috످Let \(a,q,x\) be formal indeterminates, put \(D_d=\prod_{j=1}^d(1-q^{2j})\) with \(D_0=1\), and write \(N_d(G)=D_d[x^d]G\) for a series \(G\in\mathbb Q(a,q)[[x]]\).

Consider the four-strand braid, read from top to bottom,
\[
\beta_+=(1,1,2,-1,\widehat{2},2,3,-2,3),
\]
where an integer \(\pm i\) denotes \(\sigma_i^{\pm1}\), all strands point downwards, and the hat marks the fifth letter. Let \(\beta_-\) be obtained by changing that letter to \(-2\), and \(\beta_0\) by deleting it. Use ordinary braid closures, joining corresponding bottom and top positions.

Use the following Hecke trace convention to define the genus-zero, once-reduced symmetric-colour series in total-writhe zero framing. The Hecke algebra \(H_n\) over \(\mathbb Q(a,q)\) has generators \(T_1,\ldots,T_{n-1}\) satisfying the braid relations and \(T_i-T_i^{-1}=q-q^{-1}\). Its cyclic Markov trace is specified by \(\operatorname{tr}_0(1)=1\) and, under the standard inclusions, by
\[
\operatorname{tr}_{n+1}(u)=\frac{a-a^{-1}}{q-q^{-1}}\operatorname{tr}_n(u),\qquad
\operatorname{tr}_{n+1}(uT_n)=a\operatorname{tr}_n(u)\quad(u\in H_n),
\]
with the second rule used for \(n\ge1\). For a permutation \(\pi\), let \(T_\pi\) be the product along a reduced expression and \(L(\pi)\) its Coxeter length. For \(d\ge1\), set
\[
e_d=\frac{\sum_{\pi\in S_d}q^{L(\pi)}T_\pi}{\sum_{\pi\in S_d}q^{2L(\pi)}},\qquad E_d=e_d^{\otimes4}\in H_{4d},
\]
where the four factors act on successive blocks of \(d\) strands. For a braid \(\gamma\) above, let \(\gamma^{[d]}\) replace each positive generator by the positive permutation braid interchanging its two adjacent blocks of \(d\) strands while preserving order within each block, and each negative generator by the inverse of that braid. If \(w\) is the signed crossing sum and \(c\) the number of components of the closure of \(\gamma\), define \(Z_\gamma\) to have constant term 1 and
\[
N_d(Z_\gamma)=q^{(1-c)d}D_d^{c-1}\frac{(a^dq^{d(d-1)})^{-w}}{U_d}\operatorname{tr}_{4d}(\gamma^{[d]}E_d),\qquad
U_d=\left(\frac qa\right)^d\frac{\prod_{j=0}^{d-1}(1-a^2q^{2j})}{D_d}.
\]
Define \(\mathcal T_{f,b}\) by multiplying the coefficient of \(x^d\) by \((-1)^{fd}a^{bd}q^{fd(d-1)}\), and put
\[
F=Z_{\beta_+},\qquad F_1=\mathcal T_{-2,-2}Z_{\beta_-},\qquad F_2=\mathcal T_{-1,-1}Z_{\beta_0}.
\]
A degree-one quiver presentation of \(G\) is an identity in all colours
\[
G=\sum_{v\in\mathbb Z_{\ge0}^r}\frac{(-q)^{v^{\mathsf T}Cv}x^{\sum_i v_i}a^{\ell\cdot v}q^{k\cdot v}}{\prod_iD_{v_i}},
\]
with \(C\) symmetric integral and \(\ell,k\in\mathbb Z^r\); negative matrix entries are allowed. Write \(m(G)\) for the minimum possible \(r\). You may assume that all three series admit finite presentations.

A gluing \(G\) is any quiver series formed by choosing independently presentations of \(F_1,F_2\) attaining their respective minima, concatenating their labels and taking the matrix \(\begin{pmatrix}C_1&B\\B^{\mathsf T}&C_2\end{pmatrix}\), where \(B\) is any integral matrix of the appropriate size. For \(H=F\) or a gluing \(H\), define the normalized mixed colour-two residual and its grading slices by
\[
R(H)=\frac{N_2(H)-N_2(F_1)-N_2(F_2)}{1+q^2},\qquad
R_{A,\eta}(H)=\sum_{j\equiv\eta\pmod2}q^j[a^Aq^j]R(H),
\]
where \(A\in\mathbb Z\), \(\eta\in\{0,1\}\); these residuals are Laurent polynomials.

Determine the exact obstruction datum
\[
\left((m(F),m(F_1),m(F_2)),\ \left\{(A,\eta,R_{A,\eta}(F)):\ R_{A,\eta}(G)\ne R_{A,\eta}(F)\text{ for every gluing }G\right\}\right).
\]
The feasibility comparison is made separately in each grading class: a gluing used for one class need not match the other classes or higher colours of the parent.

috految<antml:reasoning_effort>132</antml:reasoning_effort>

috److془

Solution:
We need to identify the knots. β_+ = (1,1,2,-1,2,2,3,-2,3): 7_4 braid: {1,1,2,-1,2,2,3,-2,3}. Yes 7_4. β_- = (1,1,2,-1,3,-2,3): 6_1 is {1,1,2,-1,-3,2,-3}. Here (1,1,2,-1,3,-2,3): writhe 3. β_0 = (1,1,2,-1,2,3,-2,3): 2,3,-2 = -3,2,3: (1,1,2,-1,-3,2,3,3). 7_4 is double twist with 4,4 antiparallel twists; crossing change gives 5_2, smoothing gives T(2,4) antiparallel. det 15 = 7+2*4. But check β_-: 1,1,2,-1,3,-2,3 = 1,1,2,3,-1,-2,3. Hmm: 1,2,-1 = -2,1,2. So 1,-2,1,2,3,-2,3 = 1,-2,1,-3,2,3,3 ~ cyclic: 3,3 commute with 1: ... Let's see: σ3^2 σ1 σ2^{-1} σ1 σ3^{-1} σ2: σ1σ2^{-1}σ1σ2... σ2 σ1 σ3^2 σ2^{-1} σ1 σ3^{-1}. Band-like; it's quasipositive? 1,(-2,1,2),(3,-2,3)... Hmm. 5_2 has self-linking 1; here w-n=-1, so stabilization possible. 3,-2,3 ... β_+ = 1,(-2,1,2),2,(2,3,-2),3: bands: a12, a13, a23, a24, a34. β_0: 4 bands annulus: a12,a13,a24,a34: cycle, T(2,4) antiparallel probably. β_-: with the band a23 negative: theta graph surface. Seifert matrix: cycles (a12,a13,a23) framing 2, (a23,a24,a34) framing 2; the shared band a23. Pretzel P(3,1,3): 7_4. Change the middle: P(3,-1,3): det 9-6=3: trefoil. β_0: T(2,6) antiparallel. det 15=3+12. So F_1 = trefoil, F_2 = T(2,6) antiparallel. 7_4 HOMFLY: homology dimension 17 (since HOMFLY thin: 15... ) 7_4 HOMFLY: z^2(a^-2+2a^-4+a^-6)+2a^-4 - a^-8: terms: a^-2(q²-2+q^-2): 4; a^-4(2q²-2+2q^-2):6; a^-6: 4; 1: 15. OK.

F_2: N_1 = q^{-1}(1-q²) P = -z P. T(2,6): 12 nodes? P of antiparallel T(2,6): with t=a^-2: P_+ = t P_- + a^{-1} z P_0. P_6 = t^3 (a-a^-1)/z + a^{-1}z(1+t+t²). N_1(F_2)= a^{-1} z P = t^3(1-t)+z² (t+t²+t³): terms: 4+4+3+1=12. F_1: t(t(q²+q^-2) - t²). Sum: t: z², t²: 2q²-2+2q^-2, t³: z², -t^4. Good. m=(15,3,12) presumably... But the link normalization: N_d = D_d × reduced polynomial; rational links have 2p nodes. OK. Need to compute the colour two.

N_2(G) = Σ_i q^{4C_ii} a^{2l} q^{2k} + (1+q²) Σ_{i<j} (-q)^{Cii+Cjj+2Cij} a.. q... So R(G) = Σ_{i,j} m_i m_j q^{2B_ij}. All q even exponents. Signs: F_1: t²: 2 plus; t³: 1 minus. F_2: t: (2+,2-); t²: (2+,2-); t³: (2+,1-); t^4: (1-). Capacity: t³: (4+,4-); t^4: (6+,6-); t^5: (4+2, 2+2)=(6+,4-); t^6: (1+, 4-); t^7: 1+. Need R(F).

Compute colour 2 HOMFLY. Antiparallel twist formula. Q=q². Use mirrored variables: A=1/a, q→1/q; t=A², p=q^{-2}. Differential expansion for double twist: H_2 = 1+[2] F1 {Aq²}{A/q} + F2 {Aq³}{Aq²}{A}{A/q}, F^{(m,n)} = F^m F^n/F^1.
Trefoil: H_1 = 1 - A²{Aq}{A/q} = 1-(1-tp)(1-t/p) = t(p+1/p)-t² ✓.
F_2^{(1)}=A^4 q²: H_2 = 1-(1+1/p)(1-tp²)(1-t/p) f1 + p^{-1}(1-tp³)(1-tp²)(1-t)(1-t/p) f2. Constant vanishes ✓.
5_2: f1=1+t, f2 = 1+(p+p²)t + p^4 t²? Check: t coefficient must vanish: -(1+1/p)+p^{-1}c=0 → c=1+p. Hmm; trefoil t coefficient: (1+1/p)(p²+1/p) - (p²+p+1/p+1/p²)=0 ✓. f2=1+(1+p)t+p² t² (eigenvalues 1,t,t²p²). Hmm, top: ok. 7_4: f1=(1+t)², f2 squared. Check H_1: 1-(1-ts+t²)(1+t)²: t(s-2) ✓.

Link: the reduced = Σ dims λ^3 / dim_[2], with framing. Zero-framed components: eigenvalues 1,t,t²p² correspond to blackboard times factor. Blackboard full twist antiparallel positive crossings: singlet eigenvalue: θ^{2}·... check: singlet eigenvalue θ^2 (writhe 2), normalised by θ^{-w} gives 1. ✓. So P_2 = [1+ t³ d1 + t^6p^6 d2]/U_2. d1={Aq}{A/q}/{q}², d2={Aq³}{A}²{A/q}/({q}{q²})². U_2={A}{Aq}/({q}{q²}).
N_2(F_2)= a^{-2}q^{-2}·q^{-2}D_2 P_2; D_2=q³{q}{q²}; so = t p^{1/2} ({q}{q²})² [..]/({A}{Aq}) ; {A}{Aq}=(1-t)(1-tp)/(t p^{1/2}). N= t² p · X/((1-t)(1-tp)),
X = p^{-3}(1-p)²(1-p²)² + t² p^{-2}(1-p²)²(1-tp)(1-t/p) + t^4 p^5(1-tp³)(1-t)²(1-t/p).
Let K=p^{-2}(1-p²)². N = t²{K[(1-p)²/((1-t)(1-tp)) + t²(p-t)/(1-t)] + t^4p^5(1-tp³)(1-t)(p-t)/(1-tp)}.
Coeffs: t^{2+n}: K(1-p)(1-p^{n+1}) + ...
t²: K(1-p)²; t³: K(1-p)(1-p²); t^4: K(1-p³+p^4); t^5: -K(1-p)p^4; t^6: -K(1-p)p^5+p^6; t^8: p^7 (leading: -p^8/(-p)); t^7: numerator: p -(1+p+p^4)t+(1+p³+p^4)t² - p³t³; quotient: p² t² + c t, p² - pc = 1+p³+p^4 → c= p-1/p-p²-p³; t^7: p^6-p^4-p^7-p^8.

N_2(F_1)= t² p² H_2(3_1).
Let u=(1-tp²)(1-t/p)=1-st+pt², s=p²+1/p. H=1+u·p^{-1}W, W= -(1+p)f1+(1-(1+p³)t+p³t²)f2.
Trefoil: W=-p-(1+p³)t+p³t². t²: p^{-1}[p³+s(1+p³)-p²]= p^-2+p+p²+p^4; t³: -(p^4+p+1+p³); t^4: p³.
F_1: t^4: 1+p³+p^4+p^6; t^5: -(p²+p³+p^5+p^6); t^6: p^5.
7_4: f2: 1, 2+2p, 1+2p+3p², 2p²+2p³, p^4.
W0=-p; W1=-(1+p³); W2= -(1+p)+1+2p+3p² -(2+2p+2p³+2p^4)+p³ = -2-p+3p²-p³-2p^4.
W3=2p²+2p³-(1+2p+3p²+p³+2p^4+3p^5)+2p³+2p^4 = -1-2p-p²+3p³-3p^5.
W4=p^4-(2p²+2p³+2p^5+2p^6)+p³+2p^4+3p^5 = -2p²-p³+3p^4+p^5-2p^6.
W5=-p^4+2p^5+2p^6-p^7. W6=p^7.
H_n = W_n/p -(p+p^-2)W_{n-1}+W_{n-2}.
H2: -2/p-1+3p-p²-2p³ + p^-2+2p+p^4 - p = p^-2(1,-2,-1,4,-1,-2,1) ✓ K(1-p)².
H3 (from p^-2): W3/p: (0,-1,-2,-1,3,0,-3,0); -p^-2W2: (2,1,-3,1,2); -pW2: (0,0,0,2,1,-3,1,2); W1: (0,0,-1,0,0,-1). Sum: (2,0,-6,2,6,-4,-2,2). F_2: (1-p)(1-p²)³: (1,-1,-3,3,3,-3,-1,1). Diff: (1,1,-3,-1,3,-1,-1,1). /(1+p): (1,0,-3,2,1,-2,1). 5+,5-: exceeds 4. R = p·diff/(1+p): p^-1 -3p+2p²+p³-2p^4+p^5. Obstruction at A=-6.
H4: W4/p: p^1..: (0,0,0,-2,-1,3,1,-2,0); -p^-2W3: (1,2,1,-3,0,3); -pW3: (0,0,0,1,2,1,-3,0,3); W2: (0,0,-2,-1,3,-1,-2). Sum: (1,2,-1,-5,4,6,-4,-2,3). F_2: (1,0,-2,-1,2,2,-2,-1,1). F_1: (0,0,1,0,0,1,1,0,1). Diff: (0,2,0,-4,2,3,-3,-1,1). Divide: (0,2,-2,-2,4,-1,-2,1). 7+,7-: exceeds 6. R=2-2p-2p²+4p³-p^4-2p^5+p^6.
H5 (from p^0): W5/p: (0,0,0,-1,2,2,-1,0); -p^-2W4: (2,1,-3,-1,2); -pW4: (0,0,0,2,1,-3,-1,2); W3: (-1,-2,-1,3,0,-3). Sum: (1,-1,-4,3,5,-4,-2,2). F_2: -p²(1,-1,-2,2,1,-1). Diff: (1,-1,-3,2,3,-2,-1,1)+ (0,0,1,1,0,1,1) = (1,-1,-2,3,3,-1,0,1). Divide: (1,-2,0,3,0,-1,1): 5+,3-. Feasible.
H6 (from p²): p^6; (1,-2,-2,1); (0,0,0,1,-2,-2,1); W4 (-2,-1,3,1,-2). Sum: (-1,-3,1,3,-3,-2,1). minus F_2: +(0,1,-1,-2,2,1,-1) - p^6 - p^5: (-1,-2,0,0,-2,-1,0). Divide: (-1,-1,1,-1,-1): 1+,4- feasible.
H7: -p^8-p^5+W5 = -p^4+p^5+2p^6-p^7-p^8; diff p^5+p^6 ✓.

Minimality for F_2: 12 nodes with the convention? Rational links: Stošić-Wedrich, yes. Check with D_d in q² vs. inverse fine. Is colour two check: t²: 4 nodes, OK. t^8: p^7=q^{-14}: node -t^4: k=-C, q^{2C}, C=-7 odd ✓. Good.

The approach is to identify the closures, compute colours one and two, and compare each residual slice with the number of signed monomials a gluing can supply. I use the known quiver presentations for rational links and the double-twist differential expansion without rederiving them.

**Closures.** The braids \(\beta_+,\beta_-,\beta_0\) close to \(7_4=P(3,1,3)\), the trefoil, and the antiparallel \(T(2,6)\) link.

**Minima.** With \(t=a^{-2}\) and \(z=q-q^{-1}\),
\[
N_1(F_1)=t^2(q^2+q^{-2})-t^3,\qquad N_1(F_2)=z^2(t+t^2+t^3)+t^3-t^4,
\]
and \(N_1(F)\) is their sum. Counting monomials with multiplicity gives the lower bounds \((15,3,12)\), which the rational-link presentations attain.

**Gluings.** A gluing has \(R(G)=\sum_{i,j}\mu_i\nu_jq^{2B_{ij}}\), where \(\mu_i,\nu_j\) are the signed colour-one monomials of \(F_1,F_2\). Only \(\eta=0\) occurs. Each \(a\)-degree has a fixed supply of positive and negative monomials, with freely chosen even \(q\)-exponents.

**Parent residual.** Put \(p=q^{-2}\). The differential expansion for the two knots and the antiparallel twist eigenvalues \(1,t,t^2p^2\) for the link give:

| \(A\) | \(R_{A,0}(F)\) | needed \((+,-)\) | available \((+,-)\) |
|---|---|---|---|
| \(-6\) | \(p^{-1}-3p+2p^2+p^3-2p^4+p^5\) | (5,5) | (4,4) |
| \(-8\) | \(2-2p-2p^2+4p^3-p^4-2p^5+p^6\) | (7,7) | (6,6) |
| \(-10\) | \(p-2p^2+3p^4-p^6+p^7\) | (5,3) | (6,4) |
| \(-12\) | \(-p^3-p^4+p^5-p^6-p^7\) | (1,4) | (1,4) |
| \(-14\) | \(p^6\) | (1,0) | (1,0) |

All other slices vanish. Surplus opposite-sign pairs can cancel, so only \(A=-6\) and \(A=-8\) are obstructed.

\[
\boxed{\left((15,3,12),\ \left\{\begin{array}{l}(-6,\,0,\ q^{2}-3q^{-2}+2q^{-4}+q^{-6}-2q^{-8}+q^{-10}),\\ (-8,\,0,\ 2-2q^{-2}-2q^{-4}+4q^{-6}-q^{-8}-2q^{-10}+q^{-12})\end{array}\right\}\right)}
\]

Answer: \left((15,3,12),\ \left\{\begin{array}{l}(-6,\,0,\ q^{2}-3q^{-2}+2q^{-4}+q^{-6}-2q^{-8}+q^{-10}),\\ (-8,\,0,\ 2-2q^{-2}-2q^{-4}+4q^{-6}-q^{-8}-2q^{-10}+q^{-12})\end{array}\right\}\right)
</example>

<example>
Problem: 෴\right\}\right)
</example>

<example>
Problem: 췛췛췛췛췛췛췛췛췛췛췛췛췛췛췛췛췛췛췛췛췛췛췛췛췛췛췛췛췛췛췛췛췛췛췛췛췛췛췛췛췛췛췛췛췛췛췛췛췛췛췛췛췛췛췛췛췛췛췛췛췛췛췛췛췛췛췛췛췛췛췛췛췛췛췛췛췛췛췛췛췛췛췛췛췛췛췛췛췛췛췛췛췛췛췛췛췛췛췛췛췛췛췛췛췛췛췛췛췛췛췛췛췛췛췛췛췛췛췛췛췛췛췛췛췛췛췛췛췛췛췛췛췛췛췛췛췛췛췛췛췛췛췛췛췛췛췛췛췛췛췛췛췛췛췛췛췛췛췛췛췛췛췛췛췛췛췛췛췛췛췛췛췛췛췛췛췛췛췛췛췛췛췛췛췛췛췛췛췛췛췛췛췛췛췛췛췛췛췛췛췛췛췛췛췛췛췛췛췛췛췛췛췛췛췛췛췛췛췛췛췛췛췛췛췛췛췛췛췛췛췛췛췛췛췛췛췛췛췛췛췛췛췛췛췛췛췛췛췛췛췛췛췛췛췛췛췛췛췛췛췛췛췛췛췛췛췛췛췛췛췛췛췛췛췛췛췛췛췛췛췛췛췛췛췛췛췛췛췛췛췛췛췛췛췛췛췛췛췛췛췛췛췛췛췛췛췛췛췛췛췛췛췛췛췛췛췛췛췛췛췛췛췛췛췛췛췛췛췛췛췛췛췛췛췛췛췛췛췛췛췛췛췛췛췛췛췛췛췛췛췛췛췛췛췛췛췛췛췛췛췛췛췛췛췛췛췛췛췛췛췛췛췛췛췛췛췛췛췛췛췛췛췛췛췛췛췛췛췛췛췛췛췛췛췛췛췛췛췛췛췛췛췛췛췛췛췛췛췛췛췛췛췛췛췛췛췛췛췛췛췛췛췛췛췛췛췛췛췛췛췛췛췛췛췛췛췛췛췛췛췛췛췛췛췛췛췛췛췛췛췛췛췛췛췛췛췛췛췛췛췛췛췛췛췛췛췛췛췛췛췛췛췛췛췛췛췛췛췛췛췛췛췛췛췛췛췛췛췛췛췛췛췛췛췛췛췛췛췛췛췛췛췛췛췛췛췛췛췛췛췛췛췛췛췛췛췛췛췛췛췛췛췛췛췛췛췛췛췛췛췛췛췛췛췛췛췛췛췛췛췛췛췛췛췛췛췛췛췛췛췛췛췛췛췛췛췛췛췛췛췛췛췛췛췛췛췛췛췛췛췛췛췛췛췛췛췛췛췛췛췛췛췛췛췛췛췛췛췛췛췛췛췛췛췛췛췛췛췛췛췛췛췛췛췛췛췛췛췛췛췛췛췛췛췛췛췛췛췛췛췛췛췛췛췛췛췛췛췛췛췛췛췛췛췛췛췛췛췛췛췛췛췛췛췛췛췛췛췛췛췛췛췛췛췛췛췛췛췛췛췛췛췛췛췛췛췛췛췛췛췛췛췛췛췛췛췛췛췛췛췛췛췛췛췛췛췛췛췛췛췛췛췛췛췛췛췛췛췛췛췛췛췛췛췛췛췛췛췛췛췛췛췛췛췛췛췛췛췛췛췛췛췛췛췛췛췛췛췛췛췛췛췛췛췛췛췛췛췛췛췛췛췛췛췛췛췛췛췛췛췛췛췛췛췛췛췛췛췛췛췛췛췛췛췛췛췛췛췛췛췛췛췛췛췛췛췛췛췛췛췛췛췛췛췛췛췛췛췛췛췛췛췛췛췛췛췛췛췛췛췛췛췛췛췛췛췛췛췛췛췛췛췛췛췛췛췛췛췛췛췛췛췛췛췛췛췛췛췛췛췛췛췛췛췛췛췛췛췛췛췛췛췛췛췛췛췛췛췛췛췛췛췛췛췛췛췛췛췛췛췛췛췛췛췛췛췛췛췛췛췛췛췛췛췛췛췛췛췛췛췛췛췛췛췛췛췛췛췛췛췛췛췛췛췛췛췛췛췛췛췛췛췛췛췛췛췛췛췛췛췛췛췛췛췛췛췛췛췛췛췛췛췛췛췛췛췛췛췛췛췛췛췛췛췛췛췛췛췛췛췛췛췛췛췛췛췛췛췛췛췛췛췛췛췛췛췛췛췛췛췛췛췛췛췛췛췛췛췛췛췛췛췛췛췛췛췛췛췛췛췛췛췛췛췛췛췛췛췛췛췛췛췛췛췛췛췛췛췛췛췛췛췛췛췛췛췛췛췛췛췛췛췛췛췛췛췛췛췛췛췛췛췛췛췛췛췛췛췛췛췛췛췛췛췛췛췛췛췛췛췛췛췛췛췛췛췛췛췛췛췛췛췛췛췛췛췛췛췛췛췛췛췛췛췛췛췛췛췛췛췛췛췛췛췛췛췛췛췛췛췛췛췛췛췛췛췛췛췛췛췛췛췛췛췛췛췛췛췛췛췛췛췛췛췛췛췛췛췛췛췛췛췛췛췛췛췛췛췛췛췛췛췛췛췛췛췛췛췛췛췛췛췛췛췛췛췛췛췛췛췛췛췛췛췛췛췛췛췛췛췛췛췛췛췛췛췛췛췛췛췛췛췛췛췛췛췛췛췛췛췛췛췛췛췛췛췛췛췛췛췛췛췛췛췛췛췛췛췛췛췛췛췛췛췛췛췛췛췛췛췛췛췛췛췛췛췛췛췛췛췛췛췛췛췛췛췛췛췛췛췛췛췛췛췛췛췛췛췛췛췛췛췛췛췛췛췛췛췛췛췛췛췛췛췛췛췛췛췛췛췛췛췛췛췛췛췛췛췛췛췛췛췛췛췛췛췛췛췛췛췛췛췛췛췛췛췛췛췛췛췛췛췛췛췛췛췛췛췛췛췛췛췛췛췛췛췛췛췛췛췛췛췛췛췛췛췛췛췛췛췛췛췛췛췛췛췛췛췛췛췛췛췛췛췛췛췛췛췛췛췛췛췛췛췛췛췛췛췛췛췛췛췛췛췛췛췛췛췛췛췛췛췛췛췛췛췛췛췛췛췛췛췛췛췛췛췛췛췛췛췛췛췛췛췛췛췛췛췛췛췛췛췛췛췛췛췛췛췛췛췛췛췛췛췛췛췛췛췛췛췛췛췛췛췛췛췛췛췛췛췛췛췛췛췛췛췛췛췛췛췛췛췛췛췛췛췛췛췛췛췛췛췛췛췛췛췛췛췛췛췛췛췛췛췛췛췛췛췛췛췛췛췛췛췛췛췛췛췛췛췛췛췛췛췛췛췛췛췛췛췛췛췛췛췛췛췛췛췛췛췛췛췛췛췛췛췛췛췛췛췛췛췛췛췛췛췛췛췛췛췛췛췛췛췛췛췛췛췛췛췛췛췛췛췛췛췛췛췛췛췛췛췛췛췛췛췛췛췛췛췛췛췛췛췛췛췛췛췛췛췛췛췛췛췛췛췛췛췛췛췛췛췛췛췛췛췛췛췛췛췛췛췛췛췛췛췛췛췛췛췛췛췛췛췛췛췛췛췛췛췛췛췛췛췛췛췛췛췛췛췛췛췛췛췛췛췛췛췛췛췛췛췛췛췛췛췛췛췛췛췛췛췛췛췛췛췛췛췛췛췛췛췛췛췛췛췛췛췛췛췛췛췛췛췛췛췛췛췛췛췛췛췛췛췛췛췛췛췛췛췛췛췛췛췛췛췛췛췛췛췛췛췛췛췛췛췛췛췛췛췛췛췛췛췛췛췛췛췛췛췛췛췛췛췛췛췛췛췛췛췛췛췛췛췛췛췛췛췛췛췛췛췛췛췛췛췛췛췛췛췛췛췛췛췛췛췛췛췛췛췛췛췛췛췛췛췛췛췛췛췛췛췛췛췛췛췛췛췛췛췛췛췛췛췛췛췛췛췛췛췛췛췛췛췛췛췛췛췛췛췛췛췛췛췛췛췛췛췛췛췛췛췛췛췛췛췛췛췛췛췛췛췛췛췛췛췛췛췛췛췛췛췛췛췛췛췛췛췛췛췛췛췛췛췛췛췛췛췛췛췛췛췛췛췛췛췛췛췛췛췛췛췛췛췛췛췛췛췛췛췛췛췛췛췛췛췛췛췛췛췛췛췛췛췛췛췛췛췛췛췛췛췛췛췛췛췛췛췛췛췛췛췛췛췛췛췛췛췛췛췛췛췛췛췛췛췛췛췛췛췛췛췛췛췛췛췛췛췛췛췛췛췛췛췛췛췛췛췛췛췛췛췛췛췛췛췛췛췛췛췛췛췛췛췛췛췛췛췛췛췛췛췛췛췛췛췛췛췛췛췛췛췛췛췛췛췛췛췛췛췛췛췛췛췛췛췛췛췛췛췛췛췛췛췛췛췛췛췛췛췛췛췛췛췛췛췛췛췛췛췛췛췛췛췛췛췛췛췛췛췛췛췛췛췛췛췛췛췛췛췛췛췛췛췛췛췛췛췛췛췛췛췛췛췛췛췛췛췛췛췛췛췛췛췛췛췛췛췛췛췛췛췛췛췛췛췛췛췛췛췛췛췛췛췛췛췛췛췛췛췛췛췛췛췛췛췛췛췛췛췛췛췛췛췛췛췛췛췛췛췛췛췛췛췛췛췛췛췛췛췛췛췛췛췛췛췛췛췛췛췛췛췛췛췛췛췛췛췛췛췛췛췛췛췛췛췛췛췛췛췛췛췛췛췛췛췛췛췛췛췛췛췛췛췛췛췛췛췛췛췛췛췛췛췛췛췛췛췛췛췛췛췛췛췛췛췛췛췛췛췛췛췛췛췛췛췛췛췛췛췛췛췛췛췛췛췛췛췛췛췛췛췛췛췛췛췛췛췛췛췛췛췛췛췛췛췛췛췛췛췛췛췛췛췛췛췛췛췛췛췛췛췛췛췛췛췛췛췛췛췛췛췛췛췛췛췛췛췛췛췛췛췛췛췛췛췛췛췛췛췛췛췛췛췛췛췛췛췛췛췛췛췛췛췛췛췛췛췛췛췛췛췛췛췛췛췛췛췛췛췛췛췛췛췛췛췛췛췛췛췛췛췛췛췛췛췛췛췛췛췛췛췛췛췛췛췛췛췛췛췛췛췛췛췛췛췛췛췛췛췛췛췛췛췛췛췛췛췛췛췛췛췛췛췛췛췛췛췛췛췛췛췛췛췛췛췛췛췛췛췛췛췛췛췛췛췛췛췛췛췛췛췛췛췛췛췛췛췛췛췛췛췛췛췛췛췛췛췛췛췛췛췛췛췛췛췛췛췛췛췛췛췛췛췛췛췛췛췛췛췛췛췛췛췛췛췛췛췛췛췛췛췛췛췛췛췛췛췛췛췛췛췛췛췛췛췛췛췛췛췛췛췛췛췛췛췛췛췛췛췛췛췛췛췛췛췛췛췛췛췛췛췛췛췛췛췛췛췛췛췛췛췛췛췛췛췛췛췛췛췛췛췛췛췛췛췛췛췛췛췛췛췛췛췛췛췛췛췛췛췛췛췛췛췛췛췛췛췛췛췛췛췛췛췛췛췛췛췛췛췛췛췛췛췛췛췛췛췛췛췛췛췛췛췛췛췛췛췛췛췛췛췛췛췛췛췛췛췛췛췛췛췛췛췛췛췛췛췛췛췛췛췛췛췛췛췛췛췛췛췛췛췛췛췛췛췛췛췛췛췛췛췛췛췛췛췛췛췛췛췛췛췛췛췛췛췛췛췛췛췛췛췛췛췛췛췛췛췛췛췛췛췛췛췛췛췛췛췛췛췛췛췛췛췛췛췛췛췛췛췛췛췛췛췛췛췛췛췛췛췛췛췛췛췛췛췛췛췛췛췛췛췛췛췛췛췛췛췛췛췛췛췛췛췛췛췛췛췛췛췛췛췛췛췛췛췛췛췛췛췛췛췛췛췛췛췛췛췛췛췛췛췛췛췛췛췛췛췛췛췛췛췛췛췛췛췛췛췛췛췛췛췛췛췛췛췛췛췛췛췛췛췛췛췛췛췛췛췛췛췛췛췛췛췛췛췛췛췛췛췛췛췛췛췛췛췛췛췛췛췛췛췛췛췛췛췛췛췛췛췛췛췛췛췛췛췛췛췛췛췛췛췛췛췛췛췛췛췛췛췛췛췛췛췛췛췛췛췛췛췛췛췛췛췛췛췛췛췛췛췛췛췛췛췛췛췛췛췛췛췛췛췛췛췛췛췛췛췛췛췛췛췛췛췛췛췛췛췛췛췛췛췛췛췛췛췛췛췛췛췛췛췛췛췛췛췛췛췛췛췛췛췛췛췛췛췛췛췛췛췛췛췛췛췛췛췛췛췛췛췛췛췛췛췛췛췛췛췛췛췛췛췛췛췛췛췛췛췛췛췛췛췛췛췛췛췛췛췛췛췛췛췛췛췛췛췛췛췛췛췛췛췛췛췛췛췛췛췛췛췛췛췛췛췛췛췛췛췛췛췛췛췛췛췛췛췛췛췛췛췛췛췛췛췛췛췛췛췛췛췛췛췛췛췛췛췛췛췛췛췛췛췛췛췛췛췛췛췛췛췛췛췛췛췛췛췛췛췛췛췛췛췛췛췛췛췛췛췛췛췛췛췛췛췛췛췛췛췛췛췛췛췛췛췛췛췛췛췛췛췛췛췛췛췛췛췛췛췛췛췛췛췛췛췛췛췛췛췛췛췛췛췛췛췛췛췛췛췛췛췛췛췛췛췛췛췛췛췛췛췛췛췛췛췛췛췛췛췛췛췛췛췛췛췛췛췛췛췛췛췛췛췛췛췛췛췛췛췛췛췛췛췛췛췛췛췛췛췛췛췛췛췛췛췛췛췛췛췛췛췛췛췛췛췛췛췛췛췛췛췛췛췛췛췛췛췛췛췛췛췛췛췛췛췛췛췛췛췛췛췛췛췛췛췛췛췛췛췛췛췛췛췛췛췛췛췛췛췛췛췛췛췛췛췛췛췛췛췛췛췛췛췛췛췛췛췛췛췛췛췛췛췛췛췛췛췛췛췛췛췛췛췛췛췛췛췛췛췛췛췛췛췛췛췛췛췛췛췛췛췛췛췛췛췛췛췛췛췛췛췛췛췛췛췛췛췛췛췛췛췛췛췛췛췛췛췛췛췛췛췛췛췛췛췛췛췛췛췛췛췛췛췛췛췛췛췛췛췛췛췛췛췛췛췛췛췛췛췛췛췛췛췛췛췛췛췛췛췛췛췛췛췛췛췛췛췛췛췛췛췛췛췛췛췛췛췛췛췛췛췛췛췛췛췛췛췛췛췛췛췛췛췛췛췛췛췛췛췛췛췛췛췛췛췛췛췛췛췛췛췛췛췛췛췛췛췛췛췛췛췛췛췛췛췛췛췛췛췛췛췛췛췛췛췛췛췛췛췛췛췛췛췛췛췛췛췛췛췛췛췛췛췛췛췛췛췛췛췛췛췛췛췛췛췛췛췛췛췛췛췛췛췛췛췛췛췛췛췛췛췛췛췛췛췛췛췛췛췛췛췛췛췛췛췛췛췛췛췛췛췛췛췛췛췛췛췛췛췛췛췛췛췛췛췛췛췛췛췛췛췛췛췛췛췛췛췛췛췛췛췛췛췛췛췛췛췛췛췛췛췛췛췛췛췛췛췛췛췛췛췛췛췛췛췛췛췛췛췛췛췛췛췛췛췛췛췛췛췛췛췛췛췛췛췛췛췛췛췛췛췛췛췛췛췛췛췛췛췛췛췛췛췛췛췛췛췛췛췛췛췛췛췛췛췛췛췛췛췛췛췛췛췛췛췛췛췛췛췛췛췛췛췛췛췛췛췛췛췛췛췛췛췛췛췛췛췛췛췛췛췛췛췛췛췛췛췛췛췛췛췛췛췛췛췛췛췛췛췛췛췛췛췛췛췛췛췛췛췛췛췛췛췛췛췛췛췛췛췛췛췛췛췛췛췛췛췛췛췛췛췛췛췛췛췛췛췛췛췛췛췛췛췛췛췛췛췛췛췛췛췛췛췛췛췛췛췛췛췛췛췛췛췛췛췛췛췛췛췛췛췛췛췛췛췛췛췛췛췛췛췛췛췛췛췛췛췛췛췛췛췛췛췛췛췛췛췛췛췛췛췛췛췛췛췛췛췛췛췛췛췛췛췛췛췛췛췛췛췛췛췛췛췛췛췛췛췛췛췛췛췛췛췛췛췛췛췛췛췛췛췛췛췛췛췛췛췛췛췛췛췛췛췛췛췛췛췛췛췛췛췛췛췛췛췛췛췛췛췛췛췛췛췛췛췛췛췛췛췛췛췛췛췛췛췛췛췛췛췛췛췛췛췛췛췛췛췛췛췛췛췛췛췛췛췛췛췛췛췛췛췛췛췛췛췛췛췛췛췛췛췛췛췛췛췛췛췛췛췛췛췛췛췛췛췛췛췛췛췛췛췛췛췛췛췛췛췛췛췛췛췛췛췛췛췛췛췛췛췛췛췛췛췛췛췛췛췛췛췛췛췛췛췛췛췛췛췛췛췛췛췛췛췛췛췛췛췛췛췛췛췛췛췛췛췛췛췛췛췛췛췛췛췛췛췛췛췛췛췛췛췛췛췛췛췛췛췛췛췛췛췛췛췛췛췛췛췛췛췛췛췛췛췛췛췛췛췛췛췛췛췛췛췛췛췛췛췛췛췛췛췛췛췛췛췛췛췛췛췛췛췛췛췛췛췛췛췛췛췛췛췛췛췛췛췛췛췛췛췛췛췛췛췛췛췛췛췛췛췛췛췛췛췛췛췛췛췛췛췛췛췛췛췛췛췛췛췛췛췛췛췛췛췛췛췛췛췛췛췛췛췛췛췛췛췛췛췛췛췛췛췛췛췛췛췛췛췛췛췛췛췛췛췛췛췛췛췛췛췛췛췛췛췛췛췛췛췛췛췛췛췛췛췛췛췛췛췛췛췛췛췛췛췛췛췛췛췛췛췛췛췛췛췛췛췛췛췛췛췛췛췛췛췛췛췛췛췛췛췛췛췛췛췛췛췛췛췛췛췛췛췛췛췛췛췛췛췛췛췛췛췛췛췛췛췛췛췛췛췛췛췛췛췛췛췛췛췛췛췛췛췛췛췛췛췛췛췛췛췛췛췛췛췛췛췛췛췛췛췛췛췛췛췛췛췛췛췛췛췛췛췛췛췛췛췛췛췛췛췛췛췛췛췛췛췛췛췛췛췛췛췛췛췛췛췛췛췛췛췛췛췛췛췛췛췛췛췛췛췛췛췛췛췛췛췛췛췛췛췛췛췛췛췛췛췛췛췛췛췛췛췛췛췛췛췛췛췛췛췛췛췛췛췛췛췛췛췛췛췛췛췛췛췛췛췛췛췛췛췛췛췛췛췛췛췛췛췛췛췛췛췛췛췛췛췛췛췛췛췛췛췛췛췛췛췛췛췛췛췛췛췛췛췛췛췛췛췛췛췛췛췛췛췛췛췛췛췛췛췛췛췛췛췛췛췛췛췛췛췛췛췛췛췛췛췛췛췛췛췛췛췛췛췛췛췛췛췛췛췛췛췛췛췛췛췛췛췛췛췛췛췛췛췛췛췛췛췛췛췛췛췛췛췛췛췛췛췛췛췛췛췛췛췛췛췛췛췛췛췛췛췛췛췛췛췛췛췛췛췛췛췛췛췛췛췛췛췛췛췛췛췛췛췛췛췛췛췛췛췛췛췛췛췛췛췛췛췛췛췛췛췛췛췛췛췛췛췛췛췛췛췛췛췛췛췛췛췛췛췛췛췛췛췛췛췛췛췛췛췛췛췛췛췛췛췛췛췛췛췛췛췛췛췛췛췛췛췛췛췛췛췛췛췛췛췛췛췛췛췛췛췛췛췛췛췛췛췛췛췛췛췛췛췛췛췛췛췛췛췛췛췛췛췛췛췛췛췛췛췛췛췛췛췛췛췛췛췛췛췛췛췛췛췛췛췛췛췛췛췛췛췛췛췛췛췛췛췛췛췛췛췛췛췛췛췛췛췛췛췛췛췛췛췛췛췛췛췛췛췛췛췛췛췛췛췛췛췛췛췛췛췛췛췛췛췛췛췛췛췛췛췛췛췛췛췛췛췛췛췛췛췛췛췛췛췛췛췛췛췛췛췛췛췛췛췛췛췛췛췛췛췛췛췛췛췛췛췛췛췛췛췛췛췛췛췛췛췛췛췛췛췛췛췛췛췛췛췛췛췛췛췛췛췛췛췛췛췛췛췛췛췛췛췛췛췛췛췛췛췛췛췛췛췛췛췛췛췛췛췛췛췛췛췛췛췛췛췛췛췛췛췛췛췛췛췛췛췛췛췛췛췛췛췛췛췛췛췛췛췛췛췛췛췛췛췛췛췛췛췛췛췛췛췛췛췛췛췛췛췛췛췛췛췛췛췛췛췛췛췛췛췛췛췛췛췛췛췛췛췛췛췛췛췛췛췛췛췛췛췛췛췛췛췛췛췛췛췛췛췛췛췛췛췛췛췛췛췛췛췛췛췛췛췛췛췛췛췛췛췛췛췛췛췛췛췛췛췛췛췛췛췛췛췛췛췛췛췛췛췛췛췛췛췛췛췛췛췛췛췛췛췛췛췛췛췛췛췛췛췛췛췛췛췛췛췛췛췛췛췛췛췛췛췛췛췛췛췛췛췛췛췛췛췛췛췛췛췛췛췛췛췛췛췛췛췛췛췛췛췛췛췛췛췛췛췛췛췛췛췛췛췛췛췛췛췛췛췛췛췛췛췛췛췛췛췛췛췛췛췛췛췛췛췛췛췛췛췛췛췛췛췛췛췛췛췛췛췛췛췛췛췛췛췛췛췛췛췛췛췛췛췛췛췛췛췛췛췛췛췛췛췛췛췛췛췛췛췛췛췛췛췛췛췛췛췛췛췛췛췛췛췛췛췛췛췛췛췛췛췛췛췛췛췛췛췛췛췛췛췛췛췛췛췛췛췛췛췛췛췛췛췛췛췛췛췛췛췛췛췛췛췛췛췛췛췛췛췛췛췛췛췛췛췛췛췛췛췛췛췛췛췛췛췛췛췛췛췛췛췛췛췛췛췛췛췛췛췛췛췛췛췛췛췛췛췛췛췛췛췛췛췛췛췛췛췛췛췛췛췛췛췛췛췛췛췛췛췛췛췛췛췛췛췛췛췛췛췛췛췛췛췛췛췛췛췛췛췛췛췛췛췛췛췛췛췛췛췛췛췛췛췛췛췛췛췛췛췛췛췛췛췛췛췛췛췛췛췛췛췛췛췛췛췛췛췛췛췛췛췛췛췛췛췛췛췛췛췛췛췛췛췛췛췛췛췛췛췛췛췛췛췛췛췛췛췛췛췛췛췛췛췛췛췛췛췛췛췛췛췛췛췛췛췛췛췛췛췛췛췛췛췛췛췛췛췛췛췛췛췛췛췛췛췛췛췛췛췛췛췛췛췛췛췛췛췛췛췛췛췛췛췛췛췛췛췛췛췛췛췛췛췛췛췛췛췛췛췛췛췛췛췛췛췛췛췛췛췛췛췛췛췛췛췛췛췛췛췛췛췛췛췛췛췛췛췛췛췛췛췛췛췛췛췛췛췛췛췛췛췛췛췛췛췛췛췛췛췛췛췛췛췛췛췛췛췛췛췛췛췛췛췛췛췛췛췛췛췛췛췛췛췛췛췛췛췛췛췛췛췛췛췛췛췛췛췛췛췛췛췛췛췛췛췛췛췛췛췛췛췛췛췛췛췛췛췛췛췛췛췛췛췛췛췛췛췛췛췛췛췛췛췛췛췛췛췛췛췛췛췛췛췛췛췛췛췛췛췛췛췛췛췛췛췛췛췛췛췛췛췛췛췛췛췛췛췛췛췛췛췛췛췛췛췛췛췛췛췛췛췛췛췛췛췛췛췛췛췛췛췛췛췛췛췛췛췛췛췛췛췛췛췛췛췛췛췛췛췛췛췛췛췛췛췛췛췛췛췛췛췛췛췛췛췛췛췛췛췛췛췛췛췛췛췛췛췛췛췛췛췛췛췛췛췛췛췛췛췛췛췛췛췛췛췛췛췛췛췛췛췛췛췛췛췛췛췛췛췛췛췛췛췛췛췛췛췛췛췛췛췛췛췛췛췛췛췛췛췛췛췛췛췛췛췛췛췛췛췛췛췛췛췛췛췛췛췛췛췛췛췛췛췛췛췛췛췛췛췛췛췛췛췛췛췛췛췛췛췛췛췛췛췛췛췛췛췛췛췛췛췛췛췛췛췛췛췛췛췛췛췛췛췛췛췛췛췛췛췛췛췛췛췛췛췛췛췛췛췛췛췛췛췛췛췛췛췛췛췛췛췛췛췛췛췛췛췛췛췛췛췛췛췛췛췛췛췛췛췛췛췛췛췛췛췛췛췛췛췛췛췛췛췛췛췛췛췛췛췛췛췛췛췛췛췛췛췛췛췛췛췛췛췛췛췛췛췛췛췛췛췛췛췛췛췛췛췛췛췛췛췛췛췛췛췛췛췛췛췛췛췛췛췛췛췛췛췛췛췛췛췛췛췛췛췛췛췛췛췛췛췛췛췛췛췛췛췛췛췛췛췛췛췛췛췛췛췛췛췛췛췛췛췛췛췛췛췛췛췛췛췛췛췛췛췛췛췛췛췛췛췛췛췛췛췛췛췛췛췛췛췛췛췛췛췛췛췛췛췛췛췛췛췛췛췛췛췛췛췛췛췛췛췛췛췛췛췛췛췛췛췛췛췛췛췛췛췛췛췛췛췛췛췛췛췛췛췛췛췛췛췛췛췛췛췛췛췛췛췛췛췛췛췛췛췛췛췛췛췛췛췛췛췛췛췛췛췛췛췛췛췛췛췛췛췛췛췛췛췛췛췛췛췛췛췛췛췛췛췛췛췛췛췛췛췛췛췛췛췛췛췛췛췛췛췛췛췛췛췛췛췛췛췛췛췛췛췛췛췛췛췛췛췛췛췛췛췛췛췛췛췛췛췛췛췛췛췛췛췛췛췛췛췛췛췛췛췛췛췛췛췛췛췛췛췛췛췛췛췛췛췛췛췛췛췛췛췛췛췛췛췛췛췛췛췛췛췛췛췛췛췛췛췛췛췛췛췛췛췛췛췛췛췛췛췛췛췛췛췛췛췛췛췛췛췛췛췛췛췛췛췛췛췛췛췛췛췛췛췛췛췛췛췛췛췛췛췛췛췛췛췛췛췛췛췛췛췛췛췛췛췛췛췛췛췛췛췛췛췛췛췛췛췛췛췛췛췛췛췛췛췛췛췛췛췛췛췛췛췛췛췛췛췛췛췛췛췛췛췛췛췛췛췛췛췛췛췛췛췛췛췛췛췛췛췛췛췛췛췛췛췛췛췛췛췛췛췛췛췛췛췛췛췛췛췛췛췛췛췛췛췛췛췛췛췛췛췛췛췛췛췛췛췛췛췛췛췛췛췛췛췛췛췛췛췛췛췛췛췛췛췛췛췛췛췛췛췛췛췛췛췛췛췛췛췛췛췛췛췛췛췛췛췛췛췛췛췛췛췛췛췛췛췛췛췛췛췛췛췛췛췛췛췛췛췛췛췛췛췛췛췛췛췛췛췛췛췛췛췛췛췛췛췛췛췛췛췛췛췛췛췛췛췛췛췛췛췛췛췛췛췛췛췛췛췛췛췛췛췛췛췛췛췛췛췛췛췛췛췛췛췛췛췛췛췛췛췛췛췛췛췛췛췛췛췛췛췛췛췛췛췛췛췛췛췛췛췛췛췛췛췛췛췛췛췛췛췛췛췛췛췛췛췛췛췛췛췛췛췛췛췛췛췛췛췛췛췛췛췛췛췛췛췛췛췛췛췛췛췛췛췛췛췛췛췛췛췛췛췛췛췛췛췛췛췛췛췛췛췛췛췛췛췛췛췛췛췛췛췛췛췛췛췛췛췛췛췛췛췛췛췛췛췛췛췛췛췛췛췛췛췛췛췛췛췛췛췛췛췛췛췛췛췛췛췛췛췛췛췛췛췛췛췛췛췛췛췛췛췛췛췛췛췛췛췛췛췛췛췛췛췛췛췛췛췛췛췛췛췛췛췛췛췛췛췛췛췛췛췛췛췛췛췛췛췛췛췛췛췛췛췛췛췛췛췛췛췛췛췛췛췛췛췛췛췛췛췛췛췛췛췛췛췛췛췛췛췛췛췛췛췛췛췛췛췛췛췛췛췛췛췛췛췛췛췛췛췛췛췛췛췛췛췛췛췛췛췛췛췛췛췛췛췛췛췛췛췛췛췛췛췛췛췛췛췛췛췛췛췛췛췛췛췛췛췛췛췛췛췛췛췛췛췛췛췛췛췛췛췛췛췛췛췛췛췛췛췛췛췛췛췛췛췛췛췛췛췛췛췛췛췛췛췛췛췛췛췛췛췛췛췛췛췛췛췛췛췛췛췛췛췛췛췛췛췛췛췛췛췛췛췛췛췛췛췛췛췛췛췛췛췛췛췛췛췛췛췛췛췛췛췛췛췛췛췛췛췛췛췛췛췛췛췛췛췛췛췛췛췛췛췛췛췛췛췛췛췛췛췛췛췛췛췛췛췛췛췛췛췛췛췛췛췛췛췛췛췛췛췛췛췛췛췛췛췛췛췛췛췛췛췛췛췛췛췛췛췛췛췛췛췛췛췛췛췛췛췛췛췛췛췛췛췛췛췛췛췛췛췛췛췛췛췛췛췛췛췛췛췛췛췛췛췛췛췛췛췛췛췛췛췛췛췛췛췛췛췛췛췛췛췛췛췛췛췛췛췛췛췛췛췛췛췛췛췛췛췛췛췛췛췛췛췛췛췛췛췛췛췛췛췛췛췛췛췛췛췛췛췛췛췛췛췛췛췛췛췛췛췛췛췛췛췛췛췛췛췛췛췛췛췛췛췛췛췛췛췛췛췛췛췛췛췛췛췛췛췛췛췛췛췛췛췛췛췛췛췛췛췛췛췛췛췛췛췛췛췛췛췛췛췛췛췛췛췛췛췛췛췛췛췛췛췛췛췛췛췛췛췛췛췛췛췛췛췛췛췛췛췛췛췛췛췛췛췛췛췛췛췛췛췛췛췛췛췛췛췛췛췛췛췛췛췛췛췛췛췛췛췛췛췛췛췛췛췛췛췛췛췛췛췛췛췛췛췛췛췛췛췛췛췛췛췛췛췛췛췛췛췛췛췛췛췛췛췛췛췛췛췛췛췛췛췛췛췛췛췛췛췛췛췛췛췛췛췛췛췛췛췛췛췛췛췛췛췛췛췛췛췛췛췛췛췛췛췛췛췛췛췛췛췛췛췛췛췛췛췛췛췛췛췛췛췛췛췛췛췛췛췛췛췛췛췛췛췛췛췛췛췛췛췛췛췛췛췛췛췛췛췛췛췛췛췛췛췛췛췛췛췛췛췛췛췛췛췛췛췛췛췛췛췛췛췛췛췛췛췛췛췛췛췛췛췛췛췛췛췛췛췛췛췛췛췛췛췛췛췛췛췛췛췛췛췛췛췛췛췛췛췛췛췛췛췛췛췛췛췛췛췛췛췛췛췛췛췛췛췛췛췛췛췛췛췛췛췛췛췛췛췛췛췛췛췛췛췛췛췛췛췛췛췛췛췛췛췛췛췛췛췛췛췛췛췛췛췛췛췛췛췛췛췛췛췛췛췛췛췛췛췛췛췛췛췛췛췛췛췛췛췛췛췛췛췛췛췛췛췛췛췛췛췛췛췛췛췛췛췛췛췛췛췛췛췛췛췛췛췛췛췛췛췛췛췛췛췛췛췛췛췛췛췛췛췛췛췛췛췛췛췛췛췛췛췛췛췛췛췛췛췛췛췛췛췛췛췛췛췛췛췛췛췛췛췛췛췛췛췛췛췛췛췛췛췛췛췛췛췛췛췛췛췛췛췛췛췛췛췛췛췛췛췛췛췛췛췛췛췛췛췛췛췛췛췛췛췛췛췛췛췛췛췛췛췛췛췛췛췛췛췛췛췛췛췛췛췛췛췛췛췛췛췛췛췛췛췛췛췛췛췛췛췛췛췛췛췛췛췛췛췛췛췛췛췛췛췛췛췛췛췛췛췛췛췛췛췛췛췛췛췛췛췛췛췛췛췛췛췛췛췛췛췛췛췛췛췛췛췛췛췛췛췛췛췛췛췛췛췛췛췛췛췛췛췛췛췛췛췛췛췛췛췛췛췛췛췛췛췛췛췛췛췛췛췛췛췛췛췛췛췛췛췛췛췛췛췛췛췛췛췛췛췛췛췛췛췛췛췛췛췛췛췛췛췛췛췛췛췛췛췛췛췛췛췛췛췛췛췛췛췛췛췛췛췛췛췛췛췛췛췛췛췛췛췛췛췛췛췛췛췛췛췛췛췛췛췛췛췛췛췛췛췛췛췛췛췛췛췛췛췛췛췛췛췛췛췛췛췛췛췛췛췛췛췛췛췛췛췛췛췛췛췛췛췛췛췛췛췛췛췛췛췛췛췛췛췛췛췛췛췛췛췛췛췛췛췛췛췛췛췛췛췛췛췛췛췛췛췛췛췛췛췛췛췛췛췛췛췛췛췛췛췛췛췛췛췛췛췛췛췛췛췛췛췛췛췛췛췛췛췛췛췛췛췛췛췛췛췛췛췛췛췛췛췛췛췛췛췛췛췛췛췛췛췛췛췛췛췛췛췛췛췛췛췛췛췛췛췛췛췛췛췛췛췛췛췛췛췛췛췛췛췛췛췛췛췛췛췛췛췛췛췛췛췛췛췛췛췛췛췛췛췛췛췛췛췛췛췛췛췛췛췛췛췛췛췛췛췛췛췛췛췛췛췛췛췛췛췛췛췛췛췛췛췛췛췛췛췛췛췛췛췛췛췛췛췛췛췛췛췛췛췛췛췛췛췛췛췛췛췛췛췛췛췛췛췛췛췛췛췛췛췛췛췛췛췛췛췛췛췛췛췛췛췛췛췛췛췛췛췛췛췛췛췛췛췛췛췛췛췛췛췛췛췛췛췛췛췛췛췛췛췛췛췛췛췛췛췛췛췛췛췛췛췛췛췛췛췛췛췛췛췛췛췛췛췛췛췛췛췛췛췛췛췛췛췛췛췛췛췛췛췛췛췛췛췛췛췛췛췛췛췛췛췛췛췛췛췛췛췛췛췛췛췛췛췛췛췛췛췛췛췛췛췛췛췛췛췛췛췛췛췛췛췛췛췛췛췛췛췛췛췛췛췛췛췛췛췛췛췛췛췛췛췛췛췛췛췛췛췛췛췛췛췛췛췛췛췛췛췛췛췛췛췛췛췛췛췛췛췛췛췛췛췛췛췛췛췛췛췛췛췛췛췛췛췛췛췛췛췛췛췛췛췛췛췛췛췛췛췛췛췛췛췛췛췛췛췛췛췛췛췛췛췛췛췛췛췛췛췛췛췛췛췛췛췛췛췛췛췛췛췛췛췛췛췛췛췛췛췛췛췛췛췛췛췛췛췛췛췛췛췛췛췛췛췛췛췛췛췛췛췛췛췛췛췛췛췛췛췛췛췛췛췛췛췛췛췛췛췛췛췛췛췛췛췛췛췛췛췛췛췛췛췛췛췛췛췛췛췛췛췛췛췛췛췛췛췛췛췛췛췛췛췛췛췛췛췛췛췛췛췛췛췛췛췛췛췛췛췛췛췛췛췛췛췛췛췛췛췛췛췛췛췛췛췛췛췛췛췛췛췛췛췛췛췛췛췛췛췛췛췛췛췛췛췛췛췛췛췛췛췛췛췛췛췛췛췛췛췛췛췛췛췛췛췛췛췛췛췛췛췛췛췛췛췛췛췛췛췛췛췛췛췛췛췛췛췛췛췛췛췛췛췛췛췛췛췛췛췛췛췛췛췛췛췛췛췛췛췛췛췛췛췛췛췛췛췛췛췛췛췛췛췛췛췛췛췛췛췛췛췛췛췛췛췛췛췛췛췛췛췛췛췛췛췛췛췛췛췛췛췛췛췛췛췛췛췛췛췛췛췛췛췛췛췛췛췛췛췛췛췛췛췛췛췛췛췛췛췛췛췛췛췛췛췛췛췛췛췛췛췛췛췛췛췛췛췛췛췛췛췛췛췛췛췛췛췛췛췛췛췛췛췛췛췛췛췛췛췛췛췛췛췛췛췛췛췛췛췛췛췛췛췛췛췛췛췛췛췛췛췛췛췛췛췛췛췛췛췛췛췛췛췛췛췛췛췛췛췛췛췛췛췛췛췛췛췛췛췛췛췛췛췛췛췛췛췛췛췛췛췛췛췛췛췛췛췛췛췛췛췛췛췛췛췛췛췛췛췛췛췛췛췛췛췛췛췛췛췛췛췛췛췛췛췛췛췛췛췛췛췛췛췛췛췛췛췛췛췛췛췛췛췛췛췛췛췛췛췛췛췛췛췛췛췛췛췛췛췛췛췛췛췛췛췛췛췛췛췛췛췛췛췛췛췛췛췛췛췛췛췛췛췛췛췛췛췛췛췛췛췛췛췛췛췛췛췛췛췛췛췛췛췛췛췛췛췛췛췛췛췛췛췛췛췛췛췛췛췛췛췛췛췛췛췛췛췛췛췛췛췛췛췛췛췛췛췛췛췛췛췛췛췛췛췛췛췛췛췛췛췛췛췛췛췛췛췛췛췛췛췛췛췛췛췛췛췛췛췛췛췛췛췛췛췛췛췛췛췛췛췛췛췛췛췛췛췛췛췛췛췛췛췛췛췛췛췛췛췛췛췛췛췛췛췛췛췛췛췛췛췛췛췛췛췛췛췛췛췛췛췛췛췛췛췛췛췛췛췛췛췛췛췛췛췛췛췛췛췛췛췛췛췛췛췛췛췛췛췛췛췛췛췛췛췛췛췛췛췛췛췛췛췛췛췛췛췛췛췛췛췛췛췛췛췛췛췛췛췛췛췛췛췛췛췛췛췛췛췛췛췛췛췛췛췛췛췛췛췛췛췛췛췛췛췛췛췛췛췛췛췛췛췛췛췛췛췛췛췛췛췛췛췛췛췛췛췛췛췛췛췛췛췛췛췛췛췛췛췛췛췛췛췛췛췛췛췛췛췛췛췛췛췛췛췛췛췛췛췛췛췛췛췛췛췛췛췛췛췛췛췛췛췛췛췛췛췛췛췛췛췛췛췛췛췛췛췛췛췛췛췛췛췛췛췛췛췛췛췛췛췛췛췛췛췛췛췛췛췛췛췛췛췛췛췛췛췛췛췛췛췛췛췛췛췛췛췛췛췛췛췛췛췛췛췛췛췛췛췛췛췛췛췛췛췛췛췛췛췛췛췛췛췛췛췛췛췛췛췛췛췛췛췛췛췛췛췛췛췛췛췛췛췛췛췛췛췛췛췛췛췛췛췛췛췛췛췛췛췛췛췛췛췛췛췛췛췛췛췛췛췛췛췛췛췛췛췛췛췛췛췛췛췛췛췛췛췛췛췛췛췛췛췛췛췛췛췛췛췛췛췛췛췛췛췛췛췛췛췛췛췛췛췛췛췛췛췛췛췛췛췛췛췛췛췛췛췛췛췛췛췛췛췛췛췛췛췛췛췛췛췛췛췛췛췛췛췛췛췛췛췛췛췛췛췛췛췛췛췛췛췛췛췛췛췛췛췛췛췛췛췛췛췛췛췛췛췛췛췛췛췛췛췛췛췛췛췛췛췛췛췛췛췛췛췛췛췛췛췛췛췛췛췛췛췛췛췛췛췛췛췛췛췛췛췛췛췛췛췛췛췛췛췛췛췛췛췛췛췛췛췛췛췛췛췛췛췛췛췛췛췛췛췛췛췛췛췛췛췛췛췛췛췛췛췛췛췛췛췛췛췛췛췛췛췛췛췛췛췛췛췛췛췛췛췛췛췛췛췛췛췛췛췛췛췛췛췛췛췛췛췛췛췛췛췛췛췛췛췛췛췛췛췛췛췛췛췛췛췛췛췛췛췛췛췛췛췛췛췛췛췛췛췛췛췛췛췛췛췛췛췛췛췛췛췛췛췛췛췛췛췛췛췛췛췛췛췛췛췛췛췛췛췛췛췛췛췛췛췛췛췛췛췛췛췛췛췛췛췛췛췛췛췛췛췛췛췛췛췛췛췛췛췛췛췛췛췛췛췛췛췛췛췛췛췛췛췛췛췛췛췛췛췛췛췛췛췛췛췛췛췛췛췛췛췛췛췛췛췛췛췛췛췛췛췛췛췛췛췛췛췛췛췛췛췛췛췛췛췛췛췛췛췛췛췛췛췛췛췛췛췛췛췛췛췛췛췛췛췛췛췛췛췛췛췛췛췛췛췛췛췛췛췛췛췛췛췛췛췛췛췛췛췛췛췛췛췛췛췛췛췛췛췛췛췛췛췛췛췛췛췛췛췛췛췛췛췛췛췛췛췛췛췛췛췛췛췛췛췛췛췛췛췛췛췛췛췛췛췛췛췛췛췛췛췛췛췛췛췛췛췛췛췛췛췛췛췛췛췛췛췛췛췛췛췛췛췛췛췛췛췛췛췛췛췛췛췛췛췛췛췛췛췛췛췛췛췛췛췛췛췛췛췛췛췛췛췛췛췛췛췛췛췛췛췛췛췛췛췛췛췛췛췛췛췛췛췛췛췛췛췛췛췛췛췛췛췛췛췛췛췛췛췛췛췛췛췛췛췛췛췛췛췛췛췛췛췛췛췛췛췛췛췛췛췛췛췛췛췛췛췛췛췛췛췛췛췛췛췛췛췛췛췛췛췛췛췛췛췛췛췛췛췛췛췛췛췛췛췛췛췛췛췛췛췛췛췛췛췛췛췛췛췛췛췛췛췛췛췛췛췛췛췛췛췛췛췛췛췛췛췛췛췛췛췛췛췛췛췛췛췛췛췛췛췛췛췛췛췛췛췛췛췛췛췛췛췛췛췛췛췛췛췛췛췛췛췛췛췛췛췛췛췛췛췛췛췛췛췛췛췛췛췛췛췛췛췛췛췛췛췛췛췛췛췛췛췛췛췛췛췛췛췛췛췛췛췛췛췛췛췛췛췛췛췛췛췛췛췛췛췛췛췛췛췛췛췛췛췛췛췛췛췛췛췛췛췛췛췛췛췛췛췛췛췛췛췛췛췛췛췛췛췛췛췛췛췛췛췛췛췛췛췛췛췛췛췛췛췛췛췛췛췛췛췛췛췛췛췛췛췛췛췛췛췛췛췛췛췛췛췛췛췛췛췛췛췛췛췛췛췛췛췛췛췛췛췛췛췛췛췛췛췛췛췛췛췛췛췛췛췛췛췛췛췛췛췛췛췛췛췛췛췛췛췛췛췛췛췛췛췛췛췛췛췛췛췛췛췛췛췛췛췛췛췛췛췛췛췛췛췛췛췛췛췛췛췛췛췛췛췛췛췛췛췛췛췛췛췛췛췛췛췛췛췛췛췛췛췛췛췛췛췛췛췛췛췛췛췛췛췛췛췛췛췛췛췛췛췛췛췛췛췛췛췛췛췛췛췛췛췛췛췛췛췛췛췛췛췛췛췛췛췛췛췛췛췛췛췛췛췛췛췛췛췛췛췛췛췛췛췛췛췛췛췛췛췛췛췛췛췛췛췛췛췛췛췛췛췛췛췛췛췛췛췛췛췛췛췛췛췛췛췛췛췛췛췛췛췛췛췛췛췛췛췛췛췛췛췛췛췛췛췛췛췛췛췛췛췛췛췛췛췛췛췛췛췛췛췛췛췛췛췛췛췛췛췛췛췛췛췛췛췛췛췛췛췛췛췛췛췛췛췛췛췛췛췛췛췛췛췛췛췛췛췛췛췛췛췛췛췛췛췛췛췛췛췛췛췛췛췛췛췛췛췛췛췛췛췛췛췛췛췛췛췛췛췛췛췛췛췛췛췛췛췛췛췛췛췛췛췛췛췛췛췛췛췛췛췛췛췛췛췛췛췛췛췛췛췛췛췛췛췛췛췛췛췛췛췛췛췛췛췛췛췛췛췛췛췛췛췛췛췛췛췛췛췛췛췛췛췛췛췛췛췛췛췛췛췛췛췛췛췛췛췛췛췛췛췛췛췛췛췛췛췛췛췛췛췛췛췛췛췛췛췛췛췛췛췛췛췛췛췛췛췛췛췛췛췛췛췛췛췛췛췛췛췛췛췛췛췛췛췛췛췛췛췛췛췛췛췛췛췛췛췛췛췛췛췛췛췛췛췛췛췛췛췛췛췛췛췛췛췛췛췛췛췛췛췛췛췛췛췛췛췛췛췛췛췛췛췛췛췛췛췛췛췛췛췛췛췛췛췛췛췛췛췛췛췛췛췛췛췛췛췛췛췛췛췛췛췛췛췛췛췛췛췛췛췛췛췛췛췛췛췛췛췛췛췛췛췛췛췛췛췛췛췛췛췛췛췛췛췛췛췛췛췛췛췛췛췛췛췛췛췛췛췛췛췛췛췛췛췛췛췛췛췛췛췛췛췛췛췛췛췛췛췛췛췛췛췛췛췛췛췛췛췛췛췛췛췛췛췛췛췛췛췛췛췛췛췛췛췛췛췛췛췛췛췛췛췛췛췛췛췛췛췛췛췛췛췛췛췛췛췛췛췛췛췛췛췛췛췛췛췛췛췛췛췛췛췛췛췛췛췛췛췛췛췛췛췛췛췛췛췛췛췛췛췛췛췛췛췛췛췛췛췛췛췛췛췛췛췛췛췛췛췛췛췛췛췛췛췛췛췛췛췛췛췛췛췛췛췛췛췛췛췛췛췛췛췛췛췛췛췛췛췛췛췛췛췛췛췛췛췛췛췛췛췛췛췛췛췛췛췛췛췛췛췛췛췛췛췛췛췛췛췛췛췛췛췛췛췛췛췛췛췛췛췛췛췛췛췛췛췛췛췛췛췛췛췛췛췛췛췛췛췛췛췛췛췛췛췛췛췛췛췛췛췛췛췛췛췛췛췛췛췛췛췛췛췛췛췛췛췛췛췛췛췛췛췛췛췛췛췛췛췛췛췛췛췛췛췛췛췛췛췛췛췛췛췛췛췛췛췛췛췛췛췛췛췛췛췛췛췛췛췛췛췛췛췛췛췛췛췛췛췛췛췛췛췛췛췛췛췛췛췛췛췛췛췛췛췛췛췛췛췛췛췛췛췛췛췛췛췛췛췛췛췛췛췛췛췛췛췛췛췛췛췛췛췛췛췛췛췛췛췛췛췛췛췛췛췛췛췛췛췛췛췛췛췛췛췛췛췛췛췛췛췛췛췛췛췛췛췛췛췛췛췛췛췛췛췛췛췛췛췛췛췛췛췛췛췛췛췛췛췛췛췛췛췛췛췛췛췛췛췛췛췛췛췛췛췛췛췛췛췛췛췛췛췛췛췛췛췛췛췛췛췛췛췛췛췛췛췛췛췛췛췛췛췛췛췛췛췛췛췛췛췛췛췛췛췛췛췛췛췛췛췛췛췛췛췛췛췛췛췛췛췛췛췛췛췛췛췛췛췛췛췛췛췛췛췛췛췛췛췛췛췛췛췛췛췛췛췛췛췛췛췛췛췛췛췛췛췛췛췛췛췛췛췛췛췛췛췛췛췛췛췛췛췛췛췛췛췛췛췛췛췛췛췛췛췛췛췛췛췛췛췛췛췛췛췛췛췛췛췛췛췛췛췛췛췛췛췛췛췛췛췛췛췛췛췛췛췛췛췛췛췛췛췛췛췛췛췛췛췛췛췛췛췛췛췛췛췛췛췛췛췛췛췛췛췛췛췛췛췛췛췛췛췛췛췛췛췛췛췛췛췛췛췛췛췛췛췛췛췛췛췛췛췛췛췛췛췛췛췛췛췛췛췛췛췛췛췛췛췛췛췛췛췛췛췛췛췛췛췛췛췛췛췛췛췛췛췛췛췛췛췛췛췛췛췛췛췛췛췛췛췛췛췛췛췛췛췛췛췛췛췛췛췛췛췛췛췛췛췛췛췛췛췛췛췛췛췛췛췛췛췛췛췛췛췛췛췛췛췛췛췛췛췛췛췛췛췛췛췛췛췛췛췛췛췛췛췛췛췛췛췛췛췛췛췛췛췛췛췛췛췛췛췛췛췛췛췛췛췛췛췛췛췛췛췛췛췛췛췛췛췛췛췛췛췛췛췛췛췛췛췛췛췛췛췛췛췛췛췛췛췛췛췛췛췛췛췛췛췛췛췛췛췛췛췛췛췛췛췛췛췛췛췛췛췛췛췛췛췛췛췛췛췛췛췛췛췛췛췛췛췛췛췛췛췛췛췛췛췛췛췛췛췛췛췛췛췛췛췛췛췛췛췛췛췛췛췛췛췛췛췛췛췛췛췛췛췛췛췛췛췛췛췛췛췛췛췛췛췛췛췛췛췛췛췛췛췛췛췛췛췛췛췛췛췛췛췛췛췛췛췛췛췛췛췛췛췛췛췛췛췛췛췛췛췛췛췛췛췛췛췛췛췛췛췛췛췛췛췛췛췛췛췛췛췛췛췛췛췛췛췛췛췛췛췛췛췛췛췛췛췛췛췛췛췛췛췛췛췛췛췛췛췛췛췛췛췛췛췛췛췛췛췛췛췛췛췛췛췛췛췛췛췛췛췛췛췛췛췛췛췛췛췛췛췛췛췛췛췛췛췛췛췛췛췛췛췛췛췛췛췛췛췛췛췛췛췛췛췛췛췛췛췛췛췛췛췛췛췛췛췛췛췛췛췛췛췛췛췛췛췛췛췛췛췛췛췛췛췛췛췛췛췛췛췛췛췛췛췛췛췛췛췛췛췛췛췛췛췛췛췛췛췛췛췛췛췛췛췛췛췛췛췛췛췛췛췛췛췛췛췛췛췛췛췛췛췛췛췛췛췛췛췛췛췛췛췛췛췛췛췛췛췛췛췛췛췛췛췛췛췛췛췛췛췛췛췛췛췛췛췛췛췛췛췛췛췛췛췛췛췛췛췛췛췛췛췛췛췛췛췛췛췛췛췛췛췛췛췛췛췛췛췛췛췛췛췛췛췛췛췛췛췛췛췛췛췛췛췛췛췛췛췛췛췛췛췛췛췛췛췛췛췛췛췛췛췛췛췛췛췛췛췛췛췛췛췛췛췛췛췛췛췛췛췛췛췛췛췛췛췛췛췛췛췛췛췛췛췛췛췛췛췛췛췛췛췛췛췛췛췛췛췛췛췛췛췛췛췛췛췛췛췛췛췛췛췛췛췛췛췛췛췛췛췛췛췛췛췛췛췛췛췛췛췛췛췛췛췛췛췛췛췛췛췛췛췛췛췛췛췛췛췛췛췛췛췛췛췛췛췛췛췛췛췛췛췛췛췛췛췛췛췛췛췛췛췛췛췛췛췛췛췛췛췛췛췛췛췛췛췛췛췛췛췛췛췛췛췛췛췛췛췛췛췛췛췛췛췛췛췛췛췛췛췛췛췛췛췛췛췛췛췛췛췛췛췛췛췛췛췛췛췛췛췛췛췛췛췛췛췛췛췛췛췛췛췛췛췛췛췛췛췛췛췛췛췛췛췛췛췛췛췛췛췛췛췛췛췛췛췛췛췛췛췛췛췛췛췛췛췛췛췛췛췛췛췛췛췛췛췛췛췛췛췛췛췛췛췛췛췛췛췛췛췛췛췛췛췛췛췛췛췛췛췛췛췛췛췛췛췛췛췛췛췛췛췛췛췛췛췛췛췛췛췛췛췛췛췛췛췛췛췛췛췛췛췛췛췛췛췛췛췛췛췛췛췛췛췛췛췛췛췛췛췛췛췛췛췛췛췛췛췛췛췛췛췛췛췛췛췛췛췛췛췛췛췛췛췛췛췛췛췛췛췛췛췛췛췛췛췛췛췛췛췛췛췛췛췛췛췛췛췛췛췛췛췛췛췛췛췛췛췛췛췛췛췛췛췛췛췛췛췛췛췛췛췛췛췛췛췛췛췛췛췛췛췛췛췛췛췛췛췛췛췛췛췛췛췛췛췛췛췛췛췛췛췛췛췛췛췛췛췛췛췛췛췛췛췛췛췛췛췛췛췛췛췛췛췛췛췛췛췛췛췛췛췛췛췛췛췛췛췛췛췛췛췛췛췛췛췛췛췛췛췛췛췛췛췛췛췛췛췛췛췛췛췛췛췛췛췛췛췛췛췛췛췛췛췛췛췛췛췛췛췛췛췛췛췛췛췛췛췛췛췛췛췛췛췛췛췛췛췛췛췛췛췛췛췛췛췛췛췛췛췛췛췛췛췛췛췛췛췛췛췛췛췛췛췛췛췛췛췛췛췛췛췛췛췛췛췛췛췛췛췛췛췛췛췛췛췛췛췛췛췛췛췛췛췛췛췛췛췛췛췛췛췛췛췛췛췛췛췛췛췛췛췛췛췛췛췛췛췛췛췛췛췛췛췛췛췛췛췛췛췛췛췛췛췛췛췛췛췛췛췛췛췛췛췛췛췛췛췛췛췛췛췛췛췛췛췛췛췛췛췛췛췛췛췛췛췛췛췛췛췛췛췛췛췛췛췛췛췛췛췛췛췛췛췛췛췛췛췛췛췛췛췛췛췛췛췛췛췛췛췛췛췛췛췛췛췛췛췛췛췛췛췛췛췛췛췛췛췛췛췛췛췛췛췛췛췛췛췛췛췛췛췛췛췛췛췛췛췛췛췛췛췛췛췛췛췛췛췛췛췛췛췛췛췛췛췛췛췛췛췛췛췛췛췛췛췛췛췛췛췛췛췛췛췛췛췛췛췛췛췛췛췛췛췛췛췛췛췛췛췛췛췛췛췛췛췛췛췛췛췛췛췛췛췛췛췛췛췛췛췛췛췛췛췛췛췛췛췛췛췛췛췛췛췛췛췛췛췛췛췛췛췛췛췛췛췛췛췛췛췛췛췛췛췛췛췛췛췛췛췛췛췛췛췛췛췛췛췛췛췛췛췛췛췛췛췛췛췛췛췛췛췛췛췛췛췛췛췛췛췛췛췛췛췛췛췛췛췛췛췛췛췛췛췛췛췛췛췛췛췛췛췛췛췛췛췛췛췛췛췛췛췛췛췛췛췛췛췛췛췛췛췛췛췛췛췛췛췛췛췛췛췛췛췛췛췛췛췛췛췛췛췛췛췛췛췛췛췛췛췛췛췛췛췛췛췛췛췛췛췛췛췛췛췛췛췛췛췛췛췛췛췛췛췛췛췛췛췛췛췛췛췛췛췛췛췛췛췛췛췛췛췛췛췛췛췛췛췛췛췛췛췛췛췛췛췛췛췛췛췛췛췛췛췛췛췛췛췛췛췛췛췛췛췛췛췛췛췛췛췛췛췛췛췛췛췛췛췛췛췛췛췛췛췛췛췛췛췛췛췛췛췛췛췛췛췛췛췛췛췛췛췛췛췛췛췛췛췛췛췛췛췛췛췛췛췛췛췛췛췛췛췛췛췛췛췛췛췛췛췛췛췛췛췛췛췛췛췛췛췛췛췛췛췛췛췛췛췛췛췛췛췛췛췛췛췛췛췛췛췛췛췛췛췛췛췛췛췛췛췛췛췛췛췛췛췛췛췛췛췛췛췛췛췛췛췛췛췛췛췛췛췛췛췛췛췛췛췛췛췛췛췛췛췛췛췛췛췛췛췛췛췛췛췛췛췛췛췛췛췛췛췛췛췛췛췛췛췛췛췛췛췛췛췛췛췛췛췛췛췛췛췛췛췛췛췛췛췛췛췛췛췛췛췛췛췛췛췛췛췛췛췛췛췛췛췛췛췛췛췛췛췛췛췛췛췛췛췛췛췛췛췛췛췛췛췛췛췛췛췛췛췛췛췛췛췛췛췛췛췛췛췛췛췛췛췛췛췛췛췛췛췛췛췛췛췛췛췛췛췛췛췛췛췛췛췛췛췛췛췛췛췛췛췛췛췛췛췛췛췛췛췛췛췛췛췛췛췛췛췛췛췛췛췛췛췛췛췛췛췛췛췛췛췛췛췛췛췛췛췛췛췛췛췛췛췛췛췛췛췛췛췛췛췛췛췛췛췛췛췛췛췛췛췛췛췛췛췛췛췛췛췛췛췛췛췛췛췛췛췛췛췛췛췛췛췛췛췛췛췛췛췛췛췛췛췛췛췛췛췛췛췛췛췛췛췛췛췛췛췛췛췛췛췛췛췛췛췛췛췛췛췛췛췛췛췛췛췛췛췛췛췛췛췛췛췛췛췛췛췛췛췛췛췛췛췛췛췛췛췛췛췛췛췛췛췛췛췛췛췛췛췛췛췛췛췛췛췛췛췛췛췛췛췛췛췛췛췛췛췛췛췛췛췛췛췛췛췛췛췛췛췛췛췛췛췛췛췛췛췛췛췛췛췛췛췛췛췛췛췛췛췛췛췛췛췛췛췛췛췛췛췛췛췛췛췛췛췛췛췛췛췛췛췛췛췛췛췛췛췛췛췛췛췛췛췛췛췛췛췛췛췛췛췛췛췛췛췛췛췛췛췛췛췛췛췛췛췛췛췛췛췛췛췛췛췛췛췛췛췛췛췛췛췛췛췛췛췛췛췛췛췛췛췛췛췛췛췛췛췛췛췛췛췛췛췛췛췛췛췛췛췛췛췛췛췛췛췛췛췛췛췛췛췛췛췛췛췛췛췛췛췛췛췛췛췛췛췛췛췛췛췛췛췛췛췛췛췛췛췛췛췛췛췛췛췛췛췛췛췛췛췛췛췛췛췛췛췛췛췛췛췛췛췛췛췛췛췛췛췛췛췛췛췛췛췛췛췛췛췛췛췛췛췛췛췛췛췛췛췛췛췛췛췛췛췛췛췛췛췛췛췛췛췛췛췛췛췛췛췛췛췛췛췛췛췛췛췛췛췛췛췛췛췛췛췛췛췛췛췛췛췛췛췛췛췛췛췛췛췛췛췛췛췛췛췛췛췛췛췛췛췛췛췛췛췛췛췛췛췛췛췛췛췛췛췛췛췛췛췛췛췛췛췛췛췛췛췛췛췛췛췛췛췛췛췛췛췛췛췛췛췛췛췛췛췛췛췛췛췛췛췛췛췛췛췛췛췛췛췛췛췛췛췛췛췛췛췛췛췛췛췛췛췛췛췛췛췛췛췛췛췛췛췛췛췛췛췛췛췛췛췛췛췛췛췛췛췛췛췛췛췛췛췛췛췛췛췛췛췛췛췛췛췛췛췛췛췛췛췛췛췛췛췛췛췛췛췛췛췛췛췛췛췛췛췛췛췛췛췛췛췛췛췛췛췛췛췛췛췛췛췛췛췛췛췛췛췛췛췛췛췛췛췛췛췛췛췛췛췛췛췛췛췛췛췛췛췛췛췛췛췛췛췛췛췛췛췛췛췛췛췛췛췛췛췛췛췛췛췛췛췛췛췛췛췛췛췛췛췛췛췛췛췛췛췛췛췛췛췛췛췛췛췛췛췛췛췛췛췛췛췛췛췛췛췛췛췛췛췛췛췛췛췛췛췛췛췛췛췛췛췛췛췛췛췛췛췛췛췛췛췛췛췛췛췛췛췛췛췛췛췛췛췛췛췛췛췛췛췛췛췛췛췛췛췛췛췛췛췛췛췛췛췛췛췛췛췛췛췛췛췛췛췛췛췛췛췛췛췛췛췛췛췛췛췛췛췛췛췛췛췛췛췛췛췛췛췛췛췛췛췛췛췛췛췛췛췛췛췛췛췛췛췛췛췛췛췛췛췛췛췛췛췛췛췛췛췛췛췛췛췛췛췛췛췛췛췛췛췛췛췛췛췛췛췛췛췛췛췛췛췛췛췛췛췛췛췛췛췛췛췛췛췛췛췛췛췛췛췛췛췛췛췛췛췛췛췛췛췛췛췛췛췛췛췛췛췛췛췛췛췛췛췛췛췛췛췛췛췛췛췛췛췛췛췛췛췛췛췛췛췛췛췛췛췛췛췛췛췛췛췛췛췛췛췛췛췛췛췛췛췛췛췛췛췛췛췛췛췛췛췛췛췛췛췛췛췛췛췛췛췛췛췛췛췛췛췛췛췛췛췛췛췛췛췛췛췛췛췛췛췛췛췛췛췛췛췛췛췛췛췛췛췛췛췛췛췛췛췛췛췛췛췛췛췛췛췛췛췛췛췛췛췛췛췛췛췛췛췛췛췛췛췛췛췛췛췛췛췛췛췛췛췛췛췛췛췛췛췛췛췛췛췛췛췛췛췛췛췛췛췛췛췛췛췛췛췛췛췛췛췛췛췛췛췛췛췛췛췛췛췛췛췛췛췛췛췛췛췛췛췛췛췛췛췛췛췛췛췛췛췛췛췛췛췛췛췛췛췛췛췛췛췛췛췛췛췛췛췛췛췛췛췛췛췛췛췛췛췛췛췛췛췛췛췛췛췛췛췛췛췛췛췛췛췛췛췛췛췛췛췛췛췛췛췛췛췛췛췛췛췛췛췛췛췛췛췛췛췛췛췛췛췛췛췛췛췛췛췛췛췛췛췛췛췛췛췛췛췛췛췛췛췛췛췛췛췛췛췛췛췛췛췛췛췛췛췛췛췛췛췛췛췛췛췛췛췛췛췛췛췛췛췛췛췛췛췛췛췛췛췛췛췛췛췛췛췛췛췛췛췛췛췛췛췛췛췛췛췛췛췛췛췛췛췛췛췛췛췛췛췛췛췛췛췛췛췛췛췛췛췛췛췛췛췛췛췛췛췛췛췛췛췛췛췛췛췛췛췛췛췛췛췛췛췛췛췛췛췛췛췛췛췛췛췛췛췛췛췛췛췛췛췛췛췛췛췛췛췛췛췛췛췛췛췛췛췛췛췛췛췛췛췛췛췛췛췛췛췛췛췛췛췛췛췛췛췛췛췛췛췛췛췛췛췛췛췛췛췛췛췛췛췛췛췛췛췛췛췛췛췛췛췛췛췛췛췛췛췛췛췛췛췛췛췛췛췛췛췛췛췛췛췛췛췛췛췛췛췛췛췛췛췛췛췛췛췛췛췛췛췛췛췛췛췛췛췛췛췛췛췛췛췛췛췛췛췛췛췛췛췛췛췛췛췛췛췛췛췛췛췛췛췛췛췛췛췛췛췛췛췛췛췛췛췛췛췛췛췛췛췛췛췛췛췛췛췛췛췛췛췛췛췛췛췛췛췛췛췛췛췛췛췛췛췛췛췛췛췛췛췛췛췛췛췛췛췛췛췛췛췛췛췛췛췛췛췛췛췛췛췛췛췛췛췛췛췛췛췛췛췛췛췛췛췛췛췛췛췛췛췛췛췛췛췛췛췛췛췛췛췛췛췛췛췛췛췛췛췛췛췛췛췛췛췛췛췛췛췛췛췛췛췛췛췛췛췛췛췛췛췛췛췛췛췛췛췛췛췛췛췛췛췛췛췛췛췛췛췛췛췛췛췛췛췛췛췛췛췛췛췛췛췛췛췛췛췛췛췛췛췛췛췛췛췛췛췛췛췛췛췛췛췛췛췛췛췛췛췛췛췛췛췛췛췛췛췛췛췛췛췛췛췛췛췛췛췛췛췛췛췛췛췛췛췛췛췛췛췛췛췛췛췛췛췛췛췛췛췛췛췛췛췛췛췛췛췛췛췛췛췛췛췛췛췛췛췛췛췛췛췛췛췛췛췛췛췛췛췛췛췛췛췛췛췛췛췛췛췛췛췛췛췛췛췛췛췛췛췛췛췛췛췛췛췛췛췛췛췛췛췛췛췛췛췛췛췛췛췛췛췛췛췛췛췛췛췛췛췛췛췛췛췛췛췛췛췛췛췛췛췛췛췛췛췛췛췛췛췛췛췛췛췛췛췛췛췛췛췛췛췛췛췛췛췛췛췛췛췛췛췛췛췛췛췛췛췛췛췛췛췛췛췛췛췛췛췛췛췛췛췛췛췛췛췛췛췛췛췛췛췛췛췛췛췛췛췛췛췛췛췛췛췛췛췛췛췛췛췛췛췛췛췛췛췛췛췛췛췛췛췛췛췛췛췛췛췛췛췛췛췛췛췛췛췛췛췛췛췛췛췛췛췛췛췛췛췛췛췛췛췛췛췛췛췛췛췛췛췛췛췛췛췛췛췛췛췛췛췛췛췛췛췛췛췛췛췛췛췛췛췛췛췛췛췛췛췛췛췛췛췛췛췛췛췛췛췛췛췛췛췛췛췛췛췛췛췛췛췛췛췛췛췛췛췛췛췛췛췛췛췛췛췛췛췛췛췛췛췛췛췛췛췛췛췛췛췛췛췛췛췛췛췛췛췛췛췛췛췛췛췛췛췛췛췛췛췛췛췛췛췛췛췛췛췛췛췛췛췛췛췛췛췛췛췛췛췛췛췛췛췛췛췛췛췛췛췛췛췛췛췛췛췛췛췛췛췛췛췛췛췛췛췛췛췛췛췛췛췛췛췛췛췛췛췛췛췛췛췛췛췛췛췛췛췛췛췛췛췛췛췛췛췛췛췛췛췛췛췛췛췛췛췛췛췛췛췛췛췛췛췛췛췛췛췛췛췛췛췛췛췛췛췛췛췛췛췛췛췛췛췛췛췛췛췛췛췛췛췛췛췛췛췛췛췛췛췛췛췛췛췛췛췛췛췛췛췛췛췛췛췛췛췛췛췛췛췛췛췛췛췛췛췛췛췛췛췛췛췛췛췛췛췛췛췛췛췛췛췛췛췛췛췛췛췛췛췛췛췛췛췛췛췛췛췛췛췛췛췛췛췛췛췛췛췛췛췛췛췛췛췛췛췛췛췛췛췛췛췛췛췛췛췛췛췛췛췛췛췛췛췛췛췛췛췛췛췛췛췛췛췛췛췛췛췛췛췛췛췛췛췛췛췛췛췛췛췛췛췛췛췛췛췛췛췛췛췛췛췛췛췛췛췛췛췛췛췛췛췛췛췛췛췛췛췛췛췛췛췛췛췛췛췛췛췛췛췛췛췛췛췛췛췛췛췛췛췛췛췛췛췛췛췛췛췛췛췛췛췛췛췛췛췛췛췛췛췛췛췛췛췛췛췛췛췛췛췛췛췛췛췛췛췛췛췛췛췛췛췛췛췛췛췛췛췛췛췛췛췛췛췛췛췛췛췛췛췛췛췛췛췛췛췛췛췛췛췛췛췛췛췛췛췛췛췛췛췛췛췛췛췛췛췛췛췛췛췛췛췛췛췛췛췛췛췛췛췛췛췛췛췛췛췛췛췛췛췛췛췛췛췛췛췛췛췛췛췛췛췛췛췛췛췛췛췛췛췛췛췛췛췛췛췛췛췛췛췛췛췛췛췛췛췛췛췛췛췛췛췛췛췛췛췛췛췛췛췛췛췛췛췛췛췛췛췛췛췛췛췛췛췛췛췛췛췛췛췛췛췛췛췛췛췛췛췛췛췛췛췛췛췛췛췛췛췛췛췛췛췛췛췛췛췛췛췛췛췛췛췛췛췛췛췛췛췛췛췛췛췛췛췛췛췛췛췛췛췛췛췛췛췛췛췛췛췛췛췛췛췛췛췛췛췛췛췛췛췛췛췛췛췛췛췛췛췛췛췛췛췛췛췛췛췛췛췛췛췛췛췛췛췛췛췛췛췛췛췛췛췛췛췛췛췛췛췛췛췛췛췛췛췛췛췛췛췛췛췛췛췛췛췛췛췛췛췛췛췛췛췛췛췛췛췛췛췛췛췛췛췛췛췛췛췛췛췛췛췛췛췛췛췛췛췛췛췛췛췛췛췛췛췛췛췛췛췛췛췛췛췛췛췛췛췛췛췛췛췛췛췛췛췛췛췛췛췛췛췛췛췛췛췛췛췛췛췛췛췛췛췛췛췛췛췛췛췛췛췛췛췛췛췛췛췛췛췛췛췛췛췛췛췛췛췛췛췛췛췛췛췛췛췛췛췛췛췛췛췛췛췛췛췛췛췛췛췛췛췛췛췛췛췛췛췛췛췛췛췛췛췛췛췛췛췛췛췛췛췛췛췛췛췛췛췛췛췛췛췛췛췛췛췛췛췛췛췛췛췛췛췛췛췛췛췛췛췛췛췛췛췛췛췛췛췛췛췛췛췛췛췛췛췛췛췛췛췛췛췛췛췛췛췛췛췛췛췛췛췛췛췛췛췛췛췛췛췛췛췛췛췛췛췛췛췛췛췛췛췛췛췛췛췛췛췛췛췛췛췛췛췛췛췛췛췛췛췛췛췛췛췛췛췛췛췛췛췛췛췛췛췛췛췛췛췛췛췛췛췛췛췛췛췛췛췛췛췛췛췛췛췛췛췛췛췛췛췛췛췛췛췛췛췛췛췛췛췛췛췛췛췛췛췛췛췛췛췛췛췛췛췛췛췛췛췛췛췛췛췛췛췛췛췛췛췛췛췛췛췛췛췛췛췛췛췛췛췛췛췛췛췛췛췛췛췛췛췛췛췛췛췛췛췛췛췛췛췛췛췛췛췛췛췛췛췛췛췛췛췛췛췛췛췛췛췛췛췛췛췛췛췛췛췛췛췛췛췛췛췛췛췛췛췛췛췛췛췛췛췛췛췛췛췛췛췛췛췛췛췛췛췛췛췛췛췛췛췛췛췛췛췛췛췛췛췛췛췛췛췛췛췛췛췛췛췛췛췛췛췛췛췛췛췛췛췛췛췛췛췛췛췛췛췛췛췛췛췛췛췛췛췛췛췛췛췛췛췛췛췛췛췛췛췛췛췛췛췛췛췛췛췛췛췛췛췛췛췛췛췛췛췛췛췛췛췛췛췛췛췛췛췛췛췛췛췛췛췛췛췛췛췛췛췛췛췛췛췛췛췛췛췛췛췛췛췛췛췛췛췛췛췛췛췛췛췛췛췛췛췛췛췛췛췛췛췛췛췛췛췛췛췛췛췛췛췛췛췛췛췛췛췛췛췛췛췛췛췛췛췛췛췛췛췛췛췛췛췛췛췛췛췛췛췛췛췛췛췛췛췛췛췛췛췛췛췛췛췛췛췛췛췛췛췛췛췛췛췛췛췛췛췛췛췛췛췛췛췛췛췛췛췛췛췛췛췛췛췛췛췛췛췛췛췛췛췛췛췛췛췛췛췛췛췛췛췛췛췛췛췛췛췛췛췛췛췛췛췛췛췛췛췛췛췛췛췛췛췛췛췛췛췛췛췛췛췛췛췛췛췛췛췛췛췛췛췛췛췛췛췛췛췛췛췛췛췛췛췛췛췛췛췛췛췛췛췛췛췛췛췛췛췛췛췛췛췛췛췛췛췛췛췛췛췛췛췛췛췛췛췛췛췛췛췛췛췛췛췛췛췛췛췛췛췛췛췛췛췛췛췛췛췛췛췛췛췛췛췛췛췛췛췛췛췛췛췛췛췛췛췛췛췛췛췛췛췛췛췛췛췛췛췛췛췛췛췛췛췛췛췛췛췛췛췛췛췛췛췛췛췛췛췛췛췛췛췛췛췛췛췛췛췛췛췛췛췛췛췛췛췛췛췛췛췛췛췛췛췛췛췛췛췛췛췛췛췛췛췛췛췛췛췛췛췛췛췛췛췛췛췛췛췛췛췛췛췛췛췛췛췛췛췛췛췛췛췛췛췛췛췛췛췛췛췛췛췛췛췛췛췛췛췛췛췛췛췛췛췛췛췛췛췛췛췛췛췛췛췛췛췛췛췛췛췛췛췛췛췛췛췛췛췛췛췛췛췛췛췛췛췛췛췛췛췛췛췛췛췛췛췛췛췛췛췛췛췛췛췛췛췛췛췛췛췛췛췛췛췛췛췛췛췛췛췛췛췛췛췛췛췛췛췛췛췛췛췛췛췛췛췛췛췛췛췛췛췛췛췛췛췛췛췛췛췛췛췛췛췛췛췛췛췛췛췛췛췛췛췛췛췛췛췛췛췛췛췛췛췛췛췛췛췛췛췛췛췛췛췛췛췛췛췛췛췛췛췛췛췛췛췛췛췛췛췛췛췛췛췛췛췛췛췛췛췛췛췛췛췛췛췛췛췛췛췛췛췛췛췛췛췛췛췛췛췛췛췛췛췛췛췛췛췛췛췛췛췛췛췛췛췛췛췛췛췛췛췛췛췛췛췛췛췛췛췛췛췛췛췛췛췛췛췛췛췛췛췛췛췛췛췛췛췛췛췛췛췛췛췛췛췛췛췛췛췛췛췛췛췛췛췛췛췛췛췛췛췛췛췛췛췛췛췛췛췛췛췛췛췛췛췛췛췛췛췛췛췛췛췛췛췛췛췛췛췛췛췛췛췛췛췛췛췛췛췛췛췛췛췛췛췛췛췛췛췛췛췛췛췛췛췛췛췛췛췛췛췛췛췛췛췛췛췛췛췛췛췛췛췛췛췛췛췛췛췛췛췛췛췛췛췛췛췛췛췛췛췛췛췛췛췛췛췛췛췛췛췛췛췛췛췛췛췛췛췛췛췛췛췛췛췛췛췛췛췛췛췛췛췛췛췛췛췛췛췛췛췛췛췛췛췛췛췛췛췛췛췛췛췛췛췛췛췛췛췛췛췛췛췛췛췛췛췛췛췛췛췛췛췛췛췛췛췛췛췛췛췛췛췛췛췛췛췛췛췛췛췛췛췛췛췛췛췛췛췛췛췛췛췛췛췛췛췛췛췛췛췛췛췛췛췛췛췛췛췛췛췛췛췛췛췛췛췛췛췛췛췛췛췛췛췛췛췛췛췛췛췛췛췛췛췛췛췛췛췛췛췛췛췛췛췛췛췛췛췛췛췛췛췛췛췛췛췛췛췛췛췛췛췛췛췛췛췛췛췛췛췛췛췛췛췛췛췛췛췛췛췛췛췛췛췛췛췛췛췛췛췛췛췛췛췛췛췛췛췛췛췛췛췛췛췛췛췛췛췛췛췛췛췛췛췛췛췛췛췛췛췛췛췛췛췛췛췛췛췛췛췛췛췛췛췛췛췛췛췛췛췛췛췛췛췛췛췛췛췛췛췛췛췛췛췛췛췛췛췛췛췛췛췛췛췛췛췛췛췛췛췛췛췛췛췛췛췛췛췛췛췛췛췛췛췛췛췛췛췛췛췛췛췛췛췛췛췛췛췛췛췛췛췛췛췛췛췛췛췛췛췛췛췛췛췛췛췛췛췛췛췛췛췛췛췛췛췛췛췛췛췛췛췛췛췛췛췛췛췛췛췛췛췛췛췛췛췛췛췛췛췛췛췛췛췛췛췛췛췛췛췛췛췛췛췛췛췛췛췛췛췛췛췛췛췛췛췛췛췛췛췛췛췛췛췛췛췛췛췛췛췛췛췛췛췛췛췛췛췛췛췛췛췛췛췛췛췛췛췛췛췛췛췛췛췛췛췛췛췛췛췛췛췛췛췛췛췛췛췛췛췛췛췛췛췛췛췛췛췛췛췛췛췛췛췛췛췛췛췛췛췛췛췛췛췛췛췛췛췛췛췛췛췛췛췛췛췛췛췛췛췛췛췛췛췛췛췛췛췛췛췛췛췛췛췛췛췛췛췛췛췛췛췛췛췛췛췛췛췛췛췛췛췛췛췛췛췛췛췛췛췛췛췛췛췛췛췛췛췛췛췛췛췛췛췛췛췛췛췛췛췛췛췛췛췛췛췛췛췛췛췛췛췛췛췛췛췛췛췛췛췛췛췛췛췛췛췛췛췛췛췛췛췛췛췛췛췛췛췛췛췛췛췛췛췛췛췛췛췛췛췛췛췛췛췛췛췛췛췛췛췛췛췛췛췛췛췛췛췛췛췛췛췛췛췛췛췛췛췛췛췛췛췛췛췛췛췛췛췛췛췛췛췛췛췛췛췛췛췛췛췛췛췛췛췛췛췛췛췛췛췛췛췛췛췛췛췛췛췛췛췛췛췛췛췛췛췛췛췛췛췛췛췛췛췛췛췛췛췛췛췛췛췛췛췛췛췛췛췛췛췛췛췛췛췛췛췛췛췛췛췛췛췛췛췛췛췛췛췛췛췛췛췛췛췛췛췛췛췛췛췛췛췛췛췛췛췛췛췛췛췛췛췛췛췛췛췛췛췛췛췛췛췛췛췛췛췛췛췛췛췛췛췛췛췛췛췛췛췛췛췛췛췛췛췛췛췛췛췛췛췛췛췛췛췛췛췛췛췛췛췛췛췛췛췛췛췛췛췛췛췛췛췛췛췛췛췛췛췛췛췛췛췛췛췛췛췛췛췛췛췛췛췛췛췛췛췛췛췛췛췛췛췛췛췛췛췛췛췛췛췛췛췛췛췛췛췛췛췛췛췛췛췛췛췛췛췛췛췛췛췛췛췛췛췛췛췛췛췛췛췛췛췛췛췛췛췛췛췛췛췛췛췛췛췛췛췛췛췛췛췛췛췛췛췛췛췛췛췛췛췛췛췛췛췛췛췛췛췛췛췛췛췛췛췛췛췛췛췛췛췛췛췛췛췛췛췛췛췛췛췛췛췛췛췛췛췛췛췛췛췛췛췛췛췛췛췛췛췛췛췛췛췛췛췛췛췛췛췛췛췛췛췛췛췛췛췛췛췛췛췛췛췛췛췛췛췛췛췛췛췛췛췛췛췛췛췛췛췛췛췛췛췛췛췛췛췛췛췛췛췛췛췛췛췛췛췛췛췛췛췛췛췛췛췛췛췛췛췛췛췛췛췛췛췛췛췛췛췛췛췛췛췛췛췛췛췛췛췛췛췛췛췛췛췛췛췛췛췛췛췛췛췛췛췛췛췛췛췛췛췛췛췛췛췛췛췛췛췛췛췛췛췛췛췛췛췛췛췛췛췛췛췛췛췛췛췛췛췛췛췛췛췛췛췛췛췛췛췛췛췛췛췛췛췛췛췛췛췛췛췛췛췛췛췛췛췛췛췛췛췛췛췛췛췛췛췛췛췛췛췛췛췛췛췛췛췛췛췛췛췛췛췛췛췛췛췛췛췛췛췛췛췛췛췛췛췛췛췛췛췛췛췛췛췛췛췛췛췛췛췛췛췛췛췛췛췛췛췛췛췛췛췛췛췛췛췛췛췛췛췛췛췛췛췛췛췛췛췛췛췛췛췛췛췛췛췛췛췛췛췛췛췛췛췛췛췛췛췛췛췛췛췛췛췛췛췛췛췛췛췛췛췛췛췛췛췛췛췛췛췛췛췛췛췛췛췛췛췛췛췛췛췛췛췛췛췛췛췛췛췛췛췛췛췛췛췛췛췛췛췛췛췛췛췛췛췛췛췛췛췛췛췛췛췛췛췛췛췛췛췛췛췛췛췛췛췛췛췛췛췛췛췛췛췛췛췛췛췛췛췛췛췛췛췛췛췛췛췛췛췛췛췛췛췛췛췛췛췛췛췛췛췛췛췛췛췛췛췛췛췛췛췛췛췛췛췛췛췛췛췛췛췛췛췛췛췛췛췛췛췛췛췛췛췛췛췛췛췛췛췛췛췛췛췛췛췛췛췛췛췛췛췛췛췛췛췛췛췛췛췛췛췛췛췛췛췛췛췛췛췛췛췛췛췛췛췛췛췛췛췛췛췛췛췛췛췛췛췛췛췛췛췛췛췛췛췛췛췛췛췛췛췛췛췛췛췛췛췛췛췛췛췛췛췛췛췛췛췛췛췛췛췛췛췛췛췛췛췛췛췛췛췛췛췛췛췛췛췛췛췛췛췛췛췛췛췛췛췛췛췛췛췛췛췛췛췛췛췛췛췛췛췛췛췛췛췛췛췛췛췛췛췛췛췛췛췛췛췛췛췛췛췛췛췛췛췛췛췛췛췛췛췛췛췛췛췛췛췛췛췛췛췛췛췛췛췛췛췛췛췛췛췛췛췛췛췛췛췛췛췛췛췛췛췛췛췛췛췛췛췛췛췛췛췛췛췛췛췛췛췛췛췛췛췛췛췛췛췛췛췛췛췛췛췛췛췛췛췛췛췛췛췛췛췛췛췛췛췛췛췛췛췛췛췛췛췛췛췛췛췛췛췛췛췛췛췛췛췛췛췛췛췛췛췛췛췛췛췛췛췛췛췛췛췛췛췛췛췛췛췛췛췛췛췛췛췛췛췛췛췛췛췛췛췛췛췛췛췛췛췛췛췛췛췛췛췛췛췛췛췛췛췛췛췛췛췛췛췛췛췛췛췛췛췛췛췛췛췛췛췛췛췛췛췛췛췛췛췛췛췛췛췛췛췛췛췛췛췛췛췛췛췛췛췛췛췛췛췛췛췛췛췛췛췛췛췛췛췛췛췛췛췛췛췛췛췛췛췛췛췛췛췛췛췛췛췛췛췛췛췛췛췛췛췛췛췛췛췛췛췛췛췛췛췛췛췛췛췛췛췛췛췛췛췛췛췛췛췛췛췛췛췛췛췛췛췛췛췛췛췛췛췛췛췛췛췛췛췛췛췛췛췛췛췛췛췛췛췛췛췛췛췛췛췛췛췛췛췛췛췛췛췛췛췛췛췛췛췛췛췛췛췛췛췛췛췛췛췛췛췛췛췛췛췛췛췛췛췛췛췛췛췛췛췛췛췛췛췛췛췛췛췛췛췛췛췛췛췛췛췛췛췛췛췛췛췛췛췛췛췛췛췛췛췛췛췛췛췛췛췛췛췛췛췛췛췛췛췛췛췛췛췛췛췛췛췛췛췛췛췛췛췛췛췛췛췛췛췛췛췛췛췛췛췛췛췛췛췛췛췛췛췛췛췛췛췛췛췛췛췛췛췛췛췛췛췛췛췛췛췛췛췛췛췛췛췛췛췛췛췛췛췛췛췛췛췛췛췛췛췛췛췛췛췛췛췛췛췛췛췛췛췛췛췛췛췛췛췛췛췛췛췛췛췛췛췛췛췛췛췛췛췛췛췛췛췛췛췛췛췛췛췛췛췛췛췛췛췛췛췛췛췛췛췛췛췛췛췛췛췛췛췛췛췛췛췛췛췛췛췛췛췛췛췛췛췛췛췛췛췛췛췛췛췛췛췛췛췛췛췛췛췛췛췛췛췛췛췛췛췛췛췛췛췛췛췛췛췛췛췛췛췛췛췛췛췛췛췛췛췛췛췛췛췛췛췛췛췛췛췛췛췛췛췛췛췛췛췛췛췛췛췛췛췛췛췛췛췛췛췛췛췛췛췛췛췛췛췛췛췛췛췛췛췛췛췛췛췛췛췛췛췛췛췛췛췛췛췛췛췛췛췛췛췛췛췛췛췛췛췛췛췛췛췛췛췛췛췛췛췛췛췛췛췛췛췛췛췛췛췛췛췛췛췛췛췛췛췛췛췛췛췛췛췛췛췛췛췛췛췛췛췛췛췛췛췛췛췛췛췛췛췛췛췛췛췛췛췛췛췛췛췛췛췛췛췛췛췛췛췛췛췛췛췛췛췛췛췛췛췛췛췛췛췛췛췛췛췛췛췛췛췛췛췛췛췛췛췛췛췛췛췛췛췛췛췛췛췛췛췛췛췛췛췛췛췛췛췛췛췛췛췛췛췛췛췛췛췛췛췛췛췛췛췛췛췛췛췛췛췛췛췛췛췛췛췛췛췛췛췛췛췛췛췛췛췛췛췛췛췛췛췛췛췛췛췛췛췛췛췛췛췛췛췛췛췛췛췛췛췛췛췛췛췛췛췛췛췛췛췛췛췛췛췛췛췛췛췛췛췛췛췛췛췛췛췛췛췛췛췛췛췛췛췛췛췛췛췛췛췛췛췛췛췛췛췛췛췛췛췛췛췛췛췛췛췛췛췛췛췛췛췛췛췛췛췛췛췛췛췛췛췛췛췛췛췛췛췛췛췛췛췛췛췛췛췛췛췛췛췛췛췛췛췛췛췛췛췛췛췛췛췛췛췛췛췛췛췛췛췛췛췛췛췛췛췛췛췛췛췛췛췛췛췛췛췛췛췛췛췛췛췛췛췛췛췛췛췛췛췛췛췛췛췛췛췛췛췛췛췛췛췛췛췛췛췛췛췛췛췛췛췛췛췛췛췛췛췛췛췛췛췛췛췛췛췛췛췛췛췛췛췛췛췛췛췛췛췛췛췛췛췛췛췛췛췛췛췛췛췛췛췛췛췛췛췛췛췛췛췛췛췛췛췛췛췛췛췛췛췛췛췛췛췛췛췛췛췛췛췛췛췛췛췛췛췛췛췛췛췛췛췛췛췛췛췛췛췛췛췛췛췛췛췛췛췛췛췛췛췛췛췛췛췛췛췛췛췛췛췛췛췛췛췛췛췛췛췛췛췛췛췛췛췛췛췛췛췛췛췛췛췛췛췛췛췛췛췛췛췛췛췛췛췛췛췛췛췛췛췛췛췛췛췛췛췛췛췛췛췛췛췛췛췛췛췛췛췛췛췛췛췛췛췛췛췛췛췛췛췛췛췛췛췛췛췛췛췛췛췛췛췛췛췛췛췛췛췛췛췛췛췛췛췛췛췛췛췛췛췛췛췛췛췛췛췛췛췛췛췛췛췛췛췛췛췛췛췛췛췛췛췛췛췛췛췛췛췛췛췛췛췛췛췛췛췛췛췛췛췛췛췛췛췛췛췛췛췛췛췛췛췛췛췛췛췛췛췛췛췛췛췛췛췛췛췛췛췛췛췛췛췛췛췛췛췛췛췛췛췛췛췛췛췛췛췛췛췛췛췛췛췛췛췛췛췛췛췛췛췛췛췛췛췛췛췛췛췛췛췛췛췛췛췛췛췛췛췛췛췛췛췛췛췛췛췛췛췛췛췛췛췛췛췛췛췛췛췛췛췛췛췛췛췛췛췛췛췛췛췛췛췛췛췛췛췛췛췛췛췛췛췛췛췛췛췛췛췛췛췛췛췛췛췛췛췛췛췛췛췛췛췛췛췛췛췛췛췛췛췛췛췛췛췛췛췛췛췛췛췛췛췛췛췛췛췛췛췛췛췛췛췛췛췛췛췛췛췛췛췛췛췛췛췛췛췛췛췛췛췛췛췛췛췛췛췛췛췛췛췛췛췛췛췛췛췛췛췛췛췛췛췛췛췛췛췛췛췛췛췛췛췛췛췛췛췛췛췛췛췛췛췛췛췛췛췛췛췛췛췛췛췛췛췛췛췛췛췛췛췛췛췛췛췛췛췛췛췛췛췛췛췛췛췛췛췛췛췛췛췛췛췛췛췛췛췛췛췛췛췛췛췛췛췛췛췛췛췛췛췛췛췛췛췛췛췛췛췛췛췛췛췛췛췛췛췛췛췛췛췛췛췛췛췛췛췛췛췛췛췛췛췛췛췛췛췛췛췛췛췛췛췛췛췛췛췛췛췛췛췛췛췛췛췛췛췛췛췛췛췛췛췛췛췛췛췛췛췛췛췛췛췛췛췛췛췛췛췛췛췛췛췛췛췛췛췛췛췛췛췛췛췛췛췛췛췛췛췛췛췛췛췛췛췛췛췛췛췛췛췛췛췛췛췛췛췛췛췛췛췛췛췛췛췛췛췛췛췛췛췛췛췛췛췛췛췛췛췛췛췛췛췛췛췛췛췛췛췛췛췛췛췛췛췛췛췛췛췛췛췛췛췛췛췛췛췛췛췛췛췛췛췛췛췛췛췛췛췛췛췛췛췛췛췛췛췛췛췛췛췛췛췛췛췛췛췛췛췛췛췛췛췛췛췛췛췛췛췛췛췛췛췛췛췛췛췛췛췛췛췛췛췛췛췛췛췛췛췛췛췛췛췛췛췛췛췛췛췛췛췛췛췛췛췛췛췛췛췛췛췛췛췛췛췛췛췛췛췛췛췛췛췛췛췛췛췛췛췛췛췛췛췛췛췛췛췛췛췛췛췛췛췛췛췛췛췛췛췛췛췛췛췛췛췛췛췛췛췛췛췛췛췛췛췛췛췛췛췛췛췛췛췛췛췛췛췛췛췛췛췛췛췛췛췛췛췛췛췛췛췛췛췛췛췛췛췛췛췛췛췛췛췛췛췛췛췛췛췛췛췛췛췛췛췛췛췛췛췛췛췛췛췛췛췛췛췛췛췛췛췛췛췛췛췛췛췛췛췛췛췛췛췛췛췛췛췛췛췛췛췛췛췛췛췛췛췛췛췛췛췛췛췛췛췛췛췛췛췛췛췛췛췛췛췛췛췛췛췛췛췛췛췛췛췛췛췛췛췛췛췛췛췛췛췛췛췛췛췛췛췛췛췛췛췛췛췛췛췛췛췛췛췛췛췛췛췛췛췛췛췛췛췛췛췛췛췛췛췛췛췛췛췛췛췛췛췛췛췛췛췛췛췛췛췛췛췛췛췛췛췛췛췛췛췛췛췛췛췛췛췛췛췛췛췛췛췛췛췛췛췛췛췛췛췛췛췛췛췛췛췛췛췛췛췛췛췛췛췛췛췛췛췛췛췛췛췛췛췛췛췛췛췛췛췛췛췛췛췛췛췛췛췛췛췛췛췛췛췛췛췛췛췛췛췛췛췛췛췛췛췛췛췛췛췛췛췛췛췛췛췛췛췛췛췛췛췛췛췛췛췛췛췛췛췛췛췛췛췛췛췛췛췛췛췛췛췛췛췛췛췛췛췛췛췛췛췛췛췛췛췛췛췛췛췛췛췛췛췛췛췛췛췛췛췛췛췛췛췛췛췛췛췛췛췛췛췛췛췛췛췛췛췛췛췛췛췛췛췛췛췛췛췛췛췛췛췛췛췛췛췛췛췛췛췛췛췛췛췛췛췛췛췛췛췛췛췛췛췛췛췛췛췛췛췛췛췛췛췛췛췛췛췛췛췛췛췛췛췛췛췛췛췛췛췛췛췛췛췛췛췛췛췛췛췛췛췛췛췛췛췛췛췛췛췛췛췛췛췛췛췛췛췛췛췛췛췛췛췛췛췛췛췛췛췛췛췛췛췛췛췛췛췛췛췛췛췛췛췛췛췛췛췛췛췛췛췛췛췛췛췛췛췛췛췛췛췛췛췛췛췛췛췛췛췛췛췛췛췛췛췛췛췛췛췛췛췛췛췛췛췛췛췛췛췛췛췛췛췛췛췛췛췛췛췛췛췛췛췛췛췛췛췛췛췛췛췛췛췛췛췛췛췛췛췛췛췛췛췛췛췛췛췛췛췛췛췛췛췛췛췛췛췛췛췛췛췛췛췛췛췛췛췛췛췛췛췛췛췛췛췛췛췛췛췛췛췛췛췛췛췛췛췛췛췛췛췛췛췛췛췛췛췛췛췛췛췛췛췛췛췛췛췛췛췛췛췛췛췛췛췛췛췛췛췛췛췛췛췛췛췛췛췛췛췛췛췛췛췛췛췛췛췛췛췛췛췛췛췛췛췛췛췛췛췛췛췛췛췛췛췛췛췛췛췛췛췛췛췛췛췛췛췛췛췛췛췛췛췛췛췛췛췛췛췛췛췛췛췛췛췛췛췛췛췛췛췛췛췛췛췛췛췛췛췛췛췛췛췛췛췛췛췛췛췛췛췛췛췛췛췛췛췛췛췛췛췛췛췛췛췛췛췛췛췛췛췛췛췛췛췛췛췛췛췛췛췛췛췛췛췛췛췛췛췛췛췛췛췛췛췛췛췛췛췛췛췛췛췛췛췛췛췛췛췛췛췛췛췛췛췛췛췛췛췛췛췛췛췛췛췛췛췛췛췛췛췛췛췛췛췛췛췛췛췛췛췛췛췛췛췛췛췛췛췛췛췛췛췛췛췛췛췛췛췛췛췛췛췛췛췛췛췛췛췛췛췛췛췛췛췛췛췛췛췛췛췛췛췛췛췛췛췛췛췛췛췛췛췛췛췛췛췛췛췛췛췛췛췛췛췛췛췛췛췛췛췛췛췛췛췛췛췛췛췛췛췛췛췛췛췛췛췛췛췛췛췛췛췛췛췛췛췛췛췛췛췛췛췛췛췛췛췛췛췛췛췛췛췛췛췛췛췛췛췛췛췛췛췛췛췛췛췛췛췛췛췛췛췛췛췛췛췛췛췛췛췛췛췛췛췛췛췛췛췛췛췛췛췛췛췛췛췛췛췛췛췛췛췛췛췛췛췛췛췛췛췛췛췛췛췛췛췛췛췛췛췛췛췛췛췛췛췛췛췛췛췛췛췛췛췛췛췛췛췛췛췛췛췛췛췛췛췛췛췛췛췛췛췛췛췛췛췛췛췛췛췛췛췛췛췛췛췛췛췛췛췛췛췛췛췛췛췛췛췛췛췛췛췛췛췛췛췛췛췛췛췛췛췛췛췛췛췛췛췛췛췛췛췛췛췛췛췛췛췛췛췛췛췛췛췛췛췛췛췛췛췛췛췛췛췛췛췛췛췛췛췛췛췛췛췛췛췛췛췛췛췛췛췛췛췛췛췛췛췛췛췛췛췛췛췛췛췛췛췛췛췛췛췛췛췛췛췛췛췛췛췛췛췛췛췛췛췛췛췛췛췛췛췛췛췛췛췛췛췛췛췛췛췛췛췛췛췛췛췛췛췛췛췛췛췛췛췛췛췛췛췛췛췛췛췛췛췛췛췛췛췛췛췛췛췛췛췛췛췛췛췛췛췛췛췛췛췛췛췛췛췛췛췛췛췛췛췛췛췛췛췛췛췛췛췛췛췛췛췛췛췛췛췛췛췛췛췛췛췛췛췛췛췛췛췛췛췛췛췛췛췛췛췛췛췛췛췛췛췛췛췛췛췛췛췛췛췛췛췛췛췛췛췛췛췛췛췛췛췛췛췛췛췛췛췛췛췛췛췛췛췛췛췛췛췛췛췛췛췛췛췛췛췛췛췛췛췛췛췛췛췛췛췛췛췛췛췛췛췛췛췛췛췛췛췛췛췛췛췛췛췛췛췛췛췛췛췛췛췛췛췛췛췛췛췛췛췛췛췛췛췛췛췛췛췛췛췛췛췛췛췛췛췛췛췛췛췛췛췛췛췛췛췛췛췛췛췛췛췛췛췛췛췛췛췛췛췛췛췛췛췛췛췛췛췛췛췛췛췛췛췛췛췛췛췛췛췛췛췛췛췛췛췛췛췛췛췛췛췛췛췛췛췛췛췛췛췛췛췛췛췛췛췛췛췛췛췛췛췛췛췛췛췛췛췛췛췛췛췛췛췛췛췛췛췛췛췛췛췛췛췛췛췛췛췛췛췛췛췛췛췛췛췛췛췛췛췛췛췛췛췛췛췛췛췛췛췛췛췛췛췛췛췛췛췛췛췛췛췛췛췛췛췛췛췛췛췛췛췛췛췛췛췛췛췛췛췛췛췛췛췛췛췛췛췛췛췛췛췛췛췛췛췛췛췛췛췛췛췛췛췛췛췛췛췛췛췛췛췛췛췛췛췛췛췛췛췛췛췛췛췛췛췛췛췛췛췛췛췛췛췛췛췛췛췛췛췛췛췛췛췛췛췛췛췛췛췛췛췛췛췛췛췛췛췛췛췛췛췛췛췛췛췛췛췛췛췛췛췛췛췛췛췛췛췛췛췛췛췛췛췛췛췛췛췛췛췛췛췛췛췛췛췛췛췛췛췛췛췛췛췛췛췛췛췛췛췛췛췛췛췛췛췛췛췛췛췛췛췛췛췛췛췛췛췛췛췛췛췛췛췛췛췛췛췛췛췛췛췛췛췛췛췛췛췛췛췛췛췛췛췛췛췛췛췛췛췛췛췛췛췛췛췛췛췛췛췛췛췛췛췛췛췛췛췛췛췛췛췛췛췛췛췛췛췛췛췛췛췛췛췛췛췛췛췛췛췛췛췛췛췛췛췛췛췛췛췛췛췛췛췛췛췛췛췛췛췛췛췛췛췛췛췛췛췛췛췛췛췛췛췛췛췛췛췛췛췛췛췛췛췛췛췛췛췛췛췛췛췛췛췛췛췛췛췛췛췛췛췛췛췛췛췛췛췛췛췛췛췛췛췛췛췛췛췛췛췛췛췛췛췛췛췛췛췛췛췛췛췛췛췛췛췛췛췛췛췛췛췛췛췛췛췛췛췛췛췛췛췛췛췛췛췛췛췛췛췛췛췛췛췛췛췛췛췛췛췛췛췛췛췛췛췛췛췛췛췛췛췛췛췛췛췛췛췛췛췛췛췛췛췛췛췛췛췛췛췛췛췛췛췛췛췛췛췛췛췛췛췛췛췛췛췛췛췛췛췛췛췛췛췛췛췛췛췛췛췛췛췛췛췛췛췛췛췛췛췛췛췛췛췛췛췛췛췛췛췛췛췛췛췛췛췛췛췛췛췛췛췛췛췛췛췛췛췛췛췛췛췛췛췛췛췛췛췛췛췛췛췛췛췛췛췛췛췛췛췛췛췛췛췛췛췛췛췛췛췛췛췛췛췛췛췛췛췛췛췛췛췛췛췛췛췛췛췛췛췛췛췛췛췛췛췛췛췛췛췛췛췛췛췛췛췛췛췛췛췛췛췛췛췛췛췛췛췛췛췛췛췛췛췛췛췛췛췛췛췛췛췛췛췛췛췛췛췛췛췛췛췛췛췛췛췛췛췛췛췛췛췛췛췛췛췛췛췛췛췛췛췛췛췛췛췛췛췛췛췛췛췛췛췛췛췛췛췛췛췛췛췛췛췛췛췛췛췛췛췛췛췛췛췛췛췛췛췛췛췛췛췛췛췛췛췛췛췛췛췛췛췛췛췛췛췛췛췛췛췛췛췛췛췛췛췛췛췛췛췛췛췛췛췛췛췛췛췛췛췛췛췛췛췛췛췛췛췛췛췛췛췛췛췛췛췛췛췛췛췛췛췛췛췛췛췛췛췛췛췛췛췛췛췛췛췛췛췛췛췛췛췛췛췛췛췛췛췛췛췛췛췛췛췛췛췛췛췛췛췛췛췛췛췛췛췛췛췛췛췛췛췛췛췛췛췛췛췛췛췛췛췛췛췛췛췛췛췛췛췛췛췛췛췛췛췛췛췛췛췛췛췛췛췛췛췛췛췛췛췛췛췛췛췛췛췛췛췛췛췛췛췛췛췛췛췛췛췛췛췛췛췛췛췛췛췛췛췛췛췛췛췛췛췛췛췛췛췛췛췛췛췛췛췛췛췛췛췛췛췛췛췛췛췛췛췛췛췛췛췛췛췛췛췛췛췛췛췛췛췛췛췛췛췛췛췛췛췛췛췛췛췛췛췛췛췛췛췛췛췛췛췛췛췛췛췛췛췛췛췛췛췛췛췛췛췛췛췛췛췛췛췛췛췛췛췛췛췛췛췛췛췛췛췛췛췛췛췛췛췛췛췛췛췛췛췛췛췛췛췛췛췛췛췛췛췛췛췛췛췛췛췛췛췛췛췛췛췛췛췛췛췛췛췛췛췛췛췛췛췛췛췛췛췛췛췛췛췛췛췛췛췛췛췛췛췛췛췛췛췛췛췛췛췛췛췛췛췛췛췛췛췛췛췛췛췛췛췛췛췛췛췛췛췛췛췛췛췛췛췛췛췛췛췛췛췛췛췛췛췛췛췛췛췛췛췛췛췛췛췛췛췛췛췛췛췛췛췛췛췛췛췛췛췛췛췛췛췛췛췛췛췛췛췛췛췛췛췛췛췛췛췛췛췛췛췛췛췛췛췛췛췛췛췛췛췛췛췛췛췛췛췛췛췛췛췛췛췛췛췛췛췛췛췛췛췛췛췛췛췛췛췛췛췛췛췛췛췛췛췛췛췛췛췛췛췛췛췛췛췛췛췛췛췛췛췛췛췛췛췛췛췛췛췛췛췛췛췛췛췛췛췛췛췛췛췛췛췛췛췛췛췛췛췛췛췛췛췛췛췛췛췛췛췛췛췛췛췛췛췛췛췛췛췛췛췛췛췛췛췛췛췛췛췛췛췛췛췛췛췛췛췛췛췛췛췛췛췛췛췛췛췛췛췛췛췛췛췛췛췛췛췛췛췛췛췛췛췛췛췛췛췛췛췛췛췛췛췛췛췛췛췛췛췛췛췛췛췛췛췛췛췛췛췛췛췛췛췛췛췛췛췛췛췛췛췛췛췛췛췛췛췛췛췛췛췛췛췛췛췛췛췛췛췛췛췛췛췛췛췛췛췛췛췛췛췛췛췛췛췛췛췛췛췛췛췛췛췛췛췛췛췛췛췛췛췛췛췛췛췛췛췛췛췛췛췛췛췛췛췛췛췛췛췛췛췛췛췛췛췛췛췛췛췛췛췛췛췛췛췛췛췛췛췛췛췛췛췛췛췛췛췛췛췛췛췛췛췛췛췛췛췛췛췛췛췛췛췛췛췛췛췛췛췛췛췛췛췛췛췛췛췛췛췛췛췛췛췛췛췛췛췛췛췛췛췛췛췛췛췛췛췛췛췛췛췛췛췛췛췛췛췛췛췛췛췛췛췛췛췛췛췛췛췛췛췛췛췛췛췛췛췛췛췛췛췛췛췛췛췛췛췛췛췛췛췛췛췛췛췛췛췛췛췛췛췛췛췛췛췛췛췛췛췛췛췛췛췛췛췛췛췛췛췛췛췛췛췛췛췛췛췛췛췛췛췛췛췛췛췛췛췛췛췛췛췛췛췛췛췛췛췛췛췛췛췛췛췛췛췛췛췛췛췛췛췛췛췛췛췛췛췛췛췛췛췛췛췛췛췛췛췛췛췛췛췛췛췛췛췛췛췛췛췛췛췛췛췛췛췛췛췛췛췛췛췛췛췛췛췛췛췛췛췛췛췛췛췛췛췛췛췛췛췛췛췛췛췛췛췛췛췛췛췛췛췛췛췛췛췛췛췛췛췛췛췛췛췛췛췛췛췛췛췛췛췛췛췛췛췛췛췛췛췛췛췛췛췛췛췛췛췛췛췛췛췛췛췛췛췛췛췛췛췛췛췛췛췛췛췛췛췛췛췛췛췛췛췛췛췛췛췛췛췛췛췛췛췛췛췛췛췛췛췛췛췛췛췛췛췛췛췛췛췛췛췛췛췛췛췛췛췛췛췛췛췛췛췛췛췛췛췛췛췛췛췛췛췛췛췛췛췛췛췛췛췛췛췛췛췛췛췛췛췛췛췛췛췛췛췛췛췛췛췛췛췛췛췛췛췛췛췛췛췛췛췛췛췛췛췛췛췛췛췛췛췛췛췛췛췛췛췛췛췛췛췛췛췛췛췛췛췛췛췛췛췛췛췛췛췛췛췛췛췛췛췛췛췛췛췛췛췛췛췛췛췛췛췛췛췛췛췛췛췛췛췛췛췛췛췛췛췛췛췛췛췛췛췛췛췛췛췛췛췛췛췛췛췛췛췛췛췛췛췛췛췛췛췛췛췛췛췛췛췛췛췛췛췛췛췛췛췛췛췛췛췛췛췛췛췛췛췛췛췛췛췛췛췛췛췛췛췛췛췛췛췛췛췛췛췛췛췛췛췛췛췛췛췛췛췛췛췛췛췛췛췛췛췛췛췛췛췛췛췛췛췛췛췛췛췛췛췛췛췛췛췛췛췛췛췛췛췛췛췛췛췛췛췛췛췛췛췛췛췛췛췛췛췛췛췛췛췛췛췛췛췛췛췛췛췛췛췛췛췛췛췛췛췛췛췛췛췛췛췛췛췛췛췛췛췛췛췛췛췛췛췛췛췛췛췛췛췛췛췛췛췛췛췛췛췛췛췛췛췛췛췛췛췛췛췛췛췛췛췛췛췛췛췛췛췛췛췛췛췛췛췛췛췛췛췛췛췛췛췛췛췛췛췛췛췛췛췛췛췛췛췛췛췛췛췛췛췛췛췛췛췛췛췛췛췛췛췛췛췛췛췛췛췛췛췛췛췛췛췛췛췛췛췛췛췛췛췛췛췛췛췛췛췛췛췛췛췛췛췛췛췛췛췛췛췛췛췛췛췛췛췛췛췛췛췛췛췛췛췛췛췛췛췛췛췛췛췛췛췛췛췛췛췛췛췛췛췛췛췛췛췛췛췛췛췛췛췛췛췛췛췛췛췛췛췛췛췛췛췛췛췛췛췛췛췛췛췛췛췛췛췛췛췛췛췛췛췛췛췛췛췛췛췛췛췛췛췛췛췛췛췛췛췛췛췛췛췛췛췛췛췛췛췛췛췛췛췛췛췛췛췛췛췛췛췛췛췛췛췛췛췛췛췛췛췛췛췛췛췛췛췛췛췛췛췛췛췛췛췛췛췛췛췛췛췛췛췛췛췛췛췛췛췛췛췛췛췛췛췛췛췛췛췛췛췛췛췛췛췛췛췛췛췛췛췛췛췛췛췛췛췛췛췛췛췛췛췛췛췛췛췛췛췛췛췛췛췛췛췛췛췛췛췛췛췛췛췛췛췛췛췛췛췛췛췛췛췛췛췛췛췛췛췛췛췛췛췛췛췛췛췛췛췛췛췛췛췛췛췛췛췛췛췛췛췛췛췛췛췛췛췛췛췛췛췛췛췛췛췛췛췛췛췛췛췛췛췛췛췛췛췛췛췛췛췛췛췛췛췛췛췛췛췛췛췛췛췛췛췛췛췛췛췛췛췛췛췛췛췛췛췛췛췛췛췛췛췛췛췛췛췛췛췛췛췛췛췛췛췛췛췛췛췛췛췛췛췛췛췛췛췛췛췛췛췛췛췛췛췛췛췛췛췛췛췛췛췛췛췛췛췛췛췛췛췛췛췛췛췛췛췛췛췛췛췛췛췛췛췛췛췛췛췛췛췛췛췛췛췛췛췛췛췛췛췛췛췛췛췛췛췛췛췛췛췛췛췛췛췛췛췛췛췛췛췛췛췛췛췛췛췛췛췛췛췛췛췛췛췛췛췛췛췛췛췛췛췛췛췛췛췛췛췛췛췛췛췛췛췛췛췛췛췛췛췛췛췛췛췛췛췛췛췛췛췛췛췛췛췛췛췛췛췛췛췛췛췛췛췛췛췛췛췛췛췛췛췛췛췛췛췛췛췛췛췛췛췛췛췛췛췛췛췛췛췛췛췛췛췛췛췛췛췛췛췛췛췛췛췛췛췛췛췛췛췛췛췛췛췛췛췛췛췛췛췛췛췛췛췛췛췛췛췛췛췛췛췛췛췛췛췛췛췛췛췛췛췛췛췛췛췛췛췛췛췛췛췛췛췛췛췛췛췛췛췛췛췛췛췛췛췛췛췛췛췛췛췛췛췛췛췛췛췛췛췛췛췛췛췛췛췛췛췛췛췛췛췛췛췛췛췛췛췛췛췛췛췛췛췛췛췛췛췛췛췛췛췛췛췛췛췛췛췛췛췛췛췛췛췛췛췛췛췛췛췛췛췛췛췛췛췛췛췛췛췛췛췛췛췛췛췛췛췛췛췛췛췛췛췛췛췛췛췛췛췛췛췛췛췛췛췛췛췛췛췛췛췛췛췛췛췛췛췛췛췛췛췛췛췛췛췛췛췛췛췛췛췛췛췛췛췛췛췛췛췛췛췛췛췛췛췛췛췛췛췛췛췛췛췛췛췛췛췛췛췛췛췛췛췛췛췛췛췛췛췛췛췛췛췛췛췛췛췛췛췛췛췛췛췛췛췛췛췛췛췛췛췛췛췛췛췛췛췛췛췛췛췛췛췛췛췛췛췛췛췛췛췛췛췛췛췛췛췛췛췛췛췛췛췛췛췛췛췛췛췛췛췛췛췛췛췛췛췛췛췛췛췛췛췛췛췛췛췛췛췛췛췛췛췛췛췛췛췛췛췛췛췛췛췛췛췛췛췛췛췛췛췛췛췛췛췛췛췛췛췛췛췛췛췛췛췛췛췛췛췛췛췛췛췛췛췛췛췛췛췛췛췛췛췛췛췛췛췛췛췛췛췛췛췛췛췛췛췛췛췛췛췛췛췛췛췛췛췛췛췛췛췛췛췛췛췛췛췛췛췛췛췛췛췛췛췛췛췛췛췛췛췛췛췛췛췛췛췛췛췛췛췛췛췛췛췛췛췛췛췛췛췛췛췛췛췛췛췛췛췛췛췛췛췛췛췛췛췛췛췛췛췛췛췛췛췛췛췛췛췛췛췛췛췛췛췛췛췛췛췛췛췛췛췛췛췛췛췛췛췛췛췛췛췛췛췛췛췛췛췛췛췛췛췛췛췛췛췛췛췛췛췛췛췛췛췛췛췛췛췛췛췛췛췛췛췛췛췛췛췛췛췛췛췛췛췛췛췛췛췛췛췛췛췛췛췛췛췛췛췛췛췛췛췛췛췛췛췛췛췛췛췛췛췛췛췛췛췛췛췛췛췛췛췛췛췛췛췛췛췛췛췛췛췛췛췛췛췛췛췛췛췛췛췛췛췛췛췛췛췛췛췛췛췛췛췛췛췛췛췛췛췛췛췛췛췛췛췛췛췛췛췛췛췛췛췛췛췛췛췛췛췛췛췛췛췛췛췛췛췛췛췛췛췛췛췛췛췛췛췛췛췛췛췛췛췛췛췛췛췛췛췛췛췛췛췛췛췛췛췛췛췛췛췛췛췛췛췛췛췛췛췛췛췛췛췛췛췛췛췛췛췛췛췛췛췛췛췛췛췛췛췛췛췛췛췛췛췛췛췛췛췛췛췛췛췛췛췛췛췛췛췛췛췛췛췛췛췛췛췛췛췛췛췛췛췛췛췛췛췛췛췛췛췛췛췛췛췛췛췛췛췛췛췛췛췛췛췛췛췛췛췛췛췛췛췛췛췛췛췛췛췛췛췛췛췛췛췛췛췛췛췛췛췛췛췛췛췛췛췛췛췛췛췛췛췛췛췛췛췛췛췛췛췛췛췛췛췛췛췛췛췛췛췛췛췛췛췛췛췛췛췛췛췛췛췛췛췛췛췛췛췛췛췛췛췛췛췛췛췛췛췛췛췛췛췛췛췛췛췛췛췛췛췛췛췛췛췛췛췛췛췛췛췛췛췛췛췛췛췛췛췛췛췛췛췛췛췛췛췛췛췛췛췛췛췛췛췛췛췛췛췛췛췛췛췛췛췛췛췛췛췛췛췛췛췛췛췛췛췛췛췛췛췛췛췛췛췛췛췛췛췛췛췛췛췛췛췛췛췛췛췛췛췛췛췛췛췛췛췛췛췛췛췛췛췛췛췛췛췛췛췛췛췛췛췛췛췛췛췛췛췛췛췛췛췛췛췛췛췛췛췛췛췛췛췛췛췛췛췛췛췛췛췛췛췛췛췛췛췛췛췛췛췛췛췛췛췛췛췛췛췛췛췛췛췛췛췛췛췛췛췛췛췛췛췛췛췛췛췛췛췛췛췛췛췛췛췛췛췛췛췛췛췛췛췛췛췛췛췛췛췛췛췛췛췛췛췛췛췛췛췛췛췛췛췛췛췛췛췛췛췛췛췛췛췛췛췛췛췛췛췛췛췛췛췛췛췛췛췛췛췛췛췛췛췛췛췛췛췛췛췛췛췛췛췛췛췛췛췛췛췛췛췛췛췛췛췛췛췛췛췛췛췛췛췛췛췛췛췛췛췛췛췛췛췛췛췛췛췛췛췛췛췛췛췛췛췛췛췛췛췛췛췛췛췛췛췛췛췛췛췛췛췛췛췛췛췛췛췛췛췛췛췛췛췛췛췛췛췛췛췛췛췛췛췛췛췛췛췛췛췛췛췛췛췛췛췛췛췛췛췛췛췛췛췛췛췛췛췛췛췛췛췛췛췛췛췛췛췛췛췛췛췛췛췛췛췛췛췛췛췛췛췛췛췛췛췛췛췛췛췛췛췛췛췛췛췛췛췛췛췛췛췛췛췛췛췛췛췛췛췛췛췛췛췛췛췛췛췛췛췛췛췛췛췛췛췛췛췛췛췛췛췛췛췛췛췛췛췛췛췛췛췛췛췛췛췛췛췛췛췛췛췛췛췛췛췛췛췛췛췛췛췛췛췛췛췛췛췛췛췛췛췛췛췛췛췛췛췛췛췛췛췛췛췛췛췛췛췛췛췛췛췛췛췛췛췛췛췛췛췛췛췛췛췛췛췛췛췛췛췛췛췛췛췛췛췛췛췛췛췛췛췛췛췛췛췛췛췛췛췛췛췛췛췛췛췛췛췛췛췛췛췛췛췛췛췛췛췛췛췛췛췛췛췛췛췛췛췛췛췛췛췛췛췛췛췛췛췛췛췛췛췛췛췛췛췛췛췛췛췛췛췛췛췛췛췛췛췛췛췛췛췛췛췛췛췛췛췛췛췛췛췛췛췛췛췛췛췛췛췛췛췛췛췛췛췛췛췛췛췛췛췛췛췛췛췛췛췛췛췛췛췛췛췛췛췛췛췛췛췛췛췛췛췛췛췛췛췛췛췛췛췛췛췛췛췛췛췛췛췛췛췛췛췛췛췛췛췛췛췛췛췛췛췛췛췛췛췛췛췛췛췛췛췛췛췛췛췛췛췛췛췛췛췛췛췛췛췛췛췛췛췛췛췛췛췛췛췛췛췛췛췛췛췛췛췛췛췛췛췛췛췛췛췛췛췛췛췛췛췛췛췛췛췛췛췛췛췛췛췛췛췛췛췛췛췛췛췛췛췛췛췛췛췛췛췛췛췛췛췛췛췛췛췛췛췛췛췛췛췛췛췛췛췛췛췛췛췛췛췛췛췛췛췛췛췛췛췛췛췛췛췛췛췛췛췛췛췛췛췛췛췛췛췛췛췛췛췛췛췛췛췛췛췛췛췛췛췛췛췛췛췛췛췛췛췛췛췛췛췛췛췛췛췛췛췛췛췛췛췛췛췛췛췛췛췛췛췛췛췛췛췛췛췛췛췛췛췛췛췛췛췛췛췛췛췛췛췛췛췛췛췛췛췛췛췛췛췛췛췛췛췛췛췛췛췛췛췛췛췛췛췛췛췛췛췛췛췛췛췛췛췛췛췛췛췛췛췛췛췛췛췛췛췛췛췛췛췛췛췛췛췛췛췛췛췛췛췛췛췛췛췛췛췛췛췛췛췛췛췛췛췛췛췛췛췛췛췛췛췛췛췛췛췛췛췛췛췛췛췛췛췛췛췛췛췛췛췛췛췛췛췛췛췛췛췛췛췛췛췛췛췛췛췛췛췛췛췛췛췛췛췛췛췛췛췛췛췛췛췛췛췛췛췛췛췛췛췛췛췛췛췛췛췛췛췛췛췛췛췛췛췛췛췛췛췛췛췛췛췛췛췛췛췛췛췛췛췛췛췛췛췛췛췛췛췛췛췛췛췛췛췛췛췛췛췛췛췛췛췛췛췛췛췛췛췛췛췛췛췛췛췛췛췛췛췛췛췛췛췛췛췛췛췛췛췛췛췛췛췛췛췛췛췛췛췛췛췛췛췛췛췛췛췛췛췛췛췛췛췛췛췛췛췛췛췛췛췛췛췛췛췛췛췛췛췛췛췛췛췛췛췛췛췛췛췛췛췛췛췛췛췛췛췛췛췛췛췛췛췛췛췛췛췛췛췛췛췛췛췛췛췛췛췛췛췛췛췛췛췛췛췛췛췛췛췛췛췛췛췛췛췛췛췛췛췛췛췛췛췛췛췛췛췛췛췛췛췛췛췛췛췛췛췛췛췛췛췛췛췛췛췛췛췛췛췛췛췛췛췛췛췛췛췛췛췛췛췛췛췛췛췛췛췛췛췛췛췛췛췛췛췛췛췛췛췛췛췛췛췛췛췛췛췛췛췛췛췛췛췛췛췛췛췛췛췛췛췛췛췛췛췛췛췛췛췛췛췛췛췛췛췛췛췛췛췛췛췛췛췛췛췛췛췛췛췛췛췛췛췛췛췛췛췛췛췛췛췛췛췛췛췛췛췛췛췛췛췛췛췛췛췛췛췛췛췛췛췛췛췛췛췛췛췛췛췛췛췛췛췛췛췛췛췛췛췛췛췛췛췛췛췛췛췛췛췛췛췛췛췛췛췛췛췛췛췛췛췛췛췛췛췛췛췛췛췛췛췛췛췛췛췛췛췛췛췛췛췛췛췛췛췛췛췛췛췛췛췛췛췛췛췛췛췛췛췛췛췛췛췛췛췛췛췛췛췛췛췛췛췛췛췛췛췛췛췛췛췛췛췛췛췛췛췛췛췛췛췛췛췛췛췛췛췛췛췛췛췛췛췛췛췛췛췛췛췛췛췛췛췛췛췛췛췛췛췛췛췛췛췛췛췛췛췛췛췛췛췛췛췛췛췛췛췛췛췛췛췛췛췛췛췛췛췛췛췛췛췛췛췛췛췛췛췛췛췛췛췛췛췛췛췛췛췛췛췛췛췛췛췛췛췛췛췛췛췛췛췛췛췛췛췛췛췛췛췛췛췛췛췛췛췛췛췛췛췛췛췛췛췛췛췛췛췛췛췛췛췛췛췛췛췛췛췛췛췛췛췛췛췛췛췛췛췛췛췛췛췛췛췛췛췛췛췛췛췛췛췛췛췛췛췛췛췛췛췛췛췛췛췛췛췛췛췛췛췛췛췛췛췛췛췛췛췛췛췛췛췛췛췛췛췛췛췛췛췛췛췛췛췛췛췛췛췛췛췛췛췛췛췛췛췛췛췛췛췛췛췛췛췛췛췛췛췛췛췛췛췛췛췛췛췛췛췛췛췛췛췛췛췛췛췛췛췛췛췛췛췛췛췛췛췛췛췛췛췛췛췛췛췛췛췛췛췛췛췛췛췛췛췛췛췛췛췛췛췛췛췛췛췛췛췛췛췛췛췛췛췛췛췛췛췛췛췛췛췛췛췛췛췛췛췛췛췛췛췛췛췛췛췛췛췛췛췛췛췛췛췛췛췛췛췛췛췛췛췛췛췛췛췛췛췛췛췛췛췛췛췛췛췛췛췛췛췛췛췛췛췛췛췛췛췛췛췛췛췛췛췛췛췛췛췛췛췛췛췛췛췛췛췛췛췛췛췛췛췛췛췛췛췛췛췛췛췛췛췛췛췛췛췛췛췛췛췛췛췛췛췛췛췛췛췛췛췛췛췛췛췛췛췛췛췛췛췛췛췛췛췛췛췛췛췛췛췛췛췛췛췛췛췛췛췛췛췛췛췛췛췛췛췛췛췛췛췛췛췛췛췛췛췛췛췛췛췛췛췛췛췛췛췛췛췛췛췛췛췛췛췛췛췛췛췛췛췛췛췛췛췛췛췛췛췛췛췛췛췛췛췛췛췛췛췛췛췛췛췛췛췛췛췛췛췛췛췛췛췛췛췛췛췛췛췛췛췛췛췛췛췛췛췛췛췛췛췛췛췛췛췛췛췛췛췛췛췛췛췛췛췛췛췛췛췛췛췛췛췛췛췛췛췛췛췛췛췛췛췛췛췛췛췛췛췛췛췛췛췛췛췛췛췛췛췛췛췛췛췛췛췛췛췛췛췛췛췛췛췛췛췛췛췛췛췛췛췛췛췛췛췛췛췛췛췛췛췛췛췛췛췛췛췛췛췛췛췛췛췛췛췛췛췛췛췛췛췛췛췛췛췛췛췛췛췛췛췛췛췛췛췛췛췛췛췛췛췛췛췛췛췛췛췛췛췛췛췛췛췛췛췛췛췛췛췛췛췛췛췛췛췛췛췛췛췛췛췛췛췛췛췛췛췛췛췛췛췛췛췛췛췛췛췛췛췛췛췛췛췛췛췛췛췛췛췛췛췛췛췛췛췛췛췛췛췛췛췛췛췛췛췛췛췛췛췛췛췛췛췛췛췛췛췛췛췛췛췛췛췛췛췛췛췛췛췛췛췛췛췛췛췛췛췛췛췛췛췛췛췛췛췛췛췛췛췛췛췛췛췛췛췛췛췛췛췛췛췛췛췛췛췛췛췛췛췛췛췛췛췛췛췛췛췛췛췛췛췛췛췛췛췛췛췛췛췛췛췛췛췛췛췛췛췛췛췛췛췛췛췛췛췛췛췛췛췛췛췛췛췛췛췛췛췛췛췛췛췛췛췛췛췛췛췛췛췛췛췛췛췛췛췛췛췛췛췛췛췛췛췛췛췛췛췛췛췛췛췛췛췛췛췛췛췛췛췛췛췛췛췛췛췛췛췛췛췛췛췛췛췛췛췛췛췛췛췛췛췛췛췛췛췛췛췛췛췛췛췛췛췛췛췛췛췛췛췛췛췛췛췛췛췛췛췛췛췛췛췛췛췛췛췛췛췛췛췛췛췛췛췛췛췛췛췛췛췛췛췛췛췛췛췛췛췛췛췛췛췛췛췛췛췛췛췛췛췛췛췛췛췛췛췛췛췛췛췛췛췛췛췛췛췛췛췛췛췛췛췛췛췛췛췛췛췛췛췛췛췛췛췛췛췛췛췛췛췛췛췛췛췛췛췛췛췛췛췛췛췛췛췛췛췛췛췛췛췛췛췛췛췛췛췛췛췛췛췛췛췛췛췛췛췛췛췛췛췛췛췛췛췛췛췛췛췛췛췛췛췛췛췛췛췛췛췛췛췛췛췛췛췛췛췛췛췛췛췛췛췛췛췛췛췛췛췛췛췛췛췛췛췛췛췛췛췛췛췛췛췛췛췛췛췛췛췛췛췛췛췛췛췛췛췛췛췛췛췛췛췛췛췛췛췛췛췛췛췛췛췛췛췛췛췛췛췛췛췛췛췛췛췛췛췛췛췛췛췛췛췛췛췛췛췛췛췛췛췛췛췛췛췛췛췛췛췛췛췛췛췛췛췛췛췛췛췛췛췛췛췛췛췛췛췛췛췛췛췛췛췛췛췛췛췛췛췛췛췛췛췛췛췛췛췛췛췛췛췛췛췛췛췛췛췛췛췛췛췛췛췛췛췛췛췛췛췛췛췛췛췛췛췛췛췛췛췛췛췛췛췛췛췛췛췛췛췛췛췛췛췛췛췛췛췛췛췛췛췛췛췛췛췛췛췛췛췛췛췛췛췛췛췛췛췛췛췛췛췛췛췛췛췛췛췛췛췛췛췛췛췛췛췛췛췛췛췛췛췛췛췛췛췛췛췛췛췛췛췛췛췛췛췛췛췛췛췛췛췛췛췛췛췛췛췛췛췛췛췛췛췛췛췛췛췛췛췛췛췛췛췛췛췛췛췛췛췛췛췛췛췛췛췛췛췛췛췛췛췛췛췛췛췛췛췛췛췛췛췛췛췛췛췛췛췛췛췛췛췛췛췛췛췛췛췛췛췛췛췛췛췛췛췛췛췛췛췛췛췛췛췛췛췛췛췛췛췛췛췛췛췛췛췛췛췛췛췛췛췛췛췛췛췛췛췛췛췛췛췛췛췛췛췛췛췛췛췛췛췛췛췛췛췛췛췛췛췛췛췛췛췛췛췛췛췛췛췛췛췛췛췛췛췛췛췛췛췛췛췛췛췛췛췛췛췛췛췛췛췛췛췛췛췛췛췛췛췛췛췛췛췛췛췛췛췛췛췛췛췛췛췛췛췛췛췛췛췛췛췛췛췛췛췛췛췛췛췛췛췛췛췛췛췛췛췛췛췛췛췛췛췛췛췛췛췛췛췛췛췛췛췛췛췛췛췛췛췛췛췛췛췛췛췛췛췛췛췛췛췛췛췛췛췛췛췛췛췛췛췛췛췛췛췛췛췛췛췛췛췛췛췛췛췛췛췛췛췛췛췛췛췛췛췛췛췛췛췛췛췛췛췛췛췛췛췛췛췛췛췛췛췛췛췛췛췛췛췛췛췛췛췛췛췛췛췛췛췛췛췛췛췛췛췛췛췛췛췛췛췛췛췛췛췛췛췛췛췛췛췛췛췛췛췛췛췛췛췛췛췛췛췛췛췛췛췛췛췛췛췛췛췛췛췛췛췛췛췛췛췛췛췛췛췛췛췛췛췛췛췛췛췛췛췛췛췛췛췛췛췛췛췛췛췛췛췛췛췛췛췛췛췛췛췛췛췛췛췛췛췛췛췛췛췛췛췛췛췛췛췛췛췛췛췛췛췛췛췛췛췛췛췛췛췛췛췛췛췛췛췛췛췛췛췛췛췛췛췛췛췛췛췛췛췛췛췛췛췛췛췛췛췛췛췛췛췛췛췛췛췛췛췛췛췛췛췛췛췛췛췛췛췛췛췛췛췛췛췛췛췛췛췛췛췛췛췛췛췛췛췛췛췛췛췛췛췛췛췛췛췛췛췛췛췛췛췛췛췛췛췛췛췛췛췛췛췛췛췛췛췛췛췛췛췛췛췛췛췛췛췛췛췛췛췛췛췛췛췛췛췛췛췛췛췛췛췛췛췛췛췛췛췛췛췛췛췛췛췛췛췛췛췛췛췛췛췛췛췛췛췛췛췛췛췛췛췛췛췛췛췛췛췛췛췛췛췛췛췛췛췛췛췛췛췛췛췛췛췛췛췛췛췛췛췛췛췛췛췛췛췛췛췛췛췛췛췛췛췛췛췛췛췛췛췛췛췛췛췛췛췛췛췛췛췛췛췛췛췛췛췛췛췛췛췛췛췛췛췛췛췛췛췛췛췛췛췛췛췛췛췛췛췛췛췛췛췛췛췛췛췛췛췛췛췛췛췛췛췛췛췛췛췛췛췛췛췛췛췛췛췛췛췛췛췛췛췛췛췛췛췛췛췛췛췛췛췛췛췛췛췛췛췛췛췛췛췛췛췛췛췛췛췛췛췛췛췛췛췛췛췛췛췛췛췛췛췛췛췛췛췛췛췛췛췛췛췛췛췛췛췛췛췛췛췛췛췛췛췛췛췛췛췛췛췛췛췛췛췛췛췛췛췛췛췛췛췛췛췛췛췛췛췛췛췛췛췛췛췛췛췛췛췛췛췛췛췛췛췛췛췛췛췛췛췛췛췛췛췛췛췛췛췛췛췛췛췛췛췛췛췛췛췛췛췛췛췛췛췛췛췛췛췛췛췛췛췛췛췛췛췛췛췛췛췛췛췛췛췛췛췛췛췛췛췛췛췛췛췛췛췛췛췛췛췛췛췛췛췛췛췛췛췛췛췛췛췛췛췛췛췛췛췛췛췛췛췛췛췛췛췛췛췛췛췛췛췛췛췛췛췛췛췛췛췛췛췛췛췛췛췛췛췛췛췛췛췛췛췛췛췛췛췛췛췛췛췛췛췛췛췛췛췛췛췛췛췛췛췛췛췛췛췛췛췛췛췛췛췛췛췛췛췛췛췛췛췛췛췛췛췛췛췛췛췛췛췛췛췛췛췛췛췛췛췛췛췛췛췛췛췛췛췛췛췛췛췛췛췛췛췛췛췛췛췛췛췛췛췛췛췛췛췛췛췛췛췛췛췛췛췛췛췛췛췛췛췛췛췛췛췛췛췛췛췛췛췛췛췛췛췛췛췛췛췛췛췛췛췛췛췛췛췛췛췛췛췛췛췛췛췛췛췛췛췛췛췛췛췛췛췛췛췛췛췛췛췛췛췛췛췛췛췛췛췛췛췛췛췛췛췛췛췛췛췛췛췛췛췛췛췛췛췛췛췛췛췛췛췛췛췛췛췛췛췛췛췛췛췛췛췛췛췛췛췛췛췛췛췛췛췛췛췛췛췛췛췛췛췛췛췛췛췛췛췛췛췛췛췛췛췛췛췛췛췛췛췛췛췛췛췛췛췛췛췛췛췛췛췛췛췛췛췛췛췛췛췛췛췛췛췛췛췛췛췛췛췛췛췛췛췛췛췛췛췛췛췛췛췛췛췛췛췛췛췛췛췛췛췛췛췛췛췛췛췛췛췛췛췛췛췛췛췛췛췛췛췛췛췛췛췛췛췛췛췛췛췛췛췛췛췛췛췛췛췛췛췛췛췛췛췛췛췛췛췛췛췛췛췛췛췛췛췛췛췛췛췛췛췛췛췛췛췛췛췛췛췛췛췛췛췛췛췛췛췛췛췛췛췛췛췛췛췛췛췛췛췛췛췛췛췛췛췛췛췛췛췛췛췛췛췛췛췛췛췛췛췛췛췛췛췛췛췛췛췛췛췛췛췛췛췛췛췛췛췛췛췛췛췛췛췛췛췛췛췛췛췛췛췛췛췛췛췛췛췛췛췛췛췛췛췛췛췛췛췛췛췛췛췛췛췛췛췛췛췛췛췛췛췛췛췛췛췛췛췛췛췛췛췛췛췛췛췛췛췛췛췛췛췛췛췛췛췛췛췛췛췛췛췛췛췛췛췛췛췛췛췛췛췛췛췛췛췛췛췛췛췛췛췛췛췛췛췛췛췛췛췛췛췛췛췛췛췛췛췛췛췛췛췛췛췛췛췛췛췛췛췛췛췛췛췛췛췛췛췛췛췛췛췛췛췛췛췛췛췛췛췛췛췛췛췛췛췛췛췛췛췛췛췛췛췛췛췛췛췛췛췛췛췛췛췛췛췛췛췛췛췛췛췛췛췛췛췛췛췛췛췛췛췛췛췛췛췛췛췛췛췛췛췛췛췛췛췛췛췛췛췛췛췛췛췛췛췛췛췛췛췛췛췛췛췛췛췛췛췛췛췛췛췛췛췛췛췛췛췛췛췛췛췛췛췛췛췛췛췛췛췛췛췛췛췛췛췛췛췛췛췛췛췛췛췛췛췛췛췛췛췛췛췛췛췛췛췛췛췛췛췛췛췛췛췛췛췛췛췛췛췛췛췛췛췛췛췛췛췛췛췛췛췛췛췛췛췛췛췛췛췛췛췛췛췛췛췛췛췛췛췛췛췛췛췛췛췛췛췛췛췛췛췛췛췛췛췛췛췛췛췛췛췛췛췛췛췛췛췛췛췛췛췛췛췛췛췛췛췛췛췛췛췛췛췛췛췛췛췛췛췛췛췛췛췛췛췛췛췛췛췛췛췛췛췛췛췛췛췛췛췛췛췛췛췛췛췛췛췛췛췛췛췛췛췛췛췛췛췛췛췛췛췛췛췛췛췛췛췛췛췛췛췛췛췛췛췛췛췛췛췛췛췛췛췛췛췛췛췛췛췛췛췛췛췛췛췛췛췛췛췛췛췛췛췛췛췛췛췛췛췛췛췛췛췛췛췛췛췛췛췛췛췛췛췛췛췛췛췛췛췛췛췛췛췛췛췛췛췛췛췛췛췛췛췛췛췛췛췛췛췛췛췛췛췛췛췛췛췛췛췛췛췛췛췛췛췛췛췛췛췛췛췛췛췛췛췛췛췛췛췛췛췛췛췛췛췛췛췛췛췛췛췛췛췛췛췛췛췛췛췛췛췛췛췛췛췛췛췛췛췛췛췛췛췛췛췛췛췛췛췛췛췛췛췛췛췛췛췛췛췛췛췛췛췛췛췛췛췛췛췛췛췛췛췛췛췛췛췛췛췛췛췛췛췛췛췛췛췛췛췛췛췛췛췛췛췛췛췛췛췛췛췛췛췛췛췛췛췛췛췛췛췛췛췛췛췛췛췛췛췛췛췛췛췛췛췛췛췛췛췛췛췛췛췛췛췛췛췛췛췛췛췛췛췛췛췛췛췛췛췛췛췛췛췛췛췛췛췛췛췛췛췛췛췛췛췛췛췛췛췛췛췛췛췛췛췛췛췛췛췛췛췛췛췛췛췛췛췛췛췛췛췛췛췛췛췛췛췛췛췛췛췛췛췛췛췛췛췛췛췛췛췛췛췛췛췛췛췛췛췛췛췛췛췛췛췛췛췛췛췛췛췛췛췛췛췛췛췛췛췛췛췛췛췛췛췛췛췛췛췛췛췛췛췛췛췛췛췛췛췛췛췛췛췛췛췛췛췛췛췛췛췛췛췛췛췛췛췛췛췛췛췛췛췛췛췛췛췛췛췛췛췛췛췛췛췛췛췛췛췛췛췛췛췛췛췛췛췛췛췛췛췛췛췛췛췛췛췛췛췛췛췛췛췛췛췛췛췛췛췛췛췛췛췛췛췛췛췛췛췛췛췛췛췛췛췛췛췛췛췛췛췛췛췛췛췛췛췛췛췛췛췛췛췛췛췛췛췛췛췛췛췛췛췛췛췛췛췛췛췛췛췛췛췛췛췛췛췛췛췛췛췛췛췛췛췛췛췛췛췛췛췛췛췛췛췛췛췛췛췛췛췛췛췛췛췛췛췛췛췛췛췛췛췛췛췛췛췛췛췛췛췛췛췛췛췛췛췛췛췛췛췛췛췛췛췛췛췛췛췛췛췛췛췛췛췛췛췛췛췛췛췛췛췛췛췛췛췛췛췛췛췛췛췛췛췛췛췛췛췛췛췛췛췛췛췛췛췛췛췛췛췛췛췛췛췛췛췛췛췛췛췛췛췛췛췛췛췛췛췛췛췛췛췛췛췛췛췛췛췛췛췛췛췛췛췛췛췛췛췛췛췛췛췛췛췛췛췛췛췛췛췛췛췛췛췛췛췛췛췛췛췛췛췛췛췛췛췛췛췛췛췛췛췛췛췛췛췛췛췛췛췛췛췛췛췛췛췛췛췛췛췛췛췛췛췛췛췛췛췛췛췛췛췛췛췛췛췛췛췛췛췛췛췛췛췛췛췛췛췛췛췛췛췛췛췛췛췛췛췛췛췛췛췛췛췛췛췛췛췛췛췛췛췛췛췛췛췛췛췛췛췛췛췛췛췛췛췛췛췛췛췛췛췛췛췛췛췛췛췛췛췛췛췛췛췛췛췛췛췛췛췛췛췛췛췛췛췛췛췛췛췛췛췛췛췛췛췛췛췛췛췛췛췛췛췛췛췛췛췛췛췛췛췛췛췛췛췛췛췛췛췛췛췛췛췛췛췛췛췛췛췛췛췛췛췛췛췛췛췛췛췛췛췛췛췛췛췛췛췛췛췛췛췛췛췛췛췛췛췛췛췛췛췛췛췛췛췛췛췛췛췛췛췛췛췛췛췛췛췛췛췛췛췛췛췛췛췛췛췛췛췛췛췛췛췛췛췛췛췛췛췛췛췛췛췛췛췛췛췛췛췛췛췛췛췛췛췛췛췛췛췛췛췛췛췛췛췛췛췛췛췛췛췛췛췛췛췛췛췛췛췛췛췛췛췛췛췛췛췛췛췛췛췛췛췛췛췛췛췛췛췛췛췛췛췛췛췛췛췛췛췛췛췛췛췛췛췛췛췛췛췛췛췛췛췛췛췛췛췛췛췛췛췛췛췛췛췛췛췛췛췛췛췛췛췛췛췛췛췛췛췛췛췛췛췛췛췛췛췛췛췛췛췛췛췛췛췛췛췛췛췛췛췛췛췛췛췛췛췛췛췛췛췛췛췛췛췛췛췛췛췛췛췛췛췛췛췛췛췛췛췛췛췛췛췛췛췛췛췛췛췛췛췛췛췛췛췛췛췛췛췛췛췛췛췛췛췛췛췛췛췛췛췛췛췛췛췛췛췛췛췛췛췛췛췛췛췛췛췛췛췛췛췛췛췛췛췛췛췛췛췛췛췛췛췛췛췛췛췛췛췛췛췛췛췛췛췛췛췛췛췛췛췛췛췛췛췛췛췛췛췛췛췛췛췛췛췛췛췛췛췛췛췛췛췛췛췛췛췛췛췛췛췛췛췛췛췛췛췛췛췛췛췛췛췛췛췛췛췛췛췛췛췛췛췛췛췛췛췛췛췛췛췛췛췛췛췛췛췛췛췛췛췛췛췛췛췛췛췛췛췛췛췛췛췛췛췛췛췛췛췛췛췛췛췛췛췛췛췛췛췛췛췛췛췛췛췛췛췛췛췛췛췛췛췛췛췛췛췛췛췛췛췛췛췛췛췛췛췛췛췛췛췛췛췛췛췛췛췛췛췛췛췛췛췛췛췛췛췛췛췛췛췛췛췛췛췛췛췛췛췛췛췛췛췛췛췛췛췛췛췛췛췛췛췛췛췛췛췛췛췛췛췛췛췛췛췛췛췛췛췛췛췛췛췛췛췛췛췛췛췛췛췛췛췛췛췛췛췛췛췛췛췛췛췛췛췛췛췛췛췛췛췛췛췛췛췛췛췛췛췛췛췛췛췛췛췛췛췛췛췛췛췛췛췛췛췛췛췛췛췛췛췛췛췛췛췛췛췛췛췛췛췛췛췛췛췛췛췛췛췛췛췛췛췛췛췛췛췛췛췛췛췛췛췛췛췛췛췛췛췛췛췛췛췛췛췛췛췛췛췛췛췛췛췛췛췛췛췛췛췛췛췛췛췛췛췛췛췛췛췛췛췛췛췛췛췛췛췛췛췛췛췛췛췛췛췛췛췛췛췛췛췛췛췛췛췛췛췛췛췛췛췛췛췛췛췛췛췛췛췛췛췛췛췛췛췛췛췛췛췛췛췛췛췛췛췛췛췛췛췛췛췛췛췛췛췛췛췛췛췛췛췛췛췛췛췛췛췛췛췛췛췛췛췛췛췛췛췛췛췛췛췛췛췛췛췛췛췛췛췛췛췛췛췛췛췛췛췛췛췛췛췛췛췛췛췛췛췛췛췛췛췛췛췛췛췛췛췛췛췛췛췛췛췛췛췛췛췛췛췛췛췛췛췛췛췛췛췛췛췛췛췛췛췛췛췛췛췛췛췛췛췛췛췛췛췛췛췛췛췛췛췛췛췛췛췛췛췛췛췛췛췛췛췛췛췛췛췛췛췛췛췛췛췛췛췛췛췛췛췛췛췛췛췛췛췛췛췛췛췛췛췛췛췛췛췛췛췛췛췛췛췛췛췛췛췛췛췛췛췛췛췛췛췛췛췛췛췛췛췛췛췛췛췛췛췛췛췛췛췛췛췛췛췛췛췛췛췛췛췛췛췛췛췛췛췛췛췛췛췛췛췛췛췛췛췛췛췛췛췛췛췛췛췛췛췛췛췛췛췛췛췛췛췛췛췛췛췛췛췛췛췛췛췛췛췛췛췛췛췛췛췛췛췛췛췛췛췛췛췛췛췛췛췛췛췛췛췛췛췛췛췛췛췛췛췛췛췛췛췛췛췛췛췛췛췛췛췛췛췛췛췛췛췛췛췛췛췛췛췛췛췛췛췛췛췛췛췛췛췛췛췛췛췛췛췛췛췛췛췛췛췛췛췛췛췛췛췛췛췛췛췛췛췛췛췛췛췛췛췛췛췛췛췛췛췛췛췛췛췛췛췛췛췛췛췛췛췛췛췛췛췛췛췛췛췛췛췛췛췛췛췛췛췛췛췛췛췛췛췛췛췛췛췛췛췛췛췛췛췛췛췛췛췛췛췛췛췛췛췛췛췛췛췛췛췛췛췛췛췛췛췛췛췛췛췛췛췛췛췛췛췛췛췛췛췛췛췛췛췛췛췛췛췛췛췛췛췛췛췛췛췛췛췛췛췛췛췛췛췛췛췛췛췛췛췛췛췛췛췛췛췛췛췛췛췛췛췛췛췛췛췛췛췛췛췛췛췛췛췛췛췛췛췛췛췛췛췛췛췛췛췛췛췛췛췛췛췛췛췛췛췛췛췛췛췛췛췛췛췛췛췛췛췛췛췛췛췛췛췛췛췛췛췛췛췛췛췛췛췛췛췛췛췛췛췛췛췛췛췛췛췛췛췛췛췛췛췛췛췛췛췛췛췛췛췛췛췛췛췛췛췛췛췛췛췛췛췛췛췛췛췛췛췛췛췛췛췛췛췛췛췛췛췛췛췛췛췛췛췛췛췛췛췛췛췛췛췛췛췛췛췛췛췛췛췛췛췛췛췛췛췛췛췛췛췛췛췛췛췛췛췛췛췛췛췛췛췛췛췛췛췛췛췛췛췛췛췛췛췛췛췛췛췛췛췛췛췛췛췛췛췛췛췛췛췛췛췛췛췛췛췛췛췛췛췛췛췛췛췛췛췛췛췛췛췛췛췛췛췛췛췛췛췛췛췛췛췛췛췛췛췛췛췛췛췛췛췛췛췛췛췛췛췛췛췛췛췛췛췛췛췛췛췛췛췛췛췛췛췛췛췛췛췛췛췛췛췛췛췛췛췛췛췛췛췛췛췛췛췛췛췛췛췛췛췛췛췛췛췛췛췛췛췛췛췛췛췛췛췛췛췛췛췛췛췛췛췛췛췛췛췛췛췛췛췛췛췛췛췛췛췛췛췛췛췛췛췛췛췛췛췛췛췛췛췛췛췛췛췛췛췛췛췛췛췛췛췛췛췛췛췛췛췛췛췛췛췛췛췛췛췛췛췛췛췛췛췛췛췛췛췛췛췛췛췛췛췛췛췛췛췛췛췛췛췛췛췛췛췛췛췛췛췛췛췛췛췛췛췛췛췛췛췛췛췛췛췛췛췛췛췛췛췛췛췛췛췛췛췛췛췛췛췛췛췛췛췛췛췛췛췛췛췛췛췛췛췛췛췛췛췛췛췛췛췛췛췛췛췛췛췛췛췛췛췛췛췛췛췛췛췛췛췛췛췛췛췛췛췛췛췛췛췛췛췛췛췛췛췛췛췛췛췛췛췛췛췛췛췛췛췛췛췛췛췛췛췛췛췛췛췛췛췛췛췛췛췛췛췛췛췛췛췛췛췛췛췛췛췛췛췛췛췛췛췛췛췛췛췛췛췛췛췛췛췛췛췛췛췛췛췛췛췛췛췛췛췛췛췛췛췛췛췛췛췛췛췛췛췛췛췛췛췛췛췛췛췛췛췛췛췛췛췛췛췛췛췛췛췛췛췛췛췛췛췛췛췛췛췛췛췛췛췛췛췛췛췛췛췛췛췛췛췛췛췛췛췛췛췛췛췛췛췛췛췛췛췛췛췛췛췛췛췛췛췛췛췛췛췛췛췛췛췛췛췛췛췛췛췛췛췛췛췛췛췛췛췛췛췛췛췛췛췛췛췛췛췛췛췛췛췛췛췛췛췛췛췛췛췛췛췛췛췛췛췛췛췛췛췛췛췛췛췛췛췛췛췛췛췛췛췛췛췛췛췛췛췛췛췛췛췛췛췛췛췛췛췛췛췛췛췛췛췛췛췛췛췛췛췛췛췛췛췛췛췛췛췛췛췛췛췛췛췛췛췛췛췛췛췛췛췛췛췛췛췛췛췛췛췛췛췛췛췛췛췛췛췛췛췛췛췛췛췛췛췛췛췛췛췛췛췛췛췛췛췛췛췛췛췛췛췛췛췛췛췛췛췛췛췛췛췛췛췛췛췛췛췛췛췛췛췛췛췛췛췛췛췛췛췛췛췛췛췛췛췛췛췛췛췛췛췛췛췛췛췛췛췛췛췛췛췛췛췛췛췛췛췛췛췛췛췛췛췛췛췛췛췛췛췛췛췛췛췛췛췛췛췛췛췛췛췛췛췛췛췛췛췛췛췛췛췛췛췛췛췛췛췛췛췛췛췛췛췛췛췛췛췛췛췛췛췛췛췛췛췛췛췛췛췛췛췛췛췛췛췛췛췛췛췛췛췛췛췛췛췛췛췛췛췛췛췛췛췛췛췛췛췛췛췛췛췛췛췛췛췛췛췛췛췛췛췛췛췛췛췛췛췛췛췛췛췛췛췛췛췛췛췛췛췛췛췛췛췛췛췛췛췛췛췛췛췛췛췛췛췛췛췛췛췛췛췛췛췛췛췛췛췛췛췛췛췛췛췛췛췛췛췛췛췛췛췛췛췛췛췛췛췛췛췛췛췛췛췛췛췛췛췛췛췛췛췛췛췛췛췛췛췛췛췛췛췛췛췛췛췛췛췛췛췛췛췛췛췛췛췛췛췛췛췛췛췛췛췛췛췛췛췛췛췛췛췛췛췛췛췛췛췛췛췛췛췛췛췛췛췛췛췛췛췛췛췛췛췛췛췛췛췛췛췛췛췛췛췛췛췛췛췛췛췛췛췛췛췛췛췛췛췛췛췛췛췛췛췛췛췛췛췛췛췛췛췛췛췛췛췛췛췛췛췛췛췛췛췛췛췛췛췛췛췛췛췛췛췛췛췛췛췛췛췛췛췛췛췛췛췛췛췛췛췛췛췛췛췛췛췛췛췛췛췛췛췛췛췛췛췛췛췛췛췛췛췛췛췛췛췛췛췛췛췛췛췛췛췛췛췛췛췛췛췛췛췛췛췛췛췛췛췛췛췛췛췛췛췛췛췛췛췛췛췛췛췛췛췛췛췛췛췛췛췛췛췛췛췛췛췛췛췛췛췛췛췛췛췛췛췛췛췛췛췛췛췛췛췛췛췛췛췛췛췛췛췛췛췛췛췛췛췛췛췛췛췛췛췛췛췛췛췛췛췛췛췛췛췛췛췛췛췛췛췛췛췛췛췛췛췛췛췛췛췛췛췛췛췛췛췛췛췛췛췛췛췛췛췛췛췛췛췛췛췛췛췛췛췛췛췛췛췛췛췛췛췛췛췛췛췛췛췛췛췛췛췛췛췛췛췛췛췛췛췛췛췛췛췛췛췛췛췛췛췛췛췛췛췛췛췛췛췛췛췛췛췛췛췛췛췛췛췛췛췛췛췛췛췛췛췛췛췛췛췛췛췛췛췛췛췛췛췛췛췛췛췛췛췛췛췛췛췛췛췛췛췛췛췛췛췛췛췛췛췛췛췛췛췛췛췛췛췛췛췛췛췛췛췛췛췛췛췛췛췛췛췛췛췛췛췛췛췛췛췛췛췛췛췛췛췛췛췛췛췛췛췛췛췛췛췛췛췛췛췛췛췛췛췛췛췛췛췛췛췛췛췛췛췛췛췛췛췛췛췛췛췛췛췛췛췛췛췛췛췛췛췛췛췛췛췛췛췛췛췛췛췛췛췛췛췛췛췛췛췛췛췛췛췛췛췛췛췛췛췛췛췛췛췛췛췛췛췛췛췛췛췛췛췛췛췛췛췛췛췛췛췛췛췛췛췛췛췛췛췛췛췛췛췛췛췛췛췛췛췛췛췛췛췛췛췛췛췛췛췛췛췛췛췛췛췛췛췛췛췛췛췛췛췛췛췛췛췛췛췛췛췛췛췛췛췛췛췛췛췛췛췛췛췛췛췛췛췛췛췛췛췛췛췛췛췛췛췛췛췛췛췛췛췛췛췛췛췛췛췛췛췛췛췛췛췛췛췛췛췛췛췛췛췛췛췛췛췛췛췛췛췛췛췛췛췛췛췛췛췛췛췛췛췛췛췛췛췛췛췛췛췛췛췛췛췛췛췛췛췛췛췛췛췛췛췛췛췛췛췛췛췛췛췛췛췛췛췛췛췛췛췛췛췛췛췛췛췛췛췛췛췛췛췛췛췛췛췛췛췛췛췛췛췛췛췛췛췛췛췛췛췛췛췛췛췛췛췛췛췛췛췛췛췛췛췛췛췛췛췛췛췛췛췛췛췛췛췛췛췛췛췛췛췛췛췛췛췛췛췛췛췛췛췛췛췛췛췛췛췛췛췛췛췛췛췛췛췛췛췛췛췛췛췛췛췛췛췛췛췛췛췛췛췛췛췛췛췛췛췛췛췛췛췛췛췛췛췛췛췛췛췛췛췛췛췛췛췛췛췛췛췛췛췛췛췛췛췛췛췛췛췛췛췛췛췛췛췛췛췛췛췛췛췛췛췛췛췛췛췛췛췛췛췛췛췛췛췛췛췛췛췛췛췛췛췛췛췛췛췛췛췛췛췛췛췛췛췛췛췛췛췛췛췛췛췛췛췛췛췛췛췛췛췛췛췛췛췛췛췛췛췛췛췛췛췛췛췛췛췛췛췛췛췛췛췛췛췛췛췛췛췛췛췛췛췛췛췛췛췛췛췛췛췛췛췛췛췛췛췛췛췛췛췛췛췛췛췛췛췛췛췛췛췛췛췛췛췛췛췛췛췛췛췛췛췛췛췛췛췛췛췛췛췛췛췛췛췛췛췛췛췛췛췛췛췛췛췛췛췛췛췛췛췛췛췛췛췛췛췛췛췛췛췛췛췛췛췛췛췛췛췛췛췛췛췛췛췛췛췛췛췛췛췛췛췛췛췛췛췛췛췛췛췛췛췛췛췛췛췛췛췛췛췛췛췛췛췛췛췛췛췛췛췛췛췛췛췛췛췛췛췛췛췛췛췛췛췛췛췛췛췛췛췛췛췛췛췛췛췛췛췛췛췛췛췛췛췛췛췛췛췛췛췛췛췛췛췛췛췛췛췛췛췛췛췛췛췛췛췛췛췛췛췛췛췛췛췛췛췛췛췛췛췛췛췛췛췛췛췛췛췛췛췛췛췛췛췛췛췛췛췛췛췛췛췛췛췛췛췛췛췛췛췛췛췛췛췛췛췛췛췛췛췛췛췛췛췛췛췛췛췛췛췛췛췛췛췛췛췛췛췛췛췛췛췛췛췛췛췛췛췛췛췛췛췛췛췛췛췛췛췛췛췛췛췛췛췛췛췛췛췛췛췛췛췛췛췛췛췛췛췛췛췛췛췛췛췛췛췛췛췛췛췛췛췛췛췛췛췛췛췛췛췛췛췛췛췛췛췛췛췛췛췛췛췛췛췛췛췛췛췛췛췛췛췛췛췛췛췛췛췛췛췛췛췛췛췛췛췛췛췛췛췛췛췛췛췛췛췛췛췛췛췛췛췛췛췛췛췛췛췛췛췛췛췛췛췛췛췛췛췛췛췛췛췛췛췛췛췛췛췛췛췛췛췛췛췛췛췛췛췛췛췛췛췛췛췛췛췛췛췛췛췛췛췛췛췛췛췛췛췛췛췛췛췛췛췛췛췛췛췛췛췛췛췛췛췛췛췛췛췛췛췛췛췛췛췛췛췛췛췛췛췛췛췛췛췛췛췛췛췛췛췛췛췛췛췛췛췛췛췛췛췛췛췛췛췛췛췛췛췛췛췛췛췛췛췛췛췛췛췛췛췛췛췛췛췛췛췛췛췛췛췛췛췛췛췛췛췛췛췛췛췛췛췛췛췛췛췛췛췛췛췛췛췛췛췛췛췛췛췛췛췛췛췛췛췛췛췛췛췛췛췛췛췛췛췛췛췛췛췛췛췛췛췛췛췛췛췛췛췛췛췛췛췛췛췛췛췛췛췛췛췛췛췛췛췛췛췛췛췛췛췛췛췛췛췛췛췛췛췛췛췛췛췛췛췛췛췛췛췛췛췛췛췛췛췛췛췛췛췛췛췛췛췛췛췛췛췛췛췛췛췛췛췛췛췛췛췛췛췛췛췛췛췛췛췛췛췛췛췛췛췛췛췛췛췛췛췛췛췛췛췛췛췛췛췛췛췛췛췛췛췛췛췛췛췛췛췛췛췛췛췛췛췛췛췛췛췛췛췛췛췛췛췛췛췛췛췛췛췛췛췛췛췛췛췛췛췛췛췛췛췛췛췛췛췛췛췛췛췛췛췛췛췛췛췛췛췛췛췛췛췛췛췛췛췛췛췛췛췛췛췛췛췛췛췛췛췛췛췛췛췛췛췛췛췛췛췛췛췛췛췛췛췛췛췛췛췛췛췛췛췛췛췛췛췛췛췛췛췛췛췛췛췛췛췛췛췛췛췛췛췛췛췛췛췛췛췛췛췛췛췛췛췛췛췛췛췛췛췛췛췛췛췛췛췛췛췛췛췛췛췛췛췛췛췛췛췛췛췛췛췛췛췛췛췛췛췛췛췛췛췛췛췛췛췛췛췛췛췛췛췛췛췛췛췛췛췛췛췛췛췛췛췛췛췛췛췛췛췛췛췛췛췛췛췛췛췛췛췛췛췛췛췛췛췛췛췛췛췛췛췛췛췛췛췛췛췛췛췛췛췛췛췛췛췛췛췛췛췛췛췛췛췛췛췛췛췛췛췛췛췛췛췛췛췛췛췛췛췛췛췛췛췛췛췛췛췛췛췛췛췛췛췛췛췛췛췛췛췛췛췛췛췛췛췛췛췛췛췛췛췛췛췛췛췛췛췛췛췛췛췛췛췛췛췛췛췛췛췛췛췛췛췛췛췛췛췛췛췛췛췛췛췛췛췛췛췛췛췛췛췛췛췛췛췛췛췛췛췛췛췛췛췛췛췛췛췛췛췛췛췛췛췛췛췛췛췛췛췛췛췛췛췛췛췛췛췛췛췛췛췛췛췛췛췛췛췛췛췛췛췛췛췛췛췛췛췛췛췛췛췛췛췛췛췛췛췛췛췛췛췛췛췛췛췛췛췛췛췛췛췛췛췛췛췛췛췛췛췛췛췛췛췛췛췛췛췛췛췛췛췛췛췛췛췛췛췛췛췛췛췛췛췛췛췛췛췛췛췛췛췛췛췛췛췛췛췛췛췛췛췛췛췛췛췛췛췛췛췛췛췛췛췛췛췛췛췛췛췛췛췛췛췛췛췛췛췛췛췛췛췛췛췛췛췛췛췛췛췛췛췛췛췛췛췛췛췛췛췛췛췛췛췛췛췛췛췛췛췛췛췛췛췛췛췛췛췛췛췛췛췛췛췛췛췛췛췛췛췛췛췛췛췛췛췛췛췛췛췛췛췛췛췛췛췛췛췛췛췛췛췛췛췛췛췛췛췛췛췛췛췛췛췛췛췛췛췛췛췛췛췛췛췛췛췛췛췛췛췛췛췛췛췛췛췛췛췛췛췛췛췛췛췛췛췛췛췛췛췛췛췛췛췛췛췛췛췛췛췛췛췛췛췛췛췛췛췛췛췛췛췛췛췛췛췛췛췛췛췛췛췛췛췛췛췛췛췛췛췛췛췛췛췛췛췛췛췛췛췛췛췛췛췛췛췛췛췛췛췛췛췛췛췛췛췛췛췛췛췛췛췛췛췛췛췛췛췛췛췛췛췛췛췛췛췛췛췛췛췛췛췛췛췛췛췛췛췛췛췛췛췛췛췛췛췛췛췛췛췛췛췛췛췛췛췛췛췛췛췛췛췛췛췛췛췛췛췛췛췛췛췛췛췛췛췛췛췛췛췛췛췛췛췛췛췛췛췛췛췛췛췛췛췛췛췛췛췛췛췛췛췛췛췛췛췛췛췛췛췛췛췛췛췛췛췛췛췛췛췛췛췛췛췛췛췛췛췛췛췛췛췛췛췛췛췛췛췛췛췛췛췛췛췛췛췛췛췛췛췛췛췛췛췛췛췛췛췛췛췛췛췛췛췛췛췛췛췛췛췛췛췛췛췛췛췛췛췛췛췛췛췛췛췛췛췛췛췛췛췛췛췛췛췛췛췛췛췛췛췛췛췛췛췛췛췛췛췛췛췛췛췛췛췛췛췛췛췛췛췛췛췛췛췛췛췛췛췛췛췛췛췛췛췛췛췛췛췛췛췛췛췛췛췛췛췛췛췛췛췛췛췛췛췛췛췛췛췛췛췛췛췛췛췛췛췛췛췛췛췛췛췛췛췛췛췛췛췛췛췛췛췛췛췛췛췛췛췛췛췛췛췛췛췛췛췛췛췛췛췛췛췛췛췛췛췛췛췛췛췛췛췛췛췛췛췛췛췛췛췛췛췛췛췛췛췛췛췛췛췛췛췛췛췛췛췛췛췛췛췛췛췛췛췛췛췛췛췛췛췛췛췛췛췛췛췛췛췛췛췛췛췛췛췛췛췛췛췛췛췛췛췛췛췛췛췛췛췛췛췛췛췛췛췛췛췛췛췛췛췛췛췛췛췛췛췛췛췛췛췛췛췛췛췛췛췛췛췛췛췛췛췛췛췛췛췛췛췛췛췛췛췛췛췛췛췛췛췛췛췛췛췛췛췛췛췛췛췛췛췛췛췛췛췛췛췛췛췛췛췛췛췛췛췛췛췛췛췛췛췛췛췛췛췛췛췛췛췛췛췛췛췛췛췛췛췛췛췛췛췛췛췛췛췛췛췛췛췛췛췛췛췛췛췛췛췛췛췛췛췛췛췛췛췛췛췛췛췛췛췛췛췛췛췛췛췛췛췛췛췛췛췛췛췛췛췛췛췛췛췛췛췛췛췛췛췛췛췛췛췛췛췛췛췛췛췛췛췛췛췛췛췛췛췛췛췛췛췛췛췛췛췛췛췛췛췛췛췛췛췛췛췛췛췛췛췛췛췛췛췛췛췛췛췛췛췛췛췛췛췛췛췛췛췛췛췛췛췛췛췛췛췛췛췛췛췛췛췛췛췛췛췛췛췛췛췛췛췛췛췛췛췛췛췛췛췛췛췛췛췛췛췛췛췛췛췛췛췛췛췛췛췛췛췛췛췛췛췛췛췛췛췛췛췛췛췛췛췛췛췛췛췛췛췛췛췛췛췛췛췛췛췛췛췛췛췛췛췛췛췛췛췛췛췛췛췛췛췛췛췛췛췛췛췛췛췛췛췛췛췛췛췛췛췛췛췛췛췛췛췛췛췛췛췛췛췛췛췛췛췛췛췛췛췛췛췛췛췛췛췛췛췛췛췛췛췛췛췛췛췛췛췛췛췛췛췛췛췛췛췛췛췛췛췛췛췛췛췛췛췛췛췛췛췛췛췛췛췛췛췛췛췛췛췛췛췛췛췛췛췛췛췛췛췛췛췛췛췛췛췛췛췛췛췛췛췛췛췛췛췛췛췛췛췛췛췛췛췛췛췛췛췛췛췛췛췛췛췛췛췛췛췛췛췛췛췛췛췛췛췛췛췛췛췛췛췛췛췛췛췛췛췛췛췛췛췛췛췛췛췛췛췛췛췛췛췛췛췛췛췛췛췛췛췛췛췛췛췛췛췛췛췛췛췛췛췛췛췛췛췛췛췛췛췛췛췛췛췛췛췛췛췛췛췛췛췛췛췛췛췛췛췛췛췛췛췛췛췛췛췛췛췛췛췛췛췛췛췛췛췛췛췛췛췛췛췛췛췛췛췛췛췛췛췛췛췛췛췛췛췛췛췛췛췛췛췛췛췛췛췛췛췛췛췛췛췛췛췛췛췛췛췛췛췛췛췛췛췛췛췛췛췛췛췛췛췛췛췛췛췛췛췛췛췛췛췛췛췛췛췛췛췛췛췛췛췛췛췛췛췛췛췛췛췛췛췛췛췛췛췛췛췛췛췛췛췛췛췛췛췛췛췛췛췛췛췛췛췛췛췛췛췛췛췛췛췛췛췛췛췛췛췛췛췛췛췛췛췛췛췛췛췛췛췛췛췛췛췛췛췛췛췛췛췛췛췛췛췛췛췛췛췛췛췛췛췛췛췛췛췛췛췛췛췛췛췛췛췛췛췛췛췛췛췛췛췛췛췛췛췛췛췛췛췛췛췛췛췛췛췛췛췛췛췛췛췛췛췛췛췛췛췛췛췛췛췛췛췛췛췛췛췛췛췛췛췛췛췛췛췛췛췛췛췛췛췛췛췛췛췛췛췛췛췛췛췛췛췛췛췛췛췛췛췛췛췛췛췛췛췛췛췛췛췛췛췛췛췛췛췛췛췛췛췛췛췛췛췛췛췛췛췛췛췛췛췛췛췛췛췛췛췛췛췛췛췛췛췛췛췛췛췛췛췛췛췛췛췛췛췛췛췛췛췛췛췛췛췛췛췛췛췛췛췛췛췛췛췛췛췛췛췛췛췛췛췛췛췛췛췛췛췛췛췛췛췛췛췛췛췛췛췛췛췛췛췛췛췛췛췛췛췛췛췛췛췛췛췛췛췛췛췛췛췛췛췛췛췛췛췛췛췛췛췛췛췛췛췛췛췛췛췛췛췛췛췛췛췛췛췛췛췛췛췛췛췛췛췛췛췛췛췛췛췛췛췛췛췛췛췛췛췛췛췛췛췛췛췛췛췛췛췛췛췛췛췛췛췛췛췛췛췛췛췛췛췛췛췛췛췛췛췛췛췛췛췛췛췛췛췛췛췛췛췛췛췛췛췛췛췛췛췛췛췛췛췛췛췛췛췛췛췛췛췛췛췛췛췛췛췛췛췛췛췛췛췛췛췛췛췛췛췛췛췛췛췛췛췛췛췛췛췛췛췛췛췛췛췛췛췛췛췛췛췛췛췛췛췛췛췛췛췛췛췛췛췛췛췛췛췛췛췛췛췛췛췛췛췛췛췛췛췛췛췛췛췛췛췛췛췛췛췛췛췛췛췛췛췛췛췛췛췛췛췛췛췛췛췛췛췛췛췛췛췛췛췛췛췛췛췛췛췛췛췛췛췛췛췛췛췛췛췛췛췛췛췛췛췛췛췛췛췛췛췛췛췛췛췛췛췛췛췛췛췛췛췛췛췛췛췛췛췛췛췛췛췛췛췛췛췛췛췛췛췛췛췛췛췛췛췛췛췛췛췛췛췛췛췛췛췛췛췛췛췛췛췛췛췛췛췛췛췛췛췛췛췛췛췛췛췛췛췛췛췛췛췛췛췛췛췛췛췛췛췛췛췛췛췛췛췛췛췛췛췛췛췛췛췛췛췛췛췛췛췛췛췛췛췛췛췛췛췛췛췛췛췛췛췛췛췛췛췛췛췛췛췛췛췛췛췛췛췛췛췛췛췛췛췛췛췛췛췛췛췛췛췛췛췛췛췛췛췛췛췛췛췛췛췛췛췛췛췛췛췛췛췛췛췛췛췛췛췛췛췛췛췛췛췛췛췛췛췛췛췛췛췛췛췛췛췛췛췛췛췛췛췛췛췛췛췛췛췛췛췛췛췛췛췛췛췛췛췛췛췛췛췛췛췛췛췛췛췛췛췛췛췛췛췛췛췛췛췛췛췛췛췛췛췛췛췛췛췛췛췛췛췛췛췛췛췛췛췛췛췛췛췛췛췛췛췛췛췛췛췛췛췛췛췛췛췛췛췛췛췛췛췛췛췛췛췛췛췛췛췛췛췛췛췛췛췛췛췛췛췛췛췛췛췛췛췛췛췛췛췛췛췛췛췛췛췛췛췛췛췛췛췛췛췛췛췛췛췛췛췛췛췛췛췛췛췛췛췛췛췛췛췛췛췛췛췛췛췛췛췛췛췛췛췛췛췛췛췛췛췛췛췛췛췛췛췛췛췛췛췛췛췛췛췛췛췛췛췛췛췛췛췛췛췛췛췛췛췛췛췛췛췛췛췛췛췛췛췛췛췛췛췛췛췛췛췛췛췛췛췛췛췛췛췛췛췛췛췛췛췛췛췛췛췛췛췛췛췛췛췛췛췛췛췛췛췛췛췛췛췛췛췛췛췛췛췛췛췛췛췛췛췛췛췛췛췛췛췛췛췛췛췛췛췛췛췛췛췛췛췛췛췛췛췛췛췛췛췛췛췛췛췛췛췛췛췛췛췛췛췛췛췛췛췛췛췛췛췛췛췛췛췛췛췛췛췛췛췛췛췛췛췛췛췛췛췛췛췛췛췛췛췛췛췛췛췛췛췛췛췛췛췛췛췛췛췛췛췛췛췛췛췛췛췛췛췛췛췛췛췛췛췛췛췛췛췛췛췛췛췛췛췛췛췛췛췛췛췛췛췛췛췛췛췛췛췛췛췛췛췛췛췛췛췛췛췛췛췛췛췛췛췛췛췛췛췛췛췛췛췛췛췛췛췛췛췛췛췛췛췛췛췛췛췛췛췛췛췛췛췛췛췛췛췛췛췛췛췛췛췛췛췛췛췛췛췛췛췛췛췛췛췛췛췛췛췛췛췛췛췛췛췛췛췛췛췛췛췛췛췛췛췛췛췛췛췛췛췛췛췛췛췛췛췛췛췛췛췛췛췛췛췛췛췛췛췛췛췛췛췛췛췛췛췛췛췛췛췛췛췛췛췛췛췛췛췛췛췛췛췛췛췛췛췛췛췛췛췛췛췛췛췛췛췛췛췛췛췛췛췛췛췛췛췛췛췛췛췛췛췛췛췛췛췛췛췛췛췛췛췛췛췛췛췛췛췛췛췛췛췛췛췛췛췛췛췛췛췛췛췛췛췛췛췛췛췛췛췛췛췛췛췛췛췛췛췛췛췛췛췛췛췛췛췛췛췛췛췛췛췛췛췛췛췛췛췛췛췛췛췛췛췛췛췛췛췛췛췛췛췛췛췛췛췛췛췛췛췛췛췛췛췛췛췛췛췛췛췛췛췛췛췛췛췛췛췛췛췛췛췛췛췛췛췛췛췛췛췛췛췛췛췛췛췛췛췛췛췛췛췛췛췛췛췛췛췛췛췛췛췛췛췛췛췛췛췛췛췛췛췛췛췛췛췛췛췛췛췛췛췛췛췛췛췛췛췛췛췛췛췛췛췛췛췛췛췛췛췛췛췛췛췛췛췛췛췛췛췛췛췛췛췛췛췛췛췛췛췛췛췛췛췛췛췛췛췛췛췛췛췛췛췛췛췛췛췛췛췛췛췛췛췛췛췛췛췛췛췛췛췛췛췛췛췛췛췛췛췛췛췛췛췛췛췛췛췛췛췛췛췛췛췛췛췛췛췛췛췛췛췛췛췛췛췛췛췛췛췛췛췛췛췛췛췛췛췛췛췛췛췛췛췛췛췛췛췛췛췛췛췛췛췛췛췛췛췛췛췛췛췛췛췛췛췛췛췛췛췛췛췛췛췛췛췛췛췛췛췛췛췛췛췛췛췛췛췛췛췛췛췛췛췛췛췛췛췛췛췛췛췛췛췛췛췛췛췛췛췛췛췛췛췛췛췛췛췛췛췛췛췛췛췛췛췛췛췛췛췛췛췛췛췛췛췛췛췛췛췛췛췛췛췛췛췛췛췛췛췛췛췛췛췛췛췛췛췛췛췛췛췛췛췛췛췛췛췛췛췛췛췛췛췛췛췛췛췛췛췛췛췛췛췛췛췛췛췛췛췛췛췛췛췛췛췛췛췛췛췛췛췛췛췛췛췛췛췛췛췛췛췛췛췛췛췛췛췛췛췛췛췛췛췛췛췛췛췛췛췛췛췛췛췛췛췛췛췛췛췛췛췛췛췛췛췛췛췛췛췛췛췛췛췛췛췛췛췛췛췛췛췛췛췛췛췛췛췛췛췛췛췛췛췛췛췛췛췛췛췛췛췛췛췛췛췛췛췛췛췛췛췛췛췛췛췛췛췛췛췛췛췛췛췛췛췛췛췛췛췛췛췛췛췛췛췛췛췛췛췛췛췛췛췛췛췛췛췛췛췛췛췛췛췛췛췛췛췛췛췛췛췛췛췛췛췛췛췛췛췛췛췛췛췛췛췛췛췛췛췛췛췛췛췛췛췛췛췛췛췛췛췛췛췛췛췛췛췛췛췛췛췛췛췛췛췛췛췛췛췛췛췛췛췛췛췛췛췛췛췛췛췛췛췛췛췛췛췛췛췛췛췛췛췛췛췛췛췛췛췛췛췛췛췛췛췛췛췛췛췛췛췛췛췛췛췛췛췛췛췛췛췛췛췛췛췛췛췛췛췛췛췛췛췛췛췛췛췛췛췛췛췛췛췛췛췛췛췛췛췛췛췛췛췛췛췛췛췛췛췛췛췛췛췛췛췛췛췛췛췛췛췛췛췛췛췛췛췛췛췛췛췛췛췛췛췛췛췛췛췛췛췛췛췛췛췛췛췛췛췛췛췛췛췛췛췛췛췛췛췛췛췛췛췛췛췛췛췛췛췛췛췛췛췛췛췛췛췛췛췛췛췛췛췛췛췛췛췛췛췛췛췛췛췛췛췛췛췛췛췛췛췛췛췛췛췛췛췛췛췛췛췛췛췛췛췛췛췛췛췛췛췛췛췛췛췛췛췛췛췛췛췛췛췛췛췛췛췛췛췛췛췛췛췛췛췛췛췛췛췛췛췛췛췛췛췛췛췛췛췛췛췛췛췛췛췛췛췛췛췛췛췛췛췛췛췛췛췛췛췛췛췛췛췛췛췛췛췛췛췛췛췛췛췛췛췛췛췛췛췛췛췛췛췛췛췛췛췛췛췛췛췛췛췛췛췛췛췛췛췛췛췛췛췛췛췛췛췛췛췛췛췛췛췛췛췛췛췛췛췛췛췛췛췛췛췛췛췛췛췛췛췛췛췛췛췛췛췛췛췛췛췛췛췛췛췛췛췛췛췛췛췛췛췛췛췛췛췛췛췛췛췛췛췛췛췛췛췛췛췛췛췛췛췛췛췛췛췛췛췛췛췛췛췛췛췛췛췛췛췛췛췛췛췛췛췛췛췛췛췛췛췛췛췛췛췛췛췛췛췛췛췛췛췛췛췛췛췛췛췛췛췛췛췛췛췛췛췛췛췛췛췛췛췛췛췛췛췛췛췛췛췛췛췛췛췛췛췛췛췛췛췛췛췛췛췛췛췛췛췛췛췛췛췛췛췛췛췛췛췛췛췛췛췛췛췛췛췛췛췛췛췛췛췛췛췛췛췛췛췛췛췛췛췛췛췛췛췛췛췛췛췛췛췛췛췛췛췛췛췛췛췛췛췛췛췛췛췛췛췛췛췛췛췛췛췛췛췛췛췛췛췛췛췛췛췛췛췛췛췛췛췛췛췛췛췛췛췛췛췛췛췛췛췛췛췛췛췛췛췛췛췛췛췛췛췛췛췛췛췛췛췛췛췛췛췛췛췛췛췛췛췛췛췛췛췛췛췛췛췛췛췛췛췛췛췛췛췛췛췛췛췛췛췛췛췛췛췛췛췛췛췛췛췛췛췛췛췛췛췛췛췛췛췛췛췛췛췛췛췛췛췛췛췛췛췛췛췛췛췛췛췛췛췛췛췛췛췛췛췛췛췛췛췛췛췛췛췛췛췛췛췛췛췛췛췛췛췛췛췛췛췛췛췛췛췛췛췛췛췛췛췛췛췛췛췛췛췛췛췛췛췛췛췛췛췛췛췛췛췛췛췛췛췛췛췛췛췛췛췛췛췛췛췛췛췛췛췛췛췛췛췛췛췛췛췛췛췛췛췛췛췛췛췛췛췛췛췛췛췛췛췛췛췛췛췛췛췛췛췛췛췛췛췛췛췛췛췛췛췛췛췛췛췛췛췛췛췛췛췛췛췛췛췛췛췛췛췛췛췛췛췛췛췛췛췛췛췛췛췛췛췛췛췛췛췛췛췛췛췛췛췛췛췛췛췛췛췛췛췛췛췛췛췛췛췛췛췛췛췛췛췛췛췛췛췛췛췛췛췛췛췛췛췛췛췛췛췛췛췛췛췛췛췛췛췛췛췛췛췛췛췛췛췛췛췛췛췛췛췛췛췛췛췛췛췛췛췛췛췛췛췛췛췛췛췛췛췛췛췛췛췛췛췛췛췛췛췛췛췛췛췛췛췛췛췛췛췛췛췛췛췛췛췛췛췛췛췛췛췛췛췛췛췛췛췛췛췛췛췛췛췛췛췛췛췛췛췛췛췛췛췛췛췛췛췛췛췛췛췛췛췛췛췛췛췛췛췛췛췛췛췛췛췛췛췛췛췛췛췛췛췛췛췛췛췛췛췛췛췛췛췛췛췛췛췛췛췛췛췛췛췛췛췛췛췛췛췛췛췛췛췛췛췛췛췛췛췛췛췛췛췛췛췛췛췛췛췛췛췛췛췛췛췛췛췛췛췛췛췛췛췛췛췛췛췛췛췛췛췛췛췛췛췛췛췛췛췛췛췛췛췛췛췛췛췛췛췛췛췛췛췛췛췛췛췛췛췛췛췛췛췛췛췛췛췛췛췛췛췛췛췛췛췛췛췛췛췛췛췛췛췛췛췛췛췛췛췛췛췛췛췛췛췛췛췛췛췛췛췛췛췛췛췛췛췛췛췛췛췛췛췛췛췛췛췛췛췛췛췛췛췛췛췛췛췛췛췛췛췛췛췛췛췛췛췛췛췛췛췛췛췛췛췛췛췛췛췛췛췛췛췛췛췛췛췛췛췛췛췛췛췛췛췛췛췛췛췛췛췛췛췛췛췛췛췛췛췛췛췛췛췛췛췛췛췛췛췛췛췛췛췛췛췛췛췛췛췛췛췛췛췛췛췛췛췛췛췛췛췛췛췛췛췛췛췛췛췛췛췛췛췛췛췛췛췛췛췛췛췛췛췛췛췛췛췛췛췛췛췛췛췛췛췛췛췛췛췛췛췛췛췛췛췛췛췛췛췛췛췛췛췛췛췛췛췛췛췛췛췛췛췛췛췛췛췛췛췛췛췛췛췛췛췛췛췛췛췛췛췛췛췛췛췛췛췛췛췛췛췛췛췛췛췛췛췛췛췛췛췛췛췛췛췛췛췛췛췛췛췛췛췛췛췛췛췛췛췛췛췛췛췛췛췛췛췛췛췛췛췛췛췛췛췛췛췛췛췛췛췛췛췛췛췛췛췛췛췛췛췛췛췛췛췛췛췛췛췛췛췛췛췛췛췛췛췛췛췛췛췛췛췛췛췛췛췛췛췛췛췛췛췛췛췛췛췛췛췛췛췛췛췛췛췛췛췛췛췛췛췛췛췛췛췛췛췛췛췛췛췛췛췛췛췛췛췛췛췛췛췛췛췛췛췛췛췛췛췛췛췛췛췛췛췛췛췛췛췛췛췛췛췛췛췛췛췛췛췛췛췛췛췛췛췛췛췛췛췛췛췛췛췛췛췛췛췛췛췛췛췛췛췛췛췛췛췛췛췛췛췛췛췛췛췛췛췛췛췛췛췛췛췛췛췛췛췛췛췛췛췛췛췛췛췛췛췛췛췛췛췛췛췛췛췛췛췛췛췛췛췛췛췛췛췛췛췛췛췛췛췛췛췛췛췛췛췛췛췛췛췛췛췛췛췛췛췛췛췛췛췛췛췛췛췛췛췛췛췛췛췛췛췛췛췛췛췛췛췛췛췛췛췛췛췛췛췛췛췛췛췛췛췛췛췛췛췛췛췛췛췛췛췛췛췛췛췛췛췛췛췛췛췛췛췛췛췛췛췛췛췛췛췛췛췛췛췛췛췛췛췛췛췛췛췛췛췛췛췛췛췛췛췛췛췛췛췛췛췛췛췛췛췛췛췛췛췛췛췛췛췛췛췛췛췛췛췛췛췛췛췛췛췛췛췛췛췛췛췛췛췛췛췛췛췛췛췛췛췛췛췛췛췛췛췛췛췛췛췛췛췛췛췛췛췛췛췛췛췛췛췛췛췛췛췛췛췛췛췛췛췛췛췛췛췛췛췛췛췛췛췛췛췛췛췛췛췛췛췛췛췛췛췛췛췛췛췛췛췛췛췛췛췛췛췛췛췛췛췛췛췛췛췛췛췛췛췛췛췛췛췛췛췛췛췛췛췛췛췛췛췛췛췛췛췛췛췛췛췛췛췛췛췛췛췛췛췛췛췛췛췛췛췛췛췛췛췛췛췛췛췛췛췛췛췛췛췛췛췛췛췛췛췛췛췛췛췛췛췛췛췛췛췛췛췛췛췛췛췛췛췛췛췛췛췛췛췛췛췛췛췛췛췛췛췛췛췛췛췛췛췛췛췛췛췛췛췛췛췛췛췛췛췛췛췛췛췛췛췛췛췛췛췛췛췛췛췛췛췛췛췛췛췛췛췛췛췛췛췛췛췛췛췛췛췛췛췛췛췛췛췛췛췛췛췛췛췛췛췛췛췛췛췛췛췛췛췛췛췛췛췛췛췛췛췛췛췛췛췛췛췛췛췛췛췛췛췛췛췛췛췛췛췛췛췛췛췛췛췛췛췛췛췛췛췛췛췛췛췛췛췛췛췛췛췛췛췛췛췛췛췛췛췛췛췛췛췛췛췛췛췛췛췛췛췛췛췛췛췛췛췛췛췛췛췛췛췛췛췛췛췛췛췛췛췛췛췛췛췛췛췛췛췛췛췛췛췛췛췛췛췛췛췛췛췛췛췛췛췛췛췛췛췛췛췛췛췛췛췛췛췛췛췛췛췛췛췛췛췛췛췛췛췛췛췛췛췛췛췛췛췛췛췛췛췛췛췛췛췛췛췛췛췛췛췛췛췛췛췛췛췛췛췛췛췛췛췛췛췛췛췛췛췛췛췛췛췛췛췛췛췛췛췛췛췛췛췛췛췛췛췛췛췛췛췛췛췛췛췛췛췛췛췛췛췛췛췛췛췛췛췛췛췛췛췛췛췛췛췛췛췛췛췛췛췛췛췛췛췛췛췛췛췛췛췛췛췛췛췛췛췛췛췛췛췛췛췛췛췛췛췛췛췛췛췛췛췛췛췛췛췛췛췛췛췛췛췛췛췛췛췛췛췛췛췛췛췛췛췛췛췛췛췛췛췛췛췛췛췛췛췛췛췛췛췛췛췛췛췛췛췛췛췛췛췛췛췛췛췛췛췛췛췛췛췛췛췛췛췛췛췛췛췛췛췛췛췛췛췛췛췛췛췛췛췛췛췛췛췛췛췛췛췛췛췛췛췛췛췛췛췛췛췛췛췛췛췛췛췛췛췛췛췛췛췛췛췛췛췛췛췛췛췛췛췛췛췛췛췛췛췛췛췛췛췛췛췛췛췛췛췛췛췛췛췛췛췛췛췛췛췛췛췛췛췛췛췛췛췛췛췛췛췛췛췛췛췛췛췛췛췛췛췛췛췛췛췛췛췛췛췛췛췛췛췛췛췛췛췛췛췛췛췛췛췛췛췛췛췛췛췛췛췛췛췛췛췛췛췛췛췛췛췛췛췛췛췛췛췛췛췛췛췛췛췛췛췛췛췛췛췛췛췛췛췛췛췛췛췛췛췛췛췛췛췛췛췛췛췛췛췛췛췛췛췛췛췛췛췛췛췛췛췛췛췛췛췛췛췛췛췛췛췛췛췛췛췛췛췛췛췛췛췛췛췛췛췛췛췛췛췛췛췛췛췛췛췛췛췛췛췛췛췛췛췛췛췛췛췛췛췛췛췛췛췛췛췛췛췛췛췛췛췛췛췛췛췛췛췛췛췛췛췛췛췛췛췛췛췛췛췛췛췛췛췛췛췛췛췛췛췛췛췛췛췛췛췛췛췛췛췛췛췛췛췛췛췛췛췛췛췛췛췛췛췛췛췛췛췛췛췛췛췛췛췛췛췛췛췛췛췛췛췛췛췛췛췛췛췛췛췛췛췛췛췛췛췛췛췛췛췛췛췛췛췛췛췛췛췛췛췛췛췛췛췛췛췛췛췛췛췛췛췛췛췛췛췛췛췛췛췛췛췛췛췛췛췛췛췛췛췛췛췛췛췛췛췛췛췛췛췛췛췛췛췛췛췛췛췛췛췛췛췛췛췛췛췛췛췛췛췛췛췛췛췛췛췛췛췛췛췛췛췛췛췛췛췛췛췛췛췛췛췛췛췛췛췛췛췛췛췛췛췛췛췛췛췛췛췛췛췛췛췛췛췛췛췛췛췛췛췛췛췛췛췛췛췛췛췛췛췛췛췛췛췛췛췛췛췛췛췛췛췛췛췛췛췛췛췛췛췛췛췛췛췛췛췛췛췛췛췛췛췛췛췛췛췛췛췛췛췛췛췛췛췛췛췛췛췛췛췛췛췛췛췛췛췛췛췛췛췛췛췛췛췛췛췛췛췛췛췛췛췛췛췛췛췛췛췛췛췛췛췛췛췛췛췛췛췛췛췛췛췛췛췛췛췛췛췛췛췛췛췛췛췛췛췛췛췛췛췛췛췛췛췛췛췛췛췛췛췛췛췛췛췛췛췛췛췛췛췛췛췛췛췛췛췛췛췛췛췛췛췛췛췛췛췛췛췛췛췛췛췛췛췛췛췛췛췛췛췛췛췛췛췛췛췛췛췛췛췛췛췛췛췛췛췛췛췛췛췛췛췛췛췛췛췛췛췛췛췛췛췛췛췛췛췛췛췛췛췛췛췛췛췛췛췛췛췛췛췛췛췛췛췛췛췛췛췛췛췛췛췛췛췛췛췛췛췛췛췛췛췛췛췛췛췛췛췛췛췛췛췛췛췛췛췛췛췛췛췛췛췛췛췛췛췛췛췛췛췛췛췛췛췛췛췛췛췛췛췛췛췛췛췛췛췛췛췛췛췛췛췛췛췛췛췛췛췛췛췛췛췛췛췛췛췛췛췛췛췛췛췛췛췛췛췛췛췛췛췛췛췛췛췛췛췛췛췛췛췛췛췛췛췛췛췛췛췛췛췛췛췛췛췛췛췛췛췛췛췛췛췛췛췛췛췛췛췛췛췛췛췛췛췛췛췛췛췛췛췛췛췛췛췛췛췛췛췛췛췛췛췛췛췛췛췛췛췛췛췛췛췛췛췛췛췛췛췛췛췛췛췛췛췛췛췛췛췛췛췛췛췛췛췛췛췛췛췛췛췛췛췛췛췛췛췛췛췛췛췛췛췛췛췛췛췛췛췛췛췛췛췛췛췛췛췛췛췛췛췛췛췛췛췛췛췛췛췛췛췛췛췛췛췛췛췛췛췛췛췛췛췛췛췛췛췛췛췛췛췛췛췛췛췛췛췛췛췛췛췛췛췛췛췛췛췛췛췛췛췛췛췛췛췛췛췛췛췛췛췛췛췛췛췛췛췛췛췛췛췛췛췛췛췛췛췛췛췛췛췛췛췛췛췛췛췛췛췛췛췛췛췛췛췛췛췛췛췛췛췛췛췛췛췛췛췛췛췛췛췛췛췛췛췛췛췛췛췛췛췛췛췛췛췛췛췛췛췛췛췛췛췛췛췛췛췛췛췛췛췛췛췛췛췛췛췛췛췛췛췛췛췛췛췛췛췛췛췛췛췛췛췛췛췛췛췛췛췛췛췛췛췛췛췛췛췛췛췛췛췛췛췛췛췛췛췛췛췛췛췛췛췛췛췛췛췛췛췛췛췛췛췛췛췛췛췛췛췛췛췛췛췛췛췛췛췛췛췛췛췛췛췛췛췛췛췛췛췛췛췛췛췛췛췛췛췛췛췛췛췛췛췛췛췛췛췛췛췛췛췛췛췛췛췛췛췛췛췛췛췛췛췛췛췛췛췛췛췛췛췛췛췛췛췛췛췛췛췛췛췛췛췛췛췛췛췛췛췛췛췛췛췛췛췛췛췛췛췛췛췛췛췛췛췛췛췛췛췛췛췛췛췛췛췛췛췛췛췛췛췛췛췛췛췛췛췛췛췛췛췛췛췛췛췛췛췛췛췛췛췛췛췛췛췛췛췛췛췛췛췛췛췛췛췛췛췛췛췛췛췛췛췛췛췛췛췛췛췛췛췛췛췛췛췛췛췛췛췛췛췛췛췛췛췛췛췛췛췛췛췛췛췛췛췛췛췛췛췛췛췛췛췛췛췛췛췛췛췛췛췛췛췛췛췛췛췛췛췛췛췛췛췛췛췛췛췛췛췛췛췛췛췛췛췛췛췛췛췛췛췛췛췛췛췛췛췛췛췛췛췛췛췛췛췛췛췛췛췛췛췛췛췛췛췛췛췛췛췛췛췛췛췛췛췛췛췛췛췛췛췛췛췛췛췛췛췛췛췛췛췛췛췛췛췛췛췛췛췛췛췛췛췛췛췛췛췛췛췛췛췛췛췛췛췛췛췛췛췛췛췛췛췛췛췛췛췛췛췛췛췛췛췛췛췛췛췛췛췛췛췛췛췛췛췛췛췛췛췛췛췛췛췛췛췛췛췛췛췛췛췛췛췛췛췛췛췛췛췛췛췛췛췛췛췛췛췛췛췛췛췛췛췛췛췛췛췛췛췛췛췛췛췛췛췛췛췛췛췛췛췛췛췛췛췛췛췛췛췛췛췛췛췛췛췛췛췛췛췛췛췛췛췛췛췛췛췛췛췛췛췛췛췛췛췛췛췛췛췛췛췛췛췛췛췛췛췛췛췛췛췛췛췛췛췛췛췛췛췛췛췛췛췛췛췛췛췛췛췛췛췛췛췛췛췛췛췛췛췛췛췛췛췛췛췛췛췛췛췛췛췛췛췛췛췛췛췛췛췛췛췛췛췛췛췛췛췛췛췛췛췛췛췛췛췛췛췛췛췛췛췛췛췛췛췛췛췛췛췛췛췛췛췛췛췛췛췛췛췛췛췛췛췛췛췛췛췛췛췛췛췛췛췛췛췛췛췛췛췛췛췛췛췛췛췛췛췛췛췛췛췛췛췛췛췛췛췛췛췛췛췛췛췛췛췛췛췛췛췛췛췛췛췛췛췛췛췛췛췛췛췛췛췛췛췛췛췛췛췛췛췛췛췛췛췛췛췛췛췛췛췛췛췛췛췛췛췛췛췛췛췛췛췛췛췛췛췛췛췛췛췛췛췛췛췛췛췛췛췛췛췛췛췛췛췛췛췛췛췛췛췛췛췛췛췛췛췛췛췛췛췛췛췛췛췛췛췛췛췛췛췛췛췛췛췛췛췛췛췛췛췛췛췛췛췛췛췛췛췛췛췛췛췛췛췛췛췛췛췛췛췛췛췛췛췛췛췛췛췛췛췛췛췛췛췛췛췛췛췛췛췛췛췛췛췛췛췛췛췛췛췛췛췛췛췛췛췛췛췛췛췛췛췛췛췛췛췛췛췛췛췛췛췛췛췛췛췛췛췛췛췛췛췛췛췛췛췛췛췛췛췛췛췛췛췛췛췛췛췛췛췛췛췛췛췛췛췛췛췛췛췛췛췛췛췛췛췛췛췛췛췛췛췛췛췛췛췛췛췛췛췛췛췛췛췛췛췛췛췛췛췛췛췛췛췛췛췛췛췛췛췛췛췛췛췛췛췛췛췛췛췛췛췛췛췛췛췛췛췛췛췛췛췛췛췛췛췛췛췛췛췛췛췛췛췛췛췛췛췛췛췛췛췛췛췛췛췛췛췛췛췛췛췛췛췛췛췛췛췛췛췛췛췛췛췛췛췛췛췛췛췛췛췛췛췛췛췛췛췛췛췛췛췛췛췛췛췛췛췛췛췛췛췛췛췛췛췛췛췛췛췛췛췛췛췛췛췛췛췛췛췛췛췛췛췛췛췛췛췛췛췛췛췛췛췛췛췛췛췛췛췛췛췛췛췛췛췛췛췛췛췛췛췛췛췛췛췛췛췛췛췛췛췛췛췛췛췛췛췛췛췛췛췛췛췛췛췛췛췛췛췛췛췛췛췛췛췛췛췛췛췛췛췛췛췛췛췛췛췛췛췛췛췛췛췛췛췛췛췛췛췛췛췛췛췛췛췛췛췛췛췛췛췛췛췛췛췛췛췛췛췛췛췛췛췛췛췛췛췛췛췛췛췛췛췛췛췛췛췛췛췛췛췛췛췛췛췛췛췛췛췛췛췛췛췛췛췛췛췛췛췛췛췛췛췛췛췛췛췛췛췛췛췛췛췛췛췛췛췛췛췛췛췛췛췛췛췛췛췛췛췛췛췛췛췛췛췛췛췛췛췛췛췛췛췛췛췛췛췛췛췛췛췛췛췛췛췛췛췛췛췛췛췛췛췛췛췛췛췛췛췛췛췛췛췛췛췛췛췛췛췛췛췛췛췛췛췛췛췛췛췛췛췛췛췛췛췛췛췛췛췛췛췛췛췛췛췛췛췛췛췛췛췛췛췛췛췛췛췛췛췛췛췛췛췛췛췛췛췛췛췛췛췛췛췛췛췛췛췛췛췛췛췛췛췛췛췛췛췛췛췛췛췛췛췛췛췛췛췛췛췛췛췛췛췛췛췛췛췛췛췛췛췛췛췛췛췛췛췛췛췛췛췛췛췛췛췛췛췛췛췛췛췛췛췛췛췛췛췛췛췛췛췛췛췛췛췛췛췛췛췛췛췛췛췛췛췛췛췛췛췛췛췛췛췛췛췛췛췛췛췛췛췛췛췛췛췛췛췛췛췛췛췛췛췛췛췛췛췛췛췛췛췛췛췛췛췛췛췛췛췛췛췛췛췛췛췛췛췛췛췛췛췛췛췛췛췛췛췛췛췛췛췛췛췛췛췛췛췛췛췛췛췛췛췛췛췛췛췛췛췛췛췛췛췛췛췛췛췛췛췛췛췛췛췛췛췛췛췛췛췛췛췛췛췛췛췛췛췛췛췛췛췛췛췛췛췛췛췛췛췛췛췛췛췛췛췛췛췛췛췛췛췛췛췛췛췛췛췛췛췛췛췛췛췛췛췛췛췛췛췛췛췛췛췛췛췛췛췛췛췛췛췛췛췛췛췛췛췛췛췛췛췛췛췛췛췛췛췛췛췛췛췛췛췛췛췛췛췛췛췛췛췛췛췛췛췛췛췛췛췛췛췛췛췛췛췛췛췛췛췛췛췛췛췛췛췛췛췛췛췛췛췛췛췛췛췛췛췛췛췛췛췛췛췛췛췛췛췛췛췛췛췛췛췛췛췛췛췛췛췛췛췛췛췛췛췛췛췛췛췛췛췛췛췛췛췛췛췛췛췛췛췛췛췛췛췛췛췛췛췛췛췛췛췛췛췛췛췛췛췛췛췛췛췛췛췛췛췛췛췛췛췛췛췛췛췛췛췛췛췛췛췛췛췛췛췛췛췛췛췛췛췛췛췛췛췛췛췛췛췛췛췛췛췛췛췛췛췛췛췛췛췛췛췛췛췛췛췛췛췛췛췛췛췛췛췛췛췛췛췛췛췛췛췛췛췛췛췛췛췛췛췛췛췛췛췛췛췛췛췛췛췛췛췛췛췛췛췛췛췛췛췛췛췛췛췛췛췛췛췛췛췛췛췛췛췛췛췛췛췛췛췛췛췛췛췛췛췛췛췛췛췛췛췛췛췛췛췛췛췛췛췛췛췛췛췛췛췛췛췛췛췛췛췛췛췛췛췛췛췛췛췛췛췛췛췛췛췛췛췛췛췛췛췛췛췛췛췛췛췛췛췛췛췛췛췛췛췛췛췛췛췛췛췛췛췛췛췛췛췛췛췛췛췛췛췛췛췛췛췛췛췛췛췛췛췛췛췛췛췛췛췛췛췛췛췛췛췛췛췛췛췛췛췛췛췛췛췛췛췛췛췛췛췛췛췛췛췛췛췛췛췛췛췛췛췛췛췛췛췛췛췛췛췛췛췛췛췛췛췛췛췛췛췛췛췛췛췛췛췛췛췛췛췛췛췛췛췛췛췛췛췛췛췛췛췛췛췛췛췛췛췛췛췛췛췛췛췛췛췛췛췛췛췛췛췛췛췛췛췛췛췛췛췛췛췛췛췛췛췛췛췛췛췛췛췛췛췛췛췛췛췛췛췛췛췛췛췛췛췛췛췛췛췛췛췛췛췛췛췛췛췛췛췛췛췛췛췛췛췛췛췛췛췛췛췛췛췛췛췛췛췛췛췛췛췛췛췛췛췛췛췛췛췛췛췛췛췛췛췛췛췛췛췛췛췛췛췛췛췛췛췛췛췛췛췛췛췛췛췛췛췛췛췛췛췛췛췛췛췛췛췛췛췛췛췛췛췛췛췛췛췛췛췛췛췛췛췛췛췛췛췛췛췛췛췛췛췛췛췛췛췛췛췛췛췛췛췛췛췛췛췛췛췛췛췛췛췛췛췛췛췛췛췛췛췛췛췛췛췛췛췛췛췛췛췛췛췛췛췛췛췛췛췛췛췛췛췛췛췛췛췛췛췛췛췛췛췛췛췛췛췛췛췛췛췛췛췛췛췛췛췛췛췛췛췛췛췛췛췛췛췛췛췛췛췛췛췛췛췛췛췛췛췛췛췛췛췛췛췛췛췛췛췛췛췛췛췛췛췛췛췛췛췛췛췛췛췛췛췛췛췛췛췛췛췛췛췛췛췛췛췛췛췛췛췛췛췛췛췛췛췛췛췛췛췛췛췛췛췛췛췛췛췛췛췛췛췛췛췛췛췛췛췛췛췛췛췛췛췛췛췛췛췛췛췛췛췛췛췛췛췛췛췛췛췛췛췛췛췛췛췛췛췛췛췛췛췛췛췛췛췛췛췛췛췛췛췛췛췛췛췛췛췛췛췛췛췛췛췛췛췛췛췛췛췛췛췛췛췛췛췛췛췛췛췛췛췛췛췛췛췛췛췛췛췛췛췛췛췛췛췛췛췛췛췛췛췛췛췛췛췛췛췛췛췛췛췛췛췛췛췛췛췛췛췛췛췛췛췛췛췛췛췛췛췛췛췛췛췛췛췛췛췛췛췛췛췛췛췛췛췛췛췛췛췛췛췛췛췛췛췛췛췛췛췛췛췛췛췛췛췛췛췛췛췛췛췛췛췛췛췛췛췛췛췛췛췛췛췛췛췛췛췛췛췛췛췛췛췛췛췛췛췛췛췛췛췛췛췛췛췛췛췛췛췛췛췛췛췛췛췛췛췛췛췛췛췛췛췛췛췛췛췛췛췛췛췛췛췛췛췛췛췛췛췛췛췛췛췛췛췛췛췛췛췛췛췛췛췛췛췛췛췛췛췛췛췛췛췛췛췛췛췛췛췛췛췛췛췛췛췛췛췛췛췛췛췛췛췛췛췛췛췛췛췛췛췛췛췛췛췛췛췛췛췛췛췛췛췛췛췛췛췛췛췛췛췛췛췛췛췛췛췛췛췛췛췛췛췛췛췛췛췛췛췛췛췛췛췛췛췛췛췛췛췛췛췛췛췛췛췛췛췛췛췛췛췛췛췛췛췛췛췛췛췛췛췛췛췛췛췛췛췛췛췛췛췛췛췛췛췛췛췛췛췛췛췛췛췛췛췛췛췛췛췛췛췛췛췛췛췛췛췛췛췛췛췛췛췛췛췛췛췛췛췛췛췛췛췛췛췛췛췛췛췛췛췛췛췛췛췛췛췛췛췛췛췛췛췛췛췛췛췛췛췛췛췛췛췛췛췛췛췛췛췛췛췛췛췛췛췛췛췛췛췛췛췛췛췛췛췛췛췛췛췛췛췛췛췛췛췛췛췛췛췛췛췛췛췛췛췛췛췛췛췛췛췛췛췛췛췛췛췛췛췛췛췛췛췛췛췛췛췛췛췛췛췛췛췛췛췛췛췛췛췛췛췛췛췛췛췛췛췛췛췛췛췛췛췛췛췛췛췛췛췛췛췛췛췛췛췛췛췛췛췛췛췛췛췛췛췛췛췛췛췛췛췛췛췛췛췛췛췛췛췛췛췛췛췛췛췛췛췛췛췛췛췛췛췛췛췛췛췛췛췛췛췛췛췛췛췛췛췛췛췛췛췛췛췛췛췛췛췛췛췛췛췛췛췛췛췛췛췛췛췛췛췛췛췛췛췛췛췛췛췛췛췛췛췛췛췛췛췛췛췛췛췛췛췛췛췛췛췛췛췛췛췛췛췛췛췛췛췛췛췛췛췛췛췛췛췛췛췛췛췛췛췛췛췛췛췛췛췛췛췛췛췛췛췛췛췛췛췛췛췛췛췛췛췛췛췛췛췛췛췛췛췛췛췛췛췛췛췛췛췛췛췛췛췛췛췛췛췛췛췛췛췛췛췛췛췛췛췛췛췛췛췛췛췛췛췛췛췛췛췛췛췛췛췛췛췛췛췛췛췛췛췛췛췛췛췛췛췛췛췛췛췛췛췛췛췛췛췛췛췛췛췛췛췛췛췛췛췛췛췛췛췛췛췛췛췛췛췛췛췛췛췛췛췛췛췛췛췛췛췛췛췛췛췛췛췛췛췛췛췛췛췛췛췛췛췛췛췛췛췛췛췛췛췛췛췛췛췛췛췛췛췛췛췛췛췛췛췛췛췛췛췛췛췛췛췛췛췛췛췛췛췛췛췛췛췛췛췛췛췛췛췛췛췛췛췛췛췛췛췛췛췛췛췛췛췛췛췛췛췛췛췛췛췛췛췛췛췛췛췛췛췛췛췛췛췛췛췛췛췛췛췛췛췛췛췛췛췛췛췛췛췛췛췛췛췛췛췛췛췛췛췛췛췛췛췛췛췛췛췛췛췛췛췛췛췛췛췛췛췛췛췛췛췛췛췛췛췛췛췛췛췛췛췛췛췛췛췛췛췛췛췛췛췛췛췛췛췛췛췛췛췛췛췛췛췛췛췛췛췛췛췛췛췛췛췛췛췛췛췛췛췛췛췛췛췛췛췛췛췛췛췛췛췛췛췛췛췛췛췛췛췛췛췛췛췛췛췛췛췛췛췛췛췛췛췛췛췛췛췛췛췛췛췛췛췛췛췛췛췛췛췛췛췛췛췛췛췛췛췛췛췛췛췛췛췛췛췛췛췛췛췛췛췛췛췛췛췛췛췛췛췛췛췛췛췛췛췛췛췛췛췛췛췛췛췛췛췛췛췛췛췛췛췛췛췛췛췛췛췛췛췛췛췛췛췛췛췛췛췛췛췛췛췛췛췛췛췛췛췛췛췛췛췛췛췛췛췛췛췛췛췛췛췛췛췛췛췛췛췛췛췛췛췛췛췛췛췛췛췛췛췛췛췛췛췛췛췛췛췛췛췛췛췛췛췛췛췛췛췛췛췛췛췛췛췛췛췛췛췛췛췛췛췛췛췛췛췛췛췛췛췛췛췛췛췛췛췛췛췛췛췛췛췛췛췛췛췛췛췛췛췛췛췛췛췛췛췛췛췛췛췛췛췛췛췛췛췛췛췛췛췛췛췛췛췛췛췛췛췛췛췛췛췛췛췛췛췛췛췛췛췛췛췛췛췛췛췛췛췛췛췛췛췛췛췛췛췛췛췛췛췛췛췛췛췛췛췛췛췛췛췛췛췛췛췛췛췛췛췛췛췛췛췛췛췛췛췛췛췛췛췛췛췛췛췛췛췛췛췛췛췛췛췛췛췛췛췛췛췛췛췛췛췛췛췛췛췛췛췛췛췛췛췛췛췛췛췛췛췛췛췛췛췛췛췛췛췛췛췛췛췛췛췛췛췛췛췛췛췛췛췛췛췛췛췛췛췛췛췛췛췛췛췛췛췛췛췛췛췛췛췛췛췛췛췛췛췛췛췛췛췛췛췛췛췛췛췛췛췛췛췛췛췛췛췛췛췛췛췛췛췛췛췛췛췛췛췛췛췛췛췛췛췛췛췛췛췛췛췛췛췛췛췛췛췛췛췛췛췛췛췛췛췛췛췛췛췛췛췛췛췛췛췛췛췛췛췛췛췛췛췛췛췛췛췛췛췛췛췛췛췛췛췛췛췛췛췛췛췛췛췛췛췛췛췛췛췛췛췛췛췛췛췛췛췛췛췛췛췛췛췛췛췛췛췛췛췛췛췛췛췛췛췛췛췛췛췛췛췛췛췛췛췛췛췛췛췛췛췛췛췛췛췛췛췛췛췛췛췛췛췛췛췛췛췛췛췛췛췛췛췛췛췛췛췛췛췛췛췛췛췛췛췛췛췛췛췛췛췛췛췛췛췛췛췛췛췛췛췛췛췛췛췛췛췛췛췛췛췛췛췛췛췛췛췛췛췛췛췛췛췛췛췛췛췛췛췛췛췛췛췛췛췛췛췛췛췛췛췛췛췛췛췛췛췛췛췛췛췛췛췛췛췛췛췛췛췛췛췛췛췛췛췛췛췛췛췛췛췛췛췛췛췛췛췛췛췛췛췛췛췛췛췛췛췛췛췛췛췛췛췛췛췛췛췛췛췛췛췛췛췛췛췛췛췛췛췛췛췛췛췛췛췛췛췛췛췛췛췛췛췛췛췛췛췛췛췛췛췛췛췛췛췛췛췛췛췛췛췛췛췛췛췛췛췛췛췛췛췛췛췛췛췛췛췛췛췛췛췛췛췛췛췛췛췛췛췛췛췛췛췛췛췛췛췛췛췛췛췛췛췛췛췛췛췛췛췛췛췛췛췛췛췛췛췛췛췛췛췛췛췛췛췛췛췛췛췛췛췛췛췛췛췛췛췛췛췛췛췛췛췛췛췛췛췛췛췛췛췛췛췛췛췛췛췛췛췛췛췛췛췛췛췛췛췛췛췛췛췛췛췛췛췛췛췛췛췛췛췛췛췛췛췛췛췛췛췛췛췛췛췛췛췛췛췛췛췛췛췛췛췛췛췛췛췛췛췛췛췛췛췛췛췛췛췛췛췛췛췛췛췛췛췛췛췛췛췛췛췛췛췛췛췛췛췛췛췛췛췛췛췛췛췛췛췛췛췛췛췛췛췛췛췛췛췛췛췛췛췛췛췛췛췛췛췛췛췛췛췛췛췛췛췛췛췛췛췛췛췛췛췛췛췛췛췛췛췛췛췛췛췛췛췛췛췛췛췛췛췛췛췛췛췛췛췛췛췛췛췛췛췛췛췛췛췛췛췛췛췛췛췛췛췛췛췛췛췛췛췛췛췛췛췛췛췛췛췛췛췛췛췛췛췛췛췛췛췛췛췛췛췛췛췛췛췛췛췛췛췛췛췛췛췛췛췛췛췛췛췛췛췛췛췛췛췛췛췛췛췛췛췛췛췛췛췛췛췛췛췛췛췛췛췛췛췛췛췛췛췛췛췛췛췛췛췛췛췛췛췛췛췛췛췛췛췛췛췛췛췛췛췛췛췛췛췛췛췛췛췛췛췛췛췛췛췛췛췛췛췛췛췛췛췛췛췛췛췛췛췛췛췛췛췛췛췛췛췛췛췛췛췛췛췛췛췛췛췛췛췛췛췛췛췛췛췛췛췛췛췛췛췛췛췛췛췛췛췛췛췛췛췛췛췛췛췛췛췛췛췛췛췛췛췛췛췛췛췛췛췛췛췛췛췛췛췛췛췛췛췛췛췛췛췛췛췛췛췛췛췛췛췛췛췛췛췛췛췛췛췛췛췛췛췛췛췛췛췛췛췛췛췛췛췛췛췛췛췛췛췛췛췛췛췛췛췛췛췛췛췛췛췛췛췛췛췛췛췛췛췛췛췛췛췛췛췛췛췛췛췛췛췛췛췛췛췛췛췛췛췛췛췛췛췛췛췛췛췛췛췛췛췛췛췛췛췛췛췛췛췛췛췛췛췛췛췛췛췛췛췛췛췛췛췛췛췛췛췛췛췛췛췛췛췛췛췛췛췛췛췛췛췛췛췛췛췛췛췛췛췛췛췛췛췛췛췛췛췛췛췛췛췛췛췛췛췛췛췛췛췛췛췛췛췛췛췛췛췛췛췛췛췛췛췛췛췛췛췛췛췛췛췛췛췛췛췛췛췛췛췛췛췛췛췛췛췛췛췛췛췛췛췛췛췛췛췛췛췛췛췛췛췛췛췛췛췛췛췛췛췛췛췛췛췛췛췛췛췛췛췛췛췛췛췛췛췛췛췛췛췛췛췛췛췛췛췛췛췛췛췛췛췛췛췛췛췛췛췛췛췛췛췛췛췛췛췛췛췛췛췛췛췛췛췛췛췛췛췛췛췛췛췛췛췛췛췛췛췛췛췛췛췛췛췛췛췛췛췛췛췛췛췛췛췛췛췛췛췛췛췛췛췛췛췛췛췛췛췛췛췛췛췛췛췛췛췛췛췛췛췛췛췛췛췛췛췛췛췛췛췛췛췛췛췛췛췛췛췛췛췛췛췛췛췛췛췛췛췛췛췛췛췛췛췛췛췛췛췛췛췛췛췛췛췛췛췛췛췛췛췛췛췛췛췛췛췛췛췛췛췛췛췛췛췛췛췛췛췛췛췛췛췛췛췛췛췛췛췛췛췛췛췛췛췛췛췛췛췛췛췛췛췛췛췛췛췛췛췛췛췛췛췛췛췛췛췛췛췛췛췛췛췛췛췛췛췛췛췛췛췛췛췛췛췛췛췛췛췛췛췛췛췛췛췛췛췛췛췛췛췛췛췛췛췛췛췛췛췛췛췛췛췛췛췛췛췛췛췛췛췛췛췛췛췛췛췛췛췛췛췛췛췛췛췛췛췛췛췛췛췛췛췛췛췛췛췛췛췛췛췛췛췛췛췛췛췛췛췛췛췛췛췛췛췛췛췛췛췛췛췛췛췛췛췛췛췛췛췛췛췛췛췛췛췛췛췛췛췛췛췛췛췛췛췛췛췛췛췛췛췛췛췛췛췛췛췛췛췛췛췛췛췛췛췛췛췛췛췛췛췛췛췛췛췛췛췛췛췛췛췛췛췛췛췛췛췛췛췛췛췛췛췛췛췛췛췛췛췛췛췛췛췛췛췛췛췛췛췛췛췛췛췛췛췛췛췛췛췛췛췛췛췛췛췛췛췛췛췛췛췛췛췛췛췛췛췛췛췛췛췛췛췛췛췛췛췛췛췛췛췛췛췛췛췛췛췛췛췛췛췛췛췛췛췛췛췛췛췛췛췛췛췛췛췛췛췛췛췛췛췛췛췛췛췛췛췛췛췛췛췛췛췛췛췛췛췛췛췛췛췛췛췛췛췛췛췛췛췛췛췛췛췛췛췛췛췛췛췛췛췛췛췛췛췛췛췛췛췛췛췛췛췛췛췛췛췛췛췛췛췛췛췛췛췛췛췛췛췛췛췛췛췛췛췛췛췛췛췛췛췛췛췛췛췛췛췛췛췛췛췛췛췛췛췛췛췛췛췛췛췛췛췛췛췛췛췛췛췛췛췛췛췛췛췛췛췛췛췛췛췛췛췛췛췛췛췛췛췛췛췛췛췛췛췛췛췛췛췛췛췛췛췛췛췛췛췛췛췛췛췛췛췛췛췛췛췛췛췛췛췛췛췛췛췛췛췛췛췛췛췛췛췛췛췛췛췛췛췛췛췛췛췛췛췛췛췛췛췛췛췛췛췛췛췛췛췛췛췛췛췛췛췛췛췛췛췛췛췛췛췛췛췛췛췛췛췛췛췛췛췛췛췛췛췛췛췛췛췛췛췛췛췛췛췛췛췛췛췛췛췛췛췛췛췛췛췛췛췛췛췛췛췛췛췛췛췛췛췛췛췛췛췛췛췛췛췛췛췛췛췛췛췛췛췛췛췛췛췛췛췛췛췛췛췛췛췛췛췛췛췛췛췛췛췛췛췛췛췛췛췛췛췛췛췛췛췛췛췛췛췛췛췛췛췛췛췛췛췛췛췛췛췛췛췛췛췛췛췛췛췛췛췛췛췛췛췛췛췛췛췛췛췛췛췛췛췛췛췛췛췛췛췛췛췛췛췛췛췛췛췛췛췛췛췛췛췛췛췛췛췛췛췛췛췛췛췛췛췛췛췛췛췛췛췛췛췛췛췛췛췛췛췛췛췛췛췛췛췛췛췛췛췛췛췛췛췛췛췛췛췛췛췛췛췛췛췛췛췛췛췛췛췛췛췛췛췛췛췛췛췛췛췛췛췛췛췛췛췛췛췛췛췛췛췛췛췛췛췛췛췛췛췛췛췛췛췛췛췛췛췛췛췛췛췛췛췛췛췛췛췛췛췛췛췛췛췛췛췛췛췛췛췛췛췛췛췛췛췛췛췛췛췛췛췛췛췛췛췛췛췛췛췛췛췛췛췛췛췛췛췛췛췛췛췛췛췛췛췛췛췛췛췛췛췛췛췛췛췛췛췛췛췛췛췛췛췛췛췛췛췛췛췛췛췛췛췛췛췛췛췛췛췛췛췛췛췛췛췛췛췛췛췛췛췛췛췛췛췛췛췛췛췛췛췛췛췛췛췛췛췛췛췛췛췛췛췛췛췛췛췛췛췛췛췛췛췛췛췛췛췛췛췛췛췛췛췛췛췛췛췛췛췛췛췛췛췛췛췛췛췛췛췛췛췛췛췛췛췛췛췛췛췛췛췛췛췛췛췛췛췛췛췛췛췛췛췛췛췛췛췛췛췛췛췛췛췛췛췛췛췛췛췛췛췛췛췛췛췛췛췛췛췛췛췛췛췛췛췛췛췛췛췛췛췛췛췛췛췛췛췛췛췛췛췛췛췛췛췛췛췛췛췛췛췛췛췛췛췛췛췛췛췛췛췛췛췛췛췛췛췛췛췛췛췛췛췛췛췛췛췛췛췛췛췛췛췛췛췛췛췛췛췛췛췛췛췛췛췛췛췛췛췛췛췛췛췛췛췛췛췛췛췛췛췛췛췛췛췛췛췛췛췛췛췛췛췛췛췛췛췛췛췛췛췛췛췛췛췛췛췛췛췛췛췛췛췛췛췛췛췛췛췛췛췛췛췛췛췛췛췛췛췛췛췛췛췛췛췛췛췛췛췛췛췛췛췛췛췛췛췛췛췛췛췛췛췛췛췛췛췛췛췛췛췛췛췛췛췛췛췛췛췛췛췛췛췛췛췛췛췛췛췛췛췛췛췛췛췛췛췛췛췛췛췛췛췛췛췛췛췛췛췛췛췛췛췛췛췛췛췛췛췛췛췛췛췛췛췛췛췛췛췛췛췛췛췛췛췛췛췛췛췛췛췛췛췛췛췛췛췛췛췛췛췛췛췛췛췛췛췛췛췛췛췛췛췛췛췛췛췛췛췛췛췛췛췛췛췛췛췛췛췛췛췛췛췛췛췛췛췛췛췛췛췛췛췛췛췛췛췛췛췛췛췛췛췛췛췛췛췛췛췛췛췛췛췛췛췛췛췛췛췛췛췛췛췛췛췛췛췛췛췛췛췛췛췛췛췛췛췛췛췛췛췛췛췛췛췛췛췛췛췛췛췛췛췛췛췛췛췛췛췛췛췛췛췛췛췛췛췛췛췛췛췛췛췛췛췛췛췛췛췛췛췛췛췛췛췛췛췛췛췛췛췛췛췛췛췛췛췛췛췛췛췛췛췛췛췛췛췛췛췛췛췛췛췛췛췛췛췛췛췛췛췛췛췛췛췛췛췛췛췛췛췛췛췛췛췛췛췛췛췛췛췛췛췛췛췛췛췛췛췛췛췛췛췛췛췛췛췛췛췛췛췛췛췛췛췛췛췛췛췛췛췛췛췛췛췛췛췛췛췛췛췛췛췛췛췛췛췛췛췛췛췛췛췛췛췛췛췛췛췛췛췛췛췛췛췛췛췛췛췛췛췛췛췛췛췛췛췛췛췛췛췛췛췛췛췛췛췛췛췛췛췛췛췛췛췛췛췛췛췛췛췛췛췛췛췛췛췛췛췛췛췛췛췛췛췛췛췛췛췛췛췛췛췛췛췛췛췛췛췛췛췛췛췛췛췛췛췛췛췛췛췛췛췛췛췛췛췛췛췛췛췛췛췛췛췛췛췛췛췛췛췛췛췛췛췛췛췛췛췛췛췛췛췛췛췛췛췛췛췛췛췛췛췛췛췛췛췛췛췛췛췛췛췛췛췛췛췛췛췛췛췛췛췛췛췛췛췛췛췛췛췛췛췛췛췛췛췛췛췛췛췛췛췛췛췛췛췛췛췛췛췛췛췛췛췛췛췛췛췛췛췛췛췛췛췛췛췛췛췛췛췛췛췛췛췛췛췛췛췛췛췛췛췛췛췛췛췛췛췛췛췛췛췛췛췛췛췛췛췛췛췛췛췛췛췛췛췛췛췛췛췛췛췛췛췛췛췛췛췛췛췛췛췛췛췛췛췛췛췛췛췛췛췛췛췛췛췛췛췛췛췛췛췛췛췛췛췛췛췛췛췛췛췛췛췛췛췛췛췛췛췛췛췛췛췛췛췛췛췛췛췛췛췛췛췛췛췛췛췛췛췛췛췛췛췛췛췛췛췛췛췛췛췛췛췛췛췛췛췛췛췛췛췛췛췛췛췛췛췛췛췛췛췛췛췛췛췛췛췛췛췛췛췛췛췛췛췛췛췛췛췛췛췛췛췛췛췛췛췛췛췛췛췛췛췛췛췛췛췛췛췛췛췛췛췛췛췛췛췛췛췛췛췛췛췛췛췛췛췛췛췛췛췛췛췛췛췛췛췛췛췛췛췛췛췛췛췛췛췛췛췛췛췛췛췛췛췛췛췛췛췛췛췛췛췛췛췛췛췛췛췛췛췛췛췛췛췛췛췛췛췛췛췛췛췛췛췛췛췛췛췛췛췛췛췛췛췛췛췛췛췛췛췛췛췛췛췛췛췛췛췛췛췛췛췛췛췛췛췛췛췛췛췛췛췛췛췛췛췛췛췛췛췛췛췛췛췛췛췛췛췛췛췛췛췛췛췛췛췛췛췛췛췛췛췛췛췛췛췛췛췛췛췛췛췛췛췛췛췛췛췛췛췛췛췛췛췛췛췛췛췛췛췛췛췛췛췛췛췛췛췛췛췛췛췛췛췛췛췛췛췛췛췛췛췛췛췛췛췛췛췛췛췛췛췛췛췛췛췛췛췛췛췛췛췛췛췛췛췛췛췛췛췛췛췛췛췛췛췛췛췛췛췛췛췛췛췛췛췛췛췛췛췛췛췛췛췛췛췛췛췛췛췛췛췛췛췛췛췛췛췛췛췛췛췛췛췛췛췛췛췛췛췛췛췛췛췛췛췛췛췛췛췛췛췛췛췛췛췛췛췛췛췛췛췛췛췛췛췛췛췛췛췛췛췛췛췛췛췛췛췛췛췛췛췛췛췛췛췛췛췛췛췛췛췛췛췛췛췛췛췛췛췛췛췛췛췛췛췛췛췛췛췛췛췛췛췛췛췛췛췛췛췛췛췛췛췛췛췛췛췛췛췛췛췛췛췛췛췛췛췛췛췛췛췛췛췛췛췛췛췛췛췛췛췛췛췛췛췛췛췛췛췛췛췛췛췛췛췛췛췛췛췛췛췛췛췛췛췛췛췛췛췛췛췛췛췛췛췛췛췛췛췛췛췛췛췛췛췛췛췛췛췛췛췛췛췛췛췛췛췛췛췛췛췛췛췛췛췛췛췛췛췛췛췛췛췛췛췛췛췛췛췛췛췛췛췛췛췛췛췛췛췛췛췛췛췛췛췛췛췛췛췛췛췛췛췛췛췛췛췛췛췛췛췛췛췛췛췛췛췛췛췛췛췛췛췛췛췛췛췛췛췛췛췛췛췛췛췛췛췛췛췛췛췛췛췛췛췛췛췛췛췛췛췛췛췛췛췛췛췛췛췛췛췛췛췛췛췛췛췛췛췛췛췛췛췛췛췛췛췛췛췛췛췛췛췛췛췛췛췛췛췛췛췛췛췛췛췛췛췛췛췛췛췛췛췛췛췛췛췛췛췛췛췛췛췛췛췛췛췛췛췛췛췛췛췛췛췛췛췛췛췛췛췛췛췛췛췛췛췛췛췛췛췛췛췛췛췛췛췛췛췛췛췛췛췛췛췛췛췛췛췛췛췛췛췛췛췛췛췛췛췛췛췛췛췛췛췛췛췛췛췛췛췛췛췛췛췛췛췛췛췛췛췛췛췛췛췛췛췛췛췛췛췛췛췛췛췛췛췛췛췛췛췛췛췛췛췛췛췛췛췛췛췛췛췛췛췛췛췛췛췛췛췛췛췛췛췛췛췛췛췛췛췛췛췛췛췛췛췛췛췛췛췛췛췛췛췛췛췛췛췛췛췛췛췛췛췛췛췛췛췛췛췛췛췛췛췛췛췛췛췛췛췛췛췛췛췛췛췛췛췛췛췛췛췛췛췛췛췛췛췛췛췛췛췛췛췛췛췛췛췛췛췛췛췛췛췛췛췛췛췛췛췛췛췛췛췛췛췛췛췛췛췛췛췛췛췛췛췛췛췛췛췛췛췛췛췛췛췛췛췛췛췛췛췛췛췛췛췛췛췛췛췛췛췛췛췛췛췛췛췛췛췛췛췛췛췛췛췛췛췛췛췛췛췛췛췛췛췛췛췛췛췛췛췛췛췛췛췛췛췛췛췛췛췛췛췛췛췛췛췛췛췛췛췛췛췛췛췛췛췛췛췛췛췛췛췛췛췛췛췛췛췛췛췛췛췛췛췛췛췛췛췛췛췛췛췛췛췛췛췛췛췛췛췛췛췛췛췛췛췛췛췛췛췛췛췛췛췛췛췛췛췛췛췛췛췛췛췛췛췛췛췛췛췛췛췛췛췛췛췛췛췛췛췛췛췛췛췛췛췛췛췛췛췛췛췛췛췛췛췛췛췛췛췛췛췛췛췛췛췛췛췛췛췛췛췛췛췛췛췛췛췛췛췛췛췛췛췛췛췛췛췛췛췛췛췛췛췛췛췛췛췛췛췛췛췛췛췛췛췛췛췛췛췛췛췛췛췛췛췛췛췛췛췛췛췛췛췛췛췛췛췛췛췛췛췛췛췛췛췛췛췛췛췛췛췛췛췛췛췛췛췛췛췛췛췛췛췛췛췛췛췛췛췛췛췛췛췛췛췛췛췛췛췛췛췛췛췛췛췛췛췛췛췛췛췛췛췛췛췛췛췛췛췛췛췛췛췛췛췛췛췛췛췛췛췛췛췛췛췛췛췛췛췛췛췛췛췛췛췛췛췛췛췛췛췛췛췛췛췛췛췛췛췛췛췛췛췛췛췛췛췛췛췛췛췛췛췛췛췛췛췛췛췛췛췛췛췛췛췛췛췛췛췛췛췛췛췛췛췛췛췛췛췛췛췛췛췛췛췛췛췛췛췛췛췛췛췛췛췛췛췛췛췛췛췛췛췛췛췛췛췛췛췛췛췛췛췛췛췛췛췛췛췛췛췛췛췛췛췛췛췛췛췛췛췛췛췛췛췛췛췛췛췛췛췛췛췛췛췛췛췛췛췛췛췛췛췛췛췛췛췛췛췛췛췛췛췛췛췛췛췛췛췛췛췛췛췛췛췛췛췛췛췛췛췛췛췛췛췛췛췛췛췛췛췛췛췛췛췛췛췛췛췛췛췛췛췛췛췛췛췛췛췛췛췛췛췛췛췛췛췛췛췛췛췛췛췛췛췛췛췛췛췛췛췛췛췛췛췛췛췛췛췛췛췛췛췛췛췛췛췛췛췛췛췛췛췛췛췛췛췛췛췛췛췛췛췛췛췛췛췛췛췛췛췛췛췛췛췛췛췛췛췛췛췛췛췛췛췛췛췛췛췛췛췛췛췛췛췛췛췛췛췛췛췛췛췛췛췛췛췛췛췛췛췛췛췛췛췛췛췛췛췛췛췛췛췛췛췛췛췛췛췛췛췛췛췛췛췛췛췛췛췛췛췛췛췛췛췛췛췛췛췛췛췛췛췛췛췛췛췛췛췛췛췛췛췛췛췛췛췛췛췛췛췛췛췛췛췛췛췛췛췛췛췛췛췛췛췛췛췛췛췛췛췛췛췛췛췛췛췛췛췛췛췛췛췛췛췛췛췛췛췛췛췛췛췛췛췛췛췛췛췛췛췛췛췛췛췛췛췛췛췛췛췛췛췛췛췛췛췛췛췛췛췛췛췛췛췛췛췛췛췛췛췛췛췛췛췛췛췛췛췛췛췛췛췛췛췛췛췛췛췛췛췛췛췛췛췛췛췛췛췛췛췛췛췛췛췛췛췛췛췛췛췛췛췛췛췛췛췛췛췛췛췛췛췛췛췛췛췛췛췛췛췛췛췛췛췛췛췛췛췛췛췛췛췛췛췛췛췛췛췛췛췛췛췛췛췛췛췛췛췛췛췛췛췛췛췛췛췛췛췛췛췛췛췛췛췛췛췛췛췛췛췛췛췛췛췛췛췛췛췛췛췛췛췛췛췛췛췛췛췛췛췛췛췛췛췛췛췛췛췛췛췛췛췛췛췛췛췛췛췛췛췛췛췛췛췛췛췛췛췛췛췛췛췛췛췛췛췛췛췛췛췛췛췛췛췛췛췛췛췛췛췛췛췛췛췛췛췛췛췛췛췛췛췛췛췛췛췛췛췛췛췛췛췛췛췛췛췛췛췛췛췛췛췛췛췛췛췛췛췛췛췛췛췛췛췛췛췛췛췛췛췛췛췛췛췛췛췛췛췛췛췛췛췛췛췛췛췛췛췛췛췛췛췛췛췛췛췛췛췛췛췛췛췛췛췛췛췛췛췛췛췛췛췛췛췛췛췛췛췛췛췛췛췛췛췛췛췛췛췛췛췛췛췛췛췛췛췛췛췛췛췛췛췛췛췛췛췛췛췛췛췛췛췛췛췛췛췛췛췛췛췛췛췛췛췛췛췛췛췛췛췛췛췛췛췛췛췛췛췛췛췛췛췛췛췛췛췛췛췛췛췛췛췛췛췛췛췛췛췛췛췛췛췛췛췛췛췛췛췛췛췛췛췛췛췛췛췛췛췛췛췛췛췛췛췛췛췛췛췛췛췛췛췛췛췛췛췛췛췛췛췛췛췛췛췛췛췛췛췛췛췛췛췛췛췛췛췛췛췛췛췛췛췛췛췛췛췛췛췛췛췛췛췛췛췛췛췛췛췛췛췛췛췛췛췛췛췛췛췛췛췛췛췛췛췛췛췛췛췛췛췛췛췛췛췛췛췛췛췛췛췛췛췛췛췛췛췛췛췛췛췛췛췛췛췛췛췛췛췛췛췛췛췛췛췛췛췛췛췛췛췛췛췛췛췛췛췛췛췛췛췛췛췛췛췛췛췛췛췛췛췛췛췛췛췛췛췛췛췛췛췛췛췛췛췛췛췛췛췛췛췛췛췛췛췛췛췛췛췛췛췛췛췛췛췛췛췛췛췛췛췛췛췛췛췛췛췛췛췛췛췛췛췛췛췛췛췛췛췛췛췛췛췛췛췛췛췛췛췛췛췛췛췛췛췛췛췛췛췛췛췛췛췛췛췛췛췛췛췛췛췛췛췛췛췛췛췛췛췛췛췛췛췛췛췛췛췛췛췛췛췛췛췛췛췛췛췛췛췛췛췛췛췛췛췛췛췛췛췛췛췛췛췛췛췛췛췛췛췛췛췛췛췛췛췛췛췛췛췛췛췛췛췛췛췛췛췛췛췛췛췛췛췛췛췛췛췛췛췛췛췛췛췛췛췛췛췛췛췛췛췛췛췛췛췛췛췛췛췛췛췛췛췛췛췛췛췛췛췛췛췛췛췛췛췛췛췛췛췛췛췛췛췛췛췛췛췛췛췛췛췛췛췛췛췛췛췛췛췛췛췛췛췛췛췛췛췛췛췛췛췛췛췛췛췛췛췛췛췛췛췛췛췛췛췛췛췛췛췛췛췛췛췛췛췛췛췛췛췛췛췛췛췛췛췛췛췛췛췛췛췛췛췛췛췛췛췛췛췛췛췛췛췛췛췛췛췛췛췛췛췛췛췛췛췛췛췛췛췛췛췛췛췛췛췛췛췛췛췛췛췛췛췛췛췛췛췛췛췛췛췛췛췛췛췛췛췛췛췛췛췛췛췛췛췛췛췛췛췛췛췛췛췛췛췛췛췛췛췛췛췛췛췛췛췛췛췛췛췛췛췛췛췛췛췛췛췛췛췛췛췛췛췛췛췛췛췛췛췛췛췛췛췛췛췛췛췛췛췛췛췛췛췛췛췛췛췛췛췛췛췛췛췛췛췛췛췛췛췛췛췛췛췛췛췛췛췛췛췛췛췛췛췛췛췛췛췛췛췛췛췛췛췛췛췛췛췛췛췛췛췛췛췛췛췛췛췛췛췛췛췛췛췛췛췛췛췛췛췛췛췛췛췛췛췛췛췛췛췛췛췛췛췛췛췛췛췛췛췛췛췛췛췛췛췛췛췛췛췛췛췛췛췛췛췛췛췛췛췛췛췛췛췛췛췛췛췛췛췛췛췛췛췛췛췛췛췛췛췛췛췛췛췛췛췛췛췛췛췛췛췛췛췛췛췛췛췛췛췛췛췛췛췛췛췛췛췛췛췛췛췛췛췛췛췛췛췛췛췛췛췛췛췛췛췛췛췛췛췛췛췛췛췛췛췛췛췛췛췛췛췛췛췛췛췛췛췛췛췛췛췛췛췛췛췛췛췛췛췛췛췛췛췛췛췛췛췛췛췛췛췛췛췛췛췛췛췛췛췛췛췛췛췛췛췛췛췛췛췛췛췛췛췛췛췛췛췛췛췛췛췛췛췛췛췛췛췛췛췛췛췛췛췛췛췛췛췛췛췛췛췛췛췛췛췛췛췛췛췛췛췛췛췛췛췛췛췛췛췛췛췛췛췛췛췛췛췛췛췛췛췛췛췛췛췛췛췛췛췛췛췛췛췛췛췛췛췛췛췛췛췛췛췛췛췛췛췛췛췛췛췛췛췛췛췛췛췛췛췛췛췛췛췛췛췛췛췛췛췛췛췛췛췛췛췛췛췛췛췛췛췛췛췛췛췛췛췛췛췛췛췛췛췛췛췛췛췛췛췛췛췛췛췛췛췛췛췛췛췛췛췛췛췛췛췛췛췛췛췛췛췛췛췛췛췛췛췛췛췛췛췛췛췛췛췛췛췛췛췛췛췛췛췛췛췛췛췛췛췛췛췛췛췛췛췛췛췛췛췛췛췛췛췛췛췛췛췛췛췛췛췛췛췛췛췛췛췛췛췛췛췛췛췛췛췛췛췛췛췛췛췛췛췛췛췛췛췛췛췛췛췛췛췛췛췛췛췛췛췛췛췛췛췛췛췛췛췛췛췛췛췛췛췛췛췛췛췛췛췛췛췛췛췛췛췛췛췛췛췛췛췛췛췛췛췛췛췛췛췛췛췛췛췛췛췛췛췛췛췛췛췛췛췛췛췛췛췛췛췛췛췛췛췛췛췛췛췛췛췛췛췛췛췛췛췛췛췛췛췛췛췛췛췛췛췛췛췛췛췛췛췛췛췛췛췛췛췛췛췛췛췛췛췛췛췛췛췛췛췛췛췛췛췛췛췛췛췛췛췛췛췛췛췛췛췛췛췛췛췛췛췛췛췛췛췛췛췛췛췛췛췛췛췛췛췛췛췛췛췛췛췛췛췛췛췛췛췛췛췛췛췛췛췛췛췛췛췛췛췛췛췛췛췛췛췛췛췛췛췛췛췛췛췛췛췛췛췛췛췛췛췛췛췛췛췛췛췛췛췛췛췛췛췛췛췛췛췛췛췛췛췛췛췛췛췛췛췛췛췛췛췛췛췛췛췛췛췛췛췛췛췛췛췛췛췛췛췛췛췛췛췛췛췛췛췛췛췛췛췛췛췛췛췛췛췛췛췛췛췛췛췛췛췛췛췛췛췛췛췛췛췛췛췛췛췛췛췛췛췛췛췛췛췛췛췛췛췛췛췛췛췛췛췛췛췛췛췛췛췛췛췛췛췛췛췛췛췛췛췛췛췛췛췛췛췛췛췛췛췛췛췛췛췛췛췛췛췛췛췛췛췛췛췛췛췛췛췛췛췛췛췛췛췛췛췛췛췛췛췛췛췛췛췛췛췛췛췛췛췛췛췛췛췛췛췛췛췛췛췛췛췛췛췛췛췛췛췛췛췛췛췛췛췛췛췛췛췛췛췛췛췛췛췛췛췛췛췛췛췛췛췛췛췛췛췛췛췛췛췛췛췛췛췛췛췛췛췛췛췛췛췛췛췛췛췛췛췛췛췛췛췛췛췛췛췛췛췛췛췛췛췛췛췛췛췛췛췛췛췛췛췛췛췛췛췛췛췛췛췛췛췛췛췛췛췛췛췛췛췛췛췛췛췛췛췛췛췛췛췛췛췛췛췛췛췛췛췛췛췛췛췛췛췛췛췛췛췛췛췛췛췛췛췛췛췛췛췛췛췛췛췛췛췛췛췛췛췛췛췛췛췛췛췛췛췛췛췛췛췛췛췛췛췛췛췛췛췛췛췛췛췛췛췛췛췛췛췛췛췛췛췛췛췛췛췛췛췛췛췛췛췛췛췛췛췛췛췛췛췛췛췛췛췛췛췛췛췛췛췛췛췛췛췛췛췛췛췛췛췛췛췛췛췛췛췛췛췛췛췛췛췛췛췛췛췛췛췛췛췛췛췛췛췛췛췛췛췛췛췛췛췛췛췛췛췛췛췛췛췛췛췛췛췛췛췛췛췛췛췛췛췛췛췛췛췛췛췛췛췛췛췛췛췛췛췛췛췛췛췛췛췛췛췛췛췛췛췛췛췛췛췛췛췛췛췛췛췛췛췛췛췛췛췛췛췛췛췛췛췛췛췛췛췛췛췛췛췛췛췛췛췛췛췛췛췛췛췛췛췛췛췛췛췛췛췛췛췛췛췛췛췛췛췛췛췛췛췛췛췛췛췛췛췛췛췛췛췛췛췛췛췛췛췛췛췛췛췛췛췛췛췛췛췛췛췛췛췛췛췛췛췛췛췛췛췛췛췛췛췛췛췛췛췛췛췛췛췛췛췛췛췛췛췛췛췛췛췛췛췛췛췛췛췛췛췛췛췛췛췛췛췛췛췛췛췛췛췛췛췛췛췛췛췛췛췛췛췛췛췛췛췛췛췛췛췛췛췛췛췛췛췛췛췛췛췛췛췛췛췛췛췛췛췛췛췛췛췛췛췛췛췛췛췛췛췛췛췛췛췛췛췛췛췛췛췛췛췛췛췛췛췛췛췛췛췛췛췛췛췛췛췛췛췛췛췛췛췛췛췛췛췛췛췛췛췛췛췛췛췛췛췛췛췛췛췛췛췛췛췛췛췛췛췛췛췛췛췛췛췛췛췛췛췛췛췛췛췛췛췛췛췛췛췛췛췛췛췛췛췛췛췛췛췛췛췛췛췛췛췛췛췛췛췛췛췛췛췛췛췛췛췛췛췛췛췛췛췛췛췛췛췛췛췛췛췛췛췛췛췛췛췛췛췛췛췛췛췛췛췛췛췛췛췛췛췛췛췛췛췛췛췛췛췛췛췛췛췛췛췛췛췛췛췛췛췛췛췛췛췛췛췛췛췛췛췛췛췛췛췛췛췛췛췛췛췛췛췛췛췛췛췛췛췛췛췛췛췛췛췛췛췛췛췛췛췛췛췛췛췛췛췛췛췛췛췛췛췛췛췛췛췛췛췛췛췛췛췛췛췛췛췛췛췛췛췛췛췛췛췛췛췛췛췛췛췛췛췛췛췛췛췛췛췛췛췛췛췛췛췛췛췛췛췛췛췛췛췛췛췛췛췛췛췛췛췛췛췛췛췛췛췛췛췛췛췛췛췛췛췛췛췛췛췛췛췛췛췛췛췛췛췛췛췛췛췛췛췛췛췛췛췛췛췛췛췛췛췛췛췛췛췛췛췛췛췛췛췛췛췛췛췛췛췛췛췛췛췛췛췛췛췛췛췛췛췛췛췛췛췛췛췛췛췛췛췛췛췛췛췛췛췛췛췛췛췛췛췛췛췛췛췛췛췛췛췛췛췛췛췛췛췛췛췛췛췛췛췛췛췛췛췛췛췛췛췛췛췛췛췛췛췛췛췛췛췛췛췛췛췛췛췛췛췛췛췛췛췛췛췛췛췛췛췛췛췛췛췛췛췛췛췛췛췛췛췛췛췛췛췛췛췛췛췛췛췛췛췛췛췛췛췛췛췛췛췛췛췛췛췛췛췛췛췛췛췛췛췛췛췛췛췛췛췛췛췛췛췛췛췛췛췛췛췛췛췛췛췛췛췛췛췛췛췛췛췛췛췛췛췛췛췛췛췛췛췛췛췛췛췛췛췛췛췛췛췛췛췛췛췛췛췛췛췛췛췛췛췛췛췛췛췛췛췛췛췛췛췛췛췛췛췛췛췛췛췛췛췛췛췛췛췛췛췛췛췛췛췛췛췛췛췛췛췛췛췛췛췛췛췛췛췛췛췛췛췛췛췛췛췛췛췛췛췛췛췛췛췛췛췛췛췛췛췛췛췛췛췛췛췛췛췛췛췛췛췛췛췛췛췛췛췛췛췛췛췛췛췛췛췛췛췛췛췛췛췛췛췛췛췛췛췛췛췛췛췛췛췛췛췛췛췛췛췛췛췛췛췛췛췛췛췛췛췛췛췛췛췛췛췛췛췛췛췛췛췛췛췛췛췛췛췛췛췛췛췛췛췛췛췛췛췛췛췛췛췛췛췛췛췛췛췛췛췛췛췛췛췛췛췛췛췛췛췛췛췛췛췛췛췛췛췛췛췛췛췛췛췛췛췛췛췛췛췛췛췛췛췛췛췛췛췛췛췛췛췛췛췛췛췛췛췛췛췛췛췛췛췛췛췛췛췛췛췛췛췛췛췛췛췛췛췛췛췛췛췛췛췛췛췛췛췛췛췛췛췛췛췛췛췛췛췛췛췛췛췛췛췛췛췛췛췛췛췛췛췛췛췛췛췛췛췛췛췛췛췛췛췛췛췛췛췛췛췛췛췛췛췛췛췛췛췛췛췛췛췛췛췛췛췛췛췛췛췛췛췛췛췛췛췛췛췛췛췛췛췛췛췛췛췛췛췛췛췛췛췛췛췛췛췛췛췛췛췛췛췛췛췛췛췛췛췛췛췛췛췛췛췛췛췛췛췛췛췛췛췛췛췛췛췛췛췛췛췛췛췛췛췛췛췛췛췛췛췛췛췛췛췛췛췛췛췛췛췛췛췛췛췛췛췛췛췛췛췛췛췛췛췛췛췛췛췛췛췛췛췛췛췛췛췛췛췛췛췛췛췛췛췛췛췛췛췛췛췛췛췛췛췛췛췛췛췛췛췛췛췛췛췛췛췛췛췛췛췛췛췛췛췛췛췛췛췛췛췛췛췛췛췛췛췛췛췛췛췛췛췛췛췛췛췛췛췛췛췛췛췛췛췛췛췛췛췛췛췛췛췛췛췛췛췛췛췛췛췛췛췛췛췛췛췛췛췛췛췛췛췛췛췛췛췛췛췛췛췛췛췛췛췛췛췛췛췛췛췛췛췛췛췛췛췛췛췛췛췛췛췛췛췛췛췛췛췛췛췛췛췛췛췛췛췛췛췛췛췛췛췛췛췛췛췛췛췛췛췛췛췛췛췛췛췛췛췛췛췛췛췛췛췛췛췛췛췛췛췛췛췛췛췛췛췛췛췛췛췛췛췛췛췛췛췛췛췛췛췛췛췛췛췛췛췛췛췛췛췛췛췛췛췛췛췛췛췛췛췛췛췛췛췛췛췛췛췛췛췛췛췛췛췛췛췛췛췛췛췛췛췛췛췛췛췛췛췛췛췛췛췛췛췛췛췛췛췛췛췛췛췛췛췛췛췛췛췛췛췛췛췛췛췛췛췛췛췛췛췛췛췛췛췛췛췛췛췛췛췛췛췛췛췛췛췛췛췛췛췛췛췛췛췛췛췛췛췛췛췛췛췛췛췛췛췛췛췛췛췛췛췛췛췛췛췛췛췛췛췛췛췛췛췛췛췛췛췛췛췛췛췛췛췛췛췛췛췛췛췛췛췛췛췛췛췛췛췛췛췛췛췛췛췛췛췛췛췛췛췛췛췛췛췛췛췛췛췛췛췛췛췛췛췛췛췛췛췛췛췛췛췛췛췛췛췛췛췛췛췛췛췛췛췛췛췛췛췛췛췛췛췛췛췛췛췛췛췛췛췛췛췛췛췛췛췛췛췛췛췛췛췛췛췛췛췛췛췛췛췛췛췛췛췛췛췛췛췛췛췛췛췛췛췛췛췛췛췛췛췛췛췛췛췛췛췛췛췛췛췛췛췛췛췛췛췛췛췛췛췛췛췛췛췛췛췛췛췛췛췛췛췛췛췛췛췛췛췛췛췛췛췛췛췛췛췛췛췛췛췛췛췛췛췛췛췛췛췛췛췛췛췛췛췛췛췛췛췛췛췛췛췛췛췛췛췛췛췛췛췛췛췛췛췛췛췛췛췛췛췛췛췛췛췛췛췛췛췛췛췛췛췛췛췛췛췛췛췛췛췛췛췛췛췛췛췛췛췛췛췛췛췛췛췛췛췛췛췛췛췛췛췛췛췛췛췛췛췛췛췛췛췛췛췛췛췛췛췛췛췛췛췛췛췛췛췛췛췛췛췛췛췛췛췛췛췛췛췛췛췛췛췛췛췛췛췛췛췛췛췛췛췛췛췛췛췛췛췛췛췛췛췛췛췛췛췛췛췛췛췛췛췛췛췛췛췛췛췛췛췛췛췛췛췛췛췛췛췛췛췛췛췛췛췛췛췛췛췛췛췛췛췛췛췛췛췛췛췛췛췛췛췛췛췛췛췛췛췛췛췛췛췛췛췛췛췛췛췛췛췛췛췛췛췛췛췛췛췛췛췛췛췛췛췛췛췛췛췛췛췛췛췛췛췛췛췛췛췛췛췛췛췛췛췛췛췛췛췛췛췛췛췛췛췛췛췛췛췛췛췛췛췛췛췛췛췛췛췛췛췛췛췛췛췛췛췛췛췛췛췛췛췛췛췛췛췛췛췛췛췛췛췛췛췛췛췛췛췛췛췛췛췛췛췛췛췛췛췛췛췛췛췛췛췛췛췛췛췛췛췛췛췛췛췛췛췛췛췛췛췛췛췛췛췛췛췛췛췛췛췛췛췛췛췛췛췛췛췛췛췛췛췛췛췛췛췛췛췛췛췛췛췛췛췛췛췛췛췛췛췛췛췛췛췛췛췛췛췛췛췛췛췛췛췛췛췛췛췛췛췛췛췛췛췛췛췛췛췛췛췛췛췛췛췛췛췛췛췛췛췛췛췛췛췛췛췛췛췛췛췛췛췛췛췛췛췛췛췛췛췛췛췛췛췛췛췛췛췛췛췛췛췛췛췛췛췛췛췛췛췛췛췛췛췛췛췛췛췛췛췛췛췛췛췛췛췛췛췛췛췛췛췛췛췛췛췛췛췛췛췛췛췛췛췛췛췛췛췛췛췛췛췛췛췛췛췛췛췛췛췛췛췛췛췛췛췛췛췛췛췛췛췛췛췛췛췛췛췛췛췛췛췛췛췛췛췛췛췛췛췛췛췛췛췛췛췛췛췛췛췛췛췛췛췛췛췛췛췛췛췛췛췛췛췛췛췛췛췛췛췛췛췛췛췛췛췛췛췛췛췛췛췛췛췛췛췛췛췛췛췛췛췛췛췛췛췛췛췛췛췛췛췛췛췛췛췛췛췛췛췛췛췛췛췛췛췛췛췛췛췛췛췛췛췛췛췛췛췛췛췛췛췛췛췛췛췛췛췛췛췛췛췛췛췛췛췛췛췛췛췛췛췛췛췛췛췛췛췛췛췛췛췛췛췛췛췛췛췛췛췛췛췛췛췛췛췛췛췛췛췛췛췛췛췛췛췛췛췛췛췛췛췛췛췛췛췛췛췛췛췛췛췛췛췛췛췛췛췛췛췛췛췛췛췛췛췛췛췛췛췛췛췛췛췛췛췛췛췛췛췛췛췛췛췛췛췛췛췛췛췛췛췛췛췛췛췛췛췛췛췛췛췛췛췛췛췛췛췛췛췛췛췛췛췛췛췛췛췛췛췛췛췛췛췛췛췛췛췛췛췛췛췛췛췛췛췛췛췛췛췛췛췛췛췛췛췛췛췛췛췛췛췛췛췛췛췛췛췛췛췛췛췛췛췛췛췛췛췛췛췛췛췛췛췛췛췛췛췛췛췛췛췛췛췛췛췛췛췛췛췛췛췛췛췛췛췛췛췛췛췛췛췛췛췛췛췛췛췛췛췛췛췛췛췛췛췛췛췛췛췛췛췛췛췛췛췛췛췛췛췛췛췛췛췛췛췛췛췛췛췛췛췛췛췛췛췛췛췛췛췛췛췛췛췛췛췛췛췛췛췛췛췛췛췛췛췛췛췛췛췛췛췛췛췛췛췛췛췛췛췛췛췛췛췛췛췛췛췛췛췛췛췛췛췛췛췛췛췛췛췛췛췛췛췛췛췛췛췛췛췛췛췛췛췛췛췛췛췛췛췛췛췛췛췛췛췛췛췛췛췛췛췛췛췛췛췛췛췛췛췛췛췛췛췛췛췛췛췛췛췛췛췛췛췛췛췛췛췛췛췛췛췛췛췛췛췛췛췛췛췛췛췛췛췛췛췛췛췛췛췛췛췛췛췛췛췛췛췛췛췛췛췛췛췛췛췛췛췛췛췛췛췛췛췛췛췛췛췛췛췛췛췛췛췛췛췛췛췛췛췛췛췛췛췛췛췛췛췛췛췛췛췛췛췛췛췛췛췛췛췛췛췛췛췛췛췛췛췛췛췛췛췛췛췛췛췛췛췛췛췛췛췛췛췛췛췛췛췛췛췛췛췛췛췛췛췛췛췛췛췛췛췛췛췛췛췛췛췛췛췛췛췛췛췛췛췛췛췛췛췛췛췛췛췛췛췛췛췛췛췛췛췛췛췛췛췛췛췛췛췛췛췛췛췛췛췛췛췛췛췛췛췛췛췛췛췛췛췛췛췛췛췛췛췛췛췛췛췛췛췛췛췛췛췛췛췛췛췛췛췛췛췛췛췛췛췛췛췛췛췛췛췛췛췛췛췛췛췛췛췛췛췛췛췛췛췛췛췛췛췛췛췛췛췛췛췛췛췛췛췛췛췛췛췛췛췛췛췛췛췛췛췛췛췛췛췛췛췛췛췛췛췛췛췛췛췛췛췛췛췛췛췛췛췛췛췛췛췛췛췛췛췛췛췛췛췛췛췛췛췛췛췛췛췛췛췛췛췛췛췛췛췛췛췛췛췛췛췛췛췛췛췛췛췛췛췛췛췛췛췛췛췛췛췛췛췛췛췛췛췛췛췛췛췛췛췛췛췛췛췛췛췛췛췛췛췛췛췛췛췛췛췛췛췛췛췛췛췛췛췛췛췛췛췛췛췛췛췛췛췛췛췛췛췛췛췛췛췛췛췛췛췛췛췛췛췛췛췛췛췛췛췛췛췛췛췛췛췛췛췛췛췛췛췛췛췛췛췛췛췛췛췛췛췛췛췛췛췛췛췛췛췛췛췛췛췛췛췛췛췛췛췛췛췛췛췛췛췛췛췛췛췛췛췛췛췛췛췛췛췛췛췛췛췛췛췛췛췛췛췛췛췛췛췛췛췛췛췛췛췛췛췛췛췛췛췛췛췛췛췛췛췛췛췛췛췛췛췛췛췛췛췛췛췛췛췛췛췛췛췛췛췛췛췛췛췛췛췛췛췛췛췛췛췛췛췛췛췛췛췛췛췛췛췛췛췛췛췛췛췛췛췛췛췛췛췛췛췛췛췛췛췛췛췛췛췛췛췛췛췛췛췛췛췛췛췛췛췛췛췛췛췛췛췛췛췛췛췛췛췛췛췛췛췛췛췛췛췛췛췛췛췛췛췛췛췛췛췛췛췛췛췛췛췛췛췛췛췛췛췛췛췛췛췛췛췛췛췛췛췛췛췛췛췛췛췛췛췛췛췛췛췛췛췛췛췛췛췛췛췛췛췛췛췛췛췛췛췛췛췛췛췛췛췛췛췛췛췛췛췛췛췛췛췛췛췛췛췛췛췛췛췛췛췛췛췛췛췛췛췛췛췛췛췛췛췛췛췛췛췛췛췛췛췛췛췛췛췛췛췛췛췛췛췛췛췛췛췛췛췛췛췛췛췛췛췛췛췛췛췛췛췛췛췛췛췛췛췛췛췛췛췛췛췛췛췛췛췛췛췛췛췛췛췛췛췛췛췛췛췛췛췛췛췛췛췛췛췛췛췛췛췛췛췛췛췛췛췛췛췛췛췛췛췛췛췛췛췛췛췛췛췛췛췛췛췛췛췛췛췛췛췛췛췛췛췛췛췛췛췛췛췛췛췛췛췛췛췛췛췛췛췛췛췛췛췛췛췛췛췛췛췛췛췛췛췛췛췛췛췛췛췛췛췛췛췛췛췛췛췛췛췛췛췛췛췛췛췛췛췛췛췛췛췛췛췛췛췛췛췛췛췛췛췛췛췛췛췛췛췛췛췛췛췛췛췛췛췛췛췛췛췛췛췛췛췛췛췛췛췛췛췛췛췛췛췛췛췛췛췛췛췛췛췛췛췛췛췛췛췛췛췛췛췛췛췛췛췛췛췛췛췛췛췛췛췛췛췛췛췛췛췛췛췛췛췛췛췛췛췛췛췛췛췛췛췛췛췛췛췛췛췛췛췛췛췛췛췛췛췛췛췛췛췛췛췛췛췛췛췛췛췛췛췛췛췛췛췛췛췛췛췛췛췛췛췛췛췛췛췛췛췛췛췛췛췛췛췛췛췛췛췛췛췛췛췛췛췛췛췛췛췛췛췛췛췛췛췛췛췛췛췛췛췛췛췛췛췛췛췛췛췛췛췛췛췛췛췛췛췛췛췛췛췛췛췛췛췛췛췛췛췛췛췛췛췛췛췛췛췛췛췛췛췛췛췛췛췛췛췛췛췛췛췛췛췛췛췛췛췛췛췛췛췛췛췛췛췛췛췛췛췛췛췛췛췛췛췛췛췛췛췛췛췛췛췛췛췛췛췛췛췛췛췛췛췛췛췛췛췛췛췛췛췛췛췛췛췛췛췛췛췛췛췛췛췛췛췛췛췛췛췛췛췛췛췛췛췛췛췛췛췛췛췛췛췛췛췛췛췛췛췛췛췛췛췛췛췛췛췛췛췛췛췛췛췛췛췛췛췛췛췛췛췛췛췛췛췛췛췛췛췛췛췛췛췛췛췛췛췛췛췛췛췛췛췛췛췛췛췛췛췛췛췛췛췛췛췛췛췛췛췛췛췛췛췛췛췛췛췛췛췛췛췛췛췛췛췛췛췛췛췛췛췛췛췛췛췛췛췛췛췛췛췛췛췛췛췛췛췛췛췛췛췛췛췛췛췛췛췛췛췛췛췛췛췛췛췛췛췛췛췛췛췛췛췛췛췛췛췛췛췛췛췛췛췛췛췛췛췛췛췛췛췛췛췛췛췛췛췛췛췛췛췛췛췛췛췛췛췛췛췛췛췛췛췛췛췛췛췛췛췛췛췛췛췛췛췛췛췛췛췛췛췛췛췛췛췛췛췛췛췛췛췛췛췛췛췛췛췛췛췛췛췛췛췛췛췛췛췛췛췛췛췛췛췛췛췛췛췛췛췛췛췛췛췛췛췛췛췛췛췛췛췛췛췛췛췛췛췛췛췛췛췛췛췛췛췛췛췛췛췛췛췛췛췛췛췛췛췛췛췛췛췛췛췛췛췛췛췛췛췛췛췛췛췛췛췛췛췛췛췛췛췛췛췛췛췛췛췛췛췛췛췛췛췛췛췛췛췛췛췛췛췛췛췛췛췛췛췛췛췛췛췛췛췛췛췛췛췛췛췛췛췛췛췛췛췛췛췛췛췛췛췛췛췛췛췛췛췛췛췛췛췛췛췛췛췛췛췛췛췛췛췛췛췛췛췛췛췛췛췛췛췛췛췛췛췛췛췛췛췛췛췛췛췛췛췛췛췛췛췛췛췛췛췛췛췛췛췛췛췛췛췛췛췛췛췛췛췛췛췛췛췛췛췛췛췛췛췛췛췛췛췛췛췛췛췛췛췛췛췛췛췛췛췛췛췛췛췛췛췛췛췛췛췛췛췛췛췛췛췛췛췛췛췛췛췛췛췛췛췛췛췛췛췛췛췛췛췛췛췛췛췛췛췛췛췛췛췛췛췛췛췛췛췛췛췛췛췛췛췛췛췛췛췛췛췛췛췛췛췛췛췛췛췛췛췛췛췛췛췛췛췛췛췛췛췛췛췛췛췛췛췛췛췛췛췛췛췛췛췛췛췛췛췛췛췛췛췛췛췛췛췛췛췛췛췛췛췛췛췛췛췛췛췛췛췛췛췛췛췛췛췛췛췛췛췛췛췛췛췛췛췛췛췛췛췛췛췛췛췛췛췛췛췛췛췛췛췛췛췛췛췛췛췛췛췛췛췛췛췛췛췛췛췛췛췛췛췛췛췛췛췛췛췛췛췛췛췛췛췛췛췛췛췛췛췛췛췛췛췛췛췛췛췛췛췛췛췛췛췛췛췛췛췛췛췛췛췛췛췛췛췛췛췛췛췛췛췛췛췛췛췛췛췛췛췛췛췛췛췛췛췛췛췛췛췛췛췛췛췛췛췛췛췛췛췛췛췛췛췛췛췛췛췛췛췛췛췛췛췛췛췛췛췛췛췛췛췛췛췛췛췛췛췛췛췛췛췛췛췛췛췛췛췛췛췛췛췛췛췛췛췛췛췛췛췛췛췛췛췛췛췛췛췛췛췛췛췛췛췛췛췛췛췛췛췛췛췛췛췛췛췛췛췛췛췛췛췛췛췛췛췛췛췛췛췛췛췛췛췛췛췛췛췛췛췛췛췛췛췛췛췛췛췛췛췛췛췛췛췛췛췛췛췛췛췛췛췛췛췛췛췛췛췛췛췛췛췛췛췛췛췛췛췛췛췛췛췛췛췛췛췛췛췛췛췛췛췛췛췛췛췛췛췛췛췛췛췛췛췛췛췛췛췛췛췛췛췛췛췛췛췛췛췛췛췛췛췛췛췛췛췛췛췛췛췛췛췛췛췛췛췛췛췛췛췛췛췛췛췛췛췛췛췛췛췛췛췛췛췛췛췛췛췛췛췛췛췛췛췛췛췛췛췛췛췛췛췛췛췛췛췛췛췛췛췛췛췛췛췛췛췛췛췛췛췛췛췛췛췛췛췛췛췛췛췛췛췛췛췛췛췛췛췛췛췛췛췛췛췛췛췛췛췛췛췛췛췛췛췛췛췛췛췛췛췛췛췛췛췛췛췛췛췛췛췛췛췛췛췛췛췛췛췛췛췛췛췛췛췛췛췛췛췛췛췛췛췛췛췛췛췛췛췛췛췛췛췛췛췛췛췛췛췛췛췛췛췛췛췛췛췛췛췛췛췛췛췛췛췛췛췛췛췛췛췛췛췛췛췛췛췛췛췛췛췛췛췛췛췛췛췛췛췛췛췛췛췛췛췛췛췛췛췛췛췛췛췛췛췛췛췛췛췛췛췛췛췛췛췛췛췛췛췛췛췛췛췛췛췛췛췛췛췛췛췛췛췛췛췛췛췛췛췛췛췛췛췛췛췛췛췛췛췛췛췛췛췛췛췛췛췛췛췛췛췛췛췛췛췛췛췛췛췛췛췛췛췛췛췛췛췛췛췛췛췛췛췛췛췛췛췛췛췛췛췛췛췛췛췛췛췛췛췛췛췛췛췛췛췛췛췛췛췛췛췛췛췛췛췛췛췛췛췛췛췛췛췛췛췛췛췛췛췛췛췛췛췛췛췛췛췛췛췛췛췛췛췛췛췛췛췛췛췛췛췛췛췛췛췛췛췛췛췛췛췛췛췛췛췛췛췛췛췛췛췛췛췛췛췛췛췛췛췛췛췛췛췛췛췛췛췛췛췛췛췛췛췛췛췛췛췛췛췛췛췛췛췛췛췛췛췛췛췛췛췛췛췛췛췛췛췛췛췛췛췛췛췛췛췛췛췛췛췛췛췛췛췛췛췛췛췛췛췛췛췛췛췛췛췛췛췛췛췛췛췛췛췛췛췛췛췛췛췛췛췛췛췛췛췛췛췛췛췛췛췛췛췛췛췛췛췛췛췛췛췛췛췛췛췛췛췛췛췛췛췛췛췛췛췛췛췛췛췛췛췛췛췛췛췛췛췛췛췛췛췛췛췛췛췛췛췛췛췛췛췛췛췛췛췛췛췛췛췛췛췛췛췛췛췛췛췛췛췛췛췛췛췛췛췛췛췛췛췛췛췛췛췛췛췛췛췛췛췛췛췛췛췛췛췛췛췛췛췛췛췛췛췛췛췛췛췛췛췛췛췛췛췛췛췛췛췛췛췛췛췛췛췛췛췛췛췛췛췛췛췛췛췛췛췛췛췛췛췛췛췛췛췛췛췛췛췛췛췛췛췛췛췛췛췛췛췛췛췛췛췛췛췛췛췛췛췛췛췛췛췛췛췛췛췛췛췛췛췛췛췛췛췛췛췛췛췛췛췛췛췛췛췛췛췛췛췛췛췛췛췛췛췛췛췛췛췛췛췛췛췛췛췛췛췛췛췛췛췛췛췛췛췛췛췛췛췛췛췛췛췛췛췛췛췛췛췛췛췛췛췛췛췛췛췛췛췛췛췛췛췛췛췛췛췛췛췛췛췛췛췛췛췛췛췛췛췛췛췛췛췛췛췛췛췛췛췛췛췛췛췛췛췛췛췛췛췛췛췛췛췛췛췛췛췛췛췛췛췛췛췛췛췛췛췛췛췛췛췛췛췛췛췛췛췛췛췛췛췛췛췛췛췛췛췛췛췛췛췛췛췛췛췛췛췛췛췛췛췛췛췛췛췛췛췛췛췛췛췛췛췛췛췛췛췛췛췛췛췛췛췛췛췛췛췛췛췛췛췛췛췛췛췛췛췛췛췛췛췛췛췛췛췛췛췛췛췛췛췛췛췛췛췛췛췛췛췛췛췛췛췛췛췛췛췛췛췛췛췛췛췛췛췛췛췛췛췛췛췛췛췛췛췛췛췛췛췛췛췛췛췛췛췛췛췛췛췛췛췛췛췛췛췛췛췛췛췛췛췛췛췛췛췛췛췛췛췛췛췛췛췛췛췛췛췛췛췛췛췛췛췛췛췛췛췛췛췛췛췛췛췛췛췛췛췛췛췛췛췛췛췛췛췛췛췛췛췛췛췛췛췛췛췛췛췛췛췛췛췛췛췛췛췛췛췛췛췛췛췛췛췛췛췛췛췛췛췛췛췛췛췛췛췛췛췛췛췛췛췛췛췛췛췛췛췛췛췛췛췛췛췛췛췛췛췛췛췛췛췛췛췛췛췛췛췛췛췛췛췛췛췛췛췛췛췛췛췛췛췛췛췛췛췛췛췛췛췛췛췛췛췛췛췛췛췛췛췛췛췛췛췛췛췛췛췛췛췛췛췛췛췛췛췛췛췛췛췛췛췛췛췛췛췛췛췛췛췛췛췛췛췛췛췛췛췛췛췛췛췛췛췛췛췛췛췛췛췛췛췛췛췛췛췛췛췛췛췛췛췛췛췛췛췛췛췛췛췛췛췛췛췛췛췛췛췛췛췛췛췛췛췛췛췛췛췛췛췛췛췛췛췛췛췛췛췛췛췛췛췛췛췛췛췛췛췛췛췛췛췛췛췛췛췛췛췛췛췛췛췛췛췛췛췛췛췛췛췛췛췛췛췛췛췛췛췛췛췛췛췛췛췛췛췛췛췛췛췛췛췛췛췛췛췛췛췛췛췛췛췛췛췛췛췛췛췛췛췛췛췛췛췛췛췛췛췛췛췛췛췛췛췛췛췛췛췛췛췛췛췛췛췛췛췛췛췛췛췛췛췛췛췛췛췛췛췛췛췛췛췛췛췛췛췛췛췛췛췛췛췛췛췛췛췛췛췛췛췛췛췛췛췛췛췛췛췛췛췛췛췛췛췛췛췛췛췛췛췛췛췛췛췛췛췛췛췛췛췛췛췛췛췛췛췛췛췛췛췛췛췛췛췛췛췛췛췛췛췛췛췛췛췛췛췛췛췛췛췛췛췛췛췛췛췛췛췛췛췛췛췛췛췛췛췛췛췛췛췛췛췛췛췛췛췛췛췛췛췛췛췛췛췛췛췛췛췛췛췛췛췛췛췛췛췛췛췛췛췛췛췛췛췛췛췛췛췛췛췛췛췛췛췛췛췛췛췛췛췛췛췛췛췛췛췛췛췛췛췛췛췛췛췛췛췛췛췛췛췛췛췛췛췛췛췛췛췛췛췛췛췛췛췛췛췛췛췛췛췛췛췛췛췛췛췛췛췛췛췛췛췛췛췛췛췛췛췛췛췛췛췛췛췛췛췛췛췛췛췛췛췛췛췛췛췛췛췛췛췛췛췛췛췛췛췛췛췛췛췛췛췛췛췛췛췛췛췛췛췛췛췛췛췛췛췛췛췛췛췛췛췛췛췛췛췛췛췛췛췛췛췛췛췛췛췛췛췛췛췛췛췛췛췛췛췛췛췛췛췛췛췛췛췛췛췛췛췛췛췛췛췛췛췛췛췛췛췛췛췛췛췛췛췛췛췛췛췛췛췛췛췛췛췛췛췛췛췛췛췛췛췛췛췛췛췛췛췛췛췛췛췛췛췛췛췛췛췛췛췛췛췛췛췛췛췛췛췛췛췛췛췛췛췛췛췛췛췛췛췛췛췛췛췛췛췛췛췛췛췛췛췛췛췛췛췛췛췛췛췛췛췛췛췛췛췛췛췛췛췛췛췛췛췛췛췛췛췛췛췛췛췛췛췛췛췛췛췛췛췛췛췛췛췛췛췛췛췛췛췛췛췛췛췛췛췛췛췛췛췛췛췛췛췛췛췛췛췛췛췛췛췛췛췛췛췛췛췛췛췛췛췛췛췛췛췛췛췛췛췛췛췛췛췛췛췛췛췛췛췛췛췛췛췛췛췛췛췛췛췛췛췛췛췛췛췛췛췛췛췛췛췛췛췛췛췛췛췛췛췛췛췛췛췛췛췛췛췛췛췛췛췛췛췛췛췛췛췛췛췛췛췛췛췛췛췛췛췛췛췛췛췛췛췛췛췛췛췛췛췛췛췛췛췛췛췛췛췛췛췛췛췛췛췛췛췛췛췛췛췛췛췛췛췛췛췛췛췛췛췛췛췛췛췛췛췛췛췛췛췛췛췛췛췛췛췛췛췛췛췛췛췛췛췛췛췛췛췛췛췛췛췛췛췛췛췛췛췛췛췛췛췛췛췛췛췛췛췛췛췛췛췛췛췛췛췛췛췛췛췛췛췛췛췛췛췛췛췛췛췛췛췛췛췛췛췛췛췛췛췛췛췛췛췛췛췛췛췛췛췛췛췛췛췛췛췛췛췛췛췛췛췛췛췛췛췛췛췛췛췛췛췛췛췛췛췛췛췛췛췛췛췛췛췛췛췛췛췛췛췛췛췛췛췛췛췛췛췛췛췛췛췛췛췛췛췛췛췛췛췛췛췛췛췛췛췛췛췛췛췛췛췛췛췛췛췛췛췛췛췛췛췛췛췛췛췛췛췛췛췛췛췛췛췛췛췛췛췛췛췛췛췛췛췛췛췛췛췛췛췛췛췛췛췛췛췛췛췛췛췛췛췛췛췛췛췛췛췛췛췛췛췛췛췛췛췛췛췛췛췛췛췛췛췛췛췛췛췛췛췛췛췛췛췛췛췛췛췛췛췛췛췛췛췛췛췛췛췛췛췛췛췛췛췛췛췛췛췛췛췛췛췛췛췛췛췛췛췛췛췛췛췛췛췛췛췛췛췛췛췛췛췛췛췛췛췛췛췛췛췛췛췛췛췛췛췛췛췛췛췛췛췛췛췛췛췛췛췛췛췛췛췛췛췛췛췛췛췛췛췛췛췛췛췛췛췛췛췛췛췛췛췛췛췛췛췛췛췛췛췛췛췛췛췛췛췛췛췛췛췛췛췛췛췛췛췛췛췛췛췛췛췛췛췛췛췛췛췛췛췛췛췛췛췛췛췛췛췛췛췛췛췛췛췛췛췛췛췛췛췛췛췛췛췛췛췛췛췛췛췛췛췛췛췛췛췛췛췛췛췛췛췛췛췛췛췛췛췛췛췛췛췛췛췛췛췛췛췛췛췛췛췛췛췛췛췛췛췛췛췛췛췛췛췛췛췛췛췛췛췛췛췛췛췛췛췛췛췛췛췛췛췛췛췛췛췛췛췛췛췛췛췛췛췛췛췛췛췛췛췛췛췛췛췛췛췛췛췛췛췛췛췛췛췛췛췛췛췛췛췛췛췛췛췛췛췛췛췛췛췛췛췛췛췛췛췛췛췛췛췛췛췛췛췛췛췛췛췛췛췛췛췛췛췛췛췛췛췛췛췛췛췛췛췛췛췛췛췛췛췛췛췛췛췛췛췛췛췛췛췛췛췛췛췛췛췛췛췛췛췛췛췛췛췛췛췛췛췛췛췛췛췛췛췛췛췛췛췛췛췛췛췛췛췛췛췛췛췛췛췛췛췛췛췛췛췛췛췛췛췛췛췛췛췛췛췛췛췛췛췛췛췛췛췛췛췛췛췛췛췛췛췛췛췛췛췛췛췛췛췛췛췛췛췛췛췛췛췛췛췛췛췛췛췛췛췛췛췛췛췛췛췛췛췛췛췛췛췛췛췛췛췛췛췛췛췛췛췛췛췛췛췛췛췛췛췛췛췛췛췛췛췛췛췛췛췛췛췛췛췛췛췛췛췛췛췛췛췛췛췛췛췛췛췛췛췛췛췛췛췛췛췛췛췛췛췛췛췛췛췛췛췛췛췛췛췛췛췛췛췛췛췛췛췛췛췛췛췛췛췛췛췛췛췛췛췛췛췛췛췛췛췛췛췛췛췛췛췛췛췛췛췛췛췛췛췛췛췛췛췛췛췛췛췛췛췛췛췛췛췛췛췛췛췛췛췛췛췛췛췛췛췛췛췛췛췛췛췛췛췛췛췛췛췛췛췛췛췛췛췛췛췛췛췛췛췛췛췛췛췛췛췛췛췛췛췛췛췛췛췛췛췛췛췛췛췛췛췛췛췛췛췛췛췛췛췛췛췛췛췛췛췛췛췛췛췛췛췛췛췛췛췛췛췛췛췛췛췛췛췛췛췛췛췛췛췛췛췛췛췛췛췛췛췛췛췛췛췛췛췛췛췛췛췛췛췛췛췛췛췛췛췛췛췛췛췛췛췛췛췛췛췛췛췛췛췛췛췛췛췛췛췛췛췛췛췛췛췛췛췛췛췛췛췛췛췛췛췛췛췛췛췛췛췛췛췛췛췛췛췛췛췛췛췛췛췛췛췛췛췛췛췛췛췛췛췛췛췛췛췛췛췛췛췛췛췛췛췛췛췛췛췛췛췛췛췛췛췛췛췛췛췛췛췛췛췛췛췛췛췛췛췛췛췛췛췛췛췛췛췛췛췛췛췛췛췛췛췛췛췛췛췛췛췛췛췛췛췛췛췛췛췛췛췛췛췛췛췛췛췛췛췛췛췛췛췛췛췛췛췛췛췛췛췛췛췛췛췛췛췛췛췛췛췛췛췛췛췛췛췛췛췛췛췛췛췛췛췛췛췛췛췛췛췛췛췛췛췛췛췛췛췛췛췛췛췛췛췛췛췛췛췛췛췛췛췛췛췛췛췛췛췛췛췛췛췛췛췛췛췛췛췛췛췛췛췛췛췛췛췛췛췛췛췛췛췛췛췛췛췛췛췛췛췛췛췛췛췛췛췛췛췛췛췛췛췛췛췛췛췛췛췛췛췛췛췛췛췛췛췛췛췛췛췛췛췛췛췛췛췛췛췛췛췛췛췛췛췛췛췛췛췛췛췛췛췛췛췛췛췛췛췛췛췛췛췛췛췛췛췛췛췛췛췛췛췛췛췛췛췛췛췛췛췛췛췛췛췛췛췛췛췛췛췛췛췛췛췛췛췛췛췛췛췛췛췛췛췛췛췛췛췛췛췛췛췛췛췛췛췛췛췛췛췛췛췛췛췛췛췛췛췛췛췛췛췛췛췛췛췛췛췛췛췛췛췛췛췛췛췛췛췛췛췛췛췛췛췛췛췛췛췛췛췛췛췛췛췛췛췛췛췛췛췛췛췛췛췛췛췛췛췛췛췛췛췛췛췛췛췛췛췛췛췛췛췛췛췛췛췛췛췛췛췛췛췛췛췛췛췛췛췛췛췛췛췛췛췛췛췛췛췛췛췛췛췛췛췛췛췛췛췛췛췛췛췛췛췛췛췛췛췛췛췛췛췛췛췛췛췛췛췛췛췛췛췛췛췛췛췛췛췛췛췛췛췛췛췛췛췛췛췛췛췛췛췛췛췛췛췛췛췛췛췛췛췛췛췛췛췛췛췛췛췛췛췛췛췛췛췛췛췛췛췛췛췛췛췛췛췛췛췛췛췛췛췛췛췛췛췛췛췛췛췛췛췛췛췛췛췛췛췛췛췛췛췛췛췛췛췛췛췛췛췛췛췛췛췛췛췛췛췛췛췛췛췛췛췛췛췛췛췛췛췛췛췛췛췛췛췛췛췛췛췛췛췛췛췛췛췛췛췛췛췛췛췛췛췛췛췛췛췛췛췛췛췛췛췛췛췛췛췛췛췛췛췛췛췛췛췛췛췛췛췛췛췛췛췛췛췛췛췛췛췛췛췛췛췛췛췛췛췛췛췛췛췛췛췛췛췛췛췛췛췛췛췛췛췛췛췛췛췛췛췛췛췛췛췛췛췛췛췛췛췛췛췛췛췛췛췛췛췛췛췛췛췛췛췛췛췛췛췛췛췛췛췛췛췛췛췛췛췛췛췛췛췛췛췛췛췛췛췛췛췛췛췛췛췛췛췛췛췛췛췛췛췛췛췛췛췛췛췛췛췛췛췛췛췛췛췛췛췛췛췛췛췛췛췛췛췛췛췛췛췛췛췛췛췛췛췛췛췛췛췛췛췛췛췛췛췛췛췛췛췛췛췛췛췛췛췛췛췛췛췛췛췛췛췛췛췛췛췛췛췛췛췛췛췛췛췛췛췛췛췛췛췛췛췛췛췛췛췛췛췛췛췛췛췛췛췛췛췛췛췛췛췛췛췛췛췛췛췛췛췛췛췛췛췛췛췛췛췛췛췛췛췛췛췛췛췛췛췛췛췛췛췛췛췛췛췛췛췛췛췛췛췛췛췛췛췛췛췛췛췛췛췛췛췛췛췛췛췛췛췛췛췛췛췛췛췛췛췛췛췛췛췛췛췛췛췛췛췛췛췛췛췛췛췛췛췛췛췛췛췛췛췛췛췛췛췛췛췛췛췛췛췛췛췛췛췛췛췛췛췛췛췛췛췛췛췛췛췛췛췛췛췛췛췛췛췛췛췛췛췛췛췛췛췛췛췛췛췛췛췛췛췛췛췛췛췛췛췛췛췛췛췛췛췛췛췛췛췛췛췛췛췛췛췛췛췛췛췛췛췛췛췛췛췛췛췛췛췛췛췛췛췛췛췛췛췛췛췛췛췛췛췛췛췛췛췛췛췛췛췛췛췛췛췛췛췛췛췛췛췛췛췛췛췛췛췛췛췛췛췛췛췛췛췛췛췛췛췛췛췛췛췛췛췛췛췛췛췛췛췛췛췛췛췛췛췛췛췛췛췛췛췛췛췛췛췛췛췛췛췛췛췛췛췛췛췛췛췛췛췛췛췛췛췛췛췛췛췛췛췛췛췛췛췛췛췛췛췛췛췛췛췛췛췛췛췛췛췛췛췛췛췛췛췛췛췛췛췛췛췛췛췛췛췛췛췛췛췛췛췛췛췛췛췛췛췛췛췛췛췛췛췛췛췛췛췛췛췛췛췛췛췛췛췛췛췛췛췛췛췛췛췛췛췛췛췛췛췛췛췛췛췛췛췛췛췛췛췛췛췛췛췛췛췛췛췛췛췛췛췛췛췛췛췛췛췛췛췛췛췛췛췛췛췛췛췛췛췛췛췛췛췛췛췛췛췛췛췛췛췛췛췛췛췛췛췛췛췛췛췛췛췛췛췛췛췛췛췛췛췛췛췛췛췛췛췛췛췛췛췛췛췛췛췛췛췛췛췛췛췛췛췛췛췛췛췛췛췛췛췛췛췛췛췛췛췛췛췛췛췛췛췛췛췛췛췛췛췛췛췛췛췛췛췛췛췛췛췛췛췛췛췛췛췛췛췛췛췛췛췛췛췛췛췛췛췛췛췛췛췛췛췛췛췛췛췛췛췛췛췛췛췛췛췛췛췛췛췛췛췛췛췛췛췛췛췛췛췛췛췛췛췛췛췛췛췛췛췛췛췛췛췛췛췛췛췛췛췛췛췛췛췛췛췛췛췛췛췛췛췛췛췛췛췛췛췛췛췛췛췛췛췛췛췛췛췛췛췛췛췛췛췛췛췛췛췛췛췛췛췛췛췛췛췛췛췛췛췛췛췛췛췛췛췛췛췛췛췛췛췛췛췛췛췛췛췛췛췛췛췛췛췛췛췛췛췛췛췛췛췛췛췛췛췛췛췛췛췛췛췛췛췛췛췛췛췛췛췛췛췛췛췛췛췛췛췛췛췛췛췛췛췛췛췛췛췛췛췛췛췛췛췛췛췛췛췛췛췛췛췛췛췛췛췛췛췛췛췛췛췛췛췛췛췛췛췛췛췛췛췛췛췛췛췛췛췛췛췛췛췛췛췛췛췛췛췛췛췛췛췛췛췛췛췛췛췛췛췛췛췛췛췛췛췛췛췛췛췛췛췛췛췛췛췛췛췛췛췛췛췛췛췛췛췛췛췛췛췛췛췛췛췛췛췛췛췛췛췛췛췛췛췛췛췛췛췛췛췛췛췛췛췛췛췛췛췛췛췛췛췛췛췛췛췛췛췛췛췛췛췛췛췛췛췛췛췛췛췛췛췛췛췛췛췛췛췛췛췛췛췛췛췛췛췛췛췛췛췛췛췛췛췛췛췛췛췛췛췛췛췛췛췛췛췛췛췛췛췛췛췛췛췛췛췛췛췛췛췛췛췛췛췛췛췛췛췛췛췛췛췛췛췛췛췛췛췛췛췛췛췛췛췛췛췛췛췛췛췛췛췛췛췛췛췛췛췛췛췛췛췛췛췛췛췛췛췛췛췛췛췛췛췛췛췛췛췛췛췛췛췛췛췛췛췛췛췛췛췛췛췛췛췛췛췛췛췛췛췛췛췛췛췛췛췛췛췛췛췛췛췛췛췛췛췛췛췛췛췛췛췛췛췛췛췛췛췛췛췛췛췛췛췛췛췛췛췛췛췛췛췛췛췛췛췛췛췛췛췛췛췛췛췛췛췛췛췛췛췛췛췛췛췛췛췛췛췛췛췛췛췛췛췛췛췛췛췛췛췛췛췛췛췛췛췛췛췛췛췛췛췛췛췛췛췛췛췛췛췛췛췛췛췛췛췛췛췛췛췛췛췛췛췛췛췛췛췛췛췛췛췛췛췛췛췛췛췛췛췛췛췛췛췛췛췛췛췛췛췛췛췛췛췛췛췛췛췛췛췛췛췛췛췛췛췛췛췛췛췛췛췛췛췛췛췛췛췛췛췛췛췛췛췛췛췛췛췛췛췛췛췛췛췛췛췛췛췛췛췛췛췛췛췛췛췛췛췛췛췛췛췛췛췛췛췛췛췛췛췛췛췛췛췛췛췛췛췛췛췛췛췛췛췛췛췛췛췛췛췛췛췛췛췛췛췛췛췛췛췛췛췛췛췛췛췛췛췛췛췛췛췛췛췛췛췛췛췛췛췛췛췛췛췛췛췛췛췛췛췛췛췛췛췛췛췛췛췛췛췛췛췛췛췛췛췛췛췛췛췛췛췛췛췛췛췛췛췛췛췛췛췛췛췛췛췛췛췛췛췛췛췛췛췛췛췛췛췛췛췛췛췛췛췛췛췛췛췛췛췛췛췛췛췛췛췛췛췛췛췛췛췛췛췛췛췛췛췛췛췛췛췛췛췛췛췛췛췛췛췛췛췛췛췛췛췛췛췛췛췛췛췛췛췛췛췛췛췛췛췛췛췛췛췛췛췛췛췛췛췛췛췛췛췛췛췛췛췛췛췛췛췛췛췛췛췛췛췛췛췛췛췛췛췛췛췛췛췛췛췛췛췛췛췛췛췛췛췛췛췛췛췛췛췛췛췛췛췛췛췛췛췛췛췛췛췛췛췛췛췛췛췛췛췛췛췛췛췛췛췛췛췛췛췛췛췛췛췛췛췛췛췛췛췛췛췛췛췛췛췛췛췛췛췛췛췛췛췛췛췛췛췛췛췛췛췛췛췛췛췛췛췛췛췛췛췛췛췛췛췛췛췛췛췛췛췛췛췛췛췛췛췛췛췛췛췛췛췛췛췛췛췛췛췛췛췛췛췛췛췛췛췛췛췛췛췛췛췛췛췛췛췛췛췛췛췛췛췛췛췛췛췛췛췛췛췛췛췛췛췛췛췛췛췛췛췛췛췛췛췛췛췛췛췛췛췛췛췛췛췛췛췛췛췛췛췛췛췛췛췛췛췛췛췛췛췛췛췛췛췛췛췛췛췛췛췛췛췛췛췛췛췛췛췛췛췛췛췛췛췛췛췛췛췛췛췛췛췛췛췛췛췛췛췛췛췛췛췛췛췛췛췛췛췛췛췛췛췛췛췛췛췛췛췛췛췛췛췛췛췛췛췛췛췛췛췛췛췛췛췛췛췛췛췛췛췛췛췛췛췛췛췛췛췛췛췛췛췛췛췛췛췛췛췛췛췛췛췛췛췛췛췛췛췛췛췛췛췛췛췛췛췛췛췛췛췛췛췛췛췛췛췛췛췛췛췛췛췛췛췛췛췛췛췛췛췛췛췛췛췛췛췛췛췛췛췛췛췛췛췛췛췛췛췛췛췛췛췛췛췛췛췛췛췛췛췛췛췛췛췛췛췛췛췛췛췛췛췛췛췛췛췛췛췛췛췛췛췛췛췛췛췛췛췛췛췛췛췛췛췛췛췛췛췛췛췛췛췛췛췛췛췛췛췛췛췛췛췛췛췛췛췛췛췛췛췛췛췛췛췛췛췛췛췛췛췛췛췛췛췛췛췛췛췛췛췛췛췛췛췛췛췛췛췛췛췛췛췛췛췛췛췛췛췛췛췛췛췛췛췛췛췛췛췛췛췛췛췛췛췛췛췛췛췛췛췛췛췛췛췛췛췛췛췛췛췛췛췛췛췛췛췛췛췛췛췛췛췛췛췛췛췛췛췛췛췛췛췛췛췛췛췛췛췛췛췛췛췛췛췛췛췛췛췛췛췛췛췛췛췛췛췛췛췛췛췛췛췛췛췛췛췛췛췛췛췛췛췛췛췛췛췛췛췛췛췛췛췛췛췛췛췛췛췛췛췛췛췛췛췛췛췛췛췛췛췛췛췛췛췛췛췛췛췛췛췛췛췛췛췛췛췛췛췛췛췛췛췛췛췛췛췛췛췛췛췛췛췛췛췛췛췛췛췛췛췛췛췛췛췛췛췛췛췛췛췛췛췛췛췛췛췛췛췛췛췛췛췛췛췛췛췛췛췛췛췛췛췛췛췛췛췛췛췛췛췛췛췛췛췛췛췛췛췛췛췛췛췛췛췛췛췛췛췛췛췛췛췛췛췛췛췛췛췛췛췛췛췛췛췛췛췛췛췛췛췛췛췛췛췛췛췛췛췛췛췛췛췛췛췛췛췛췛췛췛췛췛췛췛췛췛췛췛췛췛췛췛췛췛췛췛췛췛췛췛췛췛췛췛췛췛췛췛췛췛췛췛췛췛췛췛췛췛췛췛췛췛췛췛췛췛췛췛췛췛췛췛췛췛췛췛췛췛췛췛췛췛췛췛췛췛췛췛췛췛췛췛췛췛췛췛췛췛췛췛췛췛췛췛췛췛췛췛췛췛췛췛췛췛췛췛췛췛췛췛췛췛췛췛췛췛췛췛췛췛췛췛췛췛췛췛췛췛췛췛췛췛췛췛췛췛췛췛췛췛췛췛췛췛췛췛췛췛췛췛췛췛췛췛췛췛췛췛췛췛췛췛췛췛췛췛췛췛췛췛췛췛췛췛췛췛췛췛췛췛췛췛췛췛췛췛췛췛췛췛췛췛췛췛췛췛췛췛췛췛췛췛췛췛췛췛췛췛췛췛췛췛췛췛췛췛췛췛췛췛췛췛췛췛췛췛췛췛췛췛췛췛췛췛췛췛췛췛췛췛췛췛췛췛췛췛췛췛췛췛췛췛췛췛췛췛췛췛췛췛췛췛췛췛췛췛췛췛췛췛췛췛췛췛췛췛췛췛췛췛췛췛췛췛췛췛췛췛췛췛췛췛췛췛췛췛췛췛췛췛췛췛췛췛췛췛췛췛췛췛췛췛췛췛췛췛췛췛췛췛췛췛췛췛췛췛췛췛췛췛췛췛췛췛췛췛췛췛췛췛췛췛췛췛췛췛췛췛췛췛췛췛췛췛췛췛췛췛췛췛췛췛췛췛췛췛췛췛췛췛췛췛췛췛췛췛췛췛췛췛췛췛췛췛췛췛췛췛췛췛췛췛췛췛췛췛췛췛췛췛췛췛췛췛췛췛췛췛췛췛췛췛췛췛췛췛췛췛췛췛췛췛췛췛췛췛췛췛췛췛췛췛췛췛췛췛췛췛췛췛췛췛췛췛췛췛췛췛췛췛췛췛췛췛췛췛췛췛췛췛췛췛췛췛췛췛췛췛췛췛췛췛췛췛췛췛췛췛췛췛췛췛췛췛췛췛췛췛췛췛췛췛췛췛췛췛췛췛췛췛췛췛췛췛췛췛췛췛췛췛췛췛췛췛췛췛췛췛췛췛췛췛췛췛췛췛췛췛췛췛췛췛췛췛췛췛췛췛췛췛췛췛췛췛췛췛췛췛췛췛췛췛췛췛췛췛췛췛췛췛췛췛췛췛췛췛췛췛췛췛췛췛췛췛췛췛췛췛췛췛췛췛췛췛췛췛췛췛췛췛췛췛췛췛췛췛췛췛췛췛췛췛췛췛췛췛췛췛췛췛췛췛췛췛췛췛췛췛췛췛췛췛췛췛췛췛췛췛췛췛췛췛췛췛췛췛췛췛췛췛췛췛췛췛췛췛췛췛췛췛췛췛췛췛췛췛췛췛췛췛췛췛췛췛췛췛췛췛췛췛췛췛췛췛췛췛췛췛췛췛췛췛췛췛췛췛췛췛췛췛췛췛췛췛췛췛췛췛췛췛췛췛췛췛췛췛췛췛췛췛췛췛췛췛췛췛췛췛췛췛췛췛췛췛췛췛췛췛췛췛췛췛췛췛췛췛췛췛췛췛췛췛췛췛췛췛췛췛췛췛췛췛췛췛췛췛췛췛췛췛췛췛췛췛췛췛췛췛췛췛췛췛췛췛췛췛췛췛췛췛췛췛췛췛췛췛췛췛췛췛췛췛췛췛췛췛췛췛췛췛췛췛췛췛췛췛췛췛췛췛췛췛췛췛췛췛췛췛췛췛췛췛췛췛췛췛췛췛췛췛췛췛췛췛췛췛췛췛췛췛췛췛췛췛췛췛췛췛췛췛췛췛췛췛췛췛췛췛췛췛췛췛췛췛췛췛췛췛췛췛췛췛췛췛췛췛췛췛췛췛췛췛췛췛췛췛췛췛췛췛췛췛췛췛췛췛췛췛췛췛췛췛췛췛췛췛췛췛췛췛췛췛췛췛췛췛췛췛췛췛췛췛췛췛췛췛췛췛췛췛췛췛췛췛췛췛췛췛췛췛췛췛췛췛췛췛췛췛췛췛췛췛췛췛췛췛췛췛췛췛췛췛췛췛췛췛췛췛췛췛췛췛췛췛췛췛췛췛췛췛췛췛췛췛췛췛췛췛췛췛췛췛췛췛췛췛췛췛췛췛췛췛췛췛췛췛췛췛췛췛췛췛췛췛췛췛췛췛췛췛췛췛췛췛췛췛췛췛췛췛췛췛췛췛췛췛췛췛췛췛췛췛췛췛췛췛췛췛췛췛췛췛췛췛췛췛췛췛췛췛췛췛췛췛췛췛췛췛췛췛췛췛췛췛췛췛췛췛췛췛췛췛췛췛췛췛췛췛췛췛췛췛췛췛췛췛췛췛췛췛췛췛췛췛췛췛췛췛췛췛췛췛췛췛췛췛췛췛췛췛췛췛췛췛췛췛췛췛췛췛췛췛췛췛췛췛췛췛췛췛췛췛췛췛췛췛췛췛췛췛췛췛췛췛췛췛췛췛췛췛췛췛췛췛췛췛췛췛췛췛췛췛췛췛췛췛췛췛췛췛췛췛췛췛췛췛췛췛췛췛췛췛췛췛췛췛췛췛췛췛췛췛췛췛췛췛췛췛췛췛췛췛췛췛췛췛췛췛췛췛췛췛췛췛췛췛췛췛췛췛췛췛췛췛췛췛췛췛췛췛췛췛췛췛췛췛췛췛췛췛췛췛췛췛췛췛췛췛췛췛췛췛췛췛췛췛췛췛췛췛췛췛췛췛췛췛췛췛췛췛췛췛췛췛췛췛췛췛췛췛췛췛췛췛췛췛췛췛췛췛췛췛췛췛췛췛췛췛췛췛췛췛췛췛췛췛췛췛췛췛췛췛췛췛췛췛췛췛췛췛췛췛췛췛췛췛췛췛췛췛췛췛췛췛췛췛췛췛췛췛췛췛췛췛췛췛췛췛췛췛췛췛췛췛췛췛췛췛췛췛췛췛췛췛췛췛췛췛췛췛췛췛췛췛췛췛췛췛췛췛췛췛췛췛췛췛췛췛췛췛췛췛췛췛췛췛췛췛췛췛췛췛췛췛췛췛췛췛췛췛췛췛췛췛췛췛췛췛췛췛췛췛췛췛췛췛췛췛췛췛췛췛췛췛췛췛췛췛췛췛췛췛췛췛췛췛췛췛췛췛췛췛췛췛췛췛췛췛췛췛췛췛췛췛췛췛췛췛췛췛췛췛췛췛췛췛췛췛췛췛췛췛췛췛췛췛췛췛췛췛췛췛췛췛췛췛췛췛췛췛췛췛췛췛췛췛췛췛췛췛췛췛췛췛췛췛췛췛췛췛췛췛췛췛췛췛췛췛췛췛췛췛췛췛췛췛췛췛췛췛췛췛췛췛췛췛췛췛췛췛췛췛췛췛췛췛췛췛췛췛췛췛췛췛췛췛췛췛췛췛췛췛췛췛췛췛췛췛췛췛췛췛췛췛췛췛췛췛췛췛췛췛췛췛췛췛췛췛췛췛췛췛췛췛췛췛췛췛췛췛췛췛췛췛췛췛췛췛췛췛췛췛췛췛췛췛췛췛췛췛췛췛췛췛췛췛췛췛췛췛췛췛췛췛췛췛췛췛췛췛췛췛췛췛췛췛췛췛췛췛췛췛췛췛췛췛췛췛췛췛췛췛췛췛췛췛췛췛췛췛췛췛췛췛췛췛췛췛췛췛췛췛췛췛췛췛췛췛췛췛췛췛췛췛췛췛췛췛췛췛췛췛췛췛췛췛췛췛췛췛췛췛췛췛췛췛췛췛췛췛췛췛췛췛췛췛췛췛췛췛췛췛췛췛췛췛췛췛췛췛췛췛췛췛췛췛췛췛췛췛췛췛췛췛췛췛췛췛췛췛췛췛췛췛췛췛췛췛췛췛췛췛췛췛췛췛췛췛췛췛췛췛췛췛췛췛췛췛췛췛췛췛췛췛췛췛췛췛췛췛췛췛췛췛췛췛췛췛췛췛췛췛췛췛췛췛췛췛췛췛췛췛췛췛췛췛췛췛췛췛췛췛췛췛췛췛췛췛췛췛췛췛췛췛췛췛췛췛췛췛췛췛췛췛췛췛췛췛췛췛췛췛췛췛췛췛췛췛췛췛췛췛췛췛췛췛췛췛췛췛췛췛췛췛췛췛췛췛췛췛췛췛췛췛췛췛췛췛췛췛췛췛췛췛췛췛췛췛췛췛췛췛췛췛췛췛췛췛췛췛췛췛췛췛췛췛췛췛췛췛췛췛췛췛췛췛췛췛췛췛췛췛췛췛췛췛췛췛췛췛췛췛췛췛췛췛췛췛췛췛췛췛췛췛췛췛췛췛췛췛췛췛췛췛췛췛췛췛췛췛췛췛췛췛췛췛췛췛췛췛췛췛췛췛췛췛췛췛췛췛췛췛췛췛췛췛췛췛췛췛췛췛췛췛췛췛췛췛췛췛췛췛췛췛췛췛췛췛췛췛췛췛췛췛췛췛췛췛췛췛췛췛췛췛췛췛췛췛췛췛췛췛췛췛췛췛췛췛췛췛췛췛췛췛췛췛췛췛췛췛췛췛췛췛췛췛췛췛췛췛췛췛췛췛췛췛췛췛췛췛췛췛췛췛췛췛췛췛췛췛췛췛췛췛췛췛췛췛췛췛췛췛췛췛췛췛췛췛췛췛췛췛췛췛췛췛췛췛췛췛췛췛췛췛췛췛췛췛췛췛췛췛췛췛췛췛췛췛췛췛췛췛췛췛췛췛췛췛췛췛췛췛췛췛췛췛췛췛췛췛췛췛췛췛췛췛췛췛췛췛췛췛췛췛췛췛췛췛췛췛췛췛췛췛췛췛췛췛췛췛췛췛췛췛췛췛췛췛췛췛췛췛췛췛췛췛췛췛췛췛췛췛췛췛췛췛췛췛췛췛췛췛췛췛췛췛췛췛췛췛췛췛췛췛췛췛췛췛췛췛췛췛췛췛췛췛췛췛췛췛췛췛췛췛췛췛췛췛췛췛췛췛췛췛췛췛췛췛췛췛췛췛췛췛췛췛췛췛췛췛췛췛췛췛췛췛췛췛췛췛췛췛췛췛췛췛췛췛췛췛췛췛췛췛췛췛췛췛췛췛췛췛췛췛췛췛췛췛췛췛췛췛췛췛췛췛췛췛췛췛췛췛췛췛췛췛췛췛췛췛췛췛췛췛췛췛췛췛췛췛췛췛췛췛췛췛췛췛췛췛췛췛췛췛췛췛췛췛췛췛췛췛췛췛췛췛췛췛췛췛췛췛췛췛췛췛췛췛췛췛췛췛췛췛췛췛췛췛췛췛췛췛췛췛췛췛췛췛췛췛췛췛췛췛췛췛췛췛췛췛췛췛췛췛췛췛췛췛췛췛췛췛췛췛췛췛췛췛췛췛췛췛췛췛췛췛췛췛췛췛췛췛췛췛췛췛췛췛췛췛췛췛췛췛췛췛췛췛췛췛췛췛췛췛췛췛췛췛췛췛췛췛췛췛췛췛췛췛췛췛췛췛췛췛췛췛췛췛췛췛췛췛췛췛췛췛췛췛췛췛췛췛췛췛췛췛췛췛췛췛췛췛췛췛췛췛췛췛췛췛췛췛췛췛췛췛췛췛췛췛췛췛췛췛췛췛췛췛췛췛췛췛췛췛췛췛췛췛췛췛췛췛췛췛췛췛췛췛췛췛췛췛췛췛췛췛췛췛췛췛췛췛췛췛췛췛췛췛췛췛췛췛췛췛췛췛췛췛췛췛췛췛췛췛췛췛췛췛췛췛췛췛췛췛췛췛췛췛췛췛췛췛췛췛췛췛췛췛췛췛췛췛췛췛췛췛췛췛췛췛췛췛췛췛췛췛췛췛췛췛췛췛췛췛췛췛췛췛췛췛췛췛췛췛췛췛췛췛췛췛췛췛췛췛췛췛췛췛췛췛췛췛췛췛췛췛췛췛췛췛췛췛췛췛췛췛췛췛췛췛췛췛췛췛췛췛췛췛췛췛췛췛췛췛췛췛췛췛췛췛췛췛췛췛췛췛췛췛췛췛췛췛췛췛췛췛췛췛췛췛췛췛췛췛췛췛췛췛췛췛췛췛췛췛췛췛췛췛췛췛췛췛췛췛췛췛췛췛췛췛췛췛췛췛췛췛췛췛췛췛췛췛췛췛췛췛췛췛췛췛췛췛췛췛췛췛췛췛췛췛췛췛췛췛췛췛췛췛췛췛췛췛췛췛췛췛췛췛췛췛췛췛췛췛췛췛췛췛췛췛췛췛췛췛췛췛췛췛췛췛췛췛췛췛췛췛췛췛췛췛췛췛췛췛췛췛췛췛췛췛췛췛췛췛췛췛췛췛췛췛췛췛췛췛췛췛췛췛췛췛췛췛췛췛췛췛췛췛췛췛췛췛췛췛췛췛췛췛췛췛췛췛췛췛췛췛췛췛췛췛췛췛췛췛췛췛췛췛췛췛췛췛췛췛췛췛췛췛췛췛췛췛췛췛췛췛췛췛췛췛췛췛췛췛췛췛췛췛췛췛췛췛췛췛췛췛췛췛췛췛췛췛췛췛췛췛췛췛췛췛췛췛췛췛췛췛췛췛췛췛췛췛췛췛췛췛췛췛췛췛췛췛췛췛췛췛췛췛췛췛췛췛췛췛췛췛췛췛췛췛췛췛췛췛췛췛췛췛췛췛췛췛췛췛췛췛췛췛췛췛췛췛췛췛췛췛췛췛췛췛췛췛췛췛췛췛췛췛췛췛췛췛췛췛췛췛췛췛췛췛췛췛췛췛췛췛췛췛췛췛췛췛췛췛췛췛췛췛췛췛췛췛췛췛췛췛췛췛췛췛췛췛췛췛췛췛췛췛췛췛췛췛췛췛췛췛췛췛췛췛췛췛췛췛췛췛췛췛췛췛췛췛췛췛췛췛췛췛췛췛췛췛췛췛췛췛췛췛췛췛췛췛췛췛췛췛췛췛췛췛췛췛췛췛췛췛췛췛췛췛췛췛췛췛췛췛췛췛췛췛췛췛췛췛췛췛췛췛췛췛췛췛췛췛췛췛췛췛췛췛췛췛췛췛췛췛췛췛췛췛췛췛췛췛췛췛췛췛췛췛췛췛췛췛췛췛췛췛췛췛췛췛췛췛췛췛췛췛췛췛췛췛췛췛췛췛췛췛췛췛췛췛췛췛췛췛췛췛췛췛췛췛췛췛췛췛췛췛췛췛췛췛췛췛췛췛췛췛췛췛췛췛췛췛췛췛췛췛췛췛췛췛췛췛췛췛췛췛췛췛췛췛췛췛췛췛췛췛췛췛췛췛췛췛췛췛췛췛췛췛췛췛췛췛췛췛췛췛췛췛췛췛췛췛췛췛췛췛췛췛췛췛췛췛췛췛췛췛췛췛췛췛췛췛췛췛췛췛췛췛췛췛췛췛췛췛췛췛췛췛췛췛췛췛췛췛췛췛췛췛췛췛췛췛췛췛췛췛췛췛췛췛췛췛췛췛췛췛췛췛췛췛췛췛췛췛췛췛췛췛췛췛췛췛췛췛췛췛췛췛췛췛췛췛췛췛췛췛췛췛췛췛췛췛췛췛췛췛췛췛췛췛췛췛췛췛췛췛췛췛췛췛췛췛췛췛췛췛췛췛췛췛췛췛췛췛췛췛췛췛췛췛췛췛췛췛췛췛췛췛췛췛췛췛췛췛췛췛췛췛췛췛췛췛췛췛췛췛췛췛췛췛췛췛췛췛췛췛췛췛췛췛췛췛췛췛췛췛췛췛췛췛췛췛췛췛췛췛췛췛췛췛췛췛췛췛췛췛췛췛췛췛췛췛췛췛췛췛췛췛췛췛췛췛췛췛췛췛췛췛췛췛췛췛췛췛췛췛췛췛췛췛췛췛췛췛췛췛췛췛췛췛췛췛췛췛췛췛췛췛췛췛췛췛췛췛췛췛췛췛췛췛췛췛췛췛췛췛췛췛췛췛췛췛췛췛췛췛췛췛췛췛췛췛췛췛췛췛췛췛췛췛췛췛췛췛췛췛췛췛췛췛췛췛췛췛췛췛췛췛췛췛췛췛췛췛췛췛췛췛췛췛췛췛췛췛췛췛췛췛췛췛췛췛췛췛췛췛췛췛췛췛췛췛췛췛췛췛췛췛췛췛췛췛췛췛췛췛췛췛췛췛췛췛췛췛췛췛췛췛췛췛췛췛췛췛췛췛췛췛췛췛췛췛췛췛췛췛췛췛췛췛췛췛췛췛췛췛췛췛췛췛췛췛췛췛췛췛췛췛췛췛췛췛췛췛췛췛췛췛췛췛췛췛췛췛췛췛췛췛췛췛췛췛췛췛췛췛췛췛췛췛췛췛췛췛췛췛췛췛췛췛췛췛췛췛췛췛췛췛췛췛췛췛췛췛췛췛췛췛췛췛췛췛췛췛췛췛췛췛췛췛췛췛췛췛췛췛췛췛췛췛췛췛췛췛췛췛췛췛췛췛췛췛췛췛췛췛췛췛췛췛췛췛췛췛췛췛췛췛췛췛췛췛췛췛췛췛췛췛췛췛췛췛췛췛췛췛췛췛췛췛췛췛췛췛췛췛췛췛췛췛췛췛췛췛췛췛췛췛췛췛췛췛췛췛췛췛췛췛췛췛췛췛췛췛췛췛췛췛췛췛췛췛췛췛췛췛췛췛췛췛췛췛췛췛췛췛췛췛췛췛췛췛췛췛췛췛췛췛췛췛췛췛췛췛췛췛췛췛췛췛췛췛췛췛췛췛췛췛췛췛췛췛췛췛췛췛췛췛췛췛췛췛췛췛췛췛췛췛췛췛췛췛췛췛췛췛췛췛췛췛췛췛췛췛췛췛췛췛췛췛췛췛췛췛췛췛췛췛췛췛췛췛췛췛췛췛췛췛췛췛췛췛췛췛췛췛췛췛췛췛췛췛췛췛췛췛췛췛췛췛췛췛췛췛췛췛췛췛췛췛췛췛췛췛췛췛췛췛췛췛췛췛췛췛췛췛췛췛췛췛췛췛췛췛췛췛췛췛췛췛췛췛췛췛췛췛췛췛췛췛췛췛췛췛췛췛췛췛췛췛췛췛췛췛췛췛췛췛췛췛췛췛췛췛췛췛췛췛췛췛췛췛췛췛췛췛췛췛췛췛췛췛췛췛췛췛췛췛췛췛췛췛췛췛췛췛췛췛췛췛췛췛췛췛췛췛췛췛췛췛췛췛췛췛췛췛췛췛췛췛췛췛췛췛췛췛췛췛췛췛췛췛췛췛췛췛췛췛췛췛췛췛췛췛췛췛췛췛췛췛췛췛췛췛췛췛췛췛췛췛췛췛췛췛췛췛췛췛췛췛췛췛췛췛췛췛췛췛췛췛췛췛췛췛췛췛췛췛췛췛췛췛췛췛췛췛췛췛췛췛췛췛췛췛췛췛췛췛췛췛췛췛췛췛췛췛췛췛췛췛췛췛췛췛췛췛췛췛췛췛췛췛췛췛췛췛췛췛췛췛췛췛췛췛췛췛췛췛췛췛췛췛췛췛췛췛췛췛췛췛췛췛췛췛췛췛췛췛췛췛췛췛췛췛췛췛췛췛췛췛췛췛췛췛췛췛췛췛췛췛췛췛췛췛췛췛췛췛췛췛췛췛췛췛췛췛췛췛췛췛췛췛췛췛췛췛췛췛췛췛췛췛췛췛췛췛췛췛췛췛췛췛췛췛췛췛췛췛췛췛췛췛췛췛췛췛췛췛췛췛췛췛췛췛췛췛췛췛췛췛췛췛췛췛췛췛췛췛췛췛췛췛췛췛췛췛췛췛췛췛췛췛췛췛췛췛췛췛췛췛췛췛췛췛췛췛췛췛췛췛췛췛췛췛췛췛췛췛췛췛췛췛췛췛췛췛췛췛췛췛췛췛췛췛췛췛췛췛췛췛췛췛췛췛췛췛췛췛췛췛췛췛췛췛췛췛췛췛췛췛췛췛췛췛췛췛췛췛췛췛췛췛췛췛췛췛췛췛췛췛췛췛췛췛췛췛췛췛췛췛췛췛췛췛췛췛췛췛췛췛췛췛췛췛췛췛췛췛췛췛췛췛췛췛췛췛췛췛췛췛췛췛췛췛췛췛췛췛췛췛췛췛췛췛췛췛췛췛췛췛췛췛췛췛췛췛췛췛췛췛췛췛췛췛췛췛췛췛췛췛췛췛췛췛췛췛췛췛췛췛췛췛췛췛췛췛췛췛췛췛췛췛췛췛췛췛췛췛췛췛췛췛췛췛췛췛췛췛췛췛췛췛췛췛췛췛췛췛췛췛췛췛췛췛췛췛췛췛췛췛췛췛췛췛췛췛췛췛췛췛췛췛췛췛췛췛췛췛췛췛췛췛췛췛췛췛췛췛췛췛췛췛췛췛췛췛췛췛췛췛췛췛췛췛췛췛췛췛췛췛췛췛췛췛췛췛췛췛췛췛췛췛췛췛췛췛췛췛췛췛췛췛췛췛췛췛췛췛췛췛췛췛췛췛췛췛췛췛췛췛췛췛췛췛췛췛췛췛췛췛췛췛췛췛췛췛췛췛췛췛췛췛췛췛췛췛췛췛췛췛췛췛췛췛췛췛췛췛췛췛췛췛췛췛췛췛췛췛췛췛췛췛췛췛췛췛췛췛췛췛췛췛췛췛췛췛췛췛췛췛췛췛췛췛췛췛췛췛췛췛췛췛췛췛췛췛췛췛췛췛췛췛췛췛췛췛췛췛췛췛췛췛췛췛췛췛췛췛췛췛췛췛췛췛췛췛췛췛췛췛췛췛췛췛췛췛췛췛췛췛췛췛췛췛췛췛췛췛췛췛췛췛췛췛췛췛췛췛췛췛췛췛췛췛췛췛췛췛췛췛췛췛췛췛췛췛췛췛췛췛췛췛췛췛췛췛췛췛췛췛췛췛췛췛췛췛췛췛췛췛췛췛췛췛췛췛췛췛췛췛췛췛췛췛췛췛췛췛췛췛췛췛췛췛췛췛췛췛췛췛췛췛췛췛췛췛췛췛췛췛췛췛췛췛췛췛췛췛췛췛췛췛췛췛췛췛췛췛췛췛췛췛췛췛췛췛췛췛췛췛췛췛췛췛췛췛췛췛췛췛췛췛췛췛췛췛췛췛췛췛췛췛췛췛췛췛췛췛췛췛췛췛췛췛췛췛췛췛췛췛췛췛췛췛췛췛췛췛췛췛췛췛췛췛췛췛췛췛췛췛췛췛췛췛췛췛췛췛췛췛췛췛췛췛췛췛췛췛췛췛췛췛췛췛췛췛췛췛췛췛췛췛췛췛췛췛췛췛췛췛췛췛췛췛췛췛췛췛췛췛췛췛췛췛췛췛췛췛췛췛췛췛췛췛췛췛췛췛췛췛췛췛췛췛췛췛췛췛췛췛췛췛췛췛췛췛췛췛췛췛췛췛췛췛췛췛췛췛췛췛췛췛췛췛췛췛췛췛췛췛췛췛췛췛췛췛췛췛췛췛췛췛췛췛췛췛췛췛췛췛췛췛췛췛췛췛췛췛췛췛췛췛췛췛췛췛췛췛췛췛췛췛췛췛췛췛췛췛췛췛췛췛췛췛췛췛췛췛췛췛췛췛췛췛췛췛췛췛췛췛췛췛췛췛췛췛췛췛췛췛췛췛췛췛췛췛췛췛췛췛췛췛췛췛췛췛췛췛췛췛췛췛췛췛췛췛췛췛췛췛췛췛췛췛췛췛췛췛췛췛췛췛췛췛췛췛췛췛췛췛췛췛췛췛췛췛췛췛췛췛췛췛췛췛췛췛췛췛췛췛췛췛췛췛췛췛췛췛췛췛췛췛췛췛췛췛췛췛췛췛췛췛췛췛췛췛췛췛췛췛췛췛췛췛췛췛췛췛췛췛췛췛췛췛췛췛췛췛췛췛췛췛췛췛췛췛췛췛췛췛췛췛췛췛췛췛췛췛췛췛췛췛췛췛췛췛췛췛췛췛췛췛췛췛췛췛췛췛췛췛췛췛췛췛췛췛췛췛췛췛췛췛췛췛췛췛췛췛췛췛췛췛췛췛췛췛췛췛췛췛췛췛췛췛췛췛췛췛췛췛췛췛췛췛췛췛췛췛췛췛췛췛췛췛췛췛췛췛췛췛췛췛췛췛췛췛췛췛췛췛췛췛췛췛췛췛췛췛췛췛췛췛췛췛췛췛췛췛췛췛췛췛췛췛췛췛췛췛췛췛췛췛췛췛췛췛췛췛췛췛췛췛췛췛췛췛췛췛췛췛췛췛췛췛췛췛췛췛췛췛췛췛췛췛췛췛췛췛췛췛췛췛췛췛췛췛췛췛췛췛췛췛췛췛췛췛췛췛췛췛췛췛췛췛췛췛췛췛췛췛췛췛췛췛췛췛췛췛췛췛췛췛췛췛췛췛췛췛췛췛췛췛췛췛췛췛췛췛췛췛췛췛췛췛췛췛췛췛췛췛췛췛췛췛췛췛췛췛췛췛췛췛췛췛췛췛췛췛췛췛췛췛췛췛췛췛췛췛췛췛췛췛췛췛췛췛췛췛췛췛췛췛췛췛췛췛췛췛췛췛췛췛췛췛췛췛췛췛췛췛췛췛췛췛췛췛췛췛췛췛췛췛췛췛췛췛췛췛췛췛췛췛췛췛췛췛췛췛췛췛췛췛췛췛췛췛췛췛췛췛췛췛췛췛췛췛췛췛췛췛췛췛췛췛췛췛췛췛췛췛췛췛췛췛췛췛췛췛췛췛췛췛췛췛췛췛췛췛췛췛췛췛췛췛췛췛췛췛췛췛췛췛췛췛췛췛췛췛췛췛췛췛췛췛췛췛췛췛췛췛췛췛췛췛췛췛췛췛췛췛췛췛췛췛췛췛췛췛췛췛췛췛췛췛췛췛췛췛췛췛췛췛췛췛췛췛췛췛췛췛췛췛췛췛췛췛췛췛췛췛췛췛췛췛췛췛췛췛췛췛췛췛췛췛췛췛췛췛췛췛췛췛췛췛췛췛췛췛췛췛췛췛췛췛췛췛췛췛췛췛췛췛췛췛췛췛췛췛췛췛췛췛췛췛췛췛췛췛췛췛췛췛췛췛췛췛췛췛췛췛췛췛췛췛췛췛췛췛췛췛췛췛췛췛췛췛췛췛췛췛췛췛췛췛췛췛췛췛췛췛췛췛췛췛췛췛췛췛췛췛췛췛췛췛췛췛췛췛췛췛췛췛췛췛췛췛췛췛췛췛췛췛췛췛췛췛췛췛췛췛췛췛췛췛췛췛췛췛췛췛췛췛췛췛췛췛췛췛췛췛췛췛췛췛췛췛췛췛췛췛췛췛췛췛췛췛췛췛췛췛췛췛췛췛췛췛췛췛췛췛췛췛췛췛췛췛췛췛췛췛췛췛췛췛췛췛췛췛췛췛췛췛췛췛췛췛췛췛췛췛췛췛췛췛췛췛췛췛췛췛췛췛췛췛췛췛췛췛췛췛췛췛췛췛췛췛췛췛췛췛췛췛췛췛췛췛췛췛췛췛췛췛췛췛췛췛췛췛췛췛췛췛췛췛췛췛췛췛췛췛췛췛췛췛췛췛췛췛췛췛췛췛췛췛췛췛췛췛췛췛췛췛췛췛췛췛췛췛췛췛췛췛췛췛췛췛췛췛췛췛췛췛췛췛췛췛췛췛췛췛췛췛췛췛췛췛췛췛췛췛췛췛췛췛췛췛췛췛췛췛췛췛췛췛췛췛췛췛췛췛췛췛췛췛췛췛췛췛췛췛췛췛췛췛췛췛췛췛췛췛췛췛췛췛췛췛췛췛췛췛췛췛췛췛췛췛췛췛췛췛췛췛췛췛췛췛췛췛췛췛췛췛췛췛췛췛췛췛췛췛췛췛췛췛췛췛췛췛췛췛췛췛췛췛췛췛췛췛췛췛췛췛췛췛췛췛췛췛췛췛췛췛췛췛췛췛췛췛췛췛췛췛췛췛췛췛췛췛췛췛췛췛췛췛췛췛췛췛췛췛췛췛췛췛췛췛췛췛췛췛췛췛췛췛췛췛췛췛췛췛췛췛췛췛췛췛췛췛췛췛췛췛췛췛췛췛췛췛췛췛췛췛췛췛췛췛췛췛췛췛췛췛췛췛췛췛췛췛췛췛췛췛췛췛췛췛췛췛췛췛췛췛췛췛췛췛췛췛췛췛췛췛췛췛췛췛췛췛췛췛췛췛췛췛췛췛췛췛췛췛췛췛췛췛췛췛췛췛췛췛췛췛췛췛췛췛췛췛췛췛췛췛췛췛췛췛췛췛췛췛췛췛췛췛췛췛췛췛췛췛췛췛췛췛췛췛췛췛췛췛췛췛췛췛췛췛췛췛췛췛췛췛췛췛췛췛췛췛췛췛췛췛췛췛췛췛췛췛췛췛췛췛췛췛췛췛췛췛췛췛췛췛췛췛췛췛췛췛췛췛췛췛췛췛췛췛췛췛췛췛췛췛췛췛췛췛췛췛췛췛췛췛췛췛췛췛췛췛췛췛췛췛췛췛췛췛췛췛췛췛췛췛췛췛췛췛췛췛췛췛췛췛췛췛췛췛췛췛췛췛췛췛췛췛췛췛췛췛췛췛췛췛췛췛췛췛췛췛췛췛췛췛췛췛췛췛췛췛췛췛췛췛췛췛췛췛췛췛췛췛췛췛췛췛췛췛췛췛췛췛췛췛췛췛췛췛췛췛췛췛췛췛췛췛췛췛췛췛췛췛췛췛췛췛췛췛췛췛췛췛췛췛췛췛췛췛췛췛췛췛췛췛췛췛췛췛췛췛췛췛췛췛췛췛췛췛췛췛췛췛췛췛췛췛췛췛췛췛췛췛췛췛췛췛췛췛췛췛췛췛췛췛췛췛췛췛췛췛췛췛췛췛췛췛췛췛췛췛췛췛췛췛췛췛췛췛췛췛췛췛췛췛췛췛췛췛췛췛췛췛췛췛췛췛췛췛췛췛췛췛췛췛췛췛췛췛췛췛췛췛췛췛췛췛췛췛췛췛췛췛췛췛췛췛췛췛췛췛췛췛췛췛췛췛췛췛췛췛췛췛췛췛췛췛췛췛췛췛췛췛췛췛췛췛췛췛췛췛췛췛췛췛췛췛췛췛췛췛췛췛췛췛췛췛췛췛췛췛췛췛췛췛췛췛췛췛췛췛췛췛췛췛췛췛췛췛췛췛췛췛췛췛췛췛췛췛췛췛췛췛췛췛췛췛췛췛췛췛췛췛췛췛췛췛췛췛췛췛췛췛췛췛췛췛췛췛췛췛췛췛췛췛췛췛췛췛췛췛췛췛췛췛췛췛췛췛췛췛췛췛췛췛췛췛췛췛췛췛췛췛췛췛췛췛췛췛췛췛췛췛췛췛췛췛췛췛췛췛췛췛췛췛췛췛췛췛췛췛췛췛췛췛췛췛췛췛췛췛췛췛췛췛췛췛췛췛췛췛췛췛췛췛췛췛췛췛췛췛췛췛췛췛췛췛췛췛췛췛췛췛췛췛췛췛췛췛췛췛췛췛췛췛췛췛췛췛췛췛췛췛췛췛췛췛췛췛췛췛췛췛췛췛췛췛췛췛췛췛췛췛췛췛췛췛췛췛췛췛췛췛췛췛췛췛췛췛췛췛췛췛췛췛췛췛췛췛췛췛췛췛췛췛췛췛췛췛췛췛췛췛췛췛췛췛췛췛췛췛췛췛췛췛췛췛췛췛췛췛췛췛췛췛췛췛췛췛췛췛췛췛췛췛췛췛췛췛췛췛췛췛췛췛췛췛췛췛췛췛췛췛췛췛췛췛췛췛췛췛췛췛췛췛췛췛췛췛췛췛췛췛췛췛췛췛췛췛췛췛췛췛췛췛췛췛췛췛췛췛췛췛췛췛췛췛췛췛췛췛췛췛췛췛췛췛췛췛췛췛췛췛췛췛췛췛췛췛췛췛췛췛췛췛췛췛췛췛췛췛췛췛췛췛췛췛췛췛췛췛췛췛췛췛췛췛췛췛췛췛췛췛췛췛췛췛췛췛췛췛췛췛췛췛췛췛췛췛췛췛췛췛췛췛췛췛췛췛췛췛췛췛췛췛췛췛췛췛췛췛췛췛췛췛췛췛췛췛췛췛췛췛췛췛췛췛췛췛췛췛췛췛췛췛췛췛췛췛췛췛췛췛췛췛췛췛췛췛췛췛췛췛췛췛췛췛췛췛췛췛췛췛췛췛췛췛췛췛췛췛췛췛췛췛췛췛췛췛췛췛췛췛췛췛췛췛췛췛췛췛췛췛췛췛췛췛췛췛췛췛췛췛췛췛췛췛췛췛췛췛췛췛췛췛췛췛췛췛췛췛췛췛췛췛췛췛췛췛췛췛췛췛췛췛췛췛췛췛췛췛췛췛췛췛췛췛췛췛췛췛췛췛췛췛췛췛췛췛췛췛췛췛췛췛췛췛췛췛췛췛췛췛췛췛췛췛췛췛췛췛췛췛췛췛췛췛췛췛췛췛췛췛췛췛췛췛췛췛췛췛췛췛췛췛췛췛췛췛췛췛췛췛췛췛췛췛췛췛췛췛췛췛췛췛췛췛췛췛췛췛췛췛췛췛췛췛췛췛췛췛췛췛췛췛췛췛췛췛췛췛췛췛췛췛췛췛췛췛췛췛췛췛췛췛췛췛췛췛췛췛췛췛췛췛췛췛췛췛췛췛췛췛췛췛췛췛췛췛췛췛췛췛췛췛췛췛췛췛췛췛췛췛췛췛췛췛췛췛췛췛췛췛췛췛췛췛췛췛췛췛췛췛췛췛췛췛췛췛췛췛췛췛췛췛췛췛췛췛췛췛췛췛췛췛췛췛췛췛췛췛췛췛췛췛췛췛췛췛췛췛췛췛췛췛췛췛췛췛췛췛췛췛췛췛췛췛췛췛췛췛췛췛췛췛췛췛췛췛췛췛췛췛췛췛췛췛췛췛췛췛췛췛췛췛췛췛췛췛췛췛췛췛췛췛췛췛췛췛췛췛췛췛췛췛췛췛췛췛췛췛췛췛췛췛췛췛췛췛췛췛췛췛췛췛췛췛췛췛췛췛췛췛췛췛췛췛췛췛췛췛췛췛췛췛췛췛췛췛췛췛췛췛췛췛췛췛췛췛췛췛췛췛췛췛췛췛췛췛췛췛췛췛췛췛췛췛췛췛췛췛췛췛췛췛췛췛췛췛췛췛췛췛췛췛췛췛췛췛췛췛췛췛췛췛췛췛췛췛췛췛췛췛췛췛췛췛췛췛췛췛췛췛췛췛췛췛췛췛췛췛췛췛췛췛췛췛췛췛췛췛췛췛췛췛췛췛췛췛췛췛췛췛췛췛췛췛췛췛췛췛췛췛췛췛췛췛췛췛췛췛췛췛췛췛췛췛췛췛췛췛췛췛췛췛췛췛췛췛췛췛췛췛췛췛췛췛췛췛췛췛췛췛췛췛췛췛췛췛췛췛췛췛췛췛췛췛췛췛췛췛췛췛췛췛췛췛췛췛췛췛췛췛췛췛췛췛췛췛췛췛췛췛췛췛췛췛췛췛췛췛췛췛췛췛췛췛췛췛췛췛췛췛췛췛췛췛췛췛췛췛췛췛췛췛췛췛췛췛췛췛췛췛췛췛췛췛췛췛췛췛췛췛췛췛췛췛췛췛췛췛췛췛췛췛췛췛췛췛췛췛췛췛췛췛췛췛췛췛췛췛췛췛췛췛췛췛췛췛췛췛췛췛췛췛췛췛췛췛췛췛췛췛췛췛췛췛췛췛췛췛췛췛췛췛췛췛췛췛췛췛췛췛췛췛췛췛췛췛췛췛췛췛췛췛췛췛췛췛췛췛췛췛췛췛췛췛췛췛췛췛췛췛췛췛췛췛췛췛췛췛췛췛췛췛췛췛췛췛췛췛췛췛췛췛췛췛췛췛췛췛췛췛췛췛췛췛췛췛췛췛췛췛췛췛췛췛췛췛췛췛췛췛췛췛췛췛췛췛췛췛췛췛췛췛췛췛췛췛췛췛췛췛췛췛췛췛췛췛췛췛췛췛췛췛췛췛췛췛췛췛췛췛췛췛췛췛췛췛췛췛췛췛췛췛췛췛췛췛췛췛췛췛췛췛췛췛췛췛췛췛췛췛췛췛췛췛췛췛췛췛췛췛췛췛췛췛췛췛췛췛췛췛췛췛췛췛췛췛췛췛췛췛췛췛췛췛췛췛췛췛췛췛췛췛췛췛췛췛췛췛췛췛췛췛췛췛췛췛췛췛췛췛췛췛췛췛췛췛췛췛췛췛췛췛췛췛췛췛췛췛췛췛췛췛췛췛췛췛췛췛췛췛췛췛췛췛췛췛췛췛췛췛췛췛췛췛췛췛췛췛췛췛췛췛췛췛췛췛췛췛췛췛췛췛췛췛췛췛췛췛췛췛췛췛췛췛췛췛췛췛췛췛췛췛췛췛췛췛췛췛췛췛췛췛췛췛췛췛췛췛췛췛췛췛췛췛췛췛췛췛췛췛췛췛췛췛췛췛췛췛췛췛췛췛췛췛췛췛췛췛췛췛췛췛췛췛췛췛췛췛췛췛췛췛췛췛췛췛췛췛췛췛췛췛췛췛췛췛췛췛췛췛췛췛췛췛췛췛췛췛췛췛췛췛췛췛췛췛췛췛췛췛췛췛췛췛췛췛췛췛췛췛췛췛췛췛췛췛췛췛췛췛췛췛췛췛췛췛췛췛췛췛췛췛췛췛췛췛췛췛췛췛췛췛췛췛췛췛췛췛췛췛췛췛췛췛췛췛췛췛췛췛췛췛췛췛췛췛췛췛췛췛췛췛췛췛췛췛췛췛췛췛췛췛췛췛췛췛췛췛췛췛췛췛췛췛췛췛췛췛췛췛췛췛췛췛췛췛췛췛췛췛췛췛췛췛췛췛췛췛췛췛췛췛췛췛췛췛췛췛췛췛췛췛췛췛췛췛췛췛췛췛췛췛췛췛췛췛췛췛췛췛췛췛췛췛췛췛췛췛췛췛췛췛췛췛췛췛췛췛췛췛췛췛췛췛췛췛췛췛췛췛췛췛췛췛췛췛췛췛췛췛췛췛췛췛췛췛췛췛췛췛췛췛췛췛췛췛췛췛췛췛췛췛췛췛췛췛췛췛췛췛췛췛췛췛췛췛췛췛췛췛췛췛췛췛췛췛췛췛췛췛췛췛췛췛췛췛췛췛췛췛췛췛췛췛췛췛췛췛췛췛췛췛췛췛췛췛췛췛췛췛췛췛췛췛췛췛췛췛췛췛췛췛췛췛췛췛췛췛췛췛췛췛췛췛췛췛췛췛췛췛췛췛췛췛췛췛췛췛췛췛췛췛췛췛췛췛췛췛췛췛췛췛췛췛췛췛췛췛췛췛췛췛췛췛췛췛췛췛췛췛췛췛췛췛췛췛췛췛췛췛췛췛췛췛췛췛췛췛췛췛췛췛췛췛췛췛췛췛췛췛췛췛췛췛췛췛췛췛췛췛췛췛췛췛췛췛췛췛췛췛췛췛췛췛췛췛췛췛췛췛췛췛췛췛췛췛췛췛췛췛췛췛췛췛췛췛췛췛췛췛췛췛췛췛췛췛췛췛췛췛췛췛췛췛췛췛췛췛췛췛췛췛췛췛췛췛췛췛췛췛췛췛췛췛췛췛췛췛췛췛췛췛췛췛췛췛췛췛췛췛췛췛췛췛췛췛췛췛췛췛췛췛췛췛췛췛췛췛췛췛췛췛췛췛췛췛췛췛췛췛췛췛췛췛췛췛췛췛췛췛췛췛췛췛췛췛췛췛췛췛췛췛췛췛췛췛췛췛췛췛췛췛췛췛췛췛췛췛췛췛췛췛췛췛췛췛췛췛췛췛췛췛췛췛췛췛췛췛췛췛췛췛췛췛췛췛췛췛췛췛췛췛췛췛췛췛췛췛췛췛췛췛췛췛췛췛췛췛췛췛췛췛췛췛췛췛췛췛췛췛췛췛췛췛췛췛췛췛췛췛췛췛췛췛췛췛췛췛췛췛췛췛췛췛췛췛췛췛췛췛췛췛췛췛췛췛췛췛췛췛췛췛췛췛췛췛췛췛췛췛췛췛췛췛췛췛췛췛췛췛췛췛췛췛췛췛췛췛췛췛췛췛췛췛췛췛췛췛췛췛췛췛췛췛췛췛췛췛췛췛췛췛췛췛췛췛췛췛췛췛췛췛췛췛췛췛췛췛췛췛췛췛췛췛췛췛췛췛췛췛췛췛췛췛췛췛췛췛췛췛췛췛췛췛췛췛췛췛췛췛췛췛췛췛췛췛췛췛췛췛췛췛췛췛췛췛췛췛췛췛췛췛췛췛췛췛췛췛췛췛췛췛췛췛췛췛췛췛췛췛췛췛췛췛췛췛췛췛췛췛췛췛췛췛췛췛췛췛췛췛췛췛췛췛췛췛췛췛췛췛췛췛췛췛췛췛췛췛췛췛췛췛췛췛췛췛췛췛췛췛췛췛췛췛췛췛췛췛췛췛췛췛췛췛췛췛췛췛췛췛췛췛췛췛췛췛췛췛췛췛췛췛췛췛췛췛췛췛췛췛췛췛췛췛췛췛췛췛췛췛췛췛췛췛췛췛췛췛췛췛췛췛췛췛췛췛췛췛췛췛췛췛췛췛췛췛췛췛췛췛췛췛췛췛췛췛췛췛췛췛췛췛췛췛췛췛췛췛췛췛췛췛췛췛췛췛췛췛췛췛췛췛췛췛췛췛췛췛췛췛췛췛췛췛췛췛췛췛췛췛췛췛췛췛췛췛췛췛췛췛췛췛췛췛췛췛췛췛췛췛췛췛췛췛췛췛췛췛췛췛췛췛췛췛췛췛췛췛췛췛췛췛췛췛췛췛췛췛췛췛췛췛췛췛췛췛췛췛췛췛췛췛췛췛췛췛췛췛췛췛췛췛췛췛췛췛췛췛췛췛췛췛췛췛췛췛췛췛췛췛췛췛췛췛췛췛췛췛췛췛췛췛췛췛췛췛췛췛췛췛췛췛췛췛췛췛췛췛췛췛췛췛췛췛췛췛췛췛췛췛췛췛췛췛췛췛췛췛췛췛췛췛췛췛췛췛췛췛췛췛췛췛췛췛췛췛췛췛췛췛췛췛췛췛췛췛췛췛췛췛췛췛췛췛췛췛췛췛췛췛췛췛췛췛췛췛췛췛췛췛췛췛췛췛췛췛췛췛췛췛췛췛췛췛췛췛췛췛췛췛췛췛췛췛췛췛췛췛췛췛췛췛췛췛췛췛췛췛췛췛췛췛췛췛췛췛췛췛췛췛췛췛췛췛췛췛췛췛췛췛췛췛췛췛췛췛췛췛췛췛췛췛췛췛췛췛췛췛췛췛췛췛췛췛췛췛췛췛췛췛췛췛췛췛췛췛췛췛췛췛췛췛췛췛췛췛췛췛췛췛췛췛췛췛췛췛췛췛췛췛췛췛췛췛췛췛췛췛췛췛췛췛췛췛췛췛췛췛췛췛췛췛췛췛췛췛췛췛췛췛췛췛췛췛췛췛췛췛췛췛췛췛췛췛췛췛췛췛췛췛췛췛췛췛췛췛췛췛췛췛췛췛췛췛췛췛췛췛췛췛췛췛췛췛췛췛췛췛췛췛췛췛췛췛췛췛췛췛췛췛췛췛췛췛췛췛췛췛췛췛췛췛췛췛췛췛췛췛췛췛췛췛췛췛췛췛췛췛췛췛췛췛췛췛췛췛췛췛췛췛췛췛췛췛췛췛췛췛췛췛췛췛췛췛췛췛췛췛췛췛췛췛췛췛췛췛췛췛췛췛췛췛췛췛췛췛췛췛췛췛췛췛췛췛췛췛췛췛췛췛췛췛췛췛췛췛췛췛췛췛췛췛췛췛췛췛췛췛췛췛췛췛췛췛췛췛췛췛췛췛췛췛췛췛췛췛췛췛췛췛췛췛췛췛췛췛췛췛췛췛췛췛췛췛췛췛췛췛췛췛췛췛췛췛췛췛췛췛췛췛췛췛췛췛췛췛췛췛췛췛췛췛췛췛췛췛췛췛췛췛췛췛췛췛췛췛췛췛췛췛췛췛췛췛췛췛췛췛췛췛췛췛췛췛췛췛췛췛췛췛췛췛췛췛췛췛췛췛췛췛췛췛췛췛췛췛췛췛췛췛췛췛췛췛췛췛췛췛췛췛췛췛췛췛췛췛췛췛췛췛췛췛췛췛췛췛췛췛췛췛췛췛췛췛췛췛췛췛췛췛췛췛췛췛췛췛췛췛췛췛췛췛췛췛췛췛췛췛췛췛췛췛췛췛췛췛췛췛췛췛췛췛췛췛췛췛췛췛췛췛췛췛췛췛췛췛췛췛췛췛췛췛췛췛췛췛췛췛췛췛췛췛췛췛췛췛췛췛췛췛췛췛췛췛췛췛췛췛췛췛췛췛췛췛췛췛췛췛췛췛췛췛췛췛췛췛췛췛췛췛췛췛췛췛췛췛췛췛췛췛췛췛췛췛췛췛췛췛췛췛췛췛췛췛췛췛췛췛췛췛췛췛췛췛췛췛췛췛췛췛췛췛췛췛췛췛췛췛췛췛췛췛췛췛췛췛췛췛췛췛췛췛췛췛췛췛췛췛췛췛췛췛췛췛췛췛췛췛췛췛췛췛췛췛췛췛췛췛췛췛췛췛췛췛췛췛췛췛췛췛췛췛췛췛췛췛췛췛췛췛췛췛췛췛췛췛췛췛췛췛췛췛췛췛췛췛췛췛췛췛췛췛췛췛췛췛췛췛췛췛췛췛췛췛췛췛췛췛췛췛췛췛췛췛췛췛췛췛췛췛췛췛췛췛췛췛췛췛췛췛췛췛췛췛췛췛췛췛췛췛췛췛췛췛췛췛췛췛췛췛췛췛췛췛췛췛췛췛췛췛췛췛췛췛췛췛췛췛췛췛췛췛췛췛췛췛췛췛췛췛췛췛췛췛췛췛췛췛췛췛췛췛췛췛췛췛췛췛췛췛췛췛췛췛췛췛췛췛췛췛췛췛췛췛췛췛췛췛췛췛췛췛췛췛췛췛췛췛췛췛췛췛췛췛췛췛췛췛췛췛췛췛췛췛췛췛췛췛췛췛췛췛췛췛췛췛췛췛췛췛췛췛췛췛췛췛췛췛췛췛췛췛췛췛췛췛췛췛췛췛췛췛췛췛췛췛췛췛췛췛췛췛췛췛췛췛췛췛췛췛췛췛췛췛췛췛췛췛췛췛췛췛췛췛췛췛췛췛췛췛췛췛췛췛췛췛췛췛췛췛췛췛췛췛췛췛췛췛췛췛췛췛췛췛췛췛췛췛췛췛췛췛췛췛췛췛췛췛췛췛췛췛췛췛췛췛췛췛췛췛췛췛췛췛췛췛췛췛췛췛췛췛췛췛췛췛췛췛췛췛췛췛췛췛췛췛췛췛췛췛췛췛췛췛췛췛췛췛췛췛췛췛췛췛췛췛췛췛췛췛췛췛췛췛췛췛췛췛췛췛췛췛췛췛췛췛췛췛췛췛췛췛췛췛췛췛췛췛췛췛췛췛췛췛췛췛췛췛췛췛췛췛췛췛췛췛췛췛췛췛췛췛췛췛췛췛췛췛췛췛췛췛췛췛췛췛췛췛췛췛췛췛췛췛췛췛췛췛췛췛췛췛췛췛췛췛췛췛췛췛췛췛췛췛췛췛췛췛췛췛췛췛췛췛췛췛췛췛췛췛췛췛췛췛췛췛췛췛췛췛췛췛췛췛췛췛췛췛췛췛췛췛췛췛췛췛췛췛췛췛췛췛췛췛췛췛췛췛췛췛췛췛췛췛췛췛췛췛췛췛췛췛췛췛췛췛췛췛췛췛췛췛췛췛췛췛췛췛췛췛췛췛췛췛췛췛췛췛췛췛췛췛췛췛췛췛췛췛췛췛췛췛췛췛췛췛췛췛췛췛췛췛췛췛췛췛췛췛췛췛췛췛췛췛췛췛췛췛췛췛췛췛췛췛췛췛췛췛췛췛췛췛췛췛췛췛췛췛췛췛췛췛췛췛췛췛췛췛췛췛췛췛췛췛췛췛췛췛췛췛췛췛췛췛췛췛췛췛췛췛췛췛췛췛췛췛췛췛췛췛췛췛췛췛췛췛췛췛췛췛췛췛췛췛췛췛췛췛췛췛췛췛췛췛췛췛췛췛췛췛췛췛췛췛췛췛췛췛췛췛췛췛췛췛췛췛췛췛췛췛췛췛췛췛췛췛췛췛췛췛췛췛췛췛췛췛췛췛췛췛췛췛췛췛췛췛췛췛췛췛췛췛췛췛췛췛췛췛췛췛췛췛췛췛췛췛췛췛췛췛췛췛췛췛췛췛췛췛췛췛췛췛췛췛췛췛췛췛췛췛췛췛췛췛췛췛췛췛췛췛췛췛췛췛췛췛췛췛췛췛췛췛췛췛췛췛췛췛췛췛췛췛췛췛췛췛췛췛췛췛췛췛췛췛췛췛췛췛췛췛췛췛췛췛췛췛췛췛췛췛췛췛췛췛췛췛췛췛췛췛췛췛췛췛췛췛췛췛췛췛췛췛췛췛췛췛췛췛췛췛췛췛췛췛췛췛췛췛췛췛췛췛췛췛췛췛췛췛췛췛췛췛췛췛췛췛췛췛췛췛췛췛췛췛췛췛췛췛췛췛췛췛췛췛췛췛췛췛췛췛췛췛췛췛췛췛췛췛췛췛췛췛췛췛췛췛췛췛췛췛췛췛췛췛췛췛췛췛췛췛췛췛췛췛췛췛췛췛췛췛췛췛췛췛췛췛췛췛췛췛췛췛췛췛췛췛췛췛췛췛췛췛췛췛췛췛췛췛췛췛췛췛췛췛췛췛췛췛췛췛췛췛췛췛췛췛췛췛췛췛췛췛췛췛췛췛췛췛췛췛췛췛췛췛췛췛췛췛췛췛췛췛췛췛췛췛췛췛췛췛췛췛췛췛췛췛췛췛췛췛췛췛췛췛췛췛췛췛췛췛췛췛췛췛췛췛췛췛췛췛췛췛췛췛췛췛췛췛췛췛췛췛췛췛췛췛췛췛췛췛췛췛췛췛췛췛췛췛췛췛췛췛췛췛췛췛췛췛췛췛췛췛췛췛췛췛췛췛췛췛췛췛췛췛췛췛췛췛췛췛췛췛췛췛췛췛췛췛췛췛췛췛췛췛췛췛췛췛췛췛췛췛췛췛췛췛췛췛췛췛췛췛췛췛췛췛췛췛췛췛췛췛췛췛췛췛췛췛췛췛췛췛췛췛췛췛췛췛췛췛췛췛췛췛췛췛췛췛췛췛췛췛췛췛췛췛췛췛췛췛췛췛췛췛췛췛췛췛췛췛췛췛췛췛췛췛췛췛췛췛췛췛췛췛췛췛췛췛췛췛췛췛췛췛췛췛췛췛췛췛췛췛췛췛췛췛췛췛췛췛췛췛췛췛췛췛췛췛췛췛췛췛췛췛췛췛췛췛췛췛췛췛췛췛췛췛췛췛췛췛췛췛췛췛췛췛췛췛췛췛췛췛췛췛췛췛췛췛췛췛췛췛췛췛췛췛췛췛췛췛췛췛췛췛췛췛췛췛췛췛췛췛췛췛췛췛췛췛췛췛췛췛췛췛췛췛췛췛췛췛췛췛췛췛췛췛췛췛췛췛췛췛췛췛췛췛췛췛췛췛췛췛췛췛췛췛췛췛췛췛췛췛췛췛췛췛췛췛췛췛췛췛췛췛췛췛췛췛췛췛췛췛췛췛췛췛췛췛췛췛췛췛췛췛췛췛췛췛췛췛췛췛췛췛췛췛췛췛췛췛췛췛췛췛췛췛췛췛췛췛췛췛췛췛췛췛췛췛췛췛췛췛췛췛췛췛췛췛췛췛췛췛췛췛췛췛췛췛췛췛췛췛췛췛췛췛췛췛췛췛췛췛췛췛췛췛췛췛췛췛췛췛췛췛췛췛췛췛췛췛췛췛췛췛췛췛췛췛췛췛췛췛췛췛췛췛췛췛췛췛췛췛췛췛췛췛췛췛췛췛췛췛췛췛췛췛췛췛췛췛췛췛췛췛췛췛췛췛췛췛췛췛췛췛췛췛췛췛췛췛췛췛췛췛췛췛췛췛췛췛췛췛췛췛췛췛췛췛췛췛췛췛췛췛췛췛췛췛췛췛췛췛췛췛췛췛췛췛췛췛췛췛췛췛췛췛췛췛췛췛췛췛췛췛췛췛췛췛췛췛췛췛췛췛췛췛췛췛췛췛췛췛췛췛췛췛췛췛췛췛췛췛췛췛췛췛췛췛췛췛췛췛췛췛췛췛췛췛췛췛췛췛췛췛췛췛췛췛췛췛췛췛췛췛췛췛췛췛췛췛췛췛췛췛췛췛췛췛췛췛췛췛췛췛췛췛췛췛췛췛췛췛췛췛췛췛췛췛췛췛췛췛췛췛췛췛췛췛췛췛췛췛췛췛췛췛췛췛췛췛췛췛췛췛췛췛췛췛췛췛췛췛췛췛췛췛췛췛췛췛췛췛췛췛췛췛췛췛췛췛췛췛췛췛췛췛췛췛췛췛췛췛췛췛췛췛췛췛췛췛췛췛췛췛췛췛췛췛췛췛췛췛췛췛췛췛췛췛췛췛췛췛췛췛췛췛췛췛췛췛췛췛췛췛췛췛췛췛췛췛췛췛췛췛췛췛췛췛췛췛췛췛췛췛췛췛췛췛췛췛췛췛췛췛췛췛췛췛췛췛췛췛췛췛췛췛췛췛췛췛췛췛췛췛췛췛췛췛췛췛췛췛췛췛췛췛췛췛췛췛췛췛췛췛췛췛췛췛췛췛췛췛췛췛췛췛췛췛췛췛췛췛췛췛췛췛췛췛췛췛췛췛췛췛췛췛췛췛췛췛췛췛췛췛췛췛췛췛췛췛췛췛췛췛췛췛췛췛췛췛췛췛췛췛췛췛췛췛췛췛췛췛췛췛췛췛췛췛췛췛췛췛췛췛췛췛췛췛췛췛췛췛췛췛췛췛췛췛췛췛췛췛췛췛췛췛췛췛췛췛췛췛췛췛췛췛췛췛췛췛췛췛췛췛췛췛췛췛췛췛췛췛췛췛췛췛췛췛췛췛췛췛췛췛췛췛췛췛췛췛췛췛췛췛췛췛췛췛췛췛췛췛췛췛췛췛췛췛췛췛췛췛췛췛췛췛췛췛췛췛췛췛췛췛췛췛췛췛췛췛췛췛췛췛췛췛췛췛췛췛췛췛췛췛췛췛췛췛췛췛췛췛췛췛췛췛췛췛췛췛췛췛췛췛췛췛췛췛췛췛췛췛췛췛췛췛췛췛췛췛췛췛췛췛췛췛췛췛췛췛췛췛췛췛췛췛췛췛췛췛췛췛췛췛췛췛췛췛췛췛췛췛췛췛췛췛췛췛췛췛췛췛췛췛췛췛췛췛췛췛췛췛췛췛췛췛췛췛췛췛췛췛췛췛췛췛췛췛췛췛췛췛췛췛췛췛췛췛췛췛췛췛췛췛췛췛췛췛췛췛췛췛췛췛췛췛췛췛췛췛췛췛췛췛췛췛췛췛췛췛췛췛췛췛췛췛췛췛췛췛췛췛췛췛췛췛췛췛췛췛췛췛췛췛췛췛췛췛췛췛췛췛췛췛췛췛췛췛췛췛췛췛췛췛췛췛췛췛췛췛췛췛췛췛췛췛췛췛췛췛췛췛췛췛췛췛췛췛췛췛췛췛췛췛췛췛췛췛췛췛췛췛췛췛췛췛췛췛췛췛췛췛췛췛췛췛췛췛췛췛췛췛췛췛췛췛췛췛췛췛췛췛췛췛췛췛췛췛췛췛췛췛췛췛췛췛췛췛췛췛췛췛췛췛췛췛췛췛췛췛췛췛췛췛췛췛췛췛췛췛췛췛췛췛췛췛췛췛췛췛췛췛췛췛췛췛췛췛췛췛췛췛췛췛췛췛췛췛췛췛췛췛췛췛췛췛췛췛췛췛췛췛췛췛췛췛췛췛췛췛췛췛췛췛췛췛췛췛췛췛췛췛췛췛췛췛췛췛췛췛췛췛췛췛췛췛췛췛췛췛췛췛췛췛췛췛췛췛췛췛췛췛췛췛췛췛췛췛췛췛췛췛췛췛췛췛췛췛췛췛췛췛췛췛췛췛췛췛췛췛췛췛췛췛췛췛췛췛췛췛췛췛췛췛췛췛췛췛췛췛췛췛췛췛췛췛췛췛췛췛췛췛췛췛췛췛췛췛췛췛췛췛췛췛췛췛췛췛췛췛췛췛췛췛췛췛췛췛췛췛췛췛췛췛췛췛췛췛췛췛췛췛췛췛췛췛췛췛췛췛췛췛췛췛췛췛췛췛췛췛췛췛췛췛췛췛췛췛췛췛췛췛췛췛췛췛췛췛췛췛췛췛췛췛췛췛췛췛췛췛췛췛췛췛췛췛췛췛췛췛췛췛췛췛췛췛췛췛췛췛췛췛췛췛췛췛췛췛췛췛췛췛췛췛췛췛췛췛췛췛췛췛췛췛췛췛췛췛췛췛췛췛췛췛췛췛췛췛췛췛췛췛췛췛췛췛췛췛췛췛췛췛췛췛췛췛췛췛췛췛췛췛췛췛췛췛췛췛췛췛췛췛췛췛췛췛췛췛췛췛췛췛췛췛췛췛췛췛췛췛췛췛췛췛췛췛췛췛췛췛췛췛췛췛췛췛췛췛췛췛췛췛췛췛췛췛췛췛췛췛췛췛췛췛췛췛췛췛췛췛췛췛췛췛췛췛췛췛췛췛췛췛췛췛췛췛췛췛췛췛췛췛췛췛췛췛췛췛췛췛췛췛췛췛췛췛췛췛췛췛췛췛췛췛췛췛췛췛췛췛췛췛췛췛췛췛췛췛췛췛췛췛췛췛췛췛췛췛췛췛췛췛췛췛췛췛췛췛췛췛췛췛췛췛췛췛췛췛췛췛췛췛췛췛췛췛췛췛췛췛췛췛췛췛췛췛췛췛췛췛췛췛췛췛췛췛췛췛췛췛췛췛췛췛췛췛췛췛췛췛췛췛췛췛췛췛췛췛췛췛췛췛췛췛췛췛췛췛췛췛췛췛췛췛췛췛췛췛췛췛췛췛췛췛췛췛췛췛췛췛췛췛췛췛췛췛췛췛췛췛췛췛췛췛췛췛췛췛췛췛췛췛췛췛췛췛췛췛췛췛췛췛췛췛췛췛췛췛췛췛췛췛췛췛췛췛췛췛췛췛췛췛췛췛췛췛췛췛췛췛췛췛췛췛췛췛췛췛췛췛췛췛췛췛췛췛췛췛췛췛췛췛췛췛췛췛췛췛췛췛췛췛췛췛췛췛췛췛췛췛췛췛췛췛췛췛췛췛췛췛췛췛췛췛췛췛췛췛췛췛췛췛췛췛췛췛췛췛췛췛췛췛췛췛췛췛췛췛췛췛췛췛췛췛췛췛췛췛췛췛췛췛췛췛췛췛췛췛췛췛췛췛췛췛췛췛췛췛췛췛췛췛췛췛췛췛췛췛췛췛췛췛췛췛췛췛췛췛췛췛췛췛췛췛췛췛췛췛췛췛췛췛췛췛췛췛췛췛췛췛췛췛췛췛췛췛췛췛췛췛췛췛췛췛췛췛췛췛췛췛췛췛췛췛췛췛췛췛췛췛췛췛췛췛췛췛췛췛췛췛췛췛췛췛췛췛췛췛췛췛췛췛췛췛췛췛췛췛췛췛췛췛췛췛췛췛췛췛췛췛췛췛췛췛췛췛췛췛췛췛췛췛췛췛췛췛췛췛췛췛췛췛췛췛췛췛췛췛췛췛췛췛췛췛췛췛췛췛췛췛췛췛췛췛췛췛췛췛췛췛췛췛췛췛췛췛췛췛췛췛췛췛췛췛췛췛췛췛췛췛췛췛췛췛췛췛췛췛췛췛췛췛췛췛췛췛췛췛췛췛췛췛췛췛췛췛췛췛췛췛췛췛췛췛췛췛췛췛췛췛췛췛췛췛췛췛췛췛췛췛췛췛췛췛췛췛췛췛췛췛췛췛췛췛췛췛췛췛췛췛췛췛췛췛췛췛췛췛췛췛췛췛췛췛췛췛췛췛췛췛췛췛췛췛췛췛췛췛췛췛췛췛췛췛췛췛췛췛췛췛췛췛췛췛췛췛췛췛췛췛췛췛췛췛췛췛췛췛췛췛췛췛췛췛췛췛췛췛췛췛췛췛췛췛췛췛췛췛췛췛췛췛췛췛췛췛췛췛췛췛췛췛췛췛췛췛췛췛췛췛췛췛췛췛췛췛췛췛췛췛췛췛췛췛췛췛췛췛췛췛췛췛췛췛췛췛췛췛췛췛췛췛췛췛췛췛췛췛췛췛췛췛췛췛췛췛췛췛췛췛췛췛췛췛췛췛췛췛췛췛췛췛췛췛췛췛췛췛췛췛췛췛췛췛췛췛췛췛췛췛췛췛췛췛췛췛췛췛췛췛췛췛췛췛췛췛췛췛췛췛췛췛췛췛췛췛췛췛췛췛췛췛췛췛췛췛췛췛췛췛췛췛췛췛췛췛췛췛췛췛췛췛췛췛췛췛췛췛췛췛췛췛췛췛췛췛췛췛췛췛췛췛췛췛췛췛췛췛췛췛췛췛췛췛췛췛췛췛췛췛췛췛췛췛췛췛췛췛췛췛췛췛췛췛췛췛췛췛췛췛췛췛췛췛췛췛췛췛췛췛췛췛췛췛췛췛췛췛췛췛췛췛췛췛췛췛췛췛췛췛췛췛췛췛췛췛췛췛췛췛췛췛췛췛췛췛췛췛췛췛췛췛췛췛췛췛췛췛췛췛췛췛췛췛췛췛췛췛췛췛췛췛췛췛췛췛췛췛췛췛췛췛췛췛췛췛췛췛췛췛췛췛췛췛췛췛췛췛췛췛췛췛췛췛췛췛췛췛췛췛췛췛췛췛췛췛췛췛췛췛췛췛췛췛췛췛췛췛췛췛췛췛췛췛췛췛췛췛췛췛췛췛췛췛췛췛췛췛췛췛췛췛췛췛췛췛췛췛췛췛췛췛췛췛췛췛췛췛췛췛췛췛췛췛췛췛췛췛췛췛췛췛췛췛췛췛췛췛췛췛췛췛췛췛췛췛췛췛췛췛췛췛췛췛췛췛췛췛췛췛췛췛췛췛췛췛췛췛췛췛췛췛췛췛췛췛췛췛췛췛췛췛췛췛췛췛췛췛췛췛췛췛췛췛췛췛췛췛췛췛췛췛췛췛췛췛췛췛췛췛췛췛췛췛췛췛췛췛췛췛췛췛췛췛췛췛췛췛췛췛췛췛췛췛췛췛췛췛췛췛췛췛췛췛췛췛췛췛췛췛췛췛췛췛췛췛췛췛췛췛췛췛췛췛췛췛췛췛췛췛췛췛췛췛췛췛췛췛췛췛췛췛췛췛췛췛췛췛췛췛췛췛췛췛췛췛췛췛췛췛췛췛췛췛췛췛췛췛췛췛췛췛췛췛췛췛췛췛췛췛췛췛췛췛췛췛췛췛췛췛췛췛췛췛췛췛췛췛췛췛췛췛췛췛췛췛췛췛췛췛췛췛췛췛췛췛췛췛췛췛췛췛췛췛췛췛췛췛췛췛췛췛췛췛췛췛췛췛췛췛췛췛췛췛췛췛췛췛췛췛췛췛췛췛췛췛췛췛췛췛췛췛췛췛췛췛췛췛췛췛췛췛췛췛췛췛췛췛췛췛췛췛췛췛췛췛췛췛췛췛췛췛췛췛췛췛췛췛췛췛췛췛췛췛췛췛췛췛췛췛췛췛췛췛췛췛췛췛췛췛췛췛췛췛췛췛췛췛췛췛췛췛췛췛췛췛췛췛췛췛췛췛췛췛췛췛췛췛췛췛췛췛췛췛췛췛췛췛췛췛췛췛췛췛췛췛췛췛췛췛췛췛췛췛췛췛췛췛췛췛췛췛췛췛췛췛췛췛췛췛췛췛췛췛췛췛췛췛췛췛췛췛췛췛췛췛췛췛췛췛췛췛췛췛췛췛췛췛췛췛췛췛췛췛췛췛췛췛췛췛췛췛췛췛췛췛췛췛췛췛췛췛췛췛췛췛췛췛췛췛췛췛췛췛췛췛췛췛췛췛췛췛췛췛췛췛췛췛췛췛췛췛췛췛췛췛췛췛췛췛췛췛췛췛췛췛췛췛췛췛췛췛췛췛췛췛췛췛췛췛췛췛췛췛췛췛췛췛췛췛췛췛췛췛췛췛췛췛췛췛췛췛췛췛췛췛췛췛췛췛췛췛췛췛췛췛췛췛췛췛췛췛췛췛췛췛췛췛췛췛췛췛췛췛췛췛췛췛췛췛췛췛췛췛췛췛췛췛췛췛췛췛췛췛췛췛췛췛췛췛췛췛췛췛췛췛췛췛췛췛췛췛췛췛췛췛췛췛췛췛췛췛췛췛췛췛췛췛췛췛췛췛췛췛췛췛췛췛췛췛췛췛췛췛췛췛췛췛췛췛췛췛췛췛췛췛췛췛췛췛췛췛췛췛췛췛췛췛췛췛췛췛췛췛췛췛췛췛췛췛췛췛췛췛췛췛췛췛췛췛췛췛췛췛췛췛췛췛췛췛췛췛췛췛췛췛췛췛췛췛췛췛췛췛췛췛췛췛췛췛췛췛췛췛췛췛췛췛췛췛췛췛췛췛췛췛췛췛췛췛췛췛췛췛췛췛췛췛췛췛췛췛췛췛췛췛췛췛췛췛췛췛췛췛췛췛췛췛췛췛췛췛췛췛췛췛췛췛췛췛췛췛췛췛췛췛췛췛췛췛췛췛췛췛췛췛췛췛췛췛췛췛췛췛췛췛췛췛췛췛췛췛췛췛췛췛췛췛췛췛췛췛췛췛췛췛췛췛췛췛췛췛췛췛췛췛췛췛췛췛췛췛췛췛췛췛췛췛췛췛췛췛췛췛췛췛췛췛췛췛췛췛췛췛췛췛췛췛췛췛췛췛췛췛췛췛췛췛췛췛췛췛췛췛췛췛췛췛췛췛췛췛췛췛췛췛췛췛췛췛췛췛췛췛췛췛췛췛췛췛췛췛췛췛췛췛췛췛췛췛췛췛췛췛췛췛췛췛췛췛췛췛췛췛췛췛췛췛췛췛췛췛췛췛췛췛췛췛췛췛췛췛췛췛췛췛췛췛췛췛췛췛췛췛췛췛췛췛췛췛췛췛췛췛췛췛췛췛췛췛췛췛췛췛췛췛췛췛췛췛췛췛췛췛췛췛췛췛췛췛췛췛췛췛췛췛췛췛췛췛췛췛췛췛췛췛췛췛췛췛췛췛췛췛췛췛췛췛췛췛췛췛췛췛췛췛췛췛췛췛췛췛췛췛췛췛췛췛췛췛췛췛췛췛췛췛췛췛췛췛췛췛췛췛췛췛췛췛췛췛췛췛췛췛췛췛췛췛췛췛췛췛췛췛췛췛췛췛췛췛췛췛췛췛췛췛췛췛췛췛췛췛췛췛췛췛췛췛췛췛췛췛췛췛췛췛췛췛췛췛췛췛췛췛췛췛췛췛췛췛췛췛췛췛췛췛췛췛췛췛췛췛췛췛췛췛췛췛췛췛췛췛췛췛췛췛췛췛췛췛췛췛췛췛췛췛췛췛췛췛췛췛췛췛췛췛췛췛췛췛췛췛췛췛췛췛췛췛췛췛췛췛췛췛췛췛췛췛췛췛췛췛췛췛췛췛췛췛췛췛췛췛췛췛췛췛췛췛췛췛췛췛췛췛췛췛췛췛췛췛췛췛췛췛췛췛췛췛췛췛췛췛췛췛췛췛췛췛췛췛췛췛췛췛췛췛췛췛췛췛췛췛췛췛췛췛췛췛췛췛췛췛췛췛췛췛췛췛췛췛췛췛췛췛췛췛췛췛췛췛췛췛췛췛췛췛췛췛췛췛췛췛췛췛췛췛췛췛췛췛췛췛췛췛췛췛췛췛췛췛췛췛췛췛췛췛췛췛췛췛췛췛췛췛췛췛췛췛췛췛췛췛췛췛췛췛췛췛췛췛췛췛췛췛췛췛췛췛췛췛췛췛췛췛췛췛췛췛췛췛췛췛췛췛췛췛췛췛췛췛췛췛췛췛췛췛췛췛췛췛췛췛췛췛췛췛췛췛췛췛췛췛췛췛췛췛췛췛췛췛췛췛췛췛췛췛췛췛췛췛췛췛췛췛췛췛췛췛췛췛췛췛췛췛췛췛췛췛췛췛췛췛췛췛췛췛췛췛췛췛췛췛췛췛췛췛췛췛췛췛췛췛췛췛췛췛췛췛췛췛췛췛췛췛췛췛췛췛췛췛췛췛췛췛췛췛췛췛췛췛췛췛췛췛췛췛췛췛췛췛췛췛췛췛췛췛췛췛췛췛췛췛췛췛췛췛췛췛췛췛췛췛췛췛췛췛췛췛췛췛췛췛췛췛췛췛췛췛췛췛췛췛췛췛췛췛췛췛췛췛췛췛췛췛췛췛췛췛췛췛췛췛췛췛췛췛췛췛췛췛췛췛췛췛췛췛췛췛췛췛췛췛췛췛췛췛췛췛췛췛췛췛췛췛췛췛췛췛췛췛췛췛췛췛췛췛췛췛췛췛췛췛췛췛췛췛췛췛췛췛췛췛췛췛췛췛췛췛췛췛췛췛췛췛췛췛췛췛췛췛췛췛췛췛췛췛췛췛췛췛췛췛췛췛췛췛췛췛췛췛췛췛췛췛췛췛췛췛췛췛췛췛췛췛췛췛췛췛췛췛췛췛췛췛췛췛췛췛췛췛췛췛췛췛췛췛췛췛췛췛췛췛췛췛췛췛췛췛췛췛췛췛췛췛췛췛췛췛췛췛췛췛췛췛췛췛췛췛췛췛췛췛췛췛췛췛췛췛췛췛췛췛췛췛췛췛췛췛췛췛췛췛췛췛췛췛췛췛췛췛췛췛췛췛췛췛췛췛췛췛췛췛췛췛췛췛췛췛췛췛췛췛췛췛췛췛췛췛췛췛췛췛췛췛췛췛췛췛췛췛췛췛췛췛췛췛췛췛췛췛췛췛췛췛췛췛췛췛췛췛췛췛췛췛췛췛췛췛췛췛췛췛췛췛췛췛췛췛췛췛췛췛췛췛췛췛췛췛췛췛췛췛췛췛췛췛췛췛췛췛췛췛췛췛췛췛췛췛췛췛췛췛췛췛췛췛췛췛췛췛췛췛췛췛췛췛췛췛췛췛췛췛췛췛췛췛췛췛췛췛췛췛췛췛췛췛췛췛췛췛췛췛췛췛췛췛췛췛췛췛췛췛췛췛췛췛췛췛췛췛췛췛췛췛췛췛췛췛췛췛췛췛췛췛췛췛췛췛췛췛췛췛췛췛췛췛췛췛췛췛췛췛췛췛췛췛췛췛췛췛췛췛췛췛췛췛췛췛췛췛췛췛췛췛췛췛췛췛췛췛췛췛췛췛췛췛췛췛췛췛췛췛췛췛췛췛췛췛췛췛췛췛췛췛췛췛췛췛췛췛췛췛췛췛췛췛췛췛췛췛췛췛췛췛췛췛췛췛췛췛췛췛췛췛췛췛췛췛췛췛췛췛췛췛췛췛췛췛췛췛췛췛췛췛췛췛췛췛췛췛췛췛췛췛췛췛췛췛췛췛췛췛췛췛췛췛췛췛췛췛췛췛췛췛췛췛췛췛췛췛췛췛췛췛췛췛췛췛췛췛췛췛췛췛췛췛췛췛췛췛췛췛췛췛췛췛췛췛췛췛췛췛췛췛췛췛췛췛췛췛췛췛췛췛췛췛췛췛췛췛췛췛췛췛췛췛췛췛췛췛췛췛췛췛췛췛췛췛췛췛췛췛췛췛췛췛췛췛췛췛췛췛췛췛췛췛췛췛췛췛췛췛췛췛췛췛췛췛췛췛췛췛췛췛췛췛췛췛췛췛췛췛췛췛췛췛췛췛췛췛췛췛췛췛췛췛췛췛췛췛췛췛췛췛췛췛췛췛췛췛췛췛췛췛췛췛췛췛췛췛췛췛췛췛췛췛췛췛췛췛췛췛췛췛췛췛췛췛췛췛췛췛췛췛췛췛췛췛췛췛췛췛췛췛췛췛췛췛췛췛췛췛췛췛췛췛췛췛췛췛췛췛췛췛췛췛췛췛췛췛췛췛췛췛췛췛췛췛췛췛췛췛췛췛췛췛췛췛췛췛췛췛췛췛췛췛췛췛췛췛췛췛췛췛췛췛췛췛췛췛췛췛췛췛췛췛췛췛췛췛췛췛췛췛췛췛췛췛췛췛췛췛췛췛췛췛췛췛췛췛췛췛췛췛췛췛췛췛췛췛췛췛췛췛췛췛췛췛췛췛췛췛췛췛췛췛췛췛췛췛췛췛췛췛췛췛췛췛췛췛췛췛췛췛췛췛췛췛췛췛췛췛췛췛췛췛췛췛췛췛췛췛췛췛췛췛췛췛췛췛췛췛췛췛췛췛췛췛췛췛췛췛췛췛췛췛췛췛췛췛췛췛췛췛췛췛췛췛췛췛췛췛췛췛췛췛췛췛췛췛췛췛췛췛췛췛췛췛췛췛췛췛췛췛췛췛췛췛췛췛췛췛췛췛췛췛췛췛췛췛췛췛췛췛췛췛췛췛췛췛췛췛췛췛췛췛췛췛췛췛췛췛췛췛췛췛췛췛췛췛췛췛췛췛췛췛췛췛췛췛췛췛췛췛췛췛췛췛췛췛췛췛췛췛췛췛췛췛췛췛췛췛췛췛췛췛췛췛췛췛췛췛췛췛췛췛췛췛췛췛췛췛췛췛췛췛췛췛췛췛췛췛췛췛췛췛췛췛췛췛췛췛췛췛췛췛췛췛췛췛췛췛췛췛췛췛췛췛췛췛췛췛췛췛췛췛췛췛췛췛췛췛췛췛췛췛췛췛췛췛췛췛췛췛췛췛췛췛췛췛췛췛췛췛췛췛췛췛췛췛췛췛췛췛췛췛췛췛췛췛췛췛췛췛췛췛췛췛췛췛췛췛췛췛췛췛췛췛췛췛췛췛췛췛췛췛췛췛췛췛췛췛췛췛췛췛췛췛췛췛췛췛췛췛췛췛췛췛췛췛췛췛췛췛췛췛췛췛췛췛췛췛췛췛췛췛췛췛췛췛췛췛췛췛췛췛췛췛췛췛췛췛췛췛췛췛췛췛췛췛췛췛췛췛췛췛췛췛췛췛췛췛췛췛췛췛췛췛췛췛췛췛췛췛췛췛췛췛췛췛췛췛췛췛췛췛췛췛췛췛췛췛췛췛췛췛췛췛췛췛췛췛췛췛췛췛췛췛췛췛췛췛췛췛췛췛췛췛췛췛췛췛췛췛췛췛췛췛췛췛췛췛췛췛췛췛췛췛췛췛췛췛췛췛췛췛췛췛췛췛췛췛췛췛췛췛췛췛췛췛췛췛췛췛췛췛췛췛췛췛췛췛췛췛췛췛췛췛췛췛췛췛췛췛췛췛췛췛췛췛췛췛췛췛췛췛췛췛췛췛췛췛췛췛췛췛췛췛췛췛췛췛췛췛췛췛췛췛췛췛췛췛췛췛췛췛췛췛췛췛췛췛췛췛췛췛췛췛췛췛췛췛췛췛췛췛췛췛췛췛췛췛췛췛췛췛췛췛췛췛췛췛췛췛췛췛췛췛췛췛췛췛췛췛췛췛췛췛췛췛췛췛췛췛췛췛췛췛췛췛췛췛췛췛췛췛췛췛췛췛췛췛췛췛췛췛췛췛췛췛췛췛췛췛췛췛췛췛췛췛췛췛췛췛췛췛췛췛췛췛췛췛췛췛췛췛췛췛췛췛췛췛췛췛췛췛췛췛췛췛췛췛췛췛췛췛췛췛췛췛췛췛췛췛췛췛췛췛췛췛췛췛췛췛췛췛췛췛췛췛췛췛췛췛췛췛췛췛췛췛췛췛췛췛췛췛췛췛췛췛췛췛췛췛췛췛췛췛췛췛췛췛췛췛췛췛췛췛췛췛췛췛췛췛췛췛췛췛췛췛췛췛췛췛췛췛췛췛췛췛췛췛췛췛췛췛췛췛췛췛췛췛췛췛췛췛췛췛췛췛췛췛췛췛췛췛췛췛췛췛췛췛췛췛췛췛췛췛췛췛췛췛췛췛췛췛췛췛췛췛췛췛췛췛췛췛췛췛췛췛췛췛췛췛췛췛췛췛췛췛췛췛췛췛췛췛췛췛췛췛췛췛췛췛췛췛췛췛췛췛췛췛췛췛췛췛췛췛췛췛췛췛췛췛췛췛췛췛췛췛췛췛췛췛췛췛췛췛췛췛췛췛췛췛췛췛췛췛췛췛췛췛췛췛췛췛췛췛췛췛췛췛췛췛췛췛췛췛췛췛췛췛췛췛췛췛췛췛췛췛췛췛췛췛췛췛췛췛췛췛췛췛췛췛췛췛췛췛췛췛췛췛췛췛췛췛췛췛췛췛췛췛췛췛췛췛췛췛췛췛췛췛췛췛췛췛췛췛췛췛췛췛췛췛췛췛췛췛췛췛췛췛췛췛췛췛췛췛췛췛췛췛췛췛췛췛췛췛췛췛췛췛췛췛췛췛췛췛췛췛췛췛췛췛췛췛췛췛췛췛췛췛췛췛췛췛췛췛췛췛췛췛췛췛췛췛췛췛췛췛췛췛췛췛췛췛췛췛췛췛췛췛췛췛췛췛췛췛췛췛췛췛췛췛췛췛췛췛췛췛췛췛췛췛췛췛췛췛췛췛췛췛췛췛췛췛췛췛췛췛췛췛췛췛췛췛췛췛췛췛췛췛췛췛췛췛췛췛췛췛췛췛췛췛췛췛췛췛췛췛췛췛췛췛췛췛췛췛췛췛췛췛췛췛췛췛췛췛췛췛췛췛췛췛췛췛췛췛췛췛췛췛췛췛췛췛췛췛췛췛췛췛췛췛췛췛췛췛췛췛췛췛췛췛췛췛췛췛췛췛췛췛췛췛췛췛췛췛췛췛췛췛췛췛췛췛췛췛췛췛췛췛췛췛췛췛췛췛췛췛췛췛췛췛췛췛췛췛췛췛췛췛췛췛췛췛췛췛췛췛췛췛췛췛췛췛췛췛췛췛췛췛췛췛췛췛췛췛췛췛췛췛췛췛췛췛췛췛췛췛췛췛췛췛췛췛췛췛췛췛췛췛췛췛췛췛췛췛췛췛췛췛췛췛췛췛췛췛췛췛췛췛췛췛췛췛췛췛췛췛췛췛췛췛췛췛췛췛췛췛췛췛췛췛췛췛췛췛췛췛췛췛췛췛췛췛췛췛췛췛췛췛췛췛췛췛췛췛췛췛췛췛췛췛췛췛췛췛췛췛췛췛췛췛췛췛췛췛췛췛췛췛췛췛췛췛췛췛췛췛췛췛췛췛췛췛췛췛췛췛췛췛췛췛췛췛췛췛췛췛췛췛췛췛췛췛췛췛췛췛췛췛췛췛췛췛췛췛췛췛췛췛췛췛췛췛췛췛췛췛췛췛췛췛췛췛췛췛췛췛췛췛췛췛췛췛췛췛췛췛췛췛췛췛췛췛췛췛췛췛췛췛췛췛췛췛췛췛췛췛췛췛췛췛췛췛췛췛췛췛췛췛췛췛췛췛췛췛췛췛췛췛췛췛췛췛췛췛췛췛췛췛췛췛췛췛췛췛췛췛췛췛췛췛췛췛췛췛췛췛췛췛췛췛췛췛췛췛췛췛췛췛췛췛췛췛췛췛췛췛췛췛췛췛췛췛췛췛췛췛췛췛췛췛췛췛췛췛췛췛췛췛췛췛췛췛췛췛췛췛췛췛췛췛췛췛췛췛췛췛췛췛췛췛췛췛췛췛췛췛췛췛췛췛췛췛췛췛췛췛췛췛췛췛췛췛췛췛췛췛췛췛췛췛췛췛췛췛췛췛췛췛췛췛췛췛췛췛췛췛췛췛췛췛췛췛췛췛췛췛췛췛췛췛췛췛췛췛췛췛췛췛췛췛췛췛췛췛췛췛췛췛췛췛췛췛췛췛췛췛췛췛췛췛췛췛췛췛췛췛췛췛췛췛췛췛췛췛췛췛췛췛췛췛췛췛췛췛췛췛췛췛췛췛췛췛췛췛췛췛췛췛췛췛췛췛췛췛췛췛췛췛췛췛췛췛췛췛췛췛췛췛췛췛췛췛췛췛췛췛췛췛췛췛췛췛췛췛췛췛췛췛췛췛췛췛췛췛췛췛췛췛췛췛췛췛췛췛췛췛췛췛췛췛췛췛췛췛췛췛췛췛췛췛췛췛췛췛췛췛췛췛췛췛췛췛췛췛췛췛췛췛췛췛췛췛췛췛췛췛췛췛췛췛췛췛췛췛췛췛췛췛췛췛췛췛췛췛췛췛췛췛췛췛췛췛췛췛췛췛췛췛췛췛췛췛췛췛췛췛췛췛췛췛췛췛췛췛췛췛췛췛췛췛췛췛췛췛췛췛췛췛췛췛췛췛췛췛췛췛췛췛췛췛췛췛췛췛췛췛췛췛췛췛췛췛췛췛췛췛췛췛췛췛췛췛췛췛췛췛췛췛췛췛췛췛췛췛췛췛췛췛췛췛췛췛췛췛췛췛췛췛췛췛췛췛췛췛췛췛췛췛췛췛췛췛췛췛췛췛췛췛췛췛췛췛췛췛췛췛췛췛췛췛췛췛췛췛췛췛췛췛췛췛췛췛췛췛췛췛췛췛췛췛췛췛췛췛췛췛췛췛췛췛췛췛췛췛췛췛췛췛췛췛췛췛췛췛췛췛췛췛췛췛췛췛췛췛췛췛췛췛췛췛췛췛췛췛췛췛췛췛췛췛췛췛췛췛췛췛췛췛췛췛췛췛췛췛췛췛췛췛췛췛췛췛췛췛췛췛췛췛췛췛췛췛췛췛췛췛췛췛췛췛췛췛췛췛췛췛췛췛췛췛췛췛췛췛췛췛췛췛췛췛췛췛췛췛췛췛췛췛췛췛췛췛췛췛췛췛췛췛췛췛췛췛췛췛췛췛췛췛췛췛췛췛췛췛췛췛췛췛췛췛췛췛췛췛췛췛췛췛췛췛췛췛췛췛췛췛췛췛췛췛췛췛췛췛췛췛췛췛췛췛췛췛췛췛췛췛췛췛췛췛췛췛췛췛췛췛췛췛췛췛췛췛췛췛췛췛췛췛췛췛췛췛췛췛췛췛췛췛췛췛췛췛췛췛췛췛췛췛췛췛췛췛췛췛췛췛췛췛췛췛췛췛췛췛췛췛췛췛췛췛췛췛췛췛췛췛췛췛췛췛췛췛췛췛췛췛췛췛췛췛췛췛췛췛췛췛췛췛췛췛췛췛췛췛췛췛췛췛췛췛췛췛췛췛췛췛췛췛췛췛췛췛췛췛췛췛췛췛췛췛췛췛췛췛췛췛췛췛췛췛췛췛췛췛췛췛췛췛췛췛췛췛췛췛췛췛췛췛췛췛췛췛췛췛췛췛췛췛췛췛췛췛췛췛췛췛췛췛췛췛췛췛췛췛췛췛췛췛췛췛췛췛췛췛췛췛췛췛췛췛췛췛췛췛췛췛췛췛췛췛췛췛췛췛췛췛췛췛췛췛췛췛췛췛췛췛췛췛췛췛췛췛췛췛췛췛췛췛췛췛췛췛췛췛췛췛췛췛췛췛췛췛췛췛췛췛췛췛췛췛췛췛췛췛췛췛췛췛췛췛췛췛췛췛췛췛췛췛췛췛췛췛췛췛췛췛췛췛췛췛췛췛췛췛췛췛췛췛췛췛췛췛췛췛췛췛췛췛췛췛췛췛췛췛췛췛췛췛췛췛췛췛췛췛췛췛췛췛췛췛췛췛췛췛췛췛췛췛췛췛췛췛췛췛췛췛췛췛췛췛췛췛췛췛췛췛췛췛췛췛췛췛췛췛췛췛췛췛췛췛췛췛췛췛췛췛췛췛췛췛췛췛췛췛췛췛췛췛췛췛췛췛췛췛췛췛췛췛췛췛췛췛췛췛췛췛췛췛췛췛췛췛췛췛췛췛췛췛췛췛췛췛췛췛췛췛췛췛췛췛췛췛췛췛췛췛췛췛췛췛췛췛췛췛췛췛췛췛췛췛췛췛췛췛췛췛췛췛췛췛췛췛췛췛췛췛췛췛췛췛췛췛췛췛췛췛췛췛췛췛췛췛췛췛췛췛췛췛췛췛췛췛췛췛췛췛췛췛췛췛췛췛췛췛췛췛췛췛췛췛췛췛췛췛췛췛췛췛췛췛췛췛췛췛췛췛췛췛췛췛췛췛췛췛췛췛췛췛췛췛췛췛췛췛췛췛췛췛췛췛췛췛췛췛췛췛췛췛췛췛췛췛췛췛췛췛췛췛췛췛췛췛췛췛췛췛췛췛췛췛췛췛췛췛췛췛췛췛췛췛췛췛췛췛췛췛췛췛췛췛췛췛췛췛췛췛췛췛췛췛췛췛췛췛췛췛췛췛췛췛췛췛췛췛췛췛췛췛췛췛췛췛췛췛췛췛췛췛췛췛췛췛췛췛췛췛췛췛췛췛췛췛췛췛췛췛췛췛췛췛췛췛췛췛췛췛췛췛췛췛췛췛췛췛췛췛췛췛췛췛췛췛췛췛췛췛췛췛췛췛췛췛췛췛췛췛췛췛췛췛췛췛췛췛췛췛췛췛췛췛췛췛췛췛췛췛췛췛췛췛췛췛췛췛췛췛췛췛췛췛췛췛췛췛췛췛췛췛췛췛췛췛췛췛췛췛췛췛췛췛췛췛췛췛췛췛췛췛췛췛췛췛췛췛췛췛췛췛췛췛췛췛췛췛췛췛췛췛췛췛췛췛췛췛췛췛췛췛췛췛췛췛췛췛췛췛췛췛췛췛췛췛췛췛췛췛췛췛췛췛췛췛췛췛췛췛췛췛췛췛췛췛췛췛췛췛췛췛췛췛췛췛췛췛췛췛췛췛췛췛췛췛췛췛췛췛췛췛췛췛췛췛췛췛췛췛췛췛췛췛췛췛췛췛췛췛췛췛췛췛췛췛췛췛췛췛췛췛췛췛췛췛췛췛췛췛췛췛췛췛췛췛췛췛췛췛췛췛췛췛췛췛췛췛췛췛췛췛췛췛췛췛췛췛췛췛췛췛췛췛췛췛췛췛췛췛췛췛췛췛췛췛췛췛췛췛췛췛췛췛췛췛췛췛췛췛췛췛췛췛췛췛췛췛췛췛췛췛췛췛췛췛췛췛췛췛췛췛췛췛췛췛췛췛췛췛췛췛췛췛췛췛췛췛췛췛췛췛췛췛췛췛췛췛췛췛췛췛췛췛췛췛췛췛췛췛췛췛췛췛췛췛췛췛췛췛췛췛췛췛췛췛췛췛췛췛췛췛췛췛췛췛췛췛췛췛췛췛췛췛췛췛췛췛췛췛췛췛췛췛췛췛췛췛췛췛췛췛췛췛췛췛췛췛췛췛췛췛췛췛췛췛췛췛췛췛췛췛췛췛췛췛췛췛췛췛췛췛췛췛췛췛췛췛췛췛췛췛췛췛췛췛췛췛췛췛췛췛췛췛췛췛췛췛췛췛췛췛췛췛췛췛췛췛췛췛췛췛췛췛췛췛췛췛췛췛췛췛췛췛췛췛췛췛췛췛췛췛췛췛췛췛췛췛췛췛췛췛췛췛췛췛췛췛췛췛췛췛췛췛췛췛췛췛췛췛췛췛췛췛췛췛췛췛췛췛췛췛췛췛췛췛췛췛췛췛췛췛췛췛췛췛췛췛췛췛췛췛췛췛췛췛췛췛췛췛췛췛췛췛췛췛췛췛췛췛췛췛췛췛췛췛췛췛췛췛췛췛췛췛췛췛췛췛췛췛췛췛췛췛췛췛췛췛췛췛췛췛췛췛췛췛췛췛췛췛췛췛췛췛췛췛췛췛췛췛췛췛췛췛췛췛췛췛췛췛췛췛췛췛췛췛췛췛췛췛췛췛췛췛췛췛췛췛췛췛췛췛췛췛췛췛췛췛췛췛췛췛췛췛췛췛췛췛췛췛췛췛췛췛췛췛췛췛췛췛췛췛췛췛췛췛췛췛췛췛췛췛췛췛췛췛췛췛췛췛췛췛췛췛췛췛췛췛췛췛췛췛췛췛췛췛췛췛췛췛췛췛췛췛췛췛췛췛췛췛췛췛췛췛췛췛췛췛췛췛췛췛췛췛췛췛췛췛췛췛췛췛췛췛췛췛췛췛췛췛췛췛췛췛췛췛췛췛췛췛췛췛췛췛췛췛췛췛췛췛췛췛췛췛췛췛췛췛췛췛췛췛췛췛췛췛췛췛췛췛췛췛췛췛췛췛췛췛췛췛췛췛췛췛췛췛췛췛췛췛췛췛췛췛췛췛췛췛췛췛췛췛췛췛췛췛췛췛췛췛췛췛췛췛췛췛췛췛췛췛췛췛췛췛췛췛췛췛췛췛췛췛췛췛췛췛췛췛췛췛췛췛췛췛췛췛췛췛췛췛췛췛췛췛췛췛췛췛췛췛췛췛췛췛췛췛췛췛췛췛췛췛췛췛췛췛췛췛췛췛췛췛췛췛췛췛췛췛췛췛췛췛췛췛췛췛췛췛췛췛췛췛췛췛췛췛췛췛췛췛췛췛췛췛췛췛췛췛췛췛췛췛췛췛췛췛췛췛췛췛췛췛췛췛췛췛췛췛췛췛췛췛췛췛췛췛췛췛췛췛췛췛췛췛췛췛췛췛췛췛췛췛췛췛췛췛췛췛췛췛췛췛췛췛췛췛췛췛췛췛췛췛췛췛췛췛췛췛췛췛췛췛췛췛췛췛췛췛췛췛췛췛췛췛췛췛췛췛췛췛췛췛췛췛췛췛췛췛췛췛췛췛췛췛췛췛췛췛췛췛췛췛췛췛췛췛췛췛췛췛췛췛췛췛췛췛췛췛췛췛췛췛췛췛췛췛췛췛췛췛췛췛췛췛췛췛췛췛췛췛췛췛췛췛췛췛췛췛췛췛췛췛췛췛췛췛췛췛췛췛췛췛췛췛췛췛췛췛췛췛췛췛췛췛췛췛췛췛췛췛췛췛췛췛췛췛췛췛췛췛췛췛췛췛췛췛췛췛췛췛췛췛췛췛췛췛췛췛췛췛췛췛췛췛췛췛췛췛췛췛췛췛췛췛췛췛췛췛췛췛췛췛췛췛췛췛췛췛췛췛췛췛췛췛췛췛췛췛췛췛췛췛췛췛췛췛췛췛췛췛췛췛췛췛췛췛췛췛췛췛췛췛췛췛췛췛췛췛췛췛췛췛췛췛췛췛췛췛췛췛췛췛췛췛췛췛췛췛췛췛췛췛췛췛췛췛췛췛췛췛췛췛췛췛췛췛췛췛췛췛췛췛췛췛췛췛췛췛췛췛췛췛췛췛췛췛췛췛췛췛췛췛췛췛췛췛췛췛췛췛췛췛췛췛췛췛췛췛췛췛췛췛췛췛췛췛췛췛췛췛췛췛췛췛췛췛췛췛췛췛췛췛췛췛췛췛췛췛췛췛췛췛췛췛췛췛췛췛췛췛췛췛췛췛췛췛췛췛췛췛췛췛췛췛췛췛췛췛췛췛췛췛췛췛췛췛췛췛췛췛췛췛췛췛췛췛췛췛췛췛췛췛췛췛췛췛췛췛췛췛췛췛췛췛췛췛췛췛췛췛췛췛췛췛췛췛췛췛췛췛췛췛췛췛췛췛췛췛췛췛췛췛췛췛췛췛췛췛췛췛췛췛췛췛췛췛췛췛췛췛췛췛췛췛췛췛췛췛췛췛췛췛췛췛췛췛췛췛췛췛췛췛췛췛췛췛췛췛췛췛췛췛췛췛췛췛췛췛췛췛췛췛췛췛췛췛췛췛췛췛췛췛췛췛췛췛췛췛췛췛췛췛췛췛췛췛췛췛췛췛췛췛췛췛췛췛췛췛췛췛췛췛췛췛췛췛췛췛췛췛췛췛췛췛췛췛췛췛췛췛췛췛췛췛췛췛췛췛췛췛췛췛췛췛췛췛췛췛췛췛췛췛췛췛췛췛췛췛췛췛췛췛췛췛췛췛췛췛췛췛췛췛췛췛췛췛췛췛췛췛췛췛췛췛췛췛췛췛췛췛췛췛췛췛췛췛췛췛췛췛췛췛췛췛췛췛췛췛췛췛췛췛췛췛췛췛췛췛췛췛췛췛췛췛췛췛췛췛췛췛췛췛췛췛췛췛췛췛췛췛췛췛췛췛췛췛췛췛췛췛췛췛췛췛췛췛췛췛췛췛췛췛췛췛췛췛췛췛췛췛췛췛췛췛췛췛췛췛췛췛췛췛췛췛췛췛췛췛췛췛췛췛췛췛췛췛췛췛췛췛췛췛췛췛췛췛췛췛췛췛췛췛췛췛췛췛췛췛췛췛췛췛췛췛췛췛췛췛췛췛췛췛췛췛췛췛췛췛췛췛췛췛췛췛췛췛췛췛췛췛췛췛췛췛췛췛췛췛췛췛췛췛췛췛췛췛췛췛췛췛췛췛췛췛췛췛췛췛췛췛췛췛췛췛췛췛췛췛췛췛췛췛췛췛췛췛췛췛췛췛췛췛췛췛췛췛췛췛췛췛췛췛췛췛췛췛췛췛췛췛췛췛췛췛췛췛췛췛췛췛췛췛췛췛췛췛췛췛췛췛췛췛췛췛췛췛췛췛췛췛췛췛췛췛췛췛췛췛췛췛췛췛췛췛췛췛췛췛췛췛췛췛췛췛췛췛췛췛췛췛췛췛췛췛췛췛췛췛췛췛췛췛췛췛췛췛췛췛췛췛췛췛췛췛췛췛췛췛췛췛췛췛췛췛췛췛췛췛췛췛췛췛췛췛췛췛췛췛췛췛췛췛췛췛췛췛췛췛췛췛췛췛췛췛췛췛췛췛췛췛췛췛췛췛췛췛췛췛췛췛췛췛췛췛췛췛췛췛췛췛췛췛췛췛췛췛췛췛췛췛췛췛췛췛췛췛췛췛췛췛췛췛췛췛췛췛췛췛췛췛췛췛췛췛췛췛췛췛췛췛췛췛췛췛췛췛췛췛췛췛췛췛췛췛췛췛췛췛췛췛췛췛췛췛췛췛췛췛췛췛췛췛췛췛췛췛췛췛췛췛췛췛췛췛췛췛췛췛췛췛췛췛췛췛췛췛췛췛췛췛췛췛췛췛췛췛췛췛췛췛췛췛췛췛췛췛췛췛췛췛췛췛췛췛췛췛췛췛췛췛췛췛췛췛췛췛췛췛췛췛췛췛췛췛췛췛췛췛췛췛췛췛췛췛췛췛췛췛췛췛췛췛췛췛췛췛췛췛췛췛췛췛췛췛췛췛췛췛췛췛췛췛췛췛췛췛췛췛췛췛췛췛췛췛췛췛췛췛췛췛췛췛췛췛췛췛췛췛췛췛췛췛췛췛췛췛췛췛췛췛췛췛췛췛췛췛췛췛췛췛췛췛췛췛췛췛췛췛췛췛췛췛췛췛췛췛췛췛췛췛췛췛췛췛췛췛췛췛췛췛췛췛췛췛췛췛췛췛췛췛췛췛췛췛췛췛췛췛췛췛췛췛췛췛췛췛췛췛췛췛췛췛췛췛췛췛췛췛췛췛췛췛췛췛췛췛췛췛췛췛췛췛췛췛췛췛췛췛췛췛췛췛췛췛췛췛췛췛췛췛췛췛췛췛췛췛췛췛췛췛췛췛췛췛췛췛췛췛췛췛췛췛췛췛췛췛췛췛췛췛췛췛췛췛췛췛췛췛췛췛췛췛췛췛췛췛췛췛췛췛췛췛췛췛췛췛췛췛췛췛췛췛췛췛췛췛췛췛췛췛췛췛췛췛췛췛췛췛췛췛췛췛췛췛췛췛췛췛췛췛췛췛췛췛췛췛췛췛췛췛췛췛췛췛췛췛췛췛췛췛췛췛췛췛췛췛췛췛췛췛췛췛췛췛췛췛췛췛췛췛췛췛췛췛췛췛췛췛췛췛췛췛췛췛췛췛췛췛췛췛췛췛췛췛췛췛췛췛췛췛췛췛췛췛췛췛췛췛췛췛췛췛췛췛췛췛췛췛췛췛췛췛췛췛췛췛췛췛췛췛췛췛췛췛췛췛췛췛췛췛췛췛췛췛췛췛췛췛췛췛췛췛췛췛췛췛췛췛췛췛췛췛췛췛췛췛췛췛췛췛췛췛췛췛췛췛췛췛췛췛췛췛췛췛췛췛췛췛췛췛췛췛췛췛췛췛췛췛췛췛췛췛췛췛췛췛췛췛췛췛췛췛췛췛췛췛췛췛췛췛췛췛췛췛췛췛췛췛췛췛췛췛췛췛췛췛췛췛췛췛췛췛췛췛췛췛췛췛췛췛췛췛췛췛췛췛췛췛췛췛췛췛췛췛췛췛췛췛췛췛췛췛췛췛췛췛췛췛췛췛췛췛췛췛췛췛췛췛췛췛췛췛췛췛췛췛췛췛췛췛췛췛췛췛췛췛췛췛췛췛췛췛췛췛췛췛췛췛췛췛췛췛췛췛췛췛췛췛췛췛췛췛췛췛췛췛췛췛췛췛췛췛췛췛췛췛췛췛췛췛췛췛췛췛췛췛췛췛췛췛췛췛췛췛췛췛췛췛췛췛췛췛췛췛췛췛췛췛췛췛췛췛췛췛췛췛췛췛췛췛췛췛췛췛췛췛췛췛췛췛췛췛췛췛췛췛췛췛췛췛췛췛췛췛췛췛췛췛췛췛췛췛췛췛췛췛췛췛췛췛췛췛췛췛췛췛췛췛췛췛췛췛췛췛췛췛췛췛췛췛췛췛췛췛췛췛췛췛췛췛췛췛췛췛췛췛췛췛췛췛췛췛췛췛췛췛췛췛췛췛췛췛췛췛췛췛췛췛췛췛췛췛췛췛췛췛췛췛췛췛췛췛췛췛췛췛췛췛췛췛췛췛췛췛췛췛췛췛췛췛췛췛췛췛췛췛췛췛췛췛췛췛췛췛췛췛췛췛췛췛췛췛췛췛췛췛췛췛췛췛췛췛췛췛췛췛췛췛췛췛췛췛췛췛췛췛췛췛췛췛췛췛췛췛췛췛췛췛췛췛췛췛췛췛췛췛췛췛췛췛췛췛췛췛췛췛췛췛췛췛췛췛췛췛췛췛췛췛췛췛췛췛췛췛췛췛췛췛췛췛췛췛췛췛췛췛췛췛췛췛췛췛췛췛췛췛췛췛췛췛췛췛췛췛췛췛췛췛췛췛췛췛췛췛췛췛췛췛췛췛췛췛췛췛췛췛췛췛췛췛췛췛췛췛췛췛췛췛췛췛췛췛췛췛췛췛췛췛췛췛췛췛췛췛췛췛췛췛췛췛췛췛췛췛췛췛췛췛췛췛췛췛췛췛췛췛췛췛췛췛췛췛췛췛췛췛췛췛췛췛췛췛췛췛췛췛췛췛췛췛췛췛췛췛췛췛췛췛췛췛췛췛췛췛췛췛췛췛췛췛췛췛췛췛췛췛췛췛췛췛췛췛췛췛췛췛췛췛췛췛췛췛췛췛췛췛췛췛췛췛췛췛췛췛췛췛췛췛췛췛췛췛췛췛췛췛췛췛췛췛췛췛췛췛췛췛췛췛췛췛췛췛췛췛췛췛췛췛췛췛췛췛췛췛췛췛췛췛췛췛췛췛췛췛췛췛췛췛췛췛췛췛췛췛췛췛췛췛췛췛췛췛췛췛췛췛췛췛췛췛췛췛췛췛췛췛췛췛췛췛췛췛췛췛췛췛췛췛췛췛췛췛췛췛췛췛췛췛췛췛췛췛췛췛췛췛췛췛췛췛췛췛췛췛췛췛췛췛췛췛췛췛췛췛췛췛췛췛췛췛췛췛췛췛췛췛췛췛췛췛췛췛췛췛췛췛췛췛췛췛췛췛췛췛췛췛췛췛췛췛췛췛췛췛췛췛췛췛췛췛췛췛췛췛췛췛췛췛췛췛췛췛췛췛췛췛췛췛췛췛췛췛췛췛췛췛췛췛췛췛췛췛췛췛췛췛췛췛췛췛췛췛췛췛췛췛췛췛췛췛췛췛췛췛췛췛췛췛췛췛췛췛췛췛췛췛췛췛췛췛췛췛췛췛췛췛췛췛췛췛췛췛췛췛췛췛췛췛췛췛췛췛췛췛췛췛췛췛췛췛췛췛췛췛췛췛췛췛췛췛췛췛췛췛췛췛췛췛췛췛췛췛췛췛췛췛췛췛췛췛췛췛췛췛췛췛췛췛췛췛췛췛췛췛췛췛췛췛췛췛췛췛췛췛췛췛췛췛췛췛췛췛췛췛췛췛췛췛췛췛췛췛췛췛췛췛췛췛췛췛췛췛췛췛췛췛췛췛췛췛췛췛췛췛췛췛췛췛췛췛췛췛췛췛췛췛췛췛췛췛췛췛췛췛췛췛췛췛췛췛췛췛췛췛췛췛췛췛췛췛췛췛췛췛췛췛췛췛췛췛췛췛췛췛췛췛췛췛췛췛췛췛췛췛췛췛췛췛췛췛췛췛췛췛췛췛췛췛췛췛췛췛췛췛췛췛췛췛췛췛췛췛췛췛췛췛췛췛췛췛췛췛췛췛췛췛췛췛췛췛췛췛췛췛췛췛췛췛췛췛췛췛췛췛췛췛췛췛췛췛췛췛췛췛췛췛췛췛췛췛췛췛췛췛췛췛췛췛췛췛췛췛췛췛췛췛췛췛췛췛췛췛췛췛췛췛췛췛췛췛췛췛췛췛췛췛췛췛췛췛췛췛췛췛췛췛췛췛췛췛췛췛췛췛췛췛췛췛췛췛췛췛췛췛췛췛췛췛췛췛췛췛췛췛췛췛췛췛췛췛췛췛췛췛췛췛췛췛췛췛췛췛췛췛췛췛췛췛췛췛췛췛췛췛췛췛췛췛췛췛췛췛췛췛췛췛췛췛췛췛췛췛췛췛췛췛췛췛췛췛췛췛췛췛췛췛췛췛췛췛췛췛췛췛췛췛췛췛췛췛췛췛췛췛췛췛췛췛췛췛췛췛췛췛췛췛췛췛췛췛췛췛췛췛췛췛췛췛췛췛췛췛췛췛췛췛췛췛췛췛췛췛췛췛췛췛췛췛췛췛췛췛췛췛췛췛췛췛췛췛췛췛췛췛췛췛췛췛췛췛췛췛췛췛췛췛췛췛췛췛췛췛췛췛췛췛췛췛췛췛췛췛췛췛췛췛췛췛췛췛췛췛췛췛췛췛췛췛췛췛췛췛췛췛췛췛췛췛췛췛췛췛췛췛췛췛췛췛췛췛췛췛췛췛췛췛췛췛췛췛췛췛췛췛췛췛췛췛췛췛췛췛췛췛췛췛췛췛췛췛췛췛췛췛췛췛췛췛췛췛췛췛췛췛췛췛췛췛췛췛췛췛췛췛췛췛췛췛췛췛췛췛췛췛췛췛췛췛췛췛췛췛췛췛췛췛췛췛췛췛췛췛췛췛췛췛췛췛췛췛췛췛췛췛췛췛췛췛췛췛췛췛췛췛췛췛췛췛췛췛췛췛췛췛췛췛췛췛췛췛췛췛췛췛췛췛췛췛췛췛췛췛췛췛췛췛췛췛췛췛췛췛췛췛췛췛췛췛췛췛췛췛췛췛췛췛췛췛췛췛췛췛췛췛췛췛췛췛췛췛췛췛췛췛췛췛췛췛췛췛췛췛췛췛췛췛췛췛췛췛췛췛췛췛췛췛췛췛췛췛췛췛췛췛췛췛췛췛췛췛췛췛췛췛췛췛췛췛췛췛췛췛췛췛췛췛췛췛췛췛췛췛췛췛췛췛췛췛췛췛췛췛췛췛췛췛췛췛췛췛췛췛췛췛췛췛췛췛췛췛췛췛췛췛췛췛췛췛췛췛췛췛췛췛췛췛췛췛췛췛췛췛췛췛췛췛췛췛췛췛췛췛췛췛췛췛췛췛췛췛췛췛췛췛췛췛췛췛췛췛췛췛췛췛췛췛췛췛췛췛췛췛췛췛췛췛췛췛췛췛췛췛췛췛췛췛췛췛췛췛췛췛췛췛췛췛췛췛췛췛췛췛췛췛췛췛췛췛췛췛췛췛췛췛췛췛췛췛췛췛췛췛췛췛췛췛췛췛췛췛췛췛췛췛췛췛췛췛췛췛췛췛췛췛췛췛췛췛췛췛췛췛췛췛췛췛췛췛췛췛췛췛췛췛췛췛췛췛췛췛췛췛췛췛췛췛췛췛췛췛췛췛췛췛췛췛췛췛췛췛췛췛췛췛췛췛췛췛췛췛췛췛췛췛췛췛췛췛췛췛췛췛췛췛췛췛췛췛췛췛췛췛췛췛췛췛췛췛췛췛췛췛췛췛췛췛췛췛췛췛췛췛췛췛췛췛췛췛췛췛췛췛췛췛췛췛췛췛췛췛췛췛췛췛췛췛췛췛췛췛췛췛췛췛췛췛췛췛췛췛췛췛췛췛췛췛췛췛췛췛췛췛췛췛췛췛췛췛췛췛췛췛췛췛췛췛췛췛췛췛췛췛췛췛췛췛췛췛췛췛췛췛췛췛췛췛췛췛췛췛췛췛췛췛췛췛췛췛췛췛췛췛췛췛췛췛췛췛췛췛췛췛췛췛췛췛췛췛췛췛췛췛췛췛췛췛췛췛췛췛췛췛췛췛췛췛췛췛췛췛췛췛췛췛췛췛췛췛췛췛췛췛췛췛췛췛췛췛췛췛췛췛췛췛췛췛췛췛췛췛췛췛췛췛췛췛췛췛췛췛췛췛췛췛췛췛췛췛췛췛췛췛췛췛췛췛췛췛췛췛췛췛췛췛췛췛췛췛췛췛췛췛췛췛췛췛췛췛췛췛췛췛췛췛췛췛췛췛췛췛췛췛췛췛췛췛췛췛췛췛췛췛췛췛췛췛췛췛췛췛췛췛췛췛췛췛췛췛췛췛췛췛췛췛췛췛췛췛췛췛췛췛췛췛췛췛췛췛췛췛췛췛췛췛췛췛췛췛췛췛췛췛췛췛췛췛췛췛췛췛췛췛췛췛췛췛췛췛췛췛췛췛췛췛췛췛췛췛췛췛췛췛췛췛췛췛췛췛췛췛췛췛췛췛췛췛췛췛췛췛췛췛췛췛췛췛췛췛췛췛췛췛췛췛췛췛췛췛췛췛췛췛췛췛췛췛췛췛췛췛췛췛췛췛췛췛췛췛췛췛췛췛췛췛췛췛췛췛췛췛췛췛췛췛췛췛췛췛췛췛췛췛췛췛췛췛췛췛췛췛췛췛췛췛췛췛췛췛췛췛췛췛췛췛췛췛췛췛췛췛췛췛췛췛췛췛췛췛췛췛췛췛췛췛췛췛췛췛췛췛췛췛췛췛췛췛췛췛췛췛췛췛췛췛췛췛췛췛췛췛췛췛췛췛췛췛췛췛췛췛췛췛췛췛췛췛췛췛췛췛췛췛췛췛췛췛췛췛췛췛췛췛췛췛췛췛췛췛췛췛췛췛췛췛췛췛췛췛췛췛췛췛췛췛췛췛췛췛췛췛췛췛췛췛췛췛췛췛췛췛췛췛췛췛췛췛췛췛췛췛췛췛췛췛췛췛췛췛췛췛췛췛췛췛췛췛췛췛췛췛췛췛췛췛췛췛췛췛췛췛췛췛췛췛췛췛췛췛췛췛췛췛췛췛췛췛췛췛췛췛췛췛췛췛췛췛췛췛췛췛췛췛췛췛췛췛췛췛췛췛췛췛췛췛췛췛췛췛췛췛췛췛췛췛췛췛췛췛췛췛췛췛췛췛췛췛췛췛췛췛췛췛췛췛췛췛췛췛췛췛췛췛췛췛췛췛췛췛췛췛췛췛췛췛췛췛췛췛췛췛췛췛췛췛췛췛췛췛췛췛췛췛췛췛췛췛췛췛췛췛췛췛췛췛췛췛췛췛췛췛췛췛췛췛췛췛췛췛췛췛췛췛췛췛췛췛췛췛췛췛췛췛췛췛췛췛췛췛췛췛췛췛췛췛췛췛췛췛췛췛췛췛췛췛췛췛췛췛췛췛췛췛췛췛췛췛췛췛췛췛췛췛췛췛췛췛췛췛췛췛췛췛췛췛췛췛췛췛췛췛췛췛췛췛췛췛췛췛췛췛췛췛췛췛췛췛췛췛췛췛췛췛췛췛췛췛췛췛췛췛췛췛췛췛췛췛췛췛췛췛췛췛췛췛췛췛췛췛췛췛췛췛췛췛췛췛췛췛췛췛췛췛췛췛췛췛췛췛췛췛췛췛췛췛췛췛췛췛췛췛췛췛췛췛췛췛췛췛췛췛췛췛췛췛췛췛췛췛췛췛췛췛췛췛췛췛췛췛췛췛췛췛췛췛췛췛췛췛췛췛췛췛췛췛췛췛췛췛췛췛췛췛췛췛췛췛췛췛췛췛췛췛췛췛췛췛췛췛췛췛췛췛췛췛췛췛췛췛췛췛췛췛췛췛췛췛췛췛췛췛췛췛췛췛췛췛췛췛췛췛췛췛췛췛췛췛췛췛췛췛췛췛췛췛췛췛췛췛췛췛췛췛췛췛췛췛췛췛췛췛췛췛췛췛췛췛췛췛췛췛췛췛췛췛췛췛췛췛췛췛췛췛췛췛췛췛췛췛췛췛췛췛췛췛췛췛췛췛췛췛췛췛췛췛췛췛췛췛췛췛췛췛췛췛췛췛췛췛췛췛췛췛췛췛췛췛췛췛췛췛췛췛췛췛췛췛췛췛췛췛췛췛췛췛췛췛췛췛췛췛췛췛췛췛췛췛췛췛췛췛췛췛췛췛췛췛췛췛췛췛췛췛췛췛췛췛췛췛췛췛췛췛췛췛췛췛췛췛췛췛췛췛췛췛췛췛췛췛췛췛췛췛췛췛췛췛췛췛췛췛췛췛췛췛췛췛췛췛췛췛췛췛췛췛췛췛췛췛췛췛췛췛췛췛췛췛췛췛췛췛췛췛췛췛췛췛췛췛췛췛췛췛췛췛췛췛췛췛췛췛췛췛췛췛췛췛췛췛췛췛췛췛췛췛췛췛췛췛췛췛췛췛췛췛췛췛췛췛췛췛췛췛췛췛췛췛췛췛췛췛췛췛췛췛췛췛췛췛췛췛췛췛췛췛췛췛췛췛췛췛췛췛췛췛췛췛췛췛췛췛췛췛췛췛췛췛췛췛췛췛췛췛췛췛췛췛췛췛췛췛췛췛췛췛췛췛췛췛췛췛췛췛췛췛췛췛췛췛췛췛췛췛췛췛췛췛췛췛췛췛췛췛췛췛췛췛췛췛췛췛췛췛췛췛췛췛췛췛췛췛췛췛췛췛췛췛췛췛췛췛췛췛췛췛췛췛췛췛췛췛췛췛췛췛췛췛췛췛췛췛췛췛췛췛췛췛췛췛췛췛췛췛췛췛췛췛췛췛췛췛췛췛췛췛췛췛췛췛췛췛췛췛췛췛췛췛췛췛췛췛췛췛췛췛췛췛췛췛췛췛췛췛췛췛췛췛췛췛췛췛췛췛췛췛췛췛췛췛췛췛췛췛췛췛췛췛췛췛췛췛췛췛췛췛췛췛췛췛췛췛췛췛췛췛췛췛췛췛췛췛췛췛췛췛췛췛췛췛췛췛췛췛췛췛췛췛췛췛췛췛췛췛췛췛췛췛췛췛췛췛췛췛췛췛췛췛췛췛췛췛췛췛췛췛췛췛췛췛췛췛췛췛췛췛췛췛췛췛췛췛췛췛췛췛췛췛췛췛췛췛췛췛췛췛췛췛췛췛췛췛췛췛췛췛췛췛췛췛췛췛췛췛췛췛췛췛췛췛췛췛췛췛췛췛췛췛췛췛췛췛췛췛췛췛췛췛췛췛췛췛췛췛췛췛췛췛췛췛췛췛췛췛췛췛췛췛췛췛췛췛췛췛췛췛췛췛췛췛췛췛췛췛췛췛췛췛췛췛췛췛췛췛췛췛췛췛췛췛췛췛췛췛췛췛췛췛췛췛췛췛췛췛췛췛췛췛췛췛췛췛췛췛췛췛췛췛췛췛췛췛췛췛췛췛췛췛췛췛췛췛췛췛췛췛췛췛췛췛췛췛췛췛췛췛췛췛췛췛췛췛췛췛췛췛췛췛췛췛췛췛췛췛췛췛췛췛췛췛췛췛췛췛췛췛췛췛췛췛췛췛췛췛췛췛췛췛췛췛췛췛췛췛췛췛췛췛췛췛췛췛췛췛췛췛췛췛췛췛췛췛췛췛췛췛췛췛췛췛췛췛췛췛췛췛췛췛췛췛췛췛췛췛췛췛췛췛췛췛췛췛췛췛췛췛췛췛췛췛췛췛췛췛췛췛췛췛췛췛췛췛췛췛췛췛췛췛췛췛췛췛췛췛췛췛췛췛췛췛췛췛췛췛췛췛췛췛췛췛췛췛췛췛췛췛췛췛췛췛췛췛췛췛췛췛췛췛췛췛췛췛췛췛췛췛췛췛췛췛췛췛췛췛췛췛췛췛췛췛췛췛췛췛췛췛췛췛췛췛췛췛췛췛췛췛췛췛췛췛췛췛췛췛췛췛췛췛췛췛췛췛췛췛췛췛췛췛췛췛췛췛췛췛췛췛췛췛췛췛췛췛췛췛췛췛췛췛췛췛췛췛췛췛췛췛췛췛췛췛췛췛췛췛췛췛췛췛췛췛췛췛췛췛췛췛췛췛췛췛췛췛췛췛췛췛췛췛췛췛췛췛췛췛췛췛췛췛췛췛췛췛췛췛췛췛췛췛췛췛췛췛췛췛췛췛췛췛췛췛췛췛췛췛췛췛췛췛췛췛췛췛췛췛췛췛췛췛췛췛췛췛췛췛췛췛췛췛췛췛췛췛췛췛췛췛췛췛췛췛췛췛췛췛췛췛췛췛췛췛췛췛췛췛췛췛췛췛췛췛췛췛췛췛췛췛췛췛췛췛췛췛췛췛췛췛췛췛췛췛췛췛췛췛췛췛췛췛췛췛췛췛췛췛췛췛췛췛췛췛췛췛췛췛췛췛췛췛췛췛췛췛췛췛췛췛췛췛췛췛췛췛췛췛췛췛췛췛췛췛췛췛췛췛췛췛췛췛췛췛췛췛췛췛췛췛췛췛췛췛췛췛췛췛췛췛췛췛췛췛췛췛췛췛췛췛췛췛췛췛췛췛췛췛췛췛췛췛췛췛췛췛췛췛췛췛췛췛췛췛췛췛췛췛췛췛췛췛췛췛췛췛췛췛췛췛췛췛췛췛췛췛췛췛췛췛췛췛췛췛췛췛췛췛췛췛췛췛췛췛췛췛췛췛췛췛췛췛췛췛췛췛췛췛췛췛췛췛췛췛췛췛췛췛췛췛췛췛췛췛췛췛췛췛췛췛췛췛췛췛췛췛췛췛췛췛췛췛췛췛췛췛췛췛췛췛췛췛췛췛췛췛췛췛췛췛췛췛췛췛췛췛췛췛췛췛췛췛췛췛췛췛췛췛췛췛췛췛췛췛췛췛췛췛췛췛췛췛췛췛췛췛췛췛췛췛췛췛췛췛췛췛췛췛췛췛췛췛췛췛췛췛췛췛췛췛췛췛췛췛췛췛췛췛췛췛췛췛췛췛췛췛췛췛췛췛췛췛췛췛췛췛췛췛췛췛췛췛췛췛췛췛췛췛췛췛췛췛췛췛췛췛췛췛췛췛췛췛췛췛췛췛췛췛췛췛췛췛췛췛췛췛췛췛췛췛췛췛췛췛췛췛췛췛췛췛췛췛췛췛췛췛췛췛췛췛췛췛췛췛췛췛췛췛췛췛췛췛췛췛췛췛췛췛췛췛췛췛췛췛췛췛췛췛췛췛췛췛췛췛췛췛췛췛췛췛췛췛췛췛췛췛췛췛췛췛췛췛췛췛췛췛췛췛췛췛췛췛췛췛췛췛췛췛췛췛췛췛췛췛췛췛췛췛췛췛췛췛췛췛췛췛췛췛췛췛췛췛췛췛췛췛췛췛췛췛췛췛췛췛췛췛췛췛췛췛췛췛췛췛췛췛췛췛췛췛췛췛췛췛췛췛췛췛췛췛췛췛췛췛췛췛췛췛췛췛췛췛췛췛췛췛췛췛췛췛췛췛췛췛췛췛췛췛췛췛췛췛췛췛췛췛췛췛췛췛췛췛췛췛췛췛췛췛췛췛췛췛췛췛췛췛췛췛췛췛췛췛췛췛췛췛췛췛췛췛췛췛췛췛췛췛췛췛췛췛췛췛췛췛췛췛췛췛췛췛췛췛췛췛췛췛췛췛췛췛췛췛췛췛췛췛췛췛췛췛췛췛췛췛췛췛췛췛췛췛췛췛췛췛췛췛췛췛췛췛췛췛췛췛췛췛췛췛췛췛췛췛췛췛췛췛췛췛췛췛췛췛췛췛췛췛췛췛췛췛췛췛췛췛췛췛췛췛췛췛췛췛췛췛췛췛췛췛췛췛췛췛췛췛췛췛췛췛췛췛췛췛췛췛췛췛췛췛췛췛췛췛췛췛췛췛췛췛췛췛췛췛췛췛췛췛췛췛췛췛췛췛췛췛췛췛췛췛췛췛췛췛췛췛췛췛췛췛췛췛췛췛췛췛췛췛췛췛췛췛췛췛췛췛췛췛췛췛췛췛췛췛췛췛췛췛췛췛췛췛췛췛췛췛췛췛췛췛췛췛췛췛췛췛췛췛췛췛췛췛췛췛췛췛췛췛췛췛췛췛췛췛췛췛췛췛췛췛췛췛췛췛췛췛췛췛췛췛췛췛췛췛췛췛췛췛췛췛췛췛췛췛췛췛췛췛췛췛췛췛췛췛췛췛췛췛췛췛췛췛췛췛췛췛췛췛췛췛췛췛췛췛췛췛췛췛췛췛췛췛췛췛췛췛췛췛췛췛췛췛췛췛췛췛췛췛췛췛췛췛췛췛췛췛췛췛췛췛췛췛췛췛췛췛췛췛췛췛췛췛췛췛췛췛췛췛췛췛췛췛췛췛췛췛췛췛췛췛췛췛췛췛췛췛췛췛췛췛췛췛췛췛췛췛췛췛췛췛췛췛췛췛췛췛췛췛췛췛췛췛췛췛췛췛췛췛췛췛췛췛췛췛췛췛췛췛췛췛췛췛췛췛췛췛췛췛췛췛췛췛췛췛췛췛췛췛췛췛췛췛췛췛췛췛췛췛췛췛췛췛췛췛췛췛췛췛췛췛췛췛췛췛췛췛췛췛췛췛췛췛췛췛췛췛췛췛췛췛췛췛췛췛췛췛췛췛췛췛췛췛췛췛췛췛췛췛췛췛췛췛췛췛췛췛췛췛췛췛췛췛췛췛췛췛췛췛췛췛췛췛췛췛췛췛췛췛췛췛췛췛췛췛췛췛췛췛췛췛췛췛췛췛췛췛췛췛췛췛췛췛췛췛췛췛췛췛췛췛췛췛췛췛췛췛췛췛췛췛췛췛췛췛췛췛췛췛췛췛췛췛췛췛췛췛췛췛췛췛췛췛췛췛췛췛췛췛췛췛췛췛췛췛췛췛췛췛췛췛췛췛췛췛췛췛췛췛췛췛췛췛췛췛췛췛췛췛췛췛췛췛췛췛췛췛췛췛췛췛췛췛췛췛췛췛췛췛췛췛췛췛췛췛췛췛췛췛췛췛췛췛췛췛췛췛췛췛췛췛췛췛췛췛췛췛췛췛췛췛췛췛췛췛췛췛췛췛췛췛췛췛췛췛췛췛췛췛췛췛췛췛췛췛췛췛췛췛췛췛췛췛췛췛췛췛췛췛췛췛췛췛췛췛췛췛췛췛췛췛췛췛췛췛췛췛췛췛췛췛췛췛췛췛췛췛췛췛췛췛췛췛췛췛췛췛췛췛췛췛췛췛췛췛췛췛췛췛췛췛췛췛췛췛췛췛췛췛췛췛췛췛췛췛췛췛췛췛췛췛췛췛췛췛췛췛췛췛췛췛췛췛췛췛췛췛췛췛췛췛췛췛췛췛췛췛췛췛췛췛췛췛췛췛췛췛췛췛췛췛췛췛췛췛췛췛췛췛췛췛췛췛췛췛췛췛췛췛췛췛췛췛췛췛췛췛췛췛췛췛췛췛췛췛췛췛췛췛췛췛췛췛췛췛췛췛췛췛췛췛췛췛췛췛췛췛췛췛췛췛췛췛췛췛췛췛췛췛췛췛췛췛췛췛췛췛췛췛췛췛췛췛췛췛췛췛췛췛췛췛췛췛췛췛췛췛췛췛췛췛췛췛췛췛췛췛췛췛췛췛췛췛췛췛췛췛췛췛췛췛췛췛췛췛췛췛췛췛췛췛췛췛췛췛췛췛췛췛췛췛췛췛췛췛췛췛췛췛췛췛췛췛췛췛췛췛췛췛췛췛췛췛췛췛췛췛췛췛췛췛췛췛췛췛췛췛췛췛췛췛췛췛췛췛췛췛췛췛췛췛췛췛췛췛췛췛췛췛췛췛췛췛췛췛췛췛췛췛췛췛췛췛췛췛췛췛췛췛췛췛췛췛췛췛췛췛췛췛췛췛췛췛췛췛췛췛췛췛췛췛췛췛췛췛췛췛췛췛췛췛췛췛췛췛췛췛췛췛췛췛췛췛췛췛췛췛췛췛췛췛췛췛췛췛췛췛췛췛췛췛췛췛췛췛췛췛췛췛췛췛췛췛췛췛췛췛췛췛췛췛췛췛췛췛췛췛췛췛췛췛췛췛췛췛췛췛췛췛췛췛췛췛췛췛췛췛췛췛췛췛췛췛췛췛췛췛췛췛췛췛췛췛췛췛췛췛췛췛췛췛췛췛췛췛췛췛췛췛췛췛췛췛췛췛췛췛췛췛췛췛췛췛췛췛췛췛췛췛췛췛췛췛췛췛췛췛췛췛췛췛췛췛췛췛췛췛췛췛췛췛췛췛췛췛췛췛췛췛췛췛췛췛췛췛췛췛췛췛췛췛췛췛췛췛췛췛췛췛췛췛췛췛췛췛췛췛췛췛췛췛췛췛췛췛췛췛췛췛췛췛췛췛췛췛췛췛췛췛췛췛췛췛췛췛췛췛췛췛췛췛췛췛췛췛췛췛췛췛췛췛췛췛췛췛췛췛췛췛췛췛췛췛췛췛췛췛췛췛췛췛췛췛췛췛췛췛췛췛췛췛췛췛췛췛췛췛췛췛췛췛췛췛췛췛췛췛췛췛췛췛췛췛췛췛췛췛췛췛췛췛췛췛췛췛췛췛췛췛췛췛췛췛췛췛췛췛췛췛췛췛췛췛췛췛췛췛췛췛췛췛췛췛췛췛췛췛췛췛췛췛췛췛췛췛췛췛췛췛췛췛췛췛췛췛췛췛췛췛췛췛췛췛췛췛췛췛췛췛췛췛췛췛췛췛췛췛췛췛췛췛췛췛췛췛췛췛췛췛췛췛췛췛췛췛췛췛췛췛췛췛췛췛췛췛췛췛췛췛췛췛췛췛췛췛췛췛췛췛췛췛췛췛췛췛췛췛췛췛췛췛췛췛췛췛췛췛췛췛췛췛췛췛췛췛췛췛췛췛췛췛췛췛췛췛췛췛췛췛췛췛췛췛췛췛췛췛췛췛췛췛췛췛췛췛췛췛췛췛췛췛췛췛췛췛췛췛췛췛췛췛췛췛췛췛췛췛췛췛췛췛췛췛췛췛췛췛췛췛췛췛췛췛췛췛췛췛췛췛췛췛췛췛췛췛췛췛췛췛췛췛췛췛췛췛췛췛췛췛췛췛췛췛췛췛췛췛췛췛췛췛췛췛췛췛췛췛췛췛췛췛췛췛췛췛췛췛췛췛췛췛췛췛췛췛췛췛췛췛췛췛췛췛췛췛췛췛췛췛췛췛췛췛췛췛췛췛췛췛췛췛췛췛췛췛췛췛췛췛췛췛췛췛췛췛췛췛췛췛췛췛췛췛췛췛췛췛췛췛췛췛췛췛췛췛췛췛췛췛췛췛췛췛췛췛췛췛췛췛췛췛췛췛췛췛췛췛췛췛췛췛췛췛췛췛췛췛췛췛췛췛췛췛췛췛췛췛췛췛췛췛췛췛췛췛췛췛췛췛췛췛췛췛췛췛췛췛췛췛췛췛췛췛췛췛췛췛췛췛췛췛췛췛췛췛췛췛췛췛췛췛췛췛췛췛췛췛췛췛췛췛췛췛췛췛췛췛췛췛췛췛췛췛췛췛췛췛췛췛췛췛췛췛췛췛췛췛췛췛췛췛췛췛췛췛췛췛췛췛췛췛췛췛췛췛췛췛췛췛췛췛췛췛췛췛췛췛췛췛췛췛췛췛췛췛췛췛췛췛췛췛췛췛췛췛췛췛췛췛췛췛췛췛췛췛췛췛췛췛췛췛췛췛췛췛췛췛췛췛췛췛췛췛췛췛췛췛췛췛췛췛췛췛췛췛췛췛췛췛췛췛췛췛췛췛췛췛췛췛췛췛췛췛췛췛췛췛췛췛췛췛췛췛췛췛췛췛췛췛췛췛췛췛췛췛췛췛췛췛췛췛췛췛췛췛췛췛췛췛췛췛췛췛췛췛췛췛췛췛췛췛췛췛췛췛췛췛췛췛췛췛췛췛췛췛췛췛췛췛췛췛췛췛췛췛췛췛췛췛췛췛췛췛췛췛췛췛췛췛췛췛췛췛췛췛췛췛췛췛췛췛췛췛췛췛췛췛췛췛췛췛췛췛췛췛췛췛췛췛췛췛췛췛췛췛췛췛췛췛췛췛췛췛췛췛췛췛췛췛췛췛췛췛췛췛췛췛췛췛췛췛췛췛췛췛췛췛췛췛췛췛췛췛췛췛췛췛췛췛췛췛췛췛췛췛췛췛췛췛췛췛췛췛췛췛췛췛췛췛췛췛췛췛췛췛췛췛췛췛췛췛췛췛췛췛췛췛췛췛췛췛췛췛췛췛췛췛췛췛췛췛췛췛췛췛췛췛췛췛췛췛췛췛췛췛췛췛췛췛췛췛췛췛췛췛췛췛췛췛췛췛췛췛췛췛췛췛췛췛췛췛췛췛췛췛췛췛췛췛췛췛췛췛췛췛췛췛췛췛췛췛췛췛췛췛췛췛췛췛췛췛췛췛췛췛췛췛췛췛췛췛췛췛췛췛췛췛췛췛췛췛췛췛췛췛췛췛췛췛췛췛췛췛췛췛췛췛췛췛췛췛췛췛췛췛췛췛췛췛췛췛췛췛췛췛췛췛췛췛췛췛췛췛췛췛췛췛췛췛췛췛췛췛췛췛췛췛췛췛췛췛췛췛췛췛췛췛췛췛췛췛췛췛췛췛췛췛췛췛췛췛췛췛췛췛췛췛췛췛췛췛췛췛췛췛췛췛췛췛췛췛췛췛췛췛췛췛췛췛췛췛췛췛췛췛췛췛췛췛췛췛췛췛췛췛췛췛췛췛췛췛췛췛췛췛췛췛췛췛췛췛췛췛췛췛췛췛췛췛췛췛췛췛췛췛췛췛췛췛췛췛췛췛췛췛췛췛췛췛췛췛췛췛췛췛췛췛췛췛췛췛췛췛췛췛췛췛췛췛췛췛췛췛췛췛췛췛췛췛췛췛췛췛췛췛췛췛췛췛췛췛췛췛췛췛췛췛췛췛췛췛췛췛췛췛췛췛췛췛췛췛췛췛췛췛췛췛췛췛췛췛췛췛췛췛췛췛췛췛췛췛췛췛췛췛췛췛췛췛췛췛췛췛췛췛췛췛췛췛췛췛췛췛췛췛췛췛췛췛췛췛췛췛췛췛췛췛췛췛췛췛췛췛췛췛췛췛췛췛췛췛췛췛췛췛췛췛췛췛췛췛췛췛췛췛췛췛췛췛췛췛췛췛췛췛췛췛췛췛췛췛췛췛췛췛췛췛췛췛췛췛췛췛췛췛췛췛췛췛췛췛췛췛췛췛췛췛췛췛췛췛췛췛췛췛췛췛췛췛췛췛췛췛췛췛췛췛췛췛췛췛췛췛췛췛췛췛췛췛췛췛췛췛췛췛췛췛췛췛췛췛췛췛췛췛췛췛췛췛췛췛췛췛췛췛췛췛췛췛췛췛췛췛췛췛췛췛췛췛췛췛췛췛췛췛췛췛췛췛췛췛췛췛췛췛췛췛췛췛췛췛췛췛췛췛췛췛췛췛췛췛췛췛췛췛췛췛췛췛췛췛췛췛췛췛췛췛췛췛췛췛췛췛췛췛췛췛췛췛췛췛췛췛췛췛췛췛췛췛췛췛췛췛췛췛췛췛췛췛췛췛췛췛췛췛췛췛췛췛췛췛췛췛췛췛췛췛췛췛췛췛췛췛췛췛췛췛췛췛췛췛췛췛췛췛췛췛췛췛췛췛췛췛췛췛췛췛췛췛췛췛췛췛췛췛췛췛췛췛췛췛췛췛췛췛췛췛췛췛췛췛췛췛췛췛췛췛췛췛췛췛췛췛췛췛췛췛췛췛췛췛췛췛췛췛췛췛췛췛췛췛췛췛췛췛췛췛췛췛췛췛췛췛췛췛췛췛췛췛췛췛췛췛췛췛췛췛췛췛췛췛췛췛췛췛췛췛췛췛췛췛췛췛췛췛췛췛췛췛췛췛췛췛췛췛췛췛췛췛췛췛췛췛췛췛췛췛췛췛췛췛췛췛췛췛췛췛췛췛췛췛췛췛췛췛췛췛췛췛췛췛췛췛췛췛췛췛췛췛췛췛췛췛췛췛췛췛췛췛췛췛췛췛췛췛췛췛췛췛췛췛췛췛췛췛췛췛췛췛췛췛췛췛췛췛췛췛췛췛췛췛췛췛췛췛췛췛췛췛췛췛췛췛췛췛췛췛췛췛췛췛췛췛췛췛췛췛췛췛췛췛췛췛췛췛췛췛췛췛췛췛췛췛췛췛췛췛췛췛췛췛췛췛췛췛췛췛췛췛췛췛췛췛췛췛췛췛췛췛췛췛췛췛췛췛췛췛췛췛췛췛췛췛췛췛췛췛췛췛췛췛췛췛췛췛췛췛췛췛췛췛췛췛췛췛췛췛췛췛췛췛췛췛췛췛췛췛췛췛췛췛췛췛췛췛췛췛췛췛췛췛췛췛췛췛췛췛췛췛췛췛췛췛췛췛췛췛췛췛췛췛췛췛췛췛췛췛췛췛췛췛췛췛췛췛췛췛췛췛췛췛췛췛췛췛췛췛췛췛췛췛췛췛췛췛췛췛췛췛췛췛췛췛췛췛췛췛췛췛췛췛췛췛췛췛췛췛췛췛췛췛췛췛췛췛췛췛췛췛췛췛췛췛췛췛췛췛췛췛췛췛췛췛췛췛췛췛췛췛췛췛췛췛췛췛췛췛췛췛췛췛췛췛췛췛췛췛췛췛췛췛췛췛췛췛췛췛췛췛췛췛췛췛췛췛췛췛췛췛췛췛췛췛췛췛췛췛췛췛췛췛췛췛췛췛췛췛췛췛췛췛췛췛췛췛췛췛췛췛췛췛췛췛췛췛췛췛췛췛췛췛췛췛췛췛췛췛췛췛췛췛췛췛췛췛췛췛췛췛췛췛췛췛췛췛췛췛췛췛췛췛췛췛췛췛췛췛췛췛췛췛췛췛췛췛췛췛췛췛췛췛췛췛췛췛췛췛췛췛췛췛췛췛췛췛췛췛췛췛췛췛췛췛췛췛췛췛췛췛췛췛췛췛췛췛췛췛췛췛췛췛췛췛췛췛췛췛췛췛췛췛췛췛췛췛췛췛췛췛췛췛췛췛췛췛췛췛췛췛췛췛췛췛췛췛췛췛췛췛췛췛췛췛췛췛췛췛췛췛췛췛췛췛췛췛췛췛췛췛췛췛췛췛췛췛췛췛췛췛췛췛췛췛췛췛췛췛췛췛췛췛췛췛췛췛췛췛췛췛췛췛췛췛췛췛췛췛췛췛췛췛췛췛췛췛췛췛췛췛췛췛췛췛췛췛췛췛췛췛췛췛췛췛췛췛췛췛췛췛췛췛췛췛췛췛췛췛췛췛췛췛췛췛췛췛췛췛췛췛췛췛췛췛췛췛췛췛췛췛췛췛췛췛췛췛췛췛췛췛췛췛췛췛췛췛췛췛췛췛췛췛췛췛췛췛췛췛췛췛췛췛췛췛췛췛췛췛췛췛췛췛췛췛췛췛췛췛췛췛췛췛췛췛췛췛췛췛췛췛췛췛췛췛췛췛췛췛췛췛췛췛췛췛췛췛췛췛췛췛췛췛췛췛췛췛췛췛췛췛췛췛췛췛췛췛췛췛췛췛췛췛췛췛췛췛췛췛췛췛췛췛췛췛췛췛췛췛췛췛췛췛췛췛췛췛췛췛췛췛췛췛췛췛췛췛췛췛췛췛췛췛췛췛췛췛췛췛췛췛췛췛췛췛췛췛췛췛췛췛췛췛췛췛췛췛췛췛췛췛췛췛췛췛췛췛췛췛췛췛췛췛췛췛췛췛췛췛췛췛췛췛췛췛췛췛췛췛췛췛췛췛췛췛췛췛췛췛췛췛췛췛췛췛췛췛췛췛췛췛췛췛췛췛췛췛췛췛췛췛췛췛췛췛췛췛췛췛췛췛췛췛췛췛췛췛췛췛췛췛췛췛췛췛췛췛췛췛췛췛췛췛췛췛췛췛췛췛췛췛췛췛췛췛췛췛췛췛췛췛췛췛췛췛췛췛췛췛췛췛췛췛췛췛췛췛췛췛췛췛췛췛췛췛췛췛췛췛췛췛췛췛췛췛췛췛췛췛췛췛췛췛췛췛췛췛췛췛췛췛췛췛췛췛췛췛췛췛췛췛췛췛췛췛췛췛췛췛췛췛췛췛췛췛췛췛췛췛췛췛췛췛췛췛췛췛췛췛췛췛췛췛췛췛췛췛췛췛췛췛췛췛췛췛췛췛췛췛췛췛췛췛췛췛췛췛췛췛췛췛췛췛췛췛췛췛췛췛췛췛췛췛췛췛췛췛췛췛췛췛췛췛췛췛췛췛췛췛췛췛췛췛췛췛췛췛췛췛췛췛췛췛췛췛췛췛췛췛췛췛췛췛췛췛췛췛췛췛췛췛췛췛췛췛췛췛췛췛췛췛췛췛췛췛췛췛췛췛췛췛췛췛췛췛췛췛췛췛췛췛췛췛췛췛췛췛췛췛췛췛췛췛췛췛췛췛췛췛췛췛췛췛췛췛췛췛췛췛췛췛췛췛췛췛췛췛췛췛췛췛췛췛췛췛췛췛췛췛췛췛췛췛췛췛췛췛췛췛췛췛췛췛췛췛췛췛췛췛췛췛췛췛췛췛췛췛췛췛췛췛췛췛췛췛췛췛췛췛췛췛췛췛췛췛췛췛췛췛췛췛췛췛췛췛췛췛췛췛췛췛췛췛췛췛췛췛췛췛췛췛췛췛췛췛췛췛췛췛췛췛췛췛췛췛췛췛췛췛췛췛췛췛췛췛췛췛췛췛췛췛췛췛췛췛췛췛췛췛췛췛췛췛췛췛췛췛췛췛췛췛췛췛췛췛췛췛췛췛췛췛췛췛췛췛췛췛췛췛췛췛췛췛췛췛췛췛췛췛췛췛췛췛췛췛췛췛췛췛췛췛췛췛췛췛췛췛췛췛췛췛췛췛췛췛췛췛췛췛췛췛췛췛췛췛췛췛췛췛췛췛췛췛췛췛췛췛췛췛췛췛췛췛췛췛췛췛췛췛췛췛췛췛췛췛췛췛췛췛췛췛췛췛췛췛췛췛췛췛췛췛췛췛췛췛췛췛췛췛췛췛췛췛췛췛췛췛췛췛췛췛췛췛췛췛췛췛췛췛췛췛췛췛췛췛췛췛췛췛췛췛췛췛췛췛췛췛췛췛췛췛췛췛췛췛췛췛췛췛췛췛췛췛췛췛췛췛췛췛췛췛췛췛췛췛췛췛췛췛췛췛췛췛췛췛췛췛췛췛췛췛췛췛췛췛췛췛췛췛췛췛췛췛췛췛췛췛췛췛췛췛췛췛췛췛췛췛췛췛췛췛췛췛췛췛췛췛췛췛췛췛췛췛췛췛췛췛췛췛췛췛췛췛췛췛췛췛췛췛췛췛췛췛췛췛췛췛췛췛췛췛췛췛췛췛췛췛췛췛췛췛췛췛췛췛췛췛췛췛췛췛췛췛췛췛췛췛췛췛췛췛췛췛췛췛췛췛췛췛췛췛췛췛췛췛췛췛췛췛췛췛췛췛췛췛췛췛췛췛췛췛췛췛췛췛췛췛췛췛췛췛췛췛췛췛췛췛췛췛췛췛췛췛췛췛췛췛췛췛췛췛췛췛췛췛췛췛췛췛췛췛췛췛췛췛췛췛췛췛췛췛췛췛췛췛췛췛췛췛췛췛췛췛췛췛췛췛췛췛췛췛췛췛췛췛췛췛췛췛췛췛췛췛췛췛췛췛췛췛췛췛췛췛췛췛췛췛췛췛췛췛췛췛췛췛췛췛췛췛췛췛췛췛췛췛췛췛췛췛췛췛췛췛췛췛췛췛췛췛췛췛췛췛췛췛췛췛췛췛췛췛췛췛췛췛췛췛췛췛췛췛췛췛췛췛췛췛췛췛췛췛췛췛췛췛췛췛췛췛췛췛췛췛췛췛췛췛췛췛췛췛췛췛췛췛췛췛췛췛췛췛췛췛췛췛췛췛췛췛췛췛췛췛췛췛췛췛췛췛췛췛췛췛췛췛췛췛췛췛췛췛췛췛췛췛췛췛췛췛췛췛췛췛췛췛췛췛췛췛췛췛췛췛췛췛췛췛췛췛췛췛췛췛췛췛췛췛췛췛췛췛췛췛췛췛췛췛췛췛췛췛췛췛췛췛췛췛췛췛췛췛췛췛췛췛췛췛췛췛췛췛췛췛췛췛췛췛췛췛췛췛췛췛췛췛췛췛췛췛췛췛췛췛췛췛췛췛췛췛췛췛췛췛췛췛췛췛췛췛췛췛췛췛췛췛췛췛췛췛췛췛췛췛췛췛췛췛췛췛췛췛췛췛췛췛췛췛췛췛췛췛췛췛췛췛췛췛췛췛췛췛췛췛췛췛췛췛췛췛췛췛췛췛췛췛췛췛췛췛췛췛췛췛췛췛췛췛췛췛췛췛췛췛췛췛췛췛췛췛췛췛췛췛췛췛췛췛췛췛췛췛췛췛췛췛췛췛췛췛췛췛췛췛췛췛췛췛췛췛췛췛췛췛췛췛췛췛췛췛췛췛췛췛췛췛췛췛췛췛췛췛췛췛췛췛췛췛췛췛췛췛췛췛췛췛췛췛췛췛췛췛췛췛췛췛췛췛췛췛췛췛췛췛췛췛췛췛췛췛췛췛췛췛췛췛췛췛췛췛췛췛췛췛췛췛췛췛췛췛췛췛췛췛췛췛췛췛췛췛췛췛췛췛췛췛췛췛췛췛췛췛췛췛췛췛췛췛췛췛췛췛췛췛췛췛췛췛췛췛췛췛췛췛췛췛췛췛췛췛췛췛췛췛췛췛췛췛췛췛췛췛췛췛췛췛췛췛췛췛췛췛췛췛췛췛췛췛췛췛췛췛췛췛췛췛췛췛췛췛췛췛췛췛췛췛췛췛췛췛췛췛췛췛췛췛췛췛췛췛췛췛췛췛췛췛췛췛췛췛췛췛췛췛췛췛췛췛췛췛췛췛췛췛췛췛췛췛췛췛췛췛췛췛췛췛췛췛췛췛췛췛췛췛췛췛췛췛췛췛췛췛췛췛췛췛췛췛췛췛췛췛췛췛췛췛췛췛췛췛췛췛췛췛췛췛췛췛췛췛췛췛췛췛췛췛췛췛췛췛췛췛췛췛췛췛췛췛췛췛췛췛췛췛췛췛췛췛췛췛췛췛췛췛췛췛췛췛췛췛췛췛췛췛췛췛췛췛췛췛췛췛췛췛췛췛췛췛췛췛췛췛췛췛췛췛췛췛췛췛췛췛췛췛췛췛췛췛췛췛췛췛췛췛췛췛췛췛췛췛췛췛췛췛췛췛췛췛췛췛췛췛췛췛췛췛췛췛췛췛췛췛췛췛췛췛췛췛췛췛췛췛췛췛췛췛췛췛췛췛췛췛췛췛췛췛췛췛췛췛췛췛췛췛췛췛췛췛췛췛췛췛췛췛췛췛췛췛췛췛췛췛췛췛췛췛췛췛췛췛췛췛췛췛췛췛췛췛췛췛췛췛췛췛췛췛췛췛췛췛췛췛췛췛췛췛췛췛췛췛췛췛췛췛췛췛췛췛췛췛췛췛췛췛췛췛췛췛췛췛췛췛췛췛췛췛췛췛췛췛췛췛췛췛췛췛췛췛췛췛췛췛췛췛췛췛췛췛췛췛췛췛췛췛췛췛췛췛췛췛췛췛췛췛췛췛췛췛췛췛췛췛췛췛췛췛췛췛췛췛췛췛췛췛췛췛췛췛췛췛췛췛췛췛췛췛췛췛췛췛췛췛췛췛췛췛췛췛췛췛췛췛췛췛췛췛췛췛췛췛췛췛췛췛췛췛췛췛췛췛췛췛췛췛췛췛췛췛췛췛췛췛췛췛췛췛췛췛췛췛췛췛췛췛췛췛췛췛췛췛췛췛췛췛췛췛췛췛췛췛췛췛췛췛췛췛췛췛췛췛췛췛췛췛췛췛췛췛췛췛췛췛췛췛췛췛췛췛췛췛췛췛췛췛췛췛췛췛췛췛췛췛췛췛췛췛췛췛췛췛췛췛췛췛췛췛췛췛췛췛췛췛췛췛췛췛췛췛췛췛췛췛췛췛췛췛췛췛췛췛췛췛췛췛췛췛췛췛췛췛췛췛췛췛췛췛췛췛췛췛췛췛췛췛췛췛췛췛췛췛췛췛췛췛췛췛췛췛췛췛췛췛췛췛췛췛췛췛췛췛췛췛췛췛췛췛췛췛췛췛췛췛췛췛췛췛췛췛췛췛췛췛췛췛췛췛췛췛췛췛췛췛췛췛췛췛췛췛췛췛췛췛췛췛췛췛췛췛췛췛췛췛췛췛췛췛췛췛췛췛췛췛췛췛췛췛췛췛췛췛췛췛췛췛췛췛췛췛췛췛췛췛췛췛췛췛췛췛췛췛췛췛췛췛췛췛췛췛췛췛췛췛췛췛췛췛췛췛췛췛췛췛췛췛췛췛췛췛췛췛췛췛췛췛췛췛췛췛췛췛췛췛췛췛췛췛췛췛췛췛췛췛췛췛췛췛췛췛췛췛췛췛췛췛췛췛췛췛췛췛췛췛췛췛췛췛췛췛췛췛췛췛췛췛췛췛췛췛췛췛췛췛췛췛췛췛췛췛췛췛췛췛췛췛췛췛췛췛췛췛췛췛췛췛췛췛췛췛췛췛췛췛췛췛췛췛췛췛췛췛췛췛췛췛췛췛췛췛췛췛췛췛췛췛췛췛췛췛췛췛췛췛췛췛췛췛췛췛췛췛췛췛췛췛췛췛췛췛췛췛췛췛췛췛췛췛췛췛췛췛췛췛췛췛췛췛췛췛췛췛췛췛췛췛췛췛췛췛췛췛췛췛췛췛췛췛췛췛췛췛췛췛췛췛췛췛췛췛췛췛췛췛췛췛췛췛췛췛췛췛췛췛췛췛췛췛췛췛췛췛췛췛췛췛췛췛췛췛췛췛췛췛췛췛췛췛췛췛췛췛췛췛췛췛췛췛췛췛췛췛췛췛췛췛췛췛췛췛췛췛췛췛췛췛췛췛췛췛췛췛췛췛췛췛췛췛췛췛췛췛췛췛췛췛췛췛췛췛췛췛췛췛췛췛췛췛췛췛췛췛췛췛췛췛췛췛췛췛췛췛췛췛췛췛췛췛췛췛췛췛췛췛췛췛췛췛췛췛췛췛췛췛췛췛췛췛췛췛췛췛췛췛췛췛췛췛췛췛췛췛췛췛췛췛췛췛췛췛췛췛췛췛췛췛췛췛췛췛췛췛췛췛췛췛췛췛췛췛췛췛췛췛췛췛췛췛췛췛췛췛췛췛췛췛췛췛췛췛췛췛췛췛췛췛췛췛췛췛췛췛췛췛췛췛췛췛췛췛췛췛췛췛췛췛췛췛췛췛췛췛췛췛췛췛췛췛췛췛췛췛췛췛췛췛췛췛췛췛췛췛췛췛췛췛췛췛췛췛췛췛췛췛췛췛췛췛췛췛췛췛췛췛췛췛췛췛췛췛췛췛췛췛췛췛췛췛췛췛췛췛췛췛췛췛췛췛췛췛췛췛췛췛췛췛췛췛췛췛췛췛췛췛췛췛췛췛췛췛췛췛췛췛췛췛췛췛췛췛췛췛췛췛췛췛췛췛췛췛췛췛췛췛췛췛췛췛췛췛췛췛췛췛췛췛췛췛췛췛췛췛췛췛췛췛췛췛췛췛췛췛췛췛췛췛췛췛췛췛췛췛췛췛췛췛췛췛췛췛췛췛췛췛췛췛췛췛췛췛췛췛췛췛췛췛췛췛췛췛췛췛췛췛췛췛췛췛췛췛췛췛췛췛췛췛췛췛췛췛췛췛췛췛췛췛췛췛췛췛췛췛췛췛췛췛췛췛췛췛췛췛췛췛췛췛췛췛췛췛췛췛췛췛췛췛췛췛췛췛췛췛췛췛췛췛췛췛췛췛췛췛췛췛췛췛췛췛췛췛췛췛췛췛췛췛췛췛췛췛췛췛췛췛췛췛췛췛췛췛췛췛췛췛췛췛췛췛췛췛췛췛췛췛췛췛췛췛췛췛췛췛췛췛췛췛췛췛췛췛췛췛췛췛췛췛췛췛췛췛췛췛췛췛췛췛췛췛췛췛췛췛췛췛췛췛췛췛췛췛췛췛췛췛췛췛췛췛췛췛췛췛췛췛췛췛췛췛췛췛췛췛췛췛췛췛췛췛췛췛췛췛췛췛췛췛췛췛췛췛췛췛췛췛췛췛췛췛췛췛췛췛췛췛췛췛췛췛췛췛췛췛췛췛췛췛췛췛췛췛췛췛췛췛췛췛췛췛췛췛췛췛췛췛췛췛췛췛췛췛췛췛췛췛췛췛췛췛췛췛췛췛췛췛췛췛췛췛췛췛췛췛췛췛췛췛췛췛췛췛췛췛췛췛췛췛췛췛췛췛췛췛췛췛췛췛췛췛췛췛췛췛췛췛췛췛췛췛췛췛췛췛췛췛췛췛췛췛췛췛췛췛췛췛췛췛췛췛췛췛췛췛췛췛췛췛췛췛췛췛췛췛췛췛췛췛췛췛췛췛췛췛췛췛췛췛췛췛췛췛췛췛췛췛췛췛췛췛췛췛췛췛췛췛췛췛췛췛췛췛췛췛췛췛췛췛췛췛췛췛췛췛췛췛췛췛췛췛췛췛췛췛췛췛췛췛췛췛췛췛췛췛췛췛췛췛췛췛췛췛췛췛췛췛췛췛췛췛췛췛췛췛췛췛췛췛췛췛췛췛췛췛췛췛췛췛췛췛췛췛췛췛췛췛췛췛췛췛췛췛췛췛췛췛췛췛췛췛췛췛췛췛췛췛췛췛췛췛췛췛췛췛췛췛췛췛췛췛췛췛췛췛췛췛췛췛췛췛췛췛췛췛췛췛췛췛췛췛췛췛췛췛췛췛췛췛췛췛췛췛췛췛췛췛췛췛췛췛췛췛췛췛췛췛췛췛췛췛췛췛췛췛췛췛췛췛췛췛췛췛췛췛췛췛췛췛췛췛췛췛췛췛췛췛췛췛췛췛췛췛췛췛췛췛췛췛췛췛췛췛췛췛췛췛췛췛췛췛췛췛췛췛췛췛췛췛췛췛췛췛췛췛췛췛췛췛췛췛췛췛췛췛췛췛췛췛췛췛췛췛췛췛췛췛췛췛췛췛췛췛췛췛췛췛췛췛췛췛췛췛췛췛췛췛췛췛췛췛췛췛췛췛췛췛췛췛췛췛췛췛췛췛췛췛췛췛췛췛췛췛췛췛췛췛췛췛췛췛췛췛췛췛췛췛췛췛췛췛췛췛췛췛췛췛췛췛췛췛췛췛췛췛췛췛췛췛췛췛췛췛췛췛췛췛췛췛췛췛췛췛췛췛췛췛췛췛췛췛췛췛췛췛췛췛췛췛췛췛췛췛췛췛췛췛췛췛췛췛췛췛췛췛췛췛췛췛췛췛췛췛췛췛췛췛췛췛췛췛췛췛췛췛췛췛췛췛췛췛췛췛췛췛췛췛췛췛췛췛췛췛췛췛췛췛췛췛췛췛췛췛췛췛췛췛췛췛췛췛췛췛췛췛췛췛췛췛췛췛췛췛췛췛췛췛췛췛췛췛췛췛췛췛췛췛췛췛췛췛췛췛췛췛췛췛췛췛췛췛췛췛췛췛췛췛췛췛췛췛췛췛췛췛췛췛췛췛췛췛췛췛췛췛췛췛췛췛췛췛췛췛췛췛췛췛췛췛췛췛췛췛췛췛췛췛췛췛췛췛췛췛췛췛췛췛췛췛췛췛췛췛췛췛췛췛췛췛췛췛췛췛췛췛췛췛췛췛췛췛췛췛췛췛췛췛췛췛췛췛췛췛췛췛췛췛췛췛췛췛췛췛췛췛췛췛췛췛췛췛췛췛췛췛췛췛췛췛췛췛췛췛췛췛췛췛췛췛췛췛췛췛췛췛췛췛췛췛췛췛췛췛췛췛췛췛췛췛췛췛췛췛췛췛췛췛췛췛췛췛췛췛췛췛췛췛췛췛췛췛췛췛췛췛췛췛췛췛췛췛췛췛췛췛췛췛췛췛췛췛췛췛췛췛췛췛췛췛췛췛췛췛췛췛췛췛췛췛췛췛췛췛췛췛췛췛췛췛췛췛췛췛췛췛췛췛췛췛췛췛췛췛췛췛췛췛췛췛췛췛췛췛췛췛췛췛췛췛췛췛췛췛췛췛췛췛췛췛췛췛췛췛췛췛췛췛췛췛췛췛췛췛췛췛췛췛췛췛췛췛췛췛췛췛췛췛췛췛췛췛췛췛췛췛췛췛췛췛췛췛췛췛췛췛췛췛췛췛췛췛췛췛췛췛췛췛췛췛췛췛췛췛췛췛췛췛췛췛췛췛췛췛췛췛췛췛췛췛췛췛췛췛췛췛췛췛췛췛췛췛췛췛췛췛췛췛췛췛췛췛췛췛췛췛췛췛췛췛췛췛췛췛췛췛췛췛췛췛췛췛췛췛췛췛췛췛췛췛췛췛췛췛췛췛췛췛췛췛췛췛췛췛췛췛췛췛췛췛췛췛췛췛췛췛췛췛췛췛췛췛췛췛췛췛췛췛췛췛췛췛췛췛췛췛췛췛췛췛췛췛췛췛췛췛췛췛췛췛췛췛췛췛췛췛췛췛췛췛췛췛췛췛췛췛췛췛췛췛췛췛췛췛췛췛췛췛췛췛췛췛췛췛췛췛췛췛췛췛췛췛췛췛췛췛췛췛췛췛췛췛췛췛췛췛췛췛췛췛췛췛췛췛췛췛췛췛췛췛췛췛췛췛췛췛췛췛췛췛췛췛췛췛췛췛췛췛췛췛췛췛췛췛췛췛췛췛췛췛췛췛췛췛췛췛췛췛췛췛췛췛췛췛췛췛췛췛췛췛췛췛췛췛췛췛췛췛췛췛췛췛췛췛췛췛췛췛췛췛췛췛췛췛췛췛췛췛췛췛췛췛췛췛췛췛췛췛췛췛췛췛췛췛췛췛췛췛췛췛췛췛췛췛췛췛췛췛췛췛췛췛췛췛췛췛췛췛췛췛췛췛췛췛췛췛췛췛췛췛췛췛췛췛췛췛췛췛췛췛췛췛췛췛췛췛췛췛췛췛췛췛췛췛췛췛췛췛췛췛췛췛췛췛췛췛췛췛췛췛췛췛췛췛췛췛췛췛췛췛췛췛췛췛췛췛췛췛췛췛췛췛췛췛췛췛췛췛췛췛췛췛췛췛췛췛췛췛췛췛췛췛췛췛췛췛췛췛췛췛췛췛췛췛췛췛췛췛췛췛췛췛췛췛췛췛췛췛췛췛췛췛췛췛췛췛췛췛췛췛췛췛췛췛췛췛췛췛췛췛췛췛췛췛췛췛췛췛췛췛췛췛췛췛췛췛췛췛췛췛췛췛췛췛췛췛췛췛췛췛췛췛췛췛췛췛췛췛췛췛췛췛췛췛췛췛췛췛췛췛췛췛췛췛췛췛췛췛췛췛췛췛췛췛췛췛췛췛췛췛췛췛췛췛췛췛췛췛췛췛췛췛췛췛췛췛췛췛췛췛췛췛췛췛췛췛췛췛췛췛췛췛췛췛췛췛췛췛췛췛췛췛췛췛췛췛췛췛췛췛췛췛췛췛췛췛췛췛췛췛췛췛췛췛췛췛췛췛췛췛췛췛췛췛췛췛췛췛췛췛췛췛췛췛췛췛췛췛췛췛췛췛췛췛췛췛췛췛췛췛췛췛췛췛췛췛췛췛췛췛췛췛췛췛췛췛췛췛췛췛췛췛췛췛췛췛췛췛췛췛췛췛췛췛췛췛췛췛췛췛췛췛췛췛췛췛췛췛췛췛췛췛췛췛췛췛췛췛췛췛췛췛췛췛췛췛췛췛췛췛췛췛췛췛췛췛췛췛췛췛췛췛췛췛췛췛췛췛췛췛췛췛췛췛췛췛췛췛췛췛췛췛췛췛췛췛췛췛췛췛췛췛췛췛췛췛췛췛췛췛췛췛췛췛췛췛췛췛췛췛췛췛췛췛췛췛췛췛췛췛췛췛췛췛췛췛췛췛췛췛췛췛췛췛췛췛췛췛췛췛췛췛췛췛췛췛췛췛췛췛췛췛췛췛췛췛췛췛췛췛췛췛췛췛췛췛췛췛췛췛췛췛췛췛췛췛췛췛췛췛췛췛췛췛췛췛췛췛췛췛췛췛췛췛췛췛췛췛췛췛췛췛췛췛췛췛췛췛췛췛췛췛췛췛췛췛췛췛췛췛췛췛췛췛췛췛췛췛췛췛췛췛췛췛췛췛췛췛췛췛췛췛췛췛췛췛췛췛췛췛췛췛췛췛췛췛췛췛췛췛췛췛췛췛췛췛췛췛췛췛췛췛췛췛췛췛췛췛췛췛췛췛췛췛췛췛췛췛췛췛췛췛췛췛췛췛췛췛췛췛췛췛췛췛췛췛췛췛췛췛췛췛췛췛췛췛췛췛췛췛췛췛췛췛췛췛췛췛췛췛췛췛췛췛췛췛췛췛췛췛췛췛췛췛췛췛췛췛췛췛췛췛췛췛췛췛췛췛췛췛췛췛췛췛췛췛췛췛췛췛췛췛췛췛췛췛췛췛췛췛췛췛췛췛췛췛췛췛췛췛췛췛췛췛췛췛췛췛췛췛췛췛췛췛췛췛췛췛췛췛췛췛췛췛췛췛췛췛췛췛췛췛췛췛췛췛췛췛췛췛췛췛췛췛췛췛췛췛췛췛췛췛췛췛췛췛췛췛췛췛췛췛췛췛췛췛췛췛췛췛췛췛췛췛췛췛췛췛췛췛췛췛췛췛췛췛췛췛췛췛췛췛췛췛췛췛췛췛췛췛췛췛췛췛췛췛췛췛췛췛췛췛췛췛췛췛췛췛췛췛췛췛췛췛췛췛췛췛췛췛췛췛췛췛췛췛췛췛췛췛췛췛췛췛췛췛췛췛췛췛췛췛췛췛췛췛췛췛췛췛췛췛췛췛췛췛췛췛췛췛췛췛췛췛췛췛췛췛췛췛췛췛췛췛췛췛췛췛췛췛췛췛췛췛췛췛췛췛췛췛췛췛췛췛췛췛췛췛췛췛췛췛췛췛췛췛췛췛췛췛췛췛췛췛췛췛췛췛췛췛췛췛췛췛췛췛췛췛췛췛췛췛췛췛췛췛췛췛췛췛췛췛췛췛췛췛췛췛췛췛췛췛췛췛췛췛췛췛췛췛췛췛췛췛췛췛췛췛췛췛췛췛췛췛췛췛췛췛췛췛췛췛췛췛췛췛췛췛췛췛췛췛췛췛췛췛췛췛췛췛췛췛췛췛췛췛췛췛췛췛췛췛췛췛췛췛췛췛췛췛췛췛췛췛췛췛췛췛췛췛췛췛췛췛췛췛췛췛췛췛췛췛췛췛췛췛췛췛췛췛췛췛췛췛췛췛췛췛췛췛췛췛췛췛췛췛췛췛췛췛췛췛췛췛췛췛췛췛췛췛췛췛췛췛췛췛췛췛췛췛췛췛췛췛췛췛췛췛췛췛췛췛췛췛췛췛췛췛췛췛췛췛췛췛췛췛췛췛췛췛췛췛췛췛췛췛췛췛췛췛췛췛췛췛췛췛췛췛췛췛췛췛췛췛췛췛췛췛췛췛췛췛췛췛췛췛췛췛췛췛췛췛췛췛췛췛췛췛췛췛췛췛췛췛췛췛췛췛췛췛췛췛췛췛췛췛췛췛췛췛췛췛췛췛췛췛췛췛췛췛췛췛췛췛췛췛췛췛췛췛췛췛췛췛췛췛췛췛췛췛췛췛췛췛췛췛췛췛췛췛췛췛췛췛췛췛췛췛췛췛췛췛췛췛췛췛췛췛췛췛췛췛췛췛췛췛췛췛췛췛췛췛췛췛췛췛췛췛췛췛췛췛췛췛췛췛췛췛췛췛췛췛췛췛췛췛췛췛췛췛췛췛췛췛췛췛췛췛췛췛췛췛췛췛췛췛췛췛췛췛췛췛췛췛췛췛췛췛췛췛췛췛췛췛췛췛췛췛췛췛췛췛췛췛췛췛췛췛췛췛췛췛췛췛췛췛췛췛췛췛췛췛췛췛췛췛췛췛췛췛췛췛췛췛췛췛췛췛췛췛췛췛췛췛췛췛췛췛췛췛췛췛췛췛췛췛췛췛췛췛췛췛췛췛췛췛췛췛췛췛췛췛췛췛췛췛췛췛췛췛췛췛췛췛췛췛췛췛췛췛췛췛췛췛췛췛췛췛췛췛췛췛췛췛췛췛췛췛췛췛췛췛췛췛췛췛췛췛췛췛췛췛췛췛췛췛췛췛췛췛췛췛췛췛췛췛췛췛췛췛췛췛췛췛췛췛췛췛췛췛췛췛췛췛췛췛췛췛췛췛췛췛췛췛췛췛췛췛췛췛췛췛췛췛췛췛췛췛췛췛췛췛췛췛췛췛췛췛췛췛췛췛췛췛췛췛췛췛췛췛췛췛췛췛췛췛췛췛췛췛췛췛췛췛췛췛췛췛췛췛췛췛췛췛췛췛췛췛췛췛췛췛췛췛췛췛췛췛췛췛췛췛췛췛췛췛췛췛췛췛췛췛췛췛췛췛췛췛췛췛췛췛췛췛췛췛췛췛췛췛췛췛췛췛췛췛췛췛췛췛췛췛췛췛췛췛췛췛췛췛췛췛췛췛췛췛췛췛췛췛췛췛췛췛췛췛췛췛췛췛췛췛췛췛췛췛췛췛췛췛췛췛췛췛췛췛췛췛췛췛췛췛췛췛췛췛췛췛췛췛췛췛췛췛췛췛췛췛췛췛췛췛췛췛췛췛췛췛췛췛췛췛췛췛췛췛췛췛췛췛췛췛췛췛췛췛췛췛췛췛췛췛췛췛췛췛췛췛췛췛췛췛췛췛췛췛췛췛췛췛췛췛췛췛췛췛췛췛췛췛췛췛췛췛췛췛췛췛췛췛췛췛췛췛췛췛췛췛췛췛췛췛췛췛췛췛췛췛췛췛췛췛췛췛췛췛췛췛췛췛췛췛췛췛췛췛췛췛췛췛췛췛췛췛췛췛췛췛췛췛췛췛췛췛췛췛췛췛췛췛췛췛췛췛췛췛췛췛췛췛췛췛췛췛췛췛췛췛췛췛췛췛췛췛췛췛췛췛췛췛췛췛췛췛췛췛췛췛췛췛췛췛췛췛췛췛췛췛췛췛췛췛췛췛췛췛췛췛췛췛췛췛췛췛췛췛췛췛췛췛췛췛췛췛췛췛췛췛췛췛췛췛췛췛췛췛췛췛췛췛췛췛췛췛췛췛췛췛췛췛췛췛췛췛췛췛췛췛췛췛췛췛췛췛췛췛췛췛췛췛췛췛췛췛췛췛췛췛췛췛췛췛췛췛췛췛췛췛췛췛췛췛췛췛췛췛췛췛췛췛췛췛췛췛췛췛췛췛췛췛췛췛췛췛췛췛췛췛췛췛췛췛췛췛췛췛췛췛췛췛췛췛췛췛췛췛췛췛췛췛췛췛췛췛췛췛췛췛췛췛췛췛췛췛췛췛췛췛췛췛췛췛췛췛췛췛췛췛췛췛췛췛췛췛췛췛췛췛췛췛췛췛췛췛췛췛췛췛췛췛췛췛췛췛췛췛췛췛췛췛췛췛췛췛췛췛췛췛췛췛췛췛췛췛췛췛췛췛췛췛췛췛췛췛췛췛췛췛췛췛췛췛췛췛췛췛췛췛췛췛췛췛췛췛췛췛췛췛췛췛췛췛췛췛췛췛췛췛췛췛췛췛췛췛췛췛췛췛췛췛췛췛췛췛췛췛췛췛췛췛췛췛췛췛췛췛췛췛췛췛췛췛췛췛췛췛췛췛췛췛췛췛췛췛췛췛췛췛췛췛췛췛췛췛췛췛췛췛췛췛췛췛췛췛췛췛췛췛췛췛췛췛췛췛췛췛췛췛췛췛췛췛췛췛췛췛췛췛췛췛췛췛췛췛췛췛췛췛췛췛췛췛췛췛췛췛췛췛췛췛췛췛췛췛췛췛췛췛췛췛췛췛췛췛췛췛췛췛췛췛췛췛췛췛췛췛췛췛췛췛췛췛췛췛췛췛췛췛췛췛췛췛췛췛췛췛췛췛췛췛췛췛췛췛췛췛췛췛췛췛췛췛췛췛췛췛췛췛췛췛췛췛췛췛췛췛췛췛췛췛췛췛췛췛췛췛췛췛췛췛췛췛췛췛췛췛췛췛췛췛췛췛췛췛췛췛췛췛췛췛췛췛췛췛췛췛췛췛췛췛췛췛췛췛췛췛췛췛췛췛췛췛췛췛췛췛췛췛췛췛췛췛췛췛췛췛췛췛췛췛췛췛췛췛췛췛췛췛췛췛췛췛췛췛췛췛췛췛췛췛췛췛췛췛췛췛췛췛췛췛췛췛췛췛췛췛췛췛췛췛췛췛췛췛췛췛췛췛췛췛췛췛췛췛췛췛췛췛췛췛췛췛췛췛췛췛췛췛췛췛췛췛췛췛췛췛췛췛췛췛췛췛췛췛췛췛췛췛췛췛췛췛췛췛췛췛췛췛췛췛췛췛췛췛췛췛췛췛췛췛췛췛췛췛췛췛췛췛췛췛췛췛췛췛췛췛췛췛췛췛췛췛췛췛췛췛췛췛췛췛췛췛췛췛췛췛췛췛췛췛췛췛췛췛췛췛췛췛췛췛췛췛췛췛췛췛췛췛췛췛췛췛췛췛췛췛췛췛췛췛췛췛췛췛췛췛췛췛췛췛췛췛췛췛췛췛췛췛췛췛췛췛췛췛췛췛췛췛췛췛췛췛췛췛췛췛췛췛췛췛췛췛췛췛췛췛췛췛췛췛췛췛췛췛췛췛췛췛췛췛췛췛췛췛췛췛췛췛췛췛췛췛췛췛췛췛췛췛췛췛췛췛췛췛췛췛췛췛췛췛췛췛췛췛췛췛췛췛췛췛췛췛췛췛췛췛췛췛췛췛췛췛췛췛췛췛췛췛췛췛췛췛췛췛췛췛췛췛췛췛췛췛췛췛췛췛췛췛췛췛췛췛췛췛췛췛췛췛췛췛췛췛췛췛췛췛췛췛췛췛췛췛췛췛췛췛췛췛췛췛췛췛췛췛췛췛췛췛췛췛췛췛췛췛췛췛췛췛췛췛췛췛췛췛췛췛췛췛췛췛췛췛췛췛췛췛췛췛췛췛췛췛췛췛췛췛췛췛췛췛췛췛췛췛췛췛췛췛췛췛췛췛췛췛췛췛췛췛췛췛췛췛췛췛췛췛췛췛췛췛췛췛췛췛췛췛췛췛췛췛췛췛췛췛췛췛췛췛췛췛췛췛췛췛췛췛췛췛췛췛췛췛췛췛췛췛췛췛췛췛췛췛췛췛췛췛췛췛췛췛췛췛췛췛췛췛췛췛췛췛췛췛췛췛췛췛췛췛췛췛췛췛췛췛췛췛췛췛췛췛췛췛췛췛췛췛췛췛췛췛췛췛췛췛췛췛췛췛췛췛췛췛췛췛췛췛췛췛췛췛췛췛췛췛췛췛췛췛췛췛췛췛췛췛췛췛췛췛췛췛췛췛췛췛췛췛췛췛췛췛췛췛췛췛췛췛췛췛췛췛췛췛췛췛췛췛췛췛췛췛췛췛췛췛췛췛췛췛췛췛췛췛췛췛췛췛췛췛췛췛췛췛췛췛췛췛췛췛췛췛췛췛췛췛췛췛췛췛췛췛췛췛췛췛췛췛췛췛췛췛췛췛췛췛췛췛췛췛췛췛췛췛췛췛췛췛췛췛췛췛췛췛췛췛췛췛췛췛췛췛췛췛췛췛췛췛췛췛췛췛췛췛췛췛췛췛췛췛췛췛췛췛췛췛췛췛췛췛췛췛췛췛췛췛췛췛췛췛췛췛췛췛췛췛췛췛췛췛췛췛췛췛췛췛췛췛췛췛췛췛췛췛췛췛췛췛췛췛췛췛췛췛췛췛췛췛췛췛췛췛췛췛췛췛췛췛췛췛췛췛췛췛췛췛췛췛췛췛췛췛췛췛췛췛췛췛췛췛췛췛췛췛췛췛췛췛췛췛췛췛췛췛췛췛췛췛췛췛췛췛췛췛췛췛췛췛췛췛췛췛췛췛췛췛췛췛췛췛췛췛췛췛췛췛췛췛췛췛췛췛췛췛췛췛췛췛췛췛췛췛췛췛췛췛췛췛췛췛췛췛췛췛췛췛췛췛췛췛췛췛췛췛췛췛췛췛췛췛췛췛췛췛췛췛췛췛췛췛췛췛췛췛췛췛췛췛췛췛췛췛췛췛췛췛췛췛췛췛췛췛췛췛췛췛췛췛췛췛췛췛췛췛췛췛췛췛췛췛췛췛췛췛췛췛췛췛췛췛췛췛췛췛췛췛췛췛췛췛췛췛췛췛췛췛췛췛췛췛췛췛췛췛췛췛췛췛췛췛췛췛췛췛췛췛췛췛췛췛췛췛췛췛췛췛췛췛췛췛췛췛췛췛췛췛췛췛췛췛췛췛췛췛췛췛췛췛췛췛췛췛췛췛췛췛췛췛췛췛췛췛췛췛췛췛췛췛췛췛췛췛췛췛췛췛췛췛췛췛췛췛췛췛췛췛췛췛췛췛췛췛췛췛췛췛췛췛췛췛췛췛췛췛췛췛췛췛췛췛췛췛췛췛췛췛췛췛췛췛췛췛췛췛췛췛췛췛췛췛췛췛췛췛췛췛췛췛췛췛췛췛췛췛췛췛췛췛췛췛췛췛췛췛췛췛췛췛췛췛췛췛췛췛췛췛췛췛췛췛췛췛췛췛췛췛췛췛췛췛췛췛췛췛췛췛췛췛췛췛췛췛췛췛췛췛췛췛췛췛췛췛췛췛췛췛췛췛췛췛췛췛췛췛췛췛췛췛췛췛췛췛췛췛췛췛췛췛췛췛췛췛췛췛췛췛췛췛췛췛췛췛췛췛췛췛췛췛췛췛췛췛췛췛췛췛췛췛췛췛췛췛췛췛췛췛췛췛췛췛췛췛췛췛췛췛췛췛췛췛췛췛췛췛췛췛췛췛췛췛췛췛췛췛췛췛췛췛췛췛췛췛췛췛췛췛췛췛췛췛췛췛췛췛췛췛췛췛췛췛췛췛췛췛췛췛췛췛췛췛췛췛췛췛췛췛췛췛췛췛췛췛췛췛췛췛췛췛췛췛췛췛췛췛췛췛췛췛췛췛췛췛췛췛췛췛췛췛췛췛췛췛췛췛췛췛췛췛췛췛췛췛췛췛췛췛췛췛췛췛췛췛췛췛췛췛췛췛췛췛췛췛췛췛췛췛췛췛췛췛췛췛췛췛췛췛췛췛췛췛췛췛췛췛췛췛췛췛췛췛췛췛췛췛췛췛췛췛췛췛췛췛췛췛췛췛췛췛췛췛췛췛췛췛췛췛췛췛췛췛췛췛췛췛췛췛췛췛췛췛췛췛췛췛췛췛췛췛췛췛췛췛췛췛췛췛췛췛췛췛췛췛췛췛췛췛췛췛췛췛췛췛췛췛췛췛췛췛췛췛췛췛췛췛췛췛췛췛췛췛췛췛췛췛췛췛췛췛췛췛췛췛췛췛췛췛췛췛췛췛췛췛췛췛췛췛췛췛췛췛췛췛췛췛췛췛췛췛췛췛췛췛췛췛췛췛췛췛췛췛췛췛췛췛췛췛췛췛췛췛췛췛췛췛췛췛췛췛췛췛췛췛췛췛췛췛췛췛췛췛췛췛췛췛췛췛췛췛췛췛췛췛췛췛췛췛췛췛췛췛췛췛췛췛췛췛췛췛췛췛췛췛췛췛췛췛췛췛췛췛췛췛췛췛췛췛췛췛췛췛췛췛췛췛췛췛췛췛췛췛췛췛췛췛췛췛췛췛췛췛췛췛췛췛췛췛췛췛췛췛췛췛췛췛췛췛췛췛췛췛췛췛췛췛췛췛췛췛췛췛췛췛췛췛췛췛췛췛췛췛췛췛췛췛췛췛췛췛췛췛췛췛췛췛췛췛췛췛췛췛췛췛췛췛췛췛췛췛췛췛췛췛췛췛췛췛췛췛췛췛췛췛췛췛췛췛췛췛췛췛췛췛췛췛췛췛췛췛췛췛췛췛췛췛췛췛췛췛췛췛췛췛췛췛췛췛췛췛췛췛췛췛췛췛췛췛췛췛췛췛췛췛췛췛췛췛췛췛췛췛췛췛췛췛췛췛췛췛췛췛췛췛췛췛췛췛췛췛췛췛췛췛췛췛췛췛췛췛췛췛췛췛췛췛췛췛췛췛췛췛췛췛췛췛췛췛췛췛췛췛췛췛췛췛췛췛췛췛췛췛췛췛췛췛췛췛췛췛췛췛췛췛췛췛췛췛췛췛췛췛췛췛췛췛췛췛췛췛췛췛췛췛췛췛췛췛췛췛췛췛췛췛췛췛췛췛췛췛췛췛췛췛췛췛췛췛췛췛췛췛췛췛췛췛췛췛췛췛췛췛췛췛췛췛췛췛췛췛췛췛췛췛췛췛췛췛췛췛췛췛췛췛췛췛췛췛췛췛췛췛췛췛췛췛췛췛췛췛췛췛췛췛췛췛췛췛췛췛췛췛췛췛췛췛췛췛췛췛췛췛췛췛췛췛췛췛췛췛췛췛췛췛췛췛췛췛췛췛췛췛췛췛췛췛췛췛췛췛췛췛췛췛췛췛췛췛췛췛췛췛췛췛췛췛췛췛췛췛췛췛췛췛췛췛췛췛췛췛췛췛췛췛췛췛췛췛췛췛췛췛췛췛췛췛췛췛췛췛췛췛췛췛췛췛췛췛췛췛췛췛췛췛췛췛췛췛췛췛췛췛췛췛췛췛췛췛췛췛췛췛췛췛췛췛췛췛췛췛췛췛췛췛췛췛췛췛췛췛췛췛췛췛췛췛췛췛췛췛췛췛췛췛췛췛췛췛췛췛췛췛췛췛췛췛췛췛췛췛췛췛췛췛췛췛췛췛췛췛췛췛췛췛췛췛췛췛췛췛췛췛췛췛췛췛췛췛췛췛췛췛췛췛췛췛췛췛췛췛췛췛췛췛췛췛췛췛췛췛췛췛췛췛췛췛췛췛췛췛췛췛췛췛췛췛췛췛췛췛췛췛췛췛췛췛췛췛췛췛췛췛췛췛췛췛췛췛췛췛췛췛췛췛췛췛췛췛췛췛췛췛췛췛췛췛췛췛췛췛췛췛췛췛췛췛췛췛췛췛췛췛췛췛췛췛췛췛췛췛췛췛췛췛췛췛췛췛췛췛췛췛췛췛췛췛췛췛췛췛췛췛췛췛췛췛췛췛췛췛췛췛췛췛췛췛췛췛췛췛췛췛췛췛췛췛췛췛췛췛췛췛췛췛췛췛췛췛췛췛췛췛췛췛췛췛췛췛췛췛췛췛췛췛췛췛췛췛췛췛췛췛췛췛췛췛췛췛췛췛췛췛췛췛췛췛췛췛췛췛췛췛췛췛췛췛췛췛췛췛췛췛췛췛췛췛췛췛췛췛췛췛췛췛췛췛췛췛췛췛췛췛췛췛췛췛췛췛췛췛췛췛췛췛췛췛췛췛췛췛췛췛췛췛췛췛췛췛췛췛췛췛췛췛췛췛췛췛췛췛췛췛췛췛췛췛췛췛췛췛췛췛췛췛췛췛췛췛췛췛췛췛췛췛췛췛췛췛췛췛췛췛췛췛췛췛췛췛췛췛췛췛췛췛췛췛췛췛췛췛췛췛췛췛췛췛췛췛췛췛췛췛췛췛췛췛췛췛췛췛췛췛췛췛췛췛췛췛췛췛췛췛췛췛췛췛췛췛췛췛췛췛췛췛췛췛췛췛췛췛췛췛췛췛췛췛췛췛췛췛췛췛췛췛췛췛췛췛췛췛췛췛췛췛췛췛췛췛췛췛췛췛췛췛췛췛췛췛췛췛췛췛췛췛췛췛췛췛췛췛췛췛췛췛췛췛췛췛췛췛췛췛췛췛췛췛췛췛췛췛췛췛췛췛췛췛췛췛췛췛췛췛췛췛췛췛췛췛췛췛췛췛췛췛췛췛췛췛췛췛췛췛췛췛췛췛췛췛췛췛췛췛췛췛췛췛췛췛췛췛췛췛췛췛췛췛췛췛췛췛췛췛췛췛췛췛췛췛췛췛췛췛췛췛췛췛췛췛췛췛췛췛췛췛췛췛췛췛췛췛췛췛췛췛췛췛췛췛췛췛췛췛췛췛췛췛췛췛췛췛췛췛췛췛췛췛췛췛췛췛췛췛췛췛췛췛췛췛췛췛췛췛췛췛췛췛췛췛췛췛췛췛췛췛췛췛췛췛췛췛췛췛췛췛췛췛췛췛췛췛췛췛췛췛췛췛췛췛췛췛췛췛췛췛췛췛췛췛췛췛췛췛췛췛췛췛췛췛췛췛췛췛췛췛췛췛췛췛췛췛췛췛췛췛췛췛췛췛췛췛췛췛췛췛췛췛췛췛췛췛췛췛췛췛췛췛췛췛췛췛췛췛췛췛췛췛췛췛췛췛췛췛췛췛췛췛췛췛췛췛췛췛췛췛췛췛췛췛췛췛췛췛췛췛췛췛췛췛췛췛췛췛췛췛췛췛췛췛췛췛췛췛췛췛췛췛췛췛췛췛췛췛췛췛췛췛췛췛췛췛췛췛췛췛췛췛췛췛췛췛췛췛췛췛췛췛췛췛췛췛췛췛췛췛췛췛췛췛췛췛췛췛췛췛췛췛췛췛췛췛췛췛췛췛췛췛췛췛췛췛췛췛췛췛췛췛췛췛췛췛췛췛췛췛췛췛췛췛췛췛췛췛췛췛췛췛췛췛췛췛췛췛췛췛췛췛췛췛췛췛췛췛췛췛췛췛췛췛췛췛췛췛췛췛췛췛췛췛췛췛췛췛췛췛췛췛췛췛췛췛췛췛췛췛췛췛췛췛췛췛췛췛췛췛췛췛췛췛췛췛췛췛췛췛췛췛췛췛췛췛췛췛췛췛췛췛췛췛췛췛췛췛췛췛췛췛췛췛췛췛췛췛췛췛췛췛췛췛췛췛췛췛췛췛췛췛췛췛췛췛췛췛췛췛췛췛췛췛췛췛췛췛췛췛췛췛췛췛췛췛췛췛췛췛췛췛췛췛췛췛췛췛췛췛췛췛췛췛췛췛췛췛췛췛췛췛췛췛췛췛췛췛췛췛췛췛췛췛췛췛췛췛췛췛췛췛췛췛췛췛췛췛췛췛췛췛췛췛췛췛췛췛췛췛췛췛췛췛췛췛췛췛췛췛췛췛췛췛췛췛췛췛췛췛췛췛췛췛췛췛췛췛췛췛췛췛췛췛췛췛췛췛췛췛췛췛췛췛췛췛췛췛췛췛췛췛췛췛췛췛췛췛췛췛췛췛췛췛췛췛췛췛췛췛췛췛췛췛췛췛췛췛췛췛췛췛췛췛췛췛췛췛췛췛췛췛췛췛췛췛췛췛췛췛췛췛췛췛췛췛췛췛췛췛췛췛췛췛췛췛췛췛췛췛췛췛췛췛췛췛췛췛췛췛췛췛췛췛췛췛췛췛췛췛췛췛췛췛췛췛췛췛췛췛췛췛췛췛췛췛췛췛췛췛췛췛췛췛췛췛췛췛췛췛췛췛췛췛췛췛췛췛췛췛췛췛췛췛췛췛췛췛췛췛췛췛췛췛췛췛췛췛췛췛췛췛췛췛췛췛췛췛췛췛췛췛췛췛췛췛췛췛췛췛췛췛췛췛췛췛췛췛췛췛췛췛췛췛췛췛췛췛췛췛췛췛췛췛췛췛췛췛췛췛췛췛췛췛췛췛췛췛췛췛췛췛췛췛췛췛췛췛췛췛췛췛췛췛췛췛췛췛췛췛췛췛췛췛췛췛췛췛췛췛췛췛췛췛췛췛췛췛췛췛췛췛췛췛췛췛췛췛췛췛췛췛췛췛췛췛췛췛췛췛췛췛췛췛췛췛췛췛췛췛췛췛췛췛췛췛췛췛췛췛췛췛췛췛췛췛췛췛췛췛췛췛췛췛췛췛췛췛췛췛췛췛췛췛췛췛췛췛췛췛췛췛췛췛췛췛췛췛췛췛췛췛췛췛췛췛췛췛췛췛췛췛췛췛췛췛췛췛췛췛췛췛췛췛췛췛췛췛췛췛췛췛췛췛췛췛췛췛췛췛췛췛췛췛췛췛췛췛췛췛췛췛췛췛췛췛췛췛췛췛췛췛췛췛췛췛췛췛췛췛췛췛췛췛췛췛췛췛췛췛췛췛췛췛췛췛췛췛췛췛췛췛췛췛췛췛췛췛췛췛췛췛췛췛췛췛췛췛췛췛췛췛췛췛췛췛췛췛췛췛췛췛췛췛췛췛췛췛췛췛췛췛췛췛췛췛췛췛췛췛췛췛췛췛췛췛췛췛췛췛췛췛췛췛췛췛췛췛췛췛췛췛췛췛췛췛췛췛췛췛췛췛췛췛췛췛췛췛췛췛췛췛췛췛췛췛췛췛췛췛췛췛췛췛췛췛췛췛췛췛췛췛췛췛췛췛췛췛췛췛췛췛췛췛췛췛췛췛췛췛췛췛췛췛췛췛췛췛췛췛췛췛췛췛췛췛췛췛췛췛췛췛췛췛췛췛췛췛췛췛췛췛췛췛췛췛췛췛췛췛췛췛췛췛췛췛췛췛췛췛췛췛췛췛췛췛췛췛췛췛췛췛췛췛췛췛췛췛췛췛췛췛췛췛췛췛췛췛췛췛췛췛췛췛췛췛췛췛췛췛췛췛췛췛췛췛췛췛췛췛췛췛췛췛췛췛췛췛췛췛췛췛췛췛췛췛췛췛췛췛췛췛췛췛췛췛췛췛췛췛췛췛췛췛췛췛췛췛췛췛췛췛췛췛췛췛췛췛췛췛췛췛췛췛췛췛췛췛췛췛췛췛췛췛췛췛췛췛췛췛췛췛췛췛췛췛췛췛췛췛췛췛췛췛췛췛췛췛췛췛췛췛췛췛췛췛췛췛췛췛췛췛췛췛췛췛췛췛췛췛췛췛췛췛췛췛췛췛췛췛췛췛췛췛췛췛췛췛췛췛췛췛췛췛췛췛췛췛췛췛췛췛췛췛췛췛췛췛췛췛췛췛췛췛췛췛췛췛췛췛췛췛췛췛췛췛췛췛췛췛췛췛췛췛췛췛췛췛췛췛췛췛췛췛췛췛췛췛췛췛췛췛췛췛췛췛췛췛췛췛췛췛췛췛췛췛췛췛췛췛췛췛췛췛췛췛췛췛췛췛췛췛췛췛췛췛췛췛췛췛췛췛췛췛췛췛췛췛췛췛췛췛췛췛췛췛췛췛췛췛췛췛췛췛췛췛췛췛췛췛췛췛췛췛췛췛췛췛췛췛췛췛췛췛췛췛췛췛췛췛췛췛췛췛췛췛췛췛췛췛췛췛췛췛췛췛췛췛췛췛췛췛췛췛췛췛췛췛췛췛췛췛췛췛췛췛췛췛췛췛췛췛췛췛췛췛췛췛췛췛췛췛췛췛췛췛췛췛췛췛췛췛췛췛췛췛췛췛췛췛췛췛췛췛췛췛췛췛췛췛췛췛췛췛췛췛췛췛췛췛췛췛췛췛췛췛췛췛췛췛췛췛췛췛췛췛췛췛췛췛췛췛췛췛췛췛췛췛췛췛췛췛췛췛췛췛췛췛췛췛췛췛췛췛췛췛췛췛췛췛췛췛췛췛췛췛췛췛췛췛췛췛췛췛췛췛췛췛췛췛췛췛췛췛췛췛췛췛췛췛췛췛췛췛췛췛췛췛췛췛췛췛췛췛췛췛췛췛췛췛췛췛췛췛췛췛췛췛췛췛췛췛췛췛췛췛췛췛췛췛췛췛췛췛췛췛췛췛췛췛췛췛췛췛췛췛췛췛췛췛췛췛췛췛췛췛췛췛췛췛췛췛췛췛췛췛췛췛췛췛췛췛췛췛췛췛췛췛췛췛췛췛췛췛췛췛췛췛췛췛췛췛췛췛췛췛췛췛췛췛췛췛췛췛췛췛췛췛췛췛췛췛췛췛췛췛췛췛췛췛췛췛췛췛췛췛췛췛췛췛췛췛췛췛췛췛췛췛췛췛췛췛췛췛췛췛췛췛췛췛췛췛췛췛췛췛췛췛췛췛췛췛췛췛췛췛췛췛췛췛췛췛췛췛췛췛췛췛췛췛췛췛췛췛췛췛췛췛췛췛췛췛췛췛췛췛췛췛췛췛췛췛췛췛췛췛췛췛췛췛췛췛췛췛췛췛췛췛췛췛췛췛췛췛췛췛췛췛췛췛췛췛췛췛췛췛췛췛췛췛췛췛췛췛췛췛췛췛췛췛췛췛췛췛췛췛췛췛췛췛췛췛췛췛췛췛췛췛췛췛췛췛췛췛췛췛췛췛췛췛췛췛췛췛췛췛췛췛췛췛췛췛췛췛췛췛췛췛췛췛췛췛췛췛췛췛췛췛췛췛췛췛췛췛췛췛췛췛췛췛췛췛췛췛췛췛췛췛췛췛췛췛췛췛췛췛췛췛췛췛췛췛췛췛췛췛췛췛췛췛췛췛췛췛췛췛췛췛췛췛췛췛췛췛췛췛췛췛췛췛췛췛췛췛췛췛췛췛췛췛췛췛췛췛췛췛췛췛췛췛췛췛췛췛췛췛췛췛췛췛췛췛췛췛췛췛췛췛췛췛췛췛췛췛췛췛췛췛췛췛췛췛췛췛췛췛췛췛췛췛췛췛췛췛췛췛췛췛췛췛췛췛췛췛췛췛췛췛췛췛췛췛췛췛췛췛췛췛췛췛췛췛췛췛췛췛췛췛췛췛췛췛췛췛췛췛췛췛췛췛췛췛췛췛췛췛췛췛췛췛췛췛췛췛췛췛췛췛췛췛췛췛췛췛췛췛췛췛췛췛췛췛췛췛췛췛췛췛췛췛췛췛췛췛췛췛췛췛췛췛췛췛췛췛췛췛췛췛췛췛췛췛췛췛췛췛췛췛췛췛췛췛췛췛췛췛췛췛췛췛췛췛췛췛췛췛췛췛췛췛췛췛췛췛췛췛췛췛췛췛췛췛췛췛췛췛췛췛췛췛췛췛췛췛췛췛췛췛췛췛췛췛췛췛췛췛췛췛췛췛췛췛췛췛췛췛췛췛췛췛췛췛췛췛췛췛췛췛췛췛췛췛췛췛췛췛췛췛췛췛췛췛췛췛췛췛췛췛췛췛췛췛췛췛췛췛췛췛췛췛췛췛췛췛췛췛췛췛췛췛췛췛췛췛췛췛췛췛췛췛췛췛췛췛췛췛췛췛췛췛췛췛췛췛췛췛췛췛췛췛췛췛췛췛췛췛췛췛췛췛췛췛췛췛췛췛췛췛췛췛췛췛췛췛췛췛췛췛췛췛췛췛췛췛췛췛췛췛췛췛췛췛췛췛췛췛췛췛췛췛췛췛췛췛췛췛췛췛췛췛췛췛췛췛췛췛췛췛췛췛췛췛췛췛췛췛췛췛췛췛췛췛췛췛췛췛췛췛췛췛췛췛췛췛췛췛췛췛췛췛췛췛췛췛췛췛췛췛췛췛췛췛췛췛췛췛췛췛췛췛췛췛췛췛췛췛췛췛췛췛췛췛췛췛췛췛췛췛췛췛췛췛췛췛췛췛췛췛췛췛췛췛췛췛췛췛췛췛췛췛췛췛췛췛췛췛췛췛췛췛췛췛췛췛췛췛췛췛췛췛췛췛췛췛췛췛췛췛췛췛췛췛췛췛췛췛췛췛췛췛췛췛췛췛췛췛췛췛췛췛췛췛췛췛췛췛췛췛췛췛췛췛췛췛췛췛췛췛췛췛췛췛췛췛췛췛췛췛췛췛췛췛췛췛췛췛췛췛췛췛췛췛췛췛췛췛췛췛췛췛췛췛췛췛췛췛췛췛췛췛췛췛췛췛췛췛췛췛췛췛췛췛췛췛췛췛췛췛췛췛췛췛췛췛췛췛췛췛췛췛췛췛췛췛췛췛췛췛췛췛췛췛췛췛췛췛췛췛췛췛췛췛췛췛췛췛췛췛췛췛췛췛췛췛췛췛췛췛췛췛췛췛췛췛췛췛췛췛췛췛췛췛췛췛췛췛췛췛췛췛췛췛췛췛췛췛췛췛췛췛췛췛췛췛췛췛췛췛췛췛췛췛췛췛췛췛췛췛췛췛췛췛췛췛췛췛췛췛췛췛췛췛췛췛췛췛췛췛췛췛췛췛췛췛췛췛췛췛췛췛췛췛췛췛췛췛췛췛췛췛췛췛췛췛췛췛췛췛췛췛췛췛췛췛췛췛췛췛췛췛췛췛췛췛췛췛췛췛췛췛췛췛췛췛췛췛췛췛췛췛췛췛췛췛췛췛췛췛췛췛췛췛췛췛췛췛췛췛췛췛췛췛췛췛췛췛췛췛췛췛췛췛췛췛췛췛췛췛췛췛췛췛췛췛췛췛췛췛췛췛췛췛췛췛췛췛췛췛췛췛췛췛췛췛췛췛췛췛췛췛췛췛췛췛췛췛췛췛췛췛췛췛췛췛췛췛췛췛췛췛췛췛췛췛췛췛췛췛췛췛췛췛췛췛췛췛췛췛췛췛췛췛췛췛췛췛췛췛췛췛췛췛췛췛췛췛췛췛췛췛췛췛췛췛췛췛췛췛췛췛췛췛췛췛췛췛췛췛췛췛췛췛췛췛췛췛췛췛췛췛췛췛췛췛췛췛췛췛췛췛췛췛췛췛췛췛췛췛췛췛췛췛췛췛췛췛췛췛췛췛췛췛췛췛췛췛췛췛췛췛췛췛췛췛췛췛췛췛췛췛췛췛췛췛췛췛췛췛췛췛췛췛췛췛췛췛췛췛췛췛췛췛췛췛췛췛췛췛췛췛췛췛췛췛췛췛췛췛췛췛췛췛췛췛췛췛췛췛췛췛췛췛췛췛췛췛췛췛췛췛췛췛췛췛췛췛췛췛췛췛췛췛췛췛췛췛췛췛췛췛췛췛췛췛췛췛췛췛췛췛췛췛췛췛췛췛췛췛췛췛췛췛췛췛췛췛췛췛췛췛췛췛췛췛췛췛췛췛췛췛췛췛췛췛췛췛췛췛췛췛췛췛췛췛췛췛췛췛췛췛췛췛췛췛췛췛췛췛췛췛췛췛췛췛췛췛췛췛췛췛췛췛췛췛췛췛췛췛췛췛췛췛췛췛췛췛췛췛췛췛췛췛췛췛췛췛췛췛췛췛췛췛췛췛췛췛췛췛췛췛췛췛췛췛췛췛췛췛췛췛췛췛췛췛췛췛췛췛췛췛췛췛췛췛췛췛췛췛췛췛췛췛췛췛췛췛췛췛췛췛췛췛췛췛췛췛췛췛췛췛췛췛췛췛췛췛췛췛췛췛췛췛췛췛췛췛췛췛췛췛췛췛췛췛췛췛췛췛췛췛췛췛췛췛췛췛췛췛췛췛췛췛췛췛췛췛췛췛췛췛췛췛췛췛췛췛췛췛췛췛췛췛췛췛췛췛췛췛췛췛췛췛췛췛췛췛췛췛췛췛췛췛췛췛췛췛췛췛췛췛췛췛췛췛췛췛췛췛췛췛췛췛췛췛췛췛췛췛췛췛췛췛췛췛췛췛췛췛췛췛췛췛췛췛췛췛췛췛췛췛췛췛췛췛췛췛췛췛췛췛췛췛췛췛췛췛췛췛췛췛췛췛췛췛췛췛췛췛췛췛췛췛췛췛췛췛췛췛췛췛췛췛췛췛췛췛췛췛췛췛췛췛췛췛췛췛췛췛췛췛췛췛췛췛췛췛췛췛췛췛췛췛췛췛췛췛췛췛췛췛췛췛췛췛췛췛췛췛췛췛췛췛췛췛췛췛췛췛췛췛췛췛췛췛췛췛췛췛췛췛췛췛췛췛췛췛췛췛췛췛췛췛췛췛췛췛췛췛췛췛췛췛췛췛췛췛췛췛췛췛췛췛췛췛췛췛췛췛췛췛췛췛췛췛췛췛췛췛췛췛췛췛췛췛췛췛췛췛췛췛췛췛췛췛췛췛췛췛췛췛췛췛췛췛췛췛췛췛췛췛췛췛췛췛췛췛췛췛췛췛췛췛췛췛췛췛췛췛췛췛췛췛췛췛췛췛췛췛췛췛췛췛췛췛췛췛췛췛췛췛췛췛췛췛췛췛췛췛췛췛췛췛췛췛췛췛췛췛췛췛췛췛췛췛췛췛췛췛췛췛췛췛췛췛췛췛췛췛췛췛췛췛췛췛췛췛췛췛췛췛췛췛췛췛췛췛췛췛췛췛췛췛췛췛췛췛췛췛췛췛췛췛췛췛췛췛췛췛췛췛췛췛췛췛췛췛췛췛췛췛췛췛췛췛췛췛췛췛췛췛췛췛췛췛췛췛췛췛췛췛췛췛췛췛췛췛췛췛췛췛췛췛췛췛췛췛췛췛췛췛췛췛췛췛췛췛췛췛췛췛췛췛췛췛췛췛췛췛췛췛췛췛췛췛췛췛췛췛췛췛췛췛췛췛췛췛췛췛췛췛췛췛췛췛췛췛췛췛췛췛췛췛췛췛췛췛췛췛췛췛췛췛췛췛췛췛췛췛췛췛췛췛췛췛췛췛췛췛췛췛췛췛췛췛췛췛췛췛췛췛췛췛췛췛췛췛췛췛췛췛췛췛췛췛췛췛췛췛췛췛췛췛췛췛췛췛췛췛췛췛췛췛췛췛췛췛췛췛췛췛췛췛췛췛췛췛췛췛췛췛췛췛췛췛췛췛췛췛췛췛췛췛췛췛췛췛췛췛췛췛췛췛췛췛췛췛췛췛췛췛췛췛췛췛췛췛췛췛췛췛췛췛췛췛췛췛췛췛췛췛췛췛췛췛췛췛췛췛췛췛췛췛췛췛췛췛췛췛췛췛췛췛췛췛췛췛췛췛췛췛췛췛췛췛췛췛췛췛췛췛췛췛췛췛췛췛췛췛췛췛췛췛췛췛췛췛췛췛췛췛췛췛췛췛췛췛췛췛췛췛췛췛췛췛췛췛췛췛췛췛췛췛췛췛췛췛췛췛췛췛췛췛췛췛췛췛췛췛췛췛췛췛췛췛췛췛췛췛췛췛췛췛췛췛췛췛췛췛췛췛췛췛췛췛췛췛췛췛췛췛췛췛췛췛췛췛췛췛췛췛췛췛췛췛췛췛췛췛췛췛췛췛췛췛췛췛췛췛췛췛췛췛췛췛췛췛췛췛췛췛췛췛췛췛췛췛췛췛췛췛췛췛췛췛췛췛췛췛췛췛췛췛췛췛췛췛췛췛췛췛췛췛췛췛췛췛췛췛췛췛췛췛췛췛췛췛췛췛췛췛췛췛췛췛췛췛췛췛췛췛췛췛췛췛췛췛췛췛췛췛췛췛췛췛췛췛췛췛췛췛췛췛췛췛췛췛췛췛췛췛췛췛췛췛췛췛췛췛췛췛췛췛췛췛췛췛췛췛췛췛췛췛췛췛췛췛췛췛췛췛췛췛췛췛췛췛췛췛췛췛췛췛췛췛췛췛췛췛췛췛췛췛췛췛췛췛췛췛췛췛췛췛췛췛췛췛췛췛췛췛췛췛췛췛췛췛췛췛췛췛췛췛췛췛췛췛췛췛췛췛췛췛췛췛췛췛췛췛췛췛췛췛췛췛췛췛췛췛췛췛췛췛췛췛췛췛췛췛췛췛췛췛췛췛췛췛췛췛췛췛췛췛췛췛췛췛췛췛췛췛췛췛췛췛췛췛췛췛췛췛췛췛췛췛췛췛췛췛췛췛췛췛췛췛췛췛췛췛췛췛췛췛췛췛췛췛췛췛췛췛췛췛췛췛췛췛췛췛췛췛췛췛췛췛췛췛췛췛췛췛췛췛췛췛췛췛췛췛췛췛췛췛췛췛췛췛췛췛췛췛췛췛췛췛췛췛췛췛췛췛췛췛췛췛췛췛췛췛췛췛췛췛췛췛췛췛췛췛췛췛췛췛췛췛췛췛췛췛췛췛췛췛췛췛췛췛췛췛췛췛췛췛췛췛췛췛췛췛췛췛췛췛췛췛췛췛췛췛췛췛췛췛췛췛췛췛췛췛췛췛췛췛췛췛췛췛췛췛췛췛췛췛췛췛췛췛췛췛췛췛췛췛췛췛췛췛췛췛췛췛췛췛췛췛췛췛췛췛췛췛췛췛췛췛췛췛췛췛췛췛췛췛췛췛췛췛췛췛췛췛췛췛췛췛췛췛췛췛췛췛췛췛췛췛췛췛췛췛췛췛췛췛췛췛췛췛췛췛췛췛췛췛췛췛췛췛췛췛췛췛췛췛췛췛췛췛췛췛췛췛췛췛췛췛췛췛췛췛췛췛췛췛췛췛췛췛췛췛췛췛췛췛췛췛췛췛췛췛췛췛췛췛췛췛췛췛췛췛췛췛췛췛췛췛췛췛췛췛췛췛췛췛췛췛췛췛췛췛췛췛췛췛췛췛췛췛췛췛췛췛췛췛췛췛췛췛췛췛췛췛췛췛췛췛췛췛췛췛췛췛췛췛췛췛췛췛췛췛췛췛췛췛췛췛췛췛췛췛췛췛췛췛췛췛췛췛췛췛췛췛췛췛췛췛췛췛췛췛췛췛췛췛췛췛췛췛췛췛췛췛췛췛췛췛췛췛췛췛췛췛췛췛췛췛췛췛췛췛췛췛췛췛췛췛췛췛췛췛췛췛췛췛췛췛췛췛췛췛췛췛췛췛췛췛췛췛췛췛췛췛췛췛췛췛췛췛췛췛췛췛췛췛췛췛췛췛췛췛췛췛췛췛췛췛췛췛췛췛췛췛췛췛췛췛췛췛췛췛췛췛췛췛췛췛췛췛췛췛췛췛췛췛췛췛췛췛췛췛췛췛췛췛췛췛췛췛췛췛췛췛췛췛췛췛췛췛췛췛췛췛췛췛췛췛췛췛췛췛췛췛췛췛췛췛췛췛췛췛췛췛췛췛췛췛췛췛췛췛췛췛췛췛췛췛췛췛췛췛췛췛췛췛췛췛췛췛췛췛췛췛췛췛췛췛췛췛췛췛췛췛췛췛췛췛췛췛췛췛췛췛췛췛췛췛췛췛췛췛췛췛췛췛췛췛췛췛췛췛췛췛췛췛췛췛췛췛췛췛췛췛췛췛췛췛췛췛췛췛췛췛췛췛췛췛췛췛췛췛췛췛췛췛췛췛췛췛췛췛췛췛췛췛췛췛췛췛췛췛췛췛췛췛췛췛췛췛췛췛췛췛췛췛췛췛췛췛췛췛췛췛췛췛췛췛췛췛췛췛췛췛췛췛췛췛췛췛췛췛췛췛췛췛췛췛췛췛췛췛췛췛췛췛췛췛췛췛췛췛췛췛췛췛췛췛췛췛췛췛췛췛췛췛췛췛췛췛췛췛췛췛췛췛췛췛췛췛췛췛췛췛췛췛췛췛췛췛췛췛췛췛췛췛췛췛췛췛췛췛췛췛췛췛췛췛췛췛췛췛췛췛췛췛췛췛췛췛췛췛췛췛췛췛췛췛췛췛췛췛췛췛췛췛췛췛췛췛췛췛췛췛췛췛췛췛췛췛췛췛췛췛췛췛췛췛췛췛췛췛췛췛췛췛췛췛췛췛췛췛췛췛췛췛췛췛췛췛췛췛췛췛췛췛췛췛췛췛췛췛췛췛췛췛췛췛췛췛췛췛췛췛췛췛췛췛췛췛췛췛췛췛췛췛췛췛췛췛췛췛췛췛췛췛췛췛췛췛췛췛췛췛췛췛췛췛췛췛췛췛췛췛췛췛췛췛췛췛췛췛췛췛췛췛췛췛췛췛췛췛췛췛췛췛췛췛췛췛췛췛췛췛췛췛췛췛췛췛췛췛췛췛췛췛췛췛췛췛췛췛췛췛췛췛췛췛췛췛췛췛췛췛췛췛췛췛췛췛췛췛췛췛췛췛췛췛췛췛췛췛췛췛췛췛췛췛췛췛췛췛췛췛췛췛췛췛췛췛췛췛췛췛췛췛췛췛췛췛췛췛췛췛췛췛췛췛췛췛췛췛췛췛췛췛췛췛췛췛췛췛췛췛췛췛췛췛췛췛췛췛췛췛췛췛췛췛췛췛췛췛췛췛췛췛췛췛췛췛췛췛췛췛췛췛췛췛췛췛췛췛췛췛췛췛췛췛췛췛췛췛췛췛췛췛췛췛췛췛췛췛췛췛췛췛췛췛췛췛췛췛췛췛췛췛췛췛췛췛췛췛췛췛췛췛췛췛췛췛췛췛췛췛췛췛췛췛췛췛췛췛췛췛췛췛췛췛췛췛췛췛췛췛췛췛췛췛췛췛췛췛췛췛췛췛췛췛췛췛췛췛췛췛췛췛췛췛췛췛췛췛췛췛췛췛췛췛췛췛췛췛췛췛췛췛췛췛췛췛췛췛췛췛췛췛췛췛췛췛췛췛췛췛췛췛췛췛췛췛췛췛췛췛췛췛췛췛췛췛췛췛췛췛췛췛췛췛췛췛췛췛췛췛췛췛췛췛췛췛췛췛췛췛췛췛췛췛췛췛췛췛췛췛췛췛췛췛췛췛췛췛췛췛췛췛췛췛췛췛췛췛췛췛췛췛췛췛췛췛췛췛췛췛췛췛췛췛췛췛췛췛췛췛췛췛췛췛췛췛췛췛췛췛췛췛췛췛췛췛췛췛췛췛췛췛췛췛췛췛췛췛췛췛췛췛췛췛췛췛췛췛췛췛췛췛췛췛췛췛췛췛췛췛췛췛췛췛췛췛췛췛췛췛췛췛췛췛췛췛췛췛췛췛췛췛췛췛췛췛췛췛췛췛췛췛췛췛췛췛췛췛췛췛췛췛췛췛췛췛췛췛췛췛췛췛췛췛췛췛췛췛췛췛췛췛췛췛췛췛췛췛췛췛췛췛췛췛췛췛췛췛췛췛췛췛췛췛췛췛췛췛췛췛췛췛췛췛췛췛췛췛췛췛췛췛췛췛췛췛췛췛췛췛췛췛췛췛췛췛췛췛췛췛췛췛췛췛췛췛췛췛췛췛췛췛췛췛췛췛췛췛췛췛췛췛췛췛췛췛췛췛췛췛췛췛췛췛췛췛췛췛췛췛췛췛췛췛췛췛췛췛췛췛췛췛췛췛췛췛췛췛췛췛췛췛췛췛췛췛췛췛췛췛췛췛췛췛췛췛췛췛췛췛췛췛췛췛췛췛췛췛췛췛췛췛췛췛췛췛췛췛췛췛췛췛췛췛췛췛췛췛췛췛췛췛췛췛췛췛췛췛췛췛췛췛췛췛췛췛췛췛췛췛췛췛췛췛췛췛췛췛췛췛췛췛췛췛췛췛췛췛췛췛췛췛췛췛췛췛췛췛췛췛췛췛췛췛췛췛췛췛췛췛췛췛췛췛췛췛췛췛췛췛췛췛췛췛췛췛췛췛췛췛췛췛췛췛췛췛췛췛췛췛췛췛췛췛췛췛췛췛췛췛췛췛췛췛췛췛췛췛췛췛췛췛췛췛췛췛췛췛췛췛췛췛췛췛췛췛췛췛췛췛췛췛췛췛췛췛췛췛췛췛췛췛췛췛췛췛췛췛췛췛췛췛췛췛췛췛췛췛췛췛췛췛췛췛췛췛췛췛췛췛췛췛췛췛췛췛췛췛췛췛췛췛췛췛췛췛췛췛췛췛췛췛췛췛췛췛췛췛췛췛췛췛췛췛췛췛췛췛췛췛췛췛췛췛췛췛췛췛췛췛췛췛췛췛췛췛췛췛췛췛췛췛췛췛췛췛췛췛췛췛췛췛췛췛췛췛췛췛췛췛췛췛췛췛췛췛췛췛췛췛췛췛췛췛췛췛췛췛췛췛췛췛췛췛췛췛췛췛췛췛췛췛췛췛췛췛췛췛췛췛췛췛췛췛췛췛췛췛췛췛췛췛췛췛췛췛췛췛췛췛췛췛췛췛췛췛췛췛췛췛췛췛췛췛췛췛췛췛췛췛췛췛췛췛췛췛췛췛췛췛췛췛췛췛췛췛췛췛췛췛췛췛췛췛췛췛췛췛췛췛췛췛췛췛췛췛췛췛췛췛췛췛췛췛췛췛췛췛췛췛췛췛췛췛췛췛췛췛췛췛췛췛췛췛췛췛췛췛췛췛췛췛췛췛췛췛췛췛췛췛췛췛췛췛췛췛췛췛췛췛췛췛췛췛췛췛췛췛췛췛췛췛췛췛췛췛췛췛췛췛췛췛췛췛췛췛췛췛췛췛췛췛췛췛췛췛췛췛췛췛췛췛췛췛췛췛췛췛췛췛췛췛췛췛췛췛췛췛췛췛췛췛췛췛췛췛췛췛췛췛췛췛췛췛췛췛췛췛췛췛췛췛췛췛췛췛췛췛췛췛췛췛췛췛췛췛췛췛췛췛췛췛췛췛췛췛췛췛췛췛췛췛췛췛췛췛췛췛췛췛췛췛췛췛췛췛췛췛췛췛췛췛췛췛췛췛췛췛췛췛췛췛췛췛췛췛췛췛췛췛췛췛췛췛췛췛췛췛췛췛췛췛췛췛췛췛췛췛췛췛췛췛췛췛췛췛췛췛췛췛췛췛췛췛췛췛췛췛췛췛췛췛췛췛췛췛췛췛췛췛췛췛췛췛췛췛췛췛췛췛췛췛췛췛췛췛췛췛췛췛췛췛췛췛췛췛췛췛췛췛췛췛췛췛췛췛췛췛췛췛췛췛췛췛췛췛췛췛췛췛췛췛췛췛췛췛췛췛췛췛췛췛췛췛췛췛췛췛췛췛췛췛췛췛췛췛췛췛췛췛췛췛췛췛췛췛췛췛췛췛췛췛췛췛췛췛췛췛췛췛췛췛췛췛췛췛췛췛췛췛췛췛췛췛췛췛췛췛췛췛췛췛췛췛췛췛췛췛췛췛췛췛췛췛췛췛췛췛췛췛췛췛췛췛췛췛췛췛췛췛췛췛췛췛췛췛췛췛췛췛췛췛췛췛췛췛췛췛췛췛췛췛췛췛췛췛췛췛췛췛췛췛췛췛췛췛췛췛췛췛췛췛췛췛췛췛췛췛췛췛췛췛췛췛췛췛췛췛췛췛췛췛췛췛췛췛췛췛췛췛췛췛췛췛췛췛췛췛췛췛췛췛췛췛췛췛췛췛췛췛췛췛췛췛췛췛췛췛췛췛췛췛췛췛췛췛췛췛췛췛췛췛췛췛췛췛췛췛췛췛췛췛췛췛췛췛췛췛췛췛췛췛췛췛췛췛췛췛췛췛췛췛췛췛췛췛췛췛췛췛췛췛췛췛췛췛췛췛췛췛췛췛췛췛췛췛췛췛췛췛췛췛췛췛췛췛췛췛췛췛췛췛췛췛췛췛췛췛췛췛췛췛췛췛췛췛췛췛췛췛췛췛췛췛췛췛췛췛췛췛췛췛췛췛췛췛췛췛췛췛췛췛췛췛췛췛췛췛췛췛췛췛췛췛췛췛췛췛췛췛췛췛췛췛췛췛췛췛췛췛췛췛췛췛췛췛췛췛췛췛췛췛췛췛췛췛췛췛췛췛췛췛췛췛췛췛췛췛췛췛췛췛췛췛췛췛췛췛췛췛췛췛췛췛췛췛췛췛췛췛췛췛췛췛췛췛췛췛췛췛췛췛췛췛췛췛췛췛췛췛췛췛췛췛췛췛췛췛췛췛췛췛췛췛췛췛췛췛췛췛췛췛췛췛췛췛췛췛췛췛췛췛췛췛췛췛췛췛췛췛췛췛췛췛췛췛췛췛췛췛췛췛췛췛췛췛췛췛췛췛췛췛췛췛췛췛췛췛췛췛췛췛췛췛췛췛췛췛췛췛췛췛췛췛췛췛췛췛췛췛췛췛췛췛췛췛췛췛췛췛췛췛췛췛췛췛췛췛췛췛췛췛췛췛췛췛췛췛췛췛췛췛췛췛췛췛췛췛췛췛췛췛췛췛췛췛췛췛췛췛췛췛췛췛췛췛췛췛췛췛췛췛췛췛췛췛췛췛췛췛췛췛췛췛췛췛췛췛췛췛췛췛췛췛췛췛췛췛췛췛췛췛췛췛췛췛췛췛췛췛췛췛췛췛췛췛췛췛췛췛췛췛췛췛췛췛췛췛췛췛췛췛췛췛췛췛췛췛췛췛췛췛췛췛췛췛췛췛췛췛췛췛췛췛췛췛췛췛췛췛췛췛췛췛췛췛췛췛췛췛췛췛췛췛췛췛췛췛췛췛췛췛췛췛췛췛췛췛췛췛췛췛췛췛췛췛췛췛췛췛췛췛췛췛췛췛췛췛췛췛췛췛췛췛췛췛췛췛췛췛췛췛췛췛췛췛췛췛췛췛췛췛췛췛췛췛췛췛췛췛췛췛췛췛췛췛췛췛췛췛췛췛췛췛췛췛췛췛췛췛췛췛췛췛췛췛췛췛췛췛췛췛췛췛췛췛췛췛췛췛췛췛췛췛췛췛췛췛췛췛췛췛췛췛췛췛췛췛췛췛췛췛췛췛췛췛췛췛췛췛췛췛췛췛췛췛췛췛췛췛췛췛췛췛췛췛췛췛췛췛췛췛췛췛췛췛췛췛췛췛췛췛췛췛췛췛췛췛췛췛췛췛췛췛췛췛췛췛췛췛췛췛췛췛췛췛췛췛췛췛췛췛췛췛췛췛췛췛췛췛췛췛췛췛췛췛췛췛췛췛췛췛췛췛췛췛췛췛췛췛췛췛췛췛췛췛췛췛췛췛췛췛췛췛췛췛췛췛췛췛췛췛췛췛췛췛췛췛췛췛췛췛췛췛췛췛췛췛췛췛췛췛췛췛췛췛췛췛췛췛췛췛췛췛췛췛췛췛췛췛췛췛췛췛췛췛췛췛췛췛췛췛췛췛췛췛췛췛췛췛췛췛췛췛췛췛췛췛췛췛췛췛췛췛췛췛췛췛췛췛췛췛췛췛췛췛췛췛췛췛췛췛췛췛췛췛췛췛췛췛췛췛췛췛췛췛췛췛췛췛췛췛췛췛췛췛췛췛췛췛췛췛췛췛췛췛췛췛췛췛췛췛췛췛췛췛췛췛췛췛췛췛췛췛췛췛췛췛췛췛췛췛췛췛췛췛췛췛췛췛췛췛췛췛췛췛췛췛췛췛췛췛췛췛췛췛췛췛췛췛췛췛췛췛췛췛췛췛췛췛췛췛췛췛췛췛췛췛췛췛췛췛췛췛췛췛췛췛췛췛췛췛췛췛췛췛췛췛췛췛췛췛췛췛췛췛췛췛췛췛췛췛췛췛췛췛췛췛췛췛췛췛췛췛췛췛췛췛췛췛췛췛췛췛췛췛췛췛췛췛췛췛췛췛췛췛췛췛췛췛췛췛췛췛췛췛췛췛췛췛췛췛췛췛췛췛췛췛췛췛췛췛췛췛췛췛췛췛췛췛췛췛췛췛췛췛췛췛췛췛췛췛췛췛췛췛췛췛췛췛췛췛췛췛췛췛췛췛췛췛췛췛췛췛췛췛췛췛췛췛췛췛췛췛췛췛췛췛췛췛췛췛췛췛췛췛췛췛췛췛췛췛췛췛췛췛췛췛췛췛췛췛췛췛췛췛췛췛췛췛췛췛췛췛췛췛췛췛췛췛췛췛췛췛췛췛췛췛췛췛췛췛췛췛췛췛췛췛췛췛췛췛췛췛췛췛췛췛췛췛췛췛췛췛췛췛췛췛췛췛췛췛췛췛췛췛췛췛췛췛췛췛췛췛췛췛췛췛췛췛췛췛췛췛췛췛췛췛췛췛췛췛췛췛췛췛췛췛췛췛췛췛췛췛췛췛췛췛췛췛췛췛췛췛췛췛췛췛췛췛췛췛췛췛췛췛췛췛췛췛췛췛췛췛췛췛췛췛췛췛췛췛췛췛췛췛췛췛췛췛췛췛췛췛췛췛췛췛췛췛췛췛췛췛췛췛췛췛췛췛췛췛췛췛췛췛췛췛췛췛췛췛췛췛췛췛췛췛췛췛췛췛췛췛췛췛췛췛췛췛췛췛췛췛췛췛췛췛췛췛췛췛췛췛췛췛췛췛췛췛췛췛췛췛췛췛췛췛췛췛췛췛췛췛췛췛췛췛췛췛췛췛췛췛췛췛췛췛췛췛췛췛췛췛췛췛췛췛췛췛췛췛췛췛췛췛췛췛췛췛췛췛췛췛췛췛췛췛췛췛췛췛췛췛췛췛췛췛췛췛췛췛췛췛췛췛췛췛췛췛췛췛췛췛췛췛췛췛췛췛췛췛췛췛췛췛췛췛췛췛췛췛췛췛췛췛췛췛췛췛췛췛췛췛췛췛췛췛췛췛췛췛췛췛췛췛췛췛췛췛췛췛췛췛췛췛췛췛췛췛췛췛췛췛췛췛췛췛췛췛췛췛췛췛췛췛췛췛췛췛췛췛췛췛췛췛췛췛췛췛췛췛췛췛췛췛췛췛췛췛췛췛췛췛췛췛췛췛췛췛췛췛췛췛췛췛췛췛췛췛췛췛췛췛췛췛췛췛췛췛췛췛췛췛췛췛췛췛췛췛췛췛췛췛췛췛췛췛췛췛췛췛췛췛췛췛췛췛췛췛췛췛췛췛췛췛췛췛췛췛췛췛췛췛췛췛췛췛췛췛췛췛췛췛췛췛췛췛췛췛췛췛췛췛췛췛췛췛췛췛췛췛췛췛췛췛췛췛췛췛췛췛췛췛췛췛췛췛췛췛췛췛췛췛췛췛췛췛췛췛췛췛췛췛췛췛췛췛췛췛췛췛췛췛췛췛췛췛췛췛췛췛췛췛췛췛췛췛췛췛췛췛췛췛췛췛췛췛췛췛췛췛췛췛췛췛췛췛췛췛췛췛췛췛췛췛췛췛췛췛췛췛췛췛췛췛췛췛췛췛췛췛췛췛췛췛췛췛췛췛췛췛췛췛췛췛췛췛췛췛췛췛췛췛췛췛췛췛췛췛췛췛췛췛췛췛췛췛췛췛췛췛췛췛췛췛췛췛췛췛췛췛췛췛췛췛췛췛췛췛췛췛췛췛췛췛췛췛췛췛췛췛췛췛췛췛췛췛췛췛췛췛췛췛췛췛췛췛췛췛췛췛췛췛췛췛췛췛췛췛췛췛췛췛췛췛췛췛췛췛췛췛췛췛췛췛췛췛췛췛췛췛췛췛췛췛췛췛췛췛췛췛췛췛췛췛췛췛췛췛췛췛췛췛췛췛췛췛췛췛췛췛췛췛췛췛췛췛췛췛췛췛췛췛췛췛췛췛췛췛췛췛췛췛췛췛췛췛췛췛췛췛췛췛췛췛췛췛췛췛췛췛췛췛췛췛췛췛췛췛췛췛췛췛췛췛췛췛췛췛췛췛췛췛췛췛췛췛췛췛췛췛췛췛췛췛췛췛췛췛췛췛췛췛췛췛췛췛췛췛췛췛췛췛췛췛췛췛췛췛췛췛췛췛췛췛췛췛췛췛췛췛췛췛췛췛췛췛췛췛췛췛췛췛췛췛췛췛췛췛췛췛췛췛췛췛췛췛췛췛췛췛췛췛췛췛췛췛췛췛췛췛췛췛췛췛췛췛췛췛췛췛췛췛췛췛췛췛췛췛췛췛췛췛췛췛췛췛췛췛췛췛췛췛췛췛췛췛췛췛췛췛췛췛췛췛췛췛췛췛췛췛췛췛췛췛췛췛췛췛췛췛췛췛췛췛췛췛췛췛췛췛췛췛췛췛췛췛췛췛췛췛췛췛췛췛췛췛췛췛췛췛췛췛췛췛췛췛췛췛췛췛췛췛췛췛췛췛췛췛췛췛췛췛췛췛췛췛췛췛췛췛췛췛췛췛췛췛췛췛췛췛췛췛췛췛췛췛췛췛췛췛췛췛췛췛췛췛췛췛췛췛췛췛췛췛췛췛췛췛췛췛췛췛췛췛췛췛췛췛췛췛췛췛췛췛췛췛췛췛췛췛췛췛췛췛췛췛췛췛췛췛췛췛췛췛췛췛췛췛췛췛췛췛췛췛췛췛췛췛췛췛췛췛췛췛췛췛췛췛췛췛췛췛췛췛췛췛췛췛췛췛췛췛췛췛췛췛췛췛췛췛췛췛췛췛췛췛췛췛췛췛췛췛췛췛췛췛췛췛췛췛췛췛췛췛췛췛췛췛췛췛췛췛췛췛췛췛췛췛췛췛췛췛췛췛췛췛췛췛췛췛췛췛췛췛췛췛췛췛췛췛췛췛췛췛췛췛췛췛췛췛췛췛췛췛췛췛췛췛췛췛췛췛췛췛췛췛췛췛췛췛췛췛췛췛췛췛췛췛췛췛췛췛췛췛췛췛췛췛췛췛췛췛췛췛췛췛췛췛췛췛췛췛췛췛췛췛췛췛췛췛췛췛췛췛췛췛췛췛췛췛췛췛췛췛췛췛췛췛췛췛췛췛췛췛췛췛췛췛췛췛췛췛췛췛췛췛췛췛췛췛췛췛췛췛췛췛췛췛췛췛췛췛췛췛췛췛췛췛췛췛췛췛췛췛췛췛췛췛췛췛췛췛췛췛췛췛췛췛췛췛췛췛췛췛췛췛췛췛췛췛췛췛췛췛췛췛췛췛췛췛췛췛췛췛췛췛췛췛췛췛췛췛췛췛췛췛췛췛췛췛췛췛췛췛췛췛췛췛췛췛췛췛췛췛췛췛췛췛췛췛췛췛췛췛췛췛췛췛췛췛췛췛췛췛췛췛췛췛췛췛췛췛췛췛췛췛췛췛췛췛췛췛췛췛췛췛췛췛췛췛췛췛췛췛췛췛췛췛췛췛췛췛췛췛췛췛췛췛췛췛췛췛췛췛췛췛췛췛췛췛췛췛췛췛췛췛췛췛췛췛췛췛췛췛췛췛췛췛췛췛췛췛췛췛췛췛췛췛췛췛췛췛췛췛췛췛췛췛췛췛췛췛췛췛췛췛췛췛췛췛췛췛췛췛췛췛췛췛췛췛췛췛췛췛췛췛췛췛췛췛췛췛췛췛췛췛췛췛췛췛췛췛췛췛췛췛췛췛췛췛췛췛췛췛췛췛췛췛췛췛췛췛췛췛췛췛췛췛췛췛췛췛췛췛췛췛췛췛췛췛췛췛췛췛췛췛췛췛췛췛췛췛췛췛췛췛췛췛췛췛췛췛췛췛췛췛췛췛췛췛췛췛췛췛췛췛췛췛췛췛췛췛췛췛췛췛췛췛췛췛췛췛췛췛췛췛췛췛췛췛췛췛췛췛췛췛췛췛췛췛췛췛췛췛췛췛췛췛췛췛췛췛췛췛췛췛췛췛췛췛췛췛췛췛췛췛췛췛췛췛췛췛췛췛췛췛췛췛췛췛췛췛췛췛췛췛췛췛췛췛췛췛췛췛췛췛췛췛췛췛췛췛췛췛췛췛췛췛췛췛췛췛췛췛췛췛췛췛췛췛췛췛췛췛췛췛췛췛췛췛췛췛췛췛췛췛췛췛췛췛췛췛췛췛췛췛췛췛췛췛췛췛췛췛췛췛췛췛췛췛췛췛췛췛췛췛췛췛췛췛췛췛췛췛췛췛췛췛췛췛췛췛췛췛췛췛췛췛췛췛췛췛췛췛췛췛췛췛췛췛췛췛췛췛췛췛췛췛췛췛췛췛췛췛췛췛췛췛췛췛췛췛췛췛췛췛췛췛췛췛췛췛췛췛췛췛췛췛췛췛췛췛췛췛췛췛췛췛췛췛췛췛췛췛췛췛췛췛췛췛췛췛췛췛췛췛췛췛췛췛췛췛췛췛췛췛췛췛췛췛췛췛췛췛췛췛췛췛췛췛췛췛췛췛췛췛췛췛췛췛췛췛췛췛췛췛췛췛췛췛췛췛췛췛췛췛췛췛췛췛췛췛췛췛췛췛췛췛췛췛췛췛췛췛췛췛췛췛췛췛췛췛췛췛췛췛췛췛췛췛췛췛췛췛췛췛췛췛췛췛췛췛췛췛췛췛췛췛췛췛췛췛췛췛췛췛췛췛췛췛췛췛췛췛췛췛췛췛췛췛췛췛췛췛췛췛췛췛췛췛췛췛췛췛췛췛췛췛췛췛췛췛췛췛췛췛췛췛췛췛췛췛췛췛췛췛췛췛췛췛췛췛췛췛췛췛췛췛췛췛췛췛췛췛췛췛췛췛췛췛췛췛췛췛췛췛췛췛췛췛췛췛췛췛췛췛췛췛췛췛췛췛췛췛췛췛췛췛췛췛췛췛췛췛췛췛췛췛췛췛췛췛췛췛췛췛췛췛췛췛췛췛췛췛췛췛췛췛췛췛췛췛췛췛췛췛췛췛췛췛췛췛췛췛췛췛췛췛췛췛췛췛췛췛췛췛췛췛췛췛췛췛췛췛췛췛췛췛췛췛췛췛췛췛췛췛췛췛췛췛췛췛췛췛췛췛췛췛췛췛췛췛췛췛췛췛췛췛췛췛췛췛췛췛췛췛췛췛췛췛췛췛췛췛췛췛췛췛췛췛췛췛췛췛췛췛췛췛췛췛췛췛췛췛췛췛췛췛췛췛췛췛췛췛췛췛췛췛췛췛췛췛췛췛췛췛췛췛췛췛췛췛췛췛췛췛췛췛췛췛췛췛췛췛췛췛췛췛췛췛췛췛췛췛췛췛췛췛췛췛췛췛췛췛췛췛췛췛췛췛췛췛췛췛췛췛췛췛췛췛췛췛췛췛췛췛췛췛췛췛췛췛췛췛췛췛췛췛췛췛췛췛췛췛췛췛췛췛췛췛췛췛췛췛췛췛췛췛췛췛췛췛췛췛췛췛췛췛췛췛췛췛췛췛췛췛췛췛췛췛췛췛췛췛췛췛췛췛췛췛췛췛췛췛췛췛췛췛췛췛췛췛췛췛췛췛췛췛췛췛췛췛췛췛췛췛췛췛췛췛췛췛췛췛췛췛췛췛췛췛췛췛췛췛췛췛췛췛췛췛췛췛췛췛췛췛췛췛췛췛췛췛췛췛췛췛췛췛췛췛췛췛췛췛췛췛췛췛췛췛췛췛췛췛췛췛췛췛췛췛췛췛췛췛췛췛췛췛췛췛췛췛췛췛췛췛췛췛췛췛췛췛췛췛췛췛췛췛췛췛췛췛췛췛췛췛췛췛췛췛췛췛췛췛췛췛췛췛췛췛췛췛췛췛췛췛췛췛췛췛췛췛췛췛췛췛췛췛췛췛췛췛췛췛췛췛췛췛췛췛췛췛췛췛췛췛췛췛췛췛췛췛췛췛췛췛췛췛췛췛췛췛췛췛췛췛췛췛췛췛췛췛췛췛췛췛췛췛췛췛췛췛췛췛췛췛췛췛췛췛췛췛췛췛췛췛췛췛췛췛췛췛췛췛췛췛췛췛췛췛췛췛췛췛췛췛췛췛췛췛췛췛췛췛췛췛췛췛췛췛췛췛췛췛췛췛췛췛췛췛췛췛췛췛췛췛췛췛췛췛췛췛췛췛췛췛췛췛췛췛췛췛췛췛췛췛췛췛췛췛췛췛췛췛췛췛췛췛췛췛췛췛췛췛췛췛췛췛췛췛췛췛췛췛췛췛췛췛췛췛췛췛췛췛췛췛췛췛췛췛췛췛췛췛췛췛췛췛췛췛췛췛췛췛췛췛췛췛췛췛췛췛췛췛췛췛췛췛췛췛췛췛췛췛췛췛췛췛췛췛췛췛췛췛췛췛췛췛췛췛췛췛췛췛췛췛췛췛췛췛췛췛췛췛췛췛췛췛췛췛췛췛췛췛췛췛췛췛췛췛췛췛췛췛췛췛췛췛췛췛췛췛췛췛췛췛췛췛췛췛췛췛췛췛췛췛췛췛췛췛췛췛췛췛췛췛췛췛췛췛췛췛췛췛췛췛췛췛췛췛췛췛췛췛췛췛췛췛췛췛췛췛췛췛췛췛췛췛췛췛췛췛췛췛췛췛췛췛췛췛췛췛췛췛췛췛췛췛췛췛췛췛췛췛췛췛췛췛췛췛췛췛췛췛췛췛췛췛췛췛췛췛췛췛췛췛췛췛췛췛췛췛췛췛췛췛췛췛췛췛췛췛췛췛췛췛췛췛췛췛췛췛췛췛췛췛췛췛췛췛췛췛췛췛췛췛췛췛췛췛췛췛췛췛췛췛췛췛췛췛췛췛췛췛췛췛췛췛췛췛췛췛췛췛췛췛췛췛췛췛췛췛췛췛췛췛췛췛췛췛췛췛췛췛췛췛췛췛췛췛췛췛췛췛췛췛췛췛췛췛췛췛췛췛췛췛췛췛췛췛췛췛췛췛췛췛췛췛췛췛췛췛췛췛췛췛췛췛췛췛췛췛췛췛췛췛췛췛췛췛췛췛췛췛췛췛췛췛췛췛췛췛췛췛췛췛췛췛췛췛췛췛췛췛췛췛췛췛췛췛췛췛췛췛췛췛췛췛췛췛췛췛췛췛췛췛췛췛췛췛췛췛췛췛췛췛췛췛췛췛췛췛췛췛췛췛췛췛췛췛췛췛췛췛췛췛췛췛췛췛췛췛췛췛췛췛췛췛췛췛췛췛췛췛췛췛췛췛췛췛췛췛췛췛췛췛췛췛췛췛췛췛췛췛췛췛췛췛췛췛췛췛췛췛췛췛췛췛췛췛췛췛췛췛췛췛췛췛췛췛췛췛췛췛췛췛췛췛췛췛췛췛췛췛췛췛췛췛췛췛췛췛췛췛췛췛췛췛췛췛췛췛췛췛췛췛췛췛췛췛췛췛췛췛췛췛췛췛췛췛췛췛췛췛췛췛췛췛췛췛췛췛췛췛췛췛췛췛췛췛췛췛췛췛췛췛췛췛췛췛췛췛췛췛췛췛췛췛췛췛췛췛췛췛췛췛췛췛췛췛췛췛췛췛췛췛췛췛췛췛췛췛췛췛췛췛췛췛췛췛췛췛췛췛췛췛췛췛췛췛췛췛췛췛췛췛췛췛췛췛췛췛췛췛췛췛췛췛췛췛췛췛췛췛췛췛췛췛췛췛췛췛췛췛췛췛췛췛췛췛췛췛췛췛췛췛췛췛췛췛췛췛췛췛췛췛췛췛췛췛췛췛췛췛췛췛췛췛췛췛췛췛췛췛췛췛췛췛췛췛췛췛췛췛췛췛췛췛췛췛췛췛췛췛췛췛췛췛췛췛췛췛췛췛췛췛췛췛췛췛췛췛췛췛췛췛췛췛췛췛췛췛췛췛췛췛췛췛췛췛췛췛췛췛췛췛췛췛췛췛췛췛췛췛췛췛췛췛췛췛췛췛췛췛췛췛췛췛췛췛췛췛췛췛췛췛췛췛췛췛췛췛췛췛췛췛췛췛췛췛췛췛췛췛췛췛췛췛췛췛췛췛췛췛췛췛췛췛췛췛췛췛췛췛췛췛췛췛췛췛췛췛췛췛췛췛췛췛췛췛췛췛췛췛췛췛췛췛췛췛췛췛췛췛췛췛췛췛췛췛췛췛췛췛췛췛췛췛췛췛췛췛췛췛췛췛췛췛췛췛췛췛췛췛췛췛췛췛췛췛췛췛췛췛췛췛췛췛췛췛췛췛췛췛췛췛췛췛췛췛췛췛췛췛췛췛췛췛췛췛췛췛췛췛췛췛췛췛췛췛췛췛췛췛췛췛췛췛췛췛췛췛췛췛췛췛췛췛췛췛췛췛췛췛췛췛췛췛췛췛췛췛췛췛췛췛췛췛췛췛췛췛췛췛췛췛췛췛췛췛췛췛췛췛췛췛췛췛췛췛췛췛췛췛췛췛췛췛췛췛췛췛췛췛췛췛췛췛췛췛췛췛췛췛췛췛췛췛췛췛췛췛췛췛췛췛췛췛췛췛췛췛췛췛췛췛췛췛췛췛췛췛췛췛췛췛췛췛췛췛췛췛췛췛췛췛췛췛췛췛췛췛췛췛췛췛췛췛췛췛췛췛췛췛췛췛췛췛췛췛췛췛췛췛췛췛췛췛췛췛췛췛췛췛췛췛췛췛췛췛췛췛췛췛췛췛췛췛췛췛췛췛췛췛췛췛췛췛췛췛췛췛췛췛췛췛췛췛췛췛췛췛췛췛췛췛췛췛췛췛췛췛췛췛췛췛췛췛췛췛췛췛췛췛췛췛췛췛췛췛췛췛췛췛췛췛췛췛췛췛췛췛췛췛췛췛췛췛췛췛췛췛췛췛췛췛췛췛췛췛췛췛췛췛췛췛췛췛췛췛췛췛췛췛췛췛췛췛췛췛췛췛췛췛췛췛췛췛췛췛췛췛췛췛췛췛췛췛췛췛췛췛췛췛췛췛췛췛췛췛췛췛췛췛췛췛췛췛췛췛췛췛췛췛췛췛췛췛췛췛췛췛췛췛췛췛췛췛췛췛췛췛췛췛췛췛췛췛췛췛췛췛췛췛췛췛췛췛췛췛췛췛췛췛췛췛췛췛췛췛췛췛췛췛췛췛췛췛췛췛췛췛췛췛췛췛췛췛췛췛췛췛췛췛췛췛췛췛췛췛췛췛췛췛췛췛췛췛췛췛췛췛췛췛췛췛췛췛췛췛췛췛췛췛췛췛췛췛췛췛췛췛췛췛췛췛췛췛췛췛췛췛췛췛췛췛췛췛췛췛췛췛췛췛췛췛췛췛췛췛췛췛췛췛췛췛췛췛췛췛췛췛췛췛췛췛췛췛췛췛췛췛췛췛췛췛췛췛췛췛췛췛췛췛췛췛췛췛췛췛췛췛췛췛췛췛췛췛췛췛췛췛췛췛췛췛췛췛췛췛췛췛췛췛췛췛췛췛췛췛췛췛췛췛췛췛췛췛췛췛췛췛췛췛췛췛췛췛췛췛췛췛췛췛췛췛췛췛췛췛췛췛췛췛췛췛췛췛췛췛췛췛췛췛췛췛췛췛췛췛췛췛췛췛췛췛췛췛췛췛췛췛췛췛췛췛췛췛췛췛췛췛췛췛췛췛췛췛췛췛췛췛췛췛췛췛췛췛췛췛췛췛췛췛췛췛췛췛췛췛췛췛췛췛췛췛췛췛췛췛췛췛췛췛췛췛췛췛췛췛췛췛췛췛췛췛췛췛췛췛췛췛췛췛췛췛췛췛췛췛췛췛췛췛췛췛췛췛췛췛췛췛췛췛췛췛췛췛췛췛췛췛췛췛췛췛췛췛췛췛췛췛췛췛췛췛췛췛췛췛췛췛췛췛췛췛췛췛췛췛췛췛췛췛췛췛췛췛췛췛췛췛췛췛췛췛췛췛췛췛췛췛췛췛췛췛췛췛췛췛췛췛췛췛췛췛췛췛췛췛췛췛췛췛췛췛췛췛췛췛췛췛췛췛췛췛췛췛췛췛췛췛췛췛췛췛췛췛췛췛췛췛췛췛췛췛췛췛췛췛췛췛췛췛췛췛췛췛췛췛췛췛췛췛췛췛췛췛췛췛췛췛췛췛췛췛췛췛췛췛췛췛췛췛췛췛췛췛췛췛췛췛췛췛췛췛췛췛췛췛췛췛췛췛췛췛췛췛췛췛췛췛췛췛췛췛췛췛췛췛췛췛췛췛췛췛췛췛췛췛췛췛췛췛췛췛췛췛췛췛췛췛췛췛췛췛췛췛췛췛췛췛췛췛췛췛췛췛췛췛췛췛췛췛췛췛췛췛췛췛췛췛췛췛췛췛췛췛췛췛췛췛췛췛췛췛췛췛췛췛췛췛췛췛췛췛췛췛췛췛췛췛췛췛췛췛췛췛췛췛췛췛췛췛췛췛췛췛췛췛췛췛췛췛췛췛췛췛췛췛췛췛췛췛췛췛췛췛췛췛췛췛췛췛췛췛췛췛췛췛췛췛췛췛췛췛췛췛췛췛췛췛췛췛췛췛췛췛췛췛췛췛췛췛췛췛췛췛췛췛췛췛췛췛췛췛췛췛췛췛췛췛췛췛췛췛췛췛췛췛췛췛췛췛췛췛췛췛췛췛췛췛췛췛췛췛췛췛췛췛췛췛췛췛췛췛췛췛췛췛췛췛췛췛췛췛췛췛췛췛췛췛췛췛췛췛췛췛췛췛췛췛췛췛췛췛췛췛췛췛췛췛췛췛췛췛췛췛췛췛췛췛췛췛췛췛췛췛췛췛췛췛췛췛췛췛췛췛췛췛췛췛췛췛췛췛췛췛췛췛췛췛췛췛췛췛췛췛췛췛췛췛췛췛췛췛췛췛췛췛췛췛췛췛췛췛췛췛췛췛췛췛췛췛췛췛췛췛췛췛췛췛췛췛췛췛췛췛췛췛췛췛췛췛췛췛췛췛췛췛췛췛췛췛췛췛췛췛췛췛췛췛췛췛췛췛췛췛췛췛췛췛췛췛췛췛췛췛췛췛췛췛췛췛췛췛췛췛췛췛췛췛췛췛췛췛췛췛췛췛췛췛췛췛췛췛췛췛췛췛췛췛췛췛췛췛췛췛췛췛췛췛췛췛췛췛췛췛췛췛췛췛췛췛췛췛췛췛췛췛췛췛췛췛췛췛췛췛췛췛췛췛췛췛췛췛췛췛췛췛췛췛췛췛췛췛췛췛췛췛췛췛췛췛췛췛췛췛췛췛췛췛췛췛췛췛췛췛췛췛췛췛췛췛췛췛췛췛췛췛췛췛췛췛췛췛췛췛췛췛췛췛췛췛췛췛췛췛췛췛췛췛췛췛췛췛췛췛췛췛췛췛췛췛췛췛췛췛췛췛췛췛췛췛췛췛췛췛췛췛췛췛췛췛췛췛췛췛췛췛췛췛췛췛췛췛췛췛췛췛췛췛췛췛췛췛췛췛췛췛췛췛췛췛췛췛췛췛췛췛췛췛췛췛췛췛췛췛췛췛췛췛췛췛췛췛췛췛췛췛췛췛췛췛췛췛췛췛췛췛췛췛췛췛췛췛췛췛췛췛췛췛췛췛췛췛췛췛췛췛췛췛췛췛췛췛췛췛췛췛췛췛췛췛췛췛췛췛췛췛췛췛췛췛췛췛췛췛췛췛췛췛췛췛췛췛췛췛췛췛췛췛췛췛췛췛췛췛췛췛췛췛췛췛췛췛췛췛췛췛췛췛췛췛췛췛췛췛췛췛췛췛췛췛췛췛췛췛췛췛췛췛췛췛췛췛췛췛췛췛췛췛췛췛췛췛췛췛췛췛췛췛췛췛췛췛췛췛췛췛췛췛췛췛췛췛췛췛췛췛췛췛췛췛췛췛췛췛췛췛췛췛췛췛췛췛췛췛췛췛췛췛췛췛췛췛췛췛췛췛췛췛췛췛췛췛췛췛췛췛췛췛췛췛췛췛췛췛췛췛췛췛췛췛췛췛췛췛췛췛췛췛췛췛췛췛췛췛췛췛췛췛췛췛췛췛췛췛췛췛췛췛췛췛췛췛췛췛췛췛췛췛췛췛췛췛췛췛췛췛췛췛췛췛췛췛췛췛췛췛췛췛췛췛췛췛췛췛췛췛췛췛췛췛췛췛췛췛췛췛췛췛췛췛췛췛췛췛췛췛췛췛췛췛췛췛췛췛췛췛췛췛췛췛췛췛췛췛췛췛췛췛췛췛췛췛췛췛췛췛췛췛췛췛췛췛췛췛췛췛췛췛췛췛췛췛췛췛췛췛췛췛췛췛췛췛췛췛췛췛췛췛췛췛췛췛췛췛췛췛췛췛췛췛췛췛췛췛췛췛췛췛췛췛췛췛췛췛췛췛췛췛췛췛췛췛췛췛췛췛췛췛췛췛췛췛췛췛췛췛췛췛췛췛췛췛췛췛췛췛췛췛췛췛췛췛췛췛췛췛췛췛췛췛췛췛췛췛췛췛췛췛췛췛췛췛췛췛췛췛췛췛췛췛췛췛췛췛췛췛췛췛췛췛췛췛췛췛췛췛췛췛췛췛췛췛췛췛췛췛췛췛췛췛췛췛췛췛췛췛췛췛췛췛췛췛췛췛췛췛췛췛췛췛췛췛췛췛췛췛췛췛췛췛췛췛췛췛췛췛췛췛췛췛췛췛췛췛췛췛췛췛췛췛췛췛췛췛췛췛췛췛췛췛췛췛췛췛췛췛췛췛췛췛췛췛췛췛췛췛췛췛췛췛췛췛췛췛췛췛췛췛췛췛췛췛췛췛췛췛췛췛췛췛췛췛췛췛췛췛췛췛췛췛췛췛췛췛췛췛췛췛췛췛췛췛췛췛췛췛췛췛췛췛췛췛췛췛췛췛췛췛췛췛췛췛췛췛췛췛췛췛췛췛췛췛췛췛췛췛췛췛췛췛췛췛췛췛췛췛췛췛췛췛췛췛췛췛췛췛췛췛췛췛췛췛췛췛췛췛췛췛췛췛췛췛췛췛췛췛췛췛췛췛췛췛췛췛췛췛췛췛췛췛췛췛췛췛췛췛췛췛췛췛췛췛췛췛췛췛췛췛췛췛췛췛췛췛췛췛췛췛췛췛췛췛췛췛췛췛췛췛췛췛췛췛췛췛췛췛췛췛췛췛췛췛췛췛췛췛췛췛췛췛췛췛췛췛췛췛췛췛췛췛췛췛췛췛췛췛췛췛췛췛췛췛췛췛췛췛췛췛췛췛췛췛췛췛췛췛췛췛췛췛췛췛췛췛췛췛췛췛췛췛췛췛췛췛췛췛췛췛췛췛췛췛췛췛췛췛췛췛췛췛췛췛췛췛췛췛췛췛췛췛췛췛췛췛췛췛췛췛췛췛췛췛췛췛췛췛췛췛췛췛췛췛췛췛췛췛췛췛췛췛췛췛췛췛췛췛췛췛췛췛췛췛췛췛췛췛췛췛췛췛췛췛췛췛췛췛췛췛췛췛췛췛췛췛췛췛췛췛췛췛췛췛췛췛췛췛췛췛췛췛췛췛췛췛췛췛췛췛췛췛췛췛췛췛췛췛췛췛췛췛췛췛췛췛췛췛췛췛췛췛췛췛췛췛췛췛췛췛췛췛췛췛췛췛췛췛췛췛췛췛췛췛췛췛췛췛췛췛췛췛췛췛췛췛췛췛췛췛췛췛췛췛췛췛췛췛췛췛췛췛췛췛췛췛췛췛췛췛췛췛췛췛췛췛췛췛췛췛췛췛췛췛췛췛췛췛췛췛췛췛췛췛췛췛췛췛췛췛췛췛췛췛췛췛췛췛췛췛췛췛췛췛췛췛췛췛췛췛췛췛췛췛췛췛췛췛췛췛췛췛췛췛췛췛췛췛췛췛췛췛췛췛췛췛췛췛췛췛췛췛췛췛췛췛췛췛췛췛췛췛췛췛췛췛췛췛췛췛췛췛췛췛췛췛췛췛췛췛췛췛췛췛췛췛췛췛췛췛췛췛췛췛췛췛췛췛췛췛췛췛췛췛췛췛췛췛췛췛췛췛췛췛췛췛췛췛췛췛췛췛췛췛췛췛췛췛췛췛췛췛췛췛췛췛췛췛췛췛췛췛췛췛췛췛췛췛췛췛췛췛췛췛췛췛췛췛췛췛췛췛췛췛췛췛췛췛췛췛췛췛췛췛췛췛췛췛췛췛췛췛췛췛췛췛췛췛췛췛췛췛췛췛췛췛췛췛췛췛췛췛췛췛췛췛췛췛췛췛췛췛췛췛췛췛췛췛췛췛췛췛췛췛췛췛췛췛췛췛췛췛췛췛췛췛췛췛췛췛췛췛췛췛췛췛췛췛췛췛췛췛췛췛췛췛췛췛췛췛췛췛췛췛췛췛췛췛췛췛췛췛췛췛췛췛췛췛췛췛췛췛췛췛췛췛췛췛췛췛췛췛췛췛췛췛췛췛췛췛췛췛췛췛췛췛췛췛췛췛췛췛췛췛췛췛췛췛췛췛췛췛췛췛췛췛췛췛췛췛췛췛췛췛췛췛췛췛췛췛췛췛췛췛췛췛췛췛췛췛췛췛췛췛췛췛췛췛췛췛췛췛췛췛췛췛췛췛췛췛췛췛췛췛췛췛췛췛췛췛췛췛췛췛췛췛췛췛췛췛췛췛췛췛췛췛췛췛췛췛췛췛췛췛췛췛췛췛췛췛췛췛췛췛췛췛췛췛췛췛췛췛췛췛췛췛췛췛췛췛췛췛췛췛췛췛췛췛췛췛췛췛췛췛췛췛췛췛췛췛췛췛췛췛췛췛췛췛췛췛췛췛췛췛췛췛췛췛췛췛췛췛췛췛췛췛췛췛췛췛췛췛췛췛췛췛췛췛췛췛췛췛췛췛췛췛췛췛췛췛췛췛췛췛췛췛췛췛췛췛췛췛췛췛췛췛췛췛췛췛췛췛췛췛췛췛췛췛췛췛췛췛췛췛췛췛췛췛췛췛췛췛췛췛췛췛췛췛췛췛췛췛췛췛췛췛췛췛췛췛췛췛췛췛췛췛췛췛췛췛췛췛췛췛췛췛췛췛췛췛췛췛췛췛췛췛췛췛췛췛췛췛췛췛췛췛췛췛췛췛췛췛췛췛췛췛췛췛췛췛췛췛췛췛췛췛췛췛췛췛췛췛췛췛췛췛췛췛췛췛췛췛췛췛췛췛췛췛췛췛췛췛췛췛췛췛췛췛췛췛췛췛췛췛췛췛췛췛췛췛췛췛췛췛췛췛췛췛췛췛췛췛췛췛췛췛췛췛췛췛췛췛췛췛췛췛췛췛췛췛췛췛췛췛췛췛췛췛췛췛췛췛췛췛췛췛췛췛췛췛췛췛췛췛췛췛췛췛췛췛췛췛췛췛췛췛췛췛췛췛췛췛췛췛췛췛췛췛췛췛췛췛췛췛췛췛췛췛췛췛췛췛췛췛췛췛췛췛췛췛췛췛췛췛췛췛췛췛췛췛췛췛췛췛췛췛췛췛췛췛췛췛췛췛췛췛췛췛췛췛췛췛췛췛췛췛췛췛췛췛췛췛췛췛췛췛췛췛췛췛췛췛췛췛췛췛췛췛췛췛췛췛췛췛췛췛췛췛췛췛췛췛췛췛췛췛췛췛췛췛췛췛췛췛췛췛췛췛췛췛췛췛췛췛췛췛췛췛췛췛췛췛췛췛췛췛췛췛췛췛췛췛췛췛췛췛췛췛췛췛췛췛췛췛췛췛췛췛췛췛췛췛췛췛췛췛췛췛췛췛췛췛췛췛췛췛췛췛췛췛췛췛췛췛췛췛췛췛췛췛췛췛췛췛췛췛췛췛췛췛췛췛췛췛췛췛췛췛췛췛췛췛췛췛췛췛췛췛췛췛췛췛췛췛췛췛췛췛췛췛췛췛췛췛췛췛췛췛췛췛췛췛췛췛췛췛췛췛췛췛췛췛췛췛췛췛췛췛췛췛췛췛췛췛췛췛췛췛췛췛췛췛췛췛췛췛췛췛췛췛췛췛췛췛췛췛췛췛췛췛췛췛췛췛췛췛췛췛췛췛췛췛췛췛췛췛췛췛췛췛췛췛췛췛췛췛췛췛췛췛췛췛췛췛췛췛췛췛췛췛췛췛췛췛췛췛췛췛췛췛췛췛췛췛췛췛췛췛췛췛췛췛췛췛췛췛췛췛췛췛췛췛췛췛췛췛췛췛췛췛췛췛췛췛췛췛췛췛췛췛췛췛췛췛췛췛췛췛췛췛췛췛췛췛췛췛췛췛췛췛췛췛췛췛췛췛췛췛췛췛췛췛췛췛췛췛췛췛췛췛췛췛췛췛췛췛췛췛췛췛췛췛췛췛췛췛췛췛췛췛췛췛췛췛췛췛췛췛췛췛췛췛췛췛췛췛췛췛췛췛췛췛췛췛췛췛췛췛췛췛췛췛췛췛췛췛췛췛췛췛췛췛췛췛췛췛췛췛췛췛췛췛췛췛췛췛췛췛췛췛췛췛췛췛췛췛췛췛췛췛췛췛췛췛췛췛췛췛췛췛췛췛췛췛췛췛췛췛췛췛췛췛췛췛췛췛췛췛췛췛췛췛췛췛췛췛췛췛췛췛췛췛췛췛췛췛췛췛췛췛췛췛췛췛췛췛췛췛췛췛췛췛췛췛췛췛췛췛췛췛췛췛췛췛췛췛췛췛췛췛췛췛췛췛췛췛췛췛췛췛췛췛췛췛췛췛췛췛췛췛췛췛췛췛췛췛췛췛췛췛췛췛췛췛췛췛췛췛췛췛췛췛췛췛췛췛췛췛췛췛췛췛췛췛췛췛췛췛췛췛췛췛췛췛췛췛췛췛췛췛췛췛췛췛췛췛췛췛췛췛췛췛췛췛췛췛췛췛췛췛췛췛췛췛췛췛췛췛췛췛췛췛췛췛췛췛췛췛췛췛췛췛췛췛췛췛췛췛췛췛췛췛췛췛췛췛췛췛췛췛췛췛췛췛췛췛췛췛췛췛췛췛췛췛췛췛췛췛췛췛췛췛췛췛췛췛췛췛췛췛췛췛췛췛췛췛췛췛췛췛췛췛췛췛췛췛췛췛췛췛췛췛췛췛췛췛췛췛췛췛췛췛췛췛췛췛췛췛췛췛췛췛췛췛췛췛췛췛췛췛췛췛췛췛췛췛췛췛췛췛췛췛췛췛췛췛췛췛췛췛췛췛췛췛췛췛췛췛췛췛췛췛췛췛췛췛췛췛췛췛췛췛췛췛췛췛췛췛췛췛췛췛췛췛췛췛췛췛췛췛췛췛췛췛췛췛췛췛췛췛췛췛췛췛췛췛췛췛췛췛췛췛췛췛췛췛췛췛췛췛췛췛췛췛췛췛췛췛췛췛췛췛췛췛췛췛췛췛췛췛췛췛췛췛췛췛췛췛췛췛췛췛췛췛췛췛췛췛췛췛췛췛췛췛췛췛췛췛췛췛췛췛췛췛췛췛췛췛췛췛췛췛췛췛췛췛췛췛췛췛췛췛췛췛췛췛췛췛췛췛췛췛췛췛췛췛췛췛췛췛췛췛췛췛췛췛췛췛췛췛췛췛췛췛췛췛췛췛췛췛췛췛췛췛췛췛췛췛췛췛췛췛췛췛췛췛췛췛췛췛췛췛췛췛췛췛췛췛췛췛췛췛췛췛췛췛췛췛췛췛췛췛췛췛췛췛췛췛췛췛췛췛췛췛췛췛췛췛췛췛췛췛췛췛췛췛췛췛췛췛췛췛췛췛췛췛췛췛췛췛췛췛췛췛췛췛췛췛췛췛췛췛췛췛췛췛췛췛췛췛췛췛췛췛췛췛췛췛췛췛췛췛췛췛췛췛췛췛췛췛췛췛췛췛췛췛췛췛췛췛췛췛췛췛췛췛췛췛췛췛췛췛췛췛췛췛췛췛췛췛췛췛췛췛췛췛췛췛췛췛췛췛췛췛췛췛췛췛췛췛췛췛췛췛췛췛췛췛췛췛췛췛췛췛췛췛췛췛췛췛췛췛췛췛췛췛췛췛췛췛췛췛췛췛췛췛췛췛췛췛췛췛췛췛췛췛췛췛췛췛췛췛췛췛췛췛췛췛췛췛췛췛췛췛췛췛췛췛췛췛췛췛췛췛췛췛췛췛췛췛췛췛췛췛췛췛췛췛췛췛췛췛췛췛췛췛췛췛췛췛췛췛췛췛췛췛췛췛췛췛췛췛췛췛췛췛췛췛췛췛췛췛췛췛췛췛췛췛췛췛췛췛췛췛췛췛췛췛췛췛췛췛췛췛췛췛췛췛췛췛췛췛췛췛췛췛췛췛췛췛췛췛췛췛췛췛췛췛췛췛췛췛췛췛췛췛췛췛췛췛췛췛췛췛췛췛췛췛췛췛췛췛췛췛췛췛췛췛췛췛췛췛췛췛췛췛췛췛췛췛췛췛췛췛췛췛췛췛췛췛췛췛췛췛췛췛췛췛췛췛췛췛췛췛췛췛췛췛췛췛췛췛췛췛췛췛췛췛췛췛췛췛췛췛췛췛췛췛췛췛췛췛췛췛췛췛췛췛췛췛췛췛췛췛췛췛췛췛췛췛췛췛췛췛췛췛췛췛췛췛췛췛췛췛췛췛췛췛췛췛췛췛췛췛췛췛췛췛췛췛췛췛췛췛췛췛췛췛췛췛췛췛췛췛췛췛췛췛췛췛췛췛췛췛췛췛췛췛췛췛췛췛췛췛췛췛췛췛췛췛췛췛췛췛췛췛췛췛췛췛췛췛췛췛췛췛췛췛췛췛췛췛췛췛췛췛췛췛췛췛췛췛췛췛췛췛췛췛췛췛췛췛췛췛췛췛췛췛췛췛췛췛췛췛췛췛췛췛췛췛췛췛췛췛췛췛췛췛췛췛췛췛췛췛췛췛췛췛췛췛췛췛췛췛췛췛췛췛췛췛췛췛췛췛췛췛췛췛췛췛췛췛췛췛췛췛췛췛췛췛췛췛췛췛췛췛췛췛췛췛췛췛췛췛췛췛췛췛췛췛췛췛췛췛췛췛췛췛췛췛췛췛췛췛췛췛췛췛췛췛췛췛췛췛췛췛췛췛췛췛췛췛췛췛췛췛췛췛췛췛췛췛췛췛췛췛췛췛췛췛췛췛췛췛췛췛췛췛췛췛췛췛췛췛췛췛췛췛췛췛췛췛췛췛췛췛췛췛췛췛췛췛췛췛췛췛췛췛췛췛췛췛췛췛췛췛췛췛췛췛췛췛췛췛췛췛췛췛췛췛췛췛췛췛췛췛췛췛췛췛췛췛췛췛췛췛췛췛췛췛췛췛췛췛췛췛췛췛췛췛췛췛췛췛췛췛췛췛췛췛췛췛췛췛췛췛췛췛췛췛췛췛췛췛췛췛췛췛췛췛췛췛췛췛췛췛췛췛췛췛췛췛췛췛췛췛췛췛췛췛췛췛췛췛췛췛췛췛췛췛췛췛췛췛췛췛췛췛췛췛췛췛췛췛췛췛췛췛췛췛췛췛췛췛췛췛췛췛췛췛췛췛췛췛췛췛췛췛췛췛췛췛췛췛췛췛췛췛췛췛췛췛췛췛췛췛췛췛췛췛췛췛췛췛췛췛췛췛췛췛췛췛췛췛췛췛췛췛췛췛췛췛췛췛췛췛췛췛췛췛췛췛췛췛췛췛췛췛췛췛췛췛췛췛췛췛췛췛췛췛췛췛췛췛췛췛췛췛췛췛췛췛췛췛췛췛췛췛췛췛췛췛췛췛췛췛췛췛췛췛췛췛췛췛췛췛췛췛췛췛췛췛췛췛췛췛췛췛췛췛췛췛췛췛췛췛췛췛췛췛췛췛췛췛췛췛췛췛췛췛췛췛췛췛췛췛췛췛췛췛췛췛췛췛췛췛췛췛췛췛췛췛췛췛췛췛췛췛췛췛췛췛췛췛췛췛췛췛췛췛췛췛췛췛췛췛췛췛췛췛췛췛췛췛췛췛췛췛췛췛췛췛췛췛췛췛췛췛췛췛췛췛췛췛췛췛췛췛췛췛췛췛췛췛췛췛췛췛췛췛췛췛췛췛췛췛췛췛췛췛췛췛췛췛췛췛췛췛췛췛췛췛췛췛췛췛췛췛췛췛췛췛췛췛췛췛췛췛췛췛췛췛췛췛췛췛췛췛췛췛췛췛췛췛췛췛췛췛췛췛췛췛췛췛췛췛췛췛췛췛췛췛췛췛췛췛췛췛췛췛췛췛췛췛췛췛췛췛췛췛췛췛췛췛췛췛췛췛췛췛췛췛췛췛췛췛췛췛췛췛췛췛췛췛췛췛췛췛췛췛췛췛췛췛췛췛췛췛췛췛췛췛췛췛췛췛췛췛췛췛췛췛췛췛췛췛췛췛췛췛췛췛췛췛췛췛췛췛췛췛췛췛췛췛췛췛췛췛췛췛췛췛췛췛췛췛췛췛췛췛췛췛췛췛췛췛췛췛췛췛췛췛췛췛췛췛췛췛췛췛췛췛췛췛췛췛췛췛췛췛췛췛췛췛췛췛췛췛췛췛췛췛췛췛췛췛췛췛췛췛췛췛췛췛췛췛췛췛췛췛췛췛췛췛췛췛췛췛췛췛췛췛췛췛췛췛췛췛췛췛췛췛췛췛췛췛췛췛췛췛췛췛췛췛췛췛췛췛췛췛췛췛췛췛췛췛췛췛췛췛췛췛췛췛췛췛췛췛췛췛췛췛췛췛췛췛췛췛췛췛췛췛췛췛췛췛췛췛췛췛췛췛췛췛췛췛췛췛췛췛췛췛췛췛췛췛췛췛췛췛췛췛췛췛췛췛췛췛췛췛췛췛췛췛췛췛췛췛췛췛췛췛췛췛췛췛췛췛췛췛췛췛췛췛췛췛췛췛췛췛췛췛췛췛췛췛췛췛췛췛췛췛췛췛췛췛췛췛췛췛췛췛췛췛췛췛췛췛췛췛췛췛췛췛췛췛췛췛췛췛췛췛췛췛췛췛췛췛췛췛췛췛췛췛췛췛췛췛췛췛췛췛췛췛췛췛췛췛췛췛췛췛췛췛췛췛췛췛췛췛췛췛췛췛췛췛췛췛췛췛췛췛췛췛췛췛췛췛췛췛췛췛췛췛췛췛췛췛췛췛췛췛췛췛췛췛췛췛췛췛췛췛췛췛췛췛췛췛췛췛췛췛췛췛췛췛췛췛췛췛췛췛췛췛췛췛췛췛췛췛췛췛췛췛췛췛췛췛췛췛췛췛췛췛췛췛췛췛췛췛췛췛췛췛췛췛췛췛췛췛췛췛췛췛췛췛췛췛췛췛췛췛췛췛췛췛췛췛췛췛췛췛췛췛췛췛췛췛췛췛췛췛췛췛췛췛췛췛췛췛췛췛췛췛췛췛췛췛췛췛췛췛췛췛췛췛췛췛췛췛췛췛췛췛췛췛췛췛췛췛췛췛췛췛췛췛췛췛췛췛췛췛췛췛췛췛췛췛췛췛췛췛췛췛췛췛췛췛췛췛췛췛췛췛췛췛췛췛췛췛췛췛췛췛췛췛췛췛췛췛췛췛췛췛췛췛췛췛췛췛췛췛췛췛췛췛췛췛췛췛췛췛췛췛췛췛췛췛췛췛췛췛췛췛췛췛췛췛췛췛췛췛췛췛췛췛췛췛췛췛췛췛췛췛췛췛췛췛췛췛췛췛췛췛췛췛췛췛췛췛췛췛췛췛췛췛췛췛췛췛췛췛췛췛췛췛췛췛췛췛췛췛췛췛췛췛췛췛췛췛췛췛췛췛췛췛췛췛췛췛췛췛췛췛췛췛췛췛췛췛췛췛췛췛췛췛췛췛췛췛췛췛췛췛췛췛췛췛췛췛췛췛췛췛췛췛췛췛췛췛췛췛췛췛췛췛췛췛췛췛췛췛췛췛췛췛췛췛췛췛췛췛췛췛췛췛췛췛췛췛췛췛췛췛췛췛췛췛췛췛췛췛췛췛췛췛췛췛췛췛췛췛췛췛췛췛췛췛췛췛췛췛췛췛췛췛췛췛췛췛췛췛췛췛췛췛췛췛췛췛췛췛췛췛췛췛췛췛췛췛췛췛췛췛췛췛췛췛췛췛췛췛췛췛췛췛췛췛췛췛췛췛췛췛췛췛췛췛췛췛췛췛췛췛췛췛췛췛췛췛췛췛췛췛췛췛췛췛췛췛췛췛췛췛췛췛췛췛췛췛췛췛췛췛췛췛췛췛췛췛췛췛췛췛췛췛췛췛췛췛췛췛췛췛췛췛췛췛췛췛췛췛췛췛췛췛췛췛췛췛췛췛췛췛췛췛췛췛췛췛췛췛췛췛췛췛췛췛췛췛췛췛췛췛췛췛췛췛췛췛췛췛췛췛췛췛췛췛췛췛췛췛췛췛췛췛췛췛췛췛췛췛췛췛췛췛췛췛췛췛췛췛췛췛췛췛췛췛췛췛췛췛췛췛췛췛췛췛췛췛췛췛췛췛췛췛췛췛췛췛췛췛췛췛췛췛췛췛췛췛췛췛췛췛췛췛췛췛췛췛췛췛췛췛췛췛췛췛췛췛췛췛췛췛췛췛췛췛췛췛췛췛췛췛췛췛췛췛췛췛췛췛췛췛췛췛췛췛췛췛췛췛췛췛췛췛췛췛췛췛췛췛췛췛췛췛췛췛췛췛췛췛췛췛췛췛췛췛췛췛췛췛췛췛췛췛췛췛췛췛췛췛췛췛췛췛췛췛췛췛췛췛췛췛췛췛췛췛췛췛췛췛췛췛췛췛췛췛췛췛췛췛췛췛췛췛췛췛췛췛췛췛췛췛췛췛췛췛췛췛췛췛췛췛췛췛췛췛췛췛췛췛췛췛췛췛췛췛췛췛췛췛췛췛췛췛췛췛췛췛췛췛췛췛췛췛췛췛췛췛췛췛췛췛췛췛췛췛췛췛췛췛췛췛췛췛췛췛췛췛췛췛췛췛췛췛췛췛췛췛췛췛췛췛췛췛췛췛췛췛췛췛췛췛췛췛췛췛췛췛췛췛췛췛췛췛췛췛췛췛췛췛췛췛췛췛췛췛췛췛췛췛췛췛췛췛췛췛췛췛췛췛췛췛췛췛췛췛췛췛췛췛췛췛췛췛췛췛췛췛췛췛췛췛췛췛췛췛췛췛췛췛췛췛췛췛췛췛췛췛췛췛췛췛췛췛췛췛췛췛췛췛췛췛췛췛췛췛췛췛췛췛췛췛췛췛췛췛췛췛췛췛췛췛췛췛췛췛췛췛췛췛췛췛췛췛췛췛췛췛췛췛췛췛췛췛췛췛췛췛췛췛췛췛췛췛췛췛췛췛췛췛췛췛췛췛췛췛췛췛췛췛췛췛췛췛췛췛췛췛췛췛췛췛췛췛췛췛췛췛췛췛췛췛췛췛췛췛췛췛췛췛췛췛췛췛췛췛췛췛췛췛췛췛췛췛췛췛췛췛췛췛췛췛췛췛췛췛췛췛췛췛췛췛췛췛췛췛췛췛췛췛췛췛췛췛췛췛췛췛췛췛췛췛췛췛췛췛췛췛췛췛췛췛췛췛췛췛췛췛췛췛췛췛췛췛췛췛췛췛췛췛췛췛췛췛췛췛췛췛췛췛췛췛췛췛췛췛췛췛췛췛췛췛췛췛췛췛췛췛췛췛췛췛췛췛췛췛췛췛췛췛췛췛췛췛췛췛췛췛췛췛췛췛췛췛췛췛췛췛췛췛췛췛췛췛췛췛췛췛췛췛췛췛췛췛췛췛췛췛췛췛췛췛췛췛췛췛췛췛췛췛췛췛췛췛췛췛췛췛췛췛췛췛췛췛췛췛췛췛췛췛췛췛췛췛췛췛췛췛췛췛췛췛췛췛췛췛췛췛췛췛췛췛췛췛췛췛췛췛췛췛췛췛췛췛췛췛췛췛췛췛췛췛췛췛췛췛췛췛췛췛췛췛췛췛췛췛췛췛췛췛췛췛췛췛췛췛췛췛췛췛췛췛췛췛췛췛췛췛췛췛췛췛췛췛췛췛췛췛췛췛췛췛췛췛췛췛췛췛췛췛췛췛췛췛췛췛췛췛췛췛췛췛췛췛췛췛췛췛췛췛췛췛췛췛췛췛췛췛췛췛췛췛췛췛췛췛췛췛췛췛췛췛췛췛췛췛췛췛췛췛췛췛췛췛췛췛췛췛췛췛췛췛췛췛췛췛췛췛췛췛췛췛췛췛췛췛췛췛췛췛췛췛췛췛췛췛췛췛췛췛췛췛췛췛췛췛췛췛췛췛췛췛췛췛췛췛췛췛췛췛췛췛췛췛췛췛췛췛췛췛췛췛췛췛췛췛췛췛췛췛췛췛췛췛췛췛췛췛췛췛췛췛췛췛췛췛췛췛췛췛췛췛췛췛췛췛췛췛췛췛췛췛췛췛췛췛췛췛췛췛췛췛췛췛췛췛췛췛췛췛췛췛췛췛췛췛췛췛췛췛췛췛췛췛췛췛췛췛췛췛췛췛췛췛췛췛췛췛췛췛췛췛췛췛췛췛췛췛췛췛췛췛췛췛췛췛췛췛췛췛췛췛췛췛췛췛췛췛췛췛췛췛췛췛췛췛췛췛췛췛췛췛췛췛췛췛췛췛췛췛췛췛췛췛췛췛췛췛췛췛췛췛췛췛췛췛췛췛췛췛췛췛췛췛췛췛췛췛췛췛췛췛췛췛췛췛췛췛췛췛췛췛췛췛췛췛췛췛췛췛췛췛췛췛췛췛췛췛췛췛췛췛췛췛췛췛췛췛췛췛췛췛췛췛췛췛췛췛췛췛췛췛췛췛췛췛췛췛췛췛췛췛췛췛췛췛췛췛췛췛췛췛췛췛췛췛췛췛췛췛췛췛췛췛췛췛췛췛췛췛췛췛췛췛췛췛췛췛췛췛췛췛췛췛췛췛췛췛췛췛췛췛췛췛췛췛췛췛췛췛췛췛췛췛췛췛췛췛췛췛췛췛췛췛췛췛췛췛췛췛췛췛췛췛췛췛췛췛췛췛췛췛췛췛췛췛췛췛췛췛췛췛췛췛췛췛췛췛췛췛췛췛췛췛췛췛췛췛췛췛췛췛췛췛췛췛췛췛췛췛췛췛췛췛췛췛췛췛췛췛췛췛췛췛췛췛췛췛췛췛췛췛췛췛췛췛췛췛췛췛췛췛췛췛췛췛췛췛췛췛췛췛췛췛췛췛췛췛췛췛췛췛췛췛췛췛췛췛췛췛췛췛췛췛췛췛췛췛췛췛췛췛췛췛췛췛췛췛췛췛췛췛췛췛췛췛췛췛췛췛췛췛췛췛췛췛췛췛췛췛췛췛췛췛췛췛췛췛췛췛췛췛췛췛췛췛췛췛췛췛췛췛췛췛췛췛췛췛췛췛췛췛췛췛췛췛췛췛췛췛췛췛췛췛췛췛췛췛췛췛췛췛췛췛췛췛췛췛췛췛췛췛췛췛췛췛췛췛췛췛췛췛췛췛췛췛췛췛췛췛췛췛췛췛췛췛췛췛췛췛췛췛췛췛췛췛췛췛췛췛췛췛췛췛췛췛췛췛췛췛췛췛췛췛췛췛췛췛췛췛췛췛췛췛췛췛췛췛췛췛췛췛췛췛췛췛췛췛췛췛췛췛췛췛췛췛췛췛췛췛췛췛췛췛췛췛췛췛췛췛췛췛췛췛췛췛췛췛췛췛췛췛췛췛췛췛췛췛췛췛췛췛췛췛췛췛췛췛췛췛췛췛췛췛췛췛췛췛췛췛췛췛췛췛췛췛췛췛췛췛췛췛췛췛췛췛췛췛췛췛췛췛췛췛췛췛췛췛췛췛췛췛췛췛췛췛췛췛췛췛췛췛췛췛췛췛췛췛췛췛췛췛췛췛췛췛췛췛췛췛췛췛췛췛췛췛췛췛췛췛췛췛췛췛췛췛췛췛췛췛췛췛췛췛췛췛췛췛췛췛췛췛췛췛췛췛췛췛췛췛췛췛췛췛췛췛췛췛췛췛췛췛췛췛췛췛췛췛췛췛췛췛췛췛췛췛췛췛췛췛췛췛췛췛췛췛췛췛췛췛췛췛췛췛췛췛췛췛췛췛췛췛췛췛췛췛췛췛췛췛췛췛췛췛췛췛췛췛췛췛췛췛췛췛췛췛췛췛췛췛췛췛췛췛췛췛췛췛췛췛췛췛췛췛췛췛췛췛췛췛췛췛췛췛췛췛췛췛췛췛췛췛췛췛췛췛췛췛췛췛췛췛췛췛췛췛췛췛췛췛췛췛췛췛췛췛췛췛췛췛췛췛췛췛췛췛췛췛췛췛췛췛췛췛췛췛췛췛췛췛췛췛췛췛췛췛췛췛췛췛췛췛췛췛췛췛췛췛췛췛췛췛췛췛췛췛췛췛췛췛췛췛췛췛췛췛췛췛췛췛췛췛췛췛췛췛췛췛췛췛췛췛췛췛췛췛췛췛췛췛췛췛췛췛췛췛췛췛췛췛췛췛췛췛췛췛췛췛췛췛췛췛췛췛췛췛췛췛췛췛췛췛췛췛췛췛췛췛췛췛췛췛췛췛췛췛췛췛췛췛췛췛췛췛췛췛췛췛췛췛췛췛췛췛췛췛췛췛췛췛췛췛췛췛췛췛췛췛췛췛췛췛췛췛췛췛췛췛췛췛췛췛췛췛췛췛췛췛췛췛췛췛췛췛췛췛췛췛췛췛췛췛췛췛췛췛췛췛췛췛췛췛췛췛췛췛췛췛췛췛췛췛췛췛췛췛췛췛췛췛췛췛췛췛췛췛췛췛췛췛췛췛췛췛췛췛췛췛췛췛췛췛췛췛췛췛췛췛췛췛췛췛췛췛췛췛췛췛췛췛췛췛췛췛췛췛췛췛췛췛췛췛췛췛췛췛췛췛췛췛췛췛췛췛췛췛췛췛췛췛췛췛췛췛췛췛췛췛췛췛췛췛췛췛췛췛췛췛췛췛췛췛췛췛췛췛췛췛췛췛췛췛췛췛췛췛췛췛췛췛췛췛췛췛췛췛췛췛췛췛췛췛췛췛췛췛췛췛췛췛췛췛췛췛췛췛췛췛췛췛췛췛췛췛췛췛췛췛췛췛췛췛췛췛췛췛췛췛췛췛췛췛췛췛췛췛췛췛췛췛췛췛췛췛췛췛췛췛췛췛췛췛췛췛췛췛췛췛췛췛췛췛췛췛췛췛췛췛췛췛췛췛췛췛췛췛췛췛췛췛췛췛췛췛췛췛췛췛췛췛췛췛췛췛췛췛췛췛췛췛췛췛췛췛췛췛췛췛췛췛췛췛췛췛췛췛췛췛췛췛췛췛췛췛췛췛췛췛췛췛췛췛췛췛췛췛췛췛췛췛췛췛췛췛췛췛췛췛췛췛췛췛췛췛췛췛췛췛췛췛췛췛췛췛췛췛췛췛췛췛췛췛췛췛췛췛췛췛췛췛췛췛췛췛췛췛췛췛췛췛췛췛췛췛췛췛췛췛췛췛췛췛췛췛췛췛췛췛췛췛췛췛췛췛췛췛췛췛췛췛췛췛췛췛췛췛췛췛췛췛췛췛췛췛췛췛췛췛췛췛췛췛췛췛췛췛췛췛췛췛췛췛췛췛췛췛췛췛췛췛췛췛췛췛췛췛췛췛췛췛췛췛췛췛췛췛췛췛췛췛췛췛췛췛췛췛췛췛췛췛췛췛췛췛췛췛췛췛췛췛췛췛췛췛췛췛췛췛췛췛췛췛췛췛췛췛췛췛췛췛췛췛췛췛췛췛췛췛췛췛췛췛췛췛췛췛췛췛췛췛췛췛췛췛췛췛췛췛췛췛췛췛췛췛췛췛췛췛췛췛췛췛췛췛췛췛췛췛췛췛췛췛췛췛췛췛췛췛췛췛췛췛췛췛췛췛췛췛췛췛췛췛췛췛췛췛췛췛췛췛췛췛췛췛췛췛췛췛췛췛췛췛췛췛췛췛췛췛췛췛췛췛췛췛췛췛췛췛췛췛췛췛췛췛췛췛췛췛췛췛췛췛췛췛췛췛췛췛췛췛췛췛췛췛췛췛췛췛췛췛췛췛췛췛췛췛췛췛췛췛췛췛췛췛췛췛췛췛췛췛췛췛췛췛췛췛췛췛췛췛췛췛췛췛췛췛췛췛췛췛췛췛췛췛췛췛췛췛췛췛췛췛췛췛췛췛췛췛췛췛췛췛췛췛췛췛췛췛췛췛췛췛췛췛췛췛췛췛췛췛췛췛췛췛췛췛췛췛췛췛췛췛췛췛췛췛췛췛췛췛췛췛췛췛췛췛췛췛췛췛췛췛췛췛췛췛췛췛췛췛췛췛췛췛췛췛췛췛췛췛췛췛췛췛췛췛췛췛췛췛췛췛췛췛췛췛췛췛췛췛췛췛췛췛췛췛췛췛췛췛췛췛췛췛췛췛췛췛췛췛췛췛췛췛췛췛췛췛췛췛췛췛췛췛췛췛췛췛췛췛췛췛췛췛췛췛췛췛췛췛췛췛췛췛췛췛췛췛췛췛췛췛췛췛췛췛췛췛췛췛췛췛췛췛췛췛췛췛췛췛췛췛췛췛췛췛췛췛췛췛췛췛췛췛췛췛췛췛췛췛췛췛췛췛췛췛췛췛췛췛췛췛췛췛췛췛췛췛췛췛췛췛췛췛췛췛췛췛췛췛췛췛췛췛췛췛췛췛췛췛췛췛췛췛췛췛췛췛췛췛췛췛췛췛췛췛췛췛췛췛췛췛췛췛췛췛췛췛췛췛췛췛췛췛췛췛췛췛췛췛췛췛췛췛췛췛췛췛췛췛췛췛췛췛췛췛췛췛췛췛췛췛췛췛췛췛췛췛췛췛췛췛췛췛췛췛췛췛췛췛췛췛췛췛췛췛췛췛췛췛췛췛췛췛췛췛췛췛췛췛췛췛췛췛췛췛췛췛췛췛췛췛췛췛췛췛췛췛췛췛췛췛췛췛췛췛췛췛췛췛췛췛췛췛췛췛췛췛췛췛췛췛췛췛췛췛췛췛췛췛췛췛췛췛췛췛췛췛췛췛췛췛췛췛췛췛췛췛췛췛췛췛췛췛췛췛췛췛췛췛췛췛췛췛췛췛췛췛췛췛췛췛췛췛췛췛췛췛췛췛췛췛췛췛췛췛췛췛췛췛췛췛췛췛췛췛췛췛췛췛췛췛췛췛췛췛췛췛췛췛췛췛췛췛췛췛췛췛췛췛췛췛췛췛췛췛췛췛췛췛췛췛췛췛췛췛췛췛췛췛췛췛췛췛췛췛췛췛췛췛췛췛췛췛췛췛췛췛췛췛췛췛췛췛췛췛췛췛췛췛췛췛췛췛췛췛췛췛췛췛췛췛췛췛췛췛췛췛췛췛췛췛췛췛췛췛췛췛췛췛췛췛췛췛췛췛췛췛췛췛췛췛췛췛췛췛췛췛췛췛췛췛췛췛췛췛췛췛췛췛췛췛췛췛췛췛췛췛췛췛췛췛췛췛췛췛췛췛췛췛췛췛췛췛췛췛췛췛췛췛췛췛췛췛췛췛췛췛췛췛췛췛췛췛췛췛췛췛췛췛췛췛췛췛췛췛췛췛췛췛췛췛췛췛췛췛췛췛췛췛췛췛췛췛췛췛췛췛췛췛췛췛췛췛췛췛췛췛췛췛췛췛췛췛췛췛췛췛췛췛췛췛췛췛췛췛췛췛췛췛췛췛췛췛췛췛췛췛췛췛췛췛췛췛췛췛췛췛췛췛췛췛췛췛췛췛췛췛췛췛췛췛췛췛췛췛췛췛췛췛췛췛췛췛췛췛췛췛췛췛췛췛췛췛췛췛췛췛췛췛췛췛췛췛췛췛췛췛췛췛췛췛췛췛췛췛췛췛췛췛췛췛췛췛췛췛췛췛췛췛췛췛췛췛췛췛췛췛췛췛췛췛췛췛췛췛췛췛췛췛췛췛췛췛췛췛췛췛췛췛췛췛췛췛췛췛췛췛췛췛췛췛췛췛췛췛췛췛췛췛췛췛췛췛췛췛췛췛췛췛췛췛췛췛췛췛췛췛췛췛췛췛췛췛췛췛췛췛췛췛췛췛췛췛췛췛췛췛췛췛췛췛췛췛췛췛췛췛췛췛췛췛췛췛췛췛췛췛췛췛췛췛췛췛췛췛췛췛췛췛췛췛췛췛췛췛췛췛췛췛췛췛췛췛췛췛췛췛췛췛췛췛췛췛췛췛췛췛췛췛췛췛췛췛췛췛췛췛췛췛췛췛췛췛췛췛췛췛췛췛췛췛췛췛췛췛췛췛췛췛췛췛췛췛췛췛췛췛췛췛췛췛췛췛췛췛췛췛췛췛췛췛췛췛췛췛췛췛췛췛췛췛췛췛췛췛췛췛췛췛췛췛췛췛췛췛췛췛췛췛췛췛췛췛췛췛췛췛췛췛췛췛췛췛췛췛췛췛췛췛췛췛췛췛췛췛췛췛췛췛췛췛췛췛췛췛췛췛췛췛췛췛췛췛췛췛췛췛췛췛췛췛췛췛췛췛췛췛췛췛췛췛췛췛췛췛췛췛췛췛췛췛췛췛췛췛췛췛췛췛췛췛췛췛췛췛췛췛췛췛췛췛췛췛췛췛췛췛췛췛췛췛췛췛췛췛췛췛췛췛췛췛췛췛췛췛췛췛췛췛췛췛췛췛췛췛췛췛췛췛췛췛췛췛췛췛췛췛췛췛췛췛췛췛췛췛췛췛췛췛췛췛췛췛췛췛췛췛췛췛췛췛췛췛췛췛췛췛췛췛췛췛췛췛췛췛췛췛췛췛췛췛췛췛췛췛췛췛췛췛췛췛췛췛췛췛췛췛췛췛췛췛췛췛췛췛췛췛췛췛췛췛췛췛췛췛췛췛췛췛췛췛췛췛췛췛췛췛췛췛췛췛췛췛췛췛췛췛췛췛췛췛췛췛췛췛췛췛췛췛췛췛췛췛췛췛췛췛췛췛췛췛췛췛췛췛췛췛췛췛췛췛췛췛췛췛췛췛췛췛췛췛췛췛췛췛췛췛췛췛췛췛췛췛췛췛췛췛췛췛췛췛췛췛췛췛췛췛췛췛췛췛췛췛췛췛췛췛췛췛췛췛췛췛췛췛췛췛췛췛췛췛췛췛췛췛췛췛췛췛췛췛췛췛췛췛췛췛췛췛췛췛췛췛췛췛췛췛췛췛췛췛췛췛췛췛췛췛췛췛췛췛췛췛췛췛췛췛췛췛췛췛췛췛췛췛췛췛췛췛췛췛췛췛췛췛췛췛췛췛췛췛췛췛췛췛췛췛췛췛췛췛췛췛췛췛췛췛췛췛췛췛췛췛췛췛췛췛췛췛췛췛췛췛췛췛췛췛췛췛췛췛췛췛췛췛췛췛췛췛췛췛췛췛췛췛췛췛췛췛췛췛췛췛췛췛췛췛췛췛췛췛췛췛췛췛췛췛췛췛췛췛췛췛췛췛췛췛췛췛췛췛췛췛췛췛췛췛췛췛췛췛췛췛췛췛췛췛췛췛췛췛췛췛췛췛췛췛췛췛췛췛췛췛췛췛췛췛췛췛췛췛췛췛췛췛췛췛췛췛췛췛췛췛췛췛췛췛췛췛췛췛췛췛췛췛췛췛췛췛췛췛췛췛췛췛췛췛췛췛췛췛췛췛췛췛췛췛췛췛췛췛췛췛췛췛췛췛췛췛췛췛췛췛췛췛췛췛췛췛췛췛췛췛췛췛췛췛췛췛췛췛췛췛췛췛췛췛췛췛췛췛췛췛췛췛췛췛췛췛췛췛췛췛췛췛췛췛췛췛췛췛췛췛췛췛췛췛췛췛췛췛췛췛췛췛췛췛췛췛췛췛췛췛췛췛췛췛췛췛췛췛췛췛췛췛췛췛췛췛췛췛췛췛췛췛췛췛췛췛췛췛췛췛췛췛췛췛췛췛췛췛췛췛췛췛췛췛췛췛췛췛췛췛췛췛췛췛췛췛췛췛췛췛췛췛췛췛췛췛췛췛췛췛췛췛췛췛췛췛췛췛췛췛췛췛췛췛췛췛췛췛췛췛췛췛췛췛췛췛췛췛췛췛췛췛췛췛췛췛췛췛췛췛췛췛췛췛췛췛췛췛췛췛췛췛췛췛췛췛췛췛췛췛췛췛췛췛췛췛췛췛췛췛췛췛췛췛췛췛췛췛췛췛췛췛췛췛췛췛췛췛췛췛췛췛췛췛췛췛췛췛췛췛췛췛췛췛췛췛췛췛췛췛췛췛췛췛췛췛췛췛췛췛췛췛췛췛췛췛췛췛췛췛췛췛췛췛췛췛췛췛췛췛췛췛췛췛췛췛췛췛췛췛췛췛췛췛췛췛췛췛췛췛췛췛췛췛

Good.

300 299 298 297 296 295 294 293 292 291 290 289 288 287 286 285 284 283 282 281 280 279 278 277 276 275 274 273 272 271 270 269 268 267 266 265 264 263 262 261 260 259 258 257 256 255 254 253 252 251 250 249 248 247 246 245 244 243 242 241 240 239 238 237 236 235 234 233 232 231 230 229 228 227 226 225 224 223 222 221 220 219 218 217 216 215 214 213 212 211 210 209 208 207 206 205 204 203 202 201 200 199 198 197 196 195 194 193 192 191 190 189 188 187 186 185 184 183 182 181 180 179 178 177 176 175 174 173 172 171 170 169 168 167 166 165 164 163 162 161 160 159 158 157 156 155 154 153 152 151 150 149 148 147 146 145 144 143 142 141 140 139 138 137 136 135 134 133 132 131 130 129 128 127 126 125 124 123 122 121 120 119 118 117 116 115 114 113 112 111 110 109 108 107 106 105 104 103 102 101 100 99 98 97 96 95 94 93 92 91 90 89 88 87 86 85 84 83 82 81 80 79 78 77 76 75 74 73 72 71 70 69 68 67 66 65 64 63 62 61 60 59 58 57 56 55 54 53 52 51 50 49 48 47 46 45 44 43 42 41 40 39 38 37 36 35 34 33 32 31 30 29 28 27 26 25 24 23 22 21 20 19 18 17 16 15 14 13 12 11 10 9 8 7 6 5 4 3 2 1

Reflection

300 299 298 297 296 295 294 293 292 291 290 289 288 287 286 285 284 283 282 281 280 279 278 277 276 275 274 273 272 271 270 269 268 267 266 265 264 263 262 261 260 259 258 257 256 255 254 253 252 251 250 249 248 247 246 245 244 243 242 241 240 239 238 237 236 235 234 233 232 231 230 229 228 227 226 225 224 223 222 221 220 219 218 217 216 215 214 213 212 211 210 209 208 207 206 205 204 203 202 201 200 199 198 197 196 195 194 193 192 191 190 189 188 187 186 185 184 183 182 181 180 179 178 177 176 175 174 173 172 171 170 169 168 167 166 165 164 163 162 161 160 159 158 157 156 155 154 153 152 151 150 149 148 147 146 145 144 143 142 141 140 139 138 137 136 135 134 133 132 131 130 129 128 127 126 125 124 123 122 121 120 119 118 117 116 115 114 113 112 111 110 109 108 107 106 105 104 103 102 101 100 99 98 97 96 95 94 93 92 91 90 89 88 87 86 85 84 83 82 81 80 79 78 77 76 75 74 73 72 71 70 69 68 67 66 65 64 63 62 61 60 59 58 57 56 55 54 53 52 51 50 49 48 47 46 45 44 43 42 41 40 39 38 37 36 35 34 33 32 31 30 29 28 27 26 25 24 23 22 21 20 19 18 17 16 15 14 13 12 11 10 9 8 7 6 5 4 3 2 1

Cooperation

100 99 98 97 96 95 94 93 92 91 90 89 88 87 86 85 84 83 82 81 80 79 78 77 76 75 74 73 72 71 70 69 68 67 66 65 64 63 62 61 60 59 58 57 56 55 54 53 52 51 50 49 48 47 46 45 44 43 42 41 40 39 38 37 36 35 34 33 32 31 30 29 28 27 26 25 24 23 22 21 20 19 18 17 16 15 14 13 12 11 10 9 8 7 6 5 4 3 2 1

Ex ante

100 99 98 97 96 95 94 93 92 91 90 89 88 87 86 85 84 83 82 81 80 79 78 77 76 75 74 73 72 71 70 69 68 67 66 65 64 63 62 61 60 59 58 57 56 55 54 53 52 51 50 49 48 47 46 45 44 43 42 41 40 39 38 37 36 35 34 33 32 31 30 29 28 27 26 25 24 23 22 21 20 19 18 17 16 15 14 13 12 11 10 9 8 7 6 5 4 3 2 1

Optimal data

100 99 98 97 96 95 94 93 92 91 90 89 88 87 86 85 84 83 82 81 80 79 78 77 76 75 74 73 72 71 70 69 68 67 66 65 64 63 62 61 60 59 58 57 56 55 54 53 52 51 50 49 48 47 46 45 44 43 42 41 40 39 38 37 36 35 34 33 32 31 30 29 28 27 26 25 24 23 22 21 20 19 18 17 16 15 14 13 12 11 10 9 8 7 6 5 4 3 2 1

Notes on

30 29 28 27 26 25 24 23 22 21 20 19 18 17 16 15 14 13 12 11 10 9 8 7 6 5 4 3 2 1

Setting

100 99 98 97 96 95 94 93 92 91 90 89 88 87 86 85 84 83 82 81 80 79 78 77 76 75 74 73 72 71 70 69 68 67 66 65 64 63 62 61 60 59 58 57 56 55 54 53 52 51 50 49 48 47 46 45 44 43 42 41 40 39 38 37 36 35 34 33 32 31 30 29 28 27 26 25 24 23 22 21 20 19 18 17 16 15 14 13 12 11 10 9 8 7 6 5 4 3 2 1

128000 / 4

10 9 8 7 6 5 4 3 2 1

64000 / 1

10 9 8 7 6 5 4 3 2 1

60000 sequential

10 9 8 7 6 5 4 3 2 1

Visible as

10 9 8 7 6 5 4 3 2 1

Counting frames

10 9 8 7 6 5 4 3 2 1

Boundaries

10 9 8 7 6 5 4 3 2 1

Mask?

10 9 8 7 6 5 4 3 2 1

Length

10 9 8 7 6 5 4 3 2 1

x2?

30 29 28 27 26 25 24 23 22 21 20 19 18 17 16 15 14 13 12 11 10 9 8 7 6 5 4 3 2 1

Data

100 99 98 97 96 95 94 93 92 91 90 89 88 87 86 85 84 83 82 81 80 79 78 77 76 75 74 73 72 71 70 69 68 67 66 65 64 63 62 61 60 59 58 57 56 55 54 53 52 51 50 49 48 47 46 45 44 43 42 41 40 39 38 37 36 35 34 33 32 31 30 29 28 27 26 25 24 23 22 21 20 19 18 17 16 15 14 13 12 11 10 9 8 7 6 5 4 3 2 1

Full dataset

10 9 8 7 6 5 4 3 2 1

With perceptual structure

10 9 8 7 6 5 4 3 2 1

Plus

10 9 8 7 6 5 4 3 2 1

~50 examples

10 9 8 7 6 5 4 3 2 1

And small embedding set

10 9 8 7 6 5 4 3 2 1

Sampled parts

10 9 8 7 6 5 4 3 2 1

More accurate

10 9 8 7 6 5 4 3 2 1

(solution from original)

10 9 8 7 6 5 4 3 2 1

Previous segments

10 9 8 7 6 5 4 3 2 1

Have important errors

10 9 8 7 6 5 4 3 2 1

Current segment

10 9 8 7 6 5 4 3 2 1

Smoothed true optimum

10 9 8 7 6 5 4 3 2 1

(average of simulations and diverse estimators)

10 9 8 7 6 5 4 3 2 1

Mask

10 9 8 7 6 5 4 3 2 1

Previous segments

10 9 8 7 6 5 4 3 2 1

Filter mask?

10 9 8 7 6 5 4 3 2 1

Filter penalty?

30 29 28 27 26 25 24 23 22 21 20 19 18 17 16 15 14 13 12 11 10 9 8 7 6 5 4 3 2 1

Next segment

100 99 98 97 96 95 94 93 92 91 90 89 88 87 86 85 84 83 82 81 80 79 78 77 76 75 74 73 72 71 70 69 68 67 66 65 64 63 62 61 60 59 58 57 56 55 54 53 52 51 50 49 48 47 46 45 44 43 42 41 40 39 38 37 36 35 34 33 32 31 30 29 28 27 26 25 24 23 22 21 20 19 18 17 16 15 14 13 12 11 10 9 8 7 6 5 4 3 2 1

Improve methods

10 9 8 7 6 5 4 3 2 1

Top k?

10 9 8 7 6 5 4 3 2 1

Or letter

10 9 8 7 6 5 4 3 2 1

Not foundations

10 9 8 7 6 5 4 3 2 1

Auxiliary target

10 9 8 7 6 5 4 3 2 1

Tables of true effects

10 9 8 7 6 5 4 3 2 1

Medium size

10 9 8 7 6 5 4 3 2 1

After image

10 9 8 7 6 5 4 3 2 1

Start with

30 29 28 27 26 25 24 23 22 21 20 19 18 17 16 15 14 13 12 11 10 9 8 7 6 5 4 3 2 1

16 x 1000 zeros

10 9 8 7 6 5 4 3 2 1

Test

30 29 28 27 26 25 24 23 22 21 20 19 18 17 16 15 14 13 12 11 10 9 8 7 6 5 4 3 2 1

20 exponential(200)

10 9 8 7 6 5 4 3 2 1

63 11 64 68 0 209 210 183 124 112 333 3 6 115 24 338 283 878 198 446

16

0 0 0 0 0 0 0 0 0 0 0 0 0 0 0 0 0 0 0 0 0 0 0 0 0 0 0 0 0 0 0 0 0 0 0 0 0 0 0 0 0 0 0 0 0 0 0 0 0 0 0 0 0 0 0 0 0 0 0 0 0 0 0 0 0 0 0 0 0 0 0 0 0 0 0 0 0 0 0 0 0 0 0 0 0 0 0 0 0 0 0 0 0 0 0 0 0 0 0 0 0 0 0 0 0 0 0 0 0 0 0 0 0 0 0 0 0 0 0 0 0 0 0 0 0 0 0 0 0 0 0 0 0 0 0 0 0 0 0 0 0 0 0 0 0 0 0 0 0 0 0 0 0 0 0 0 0 0 0 0 0 0 0 0 0 0 0 0 0 0 0 0 0 0 0 0 0 0 0 0 0 0 0 0 0 0 0 0 0 0 0 0 0 0 0 0 0 0 0 0 0 0 0 0 0 0 0 0 0 0 0 0 0 0 0 0 0 0 0 0 0 0 0 0 0 0 0 0 0 0 0 0 0 0 0 0 0 0 0 0 0 0 0 0 0 0 0 0 0 0 0 0 0 0 0 0 0 0 0 0 0 0 0 0 0 0 0 0 0 0 0 0 0 0 0 0 0 0 0 0 0 0 0 0 0 0 0 0 0 0 0 0 0 0 0 0 0 0 0 0 0 0 0 0 0 0 0 0 0 0 0 0 0 0 0 0 0 0 0 0 0 0 0 0 0 0 0 0 0 0 0 0 0 0 0 0 0 0 0 0 0 0 0 0 0 0 0 0 0 0 0 0 0 0 0 0 0 0 0 0 0 0 0 0 0 0 0 0 0 0 0 0 0 0 0 0 0 0 0 0 0 0 0 0 0 0 0 0 0 0 0 0 0 0 0 0 0 0 0 0 0 0 0 0 0 0 0 0 0 0 0 0 0 0 0 0 0 0 0 0 0 0 0 0 0 0 0 0 0 0 0 0 0 0 0 0 0 0 0 0 0 0 0 0 0 0 0 0 0 0 0 0 0 0 0 0 0 0 0 0 0 0 0 0 0 0 0 0 0 0 0 0 0 0 0 0 0 0 0 0 0 0 0 0 0 0 0 0 0 0 0 0 0 0 0 0 0 0 0 0 0 0 0 0 0 0 0 0 0 0 0 0 0 0 0 0 0 0 0 0 0 0 0 0 0 0 0 0 0 0 0 0 0 0 0 0 0 0 0 0 0 0 0 0 0 0 0 0 0 0 0 0 0 0 0 0 0 0 0 0 0 0 0 0 0 0 0 0 0 0 0 0 0 0 0 0 0 0 0 0 0 0 0 0 0 0 0 0 0 0 0 0 0 0 0 0 0 0 0 0 0 0 0 0 0 0 0 0 0 0 0 0 0 0 0 0 0 0 0 0 0 0 0 0 0 0 0 0 0 0 0 0 0 0 0 0 0 0 0 0 0 0 0 0 0 0 0 0 0 0 0 0 0 0 0 0 0 0 0 0 0 0 0 0 0 0 0 0 0 0 0 0 0 0 0 0 0 0 0 0 0 0 0 0 0 0 0 0 0 0 0 0 0 0 0 0 0 0 0 0 0 0 0 0 0 0 0 0 0 0 0 0 0 0 0 0 0 0 0 0 0 0 0 0 0 0 0 0 0 0 0 0 0 0 0 0 0 0 0 0 0 0 0 0 0 0 0 0 0 0 0 0 0 0 0 0 0 0 0 0 0 0 0 0 0 0 0 0 0 0 0 0 0 0 0 0 0 0 0 0 0 0 0 0 0 0 0 0 0 0 0 0 0 0 0 0 0 0 0 0 0 0 0 0 0 0 0 0 0 0 0 0 0 0 0 0 0 0 0 0 0 0 0 0 0 0 0 0 0 0 0 0 0 0 0 0 0 0 0 0 0 0 0 0 0 0 0 0 0 0 0 0 0 0 0 0 0 0 0 0 0 0 0 0 0 0 0 0 0 0 0 0 0 0 0 0 0 0 0 0 0 0 0 0 0 0 0 0 0 0 0 0 0 0 0 0 0 0 0 0 0 0 0 0 0 0 0 0 0 0 0 0 0 0 0 0 0 0 0 0 0 0 0 0 0 0 0 0 0 0 0 0 0 0 0 0 0 0 0 0 0 0 0 0 0 0 0 0 0 0 0 0 0 0 0 0 0 0 0 0 0 0 0 0 0 0 0 0 0 0 0 0 0 0 0 0 0 0 0 0 0 0 0 0 0 0 0 0 0 0 0 0 0 0 0 0 0 0 0 0

15

0 0 0 0 0 0 0 0 0 0 0 0 0 0 0 0 0 0 0 0 0 0 0 0 0 0 0 0 0 0 0 0 0 0 0 0 0 0 0 0 0 0 0 0 0 0 0 0 0 0 0 0 0 0 0 0 0 0 0 0 0 0 0 0 0 0 0 0 0 0 0 0 0 0 0 0 0 0 0 0 0 0 0 0 0 0 0 0 0 0 0 0 0 0 0 0 0 0 0 0 0 0 0 0 0 0 0 0 0 0 0 0 0 0 0 0 0 0 0 0 0 0 0 0 0 0 0 0 0 0 0 0 0 0 0 0 0 0 0 0 0 0 0 0 0 0 0 0 0 0 0 0 0 0 0 0 0 0 0 0 0 0 0 0 0 0 0 0 0 0 0 0 0 0 0 0 0 0 0 0 0 0 0 0 0 0 0 0 0 0 0 0 0 0 0 0 0 0 0 0 0 0 0 0 0 0 0 0 0 0 0 0 0 0 0 0 0 0 0 0 0 0 0 0 0 0 0 0 0 0 0 0 0 0 0 0 0 0 0 0 0 0 0 0 0 0 0 0 0 0 0 0 0 0 0 0 0 0 0 0 0 0 0 0 0 0 0 0 0 0 0 0 0 0 0 0 0 0 0 0 0 0 0 0 0 0 0 0 0 0 0 0 0 0 0 0 0 0 0 0 0 0 0 0 0 0 0 0 0 0 0 0 0 0 0 0 0 0 0 0 0 0 0 0 0 0 0 0 0 0 0 0 0 0 0 0 0 0 0 0 0 0 0 0 0 0 0 0 0 0 0 0 0 0 0 0 0 0 0 0 0 0 0 0 0 0 0 0 0 0 0 0 0 0 0 0 0 0 0 0 0 0 0 0 0 0 0 0 0 0 0 0 0 0 0 0 0 0 0 0 0 0 0 0 0 0 0 0 0 0 0 0 0 0 0 0 0 0 0 0 0 0 0 0 0 0 0 0 0 0 0 0 0 0 0 0 0 0 0 0 0 0 0 0 0 0 0 0 0 0 0 0 0 0 0 0 0 0 0 0 0 0 0 0 0 0 0 0 0 0 0 0 0 0 0 0 0 0 0 0 0 0 0 0 0 0 0 0 0 0 0 0 0 0 0 0 0 0 0 0 0 0 0 0 0 0 0 0 0 0 0 0 0 0 0 0 0 0 0 0 0 0 0 0 0 0 0 0 0 0 0 0 0 0 0 0 0 0 0 0 0 0 0 0 0 0 0 0 0 0 0 0 0 0 0 0 0 0 0 0 0 0 0 0 0 0 0 0 0 0 0 0 0 0 0 0 0 0 0 0 0 0 0 0 0 0 0 0 0 0 0 0 0 0 0 0 0 0 0 0 0 0 0 0 0 0 0 0 0 0 0 0 0 0 0 0 0 0 0 0 0 0 0 0 0 0 0 0 0 0 0 0 0 0 0 0 0 0 0 0 0 0 0 0 0 0 0 0 0 0 0 0 0 0 0 0 0 0 0 0 0 0 0 0 0 0 0 0 0 0 0 0 0 0 0 0 0 0 0 0 0 0 0 0 0 0 0 0 0 0 0 0 0 0 0 0 0 0 0 0 0 0 0 0 0 0 0 0 0 0 0 0 0 0 0 0 0 0 0 0 0 0 0 0 0 0 0 0 0 0 0 0 0 0 0 0 0 0 0 0 0 0 0 0 0 0 0 0 0 0 0 0 0 0 0 0 0 0 0 0 0 0 0 0 0 0 0 0 0 0 0 0 0 0 0 0 0 0 0 0 0 0 0 0 0 0 0 0 0 0 0 0 0 0 0 0 0 0 0 0 0 0 0 0 0 0 0 0 0 0 0 0 0 0 0 0 0 0 0 0 0 0 0 0 0 0 0 0 0 0 0 0 0 0 0 0 0 0 0 0 0 0 0 0 0 0 0 0 0 0 0 0 0 0 0 0 0 0 0 0 0 0 0 0 0 0 0 0 0 0 0 0 0 0 0 0 0 0 0 0 0 0 0 0 0 0 0 0 0 0 0 0 0 0 0 0 0 0 0 0 0 0 0 0 0 0 0 0 0 0 0 0 0 0 0 0 0 0 0 0 0 0 0 0 0 0 0 0 0 0 0 0 0 0 0 0 0 0 0 0 0 0 0 0 0 0 0 0 0 0 0 0 0 0 0 0 0 0 0 0 0 0 0 0 0 0 0 0 0 0 0 0 0 0 0 0 0 0 0 0 0 0 0 0 0 0 0 0 0 0 0 0 0 0 0 0 0 0 0 0

14

0 0 0 0 0 0 0 0 0 0 0 0 0 0 0 0 0 0 0 0 0 0 0 0 0 0 0 0 0 0 0 0 0 0 0 0 0 0 0 0 0 0 0 0 0 0 0 0 0 0 0 0 0 0 0 0 0 0 0 0 0 0 0 0 0 0 0 0 0 0 0 0 0 0 0 0 0 0 0 0 0 0 0 0 0 0 0 0 0 0 0 0 0 0 0 0 0 0 0 0 0 0 0 0 0 0 0 0 0 0 0 0 0 0 0 0 0 0 0 0 0 0 0 0 0 0 0 0 0 0 0 0 0 0 0 0 0 0 0 0 0 0 0 0 0 0 0 0 0 0 0 0 0 0 0 0 0 0 0 0 0 0 0 0 0 0 0 0 0 0 0 0 0 0 0 0 0 0 0 0 0 0 0 0 0 0 0 0 0 0 0 0 0 0 0 0 0 0 0 0 0 0 0 0 0 0 0 0 0 0 0 0 0 0 0 0 0 0 0 0 0 0 0 0 0 0 0 0 0 0 0 0 0 0 0 0 0 0 0 0 0 0 0 0 0 0 0 0 0 0 0 0 0 0 0 0 0 0 0 0 0 0 0 0 0 0 0 0 0 0 0 0 0 0 0 0 0 0 0 0 0 0 0 0 0 0 0 0 0 0 0 0 0 0 0 0 0 0 0 0 0 0 0 0 0 0 0 0 0 0 0 0 0 0 0 0 0 0 0 0 0 0 0 0 0 0 0 0 0 0 0 0 0 0 0 0 0 0 0 0 0 0 0 0 0 0 0 0 0 0 0 0 0 0 0 0 0 0 0 0 0 0 0 0 0 0 0 0 0 0 0 0 0 0 0 0 0 0 0 0 0 0 0 0 0 0 0 0 0 0 0 0 0 0 0 0 0 0 0 0 0 0 0 0 0 0 0 0 0 0 0 0 0 0 0 0 0 0 0 0 0 0 0 0 0 0 0 0 0 0 0 0 0 0 0 0 0 0 0 0 0 0 0 0 0 0 0 0 0 0 0 0 0 0 0 0 0 0 0 0 0 0 0 0 0 0 0 0 0 0 0 0 0 0 0 0 0 0 0 0 0 0 0 0 0 0 0 0 0 0 0 0 0 0 0 0 0 0 0 0 0 0 0 0 0 0 0 0 0 0 0 0 0 0 0 0 0 0 0 0 0 0 0 0 0 0 0 0 0 0 0 0 0 0 0 0 0 0 0 0 0 0 0 0 0 0 0 0 0 0 0 0 0 0 0 0 0 0 0 0 0 0 0 0 0 0 0 0 0 0 0 0 0 0 0 0 0 0 0 0 0 0 0 0 0 0 0 0 0 0 0 0 0 0 0 0 0 0 0 0 0 0 0 0 0 0 0 0 0 0 0 0 0 0 0 0 0 0 0 0 0 0 0 0 0 0 0 0 0 0 0 0 0 0 0 0 0 0 0 0 0 0 0 0 0 0 0 0 0 0 0 0 0 0 0 0 0 0 0 0 0 0 0 0 0 0 0 0 0 0 0 0 0 0 0 0 0 0 0 0 0 0 0 0 0 0 0 0 0 0 0 0 0 0 0 0 0 0 0 0 0 0 0 0 0 0 0 0 0 0 0 0 0 0 0 0 0 0 0 0 0 0 0 0 0 0 0 0 0 0 0 0 0 0 0 0 0 0 0 0 0 0 0 0 0 0 0 0 0 0 0 0 0 0 0 0 0 0 0 0 0 0 0 0 0 0 0 0 0 0 0 0 0 0 0 0 0 0 0 0 0 0 0 0 0 0 0 0 0 0 0 0 0 0 0 0 0 0 0 0 0 0 0 0 0 0 0 0 0 0 0 0 0 0 0 0 0 0 0 0 0 0 0 0 0 0 0 0 0 0 0 0 0 0 0 0 0 0 0 0 0 0 0 0 0 0 0 0 0 0 0 0 0 0 0 0 0 0 0 0 0 0 0 0 0 0 0 0 0 0 0 0 0 0 0 0 0 0 0 0 0 0 0 0 0 0 0 0 0 0 0 0 0 0 0 0 0 0 0 0 0 0 0 0 0 0 0 0 0 0 0 0 0 0 0 0 0 0 0 0 0 0 0 0 0 0 0 0 0 0 0 0 0 0 0 0 0 0 0 0 0 0 0 0 0 0 0 0 0 0 0 0 0 0 0 0 0 0 0 0 0 0 0 0 0 0 0 0 0 0 0 0 0 0 0 0 0 0 0 0 0 0 0 0 0 0 0 0 0 0 0 0 0 0 0 0 0 0 0 0

13

0 0 0 0 0 0 0 0 0 0 0 0 0 0 0 0 0 0 0 0 0 0 0 0 0 0 0 0 0 0 0 0 0 0 0 0 0 0 0 0 0 0 0 0 0 0 0 0 0 0 0 0 0 0 0 0 0 0 0 0 0 0 0 0 0 0 0 0 0 0 0 0 0 0 0 0 0 0 0 0 0 0 0 0 0 0 0 0 0 0 0 0 0 0 0 0 0 0 0 0 0 0 0 0 0 0 0 0 0 0 0 0 0 0 0 0 0 0 0 0 0 0 0 0 0 0 0 0 0 0 0 0 0 0 0 0 0 0 0 0 0 0 0 0 0 0 0 0 0 0 0 0 0 0 0 0 0 0 0 0 0 0 0 0 0 0 0 0 0 0 0 0 0 0 0 0 0 0 0 0 0 0 0 0 0 0 0 0 0 0 0 0 0 0 0 0 0 0 0 0 0 0 0 0 0 0 0 0 0 0 0 0 0 0 0 0 0 0 0 0 0 0 0 0 0 0 0 0 0 0 0 0 0 0 0 0 0 0 0 0 0 0 0 0 0 0 0 0 0 0 0 0 0 0 0 0 0 0 0 0 0 0 0 0 0 0 0 0 0 0 0 0 0 0 0 0 0 0 0 0 0 0 0 0 0 0 0 0 0 0 0 0 0 0 0 0 0 0 0 0 0 0 0 0 0 0 0 0 0 0 0 0 0 0 0 0 0 0 0 0 0 0 0 0 0 0 0 0 0 0 0 0 0 0 0 0 0 0 0 0 0 0 0 0 0 0 0 0 0 0 0 0 0 0 0 0 0 0 0 0 0 0 0 0 0 0 0 0 0 0 0 0 0 0 0 0 0 0 0 0 0 0 0 0 0 0 0 0 0 0 0 0 0 0 0 0 0 0 0 0 0 0 0 0 0 0 0 0 0 0 0 0 0 0 0 0 0 0 0 0 0 0 0 0 0 0 0 0 0 0 0 0 0 0 0 0 0 0 0 0 0 0 0 0 0 0 0 0 0 0 0 0 0 0 0 0 0 0 0 0 0 0 0 0 0 0 0 0 0 0 0 0 0 0 0 0 0 0 0 0 0 0 0 0 0 0 0 0 0 0 0 0 0 0 0 0 0 0 0 0 0 0 0 0 0 0 0 0 0 0 0 0 0 0 0 0 0 0 0 0 0 0 0 0 0 0 0 0 0 0 0 0 0 0 0 0 0 0 0 0 0 0 0 0 0 0 0 0 0 0 0 0 0 0 0 0 0 0 0 0 0 0 0 0 0 0 0 0 0 0 0 0 0 0 0 0 0 0 0 0 0 0 0 0 0 0 0 0 0 0 0 0 0 0 0 0 0 0 0 0 0 0 0 0 0 0 0 0 0 0 0 0 0 0 0 0 0 0 0 0 0 0 0 0 0 0 0 0 0 0 0 0 0 0 0 0 0 0 0 0 0 0 0 0 0 0 0 0 0 0 0 0 0 0 0 0 0 0 0 0 0 0 0 0 0 0 0 0 0 0 0 0 0 0 0 0 0 0 0 0 0 0 0 0 0 0 0 0 0 0 0 0 0 0 0 0 0 0 0 0 0 0 0 0 0 0 0 0 0 0 0 0 0 0 0 0 0 0 0 0 0 0 0 0 0 0 0 0 0 0 0 0 0 0 0 0 0 0 0 0 0 0 0 0 0 0 0 0 0 0 0 0 0 0 0 0 0 0 0 0 0 0 0 0 0 0 0 0 0 0 0 0 0 0 0 0 0 0 0 0 0 0 0 0 0 0 0 0 0 0 0 0 0 0 0 0 0 0 0 0 0 0 0 0 0 0 0 0 0 0 0 0 0 0 0 0 0 0 0 0 0 0 0 0 0 0 0 0 0 0 0 0 0 0 0 0 0 0 0 0 0 0 0 0 0 0 0 0 0 0 0 0 0 0 0 0 0 0 0 0 0 0 0 0 0 0 0 0 0 0 0 0 0 0 0 0 0 0 0 0 0 0 0 0 0 0 0 0 0 0 0 0 0 0 0 0 0 0 0 0 0 0 0 0 0 0 0 0 0 0 0 0 0 0 0 0 0 0 0 0 0 0 0 0 0 0 0 0 0 0 0 0 0 0 0 0 0 0 0 0 0 0 0 0 0 0 0 0 0 0 0 0 0 0 0 0 0 0 0 0 0 0 0 0 0 0 0 0 0 0 0 0 0 0 0 0 0 0 0 0 0 0 0 0 0 0 0 0 0 0 0 0 0 0 0 0 0 0 0 0

12

0 0 0 0 0 0 0 0 0 0 0 0 0 0 0 0 0 0 0 0 0 0 0 0 0 0 0 0 0 0 0 0 0 0 0 0 0 0 0 0 0 0 0 0 0 0 0 0 0 0 0 0 0 0 0 0 0 0 0 0 0 0 0 0 0 0 0 0 0 0 0 0 0 0 0 0 0 0 0 0 0 0 0 0 0 0 0 0 0 0 0 0 0 0 0 0 0 0 0 0 0 0 0 0 0 0 0 0 0 0 0 0 0 0 0 0 0 0 0 0 0 0 0 0 0 0 0 0 0 0 0 0 0 0 0 0 0 0 0 0 0 0 0 0 0 0 0 0 0 0 0 0 0 0 0 0 0 0 0 0 0 0 0 0 0 0 0 0 0 0 0 0 0 0 0 0 0 0 0 0 0 0 0 0 0 0 0 0 0 0 0 0 0 0 0 0 0 0 0 0 0 0 0 0 0 0 0 0 0 0 0 0 0 0 0 0 0 0 0 0 0 0 0 0 0 0 0 0 0 0 0 0 0 0 0 0 0 0 0 0 0 0 0 0 0 0 0 0 0 0 0 0 0 0 0 0 0 0 0 0 0 0 0 0 0 0 0 0 0 0 0 0 0 0 0 0 0 0 0 0 0 0 0 0 0 0 0 0 0 0 0 0 0 0 0 0 0 0 0 0 0 0 0 0 0 0 0 0 0 0 0 0 0 0 0 0 0 0 0 0 0 0 0 0 0 0 0 0 0 0 0 0 0 0 0 0 0 0 0 0 0 0 0 0 0 0 0 0 0 0 0 0 0 0 0 0 0 0 0 0 0 0 0 0 0 0 0 0 0 0 0 0 0 0 0 0 0 0 0 0 0 0 0 0 0 0 0 0 0 0 0 0 0 0 0 0 0 0 0 0 0 0 0 0 0 0 0 0 0 0 0 0 0 0 0 0 0 0 0 0 0 0 0 0 0 0 0 0 0 0 0 0 0 0 0 0 0 0 0 0 0 0 0 0 0 0 0 0 0 0 0 0 0 0 0 0 0 0 0 0 0 0 0 0 0 0 0 0 0 0 0 0 0 0 0 0 0 0 0 0 0 0 0 0 0 0 0 0 0 0 0 0 0 0 0 0 0 0 0 0 0 0 0 0 0 0 0 0 0 0 0 0 0 0 0 0 0 0 0 0 0 0 0 0 0 0 0 0 0 0 0 0 0 0 0 0 0 0 0 0 0 0 0 0 0 0 0 0 0 0 0 0 0 0 0 0 0 0 0 0 0 0 0 0 0 0 0 0 0 0 0 0 0 0 0 0 0 0 0 0 0 0 0 0 0 0 0 0 0 0 0 0 0 0 0 0 0 0 0 0 0 0 0 0 0 0 0 0 0 0 0 0 0 0 0 0 0 0 0 0 0 0 0 0 0 0 0 0 0 0 0 0 0 0 0 0 0 0 0 0 0 0 0 0 0 0 0 0 0 0 0 0 0 0 0 0 0 0 0 0 0 0 0 0 0 0 0 0 0 0 0 0 0 0 0 0 0 0 0 0 0 0 0 0 0 0 0 0 0 0 0 0 0 0 0 0 0 0 0 0 0 0 0 0 0 0 0 0 0 0 0 0 0 0 0 0 0 0 0 0 0 0 0 0 0 0 0 0 0 0 0 0 0 0 0 0 0 0 0 0 0 0 0 0 0 0 0 0 0 0 0 0 0 0 0 0 0 0 0 0 0 0 0 0 0 0 0 0 0 0 0 0 0 0 0 0 0 0 0 0 0 0 0 0 0 0 0 0 0 0 0 0 0 0 0 0 0 0 0 0 0 0 0 0 0 0 0 0 0 0 0 0 0 0 0 0 0 0 0 0 0 0 0 0 0 0 0 0 0 0 0 0 0 0 0 0 0 0 0 0 0 0 0 0 0 0 0 0 0 0 0 0 0 0 0 0 0 0 0 0 0 0 0 0 0 0 0 0 0 0 0 0 0 0 0 0 0 0 0 0 0 0 0 0 0 0 0 0 0 0 0 0 0 0 0 0 0 0 0 0 0 0 0 0 0 0 0 0 0 0 0 0 0 0 0 0 0 0 0 0 0 0 0 0 0 0 0 0 0 0 0 0 0 0 0 0 0 0 0 0 0 0 0 0 0 0 0 0 0 0 0 0 0 0 0 0 0 0 0 0 0 0 0 0 0 0 0 0 0 0 0 0 0 0 0 0 0 0 0 0 0 0 0 0 0 0 0 0 0 0 0 0 0 0 0 0 0 0 0 0

11

0 0 0 0 0 0 0 0 0 0 0 0 0 0 0 0 0 0 0 0 0 0 0 0 0 0 0 0 0 0 0 0 0 0 0 0 0 0 0 0 0 0 0 0 0 0 0 0 0 0 0 0 0 0 0 0 0 0 0 0 0 0 0 0 0 0 0 0 0 0 0 0 0 0 0 0 0 0 0 0 0 0 0 0 0 0 0 0 0 0 0 0 0 0 0 0 0 0 0 0 0 0 0 0 0 0 0 0 0 0 0 0 0 0 0 0 0 0 0 0 0 0 0 0 0 0 0 0 0 0 0 0 0 0 0 0 0 0 0 0 0 0 0 0 0 0 0 0 0 0 0 0 0 0 0 0 0 0 0 0 0 0 0 0 0 0 0 0 0 0 0 0 0 0 0 0 0 0 0 0 0 0 0 0 0 0 0 0 0 0 0 0 0 0 0 0 0 0 0 0 0 0 0 0 0 0 0 0 0 0 0 0 0 0 0 0 0 0 0 0 0 0 0 0 0 0 0 0 0 0 0 0 0 0 0 0 0 0 0 0 0 0 0 0 0 0 0 0 0 0 0 0 0 0 0 0 0 0 0 0 0 0 0 0 0 0 0 0 0 0 0 0 0 0 0 0 0 0 0 0 0 0 0 0 0 0 0 0 0 0 0 0 0 0 0 0 0 0 0 0 0 0 0 0 0 0 0 0 0 0 0 0 0 0 0 0 0 0 0 0 0 0 0 0 0 0 0 0 0 0 0 0 0 0 0 0 0 0 0 0 0 0 0 0 0 0 0 0 0 0 0 0 0 0 0 0 0 0 0 0 0 0 0 0 0 0 0 0 0 0 0 0 0 0 0 0 0 0 0 0 0 0 0 0 0 0 0 0 0 0 0 0 0 0 0 0 0 0 0 0 0 0 0 0 0 0 0 0 0 0 0 0 0 0 0 0 0 0 0 0 0 0 0 0 0 0 0 0 0 0 0 0 0 0 0 0 0 0 0 0 0 0 0 0 0 0 0 0 0 0 0 0 0 0 0 0 0 0 0 0 0 0 0 0 0 0 0 0 0 0 0 0 0 0 0 0 0 0 0 0 0 0 0 0 0 0 0 0 0 0 0 0 0 0 0 0 0 0 0 0 0 0 0 0 0 0 0 0 0 0 0 0 0 0 0 0 0 0 0 0 0 0 0 0 0 0 0 0 0 0 0 0 0 0 0 0 0 0 0 0 0 0 0 0 0 0 0 0 0 0 0 0 0 0 0 0 0 0 0 0 0 0 0 0 0 0 0 0 0 0 0 0 0 0 0 0 0 0 0 0 0 0 0 0 0 0 0 0 0 0 0 0 0 0 0 0 0 0 0 0 0 0 0 0 0 0 0 0 0 0 0 0 0 0 0 0 0 0 0 0 0 0 0 0 0 0 0 0 0 0 0 0 0 0 0 0 0 0 0 0 0 0 0 0 0 0 0 0 0 0 0 0 0 0 0 0 0 0 0 0 0 0 0 0 0 0 0 0 0 0 0 0 0 0 0 0 0 0 0 0 0 0 0 0 0 0 0 0 0 0 0 0 0 0 0 0 0 0 0 0 0 0 0 0 0 0 0 0 0 0 0 0 0 0 0 0 0 0 0 0 0 0 0 0 0 0 0 0 0 0 0 0 0 0 0 0 0 0 0 0 0 0 0 0 0 0 0 0 0 0 0 0 0 0 0 0 0 0 0 0 0 0 0 0 0 0 0 0 0 0 0 0 0 0 0 0 0 0 0 0 0 0 0 0 0 0 0 0 0 0 0 0 0 0 0 0 0 0 0 0 0 0 0 0 0 0 0 0 0 0 0 0 0 0 0 0 0 0 0 0 0 0 0 0 0 0 0 0 0 0 0 0 0 0 0 0 0 0 0 0 0 0 0 0 0 0 0 0 0 0 0 0 0 0 0 0 0 0 0 0 0 0 0 0 0 0 0 0 0 0 0 0 0 0 0 0 0 0 0 0 0 0 0 0 0 0 0 0 0 0 0 0 0 0 0 0 0 0 0 0 0 0 0 0 0 0 0 0 0 0 0 0 0 0 0 0 0 0 0 0 0 0 0 0 0 0 0 0 0 0 0 0 0 0 0 0 0 0 0 0 0 0 0 0 0 0 0 0 0 0 0 0 0 0 0 0 0 0 0 0 0 0 0 0 0 0 0 0 0 0 0 0 0 0 0 0 0 0 0 0 0 0 0 0 0 0 0 0 0 0 0 0 0 0 0 0 0 0 0 0

10

0 0 0 0 0 0 0 0 0 0 0 0 0 0 0 0 0 0 0 0 0 0 0 0 0 0 0 0 0 0 0 0 0 0 0 0 0 0 0 0 0 0 0 0 0 0 0 0 0 0 0 0 0 0 0 0 0 0 0 0 0 0 0 0 0 0 0 0 0 0 0 0 0 0 0 0 0 0 0 0 0 0 0 0 0 0 0 0 0 0 0 0 0 0 0 0 0 0 0 0 0 0 0 0 0 0 0 0 0 0 0 0 0 0 0 0 0 0 0 0 0 0 0 0 0 0 0 0 0 0 0 0 0 0 0 0 0 0 0 0 0 0 0 0 0 0 0 0 0 0 0 0 0 0 0 0 0 0 0 0 0 0 0 0 0 0 0 0 0 0 0 0 0 0 0 0 0 0 0 0 0 0 0 0 0 0 0 0 0 0 0 0 0 0 0 0 0 0 0 0 0 0 0 0 0 0 0 0 0 0 0 0 0 0 0 0 0 0 0 0 0 0 0 0 0 0 0 0 0 0 0 0 0 0 0 0 0 0 0 0 0 0 0 0 0 0 0 0 0 0 0 0 0 0 0 0 0 0 0 0 0 0 0 0 0 0 0 0 0 0 0 0 0 0 0 0 0 0 0 0 0 0 0 0 0 0 0 0 0 0 0 0 0 0 0 0 0 0 0 0 0 0 0 0 0 0 0 0 0 0 0 0 0 0 0 0 0 0 0 0 0 0 0 0 0 0 0 0 0 0 0 0 0 0 0 0 0 0 0 0 0 0 0 0 0 0 0 0 0 0 0 0 0 0 0 0 0 0 0 0 0 0 0 0 0 0 0 0 0 0 0 0 0 0 0 0 0 0 0 0 0 0 0 0 0 0 0 0 0 0 0 0 0 0 0 0 0 0 0 0 0 0 0 0 0 0 0 0 0 0 0 0 0 0 0 0 0 0 0 0 0 0 0 0 0 0 0 0 0 0 0 0 0 0 0 0 0 0 0 0 0 0 0 0 0 0 0 0 0 0 0 0 0 0 0 0 0 0 0 0 0 0 0 0 0 0 0 0 0 0 0 0 0 0 0 0 0 0 0 0 0 0 0 0 0 0 0 0 0 0 0 0 0 0 0 0 0 0 0 0 0 0 0 0 0 0 0 0 0 0 0 0 0 0 0 0 0 0 0 0 0 0 0 0 0 0 0 0 0 0 0 0 0 0 0 0 0 0 0 0 0 0 0 0 0 0 0 0 0 0 0 0 0 0 0 0 0 0 0 0 0 0 0 0 0 0 0 0 0 0 0 0 0 0 0 0 0 0 0 0 0 0 0 0 0 0 0 0 0 0 0 0 0 0 0 0 0 0 0 0 0 0 0 0 0 0 0 0 0 0 0 0 0 0 0 0 0 0 0 0 0 0 0 0 0 0 0 0 0 0 0 0 0 0 0 0 0 0 0 0 0 0 0 0 0 0 0 0 0 0 0 0 0 0 0 0 0 0 0 0 0 0 0 0 0 0 0 0 0 0 0 0 0 0 0 0 0 0 0 0 0 0 0 0 0 0 0 0 0 0 0 0 0 0 0 0 0 0 0 0 0 0 0 0 0 0 0 0 0 0 0 0 0 0 0 0 0 0 0 0 0 0 0 0 0 0 0 0 0 0 0 0 0 0 0 0 0 0 0 0 0 0 0 0 0 0 0 0 0 0 0 0 0 0 0 0 0 0 0 0 0 0 0 0 0 0 0 0 0 0 0 0 0 0 0 0 0 0 0 0 0 0 0 0 0 0 0 0 0 0 0 0 0 0 0 0 0 0 0 0 0 0 0 0 0 0 0 0 0 0 0 0 0 0 0 0 0 0 0 0 0 0 0 0 0 0 0 0 0 0 0 0 0 0 0 0 0 0 0 0 0 0 0 0 0 0 0 0 0 0 0 0 0 0 0 0 0 0 0 0 0 0 0 0 0 0 0 0 0 0 0 0 0 0 0 0 0 0 0 0 0 0 0 0 0 0 0 0 0 0 0 0 0 0 0 0 0 0 0 0 0 0 0 0 0 0 0 0 0 0 0 0 0 0 0 0 0 0 0 0 0 0 0 0 0 0 0 0 0 0 0 0 0 0 0 0 0 0 0 0 0 0 0 0 0 0 0 0 0 0 0 0 0 0 0 0 0 0 0 0 0 0 0 0 0 0 0 0 0 0 0 0 0 0 0 0 0 0 0 0 0 0 0 0 0 0 0 0 0 0 0 0 0 0 0 0 0 0 0 0

9

0 0 0 0 0 0 0 0 0 0 0 0 0 0 0 0 0 0 0 0 0 0 0 0 0 0 0 0 0 0 0 0 0 0 0 0 0 0 0 0 0 0 0 0 0 0 0 0 0 0 0 0 0 0 0 0 0 0 0 0 0 0 0 0 0 0 0 0 0 0 0 0 0 0 0 0 0 0 0 0 0 0 0 0 0 0 0 0 0 0 0 0 0 0 0 0 0 0 0 0 0 0 0 0 0 0 0 0 0 0 0 0 0 0 0 0 0 0 0 0 0 0 0 0 0 0 0 0 0 0 0 0 0 0 0 0 0 0 0 0 0 0 0 0 0 0 0 0 0 0 0 0 0 0 0 0 0 0 0 0 0 0 0 0 0 0 0 0 0 0 0 0 0 0 0 0 0 0 0 0 0 0 0 0 0 0 0 0 0 0 0 0 0 0 0 0 0 0 0 0 0 0 0 0 0 0 0 0 0 0 0 0 0 0 0 0 0 0 0 0 0 0 0 0 0 0 0 0 0 0 0 0 0 0 0 0 0 0 0 0 0 0 0 0 0 0 0 0 0 0 0 0 0 0 0 0 0 0 0 0 0 0 0 0 0 0 0 0 0 0 0 0 0 0 0 0 0 0 0 0 0 0 0 0 0 0 0 0 0 0 0 0 0 0 0 0 0 0 0 0 0 0 0 0 0 0 0 0 0 0 0 0 0 0 0 0 0 0 0 0 0 0 0 0 0 0 0 0 0 0 0 0 0 0 0 0 0 0 0 0 0 0 0 0 0 0 0 0 0 0 0 0 0 0 0 0 0 0 0 0 0 0 0 0 0 0 0 0 0 0 0 0 0 0 0 0 0 0 0 0 0 0 0 0 0 0 0 0 0 0 0 0 0 0 0 0 0 0 0 0 0 0 0 0 0 0 0 0 0 0 0 0 0 0 0 0 0 0 0 0 0 0 0 0 0 0 0 0 0 0 0 0 0 0 0 0 0 0 0 0 0 0 0 0 0 0 0 0 0 0 0 0 0 0 0 0 0 0 0 0 0 0 0 0 0 0 0 0 0 0 0 0 0 0 0 0 0 0 0 0 0 0 0 0 0 0 0 0 0 0 0 0 0 0 0 0 0 0 0 0 0 0 0 0 0 0 0 0 0 0 0 0 0 0 0 0 0 0 0 0 0 0 0 0 0 0 0 0 0 0 0 0 0 0 0 0 0 0 0 0 0 0 0 0 0 0 0 0 0 0 0 0 0 0 0 0 0 0 0 0 0 0 0 0 0 0 0 0 0 0 0 0 0 0 0 0 0 0 0 0 0 0 0 0 0 0 0 0 0 0 0 0 0 0 0 0 0 0 0 0 0 0 0 0 0 0 0 0 0 0 0 0 0 0 0 0 0 0 0 0 0 0 0 0 0 0 0 0 0 0 0 0 0 0 0 0 0 0 0 0 0 0 0 0 0 0 0 0 0 0 0 0 0 0 0 0 0 0 0 0 0 0 0 0 0 0 0 0 0 0 0 0 0 0 0 0 0 0 0 0 0 0 0 0 0 0 0 0 0 0 0 0 0 0 0 0 0 0 0 0 0 0 0 0 0 0 0 0 0 0 0 0 0 0 0 0 0 0 0 0 0 0 0 0 0 0 0 0 0 0 0 0 0 0 0 0 0 0 0 0 0 0 0 0 0 0 0 0 0 0 0 0 0 0 0 0 0 0 0 0 0 0 0 0 0 0 0 0 0 0 0 0 0 0 0 0 0 0 0 0 0 0 0 0 0 0 0 0 0 0 0 0 0 0 0 0 0 0 0 0 0 0 0 0 0 0 0 0 0 0 0 0 0 0 0 0 0 0 0 0 0 0 0 0 0 0 0 0 0 0 0 0 0 0 0 0 0 0 0 0 0 0 0 0 0 0 0 0 0 0 0 0 0 0 0 0 0 0 0 0 0 0 0 0 0 0 0 0 0 0 0 0 0 0 0 0 0 0 0 0 0 0 0 0 0 0 0 0 0 0 0 0 0 0 0 0 0 0 0 0 0 0 0 0 0 0 0 0 0 0 0 0 0 0 0 0 0 0 0 0 0 0 0 0 0 0 0 0 0 0 0 0 0 0 0 0 0 0 0 0 0 0 0 0 0 0 0 0 0 0 0 0 0 0 0 0 0 0 0 0 0 0 0 0 0 0 0 0 0 0 0 0 0 0 0 0 0 0 0 0 0 0 0 0 0 0 0 0 0 0 0 0 0 0 0 0 0 0 0 0

8

0 0 0 0 0 0 0 0 0 0 0 0 0 0 0 0 0 0 0 0 0 0 0 0 0 0 0 0 0 0 0 0 0 0 0 0 0 0 0 0 0 0 0 0 0 0 0 0 0 0 0 0 0 0 0 0 0 0 0 0 0 0 0 0 0 0 0 0 0 0 0 0 0 0 0 0 0 0 0 0 0 0 0 0 0 0 0 0 0 0 0 0 0 0 0 0 0 0 0 0 0 0 0 0 0 0 0 0 0 0 0 0 0 0 0 0 0 0 0 0 0 0 0 0 0 0 0 0 0 0 0 0 0 0 0 0 0 0 0 0 0 0 0 0 0 0 0 0 0 0 0 0 0 0 0 0 0 0 0 0 0 0 0 0 0 0 0 0 0 0 0 0 0 0 0 0 0 0 0 0 0 0 0 0 0 0 0 0 0 0 0 0 0 0 0 0 0 0 0 0 0 0 0 0 0 0 0 0 0 0 0 0 0 0 0 0 0 0 0 0 0 0 0 0 0 0 0 0 0 0 0 0 0 0 0 0 0 0 0 0 0 0 0 0 0 0 0 0 0 0 0 0 0 0 0 0 0 0 0 0 0 0 0 0 0 0 0 0 0 0 0 0 0 0 0 0 0 0 0 0 0 0 0 0 0 0 0 0 0 0 0 0 0 0 0 0 0 0 0 0 0 0 0 0 0 0 0 0 0 0 0 0 0 0 0 0 0 0 0 0 0 0 0 0 0 0 0 0 0 0 0 0 0 0 0 0 0 0 0 0 0 0 0 0 0 0 0 0 0 0 0 0 0 0 0 0 0 0 0 0 0 0 0 0 0 0 0 0 0 0 0 0 0 0 0 0 0 0 0 0 0 0 0 0 0 0 0 0 0 0 0 0 0 0 0 0 0 0 0 0 0 0 0 0 0 0 0 0 0 0 0 0 0 0 0 0 0 0 0 0 0 0 0 0 0 0 0 0 0 0 0 0 0 0 0 0 0 0 0 0 0 0 0 0 0 0 0 0 0 0 0 0 0 0 0 0 0 0 0 0 0 0 0 0 0 0 0 0 0 0 0 0 0 0 0 0 0 0 0 0 0 0 0 0 0 0 0 0 0 0 0 0 0 0 0 0 0 0 0 0 0 0 0 0 0 0 0 0 0 0 0 0 0 0 0 0 0 0 0 0 0 0 0 0 0 0 0 0 0 0 0 0 0 0 0 0 0 0 0 0 0 0 0 0 0 0 0 0 0 0 0 0 0 0 0 0 0 0 0 0 0 0 0 0 0 0 0 0 0 0 0 0 0 0 0 0 0 0 0 0 0 0 0 0 0 0 0 0 0 0 0 0 0 0 0 0 0 0 0 0 0 0 0 0 0 0 0 0 0 0 0 0 0 0 0 0 0 0 0 0 0 0 0 0 0 0 0 0 0 0 0 0 0 0 0 0 0 0 0 0 0 0 0 0 0 0 0 0 0 0 0 0 0 0 0 0 0 0 0 0 0 0 0 0 0 0 0 0 0 0 0 0 0 0 0 0 0 0 0 0 0 0 0 0 0 0 0 0 0 0 0 0 0 0 0 0 0 0 0 0 0 0 0 0 0 0 0 0 0 0 0 0 0 0 0 0 0 0 0 0 0 0 0 0 0 0 0 0 0 0 0 0 0 0 0 0 0 0 0 0 0 0 0 0 0 0 0 0 0 0 0 0 0 0 0 0 0 0 0 0 0 0 0 0 0 0 0 0 0 0 0 0 0 0 0 0 0 0 0 0 0 0 0 0 0 0 0 0 0 0 0 0 0 0 0 0 0 0 0 0 0 0 0 0 0 0 0 0 0 0 0 0 0 0 0 0 0 0 0 0 0 0 0 0 0 0 0 0 0 0 0 0 0 0 0 0 0 0 0 0 0 0 0 0 0 0 0 0 0 0 0 0 0 0 0 0 0 0 0 0 0 0 0 0 0 0 0 0 0 0 0 0 0 0 0 0 0 0 0 0 0 0 0 0 0 0 0 0 0 0 0 0 0 0 0 0 0 0 0 0 0 0 0 0 0 0 0 0 0 0 0 0 0 0 0 0 0 0 0 0 0 0 0 0 0 0 0 0 0 0 0 0 0 0 0 0 0 0 0 0 0 0 0 0 0 0 0 0 0 0 0 0 0 0 0 0 0 0 0 0 0 0 0 0 0 0 0 0 0 0 0 0 0 0 0 0 0 0 0 0 0 0 0 0 0 0 0 0 0 0 0 0 0 0 0 0 0 0 0 0

7

0 0 0 0 0 0 0 0 0 0 0 0 0 0 0 0 0 0 0 0 0 0 0 0 0 0 0 0 0 0 0 0 0 0 0 0 0 0 0 0 0 0 0 0 0 0 0 0 0 0 0 0 0 0 0 0 0 0 0 0 0 0 0 0 0 0 0 0 0 0 0 0 0 0 0 0 0 0 0 0 0 0 0 0 0 0 0 0 0 0 0 0 0 0 0 0 0 0 0 0 0 0 0 0 0 0 0 0 0 0 0 0 0 0 0 0 0 0 0 0 0 0 0 0 0 0 0 0 0 0 0 0 0 0 0 0 0 0 0 0 0 0 0 0 0 0 0 0 0 0 0 0 0 0 0 0 0 0 0 0 0 0 0 0 0 0 0 0 0 0 0 0 0 0 0 0 0 0 0 0 0 0 0 0 0 0 0 0 0 0 0 0 0 0 0 0 0 0 0 0 0 0 0 0 0 0 0 0 0 0 0 0 0 0 0 0 0 0 0 0 0 0 0 0 0 0 0 0 0 0 0 0 0 0 0 0 0 0 0 0 0 0 0 0 0 0 0 0 0 0 0 0 0 0 0 0 0 0 0 0 0 0 0 0 0 0 0 0 0 0 0 0 0 0 0 0 0 0 0 0 0 0 0 0 0 0 0 0 0 0 0 0 0 0 0 0 0 0 0 0 0 0 0 0 0 0 0 0 0 0 0 0 0 0 0 0 0 0 0 0 0 0 0 0 0 0 0 0 0 0 0 0 0 0 0 0 0 0 0 0 0 0 0 0 0 0 0 0 0 0 0 0 0 0 0 0 0 0 0 0 0 0 0 0 0 0 0 0 0 0 0 0 0 0 0 0 0 0 0 0 0 0 0 0 0 0 0 0 0 0 0 0 0 0 0 0 0 0 0 0 0 0 0 0 0 0 0 0 0 0 0 0 0 0 0 0 0 0 0 0 0 0 0 0 0 0 0 0 0 0 0 0 0 0 0 0 0 0 0 0 0 0 0 0 0 0 0 0 0 0 0 0 0 0 0 0 0 0 0 0 0 0 0 0 0 0 0 0 0 0 0 0 0 0 0 0 0 0 0 0 0 0 0 0 0 0 0 0 0 0 0 0 0 0 0 0 0 0 0 0 0 0 0 0 0 0 0 0 0 0 0 0 0 0 0 0 0 0 0 0 0 0 0 0 0 0 0 0 0 0 0 0 0 0 0 0 0 0 0 0 0 0 0 0 0 0 0 0 0 0 0 0 0 0 0 0 0 0 0 0 0 0 0 0 0 0 0 0 0 0 0 0 0 0 0 0 0 0 0 0 0 0 0 0 0 0 0 0 0 0 0 0 0 0 0 0 0 0 0 0 0 0 0 0 0 0 0 0 0 0 0 0 0 0 0 0 0 0 0 0 0 0 0 0 0 0 0 0 0 0 0 0 0 0 0 0 0 0 0 0 0 0 0 0 0 0 0 0 0 0 0 0 0 0 0 0 0 0 0 0 0 0 0 0 0 0 0 0 0 0 0 0 0 0 0 0 0 0 0 0 0 0 0 0 0 0 0 0 0 0 0 0 0 0 0 0 0 0 0 0 0 0 0 0 0 0 0 0 0 0 0 0 0 0 0 0 0 0 0 0 0 0 0 0 0 0 0 0 0 0 0 0 0 0 0 0 0 0 0 0 0 0 0 0 0 0 0 0 0 0 0 0 0 0 0 0 0 0 0 0 0 0 0 0 0 0 0 0 0 0 0 0 0 0 0 0 0 0 0 0 0 0 0 0 0 0 0 0 0 0 0 0 0 0 0 0 0 0 0 0 0 0 0 0 0 0 0 0 0 0 0 0 0 0 0 0 0 0 0 0 0 0 0 0 0 0 0 0 0 0 0 0 0 0 0 0 0 0 0 0 0 0 0 0 0 0 0 0 0 0 0 0 0 0 0 0 0 0 0 0 0 0 0 0 0 0 0 0 0 0 0 0 0 0 0 0 0 0 0 0 0 0 0 0 0 0 0 0 0 0 0 0 0 0 0 0 0 0 0 0 0 0 0 0 0 0 0 0 0 0 0 0 0 0 0 0 0 0 0 0 0 0 0 0 0 0 0 0 0 0 0 0 0 0 0 0 0 0 0 0 0 0 0 0 0 0 0 0 0 0 0 0 0 0 0 0 0 0 0 0 0 0 0 0 0 0 0 0 0 0 0 0 0 0 0 0 0 0 0 0 0 0 0 0 0 0 0 0 0 0 0 0 0 0 0 0 0 0 0 0

6

0 0 0 0 0 0 0 0 0 0 0 0 0 0 0 0 0 0 0 0 0 0 0 0 0 0 0 0 0 0 0 0 0 0 0 0 0 0 0 0 0 0 0 0 0 0 0 0 0 0 0 0 0 0 0 0 0 0 0 0 0 0 0 0 0 0 0 0 0 0 0 0 0 0 0 0 0 0 0 0 0 0 0 0 0 0 0 0 0 0 0 0 0 0 0 0 0 0 0 0 0 0 0 0 0 0 0 0 0 0 0 0 0 0 0 0 0 0 0 0 0 0 0 0 0 0 0 0 0 0 0 0 0 0 0 0 0 0 0 0 0 0 0 0 0 0 0 0 0 0 0 0 0 0 0 0 0 0 0 0 0 0 0 0 0 0 0 0 0 0 0 0 0 0 0 0 0 0 0 0 0 0 0 0 0 0 0 0 0 0 0 0 0 0 0 0 0 0 0 0 0 0 0 0 0 0 0 0 0 0 0 0 0 0 0 0 0 0 0 0 0 0 0 0 0 0 0 0 0 0 0 0 0 0 0 0 0 0 0 0 0 0 0 0 0 0 0 0 0 0 0 0 0 0 0 0 0 0 0 0 0 0 0 0 0 0 0 0 0 0 0 0 0 0 0 0 0 0 0 0 0 0 0 0 0 0 0 0 0 0 0 0 0 0 0 0 0 0 0 0 0 0 0 0 0 0 0 0 0 0 0 0 0 0 0 0 0 0 0 0 0 0 0 0 0 0 0 0 0 0 0 0 0 0 0 0 0 0 0 0 0 0 0 0 0 0 0 0 0 0 0 0 0 0 0 0 0 0 0 0 0 0 0 0 0 0 0 0 0 0 0 0 0 0 0 0 0 0 0 0 0 0 0 0 0 0 0 0 0 0 0 0 0 0 0 0 0 0 0 0 0 0 0 0 0 0 0 0 0 0 0 0 0 0 0 0 0 0 0 0 0 0 0 0 0 0 0 0 0 0 0 0 0 0 0 0 0 0 0 0 0 0 0 0 0 0 0 0 0 0 0 0 0 0 0 0 0 0 0 0 0 0 0 0 0 0 0 0 0 0 0 0 0 0 0 0 0 0 0 0 0 0 0 0 0 0 0 0 0 0 0 0 0 0 0 0 0 0 0 0 0 0 0 0 0 0 0 0 0 0 0 0 0 0 0 0 0 0 0 0 0 0 0 0 0 0 0 0 0 0 0 0 0 0 0 0 0 0 0 0 0 0 0 0 0 0 0 0 0 0 0 0 0 0 0 0 0 0 0 0 0 0 0 0 0 0 0 0 0 0 0 0 0 0 0 0 0 0 0 0 0 0 0 0 0 0 0 0 0 0 0 0 0 0 0 0 0 0 0 0 0 0 0 0 0 0 0 0 0 0 0 0 0 0 0 0 0 0 0 0 0 0 0 0 0 0 0 0 0 0 0 0 0 0 0 0 0 0 0 0 0 0 0 0 0 0 0 0 0 0 0 0 0 0 0 0 0 0 0 0 0 0 0 0 0 0 0 0 0 0 0 0 0 0 0 0 0 0 0 0 0 0 0 0 0 0 0 0 0 0 0 0 0 0 0 0 0 0 0 0 0 0 0 0 0 0 0 0 0 0 0 0 0 0 0 0 0 0 0 0 0 0 0 0 0 0 0 0 0 0 0 0 0 0 0 0 0 0 0 0 0 0 0 0 0 0 0 0 0 0 0 0 0 0 0 0 0 0 0 0 0 0 0 0 0 0 0 0 0 0 0 0 0 0 0 0 0 0 0 0 0 0 0 0 0 0 0 0 0 0 0 0 0 0 0 0 0 0 0 0 0 0 0 0 0 0 0 0 0 0 0 0 0 0 0 0 0 0 0 0 0 0 0 0 0 0 0 0 0 0 0 0 0 0 0 0 0 0 0 0 0 0 0 0 0 0 0 0 0 0 0 0 0 0 0 0 0 0 0 0 0 0 0 0 0 0 0 0 0 0 0 0 0 0 0 0 0 0 0 0 0 0 0 0 0 0 0 0 0 0 0 0 0 0 0 0 0 0 0 0 0 0 0 0 0 0 0 0 0 0 0 0 0 0 0 0 0 0 0 0 0 0 0 0 0 0 0 0 0 0 0 0 0 0 0 0 0 0 0 0 0 0 0 0 0 0 0 0 0 0 0 0 0 0 0 0 0 0 0 0 0 0 0 0 0 0 0 0 0 0 0 0 0 0 0 0 0 0 0 0 0 0 0 0 0 0 0 0 0 0 0 0 0 0 0 0 0 0 0 0

5

0 0 0 0 0 0 0 0 0 0 0 0 0 0 0 0 0 0 0 0 0 0 0 0 0 0 0 0 0 0 0 0 0 0 0 0 0 0 0 0 0 0 0 0 0 0 0 0 0 0 0 0 0 0 0 0 0 0 0 0 0 0 0 0 0 0 0 0 0 0 0 0 0 0 0 0 0 0 0 0 0 0 0 0 0 0 0 0 0 0 0 0 0 0 0 0 0 0 0 0 0 0 0 0 0 0 0 0 0 0 0 0 0 0 0 0 0 0 0 0 0 0 0 0 0 0 0 0 0 0 0 0 0 0 0 0 0 0 0 0 0 0 0 0 0 0 0 0 0 0 0 0 0 0 0 0 0 0 0 0 0 0 0 0 0 0 0 0 0 0 0 0 0 0 0 0 0 0 0 0 0 0 0 0 0 0 0 0 0 0 0 0 0 0 0 0 0 0 0 0 0 0 0 0 0 0 0 0 0 0 0 0 0 0 0 0 0 0 0 0 0 0 0 0 0 0 0 0 0 0 0 0 0 0 0 0 0 0 0 0 0 0 0 0 0 0 0 0 0 0 0 0 0 0 0 0 0 0 0 0 0 0 0 0 0 0 0 0 0 0 0 0 0 0 0 0 0 0 0 0 0 0 0 0 0 0 0 0 0 0 0 0 0 0 0 0 0 0 0 0 0 0 0 0 0 0 0 0 0 0 0 0 0 0 0 0 0 0 0 0 0 0 0 0 0 0 0 0 0 0 0 0 0 0 0 0 0 0 0 0 0 0 0 0 0 0 0 0 0 0 0 0 0 0 0 0 0 0 0 0 0 0 0 0 0 0 0 0 0 0 0 0 0 0 0 0 0 0 0 0 0 0 0 0 0 0 0 0 0 0 0 0 0 0 0 0 0 0 0 0 0 0 0 0 0 0 0 0 0 0 0 0 0 0 0 0 0 0 0 0 0 0 0 0 0 0 0 0 0 0 0 0 0 0 0 0 0 0 0 0 0 0 0 0 0 0 0 0 0 0 0 0 0 0 0 0 0 0 0 0 0 0 0 0 0 0 0 0 0 0 0 0 0 0 0 0 0 0 0 0 0 0 0 0 0 0 0 0 0 0 0 0 0 0 0 0 0 0 0 0 0 0 0 0 0 0 0 0 0 0 0 0 0 0 0 0 0 0 0 0 0 0 0 0 0 0 0 0 0 0 0 0 0 0 0 0 0 0 0 0 0 0 0 0 0 0 0 0 0 0 0 0 0 0 0 0 0 0 0 0 0 0 0 0 0 0 0 0 0 0 0 0 0 0 0 0 0 0 0 0 0 0 0 0 0 0 0 0 0 0 0 0 0 0 0 0 0 0 0 0 0 0 0 0 0 0 0 0 0 0 0 0 0 0 0 0 0 0 0 0 0 0 0 0 0 0 0 0 0 0 0 0 0 0 0 0 0 0 0 0 0 0 0 0 0 0 0 0 0 0 0 0 0 0 0 0 0 0 0 0 0 0 0 0 0 0 0 0 0 0 0 0 0 0 0 0 0 0 0 0 0 0 0 0 0 0 0 0 0 0 0 0 0 0 0 0 0 0 0 0 0 0 0 0 0 0 0 0 0 0 0 0 0 0 0 0 0 0 0 0 0 0 0 0 0 0 0 0 0 0 0 0 0 0 0 0 0 0 0 0 0 0 0 0 0 0 0 0 0 0 0 0 0 0 0 0 0 0 0 0 0 0 0 0 0 0 0 0 0 0 0 0 0 0 0 0 0 0 0 0 0 0 0 0 0 0 0 0 0 0 0 0 0 0 0 0 0 0 0 0 0 0 0 0 0 0 0 0 0 0 0 0 0 0 0 0 0 0 0 0 0 0 0 0 0 0 0 0 0 0 0 0 0 0 0 0 0 0 0 0 0 0 0 0 0 0 0 0 0 0 0 0 0 0 0 0 0 0 0 0 0 0 0 0 0 0 0 0 0 0 0 0 0 0 0 0 0 0 0 0 0 0 0 0 0 0 0 0 0 0 0 0 0 0 0 0 0 0 0 0 0 0 0 0 0 0 0 0 0 0 0 0 0 0 0 0 0 0 0 0 0 0 0 0 0 0 0 0 0 0 0 0 0 0 0 0 0 0 0 0 0 0 0 0 0 0 0 0 0 0 0 0 0 0 0 0 0 0 0 0 0 0 0 0 0 0 0 0 0 0 0 0 0 0 0 0 0 0 0 0 0 0 0 0 0 0 0 0 0 0 0 0 0 0 0 0 0 0 0 0

4

0 0 0 0 0 0 0 0 0 0 0 0 0 0 0 0 0 0 0 0 0 0 0 0 0 0 0 0 0 0 0 0 0 0 0 0 0 0 0 0 0 0 0 0 0 0 0 0 0 0 0 0 0 0 0 0 0 0 0 0 0 0 0 0 0 0 0 0 0 0 0 0 0 0 0 0 0 0 0 0 0 0 0 0 0 0 0 0 0 0 0 0 0 0 0 0 0 0 0 0 0 0 0 0 0 0 0 0 0 0 0 0 0 0 0 0 0 0 0 0 0 0 0 0 0 0 0 0 0 0 0 0 0 0 0 0 0 0 0 0 0 0 0 0 0 0 0 0 0 0 0 0 0 0 0 0 0 0 0 0 0 0 0 0 0 0 0 0 0 0 0 0 0 0 0 0 0 0 0 0 0 0 0 0 0 0 0 0 0 0 0 0 0 0 0 0 0 0 0 0 0 0 0 0 0 0 0 0 0 0 0 0 0 0 0 0 0 0 0 0 0 0 0 0 0 0 0 0 0 0 0 0 0 0 0 0 0 0 0 0 0 0 0 0 0 0 0 0 0 0 0 0 0 0 0 0 0 0 0 0 0 0 0 0 0 0 0 0 0 0 0 0 0 0 0 0 0 0 0 0 0 0 0 0 0 0 0 0 0 0 0 0 0 0 0 0 0 0 0 0 0 0 0 0 0 0 0 0 0 0 0 0 0 0 0 0 0 0 0 0 0 0 0 0 0 0 0 0 0 0 0 0 0 0 0 0 0 0 0 0 0 0 0 0 0 0 0 0 0 0 0 0 0 0 0 0 0 0 0 0 0 0 0 0 0 0 0 0 0 0 0 0 0 0 0 0 0 0 0 0 0 0 0 0 0 0 0 0 0 0 0 0 0 0 0 0 0 0 0 0 0 0 0 0 0 0 0 0 0 0 0 0 0 0 0 0 0 0 0 0 0 0 0 0 0 0 0 0 0 0 0 0 0 0 0 0 0 0 0 0 0 0 0 0 0 0 0 0 0 0 0 0 0 0 0 0 0 0 0 0 0 0 0 0 0 0 0 0 0 0 0 0 0 0 0 0 0 0 0 0 0 0 0 0 0 0 0 0 0 0 0 0 0 0 0 0 0 0 0 0 0 0 0 0 0 0 0 0 0 0 0 0 0 0 0 0 0 0 0 0 0 0 0 0 0 0 0 0 0 0 0 0 0 0 0 0 0 0 0 0 0 0 0 0 0 0 0 0 0 0 0 0 0 0 0 0 0 0 0 0 0 0 0 0 0 0 0 0 0 0 0 0 0 0 0 0 0 0 0 0 0 0 0 0 0 0 0 0 0 0 0 0 0 0 0 0 0 0 0 0 0 0 0 0 0 0 0 0 0 0 0 0 0 0 0 0 0 0 0 0 0 0 0 0 0 0 0 0 0 0 0 0 0 0 0 0 0 0 0 0 0 0 0 0 0 0 0 0 0 0 0 0 0 0 0 0 0 0 0 0 0 0 0 0 0 0 0 0 0 0 0 0 0 0 0 0 0 0 0 0 0 0 0 0 0 0 0 0 0 0 0 0 0 0 0 0 0 0 0 0 0 0 0 0 0 0 0 0 0 0 0 0 0 0 0 0 0 0 0 0 0 0 0 0 0 0 0 0 0 0 0 0 0 0 0 0 0 0 0 0 0 0 0 0 0 0 0 0 0 0 0 0 0 0 0 0 0 0 0 0 0 0 0 0 0 0 0 0 0 0 0 0 0 0 0 0 0 0 0 0 0 0 0 0 0 0 0 0 0 0 0 0 0 0 0 0 0 0 0 0 0 0 0 0 0 0 0 0 0 0 0 0 0 0 0 0 0 0 0 0 0 0 0 0 0 0 0 0 0 0 0 0 0 0 0 0 0 0 0 0 0 0 0 0 0 0 0 0 0 0 0 0 0 0 0 0 0 0 0 0 0 0 0 0 0 0 0 0 0 0 0 0 0 0 0 0 0 0 0 0 0 0 0 0 0 0 0 0 0 0 0 0 0 0 0 0 0 0 0 0 0 0 0 0 0 0 0 0 0 0 0 0 0 0 0 0 0 0 0 0 0 0 0 0 0 0 0 0 0 0 0 0 0 0 0 0 0 0 0 0 0 0 0 0 0 0 0 0 0 0 0 0 0 0 0 0 0 0 0 0 0 0 0 0 0 0 0 0 0 0 0 0 0 0 0 0 0 0 0 0 0 0 0 0 0 0 0 0 0 0 0 0 0 0 0 0 0 0 0 0

3

0 0 0 0 0 0 0 0 0 0 0 0 0 0 0 0 0 0 0 0 0 0 0 0 0 0 0 0 0 0 0 0 0 0 0 0 0 0 0 0 0 0 0 0 0 0 0 0 0 0 0 0 0 0 0 0 0 0 0 0 0 0 0 0 0 0 0 0 0 0 0 0 0 0 0 0 0 0 0 0 0 0 0 0 0 0 0 0 0 0 0 0 0 0 0 0 0 0 0 0 0 0 0 0 0 0 0 0 0 0 0 0 0 0 0 0 0 0 0 0 0 0 0 0 0 0 0 0 0 0 0 0 0 0 0 0 0 0 0 0 0 0 0 0 0 0 0 0 0 0 0 0 0 0 0 0 0 0 0 0 0 0 0 0 0 0 0 0 0 0 0 0 0 0 0 0 0 0 0 0 0 0 0 0 0 0 0 0 0 0 0 0 0 0 0 0 0 0 0 0 0 0 0 0 0 0 0 0 0 0 0 0 0 0 0 0 0 0 0 0 0 0 0 0 0 0 0 0 0 0 0 0 0 0 0 0 0 0 0 0 0 0 0 0 0 0 0 0 0 0 0 0 0 0 0 0 0 0 0 0 0 0 0 0 0 0 0 0 0 0 0 0 0 0 0 0 0 0 0 0 0 0 0 0 0 0 0 0 0 0 0 0 0 0 0 0 0 0 0 0 0 0 0 0 0 0 0 0 0 0 0 0 0 0 0 0 0 0 0 0 0 0 0 0 0 0 0 0 0 0 0 0 0 0 0 0 0 0 0 0 0 0 0 0 0 0 0 0 0 0 0 0 0 0 0 0 0 0 0 0 0 0 0 0 0 0 0 0 0 0 0 0 0 0 0 0 0 0 0 0 0 0 0 0 0 0 0 0 0 0 0 0 0 0 0 0 0 0 0 0 0 0 0 0 0 0 0 0 0 0 0 0 0 0 0 0 0 0 0 0 0 0 0 0 0 0 0 0 0 0 0 0 0 0 0 0 0 0 0 0 0 0 0 0 0 0 0 0 0 0 0 0 0 0 0 0 0 0 0 0 0 0 0 0 0 0 0 0 0 0 0 0 0 0 0 0 0 0 0 0 0 0 0 0 0 0 0 0 0 0 0 0 0 0 0 0 0 0 0 0 0 0 0 0 0 0 0 0 0 0 0 0 0 0 0 0 0 0 0 0 0 0 0 0 0 0 0 0 0 0 0 0 0 0 0 0 0 0 0 0 0 0 0 0 0 0 0 0 0 0 0 0 0 0 0 0 0 0 0 0 0 0 0 0 0 0 0 0 0 0 0 0 0 0 0 0 0 0 0 0 0 0 0 0 0 0 0 0 0 0 0 0 0 0 0 0 0 0 0 0 0 0 0 0 0 0 0 0 0 0 0 0 0 0 0 0 0 0 0 0 0 0 0 0 0 0 0 0 0 0 0 0 0 0 0 0 0 0 0 0 0 0 0 0 0 0 0 0 0 0 0 0 0 0 0 0 0 0 0 0 0 0 0 0 0 0 0 0 0 0 0 0 0 0 0 0 0 0 0 0 0 0 0 0 0 0 0 0 0 0 0 0 0 0 0 0 0 0 0 0 0 0 0 0 0 0 0 0 0 0 0 0 0 0 0 0 0 0 0 0 0 0 0 0 0 0 0 0 0 0 0 0 0 0 0 0 0 0 0 0 0 0 0 0 0 0 0 0 0 0 0 0 0 0 0 0 0 0 0 0 0 0 0 0 0 0 0 0 0 0 0 0 0 0 0 0 0 0 0 0 0 0 0 0 0 0 0 0 0 0 0 0 0 0 0 0 0 0 0 0 0 0 0 0 0 0 0 0 0 0 0 0 0 0 0 0 0 0 0 0 0 0 0 0 0 0 0 0 0 0 0 0 0 0 0 0 0 0 0 0 0 0 0 0 0 0 0 0 0 0 0 0 0 0 0 0 0 0 0 0 0 0 0 0 0 0 0 0 0 0 0 0 0 0 0 0 0 0 0 0 0 0 0 0 0 0 0 0 0 0 0 0 0 0 0 0 0 0 0 0 0 0 0 0 0 0 0 0 0 0 0 0 0 0 0 0 0 0 0 0 0 0 0 0 0 0 0 0 0 0 0 0 0 0 0 0 0 0 0 0 0 0 0 0 0 0 0 0 0 0 0 0 0 0 0 0 0 0 0 0 0 0 0 0 0 0 0 0 0 0 0 0 0 0 0 0 0 0 0 0 0 0 0 0 0 0 0 0 0 0 0 0 0 0 0 0 0 0 0 0

2

0 0 0 0 0 0 0 0 0 0 0 0 0 0 0 0 0 0 0 0 0 0 0 0 0 0 0 0 0 0 0 0 0 0 0 0 0 0 0 0 0 0 0 0 0 0 0 0 0 0 0 0 0 0 0 0 0 0 0 0 0 0 0 0 0 0 0 0 0 0 0 0 0 0 0 0 0 0 0 0 0 0 0 0 0 0 0 0 0 0 0 0 0 0 0 0 0 0 0 0 0 0 0 0 0 0 0 0 0 0 0 0 0 0 0 0 0 0 0 0 0 0 0 0 0 0 0 0 0 0 0 0 0 0 0 0 0 0 0 0 0 0 0 0 0 0 0 0 0 0 0 0 0 0 0 0 0 0 0 0 0 0 0 0 0 0 0 0 0 0 0 0 0 0 0 0 0 0 0 0 0 0 0 0 0 0 0 0 0 0 0 0 0 0 0 0 0 0 0 0 0 0 0 0 0 0 0 0 0 0 0 0 0 0 0 0 0 0 0 0 0 0 0 0 0 0 0 0 0 0 0 0 0 0 0 0 0 0 0 0 0 0 0 0 0 0 0 0 0 0 0 0 0 0 0 0 0 0 0 0 0 0 0 0 0 0 0 0 0 0 0 0 0 0 0 0 0 0 0 0 0 0 0 0 0 0 0 0 0 0 0 0 0 0 0 0 0 0 0 0 0 0 0 0 0 0 0 0 0 0 0 0 0 0 0 0 0 0 0 0 0 0 0 0 0 0 0 0 0 0 0 0 0 0 0 0 0 0 0 0 0 0 0 0 0 0 0 0 0 0 0 0 0 0 0 0 0 0 0 0 0 0 0 0 0 0 0 0 0 0 0 0 0 0 0 0 0 0 0 0 0 0 0 0 0 0 0 0 0 0 0 0 0 0 0 0 0 0 0 0 0 0 0 0 0 0 0 0 0 0 0 0 0 0 0 0 0 0 0 0 0 0 0 0 0 0 0 0 0 0 0 0 0 0 0 0 0 0 0 0 0 0 0 0 0 0 0 0 0 0 0 0 0 0 0 0 0 0 0 0 0 0 0 0 0 0 0 0 0 0 0 0 0 0 0 0 0 0 0 0 0 0 0 0 0 0 0 0 0 0 0 0 0 0 0 0 0 0 0 0 0 0 0 0 0 0 0 0 0 0 0 0 0 0 0 0 0 0 0 0 0 0 0 0 0 0 0 0 0 0 0 0 0 0 0 0 0 0 0 0 0 0 0 0 0 0 0 0 0 0 0 0 0 0 0 0 0 0 0 0 0 0 0 0 0 0 0 0 0 0 0 0 0 0 0 0 0 0 0 0 0 0 0 0 0 0 0 0 0 0 0 0 0 0 0 0 0 0 0 0 0 0 0 0 0 0 0 0 0 0 0 0 0 0 0 0 0 0 0 0 0 0 0 0 0 0 0 0 0 0 0 0 0 0 0 0 0 0 0 0 0 0 0 0 0 0 0 0 0 0 0 0 0 0 0 0 0 0 0 0 0 0 0 0 0 0 0 0 0 0 0 0 0 0 0 0 0 0 0 0 0 0 0 0 0 0 0 0 0 0 0 0 0 0 0 0 0 0 0 0 0 0 0 0 0 0 0 0 0 0 0 0 0 0 0 0 0 0 0 0 0 0 0 0 0 0 0 0 0 0 0 0 0 0 0 0 0 0 0 0 0 0 0 0 0 0 0 0 0 0 0 0 0 0 0 0 0 0 0 0 0 0 0 0 0 0 0 0 0 0 0 0 0 0 0 0 0 0 0 0 0 0 0 0 0 0 0 0 0 0 0 0 0 0 0 0 0 0 0 0 0 0 0 0 0 0 0 0 0 0 0 0 0 0 0 0 0 0 0 0 0 0 0 0 0 0 0 0 0 0 0 0 0 0 0 0 0 0 0 0 0 0 0 0 0 0 0 0 0 0 0 0 0 0 0 0 0 0 0 0 0 0 0 0 0 0 0 0 0 0 0 0 0 0 0 0 0 0 0 0 0 0 0 0 0 0 0 0 0 0 0 0 0 0 0 0 0 0 0 0 0 0 0 0 0 0 0 0 0 0 0 0 0 0 0 0 0 0 0 0 0 0 0 0 0 0 0 0 0 0 0 0 0 0 0 0 0 0 0 0 0 0 0 0 0 0 0 0 0 0 0 0 0 0 0 0 0 0 0 0 0 0 0 0 0 0 0 0 0 0 0 0 0 0 0 0 0 0 0 0 0 0 0 0 0 0 0 0 0 0 0 0 0 0 0 0 0 0 0 0

1

0 0 0 0 0 0 0 0 0 0 0 0 0 0 0 0 0 0 0 0 0 0 0 0 0 0 0 0 0 0 0 0 0 0 0 0 0 0 0 0 0 0 0 0 0 0 0 0 0 0 0 0 0 0 0 0 0 0 0 0 0 0 0 0 0 0 0 0 0 0 0 0 0 0 0 0 0 0 0 0 0 0 0 0 0 0 0 0 0 0 0 0 0 0 0 0 0 0 0 0 0 0 0 0 0 0 0 0 0 0 0 0 0 0 0 0 0 0 0 0 0 0 0 0 0 0 0 0 0 0 0 0 0 0 0 0 0 0 0 0 0 0 0 0 0 0 0 0 0 0 0 0 0 0 0 0 0 0 0 0 0 0 0 0 0 0 0 0 0 0 0 0 0 0 0 0 0 0 0 0 0 0 0 0 0 0 0 0 0 0 0 0 0 0 0 0 0 0 0 0 0 0 0 0 0 0 0 0 0 0 0 0 0 0 0 0 0 0 0 0 0 0 0 0 0 0 0 0 0 0 0 0 0 0 0 0 0 0 0 0 0 0 0 0 0 0 0 0 0 0 0 0 0 0 0 0 0 0 0 0 0 0 0 0 0 0 0 0 0 0 0 0 0 0 0 0 0 0 0 0 0 0 0 0 0 0 0 0 0 0 0 0 0 0 0 0 0 0 0 0 0 0 0 0 0 0 0 0 0 0 0 0 0 0 0 0 0 0 0 0 0 0 0 0 0 0 0 0 0 0 0 0 0 0 0 0 0 0 0 0 0 0 0 0 0 0 0 0 0 0 0 0 0 0 0 0 0 0 0 0 0 0 0 0 0 0 0 0 0 0 0 0 0 0 0 0 0 0 0 0 0 0 0 0 0 0 0 0 0 0 0 0 0 0 0 0 0 0 0 0 0 0 0 0 0 0 0 0 0 0 0 0 0 0 0 0 0 0 0 0 0 0 0 0 0 0 0 0 0 0 0 0 0 0 0 0 0 0 0 0 0 0 0 0 0 0 0 0 0 0 0 0 0 0 0 0 0 0 0 0 0 0 0 0 0 0 0 0 0 0 0 0 0 0 0 0 0 0 0 0 0 0 0 0 0 0 0 0 0 0 0 0 0 0 0 0 0 0 0 0 0 0 0 0 0 0 0 0 0 0 0 0 0 0 0 0 0 0 0 0 0 0 0 0 0 0 0 0 0 0 0 0 0 0 0 0 0 0 0 0 0 0 0 0 0 0 0 0 0 0 0 0 0 0 0 0 0 0 0 0 0 0 0 0 0 0 0 0 0 0 0 0 0 0 0 0 0 0 0 0 0 0 0 0 0 0 0 0 0 0 0 0 0 0 0 0 0 0 0 0 0 0 0 0 0 0 0 0 0 0 0 0 0 0 0 0 0 0 0 0 0 0 0 0 0 0 0 0 0 0 0 0 0 0 0 0 0 0 0 0 0 0 0 0 0 0 0 0 0 0 0 0 0 0 0 0 0 0 0 0 0 0 0 0 0 0 0 0 0 0 0 0 0 0 0 0 0 0 0 0 0 0 0 0 0 0 0 0 0 0 0 0 0 0 0 0 0 0 0 0 0 0 0 0 0 0 0 0 0 0 0 0 0 0 0 0 0 0 0 0 0 0 0 0 0 0 0 0 0 0 0 0 0 0 0 0 0 0 0 0 0 0 0 0 0 0 0 0 0 0 0 0 0 0 0 0 0 0 0 0 0 0 0 0 0 0 0 0 0 0 0 0 0 0 0 0 0 0 0 0 0 0 0 0 0 0 0 0 0 0 0 0 0 0 0 0 0 0 0 0 0 0 0 0 0 0 0 0 0 0 0 0 0 0 0 0 0 0 0 0 0 0 0 0 0 0 0 0 0 0 0 0 0 0 0 0 0 0 0 0 0 0 0 0 0 0 0 0 0 0 0 0 0 0 0 0 0 0 0 0 0 0 0 0 0 0 0 0 0 0 0 0 0 0 0 0 0 0 0 0 0 0 0 0 0 0 0 0 0 0 0 0 0 0 0 0 0 0 0 0 0 0 0 0 0 0 0 0 0 0 0 0 0 0 0 0 0 0 0 0 0 0 0 0 0 0 0 0 0 0 0 0 0 0 0 0 0 0 0 0 0 0 0 0 0 0 0 0 0 0 0 0 0 0 0 0 0 0 0 0 0 0 0 0 0 0 0 0 0 0 0 0 0 0 0 0 0 0 0 0 0 0 0 0 0 0 0 0 0 0 0 0 0 0 0 0 0 0 0 0

Methods

8

0 0 0 0 0 0 0 0 0 0 0 0 0 0 0 0 0 0 0 0 0 0 0 0 0 0 0 0 0 0 0 0 0 0 0 0 0 0 0 0 0 0 0 0 0 0 0 0 0 0 0 0 0 0 0 0 0 0 0 0 0 0 0 0 0 0 0 0 0 0 0 0 0 0 0 0 0 0 0 0 0 0 0 0 0 0 0 0 0 0 0 0 0 0 0 0 0 0 0 0 0 0 0 0 0 0 0 0 0 0 0 0 0 0 0 0 0 0 0 0 0 0 0 0 0 0 0 0 0 0 0 0 0 0 0 0 0 0 0 0 0 0 0 0 0 0 0 0 0 0 0 0 0 0 0 0 0 0 0 0 0 0 0 0 0 0 0 0 0 0 0 0 0 0 0 0 0 0 0 0 0 0 0 0 0 0 0 0 0 0 0 0 0 0 0 0 0 0 0 0 0 0 0 0 0 0 0 0 0 0 0 0 0 0 0 0 0 0 0 0 0 0 0 0 0 0 0 0 0 0 0 0 0 0 0 0 0 0 0 0 0 0 0 0 0 0 0 0 0 0 0 0 0 0 0 0 0 0 0 0 0 0 0 0 0 0 0 0 0 0 0 0 0 0 0 0 0 0 0 0 0 0 0 0 0 0 0 0 0 0 0 0 0 0 0 0 0 0 0 0 0 0 0 0 0 0 0 0 0 0 0 0 0 0 0 0 0 0 0 0 0 0 0 0 0 0 0 0 0 0 0 0 0 0 0 0 0 0 0 0 0 0 0 0 0 0 0 0 0 0 0 0 0 0 0 0 0 0 0 0 0 0 0 0 0 0 0 0 0 0 0 0 0 0 0 0 0 0 0 0 0 0 0 0 0 0 0 0 0 0 0 0 0 0 0 0 0 0 0 0 0 0 0 0 0 0 0 0 0 0 0 0 0 0 0 0 0 0 0 0 0 0 0 0 0 0 0 0 0 0 0 0 0 0 0 0 0 0 0 0 0 0 0 0 0 0 0 0 0 0 0 0 0 0 0 0 0 0 0 0 0 0 0 0 0 0 0 0 0 0 0 0 0 0 0 0 0 0 0 0 0 0 0 0 0 0 0 0 0 0 0 0 0 0 0 0 0 0 0 0 0 0 0 0 0 0 0 0 0 0 0 0 0 0 0 0 0 0 0 0 0 0 0 0 0 0 0 0 0 0 0 0 0 0 0 0 0 0 0 0 0 0 0 0 0 0 0 0 0 0 0 0 0 0 0 0 0 0 0 0 0 0 0 0 0 0 0 0 0 0 0 0 0 0 0 0 0 0 0 0 0 0 0 0 0 0 0 0 0 0 0 0 0 0 0 0 0 0 0 0 0 0 0 0 0 0 0 0 0 0 0 0 0 0 0 0 0 0 0 0 0 0 0 0 0 0 0 0 0 0 0 0 0 0 0 0 0 0 0 0 0 0 0 0 0 0 0 0 0 0 0 0 0 0 0 0 0 0 0 0 0 0 0 0 0 0 0 0 0 0 0 0 0 0 0 0 0 0 0 0 0 0 0 0 0 0 0 0 0 0 0 0 0 0 0 0 0 0 0 0 0 0 0 0 0 0 0 0 0 0 0 0 0 0 0 0 0 0 0 0 0 0 0 0 0 0 0 0 0 0 0 0 0 0 0 0 0 0 0 0 0 0 0 0 0 0 0 0 0 0 0 0 0 0 0 0 0 0 0 0 0 0 0 0 0 0 0 0 0 0 0 0 0 0 0 0 0 0 0 0 0 0 0 0 0 0 0 0 0 0 0 0 0 0 0 0 0 0 0 0 0 0 0 0 0 0 0 0 0 0 0 0 0 0 0 0 0 0 0 0 0 0 0 0 0 0 0 0 0 0 0 0 0 0 0 0 0 0 0 0 0 0 0 0 0 0 0 0 0 0 0 0 0 0 0 0 0 0 0 0 0 0 0 0 0 0 0 0 0 0 0 0 0 0 0 0 0 0 0 0 0 0 0 0 0 0 0 0 0 0 0 0 0 0 0 0 0 0 0 0 0 0 0 0 0 0 0 0 0 0 0 0 0 0 0 0 0 0 0 0 0 0 0 0 0 0 0 0 0 0 0 0 0 0 0 0 0 0 0 0 0 0 0 0 0 0 0 0 0 0 0 0 0 0 0 0 0 0 0 0 0 0 0 0 0 0 0 0 0 0 0 0 0 0 0 0 0 0 0 0 0 0 0 0 0 0 0 0 0 0 0 0 0 0 0 0 0 0 0 0

7

0 0 0 0 0 0 0 0 0 0 0 0 0 0 0 0 0 0 0 0 0 0 0 0 0 0 0 0 0 0 0 0 0 0 0 0 0 0 0 0 0 0 0 0 0 0 0 0 0 0 0 0 0 0 0 0 0 0 0 0 0 0 0 0 0 0 0 0 0 0 0 0 0 0 0 0 0 0 0 0 0 0 0 0 0 0 0 0 0 0 0 0 0 0 0 0 0 0 0 0 0 0 0 0 0 0 0 0 0 0 0 0 0 0 0 0 0 0 0 0 0 0 0 0 0 0 0 0 0 0 0 0 0 0 0 0 0 0 0 0 0 0 0 0 0 0 0 0 0 0 0 0 0 0 0 0 0 0 0 0 0 0 0 0 0 0 0 0 0 0 0 0 0 0 0 0 0 0 0 0 0 0 0 0 0 0 0 0 0 0 0 0 0 0 0 0 0 0 0 0 0 0 0 0 0 0 0 0 0 0 0 0 0 0 0 0 0 0 0 0 0 0 0 0 0 0 0 0 0 0 0 0 0 0 0 0 0 0 0 0 0 0 0 0 0 0 0 0 0 0 0 0 0 0 0 0 0 0 0 0 0 0 0 0 0 0 0 0 0 0 0 0 0 0 0 0 0 0 0 0 0 0 0 0 0 0 0 0 0 0 0 0 0 0 0 0 0 0 0 0 0 0 0 0 0 0 0 0 0 0 0 0 0 0 0 0 0 0 0 0 0 0 0 0 0 0 0 0 0 0 0 0 0 0 0 0 0 0 0 0 0 0 0 0 0 0 0 0 0 0 0 0 0 0 0 0 0 0 0 0 0 0 0 0 0 0 0 0 0 0 0 0 0 0 0 0 0 0 0 0 0 0 0 0 0 0 0 0 0 0 0 0 0 0 0 0 0 0 0 0 0 0 0 0 0 0 0 0 0 0 0 0 0 0 0 0 0 0 0 0 0 0 0 0 0 0 0 0 0 0 0 0 0 0 0 0 0 0 0 0 0 0 0 0 0 0 0 0 0 0 0 0 0 0 0 0 0 0 0 0 0 0 0 0 0 0 0 0 0 0 0 0 0 0 0 0 0 0 0 0 0 0 0 0 0 0 0 0 0 0 0 0 0 0 0 0 0 0 0 0 0 0 0 0 0 0 0 0 0 0 0 0 0 0 0 0 0 0 0 0 0 0 0 0 0 0 0 0 0 0 0 0 0 0 0 0 0 0 0 0 0 0 0 0 0 0 0 0 0 0 0 0 0 0 0 0 0 0 0 0 0 0 0 0 0 0 0 0 0 0 0 0 0 0 0 0 0 0 0 0 0 0 0 0 0 0 0 0 0 0 0 0 0 0 0 0 0 0 0 0 0 0 0 0 0 0 0 0 0 0 0 0 0 0 0 0 0 0 0 0 0 0 0 0 0 0 0 0 0 0 0 0 0 0 0 0 0 0 0 0 0 0 0 0 0 0 0 0 0 0 0 0 0 0 0 0 0 0 0 0 0 0 0 0 0 0 0 0 0 0 0 0 0 0 0 0 0 0 0 0 0 0 0 0 0 0 0 0 0 0 0 0 0 0 0 0 0 0 0 0 0 0 0 0 0 0 0 0 0 0 0 0 0 0 0 0 0 0 0 0 0 0 0 0 0 0 0 0 0 0 0 0 0 0 0 0 0 0 0 0 0 0 0 0 0 0 0 0 0 0 0 0 0 0 0 0 0 0 0 0 0 0 0 0 0 0 0 0 0 0 0 0 0 0 0 0 0 0 0 0 0 0 0 0 0 0 0 0 0 0 0 0 0 0 0 0 0 0 0 0 0 0 0 0 0 0 0 0 0 0 0 0 0 0 0 0 0 0 0 0 0 0 0 0 0 0 0 0 0 0 0 0 0 0 0 0 0 0 0 0 0 0 0 0 0 0 0 0 0 0 0 0 0 0 0 0 0 0 0 0 0 0 0 0 0 0 0 0 0 0 0 0 0 0 0 0 0 0 0 0 0 0 0 0 0 0 0 0 0 0 0 0 0 0 0 0 0 0 0 0 0 0 0 0 0 0 0 0 0 0 0 0 0 0 0 0 0 0 0 0 0 0 0 0 0 0 0 0 0 0 0 0 0 0 0 0 0 0 0 0 0 0 0 0 0 0 0 0 0 0 0 0 0 0 0 0 0 0 0 0 0 0 0 0 0 0 0 0 0 0 0 0 0 0 0 0 0 0 0 0 0 0 0 0 0 0 0 0 0 0 0 0 0 0 0 0 0 0 0 0

6

0 0 0 0 0 0 0 0 0 0 0 0 0 0 0 0 0 0 0 0 0 0 0 0 0 0 0 0 0 0 0 0 0 0 0 0 0 0 0 0 0 0 0 0 0 0 0 0 0 0 0 0 0 0 0 0 0 0 0 0 0 0 0 0 0 0 0 0 0 0 0 0 0 0 0 0 0 0 0 0 0 0 0 0 0 0 0 0 0 0 0 0 0 0 0 0 0 0 0 0 0 0 0 0 0 0 0 0 0 0 0 0 0 0 0 0 0 0 0 0 0 0 0 0 0 0 0 0 0 0 0 0 0 0 0 0 0 0 0 0 0 0 0 0 0 0 0 0 0 0 0 0 0 0 0 0 0 0 0 0 0 0 0 0 0 0 0 0 0 0 0 0 0 0 0 0 0 0 0 0 0 0 0 0 0 0 0 0 0 0 0 0 0 0 0 0 0 0 0 0 0 0 0 0 0 0 0 0 0 0 0 0 0 0 0 0 0 0 0 0 0 0 0 0 0 0 0 0 0 0 0 0 0 0 0 0 0 0 0 0 0 0 0 0 0 0 0 0 0 0 0 0 0 0 0 0 0 0 0 0 0 0 0 0 0 0 0 0 0 0 0 0 0 0 0 0 0 0 0 0 0 0 0 0 0 0 0 0 0 0 0 0 0 0 0 0 0 0 0 0 0 0 0 0 0 0 0 0 0 0 0 0 0 0 0 0 0 0 0 0 0 0 0 0 0 0 0 0 0 0 0 0 0 0 0 0 0 0 0 0 0 0 0 0 0 0 0 0 0 0 0 0 0 0 0 0 0 0 0 0 0 0 0 0 0 0 0 0 0 0 0 0 0 0 0 0 0 0 0 0 0 0 0 0 0 0 0 0 0 0 0 0 0 0 0 0 0 0 0 0 0 0 0 0 0 0 0 0 0 0 0 0 0 0 0 0 0 0 0 0 0 0 0 0 0 0 0 0 0 0 0 0 0 0 0 0 0 0 0 0 0 0 0 0 0 0 0 0 0 0 0 0 0 0 0 0 0 0 0 0 0 0 0 0 0 0 0 0 0 0 0 0 0 0 0 0 0 0 0 0 0 0 0 0 0 0 0 0 0 0 0 0 0 0 0 0 0 0 0 0 0 0 0 0 0 0 0 0 0 0 0 0 0 0 0 0 0 0 0 0 0 0 0 0 0 0 0 0 0 0 0 0 0 0 0 0 0 0 0 0 0 0 0 0 0 0 0 0 0 0 0 0 0 0 0 0 0 0 0 0 0 0 0 0 0 0 0 0 0 0 0 0 0 0 0 0 0 0 0 0 0 0 0 0 0 0 0 0 0 0 0 0 0 0 0 0 0 0 0 0 0 0 0 0 0 0 0 0 0 0 0 0 0 0 0 0 0 0 0 0 0 0 0 0 0 0 0 0 0 0 0 0 0 0 0 0 0 0 0 0 0 0 0 0 0 0 0 0 0 0 0 0 0 0 0 0 0 0 0 0 0 0 0 0 0 0 0 0 0 0 0 0 0 0 0 0 0 0 0 0 0 0 0 0 0 0 0 0 0 0 0 0 0 0 0 0 0 0 0 0 0 0 0 0 0 0 0 0 0 0 0 0 0 0 0 0 0 0 0 0 0 0 0 0 0 0 0 0 0 0 0 0 0 0 0 0 0 0 0 0 0 0 0 0 0 0 0 0 0 0 0 0 0 0 0 0 0 0 0 0 0 0 0 0 0 0 0 0 0 0 0 0 0 0 0 0 0 0 0 0 0 0 0 0 0 0 0 0 0 0 0 0 0 0 0 0 0 0 0 0 0 0 0 0 0 0 0 0 0 0 0 0 0 0 0 0 0 0 0 0 0 0 0 0 0 0 0 0 0 0 0 0 0 0 0 0 0 0 0 0 0 0 0 0 0 0 0 0 0 0 0 0 0 0 0 0 0 0 0 0 0 0 0 0 0 0 0 0 0 0 0 0 0 0 0 0 0 0 0 0 0 0 0 0 0 0 0 0 0 0 0 0 0 0 0 0 0 0 0 0 0 0 0 0 0 0 0 0 0 0 0 0 0 0 0 0 0 0 0 0 0 0 0 0 0 0 0 0 0 0 0 0 0 0 0 0 0 0 0 0 0 0 0 0 0 0 0 0 0 0 0 0 0 0 0 0 0 0 0 0 0 0 0 0 0 0 0 0 0 0 0 0 0 0 0 0 0 0 0 0 0 0 0 0 0 0 0 0 0 0 0 0 0 0 0 0 0 0 0 0

5

0 0 0 0 0 0 0 0 0 0 0 0 0 0 0 0 0 0 0 0 0 0 0 0 0 0 0 0 0 0 0 0 0 0 0 0 0 0 0 0 0 0 0 0 0 0 0 0 0 0 0 0 0 0 0 0 0 0 0 0 0 0 0 0 0 0 0 0 0 0 0 0 0 0 0 0 0 0 0 0 0 0 0 0 0 0 0 0 0 0 0 0 0 0 0 0 0 0 0 0 0 0 0 0 0 0 0 0 0 0 0 0 0 0 0 0 0 0 0 0 0 0 0 0 0 0 0 0 0 0 0 0 0 0 0 0 0 0 0 0 0 0 0 0 0 0 0 0 0 0 0 0 0 0 0 0 0 0 0 0 0 0 0 0 0 0 0 0 0 0 0 0 0 0 0 0 0 0 0 0 0 0 0 0 0 0 0 0 0 0 0 0 0 0 0 0 0 0 0 0 0 0 0 0 0 0 0 0 0 0 0 0 0 0 0 0 0 0 0 0 0 0 0 0 0 0 0 0 0 0 0 0 0 0 0 0 0 0 0 0 0 0 0 0 0 0 0 0 0 0 0 0 0 0 0 0 0 0 0 0 0 0 0 0 0 0 0 0 0 0 0 0 0 0 0 0 0 0 0 0 0 0 0 0 0 0 0 0 0 0 0 0 0 0 0 0 0 0 0 0 0 0 0 0 0 0 0 0 0 0 0 0 0 0 0 0 0 0 0 0 0 0 0 0 0 0 0 0 0 0 0 0 0 0 0 0 0 0 0 0 0 0 0 0 0 0 0 0 0 0 0 0 0 0 0 0 0 0 0 0 0 0 0 0 0 0 0 0 0 0 0 0 0 0 0 0 0 0 0 0 0 0 0 0 0 0 0 0 0 0 0 0 0 0 0 0 0 0 0 0 0 0 0 0 0 0 0 0 0 0 0 0 0 0 0 0 0 0 0 0 0 0 0 0 0 0 0 0 0 0 0 0 0 0 0 0 0 0 0 0 0 0 0 0 0 0 0 0 0 0 0 0 0 0 0 0 0 0 0 0 0 0 0 0 0 0 0 0 0 0 0 0 0 0 0 0 0 0 0 0 0 0 0 0 0 0 0 0 0 0 0 0 0 0 0 0 0 0 0 0 0 0 0 0 0 0 0 0 0 0 0 0 0 0 0 0 0 0 0 0 0 0 0 0 0 0 0 0 0 0 0 0 0 0 0 0 0 0 0 0 0 0 0 0 0 0 0 0 0 0 0 0 0 0 0 0 0 0 0 0 0 0 0 0 0 0 0 0 0 0 0 0 0 0 0 0 0 0 0 0 0 0 0 0 0 0 0 0 0 0 0 0 0 0 0 0 0 0 0 0 0 0 0 0 0 0 0 0 0 0 0 0 0 0 0 0 0 0 0 0 0 0 0 0 0 0 0 0 0 0 0 0 0 0 0 0 0 0 0 0 0 0 0 0 0 0 0 0 0 0 0 0 0 0 0 0 0 0 0 0 0 0 0 0 0 0 0 0 0 0 0 0 0 0 0 0 0 0 0 0 0 0 0 0 0 0 0 0 0 0 0 0 0 0 0 0 0 0 0 0 0 0 0 0 0 0 0 0 0 0 0 0 0 0 0 0 0 0 0 0 0 0 0 0 0 0 0 0 0 0 0 0 0 0 0 0 0 0 0 0 0 0 0 0 0 0 0 0 0 0 0 0 0 0 0 0 0 0 0 0 0 0 0 0 0 0 0 0 0 0 0 0 0 0 0 0 0 0 0 0 0 0 0 0 0 0 0 0 0 0 0 0 0 0 0 0 0 0 0 0 0 0 0 0 0 0 0 0 0 0 0 0 0 0 0 0 0 0 0 0 0 0 0 0 0 0 0 0 0 0 0 0 0 0 0 0 0 0 0 0 0 0 0 0 0 0 0 0 0 0 0 0 0 0 0 0 0 0 0 0 0 0 0 0 0 0 0 0 0 0 0 0 0 0 0 0 0 0 0 0 0 0 0 0 0 0 0 0 0 0 0 0 0 0 0 0 0 0 0 0 0 0 0 0 0 0 0 0 0 0 0 0 0 0 0 0 0 0 0 0 0 0 0 0 0 0 0 0 0 0 0 0 0 0 0 0 0 0 0 0 0 0 0 0 0 0 0 0 0 0 0 0 0 0 0 0 0 0 0 0 0 0 0 0 0 0 0 0 0 0 0 0 0 0 0 0 0 0 0 0 0 0 0 0 0 0 0 0 0 0 0 0 0 0 0 0 0 0 0 0

4

0 0 0 0 0 0 0 0 0 0 0 0 0 0 0 0 0 0 0 0 0 0 0 0 0 0 0 0 0 0 0 0 0 0 0 0 0 0 0 0 0 0 0 0 0 0 0 0 0 0 0 0 0 0 0 0 0 0 0 0 0 0 0 0 0 0 0 0 0 0 0 0 0 0 0 0 0 0 0 0 0 0 0 0 0 0 0 0 0 0 0 0 0 0 0 0 0 0 0 0 0 0 0 0 0 0 0 0 0 0 0 0 0 0 0 0 0 0 0 0 0 0 0 0 0 0 0 0 0 0 0 0 0 0 0 0 0 0 0 0 0 0 0 0 0 0 0 0 0 0 0 0 0 0 0 0 0 0 0 0 0 0 0 0 0 0 0 0 0 0 0 0 0 0 0 0 0 0 0 0 0 0 0 0 0 0 0 0 0 0 0 0 0 0 0 0 0 0 0 0 0 0 0 0 0 0 0 0 0 0 0 0 0 0 0 0 0 0 0 0 0 0 0 0 0 0 0 0 0 0 0 0 0 0 0 0 0 0 0 0 0 0 0 0 0 0 0 0 0 0 0 0 0 0 0 0 0 0 0 0 0 0 0 0 0 0 0 0 0 0 0 0 0 0 0 0 0 0 0 0 0 0 0 0 0 0 0 0 0 0 0 0 0 0 0 0 0 0 0 0 0 0 0 0 0 0 0 0 0 0 0 0 0 0 0 0 0 0 0 0 0 0 0 0 0 0 0 0 0 0 0 0 0 0 0 0 0 0 0 0 0 0 0 0 0 0 0 0 0 0 0 0 0 0 0 0 0 0 0 0 0 0 0 0 0 0 0 0 0 0 0 0 0 0 0 0 0 0 0 0 0 0 0 0 0 0 0 0 0 0 0 0 0 0 0 0 0 0 0 0 0 0 0 0 0 0 0 0 0 0 0 0 0 0 0 0 0 0 0 0 0 0 0 0 0 0 0 0 0 0 0 0 0 0 0 0 0 0 0 0 0 0 0 0 0 0 0 0 0 0 0 0 0 0 0 0 0 0 0 0 0 0 0 0 0 0 0 0 0 0 0 0 0 0 0 0 0 0 0 0 0 0 0 0 0 0 0 0 0 0 0 0 0 0 0 0 0 0 0 0 0 0 0 0 0 0 0 0 0 0 0 0 0 0 0 0 0 0 0 0 0 0 0 0 0 0 0 0 0 0 0 0 0 0 0 0 0 0 0 0 0 0 0 0 0 0 0 0 0 0 0 0 0 0 0 0 0 0 0 0 0 0 0 0 0 0 0 0 0 0 0 0 0 0 0 0 0 0 0 0 0 0 0 0 0 0 0 0 0 0 0 0 0 0 0 0 0 0 0 0 0 0 0 0 0 0 0 0 0 0 0 0 0 0 0 0 0 0 0 0 0 0 0 0 0 0 0 0 0 0 0 0 0 0 0 0 0 0 0 0 0 0 0 0 0 0 0 0 0 0 0 0 0 0 0 0 0 0 0 0 0 0 0 0 0 0 0 0 0 0 0 0 0 0 0 0 0 0 0 0 0 0 0 0 0 0 0 0 0 0 0 0 0 0 0 0 0 0 0 0 0 0 0 0 0 0 0 0 0 0 0 0 0 0 0 0 0 0 0 0 0 0 0 0 0 0 0 0 0 0 0 0 0 0 0 0 0 0 0 0 0 0 0 0 0 0 0 0 0 0 0 0 0 0 0 0 0 0 0 0 0 0 0 0 0 0 0 0 0 0 0 0 0 0 0 0 0 0 0 0 0 0 0 0 0 0 0 0 0 0 0 0 0 0 0 0 0 0 0 0 0 0 0 0 0 0 0 0 0 0 0 0 0 0 0 0 0 0 0 0 0 0 0 0 0 0 0 0 0 0 0 0 0 0 0 0 0 0 0 0 0 0 0 0 0 0 0 0 0 0 0 0 0 0 0 0 0 0 0 0 0 0 0 0 0 0 0 0 0 0 0 0 0 0 0 0 0 0 0 0 0 0 0 0 0 0 0 0 0 0 0 0 0 0 0 0 0 0 0 0 0 0 0 0 0 0 0 0 0 0 0 0 0 0 0 0 0 0 0 0 0 0 0 0 0 0 0 0 0 0 0 0 0 0 0 0 0 0 0 0 0 0 0 0 0 0 0 0 0 0 0 0 0 0 0 0 0 0 0 0 0 0 0 0 0 0 0 0 0 0 0 0 0 0 0 0 0 0 0 0 0 0 0 0 0 0 0 0 0 0 0 0 0 0 0 0 0 0 0 0

3

0 0 0 0 0 0 0 0 0 0 0 0 0 0 0 0 0 0 0 0 0 0 0 0 0 0 0 0 0 0 0 0 0 0 0 0 0 0 0 0 0 0 0 0 0 0 0 0 0 0 0 0 0 0 0 0 0 0 0 0 0 0 0 0 0 0 0 0 0 0 0 0 0 0 0 0 0 0 0 0 0 0 0 0 0 0 0 0 0 0 0 0 0 0 0 0 0 0 0 0 0 0 0 0 0 0 0 0 0 0 0 0 0 0 0 0 0 0 0 0 0 0 0 0 0 0 0 0 0 0 0 0 0 0 0 0 0 0 0 0 0 0 0 0 0 0 0 0 0 0 0 0 0 0 0 0 0 0 0 0 0 0 0 0 0 0 0 0 0 0 0 0 0 0 0 0 0 0 0 0 0 0 0 0 0 0 0 0 0 0 0 0 0 0 0 0 0 0 0 0 0 0 0 0 0 0 0 0 0 0 0 0 0 0 0 0 0 0 0 0 0 0 0 0 0 0 0 0 0 0 0 0 0 0 0 0 0 0 0 0 0 0 0 0 0 0 0 0 0 0 0 0 0 0 0 0 0 0 0 0 0 0 0 0 0 0 0 0 0 0 0 0 0 0 0 0 0 0 0 0 0 0 0 0 0 0 0 0 0 0 0 0 0 0 0 0 0 0 0 0 0 0 0 0 0 0 0 0 0 0 0 0 0 0 0 0 0 0 0 0 0 0 0 0 0 0 0 0 0 0 0 0 0 0 0 0 0 0 0 0 0 0 0 0 0 0 0 0 0 0 0 0 0 0 0 0 0 0 0 0 0 0 0 0 0 0 0 0 0 0 0 0 0 0 0 0 0 0 0 0 0 0 0 0 0 0 0 0 0 0 0 0 0 0 0 0 0 0 0 0 0 0 0 0 0 0 0 0 0 0 0 0 0 0 0 0 0 0 0 0 0 0 0 0 0 0 0 0 0 0 0 0 0 0 0 0 0 0 0 0 0 0 0 0 0 0 0 0 0 0 0 0 0 0 0 0 0 0 0 0 0 0 0 0 0 0 0 0 0 0 0 0 0 0 0 0 0 0 0 0 0 0 0 0 0 0 0 0 0 0 0 0 0 0 0 0 0 0 0 0 0 0 0 0 0 0 0 0 0 0 0 0 0 0 0 0 0 0 0 0 0 0 0 0 0 0 0 0 0 0 0 0 0 0 0 0 0 0 0 0 0 0 0 0 0 0 0 0 0 0 0 0 0 0 0 0 0 0 0 0 0 0 0 0 0 0 0 0 0 0 0 0 0 0 0 0 0 0 0 0 0 0 0 0 0 0 0 0 0 0 0 0 0 0 0 0 0 0 0 0 0 0 0 0 0 0 0 0 0 0 0 0 0 0 0 0 0 0 0 0 0 0 0 0 0 0 0 0 0 0 0 0 0 0 0 0 0 0 0 0 0 0 0 0 0 0 0 0 0 0 0 0 0 0 0 0 0 0 0 0 0 0 0 0 0 0 0 0 0 0 0 0 0 0 0 0 0 0 0 0 0 0 0 0 0 0 0 0 0 0 0 0 0 0 0 0 0 0 0 0 0 0 0 0 0 0 0 0 0 0 0 0 0 0 0 0 0 0 0 0 0 0 0 0 0 0 0 0 0 0 0 0 0 0 0 0 0 0 0 0 0 0 0 0 0 0 0 0 0 0 0 0 0 0 0 0 0 0 0 0 0 0 0 0 0 0 0 0 0 0 0 0 0 0 0 0 0 0 0 0 0 0 0 0 0 0 0 0 0 0 0 0 0 0 0 0 0 0 0 0 0 0 0 0 0 0 0 0 0 0 0 0 0 0 0 0 0 0 0 0 0 0 0 0 0 0 0 0 0 0 0 0 0 0 0 0 0 0 0 0 0 0 0 0 0 0 0 0 0 0 0 0 0 0 0 0 0 0 0 0 0 0 0 0 0 0 0 0 0 0 0 0 0 0 0 0 0 0 0 0 0 0 0 0 0 0 0 0 0 0 0 0 0 0 0 0 0 0 0 0 0 0 0 0 0 0 0 0 0 0 0 0 0 0 0 0 0 0 0 0 0 0 0 0 0 0 0 0 0 0 0 0 0 0 0 0 0 0 0 0 0 0 0 0 0 0 0 0 0 0 0 0 0 0 0 0 0 0 0 0 0 0 0 0 0 0 0 0 0 0 0 0 0 0 0 0 0 0 0 0 0 0 0 0 0 0 0 0 0 0 0 0 0 0 0 0 0 0 0 0

2

0 0 0 0 0 0 0 0 0 0 0 0 0 0 0 0 0 0 0 0 0 0 0 0 0 0 0 0 0 0 0 0 0 0 0 0 0 0 0 0 0 0 0 0 0 0 0 0 0 0 0 0 0 0 0 0 0 0 0 0 0 0 0 0 0 0 0 0 0 0 0 0 0 0 0 0 0 0 0 0 0 0 0 0 0 0 0 0 0 0 0 0 0 0 0 0 0 0 0 0 0 0 0 0 0 0 0 0 0 0 0 0 0 0 0 0 0 0 0 0 0 0 0 0 0 0 0 0 0 0 0 0 0 0 0 0 0 0 0 0 0 0 0 0 0 0 0 0 0 0 0 0 0 0 0 0 0 0 0 0 0 0 0 0 0 0 0 0 0 0 0 0 0 0 0 0 0 0 0 0 0 0 0 0 0 0 0 0 0 0 0 0 0 0 0 0 0 0 0 0 0 0 0 0 0 0 0 0 0 0 0 0 0 0 0 0 0 0 0 0 0 0 0 0 0 0 0 0 0 0 0 0 0 0 0 0 0 0 0 0 0 0 0 0 0 0 0 0 0 0 0 0 0 0 0 0 0 0 0 0 0 0 0 0 0 0 0 0 0 0 0 0 0 0 0 0 0 0 0 0 0 0 0 0 0 0 0 0 0 0 0 0 0 0 0 0 0 0 0 0 0 0 0 0 0 0 0 0 0 0 0 0 0 0 0 0 0 0 0 0 0 0 0 0 0 0 0 0 0 0 0 0 0 0 0 0 0 0 0 0 0 0 0 0 0 0 0 0 0 0 0 0 0 0 0 0 0 0 0 0 0 0 0 0 0 0 0 0 0 0 0 0 0 0 0 0 0 0 0 0 0 0 0 0 0 0 0 0 0 0 0 0 0 0 0 0 0 0 0 0 0 0 0 0 0 0 0 0 0 0 0 0 0 0 0 0 0 0 0 0 0 0 0 0 0 0 0 0 0 0 0 0 0 0 0 0 0 0 0 0 0 0 0 0 0 0 0 0 0 0 0 0 0 0 0 0 0 0 0 0 0 0 0 0 0 0 0 0 0 0 0 0 0 0 0 0 0 0 0 0 0 0 0 0 0 0 0 0 0 0 0 0 0 0 0 0 0 0 0 0 0 0 0 0 0 0 0 0 0 0 0 0 0 0 0 0 0 0 0 0 0 0 0 0 0 0 0 0 0 0 0 0 0 0 0 0 0 0 0 0 0 0 0 0 0 0 0 0 0 0 0 0 0 0 0 0 0 0 0 0 0 0 0 0 0 0 0 0 0 0 0 0 0 0 0 0 0 0 0 0 0 0 0 0 0 0 0 0 0 0 0 0 0 0 0 0 0 0 0 0 0 0 0 0 0 0 0 0 0 0 0 0 0 0 0 0 0 0 0 0 0 0 0 0 0 0 0 0 0 0 0 0 0 0 0 0 0 0 0 0 0 0 0 0 0 0 0 0 0 0 0 0 0 0 0 0 0 0 0 0 0 0 0 0 0 0 0 0 0 0 0 0 0 0 0 0 0 0 0 0 0 0 0 0 0 0 0 0 0 0 0 0 0 0 0 0 0 0 0 0 0 0 0 0 0 0 0 0 0 0 0 0 0 0 0 0 0 0 0 0 0 0 0 0 0 0 0 0 0 0 0 0 0 0 0 0 0 0 0 0 0 0 0 0 0 0 0 0 0 0 0 0 0 0 0 0 0 0 0 0 0 0 0 0 0 0 0 0 0 0 0 0 0 0 0 0 0 0 0 0 0 0 0 0 0 0 0 0 0 0 0 0 0 0 0 0 0 0 0 0 0 0 0 0 0 0 0 0 0 0 0 0 0 0 0 0 0 0 0 0 0 0 0 0 0 0 0 0 0 0 0 0 0 0 0 0 0 0 0 0 0 0 0 0 0 0 0 0 0 0 0 0 0 0 0 0 0 0 0 0 0 0 0 0 0 0 0 0 0 0 0 0 0 0 0 0 0 0 0 0 0 0 0 0 0 0 0 0 0 0 0 0 0 0 0 0 0 0 0 0 0 0 0 0 0 0 0 0 0 0 0 0 0 0 0 0 0 0 0 0 0 0 0 0 0 0 0 0 0 0 0 0 0 0 0 0 0 0 0 0 0 0 0 0 0 0 0 0 0 0 0 0 0 0 0 0 0 0 0 0 0 0 0 0 0 0 0 0 0 0 0 0 0 0 0 0 0 0 0 0 0 0 0 0 0 0 0 0 0 0 0 0 0 0 0 0 0 0 0 0

1

0 0 0 0 0 0 0 0 0 0 0 0 0 0 0 0 0 0 0 0 0 0 0 0 0 0 0 0 0 0 0 0 0 0 0 0 0 0 0 0 0 0 0 0 0 0 0 0 0 0 0 0 0 0 0 0 0 0 0 0 0 0 0 0 0 0 0 0 0 0 0 0 0 0 0 0 0 0 0 0 0 0 0 0 0 0 0 0 0 0 0 0 0 0 0 0 0 0 0 0 0 0 0 0 0 0 0 0 0 0 0 0 0 0 0 0 0 0 0 0 0 0 0 0 0 0 0 0 0 0 0 0 0 0 0 0 0 0 0 0 0 0 0 0 0 0 0 0 0 0 0 0 0 0 0 0 0 0 0 0 0 0 0 0 0 0 0 0 0 0 0 0 0 0 0 0 0 0 0 0 0 0 0 0 0 0 0 0 0 0 0 0 0 0 0 0 0 0 0 0 0 0 0 0 0 0 0 0 0 0 0 0 0 0 0 0 0 0 0 0 0 0 0 0 0 0 0 0 0 0 0 0 0 0 0 0 0 0 0 0 0 0 0 0 0 0 0 0 0 0 0 0 0 0 0 0 0 0 0 0 0 0 0 0 0 0 0 0 0 0 0 0 0 0 0 0 0 0 0 0 0 0 0 0 0 0 0 0 0 0 0 0 0 0 0 0 0 0 0 0 0 0 0 0 0 0 0 0 0 0 0 0 0 0 0 0 0 0 0 0 0 0 0 0 0 0 0 0 0 0 0 0 0 0 0 0 0 0 0 0 0 0 0 0 0 0 0 0 0 0 0 0 0 0 0 0 0 0 0 0 0 0 0 0 0 0 0 0 0 0 0 0 0 0 0 0 0 0 0 0 0 0 0 0 0 0 0 0 0 0 0 0 0 0 0 0 0 0 0 0 0 0 0 0 0 0 0 0 0 0 0 0 0 0 0 0 0 0 0 0 0 0 0 0 0 0 0 0 0 0 0 0 0 0 0 0 0 0 0 0 0 0 0 0 0 0 0 0 0 0 0 0 0 0 0 0 0 0 0 0 0 0 0 0 0 0 0 0 0 0 0 0 0 0 0 0 0 0 0 0 0 0 0 0 0 0 0 0 0 0 0 0 0 0 0 0 0 0 0 0 0 0 0 0 0 0 0 0 0 0 0 0 0 0 0 0 0 0 0 0 0 0 0 0 0 0 0 0 0 0 0 0 0 0 0 0 0 0 0 0 0 0 0 0 0 0 0 0 0 0 0 0 0 0 0 0 0 0 0 0 0 0 0 0 0 0 0 0 0 0 0 0 0 0 0 0 0 0 0 0 0 0 0 0 0 0 0 0 0 0 0 0 0 0 0 0 0 0 0 0 0 0 0 0 0 0 0 0 0 0 0 0 0 0 0 0 0 0 0 0 0 0 0 0 0 0 0 0 0 0 0 0 0 0 0 0 0 0 0 0 0 0 0 0 0 0 0 0 0 0 0 0 0 0 0 0 0 0 0 0 0 0 0 0 0 0 0 0 0 0 0 0 0 0 0 0 0 0 0 0 0 0 0 0 0 0 0 0 0 0 0 0 0 0 0 0 0 0 0 0 0 0 0 0 0 0 0 0 0 0 0 0 0 0 0 0 0 0 0 0 0 0 0 0 0 0 0 0 0 0 0 0 0 0 0 0 0 0 0 0 0 0 0 0 0 0 0 0 0 0 0 0 0 0 0 0 0 0 0 0 0 0 0 0 0 0 0 0 0 0 0 0 0 0 0 0 0 0 0 0 0 0 0 0 0 0 0 0 0 0 0 0 0 0 0 0 0 0 0 0 0 0 0 0 0 0 0 0 0 0 0 0 0 0 0 0 0 0 0 0 0 0 0 0 0 0 0 0 0 0 0 0 0 0 0 0 0 0 0 0 0 0 0 0 0 0 0 0 0 0 0 0 0 0 0 0 0 0 0 0 0 0 0 0 0 0 0 0 0 0 0 0 0 0 0 0 0 0 0 0 0 0 0 0 0 0 0 0 0 0 0 0 0 0 0 0 0 0 0 0 0 0 0 0 0 0 0 0 0 0 0 0 0 0 0 0 0 0 0 0 0 0 0 0 0 0 0 0 0 0 0 0 0 0 0 0 0 0 0 0 0 0 0 0 0 0 0 0 0 0 0 0 0 0 0 0 0 0 0 0 0 0 0 0 0 0 0 0 0 0 0 0 0 0 0 0 0 0 0 0 0 0 0 0 0 0 0 0 0 0 0 0 0 0 0 0 0 0 0 0

Mask

300 299 298 297 296 295 294 293 292 291 290 289 288 287 286 285 284 283 282 281 280 279 278 277 276 275 274 273 272 271 270 269 268 267 266 265 264 263 262 261 260 259 258 257 256 255 254 253 252 251 250 249 248 247 246 245 244 243 242 241 240 239 238 237 236 235 234 233 232 231 230 229 228 227 226 225 224 223 222 221 220 219 218 217 216 215 214 213 212 211 210 209 208 207 206 205 204 203 202 201 200 199 198 197 196 195 194 193 192 191 190 189 188 187 186 185 184 183 182 181 180 179 178 177 176 175 174 173 172 171 170 169 168 167 166 165 164 163 162 161 160 159 158 157 156 155 154 153 152 151 150 149 148 147 146 145 144 143 142 141 140 139 138 137 136 135 134 133 132 131 130 129 128 127 126 125 124 123 122 121 120 119 118 117 116 115 114 113 112 111 110 109 108 107 106 105 104 103 102 101 100 99 98 97 96 95 94 93 92 91 90 89 88 87 86 85 84 83 82 81 80 79 78 77 76 75 74 73 72 71 70 69 68 67 66 65 64 63 62 61 60 59 58 57 56 55 54 53 52 51 50 49 48 47 46 45 44 43 42 41 40 39 38 37 36 35 34 33 32 31 30 29 28 27 26 25 24 23 22 21 20 19 18 17 16 15 14 13 12 11 10 9 8 7 6 5 4 3 2 1

Test

300 299 298 297 296 295 294 293 292 291 290 289 288 287 286 285 284 283 282 281 280 279 278 277 276 275 274 273 272 271 270 269 268 267 266 265 264 263 262 261 260 259 258 257 256 255 254 253 252 251 250 249 248 247 246 245 244 243 242 241 240 239 238 237 236 235 234 233 232 231 230 229 228 227 226 225 224 223 222 221 220 219 218 217 216 215 214 213 212 211 210 209 208 207 206 205 204 203 202 201 200 199 198 197 196 195 194 193 192 191 190 189 188 187 186 185 184 183 182 181 180 179 178 177 176 175 174 173 172 171 170 169 168 167 166 165 164 163 162 161 160 159 158 157 156 155 154 153 152 151 150 149 148 147 146 145 144 143 142 141 140 139 138 137 136 135 134 133 132 131 130 129 128 127 126 125 124 123 122 121 120 119 118 117 116 115 114 113 112 111 110 109 108 107 106 105 104 103 102 101 100 99 98 97 96 95 94 93 92 91 90 89 88 87 86 85 84 83 82 81 80 79 78 77 76 75 74 73 72 71 70 69 68 67 66 65 64 63 62 61 60 59 58 57 56 55 54 53 52 51 50 49 48 47 46 45 44 43 42 41 40 39 38 37 36 35 34 33 32 31 30 29 28 27 26 25 24 23 22 21 20 19 18 17 16 15 14 13 12 11 10 9 8 7 6 5 4 3 2 1

100 binary

100 99 98 97 96 95 94 93 92 91 90 89 88 87 86 85 84 83 82 81 80 79 78 77 76 75 74 73 72 71 70 69 68 67 66 65 64 63 62 61 60 59 58 57 56 55 54 53 52 51 50 49 48 47 46 45 44 43 42 41 40 39 38 37 36 35 34 33 32 31 30 29 28 27 26 25 24 23 22 21 20 19 18 17 16 15 14 13 12 11 10 9 8 7 6 5 4 3 2 1

1: 0
2: 1
3: 0
4: 1
5: 1
6: 1
7: 0
8: 0
9: 1
10: 1
11: 0
12: 1
13: 1
14: 1
15: 0
16: 1
17: 0
18: 1
19: 0
20: 0
21: 1
22: 1
23: 0
24: 1
25: 1
26: 0
27: 1
28: 0
29: 1
30: 0
31: 1
32: 0
33: 0
34: 1
35: 0
36: 0
37: 0
38: 1
39: 1
40: 0
41: 1
42: 0
43: 1
44: 0
45: 1
46: 0
47: 0
48: 0
49: 0
50: 0
51: 0
52: 1
53: 1
54: 0
55: 0
56: 0
57: 0
58: 1
59: 1
60: 1
61: 0
62: 1
63: 1
64: 1
65: 0
66: 0
67: 1
68: 0
69: 0
70: 1
71: 1
72: 1
73: 0
74: 1
75: 1
76: 0
77: 1
78: 1
79: 1
80: 1
81: 0
82: 1
83: 0
84: 1
85: 1
86: 1
87: 0
88: 1
89: 1
90: 0
91: 0
92: 0
93: 1
94: 1
95: 0
96: 0
97: 1
98: 0
99: 1
100: 0

100 99 98 97 96 95 94 93 92 91 90 89 88 87 86 85 84 83 82 81 80 79 78 77 76 75 74 73 72 71 70 69 68 67 66 65 64 63 62 61 60 59 58 57 56 55 54 53 52 51 50 49 48 47 46 45 44 43 42 41 40 39 38 37 36 35 34 33 32 31 30 29 28 27 26 25 24 23 22 21 20 19 18 17 16 15 14 13 12 11 10 9 8 7 6 5 4 3 2 1

1: 1
2: 1
3: 0
4: 1
5: 0
6: 1
7: 0
8: 1
9: 0
10: 1
11: 1
12: 1
13: 1
14: 0
15: 0
16: 1
17: 1
18: 1
19: 1
20: 0
21: 1
22: 0
23: 0
24: 0
25: 1
26: 0
27: 0
28: 1
29: 0
30: 0
31: 1
32: 0
33: 1
34: 1
35: 0
36: 0
37: 1
38: 0
39: 1
40: 0
41: 0
42: 0
43: 1
44: 0
45: 1
46: 1
47: 1
48: 1
49: 0
50: 1
51: 0
52: 1
53: 1
54: 1
55: 1
56: 1
57: 0
58: 1
59: 1
60: 0
61: 1
62: 0
63: 1
64: 1
65: 1
66: 0
67: 0
68: 1
69: 0
70: 1
71: 0
72: 0
73: 1
74: 1
75: 1
76: 0
77: 1
78: 0
79: 0
80: 1
81: 1
82: 0
83: 0
84: 1
85: 0
86: 0
87: 1
88: 1
89: 0
90: 0
91: 0
92: 0
93: 1
94: 0
95: 1
96: 1
97: 1
98: 0
99: 1
100: 0

100 99 98 97 96 95 94 93 92 91 90 89 88 87 86 85 84 83 82 81 80 79 78 77 76 75 74 73 72 71 70 69 68 67 66 65 64 63 62 61 60 59 58 57 56 55 54 53 52 51 50 49 48 47 46 45 44 43 42 41 40 39 38 37 36 35 34 33 32 31 30 29 28 27 26 25 24 23 22 21 20 19 18 17 16 15 14 13 12 11 10 9 8 7 6 5 4 3 2 1

1: 0
2: 1
3: 0
4: 0
5: 1
6: 0
7: 0
8: 1
9: 1
10: 0
11: 0
12: 0
13: 1
14: 1
15: 1
16: 1
17: 1
18: 1
19: 1
20: 0
21: 0
22: 0
23: 0
24: 1
25: 0
26: 0
27: 0
28: 0
29: 1
30: 1
31: 1
32: 0
33: 0
34: 1
35: 0
36: 1
37: 1
38: 1
39: 0
40: 1
41: 1
42: 0
43: 0
44: 0
45: 0
46: 0
47: 0
48: 1
49: 1
50: 0
51: 0
52: 0
53: 1
54: 1
55: 1
56: 1
57: 0
58: 1
59: 1
60: 0
61: 1
62: 0
63: 1
64: 1
65: 0
66: 1
67: 1
68: 1
69: 0
70: 0
71: 0
72: 1
73: 1
74: 1
75: 1
76: 0
77: 0
78: 0
79: 0
80: 0
81: 1
82: 1
83: 0
84: 0
85: 0
86: 1
87: 1
88: 0
89: 0
90: 0
91: 1
92: 0
93: 1
94: 1
95: 0
96: 1
97: 0
98: 1
99: 1
100: 1

100 99 98 97 96 95 94 93 92 91 90 89 88 87 86 85 84 83 82 81 80 79 78 77 76 75 74 73 72 71 70 69 68 67 66 65 64 63 62 61 60 59 58 57 56 55 54 53 52 51 50 49 48 47 46 45 44 43 42 41 40 39 38 37 36 35 34 33 32 31 30 29 28 27 26 25 24 23 22 21 20 19 18 17 16 15 14 13 12 11 10 9 8 7 6 5 4 3 2 1

No mask

100 99 98 97 96 95 94 93 92 91 90 89 88 87 86 85 84 83 82 81 80 79 78 77 76 75 74 73 72 71 70 69 68 67 66 65 64 63 62 61 60 59 58 57 56 55 54 53 52 51 50 49 48 47 46 45 44 43 42 41 40 39 38 37 36 35 34 33 32 31 30 29 28 27 26 25 24 23 22 21 20 19 18 17 16 15 14 13 12 11 10 9 8 7 6 5 4 3 2 1

Next segment

300 299 298 297 296 295 294 293 292 291 290 289 288 287 286 285 284 283 282 281 280 279 278 277 276 275 274 273 272 271 270 269 268 267 266 265 264 263 262 261 260 259 258 257 256 255 254 253 252 251 250 249 248 247 246 245 244 243 242 241 240 239 238 237 236 235 234 233 232 231 230 229 228 227 226 225 224 223 222 221 220 219 218 217 216 215 214 213 212 211 210 209 208 207 206 205 204 203 202 201 200 199 198 197 196 195 194 193 192 191 190 189 188 187 186 185 184 183 182 181 180 179 178 177 176 175 174 173 172 171 170 169 168 167 166 165 164 163 162 161 160 159 158 157 156 155 154 153 152 151 150 149 148 147 146 145 144 143 142 141 140 139 138 137 136 135 134 133 132 131 130 129 128 127 126 125 124 123 122 121 120 119 118 117 116 115 114 113 112 111 110 109 108 107 106 105 104 103 102 101 100 99 98 97 96 95 94 93 92 91 90 89 88 87 86 85 84 83 82 81 80 79 78 77 76 75 74 73 72 71 70 69 68 67 66 65 64 63 62 61 60 59 58 57 56 55 54 53 52 51 50 49 48 47 46 45 44 43 42 41 40 39 38 37 36 35 34 33 32 31 30 29 28 27 26 25 24 23 22 21 20 19 18 17 16 15 14 13 12 11 10 9 8 7 6 5 4 3 2 1

Letter

300 299 298 297 296 295 294 293 292 291 290 289 288 287 286 285 284 283 282 281 280 279 278 277 276 275 274 273 272 271 270 269 268 267 266 265 264 263 262 261 260 259 258 257 256 255 254 253 252 251 250 249 248 247 246 245 244 243 242 241 240 239 238 237 236 235 234 233 232 231 230 229 228 227 226 225 224 223 222 221 220 219 218 217 216 215 214 213 212 211 210 209 208 207 206 205 204 203 202 201 200 199 198 197 196 195 194 193 192 191 190 189 188 187 186 185 184 183 182 181 180 179 178 177 176 175 174 173 172 171 170 169 168 167 166 165 164 163 162 161 160 159 158 157 156 155 154 153 152 151 150 149 148 147 146 145 144 143 142 141 140 139 138 137 136 135 134 133 132 131 130 129 128 127 126 125 124 123 122 121 120 119 118 117 116 115 114 113 112 111 110 109 108 107 106 105 104 103 102 101 100 99 98 97 96 95 94 93 92 91 90 89 88 87 86 85 84 83 82 81 80 79 78 77 76 75 74 73 72 71 70 69 68 67 66 65 64 63 62 61 60 59 58 57 56 55 54 53 52 51 50 49 48 47 46 45 44 43 42 41 40 39 38 37 36 35 34 33 32 31 30 29 28 27 26 25 24 23 22 21 20 19 18 17 16 15 14 13 12 11 10 9 8 7 6 5 4 3 2 1

Notes

300 299 298 297 296 295 294 293 292 291 290 289 288 287 286 285 284 283 282 281 280 279 278 277 276 275 274 273 272 271 270 269 268 267 266 265 264 263 262 261 260 259 258 257 256 255 254 253 252 251 250 249 248 247 246 245 244 243 242 241 240 239 238 237 236 235 234 233 232 231 230 229 228 227 226 225 224 223 222 221 220 219 218 217 216 215 214 213 212 211 210 209 208 207 206 205 204 203 202 201 200 199 198 197 196 195 194 193 192 191 190 189 188 187 186 185 184 183 182 181 180 179 178 177 176 175 174 173 172 171 170 169 168 167 166 165 164 163 162 161 160 159 158 157 156 155 154 153 152 151 150 149 148 147 146 145 144 143 142 141 140 139 138 137 136 135 134 133 132 131 130 129 128 127 126 125 124 123 122 121 120 119 118 117 116 115 114 113 112 111 110 109 108 107 106 105 104 103 102 101 100 99 98 97 96 95 94 93 92 91 90 89 88 87 86 85 84 83 82 81 80 79 78 77 76 75 74 73 72 71 70 69 68 67 66 65 64 63 62 61 60 59 58 57 56 55 54 53 52 51 50 49 48 47 46 45 44 43 42 41 40 39 38 37 36 35 34 33 32 31 30 29 28 27 26 25 24 23 22 21 20 19 18 17 16 15 14 13 12 11 10 9 8 7 6 5 4 3 2 1

Stability

2

0 0 0 0 0 0 0 0 0 0 0 0 0 0 0 0 0 0 0 0 0 0 0 0 0 0 0 0 0 0 0 0 0 0 0 0 0 0 0 0 0 0 0 0 0 0 0 0 0 0 0 0 0 0 0 0 0 0 0 0 0 0 0 0 0 0 0 0 0 0 0 0 0 0 0 0 0 0 0 0 0 0 0 0 0 0 0 0 0 0 0 0 0 0 0 0 0 0 0 0 0 0 0 0 0 0 0 0 0 0 0 0 0 0 0 0 0 0 0 0 0 0 0 0 0 0 0 0 0 0 0 0 0 0 0 0 0 0 0 0 0 0 0 0 0 0 0 0 0 0 0 0 0 0 0 0 0 0 0 0 0 0 0 0 0 0 0 0 0 0 0 0 0 0 0 0 0 0 0 0 0 0 0 0 0 0 0 0 0 0 0 0 0 0 0 0 0 0 0 0 0 0 0 0 0 0 0 0 0 0 0 0 0 0 0 0 0 0 0 0 0 0 0 0 0 0 0 0 0 0 0 0 0 0 0 0 0 0 0 0 0 0 0 0 0 0 0 0 0 0 0 0 0 0 0 0 0 0 0 0 0 0 0 0 0 0 0 0 0 0 0 0 0 0 0 0 0 0 0 0 0 0 0 0 0 0 0 0 0 0 0 0 0 0 0 0 0 0 0 0 0 0 0 0 0 0 0 0 0 0 0 0 0 0 0 0 0 0 0 0 0 0 0 0 0 0 0 0 0 0 0 0 0 0 0 0 0 0 0 0 0 0 0 0 0 0 0 0 0 0 0 0 0 0 0 0 0 0 0 0 0 0 0 0 0 0 0 0 0 0 0 0 0 0 0 0 0 0 0 0 0 0 0 0 0 0 0 0 0 0 0 0 0 0 0 0 0 0 0 0 0 0 0 0 0 0 0 0 0 0 0 0 0 0 0 0 0 0 0 0 0 0 0 0 0 0 0 0 0 0 0 0 0 0 0 0 0 0 0 0 0 0 0 0 0 0 0 0 0 0 0 0 0 0 0 0 0 0 0 0 0 0 0 0 0 0 0 0 0 0 0 0 0 0 0 0 0 0 0 0 0 0 0 0 0 0 0 0 0 0 0 0 0 0 0 0 0 0 0 0 0 0 0 0 0 0 0 0 0 0 0 0 0 0 0 0 0 0 0 0 0 0 0 0 0 0 0 0 0 0 0 0 0 0 0 0 0 0 0 0 0 0 0 0 0 0 0 0 0 0 0 0 0 0 0 0 0 0 0 0 0 0 0 0 0 0 0 0 0 0 0 0 0 0 0 0 0 0 0 0 0 0 0 0 0 0 0 0 0 0 0 0 0 0 0 0 0 0 0 0 0 0 0 0 0 0 0 0 0 0 0 0 0 0 0 0 0 0 0 0 0 0 0 0 0 0 0 0 0 0 0 0 0 0 0 0 0 0 0 0 0 0 0 0 0 0 0 0 0 0 0 0 0 0 0 0 0 0 0 0 0 0 0 0 0 0 0 0 0 0 0 0 0 0 0 0 0 0 0 0 0 0 0 0 0 0 0 0 0 0 0 0 0 0 0 0 0 0 0 0 0 0 0 0 0 0 0 0 0 0 0 0 0 0 0 0 0 0 0 0 0 0 0 0 0 0 0 0 0 0 0 0 0 0 0 0 0 0 0 0 0 0 0 0 0 0 0 0 0 0 0 0 0 0 0 0 0 0 0 0 0 0 0 0 0 0 0 0 0 0 0 0 0 0 0 0 0 0 0 0 0 0 0 0 0 0 0 0 0 0 0 0 0 0 0 0 0 0 0 0 0 0 0 0 0 0 0 0 0 0 0 0 0 0 0 0 0 0 0 0 0 0 0 0 0 0 0 0 0 0 0 0 0 0 0 0 0 0 0 0 0 0 0 0 0 0 0 0 0 0 0 0 0 0 0 0 0 0 0 0 0 0 0 0 0 0 0 0 0 0 0 0 0 0 0 0 0 0 0 0 0 0 0 0 0 0 0 0 0 0 0 0 0 0 0 0 0 0 0 0 0 0 0 0 0 0 0 0 0 0 0 0 0 0 0 0 0 0 0 0 0 0 0 0 0 0 0 0 0 0 0 0 0 0 0 0 0 0 0 0 0 0 0 0 0 0 0 0 0 0 0 0 0 0 0 0 0 0 0 0 0 0 0 0 0 0 0 0 0 0 0 0 0 0 0 0 0 0 0 0 0 0 0 0 0 0 0 0 0 0 0 0 0 0 0 0 0 0 0 0

1

0 0 0 0 0 0 0 0 0 0 0 0 0 0 0 0 0 0 0 0 0 0 0 0 0 0 0 0 0 0 0 0 0 0 0 0 0 0 0 0 0 0 0 0 0 0 0 0 0 0 0 0 0 0 0 0 0 0 0 0 0 0 0 0 0 0 0 0 0 0 0 0 0 0 0 0 0 0 0 0 0 0 0 0 0 0 0 0 0 0 0 0 0 0 0 0 0 0 0 0 0 0 0 0 0 0 0 0 0 0 0 0 0 0 0 0 0 0 0 0 0 0 0 0 0 0 0 0 0 0 0 0 0 0 0 0 0 0 0 0 0 0 0 0 0 0 0 0 0 0 0 0 0 0 0 0 0 0 0 0 0 0 0 0 0 0 0 0 0 0 0 0 0 0 0 0 0 0 0 0 0 0 0 0 0 0 0 0 0 0 0 0 0 0 0 0 0 0 0 0 0 0 0 0 0 0 0 0 0 0 0 0 0 0 0 0 0 0 0 0 0 0 0 0 0 0 0 0 0 0 0 0 0 0 0 0 0 0 0 0 0 0 0 0 0 0 0 0 0 0 0 0 0 0 0 0 0 0 0 0 0 0 0 0 0 0 0 0 0 0 0 0 0 0 0 0 0 0 0 0 0 0 0 0 0 0 0 0 0 0 0 0 0 0 0 0 0 0 0 0 0 0 0 0 0 0 0 0 0 0 0 0 0 0 0 0 0 0 0 0 0 0 0 0 0 0 0 0 0 0 0 0 0 0 0 0 0 0 0 0 0 0 0 0 0 0 0 0 0 0 0 0 0 0 0 0 0 0 0 0 0 0 0 0 0 0 0 0 0 0 0 0 0 0 0 0 0 0 0 0 0 0 0 0 0 0 0 0 0 0 0 0 0 0 0 0 0 0 0 0 0 0 0 0 0 0 0 0 0 0 0 0 0 0 0 0 0 0 0 0 0 0 0 0 0 0 0 0 0 0 0 0 0 0 0 0 0 0 0 0 0 0 0 0 0 0 0 0 0 0 0 0 0 0 0 0 0 0 0 0 0 0 0 0 0 0 0 0 0 0 0 0 0 0 0 0 0 0 0 0 0 0 0 0 0 0 0 0 0 0 0 0 0 0 0 0 0 0 0 0 0 0 0 0 0 0 0 0 0 0 0 0 0 0 0 0 0 0 0 0 0 0 0 0 0 0 0 0 0 0 0 0 0 0 0 0 0 0 0 0 0 0 0 0 0 0 0 0 0 0 0 0 0 0 0 0 0 0 0 0 0 0 0 0 0 0 0 0 0 0 0 0 0 0 0 0 0 0 0 0 0 0 0 0 0 0 0 0 0 0 0 0 0 0 0 0 0 0 0 0 0 0 0 0 0 0 0 0 0 0 0 0 0 0 0 0 0 0 0 0 0 0 0 0 0 0 0 0 0 0 0 0 0 0 0 0 0 0 0 0 0 0 0 0 0 0 0 0 0 0 0 0 0 0 0 0 0 0 0 0 0 0 0 0 0 0 0 0 0 0 0 0 0 0 0 0 0 0 0 0 0 0 0 0 0 0 0 0 0 0 0 0 0 0 0 0 0 0 0 0 0 0 0 0 0 0 0 0 0 0 0 0 0 0 0 0 0 0 0 0 0 0 0 0 0 0 0 0 0 0 0 0 0 0 0 0 0 0 0 0 0 0 0 0 0 0 0 0 0 0 0 0 0 0 0 0 0 0 0 0 0 0 0 0 0 0 0 0 0 0 0 0 0 0 0 0 0 0 0 0 0 0 0 0 0 0 0 0 0 0 0 0 0 0 0 0 0 0 0 0 0 0 0 0 0 0 0 0 0 0 0 0 0 0 0 0 0 0 0 0 0 0 0 0 0 0 0 0 0 0 0 0 0 0 0 0 0 0 0 0 0 0 0 0 0 0 0 0 0 0 0 0 0 0 0 0 0 0 0 0 0 0 0 0 0 0 0 0 0 0 0 0 0 0 0 0 0 0 0 0 0 0 0 0 0 0 0 0 0 0 0 0 0 0 0 0 0 0 0 0 0 0 0 0 0 0 0 0 0 0 0 0 0 0 0 0 0 0 0 0 0 0 0 0 0 0 0 0 0 0 0 0 0 0 0 0 0 0 0 0 0 0 0 0 0 0 0 0 0 0 0 0 0 0 0 0 0 0 0 0 0 0 0 0 0 0 0 0 0 0 0 0 0 0 0 0 0 0 0 0 0 0 0 0 0 0 0 0 0 0 0 0 0 0 0 0 0 0 0 0

Outline

100 99 98 97 96 95 94 93 92 91 90 89 88 87 86 85 84 83 82 81 80 79 78 77 76 75 74 73 72 71 70 69 68 67 66 65 64 63 62 61 60 59 58 57 56 55 54 53 52 51 50 49 48 47 46 45 44 43 42 41 40 39 38 37 36 35 34 33 32 31 30 29 28 27 26 25 24 23 22 21 20 19 18 17 16 15 14 13 12 11 10 9 8 7 6 5 4 3 2 1

Principles

10 9 8 7 6 5 4 3 2 1

Costs

10 9 8 7 6 5 4 3 2 1

Recovery

10 9 8 7 6 5 4 3 2 1

Actual

10 9 8 7 6 5 4 3 2 1

Dataset

10 9 8 7 6 5 4 3 2 1

Examples

10 9 8 7 6 5 4 3 2 1

Smoothing

10 9 8 7 6 5 4 3 2 1

Ending

10 9 8 7 6 5 4 3 2 1

Auxiliary

10 9 8 7 6 5 4 3 2 1

Setting

10 9 8 7 6 5 4 3 2 1

Next segment

100 99 98 97 96 95 94 93 92 91 90 89 88 87 86 85 84 83 82 81 80 79 78 77 76 75 74 73 72 71 70 69 68 67 66 65 64 63 62 61 60 59 58 57 56 55 54 53 52 51 50 49 48 47 46 45 44 43 42 41 40 39 38 37 36 35 34 33 32 31 30 29 28 27 26 25 24 23 22 21 20 19 18 17 16 15 14 13 12 11 10 9 8 7 6 5 4 3 2 1

Summary

10 9 8 7 6 5 4 3 2 1

Principles

100 99 98 97 96 95 94 93 92 91 90 89 88 87 86 85 84 83 82 81 80 79 78 77 76 75 74 73 72 71 70 69 68 67 66 65 64 63 62 61 60 59 58 57 56 55 54 53 52 51 50 49 48 47 46 45 44 43 42 41 40 39 38 37 36 35 34 33 32 31 30 29 28 27 26 25 24 23 22 21 20 19 18 17 16 15 14 13 12 11 10 9 8 7 6 5 4 3 2 1

Fair

10 9 8 7 6 5 4 3 2 1

Robust

10 9 8 7 6 5 4 3 2 1

Average

10 9 8 7 6 5 4 3 2 1

Competitive

10 9 8 7 6 5 4 3 2 1

Good

10 9 8 7 6 5 4 3 2 1

Costs

100 99 98 97 96 95 94 93 92 91 90 89 88 87 86 85 84 83 82 81 80 79 78 77 76 75 74 73 72 71 70 69 68 67 66 65 64 63 62 61 60 59 58 57 56 55 54 53 52 51 50 49 48 47 46 45 44 43 42 41 40 39 38 37 36 35 34 33 32 31 30 29 28 27 26 25 24 23 22 21 20 19 18 17 16 15 14 13 12 11 10 9 8 7 6 5 4 3 2 1

Other sample

10 9 8 7 6 5 4 3 2 1

1

10 9 8 7 6 5 4 3 2 1

Other

10 9 8 7 6 5 4 3 2 1

1.6

10 9 8 7 6 5 4 3 2 1

Remaining

10 9 8 7 6 5 4 3 2 1

0.5

10 9 8 7 6 5 4 3 2 1

Voting

10 9 8 7 6 5 4 3 2 1

0.2

10 9 8 7 6 5 4 3 2 1

Bad

10 9 8 7 6 5 4 3 2 1

30

10 9 8 7 6 5 4 3 2 1

Recovery

100 99 98 97 96 95 94 93 92 91 90 89 88 87 86 85 84 83 82 81 80 79 78 77 76 75 74 73 72 71 70 69 68 67 66 65 64 63 62 61 60 59 58 57 56 55 54 53 52 51 50 49 48 47 46 45 44 43 42 41 40 39 38 37 36 35 34 33 32 31 30 29 28 27 26 25 24 23 22 21 20 19 18 17 16 15 14 13 12 11 10 9 8 7 6 5 4 3 2 1

Proportional

10 9 8 7 6 5 4 3 2 1

Nearby

10 9 8 7 6 5 4 3 2 1

Dense auxiliary

10 9 8 7 6 5 4 3 2 1

Actual

100 99 98 97 96 95 94 93 92 91 90 89 88 87 86 85 84 83 82 81 80 79 78 77 76 75 74 73 72 71 70 69 68 67 66 65 64 63 62 61 60 59 58 57 56 55 54 53 52 51 50 49 48 47 46 45 44 43 42 41 40 39 38 37 36 35 34 33 32 31 30 29 28 27 26 25 24 23 22 21 20 19 18 17 16 15 14 13 12 11 10 9 8 7 6 5 4 3 2 1

Consensus

10 9 8 7 6 5 4 3 2 1

Very good

10 9 8 7 6 5 4 3 2 1

Other source

10 9 8 7 6 5 4 3 2 1

Near miss

10 9 8 7 6 5 4 3 2 1

Dataset

100 99 98 97 96 95 94 93 92 91 90 89 88 87 86 85 84 83 82 81 80 79 78 77 76 75 74 73 72 71 70 69 68 67 66 65 64 63 62 61 60 59 58 57 56 55 54 53 52 51 50 49 48 47 46 45 44 43 42 41 40 39 38 37 36 35 34 33 32 31 30 29 28 27 26 25 24 23 22 21 20 19 18 17 16 15 14 13 12 11 10 9 8 7 6 5 4 3 2 1

Canonical

10 9 8 7 6 5 4 3 2 1

Public

10 9 8 7 6 5 4 3 2 1

Early

10 9 8 7 6 5 4 3 2 1

Ultimate

10 9 8 7 6 5 4 3 2 1

Examples

100 99 98 97 96 95 94 93 92 91 90 89 88 87 86 85 84 83 82 81 80 79 78 77 76 75 74 73 72 71 70 69 68 67 66 65 64 63 62 61 60 59 58 57 56 55 54 53 52 51 50 49 48 47 46 45 44 43 42 41 40 39 38 37 36 35 34 33 32 31 30 29 28 27 26 25 24 23 22 21 20 19 18 17 16 15 14 13 12 11 10 9 8 7 6 5 4 3 2 1

~60

10 9 8 7 6 5 4 3 2 1

~13 first

10 9 8 7 6 5 4 3 2 1

Masked previous

10 9 8 7 6 5 4 3 2 1

Accurate previous

10 9 8 7 6 5 4 3 2 1

Variable

10 9 8 7 6 5 4 3 2 1

Smoothing

100 99 98 97 96 95 94 93 92 91 90 89 88 87 86 85 84 83 82 81 80 79 78 77 76 75 74 73 72 71 70 69 68 67 66 65 64 63 62 61 60 59 58 57 56 55 54 53 52 51 50 49 48 47 46 45 44 43 42 41 40 39 38 37 36 35 34 33 32 31 30 29 28 27 26 25 24 23 22 21 20 19 18 17 16 15 14 13 12 11 10 9 8 7 6 5 4 3 2 1

Uncertainty

10 9 8 7 6 5 4 3 2 1

Simulations

10 9 8 7 6 5 4 3 2 1

Precise

10 9 8 7 6 5 4 3 2 1

Selection

10 9 8 7 6 5 4 3 2 1

Errors

10 9 8 7 6 5 4 3 2 1

Ending

100 99 98 97 96 95 94 93 92 91 90 89 88 87 86 85 84 83 82 81 80 79 78 77 76 75 74 73 72 71 70 69 68 67 66 65 64 63 62 61 60 59 58 57 56 55 54 53 52 51 50 49 48 47 46 45 44 43 42 41 40 39 38 37 36 35 34 33 32 31 30 29 28 27 26 25 24 23 22 21 20 19 18 17 16 15 14 13 12 11 10 9 8 7 6 5 4 3 2 1

Random

10 9 8 7 6 5 4 3 2 1

After good

10 9 8 7 6 5 4 3 2 1

Image

10 9 8 7 6 5 4 3 2 1

Long masked padding

10 9 8 7 6 5 4 3 2 1

Auxiliary

30 29 28 27 26 25 24 23 22 21 20 19 18 17 16 15 14 13 12 11 10 9 8 7 6 5 4 3 2 1

Early

10 9 8 7 6 5 4 3 2 1

Tables

10 9 8 7 6 5 4 3 2 1

2000 numbers

10 9 8 7 6 5 4 3 2 1

Setting

30 29 28 27 26 25 24 23 22 21 20 19 18 17 16 15 14 13 12 11 10 9 8 7 6 5 4 3 2 1

128000 / 4

10 9 8 7 6 5 4 3 2 1

128000 / 4

10 9 8 7 6 5 4 3 2 1

157

10 9 8 7 6 5 4 3 2 1

Next segment

100 99 98 97 96 95 94 93 92 91 90 89 88 87 86 85 84 83 82 81 80 79 78 77 76 75 74 73 72 71 70 69 68 67 66 65 64 63 62 61 60 59 58 57 56 55 54 53 52 51 50 49 48 47 46 45 44 43 42 41 40 39 38 37 36 35 34 33 32 31 30 29 28 27 26 25 24 23 22 21 20 19 18 17 16 15 14 13 12 11 10 9 8 7 6 5 4 3 2 1

Estimates

10 9 8 7 6 5 4 3 2 1

Outline

10 9 8 7 6 5 4 3 2 1

Text

10 9 8 7 6 5 4 3 2 1

8000

10 9 8 7 6 5 4 3 2 1

Details

100 99 98 97 96 95 94 93 92 91 90 89 88 87 86 85 84 83 82 81 80 79 78 77 76 75 74 73 72 71 70 69 68 67 66 65 64 63 62 61 60 59 58 57 56 55 54 53 52 51 50 49 48 47 46 45 44 43 42 41 40 39 38 37 36 35 34 33 32 31 30 29 28 27 26 25 24 23 22 21 20 19 18 17 16 15 14 13 12 11 10 9 8 7 6 5 4 3 2 1

2650

Principles

30 29 28 27 26 25 24 23 22 21 20 19 18 17 16 15 14 13 12 11 10 9 8 7 6 5 4 3 2 1

- Ex ante
  - What works well when expected
  - Even if roughly understood
  - Meta
- Cooperative
  - Broad
  - Reciprocal
  - Fair credit
    - No need to argue
    - Good incentives
- Reflection
  - Original intent
  - Average of contributing views
  - Better judgment
  - Correct errors
  - Avoid bias spirals
- Competitive
  - Good should not be worse than bad
- Includes
  - Data
  - People
  - General right thing

Costs

10 9 8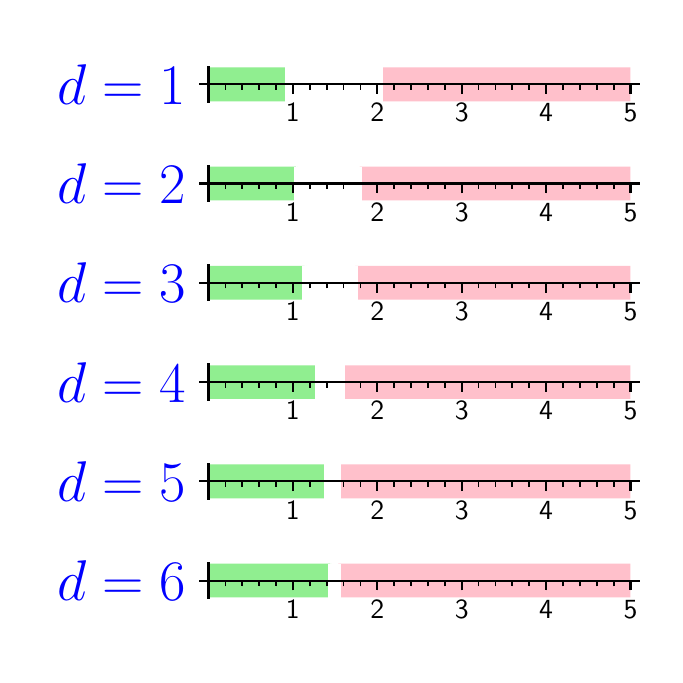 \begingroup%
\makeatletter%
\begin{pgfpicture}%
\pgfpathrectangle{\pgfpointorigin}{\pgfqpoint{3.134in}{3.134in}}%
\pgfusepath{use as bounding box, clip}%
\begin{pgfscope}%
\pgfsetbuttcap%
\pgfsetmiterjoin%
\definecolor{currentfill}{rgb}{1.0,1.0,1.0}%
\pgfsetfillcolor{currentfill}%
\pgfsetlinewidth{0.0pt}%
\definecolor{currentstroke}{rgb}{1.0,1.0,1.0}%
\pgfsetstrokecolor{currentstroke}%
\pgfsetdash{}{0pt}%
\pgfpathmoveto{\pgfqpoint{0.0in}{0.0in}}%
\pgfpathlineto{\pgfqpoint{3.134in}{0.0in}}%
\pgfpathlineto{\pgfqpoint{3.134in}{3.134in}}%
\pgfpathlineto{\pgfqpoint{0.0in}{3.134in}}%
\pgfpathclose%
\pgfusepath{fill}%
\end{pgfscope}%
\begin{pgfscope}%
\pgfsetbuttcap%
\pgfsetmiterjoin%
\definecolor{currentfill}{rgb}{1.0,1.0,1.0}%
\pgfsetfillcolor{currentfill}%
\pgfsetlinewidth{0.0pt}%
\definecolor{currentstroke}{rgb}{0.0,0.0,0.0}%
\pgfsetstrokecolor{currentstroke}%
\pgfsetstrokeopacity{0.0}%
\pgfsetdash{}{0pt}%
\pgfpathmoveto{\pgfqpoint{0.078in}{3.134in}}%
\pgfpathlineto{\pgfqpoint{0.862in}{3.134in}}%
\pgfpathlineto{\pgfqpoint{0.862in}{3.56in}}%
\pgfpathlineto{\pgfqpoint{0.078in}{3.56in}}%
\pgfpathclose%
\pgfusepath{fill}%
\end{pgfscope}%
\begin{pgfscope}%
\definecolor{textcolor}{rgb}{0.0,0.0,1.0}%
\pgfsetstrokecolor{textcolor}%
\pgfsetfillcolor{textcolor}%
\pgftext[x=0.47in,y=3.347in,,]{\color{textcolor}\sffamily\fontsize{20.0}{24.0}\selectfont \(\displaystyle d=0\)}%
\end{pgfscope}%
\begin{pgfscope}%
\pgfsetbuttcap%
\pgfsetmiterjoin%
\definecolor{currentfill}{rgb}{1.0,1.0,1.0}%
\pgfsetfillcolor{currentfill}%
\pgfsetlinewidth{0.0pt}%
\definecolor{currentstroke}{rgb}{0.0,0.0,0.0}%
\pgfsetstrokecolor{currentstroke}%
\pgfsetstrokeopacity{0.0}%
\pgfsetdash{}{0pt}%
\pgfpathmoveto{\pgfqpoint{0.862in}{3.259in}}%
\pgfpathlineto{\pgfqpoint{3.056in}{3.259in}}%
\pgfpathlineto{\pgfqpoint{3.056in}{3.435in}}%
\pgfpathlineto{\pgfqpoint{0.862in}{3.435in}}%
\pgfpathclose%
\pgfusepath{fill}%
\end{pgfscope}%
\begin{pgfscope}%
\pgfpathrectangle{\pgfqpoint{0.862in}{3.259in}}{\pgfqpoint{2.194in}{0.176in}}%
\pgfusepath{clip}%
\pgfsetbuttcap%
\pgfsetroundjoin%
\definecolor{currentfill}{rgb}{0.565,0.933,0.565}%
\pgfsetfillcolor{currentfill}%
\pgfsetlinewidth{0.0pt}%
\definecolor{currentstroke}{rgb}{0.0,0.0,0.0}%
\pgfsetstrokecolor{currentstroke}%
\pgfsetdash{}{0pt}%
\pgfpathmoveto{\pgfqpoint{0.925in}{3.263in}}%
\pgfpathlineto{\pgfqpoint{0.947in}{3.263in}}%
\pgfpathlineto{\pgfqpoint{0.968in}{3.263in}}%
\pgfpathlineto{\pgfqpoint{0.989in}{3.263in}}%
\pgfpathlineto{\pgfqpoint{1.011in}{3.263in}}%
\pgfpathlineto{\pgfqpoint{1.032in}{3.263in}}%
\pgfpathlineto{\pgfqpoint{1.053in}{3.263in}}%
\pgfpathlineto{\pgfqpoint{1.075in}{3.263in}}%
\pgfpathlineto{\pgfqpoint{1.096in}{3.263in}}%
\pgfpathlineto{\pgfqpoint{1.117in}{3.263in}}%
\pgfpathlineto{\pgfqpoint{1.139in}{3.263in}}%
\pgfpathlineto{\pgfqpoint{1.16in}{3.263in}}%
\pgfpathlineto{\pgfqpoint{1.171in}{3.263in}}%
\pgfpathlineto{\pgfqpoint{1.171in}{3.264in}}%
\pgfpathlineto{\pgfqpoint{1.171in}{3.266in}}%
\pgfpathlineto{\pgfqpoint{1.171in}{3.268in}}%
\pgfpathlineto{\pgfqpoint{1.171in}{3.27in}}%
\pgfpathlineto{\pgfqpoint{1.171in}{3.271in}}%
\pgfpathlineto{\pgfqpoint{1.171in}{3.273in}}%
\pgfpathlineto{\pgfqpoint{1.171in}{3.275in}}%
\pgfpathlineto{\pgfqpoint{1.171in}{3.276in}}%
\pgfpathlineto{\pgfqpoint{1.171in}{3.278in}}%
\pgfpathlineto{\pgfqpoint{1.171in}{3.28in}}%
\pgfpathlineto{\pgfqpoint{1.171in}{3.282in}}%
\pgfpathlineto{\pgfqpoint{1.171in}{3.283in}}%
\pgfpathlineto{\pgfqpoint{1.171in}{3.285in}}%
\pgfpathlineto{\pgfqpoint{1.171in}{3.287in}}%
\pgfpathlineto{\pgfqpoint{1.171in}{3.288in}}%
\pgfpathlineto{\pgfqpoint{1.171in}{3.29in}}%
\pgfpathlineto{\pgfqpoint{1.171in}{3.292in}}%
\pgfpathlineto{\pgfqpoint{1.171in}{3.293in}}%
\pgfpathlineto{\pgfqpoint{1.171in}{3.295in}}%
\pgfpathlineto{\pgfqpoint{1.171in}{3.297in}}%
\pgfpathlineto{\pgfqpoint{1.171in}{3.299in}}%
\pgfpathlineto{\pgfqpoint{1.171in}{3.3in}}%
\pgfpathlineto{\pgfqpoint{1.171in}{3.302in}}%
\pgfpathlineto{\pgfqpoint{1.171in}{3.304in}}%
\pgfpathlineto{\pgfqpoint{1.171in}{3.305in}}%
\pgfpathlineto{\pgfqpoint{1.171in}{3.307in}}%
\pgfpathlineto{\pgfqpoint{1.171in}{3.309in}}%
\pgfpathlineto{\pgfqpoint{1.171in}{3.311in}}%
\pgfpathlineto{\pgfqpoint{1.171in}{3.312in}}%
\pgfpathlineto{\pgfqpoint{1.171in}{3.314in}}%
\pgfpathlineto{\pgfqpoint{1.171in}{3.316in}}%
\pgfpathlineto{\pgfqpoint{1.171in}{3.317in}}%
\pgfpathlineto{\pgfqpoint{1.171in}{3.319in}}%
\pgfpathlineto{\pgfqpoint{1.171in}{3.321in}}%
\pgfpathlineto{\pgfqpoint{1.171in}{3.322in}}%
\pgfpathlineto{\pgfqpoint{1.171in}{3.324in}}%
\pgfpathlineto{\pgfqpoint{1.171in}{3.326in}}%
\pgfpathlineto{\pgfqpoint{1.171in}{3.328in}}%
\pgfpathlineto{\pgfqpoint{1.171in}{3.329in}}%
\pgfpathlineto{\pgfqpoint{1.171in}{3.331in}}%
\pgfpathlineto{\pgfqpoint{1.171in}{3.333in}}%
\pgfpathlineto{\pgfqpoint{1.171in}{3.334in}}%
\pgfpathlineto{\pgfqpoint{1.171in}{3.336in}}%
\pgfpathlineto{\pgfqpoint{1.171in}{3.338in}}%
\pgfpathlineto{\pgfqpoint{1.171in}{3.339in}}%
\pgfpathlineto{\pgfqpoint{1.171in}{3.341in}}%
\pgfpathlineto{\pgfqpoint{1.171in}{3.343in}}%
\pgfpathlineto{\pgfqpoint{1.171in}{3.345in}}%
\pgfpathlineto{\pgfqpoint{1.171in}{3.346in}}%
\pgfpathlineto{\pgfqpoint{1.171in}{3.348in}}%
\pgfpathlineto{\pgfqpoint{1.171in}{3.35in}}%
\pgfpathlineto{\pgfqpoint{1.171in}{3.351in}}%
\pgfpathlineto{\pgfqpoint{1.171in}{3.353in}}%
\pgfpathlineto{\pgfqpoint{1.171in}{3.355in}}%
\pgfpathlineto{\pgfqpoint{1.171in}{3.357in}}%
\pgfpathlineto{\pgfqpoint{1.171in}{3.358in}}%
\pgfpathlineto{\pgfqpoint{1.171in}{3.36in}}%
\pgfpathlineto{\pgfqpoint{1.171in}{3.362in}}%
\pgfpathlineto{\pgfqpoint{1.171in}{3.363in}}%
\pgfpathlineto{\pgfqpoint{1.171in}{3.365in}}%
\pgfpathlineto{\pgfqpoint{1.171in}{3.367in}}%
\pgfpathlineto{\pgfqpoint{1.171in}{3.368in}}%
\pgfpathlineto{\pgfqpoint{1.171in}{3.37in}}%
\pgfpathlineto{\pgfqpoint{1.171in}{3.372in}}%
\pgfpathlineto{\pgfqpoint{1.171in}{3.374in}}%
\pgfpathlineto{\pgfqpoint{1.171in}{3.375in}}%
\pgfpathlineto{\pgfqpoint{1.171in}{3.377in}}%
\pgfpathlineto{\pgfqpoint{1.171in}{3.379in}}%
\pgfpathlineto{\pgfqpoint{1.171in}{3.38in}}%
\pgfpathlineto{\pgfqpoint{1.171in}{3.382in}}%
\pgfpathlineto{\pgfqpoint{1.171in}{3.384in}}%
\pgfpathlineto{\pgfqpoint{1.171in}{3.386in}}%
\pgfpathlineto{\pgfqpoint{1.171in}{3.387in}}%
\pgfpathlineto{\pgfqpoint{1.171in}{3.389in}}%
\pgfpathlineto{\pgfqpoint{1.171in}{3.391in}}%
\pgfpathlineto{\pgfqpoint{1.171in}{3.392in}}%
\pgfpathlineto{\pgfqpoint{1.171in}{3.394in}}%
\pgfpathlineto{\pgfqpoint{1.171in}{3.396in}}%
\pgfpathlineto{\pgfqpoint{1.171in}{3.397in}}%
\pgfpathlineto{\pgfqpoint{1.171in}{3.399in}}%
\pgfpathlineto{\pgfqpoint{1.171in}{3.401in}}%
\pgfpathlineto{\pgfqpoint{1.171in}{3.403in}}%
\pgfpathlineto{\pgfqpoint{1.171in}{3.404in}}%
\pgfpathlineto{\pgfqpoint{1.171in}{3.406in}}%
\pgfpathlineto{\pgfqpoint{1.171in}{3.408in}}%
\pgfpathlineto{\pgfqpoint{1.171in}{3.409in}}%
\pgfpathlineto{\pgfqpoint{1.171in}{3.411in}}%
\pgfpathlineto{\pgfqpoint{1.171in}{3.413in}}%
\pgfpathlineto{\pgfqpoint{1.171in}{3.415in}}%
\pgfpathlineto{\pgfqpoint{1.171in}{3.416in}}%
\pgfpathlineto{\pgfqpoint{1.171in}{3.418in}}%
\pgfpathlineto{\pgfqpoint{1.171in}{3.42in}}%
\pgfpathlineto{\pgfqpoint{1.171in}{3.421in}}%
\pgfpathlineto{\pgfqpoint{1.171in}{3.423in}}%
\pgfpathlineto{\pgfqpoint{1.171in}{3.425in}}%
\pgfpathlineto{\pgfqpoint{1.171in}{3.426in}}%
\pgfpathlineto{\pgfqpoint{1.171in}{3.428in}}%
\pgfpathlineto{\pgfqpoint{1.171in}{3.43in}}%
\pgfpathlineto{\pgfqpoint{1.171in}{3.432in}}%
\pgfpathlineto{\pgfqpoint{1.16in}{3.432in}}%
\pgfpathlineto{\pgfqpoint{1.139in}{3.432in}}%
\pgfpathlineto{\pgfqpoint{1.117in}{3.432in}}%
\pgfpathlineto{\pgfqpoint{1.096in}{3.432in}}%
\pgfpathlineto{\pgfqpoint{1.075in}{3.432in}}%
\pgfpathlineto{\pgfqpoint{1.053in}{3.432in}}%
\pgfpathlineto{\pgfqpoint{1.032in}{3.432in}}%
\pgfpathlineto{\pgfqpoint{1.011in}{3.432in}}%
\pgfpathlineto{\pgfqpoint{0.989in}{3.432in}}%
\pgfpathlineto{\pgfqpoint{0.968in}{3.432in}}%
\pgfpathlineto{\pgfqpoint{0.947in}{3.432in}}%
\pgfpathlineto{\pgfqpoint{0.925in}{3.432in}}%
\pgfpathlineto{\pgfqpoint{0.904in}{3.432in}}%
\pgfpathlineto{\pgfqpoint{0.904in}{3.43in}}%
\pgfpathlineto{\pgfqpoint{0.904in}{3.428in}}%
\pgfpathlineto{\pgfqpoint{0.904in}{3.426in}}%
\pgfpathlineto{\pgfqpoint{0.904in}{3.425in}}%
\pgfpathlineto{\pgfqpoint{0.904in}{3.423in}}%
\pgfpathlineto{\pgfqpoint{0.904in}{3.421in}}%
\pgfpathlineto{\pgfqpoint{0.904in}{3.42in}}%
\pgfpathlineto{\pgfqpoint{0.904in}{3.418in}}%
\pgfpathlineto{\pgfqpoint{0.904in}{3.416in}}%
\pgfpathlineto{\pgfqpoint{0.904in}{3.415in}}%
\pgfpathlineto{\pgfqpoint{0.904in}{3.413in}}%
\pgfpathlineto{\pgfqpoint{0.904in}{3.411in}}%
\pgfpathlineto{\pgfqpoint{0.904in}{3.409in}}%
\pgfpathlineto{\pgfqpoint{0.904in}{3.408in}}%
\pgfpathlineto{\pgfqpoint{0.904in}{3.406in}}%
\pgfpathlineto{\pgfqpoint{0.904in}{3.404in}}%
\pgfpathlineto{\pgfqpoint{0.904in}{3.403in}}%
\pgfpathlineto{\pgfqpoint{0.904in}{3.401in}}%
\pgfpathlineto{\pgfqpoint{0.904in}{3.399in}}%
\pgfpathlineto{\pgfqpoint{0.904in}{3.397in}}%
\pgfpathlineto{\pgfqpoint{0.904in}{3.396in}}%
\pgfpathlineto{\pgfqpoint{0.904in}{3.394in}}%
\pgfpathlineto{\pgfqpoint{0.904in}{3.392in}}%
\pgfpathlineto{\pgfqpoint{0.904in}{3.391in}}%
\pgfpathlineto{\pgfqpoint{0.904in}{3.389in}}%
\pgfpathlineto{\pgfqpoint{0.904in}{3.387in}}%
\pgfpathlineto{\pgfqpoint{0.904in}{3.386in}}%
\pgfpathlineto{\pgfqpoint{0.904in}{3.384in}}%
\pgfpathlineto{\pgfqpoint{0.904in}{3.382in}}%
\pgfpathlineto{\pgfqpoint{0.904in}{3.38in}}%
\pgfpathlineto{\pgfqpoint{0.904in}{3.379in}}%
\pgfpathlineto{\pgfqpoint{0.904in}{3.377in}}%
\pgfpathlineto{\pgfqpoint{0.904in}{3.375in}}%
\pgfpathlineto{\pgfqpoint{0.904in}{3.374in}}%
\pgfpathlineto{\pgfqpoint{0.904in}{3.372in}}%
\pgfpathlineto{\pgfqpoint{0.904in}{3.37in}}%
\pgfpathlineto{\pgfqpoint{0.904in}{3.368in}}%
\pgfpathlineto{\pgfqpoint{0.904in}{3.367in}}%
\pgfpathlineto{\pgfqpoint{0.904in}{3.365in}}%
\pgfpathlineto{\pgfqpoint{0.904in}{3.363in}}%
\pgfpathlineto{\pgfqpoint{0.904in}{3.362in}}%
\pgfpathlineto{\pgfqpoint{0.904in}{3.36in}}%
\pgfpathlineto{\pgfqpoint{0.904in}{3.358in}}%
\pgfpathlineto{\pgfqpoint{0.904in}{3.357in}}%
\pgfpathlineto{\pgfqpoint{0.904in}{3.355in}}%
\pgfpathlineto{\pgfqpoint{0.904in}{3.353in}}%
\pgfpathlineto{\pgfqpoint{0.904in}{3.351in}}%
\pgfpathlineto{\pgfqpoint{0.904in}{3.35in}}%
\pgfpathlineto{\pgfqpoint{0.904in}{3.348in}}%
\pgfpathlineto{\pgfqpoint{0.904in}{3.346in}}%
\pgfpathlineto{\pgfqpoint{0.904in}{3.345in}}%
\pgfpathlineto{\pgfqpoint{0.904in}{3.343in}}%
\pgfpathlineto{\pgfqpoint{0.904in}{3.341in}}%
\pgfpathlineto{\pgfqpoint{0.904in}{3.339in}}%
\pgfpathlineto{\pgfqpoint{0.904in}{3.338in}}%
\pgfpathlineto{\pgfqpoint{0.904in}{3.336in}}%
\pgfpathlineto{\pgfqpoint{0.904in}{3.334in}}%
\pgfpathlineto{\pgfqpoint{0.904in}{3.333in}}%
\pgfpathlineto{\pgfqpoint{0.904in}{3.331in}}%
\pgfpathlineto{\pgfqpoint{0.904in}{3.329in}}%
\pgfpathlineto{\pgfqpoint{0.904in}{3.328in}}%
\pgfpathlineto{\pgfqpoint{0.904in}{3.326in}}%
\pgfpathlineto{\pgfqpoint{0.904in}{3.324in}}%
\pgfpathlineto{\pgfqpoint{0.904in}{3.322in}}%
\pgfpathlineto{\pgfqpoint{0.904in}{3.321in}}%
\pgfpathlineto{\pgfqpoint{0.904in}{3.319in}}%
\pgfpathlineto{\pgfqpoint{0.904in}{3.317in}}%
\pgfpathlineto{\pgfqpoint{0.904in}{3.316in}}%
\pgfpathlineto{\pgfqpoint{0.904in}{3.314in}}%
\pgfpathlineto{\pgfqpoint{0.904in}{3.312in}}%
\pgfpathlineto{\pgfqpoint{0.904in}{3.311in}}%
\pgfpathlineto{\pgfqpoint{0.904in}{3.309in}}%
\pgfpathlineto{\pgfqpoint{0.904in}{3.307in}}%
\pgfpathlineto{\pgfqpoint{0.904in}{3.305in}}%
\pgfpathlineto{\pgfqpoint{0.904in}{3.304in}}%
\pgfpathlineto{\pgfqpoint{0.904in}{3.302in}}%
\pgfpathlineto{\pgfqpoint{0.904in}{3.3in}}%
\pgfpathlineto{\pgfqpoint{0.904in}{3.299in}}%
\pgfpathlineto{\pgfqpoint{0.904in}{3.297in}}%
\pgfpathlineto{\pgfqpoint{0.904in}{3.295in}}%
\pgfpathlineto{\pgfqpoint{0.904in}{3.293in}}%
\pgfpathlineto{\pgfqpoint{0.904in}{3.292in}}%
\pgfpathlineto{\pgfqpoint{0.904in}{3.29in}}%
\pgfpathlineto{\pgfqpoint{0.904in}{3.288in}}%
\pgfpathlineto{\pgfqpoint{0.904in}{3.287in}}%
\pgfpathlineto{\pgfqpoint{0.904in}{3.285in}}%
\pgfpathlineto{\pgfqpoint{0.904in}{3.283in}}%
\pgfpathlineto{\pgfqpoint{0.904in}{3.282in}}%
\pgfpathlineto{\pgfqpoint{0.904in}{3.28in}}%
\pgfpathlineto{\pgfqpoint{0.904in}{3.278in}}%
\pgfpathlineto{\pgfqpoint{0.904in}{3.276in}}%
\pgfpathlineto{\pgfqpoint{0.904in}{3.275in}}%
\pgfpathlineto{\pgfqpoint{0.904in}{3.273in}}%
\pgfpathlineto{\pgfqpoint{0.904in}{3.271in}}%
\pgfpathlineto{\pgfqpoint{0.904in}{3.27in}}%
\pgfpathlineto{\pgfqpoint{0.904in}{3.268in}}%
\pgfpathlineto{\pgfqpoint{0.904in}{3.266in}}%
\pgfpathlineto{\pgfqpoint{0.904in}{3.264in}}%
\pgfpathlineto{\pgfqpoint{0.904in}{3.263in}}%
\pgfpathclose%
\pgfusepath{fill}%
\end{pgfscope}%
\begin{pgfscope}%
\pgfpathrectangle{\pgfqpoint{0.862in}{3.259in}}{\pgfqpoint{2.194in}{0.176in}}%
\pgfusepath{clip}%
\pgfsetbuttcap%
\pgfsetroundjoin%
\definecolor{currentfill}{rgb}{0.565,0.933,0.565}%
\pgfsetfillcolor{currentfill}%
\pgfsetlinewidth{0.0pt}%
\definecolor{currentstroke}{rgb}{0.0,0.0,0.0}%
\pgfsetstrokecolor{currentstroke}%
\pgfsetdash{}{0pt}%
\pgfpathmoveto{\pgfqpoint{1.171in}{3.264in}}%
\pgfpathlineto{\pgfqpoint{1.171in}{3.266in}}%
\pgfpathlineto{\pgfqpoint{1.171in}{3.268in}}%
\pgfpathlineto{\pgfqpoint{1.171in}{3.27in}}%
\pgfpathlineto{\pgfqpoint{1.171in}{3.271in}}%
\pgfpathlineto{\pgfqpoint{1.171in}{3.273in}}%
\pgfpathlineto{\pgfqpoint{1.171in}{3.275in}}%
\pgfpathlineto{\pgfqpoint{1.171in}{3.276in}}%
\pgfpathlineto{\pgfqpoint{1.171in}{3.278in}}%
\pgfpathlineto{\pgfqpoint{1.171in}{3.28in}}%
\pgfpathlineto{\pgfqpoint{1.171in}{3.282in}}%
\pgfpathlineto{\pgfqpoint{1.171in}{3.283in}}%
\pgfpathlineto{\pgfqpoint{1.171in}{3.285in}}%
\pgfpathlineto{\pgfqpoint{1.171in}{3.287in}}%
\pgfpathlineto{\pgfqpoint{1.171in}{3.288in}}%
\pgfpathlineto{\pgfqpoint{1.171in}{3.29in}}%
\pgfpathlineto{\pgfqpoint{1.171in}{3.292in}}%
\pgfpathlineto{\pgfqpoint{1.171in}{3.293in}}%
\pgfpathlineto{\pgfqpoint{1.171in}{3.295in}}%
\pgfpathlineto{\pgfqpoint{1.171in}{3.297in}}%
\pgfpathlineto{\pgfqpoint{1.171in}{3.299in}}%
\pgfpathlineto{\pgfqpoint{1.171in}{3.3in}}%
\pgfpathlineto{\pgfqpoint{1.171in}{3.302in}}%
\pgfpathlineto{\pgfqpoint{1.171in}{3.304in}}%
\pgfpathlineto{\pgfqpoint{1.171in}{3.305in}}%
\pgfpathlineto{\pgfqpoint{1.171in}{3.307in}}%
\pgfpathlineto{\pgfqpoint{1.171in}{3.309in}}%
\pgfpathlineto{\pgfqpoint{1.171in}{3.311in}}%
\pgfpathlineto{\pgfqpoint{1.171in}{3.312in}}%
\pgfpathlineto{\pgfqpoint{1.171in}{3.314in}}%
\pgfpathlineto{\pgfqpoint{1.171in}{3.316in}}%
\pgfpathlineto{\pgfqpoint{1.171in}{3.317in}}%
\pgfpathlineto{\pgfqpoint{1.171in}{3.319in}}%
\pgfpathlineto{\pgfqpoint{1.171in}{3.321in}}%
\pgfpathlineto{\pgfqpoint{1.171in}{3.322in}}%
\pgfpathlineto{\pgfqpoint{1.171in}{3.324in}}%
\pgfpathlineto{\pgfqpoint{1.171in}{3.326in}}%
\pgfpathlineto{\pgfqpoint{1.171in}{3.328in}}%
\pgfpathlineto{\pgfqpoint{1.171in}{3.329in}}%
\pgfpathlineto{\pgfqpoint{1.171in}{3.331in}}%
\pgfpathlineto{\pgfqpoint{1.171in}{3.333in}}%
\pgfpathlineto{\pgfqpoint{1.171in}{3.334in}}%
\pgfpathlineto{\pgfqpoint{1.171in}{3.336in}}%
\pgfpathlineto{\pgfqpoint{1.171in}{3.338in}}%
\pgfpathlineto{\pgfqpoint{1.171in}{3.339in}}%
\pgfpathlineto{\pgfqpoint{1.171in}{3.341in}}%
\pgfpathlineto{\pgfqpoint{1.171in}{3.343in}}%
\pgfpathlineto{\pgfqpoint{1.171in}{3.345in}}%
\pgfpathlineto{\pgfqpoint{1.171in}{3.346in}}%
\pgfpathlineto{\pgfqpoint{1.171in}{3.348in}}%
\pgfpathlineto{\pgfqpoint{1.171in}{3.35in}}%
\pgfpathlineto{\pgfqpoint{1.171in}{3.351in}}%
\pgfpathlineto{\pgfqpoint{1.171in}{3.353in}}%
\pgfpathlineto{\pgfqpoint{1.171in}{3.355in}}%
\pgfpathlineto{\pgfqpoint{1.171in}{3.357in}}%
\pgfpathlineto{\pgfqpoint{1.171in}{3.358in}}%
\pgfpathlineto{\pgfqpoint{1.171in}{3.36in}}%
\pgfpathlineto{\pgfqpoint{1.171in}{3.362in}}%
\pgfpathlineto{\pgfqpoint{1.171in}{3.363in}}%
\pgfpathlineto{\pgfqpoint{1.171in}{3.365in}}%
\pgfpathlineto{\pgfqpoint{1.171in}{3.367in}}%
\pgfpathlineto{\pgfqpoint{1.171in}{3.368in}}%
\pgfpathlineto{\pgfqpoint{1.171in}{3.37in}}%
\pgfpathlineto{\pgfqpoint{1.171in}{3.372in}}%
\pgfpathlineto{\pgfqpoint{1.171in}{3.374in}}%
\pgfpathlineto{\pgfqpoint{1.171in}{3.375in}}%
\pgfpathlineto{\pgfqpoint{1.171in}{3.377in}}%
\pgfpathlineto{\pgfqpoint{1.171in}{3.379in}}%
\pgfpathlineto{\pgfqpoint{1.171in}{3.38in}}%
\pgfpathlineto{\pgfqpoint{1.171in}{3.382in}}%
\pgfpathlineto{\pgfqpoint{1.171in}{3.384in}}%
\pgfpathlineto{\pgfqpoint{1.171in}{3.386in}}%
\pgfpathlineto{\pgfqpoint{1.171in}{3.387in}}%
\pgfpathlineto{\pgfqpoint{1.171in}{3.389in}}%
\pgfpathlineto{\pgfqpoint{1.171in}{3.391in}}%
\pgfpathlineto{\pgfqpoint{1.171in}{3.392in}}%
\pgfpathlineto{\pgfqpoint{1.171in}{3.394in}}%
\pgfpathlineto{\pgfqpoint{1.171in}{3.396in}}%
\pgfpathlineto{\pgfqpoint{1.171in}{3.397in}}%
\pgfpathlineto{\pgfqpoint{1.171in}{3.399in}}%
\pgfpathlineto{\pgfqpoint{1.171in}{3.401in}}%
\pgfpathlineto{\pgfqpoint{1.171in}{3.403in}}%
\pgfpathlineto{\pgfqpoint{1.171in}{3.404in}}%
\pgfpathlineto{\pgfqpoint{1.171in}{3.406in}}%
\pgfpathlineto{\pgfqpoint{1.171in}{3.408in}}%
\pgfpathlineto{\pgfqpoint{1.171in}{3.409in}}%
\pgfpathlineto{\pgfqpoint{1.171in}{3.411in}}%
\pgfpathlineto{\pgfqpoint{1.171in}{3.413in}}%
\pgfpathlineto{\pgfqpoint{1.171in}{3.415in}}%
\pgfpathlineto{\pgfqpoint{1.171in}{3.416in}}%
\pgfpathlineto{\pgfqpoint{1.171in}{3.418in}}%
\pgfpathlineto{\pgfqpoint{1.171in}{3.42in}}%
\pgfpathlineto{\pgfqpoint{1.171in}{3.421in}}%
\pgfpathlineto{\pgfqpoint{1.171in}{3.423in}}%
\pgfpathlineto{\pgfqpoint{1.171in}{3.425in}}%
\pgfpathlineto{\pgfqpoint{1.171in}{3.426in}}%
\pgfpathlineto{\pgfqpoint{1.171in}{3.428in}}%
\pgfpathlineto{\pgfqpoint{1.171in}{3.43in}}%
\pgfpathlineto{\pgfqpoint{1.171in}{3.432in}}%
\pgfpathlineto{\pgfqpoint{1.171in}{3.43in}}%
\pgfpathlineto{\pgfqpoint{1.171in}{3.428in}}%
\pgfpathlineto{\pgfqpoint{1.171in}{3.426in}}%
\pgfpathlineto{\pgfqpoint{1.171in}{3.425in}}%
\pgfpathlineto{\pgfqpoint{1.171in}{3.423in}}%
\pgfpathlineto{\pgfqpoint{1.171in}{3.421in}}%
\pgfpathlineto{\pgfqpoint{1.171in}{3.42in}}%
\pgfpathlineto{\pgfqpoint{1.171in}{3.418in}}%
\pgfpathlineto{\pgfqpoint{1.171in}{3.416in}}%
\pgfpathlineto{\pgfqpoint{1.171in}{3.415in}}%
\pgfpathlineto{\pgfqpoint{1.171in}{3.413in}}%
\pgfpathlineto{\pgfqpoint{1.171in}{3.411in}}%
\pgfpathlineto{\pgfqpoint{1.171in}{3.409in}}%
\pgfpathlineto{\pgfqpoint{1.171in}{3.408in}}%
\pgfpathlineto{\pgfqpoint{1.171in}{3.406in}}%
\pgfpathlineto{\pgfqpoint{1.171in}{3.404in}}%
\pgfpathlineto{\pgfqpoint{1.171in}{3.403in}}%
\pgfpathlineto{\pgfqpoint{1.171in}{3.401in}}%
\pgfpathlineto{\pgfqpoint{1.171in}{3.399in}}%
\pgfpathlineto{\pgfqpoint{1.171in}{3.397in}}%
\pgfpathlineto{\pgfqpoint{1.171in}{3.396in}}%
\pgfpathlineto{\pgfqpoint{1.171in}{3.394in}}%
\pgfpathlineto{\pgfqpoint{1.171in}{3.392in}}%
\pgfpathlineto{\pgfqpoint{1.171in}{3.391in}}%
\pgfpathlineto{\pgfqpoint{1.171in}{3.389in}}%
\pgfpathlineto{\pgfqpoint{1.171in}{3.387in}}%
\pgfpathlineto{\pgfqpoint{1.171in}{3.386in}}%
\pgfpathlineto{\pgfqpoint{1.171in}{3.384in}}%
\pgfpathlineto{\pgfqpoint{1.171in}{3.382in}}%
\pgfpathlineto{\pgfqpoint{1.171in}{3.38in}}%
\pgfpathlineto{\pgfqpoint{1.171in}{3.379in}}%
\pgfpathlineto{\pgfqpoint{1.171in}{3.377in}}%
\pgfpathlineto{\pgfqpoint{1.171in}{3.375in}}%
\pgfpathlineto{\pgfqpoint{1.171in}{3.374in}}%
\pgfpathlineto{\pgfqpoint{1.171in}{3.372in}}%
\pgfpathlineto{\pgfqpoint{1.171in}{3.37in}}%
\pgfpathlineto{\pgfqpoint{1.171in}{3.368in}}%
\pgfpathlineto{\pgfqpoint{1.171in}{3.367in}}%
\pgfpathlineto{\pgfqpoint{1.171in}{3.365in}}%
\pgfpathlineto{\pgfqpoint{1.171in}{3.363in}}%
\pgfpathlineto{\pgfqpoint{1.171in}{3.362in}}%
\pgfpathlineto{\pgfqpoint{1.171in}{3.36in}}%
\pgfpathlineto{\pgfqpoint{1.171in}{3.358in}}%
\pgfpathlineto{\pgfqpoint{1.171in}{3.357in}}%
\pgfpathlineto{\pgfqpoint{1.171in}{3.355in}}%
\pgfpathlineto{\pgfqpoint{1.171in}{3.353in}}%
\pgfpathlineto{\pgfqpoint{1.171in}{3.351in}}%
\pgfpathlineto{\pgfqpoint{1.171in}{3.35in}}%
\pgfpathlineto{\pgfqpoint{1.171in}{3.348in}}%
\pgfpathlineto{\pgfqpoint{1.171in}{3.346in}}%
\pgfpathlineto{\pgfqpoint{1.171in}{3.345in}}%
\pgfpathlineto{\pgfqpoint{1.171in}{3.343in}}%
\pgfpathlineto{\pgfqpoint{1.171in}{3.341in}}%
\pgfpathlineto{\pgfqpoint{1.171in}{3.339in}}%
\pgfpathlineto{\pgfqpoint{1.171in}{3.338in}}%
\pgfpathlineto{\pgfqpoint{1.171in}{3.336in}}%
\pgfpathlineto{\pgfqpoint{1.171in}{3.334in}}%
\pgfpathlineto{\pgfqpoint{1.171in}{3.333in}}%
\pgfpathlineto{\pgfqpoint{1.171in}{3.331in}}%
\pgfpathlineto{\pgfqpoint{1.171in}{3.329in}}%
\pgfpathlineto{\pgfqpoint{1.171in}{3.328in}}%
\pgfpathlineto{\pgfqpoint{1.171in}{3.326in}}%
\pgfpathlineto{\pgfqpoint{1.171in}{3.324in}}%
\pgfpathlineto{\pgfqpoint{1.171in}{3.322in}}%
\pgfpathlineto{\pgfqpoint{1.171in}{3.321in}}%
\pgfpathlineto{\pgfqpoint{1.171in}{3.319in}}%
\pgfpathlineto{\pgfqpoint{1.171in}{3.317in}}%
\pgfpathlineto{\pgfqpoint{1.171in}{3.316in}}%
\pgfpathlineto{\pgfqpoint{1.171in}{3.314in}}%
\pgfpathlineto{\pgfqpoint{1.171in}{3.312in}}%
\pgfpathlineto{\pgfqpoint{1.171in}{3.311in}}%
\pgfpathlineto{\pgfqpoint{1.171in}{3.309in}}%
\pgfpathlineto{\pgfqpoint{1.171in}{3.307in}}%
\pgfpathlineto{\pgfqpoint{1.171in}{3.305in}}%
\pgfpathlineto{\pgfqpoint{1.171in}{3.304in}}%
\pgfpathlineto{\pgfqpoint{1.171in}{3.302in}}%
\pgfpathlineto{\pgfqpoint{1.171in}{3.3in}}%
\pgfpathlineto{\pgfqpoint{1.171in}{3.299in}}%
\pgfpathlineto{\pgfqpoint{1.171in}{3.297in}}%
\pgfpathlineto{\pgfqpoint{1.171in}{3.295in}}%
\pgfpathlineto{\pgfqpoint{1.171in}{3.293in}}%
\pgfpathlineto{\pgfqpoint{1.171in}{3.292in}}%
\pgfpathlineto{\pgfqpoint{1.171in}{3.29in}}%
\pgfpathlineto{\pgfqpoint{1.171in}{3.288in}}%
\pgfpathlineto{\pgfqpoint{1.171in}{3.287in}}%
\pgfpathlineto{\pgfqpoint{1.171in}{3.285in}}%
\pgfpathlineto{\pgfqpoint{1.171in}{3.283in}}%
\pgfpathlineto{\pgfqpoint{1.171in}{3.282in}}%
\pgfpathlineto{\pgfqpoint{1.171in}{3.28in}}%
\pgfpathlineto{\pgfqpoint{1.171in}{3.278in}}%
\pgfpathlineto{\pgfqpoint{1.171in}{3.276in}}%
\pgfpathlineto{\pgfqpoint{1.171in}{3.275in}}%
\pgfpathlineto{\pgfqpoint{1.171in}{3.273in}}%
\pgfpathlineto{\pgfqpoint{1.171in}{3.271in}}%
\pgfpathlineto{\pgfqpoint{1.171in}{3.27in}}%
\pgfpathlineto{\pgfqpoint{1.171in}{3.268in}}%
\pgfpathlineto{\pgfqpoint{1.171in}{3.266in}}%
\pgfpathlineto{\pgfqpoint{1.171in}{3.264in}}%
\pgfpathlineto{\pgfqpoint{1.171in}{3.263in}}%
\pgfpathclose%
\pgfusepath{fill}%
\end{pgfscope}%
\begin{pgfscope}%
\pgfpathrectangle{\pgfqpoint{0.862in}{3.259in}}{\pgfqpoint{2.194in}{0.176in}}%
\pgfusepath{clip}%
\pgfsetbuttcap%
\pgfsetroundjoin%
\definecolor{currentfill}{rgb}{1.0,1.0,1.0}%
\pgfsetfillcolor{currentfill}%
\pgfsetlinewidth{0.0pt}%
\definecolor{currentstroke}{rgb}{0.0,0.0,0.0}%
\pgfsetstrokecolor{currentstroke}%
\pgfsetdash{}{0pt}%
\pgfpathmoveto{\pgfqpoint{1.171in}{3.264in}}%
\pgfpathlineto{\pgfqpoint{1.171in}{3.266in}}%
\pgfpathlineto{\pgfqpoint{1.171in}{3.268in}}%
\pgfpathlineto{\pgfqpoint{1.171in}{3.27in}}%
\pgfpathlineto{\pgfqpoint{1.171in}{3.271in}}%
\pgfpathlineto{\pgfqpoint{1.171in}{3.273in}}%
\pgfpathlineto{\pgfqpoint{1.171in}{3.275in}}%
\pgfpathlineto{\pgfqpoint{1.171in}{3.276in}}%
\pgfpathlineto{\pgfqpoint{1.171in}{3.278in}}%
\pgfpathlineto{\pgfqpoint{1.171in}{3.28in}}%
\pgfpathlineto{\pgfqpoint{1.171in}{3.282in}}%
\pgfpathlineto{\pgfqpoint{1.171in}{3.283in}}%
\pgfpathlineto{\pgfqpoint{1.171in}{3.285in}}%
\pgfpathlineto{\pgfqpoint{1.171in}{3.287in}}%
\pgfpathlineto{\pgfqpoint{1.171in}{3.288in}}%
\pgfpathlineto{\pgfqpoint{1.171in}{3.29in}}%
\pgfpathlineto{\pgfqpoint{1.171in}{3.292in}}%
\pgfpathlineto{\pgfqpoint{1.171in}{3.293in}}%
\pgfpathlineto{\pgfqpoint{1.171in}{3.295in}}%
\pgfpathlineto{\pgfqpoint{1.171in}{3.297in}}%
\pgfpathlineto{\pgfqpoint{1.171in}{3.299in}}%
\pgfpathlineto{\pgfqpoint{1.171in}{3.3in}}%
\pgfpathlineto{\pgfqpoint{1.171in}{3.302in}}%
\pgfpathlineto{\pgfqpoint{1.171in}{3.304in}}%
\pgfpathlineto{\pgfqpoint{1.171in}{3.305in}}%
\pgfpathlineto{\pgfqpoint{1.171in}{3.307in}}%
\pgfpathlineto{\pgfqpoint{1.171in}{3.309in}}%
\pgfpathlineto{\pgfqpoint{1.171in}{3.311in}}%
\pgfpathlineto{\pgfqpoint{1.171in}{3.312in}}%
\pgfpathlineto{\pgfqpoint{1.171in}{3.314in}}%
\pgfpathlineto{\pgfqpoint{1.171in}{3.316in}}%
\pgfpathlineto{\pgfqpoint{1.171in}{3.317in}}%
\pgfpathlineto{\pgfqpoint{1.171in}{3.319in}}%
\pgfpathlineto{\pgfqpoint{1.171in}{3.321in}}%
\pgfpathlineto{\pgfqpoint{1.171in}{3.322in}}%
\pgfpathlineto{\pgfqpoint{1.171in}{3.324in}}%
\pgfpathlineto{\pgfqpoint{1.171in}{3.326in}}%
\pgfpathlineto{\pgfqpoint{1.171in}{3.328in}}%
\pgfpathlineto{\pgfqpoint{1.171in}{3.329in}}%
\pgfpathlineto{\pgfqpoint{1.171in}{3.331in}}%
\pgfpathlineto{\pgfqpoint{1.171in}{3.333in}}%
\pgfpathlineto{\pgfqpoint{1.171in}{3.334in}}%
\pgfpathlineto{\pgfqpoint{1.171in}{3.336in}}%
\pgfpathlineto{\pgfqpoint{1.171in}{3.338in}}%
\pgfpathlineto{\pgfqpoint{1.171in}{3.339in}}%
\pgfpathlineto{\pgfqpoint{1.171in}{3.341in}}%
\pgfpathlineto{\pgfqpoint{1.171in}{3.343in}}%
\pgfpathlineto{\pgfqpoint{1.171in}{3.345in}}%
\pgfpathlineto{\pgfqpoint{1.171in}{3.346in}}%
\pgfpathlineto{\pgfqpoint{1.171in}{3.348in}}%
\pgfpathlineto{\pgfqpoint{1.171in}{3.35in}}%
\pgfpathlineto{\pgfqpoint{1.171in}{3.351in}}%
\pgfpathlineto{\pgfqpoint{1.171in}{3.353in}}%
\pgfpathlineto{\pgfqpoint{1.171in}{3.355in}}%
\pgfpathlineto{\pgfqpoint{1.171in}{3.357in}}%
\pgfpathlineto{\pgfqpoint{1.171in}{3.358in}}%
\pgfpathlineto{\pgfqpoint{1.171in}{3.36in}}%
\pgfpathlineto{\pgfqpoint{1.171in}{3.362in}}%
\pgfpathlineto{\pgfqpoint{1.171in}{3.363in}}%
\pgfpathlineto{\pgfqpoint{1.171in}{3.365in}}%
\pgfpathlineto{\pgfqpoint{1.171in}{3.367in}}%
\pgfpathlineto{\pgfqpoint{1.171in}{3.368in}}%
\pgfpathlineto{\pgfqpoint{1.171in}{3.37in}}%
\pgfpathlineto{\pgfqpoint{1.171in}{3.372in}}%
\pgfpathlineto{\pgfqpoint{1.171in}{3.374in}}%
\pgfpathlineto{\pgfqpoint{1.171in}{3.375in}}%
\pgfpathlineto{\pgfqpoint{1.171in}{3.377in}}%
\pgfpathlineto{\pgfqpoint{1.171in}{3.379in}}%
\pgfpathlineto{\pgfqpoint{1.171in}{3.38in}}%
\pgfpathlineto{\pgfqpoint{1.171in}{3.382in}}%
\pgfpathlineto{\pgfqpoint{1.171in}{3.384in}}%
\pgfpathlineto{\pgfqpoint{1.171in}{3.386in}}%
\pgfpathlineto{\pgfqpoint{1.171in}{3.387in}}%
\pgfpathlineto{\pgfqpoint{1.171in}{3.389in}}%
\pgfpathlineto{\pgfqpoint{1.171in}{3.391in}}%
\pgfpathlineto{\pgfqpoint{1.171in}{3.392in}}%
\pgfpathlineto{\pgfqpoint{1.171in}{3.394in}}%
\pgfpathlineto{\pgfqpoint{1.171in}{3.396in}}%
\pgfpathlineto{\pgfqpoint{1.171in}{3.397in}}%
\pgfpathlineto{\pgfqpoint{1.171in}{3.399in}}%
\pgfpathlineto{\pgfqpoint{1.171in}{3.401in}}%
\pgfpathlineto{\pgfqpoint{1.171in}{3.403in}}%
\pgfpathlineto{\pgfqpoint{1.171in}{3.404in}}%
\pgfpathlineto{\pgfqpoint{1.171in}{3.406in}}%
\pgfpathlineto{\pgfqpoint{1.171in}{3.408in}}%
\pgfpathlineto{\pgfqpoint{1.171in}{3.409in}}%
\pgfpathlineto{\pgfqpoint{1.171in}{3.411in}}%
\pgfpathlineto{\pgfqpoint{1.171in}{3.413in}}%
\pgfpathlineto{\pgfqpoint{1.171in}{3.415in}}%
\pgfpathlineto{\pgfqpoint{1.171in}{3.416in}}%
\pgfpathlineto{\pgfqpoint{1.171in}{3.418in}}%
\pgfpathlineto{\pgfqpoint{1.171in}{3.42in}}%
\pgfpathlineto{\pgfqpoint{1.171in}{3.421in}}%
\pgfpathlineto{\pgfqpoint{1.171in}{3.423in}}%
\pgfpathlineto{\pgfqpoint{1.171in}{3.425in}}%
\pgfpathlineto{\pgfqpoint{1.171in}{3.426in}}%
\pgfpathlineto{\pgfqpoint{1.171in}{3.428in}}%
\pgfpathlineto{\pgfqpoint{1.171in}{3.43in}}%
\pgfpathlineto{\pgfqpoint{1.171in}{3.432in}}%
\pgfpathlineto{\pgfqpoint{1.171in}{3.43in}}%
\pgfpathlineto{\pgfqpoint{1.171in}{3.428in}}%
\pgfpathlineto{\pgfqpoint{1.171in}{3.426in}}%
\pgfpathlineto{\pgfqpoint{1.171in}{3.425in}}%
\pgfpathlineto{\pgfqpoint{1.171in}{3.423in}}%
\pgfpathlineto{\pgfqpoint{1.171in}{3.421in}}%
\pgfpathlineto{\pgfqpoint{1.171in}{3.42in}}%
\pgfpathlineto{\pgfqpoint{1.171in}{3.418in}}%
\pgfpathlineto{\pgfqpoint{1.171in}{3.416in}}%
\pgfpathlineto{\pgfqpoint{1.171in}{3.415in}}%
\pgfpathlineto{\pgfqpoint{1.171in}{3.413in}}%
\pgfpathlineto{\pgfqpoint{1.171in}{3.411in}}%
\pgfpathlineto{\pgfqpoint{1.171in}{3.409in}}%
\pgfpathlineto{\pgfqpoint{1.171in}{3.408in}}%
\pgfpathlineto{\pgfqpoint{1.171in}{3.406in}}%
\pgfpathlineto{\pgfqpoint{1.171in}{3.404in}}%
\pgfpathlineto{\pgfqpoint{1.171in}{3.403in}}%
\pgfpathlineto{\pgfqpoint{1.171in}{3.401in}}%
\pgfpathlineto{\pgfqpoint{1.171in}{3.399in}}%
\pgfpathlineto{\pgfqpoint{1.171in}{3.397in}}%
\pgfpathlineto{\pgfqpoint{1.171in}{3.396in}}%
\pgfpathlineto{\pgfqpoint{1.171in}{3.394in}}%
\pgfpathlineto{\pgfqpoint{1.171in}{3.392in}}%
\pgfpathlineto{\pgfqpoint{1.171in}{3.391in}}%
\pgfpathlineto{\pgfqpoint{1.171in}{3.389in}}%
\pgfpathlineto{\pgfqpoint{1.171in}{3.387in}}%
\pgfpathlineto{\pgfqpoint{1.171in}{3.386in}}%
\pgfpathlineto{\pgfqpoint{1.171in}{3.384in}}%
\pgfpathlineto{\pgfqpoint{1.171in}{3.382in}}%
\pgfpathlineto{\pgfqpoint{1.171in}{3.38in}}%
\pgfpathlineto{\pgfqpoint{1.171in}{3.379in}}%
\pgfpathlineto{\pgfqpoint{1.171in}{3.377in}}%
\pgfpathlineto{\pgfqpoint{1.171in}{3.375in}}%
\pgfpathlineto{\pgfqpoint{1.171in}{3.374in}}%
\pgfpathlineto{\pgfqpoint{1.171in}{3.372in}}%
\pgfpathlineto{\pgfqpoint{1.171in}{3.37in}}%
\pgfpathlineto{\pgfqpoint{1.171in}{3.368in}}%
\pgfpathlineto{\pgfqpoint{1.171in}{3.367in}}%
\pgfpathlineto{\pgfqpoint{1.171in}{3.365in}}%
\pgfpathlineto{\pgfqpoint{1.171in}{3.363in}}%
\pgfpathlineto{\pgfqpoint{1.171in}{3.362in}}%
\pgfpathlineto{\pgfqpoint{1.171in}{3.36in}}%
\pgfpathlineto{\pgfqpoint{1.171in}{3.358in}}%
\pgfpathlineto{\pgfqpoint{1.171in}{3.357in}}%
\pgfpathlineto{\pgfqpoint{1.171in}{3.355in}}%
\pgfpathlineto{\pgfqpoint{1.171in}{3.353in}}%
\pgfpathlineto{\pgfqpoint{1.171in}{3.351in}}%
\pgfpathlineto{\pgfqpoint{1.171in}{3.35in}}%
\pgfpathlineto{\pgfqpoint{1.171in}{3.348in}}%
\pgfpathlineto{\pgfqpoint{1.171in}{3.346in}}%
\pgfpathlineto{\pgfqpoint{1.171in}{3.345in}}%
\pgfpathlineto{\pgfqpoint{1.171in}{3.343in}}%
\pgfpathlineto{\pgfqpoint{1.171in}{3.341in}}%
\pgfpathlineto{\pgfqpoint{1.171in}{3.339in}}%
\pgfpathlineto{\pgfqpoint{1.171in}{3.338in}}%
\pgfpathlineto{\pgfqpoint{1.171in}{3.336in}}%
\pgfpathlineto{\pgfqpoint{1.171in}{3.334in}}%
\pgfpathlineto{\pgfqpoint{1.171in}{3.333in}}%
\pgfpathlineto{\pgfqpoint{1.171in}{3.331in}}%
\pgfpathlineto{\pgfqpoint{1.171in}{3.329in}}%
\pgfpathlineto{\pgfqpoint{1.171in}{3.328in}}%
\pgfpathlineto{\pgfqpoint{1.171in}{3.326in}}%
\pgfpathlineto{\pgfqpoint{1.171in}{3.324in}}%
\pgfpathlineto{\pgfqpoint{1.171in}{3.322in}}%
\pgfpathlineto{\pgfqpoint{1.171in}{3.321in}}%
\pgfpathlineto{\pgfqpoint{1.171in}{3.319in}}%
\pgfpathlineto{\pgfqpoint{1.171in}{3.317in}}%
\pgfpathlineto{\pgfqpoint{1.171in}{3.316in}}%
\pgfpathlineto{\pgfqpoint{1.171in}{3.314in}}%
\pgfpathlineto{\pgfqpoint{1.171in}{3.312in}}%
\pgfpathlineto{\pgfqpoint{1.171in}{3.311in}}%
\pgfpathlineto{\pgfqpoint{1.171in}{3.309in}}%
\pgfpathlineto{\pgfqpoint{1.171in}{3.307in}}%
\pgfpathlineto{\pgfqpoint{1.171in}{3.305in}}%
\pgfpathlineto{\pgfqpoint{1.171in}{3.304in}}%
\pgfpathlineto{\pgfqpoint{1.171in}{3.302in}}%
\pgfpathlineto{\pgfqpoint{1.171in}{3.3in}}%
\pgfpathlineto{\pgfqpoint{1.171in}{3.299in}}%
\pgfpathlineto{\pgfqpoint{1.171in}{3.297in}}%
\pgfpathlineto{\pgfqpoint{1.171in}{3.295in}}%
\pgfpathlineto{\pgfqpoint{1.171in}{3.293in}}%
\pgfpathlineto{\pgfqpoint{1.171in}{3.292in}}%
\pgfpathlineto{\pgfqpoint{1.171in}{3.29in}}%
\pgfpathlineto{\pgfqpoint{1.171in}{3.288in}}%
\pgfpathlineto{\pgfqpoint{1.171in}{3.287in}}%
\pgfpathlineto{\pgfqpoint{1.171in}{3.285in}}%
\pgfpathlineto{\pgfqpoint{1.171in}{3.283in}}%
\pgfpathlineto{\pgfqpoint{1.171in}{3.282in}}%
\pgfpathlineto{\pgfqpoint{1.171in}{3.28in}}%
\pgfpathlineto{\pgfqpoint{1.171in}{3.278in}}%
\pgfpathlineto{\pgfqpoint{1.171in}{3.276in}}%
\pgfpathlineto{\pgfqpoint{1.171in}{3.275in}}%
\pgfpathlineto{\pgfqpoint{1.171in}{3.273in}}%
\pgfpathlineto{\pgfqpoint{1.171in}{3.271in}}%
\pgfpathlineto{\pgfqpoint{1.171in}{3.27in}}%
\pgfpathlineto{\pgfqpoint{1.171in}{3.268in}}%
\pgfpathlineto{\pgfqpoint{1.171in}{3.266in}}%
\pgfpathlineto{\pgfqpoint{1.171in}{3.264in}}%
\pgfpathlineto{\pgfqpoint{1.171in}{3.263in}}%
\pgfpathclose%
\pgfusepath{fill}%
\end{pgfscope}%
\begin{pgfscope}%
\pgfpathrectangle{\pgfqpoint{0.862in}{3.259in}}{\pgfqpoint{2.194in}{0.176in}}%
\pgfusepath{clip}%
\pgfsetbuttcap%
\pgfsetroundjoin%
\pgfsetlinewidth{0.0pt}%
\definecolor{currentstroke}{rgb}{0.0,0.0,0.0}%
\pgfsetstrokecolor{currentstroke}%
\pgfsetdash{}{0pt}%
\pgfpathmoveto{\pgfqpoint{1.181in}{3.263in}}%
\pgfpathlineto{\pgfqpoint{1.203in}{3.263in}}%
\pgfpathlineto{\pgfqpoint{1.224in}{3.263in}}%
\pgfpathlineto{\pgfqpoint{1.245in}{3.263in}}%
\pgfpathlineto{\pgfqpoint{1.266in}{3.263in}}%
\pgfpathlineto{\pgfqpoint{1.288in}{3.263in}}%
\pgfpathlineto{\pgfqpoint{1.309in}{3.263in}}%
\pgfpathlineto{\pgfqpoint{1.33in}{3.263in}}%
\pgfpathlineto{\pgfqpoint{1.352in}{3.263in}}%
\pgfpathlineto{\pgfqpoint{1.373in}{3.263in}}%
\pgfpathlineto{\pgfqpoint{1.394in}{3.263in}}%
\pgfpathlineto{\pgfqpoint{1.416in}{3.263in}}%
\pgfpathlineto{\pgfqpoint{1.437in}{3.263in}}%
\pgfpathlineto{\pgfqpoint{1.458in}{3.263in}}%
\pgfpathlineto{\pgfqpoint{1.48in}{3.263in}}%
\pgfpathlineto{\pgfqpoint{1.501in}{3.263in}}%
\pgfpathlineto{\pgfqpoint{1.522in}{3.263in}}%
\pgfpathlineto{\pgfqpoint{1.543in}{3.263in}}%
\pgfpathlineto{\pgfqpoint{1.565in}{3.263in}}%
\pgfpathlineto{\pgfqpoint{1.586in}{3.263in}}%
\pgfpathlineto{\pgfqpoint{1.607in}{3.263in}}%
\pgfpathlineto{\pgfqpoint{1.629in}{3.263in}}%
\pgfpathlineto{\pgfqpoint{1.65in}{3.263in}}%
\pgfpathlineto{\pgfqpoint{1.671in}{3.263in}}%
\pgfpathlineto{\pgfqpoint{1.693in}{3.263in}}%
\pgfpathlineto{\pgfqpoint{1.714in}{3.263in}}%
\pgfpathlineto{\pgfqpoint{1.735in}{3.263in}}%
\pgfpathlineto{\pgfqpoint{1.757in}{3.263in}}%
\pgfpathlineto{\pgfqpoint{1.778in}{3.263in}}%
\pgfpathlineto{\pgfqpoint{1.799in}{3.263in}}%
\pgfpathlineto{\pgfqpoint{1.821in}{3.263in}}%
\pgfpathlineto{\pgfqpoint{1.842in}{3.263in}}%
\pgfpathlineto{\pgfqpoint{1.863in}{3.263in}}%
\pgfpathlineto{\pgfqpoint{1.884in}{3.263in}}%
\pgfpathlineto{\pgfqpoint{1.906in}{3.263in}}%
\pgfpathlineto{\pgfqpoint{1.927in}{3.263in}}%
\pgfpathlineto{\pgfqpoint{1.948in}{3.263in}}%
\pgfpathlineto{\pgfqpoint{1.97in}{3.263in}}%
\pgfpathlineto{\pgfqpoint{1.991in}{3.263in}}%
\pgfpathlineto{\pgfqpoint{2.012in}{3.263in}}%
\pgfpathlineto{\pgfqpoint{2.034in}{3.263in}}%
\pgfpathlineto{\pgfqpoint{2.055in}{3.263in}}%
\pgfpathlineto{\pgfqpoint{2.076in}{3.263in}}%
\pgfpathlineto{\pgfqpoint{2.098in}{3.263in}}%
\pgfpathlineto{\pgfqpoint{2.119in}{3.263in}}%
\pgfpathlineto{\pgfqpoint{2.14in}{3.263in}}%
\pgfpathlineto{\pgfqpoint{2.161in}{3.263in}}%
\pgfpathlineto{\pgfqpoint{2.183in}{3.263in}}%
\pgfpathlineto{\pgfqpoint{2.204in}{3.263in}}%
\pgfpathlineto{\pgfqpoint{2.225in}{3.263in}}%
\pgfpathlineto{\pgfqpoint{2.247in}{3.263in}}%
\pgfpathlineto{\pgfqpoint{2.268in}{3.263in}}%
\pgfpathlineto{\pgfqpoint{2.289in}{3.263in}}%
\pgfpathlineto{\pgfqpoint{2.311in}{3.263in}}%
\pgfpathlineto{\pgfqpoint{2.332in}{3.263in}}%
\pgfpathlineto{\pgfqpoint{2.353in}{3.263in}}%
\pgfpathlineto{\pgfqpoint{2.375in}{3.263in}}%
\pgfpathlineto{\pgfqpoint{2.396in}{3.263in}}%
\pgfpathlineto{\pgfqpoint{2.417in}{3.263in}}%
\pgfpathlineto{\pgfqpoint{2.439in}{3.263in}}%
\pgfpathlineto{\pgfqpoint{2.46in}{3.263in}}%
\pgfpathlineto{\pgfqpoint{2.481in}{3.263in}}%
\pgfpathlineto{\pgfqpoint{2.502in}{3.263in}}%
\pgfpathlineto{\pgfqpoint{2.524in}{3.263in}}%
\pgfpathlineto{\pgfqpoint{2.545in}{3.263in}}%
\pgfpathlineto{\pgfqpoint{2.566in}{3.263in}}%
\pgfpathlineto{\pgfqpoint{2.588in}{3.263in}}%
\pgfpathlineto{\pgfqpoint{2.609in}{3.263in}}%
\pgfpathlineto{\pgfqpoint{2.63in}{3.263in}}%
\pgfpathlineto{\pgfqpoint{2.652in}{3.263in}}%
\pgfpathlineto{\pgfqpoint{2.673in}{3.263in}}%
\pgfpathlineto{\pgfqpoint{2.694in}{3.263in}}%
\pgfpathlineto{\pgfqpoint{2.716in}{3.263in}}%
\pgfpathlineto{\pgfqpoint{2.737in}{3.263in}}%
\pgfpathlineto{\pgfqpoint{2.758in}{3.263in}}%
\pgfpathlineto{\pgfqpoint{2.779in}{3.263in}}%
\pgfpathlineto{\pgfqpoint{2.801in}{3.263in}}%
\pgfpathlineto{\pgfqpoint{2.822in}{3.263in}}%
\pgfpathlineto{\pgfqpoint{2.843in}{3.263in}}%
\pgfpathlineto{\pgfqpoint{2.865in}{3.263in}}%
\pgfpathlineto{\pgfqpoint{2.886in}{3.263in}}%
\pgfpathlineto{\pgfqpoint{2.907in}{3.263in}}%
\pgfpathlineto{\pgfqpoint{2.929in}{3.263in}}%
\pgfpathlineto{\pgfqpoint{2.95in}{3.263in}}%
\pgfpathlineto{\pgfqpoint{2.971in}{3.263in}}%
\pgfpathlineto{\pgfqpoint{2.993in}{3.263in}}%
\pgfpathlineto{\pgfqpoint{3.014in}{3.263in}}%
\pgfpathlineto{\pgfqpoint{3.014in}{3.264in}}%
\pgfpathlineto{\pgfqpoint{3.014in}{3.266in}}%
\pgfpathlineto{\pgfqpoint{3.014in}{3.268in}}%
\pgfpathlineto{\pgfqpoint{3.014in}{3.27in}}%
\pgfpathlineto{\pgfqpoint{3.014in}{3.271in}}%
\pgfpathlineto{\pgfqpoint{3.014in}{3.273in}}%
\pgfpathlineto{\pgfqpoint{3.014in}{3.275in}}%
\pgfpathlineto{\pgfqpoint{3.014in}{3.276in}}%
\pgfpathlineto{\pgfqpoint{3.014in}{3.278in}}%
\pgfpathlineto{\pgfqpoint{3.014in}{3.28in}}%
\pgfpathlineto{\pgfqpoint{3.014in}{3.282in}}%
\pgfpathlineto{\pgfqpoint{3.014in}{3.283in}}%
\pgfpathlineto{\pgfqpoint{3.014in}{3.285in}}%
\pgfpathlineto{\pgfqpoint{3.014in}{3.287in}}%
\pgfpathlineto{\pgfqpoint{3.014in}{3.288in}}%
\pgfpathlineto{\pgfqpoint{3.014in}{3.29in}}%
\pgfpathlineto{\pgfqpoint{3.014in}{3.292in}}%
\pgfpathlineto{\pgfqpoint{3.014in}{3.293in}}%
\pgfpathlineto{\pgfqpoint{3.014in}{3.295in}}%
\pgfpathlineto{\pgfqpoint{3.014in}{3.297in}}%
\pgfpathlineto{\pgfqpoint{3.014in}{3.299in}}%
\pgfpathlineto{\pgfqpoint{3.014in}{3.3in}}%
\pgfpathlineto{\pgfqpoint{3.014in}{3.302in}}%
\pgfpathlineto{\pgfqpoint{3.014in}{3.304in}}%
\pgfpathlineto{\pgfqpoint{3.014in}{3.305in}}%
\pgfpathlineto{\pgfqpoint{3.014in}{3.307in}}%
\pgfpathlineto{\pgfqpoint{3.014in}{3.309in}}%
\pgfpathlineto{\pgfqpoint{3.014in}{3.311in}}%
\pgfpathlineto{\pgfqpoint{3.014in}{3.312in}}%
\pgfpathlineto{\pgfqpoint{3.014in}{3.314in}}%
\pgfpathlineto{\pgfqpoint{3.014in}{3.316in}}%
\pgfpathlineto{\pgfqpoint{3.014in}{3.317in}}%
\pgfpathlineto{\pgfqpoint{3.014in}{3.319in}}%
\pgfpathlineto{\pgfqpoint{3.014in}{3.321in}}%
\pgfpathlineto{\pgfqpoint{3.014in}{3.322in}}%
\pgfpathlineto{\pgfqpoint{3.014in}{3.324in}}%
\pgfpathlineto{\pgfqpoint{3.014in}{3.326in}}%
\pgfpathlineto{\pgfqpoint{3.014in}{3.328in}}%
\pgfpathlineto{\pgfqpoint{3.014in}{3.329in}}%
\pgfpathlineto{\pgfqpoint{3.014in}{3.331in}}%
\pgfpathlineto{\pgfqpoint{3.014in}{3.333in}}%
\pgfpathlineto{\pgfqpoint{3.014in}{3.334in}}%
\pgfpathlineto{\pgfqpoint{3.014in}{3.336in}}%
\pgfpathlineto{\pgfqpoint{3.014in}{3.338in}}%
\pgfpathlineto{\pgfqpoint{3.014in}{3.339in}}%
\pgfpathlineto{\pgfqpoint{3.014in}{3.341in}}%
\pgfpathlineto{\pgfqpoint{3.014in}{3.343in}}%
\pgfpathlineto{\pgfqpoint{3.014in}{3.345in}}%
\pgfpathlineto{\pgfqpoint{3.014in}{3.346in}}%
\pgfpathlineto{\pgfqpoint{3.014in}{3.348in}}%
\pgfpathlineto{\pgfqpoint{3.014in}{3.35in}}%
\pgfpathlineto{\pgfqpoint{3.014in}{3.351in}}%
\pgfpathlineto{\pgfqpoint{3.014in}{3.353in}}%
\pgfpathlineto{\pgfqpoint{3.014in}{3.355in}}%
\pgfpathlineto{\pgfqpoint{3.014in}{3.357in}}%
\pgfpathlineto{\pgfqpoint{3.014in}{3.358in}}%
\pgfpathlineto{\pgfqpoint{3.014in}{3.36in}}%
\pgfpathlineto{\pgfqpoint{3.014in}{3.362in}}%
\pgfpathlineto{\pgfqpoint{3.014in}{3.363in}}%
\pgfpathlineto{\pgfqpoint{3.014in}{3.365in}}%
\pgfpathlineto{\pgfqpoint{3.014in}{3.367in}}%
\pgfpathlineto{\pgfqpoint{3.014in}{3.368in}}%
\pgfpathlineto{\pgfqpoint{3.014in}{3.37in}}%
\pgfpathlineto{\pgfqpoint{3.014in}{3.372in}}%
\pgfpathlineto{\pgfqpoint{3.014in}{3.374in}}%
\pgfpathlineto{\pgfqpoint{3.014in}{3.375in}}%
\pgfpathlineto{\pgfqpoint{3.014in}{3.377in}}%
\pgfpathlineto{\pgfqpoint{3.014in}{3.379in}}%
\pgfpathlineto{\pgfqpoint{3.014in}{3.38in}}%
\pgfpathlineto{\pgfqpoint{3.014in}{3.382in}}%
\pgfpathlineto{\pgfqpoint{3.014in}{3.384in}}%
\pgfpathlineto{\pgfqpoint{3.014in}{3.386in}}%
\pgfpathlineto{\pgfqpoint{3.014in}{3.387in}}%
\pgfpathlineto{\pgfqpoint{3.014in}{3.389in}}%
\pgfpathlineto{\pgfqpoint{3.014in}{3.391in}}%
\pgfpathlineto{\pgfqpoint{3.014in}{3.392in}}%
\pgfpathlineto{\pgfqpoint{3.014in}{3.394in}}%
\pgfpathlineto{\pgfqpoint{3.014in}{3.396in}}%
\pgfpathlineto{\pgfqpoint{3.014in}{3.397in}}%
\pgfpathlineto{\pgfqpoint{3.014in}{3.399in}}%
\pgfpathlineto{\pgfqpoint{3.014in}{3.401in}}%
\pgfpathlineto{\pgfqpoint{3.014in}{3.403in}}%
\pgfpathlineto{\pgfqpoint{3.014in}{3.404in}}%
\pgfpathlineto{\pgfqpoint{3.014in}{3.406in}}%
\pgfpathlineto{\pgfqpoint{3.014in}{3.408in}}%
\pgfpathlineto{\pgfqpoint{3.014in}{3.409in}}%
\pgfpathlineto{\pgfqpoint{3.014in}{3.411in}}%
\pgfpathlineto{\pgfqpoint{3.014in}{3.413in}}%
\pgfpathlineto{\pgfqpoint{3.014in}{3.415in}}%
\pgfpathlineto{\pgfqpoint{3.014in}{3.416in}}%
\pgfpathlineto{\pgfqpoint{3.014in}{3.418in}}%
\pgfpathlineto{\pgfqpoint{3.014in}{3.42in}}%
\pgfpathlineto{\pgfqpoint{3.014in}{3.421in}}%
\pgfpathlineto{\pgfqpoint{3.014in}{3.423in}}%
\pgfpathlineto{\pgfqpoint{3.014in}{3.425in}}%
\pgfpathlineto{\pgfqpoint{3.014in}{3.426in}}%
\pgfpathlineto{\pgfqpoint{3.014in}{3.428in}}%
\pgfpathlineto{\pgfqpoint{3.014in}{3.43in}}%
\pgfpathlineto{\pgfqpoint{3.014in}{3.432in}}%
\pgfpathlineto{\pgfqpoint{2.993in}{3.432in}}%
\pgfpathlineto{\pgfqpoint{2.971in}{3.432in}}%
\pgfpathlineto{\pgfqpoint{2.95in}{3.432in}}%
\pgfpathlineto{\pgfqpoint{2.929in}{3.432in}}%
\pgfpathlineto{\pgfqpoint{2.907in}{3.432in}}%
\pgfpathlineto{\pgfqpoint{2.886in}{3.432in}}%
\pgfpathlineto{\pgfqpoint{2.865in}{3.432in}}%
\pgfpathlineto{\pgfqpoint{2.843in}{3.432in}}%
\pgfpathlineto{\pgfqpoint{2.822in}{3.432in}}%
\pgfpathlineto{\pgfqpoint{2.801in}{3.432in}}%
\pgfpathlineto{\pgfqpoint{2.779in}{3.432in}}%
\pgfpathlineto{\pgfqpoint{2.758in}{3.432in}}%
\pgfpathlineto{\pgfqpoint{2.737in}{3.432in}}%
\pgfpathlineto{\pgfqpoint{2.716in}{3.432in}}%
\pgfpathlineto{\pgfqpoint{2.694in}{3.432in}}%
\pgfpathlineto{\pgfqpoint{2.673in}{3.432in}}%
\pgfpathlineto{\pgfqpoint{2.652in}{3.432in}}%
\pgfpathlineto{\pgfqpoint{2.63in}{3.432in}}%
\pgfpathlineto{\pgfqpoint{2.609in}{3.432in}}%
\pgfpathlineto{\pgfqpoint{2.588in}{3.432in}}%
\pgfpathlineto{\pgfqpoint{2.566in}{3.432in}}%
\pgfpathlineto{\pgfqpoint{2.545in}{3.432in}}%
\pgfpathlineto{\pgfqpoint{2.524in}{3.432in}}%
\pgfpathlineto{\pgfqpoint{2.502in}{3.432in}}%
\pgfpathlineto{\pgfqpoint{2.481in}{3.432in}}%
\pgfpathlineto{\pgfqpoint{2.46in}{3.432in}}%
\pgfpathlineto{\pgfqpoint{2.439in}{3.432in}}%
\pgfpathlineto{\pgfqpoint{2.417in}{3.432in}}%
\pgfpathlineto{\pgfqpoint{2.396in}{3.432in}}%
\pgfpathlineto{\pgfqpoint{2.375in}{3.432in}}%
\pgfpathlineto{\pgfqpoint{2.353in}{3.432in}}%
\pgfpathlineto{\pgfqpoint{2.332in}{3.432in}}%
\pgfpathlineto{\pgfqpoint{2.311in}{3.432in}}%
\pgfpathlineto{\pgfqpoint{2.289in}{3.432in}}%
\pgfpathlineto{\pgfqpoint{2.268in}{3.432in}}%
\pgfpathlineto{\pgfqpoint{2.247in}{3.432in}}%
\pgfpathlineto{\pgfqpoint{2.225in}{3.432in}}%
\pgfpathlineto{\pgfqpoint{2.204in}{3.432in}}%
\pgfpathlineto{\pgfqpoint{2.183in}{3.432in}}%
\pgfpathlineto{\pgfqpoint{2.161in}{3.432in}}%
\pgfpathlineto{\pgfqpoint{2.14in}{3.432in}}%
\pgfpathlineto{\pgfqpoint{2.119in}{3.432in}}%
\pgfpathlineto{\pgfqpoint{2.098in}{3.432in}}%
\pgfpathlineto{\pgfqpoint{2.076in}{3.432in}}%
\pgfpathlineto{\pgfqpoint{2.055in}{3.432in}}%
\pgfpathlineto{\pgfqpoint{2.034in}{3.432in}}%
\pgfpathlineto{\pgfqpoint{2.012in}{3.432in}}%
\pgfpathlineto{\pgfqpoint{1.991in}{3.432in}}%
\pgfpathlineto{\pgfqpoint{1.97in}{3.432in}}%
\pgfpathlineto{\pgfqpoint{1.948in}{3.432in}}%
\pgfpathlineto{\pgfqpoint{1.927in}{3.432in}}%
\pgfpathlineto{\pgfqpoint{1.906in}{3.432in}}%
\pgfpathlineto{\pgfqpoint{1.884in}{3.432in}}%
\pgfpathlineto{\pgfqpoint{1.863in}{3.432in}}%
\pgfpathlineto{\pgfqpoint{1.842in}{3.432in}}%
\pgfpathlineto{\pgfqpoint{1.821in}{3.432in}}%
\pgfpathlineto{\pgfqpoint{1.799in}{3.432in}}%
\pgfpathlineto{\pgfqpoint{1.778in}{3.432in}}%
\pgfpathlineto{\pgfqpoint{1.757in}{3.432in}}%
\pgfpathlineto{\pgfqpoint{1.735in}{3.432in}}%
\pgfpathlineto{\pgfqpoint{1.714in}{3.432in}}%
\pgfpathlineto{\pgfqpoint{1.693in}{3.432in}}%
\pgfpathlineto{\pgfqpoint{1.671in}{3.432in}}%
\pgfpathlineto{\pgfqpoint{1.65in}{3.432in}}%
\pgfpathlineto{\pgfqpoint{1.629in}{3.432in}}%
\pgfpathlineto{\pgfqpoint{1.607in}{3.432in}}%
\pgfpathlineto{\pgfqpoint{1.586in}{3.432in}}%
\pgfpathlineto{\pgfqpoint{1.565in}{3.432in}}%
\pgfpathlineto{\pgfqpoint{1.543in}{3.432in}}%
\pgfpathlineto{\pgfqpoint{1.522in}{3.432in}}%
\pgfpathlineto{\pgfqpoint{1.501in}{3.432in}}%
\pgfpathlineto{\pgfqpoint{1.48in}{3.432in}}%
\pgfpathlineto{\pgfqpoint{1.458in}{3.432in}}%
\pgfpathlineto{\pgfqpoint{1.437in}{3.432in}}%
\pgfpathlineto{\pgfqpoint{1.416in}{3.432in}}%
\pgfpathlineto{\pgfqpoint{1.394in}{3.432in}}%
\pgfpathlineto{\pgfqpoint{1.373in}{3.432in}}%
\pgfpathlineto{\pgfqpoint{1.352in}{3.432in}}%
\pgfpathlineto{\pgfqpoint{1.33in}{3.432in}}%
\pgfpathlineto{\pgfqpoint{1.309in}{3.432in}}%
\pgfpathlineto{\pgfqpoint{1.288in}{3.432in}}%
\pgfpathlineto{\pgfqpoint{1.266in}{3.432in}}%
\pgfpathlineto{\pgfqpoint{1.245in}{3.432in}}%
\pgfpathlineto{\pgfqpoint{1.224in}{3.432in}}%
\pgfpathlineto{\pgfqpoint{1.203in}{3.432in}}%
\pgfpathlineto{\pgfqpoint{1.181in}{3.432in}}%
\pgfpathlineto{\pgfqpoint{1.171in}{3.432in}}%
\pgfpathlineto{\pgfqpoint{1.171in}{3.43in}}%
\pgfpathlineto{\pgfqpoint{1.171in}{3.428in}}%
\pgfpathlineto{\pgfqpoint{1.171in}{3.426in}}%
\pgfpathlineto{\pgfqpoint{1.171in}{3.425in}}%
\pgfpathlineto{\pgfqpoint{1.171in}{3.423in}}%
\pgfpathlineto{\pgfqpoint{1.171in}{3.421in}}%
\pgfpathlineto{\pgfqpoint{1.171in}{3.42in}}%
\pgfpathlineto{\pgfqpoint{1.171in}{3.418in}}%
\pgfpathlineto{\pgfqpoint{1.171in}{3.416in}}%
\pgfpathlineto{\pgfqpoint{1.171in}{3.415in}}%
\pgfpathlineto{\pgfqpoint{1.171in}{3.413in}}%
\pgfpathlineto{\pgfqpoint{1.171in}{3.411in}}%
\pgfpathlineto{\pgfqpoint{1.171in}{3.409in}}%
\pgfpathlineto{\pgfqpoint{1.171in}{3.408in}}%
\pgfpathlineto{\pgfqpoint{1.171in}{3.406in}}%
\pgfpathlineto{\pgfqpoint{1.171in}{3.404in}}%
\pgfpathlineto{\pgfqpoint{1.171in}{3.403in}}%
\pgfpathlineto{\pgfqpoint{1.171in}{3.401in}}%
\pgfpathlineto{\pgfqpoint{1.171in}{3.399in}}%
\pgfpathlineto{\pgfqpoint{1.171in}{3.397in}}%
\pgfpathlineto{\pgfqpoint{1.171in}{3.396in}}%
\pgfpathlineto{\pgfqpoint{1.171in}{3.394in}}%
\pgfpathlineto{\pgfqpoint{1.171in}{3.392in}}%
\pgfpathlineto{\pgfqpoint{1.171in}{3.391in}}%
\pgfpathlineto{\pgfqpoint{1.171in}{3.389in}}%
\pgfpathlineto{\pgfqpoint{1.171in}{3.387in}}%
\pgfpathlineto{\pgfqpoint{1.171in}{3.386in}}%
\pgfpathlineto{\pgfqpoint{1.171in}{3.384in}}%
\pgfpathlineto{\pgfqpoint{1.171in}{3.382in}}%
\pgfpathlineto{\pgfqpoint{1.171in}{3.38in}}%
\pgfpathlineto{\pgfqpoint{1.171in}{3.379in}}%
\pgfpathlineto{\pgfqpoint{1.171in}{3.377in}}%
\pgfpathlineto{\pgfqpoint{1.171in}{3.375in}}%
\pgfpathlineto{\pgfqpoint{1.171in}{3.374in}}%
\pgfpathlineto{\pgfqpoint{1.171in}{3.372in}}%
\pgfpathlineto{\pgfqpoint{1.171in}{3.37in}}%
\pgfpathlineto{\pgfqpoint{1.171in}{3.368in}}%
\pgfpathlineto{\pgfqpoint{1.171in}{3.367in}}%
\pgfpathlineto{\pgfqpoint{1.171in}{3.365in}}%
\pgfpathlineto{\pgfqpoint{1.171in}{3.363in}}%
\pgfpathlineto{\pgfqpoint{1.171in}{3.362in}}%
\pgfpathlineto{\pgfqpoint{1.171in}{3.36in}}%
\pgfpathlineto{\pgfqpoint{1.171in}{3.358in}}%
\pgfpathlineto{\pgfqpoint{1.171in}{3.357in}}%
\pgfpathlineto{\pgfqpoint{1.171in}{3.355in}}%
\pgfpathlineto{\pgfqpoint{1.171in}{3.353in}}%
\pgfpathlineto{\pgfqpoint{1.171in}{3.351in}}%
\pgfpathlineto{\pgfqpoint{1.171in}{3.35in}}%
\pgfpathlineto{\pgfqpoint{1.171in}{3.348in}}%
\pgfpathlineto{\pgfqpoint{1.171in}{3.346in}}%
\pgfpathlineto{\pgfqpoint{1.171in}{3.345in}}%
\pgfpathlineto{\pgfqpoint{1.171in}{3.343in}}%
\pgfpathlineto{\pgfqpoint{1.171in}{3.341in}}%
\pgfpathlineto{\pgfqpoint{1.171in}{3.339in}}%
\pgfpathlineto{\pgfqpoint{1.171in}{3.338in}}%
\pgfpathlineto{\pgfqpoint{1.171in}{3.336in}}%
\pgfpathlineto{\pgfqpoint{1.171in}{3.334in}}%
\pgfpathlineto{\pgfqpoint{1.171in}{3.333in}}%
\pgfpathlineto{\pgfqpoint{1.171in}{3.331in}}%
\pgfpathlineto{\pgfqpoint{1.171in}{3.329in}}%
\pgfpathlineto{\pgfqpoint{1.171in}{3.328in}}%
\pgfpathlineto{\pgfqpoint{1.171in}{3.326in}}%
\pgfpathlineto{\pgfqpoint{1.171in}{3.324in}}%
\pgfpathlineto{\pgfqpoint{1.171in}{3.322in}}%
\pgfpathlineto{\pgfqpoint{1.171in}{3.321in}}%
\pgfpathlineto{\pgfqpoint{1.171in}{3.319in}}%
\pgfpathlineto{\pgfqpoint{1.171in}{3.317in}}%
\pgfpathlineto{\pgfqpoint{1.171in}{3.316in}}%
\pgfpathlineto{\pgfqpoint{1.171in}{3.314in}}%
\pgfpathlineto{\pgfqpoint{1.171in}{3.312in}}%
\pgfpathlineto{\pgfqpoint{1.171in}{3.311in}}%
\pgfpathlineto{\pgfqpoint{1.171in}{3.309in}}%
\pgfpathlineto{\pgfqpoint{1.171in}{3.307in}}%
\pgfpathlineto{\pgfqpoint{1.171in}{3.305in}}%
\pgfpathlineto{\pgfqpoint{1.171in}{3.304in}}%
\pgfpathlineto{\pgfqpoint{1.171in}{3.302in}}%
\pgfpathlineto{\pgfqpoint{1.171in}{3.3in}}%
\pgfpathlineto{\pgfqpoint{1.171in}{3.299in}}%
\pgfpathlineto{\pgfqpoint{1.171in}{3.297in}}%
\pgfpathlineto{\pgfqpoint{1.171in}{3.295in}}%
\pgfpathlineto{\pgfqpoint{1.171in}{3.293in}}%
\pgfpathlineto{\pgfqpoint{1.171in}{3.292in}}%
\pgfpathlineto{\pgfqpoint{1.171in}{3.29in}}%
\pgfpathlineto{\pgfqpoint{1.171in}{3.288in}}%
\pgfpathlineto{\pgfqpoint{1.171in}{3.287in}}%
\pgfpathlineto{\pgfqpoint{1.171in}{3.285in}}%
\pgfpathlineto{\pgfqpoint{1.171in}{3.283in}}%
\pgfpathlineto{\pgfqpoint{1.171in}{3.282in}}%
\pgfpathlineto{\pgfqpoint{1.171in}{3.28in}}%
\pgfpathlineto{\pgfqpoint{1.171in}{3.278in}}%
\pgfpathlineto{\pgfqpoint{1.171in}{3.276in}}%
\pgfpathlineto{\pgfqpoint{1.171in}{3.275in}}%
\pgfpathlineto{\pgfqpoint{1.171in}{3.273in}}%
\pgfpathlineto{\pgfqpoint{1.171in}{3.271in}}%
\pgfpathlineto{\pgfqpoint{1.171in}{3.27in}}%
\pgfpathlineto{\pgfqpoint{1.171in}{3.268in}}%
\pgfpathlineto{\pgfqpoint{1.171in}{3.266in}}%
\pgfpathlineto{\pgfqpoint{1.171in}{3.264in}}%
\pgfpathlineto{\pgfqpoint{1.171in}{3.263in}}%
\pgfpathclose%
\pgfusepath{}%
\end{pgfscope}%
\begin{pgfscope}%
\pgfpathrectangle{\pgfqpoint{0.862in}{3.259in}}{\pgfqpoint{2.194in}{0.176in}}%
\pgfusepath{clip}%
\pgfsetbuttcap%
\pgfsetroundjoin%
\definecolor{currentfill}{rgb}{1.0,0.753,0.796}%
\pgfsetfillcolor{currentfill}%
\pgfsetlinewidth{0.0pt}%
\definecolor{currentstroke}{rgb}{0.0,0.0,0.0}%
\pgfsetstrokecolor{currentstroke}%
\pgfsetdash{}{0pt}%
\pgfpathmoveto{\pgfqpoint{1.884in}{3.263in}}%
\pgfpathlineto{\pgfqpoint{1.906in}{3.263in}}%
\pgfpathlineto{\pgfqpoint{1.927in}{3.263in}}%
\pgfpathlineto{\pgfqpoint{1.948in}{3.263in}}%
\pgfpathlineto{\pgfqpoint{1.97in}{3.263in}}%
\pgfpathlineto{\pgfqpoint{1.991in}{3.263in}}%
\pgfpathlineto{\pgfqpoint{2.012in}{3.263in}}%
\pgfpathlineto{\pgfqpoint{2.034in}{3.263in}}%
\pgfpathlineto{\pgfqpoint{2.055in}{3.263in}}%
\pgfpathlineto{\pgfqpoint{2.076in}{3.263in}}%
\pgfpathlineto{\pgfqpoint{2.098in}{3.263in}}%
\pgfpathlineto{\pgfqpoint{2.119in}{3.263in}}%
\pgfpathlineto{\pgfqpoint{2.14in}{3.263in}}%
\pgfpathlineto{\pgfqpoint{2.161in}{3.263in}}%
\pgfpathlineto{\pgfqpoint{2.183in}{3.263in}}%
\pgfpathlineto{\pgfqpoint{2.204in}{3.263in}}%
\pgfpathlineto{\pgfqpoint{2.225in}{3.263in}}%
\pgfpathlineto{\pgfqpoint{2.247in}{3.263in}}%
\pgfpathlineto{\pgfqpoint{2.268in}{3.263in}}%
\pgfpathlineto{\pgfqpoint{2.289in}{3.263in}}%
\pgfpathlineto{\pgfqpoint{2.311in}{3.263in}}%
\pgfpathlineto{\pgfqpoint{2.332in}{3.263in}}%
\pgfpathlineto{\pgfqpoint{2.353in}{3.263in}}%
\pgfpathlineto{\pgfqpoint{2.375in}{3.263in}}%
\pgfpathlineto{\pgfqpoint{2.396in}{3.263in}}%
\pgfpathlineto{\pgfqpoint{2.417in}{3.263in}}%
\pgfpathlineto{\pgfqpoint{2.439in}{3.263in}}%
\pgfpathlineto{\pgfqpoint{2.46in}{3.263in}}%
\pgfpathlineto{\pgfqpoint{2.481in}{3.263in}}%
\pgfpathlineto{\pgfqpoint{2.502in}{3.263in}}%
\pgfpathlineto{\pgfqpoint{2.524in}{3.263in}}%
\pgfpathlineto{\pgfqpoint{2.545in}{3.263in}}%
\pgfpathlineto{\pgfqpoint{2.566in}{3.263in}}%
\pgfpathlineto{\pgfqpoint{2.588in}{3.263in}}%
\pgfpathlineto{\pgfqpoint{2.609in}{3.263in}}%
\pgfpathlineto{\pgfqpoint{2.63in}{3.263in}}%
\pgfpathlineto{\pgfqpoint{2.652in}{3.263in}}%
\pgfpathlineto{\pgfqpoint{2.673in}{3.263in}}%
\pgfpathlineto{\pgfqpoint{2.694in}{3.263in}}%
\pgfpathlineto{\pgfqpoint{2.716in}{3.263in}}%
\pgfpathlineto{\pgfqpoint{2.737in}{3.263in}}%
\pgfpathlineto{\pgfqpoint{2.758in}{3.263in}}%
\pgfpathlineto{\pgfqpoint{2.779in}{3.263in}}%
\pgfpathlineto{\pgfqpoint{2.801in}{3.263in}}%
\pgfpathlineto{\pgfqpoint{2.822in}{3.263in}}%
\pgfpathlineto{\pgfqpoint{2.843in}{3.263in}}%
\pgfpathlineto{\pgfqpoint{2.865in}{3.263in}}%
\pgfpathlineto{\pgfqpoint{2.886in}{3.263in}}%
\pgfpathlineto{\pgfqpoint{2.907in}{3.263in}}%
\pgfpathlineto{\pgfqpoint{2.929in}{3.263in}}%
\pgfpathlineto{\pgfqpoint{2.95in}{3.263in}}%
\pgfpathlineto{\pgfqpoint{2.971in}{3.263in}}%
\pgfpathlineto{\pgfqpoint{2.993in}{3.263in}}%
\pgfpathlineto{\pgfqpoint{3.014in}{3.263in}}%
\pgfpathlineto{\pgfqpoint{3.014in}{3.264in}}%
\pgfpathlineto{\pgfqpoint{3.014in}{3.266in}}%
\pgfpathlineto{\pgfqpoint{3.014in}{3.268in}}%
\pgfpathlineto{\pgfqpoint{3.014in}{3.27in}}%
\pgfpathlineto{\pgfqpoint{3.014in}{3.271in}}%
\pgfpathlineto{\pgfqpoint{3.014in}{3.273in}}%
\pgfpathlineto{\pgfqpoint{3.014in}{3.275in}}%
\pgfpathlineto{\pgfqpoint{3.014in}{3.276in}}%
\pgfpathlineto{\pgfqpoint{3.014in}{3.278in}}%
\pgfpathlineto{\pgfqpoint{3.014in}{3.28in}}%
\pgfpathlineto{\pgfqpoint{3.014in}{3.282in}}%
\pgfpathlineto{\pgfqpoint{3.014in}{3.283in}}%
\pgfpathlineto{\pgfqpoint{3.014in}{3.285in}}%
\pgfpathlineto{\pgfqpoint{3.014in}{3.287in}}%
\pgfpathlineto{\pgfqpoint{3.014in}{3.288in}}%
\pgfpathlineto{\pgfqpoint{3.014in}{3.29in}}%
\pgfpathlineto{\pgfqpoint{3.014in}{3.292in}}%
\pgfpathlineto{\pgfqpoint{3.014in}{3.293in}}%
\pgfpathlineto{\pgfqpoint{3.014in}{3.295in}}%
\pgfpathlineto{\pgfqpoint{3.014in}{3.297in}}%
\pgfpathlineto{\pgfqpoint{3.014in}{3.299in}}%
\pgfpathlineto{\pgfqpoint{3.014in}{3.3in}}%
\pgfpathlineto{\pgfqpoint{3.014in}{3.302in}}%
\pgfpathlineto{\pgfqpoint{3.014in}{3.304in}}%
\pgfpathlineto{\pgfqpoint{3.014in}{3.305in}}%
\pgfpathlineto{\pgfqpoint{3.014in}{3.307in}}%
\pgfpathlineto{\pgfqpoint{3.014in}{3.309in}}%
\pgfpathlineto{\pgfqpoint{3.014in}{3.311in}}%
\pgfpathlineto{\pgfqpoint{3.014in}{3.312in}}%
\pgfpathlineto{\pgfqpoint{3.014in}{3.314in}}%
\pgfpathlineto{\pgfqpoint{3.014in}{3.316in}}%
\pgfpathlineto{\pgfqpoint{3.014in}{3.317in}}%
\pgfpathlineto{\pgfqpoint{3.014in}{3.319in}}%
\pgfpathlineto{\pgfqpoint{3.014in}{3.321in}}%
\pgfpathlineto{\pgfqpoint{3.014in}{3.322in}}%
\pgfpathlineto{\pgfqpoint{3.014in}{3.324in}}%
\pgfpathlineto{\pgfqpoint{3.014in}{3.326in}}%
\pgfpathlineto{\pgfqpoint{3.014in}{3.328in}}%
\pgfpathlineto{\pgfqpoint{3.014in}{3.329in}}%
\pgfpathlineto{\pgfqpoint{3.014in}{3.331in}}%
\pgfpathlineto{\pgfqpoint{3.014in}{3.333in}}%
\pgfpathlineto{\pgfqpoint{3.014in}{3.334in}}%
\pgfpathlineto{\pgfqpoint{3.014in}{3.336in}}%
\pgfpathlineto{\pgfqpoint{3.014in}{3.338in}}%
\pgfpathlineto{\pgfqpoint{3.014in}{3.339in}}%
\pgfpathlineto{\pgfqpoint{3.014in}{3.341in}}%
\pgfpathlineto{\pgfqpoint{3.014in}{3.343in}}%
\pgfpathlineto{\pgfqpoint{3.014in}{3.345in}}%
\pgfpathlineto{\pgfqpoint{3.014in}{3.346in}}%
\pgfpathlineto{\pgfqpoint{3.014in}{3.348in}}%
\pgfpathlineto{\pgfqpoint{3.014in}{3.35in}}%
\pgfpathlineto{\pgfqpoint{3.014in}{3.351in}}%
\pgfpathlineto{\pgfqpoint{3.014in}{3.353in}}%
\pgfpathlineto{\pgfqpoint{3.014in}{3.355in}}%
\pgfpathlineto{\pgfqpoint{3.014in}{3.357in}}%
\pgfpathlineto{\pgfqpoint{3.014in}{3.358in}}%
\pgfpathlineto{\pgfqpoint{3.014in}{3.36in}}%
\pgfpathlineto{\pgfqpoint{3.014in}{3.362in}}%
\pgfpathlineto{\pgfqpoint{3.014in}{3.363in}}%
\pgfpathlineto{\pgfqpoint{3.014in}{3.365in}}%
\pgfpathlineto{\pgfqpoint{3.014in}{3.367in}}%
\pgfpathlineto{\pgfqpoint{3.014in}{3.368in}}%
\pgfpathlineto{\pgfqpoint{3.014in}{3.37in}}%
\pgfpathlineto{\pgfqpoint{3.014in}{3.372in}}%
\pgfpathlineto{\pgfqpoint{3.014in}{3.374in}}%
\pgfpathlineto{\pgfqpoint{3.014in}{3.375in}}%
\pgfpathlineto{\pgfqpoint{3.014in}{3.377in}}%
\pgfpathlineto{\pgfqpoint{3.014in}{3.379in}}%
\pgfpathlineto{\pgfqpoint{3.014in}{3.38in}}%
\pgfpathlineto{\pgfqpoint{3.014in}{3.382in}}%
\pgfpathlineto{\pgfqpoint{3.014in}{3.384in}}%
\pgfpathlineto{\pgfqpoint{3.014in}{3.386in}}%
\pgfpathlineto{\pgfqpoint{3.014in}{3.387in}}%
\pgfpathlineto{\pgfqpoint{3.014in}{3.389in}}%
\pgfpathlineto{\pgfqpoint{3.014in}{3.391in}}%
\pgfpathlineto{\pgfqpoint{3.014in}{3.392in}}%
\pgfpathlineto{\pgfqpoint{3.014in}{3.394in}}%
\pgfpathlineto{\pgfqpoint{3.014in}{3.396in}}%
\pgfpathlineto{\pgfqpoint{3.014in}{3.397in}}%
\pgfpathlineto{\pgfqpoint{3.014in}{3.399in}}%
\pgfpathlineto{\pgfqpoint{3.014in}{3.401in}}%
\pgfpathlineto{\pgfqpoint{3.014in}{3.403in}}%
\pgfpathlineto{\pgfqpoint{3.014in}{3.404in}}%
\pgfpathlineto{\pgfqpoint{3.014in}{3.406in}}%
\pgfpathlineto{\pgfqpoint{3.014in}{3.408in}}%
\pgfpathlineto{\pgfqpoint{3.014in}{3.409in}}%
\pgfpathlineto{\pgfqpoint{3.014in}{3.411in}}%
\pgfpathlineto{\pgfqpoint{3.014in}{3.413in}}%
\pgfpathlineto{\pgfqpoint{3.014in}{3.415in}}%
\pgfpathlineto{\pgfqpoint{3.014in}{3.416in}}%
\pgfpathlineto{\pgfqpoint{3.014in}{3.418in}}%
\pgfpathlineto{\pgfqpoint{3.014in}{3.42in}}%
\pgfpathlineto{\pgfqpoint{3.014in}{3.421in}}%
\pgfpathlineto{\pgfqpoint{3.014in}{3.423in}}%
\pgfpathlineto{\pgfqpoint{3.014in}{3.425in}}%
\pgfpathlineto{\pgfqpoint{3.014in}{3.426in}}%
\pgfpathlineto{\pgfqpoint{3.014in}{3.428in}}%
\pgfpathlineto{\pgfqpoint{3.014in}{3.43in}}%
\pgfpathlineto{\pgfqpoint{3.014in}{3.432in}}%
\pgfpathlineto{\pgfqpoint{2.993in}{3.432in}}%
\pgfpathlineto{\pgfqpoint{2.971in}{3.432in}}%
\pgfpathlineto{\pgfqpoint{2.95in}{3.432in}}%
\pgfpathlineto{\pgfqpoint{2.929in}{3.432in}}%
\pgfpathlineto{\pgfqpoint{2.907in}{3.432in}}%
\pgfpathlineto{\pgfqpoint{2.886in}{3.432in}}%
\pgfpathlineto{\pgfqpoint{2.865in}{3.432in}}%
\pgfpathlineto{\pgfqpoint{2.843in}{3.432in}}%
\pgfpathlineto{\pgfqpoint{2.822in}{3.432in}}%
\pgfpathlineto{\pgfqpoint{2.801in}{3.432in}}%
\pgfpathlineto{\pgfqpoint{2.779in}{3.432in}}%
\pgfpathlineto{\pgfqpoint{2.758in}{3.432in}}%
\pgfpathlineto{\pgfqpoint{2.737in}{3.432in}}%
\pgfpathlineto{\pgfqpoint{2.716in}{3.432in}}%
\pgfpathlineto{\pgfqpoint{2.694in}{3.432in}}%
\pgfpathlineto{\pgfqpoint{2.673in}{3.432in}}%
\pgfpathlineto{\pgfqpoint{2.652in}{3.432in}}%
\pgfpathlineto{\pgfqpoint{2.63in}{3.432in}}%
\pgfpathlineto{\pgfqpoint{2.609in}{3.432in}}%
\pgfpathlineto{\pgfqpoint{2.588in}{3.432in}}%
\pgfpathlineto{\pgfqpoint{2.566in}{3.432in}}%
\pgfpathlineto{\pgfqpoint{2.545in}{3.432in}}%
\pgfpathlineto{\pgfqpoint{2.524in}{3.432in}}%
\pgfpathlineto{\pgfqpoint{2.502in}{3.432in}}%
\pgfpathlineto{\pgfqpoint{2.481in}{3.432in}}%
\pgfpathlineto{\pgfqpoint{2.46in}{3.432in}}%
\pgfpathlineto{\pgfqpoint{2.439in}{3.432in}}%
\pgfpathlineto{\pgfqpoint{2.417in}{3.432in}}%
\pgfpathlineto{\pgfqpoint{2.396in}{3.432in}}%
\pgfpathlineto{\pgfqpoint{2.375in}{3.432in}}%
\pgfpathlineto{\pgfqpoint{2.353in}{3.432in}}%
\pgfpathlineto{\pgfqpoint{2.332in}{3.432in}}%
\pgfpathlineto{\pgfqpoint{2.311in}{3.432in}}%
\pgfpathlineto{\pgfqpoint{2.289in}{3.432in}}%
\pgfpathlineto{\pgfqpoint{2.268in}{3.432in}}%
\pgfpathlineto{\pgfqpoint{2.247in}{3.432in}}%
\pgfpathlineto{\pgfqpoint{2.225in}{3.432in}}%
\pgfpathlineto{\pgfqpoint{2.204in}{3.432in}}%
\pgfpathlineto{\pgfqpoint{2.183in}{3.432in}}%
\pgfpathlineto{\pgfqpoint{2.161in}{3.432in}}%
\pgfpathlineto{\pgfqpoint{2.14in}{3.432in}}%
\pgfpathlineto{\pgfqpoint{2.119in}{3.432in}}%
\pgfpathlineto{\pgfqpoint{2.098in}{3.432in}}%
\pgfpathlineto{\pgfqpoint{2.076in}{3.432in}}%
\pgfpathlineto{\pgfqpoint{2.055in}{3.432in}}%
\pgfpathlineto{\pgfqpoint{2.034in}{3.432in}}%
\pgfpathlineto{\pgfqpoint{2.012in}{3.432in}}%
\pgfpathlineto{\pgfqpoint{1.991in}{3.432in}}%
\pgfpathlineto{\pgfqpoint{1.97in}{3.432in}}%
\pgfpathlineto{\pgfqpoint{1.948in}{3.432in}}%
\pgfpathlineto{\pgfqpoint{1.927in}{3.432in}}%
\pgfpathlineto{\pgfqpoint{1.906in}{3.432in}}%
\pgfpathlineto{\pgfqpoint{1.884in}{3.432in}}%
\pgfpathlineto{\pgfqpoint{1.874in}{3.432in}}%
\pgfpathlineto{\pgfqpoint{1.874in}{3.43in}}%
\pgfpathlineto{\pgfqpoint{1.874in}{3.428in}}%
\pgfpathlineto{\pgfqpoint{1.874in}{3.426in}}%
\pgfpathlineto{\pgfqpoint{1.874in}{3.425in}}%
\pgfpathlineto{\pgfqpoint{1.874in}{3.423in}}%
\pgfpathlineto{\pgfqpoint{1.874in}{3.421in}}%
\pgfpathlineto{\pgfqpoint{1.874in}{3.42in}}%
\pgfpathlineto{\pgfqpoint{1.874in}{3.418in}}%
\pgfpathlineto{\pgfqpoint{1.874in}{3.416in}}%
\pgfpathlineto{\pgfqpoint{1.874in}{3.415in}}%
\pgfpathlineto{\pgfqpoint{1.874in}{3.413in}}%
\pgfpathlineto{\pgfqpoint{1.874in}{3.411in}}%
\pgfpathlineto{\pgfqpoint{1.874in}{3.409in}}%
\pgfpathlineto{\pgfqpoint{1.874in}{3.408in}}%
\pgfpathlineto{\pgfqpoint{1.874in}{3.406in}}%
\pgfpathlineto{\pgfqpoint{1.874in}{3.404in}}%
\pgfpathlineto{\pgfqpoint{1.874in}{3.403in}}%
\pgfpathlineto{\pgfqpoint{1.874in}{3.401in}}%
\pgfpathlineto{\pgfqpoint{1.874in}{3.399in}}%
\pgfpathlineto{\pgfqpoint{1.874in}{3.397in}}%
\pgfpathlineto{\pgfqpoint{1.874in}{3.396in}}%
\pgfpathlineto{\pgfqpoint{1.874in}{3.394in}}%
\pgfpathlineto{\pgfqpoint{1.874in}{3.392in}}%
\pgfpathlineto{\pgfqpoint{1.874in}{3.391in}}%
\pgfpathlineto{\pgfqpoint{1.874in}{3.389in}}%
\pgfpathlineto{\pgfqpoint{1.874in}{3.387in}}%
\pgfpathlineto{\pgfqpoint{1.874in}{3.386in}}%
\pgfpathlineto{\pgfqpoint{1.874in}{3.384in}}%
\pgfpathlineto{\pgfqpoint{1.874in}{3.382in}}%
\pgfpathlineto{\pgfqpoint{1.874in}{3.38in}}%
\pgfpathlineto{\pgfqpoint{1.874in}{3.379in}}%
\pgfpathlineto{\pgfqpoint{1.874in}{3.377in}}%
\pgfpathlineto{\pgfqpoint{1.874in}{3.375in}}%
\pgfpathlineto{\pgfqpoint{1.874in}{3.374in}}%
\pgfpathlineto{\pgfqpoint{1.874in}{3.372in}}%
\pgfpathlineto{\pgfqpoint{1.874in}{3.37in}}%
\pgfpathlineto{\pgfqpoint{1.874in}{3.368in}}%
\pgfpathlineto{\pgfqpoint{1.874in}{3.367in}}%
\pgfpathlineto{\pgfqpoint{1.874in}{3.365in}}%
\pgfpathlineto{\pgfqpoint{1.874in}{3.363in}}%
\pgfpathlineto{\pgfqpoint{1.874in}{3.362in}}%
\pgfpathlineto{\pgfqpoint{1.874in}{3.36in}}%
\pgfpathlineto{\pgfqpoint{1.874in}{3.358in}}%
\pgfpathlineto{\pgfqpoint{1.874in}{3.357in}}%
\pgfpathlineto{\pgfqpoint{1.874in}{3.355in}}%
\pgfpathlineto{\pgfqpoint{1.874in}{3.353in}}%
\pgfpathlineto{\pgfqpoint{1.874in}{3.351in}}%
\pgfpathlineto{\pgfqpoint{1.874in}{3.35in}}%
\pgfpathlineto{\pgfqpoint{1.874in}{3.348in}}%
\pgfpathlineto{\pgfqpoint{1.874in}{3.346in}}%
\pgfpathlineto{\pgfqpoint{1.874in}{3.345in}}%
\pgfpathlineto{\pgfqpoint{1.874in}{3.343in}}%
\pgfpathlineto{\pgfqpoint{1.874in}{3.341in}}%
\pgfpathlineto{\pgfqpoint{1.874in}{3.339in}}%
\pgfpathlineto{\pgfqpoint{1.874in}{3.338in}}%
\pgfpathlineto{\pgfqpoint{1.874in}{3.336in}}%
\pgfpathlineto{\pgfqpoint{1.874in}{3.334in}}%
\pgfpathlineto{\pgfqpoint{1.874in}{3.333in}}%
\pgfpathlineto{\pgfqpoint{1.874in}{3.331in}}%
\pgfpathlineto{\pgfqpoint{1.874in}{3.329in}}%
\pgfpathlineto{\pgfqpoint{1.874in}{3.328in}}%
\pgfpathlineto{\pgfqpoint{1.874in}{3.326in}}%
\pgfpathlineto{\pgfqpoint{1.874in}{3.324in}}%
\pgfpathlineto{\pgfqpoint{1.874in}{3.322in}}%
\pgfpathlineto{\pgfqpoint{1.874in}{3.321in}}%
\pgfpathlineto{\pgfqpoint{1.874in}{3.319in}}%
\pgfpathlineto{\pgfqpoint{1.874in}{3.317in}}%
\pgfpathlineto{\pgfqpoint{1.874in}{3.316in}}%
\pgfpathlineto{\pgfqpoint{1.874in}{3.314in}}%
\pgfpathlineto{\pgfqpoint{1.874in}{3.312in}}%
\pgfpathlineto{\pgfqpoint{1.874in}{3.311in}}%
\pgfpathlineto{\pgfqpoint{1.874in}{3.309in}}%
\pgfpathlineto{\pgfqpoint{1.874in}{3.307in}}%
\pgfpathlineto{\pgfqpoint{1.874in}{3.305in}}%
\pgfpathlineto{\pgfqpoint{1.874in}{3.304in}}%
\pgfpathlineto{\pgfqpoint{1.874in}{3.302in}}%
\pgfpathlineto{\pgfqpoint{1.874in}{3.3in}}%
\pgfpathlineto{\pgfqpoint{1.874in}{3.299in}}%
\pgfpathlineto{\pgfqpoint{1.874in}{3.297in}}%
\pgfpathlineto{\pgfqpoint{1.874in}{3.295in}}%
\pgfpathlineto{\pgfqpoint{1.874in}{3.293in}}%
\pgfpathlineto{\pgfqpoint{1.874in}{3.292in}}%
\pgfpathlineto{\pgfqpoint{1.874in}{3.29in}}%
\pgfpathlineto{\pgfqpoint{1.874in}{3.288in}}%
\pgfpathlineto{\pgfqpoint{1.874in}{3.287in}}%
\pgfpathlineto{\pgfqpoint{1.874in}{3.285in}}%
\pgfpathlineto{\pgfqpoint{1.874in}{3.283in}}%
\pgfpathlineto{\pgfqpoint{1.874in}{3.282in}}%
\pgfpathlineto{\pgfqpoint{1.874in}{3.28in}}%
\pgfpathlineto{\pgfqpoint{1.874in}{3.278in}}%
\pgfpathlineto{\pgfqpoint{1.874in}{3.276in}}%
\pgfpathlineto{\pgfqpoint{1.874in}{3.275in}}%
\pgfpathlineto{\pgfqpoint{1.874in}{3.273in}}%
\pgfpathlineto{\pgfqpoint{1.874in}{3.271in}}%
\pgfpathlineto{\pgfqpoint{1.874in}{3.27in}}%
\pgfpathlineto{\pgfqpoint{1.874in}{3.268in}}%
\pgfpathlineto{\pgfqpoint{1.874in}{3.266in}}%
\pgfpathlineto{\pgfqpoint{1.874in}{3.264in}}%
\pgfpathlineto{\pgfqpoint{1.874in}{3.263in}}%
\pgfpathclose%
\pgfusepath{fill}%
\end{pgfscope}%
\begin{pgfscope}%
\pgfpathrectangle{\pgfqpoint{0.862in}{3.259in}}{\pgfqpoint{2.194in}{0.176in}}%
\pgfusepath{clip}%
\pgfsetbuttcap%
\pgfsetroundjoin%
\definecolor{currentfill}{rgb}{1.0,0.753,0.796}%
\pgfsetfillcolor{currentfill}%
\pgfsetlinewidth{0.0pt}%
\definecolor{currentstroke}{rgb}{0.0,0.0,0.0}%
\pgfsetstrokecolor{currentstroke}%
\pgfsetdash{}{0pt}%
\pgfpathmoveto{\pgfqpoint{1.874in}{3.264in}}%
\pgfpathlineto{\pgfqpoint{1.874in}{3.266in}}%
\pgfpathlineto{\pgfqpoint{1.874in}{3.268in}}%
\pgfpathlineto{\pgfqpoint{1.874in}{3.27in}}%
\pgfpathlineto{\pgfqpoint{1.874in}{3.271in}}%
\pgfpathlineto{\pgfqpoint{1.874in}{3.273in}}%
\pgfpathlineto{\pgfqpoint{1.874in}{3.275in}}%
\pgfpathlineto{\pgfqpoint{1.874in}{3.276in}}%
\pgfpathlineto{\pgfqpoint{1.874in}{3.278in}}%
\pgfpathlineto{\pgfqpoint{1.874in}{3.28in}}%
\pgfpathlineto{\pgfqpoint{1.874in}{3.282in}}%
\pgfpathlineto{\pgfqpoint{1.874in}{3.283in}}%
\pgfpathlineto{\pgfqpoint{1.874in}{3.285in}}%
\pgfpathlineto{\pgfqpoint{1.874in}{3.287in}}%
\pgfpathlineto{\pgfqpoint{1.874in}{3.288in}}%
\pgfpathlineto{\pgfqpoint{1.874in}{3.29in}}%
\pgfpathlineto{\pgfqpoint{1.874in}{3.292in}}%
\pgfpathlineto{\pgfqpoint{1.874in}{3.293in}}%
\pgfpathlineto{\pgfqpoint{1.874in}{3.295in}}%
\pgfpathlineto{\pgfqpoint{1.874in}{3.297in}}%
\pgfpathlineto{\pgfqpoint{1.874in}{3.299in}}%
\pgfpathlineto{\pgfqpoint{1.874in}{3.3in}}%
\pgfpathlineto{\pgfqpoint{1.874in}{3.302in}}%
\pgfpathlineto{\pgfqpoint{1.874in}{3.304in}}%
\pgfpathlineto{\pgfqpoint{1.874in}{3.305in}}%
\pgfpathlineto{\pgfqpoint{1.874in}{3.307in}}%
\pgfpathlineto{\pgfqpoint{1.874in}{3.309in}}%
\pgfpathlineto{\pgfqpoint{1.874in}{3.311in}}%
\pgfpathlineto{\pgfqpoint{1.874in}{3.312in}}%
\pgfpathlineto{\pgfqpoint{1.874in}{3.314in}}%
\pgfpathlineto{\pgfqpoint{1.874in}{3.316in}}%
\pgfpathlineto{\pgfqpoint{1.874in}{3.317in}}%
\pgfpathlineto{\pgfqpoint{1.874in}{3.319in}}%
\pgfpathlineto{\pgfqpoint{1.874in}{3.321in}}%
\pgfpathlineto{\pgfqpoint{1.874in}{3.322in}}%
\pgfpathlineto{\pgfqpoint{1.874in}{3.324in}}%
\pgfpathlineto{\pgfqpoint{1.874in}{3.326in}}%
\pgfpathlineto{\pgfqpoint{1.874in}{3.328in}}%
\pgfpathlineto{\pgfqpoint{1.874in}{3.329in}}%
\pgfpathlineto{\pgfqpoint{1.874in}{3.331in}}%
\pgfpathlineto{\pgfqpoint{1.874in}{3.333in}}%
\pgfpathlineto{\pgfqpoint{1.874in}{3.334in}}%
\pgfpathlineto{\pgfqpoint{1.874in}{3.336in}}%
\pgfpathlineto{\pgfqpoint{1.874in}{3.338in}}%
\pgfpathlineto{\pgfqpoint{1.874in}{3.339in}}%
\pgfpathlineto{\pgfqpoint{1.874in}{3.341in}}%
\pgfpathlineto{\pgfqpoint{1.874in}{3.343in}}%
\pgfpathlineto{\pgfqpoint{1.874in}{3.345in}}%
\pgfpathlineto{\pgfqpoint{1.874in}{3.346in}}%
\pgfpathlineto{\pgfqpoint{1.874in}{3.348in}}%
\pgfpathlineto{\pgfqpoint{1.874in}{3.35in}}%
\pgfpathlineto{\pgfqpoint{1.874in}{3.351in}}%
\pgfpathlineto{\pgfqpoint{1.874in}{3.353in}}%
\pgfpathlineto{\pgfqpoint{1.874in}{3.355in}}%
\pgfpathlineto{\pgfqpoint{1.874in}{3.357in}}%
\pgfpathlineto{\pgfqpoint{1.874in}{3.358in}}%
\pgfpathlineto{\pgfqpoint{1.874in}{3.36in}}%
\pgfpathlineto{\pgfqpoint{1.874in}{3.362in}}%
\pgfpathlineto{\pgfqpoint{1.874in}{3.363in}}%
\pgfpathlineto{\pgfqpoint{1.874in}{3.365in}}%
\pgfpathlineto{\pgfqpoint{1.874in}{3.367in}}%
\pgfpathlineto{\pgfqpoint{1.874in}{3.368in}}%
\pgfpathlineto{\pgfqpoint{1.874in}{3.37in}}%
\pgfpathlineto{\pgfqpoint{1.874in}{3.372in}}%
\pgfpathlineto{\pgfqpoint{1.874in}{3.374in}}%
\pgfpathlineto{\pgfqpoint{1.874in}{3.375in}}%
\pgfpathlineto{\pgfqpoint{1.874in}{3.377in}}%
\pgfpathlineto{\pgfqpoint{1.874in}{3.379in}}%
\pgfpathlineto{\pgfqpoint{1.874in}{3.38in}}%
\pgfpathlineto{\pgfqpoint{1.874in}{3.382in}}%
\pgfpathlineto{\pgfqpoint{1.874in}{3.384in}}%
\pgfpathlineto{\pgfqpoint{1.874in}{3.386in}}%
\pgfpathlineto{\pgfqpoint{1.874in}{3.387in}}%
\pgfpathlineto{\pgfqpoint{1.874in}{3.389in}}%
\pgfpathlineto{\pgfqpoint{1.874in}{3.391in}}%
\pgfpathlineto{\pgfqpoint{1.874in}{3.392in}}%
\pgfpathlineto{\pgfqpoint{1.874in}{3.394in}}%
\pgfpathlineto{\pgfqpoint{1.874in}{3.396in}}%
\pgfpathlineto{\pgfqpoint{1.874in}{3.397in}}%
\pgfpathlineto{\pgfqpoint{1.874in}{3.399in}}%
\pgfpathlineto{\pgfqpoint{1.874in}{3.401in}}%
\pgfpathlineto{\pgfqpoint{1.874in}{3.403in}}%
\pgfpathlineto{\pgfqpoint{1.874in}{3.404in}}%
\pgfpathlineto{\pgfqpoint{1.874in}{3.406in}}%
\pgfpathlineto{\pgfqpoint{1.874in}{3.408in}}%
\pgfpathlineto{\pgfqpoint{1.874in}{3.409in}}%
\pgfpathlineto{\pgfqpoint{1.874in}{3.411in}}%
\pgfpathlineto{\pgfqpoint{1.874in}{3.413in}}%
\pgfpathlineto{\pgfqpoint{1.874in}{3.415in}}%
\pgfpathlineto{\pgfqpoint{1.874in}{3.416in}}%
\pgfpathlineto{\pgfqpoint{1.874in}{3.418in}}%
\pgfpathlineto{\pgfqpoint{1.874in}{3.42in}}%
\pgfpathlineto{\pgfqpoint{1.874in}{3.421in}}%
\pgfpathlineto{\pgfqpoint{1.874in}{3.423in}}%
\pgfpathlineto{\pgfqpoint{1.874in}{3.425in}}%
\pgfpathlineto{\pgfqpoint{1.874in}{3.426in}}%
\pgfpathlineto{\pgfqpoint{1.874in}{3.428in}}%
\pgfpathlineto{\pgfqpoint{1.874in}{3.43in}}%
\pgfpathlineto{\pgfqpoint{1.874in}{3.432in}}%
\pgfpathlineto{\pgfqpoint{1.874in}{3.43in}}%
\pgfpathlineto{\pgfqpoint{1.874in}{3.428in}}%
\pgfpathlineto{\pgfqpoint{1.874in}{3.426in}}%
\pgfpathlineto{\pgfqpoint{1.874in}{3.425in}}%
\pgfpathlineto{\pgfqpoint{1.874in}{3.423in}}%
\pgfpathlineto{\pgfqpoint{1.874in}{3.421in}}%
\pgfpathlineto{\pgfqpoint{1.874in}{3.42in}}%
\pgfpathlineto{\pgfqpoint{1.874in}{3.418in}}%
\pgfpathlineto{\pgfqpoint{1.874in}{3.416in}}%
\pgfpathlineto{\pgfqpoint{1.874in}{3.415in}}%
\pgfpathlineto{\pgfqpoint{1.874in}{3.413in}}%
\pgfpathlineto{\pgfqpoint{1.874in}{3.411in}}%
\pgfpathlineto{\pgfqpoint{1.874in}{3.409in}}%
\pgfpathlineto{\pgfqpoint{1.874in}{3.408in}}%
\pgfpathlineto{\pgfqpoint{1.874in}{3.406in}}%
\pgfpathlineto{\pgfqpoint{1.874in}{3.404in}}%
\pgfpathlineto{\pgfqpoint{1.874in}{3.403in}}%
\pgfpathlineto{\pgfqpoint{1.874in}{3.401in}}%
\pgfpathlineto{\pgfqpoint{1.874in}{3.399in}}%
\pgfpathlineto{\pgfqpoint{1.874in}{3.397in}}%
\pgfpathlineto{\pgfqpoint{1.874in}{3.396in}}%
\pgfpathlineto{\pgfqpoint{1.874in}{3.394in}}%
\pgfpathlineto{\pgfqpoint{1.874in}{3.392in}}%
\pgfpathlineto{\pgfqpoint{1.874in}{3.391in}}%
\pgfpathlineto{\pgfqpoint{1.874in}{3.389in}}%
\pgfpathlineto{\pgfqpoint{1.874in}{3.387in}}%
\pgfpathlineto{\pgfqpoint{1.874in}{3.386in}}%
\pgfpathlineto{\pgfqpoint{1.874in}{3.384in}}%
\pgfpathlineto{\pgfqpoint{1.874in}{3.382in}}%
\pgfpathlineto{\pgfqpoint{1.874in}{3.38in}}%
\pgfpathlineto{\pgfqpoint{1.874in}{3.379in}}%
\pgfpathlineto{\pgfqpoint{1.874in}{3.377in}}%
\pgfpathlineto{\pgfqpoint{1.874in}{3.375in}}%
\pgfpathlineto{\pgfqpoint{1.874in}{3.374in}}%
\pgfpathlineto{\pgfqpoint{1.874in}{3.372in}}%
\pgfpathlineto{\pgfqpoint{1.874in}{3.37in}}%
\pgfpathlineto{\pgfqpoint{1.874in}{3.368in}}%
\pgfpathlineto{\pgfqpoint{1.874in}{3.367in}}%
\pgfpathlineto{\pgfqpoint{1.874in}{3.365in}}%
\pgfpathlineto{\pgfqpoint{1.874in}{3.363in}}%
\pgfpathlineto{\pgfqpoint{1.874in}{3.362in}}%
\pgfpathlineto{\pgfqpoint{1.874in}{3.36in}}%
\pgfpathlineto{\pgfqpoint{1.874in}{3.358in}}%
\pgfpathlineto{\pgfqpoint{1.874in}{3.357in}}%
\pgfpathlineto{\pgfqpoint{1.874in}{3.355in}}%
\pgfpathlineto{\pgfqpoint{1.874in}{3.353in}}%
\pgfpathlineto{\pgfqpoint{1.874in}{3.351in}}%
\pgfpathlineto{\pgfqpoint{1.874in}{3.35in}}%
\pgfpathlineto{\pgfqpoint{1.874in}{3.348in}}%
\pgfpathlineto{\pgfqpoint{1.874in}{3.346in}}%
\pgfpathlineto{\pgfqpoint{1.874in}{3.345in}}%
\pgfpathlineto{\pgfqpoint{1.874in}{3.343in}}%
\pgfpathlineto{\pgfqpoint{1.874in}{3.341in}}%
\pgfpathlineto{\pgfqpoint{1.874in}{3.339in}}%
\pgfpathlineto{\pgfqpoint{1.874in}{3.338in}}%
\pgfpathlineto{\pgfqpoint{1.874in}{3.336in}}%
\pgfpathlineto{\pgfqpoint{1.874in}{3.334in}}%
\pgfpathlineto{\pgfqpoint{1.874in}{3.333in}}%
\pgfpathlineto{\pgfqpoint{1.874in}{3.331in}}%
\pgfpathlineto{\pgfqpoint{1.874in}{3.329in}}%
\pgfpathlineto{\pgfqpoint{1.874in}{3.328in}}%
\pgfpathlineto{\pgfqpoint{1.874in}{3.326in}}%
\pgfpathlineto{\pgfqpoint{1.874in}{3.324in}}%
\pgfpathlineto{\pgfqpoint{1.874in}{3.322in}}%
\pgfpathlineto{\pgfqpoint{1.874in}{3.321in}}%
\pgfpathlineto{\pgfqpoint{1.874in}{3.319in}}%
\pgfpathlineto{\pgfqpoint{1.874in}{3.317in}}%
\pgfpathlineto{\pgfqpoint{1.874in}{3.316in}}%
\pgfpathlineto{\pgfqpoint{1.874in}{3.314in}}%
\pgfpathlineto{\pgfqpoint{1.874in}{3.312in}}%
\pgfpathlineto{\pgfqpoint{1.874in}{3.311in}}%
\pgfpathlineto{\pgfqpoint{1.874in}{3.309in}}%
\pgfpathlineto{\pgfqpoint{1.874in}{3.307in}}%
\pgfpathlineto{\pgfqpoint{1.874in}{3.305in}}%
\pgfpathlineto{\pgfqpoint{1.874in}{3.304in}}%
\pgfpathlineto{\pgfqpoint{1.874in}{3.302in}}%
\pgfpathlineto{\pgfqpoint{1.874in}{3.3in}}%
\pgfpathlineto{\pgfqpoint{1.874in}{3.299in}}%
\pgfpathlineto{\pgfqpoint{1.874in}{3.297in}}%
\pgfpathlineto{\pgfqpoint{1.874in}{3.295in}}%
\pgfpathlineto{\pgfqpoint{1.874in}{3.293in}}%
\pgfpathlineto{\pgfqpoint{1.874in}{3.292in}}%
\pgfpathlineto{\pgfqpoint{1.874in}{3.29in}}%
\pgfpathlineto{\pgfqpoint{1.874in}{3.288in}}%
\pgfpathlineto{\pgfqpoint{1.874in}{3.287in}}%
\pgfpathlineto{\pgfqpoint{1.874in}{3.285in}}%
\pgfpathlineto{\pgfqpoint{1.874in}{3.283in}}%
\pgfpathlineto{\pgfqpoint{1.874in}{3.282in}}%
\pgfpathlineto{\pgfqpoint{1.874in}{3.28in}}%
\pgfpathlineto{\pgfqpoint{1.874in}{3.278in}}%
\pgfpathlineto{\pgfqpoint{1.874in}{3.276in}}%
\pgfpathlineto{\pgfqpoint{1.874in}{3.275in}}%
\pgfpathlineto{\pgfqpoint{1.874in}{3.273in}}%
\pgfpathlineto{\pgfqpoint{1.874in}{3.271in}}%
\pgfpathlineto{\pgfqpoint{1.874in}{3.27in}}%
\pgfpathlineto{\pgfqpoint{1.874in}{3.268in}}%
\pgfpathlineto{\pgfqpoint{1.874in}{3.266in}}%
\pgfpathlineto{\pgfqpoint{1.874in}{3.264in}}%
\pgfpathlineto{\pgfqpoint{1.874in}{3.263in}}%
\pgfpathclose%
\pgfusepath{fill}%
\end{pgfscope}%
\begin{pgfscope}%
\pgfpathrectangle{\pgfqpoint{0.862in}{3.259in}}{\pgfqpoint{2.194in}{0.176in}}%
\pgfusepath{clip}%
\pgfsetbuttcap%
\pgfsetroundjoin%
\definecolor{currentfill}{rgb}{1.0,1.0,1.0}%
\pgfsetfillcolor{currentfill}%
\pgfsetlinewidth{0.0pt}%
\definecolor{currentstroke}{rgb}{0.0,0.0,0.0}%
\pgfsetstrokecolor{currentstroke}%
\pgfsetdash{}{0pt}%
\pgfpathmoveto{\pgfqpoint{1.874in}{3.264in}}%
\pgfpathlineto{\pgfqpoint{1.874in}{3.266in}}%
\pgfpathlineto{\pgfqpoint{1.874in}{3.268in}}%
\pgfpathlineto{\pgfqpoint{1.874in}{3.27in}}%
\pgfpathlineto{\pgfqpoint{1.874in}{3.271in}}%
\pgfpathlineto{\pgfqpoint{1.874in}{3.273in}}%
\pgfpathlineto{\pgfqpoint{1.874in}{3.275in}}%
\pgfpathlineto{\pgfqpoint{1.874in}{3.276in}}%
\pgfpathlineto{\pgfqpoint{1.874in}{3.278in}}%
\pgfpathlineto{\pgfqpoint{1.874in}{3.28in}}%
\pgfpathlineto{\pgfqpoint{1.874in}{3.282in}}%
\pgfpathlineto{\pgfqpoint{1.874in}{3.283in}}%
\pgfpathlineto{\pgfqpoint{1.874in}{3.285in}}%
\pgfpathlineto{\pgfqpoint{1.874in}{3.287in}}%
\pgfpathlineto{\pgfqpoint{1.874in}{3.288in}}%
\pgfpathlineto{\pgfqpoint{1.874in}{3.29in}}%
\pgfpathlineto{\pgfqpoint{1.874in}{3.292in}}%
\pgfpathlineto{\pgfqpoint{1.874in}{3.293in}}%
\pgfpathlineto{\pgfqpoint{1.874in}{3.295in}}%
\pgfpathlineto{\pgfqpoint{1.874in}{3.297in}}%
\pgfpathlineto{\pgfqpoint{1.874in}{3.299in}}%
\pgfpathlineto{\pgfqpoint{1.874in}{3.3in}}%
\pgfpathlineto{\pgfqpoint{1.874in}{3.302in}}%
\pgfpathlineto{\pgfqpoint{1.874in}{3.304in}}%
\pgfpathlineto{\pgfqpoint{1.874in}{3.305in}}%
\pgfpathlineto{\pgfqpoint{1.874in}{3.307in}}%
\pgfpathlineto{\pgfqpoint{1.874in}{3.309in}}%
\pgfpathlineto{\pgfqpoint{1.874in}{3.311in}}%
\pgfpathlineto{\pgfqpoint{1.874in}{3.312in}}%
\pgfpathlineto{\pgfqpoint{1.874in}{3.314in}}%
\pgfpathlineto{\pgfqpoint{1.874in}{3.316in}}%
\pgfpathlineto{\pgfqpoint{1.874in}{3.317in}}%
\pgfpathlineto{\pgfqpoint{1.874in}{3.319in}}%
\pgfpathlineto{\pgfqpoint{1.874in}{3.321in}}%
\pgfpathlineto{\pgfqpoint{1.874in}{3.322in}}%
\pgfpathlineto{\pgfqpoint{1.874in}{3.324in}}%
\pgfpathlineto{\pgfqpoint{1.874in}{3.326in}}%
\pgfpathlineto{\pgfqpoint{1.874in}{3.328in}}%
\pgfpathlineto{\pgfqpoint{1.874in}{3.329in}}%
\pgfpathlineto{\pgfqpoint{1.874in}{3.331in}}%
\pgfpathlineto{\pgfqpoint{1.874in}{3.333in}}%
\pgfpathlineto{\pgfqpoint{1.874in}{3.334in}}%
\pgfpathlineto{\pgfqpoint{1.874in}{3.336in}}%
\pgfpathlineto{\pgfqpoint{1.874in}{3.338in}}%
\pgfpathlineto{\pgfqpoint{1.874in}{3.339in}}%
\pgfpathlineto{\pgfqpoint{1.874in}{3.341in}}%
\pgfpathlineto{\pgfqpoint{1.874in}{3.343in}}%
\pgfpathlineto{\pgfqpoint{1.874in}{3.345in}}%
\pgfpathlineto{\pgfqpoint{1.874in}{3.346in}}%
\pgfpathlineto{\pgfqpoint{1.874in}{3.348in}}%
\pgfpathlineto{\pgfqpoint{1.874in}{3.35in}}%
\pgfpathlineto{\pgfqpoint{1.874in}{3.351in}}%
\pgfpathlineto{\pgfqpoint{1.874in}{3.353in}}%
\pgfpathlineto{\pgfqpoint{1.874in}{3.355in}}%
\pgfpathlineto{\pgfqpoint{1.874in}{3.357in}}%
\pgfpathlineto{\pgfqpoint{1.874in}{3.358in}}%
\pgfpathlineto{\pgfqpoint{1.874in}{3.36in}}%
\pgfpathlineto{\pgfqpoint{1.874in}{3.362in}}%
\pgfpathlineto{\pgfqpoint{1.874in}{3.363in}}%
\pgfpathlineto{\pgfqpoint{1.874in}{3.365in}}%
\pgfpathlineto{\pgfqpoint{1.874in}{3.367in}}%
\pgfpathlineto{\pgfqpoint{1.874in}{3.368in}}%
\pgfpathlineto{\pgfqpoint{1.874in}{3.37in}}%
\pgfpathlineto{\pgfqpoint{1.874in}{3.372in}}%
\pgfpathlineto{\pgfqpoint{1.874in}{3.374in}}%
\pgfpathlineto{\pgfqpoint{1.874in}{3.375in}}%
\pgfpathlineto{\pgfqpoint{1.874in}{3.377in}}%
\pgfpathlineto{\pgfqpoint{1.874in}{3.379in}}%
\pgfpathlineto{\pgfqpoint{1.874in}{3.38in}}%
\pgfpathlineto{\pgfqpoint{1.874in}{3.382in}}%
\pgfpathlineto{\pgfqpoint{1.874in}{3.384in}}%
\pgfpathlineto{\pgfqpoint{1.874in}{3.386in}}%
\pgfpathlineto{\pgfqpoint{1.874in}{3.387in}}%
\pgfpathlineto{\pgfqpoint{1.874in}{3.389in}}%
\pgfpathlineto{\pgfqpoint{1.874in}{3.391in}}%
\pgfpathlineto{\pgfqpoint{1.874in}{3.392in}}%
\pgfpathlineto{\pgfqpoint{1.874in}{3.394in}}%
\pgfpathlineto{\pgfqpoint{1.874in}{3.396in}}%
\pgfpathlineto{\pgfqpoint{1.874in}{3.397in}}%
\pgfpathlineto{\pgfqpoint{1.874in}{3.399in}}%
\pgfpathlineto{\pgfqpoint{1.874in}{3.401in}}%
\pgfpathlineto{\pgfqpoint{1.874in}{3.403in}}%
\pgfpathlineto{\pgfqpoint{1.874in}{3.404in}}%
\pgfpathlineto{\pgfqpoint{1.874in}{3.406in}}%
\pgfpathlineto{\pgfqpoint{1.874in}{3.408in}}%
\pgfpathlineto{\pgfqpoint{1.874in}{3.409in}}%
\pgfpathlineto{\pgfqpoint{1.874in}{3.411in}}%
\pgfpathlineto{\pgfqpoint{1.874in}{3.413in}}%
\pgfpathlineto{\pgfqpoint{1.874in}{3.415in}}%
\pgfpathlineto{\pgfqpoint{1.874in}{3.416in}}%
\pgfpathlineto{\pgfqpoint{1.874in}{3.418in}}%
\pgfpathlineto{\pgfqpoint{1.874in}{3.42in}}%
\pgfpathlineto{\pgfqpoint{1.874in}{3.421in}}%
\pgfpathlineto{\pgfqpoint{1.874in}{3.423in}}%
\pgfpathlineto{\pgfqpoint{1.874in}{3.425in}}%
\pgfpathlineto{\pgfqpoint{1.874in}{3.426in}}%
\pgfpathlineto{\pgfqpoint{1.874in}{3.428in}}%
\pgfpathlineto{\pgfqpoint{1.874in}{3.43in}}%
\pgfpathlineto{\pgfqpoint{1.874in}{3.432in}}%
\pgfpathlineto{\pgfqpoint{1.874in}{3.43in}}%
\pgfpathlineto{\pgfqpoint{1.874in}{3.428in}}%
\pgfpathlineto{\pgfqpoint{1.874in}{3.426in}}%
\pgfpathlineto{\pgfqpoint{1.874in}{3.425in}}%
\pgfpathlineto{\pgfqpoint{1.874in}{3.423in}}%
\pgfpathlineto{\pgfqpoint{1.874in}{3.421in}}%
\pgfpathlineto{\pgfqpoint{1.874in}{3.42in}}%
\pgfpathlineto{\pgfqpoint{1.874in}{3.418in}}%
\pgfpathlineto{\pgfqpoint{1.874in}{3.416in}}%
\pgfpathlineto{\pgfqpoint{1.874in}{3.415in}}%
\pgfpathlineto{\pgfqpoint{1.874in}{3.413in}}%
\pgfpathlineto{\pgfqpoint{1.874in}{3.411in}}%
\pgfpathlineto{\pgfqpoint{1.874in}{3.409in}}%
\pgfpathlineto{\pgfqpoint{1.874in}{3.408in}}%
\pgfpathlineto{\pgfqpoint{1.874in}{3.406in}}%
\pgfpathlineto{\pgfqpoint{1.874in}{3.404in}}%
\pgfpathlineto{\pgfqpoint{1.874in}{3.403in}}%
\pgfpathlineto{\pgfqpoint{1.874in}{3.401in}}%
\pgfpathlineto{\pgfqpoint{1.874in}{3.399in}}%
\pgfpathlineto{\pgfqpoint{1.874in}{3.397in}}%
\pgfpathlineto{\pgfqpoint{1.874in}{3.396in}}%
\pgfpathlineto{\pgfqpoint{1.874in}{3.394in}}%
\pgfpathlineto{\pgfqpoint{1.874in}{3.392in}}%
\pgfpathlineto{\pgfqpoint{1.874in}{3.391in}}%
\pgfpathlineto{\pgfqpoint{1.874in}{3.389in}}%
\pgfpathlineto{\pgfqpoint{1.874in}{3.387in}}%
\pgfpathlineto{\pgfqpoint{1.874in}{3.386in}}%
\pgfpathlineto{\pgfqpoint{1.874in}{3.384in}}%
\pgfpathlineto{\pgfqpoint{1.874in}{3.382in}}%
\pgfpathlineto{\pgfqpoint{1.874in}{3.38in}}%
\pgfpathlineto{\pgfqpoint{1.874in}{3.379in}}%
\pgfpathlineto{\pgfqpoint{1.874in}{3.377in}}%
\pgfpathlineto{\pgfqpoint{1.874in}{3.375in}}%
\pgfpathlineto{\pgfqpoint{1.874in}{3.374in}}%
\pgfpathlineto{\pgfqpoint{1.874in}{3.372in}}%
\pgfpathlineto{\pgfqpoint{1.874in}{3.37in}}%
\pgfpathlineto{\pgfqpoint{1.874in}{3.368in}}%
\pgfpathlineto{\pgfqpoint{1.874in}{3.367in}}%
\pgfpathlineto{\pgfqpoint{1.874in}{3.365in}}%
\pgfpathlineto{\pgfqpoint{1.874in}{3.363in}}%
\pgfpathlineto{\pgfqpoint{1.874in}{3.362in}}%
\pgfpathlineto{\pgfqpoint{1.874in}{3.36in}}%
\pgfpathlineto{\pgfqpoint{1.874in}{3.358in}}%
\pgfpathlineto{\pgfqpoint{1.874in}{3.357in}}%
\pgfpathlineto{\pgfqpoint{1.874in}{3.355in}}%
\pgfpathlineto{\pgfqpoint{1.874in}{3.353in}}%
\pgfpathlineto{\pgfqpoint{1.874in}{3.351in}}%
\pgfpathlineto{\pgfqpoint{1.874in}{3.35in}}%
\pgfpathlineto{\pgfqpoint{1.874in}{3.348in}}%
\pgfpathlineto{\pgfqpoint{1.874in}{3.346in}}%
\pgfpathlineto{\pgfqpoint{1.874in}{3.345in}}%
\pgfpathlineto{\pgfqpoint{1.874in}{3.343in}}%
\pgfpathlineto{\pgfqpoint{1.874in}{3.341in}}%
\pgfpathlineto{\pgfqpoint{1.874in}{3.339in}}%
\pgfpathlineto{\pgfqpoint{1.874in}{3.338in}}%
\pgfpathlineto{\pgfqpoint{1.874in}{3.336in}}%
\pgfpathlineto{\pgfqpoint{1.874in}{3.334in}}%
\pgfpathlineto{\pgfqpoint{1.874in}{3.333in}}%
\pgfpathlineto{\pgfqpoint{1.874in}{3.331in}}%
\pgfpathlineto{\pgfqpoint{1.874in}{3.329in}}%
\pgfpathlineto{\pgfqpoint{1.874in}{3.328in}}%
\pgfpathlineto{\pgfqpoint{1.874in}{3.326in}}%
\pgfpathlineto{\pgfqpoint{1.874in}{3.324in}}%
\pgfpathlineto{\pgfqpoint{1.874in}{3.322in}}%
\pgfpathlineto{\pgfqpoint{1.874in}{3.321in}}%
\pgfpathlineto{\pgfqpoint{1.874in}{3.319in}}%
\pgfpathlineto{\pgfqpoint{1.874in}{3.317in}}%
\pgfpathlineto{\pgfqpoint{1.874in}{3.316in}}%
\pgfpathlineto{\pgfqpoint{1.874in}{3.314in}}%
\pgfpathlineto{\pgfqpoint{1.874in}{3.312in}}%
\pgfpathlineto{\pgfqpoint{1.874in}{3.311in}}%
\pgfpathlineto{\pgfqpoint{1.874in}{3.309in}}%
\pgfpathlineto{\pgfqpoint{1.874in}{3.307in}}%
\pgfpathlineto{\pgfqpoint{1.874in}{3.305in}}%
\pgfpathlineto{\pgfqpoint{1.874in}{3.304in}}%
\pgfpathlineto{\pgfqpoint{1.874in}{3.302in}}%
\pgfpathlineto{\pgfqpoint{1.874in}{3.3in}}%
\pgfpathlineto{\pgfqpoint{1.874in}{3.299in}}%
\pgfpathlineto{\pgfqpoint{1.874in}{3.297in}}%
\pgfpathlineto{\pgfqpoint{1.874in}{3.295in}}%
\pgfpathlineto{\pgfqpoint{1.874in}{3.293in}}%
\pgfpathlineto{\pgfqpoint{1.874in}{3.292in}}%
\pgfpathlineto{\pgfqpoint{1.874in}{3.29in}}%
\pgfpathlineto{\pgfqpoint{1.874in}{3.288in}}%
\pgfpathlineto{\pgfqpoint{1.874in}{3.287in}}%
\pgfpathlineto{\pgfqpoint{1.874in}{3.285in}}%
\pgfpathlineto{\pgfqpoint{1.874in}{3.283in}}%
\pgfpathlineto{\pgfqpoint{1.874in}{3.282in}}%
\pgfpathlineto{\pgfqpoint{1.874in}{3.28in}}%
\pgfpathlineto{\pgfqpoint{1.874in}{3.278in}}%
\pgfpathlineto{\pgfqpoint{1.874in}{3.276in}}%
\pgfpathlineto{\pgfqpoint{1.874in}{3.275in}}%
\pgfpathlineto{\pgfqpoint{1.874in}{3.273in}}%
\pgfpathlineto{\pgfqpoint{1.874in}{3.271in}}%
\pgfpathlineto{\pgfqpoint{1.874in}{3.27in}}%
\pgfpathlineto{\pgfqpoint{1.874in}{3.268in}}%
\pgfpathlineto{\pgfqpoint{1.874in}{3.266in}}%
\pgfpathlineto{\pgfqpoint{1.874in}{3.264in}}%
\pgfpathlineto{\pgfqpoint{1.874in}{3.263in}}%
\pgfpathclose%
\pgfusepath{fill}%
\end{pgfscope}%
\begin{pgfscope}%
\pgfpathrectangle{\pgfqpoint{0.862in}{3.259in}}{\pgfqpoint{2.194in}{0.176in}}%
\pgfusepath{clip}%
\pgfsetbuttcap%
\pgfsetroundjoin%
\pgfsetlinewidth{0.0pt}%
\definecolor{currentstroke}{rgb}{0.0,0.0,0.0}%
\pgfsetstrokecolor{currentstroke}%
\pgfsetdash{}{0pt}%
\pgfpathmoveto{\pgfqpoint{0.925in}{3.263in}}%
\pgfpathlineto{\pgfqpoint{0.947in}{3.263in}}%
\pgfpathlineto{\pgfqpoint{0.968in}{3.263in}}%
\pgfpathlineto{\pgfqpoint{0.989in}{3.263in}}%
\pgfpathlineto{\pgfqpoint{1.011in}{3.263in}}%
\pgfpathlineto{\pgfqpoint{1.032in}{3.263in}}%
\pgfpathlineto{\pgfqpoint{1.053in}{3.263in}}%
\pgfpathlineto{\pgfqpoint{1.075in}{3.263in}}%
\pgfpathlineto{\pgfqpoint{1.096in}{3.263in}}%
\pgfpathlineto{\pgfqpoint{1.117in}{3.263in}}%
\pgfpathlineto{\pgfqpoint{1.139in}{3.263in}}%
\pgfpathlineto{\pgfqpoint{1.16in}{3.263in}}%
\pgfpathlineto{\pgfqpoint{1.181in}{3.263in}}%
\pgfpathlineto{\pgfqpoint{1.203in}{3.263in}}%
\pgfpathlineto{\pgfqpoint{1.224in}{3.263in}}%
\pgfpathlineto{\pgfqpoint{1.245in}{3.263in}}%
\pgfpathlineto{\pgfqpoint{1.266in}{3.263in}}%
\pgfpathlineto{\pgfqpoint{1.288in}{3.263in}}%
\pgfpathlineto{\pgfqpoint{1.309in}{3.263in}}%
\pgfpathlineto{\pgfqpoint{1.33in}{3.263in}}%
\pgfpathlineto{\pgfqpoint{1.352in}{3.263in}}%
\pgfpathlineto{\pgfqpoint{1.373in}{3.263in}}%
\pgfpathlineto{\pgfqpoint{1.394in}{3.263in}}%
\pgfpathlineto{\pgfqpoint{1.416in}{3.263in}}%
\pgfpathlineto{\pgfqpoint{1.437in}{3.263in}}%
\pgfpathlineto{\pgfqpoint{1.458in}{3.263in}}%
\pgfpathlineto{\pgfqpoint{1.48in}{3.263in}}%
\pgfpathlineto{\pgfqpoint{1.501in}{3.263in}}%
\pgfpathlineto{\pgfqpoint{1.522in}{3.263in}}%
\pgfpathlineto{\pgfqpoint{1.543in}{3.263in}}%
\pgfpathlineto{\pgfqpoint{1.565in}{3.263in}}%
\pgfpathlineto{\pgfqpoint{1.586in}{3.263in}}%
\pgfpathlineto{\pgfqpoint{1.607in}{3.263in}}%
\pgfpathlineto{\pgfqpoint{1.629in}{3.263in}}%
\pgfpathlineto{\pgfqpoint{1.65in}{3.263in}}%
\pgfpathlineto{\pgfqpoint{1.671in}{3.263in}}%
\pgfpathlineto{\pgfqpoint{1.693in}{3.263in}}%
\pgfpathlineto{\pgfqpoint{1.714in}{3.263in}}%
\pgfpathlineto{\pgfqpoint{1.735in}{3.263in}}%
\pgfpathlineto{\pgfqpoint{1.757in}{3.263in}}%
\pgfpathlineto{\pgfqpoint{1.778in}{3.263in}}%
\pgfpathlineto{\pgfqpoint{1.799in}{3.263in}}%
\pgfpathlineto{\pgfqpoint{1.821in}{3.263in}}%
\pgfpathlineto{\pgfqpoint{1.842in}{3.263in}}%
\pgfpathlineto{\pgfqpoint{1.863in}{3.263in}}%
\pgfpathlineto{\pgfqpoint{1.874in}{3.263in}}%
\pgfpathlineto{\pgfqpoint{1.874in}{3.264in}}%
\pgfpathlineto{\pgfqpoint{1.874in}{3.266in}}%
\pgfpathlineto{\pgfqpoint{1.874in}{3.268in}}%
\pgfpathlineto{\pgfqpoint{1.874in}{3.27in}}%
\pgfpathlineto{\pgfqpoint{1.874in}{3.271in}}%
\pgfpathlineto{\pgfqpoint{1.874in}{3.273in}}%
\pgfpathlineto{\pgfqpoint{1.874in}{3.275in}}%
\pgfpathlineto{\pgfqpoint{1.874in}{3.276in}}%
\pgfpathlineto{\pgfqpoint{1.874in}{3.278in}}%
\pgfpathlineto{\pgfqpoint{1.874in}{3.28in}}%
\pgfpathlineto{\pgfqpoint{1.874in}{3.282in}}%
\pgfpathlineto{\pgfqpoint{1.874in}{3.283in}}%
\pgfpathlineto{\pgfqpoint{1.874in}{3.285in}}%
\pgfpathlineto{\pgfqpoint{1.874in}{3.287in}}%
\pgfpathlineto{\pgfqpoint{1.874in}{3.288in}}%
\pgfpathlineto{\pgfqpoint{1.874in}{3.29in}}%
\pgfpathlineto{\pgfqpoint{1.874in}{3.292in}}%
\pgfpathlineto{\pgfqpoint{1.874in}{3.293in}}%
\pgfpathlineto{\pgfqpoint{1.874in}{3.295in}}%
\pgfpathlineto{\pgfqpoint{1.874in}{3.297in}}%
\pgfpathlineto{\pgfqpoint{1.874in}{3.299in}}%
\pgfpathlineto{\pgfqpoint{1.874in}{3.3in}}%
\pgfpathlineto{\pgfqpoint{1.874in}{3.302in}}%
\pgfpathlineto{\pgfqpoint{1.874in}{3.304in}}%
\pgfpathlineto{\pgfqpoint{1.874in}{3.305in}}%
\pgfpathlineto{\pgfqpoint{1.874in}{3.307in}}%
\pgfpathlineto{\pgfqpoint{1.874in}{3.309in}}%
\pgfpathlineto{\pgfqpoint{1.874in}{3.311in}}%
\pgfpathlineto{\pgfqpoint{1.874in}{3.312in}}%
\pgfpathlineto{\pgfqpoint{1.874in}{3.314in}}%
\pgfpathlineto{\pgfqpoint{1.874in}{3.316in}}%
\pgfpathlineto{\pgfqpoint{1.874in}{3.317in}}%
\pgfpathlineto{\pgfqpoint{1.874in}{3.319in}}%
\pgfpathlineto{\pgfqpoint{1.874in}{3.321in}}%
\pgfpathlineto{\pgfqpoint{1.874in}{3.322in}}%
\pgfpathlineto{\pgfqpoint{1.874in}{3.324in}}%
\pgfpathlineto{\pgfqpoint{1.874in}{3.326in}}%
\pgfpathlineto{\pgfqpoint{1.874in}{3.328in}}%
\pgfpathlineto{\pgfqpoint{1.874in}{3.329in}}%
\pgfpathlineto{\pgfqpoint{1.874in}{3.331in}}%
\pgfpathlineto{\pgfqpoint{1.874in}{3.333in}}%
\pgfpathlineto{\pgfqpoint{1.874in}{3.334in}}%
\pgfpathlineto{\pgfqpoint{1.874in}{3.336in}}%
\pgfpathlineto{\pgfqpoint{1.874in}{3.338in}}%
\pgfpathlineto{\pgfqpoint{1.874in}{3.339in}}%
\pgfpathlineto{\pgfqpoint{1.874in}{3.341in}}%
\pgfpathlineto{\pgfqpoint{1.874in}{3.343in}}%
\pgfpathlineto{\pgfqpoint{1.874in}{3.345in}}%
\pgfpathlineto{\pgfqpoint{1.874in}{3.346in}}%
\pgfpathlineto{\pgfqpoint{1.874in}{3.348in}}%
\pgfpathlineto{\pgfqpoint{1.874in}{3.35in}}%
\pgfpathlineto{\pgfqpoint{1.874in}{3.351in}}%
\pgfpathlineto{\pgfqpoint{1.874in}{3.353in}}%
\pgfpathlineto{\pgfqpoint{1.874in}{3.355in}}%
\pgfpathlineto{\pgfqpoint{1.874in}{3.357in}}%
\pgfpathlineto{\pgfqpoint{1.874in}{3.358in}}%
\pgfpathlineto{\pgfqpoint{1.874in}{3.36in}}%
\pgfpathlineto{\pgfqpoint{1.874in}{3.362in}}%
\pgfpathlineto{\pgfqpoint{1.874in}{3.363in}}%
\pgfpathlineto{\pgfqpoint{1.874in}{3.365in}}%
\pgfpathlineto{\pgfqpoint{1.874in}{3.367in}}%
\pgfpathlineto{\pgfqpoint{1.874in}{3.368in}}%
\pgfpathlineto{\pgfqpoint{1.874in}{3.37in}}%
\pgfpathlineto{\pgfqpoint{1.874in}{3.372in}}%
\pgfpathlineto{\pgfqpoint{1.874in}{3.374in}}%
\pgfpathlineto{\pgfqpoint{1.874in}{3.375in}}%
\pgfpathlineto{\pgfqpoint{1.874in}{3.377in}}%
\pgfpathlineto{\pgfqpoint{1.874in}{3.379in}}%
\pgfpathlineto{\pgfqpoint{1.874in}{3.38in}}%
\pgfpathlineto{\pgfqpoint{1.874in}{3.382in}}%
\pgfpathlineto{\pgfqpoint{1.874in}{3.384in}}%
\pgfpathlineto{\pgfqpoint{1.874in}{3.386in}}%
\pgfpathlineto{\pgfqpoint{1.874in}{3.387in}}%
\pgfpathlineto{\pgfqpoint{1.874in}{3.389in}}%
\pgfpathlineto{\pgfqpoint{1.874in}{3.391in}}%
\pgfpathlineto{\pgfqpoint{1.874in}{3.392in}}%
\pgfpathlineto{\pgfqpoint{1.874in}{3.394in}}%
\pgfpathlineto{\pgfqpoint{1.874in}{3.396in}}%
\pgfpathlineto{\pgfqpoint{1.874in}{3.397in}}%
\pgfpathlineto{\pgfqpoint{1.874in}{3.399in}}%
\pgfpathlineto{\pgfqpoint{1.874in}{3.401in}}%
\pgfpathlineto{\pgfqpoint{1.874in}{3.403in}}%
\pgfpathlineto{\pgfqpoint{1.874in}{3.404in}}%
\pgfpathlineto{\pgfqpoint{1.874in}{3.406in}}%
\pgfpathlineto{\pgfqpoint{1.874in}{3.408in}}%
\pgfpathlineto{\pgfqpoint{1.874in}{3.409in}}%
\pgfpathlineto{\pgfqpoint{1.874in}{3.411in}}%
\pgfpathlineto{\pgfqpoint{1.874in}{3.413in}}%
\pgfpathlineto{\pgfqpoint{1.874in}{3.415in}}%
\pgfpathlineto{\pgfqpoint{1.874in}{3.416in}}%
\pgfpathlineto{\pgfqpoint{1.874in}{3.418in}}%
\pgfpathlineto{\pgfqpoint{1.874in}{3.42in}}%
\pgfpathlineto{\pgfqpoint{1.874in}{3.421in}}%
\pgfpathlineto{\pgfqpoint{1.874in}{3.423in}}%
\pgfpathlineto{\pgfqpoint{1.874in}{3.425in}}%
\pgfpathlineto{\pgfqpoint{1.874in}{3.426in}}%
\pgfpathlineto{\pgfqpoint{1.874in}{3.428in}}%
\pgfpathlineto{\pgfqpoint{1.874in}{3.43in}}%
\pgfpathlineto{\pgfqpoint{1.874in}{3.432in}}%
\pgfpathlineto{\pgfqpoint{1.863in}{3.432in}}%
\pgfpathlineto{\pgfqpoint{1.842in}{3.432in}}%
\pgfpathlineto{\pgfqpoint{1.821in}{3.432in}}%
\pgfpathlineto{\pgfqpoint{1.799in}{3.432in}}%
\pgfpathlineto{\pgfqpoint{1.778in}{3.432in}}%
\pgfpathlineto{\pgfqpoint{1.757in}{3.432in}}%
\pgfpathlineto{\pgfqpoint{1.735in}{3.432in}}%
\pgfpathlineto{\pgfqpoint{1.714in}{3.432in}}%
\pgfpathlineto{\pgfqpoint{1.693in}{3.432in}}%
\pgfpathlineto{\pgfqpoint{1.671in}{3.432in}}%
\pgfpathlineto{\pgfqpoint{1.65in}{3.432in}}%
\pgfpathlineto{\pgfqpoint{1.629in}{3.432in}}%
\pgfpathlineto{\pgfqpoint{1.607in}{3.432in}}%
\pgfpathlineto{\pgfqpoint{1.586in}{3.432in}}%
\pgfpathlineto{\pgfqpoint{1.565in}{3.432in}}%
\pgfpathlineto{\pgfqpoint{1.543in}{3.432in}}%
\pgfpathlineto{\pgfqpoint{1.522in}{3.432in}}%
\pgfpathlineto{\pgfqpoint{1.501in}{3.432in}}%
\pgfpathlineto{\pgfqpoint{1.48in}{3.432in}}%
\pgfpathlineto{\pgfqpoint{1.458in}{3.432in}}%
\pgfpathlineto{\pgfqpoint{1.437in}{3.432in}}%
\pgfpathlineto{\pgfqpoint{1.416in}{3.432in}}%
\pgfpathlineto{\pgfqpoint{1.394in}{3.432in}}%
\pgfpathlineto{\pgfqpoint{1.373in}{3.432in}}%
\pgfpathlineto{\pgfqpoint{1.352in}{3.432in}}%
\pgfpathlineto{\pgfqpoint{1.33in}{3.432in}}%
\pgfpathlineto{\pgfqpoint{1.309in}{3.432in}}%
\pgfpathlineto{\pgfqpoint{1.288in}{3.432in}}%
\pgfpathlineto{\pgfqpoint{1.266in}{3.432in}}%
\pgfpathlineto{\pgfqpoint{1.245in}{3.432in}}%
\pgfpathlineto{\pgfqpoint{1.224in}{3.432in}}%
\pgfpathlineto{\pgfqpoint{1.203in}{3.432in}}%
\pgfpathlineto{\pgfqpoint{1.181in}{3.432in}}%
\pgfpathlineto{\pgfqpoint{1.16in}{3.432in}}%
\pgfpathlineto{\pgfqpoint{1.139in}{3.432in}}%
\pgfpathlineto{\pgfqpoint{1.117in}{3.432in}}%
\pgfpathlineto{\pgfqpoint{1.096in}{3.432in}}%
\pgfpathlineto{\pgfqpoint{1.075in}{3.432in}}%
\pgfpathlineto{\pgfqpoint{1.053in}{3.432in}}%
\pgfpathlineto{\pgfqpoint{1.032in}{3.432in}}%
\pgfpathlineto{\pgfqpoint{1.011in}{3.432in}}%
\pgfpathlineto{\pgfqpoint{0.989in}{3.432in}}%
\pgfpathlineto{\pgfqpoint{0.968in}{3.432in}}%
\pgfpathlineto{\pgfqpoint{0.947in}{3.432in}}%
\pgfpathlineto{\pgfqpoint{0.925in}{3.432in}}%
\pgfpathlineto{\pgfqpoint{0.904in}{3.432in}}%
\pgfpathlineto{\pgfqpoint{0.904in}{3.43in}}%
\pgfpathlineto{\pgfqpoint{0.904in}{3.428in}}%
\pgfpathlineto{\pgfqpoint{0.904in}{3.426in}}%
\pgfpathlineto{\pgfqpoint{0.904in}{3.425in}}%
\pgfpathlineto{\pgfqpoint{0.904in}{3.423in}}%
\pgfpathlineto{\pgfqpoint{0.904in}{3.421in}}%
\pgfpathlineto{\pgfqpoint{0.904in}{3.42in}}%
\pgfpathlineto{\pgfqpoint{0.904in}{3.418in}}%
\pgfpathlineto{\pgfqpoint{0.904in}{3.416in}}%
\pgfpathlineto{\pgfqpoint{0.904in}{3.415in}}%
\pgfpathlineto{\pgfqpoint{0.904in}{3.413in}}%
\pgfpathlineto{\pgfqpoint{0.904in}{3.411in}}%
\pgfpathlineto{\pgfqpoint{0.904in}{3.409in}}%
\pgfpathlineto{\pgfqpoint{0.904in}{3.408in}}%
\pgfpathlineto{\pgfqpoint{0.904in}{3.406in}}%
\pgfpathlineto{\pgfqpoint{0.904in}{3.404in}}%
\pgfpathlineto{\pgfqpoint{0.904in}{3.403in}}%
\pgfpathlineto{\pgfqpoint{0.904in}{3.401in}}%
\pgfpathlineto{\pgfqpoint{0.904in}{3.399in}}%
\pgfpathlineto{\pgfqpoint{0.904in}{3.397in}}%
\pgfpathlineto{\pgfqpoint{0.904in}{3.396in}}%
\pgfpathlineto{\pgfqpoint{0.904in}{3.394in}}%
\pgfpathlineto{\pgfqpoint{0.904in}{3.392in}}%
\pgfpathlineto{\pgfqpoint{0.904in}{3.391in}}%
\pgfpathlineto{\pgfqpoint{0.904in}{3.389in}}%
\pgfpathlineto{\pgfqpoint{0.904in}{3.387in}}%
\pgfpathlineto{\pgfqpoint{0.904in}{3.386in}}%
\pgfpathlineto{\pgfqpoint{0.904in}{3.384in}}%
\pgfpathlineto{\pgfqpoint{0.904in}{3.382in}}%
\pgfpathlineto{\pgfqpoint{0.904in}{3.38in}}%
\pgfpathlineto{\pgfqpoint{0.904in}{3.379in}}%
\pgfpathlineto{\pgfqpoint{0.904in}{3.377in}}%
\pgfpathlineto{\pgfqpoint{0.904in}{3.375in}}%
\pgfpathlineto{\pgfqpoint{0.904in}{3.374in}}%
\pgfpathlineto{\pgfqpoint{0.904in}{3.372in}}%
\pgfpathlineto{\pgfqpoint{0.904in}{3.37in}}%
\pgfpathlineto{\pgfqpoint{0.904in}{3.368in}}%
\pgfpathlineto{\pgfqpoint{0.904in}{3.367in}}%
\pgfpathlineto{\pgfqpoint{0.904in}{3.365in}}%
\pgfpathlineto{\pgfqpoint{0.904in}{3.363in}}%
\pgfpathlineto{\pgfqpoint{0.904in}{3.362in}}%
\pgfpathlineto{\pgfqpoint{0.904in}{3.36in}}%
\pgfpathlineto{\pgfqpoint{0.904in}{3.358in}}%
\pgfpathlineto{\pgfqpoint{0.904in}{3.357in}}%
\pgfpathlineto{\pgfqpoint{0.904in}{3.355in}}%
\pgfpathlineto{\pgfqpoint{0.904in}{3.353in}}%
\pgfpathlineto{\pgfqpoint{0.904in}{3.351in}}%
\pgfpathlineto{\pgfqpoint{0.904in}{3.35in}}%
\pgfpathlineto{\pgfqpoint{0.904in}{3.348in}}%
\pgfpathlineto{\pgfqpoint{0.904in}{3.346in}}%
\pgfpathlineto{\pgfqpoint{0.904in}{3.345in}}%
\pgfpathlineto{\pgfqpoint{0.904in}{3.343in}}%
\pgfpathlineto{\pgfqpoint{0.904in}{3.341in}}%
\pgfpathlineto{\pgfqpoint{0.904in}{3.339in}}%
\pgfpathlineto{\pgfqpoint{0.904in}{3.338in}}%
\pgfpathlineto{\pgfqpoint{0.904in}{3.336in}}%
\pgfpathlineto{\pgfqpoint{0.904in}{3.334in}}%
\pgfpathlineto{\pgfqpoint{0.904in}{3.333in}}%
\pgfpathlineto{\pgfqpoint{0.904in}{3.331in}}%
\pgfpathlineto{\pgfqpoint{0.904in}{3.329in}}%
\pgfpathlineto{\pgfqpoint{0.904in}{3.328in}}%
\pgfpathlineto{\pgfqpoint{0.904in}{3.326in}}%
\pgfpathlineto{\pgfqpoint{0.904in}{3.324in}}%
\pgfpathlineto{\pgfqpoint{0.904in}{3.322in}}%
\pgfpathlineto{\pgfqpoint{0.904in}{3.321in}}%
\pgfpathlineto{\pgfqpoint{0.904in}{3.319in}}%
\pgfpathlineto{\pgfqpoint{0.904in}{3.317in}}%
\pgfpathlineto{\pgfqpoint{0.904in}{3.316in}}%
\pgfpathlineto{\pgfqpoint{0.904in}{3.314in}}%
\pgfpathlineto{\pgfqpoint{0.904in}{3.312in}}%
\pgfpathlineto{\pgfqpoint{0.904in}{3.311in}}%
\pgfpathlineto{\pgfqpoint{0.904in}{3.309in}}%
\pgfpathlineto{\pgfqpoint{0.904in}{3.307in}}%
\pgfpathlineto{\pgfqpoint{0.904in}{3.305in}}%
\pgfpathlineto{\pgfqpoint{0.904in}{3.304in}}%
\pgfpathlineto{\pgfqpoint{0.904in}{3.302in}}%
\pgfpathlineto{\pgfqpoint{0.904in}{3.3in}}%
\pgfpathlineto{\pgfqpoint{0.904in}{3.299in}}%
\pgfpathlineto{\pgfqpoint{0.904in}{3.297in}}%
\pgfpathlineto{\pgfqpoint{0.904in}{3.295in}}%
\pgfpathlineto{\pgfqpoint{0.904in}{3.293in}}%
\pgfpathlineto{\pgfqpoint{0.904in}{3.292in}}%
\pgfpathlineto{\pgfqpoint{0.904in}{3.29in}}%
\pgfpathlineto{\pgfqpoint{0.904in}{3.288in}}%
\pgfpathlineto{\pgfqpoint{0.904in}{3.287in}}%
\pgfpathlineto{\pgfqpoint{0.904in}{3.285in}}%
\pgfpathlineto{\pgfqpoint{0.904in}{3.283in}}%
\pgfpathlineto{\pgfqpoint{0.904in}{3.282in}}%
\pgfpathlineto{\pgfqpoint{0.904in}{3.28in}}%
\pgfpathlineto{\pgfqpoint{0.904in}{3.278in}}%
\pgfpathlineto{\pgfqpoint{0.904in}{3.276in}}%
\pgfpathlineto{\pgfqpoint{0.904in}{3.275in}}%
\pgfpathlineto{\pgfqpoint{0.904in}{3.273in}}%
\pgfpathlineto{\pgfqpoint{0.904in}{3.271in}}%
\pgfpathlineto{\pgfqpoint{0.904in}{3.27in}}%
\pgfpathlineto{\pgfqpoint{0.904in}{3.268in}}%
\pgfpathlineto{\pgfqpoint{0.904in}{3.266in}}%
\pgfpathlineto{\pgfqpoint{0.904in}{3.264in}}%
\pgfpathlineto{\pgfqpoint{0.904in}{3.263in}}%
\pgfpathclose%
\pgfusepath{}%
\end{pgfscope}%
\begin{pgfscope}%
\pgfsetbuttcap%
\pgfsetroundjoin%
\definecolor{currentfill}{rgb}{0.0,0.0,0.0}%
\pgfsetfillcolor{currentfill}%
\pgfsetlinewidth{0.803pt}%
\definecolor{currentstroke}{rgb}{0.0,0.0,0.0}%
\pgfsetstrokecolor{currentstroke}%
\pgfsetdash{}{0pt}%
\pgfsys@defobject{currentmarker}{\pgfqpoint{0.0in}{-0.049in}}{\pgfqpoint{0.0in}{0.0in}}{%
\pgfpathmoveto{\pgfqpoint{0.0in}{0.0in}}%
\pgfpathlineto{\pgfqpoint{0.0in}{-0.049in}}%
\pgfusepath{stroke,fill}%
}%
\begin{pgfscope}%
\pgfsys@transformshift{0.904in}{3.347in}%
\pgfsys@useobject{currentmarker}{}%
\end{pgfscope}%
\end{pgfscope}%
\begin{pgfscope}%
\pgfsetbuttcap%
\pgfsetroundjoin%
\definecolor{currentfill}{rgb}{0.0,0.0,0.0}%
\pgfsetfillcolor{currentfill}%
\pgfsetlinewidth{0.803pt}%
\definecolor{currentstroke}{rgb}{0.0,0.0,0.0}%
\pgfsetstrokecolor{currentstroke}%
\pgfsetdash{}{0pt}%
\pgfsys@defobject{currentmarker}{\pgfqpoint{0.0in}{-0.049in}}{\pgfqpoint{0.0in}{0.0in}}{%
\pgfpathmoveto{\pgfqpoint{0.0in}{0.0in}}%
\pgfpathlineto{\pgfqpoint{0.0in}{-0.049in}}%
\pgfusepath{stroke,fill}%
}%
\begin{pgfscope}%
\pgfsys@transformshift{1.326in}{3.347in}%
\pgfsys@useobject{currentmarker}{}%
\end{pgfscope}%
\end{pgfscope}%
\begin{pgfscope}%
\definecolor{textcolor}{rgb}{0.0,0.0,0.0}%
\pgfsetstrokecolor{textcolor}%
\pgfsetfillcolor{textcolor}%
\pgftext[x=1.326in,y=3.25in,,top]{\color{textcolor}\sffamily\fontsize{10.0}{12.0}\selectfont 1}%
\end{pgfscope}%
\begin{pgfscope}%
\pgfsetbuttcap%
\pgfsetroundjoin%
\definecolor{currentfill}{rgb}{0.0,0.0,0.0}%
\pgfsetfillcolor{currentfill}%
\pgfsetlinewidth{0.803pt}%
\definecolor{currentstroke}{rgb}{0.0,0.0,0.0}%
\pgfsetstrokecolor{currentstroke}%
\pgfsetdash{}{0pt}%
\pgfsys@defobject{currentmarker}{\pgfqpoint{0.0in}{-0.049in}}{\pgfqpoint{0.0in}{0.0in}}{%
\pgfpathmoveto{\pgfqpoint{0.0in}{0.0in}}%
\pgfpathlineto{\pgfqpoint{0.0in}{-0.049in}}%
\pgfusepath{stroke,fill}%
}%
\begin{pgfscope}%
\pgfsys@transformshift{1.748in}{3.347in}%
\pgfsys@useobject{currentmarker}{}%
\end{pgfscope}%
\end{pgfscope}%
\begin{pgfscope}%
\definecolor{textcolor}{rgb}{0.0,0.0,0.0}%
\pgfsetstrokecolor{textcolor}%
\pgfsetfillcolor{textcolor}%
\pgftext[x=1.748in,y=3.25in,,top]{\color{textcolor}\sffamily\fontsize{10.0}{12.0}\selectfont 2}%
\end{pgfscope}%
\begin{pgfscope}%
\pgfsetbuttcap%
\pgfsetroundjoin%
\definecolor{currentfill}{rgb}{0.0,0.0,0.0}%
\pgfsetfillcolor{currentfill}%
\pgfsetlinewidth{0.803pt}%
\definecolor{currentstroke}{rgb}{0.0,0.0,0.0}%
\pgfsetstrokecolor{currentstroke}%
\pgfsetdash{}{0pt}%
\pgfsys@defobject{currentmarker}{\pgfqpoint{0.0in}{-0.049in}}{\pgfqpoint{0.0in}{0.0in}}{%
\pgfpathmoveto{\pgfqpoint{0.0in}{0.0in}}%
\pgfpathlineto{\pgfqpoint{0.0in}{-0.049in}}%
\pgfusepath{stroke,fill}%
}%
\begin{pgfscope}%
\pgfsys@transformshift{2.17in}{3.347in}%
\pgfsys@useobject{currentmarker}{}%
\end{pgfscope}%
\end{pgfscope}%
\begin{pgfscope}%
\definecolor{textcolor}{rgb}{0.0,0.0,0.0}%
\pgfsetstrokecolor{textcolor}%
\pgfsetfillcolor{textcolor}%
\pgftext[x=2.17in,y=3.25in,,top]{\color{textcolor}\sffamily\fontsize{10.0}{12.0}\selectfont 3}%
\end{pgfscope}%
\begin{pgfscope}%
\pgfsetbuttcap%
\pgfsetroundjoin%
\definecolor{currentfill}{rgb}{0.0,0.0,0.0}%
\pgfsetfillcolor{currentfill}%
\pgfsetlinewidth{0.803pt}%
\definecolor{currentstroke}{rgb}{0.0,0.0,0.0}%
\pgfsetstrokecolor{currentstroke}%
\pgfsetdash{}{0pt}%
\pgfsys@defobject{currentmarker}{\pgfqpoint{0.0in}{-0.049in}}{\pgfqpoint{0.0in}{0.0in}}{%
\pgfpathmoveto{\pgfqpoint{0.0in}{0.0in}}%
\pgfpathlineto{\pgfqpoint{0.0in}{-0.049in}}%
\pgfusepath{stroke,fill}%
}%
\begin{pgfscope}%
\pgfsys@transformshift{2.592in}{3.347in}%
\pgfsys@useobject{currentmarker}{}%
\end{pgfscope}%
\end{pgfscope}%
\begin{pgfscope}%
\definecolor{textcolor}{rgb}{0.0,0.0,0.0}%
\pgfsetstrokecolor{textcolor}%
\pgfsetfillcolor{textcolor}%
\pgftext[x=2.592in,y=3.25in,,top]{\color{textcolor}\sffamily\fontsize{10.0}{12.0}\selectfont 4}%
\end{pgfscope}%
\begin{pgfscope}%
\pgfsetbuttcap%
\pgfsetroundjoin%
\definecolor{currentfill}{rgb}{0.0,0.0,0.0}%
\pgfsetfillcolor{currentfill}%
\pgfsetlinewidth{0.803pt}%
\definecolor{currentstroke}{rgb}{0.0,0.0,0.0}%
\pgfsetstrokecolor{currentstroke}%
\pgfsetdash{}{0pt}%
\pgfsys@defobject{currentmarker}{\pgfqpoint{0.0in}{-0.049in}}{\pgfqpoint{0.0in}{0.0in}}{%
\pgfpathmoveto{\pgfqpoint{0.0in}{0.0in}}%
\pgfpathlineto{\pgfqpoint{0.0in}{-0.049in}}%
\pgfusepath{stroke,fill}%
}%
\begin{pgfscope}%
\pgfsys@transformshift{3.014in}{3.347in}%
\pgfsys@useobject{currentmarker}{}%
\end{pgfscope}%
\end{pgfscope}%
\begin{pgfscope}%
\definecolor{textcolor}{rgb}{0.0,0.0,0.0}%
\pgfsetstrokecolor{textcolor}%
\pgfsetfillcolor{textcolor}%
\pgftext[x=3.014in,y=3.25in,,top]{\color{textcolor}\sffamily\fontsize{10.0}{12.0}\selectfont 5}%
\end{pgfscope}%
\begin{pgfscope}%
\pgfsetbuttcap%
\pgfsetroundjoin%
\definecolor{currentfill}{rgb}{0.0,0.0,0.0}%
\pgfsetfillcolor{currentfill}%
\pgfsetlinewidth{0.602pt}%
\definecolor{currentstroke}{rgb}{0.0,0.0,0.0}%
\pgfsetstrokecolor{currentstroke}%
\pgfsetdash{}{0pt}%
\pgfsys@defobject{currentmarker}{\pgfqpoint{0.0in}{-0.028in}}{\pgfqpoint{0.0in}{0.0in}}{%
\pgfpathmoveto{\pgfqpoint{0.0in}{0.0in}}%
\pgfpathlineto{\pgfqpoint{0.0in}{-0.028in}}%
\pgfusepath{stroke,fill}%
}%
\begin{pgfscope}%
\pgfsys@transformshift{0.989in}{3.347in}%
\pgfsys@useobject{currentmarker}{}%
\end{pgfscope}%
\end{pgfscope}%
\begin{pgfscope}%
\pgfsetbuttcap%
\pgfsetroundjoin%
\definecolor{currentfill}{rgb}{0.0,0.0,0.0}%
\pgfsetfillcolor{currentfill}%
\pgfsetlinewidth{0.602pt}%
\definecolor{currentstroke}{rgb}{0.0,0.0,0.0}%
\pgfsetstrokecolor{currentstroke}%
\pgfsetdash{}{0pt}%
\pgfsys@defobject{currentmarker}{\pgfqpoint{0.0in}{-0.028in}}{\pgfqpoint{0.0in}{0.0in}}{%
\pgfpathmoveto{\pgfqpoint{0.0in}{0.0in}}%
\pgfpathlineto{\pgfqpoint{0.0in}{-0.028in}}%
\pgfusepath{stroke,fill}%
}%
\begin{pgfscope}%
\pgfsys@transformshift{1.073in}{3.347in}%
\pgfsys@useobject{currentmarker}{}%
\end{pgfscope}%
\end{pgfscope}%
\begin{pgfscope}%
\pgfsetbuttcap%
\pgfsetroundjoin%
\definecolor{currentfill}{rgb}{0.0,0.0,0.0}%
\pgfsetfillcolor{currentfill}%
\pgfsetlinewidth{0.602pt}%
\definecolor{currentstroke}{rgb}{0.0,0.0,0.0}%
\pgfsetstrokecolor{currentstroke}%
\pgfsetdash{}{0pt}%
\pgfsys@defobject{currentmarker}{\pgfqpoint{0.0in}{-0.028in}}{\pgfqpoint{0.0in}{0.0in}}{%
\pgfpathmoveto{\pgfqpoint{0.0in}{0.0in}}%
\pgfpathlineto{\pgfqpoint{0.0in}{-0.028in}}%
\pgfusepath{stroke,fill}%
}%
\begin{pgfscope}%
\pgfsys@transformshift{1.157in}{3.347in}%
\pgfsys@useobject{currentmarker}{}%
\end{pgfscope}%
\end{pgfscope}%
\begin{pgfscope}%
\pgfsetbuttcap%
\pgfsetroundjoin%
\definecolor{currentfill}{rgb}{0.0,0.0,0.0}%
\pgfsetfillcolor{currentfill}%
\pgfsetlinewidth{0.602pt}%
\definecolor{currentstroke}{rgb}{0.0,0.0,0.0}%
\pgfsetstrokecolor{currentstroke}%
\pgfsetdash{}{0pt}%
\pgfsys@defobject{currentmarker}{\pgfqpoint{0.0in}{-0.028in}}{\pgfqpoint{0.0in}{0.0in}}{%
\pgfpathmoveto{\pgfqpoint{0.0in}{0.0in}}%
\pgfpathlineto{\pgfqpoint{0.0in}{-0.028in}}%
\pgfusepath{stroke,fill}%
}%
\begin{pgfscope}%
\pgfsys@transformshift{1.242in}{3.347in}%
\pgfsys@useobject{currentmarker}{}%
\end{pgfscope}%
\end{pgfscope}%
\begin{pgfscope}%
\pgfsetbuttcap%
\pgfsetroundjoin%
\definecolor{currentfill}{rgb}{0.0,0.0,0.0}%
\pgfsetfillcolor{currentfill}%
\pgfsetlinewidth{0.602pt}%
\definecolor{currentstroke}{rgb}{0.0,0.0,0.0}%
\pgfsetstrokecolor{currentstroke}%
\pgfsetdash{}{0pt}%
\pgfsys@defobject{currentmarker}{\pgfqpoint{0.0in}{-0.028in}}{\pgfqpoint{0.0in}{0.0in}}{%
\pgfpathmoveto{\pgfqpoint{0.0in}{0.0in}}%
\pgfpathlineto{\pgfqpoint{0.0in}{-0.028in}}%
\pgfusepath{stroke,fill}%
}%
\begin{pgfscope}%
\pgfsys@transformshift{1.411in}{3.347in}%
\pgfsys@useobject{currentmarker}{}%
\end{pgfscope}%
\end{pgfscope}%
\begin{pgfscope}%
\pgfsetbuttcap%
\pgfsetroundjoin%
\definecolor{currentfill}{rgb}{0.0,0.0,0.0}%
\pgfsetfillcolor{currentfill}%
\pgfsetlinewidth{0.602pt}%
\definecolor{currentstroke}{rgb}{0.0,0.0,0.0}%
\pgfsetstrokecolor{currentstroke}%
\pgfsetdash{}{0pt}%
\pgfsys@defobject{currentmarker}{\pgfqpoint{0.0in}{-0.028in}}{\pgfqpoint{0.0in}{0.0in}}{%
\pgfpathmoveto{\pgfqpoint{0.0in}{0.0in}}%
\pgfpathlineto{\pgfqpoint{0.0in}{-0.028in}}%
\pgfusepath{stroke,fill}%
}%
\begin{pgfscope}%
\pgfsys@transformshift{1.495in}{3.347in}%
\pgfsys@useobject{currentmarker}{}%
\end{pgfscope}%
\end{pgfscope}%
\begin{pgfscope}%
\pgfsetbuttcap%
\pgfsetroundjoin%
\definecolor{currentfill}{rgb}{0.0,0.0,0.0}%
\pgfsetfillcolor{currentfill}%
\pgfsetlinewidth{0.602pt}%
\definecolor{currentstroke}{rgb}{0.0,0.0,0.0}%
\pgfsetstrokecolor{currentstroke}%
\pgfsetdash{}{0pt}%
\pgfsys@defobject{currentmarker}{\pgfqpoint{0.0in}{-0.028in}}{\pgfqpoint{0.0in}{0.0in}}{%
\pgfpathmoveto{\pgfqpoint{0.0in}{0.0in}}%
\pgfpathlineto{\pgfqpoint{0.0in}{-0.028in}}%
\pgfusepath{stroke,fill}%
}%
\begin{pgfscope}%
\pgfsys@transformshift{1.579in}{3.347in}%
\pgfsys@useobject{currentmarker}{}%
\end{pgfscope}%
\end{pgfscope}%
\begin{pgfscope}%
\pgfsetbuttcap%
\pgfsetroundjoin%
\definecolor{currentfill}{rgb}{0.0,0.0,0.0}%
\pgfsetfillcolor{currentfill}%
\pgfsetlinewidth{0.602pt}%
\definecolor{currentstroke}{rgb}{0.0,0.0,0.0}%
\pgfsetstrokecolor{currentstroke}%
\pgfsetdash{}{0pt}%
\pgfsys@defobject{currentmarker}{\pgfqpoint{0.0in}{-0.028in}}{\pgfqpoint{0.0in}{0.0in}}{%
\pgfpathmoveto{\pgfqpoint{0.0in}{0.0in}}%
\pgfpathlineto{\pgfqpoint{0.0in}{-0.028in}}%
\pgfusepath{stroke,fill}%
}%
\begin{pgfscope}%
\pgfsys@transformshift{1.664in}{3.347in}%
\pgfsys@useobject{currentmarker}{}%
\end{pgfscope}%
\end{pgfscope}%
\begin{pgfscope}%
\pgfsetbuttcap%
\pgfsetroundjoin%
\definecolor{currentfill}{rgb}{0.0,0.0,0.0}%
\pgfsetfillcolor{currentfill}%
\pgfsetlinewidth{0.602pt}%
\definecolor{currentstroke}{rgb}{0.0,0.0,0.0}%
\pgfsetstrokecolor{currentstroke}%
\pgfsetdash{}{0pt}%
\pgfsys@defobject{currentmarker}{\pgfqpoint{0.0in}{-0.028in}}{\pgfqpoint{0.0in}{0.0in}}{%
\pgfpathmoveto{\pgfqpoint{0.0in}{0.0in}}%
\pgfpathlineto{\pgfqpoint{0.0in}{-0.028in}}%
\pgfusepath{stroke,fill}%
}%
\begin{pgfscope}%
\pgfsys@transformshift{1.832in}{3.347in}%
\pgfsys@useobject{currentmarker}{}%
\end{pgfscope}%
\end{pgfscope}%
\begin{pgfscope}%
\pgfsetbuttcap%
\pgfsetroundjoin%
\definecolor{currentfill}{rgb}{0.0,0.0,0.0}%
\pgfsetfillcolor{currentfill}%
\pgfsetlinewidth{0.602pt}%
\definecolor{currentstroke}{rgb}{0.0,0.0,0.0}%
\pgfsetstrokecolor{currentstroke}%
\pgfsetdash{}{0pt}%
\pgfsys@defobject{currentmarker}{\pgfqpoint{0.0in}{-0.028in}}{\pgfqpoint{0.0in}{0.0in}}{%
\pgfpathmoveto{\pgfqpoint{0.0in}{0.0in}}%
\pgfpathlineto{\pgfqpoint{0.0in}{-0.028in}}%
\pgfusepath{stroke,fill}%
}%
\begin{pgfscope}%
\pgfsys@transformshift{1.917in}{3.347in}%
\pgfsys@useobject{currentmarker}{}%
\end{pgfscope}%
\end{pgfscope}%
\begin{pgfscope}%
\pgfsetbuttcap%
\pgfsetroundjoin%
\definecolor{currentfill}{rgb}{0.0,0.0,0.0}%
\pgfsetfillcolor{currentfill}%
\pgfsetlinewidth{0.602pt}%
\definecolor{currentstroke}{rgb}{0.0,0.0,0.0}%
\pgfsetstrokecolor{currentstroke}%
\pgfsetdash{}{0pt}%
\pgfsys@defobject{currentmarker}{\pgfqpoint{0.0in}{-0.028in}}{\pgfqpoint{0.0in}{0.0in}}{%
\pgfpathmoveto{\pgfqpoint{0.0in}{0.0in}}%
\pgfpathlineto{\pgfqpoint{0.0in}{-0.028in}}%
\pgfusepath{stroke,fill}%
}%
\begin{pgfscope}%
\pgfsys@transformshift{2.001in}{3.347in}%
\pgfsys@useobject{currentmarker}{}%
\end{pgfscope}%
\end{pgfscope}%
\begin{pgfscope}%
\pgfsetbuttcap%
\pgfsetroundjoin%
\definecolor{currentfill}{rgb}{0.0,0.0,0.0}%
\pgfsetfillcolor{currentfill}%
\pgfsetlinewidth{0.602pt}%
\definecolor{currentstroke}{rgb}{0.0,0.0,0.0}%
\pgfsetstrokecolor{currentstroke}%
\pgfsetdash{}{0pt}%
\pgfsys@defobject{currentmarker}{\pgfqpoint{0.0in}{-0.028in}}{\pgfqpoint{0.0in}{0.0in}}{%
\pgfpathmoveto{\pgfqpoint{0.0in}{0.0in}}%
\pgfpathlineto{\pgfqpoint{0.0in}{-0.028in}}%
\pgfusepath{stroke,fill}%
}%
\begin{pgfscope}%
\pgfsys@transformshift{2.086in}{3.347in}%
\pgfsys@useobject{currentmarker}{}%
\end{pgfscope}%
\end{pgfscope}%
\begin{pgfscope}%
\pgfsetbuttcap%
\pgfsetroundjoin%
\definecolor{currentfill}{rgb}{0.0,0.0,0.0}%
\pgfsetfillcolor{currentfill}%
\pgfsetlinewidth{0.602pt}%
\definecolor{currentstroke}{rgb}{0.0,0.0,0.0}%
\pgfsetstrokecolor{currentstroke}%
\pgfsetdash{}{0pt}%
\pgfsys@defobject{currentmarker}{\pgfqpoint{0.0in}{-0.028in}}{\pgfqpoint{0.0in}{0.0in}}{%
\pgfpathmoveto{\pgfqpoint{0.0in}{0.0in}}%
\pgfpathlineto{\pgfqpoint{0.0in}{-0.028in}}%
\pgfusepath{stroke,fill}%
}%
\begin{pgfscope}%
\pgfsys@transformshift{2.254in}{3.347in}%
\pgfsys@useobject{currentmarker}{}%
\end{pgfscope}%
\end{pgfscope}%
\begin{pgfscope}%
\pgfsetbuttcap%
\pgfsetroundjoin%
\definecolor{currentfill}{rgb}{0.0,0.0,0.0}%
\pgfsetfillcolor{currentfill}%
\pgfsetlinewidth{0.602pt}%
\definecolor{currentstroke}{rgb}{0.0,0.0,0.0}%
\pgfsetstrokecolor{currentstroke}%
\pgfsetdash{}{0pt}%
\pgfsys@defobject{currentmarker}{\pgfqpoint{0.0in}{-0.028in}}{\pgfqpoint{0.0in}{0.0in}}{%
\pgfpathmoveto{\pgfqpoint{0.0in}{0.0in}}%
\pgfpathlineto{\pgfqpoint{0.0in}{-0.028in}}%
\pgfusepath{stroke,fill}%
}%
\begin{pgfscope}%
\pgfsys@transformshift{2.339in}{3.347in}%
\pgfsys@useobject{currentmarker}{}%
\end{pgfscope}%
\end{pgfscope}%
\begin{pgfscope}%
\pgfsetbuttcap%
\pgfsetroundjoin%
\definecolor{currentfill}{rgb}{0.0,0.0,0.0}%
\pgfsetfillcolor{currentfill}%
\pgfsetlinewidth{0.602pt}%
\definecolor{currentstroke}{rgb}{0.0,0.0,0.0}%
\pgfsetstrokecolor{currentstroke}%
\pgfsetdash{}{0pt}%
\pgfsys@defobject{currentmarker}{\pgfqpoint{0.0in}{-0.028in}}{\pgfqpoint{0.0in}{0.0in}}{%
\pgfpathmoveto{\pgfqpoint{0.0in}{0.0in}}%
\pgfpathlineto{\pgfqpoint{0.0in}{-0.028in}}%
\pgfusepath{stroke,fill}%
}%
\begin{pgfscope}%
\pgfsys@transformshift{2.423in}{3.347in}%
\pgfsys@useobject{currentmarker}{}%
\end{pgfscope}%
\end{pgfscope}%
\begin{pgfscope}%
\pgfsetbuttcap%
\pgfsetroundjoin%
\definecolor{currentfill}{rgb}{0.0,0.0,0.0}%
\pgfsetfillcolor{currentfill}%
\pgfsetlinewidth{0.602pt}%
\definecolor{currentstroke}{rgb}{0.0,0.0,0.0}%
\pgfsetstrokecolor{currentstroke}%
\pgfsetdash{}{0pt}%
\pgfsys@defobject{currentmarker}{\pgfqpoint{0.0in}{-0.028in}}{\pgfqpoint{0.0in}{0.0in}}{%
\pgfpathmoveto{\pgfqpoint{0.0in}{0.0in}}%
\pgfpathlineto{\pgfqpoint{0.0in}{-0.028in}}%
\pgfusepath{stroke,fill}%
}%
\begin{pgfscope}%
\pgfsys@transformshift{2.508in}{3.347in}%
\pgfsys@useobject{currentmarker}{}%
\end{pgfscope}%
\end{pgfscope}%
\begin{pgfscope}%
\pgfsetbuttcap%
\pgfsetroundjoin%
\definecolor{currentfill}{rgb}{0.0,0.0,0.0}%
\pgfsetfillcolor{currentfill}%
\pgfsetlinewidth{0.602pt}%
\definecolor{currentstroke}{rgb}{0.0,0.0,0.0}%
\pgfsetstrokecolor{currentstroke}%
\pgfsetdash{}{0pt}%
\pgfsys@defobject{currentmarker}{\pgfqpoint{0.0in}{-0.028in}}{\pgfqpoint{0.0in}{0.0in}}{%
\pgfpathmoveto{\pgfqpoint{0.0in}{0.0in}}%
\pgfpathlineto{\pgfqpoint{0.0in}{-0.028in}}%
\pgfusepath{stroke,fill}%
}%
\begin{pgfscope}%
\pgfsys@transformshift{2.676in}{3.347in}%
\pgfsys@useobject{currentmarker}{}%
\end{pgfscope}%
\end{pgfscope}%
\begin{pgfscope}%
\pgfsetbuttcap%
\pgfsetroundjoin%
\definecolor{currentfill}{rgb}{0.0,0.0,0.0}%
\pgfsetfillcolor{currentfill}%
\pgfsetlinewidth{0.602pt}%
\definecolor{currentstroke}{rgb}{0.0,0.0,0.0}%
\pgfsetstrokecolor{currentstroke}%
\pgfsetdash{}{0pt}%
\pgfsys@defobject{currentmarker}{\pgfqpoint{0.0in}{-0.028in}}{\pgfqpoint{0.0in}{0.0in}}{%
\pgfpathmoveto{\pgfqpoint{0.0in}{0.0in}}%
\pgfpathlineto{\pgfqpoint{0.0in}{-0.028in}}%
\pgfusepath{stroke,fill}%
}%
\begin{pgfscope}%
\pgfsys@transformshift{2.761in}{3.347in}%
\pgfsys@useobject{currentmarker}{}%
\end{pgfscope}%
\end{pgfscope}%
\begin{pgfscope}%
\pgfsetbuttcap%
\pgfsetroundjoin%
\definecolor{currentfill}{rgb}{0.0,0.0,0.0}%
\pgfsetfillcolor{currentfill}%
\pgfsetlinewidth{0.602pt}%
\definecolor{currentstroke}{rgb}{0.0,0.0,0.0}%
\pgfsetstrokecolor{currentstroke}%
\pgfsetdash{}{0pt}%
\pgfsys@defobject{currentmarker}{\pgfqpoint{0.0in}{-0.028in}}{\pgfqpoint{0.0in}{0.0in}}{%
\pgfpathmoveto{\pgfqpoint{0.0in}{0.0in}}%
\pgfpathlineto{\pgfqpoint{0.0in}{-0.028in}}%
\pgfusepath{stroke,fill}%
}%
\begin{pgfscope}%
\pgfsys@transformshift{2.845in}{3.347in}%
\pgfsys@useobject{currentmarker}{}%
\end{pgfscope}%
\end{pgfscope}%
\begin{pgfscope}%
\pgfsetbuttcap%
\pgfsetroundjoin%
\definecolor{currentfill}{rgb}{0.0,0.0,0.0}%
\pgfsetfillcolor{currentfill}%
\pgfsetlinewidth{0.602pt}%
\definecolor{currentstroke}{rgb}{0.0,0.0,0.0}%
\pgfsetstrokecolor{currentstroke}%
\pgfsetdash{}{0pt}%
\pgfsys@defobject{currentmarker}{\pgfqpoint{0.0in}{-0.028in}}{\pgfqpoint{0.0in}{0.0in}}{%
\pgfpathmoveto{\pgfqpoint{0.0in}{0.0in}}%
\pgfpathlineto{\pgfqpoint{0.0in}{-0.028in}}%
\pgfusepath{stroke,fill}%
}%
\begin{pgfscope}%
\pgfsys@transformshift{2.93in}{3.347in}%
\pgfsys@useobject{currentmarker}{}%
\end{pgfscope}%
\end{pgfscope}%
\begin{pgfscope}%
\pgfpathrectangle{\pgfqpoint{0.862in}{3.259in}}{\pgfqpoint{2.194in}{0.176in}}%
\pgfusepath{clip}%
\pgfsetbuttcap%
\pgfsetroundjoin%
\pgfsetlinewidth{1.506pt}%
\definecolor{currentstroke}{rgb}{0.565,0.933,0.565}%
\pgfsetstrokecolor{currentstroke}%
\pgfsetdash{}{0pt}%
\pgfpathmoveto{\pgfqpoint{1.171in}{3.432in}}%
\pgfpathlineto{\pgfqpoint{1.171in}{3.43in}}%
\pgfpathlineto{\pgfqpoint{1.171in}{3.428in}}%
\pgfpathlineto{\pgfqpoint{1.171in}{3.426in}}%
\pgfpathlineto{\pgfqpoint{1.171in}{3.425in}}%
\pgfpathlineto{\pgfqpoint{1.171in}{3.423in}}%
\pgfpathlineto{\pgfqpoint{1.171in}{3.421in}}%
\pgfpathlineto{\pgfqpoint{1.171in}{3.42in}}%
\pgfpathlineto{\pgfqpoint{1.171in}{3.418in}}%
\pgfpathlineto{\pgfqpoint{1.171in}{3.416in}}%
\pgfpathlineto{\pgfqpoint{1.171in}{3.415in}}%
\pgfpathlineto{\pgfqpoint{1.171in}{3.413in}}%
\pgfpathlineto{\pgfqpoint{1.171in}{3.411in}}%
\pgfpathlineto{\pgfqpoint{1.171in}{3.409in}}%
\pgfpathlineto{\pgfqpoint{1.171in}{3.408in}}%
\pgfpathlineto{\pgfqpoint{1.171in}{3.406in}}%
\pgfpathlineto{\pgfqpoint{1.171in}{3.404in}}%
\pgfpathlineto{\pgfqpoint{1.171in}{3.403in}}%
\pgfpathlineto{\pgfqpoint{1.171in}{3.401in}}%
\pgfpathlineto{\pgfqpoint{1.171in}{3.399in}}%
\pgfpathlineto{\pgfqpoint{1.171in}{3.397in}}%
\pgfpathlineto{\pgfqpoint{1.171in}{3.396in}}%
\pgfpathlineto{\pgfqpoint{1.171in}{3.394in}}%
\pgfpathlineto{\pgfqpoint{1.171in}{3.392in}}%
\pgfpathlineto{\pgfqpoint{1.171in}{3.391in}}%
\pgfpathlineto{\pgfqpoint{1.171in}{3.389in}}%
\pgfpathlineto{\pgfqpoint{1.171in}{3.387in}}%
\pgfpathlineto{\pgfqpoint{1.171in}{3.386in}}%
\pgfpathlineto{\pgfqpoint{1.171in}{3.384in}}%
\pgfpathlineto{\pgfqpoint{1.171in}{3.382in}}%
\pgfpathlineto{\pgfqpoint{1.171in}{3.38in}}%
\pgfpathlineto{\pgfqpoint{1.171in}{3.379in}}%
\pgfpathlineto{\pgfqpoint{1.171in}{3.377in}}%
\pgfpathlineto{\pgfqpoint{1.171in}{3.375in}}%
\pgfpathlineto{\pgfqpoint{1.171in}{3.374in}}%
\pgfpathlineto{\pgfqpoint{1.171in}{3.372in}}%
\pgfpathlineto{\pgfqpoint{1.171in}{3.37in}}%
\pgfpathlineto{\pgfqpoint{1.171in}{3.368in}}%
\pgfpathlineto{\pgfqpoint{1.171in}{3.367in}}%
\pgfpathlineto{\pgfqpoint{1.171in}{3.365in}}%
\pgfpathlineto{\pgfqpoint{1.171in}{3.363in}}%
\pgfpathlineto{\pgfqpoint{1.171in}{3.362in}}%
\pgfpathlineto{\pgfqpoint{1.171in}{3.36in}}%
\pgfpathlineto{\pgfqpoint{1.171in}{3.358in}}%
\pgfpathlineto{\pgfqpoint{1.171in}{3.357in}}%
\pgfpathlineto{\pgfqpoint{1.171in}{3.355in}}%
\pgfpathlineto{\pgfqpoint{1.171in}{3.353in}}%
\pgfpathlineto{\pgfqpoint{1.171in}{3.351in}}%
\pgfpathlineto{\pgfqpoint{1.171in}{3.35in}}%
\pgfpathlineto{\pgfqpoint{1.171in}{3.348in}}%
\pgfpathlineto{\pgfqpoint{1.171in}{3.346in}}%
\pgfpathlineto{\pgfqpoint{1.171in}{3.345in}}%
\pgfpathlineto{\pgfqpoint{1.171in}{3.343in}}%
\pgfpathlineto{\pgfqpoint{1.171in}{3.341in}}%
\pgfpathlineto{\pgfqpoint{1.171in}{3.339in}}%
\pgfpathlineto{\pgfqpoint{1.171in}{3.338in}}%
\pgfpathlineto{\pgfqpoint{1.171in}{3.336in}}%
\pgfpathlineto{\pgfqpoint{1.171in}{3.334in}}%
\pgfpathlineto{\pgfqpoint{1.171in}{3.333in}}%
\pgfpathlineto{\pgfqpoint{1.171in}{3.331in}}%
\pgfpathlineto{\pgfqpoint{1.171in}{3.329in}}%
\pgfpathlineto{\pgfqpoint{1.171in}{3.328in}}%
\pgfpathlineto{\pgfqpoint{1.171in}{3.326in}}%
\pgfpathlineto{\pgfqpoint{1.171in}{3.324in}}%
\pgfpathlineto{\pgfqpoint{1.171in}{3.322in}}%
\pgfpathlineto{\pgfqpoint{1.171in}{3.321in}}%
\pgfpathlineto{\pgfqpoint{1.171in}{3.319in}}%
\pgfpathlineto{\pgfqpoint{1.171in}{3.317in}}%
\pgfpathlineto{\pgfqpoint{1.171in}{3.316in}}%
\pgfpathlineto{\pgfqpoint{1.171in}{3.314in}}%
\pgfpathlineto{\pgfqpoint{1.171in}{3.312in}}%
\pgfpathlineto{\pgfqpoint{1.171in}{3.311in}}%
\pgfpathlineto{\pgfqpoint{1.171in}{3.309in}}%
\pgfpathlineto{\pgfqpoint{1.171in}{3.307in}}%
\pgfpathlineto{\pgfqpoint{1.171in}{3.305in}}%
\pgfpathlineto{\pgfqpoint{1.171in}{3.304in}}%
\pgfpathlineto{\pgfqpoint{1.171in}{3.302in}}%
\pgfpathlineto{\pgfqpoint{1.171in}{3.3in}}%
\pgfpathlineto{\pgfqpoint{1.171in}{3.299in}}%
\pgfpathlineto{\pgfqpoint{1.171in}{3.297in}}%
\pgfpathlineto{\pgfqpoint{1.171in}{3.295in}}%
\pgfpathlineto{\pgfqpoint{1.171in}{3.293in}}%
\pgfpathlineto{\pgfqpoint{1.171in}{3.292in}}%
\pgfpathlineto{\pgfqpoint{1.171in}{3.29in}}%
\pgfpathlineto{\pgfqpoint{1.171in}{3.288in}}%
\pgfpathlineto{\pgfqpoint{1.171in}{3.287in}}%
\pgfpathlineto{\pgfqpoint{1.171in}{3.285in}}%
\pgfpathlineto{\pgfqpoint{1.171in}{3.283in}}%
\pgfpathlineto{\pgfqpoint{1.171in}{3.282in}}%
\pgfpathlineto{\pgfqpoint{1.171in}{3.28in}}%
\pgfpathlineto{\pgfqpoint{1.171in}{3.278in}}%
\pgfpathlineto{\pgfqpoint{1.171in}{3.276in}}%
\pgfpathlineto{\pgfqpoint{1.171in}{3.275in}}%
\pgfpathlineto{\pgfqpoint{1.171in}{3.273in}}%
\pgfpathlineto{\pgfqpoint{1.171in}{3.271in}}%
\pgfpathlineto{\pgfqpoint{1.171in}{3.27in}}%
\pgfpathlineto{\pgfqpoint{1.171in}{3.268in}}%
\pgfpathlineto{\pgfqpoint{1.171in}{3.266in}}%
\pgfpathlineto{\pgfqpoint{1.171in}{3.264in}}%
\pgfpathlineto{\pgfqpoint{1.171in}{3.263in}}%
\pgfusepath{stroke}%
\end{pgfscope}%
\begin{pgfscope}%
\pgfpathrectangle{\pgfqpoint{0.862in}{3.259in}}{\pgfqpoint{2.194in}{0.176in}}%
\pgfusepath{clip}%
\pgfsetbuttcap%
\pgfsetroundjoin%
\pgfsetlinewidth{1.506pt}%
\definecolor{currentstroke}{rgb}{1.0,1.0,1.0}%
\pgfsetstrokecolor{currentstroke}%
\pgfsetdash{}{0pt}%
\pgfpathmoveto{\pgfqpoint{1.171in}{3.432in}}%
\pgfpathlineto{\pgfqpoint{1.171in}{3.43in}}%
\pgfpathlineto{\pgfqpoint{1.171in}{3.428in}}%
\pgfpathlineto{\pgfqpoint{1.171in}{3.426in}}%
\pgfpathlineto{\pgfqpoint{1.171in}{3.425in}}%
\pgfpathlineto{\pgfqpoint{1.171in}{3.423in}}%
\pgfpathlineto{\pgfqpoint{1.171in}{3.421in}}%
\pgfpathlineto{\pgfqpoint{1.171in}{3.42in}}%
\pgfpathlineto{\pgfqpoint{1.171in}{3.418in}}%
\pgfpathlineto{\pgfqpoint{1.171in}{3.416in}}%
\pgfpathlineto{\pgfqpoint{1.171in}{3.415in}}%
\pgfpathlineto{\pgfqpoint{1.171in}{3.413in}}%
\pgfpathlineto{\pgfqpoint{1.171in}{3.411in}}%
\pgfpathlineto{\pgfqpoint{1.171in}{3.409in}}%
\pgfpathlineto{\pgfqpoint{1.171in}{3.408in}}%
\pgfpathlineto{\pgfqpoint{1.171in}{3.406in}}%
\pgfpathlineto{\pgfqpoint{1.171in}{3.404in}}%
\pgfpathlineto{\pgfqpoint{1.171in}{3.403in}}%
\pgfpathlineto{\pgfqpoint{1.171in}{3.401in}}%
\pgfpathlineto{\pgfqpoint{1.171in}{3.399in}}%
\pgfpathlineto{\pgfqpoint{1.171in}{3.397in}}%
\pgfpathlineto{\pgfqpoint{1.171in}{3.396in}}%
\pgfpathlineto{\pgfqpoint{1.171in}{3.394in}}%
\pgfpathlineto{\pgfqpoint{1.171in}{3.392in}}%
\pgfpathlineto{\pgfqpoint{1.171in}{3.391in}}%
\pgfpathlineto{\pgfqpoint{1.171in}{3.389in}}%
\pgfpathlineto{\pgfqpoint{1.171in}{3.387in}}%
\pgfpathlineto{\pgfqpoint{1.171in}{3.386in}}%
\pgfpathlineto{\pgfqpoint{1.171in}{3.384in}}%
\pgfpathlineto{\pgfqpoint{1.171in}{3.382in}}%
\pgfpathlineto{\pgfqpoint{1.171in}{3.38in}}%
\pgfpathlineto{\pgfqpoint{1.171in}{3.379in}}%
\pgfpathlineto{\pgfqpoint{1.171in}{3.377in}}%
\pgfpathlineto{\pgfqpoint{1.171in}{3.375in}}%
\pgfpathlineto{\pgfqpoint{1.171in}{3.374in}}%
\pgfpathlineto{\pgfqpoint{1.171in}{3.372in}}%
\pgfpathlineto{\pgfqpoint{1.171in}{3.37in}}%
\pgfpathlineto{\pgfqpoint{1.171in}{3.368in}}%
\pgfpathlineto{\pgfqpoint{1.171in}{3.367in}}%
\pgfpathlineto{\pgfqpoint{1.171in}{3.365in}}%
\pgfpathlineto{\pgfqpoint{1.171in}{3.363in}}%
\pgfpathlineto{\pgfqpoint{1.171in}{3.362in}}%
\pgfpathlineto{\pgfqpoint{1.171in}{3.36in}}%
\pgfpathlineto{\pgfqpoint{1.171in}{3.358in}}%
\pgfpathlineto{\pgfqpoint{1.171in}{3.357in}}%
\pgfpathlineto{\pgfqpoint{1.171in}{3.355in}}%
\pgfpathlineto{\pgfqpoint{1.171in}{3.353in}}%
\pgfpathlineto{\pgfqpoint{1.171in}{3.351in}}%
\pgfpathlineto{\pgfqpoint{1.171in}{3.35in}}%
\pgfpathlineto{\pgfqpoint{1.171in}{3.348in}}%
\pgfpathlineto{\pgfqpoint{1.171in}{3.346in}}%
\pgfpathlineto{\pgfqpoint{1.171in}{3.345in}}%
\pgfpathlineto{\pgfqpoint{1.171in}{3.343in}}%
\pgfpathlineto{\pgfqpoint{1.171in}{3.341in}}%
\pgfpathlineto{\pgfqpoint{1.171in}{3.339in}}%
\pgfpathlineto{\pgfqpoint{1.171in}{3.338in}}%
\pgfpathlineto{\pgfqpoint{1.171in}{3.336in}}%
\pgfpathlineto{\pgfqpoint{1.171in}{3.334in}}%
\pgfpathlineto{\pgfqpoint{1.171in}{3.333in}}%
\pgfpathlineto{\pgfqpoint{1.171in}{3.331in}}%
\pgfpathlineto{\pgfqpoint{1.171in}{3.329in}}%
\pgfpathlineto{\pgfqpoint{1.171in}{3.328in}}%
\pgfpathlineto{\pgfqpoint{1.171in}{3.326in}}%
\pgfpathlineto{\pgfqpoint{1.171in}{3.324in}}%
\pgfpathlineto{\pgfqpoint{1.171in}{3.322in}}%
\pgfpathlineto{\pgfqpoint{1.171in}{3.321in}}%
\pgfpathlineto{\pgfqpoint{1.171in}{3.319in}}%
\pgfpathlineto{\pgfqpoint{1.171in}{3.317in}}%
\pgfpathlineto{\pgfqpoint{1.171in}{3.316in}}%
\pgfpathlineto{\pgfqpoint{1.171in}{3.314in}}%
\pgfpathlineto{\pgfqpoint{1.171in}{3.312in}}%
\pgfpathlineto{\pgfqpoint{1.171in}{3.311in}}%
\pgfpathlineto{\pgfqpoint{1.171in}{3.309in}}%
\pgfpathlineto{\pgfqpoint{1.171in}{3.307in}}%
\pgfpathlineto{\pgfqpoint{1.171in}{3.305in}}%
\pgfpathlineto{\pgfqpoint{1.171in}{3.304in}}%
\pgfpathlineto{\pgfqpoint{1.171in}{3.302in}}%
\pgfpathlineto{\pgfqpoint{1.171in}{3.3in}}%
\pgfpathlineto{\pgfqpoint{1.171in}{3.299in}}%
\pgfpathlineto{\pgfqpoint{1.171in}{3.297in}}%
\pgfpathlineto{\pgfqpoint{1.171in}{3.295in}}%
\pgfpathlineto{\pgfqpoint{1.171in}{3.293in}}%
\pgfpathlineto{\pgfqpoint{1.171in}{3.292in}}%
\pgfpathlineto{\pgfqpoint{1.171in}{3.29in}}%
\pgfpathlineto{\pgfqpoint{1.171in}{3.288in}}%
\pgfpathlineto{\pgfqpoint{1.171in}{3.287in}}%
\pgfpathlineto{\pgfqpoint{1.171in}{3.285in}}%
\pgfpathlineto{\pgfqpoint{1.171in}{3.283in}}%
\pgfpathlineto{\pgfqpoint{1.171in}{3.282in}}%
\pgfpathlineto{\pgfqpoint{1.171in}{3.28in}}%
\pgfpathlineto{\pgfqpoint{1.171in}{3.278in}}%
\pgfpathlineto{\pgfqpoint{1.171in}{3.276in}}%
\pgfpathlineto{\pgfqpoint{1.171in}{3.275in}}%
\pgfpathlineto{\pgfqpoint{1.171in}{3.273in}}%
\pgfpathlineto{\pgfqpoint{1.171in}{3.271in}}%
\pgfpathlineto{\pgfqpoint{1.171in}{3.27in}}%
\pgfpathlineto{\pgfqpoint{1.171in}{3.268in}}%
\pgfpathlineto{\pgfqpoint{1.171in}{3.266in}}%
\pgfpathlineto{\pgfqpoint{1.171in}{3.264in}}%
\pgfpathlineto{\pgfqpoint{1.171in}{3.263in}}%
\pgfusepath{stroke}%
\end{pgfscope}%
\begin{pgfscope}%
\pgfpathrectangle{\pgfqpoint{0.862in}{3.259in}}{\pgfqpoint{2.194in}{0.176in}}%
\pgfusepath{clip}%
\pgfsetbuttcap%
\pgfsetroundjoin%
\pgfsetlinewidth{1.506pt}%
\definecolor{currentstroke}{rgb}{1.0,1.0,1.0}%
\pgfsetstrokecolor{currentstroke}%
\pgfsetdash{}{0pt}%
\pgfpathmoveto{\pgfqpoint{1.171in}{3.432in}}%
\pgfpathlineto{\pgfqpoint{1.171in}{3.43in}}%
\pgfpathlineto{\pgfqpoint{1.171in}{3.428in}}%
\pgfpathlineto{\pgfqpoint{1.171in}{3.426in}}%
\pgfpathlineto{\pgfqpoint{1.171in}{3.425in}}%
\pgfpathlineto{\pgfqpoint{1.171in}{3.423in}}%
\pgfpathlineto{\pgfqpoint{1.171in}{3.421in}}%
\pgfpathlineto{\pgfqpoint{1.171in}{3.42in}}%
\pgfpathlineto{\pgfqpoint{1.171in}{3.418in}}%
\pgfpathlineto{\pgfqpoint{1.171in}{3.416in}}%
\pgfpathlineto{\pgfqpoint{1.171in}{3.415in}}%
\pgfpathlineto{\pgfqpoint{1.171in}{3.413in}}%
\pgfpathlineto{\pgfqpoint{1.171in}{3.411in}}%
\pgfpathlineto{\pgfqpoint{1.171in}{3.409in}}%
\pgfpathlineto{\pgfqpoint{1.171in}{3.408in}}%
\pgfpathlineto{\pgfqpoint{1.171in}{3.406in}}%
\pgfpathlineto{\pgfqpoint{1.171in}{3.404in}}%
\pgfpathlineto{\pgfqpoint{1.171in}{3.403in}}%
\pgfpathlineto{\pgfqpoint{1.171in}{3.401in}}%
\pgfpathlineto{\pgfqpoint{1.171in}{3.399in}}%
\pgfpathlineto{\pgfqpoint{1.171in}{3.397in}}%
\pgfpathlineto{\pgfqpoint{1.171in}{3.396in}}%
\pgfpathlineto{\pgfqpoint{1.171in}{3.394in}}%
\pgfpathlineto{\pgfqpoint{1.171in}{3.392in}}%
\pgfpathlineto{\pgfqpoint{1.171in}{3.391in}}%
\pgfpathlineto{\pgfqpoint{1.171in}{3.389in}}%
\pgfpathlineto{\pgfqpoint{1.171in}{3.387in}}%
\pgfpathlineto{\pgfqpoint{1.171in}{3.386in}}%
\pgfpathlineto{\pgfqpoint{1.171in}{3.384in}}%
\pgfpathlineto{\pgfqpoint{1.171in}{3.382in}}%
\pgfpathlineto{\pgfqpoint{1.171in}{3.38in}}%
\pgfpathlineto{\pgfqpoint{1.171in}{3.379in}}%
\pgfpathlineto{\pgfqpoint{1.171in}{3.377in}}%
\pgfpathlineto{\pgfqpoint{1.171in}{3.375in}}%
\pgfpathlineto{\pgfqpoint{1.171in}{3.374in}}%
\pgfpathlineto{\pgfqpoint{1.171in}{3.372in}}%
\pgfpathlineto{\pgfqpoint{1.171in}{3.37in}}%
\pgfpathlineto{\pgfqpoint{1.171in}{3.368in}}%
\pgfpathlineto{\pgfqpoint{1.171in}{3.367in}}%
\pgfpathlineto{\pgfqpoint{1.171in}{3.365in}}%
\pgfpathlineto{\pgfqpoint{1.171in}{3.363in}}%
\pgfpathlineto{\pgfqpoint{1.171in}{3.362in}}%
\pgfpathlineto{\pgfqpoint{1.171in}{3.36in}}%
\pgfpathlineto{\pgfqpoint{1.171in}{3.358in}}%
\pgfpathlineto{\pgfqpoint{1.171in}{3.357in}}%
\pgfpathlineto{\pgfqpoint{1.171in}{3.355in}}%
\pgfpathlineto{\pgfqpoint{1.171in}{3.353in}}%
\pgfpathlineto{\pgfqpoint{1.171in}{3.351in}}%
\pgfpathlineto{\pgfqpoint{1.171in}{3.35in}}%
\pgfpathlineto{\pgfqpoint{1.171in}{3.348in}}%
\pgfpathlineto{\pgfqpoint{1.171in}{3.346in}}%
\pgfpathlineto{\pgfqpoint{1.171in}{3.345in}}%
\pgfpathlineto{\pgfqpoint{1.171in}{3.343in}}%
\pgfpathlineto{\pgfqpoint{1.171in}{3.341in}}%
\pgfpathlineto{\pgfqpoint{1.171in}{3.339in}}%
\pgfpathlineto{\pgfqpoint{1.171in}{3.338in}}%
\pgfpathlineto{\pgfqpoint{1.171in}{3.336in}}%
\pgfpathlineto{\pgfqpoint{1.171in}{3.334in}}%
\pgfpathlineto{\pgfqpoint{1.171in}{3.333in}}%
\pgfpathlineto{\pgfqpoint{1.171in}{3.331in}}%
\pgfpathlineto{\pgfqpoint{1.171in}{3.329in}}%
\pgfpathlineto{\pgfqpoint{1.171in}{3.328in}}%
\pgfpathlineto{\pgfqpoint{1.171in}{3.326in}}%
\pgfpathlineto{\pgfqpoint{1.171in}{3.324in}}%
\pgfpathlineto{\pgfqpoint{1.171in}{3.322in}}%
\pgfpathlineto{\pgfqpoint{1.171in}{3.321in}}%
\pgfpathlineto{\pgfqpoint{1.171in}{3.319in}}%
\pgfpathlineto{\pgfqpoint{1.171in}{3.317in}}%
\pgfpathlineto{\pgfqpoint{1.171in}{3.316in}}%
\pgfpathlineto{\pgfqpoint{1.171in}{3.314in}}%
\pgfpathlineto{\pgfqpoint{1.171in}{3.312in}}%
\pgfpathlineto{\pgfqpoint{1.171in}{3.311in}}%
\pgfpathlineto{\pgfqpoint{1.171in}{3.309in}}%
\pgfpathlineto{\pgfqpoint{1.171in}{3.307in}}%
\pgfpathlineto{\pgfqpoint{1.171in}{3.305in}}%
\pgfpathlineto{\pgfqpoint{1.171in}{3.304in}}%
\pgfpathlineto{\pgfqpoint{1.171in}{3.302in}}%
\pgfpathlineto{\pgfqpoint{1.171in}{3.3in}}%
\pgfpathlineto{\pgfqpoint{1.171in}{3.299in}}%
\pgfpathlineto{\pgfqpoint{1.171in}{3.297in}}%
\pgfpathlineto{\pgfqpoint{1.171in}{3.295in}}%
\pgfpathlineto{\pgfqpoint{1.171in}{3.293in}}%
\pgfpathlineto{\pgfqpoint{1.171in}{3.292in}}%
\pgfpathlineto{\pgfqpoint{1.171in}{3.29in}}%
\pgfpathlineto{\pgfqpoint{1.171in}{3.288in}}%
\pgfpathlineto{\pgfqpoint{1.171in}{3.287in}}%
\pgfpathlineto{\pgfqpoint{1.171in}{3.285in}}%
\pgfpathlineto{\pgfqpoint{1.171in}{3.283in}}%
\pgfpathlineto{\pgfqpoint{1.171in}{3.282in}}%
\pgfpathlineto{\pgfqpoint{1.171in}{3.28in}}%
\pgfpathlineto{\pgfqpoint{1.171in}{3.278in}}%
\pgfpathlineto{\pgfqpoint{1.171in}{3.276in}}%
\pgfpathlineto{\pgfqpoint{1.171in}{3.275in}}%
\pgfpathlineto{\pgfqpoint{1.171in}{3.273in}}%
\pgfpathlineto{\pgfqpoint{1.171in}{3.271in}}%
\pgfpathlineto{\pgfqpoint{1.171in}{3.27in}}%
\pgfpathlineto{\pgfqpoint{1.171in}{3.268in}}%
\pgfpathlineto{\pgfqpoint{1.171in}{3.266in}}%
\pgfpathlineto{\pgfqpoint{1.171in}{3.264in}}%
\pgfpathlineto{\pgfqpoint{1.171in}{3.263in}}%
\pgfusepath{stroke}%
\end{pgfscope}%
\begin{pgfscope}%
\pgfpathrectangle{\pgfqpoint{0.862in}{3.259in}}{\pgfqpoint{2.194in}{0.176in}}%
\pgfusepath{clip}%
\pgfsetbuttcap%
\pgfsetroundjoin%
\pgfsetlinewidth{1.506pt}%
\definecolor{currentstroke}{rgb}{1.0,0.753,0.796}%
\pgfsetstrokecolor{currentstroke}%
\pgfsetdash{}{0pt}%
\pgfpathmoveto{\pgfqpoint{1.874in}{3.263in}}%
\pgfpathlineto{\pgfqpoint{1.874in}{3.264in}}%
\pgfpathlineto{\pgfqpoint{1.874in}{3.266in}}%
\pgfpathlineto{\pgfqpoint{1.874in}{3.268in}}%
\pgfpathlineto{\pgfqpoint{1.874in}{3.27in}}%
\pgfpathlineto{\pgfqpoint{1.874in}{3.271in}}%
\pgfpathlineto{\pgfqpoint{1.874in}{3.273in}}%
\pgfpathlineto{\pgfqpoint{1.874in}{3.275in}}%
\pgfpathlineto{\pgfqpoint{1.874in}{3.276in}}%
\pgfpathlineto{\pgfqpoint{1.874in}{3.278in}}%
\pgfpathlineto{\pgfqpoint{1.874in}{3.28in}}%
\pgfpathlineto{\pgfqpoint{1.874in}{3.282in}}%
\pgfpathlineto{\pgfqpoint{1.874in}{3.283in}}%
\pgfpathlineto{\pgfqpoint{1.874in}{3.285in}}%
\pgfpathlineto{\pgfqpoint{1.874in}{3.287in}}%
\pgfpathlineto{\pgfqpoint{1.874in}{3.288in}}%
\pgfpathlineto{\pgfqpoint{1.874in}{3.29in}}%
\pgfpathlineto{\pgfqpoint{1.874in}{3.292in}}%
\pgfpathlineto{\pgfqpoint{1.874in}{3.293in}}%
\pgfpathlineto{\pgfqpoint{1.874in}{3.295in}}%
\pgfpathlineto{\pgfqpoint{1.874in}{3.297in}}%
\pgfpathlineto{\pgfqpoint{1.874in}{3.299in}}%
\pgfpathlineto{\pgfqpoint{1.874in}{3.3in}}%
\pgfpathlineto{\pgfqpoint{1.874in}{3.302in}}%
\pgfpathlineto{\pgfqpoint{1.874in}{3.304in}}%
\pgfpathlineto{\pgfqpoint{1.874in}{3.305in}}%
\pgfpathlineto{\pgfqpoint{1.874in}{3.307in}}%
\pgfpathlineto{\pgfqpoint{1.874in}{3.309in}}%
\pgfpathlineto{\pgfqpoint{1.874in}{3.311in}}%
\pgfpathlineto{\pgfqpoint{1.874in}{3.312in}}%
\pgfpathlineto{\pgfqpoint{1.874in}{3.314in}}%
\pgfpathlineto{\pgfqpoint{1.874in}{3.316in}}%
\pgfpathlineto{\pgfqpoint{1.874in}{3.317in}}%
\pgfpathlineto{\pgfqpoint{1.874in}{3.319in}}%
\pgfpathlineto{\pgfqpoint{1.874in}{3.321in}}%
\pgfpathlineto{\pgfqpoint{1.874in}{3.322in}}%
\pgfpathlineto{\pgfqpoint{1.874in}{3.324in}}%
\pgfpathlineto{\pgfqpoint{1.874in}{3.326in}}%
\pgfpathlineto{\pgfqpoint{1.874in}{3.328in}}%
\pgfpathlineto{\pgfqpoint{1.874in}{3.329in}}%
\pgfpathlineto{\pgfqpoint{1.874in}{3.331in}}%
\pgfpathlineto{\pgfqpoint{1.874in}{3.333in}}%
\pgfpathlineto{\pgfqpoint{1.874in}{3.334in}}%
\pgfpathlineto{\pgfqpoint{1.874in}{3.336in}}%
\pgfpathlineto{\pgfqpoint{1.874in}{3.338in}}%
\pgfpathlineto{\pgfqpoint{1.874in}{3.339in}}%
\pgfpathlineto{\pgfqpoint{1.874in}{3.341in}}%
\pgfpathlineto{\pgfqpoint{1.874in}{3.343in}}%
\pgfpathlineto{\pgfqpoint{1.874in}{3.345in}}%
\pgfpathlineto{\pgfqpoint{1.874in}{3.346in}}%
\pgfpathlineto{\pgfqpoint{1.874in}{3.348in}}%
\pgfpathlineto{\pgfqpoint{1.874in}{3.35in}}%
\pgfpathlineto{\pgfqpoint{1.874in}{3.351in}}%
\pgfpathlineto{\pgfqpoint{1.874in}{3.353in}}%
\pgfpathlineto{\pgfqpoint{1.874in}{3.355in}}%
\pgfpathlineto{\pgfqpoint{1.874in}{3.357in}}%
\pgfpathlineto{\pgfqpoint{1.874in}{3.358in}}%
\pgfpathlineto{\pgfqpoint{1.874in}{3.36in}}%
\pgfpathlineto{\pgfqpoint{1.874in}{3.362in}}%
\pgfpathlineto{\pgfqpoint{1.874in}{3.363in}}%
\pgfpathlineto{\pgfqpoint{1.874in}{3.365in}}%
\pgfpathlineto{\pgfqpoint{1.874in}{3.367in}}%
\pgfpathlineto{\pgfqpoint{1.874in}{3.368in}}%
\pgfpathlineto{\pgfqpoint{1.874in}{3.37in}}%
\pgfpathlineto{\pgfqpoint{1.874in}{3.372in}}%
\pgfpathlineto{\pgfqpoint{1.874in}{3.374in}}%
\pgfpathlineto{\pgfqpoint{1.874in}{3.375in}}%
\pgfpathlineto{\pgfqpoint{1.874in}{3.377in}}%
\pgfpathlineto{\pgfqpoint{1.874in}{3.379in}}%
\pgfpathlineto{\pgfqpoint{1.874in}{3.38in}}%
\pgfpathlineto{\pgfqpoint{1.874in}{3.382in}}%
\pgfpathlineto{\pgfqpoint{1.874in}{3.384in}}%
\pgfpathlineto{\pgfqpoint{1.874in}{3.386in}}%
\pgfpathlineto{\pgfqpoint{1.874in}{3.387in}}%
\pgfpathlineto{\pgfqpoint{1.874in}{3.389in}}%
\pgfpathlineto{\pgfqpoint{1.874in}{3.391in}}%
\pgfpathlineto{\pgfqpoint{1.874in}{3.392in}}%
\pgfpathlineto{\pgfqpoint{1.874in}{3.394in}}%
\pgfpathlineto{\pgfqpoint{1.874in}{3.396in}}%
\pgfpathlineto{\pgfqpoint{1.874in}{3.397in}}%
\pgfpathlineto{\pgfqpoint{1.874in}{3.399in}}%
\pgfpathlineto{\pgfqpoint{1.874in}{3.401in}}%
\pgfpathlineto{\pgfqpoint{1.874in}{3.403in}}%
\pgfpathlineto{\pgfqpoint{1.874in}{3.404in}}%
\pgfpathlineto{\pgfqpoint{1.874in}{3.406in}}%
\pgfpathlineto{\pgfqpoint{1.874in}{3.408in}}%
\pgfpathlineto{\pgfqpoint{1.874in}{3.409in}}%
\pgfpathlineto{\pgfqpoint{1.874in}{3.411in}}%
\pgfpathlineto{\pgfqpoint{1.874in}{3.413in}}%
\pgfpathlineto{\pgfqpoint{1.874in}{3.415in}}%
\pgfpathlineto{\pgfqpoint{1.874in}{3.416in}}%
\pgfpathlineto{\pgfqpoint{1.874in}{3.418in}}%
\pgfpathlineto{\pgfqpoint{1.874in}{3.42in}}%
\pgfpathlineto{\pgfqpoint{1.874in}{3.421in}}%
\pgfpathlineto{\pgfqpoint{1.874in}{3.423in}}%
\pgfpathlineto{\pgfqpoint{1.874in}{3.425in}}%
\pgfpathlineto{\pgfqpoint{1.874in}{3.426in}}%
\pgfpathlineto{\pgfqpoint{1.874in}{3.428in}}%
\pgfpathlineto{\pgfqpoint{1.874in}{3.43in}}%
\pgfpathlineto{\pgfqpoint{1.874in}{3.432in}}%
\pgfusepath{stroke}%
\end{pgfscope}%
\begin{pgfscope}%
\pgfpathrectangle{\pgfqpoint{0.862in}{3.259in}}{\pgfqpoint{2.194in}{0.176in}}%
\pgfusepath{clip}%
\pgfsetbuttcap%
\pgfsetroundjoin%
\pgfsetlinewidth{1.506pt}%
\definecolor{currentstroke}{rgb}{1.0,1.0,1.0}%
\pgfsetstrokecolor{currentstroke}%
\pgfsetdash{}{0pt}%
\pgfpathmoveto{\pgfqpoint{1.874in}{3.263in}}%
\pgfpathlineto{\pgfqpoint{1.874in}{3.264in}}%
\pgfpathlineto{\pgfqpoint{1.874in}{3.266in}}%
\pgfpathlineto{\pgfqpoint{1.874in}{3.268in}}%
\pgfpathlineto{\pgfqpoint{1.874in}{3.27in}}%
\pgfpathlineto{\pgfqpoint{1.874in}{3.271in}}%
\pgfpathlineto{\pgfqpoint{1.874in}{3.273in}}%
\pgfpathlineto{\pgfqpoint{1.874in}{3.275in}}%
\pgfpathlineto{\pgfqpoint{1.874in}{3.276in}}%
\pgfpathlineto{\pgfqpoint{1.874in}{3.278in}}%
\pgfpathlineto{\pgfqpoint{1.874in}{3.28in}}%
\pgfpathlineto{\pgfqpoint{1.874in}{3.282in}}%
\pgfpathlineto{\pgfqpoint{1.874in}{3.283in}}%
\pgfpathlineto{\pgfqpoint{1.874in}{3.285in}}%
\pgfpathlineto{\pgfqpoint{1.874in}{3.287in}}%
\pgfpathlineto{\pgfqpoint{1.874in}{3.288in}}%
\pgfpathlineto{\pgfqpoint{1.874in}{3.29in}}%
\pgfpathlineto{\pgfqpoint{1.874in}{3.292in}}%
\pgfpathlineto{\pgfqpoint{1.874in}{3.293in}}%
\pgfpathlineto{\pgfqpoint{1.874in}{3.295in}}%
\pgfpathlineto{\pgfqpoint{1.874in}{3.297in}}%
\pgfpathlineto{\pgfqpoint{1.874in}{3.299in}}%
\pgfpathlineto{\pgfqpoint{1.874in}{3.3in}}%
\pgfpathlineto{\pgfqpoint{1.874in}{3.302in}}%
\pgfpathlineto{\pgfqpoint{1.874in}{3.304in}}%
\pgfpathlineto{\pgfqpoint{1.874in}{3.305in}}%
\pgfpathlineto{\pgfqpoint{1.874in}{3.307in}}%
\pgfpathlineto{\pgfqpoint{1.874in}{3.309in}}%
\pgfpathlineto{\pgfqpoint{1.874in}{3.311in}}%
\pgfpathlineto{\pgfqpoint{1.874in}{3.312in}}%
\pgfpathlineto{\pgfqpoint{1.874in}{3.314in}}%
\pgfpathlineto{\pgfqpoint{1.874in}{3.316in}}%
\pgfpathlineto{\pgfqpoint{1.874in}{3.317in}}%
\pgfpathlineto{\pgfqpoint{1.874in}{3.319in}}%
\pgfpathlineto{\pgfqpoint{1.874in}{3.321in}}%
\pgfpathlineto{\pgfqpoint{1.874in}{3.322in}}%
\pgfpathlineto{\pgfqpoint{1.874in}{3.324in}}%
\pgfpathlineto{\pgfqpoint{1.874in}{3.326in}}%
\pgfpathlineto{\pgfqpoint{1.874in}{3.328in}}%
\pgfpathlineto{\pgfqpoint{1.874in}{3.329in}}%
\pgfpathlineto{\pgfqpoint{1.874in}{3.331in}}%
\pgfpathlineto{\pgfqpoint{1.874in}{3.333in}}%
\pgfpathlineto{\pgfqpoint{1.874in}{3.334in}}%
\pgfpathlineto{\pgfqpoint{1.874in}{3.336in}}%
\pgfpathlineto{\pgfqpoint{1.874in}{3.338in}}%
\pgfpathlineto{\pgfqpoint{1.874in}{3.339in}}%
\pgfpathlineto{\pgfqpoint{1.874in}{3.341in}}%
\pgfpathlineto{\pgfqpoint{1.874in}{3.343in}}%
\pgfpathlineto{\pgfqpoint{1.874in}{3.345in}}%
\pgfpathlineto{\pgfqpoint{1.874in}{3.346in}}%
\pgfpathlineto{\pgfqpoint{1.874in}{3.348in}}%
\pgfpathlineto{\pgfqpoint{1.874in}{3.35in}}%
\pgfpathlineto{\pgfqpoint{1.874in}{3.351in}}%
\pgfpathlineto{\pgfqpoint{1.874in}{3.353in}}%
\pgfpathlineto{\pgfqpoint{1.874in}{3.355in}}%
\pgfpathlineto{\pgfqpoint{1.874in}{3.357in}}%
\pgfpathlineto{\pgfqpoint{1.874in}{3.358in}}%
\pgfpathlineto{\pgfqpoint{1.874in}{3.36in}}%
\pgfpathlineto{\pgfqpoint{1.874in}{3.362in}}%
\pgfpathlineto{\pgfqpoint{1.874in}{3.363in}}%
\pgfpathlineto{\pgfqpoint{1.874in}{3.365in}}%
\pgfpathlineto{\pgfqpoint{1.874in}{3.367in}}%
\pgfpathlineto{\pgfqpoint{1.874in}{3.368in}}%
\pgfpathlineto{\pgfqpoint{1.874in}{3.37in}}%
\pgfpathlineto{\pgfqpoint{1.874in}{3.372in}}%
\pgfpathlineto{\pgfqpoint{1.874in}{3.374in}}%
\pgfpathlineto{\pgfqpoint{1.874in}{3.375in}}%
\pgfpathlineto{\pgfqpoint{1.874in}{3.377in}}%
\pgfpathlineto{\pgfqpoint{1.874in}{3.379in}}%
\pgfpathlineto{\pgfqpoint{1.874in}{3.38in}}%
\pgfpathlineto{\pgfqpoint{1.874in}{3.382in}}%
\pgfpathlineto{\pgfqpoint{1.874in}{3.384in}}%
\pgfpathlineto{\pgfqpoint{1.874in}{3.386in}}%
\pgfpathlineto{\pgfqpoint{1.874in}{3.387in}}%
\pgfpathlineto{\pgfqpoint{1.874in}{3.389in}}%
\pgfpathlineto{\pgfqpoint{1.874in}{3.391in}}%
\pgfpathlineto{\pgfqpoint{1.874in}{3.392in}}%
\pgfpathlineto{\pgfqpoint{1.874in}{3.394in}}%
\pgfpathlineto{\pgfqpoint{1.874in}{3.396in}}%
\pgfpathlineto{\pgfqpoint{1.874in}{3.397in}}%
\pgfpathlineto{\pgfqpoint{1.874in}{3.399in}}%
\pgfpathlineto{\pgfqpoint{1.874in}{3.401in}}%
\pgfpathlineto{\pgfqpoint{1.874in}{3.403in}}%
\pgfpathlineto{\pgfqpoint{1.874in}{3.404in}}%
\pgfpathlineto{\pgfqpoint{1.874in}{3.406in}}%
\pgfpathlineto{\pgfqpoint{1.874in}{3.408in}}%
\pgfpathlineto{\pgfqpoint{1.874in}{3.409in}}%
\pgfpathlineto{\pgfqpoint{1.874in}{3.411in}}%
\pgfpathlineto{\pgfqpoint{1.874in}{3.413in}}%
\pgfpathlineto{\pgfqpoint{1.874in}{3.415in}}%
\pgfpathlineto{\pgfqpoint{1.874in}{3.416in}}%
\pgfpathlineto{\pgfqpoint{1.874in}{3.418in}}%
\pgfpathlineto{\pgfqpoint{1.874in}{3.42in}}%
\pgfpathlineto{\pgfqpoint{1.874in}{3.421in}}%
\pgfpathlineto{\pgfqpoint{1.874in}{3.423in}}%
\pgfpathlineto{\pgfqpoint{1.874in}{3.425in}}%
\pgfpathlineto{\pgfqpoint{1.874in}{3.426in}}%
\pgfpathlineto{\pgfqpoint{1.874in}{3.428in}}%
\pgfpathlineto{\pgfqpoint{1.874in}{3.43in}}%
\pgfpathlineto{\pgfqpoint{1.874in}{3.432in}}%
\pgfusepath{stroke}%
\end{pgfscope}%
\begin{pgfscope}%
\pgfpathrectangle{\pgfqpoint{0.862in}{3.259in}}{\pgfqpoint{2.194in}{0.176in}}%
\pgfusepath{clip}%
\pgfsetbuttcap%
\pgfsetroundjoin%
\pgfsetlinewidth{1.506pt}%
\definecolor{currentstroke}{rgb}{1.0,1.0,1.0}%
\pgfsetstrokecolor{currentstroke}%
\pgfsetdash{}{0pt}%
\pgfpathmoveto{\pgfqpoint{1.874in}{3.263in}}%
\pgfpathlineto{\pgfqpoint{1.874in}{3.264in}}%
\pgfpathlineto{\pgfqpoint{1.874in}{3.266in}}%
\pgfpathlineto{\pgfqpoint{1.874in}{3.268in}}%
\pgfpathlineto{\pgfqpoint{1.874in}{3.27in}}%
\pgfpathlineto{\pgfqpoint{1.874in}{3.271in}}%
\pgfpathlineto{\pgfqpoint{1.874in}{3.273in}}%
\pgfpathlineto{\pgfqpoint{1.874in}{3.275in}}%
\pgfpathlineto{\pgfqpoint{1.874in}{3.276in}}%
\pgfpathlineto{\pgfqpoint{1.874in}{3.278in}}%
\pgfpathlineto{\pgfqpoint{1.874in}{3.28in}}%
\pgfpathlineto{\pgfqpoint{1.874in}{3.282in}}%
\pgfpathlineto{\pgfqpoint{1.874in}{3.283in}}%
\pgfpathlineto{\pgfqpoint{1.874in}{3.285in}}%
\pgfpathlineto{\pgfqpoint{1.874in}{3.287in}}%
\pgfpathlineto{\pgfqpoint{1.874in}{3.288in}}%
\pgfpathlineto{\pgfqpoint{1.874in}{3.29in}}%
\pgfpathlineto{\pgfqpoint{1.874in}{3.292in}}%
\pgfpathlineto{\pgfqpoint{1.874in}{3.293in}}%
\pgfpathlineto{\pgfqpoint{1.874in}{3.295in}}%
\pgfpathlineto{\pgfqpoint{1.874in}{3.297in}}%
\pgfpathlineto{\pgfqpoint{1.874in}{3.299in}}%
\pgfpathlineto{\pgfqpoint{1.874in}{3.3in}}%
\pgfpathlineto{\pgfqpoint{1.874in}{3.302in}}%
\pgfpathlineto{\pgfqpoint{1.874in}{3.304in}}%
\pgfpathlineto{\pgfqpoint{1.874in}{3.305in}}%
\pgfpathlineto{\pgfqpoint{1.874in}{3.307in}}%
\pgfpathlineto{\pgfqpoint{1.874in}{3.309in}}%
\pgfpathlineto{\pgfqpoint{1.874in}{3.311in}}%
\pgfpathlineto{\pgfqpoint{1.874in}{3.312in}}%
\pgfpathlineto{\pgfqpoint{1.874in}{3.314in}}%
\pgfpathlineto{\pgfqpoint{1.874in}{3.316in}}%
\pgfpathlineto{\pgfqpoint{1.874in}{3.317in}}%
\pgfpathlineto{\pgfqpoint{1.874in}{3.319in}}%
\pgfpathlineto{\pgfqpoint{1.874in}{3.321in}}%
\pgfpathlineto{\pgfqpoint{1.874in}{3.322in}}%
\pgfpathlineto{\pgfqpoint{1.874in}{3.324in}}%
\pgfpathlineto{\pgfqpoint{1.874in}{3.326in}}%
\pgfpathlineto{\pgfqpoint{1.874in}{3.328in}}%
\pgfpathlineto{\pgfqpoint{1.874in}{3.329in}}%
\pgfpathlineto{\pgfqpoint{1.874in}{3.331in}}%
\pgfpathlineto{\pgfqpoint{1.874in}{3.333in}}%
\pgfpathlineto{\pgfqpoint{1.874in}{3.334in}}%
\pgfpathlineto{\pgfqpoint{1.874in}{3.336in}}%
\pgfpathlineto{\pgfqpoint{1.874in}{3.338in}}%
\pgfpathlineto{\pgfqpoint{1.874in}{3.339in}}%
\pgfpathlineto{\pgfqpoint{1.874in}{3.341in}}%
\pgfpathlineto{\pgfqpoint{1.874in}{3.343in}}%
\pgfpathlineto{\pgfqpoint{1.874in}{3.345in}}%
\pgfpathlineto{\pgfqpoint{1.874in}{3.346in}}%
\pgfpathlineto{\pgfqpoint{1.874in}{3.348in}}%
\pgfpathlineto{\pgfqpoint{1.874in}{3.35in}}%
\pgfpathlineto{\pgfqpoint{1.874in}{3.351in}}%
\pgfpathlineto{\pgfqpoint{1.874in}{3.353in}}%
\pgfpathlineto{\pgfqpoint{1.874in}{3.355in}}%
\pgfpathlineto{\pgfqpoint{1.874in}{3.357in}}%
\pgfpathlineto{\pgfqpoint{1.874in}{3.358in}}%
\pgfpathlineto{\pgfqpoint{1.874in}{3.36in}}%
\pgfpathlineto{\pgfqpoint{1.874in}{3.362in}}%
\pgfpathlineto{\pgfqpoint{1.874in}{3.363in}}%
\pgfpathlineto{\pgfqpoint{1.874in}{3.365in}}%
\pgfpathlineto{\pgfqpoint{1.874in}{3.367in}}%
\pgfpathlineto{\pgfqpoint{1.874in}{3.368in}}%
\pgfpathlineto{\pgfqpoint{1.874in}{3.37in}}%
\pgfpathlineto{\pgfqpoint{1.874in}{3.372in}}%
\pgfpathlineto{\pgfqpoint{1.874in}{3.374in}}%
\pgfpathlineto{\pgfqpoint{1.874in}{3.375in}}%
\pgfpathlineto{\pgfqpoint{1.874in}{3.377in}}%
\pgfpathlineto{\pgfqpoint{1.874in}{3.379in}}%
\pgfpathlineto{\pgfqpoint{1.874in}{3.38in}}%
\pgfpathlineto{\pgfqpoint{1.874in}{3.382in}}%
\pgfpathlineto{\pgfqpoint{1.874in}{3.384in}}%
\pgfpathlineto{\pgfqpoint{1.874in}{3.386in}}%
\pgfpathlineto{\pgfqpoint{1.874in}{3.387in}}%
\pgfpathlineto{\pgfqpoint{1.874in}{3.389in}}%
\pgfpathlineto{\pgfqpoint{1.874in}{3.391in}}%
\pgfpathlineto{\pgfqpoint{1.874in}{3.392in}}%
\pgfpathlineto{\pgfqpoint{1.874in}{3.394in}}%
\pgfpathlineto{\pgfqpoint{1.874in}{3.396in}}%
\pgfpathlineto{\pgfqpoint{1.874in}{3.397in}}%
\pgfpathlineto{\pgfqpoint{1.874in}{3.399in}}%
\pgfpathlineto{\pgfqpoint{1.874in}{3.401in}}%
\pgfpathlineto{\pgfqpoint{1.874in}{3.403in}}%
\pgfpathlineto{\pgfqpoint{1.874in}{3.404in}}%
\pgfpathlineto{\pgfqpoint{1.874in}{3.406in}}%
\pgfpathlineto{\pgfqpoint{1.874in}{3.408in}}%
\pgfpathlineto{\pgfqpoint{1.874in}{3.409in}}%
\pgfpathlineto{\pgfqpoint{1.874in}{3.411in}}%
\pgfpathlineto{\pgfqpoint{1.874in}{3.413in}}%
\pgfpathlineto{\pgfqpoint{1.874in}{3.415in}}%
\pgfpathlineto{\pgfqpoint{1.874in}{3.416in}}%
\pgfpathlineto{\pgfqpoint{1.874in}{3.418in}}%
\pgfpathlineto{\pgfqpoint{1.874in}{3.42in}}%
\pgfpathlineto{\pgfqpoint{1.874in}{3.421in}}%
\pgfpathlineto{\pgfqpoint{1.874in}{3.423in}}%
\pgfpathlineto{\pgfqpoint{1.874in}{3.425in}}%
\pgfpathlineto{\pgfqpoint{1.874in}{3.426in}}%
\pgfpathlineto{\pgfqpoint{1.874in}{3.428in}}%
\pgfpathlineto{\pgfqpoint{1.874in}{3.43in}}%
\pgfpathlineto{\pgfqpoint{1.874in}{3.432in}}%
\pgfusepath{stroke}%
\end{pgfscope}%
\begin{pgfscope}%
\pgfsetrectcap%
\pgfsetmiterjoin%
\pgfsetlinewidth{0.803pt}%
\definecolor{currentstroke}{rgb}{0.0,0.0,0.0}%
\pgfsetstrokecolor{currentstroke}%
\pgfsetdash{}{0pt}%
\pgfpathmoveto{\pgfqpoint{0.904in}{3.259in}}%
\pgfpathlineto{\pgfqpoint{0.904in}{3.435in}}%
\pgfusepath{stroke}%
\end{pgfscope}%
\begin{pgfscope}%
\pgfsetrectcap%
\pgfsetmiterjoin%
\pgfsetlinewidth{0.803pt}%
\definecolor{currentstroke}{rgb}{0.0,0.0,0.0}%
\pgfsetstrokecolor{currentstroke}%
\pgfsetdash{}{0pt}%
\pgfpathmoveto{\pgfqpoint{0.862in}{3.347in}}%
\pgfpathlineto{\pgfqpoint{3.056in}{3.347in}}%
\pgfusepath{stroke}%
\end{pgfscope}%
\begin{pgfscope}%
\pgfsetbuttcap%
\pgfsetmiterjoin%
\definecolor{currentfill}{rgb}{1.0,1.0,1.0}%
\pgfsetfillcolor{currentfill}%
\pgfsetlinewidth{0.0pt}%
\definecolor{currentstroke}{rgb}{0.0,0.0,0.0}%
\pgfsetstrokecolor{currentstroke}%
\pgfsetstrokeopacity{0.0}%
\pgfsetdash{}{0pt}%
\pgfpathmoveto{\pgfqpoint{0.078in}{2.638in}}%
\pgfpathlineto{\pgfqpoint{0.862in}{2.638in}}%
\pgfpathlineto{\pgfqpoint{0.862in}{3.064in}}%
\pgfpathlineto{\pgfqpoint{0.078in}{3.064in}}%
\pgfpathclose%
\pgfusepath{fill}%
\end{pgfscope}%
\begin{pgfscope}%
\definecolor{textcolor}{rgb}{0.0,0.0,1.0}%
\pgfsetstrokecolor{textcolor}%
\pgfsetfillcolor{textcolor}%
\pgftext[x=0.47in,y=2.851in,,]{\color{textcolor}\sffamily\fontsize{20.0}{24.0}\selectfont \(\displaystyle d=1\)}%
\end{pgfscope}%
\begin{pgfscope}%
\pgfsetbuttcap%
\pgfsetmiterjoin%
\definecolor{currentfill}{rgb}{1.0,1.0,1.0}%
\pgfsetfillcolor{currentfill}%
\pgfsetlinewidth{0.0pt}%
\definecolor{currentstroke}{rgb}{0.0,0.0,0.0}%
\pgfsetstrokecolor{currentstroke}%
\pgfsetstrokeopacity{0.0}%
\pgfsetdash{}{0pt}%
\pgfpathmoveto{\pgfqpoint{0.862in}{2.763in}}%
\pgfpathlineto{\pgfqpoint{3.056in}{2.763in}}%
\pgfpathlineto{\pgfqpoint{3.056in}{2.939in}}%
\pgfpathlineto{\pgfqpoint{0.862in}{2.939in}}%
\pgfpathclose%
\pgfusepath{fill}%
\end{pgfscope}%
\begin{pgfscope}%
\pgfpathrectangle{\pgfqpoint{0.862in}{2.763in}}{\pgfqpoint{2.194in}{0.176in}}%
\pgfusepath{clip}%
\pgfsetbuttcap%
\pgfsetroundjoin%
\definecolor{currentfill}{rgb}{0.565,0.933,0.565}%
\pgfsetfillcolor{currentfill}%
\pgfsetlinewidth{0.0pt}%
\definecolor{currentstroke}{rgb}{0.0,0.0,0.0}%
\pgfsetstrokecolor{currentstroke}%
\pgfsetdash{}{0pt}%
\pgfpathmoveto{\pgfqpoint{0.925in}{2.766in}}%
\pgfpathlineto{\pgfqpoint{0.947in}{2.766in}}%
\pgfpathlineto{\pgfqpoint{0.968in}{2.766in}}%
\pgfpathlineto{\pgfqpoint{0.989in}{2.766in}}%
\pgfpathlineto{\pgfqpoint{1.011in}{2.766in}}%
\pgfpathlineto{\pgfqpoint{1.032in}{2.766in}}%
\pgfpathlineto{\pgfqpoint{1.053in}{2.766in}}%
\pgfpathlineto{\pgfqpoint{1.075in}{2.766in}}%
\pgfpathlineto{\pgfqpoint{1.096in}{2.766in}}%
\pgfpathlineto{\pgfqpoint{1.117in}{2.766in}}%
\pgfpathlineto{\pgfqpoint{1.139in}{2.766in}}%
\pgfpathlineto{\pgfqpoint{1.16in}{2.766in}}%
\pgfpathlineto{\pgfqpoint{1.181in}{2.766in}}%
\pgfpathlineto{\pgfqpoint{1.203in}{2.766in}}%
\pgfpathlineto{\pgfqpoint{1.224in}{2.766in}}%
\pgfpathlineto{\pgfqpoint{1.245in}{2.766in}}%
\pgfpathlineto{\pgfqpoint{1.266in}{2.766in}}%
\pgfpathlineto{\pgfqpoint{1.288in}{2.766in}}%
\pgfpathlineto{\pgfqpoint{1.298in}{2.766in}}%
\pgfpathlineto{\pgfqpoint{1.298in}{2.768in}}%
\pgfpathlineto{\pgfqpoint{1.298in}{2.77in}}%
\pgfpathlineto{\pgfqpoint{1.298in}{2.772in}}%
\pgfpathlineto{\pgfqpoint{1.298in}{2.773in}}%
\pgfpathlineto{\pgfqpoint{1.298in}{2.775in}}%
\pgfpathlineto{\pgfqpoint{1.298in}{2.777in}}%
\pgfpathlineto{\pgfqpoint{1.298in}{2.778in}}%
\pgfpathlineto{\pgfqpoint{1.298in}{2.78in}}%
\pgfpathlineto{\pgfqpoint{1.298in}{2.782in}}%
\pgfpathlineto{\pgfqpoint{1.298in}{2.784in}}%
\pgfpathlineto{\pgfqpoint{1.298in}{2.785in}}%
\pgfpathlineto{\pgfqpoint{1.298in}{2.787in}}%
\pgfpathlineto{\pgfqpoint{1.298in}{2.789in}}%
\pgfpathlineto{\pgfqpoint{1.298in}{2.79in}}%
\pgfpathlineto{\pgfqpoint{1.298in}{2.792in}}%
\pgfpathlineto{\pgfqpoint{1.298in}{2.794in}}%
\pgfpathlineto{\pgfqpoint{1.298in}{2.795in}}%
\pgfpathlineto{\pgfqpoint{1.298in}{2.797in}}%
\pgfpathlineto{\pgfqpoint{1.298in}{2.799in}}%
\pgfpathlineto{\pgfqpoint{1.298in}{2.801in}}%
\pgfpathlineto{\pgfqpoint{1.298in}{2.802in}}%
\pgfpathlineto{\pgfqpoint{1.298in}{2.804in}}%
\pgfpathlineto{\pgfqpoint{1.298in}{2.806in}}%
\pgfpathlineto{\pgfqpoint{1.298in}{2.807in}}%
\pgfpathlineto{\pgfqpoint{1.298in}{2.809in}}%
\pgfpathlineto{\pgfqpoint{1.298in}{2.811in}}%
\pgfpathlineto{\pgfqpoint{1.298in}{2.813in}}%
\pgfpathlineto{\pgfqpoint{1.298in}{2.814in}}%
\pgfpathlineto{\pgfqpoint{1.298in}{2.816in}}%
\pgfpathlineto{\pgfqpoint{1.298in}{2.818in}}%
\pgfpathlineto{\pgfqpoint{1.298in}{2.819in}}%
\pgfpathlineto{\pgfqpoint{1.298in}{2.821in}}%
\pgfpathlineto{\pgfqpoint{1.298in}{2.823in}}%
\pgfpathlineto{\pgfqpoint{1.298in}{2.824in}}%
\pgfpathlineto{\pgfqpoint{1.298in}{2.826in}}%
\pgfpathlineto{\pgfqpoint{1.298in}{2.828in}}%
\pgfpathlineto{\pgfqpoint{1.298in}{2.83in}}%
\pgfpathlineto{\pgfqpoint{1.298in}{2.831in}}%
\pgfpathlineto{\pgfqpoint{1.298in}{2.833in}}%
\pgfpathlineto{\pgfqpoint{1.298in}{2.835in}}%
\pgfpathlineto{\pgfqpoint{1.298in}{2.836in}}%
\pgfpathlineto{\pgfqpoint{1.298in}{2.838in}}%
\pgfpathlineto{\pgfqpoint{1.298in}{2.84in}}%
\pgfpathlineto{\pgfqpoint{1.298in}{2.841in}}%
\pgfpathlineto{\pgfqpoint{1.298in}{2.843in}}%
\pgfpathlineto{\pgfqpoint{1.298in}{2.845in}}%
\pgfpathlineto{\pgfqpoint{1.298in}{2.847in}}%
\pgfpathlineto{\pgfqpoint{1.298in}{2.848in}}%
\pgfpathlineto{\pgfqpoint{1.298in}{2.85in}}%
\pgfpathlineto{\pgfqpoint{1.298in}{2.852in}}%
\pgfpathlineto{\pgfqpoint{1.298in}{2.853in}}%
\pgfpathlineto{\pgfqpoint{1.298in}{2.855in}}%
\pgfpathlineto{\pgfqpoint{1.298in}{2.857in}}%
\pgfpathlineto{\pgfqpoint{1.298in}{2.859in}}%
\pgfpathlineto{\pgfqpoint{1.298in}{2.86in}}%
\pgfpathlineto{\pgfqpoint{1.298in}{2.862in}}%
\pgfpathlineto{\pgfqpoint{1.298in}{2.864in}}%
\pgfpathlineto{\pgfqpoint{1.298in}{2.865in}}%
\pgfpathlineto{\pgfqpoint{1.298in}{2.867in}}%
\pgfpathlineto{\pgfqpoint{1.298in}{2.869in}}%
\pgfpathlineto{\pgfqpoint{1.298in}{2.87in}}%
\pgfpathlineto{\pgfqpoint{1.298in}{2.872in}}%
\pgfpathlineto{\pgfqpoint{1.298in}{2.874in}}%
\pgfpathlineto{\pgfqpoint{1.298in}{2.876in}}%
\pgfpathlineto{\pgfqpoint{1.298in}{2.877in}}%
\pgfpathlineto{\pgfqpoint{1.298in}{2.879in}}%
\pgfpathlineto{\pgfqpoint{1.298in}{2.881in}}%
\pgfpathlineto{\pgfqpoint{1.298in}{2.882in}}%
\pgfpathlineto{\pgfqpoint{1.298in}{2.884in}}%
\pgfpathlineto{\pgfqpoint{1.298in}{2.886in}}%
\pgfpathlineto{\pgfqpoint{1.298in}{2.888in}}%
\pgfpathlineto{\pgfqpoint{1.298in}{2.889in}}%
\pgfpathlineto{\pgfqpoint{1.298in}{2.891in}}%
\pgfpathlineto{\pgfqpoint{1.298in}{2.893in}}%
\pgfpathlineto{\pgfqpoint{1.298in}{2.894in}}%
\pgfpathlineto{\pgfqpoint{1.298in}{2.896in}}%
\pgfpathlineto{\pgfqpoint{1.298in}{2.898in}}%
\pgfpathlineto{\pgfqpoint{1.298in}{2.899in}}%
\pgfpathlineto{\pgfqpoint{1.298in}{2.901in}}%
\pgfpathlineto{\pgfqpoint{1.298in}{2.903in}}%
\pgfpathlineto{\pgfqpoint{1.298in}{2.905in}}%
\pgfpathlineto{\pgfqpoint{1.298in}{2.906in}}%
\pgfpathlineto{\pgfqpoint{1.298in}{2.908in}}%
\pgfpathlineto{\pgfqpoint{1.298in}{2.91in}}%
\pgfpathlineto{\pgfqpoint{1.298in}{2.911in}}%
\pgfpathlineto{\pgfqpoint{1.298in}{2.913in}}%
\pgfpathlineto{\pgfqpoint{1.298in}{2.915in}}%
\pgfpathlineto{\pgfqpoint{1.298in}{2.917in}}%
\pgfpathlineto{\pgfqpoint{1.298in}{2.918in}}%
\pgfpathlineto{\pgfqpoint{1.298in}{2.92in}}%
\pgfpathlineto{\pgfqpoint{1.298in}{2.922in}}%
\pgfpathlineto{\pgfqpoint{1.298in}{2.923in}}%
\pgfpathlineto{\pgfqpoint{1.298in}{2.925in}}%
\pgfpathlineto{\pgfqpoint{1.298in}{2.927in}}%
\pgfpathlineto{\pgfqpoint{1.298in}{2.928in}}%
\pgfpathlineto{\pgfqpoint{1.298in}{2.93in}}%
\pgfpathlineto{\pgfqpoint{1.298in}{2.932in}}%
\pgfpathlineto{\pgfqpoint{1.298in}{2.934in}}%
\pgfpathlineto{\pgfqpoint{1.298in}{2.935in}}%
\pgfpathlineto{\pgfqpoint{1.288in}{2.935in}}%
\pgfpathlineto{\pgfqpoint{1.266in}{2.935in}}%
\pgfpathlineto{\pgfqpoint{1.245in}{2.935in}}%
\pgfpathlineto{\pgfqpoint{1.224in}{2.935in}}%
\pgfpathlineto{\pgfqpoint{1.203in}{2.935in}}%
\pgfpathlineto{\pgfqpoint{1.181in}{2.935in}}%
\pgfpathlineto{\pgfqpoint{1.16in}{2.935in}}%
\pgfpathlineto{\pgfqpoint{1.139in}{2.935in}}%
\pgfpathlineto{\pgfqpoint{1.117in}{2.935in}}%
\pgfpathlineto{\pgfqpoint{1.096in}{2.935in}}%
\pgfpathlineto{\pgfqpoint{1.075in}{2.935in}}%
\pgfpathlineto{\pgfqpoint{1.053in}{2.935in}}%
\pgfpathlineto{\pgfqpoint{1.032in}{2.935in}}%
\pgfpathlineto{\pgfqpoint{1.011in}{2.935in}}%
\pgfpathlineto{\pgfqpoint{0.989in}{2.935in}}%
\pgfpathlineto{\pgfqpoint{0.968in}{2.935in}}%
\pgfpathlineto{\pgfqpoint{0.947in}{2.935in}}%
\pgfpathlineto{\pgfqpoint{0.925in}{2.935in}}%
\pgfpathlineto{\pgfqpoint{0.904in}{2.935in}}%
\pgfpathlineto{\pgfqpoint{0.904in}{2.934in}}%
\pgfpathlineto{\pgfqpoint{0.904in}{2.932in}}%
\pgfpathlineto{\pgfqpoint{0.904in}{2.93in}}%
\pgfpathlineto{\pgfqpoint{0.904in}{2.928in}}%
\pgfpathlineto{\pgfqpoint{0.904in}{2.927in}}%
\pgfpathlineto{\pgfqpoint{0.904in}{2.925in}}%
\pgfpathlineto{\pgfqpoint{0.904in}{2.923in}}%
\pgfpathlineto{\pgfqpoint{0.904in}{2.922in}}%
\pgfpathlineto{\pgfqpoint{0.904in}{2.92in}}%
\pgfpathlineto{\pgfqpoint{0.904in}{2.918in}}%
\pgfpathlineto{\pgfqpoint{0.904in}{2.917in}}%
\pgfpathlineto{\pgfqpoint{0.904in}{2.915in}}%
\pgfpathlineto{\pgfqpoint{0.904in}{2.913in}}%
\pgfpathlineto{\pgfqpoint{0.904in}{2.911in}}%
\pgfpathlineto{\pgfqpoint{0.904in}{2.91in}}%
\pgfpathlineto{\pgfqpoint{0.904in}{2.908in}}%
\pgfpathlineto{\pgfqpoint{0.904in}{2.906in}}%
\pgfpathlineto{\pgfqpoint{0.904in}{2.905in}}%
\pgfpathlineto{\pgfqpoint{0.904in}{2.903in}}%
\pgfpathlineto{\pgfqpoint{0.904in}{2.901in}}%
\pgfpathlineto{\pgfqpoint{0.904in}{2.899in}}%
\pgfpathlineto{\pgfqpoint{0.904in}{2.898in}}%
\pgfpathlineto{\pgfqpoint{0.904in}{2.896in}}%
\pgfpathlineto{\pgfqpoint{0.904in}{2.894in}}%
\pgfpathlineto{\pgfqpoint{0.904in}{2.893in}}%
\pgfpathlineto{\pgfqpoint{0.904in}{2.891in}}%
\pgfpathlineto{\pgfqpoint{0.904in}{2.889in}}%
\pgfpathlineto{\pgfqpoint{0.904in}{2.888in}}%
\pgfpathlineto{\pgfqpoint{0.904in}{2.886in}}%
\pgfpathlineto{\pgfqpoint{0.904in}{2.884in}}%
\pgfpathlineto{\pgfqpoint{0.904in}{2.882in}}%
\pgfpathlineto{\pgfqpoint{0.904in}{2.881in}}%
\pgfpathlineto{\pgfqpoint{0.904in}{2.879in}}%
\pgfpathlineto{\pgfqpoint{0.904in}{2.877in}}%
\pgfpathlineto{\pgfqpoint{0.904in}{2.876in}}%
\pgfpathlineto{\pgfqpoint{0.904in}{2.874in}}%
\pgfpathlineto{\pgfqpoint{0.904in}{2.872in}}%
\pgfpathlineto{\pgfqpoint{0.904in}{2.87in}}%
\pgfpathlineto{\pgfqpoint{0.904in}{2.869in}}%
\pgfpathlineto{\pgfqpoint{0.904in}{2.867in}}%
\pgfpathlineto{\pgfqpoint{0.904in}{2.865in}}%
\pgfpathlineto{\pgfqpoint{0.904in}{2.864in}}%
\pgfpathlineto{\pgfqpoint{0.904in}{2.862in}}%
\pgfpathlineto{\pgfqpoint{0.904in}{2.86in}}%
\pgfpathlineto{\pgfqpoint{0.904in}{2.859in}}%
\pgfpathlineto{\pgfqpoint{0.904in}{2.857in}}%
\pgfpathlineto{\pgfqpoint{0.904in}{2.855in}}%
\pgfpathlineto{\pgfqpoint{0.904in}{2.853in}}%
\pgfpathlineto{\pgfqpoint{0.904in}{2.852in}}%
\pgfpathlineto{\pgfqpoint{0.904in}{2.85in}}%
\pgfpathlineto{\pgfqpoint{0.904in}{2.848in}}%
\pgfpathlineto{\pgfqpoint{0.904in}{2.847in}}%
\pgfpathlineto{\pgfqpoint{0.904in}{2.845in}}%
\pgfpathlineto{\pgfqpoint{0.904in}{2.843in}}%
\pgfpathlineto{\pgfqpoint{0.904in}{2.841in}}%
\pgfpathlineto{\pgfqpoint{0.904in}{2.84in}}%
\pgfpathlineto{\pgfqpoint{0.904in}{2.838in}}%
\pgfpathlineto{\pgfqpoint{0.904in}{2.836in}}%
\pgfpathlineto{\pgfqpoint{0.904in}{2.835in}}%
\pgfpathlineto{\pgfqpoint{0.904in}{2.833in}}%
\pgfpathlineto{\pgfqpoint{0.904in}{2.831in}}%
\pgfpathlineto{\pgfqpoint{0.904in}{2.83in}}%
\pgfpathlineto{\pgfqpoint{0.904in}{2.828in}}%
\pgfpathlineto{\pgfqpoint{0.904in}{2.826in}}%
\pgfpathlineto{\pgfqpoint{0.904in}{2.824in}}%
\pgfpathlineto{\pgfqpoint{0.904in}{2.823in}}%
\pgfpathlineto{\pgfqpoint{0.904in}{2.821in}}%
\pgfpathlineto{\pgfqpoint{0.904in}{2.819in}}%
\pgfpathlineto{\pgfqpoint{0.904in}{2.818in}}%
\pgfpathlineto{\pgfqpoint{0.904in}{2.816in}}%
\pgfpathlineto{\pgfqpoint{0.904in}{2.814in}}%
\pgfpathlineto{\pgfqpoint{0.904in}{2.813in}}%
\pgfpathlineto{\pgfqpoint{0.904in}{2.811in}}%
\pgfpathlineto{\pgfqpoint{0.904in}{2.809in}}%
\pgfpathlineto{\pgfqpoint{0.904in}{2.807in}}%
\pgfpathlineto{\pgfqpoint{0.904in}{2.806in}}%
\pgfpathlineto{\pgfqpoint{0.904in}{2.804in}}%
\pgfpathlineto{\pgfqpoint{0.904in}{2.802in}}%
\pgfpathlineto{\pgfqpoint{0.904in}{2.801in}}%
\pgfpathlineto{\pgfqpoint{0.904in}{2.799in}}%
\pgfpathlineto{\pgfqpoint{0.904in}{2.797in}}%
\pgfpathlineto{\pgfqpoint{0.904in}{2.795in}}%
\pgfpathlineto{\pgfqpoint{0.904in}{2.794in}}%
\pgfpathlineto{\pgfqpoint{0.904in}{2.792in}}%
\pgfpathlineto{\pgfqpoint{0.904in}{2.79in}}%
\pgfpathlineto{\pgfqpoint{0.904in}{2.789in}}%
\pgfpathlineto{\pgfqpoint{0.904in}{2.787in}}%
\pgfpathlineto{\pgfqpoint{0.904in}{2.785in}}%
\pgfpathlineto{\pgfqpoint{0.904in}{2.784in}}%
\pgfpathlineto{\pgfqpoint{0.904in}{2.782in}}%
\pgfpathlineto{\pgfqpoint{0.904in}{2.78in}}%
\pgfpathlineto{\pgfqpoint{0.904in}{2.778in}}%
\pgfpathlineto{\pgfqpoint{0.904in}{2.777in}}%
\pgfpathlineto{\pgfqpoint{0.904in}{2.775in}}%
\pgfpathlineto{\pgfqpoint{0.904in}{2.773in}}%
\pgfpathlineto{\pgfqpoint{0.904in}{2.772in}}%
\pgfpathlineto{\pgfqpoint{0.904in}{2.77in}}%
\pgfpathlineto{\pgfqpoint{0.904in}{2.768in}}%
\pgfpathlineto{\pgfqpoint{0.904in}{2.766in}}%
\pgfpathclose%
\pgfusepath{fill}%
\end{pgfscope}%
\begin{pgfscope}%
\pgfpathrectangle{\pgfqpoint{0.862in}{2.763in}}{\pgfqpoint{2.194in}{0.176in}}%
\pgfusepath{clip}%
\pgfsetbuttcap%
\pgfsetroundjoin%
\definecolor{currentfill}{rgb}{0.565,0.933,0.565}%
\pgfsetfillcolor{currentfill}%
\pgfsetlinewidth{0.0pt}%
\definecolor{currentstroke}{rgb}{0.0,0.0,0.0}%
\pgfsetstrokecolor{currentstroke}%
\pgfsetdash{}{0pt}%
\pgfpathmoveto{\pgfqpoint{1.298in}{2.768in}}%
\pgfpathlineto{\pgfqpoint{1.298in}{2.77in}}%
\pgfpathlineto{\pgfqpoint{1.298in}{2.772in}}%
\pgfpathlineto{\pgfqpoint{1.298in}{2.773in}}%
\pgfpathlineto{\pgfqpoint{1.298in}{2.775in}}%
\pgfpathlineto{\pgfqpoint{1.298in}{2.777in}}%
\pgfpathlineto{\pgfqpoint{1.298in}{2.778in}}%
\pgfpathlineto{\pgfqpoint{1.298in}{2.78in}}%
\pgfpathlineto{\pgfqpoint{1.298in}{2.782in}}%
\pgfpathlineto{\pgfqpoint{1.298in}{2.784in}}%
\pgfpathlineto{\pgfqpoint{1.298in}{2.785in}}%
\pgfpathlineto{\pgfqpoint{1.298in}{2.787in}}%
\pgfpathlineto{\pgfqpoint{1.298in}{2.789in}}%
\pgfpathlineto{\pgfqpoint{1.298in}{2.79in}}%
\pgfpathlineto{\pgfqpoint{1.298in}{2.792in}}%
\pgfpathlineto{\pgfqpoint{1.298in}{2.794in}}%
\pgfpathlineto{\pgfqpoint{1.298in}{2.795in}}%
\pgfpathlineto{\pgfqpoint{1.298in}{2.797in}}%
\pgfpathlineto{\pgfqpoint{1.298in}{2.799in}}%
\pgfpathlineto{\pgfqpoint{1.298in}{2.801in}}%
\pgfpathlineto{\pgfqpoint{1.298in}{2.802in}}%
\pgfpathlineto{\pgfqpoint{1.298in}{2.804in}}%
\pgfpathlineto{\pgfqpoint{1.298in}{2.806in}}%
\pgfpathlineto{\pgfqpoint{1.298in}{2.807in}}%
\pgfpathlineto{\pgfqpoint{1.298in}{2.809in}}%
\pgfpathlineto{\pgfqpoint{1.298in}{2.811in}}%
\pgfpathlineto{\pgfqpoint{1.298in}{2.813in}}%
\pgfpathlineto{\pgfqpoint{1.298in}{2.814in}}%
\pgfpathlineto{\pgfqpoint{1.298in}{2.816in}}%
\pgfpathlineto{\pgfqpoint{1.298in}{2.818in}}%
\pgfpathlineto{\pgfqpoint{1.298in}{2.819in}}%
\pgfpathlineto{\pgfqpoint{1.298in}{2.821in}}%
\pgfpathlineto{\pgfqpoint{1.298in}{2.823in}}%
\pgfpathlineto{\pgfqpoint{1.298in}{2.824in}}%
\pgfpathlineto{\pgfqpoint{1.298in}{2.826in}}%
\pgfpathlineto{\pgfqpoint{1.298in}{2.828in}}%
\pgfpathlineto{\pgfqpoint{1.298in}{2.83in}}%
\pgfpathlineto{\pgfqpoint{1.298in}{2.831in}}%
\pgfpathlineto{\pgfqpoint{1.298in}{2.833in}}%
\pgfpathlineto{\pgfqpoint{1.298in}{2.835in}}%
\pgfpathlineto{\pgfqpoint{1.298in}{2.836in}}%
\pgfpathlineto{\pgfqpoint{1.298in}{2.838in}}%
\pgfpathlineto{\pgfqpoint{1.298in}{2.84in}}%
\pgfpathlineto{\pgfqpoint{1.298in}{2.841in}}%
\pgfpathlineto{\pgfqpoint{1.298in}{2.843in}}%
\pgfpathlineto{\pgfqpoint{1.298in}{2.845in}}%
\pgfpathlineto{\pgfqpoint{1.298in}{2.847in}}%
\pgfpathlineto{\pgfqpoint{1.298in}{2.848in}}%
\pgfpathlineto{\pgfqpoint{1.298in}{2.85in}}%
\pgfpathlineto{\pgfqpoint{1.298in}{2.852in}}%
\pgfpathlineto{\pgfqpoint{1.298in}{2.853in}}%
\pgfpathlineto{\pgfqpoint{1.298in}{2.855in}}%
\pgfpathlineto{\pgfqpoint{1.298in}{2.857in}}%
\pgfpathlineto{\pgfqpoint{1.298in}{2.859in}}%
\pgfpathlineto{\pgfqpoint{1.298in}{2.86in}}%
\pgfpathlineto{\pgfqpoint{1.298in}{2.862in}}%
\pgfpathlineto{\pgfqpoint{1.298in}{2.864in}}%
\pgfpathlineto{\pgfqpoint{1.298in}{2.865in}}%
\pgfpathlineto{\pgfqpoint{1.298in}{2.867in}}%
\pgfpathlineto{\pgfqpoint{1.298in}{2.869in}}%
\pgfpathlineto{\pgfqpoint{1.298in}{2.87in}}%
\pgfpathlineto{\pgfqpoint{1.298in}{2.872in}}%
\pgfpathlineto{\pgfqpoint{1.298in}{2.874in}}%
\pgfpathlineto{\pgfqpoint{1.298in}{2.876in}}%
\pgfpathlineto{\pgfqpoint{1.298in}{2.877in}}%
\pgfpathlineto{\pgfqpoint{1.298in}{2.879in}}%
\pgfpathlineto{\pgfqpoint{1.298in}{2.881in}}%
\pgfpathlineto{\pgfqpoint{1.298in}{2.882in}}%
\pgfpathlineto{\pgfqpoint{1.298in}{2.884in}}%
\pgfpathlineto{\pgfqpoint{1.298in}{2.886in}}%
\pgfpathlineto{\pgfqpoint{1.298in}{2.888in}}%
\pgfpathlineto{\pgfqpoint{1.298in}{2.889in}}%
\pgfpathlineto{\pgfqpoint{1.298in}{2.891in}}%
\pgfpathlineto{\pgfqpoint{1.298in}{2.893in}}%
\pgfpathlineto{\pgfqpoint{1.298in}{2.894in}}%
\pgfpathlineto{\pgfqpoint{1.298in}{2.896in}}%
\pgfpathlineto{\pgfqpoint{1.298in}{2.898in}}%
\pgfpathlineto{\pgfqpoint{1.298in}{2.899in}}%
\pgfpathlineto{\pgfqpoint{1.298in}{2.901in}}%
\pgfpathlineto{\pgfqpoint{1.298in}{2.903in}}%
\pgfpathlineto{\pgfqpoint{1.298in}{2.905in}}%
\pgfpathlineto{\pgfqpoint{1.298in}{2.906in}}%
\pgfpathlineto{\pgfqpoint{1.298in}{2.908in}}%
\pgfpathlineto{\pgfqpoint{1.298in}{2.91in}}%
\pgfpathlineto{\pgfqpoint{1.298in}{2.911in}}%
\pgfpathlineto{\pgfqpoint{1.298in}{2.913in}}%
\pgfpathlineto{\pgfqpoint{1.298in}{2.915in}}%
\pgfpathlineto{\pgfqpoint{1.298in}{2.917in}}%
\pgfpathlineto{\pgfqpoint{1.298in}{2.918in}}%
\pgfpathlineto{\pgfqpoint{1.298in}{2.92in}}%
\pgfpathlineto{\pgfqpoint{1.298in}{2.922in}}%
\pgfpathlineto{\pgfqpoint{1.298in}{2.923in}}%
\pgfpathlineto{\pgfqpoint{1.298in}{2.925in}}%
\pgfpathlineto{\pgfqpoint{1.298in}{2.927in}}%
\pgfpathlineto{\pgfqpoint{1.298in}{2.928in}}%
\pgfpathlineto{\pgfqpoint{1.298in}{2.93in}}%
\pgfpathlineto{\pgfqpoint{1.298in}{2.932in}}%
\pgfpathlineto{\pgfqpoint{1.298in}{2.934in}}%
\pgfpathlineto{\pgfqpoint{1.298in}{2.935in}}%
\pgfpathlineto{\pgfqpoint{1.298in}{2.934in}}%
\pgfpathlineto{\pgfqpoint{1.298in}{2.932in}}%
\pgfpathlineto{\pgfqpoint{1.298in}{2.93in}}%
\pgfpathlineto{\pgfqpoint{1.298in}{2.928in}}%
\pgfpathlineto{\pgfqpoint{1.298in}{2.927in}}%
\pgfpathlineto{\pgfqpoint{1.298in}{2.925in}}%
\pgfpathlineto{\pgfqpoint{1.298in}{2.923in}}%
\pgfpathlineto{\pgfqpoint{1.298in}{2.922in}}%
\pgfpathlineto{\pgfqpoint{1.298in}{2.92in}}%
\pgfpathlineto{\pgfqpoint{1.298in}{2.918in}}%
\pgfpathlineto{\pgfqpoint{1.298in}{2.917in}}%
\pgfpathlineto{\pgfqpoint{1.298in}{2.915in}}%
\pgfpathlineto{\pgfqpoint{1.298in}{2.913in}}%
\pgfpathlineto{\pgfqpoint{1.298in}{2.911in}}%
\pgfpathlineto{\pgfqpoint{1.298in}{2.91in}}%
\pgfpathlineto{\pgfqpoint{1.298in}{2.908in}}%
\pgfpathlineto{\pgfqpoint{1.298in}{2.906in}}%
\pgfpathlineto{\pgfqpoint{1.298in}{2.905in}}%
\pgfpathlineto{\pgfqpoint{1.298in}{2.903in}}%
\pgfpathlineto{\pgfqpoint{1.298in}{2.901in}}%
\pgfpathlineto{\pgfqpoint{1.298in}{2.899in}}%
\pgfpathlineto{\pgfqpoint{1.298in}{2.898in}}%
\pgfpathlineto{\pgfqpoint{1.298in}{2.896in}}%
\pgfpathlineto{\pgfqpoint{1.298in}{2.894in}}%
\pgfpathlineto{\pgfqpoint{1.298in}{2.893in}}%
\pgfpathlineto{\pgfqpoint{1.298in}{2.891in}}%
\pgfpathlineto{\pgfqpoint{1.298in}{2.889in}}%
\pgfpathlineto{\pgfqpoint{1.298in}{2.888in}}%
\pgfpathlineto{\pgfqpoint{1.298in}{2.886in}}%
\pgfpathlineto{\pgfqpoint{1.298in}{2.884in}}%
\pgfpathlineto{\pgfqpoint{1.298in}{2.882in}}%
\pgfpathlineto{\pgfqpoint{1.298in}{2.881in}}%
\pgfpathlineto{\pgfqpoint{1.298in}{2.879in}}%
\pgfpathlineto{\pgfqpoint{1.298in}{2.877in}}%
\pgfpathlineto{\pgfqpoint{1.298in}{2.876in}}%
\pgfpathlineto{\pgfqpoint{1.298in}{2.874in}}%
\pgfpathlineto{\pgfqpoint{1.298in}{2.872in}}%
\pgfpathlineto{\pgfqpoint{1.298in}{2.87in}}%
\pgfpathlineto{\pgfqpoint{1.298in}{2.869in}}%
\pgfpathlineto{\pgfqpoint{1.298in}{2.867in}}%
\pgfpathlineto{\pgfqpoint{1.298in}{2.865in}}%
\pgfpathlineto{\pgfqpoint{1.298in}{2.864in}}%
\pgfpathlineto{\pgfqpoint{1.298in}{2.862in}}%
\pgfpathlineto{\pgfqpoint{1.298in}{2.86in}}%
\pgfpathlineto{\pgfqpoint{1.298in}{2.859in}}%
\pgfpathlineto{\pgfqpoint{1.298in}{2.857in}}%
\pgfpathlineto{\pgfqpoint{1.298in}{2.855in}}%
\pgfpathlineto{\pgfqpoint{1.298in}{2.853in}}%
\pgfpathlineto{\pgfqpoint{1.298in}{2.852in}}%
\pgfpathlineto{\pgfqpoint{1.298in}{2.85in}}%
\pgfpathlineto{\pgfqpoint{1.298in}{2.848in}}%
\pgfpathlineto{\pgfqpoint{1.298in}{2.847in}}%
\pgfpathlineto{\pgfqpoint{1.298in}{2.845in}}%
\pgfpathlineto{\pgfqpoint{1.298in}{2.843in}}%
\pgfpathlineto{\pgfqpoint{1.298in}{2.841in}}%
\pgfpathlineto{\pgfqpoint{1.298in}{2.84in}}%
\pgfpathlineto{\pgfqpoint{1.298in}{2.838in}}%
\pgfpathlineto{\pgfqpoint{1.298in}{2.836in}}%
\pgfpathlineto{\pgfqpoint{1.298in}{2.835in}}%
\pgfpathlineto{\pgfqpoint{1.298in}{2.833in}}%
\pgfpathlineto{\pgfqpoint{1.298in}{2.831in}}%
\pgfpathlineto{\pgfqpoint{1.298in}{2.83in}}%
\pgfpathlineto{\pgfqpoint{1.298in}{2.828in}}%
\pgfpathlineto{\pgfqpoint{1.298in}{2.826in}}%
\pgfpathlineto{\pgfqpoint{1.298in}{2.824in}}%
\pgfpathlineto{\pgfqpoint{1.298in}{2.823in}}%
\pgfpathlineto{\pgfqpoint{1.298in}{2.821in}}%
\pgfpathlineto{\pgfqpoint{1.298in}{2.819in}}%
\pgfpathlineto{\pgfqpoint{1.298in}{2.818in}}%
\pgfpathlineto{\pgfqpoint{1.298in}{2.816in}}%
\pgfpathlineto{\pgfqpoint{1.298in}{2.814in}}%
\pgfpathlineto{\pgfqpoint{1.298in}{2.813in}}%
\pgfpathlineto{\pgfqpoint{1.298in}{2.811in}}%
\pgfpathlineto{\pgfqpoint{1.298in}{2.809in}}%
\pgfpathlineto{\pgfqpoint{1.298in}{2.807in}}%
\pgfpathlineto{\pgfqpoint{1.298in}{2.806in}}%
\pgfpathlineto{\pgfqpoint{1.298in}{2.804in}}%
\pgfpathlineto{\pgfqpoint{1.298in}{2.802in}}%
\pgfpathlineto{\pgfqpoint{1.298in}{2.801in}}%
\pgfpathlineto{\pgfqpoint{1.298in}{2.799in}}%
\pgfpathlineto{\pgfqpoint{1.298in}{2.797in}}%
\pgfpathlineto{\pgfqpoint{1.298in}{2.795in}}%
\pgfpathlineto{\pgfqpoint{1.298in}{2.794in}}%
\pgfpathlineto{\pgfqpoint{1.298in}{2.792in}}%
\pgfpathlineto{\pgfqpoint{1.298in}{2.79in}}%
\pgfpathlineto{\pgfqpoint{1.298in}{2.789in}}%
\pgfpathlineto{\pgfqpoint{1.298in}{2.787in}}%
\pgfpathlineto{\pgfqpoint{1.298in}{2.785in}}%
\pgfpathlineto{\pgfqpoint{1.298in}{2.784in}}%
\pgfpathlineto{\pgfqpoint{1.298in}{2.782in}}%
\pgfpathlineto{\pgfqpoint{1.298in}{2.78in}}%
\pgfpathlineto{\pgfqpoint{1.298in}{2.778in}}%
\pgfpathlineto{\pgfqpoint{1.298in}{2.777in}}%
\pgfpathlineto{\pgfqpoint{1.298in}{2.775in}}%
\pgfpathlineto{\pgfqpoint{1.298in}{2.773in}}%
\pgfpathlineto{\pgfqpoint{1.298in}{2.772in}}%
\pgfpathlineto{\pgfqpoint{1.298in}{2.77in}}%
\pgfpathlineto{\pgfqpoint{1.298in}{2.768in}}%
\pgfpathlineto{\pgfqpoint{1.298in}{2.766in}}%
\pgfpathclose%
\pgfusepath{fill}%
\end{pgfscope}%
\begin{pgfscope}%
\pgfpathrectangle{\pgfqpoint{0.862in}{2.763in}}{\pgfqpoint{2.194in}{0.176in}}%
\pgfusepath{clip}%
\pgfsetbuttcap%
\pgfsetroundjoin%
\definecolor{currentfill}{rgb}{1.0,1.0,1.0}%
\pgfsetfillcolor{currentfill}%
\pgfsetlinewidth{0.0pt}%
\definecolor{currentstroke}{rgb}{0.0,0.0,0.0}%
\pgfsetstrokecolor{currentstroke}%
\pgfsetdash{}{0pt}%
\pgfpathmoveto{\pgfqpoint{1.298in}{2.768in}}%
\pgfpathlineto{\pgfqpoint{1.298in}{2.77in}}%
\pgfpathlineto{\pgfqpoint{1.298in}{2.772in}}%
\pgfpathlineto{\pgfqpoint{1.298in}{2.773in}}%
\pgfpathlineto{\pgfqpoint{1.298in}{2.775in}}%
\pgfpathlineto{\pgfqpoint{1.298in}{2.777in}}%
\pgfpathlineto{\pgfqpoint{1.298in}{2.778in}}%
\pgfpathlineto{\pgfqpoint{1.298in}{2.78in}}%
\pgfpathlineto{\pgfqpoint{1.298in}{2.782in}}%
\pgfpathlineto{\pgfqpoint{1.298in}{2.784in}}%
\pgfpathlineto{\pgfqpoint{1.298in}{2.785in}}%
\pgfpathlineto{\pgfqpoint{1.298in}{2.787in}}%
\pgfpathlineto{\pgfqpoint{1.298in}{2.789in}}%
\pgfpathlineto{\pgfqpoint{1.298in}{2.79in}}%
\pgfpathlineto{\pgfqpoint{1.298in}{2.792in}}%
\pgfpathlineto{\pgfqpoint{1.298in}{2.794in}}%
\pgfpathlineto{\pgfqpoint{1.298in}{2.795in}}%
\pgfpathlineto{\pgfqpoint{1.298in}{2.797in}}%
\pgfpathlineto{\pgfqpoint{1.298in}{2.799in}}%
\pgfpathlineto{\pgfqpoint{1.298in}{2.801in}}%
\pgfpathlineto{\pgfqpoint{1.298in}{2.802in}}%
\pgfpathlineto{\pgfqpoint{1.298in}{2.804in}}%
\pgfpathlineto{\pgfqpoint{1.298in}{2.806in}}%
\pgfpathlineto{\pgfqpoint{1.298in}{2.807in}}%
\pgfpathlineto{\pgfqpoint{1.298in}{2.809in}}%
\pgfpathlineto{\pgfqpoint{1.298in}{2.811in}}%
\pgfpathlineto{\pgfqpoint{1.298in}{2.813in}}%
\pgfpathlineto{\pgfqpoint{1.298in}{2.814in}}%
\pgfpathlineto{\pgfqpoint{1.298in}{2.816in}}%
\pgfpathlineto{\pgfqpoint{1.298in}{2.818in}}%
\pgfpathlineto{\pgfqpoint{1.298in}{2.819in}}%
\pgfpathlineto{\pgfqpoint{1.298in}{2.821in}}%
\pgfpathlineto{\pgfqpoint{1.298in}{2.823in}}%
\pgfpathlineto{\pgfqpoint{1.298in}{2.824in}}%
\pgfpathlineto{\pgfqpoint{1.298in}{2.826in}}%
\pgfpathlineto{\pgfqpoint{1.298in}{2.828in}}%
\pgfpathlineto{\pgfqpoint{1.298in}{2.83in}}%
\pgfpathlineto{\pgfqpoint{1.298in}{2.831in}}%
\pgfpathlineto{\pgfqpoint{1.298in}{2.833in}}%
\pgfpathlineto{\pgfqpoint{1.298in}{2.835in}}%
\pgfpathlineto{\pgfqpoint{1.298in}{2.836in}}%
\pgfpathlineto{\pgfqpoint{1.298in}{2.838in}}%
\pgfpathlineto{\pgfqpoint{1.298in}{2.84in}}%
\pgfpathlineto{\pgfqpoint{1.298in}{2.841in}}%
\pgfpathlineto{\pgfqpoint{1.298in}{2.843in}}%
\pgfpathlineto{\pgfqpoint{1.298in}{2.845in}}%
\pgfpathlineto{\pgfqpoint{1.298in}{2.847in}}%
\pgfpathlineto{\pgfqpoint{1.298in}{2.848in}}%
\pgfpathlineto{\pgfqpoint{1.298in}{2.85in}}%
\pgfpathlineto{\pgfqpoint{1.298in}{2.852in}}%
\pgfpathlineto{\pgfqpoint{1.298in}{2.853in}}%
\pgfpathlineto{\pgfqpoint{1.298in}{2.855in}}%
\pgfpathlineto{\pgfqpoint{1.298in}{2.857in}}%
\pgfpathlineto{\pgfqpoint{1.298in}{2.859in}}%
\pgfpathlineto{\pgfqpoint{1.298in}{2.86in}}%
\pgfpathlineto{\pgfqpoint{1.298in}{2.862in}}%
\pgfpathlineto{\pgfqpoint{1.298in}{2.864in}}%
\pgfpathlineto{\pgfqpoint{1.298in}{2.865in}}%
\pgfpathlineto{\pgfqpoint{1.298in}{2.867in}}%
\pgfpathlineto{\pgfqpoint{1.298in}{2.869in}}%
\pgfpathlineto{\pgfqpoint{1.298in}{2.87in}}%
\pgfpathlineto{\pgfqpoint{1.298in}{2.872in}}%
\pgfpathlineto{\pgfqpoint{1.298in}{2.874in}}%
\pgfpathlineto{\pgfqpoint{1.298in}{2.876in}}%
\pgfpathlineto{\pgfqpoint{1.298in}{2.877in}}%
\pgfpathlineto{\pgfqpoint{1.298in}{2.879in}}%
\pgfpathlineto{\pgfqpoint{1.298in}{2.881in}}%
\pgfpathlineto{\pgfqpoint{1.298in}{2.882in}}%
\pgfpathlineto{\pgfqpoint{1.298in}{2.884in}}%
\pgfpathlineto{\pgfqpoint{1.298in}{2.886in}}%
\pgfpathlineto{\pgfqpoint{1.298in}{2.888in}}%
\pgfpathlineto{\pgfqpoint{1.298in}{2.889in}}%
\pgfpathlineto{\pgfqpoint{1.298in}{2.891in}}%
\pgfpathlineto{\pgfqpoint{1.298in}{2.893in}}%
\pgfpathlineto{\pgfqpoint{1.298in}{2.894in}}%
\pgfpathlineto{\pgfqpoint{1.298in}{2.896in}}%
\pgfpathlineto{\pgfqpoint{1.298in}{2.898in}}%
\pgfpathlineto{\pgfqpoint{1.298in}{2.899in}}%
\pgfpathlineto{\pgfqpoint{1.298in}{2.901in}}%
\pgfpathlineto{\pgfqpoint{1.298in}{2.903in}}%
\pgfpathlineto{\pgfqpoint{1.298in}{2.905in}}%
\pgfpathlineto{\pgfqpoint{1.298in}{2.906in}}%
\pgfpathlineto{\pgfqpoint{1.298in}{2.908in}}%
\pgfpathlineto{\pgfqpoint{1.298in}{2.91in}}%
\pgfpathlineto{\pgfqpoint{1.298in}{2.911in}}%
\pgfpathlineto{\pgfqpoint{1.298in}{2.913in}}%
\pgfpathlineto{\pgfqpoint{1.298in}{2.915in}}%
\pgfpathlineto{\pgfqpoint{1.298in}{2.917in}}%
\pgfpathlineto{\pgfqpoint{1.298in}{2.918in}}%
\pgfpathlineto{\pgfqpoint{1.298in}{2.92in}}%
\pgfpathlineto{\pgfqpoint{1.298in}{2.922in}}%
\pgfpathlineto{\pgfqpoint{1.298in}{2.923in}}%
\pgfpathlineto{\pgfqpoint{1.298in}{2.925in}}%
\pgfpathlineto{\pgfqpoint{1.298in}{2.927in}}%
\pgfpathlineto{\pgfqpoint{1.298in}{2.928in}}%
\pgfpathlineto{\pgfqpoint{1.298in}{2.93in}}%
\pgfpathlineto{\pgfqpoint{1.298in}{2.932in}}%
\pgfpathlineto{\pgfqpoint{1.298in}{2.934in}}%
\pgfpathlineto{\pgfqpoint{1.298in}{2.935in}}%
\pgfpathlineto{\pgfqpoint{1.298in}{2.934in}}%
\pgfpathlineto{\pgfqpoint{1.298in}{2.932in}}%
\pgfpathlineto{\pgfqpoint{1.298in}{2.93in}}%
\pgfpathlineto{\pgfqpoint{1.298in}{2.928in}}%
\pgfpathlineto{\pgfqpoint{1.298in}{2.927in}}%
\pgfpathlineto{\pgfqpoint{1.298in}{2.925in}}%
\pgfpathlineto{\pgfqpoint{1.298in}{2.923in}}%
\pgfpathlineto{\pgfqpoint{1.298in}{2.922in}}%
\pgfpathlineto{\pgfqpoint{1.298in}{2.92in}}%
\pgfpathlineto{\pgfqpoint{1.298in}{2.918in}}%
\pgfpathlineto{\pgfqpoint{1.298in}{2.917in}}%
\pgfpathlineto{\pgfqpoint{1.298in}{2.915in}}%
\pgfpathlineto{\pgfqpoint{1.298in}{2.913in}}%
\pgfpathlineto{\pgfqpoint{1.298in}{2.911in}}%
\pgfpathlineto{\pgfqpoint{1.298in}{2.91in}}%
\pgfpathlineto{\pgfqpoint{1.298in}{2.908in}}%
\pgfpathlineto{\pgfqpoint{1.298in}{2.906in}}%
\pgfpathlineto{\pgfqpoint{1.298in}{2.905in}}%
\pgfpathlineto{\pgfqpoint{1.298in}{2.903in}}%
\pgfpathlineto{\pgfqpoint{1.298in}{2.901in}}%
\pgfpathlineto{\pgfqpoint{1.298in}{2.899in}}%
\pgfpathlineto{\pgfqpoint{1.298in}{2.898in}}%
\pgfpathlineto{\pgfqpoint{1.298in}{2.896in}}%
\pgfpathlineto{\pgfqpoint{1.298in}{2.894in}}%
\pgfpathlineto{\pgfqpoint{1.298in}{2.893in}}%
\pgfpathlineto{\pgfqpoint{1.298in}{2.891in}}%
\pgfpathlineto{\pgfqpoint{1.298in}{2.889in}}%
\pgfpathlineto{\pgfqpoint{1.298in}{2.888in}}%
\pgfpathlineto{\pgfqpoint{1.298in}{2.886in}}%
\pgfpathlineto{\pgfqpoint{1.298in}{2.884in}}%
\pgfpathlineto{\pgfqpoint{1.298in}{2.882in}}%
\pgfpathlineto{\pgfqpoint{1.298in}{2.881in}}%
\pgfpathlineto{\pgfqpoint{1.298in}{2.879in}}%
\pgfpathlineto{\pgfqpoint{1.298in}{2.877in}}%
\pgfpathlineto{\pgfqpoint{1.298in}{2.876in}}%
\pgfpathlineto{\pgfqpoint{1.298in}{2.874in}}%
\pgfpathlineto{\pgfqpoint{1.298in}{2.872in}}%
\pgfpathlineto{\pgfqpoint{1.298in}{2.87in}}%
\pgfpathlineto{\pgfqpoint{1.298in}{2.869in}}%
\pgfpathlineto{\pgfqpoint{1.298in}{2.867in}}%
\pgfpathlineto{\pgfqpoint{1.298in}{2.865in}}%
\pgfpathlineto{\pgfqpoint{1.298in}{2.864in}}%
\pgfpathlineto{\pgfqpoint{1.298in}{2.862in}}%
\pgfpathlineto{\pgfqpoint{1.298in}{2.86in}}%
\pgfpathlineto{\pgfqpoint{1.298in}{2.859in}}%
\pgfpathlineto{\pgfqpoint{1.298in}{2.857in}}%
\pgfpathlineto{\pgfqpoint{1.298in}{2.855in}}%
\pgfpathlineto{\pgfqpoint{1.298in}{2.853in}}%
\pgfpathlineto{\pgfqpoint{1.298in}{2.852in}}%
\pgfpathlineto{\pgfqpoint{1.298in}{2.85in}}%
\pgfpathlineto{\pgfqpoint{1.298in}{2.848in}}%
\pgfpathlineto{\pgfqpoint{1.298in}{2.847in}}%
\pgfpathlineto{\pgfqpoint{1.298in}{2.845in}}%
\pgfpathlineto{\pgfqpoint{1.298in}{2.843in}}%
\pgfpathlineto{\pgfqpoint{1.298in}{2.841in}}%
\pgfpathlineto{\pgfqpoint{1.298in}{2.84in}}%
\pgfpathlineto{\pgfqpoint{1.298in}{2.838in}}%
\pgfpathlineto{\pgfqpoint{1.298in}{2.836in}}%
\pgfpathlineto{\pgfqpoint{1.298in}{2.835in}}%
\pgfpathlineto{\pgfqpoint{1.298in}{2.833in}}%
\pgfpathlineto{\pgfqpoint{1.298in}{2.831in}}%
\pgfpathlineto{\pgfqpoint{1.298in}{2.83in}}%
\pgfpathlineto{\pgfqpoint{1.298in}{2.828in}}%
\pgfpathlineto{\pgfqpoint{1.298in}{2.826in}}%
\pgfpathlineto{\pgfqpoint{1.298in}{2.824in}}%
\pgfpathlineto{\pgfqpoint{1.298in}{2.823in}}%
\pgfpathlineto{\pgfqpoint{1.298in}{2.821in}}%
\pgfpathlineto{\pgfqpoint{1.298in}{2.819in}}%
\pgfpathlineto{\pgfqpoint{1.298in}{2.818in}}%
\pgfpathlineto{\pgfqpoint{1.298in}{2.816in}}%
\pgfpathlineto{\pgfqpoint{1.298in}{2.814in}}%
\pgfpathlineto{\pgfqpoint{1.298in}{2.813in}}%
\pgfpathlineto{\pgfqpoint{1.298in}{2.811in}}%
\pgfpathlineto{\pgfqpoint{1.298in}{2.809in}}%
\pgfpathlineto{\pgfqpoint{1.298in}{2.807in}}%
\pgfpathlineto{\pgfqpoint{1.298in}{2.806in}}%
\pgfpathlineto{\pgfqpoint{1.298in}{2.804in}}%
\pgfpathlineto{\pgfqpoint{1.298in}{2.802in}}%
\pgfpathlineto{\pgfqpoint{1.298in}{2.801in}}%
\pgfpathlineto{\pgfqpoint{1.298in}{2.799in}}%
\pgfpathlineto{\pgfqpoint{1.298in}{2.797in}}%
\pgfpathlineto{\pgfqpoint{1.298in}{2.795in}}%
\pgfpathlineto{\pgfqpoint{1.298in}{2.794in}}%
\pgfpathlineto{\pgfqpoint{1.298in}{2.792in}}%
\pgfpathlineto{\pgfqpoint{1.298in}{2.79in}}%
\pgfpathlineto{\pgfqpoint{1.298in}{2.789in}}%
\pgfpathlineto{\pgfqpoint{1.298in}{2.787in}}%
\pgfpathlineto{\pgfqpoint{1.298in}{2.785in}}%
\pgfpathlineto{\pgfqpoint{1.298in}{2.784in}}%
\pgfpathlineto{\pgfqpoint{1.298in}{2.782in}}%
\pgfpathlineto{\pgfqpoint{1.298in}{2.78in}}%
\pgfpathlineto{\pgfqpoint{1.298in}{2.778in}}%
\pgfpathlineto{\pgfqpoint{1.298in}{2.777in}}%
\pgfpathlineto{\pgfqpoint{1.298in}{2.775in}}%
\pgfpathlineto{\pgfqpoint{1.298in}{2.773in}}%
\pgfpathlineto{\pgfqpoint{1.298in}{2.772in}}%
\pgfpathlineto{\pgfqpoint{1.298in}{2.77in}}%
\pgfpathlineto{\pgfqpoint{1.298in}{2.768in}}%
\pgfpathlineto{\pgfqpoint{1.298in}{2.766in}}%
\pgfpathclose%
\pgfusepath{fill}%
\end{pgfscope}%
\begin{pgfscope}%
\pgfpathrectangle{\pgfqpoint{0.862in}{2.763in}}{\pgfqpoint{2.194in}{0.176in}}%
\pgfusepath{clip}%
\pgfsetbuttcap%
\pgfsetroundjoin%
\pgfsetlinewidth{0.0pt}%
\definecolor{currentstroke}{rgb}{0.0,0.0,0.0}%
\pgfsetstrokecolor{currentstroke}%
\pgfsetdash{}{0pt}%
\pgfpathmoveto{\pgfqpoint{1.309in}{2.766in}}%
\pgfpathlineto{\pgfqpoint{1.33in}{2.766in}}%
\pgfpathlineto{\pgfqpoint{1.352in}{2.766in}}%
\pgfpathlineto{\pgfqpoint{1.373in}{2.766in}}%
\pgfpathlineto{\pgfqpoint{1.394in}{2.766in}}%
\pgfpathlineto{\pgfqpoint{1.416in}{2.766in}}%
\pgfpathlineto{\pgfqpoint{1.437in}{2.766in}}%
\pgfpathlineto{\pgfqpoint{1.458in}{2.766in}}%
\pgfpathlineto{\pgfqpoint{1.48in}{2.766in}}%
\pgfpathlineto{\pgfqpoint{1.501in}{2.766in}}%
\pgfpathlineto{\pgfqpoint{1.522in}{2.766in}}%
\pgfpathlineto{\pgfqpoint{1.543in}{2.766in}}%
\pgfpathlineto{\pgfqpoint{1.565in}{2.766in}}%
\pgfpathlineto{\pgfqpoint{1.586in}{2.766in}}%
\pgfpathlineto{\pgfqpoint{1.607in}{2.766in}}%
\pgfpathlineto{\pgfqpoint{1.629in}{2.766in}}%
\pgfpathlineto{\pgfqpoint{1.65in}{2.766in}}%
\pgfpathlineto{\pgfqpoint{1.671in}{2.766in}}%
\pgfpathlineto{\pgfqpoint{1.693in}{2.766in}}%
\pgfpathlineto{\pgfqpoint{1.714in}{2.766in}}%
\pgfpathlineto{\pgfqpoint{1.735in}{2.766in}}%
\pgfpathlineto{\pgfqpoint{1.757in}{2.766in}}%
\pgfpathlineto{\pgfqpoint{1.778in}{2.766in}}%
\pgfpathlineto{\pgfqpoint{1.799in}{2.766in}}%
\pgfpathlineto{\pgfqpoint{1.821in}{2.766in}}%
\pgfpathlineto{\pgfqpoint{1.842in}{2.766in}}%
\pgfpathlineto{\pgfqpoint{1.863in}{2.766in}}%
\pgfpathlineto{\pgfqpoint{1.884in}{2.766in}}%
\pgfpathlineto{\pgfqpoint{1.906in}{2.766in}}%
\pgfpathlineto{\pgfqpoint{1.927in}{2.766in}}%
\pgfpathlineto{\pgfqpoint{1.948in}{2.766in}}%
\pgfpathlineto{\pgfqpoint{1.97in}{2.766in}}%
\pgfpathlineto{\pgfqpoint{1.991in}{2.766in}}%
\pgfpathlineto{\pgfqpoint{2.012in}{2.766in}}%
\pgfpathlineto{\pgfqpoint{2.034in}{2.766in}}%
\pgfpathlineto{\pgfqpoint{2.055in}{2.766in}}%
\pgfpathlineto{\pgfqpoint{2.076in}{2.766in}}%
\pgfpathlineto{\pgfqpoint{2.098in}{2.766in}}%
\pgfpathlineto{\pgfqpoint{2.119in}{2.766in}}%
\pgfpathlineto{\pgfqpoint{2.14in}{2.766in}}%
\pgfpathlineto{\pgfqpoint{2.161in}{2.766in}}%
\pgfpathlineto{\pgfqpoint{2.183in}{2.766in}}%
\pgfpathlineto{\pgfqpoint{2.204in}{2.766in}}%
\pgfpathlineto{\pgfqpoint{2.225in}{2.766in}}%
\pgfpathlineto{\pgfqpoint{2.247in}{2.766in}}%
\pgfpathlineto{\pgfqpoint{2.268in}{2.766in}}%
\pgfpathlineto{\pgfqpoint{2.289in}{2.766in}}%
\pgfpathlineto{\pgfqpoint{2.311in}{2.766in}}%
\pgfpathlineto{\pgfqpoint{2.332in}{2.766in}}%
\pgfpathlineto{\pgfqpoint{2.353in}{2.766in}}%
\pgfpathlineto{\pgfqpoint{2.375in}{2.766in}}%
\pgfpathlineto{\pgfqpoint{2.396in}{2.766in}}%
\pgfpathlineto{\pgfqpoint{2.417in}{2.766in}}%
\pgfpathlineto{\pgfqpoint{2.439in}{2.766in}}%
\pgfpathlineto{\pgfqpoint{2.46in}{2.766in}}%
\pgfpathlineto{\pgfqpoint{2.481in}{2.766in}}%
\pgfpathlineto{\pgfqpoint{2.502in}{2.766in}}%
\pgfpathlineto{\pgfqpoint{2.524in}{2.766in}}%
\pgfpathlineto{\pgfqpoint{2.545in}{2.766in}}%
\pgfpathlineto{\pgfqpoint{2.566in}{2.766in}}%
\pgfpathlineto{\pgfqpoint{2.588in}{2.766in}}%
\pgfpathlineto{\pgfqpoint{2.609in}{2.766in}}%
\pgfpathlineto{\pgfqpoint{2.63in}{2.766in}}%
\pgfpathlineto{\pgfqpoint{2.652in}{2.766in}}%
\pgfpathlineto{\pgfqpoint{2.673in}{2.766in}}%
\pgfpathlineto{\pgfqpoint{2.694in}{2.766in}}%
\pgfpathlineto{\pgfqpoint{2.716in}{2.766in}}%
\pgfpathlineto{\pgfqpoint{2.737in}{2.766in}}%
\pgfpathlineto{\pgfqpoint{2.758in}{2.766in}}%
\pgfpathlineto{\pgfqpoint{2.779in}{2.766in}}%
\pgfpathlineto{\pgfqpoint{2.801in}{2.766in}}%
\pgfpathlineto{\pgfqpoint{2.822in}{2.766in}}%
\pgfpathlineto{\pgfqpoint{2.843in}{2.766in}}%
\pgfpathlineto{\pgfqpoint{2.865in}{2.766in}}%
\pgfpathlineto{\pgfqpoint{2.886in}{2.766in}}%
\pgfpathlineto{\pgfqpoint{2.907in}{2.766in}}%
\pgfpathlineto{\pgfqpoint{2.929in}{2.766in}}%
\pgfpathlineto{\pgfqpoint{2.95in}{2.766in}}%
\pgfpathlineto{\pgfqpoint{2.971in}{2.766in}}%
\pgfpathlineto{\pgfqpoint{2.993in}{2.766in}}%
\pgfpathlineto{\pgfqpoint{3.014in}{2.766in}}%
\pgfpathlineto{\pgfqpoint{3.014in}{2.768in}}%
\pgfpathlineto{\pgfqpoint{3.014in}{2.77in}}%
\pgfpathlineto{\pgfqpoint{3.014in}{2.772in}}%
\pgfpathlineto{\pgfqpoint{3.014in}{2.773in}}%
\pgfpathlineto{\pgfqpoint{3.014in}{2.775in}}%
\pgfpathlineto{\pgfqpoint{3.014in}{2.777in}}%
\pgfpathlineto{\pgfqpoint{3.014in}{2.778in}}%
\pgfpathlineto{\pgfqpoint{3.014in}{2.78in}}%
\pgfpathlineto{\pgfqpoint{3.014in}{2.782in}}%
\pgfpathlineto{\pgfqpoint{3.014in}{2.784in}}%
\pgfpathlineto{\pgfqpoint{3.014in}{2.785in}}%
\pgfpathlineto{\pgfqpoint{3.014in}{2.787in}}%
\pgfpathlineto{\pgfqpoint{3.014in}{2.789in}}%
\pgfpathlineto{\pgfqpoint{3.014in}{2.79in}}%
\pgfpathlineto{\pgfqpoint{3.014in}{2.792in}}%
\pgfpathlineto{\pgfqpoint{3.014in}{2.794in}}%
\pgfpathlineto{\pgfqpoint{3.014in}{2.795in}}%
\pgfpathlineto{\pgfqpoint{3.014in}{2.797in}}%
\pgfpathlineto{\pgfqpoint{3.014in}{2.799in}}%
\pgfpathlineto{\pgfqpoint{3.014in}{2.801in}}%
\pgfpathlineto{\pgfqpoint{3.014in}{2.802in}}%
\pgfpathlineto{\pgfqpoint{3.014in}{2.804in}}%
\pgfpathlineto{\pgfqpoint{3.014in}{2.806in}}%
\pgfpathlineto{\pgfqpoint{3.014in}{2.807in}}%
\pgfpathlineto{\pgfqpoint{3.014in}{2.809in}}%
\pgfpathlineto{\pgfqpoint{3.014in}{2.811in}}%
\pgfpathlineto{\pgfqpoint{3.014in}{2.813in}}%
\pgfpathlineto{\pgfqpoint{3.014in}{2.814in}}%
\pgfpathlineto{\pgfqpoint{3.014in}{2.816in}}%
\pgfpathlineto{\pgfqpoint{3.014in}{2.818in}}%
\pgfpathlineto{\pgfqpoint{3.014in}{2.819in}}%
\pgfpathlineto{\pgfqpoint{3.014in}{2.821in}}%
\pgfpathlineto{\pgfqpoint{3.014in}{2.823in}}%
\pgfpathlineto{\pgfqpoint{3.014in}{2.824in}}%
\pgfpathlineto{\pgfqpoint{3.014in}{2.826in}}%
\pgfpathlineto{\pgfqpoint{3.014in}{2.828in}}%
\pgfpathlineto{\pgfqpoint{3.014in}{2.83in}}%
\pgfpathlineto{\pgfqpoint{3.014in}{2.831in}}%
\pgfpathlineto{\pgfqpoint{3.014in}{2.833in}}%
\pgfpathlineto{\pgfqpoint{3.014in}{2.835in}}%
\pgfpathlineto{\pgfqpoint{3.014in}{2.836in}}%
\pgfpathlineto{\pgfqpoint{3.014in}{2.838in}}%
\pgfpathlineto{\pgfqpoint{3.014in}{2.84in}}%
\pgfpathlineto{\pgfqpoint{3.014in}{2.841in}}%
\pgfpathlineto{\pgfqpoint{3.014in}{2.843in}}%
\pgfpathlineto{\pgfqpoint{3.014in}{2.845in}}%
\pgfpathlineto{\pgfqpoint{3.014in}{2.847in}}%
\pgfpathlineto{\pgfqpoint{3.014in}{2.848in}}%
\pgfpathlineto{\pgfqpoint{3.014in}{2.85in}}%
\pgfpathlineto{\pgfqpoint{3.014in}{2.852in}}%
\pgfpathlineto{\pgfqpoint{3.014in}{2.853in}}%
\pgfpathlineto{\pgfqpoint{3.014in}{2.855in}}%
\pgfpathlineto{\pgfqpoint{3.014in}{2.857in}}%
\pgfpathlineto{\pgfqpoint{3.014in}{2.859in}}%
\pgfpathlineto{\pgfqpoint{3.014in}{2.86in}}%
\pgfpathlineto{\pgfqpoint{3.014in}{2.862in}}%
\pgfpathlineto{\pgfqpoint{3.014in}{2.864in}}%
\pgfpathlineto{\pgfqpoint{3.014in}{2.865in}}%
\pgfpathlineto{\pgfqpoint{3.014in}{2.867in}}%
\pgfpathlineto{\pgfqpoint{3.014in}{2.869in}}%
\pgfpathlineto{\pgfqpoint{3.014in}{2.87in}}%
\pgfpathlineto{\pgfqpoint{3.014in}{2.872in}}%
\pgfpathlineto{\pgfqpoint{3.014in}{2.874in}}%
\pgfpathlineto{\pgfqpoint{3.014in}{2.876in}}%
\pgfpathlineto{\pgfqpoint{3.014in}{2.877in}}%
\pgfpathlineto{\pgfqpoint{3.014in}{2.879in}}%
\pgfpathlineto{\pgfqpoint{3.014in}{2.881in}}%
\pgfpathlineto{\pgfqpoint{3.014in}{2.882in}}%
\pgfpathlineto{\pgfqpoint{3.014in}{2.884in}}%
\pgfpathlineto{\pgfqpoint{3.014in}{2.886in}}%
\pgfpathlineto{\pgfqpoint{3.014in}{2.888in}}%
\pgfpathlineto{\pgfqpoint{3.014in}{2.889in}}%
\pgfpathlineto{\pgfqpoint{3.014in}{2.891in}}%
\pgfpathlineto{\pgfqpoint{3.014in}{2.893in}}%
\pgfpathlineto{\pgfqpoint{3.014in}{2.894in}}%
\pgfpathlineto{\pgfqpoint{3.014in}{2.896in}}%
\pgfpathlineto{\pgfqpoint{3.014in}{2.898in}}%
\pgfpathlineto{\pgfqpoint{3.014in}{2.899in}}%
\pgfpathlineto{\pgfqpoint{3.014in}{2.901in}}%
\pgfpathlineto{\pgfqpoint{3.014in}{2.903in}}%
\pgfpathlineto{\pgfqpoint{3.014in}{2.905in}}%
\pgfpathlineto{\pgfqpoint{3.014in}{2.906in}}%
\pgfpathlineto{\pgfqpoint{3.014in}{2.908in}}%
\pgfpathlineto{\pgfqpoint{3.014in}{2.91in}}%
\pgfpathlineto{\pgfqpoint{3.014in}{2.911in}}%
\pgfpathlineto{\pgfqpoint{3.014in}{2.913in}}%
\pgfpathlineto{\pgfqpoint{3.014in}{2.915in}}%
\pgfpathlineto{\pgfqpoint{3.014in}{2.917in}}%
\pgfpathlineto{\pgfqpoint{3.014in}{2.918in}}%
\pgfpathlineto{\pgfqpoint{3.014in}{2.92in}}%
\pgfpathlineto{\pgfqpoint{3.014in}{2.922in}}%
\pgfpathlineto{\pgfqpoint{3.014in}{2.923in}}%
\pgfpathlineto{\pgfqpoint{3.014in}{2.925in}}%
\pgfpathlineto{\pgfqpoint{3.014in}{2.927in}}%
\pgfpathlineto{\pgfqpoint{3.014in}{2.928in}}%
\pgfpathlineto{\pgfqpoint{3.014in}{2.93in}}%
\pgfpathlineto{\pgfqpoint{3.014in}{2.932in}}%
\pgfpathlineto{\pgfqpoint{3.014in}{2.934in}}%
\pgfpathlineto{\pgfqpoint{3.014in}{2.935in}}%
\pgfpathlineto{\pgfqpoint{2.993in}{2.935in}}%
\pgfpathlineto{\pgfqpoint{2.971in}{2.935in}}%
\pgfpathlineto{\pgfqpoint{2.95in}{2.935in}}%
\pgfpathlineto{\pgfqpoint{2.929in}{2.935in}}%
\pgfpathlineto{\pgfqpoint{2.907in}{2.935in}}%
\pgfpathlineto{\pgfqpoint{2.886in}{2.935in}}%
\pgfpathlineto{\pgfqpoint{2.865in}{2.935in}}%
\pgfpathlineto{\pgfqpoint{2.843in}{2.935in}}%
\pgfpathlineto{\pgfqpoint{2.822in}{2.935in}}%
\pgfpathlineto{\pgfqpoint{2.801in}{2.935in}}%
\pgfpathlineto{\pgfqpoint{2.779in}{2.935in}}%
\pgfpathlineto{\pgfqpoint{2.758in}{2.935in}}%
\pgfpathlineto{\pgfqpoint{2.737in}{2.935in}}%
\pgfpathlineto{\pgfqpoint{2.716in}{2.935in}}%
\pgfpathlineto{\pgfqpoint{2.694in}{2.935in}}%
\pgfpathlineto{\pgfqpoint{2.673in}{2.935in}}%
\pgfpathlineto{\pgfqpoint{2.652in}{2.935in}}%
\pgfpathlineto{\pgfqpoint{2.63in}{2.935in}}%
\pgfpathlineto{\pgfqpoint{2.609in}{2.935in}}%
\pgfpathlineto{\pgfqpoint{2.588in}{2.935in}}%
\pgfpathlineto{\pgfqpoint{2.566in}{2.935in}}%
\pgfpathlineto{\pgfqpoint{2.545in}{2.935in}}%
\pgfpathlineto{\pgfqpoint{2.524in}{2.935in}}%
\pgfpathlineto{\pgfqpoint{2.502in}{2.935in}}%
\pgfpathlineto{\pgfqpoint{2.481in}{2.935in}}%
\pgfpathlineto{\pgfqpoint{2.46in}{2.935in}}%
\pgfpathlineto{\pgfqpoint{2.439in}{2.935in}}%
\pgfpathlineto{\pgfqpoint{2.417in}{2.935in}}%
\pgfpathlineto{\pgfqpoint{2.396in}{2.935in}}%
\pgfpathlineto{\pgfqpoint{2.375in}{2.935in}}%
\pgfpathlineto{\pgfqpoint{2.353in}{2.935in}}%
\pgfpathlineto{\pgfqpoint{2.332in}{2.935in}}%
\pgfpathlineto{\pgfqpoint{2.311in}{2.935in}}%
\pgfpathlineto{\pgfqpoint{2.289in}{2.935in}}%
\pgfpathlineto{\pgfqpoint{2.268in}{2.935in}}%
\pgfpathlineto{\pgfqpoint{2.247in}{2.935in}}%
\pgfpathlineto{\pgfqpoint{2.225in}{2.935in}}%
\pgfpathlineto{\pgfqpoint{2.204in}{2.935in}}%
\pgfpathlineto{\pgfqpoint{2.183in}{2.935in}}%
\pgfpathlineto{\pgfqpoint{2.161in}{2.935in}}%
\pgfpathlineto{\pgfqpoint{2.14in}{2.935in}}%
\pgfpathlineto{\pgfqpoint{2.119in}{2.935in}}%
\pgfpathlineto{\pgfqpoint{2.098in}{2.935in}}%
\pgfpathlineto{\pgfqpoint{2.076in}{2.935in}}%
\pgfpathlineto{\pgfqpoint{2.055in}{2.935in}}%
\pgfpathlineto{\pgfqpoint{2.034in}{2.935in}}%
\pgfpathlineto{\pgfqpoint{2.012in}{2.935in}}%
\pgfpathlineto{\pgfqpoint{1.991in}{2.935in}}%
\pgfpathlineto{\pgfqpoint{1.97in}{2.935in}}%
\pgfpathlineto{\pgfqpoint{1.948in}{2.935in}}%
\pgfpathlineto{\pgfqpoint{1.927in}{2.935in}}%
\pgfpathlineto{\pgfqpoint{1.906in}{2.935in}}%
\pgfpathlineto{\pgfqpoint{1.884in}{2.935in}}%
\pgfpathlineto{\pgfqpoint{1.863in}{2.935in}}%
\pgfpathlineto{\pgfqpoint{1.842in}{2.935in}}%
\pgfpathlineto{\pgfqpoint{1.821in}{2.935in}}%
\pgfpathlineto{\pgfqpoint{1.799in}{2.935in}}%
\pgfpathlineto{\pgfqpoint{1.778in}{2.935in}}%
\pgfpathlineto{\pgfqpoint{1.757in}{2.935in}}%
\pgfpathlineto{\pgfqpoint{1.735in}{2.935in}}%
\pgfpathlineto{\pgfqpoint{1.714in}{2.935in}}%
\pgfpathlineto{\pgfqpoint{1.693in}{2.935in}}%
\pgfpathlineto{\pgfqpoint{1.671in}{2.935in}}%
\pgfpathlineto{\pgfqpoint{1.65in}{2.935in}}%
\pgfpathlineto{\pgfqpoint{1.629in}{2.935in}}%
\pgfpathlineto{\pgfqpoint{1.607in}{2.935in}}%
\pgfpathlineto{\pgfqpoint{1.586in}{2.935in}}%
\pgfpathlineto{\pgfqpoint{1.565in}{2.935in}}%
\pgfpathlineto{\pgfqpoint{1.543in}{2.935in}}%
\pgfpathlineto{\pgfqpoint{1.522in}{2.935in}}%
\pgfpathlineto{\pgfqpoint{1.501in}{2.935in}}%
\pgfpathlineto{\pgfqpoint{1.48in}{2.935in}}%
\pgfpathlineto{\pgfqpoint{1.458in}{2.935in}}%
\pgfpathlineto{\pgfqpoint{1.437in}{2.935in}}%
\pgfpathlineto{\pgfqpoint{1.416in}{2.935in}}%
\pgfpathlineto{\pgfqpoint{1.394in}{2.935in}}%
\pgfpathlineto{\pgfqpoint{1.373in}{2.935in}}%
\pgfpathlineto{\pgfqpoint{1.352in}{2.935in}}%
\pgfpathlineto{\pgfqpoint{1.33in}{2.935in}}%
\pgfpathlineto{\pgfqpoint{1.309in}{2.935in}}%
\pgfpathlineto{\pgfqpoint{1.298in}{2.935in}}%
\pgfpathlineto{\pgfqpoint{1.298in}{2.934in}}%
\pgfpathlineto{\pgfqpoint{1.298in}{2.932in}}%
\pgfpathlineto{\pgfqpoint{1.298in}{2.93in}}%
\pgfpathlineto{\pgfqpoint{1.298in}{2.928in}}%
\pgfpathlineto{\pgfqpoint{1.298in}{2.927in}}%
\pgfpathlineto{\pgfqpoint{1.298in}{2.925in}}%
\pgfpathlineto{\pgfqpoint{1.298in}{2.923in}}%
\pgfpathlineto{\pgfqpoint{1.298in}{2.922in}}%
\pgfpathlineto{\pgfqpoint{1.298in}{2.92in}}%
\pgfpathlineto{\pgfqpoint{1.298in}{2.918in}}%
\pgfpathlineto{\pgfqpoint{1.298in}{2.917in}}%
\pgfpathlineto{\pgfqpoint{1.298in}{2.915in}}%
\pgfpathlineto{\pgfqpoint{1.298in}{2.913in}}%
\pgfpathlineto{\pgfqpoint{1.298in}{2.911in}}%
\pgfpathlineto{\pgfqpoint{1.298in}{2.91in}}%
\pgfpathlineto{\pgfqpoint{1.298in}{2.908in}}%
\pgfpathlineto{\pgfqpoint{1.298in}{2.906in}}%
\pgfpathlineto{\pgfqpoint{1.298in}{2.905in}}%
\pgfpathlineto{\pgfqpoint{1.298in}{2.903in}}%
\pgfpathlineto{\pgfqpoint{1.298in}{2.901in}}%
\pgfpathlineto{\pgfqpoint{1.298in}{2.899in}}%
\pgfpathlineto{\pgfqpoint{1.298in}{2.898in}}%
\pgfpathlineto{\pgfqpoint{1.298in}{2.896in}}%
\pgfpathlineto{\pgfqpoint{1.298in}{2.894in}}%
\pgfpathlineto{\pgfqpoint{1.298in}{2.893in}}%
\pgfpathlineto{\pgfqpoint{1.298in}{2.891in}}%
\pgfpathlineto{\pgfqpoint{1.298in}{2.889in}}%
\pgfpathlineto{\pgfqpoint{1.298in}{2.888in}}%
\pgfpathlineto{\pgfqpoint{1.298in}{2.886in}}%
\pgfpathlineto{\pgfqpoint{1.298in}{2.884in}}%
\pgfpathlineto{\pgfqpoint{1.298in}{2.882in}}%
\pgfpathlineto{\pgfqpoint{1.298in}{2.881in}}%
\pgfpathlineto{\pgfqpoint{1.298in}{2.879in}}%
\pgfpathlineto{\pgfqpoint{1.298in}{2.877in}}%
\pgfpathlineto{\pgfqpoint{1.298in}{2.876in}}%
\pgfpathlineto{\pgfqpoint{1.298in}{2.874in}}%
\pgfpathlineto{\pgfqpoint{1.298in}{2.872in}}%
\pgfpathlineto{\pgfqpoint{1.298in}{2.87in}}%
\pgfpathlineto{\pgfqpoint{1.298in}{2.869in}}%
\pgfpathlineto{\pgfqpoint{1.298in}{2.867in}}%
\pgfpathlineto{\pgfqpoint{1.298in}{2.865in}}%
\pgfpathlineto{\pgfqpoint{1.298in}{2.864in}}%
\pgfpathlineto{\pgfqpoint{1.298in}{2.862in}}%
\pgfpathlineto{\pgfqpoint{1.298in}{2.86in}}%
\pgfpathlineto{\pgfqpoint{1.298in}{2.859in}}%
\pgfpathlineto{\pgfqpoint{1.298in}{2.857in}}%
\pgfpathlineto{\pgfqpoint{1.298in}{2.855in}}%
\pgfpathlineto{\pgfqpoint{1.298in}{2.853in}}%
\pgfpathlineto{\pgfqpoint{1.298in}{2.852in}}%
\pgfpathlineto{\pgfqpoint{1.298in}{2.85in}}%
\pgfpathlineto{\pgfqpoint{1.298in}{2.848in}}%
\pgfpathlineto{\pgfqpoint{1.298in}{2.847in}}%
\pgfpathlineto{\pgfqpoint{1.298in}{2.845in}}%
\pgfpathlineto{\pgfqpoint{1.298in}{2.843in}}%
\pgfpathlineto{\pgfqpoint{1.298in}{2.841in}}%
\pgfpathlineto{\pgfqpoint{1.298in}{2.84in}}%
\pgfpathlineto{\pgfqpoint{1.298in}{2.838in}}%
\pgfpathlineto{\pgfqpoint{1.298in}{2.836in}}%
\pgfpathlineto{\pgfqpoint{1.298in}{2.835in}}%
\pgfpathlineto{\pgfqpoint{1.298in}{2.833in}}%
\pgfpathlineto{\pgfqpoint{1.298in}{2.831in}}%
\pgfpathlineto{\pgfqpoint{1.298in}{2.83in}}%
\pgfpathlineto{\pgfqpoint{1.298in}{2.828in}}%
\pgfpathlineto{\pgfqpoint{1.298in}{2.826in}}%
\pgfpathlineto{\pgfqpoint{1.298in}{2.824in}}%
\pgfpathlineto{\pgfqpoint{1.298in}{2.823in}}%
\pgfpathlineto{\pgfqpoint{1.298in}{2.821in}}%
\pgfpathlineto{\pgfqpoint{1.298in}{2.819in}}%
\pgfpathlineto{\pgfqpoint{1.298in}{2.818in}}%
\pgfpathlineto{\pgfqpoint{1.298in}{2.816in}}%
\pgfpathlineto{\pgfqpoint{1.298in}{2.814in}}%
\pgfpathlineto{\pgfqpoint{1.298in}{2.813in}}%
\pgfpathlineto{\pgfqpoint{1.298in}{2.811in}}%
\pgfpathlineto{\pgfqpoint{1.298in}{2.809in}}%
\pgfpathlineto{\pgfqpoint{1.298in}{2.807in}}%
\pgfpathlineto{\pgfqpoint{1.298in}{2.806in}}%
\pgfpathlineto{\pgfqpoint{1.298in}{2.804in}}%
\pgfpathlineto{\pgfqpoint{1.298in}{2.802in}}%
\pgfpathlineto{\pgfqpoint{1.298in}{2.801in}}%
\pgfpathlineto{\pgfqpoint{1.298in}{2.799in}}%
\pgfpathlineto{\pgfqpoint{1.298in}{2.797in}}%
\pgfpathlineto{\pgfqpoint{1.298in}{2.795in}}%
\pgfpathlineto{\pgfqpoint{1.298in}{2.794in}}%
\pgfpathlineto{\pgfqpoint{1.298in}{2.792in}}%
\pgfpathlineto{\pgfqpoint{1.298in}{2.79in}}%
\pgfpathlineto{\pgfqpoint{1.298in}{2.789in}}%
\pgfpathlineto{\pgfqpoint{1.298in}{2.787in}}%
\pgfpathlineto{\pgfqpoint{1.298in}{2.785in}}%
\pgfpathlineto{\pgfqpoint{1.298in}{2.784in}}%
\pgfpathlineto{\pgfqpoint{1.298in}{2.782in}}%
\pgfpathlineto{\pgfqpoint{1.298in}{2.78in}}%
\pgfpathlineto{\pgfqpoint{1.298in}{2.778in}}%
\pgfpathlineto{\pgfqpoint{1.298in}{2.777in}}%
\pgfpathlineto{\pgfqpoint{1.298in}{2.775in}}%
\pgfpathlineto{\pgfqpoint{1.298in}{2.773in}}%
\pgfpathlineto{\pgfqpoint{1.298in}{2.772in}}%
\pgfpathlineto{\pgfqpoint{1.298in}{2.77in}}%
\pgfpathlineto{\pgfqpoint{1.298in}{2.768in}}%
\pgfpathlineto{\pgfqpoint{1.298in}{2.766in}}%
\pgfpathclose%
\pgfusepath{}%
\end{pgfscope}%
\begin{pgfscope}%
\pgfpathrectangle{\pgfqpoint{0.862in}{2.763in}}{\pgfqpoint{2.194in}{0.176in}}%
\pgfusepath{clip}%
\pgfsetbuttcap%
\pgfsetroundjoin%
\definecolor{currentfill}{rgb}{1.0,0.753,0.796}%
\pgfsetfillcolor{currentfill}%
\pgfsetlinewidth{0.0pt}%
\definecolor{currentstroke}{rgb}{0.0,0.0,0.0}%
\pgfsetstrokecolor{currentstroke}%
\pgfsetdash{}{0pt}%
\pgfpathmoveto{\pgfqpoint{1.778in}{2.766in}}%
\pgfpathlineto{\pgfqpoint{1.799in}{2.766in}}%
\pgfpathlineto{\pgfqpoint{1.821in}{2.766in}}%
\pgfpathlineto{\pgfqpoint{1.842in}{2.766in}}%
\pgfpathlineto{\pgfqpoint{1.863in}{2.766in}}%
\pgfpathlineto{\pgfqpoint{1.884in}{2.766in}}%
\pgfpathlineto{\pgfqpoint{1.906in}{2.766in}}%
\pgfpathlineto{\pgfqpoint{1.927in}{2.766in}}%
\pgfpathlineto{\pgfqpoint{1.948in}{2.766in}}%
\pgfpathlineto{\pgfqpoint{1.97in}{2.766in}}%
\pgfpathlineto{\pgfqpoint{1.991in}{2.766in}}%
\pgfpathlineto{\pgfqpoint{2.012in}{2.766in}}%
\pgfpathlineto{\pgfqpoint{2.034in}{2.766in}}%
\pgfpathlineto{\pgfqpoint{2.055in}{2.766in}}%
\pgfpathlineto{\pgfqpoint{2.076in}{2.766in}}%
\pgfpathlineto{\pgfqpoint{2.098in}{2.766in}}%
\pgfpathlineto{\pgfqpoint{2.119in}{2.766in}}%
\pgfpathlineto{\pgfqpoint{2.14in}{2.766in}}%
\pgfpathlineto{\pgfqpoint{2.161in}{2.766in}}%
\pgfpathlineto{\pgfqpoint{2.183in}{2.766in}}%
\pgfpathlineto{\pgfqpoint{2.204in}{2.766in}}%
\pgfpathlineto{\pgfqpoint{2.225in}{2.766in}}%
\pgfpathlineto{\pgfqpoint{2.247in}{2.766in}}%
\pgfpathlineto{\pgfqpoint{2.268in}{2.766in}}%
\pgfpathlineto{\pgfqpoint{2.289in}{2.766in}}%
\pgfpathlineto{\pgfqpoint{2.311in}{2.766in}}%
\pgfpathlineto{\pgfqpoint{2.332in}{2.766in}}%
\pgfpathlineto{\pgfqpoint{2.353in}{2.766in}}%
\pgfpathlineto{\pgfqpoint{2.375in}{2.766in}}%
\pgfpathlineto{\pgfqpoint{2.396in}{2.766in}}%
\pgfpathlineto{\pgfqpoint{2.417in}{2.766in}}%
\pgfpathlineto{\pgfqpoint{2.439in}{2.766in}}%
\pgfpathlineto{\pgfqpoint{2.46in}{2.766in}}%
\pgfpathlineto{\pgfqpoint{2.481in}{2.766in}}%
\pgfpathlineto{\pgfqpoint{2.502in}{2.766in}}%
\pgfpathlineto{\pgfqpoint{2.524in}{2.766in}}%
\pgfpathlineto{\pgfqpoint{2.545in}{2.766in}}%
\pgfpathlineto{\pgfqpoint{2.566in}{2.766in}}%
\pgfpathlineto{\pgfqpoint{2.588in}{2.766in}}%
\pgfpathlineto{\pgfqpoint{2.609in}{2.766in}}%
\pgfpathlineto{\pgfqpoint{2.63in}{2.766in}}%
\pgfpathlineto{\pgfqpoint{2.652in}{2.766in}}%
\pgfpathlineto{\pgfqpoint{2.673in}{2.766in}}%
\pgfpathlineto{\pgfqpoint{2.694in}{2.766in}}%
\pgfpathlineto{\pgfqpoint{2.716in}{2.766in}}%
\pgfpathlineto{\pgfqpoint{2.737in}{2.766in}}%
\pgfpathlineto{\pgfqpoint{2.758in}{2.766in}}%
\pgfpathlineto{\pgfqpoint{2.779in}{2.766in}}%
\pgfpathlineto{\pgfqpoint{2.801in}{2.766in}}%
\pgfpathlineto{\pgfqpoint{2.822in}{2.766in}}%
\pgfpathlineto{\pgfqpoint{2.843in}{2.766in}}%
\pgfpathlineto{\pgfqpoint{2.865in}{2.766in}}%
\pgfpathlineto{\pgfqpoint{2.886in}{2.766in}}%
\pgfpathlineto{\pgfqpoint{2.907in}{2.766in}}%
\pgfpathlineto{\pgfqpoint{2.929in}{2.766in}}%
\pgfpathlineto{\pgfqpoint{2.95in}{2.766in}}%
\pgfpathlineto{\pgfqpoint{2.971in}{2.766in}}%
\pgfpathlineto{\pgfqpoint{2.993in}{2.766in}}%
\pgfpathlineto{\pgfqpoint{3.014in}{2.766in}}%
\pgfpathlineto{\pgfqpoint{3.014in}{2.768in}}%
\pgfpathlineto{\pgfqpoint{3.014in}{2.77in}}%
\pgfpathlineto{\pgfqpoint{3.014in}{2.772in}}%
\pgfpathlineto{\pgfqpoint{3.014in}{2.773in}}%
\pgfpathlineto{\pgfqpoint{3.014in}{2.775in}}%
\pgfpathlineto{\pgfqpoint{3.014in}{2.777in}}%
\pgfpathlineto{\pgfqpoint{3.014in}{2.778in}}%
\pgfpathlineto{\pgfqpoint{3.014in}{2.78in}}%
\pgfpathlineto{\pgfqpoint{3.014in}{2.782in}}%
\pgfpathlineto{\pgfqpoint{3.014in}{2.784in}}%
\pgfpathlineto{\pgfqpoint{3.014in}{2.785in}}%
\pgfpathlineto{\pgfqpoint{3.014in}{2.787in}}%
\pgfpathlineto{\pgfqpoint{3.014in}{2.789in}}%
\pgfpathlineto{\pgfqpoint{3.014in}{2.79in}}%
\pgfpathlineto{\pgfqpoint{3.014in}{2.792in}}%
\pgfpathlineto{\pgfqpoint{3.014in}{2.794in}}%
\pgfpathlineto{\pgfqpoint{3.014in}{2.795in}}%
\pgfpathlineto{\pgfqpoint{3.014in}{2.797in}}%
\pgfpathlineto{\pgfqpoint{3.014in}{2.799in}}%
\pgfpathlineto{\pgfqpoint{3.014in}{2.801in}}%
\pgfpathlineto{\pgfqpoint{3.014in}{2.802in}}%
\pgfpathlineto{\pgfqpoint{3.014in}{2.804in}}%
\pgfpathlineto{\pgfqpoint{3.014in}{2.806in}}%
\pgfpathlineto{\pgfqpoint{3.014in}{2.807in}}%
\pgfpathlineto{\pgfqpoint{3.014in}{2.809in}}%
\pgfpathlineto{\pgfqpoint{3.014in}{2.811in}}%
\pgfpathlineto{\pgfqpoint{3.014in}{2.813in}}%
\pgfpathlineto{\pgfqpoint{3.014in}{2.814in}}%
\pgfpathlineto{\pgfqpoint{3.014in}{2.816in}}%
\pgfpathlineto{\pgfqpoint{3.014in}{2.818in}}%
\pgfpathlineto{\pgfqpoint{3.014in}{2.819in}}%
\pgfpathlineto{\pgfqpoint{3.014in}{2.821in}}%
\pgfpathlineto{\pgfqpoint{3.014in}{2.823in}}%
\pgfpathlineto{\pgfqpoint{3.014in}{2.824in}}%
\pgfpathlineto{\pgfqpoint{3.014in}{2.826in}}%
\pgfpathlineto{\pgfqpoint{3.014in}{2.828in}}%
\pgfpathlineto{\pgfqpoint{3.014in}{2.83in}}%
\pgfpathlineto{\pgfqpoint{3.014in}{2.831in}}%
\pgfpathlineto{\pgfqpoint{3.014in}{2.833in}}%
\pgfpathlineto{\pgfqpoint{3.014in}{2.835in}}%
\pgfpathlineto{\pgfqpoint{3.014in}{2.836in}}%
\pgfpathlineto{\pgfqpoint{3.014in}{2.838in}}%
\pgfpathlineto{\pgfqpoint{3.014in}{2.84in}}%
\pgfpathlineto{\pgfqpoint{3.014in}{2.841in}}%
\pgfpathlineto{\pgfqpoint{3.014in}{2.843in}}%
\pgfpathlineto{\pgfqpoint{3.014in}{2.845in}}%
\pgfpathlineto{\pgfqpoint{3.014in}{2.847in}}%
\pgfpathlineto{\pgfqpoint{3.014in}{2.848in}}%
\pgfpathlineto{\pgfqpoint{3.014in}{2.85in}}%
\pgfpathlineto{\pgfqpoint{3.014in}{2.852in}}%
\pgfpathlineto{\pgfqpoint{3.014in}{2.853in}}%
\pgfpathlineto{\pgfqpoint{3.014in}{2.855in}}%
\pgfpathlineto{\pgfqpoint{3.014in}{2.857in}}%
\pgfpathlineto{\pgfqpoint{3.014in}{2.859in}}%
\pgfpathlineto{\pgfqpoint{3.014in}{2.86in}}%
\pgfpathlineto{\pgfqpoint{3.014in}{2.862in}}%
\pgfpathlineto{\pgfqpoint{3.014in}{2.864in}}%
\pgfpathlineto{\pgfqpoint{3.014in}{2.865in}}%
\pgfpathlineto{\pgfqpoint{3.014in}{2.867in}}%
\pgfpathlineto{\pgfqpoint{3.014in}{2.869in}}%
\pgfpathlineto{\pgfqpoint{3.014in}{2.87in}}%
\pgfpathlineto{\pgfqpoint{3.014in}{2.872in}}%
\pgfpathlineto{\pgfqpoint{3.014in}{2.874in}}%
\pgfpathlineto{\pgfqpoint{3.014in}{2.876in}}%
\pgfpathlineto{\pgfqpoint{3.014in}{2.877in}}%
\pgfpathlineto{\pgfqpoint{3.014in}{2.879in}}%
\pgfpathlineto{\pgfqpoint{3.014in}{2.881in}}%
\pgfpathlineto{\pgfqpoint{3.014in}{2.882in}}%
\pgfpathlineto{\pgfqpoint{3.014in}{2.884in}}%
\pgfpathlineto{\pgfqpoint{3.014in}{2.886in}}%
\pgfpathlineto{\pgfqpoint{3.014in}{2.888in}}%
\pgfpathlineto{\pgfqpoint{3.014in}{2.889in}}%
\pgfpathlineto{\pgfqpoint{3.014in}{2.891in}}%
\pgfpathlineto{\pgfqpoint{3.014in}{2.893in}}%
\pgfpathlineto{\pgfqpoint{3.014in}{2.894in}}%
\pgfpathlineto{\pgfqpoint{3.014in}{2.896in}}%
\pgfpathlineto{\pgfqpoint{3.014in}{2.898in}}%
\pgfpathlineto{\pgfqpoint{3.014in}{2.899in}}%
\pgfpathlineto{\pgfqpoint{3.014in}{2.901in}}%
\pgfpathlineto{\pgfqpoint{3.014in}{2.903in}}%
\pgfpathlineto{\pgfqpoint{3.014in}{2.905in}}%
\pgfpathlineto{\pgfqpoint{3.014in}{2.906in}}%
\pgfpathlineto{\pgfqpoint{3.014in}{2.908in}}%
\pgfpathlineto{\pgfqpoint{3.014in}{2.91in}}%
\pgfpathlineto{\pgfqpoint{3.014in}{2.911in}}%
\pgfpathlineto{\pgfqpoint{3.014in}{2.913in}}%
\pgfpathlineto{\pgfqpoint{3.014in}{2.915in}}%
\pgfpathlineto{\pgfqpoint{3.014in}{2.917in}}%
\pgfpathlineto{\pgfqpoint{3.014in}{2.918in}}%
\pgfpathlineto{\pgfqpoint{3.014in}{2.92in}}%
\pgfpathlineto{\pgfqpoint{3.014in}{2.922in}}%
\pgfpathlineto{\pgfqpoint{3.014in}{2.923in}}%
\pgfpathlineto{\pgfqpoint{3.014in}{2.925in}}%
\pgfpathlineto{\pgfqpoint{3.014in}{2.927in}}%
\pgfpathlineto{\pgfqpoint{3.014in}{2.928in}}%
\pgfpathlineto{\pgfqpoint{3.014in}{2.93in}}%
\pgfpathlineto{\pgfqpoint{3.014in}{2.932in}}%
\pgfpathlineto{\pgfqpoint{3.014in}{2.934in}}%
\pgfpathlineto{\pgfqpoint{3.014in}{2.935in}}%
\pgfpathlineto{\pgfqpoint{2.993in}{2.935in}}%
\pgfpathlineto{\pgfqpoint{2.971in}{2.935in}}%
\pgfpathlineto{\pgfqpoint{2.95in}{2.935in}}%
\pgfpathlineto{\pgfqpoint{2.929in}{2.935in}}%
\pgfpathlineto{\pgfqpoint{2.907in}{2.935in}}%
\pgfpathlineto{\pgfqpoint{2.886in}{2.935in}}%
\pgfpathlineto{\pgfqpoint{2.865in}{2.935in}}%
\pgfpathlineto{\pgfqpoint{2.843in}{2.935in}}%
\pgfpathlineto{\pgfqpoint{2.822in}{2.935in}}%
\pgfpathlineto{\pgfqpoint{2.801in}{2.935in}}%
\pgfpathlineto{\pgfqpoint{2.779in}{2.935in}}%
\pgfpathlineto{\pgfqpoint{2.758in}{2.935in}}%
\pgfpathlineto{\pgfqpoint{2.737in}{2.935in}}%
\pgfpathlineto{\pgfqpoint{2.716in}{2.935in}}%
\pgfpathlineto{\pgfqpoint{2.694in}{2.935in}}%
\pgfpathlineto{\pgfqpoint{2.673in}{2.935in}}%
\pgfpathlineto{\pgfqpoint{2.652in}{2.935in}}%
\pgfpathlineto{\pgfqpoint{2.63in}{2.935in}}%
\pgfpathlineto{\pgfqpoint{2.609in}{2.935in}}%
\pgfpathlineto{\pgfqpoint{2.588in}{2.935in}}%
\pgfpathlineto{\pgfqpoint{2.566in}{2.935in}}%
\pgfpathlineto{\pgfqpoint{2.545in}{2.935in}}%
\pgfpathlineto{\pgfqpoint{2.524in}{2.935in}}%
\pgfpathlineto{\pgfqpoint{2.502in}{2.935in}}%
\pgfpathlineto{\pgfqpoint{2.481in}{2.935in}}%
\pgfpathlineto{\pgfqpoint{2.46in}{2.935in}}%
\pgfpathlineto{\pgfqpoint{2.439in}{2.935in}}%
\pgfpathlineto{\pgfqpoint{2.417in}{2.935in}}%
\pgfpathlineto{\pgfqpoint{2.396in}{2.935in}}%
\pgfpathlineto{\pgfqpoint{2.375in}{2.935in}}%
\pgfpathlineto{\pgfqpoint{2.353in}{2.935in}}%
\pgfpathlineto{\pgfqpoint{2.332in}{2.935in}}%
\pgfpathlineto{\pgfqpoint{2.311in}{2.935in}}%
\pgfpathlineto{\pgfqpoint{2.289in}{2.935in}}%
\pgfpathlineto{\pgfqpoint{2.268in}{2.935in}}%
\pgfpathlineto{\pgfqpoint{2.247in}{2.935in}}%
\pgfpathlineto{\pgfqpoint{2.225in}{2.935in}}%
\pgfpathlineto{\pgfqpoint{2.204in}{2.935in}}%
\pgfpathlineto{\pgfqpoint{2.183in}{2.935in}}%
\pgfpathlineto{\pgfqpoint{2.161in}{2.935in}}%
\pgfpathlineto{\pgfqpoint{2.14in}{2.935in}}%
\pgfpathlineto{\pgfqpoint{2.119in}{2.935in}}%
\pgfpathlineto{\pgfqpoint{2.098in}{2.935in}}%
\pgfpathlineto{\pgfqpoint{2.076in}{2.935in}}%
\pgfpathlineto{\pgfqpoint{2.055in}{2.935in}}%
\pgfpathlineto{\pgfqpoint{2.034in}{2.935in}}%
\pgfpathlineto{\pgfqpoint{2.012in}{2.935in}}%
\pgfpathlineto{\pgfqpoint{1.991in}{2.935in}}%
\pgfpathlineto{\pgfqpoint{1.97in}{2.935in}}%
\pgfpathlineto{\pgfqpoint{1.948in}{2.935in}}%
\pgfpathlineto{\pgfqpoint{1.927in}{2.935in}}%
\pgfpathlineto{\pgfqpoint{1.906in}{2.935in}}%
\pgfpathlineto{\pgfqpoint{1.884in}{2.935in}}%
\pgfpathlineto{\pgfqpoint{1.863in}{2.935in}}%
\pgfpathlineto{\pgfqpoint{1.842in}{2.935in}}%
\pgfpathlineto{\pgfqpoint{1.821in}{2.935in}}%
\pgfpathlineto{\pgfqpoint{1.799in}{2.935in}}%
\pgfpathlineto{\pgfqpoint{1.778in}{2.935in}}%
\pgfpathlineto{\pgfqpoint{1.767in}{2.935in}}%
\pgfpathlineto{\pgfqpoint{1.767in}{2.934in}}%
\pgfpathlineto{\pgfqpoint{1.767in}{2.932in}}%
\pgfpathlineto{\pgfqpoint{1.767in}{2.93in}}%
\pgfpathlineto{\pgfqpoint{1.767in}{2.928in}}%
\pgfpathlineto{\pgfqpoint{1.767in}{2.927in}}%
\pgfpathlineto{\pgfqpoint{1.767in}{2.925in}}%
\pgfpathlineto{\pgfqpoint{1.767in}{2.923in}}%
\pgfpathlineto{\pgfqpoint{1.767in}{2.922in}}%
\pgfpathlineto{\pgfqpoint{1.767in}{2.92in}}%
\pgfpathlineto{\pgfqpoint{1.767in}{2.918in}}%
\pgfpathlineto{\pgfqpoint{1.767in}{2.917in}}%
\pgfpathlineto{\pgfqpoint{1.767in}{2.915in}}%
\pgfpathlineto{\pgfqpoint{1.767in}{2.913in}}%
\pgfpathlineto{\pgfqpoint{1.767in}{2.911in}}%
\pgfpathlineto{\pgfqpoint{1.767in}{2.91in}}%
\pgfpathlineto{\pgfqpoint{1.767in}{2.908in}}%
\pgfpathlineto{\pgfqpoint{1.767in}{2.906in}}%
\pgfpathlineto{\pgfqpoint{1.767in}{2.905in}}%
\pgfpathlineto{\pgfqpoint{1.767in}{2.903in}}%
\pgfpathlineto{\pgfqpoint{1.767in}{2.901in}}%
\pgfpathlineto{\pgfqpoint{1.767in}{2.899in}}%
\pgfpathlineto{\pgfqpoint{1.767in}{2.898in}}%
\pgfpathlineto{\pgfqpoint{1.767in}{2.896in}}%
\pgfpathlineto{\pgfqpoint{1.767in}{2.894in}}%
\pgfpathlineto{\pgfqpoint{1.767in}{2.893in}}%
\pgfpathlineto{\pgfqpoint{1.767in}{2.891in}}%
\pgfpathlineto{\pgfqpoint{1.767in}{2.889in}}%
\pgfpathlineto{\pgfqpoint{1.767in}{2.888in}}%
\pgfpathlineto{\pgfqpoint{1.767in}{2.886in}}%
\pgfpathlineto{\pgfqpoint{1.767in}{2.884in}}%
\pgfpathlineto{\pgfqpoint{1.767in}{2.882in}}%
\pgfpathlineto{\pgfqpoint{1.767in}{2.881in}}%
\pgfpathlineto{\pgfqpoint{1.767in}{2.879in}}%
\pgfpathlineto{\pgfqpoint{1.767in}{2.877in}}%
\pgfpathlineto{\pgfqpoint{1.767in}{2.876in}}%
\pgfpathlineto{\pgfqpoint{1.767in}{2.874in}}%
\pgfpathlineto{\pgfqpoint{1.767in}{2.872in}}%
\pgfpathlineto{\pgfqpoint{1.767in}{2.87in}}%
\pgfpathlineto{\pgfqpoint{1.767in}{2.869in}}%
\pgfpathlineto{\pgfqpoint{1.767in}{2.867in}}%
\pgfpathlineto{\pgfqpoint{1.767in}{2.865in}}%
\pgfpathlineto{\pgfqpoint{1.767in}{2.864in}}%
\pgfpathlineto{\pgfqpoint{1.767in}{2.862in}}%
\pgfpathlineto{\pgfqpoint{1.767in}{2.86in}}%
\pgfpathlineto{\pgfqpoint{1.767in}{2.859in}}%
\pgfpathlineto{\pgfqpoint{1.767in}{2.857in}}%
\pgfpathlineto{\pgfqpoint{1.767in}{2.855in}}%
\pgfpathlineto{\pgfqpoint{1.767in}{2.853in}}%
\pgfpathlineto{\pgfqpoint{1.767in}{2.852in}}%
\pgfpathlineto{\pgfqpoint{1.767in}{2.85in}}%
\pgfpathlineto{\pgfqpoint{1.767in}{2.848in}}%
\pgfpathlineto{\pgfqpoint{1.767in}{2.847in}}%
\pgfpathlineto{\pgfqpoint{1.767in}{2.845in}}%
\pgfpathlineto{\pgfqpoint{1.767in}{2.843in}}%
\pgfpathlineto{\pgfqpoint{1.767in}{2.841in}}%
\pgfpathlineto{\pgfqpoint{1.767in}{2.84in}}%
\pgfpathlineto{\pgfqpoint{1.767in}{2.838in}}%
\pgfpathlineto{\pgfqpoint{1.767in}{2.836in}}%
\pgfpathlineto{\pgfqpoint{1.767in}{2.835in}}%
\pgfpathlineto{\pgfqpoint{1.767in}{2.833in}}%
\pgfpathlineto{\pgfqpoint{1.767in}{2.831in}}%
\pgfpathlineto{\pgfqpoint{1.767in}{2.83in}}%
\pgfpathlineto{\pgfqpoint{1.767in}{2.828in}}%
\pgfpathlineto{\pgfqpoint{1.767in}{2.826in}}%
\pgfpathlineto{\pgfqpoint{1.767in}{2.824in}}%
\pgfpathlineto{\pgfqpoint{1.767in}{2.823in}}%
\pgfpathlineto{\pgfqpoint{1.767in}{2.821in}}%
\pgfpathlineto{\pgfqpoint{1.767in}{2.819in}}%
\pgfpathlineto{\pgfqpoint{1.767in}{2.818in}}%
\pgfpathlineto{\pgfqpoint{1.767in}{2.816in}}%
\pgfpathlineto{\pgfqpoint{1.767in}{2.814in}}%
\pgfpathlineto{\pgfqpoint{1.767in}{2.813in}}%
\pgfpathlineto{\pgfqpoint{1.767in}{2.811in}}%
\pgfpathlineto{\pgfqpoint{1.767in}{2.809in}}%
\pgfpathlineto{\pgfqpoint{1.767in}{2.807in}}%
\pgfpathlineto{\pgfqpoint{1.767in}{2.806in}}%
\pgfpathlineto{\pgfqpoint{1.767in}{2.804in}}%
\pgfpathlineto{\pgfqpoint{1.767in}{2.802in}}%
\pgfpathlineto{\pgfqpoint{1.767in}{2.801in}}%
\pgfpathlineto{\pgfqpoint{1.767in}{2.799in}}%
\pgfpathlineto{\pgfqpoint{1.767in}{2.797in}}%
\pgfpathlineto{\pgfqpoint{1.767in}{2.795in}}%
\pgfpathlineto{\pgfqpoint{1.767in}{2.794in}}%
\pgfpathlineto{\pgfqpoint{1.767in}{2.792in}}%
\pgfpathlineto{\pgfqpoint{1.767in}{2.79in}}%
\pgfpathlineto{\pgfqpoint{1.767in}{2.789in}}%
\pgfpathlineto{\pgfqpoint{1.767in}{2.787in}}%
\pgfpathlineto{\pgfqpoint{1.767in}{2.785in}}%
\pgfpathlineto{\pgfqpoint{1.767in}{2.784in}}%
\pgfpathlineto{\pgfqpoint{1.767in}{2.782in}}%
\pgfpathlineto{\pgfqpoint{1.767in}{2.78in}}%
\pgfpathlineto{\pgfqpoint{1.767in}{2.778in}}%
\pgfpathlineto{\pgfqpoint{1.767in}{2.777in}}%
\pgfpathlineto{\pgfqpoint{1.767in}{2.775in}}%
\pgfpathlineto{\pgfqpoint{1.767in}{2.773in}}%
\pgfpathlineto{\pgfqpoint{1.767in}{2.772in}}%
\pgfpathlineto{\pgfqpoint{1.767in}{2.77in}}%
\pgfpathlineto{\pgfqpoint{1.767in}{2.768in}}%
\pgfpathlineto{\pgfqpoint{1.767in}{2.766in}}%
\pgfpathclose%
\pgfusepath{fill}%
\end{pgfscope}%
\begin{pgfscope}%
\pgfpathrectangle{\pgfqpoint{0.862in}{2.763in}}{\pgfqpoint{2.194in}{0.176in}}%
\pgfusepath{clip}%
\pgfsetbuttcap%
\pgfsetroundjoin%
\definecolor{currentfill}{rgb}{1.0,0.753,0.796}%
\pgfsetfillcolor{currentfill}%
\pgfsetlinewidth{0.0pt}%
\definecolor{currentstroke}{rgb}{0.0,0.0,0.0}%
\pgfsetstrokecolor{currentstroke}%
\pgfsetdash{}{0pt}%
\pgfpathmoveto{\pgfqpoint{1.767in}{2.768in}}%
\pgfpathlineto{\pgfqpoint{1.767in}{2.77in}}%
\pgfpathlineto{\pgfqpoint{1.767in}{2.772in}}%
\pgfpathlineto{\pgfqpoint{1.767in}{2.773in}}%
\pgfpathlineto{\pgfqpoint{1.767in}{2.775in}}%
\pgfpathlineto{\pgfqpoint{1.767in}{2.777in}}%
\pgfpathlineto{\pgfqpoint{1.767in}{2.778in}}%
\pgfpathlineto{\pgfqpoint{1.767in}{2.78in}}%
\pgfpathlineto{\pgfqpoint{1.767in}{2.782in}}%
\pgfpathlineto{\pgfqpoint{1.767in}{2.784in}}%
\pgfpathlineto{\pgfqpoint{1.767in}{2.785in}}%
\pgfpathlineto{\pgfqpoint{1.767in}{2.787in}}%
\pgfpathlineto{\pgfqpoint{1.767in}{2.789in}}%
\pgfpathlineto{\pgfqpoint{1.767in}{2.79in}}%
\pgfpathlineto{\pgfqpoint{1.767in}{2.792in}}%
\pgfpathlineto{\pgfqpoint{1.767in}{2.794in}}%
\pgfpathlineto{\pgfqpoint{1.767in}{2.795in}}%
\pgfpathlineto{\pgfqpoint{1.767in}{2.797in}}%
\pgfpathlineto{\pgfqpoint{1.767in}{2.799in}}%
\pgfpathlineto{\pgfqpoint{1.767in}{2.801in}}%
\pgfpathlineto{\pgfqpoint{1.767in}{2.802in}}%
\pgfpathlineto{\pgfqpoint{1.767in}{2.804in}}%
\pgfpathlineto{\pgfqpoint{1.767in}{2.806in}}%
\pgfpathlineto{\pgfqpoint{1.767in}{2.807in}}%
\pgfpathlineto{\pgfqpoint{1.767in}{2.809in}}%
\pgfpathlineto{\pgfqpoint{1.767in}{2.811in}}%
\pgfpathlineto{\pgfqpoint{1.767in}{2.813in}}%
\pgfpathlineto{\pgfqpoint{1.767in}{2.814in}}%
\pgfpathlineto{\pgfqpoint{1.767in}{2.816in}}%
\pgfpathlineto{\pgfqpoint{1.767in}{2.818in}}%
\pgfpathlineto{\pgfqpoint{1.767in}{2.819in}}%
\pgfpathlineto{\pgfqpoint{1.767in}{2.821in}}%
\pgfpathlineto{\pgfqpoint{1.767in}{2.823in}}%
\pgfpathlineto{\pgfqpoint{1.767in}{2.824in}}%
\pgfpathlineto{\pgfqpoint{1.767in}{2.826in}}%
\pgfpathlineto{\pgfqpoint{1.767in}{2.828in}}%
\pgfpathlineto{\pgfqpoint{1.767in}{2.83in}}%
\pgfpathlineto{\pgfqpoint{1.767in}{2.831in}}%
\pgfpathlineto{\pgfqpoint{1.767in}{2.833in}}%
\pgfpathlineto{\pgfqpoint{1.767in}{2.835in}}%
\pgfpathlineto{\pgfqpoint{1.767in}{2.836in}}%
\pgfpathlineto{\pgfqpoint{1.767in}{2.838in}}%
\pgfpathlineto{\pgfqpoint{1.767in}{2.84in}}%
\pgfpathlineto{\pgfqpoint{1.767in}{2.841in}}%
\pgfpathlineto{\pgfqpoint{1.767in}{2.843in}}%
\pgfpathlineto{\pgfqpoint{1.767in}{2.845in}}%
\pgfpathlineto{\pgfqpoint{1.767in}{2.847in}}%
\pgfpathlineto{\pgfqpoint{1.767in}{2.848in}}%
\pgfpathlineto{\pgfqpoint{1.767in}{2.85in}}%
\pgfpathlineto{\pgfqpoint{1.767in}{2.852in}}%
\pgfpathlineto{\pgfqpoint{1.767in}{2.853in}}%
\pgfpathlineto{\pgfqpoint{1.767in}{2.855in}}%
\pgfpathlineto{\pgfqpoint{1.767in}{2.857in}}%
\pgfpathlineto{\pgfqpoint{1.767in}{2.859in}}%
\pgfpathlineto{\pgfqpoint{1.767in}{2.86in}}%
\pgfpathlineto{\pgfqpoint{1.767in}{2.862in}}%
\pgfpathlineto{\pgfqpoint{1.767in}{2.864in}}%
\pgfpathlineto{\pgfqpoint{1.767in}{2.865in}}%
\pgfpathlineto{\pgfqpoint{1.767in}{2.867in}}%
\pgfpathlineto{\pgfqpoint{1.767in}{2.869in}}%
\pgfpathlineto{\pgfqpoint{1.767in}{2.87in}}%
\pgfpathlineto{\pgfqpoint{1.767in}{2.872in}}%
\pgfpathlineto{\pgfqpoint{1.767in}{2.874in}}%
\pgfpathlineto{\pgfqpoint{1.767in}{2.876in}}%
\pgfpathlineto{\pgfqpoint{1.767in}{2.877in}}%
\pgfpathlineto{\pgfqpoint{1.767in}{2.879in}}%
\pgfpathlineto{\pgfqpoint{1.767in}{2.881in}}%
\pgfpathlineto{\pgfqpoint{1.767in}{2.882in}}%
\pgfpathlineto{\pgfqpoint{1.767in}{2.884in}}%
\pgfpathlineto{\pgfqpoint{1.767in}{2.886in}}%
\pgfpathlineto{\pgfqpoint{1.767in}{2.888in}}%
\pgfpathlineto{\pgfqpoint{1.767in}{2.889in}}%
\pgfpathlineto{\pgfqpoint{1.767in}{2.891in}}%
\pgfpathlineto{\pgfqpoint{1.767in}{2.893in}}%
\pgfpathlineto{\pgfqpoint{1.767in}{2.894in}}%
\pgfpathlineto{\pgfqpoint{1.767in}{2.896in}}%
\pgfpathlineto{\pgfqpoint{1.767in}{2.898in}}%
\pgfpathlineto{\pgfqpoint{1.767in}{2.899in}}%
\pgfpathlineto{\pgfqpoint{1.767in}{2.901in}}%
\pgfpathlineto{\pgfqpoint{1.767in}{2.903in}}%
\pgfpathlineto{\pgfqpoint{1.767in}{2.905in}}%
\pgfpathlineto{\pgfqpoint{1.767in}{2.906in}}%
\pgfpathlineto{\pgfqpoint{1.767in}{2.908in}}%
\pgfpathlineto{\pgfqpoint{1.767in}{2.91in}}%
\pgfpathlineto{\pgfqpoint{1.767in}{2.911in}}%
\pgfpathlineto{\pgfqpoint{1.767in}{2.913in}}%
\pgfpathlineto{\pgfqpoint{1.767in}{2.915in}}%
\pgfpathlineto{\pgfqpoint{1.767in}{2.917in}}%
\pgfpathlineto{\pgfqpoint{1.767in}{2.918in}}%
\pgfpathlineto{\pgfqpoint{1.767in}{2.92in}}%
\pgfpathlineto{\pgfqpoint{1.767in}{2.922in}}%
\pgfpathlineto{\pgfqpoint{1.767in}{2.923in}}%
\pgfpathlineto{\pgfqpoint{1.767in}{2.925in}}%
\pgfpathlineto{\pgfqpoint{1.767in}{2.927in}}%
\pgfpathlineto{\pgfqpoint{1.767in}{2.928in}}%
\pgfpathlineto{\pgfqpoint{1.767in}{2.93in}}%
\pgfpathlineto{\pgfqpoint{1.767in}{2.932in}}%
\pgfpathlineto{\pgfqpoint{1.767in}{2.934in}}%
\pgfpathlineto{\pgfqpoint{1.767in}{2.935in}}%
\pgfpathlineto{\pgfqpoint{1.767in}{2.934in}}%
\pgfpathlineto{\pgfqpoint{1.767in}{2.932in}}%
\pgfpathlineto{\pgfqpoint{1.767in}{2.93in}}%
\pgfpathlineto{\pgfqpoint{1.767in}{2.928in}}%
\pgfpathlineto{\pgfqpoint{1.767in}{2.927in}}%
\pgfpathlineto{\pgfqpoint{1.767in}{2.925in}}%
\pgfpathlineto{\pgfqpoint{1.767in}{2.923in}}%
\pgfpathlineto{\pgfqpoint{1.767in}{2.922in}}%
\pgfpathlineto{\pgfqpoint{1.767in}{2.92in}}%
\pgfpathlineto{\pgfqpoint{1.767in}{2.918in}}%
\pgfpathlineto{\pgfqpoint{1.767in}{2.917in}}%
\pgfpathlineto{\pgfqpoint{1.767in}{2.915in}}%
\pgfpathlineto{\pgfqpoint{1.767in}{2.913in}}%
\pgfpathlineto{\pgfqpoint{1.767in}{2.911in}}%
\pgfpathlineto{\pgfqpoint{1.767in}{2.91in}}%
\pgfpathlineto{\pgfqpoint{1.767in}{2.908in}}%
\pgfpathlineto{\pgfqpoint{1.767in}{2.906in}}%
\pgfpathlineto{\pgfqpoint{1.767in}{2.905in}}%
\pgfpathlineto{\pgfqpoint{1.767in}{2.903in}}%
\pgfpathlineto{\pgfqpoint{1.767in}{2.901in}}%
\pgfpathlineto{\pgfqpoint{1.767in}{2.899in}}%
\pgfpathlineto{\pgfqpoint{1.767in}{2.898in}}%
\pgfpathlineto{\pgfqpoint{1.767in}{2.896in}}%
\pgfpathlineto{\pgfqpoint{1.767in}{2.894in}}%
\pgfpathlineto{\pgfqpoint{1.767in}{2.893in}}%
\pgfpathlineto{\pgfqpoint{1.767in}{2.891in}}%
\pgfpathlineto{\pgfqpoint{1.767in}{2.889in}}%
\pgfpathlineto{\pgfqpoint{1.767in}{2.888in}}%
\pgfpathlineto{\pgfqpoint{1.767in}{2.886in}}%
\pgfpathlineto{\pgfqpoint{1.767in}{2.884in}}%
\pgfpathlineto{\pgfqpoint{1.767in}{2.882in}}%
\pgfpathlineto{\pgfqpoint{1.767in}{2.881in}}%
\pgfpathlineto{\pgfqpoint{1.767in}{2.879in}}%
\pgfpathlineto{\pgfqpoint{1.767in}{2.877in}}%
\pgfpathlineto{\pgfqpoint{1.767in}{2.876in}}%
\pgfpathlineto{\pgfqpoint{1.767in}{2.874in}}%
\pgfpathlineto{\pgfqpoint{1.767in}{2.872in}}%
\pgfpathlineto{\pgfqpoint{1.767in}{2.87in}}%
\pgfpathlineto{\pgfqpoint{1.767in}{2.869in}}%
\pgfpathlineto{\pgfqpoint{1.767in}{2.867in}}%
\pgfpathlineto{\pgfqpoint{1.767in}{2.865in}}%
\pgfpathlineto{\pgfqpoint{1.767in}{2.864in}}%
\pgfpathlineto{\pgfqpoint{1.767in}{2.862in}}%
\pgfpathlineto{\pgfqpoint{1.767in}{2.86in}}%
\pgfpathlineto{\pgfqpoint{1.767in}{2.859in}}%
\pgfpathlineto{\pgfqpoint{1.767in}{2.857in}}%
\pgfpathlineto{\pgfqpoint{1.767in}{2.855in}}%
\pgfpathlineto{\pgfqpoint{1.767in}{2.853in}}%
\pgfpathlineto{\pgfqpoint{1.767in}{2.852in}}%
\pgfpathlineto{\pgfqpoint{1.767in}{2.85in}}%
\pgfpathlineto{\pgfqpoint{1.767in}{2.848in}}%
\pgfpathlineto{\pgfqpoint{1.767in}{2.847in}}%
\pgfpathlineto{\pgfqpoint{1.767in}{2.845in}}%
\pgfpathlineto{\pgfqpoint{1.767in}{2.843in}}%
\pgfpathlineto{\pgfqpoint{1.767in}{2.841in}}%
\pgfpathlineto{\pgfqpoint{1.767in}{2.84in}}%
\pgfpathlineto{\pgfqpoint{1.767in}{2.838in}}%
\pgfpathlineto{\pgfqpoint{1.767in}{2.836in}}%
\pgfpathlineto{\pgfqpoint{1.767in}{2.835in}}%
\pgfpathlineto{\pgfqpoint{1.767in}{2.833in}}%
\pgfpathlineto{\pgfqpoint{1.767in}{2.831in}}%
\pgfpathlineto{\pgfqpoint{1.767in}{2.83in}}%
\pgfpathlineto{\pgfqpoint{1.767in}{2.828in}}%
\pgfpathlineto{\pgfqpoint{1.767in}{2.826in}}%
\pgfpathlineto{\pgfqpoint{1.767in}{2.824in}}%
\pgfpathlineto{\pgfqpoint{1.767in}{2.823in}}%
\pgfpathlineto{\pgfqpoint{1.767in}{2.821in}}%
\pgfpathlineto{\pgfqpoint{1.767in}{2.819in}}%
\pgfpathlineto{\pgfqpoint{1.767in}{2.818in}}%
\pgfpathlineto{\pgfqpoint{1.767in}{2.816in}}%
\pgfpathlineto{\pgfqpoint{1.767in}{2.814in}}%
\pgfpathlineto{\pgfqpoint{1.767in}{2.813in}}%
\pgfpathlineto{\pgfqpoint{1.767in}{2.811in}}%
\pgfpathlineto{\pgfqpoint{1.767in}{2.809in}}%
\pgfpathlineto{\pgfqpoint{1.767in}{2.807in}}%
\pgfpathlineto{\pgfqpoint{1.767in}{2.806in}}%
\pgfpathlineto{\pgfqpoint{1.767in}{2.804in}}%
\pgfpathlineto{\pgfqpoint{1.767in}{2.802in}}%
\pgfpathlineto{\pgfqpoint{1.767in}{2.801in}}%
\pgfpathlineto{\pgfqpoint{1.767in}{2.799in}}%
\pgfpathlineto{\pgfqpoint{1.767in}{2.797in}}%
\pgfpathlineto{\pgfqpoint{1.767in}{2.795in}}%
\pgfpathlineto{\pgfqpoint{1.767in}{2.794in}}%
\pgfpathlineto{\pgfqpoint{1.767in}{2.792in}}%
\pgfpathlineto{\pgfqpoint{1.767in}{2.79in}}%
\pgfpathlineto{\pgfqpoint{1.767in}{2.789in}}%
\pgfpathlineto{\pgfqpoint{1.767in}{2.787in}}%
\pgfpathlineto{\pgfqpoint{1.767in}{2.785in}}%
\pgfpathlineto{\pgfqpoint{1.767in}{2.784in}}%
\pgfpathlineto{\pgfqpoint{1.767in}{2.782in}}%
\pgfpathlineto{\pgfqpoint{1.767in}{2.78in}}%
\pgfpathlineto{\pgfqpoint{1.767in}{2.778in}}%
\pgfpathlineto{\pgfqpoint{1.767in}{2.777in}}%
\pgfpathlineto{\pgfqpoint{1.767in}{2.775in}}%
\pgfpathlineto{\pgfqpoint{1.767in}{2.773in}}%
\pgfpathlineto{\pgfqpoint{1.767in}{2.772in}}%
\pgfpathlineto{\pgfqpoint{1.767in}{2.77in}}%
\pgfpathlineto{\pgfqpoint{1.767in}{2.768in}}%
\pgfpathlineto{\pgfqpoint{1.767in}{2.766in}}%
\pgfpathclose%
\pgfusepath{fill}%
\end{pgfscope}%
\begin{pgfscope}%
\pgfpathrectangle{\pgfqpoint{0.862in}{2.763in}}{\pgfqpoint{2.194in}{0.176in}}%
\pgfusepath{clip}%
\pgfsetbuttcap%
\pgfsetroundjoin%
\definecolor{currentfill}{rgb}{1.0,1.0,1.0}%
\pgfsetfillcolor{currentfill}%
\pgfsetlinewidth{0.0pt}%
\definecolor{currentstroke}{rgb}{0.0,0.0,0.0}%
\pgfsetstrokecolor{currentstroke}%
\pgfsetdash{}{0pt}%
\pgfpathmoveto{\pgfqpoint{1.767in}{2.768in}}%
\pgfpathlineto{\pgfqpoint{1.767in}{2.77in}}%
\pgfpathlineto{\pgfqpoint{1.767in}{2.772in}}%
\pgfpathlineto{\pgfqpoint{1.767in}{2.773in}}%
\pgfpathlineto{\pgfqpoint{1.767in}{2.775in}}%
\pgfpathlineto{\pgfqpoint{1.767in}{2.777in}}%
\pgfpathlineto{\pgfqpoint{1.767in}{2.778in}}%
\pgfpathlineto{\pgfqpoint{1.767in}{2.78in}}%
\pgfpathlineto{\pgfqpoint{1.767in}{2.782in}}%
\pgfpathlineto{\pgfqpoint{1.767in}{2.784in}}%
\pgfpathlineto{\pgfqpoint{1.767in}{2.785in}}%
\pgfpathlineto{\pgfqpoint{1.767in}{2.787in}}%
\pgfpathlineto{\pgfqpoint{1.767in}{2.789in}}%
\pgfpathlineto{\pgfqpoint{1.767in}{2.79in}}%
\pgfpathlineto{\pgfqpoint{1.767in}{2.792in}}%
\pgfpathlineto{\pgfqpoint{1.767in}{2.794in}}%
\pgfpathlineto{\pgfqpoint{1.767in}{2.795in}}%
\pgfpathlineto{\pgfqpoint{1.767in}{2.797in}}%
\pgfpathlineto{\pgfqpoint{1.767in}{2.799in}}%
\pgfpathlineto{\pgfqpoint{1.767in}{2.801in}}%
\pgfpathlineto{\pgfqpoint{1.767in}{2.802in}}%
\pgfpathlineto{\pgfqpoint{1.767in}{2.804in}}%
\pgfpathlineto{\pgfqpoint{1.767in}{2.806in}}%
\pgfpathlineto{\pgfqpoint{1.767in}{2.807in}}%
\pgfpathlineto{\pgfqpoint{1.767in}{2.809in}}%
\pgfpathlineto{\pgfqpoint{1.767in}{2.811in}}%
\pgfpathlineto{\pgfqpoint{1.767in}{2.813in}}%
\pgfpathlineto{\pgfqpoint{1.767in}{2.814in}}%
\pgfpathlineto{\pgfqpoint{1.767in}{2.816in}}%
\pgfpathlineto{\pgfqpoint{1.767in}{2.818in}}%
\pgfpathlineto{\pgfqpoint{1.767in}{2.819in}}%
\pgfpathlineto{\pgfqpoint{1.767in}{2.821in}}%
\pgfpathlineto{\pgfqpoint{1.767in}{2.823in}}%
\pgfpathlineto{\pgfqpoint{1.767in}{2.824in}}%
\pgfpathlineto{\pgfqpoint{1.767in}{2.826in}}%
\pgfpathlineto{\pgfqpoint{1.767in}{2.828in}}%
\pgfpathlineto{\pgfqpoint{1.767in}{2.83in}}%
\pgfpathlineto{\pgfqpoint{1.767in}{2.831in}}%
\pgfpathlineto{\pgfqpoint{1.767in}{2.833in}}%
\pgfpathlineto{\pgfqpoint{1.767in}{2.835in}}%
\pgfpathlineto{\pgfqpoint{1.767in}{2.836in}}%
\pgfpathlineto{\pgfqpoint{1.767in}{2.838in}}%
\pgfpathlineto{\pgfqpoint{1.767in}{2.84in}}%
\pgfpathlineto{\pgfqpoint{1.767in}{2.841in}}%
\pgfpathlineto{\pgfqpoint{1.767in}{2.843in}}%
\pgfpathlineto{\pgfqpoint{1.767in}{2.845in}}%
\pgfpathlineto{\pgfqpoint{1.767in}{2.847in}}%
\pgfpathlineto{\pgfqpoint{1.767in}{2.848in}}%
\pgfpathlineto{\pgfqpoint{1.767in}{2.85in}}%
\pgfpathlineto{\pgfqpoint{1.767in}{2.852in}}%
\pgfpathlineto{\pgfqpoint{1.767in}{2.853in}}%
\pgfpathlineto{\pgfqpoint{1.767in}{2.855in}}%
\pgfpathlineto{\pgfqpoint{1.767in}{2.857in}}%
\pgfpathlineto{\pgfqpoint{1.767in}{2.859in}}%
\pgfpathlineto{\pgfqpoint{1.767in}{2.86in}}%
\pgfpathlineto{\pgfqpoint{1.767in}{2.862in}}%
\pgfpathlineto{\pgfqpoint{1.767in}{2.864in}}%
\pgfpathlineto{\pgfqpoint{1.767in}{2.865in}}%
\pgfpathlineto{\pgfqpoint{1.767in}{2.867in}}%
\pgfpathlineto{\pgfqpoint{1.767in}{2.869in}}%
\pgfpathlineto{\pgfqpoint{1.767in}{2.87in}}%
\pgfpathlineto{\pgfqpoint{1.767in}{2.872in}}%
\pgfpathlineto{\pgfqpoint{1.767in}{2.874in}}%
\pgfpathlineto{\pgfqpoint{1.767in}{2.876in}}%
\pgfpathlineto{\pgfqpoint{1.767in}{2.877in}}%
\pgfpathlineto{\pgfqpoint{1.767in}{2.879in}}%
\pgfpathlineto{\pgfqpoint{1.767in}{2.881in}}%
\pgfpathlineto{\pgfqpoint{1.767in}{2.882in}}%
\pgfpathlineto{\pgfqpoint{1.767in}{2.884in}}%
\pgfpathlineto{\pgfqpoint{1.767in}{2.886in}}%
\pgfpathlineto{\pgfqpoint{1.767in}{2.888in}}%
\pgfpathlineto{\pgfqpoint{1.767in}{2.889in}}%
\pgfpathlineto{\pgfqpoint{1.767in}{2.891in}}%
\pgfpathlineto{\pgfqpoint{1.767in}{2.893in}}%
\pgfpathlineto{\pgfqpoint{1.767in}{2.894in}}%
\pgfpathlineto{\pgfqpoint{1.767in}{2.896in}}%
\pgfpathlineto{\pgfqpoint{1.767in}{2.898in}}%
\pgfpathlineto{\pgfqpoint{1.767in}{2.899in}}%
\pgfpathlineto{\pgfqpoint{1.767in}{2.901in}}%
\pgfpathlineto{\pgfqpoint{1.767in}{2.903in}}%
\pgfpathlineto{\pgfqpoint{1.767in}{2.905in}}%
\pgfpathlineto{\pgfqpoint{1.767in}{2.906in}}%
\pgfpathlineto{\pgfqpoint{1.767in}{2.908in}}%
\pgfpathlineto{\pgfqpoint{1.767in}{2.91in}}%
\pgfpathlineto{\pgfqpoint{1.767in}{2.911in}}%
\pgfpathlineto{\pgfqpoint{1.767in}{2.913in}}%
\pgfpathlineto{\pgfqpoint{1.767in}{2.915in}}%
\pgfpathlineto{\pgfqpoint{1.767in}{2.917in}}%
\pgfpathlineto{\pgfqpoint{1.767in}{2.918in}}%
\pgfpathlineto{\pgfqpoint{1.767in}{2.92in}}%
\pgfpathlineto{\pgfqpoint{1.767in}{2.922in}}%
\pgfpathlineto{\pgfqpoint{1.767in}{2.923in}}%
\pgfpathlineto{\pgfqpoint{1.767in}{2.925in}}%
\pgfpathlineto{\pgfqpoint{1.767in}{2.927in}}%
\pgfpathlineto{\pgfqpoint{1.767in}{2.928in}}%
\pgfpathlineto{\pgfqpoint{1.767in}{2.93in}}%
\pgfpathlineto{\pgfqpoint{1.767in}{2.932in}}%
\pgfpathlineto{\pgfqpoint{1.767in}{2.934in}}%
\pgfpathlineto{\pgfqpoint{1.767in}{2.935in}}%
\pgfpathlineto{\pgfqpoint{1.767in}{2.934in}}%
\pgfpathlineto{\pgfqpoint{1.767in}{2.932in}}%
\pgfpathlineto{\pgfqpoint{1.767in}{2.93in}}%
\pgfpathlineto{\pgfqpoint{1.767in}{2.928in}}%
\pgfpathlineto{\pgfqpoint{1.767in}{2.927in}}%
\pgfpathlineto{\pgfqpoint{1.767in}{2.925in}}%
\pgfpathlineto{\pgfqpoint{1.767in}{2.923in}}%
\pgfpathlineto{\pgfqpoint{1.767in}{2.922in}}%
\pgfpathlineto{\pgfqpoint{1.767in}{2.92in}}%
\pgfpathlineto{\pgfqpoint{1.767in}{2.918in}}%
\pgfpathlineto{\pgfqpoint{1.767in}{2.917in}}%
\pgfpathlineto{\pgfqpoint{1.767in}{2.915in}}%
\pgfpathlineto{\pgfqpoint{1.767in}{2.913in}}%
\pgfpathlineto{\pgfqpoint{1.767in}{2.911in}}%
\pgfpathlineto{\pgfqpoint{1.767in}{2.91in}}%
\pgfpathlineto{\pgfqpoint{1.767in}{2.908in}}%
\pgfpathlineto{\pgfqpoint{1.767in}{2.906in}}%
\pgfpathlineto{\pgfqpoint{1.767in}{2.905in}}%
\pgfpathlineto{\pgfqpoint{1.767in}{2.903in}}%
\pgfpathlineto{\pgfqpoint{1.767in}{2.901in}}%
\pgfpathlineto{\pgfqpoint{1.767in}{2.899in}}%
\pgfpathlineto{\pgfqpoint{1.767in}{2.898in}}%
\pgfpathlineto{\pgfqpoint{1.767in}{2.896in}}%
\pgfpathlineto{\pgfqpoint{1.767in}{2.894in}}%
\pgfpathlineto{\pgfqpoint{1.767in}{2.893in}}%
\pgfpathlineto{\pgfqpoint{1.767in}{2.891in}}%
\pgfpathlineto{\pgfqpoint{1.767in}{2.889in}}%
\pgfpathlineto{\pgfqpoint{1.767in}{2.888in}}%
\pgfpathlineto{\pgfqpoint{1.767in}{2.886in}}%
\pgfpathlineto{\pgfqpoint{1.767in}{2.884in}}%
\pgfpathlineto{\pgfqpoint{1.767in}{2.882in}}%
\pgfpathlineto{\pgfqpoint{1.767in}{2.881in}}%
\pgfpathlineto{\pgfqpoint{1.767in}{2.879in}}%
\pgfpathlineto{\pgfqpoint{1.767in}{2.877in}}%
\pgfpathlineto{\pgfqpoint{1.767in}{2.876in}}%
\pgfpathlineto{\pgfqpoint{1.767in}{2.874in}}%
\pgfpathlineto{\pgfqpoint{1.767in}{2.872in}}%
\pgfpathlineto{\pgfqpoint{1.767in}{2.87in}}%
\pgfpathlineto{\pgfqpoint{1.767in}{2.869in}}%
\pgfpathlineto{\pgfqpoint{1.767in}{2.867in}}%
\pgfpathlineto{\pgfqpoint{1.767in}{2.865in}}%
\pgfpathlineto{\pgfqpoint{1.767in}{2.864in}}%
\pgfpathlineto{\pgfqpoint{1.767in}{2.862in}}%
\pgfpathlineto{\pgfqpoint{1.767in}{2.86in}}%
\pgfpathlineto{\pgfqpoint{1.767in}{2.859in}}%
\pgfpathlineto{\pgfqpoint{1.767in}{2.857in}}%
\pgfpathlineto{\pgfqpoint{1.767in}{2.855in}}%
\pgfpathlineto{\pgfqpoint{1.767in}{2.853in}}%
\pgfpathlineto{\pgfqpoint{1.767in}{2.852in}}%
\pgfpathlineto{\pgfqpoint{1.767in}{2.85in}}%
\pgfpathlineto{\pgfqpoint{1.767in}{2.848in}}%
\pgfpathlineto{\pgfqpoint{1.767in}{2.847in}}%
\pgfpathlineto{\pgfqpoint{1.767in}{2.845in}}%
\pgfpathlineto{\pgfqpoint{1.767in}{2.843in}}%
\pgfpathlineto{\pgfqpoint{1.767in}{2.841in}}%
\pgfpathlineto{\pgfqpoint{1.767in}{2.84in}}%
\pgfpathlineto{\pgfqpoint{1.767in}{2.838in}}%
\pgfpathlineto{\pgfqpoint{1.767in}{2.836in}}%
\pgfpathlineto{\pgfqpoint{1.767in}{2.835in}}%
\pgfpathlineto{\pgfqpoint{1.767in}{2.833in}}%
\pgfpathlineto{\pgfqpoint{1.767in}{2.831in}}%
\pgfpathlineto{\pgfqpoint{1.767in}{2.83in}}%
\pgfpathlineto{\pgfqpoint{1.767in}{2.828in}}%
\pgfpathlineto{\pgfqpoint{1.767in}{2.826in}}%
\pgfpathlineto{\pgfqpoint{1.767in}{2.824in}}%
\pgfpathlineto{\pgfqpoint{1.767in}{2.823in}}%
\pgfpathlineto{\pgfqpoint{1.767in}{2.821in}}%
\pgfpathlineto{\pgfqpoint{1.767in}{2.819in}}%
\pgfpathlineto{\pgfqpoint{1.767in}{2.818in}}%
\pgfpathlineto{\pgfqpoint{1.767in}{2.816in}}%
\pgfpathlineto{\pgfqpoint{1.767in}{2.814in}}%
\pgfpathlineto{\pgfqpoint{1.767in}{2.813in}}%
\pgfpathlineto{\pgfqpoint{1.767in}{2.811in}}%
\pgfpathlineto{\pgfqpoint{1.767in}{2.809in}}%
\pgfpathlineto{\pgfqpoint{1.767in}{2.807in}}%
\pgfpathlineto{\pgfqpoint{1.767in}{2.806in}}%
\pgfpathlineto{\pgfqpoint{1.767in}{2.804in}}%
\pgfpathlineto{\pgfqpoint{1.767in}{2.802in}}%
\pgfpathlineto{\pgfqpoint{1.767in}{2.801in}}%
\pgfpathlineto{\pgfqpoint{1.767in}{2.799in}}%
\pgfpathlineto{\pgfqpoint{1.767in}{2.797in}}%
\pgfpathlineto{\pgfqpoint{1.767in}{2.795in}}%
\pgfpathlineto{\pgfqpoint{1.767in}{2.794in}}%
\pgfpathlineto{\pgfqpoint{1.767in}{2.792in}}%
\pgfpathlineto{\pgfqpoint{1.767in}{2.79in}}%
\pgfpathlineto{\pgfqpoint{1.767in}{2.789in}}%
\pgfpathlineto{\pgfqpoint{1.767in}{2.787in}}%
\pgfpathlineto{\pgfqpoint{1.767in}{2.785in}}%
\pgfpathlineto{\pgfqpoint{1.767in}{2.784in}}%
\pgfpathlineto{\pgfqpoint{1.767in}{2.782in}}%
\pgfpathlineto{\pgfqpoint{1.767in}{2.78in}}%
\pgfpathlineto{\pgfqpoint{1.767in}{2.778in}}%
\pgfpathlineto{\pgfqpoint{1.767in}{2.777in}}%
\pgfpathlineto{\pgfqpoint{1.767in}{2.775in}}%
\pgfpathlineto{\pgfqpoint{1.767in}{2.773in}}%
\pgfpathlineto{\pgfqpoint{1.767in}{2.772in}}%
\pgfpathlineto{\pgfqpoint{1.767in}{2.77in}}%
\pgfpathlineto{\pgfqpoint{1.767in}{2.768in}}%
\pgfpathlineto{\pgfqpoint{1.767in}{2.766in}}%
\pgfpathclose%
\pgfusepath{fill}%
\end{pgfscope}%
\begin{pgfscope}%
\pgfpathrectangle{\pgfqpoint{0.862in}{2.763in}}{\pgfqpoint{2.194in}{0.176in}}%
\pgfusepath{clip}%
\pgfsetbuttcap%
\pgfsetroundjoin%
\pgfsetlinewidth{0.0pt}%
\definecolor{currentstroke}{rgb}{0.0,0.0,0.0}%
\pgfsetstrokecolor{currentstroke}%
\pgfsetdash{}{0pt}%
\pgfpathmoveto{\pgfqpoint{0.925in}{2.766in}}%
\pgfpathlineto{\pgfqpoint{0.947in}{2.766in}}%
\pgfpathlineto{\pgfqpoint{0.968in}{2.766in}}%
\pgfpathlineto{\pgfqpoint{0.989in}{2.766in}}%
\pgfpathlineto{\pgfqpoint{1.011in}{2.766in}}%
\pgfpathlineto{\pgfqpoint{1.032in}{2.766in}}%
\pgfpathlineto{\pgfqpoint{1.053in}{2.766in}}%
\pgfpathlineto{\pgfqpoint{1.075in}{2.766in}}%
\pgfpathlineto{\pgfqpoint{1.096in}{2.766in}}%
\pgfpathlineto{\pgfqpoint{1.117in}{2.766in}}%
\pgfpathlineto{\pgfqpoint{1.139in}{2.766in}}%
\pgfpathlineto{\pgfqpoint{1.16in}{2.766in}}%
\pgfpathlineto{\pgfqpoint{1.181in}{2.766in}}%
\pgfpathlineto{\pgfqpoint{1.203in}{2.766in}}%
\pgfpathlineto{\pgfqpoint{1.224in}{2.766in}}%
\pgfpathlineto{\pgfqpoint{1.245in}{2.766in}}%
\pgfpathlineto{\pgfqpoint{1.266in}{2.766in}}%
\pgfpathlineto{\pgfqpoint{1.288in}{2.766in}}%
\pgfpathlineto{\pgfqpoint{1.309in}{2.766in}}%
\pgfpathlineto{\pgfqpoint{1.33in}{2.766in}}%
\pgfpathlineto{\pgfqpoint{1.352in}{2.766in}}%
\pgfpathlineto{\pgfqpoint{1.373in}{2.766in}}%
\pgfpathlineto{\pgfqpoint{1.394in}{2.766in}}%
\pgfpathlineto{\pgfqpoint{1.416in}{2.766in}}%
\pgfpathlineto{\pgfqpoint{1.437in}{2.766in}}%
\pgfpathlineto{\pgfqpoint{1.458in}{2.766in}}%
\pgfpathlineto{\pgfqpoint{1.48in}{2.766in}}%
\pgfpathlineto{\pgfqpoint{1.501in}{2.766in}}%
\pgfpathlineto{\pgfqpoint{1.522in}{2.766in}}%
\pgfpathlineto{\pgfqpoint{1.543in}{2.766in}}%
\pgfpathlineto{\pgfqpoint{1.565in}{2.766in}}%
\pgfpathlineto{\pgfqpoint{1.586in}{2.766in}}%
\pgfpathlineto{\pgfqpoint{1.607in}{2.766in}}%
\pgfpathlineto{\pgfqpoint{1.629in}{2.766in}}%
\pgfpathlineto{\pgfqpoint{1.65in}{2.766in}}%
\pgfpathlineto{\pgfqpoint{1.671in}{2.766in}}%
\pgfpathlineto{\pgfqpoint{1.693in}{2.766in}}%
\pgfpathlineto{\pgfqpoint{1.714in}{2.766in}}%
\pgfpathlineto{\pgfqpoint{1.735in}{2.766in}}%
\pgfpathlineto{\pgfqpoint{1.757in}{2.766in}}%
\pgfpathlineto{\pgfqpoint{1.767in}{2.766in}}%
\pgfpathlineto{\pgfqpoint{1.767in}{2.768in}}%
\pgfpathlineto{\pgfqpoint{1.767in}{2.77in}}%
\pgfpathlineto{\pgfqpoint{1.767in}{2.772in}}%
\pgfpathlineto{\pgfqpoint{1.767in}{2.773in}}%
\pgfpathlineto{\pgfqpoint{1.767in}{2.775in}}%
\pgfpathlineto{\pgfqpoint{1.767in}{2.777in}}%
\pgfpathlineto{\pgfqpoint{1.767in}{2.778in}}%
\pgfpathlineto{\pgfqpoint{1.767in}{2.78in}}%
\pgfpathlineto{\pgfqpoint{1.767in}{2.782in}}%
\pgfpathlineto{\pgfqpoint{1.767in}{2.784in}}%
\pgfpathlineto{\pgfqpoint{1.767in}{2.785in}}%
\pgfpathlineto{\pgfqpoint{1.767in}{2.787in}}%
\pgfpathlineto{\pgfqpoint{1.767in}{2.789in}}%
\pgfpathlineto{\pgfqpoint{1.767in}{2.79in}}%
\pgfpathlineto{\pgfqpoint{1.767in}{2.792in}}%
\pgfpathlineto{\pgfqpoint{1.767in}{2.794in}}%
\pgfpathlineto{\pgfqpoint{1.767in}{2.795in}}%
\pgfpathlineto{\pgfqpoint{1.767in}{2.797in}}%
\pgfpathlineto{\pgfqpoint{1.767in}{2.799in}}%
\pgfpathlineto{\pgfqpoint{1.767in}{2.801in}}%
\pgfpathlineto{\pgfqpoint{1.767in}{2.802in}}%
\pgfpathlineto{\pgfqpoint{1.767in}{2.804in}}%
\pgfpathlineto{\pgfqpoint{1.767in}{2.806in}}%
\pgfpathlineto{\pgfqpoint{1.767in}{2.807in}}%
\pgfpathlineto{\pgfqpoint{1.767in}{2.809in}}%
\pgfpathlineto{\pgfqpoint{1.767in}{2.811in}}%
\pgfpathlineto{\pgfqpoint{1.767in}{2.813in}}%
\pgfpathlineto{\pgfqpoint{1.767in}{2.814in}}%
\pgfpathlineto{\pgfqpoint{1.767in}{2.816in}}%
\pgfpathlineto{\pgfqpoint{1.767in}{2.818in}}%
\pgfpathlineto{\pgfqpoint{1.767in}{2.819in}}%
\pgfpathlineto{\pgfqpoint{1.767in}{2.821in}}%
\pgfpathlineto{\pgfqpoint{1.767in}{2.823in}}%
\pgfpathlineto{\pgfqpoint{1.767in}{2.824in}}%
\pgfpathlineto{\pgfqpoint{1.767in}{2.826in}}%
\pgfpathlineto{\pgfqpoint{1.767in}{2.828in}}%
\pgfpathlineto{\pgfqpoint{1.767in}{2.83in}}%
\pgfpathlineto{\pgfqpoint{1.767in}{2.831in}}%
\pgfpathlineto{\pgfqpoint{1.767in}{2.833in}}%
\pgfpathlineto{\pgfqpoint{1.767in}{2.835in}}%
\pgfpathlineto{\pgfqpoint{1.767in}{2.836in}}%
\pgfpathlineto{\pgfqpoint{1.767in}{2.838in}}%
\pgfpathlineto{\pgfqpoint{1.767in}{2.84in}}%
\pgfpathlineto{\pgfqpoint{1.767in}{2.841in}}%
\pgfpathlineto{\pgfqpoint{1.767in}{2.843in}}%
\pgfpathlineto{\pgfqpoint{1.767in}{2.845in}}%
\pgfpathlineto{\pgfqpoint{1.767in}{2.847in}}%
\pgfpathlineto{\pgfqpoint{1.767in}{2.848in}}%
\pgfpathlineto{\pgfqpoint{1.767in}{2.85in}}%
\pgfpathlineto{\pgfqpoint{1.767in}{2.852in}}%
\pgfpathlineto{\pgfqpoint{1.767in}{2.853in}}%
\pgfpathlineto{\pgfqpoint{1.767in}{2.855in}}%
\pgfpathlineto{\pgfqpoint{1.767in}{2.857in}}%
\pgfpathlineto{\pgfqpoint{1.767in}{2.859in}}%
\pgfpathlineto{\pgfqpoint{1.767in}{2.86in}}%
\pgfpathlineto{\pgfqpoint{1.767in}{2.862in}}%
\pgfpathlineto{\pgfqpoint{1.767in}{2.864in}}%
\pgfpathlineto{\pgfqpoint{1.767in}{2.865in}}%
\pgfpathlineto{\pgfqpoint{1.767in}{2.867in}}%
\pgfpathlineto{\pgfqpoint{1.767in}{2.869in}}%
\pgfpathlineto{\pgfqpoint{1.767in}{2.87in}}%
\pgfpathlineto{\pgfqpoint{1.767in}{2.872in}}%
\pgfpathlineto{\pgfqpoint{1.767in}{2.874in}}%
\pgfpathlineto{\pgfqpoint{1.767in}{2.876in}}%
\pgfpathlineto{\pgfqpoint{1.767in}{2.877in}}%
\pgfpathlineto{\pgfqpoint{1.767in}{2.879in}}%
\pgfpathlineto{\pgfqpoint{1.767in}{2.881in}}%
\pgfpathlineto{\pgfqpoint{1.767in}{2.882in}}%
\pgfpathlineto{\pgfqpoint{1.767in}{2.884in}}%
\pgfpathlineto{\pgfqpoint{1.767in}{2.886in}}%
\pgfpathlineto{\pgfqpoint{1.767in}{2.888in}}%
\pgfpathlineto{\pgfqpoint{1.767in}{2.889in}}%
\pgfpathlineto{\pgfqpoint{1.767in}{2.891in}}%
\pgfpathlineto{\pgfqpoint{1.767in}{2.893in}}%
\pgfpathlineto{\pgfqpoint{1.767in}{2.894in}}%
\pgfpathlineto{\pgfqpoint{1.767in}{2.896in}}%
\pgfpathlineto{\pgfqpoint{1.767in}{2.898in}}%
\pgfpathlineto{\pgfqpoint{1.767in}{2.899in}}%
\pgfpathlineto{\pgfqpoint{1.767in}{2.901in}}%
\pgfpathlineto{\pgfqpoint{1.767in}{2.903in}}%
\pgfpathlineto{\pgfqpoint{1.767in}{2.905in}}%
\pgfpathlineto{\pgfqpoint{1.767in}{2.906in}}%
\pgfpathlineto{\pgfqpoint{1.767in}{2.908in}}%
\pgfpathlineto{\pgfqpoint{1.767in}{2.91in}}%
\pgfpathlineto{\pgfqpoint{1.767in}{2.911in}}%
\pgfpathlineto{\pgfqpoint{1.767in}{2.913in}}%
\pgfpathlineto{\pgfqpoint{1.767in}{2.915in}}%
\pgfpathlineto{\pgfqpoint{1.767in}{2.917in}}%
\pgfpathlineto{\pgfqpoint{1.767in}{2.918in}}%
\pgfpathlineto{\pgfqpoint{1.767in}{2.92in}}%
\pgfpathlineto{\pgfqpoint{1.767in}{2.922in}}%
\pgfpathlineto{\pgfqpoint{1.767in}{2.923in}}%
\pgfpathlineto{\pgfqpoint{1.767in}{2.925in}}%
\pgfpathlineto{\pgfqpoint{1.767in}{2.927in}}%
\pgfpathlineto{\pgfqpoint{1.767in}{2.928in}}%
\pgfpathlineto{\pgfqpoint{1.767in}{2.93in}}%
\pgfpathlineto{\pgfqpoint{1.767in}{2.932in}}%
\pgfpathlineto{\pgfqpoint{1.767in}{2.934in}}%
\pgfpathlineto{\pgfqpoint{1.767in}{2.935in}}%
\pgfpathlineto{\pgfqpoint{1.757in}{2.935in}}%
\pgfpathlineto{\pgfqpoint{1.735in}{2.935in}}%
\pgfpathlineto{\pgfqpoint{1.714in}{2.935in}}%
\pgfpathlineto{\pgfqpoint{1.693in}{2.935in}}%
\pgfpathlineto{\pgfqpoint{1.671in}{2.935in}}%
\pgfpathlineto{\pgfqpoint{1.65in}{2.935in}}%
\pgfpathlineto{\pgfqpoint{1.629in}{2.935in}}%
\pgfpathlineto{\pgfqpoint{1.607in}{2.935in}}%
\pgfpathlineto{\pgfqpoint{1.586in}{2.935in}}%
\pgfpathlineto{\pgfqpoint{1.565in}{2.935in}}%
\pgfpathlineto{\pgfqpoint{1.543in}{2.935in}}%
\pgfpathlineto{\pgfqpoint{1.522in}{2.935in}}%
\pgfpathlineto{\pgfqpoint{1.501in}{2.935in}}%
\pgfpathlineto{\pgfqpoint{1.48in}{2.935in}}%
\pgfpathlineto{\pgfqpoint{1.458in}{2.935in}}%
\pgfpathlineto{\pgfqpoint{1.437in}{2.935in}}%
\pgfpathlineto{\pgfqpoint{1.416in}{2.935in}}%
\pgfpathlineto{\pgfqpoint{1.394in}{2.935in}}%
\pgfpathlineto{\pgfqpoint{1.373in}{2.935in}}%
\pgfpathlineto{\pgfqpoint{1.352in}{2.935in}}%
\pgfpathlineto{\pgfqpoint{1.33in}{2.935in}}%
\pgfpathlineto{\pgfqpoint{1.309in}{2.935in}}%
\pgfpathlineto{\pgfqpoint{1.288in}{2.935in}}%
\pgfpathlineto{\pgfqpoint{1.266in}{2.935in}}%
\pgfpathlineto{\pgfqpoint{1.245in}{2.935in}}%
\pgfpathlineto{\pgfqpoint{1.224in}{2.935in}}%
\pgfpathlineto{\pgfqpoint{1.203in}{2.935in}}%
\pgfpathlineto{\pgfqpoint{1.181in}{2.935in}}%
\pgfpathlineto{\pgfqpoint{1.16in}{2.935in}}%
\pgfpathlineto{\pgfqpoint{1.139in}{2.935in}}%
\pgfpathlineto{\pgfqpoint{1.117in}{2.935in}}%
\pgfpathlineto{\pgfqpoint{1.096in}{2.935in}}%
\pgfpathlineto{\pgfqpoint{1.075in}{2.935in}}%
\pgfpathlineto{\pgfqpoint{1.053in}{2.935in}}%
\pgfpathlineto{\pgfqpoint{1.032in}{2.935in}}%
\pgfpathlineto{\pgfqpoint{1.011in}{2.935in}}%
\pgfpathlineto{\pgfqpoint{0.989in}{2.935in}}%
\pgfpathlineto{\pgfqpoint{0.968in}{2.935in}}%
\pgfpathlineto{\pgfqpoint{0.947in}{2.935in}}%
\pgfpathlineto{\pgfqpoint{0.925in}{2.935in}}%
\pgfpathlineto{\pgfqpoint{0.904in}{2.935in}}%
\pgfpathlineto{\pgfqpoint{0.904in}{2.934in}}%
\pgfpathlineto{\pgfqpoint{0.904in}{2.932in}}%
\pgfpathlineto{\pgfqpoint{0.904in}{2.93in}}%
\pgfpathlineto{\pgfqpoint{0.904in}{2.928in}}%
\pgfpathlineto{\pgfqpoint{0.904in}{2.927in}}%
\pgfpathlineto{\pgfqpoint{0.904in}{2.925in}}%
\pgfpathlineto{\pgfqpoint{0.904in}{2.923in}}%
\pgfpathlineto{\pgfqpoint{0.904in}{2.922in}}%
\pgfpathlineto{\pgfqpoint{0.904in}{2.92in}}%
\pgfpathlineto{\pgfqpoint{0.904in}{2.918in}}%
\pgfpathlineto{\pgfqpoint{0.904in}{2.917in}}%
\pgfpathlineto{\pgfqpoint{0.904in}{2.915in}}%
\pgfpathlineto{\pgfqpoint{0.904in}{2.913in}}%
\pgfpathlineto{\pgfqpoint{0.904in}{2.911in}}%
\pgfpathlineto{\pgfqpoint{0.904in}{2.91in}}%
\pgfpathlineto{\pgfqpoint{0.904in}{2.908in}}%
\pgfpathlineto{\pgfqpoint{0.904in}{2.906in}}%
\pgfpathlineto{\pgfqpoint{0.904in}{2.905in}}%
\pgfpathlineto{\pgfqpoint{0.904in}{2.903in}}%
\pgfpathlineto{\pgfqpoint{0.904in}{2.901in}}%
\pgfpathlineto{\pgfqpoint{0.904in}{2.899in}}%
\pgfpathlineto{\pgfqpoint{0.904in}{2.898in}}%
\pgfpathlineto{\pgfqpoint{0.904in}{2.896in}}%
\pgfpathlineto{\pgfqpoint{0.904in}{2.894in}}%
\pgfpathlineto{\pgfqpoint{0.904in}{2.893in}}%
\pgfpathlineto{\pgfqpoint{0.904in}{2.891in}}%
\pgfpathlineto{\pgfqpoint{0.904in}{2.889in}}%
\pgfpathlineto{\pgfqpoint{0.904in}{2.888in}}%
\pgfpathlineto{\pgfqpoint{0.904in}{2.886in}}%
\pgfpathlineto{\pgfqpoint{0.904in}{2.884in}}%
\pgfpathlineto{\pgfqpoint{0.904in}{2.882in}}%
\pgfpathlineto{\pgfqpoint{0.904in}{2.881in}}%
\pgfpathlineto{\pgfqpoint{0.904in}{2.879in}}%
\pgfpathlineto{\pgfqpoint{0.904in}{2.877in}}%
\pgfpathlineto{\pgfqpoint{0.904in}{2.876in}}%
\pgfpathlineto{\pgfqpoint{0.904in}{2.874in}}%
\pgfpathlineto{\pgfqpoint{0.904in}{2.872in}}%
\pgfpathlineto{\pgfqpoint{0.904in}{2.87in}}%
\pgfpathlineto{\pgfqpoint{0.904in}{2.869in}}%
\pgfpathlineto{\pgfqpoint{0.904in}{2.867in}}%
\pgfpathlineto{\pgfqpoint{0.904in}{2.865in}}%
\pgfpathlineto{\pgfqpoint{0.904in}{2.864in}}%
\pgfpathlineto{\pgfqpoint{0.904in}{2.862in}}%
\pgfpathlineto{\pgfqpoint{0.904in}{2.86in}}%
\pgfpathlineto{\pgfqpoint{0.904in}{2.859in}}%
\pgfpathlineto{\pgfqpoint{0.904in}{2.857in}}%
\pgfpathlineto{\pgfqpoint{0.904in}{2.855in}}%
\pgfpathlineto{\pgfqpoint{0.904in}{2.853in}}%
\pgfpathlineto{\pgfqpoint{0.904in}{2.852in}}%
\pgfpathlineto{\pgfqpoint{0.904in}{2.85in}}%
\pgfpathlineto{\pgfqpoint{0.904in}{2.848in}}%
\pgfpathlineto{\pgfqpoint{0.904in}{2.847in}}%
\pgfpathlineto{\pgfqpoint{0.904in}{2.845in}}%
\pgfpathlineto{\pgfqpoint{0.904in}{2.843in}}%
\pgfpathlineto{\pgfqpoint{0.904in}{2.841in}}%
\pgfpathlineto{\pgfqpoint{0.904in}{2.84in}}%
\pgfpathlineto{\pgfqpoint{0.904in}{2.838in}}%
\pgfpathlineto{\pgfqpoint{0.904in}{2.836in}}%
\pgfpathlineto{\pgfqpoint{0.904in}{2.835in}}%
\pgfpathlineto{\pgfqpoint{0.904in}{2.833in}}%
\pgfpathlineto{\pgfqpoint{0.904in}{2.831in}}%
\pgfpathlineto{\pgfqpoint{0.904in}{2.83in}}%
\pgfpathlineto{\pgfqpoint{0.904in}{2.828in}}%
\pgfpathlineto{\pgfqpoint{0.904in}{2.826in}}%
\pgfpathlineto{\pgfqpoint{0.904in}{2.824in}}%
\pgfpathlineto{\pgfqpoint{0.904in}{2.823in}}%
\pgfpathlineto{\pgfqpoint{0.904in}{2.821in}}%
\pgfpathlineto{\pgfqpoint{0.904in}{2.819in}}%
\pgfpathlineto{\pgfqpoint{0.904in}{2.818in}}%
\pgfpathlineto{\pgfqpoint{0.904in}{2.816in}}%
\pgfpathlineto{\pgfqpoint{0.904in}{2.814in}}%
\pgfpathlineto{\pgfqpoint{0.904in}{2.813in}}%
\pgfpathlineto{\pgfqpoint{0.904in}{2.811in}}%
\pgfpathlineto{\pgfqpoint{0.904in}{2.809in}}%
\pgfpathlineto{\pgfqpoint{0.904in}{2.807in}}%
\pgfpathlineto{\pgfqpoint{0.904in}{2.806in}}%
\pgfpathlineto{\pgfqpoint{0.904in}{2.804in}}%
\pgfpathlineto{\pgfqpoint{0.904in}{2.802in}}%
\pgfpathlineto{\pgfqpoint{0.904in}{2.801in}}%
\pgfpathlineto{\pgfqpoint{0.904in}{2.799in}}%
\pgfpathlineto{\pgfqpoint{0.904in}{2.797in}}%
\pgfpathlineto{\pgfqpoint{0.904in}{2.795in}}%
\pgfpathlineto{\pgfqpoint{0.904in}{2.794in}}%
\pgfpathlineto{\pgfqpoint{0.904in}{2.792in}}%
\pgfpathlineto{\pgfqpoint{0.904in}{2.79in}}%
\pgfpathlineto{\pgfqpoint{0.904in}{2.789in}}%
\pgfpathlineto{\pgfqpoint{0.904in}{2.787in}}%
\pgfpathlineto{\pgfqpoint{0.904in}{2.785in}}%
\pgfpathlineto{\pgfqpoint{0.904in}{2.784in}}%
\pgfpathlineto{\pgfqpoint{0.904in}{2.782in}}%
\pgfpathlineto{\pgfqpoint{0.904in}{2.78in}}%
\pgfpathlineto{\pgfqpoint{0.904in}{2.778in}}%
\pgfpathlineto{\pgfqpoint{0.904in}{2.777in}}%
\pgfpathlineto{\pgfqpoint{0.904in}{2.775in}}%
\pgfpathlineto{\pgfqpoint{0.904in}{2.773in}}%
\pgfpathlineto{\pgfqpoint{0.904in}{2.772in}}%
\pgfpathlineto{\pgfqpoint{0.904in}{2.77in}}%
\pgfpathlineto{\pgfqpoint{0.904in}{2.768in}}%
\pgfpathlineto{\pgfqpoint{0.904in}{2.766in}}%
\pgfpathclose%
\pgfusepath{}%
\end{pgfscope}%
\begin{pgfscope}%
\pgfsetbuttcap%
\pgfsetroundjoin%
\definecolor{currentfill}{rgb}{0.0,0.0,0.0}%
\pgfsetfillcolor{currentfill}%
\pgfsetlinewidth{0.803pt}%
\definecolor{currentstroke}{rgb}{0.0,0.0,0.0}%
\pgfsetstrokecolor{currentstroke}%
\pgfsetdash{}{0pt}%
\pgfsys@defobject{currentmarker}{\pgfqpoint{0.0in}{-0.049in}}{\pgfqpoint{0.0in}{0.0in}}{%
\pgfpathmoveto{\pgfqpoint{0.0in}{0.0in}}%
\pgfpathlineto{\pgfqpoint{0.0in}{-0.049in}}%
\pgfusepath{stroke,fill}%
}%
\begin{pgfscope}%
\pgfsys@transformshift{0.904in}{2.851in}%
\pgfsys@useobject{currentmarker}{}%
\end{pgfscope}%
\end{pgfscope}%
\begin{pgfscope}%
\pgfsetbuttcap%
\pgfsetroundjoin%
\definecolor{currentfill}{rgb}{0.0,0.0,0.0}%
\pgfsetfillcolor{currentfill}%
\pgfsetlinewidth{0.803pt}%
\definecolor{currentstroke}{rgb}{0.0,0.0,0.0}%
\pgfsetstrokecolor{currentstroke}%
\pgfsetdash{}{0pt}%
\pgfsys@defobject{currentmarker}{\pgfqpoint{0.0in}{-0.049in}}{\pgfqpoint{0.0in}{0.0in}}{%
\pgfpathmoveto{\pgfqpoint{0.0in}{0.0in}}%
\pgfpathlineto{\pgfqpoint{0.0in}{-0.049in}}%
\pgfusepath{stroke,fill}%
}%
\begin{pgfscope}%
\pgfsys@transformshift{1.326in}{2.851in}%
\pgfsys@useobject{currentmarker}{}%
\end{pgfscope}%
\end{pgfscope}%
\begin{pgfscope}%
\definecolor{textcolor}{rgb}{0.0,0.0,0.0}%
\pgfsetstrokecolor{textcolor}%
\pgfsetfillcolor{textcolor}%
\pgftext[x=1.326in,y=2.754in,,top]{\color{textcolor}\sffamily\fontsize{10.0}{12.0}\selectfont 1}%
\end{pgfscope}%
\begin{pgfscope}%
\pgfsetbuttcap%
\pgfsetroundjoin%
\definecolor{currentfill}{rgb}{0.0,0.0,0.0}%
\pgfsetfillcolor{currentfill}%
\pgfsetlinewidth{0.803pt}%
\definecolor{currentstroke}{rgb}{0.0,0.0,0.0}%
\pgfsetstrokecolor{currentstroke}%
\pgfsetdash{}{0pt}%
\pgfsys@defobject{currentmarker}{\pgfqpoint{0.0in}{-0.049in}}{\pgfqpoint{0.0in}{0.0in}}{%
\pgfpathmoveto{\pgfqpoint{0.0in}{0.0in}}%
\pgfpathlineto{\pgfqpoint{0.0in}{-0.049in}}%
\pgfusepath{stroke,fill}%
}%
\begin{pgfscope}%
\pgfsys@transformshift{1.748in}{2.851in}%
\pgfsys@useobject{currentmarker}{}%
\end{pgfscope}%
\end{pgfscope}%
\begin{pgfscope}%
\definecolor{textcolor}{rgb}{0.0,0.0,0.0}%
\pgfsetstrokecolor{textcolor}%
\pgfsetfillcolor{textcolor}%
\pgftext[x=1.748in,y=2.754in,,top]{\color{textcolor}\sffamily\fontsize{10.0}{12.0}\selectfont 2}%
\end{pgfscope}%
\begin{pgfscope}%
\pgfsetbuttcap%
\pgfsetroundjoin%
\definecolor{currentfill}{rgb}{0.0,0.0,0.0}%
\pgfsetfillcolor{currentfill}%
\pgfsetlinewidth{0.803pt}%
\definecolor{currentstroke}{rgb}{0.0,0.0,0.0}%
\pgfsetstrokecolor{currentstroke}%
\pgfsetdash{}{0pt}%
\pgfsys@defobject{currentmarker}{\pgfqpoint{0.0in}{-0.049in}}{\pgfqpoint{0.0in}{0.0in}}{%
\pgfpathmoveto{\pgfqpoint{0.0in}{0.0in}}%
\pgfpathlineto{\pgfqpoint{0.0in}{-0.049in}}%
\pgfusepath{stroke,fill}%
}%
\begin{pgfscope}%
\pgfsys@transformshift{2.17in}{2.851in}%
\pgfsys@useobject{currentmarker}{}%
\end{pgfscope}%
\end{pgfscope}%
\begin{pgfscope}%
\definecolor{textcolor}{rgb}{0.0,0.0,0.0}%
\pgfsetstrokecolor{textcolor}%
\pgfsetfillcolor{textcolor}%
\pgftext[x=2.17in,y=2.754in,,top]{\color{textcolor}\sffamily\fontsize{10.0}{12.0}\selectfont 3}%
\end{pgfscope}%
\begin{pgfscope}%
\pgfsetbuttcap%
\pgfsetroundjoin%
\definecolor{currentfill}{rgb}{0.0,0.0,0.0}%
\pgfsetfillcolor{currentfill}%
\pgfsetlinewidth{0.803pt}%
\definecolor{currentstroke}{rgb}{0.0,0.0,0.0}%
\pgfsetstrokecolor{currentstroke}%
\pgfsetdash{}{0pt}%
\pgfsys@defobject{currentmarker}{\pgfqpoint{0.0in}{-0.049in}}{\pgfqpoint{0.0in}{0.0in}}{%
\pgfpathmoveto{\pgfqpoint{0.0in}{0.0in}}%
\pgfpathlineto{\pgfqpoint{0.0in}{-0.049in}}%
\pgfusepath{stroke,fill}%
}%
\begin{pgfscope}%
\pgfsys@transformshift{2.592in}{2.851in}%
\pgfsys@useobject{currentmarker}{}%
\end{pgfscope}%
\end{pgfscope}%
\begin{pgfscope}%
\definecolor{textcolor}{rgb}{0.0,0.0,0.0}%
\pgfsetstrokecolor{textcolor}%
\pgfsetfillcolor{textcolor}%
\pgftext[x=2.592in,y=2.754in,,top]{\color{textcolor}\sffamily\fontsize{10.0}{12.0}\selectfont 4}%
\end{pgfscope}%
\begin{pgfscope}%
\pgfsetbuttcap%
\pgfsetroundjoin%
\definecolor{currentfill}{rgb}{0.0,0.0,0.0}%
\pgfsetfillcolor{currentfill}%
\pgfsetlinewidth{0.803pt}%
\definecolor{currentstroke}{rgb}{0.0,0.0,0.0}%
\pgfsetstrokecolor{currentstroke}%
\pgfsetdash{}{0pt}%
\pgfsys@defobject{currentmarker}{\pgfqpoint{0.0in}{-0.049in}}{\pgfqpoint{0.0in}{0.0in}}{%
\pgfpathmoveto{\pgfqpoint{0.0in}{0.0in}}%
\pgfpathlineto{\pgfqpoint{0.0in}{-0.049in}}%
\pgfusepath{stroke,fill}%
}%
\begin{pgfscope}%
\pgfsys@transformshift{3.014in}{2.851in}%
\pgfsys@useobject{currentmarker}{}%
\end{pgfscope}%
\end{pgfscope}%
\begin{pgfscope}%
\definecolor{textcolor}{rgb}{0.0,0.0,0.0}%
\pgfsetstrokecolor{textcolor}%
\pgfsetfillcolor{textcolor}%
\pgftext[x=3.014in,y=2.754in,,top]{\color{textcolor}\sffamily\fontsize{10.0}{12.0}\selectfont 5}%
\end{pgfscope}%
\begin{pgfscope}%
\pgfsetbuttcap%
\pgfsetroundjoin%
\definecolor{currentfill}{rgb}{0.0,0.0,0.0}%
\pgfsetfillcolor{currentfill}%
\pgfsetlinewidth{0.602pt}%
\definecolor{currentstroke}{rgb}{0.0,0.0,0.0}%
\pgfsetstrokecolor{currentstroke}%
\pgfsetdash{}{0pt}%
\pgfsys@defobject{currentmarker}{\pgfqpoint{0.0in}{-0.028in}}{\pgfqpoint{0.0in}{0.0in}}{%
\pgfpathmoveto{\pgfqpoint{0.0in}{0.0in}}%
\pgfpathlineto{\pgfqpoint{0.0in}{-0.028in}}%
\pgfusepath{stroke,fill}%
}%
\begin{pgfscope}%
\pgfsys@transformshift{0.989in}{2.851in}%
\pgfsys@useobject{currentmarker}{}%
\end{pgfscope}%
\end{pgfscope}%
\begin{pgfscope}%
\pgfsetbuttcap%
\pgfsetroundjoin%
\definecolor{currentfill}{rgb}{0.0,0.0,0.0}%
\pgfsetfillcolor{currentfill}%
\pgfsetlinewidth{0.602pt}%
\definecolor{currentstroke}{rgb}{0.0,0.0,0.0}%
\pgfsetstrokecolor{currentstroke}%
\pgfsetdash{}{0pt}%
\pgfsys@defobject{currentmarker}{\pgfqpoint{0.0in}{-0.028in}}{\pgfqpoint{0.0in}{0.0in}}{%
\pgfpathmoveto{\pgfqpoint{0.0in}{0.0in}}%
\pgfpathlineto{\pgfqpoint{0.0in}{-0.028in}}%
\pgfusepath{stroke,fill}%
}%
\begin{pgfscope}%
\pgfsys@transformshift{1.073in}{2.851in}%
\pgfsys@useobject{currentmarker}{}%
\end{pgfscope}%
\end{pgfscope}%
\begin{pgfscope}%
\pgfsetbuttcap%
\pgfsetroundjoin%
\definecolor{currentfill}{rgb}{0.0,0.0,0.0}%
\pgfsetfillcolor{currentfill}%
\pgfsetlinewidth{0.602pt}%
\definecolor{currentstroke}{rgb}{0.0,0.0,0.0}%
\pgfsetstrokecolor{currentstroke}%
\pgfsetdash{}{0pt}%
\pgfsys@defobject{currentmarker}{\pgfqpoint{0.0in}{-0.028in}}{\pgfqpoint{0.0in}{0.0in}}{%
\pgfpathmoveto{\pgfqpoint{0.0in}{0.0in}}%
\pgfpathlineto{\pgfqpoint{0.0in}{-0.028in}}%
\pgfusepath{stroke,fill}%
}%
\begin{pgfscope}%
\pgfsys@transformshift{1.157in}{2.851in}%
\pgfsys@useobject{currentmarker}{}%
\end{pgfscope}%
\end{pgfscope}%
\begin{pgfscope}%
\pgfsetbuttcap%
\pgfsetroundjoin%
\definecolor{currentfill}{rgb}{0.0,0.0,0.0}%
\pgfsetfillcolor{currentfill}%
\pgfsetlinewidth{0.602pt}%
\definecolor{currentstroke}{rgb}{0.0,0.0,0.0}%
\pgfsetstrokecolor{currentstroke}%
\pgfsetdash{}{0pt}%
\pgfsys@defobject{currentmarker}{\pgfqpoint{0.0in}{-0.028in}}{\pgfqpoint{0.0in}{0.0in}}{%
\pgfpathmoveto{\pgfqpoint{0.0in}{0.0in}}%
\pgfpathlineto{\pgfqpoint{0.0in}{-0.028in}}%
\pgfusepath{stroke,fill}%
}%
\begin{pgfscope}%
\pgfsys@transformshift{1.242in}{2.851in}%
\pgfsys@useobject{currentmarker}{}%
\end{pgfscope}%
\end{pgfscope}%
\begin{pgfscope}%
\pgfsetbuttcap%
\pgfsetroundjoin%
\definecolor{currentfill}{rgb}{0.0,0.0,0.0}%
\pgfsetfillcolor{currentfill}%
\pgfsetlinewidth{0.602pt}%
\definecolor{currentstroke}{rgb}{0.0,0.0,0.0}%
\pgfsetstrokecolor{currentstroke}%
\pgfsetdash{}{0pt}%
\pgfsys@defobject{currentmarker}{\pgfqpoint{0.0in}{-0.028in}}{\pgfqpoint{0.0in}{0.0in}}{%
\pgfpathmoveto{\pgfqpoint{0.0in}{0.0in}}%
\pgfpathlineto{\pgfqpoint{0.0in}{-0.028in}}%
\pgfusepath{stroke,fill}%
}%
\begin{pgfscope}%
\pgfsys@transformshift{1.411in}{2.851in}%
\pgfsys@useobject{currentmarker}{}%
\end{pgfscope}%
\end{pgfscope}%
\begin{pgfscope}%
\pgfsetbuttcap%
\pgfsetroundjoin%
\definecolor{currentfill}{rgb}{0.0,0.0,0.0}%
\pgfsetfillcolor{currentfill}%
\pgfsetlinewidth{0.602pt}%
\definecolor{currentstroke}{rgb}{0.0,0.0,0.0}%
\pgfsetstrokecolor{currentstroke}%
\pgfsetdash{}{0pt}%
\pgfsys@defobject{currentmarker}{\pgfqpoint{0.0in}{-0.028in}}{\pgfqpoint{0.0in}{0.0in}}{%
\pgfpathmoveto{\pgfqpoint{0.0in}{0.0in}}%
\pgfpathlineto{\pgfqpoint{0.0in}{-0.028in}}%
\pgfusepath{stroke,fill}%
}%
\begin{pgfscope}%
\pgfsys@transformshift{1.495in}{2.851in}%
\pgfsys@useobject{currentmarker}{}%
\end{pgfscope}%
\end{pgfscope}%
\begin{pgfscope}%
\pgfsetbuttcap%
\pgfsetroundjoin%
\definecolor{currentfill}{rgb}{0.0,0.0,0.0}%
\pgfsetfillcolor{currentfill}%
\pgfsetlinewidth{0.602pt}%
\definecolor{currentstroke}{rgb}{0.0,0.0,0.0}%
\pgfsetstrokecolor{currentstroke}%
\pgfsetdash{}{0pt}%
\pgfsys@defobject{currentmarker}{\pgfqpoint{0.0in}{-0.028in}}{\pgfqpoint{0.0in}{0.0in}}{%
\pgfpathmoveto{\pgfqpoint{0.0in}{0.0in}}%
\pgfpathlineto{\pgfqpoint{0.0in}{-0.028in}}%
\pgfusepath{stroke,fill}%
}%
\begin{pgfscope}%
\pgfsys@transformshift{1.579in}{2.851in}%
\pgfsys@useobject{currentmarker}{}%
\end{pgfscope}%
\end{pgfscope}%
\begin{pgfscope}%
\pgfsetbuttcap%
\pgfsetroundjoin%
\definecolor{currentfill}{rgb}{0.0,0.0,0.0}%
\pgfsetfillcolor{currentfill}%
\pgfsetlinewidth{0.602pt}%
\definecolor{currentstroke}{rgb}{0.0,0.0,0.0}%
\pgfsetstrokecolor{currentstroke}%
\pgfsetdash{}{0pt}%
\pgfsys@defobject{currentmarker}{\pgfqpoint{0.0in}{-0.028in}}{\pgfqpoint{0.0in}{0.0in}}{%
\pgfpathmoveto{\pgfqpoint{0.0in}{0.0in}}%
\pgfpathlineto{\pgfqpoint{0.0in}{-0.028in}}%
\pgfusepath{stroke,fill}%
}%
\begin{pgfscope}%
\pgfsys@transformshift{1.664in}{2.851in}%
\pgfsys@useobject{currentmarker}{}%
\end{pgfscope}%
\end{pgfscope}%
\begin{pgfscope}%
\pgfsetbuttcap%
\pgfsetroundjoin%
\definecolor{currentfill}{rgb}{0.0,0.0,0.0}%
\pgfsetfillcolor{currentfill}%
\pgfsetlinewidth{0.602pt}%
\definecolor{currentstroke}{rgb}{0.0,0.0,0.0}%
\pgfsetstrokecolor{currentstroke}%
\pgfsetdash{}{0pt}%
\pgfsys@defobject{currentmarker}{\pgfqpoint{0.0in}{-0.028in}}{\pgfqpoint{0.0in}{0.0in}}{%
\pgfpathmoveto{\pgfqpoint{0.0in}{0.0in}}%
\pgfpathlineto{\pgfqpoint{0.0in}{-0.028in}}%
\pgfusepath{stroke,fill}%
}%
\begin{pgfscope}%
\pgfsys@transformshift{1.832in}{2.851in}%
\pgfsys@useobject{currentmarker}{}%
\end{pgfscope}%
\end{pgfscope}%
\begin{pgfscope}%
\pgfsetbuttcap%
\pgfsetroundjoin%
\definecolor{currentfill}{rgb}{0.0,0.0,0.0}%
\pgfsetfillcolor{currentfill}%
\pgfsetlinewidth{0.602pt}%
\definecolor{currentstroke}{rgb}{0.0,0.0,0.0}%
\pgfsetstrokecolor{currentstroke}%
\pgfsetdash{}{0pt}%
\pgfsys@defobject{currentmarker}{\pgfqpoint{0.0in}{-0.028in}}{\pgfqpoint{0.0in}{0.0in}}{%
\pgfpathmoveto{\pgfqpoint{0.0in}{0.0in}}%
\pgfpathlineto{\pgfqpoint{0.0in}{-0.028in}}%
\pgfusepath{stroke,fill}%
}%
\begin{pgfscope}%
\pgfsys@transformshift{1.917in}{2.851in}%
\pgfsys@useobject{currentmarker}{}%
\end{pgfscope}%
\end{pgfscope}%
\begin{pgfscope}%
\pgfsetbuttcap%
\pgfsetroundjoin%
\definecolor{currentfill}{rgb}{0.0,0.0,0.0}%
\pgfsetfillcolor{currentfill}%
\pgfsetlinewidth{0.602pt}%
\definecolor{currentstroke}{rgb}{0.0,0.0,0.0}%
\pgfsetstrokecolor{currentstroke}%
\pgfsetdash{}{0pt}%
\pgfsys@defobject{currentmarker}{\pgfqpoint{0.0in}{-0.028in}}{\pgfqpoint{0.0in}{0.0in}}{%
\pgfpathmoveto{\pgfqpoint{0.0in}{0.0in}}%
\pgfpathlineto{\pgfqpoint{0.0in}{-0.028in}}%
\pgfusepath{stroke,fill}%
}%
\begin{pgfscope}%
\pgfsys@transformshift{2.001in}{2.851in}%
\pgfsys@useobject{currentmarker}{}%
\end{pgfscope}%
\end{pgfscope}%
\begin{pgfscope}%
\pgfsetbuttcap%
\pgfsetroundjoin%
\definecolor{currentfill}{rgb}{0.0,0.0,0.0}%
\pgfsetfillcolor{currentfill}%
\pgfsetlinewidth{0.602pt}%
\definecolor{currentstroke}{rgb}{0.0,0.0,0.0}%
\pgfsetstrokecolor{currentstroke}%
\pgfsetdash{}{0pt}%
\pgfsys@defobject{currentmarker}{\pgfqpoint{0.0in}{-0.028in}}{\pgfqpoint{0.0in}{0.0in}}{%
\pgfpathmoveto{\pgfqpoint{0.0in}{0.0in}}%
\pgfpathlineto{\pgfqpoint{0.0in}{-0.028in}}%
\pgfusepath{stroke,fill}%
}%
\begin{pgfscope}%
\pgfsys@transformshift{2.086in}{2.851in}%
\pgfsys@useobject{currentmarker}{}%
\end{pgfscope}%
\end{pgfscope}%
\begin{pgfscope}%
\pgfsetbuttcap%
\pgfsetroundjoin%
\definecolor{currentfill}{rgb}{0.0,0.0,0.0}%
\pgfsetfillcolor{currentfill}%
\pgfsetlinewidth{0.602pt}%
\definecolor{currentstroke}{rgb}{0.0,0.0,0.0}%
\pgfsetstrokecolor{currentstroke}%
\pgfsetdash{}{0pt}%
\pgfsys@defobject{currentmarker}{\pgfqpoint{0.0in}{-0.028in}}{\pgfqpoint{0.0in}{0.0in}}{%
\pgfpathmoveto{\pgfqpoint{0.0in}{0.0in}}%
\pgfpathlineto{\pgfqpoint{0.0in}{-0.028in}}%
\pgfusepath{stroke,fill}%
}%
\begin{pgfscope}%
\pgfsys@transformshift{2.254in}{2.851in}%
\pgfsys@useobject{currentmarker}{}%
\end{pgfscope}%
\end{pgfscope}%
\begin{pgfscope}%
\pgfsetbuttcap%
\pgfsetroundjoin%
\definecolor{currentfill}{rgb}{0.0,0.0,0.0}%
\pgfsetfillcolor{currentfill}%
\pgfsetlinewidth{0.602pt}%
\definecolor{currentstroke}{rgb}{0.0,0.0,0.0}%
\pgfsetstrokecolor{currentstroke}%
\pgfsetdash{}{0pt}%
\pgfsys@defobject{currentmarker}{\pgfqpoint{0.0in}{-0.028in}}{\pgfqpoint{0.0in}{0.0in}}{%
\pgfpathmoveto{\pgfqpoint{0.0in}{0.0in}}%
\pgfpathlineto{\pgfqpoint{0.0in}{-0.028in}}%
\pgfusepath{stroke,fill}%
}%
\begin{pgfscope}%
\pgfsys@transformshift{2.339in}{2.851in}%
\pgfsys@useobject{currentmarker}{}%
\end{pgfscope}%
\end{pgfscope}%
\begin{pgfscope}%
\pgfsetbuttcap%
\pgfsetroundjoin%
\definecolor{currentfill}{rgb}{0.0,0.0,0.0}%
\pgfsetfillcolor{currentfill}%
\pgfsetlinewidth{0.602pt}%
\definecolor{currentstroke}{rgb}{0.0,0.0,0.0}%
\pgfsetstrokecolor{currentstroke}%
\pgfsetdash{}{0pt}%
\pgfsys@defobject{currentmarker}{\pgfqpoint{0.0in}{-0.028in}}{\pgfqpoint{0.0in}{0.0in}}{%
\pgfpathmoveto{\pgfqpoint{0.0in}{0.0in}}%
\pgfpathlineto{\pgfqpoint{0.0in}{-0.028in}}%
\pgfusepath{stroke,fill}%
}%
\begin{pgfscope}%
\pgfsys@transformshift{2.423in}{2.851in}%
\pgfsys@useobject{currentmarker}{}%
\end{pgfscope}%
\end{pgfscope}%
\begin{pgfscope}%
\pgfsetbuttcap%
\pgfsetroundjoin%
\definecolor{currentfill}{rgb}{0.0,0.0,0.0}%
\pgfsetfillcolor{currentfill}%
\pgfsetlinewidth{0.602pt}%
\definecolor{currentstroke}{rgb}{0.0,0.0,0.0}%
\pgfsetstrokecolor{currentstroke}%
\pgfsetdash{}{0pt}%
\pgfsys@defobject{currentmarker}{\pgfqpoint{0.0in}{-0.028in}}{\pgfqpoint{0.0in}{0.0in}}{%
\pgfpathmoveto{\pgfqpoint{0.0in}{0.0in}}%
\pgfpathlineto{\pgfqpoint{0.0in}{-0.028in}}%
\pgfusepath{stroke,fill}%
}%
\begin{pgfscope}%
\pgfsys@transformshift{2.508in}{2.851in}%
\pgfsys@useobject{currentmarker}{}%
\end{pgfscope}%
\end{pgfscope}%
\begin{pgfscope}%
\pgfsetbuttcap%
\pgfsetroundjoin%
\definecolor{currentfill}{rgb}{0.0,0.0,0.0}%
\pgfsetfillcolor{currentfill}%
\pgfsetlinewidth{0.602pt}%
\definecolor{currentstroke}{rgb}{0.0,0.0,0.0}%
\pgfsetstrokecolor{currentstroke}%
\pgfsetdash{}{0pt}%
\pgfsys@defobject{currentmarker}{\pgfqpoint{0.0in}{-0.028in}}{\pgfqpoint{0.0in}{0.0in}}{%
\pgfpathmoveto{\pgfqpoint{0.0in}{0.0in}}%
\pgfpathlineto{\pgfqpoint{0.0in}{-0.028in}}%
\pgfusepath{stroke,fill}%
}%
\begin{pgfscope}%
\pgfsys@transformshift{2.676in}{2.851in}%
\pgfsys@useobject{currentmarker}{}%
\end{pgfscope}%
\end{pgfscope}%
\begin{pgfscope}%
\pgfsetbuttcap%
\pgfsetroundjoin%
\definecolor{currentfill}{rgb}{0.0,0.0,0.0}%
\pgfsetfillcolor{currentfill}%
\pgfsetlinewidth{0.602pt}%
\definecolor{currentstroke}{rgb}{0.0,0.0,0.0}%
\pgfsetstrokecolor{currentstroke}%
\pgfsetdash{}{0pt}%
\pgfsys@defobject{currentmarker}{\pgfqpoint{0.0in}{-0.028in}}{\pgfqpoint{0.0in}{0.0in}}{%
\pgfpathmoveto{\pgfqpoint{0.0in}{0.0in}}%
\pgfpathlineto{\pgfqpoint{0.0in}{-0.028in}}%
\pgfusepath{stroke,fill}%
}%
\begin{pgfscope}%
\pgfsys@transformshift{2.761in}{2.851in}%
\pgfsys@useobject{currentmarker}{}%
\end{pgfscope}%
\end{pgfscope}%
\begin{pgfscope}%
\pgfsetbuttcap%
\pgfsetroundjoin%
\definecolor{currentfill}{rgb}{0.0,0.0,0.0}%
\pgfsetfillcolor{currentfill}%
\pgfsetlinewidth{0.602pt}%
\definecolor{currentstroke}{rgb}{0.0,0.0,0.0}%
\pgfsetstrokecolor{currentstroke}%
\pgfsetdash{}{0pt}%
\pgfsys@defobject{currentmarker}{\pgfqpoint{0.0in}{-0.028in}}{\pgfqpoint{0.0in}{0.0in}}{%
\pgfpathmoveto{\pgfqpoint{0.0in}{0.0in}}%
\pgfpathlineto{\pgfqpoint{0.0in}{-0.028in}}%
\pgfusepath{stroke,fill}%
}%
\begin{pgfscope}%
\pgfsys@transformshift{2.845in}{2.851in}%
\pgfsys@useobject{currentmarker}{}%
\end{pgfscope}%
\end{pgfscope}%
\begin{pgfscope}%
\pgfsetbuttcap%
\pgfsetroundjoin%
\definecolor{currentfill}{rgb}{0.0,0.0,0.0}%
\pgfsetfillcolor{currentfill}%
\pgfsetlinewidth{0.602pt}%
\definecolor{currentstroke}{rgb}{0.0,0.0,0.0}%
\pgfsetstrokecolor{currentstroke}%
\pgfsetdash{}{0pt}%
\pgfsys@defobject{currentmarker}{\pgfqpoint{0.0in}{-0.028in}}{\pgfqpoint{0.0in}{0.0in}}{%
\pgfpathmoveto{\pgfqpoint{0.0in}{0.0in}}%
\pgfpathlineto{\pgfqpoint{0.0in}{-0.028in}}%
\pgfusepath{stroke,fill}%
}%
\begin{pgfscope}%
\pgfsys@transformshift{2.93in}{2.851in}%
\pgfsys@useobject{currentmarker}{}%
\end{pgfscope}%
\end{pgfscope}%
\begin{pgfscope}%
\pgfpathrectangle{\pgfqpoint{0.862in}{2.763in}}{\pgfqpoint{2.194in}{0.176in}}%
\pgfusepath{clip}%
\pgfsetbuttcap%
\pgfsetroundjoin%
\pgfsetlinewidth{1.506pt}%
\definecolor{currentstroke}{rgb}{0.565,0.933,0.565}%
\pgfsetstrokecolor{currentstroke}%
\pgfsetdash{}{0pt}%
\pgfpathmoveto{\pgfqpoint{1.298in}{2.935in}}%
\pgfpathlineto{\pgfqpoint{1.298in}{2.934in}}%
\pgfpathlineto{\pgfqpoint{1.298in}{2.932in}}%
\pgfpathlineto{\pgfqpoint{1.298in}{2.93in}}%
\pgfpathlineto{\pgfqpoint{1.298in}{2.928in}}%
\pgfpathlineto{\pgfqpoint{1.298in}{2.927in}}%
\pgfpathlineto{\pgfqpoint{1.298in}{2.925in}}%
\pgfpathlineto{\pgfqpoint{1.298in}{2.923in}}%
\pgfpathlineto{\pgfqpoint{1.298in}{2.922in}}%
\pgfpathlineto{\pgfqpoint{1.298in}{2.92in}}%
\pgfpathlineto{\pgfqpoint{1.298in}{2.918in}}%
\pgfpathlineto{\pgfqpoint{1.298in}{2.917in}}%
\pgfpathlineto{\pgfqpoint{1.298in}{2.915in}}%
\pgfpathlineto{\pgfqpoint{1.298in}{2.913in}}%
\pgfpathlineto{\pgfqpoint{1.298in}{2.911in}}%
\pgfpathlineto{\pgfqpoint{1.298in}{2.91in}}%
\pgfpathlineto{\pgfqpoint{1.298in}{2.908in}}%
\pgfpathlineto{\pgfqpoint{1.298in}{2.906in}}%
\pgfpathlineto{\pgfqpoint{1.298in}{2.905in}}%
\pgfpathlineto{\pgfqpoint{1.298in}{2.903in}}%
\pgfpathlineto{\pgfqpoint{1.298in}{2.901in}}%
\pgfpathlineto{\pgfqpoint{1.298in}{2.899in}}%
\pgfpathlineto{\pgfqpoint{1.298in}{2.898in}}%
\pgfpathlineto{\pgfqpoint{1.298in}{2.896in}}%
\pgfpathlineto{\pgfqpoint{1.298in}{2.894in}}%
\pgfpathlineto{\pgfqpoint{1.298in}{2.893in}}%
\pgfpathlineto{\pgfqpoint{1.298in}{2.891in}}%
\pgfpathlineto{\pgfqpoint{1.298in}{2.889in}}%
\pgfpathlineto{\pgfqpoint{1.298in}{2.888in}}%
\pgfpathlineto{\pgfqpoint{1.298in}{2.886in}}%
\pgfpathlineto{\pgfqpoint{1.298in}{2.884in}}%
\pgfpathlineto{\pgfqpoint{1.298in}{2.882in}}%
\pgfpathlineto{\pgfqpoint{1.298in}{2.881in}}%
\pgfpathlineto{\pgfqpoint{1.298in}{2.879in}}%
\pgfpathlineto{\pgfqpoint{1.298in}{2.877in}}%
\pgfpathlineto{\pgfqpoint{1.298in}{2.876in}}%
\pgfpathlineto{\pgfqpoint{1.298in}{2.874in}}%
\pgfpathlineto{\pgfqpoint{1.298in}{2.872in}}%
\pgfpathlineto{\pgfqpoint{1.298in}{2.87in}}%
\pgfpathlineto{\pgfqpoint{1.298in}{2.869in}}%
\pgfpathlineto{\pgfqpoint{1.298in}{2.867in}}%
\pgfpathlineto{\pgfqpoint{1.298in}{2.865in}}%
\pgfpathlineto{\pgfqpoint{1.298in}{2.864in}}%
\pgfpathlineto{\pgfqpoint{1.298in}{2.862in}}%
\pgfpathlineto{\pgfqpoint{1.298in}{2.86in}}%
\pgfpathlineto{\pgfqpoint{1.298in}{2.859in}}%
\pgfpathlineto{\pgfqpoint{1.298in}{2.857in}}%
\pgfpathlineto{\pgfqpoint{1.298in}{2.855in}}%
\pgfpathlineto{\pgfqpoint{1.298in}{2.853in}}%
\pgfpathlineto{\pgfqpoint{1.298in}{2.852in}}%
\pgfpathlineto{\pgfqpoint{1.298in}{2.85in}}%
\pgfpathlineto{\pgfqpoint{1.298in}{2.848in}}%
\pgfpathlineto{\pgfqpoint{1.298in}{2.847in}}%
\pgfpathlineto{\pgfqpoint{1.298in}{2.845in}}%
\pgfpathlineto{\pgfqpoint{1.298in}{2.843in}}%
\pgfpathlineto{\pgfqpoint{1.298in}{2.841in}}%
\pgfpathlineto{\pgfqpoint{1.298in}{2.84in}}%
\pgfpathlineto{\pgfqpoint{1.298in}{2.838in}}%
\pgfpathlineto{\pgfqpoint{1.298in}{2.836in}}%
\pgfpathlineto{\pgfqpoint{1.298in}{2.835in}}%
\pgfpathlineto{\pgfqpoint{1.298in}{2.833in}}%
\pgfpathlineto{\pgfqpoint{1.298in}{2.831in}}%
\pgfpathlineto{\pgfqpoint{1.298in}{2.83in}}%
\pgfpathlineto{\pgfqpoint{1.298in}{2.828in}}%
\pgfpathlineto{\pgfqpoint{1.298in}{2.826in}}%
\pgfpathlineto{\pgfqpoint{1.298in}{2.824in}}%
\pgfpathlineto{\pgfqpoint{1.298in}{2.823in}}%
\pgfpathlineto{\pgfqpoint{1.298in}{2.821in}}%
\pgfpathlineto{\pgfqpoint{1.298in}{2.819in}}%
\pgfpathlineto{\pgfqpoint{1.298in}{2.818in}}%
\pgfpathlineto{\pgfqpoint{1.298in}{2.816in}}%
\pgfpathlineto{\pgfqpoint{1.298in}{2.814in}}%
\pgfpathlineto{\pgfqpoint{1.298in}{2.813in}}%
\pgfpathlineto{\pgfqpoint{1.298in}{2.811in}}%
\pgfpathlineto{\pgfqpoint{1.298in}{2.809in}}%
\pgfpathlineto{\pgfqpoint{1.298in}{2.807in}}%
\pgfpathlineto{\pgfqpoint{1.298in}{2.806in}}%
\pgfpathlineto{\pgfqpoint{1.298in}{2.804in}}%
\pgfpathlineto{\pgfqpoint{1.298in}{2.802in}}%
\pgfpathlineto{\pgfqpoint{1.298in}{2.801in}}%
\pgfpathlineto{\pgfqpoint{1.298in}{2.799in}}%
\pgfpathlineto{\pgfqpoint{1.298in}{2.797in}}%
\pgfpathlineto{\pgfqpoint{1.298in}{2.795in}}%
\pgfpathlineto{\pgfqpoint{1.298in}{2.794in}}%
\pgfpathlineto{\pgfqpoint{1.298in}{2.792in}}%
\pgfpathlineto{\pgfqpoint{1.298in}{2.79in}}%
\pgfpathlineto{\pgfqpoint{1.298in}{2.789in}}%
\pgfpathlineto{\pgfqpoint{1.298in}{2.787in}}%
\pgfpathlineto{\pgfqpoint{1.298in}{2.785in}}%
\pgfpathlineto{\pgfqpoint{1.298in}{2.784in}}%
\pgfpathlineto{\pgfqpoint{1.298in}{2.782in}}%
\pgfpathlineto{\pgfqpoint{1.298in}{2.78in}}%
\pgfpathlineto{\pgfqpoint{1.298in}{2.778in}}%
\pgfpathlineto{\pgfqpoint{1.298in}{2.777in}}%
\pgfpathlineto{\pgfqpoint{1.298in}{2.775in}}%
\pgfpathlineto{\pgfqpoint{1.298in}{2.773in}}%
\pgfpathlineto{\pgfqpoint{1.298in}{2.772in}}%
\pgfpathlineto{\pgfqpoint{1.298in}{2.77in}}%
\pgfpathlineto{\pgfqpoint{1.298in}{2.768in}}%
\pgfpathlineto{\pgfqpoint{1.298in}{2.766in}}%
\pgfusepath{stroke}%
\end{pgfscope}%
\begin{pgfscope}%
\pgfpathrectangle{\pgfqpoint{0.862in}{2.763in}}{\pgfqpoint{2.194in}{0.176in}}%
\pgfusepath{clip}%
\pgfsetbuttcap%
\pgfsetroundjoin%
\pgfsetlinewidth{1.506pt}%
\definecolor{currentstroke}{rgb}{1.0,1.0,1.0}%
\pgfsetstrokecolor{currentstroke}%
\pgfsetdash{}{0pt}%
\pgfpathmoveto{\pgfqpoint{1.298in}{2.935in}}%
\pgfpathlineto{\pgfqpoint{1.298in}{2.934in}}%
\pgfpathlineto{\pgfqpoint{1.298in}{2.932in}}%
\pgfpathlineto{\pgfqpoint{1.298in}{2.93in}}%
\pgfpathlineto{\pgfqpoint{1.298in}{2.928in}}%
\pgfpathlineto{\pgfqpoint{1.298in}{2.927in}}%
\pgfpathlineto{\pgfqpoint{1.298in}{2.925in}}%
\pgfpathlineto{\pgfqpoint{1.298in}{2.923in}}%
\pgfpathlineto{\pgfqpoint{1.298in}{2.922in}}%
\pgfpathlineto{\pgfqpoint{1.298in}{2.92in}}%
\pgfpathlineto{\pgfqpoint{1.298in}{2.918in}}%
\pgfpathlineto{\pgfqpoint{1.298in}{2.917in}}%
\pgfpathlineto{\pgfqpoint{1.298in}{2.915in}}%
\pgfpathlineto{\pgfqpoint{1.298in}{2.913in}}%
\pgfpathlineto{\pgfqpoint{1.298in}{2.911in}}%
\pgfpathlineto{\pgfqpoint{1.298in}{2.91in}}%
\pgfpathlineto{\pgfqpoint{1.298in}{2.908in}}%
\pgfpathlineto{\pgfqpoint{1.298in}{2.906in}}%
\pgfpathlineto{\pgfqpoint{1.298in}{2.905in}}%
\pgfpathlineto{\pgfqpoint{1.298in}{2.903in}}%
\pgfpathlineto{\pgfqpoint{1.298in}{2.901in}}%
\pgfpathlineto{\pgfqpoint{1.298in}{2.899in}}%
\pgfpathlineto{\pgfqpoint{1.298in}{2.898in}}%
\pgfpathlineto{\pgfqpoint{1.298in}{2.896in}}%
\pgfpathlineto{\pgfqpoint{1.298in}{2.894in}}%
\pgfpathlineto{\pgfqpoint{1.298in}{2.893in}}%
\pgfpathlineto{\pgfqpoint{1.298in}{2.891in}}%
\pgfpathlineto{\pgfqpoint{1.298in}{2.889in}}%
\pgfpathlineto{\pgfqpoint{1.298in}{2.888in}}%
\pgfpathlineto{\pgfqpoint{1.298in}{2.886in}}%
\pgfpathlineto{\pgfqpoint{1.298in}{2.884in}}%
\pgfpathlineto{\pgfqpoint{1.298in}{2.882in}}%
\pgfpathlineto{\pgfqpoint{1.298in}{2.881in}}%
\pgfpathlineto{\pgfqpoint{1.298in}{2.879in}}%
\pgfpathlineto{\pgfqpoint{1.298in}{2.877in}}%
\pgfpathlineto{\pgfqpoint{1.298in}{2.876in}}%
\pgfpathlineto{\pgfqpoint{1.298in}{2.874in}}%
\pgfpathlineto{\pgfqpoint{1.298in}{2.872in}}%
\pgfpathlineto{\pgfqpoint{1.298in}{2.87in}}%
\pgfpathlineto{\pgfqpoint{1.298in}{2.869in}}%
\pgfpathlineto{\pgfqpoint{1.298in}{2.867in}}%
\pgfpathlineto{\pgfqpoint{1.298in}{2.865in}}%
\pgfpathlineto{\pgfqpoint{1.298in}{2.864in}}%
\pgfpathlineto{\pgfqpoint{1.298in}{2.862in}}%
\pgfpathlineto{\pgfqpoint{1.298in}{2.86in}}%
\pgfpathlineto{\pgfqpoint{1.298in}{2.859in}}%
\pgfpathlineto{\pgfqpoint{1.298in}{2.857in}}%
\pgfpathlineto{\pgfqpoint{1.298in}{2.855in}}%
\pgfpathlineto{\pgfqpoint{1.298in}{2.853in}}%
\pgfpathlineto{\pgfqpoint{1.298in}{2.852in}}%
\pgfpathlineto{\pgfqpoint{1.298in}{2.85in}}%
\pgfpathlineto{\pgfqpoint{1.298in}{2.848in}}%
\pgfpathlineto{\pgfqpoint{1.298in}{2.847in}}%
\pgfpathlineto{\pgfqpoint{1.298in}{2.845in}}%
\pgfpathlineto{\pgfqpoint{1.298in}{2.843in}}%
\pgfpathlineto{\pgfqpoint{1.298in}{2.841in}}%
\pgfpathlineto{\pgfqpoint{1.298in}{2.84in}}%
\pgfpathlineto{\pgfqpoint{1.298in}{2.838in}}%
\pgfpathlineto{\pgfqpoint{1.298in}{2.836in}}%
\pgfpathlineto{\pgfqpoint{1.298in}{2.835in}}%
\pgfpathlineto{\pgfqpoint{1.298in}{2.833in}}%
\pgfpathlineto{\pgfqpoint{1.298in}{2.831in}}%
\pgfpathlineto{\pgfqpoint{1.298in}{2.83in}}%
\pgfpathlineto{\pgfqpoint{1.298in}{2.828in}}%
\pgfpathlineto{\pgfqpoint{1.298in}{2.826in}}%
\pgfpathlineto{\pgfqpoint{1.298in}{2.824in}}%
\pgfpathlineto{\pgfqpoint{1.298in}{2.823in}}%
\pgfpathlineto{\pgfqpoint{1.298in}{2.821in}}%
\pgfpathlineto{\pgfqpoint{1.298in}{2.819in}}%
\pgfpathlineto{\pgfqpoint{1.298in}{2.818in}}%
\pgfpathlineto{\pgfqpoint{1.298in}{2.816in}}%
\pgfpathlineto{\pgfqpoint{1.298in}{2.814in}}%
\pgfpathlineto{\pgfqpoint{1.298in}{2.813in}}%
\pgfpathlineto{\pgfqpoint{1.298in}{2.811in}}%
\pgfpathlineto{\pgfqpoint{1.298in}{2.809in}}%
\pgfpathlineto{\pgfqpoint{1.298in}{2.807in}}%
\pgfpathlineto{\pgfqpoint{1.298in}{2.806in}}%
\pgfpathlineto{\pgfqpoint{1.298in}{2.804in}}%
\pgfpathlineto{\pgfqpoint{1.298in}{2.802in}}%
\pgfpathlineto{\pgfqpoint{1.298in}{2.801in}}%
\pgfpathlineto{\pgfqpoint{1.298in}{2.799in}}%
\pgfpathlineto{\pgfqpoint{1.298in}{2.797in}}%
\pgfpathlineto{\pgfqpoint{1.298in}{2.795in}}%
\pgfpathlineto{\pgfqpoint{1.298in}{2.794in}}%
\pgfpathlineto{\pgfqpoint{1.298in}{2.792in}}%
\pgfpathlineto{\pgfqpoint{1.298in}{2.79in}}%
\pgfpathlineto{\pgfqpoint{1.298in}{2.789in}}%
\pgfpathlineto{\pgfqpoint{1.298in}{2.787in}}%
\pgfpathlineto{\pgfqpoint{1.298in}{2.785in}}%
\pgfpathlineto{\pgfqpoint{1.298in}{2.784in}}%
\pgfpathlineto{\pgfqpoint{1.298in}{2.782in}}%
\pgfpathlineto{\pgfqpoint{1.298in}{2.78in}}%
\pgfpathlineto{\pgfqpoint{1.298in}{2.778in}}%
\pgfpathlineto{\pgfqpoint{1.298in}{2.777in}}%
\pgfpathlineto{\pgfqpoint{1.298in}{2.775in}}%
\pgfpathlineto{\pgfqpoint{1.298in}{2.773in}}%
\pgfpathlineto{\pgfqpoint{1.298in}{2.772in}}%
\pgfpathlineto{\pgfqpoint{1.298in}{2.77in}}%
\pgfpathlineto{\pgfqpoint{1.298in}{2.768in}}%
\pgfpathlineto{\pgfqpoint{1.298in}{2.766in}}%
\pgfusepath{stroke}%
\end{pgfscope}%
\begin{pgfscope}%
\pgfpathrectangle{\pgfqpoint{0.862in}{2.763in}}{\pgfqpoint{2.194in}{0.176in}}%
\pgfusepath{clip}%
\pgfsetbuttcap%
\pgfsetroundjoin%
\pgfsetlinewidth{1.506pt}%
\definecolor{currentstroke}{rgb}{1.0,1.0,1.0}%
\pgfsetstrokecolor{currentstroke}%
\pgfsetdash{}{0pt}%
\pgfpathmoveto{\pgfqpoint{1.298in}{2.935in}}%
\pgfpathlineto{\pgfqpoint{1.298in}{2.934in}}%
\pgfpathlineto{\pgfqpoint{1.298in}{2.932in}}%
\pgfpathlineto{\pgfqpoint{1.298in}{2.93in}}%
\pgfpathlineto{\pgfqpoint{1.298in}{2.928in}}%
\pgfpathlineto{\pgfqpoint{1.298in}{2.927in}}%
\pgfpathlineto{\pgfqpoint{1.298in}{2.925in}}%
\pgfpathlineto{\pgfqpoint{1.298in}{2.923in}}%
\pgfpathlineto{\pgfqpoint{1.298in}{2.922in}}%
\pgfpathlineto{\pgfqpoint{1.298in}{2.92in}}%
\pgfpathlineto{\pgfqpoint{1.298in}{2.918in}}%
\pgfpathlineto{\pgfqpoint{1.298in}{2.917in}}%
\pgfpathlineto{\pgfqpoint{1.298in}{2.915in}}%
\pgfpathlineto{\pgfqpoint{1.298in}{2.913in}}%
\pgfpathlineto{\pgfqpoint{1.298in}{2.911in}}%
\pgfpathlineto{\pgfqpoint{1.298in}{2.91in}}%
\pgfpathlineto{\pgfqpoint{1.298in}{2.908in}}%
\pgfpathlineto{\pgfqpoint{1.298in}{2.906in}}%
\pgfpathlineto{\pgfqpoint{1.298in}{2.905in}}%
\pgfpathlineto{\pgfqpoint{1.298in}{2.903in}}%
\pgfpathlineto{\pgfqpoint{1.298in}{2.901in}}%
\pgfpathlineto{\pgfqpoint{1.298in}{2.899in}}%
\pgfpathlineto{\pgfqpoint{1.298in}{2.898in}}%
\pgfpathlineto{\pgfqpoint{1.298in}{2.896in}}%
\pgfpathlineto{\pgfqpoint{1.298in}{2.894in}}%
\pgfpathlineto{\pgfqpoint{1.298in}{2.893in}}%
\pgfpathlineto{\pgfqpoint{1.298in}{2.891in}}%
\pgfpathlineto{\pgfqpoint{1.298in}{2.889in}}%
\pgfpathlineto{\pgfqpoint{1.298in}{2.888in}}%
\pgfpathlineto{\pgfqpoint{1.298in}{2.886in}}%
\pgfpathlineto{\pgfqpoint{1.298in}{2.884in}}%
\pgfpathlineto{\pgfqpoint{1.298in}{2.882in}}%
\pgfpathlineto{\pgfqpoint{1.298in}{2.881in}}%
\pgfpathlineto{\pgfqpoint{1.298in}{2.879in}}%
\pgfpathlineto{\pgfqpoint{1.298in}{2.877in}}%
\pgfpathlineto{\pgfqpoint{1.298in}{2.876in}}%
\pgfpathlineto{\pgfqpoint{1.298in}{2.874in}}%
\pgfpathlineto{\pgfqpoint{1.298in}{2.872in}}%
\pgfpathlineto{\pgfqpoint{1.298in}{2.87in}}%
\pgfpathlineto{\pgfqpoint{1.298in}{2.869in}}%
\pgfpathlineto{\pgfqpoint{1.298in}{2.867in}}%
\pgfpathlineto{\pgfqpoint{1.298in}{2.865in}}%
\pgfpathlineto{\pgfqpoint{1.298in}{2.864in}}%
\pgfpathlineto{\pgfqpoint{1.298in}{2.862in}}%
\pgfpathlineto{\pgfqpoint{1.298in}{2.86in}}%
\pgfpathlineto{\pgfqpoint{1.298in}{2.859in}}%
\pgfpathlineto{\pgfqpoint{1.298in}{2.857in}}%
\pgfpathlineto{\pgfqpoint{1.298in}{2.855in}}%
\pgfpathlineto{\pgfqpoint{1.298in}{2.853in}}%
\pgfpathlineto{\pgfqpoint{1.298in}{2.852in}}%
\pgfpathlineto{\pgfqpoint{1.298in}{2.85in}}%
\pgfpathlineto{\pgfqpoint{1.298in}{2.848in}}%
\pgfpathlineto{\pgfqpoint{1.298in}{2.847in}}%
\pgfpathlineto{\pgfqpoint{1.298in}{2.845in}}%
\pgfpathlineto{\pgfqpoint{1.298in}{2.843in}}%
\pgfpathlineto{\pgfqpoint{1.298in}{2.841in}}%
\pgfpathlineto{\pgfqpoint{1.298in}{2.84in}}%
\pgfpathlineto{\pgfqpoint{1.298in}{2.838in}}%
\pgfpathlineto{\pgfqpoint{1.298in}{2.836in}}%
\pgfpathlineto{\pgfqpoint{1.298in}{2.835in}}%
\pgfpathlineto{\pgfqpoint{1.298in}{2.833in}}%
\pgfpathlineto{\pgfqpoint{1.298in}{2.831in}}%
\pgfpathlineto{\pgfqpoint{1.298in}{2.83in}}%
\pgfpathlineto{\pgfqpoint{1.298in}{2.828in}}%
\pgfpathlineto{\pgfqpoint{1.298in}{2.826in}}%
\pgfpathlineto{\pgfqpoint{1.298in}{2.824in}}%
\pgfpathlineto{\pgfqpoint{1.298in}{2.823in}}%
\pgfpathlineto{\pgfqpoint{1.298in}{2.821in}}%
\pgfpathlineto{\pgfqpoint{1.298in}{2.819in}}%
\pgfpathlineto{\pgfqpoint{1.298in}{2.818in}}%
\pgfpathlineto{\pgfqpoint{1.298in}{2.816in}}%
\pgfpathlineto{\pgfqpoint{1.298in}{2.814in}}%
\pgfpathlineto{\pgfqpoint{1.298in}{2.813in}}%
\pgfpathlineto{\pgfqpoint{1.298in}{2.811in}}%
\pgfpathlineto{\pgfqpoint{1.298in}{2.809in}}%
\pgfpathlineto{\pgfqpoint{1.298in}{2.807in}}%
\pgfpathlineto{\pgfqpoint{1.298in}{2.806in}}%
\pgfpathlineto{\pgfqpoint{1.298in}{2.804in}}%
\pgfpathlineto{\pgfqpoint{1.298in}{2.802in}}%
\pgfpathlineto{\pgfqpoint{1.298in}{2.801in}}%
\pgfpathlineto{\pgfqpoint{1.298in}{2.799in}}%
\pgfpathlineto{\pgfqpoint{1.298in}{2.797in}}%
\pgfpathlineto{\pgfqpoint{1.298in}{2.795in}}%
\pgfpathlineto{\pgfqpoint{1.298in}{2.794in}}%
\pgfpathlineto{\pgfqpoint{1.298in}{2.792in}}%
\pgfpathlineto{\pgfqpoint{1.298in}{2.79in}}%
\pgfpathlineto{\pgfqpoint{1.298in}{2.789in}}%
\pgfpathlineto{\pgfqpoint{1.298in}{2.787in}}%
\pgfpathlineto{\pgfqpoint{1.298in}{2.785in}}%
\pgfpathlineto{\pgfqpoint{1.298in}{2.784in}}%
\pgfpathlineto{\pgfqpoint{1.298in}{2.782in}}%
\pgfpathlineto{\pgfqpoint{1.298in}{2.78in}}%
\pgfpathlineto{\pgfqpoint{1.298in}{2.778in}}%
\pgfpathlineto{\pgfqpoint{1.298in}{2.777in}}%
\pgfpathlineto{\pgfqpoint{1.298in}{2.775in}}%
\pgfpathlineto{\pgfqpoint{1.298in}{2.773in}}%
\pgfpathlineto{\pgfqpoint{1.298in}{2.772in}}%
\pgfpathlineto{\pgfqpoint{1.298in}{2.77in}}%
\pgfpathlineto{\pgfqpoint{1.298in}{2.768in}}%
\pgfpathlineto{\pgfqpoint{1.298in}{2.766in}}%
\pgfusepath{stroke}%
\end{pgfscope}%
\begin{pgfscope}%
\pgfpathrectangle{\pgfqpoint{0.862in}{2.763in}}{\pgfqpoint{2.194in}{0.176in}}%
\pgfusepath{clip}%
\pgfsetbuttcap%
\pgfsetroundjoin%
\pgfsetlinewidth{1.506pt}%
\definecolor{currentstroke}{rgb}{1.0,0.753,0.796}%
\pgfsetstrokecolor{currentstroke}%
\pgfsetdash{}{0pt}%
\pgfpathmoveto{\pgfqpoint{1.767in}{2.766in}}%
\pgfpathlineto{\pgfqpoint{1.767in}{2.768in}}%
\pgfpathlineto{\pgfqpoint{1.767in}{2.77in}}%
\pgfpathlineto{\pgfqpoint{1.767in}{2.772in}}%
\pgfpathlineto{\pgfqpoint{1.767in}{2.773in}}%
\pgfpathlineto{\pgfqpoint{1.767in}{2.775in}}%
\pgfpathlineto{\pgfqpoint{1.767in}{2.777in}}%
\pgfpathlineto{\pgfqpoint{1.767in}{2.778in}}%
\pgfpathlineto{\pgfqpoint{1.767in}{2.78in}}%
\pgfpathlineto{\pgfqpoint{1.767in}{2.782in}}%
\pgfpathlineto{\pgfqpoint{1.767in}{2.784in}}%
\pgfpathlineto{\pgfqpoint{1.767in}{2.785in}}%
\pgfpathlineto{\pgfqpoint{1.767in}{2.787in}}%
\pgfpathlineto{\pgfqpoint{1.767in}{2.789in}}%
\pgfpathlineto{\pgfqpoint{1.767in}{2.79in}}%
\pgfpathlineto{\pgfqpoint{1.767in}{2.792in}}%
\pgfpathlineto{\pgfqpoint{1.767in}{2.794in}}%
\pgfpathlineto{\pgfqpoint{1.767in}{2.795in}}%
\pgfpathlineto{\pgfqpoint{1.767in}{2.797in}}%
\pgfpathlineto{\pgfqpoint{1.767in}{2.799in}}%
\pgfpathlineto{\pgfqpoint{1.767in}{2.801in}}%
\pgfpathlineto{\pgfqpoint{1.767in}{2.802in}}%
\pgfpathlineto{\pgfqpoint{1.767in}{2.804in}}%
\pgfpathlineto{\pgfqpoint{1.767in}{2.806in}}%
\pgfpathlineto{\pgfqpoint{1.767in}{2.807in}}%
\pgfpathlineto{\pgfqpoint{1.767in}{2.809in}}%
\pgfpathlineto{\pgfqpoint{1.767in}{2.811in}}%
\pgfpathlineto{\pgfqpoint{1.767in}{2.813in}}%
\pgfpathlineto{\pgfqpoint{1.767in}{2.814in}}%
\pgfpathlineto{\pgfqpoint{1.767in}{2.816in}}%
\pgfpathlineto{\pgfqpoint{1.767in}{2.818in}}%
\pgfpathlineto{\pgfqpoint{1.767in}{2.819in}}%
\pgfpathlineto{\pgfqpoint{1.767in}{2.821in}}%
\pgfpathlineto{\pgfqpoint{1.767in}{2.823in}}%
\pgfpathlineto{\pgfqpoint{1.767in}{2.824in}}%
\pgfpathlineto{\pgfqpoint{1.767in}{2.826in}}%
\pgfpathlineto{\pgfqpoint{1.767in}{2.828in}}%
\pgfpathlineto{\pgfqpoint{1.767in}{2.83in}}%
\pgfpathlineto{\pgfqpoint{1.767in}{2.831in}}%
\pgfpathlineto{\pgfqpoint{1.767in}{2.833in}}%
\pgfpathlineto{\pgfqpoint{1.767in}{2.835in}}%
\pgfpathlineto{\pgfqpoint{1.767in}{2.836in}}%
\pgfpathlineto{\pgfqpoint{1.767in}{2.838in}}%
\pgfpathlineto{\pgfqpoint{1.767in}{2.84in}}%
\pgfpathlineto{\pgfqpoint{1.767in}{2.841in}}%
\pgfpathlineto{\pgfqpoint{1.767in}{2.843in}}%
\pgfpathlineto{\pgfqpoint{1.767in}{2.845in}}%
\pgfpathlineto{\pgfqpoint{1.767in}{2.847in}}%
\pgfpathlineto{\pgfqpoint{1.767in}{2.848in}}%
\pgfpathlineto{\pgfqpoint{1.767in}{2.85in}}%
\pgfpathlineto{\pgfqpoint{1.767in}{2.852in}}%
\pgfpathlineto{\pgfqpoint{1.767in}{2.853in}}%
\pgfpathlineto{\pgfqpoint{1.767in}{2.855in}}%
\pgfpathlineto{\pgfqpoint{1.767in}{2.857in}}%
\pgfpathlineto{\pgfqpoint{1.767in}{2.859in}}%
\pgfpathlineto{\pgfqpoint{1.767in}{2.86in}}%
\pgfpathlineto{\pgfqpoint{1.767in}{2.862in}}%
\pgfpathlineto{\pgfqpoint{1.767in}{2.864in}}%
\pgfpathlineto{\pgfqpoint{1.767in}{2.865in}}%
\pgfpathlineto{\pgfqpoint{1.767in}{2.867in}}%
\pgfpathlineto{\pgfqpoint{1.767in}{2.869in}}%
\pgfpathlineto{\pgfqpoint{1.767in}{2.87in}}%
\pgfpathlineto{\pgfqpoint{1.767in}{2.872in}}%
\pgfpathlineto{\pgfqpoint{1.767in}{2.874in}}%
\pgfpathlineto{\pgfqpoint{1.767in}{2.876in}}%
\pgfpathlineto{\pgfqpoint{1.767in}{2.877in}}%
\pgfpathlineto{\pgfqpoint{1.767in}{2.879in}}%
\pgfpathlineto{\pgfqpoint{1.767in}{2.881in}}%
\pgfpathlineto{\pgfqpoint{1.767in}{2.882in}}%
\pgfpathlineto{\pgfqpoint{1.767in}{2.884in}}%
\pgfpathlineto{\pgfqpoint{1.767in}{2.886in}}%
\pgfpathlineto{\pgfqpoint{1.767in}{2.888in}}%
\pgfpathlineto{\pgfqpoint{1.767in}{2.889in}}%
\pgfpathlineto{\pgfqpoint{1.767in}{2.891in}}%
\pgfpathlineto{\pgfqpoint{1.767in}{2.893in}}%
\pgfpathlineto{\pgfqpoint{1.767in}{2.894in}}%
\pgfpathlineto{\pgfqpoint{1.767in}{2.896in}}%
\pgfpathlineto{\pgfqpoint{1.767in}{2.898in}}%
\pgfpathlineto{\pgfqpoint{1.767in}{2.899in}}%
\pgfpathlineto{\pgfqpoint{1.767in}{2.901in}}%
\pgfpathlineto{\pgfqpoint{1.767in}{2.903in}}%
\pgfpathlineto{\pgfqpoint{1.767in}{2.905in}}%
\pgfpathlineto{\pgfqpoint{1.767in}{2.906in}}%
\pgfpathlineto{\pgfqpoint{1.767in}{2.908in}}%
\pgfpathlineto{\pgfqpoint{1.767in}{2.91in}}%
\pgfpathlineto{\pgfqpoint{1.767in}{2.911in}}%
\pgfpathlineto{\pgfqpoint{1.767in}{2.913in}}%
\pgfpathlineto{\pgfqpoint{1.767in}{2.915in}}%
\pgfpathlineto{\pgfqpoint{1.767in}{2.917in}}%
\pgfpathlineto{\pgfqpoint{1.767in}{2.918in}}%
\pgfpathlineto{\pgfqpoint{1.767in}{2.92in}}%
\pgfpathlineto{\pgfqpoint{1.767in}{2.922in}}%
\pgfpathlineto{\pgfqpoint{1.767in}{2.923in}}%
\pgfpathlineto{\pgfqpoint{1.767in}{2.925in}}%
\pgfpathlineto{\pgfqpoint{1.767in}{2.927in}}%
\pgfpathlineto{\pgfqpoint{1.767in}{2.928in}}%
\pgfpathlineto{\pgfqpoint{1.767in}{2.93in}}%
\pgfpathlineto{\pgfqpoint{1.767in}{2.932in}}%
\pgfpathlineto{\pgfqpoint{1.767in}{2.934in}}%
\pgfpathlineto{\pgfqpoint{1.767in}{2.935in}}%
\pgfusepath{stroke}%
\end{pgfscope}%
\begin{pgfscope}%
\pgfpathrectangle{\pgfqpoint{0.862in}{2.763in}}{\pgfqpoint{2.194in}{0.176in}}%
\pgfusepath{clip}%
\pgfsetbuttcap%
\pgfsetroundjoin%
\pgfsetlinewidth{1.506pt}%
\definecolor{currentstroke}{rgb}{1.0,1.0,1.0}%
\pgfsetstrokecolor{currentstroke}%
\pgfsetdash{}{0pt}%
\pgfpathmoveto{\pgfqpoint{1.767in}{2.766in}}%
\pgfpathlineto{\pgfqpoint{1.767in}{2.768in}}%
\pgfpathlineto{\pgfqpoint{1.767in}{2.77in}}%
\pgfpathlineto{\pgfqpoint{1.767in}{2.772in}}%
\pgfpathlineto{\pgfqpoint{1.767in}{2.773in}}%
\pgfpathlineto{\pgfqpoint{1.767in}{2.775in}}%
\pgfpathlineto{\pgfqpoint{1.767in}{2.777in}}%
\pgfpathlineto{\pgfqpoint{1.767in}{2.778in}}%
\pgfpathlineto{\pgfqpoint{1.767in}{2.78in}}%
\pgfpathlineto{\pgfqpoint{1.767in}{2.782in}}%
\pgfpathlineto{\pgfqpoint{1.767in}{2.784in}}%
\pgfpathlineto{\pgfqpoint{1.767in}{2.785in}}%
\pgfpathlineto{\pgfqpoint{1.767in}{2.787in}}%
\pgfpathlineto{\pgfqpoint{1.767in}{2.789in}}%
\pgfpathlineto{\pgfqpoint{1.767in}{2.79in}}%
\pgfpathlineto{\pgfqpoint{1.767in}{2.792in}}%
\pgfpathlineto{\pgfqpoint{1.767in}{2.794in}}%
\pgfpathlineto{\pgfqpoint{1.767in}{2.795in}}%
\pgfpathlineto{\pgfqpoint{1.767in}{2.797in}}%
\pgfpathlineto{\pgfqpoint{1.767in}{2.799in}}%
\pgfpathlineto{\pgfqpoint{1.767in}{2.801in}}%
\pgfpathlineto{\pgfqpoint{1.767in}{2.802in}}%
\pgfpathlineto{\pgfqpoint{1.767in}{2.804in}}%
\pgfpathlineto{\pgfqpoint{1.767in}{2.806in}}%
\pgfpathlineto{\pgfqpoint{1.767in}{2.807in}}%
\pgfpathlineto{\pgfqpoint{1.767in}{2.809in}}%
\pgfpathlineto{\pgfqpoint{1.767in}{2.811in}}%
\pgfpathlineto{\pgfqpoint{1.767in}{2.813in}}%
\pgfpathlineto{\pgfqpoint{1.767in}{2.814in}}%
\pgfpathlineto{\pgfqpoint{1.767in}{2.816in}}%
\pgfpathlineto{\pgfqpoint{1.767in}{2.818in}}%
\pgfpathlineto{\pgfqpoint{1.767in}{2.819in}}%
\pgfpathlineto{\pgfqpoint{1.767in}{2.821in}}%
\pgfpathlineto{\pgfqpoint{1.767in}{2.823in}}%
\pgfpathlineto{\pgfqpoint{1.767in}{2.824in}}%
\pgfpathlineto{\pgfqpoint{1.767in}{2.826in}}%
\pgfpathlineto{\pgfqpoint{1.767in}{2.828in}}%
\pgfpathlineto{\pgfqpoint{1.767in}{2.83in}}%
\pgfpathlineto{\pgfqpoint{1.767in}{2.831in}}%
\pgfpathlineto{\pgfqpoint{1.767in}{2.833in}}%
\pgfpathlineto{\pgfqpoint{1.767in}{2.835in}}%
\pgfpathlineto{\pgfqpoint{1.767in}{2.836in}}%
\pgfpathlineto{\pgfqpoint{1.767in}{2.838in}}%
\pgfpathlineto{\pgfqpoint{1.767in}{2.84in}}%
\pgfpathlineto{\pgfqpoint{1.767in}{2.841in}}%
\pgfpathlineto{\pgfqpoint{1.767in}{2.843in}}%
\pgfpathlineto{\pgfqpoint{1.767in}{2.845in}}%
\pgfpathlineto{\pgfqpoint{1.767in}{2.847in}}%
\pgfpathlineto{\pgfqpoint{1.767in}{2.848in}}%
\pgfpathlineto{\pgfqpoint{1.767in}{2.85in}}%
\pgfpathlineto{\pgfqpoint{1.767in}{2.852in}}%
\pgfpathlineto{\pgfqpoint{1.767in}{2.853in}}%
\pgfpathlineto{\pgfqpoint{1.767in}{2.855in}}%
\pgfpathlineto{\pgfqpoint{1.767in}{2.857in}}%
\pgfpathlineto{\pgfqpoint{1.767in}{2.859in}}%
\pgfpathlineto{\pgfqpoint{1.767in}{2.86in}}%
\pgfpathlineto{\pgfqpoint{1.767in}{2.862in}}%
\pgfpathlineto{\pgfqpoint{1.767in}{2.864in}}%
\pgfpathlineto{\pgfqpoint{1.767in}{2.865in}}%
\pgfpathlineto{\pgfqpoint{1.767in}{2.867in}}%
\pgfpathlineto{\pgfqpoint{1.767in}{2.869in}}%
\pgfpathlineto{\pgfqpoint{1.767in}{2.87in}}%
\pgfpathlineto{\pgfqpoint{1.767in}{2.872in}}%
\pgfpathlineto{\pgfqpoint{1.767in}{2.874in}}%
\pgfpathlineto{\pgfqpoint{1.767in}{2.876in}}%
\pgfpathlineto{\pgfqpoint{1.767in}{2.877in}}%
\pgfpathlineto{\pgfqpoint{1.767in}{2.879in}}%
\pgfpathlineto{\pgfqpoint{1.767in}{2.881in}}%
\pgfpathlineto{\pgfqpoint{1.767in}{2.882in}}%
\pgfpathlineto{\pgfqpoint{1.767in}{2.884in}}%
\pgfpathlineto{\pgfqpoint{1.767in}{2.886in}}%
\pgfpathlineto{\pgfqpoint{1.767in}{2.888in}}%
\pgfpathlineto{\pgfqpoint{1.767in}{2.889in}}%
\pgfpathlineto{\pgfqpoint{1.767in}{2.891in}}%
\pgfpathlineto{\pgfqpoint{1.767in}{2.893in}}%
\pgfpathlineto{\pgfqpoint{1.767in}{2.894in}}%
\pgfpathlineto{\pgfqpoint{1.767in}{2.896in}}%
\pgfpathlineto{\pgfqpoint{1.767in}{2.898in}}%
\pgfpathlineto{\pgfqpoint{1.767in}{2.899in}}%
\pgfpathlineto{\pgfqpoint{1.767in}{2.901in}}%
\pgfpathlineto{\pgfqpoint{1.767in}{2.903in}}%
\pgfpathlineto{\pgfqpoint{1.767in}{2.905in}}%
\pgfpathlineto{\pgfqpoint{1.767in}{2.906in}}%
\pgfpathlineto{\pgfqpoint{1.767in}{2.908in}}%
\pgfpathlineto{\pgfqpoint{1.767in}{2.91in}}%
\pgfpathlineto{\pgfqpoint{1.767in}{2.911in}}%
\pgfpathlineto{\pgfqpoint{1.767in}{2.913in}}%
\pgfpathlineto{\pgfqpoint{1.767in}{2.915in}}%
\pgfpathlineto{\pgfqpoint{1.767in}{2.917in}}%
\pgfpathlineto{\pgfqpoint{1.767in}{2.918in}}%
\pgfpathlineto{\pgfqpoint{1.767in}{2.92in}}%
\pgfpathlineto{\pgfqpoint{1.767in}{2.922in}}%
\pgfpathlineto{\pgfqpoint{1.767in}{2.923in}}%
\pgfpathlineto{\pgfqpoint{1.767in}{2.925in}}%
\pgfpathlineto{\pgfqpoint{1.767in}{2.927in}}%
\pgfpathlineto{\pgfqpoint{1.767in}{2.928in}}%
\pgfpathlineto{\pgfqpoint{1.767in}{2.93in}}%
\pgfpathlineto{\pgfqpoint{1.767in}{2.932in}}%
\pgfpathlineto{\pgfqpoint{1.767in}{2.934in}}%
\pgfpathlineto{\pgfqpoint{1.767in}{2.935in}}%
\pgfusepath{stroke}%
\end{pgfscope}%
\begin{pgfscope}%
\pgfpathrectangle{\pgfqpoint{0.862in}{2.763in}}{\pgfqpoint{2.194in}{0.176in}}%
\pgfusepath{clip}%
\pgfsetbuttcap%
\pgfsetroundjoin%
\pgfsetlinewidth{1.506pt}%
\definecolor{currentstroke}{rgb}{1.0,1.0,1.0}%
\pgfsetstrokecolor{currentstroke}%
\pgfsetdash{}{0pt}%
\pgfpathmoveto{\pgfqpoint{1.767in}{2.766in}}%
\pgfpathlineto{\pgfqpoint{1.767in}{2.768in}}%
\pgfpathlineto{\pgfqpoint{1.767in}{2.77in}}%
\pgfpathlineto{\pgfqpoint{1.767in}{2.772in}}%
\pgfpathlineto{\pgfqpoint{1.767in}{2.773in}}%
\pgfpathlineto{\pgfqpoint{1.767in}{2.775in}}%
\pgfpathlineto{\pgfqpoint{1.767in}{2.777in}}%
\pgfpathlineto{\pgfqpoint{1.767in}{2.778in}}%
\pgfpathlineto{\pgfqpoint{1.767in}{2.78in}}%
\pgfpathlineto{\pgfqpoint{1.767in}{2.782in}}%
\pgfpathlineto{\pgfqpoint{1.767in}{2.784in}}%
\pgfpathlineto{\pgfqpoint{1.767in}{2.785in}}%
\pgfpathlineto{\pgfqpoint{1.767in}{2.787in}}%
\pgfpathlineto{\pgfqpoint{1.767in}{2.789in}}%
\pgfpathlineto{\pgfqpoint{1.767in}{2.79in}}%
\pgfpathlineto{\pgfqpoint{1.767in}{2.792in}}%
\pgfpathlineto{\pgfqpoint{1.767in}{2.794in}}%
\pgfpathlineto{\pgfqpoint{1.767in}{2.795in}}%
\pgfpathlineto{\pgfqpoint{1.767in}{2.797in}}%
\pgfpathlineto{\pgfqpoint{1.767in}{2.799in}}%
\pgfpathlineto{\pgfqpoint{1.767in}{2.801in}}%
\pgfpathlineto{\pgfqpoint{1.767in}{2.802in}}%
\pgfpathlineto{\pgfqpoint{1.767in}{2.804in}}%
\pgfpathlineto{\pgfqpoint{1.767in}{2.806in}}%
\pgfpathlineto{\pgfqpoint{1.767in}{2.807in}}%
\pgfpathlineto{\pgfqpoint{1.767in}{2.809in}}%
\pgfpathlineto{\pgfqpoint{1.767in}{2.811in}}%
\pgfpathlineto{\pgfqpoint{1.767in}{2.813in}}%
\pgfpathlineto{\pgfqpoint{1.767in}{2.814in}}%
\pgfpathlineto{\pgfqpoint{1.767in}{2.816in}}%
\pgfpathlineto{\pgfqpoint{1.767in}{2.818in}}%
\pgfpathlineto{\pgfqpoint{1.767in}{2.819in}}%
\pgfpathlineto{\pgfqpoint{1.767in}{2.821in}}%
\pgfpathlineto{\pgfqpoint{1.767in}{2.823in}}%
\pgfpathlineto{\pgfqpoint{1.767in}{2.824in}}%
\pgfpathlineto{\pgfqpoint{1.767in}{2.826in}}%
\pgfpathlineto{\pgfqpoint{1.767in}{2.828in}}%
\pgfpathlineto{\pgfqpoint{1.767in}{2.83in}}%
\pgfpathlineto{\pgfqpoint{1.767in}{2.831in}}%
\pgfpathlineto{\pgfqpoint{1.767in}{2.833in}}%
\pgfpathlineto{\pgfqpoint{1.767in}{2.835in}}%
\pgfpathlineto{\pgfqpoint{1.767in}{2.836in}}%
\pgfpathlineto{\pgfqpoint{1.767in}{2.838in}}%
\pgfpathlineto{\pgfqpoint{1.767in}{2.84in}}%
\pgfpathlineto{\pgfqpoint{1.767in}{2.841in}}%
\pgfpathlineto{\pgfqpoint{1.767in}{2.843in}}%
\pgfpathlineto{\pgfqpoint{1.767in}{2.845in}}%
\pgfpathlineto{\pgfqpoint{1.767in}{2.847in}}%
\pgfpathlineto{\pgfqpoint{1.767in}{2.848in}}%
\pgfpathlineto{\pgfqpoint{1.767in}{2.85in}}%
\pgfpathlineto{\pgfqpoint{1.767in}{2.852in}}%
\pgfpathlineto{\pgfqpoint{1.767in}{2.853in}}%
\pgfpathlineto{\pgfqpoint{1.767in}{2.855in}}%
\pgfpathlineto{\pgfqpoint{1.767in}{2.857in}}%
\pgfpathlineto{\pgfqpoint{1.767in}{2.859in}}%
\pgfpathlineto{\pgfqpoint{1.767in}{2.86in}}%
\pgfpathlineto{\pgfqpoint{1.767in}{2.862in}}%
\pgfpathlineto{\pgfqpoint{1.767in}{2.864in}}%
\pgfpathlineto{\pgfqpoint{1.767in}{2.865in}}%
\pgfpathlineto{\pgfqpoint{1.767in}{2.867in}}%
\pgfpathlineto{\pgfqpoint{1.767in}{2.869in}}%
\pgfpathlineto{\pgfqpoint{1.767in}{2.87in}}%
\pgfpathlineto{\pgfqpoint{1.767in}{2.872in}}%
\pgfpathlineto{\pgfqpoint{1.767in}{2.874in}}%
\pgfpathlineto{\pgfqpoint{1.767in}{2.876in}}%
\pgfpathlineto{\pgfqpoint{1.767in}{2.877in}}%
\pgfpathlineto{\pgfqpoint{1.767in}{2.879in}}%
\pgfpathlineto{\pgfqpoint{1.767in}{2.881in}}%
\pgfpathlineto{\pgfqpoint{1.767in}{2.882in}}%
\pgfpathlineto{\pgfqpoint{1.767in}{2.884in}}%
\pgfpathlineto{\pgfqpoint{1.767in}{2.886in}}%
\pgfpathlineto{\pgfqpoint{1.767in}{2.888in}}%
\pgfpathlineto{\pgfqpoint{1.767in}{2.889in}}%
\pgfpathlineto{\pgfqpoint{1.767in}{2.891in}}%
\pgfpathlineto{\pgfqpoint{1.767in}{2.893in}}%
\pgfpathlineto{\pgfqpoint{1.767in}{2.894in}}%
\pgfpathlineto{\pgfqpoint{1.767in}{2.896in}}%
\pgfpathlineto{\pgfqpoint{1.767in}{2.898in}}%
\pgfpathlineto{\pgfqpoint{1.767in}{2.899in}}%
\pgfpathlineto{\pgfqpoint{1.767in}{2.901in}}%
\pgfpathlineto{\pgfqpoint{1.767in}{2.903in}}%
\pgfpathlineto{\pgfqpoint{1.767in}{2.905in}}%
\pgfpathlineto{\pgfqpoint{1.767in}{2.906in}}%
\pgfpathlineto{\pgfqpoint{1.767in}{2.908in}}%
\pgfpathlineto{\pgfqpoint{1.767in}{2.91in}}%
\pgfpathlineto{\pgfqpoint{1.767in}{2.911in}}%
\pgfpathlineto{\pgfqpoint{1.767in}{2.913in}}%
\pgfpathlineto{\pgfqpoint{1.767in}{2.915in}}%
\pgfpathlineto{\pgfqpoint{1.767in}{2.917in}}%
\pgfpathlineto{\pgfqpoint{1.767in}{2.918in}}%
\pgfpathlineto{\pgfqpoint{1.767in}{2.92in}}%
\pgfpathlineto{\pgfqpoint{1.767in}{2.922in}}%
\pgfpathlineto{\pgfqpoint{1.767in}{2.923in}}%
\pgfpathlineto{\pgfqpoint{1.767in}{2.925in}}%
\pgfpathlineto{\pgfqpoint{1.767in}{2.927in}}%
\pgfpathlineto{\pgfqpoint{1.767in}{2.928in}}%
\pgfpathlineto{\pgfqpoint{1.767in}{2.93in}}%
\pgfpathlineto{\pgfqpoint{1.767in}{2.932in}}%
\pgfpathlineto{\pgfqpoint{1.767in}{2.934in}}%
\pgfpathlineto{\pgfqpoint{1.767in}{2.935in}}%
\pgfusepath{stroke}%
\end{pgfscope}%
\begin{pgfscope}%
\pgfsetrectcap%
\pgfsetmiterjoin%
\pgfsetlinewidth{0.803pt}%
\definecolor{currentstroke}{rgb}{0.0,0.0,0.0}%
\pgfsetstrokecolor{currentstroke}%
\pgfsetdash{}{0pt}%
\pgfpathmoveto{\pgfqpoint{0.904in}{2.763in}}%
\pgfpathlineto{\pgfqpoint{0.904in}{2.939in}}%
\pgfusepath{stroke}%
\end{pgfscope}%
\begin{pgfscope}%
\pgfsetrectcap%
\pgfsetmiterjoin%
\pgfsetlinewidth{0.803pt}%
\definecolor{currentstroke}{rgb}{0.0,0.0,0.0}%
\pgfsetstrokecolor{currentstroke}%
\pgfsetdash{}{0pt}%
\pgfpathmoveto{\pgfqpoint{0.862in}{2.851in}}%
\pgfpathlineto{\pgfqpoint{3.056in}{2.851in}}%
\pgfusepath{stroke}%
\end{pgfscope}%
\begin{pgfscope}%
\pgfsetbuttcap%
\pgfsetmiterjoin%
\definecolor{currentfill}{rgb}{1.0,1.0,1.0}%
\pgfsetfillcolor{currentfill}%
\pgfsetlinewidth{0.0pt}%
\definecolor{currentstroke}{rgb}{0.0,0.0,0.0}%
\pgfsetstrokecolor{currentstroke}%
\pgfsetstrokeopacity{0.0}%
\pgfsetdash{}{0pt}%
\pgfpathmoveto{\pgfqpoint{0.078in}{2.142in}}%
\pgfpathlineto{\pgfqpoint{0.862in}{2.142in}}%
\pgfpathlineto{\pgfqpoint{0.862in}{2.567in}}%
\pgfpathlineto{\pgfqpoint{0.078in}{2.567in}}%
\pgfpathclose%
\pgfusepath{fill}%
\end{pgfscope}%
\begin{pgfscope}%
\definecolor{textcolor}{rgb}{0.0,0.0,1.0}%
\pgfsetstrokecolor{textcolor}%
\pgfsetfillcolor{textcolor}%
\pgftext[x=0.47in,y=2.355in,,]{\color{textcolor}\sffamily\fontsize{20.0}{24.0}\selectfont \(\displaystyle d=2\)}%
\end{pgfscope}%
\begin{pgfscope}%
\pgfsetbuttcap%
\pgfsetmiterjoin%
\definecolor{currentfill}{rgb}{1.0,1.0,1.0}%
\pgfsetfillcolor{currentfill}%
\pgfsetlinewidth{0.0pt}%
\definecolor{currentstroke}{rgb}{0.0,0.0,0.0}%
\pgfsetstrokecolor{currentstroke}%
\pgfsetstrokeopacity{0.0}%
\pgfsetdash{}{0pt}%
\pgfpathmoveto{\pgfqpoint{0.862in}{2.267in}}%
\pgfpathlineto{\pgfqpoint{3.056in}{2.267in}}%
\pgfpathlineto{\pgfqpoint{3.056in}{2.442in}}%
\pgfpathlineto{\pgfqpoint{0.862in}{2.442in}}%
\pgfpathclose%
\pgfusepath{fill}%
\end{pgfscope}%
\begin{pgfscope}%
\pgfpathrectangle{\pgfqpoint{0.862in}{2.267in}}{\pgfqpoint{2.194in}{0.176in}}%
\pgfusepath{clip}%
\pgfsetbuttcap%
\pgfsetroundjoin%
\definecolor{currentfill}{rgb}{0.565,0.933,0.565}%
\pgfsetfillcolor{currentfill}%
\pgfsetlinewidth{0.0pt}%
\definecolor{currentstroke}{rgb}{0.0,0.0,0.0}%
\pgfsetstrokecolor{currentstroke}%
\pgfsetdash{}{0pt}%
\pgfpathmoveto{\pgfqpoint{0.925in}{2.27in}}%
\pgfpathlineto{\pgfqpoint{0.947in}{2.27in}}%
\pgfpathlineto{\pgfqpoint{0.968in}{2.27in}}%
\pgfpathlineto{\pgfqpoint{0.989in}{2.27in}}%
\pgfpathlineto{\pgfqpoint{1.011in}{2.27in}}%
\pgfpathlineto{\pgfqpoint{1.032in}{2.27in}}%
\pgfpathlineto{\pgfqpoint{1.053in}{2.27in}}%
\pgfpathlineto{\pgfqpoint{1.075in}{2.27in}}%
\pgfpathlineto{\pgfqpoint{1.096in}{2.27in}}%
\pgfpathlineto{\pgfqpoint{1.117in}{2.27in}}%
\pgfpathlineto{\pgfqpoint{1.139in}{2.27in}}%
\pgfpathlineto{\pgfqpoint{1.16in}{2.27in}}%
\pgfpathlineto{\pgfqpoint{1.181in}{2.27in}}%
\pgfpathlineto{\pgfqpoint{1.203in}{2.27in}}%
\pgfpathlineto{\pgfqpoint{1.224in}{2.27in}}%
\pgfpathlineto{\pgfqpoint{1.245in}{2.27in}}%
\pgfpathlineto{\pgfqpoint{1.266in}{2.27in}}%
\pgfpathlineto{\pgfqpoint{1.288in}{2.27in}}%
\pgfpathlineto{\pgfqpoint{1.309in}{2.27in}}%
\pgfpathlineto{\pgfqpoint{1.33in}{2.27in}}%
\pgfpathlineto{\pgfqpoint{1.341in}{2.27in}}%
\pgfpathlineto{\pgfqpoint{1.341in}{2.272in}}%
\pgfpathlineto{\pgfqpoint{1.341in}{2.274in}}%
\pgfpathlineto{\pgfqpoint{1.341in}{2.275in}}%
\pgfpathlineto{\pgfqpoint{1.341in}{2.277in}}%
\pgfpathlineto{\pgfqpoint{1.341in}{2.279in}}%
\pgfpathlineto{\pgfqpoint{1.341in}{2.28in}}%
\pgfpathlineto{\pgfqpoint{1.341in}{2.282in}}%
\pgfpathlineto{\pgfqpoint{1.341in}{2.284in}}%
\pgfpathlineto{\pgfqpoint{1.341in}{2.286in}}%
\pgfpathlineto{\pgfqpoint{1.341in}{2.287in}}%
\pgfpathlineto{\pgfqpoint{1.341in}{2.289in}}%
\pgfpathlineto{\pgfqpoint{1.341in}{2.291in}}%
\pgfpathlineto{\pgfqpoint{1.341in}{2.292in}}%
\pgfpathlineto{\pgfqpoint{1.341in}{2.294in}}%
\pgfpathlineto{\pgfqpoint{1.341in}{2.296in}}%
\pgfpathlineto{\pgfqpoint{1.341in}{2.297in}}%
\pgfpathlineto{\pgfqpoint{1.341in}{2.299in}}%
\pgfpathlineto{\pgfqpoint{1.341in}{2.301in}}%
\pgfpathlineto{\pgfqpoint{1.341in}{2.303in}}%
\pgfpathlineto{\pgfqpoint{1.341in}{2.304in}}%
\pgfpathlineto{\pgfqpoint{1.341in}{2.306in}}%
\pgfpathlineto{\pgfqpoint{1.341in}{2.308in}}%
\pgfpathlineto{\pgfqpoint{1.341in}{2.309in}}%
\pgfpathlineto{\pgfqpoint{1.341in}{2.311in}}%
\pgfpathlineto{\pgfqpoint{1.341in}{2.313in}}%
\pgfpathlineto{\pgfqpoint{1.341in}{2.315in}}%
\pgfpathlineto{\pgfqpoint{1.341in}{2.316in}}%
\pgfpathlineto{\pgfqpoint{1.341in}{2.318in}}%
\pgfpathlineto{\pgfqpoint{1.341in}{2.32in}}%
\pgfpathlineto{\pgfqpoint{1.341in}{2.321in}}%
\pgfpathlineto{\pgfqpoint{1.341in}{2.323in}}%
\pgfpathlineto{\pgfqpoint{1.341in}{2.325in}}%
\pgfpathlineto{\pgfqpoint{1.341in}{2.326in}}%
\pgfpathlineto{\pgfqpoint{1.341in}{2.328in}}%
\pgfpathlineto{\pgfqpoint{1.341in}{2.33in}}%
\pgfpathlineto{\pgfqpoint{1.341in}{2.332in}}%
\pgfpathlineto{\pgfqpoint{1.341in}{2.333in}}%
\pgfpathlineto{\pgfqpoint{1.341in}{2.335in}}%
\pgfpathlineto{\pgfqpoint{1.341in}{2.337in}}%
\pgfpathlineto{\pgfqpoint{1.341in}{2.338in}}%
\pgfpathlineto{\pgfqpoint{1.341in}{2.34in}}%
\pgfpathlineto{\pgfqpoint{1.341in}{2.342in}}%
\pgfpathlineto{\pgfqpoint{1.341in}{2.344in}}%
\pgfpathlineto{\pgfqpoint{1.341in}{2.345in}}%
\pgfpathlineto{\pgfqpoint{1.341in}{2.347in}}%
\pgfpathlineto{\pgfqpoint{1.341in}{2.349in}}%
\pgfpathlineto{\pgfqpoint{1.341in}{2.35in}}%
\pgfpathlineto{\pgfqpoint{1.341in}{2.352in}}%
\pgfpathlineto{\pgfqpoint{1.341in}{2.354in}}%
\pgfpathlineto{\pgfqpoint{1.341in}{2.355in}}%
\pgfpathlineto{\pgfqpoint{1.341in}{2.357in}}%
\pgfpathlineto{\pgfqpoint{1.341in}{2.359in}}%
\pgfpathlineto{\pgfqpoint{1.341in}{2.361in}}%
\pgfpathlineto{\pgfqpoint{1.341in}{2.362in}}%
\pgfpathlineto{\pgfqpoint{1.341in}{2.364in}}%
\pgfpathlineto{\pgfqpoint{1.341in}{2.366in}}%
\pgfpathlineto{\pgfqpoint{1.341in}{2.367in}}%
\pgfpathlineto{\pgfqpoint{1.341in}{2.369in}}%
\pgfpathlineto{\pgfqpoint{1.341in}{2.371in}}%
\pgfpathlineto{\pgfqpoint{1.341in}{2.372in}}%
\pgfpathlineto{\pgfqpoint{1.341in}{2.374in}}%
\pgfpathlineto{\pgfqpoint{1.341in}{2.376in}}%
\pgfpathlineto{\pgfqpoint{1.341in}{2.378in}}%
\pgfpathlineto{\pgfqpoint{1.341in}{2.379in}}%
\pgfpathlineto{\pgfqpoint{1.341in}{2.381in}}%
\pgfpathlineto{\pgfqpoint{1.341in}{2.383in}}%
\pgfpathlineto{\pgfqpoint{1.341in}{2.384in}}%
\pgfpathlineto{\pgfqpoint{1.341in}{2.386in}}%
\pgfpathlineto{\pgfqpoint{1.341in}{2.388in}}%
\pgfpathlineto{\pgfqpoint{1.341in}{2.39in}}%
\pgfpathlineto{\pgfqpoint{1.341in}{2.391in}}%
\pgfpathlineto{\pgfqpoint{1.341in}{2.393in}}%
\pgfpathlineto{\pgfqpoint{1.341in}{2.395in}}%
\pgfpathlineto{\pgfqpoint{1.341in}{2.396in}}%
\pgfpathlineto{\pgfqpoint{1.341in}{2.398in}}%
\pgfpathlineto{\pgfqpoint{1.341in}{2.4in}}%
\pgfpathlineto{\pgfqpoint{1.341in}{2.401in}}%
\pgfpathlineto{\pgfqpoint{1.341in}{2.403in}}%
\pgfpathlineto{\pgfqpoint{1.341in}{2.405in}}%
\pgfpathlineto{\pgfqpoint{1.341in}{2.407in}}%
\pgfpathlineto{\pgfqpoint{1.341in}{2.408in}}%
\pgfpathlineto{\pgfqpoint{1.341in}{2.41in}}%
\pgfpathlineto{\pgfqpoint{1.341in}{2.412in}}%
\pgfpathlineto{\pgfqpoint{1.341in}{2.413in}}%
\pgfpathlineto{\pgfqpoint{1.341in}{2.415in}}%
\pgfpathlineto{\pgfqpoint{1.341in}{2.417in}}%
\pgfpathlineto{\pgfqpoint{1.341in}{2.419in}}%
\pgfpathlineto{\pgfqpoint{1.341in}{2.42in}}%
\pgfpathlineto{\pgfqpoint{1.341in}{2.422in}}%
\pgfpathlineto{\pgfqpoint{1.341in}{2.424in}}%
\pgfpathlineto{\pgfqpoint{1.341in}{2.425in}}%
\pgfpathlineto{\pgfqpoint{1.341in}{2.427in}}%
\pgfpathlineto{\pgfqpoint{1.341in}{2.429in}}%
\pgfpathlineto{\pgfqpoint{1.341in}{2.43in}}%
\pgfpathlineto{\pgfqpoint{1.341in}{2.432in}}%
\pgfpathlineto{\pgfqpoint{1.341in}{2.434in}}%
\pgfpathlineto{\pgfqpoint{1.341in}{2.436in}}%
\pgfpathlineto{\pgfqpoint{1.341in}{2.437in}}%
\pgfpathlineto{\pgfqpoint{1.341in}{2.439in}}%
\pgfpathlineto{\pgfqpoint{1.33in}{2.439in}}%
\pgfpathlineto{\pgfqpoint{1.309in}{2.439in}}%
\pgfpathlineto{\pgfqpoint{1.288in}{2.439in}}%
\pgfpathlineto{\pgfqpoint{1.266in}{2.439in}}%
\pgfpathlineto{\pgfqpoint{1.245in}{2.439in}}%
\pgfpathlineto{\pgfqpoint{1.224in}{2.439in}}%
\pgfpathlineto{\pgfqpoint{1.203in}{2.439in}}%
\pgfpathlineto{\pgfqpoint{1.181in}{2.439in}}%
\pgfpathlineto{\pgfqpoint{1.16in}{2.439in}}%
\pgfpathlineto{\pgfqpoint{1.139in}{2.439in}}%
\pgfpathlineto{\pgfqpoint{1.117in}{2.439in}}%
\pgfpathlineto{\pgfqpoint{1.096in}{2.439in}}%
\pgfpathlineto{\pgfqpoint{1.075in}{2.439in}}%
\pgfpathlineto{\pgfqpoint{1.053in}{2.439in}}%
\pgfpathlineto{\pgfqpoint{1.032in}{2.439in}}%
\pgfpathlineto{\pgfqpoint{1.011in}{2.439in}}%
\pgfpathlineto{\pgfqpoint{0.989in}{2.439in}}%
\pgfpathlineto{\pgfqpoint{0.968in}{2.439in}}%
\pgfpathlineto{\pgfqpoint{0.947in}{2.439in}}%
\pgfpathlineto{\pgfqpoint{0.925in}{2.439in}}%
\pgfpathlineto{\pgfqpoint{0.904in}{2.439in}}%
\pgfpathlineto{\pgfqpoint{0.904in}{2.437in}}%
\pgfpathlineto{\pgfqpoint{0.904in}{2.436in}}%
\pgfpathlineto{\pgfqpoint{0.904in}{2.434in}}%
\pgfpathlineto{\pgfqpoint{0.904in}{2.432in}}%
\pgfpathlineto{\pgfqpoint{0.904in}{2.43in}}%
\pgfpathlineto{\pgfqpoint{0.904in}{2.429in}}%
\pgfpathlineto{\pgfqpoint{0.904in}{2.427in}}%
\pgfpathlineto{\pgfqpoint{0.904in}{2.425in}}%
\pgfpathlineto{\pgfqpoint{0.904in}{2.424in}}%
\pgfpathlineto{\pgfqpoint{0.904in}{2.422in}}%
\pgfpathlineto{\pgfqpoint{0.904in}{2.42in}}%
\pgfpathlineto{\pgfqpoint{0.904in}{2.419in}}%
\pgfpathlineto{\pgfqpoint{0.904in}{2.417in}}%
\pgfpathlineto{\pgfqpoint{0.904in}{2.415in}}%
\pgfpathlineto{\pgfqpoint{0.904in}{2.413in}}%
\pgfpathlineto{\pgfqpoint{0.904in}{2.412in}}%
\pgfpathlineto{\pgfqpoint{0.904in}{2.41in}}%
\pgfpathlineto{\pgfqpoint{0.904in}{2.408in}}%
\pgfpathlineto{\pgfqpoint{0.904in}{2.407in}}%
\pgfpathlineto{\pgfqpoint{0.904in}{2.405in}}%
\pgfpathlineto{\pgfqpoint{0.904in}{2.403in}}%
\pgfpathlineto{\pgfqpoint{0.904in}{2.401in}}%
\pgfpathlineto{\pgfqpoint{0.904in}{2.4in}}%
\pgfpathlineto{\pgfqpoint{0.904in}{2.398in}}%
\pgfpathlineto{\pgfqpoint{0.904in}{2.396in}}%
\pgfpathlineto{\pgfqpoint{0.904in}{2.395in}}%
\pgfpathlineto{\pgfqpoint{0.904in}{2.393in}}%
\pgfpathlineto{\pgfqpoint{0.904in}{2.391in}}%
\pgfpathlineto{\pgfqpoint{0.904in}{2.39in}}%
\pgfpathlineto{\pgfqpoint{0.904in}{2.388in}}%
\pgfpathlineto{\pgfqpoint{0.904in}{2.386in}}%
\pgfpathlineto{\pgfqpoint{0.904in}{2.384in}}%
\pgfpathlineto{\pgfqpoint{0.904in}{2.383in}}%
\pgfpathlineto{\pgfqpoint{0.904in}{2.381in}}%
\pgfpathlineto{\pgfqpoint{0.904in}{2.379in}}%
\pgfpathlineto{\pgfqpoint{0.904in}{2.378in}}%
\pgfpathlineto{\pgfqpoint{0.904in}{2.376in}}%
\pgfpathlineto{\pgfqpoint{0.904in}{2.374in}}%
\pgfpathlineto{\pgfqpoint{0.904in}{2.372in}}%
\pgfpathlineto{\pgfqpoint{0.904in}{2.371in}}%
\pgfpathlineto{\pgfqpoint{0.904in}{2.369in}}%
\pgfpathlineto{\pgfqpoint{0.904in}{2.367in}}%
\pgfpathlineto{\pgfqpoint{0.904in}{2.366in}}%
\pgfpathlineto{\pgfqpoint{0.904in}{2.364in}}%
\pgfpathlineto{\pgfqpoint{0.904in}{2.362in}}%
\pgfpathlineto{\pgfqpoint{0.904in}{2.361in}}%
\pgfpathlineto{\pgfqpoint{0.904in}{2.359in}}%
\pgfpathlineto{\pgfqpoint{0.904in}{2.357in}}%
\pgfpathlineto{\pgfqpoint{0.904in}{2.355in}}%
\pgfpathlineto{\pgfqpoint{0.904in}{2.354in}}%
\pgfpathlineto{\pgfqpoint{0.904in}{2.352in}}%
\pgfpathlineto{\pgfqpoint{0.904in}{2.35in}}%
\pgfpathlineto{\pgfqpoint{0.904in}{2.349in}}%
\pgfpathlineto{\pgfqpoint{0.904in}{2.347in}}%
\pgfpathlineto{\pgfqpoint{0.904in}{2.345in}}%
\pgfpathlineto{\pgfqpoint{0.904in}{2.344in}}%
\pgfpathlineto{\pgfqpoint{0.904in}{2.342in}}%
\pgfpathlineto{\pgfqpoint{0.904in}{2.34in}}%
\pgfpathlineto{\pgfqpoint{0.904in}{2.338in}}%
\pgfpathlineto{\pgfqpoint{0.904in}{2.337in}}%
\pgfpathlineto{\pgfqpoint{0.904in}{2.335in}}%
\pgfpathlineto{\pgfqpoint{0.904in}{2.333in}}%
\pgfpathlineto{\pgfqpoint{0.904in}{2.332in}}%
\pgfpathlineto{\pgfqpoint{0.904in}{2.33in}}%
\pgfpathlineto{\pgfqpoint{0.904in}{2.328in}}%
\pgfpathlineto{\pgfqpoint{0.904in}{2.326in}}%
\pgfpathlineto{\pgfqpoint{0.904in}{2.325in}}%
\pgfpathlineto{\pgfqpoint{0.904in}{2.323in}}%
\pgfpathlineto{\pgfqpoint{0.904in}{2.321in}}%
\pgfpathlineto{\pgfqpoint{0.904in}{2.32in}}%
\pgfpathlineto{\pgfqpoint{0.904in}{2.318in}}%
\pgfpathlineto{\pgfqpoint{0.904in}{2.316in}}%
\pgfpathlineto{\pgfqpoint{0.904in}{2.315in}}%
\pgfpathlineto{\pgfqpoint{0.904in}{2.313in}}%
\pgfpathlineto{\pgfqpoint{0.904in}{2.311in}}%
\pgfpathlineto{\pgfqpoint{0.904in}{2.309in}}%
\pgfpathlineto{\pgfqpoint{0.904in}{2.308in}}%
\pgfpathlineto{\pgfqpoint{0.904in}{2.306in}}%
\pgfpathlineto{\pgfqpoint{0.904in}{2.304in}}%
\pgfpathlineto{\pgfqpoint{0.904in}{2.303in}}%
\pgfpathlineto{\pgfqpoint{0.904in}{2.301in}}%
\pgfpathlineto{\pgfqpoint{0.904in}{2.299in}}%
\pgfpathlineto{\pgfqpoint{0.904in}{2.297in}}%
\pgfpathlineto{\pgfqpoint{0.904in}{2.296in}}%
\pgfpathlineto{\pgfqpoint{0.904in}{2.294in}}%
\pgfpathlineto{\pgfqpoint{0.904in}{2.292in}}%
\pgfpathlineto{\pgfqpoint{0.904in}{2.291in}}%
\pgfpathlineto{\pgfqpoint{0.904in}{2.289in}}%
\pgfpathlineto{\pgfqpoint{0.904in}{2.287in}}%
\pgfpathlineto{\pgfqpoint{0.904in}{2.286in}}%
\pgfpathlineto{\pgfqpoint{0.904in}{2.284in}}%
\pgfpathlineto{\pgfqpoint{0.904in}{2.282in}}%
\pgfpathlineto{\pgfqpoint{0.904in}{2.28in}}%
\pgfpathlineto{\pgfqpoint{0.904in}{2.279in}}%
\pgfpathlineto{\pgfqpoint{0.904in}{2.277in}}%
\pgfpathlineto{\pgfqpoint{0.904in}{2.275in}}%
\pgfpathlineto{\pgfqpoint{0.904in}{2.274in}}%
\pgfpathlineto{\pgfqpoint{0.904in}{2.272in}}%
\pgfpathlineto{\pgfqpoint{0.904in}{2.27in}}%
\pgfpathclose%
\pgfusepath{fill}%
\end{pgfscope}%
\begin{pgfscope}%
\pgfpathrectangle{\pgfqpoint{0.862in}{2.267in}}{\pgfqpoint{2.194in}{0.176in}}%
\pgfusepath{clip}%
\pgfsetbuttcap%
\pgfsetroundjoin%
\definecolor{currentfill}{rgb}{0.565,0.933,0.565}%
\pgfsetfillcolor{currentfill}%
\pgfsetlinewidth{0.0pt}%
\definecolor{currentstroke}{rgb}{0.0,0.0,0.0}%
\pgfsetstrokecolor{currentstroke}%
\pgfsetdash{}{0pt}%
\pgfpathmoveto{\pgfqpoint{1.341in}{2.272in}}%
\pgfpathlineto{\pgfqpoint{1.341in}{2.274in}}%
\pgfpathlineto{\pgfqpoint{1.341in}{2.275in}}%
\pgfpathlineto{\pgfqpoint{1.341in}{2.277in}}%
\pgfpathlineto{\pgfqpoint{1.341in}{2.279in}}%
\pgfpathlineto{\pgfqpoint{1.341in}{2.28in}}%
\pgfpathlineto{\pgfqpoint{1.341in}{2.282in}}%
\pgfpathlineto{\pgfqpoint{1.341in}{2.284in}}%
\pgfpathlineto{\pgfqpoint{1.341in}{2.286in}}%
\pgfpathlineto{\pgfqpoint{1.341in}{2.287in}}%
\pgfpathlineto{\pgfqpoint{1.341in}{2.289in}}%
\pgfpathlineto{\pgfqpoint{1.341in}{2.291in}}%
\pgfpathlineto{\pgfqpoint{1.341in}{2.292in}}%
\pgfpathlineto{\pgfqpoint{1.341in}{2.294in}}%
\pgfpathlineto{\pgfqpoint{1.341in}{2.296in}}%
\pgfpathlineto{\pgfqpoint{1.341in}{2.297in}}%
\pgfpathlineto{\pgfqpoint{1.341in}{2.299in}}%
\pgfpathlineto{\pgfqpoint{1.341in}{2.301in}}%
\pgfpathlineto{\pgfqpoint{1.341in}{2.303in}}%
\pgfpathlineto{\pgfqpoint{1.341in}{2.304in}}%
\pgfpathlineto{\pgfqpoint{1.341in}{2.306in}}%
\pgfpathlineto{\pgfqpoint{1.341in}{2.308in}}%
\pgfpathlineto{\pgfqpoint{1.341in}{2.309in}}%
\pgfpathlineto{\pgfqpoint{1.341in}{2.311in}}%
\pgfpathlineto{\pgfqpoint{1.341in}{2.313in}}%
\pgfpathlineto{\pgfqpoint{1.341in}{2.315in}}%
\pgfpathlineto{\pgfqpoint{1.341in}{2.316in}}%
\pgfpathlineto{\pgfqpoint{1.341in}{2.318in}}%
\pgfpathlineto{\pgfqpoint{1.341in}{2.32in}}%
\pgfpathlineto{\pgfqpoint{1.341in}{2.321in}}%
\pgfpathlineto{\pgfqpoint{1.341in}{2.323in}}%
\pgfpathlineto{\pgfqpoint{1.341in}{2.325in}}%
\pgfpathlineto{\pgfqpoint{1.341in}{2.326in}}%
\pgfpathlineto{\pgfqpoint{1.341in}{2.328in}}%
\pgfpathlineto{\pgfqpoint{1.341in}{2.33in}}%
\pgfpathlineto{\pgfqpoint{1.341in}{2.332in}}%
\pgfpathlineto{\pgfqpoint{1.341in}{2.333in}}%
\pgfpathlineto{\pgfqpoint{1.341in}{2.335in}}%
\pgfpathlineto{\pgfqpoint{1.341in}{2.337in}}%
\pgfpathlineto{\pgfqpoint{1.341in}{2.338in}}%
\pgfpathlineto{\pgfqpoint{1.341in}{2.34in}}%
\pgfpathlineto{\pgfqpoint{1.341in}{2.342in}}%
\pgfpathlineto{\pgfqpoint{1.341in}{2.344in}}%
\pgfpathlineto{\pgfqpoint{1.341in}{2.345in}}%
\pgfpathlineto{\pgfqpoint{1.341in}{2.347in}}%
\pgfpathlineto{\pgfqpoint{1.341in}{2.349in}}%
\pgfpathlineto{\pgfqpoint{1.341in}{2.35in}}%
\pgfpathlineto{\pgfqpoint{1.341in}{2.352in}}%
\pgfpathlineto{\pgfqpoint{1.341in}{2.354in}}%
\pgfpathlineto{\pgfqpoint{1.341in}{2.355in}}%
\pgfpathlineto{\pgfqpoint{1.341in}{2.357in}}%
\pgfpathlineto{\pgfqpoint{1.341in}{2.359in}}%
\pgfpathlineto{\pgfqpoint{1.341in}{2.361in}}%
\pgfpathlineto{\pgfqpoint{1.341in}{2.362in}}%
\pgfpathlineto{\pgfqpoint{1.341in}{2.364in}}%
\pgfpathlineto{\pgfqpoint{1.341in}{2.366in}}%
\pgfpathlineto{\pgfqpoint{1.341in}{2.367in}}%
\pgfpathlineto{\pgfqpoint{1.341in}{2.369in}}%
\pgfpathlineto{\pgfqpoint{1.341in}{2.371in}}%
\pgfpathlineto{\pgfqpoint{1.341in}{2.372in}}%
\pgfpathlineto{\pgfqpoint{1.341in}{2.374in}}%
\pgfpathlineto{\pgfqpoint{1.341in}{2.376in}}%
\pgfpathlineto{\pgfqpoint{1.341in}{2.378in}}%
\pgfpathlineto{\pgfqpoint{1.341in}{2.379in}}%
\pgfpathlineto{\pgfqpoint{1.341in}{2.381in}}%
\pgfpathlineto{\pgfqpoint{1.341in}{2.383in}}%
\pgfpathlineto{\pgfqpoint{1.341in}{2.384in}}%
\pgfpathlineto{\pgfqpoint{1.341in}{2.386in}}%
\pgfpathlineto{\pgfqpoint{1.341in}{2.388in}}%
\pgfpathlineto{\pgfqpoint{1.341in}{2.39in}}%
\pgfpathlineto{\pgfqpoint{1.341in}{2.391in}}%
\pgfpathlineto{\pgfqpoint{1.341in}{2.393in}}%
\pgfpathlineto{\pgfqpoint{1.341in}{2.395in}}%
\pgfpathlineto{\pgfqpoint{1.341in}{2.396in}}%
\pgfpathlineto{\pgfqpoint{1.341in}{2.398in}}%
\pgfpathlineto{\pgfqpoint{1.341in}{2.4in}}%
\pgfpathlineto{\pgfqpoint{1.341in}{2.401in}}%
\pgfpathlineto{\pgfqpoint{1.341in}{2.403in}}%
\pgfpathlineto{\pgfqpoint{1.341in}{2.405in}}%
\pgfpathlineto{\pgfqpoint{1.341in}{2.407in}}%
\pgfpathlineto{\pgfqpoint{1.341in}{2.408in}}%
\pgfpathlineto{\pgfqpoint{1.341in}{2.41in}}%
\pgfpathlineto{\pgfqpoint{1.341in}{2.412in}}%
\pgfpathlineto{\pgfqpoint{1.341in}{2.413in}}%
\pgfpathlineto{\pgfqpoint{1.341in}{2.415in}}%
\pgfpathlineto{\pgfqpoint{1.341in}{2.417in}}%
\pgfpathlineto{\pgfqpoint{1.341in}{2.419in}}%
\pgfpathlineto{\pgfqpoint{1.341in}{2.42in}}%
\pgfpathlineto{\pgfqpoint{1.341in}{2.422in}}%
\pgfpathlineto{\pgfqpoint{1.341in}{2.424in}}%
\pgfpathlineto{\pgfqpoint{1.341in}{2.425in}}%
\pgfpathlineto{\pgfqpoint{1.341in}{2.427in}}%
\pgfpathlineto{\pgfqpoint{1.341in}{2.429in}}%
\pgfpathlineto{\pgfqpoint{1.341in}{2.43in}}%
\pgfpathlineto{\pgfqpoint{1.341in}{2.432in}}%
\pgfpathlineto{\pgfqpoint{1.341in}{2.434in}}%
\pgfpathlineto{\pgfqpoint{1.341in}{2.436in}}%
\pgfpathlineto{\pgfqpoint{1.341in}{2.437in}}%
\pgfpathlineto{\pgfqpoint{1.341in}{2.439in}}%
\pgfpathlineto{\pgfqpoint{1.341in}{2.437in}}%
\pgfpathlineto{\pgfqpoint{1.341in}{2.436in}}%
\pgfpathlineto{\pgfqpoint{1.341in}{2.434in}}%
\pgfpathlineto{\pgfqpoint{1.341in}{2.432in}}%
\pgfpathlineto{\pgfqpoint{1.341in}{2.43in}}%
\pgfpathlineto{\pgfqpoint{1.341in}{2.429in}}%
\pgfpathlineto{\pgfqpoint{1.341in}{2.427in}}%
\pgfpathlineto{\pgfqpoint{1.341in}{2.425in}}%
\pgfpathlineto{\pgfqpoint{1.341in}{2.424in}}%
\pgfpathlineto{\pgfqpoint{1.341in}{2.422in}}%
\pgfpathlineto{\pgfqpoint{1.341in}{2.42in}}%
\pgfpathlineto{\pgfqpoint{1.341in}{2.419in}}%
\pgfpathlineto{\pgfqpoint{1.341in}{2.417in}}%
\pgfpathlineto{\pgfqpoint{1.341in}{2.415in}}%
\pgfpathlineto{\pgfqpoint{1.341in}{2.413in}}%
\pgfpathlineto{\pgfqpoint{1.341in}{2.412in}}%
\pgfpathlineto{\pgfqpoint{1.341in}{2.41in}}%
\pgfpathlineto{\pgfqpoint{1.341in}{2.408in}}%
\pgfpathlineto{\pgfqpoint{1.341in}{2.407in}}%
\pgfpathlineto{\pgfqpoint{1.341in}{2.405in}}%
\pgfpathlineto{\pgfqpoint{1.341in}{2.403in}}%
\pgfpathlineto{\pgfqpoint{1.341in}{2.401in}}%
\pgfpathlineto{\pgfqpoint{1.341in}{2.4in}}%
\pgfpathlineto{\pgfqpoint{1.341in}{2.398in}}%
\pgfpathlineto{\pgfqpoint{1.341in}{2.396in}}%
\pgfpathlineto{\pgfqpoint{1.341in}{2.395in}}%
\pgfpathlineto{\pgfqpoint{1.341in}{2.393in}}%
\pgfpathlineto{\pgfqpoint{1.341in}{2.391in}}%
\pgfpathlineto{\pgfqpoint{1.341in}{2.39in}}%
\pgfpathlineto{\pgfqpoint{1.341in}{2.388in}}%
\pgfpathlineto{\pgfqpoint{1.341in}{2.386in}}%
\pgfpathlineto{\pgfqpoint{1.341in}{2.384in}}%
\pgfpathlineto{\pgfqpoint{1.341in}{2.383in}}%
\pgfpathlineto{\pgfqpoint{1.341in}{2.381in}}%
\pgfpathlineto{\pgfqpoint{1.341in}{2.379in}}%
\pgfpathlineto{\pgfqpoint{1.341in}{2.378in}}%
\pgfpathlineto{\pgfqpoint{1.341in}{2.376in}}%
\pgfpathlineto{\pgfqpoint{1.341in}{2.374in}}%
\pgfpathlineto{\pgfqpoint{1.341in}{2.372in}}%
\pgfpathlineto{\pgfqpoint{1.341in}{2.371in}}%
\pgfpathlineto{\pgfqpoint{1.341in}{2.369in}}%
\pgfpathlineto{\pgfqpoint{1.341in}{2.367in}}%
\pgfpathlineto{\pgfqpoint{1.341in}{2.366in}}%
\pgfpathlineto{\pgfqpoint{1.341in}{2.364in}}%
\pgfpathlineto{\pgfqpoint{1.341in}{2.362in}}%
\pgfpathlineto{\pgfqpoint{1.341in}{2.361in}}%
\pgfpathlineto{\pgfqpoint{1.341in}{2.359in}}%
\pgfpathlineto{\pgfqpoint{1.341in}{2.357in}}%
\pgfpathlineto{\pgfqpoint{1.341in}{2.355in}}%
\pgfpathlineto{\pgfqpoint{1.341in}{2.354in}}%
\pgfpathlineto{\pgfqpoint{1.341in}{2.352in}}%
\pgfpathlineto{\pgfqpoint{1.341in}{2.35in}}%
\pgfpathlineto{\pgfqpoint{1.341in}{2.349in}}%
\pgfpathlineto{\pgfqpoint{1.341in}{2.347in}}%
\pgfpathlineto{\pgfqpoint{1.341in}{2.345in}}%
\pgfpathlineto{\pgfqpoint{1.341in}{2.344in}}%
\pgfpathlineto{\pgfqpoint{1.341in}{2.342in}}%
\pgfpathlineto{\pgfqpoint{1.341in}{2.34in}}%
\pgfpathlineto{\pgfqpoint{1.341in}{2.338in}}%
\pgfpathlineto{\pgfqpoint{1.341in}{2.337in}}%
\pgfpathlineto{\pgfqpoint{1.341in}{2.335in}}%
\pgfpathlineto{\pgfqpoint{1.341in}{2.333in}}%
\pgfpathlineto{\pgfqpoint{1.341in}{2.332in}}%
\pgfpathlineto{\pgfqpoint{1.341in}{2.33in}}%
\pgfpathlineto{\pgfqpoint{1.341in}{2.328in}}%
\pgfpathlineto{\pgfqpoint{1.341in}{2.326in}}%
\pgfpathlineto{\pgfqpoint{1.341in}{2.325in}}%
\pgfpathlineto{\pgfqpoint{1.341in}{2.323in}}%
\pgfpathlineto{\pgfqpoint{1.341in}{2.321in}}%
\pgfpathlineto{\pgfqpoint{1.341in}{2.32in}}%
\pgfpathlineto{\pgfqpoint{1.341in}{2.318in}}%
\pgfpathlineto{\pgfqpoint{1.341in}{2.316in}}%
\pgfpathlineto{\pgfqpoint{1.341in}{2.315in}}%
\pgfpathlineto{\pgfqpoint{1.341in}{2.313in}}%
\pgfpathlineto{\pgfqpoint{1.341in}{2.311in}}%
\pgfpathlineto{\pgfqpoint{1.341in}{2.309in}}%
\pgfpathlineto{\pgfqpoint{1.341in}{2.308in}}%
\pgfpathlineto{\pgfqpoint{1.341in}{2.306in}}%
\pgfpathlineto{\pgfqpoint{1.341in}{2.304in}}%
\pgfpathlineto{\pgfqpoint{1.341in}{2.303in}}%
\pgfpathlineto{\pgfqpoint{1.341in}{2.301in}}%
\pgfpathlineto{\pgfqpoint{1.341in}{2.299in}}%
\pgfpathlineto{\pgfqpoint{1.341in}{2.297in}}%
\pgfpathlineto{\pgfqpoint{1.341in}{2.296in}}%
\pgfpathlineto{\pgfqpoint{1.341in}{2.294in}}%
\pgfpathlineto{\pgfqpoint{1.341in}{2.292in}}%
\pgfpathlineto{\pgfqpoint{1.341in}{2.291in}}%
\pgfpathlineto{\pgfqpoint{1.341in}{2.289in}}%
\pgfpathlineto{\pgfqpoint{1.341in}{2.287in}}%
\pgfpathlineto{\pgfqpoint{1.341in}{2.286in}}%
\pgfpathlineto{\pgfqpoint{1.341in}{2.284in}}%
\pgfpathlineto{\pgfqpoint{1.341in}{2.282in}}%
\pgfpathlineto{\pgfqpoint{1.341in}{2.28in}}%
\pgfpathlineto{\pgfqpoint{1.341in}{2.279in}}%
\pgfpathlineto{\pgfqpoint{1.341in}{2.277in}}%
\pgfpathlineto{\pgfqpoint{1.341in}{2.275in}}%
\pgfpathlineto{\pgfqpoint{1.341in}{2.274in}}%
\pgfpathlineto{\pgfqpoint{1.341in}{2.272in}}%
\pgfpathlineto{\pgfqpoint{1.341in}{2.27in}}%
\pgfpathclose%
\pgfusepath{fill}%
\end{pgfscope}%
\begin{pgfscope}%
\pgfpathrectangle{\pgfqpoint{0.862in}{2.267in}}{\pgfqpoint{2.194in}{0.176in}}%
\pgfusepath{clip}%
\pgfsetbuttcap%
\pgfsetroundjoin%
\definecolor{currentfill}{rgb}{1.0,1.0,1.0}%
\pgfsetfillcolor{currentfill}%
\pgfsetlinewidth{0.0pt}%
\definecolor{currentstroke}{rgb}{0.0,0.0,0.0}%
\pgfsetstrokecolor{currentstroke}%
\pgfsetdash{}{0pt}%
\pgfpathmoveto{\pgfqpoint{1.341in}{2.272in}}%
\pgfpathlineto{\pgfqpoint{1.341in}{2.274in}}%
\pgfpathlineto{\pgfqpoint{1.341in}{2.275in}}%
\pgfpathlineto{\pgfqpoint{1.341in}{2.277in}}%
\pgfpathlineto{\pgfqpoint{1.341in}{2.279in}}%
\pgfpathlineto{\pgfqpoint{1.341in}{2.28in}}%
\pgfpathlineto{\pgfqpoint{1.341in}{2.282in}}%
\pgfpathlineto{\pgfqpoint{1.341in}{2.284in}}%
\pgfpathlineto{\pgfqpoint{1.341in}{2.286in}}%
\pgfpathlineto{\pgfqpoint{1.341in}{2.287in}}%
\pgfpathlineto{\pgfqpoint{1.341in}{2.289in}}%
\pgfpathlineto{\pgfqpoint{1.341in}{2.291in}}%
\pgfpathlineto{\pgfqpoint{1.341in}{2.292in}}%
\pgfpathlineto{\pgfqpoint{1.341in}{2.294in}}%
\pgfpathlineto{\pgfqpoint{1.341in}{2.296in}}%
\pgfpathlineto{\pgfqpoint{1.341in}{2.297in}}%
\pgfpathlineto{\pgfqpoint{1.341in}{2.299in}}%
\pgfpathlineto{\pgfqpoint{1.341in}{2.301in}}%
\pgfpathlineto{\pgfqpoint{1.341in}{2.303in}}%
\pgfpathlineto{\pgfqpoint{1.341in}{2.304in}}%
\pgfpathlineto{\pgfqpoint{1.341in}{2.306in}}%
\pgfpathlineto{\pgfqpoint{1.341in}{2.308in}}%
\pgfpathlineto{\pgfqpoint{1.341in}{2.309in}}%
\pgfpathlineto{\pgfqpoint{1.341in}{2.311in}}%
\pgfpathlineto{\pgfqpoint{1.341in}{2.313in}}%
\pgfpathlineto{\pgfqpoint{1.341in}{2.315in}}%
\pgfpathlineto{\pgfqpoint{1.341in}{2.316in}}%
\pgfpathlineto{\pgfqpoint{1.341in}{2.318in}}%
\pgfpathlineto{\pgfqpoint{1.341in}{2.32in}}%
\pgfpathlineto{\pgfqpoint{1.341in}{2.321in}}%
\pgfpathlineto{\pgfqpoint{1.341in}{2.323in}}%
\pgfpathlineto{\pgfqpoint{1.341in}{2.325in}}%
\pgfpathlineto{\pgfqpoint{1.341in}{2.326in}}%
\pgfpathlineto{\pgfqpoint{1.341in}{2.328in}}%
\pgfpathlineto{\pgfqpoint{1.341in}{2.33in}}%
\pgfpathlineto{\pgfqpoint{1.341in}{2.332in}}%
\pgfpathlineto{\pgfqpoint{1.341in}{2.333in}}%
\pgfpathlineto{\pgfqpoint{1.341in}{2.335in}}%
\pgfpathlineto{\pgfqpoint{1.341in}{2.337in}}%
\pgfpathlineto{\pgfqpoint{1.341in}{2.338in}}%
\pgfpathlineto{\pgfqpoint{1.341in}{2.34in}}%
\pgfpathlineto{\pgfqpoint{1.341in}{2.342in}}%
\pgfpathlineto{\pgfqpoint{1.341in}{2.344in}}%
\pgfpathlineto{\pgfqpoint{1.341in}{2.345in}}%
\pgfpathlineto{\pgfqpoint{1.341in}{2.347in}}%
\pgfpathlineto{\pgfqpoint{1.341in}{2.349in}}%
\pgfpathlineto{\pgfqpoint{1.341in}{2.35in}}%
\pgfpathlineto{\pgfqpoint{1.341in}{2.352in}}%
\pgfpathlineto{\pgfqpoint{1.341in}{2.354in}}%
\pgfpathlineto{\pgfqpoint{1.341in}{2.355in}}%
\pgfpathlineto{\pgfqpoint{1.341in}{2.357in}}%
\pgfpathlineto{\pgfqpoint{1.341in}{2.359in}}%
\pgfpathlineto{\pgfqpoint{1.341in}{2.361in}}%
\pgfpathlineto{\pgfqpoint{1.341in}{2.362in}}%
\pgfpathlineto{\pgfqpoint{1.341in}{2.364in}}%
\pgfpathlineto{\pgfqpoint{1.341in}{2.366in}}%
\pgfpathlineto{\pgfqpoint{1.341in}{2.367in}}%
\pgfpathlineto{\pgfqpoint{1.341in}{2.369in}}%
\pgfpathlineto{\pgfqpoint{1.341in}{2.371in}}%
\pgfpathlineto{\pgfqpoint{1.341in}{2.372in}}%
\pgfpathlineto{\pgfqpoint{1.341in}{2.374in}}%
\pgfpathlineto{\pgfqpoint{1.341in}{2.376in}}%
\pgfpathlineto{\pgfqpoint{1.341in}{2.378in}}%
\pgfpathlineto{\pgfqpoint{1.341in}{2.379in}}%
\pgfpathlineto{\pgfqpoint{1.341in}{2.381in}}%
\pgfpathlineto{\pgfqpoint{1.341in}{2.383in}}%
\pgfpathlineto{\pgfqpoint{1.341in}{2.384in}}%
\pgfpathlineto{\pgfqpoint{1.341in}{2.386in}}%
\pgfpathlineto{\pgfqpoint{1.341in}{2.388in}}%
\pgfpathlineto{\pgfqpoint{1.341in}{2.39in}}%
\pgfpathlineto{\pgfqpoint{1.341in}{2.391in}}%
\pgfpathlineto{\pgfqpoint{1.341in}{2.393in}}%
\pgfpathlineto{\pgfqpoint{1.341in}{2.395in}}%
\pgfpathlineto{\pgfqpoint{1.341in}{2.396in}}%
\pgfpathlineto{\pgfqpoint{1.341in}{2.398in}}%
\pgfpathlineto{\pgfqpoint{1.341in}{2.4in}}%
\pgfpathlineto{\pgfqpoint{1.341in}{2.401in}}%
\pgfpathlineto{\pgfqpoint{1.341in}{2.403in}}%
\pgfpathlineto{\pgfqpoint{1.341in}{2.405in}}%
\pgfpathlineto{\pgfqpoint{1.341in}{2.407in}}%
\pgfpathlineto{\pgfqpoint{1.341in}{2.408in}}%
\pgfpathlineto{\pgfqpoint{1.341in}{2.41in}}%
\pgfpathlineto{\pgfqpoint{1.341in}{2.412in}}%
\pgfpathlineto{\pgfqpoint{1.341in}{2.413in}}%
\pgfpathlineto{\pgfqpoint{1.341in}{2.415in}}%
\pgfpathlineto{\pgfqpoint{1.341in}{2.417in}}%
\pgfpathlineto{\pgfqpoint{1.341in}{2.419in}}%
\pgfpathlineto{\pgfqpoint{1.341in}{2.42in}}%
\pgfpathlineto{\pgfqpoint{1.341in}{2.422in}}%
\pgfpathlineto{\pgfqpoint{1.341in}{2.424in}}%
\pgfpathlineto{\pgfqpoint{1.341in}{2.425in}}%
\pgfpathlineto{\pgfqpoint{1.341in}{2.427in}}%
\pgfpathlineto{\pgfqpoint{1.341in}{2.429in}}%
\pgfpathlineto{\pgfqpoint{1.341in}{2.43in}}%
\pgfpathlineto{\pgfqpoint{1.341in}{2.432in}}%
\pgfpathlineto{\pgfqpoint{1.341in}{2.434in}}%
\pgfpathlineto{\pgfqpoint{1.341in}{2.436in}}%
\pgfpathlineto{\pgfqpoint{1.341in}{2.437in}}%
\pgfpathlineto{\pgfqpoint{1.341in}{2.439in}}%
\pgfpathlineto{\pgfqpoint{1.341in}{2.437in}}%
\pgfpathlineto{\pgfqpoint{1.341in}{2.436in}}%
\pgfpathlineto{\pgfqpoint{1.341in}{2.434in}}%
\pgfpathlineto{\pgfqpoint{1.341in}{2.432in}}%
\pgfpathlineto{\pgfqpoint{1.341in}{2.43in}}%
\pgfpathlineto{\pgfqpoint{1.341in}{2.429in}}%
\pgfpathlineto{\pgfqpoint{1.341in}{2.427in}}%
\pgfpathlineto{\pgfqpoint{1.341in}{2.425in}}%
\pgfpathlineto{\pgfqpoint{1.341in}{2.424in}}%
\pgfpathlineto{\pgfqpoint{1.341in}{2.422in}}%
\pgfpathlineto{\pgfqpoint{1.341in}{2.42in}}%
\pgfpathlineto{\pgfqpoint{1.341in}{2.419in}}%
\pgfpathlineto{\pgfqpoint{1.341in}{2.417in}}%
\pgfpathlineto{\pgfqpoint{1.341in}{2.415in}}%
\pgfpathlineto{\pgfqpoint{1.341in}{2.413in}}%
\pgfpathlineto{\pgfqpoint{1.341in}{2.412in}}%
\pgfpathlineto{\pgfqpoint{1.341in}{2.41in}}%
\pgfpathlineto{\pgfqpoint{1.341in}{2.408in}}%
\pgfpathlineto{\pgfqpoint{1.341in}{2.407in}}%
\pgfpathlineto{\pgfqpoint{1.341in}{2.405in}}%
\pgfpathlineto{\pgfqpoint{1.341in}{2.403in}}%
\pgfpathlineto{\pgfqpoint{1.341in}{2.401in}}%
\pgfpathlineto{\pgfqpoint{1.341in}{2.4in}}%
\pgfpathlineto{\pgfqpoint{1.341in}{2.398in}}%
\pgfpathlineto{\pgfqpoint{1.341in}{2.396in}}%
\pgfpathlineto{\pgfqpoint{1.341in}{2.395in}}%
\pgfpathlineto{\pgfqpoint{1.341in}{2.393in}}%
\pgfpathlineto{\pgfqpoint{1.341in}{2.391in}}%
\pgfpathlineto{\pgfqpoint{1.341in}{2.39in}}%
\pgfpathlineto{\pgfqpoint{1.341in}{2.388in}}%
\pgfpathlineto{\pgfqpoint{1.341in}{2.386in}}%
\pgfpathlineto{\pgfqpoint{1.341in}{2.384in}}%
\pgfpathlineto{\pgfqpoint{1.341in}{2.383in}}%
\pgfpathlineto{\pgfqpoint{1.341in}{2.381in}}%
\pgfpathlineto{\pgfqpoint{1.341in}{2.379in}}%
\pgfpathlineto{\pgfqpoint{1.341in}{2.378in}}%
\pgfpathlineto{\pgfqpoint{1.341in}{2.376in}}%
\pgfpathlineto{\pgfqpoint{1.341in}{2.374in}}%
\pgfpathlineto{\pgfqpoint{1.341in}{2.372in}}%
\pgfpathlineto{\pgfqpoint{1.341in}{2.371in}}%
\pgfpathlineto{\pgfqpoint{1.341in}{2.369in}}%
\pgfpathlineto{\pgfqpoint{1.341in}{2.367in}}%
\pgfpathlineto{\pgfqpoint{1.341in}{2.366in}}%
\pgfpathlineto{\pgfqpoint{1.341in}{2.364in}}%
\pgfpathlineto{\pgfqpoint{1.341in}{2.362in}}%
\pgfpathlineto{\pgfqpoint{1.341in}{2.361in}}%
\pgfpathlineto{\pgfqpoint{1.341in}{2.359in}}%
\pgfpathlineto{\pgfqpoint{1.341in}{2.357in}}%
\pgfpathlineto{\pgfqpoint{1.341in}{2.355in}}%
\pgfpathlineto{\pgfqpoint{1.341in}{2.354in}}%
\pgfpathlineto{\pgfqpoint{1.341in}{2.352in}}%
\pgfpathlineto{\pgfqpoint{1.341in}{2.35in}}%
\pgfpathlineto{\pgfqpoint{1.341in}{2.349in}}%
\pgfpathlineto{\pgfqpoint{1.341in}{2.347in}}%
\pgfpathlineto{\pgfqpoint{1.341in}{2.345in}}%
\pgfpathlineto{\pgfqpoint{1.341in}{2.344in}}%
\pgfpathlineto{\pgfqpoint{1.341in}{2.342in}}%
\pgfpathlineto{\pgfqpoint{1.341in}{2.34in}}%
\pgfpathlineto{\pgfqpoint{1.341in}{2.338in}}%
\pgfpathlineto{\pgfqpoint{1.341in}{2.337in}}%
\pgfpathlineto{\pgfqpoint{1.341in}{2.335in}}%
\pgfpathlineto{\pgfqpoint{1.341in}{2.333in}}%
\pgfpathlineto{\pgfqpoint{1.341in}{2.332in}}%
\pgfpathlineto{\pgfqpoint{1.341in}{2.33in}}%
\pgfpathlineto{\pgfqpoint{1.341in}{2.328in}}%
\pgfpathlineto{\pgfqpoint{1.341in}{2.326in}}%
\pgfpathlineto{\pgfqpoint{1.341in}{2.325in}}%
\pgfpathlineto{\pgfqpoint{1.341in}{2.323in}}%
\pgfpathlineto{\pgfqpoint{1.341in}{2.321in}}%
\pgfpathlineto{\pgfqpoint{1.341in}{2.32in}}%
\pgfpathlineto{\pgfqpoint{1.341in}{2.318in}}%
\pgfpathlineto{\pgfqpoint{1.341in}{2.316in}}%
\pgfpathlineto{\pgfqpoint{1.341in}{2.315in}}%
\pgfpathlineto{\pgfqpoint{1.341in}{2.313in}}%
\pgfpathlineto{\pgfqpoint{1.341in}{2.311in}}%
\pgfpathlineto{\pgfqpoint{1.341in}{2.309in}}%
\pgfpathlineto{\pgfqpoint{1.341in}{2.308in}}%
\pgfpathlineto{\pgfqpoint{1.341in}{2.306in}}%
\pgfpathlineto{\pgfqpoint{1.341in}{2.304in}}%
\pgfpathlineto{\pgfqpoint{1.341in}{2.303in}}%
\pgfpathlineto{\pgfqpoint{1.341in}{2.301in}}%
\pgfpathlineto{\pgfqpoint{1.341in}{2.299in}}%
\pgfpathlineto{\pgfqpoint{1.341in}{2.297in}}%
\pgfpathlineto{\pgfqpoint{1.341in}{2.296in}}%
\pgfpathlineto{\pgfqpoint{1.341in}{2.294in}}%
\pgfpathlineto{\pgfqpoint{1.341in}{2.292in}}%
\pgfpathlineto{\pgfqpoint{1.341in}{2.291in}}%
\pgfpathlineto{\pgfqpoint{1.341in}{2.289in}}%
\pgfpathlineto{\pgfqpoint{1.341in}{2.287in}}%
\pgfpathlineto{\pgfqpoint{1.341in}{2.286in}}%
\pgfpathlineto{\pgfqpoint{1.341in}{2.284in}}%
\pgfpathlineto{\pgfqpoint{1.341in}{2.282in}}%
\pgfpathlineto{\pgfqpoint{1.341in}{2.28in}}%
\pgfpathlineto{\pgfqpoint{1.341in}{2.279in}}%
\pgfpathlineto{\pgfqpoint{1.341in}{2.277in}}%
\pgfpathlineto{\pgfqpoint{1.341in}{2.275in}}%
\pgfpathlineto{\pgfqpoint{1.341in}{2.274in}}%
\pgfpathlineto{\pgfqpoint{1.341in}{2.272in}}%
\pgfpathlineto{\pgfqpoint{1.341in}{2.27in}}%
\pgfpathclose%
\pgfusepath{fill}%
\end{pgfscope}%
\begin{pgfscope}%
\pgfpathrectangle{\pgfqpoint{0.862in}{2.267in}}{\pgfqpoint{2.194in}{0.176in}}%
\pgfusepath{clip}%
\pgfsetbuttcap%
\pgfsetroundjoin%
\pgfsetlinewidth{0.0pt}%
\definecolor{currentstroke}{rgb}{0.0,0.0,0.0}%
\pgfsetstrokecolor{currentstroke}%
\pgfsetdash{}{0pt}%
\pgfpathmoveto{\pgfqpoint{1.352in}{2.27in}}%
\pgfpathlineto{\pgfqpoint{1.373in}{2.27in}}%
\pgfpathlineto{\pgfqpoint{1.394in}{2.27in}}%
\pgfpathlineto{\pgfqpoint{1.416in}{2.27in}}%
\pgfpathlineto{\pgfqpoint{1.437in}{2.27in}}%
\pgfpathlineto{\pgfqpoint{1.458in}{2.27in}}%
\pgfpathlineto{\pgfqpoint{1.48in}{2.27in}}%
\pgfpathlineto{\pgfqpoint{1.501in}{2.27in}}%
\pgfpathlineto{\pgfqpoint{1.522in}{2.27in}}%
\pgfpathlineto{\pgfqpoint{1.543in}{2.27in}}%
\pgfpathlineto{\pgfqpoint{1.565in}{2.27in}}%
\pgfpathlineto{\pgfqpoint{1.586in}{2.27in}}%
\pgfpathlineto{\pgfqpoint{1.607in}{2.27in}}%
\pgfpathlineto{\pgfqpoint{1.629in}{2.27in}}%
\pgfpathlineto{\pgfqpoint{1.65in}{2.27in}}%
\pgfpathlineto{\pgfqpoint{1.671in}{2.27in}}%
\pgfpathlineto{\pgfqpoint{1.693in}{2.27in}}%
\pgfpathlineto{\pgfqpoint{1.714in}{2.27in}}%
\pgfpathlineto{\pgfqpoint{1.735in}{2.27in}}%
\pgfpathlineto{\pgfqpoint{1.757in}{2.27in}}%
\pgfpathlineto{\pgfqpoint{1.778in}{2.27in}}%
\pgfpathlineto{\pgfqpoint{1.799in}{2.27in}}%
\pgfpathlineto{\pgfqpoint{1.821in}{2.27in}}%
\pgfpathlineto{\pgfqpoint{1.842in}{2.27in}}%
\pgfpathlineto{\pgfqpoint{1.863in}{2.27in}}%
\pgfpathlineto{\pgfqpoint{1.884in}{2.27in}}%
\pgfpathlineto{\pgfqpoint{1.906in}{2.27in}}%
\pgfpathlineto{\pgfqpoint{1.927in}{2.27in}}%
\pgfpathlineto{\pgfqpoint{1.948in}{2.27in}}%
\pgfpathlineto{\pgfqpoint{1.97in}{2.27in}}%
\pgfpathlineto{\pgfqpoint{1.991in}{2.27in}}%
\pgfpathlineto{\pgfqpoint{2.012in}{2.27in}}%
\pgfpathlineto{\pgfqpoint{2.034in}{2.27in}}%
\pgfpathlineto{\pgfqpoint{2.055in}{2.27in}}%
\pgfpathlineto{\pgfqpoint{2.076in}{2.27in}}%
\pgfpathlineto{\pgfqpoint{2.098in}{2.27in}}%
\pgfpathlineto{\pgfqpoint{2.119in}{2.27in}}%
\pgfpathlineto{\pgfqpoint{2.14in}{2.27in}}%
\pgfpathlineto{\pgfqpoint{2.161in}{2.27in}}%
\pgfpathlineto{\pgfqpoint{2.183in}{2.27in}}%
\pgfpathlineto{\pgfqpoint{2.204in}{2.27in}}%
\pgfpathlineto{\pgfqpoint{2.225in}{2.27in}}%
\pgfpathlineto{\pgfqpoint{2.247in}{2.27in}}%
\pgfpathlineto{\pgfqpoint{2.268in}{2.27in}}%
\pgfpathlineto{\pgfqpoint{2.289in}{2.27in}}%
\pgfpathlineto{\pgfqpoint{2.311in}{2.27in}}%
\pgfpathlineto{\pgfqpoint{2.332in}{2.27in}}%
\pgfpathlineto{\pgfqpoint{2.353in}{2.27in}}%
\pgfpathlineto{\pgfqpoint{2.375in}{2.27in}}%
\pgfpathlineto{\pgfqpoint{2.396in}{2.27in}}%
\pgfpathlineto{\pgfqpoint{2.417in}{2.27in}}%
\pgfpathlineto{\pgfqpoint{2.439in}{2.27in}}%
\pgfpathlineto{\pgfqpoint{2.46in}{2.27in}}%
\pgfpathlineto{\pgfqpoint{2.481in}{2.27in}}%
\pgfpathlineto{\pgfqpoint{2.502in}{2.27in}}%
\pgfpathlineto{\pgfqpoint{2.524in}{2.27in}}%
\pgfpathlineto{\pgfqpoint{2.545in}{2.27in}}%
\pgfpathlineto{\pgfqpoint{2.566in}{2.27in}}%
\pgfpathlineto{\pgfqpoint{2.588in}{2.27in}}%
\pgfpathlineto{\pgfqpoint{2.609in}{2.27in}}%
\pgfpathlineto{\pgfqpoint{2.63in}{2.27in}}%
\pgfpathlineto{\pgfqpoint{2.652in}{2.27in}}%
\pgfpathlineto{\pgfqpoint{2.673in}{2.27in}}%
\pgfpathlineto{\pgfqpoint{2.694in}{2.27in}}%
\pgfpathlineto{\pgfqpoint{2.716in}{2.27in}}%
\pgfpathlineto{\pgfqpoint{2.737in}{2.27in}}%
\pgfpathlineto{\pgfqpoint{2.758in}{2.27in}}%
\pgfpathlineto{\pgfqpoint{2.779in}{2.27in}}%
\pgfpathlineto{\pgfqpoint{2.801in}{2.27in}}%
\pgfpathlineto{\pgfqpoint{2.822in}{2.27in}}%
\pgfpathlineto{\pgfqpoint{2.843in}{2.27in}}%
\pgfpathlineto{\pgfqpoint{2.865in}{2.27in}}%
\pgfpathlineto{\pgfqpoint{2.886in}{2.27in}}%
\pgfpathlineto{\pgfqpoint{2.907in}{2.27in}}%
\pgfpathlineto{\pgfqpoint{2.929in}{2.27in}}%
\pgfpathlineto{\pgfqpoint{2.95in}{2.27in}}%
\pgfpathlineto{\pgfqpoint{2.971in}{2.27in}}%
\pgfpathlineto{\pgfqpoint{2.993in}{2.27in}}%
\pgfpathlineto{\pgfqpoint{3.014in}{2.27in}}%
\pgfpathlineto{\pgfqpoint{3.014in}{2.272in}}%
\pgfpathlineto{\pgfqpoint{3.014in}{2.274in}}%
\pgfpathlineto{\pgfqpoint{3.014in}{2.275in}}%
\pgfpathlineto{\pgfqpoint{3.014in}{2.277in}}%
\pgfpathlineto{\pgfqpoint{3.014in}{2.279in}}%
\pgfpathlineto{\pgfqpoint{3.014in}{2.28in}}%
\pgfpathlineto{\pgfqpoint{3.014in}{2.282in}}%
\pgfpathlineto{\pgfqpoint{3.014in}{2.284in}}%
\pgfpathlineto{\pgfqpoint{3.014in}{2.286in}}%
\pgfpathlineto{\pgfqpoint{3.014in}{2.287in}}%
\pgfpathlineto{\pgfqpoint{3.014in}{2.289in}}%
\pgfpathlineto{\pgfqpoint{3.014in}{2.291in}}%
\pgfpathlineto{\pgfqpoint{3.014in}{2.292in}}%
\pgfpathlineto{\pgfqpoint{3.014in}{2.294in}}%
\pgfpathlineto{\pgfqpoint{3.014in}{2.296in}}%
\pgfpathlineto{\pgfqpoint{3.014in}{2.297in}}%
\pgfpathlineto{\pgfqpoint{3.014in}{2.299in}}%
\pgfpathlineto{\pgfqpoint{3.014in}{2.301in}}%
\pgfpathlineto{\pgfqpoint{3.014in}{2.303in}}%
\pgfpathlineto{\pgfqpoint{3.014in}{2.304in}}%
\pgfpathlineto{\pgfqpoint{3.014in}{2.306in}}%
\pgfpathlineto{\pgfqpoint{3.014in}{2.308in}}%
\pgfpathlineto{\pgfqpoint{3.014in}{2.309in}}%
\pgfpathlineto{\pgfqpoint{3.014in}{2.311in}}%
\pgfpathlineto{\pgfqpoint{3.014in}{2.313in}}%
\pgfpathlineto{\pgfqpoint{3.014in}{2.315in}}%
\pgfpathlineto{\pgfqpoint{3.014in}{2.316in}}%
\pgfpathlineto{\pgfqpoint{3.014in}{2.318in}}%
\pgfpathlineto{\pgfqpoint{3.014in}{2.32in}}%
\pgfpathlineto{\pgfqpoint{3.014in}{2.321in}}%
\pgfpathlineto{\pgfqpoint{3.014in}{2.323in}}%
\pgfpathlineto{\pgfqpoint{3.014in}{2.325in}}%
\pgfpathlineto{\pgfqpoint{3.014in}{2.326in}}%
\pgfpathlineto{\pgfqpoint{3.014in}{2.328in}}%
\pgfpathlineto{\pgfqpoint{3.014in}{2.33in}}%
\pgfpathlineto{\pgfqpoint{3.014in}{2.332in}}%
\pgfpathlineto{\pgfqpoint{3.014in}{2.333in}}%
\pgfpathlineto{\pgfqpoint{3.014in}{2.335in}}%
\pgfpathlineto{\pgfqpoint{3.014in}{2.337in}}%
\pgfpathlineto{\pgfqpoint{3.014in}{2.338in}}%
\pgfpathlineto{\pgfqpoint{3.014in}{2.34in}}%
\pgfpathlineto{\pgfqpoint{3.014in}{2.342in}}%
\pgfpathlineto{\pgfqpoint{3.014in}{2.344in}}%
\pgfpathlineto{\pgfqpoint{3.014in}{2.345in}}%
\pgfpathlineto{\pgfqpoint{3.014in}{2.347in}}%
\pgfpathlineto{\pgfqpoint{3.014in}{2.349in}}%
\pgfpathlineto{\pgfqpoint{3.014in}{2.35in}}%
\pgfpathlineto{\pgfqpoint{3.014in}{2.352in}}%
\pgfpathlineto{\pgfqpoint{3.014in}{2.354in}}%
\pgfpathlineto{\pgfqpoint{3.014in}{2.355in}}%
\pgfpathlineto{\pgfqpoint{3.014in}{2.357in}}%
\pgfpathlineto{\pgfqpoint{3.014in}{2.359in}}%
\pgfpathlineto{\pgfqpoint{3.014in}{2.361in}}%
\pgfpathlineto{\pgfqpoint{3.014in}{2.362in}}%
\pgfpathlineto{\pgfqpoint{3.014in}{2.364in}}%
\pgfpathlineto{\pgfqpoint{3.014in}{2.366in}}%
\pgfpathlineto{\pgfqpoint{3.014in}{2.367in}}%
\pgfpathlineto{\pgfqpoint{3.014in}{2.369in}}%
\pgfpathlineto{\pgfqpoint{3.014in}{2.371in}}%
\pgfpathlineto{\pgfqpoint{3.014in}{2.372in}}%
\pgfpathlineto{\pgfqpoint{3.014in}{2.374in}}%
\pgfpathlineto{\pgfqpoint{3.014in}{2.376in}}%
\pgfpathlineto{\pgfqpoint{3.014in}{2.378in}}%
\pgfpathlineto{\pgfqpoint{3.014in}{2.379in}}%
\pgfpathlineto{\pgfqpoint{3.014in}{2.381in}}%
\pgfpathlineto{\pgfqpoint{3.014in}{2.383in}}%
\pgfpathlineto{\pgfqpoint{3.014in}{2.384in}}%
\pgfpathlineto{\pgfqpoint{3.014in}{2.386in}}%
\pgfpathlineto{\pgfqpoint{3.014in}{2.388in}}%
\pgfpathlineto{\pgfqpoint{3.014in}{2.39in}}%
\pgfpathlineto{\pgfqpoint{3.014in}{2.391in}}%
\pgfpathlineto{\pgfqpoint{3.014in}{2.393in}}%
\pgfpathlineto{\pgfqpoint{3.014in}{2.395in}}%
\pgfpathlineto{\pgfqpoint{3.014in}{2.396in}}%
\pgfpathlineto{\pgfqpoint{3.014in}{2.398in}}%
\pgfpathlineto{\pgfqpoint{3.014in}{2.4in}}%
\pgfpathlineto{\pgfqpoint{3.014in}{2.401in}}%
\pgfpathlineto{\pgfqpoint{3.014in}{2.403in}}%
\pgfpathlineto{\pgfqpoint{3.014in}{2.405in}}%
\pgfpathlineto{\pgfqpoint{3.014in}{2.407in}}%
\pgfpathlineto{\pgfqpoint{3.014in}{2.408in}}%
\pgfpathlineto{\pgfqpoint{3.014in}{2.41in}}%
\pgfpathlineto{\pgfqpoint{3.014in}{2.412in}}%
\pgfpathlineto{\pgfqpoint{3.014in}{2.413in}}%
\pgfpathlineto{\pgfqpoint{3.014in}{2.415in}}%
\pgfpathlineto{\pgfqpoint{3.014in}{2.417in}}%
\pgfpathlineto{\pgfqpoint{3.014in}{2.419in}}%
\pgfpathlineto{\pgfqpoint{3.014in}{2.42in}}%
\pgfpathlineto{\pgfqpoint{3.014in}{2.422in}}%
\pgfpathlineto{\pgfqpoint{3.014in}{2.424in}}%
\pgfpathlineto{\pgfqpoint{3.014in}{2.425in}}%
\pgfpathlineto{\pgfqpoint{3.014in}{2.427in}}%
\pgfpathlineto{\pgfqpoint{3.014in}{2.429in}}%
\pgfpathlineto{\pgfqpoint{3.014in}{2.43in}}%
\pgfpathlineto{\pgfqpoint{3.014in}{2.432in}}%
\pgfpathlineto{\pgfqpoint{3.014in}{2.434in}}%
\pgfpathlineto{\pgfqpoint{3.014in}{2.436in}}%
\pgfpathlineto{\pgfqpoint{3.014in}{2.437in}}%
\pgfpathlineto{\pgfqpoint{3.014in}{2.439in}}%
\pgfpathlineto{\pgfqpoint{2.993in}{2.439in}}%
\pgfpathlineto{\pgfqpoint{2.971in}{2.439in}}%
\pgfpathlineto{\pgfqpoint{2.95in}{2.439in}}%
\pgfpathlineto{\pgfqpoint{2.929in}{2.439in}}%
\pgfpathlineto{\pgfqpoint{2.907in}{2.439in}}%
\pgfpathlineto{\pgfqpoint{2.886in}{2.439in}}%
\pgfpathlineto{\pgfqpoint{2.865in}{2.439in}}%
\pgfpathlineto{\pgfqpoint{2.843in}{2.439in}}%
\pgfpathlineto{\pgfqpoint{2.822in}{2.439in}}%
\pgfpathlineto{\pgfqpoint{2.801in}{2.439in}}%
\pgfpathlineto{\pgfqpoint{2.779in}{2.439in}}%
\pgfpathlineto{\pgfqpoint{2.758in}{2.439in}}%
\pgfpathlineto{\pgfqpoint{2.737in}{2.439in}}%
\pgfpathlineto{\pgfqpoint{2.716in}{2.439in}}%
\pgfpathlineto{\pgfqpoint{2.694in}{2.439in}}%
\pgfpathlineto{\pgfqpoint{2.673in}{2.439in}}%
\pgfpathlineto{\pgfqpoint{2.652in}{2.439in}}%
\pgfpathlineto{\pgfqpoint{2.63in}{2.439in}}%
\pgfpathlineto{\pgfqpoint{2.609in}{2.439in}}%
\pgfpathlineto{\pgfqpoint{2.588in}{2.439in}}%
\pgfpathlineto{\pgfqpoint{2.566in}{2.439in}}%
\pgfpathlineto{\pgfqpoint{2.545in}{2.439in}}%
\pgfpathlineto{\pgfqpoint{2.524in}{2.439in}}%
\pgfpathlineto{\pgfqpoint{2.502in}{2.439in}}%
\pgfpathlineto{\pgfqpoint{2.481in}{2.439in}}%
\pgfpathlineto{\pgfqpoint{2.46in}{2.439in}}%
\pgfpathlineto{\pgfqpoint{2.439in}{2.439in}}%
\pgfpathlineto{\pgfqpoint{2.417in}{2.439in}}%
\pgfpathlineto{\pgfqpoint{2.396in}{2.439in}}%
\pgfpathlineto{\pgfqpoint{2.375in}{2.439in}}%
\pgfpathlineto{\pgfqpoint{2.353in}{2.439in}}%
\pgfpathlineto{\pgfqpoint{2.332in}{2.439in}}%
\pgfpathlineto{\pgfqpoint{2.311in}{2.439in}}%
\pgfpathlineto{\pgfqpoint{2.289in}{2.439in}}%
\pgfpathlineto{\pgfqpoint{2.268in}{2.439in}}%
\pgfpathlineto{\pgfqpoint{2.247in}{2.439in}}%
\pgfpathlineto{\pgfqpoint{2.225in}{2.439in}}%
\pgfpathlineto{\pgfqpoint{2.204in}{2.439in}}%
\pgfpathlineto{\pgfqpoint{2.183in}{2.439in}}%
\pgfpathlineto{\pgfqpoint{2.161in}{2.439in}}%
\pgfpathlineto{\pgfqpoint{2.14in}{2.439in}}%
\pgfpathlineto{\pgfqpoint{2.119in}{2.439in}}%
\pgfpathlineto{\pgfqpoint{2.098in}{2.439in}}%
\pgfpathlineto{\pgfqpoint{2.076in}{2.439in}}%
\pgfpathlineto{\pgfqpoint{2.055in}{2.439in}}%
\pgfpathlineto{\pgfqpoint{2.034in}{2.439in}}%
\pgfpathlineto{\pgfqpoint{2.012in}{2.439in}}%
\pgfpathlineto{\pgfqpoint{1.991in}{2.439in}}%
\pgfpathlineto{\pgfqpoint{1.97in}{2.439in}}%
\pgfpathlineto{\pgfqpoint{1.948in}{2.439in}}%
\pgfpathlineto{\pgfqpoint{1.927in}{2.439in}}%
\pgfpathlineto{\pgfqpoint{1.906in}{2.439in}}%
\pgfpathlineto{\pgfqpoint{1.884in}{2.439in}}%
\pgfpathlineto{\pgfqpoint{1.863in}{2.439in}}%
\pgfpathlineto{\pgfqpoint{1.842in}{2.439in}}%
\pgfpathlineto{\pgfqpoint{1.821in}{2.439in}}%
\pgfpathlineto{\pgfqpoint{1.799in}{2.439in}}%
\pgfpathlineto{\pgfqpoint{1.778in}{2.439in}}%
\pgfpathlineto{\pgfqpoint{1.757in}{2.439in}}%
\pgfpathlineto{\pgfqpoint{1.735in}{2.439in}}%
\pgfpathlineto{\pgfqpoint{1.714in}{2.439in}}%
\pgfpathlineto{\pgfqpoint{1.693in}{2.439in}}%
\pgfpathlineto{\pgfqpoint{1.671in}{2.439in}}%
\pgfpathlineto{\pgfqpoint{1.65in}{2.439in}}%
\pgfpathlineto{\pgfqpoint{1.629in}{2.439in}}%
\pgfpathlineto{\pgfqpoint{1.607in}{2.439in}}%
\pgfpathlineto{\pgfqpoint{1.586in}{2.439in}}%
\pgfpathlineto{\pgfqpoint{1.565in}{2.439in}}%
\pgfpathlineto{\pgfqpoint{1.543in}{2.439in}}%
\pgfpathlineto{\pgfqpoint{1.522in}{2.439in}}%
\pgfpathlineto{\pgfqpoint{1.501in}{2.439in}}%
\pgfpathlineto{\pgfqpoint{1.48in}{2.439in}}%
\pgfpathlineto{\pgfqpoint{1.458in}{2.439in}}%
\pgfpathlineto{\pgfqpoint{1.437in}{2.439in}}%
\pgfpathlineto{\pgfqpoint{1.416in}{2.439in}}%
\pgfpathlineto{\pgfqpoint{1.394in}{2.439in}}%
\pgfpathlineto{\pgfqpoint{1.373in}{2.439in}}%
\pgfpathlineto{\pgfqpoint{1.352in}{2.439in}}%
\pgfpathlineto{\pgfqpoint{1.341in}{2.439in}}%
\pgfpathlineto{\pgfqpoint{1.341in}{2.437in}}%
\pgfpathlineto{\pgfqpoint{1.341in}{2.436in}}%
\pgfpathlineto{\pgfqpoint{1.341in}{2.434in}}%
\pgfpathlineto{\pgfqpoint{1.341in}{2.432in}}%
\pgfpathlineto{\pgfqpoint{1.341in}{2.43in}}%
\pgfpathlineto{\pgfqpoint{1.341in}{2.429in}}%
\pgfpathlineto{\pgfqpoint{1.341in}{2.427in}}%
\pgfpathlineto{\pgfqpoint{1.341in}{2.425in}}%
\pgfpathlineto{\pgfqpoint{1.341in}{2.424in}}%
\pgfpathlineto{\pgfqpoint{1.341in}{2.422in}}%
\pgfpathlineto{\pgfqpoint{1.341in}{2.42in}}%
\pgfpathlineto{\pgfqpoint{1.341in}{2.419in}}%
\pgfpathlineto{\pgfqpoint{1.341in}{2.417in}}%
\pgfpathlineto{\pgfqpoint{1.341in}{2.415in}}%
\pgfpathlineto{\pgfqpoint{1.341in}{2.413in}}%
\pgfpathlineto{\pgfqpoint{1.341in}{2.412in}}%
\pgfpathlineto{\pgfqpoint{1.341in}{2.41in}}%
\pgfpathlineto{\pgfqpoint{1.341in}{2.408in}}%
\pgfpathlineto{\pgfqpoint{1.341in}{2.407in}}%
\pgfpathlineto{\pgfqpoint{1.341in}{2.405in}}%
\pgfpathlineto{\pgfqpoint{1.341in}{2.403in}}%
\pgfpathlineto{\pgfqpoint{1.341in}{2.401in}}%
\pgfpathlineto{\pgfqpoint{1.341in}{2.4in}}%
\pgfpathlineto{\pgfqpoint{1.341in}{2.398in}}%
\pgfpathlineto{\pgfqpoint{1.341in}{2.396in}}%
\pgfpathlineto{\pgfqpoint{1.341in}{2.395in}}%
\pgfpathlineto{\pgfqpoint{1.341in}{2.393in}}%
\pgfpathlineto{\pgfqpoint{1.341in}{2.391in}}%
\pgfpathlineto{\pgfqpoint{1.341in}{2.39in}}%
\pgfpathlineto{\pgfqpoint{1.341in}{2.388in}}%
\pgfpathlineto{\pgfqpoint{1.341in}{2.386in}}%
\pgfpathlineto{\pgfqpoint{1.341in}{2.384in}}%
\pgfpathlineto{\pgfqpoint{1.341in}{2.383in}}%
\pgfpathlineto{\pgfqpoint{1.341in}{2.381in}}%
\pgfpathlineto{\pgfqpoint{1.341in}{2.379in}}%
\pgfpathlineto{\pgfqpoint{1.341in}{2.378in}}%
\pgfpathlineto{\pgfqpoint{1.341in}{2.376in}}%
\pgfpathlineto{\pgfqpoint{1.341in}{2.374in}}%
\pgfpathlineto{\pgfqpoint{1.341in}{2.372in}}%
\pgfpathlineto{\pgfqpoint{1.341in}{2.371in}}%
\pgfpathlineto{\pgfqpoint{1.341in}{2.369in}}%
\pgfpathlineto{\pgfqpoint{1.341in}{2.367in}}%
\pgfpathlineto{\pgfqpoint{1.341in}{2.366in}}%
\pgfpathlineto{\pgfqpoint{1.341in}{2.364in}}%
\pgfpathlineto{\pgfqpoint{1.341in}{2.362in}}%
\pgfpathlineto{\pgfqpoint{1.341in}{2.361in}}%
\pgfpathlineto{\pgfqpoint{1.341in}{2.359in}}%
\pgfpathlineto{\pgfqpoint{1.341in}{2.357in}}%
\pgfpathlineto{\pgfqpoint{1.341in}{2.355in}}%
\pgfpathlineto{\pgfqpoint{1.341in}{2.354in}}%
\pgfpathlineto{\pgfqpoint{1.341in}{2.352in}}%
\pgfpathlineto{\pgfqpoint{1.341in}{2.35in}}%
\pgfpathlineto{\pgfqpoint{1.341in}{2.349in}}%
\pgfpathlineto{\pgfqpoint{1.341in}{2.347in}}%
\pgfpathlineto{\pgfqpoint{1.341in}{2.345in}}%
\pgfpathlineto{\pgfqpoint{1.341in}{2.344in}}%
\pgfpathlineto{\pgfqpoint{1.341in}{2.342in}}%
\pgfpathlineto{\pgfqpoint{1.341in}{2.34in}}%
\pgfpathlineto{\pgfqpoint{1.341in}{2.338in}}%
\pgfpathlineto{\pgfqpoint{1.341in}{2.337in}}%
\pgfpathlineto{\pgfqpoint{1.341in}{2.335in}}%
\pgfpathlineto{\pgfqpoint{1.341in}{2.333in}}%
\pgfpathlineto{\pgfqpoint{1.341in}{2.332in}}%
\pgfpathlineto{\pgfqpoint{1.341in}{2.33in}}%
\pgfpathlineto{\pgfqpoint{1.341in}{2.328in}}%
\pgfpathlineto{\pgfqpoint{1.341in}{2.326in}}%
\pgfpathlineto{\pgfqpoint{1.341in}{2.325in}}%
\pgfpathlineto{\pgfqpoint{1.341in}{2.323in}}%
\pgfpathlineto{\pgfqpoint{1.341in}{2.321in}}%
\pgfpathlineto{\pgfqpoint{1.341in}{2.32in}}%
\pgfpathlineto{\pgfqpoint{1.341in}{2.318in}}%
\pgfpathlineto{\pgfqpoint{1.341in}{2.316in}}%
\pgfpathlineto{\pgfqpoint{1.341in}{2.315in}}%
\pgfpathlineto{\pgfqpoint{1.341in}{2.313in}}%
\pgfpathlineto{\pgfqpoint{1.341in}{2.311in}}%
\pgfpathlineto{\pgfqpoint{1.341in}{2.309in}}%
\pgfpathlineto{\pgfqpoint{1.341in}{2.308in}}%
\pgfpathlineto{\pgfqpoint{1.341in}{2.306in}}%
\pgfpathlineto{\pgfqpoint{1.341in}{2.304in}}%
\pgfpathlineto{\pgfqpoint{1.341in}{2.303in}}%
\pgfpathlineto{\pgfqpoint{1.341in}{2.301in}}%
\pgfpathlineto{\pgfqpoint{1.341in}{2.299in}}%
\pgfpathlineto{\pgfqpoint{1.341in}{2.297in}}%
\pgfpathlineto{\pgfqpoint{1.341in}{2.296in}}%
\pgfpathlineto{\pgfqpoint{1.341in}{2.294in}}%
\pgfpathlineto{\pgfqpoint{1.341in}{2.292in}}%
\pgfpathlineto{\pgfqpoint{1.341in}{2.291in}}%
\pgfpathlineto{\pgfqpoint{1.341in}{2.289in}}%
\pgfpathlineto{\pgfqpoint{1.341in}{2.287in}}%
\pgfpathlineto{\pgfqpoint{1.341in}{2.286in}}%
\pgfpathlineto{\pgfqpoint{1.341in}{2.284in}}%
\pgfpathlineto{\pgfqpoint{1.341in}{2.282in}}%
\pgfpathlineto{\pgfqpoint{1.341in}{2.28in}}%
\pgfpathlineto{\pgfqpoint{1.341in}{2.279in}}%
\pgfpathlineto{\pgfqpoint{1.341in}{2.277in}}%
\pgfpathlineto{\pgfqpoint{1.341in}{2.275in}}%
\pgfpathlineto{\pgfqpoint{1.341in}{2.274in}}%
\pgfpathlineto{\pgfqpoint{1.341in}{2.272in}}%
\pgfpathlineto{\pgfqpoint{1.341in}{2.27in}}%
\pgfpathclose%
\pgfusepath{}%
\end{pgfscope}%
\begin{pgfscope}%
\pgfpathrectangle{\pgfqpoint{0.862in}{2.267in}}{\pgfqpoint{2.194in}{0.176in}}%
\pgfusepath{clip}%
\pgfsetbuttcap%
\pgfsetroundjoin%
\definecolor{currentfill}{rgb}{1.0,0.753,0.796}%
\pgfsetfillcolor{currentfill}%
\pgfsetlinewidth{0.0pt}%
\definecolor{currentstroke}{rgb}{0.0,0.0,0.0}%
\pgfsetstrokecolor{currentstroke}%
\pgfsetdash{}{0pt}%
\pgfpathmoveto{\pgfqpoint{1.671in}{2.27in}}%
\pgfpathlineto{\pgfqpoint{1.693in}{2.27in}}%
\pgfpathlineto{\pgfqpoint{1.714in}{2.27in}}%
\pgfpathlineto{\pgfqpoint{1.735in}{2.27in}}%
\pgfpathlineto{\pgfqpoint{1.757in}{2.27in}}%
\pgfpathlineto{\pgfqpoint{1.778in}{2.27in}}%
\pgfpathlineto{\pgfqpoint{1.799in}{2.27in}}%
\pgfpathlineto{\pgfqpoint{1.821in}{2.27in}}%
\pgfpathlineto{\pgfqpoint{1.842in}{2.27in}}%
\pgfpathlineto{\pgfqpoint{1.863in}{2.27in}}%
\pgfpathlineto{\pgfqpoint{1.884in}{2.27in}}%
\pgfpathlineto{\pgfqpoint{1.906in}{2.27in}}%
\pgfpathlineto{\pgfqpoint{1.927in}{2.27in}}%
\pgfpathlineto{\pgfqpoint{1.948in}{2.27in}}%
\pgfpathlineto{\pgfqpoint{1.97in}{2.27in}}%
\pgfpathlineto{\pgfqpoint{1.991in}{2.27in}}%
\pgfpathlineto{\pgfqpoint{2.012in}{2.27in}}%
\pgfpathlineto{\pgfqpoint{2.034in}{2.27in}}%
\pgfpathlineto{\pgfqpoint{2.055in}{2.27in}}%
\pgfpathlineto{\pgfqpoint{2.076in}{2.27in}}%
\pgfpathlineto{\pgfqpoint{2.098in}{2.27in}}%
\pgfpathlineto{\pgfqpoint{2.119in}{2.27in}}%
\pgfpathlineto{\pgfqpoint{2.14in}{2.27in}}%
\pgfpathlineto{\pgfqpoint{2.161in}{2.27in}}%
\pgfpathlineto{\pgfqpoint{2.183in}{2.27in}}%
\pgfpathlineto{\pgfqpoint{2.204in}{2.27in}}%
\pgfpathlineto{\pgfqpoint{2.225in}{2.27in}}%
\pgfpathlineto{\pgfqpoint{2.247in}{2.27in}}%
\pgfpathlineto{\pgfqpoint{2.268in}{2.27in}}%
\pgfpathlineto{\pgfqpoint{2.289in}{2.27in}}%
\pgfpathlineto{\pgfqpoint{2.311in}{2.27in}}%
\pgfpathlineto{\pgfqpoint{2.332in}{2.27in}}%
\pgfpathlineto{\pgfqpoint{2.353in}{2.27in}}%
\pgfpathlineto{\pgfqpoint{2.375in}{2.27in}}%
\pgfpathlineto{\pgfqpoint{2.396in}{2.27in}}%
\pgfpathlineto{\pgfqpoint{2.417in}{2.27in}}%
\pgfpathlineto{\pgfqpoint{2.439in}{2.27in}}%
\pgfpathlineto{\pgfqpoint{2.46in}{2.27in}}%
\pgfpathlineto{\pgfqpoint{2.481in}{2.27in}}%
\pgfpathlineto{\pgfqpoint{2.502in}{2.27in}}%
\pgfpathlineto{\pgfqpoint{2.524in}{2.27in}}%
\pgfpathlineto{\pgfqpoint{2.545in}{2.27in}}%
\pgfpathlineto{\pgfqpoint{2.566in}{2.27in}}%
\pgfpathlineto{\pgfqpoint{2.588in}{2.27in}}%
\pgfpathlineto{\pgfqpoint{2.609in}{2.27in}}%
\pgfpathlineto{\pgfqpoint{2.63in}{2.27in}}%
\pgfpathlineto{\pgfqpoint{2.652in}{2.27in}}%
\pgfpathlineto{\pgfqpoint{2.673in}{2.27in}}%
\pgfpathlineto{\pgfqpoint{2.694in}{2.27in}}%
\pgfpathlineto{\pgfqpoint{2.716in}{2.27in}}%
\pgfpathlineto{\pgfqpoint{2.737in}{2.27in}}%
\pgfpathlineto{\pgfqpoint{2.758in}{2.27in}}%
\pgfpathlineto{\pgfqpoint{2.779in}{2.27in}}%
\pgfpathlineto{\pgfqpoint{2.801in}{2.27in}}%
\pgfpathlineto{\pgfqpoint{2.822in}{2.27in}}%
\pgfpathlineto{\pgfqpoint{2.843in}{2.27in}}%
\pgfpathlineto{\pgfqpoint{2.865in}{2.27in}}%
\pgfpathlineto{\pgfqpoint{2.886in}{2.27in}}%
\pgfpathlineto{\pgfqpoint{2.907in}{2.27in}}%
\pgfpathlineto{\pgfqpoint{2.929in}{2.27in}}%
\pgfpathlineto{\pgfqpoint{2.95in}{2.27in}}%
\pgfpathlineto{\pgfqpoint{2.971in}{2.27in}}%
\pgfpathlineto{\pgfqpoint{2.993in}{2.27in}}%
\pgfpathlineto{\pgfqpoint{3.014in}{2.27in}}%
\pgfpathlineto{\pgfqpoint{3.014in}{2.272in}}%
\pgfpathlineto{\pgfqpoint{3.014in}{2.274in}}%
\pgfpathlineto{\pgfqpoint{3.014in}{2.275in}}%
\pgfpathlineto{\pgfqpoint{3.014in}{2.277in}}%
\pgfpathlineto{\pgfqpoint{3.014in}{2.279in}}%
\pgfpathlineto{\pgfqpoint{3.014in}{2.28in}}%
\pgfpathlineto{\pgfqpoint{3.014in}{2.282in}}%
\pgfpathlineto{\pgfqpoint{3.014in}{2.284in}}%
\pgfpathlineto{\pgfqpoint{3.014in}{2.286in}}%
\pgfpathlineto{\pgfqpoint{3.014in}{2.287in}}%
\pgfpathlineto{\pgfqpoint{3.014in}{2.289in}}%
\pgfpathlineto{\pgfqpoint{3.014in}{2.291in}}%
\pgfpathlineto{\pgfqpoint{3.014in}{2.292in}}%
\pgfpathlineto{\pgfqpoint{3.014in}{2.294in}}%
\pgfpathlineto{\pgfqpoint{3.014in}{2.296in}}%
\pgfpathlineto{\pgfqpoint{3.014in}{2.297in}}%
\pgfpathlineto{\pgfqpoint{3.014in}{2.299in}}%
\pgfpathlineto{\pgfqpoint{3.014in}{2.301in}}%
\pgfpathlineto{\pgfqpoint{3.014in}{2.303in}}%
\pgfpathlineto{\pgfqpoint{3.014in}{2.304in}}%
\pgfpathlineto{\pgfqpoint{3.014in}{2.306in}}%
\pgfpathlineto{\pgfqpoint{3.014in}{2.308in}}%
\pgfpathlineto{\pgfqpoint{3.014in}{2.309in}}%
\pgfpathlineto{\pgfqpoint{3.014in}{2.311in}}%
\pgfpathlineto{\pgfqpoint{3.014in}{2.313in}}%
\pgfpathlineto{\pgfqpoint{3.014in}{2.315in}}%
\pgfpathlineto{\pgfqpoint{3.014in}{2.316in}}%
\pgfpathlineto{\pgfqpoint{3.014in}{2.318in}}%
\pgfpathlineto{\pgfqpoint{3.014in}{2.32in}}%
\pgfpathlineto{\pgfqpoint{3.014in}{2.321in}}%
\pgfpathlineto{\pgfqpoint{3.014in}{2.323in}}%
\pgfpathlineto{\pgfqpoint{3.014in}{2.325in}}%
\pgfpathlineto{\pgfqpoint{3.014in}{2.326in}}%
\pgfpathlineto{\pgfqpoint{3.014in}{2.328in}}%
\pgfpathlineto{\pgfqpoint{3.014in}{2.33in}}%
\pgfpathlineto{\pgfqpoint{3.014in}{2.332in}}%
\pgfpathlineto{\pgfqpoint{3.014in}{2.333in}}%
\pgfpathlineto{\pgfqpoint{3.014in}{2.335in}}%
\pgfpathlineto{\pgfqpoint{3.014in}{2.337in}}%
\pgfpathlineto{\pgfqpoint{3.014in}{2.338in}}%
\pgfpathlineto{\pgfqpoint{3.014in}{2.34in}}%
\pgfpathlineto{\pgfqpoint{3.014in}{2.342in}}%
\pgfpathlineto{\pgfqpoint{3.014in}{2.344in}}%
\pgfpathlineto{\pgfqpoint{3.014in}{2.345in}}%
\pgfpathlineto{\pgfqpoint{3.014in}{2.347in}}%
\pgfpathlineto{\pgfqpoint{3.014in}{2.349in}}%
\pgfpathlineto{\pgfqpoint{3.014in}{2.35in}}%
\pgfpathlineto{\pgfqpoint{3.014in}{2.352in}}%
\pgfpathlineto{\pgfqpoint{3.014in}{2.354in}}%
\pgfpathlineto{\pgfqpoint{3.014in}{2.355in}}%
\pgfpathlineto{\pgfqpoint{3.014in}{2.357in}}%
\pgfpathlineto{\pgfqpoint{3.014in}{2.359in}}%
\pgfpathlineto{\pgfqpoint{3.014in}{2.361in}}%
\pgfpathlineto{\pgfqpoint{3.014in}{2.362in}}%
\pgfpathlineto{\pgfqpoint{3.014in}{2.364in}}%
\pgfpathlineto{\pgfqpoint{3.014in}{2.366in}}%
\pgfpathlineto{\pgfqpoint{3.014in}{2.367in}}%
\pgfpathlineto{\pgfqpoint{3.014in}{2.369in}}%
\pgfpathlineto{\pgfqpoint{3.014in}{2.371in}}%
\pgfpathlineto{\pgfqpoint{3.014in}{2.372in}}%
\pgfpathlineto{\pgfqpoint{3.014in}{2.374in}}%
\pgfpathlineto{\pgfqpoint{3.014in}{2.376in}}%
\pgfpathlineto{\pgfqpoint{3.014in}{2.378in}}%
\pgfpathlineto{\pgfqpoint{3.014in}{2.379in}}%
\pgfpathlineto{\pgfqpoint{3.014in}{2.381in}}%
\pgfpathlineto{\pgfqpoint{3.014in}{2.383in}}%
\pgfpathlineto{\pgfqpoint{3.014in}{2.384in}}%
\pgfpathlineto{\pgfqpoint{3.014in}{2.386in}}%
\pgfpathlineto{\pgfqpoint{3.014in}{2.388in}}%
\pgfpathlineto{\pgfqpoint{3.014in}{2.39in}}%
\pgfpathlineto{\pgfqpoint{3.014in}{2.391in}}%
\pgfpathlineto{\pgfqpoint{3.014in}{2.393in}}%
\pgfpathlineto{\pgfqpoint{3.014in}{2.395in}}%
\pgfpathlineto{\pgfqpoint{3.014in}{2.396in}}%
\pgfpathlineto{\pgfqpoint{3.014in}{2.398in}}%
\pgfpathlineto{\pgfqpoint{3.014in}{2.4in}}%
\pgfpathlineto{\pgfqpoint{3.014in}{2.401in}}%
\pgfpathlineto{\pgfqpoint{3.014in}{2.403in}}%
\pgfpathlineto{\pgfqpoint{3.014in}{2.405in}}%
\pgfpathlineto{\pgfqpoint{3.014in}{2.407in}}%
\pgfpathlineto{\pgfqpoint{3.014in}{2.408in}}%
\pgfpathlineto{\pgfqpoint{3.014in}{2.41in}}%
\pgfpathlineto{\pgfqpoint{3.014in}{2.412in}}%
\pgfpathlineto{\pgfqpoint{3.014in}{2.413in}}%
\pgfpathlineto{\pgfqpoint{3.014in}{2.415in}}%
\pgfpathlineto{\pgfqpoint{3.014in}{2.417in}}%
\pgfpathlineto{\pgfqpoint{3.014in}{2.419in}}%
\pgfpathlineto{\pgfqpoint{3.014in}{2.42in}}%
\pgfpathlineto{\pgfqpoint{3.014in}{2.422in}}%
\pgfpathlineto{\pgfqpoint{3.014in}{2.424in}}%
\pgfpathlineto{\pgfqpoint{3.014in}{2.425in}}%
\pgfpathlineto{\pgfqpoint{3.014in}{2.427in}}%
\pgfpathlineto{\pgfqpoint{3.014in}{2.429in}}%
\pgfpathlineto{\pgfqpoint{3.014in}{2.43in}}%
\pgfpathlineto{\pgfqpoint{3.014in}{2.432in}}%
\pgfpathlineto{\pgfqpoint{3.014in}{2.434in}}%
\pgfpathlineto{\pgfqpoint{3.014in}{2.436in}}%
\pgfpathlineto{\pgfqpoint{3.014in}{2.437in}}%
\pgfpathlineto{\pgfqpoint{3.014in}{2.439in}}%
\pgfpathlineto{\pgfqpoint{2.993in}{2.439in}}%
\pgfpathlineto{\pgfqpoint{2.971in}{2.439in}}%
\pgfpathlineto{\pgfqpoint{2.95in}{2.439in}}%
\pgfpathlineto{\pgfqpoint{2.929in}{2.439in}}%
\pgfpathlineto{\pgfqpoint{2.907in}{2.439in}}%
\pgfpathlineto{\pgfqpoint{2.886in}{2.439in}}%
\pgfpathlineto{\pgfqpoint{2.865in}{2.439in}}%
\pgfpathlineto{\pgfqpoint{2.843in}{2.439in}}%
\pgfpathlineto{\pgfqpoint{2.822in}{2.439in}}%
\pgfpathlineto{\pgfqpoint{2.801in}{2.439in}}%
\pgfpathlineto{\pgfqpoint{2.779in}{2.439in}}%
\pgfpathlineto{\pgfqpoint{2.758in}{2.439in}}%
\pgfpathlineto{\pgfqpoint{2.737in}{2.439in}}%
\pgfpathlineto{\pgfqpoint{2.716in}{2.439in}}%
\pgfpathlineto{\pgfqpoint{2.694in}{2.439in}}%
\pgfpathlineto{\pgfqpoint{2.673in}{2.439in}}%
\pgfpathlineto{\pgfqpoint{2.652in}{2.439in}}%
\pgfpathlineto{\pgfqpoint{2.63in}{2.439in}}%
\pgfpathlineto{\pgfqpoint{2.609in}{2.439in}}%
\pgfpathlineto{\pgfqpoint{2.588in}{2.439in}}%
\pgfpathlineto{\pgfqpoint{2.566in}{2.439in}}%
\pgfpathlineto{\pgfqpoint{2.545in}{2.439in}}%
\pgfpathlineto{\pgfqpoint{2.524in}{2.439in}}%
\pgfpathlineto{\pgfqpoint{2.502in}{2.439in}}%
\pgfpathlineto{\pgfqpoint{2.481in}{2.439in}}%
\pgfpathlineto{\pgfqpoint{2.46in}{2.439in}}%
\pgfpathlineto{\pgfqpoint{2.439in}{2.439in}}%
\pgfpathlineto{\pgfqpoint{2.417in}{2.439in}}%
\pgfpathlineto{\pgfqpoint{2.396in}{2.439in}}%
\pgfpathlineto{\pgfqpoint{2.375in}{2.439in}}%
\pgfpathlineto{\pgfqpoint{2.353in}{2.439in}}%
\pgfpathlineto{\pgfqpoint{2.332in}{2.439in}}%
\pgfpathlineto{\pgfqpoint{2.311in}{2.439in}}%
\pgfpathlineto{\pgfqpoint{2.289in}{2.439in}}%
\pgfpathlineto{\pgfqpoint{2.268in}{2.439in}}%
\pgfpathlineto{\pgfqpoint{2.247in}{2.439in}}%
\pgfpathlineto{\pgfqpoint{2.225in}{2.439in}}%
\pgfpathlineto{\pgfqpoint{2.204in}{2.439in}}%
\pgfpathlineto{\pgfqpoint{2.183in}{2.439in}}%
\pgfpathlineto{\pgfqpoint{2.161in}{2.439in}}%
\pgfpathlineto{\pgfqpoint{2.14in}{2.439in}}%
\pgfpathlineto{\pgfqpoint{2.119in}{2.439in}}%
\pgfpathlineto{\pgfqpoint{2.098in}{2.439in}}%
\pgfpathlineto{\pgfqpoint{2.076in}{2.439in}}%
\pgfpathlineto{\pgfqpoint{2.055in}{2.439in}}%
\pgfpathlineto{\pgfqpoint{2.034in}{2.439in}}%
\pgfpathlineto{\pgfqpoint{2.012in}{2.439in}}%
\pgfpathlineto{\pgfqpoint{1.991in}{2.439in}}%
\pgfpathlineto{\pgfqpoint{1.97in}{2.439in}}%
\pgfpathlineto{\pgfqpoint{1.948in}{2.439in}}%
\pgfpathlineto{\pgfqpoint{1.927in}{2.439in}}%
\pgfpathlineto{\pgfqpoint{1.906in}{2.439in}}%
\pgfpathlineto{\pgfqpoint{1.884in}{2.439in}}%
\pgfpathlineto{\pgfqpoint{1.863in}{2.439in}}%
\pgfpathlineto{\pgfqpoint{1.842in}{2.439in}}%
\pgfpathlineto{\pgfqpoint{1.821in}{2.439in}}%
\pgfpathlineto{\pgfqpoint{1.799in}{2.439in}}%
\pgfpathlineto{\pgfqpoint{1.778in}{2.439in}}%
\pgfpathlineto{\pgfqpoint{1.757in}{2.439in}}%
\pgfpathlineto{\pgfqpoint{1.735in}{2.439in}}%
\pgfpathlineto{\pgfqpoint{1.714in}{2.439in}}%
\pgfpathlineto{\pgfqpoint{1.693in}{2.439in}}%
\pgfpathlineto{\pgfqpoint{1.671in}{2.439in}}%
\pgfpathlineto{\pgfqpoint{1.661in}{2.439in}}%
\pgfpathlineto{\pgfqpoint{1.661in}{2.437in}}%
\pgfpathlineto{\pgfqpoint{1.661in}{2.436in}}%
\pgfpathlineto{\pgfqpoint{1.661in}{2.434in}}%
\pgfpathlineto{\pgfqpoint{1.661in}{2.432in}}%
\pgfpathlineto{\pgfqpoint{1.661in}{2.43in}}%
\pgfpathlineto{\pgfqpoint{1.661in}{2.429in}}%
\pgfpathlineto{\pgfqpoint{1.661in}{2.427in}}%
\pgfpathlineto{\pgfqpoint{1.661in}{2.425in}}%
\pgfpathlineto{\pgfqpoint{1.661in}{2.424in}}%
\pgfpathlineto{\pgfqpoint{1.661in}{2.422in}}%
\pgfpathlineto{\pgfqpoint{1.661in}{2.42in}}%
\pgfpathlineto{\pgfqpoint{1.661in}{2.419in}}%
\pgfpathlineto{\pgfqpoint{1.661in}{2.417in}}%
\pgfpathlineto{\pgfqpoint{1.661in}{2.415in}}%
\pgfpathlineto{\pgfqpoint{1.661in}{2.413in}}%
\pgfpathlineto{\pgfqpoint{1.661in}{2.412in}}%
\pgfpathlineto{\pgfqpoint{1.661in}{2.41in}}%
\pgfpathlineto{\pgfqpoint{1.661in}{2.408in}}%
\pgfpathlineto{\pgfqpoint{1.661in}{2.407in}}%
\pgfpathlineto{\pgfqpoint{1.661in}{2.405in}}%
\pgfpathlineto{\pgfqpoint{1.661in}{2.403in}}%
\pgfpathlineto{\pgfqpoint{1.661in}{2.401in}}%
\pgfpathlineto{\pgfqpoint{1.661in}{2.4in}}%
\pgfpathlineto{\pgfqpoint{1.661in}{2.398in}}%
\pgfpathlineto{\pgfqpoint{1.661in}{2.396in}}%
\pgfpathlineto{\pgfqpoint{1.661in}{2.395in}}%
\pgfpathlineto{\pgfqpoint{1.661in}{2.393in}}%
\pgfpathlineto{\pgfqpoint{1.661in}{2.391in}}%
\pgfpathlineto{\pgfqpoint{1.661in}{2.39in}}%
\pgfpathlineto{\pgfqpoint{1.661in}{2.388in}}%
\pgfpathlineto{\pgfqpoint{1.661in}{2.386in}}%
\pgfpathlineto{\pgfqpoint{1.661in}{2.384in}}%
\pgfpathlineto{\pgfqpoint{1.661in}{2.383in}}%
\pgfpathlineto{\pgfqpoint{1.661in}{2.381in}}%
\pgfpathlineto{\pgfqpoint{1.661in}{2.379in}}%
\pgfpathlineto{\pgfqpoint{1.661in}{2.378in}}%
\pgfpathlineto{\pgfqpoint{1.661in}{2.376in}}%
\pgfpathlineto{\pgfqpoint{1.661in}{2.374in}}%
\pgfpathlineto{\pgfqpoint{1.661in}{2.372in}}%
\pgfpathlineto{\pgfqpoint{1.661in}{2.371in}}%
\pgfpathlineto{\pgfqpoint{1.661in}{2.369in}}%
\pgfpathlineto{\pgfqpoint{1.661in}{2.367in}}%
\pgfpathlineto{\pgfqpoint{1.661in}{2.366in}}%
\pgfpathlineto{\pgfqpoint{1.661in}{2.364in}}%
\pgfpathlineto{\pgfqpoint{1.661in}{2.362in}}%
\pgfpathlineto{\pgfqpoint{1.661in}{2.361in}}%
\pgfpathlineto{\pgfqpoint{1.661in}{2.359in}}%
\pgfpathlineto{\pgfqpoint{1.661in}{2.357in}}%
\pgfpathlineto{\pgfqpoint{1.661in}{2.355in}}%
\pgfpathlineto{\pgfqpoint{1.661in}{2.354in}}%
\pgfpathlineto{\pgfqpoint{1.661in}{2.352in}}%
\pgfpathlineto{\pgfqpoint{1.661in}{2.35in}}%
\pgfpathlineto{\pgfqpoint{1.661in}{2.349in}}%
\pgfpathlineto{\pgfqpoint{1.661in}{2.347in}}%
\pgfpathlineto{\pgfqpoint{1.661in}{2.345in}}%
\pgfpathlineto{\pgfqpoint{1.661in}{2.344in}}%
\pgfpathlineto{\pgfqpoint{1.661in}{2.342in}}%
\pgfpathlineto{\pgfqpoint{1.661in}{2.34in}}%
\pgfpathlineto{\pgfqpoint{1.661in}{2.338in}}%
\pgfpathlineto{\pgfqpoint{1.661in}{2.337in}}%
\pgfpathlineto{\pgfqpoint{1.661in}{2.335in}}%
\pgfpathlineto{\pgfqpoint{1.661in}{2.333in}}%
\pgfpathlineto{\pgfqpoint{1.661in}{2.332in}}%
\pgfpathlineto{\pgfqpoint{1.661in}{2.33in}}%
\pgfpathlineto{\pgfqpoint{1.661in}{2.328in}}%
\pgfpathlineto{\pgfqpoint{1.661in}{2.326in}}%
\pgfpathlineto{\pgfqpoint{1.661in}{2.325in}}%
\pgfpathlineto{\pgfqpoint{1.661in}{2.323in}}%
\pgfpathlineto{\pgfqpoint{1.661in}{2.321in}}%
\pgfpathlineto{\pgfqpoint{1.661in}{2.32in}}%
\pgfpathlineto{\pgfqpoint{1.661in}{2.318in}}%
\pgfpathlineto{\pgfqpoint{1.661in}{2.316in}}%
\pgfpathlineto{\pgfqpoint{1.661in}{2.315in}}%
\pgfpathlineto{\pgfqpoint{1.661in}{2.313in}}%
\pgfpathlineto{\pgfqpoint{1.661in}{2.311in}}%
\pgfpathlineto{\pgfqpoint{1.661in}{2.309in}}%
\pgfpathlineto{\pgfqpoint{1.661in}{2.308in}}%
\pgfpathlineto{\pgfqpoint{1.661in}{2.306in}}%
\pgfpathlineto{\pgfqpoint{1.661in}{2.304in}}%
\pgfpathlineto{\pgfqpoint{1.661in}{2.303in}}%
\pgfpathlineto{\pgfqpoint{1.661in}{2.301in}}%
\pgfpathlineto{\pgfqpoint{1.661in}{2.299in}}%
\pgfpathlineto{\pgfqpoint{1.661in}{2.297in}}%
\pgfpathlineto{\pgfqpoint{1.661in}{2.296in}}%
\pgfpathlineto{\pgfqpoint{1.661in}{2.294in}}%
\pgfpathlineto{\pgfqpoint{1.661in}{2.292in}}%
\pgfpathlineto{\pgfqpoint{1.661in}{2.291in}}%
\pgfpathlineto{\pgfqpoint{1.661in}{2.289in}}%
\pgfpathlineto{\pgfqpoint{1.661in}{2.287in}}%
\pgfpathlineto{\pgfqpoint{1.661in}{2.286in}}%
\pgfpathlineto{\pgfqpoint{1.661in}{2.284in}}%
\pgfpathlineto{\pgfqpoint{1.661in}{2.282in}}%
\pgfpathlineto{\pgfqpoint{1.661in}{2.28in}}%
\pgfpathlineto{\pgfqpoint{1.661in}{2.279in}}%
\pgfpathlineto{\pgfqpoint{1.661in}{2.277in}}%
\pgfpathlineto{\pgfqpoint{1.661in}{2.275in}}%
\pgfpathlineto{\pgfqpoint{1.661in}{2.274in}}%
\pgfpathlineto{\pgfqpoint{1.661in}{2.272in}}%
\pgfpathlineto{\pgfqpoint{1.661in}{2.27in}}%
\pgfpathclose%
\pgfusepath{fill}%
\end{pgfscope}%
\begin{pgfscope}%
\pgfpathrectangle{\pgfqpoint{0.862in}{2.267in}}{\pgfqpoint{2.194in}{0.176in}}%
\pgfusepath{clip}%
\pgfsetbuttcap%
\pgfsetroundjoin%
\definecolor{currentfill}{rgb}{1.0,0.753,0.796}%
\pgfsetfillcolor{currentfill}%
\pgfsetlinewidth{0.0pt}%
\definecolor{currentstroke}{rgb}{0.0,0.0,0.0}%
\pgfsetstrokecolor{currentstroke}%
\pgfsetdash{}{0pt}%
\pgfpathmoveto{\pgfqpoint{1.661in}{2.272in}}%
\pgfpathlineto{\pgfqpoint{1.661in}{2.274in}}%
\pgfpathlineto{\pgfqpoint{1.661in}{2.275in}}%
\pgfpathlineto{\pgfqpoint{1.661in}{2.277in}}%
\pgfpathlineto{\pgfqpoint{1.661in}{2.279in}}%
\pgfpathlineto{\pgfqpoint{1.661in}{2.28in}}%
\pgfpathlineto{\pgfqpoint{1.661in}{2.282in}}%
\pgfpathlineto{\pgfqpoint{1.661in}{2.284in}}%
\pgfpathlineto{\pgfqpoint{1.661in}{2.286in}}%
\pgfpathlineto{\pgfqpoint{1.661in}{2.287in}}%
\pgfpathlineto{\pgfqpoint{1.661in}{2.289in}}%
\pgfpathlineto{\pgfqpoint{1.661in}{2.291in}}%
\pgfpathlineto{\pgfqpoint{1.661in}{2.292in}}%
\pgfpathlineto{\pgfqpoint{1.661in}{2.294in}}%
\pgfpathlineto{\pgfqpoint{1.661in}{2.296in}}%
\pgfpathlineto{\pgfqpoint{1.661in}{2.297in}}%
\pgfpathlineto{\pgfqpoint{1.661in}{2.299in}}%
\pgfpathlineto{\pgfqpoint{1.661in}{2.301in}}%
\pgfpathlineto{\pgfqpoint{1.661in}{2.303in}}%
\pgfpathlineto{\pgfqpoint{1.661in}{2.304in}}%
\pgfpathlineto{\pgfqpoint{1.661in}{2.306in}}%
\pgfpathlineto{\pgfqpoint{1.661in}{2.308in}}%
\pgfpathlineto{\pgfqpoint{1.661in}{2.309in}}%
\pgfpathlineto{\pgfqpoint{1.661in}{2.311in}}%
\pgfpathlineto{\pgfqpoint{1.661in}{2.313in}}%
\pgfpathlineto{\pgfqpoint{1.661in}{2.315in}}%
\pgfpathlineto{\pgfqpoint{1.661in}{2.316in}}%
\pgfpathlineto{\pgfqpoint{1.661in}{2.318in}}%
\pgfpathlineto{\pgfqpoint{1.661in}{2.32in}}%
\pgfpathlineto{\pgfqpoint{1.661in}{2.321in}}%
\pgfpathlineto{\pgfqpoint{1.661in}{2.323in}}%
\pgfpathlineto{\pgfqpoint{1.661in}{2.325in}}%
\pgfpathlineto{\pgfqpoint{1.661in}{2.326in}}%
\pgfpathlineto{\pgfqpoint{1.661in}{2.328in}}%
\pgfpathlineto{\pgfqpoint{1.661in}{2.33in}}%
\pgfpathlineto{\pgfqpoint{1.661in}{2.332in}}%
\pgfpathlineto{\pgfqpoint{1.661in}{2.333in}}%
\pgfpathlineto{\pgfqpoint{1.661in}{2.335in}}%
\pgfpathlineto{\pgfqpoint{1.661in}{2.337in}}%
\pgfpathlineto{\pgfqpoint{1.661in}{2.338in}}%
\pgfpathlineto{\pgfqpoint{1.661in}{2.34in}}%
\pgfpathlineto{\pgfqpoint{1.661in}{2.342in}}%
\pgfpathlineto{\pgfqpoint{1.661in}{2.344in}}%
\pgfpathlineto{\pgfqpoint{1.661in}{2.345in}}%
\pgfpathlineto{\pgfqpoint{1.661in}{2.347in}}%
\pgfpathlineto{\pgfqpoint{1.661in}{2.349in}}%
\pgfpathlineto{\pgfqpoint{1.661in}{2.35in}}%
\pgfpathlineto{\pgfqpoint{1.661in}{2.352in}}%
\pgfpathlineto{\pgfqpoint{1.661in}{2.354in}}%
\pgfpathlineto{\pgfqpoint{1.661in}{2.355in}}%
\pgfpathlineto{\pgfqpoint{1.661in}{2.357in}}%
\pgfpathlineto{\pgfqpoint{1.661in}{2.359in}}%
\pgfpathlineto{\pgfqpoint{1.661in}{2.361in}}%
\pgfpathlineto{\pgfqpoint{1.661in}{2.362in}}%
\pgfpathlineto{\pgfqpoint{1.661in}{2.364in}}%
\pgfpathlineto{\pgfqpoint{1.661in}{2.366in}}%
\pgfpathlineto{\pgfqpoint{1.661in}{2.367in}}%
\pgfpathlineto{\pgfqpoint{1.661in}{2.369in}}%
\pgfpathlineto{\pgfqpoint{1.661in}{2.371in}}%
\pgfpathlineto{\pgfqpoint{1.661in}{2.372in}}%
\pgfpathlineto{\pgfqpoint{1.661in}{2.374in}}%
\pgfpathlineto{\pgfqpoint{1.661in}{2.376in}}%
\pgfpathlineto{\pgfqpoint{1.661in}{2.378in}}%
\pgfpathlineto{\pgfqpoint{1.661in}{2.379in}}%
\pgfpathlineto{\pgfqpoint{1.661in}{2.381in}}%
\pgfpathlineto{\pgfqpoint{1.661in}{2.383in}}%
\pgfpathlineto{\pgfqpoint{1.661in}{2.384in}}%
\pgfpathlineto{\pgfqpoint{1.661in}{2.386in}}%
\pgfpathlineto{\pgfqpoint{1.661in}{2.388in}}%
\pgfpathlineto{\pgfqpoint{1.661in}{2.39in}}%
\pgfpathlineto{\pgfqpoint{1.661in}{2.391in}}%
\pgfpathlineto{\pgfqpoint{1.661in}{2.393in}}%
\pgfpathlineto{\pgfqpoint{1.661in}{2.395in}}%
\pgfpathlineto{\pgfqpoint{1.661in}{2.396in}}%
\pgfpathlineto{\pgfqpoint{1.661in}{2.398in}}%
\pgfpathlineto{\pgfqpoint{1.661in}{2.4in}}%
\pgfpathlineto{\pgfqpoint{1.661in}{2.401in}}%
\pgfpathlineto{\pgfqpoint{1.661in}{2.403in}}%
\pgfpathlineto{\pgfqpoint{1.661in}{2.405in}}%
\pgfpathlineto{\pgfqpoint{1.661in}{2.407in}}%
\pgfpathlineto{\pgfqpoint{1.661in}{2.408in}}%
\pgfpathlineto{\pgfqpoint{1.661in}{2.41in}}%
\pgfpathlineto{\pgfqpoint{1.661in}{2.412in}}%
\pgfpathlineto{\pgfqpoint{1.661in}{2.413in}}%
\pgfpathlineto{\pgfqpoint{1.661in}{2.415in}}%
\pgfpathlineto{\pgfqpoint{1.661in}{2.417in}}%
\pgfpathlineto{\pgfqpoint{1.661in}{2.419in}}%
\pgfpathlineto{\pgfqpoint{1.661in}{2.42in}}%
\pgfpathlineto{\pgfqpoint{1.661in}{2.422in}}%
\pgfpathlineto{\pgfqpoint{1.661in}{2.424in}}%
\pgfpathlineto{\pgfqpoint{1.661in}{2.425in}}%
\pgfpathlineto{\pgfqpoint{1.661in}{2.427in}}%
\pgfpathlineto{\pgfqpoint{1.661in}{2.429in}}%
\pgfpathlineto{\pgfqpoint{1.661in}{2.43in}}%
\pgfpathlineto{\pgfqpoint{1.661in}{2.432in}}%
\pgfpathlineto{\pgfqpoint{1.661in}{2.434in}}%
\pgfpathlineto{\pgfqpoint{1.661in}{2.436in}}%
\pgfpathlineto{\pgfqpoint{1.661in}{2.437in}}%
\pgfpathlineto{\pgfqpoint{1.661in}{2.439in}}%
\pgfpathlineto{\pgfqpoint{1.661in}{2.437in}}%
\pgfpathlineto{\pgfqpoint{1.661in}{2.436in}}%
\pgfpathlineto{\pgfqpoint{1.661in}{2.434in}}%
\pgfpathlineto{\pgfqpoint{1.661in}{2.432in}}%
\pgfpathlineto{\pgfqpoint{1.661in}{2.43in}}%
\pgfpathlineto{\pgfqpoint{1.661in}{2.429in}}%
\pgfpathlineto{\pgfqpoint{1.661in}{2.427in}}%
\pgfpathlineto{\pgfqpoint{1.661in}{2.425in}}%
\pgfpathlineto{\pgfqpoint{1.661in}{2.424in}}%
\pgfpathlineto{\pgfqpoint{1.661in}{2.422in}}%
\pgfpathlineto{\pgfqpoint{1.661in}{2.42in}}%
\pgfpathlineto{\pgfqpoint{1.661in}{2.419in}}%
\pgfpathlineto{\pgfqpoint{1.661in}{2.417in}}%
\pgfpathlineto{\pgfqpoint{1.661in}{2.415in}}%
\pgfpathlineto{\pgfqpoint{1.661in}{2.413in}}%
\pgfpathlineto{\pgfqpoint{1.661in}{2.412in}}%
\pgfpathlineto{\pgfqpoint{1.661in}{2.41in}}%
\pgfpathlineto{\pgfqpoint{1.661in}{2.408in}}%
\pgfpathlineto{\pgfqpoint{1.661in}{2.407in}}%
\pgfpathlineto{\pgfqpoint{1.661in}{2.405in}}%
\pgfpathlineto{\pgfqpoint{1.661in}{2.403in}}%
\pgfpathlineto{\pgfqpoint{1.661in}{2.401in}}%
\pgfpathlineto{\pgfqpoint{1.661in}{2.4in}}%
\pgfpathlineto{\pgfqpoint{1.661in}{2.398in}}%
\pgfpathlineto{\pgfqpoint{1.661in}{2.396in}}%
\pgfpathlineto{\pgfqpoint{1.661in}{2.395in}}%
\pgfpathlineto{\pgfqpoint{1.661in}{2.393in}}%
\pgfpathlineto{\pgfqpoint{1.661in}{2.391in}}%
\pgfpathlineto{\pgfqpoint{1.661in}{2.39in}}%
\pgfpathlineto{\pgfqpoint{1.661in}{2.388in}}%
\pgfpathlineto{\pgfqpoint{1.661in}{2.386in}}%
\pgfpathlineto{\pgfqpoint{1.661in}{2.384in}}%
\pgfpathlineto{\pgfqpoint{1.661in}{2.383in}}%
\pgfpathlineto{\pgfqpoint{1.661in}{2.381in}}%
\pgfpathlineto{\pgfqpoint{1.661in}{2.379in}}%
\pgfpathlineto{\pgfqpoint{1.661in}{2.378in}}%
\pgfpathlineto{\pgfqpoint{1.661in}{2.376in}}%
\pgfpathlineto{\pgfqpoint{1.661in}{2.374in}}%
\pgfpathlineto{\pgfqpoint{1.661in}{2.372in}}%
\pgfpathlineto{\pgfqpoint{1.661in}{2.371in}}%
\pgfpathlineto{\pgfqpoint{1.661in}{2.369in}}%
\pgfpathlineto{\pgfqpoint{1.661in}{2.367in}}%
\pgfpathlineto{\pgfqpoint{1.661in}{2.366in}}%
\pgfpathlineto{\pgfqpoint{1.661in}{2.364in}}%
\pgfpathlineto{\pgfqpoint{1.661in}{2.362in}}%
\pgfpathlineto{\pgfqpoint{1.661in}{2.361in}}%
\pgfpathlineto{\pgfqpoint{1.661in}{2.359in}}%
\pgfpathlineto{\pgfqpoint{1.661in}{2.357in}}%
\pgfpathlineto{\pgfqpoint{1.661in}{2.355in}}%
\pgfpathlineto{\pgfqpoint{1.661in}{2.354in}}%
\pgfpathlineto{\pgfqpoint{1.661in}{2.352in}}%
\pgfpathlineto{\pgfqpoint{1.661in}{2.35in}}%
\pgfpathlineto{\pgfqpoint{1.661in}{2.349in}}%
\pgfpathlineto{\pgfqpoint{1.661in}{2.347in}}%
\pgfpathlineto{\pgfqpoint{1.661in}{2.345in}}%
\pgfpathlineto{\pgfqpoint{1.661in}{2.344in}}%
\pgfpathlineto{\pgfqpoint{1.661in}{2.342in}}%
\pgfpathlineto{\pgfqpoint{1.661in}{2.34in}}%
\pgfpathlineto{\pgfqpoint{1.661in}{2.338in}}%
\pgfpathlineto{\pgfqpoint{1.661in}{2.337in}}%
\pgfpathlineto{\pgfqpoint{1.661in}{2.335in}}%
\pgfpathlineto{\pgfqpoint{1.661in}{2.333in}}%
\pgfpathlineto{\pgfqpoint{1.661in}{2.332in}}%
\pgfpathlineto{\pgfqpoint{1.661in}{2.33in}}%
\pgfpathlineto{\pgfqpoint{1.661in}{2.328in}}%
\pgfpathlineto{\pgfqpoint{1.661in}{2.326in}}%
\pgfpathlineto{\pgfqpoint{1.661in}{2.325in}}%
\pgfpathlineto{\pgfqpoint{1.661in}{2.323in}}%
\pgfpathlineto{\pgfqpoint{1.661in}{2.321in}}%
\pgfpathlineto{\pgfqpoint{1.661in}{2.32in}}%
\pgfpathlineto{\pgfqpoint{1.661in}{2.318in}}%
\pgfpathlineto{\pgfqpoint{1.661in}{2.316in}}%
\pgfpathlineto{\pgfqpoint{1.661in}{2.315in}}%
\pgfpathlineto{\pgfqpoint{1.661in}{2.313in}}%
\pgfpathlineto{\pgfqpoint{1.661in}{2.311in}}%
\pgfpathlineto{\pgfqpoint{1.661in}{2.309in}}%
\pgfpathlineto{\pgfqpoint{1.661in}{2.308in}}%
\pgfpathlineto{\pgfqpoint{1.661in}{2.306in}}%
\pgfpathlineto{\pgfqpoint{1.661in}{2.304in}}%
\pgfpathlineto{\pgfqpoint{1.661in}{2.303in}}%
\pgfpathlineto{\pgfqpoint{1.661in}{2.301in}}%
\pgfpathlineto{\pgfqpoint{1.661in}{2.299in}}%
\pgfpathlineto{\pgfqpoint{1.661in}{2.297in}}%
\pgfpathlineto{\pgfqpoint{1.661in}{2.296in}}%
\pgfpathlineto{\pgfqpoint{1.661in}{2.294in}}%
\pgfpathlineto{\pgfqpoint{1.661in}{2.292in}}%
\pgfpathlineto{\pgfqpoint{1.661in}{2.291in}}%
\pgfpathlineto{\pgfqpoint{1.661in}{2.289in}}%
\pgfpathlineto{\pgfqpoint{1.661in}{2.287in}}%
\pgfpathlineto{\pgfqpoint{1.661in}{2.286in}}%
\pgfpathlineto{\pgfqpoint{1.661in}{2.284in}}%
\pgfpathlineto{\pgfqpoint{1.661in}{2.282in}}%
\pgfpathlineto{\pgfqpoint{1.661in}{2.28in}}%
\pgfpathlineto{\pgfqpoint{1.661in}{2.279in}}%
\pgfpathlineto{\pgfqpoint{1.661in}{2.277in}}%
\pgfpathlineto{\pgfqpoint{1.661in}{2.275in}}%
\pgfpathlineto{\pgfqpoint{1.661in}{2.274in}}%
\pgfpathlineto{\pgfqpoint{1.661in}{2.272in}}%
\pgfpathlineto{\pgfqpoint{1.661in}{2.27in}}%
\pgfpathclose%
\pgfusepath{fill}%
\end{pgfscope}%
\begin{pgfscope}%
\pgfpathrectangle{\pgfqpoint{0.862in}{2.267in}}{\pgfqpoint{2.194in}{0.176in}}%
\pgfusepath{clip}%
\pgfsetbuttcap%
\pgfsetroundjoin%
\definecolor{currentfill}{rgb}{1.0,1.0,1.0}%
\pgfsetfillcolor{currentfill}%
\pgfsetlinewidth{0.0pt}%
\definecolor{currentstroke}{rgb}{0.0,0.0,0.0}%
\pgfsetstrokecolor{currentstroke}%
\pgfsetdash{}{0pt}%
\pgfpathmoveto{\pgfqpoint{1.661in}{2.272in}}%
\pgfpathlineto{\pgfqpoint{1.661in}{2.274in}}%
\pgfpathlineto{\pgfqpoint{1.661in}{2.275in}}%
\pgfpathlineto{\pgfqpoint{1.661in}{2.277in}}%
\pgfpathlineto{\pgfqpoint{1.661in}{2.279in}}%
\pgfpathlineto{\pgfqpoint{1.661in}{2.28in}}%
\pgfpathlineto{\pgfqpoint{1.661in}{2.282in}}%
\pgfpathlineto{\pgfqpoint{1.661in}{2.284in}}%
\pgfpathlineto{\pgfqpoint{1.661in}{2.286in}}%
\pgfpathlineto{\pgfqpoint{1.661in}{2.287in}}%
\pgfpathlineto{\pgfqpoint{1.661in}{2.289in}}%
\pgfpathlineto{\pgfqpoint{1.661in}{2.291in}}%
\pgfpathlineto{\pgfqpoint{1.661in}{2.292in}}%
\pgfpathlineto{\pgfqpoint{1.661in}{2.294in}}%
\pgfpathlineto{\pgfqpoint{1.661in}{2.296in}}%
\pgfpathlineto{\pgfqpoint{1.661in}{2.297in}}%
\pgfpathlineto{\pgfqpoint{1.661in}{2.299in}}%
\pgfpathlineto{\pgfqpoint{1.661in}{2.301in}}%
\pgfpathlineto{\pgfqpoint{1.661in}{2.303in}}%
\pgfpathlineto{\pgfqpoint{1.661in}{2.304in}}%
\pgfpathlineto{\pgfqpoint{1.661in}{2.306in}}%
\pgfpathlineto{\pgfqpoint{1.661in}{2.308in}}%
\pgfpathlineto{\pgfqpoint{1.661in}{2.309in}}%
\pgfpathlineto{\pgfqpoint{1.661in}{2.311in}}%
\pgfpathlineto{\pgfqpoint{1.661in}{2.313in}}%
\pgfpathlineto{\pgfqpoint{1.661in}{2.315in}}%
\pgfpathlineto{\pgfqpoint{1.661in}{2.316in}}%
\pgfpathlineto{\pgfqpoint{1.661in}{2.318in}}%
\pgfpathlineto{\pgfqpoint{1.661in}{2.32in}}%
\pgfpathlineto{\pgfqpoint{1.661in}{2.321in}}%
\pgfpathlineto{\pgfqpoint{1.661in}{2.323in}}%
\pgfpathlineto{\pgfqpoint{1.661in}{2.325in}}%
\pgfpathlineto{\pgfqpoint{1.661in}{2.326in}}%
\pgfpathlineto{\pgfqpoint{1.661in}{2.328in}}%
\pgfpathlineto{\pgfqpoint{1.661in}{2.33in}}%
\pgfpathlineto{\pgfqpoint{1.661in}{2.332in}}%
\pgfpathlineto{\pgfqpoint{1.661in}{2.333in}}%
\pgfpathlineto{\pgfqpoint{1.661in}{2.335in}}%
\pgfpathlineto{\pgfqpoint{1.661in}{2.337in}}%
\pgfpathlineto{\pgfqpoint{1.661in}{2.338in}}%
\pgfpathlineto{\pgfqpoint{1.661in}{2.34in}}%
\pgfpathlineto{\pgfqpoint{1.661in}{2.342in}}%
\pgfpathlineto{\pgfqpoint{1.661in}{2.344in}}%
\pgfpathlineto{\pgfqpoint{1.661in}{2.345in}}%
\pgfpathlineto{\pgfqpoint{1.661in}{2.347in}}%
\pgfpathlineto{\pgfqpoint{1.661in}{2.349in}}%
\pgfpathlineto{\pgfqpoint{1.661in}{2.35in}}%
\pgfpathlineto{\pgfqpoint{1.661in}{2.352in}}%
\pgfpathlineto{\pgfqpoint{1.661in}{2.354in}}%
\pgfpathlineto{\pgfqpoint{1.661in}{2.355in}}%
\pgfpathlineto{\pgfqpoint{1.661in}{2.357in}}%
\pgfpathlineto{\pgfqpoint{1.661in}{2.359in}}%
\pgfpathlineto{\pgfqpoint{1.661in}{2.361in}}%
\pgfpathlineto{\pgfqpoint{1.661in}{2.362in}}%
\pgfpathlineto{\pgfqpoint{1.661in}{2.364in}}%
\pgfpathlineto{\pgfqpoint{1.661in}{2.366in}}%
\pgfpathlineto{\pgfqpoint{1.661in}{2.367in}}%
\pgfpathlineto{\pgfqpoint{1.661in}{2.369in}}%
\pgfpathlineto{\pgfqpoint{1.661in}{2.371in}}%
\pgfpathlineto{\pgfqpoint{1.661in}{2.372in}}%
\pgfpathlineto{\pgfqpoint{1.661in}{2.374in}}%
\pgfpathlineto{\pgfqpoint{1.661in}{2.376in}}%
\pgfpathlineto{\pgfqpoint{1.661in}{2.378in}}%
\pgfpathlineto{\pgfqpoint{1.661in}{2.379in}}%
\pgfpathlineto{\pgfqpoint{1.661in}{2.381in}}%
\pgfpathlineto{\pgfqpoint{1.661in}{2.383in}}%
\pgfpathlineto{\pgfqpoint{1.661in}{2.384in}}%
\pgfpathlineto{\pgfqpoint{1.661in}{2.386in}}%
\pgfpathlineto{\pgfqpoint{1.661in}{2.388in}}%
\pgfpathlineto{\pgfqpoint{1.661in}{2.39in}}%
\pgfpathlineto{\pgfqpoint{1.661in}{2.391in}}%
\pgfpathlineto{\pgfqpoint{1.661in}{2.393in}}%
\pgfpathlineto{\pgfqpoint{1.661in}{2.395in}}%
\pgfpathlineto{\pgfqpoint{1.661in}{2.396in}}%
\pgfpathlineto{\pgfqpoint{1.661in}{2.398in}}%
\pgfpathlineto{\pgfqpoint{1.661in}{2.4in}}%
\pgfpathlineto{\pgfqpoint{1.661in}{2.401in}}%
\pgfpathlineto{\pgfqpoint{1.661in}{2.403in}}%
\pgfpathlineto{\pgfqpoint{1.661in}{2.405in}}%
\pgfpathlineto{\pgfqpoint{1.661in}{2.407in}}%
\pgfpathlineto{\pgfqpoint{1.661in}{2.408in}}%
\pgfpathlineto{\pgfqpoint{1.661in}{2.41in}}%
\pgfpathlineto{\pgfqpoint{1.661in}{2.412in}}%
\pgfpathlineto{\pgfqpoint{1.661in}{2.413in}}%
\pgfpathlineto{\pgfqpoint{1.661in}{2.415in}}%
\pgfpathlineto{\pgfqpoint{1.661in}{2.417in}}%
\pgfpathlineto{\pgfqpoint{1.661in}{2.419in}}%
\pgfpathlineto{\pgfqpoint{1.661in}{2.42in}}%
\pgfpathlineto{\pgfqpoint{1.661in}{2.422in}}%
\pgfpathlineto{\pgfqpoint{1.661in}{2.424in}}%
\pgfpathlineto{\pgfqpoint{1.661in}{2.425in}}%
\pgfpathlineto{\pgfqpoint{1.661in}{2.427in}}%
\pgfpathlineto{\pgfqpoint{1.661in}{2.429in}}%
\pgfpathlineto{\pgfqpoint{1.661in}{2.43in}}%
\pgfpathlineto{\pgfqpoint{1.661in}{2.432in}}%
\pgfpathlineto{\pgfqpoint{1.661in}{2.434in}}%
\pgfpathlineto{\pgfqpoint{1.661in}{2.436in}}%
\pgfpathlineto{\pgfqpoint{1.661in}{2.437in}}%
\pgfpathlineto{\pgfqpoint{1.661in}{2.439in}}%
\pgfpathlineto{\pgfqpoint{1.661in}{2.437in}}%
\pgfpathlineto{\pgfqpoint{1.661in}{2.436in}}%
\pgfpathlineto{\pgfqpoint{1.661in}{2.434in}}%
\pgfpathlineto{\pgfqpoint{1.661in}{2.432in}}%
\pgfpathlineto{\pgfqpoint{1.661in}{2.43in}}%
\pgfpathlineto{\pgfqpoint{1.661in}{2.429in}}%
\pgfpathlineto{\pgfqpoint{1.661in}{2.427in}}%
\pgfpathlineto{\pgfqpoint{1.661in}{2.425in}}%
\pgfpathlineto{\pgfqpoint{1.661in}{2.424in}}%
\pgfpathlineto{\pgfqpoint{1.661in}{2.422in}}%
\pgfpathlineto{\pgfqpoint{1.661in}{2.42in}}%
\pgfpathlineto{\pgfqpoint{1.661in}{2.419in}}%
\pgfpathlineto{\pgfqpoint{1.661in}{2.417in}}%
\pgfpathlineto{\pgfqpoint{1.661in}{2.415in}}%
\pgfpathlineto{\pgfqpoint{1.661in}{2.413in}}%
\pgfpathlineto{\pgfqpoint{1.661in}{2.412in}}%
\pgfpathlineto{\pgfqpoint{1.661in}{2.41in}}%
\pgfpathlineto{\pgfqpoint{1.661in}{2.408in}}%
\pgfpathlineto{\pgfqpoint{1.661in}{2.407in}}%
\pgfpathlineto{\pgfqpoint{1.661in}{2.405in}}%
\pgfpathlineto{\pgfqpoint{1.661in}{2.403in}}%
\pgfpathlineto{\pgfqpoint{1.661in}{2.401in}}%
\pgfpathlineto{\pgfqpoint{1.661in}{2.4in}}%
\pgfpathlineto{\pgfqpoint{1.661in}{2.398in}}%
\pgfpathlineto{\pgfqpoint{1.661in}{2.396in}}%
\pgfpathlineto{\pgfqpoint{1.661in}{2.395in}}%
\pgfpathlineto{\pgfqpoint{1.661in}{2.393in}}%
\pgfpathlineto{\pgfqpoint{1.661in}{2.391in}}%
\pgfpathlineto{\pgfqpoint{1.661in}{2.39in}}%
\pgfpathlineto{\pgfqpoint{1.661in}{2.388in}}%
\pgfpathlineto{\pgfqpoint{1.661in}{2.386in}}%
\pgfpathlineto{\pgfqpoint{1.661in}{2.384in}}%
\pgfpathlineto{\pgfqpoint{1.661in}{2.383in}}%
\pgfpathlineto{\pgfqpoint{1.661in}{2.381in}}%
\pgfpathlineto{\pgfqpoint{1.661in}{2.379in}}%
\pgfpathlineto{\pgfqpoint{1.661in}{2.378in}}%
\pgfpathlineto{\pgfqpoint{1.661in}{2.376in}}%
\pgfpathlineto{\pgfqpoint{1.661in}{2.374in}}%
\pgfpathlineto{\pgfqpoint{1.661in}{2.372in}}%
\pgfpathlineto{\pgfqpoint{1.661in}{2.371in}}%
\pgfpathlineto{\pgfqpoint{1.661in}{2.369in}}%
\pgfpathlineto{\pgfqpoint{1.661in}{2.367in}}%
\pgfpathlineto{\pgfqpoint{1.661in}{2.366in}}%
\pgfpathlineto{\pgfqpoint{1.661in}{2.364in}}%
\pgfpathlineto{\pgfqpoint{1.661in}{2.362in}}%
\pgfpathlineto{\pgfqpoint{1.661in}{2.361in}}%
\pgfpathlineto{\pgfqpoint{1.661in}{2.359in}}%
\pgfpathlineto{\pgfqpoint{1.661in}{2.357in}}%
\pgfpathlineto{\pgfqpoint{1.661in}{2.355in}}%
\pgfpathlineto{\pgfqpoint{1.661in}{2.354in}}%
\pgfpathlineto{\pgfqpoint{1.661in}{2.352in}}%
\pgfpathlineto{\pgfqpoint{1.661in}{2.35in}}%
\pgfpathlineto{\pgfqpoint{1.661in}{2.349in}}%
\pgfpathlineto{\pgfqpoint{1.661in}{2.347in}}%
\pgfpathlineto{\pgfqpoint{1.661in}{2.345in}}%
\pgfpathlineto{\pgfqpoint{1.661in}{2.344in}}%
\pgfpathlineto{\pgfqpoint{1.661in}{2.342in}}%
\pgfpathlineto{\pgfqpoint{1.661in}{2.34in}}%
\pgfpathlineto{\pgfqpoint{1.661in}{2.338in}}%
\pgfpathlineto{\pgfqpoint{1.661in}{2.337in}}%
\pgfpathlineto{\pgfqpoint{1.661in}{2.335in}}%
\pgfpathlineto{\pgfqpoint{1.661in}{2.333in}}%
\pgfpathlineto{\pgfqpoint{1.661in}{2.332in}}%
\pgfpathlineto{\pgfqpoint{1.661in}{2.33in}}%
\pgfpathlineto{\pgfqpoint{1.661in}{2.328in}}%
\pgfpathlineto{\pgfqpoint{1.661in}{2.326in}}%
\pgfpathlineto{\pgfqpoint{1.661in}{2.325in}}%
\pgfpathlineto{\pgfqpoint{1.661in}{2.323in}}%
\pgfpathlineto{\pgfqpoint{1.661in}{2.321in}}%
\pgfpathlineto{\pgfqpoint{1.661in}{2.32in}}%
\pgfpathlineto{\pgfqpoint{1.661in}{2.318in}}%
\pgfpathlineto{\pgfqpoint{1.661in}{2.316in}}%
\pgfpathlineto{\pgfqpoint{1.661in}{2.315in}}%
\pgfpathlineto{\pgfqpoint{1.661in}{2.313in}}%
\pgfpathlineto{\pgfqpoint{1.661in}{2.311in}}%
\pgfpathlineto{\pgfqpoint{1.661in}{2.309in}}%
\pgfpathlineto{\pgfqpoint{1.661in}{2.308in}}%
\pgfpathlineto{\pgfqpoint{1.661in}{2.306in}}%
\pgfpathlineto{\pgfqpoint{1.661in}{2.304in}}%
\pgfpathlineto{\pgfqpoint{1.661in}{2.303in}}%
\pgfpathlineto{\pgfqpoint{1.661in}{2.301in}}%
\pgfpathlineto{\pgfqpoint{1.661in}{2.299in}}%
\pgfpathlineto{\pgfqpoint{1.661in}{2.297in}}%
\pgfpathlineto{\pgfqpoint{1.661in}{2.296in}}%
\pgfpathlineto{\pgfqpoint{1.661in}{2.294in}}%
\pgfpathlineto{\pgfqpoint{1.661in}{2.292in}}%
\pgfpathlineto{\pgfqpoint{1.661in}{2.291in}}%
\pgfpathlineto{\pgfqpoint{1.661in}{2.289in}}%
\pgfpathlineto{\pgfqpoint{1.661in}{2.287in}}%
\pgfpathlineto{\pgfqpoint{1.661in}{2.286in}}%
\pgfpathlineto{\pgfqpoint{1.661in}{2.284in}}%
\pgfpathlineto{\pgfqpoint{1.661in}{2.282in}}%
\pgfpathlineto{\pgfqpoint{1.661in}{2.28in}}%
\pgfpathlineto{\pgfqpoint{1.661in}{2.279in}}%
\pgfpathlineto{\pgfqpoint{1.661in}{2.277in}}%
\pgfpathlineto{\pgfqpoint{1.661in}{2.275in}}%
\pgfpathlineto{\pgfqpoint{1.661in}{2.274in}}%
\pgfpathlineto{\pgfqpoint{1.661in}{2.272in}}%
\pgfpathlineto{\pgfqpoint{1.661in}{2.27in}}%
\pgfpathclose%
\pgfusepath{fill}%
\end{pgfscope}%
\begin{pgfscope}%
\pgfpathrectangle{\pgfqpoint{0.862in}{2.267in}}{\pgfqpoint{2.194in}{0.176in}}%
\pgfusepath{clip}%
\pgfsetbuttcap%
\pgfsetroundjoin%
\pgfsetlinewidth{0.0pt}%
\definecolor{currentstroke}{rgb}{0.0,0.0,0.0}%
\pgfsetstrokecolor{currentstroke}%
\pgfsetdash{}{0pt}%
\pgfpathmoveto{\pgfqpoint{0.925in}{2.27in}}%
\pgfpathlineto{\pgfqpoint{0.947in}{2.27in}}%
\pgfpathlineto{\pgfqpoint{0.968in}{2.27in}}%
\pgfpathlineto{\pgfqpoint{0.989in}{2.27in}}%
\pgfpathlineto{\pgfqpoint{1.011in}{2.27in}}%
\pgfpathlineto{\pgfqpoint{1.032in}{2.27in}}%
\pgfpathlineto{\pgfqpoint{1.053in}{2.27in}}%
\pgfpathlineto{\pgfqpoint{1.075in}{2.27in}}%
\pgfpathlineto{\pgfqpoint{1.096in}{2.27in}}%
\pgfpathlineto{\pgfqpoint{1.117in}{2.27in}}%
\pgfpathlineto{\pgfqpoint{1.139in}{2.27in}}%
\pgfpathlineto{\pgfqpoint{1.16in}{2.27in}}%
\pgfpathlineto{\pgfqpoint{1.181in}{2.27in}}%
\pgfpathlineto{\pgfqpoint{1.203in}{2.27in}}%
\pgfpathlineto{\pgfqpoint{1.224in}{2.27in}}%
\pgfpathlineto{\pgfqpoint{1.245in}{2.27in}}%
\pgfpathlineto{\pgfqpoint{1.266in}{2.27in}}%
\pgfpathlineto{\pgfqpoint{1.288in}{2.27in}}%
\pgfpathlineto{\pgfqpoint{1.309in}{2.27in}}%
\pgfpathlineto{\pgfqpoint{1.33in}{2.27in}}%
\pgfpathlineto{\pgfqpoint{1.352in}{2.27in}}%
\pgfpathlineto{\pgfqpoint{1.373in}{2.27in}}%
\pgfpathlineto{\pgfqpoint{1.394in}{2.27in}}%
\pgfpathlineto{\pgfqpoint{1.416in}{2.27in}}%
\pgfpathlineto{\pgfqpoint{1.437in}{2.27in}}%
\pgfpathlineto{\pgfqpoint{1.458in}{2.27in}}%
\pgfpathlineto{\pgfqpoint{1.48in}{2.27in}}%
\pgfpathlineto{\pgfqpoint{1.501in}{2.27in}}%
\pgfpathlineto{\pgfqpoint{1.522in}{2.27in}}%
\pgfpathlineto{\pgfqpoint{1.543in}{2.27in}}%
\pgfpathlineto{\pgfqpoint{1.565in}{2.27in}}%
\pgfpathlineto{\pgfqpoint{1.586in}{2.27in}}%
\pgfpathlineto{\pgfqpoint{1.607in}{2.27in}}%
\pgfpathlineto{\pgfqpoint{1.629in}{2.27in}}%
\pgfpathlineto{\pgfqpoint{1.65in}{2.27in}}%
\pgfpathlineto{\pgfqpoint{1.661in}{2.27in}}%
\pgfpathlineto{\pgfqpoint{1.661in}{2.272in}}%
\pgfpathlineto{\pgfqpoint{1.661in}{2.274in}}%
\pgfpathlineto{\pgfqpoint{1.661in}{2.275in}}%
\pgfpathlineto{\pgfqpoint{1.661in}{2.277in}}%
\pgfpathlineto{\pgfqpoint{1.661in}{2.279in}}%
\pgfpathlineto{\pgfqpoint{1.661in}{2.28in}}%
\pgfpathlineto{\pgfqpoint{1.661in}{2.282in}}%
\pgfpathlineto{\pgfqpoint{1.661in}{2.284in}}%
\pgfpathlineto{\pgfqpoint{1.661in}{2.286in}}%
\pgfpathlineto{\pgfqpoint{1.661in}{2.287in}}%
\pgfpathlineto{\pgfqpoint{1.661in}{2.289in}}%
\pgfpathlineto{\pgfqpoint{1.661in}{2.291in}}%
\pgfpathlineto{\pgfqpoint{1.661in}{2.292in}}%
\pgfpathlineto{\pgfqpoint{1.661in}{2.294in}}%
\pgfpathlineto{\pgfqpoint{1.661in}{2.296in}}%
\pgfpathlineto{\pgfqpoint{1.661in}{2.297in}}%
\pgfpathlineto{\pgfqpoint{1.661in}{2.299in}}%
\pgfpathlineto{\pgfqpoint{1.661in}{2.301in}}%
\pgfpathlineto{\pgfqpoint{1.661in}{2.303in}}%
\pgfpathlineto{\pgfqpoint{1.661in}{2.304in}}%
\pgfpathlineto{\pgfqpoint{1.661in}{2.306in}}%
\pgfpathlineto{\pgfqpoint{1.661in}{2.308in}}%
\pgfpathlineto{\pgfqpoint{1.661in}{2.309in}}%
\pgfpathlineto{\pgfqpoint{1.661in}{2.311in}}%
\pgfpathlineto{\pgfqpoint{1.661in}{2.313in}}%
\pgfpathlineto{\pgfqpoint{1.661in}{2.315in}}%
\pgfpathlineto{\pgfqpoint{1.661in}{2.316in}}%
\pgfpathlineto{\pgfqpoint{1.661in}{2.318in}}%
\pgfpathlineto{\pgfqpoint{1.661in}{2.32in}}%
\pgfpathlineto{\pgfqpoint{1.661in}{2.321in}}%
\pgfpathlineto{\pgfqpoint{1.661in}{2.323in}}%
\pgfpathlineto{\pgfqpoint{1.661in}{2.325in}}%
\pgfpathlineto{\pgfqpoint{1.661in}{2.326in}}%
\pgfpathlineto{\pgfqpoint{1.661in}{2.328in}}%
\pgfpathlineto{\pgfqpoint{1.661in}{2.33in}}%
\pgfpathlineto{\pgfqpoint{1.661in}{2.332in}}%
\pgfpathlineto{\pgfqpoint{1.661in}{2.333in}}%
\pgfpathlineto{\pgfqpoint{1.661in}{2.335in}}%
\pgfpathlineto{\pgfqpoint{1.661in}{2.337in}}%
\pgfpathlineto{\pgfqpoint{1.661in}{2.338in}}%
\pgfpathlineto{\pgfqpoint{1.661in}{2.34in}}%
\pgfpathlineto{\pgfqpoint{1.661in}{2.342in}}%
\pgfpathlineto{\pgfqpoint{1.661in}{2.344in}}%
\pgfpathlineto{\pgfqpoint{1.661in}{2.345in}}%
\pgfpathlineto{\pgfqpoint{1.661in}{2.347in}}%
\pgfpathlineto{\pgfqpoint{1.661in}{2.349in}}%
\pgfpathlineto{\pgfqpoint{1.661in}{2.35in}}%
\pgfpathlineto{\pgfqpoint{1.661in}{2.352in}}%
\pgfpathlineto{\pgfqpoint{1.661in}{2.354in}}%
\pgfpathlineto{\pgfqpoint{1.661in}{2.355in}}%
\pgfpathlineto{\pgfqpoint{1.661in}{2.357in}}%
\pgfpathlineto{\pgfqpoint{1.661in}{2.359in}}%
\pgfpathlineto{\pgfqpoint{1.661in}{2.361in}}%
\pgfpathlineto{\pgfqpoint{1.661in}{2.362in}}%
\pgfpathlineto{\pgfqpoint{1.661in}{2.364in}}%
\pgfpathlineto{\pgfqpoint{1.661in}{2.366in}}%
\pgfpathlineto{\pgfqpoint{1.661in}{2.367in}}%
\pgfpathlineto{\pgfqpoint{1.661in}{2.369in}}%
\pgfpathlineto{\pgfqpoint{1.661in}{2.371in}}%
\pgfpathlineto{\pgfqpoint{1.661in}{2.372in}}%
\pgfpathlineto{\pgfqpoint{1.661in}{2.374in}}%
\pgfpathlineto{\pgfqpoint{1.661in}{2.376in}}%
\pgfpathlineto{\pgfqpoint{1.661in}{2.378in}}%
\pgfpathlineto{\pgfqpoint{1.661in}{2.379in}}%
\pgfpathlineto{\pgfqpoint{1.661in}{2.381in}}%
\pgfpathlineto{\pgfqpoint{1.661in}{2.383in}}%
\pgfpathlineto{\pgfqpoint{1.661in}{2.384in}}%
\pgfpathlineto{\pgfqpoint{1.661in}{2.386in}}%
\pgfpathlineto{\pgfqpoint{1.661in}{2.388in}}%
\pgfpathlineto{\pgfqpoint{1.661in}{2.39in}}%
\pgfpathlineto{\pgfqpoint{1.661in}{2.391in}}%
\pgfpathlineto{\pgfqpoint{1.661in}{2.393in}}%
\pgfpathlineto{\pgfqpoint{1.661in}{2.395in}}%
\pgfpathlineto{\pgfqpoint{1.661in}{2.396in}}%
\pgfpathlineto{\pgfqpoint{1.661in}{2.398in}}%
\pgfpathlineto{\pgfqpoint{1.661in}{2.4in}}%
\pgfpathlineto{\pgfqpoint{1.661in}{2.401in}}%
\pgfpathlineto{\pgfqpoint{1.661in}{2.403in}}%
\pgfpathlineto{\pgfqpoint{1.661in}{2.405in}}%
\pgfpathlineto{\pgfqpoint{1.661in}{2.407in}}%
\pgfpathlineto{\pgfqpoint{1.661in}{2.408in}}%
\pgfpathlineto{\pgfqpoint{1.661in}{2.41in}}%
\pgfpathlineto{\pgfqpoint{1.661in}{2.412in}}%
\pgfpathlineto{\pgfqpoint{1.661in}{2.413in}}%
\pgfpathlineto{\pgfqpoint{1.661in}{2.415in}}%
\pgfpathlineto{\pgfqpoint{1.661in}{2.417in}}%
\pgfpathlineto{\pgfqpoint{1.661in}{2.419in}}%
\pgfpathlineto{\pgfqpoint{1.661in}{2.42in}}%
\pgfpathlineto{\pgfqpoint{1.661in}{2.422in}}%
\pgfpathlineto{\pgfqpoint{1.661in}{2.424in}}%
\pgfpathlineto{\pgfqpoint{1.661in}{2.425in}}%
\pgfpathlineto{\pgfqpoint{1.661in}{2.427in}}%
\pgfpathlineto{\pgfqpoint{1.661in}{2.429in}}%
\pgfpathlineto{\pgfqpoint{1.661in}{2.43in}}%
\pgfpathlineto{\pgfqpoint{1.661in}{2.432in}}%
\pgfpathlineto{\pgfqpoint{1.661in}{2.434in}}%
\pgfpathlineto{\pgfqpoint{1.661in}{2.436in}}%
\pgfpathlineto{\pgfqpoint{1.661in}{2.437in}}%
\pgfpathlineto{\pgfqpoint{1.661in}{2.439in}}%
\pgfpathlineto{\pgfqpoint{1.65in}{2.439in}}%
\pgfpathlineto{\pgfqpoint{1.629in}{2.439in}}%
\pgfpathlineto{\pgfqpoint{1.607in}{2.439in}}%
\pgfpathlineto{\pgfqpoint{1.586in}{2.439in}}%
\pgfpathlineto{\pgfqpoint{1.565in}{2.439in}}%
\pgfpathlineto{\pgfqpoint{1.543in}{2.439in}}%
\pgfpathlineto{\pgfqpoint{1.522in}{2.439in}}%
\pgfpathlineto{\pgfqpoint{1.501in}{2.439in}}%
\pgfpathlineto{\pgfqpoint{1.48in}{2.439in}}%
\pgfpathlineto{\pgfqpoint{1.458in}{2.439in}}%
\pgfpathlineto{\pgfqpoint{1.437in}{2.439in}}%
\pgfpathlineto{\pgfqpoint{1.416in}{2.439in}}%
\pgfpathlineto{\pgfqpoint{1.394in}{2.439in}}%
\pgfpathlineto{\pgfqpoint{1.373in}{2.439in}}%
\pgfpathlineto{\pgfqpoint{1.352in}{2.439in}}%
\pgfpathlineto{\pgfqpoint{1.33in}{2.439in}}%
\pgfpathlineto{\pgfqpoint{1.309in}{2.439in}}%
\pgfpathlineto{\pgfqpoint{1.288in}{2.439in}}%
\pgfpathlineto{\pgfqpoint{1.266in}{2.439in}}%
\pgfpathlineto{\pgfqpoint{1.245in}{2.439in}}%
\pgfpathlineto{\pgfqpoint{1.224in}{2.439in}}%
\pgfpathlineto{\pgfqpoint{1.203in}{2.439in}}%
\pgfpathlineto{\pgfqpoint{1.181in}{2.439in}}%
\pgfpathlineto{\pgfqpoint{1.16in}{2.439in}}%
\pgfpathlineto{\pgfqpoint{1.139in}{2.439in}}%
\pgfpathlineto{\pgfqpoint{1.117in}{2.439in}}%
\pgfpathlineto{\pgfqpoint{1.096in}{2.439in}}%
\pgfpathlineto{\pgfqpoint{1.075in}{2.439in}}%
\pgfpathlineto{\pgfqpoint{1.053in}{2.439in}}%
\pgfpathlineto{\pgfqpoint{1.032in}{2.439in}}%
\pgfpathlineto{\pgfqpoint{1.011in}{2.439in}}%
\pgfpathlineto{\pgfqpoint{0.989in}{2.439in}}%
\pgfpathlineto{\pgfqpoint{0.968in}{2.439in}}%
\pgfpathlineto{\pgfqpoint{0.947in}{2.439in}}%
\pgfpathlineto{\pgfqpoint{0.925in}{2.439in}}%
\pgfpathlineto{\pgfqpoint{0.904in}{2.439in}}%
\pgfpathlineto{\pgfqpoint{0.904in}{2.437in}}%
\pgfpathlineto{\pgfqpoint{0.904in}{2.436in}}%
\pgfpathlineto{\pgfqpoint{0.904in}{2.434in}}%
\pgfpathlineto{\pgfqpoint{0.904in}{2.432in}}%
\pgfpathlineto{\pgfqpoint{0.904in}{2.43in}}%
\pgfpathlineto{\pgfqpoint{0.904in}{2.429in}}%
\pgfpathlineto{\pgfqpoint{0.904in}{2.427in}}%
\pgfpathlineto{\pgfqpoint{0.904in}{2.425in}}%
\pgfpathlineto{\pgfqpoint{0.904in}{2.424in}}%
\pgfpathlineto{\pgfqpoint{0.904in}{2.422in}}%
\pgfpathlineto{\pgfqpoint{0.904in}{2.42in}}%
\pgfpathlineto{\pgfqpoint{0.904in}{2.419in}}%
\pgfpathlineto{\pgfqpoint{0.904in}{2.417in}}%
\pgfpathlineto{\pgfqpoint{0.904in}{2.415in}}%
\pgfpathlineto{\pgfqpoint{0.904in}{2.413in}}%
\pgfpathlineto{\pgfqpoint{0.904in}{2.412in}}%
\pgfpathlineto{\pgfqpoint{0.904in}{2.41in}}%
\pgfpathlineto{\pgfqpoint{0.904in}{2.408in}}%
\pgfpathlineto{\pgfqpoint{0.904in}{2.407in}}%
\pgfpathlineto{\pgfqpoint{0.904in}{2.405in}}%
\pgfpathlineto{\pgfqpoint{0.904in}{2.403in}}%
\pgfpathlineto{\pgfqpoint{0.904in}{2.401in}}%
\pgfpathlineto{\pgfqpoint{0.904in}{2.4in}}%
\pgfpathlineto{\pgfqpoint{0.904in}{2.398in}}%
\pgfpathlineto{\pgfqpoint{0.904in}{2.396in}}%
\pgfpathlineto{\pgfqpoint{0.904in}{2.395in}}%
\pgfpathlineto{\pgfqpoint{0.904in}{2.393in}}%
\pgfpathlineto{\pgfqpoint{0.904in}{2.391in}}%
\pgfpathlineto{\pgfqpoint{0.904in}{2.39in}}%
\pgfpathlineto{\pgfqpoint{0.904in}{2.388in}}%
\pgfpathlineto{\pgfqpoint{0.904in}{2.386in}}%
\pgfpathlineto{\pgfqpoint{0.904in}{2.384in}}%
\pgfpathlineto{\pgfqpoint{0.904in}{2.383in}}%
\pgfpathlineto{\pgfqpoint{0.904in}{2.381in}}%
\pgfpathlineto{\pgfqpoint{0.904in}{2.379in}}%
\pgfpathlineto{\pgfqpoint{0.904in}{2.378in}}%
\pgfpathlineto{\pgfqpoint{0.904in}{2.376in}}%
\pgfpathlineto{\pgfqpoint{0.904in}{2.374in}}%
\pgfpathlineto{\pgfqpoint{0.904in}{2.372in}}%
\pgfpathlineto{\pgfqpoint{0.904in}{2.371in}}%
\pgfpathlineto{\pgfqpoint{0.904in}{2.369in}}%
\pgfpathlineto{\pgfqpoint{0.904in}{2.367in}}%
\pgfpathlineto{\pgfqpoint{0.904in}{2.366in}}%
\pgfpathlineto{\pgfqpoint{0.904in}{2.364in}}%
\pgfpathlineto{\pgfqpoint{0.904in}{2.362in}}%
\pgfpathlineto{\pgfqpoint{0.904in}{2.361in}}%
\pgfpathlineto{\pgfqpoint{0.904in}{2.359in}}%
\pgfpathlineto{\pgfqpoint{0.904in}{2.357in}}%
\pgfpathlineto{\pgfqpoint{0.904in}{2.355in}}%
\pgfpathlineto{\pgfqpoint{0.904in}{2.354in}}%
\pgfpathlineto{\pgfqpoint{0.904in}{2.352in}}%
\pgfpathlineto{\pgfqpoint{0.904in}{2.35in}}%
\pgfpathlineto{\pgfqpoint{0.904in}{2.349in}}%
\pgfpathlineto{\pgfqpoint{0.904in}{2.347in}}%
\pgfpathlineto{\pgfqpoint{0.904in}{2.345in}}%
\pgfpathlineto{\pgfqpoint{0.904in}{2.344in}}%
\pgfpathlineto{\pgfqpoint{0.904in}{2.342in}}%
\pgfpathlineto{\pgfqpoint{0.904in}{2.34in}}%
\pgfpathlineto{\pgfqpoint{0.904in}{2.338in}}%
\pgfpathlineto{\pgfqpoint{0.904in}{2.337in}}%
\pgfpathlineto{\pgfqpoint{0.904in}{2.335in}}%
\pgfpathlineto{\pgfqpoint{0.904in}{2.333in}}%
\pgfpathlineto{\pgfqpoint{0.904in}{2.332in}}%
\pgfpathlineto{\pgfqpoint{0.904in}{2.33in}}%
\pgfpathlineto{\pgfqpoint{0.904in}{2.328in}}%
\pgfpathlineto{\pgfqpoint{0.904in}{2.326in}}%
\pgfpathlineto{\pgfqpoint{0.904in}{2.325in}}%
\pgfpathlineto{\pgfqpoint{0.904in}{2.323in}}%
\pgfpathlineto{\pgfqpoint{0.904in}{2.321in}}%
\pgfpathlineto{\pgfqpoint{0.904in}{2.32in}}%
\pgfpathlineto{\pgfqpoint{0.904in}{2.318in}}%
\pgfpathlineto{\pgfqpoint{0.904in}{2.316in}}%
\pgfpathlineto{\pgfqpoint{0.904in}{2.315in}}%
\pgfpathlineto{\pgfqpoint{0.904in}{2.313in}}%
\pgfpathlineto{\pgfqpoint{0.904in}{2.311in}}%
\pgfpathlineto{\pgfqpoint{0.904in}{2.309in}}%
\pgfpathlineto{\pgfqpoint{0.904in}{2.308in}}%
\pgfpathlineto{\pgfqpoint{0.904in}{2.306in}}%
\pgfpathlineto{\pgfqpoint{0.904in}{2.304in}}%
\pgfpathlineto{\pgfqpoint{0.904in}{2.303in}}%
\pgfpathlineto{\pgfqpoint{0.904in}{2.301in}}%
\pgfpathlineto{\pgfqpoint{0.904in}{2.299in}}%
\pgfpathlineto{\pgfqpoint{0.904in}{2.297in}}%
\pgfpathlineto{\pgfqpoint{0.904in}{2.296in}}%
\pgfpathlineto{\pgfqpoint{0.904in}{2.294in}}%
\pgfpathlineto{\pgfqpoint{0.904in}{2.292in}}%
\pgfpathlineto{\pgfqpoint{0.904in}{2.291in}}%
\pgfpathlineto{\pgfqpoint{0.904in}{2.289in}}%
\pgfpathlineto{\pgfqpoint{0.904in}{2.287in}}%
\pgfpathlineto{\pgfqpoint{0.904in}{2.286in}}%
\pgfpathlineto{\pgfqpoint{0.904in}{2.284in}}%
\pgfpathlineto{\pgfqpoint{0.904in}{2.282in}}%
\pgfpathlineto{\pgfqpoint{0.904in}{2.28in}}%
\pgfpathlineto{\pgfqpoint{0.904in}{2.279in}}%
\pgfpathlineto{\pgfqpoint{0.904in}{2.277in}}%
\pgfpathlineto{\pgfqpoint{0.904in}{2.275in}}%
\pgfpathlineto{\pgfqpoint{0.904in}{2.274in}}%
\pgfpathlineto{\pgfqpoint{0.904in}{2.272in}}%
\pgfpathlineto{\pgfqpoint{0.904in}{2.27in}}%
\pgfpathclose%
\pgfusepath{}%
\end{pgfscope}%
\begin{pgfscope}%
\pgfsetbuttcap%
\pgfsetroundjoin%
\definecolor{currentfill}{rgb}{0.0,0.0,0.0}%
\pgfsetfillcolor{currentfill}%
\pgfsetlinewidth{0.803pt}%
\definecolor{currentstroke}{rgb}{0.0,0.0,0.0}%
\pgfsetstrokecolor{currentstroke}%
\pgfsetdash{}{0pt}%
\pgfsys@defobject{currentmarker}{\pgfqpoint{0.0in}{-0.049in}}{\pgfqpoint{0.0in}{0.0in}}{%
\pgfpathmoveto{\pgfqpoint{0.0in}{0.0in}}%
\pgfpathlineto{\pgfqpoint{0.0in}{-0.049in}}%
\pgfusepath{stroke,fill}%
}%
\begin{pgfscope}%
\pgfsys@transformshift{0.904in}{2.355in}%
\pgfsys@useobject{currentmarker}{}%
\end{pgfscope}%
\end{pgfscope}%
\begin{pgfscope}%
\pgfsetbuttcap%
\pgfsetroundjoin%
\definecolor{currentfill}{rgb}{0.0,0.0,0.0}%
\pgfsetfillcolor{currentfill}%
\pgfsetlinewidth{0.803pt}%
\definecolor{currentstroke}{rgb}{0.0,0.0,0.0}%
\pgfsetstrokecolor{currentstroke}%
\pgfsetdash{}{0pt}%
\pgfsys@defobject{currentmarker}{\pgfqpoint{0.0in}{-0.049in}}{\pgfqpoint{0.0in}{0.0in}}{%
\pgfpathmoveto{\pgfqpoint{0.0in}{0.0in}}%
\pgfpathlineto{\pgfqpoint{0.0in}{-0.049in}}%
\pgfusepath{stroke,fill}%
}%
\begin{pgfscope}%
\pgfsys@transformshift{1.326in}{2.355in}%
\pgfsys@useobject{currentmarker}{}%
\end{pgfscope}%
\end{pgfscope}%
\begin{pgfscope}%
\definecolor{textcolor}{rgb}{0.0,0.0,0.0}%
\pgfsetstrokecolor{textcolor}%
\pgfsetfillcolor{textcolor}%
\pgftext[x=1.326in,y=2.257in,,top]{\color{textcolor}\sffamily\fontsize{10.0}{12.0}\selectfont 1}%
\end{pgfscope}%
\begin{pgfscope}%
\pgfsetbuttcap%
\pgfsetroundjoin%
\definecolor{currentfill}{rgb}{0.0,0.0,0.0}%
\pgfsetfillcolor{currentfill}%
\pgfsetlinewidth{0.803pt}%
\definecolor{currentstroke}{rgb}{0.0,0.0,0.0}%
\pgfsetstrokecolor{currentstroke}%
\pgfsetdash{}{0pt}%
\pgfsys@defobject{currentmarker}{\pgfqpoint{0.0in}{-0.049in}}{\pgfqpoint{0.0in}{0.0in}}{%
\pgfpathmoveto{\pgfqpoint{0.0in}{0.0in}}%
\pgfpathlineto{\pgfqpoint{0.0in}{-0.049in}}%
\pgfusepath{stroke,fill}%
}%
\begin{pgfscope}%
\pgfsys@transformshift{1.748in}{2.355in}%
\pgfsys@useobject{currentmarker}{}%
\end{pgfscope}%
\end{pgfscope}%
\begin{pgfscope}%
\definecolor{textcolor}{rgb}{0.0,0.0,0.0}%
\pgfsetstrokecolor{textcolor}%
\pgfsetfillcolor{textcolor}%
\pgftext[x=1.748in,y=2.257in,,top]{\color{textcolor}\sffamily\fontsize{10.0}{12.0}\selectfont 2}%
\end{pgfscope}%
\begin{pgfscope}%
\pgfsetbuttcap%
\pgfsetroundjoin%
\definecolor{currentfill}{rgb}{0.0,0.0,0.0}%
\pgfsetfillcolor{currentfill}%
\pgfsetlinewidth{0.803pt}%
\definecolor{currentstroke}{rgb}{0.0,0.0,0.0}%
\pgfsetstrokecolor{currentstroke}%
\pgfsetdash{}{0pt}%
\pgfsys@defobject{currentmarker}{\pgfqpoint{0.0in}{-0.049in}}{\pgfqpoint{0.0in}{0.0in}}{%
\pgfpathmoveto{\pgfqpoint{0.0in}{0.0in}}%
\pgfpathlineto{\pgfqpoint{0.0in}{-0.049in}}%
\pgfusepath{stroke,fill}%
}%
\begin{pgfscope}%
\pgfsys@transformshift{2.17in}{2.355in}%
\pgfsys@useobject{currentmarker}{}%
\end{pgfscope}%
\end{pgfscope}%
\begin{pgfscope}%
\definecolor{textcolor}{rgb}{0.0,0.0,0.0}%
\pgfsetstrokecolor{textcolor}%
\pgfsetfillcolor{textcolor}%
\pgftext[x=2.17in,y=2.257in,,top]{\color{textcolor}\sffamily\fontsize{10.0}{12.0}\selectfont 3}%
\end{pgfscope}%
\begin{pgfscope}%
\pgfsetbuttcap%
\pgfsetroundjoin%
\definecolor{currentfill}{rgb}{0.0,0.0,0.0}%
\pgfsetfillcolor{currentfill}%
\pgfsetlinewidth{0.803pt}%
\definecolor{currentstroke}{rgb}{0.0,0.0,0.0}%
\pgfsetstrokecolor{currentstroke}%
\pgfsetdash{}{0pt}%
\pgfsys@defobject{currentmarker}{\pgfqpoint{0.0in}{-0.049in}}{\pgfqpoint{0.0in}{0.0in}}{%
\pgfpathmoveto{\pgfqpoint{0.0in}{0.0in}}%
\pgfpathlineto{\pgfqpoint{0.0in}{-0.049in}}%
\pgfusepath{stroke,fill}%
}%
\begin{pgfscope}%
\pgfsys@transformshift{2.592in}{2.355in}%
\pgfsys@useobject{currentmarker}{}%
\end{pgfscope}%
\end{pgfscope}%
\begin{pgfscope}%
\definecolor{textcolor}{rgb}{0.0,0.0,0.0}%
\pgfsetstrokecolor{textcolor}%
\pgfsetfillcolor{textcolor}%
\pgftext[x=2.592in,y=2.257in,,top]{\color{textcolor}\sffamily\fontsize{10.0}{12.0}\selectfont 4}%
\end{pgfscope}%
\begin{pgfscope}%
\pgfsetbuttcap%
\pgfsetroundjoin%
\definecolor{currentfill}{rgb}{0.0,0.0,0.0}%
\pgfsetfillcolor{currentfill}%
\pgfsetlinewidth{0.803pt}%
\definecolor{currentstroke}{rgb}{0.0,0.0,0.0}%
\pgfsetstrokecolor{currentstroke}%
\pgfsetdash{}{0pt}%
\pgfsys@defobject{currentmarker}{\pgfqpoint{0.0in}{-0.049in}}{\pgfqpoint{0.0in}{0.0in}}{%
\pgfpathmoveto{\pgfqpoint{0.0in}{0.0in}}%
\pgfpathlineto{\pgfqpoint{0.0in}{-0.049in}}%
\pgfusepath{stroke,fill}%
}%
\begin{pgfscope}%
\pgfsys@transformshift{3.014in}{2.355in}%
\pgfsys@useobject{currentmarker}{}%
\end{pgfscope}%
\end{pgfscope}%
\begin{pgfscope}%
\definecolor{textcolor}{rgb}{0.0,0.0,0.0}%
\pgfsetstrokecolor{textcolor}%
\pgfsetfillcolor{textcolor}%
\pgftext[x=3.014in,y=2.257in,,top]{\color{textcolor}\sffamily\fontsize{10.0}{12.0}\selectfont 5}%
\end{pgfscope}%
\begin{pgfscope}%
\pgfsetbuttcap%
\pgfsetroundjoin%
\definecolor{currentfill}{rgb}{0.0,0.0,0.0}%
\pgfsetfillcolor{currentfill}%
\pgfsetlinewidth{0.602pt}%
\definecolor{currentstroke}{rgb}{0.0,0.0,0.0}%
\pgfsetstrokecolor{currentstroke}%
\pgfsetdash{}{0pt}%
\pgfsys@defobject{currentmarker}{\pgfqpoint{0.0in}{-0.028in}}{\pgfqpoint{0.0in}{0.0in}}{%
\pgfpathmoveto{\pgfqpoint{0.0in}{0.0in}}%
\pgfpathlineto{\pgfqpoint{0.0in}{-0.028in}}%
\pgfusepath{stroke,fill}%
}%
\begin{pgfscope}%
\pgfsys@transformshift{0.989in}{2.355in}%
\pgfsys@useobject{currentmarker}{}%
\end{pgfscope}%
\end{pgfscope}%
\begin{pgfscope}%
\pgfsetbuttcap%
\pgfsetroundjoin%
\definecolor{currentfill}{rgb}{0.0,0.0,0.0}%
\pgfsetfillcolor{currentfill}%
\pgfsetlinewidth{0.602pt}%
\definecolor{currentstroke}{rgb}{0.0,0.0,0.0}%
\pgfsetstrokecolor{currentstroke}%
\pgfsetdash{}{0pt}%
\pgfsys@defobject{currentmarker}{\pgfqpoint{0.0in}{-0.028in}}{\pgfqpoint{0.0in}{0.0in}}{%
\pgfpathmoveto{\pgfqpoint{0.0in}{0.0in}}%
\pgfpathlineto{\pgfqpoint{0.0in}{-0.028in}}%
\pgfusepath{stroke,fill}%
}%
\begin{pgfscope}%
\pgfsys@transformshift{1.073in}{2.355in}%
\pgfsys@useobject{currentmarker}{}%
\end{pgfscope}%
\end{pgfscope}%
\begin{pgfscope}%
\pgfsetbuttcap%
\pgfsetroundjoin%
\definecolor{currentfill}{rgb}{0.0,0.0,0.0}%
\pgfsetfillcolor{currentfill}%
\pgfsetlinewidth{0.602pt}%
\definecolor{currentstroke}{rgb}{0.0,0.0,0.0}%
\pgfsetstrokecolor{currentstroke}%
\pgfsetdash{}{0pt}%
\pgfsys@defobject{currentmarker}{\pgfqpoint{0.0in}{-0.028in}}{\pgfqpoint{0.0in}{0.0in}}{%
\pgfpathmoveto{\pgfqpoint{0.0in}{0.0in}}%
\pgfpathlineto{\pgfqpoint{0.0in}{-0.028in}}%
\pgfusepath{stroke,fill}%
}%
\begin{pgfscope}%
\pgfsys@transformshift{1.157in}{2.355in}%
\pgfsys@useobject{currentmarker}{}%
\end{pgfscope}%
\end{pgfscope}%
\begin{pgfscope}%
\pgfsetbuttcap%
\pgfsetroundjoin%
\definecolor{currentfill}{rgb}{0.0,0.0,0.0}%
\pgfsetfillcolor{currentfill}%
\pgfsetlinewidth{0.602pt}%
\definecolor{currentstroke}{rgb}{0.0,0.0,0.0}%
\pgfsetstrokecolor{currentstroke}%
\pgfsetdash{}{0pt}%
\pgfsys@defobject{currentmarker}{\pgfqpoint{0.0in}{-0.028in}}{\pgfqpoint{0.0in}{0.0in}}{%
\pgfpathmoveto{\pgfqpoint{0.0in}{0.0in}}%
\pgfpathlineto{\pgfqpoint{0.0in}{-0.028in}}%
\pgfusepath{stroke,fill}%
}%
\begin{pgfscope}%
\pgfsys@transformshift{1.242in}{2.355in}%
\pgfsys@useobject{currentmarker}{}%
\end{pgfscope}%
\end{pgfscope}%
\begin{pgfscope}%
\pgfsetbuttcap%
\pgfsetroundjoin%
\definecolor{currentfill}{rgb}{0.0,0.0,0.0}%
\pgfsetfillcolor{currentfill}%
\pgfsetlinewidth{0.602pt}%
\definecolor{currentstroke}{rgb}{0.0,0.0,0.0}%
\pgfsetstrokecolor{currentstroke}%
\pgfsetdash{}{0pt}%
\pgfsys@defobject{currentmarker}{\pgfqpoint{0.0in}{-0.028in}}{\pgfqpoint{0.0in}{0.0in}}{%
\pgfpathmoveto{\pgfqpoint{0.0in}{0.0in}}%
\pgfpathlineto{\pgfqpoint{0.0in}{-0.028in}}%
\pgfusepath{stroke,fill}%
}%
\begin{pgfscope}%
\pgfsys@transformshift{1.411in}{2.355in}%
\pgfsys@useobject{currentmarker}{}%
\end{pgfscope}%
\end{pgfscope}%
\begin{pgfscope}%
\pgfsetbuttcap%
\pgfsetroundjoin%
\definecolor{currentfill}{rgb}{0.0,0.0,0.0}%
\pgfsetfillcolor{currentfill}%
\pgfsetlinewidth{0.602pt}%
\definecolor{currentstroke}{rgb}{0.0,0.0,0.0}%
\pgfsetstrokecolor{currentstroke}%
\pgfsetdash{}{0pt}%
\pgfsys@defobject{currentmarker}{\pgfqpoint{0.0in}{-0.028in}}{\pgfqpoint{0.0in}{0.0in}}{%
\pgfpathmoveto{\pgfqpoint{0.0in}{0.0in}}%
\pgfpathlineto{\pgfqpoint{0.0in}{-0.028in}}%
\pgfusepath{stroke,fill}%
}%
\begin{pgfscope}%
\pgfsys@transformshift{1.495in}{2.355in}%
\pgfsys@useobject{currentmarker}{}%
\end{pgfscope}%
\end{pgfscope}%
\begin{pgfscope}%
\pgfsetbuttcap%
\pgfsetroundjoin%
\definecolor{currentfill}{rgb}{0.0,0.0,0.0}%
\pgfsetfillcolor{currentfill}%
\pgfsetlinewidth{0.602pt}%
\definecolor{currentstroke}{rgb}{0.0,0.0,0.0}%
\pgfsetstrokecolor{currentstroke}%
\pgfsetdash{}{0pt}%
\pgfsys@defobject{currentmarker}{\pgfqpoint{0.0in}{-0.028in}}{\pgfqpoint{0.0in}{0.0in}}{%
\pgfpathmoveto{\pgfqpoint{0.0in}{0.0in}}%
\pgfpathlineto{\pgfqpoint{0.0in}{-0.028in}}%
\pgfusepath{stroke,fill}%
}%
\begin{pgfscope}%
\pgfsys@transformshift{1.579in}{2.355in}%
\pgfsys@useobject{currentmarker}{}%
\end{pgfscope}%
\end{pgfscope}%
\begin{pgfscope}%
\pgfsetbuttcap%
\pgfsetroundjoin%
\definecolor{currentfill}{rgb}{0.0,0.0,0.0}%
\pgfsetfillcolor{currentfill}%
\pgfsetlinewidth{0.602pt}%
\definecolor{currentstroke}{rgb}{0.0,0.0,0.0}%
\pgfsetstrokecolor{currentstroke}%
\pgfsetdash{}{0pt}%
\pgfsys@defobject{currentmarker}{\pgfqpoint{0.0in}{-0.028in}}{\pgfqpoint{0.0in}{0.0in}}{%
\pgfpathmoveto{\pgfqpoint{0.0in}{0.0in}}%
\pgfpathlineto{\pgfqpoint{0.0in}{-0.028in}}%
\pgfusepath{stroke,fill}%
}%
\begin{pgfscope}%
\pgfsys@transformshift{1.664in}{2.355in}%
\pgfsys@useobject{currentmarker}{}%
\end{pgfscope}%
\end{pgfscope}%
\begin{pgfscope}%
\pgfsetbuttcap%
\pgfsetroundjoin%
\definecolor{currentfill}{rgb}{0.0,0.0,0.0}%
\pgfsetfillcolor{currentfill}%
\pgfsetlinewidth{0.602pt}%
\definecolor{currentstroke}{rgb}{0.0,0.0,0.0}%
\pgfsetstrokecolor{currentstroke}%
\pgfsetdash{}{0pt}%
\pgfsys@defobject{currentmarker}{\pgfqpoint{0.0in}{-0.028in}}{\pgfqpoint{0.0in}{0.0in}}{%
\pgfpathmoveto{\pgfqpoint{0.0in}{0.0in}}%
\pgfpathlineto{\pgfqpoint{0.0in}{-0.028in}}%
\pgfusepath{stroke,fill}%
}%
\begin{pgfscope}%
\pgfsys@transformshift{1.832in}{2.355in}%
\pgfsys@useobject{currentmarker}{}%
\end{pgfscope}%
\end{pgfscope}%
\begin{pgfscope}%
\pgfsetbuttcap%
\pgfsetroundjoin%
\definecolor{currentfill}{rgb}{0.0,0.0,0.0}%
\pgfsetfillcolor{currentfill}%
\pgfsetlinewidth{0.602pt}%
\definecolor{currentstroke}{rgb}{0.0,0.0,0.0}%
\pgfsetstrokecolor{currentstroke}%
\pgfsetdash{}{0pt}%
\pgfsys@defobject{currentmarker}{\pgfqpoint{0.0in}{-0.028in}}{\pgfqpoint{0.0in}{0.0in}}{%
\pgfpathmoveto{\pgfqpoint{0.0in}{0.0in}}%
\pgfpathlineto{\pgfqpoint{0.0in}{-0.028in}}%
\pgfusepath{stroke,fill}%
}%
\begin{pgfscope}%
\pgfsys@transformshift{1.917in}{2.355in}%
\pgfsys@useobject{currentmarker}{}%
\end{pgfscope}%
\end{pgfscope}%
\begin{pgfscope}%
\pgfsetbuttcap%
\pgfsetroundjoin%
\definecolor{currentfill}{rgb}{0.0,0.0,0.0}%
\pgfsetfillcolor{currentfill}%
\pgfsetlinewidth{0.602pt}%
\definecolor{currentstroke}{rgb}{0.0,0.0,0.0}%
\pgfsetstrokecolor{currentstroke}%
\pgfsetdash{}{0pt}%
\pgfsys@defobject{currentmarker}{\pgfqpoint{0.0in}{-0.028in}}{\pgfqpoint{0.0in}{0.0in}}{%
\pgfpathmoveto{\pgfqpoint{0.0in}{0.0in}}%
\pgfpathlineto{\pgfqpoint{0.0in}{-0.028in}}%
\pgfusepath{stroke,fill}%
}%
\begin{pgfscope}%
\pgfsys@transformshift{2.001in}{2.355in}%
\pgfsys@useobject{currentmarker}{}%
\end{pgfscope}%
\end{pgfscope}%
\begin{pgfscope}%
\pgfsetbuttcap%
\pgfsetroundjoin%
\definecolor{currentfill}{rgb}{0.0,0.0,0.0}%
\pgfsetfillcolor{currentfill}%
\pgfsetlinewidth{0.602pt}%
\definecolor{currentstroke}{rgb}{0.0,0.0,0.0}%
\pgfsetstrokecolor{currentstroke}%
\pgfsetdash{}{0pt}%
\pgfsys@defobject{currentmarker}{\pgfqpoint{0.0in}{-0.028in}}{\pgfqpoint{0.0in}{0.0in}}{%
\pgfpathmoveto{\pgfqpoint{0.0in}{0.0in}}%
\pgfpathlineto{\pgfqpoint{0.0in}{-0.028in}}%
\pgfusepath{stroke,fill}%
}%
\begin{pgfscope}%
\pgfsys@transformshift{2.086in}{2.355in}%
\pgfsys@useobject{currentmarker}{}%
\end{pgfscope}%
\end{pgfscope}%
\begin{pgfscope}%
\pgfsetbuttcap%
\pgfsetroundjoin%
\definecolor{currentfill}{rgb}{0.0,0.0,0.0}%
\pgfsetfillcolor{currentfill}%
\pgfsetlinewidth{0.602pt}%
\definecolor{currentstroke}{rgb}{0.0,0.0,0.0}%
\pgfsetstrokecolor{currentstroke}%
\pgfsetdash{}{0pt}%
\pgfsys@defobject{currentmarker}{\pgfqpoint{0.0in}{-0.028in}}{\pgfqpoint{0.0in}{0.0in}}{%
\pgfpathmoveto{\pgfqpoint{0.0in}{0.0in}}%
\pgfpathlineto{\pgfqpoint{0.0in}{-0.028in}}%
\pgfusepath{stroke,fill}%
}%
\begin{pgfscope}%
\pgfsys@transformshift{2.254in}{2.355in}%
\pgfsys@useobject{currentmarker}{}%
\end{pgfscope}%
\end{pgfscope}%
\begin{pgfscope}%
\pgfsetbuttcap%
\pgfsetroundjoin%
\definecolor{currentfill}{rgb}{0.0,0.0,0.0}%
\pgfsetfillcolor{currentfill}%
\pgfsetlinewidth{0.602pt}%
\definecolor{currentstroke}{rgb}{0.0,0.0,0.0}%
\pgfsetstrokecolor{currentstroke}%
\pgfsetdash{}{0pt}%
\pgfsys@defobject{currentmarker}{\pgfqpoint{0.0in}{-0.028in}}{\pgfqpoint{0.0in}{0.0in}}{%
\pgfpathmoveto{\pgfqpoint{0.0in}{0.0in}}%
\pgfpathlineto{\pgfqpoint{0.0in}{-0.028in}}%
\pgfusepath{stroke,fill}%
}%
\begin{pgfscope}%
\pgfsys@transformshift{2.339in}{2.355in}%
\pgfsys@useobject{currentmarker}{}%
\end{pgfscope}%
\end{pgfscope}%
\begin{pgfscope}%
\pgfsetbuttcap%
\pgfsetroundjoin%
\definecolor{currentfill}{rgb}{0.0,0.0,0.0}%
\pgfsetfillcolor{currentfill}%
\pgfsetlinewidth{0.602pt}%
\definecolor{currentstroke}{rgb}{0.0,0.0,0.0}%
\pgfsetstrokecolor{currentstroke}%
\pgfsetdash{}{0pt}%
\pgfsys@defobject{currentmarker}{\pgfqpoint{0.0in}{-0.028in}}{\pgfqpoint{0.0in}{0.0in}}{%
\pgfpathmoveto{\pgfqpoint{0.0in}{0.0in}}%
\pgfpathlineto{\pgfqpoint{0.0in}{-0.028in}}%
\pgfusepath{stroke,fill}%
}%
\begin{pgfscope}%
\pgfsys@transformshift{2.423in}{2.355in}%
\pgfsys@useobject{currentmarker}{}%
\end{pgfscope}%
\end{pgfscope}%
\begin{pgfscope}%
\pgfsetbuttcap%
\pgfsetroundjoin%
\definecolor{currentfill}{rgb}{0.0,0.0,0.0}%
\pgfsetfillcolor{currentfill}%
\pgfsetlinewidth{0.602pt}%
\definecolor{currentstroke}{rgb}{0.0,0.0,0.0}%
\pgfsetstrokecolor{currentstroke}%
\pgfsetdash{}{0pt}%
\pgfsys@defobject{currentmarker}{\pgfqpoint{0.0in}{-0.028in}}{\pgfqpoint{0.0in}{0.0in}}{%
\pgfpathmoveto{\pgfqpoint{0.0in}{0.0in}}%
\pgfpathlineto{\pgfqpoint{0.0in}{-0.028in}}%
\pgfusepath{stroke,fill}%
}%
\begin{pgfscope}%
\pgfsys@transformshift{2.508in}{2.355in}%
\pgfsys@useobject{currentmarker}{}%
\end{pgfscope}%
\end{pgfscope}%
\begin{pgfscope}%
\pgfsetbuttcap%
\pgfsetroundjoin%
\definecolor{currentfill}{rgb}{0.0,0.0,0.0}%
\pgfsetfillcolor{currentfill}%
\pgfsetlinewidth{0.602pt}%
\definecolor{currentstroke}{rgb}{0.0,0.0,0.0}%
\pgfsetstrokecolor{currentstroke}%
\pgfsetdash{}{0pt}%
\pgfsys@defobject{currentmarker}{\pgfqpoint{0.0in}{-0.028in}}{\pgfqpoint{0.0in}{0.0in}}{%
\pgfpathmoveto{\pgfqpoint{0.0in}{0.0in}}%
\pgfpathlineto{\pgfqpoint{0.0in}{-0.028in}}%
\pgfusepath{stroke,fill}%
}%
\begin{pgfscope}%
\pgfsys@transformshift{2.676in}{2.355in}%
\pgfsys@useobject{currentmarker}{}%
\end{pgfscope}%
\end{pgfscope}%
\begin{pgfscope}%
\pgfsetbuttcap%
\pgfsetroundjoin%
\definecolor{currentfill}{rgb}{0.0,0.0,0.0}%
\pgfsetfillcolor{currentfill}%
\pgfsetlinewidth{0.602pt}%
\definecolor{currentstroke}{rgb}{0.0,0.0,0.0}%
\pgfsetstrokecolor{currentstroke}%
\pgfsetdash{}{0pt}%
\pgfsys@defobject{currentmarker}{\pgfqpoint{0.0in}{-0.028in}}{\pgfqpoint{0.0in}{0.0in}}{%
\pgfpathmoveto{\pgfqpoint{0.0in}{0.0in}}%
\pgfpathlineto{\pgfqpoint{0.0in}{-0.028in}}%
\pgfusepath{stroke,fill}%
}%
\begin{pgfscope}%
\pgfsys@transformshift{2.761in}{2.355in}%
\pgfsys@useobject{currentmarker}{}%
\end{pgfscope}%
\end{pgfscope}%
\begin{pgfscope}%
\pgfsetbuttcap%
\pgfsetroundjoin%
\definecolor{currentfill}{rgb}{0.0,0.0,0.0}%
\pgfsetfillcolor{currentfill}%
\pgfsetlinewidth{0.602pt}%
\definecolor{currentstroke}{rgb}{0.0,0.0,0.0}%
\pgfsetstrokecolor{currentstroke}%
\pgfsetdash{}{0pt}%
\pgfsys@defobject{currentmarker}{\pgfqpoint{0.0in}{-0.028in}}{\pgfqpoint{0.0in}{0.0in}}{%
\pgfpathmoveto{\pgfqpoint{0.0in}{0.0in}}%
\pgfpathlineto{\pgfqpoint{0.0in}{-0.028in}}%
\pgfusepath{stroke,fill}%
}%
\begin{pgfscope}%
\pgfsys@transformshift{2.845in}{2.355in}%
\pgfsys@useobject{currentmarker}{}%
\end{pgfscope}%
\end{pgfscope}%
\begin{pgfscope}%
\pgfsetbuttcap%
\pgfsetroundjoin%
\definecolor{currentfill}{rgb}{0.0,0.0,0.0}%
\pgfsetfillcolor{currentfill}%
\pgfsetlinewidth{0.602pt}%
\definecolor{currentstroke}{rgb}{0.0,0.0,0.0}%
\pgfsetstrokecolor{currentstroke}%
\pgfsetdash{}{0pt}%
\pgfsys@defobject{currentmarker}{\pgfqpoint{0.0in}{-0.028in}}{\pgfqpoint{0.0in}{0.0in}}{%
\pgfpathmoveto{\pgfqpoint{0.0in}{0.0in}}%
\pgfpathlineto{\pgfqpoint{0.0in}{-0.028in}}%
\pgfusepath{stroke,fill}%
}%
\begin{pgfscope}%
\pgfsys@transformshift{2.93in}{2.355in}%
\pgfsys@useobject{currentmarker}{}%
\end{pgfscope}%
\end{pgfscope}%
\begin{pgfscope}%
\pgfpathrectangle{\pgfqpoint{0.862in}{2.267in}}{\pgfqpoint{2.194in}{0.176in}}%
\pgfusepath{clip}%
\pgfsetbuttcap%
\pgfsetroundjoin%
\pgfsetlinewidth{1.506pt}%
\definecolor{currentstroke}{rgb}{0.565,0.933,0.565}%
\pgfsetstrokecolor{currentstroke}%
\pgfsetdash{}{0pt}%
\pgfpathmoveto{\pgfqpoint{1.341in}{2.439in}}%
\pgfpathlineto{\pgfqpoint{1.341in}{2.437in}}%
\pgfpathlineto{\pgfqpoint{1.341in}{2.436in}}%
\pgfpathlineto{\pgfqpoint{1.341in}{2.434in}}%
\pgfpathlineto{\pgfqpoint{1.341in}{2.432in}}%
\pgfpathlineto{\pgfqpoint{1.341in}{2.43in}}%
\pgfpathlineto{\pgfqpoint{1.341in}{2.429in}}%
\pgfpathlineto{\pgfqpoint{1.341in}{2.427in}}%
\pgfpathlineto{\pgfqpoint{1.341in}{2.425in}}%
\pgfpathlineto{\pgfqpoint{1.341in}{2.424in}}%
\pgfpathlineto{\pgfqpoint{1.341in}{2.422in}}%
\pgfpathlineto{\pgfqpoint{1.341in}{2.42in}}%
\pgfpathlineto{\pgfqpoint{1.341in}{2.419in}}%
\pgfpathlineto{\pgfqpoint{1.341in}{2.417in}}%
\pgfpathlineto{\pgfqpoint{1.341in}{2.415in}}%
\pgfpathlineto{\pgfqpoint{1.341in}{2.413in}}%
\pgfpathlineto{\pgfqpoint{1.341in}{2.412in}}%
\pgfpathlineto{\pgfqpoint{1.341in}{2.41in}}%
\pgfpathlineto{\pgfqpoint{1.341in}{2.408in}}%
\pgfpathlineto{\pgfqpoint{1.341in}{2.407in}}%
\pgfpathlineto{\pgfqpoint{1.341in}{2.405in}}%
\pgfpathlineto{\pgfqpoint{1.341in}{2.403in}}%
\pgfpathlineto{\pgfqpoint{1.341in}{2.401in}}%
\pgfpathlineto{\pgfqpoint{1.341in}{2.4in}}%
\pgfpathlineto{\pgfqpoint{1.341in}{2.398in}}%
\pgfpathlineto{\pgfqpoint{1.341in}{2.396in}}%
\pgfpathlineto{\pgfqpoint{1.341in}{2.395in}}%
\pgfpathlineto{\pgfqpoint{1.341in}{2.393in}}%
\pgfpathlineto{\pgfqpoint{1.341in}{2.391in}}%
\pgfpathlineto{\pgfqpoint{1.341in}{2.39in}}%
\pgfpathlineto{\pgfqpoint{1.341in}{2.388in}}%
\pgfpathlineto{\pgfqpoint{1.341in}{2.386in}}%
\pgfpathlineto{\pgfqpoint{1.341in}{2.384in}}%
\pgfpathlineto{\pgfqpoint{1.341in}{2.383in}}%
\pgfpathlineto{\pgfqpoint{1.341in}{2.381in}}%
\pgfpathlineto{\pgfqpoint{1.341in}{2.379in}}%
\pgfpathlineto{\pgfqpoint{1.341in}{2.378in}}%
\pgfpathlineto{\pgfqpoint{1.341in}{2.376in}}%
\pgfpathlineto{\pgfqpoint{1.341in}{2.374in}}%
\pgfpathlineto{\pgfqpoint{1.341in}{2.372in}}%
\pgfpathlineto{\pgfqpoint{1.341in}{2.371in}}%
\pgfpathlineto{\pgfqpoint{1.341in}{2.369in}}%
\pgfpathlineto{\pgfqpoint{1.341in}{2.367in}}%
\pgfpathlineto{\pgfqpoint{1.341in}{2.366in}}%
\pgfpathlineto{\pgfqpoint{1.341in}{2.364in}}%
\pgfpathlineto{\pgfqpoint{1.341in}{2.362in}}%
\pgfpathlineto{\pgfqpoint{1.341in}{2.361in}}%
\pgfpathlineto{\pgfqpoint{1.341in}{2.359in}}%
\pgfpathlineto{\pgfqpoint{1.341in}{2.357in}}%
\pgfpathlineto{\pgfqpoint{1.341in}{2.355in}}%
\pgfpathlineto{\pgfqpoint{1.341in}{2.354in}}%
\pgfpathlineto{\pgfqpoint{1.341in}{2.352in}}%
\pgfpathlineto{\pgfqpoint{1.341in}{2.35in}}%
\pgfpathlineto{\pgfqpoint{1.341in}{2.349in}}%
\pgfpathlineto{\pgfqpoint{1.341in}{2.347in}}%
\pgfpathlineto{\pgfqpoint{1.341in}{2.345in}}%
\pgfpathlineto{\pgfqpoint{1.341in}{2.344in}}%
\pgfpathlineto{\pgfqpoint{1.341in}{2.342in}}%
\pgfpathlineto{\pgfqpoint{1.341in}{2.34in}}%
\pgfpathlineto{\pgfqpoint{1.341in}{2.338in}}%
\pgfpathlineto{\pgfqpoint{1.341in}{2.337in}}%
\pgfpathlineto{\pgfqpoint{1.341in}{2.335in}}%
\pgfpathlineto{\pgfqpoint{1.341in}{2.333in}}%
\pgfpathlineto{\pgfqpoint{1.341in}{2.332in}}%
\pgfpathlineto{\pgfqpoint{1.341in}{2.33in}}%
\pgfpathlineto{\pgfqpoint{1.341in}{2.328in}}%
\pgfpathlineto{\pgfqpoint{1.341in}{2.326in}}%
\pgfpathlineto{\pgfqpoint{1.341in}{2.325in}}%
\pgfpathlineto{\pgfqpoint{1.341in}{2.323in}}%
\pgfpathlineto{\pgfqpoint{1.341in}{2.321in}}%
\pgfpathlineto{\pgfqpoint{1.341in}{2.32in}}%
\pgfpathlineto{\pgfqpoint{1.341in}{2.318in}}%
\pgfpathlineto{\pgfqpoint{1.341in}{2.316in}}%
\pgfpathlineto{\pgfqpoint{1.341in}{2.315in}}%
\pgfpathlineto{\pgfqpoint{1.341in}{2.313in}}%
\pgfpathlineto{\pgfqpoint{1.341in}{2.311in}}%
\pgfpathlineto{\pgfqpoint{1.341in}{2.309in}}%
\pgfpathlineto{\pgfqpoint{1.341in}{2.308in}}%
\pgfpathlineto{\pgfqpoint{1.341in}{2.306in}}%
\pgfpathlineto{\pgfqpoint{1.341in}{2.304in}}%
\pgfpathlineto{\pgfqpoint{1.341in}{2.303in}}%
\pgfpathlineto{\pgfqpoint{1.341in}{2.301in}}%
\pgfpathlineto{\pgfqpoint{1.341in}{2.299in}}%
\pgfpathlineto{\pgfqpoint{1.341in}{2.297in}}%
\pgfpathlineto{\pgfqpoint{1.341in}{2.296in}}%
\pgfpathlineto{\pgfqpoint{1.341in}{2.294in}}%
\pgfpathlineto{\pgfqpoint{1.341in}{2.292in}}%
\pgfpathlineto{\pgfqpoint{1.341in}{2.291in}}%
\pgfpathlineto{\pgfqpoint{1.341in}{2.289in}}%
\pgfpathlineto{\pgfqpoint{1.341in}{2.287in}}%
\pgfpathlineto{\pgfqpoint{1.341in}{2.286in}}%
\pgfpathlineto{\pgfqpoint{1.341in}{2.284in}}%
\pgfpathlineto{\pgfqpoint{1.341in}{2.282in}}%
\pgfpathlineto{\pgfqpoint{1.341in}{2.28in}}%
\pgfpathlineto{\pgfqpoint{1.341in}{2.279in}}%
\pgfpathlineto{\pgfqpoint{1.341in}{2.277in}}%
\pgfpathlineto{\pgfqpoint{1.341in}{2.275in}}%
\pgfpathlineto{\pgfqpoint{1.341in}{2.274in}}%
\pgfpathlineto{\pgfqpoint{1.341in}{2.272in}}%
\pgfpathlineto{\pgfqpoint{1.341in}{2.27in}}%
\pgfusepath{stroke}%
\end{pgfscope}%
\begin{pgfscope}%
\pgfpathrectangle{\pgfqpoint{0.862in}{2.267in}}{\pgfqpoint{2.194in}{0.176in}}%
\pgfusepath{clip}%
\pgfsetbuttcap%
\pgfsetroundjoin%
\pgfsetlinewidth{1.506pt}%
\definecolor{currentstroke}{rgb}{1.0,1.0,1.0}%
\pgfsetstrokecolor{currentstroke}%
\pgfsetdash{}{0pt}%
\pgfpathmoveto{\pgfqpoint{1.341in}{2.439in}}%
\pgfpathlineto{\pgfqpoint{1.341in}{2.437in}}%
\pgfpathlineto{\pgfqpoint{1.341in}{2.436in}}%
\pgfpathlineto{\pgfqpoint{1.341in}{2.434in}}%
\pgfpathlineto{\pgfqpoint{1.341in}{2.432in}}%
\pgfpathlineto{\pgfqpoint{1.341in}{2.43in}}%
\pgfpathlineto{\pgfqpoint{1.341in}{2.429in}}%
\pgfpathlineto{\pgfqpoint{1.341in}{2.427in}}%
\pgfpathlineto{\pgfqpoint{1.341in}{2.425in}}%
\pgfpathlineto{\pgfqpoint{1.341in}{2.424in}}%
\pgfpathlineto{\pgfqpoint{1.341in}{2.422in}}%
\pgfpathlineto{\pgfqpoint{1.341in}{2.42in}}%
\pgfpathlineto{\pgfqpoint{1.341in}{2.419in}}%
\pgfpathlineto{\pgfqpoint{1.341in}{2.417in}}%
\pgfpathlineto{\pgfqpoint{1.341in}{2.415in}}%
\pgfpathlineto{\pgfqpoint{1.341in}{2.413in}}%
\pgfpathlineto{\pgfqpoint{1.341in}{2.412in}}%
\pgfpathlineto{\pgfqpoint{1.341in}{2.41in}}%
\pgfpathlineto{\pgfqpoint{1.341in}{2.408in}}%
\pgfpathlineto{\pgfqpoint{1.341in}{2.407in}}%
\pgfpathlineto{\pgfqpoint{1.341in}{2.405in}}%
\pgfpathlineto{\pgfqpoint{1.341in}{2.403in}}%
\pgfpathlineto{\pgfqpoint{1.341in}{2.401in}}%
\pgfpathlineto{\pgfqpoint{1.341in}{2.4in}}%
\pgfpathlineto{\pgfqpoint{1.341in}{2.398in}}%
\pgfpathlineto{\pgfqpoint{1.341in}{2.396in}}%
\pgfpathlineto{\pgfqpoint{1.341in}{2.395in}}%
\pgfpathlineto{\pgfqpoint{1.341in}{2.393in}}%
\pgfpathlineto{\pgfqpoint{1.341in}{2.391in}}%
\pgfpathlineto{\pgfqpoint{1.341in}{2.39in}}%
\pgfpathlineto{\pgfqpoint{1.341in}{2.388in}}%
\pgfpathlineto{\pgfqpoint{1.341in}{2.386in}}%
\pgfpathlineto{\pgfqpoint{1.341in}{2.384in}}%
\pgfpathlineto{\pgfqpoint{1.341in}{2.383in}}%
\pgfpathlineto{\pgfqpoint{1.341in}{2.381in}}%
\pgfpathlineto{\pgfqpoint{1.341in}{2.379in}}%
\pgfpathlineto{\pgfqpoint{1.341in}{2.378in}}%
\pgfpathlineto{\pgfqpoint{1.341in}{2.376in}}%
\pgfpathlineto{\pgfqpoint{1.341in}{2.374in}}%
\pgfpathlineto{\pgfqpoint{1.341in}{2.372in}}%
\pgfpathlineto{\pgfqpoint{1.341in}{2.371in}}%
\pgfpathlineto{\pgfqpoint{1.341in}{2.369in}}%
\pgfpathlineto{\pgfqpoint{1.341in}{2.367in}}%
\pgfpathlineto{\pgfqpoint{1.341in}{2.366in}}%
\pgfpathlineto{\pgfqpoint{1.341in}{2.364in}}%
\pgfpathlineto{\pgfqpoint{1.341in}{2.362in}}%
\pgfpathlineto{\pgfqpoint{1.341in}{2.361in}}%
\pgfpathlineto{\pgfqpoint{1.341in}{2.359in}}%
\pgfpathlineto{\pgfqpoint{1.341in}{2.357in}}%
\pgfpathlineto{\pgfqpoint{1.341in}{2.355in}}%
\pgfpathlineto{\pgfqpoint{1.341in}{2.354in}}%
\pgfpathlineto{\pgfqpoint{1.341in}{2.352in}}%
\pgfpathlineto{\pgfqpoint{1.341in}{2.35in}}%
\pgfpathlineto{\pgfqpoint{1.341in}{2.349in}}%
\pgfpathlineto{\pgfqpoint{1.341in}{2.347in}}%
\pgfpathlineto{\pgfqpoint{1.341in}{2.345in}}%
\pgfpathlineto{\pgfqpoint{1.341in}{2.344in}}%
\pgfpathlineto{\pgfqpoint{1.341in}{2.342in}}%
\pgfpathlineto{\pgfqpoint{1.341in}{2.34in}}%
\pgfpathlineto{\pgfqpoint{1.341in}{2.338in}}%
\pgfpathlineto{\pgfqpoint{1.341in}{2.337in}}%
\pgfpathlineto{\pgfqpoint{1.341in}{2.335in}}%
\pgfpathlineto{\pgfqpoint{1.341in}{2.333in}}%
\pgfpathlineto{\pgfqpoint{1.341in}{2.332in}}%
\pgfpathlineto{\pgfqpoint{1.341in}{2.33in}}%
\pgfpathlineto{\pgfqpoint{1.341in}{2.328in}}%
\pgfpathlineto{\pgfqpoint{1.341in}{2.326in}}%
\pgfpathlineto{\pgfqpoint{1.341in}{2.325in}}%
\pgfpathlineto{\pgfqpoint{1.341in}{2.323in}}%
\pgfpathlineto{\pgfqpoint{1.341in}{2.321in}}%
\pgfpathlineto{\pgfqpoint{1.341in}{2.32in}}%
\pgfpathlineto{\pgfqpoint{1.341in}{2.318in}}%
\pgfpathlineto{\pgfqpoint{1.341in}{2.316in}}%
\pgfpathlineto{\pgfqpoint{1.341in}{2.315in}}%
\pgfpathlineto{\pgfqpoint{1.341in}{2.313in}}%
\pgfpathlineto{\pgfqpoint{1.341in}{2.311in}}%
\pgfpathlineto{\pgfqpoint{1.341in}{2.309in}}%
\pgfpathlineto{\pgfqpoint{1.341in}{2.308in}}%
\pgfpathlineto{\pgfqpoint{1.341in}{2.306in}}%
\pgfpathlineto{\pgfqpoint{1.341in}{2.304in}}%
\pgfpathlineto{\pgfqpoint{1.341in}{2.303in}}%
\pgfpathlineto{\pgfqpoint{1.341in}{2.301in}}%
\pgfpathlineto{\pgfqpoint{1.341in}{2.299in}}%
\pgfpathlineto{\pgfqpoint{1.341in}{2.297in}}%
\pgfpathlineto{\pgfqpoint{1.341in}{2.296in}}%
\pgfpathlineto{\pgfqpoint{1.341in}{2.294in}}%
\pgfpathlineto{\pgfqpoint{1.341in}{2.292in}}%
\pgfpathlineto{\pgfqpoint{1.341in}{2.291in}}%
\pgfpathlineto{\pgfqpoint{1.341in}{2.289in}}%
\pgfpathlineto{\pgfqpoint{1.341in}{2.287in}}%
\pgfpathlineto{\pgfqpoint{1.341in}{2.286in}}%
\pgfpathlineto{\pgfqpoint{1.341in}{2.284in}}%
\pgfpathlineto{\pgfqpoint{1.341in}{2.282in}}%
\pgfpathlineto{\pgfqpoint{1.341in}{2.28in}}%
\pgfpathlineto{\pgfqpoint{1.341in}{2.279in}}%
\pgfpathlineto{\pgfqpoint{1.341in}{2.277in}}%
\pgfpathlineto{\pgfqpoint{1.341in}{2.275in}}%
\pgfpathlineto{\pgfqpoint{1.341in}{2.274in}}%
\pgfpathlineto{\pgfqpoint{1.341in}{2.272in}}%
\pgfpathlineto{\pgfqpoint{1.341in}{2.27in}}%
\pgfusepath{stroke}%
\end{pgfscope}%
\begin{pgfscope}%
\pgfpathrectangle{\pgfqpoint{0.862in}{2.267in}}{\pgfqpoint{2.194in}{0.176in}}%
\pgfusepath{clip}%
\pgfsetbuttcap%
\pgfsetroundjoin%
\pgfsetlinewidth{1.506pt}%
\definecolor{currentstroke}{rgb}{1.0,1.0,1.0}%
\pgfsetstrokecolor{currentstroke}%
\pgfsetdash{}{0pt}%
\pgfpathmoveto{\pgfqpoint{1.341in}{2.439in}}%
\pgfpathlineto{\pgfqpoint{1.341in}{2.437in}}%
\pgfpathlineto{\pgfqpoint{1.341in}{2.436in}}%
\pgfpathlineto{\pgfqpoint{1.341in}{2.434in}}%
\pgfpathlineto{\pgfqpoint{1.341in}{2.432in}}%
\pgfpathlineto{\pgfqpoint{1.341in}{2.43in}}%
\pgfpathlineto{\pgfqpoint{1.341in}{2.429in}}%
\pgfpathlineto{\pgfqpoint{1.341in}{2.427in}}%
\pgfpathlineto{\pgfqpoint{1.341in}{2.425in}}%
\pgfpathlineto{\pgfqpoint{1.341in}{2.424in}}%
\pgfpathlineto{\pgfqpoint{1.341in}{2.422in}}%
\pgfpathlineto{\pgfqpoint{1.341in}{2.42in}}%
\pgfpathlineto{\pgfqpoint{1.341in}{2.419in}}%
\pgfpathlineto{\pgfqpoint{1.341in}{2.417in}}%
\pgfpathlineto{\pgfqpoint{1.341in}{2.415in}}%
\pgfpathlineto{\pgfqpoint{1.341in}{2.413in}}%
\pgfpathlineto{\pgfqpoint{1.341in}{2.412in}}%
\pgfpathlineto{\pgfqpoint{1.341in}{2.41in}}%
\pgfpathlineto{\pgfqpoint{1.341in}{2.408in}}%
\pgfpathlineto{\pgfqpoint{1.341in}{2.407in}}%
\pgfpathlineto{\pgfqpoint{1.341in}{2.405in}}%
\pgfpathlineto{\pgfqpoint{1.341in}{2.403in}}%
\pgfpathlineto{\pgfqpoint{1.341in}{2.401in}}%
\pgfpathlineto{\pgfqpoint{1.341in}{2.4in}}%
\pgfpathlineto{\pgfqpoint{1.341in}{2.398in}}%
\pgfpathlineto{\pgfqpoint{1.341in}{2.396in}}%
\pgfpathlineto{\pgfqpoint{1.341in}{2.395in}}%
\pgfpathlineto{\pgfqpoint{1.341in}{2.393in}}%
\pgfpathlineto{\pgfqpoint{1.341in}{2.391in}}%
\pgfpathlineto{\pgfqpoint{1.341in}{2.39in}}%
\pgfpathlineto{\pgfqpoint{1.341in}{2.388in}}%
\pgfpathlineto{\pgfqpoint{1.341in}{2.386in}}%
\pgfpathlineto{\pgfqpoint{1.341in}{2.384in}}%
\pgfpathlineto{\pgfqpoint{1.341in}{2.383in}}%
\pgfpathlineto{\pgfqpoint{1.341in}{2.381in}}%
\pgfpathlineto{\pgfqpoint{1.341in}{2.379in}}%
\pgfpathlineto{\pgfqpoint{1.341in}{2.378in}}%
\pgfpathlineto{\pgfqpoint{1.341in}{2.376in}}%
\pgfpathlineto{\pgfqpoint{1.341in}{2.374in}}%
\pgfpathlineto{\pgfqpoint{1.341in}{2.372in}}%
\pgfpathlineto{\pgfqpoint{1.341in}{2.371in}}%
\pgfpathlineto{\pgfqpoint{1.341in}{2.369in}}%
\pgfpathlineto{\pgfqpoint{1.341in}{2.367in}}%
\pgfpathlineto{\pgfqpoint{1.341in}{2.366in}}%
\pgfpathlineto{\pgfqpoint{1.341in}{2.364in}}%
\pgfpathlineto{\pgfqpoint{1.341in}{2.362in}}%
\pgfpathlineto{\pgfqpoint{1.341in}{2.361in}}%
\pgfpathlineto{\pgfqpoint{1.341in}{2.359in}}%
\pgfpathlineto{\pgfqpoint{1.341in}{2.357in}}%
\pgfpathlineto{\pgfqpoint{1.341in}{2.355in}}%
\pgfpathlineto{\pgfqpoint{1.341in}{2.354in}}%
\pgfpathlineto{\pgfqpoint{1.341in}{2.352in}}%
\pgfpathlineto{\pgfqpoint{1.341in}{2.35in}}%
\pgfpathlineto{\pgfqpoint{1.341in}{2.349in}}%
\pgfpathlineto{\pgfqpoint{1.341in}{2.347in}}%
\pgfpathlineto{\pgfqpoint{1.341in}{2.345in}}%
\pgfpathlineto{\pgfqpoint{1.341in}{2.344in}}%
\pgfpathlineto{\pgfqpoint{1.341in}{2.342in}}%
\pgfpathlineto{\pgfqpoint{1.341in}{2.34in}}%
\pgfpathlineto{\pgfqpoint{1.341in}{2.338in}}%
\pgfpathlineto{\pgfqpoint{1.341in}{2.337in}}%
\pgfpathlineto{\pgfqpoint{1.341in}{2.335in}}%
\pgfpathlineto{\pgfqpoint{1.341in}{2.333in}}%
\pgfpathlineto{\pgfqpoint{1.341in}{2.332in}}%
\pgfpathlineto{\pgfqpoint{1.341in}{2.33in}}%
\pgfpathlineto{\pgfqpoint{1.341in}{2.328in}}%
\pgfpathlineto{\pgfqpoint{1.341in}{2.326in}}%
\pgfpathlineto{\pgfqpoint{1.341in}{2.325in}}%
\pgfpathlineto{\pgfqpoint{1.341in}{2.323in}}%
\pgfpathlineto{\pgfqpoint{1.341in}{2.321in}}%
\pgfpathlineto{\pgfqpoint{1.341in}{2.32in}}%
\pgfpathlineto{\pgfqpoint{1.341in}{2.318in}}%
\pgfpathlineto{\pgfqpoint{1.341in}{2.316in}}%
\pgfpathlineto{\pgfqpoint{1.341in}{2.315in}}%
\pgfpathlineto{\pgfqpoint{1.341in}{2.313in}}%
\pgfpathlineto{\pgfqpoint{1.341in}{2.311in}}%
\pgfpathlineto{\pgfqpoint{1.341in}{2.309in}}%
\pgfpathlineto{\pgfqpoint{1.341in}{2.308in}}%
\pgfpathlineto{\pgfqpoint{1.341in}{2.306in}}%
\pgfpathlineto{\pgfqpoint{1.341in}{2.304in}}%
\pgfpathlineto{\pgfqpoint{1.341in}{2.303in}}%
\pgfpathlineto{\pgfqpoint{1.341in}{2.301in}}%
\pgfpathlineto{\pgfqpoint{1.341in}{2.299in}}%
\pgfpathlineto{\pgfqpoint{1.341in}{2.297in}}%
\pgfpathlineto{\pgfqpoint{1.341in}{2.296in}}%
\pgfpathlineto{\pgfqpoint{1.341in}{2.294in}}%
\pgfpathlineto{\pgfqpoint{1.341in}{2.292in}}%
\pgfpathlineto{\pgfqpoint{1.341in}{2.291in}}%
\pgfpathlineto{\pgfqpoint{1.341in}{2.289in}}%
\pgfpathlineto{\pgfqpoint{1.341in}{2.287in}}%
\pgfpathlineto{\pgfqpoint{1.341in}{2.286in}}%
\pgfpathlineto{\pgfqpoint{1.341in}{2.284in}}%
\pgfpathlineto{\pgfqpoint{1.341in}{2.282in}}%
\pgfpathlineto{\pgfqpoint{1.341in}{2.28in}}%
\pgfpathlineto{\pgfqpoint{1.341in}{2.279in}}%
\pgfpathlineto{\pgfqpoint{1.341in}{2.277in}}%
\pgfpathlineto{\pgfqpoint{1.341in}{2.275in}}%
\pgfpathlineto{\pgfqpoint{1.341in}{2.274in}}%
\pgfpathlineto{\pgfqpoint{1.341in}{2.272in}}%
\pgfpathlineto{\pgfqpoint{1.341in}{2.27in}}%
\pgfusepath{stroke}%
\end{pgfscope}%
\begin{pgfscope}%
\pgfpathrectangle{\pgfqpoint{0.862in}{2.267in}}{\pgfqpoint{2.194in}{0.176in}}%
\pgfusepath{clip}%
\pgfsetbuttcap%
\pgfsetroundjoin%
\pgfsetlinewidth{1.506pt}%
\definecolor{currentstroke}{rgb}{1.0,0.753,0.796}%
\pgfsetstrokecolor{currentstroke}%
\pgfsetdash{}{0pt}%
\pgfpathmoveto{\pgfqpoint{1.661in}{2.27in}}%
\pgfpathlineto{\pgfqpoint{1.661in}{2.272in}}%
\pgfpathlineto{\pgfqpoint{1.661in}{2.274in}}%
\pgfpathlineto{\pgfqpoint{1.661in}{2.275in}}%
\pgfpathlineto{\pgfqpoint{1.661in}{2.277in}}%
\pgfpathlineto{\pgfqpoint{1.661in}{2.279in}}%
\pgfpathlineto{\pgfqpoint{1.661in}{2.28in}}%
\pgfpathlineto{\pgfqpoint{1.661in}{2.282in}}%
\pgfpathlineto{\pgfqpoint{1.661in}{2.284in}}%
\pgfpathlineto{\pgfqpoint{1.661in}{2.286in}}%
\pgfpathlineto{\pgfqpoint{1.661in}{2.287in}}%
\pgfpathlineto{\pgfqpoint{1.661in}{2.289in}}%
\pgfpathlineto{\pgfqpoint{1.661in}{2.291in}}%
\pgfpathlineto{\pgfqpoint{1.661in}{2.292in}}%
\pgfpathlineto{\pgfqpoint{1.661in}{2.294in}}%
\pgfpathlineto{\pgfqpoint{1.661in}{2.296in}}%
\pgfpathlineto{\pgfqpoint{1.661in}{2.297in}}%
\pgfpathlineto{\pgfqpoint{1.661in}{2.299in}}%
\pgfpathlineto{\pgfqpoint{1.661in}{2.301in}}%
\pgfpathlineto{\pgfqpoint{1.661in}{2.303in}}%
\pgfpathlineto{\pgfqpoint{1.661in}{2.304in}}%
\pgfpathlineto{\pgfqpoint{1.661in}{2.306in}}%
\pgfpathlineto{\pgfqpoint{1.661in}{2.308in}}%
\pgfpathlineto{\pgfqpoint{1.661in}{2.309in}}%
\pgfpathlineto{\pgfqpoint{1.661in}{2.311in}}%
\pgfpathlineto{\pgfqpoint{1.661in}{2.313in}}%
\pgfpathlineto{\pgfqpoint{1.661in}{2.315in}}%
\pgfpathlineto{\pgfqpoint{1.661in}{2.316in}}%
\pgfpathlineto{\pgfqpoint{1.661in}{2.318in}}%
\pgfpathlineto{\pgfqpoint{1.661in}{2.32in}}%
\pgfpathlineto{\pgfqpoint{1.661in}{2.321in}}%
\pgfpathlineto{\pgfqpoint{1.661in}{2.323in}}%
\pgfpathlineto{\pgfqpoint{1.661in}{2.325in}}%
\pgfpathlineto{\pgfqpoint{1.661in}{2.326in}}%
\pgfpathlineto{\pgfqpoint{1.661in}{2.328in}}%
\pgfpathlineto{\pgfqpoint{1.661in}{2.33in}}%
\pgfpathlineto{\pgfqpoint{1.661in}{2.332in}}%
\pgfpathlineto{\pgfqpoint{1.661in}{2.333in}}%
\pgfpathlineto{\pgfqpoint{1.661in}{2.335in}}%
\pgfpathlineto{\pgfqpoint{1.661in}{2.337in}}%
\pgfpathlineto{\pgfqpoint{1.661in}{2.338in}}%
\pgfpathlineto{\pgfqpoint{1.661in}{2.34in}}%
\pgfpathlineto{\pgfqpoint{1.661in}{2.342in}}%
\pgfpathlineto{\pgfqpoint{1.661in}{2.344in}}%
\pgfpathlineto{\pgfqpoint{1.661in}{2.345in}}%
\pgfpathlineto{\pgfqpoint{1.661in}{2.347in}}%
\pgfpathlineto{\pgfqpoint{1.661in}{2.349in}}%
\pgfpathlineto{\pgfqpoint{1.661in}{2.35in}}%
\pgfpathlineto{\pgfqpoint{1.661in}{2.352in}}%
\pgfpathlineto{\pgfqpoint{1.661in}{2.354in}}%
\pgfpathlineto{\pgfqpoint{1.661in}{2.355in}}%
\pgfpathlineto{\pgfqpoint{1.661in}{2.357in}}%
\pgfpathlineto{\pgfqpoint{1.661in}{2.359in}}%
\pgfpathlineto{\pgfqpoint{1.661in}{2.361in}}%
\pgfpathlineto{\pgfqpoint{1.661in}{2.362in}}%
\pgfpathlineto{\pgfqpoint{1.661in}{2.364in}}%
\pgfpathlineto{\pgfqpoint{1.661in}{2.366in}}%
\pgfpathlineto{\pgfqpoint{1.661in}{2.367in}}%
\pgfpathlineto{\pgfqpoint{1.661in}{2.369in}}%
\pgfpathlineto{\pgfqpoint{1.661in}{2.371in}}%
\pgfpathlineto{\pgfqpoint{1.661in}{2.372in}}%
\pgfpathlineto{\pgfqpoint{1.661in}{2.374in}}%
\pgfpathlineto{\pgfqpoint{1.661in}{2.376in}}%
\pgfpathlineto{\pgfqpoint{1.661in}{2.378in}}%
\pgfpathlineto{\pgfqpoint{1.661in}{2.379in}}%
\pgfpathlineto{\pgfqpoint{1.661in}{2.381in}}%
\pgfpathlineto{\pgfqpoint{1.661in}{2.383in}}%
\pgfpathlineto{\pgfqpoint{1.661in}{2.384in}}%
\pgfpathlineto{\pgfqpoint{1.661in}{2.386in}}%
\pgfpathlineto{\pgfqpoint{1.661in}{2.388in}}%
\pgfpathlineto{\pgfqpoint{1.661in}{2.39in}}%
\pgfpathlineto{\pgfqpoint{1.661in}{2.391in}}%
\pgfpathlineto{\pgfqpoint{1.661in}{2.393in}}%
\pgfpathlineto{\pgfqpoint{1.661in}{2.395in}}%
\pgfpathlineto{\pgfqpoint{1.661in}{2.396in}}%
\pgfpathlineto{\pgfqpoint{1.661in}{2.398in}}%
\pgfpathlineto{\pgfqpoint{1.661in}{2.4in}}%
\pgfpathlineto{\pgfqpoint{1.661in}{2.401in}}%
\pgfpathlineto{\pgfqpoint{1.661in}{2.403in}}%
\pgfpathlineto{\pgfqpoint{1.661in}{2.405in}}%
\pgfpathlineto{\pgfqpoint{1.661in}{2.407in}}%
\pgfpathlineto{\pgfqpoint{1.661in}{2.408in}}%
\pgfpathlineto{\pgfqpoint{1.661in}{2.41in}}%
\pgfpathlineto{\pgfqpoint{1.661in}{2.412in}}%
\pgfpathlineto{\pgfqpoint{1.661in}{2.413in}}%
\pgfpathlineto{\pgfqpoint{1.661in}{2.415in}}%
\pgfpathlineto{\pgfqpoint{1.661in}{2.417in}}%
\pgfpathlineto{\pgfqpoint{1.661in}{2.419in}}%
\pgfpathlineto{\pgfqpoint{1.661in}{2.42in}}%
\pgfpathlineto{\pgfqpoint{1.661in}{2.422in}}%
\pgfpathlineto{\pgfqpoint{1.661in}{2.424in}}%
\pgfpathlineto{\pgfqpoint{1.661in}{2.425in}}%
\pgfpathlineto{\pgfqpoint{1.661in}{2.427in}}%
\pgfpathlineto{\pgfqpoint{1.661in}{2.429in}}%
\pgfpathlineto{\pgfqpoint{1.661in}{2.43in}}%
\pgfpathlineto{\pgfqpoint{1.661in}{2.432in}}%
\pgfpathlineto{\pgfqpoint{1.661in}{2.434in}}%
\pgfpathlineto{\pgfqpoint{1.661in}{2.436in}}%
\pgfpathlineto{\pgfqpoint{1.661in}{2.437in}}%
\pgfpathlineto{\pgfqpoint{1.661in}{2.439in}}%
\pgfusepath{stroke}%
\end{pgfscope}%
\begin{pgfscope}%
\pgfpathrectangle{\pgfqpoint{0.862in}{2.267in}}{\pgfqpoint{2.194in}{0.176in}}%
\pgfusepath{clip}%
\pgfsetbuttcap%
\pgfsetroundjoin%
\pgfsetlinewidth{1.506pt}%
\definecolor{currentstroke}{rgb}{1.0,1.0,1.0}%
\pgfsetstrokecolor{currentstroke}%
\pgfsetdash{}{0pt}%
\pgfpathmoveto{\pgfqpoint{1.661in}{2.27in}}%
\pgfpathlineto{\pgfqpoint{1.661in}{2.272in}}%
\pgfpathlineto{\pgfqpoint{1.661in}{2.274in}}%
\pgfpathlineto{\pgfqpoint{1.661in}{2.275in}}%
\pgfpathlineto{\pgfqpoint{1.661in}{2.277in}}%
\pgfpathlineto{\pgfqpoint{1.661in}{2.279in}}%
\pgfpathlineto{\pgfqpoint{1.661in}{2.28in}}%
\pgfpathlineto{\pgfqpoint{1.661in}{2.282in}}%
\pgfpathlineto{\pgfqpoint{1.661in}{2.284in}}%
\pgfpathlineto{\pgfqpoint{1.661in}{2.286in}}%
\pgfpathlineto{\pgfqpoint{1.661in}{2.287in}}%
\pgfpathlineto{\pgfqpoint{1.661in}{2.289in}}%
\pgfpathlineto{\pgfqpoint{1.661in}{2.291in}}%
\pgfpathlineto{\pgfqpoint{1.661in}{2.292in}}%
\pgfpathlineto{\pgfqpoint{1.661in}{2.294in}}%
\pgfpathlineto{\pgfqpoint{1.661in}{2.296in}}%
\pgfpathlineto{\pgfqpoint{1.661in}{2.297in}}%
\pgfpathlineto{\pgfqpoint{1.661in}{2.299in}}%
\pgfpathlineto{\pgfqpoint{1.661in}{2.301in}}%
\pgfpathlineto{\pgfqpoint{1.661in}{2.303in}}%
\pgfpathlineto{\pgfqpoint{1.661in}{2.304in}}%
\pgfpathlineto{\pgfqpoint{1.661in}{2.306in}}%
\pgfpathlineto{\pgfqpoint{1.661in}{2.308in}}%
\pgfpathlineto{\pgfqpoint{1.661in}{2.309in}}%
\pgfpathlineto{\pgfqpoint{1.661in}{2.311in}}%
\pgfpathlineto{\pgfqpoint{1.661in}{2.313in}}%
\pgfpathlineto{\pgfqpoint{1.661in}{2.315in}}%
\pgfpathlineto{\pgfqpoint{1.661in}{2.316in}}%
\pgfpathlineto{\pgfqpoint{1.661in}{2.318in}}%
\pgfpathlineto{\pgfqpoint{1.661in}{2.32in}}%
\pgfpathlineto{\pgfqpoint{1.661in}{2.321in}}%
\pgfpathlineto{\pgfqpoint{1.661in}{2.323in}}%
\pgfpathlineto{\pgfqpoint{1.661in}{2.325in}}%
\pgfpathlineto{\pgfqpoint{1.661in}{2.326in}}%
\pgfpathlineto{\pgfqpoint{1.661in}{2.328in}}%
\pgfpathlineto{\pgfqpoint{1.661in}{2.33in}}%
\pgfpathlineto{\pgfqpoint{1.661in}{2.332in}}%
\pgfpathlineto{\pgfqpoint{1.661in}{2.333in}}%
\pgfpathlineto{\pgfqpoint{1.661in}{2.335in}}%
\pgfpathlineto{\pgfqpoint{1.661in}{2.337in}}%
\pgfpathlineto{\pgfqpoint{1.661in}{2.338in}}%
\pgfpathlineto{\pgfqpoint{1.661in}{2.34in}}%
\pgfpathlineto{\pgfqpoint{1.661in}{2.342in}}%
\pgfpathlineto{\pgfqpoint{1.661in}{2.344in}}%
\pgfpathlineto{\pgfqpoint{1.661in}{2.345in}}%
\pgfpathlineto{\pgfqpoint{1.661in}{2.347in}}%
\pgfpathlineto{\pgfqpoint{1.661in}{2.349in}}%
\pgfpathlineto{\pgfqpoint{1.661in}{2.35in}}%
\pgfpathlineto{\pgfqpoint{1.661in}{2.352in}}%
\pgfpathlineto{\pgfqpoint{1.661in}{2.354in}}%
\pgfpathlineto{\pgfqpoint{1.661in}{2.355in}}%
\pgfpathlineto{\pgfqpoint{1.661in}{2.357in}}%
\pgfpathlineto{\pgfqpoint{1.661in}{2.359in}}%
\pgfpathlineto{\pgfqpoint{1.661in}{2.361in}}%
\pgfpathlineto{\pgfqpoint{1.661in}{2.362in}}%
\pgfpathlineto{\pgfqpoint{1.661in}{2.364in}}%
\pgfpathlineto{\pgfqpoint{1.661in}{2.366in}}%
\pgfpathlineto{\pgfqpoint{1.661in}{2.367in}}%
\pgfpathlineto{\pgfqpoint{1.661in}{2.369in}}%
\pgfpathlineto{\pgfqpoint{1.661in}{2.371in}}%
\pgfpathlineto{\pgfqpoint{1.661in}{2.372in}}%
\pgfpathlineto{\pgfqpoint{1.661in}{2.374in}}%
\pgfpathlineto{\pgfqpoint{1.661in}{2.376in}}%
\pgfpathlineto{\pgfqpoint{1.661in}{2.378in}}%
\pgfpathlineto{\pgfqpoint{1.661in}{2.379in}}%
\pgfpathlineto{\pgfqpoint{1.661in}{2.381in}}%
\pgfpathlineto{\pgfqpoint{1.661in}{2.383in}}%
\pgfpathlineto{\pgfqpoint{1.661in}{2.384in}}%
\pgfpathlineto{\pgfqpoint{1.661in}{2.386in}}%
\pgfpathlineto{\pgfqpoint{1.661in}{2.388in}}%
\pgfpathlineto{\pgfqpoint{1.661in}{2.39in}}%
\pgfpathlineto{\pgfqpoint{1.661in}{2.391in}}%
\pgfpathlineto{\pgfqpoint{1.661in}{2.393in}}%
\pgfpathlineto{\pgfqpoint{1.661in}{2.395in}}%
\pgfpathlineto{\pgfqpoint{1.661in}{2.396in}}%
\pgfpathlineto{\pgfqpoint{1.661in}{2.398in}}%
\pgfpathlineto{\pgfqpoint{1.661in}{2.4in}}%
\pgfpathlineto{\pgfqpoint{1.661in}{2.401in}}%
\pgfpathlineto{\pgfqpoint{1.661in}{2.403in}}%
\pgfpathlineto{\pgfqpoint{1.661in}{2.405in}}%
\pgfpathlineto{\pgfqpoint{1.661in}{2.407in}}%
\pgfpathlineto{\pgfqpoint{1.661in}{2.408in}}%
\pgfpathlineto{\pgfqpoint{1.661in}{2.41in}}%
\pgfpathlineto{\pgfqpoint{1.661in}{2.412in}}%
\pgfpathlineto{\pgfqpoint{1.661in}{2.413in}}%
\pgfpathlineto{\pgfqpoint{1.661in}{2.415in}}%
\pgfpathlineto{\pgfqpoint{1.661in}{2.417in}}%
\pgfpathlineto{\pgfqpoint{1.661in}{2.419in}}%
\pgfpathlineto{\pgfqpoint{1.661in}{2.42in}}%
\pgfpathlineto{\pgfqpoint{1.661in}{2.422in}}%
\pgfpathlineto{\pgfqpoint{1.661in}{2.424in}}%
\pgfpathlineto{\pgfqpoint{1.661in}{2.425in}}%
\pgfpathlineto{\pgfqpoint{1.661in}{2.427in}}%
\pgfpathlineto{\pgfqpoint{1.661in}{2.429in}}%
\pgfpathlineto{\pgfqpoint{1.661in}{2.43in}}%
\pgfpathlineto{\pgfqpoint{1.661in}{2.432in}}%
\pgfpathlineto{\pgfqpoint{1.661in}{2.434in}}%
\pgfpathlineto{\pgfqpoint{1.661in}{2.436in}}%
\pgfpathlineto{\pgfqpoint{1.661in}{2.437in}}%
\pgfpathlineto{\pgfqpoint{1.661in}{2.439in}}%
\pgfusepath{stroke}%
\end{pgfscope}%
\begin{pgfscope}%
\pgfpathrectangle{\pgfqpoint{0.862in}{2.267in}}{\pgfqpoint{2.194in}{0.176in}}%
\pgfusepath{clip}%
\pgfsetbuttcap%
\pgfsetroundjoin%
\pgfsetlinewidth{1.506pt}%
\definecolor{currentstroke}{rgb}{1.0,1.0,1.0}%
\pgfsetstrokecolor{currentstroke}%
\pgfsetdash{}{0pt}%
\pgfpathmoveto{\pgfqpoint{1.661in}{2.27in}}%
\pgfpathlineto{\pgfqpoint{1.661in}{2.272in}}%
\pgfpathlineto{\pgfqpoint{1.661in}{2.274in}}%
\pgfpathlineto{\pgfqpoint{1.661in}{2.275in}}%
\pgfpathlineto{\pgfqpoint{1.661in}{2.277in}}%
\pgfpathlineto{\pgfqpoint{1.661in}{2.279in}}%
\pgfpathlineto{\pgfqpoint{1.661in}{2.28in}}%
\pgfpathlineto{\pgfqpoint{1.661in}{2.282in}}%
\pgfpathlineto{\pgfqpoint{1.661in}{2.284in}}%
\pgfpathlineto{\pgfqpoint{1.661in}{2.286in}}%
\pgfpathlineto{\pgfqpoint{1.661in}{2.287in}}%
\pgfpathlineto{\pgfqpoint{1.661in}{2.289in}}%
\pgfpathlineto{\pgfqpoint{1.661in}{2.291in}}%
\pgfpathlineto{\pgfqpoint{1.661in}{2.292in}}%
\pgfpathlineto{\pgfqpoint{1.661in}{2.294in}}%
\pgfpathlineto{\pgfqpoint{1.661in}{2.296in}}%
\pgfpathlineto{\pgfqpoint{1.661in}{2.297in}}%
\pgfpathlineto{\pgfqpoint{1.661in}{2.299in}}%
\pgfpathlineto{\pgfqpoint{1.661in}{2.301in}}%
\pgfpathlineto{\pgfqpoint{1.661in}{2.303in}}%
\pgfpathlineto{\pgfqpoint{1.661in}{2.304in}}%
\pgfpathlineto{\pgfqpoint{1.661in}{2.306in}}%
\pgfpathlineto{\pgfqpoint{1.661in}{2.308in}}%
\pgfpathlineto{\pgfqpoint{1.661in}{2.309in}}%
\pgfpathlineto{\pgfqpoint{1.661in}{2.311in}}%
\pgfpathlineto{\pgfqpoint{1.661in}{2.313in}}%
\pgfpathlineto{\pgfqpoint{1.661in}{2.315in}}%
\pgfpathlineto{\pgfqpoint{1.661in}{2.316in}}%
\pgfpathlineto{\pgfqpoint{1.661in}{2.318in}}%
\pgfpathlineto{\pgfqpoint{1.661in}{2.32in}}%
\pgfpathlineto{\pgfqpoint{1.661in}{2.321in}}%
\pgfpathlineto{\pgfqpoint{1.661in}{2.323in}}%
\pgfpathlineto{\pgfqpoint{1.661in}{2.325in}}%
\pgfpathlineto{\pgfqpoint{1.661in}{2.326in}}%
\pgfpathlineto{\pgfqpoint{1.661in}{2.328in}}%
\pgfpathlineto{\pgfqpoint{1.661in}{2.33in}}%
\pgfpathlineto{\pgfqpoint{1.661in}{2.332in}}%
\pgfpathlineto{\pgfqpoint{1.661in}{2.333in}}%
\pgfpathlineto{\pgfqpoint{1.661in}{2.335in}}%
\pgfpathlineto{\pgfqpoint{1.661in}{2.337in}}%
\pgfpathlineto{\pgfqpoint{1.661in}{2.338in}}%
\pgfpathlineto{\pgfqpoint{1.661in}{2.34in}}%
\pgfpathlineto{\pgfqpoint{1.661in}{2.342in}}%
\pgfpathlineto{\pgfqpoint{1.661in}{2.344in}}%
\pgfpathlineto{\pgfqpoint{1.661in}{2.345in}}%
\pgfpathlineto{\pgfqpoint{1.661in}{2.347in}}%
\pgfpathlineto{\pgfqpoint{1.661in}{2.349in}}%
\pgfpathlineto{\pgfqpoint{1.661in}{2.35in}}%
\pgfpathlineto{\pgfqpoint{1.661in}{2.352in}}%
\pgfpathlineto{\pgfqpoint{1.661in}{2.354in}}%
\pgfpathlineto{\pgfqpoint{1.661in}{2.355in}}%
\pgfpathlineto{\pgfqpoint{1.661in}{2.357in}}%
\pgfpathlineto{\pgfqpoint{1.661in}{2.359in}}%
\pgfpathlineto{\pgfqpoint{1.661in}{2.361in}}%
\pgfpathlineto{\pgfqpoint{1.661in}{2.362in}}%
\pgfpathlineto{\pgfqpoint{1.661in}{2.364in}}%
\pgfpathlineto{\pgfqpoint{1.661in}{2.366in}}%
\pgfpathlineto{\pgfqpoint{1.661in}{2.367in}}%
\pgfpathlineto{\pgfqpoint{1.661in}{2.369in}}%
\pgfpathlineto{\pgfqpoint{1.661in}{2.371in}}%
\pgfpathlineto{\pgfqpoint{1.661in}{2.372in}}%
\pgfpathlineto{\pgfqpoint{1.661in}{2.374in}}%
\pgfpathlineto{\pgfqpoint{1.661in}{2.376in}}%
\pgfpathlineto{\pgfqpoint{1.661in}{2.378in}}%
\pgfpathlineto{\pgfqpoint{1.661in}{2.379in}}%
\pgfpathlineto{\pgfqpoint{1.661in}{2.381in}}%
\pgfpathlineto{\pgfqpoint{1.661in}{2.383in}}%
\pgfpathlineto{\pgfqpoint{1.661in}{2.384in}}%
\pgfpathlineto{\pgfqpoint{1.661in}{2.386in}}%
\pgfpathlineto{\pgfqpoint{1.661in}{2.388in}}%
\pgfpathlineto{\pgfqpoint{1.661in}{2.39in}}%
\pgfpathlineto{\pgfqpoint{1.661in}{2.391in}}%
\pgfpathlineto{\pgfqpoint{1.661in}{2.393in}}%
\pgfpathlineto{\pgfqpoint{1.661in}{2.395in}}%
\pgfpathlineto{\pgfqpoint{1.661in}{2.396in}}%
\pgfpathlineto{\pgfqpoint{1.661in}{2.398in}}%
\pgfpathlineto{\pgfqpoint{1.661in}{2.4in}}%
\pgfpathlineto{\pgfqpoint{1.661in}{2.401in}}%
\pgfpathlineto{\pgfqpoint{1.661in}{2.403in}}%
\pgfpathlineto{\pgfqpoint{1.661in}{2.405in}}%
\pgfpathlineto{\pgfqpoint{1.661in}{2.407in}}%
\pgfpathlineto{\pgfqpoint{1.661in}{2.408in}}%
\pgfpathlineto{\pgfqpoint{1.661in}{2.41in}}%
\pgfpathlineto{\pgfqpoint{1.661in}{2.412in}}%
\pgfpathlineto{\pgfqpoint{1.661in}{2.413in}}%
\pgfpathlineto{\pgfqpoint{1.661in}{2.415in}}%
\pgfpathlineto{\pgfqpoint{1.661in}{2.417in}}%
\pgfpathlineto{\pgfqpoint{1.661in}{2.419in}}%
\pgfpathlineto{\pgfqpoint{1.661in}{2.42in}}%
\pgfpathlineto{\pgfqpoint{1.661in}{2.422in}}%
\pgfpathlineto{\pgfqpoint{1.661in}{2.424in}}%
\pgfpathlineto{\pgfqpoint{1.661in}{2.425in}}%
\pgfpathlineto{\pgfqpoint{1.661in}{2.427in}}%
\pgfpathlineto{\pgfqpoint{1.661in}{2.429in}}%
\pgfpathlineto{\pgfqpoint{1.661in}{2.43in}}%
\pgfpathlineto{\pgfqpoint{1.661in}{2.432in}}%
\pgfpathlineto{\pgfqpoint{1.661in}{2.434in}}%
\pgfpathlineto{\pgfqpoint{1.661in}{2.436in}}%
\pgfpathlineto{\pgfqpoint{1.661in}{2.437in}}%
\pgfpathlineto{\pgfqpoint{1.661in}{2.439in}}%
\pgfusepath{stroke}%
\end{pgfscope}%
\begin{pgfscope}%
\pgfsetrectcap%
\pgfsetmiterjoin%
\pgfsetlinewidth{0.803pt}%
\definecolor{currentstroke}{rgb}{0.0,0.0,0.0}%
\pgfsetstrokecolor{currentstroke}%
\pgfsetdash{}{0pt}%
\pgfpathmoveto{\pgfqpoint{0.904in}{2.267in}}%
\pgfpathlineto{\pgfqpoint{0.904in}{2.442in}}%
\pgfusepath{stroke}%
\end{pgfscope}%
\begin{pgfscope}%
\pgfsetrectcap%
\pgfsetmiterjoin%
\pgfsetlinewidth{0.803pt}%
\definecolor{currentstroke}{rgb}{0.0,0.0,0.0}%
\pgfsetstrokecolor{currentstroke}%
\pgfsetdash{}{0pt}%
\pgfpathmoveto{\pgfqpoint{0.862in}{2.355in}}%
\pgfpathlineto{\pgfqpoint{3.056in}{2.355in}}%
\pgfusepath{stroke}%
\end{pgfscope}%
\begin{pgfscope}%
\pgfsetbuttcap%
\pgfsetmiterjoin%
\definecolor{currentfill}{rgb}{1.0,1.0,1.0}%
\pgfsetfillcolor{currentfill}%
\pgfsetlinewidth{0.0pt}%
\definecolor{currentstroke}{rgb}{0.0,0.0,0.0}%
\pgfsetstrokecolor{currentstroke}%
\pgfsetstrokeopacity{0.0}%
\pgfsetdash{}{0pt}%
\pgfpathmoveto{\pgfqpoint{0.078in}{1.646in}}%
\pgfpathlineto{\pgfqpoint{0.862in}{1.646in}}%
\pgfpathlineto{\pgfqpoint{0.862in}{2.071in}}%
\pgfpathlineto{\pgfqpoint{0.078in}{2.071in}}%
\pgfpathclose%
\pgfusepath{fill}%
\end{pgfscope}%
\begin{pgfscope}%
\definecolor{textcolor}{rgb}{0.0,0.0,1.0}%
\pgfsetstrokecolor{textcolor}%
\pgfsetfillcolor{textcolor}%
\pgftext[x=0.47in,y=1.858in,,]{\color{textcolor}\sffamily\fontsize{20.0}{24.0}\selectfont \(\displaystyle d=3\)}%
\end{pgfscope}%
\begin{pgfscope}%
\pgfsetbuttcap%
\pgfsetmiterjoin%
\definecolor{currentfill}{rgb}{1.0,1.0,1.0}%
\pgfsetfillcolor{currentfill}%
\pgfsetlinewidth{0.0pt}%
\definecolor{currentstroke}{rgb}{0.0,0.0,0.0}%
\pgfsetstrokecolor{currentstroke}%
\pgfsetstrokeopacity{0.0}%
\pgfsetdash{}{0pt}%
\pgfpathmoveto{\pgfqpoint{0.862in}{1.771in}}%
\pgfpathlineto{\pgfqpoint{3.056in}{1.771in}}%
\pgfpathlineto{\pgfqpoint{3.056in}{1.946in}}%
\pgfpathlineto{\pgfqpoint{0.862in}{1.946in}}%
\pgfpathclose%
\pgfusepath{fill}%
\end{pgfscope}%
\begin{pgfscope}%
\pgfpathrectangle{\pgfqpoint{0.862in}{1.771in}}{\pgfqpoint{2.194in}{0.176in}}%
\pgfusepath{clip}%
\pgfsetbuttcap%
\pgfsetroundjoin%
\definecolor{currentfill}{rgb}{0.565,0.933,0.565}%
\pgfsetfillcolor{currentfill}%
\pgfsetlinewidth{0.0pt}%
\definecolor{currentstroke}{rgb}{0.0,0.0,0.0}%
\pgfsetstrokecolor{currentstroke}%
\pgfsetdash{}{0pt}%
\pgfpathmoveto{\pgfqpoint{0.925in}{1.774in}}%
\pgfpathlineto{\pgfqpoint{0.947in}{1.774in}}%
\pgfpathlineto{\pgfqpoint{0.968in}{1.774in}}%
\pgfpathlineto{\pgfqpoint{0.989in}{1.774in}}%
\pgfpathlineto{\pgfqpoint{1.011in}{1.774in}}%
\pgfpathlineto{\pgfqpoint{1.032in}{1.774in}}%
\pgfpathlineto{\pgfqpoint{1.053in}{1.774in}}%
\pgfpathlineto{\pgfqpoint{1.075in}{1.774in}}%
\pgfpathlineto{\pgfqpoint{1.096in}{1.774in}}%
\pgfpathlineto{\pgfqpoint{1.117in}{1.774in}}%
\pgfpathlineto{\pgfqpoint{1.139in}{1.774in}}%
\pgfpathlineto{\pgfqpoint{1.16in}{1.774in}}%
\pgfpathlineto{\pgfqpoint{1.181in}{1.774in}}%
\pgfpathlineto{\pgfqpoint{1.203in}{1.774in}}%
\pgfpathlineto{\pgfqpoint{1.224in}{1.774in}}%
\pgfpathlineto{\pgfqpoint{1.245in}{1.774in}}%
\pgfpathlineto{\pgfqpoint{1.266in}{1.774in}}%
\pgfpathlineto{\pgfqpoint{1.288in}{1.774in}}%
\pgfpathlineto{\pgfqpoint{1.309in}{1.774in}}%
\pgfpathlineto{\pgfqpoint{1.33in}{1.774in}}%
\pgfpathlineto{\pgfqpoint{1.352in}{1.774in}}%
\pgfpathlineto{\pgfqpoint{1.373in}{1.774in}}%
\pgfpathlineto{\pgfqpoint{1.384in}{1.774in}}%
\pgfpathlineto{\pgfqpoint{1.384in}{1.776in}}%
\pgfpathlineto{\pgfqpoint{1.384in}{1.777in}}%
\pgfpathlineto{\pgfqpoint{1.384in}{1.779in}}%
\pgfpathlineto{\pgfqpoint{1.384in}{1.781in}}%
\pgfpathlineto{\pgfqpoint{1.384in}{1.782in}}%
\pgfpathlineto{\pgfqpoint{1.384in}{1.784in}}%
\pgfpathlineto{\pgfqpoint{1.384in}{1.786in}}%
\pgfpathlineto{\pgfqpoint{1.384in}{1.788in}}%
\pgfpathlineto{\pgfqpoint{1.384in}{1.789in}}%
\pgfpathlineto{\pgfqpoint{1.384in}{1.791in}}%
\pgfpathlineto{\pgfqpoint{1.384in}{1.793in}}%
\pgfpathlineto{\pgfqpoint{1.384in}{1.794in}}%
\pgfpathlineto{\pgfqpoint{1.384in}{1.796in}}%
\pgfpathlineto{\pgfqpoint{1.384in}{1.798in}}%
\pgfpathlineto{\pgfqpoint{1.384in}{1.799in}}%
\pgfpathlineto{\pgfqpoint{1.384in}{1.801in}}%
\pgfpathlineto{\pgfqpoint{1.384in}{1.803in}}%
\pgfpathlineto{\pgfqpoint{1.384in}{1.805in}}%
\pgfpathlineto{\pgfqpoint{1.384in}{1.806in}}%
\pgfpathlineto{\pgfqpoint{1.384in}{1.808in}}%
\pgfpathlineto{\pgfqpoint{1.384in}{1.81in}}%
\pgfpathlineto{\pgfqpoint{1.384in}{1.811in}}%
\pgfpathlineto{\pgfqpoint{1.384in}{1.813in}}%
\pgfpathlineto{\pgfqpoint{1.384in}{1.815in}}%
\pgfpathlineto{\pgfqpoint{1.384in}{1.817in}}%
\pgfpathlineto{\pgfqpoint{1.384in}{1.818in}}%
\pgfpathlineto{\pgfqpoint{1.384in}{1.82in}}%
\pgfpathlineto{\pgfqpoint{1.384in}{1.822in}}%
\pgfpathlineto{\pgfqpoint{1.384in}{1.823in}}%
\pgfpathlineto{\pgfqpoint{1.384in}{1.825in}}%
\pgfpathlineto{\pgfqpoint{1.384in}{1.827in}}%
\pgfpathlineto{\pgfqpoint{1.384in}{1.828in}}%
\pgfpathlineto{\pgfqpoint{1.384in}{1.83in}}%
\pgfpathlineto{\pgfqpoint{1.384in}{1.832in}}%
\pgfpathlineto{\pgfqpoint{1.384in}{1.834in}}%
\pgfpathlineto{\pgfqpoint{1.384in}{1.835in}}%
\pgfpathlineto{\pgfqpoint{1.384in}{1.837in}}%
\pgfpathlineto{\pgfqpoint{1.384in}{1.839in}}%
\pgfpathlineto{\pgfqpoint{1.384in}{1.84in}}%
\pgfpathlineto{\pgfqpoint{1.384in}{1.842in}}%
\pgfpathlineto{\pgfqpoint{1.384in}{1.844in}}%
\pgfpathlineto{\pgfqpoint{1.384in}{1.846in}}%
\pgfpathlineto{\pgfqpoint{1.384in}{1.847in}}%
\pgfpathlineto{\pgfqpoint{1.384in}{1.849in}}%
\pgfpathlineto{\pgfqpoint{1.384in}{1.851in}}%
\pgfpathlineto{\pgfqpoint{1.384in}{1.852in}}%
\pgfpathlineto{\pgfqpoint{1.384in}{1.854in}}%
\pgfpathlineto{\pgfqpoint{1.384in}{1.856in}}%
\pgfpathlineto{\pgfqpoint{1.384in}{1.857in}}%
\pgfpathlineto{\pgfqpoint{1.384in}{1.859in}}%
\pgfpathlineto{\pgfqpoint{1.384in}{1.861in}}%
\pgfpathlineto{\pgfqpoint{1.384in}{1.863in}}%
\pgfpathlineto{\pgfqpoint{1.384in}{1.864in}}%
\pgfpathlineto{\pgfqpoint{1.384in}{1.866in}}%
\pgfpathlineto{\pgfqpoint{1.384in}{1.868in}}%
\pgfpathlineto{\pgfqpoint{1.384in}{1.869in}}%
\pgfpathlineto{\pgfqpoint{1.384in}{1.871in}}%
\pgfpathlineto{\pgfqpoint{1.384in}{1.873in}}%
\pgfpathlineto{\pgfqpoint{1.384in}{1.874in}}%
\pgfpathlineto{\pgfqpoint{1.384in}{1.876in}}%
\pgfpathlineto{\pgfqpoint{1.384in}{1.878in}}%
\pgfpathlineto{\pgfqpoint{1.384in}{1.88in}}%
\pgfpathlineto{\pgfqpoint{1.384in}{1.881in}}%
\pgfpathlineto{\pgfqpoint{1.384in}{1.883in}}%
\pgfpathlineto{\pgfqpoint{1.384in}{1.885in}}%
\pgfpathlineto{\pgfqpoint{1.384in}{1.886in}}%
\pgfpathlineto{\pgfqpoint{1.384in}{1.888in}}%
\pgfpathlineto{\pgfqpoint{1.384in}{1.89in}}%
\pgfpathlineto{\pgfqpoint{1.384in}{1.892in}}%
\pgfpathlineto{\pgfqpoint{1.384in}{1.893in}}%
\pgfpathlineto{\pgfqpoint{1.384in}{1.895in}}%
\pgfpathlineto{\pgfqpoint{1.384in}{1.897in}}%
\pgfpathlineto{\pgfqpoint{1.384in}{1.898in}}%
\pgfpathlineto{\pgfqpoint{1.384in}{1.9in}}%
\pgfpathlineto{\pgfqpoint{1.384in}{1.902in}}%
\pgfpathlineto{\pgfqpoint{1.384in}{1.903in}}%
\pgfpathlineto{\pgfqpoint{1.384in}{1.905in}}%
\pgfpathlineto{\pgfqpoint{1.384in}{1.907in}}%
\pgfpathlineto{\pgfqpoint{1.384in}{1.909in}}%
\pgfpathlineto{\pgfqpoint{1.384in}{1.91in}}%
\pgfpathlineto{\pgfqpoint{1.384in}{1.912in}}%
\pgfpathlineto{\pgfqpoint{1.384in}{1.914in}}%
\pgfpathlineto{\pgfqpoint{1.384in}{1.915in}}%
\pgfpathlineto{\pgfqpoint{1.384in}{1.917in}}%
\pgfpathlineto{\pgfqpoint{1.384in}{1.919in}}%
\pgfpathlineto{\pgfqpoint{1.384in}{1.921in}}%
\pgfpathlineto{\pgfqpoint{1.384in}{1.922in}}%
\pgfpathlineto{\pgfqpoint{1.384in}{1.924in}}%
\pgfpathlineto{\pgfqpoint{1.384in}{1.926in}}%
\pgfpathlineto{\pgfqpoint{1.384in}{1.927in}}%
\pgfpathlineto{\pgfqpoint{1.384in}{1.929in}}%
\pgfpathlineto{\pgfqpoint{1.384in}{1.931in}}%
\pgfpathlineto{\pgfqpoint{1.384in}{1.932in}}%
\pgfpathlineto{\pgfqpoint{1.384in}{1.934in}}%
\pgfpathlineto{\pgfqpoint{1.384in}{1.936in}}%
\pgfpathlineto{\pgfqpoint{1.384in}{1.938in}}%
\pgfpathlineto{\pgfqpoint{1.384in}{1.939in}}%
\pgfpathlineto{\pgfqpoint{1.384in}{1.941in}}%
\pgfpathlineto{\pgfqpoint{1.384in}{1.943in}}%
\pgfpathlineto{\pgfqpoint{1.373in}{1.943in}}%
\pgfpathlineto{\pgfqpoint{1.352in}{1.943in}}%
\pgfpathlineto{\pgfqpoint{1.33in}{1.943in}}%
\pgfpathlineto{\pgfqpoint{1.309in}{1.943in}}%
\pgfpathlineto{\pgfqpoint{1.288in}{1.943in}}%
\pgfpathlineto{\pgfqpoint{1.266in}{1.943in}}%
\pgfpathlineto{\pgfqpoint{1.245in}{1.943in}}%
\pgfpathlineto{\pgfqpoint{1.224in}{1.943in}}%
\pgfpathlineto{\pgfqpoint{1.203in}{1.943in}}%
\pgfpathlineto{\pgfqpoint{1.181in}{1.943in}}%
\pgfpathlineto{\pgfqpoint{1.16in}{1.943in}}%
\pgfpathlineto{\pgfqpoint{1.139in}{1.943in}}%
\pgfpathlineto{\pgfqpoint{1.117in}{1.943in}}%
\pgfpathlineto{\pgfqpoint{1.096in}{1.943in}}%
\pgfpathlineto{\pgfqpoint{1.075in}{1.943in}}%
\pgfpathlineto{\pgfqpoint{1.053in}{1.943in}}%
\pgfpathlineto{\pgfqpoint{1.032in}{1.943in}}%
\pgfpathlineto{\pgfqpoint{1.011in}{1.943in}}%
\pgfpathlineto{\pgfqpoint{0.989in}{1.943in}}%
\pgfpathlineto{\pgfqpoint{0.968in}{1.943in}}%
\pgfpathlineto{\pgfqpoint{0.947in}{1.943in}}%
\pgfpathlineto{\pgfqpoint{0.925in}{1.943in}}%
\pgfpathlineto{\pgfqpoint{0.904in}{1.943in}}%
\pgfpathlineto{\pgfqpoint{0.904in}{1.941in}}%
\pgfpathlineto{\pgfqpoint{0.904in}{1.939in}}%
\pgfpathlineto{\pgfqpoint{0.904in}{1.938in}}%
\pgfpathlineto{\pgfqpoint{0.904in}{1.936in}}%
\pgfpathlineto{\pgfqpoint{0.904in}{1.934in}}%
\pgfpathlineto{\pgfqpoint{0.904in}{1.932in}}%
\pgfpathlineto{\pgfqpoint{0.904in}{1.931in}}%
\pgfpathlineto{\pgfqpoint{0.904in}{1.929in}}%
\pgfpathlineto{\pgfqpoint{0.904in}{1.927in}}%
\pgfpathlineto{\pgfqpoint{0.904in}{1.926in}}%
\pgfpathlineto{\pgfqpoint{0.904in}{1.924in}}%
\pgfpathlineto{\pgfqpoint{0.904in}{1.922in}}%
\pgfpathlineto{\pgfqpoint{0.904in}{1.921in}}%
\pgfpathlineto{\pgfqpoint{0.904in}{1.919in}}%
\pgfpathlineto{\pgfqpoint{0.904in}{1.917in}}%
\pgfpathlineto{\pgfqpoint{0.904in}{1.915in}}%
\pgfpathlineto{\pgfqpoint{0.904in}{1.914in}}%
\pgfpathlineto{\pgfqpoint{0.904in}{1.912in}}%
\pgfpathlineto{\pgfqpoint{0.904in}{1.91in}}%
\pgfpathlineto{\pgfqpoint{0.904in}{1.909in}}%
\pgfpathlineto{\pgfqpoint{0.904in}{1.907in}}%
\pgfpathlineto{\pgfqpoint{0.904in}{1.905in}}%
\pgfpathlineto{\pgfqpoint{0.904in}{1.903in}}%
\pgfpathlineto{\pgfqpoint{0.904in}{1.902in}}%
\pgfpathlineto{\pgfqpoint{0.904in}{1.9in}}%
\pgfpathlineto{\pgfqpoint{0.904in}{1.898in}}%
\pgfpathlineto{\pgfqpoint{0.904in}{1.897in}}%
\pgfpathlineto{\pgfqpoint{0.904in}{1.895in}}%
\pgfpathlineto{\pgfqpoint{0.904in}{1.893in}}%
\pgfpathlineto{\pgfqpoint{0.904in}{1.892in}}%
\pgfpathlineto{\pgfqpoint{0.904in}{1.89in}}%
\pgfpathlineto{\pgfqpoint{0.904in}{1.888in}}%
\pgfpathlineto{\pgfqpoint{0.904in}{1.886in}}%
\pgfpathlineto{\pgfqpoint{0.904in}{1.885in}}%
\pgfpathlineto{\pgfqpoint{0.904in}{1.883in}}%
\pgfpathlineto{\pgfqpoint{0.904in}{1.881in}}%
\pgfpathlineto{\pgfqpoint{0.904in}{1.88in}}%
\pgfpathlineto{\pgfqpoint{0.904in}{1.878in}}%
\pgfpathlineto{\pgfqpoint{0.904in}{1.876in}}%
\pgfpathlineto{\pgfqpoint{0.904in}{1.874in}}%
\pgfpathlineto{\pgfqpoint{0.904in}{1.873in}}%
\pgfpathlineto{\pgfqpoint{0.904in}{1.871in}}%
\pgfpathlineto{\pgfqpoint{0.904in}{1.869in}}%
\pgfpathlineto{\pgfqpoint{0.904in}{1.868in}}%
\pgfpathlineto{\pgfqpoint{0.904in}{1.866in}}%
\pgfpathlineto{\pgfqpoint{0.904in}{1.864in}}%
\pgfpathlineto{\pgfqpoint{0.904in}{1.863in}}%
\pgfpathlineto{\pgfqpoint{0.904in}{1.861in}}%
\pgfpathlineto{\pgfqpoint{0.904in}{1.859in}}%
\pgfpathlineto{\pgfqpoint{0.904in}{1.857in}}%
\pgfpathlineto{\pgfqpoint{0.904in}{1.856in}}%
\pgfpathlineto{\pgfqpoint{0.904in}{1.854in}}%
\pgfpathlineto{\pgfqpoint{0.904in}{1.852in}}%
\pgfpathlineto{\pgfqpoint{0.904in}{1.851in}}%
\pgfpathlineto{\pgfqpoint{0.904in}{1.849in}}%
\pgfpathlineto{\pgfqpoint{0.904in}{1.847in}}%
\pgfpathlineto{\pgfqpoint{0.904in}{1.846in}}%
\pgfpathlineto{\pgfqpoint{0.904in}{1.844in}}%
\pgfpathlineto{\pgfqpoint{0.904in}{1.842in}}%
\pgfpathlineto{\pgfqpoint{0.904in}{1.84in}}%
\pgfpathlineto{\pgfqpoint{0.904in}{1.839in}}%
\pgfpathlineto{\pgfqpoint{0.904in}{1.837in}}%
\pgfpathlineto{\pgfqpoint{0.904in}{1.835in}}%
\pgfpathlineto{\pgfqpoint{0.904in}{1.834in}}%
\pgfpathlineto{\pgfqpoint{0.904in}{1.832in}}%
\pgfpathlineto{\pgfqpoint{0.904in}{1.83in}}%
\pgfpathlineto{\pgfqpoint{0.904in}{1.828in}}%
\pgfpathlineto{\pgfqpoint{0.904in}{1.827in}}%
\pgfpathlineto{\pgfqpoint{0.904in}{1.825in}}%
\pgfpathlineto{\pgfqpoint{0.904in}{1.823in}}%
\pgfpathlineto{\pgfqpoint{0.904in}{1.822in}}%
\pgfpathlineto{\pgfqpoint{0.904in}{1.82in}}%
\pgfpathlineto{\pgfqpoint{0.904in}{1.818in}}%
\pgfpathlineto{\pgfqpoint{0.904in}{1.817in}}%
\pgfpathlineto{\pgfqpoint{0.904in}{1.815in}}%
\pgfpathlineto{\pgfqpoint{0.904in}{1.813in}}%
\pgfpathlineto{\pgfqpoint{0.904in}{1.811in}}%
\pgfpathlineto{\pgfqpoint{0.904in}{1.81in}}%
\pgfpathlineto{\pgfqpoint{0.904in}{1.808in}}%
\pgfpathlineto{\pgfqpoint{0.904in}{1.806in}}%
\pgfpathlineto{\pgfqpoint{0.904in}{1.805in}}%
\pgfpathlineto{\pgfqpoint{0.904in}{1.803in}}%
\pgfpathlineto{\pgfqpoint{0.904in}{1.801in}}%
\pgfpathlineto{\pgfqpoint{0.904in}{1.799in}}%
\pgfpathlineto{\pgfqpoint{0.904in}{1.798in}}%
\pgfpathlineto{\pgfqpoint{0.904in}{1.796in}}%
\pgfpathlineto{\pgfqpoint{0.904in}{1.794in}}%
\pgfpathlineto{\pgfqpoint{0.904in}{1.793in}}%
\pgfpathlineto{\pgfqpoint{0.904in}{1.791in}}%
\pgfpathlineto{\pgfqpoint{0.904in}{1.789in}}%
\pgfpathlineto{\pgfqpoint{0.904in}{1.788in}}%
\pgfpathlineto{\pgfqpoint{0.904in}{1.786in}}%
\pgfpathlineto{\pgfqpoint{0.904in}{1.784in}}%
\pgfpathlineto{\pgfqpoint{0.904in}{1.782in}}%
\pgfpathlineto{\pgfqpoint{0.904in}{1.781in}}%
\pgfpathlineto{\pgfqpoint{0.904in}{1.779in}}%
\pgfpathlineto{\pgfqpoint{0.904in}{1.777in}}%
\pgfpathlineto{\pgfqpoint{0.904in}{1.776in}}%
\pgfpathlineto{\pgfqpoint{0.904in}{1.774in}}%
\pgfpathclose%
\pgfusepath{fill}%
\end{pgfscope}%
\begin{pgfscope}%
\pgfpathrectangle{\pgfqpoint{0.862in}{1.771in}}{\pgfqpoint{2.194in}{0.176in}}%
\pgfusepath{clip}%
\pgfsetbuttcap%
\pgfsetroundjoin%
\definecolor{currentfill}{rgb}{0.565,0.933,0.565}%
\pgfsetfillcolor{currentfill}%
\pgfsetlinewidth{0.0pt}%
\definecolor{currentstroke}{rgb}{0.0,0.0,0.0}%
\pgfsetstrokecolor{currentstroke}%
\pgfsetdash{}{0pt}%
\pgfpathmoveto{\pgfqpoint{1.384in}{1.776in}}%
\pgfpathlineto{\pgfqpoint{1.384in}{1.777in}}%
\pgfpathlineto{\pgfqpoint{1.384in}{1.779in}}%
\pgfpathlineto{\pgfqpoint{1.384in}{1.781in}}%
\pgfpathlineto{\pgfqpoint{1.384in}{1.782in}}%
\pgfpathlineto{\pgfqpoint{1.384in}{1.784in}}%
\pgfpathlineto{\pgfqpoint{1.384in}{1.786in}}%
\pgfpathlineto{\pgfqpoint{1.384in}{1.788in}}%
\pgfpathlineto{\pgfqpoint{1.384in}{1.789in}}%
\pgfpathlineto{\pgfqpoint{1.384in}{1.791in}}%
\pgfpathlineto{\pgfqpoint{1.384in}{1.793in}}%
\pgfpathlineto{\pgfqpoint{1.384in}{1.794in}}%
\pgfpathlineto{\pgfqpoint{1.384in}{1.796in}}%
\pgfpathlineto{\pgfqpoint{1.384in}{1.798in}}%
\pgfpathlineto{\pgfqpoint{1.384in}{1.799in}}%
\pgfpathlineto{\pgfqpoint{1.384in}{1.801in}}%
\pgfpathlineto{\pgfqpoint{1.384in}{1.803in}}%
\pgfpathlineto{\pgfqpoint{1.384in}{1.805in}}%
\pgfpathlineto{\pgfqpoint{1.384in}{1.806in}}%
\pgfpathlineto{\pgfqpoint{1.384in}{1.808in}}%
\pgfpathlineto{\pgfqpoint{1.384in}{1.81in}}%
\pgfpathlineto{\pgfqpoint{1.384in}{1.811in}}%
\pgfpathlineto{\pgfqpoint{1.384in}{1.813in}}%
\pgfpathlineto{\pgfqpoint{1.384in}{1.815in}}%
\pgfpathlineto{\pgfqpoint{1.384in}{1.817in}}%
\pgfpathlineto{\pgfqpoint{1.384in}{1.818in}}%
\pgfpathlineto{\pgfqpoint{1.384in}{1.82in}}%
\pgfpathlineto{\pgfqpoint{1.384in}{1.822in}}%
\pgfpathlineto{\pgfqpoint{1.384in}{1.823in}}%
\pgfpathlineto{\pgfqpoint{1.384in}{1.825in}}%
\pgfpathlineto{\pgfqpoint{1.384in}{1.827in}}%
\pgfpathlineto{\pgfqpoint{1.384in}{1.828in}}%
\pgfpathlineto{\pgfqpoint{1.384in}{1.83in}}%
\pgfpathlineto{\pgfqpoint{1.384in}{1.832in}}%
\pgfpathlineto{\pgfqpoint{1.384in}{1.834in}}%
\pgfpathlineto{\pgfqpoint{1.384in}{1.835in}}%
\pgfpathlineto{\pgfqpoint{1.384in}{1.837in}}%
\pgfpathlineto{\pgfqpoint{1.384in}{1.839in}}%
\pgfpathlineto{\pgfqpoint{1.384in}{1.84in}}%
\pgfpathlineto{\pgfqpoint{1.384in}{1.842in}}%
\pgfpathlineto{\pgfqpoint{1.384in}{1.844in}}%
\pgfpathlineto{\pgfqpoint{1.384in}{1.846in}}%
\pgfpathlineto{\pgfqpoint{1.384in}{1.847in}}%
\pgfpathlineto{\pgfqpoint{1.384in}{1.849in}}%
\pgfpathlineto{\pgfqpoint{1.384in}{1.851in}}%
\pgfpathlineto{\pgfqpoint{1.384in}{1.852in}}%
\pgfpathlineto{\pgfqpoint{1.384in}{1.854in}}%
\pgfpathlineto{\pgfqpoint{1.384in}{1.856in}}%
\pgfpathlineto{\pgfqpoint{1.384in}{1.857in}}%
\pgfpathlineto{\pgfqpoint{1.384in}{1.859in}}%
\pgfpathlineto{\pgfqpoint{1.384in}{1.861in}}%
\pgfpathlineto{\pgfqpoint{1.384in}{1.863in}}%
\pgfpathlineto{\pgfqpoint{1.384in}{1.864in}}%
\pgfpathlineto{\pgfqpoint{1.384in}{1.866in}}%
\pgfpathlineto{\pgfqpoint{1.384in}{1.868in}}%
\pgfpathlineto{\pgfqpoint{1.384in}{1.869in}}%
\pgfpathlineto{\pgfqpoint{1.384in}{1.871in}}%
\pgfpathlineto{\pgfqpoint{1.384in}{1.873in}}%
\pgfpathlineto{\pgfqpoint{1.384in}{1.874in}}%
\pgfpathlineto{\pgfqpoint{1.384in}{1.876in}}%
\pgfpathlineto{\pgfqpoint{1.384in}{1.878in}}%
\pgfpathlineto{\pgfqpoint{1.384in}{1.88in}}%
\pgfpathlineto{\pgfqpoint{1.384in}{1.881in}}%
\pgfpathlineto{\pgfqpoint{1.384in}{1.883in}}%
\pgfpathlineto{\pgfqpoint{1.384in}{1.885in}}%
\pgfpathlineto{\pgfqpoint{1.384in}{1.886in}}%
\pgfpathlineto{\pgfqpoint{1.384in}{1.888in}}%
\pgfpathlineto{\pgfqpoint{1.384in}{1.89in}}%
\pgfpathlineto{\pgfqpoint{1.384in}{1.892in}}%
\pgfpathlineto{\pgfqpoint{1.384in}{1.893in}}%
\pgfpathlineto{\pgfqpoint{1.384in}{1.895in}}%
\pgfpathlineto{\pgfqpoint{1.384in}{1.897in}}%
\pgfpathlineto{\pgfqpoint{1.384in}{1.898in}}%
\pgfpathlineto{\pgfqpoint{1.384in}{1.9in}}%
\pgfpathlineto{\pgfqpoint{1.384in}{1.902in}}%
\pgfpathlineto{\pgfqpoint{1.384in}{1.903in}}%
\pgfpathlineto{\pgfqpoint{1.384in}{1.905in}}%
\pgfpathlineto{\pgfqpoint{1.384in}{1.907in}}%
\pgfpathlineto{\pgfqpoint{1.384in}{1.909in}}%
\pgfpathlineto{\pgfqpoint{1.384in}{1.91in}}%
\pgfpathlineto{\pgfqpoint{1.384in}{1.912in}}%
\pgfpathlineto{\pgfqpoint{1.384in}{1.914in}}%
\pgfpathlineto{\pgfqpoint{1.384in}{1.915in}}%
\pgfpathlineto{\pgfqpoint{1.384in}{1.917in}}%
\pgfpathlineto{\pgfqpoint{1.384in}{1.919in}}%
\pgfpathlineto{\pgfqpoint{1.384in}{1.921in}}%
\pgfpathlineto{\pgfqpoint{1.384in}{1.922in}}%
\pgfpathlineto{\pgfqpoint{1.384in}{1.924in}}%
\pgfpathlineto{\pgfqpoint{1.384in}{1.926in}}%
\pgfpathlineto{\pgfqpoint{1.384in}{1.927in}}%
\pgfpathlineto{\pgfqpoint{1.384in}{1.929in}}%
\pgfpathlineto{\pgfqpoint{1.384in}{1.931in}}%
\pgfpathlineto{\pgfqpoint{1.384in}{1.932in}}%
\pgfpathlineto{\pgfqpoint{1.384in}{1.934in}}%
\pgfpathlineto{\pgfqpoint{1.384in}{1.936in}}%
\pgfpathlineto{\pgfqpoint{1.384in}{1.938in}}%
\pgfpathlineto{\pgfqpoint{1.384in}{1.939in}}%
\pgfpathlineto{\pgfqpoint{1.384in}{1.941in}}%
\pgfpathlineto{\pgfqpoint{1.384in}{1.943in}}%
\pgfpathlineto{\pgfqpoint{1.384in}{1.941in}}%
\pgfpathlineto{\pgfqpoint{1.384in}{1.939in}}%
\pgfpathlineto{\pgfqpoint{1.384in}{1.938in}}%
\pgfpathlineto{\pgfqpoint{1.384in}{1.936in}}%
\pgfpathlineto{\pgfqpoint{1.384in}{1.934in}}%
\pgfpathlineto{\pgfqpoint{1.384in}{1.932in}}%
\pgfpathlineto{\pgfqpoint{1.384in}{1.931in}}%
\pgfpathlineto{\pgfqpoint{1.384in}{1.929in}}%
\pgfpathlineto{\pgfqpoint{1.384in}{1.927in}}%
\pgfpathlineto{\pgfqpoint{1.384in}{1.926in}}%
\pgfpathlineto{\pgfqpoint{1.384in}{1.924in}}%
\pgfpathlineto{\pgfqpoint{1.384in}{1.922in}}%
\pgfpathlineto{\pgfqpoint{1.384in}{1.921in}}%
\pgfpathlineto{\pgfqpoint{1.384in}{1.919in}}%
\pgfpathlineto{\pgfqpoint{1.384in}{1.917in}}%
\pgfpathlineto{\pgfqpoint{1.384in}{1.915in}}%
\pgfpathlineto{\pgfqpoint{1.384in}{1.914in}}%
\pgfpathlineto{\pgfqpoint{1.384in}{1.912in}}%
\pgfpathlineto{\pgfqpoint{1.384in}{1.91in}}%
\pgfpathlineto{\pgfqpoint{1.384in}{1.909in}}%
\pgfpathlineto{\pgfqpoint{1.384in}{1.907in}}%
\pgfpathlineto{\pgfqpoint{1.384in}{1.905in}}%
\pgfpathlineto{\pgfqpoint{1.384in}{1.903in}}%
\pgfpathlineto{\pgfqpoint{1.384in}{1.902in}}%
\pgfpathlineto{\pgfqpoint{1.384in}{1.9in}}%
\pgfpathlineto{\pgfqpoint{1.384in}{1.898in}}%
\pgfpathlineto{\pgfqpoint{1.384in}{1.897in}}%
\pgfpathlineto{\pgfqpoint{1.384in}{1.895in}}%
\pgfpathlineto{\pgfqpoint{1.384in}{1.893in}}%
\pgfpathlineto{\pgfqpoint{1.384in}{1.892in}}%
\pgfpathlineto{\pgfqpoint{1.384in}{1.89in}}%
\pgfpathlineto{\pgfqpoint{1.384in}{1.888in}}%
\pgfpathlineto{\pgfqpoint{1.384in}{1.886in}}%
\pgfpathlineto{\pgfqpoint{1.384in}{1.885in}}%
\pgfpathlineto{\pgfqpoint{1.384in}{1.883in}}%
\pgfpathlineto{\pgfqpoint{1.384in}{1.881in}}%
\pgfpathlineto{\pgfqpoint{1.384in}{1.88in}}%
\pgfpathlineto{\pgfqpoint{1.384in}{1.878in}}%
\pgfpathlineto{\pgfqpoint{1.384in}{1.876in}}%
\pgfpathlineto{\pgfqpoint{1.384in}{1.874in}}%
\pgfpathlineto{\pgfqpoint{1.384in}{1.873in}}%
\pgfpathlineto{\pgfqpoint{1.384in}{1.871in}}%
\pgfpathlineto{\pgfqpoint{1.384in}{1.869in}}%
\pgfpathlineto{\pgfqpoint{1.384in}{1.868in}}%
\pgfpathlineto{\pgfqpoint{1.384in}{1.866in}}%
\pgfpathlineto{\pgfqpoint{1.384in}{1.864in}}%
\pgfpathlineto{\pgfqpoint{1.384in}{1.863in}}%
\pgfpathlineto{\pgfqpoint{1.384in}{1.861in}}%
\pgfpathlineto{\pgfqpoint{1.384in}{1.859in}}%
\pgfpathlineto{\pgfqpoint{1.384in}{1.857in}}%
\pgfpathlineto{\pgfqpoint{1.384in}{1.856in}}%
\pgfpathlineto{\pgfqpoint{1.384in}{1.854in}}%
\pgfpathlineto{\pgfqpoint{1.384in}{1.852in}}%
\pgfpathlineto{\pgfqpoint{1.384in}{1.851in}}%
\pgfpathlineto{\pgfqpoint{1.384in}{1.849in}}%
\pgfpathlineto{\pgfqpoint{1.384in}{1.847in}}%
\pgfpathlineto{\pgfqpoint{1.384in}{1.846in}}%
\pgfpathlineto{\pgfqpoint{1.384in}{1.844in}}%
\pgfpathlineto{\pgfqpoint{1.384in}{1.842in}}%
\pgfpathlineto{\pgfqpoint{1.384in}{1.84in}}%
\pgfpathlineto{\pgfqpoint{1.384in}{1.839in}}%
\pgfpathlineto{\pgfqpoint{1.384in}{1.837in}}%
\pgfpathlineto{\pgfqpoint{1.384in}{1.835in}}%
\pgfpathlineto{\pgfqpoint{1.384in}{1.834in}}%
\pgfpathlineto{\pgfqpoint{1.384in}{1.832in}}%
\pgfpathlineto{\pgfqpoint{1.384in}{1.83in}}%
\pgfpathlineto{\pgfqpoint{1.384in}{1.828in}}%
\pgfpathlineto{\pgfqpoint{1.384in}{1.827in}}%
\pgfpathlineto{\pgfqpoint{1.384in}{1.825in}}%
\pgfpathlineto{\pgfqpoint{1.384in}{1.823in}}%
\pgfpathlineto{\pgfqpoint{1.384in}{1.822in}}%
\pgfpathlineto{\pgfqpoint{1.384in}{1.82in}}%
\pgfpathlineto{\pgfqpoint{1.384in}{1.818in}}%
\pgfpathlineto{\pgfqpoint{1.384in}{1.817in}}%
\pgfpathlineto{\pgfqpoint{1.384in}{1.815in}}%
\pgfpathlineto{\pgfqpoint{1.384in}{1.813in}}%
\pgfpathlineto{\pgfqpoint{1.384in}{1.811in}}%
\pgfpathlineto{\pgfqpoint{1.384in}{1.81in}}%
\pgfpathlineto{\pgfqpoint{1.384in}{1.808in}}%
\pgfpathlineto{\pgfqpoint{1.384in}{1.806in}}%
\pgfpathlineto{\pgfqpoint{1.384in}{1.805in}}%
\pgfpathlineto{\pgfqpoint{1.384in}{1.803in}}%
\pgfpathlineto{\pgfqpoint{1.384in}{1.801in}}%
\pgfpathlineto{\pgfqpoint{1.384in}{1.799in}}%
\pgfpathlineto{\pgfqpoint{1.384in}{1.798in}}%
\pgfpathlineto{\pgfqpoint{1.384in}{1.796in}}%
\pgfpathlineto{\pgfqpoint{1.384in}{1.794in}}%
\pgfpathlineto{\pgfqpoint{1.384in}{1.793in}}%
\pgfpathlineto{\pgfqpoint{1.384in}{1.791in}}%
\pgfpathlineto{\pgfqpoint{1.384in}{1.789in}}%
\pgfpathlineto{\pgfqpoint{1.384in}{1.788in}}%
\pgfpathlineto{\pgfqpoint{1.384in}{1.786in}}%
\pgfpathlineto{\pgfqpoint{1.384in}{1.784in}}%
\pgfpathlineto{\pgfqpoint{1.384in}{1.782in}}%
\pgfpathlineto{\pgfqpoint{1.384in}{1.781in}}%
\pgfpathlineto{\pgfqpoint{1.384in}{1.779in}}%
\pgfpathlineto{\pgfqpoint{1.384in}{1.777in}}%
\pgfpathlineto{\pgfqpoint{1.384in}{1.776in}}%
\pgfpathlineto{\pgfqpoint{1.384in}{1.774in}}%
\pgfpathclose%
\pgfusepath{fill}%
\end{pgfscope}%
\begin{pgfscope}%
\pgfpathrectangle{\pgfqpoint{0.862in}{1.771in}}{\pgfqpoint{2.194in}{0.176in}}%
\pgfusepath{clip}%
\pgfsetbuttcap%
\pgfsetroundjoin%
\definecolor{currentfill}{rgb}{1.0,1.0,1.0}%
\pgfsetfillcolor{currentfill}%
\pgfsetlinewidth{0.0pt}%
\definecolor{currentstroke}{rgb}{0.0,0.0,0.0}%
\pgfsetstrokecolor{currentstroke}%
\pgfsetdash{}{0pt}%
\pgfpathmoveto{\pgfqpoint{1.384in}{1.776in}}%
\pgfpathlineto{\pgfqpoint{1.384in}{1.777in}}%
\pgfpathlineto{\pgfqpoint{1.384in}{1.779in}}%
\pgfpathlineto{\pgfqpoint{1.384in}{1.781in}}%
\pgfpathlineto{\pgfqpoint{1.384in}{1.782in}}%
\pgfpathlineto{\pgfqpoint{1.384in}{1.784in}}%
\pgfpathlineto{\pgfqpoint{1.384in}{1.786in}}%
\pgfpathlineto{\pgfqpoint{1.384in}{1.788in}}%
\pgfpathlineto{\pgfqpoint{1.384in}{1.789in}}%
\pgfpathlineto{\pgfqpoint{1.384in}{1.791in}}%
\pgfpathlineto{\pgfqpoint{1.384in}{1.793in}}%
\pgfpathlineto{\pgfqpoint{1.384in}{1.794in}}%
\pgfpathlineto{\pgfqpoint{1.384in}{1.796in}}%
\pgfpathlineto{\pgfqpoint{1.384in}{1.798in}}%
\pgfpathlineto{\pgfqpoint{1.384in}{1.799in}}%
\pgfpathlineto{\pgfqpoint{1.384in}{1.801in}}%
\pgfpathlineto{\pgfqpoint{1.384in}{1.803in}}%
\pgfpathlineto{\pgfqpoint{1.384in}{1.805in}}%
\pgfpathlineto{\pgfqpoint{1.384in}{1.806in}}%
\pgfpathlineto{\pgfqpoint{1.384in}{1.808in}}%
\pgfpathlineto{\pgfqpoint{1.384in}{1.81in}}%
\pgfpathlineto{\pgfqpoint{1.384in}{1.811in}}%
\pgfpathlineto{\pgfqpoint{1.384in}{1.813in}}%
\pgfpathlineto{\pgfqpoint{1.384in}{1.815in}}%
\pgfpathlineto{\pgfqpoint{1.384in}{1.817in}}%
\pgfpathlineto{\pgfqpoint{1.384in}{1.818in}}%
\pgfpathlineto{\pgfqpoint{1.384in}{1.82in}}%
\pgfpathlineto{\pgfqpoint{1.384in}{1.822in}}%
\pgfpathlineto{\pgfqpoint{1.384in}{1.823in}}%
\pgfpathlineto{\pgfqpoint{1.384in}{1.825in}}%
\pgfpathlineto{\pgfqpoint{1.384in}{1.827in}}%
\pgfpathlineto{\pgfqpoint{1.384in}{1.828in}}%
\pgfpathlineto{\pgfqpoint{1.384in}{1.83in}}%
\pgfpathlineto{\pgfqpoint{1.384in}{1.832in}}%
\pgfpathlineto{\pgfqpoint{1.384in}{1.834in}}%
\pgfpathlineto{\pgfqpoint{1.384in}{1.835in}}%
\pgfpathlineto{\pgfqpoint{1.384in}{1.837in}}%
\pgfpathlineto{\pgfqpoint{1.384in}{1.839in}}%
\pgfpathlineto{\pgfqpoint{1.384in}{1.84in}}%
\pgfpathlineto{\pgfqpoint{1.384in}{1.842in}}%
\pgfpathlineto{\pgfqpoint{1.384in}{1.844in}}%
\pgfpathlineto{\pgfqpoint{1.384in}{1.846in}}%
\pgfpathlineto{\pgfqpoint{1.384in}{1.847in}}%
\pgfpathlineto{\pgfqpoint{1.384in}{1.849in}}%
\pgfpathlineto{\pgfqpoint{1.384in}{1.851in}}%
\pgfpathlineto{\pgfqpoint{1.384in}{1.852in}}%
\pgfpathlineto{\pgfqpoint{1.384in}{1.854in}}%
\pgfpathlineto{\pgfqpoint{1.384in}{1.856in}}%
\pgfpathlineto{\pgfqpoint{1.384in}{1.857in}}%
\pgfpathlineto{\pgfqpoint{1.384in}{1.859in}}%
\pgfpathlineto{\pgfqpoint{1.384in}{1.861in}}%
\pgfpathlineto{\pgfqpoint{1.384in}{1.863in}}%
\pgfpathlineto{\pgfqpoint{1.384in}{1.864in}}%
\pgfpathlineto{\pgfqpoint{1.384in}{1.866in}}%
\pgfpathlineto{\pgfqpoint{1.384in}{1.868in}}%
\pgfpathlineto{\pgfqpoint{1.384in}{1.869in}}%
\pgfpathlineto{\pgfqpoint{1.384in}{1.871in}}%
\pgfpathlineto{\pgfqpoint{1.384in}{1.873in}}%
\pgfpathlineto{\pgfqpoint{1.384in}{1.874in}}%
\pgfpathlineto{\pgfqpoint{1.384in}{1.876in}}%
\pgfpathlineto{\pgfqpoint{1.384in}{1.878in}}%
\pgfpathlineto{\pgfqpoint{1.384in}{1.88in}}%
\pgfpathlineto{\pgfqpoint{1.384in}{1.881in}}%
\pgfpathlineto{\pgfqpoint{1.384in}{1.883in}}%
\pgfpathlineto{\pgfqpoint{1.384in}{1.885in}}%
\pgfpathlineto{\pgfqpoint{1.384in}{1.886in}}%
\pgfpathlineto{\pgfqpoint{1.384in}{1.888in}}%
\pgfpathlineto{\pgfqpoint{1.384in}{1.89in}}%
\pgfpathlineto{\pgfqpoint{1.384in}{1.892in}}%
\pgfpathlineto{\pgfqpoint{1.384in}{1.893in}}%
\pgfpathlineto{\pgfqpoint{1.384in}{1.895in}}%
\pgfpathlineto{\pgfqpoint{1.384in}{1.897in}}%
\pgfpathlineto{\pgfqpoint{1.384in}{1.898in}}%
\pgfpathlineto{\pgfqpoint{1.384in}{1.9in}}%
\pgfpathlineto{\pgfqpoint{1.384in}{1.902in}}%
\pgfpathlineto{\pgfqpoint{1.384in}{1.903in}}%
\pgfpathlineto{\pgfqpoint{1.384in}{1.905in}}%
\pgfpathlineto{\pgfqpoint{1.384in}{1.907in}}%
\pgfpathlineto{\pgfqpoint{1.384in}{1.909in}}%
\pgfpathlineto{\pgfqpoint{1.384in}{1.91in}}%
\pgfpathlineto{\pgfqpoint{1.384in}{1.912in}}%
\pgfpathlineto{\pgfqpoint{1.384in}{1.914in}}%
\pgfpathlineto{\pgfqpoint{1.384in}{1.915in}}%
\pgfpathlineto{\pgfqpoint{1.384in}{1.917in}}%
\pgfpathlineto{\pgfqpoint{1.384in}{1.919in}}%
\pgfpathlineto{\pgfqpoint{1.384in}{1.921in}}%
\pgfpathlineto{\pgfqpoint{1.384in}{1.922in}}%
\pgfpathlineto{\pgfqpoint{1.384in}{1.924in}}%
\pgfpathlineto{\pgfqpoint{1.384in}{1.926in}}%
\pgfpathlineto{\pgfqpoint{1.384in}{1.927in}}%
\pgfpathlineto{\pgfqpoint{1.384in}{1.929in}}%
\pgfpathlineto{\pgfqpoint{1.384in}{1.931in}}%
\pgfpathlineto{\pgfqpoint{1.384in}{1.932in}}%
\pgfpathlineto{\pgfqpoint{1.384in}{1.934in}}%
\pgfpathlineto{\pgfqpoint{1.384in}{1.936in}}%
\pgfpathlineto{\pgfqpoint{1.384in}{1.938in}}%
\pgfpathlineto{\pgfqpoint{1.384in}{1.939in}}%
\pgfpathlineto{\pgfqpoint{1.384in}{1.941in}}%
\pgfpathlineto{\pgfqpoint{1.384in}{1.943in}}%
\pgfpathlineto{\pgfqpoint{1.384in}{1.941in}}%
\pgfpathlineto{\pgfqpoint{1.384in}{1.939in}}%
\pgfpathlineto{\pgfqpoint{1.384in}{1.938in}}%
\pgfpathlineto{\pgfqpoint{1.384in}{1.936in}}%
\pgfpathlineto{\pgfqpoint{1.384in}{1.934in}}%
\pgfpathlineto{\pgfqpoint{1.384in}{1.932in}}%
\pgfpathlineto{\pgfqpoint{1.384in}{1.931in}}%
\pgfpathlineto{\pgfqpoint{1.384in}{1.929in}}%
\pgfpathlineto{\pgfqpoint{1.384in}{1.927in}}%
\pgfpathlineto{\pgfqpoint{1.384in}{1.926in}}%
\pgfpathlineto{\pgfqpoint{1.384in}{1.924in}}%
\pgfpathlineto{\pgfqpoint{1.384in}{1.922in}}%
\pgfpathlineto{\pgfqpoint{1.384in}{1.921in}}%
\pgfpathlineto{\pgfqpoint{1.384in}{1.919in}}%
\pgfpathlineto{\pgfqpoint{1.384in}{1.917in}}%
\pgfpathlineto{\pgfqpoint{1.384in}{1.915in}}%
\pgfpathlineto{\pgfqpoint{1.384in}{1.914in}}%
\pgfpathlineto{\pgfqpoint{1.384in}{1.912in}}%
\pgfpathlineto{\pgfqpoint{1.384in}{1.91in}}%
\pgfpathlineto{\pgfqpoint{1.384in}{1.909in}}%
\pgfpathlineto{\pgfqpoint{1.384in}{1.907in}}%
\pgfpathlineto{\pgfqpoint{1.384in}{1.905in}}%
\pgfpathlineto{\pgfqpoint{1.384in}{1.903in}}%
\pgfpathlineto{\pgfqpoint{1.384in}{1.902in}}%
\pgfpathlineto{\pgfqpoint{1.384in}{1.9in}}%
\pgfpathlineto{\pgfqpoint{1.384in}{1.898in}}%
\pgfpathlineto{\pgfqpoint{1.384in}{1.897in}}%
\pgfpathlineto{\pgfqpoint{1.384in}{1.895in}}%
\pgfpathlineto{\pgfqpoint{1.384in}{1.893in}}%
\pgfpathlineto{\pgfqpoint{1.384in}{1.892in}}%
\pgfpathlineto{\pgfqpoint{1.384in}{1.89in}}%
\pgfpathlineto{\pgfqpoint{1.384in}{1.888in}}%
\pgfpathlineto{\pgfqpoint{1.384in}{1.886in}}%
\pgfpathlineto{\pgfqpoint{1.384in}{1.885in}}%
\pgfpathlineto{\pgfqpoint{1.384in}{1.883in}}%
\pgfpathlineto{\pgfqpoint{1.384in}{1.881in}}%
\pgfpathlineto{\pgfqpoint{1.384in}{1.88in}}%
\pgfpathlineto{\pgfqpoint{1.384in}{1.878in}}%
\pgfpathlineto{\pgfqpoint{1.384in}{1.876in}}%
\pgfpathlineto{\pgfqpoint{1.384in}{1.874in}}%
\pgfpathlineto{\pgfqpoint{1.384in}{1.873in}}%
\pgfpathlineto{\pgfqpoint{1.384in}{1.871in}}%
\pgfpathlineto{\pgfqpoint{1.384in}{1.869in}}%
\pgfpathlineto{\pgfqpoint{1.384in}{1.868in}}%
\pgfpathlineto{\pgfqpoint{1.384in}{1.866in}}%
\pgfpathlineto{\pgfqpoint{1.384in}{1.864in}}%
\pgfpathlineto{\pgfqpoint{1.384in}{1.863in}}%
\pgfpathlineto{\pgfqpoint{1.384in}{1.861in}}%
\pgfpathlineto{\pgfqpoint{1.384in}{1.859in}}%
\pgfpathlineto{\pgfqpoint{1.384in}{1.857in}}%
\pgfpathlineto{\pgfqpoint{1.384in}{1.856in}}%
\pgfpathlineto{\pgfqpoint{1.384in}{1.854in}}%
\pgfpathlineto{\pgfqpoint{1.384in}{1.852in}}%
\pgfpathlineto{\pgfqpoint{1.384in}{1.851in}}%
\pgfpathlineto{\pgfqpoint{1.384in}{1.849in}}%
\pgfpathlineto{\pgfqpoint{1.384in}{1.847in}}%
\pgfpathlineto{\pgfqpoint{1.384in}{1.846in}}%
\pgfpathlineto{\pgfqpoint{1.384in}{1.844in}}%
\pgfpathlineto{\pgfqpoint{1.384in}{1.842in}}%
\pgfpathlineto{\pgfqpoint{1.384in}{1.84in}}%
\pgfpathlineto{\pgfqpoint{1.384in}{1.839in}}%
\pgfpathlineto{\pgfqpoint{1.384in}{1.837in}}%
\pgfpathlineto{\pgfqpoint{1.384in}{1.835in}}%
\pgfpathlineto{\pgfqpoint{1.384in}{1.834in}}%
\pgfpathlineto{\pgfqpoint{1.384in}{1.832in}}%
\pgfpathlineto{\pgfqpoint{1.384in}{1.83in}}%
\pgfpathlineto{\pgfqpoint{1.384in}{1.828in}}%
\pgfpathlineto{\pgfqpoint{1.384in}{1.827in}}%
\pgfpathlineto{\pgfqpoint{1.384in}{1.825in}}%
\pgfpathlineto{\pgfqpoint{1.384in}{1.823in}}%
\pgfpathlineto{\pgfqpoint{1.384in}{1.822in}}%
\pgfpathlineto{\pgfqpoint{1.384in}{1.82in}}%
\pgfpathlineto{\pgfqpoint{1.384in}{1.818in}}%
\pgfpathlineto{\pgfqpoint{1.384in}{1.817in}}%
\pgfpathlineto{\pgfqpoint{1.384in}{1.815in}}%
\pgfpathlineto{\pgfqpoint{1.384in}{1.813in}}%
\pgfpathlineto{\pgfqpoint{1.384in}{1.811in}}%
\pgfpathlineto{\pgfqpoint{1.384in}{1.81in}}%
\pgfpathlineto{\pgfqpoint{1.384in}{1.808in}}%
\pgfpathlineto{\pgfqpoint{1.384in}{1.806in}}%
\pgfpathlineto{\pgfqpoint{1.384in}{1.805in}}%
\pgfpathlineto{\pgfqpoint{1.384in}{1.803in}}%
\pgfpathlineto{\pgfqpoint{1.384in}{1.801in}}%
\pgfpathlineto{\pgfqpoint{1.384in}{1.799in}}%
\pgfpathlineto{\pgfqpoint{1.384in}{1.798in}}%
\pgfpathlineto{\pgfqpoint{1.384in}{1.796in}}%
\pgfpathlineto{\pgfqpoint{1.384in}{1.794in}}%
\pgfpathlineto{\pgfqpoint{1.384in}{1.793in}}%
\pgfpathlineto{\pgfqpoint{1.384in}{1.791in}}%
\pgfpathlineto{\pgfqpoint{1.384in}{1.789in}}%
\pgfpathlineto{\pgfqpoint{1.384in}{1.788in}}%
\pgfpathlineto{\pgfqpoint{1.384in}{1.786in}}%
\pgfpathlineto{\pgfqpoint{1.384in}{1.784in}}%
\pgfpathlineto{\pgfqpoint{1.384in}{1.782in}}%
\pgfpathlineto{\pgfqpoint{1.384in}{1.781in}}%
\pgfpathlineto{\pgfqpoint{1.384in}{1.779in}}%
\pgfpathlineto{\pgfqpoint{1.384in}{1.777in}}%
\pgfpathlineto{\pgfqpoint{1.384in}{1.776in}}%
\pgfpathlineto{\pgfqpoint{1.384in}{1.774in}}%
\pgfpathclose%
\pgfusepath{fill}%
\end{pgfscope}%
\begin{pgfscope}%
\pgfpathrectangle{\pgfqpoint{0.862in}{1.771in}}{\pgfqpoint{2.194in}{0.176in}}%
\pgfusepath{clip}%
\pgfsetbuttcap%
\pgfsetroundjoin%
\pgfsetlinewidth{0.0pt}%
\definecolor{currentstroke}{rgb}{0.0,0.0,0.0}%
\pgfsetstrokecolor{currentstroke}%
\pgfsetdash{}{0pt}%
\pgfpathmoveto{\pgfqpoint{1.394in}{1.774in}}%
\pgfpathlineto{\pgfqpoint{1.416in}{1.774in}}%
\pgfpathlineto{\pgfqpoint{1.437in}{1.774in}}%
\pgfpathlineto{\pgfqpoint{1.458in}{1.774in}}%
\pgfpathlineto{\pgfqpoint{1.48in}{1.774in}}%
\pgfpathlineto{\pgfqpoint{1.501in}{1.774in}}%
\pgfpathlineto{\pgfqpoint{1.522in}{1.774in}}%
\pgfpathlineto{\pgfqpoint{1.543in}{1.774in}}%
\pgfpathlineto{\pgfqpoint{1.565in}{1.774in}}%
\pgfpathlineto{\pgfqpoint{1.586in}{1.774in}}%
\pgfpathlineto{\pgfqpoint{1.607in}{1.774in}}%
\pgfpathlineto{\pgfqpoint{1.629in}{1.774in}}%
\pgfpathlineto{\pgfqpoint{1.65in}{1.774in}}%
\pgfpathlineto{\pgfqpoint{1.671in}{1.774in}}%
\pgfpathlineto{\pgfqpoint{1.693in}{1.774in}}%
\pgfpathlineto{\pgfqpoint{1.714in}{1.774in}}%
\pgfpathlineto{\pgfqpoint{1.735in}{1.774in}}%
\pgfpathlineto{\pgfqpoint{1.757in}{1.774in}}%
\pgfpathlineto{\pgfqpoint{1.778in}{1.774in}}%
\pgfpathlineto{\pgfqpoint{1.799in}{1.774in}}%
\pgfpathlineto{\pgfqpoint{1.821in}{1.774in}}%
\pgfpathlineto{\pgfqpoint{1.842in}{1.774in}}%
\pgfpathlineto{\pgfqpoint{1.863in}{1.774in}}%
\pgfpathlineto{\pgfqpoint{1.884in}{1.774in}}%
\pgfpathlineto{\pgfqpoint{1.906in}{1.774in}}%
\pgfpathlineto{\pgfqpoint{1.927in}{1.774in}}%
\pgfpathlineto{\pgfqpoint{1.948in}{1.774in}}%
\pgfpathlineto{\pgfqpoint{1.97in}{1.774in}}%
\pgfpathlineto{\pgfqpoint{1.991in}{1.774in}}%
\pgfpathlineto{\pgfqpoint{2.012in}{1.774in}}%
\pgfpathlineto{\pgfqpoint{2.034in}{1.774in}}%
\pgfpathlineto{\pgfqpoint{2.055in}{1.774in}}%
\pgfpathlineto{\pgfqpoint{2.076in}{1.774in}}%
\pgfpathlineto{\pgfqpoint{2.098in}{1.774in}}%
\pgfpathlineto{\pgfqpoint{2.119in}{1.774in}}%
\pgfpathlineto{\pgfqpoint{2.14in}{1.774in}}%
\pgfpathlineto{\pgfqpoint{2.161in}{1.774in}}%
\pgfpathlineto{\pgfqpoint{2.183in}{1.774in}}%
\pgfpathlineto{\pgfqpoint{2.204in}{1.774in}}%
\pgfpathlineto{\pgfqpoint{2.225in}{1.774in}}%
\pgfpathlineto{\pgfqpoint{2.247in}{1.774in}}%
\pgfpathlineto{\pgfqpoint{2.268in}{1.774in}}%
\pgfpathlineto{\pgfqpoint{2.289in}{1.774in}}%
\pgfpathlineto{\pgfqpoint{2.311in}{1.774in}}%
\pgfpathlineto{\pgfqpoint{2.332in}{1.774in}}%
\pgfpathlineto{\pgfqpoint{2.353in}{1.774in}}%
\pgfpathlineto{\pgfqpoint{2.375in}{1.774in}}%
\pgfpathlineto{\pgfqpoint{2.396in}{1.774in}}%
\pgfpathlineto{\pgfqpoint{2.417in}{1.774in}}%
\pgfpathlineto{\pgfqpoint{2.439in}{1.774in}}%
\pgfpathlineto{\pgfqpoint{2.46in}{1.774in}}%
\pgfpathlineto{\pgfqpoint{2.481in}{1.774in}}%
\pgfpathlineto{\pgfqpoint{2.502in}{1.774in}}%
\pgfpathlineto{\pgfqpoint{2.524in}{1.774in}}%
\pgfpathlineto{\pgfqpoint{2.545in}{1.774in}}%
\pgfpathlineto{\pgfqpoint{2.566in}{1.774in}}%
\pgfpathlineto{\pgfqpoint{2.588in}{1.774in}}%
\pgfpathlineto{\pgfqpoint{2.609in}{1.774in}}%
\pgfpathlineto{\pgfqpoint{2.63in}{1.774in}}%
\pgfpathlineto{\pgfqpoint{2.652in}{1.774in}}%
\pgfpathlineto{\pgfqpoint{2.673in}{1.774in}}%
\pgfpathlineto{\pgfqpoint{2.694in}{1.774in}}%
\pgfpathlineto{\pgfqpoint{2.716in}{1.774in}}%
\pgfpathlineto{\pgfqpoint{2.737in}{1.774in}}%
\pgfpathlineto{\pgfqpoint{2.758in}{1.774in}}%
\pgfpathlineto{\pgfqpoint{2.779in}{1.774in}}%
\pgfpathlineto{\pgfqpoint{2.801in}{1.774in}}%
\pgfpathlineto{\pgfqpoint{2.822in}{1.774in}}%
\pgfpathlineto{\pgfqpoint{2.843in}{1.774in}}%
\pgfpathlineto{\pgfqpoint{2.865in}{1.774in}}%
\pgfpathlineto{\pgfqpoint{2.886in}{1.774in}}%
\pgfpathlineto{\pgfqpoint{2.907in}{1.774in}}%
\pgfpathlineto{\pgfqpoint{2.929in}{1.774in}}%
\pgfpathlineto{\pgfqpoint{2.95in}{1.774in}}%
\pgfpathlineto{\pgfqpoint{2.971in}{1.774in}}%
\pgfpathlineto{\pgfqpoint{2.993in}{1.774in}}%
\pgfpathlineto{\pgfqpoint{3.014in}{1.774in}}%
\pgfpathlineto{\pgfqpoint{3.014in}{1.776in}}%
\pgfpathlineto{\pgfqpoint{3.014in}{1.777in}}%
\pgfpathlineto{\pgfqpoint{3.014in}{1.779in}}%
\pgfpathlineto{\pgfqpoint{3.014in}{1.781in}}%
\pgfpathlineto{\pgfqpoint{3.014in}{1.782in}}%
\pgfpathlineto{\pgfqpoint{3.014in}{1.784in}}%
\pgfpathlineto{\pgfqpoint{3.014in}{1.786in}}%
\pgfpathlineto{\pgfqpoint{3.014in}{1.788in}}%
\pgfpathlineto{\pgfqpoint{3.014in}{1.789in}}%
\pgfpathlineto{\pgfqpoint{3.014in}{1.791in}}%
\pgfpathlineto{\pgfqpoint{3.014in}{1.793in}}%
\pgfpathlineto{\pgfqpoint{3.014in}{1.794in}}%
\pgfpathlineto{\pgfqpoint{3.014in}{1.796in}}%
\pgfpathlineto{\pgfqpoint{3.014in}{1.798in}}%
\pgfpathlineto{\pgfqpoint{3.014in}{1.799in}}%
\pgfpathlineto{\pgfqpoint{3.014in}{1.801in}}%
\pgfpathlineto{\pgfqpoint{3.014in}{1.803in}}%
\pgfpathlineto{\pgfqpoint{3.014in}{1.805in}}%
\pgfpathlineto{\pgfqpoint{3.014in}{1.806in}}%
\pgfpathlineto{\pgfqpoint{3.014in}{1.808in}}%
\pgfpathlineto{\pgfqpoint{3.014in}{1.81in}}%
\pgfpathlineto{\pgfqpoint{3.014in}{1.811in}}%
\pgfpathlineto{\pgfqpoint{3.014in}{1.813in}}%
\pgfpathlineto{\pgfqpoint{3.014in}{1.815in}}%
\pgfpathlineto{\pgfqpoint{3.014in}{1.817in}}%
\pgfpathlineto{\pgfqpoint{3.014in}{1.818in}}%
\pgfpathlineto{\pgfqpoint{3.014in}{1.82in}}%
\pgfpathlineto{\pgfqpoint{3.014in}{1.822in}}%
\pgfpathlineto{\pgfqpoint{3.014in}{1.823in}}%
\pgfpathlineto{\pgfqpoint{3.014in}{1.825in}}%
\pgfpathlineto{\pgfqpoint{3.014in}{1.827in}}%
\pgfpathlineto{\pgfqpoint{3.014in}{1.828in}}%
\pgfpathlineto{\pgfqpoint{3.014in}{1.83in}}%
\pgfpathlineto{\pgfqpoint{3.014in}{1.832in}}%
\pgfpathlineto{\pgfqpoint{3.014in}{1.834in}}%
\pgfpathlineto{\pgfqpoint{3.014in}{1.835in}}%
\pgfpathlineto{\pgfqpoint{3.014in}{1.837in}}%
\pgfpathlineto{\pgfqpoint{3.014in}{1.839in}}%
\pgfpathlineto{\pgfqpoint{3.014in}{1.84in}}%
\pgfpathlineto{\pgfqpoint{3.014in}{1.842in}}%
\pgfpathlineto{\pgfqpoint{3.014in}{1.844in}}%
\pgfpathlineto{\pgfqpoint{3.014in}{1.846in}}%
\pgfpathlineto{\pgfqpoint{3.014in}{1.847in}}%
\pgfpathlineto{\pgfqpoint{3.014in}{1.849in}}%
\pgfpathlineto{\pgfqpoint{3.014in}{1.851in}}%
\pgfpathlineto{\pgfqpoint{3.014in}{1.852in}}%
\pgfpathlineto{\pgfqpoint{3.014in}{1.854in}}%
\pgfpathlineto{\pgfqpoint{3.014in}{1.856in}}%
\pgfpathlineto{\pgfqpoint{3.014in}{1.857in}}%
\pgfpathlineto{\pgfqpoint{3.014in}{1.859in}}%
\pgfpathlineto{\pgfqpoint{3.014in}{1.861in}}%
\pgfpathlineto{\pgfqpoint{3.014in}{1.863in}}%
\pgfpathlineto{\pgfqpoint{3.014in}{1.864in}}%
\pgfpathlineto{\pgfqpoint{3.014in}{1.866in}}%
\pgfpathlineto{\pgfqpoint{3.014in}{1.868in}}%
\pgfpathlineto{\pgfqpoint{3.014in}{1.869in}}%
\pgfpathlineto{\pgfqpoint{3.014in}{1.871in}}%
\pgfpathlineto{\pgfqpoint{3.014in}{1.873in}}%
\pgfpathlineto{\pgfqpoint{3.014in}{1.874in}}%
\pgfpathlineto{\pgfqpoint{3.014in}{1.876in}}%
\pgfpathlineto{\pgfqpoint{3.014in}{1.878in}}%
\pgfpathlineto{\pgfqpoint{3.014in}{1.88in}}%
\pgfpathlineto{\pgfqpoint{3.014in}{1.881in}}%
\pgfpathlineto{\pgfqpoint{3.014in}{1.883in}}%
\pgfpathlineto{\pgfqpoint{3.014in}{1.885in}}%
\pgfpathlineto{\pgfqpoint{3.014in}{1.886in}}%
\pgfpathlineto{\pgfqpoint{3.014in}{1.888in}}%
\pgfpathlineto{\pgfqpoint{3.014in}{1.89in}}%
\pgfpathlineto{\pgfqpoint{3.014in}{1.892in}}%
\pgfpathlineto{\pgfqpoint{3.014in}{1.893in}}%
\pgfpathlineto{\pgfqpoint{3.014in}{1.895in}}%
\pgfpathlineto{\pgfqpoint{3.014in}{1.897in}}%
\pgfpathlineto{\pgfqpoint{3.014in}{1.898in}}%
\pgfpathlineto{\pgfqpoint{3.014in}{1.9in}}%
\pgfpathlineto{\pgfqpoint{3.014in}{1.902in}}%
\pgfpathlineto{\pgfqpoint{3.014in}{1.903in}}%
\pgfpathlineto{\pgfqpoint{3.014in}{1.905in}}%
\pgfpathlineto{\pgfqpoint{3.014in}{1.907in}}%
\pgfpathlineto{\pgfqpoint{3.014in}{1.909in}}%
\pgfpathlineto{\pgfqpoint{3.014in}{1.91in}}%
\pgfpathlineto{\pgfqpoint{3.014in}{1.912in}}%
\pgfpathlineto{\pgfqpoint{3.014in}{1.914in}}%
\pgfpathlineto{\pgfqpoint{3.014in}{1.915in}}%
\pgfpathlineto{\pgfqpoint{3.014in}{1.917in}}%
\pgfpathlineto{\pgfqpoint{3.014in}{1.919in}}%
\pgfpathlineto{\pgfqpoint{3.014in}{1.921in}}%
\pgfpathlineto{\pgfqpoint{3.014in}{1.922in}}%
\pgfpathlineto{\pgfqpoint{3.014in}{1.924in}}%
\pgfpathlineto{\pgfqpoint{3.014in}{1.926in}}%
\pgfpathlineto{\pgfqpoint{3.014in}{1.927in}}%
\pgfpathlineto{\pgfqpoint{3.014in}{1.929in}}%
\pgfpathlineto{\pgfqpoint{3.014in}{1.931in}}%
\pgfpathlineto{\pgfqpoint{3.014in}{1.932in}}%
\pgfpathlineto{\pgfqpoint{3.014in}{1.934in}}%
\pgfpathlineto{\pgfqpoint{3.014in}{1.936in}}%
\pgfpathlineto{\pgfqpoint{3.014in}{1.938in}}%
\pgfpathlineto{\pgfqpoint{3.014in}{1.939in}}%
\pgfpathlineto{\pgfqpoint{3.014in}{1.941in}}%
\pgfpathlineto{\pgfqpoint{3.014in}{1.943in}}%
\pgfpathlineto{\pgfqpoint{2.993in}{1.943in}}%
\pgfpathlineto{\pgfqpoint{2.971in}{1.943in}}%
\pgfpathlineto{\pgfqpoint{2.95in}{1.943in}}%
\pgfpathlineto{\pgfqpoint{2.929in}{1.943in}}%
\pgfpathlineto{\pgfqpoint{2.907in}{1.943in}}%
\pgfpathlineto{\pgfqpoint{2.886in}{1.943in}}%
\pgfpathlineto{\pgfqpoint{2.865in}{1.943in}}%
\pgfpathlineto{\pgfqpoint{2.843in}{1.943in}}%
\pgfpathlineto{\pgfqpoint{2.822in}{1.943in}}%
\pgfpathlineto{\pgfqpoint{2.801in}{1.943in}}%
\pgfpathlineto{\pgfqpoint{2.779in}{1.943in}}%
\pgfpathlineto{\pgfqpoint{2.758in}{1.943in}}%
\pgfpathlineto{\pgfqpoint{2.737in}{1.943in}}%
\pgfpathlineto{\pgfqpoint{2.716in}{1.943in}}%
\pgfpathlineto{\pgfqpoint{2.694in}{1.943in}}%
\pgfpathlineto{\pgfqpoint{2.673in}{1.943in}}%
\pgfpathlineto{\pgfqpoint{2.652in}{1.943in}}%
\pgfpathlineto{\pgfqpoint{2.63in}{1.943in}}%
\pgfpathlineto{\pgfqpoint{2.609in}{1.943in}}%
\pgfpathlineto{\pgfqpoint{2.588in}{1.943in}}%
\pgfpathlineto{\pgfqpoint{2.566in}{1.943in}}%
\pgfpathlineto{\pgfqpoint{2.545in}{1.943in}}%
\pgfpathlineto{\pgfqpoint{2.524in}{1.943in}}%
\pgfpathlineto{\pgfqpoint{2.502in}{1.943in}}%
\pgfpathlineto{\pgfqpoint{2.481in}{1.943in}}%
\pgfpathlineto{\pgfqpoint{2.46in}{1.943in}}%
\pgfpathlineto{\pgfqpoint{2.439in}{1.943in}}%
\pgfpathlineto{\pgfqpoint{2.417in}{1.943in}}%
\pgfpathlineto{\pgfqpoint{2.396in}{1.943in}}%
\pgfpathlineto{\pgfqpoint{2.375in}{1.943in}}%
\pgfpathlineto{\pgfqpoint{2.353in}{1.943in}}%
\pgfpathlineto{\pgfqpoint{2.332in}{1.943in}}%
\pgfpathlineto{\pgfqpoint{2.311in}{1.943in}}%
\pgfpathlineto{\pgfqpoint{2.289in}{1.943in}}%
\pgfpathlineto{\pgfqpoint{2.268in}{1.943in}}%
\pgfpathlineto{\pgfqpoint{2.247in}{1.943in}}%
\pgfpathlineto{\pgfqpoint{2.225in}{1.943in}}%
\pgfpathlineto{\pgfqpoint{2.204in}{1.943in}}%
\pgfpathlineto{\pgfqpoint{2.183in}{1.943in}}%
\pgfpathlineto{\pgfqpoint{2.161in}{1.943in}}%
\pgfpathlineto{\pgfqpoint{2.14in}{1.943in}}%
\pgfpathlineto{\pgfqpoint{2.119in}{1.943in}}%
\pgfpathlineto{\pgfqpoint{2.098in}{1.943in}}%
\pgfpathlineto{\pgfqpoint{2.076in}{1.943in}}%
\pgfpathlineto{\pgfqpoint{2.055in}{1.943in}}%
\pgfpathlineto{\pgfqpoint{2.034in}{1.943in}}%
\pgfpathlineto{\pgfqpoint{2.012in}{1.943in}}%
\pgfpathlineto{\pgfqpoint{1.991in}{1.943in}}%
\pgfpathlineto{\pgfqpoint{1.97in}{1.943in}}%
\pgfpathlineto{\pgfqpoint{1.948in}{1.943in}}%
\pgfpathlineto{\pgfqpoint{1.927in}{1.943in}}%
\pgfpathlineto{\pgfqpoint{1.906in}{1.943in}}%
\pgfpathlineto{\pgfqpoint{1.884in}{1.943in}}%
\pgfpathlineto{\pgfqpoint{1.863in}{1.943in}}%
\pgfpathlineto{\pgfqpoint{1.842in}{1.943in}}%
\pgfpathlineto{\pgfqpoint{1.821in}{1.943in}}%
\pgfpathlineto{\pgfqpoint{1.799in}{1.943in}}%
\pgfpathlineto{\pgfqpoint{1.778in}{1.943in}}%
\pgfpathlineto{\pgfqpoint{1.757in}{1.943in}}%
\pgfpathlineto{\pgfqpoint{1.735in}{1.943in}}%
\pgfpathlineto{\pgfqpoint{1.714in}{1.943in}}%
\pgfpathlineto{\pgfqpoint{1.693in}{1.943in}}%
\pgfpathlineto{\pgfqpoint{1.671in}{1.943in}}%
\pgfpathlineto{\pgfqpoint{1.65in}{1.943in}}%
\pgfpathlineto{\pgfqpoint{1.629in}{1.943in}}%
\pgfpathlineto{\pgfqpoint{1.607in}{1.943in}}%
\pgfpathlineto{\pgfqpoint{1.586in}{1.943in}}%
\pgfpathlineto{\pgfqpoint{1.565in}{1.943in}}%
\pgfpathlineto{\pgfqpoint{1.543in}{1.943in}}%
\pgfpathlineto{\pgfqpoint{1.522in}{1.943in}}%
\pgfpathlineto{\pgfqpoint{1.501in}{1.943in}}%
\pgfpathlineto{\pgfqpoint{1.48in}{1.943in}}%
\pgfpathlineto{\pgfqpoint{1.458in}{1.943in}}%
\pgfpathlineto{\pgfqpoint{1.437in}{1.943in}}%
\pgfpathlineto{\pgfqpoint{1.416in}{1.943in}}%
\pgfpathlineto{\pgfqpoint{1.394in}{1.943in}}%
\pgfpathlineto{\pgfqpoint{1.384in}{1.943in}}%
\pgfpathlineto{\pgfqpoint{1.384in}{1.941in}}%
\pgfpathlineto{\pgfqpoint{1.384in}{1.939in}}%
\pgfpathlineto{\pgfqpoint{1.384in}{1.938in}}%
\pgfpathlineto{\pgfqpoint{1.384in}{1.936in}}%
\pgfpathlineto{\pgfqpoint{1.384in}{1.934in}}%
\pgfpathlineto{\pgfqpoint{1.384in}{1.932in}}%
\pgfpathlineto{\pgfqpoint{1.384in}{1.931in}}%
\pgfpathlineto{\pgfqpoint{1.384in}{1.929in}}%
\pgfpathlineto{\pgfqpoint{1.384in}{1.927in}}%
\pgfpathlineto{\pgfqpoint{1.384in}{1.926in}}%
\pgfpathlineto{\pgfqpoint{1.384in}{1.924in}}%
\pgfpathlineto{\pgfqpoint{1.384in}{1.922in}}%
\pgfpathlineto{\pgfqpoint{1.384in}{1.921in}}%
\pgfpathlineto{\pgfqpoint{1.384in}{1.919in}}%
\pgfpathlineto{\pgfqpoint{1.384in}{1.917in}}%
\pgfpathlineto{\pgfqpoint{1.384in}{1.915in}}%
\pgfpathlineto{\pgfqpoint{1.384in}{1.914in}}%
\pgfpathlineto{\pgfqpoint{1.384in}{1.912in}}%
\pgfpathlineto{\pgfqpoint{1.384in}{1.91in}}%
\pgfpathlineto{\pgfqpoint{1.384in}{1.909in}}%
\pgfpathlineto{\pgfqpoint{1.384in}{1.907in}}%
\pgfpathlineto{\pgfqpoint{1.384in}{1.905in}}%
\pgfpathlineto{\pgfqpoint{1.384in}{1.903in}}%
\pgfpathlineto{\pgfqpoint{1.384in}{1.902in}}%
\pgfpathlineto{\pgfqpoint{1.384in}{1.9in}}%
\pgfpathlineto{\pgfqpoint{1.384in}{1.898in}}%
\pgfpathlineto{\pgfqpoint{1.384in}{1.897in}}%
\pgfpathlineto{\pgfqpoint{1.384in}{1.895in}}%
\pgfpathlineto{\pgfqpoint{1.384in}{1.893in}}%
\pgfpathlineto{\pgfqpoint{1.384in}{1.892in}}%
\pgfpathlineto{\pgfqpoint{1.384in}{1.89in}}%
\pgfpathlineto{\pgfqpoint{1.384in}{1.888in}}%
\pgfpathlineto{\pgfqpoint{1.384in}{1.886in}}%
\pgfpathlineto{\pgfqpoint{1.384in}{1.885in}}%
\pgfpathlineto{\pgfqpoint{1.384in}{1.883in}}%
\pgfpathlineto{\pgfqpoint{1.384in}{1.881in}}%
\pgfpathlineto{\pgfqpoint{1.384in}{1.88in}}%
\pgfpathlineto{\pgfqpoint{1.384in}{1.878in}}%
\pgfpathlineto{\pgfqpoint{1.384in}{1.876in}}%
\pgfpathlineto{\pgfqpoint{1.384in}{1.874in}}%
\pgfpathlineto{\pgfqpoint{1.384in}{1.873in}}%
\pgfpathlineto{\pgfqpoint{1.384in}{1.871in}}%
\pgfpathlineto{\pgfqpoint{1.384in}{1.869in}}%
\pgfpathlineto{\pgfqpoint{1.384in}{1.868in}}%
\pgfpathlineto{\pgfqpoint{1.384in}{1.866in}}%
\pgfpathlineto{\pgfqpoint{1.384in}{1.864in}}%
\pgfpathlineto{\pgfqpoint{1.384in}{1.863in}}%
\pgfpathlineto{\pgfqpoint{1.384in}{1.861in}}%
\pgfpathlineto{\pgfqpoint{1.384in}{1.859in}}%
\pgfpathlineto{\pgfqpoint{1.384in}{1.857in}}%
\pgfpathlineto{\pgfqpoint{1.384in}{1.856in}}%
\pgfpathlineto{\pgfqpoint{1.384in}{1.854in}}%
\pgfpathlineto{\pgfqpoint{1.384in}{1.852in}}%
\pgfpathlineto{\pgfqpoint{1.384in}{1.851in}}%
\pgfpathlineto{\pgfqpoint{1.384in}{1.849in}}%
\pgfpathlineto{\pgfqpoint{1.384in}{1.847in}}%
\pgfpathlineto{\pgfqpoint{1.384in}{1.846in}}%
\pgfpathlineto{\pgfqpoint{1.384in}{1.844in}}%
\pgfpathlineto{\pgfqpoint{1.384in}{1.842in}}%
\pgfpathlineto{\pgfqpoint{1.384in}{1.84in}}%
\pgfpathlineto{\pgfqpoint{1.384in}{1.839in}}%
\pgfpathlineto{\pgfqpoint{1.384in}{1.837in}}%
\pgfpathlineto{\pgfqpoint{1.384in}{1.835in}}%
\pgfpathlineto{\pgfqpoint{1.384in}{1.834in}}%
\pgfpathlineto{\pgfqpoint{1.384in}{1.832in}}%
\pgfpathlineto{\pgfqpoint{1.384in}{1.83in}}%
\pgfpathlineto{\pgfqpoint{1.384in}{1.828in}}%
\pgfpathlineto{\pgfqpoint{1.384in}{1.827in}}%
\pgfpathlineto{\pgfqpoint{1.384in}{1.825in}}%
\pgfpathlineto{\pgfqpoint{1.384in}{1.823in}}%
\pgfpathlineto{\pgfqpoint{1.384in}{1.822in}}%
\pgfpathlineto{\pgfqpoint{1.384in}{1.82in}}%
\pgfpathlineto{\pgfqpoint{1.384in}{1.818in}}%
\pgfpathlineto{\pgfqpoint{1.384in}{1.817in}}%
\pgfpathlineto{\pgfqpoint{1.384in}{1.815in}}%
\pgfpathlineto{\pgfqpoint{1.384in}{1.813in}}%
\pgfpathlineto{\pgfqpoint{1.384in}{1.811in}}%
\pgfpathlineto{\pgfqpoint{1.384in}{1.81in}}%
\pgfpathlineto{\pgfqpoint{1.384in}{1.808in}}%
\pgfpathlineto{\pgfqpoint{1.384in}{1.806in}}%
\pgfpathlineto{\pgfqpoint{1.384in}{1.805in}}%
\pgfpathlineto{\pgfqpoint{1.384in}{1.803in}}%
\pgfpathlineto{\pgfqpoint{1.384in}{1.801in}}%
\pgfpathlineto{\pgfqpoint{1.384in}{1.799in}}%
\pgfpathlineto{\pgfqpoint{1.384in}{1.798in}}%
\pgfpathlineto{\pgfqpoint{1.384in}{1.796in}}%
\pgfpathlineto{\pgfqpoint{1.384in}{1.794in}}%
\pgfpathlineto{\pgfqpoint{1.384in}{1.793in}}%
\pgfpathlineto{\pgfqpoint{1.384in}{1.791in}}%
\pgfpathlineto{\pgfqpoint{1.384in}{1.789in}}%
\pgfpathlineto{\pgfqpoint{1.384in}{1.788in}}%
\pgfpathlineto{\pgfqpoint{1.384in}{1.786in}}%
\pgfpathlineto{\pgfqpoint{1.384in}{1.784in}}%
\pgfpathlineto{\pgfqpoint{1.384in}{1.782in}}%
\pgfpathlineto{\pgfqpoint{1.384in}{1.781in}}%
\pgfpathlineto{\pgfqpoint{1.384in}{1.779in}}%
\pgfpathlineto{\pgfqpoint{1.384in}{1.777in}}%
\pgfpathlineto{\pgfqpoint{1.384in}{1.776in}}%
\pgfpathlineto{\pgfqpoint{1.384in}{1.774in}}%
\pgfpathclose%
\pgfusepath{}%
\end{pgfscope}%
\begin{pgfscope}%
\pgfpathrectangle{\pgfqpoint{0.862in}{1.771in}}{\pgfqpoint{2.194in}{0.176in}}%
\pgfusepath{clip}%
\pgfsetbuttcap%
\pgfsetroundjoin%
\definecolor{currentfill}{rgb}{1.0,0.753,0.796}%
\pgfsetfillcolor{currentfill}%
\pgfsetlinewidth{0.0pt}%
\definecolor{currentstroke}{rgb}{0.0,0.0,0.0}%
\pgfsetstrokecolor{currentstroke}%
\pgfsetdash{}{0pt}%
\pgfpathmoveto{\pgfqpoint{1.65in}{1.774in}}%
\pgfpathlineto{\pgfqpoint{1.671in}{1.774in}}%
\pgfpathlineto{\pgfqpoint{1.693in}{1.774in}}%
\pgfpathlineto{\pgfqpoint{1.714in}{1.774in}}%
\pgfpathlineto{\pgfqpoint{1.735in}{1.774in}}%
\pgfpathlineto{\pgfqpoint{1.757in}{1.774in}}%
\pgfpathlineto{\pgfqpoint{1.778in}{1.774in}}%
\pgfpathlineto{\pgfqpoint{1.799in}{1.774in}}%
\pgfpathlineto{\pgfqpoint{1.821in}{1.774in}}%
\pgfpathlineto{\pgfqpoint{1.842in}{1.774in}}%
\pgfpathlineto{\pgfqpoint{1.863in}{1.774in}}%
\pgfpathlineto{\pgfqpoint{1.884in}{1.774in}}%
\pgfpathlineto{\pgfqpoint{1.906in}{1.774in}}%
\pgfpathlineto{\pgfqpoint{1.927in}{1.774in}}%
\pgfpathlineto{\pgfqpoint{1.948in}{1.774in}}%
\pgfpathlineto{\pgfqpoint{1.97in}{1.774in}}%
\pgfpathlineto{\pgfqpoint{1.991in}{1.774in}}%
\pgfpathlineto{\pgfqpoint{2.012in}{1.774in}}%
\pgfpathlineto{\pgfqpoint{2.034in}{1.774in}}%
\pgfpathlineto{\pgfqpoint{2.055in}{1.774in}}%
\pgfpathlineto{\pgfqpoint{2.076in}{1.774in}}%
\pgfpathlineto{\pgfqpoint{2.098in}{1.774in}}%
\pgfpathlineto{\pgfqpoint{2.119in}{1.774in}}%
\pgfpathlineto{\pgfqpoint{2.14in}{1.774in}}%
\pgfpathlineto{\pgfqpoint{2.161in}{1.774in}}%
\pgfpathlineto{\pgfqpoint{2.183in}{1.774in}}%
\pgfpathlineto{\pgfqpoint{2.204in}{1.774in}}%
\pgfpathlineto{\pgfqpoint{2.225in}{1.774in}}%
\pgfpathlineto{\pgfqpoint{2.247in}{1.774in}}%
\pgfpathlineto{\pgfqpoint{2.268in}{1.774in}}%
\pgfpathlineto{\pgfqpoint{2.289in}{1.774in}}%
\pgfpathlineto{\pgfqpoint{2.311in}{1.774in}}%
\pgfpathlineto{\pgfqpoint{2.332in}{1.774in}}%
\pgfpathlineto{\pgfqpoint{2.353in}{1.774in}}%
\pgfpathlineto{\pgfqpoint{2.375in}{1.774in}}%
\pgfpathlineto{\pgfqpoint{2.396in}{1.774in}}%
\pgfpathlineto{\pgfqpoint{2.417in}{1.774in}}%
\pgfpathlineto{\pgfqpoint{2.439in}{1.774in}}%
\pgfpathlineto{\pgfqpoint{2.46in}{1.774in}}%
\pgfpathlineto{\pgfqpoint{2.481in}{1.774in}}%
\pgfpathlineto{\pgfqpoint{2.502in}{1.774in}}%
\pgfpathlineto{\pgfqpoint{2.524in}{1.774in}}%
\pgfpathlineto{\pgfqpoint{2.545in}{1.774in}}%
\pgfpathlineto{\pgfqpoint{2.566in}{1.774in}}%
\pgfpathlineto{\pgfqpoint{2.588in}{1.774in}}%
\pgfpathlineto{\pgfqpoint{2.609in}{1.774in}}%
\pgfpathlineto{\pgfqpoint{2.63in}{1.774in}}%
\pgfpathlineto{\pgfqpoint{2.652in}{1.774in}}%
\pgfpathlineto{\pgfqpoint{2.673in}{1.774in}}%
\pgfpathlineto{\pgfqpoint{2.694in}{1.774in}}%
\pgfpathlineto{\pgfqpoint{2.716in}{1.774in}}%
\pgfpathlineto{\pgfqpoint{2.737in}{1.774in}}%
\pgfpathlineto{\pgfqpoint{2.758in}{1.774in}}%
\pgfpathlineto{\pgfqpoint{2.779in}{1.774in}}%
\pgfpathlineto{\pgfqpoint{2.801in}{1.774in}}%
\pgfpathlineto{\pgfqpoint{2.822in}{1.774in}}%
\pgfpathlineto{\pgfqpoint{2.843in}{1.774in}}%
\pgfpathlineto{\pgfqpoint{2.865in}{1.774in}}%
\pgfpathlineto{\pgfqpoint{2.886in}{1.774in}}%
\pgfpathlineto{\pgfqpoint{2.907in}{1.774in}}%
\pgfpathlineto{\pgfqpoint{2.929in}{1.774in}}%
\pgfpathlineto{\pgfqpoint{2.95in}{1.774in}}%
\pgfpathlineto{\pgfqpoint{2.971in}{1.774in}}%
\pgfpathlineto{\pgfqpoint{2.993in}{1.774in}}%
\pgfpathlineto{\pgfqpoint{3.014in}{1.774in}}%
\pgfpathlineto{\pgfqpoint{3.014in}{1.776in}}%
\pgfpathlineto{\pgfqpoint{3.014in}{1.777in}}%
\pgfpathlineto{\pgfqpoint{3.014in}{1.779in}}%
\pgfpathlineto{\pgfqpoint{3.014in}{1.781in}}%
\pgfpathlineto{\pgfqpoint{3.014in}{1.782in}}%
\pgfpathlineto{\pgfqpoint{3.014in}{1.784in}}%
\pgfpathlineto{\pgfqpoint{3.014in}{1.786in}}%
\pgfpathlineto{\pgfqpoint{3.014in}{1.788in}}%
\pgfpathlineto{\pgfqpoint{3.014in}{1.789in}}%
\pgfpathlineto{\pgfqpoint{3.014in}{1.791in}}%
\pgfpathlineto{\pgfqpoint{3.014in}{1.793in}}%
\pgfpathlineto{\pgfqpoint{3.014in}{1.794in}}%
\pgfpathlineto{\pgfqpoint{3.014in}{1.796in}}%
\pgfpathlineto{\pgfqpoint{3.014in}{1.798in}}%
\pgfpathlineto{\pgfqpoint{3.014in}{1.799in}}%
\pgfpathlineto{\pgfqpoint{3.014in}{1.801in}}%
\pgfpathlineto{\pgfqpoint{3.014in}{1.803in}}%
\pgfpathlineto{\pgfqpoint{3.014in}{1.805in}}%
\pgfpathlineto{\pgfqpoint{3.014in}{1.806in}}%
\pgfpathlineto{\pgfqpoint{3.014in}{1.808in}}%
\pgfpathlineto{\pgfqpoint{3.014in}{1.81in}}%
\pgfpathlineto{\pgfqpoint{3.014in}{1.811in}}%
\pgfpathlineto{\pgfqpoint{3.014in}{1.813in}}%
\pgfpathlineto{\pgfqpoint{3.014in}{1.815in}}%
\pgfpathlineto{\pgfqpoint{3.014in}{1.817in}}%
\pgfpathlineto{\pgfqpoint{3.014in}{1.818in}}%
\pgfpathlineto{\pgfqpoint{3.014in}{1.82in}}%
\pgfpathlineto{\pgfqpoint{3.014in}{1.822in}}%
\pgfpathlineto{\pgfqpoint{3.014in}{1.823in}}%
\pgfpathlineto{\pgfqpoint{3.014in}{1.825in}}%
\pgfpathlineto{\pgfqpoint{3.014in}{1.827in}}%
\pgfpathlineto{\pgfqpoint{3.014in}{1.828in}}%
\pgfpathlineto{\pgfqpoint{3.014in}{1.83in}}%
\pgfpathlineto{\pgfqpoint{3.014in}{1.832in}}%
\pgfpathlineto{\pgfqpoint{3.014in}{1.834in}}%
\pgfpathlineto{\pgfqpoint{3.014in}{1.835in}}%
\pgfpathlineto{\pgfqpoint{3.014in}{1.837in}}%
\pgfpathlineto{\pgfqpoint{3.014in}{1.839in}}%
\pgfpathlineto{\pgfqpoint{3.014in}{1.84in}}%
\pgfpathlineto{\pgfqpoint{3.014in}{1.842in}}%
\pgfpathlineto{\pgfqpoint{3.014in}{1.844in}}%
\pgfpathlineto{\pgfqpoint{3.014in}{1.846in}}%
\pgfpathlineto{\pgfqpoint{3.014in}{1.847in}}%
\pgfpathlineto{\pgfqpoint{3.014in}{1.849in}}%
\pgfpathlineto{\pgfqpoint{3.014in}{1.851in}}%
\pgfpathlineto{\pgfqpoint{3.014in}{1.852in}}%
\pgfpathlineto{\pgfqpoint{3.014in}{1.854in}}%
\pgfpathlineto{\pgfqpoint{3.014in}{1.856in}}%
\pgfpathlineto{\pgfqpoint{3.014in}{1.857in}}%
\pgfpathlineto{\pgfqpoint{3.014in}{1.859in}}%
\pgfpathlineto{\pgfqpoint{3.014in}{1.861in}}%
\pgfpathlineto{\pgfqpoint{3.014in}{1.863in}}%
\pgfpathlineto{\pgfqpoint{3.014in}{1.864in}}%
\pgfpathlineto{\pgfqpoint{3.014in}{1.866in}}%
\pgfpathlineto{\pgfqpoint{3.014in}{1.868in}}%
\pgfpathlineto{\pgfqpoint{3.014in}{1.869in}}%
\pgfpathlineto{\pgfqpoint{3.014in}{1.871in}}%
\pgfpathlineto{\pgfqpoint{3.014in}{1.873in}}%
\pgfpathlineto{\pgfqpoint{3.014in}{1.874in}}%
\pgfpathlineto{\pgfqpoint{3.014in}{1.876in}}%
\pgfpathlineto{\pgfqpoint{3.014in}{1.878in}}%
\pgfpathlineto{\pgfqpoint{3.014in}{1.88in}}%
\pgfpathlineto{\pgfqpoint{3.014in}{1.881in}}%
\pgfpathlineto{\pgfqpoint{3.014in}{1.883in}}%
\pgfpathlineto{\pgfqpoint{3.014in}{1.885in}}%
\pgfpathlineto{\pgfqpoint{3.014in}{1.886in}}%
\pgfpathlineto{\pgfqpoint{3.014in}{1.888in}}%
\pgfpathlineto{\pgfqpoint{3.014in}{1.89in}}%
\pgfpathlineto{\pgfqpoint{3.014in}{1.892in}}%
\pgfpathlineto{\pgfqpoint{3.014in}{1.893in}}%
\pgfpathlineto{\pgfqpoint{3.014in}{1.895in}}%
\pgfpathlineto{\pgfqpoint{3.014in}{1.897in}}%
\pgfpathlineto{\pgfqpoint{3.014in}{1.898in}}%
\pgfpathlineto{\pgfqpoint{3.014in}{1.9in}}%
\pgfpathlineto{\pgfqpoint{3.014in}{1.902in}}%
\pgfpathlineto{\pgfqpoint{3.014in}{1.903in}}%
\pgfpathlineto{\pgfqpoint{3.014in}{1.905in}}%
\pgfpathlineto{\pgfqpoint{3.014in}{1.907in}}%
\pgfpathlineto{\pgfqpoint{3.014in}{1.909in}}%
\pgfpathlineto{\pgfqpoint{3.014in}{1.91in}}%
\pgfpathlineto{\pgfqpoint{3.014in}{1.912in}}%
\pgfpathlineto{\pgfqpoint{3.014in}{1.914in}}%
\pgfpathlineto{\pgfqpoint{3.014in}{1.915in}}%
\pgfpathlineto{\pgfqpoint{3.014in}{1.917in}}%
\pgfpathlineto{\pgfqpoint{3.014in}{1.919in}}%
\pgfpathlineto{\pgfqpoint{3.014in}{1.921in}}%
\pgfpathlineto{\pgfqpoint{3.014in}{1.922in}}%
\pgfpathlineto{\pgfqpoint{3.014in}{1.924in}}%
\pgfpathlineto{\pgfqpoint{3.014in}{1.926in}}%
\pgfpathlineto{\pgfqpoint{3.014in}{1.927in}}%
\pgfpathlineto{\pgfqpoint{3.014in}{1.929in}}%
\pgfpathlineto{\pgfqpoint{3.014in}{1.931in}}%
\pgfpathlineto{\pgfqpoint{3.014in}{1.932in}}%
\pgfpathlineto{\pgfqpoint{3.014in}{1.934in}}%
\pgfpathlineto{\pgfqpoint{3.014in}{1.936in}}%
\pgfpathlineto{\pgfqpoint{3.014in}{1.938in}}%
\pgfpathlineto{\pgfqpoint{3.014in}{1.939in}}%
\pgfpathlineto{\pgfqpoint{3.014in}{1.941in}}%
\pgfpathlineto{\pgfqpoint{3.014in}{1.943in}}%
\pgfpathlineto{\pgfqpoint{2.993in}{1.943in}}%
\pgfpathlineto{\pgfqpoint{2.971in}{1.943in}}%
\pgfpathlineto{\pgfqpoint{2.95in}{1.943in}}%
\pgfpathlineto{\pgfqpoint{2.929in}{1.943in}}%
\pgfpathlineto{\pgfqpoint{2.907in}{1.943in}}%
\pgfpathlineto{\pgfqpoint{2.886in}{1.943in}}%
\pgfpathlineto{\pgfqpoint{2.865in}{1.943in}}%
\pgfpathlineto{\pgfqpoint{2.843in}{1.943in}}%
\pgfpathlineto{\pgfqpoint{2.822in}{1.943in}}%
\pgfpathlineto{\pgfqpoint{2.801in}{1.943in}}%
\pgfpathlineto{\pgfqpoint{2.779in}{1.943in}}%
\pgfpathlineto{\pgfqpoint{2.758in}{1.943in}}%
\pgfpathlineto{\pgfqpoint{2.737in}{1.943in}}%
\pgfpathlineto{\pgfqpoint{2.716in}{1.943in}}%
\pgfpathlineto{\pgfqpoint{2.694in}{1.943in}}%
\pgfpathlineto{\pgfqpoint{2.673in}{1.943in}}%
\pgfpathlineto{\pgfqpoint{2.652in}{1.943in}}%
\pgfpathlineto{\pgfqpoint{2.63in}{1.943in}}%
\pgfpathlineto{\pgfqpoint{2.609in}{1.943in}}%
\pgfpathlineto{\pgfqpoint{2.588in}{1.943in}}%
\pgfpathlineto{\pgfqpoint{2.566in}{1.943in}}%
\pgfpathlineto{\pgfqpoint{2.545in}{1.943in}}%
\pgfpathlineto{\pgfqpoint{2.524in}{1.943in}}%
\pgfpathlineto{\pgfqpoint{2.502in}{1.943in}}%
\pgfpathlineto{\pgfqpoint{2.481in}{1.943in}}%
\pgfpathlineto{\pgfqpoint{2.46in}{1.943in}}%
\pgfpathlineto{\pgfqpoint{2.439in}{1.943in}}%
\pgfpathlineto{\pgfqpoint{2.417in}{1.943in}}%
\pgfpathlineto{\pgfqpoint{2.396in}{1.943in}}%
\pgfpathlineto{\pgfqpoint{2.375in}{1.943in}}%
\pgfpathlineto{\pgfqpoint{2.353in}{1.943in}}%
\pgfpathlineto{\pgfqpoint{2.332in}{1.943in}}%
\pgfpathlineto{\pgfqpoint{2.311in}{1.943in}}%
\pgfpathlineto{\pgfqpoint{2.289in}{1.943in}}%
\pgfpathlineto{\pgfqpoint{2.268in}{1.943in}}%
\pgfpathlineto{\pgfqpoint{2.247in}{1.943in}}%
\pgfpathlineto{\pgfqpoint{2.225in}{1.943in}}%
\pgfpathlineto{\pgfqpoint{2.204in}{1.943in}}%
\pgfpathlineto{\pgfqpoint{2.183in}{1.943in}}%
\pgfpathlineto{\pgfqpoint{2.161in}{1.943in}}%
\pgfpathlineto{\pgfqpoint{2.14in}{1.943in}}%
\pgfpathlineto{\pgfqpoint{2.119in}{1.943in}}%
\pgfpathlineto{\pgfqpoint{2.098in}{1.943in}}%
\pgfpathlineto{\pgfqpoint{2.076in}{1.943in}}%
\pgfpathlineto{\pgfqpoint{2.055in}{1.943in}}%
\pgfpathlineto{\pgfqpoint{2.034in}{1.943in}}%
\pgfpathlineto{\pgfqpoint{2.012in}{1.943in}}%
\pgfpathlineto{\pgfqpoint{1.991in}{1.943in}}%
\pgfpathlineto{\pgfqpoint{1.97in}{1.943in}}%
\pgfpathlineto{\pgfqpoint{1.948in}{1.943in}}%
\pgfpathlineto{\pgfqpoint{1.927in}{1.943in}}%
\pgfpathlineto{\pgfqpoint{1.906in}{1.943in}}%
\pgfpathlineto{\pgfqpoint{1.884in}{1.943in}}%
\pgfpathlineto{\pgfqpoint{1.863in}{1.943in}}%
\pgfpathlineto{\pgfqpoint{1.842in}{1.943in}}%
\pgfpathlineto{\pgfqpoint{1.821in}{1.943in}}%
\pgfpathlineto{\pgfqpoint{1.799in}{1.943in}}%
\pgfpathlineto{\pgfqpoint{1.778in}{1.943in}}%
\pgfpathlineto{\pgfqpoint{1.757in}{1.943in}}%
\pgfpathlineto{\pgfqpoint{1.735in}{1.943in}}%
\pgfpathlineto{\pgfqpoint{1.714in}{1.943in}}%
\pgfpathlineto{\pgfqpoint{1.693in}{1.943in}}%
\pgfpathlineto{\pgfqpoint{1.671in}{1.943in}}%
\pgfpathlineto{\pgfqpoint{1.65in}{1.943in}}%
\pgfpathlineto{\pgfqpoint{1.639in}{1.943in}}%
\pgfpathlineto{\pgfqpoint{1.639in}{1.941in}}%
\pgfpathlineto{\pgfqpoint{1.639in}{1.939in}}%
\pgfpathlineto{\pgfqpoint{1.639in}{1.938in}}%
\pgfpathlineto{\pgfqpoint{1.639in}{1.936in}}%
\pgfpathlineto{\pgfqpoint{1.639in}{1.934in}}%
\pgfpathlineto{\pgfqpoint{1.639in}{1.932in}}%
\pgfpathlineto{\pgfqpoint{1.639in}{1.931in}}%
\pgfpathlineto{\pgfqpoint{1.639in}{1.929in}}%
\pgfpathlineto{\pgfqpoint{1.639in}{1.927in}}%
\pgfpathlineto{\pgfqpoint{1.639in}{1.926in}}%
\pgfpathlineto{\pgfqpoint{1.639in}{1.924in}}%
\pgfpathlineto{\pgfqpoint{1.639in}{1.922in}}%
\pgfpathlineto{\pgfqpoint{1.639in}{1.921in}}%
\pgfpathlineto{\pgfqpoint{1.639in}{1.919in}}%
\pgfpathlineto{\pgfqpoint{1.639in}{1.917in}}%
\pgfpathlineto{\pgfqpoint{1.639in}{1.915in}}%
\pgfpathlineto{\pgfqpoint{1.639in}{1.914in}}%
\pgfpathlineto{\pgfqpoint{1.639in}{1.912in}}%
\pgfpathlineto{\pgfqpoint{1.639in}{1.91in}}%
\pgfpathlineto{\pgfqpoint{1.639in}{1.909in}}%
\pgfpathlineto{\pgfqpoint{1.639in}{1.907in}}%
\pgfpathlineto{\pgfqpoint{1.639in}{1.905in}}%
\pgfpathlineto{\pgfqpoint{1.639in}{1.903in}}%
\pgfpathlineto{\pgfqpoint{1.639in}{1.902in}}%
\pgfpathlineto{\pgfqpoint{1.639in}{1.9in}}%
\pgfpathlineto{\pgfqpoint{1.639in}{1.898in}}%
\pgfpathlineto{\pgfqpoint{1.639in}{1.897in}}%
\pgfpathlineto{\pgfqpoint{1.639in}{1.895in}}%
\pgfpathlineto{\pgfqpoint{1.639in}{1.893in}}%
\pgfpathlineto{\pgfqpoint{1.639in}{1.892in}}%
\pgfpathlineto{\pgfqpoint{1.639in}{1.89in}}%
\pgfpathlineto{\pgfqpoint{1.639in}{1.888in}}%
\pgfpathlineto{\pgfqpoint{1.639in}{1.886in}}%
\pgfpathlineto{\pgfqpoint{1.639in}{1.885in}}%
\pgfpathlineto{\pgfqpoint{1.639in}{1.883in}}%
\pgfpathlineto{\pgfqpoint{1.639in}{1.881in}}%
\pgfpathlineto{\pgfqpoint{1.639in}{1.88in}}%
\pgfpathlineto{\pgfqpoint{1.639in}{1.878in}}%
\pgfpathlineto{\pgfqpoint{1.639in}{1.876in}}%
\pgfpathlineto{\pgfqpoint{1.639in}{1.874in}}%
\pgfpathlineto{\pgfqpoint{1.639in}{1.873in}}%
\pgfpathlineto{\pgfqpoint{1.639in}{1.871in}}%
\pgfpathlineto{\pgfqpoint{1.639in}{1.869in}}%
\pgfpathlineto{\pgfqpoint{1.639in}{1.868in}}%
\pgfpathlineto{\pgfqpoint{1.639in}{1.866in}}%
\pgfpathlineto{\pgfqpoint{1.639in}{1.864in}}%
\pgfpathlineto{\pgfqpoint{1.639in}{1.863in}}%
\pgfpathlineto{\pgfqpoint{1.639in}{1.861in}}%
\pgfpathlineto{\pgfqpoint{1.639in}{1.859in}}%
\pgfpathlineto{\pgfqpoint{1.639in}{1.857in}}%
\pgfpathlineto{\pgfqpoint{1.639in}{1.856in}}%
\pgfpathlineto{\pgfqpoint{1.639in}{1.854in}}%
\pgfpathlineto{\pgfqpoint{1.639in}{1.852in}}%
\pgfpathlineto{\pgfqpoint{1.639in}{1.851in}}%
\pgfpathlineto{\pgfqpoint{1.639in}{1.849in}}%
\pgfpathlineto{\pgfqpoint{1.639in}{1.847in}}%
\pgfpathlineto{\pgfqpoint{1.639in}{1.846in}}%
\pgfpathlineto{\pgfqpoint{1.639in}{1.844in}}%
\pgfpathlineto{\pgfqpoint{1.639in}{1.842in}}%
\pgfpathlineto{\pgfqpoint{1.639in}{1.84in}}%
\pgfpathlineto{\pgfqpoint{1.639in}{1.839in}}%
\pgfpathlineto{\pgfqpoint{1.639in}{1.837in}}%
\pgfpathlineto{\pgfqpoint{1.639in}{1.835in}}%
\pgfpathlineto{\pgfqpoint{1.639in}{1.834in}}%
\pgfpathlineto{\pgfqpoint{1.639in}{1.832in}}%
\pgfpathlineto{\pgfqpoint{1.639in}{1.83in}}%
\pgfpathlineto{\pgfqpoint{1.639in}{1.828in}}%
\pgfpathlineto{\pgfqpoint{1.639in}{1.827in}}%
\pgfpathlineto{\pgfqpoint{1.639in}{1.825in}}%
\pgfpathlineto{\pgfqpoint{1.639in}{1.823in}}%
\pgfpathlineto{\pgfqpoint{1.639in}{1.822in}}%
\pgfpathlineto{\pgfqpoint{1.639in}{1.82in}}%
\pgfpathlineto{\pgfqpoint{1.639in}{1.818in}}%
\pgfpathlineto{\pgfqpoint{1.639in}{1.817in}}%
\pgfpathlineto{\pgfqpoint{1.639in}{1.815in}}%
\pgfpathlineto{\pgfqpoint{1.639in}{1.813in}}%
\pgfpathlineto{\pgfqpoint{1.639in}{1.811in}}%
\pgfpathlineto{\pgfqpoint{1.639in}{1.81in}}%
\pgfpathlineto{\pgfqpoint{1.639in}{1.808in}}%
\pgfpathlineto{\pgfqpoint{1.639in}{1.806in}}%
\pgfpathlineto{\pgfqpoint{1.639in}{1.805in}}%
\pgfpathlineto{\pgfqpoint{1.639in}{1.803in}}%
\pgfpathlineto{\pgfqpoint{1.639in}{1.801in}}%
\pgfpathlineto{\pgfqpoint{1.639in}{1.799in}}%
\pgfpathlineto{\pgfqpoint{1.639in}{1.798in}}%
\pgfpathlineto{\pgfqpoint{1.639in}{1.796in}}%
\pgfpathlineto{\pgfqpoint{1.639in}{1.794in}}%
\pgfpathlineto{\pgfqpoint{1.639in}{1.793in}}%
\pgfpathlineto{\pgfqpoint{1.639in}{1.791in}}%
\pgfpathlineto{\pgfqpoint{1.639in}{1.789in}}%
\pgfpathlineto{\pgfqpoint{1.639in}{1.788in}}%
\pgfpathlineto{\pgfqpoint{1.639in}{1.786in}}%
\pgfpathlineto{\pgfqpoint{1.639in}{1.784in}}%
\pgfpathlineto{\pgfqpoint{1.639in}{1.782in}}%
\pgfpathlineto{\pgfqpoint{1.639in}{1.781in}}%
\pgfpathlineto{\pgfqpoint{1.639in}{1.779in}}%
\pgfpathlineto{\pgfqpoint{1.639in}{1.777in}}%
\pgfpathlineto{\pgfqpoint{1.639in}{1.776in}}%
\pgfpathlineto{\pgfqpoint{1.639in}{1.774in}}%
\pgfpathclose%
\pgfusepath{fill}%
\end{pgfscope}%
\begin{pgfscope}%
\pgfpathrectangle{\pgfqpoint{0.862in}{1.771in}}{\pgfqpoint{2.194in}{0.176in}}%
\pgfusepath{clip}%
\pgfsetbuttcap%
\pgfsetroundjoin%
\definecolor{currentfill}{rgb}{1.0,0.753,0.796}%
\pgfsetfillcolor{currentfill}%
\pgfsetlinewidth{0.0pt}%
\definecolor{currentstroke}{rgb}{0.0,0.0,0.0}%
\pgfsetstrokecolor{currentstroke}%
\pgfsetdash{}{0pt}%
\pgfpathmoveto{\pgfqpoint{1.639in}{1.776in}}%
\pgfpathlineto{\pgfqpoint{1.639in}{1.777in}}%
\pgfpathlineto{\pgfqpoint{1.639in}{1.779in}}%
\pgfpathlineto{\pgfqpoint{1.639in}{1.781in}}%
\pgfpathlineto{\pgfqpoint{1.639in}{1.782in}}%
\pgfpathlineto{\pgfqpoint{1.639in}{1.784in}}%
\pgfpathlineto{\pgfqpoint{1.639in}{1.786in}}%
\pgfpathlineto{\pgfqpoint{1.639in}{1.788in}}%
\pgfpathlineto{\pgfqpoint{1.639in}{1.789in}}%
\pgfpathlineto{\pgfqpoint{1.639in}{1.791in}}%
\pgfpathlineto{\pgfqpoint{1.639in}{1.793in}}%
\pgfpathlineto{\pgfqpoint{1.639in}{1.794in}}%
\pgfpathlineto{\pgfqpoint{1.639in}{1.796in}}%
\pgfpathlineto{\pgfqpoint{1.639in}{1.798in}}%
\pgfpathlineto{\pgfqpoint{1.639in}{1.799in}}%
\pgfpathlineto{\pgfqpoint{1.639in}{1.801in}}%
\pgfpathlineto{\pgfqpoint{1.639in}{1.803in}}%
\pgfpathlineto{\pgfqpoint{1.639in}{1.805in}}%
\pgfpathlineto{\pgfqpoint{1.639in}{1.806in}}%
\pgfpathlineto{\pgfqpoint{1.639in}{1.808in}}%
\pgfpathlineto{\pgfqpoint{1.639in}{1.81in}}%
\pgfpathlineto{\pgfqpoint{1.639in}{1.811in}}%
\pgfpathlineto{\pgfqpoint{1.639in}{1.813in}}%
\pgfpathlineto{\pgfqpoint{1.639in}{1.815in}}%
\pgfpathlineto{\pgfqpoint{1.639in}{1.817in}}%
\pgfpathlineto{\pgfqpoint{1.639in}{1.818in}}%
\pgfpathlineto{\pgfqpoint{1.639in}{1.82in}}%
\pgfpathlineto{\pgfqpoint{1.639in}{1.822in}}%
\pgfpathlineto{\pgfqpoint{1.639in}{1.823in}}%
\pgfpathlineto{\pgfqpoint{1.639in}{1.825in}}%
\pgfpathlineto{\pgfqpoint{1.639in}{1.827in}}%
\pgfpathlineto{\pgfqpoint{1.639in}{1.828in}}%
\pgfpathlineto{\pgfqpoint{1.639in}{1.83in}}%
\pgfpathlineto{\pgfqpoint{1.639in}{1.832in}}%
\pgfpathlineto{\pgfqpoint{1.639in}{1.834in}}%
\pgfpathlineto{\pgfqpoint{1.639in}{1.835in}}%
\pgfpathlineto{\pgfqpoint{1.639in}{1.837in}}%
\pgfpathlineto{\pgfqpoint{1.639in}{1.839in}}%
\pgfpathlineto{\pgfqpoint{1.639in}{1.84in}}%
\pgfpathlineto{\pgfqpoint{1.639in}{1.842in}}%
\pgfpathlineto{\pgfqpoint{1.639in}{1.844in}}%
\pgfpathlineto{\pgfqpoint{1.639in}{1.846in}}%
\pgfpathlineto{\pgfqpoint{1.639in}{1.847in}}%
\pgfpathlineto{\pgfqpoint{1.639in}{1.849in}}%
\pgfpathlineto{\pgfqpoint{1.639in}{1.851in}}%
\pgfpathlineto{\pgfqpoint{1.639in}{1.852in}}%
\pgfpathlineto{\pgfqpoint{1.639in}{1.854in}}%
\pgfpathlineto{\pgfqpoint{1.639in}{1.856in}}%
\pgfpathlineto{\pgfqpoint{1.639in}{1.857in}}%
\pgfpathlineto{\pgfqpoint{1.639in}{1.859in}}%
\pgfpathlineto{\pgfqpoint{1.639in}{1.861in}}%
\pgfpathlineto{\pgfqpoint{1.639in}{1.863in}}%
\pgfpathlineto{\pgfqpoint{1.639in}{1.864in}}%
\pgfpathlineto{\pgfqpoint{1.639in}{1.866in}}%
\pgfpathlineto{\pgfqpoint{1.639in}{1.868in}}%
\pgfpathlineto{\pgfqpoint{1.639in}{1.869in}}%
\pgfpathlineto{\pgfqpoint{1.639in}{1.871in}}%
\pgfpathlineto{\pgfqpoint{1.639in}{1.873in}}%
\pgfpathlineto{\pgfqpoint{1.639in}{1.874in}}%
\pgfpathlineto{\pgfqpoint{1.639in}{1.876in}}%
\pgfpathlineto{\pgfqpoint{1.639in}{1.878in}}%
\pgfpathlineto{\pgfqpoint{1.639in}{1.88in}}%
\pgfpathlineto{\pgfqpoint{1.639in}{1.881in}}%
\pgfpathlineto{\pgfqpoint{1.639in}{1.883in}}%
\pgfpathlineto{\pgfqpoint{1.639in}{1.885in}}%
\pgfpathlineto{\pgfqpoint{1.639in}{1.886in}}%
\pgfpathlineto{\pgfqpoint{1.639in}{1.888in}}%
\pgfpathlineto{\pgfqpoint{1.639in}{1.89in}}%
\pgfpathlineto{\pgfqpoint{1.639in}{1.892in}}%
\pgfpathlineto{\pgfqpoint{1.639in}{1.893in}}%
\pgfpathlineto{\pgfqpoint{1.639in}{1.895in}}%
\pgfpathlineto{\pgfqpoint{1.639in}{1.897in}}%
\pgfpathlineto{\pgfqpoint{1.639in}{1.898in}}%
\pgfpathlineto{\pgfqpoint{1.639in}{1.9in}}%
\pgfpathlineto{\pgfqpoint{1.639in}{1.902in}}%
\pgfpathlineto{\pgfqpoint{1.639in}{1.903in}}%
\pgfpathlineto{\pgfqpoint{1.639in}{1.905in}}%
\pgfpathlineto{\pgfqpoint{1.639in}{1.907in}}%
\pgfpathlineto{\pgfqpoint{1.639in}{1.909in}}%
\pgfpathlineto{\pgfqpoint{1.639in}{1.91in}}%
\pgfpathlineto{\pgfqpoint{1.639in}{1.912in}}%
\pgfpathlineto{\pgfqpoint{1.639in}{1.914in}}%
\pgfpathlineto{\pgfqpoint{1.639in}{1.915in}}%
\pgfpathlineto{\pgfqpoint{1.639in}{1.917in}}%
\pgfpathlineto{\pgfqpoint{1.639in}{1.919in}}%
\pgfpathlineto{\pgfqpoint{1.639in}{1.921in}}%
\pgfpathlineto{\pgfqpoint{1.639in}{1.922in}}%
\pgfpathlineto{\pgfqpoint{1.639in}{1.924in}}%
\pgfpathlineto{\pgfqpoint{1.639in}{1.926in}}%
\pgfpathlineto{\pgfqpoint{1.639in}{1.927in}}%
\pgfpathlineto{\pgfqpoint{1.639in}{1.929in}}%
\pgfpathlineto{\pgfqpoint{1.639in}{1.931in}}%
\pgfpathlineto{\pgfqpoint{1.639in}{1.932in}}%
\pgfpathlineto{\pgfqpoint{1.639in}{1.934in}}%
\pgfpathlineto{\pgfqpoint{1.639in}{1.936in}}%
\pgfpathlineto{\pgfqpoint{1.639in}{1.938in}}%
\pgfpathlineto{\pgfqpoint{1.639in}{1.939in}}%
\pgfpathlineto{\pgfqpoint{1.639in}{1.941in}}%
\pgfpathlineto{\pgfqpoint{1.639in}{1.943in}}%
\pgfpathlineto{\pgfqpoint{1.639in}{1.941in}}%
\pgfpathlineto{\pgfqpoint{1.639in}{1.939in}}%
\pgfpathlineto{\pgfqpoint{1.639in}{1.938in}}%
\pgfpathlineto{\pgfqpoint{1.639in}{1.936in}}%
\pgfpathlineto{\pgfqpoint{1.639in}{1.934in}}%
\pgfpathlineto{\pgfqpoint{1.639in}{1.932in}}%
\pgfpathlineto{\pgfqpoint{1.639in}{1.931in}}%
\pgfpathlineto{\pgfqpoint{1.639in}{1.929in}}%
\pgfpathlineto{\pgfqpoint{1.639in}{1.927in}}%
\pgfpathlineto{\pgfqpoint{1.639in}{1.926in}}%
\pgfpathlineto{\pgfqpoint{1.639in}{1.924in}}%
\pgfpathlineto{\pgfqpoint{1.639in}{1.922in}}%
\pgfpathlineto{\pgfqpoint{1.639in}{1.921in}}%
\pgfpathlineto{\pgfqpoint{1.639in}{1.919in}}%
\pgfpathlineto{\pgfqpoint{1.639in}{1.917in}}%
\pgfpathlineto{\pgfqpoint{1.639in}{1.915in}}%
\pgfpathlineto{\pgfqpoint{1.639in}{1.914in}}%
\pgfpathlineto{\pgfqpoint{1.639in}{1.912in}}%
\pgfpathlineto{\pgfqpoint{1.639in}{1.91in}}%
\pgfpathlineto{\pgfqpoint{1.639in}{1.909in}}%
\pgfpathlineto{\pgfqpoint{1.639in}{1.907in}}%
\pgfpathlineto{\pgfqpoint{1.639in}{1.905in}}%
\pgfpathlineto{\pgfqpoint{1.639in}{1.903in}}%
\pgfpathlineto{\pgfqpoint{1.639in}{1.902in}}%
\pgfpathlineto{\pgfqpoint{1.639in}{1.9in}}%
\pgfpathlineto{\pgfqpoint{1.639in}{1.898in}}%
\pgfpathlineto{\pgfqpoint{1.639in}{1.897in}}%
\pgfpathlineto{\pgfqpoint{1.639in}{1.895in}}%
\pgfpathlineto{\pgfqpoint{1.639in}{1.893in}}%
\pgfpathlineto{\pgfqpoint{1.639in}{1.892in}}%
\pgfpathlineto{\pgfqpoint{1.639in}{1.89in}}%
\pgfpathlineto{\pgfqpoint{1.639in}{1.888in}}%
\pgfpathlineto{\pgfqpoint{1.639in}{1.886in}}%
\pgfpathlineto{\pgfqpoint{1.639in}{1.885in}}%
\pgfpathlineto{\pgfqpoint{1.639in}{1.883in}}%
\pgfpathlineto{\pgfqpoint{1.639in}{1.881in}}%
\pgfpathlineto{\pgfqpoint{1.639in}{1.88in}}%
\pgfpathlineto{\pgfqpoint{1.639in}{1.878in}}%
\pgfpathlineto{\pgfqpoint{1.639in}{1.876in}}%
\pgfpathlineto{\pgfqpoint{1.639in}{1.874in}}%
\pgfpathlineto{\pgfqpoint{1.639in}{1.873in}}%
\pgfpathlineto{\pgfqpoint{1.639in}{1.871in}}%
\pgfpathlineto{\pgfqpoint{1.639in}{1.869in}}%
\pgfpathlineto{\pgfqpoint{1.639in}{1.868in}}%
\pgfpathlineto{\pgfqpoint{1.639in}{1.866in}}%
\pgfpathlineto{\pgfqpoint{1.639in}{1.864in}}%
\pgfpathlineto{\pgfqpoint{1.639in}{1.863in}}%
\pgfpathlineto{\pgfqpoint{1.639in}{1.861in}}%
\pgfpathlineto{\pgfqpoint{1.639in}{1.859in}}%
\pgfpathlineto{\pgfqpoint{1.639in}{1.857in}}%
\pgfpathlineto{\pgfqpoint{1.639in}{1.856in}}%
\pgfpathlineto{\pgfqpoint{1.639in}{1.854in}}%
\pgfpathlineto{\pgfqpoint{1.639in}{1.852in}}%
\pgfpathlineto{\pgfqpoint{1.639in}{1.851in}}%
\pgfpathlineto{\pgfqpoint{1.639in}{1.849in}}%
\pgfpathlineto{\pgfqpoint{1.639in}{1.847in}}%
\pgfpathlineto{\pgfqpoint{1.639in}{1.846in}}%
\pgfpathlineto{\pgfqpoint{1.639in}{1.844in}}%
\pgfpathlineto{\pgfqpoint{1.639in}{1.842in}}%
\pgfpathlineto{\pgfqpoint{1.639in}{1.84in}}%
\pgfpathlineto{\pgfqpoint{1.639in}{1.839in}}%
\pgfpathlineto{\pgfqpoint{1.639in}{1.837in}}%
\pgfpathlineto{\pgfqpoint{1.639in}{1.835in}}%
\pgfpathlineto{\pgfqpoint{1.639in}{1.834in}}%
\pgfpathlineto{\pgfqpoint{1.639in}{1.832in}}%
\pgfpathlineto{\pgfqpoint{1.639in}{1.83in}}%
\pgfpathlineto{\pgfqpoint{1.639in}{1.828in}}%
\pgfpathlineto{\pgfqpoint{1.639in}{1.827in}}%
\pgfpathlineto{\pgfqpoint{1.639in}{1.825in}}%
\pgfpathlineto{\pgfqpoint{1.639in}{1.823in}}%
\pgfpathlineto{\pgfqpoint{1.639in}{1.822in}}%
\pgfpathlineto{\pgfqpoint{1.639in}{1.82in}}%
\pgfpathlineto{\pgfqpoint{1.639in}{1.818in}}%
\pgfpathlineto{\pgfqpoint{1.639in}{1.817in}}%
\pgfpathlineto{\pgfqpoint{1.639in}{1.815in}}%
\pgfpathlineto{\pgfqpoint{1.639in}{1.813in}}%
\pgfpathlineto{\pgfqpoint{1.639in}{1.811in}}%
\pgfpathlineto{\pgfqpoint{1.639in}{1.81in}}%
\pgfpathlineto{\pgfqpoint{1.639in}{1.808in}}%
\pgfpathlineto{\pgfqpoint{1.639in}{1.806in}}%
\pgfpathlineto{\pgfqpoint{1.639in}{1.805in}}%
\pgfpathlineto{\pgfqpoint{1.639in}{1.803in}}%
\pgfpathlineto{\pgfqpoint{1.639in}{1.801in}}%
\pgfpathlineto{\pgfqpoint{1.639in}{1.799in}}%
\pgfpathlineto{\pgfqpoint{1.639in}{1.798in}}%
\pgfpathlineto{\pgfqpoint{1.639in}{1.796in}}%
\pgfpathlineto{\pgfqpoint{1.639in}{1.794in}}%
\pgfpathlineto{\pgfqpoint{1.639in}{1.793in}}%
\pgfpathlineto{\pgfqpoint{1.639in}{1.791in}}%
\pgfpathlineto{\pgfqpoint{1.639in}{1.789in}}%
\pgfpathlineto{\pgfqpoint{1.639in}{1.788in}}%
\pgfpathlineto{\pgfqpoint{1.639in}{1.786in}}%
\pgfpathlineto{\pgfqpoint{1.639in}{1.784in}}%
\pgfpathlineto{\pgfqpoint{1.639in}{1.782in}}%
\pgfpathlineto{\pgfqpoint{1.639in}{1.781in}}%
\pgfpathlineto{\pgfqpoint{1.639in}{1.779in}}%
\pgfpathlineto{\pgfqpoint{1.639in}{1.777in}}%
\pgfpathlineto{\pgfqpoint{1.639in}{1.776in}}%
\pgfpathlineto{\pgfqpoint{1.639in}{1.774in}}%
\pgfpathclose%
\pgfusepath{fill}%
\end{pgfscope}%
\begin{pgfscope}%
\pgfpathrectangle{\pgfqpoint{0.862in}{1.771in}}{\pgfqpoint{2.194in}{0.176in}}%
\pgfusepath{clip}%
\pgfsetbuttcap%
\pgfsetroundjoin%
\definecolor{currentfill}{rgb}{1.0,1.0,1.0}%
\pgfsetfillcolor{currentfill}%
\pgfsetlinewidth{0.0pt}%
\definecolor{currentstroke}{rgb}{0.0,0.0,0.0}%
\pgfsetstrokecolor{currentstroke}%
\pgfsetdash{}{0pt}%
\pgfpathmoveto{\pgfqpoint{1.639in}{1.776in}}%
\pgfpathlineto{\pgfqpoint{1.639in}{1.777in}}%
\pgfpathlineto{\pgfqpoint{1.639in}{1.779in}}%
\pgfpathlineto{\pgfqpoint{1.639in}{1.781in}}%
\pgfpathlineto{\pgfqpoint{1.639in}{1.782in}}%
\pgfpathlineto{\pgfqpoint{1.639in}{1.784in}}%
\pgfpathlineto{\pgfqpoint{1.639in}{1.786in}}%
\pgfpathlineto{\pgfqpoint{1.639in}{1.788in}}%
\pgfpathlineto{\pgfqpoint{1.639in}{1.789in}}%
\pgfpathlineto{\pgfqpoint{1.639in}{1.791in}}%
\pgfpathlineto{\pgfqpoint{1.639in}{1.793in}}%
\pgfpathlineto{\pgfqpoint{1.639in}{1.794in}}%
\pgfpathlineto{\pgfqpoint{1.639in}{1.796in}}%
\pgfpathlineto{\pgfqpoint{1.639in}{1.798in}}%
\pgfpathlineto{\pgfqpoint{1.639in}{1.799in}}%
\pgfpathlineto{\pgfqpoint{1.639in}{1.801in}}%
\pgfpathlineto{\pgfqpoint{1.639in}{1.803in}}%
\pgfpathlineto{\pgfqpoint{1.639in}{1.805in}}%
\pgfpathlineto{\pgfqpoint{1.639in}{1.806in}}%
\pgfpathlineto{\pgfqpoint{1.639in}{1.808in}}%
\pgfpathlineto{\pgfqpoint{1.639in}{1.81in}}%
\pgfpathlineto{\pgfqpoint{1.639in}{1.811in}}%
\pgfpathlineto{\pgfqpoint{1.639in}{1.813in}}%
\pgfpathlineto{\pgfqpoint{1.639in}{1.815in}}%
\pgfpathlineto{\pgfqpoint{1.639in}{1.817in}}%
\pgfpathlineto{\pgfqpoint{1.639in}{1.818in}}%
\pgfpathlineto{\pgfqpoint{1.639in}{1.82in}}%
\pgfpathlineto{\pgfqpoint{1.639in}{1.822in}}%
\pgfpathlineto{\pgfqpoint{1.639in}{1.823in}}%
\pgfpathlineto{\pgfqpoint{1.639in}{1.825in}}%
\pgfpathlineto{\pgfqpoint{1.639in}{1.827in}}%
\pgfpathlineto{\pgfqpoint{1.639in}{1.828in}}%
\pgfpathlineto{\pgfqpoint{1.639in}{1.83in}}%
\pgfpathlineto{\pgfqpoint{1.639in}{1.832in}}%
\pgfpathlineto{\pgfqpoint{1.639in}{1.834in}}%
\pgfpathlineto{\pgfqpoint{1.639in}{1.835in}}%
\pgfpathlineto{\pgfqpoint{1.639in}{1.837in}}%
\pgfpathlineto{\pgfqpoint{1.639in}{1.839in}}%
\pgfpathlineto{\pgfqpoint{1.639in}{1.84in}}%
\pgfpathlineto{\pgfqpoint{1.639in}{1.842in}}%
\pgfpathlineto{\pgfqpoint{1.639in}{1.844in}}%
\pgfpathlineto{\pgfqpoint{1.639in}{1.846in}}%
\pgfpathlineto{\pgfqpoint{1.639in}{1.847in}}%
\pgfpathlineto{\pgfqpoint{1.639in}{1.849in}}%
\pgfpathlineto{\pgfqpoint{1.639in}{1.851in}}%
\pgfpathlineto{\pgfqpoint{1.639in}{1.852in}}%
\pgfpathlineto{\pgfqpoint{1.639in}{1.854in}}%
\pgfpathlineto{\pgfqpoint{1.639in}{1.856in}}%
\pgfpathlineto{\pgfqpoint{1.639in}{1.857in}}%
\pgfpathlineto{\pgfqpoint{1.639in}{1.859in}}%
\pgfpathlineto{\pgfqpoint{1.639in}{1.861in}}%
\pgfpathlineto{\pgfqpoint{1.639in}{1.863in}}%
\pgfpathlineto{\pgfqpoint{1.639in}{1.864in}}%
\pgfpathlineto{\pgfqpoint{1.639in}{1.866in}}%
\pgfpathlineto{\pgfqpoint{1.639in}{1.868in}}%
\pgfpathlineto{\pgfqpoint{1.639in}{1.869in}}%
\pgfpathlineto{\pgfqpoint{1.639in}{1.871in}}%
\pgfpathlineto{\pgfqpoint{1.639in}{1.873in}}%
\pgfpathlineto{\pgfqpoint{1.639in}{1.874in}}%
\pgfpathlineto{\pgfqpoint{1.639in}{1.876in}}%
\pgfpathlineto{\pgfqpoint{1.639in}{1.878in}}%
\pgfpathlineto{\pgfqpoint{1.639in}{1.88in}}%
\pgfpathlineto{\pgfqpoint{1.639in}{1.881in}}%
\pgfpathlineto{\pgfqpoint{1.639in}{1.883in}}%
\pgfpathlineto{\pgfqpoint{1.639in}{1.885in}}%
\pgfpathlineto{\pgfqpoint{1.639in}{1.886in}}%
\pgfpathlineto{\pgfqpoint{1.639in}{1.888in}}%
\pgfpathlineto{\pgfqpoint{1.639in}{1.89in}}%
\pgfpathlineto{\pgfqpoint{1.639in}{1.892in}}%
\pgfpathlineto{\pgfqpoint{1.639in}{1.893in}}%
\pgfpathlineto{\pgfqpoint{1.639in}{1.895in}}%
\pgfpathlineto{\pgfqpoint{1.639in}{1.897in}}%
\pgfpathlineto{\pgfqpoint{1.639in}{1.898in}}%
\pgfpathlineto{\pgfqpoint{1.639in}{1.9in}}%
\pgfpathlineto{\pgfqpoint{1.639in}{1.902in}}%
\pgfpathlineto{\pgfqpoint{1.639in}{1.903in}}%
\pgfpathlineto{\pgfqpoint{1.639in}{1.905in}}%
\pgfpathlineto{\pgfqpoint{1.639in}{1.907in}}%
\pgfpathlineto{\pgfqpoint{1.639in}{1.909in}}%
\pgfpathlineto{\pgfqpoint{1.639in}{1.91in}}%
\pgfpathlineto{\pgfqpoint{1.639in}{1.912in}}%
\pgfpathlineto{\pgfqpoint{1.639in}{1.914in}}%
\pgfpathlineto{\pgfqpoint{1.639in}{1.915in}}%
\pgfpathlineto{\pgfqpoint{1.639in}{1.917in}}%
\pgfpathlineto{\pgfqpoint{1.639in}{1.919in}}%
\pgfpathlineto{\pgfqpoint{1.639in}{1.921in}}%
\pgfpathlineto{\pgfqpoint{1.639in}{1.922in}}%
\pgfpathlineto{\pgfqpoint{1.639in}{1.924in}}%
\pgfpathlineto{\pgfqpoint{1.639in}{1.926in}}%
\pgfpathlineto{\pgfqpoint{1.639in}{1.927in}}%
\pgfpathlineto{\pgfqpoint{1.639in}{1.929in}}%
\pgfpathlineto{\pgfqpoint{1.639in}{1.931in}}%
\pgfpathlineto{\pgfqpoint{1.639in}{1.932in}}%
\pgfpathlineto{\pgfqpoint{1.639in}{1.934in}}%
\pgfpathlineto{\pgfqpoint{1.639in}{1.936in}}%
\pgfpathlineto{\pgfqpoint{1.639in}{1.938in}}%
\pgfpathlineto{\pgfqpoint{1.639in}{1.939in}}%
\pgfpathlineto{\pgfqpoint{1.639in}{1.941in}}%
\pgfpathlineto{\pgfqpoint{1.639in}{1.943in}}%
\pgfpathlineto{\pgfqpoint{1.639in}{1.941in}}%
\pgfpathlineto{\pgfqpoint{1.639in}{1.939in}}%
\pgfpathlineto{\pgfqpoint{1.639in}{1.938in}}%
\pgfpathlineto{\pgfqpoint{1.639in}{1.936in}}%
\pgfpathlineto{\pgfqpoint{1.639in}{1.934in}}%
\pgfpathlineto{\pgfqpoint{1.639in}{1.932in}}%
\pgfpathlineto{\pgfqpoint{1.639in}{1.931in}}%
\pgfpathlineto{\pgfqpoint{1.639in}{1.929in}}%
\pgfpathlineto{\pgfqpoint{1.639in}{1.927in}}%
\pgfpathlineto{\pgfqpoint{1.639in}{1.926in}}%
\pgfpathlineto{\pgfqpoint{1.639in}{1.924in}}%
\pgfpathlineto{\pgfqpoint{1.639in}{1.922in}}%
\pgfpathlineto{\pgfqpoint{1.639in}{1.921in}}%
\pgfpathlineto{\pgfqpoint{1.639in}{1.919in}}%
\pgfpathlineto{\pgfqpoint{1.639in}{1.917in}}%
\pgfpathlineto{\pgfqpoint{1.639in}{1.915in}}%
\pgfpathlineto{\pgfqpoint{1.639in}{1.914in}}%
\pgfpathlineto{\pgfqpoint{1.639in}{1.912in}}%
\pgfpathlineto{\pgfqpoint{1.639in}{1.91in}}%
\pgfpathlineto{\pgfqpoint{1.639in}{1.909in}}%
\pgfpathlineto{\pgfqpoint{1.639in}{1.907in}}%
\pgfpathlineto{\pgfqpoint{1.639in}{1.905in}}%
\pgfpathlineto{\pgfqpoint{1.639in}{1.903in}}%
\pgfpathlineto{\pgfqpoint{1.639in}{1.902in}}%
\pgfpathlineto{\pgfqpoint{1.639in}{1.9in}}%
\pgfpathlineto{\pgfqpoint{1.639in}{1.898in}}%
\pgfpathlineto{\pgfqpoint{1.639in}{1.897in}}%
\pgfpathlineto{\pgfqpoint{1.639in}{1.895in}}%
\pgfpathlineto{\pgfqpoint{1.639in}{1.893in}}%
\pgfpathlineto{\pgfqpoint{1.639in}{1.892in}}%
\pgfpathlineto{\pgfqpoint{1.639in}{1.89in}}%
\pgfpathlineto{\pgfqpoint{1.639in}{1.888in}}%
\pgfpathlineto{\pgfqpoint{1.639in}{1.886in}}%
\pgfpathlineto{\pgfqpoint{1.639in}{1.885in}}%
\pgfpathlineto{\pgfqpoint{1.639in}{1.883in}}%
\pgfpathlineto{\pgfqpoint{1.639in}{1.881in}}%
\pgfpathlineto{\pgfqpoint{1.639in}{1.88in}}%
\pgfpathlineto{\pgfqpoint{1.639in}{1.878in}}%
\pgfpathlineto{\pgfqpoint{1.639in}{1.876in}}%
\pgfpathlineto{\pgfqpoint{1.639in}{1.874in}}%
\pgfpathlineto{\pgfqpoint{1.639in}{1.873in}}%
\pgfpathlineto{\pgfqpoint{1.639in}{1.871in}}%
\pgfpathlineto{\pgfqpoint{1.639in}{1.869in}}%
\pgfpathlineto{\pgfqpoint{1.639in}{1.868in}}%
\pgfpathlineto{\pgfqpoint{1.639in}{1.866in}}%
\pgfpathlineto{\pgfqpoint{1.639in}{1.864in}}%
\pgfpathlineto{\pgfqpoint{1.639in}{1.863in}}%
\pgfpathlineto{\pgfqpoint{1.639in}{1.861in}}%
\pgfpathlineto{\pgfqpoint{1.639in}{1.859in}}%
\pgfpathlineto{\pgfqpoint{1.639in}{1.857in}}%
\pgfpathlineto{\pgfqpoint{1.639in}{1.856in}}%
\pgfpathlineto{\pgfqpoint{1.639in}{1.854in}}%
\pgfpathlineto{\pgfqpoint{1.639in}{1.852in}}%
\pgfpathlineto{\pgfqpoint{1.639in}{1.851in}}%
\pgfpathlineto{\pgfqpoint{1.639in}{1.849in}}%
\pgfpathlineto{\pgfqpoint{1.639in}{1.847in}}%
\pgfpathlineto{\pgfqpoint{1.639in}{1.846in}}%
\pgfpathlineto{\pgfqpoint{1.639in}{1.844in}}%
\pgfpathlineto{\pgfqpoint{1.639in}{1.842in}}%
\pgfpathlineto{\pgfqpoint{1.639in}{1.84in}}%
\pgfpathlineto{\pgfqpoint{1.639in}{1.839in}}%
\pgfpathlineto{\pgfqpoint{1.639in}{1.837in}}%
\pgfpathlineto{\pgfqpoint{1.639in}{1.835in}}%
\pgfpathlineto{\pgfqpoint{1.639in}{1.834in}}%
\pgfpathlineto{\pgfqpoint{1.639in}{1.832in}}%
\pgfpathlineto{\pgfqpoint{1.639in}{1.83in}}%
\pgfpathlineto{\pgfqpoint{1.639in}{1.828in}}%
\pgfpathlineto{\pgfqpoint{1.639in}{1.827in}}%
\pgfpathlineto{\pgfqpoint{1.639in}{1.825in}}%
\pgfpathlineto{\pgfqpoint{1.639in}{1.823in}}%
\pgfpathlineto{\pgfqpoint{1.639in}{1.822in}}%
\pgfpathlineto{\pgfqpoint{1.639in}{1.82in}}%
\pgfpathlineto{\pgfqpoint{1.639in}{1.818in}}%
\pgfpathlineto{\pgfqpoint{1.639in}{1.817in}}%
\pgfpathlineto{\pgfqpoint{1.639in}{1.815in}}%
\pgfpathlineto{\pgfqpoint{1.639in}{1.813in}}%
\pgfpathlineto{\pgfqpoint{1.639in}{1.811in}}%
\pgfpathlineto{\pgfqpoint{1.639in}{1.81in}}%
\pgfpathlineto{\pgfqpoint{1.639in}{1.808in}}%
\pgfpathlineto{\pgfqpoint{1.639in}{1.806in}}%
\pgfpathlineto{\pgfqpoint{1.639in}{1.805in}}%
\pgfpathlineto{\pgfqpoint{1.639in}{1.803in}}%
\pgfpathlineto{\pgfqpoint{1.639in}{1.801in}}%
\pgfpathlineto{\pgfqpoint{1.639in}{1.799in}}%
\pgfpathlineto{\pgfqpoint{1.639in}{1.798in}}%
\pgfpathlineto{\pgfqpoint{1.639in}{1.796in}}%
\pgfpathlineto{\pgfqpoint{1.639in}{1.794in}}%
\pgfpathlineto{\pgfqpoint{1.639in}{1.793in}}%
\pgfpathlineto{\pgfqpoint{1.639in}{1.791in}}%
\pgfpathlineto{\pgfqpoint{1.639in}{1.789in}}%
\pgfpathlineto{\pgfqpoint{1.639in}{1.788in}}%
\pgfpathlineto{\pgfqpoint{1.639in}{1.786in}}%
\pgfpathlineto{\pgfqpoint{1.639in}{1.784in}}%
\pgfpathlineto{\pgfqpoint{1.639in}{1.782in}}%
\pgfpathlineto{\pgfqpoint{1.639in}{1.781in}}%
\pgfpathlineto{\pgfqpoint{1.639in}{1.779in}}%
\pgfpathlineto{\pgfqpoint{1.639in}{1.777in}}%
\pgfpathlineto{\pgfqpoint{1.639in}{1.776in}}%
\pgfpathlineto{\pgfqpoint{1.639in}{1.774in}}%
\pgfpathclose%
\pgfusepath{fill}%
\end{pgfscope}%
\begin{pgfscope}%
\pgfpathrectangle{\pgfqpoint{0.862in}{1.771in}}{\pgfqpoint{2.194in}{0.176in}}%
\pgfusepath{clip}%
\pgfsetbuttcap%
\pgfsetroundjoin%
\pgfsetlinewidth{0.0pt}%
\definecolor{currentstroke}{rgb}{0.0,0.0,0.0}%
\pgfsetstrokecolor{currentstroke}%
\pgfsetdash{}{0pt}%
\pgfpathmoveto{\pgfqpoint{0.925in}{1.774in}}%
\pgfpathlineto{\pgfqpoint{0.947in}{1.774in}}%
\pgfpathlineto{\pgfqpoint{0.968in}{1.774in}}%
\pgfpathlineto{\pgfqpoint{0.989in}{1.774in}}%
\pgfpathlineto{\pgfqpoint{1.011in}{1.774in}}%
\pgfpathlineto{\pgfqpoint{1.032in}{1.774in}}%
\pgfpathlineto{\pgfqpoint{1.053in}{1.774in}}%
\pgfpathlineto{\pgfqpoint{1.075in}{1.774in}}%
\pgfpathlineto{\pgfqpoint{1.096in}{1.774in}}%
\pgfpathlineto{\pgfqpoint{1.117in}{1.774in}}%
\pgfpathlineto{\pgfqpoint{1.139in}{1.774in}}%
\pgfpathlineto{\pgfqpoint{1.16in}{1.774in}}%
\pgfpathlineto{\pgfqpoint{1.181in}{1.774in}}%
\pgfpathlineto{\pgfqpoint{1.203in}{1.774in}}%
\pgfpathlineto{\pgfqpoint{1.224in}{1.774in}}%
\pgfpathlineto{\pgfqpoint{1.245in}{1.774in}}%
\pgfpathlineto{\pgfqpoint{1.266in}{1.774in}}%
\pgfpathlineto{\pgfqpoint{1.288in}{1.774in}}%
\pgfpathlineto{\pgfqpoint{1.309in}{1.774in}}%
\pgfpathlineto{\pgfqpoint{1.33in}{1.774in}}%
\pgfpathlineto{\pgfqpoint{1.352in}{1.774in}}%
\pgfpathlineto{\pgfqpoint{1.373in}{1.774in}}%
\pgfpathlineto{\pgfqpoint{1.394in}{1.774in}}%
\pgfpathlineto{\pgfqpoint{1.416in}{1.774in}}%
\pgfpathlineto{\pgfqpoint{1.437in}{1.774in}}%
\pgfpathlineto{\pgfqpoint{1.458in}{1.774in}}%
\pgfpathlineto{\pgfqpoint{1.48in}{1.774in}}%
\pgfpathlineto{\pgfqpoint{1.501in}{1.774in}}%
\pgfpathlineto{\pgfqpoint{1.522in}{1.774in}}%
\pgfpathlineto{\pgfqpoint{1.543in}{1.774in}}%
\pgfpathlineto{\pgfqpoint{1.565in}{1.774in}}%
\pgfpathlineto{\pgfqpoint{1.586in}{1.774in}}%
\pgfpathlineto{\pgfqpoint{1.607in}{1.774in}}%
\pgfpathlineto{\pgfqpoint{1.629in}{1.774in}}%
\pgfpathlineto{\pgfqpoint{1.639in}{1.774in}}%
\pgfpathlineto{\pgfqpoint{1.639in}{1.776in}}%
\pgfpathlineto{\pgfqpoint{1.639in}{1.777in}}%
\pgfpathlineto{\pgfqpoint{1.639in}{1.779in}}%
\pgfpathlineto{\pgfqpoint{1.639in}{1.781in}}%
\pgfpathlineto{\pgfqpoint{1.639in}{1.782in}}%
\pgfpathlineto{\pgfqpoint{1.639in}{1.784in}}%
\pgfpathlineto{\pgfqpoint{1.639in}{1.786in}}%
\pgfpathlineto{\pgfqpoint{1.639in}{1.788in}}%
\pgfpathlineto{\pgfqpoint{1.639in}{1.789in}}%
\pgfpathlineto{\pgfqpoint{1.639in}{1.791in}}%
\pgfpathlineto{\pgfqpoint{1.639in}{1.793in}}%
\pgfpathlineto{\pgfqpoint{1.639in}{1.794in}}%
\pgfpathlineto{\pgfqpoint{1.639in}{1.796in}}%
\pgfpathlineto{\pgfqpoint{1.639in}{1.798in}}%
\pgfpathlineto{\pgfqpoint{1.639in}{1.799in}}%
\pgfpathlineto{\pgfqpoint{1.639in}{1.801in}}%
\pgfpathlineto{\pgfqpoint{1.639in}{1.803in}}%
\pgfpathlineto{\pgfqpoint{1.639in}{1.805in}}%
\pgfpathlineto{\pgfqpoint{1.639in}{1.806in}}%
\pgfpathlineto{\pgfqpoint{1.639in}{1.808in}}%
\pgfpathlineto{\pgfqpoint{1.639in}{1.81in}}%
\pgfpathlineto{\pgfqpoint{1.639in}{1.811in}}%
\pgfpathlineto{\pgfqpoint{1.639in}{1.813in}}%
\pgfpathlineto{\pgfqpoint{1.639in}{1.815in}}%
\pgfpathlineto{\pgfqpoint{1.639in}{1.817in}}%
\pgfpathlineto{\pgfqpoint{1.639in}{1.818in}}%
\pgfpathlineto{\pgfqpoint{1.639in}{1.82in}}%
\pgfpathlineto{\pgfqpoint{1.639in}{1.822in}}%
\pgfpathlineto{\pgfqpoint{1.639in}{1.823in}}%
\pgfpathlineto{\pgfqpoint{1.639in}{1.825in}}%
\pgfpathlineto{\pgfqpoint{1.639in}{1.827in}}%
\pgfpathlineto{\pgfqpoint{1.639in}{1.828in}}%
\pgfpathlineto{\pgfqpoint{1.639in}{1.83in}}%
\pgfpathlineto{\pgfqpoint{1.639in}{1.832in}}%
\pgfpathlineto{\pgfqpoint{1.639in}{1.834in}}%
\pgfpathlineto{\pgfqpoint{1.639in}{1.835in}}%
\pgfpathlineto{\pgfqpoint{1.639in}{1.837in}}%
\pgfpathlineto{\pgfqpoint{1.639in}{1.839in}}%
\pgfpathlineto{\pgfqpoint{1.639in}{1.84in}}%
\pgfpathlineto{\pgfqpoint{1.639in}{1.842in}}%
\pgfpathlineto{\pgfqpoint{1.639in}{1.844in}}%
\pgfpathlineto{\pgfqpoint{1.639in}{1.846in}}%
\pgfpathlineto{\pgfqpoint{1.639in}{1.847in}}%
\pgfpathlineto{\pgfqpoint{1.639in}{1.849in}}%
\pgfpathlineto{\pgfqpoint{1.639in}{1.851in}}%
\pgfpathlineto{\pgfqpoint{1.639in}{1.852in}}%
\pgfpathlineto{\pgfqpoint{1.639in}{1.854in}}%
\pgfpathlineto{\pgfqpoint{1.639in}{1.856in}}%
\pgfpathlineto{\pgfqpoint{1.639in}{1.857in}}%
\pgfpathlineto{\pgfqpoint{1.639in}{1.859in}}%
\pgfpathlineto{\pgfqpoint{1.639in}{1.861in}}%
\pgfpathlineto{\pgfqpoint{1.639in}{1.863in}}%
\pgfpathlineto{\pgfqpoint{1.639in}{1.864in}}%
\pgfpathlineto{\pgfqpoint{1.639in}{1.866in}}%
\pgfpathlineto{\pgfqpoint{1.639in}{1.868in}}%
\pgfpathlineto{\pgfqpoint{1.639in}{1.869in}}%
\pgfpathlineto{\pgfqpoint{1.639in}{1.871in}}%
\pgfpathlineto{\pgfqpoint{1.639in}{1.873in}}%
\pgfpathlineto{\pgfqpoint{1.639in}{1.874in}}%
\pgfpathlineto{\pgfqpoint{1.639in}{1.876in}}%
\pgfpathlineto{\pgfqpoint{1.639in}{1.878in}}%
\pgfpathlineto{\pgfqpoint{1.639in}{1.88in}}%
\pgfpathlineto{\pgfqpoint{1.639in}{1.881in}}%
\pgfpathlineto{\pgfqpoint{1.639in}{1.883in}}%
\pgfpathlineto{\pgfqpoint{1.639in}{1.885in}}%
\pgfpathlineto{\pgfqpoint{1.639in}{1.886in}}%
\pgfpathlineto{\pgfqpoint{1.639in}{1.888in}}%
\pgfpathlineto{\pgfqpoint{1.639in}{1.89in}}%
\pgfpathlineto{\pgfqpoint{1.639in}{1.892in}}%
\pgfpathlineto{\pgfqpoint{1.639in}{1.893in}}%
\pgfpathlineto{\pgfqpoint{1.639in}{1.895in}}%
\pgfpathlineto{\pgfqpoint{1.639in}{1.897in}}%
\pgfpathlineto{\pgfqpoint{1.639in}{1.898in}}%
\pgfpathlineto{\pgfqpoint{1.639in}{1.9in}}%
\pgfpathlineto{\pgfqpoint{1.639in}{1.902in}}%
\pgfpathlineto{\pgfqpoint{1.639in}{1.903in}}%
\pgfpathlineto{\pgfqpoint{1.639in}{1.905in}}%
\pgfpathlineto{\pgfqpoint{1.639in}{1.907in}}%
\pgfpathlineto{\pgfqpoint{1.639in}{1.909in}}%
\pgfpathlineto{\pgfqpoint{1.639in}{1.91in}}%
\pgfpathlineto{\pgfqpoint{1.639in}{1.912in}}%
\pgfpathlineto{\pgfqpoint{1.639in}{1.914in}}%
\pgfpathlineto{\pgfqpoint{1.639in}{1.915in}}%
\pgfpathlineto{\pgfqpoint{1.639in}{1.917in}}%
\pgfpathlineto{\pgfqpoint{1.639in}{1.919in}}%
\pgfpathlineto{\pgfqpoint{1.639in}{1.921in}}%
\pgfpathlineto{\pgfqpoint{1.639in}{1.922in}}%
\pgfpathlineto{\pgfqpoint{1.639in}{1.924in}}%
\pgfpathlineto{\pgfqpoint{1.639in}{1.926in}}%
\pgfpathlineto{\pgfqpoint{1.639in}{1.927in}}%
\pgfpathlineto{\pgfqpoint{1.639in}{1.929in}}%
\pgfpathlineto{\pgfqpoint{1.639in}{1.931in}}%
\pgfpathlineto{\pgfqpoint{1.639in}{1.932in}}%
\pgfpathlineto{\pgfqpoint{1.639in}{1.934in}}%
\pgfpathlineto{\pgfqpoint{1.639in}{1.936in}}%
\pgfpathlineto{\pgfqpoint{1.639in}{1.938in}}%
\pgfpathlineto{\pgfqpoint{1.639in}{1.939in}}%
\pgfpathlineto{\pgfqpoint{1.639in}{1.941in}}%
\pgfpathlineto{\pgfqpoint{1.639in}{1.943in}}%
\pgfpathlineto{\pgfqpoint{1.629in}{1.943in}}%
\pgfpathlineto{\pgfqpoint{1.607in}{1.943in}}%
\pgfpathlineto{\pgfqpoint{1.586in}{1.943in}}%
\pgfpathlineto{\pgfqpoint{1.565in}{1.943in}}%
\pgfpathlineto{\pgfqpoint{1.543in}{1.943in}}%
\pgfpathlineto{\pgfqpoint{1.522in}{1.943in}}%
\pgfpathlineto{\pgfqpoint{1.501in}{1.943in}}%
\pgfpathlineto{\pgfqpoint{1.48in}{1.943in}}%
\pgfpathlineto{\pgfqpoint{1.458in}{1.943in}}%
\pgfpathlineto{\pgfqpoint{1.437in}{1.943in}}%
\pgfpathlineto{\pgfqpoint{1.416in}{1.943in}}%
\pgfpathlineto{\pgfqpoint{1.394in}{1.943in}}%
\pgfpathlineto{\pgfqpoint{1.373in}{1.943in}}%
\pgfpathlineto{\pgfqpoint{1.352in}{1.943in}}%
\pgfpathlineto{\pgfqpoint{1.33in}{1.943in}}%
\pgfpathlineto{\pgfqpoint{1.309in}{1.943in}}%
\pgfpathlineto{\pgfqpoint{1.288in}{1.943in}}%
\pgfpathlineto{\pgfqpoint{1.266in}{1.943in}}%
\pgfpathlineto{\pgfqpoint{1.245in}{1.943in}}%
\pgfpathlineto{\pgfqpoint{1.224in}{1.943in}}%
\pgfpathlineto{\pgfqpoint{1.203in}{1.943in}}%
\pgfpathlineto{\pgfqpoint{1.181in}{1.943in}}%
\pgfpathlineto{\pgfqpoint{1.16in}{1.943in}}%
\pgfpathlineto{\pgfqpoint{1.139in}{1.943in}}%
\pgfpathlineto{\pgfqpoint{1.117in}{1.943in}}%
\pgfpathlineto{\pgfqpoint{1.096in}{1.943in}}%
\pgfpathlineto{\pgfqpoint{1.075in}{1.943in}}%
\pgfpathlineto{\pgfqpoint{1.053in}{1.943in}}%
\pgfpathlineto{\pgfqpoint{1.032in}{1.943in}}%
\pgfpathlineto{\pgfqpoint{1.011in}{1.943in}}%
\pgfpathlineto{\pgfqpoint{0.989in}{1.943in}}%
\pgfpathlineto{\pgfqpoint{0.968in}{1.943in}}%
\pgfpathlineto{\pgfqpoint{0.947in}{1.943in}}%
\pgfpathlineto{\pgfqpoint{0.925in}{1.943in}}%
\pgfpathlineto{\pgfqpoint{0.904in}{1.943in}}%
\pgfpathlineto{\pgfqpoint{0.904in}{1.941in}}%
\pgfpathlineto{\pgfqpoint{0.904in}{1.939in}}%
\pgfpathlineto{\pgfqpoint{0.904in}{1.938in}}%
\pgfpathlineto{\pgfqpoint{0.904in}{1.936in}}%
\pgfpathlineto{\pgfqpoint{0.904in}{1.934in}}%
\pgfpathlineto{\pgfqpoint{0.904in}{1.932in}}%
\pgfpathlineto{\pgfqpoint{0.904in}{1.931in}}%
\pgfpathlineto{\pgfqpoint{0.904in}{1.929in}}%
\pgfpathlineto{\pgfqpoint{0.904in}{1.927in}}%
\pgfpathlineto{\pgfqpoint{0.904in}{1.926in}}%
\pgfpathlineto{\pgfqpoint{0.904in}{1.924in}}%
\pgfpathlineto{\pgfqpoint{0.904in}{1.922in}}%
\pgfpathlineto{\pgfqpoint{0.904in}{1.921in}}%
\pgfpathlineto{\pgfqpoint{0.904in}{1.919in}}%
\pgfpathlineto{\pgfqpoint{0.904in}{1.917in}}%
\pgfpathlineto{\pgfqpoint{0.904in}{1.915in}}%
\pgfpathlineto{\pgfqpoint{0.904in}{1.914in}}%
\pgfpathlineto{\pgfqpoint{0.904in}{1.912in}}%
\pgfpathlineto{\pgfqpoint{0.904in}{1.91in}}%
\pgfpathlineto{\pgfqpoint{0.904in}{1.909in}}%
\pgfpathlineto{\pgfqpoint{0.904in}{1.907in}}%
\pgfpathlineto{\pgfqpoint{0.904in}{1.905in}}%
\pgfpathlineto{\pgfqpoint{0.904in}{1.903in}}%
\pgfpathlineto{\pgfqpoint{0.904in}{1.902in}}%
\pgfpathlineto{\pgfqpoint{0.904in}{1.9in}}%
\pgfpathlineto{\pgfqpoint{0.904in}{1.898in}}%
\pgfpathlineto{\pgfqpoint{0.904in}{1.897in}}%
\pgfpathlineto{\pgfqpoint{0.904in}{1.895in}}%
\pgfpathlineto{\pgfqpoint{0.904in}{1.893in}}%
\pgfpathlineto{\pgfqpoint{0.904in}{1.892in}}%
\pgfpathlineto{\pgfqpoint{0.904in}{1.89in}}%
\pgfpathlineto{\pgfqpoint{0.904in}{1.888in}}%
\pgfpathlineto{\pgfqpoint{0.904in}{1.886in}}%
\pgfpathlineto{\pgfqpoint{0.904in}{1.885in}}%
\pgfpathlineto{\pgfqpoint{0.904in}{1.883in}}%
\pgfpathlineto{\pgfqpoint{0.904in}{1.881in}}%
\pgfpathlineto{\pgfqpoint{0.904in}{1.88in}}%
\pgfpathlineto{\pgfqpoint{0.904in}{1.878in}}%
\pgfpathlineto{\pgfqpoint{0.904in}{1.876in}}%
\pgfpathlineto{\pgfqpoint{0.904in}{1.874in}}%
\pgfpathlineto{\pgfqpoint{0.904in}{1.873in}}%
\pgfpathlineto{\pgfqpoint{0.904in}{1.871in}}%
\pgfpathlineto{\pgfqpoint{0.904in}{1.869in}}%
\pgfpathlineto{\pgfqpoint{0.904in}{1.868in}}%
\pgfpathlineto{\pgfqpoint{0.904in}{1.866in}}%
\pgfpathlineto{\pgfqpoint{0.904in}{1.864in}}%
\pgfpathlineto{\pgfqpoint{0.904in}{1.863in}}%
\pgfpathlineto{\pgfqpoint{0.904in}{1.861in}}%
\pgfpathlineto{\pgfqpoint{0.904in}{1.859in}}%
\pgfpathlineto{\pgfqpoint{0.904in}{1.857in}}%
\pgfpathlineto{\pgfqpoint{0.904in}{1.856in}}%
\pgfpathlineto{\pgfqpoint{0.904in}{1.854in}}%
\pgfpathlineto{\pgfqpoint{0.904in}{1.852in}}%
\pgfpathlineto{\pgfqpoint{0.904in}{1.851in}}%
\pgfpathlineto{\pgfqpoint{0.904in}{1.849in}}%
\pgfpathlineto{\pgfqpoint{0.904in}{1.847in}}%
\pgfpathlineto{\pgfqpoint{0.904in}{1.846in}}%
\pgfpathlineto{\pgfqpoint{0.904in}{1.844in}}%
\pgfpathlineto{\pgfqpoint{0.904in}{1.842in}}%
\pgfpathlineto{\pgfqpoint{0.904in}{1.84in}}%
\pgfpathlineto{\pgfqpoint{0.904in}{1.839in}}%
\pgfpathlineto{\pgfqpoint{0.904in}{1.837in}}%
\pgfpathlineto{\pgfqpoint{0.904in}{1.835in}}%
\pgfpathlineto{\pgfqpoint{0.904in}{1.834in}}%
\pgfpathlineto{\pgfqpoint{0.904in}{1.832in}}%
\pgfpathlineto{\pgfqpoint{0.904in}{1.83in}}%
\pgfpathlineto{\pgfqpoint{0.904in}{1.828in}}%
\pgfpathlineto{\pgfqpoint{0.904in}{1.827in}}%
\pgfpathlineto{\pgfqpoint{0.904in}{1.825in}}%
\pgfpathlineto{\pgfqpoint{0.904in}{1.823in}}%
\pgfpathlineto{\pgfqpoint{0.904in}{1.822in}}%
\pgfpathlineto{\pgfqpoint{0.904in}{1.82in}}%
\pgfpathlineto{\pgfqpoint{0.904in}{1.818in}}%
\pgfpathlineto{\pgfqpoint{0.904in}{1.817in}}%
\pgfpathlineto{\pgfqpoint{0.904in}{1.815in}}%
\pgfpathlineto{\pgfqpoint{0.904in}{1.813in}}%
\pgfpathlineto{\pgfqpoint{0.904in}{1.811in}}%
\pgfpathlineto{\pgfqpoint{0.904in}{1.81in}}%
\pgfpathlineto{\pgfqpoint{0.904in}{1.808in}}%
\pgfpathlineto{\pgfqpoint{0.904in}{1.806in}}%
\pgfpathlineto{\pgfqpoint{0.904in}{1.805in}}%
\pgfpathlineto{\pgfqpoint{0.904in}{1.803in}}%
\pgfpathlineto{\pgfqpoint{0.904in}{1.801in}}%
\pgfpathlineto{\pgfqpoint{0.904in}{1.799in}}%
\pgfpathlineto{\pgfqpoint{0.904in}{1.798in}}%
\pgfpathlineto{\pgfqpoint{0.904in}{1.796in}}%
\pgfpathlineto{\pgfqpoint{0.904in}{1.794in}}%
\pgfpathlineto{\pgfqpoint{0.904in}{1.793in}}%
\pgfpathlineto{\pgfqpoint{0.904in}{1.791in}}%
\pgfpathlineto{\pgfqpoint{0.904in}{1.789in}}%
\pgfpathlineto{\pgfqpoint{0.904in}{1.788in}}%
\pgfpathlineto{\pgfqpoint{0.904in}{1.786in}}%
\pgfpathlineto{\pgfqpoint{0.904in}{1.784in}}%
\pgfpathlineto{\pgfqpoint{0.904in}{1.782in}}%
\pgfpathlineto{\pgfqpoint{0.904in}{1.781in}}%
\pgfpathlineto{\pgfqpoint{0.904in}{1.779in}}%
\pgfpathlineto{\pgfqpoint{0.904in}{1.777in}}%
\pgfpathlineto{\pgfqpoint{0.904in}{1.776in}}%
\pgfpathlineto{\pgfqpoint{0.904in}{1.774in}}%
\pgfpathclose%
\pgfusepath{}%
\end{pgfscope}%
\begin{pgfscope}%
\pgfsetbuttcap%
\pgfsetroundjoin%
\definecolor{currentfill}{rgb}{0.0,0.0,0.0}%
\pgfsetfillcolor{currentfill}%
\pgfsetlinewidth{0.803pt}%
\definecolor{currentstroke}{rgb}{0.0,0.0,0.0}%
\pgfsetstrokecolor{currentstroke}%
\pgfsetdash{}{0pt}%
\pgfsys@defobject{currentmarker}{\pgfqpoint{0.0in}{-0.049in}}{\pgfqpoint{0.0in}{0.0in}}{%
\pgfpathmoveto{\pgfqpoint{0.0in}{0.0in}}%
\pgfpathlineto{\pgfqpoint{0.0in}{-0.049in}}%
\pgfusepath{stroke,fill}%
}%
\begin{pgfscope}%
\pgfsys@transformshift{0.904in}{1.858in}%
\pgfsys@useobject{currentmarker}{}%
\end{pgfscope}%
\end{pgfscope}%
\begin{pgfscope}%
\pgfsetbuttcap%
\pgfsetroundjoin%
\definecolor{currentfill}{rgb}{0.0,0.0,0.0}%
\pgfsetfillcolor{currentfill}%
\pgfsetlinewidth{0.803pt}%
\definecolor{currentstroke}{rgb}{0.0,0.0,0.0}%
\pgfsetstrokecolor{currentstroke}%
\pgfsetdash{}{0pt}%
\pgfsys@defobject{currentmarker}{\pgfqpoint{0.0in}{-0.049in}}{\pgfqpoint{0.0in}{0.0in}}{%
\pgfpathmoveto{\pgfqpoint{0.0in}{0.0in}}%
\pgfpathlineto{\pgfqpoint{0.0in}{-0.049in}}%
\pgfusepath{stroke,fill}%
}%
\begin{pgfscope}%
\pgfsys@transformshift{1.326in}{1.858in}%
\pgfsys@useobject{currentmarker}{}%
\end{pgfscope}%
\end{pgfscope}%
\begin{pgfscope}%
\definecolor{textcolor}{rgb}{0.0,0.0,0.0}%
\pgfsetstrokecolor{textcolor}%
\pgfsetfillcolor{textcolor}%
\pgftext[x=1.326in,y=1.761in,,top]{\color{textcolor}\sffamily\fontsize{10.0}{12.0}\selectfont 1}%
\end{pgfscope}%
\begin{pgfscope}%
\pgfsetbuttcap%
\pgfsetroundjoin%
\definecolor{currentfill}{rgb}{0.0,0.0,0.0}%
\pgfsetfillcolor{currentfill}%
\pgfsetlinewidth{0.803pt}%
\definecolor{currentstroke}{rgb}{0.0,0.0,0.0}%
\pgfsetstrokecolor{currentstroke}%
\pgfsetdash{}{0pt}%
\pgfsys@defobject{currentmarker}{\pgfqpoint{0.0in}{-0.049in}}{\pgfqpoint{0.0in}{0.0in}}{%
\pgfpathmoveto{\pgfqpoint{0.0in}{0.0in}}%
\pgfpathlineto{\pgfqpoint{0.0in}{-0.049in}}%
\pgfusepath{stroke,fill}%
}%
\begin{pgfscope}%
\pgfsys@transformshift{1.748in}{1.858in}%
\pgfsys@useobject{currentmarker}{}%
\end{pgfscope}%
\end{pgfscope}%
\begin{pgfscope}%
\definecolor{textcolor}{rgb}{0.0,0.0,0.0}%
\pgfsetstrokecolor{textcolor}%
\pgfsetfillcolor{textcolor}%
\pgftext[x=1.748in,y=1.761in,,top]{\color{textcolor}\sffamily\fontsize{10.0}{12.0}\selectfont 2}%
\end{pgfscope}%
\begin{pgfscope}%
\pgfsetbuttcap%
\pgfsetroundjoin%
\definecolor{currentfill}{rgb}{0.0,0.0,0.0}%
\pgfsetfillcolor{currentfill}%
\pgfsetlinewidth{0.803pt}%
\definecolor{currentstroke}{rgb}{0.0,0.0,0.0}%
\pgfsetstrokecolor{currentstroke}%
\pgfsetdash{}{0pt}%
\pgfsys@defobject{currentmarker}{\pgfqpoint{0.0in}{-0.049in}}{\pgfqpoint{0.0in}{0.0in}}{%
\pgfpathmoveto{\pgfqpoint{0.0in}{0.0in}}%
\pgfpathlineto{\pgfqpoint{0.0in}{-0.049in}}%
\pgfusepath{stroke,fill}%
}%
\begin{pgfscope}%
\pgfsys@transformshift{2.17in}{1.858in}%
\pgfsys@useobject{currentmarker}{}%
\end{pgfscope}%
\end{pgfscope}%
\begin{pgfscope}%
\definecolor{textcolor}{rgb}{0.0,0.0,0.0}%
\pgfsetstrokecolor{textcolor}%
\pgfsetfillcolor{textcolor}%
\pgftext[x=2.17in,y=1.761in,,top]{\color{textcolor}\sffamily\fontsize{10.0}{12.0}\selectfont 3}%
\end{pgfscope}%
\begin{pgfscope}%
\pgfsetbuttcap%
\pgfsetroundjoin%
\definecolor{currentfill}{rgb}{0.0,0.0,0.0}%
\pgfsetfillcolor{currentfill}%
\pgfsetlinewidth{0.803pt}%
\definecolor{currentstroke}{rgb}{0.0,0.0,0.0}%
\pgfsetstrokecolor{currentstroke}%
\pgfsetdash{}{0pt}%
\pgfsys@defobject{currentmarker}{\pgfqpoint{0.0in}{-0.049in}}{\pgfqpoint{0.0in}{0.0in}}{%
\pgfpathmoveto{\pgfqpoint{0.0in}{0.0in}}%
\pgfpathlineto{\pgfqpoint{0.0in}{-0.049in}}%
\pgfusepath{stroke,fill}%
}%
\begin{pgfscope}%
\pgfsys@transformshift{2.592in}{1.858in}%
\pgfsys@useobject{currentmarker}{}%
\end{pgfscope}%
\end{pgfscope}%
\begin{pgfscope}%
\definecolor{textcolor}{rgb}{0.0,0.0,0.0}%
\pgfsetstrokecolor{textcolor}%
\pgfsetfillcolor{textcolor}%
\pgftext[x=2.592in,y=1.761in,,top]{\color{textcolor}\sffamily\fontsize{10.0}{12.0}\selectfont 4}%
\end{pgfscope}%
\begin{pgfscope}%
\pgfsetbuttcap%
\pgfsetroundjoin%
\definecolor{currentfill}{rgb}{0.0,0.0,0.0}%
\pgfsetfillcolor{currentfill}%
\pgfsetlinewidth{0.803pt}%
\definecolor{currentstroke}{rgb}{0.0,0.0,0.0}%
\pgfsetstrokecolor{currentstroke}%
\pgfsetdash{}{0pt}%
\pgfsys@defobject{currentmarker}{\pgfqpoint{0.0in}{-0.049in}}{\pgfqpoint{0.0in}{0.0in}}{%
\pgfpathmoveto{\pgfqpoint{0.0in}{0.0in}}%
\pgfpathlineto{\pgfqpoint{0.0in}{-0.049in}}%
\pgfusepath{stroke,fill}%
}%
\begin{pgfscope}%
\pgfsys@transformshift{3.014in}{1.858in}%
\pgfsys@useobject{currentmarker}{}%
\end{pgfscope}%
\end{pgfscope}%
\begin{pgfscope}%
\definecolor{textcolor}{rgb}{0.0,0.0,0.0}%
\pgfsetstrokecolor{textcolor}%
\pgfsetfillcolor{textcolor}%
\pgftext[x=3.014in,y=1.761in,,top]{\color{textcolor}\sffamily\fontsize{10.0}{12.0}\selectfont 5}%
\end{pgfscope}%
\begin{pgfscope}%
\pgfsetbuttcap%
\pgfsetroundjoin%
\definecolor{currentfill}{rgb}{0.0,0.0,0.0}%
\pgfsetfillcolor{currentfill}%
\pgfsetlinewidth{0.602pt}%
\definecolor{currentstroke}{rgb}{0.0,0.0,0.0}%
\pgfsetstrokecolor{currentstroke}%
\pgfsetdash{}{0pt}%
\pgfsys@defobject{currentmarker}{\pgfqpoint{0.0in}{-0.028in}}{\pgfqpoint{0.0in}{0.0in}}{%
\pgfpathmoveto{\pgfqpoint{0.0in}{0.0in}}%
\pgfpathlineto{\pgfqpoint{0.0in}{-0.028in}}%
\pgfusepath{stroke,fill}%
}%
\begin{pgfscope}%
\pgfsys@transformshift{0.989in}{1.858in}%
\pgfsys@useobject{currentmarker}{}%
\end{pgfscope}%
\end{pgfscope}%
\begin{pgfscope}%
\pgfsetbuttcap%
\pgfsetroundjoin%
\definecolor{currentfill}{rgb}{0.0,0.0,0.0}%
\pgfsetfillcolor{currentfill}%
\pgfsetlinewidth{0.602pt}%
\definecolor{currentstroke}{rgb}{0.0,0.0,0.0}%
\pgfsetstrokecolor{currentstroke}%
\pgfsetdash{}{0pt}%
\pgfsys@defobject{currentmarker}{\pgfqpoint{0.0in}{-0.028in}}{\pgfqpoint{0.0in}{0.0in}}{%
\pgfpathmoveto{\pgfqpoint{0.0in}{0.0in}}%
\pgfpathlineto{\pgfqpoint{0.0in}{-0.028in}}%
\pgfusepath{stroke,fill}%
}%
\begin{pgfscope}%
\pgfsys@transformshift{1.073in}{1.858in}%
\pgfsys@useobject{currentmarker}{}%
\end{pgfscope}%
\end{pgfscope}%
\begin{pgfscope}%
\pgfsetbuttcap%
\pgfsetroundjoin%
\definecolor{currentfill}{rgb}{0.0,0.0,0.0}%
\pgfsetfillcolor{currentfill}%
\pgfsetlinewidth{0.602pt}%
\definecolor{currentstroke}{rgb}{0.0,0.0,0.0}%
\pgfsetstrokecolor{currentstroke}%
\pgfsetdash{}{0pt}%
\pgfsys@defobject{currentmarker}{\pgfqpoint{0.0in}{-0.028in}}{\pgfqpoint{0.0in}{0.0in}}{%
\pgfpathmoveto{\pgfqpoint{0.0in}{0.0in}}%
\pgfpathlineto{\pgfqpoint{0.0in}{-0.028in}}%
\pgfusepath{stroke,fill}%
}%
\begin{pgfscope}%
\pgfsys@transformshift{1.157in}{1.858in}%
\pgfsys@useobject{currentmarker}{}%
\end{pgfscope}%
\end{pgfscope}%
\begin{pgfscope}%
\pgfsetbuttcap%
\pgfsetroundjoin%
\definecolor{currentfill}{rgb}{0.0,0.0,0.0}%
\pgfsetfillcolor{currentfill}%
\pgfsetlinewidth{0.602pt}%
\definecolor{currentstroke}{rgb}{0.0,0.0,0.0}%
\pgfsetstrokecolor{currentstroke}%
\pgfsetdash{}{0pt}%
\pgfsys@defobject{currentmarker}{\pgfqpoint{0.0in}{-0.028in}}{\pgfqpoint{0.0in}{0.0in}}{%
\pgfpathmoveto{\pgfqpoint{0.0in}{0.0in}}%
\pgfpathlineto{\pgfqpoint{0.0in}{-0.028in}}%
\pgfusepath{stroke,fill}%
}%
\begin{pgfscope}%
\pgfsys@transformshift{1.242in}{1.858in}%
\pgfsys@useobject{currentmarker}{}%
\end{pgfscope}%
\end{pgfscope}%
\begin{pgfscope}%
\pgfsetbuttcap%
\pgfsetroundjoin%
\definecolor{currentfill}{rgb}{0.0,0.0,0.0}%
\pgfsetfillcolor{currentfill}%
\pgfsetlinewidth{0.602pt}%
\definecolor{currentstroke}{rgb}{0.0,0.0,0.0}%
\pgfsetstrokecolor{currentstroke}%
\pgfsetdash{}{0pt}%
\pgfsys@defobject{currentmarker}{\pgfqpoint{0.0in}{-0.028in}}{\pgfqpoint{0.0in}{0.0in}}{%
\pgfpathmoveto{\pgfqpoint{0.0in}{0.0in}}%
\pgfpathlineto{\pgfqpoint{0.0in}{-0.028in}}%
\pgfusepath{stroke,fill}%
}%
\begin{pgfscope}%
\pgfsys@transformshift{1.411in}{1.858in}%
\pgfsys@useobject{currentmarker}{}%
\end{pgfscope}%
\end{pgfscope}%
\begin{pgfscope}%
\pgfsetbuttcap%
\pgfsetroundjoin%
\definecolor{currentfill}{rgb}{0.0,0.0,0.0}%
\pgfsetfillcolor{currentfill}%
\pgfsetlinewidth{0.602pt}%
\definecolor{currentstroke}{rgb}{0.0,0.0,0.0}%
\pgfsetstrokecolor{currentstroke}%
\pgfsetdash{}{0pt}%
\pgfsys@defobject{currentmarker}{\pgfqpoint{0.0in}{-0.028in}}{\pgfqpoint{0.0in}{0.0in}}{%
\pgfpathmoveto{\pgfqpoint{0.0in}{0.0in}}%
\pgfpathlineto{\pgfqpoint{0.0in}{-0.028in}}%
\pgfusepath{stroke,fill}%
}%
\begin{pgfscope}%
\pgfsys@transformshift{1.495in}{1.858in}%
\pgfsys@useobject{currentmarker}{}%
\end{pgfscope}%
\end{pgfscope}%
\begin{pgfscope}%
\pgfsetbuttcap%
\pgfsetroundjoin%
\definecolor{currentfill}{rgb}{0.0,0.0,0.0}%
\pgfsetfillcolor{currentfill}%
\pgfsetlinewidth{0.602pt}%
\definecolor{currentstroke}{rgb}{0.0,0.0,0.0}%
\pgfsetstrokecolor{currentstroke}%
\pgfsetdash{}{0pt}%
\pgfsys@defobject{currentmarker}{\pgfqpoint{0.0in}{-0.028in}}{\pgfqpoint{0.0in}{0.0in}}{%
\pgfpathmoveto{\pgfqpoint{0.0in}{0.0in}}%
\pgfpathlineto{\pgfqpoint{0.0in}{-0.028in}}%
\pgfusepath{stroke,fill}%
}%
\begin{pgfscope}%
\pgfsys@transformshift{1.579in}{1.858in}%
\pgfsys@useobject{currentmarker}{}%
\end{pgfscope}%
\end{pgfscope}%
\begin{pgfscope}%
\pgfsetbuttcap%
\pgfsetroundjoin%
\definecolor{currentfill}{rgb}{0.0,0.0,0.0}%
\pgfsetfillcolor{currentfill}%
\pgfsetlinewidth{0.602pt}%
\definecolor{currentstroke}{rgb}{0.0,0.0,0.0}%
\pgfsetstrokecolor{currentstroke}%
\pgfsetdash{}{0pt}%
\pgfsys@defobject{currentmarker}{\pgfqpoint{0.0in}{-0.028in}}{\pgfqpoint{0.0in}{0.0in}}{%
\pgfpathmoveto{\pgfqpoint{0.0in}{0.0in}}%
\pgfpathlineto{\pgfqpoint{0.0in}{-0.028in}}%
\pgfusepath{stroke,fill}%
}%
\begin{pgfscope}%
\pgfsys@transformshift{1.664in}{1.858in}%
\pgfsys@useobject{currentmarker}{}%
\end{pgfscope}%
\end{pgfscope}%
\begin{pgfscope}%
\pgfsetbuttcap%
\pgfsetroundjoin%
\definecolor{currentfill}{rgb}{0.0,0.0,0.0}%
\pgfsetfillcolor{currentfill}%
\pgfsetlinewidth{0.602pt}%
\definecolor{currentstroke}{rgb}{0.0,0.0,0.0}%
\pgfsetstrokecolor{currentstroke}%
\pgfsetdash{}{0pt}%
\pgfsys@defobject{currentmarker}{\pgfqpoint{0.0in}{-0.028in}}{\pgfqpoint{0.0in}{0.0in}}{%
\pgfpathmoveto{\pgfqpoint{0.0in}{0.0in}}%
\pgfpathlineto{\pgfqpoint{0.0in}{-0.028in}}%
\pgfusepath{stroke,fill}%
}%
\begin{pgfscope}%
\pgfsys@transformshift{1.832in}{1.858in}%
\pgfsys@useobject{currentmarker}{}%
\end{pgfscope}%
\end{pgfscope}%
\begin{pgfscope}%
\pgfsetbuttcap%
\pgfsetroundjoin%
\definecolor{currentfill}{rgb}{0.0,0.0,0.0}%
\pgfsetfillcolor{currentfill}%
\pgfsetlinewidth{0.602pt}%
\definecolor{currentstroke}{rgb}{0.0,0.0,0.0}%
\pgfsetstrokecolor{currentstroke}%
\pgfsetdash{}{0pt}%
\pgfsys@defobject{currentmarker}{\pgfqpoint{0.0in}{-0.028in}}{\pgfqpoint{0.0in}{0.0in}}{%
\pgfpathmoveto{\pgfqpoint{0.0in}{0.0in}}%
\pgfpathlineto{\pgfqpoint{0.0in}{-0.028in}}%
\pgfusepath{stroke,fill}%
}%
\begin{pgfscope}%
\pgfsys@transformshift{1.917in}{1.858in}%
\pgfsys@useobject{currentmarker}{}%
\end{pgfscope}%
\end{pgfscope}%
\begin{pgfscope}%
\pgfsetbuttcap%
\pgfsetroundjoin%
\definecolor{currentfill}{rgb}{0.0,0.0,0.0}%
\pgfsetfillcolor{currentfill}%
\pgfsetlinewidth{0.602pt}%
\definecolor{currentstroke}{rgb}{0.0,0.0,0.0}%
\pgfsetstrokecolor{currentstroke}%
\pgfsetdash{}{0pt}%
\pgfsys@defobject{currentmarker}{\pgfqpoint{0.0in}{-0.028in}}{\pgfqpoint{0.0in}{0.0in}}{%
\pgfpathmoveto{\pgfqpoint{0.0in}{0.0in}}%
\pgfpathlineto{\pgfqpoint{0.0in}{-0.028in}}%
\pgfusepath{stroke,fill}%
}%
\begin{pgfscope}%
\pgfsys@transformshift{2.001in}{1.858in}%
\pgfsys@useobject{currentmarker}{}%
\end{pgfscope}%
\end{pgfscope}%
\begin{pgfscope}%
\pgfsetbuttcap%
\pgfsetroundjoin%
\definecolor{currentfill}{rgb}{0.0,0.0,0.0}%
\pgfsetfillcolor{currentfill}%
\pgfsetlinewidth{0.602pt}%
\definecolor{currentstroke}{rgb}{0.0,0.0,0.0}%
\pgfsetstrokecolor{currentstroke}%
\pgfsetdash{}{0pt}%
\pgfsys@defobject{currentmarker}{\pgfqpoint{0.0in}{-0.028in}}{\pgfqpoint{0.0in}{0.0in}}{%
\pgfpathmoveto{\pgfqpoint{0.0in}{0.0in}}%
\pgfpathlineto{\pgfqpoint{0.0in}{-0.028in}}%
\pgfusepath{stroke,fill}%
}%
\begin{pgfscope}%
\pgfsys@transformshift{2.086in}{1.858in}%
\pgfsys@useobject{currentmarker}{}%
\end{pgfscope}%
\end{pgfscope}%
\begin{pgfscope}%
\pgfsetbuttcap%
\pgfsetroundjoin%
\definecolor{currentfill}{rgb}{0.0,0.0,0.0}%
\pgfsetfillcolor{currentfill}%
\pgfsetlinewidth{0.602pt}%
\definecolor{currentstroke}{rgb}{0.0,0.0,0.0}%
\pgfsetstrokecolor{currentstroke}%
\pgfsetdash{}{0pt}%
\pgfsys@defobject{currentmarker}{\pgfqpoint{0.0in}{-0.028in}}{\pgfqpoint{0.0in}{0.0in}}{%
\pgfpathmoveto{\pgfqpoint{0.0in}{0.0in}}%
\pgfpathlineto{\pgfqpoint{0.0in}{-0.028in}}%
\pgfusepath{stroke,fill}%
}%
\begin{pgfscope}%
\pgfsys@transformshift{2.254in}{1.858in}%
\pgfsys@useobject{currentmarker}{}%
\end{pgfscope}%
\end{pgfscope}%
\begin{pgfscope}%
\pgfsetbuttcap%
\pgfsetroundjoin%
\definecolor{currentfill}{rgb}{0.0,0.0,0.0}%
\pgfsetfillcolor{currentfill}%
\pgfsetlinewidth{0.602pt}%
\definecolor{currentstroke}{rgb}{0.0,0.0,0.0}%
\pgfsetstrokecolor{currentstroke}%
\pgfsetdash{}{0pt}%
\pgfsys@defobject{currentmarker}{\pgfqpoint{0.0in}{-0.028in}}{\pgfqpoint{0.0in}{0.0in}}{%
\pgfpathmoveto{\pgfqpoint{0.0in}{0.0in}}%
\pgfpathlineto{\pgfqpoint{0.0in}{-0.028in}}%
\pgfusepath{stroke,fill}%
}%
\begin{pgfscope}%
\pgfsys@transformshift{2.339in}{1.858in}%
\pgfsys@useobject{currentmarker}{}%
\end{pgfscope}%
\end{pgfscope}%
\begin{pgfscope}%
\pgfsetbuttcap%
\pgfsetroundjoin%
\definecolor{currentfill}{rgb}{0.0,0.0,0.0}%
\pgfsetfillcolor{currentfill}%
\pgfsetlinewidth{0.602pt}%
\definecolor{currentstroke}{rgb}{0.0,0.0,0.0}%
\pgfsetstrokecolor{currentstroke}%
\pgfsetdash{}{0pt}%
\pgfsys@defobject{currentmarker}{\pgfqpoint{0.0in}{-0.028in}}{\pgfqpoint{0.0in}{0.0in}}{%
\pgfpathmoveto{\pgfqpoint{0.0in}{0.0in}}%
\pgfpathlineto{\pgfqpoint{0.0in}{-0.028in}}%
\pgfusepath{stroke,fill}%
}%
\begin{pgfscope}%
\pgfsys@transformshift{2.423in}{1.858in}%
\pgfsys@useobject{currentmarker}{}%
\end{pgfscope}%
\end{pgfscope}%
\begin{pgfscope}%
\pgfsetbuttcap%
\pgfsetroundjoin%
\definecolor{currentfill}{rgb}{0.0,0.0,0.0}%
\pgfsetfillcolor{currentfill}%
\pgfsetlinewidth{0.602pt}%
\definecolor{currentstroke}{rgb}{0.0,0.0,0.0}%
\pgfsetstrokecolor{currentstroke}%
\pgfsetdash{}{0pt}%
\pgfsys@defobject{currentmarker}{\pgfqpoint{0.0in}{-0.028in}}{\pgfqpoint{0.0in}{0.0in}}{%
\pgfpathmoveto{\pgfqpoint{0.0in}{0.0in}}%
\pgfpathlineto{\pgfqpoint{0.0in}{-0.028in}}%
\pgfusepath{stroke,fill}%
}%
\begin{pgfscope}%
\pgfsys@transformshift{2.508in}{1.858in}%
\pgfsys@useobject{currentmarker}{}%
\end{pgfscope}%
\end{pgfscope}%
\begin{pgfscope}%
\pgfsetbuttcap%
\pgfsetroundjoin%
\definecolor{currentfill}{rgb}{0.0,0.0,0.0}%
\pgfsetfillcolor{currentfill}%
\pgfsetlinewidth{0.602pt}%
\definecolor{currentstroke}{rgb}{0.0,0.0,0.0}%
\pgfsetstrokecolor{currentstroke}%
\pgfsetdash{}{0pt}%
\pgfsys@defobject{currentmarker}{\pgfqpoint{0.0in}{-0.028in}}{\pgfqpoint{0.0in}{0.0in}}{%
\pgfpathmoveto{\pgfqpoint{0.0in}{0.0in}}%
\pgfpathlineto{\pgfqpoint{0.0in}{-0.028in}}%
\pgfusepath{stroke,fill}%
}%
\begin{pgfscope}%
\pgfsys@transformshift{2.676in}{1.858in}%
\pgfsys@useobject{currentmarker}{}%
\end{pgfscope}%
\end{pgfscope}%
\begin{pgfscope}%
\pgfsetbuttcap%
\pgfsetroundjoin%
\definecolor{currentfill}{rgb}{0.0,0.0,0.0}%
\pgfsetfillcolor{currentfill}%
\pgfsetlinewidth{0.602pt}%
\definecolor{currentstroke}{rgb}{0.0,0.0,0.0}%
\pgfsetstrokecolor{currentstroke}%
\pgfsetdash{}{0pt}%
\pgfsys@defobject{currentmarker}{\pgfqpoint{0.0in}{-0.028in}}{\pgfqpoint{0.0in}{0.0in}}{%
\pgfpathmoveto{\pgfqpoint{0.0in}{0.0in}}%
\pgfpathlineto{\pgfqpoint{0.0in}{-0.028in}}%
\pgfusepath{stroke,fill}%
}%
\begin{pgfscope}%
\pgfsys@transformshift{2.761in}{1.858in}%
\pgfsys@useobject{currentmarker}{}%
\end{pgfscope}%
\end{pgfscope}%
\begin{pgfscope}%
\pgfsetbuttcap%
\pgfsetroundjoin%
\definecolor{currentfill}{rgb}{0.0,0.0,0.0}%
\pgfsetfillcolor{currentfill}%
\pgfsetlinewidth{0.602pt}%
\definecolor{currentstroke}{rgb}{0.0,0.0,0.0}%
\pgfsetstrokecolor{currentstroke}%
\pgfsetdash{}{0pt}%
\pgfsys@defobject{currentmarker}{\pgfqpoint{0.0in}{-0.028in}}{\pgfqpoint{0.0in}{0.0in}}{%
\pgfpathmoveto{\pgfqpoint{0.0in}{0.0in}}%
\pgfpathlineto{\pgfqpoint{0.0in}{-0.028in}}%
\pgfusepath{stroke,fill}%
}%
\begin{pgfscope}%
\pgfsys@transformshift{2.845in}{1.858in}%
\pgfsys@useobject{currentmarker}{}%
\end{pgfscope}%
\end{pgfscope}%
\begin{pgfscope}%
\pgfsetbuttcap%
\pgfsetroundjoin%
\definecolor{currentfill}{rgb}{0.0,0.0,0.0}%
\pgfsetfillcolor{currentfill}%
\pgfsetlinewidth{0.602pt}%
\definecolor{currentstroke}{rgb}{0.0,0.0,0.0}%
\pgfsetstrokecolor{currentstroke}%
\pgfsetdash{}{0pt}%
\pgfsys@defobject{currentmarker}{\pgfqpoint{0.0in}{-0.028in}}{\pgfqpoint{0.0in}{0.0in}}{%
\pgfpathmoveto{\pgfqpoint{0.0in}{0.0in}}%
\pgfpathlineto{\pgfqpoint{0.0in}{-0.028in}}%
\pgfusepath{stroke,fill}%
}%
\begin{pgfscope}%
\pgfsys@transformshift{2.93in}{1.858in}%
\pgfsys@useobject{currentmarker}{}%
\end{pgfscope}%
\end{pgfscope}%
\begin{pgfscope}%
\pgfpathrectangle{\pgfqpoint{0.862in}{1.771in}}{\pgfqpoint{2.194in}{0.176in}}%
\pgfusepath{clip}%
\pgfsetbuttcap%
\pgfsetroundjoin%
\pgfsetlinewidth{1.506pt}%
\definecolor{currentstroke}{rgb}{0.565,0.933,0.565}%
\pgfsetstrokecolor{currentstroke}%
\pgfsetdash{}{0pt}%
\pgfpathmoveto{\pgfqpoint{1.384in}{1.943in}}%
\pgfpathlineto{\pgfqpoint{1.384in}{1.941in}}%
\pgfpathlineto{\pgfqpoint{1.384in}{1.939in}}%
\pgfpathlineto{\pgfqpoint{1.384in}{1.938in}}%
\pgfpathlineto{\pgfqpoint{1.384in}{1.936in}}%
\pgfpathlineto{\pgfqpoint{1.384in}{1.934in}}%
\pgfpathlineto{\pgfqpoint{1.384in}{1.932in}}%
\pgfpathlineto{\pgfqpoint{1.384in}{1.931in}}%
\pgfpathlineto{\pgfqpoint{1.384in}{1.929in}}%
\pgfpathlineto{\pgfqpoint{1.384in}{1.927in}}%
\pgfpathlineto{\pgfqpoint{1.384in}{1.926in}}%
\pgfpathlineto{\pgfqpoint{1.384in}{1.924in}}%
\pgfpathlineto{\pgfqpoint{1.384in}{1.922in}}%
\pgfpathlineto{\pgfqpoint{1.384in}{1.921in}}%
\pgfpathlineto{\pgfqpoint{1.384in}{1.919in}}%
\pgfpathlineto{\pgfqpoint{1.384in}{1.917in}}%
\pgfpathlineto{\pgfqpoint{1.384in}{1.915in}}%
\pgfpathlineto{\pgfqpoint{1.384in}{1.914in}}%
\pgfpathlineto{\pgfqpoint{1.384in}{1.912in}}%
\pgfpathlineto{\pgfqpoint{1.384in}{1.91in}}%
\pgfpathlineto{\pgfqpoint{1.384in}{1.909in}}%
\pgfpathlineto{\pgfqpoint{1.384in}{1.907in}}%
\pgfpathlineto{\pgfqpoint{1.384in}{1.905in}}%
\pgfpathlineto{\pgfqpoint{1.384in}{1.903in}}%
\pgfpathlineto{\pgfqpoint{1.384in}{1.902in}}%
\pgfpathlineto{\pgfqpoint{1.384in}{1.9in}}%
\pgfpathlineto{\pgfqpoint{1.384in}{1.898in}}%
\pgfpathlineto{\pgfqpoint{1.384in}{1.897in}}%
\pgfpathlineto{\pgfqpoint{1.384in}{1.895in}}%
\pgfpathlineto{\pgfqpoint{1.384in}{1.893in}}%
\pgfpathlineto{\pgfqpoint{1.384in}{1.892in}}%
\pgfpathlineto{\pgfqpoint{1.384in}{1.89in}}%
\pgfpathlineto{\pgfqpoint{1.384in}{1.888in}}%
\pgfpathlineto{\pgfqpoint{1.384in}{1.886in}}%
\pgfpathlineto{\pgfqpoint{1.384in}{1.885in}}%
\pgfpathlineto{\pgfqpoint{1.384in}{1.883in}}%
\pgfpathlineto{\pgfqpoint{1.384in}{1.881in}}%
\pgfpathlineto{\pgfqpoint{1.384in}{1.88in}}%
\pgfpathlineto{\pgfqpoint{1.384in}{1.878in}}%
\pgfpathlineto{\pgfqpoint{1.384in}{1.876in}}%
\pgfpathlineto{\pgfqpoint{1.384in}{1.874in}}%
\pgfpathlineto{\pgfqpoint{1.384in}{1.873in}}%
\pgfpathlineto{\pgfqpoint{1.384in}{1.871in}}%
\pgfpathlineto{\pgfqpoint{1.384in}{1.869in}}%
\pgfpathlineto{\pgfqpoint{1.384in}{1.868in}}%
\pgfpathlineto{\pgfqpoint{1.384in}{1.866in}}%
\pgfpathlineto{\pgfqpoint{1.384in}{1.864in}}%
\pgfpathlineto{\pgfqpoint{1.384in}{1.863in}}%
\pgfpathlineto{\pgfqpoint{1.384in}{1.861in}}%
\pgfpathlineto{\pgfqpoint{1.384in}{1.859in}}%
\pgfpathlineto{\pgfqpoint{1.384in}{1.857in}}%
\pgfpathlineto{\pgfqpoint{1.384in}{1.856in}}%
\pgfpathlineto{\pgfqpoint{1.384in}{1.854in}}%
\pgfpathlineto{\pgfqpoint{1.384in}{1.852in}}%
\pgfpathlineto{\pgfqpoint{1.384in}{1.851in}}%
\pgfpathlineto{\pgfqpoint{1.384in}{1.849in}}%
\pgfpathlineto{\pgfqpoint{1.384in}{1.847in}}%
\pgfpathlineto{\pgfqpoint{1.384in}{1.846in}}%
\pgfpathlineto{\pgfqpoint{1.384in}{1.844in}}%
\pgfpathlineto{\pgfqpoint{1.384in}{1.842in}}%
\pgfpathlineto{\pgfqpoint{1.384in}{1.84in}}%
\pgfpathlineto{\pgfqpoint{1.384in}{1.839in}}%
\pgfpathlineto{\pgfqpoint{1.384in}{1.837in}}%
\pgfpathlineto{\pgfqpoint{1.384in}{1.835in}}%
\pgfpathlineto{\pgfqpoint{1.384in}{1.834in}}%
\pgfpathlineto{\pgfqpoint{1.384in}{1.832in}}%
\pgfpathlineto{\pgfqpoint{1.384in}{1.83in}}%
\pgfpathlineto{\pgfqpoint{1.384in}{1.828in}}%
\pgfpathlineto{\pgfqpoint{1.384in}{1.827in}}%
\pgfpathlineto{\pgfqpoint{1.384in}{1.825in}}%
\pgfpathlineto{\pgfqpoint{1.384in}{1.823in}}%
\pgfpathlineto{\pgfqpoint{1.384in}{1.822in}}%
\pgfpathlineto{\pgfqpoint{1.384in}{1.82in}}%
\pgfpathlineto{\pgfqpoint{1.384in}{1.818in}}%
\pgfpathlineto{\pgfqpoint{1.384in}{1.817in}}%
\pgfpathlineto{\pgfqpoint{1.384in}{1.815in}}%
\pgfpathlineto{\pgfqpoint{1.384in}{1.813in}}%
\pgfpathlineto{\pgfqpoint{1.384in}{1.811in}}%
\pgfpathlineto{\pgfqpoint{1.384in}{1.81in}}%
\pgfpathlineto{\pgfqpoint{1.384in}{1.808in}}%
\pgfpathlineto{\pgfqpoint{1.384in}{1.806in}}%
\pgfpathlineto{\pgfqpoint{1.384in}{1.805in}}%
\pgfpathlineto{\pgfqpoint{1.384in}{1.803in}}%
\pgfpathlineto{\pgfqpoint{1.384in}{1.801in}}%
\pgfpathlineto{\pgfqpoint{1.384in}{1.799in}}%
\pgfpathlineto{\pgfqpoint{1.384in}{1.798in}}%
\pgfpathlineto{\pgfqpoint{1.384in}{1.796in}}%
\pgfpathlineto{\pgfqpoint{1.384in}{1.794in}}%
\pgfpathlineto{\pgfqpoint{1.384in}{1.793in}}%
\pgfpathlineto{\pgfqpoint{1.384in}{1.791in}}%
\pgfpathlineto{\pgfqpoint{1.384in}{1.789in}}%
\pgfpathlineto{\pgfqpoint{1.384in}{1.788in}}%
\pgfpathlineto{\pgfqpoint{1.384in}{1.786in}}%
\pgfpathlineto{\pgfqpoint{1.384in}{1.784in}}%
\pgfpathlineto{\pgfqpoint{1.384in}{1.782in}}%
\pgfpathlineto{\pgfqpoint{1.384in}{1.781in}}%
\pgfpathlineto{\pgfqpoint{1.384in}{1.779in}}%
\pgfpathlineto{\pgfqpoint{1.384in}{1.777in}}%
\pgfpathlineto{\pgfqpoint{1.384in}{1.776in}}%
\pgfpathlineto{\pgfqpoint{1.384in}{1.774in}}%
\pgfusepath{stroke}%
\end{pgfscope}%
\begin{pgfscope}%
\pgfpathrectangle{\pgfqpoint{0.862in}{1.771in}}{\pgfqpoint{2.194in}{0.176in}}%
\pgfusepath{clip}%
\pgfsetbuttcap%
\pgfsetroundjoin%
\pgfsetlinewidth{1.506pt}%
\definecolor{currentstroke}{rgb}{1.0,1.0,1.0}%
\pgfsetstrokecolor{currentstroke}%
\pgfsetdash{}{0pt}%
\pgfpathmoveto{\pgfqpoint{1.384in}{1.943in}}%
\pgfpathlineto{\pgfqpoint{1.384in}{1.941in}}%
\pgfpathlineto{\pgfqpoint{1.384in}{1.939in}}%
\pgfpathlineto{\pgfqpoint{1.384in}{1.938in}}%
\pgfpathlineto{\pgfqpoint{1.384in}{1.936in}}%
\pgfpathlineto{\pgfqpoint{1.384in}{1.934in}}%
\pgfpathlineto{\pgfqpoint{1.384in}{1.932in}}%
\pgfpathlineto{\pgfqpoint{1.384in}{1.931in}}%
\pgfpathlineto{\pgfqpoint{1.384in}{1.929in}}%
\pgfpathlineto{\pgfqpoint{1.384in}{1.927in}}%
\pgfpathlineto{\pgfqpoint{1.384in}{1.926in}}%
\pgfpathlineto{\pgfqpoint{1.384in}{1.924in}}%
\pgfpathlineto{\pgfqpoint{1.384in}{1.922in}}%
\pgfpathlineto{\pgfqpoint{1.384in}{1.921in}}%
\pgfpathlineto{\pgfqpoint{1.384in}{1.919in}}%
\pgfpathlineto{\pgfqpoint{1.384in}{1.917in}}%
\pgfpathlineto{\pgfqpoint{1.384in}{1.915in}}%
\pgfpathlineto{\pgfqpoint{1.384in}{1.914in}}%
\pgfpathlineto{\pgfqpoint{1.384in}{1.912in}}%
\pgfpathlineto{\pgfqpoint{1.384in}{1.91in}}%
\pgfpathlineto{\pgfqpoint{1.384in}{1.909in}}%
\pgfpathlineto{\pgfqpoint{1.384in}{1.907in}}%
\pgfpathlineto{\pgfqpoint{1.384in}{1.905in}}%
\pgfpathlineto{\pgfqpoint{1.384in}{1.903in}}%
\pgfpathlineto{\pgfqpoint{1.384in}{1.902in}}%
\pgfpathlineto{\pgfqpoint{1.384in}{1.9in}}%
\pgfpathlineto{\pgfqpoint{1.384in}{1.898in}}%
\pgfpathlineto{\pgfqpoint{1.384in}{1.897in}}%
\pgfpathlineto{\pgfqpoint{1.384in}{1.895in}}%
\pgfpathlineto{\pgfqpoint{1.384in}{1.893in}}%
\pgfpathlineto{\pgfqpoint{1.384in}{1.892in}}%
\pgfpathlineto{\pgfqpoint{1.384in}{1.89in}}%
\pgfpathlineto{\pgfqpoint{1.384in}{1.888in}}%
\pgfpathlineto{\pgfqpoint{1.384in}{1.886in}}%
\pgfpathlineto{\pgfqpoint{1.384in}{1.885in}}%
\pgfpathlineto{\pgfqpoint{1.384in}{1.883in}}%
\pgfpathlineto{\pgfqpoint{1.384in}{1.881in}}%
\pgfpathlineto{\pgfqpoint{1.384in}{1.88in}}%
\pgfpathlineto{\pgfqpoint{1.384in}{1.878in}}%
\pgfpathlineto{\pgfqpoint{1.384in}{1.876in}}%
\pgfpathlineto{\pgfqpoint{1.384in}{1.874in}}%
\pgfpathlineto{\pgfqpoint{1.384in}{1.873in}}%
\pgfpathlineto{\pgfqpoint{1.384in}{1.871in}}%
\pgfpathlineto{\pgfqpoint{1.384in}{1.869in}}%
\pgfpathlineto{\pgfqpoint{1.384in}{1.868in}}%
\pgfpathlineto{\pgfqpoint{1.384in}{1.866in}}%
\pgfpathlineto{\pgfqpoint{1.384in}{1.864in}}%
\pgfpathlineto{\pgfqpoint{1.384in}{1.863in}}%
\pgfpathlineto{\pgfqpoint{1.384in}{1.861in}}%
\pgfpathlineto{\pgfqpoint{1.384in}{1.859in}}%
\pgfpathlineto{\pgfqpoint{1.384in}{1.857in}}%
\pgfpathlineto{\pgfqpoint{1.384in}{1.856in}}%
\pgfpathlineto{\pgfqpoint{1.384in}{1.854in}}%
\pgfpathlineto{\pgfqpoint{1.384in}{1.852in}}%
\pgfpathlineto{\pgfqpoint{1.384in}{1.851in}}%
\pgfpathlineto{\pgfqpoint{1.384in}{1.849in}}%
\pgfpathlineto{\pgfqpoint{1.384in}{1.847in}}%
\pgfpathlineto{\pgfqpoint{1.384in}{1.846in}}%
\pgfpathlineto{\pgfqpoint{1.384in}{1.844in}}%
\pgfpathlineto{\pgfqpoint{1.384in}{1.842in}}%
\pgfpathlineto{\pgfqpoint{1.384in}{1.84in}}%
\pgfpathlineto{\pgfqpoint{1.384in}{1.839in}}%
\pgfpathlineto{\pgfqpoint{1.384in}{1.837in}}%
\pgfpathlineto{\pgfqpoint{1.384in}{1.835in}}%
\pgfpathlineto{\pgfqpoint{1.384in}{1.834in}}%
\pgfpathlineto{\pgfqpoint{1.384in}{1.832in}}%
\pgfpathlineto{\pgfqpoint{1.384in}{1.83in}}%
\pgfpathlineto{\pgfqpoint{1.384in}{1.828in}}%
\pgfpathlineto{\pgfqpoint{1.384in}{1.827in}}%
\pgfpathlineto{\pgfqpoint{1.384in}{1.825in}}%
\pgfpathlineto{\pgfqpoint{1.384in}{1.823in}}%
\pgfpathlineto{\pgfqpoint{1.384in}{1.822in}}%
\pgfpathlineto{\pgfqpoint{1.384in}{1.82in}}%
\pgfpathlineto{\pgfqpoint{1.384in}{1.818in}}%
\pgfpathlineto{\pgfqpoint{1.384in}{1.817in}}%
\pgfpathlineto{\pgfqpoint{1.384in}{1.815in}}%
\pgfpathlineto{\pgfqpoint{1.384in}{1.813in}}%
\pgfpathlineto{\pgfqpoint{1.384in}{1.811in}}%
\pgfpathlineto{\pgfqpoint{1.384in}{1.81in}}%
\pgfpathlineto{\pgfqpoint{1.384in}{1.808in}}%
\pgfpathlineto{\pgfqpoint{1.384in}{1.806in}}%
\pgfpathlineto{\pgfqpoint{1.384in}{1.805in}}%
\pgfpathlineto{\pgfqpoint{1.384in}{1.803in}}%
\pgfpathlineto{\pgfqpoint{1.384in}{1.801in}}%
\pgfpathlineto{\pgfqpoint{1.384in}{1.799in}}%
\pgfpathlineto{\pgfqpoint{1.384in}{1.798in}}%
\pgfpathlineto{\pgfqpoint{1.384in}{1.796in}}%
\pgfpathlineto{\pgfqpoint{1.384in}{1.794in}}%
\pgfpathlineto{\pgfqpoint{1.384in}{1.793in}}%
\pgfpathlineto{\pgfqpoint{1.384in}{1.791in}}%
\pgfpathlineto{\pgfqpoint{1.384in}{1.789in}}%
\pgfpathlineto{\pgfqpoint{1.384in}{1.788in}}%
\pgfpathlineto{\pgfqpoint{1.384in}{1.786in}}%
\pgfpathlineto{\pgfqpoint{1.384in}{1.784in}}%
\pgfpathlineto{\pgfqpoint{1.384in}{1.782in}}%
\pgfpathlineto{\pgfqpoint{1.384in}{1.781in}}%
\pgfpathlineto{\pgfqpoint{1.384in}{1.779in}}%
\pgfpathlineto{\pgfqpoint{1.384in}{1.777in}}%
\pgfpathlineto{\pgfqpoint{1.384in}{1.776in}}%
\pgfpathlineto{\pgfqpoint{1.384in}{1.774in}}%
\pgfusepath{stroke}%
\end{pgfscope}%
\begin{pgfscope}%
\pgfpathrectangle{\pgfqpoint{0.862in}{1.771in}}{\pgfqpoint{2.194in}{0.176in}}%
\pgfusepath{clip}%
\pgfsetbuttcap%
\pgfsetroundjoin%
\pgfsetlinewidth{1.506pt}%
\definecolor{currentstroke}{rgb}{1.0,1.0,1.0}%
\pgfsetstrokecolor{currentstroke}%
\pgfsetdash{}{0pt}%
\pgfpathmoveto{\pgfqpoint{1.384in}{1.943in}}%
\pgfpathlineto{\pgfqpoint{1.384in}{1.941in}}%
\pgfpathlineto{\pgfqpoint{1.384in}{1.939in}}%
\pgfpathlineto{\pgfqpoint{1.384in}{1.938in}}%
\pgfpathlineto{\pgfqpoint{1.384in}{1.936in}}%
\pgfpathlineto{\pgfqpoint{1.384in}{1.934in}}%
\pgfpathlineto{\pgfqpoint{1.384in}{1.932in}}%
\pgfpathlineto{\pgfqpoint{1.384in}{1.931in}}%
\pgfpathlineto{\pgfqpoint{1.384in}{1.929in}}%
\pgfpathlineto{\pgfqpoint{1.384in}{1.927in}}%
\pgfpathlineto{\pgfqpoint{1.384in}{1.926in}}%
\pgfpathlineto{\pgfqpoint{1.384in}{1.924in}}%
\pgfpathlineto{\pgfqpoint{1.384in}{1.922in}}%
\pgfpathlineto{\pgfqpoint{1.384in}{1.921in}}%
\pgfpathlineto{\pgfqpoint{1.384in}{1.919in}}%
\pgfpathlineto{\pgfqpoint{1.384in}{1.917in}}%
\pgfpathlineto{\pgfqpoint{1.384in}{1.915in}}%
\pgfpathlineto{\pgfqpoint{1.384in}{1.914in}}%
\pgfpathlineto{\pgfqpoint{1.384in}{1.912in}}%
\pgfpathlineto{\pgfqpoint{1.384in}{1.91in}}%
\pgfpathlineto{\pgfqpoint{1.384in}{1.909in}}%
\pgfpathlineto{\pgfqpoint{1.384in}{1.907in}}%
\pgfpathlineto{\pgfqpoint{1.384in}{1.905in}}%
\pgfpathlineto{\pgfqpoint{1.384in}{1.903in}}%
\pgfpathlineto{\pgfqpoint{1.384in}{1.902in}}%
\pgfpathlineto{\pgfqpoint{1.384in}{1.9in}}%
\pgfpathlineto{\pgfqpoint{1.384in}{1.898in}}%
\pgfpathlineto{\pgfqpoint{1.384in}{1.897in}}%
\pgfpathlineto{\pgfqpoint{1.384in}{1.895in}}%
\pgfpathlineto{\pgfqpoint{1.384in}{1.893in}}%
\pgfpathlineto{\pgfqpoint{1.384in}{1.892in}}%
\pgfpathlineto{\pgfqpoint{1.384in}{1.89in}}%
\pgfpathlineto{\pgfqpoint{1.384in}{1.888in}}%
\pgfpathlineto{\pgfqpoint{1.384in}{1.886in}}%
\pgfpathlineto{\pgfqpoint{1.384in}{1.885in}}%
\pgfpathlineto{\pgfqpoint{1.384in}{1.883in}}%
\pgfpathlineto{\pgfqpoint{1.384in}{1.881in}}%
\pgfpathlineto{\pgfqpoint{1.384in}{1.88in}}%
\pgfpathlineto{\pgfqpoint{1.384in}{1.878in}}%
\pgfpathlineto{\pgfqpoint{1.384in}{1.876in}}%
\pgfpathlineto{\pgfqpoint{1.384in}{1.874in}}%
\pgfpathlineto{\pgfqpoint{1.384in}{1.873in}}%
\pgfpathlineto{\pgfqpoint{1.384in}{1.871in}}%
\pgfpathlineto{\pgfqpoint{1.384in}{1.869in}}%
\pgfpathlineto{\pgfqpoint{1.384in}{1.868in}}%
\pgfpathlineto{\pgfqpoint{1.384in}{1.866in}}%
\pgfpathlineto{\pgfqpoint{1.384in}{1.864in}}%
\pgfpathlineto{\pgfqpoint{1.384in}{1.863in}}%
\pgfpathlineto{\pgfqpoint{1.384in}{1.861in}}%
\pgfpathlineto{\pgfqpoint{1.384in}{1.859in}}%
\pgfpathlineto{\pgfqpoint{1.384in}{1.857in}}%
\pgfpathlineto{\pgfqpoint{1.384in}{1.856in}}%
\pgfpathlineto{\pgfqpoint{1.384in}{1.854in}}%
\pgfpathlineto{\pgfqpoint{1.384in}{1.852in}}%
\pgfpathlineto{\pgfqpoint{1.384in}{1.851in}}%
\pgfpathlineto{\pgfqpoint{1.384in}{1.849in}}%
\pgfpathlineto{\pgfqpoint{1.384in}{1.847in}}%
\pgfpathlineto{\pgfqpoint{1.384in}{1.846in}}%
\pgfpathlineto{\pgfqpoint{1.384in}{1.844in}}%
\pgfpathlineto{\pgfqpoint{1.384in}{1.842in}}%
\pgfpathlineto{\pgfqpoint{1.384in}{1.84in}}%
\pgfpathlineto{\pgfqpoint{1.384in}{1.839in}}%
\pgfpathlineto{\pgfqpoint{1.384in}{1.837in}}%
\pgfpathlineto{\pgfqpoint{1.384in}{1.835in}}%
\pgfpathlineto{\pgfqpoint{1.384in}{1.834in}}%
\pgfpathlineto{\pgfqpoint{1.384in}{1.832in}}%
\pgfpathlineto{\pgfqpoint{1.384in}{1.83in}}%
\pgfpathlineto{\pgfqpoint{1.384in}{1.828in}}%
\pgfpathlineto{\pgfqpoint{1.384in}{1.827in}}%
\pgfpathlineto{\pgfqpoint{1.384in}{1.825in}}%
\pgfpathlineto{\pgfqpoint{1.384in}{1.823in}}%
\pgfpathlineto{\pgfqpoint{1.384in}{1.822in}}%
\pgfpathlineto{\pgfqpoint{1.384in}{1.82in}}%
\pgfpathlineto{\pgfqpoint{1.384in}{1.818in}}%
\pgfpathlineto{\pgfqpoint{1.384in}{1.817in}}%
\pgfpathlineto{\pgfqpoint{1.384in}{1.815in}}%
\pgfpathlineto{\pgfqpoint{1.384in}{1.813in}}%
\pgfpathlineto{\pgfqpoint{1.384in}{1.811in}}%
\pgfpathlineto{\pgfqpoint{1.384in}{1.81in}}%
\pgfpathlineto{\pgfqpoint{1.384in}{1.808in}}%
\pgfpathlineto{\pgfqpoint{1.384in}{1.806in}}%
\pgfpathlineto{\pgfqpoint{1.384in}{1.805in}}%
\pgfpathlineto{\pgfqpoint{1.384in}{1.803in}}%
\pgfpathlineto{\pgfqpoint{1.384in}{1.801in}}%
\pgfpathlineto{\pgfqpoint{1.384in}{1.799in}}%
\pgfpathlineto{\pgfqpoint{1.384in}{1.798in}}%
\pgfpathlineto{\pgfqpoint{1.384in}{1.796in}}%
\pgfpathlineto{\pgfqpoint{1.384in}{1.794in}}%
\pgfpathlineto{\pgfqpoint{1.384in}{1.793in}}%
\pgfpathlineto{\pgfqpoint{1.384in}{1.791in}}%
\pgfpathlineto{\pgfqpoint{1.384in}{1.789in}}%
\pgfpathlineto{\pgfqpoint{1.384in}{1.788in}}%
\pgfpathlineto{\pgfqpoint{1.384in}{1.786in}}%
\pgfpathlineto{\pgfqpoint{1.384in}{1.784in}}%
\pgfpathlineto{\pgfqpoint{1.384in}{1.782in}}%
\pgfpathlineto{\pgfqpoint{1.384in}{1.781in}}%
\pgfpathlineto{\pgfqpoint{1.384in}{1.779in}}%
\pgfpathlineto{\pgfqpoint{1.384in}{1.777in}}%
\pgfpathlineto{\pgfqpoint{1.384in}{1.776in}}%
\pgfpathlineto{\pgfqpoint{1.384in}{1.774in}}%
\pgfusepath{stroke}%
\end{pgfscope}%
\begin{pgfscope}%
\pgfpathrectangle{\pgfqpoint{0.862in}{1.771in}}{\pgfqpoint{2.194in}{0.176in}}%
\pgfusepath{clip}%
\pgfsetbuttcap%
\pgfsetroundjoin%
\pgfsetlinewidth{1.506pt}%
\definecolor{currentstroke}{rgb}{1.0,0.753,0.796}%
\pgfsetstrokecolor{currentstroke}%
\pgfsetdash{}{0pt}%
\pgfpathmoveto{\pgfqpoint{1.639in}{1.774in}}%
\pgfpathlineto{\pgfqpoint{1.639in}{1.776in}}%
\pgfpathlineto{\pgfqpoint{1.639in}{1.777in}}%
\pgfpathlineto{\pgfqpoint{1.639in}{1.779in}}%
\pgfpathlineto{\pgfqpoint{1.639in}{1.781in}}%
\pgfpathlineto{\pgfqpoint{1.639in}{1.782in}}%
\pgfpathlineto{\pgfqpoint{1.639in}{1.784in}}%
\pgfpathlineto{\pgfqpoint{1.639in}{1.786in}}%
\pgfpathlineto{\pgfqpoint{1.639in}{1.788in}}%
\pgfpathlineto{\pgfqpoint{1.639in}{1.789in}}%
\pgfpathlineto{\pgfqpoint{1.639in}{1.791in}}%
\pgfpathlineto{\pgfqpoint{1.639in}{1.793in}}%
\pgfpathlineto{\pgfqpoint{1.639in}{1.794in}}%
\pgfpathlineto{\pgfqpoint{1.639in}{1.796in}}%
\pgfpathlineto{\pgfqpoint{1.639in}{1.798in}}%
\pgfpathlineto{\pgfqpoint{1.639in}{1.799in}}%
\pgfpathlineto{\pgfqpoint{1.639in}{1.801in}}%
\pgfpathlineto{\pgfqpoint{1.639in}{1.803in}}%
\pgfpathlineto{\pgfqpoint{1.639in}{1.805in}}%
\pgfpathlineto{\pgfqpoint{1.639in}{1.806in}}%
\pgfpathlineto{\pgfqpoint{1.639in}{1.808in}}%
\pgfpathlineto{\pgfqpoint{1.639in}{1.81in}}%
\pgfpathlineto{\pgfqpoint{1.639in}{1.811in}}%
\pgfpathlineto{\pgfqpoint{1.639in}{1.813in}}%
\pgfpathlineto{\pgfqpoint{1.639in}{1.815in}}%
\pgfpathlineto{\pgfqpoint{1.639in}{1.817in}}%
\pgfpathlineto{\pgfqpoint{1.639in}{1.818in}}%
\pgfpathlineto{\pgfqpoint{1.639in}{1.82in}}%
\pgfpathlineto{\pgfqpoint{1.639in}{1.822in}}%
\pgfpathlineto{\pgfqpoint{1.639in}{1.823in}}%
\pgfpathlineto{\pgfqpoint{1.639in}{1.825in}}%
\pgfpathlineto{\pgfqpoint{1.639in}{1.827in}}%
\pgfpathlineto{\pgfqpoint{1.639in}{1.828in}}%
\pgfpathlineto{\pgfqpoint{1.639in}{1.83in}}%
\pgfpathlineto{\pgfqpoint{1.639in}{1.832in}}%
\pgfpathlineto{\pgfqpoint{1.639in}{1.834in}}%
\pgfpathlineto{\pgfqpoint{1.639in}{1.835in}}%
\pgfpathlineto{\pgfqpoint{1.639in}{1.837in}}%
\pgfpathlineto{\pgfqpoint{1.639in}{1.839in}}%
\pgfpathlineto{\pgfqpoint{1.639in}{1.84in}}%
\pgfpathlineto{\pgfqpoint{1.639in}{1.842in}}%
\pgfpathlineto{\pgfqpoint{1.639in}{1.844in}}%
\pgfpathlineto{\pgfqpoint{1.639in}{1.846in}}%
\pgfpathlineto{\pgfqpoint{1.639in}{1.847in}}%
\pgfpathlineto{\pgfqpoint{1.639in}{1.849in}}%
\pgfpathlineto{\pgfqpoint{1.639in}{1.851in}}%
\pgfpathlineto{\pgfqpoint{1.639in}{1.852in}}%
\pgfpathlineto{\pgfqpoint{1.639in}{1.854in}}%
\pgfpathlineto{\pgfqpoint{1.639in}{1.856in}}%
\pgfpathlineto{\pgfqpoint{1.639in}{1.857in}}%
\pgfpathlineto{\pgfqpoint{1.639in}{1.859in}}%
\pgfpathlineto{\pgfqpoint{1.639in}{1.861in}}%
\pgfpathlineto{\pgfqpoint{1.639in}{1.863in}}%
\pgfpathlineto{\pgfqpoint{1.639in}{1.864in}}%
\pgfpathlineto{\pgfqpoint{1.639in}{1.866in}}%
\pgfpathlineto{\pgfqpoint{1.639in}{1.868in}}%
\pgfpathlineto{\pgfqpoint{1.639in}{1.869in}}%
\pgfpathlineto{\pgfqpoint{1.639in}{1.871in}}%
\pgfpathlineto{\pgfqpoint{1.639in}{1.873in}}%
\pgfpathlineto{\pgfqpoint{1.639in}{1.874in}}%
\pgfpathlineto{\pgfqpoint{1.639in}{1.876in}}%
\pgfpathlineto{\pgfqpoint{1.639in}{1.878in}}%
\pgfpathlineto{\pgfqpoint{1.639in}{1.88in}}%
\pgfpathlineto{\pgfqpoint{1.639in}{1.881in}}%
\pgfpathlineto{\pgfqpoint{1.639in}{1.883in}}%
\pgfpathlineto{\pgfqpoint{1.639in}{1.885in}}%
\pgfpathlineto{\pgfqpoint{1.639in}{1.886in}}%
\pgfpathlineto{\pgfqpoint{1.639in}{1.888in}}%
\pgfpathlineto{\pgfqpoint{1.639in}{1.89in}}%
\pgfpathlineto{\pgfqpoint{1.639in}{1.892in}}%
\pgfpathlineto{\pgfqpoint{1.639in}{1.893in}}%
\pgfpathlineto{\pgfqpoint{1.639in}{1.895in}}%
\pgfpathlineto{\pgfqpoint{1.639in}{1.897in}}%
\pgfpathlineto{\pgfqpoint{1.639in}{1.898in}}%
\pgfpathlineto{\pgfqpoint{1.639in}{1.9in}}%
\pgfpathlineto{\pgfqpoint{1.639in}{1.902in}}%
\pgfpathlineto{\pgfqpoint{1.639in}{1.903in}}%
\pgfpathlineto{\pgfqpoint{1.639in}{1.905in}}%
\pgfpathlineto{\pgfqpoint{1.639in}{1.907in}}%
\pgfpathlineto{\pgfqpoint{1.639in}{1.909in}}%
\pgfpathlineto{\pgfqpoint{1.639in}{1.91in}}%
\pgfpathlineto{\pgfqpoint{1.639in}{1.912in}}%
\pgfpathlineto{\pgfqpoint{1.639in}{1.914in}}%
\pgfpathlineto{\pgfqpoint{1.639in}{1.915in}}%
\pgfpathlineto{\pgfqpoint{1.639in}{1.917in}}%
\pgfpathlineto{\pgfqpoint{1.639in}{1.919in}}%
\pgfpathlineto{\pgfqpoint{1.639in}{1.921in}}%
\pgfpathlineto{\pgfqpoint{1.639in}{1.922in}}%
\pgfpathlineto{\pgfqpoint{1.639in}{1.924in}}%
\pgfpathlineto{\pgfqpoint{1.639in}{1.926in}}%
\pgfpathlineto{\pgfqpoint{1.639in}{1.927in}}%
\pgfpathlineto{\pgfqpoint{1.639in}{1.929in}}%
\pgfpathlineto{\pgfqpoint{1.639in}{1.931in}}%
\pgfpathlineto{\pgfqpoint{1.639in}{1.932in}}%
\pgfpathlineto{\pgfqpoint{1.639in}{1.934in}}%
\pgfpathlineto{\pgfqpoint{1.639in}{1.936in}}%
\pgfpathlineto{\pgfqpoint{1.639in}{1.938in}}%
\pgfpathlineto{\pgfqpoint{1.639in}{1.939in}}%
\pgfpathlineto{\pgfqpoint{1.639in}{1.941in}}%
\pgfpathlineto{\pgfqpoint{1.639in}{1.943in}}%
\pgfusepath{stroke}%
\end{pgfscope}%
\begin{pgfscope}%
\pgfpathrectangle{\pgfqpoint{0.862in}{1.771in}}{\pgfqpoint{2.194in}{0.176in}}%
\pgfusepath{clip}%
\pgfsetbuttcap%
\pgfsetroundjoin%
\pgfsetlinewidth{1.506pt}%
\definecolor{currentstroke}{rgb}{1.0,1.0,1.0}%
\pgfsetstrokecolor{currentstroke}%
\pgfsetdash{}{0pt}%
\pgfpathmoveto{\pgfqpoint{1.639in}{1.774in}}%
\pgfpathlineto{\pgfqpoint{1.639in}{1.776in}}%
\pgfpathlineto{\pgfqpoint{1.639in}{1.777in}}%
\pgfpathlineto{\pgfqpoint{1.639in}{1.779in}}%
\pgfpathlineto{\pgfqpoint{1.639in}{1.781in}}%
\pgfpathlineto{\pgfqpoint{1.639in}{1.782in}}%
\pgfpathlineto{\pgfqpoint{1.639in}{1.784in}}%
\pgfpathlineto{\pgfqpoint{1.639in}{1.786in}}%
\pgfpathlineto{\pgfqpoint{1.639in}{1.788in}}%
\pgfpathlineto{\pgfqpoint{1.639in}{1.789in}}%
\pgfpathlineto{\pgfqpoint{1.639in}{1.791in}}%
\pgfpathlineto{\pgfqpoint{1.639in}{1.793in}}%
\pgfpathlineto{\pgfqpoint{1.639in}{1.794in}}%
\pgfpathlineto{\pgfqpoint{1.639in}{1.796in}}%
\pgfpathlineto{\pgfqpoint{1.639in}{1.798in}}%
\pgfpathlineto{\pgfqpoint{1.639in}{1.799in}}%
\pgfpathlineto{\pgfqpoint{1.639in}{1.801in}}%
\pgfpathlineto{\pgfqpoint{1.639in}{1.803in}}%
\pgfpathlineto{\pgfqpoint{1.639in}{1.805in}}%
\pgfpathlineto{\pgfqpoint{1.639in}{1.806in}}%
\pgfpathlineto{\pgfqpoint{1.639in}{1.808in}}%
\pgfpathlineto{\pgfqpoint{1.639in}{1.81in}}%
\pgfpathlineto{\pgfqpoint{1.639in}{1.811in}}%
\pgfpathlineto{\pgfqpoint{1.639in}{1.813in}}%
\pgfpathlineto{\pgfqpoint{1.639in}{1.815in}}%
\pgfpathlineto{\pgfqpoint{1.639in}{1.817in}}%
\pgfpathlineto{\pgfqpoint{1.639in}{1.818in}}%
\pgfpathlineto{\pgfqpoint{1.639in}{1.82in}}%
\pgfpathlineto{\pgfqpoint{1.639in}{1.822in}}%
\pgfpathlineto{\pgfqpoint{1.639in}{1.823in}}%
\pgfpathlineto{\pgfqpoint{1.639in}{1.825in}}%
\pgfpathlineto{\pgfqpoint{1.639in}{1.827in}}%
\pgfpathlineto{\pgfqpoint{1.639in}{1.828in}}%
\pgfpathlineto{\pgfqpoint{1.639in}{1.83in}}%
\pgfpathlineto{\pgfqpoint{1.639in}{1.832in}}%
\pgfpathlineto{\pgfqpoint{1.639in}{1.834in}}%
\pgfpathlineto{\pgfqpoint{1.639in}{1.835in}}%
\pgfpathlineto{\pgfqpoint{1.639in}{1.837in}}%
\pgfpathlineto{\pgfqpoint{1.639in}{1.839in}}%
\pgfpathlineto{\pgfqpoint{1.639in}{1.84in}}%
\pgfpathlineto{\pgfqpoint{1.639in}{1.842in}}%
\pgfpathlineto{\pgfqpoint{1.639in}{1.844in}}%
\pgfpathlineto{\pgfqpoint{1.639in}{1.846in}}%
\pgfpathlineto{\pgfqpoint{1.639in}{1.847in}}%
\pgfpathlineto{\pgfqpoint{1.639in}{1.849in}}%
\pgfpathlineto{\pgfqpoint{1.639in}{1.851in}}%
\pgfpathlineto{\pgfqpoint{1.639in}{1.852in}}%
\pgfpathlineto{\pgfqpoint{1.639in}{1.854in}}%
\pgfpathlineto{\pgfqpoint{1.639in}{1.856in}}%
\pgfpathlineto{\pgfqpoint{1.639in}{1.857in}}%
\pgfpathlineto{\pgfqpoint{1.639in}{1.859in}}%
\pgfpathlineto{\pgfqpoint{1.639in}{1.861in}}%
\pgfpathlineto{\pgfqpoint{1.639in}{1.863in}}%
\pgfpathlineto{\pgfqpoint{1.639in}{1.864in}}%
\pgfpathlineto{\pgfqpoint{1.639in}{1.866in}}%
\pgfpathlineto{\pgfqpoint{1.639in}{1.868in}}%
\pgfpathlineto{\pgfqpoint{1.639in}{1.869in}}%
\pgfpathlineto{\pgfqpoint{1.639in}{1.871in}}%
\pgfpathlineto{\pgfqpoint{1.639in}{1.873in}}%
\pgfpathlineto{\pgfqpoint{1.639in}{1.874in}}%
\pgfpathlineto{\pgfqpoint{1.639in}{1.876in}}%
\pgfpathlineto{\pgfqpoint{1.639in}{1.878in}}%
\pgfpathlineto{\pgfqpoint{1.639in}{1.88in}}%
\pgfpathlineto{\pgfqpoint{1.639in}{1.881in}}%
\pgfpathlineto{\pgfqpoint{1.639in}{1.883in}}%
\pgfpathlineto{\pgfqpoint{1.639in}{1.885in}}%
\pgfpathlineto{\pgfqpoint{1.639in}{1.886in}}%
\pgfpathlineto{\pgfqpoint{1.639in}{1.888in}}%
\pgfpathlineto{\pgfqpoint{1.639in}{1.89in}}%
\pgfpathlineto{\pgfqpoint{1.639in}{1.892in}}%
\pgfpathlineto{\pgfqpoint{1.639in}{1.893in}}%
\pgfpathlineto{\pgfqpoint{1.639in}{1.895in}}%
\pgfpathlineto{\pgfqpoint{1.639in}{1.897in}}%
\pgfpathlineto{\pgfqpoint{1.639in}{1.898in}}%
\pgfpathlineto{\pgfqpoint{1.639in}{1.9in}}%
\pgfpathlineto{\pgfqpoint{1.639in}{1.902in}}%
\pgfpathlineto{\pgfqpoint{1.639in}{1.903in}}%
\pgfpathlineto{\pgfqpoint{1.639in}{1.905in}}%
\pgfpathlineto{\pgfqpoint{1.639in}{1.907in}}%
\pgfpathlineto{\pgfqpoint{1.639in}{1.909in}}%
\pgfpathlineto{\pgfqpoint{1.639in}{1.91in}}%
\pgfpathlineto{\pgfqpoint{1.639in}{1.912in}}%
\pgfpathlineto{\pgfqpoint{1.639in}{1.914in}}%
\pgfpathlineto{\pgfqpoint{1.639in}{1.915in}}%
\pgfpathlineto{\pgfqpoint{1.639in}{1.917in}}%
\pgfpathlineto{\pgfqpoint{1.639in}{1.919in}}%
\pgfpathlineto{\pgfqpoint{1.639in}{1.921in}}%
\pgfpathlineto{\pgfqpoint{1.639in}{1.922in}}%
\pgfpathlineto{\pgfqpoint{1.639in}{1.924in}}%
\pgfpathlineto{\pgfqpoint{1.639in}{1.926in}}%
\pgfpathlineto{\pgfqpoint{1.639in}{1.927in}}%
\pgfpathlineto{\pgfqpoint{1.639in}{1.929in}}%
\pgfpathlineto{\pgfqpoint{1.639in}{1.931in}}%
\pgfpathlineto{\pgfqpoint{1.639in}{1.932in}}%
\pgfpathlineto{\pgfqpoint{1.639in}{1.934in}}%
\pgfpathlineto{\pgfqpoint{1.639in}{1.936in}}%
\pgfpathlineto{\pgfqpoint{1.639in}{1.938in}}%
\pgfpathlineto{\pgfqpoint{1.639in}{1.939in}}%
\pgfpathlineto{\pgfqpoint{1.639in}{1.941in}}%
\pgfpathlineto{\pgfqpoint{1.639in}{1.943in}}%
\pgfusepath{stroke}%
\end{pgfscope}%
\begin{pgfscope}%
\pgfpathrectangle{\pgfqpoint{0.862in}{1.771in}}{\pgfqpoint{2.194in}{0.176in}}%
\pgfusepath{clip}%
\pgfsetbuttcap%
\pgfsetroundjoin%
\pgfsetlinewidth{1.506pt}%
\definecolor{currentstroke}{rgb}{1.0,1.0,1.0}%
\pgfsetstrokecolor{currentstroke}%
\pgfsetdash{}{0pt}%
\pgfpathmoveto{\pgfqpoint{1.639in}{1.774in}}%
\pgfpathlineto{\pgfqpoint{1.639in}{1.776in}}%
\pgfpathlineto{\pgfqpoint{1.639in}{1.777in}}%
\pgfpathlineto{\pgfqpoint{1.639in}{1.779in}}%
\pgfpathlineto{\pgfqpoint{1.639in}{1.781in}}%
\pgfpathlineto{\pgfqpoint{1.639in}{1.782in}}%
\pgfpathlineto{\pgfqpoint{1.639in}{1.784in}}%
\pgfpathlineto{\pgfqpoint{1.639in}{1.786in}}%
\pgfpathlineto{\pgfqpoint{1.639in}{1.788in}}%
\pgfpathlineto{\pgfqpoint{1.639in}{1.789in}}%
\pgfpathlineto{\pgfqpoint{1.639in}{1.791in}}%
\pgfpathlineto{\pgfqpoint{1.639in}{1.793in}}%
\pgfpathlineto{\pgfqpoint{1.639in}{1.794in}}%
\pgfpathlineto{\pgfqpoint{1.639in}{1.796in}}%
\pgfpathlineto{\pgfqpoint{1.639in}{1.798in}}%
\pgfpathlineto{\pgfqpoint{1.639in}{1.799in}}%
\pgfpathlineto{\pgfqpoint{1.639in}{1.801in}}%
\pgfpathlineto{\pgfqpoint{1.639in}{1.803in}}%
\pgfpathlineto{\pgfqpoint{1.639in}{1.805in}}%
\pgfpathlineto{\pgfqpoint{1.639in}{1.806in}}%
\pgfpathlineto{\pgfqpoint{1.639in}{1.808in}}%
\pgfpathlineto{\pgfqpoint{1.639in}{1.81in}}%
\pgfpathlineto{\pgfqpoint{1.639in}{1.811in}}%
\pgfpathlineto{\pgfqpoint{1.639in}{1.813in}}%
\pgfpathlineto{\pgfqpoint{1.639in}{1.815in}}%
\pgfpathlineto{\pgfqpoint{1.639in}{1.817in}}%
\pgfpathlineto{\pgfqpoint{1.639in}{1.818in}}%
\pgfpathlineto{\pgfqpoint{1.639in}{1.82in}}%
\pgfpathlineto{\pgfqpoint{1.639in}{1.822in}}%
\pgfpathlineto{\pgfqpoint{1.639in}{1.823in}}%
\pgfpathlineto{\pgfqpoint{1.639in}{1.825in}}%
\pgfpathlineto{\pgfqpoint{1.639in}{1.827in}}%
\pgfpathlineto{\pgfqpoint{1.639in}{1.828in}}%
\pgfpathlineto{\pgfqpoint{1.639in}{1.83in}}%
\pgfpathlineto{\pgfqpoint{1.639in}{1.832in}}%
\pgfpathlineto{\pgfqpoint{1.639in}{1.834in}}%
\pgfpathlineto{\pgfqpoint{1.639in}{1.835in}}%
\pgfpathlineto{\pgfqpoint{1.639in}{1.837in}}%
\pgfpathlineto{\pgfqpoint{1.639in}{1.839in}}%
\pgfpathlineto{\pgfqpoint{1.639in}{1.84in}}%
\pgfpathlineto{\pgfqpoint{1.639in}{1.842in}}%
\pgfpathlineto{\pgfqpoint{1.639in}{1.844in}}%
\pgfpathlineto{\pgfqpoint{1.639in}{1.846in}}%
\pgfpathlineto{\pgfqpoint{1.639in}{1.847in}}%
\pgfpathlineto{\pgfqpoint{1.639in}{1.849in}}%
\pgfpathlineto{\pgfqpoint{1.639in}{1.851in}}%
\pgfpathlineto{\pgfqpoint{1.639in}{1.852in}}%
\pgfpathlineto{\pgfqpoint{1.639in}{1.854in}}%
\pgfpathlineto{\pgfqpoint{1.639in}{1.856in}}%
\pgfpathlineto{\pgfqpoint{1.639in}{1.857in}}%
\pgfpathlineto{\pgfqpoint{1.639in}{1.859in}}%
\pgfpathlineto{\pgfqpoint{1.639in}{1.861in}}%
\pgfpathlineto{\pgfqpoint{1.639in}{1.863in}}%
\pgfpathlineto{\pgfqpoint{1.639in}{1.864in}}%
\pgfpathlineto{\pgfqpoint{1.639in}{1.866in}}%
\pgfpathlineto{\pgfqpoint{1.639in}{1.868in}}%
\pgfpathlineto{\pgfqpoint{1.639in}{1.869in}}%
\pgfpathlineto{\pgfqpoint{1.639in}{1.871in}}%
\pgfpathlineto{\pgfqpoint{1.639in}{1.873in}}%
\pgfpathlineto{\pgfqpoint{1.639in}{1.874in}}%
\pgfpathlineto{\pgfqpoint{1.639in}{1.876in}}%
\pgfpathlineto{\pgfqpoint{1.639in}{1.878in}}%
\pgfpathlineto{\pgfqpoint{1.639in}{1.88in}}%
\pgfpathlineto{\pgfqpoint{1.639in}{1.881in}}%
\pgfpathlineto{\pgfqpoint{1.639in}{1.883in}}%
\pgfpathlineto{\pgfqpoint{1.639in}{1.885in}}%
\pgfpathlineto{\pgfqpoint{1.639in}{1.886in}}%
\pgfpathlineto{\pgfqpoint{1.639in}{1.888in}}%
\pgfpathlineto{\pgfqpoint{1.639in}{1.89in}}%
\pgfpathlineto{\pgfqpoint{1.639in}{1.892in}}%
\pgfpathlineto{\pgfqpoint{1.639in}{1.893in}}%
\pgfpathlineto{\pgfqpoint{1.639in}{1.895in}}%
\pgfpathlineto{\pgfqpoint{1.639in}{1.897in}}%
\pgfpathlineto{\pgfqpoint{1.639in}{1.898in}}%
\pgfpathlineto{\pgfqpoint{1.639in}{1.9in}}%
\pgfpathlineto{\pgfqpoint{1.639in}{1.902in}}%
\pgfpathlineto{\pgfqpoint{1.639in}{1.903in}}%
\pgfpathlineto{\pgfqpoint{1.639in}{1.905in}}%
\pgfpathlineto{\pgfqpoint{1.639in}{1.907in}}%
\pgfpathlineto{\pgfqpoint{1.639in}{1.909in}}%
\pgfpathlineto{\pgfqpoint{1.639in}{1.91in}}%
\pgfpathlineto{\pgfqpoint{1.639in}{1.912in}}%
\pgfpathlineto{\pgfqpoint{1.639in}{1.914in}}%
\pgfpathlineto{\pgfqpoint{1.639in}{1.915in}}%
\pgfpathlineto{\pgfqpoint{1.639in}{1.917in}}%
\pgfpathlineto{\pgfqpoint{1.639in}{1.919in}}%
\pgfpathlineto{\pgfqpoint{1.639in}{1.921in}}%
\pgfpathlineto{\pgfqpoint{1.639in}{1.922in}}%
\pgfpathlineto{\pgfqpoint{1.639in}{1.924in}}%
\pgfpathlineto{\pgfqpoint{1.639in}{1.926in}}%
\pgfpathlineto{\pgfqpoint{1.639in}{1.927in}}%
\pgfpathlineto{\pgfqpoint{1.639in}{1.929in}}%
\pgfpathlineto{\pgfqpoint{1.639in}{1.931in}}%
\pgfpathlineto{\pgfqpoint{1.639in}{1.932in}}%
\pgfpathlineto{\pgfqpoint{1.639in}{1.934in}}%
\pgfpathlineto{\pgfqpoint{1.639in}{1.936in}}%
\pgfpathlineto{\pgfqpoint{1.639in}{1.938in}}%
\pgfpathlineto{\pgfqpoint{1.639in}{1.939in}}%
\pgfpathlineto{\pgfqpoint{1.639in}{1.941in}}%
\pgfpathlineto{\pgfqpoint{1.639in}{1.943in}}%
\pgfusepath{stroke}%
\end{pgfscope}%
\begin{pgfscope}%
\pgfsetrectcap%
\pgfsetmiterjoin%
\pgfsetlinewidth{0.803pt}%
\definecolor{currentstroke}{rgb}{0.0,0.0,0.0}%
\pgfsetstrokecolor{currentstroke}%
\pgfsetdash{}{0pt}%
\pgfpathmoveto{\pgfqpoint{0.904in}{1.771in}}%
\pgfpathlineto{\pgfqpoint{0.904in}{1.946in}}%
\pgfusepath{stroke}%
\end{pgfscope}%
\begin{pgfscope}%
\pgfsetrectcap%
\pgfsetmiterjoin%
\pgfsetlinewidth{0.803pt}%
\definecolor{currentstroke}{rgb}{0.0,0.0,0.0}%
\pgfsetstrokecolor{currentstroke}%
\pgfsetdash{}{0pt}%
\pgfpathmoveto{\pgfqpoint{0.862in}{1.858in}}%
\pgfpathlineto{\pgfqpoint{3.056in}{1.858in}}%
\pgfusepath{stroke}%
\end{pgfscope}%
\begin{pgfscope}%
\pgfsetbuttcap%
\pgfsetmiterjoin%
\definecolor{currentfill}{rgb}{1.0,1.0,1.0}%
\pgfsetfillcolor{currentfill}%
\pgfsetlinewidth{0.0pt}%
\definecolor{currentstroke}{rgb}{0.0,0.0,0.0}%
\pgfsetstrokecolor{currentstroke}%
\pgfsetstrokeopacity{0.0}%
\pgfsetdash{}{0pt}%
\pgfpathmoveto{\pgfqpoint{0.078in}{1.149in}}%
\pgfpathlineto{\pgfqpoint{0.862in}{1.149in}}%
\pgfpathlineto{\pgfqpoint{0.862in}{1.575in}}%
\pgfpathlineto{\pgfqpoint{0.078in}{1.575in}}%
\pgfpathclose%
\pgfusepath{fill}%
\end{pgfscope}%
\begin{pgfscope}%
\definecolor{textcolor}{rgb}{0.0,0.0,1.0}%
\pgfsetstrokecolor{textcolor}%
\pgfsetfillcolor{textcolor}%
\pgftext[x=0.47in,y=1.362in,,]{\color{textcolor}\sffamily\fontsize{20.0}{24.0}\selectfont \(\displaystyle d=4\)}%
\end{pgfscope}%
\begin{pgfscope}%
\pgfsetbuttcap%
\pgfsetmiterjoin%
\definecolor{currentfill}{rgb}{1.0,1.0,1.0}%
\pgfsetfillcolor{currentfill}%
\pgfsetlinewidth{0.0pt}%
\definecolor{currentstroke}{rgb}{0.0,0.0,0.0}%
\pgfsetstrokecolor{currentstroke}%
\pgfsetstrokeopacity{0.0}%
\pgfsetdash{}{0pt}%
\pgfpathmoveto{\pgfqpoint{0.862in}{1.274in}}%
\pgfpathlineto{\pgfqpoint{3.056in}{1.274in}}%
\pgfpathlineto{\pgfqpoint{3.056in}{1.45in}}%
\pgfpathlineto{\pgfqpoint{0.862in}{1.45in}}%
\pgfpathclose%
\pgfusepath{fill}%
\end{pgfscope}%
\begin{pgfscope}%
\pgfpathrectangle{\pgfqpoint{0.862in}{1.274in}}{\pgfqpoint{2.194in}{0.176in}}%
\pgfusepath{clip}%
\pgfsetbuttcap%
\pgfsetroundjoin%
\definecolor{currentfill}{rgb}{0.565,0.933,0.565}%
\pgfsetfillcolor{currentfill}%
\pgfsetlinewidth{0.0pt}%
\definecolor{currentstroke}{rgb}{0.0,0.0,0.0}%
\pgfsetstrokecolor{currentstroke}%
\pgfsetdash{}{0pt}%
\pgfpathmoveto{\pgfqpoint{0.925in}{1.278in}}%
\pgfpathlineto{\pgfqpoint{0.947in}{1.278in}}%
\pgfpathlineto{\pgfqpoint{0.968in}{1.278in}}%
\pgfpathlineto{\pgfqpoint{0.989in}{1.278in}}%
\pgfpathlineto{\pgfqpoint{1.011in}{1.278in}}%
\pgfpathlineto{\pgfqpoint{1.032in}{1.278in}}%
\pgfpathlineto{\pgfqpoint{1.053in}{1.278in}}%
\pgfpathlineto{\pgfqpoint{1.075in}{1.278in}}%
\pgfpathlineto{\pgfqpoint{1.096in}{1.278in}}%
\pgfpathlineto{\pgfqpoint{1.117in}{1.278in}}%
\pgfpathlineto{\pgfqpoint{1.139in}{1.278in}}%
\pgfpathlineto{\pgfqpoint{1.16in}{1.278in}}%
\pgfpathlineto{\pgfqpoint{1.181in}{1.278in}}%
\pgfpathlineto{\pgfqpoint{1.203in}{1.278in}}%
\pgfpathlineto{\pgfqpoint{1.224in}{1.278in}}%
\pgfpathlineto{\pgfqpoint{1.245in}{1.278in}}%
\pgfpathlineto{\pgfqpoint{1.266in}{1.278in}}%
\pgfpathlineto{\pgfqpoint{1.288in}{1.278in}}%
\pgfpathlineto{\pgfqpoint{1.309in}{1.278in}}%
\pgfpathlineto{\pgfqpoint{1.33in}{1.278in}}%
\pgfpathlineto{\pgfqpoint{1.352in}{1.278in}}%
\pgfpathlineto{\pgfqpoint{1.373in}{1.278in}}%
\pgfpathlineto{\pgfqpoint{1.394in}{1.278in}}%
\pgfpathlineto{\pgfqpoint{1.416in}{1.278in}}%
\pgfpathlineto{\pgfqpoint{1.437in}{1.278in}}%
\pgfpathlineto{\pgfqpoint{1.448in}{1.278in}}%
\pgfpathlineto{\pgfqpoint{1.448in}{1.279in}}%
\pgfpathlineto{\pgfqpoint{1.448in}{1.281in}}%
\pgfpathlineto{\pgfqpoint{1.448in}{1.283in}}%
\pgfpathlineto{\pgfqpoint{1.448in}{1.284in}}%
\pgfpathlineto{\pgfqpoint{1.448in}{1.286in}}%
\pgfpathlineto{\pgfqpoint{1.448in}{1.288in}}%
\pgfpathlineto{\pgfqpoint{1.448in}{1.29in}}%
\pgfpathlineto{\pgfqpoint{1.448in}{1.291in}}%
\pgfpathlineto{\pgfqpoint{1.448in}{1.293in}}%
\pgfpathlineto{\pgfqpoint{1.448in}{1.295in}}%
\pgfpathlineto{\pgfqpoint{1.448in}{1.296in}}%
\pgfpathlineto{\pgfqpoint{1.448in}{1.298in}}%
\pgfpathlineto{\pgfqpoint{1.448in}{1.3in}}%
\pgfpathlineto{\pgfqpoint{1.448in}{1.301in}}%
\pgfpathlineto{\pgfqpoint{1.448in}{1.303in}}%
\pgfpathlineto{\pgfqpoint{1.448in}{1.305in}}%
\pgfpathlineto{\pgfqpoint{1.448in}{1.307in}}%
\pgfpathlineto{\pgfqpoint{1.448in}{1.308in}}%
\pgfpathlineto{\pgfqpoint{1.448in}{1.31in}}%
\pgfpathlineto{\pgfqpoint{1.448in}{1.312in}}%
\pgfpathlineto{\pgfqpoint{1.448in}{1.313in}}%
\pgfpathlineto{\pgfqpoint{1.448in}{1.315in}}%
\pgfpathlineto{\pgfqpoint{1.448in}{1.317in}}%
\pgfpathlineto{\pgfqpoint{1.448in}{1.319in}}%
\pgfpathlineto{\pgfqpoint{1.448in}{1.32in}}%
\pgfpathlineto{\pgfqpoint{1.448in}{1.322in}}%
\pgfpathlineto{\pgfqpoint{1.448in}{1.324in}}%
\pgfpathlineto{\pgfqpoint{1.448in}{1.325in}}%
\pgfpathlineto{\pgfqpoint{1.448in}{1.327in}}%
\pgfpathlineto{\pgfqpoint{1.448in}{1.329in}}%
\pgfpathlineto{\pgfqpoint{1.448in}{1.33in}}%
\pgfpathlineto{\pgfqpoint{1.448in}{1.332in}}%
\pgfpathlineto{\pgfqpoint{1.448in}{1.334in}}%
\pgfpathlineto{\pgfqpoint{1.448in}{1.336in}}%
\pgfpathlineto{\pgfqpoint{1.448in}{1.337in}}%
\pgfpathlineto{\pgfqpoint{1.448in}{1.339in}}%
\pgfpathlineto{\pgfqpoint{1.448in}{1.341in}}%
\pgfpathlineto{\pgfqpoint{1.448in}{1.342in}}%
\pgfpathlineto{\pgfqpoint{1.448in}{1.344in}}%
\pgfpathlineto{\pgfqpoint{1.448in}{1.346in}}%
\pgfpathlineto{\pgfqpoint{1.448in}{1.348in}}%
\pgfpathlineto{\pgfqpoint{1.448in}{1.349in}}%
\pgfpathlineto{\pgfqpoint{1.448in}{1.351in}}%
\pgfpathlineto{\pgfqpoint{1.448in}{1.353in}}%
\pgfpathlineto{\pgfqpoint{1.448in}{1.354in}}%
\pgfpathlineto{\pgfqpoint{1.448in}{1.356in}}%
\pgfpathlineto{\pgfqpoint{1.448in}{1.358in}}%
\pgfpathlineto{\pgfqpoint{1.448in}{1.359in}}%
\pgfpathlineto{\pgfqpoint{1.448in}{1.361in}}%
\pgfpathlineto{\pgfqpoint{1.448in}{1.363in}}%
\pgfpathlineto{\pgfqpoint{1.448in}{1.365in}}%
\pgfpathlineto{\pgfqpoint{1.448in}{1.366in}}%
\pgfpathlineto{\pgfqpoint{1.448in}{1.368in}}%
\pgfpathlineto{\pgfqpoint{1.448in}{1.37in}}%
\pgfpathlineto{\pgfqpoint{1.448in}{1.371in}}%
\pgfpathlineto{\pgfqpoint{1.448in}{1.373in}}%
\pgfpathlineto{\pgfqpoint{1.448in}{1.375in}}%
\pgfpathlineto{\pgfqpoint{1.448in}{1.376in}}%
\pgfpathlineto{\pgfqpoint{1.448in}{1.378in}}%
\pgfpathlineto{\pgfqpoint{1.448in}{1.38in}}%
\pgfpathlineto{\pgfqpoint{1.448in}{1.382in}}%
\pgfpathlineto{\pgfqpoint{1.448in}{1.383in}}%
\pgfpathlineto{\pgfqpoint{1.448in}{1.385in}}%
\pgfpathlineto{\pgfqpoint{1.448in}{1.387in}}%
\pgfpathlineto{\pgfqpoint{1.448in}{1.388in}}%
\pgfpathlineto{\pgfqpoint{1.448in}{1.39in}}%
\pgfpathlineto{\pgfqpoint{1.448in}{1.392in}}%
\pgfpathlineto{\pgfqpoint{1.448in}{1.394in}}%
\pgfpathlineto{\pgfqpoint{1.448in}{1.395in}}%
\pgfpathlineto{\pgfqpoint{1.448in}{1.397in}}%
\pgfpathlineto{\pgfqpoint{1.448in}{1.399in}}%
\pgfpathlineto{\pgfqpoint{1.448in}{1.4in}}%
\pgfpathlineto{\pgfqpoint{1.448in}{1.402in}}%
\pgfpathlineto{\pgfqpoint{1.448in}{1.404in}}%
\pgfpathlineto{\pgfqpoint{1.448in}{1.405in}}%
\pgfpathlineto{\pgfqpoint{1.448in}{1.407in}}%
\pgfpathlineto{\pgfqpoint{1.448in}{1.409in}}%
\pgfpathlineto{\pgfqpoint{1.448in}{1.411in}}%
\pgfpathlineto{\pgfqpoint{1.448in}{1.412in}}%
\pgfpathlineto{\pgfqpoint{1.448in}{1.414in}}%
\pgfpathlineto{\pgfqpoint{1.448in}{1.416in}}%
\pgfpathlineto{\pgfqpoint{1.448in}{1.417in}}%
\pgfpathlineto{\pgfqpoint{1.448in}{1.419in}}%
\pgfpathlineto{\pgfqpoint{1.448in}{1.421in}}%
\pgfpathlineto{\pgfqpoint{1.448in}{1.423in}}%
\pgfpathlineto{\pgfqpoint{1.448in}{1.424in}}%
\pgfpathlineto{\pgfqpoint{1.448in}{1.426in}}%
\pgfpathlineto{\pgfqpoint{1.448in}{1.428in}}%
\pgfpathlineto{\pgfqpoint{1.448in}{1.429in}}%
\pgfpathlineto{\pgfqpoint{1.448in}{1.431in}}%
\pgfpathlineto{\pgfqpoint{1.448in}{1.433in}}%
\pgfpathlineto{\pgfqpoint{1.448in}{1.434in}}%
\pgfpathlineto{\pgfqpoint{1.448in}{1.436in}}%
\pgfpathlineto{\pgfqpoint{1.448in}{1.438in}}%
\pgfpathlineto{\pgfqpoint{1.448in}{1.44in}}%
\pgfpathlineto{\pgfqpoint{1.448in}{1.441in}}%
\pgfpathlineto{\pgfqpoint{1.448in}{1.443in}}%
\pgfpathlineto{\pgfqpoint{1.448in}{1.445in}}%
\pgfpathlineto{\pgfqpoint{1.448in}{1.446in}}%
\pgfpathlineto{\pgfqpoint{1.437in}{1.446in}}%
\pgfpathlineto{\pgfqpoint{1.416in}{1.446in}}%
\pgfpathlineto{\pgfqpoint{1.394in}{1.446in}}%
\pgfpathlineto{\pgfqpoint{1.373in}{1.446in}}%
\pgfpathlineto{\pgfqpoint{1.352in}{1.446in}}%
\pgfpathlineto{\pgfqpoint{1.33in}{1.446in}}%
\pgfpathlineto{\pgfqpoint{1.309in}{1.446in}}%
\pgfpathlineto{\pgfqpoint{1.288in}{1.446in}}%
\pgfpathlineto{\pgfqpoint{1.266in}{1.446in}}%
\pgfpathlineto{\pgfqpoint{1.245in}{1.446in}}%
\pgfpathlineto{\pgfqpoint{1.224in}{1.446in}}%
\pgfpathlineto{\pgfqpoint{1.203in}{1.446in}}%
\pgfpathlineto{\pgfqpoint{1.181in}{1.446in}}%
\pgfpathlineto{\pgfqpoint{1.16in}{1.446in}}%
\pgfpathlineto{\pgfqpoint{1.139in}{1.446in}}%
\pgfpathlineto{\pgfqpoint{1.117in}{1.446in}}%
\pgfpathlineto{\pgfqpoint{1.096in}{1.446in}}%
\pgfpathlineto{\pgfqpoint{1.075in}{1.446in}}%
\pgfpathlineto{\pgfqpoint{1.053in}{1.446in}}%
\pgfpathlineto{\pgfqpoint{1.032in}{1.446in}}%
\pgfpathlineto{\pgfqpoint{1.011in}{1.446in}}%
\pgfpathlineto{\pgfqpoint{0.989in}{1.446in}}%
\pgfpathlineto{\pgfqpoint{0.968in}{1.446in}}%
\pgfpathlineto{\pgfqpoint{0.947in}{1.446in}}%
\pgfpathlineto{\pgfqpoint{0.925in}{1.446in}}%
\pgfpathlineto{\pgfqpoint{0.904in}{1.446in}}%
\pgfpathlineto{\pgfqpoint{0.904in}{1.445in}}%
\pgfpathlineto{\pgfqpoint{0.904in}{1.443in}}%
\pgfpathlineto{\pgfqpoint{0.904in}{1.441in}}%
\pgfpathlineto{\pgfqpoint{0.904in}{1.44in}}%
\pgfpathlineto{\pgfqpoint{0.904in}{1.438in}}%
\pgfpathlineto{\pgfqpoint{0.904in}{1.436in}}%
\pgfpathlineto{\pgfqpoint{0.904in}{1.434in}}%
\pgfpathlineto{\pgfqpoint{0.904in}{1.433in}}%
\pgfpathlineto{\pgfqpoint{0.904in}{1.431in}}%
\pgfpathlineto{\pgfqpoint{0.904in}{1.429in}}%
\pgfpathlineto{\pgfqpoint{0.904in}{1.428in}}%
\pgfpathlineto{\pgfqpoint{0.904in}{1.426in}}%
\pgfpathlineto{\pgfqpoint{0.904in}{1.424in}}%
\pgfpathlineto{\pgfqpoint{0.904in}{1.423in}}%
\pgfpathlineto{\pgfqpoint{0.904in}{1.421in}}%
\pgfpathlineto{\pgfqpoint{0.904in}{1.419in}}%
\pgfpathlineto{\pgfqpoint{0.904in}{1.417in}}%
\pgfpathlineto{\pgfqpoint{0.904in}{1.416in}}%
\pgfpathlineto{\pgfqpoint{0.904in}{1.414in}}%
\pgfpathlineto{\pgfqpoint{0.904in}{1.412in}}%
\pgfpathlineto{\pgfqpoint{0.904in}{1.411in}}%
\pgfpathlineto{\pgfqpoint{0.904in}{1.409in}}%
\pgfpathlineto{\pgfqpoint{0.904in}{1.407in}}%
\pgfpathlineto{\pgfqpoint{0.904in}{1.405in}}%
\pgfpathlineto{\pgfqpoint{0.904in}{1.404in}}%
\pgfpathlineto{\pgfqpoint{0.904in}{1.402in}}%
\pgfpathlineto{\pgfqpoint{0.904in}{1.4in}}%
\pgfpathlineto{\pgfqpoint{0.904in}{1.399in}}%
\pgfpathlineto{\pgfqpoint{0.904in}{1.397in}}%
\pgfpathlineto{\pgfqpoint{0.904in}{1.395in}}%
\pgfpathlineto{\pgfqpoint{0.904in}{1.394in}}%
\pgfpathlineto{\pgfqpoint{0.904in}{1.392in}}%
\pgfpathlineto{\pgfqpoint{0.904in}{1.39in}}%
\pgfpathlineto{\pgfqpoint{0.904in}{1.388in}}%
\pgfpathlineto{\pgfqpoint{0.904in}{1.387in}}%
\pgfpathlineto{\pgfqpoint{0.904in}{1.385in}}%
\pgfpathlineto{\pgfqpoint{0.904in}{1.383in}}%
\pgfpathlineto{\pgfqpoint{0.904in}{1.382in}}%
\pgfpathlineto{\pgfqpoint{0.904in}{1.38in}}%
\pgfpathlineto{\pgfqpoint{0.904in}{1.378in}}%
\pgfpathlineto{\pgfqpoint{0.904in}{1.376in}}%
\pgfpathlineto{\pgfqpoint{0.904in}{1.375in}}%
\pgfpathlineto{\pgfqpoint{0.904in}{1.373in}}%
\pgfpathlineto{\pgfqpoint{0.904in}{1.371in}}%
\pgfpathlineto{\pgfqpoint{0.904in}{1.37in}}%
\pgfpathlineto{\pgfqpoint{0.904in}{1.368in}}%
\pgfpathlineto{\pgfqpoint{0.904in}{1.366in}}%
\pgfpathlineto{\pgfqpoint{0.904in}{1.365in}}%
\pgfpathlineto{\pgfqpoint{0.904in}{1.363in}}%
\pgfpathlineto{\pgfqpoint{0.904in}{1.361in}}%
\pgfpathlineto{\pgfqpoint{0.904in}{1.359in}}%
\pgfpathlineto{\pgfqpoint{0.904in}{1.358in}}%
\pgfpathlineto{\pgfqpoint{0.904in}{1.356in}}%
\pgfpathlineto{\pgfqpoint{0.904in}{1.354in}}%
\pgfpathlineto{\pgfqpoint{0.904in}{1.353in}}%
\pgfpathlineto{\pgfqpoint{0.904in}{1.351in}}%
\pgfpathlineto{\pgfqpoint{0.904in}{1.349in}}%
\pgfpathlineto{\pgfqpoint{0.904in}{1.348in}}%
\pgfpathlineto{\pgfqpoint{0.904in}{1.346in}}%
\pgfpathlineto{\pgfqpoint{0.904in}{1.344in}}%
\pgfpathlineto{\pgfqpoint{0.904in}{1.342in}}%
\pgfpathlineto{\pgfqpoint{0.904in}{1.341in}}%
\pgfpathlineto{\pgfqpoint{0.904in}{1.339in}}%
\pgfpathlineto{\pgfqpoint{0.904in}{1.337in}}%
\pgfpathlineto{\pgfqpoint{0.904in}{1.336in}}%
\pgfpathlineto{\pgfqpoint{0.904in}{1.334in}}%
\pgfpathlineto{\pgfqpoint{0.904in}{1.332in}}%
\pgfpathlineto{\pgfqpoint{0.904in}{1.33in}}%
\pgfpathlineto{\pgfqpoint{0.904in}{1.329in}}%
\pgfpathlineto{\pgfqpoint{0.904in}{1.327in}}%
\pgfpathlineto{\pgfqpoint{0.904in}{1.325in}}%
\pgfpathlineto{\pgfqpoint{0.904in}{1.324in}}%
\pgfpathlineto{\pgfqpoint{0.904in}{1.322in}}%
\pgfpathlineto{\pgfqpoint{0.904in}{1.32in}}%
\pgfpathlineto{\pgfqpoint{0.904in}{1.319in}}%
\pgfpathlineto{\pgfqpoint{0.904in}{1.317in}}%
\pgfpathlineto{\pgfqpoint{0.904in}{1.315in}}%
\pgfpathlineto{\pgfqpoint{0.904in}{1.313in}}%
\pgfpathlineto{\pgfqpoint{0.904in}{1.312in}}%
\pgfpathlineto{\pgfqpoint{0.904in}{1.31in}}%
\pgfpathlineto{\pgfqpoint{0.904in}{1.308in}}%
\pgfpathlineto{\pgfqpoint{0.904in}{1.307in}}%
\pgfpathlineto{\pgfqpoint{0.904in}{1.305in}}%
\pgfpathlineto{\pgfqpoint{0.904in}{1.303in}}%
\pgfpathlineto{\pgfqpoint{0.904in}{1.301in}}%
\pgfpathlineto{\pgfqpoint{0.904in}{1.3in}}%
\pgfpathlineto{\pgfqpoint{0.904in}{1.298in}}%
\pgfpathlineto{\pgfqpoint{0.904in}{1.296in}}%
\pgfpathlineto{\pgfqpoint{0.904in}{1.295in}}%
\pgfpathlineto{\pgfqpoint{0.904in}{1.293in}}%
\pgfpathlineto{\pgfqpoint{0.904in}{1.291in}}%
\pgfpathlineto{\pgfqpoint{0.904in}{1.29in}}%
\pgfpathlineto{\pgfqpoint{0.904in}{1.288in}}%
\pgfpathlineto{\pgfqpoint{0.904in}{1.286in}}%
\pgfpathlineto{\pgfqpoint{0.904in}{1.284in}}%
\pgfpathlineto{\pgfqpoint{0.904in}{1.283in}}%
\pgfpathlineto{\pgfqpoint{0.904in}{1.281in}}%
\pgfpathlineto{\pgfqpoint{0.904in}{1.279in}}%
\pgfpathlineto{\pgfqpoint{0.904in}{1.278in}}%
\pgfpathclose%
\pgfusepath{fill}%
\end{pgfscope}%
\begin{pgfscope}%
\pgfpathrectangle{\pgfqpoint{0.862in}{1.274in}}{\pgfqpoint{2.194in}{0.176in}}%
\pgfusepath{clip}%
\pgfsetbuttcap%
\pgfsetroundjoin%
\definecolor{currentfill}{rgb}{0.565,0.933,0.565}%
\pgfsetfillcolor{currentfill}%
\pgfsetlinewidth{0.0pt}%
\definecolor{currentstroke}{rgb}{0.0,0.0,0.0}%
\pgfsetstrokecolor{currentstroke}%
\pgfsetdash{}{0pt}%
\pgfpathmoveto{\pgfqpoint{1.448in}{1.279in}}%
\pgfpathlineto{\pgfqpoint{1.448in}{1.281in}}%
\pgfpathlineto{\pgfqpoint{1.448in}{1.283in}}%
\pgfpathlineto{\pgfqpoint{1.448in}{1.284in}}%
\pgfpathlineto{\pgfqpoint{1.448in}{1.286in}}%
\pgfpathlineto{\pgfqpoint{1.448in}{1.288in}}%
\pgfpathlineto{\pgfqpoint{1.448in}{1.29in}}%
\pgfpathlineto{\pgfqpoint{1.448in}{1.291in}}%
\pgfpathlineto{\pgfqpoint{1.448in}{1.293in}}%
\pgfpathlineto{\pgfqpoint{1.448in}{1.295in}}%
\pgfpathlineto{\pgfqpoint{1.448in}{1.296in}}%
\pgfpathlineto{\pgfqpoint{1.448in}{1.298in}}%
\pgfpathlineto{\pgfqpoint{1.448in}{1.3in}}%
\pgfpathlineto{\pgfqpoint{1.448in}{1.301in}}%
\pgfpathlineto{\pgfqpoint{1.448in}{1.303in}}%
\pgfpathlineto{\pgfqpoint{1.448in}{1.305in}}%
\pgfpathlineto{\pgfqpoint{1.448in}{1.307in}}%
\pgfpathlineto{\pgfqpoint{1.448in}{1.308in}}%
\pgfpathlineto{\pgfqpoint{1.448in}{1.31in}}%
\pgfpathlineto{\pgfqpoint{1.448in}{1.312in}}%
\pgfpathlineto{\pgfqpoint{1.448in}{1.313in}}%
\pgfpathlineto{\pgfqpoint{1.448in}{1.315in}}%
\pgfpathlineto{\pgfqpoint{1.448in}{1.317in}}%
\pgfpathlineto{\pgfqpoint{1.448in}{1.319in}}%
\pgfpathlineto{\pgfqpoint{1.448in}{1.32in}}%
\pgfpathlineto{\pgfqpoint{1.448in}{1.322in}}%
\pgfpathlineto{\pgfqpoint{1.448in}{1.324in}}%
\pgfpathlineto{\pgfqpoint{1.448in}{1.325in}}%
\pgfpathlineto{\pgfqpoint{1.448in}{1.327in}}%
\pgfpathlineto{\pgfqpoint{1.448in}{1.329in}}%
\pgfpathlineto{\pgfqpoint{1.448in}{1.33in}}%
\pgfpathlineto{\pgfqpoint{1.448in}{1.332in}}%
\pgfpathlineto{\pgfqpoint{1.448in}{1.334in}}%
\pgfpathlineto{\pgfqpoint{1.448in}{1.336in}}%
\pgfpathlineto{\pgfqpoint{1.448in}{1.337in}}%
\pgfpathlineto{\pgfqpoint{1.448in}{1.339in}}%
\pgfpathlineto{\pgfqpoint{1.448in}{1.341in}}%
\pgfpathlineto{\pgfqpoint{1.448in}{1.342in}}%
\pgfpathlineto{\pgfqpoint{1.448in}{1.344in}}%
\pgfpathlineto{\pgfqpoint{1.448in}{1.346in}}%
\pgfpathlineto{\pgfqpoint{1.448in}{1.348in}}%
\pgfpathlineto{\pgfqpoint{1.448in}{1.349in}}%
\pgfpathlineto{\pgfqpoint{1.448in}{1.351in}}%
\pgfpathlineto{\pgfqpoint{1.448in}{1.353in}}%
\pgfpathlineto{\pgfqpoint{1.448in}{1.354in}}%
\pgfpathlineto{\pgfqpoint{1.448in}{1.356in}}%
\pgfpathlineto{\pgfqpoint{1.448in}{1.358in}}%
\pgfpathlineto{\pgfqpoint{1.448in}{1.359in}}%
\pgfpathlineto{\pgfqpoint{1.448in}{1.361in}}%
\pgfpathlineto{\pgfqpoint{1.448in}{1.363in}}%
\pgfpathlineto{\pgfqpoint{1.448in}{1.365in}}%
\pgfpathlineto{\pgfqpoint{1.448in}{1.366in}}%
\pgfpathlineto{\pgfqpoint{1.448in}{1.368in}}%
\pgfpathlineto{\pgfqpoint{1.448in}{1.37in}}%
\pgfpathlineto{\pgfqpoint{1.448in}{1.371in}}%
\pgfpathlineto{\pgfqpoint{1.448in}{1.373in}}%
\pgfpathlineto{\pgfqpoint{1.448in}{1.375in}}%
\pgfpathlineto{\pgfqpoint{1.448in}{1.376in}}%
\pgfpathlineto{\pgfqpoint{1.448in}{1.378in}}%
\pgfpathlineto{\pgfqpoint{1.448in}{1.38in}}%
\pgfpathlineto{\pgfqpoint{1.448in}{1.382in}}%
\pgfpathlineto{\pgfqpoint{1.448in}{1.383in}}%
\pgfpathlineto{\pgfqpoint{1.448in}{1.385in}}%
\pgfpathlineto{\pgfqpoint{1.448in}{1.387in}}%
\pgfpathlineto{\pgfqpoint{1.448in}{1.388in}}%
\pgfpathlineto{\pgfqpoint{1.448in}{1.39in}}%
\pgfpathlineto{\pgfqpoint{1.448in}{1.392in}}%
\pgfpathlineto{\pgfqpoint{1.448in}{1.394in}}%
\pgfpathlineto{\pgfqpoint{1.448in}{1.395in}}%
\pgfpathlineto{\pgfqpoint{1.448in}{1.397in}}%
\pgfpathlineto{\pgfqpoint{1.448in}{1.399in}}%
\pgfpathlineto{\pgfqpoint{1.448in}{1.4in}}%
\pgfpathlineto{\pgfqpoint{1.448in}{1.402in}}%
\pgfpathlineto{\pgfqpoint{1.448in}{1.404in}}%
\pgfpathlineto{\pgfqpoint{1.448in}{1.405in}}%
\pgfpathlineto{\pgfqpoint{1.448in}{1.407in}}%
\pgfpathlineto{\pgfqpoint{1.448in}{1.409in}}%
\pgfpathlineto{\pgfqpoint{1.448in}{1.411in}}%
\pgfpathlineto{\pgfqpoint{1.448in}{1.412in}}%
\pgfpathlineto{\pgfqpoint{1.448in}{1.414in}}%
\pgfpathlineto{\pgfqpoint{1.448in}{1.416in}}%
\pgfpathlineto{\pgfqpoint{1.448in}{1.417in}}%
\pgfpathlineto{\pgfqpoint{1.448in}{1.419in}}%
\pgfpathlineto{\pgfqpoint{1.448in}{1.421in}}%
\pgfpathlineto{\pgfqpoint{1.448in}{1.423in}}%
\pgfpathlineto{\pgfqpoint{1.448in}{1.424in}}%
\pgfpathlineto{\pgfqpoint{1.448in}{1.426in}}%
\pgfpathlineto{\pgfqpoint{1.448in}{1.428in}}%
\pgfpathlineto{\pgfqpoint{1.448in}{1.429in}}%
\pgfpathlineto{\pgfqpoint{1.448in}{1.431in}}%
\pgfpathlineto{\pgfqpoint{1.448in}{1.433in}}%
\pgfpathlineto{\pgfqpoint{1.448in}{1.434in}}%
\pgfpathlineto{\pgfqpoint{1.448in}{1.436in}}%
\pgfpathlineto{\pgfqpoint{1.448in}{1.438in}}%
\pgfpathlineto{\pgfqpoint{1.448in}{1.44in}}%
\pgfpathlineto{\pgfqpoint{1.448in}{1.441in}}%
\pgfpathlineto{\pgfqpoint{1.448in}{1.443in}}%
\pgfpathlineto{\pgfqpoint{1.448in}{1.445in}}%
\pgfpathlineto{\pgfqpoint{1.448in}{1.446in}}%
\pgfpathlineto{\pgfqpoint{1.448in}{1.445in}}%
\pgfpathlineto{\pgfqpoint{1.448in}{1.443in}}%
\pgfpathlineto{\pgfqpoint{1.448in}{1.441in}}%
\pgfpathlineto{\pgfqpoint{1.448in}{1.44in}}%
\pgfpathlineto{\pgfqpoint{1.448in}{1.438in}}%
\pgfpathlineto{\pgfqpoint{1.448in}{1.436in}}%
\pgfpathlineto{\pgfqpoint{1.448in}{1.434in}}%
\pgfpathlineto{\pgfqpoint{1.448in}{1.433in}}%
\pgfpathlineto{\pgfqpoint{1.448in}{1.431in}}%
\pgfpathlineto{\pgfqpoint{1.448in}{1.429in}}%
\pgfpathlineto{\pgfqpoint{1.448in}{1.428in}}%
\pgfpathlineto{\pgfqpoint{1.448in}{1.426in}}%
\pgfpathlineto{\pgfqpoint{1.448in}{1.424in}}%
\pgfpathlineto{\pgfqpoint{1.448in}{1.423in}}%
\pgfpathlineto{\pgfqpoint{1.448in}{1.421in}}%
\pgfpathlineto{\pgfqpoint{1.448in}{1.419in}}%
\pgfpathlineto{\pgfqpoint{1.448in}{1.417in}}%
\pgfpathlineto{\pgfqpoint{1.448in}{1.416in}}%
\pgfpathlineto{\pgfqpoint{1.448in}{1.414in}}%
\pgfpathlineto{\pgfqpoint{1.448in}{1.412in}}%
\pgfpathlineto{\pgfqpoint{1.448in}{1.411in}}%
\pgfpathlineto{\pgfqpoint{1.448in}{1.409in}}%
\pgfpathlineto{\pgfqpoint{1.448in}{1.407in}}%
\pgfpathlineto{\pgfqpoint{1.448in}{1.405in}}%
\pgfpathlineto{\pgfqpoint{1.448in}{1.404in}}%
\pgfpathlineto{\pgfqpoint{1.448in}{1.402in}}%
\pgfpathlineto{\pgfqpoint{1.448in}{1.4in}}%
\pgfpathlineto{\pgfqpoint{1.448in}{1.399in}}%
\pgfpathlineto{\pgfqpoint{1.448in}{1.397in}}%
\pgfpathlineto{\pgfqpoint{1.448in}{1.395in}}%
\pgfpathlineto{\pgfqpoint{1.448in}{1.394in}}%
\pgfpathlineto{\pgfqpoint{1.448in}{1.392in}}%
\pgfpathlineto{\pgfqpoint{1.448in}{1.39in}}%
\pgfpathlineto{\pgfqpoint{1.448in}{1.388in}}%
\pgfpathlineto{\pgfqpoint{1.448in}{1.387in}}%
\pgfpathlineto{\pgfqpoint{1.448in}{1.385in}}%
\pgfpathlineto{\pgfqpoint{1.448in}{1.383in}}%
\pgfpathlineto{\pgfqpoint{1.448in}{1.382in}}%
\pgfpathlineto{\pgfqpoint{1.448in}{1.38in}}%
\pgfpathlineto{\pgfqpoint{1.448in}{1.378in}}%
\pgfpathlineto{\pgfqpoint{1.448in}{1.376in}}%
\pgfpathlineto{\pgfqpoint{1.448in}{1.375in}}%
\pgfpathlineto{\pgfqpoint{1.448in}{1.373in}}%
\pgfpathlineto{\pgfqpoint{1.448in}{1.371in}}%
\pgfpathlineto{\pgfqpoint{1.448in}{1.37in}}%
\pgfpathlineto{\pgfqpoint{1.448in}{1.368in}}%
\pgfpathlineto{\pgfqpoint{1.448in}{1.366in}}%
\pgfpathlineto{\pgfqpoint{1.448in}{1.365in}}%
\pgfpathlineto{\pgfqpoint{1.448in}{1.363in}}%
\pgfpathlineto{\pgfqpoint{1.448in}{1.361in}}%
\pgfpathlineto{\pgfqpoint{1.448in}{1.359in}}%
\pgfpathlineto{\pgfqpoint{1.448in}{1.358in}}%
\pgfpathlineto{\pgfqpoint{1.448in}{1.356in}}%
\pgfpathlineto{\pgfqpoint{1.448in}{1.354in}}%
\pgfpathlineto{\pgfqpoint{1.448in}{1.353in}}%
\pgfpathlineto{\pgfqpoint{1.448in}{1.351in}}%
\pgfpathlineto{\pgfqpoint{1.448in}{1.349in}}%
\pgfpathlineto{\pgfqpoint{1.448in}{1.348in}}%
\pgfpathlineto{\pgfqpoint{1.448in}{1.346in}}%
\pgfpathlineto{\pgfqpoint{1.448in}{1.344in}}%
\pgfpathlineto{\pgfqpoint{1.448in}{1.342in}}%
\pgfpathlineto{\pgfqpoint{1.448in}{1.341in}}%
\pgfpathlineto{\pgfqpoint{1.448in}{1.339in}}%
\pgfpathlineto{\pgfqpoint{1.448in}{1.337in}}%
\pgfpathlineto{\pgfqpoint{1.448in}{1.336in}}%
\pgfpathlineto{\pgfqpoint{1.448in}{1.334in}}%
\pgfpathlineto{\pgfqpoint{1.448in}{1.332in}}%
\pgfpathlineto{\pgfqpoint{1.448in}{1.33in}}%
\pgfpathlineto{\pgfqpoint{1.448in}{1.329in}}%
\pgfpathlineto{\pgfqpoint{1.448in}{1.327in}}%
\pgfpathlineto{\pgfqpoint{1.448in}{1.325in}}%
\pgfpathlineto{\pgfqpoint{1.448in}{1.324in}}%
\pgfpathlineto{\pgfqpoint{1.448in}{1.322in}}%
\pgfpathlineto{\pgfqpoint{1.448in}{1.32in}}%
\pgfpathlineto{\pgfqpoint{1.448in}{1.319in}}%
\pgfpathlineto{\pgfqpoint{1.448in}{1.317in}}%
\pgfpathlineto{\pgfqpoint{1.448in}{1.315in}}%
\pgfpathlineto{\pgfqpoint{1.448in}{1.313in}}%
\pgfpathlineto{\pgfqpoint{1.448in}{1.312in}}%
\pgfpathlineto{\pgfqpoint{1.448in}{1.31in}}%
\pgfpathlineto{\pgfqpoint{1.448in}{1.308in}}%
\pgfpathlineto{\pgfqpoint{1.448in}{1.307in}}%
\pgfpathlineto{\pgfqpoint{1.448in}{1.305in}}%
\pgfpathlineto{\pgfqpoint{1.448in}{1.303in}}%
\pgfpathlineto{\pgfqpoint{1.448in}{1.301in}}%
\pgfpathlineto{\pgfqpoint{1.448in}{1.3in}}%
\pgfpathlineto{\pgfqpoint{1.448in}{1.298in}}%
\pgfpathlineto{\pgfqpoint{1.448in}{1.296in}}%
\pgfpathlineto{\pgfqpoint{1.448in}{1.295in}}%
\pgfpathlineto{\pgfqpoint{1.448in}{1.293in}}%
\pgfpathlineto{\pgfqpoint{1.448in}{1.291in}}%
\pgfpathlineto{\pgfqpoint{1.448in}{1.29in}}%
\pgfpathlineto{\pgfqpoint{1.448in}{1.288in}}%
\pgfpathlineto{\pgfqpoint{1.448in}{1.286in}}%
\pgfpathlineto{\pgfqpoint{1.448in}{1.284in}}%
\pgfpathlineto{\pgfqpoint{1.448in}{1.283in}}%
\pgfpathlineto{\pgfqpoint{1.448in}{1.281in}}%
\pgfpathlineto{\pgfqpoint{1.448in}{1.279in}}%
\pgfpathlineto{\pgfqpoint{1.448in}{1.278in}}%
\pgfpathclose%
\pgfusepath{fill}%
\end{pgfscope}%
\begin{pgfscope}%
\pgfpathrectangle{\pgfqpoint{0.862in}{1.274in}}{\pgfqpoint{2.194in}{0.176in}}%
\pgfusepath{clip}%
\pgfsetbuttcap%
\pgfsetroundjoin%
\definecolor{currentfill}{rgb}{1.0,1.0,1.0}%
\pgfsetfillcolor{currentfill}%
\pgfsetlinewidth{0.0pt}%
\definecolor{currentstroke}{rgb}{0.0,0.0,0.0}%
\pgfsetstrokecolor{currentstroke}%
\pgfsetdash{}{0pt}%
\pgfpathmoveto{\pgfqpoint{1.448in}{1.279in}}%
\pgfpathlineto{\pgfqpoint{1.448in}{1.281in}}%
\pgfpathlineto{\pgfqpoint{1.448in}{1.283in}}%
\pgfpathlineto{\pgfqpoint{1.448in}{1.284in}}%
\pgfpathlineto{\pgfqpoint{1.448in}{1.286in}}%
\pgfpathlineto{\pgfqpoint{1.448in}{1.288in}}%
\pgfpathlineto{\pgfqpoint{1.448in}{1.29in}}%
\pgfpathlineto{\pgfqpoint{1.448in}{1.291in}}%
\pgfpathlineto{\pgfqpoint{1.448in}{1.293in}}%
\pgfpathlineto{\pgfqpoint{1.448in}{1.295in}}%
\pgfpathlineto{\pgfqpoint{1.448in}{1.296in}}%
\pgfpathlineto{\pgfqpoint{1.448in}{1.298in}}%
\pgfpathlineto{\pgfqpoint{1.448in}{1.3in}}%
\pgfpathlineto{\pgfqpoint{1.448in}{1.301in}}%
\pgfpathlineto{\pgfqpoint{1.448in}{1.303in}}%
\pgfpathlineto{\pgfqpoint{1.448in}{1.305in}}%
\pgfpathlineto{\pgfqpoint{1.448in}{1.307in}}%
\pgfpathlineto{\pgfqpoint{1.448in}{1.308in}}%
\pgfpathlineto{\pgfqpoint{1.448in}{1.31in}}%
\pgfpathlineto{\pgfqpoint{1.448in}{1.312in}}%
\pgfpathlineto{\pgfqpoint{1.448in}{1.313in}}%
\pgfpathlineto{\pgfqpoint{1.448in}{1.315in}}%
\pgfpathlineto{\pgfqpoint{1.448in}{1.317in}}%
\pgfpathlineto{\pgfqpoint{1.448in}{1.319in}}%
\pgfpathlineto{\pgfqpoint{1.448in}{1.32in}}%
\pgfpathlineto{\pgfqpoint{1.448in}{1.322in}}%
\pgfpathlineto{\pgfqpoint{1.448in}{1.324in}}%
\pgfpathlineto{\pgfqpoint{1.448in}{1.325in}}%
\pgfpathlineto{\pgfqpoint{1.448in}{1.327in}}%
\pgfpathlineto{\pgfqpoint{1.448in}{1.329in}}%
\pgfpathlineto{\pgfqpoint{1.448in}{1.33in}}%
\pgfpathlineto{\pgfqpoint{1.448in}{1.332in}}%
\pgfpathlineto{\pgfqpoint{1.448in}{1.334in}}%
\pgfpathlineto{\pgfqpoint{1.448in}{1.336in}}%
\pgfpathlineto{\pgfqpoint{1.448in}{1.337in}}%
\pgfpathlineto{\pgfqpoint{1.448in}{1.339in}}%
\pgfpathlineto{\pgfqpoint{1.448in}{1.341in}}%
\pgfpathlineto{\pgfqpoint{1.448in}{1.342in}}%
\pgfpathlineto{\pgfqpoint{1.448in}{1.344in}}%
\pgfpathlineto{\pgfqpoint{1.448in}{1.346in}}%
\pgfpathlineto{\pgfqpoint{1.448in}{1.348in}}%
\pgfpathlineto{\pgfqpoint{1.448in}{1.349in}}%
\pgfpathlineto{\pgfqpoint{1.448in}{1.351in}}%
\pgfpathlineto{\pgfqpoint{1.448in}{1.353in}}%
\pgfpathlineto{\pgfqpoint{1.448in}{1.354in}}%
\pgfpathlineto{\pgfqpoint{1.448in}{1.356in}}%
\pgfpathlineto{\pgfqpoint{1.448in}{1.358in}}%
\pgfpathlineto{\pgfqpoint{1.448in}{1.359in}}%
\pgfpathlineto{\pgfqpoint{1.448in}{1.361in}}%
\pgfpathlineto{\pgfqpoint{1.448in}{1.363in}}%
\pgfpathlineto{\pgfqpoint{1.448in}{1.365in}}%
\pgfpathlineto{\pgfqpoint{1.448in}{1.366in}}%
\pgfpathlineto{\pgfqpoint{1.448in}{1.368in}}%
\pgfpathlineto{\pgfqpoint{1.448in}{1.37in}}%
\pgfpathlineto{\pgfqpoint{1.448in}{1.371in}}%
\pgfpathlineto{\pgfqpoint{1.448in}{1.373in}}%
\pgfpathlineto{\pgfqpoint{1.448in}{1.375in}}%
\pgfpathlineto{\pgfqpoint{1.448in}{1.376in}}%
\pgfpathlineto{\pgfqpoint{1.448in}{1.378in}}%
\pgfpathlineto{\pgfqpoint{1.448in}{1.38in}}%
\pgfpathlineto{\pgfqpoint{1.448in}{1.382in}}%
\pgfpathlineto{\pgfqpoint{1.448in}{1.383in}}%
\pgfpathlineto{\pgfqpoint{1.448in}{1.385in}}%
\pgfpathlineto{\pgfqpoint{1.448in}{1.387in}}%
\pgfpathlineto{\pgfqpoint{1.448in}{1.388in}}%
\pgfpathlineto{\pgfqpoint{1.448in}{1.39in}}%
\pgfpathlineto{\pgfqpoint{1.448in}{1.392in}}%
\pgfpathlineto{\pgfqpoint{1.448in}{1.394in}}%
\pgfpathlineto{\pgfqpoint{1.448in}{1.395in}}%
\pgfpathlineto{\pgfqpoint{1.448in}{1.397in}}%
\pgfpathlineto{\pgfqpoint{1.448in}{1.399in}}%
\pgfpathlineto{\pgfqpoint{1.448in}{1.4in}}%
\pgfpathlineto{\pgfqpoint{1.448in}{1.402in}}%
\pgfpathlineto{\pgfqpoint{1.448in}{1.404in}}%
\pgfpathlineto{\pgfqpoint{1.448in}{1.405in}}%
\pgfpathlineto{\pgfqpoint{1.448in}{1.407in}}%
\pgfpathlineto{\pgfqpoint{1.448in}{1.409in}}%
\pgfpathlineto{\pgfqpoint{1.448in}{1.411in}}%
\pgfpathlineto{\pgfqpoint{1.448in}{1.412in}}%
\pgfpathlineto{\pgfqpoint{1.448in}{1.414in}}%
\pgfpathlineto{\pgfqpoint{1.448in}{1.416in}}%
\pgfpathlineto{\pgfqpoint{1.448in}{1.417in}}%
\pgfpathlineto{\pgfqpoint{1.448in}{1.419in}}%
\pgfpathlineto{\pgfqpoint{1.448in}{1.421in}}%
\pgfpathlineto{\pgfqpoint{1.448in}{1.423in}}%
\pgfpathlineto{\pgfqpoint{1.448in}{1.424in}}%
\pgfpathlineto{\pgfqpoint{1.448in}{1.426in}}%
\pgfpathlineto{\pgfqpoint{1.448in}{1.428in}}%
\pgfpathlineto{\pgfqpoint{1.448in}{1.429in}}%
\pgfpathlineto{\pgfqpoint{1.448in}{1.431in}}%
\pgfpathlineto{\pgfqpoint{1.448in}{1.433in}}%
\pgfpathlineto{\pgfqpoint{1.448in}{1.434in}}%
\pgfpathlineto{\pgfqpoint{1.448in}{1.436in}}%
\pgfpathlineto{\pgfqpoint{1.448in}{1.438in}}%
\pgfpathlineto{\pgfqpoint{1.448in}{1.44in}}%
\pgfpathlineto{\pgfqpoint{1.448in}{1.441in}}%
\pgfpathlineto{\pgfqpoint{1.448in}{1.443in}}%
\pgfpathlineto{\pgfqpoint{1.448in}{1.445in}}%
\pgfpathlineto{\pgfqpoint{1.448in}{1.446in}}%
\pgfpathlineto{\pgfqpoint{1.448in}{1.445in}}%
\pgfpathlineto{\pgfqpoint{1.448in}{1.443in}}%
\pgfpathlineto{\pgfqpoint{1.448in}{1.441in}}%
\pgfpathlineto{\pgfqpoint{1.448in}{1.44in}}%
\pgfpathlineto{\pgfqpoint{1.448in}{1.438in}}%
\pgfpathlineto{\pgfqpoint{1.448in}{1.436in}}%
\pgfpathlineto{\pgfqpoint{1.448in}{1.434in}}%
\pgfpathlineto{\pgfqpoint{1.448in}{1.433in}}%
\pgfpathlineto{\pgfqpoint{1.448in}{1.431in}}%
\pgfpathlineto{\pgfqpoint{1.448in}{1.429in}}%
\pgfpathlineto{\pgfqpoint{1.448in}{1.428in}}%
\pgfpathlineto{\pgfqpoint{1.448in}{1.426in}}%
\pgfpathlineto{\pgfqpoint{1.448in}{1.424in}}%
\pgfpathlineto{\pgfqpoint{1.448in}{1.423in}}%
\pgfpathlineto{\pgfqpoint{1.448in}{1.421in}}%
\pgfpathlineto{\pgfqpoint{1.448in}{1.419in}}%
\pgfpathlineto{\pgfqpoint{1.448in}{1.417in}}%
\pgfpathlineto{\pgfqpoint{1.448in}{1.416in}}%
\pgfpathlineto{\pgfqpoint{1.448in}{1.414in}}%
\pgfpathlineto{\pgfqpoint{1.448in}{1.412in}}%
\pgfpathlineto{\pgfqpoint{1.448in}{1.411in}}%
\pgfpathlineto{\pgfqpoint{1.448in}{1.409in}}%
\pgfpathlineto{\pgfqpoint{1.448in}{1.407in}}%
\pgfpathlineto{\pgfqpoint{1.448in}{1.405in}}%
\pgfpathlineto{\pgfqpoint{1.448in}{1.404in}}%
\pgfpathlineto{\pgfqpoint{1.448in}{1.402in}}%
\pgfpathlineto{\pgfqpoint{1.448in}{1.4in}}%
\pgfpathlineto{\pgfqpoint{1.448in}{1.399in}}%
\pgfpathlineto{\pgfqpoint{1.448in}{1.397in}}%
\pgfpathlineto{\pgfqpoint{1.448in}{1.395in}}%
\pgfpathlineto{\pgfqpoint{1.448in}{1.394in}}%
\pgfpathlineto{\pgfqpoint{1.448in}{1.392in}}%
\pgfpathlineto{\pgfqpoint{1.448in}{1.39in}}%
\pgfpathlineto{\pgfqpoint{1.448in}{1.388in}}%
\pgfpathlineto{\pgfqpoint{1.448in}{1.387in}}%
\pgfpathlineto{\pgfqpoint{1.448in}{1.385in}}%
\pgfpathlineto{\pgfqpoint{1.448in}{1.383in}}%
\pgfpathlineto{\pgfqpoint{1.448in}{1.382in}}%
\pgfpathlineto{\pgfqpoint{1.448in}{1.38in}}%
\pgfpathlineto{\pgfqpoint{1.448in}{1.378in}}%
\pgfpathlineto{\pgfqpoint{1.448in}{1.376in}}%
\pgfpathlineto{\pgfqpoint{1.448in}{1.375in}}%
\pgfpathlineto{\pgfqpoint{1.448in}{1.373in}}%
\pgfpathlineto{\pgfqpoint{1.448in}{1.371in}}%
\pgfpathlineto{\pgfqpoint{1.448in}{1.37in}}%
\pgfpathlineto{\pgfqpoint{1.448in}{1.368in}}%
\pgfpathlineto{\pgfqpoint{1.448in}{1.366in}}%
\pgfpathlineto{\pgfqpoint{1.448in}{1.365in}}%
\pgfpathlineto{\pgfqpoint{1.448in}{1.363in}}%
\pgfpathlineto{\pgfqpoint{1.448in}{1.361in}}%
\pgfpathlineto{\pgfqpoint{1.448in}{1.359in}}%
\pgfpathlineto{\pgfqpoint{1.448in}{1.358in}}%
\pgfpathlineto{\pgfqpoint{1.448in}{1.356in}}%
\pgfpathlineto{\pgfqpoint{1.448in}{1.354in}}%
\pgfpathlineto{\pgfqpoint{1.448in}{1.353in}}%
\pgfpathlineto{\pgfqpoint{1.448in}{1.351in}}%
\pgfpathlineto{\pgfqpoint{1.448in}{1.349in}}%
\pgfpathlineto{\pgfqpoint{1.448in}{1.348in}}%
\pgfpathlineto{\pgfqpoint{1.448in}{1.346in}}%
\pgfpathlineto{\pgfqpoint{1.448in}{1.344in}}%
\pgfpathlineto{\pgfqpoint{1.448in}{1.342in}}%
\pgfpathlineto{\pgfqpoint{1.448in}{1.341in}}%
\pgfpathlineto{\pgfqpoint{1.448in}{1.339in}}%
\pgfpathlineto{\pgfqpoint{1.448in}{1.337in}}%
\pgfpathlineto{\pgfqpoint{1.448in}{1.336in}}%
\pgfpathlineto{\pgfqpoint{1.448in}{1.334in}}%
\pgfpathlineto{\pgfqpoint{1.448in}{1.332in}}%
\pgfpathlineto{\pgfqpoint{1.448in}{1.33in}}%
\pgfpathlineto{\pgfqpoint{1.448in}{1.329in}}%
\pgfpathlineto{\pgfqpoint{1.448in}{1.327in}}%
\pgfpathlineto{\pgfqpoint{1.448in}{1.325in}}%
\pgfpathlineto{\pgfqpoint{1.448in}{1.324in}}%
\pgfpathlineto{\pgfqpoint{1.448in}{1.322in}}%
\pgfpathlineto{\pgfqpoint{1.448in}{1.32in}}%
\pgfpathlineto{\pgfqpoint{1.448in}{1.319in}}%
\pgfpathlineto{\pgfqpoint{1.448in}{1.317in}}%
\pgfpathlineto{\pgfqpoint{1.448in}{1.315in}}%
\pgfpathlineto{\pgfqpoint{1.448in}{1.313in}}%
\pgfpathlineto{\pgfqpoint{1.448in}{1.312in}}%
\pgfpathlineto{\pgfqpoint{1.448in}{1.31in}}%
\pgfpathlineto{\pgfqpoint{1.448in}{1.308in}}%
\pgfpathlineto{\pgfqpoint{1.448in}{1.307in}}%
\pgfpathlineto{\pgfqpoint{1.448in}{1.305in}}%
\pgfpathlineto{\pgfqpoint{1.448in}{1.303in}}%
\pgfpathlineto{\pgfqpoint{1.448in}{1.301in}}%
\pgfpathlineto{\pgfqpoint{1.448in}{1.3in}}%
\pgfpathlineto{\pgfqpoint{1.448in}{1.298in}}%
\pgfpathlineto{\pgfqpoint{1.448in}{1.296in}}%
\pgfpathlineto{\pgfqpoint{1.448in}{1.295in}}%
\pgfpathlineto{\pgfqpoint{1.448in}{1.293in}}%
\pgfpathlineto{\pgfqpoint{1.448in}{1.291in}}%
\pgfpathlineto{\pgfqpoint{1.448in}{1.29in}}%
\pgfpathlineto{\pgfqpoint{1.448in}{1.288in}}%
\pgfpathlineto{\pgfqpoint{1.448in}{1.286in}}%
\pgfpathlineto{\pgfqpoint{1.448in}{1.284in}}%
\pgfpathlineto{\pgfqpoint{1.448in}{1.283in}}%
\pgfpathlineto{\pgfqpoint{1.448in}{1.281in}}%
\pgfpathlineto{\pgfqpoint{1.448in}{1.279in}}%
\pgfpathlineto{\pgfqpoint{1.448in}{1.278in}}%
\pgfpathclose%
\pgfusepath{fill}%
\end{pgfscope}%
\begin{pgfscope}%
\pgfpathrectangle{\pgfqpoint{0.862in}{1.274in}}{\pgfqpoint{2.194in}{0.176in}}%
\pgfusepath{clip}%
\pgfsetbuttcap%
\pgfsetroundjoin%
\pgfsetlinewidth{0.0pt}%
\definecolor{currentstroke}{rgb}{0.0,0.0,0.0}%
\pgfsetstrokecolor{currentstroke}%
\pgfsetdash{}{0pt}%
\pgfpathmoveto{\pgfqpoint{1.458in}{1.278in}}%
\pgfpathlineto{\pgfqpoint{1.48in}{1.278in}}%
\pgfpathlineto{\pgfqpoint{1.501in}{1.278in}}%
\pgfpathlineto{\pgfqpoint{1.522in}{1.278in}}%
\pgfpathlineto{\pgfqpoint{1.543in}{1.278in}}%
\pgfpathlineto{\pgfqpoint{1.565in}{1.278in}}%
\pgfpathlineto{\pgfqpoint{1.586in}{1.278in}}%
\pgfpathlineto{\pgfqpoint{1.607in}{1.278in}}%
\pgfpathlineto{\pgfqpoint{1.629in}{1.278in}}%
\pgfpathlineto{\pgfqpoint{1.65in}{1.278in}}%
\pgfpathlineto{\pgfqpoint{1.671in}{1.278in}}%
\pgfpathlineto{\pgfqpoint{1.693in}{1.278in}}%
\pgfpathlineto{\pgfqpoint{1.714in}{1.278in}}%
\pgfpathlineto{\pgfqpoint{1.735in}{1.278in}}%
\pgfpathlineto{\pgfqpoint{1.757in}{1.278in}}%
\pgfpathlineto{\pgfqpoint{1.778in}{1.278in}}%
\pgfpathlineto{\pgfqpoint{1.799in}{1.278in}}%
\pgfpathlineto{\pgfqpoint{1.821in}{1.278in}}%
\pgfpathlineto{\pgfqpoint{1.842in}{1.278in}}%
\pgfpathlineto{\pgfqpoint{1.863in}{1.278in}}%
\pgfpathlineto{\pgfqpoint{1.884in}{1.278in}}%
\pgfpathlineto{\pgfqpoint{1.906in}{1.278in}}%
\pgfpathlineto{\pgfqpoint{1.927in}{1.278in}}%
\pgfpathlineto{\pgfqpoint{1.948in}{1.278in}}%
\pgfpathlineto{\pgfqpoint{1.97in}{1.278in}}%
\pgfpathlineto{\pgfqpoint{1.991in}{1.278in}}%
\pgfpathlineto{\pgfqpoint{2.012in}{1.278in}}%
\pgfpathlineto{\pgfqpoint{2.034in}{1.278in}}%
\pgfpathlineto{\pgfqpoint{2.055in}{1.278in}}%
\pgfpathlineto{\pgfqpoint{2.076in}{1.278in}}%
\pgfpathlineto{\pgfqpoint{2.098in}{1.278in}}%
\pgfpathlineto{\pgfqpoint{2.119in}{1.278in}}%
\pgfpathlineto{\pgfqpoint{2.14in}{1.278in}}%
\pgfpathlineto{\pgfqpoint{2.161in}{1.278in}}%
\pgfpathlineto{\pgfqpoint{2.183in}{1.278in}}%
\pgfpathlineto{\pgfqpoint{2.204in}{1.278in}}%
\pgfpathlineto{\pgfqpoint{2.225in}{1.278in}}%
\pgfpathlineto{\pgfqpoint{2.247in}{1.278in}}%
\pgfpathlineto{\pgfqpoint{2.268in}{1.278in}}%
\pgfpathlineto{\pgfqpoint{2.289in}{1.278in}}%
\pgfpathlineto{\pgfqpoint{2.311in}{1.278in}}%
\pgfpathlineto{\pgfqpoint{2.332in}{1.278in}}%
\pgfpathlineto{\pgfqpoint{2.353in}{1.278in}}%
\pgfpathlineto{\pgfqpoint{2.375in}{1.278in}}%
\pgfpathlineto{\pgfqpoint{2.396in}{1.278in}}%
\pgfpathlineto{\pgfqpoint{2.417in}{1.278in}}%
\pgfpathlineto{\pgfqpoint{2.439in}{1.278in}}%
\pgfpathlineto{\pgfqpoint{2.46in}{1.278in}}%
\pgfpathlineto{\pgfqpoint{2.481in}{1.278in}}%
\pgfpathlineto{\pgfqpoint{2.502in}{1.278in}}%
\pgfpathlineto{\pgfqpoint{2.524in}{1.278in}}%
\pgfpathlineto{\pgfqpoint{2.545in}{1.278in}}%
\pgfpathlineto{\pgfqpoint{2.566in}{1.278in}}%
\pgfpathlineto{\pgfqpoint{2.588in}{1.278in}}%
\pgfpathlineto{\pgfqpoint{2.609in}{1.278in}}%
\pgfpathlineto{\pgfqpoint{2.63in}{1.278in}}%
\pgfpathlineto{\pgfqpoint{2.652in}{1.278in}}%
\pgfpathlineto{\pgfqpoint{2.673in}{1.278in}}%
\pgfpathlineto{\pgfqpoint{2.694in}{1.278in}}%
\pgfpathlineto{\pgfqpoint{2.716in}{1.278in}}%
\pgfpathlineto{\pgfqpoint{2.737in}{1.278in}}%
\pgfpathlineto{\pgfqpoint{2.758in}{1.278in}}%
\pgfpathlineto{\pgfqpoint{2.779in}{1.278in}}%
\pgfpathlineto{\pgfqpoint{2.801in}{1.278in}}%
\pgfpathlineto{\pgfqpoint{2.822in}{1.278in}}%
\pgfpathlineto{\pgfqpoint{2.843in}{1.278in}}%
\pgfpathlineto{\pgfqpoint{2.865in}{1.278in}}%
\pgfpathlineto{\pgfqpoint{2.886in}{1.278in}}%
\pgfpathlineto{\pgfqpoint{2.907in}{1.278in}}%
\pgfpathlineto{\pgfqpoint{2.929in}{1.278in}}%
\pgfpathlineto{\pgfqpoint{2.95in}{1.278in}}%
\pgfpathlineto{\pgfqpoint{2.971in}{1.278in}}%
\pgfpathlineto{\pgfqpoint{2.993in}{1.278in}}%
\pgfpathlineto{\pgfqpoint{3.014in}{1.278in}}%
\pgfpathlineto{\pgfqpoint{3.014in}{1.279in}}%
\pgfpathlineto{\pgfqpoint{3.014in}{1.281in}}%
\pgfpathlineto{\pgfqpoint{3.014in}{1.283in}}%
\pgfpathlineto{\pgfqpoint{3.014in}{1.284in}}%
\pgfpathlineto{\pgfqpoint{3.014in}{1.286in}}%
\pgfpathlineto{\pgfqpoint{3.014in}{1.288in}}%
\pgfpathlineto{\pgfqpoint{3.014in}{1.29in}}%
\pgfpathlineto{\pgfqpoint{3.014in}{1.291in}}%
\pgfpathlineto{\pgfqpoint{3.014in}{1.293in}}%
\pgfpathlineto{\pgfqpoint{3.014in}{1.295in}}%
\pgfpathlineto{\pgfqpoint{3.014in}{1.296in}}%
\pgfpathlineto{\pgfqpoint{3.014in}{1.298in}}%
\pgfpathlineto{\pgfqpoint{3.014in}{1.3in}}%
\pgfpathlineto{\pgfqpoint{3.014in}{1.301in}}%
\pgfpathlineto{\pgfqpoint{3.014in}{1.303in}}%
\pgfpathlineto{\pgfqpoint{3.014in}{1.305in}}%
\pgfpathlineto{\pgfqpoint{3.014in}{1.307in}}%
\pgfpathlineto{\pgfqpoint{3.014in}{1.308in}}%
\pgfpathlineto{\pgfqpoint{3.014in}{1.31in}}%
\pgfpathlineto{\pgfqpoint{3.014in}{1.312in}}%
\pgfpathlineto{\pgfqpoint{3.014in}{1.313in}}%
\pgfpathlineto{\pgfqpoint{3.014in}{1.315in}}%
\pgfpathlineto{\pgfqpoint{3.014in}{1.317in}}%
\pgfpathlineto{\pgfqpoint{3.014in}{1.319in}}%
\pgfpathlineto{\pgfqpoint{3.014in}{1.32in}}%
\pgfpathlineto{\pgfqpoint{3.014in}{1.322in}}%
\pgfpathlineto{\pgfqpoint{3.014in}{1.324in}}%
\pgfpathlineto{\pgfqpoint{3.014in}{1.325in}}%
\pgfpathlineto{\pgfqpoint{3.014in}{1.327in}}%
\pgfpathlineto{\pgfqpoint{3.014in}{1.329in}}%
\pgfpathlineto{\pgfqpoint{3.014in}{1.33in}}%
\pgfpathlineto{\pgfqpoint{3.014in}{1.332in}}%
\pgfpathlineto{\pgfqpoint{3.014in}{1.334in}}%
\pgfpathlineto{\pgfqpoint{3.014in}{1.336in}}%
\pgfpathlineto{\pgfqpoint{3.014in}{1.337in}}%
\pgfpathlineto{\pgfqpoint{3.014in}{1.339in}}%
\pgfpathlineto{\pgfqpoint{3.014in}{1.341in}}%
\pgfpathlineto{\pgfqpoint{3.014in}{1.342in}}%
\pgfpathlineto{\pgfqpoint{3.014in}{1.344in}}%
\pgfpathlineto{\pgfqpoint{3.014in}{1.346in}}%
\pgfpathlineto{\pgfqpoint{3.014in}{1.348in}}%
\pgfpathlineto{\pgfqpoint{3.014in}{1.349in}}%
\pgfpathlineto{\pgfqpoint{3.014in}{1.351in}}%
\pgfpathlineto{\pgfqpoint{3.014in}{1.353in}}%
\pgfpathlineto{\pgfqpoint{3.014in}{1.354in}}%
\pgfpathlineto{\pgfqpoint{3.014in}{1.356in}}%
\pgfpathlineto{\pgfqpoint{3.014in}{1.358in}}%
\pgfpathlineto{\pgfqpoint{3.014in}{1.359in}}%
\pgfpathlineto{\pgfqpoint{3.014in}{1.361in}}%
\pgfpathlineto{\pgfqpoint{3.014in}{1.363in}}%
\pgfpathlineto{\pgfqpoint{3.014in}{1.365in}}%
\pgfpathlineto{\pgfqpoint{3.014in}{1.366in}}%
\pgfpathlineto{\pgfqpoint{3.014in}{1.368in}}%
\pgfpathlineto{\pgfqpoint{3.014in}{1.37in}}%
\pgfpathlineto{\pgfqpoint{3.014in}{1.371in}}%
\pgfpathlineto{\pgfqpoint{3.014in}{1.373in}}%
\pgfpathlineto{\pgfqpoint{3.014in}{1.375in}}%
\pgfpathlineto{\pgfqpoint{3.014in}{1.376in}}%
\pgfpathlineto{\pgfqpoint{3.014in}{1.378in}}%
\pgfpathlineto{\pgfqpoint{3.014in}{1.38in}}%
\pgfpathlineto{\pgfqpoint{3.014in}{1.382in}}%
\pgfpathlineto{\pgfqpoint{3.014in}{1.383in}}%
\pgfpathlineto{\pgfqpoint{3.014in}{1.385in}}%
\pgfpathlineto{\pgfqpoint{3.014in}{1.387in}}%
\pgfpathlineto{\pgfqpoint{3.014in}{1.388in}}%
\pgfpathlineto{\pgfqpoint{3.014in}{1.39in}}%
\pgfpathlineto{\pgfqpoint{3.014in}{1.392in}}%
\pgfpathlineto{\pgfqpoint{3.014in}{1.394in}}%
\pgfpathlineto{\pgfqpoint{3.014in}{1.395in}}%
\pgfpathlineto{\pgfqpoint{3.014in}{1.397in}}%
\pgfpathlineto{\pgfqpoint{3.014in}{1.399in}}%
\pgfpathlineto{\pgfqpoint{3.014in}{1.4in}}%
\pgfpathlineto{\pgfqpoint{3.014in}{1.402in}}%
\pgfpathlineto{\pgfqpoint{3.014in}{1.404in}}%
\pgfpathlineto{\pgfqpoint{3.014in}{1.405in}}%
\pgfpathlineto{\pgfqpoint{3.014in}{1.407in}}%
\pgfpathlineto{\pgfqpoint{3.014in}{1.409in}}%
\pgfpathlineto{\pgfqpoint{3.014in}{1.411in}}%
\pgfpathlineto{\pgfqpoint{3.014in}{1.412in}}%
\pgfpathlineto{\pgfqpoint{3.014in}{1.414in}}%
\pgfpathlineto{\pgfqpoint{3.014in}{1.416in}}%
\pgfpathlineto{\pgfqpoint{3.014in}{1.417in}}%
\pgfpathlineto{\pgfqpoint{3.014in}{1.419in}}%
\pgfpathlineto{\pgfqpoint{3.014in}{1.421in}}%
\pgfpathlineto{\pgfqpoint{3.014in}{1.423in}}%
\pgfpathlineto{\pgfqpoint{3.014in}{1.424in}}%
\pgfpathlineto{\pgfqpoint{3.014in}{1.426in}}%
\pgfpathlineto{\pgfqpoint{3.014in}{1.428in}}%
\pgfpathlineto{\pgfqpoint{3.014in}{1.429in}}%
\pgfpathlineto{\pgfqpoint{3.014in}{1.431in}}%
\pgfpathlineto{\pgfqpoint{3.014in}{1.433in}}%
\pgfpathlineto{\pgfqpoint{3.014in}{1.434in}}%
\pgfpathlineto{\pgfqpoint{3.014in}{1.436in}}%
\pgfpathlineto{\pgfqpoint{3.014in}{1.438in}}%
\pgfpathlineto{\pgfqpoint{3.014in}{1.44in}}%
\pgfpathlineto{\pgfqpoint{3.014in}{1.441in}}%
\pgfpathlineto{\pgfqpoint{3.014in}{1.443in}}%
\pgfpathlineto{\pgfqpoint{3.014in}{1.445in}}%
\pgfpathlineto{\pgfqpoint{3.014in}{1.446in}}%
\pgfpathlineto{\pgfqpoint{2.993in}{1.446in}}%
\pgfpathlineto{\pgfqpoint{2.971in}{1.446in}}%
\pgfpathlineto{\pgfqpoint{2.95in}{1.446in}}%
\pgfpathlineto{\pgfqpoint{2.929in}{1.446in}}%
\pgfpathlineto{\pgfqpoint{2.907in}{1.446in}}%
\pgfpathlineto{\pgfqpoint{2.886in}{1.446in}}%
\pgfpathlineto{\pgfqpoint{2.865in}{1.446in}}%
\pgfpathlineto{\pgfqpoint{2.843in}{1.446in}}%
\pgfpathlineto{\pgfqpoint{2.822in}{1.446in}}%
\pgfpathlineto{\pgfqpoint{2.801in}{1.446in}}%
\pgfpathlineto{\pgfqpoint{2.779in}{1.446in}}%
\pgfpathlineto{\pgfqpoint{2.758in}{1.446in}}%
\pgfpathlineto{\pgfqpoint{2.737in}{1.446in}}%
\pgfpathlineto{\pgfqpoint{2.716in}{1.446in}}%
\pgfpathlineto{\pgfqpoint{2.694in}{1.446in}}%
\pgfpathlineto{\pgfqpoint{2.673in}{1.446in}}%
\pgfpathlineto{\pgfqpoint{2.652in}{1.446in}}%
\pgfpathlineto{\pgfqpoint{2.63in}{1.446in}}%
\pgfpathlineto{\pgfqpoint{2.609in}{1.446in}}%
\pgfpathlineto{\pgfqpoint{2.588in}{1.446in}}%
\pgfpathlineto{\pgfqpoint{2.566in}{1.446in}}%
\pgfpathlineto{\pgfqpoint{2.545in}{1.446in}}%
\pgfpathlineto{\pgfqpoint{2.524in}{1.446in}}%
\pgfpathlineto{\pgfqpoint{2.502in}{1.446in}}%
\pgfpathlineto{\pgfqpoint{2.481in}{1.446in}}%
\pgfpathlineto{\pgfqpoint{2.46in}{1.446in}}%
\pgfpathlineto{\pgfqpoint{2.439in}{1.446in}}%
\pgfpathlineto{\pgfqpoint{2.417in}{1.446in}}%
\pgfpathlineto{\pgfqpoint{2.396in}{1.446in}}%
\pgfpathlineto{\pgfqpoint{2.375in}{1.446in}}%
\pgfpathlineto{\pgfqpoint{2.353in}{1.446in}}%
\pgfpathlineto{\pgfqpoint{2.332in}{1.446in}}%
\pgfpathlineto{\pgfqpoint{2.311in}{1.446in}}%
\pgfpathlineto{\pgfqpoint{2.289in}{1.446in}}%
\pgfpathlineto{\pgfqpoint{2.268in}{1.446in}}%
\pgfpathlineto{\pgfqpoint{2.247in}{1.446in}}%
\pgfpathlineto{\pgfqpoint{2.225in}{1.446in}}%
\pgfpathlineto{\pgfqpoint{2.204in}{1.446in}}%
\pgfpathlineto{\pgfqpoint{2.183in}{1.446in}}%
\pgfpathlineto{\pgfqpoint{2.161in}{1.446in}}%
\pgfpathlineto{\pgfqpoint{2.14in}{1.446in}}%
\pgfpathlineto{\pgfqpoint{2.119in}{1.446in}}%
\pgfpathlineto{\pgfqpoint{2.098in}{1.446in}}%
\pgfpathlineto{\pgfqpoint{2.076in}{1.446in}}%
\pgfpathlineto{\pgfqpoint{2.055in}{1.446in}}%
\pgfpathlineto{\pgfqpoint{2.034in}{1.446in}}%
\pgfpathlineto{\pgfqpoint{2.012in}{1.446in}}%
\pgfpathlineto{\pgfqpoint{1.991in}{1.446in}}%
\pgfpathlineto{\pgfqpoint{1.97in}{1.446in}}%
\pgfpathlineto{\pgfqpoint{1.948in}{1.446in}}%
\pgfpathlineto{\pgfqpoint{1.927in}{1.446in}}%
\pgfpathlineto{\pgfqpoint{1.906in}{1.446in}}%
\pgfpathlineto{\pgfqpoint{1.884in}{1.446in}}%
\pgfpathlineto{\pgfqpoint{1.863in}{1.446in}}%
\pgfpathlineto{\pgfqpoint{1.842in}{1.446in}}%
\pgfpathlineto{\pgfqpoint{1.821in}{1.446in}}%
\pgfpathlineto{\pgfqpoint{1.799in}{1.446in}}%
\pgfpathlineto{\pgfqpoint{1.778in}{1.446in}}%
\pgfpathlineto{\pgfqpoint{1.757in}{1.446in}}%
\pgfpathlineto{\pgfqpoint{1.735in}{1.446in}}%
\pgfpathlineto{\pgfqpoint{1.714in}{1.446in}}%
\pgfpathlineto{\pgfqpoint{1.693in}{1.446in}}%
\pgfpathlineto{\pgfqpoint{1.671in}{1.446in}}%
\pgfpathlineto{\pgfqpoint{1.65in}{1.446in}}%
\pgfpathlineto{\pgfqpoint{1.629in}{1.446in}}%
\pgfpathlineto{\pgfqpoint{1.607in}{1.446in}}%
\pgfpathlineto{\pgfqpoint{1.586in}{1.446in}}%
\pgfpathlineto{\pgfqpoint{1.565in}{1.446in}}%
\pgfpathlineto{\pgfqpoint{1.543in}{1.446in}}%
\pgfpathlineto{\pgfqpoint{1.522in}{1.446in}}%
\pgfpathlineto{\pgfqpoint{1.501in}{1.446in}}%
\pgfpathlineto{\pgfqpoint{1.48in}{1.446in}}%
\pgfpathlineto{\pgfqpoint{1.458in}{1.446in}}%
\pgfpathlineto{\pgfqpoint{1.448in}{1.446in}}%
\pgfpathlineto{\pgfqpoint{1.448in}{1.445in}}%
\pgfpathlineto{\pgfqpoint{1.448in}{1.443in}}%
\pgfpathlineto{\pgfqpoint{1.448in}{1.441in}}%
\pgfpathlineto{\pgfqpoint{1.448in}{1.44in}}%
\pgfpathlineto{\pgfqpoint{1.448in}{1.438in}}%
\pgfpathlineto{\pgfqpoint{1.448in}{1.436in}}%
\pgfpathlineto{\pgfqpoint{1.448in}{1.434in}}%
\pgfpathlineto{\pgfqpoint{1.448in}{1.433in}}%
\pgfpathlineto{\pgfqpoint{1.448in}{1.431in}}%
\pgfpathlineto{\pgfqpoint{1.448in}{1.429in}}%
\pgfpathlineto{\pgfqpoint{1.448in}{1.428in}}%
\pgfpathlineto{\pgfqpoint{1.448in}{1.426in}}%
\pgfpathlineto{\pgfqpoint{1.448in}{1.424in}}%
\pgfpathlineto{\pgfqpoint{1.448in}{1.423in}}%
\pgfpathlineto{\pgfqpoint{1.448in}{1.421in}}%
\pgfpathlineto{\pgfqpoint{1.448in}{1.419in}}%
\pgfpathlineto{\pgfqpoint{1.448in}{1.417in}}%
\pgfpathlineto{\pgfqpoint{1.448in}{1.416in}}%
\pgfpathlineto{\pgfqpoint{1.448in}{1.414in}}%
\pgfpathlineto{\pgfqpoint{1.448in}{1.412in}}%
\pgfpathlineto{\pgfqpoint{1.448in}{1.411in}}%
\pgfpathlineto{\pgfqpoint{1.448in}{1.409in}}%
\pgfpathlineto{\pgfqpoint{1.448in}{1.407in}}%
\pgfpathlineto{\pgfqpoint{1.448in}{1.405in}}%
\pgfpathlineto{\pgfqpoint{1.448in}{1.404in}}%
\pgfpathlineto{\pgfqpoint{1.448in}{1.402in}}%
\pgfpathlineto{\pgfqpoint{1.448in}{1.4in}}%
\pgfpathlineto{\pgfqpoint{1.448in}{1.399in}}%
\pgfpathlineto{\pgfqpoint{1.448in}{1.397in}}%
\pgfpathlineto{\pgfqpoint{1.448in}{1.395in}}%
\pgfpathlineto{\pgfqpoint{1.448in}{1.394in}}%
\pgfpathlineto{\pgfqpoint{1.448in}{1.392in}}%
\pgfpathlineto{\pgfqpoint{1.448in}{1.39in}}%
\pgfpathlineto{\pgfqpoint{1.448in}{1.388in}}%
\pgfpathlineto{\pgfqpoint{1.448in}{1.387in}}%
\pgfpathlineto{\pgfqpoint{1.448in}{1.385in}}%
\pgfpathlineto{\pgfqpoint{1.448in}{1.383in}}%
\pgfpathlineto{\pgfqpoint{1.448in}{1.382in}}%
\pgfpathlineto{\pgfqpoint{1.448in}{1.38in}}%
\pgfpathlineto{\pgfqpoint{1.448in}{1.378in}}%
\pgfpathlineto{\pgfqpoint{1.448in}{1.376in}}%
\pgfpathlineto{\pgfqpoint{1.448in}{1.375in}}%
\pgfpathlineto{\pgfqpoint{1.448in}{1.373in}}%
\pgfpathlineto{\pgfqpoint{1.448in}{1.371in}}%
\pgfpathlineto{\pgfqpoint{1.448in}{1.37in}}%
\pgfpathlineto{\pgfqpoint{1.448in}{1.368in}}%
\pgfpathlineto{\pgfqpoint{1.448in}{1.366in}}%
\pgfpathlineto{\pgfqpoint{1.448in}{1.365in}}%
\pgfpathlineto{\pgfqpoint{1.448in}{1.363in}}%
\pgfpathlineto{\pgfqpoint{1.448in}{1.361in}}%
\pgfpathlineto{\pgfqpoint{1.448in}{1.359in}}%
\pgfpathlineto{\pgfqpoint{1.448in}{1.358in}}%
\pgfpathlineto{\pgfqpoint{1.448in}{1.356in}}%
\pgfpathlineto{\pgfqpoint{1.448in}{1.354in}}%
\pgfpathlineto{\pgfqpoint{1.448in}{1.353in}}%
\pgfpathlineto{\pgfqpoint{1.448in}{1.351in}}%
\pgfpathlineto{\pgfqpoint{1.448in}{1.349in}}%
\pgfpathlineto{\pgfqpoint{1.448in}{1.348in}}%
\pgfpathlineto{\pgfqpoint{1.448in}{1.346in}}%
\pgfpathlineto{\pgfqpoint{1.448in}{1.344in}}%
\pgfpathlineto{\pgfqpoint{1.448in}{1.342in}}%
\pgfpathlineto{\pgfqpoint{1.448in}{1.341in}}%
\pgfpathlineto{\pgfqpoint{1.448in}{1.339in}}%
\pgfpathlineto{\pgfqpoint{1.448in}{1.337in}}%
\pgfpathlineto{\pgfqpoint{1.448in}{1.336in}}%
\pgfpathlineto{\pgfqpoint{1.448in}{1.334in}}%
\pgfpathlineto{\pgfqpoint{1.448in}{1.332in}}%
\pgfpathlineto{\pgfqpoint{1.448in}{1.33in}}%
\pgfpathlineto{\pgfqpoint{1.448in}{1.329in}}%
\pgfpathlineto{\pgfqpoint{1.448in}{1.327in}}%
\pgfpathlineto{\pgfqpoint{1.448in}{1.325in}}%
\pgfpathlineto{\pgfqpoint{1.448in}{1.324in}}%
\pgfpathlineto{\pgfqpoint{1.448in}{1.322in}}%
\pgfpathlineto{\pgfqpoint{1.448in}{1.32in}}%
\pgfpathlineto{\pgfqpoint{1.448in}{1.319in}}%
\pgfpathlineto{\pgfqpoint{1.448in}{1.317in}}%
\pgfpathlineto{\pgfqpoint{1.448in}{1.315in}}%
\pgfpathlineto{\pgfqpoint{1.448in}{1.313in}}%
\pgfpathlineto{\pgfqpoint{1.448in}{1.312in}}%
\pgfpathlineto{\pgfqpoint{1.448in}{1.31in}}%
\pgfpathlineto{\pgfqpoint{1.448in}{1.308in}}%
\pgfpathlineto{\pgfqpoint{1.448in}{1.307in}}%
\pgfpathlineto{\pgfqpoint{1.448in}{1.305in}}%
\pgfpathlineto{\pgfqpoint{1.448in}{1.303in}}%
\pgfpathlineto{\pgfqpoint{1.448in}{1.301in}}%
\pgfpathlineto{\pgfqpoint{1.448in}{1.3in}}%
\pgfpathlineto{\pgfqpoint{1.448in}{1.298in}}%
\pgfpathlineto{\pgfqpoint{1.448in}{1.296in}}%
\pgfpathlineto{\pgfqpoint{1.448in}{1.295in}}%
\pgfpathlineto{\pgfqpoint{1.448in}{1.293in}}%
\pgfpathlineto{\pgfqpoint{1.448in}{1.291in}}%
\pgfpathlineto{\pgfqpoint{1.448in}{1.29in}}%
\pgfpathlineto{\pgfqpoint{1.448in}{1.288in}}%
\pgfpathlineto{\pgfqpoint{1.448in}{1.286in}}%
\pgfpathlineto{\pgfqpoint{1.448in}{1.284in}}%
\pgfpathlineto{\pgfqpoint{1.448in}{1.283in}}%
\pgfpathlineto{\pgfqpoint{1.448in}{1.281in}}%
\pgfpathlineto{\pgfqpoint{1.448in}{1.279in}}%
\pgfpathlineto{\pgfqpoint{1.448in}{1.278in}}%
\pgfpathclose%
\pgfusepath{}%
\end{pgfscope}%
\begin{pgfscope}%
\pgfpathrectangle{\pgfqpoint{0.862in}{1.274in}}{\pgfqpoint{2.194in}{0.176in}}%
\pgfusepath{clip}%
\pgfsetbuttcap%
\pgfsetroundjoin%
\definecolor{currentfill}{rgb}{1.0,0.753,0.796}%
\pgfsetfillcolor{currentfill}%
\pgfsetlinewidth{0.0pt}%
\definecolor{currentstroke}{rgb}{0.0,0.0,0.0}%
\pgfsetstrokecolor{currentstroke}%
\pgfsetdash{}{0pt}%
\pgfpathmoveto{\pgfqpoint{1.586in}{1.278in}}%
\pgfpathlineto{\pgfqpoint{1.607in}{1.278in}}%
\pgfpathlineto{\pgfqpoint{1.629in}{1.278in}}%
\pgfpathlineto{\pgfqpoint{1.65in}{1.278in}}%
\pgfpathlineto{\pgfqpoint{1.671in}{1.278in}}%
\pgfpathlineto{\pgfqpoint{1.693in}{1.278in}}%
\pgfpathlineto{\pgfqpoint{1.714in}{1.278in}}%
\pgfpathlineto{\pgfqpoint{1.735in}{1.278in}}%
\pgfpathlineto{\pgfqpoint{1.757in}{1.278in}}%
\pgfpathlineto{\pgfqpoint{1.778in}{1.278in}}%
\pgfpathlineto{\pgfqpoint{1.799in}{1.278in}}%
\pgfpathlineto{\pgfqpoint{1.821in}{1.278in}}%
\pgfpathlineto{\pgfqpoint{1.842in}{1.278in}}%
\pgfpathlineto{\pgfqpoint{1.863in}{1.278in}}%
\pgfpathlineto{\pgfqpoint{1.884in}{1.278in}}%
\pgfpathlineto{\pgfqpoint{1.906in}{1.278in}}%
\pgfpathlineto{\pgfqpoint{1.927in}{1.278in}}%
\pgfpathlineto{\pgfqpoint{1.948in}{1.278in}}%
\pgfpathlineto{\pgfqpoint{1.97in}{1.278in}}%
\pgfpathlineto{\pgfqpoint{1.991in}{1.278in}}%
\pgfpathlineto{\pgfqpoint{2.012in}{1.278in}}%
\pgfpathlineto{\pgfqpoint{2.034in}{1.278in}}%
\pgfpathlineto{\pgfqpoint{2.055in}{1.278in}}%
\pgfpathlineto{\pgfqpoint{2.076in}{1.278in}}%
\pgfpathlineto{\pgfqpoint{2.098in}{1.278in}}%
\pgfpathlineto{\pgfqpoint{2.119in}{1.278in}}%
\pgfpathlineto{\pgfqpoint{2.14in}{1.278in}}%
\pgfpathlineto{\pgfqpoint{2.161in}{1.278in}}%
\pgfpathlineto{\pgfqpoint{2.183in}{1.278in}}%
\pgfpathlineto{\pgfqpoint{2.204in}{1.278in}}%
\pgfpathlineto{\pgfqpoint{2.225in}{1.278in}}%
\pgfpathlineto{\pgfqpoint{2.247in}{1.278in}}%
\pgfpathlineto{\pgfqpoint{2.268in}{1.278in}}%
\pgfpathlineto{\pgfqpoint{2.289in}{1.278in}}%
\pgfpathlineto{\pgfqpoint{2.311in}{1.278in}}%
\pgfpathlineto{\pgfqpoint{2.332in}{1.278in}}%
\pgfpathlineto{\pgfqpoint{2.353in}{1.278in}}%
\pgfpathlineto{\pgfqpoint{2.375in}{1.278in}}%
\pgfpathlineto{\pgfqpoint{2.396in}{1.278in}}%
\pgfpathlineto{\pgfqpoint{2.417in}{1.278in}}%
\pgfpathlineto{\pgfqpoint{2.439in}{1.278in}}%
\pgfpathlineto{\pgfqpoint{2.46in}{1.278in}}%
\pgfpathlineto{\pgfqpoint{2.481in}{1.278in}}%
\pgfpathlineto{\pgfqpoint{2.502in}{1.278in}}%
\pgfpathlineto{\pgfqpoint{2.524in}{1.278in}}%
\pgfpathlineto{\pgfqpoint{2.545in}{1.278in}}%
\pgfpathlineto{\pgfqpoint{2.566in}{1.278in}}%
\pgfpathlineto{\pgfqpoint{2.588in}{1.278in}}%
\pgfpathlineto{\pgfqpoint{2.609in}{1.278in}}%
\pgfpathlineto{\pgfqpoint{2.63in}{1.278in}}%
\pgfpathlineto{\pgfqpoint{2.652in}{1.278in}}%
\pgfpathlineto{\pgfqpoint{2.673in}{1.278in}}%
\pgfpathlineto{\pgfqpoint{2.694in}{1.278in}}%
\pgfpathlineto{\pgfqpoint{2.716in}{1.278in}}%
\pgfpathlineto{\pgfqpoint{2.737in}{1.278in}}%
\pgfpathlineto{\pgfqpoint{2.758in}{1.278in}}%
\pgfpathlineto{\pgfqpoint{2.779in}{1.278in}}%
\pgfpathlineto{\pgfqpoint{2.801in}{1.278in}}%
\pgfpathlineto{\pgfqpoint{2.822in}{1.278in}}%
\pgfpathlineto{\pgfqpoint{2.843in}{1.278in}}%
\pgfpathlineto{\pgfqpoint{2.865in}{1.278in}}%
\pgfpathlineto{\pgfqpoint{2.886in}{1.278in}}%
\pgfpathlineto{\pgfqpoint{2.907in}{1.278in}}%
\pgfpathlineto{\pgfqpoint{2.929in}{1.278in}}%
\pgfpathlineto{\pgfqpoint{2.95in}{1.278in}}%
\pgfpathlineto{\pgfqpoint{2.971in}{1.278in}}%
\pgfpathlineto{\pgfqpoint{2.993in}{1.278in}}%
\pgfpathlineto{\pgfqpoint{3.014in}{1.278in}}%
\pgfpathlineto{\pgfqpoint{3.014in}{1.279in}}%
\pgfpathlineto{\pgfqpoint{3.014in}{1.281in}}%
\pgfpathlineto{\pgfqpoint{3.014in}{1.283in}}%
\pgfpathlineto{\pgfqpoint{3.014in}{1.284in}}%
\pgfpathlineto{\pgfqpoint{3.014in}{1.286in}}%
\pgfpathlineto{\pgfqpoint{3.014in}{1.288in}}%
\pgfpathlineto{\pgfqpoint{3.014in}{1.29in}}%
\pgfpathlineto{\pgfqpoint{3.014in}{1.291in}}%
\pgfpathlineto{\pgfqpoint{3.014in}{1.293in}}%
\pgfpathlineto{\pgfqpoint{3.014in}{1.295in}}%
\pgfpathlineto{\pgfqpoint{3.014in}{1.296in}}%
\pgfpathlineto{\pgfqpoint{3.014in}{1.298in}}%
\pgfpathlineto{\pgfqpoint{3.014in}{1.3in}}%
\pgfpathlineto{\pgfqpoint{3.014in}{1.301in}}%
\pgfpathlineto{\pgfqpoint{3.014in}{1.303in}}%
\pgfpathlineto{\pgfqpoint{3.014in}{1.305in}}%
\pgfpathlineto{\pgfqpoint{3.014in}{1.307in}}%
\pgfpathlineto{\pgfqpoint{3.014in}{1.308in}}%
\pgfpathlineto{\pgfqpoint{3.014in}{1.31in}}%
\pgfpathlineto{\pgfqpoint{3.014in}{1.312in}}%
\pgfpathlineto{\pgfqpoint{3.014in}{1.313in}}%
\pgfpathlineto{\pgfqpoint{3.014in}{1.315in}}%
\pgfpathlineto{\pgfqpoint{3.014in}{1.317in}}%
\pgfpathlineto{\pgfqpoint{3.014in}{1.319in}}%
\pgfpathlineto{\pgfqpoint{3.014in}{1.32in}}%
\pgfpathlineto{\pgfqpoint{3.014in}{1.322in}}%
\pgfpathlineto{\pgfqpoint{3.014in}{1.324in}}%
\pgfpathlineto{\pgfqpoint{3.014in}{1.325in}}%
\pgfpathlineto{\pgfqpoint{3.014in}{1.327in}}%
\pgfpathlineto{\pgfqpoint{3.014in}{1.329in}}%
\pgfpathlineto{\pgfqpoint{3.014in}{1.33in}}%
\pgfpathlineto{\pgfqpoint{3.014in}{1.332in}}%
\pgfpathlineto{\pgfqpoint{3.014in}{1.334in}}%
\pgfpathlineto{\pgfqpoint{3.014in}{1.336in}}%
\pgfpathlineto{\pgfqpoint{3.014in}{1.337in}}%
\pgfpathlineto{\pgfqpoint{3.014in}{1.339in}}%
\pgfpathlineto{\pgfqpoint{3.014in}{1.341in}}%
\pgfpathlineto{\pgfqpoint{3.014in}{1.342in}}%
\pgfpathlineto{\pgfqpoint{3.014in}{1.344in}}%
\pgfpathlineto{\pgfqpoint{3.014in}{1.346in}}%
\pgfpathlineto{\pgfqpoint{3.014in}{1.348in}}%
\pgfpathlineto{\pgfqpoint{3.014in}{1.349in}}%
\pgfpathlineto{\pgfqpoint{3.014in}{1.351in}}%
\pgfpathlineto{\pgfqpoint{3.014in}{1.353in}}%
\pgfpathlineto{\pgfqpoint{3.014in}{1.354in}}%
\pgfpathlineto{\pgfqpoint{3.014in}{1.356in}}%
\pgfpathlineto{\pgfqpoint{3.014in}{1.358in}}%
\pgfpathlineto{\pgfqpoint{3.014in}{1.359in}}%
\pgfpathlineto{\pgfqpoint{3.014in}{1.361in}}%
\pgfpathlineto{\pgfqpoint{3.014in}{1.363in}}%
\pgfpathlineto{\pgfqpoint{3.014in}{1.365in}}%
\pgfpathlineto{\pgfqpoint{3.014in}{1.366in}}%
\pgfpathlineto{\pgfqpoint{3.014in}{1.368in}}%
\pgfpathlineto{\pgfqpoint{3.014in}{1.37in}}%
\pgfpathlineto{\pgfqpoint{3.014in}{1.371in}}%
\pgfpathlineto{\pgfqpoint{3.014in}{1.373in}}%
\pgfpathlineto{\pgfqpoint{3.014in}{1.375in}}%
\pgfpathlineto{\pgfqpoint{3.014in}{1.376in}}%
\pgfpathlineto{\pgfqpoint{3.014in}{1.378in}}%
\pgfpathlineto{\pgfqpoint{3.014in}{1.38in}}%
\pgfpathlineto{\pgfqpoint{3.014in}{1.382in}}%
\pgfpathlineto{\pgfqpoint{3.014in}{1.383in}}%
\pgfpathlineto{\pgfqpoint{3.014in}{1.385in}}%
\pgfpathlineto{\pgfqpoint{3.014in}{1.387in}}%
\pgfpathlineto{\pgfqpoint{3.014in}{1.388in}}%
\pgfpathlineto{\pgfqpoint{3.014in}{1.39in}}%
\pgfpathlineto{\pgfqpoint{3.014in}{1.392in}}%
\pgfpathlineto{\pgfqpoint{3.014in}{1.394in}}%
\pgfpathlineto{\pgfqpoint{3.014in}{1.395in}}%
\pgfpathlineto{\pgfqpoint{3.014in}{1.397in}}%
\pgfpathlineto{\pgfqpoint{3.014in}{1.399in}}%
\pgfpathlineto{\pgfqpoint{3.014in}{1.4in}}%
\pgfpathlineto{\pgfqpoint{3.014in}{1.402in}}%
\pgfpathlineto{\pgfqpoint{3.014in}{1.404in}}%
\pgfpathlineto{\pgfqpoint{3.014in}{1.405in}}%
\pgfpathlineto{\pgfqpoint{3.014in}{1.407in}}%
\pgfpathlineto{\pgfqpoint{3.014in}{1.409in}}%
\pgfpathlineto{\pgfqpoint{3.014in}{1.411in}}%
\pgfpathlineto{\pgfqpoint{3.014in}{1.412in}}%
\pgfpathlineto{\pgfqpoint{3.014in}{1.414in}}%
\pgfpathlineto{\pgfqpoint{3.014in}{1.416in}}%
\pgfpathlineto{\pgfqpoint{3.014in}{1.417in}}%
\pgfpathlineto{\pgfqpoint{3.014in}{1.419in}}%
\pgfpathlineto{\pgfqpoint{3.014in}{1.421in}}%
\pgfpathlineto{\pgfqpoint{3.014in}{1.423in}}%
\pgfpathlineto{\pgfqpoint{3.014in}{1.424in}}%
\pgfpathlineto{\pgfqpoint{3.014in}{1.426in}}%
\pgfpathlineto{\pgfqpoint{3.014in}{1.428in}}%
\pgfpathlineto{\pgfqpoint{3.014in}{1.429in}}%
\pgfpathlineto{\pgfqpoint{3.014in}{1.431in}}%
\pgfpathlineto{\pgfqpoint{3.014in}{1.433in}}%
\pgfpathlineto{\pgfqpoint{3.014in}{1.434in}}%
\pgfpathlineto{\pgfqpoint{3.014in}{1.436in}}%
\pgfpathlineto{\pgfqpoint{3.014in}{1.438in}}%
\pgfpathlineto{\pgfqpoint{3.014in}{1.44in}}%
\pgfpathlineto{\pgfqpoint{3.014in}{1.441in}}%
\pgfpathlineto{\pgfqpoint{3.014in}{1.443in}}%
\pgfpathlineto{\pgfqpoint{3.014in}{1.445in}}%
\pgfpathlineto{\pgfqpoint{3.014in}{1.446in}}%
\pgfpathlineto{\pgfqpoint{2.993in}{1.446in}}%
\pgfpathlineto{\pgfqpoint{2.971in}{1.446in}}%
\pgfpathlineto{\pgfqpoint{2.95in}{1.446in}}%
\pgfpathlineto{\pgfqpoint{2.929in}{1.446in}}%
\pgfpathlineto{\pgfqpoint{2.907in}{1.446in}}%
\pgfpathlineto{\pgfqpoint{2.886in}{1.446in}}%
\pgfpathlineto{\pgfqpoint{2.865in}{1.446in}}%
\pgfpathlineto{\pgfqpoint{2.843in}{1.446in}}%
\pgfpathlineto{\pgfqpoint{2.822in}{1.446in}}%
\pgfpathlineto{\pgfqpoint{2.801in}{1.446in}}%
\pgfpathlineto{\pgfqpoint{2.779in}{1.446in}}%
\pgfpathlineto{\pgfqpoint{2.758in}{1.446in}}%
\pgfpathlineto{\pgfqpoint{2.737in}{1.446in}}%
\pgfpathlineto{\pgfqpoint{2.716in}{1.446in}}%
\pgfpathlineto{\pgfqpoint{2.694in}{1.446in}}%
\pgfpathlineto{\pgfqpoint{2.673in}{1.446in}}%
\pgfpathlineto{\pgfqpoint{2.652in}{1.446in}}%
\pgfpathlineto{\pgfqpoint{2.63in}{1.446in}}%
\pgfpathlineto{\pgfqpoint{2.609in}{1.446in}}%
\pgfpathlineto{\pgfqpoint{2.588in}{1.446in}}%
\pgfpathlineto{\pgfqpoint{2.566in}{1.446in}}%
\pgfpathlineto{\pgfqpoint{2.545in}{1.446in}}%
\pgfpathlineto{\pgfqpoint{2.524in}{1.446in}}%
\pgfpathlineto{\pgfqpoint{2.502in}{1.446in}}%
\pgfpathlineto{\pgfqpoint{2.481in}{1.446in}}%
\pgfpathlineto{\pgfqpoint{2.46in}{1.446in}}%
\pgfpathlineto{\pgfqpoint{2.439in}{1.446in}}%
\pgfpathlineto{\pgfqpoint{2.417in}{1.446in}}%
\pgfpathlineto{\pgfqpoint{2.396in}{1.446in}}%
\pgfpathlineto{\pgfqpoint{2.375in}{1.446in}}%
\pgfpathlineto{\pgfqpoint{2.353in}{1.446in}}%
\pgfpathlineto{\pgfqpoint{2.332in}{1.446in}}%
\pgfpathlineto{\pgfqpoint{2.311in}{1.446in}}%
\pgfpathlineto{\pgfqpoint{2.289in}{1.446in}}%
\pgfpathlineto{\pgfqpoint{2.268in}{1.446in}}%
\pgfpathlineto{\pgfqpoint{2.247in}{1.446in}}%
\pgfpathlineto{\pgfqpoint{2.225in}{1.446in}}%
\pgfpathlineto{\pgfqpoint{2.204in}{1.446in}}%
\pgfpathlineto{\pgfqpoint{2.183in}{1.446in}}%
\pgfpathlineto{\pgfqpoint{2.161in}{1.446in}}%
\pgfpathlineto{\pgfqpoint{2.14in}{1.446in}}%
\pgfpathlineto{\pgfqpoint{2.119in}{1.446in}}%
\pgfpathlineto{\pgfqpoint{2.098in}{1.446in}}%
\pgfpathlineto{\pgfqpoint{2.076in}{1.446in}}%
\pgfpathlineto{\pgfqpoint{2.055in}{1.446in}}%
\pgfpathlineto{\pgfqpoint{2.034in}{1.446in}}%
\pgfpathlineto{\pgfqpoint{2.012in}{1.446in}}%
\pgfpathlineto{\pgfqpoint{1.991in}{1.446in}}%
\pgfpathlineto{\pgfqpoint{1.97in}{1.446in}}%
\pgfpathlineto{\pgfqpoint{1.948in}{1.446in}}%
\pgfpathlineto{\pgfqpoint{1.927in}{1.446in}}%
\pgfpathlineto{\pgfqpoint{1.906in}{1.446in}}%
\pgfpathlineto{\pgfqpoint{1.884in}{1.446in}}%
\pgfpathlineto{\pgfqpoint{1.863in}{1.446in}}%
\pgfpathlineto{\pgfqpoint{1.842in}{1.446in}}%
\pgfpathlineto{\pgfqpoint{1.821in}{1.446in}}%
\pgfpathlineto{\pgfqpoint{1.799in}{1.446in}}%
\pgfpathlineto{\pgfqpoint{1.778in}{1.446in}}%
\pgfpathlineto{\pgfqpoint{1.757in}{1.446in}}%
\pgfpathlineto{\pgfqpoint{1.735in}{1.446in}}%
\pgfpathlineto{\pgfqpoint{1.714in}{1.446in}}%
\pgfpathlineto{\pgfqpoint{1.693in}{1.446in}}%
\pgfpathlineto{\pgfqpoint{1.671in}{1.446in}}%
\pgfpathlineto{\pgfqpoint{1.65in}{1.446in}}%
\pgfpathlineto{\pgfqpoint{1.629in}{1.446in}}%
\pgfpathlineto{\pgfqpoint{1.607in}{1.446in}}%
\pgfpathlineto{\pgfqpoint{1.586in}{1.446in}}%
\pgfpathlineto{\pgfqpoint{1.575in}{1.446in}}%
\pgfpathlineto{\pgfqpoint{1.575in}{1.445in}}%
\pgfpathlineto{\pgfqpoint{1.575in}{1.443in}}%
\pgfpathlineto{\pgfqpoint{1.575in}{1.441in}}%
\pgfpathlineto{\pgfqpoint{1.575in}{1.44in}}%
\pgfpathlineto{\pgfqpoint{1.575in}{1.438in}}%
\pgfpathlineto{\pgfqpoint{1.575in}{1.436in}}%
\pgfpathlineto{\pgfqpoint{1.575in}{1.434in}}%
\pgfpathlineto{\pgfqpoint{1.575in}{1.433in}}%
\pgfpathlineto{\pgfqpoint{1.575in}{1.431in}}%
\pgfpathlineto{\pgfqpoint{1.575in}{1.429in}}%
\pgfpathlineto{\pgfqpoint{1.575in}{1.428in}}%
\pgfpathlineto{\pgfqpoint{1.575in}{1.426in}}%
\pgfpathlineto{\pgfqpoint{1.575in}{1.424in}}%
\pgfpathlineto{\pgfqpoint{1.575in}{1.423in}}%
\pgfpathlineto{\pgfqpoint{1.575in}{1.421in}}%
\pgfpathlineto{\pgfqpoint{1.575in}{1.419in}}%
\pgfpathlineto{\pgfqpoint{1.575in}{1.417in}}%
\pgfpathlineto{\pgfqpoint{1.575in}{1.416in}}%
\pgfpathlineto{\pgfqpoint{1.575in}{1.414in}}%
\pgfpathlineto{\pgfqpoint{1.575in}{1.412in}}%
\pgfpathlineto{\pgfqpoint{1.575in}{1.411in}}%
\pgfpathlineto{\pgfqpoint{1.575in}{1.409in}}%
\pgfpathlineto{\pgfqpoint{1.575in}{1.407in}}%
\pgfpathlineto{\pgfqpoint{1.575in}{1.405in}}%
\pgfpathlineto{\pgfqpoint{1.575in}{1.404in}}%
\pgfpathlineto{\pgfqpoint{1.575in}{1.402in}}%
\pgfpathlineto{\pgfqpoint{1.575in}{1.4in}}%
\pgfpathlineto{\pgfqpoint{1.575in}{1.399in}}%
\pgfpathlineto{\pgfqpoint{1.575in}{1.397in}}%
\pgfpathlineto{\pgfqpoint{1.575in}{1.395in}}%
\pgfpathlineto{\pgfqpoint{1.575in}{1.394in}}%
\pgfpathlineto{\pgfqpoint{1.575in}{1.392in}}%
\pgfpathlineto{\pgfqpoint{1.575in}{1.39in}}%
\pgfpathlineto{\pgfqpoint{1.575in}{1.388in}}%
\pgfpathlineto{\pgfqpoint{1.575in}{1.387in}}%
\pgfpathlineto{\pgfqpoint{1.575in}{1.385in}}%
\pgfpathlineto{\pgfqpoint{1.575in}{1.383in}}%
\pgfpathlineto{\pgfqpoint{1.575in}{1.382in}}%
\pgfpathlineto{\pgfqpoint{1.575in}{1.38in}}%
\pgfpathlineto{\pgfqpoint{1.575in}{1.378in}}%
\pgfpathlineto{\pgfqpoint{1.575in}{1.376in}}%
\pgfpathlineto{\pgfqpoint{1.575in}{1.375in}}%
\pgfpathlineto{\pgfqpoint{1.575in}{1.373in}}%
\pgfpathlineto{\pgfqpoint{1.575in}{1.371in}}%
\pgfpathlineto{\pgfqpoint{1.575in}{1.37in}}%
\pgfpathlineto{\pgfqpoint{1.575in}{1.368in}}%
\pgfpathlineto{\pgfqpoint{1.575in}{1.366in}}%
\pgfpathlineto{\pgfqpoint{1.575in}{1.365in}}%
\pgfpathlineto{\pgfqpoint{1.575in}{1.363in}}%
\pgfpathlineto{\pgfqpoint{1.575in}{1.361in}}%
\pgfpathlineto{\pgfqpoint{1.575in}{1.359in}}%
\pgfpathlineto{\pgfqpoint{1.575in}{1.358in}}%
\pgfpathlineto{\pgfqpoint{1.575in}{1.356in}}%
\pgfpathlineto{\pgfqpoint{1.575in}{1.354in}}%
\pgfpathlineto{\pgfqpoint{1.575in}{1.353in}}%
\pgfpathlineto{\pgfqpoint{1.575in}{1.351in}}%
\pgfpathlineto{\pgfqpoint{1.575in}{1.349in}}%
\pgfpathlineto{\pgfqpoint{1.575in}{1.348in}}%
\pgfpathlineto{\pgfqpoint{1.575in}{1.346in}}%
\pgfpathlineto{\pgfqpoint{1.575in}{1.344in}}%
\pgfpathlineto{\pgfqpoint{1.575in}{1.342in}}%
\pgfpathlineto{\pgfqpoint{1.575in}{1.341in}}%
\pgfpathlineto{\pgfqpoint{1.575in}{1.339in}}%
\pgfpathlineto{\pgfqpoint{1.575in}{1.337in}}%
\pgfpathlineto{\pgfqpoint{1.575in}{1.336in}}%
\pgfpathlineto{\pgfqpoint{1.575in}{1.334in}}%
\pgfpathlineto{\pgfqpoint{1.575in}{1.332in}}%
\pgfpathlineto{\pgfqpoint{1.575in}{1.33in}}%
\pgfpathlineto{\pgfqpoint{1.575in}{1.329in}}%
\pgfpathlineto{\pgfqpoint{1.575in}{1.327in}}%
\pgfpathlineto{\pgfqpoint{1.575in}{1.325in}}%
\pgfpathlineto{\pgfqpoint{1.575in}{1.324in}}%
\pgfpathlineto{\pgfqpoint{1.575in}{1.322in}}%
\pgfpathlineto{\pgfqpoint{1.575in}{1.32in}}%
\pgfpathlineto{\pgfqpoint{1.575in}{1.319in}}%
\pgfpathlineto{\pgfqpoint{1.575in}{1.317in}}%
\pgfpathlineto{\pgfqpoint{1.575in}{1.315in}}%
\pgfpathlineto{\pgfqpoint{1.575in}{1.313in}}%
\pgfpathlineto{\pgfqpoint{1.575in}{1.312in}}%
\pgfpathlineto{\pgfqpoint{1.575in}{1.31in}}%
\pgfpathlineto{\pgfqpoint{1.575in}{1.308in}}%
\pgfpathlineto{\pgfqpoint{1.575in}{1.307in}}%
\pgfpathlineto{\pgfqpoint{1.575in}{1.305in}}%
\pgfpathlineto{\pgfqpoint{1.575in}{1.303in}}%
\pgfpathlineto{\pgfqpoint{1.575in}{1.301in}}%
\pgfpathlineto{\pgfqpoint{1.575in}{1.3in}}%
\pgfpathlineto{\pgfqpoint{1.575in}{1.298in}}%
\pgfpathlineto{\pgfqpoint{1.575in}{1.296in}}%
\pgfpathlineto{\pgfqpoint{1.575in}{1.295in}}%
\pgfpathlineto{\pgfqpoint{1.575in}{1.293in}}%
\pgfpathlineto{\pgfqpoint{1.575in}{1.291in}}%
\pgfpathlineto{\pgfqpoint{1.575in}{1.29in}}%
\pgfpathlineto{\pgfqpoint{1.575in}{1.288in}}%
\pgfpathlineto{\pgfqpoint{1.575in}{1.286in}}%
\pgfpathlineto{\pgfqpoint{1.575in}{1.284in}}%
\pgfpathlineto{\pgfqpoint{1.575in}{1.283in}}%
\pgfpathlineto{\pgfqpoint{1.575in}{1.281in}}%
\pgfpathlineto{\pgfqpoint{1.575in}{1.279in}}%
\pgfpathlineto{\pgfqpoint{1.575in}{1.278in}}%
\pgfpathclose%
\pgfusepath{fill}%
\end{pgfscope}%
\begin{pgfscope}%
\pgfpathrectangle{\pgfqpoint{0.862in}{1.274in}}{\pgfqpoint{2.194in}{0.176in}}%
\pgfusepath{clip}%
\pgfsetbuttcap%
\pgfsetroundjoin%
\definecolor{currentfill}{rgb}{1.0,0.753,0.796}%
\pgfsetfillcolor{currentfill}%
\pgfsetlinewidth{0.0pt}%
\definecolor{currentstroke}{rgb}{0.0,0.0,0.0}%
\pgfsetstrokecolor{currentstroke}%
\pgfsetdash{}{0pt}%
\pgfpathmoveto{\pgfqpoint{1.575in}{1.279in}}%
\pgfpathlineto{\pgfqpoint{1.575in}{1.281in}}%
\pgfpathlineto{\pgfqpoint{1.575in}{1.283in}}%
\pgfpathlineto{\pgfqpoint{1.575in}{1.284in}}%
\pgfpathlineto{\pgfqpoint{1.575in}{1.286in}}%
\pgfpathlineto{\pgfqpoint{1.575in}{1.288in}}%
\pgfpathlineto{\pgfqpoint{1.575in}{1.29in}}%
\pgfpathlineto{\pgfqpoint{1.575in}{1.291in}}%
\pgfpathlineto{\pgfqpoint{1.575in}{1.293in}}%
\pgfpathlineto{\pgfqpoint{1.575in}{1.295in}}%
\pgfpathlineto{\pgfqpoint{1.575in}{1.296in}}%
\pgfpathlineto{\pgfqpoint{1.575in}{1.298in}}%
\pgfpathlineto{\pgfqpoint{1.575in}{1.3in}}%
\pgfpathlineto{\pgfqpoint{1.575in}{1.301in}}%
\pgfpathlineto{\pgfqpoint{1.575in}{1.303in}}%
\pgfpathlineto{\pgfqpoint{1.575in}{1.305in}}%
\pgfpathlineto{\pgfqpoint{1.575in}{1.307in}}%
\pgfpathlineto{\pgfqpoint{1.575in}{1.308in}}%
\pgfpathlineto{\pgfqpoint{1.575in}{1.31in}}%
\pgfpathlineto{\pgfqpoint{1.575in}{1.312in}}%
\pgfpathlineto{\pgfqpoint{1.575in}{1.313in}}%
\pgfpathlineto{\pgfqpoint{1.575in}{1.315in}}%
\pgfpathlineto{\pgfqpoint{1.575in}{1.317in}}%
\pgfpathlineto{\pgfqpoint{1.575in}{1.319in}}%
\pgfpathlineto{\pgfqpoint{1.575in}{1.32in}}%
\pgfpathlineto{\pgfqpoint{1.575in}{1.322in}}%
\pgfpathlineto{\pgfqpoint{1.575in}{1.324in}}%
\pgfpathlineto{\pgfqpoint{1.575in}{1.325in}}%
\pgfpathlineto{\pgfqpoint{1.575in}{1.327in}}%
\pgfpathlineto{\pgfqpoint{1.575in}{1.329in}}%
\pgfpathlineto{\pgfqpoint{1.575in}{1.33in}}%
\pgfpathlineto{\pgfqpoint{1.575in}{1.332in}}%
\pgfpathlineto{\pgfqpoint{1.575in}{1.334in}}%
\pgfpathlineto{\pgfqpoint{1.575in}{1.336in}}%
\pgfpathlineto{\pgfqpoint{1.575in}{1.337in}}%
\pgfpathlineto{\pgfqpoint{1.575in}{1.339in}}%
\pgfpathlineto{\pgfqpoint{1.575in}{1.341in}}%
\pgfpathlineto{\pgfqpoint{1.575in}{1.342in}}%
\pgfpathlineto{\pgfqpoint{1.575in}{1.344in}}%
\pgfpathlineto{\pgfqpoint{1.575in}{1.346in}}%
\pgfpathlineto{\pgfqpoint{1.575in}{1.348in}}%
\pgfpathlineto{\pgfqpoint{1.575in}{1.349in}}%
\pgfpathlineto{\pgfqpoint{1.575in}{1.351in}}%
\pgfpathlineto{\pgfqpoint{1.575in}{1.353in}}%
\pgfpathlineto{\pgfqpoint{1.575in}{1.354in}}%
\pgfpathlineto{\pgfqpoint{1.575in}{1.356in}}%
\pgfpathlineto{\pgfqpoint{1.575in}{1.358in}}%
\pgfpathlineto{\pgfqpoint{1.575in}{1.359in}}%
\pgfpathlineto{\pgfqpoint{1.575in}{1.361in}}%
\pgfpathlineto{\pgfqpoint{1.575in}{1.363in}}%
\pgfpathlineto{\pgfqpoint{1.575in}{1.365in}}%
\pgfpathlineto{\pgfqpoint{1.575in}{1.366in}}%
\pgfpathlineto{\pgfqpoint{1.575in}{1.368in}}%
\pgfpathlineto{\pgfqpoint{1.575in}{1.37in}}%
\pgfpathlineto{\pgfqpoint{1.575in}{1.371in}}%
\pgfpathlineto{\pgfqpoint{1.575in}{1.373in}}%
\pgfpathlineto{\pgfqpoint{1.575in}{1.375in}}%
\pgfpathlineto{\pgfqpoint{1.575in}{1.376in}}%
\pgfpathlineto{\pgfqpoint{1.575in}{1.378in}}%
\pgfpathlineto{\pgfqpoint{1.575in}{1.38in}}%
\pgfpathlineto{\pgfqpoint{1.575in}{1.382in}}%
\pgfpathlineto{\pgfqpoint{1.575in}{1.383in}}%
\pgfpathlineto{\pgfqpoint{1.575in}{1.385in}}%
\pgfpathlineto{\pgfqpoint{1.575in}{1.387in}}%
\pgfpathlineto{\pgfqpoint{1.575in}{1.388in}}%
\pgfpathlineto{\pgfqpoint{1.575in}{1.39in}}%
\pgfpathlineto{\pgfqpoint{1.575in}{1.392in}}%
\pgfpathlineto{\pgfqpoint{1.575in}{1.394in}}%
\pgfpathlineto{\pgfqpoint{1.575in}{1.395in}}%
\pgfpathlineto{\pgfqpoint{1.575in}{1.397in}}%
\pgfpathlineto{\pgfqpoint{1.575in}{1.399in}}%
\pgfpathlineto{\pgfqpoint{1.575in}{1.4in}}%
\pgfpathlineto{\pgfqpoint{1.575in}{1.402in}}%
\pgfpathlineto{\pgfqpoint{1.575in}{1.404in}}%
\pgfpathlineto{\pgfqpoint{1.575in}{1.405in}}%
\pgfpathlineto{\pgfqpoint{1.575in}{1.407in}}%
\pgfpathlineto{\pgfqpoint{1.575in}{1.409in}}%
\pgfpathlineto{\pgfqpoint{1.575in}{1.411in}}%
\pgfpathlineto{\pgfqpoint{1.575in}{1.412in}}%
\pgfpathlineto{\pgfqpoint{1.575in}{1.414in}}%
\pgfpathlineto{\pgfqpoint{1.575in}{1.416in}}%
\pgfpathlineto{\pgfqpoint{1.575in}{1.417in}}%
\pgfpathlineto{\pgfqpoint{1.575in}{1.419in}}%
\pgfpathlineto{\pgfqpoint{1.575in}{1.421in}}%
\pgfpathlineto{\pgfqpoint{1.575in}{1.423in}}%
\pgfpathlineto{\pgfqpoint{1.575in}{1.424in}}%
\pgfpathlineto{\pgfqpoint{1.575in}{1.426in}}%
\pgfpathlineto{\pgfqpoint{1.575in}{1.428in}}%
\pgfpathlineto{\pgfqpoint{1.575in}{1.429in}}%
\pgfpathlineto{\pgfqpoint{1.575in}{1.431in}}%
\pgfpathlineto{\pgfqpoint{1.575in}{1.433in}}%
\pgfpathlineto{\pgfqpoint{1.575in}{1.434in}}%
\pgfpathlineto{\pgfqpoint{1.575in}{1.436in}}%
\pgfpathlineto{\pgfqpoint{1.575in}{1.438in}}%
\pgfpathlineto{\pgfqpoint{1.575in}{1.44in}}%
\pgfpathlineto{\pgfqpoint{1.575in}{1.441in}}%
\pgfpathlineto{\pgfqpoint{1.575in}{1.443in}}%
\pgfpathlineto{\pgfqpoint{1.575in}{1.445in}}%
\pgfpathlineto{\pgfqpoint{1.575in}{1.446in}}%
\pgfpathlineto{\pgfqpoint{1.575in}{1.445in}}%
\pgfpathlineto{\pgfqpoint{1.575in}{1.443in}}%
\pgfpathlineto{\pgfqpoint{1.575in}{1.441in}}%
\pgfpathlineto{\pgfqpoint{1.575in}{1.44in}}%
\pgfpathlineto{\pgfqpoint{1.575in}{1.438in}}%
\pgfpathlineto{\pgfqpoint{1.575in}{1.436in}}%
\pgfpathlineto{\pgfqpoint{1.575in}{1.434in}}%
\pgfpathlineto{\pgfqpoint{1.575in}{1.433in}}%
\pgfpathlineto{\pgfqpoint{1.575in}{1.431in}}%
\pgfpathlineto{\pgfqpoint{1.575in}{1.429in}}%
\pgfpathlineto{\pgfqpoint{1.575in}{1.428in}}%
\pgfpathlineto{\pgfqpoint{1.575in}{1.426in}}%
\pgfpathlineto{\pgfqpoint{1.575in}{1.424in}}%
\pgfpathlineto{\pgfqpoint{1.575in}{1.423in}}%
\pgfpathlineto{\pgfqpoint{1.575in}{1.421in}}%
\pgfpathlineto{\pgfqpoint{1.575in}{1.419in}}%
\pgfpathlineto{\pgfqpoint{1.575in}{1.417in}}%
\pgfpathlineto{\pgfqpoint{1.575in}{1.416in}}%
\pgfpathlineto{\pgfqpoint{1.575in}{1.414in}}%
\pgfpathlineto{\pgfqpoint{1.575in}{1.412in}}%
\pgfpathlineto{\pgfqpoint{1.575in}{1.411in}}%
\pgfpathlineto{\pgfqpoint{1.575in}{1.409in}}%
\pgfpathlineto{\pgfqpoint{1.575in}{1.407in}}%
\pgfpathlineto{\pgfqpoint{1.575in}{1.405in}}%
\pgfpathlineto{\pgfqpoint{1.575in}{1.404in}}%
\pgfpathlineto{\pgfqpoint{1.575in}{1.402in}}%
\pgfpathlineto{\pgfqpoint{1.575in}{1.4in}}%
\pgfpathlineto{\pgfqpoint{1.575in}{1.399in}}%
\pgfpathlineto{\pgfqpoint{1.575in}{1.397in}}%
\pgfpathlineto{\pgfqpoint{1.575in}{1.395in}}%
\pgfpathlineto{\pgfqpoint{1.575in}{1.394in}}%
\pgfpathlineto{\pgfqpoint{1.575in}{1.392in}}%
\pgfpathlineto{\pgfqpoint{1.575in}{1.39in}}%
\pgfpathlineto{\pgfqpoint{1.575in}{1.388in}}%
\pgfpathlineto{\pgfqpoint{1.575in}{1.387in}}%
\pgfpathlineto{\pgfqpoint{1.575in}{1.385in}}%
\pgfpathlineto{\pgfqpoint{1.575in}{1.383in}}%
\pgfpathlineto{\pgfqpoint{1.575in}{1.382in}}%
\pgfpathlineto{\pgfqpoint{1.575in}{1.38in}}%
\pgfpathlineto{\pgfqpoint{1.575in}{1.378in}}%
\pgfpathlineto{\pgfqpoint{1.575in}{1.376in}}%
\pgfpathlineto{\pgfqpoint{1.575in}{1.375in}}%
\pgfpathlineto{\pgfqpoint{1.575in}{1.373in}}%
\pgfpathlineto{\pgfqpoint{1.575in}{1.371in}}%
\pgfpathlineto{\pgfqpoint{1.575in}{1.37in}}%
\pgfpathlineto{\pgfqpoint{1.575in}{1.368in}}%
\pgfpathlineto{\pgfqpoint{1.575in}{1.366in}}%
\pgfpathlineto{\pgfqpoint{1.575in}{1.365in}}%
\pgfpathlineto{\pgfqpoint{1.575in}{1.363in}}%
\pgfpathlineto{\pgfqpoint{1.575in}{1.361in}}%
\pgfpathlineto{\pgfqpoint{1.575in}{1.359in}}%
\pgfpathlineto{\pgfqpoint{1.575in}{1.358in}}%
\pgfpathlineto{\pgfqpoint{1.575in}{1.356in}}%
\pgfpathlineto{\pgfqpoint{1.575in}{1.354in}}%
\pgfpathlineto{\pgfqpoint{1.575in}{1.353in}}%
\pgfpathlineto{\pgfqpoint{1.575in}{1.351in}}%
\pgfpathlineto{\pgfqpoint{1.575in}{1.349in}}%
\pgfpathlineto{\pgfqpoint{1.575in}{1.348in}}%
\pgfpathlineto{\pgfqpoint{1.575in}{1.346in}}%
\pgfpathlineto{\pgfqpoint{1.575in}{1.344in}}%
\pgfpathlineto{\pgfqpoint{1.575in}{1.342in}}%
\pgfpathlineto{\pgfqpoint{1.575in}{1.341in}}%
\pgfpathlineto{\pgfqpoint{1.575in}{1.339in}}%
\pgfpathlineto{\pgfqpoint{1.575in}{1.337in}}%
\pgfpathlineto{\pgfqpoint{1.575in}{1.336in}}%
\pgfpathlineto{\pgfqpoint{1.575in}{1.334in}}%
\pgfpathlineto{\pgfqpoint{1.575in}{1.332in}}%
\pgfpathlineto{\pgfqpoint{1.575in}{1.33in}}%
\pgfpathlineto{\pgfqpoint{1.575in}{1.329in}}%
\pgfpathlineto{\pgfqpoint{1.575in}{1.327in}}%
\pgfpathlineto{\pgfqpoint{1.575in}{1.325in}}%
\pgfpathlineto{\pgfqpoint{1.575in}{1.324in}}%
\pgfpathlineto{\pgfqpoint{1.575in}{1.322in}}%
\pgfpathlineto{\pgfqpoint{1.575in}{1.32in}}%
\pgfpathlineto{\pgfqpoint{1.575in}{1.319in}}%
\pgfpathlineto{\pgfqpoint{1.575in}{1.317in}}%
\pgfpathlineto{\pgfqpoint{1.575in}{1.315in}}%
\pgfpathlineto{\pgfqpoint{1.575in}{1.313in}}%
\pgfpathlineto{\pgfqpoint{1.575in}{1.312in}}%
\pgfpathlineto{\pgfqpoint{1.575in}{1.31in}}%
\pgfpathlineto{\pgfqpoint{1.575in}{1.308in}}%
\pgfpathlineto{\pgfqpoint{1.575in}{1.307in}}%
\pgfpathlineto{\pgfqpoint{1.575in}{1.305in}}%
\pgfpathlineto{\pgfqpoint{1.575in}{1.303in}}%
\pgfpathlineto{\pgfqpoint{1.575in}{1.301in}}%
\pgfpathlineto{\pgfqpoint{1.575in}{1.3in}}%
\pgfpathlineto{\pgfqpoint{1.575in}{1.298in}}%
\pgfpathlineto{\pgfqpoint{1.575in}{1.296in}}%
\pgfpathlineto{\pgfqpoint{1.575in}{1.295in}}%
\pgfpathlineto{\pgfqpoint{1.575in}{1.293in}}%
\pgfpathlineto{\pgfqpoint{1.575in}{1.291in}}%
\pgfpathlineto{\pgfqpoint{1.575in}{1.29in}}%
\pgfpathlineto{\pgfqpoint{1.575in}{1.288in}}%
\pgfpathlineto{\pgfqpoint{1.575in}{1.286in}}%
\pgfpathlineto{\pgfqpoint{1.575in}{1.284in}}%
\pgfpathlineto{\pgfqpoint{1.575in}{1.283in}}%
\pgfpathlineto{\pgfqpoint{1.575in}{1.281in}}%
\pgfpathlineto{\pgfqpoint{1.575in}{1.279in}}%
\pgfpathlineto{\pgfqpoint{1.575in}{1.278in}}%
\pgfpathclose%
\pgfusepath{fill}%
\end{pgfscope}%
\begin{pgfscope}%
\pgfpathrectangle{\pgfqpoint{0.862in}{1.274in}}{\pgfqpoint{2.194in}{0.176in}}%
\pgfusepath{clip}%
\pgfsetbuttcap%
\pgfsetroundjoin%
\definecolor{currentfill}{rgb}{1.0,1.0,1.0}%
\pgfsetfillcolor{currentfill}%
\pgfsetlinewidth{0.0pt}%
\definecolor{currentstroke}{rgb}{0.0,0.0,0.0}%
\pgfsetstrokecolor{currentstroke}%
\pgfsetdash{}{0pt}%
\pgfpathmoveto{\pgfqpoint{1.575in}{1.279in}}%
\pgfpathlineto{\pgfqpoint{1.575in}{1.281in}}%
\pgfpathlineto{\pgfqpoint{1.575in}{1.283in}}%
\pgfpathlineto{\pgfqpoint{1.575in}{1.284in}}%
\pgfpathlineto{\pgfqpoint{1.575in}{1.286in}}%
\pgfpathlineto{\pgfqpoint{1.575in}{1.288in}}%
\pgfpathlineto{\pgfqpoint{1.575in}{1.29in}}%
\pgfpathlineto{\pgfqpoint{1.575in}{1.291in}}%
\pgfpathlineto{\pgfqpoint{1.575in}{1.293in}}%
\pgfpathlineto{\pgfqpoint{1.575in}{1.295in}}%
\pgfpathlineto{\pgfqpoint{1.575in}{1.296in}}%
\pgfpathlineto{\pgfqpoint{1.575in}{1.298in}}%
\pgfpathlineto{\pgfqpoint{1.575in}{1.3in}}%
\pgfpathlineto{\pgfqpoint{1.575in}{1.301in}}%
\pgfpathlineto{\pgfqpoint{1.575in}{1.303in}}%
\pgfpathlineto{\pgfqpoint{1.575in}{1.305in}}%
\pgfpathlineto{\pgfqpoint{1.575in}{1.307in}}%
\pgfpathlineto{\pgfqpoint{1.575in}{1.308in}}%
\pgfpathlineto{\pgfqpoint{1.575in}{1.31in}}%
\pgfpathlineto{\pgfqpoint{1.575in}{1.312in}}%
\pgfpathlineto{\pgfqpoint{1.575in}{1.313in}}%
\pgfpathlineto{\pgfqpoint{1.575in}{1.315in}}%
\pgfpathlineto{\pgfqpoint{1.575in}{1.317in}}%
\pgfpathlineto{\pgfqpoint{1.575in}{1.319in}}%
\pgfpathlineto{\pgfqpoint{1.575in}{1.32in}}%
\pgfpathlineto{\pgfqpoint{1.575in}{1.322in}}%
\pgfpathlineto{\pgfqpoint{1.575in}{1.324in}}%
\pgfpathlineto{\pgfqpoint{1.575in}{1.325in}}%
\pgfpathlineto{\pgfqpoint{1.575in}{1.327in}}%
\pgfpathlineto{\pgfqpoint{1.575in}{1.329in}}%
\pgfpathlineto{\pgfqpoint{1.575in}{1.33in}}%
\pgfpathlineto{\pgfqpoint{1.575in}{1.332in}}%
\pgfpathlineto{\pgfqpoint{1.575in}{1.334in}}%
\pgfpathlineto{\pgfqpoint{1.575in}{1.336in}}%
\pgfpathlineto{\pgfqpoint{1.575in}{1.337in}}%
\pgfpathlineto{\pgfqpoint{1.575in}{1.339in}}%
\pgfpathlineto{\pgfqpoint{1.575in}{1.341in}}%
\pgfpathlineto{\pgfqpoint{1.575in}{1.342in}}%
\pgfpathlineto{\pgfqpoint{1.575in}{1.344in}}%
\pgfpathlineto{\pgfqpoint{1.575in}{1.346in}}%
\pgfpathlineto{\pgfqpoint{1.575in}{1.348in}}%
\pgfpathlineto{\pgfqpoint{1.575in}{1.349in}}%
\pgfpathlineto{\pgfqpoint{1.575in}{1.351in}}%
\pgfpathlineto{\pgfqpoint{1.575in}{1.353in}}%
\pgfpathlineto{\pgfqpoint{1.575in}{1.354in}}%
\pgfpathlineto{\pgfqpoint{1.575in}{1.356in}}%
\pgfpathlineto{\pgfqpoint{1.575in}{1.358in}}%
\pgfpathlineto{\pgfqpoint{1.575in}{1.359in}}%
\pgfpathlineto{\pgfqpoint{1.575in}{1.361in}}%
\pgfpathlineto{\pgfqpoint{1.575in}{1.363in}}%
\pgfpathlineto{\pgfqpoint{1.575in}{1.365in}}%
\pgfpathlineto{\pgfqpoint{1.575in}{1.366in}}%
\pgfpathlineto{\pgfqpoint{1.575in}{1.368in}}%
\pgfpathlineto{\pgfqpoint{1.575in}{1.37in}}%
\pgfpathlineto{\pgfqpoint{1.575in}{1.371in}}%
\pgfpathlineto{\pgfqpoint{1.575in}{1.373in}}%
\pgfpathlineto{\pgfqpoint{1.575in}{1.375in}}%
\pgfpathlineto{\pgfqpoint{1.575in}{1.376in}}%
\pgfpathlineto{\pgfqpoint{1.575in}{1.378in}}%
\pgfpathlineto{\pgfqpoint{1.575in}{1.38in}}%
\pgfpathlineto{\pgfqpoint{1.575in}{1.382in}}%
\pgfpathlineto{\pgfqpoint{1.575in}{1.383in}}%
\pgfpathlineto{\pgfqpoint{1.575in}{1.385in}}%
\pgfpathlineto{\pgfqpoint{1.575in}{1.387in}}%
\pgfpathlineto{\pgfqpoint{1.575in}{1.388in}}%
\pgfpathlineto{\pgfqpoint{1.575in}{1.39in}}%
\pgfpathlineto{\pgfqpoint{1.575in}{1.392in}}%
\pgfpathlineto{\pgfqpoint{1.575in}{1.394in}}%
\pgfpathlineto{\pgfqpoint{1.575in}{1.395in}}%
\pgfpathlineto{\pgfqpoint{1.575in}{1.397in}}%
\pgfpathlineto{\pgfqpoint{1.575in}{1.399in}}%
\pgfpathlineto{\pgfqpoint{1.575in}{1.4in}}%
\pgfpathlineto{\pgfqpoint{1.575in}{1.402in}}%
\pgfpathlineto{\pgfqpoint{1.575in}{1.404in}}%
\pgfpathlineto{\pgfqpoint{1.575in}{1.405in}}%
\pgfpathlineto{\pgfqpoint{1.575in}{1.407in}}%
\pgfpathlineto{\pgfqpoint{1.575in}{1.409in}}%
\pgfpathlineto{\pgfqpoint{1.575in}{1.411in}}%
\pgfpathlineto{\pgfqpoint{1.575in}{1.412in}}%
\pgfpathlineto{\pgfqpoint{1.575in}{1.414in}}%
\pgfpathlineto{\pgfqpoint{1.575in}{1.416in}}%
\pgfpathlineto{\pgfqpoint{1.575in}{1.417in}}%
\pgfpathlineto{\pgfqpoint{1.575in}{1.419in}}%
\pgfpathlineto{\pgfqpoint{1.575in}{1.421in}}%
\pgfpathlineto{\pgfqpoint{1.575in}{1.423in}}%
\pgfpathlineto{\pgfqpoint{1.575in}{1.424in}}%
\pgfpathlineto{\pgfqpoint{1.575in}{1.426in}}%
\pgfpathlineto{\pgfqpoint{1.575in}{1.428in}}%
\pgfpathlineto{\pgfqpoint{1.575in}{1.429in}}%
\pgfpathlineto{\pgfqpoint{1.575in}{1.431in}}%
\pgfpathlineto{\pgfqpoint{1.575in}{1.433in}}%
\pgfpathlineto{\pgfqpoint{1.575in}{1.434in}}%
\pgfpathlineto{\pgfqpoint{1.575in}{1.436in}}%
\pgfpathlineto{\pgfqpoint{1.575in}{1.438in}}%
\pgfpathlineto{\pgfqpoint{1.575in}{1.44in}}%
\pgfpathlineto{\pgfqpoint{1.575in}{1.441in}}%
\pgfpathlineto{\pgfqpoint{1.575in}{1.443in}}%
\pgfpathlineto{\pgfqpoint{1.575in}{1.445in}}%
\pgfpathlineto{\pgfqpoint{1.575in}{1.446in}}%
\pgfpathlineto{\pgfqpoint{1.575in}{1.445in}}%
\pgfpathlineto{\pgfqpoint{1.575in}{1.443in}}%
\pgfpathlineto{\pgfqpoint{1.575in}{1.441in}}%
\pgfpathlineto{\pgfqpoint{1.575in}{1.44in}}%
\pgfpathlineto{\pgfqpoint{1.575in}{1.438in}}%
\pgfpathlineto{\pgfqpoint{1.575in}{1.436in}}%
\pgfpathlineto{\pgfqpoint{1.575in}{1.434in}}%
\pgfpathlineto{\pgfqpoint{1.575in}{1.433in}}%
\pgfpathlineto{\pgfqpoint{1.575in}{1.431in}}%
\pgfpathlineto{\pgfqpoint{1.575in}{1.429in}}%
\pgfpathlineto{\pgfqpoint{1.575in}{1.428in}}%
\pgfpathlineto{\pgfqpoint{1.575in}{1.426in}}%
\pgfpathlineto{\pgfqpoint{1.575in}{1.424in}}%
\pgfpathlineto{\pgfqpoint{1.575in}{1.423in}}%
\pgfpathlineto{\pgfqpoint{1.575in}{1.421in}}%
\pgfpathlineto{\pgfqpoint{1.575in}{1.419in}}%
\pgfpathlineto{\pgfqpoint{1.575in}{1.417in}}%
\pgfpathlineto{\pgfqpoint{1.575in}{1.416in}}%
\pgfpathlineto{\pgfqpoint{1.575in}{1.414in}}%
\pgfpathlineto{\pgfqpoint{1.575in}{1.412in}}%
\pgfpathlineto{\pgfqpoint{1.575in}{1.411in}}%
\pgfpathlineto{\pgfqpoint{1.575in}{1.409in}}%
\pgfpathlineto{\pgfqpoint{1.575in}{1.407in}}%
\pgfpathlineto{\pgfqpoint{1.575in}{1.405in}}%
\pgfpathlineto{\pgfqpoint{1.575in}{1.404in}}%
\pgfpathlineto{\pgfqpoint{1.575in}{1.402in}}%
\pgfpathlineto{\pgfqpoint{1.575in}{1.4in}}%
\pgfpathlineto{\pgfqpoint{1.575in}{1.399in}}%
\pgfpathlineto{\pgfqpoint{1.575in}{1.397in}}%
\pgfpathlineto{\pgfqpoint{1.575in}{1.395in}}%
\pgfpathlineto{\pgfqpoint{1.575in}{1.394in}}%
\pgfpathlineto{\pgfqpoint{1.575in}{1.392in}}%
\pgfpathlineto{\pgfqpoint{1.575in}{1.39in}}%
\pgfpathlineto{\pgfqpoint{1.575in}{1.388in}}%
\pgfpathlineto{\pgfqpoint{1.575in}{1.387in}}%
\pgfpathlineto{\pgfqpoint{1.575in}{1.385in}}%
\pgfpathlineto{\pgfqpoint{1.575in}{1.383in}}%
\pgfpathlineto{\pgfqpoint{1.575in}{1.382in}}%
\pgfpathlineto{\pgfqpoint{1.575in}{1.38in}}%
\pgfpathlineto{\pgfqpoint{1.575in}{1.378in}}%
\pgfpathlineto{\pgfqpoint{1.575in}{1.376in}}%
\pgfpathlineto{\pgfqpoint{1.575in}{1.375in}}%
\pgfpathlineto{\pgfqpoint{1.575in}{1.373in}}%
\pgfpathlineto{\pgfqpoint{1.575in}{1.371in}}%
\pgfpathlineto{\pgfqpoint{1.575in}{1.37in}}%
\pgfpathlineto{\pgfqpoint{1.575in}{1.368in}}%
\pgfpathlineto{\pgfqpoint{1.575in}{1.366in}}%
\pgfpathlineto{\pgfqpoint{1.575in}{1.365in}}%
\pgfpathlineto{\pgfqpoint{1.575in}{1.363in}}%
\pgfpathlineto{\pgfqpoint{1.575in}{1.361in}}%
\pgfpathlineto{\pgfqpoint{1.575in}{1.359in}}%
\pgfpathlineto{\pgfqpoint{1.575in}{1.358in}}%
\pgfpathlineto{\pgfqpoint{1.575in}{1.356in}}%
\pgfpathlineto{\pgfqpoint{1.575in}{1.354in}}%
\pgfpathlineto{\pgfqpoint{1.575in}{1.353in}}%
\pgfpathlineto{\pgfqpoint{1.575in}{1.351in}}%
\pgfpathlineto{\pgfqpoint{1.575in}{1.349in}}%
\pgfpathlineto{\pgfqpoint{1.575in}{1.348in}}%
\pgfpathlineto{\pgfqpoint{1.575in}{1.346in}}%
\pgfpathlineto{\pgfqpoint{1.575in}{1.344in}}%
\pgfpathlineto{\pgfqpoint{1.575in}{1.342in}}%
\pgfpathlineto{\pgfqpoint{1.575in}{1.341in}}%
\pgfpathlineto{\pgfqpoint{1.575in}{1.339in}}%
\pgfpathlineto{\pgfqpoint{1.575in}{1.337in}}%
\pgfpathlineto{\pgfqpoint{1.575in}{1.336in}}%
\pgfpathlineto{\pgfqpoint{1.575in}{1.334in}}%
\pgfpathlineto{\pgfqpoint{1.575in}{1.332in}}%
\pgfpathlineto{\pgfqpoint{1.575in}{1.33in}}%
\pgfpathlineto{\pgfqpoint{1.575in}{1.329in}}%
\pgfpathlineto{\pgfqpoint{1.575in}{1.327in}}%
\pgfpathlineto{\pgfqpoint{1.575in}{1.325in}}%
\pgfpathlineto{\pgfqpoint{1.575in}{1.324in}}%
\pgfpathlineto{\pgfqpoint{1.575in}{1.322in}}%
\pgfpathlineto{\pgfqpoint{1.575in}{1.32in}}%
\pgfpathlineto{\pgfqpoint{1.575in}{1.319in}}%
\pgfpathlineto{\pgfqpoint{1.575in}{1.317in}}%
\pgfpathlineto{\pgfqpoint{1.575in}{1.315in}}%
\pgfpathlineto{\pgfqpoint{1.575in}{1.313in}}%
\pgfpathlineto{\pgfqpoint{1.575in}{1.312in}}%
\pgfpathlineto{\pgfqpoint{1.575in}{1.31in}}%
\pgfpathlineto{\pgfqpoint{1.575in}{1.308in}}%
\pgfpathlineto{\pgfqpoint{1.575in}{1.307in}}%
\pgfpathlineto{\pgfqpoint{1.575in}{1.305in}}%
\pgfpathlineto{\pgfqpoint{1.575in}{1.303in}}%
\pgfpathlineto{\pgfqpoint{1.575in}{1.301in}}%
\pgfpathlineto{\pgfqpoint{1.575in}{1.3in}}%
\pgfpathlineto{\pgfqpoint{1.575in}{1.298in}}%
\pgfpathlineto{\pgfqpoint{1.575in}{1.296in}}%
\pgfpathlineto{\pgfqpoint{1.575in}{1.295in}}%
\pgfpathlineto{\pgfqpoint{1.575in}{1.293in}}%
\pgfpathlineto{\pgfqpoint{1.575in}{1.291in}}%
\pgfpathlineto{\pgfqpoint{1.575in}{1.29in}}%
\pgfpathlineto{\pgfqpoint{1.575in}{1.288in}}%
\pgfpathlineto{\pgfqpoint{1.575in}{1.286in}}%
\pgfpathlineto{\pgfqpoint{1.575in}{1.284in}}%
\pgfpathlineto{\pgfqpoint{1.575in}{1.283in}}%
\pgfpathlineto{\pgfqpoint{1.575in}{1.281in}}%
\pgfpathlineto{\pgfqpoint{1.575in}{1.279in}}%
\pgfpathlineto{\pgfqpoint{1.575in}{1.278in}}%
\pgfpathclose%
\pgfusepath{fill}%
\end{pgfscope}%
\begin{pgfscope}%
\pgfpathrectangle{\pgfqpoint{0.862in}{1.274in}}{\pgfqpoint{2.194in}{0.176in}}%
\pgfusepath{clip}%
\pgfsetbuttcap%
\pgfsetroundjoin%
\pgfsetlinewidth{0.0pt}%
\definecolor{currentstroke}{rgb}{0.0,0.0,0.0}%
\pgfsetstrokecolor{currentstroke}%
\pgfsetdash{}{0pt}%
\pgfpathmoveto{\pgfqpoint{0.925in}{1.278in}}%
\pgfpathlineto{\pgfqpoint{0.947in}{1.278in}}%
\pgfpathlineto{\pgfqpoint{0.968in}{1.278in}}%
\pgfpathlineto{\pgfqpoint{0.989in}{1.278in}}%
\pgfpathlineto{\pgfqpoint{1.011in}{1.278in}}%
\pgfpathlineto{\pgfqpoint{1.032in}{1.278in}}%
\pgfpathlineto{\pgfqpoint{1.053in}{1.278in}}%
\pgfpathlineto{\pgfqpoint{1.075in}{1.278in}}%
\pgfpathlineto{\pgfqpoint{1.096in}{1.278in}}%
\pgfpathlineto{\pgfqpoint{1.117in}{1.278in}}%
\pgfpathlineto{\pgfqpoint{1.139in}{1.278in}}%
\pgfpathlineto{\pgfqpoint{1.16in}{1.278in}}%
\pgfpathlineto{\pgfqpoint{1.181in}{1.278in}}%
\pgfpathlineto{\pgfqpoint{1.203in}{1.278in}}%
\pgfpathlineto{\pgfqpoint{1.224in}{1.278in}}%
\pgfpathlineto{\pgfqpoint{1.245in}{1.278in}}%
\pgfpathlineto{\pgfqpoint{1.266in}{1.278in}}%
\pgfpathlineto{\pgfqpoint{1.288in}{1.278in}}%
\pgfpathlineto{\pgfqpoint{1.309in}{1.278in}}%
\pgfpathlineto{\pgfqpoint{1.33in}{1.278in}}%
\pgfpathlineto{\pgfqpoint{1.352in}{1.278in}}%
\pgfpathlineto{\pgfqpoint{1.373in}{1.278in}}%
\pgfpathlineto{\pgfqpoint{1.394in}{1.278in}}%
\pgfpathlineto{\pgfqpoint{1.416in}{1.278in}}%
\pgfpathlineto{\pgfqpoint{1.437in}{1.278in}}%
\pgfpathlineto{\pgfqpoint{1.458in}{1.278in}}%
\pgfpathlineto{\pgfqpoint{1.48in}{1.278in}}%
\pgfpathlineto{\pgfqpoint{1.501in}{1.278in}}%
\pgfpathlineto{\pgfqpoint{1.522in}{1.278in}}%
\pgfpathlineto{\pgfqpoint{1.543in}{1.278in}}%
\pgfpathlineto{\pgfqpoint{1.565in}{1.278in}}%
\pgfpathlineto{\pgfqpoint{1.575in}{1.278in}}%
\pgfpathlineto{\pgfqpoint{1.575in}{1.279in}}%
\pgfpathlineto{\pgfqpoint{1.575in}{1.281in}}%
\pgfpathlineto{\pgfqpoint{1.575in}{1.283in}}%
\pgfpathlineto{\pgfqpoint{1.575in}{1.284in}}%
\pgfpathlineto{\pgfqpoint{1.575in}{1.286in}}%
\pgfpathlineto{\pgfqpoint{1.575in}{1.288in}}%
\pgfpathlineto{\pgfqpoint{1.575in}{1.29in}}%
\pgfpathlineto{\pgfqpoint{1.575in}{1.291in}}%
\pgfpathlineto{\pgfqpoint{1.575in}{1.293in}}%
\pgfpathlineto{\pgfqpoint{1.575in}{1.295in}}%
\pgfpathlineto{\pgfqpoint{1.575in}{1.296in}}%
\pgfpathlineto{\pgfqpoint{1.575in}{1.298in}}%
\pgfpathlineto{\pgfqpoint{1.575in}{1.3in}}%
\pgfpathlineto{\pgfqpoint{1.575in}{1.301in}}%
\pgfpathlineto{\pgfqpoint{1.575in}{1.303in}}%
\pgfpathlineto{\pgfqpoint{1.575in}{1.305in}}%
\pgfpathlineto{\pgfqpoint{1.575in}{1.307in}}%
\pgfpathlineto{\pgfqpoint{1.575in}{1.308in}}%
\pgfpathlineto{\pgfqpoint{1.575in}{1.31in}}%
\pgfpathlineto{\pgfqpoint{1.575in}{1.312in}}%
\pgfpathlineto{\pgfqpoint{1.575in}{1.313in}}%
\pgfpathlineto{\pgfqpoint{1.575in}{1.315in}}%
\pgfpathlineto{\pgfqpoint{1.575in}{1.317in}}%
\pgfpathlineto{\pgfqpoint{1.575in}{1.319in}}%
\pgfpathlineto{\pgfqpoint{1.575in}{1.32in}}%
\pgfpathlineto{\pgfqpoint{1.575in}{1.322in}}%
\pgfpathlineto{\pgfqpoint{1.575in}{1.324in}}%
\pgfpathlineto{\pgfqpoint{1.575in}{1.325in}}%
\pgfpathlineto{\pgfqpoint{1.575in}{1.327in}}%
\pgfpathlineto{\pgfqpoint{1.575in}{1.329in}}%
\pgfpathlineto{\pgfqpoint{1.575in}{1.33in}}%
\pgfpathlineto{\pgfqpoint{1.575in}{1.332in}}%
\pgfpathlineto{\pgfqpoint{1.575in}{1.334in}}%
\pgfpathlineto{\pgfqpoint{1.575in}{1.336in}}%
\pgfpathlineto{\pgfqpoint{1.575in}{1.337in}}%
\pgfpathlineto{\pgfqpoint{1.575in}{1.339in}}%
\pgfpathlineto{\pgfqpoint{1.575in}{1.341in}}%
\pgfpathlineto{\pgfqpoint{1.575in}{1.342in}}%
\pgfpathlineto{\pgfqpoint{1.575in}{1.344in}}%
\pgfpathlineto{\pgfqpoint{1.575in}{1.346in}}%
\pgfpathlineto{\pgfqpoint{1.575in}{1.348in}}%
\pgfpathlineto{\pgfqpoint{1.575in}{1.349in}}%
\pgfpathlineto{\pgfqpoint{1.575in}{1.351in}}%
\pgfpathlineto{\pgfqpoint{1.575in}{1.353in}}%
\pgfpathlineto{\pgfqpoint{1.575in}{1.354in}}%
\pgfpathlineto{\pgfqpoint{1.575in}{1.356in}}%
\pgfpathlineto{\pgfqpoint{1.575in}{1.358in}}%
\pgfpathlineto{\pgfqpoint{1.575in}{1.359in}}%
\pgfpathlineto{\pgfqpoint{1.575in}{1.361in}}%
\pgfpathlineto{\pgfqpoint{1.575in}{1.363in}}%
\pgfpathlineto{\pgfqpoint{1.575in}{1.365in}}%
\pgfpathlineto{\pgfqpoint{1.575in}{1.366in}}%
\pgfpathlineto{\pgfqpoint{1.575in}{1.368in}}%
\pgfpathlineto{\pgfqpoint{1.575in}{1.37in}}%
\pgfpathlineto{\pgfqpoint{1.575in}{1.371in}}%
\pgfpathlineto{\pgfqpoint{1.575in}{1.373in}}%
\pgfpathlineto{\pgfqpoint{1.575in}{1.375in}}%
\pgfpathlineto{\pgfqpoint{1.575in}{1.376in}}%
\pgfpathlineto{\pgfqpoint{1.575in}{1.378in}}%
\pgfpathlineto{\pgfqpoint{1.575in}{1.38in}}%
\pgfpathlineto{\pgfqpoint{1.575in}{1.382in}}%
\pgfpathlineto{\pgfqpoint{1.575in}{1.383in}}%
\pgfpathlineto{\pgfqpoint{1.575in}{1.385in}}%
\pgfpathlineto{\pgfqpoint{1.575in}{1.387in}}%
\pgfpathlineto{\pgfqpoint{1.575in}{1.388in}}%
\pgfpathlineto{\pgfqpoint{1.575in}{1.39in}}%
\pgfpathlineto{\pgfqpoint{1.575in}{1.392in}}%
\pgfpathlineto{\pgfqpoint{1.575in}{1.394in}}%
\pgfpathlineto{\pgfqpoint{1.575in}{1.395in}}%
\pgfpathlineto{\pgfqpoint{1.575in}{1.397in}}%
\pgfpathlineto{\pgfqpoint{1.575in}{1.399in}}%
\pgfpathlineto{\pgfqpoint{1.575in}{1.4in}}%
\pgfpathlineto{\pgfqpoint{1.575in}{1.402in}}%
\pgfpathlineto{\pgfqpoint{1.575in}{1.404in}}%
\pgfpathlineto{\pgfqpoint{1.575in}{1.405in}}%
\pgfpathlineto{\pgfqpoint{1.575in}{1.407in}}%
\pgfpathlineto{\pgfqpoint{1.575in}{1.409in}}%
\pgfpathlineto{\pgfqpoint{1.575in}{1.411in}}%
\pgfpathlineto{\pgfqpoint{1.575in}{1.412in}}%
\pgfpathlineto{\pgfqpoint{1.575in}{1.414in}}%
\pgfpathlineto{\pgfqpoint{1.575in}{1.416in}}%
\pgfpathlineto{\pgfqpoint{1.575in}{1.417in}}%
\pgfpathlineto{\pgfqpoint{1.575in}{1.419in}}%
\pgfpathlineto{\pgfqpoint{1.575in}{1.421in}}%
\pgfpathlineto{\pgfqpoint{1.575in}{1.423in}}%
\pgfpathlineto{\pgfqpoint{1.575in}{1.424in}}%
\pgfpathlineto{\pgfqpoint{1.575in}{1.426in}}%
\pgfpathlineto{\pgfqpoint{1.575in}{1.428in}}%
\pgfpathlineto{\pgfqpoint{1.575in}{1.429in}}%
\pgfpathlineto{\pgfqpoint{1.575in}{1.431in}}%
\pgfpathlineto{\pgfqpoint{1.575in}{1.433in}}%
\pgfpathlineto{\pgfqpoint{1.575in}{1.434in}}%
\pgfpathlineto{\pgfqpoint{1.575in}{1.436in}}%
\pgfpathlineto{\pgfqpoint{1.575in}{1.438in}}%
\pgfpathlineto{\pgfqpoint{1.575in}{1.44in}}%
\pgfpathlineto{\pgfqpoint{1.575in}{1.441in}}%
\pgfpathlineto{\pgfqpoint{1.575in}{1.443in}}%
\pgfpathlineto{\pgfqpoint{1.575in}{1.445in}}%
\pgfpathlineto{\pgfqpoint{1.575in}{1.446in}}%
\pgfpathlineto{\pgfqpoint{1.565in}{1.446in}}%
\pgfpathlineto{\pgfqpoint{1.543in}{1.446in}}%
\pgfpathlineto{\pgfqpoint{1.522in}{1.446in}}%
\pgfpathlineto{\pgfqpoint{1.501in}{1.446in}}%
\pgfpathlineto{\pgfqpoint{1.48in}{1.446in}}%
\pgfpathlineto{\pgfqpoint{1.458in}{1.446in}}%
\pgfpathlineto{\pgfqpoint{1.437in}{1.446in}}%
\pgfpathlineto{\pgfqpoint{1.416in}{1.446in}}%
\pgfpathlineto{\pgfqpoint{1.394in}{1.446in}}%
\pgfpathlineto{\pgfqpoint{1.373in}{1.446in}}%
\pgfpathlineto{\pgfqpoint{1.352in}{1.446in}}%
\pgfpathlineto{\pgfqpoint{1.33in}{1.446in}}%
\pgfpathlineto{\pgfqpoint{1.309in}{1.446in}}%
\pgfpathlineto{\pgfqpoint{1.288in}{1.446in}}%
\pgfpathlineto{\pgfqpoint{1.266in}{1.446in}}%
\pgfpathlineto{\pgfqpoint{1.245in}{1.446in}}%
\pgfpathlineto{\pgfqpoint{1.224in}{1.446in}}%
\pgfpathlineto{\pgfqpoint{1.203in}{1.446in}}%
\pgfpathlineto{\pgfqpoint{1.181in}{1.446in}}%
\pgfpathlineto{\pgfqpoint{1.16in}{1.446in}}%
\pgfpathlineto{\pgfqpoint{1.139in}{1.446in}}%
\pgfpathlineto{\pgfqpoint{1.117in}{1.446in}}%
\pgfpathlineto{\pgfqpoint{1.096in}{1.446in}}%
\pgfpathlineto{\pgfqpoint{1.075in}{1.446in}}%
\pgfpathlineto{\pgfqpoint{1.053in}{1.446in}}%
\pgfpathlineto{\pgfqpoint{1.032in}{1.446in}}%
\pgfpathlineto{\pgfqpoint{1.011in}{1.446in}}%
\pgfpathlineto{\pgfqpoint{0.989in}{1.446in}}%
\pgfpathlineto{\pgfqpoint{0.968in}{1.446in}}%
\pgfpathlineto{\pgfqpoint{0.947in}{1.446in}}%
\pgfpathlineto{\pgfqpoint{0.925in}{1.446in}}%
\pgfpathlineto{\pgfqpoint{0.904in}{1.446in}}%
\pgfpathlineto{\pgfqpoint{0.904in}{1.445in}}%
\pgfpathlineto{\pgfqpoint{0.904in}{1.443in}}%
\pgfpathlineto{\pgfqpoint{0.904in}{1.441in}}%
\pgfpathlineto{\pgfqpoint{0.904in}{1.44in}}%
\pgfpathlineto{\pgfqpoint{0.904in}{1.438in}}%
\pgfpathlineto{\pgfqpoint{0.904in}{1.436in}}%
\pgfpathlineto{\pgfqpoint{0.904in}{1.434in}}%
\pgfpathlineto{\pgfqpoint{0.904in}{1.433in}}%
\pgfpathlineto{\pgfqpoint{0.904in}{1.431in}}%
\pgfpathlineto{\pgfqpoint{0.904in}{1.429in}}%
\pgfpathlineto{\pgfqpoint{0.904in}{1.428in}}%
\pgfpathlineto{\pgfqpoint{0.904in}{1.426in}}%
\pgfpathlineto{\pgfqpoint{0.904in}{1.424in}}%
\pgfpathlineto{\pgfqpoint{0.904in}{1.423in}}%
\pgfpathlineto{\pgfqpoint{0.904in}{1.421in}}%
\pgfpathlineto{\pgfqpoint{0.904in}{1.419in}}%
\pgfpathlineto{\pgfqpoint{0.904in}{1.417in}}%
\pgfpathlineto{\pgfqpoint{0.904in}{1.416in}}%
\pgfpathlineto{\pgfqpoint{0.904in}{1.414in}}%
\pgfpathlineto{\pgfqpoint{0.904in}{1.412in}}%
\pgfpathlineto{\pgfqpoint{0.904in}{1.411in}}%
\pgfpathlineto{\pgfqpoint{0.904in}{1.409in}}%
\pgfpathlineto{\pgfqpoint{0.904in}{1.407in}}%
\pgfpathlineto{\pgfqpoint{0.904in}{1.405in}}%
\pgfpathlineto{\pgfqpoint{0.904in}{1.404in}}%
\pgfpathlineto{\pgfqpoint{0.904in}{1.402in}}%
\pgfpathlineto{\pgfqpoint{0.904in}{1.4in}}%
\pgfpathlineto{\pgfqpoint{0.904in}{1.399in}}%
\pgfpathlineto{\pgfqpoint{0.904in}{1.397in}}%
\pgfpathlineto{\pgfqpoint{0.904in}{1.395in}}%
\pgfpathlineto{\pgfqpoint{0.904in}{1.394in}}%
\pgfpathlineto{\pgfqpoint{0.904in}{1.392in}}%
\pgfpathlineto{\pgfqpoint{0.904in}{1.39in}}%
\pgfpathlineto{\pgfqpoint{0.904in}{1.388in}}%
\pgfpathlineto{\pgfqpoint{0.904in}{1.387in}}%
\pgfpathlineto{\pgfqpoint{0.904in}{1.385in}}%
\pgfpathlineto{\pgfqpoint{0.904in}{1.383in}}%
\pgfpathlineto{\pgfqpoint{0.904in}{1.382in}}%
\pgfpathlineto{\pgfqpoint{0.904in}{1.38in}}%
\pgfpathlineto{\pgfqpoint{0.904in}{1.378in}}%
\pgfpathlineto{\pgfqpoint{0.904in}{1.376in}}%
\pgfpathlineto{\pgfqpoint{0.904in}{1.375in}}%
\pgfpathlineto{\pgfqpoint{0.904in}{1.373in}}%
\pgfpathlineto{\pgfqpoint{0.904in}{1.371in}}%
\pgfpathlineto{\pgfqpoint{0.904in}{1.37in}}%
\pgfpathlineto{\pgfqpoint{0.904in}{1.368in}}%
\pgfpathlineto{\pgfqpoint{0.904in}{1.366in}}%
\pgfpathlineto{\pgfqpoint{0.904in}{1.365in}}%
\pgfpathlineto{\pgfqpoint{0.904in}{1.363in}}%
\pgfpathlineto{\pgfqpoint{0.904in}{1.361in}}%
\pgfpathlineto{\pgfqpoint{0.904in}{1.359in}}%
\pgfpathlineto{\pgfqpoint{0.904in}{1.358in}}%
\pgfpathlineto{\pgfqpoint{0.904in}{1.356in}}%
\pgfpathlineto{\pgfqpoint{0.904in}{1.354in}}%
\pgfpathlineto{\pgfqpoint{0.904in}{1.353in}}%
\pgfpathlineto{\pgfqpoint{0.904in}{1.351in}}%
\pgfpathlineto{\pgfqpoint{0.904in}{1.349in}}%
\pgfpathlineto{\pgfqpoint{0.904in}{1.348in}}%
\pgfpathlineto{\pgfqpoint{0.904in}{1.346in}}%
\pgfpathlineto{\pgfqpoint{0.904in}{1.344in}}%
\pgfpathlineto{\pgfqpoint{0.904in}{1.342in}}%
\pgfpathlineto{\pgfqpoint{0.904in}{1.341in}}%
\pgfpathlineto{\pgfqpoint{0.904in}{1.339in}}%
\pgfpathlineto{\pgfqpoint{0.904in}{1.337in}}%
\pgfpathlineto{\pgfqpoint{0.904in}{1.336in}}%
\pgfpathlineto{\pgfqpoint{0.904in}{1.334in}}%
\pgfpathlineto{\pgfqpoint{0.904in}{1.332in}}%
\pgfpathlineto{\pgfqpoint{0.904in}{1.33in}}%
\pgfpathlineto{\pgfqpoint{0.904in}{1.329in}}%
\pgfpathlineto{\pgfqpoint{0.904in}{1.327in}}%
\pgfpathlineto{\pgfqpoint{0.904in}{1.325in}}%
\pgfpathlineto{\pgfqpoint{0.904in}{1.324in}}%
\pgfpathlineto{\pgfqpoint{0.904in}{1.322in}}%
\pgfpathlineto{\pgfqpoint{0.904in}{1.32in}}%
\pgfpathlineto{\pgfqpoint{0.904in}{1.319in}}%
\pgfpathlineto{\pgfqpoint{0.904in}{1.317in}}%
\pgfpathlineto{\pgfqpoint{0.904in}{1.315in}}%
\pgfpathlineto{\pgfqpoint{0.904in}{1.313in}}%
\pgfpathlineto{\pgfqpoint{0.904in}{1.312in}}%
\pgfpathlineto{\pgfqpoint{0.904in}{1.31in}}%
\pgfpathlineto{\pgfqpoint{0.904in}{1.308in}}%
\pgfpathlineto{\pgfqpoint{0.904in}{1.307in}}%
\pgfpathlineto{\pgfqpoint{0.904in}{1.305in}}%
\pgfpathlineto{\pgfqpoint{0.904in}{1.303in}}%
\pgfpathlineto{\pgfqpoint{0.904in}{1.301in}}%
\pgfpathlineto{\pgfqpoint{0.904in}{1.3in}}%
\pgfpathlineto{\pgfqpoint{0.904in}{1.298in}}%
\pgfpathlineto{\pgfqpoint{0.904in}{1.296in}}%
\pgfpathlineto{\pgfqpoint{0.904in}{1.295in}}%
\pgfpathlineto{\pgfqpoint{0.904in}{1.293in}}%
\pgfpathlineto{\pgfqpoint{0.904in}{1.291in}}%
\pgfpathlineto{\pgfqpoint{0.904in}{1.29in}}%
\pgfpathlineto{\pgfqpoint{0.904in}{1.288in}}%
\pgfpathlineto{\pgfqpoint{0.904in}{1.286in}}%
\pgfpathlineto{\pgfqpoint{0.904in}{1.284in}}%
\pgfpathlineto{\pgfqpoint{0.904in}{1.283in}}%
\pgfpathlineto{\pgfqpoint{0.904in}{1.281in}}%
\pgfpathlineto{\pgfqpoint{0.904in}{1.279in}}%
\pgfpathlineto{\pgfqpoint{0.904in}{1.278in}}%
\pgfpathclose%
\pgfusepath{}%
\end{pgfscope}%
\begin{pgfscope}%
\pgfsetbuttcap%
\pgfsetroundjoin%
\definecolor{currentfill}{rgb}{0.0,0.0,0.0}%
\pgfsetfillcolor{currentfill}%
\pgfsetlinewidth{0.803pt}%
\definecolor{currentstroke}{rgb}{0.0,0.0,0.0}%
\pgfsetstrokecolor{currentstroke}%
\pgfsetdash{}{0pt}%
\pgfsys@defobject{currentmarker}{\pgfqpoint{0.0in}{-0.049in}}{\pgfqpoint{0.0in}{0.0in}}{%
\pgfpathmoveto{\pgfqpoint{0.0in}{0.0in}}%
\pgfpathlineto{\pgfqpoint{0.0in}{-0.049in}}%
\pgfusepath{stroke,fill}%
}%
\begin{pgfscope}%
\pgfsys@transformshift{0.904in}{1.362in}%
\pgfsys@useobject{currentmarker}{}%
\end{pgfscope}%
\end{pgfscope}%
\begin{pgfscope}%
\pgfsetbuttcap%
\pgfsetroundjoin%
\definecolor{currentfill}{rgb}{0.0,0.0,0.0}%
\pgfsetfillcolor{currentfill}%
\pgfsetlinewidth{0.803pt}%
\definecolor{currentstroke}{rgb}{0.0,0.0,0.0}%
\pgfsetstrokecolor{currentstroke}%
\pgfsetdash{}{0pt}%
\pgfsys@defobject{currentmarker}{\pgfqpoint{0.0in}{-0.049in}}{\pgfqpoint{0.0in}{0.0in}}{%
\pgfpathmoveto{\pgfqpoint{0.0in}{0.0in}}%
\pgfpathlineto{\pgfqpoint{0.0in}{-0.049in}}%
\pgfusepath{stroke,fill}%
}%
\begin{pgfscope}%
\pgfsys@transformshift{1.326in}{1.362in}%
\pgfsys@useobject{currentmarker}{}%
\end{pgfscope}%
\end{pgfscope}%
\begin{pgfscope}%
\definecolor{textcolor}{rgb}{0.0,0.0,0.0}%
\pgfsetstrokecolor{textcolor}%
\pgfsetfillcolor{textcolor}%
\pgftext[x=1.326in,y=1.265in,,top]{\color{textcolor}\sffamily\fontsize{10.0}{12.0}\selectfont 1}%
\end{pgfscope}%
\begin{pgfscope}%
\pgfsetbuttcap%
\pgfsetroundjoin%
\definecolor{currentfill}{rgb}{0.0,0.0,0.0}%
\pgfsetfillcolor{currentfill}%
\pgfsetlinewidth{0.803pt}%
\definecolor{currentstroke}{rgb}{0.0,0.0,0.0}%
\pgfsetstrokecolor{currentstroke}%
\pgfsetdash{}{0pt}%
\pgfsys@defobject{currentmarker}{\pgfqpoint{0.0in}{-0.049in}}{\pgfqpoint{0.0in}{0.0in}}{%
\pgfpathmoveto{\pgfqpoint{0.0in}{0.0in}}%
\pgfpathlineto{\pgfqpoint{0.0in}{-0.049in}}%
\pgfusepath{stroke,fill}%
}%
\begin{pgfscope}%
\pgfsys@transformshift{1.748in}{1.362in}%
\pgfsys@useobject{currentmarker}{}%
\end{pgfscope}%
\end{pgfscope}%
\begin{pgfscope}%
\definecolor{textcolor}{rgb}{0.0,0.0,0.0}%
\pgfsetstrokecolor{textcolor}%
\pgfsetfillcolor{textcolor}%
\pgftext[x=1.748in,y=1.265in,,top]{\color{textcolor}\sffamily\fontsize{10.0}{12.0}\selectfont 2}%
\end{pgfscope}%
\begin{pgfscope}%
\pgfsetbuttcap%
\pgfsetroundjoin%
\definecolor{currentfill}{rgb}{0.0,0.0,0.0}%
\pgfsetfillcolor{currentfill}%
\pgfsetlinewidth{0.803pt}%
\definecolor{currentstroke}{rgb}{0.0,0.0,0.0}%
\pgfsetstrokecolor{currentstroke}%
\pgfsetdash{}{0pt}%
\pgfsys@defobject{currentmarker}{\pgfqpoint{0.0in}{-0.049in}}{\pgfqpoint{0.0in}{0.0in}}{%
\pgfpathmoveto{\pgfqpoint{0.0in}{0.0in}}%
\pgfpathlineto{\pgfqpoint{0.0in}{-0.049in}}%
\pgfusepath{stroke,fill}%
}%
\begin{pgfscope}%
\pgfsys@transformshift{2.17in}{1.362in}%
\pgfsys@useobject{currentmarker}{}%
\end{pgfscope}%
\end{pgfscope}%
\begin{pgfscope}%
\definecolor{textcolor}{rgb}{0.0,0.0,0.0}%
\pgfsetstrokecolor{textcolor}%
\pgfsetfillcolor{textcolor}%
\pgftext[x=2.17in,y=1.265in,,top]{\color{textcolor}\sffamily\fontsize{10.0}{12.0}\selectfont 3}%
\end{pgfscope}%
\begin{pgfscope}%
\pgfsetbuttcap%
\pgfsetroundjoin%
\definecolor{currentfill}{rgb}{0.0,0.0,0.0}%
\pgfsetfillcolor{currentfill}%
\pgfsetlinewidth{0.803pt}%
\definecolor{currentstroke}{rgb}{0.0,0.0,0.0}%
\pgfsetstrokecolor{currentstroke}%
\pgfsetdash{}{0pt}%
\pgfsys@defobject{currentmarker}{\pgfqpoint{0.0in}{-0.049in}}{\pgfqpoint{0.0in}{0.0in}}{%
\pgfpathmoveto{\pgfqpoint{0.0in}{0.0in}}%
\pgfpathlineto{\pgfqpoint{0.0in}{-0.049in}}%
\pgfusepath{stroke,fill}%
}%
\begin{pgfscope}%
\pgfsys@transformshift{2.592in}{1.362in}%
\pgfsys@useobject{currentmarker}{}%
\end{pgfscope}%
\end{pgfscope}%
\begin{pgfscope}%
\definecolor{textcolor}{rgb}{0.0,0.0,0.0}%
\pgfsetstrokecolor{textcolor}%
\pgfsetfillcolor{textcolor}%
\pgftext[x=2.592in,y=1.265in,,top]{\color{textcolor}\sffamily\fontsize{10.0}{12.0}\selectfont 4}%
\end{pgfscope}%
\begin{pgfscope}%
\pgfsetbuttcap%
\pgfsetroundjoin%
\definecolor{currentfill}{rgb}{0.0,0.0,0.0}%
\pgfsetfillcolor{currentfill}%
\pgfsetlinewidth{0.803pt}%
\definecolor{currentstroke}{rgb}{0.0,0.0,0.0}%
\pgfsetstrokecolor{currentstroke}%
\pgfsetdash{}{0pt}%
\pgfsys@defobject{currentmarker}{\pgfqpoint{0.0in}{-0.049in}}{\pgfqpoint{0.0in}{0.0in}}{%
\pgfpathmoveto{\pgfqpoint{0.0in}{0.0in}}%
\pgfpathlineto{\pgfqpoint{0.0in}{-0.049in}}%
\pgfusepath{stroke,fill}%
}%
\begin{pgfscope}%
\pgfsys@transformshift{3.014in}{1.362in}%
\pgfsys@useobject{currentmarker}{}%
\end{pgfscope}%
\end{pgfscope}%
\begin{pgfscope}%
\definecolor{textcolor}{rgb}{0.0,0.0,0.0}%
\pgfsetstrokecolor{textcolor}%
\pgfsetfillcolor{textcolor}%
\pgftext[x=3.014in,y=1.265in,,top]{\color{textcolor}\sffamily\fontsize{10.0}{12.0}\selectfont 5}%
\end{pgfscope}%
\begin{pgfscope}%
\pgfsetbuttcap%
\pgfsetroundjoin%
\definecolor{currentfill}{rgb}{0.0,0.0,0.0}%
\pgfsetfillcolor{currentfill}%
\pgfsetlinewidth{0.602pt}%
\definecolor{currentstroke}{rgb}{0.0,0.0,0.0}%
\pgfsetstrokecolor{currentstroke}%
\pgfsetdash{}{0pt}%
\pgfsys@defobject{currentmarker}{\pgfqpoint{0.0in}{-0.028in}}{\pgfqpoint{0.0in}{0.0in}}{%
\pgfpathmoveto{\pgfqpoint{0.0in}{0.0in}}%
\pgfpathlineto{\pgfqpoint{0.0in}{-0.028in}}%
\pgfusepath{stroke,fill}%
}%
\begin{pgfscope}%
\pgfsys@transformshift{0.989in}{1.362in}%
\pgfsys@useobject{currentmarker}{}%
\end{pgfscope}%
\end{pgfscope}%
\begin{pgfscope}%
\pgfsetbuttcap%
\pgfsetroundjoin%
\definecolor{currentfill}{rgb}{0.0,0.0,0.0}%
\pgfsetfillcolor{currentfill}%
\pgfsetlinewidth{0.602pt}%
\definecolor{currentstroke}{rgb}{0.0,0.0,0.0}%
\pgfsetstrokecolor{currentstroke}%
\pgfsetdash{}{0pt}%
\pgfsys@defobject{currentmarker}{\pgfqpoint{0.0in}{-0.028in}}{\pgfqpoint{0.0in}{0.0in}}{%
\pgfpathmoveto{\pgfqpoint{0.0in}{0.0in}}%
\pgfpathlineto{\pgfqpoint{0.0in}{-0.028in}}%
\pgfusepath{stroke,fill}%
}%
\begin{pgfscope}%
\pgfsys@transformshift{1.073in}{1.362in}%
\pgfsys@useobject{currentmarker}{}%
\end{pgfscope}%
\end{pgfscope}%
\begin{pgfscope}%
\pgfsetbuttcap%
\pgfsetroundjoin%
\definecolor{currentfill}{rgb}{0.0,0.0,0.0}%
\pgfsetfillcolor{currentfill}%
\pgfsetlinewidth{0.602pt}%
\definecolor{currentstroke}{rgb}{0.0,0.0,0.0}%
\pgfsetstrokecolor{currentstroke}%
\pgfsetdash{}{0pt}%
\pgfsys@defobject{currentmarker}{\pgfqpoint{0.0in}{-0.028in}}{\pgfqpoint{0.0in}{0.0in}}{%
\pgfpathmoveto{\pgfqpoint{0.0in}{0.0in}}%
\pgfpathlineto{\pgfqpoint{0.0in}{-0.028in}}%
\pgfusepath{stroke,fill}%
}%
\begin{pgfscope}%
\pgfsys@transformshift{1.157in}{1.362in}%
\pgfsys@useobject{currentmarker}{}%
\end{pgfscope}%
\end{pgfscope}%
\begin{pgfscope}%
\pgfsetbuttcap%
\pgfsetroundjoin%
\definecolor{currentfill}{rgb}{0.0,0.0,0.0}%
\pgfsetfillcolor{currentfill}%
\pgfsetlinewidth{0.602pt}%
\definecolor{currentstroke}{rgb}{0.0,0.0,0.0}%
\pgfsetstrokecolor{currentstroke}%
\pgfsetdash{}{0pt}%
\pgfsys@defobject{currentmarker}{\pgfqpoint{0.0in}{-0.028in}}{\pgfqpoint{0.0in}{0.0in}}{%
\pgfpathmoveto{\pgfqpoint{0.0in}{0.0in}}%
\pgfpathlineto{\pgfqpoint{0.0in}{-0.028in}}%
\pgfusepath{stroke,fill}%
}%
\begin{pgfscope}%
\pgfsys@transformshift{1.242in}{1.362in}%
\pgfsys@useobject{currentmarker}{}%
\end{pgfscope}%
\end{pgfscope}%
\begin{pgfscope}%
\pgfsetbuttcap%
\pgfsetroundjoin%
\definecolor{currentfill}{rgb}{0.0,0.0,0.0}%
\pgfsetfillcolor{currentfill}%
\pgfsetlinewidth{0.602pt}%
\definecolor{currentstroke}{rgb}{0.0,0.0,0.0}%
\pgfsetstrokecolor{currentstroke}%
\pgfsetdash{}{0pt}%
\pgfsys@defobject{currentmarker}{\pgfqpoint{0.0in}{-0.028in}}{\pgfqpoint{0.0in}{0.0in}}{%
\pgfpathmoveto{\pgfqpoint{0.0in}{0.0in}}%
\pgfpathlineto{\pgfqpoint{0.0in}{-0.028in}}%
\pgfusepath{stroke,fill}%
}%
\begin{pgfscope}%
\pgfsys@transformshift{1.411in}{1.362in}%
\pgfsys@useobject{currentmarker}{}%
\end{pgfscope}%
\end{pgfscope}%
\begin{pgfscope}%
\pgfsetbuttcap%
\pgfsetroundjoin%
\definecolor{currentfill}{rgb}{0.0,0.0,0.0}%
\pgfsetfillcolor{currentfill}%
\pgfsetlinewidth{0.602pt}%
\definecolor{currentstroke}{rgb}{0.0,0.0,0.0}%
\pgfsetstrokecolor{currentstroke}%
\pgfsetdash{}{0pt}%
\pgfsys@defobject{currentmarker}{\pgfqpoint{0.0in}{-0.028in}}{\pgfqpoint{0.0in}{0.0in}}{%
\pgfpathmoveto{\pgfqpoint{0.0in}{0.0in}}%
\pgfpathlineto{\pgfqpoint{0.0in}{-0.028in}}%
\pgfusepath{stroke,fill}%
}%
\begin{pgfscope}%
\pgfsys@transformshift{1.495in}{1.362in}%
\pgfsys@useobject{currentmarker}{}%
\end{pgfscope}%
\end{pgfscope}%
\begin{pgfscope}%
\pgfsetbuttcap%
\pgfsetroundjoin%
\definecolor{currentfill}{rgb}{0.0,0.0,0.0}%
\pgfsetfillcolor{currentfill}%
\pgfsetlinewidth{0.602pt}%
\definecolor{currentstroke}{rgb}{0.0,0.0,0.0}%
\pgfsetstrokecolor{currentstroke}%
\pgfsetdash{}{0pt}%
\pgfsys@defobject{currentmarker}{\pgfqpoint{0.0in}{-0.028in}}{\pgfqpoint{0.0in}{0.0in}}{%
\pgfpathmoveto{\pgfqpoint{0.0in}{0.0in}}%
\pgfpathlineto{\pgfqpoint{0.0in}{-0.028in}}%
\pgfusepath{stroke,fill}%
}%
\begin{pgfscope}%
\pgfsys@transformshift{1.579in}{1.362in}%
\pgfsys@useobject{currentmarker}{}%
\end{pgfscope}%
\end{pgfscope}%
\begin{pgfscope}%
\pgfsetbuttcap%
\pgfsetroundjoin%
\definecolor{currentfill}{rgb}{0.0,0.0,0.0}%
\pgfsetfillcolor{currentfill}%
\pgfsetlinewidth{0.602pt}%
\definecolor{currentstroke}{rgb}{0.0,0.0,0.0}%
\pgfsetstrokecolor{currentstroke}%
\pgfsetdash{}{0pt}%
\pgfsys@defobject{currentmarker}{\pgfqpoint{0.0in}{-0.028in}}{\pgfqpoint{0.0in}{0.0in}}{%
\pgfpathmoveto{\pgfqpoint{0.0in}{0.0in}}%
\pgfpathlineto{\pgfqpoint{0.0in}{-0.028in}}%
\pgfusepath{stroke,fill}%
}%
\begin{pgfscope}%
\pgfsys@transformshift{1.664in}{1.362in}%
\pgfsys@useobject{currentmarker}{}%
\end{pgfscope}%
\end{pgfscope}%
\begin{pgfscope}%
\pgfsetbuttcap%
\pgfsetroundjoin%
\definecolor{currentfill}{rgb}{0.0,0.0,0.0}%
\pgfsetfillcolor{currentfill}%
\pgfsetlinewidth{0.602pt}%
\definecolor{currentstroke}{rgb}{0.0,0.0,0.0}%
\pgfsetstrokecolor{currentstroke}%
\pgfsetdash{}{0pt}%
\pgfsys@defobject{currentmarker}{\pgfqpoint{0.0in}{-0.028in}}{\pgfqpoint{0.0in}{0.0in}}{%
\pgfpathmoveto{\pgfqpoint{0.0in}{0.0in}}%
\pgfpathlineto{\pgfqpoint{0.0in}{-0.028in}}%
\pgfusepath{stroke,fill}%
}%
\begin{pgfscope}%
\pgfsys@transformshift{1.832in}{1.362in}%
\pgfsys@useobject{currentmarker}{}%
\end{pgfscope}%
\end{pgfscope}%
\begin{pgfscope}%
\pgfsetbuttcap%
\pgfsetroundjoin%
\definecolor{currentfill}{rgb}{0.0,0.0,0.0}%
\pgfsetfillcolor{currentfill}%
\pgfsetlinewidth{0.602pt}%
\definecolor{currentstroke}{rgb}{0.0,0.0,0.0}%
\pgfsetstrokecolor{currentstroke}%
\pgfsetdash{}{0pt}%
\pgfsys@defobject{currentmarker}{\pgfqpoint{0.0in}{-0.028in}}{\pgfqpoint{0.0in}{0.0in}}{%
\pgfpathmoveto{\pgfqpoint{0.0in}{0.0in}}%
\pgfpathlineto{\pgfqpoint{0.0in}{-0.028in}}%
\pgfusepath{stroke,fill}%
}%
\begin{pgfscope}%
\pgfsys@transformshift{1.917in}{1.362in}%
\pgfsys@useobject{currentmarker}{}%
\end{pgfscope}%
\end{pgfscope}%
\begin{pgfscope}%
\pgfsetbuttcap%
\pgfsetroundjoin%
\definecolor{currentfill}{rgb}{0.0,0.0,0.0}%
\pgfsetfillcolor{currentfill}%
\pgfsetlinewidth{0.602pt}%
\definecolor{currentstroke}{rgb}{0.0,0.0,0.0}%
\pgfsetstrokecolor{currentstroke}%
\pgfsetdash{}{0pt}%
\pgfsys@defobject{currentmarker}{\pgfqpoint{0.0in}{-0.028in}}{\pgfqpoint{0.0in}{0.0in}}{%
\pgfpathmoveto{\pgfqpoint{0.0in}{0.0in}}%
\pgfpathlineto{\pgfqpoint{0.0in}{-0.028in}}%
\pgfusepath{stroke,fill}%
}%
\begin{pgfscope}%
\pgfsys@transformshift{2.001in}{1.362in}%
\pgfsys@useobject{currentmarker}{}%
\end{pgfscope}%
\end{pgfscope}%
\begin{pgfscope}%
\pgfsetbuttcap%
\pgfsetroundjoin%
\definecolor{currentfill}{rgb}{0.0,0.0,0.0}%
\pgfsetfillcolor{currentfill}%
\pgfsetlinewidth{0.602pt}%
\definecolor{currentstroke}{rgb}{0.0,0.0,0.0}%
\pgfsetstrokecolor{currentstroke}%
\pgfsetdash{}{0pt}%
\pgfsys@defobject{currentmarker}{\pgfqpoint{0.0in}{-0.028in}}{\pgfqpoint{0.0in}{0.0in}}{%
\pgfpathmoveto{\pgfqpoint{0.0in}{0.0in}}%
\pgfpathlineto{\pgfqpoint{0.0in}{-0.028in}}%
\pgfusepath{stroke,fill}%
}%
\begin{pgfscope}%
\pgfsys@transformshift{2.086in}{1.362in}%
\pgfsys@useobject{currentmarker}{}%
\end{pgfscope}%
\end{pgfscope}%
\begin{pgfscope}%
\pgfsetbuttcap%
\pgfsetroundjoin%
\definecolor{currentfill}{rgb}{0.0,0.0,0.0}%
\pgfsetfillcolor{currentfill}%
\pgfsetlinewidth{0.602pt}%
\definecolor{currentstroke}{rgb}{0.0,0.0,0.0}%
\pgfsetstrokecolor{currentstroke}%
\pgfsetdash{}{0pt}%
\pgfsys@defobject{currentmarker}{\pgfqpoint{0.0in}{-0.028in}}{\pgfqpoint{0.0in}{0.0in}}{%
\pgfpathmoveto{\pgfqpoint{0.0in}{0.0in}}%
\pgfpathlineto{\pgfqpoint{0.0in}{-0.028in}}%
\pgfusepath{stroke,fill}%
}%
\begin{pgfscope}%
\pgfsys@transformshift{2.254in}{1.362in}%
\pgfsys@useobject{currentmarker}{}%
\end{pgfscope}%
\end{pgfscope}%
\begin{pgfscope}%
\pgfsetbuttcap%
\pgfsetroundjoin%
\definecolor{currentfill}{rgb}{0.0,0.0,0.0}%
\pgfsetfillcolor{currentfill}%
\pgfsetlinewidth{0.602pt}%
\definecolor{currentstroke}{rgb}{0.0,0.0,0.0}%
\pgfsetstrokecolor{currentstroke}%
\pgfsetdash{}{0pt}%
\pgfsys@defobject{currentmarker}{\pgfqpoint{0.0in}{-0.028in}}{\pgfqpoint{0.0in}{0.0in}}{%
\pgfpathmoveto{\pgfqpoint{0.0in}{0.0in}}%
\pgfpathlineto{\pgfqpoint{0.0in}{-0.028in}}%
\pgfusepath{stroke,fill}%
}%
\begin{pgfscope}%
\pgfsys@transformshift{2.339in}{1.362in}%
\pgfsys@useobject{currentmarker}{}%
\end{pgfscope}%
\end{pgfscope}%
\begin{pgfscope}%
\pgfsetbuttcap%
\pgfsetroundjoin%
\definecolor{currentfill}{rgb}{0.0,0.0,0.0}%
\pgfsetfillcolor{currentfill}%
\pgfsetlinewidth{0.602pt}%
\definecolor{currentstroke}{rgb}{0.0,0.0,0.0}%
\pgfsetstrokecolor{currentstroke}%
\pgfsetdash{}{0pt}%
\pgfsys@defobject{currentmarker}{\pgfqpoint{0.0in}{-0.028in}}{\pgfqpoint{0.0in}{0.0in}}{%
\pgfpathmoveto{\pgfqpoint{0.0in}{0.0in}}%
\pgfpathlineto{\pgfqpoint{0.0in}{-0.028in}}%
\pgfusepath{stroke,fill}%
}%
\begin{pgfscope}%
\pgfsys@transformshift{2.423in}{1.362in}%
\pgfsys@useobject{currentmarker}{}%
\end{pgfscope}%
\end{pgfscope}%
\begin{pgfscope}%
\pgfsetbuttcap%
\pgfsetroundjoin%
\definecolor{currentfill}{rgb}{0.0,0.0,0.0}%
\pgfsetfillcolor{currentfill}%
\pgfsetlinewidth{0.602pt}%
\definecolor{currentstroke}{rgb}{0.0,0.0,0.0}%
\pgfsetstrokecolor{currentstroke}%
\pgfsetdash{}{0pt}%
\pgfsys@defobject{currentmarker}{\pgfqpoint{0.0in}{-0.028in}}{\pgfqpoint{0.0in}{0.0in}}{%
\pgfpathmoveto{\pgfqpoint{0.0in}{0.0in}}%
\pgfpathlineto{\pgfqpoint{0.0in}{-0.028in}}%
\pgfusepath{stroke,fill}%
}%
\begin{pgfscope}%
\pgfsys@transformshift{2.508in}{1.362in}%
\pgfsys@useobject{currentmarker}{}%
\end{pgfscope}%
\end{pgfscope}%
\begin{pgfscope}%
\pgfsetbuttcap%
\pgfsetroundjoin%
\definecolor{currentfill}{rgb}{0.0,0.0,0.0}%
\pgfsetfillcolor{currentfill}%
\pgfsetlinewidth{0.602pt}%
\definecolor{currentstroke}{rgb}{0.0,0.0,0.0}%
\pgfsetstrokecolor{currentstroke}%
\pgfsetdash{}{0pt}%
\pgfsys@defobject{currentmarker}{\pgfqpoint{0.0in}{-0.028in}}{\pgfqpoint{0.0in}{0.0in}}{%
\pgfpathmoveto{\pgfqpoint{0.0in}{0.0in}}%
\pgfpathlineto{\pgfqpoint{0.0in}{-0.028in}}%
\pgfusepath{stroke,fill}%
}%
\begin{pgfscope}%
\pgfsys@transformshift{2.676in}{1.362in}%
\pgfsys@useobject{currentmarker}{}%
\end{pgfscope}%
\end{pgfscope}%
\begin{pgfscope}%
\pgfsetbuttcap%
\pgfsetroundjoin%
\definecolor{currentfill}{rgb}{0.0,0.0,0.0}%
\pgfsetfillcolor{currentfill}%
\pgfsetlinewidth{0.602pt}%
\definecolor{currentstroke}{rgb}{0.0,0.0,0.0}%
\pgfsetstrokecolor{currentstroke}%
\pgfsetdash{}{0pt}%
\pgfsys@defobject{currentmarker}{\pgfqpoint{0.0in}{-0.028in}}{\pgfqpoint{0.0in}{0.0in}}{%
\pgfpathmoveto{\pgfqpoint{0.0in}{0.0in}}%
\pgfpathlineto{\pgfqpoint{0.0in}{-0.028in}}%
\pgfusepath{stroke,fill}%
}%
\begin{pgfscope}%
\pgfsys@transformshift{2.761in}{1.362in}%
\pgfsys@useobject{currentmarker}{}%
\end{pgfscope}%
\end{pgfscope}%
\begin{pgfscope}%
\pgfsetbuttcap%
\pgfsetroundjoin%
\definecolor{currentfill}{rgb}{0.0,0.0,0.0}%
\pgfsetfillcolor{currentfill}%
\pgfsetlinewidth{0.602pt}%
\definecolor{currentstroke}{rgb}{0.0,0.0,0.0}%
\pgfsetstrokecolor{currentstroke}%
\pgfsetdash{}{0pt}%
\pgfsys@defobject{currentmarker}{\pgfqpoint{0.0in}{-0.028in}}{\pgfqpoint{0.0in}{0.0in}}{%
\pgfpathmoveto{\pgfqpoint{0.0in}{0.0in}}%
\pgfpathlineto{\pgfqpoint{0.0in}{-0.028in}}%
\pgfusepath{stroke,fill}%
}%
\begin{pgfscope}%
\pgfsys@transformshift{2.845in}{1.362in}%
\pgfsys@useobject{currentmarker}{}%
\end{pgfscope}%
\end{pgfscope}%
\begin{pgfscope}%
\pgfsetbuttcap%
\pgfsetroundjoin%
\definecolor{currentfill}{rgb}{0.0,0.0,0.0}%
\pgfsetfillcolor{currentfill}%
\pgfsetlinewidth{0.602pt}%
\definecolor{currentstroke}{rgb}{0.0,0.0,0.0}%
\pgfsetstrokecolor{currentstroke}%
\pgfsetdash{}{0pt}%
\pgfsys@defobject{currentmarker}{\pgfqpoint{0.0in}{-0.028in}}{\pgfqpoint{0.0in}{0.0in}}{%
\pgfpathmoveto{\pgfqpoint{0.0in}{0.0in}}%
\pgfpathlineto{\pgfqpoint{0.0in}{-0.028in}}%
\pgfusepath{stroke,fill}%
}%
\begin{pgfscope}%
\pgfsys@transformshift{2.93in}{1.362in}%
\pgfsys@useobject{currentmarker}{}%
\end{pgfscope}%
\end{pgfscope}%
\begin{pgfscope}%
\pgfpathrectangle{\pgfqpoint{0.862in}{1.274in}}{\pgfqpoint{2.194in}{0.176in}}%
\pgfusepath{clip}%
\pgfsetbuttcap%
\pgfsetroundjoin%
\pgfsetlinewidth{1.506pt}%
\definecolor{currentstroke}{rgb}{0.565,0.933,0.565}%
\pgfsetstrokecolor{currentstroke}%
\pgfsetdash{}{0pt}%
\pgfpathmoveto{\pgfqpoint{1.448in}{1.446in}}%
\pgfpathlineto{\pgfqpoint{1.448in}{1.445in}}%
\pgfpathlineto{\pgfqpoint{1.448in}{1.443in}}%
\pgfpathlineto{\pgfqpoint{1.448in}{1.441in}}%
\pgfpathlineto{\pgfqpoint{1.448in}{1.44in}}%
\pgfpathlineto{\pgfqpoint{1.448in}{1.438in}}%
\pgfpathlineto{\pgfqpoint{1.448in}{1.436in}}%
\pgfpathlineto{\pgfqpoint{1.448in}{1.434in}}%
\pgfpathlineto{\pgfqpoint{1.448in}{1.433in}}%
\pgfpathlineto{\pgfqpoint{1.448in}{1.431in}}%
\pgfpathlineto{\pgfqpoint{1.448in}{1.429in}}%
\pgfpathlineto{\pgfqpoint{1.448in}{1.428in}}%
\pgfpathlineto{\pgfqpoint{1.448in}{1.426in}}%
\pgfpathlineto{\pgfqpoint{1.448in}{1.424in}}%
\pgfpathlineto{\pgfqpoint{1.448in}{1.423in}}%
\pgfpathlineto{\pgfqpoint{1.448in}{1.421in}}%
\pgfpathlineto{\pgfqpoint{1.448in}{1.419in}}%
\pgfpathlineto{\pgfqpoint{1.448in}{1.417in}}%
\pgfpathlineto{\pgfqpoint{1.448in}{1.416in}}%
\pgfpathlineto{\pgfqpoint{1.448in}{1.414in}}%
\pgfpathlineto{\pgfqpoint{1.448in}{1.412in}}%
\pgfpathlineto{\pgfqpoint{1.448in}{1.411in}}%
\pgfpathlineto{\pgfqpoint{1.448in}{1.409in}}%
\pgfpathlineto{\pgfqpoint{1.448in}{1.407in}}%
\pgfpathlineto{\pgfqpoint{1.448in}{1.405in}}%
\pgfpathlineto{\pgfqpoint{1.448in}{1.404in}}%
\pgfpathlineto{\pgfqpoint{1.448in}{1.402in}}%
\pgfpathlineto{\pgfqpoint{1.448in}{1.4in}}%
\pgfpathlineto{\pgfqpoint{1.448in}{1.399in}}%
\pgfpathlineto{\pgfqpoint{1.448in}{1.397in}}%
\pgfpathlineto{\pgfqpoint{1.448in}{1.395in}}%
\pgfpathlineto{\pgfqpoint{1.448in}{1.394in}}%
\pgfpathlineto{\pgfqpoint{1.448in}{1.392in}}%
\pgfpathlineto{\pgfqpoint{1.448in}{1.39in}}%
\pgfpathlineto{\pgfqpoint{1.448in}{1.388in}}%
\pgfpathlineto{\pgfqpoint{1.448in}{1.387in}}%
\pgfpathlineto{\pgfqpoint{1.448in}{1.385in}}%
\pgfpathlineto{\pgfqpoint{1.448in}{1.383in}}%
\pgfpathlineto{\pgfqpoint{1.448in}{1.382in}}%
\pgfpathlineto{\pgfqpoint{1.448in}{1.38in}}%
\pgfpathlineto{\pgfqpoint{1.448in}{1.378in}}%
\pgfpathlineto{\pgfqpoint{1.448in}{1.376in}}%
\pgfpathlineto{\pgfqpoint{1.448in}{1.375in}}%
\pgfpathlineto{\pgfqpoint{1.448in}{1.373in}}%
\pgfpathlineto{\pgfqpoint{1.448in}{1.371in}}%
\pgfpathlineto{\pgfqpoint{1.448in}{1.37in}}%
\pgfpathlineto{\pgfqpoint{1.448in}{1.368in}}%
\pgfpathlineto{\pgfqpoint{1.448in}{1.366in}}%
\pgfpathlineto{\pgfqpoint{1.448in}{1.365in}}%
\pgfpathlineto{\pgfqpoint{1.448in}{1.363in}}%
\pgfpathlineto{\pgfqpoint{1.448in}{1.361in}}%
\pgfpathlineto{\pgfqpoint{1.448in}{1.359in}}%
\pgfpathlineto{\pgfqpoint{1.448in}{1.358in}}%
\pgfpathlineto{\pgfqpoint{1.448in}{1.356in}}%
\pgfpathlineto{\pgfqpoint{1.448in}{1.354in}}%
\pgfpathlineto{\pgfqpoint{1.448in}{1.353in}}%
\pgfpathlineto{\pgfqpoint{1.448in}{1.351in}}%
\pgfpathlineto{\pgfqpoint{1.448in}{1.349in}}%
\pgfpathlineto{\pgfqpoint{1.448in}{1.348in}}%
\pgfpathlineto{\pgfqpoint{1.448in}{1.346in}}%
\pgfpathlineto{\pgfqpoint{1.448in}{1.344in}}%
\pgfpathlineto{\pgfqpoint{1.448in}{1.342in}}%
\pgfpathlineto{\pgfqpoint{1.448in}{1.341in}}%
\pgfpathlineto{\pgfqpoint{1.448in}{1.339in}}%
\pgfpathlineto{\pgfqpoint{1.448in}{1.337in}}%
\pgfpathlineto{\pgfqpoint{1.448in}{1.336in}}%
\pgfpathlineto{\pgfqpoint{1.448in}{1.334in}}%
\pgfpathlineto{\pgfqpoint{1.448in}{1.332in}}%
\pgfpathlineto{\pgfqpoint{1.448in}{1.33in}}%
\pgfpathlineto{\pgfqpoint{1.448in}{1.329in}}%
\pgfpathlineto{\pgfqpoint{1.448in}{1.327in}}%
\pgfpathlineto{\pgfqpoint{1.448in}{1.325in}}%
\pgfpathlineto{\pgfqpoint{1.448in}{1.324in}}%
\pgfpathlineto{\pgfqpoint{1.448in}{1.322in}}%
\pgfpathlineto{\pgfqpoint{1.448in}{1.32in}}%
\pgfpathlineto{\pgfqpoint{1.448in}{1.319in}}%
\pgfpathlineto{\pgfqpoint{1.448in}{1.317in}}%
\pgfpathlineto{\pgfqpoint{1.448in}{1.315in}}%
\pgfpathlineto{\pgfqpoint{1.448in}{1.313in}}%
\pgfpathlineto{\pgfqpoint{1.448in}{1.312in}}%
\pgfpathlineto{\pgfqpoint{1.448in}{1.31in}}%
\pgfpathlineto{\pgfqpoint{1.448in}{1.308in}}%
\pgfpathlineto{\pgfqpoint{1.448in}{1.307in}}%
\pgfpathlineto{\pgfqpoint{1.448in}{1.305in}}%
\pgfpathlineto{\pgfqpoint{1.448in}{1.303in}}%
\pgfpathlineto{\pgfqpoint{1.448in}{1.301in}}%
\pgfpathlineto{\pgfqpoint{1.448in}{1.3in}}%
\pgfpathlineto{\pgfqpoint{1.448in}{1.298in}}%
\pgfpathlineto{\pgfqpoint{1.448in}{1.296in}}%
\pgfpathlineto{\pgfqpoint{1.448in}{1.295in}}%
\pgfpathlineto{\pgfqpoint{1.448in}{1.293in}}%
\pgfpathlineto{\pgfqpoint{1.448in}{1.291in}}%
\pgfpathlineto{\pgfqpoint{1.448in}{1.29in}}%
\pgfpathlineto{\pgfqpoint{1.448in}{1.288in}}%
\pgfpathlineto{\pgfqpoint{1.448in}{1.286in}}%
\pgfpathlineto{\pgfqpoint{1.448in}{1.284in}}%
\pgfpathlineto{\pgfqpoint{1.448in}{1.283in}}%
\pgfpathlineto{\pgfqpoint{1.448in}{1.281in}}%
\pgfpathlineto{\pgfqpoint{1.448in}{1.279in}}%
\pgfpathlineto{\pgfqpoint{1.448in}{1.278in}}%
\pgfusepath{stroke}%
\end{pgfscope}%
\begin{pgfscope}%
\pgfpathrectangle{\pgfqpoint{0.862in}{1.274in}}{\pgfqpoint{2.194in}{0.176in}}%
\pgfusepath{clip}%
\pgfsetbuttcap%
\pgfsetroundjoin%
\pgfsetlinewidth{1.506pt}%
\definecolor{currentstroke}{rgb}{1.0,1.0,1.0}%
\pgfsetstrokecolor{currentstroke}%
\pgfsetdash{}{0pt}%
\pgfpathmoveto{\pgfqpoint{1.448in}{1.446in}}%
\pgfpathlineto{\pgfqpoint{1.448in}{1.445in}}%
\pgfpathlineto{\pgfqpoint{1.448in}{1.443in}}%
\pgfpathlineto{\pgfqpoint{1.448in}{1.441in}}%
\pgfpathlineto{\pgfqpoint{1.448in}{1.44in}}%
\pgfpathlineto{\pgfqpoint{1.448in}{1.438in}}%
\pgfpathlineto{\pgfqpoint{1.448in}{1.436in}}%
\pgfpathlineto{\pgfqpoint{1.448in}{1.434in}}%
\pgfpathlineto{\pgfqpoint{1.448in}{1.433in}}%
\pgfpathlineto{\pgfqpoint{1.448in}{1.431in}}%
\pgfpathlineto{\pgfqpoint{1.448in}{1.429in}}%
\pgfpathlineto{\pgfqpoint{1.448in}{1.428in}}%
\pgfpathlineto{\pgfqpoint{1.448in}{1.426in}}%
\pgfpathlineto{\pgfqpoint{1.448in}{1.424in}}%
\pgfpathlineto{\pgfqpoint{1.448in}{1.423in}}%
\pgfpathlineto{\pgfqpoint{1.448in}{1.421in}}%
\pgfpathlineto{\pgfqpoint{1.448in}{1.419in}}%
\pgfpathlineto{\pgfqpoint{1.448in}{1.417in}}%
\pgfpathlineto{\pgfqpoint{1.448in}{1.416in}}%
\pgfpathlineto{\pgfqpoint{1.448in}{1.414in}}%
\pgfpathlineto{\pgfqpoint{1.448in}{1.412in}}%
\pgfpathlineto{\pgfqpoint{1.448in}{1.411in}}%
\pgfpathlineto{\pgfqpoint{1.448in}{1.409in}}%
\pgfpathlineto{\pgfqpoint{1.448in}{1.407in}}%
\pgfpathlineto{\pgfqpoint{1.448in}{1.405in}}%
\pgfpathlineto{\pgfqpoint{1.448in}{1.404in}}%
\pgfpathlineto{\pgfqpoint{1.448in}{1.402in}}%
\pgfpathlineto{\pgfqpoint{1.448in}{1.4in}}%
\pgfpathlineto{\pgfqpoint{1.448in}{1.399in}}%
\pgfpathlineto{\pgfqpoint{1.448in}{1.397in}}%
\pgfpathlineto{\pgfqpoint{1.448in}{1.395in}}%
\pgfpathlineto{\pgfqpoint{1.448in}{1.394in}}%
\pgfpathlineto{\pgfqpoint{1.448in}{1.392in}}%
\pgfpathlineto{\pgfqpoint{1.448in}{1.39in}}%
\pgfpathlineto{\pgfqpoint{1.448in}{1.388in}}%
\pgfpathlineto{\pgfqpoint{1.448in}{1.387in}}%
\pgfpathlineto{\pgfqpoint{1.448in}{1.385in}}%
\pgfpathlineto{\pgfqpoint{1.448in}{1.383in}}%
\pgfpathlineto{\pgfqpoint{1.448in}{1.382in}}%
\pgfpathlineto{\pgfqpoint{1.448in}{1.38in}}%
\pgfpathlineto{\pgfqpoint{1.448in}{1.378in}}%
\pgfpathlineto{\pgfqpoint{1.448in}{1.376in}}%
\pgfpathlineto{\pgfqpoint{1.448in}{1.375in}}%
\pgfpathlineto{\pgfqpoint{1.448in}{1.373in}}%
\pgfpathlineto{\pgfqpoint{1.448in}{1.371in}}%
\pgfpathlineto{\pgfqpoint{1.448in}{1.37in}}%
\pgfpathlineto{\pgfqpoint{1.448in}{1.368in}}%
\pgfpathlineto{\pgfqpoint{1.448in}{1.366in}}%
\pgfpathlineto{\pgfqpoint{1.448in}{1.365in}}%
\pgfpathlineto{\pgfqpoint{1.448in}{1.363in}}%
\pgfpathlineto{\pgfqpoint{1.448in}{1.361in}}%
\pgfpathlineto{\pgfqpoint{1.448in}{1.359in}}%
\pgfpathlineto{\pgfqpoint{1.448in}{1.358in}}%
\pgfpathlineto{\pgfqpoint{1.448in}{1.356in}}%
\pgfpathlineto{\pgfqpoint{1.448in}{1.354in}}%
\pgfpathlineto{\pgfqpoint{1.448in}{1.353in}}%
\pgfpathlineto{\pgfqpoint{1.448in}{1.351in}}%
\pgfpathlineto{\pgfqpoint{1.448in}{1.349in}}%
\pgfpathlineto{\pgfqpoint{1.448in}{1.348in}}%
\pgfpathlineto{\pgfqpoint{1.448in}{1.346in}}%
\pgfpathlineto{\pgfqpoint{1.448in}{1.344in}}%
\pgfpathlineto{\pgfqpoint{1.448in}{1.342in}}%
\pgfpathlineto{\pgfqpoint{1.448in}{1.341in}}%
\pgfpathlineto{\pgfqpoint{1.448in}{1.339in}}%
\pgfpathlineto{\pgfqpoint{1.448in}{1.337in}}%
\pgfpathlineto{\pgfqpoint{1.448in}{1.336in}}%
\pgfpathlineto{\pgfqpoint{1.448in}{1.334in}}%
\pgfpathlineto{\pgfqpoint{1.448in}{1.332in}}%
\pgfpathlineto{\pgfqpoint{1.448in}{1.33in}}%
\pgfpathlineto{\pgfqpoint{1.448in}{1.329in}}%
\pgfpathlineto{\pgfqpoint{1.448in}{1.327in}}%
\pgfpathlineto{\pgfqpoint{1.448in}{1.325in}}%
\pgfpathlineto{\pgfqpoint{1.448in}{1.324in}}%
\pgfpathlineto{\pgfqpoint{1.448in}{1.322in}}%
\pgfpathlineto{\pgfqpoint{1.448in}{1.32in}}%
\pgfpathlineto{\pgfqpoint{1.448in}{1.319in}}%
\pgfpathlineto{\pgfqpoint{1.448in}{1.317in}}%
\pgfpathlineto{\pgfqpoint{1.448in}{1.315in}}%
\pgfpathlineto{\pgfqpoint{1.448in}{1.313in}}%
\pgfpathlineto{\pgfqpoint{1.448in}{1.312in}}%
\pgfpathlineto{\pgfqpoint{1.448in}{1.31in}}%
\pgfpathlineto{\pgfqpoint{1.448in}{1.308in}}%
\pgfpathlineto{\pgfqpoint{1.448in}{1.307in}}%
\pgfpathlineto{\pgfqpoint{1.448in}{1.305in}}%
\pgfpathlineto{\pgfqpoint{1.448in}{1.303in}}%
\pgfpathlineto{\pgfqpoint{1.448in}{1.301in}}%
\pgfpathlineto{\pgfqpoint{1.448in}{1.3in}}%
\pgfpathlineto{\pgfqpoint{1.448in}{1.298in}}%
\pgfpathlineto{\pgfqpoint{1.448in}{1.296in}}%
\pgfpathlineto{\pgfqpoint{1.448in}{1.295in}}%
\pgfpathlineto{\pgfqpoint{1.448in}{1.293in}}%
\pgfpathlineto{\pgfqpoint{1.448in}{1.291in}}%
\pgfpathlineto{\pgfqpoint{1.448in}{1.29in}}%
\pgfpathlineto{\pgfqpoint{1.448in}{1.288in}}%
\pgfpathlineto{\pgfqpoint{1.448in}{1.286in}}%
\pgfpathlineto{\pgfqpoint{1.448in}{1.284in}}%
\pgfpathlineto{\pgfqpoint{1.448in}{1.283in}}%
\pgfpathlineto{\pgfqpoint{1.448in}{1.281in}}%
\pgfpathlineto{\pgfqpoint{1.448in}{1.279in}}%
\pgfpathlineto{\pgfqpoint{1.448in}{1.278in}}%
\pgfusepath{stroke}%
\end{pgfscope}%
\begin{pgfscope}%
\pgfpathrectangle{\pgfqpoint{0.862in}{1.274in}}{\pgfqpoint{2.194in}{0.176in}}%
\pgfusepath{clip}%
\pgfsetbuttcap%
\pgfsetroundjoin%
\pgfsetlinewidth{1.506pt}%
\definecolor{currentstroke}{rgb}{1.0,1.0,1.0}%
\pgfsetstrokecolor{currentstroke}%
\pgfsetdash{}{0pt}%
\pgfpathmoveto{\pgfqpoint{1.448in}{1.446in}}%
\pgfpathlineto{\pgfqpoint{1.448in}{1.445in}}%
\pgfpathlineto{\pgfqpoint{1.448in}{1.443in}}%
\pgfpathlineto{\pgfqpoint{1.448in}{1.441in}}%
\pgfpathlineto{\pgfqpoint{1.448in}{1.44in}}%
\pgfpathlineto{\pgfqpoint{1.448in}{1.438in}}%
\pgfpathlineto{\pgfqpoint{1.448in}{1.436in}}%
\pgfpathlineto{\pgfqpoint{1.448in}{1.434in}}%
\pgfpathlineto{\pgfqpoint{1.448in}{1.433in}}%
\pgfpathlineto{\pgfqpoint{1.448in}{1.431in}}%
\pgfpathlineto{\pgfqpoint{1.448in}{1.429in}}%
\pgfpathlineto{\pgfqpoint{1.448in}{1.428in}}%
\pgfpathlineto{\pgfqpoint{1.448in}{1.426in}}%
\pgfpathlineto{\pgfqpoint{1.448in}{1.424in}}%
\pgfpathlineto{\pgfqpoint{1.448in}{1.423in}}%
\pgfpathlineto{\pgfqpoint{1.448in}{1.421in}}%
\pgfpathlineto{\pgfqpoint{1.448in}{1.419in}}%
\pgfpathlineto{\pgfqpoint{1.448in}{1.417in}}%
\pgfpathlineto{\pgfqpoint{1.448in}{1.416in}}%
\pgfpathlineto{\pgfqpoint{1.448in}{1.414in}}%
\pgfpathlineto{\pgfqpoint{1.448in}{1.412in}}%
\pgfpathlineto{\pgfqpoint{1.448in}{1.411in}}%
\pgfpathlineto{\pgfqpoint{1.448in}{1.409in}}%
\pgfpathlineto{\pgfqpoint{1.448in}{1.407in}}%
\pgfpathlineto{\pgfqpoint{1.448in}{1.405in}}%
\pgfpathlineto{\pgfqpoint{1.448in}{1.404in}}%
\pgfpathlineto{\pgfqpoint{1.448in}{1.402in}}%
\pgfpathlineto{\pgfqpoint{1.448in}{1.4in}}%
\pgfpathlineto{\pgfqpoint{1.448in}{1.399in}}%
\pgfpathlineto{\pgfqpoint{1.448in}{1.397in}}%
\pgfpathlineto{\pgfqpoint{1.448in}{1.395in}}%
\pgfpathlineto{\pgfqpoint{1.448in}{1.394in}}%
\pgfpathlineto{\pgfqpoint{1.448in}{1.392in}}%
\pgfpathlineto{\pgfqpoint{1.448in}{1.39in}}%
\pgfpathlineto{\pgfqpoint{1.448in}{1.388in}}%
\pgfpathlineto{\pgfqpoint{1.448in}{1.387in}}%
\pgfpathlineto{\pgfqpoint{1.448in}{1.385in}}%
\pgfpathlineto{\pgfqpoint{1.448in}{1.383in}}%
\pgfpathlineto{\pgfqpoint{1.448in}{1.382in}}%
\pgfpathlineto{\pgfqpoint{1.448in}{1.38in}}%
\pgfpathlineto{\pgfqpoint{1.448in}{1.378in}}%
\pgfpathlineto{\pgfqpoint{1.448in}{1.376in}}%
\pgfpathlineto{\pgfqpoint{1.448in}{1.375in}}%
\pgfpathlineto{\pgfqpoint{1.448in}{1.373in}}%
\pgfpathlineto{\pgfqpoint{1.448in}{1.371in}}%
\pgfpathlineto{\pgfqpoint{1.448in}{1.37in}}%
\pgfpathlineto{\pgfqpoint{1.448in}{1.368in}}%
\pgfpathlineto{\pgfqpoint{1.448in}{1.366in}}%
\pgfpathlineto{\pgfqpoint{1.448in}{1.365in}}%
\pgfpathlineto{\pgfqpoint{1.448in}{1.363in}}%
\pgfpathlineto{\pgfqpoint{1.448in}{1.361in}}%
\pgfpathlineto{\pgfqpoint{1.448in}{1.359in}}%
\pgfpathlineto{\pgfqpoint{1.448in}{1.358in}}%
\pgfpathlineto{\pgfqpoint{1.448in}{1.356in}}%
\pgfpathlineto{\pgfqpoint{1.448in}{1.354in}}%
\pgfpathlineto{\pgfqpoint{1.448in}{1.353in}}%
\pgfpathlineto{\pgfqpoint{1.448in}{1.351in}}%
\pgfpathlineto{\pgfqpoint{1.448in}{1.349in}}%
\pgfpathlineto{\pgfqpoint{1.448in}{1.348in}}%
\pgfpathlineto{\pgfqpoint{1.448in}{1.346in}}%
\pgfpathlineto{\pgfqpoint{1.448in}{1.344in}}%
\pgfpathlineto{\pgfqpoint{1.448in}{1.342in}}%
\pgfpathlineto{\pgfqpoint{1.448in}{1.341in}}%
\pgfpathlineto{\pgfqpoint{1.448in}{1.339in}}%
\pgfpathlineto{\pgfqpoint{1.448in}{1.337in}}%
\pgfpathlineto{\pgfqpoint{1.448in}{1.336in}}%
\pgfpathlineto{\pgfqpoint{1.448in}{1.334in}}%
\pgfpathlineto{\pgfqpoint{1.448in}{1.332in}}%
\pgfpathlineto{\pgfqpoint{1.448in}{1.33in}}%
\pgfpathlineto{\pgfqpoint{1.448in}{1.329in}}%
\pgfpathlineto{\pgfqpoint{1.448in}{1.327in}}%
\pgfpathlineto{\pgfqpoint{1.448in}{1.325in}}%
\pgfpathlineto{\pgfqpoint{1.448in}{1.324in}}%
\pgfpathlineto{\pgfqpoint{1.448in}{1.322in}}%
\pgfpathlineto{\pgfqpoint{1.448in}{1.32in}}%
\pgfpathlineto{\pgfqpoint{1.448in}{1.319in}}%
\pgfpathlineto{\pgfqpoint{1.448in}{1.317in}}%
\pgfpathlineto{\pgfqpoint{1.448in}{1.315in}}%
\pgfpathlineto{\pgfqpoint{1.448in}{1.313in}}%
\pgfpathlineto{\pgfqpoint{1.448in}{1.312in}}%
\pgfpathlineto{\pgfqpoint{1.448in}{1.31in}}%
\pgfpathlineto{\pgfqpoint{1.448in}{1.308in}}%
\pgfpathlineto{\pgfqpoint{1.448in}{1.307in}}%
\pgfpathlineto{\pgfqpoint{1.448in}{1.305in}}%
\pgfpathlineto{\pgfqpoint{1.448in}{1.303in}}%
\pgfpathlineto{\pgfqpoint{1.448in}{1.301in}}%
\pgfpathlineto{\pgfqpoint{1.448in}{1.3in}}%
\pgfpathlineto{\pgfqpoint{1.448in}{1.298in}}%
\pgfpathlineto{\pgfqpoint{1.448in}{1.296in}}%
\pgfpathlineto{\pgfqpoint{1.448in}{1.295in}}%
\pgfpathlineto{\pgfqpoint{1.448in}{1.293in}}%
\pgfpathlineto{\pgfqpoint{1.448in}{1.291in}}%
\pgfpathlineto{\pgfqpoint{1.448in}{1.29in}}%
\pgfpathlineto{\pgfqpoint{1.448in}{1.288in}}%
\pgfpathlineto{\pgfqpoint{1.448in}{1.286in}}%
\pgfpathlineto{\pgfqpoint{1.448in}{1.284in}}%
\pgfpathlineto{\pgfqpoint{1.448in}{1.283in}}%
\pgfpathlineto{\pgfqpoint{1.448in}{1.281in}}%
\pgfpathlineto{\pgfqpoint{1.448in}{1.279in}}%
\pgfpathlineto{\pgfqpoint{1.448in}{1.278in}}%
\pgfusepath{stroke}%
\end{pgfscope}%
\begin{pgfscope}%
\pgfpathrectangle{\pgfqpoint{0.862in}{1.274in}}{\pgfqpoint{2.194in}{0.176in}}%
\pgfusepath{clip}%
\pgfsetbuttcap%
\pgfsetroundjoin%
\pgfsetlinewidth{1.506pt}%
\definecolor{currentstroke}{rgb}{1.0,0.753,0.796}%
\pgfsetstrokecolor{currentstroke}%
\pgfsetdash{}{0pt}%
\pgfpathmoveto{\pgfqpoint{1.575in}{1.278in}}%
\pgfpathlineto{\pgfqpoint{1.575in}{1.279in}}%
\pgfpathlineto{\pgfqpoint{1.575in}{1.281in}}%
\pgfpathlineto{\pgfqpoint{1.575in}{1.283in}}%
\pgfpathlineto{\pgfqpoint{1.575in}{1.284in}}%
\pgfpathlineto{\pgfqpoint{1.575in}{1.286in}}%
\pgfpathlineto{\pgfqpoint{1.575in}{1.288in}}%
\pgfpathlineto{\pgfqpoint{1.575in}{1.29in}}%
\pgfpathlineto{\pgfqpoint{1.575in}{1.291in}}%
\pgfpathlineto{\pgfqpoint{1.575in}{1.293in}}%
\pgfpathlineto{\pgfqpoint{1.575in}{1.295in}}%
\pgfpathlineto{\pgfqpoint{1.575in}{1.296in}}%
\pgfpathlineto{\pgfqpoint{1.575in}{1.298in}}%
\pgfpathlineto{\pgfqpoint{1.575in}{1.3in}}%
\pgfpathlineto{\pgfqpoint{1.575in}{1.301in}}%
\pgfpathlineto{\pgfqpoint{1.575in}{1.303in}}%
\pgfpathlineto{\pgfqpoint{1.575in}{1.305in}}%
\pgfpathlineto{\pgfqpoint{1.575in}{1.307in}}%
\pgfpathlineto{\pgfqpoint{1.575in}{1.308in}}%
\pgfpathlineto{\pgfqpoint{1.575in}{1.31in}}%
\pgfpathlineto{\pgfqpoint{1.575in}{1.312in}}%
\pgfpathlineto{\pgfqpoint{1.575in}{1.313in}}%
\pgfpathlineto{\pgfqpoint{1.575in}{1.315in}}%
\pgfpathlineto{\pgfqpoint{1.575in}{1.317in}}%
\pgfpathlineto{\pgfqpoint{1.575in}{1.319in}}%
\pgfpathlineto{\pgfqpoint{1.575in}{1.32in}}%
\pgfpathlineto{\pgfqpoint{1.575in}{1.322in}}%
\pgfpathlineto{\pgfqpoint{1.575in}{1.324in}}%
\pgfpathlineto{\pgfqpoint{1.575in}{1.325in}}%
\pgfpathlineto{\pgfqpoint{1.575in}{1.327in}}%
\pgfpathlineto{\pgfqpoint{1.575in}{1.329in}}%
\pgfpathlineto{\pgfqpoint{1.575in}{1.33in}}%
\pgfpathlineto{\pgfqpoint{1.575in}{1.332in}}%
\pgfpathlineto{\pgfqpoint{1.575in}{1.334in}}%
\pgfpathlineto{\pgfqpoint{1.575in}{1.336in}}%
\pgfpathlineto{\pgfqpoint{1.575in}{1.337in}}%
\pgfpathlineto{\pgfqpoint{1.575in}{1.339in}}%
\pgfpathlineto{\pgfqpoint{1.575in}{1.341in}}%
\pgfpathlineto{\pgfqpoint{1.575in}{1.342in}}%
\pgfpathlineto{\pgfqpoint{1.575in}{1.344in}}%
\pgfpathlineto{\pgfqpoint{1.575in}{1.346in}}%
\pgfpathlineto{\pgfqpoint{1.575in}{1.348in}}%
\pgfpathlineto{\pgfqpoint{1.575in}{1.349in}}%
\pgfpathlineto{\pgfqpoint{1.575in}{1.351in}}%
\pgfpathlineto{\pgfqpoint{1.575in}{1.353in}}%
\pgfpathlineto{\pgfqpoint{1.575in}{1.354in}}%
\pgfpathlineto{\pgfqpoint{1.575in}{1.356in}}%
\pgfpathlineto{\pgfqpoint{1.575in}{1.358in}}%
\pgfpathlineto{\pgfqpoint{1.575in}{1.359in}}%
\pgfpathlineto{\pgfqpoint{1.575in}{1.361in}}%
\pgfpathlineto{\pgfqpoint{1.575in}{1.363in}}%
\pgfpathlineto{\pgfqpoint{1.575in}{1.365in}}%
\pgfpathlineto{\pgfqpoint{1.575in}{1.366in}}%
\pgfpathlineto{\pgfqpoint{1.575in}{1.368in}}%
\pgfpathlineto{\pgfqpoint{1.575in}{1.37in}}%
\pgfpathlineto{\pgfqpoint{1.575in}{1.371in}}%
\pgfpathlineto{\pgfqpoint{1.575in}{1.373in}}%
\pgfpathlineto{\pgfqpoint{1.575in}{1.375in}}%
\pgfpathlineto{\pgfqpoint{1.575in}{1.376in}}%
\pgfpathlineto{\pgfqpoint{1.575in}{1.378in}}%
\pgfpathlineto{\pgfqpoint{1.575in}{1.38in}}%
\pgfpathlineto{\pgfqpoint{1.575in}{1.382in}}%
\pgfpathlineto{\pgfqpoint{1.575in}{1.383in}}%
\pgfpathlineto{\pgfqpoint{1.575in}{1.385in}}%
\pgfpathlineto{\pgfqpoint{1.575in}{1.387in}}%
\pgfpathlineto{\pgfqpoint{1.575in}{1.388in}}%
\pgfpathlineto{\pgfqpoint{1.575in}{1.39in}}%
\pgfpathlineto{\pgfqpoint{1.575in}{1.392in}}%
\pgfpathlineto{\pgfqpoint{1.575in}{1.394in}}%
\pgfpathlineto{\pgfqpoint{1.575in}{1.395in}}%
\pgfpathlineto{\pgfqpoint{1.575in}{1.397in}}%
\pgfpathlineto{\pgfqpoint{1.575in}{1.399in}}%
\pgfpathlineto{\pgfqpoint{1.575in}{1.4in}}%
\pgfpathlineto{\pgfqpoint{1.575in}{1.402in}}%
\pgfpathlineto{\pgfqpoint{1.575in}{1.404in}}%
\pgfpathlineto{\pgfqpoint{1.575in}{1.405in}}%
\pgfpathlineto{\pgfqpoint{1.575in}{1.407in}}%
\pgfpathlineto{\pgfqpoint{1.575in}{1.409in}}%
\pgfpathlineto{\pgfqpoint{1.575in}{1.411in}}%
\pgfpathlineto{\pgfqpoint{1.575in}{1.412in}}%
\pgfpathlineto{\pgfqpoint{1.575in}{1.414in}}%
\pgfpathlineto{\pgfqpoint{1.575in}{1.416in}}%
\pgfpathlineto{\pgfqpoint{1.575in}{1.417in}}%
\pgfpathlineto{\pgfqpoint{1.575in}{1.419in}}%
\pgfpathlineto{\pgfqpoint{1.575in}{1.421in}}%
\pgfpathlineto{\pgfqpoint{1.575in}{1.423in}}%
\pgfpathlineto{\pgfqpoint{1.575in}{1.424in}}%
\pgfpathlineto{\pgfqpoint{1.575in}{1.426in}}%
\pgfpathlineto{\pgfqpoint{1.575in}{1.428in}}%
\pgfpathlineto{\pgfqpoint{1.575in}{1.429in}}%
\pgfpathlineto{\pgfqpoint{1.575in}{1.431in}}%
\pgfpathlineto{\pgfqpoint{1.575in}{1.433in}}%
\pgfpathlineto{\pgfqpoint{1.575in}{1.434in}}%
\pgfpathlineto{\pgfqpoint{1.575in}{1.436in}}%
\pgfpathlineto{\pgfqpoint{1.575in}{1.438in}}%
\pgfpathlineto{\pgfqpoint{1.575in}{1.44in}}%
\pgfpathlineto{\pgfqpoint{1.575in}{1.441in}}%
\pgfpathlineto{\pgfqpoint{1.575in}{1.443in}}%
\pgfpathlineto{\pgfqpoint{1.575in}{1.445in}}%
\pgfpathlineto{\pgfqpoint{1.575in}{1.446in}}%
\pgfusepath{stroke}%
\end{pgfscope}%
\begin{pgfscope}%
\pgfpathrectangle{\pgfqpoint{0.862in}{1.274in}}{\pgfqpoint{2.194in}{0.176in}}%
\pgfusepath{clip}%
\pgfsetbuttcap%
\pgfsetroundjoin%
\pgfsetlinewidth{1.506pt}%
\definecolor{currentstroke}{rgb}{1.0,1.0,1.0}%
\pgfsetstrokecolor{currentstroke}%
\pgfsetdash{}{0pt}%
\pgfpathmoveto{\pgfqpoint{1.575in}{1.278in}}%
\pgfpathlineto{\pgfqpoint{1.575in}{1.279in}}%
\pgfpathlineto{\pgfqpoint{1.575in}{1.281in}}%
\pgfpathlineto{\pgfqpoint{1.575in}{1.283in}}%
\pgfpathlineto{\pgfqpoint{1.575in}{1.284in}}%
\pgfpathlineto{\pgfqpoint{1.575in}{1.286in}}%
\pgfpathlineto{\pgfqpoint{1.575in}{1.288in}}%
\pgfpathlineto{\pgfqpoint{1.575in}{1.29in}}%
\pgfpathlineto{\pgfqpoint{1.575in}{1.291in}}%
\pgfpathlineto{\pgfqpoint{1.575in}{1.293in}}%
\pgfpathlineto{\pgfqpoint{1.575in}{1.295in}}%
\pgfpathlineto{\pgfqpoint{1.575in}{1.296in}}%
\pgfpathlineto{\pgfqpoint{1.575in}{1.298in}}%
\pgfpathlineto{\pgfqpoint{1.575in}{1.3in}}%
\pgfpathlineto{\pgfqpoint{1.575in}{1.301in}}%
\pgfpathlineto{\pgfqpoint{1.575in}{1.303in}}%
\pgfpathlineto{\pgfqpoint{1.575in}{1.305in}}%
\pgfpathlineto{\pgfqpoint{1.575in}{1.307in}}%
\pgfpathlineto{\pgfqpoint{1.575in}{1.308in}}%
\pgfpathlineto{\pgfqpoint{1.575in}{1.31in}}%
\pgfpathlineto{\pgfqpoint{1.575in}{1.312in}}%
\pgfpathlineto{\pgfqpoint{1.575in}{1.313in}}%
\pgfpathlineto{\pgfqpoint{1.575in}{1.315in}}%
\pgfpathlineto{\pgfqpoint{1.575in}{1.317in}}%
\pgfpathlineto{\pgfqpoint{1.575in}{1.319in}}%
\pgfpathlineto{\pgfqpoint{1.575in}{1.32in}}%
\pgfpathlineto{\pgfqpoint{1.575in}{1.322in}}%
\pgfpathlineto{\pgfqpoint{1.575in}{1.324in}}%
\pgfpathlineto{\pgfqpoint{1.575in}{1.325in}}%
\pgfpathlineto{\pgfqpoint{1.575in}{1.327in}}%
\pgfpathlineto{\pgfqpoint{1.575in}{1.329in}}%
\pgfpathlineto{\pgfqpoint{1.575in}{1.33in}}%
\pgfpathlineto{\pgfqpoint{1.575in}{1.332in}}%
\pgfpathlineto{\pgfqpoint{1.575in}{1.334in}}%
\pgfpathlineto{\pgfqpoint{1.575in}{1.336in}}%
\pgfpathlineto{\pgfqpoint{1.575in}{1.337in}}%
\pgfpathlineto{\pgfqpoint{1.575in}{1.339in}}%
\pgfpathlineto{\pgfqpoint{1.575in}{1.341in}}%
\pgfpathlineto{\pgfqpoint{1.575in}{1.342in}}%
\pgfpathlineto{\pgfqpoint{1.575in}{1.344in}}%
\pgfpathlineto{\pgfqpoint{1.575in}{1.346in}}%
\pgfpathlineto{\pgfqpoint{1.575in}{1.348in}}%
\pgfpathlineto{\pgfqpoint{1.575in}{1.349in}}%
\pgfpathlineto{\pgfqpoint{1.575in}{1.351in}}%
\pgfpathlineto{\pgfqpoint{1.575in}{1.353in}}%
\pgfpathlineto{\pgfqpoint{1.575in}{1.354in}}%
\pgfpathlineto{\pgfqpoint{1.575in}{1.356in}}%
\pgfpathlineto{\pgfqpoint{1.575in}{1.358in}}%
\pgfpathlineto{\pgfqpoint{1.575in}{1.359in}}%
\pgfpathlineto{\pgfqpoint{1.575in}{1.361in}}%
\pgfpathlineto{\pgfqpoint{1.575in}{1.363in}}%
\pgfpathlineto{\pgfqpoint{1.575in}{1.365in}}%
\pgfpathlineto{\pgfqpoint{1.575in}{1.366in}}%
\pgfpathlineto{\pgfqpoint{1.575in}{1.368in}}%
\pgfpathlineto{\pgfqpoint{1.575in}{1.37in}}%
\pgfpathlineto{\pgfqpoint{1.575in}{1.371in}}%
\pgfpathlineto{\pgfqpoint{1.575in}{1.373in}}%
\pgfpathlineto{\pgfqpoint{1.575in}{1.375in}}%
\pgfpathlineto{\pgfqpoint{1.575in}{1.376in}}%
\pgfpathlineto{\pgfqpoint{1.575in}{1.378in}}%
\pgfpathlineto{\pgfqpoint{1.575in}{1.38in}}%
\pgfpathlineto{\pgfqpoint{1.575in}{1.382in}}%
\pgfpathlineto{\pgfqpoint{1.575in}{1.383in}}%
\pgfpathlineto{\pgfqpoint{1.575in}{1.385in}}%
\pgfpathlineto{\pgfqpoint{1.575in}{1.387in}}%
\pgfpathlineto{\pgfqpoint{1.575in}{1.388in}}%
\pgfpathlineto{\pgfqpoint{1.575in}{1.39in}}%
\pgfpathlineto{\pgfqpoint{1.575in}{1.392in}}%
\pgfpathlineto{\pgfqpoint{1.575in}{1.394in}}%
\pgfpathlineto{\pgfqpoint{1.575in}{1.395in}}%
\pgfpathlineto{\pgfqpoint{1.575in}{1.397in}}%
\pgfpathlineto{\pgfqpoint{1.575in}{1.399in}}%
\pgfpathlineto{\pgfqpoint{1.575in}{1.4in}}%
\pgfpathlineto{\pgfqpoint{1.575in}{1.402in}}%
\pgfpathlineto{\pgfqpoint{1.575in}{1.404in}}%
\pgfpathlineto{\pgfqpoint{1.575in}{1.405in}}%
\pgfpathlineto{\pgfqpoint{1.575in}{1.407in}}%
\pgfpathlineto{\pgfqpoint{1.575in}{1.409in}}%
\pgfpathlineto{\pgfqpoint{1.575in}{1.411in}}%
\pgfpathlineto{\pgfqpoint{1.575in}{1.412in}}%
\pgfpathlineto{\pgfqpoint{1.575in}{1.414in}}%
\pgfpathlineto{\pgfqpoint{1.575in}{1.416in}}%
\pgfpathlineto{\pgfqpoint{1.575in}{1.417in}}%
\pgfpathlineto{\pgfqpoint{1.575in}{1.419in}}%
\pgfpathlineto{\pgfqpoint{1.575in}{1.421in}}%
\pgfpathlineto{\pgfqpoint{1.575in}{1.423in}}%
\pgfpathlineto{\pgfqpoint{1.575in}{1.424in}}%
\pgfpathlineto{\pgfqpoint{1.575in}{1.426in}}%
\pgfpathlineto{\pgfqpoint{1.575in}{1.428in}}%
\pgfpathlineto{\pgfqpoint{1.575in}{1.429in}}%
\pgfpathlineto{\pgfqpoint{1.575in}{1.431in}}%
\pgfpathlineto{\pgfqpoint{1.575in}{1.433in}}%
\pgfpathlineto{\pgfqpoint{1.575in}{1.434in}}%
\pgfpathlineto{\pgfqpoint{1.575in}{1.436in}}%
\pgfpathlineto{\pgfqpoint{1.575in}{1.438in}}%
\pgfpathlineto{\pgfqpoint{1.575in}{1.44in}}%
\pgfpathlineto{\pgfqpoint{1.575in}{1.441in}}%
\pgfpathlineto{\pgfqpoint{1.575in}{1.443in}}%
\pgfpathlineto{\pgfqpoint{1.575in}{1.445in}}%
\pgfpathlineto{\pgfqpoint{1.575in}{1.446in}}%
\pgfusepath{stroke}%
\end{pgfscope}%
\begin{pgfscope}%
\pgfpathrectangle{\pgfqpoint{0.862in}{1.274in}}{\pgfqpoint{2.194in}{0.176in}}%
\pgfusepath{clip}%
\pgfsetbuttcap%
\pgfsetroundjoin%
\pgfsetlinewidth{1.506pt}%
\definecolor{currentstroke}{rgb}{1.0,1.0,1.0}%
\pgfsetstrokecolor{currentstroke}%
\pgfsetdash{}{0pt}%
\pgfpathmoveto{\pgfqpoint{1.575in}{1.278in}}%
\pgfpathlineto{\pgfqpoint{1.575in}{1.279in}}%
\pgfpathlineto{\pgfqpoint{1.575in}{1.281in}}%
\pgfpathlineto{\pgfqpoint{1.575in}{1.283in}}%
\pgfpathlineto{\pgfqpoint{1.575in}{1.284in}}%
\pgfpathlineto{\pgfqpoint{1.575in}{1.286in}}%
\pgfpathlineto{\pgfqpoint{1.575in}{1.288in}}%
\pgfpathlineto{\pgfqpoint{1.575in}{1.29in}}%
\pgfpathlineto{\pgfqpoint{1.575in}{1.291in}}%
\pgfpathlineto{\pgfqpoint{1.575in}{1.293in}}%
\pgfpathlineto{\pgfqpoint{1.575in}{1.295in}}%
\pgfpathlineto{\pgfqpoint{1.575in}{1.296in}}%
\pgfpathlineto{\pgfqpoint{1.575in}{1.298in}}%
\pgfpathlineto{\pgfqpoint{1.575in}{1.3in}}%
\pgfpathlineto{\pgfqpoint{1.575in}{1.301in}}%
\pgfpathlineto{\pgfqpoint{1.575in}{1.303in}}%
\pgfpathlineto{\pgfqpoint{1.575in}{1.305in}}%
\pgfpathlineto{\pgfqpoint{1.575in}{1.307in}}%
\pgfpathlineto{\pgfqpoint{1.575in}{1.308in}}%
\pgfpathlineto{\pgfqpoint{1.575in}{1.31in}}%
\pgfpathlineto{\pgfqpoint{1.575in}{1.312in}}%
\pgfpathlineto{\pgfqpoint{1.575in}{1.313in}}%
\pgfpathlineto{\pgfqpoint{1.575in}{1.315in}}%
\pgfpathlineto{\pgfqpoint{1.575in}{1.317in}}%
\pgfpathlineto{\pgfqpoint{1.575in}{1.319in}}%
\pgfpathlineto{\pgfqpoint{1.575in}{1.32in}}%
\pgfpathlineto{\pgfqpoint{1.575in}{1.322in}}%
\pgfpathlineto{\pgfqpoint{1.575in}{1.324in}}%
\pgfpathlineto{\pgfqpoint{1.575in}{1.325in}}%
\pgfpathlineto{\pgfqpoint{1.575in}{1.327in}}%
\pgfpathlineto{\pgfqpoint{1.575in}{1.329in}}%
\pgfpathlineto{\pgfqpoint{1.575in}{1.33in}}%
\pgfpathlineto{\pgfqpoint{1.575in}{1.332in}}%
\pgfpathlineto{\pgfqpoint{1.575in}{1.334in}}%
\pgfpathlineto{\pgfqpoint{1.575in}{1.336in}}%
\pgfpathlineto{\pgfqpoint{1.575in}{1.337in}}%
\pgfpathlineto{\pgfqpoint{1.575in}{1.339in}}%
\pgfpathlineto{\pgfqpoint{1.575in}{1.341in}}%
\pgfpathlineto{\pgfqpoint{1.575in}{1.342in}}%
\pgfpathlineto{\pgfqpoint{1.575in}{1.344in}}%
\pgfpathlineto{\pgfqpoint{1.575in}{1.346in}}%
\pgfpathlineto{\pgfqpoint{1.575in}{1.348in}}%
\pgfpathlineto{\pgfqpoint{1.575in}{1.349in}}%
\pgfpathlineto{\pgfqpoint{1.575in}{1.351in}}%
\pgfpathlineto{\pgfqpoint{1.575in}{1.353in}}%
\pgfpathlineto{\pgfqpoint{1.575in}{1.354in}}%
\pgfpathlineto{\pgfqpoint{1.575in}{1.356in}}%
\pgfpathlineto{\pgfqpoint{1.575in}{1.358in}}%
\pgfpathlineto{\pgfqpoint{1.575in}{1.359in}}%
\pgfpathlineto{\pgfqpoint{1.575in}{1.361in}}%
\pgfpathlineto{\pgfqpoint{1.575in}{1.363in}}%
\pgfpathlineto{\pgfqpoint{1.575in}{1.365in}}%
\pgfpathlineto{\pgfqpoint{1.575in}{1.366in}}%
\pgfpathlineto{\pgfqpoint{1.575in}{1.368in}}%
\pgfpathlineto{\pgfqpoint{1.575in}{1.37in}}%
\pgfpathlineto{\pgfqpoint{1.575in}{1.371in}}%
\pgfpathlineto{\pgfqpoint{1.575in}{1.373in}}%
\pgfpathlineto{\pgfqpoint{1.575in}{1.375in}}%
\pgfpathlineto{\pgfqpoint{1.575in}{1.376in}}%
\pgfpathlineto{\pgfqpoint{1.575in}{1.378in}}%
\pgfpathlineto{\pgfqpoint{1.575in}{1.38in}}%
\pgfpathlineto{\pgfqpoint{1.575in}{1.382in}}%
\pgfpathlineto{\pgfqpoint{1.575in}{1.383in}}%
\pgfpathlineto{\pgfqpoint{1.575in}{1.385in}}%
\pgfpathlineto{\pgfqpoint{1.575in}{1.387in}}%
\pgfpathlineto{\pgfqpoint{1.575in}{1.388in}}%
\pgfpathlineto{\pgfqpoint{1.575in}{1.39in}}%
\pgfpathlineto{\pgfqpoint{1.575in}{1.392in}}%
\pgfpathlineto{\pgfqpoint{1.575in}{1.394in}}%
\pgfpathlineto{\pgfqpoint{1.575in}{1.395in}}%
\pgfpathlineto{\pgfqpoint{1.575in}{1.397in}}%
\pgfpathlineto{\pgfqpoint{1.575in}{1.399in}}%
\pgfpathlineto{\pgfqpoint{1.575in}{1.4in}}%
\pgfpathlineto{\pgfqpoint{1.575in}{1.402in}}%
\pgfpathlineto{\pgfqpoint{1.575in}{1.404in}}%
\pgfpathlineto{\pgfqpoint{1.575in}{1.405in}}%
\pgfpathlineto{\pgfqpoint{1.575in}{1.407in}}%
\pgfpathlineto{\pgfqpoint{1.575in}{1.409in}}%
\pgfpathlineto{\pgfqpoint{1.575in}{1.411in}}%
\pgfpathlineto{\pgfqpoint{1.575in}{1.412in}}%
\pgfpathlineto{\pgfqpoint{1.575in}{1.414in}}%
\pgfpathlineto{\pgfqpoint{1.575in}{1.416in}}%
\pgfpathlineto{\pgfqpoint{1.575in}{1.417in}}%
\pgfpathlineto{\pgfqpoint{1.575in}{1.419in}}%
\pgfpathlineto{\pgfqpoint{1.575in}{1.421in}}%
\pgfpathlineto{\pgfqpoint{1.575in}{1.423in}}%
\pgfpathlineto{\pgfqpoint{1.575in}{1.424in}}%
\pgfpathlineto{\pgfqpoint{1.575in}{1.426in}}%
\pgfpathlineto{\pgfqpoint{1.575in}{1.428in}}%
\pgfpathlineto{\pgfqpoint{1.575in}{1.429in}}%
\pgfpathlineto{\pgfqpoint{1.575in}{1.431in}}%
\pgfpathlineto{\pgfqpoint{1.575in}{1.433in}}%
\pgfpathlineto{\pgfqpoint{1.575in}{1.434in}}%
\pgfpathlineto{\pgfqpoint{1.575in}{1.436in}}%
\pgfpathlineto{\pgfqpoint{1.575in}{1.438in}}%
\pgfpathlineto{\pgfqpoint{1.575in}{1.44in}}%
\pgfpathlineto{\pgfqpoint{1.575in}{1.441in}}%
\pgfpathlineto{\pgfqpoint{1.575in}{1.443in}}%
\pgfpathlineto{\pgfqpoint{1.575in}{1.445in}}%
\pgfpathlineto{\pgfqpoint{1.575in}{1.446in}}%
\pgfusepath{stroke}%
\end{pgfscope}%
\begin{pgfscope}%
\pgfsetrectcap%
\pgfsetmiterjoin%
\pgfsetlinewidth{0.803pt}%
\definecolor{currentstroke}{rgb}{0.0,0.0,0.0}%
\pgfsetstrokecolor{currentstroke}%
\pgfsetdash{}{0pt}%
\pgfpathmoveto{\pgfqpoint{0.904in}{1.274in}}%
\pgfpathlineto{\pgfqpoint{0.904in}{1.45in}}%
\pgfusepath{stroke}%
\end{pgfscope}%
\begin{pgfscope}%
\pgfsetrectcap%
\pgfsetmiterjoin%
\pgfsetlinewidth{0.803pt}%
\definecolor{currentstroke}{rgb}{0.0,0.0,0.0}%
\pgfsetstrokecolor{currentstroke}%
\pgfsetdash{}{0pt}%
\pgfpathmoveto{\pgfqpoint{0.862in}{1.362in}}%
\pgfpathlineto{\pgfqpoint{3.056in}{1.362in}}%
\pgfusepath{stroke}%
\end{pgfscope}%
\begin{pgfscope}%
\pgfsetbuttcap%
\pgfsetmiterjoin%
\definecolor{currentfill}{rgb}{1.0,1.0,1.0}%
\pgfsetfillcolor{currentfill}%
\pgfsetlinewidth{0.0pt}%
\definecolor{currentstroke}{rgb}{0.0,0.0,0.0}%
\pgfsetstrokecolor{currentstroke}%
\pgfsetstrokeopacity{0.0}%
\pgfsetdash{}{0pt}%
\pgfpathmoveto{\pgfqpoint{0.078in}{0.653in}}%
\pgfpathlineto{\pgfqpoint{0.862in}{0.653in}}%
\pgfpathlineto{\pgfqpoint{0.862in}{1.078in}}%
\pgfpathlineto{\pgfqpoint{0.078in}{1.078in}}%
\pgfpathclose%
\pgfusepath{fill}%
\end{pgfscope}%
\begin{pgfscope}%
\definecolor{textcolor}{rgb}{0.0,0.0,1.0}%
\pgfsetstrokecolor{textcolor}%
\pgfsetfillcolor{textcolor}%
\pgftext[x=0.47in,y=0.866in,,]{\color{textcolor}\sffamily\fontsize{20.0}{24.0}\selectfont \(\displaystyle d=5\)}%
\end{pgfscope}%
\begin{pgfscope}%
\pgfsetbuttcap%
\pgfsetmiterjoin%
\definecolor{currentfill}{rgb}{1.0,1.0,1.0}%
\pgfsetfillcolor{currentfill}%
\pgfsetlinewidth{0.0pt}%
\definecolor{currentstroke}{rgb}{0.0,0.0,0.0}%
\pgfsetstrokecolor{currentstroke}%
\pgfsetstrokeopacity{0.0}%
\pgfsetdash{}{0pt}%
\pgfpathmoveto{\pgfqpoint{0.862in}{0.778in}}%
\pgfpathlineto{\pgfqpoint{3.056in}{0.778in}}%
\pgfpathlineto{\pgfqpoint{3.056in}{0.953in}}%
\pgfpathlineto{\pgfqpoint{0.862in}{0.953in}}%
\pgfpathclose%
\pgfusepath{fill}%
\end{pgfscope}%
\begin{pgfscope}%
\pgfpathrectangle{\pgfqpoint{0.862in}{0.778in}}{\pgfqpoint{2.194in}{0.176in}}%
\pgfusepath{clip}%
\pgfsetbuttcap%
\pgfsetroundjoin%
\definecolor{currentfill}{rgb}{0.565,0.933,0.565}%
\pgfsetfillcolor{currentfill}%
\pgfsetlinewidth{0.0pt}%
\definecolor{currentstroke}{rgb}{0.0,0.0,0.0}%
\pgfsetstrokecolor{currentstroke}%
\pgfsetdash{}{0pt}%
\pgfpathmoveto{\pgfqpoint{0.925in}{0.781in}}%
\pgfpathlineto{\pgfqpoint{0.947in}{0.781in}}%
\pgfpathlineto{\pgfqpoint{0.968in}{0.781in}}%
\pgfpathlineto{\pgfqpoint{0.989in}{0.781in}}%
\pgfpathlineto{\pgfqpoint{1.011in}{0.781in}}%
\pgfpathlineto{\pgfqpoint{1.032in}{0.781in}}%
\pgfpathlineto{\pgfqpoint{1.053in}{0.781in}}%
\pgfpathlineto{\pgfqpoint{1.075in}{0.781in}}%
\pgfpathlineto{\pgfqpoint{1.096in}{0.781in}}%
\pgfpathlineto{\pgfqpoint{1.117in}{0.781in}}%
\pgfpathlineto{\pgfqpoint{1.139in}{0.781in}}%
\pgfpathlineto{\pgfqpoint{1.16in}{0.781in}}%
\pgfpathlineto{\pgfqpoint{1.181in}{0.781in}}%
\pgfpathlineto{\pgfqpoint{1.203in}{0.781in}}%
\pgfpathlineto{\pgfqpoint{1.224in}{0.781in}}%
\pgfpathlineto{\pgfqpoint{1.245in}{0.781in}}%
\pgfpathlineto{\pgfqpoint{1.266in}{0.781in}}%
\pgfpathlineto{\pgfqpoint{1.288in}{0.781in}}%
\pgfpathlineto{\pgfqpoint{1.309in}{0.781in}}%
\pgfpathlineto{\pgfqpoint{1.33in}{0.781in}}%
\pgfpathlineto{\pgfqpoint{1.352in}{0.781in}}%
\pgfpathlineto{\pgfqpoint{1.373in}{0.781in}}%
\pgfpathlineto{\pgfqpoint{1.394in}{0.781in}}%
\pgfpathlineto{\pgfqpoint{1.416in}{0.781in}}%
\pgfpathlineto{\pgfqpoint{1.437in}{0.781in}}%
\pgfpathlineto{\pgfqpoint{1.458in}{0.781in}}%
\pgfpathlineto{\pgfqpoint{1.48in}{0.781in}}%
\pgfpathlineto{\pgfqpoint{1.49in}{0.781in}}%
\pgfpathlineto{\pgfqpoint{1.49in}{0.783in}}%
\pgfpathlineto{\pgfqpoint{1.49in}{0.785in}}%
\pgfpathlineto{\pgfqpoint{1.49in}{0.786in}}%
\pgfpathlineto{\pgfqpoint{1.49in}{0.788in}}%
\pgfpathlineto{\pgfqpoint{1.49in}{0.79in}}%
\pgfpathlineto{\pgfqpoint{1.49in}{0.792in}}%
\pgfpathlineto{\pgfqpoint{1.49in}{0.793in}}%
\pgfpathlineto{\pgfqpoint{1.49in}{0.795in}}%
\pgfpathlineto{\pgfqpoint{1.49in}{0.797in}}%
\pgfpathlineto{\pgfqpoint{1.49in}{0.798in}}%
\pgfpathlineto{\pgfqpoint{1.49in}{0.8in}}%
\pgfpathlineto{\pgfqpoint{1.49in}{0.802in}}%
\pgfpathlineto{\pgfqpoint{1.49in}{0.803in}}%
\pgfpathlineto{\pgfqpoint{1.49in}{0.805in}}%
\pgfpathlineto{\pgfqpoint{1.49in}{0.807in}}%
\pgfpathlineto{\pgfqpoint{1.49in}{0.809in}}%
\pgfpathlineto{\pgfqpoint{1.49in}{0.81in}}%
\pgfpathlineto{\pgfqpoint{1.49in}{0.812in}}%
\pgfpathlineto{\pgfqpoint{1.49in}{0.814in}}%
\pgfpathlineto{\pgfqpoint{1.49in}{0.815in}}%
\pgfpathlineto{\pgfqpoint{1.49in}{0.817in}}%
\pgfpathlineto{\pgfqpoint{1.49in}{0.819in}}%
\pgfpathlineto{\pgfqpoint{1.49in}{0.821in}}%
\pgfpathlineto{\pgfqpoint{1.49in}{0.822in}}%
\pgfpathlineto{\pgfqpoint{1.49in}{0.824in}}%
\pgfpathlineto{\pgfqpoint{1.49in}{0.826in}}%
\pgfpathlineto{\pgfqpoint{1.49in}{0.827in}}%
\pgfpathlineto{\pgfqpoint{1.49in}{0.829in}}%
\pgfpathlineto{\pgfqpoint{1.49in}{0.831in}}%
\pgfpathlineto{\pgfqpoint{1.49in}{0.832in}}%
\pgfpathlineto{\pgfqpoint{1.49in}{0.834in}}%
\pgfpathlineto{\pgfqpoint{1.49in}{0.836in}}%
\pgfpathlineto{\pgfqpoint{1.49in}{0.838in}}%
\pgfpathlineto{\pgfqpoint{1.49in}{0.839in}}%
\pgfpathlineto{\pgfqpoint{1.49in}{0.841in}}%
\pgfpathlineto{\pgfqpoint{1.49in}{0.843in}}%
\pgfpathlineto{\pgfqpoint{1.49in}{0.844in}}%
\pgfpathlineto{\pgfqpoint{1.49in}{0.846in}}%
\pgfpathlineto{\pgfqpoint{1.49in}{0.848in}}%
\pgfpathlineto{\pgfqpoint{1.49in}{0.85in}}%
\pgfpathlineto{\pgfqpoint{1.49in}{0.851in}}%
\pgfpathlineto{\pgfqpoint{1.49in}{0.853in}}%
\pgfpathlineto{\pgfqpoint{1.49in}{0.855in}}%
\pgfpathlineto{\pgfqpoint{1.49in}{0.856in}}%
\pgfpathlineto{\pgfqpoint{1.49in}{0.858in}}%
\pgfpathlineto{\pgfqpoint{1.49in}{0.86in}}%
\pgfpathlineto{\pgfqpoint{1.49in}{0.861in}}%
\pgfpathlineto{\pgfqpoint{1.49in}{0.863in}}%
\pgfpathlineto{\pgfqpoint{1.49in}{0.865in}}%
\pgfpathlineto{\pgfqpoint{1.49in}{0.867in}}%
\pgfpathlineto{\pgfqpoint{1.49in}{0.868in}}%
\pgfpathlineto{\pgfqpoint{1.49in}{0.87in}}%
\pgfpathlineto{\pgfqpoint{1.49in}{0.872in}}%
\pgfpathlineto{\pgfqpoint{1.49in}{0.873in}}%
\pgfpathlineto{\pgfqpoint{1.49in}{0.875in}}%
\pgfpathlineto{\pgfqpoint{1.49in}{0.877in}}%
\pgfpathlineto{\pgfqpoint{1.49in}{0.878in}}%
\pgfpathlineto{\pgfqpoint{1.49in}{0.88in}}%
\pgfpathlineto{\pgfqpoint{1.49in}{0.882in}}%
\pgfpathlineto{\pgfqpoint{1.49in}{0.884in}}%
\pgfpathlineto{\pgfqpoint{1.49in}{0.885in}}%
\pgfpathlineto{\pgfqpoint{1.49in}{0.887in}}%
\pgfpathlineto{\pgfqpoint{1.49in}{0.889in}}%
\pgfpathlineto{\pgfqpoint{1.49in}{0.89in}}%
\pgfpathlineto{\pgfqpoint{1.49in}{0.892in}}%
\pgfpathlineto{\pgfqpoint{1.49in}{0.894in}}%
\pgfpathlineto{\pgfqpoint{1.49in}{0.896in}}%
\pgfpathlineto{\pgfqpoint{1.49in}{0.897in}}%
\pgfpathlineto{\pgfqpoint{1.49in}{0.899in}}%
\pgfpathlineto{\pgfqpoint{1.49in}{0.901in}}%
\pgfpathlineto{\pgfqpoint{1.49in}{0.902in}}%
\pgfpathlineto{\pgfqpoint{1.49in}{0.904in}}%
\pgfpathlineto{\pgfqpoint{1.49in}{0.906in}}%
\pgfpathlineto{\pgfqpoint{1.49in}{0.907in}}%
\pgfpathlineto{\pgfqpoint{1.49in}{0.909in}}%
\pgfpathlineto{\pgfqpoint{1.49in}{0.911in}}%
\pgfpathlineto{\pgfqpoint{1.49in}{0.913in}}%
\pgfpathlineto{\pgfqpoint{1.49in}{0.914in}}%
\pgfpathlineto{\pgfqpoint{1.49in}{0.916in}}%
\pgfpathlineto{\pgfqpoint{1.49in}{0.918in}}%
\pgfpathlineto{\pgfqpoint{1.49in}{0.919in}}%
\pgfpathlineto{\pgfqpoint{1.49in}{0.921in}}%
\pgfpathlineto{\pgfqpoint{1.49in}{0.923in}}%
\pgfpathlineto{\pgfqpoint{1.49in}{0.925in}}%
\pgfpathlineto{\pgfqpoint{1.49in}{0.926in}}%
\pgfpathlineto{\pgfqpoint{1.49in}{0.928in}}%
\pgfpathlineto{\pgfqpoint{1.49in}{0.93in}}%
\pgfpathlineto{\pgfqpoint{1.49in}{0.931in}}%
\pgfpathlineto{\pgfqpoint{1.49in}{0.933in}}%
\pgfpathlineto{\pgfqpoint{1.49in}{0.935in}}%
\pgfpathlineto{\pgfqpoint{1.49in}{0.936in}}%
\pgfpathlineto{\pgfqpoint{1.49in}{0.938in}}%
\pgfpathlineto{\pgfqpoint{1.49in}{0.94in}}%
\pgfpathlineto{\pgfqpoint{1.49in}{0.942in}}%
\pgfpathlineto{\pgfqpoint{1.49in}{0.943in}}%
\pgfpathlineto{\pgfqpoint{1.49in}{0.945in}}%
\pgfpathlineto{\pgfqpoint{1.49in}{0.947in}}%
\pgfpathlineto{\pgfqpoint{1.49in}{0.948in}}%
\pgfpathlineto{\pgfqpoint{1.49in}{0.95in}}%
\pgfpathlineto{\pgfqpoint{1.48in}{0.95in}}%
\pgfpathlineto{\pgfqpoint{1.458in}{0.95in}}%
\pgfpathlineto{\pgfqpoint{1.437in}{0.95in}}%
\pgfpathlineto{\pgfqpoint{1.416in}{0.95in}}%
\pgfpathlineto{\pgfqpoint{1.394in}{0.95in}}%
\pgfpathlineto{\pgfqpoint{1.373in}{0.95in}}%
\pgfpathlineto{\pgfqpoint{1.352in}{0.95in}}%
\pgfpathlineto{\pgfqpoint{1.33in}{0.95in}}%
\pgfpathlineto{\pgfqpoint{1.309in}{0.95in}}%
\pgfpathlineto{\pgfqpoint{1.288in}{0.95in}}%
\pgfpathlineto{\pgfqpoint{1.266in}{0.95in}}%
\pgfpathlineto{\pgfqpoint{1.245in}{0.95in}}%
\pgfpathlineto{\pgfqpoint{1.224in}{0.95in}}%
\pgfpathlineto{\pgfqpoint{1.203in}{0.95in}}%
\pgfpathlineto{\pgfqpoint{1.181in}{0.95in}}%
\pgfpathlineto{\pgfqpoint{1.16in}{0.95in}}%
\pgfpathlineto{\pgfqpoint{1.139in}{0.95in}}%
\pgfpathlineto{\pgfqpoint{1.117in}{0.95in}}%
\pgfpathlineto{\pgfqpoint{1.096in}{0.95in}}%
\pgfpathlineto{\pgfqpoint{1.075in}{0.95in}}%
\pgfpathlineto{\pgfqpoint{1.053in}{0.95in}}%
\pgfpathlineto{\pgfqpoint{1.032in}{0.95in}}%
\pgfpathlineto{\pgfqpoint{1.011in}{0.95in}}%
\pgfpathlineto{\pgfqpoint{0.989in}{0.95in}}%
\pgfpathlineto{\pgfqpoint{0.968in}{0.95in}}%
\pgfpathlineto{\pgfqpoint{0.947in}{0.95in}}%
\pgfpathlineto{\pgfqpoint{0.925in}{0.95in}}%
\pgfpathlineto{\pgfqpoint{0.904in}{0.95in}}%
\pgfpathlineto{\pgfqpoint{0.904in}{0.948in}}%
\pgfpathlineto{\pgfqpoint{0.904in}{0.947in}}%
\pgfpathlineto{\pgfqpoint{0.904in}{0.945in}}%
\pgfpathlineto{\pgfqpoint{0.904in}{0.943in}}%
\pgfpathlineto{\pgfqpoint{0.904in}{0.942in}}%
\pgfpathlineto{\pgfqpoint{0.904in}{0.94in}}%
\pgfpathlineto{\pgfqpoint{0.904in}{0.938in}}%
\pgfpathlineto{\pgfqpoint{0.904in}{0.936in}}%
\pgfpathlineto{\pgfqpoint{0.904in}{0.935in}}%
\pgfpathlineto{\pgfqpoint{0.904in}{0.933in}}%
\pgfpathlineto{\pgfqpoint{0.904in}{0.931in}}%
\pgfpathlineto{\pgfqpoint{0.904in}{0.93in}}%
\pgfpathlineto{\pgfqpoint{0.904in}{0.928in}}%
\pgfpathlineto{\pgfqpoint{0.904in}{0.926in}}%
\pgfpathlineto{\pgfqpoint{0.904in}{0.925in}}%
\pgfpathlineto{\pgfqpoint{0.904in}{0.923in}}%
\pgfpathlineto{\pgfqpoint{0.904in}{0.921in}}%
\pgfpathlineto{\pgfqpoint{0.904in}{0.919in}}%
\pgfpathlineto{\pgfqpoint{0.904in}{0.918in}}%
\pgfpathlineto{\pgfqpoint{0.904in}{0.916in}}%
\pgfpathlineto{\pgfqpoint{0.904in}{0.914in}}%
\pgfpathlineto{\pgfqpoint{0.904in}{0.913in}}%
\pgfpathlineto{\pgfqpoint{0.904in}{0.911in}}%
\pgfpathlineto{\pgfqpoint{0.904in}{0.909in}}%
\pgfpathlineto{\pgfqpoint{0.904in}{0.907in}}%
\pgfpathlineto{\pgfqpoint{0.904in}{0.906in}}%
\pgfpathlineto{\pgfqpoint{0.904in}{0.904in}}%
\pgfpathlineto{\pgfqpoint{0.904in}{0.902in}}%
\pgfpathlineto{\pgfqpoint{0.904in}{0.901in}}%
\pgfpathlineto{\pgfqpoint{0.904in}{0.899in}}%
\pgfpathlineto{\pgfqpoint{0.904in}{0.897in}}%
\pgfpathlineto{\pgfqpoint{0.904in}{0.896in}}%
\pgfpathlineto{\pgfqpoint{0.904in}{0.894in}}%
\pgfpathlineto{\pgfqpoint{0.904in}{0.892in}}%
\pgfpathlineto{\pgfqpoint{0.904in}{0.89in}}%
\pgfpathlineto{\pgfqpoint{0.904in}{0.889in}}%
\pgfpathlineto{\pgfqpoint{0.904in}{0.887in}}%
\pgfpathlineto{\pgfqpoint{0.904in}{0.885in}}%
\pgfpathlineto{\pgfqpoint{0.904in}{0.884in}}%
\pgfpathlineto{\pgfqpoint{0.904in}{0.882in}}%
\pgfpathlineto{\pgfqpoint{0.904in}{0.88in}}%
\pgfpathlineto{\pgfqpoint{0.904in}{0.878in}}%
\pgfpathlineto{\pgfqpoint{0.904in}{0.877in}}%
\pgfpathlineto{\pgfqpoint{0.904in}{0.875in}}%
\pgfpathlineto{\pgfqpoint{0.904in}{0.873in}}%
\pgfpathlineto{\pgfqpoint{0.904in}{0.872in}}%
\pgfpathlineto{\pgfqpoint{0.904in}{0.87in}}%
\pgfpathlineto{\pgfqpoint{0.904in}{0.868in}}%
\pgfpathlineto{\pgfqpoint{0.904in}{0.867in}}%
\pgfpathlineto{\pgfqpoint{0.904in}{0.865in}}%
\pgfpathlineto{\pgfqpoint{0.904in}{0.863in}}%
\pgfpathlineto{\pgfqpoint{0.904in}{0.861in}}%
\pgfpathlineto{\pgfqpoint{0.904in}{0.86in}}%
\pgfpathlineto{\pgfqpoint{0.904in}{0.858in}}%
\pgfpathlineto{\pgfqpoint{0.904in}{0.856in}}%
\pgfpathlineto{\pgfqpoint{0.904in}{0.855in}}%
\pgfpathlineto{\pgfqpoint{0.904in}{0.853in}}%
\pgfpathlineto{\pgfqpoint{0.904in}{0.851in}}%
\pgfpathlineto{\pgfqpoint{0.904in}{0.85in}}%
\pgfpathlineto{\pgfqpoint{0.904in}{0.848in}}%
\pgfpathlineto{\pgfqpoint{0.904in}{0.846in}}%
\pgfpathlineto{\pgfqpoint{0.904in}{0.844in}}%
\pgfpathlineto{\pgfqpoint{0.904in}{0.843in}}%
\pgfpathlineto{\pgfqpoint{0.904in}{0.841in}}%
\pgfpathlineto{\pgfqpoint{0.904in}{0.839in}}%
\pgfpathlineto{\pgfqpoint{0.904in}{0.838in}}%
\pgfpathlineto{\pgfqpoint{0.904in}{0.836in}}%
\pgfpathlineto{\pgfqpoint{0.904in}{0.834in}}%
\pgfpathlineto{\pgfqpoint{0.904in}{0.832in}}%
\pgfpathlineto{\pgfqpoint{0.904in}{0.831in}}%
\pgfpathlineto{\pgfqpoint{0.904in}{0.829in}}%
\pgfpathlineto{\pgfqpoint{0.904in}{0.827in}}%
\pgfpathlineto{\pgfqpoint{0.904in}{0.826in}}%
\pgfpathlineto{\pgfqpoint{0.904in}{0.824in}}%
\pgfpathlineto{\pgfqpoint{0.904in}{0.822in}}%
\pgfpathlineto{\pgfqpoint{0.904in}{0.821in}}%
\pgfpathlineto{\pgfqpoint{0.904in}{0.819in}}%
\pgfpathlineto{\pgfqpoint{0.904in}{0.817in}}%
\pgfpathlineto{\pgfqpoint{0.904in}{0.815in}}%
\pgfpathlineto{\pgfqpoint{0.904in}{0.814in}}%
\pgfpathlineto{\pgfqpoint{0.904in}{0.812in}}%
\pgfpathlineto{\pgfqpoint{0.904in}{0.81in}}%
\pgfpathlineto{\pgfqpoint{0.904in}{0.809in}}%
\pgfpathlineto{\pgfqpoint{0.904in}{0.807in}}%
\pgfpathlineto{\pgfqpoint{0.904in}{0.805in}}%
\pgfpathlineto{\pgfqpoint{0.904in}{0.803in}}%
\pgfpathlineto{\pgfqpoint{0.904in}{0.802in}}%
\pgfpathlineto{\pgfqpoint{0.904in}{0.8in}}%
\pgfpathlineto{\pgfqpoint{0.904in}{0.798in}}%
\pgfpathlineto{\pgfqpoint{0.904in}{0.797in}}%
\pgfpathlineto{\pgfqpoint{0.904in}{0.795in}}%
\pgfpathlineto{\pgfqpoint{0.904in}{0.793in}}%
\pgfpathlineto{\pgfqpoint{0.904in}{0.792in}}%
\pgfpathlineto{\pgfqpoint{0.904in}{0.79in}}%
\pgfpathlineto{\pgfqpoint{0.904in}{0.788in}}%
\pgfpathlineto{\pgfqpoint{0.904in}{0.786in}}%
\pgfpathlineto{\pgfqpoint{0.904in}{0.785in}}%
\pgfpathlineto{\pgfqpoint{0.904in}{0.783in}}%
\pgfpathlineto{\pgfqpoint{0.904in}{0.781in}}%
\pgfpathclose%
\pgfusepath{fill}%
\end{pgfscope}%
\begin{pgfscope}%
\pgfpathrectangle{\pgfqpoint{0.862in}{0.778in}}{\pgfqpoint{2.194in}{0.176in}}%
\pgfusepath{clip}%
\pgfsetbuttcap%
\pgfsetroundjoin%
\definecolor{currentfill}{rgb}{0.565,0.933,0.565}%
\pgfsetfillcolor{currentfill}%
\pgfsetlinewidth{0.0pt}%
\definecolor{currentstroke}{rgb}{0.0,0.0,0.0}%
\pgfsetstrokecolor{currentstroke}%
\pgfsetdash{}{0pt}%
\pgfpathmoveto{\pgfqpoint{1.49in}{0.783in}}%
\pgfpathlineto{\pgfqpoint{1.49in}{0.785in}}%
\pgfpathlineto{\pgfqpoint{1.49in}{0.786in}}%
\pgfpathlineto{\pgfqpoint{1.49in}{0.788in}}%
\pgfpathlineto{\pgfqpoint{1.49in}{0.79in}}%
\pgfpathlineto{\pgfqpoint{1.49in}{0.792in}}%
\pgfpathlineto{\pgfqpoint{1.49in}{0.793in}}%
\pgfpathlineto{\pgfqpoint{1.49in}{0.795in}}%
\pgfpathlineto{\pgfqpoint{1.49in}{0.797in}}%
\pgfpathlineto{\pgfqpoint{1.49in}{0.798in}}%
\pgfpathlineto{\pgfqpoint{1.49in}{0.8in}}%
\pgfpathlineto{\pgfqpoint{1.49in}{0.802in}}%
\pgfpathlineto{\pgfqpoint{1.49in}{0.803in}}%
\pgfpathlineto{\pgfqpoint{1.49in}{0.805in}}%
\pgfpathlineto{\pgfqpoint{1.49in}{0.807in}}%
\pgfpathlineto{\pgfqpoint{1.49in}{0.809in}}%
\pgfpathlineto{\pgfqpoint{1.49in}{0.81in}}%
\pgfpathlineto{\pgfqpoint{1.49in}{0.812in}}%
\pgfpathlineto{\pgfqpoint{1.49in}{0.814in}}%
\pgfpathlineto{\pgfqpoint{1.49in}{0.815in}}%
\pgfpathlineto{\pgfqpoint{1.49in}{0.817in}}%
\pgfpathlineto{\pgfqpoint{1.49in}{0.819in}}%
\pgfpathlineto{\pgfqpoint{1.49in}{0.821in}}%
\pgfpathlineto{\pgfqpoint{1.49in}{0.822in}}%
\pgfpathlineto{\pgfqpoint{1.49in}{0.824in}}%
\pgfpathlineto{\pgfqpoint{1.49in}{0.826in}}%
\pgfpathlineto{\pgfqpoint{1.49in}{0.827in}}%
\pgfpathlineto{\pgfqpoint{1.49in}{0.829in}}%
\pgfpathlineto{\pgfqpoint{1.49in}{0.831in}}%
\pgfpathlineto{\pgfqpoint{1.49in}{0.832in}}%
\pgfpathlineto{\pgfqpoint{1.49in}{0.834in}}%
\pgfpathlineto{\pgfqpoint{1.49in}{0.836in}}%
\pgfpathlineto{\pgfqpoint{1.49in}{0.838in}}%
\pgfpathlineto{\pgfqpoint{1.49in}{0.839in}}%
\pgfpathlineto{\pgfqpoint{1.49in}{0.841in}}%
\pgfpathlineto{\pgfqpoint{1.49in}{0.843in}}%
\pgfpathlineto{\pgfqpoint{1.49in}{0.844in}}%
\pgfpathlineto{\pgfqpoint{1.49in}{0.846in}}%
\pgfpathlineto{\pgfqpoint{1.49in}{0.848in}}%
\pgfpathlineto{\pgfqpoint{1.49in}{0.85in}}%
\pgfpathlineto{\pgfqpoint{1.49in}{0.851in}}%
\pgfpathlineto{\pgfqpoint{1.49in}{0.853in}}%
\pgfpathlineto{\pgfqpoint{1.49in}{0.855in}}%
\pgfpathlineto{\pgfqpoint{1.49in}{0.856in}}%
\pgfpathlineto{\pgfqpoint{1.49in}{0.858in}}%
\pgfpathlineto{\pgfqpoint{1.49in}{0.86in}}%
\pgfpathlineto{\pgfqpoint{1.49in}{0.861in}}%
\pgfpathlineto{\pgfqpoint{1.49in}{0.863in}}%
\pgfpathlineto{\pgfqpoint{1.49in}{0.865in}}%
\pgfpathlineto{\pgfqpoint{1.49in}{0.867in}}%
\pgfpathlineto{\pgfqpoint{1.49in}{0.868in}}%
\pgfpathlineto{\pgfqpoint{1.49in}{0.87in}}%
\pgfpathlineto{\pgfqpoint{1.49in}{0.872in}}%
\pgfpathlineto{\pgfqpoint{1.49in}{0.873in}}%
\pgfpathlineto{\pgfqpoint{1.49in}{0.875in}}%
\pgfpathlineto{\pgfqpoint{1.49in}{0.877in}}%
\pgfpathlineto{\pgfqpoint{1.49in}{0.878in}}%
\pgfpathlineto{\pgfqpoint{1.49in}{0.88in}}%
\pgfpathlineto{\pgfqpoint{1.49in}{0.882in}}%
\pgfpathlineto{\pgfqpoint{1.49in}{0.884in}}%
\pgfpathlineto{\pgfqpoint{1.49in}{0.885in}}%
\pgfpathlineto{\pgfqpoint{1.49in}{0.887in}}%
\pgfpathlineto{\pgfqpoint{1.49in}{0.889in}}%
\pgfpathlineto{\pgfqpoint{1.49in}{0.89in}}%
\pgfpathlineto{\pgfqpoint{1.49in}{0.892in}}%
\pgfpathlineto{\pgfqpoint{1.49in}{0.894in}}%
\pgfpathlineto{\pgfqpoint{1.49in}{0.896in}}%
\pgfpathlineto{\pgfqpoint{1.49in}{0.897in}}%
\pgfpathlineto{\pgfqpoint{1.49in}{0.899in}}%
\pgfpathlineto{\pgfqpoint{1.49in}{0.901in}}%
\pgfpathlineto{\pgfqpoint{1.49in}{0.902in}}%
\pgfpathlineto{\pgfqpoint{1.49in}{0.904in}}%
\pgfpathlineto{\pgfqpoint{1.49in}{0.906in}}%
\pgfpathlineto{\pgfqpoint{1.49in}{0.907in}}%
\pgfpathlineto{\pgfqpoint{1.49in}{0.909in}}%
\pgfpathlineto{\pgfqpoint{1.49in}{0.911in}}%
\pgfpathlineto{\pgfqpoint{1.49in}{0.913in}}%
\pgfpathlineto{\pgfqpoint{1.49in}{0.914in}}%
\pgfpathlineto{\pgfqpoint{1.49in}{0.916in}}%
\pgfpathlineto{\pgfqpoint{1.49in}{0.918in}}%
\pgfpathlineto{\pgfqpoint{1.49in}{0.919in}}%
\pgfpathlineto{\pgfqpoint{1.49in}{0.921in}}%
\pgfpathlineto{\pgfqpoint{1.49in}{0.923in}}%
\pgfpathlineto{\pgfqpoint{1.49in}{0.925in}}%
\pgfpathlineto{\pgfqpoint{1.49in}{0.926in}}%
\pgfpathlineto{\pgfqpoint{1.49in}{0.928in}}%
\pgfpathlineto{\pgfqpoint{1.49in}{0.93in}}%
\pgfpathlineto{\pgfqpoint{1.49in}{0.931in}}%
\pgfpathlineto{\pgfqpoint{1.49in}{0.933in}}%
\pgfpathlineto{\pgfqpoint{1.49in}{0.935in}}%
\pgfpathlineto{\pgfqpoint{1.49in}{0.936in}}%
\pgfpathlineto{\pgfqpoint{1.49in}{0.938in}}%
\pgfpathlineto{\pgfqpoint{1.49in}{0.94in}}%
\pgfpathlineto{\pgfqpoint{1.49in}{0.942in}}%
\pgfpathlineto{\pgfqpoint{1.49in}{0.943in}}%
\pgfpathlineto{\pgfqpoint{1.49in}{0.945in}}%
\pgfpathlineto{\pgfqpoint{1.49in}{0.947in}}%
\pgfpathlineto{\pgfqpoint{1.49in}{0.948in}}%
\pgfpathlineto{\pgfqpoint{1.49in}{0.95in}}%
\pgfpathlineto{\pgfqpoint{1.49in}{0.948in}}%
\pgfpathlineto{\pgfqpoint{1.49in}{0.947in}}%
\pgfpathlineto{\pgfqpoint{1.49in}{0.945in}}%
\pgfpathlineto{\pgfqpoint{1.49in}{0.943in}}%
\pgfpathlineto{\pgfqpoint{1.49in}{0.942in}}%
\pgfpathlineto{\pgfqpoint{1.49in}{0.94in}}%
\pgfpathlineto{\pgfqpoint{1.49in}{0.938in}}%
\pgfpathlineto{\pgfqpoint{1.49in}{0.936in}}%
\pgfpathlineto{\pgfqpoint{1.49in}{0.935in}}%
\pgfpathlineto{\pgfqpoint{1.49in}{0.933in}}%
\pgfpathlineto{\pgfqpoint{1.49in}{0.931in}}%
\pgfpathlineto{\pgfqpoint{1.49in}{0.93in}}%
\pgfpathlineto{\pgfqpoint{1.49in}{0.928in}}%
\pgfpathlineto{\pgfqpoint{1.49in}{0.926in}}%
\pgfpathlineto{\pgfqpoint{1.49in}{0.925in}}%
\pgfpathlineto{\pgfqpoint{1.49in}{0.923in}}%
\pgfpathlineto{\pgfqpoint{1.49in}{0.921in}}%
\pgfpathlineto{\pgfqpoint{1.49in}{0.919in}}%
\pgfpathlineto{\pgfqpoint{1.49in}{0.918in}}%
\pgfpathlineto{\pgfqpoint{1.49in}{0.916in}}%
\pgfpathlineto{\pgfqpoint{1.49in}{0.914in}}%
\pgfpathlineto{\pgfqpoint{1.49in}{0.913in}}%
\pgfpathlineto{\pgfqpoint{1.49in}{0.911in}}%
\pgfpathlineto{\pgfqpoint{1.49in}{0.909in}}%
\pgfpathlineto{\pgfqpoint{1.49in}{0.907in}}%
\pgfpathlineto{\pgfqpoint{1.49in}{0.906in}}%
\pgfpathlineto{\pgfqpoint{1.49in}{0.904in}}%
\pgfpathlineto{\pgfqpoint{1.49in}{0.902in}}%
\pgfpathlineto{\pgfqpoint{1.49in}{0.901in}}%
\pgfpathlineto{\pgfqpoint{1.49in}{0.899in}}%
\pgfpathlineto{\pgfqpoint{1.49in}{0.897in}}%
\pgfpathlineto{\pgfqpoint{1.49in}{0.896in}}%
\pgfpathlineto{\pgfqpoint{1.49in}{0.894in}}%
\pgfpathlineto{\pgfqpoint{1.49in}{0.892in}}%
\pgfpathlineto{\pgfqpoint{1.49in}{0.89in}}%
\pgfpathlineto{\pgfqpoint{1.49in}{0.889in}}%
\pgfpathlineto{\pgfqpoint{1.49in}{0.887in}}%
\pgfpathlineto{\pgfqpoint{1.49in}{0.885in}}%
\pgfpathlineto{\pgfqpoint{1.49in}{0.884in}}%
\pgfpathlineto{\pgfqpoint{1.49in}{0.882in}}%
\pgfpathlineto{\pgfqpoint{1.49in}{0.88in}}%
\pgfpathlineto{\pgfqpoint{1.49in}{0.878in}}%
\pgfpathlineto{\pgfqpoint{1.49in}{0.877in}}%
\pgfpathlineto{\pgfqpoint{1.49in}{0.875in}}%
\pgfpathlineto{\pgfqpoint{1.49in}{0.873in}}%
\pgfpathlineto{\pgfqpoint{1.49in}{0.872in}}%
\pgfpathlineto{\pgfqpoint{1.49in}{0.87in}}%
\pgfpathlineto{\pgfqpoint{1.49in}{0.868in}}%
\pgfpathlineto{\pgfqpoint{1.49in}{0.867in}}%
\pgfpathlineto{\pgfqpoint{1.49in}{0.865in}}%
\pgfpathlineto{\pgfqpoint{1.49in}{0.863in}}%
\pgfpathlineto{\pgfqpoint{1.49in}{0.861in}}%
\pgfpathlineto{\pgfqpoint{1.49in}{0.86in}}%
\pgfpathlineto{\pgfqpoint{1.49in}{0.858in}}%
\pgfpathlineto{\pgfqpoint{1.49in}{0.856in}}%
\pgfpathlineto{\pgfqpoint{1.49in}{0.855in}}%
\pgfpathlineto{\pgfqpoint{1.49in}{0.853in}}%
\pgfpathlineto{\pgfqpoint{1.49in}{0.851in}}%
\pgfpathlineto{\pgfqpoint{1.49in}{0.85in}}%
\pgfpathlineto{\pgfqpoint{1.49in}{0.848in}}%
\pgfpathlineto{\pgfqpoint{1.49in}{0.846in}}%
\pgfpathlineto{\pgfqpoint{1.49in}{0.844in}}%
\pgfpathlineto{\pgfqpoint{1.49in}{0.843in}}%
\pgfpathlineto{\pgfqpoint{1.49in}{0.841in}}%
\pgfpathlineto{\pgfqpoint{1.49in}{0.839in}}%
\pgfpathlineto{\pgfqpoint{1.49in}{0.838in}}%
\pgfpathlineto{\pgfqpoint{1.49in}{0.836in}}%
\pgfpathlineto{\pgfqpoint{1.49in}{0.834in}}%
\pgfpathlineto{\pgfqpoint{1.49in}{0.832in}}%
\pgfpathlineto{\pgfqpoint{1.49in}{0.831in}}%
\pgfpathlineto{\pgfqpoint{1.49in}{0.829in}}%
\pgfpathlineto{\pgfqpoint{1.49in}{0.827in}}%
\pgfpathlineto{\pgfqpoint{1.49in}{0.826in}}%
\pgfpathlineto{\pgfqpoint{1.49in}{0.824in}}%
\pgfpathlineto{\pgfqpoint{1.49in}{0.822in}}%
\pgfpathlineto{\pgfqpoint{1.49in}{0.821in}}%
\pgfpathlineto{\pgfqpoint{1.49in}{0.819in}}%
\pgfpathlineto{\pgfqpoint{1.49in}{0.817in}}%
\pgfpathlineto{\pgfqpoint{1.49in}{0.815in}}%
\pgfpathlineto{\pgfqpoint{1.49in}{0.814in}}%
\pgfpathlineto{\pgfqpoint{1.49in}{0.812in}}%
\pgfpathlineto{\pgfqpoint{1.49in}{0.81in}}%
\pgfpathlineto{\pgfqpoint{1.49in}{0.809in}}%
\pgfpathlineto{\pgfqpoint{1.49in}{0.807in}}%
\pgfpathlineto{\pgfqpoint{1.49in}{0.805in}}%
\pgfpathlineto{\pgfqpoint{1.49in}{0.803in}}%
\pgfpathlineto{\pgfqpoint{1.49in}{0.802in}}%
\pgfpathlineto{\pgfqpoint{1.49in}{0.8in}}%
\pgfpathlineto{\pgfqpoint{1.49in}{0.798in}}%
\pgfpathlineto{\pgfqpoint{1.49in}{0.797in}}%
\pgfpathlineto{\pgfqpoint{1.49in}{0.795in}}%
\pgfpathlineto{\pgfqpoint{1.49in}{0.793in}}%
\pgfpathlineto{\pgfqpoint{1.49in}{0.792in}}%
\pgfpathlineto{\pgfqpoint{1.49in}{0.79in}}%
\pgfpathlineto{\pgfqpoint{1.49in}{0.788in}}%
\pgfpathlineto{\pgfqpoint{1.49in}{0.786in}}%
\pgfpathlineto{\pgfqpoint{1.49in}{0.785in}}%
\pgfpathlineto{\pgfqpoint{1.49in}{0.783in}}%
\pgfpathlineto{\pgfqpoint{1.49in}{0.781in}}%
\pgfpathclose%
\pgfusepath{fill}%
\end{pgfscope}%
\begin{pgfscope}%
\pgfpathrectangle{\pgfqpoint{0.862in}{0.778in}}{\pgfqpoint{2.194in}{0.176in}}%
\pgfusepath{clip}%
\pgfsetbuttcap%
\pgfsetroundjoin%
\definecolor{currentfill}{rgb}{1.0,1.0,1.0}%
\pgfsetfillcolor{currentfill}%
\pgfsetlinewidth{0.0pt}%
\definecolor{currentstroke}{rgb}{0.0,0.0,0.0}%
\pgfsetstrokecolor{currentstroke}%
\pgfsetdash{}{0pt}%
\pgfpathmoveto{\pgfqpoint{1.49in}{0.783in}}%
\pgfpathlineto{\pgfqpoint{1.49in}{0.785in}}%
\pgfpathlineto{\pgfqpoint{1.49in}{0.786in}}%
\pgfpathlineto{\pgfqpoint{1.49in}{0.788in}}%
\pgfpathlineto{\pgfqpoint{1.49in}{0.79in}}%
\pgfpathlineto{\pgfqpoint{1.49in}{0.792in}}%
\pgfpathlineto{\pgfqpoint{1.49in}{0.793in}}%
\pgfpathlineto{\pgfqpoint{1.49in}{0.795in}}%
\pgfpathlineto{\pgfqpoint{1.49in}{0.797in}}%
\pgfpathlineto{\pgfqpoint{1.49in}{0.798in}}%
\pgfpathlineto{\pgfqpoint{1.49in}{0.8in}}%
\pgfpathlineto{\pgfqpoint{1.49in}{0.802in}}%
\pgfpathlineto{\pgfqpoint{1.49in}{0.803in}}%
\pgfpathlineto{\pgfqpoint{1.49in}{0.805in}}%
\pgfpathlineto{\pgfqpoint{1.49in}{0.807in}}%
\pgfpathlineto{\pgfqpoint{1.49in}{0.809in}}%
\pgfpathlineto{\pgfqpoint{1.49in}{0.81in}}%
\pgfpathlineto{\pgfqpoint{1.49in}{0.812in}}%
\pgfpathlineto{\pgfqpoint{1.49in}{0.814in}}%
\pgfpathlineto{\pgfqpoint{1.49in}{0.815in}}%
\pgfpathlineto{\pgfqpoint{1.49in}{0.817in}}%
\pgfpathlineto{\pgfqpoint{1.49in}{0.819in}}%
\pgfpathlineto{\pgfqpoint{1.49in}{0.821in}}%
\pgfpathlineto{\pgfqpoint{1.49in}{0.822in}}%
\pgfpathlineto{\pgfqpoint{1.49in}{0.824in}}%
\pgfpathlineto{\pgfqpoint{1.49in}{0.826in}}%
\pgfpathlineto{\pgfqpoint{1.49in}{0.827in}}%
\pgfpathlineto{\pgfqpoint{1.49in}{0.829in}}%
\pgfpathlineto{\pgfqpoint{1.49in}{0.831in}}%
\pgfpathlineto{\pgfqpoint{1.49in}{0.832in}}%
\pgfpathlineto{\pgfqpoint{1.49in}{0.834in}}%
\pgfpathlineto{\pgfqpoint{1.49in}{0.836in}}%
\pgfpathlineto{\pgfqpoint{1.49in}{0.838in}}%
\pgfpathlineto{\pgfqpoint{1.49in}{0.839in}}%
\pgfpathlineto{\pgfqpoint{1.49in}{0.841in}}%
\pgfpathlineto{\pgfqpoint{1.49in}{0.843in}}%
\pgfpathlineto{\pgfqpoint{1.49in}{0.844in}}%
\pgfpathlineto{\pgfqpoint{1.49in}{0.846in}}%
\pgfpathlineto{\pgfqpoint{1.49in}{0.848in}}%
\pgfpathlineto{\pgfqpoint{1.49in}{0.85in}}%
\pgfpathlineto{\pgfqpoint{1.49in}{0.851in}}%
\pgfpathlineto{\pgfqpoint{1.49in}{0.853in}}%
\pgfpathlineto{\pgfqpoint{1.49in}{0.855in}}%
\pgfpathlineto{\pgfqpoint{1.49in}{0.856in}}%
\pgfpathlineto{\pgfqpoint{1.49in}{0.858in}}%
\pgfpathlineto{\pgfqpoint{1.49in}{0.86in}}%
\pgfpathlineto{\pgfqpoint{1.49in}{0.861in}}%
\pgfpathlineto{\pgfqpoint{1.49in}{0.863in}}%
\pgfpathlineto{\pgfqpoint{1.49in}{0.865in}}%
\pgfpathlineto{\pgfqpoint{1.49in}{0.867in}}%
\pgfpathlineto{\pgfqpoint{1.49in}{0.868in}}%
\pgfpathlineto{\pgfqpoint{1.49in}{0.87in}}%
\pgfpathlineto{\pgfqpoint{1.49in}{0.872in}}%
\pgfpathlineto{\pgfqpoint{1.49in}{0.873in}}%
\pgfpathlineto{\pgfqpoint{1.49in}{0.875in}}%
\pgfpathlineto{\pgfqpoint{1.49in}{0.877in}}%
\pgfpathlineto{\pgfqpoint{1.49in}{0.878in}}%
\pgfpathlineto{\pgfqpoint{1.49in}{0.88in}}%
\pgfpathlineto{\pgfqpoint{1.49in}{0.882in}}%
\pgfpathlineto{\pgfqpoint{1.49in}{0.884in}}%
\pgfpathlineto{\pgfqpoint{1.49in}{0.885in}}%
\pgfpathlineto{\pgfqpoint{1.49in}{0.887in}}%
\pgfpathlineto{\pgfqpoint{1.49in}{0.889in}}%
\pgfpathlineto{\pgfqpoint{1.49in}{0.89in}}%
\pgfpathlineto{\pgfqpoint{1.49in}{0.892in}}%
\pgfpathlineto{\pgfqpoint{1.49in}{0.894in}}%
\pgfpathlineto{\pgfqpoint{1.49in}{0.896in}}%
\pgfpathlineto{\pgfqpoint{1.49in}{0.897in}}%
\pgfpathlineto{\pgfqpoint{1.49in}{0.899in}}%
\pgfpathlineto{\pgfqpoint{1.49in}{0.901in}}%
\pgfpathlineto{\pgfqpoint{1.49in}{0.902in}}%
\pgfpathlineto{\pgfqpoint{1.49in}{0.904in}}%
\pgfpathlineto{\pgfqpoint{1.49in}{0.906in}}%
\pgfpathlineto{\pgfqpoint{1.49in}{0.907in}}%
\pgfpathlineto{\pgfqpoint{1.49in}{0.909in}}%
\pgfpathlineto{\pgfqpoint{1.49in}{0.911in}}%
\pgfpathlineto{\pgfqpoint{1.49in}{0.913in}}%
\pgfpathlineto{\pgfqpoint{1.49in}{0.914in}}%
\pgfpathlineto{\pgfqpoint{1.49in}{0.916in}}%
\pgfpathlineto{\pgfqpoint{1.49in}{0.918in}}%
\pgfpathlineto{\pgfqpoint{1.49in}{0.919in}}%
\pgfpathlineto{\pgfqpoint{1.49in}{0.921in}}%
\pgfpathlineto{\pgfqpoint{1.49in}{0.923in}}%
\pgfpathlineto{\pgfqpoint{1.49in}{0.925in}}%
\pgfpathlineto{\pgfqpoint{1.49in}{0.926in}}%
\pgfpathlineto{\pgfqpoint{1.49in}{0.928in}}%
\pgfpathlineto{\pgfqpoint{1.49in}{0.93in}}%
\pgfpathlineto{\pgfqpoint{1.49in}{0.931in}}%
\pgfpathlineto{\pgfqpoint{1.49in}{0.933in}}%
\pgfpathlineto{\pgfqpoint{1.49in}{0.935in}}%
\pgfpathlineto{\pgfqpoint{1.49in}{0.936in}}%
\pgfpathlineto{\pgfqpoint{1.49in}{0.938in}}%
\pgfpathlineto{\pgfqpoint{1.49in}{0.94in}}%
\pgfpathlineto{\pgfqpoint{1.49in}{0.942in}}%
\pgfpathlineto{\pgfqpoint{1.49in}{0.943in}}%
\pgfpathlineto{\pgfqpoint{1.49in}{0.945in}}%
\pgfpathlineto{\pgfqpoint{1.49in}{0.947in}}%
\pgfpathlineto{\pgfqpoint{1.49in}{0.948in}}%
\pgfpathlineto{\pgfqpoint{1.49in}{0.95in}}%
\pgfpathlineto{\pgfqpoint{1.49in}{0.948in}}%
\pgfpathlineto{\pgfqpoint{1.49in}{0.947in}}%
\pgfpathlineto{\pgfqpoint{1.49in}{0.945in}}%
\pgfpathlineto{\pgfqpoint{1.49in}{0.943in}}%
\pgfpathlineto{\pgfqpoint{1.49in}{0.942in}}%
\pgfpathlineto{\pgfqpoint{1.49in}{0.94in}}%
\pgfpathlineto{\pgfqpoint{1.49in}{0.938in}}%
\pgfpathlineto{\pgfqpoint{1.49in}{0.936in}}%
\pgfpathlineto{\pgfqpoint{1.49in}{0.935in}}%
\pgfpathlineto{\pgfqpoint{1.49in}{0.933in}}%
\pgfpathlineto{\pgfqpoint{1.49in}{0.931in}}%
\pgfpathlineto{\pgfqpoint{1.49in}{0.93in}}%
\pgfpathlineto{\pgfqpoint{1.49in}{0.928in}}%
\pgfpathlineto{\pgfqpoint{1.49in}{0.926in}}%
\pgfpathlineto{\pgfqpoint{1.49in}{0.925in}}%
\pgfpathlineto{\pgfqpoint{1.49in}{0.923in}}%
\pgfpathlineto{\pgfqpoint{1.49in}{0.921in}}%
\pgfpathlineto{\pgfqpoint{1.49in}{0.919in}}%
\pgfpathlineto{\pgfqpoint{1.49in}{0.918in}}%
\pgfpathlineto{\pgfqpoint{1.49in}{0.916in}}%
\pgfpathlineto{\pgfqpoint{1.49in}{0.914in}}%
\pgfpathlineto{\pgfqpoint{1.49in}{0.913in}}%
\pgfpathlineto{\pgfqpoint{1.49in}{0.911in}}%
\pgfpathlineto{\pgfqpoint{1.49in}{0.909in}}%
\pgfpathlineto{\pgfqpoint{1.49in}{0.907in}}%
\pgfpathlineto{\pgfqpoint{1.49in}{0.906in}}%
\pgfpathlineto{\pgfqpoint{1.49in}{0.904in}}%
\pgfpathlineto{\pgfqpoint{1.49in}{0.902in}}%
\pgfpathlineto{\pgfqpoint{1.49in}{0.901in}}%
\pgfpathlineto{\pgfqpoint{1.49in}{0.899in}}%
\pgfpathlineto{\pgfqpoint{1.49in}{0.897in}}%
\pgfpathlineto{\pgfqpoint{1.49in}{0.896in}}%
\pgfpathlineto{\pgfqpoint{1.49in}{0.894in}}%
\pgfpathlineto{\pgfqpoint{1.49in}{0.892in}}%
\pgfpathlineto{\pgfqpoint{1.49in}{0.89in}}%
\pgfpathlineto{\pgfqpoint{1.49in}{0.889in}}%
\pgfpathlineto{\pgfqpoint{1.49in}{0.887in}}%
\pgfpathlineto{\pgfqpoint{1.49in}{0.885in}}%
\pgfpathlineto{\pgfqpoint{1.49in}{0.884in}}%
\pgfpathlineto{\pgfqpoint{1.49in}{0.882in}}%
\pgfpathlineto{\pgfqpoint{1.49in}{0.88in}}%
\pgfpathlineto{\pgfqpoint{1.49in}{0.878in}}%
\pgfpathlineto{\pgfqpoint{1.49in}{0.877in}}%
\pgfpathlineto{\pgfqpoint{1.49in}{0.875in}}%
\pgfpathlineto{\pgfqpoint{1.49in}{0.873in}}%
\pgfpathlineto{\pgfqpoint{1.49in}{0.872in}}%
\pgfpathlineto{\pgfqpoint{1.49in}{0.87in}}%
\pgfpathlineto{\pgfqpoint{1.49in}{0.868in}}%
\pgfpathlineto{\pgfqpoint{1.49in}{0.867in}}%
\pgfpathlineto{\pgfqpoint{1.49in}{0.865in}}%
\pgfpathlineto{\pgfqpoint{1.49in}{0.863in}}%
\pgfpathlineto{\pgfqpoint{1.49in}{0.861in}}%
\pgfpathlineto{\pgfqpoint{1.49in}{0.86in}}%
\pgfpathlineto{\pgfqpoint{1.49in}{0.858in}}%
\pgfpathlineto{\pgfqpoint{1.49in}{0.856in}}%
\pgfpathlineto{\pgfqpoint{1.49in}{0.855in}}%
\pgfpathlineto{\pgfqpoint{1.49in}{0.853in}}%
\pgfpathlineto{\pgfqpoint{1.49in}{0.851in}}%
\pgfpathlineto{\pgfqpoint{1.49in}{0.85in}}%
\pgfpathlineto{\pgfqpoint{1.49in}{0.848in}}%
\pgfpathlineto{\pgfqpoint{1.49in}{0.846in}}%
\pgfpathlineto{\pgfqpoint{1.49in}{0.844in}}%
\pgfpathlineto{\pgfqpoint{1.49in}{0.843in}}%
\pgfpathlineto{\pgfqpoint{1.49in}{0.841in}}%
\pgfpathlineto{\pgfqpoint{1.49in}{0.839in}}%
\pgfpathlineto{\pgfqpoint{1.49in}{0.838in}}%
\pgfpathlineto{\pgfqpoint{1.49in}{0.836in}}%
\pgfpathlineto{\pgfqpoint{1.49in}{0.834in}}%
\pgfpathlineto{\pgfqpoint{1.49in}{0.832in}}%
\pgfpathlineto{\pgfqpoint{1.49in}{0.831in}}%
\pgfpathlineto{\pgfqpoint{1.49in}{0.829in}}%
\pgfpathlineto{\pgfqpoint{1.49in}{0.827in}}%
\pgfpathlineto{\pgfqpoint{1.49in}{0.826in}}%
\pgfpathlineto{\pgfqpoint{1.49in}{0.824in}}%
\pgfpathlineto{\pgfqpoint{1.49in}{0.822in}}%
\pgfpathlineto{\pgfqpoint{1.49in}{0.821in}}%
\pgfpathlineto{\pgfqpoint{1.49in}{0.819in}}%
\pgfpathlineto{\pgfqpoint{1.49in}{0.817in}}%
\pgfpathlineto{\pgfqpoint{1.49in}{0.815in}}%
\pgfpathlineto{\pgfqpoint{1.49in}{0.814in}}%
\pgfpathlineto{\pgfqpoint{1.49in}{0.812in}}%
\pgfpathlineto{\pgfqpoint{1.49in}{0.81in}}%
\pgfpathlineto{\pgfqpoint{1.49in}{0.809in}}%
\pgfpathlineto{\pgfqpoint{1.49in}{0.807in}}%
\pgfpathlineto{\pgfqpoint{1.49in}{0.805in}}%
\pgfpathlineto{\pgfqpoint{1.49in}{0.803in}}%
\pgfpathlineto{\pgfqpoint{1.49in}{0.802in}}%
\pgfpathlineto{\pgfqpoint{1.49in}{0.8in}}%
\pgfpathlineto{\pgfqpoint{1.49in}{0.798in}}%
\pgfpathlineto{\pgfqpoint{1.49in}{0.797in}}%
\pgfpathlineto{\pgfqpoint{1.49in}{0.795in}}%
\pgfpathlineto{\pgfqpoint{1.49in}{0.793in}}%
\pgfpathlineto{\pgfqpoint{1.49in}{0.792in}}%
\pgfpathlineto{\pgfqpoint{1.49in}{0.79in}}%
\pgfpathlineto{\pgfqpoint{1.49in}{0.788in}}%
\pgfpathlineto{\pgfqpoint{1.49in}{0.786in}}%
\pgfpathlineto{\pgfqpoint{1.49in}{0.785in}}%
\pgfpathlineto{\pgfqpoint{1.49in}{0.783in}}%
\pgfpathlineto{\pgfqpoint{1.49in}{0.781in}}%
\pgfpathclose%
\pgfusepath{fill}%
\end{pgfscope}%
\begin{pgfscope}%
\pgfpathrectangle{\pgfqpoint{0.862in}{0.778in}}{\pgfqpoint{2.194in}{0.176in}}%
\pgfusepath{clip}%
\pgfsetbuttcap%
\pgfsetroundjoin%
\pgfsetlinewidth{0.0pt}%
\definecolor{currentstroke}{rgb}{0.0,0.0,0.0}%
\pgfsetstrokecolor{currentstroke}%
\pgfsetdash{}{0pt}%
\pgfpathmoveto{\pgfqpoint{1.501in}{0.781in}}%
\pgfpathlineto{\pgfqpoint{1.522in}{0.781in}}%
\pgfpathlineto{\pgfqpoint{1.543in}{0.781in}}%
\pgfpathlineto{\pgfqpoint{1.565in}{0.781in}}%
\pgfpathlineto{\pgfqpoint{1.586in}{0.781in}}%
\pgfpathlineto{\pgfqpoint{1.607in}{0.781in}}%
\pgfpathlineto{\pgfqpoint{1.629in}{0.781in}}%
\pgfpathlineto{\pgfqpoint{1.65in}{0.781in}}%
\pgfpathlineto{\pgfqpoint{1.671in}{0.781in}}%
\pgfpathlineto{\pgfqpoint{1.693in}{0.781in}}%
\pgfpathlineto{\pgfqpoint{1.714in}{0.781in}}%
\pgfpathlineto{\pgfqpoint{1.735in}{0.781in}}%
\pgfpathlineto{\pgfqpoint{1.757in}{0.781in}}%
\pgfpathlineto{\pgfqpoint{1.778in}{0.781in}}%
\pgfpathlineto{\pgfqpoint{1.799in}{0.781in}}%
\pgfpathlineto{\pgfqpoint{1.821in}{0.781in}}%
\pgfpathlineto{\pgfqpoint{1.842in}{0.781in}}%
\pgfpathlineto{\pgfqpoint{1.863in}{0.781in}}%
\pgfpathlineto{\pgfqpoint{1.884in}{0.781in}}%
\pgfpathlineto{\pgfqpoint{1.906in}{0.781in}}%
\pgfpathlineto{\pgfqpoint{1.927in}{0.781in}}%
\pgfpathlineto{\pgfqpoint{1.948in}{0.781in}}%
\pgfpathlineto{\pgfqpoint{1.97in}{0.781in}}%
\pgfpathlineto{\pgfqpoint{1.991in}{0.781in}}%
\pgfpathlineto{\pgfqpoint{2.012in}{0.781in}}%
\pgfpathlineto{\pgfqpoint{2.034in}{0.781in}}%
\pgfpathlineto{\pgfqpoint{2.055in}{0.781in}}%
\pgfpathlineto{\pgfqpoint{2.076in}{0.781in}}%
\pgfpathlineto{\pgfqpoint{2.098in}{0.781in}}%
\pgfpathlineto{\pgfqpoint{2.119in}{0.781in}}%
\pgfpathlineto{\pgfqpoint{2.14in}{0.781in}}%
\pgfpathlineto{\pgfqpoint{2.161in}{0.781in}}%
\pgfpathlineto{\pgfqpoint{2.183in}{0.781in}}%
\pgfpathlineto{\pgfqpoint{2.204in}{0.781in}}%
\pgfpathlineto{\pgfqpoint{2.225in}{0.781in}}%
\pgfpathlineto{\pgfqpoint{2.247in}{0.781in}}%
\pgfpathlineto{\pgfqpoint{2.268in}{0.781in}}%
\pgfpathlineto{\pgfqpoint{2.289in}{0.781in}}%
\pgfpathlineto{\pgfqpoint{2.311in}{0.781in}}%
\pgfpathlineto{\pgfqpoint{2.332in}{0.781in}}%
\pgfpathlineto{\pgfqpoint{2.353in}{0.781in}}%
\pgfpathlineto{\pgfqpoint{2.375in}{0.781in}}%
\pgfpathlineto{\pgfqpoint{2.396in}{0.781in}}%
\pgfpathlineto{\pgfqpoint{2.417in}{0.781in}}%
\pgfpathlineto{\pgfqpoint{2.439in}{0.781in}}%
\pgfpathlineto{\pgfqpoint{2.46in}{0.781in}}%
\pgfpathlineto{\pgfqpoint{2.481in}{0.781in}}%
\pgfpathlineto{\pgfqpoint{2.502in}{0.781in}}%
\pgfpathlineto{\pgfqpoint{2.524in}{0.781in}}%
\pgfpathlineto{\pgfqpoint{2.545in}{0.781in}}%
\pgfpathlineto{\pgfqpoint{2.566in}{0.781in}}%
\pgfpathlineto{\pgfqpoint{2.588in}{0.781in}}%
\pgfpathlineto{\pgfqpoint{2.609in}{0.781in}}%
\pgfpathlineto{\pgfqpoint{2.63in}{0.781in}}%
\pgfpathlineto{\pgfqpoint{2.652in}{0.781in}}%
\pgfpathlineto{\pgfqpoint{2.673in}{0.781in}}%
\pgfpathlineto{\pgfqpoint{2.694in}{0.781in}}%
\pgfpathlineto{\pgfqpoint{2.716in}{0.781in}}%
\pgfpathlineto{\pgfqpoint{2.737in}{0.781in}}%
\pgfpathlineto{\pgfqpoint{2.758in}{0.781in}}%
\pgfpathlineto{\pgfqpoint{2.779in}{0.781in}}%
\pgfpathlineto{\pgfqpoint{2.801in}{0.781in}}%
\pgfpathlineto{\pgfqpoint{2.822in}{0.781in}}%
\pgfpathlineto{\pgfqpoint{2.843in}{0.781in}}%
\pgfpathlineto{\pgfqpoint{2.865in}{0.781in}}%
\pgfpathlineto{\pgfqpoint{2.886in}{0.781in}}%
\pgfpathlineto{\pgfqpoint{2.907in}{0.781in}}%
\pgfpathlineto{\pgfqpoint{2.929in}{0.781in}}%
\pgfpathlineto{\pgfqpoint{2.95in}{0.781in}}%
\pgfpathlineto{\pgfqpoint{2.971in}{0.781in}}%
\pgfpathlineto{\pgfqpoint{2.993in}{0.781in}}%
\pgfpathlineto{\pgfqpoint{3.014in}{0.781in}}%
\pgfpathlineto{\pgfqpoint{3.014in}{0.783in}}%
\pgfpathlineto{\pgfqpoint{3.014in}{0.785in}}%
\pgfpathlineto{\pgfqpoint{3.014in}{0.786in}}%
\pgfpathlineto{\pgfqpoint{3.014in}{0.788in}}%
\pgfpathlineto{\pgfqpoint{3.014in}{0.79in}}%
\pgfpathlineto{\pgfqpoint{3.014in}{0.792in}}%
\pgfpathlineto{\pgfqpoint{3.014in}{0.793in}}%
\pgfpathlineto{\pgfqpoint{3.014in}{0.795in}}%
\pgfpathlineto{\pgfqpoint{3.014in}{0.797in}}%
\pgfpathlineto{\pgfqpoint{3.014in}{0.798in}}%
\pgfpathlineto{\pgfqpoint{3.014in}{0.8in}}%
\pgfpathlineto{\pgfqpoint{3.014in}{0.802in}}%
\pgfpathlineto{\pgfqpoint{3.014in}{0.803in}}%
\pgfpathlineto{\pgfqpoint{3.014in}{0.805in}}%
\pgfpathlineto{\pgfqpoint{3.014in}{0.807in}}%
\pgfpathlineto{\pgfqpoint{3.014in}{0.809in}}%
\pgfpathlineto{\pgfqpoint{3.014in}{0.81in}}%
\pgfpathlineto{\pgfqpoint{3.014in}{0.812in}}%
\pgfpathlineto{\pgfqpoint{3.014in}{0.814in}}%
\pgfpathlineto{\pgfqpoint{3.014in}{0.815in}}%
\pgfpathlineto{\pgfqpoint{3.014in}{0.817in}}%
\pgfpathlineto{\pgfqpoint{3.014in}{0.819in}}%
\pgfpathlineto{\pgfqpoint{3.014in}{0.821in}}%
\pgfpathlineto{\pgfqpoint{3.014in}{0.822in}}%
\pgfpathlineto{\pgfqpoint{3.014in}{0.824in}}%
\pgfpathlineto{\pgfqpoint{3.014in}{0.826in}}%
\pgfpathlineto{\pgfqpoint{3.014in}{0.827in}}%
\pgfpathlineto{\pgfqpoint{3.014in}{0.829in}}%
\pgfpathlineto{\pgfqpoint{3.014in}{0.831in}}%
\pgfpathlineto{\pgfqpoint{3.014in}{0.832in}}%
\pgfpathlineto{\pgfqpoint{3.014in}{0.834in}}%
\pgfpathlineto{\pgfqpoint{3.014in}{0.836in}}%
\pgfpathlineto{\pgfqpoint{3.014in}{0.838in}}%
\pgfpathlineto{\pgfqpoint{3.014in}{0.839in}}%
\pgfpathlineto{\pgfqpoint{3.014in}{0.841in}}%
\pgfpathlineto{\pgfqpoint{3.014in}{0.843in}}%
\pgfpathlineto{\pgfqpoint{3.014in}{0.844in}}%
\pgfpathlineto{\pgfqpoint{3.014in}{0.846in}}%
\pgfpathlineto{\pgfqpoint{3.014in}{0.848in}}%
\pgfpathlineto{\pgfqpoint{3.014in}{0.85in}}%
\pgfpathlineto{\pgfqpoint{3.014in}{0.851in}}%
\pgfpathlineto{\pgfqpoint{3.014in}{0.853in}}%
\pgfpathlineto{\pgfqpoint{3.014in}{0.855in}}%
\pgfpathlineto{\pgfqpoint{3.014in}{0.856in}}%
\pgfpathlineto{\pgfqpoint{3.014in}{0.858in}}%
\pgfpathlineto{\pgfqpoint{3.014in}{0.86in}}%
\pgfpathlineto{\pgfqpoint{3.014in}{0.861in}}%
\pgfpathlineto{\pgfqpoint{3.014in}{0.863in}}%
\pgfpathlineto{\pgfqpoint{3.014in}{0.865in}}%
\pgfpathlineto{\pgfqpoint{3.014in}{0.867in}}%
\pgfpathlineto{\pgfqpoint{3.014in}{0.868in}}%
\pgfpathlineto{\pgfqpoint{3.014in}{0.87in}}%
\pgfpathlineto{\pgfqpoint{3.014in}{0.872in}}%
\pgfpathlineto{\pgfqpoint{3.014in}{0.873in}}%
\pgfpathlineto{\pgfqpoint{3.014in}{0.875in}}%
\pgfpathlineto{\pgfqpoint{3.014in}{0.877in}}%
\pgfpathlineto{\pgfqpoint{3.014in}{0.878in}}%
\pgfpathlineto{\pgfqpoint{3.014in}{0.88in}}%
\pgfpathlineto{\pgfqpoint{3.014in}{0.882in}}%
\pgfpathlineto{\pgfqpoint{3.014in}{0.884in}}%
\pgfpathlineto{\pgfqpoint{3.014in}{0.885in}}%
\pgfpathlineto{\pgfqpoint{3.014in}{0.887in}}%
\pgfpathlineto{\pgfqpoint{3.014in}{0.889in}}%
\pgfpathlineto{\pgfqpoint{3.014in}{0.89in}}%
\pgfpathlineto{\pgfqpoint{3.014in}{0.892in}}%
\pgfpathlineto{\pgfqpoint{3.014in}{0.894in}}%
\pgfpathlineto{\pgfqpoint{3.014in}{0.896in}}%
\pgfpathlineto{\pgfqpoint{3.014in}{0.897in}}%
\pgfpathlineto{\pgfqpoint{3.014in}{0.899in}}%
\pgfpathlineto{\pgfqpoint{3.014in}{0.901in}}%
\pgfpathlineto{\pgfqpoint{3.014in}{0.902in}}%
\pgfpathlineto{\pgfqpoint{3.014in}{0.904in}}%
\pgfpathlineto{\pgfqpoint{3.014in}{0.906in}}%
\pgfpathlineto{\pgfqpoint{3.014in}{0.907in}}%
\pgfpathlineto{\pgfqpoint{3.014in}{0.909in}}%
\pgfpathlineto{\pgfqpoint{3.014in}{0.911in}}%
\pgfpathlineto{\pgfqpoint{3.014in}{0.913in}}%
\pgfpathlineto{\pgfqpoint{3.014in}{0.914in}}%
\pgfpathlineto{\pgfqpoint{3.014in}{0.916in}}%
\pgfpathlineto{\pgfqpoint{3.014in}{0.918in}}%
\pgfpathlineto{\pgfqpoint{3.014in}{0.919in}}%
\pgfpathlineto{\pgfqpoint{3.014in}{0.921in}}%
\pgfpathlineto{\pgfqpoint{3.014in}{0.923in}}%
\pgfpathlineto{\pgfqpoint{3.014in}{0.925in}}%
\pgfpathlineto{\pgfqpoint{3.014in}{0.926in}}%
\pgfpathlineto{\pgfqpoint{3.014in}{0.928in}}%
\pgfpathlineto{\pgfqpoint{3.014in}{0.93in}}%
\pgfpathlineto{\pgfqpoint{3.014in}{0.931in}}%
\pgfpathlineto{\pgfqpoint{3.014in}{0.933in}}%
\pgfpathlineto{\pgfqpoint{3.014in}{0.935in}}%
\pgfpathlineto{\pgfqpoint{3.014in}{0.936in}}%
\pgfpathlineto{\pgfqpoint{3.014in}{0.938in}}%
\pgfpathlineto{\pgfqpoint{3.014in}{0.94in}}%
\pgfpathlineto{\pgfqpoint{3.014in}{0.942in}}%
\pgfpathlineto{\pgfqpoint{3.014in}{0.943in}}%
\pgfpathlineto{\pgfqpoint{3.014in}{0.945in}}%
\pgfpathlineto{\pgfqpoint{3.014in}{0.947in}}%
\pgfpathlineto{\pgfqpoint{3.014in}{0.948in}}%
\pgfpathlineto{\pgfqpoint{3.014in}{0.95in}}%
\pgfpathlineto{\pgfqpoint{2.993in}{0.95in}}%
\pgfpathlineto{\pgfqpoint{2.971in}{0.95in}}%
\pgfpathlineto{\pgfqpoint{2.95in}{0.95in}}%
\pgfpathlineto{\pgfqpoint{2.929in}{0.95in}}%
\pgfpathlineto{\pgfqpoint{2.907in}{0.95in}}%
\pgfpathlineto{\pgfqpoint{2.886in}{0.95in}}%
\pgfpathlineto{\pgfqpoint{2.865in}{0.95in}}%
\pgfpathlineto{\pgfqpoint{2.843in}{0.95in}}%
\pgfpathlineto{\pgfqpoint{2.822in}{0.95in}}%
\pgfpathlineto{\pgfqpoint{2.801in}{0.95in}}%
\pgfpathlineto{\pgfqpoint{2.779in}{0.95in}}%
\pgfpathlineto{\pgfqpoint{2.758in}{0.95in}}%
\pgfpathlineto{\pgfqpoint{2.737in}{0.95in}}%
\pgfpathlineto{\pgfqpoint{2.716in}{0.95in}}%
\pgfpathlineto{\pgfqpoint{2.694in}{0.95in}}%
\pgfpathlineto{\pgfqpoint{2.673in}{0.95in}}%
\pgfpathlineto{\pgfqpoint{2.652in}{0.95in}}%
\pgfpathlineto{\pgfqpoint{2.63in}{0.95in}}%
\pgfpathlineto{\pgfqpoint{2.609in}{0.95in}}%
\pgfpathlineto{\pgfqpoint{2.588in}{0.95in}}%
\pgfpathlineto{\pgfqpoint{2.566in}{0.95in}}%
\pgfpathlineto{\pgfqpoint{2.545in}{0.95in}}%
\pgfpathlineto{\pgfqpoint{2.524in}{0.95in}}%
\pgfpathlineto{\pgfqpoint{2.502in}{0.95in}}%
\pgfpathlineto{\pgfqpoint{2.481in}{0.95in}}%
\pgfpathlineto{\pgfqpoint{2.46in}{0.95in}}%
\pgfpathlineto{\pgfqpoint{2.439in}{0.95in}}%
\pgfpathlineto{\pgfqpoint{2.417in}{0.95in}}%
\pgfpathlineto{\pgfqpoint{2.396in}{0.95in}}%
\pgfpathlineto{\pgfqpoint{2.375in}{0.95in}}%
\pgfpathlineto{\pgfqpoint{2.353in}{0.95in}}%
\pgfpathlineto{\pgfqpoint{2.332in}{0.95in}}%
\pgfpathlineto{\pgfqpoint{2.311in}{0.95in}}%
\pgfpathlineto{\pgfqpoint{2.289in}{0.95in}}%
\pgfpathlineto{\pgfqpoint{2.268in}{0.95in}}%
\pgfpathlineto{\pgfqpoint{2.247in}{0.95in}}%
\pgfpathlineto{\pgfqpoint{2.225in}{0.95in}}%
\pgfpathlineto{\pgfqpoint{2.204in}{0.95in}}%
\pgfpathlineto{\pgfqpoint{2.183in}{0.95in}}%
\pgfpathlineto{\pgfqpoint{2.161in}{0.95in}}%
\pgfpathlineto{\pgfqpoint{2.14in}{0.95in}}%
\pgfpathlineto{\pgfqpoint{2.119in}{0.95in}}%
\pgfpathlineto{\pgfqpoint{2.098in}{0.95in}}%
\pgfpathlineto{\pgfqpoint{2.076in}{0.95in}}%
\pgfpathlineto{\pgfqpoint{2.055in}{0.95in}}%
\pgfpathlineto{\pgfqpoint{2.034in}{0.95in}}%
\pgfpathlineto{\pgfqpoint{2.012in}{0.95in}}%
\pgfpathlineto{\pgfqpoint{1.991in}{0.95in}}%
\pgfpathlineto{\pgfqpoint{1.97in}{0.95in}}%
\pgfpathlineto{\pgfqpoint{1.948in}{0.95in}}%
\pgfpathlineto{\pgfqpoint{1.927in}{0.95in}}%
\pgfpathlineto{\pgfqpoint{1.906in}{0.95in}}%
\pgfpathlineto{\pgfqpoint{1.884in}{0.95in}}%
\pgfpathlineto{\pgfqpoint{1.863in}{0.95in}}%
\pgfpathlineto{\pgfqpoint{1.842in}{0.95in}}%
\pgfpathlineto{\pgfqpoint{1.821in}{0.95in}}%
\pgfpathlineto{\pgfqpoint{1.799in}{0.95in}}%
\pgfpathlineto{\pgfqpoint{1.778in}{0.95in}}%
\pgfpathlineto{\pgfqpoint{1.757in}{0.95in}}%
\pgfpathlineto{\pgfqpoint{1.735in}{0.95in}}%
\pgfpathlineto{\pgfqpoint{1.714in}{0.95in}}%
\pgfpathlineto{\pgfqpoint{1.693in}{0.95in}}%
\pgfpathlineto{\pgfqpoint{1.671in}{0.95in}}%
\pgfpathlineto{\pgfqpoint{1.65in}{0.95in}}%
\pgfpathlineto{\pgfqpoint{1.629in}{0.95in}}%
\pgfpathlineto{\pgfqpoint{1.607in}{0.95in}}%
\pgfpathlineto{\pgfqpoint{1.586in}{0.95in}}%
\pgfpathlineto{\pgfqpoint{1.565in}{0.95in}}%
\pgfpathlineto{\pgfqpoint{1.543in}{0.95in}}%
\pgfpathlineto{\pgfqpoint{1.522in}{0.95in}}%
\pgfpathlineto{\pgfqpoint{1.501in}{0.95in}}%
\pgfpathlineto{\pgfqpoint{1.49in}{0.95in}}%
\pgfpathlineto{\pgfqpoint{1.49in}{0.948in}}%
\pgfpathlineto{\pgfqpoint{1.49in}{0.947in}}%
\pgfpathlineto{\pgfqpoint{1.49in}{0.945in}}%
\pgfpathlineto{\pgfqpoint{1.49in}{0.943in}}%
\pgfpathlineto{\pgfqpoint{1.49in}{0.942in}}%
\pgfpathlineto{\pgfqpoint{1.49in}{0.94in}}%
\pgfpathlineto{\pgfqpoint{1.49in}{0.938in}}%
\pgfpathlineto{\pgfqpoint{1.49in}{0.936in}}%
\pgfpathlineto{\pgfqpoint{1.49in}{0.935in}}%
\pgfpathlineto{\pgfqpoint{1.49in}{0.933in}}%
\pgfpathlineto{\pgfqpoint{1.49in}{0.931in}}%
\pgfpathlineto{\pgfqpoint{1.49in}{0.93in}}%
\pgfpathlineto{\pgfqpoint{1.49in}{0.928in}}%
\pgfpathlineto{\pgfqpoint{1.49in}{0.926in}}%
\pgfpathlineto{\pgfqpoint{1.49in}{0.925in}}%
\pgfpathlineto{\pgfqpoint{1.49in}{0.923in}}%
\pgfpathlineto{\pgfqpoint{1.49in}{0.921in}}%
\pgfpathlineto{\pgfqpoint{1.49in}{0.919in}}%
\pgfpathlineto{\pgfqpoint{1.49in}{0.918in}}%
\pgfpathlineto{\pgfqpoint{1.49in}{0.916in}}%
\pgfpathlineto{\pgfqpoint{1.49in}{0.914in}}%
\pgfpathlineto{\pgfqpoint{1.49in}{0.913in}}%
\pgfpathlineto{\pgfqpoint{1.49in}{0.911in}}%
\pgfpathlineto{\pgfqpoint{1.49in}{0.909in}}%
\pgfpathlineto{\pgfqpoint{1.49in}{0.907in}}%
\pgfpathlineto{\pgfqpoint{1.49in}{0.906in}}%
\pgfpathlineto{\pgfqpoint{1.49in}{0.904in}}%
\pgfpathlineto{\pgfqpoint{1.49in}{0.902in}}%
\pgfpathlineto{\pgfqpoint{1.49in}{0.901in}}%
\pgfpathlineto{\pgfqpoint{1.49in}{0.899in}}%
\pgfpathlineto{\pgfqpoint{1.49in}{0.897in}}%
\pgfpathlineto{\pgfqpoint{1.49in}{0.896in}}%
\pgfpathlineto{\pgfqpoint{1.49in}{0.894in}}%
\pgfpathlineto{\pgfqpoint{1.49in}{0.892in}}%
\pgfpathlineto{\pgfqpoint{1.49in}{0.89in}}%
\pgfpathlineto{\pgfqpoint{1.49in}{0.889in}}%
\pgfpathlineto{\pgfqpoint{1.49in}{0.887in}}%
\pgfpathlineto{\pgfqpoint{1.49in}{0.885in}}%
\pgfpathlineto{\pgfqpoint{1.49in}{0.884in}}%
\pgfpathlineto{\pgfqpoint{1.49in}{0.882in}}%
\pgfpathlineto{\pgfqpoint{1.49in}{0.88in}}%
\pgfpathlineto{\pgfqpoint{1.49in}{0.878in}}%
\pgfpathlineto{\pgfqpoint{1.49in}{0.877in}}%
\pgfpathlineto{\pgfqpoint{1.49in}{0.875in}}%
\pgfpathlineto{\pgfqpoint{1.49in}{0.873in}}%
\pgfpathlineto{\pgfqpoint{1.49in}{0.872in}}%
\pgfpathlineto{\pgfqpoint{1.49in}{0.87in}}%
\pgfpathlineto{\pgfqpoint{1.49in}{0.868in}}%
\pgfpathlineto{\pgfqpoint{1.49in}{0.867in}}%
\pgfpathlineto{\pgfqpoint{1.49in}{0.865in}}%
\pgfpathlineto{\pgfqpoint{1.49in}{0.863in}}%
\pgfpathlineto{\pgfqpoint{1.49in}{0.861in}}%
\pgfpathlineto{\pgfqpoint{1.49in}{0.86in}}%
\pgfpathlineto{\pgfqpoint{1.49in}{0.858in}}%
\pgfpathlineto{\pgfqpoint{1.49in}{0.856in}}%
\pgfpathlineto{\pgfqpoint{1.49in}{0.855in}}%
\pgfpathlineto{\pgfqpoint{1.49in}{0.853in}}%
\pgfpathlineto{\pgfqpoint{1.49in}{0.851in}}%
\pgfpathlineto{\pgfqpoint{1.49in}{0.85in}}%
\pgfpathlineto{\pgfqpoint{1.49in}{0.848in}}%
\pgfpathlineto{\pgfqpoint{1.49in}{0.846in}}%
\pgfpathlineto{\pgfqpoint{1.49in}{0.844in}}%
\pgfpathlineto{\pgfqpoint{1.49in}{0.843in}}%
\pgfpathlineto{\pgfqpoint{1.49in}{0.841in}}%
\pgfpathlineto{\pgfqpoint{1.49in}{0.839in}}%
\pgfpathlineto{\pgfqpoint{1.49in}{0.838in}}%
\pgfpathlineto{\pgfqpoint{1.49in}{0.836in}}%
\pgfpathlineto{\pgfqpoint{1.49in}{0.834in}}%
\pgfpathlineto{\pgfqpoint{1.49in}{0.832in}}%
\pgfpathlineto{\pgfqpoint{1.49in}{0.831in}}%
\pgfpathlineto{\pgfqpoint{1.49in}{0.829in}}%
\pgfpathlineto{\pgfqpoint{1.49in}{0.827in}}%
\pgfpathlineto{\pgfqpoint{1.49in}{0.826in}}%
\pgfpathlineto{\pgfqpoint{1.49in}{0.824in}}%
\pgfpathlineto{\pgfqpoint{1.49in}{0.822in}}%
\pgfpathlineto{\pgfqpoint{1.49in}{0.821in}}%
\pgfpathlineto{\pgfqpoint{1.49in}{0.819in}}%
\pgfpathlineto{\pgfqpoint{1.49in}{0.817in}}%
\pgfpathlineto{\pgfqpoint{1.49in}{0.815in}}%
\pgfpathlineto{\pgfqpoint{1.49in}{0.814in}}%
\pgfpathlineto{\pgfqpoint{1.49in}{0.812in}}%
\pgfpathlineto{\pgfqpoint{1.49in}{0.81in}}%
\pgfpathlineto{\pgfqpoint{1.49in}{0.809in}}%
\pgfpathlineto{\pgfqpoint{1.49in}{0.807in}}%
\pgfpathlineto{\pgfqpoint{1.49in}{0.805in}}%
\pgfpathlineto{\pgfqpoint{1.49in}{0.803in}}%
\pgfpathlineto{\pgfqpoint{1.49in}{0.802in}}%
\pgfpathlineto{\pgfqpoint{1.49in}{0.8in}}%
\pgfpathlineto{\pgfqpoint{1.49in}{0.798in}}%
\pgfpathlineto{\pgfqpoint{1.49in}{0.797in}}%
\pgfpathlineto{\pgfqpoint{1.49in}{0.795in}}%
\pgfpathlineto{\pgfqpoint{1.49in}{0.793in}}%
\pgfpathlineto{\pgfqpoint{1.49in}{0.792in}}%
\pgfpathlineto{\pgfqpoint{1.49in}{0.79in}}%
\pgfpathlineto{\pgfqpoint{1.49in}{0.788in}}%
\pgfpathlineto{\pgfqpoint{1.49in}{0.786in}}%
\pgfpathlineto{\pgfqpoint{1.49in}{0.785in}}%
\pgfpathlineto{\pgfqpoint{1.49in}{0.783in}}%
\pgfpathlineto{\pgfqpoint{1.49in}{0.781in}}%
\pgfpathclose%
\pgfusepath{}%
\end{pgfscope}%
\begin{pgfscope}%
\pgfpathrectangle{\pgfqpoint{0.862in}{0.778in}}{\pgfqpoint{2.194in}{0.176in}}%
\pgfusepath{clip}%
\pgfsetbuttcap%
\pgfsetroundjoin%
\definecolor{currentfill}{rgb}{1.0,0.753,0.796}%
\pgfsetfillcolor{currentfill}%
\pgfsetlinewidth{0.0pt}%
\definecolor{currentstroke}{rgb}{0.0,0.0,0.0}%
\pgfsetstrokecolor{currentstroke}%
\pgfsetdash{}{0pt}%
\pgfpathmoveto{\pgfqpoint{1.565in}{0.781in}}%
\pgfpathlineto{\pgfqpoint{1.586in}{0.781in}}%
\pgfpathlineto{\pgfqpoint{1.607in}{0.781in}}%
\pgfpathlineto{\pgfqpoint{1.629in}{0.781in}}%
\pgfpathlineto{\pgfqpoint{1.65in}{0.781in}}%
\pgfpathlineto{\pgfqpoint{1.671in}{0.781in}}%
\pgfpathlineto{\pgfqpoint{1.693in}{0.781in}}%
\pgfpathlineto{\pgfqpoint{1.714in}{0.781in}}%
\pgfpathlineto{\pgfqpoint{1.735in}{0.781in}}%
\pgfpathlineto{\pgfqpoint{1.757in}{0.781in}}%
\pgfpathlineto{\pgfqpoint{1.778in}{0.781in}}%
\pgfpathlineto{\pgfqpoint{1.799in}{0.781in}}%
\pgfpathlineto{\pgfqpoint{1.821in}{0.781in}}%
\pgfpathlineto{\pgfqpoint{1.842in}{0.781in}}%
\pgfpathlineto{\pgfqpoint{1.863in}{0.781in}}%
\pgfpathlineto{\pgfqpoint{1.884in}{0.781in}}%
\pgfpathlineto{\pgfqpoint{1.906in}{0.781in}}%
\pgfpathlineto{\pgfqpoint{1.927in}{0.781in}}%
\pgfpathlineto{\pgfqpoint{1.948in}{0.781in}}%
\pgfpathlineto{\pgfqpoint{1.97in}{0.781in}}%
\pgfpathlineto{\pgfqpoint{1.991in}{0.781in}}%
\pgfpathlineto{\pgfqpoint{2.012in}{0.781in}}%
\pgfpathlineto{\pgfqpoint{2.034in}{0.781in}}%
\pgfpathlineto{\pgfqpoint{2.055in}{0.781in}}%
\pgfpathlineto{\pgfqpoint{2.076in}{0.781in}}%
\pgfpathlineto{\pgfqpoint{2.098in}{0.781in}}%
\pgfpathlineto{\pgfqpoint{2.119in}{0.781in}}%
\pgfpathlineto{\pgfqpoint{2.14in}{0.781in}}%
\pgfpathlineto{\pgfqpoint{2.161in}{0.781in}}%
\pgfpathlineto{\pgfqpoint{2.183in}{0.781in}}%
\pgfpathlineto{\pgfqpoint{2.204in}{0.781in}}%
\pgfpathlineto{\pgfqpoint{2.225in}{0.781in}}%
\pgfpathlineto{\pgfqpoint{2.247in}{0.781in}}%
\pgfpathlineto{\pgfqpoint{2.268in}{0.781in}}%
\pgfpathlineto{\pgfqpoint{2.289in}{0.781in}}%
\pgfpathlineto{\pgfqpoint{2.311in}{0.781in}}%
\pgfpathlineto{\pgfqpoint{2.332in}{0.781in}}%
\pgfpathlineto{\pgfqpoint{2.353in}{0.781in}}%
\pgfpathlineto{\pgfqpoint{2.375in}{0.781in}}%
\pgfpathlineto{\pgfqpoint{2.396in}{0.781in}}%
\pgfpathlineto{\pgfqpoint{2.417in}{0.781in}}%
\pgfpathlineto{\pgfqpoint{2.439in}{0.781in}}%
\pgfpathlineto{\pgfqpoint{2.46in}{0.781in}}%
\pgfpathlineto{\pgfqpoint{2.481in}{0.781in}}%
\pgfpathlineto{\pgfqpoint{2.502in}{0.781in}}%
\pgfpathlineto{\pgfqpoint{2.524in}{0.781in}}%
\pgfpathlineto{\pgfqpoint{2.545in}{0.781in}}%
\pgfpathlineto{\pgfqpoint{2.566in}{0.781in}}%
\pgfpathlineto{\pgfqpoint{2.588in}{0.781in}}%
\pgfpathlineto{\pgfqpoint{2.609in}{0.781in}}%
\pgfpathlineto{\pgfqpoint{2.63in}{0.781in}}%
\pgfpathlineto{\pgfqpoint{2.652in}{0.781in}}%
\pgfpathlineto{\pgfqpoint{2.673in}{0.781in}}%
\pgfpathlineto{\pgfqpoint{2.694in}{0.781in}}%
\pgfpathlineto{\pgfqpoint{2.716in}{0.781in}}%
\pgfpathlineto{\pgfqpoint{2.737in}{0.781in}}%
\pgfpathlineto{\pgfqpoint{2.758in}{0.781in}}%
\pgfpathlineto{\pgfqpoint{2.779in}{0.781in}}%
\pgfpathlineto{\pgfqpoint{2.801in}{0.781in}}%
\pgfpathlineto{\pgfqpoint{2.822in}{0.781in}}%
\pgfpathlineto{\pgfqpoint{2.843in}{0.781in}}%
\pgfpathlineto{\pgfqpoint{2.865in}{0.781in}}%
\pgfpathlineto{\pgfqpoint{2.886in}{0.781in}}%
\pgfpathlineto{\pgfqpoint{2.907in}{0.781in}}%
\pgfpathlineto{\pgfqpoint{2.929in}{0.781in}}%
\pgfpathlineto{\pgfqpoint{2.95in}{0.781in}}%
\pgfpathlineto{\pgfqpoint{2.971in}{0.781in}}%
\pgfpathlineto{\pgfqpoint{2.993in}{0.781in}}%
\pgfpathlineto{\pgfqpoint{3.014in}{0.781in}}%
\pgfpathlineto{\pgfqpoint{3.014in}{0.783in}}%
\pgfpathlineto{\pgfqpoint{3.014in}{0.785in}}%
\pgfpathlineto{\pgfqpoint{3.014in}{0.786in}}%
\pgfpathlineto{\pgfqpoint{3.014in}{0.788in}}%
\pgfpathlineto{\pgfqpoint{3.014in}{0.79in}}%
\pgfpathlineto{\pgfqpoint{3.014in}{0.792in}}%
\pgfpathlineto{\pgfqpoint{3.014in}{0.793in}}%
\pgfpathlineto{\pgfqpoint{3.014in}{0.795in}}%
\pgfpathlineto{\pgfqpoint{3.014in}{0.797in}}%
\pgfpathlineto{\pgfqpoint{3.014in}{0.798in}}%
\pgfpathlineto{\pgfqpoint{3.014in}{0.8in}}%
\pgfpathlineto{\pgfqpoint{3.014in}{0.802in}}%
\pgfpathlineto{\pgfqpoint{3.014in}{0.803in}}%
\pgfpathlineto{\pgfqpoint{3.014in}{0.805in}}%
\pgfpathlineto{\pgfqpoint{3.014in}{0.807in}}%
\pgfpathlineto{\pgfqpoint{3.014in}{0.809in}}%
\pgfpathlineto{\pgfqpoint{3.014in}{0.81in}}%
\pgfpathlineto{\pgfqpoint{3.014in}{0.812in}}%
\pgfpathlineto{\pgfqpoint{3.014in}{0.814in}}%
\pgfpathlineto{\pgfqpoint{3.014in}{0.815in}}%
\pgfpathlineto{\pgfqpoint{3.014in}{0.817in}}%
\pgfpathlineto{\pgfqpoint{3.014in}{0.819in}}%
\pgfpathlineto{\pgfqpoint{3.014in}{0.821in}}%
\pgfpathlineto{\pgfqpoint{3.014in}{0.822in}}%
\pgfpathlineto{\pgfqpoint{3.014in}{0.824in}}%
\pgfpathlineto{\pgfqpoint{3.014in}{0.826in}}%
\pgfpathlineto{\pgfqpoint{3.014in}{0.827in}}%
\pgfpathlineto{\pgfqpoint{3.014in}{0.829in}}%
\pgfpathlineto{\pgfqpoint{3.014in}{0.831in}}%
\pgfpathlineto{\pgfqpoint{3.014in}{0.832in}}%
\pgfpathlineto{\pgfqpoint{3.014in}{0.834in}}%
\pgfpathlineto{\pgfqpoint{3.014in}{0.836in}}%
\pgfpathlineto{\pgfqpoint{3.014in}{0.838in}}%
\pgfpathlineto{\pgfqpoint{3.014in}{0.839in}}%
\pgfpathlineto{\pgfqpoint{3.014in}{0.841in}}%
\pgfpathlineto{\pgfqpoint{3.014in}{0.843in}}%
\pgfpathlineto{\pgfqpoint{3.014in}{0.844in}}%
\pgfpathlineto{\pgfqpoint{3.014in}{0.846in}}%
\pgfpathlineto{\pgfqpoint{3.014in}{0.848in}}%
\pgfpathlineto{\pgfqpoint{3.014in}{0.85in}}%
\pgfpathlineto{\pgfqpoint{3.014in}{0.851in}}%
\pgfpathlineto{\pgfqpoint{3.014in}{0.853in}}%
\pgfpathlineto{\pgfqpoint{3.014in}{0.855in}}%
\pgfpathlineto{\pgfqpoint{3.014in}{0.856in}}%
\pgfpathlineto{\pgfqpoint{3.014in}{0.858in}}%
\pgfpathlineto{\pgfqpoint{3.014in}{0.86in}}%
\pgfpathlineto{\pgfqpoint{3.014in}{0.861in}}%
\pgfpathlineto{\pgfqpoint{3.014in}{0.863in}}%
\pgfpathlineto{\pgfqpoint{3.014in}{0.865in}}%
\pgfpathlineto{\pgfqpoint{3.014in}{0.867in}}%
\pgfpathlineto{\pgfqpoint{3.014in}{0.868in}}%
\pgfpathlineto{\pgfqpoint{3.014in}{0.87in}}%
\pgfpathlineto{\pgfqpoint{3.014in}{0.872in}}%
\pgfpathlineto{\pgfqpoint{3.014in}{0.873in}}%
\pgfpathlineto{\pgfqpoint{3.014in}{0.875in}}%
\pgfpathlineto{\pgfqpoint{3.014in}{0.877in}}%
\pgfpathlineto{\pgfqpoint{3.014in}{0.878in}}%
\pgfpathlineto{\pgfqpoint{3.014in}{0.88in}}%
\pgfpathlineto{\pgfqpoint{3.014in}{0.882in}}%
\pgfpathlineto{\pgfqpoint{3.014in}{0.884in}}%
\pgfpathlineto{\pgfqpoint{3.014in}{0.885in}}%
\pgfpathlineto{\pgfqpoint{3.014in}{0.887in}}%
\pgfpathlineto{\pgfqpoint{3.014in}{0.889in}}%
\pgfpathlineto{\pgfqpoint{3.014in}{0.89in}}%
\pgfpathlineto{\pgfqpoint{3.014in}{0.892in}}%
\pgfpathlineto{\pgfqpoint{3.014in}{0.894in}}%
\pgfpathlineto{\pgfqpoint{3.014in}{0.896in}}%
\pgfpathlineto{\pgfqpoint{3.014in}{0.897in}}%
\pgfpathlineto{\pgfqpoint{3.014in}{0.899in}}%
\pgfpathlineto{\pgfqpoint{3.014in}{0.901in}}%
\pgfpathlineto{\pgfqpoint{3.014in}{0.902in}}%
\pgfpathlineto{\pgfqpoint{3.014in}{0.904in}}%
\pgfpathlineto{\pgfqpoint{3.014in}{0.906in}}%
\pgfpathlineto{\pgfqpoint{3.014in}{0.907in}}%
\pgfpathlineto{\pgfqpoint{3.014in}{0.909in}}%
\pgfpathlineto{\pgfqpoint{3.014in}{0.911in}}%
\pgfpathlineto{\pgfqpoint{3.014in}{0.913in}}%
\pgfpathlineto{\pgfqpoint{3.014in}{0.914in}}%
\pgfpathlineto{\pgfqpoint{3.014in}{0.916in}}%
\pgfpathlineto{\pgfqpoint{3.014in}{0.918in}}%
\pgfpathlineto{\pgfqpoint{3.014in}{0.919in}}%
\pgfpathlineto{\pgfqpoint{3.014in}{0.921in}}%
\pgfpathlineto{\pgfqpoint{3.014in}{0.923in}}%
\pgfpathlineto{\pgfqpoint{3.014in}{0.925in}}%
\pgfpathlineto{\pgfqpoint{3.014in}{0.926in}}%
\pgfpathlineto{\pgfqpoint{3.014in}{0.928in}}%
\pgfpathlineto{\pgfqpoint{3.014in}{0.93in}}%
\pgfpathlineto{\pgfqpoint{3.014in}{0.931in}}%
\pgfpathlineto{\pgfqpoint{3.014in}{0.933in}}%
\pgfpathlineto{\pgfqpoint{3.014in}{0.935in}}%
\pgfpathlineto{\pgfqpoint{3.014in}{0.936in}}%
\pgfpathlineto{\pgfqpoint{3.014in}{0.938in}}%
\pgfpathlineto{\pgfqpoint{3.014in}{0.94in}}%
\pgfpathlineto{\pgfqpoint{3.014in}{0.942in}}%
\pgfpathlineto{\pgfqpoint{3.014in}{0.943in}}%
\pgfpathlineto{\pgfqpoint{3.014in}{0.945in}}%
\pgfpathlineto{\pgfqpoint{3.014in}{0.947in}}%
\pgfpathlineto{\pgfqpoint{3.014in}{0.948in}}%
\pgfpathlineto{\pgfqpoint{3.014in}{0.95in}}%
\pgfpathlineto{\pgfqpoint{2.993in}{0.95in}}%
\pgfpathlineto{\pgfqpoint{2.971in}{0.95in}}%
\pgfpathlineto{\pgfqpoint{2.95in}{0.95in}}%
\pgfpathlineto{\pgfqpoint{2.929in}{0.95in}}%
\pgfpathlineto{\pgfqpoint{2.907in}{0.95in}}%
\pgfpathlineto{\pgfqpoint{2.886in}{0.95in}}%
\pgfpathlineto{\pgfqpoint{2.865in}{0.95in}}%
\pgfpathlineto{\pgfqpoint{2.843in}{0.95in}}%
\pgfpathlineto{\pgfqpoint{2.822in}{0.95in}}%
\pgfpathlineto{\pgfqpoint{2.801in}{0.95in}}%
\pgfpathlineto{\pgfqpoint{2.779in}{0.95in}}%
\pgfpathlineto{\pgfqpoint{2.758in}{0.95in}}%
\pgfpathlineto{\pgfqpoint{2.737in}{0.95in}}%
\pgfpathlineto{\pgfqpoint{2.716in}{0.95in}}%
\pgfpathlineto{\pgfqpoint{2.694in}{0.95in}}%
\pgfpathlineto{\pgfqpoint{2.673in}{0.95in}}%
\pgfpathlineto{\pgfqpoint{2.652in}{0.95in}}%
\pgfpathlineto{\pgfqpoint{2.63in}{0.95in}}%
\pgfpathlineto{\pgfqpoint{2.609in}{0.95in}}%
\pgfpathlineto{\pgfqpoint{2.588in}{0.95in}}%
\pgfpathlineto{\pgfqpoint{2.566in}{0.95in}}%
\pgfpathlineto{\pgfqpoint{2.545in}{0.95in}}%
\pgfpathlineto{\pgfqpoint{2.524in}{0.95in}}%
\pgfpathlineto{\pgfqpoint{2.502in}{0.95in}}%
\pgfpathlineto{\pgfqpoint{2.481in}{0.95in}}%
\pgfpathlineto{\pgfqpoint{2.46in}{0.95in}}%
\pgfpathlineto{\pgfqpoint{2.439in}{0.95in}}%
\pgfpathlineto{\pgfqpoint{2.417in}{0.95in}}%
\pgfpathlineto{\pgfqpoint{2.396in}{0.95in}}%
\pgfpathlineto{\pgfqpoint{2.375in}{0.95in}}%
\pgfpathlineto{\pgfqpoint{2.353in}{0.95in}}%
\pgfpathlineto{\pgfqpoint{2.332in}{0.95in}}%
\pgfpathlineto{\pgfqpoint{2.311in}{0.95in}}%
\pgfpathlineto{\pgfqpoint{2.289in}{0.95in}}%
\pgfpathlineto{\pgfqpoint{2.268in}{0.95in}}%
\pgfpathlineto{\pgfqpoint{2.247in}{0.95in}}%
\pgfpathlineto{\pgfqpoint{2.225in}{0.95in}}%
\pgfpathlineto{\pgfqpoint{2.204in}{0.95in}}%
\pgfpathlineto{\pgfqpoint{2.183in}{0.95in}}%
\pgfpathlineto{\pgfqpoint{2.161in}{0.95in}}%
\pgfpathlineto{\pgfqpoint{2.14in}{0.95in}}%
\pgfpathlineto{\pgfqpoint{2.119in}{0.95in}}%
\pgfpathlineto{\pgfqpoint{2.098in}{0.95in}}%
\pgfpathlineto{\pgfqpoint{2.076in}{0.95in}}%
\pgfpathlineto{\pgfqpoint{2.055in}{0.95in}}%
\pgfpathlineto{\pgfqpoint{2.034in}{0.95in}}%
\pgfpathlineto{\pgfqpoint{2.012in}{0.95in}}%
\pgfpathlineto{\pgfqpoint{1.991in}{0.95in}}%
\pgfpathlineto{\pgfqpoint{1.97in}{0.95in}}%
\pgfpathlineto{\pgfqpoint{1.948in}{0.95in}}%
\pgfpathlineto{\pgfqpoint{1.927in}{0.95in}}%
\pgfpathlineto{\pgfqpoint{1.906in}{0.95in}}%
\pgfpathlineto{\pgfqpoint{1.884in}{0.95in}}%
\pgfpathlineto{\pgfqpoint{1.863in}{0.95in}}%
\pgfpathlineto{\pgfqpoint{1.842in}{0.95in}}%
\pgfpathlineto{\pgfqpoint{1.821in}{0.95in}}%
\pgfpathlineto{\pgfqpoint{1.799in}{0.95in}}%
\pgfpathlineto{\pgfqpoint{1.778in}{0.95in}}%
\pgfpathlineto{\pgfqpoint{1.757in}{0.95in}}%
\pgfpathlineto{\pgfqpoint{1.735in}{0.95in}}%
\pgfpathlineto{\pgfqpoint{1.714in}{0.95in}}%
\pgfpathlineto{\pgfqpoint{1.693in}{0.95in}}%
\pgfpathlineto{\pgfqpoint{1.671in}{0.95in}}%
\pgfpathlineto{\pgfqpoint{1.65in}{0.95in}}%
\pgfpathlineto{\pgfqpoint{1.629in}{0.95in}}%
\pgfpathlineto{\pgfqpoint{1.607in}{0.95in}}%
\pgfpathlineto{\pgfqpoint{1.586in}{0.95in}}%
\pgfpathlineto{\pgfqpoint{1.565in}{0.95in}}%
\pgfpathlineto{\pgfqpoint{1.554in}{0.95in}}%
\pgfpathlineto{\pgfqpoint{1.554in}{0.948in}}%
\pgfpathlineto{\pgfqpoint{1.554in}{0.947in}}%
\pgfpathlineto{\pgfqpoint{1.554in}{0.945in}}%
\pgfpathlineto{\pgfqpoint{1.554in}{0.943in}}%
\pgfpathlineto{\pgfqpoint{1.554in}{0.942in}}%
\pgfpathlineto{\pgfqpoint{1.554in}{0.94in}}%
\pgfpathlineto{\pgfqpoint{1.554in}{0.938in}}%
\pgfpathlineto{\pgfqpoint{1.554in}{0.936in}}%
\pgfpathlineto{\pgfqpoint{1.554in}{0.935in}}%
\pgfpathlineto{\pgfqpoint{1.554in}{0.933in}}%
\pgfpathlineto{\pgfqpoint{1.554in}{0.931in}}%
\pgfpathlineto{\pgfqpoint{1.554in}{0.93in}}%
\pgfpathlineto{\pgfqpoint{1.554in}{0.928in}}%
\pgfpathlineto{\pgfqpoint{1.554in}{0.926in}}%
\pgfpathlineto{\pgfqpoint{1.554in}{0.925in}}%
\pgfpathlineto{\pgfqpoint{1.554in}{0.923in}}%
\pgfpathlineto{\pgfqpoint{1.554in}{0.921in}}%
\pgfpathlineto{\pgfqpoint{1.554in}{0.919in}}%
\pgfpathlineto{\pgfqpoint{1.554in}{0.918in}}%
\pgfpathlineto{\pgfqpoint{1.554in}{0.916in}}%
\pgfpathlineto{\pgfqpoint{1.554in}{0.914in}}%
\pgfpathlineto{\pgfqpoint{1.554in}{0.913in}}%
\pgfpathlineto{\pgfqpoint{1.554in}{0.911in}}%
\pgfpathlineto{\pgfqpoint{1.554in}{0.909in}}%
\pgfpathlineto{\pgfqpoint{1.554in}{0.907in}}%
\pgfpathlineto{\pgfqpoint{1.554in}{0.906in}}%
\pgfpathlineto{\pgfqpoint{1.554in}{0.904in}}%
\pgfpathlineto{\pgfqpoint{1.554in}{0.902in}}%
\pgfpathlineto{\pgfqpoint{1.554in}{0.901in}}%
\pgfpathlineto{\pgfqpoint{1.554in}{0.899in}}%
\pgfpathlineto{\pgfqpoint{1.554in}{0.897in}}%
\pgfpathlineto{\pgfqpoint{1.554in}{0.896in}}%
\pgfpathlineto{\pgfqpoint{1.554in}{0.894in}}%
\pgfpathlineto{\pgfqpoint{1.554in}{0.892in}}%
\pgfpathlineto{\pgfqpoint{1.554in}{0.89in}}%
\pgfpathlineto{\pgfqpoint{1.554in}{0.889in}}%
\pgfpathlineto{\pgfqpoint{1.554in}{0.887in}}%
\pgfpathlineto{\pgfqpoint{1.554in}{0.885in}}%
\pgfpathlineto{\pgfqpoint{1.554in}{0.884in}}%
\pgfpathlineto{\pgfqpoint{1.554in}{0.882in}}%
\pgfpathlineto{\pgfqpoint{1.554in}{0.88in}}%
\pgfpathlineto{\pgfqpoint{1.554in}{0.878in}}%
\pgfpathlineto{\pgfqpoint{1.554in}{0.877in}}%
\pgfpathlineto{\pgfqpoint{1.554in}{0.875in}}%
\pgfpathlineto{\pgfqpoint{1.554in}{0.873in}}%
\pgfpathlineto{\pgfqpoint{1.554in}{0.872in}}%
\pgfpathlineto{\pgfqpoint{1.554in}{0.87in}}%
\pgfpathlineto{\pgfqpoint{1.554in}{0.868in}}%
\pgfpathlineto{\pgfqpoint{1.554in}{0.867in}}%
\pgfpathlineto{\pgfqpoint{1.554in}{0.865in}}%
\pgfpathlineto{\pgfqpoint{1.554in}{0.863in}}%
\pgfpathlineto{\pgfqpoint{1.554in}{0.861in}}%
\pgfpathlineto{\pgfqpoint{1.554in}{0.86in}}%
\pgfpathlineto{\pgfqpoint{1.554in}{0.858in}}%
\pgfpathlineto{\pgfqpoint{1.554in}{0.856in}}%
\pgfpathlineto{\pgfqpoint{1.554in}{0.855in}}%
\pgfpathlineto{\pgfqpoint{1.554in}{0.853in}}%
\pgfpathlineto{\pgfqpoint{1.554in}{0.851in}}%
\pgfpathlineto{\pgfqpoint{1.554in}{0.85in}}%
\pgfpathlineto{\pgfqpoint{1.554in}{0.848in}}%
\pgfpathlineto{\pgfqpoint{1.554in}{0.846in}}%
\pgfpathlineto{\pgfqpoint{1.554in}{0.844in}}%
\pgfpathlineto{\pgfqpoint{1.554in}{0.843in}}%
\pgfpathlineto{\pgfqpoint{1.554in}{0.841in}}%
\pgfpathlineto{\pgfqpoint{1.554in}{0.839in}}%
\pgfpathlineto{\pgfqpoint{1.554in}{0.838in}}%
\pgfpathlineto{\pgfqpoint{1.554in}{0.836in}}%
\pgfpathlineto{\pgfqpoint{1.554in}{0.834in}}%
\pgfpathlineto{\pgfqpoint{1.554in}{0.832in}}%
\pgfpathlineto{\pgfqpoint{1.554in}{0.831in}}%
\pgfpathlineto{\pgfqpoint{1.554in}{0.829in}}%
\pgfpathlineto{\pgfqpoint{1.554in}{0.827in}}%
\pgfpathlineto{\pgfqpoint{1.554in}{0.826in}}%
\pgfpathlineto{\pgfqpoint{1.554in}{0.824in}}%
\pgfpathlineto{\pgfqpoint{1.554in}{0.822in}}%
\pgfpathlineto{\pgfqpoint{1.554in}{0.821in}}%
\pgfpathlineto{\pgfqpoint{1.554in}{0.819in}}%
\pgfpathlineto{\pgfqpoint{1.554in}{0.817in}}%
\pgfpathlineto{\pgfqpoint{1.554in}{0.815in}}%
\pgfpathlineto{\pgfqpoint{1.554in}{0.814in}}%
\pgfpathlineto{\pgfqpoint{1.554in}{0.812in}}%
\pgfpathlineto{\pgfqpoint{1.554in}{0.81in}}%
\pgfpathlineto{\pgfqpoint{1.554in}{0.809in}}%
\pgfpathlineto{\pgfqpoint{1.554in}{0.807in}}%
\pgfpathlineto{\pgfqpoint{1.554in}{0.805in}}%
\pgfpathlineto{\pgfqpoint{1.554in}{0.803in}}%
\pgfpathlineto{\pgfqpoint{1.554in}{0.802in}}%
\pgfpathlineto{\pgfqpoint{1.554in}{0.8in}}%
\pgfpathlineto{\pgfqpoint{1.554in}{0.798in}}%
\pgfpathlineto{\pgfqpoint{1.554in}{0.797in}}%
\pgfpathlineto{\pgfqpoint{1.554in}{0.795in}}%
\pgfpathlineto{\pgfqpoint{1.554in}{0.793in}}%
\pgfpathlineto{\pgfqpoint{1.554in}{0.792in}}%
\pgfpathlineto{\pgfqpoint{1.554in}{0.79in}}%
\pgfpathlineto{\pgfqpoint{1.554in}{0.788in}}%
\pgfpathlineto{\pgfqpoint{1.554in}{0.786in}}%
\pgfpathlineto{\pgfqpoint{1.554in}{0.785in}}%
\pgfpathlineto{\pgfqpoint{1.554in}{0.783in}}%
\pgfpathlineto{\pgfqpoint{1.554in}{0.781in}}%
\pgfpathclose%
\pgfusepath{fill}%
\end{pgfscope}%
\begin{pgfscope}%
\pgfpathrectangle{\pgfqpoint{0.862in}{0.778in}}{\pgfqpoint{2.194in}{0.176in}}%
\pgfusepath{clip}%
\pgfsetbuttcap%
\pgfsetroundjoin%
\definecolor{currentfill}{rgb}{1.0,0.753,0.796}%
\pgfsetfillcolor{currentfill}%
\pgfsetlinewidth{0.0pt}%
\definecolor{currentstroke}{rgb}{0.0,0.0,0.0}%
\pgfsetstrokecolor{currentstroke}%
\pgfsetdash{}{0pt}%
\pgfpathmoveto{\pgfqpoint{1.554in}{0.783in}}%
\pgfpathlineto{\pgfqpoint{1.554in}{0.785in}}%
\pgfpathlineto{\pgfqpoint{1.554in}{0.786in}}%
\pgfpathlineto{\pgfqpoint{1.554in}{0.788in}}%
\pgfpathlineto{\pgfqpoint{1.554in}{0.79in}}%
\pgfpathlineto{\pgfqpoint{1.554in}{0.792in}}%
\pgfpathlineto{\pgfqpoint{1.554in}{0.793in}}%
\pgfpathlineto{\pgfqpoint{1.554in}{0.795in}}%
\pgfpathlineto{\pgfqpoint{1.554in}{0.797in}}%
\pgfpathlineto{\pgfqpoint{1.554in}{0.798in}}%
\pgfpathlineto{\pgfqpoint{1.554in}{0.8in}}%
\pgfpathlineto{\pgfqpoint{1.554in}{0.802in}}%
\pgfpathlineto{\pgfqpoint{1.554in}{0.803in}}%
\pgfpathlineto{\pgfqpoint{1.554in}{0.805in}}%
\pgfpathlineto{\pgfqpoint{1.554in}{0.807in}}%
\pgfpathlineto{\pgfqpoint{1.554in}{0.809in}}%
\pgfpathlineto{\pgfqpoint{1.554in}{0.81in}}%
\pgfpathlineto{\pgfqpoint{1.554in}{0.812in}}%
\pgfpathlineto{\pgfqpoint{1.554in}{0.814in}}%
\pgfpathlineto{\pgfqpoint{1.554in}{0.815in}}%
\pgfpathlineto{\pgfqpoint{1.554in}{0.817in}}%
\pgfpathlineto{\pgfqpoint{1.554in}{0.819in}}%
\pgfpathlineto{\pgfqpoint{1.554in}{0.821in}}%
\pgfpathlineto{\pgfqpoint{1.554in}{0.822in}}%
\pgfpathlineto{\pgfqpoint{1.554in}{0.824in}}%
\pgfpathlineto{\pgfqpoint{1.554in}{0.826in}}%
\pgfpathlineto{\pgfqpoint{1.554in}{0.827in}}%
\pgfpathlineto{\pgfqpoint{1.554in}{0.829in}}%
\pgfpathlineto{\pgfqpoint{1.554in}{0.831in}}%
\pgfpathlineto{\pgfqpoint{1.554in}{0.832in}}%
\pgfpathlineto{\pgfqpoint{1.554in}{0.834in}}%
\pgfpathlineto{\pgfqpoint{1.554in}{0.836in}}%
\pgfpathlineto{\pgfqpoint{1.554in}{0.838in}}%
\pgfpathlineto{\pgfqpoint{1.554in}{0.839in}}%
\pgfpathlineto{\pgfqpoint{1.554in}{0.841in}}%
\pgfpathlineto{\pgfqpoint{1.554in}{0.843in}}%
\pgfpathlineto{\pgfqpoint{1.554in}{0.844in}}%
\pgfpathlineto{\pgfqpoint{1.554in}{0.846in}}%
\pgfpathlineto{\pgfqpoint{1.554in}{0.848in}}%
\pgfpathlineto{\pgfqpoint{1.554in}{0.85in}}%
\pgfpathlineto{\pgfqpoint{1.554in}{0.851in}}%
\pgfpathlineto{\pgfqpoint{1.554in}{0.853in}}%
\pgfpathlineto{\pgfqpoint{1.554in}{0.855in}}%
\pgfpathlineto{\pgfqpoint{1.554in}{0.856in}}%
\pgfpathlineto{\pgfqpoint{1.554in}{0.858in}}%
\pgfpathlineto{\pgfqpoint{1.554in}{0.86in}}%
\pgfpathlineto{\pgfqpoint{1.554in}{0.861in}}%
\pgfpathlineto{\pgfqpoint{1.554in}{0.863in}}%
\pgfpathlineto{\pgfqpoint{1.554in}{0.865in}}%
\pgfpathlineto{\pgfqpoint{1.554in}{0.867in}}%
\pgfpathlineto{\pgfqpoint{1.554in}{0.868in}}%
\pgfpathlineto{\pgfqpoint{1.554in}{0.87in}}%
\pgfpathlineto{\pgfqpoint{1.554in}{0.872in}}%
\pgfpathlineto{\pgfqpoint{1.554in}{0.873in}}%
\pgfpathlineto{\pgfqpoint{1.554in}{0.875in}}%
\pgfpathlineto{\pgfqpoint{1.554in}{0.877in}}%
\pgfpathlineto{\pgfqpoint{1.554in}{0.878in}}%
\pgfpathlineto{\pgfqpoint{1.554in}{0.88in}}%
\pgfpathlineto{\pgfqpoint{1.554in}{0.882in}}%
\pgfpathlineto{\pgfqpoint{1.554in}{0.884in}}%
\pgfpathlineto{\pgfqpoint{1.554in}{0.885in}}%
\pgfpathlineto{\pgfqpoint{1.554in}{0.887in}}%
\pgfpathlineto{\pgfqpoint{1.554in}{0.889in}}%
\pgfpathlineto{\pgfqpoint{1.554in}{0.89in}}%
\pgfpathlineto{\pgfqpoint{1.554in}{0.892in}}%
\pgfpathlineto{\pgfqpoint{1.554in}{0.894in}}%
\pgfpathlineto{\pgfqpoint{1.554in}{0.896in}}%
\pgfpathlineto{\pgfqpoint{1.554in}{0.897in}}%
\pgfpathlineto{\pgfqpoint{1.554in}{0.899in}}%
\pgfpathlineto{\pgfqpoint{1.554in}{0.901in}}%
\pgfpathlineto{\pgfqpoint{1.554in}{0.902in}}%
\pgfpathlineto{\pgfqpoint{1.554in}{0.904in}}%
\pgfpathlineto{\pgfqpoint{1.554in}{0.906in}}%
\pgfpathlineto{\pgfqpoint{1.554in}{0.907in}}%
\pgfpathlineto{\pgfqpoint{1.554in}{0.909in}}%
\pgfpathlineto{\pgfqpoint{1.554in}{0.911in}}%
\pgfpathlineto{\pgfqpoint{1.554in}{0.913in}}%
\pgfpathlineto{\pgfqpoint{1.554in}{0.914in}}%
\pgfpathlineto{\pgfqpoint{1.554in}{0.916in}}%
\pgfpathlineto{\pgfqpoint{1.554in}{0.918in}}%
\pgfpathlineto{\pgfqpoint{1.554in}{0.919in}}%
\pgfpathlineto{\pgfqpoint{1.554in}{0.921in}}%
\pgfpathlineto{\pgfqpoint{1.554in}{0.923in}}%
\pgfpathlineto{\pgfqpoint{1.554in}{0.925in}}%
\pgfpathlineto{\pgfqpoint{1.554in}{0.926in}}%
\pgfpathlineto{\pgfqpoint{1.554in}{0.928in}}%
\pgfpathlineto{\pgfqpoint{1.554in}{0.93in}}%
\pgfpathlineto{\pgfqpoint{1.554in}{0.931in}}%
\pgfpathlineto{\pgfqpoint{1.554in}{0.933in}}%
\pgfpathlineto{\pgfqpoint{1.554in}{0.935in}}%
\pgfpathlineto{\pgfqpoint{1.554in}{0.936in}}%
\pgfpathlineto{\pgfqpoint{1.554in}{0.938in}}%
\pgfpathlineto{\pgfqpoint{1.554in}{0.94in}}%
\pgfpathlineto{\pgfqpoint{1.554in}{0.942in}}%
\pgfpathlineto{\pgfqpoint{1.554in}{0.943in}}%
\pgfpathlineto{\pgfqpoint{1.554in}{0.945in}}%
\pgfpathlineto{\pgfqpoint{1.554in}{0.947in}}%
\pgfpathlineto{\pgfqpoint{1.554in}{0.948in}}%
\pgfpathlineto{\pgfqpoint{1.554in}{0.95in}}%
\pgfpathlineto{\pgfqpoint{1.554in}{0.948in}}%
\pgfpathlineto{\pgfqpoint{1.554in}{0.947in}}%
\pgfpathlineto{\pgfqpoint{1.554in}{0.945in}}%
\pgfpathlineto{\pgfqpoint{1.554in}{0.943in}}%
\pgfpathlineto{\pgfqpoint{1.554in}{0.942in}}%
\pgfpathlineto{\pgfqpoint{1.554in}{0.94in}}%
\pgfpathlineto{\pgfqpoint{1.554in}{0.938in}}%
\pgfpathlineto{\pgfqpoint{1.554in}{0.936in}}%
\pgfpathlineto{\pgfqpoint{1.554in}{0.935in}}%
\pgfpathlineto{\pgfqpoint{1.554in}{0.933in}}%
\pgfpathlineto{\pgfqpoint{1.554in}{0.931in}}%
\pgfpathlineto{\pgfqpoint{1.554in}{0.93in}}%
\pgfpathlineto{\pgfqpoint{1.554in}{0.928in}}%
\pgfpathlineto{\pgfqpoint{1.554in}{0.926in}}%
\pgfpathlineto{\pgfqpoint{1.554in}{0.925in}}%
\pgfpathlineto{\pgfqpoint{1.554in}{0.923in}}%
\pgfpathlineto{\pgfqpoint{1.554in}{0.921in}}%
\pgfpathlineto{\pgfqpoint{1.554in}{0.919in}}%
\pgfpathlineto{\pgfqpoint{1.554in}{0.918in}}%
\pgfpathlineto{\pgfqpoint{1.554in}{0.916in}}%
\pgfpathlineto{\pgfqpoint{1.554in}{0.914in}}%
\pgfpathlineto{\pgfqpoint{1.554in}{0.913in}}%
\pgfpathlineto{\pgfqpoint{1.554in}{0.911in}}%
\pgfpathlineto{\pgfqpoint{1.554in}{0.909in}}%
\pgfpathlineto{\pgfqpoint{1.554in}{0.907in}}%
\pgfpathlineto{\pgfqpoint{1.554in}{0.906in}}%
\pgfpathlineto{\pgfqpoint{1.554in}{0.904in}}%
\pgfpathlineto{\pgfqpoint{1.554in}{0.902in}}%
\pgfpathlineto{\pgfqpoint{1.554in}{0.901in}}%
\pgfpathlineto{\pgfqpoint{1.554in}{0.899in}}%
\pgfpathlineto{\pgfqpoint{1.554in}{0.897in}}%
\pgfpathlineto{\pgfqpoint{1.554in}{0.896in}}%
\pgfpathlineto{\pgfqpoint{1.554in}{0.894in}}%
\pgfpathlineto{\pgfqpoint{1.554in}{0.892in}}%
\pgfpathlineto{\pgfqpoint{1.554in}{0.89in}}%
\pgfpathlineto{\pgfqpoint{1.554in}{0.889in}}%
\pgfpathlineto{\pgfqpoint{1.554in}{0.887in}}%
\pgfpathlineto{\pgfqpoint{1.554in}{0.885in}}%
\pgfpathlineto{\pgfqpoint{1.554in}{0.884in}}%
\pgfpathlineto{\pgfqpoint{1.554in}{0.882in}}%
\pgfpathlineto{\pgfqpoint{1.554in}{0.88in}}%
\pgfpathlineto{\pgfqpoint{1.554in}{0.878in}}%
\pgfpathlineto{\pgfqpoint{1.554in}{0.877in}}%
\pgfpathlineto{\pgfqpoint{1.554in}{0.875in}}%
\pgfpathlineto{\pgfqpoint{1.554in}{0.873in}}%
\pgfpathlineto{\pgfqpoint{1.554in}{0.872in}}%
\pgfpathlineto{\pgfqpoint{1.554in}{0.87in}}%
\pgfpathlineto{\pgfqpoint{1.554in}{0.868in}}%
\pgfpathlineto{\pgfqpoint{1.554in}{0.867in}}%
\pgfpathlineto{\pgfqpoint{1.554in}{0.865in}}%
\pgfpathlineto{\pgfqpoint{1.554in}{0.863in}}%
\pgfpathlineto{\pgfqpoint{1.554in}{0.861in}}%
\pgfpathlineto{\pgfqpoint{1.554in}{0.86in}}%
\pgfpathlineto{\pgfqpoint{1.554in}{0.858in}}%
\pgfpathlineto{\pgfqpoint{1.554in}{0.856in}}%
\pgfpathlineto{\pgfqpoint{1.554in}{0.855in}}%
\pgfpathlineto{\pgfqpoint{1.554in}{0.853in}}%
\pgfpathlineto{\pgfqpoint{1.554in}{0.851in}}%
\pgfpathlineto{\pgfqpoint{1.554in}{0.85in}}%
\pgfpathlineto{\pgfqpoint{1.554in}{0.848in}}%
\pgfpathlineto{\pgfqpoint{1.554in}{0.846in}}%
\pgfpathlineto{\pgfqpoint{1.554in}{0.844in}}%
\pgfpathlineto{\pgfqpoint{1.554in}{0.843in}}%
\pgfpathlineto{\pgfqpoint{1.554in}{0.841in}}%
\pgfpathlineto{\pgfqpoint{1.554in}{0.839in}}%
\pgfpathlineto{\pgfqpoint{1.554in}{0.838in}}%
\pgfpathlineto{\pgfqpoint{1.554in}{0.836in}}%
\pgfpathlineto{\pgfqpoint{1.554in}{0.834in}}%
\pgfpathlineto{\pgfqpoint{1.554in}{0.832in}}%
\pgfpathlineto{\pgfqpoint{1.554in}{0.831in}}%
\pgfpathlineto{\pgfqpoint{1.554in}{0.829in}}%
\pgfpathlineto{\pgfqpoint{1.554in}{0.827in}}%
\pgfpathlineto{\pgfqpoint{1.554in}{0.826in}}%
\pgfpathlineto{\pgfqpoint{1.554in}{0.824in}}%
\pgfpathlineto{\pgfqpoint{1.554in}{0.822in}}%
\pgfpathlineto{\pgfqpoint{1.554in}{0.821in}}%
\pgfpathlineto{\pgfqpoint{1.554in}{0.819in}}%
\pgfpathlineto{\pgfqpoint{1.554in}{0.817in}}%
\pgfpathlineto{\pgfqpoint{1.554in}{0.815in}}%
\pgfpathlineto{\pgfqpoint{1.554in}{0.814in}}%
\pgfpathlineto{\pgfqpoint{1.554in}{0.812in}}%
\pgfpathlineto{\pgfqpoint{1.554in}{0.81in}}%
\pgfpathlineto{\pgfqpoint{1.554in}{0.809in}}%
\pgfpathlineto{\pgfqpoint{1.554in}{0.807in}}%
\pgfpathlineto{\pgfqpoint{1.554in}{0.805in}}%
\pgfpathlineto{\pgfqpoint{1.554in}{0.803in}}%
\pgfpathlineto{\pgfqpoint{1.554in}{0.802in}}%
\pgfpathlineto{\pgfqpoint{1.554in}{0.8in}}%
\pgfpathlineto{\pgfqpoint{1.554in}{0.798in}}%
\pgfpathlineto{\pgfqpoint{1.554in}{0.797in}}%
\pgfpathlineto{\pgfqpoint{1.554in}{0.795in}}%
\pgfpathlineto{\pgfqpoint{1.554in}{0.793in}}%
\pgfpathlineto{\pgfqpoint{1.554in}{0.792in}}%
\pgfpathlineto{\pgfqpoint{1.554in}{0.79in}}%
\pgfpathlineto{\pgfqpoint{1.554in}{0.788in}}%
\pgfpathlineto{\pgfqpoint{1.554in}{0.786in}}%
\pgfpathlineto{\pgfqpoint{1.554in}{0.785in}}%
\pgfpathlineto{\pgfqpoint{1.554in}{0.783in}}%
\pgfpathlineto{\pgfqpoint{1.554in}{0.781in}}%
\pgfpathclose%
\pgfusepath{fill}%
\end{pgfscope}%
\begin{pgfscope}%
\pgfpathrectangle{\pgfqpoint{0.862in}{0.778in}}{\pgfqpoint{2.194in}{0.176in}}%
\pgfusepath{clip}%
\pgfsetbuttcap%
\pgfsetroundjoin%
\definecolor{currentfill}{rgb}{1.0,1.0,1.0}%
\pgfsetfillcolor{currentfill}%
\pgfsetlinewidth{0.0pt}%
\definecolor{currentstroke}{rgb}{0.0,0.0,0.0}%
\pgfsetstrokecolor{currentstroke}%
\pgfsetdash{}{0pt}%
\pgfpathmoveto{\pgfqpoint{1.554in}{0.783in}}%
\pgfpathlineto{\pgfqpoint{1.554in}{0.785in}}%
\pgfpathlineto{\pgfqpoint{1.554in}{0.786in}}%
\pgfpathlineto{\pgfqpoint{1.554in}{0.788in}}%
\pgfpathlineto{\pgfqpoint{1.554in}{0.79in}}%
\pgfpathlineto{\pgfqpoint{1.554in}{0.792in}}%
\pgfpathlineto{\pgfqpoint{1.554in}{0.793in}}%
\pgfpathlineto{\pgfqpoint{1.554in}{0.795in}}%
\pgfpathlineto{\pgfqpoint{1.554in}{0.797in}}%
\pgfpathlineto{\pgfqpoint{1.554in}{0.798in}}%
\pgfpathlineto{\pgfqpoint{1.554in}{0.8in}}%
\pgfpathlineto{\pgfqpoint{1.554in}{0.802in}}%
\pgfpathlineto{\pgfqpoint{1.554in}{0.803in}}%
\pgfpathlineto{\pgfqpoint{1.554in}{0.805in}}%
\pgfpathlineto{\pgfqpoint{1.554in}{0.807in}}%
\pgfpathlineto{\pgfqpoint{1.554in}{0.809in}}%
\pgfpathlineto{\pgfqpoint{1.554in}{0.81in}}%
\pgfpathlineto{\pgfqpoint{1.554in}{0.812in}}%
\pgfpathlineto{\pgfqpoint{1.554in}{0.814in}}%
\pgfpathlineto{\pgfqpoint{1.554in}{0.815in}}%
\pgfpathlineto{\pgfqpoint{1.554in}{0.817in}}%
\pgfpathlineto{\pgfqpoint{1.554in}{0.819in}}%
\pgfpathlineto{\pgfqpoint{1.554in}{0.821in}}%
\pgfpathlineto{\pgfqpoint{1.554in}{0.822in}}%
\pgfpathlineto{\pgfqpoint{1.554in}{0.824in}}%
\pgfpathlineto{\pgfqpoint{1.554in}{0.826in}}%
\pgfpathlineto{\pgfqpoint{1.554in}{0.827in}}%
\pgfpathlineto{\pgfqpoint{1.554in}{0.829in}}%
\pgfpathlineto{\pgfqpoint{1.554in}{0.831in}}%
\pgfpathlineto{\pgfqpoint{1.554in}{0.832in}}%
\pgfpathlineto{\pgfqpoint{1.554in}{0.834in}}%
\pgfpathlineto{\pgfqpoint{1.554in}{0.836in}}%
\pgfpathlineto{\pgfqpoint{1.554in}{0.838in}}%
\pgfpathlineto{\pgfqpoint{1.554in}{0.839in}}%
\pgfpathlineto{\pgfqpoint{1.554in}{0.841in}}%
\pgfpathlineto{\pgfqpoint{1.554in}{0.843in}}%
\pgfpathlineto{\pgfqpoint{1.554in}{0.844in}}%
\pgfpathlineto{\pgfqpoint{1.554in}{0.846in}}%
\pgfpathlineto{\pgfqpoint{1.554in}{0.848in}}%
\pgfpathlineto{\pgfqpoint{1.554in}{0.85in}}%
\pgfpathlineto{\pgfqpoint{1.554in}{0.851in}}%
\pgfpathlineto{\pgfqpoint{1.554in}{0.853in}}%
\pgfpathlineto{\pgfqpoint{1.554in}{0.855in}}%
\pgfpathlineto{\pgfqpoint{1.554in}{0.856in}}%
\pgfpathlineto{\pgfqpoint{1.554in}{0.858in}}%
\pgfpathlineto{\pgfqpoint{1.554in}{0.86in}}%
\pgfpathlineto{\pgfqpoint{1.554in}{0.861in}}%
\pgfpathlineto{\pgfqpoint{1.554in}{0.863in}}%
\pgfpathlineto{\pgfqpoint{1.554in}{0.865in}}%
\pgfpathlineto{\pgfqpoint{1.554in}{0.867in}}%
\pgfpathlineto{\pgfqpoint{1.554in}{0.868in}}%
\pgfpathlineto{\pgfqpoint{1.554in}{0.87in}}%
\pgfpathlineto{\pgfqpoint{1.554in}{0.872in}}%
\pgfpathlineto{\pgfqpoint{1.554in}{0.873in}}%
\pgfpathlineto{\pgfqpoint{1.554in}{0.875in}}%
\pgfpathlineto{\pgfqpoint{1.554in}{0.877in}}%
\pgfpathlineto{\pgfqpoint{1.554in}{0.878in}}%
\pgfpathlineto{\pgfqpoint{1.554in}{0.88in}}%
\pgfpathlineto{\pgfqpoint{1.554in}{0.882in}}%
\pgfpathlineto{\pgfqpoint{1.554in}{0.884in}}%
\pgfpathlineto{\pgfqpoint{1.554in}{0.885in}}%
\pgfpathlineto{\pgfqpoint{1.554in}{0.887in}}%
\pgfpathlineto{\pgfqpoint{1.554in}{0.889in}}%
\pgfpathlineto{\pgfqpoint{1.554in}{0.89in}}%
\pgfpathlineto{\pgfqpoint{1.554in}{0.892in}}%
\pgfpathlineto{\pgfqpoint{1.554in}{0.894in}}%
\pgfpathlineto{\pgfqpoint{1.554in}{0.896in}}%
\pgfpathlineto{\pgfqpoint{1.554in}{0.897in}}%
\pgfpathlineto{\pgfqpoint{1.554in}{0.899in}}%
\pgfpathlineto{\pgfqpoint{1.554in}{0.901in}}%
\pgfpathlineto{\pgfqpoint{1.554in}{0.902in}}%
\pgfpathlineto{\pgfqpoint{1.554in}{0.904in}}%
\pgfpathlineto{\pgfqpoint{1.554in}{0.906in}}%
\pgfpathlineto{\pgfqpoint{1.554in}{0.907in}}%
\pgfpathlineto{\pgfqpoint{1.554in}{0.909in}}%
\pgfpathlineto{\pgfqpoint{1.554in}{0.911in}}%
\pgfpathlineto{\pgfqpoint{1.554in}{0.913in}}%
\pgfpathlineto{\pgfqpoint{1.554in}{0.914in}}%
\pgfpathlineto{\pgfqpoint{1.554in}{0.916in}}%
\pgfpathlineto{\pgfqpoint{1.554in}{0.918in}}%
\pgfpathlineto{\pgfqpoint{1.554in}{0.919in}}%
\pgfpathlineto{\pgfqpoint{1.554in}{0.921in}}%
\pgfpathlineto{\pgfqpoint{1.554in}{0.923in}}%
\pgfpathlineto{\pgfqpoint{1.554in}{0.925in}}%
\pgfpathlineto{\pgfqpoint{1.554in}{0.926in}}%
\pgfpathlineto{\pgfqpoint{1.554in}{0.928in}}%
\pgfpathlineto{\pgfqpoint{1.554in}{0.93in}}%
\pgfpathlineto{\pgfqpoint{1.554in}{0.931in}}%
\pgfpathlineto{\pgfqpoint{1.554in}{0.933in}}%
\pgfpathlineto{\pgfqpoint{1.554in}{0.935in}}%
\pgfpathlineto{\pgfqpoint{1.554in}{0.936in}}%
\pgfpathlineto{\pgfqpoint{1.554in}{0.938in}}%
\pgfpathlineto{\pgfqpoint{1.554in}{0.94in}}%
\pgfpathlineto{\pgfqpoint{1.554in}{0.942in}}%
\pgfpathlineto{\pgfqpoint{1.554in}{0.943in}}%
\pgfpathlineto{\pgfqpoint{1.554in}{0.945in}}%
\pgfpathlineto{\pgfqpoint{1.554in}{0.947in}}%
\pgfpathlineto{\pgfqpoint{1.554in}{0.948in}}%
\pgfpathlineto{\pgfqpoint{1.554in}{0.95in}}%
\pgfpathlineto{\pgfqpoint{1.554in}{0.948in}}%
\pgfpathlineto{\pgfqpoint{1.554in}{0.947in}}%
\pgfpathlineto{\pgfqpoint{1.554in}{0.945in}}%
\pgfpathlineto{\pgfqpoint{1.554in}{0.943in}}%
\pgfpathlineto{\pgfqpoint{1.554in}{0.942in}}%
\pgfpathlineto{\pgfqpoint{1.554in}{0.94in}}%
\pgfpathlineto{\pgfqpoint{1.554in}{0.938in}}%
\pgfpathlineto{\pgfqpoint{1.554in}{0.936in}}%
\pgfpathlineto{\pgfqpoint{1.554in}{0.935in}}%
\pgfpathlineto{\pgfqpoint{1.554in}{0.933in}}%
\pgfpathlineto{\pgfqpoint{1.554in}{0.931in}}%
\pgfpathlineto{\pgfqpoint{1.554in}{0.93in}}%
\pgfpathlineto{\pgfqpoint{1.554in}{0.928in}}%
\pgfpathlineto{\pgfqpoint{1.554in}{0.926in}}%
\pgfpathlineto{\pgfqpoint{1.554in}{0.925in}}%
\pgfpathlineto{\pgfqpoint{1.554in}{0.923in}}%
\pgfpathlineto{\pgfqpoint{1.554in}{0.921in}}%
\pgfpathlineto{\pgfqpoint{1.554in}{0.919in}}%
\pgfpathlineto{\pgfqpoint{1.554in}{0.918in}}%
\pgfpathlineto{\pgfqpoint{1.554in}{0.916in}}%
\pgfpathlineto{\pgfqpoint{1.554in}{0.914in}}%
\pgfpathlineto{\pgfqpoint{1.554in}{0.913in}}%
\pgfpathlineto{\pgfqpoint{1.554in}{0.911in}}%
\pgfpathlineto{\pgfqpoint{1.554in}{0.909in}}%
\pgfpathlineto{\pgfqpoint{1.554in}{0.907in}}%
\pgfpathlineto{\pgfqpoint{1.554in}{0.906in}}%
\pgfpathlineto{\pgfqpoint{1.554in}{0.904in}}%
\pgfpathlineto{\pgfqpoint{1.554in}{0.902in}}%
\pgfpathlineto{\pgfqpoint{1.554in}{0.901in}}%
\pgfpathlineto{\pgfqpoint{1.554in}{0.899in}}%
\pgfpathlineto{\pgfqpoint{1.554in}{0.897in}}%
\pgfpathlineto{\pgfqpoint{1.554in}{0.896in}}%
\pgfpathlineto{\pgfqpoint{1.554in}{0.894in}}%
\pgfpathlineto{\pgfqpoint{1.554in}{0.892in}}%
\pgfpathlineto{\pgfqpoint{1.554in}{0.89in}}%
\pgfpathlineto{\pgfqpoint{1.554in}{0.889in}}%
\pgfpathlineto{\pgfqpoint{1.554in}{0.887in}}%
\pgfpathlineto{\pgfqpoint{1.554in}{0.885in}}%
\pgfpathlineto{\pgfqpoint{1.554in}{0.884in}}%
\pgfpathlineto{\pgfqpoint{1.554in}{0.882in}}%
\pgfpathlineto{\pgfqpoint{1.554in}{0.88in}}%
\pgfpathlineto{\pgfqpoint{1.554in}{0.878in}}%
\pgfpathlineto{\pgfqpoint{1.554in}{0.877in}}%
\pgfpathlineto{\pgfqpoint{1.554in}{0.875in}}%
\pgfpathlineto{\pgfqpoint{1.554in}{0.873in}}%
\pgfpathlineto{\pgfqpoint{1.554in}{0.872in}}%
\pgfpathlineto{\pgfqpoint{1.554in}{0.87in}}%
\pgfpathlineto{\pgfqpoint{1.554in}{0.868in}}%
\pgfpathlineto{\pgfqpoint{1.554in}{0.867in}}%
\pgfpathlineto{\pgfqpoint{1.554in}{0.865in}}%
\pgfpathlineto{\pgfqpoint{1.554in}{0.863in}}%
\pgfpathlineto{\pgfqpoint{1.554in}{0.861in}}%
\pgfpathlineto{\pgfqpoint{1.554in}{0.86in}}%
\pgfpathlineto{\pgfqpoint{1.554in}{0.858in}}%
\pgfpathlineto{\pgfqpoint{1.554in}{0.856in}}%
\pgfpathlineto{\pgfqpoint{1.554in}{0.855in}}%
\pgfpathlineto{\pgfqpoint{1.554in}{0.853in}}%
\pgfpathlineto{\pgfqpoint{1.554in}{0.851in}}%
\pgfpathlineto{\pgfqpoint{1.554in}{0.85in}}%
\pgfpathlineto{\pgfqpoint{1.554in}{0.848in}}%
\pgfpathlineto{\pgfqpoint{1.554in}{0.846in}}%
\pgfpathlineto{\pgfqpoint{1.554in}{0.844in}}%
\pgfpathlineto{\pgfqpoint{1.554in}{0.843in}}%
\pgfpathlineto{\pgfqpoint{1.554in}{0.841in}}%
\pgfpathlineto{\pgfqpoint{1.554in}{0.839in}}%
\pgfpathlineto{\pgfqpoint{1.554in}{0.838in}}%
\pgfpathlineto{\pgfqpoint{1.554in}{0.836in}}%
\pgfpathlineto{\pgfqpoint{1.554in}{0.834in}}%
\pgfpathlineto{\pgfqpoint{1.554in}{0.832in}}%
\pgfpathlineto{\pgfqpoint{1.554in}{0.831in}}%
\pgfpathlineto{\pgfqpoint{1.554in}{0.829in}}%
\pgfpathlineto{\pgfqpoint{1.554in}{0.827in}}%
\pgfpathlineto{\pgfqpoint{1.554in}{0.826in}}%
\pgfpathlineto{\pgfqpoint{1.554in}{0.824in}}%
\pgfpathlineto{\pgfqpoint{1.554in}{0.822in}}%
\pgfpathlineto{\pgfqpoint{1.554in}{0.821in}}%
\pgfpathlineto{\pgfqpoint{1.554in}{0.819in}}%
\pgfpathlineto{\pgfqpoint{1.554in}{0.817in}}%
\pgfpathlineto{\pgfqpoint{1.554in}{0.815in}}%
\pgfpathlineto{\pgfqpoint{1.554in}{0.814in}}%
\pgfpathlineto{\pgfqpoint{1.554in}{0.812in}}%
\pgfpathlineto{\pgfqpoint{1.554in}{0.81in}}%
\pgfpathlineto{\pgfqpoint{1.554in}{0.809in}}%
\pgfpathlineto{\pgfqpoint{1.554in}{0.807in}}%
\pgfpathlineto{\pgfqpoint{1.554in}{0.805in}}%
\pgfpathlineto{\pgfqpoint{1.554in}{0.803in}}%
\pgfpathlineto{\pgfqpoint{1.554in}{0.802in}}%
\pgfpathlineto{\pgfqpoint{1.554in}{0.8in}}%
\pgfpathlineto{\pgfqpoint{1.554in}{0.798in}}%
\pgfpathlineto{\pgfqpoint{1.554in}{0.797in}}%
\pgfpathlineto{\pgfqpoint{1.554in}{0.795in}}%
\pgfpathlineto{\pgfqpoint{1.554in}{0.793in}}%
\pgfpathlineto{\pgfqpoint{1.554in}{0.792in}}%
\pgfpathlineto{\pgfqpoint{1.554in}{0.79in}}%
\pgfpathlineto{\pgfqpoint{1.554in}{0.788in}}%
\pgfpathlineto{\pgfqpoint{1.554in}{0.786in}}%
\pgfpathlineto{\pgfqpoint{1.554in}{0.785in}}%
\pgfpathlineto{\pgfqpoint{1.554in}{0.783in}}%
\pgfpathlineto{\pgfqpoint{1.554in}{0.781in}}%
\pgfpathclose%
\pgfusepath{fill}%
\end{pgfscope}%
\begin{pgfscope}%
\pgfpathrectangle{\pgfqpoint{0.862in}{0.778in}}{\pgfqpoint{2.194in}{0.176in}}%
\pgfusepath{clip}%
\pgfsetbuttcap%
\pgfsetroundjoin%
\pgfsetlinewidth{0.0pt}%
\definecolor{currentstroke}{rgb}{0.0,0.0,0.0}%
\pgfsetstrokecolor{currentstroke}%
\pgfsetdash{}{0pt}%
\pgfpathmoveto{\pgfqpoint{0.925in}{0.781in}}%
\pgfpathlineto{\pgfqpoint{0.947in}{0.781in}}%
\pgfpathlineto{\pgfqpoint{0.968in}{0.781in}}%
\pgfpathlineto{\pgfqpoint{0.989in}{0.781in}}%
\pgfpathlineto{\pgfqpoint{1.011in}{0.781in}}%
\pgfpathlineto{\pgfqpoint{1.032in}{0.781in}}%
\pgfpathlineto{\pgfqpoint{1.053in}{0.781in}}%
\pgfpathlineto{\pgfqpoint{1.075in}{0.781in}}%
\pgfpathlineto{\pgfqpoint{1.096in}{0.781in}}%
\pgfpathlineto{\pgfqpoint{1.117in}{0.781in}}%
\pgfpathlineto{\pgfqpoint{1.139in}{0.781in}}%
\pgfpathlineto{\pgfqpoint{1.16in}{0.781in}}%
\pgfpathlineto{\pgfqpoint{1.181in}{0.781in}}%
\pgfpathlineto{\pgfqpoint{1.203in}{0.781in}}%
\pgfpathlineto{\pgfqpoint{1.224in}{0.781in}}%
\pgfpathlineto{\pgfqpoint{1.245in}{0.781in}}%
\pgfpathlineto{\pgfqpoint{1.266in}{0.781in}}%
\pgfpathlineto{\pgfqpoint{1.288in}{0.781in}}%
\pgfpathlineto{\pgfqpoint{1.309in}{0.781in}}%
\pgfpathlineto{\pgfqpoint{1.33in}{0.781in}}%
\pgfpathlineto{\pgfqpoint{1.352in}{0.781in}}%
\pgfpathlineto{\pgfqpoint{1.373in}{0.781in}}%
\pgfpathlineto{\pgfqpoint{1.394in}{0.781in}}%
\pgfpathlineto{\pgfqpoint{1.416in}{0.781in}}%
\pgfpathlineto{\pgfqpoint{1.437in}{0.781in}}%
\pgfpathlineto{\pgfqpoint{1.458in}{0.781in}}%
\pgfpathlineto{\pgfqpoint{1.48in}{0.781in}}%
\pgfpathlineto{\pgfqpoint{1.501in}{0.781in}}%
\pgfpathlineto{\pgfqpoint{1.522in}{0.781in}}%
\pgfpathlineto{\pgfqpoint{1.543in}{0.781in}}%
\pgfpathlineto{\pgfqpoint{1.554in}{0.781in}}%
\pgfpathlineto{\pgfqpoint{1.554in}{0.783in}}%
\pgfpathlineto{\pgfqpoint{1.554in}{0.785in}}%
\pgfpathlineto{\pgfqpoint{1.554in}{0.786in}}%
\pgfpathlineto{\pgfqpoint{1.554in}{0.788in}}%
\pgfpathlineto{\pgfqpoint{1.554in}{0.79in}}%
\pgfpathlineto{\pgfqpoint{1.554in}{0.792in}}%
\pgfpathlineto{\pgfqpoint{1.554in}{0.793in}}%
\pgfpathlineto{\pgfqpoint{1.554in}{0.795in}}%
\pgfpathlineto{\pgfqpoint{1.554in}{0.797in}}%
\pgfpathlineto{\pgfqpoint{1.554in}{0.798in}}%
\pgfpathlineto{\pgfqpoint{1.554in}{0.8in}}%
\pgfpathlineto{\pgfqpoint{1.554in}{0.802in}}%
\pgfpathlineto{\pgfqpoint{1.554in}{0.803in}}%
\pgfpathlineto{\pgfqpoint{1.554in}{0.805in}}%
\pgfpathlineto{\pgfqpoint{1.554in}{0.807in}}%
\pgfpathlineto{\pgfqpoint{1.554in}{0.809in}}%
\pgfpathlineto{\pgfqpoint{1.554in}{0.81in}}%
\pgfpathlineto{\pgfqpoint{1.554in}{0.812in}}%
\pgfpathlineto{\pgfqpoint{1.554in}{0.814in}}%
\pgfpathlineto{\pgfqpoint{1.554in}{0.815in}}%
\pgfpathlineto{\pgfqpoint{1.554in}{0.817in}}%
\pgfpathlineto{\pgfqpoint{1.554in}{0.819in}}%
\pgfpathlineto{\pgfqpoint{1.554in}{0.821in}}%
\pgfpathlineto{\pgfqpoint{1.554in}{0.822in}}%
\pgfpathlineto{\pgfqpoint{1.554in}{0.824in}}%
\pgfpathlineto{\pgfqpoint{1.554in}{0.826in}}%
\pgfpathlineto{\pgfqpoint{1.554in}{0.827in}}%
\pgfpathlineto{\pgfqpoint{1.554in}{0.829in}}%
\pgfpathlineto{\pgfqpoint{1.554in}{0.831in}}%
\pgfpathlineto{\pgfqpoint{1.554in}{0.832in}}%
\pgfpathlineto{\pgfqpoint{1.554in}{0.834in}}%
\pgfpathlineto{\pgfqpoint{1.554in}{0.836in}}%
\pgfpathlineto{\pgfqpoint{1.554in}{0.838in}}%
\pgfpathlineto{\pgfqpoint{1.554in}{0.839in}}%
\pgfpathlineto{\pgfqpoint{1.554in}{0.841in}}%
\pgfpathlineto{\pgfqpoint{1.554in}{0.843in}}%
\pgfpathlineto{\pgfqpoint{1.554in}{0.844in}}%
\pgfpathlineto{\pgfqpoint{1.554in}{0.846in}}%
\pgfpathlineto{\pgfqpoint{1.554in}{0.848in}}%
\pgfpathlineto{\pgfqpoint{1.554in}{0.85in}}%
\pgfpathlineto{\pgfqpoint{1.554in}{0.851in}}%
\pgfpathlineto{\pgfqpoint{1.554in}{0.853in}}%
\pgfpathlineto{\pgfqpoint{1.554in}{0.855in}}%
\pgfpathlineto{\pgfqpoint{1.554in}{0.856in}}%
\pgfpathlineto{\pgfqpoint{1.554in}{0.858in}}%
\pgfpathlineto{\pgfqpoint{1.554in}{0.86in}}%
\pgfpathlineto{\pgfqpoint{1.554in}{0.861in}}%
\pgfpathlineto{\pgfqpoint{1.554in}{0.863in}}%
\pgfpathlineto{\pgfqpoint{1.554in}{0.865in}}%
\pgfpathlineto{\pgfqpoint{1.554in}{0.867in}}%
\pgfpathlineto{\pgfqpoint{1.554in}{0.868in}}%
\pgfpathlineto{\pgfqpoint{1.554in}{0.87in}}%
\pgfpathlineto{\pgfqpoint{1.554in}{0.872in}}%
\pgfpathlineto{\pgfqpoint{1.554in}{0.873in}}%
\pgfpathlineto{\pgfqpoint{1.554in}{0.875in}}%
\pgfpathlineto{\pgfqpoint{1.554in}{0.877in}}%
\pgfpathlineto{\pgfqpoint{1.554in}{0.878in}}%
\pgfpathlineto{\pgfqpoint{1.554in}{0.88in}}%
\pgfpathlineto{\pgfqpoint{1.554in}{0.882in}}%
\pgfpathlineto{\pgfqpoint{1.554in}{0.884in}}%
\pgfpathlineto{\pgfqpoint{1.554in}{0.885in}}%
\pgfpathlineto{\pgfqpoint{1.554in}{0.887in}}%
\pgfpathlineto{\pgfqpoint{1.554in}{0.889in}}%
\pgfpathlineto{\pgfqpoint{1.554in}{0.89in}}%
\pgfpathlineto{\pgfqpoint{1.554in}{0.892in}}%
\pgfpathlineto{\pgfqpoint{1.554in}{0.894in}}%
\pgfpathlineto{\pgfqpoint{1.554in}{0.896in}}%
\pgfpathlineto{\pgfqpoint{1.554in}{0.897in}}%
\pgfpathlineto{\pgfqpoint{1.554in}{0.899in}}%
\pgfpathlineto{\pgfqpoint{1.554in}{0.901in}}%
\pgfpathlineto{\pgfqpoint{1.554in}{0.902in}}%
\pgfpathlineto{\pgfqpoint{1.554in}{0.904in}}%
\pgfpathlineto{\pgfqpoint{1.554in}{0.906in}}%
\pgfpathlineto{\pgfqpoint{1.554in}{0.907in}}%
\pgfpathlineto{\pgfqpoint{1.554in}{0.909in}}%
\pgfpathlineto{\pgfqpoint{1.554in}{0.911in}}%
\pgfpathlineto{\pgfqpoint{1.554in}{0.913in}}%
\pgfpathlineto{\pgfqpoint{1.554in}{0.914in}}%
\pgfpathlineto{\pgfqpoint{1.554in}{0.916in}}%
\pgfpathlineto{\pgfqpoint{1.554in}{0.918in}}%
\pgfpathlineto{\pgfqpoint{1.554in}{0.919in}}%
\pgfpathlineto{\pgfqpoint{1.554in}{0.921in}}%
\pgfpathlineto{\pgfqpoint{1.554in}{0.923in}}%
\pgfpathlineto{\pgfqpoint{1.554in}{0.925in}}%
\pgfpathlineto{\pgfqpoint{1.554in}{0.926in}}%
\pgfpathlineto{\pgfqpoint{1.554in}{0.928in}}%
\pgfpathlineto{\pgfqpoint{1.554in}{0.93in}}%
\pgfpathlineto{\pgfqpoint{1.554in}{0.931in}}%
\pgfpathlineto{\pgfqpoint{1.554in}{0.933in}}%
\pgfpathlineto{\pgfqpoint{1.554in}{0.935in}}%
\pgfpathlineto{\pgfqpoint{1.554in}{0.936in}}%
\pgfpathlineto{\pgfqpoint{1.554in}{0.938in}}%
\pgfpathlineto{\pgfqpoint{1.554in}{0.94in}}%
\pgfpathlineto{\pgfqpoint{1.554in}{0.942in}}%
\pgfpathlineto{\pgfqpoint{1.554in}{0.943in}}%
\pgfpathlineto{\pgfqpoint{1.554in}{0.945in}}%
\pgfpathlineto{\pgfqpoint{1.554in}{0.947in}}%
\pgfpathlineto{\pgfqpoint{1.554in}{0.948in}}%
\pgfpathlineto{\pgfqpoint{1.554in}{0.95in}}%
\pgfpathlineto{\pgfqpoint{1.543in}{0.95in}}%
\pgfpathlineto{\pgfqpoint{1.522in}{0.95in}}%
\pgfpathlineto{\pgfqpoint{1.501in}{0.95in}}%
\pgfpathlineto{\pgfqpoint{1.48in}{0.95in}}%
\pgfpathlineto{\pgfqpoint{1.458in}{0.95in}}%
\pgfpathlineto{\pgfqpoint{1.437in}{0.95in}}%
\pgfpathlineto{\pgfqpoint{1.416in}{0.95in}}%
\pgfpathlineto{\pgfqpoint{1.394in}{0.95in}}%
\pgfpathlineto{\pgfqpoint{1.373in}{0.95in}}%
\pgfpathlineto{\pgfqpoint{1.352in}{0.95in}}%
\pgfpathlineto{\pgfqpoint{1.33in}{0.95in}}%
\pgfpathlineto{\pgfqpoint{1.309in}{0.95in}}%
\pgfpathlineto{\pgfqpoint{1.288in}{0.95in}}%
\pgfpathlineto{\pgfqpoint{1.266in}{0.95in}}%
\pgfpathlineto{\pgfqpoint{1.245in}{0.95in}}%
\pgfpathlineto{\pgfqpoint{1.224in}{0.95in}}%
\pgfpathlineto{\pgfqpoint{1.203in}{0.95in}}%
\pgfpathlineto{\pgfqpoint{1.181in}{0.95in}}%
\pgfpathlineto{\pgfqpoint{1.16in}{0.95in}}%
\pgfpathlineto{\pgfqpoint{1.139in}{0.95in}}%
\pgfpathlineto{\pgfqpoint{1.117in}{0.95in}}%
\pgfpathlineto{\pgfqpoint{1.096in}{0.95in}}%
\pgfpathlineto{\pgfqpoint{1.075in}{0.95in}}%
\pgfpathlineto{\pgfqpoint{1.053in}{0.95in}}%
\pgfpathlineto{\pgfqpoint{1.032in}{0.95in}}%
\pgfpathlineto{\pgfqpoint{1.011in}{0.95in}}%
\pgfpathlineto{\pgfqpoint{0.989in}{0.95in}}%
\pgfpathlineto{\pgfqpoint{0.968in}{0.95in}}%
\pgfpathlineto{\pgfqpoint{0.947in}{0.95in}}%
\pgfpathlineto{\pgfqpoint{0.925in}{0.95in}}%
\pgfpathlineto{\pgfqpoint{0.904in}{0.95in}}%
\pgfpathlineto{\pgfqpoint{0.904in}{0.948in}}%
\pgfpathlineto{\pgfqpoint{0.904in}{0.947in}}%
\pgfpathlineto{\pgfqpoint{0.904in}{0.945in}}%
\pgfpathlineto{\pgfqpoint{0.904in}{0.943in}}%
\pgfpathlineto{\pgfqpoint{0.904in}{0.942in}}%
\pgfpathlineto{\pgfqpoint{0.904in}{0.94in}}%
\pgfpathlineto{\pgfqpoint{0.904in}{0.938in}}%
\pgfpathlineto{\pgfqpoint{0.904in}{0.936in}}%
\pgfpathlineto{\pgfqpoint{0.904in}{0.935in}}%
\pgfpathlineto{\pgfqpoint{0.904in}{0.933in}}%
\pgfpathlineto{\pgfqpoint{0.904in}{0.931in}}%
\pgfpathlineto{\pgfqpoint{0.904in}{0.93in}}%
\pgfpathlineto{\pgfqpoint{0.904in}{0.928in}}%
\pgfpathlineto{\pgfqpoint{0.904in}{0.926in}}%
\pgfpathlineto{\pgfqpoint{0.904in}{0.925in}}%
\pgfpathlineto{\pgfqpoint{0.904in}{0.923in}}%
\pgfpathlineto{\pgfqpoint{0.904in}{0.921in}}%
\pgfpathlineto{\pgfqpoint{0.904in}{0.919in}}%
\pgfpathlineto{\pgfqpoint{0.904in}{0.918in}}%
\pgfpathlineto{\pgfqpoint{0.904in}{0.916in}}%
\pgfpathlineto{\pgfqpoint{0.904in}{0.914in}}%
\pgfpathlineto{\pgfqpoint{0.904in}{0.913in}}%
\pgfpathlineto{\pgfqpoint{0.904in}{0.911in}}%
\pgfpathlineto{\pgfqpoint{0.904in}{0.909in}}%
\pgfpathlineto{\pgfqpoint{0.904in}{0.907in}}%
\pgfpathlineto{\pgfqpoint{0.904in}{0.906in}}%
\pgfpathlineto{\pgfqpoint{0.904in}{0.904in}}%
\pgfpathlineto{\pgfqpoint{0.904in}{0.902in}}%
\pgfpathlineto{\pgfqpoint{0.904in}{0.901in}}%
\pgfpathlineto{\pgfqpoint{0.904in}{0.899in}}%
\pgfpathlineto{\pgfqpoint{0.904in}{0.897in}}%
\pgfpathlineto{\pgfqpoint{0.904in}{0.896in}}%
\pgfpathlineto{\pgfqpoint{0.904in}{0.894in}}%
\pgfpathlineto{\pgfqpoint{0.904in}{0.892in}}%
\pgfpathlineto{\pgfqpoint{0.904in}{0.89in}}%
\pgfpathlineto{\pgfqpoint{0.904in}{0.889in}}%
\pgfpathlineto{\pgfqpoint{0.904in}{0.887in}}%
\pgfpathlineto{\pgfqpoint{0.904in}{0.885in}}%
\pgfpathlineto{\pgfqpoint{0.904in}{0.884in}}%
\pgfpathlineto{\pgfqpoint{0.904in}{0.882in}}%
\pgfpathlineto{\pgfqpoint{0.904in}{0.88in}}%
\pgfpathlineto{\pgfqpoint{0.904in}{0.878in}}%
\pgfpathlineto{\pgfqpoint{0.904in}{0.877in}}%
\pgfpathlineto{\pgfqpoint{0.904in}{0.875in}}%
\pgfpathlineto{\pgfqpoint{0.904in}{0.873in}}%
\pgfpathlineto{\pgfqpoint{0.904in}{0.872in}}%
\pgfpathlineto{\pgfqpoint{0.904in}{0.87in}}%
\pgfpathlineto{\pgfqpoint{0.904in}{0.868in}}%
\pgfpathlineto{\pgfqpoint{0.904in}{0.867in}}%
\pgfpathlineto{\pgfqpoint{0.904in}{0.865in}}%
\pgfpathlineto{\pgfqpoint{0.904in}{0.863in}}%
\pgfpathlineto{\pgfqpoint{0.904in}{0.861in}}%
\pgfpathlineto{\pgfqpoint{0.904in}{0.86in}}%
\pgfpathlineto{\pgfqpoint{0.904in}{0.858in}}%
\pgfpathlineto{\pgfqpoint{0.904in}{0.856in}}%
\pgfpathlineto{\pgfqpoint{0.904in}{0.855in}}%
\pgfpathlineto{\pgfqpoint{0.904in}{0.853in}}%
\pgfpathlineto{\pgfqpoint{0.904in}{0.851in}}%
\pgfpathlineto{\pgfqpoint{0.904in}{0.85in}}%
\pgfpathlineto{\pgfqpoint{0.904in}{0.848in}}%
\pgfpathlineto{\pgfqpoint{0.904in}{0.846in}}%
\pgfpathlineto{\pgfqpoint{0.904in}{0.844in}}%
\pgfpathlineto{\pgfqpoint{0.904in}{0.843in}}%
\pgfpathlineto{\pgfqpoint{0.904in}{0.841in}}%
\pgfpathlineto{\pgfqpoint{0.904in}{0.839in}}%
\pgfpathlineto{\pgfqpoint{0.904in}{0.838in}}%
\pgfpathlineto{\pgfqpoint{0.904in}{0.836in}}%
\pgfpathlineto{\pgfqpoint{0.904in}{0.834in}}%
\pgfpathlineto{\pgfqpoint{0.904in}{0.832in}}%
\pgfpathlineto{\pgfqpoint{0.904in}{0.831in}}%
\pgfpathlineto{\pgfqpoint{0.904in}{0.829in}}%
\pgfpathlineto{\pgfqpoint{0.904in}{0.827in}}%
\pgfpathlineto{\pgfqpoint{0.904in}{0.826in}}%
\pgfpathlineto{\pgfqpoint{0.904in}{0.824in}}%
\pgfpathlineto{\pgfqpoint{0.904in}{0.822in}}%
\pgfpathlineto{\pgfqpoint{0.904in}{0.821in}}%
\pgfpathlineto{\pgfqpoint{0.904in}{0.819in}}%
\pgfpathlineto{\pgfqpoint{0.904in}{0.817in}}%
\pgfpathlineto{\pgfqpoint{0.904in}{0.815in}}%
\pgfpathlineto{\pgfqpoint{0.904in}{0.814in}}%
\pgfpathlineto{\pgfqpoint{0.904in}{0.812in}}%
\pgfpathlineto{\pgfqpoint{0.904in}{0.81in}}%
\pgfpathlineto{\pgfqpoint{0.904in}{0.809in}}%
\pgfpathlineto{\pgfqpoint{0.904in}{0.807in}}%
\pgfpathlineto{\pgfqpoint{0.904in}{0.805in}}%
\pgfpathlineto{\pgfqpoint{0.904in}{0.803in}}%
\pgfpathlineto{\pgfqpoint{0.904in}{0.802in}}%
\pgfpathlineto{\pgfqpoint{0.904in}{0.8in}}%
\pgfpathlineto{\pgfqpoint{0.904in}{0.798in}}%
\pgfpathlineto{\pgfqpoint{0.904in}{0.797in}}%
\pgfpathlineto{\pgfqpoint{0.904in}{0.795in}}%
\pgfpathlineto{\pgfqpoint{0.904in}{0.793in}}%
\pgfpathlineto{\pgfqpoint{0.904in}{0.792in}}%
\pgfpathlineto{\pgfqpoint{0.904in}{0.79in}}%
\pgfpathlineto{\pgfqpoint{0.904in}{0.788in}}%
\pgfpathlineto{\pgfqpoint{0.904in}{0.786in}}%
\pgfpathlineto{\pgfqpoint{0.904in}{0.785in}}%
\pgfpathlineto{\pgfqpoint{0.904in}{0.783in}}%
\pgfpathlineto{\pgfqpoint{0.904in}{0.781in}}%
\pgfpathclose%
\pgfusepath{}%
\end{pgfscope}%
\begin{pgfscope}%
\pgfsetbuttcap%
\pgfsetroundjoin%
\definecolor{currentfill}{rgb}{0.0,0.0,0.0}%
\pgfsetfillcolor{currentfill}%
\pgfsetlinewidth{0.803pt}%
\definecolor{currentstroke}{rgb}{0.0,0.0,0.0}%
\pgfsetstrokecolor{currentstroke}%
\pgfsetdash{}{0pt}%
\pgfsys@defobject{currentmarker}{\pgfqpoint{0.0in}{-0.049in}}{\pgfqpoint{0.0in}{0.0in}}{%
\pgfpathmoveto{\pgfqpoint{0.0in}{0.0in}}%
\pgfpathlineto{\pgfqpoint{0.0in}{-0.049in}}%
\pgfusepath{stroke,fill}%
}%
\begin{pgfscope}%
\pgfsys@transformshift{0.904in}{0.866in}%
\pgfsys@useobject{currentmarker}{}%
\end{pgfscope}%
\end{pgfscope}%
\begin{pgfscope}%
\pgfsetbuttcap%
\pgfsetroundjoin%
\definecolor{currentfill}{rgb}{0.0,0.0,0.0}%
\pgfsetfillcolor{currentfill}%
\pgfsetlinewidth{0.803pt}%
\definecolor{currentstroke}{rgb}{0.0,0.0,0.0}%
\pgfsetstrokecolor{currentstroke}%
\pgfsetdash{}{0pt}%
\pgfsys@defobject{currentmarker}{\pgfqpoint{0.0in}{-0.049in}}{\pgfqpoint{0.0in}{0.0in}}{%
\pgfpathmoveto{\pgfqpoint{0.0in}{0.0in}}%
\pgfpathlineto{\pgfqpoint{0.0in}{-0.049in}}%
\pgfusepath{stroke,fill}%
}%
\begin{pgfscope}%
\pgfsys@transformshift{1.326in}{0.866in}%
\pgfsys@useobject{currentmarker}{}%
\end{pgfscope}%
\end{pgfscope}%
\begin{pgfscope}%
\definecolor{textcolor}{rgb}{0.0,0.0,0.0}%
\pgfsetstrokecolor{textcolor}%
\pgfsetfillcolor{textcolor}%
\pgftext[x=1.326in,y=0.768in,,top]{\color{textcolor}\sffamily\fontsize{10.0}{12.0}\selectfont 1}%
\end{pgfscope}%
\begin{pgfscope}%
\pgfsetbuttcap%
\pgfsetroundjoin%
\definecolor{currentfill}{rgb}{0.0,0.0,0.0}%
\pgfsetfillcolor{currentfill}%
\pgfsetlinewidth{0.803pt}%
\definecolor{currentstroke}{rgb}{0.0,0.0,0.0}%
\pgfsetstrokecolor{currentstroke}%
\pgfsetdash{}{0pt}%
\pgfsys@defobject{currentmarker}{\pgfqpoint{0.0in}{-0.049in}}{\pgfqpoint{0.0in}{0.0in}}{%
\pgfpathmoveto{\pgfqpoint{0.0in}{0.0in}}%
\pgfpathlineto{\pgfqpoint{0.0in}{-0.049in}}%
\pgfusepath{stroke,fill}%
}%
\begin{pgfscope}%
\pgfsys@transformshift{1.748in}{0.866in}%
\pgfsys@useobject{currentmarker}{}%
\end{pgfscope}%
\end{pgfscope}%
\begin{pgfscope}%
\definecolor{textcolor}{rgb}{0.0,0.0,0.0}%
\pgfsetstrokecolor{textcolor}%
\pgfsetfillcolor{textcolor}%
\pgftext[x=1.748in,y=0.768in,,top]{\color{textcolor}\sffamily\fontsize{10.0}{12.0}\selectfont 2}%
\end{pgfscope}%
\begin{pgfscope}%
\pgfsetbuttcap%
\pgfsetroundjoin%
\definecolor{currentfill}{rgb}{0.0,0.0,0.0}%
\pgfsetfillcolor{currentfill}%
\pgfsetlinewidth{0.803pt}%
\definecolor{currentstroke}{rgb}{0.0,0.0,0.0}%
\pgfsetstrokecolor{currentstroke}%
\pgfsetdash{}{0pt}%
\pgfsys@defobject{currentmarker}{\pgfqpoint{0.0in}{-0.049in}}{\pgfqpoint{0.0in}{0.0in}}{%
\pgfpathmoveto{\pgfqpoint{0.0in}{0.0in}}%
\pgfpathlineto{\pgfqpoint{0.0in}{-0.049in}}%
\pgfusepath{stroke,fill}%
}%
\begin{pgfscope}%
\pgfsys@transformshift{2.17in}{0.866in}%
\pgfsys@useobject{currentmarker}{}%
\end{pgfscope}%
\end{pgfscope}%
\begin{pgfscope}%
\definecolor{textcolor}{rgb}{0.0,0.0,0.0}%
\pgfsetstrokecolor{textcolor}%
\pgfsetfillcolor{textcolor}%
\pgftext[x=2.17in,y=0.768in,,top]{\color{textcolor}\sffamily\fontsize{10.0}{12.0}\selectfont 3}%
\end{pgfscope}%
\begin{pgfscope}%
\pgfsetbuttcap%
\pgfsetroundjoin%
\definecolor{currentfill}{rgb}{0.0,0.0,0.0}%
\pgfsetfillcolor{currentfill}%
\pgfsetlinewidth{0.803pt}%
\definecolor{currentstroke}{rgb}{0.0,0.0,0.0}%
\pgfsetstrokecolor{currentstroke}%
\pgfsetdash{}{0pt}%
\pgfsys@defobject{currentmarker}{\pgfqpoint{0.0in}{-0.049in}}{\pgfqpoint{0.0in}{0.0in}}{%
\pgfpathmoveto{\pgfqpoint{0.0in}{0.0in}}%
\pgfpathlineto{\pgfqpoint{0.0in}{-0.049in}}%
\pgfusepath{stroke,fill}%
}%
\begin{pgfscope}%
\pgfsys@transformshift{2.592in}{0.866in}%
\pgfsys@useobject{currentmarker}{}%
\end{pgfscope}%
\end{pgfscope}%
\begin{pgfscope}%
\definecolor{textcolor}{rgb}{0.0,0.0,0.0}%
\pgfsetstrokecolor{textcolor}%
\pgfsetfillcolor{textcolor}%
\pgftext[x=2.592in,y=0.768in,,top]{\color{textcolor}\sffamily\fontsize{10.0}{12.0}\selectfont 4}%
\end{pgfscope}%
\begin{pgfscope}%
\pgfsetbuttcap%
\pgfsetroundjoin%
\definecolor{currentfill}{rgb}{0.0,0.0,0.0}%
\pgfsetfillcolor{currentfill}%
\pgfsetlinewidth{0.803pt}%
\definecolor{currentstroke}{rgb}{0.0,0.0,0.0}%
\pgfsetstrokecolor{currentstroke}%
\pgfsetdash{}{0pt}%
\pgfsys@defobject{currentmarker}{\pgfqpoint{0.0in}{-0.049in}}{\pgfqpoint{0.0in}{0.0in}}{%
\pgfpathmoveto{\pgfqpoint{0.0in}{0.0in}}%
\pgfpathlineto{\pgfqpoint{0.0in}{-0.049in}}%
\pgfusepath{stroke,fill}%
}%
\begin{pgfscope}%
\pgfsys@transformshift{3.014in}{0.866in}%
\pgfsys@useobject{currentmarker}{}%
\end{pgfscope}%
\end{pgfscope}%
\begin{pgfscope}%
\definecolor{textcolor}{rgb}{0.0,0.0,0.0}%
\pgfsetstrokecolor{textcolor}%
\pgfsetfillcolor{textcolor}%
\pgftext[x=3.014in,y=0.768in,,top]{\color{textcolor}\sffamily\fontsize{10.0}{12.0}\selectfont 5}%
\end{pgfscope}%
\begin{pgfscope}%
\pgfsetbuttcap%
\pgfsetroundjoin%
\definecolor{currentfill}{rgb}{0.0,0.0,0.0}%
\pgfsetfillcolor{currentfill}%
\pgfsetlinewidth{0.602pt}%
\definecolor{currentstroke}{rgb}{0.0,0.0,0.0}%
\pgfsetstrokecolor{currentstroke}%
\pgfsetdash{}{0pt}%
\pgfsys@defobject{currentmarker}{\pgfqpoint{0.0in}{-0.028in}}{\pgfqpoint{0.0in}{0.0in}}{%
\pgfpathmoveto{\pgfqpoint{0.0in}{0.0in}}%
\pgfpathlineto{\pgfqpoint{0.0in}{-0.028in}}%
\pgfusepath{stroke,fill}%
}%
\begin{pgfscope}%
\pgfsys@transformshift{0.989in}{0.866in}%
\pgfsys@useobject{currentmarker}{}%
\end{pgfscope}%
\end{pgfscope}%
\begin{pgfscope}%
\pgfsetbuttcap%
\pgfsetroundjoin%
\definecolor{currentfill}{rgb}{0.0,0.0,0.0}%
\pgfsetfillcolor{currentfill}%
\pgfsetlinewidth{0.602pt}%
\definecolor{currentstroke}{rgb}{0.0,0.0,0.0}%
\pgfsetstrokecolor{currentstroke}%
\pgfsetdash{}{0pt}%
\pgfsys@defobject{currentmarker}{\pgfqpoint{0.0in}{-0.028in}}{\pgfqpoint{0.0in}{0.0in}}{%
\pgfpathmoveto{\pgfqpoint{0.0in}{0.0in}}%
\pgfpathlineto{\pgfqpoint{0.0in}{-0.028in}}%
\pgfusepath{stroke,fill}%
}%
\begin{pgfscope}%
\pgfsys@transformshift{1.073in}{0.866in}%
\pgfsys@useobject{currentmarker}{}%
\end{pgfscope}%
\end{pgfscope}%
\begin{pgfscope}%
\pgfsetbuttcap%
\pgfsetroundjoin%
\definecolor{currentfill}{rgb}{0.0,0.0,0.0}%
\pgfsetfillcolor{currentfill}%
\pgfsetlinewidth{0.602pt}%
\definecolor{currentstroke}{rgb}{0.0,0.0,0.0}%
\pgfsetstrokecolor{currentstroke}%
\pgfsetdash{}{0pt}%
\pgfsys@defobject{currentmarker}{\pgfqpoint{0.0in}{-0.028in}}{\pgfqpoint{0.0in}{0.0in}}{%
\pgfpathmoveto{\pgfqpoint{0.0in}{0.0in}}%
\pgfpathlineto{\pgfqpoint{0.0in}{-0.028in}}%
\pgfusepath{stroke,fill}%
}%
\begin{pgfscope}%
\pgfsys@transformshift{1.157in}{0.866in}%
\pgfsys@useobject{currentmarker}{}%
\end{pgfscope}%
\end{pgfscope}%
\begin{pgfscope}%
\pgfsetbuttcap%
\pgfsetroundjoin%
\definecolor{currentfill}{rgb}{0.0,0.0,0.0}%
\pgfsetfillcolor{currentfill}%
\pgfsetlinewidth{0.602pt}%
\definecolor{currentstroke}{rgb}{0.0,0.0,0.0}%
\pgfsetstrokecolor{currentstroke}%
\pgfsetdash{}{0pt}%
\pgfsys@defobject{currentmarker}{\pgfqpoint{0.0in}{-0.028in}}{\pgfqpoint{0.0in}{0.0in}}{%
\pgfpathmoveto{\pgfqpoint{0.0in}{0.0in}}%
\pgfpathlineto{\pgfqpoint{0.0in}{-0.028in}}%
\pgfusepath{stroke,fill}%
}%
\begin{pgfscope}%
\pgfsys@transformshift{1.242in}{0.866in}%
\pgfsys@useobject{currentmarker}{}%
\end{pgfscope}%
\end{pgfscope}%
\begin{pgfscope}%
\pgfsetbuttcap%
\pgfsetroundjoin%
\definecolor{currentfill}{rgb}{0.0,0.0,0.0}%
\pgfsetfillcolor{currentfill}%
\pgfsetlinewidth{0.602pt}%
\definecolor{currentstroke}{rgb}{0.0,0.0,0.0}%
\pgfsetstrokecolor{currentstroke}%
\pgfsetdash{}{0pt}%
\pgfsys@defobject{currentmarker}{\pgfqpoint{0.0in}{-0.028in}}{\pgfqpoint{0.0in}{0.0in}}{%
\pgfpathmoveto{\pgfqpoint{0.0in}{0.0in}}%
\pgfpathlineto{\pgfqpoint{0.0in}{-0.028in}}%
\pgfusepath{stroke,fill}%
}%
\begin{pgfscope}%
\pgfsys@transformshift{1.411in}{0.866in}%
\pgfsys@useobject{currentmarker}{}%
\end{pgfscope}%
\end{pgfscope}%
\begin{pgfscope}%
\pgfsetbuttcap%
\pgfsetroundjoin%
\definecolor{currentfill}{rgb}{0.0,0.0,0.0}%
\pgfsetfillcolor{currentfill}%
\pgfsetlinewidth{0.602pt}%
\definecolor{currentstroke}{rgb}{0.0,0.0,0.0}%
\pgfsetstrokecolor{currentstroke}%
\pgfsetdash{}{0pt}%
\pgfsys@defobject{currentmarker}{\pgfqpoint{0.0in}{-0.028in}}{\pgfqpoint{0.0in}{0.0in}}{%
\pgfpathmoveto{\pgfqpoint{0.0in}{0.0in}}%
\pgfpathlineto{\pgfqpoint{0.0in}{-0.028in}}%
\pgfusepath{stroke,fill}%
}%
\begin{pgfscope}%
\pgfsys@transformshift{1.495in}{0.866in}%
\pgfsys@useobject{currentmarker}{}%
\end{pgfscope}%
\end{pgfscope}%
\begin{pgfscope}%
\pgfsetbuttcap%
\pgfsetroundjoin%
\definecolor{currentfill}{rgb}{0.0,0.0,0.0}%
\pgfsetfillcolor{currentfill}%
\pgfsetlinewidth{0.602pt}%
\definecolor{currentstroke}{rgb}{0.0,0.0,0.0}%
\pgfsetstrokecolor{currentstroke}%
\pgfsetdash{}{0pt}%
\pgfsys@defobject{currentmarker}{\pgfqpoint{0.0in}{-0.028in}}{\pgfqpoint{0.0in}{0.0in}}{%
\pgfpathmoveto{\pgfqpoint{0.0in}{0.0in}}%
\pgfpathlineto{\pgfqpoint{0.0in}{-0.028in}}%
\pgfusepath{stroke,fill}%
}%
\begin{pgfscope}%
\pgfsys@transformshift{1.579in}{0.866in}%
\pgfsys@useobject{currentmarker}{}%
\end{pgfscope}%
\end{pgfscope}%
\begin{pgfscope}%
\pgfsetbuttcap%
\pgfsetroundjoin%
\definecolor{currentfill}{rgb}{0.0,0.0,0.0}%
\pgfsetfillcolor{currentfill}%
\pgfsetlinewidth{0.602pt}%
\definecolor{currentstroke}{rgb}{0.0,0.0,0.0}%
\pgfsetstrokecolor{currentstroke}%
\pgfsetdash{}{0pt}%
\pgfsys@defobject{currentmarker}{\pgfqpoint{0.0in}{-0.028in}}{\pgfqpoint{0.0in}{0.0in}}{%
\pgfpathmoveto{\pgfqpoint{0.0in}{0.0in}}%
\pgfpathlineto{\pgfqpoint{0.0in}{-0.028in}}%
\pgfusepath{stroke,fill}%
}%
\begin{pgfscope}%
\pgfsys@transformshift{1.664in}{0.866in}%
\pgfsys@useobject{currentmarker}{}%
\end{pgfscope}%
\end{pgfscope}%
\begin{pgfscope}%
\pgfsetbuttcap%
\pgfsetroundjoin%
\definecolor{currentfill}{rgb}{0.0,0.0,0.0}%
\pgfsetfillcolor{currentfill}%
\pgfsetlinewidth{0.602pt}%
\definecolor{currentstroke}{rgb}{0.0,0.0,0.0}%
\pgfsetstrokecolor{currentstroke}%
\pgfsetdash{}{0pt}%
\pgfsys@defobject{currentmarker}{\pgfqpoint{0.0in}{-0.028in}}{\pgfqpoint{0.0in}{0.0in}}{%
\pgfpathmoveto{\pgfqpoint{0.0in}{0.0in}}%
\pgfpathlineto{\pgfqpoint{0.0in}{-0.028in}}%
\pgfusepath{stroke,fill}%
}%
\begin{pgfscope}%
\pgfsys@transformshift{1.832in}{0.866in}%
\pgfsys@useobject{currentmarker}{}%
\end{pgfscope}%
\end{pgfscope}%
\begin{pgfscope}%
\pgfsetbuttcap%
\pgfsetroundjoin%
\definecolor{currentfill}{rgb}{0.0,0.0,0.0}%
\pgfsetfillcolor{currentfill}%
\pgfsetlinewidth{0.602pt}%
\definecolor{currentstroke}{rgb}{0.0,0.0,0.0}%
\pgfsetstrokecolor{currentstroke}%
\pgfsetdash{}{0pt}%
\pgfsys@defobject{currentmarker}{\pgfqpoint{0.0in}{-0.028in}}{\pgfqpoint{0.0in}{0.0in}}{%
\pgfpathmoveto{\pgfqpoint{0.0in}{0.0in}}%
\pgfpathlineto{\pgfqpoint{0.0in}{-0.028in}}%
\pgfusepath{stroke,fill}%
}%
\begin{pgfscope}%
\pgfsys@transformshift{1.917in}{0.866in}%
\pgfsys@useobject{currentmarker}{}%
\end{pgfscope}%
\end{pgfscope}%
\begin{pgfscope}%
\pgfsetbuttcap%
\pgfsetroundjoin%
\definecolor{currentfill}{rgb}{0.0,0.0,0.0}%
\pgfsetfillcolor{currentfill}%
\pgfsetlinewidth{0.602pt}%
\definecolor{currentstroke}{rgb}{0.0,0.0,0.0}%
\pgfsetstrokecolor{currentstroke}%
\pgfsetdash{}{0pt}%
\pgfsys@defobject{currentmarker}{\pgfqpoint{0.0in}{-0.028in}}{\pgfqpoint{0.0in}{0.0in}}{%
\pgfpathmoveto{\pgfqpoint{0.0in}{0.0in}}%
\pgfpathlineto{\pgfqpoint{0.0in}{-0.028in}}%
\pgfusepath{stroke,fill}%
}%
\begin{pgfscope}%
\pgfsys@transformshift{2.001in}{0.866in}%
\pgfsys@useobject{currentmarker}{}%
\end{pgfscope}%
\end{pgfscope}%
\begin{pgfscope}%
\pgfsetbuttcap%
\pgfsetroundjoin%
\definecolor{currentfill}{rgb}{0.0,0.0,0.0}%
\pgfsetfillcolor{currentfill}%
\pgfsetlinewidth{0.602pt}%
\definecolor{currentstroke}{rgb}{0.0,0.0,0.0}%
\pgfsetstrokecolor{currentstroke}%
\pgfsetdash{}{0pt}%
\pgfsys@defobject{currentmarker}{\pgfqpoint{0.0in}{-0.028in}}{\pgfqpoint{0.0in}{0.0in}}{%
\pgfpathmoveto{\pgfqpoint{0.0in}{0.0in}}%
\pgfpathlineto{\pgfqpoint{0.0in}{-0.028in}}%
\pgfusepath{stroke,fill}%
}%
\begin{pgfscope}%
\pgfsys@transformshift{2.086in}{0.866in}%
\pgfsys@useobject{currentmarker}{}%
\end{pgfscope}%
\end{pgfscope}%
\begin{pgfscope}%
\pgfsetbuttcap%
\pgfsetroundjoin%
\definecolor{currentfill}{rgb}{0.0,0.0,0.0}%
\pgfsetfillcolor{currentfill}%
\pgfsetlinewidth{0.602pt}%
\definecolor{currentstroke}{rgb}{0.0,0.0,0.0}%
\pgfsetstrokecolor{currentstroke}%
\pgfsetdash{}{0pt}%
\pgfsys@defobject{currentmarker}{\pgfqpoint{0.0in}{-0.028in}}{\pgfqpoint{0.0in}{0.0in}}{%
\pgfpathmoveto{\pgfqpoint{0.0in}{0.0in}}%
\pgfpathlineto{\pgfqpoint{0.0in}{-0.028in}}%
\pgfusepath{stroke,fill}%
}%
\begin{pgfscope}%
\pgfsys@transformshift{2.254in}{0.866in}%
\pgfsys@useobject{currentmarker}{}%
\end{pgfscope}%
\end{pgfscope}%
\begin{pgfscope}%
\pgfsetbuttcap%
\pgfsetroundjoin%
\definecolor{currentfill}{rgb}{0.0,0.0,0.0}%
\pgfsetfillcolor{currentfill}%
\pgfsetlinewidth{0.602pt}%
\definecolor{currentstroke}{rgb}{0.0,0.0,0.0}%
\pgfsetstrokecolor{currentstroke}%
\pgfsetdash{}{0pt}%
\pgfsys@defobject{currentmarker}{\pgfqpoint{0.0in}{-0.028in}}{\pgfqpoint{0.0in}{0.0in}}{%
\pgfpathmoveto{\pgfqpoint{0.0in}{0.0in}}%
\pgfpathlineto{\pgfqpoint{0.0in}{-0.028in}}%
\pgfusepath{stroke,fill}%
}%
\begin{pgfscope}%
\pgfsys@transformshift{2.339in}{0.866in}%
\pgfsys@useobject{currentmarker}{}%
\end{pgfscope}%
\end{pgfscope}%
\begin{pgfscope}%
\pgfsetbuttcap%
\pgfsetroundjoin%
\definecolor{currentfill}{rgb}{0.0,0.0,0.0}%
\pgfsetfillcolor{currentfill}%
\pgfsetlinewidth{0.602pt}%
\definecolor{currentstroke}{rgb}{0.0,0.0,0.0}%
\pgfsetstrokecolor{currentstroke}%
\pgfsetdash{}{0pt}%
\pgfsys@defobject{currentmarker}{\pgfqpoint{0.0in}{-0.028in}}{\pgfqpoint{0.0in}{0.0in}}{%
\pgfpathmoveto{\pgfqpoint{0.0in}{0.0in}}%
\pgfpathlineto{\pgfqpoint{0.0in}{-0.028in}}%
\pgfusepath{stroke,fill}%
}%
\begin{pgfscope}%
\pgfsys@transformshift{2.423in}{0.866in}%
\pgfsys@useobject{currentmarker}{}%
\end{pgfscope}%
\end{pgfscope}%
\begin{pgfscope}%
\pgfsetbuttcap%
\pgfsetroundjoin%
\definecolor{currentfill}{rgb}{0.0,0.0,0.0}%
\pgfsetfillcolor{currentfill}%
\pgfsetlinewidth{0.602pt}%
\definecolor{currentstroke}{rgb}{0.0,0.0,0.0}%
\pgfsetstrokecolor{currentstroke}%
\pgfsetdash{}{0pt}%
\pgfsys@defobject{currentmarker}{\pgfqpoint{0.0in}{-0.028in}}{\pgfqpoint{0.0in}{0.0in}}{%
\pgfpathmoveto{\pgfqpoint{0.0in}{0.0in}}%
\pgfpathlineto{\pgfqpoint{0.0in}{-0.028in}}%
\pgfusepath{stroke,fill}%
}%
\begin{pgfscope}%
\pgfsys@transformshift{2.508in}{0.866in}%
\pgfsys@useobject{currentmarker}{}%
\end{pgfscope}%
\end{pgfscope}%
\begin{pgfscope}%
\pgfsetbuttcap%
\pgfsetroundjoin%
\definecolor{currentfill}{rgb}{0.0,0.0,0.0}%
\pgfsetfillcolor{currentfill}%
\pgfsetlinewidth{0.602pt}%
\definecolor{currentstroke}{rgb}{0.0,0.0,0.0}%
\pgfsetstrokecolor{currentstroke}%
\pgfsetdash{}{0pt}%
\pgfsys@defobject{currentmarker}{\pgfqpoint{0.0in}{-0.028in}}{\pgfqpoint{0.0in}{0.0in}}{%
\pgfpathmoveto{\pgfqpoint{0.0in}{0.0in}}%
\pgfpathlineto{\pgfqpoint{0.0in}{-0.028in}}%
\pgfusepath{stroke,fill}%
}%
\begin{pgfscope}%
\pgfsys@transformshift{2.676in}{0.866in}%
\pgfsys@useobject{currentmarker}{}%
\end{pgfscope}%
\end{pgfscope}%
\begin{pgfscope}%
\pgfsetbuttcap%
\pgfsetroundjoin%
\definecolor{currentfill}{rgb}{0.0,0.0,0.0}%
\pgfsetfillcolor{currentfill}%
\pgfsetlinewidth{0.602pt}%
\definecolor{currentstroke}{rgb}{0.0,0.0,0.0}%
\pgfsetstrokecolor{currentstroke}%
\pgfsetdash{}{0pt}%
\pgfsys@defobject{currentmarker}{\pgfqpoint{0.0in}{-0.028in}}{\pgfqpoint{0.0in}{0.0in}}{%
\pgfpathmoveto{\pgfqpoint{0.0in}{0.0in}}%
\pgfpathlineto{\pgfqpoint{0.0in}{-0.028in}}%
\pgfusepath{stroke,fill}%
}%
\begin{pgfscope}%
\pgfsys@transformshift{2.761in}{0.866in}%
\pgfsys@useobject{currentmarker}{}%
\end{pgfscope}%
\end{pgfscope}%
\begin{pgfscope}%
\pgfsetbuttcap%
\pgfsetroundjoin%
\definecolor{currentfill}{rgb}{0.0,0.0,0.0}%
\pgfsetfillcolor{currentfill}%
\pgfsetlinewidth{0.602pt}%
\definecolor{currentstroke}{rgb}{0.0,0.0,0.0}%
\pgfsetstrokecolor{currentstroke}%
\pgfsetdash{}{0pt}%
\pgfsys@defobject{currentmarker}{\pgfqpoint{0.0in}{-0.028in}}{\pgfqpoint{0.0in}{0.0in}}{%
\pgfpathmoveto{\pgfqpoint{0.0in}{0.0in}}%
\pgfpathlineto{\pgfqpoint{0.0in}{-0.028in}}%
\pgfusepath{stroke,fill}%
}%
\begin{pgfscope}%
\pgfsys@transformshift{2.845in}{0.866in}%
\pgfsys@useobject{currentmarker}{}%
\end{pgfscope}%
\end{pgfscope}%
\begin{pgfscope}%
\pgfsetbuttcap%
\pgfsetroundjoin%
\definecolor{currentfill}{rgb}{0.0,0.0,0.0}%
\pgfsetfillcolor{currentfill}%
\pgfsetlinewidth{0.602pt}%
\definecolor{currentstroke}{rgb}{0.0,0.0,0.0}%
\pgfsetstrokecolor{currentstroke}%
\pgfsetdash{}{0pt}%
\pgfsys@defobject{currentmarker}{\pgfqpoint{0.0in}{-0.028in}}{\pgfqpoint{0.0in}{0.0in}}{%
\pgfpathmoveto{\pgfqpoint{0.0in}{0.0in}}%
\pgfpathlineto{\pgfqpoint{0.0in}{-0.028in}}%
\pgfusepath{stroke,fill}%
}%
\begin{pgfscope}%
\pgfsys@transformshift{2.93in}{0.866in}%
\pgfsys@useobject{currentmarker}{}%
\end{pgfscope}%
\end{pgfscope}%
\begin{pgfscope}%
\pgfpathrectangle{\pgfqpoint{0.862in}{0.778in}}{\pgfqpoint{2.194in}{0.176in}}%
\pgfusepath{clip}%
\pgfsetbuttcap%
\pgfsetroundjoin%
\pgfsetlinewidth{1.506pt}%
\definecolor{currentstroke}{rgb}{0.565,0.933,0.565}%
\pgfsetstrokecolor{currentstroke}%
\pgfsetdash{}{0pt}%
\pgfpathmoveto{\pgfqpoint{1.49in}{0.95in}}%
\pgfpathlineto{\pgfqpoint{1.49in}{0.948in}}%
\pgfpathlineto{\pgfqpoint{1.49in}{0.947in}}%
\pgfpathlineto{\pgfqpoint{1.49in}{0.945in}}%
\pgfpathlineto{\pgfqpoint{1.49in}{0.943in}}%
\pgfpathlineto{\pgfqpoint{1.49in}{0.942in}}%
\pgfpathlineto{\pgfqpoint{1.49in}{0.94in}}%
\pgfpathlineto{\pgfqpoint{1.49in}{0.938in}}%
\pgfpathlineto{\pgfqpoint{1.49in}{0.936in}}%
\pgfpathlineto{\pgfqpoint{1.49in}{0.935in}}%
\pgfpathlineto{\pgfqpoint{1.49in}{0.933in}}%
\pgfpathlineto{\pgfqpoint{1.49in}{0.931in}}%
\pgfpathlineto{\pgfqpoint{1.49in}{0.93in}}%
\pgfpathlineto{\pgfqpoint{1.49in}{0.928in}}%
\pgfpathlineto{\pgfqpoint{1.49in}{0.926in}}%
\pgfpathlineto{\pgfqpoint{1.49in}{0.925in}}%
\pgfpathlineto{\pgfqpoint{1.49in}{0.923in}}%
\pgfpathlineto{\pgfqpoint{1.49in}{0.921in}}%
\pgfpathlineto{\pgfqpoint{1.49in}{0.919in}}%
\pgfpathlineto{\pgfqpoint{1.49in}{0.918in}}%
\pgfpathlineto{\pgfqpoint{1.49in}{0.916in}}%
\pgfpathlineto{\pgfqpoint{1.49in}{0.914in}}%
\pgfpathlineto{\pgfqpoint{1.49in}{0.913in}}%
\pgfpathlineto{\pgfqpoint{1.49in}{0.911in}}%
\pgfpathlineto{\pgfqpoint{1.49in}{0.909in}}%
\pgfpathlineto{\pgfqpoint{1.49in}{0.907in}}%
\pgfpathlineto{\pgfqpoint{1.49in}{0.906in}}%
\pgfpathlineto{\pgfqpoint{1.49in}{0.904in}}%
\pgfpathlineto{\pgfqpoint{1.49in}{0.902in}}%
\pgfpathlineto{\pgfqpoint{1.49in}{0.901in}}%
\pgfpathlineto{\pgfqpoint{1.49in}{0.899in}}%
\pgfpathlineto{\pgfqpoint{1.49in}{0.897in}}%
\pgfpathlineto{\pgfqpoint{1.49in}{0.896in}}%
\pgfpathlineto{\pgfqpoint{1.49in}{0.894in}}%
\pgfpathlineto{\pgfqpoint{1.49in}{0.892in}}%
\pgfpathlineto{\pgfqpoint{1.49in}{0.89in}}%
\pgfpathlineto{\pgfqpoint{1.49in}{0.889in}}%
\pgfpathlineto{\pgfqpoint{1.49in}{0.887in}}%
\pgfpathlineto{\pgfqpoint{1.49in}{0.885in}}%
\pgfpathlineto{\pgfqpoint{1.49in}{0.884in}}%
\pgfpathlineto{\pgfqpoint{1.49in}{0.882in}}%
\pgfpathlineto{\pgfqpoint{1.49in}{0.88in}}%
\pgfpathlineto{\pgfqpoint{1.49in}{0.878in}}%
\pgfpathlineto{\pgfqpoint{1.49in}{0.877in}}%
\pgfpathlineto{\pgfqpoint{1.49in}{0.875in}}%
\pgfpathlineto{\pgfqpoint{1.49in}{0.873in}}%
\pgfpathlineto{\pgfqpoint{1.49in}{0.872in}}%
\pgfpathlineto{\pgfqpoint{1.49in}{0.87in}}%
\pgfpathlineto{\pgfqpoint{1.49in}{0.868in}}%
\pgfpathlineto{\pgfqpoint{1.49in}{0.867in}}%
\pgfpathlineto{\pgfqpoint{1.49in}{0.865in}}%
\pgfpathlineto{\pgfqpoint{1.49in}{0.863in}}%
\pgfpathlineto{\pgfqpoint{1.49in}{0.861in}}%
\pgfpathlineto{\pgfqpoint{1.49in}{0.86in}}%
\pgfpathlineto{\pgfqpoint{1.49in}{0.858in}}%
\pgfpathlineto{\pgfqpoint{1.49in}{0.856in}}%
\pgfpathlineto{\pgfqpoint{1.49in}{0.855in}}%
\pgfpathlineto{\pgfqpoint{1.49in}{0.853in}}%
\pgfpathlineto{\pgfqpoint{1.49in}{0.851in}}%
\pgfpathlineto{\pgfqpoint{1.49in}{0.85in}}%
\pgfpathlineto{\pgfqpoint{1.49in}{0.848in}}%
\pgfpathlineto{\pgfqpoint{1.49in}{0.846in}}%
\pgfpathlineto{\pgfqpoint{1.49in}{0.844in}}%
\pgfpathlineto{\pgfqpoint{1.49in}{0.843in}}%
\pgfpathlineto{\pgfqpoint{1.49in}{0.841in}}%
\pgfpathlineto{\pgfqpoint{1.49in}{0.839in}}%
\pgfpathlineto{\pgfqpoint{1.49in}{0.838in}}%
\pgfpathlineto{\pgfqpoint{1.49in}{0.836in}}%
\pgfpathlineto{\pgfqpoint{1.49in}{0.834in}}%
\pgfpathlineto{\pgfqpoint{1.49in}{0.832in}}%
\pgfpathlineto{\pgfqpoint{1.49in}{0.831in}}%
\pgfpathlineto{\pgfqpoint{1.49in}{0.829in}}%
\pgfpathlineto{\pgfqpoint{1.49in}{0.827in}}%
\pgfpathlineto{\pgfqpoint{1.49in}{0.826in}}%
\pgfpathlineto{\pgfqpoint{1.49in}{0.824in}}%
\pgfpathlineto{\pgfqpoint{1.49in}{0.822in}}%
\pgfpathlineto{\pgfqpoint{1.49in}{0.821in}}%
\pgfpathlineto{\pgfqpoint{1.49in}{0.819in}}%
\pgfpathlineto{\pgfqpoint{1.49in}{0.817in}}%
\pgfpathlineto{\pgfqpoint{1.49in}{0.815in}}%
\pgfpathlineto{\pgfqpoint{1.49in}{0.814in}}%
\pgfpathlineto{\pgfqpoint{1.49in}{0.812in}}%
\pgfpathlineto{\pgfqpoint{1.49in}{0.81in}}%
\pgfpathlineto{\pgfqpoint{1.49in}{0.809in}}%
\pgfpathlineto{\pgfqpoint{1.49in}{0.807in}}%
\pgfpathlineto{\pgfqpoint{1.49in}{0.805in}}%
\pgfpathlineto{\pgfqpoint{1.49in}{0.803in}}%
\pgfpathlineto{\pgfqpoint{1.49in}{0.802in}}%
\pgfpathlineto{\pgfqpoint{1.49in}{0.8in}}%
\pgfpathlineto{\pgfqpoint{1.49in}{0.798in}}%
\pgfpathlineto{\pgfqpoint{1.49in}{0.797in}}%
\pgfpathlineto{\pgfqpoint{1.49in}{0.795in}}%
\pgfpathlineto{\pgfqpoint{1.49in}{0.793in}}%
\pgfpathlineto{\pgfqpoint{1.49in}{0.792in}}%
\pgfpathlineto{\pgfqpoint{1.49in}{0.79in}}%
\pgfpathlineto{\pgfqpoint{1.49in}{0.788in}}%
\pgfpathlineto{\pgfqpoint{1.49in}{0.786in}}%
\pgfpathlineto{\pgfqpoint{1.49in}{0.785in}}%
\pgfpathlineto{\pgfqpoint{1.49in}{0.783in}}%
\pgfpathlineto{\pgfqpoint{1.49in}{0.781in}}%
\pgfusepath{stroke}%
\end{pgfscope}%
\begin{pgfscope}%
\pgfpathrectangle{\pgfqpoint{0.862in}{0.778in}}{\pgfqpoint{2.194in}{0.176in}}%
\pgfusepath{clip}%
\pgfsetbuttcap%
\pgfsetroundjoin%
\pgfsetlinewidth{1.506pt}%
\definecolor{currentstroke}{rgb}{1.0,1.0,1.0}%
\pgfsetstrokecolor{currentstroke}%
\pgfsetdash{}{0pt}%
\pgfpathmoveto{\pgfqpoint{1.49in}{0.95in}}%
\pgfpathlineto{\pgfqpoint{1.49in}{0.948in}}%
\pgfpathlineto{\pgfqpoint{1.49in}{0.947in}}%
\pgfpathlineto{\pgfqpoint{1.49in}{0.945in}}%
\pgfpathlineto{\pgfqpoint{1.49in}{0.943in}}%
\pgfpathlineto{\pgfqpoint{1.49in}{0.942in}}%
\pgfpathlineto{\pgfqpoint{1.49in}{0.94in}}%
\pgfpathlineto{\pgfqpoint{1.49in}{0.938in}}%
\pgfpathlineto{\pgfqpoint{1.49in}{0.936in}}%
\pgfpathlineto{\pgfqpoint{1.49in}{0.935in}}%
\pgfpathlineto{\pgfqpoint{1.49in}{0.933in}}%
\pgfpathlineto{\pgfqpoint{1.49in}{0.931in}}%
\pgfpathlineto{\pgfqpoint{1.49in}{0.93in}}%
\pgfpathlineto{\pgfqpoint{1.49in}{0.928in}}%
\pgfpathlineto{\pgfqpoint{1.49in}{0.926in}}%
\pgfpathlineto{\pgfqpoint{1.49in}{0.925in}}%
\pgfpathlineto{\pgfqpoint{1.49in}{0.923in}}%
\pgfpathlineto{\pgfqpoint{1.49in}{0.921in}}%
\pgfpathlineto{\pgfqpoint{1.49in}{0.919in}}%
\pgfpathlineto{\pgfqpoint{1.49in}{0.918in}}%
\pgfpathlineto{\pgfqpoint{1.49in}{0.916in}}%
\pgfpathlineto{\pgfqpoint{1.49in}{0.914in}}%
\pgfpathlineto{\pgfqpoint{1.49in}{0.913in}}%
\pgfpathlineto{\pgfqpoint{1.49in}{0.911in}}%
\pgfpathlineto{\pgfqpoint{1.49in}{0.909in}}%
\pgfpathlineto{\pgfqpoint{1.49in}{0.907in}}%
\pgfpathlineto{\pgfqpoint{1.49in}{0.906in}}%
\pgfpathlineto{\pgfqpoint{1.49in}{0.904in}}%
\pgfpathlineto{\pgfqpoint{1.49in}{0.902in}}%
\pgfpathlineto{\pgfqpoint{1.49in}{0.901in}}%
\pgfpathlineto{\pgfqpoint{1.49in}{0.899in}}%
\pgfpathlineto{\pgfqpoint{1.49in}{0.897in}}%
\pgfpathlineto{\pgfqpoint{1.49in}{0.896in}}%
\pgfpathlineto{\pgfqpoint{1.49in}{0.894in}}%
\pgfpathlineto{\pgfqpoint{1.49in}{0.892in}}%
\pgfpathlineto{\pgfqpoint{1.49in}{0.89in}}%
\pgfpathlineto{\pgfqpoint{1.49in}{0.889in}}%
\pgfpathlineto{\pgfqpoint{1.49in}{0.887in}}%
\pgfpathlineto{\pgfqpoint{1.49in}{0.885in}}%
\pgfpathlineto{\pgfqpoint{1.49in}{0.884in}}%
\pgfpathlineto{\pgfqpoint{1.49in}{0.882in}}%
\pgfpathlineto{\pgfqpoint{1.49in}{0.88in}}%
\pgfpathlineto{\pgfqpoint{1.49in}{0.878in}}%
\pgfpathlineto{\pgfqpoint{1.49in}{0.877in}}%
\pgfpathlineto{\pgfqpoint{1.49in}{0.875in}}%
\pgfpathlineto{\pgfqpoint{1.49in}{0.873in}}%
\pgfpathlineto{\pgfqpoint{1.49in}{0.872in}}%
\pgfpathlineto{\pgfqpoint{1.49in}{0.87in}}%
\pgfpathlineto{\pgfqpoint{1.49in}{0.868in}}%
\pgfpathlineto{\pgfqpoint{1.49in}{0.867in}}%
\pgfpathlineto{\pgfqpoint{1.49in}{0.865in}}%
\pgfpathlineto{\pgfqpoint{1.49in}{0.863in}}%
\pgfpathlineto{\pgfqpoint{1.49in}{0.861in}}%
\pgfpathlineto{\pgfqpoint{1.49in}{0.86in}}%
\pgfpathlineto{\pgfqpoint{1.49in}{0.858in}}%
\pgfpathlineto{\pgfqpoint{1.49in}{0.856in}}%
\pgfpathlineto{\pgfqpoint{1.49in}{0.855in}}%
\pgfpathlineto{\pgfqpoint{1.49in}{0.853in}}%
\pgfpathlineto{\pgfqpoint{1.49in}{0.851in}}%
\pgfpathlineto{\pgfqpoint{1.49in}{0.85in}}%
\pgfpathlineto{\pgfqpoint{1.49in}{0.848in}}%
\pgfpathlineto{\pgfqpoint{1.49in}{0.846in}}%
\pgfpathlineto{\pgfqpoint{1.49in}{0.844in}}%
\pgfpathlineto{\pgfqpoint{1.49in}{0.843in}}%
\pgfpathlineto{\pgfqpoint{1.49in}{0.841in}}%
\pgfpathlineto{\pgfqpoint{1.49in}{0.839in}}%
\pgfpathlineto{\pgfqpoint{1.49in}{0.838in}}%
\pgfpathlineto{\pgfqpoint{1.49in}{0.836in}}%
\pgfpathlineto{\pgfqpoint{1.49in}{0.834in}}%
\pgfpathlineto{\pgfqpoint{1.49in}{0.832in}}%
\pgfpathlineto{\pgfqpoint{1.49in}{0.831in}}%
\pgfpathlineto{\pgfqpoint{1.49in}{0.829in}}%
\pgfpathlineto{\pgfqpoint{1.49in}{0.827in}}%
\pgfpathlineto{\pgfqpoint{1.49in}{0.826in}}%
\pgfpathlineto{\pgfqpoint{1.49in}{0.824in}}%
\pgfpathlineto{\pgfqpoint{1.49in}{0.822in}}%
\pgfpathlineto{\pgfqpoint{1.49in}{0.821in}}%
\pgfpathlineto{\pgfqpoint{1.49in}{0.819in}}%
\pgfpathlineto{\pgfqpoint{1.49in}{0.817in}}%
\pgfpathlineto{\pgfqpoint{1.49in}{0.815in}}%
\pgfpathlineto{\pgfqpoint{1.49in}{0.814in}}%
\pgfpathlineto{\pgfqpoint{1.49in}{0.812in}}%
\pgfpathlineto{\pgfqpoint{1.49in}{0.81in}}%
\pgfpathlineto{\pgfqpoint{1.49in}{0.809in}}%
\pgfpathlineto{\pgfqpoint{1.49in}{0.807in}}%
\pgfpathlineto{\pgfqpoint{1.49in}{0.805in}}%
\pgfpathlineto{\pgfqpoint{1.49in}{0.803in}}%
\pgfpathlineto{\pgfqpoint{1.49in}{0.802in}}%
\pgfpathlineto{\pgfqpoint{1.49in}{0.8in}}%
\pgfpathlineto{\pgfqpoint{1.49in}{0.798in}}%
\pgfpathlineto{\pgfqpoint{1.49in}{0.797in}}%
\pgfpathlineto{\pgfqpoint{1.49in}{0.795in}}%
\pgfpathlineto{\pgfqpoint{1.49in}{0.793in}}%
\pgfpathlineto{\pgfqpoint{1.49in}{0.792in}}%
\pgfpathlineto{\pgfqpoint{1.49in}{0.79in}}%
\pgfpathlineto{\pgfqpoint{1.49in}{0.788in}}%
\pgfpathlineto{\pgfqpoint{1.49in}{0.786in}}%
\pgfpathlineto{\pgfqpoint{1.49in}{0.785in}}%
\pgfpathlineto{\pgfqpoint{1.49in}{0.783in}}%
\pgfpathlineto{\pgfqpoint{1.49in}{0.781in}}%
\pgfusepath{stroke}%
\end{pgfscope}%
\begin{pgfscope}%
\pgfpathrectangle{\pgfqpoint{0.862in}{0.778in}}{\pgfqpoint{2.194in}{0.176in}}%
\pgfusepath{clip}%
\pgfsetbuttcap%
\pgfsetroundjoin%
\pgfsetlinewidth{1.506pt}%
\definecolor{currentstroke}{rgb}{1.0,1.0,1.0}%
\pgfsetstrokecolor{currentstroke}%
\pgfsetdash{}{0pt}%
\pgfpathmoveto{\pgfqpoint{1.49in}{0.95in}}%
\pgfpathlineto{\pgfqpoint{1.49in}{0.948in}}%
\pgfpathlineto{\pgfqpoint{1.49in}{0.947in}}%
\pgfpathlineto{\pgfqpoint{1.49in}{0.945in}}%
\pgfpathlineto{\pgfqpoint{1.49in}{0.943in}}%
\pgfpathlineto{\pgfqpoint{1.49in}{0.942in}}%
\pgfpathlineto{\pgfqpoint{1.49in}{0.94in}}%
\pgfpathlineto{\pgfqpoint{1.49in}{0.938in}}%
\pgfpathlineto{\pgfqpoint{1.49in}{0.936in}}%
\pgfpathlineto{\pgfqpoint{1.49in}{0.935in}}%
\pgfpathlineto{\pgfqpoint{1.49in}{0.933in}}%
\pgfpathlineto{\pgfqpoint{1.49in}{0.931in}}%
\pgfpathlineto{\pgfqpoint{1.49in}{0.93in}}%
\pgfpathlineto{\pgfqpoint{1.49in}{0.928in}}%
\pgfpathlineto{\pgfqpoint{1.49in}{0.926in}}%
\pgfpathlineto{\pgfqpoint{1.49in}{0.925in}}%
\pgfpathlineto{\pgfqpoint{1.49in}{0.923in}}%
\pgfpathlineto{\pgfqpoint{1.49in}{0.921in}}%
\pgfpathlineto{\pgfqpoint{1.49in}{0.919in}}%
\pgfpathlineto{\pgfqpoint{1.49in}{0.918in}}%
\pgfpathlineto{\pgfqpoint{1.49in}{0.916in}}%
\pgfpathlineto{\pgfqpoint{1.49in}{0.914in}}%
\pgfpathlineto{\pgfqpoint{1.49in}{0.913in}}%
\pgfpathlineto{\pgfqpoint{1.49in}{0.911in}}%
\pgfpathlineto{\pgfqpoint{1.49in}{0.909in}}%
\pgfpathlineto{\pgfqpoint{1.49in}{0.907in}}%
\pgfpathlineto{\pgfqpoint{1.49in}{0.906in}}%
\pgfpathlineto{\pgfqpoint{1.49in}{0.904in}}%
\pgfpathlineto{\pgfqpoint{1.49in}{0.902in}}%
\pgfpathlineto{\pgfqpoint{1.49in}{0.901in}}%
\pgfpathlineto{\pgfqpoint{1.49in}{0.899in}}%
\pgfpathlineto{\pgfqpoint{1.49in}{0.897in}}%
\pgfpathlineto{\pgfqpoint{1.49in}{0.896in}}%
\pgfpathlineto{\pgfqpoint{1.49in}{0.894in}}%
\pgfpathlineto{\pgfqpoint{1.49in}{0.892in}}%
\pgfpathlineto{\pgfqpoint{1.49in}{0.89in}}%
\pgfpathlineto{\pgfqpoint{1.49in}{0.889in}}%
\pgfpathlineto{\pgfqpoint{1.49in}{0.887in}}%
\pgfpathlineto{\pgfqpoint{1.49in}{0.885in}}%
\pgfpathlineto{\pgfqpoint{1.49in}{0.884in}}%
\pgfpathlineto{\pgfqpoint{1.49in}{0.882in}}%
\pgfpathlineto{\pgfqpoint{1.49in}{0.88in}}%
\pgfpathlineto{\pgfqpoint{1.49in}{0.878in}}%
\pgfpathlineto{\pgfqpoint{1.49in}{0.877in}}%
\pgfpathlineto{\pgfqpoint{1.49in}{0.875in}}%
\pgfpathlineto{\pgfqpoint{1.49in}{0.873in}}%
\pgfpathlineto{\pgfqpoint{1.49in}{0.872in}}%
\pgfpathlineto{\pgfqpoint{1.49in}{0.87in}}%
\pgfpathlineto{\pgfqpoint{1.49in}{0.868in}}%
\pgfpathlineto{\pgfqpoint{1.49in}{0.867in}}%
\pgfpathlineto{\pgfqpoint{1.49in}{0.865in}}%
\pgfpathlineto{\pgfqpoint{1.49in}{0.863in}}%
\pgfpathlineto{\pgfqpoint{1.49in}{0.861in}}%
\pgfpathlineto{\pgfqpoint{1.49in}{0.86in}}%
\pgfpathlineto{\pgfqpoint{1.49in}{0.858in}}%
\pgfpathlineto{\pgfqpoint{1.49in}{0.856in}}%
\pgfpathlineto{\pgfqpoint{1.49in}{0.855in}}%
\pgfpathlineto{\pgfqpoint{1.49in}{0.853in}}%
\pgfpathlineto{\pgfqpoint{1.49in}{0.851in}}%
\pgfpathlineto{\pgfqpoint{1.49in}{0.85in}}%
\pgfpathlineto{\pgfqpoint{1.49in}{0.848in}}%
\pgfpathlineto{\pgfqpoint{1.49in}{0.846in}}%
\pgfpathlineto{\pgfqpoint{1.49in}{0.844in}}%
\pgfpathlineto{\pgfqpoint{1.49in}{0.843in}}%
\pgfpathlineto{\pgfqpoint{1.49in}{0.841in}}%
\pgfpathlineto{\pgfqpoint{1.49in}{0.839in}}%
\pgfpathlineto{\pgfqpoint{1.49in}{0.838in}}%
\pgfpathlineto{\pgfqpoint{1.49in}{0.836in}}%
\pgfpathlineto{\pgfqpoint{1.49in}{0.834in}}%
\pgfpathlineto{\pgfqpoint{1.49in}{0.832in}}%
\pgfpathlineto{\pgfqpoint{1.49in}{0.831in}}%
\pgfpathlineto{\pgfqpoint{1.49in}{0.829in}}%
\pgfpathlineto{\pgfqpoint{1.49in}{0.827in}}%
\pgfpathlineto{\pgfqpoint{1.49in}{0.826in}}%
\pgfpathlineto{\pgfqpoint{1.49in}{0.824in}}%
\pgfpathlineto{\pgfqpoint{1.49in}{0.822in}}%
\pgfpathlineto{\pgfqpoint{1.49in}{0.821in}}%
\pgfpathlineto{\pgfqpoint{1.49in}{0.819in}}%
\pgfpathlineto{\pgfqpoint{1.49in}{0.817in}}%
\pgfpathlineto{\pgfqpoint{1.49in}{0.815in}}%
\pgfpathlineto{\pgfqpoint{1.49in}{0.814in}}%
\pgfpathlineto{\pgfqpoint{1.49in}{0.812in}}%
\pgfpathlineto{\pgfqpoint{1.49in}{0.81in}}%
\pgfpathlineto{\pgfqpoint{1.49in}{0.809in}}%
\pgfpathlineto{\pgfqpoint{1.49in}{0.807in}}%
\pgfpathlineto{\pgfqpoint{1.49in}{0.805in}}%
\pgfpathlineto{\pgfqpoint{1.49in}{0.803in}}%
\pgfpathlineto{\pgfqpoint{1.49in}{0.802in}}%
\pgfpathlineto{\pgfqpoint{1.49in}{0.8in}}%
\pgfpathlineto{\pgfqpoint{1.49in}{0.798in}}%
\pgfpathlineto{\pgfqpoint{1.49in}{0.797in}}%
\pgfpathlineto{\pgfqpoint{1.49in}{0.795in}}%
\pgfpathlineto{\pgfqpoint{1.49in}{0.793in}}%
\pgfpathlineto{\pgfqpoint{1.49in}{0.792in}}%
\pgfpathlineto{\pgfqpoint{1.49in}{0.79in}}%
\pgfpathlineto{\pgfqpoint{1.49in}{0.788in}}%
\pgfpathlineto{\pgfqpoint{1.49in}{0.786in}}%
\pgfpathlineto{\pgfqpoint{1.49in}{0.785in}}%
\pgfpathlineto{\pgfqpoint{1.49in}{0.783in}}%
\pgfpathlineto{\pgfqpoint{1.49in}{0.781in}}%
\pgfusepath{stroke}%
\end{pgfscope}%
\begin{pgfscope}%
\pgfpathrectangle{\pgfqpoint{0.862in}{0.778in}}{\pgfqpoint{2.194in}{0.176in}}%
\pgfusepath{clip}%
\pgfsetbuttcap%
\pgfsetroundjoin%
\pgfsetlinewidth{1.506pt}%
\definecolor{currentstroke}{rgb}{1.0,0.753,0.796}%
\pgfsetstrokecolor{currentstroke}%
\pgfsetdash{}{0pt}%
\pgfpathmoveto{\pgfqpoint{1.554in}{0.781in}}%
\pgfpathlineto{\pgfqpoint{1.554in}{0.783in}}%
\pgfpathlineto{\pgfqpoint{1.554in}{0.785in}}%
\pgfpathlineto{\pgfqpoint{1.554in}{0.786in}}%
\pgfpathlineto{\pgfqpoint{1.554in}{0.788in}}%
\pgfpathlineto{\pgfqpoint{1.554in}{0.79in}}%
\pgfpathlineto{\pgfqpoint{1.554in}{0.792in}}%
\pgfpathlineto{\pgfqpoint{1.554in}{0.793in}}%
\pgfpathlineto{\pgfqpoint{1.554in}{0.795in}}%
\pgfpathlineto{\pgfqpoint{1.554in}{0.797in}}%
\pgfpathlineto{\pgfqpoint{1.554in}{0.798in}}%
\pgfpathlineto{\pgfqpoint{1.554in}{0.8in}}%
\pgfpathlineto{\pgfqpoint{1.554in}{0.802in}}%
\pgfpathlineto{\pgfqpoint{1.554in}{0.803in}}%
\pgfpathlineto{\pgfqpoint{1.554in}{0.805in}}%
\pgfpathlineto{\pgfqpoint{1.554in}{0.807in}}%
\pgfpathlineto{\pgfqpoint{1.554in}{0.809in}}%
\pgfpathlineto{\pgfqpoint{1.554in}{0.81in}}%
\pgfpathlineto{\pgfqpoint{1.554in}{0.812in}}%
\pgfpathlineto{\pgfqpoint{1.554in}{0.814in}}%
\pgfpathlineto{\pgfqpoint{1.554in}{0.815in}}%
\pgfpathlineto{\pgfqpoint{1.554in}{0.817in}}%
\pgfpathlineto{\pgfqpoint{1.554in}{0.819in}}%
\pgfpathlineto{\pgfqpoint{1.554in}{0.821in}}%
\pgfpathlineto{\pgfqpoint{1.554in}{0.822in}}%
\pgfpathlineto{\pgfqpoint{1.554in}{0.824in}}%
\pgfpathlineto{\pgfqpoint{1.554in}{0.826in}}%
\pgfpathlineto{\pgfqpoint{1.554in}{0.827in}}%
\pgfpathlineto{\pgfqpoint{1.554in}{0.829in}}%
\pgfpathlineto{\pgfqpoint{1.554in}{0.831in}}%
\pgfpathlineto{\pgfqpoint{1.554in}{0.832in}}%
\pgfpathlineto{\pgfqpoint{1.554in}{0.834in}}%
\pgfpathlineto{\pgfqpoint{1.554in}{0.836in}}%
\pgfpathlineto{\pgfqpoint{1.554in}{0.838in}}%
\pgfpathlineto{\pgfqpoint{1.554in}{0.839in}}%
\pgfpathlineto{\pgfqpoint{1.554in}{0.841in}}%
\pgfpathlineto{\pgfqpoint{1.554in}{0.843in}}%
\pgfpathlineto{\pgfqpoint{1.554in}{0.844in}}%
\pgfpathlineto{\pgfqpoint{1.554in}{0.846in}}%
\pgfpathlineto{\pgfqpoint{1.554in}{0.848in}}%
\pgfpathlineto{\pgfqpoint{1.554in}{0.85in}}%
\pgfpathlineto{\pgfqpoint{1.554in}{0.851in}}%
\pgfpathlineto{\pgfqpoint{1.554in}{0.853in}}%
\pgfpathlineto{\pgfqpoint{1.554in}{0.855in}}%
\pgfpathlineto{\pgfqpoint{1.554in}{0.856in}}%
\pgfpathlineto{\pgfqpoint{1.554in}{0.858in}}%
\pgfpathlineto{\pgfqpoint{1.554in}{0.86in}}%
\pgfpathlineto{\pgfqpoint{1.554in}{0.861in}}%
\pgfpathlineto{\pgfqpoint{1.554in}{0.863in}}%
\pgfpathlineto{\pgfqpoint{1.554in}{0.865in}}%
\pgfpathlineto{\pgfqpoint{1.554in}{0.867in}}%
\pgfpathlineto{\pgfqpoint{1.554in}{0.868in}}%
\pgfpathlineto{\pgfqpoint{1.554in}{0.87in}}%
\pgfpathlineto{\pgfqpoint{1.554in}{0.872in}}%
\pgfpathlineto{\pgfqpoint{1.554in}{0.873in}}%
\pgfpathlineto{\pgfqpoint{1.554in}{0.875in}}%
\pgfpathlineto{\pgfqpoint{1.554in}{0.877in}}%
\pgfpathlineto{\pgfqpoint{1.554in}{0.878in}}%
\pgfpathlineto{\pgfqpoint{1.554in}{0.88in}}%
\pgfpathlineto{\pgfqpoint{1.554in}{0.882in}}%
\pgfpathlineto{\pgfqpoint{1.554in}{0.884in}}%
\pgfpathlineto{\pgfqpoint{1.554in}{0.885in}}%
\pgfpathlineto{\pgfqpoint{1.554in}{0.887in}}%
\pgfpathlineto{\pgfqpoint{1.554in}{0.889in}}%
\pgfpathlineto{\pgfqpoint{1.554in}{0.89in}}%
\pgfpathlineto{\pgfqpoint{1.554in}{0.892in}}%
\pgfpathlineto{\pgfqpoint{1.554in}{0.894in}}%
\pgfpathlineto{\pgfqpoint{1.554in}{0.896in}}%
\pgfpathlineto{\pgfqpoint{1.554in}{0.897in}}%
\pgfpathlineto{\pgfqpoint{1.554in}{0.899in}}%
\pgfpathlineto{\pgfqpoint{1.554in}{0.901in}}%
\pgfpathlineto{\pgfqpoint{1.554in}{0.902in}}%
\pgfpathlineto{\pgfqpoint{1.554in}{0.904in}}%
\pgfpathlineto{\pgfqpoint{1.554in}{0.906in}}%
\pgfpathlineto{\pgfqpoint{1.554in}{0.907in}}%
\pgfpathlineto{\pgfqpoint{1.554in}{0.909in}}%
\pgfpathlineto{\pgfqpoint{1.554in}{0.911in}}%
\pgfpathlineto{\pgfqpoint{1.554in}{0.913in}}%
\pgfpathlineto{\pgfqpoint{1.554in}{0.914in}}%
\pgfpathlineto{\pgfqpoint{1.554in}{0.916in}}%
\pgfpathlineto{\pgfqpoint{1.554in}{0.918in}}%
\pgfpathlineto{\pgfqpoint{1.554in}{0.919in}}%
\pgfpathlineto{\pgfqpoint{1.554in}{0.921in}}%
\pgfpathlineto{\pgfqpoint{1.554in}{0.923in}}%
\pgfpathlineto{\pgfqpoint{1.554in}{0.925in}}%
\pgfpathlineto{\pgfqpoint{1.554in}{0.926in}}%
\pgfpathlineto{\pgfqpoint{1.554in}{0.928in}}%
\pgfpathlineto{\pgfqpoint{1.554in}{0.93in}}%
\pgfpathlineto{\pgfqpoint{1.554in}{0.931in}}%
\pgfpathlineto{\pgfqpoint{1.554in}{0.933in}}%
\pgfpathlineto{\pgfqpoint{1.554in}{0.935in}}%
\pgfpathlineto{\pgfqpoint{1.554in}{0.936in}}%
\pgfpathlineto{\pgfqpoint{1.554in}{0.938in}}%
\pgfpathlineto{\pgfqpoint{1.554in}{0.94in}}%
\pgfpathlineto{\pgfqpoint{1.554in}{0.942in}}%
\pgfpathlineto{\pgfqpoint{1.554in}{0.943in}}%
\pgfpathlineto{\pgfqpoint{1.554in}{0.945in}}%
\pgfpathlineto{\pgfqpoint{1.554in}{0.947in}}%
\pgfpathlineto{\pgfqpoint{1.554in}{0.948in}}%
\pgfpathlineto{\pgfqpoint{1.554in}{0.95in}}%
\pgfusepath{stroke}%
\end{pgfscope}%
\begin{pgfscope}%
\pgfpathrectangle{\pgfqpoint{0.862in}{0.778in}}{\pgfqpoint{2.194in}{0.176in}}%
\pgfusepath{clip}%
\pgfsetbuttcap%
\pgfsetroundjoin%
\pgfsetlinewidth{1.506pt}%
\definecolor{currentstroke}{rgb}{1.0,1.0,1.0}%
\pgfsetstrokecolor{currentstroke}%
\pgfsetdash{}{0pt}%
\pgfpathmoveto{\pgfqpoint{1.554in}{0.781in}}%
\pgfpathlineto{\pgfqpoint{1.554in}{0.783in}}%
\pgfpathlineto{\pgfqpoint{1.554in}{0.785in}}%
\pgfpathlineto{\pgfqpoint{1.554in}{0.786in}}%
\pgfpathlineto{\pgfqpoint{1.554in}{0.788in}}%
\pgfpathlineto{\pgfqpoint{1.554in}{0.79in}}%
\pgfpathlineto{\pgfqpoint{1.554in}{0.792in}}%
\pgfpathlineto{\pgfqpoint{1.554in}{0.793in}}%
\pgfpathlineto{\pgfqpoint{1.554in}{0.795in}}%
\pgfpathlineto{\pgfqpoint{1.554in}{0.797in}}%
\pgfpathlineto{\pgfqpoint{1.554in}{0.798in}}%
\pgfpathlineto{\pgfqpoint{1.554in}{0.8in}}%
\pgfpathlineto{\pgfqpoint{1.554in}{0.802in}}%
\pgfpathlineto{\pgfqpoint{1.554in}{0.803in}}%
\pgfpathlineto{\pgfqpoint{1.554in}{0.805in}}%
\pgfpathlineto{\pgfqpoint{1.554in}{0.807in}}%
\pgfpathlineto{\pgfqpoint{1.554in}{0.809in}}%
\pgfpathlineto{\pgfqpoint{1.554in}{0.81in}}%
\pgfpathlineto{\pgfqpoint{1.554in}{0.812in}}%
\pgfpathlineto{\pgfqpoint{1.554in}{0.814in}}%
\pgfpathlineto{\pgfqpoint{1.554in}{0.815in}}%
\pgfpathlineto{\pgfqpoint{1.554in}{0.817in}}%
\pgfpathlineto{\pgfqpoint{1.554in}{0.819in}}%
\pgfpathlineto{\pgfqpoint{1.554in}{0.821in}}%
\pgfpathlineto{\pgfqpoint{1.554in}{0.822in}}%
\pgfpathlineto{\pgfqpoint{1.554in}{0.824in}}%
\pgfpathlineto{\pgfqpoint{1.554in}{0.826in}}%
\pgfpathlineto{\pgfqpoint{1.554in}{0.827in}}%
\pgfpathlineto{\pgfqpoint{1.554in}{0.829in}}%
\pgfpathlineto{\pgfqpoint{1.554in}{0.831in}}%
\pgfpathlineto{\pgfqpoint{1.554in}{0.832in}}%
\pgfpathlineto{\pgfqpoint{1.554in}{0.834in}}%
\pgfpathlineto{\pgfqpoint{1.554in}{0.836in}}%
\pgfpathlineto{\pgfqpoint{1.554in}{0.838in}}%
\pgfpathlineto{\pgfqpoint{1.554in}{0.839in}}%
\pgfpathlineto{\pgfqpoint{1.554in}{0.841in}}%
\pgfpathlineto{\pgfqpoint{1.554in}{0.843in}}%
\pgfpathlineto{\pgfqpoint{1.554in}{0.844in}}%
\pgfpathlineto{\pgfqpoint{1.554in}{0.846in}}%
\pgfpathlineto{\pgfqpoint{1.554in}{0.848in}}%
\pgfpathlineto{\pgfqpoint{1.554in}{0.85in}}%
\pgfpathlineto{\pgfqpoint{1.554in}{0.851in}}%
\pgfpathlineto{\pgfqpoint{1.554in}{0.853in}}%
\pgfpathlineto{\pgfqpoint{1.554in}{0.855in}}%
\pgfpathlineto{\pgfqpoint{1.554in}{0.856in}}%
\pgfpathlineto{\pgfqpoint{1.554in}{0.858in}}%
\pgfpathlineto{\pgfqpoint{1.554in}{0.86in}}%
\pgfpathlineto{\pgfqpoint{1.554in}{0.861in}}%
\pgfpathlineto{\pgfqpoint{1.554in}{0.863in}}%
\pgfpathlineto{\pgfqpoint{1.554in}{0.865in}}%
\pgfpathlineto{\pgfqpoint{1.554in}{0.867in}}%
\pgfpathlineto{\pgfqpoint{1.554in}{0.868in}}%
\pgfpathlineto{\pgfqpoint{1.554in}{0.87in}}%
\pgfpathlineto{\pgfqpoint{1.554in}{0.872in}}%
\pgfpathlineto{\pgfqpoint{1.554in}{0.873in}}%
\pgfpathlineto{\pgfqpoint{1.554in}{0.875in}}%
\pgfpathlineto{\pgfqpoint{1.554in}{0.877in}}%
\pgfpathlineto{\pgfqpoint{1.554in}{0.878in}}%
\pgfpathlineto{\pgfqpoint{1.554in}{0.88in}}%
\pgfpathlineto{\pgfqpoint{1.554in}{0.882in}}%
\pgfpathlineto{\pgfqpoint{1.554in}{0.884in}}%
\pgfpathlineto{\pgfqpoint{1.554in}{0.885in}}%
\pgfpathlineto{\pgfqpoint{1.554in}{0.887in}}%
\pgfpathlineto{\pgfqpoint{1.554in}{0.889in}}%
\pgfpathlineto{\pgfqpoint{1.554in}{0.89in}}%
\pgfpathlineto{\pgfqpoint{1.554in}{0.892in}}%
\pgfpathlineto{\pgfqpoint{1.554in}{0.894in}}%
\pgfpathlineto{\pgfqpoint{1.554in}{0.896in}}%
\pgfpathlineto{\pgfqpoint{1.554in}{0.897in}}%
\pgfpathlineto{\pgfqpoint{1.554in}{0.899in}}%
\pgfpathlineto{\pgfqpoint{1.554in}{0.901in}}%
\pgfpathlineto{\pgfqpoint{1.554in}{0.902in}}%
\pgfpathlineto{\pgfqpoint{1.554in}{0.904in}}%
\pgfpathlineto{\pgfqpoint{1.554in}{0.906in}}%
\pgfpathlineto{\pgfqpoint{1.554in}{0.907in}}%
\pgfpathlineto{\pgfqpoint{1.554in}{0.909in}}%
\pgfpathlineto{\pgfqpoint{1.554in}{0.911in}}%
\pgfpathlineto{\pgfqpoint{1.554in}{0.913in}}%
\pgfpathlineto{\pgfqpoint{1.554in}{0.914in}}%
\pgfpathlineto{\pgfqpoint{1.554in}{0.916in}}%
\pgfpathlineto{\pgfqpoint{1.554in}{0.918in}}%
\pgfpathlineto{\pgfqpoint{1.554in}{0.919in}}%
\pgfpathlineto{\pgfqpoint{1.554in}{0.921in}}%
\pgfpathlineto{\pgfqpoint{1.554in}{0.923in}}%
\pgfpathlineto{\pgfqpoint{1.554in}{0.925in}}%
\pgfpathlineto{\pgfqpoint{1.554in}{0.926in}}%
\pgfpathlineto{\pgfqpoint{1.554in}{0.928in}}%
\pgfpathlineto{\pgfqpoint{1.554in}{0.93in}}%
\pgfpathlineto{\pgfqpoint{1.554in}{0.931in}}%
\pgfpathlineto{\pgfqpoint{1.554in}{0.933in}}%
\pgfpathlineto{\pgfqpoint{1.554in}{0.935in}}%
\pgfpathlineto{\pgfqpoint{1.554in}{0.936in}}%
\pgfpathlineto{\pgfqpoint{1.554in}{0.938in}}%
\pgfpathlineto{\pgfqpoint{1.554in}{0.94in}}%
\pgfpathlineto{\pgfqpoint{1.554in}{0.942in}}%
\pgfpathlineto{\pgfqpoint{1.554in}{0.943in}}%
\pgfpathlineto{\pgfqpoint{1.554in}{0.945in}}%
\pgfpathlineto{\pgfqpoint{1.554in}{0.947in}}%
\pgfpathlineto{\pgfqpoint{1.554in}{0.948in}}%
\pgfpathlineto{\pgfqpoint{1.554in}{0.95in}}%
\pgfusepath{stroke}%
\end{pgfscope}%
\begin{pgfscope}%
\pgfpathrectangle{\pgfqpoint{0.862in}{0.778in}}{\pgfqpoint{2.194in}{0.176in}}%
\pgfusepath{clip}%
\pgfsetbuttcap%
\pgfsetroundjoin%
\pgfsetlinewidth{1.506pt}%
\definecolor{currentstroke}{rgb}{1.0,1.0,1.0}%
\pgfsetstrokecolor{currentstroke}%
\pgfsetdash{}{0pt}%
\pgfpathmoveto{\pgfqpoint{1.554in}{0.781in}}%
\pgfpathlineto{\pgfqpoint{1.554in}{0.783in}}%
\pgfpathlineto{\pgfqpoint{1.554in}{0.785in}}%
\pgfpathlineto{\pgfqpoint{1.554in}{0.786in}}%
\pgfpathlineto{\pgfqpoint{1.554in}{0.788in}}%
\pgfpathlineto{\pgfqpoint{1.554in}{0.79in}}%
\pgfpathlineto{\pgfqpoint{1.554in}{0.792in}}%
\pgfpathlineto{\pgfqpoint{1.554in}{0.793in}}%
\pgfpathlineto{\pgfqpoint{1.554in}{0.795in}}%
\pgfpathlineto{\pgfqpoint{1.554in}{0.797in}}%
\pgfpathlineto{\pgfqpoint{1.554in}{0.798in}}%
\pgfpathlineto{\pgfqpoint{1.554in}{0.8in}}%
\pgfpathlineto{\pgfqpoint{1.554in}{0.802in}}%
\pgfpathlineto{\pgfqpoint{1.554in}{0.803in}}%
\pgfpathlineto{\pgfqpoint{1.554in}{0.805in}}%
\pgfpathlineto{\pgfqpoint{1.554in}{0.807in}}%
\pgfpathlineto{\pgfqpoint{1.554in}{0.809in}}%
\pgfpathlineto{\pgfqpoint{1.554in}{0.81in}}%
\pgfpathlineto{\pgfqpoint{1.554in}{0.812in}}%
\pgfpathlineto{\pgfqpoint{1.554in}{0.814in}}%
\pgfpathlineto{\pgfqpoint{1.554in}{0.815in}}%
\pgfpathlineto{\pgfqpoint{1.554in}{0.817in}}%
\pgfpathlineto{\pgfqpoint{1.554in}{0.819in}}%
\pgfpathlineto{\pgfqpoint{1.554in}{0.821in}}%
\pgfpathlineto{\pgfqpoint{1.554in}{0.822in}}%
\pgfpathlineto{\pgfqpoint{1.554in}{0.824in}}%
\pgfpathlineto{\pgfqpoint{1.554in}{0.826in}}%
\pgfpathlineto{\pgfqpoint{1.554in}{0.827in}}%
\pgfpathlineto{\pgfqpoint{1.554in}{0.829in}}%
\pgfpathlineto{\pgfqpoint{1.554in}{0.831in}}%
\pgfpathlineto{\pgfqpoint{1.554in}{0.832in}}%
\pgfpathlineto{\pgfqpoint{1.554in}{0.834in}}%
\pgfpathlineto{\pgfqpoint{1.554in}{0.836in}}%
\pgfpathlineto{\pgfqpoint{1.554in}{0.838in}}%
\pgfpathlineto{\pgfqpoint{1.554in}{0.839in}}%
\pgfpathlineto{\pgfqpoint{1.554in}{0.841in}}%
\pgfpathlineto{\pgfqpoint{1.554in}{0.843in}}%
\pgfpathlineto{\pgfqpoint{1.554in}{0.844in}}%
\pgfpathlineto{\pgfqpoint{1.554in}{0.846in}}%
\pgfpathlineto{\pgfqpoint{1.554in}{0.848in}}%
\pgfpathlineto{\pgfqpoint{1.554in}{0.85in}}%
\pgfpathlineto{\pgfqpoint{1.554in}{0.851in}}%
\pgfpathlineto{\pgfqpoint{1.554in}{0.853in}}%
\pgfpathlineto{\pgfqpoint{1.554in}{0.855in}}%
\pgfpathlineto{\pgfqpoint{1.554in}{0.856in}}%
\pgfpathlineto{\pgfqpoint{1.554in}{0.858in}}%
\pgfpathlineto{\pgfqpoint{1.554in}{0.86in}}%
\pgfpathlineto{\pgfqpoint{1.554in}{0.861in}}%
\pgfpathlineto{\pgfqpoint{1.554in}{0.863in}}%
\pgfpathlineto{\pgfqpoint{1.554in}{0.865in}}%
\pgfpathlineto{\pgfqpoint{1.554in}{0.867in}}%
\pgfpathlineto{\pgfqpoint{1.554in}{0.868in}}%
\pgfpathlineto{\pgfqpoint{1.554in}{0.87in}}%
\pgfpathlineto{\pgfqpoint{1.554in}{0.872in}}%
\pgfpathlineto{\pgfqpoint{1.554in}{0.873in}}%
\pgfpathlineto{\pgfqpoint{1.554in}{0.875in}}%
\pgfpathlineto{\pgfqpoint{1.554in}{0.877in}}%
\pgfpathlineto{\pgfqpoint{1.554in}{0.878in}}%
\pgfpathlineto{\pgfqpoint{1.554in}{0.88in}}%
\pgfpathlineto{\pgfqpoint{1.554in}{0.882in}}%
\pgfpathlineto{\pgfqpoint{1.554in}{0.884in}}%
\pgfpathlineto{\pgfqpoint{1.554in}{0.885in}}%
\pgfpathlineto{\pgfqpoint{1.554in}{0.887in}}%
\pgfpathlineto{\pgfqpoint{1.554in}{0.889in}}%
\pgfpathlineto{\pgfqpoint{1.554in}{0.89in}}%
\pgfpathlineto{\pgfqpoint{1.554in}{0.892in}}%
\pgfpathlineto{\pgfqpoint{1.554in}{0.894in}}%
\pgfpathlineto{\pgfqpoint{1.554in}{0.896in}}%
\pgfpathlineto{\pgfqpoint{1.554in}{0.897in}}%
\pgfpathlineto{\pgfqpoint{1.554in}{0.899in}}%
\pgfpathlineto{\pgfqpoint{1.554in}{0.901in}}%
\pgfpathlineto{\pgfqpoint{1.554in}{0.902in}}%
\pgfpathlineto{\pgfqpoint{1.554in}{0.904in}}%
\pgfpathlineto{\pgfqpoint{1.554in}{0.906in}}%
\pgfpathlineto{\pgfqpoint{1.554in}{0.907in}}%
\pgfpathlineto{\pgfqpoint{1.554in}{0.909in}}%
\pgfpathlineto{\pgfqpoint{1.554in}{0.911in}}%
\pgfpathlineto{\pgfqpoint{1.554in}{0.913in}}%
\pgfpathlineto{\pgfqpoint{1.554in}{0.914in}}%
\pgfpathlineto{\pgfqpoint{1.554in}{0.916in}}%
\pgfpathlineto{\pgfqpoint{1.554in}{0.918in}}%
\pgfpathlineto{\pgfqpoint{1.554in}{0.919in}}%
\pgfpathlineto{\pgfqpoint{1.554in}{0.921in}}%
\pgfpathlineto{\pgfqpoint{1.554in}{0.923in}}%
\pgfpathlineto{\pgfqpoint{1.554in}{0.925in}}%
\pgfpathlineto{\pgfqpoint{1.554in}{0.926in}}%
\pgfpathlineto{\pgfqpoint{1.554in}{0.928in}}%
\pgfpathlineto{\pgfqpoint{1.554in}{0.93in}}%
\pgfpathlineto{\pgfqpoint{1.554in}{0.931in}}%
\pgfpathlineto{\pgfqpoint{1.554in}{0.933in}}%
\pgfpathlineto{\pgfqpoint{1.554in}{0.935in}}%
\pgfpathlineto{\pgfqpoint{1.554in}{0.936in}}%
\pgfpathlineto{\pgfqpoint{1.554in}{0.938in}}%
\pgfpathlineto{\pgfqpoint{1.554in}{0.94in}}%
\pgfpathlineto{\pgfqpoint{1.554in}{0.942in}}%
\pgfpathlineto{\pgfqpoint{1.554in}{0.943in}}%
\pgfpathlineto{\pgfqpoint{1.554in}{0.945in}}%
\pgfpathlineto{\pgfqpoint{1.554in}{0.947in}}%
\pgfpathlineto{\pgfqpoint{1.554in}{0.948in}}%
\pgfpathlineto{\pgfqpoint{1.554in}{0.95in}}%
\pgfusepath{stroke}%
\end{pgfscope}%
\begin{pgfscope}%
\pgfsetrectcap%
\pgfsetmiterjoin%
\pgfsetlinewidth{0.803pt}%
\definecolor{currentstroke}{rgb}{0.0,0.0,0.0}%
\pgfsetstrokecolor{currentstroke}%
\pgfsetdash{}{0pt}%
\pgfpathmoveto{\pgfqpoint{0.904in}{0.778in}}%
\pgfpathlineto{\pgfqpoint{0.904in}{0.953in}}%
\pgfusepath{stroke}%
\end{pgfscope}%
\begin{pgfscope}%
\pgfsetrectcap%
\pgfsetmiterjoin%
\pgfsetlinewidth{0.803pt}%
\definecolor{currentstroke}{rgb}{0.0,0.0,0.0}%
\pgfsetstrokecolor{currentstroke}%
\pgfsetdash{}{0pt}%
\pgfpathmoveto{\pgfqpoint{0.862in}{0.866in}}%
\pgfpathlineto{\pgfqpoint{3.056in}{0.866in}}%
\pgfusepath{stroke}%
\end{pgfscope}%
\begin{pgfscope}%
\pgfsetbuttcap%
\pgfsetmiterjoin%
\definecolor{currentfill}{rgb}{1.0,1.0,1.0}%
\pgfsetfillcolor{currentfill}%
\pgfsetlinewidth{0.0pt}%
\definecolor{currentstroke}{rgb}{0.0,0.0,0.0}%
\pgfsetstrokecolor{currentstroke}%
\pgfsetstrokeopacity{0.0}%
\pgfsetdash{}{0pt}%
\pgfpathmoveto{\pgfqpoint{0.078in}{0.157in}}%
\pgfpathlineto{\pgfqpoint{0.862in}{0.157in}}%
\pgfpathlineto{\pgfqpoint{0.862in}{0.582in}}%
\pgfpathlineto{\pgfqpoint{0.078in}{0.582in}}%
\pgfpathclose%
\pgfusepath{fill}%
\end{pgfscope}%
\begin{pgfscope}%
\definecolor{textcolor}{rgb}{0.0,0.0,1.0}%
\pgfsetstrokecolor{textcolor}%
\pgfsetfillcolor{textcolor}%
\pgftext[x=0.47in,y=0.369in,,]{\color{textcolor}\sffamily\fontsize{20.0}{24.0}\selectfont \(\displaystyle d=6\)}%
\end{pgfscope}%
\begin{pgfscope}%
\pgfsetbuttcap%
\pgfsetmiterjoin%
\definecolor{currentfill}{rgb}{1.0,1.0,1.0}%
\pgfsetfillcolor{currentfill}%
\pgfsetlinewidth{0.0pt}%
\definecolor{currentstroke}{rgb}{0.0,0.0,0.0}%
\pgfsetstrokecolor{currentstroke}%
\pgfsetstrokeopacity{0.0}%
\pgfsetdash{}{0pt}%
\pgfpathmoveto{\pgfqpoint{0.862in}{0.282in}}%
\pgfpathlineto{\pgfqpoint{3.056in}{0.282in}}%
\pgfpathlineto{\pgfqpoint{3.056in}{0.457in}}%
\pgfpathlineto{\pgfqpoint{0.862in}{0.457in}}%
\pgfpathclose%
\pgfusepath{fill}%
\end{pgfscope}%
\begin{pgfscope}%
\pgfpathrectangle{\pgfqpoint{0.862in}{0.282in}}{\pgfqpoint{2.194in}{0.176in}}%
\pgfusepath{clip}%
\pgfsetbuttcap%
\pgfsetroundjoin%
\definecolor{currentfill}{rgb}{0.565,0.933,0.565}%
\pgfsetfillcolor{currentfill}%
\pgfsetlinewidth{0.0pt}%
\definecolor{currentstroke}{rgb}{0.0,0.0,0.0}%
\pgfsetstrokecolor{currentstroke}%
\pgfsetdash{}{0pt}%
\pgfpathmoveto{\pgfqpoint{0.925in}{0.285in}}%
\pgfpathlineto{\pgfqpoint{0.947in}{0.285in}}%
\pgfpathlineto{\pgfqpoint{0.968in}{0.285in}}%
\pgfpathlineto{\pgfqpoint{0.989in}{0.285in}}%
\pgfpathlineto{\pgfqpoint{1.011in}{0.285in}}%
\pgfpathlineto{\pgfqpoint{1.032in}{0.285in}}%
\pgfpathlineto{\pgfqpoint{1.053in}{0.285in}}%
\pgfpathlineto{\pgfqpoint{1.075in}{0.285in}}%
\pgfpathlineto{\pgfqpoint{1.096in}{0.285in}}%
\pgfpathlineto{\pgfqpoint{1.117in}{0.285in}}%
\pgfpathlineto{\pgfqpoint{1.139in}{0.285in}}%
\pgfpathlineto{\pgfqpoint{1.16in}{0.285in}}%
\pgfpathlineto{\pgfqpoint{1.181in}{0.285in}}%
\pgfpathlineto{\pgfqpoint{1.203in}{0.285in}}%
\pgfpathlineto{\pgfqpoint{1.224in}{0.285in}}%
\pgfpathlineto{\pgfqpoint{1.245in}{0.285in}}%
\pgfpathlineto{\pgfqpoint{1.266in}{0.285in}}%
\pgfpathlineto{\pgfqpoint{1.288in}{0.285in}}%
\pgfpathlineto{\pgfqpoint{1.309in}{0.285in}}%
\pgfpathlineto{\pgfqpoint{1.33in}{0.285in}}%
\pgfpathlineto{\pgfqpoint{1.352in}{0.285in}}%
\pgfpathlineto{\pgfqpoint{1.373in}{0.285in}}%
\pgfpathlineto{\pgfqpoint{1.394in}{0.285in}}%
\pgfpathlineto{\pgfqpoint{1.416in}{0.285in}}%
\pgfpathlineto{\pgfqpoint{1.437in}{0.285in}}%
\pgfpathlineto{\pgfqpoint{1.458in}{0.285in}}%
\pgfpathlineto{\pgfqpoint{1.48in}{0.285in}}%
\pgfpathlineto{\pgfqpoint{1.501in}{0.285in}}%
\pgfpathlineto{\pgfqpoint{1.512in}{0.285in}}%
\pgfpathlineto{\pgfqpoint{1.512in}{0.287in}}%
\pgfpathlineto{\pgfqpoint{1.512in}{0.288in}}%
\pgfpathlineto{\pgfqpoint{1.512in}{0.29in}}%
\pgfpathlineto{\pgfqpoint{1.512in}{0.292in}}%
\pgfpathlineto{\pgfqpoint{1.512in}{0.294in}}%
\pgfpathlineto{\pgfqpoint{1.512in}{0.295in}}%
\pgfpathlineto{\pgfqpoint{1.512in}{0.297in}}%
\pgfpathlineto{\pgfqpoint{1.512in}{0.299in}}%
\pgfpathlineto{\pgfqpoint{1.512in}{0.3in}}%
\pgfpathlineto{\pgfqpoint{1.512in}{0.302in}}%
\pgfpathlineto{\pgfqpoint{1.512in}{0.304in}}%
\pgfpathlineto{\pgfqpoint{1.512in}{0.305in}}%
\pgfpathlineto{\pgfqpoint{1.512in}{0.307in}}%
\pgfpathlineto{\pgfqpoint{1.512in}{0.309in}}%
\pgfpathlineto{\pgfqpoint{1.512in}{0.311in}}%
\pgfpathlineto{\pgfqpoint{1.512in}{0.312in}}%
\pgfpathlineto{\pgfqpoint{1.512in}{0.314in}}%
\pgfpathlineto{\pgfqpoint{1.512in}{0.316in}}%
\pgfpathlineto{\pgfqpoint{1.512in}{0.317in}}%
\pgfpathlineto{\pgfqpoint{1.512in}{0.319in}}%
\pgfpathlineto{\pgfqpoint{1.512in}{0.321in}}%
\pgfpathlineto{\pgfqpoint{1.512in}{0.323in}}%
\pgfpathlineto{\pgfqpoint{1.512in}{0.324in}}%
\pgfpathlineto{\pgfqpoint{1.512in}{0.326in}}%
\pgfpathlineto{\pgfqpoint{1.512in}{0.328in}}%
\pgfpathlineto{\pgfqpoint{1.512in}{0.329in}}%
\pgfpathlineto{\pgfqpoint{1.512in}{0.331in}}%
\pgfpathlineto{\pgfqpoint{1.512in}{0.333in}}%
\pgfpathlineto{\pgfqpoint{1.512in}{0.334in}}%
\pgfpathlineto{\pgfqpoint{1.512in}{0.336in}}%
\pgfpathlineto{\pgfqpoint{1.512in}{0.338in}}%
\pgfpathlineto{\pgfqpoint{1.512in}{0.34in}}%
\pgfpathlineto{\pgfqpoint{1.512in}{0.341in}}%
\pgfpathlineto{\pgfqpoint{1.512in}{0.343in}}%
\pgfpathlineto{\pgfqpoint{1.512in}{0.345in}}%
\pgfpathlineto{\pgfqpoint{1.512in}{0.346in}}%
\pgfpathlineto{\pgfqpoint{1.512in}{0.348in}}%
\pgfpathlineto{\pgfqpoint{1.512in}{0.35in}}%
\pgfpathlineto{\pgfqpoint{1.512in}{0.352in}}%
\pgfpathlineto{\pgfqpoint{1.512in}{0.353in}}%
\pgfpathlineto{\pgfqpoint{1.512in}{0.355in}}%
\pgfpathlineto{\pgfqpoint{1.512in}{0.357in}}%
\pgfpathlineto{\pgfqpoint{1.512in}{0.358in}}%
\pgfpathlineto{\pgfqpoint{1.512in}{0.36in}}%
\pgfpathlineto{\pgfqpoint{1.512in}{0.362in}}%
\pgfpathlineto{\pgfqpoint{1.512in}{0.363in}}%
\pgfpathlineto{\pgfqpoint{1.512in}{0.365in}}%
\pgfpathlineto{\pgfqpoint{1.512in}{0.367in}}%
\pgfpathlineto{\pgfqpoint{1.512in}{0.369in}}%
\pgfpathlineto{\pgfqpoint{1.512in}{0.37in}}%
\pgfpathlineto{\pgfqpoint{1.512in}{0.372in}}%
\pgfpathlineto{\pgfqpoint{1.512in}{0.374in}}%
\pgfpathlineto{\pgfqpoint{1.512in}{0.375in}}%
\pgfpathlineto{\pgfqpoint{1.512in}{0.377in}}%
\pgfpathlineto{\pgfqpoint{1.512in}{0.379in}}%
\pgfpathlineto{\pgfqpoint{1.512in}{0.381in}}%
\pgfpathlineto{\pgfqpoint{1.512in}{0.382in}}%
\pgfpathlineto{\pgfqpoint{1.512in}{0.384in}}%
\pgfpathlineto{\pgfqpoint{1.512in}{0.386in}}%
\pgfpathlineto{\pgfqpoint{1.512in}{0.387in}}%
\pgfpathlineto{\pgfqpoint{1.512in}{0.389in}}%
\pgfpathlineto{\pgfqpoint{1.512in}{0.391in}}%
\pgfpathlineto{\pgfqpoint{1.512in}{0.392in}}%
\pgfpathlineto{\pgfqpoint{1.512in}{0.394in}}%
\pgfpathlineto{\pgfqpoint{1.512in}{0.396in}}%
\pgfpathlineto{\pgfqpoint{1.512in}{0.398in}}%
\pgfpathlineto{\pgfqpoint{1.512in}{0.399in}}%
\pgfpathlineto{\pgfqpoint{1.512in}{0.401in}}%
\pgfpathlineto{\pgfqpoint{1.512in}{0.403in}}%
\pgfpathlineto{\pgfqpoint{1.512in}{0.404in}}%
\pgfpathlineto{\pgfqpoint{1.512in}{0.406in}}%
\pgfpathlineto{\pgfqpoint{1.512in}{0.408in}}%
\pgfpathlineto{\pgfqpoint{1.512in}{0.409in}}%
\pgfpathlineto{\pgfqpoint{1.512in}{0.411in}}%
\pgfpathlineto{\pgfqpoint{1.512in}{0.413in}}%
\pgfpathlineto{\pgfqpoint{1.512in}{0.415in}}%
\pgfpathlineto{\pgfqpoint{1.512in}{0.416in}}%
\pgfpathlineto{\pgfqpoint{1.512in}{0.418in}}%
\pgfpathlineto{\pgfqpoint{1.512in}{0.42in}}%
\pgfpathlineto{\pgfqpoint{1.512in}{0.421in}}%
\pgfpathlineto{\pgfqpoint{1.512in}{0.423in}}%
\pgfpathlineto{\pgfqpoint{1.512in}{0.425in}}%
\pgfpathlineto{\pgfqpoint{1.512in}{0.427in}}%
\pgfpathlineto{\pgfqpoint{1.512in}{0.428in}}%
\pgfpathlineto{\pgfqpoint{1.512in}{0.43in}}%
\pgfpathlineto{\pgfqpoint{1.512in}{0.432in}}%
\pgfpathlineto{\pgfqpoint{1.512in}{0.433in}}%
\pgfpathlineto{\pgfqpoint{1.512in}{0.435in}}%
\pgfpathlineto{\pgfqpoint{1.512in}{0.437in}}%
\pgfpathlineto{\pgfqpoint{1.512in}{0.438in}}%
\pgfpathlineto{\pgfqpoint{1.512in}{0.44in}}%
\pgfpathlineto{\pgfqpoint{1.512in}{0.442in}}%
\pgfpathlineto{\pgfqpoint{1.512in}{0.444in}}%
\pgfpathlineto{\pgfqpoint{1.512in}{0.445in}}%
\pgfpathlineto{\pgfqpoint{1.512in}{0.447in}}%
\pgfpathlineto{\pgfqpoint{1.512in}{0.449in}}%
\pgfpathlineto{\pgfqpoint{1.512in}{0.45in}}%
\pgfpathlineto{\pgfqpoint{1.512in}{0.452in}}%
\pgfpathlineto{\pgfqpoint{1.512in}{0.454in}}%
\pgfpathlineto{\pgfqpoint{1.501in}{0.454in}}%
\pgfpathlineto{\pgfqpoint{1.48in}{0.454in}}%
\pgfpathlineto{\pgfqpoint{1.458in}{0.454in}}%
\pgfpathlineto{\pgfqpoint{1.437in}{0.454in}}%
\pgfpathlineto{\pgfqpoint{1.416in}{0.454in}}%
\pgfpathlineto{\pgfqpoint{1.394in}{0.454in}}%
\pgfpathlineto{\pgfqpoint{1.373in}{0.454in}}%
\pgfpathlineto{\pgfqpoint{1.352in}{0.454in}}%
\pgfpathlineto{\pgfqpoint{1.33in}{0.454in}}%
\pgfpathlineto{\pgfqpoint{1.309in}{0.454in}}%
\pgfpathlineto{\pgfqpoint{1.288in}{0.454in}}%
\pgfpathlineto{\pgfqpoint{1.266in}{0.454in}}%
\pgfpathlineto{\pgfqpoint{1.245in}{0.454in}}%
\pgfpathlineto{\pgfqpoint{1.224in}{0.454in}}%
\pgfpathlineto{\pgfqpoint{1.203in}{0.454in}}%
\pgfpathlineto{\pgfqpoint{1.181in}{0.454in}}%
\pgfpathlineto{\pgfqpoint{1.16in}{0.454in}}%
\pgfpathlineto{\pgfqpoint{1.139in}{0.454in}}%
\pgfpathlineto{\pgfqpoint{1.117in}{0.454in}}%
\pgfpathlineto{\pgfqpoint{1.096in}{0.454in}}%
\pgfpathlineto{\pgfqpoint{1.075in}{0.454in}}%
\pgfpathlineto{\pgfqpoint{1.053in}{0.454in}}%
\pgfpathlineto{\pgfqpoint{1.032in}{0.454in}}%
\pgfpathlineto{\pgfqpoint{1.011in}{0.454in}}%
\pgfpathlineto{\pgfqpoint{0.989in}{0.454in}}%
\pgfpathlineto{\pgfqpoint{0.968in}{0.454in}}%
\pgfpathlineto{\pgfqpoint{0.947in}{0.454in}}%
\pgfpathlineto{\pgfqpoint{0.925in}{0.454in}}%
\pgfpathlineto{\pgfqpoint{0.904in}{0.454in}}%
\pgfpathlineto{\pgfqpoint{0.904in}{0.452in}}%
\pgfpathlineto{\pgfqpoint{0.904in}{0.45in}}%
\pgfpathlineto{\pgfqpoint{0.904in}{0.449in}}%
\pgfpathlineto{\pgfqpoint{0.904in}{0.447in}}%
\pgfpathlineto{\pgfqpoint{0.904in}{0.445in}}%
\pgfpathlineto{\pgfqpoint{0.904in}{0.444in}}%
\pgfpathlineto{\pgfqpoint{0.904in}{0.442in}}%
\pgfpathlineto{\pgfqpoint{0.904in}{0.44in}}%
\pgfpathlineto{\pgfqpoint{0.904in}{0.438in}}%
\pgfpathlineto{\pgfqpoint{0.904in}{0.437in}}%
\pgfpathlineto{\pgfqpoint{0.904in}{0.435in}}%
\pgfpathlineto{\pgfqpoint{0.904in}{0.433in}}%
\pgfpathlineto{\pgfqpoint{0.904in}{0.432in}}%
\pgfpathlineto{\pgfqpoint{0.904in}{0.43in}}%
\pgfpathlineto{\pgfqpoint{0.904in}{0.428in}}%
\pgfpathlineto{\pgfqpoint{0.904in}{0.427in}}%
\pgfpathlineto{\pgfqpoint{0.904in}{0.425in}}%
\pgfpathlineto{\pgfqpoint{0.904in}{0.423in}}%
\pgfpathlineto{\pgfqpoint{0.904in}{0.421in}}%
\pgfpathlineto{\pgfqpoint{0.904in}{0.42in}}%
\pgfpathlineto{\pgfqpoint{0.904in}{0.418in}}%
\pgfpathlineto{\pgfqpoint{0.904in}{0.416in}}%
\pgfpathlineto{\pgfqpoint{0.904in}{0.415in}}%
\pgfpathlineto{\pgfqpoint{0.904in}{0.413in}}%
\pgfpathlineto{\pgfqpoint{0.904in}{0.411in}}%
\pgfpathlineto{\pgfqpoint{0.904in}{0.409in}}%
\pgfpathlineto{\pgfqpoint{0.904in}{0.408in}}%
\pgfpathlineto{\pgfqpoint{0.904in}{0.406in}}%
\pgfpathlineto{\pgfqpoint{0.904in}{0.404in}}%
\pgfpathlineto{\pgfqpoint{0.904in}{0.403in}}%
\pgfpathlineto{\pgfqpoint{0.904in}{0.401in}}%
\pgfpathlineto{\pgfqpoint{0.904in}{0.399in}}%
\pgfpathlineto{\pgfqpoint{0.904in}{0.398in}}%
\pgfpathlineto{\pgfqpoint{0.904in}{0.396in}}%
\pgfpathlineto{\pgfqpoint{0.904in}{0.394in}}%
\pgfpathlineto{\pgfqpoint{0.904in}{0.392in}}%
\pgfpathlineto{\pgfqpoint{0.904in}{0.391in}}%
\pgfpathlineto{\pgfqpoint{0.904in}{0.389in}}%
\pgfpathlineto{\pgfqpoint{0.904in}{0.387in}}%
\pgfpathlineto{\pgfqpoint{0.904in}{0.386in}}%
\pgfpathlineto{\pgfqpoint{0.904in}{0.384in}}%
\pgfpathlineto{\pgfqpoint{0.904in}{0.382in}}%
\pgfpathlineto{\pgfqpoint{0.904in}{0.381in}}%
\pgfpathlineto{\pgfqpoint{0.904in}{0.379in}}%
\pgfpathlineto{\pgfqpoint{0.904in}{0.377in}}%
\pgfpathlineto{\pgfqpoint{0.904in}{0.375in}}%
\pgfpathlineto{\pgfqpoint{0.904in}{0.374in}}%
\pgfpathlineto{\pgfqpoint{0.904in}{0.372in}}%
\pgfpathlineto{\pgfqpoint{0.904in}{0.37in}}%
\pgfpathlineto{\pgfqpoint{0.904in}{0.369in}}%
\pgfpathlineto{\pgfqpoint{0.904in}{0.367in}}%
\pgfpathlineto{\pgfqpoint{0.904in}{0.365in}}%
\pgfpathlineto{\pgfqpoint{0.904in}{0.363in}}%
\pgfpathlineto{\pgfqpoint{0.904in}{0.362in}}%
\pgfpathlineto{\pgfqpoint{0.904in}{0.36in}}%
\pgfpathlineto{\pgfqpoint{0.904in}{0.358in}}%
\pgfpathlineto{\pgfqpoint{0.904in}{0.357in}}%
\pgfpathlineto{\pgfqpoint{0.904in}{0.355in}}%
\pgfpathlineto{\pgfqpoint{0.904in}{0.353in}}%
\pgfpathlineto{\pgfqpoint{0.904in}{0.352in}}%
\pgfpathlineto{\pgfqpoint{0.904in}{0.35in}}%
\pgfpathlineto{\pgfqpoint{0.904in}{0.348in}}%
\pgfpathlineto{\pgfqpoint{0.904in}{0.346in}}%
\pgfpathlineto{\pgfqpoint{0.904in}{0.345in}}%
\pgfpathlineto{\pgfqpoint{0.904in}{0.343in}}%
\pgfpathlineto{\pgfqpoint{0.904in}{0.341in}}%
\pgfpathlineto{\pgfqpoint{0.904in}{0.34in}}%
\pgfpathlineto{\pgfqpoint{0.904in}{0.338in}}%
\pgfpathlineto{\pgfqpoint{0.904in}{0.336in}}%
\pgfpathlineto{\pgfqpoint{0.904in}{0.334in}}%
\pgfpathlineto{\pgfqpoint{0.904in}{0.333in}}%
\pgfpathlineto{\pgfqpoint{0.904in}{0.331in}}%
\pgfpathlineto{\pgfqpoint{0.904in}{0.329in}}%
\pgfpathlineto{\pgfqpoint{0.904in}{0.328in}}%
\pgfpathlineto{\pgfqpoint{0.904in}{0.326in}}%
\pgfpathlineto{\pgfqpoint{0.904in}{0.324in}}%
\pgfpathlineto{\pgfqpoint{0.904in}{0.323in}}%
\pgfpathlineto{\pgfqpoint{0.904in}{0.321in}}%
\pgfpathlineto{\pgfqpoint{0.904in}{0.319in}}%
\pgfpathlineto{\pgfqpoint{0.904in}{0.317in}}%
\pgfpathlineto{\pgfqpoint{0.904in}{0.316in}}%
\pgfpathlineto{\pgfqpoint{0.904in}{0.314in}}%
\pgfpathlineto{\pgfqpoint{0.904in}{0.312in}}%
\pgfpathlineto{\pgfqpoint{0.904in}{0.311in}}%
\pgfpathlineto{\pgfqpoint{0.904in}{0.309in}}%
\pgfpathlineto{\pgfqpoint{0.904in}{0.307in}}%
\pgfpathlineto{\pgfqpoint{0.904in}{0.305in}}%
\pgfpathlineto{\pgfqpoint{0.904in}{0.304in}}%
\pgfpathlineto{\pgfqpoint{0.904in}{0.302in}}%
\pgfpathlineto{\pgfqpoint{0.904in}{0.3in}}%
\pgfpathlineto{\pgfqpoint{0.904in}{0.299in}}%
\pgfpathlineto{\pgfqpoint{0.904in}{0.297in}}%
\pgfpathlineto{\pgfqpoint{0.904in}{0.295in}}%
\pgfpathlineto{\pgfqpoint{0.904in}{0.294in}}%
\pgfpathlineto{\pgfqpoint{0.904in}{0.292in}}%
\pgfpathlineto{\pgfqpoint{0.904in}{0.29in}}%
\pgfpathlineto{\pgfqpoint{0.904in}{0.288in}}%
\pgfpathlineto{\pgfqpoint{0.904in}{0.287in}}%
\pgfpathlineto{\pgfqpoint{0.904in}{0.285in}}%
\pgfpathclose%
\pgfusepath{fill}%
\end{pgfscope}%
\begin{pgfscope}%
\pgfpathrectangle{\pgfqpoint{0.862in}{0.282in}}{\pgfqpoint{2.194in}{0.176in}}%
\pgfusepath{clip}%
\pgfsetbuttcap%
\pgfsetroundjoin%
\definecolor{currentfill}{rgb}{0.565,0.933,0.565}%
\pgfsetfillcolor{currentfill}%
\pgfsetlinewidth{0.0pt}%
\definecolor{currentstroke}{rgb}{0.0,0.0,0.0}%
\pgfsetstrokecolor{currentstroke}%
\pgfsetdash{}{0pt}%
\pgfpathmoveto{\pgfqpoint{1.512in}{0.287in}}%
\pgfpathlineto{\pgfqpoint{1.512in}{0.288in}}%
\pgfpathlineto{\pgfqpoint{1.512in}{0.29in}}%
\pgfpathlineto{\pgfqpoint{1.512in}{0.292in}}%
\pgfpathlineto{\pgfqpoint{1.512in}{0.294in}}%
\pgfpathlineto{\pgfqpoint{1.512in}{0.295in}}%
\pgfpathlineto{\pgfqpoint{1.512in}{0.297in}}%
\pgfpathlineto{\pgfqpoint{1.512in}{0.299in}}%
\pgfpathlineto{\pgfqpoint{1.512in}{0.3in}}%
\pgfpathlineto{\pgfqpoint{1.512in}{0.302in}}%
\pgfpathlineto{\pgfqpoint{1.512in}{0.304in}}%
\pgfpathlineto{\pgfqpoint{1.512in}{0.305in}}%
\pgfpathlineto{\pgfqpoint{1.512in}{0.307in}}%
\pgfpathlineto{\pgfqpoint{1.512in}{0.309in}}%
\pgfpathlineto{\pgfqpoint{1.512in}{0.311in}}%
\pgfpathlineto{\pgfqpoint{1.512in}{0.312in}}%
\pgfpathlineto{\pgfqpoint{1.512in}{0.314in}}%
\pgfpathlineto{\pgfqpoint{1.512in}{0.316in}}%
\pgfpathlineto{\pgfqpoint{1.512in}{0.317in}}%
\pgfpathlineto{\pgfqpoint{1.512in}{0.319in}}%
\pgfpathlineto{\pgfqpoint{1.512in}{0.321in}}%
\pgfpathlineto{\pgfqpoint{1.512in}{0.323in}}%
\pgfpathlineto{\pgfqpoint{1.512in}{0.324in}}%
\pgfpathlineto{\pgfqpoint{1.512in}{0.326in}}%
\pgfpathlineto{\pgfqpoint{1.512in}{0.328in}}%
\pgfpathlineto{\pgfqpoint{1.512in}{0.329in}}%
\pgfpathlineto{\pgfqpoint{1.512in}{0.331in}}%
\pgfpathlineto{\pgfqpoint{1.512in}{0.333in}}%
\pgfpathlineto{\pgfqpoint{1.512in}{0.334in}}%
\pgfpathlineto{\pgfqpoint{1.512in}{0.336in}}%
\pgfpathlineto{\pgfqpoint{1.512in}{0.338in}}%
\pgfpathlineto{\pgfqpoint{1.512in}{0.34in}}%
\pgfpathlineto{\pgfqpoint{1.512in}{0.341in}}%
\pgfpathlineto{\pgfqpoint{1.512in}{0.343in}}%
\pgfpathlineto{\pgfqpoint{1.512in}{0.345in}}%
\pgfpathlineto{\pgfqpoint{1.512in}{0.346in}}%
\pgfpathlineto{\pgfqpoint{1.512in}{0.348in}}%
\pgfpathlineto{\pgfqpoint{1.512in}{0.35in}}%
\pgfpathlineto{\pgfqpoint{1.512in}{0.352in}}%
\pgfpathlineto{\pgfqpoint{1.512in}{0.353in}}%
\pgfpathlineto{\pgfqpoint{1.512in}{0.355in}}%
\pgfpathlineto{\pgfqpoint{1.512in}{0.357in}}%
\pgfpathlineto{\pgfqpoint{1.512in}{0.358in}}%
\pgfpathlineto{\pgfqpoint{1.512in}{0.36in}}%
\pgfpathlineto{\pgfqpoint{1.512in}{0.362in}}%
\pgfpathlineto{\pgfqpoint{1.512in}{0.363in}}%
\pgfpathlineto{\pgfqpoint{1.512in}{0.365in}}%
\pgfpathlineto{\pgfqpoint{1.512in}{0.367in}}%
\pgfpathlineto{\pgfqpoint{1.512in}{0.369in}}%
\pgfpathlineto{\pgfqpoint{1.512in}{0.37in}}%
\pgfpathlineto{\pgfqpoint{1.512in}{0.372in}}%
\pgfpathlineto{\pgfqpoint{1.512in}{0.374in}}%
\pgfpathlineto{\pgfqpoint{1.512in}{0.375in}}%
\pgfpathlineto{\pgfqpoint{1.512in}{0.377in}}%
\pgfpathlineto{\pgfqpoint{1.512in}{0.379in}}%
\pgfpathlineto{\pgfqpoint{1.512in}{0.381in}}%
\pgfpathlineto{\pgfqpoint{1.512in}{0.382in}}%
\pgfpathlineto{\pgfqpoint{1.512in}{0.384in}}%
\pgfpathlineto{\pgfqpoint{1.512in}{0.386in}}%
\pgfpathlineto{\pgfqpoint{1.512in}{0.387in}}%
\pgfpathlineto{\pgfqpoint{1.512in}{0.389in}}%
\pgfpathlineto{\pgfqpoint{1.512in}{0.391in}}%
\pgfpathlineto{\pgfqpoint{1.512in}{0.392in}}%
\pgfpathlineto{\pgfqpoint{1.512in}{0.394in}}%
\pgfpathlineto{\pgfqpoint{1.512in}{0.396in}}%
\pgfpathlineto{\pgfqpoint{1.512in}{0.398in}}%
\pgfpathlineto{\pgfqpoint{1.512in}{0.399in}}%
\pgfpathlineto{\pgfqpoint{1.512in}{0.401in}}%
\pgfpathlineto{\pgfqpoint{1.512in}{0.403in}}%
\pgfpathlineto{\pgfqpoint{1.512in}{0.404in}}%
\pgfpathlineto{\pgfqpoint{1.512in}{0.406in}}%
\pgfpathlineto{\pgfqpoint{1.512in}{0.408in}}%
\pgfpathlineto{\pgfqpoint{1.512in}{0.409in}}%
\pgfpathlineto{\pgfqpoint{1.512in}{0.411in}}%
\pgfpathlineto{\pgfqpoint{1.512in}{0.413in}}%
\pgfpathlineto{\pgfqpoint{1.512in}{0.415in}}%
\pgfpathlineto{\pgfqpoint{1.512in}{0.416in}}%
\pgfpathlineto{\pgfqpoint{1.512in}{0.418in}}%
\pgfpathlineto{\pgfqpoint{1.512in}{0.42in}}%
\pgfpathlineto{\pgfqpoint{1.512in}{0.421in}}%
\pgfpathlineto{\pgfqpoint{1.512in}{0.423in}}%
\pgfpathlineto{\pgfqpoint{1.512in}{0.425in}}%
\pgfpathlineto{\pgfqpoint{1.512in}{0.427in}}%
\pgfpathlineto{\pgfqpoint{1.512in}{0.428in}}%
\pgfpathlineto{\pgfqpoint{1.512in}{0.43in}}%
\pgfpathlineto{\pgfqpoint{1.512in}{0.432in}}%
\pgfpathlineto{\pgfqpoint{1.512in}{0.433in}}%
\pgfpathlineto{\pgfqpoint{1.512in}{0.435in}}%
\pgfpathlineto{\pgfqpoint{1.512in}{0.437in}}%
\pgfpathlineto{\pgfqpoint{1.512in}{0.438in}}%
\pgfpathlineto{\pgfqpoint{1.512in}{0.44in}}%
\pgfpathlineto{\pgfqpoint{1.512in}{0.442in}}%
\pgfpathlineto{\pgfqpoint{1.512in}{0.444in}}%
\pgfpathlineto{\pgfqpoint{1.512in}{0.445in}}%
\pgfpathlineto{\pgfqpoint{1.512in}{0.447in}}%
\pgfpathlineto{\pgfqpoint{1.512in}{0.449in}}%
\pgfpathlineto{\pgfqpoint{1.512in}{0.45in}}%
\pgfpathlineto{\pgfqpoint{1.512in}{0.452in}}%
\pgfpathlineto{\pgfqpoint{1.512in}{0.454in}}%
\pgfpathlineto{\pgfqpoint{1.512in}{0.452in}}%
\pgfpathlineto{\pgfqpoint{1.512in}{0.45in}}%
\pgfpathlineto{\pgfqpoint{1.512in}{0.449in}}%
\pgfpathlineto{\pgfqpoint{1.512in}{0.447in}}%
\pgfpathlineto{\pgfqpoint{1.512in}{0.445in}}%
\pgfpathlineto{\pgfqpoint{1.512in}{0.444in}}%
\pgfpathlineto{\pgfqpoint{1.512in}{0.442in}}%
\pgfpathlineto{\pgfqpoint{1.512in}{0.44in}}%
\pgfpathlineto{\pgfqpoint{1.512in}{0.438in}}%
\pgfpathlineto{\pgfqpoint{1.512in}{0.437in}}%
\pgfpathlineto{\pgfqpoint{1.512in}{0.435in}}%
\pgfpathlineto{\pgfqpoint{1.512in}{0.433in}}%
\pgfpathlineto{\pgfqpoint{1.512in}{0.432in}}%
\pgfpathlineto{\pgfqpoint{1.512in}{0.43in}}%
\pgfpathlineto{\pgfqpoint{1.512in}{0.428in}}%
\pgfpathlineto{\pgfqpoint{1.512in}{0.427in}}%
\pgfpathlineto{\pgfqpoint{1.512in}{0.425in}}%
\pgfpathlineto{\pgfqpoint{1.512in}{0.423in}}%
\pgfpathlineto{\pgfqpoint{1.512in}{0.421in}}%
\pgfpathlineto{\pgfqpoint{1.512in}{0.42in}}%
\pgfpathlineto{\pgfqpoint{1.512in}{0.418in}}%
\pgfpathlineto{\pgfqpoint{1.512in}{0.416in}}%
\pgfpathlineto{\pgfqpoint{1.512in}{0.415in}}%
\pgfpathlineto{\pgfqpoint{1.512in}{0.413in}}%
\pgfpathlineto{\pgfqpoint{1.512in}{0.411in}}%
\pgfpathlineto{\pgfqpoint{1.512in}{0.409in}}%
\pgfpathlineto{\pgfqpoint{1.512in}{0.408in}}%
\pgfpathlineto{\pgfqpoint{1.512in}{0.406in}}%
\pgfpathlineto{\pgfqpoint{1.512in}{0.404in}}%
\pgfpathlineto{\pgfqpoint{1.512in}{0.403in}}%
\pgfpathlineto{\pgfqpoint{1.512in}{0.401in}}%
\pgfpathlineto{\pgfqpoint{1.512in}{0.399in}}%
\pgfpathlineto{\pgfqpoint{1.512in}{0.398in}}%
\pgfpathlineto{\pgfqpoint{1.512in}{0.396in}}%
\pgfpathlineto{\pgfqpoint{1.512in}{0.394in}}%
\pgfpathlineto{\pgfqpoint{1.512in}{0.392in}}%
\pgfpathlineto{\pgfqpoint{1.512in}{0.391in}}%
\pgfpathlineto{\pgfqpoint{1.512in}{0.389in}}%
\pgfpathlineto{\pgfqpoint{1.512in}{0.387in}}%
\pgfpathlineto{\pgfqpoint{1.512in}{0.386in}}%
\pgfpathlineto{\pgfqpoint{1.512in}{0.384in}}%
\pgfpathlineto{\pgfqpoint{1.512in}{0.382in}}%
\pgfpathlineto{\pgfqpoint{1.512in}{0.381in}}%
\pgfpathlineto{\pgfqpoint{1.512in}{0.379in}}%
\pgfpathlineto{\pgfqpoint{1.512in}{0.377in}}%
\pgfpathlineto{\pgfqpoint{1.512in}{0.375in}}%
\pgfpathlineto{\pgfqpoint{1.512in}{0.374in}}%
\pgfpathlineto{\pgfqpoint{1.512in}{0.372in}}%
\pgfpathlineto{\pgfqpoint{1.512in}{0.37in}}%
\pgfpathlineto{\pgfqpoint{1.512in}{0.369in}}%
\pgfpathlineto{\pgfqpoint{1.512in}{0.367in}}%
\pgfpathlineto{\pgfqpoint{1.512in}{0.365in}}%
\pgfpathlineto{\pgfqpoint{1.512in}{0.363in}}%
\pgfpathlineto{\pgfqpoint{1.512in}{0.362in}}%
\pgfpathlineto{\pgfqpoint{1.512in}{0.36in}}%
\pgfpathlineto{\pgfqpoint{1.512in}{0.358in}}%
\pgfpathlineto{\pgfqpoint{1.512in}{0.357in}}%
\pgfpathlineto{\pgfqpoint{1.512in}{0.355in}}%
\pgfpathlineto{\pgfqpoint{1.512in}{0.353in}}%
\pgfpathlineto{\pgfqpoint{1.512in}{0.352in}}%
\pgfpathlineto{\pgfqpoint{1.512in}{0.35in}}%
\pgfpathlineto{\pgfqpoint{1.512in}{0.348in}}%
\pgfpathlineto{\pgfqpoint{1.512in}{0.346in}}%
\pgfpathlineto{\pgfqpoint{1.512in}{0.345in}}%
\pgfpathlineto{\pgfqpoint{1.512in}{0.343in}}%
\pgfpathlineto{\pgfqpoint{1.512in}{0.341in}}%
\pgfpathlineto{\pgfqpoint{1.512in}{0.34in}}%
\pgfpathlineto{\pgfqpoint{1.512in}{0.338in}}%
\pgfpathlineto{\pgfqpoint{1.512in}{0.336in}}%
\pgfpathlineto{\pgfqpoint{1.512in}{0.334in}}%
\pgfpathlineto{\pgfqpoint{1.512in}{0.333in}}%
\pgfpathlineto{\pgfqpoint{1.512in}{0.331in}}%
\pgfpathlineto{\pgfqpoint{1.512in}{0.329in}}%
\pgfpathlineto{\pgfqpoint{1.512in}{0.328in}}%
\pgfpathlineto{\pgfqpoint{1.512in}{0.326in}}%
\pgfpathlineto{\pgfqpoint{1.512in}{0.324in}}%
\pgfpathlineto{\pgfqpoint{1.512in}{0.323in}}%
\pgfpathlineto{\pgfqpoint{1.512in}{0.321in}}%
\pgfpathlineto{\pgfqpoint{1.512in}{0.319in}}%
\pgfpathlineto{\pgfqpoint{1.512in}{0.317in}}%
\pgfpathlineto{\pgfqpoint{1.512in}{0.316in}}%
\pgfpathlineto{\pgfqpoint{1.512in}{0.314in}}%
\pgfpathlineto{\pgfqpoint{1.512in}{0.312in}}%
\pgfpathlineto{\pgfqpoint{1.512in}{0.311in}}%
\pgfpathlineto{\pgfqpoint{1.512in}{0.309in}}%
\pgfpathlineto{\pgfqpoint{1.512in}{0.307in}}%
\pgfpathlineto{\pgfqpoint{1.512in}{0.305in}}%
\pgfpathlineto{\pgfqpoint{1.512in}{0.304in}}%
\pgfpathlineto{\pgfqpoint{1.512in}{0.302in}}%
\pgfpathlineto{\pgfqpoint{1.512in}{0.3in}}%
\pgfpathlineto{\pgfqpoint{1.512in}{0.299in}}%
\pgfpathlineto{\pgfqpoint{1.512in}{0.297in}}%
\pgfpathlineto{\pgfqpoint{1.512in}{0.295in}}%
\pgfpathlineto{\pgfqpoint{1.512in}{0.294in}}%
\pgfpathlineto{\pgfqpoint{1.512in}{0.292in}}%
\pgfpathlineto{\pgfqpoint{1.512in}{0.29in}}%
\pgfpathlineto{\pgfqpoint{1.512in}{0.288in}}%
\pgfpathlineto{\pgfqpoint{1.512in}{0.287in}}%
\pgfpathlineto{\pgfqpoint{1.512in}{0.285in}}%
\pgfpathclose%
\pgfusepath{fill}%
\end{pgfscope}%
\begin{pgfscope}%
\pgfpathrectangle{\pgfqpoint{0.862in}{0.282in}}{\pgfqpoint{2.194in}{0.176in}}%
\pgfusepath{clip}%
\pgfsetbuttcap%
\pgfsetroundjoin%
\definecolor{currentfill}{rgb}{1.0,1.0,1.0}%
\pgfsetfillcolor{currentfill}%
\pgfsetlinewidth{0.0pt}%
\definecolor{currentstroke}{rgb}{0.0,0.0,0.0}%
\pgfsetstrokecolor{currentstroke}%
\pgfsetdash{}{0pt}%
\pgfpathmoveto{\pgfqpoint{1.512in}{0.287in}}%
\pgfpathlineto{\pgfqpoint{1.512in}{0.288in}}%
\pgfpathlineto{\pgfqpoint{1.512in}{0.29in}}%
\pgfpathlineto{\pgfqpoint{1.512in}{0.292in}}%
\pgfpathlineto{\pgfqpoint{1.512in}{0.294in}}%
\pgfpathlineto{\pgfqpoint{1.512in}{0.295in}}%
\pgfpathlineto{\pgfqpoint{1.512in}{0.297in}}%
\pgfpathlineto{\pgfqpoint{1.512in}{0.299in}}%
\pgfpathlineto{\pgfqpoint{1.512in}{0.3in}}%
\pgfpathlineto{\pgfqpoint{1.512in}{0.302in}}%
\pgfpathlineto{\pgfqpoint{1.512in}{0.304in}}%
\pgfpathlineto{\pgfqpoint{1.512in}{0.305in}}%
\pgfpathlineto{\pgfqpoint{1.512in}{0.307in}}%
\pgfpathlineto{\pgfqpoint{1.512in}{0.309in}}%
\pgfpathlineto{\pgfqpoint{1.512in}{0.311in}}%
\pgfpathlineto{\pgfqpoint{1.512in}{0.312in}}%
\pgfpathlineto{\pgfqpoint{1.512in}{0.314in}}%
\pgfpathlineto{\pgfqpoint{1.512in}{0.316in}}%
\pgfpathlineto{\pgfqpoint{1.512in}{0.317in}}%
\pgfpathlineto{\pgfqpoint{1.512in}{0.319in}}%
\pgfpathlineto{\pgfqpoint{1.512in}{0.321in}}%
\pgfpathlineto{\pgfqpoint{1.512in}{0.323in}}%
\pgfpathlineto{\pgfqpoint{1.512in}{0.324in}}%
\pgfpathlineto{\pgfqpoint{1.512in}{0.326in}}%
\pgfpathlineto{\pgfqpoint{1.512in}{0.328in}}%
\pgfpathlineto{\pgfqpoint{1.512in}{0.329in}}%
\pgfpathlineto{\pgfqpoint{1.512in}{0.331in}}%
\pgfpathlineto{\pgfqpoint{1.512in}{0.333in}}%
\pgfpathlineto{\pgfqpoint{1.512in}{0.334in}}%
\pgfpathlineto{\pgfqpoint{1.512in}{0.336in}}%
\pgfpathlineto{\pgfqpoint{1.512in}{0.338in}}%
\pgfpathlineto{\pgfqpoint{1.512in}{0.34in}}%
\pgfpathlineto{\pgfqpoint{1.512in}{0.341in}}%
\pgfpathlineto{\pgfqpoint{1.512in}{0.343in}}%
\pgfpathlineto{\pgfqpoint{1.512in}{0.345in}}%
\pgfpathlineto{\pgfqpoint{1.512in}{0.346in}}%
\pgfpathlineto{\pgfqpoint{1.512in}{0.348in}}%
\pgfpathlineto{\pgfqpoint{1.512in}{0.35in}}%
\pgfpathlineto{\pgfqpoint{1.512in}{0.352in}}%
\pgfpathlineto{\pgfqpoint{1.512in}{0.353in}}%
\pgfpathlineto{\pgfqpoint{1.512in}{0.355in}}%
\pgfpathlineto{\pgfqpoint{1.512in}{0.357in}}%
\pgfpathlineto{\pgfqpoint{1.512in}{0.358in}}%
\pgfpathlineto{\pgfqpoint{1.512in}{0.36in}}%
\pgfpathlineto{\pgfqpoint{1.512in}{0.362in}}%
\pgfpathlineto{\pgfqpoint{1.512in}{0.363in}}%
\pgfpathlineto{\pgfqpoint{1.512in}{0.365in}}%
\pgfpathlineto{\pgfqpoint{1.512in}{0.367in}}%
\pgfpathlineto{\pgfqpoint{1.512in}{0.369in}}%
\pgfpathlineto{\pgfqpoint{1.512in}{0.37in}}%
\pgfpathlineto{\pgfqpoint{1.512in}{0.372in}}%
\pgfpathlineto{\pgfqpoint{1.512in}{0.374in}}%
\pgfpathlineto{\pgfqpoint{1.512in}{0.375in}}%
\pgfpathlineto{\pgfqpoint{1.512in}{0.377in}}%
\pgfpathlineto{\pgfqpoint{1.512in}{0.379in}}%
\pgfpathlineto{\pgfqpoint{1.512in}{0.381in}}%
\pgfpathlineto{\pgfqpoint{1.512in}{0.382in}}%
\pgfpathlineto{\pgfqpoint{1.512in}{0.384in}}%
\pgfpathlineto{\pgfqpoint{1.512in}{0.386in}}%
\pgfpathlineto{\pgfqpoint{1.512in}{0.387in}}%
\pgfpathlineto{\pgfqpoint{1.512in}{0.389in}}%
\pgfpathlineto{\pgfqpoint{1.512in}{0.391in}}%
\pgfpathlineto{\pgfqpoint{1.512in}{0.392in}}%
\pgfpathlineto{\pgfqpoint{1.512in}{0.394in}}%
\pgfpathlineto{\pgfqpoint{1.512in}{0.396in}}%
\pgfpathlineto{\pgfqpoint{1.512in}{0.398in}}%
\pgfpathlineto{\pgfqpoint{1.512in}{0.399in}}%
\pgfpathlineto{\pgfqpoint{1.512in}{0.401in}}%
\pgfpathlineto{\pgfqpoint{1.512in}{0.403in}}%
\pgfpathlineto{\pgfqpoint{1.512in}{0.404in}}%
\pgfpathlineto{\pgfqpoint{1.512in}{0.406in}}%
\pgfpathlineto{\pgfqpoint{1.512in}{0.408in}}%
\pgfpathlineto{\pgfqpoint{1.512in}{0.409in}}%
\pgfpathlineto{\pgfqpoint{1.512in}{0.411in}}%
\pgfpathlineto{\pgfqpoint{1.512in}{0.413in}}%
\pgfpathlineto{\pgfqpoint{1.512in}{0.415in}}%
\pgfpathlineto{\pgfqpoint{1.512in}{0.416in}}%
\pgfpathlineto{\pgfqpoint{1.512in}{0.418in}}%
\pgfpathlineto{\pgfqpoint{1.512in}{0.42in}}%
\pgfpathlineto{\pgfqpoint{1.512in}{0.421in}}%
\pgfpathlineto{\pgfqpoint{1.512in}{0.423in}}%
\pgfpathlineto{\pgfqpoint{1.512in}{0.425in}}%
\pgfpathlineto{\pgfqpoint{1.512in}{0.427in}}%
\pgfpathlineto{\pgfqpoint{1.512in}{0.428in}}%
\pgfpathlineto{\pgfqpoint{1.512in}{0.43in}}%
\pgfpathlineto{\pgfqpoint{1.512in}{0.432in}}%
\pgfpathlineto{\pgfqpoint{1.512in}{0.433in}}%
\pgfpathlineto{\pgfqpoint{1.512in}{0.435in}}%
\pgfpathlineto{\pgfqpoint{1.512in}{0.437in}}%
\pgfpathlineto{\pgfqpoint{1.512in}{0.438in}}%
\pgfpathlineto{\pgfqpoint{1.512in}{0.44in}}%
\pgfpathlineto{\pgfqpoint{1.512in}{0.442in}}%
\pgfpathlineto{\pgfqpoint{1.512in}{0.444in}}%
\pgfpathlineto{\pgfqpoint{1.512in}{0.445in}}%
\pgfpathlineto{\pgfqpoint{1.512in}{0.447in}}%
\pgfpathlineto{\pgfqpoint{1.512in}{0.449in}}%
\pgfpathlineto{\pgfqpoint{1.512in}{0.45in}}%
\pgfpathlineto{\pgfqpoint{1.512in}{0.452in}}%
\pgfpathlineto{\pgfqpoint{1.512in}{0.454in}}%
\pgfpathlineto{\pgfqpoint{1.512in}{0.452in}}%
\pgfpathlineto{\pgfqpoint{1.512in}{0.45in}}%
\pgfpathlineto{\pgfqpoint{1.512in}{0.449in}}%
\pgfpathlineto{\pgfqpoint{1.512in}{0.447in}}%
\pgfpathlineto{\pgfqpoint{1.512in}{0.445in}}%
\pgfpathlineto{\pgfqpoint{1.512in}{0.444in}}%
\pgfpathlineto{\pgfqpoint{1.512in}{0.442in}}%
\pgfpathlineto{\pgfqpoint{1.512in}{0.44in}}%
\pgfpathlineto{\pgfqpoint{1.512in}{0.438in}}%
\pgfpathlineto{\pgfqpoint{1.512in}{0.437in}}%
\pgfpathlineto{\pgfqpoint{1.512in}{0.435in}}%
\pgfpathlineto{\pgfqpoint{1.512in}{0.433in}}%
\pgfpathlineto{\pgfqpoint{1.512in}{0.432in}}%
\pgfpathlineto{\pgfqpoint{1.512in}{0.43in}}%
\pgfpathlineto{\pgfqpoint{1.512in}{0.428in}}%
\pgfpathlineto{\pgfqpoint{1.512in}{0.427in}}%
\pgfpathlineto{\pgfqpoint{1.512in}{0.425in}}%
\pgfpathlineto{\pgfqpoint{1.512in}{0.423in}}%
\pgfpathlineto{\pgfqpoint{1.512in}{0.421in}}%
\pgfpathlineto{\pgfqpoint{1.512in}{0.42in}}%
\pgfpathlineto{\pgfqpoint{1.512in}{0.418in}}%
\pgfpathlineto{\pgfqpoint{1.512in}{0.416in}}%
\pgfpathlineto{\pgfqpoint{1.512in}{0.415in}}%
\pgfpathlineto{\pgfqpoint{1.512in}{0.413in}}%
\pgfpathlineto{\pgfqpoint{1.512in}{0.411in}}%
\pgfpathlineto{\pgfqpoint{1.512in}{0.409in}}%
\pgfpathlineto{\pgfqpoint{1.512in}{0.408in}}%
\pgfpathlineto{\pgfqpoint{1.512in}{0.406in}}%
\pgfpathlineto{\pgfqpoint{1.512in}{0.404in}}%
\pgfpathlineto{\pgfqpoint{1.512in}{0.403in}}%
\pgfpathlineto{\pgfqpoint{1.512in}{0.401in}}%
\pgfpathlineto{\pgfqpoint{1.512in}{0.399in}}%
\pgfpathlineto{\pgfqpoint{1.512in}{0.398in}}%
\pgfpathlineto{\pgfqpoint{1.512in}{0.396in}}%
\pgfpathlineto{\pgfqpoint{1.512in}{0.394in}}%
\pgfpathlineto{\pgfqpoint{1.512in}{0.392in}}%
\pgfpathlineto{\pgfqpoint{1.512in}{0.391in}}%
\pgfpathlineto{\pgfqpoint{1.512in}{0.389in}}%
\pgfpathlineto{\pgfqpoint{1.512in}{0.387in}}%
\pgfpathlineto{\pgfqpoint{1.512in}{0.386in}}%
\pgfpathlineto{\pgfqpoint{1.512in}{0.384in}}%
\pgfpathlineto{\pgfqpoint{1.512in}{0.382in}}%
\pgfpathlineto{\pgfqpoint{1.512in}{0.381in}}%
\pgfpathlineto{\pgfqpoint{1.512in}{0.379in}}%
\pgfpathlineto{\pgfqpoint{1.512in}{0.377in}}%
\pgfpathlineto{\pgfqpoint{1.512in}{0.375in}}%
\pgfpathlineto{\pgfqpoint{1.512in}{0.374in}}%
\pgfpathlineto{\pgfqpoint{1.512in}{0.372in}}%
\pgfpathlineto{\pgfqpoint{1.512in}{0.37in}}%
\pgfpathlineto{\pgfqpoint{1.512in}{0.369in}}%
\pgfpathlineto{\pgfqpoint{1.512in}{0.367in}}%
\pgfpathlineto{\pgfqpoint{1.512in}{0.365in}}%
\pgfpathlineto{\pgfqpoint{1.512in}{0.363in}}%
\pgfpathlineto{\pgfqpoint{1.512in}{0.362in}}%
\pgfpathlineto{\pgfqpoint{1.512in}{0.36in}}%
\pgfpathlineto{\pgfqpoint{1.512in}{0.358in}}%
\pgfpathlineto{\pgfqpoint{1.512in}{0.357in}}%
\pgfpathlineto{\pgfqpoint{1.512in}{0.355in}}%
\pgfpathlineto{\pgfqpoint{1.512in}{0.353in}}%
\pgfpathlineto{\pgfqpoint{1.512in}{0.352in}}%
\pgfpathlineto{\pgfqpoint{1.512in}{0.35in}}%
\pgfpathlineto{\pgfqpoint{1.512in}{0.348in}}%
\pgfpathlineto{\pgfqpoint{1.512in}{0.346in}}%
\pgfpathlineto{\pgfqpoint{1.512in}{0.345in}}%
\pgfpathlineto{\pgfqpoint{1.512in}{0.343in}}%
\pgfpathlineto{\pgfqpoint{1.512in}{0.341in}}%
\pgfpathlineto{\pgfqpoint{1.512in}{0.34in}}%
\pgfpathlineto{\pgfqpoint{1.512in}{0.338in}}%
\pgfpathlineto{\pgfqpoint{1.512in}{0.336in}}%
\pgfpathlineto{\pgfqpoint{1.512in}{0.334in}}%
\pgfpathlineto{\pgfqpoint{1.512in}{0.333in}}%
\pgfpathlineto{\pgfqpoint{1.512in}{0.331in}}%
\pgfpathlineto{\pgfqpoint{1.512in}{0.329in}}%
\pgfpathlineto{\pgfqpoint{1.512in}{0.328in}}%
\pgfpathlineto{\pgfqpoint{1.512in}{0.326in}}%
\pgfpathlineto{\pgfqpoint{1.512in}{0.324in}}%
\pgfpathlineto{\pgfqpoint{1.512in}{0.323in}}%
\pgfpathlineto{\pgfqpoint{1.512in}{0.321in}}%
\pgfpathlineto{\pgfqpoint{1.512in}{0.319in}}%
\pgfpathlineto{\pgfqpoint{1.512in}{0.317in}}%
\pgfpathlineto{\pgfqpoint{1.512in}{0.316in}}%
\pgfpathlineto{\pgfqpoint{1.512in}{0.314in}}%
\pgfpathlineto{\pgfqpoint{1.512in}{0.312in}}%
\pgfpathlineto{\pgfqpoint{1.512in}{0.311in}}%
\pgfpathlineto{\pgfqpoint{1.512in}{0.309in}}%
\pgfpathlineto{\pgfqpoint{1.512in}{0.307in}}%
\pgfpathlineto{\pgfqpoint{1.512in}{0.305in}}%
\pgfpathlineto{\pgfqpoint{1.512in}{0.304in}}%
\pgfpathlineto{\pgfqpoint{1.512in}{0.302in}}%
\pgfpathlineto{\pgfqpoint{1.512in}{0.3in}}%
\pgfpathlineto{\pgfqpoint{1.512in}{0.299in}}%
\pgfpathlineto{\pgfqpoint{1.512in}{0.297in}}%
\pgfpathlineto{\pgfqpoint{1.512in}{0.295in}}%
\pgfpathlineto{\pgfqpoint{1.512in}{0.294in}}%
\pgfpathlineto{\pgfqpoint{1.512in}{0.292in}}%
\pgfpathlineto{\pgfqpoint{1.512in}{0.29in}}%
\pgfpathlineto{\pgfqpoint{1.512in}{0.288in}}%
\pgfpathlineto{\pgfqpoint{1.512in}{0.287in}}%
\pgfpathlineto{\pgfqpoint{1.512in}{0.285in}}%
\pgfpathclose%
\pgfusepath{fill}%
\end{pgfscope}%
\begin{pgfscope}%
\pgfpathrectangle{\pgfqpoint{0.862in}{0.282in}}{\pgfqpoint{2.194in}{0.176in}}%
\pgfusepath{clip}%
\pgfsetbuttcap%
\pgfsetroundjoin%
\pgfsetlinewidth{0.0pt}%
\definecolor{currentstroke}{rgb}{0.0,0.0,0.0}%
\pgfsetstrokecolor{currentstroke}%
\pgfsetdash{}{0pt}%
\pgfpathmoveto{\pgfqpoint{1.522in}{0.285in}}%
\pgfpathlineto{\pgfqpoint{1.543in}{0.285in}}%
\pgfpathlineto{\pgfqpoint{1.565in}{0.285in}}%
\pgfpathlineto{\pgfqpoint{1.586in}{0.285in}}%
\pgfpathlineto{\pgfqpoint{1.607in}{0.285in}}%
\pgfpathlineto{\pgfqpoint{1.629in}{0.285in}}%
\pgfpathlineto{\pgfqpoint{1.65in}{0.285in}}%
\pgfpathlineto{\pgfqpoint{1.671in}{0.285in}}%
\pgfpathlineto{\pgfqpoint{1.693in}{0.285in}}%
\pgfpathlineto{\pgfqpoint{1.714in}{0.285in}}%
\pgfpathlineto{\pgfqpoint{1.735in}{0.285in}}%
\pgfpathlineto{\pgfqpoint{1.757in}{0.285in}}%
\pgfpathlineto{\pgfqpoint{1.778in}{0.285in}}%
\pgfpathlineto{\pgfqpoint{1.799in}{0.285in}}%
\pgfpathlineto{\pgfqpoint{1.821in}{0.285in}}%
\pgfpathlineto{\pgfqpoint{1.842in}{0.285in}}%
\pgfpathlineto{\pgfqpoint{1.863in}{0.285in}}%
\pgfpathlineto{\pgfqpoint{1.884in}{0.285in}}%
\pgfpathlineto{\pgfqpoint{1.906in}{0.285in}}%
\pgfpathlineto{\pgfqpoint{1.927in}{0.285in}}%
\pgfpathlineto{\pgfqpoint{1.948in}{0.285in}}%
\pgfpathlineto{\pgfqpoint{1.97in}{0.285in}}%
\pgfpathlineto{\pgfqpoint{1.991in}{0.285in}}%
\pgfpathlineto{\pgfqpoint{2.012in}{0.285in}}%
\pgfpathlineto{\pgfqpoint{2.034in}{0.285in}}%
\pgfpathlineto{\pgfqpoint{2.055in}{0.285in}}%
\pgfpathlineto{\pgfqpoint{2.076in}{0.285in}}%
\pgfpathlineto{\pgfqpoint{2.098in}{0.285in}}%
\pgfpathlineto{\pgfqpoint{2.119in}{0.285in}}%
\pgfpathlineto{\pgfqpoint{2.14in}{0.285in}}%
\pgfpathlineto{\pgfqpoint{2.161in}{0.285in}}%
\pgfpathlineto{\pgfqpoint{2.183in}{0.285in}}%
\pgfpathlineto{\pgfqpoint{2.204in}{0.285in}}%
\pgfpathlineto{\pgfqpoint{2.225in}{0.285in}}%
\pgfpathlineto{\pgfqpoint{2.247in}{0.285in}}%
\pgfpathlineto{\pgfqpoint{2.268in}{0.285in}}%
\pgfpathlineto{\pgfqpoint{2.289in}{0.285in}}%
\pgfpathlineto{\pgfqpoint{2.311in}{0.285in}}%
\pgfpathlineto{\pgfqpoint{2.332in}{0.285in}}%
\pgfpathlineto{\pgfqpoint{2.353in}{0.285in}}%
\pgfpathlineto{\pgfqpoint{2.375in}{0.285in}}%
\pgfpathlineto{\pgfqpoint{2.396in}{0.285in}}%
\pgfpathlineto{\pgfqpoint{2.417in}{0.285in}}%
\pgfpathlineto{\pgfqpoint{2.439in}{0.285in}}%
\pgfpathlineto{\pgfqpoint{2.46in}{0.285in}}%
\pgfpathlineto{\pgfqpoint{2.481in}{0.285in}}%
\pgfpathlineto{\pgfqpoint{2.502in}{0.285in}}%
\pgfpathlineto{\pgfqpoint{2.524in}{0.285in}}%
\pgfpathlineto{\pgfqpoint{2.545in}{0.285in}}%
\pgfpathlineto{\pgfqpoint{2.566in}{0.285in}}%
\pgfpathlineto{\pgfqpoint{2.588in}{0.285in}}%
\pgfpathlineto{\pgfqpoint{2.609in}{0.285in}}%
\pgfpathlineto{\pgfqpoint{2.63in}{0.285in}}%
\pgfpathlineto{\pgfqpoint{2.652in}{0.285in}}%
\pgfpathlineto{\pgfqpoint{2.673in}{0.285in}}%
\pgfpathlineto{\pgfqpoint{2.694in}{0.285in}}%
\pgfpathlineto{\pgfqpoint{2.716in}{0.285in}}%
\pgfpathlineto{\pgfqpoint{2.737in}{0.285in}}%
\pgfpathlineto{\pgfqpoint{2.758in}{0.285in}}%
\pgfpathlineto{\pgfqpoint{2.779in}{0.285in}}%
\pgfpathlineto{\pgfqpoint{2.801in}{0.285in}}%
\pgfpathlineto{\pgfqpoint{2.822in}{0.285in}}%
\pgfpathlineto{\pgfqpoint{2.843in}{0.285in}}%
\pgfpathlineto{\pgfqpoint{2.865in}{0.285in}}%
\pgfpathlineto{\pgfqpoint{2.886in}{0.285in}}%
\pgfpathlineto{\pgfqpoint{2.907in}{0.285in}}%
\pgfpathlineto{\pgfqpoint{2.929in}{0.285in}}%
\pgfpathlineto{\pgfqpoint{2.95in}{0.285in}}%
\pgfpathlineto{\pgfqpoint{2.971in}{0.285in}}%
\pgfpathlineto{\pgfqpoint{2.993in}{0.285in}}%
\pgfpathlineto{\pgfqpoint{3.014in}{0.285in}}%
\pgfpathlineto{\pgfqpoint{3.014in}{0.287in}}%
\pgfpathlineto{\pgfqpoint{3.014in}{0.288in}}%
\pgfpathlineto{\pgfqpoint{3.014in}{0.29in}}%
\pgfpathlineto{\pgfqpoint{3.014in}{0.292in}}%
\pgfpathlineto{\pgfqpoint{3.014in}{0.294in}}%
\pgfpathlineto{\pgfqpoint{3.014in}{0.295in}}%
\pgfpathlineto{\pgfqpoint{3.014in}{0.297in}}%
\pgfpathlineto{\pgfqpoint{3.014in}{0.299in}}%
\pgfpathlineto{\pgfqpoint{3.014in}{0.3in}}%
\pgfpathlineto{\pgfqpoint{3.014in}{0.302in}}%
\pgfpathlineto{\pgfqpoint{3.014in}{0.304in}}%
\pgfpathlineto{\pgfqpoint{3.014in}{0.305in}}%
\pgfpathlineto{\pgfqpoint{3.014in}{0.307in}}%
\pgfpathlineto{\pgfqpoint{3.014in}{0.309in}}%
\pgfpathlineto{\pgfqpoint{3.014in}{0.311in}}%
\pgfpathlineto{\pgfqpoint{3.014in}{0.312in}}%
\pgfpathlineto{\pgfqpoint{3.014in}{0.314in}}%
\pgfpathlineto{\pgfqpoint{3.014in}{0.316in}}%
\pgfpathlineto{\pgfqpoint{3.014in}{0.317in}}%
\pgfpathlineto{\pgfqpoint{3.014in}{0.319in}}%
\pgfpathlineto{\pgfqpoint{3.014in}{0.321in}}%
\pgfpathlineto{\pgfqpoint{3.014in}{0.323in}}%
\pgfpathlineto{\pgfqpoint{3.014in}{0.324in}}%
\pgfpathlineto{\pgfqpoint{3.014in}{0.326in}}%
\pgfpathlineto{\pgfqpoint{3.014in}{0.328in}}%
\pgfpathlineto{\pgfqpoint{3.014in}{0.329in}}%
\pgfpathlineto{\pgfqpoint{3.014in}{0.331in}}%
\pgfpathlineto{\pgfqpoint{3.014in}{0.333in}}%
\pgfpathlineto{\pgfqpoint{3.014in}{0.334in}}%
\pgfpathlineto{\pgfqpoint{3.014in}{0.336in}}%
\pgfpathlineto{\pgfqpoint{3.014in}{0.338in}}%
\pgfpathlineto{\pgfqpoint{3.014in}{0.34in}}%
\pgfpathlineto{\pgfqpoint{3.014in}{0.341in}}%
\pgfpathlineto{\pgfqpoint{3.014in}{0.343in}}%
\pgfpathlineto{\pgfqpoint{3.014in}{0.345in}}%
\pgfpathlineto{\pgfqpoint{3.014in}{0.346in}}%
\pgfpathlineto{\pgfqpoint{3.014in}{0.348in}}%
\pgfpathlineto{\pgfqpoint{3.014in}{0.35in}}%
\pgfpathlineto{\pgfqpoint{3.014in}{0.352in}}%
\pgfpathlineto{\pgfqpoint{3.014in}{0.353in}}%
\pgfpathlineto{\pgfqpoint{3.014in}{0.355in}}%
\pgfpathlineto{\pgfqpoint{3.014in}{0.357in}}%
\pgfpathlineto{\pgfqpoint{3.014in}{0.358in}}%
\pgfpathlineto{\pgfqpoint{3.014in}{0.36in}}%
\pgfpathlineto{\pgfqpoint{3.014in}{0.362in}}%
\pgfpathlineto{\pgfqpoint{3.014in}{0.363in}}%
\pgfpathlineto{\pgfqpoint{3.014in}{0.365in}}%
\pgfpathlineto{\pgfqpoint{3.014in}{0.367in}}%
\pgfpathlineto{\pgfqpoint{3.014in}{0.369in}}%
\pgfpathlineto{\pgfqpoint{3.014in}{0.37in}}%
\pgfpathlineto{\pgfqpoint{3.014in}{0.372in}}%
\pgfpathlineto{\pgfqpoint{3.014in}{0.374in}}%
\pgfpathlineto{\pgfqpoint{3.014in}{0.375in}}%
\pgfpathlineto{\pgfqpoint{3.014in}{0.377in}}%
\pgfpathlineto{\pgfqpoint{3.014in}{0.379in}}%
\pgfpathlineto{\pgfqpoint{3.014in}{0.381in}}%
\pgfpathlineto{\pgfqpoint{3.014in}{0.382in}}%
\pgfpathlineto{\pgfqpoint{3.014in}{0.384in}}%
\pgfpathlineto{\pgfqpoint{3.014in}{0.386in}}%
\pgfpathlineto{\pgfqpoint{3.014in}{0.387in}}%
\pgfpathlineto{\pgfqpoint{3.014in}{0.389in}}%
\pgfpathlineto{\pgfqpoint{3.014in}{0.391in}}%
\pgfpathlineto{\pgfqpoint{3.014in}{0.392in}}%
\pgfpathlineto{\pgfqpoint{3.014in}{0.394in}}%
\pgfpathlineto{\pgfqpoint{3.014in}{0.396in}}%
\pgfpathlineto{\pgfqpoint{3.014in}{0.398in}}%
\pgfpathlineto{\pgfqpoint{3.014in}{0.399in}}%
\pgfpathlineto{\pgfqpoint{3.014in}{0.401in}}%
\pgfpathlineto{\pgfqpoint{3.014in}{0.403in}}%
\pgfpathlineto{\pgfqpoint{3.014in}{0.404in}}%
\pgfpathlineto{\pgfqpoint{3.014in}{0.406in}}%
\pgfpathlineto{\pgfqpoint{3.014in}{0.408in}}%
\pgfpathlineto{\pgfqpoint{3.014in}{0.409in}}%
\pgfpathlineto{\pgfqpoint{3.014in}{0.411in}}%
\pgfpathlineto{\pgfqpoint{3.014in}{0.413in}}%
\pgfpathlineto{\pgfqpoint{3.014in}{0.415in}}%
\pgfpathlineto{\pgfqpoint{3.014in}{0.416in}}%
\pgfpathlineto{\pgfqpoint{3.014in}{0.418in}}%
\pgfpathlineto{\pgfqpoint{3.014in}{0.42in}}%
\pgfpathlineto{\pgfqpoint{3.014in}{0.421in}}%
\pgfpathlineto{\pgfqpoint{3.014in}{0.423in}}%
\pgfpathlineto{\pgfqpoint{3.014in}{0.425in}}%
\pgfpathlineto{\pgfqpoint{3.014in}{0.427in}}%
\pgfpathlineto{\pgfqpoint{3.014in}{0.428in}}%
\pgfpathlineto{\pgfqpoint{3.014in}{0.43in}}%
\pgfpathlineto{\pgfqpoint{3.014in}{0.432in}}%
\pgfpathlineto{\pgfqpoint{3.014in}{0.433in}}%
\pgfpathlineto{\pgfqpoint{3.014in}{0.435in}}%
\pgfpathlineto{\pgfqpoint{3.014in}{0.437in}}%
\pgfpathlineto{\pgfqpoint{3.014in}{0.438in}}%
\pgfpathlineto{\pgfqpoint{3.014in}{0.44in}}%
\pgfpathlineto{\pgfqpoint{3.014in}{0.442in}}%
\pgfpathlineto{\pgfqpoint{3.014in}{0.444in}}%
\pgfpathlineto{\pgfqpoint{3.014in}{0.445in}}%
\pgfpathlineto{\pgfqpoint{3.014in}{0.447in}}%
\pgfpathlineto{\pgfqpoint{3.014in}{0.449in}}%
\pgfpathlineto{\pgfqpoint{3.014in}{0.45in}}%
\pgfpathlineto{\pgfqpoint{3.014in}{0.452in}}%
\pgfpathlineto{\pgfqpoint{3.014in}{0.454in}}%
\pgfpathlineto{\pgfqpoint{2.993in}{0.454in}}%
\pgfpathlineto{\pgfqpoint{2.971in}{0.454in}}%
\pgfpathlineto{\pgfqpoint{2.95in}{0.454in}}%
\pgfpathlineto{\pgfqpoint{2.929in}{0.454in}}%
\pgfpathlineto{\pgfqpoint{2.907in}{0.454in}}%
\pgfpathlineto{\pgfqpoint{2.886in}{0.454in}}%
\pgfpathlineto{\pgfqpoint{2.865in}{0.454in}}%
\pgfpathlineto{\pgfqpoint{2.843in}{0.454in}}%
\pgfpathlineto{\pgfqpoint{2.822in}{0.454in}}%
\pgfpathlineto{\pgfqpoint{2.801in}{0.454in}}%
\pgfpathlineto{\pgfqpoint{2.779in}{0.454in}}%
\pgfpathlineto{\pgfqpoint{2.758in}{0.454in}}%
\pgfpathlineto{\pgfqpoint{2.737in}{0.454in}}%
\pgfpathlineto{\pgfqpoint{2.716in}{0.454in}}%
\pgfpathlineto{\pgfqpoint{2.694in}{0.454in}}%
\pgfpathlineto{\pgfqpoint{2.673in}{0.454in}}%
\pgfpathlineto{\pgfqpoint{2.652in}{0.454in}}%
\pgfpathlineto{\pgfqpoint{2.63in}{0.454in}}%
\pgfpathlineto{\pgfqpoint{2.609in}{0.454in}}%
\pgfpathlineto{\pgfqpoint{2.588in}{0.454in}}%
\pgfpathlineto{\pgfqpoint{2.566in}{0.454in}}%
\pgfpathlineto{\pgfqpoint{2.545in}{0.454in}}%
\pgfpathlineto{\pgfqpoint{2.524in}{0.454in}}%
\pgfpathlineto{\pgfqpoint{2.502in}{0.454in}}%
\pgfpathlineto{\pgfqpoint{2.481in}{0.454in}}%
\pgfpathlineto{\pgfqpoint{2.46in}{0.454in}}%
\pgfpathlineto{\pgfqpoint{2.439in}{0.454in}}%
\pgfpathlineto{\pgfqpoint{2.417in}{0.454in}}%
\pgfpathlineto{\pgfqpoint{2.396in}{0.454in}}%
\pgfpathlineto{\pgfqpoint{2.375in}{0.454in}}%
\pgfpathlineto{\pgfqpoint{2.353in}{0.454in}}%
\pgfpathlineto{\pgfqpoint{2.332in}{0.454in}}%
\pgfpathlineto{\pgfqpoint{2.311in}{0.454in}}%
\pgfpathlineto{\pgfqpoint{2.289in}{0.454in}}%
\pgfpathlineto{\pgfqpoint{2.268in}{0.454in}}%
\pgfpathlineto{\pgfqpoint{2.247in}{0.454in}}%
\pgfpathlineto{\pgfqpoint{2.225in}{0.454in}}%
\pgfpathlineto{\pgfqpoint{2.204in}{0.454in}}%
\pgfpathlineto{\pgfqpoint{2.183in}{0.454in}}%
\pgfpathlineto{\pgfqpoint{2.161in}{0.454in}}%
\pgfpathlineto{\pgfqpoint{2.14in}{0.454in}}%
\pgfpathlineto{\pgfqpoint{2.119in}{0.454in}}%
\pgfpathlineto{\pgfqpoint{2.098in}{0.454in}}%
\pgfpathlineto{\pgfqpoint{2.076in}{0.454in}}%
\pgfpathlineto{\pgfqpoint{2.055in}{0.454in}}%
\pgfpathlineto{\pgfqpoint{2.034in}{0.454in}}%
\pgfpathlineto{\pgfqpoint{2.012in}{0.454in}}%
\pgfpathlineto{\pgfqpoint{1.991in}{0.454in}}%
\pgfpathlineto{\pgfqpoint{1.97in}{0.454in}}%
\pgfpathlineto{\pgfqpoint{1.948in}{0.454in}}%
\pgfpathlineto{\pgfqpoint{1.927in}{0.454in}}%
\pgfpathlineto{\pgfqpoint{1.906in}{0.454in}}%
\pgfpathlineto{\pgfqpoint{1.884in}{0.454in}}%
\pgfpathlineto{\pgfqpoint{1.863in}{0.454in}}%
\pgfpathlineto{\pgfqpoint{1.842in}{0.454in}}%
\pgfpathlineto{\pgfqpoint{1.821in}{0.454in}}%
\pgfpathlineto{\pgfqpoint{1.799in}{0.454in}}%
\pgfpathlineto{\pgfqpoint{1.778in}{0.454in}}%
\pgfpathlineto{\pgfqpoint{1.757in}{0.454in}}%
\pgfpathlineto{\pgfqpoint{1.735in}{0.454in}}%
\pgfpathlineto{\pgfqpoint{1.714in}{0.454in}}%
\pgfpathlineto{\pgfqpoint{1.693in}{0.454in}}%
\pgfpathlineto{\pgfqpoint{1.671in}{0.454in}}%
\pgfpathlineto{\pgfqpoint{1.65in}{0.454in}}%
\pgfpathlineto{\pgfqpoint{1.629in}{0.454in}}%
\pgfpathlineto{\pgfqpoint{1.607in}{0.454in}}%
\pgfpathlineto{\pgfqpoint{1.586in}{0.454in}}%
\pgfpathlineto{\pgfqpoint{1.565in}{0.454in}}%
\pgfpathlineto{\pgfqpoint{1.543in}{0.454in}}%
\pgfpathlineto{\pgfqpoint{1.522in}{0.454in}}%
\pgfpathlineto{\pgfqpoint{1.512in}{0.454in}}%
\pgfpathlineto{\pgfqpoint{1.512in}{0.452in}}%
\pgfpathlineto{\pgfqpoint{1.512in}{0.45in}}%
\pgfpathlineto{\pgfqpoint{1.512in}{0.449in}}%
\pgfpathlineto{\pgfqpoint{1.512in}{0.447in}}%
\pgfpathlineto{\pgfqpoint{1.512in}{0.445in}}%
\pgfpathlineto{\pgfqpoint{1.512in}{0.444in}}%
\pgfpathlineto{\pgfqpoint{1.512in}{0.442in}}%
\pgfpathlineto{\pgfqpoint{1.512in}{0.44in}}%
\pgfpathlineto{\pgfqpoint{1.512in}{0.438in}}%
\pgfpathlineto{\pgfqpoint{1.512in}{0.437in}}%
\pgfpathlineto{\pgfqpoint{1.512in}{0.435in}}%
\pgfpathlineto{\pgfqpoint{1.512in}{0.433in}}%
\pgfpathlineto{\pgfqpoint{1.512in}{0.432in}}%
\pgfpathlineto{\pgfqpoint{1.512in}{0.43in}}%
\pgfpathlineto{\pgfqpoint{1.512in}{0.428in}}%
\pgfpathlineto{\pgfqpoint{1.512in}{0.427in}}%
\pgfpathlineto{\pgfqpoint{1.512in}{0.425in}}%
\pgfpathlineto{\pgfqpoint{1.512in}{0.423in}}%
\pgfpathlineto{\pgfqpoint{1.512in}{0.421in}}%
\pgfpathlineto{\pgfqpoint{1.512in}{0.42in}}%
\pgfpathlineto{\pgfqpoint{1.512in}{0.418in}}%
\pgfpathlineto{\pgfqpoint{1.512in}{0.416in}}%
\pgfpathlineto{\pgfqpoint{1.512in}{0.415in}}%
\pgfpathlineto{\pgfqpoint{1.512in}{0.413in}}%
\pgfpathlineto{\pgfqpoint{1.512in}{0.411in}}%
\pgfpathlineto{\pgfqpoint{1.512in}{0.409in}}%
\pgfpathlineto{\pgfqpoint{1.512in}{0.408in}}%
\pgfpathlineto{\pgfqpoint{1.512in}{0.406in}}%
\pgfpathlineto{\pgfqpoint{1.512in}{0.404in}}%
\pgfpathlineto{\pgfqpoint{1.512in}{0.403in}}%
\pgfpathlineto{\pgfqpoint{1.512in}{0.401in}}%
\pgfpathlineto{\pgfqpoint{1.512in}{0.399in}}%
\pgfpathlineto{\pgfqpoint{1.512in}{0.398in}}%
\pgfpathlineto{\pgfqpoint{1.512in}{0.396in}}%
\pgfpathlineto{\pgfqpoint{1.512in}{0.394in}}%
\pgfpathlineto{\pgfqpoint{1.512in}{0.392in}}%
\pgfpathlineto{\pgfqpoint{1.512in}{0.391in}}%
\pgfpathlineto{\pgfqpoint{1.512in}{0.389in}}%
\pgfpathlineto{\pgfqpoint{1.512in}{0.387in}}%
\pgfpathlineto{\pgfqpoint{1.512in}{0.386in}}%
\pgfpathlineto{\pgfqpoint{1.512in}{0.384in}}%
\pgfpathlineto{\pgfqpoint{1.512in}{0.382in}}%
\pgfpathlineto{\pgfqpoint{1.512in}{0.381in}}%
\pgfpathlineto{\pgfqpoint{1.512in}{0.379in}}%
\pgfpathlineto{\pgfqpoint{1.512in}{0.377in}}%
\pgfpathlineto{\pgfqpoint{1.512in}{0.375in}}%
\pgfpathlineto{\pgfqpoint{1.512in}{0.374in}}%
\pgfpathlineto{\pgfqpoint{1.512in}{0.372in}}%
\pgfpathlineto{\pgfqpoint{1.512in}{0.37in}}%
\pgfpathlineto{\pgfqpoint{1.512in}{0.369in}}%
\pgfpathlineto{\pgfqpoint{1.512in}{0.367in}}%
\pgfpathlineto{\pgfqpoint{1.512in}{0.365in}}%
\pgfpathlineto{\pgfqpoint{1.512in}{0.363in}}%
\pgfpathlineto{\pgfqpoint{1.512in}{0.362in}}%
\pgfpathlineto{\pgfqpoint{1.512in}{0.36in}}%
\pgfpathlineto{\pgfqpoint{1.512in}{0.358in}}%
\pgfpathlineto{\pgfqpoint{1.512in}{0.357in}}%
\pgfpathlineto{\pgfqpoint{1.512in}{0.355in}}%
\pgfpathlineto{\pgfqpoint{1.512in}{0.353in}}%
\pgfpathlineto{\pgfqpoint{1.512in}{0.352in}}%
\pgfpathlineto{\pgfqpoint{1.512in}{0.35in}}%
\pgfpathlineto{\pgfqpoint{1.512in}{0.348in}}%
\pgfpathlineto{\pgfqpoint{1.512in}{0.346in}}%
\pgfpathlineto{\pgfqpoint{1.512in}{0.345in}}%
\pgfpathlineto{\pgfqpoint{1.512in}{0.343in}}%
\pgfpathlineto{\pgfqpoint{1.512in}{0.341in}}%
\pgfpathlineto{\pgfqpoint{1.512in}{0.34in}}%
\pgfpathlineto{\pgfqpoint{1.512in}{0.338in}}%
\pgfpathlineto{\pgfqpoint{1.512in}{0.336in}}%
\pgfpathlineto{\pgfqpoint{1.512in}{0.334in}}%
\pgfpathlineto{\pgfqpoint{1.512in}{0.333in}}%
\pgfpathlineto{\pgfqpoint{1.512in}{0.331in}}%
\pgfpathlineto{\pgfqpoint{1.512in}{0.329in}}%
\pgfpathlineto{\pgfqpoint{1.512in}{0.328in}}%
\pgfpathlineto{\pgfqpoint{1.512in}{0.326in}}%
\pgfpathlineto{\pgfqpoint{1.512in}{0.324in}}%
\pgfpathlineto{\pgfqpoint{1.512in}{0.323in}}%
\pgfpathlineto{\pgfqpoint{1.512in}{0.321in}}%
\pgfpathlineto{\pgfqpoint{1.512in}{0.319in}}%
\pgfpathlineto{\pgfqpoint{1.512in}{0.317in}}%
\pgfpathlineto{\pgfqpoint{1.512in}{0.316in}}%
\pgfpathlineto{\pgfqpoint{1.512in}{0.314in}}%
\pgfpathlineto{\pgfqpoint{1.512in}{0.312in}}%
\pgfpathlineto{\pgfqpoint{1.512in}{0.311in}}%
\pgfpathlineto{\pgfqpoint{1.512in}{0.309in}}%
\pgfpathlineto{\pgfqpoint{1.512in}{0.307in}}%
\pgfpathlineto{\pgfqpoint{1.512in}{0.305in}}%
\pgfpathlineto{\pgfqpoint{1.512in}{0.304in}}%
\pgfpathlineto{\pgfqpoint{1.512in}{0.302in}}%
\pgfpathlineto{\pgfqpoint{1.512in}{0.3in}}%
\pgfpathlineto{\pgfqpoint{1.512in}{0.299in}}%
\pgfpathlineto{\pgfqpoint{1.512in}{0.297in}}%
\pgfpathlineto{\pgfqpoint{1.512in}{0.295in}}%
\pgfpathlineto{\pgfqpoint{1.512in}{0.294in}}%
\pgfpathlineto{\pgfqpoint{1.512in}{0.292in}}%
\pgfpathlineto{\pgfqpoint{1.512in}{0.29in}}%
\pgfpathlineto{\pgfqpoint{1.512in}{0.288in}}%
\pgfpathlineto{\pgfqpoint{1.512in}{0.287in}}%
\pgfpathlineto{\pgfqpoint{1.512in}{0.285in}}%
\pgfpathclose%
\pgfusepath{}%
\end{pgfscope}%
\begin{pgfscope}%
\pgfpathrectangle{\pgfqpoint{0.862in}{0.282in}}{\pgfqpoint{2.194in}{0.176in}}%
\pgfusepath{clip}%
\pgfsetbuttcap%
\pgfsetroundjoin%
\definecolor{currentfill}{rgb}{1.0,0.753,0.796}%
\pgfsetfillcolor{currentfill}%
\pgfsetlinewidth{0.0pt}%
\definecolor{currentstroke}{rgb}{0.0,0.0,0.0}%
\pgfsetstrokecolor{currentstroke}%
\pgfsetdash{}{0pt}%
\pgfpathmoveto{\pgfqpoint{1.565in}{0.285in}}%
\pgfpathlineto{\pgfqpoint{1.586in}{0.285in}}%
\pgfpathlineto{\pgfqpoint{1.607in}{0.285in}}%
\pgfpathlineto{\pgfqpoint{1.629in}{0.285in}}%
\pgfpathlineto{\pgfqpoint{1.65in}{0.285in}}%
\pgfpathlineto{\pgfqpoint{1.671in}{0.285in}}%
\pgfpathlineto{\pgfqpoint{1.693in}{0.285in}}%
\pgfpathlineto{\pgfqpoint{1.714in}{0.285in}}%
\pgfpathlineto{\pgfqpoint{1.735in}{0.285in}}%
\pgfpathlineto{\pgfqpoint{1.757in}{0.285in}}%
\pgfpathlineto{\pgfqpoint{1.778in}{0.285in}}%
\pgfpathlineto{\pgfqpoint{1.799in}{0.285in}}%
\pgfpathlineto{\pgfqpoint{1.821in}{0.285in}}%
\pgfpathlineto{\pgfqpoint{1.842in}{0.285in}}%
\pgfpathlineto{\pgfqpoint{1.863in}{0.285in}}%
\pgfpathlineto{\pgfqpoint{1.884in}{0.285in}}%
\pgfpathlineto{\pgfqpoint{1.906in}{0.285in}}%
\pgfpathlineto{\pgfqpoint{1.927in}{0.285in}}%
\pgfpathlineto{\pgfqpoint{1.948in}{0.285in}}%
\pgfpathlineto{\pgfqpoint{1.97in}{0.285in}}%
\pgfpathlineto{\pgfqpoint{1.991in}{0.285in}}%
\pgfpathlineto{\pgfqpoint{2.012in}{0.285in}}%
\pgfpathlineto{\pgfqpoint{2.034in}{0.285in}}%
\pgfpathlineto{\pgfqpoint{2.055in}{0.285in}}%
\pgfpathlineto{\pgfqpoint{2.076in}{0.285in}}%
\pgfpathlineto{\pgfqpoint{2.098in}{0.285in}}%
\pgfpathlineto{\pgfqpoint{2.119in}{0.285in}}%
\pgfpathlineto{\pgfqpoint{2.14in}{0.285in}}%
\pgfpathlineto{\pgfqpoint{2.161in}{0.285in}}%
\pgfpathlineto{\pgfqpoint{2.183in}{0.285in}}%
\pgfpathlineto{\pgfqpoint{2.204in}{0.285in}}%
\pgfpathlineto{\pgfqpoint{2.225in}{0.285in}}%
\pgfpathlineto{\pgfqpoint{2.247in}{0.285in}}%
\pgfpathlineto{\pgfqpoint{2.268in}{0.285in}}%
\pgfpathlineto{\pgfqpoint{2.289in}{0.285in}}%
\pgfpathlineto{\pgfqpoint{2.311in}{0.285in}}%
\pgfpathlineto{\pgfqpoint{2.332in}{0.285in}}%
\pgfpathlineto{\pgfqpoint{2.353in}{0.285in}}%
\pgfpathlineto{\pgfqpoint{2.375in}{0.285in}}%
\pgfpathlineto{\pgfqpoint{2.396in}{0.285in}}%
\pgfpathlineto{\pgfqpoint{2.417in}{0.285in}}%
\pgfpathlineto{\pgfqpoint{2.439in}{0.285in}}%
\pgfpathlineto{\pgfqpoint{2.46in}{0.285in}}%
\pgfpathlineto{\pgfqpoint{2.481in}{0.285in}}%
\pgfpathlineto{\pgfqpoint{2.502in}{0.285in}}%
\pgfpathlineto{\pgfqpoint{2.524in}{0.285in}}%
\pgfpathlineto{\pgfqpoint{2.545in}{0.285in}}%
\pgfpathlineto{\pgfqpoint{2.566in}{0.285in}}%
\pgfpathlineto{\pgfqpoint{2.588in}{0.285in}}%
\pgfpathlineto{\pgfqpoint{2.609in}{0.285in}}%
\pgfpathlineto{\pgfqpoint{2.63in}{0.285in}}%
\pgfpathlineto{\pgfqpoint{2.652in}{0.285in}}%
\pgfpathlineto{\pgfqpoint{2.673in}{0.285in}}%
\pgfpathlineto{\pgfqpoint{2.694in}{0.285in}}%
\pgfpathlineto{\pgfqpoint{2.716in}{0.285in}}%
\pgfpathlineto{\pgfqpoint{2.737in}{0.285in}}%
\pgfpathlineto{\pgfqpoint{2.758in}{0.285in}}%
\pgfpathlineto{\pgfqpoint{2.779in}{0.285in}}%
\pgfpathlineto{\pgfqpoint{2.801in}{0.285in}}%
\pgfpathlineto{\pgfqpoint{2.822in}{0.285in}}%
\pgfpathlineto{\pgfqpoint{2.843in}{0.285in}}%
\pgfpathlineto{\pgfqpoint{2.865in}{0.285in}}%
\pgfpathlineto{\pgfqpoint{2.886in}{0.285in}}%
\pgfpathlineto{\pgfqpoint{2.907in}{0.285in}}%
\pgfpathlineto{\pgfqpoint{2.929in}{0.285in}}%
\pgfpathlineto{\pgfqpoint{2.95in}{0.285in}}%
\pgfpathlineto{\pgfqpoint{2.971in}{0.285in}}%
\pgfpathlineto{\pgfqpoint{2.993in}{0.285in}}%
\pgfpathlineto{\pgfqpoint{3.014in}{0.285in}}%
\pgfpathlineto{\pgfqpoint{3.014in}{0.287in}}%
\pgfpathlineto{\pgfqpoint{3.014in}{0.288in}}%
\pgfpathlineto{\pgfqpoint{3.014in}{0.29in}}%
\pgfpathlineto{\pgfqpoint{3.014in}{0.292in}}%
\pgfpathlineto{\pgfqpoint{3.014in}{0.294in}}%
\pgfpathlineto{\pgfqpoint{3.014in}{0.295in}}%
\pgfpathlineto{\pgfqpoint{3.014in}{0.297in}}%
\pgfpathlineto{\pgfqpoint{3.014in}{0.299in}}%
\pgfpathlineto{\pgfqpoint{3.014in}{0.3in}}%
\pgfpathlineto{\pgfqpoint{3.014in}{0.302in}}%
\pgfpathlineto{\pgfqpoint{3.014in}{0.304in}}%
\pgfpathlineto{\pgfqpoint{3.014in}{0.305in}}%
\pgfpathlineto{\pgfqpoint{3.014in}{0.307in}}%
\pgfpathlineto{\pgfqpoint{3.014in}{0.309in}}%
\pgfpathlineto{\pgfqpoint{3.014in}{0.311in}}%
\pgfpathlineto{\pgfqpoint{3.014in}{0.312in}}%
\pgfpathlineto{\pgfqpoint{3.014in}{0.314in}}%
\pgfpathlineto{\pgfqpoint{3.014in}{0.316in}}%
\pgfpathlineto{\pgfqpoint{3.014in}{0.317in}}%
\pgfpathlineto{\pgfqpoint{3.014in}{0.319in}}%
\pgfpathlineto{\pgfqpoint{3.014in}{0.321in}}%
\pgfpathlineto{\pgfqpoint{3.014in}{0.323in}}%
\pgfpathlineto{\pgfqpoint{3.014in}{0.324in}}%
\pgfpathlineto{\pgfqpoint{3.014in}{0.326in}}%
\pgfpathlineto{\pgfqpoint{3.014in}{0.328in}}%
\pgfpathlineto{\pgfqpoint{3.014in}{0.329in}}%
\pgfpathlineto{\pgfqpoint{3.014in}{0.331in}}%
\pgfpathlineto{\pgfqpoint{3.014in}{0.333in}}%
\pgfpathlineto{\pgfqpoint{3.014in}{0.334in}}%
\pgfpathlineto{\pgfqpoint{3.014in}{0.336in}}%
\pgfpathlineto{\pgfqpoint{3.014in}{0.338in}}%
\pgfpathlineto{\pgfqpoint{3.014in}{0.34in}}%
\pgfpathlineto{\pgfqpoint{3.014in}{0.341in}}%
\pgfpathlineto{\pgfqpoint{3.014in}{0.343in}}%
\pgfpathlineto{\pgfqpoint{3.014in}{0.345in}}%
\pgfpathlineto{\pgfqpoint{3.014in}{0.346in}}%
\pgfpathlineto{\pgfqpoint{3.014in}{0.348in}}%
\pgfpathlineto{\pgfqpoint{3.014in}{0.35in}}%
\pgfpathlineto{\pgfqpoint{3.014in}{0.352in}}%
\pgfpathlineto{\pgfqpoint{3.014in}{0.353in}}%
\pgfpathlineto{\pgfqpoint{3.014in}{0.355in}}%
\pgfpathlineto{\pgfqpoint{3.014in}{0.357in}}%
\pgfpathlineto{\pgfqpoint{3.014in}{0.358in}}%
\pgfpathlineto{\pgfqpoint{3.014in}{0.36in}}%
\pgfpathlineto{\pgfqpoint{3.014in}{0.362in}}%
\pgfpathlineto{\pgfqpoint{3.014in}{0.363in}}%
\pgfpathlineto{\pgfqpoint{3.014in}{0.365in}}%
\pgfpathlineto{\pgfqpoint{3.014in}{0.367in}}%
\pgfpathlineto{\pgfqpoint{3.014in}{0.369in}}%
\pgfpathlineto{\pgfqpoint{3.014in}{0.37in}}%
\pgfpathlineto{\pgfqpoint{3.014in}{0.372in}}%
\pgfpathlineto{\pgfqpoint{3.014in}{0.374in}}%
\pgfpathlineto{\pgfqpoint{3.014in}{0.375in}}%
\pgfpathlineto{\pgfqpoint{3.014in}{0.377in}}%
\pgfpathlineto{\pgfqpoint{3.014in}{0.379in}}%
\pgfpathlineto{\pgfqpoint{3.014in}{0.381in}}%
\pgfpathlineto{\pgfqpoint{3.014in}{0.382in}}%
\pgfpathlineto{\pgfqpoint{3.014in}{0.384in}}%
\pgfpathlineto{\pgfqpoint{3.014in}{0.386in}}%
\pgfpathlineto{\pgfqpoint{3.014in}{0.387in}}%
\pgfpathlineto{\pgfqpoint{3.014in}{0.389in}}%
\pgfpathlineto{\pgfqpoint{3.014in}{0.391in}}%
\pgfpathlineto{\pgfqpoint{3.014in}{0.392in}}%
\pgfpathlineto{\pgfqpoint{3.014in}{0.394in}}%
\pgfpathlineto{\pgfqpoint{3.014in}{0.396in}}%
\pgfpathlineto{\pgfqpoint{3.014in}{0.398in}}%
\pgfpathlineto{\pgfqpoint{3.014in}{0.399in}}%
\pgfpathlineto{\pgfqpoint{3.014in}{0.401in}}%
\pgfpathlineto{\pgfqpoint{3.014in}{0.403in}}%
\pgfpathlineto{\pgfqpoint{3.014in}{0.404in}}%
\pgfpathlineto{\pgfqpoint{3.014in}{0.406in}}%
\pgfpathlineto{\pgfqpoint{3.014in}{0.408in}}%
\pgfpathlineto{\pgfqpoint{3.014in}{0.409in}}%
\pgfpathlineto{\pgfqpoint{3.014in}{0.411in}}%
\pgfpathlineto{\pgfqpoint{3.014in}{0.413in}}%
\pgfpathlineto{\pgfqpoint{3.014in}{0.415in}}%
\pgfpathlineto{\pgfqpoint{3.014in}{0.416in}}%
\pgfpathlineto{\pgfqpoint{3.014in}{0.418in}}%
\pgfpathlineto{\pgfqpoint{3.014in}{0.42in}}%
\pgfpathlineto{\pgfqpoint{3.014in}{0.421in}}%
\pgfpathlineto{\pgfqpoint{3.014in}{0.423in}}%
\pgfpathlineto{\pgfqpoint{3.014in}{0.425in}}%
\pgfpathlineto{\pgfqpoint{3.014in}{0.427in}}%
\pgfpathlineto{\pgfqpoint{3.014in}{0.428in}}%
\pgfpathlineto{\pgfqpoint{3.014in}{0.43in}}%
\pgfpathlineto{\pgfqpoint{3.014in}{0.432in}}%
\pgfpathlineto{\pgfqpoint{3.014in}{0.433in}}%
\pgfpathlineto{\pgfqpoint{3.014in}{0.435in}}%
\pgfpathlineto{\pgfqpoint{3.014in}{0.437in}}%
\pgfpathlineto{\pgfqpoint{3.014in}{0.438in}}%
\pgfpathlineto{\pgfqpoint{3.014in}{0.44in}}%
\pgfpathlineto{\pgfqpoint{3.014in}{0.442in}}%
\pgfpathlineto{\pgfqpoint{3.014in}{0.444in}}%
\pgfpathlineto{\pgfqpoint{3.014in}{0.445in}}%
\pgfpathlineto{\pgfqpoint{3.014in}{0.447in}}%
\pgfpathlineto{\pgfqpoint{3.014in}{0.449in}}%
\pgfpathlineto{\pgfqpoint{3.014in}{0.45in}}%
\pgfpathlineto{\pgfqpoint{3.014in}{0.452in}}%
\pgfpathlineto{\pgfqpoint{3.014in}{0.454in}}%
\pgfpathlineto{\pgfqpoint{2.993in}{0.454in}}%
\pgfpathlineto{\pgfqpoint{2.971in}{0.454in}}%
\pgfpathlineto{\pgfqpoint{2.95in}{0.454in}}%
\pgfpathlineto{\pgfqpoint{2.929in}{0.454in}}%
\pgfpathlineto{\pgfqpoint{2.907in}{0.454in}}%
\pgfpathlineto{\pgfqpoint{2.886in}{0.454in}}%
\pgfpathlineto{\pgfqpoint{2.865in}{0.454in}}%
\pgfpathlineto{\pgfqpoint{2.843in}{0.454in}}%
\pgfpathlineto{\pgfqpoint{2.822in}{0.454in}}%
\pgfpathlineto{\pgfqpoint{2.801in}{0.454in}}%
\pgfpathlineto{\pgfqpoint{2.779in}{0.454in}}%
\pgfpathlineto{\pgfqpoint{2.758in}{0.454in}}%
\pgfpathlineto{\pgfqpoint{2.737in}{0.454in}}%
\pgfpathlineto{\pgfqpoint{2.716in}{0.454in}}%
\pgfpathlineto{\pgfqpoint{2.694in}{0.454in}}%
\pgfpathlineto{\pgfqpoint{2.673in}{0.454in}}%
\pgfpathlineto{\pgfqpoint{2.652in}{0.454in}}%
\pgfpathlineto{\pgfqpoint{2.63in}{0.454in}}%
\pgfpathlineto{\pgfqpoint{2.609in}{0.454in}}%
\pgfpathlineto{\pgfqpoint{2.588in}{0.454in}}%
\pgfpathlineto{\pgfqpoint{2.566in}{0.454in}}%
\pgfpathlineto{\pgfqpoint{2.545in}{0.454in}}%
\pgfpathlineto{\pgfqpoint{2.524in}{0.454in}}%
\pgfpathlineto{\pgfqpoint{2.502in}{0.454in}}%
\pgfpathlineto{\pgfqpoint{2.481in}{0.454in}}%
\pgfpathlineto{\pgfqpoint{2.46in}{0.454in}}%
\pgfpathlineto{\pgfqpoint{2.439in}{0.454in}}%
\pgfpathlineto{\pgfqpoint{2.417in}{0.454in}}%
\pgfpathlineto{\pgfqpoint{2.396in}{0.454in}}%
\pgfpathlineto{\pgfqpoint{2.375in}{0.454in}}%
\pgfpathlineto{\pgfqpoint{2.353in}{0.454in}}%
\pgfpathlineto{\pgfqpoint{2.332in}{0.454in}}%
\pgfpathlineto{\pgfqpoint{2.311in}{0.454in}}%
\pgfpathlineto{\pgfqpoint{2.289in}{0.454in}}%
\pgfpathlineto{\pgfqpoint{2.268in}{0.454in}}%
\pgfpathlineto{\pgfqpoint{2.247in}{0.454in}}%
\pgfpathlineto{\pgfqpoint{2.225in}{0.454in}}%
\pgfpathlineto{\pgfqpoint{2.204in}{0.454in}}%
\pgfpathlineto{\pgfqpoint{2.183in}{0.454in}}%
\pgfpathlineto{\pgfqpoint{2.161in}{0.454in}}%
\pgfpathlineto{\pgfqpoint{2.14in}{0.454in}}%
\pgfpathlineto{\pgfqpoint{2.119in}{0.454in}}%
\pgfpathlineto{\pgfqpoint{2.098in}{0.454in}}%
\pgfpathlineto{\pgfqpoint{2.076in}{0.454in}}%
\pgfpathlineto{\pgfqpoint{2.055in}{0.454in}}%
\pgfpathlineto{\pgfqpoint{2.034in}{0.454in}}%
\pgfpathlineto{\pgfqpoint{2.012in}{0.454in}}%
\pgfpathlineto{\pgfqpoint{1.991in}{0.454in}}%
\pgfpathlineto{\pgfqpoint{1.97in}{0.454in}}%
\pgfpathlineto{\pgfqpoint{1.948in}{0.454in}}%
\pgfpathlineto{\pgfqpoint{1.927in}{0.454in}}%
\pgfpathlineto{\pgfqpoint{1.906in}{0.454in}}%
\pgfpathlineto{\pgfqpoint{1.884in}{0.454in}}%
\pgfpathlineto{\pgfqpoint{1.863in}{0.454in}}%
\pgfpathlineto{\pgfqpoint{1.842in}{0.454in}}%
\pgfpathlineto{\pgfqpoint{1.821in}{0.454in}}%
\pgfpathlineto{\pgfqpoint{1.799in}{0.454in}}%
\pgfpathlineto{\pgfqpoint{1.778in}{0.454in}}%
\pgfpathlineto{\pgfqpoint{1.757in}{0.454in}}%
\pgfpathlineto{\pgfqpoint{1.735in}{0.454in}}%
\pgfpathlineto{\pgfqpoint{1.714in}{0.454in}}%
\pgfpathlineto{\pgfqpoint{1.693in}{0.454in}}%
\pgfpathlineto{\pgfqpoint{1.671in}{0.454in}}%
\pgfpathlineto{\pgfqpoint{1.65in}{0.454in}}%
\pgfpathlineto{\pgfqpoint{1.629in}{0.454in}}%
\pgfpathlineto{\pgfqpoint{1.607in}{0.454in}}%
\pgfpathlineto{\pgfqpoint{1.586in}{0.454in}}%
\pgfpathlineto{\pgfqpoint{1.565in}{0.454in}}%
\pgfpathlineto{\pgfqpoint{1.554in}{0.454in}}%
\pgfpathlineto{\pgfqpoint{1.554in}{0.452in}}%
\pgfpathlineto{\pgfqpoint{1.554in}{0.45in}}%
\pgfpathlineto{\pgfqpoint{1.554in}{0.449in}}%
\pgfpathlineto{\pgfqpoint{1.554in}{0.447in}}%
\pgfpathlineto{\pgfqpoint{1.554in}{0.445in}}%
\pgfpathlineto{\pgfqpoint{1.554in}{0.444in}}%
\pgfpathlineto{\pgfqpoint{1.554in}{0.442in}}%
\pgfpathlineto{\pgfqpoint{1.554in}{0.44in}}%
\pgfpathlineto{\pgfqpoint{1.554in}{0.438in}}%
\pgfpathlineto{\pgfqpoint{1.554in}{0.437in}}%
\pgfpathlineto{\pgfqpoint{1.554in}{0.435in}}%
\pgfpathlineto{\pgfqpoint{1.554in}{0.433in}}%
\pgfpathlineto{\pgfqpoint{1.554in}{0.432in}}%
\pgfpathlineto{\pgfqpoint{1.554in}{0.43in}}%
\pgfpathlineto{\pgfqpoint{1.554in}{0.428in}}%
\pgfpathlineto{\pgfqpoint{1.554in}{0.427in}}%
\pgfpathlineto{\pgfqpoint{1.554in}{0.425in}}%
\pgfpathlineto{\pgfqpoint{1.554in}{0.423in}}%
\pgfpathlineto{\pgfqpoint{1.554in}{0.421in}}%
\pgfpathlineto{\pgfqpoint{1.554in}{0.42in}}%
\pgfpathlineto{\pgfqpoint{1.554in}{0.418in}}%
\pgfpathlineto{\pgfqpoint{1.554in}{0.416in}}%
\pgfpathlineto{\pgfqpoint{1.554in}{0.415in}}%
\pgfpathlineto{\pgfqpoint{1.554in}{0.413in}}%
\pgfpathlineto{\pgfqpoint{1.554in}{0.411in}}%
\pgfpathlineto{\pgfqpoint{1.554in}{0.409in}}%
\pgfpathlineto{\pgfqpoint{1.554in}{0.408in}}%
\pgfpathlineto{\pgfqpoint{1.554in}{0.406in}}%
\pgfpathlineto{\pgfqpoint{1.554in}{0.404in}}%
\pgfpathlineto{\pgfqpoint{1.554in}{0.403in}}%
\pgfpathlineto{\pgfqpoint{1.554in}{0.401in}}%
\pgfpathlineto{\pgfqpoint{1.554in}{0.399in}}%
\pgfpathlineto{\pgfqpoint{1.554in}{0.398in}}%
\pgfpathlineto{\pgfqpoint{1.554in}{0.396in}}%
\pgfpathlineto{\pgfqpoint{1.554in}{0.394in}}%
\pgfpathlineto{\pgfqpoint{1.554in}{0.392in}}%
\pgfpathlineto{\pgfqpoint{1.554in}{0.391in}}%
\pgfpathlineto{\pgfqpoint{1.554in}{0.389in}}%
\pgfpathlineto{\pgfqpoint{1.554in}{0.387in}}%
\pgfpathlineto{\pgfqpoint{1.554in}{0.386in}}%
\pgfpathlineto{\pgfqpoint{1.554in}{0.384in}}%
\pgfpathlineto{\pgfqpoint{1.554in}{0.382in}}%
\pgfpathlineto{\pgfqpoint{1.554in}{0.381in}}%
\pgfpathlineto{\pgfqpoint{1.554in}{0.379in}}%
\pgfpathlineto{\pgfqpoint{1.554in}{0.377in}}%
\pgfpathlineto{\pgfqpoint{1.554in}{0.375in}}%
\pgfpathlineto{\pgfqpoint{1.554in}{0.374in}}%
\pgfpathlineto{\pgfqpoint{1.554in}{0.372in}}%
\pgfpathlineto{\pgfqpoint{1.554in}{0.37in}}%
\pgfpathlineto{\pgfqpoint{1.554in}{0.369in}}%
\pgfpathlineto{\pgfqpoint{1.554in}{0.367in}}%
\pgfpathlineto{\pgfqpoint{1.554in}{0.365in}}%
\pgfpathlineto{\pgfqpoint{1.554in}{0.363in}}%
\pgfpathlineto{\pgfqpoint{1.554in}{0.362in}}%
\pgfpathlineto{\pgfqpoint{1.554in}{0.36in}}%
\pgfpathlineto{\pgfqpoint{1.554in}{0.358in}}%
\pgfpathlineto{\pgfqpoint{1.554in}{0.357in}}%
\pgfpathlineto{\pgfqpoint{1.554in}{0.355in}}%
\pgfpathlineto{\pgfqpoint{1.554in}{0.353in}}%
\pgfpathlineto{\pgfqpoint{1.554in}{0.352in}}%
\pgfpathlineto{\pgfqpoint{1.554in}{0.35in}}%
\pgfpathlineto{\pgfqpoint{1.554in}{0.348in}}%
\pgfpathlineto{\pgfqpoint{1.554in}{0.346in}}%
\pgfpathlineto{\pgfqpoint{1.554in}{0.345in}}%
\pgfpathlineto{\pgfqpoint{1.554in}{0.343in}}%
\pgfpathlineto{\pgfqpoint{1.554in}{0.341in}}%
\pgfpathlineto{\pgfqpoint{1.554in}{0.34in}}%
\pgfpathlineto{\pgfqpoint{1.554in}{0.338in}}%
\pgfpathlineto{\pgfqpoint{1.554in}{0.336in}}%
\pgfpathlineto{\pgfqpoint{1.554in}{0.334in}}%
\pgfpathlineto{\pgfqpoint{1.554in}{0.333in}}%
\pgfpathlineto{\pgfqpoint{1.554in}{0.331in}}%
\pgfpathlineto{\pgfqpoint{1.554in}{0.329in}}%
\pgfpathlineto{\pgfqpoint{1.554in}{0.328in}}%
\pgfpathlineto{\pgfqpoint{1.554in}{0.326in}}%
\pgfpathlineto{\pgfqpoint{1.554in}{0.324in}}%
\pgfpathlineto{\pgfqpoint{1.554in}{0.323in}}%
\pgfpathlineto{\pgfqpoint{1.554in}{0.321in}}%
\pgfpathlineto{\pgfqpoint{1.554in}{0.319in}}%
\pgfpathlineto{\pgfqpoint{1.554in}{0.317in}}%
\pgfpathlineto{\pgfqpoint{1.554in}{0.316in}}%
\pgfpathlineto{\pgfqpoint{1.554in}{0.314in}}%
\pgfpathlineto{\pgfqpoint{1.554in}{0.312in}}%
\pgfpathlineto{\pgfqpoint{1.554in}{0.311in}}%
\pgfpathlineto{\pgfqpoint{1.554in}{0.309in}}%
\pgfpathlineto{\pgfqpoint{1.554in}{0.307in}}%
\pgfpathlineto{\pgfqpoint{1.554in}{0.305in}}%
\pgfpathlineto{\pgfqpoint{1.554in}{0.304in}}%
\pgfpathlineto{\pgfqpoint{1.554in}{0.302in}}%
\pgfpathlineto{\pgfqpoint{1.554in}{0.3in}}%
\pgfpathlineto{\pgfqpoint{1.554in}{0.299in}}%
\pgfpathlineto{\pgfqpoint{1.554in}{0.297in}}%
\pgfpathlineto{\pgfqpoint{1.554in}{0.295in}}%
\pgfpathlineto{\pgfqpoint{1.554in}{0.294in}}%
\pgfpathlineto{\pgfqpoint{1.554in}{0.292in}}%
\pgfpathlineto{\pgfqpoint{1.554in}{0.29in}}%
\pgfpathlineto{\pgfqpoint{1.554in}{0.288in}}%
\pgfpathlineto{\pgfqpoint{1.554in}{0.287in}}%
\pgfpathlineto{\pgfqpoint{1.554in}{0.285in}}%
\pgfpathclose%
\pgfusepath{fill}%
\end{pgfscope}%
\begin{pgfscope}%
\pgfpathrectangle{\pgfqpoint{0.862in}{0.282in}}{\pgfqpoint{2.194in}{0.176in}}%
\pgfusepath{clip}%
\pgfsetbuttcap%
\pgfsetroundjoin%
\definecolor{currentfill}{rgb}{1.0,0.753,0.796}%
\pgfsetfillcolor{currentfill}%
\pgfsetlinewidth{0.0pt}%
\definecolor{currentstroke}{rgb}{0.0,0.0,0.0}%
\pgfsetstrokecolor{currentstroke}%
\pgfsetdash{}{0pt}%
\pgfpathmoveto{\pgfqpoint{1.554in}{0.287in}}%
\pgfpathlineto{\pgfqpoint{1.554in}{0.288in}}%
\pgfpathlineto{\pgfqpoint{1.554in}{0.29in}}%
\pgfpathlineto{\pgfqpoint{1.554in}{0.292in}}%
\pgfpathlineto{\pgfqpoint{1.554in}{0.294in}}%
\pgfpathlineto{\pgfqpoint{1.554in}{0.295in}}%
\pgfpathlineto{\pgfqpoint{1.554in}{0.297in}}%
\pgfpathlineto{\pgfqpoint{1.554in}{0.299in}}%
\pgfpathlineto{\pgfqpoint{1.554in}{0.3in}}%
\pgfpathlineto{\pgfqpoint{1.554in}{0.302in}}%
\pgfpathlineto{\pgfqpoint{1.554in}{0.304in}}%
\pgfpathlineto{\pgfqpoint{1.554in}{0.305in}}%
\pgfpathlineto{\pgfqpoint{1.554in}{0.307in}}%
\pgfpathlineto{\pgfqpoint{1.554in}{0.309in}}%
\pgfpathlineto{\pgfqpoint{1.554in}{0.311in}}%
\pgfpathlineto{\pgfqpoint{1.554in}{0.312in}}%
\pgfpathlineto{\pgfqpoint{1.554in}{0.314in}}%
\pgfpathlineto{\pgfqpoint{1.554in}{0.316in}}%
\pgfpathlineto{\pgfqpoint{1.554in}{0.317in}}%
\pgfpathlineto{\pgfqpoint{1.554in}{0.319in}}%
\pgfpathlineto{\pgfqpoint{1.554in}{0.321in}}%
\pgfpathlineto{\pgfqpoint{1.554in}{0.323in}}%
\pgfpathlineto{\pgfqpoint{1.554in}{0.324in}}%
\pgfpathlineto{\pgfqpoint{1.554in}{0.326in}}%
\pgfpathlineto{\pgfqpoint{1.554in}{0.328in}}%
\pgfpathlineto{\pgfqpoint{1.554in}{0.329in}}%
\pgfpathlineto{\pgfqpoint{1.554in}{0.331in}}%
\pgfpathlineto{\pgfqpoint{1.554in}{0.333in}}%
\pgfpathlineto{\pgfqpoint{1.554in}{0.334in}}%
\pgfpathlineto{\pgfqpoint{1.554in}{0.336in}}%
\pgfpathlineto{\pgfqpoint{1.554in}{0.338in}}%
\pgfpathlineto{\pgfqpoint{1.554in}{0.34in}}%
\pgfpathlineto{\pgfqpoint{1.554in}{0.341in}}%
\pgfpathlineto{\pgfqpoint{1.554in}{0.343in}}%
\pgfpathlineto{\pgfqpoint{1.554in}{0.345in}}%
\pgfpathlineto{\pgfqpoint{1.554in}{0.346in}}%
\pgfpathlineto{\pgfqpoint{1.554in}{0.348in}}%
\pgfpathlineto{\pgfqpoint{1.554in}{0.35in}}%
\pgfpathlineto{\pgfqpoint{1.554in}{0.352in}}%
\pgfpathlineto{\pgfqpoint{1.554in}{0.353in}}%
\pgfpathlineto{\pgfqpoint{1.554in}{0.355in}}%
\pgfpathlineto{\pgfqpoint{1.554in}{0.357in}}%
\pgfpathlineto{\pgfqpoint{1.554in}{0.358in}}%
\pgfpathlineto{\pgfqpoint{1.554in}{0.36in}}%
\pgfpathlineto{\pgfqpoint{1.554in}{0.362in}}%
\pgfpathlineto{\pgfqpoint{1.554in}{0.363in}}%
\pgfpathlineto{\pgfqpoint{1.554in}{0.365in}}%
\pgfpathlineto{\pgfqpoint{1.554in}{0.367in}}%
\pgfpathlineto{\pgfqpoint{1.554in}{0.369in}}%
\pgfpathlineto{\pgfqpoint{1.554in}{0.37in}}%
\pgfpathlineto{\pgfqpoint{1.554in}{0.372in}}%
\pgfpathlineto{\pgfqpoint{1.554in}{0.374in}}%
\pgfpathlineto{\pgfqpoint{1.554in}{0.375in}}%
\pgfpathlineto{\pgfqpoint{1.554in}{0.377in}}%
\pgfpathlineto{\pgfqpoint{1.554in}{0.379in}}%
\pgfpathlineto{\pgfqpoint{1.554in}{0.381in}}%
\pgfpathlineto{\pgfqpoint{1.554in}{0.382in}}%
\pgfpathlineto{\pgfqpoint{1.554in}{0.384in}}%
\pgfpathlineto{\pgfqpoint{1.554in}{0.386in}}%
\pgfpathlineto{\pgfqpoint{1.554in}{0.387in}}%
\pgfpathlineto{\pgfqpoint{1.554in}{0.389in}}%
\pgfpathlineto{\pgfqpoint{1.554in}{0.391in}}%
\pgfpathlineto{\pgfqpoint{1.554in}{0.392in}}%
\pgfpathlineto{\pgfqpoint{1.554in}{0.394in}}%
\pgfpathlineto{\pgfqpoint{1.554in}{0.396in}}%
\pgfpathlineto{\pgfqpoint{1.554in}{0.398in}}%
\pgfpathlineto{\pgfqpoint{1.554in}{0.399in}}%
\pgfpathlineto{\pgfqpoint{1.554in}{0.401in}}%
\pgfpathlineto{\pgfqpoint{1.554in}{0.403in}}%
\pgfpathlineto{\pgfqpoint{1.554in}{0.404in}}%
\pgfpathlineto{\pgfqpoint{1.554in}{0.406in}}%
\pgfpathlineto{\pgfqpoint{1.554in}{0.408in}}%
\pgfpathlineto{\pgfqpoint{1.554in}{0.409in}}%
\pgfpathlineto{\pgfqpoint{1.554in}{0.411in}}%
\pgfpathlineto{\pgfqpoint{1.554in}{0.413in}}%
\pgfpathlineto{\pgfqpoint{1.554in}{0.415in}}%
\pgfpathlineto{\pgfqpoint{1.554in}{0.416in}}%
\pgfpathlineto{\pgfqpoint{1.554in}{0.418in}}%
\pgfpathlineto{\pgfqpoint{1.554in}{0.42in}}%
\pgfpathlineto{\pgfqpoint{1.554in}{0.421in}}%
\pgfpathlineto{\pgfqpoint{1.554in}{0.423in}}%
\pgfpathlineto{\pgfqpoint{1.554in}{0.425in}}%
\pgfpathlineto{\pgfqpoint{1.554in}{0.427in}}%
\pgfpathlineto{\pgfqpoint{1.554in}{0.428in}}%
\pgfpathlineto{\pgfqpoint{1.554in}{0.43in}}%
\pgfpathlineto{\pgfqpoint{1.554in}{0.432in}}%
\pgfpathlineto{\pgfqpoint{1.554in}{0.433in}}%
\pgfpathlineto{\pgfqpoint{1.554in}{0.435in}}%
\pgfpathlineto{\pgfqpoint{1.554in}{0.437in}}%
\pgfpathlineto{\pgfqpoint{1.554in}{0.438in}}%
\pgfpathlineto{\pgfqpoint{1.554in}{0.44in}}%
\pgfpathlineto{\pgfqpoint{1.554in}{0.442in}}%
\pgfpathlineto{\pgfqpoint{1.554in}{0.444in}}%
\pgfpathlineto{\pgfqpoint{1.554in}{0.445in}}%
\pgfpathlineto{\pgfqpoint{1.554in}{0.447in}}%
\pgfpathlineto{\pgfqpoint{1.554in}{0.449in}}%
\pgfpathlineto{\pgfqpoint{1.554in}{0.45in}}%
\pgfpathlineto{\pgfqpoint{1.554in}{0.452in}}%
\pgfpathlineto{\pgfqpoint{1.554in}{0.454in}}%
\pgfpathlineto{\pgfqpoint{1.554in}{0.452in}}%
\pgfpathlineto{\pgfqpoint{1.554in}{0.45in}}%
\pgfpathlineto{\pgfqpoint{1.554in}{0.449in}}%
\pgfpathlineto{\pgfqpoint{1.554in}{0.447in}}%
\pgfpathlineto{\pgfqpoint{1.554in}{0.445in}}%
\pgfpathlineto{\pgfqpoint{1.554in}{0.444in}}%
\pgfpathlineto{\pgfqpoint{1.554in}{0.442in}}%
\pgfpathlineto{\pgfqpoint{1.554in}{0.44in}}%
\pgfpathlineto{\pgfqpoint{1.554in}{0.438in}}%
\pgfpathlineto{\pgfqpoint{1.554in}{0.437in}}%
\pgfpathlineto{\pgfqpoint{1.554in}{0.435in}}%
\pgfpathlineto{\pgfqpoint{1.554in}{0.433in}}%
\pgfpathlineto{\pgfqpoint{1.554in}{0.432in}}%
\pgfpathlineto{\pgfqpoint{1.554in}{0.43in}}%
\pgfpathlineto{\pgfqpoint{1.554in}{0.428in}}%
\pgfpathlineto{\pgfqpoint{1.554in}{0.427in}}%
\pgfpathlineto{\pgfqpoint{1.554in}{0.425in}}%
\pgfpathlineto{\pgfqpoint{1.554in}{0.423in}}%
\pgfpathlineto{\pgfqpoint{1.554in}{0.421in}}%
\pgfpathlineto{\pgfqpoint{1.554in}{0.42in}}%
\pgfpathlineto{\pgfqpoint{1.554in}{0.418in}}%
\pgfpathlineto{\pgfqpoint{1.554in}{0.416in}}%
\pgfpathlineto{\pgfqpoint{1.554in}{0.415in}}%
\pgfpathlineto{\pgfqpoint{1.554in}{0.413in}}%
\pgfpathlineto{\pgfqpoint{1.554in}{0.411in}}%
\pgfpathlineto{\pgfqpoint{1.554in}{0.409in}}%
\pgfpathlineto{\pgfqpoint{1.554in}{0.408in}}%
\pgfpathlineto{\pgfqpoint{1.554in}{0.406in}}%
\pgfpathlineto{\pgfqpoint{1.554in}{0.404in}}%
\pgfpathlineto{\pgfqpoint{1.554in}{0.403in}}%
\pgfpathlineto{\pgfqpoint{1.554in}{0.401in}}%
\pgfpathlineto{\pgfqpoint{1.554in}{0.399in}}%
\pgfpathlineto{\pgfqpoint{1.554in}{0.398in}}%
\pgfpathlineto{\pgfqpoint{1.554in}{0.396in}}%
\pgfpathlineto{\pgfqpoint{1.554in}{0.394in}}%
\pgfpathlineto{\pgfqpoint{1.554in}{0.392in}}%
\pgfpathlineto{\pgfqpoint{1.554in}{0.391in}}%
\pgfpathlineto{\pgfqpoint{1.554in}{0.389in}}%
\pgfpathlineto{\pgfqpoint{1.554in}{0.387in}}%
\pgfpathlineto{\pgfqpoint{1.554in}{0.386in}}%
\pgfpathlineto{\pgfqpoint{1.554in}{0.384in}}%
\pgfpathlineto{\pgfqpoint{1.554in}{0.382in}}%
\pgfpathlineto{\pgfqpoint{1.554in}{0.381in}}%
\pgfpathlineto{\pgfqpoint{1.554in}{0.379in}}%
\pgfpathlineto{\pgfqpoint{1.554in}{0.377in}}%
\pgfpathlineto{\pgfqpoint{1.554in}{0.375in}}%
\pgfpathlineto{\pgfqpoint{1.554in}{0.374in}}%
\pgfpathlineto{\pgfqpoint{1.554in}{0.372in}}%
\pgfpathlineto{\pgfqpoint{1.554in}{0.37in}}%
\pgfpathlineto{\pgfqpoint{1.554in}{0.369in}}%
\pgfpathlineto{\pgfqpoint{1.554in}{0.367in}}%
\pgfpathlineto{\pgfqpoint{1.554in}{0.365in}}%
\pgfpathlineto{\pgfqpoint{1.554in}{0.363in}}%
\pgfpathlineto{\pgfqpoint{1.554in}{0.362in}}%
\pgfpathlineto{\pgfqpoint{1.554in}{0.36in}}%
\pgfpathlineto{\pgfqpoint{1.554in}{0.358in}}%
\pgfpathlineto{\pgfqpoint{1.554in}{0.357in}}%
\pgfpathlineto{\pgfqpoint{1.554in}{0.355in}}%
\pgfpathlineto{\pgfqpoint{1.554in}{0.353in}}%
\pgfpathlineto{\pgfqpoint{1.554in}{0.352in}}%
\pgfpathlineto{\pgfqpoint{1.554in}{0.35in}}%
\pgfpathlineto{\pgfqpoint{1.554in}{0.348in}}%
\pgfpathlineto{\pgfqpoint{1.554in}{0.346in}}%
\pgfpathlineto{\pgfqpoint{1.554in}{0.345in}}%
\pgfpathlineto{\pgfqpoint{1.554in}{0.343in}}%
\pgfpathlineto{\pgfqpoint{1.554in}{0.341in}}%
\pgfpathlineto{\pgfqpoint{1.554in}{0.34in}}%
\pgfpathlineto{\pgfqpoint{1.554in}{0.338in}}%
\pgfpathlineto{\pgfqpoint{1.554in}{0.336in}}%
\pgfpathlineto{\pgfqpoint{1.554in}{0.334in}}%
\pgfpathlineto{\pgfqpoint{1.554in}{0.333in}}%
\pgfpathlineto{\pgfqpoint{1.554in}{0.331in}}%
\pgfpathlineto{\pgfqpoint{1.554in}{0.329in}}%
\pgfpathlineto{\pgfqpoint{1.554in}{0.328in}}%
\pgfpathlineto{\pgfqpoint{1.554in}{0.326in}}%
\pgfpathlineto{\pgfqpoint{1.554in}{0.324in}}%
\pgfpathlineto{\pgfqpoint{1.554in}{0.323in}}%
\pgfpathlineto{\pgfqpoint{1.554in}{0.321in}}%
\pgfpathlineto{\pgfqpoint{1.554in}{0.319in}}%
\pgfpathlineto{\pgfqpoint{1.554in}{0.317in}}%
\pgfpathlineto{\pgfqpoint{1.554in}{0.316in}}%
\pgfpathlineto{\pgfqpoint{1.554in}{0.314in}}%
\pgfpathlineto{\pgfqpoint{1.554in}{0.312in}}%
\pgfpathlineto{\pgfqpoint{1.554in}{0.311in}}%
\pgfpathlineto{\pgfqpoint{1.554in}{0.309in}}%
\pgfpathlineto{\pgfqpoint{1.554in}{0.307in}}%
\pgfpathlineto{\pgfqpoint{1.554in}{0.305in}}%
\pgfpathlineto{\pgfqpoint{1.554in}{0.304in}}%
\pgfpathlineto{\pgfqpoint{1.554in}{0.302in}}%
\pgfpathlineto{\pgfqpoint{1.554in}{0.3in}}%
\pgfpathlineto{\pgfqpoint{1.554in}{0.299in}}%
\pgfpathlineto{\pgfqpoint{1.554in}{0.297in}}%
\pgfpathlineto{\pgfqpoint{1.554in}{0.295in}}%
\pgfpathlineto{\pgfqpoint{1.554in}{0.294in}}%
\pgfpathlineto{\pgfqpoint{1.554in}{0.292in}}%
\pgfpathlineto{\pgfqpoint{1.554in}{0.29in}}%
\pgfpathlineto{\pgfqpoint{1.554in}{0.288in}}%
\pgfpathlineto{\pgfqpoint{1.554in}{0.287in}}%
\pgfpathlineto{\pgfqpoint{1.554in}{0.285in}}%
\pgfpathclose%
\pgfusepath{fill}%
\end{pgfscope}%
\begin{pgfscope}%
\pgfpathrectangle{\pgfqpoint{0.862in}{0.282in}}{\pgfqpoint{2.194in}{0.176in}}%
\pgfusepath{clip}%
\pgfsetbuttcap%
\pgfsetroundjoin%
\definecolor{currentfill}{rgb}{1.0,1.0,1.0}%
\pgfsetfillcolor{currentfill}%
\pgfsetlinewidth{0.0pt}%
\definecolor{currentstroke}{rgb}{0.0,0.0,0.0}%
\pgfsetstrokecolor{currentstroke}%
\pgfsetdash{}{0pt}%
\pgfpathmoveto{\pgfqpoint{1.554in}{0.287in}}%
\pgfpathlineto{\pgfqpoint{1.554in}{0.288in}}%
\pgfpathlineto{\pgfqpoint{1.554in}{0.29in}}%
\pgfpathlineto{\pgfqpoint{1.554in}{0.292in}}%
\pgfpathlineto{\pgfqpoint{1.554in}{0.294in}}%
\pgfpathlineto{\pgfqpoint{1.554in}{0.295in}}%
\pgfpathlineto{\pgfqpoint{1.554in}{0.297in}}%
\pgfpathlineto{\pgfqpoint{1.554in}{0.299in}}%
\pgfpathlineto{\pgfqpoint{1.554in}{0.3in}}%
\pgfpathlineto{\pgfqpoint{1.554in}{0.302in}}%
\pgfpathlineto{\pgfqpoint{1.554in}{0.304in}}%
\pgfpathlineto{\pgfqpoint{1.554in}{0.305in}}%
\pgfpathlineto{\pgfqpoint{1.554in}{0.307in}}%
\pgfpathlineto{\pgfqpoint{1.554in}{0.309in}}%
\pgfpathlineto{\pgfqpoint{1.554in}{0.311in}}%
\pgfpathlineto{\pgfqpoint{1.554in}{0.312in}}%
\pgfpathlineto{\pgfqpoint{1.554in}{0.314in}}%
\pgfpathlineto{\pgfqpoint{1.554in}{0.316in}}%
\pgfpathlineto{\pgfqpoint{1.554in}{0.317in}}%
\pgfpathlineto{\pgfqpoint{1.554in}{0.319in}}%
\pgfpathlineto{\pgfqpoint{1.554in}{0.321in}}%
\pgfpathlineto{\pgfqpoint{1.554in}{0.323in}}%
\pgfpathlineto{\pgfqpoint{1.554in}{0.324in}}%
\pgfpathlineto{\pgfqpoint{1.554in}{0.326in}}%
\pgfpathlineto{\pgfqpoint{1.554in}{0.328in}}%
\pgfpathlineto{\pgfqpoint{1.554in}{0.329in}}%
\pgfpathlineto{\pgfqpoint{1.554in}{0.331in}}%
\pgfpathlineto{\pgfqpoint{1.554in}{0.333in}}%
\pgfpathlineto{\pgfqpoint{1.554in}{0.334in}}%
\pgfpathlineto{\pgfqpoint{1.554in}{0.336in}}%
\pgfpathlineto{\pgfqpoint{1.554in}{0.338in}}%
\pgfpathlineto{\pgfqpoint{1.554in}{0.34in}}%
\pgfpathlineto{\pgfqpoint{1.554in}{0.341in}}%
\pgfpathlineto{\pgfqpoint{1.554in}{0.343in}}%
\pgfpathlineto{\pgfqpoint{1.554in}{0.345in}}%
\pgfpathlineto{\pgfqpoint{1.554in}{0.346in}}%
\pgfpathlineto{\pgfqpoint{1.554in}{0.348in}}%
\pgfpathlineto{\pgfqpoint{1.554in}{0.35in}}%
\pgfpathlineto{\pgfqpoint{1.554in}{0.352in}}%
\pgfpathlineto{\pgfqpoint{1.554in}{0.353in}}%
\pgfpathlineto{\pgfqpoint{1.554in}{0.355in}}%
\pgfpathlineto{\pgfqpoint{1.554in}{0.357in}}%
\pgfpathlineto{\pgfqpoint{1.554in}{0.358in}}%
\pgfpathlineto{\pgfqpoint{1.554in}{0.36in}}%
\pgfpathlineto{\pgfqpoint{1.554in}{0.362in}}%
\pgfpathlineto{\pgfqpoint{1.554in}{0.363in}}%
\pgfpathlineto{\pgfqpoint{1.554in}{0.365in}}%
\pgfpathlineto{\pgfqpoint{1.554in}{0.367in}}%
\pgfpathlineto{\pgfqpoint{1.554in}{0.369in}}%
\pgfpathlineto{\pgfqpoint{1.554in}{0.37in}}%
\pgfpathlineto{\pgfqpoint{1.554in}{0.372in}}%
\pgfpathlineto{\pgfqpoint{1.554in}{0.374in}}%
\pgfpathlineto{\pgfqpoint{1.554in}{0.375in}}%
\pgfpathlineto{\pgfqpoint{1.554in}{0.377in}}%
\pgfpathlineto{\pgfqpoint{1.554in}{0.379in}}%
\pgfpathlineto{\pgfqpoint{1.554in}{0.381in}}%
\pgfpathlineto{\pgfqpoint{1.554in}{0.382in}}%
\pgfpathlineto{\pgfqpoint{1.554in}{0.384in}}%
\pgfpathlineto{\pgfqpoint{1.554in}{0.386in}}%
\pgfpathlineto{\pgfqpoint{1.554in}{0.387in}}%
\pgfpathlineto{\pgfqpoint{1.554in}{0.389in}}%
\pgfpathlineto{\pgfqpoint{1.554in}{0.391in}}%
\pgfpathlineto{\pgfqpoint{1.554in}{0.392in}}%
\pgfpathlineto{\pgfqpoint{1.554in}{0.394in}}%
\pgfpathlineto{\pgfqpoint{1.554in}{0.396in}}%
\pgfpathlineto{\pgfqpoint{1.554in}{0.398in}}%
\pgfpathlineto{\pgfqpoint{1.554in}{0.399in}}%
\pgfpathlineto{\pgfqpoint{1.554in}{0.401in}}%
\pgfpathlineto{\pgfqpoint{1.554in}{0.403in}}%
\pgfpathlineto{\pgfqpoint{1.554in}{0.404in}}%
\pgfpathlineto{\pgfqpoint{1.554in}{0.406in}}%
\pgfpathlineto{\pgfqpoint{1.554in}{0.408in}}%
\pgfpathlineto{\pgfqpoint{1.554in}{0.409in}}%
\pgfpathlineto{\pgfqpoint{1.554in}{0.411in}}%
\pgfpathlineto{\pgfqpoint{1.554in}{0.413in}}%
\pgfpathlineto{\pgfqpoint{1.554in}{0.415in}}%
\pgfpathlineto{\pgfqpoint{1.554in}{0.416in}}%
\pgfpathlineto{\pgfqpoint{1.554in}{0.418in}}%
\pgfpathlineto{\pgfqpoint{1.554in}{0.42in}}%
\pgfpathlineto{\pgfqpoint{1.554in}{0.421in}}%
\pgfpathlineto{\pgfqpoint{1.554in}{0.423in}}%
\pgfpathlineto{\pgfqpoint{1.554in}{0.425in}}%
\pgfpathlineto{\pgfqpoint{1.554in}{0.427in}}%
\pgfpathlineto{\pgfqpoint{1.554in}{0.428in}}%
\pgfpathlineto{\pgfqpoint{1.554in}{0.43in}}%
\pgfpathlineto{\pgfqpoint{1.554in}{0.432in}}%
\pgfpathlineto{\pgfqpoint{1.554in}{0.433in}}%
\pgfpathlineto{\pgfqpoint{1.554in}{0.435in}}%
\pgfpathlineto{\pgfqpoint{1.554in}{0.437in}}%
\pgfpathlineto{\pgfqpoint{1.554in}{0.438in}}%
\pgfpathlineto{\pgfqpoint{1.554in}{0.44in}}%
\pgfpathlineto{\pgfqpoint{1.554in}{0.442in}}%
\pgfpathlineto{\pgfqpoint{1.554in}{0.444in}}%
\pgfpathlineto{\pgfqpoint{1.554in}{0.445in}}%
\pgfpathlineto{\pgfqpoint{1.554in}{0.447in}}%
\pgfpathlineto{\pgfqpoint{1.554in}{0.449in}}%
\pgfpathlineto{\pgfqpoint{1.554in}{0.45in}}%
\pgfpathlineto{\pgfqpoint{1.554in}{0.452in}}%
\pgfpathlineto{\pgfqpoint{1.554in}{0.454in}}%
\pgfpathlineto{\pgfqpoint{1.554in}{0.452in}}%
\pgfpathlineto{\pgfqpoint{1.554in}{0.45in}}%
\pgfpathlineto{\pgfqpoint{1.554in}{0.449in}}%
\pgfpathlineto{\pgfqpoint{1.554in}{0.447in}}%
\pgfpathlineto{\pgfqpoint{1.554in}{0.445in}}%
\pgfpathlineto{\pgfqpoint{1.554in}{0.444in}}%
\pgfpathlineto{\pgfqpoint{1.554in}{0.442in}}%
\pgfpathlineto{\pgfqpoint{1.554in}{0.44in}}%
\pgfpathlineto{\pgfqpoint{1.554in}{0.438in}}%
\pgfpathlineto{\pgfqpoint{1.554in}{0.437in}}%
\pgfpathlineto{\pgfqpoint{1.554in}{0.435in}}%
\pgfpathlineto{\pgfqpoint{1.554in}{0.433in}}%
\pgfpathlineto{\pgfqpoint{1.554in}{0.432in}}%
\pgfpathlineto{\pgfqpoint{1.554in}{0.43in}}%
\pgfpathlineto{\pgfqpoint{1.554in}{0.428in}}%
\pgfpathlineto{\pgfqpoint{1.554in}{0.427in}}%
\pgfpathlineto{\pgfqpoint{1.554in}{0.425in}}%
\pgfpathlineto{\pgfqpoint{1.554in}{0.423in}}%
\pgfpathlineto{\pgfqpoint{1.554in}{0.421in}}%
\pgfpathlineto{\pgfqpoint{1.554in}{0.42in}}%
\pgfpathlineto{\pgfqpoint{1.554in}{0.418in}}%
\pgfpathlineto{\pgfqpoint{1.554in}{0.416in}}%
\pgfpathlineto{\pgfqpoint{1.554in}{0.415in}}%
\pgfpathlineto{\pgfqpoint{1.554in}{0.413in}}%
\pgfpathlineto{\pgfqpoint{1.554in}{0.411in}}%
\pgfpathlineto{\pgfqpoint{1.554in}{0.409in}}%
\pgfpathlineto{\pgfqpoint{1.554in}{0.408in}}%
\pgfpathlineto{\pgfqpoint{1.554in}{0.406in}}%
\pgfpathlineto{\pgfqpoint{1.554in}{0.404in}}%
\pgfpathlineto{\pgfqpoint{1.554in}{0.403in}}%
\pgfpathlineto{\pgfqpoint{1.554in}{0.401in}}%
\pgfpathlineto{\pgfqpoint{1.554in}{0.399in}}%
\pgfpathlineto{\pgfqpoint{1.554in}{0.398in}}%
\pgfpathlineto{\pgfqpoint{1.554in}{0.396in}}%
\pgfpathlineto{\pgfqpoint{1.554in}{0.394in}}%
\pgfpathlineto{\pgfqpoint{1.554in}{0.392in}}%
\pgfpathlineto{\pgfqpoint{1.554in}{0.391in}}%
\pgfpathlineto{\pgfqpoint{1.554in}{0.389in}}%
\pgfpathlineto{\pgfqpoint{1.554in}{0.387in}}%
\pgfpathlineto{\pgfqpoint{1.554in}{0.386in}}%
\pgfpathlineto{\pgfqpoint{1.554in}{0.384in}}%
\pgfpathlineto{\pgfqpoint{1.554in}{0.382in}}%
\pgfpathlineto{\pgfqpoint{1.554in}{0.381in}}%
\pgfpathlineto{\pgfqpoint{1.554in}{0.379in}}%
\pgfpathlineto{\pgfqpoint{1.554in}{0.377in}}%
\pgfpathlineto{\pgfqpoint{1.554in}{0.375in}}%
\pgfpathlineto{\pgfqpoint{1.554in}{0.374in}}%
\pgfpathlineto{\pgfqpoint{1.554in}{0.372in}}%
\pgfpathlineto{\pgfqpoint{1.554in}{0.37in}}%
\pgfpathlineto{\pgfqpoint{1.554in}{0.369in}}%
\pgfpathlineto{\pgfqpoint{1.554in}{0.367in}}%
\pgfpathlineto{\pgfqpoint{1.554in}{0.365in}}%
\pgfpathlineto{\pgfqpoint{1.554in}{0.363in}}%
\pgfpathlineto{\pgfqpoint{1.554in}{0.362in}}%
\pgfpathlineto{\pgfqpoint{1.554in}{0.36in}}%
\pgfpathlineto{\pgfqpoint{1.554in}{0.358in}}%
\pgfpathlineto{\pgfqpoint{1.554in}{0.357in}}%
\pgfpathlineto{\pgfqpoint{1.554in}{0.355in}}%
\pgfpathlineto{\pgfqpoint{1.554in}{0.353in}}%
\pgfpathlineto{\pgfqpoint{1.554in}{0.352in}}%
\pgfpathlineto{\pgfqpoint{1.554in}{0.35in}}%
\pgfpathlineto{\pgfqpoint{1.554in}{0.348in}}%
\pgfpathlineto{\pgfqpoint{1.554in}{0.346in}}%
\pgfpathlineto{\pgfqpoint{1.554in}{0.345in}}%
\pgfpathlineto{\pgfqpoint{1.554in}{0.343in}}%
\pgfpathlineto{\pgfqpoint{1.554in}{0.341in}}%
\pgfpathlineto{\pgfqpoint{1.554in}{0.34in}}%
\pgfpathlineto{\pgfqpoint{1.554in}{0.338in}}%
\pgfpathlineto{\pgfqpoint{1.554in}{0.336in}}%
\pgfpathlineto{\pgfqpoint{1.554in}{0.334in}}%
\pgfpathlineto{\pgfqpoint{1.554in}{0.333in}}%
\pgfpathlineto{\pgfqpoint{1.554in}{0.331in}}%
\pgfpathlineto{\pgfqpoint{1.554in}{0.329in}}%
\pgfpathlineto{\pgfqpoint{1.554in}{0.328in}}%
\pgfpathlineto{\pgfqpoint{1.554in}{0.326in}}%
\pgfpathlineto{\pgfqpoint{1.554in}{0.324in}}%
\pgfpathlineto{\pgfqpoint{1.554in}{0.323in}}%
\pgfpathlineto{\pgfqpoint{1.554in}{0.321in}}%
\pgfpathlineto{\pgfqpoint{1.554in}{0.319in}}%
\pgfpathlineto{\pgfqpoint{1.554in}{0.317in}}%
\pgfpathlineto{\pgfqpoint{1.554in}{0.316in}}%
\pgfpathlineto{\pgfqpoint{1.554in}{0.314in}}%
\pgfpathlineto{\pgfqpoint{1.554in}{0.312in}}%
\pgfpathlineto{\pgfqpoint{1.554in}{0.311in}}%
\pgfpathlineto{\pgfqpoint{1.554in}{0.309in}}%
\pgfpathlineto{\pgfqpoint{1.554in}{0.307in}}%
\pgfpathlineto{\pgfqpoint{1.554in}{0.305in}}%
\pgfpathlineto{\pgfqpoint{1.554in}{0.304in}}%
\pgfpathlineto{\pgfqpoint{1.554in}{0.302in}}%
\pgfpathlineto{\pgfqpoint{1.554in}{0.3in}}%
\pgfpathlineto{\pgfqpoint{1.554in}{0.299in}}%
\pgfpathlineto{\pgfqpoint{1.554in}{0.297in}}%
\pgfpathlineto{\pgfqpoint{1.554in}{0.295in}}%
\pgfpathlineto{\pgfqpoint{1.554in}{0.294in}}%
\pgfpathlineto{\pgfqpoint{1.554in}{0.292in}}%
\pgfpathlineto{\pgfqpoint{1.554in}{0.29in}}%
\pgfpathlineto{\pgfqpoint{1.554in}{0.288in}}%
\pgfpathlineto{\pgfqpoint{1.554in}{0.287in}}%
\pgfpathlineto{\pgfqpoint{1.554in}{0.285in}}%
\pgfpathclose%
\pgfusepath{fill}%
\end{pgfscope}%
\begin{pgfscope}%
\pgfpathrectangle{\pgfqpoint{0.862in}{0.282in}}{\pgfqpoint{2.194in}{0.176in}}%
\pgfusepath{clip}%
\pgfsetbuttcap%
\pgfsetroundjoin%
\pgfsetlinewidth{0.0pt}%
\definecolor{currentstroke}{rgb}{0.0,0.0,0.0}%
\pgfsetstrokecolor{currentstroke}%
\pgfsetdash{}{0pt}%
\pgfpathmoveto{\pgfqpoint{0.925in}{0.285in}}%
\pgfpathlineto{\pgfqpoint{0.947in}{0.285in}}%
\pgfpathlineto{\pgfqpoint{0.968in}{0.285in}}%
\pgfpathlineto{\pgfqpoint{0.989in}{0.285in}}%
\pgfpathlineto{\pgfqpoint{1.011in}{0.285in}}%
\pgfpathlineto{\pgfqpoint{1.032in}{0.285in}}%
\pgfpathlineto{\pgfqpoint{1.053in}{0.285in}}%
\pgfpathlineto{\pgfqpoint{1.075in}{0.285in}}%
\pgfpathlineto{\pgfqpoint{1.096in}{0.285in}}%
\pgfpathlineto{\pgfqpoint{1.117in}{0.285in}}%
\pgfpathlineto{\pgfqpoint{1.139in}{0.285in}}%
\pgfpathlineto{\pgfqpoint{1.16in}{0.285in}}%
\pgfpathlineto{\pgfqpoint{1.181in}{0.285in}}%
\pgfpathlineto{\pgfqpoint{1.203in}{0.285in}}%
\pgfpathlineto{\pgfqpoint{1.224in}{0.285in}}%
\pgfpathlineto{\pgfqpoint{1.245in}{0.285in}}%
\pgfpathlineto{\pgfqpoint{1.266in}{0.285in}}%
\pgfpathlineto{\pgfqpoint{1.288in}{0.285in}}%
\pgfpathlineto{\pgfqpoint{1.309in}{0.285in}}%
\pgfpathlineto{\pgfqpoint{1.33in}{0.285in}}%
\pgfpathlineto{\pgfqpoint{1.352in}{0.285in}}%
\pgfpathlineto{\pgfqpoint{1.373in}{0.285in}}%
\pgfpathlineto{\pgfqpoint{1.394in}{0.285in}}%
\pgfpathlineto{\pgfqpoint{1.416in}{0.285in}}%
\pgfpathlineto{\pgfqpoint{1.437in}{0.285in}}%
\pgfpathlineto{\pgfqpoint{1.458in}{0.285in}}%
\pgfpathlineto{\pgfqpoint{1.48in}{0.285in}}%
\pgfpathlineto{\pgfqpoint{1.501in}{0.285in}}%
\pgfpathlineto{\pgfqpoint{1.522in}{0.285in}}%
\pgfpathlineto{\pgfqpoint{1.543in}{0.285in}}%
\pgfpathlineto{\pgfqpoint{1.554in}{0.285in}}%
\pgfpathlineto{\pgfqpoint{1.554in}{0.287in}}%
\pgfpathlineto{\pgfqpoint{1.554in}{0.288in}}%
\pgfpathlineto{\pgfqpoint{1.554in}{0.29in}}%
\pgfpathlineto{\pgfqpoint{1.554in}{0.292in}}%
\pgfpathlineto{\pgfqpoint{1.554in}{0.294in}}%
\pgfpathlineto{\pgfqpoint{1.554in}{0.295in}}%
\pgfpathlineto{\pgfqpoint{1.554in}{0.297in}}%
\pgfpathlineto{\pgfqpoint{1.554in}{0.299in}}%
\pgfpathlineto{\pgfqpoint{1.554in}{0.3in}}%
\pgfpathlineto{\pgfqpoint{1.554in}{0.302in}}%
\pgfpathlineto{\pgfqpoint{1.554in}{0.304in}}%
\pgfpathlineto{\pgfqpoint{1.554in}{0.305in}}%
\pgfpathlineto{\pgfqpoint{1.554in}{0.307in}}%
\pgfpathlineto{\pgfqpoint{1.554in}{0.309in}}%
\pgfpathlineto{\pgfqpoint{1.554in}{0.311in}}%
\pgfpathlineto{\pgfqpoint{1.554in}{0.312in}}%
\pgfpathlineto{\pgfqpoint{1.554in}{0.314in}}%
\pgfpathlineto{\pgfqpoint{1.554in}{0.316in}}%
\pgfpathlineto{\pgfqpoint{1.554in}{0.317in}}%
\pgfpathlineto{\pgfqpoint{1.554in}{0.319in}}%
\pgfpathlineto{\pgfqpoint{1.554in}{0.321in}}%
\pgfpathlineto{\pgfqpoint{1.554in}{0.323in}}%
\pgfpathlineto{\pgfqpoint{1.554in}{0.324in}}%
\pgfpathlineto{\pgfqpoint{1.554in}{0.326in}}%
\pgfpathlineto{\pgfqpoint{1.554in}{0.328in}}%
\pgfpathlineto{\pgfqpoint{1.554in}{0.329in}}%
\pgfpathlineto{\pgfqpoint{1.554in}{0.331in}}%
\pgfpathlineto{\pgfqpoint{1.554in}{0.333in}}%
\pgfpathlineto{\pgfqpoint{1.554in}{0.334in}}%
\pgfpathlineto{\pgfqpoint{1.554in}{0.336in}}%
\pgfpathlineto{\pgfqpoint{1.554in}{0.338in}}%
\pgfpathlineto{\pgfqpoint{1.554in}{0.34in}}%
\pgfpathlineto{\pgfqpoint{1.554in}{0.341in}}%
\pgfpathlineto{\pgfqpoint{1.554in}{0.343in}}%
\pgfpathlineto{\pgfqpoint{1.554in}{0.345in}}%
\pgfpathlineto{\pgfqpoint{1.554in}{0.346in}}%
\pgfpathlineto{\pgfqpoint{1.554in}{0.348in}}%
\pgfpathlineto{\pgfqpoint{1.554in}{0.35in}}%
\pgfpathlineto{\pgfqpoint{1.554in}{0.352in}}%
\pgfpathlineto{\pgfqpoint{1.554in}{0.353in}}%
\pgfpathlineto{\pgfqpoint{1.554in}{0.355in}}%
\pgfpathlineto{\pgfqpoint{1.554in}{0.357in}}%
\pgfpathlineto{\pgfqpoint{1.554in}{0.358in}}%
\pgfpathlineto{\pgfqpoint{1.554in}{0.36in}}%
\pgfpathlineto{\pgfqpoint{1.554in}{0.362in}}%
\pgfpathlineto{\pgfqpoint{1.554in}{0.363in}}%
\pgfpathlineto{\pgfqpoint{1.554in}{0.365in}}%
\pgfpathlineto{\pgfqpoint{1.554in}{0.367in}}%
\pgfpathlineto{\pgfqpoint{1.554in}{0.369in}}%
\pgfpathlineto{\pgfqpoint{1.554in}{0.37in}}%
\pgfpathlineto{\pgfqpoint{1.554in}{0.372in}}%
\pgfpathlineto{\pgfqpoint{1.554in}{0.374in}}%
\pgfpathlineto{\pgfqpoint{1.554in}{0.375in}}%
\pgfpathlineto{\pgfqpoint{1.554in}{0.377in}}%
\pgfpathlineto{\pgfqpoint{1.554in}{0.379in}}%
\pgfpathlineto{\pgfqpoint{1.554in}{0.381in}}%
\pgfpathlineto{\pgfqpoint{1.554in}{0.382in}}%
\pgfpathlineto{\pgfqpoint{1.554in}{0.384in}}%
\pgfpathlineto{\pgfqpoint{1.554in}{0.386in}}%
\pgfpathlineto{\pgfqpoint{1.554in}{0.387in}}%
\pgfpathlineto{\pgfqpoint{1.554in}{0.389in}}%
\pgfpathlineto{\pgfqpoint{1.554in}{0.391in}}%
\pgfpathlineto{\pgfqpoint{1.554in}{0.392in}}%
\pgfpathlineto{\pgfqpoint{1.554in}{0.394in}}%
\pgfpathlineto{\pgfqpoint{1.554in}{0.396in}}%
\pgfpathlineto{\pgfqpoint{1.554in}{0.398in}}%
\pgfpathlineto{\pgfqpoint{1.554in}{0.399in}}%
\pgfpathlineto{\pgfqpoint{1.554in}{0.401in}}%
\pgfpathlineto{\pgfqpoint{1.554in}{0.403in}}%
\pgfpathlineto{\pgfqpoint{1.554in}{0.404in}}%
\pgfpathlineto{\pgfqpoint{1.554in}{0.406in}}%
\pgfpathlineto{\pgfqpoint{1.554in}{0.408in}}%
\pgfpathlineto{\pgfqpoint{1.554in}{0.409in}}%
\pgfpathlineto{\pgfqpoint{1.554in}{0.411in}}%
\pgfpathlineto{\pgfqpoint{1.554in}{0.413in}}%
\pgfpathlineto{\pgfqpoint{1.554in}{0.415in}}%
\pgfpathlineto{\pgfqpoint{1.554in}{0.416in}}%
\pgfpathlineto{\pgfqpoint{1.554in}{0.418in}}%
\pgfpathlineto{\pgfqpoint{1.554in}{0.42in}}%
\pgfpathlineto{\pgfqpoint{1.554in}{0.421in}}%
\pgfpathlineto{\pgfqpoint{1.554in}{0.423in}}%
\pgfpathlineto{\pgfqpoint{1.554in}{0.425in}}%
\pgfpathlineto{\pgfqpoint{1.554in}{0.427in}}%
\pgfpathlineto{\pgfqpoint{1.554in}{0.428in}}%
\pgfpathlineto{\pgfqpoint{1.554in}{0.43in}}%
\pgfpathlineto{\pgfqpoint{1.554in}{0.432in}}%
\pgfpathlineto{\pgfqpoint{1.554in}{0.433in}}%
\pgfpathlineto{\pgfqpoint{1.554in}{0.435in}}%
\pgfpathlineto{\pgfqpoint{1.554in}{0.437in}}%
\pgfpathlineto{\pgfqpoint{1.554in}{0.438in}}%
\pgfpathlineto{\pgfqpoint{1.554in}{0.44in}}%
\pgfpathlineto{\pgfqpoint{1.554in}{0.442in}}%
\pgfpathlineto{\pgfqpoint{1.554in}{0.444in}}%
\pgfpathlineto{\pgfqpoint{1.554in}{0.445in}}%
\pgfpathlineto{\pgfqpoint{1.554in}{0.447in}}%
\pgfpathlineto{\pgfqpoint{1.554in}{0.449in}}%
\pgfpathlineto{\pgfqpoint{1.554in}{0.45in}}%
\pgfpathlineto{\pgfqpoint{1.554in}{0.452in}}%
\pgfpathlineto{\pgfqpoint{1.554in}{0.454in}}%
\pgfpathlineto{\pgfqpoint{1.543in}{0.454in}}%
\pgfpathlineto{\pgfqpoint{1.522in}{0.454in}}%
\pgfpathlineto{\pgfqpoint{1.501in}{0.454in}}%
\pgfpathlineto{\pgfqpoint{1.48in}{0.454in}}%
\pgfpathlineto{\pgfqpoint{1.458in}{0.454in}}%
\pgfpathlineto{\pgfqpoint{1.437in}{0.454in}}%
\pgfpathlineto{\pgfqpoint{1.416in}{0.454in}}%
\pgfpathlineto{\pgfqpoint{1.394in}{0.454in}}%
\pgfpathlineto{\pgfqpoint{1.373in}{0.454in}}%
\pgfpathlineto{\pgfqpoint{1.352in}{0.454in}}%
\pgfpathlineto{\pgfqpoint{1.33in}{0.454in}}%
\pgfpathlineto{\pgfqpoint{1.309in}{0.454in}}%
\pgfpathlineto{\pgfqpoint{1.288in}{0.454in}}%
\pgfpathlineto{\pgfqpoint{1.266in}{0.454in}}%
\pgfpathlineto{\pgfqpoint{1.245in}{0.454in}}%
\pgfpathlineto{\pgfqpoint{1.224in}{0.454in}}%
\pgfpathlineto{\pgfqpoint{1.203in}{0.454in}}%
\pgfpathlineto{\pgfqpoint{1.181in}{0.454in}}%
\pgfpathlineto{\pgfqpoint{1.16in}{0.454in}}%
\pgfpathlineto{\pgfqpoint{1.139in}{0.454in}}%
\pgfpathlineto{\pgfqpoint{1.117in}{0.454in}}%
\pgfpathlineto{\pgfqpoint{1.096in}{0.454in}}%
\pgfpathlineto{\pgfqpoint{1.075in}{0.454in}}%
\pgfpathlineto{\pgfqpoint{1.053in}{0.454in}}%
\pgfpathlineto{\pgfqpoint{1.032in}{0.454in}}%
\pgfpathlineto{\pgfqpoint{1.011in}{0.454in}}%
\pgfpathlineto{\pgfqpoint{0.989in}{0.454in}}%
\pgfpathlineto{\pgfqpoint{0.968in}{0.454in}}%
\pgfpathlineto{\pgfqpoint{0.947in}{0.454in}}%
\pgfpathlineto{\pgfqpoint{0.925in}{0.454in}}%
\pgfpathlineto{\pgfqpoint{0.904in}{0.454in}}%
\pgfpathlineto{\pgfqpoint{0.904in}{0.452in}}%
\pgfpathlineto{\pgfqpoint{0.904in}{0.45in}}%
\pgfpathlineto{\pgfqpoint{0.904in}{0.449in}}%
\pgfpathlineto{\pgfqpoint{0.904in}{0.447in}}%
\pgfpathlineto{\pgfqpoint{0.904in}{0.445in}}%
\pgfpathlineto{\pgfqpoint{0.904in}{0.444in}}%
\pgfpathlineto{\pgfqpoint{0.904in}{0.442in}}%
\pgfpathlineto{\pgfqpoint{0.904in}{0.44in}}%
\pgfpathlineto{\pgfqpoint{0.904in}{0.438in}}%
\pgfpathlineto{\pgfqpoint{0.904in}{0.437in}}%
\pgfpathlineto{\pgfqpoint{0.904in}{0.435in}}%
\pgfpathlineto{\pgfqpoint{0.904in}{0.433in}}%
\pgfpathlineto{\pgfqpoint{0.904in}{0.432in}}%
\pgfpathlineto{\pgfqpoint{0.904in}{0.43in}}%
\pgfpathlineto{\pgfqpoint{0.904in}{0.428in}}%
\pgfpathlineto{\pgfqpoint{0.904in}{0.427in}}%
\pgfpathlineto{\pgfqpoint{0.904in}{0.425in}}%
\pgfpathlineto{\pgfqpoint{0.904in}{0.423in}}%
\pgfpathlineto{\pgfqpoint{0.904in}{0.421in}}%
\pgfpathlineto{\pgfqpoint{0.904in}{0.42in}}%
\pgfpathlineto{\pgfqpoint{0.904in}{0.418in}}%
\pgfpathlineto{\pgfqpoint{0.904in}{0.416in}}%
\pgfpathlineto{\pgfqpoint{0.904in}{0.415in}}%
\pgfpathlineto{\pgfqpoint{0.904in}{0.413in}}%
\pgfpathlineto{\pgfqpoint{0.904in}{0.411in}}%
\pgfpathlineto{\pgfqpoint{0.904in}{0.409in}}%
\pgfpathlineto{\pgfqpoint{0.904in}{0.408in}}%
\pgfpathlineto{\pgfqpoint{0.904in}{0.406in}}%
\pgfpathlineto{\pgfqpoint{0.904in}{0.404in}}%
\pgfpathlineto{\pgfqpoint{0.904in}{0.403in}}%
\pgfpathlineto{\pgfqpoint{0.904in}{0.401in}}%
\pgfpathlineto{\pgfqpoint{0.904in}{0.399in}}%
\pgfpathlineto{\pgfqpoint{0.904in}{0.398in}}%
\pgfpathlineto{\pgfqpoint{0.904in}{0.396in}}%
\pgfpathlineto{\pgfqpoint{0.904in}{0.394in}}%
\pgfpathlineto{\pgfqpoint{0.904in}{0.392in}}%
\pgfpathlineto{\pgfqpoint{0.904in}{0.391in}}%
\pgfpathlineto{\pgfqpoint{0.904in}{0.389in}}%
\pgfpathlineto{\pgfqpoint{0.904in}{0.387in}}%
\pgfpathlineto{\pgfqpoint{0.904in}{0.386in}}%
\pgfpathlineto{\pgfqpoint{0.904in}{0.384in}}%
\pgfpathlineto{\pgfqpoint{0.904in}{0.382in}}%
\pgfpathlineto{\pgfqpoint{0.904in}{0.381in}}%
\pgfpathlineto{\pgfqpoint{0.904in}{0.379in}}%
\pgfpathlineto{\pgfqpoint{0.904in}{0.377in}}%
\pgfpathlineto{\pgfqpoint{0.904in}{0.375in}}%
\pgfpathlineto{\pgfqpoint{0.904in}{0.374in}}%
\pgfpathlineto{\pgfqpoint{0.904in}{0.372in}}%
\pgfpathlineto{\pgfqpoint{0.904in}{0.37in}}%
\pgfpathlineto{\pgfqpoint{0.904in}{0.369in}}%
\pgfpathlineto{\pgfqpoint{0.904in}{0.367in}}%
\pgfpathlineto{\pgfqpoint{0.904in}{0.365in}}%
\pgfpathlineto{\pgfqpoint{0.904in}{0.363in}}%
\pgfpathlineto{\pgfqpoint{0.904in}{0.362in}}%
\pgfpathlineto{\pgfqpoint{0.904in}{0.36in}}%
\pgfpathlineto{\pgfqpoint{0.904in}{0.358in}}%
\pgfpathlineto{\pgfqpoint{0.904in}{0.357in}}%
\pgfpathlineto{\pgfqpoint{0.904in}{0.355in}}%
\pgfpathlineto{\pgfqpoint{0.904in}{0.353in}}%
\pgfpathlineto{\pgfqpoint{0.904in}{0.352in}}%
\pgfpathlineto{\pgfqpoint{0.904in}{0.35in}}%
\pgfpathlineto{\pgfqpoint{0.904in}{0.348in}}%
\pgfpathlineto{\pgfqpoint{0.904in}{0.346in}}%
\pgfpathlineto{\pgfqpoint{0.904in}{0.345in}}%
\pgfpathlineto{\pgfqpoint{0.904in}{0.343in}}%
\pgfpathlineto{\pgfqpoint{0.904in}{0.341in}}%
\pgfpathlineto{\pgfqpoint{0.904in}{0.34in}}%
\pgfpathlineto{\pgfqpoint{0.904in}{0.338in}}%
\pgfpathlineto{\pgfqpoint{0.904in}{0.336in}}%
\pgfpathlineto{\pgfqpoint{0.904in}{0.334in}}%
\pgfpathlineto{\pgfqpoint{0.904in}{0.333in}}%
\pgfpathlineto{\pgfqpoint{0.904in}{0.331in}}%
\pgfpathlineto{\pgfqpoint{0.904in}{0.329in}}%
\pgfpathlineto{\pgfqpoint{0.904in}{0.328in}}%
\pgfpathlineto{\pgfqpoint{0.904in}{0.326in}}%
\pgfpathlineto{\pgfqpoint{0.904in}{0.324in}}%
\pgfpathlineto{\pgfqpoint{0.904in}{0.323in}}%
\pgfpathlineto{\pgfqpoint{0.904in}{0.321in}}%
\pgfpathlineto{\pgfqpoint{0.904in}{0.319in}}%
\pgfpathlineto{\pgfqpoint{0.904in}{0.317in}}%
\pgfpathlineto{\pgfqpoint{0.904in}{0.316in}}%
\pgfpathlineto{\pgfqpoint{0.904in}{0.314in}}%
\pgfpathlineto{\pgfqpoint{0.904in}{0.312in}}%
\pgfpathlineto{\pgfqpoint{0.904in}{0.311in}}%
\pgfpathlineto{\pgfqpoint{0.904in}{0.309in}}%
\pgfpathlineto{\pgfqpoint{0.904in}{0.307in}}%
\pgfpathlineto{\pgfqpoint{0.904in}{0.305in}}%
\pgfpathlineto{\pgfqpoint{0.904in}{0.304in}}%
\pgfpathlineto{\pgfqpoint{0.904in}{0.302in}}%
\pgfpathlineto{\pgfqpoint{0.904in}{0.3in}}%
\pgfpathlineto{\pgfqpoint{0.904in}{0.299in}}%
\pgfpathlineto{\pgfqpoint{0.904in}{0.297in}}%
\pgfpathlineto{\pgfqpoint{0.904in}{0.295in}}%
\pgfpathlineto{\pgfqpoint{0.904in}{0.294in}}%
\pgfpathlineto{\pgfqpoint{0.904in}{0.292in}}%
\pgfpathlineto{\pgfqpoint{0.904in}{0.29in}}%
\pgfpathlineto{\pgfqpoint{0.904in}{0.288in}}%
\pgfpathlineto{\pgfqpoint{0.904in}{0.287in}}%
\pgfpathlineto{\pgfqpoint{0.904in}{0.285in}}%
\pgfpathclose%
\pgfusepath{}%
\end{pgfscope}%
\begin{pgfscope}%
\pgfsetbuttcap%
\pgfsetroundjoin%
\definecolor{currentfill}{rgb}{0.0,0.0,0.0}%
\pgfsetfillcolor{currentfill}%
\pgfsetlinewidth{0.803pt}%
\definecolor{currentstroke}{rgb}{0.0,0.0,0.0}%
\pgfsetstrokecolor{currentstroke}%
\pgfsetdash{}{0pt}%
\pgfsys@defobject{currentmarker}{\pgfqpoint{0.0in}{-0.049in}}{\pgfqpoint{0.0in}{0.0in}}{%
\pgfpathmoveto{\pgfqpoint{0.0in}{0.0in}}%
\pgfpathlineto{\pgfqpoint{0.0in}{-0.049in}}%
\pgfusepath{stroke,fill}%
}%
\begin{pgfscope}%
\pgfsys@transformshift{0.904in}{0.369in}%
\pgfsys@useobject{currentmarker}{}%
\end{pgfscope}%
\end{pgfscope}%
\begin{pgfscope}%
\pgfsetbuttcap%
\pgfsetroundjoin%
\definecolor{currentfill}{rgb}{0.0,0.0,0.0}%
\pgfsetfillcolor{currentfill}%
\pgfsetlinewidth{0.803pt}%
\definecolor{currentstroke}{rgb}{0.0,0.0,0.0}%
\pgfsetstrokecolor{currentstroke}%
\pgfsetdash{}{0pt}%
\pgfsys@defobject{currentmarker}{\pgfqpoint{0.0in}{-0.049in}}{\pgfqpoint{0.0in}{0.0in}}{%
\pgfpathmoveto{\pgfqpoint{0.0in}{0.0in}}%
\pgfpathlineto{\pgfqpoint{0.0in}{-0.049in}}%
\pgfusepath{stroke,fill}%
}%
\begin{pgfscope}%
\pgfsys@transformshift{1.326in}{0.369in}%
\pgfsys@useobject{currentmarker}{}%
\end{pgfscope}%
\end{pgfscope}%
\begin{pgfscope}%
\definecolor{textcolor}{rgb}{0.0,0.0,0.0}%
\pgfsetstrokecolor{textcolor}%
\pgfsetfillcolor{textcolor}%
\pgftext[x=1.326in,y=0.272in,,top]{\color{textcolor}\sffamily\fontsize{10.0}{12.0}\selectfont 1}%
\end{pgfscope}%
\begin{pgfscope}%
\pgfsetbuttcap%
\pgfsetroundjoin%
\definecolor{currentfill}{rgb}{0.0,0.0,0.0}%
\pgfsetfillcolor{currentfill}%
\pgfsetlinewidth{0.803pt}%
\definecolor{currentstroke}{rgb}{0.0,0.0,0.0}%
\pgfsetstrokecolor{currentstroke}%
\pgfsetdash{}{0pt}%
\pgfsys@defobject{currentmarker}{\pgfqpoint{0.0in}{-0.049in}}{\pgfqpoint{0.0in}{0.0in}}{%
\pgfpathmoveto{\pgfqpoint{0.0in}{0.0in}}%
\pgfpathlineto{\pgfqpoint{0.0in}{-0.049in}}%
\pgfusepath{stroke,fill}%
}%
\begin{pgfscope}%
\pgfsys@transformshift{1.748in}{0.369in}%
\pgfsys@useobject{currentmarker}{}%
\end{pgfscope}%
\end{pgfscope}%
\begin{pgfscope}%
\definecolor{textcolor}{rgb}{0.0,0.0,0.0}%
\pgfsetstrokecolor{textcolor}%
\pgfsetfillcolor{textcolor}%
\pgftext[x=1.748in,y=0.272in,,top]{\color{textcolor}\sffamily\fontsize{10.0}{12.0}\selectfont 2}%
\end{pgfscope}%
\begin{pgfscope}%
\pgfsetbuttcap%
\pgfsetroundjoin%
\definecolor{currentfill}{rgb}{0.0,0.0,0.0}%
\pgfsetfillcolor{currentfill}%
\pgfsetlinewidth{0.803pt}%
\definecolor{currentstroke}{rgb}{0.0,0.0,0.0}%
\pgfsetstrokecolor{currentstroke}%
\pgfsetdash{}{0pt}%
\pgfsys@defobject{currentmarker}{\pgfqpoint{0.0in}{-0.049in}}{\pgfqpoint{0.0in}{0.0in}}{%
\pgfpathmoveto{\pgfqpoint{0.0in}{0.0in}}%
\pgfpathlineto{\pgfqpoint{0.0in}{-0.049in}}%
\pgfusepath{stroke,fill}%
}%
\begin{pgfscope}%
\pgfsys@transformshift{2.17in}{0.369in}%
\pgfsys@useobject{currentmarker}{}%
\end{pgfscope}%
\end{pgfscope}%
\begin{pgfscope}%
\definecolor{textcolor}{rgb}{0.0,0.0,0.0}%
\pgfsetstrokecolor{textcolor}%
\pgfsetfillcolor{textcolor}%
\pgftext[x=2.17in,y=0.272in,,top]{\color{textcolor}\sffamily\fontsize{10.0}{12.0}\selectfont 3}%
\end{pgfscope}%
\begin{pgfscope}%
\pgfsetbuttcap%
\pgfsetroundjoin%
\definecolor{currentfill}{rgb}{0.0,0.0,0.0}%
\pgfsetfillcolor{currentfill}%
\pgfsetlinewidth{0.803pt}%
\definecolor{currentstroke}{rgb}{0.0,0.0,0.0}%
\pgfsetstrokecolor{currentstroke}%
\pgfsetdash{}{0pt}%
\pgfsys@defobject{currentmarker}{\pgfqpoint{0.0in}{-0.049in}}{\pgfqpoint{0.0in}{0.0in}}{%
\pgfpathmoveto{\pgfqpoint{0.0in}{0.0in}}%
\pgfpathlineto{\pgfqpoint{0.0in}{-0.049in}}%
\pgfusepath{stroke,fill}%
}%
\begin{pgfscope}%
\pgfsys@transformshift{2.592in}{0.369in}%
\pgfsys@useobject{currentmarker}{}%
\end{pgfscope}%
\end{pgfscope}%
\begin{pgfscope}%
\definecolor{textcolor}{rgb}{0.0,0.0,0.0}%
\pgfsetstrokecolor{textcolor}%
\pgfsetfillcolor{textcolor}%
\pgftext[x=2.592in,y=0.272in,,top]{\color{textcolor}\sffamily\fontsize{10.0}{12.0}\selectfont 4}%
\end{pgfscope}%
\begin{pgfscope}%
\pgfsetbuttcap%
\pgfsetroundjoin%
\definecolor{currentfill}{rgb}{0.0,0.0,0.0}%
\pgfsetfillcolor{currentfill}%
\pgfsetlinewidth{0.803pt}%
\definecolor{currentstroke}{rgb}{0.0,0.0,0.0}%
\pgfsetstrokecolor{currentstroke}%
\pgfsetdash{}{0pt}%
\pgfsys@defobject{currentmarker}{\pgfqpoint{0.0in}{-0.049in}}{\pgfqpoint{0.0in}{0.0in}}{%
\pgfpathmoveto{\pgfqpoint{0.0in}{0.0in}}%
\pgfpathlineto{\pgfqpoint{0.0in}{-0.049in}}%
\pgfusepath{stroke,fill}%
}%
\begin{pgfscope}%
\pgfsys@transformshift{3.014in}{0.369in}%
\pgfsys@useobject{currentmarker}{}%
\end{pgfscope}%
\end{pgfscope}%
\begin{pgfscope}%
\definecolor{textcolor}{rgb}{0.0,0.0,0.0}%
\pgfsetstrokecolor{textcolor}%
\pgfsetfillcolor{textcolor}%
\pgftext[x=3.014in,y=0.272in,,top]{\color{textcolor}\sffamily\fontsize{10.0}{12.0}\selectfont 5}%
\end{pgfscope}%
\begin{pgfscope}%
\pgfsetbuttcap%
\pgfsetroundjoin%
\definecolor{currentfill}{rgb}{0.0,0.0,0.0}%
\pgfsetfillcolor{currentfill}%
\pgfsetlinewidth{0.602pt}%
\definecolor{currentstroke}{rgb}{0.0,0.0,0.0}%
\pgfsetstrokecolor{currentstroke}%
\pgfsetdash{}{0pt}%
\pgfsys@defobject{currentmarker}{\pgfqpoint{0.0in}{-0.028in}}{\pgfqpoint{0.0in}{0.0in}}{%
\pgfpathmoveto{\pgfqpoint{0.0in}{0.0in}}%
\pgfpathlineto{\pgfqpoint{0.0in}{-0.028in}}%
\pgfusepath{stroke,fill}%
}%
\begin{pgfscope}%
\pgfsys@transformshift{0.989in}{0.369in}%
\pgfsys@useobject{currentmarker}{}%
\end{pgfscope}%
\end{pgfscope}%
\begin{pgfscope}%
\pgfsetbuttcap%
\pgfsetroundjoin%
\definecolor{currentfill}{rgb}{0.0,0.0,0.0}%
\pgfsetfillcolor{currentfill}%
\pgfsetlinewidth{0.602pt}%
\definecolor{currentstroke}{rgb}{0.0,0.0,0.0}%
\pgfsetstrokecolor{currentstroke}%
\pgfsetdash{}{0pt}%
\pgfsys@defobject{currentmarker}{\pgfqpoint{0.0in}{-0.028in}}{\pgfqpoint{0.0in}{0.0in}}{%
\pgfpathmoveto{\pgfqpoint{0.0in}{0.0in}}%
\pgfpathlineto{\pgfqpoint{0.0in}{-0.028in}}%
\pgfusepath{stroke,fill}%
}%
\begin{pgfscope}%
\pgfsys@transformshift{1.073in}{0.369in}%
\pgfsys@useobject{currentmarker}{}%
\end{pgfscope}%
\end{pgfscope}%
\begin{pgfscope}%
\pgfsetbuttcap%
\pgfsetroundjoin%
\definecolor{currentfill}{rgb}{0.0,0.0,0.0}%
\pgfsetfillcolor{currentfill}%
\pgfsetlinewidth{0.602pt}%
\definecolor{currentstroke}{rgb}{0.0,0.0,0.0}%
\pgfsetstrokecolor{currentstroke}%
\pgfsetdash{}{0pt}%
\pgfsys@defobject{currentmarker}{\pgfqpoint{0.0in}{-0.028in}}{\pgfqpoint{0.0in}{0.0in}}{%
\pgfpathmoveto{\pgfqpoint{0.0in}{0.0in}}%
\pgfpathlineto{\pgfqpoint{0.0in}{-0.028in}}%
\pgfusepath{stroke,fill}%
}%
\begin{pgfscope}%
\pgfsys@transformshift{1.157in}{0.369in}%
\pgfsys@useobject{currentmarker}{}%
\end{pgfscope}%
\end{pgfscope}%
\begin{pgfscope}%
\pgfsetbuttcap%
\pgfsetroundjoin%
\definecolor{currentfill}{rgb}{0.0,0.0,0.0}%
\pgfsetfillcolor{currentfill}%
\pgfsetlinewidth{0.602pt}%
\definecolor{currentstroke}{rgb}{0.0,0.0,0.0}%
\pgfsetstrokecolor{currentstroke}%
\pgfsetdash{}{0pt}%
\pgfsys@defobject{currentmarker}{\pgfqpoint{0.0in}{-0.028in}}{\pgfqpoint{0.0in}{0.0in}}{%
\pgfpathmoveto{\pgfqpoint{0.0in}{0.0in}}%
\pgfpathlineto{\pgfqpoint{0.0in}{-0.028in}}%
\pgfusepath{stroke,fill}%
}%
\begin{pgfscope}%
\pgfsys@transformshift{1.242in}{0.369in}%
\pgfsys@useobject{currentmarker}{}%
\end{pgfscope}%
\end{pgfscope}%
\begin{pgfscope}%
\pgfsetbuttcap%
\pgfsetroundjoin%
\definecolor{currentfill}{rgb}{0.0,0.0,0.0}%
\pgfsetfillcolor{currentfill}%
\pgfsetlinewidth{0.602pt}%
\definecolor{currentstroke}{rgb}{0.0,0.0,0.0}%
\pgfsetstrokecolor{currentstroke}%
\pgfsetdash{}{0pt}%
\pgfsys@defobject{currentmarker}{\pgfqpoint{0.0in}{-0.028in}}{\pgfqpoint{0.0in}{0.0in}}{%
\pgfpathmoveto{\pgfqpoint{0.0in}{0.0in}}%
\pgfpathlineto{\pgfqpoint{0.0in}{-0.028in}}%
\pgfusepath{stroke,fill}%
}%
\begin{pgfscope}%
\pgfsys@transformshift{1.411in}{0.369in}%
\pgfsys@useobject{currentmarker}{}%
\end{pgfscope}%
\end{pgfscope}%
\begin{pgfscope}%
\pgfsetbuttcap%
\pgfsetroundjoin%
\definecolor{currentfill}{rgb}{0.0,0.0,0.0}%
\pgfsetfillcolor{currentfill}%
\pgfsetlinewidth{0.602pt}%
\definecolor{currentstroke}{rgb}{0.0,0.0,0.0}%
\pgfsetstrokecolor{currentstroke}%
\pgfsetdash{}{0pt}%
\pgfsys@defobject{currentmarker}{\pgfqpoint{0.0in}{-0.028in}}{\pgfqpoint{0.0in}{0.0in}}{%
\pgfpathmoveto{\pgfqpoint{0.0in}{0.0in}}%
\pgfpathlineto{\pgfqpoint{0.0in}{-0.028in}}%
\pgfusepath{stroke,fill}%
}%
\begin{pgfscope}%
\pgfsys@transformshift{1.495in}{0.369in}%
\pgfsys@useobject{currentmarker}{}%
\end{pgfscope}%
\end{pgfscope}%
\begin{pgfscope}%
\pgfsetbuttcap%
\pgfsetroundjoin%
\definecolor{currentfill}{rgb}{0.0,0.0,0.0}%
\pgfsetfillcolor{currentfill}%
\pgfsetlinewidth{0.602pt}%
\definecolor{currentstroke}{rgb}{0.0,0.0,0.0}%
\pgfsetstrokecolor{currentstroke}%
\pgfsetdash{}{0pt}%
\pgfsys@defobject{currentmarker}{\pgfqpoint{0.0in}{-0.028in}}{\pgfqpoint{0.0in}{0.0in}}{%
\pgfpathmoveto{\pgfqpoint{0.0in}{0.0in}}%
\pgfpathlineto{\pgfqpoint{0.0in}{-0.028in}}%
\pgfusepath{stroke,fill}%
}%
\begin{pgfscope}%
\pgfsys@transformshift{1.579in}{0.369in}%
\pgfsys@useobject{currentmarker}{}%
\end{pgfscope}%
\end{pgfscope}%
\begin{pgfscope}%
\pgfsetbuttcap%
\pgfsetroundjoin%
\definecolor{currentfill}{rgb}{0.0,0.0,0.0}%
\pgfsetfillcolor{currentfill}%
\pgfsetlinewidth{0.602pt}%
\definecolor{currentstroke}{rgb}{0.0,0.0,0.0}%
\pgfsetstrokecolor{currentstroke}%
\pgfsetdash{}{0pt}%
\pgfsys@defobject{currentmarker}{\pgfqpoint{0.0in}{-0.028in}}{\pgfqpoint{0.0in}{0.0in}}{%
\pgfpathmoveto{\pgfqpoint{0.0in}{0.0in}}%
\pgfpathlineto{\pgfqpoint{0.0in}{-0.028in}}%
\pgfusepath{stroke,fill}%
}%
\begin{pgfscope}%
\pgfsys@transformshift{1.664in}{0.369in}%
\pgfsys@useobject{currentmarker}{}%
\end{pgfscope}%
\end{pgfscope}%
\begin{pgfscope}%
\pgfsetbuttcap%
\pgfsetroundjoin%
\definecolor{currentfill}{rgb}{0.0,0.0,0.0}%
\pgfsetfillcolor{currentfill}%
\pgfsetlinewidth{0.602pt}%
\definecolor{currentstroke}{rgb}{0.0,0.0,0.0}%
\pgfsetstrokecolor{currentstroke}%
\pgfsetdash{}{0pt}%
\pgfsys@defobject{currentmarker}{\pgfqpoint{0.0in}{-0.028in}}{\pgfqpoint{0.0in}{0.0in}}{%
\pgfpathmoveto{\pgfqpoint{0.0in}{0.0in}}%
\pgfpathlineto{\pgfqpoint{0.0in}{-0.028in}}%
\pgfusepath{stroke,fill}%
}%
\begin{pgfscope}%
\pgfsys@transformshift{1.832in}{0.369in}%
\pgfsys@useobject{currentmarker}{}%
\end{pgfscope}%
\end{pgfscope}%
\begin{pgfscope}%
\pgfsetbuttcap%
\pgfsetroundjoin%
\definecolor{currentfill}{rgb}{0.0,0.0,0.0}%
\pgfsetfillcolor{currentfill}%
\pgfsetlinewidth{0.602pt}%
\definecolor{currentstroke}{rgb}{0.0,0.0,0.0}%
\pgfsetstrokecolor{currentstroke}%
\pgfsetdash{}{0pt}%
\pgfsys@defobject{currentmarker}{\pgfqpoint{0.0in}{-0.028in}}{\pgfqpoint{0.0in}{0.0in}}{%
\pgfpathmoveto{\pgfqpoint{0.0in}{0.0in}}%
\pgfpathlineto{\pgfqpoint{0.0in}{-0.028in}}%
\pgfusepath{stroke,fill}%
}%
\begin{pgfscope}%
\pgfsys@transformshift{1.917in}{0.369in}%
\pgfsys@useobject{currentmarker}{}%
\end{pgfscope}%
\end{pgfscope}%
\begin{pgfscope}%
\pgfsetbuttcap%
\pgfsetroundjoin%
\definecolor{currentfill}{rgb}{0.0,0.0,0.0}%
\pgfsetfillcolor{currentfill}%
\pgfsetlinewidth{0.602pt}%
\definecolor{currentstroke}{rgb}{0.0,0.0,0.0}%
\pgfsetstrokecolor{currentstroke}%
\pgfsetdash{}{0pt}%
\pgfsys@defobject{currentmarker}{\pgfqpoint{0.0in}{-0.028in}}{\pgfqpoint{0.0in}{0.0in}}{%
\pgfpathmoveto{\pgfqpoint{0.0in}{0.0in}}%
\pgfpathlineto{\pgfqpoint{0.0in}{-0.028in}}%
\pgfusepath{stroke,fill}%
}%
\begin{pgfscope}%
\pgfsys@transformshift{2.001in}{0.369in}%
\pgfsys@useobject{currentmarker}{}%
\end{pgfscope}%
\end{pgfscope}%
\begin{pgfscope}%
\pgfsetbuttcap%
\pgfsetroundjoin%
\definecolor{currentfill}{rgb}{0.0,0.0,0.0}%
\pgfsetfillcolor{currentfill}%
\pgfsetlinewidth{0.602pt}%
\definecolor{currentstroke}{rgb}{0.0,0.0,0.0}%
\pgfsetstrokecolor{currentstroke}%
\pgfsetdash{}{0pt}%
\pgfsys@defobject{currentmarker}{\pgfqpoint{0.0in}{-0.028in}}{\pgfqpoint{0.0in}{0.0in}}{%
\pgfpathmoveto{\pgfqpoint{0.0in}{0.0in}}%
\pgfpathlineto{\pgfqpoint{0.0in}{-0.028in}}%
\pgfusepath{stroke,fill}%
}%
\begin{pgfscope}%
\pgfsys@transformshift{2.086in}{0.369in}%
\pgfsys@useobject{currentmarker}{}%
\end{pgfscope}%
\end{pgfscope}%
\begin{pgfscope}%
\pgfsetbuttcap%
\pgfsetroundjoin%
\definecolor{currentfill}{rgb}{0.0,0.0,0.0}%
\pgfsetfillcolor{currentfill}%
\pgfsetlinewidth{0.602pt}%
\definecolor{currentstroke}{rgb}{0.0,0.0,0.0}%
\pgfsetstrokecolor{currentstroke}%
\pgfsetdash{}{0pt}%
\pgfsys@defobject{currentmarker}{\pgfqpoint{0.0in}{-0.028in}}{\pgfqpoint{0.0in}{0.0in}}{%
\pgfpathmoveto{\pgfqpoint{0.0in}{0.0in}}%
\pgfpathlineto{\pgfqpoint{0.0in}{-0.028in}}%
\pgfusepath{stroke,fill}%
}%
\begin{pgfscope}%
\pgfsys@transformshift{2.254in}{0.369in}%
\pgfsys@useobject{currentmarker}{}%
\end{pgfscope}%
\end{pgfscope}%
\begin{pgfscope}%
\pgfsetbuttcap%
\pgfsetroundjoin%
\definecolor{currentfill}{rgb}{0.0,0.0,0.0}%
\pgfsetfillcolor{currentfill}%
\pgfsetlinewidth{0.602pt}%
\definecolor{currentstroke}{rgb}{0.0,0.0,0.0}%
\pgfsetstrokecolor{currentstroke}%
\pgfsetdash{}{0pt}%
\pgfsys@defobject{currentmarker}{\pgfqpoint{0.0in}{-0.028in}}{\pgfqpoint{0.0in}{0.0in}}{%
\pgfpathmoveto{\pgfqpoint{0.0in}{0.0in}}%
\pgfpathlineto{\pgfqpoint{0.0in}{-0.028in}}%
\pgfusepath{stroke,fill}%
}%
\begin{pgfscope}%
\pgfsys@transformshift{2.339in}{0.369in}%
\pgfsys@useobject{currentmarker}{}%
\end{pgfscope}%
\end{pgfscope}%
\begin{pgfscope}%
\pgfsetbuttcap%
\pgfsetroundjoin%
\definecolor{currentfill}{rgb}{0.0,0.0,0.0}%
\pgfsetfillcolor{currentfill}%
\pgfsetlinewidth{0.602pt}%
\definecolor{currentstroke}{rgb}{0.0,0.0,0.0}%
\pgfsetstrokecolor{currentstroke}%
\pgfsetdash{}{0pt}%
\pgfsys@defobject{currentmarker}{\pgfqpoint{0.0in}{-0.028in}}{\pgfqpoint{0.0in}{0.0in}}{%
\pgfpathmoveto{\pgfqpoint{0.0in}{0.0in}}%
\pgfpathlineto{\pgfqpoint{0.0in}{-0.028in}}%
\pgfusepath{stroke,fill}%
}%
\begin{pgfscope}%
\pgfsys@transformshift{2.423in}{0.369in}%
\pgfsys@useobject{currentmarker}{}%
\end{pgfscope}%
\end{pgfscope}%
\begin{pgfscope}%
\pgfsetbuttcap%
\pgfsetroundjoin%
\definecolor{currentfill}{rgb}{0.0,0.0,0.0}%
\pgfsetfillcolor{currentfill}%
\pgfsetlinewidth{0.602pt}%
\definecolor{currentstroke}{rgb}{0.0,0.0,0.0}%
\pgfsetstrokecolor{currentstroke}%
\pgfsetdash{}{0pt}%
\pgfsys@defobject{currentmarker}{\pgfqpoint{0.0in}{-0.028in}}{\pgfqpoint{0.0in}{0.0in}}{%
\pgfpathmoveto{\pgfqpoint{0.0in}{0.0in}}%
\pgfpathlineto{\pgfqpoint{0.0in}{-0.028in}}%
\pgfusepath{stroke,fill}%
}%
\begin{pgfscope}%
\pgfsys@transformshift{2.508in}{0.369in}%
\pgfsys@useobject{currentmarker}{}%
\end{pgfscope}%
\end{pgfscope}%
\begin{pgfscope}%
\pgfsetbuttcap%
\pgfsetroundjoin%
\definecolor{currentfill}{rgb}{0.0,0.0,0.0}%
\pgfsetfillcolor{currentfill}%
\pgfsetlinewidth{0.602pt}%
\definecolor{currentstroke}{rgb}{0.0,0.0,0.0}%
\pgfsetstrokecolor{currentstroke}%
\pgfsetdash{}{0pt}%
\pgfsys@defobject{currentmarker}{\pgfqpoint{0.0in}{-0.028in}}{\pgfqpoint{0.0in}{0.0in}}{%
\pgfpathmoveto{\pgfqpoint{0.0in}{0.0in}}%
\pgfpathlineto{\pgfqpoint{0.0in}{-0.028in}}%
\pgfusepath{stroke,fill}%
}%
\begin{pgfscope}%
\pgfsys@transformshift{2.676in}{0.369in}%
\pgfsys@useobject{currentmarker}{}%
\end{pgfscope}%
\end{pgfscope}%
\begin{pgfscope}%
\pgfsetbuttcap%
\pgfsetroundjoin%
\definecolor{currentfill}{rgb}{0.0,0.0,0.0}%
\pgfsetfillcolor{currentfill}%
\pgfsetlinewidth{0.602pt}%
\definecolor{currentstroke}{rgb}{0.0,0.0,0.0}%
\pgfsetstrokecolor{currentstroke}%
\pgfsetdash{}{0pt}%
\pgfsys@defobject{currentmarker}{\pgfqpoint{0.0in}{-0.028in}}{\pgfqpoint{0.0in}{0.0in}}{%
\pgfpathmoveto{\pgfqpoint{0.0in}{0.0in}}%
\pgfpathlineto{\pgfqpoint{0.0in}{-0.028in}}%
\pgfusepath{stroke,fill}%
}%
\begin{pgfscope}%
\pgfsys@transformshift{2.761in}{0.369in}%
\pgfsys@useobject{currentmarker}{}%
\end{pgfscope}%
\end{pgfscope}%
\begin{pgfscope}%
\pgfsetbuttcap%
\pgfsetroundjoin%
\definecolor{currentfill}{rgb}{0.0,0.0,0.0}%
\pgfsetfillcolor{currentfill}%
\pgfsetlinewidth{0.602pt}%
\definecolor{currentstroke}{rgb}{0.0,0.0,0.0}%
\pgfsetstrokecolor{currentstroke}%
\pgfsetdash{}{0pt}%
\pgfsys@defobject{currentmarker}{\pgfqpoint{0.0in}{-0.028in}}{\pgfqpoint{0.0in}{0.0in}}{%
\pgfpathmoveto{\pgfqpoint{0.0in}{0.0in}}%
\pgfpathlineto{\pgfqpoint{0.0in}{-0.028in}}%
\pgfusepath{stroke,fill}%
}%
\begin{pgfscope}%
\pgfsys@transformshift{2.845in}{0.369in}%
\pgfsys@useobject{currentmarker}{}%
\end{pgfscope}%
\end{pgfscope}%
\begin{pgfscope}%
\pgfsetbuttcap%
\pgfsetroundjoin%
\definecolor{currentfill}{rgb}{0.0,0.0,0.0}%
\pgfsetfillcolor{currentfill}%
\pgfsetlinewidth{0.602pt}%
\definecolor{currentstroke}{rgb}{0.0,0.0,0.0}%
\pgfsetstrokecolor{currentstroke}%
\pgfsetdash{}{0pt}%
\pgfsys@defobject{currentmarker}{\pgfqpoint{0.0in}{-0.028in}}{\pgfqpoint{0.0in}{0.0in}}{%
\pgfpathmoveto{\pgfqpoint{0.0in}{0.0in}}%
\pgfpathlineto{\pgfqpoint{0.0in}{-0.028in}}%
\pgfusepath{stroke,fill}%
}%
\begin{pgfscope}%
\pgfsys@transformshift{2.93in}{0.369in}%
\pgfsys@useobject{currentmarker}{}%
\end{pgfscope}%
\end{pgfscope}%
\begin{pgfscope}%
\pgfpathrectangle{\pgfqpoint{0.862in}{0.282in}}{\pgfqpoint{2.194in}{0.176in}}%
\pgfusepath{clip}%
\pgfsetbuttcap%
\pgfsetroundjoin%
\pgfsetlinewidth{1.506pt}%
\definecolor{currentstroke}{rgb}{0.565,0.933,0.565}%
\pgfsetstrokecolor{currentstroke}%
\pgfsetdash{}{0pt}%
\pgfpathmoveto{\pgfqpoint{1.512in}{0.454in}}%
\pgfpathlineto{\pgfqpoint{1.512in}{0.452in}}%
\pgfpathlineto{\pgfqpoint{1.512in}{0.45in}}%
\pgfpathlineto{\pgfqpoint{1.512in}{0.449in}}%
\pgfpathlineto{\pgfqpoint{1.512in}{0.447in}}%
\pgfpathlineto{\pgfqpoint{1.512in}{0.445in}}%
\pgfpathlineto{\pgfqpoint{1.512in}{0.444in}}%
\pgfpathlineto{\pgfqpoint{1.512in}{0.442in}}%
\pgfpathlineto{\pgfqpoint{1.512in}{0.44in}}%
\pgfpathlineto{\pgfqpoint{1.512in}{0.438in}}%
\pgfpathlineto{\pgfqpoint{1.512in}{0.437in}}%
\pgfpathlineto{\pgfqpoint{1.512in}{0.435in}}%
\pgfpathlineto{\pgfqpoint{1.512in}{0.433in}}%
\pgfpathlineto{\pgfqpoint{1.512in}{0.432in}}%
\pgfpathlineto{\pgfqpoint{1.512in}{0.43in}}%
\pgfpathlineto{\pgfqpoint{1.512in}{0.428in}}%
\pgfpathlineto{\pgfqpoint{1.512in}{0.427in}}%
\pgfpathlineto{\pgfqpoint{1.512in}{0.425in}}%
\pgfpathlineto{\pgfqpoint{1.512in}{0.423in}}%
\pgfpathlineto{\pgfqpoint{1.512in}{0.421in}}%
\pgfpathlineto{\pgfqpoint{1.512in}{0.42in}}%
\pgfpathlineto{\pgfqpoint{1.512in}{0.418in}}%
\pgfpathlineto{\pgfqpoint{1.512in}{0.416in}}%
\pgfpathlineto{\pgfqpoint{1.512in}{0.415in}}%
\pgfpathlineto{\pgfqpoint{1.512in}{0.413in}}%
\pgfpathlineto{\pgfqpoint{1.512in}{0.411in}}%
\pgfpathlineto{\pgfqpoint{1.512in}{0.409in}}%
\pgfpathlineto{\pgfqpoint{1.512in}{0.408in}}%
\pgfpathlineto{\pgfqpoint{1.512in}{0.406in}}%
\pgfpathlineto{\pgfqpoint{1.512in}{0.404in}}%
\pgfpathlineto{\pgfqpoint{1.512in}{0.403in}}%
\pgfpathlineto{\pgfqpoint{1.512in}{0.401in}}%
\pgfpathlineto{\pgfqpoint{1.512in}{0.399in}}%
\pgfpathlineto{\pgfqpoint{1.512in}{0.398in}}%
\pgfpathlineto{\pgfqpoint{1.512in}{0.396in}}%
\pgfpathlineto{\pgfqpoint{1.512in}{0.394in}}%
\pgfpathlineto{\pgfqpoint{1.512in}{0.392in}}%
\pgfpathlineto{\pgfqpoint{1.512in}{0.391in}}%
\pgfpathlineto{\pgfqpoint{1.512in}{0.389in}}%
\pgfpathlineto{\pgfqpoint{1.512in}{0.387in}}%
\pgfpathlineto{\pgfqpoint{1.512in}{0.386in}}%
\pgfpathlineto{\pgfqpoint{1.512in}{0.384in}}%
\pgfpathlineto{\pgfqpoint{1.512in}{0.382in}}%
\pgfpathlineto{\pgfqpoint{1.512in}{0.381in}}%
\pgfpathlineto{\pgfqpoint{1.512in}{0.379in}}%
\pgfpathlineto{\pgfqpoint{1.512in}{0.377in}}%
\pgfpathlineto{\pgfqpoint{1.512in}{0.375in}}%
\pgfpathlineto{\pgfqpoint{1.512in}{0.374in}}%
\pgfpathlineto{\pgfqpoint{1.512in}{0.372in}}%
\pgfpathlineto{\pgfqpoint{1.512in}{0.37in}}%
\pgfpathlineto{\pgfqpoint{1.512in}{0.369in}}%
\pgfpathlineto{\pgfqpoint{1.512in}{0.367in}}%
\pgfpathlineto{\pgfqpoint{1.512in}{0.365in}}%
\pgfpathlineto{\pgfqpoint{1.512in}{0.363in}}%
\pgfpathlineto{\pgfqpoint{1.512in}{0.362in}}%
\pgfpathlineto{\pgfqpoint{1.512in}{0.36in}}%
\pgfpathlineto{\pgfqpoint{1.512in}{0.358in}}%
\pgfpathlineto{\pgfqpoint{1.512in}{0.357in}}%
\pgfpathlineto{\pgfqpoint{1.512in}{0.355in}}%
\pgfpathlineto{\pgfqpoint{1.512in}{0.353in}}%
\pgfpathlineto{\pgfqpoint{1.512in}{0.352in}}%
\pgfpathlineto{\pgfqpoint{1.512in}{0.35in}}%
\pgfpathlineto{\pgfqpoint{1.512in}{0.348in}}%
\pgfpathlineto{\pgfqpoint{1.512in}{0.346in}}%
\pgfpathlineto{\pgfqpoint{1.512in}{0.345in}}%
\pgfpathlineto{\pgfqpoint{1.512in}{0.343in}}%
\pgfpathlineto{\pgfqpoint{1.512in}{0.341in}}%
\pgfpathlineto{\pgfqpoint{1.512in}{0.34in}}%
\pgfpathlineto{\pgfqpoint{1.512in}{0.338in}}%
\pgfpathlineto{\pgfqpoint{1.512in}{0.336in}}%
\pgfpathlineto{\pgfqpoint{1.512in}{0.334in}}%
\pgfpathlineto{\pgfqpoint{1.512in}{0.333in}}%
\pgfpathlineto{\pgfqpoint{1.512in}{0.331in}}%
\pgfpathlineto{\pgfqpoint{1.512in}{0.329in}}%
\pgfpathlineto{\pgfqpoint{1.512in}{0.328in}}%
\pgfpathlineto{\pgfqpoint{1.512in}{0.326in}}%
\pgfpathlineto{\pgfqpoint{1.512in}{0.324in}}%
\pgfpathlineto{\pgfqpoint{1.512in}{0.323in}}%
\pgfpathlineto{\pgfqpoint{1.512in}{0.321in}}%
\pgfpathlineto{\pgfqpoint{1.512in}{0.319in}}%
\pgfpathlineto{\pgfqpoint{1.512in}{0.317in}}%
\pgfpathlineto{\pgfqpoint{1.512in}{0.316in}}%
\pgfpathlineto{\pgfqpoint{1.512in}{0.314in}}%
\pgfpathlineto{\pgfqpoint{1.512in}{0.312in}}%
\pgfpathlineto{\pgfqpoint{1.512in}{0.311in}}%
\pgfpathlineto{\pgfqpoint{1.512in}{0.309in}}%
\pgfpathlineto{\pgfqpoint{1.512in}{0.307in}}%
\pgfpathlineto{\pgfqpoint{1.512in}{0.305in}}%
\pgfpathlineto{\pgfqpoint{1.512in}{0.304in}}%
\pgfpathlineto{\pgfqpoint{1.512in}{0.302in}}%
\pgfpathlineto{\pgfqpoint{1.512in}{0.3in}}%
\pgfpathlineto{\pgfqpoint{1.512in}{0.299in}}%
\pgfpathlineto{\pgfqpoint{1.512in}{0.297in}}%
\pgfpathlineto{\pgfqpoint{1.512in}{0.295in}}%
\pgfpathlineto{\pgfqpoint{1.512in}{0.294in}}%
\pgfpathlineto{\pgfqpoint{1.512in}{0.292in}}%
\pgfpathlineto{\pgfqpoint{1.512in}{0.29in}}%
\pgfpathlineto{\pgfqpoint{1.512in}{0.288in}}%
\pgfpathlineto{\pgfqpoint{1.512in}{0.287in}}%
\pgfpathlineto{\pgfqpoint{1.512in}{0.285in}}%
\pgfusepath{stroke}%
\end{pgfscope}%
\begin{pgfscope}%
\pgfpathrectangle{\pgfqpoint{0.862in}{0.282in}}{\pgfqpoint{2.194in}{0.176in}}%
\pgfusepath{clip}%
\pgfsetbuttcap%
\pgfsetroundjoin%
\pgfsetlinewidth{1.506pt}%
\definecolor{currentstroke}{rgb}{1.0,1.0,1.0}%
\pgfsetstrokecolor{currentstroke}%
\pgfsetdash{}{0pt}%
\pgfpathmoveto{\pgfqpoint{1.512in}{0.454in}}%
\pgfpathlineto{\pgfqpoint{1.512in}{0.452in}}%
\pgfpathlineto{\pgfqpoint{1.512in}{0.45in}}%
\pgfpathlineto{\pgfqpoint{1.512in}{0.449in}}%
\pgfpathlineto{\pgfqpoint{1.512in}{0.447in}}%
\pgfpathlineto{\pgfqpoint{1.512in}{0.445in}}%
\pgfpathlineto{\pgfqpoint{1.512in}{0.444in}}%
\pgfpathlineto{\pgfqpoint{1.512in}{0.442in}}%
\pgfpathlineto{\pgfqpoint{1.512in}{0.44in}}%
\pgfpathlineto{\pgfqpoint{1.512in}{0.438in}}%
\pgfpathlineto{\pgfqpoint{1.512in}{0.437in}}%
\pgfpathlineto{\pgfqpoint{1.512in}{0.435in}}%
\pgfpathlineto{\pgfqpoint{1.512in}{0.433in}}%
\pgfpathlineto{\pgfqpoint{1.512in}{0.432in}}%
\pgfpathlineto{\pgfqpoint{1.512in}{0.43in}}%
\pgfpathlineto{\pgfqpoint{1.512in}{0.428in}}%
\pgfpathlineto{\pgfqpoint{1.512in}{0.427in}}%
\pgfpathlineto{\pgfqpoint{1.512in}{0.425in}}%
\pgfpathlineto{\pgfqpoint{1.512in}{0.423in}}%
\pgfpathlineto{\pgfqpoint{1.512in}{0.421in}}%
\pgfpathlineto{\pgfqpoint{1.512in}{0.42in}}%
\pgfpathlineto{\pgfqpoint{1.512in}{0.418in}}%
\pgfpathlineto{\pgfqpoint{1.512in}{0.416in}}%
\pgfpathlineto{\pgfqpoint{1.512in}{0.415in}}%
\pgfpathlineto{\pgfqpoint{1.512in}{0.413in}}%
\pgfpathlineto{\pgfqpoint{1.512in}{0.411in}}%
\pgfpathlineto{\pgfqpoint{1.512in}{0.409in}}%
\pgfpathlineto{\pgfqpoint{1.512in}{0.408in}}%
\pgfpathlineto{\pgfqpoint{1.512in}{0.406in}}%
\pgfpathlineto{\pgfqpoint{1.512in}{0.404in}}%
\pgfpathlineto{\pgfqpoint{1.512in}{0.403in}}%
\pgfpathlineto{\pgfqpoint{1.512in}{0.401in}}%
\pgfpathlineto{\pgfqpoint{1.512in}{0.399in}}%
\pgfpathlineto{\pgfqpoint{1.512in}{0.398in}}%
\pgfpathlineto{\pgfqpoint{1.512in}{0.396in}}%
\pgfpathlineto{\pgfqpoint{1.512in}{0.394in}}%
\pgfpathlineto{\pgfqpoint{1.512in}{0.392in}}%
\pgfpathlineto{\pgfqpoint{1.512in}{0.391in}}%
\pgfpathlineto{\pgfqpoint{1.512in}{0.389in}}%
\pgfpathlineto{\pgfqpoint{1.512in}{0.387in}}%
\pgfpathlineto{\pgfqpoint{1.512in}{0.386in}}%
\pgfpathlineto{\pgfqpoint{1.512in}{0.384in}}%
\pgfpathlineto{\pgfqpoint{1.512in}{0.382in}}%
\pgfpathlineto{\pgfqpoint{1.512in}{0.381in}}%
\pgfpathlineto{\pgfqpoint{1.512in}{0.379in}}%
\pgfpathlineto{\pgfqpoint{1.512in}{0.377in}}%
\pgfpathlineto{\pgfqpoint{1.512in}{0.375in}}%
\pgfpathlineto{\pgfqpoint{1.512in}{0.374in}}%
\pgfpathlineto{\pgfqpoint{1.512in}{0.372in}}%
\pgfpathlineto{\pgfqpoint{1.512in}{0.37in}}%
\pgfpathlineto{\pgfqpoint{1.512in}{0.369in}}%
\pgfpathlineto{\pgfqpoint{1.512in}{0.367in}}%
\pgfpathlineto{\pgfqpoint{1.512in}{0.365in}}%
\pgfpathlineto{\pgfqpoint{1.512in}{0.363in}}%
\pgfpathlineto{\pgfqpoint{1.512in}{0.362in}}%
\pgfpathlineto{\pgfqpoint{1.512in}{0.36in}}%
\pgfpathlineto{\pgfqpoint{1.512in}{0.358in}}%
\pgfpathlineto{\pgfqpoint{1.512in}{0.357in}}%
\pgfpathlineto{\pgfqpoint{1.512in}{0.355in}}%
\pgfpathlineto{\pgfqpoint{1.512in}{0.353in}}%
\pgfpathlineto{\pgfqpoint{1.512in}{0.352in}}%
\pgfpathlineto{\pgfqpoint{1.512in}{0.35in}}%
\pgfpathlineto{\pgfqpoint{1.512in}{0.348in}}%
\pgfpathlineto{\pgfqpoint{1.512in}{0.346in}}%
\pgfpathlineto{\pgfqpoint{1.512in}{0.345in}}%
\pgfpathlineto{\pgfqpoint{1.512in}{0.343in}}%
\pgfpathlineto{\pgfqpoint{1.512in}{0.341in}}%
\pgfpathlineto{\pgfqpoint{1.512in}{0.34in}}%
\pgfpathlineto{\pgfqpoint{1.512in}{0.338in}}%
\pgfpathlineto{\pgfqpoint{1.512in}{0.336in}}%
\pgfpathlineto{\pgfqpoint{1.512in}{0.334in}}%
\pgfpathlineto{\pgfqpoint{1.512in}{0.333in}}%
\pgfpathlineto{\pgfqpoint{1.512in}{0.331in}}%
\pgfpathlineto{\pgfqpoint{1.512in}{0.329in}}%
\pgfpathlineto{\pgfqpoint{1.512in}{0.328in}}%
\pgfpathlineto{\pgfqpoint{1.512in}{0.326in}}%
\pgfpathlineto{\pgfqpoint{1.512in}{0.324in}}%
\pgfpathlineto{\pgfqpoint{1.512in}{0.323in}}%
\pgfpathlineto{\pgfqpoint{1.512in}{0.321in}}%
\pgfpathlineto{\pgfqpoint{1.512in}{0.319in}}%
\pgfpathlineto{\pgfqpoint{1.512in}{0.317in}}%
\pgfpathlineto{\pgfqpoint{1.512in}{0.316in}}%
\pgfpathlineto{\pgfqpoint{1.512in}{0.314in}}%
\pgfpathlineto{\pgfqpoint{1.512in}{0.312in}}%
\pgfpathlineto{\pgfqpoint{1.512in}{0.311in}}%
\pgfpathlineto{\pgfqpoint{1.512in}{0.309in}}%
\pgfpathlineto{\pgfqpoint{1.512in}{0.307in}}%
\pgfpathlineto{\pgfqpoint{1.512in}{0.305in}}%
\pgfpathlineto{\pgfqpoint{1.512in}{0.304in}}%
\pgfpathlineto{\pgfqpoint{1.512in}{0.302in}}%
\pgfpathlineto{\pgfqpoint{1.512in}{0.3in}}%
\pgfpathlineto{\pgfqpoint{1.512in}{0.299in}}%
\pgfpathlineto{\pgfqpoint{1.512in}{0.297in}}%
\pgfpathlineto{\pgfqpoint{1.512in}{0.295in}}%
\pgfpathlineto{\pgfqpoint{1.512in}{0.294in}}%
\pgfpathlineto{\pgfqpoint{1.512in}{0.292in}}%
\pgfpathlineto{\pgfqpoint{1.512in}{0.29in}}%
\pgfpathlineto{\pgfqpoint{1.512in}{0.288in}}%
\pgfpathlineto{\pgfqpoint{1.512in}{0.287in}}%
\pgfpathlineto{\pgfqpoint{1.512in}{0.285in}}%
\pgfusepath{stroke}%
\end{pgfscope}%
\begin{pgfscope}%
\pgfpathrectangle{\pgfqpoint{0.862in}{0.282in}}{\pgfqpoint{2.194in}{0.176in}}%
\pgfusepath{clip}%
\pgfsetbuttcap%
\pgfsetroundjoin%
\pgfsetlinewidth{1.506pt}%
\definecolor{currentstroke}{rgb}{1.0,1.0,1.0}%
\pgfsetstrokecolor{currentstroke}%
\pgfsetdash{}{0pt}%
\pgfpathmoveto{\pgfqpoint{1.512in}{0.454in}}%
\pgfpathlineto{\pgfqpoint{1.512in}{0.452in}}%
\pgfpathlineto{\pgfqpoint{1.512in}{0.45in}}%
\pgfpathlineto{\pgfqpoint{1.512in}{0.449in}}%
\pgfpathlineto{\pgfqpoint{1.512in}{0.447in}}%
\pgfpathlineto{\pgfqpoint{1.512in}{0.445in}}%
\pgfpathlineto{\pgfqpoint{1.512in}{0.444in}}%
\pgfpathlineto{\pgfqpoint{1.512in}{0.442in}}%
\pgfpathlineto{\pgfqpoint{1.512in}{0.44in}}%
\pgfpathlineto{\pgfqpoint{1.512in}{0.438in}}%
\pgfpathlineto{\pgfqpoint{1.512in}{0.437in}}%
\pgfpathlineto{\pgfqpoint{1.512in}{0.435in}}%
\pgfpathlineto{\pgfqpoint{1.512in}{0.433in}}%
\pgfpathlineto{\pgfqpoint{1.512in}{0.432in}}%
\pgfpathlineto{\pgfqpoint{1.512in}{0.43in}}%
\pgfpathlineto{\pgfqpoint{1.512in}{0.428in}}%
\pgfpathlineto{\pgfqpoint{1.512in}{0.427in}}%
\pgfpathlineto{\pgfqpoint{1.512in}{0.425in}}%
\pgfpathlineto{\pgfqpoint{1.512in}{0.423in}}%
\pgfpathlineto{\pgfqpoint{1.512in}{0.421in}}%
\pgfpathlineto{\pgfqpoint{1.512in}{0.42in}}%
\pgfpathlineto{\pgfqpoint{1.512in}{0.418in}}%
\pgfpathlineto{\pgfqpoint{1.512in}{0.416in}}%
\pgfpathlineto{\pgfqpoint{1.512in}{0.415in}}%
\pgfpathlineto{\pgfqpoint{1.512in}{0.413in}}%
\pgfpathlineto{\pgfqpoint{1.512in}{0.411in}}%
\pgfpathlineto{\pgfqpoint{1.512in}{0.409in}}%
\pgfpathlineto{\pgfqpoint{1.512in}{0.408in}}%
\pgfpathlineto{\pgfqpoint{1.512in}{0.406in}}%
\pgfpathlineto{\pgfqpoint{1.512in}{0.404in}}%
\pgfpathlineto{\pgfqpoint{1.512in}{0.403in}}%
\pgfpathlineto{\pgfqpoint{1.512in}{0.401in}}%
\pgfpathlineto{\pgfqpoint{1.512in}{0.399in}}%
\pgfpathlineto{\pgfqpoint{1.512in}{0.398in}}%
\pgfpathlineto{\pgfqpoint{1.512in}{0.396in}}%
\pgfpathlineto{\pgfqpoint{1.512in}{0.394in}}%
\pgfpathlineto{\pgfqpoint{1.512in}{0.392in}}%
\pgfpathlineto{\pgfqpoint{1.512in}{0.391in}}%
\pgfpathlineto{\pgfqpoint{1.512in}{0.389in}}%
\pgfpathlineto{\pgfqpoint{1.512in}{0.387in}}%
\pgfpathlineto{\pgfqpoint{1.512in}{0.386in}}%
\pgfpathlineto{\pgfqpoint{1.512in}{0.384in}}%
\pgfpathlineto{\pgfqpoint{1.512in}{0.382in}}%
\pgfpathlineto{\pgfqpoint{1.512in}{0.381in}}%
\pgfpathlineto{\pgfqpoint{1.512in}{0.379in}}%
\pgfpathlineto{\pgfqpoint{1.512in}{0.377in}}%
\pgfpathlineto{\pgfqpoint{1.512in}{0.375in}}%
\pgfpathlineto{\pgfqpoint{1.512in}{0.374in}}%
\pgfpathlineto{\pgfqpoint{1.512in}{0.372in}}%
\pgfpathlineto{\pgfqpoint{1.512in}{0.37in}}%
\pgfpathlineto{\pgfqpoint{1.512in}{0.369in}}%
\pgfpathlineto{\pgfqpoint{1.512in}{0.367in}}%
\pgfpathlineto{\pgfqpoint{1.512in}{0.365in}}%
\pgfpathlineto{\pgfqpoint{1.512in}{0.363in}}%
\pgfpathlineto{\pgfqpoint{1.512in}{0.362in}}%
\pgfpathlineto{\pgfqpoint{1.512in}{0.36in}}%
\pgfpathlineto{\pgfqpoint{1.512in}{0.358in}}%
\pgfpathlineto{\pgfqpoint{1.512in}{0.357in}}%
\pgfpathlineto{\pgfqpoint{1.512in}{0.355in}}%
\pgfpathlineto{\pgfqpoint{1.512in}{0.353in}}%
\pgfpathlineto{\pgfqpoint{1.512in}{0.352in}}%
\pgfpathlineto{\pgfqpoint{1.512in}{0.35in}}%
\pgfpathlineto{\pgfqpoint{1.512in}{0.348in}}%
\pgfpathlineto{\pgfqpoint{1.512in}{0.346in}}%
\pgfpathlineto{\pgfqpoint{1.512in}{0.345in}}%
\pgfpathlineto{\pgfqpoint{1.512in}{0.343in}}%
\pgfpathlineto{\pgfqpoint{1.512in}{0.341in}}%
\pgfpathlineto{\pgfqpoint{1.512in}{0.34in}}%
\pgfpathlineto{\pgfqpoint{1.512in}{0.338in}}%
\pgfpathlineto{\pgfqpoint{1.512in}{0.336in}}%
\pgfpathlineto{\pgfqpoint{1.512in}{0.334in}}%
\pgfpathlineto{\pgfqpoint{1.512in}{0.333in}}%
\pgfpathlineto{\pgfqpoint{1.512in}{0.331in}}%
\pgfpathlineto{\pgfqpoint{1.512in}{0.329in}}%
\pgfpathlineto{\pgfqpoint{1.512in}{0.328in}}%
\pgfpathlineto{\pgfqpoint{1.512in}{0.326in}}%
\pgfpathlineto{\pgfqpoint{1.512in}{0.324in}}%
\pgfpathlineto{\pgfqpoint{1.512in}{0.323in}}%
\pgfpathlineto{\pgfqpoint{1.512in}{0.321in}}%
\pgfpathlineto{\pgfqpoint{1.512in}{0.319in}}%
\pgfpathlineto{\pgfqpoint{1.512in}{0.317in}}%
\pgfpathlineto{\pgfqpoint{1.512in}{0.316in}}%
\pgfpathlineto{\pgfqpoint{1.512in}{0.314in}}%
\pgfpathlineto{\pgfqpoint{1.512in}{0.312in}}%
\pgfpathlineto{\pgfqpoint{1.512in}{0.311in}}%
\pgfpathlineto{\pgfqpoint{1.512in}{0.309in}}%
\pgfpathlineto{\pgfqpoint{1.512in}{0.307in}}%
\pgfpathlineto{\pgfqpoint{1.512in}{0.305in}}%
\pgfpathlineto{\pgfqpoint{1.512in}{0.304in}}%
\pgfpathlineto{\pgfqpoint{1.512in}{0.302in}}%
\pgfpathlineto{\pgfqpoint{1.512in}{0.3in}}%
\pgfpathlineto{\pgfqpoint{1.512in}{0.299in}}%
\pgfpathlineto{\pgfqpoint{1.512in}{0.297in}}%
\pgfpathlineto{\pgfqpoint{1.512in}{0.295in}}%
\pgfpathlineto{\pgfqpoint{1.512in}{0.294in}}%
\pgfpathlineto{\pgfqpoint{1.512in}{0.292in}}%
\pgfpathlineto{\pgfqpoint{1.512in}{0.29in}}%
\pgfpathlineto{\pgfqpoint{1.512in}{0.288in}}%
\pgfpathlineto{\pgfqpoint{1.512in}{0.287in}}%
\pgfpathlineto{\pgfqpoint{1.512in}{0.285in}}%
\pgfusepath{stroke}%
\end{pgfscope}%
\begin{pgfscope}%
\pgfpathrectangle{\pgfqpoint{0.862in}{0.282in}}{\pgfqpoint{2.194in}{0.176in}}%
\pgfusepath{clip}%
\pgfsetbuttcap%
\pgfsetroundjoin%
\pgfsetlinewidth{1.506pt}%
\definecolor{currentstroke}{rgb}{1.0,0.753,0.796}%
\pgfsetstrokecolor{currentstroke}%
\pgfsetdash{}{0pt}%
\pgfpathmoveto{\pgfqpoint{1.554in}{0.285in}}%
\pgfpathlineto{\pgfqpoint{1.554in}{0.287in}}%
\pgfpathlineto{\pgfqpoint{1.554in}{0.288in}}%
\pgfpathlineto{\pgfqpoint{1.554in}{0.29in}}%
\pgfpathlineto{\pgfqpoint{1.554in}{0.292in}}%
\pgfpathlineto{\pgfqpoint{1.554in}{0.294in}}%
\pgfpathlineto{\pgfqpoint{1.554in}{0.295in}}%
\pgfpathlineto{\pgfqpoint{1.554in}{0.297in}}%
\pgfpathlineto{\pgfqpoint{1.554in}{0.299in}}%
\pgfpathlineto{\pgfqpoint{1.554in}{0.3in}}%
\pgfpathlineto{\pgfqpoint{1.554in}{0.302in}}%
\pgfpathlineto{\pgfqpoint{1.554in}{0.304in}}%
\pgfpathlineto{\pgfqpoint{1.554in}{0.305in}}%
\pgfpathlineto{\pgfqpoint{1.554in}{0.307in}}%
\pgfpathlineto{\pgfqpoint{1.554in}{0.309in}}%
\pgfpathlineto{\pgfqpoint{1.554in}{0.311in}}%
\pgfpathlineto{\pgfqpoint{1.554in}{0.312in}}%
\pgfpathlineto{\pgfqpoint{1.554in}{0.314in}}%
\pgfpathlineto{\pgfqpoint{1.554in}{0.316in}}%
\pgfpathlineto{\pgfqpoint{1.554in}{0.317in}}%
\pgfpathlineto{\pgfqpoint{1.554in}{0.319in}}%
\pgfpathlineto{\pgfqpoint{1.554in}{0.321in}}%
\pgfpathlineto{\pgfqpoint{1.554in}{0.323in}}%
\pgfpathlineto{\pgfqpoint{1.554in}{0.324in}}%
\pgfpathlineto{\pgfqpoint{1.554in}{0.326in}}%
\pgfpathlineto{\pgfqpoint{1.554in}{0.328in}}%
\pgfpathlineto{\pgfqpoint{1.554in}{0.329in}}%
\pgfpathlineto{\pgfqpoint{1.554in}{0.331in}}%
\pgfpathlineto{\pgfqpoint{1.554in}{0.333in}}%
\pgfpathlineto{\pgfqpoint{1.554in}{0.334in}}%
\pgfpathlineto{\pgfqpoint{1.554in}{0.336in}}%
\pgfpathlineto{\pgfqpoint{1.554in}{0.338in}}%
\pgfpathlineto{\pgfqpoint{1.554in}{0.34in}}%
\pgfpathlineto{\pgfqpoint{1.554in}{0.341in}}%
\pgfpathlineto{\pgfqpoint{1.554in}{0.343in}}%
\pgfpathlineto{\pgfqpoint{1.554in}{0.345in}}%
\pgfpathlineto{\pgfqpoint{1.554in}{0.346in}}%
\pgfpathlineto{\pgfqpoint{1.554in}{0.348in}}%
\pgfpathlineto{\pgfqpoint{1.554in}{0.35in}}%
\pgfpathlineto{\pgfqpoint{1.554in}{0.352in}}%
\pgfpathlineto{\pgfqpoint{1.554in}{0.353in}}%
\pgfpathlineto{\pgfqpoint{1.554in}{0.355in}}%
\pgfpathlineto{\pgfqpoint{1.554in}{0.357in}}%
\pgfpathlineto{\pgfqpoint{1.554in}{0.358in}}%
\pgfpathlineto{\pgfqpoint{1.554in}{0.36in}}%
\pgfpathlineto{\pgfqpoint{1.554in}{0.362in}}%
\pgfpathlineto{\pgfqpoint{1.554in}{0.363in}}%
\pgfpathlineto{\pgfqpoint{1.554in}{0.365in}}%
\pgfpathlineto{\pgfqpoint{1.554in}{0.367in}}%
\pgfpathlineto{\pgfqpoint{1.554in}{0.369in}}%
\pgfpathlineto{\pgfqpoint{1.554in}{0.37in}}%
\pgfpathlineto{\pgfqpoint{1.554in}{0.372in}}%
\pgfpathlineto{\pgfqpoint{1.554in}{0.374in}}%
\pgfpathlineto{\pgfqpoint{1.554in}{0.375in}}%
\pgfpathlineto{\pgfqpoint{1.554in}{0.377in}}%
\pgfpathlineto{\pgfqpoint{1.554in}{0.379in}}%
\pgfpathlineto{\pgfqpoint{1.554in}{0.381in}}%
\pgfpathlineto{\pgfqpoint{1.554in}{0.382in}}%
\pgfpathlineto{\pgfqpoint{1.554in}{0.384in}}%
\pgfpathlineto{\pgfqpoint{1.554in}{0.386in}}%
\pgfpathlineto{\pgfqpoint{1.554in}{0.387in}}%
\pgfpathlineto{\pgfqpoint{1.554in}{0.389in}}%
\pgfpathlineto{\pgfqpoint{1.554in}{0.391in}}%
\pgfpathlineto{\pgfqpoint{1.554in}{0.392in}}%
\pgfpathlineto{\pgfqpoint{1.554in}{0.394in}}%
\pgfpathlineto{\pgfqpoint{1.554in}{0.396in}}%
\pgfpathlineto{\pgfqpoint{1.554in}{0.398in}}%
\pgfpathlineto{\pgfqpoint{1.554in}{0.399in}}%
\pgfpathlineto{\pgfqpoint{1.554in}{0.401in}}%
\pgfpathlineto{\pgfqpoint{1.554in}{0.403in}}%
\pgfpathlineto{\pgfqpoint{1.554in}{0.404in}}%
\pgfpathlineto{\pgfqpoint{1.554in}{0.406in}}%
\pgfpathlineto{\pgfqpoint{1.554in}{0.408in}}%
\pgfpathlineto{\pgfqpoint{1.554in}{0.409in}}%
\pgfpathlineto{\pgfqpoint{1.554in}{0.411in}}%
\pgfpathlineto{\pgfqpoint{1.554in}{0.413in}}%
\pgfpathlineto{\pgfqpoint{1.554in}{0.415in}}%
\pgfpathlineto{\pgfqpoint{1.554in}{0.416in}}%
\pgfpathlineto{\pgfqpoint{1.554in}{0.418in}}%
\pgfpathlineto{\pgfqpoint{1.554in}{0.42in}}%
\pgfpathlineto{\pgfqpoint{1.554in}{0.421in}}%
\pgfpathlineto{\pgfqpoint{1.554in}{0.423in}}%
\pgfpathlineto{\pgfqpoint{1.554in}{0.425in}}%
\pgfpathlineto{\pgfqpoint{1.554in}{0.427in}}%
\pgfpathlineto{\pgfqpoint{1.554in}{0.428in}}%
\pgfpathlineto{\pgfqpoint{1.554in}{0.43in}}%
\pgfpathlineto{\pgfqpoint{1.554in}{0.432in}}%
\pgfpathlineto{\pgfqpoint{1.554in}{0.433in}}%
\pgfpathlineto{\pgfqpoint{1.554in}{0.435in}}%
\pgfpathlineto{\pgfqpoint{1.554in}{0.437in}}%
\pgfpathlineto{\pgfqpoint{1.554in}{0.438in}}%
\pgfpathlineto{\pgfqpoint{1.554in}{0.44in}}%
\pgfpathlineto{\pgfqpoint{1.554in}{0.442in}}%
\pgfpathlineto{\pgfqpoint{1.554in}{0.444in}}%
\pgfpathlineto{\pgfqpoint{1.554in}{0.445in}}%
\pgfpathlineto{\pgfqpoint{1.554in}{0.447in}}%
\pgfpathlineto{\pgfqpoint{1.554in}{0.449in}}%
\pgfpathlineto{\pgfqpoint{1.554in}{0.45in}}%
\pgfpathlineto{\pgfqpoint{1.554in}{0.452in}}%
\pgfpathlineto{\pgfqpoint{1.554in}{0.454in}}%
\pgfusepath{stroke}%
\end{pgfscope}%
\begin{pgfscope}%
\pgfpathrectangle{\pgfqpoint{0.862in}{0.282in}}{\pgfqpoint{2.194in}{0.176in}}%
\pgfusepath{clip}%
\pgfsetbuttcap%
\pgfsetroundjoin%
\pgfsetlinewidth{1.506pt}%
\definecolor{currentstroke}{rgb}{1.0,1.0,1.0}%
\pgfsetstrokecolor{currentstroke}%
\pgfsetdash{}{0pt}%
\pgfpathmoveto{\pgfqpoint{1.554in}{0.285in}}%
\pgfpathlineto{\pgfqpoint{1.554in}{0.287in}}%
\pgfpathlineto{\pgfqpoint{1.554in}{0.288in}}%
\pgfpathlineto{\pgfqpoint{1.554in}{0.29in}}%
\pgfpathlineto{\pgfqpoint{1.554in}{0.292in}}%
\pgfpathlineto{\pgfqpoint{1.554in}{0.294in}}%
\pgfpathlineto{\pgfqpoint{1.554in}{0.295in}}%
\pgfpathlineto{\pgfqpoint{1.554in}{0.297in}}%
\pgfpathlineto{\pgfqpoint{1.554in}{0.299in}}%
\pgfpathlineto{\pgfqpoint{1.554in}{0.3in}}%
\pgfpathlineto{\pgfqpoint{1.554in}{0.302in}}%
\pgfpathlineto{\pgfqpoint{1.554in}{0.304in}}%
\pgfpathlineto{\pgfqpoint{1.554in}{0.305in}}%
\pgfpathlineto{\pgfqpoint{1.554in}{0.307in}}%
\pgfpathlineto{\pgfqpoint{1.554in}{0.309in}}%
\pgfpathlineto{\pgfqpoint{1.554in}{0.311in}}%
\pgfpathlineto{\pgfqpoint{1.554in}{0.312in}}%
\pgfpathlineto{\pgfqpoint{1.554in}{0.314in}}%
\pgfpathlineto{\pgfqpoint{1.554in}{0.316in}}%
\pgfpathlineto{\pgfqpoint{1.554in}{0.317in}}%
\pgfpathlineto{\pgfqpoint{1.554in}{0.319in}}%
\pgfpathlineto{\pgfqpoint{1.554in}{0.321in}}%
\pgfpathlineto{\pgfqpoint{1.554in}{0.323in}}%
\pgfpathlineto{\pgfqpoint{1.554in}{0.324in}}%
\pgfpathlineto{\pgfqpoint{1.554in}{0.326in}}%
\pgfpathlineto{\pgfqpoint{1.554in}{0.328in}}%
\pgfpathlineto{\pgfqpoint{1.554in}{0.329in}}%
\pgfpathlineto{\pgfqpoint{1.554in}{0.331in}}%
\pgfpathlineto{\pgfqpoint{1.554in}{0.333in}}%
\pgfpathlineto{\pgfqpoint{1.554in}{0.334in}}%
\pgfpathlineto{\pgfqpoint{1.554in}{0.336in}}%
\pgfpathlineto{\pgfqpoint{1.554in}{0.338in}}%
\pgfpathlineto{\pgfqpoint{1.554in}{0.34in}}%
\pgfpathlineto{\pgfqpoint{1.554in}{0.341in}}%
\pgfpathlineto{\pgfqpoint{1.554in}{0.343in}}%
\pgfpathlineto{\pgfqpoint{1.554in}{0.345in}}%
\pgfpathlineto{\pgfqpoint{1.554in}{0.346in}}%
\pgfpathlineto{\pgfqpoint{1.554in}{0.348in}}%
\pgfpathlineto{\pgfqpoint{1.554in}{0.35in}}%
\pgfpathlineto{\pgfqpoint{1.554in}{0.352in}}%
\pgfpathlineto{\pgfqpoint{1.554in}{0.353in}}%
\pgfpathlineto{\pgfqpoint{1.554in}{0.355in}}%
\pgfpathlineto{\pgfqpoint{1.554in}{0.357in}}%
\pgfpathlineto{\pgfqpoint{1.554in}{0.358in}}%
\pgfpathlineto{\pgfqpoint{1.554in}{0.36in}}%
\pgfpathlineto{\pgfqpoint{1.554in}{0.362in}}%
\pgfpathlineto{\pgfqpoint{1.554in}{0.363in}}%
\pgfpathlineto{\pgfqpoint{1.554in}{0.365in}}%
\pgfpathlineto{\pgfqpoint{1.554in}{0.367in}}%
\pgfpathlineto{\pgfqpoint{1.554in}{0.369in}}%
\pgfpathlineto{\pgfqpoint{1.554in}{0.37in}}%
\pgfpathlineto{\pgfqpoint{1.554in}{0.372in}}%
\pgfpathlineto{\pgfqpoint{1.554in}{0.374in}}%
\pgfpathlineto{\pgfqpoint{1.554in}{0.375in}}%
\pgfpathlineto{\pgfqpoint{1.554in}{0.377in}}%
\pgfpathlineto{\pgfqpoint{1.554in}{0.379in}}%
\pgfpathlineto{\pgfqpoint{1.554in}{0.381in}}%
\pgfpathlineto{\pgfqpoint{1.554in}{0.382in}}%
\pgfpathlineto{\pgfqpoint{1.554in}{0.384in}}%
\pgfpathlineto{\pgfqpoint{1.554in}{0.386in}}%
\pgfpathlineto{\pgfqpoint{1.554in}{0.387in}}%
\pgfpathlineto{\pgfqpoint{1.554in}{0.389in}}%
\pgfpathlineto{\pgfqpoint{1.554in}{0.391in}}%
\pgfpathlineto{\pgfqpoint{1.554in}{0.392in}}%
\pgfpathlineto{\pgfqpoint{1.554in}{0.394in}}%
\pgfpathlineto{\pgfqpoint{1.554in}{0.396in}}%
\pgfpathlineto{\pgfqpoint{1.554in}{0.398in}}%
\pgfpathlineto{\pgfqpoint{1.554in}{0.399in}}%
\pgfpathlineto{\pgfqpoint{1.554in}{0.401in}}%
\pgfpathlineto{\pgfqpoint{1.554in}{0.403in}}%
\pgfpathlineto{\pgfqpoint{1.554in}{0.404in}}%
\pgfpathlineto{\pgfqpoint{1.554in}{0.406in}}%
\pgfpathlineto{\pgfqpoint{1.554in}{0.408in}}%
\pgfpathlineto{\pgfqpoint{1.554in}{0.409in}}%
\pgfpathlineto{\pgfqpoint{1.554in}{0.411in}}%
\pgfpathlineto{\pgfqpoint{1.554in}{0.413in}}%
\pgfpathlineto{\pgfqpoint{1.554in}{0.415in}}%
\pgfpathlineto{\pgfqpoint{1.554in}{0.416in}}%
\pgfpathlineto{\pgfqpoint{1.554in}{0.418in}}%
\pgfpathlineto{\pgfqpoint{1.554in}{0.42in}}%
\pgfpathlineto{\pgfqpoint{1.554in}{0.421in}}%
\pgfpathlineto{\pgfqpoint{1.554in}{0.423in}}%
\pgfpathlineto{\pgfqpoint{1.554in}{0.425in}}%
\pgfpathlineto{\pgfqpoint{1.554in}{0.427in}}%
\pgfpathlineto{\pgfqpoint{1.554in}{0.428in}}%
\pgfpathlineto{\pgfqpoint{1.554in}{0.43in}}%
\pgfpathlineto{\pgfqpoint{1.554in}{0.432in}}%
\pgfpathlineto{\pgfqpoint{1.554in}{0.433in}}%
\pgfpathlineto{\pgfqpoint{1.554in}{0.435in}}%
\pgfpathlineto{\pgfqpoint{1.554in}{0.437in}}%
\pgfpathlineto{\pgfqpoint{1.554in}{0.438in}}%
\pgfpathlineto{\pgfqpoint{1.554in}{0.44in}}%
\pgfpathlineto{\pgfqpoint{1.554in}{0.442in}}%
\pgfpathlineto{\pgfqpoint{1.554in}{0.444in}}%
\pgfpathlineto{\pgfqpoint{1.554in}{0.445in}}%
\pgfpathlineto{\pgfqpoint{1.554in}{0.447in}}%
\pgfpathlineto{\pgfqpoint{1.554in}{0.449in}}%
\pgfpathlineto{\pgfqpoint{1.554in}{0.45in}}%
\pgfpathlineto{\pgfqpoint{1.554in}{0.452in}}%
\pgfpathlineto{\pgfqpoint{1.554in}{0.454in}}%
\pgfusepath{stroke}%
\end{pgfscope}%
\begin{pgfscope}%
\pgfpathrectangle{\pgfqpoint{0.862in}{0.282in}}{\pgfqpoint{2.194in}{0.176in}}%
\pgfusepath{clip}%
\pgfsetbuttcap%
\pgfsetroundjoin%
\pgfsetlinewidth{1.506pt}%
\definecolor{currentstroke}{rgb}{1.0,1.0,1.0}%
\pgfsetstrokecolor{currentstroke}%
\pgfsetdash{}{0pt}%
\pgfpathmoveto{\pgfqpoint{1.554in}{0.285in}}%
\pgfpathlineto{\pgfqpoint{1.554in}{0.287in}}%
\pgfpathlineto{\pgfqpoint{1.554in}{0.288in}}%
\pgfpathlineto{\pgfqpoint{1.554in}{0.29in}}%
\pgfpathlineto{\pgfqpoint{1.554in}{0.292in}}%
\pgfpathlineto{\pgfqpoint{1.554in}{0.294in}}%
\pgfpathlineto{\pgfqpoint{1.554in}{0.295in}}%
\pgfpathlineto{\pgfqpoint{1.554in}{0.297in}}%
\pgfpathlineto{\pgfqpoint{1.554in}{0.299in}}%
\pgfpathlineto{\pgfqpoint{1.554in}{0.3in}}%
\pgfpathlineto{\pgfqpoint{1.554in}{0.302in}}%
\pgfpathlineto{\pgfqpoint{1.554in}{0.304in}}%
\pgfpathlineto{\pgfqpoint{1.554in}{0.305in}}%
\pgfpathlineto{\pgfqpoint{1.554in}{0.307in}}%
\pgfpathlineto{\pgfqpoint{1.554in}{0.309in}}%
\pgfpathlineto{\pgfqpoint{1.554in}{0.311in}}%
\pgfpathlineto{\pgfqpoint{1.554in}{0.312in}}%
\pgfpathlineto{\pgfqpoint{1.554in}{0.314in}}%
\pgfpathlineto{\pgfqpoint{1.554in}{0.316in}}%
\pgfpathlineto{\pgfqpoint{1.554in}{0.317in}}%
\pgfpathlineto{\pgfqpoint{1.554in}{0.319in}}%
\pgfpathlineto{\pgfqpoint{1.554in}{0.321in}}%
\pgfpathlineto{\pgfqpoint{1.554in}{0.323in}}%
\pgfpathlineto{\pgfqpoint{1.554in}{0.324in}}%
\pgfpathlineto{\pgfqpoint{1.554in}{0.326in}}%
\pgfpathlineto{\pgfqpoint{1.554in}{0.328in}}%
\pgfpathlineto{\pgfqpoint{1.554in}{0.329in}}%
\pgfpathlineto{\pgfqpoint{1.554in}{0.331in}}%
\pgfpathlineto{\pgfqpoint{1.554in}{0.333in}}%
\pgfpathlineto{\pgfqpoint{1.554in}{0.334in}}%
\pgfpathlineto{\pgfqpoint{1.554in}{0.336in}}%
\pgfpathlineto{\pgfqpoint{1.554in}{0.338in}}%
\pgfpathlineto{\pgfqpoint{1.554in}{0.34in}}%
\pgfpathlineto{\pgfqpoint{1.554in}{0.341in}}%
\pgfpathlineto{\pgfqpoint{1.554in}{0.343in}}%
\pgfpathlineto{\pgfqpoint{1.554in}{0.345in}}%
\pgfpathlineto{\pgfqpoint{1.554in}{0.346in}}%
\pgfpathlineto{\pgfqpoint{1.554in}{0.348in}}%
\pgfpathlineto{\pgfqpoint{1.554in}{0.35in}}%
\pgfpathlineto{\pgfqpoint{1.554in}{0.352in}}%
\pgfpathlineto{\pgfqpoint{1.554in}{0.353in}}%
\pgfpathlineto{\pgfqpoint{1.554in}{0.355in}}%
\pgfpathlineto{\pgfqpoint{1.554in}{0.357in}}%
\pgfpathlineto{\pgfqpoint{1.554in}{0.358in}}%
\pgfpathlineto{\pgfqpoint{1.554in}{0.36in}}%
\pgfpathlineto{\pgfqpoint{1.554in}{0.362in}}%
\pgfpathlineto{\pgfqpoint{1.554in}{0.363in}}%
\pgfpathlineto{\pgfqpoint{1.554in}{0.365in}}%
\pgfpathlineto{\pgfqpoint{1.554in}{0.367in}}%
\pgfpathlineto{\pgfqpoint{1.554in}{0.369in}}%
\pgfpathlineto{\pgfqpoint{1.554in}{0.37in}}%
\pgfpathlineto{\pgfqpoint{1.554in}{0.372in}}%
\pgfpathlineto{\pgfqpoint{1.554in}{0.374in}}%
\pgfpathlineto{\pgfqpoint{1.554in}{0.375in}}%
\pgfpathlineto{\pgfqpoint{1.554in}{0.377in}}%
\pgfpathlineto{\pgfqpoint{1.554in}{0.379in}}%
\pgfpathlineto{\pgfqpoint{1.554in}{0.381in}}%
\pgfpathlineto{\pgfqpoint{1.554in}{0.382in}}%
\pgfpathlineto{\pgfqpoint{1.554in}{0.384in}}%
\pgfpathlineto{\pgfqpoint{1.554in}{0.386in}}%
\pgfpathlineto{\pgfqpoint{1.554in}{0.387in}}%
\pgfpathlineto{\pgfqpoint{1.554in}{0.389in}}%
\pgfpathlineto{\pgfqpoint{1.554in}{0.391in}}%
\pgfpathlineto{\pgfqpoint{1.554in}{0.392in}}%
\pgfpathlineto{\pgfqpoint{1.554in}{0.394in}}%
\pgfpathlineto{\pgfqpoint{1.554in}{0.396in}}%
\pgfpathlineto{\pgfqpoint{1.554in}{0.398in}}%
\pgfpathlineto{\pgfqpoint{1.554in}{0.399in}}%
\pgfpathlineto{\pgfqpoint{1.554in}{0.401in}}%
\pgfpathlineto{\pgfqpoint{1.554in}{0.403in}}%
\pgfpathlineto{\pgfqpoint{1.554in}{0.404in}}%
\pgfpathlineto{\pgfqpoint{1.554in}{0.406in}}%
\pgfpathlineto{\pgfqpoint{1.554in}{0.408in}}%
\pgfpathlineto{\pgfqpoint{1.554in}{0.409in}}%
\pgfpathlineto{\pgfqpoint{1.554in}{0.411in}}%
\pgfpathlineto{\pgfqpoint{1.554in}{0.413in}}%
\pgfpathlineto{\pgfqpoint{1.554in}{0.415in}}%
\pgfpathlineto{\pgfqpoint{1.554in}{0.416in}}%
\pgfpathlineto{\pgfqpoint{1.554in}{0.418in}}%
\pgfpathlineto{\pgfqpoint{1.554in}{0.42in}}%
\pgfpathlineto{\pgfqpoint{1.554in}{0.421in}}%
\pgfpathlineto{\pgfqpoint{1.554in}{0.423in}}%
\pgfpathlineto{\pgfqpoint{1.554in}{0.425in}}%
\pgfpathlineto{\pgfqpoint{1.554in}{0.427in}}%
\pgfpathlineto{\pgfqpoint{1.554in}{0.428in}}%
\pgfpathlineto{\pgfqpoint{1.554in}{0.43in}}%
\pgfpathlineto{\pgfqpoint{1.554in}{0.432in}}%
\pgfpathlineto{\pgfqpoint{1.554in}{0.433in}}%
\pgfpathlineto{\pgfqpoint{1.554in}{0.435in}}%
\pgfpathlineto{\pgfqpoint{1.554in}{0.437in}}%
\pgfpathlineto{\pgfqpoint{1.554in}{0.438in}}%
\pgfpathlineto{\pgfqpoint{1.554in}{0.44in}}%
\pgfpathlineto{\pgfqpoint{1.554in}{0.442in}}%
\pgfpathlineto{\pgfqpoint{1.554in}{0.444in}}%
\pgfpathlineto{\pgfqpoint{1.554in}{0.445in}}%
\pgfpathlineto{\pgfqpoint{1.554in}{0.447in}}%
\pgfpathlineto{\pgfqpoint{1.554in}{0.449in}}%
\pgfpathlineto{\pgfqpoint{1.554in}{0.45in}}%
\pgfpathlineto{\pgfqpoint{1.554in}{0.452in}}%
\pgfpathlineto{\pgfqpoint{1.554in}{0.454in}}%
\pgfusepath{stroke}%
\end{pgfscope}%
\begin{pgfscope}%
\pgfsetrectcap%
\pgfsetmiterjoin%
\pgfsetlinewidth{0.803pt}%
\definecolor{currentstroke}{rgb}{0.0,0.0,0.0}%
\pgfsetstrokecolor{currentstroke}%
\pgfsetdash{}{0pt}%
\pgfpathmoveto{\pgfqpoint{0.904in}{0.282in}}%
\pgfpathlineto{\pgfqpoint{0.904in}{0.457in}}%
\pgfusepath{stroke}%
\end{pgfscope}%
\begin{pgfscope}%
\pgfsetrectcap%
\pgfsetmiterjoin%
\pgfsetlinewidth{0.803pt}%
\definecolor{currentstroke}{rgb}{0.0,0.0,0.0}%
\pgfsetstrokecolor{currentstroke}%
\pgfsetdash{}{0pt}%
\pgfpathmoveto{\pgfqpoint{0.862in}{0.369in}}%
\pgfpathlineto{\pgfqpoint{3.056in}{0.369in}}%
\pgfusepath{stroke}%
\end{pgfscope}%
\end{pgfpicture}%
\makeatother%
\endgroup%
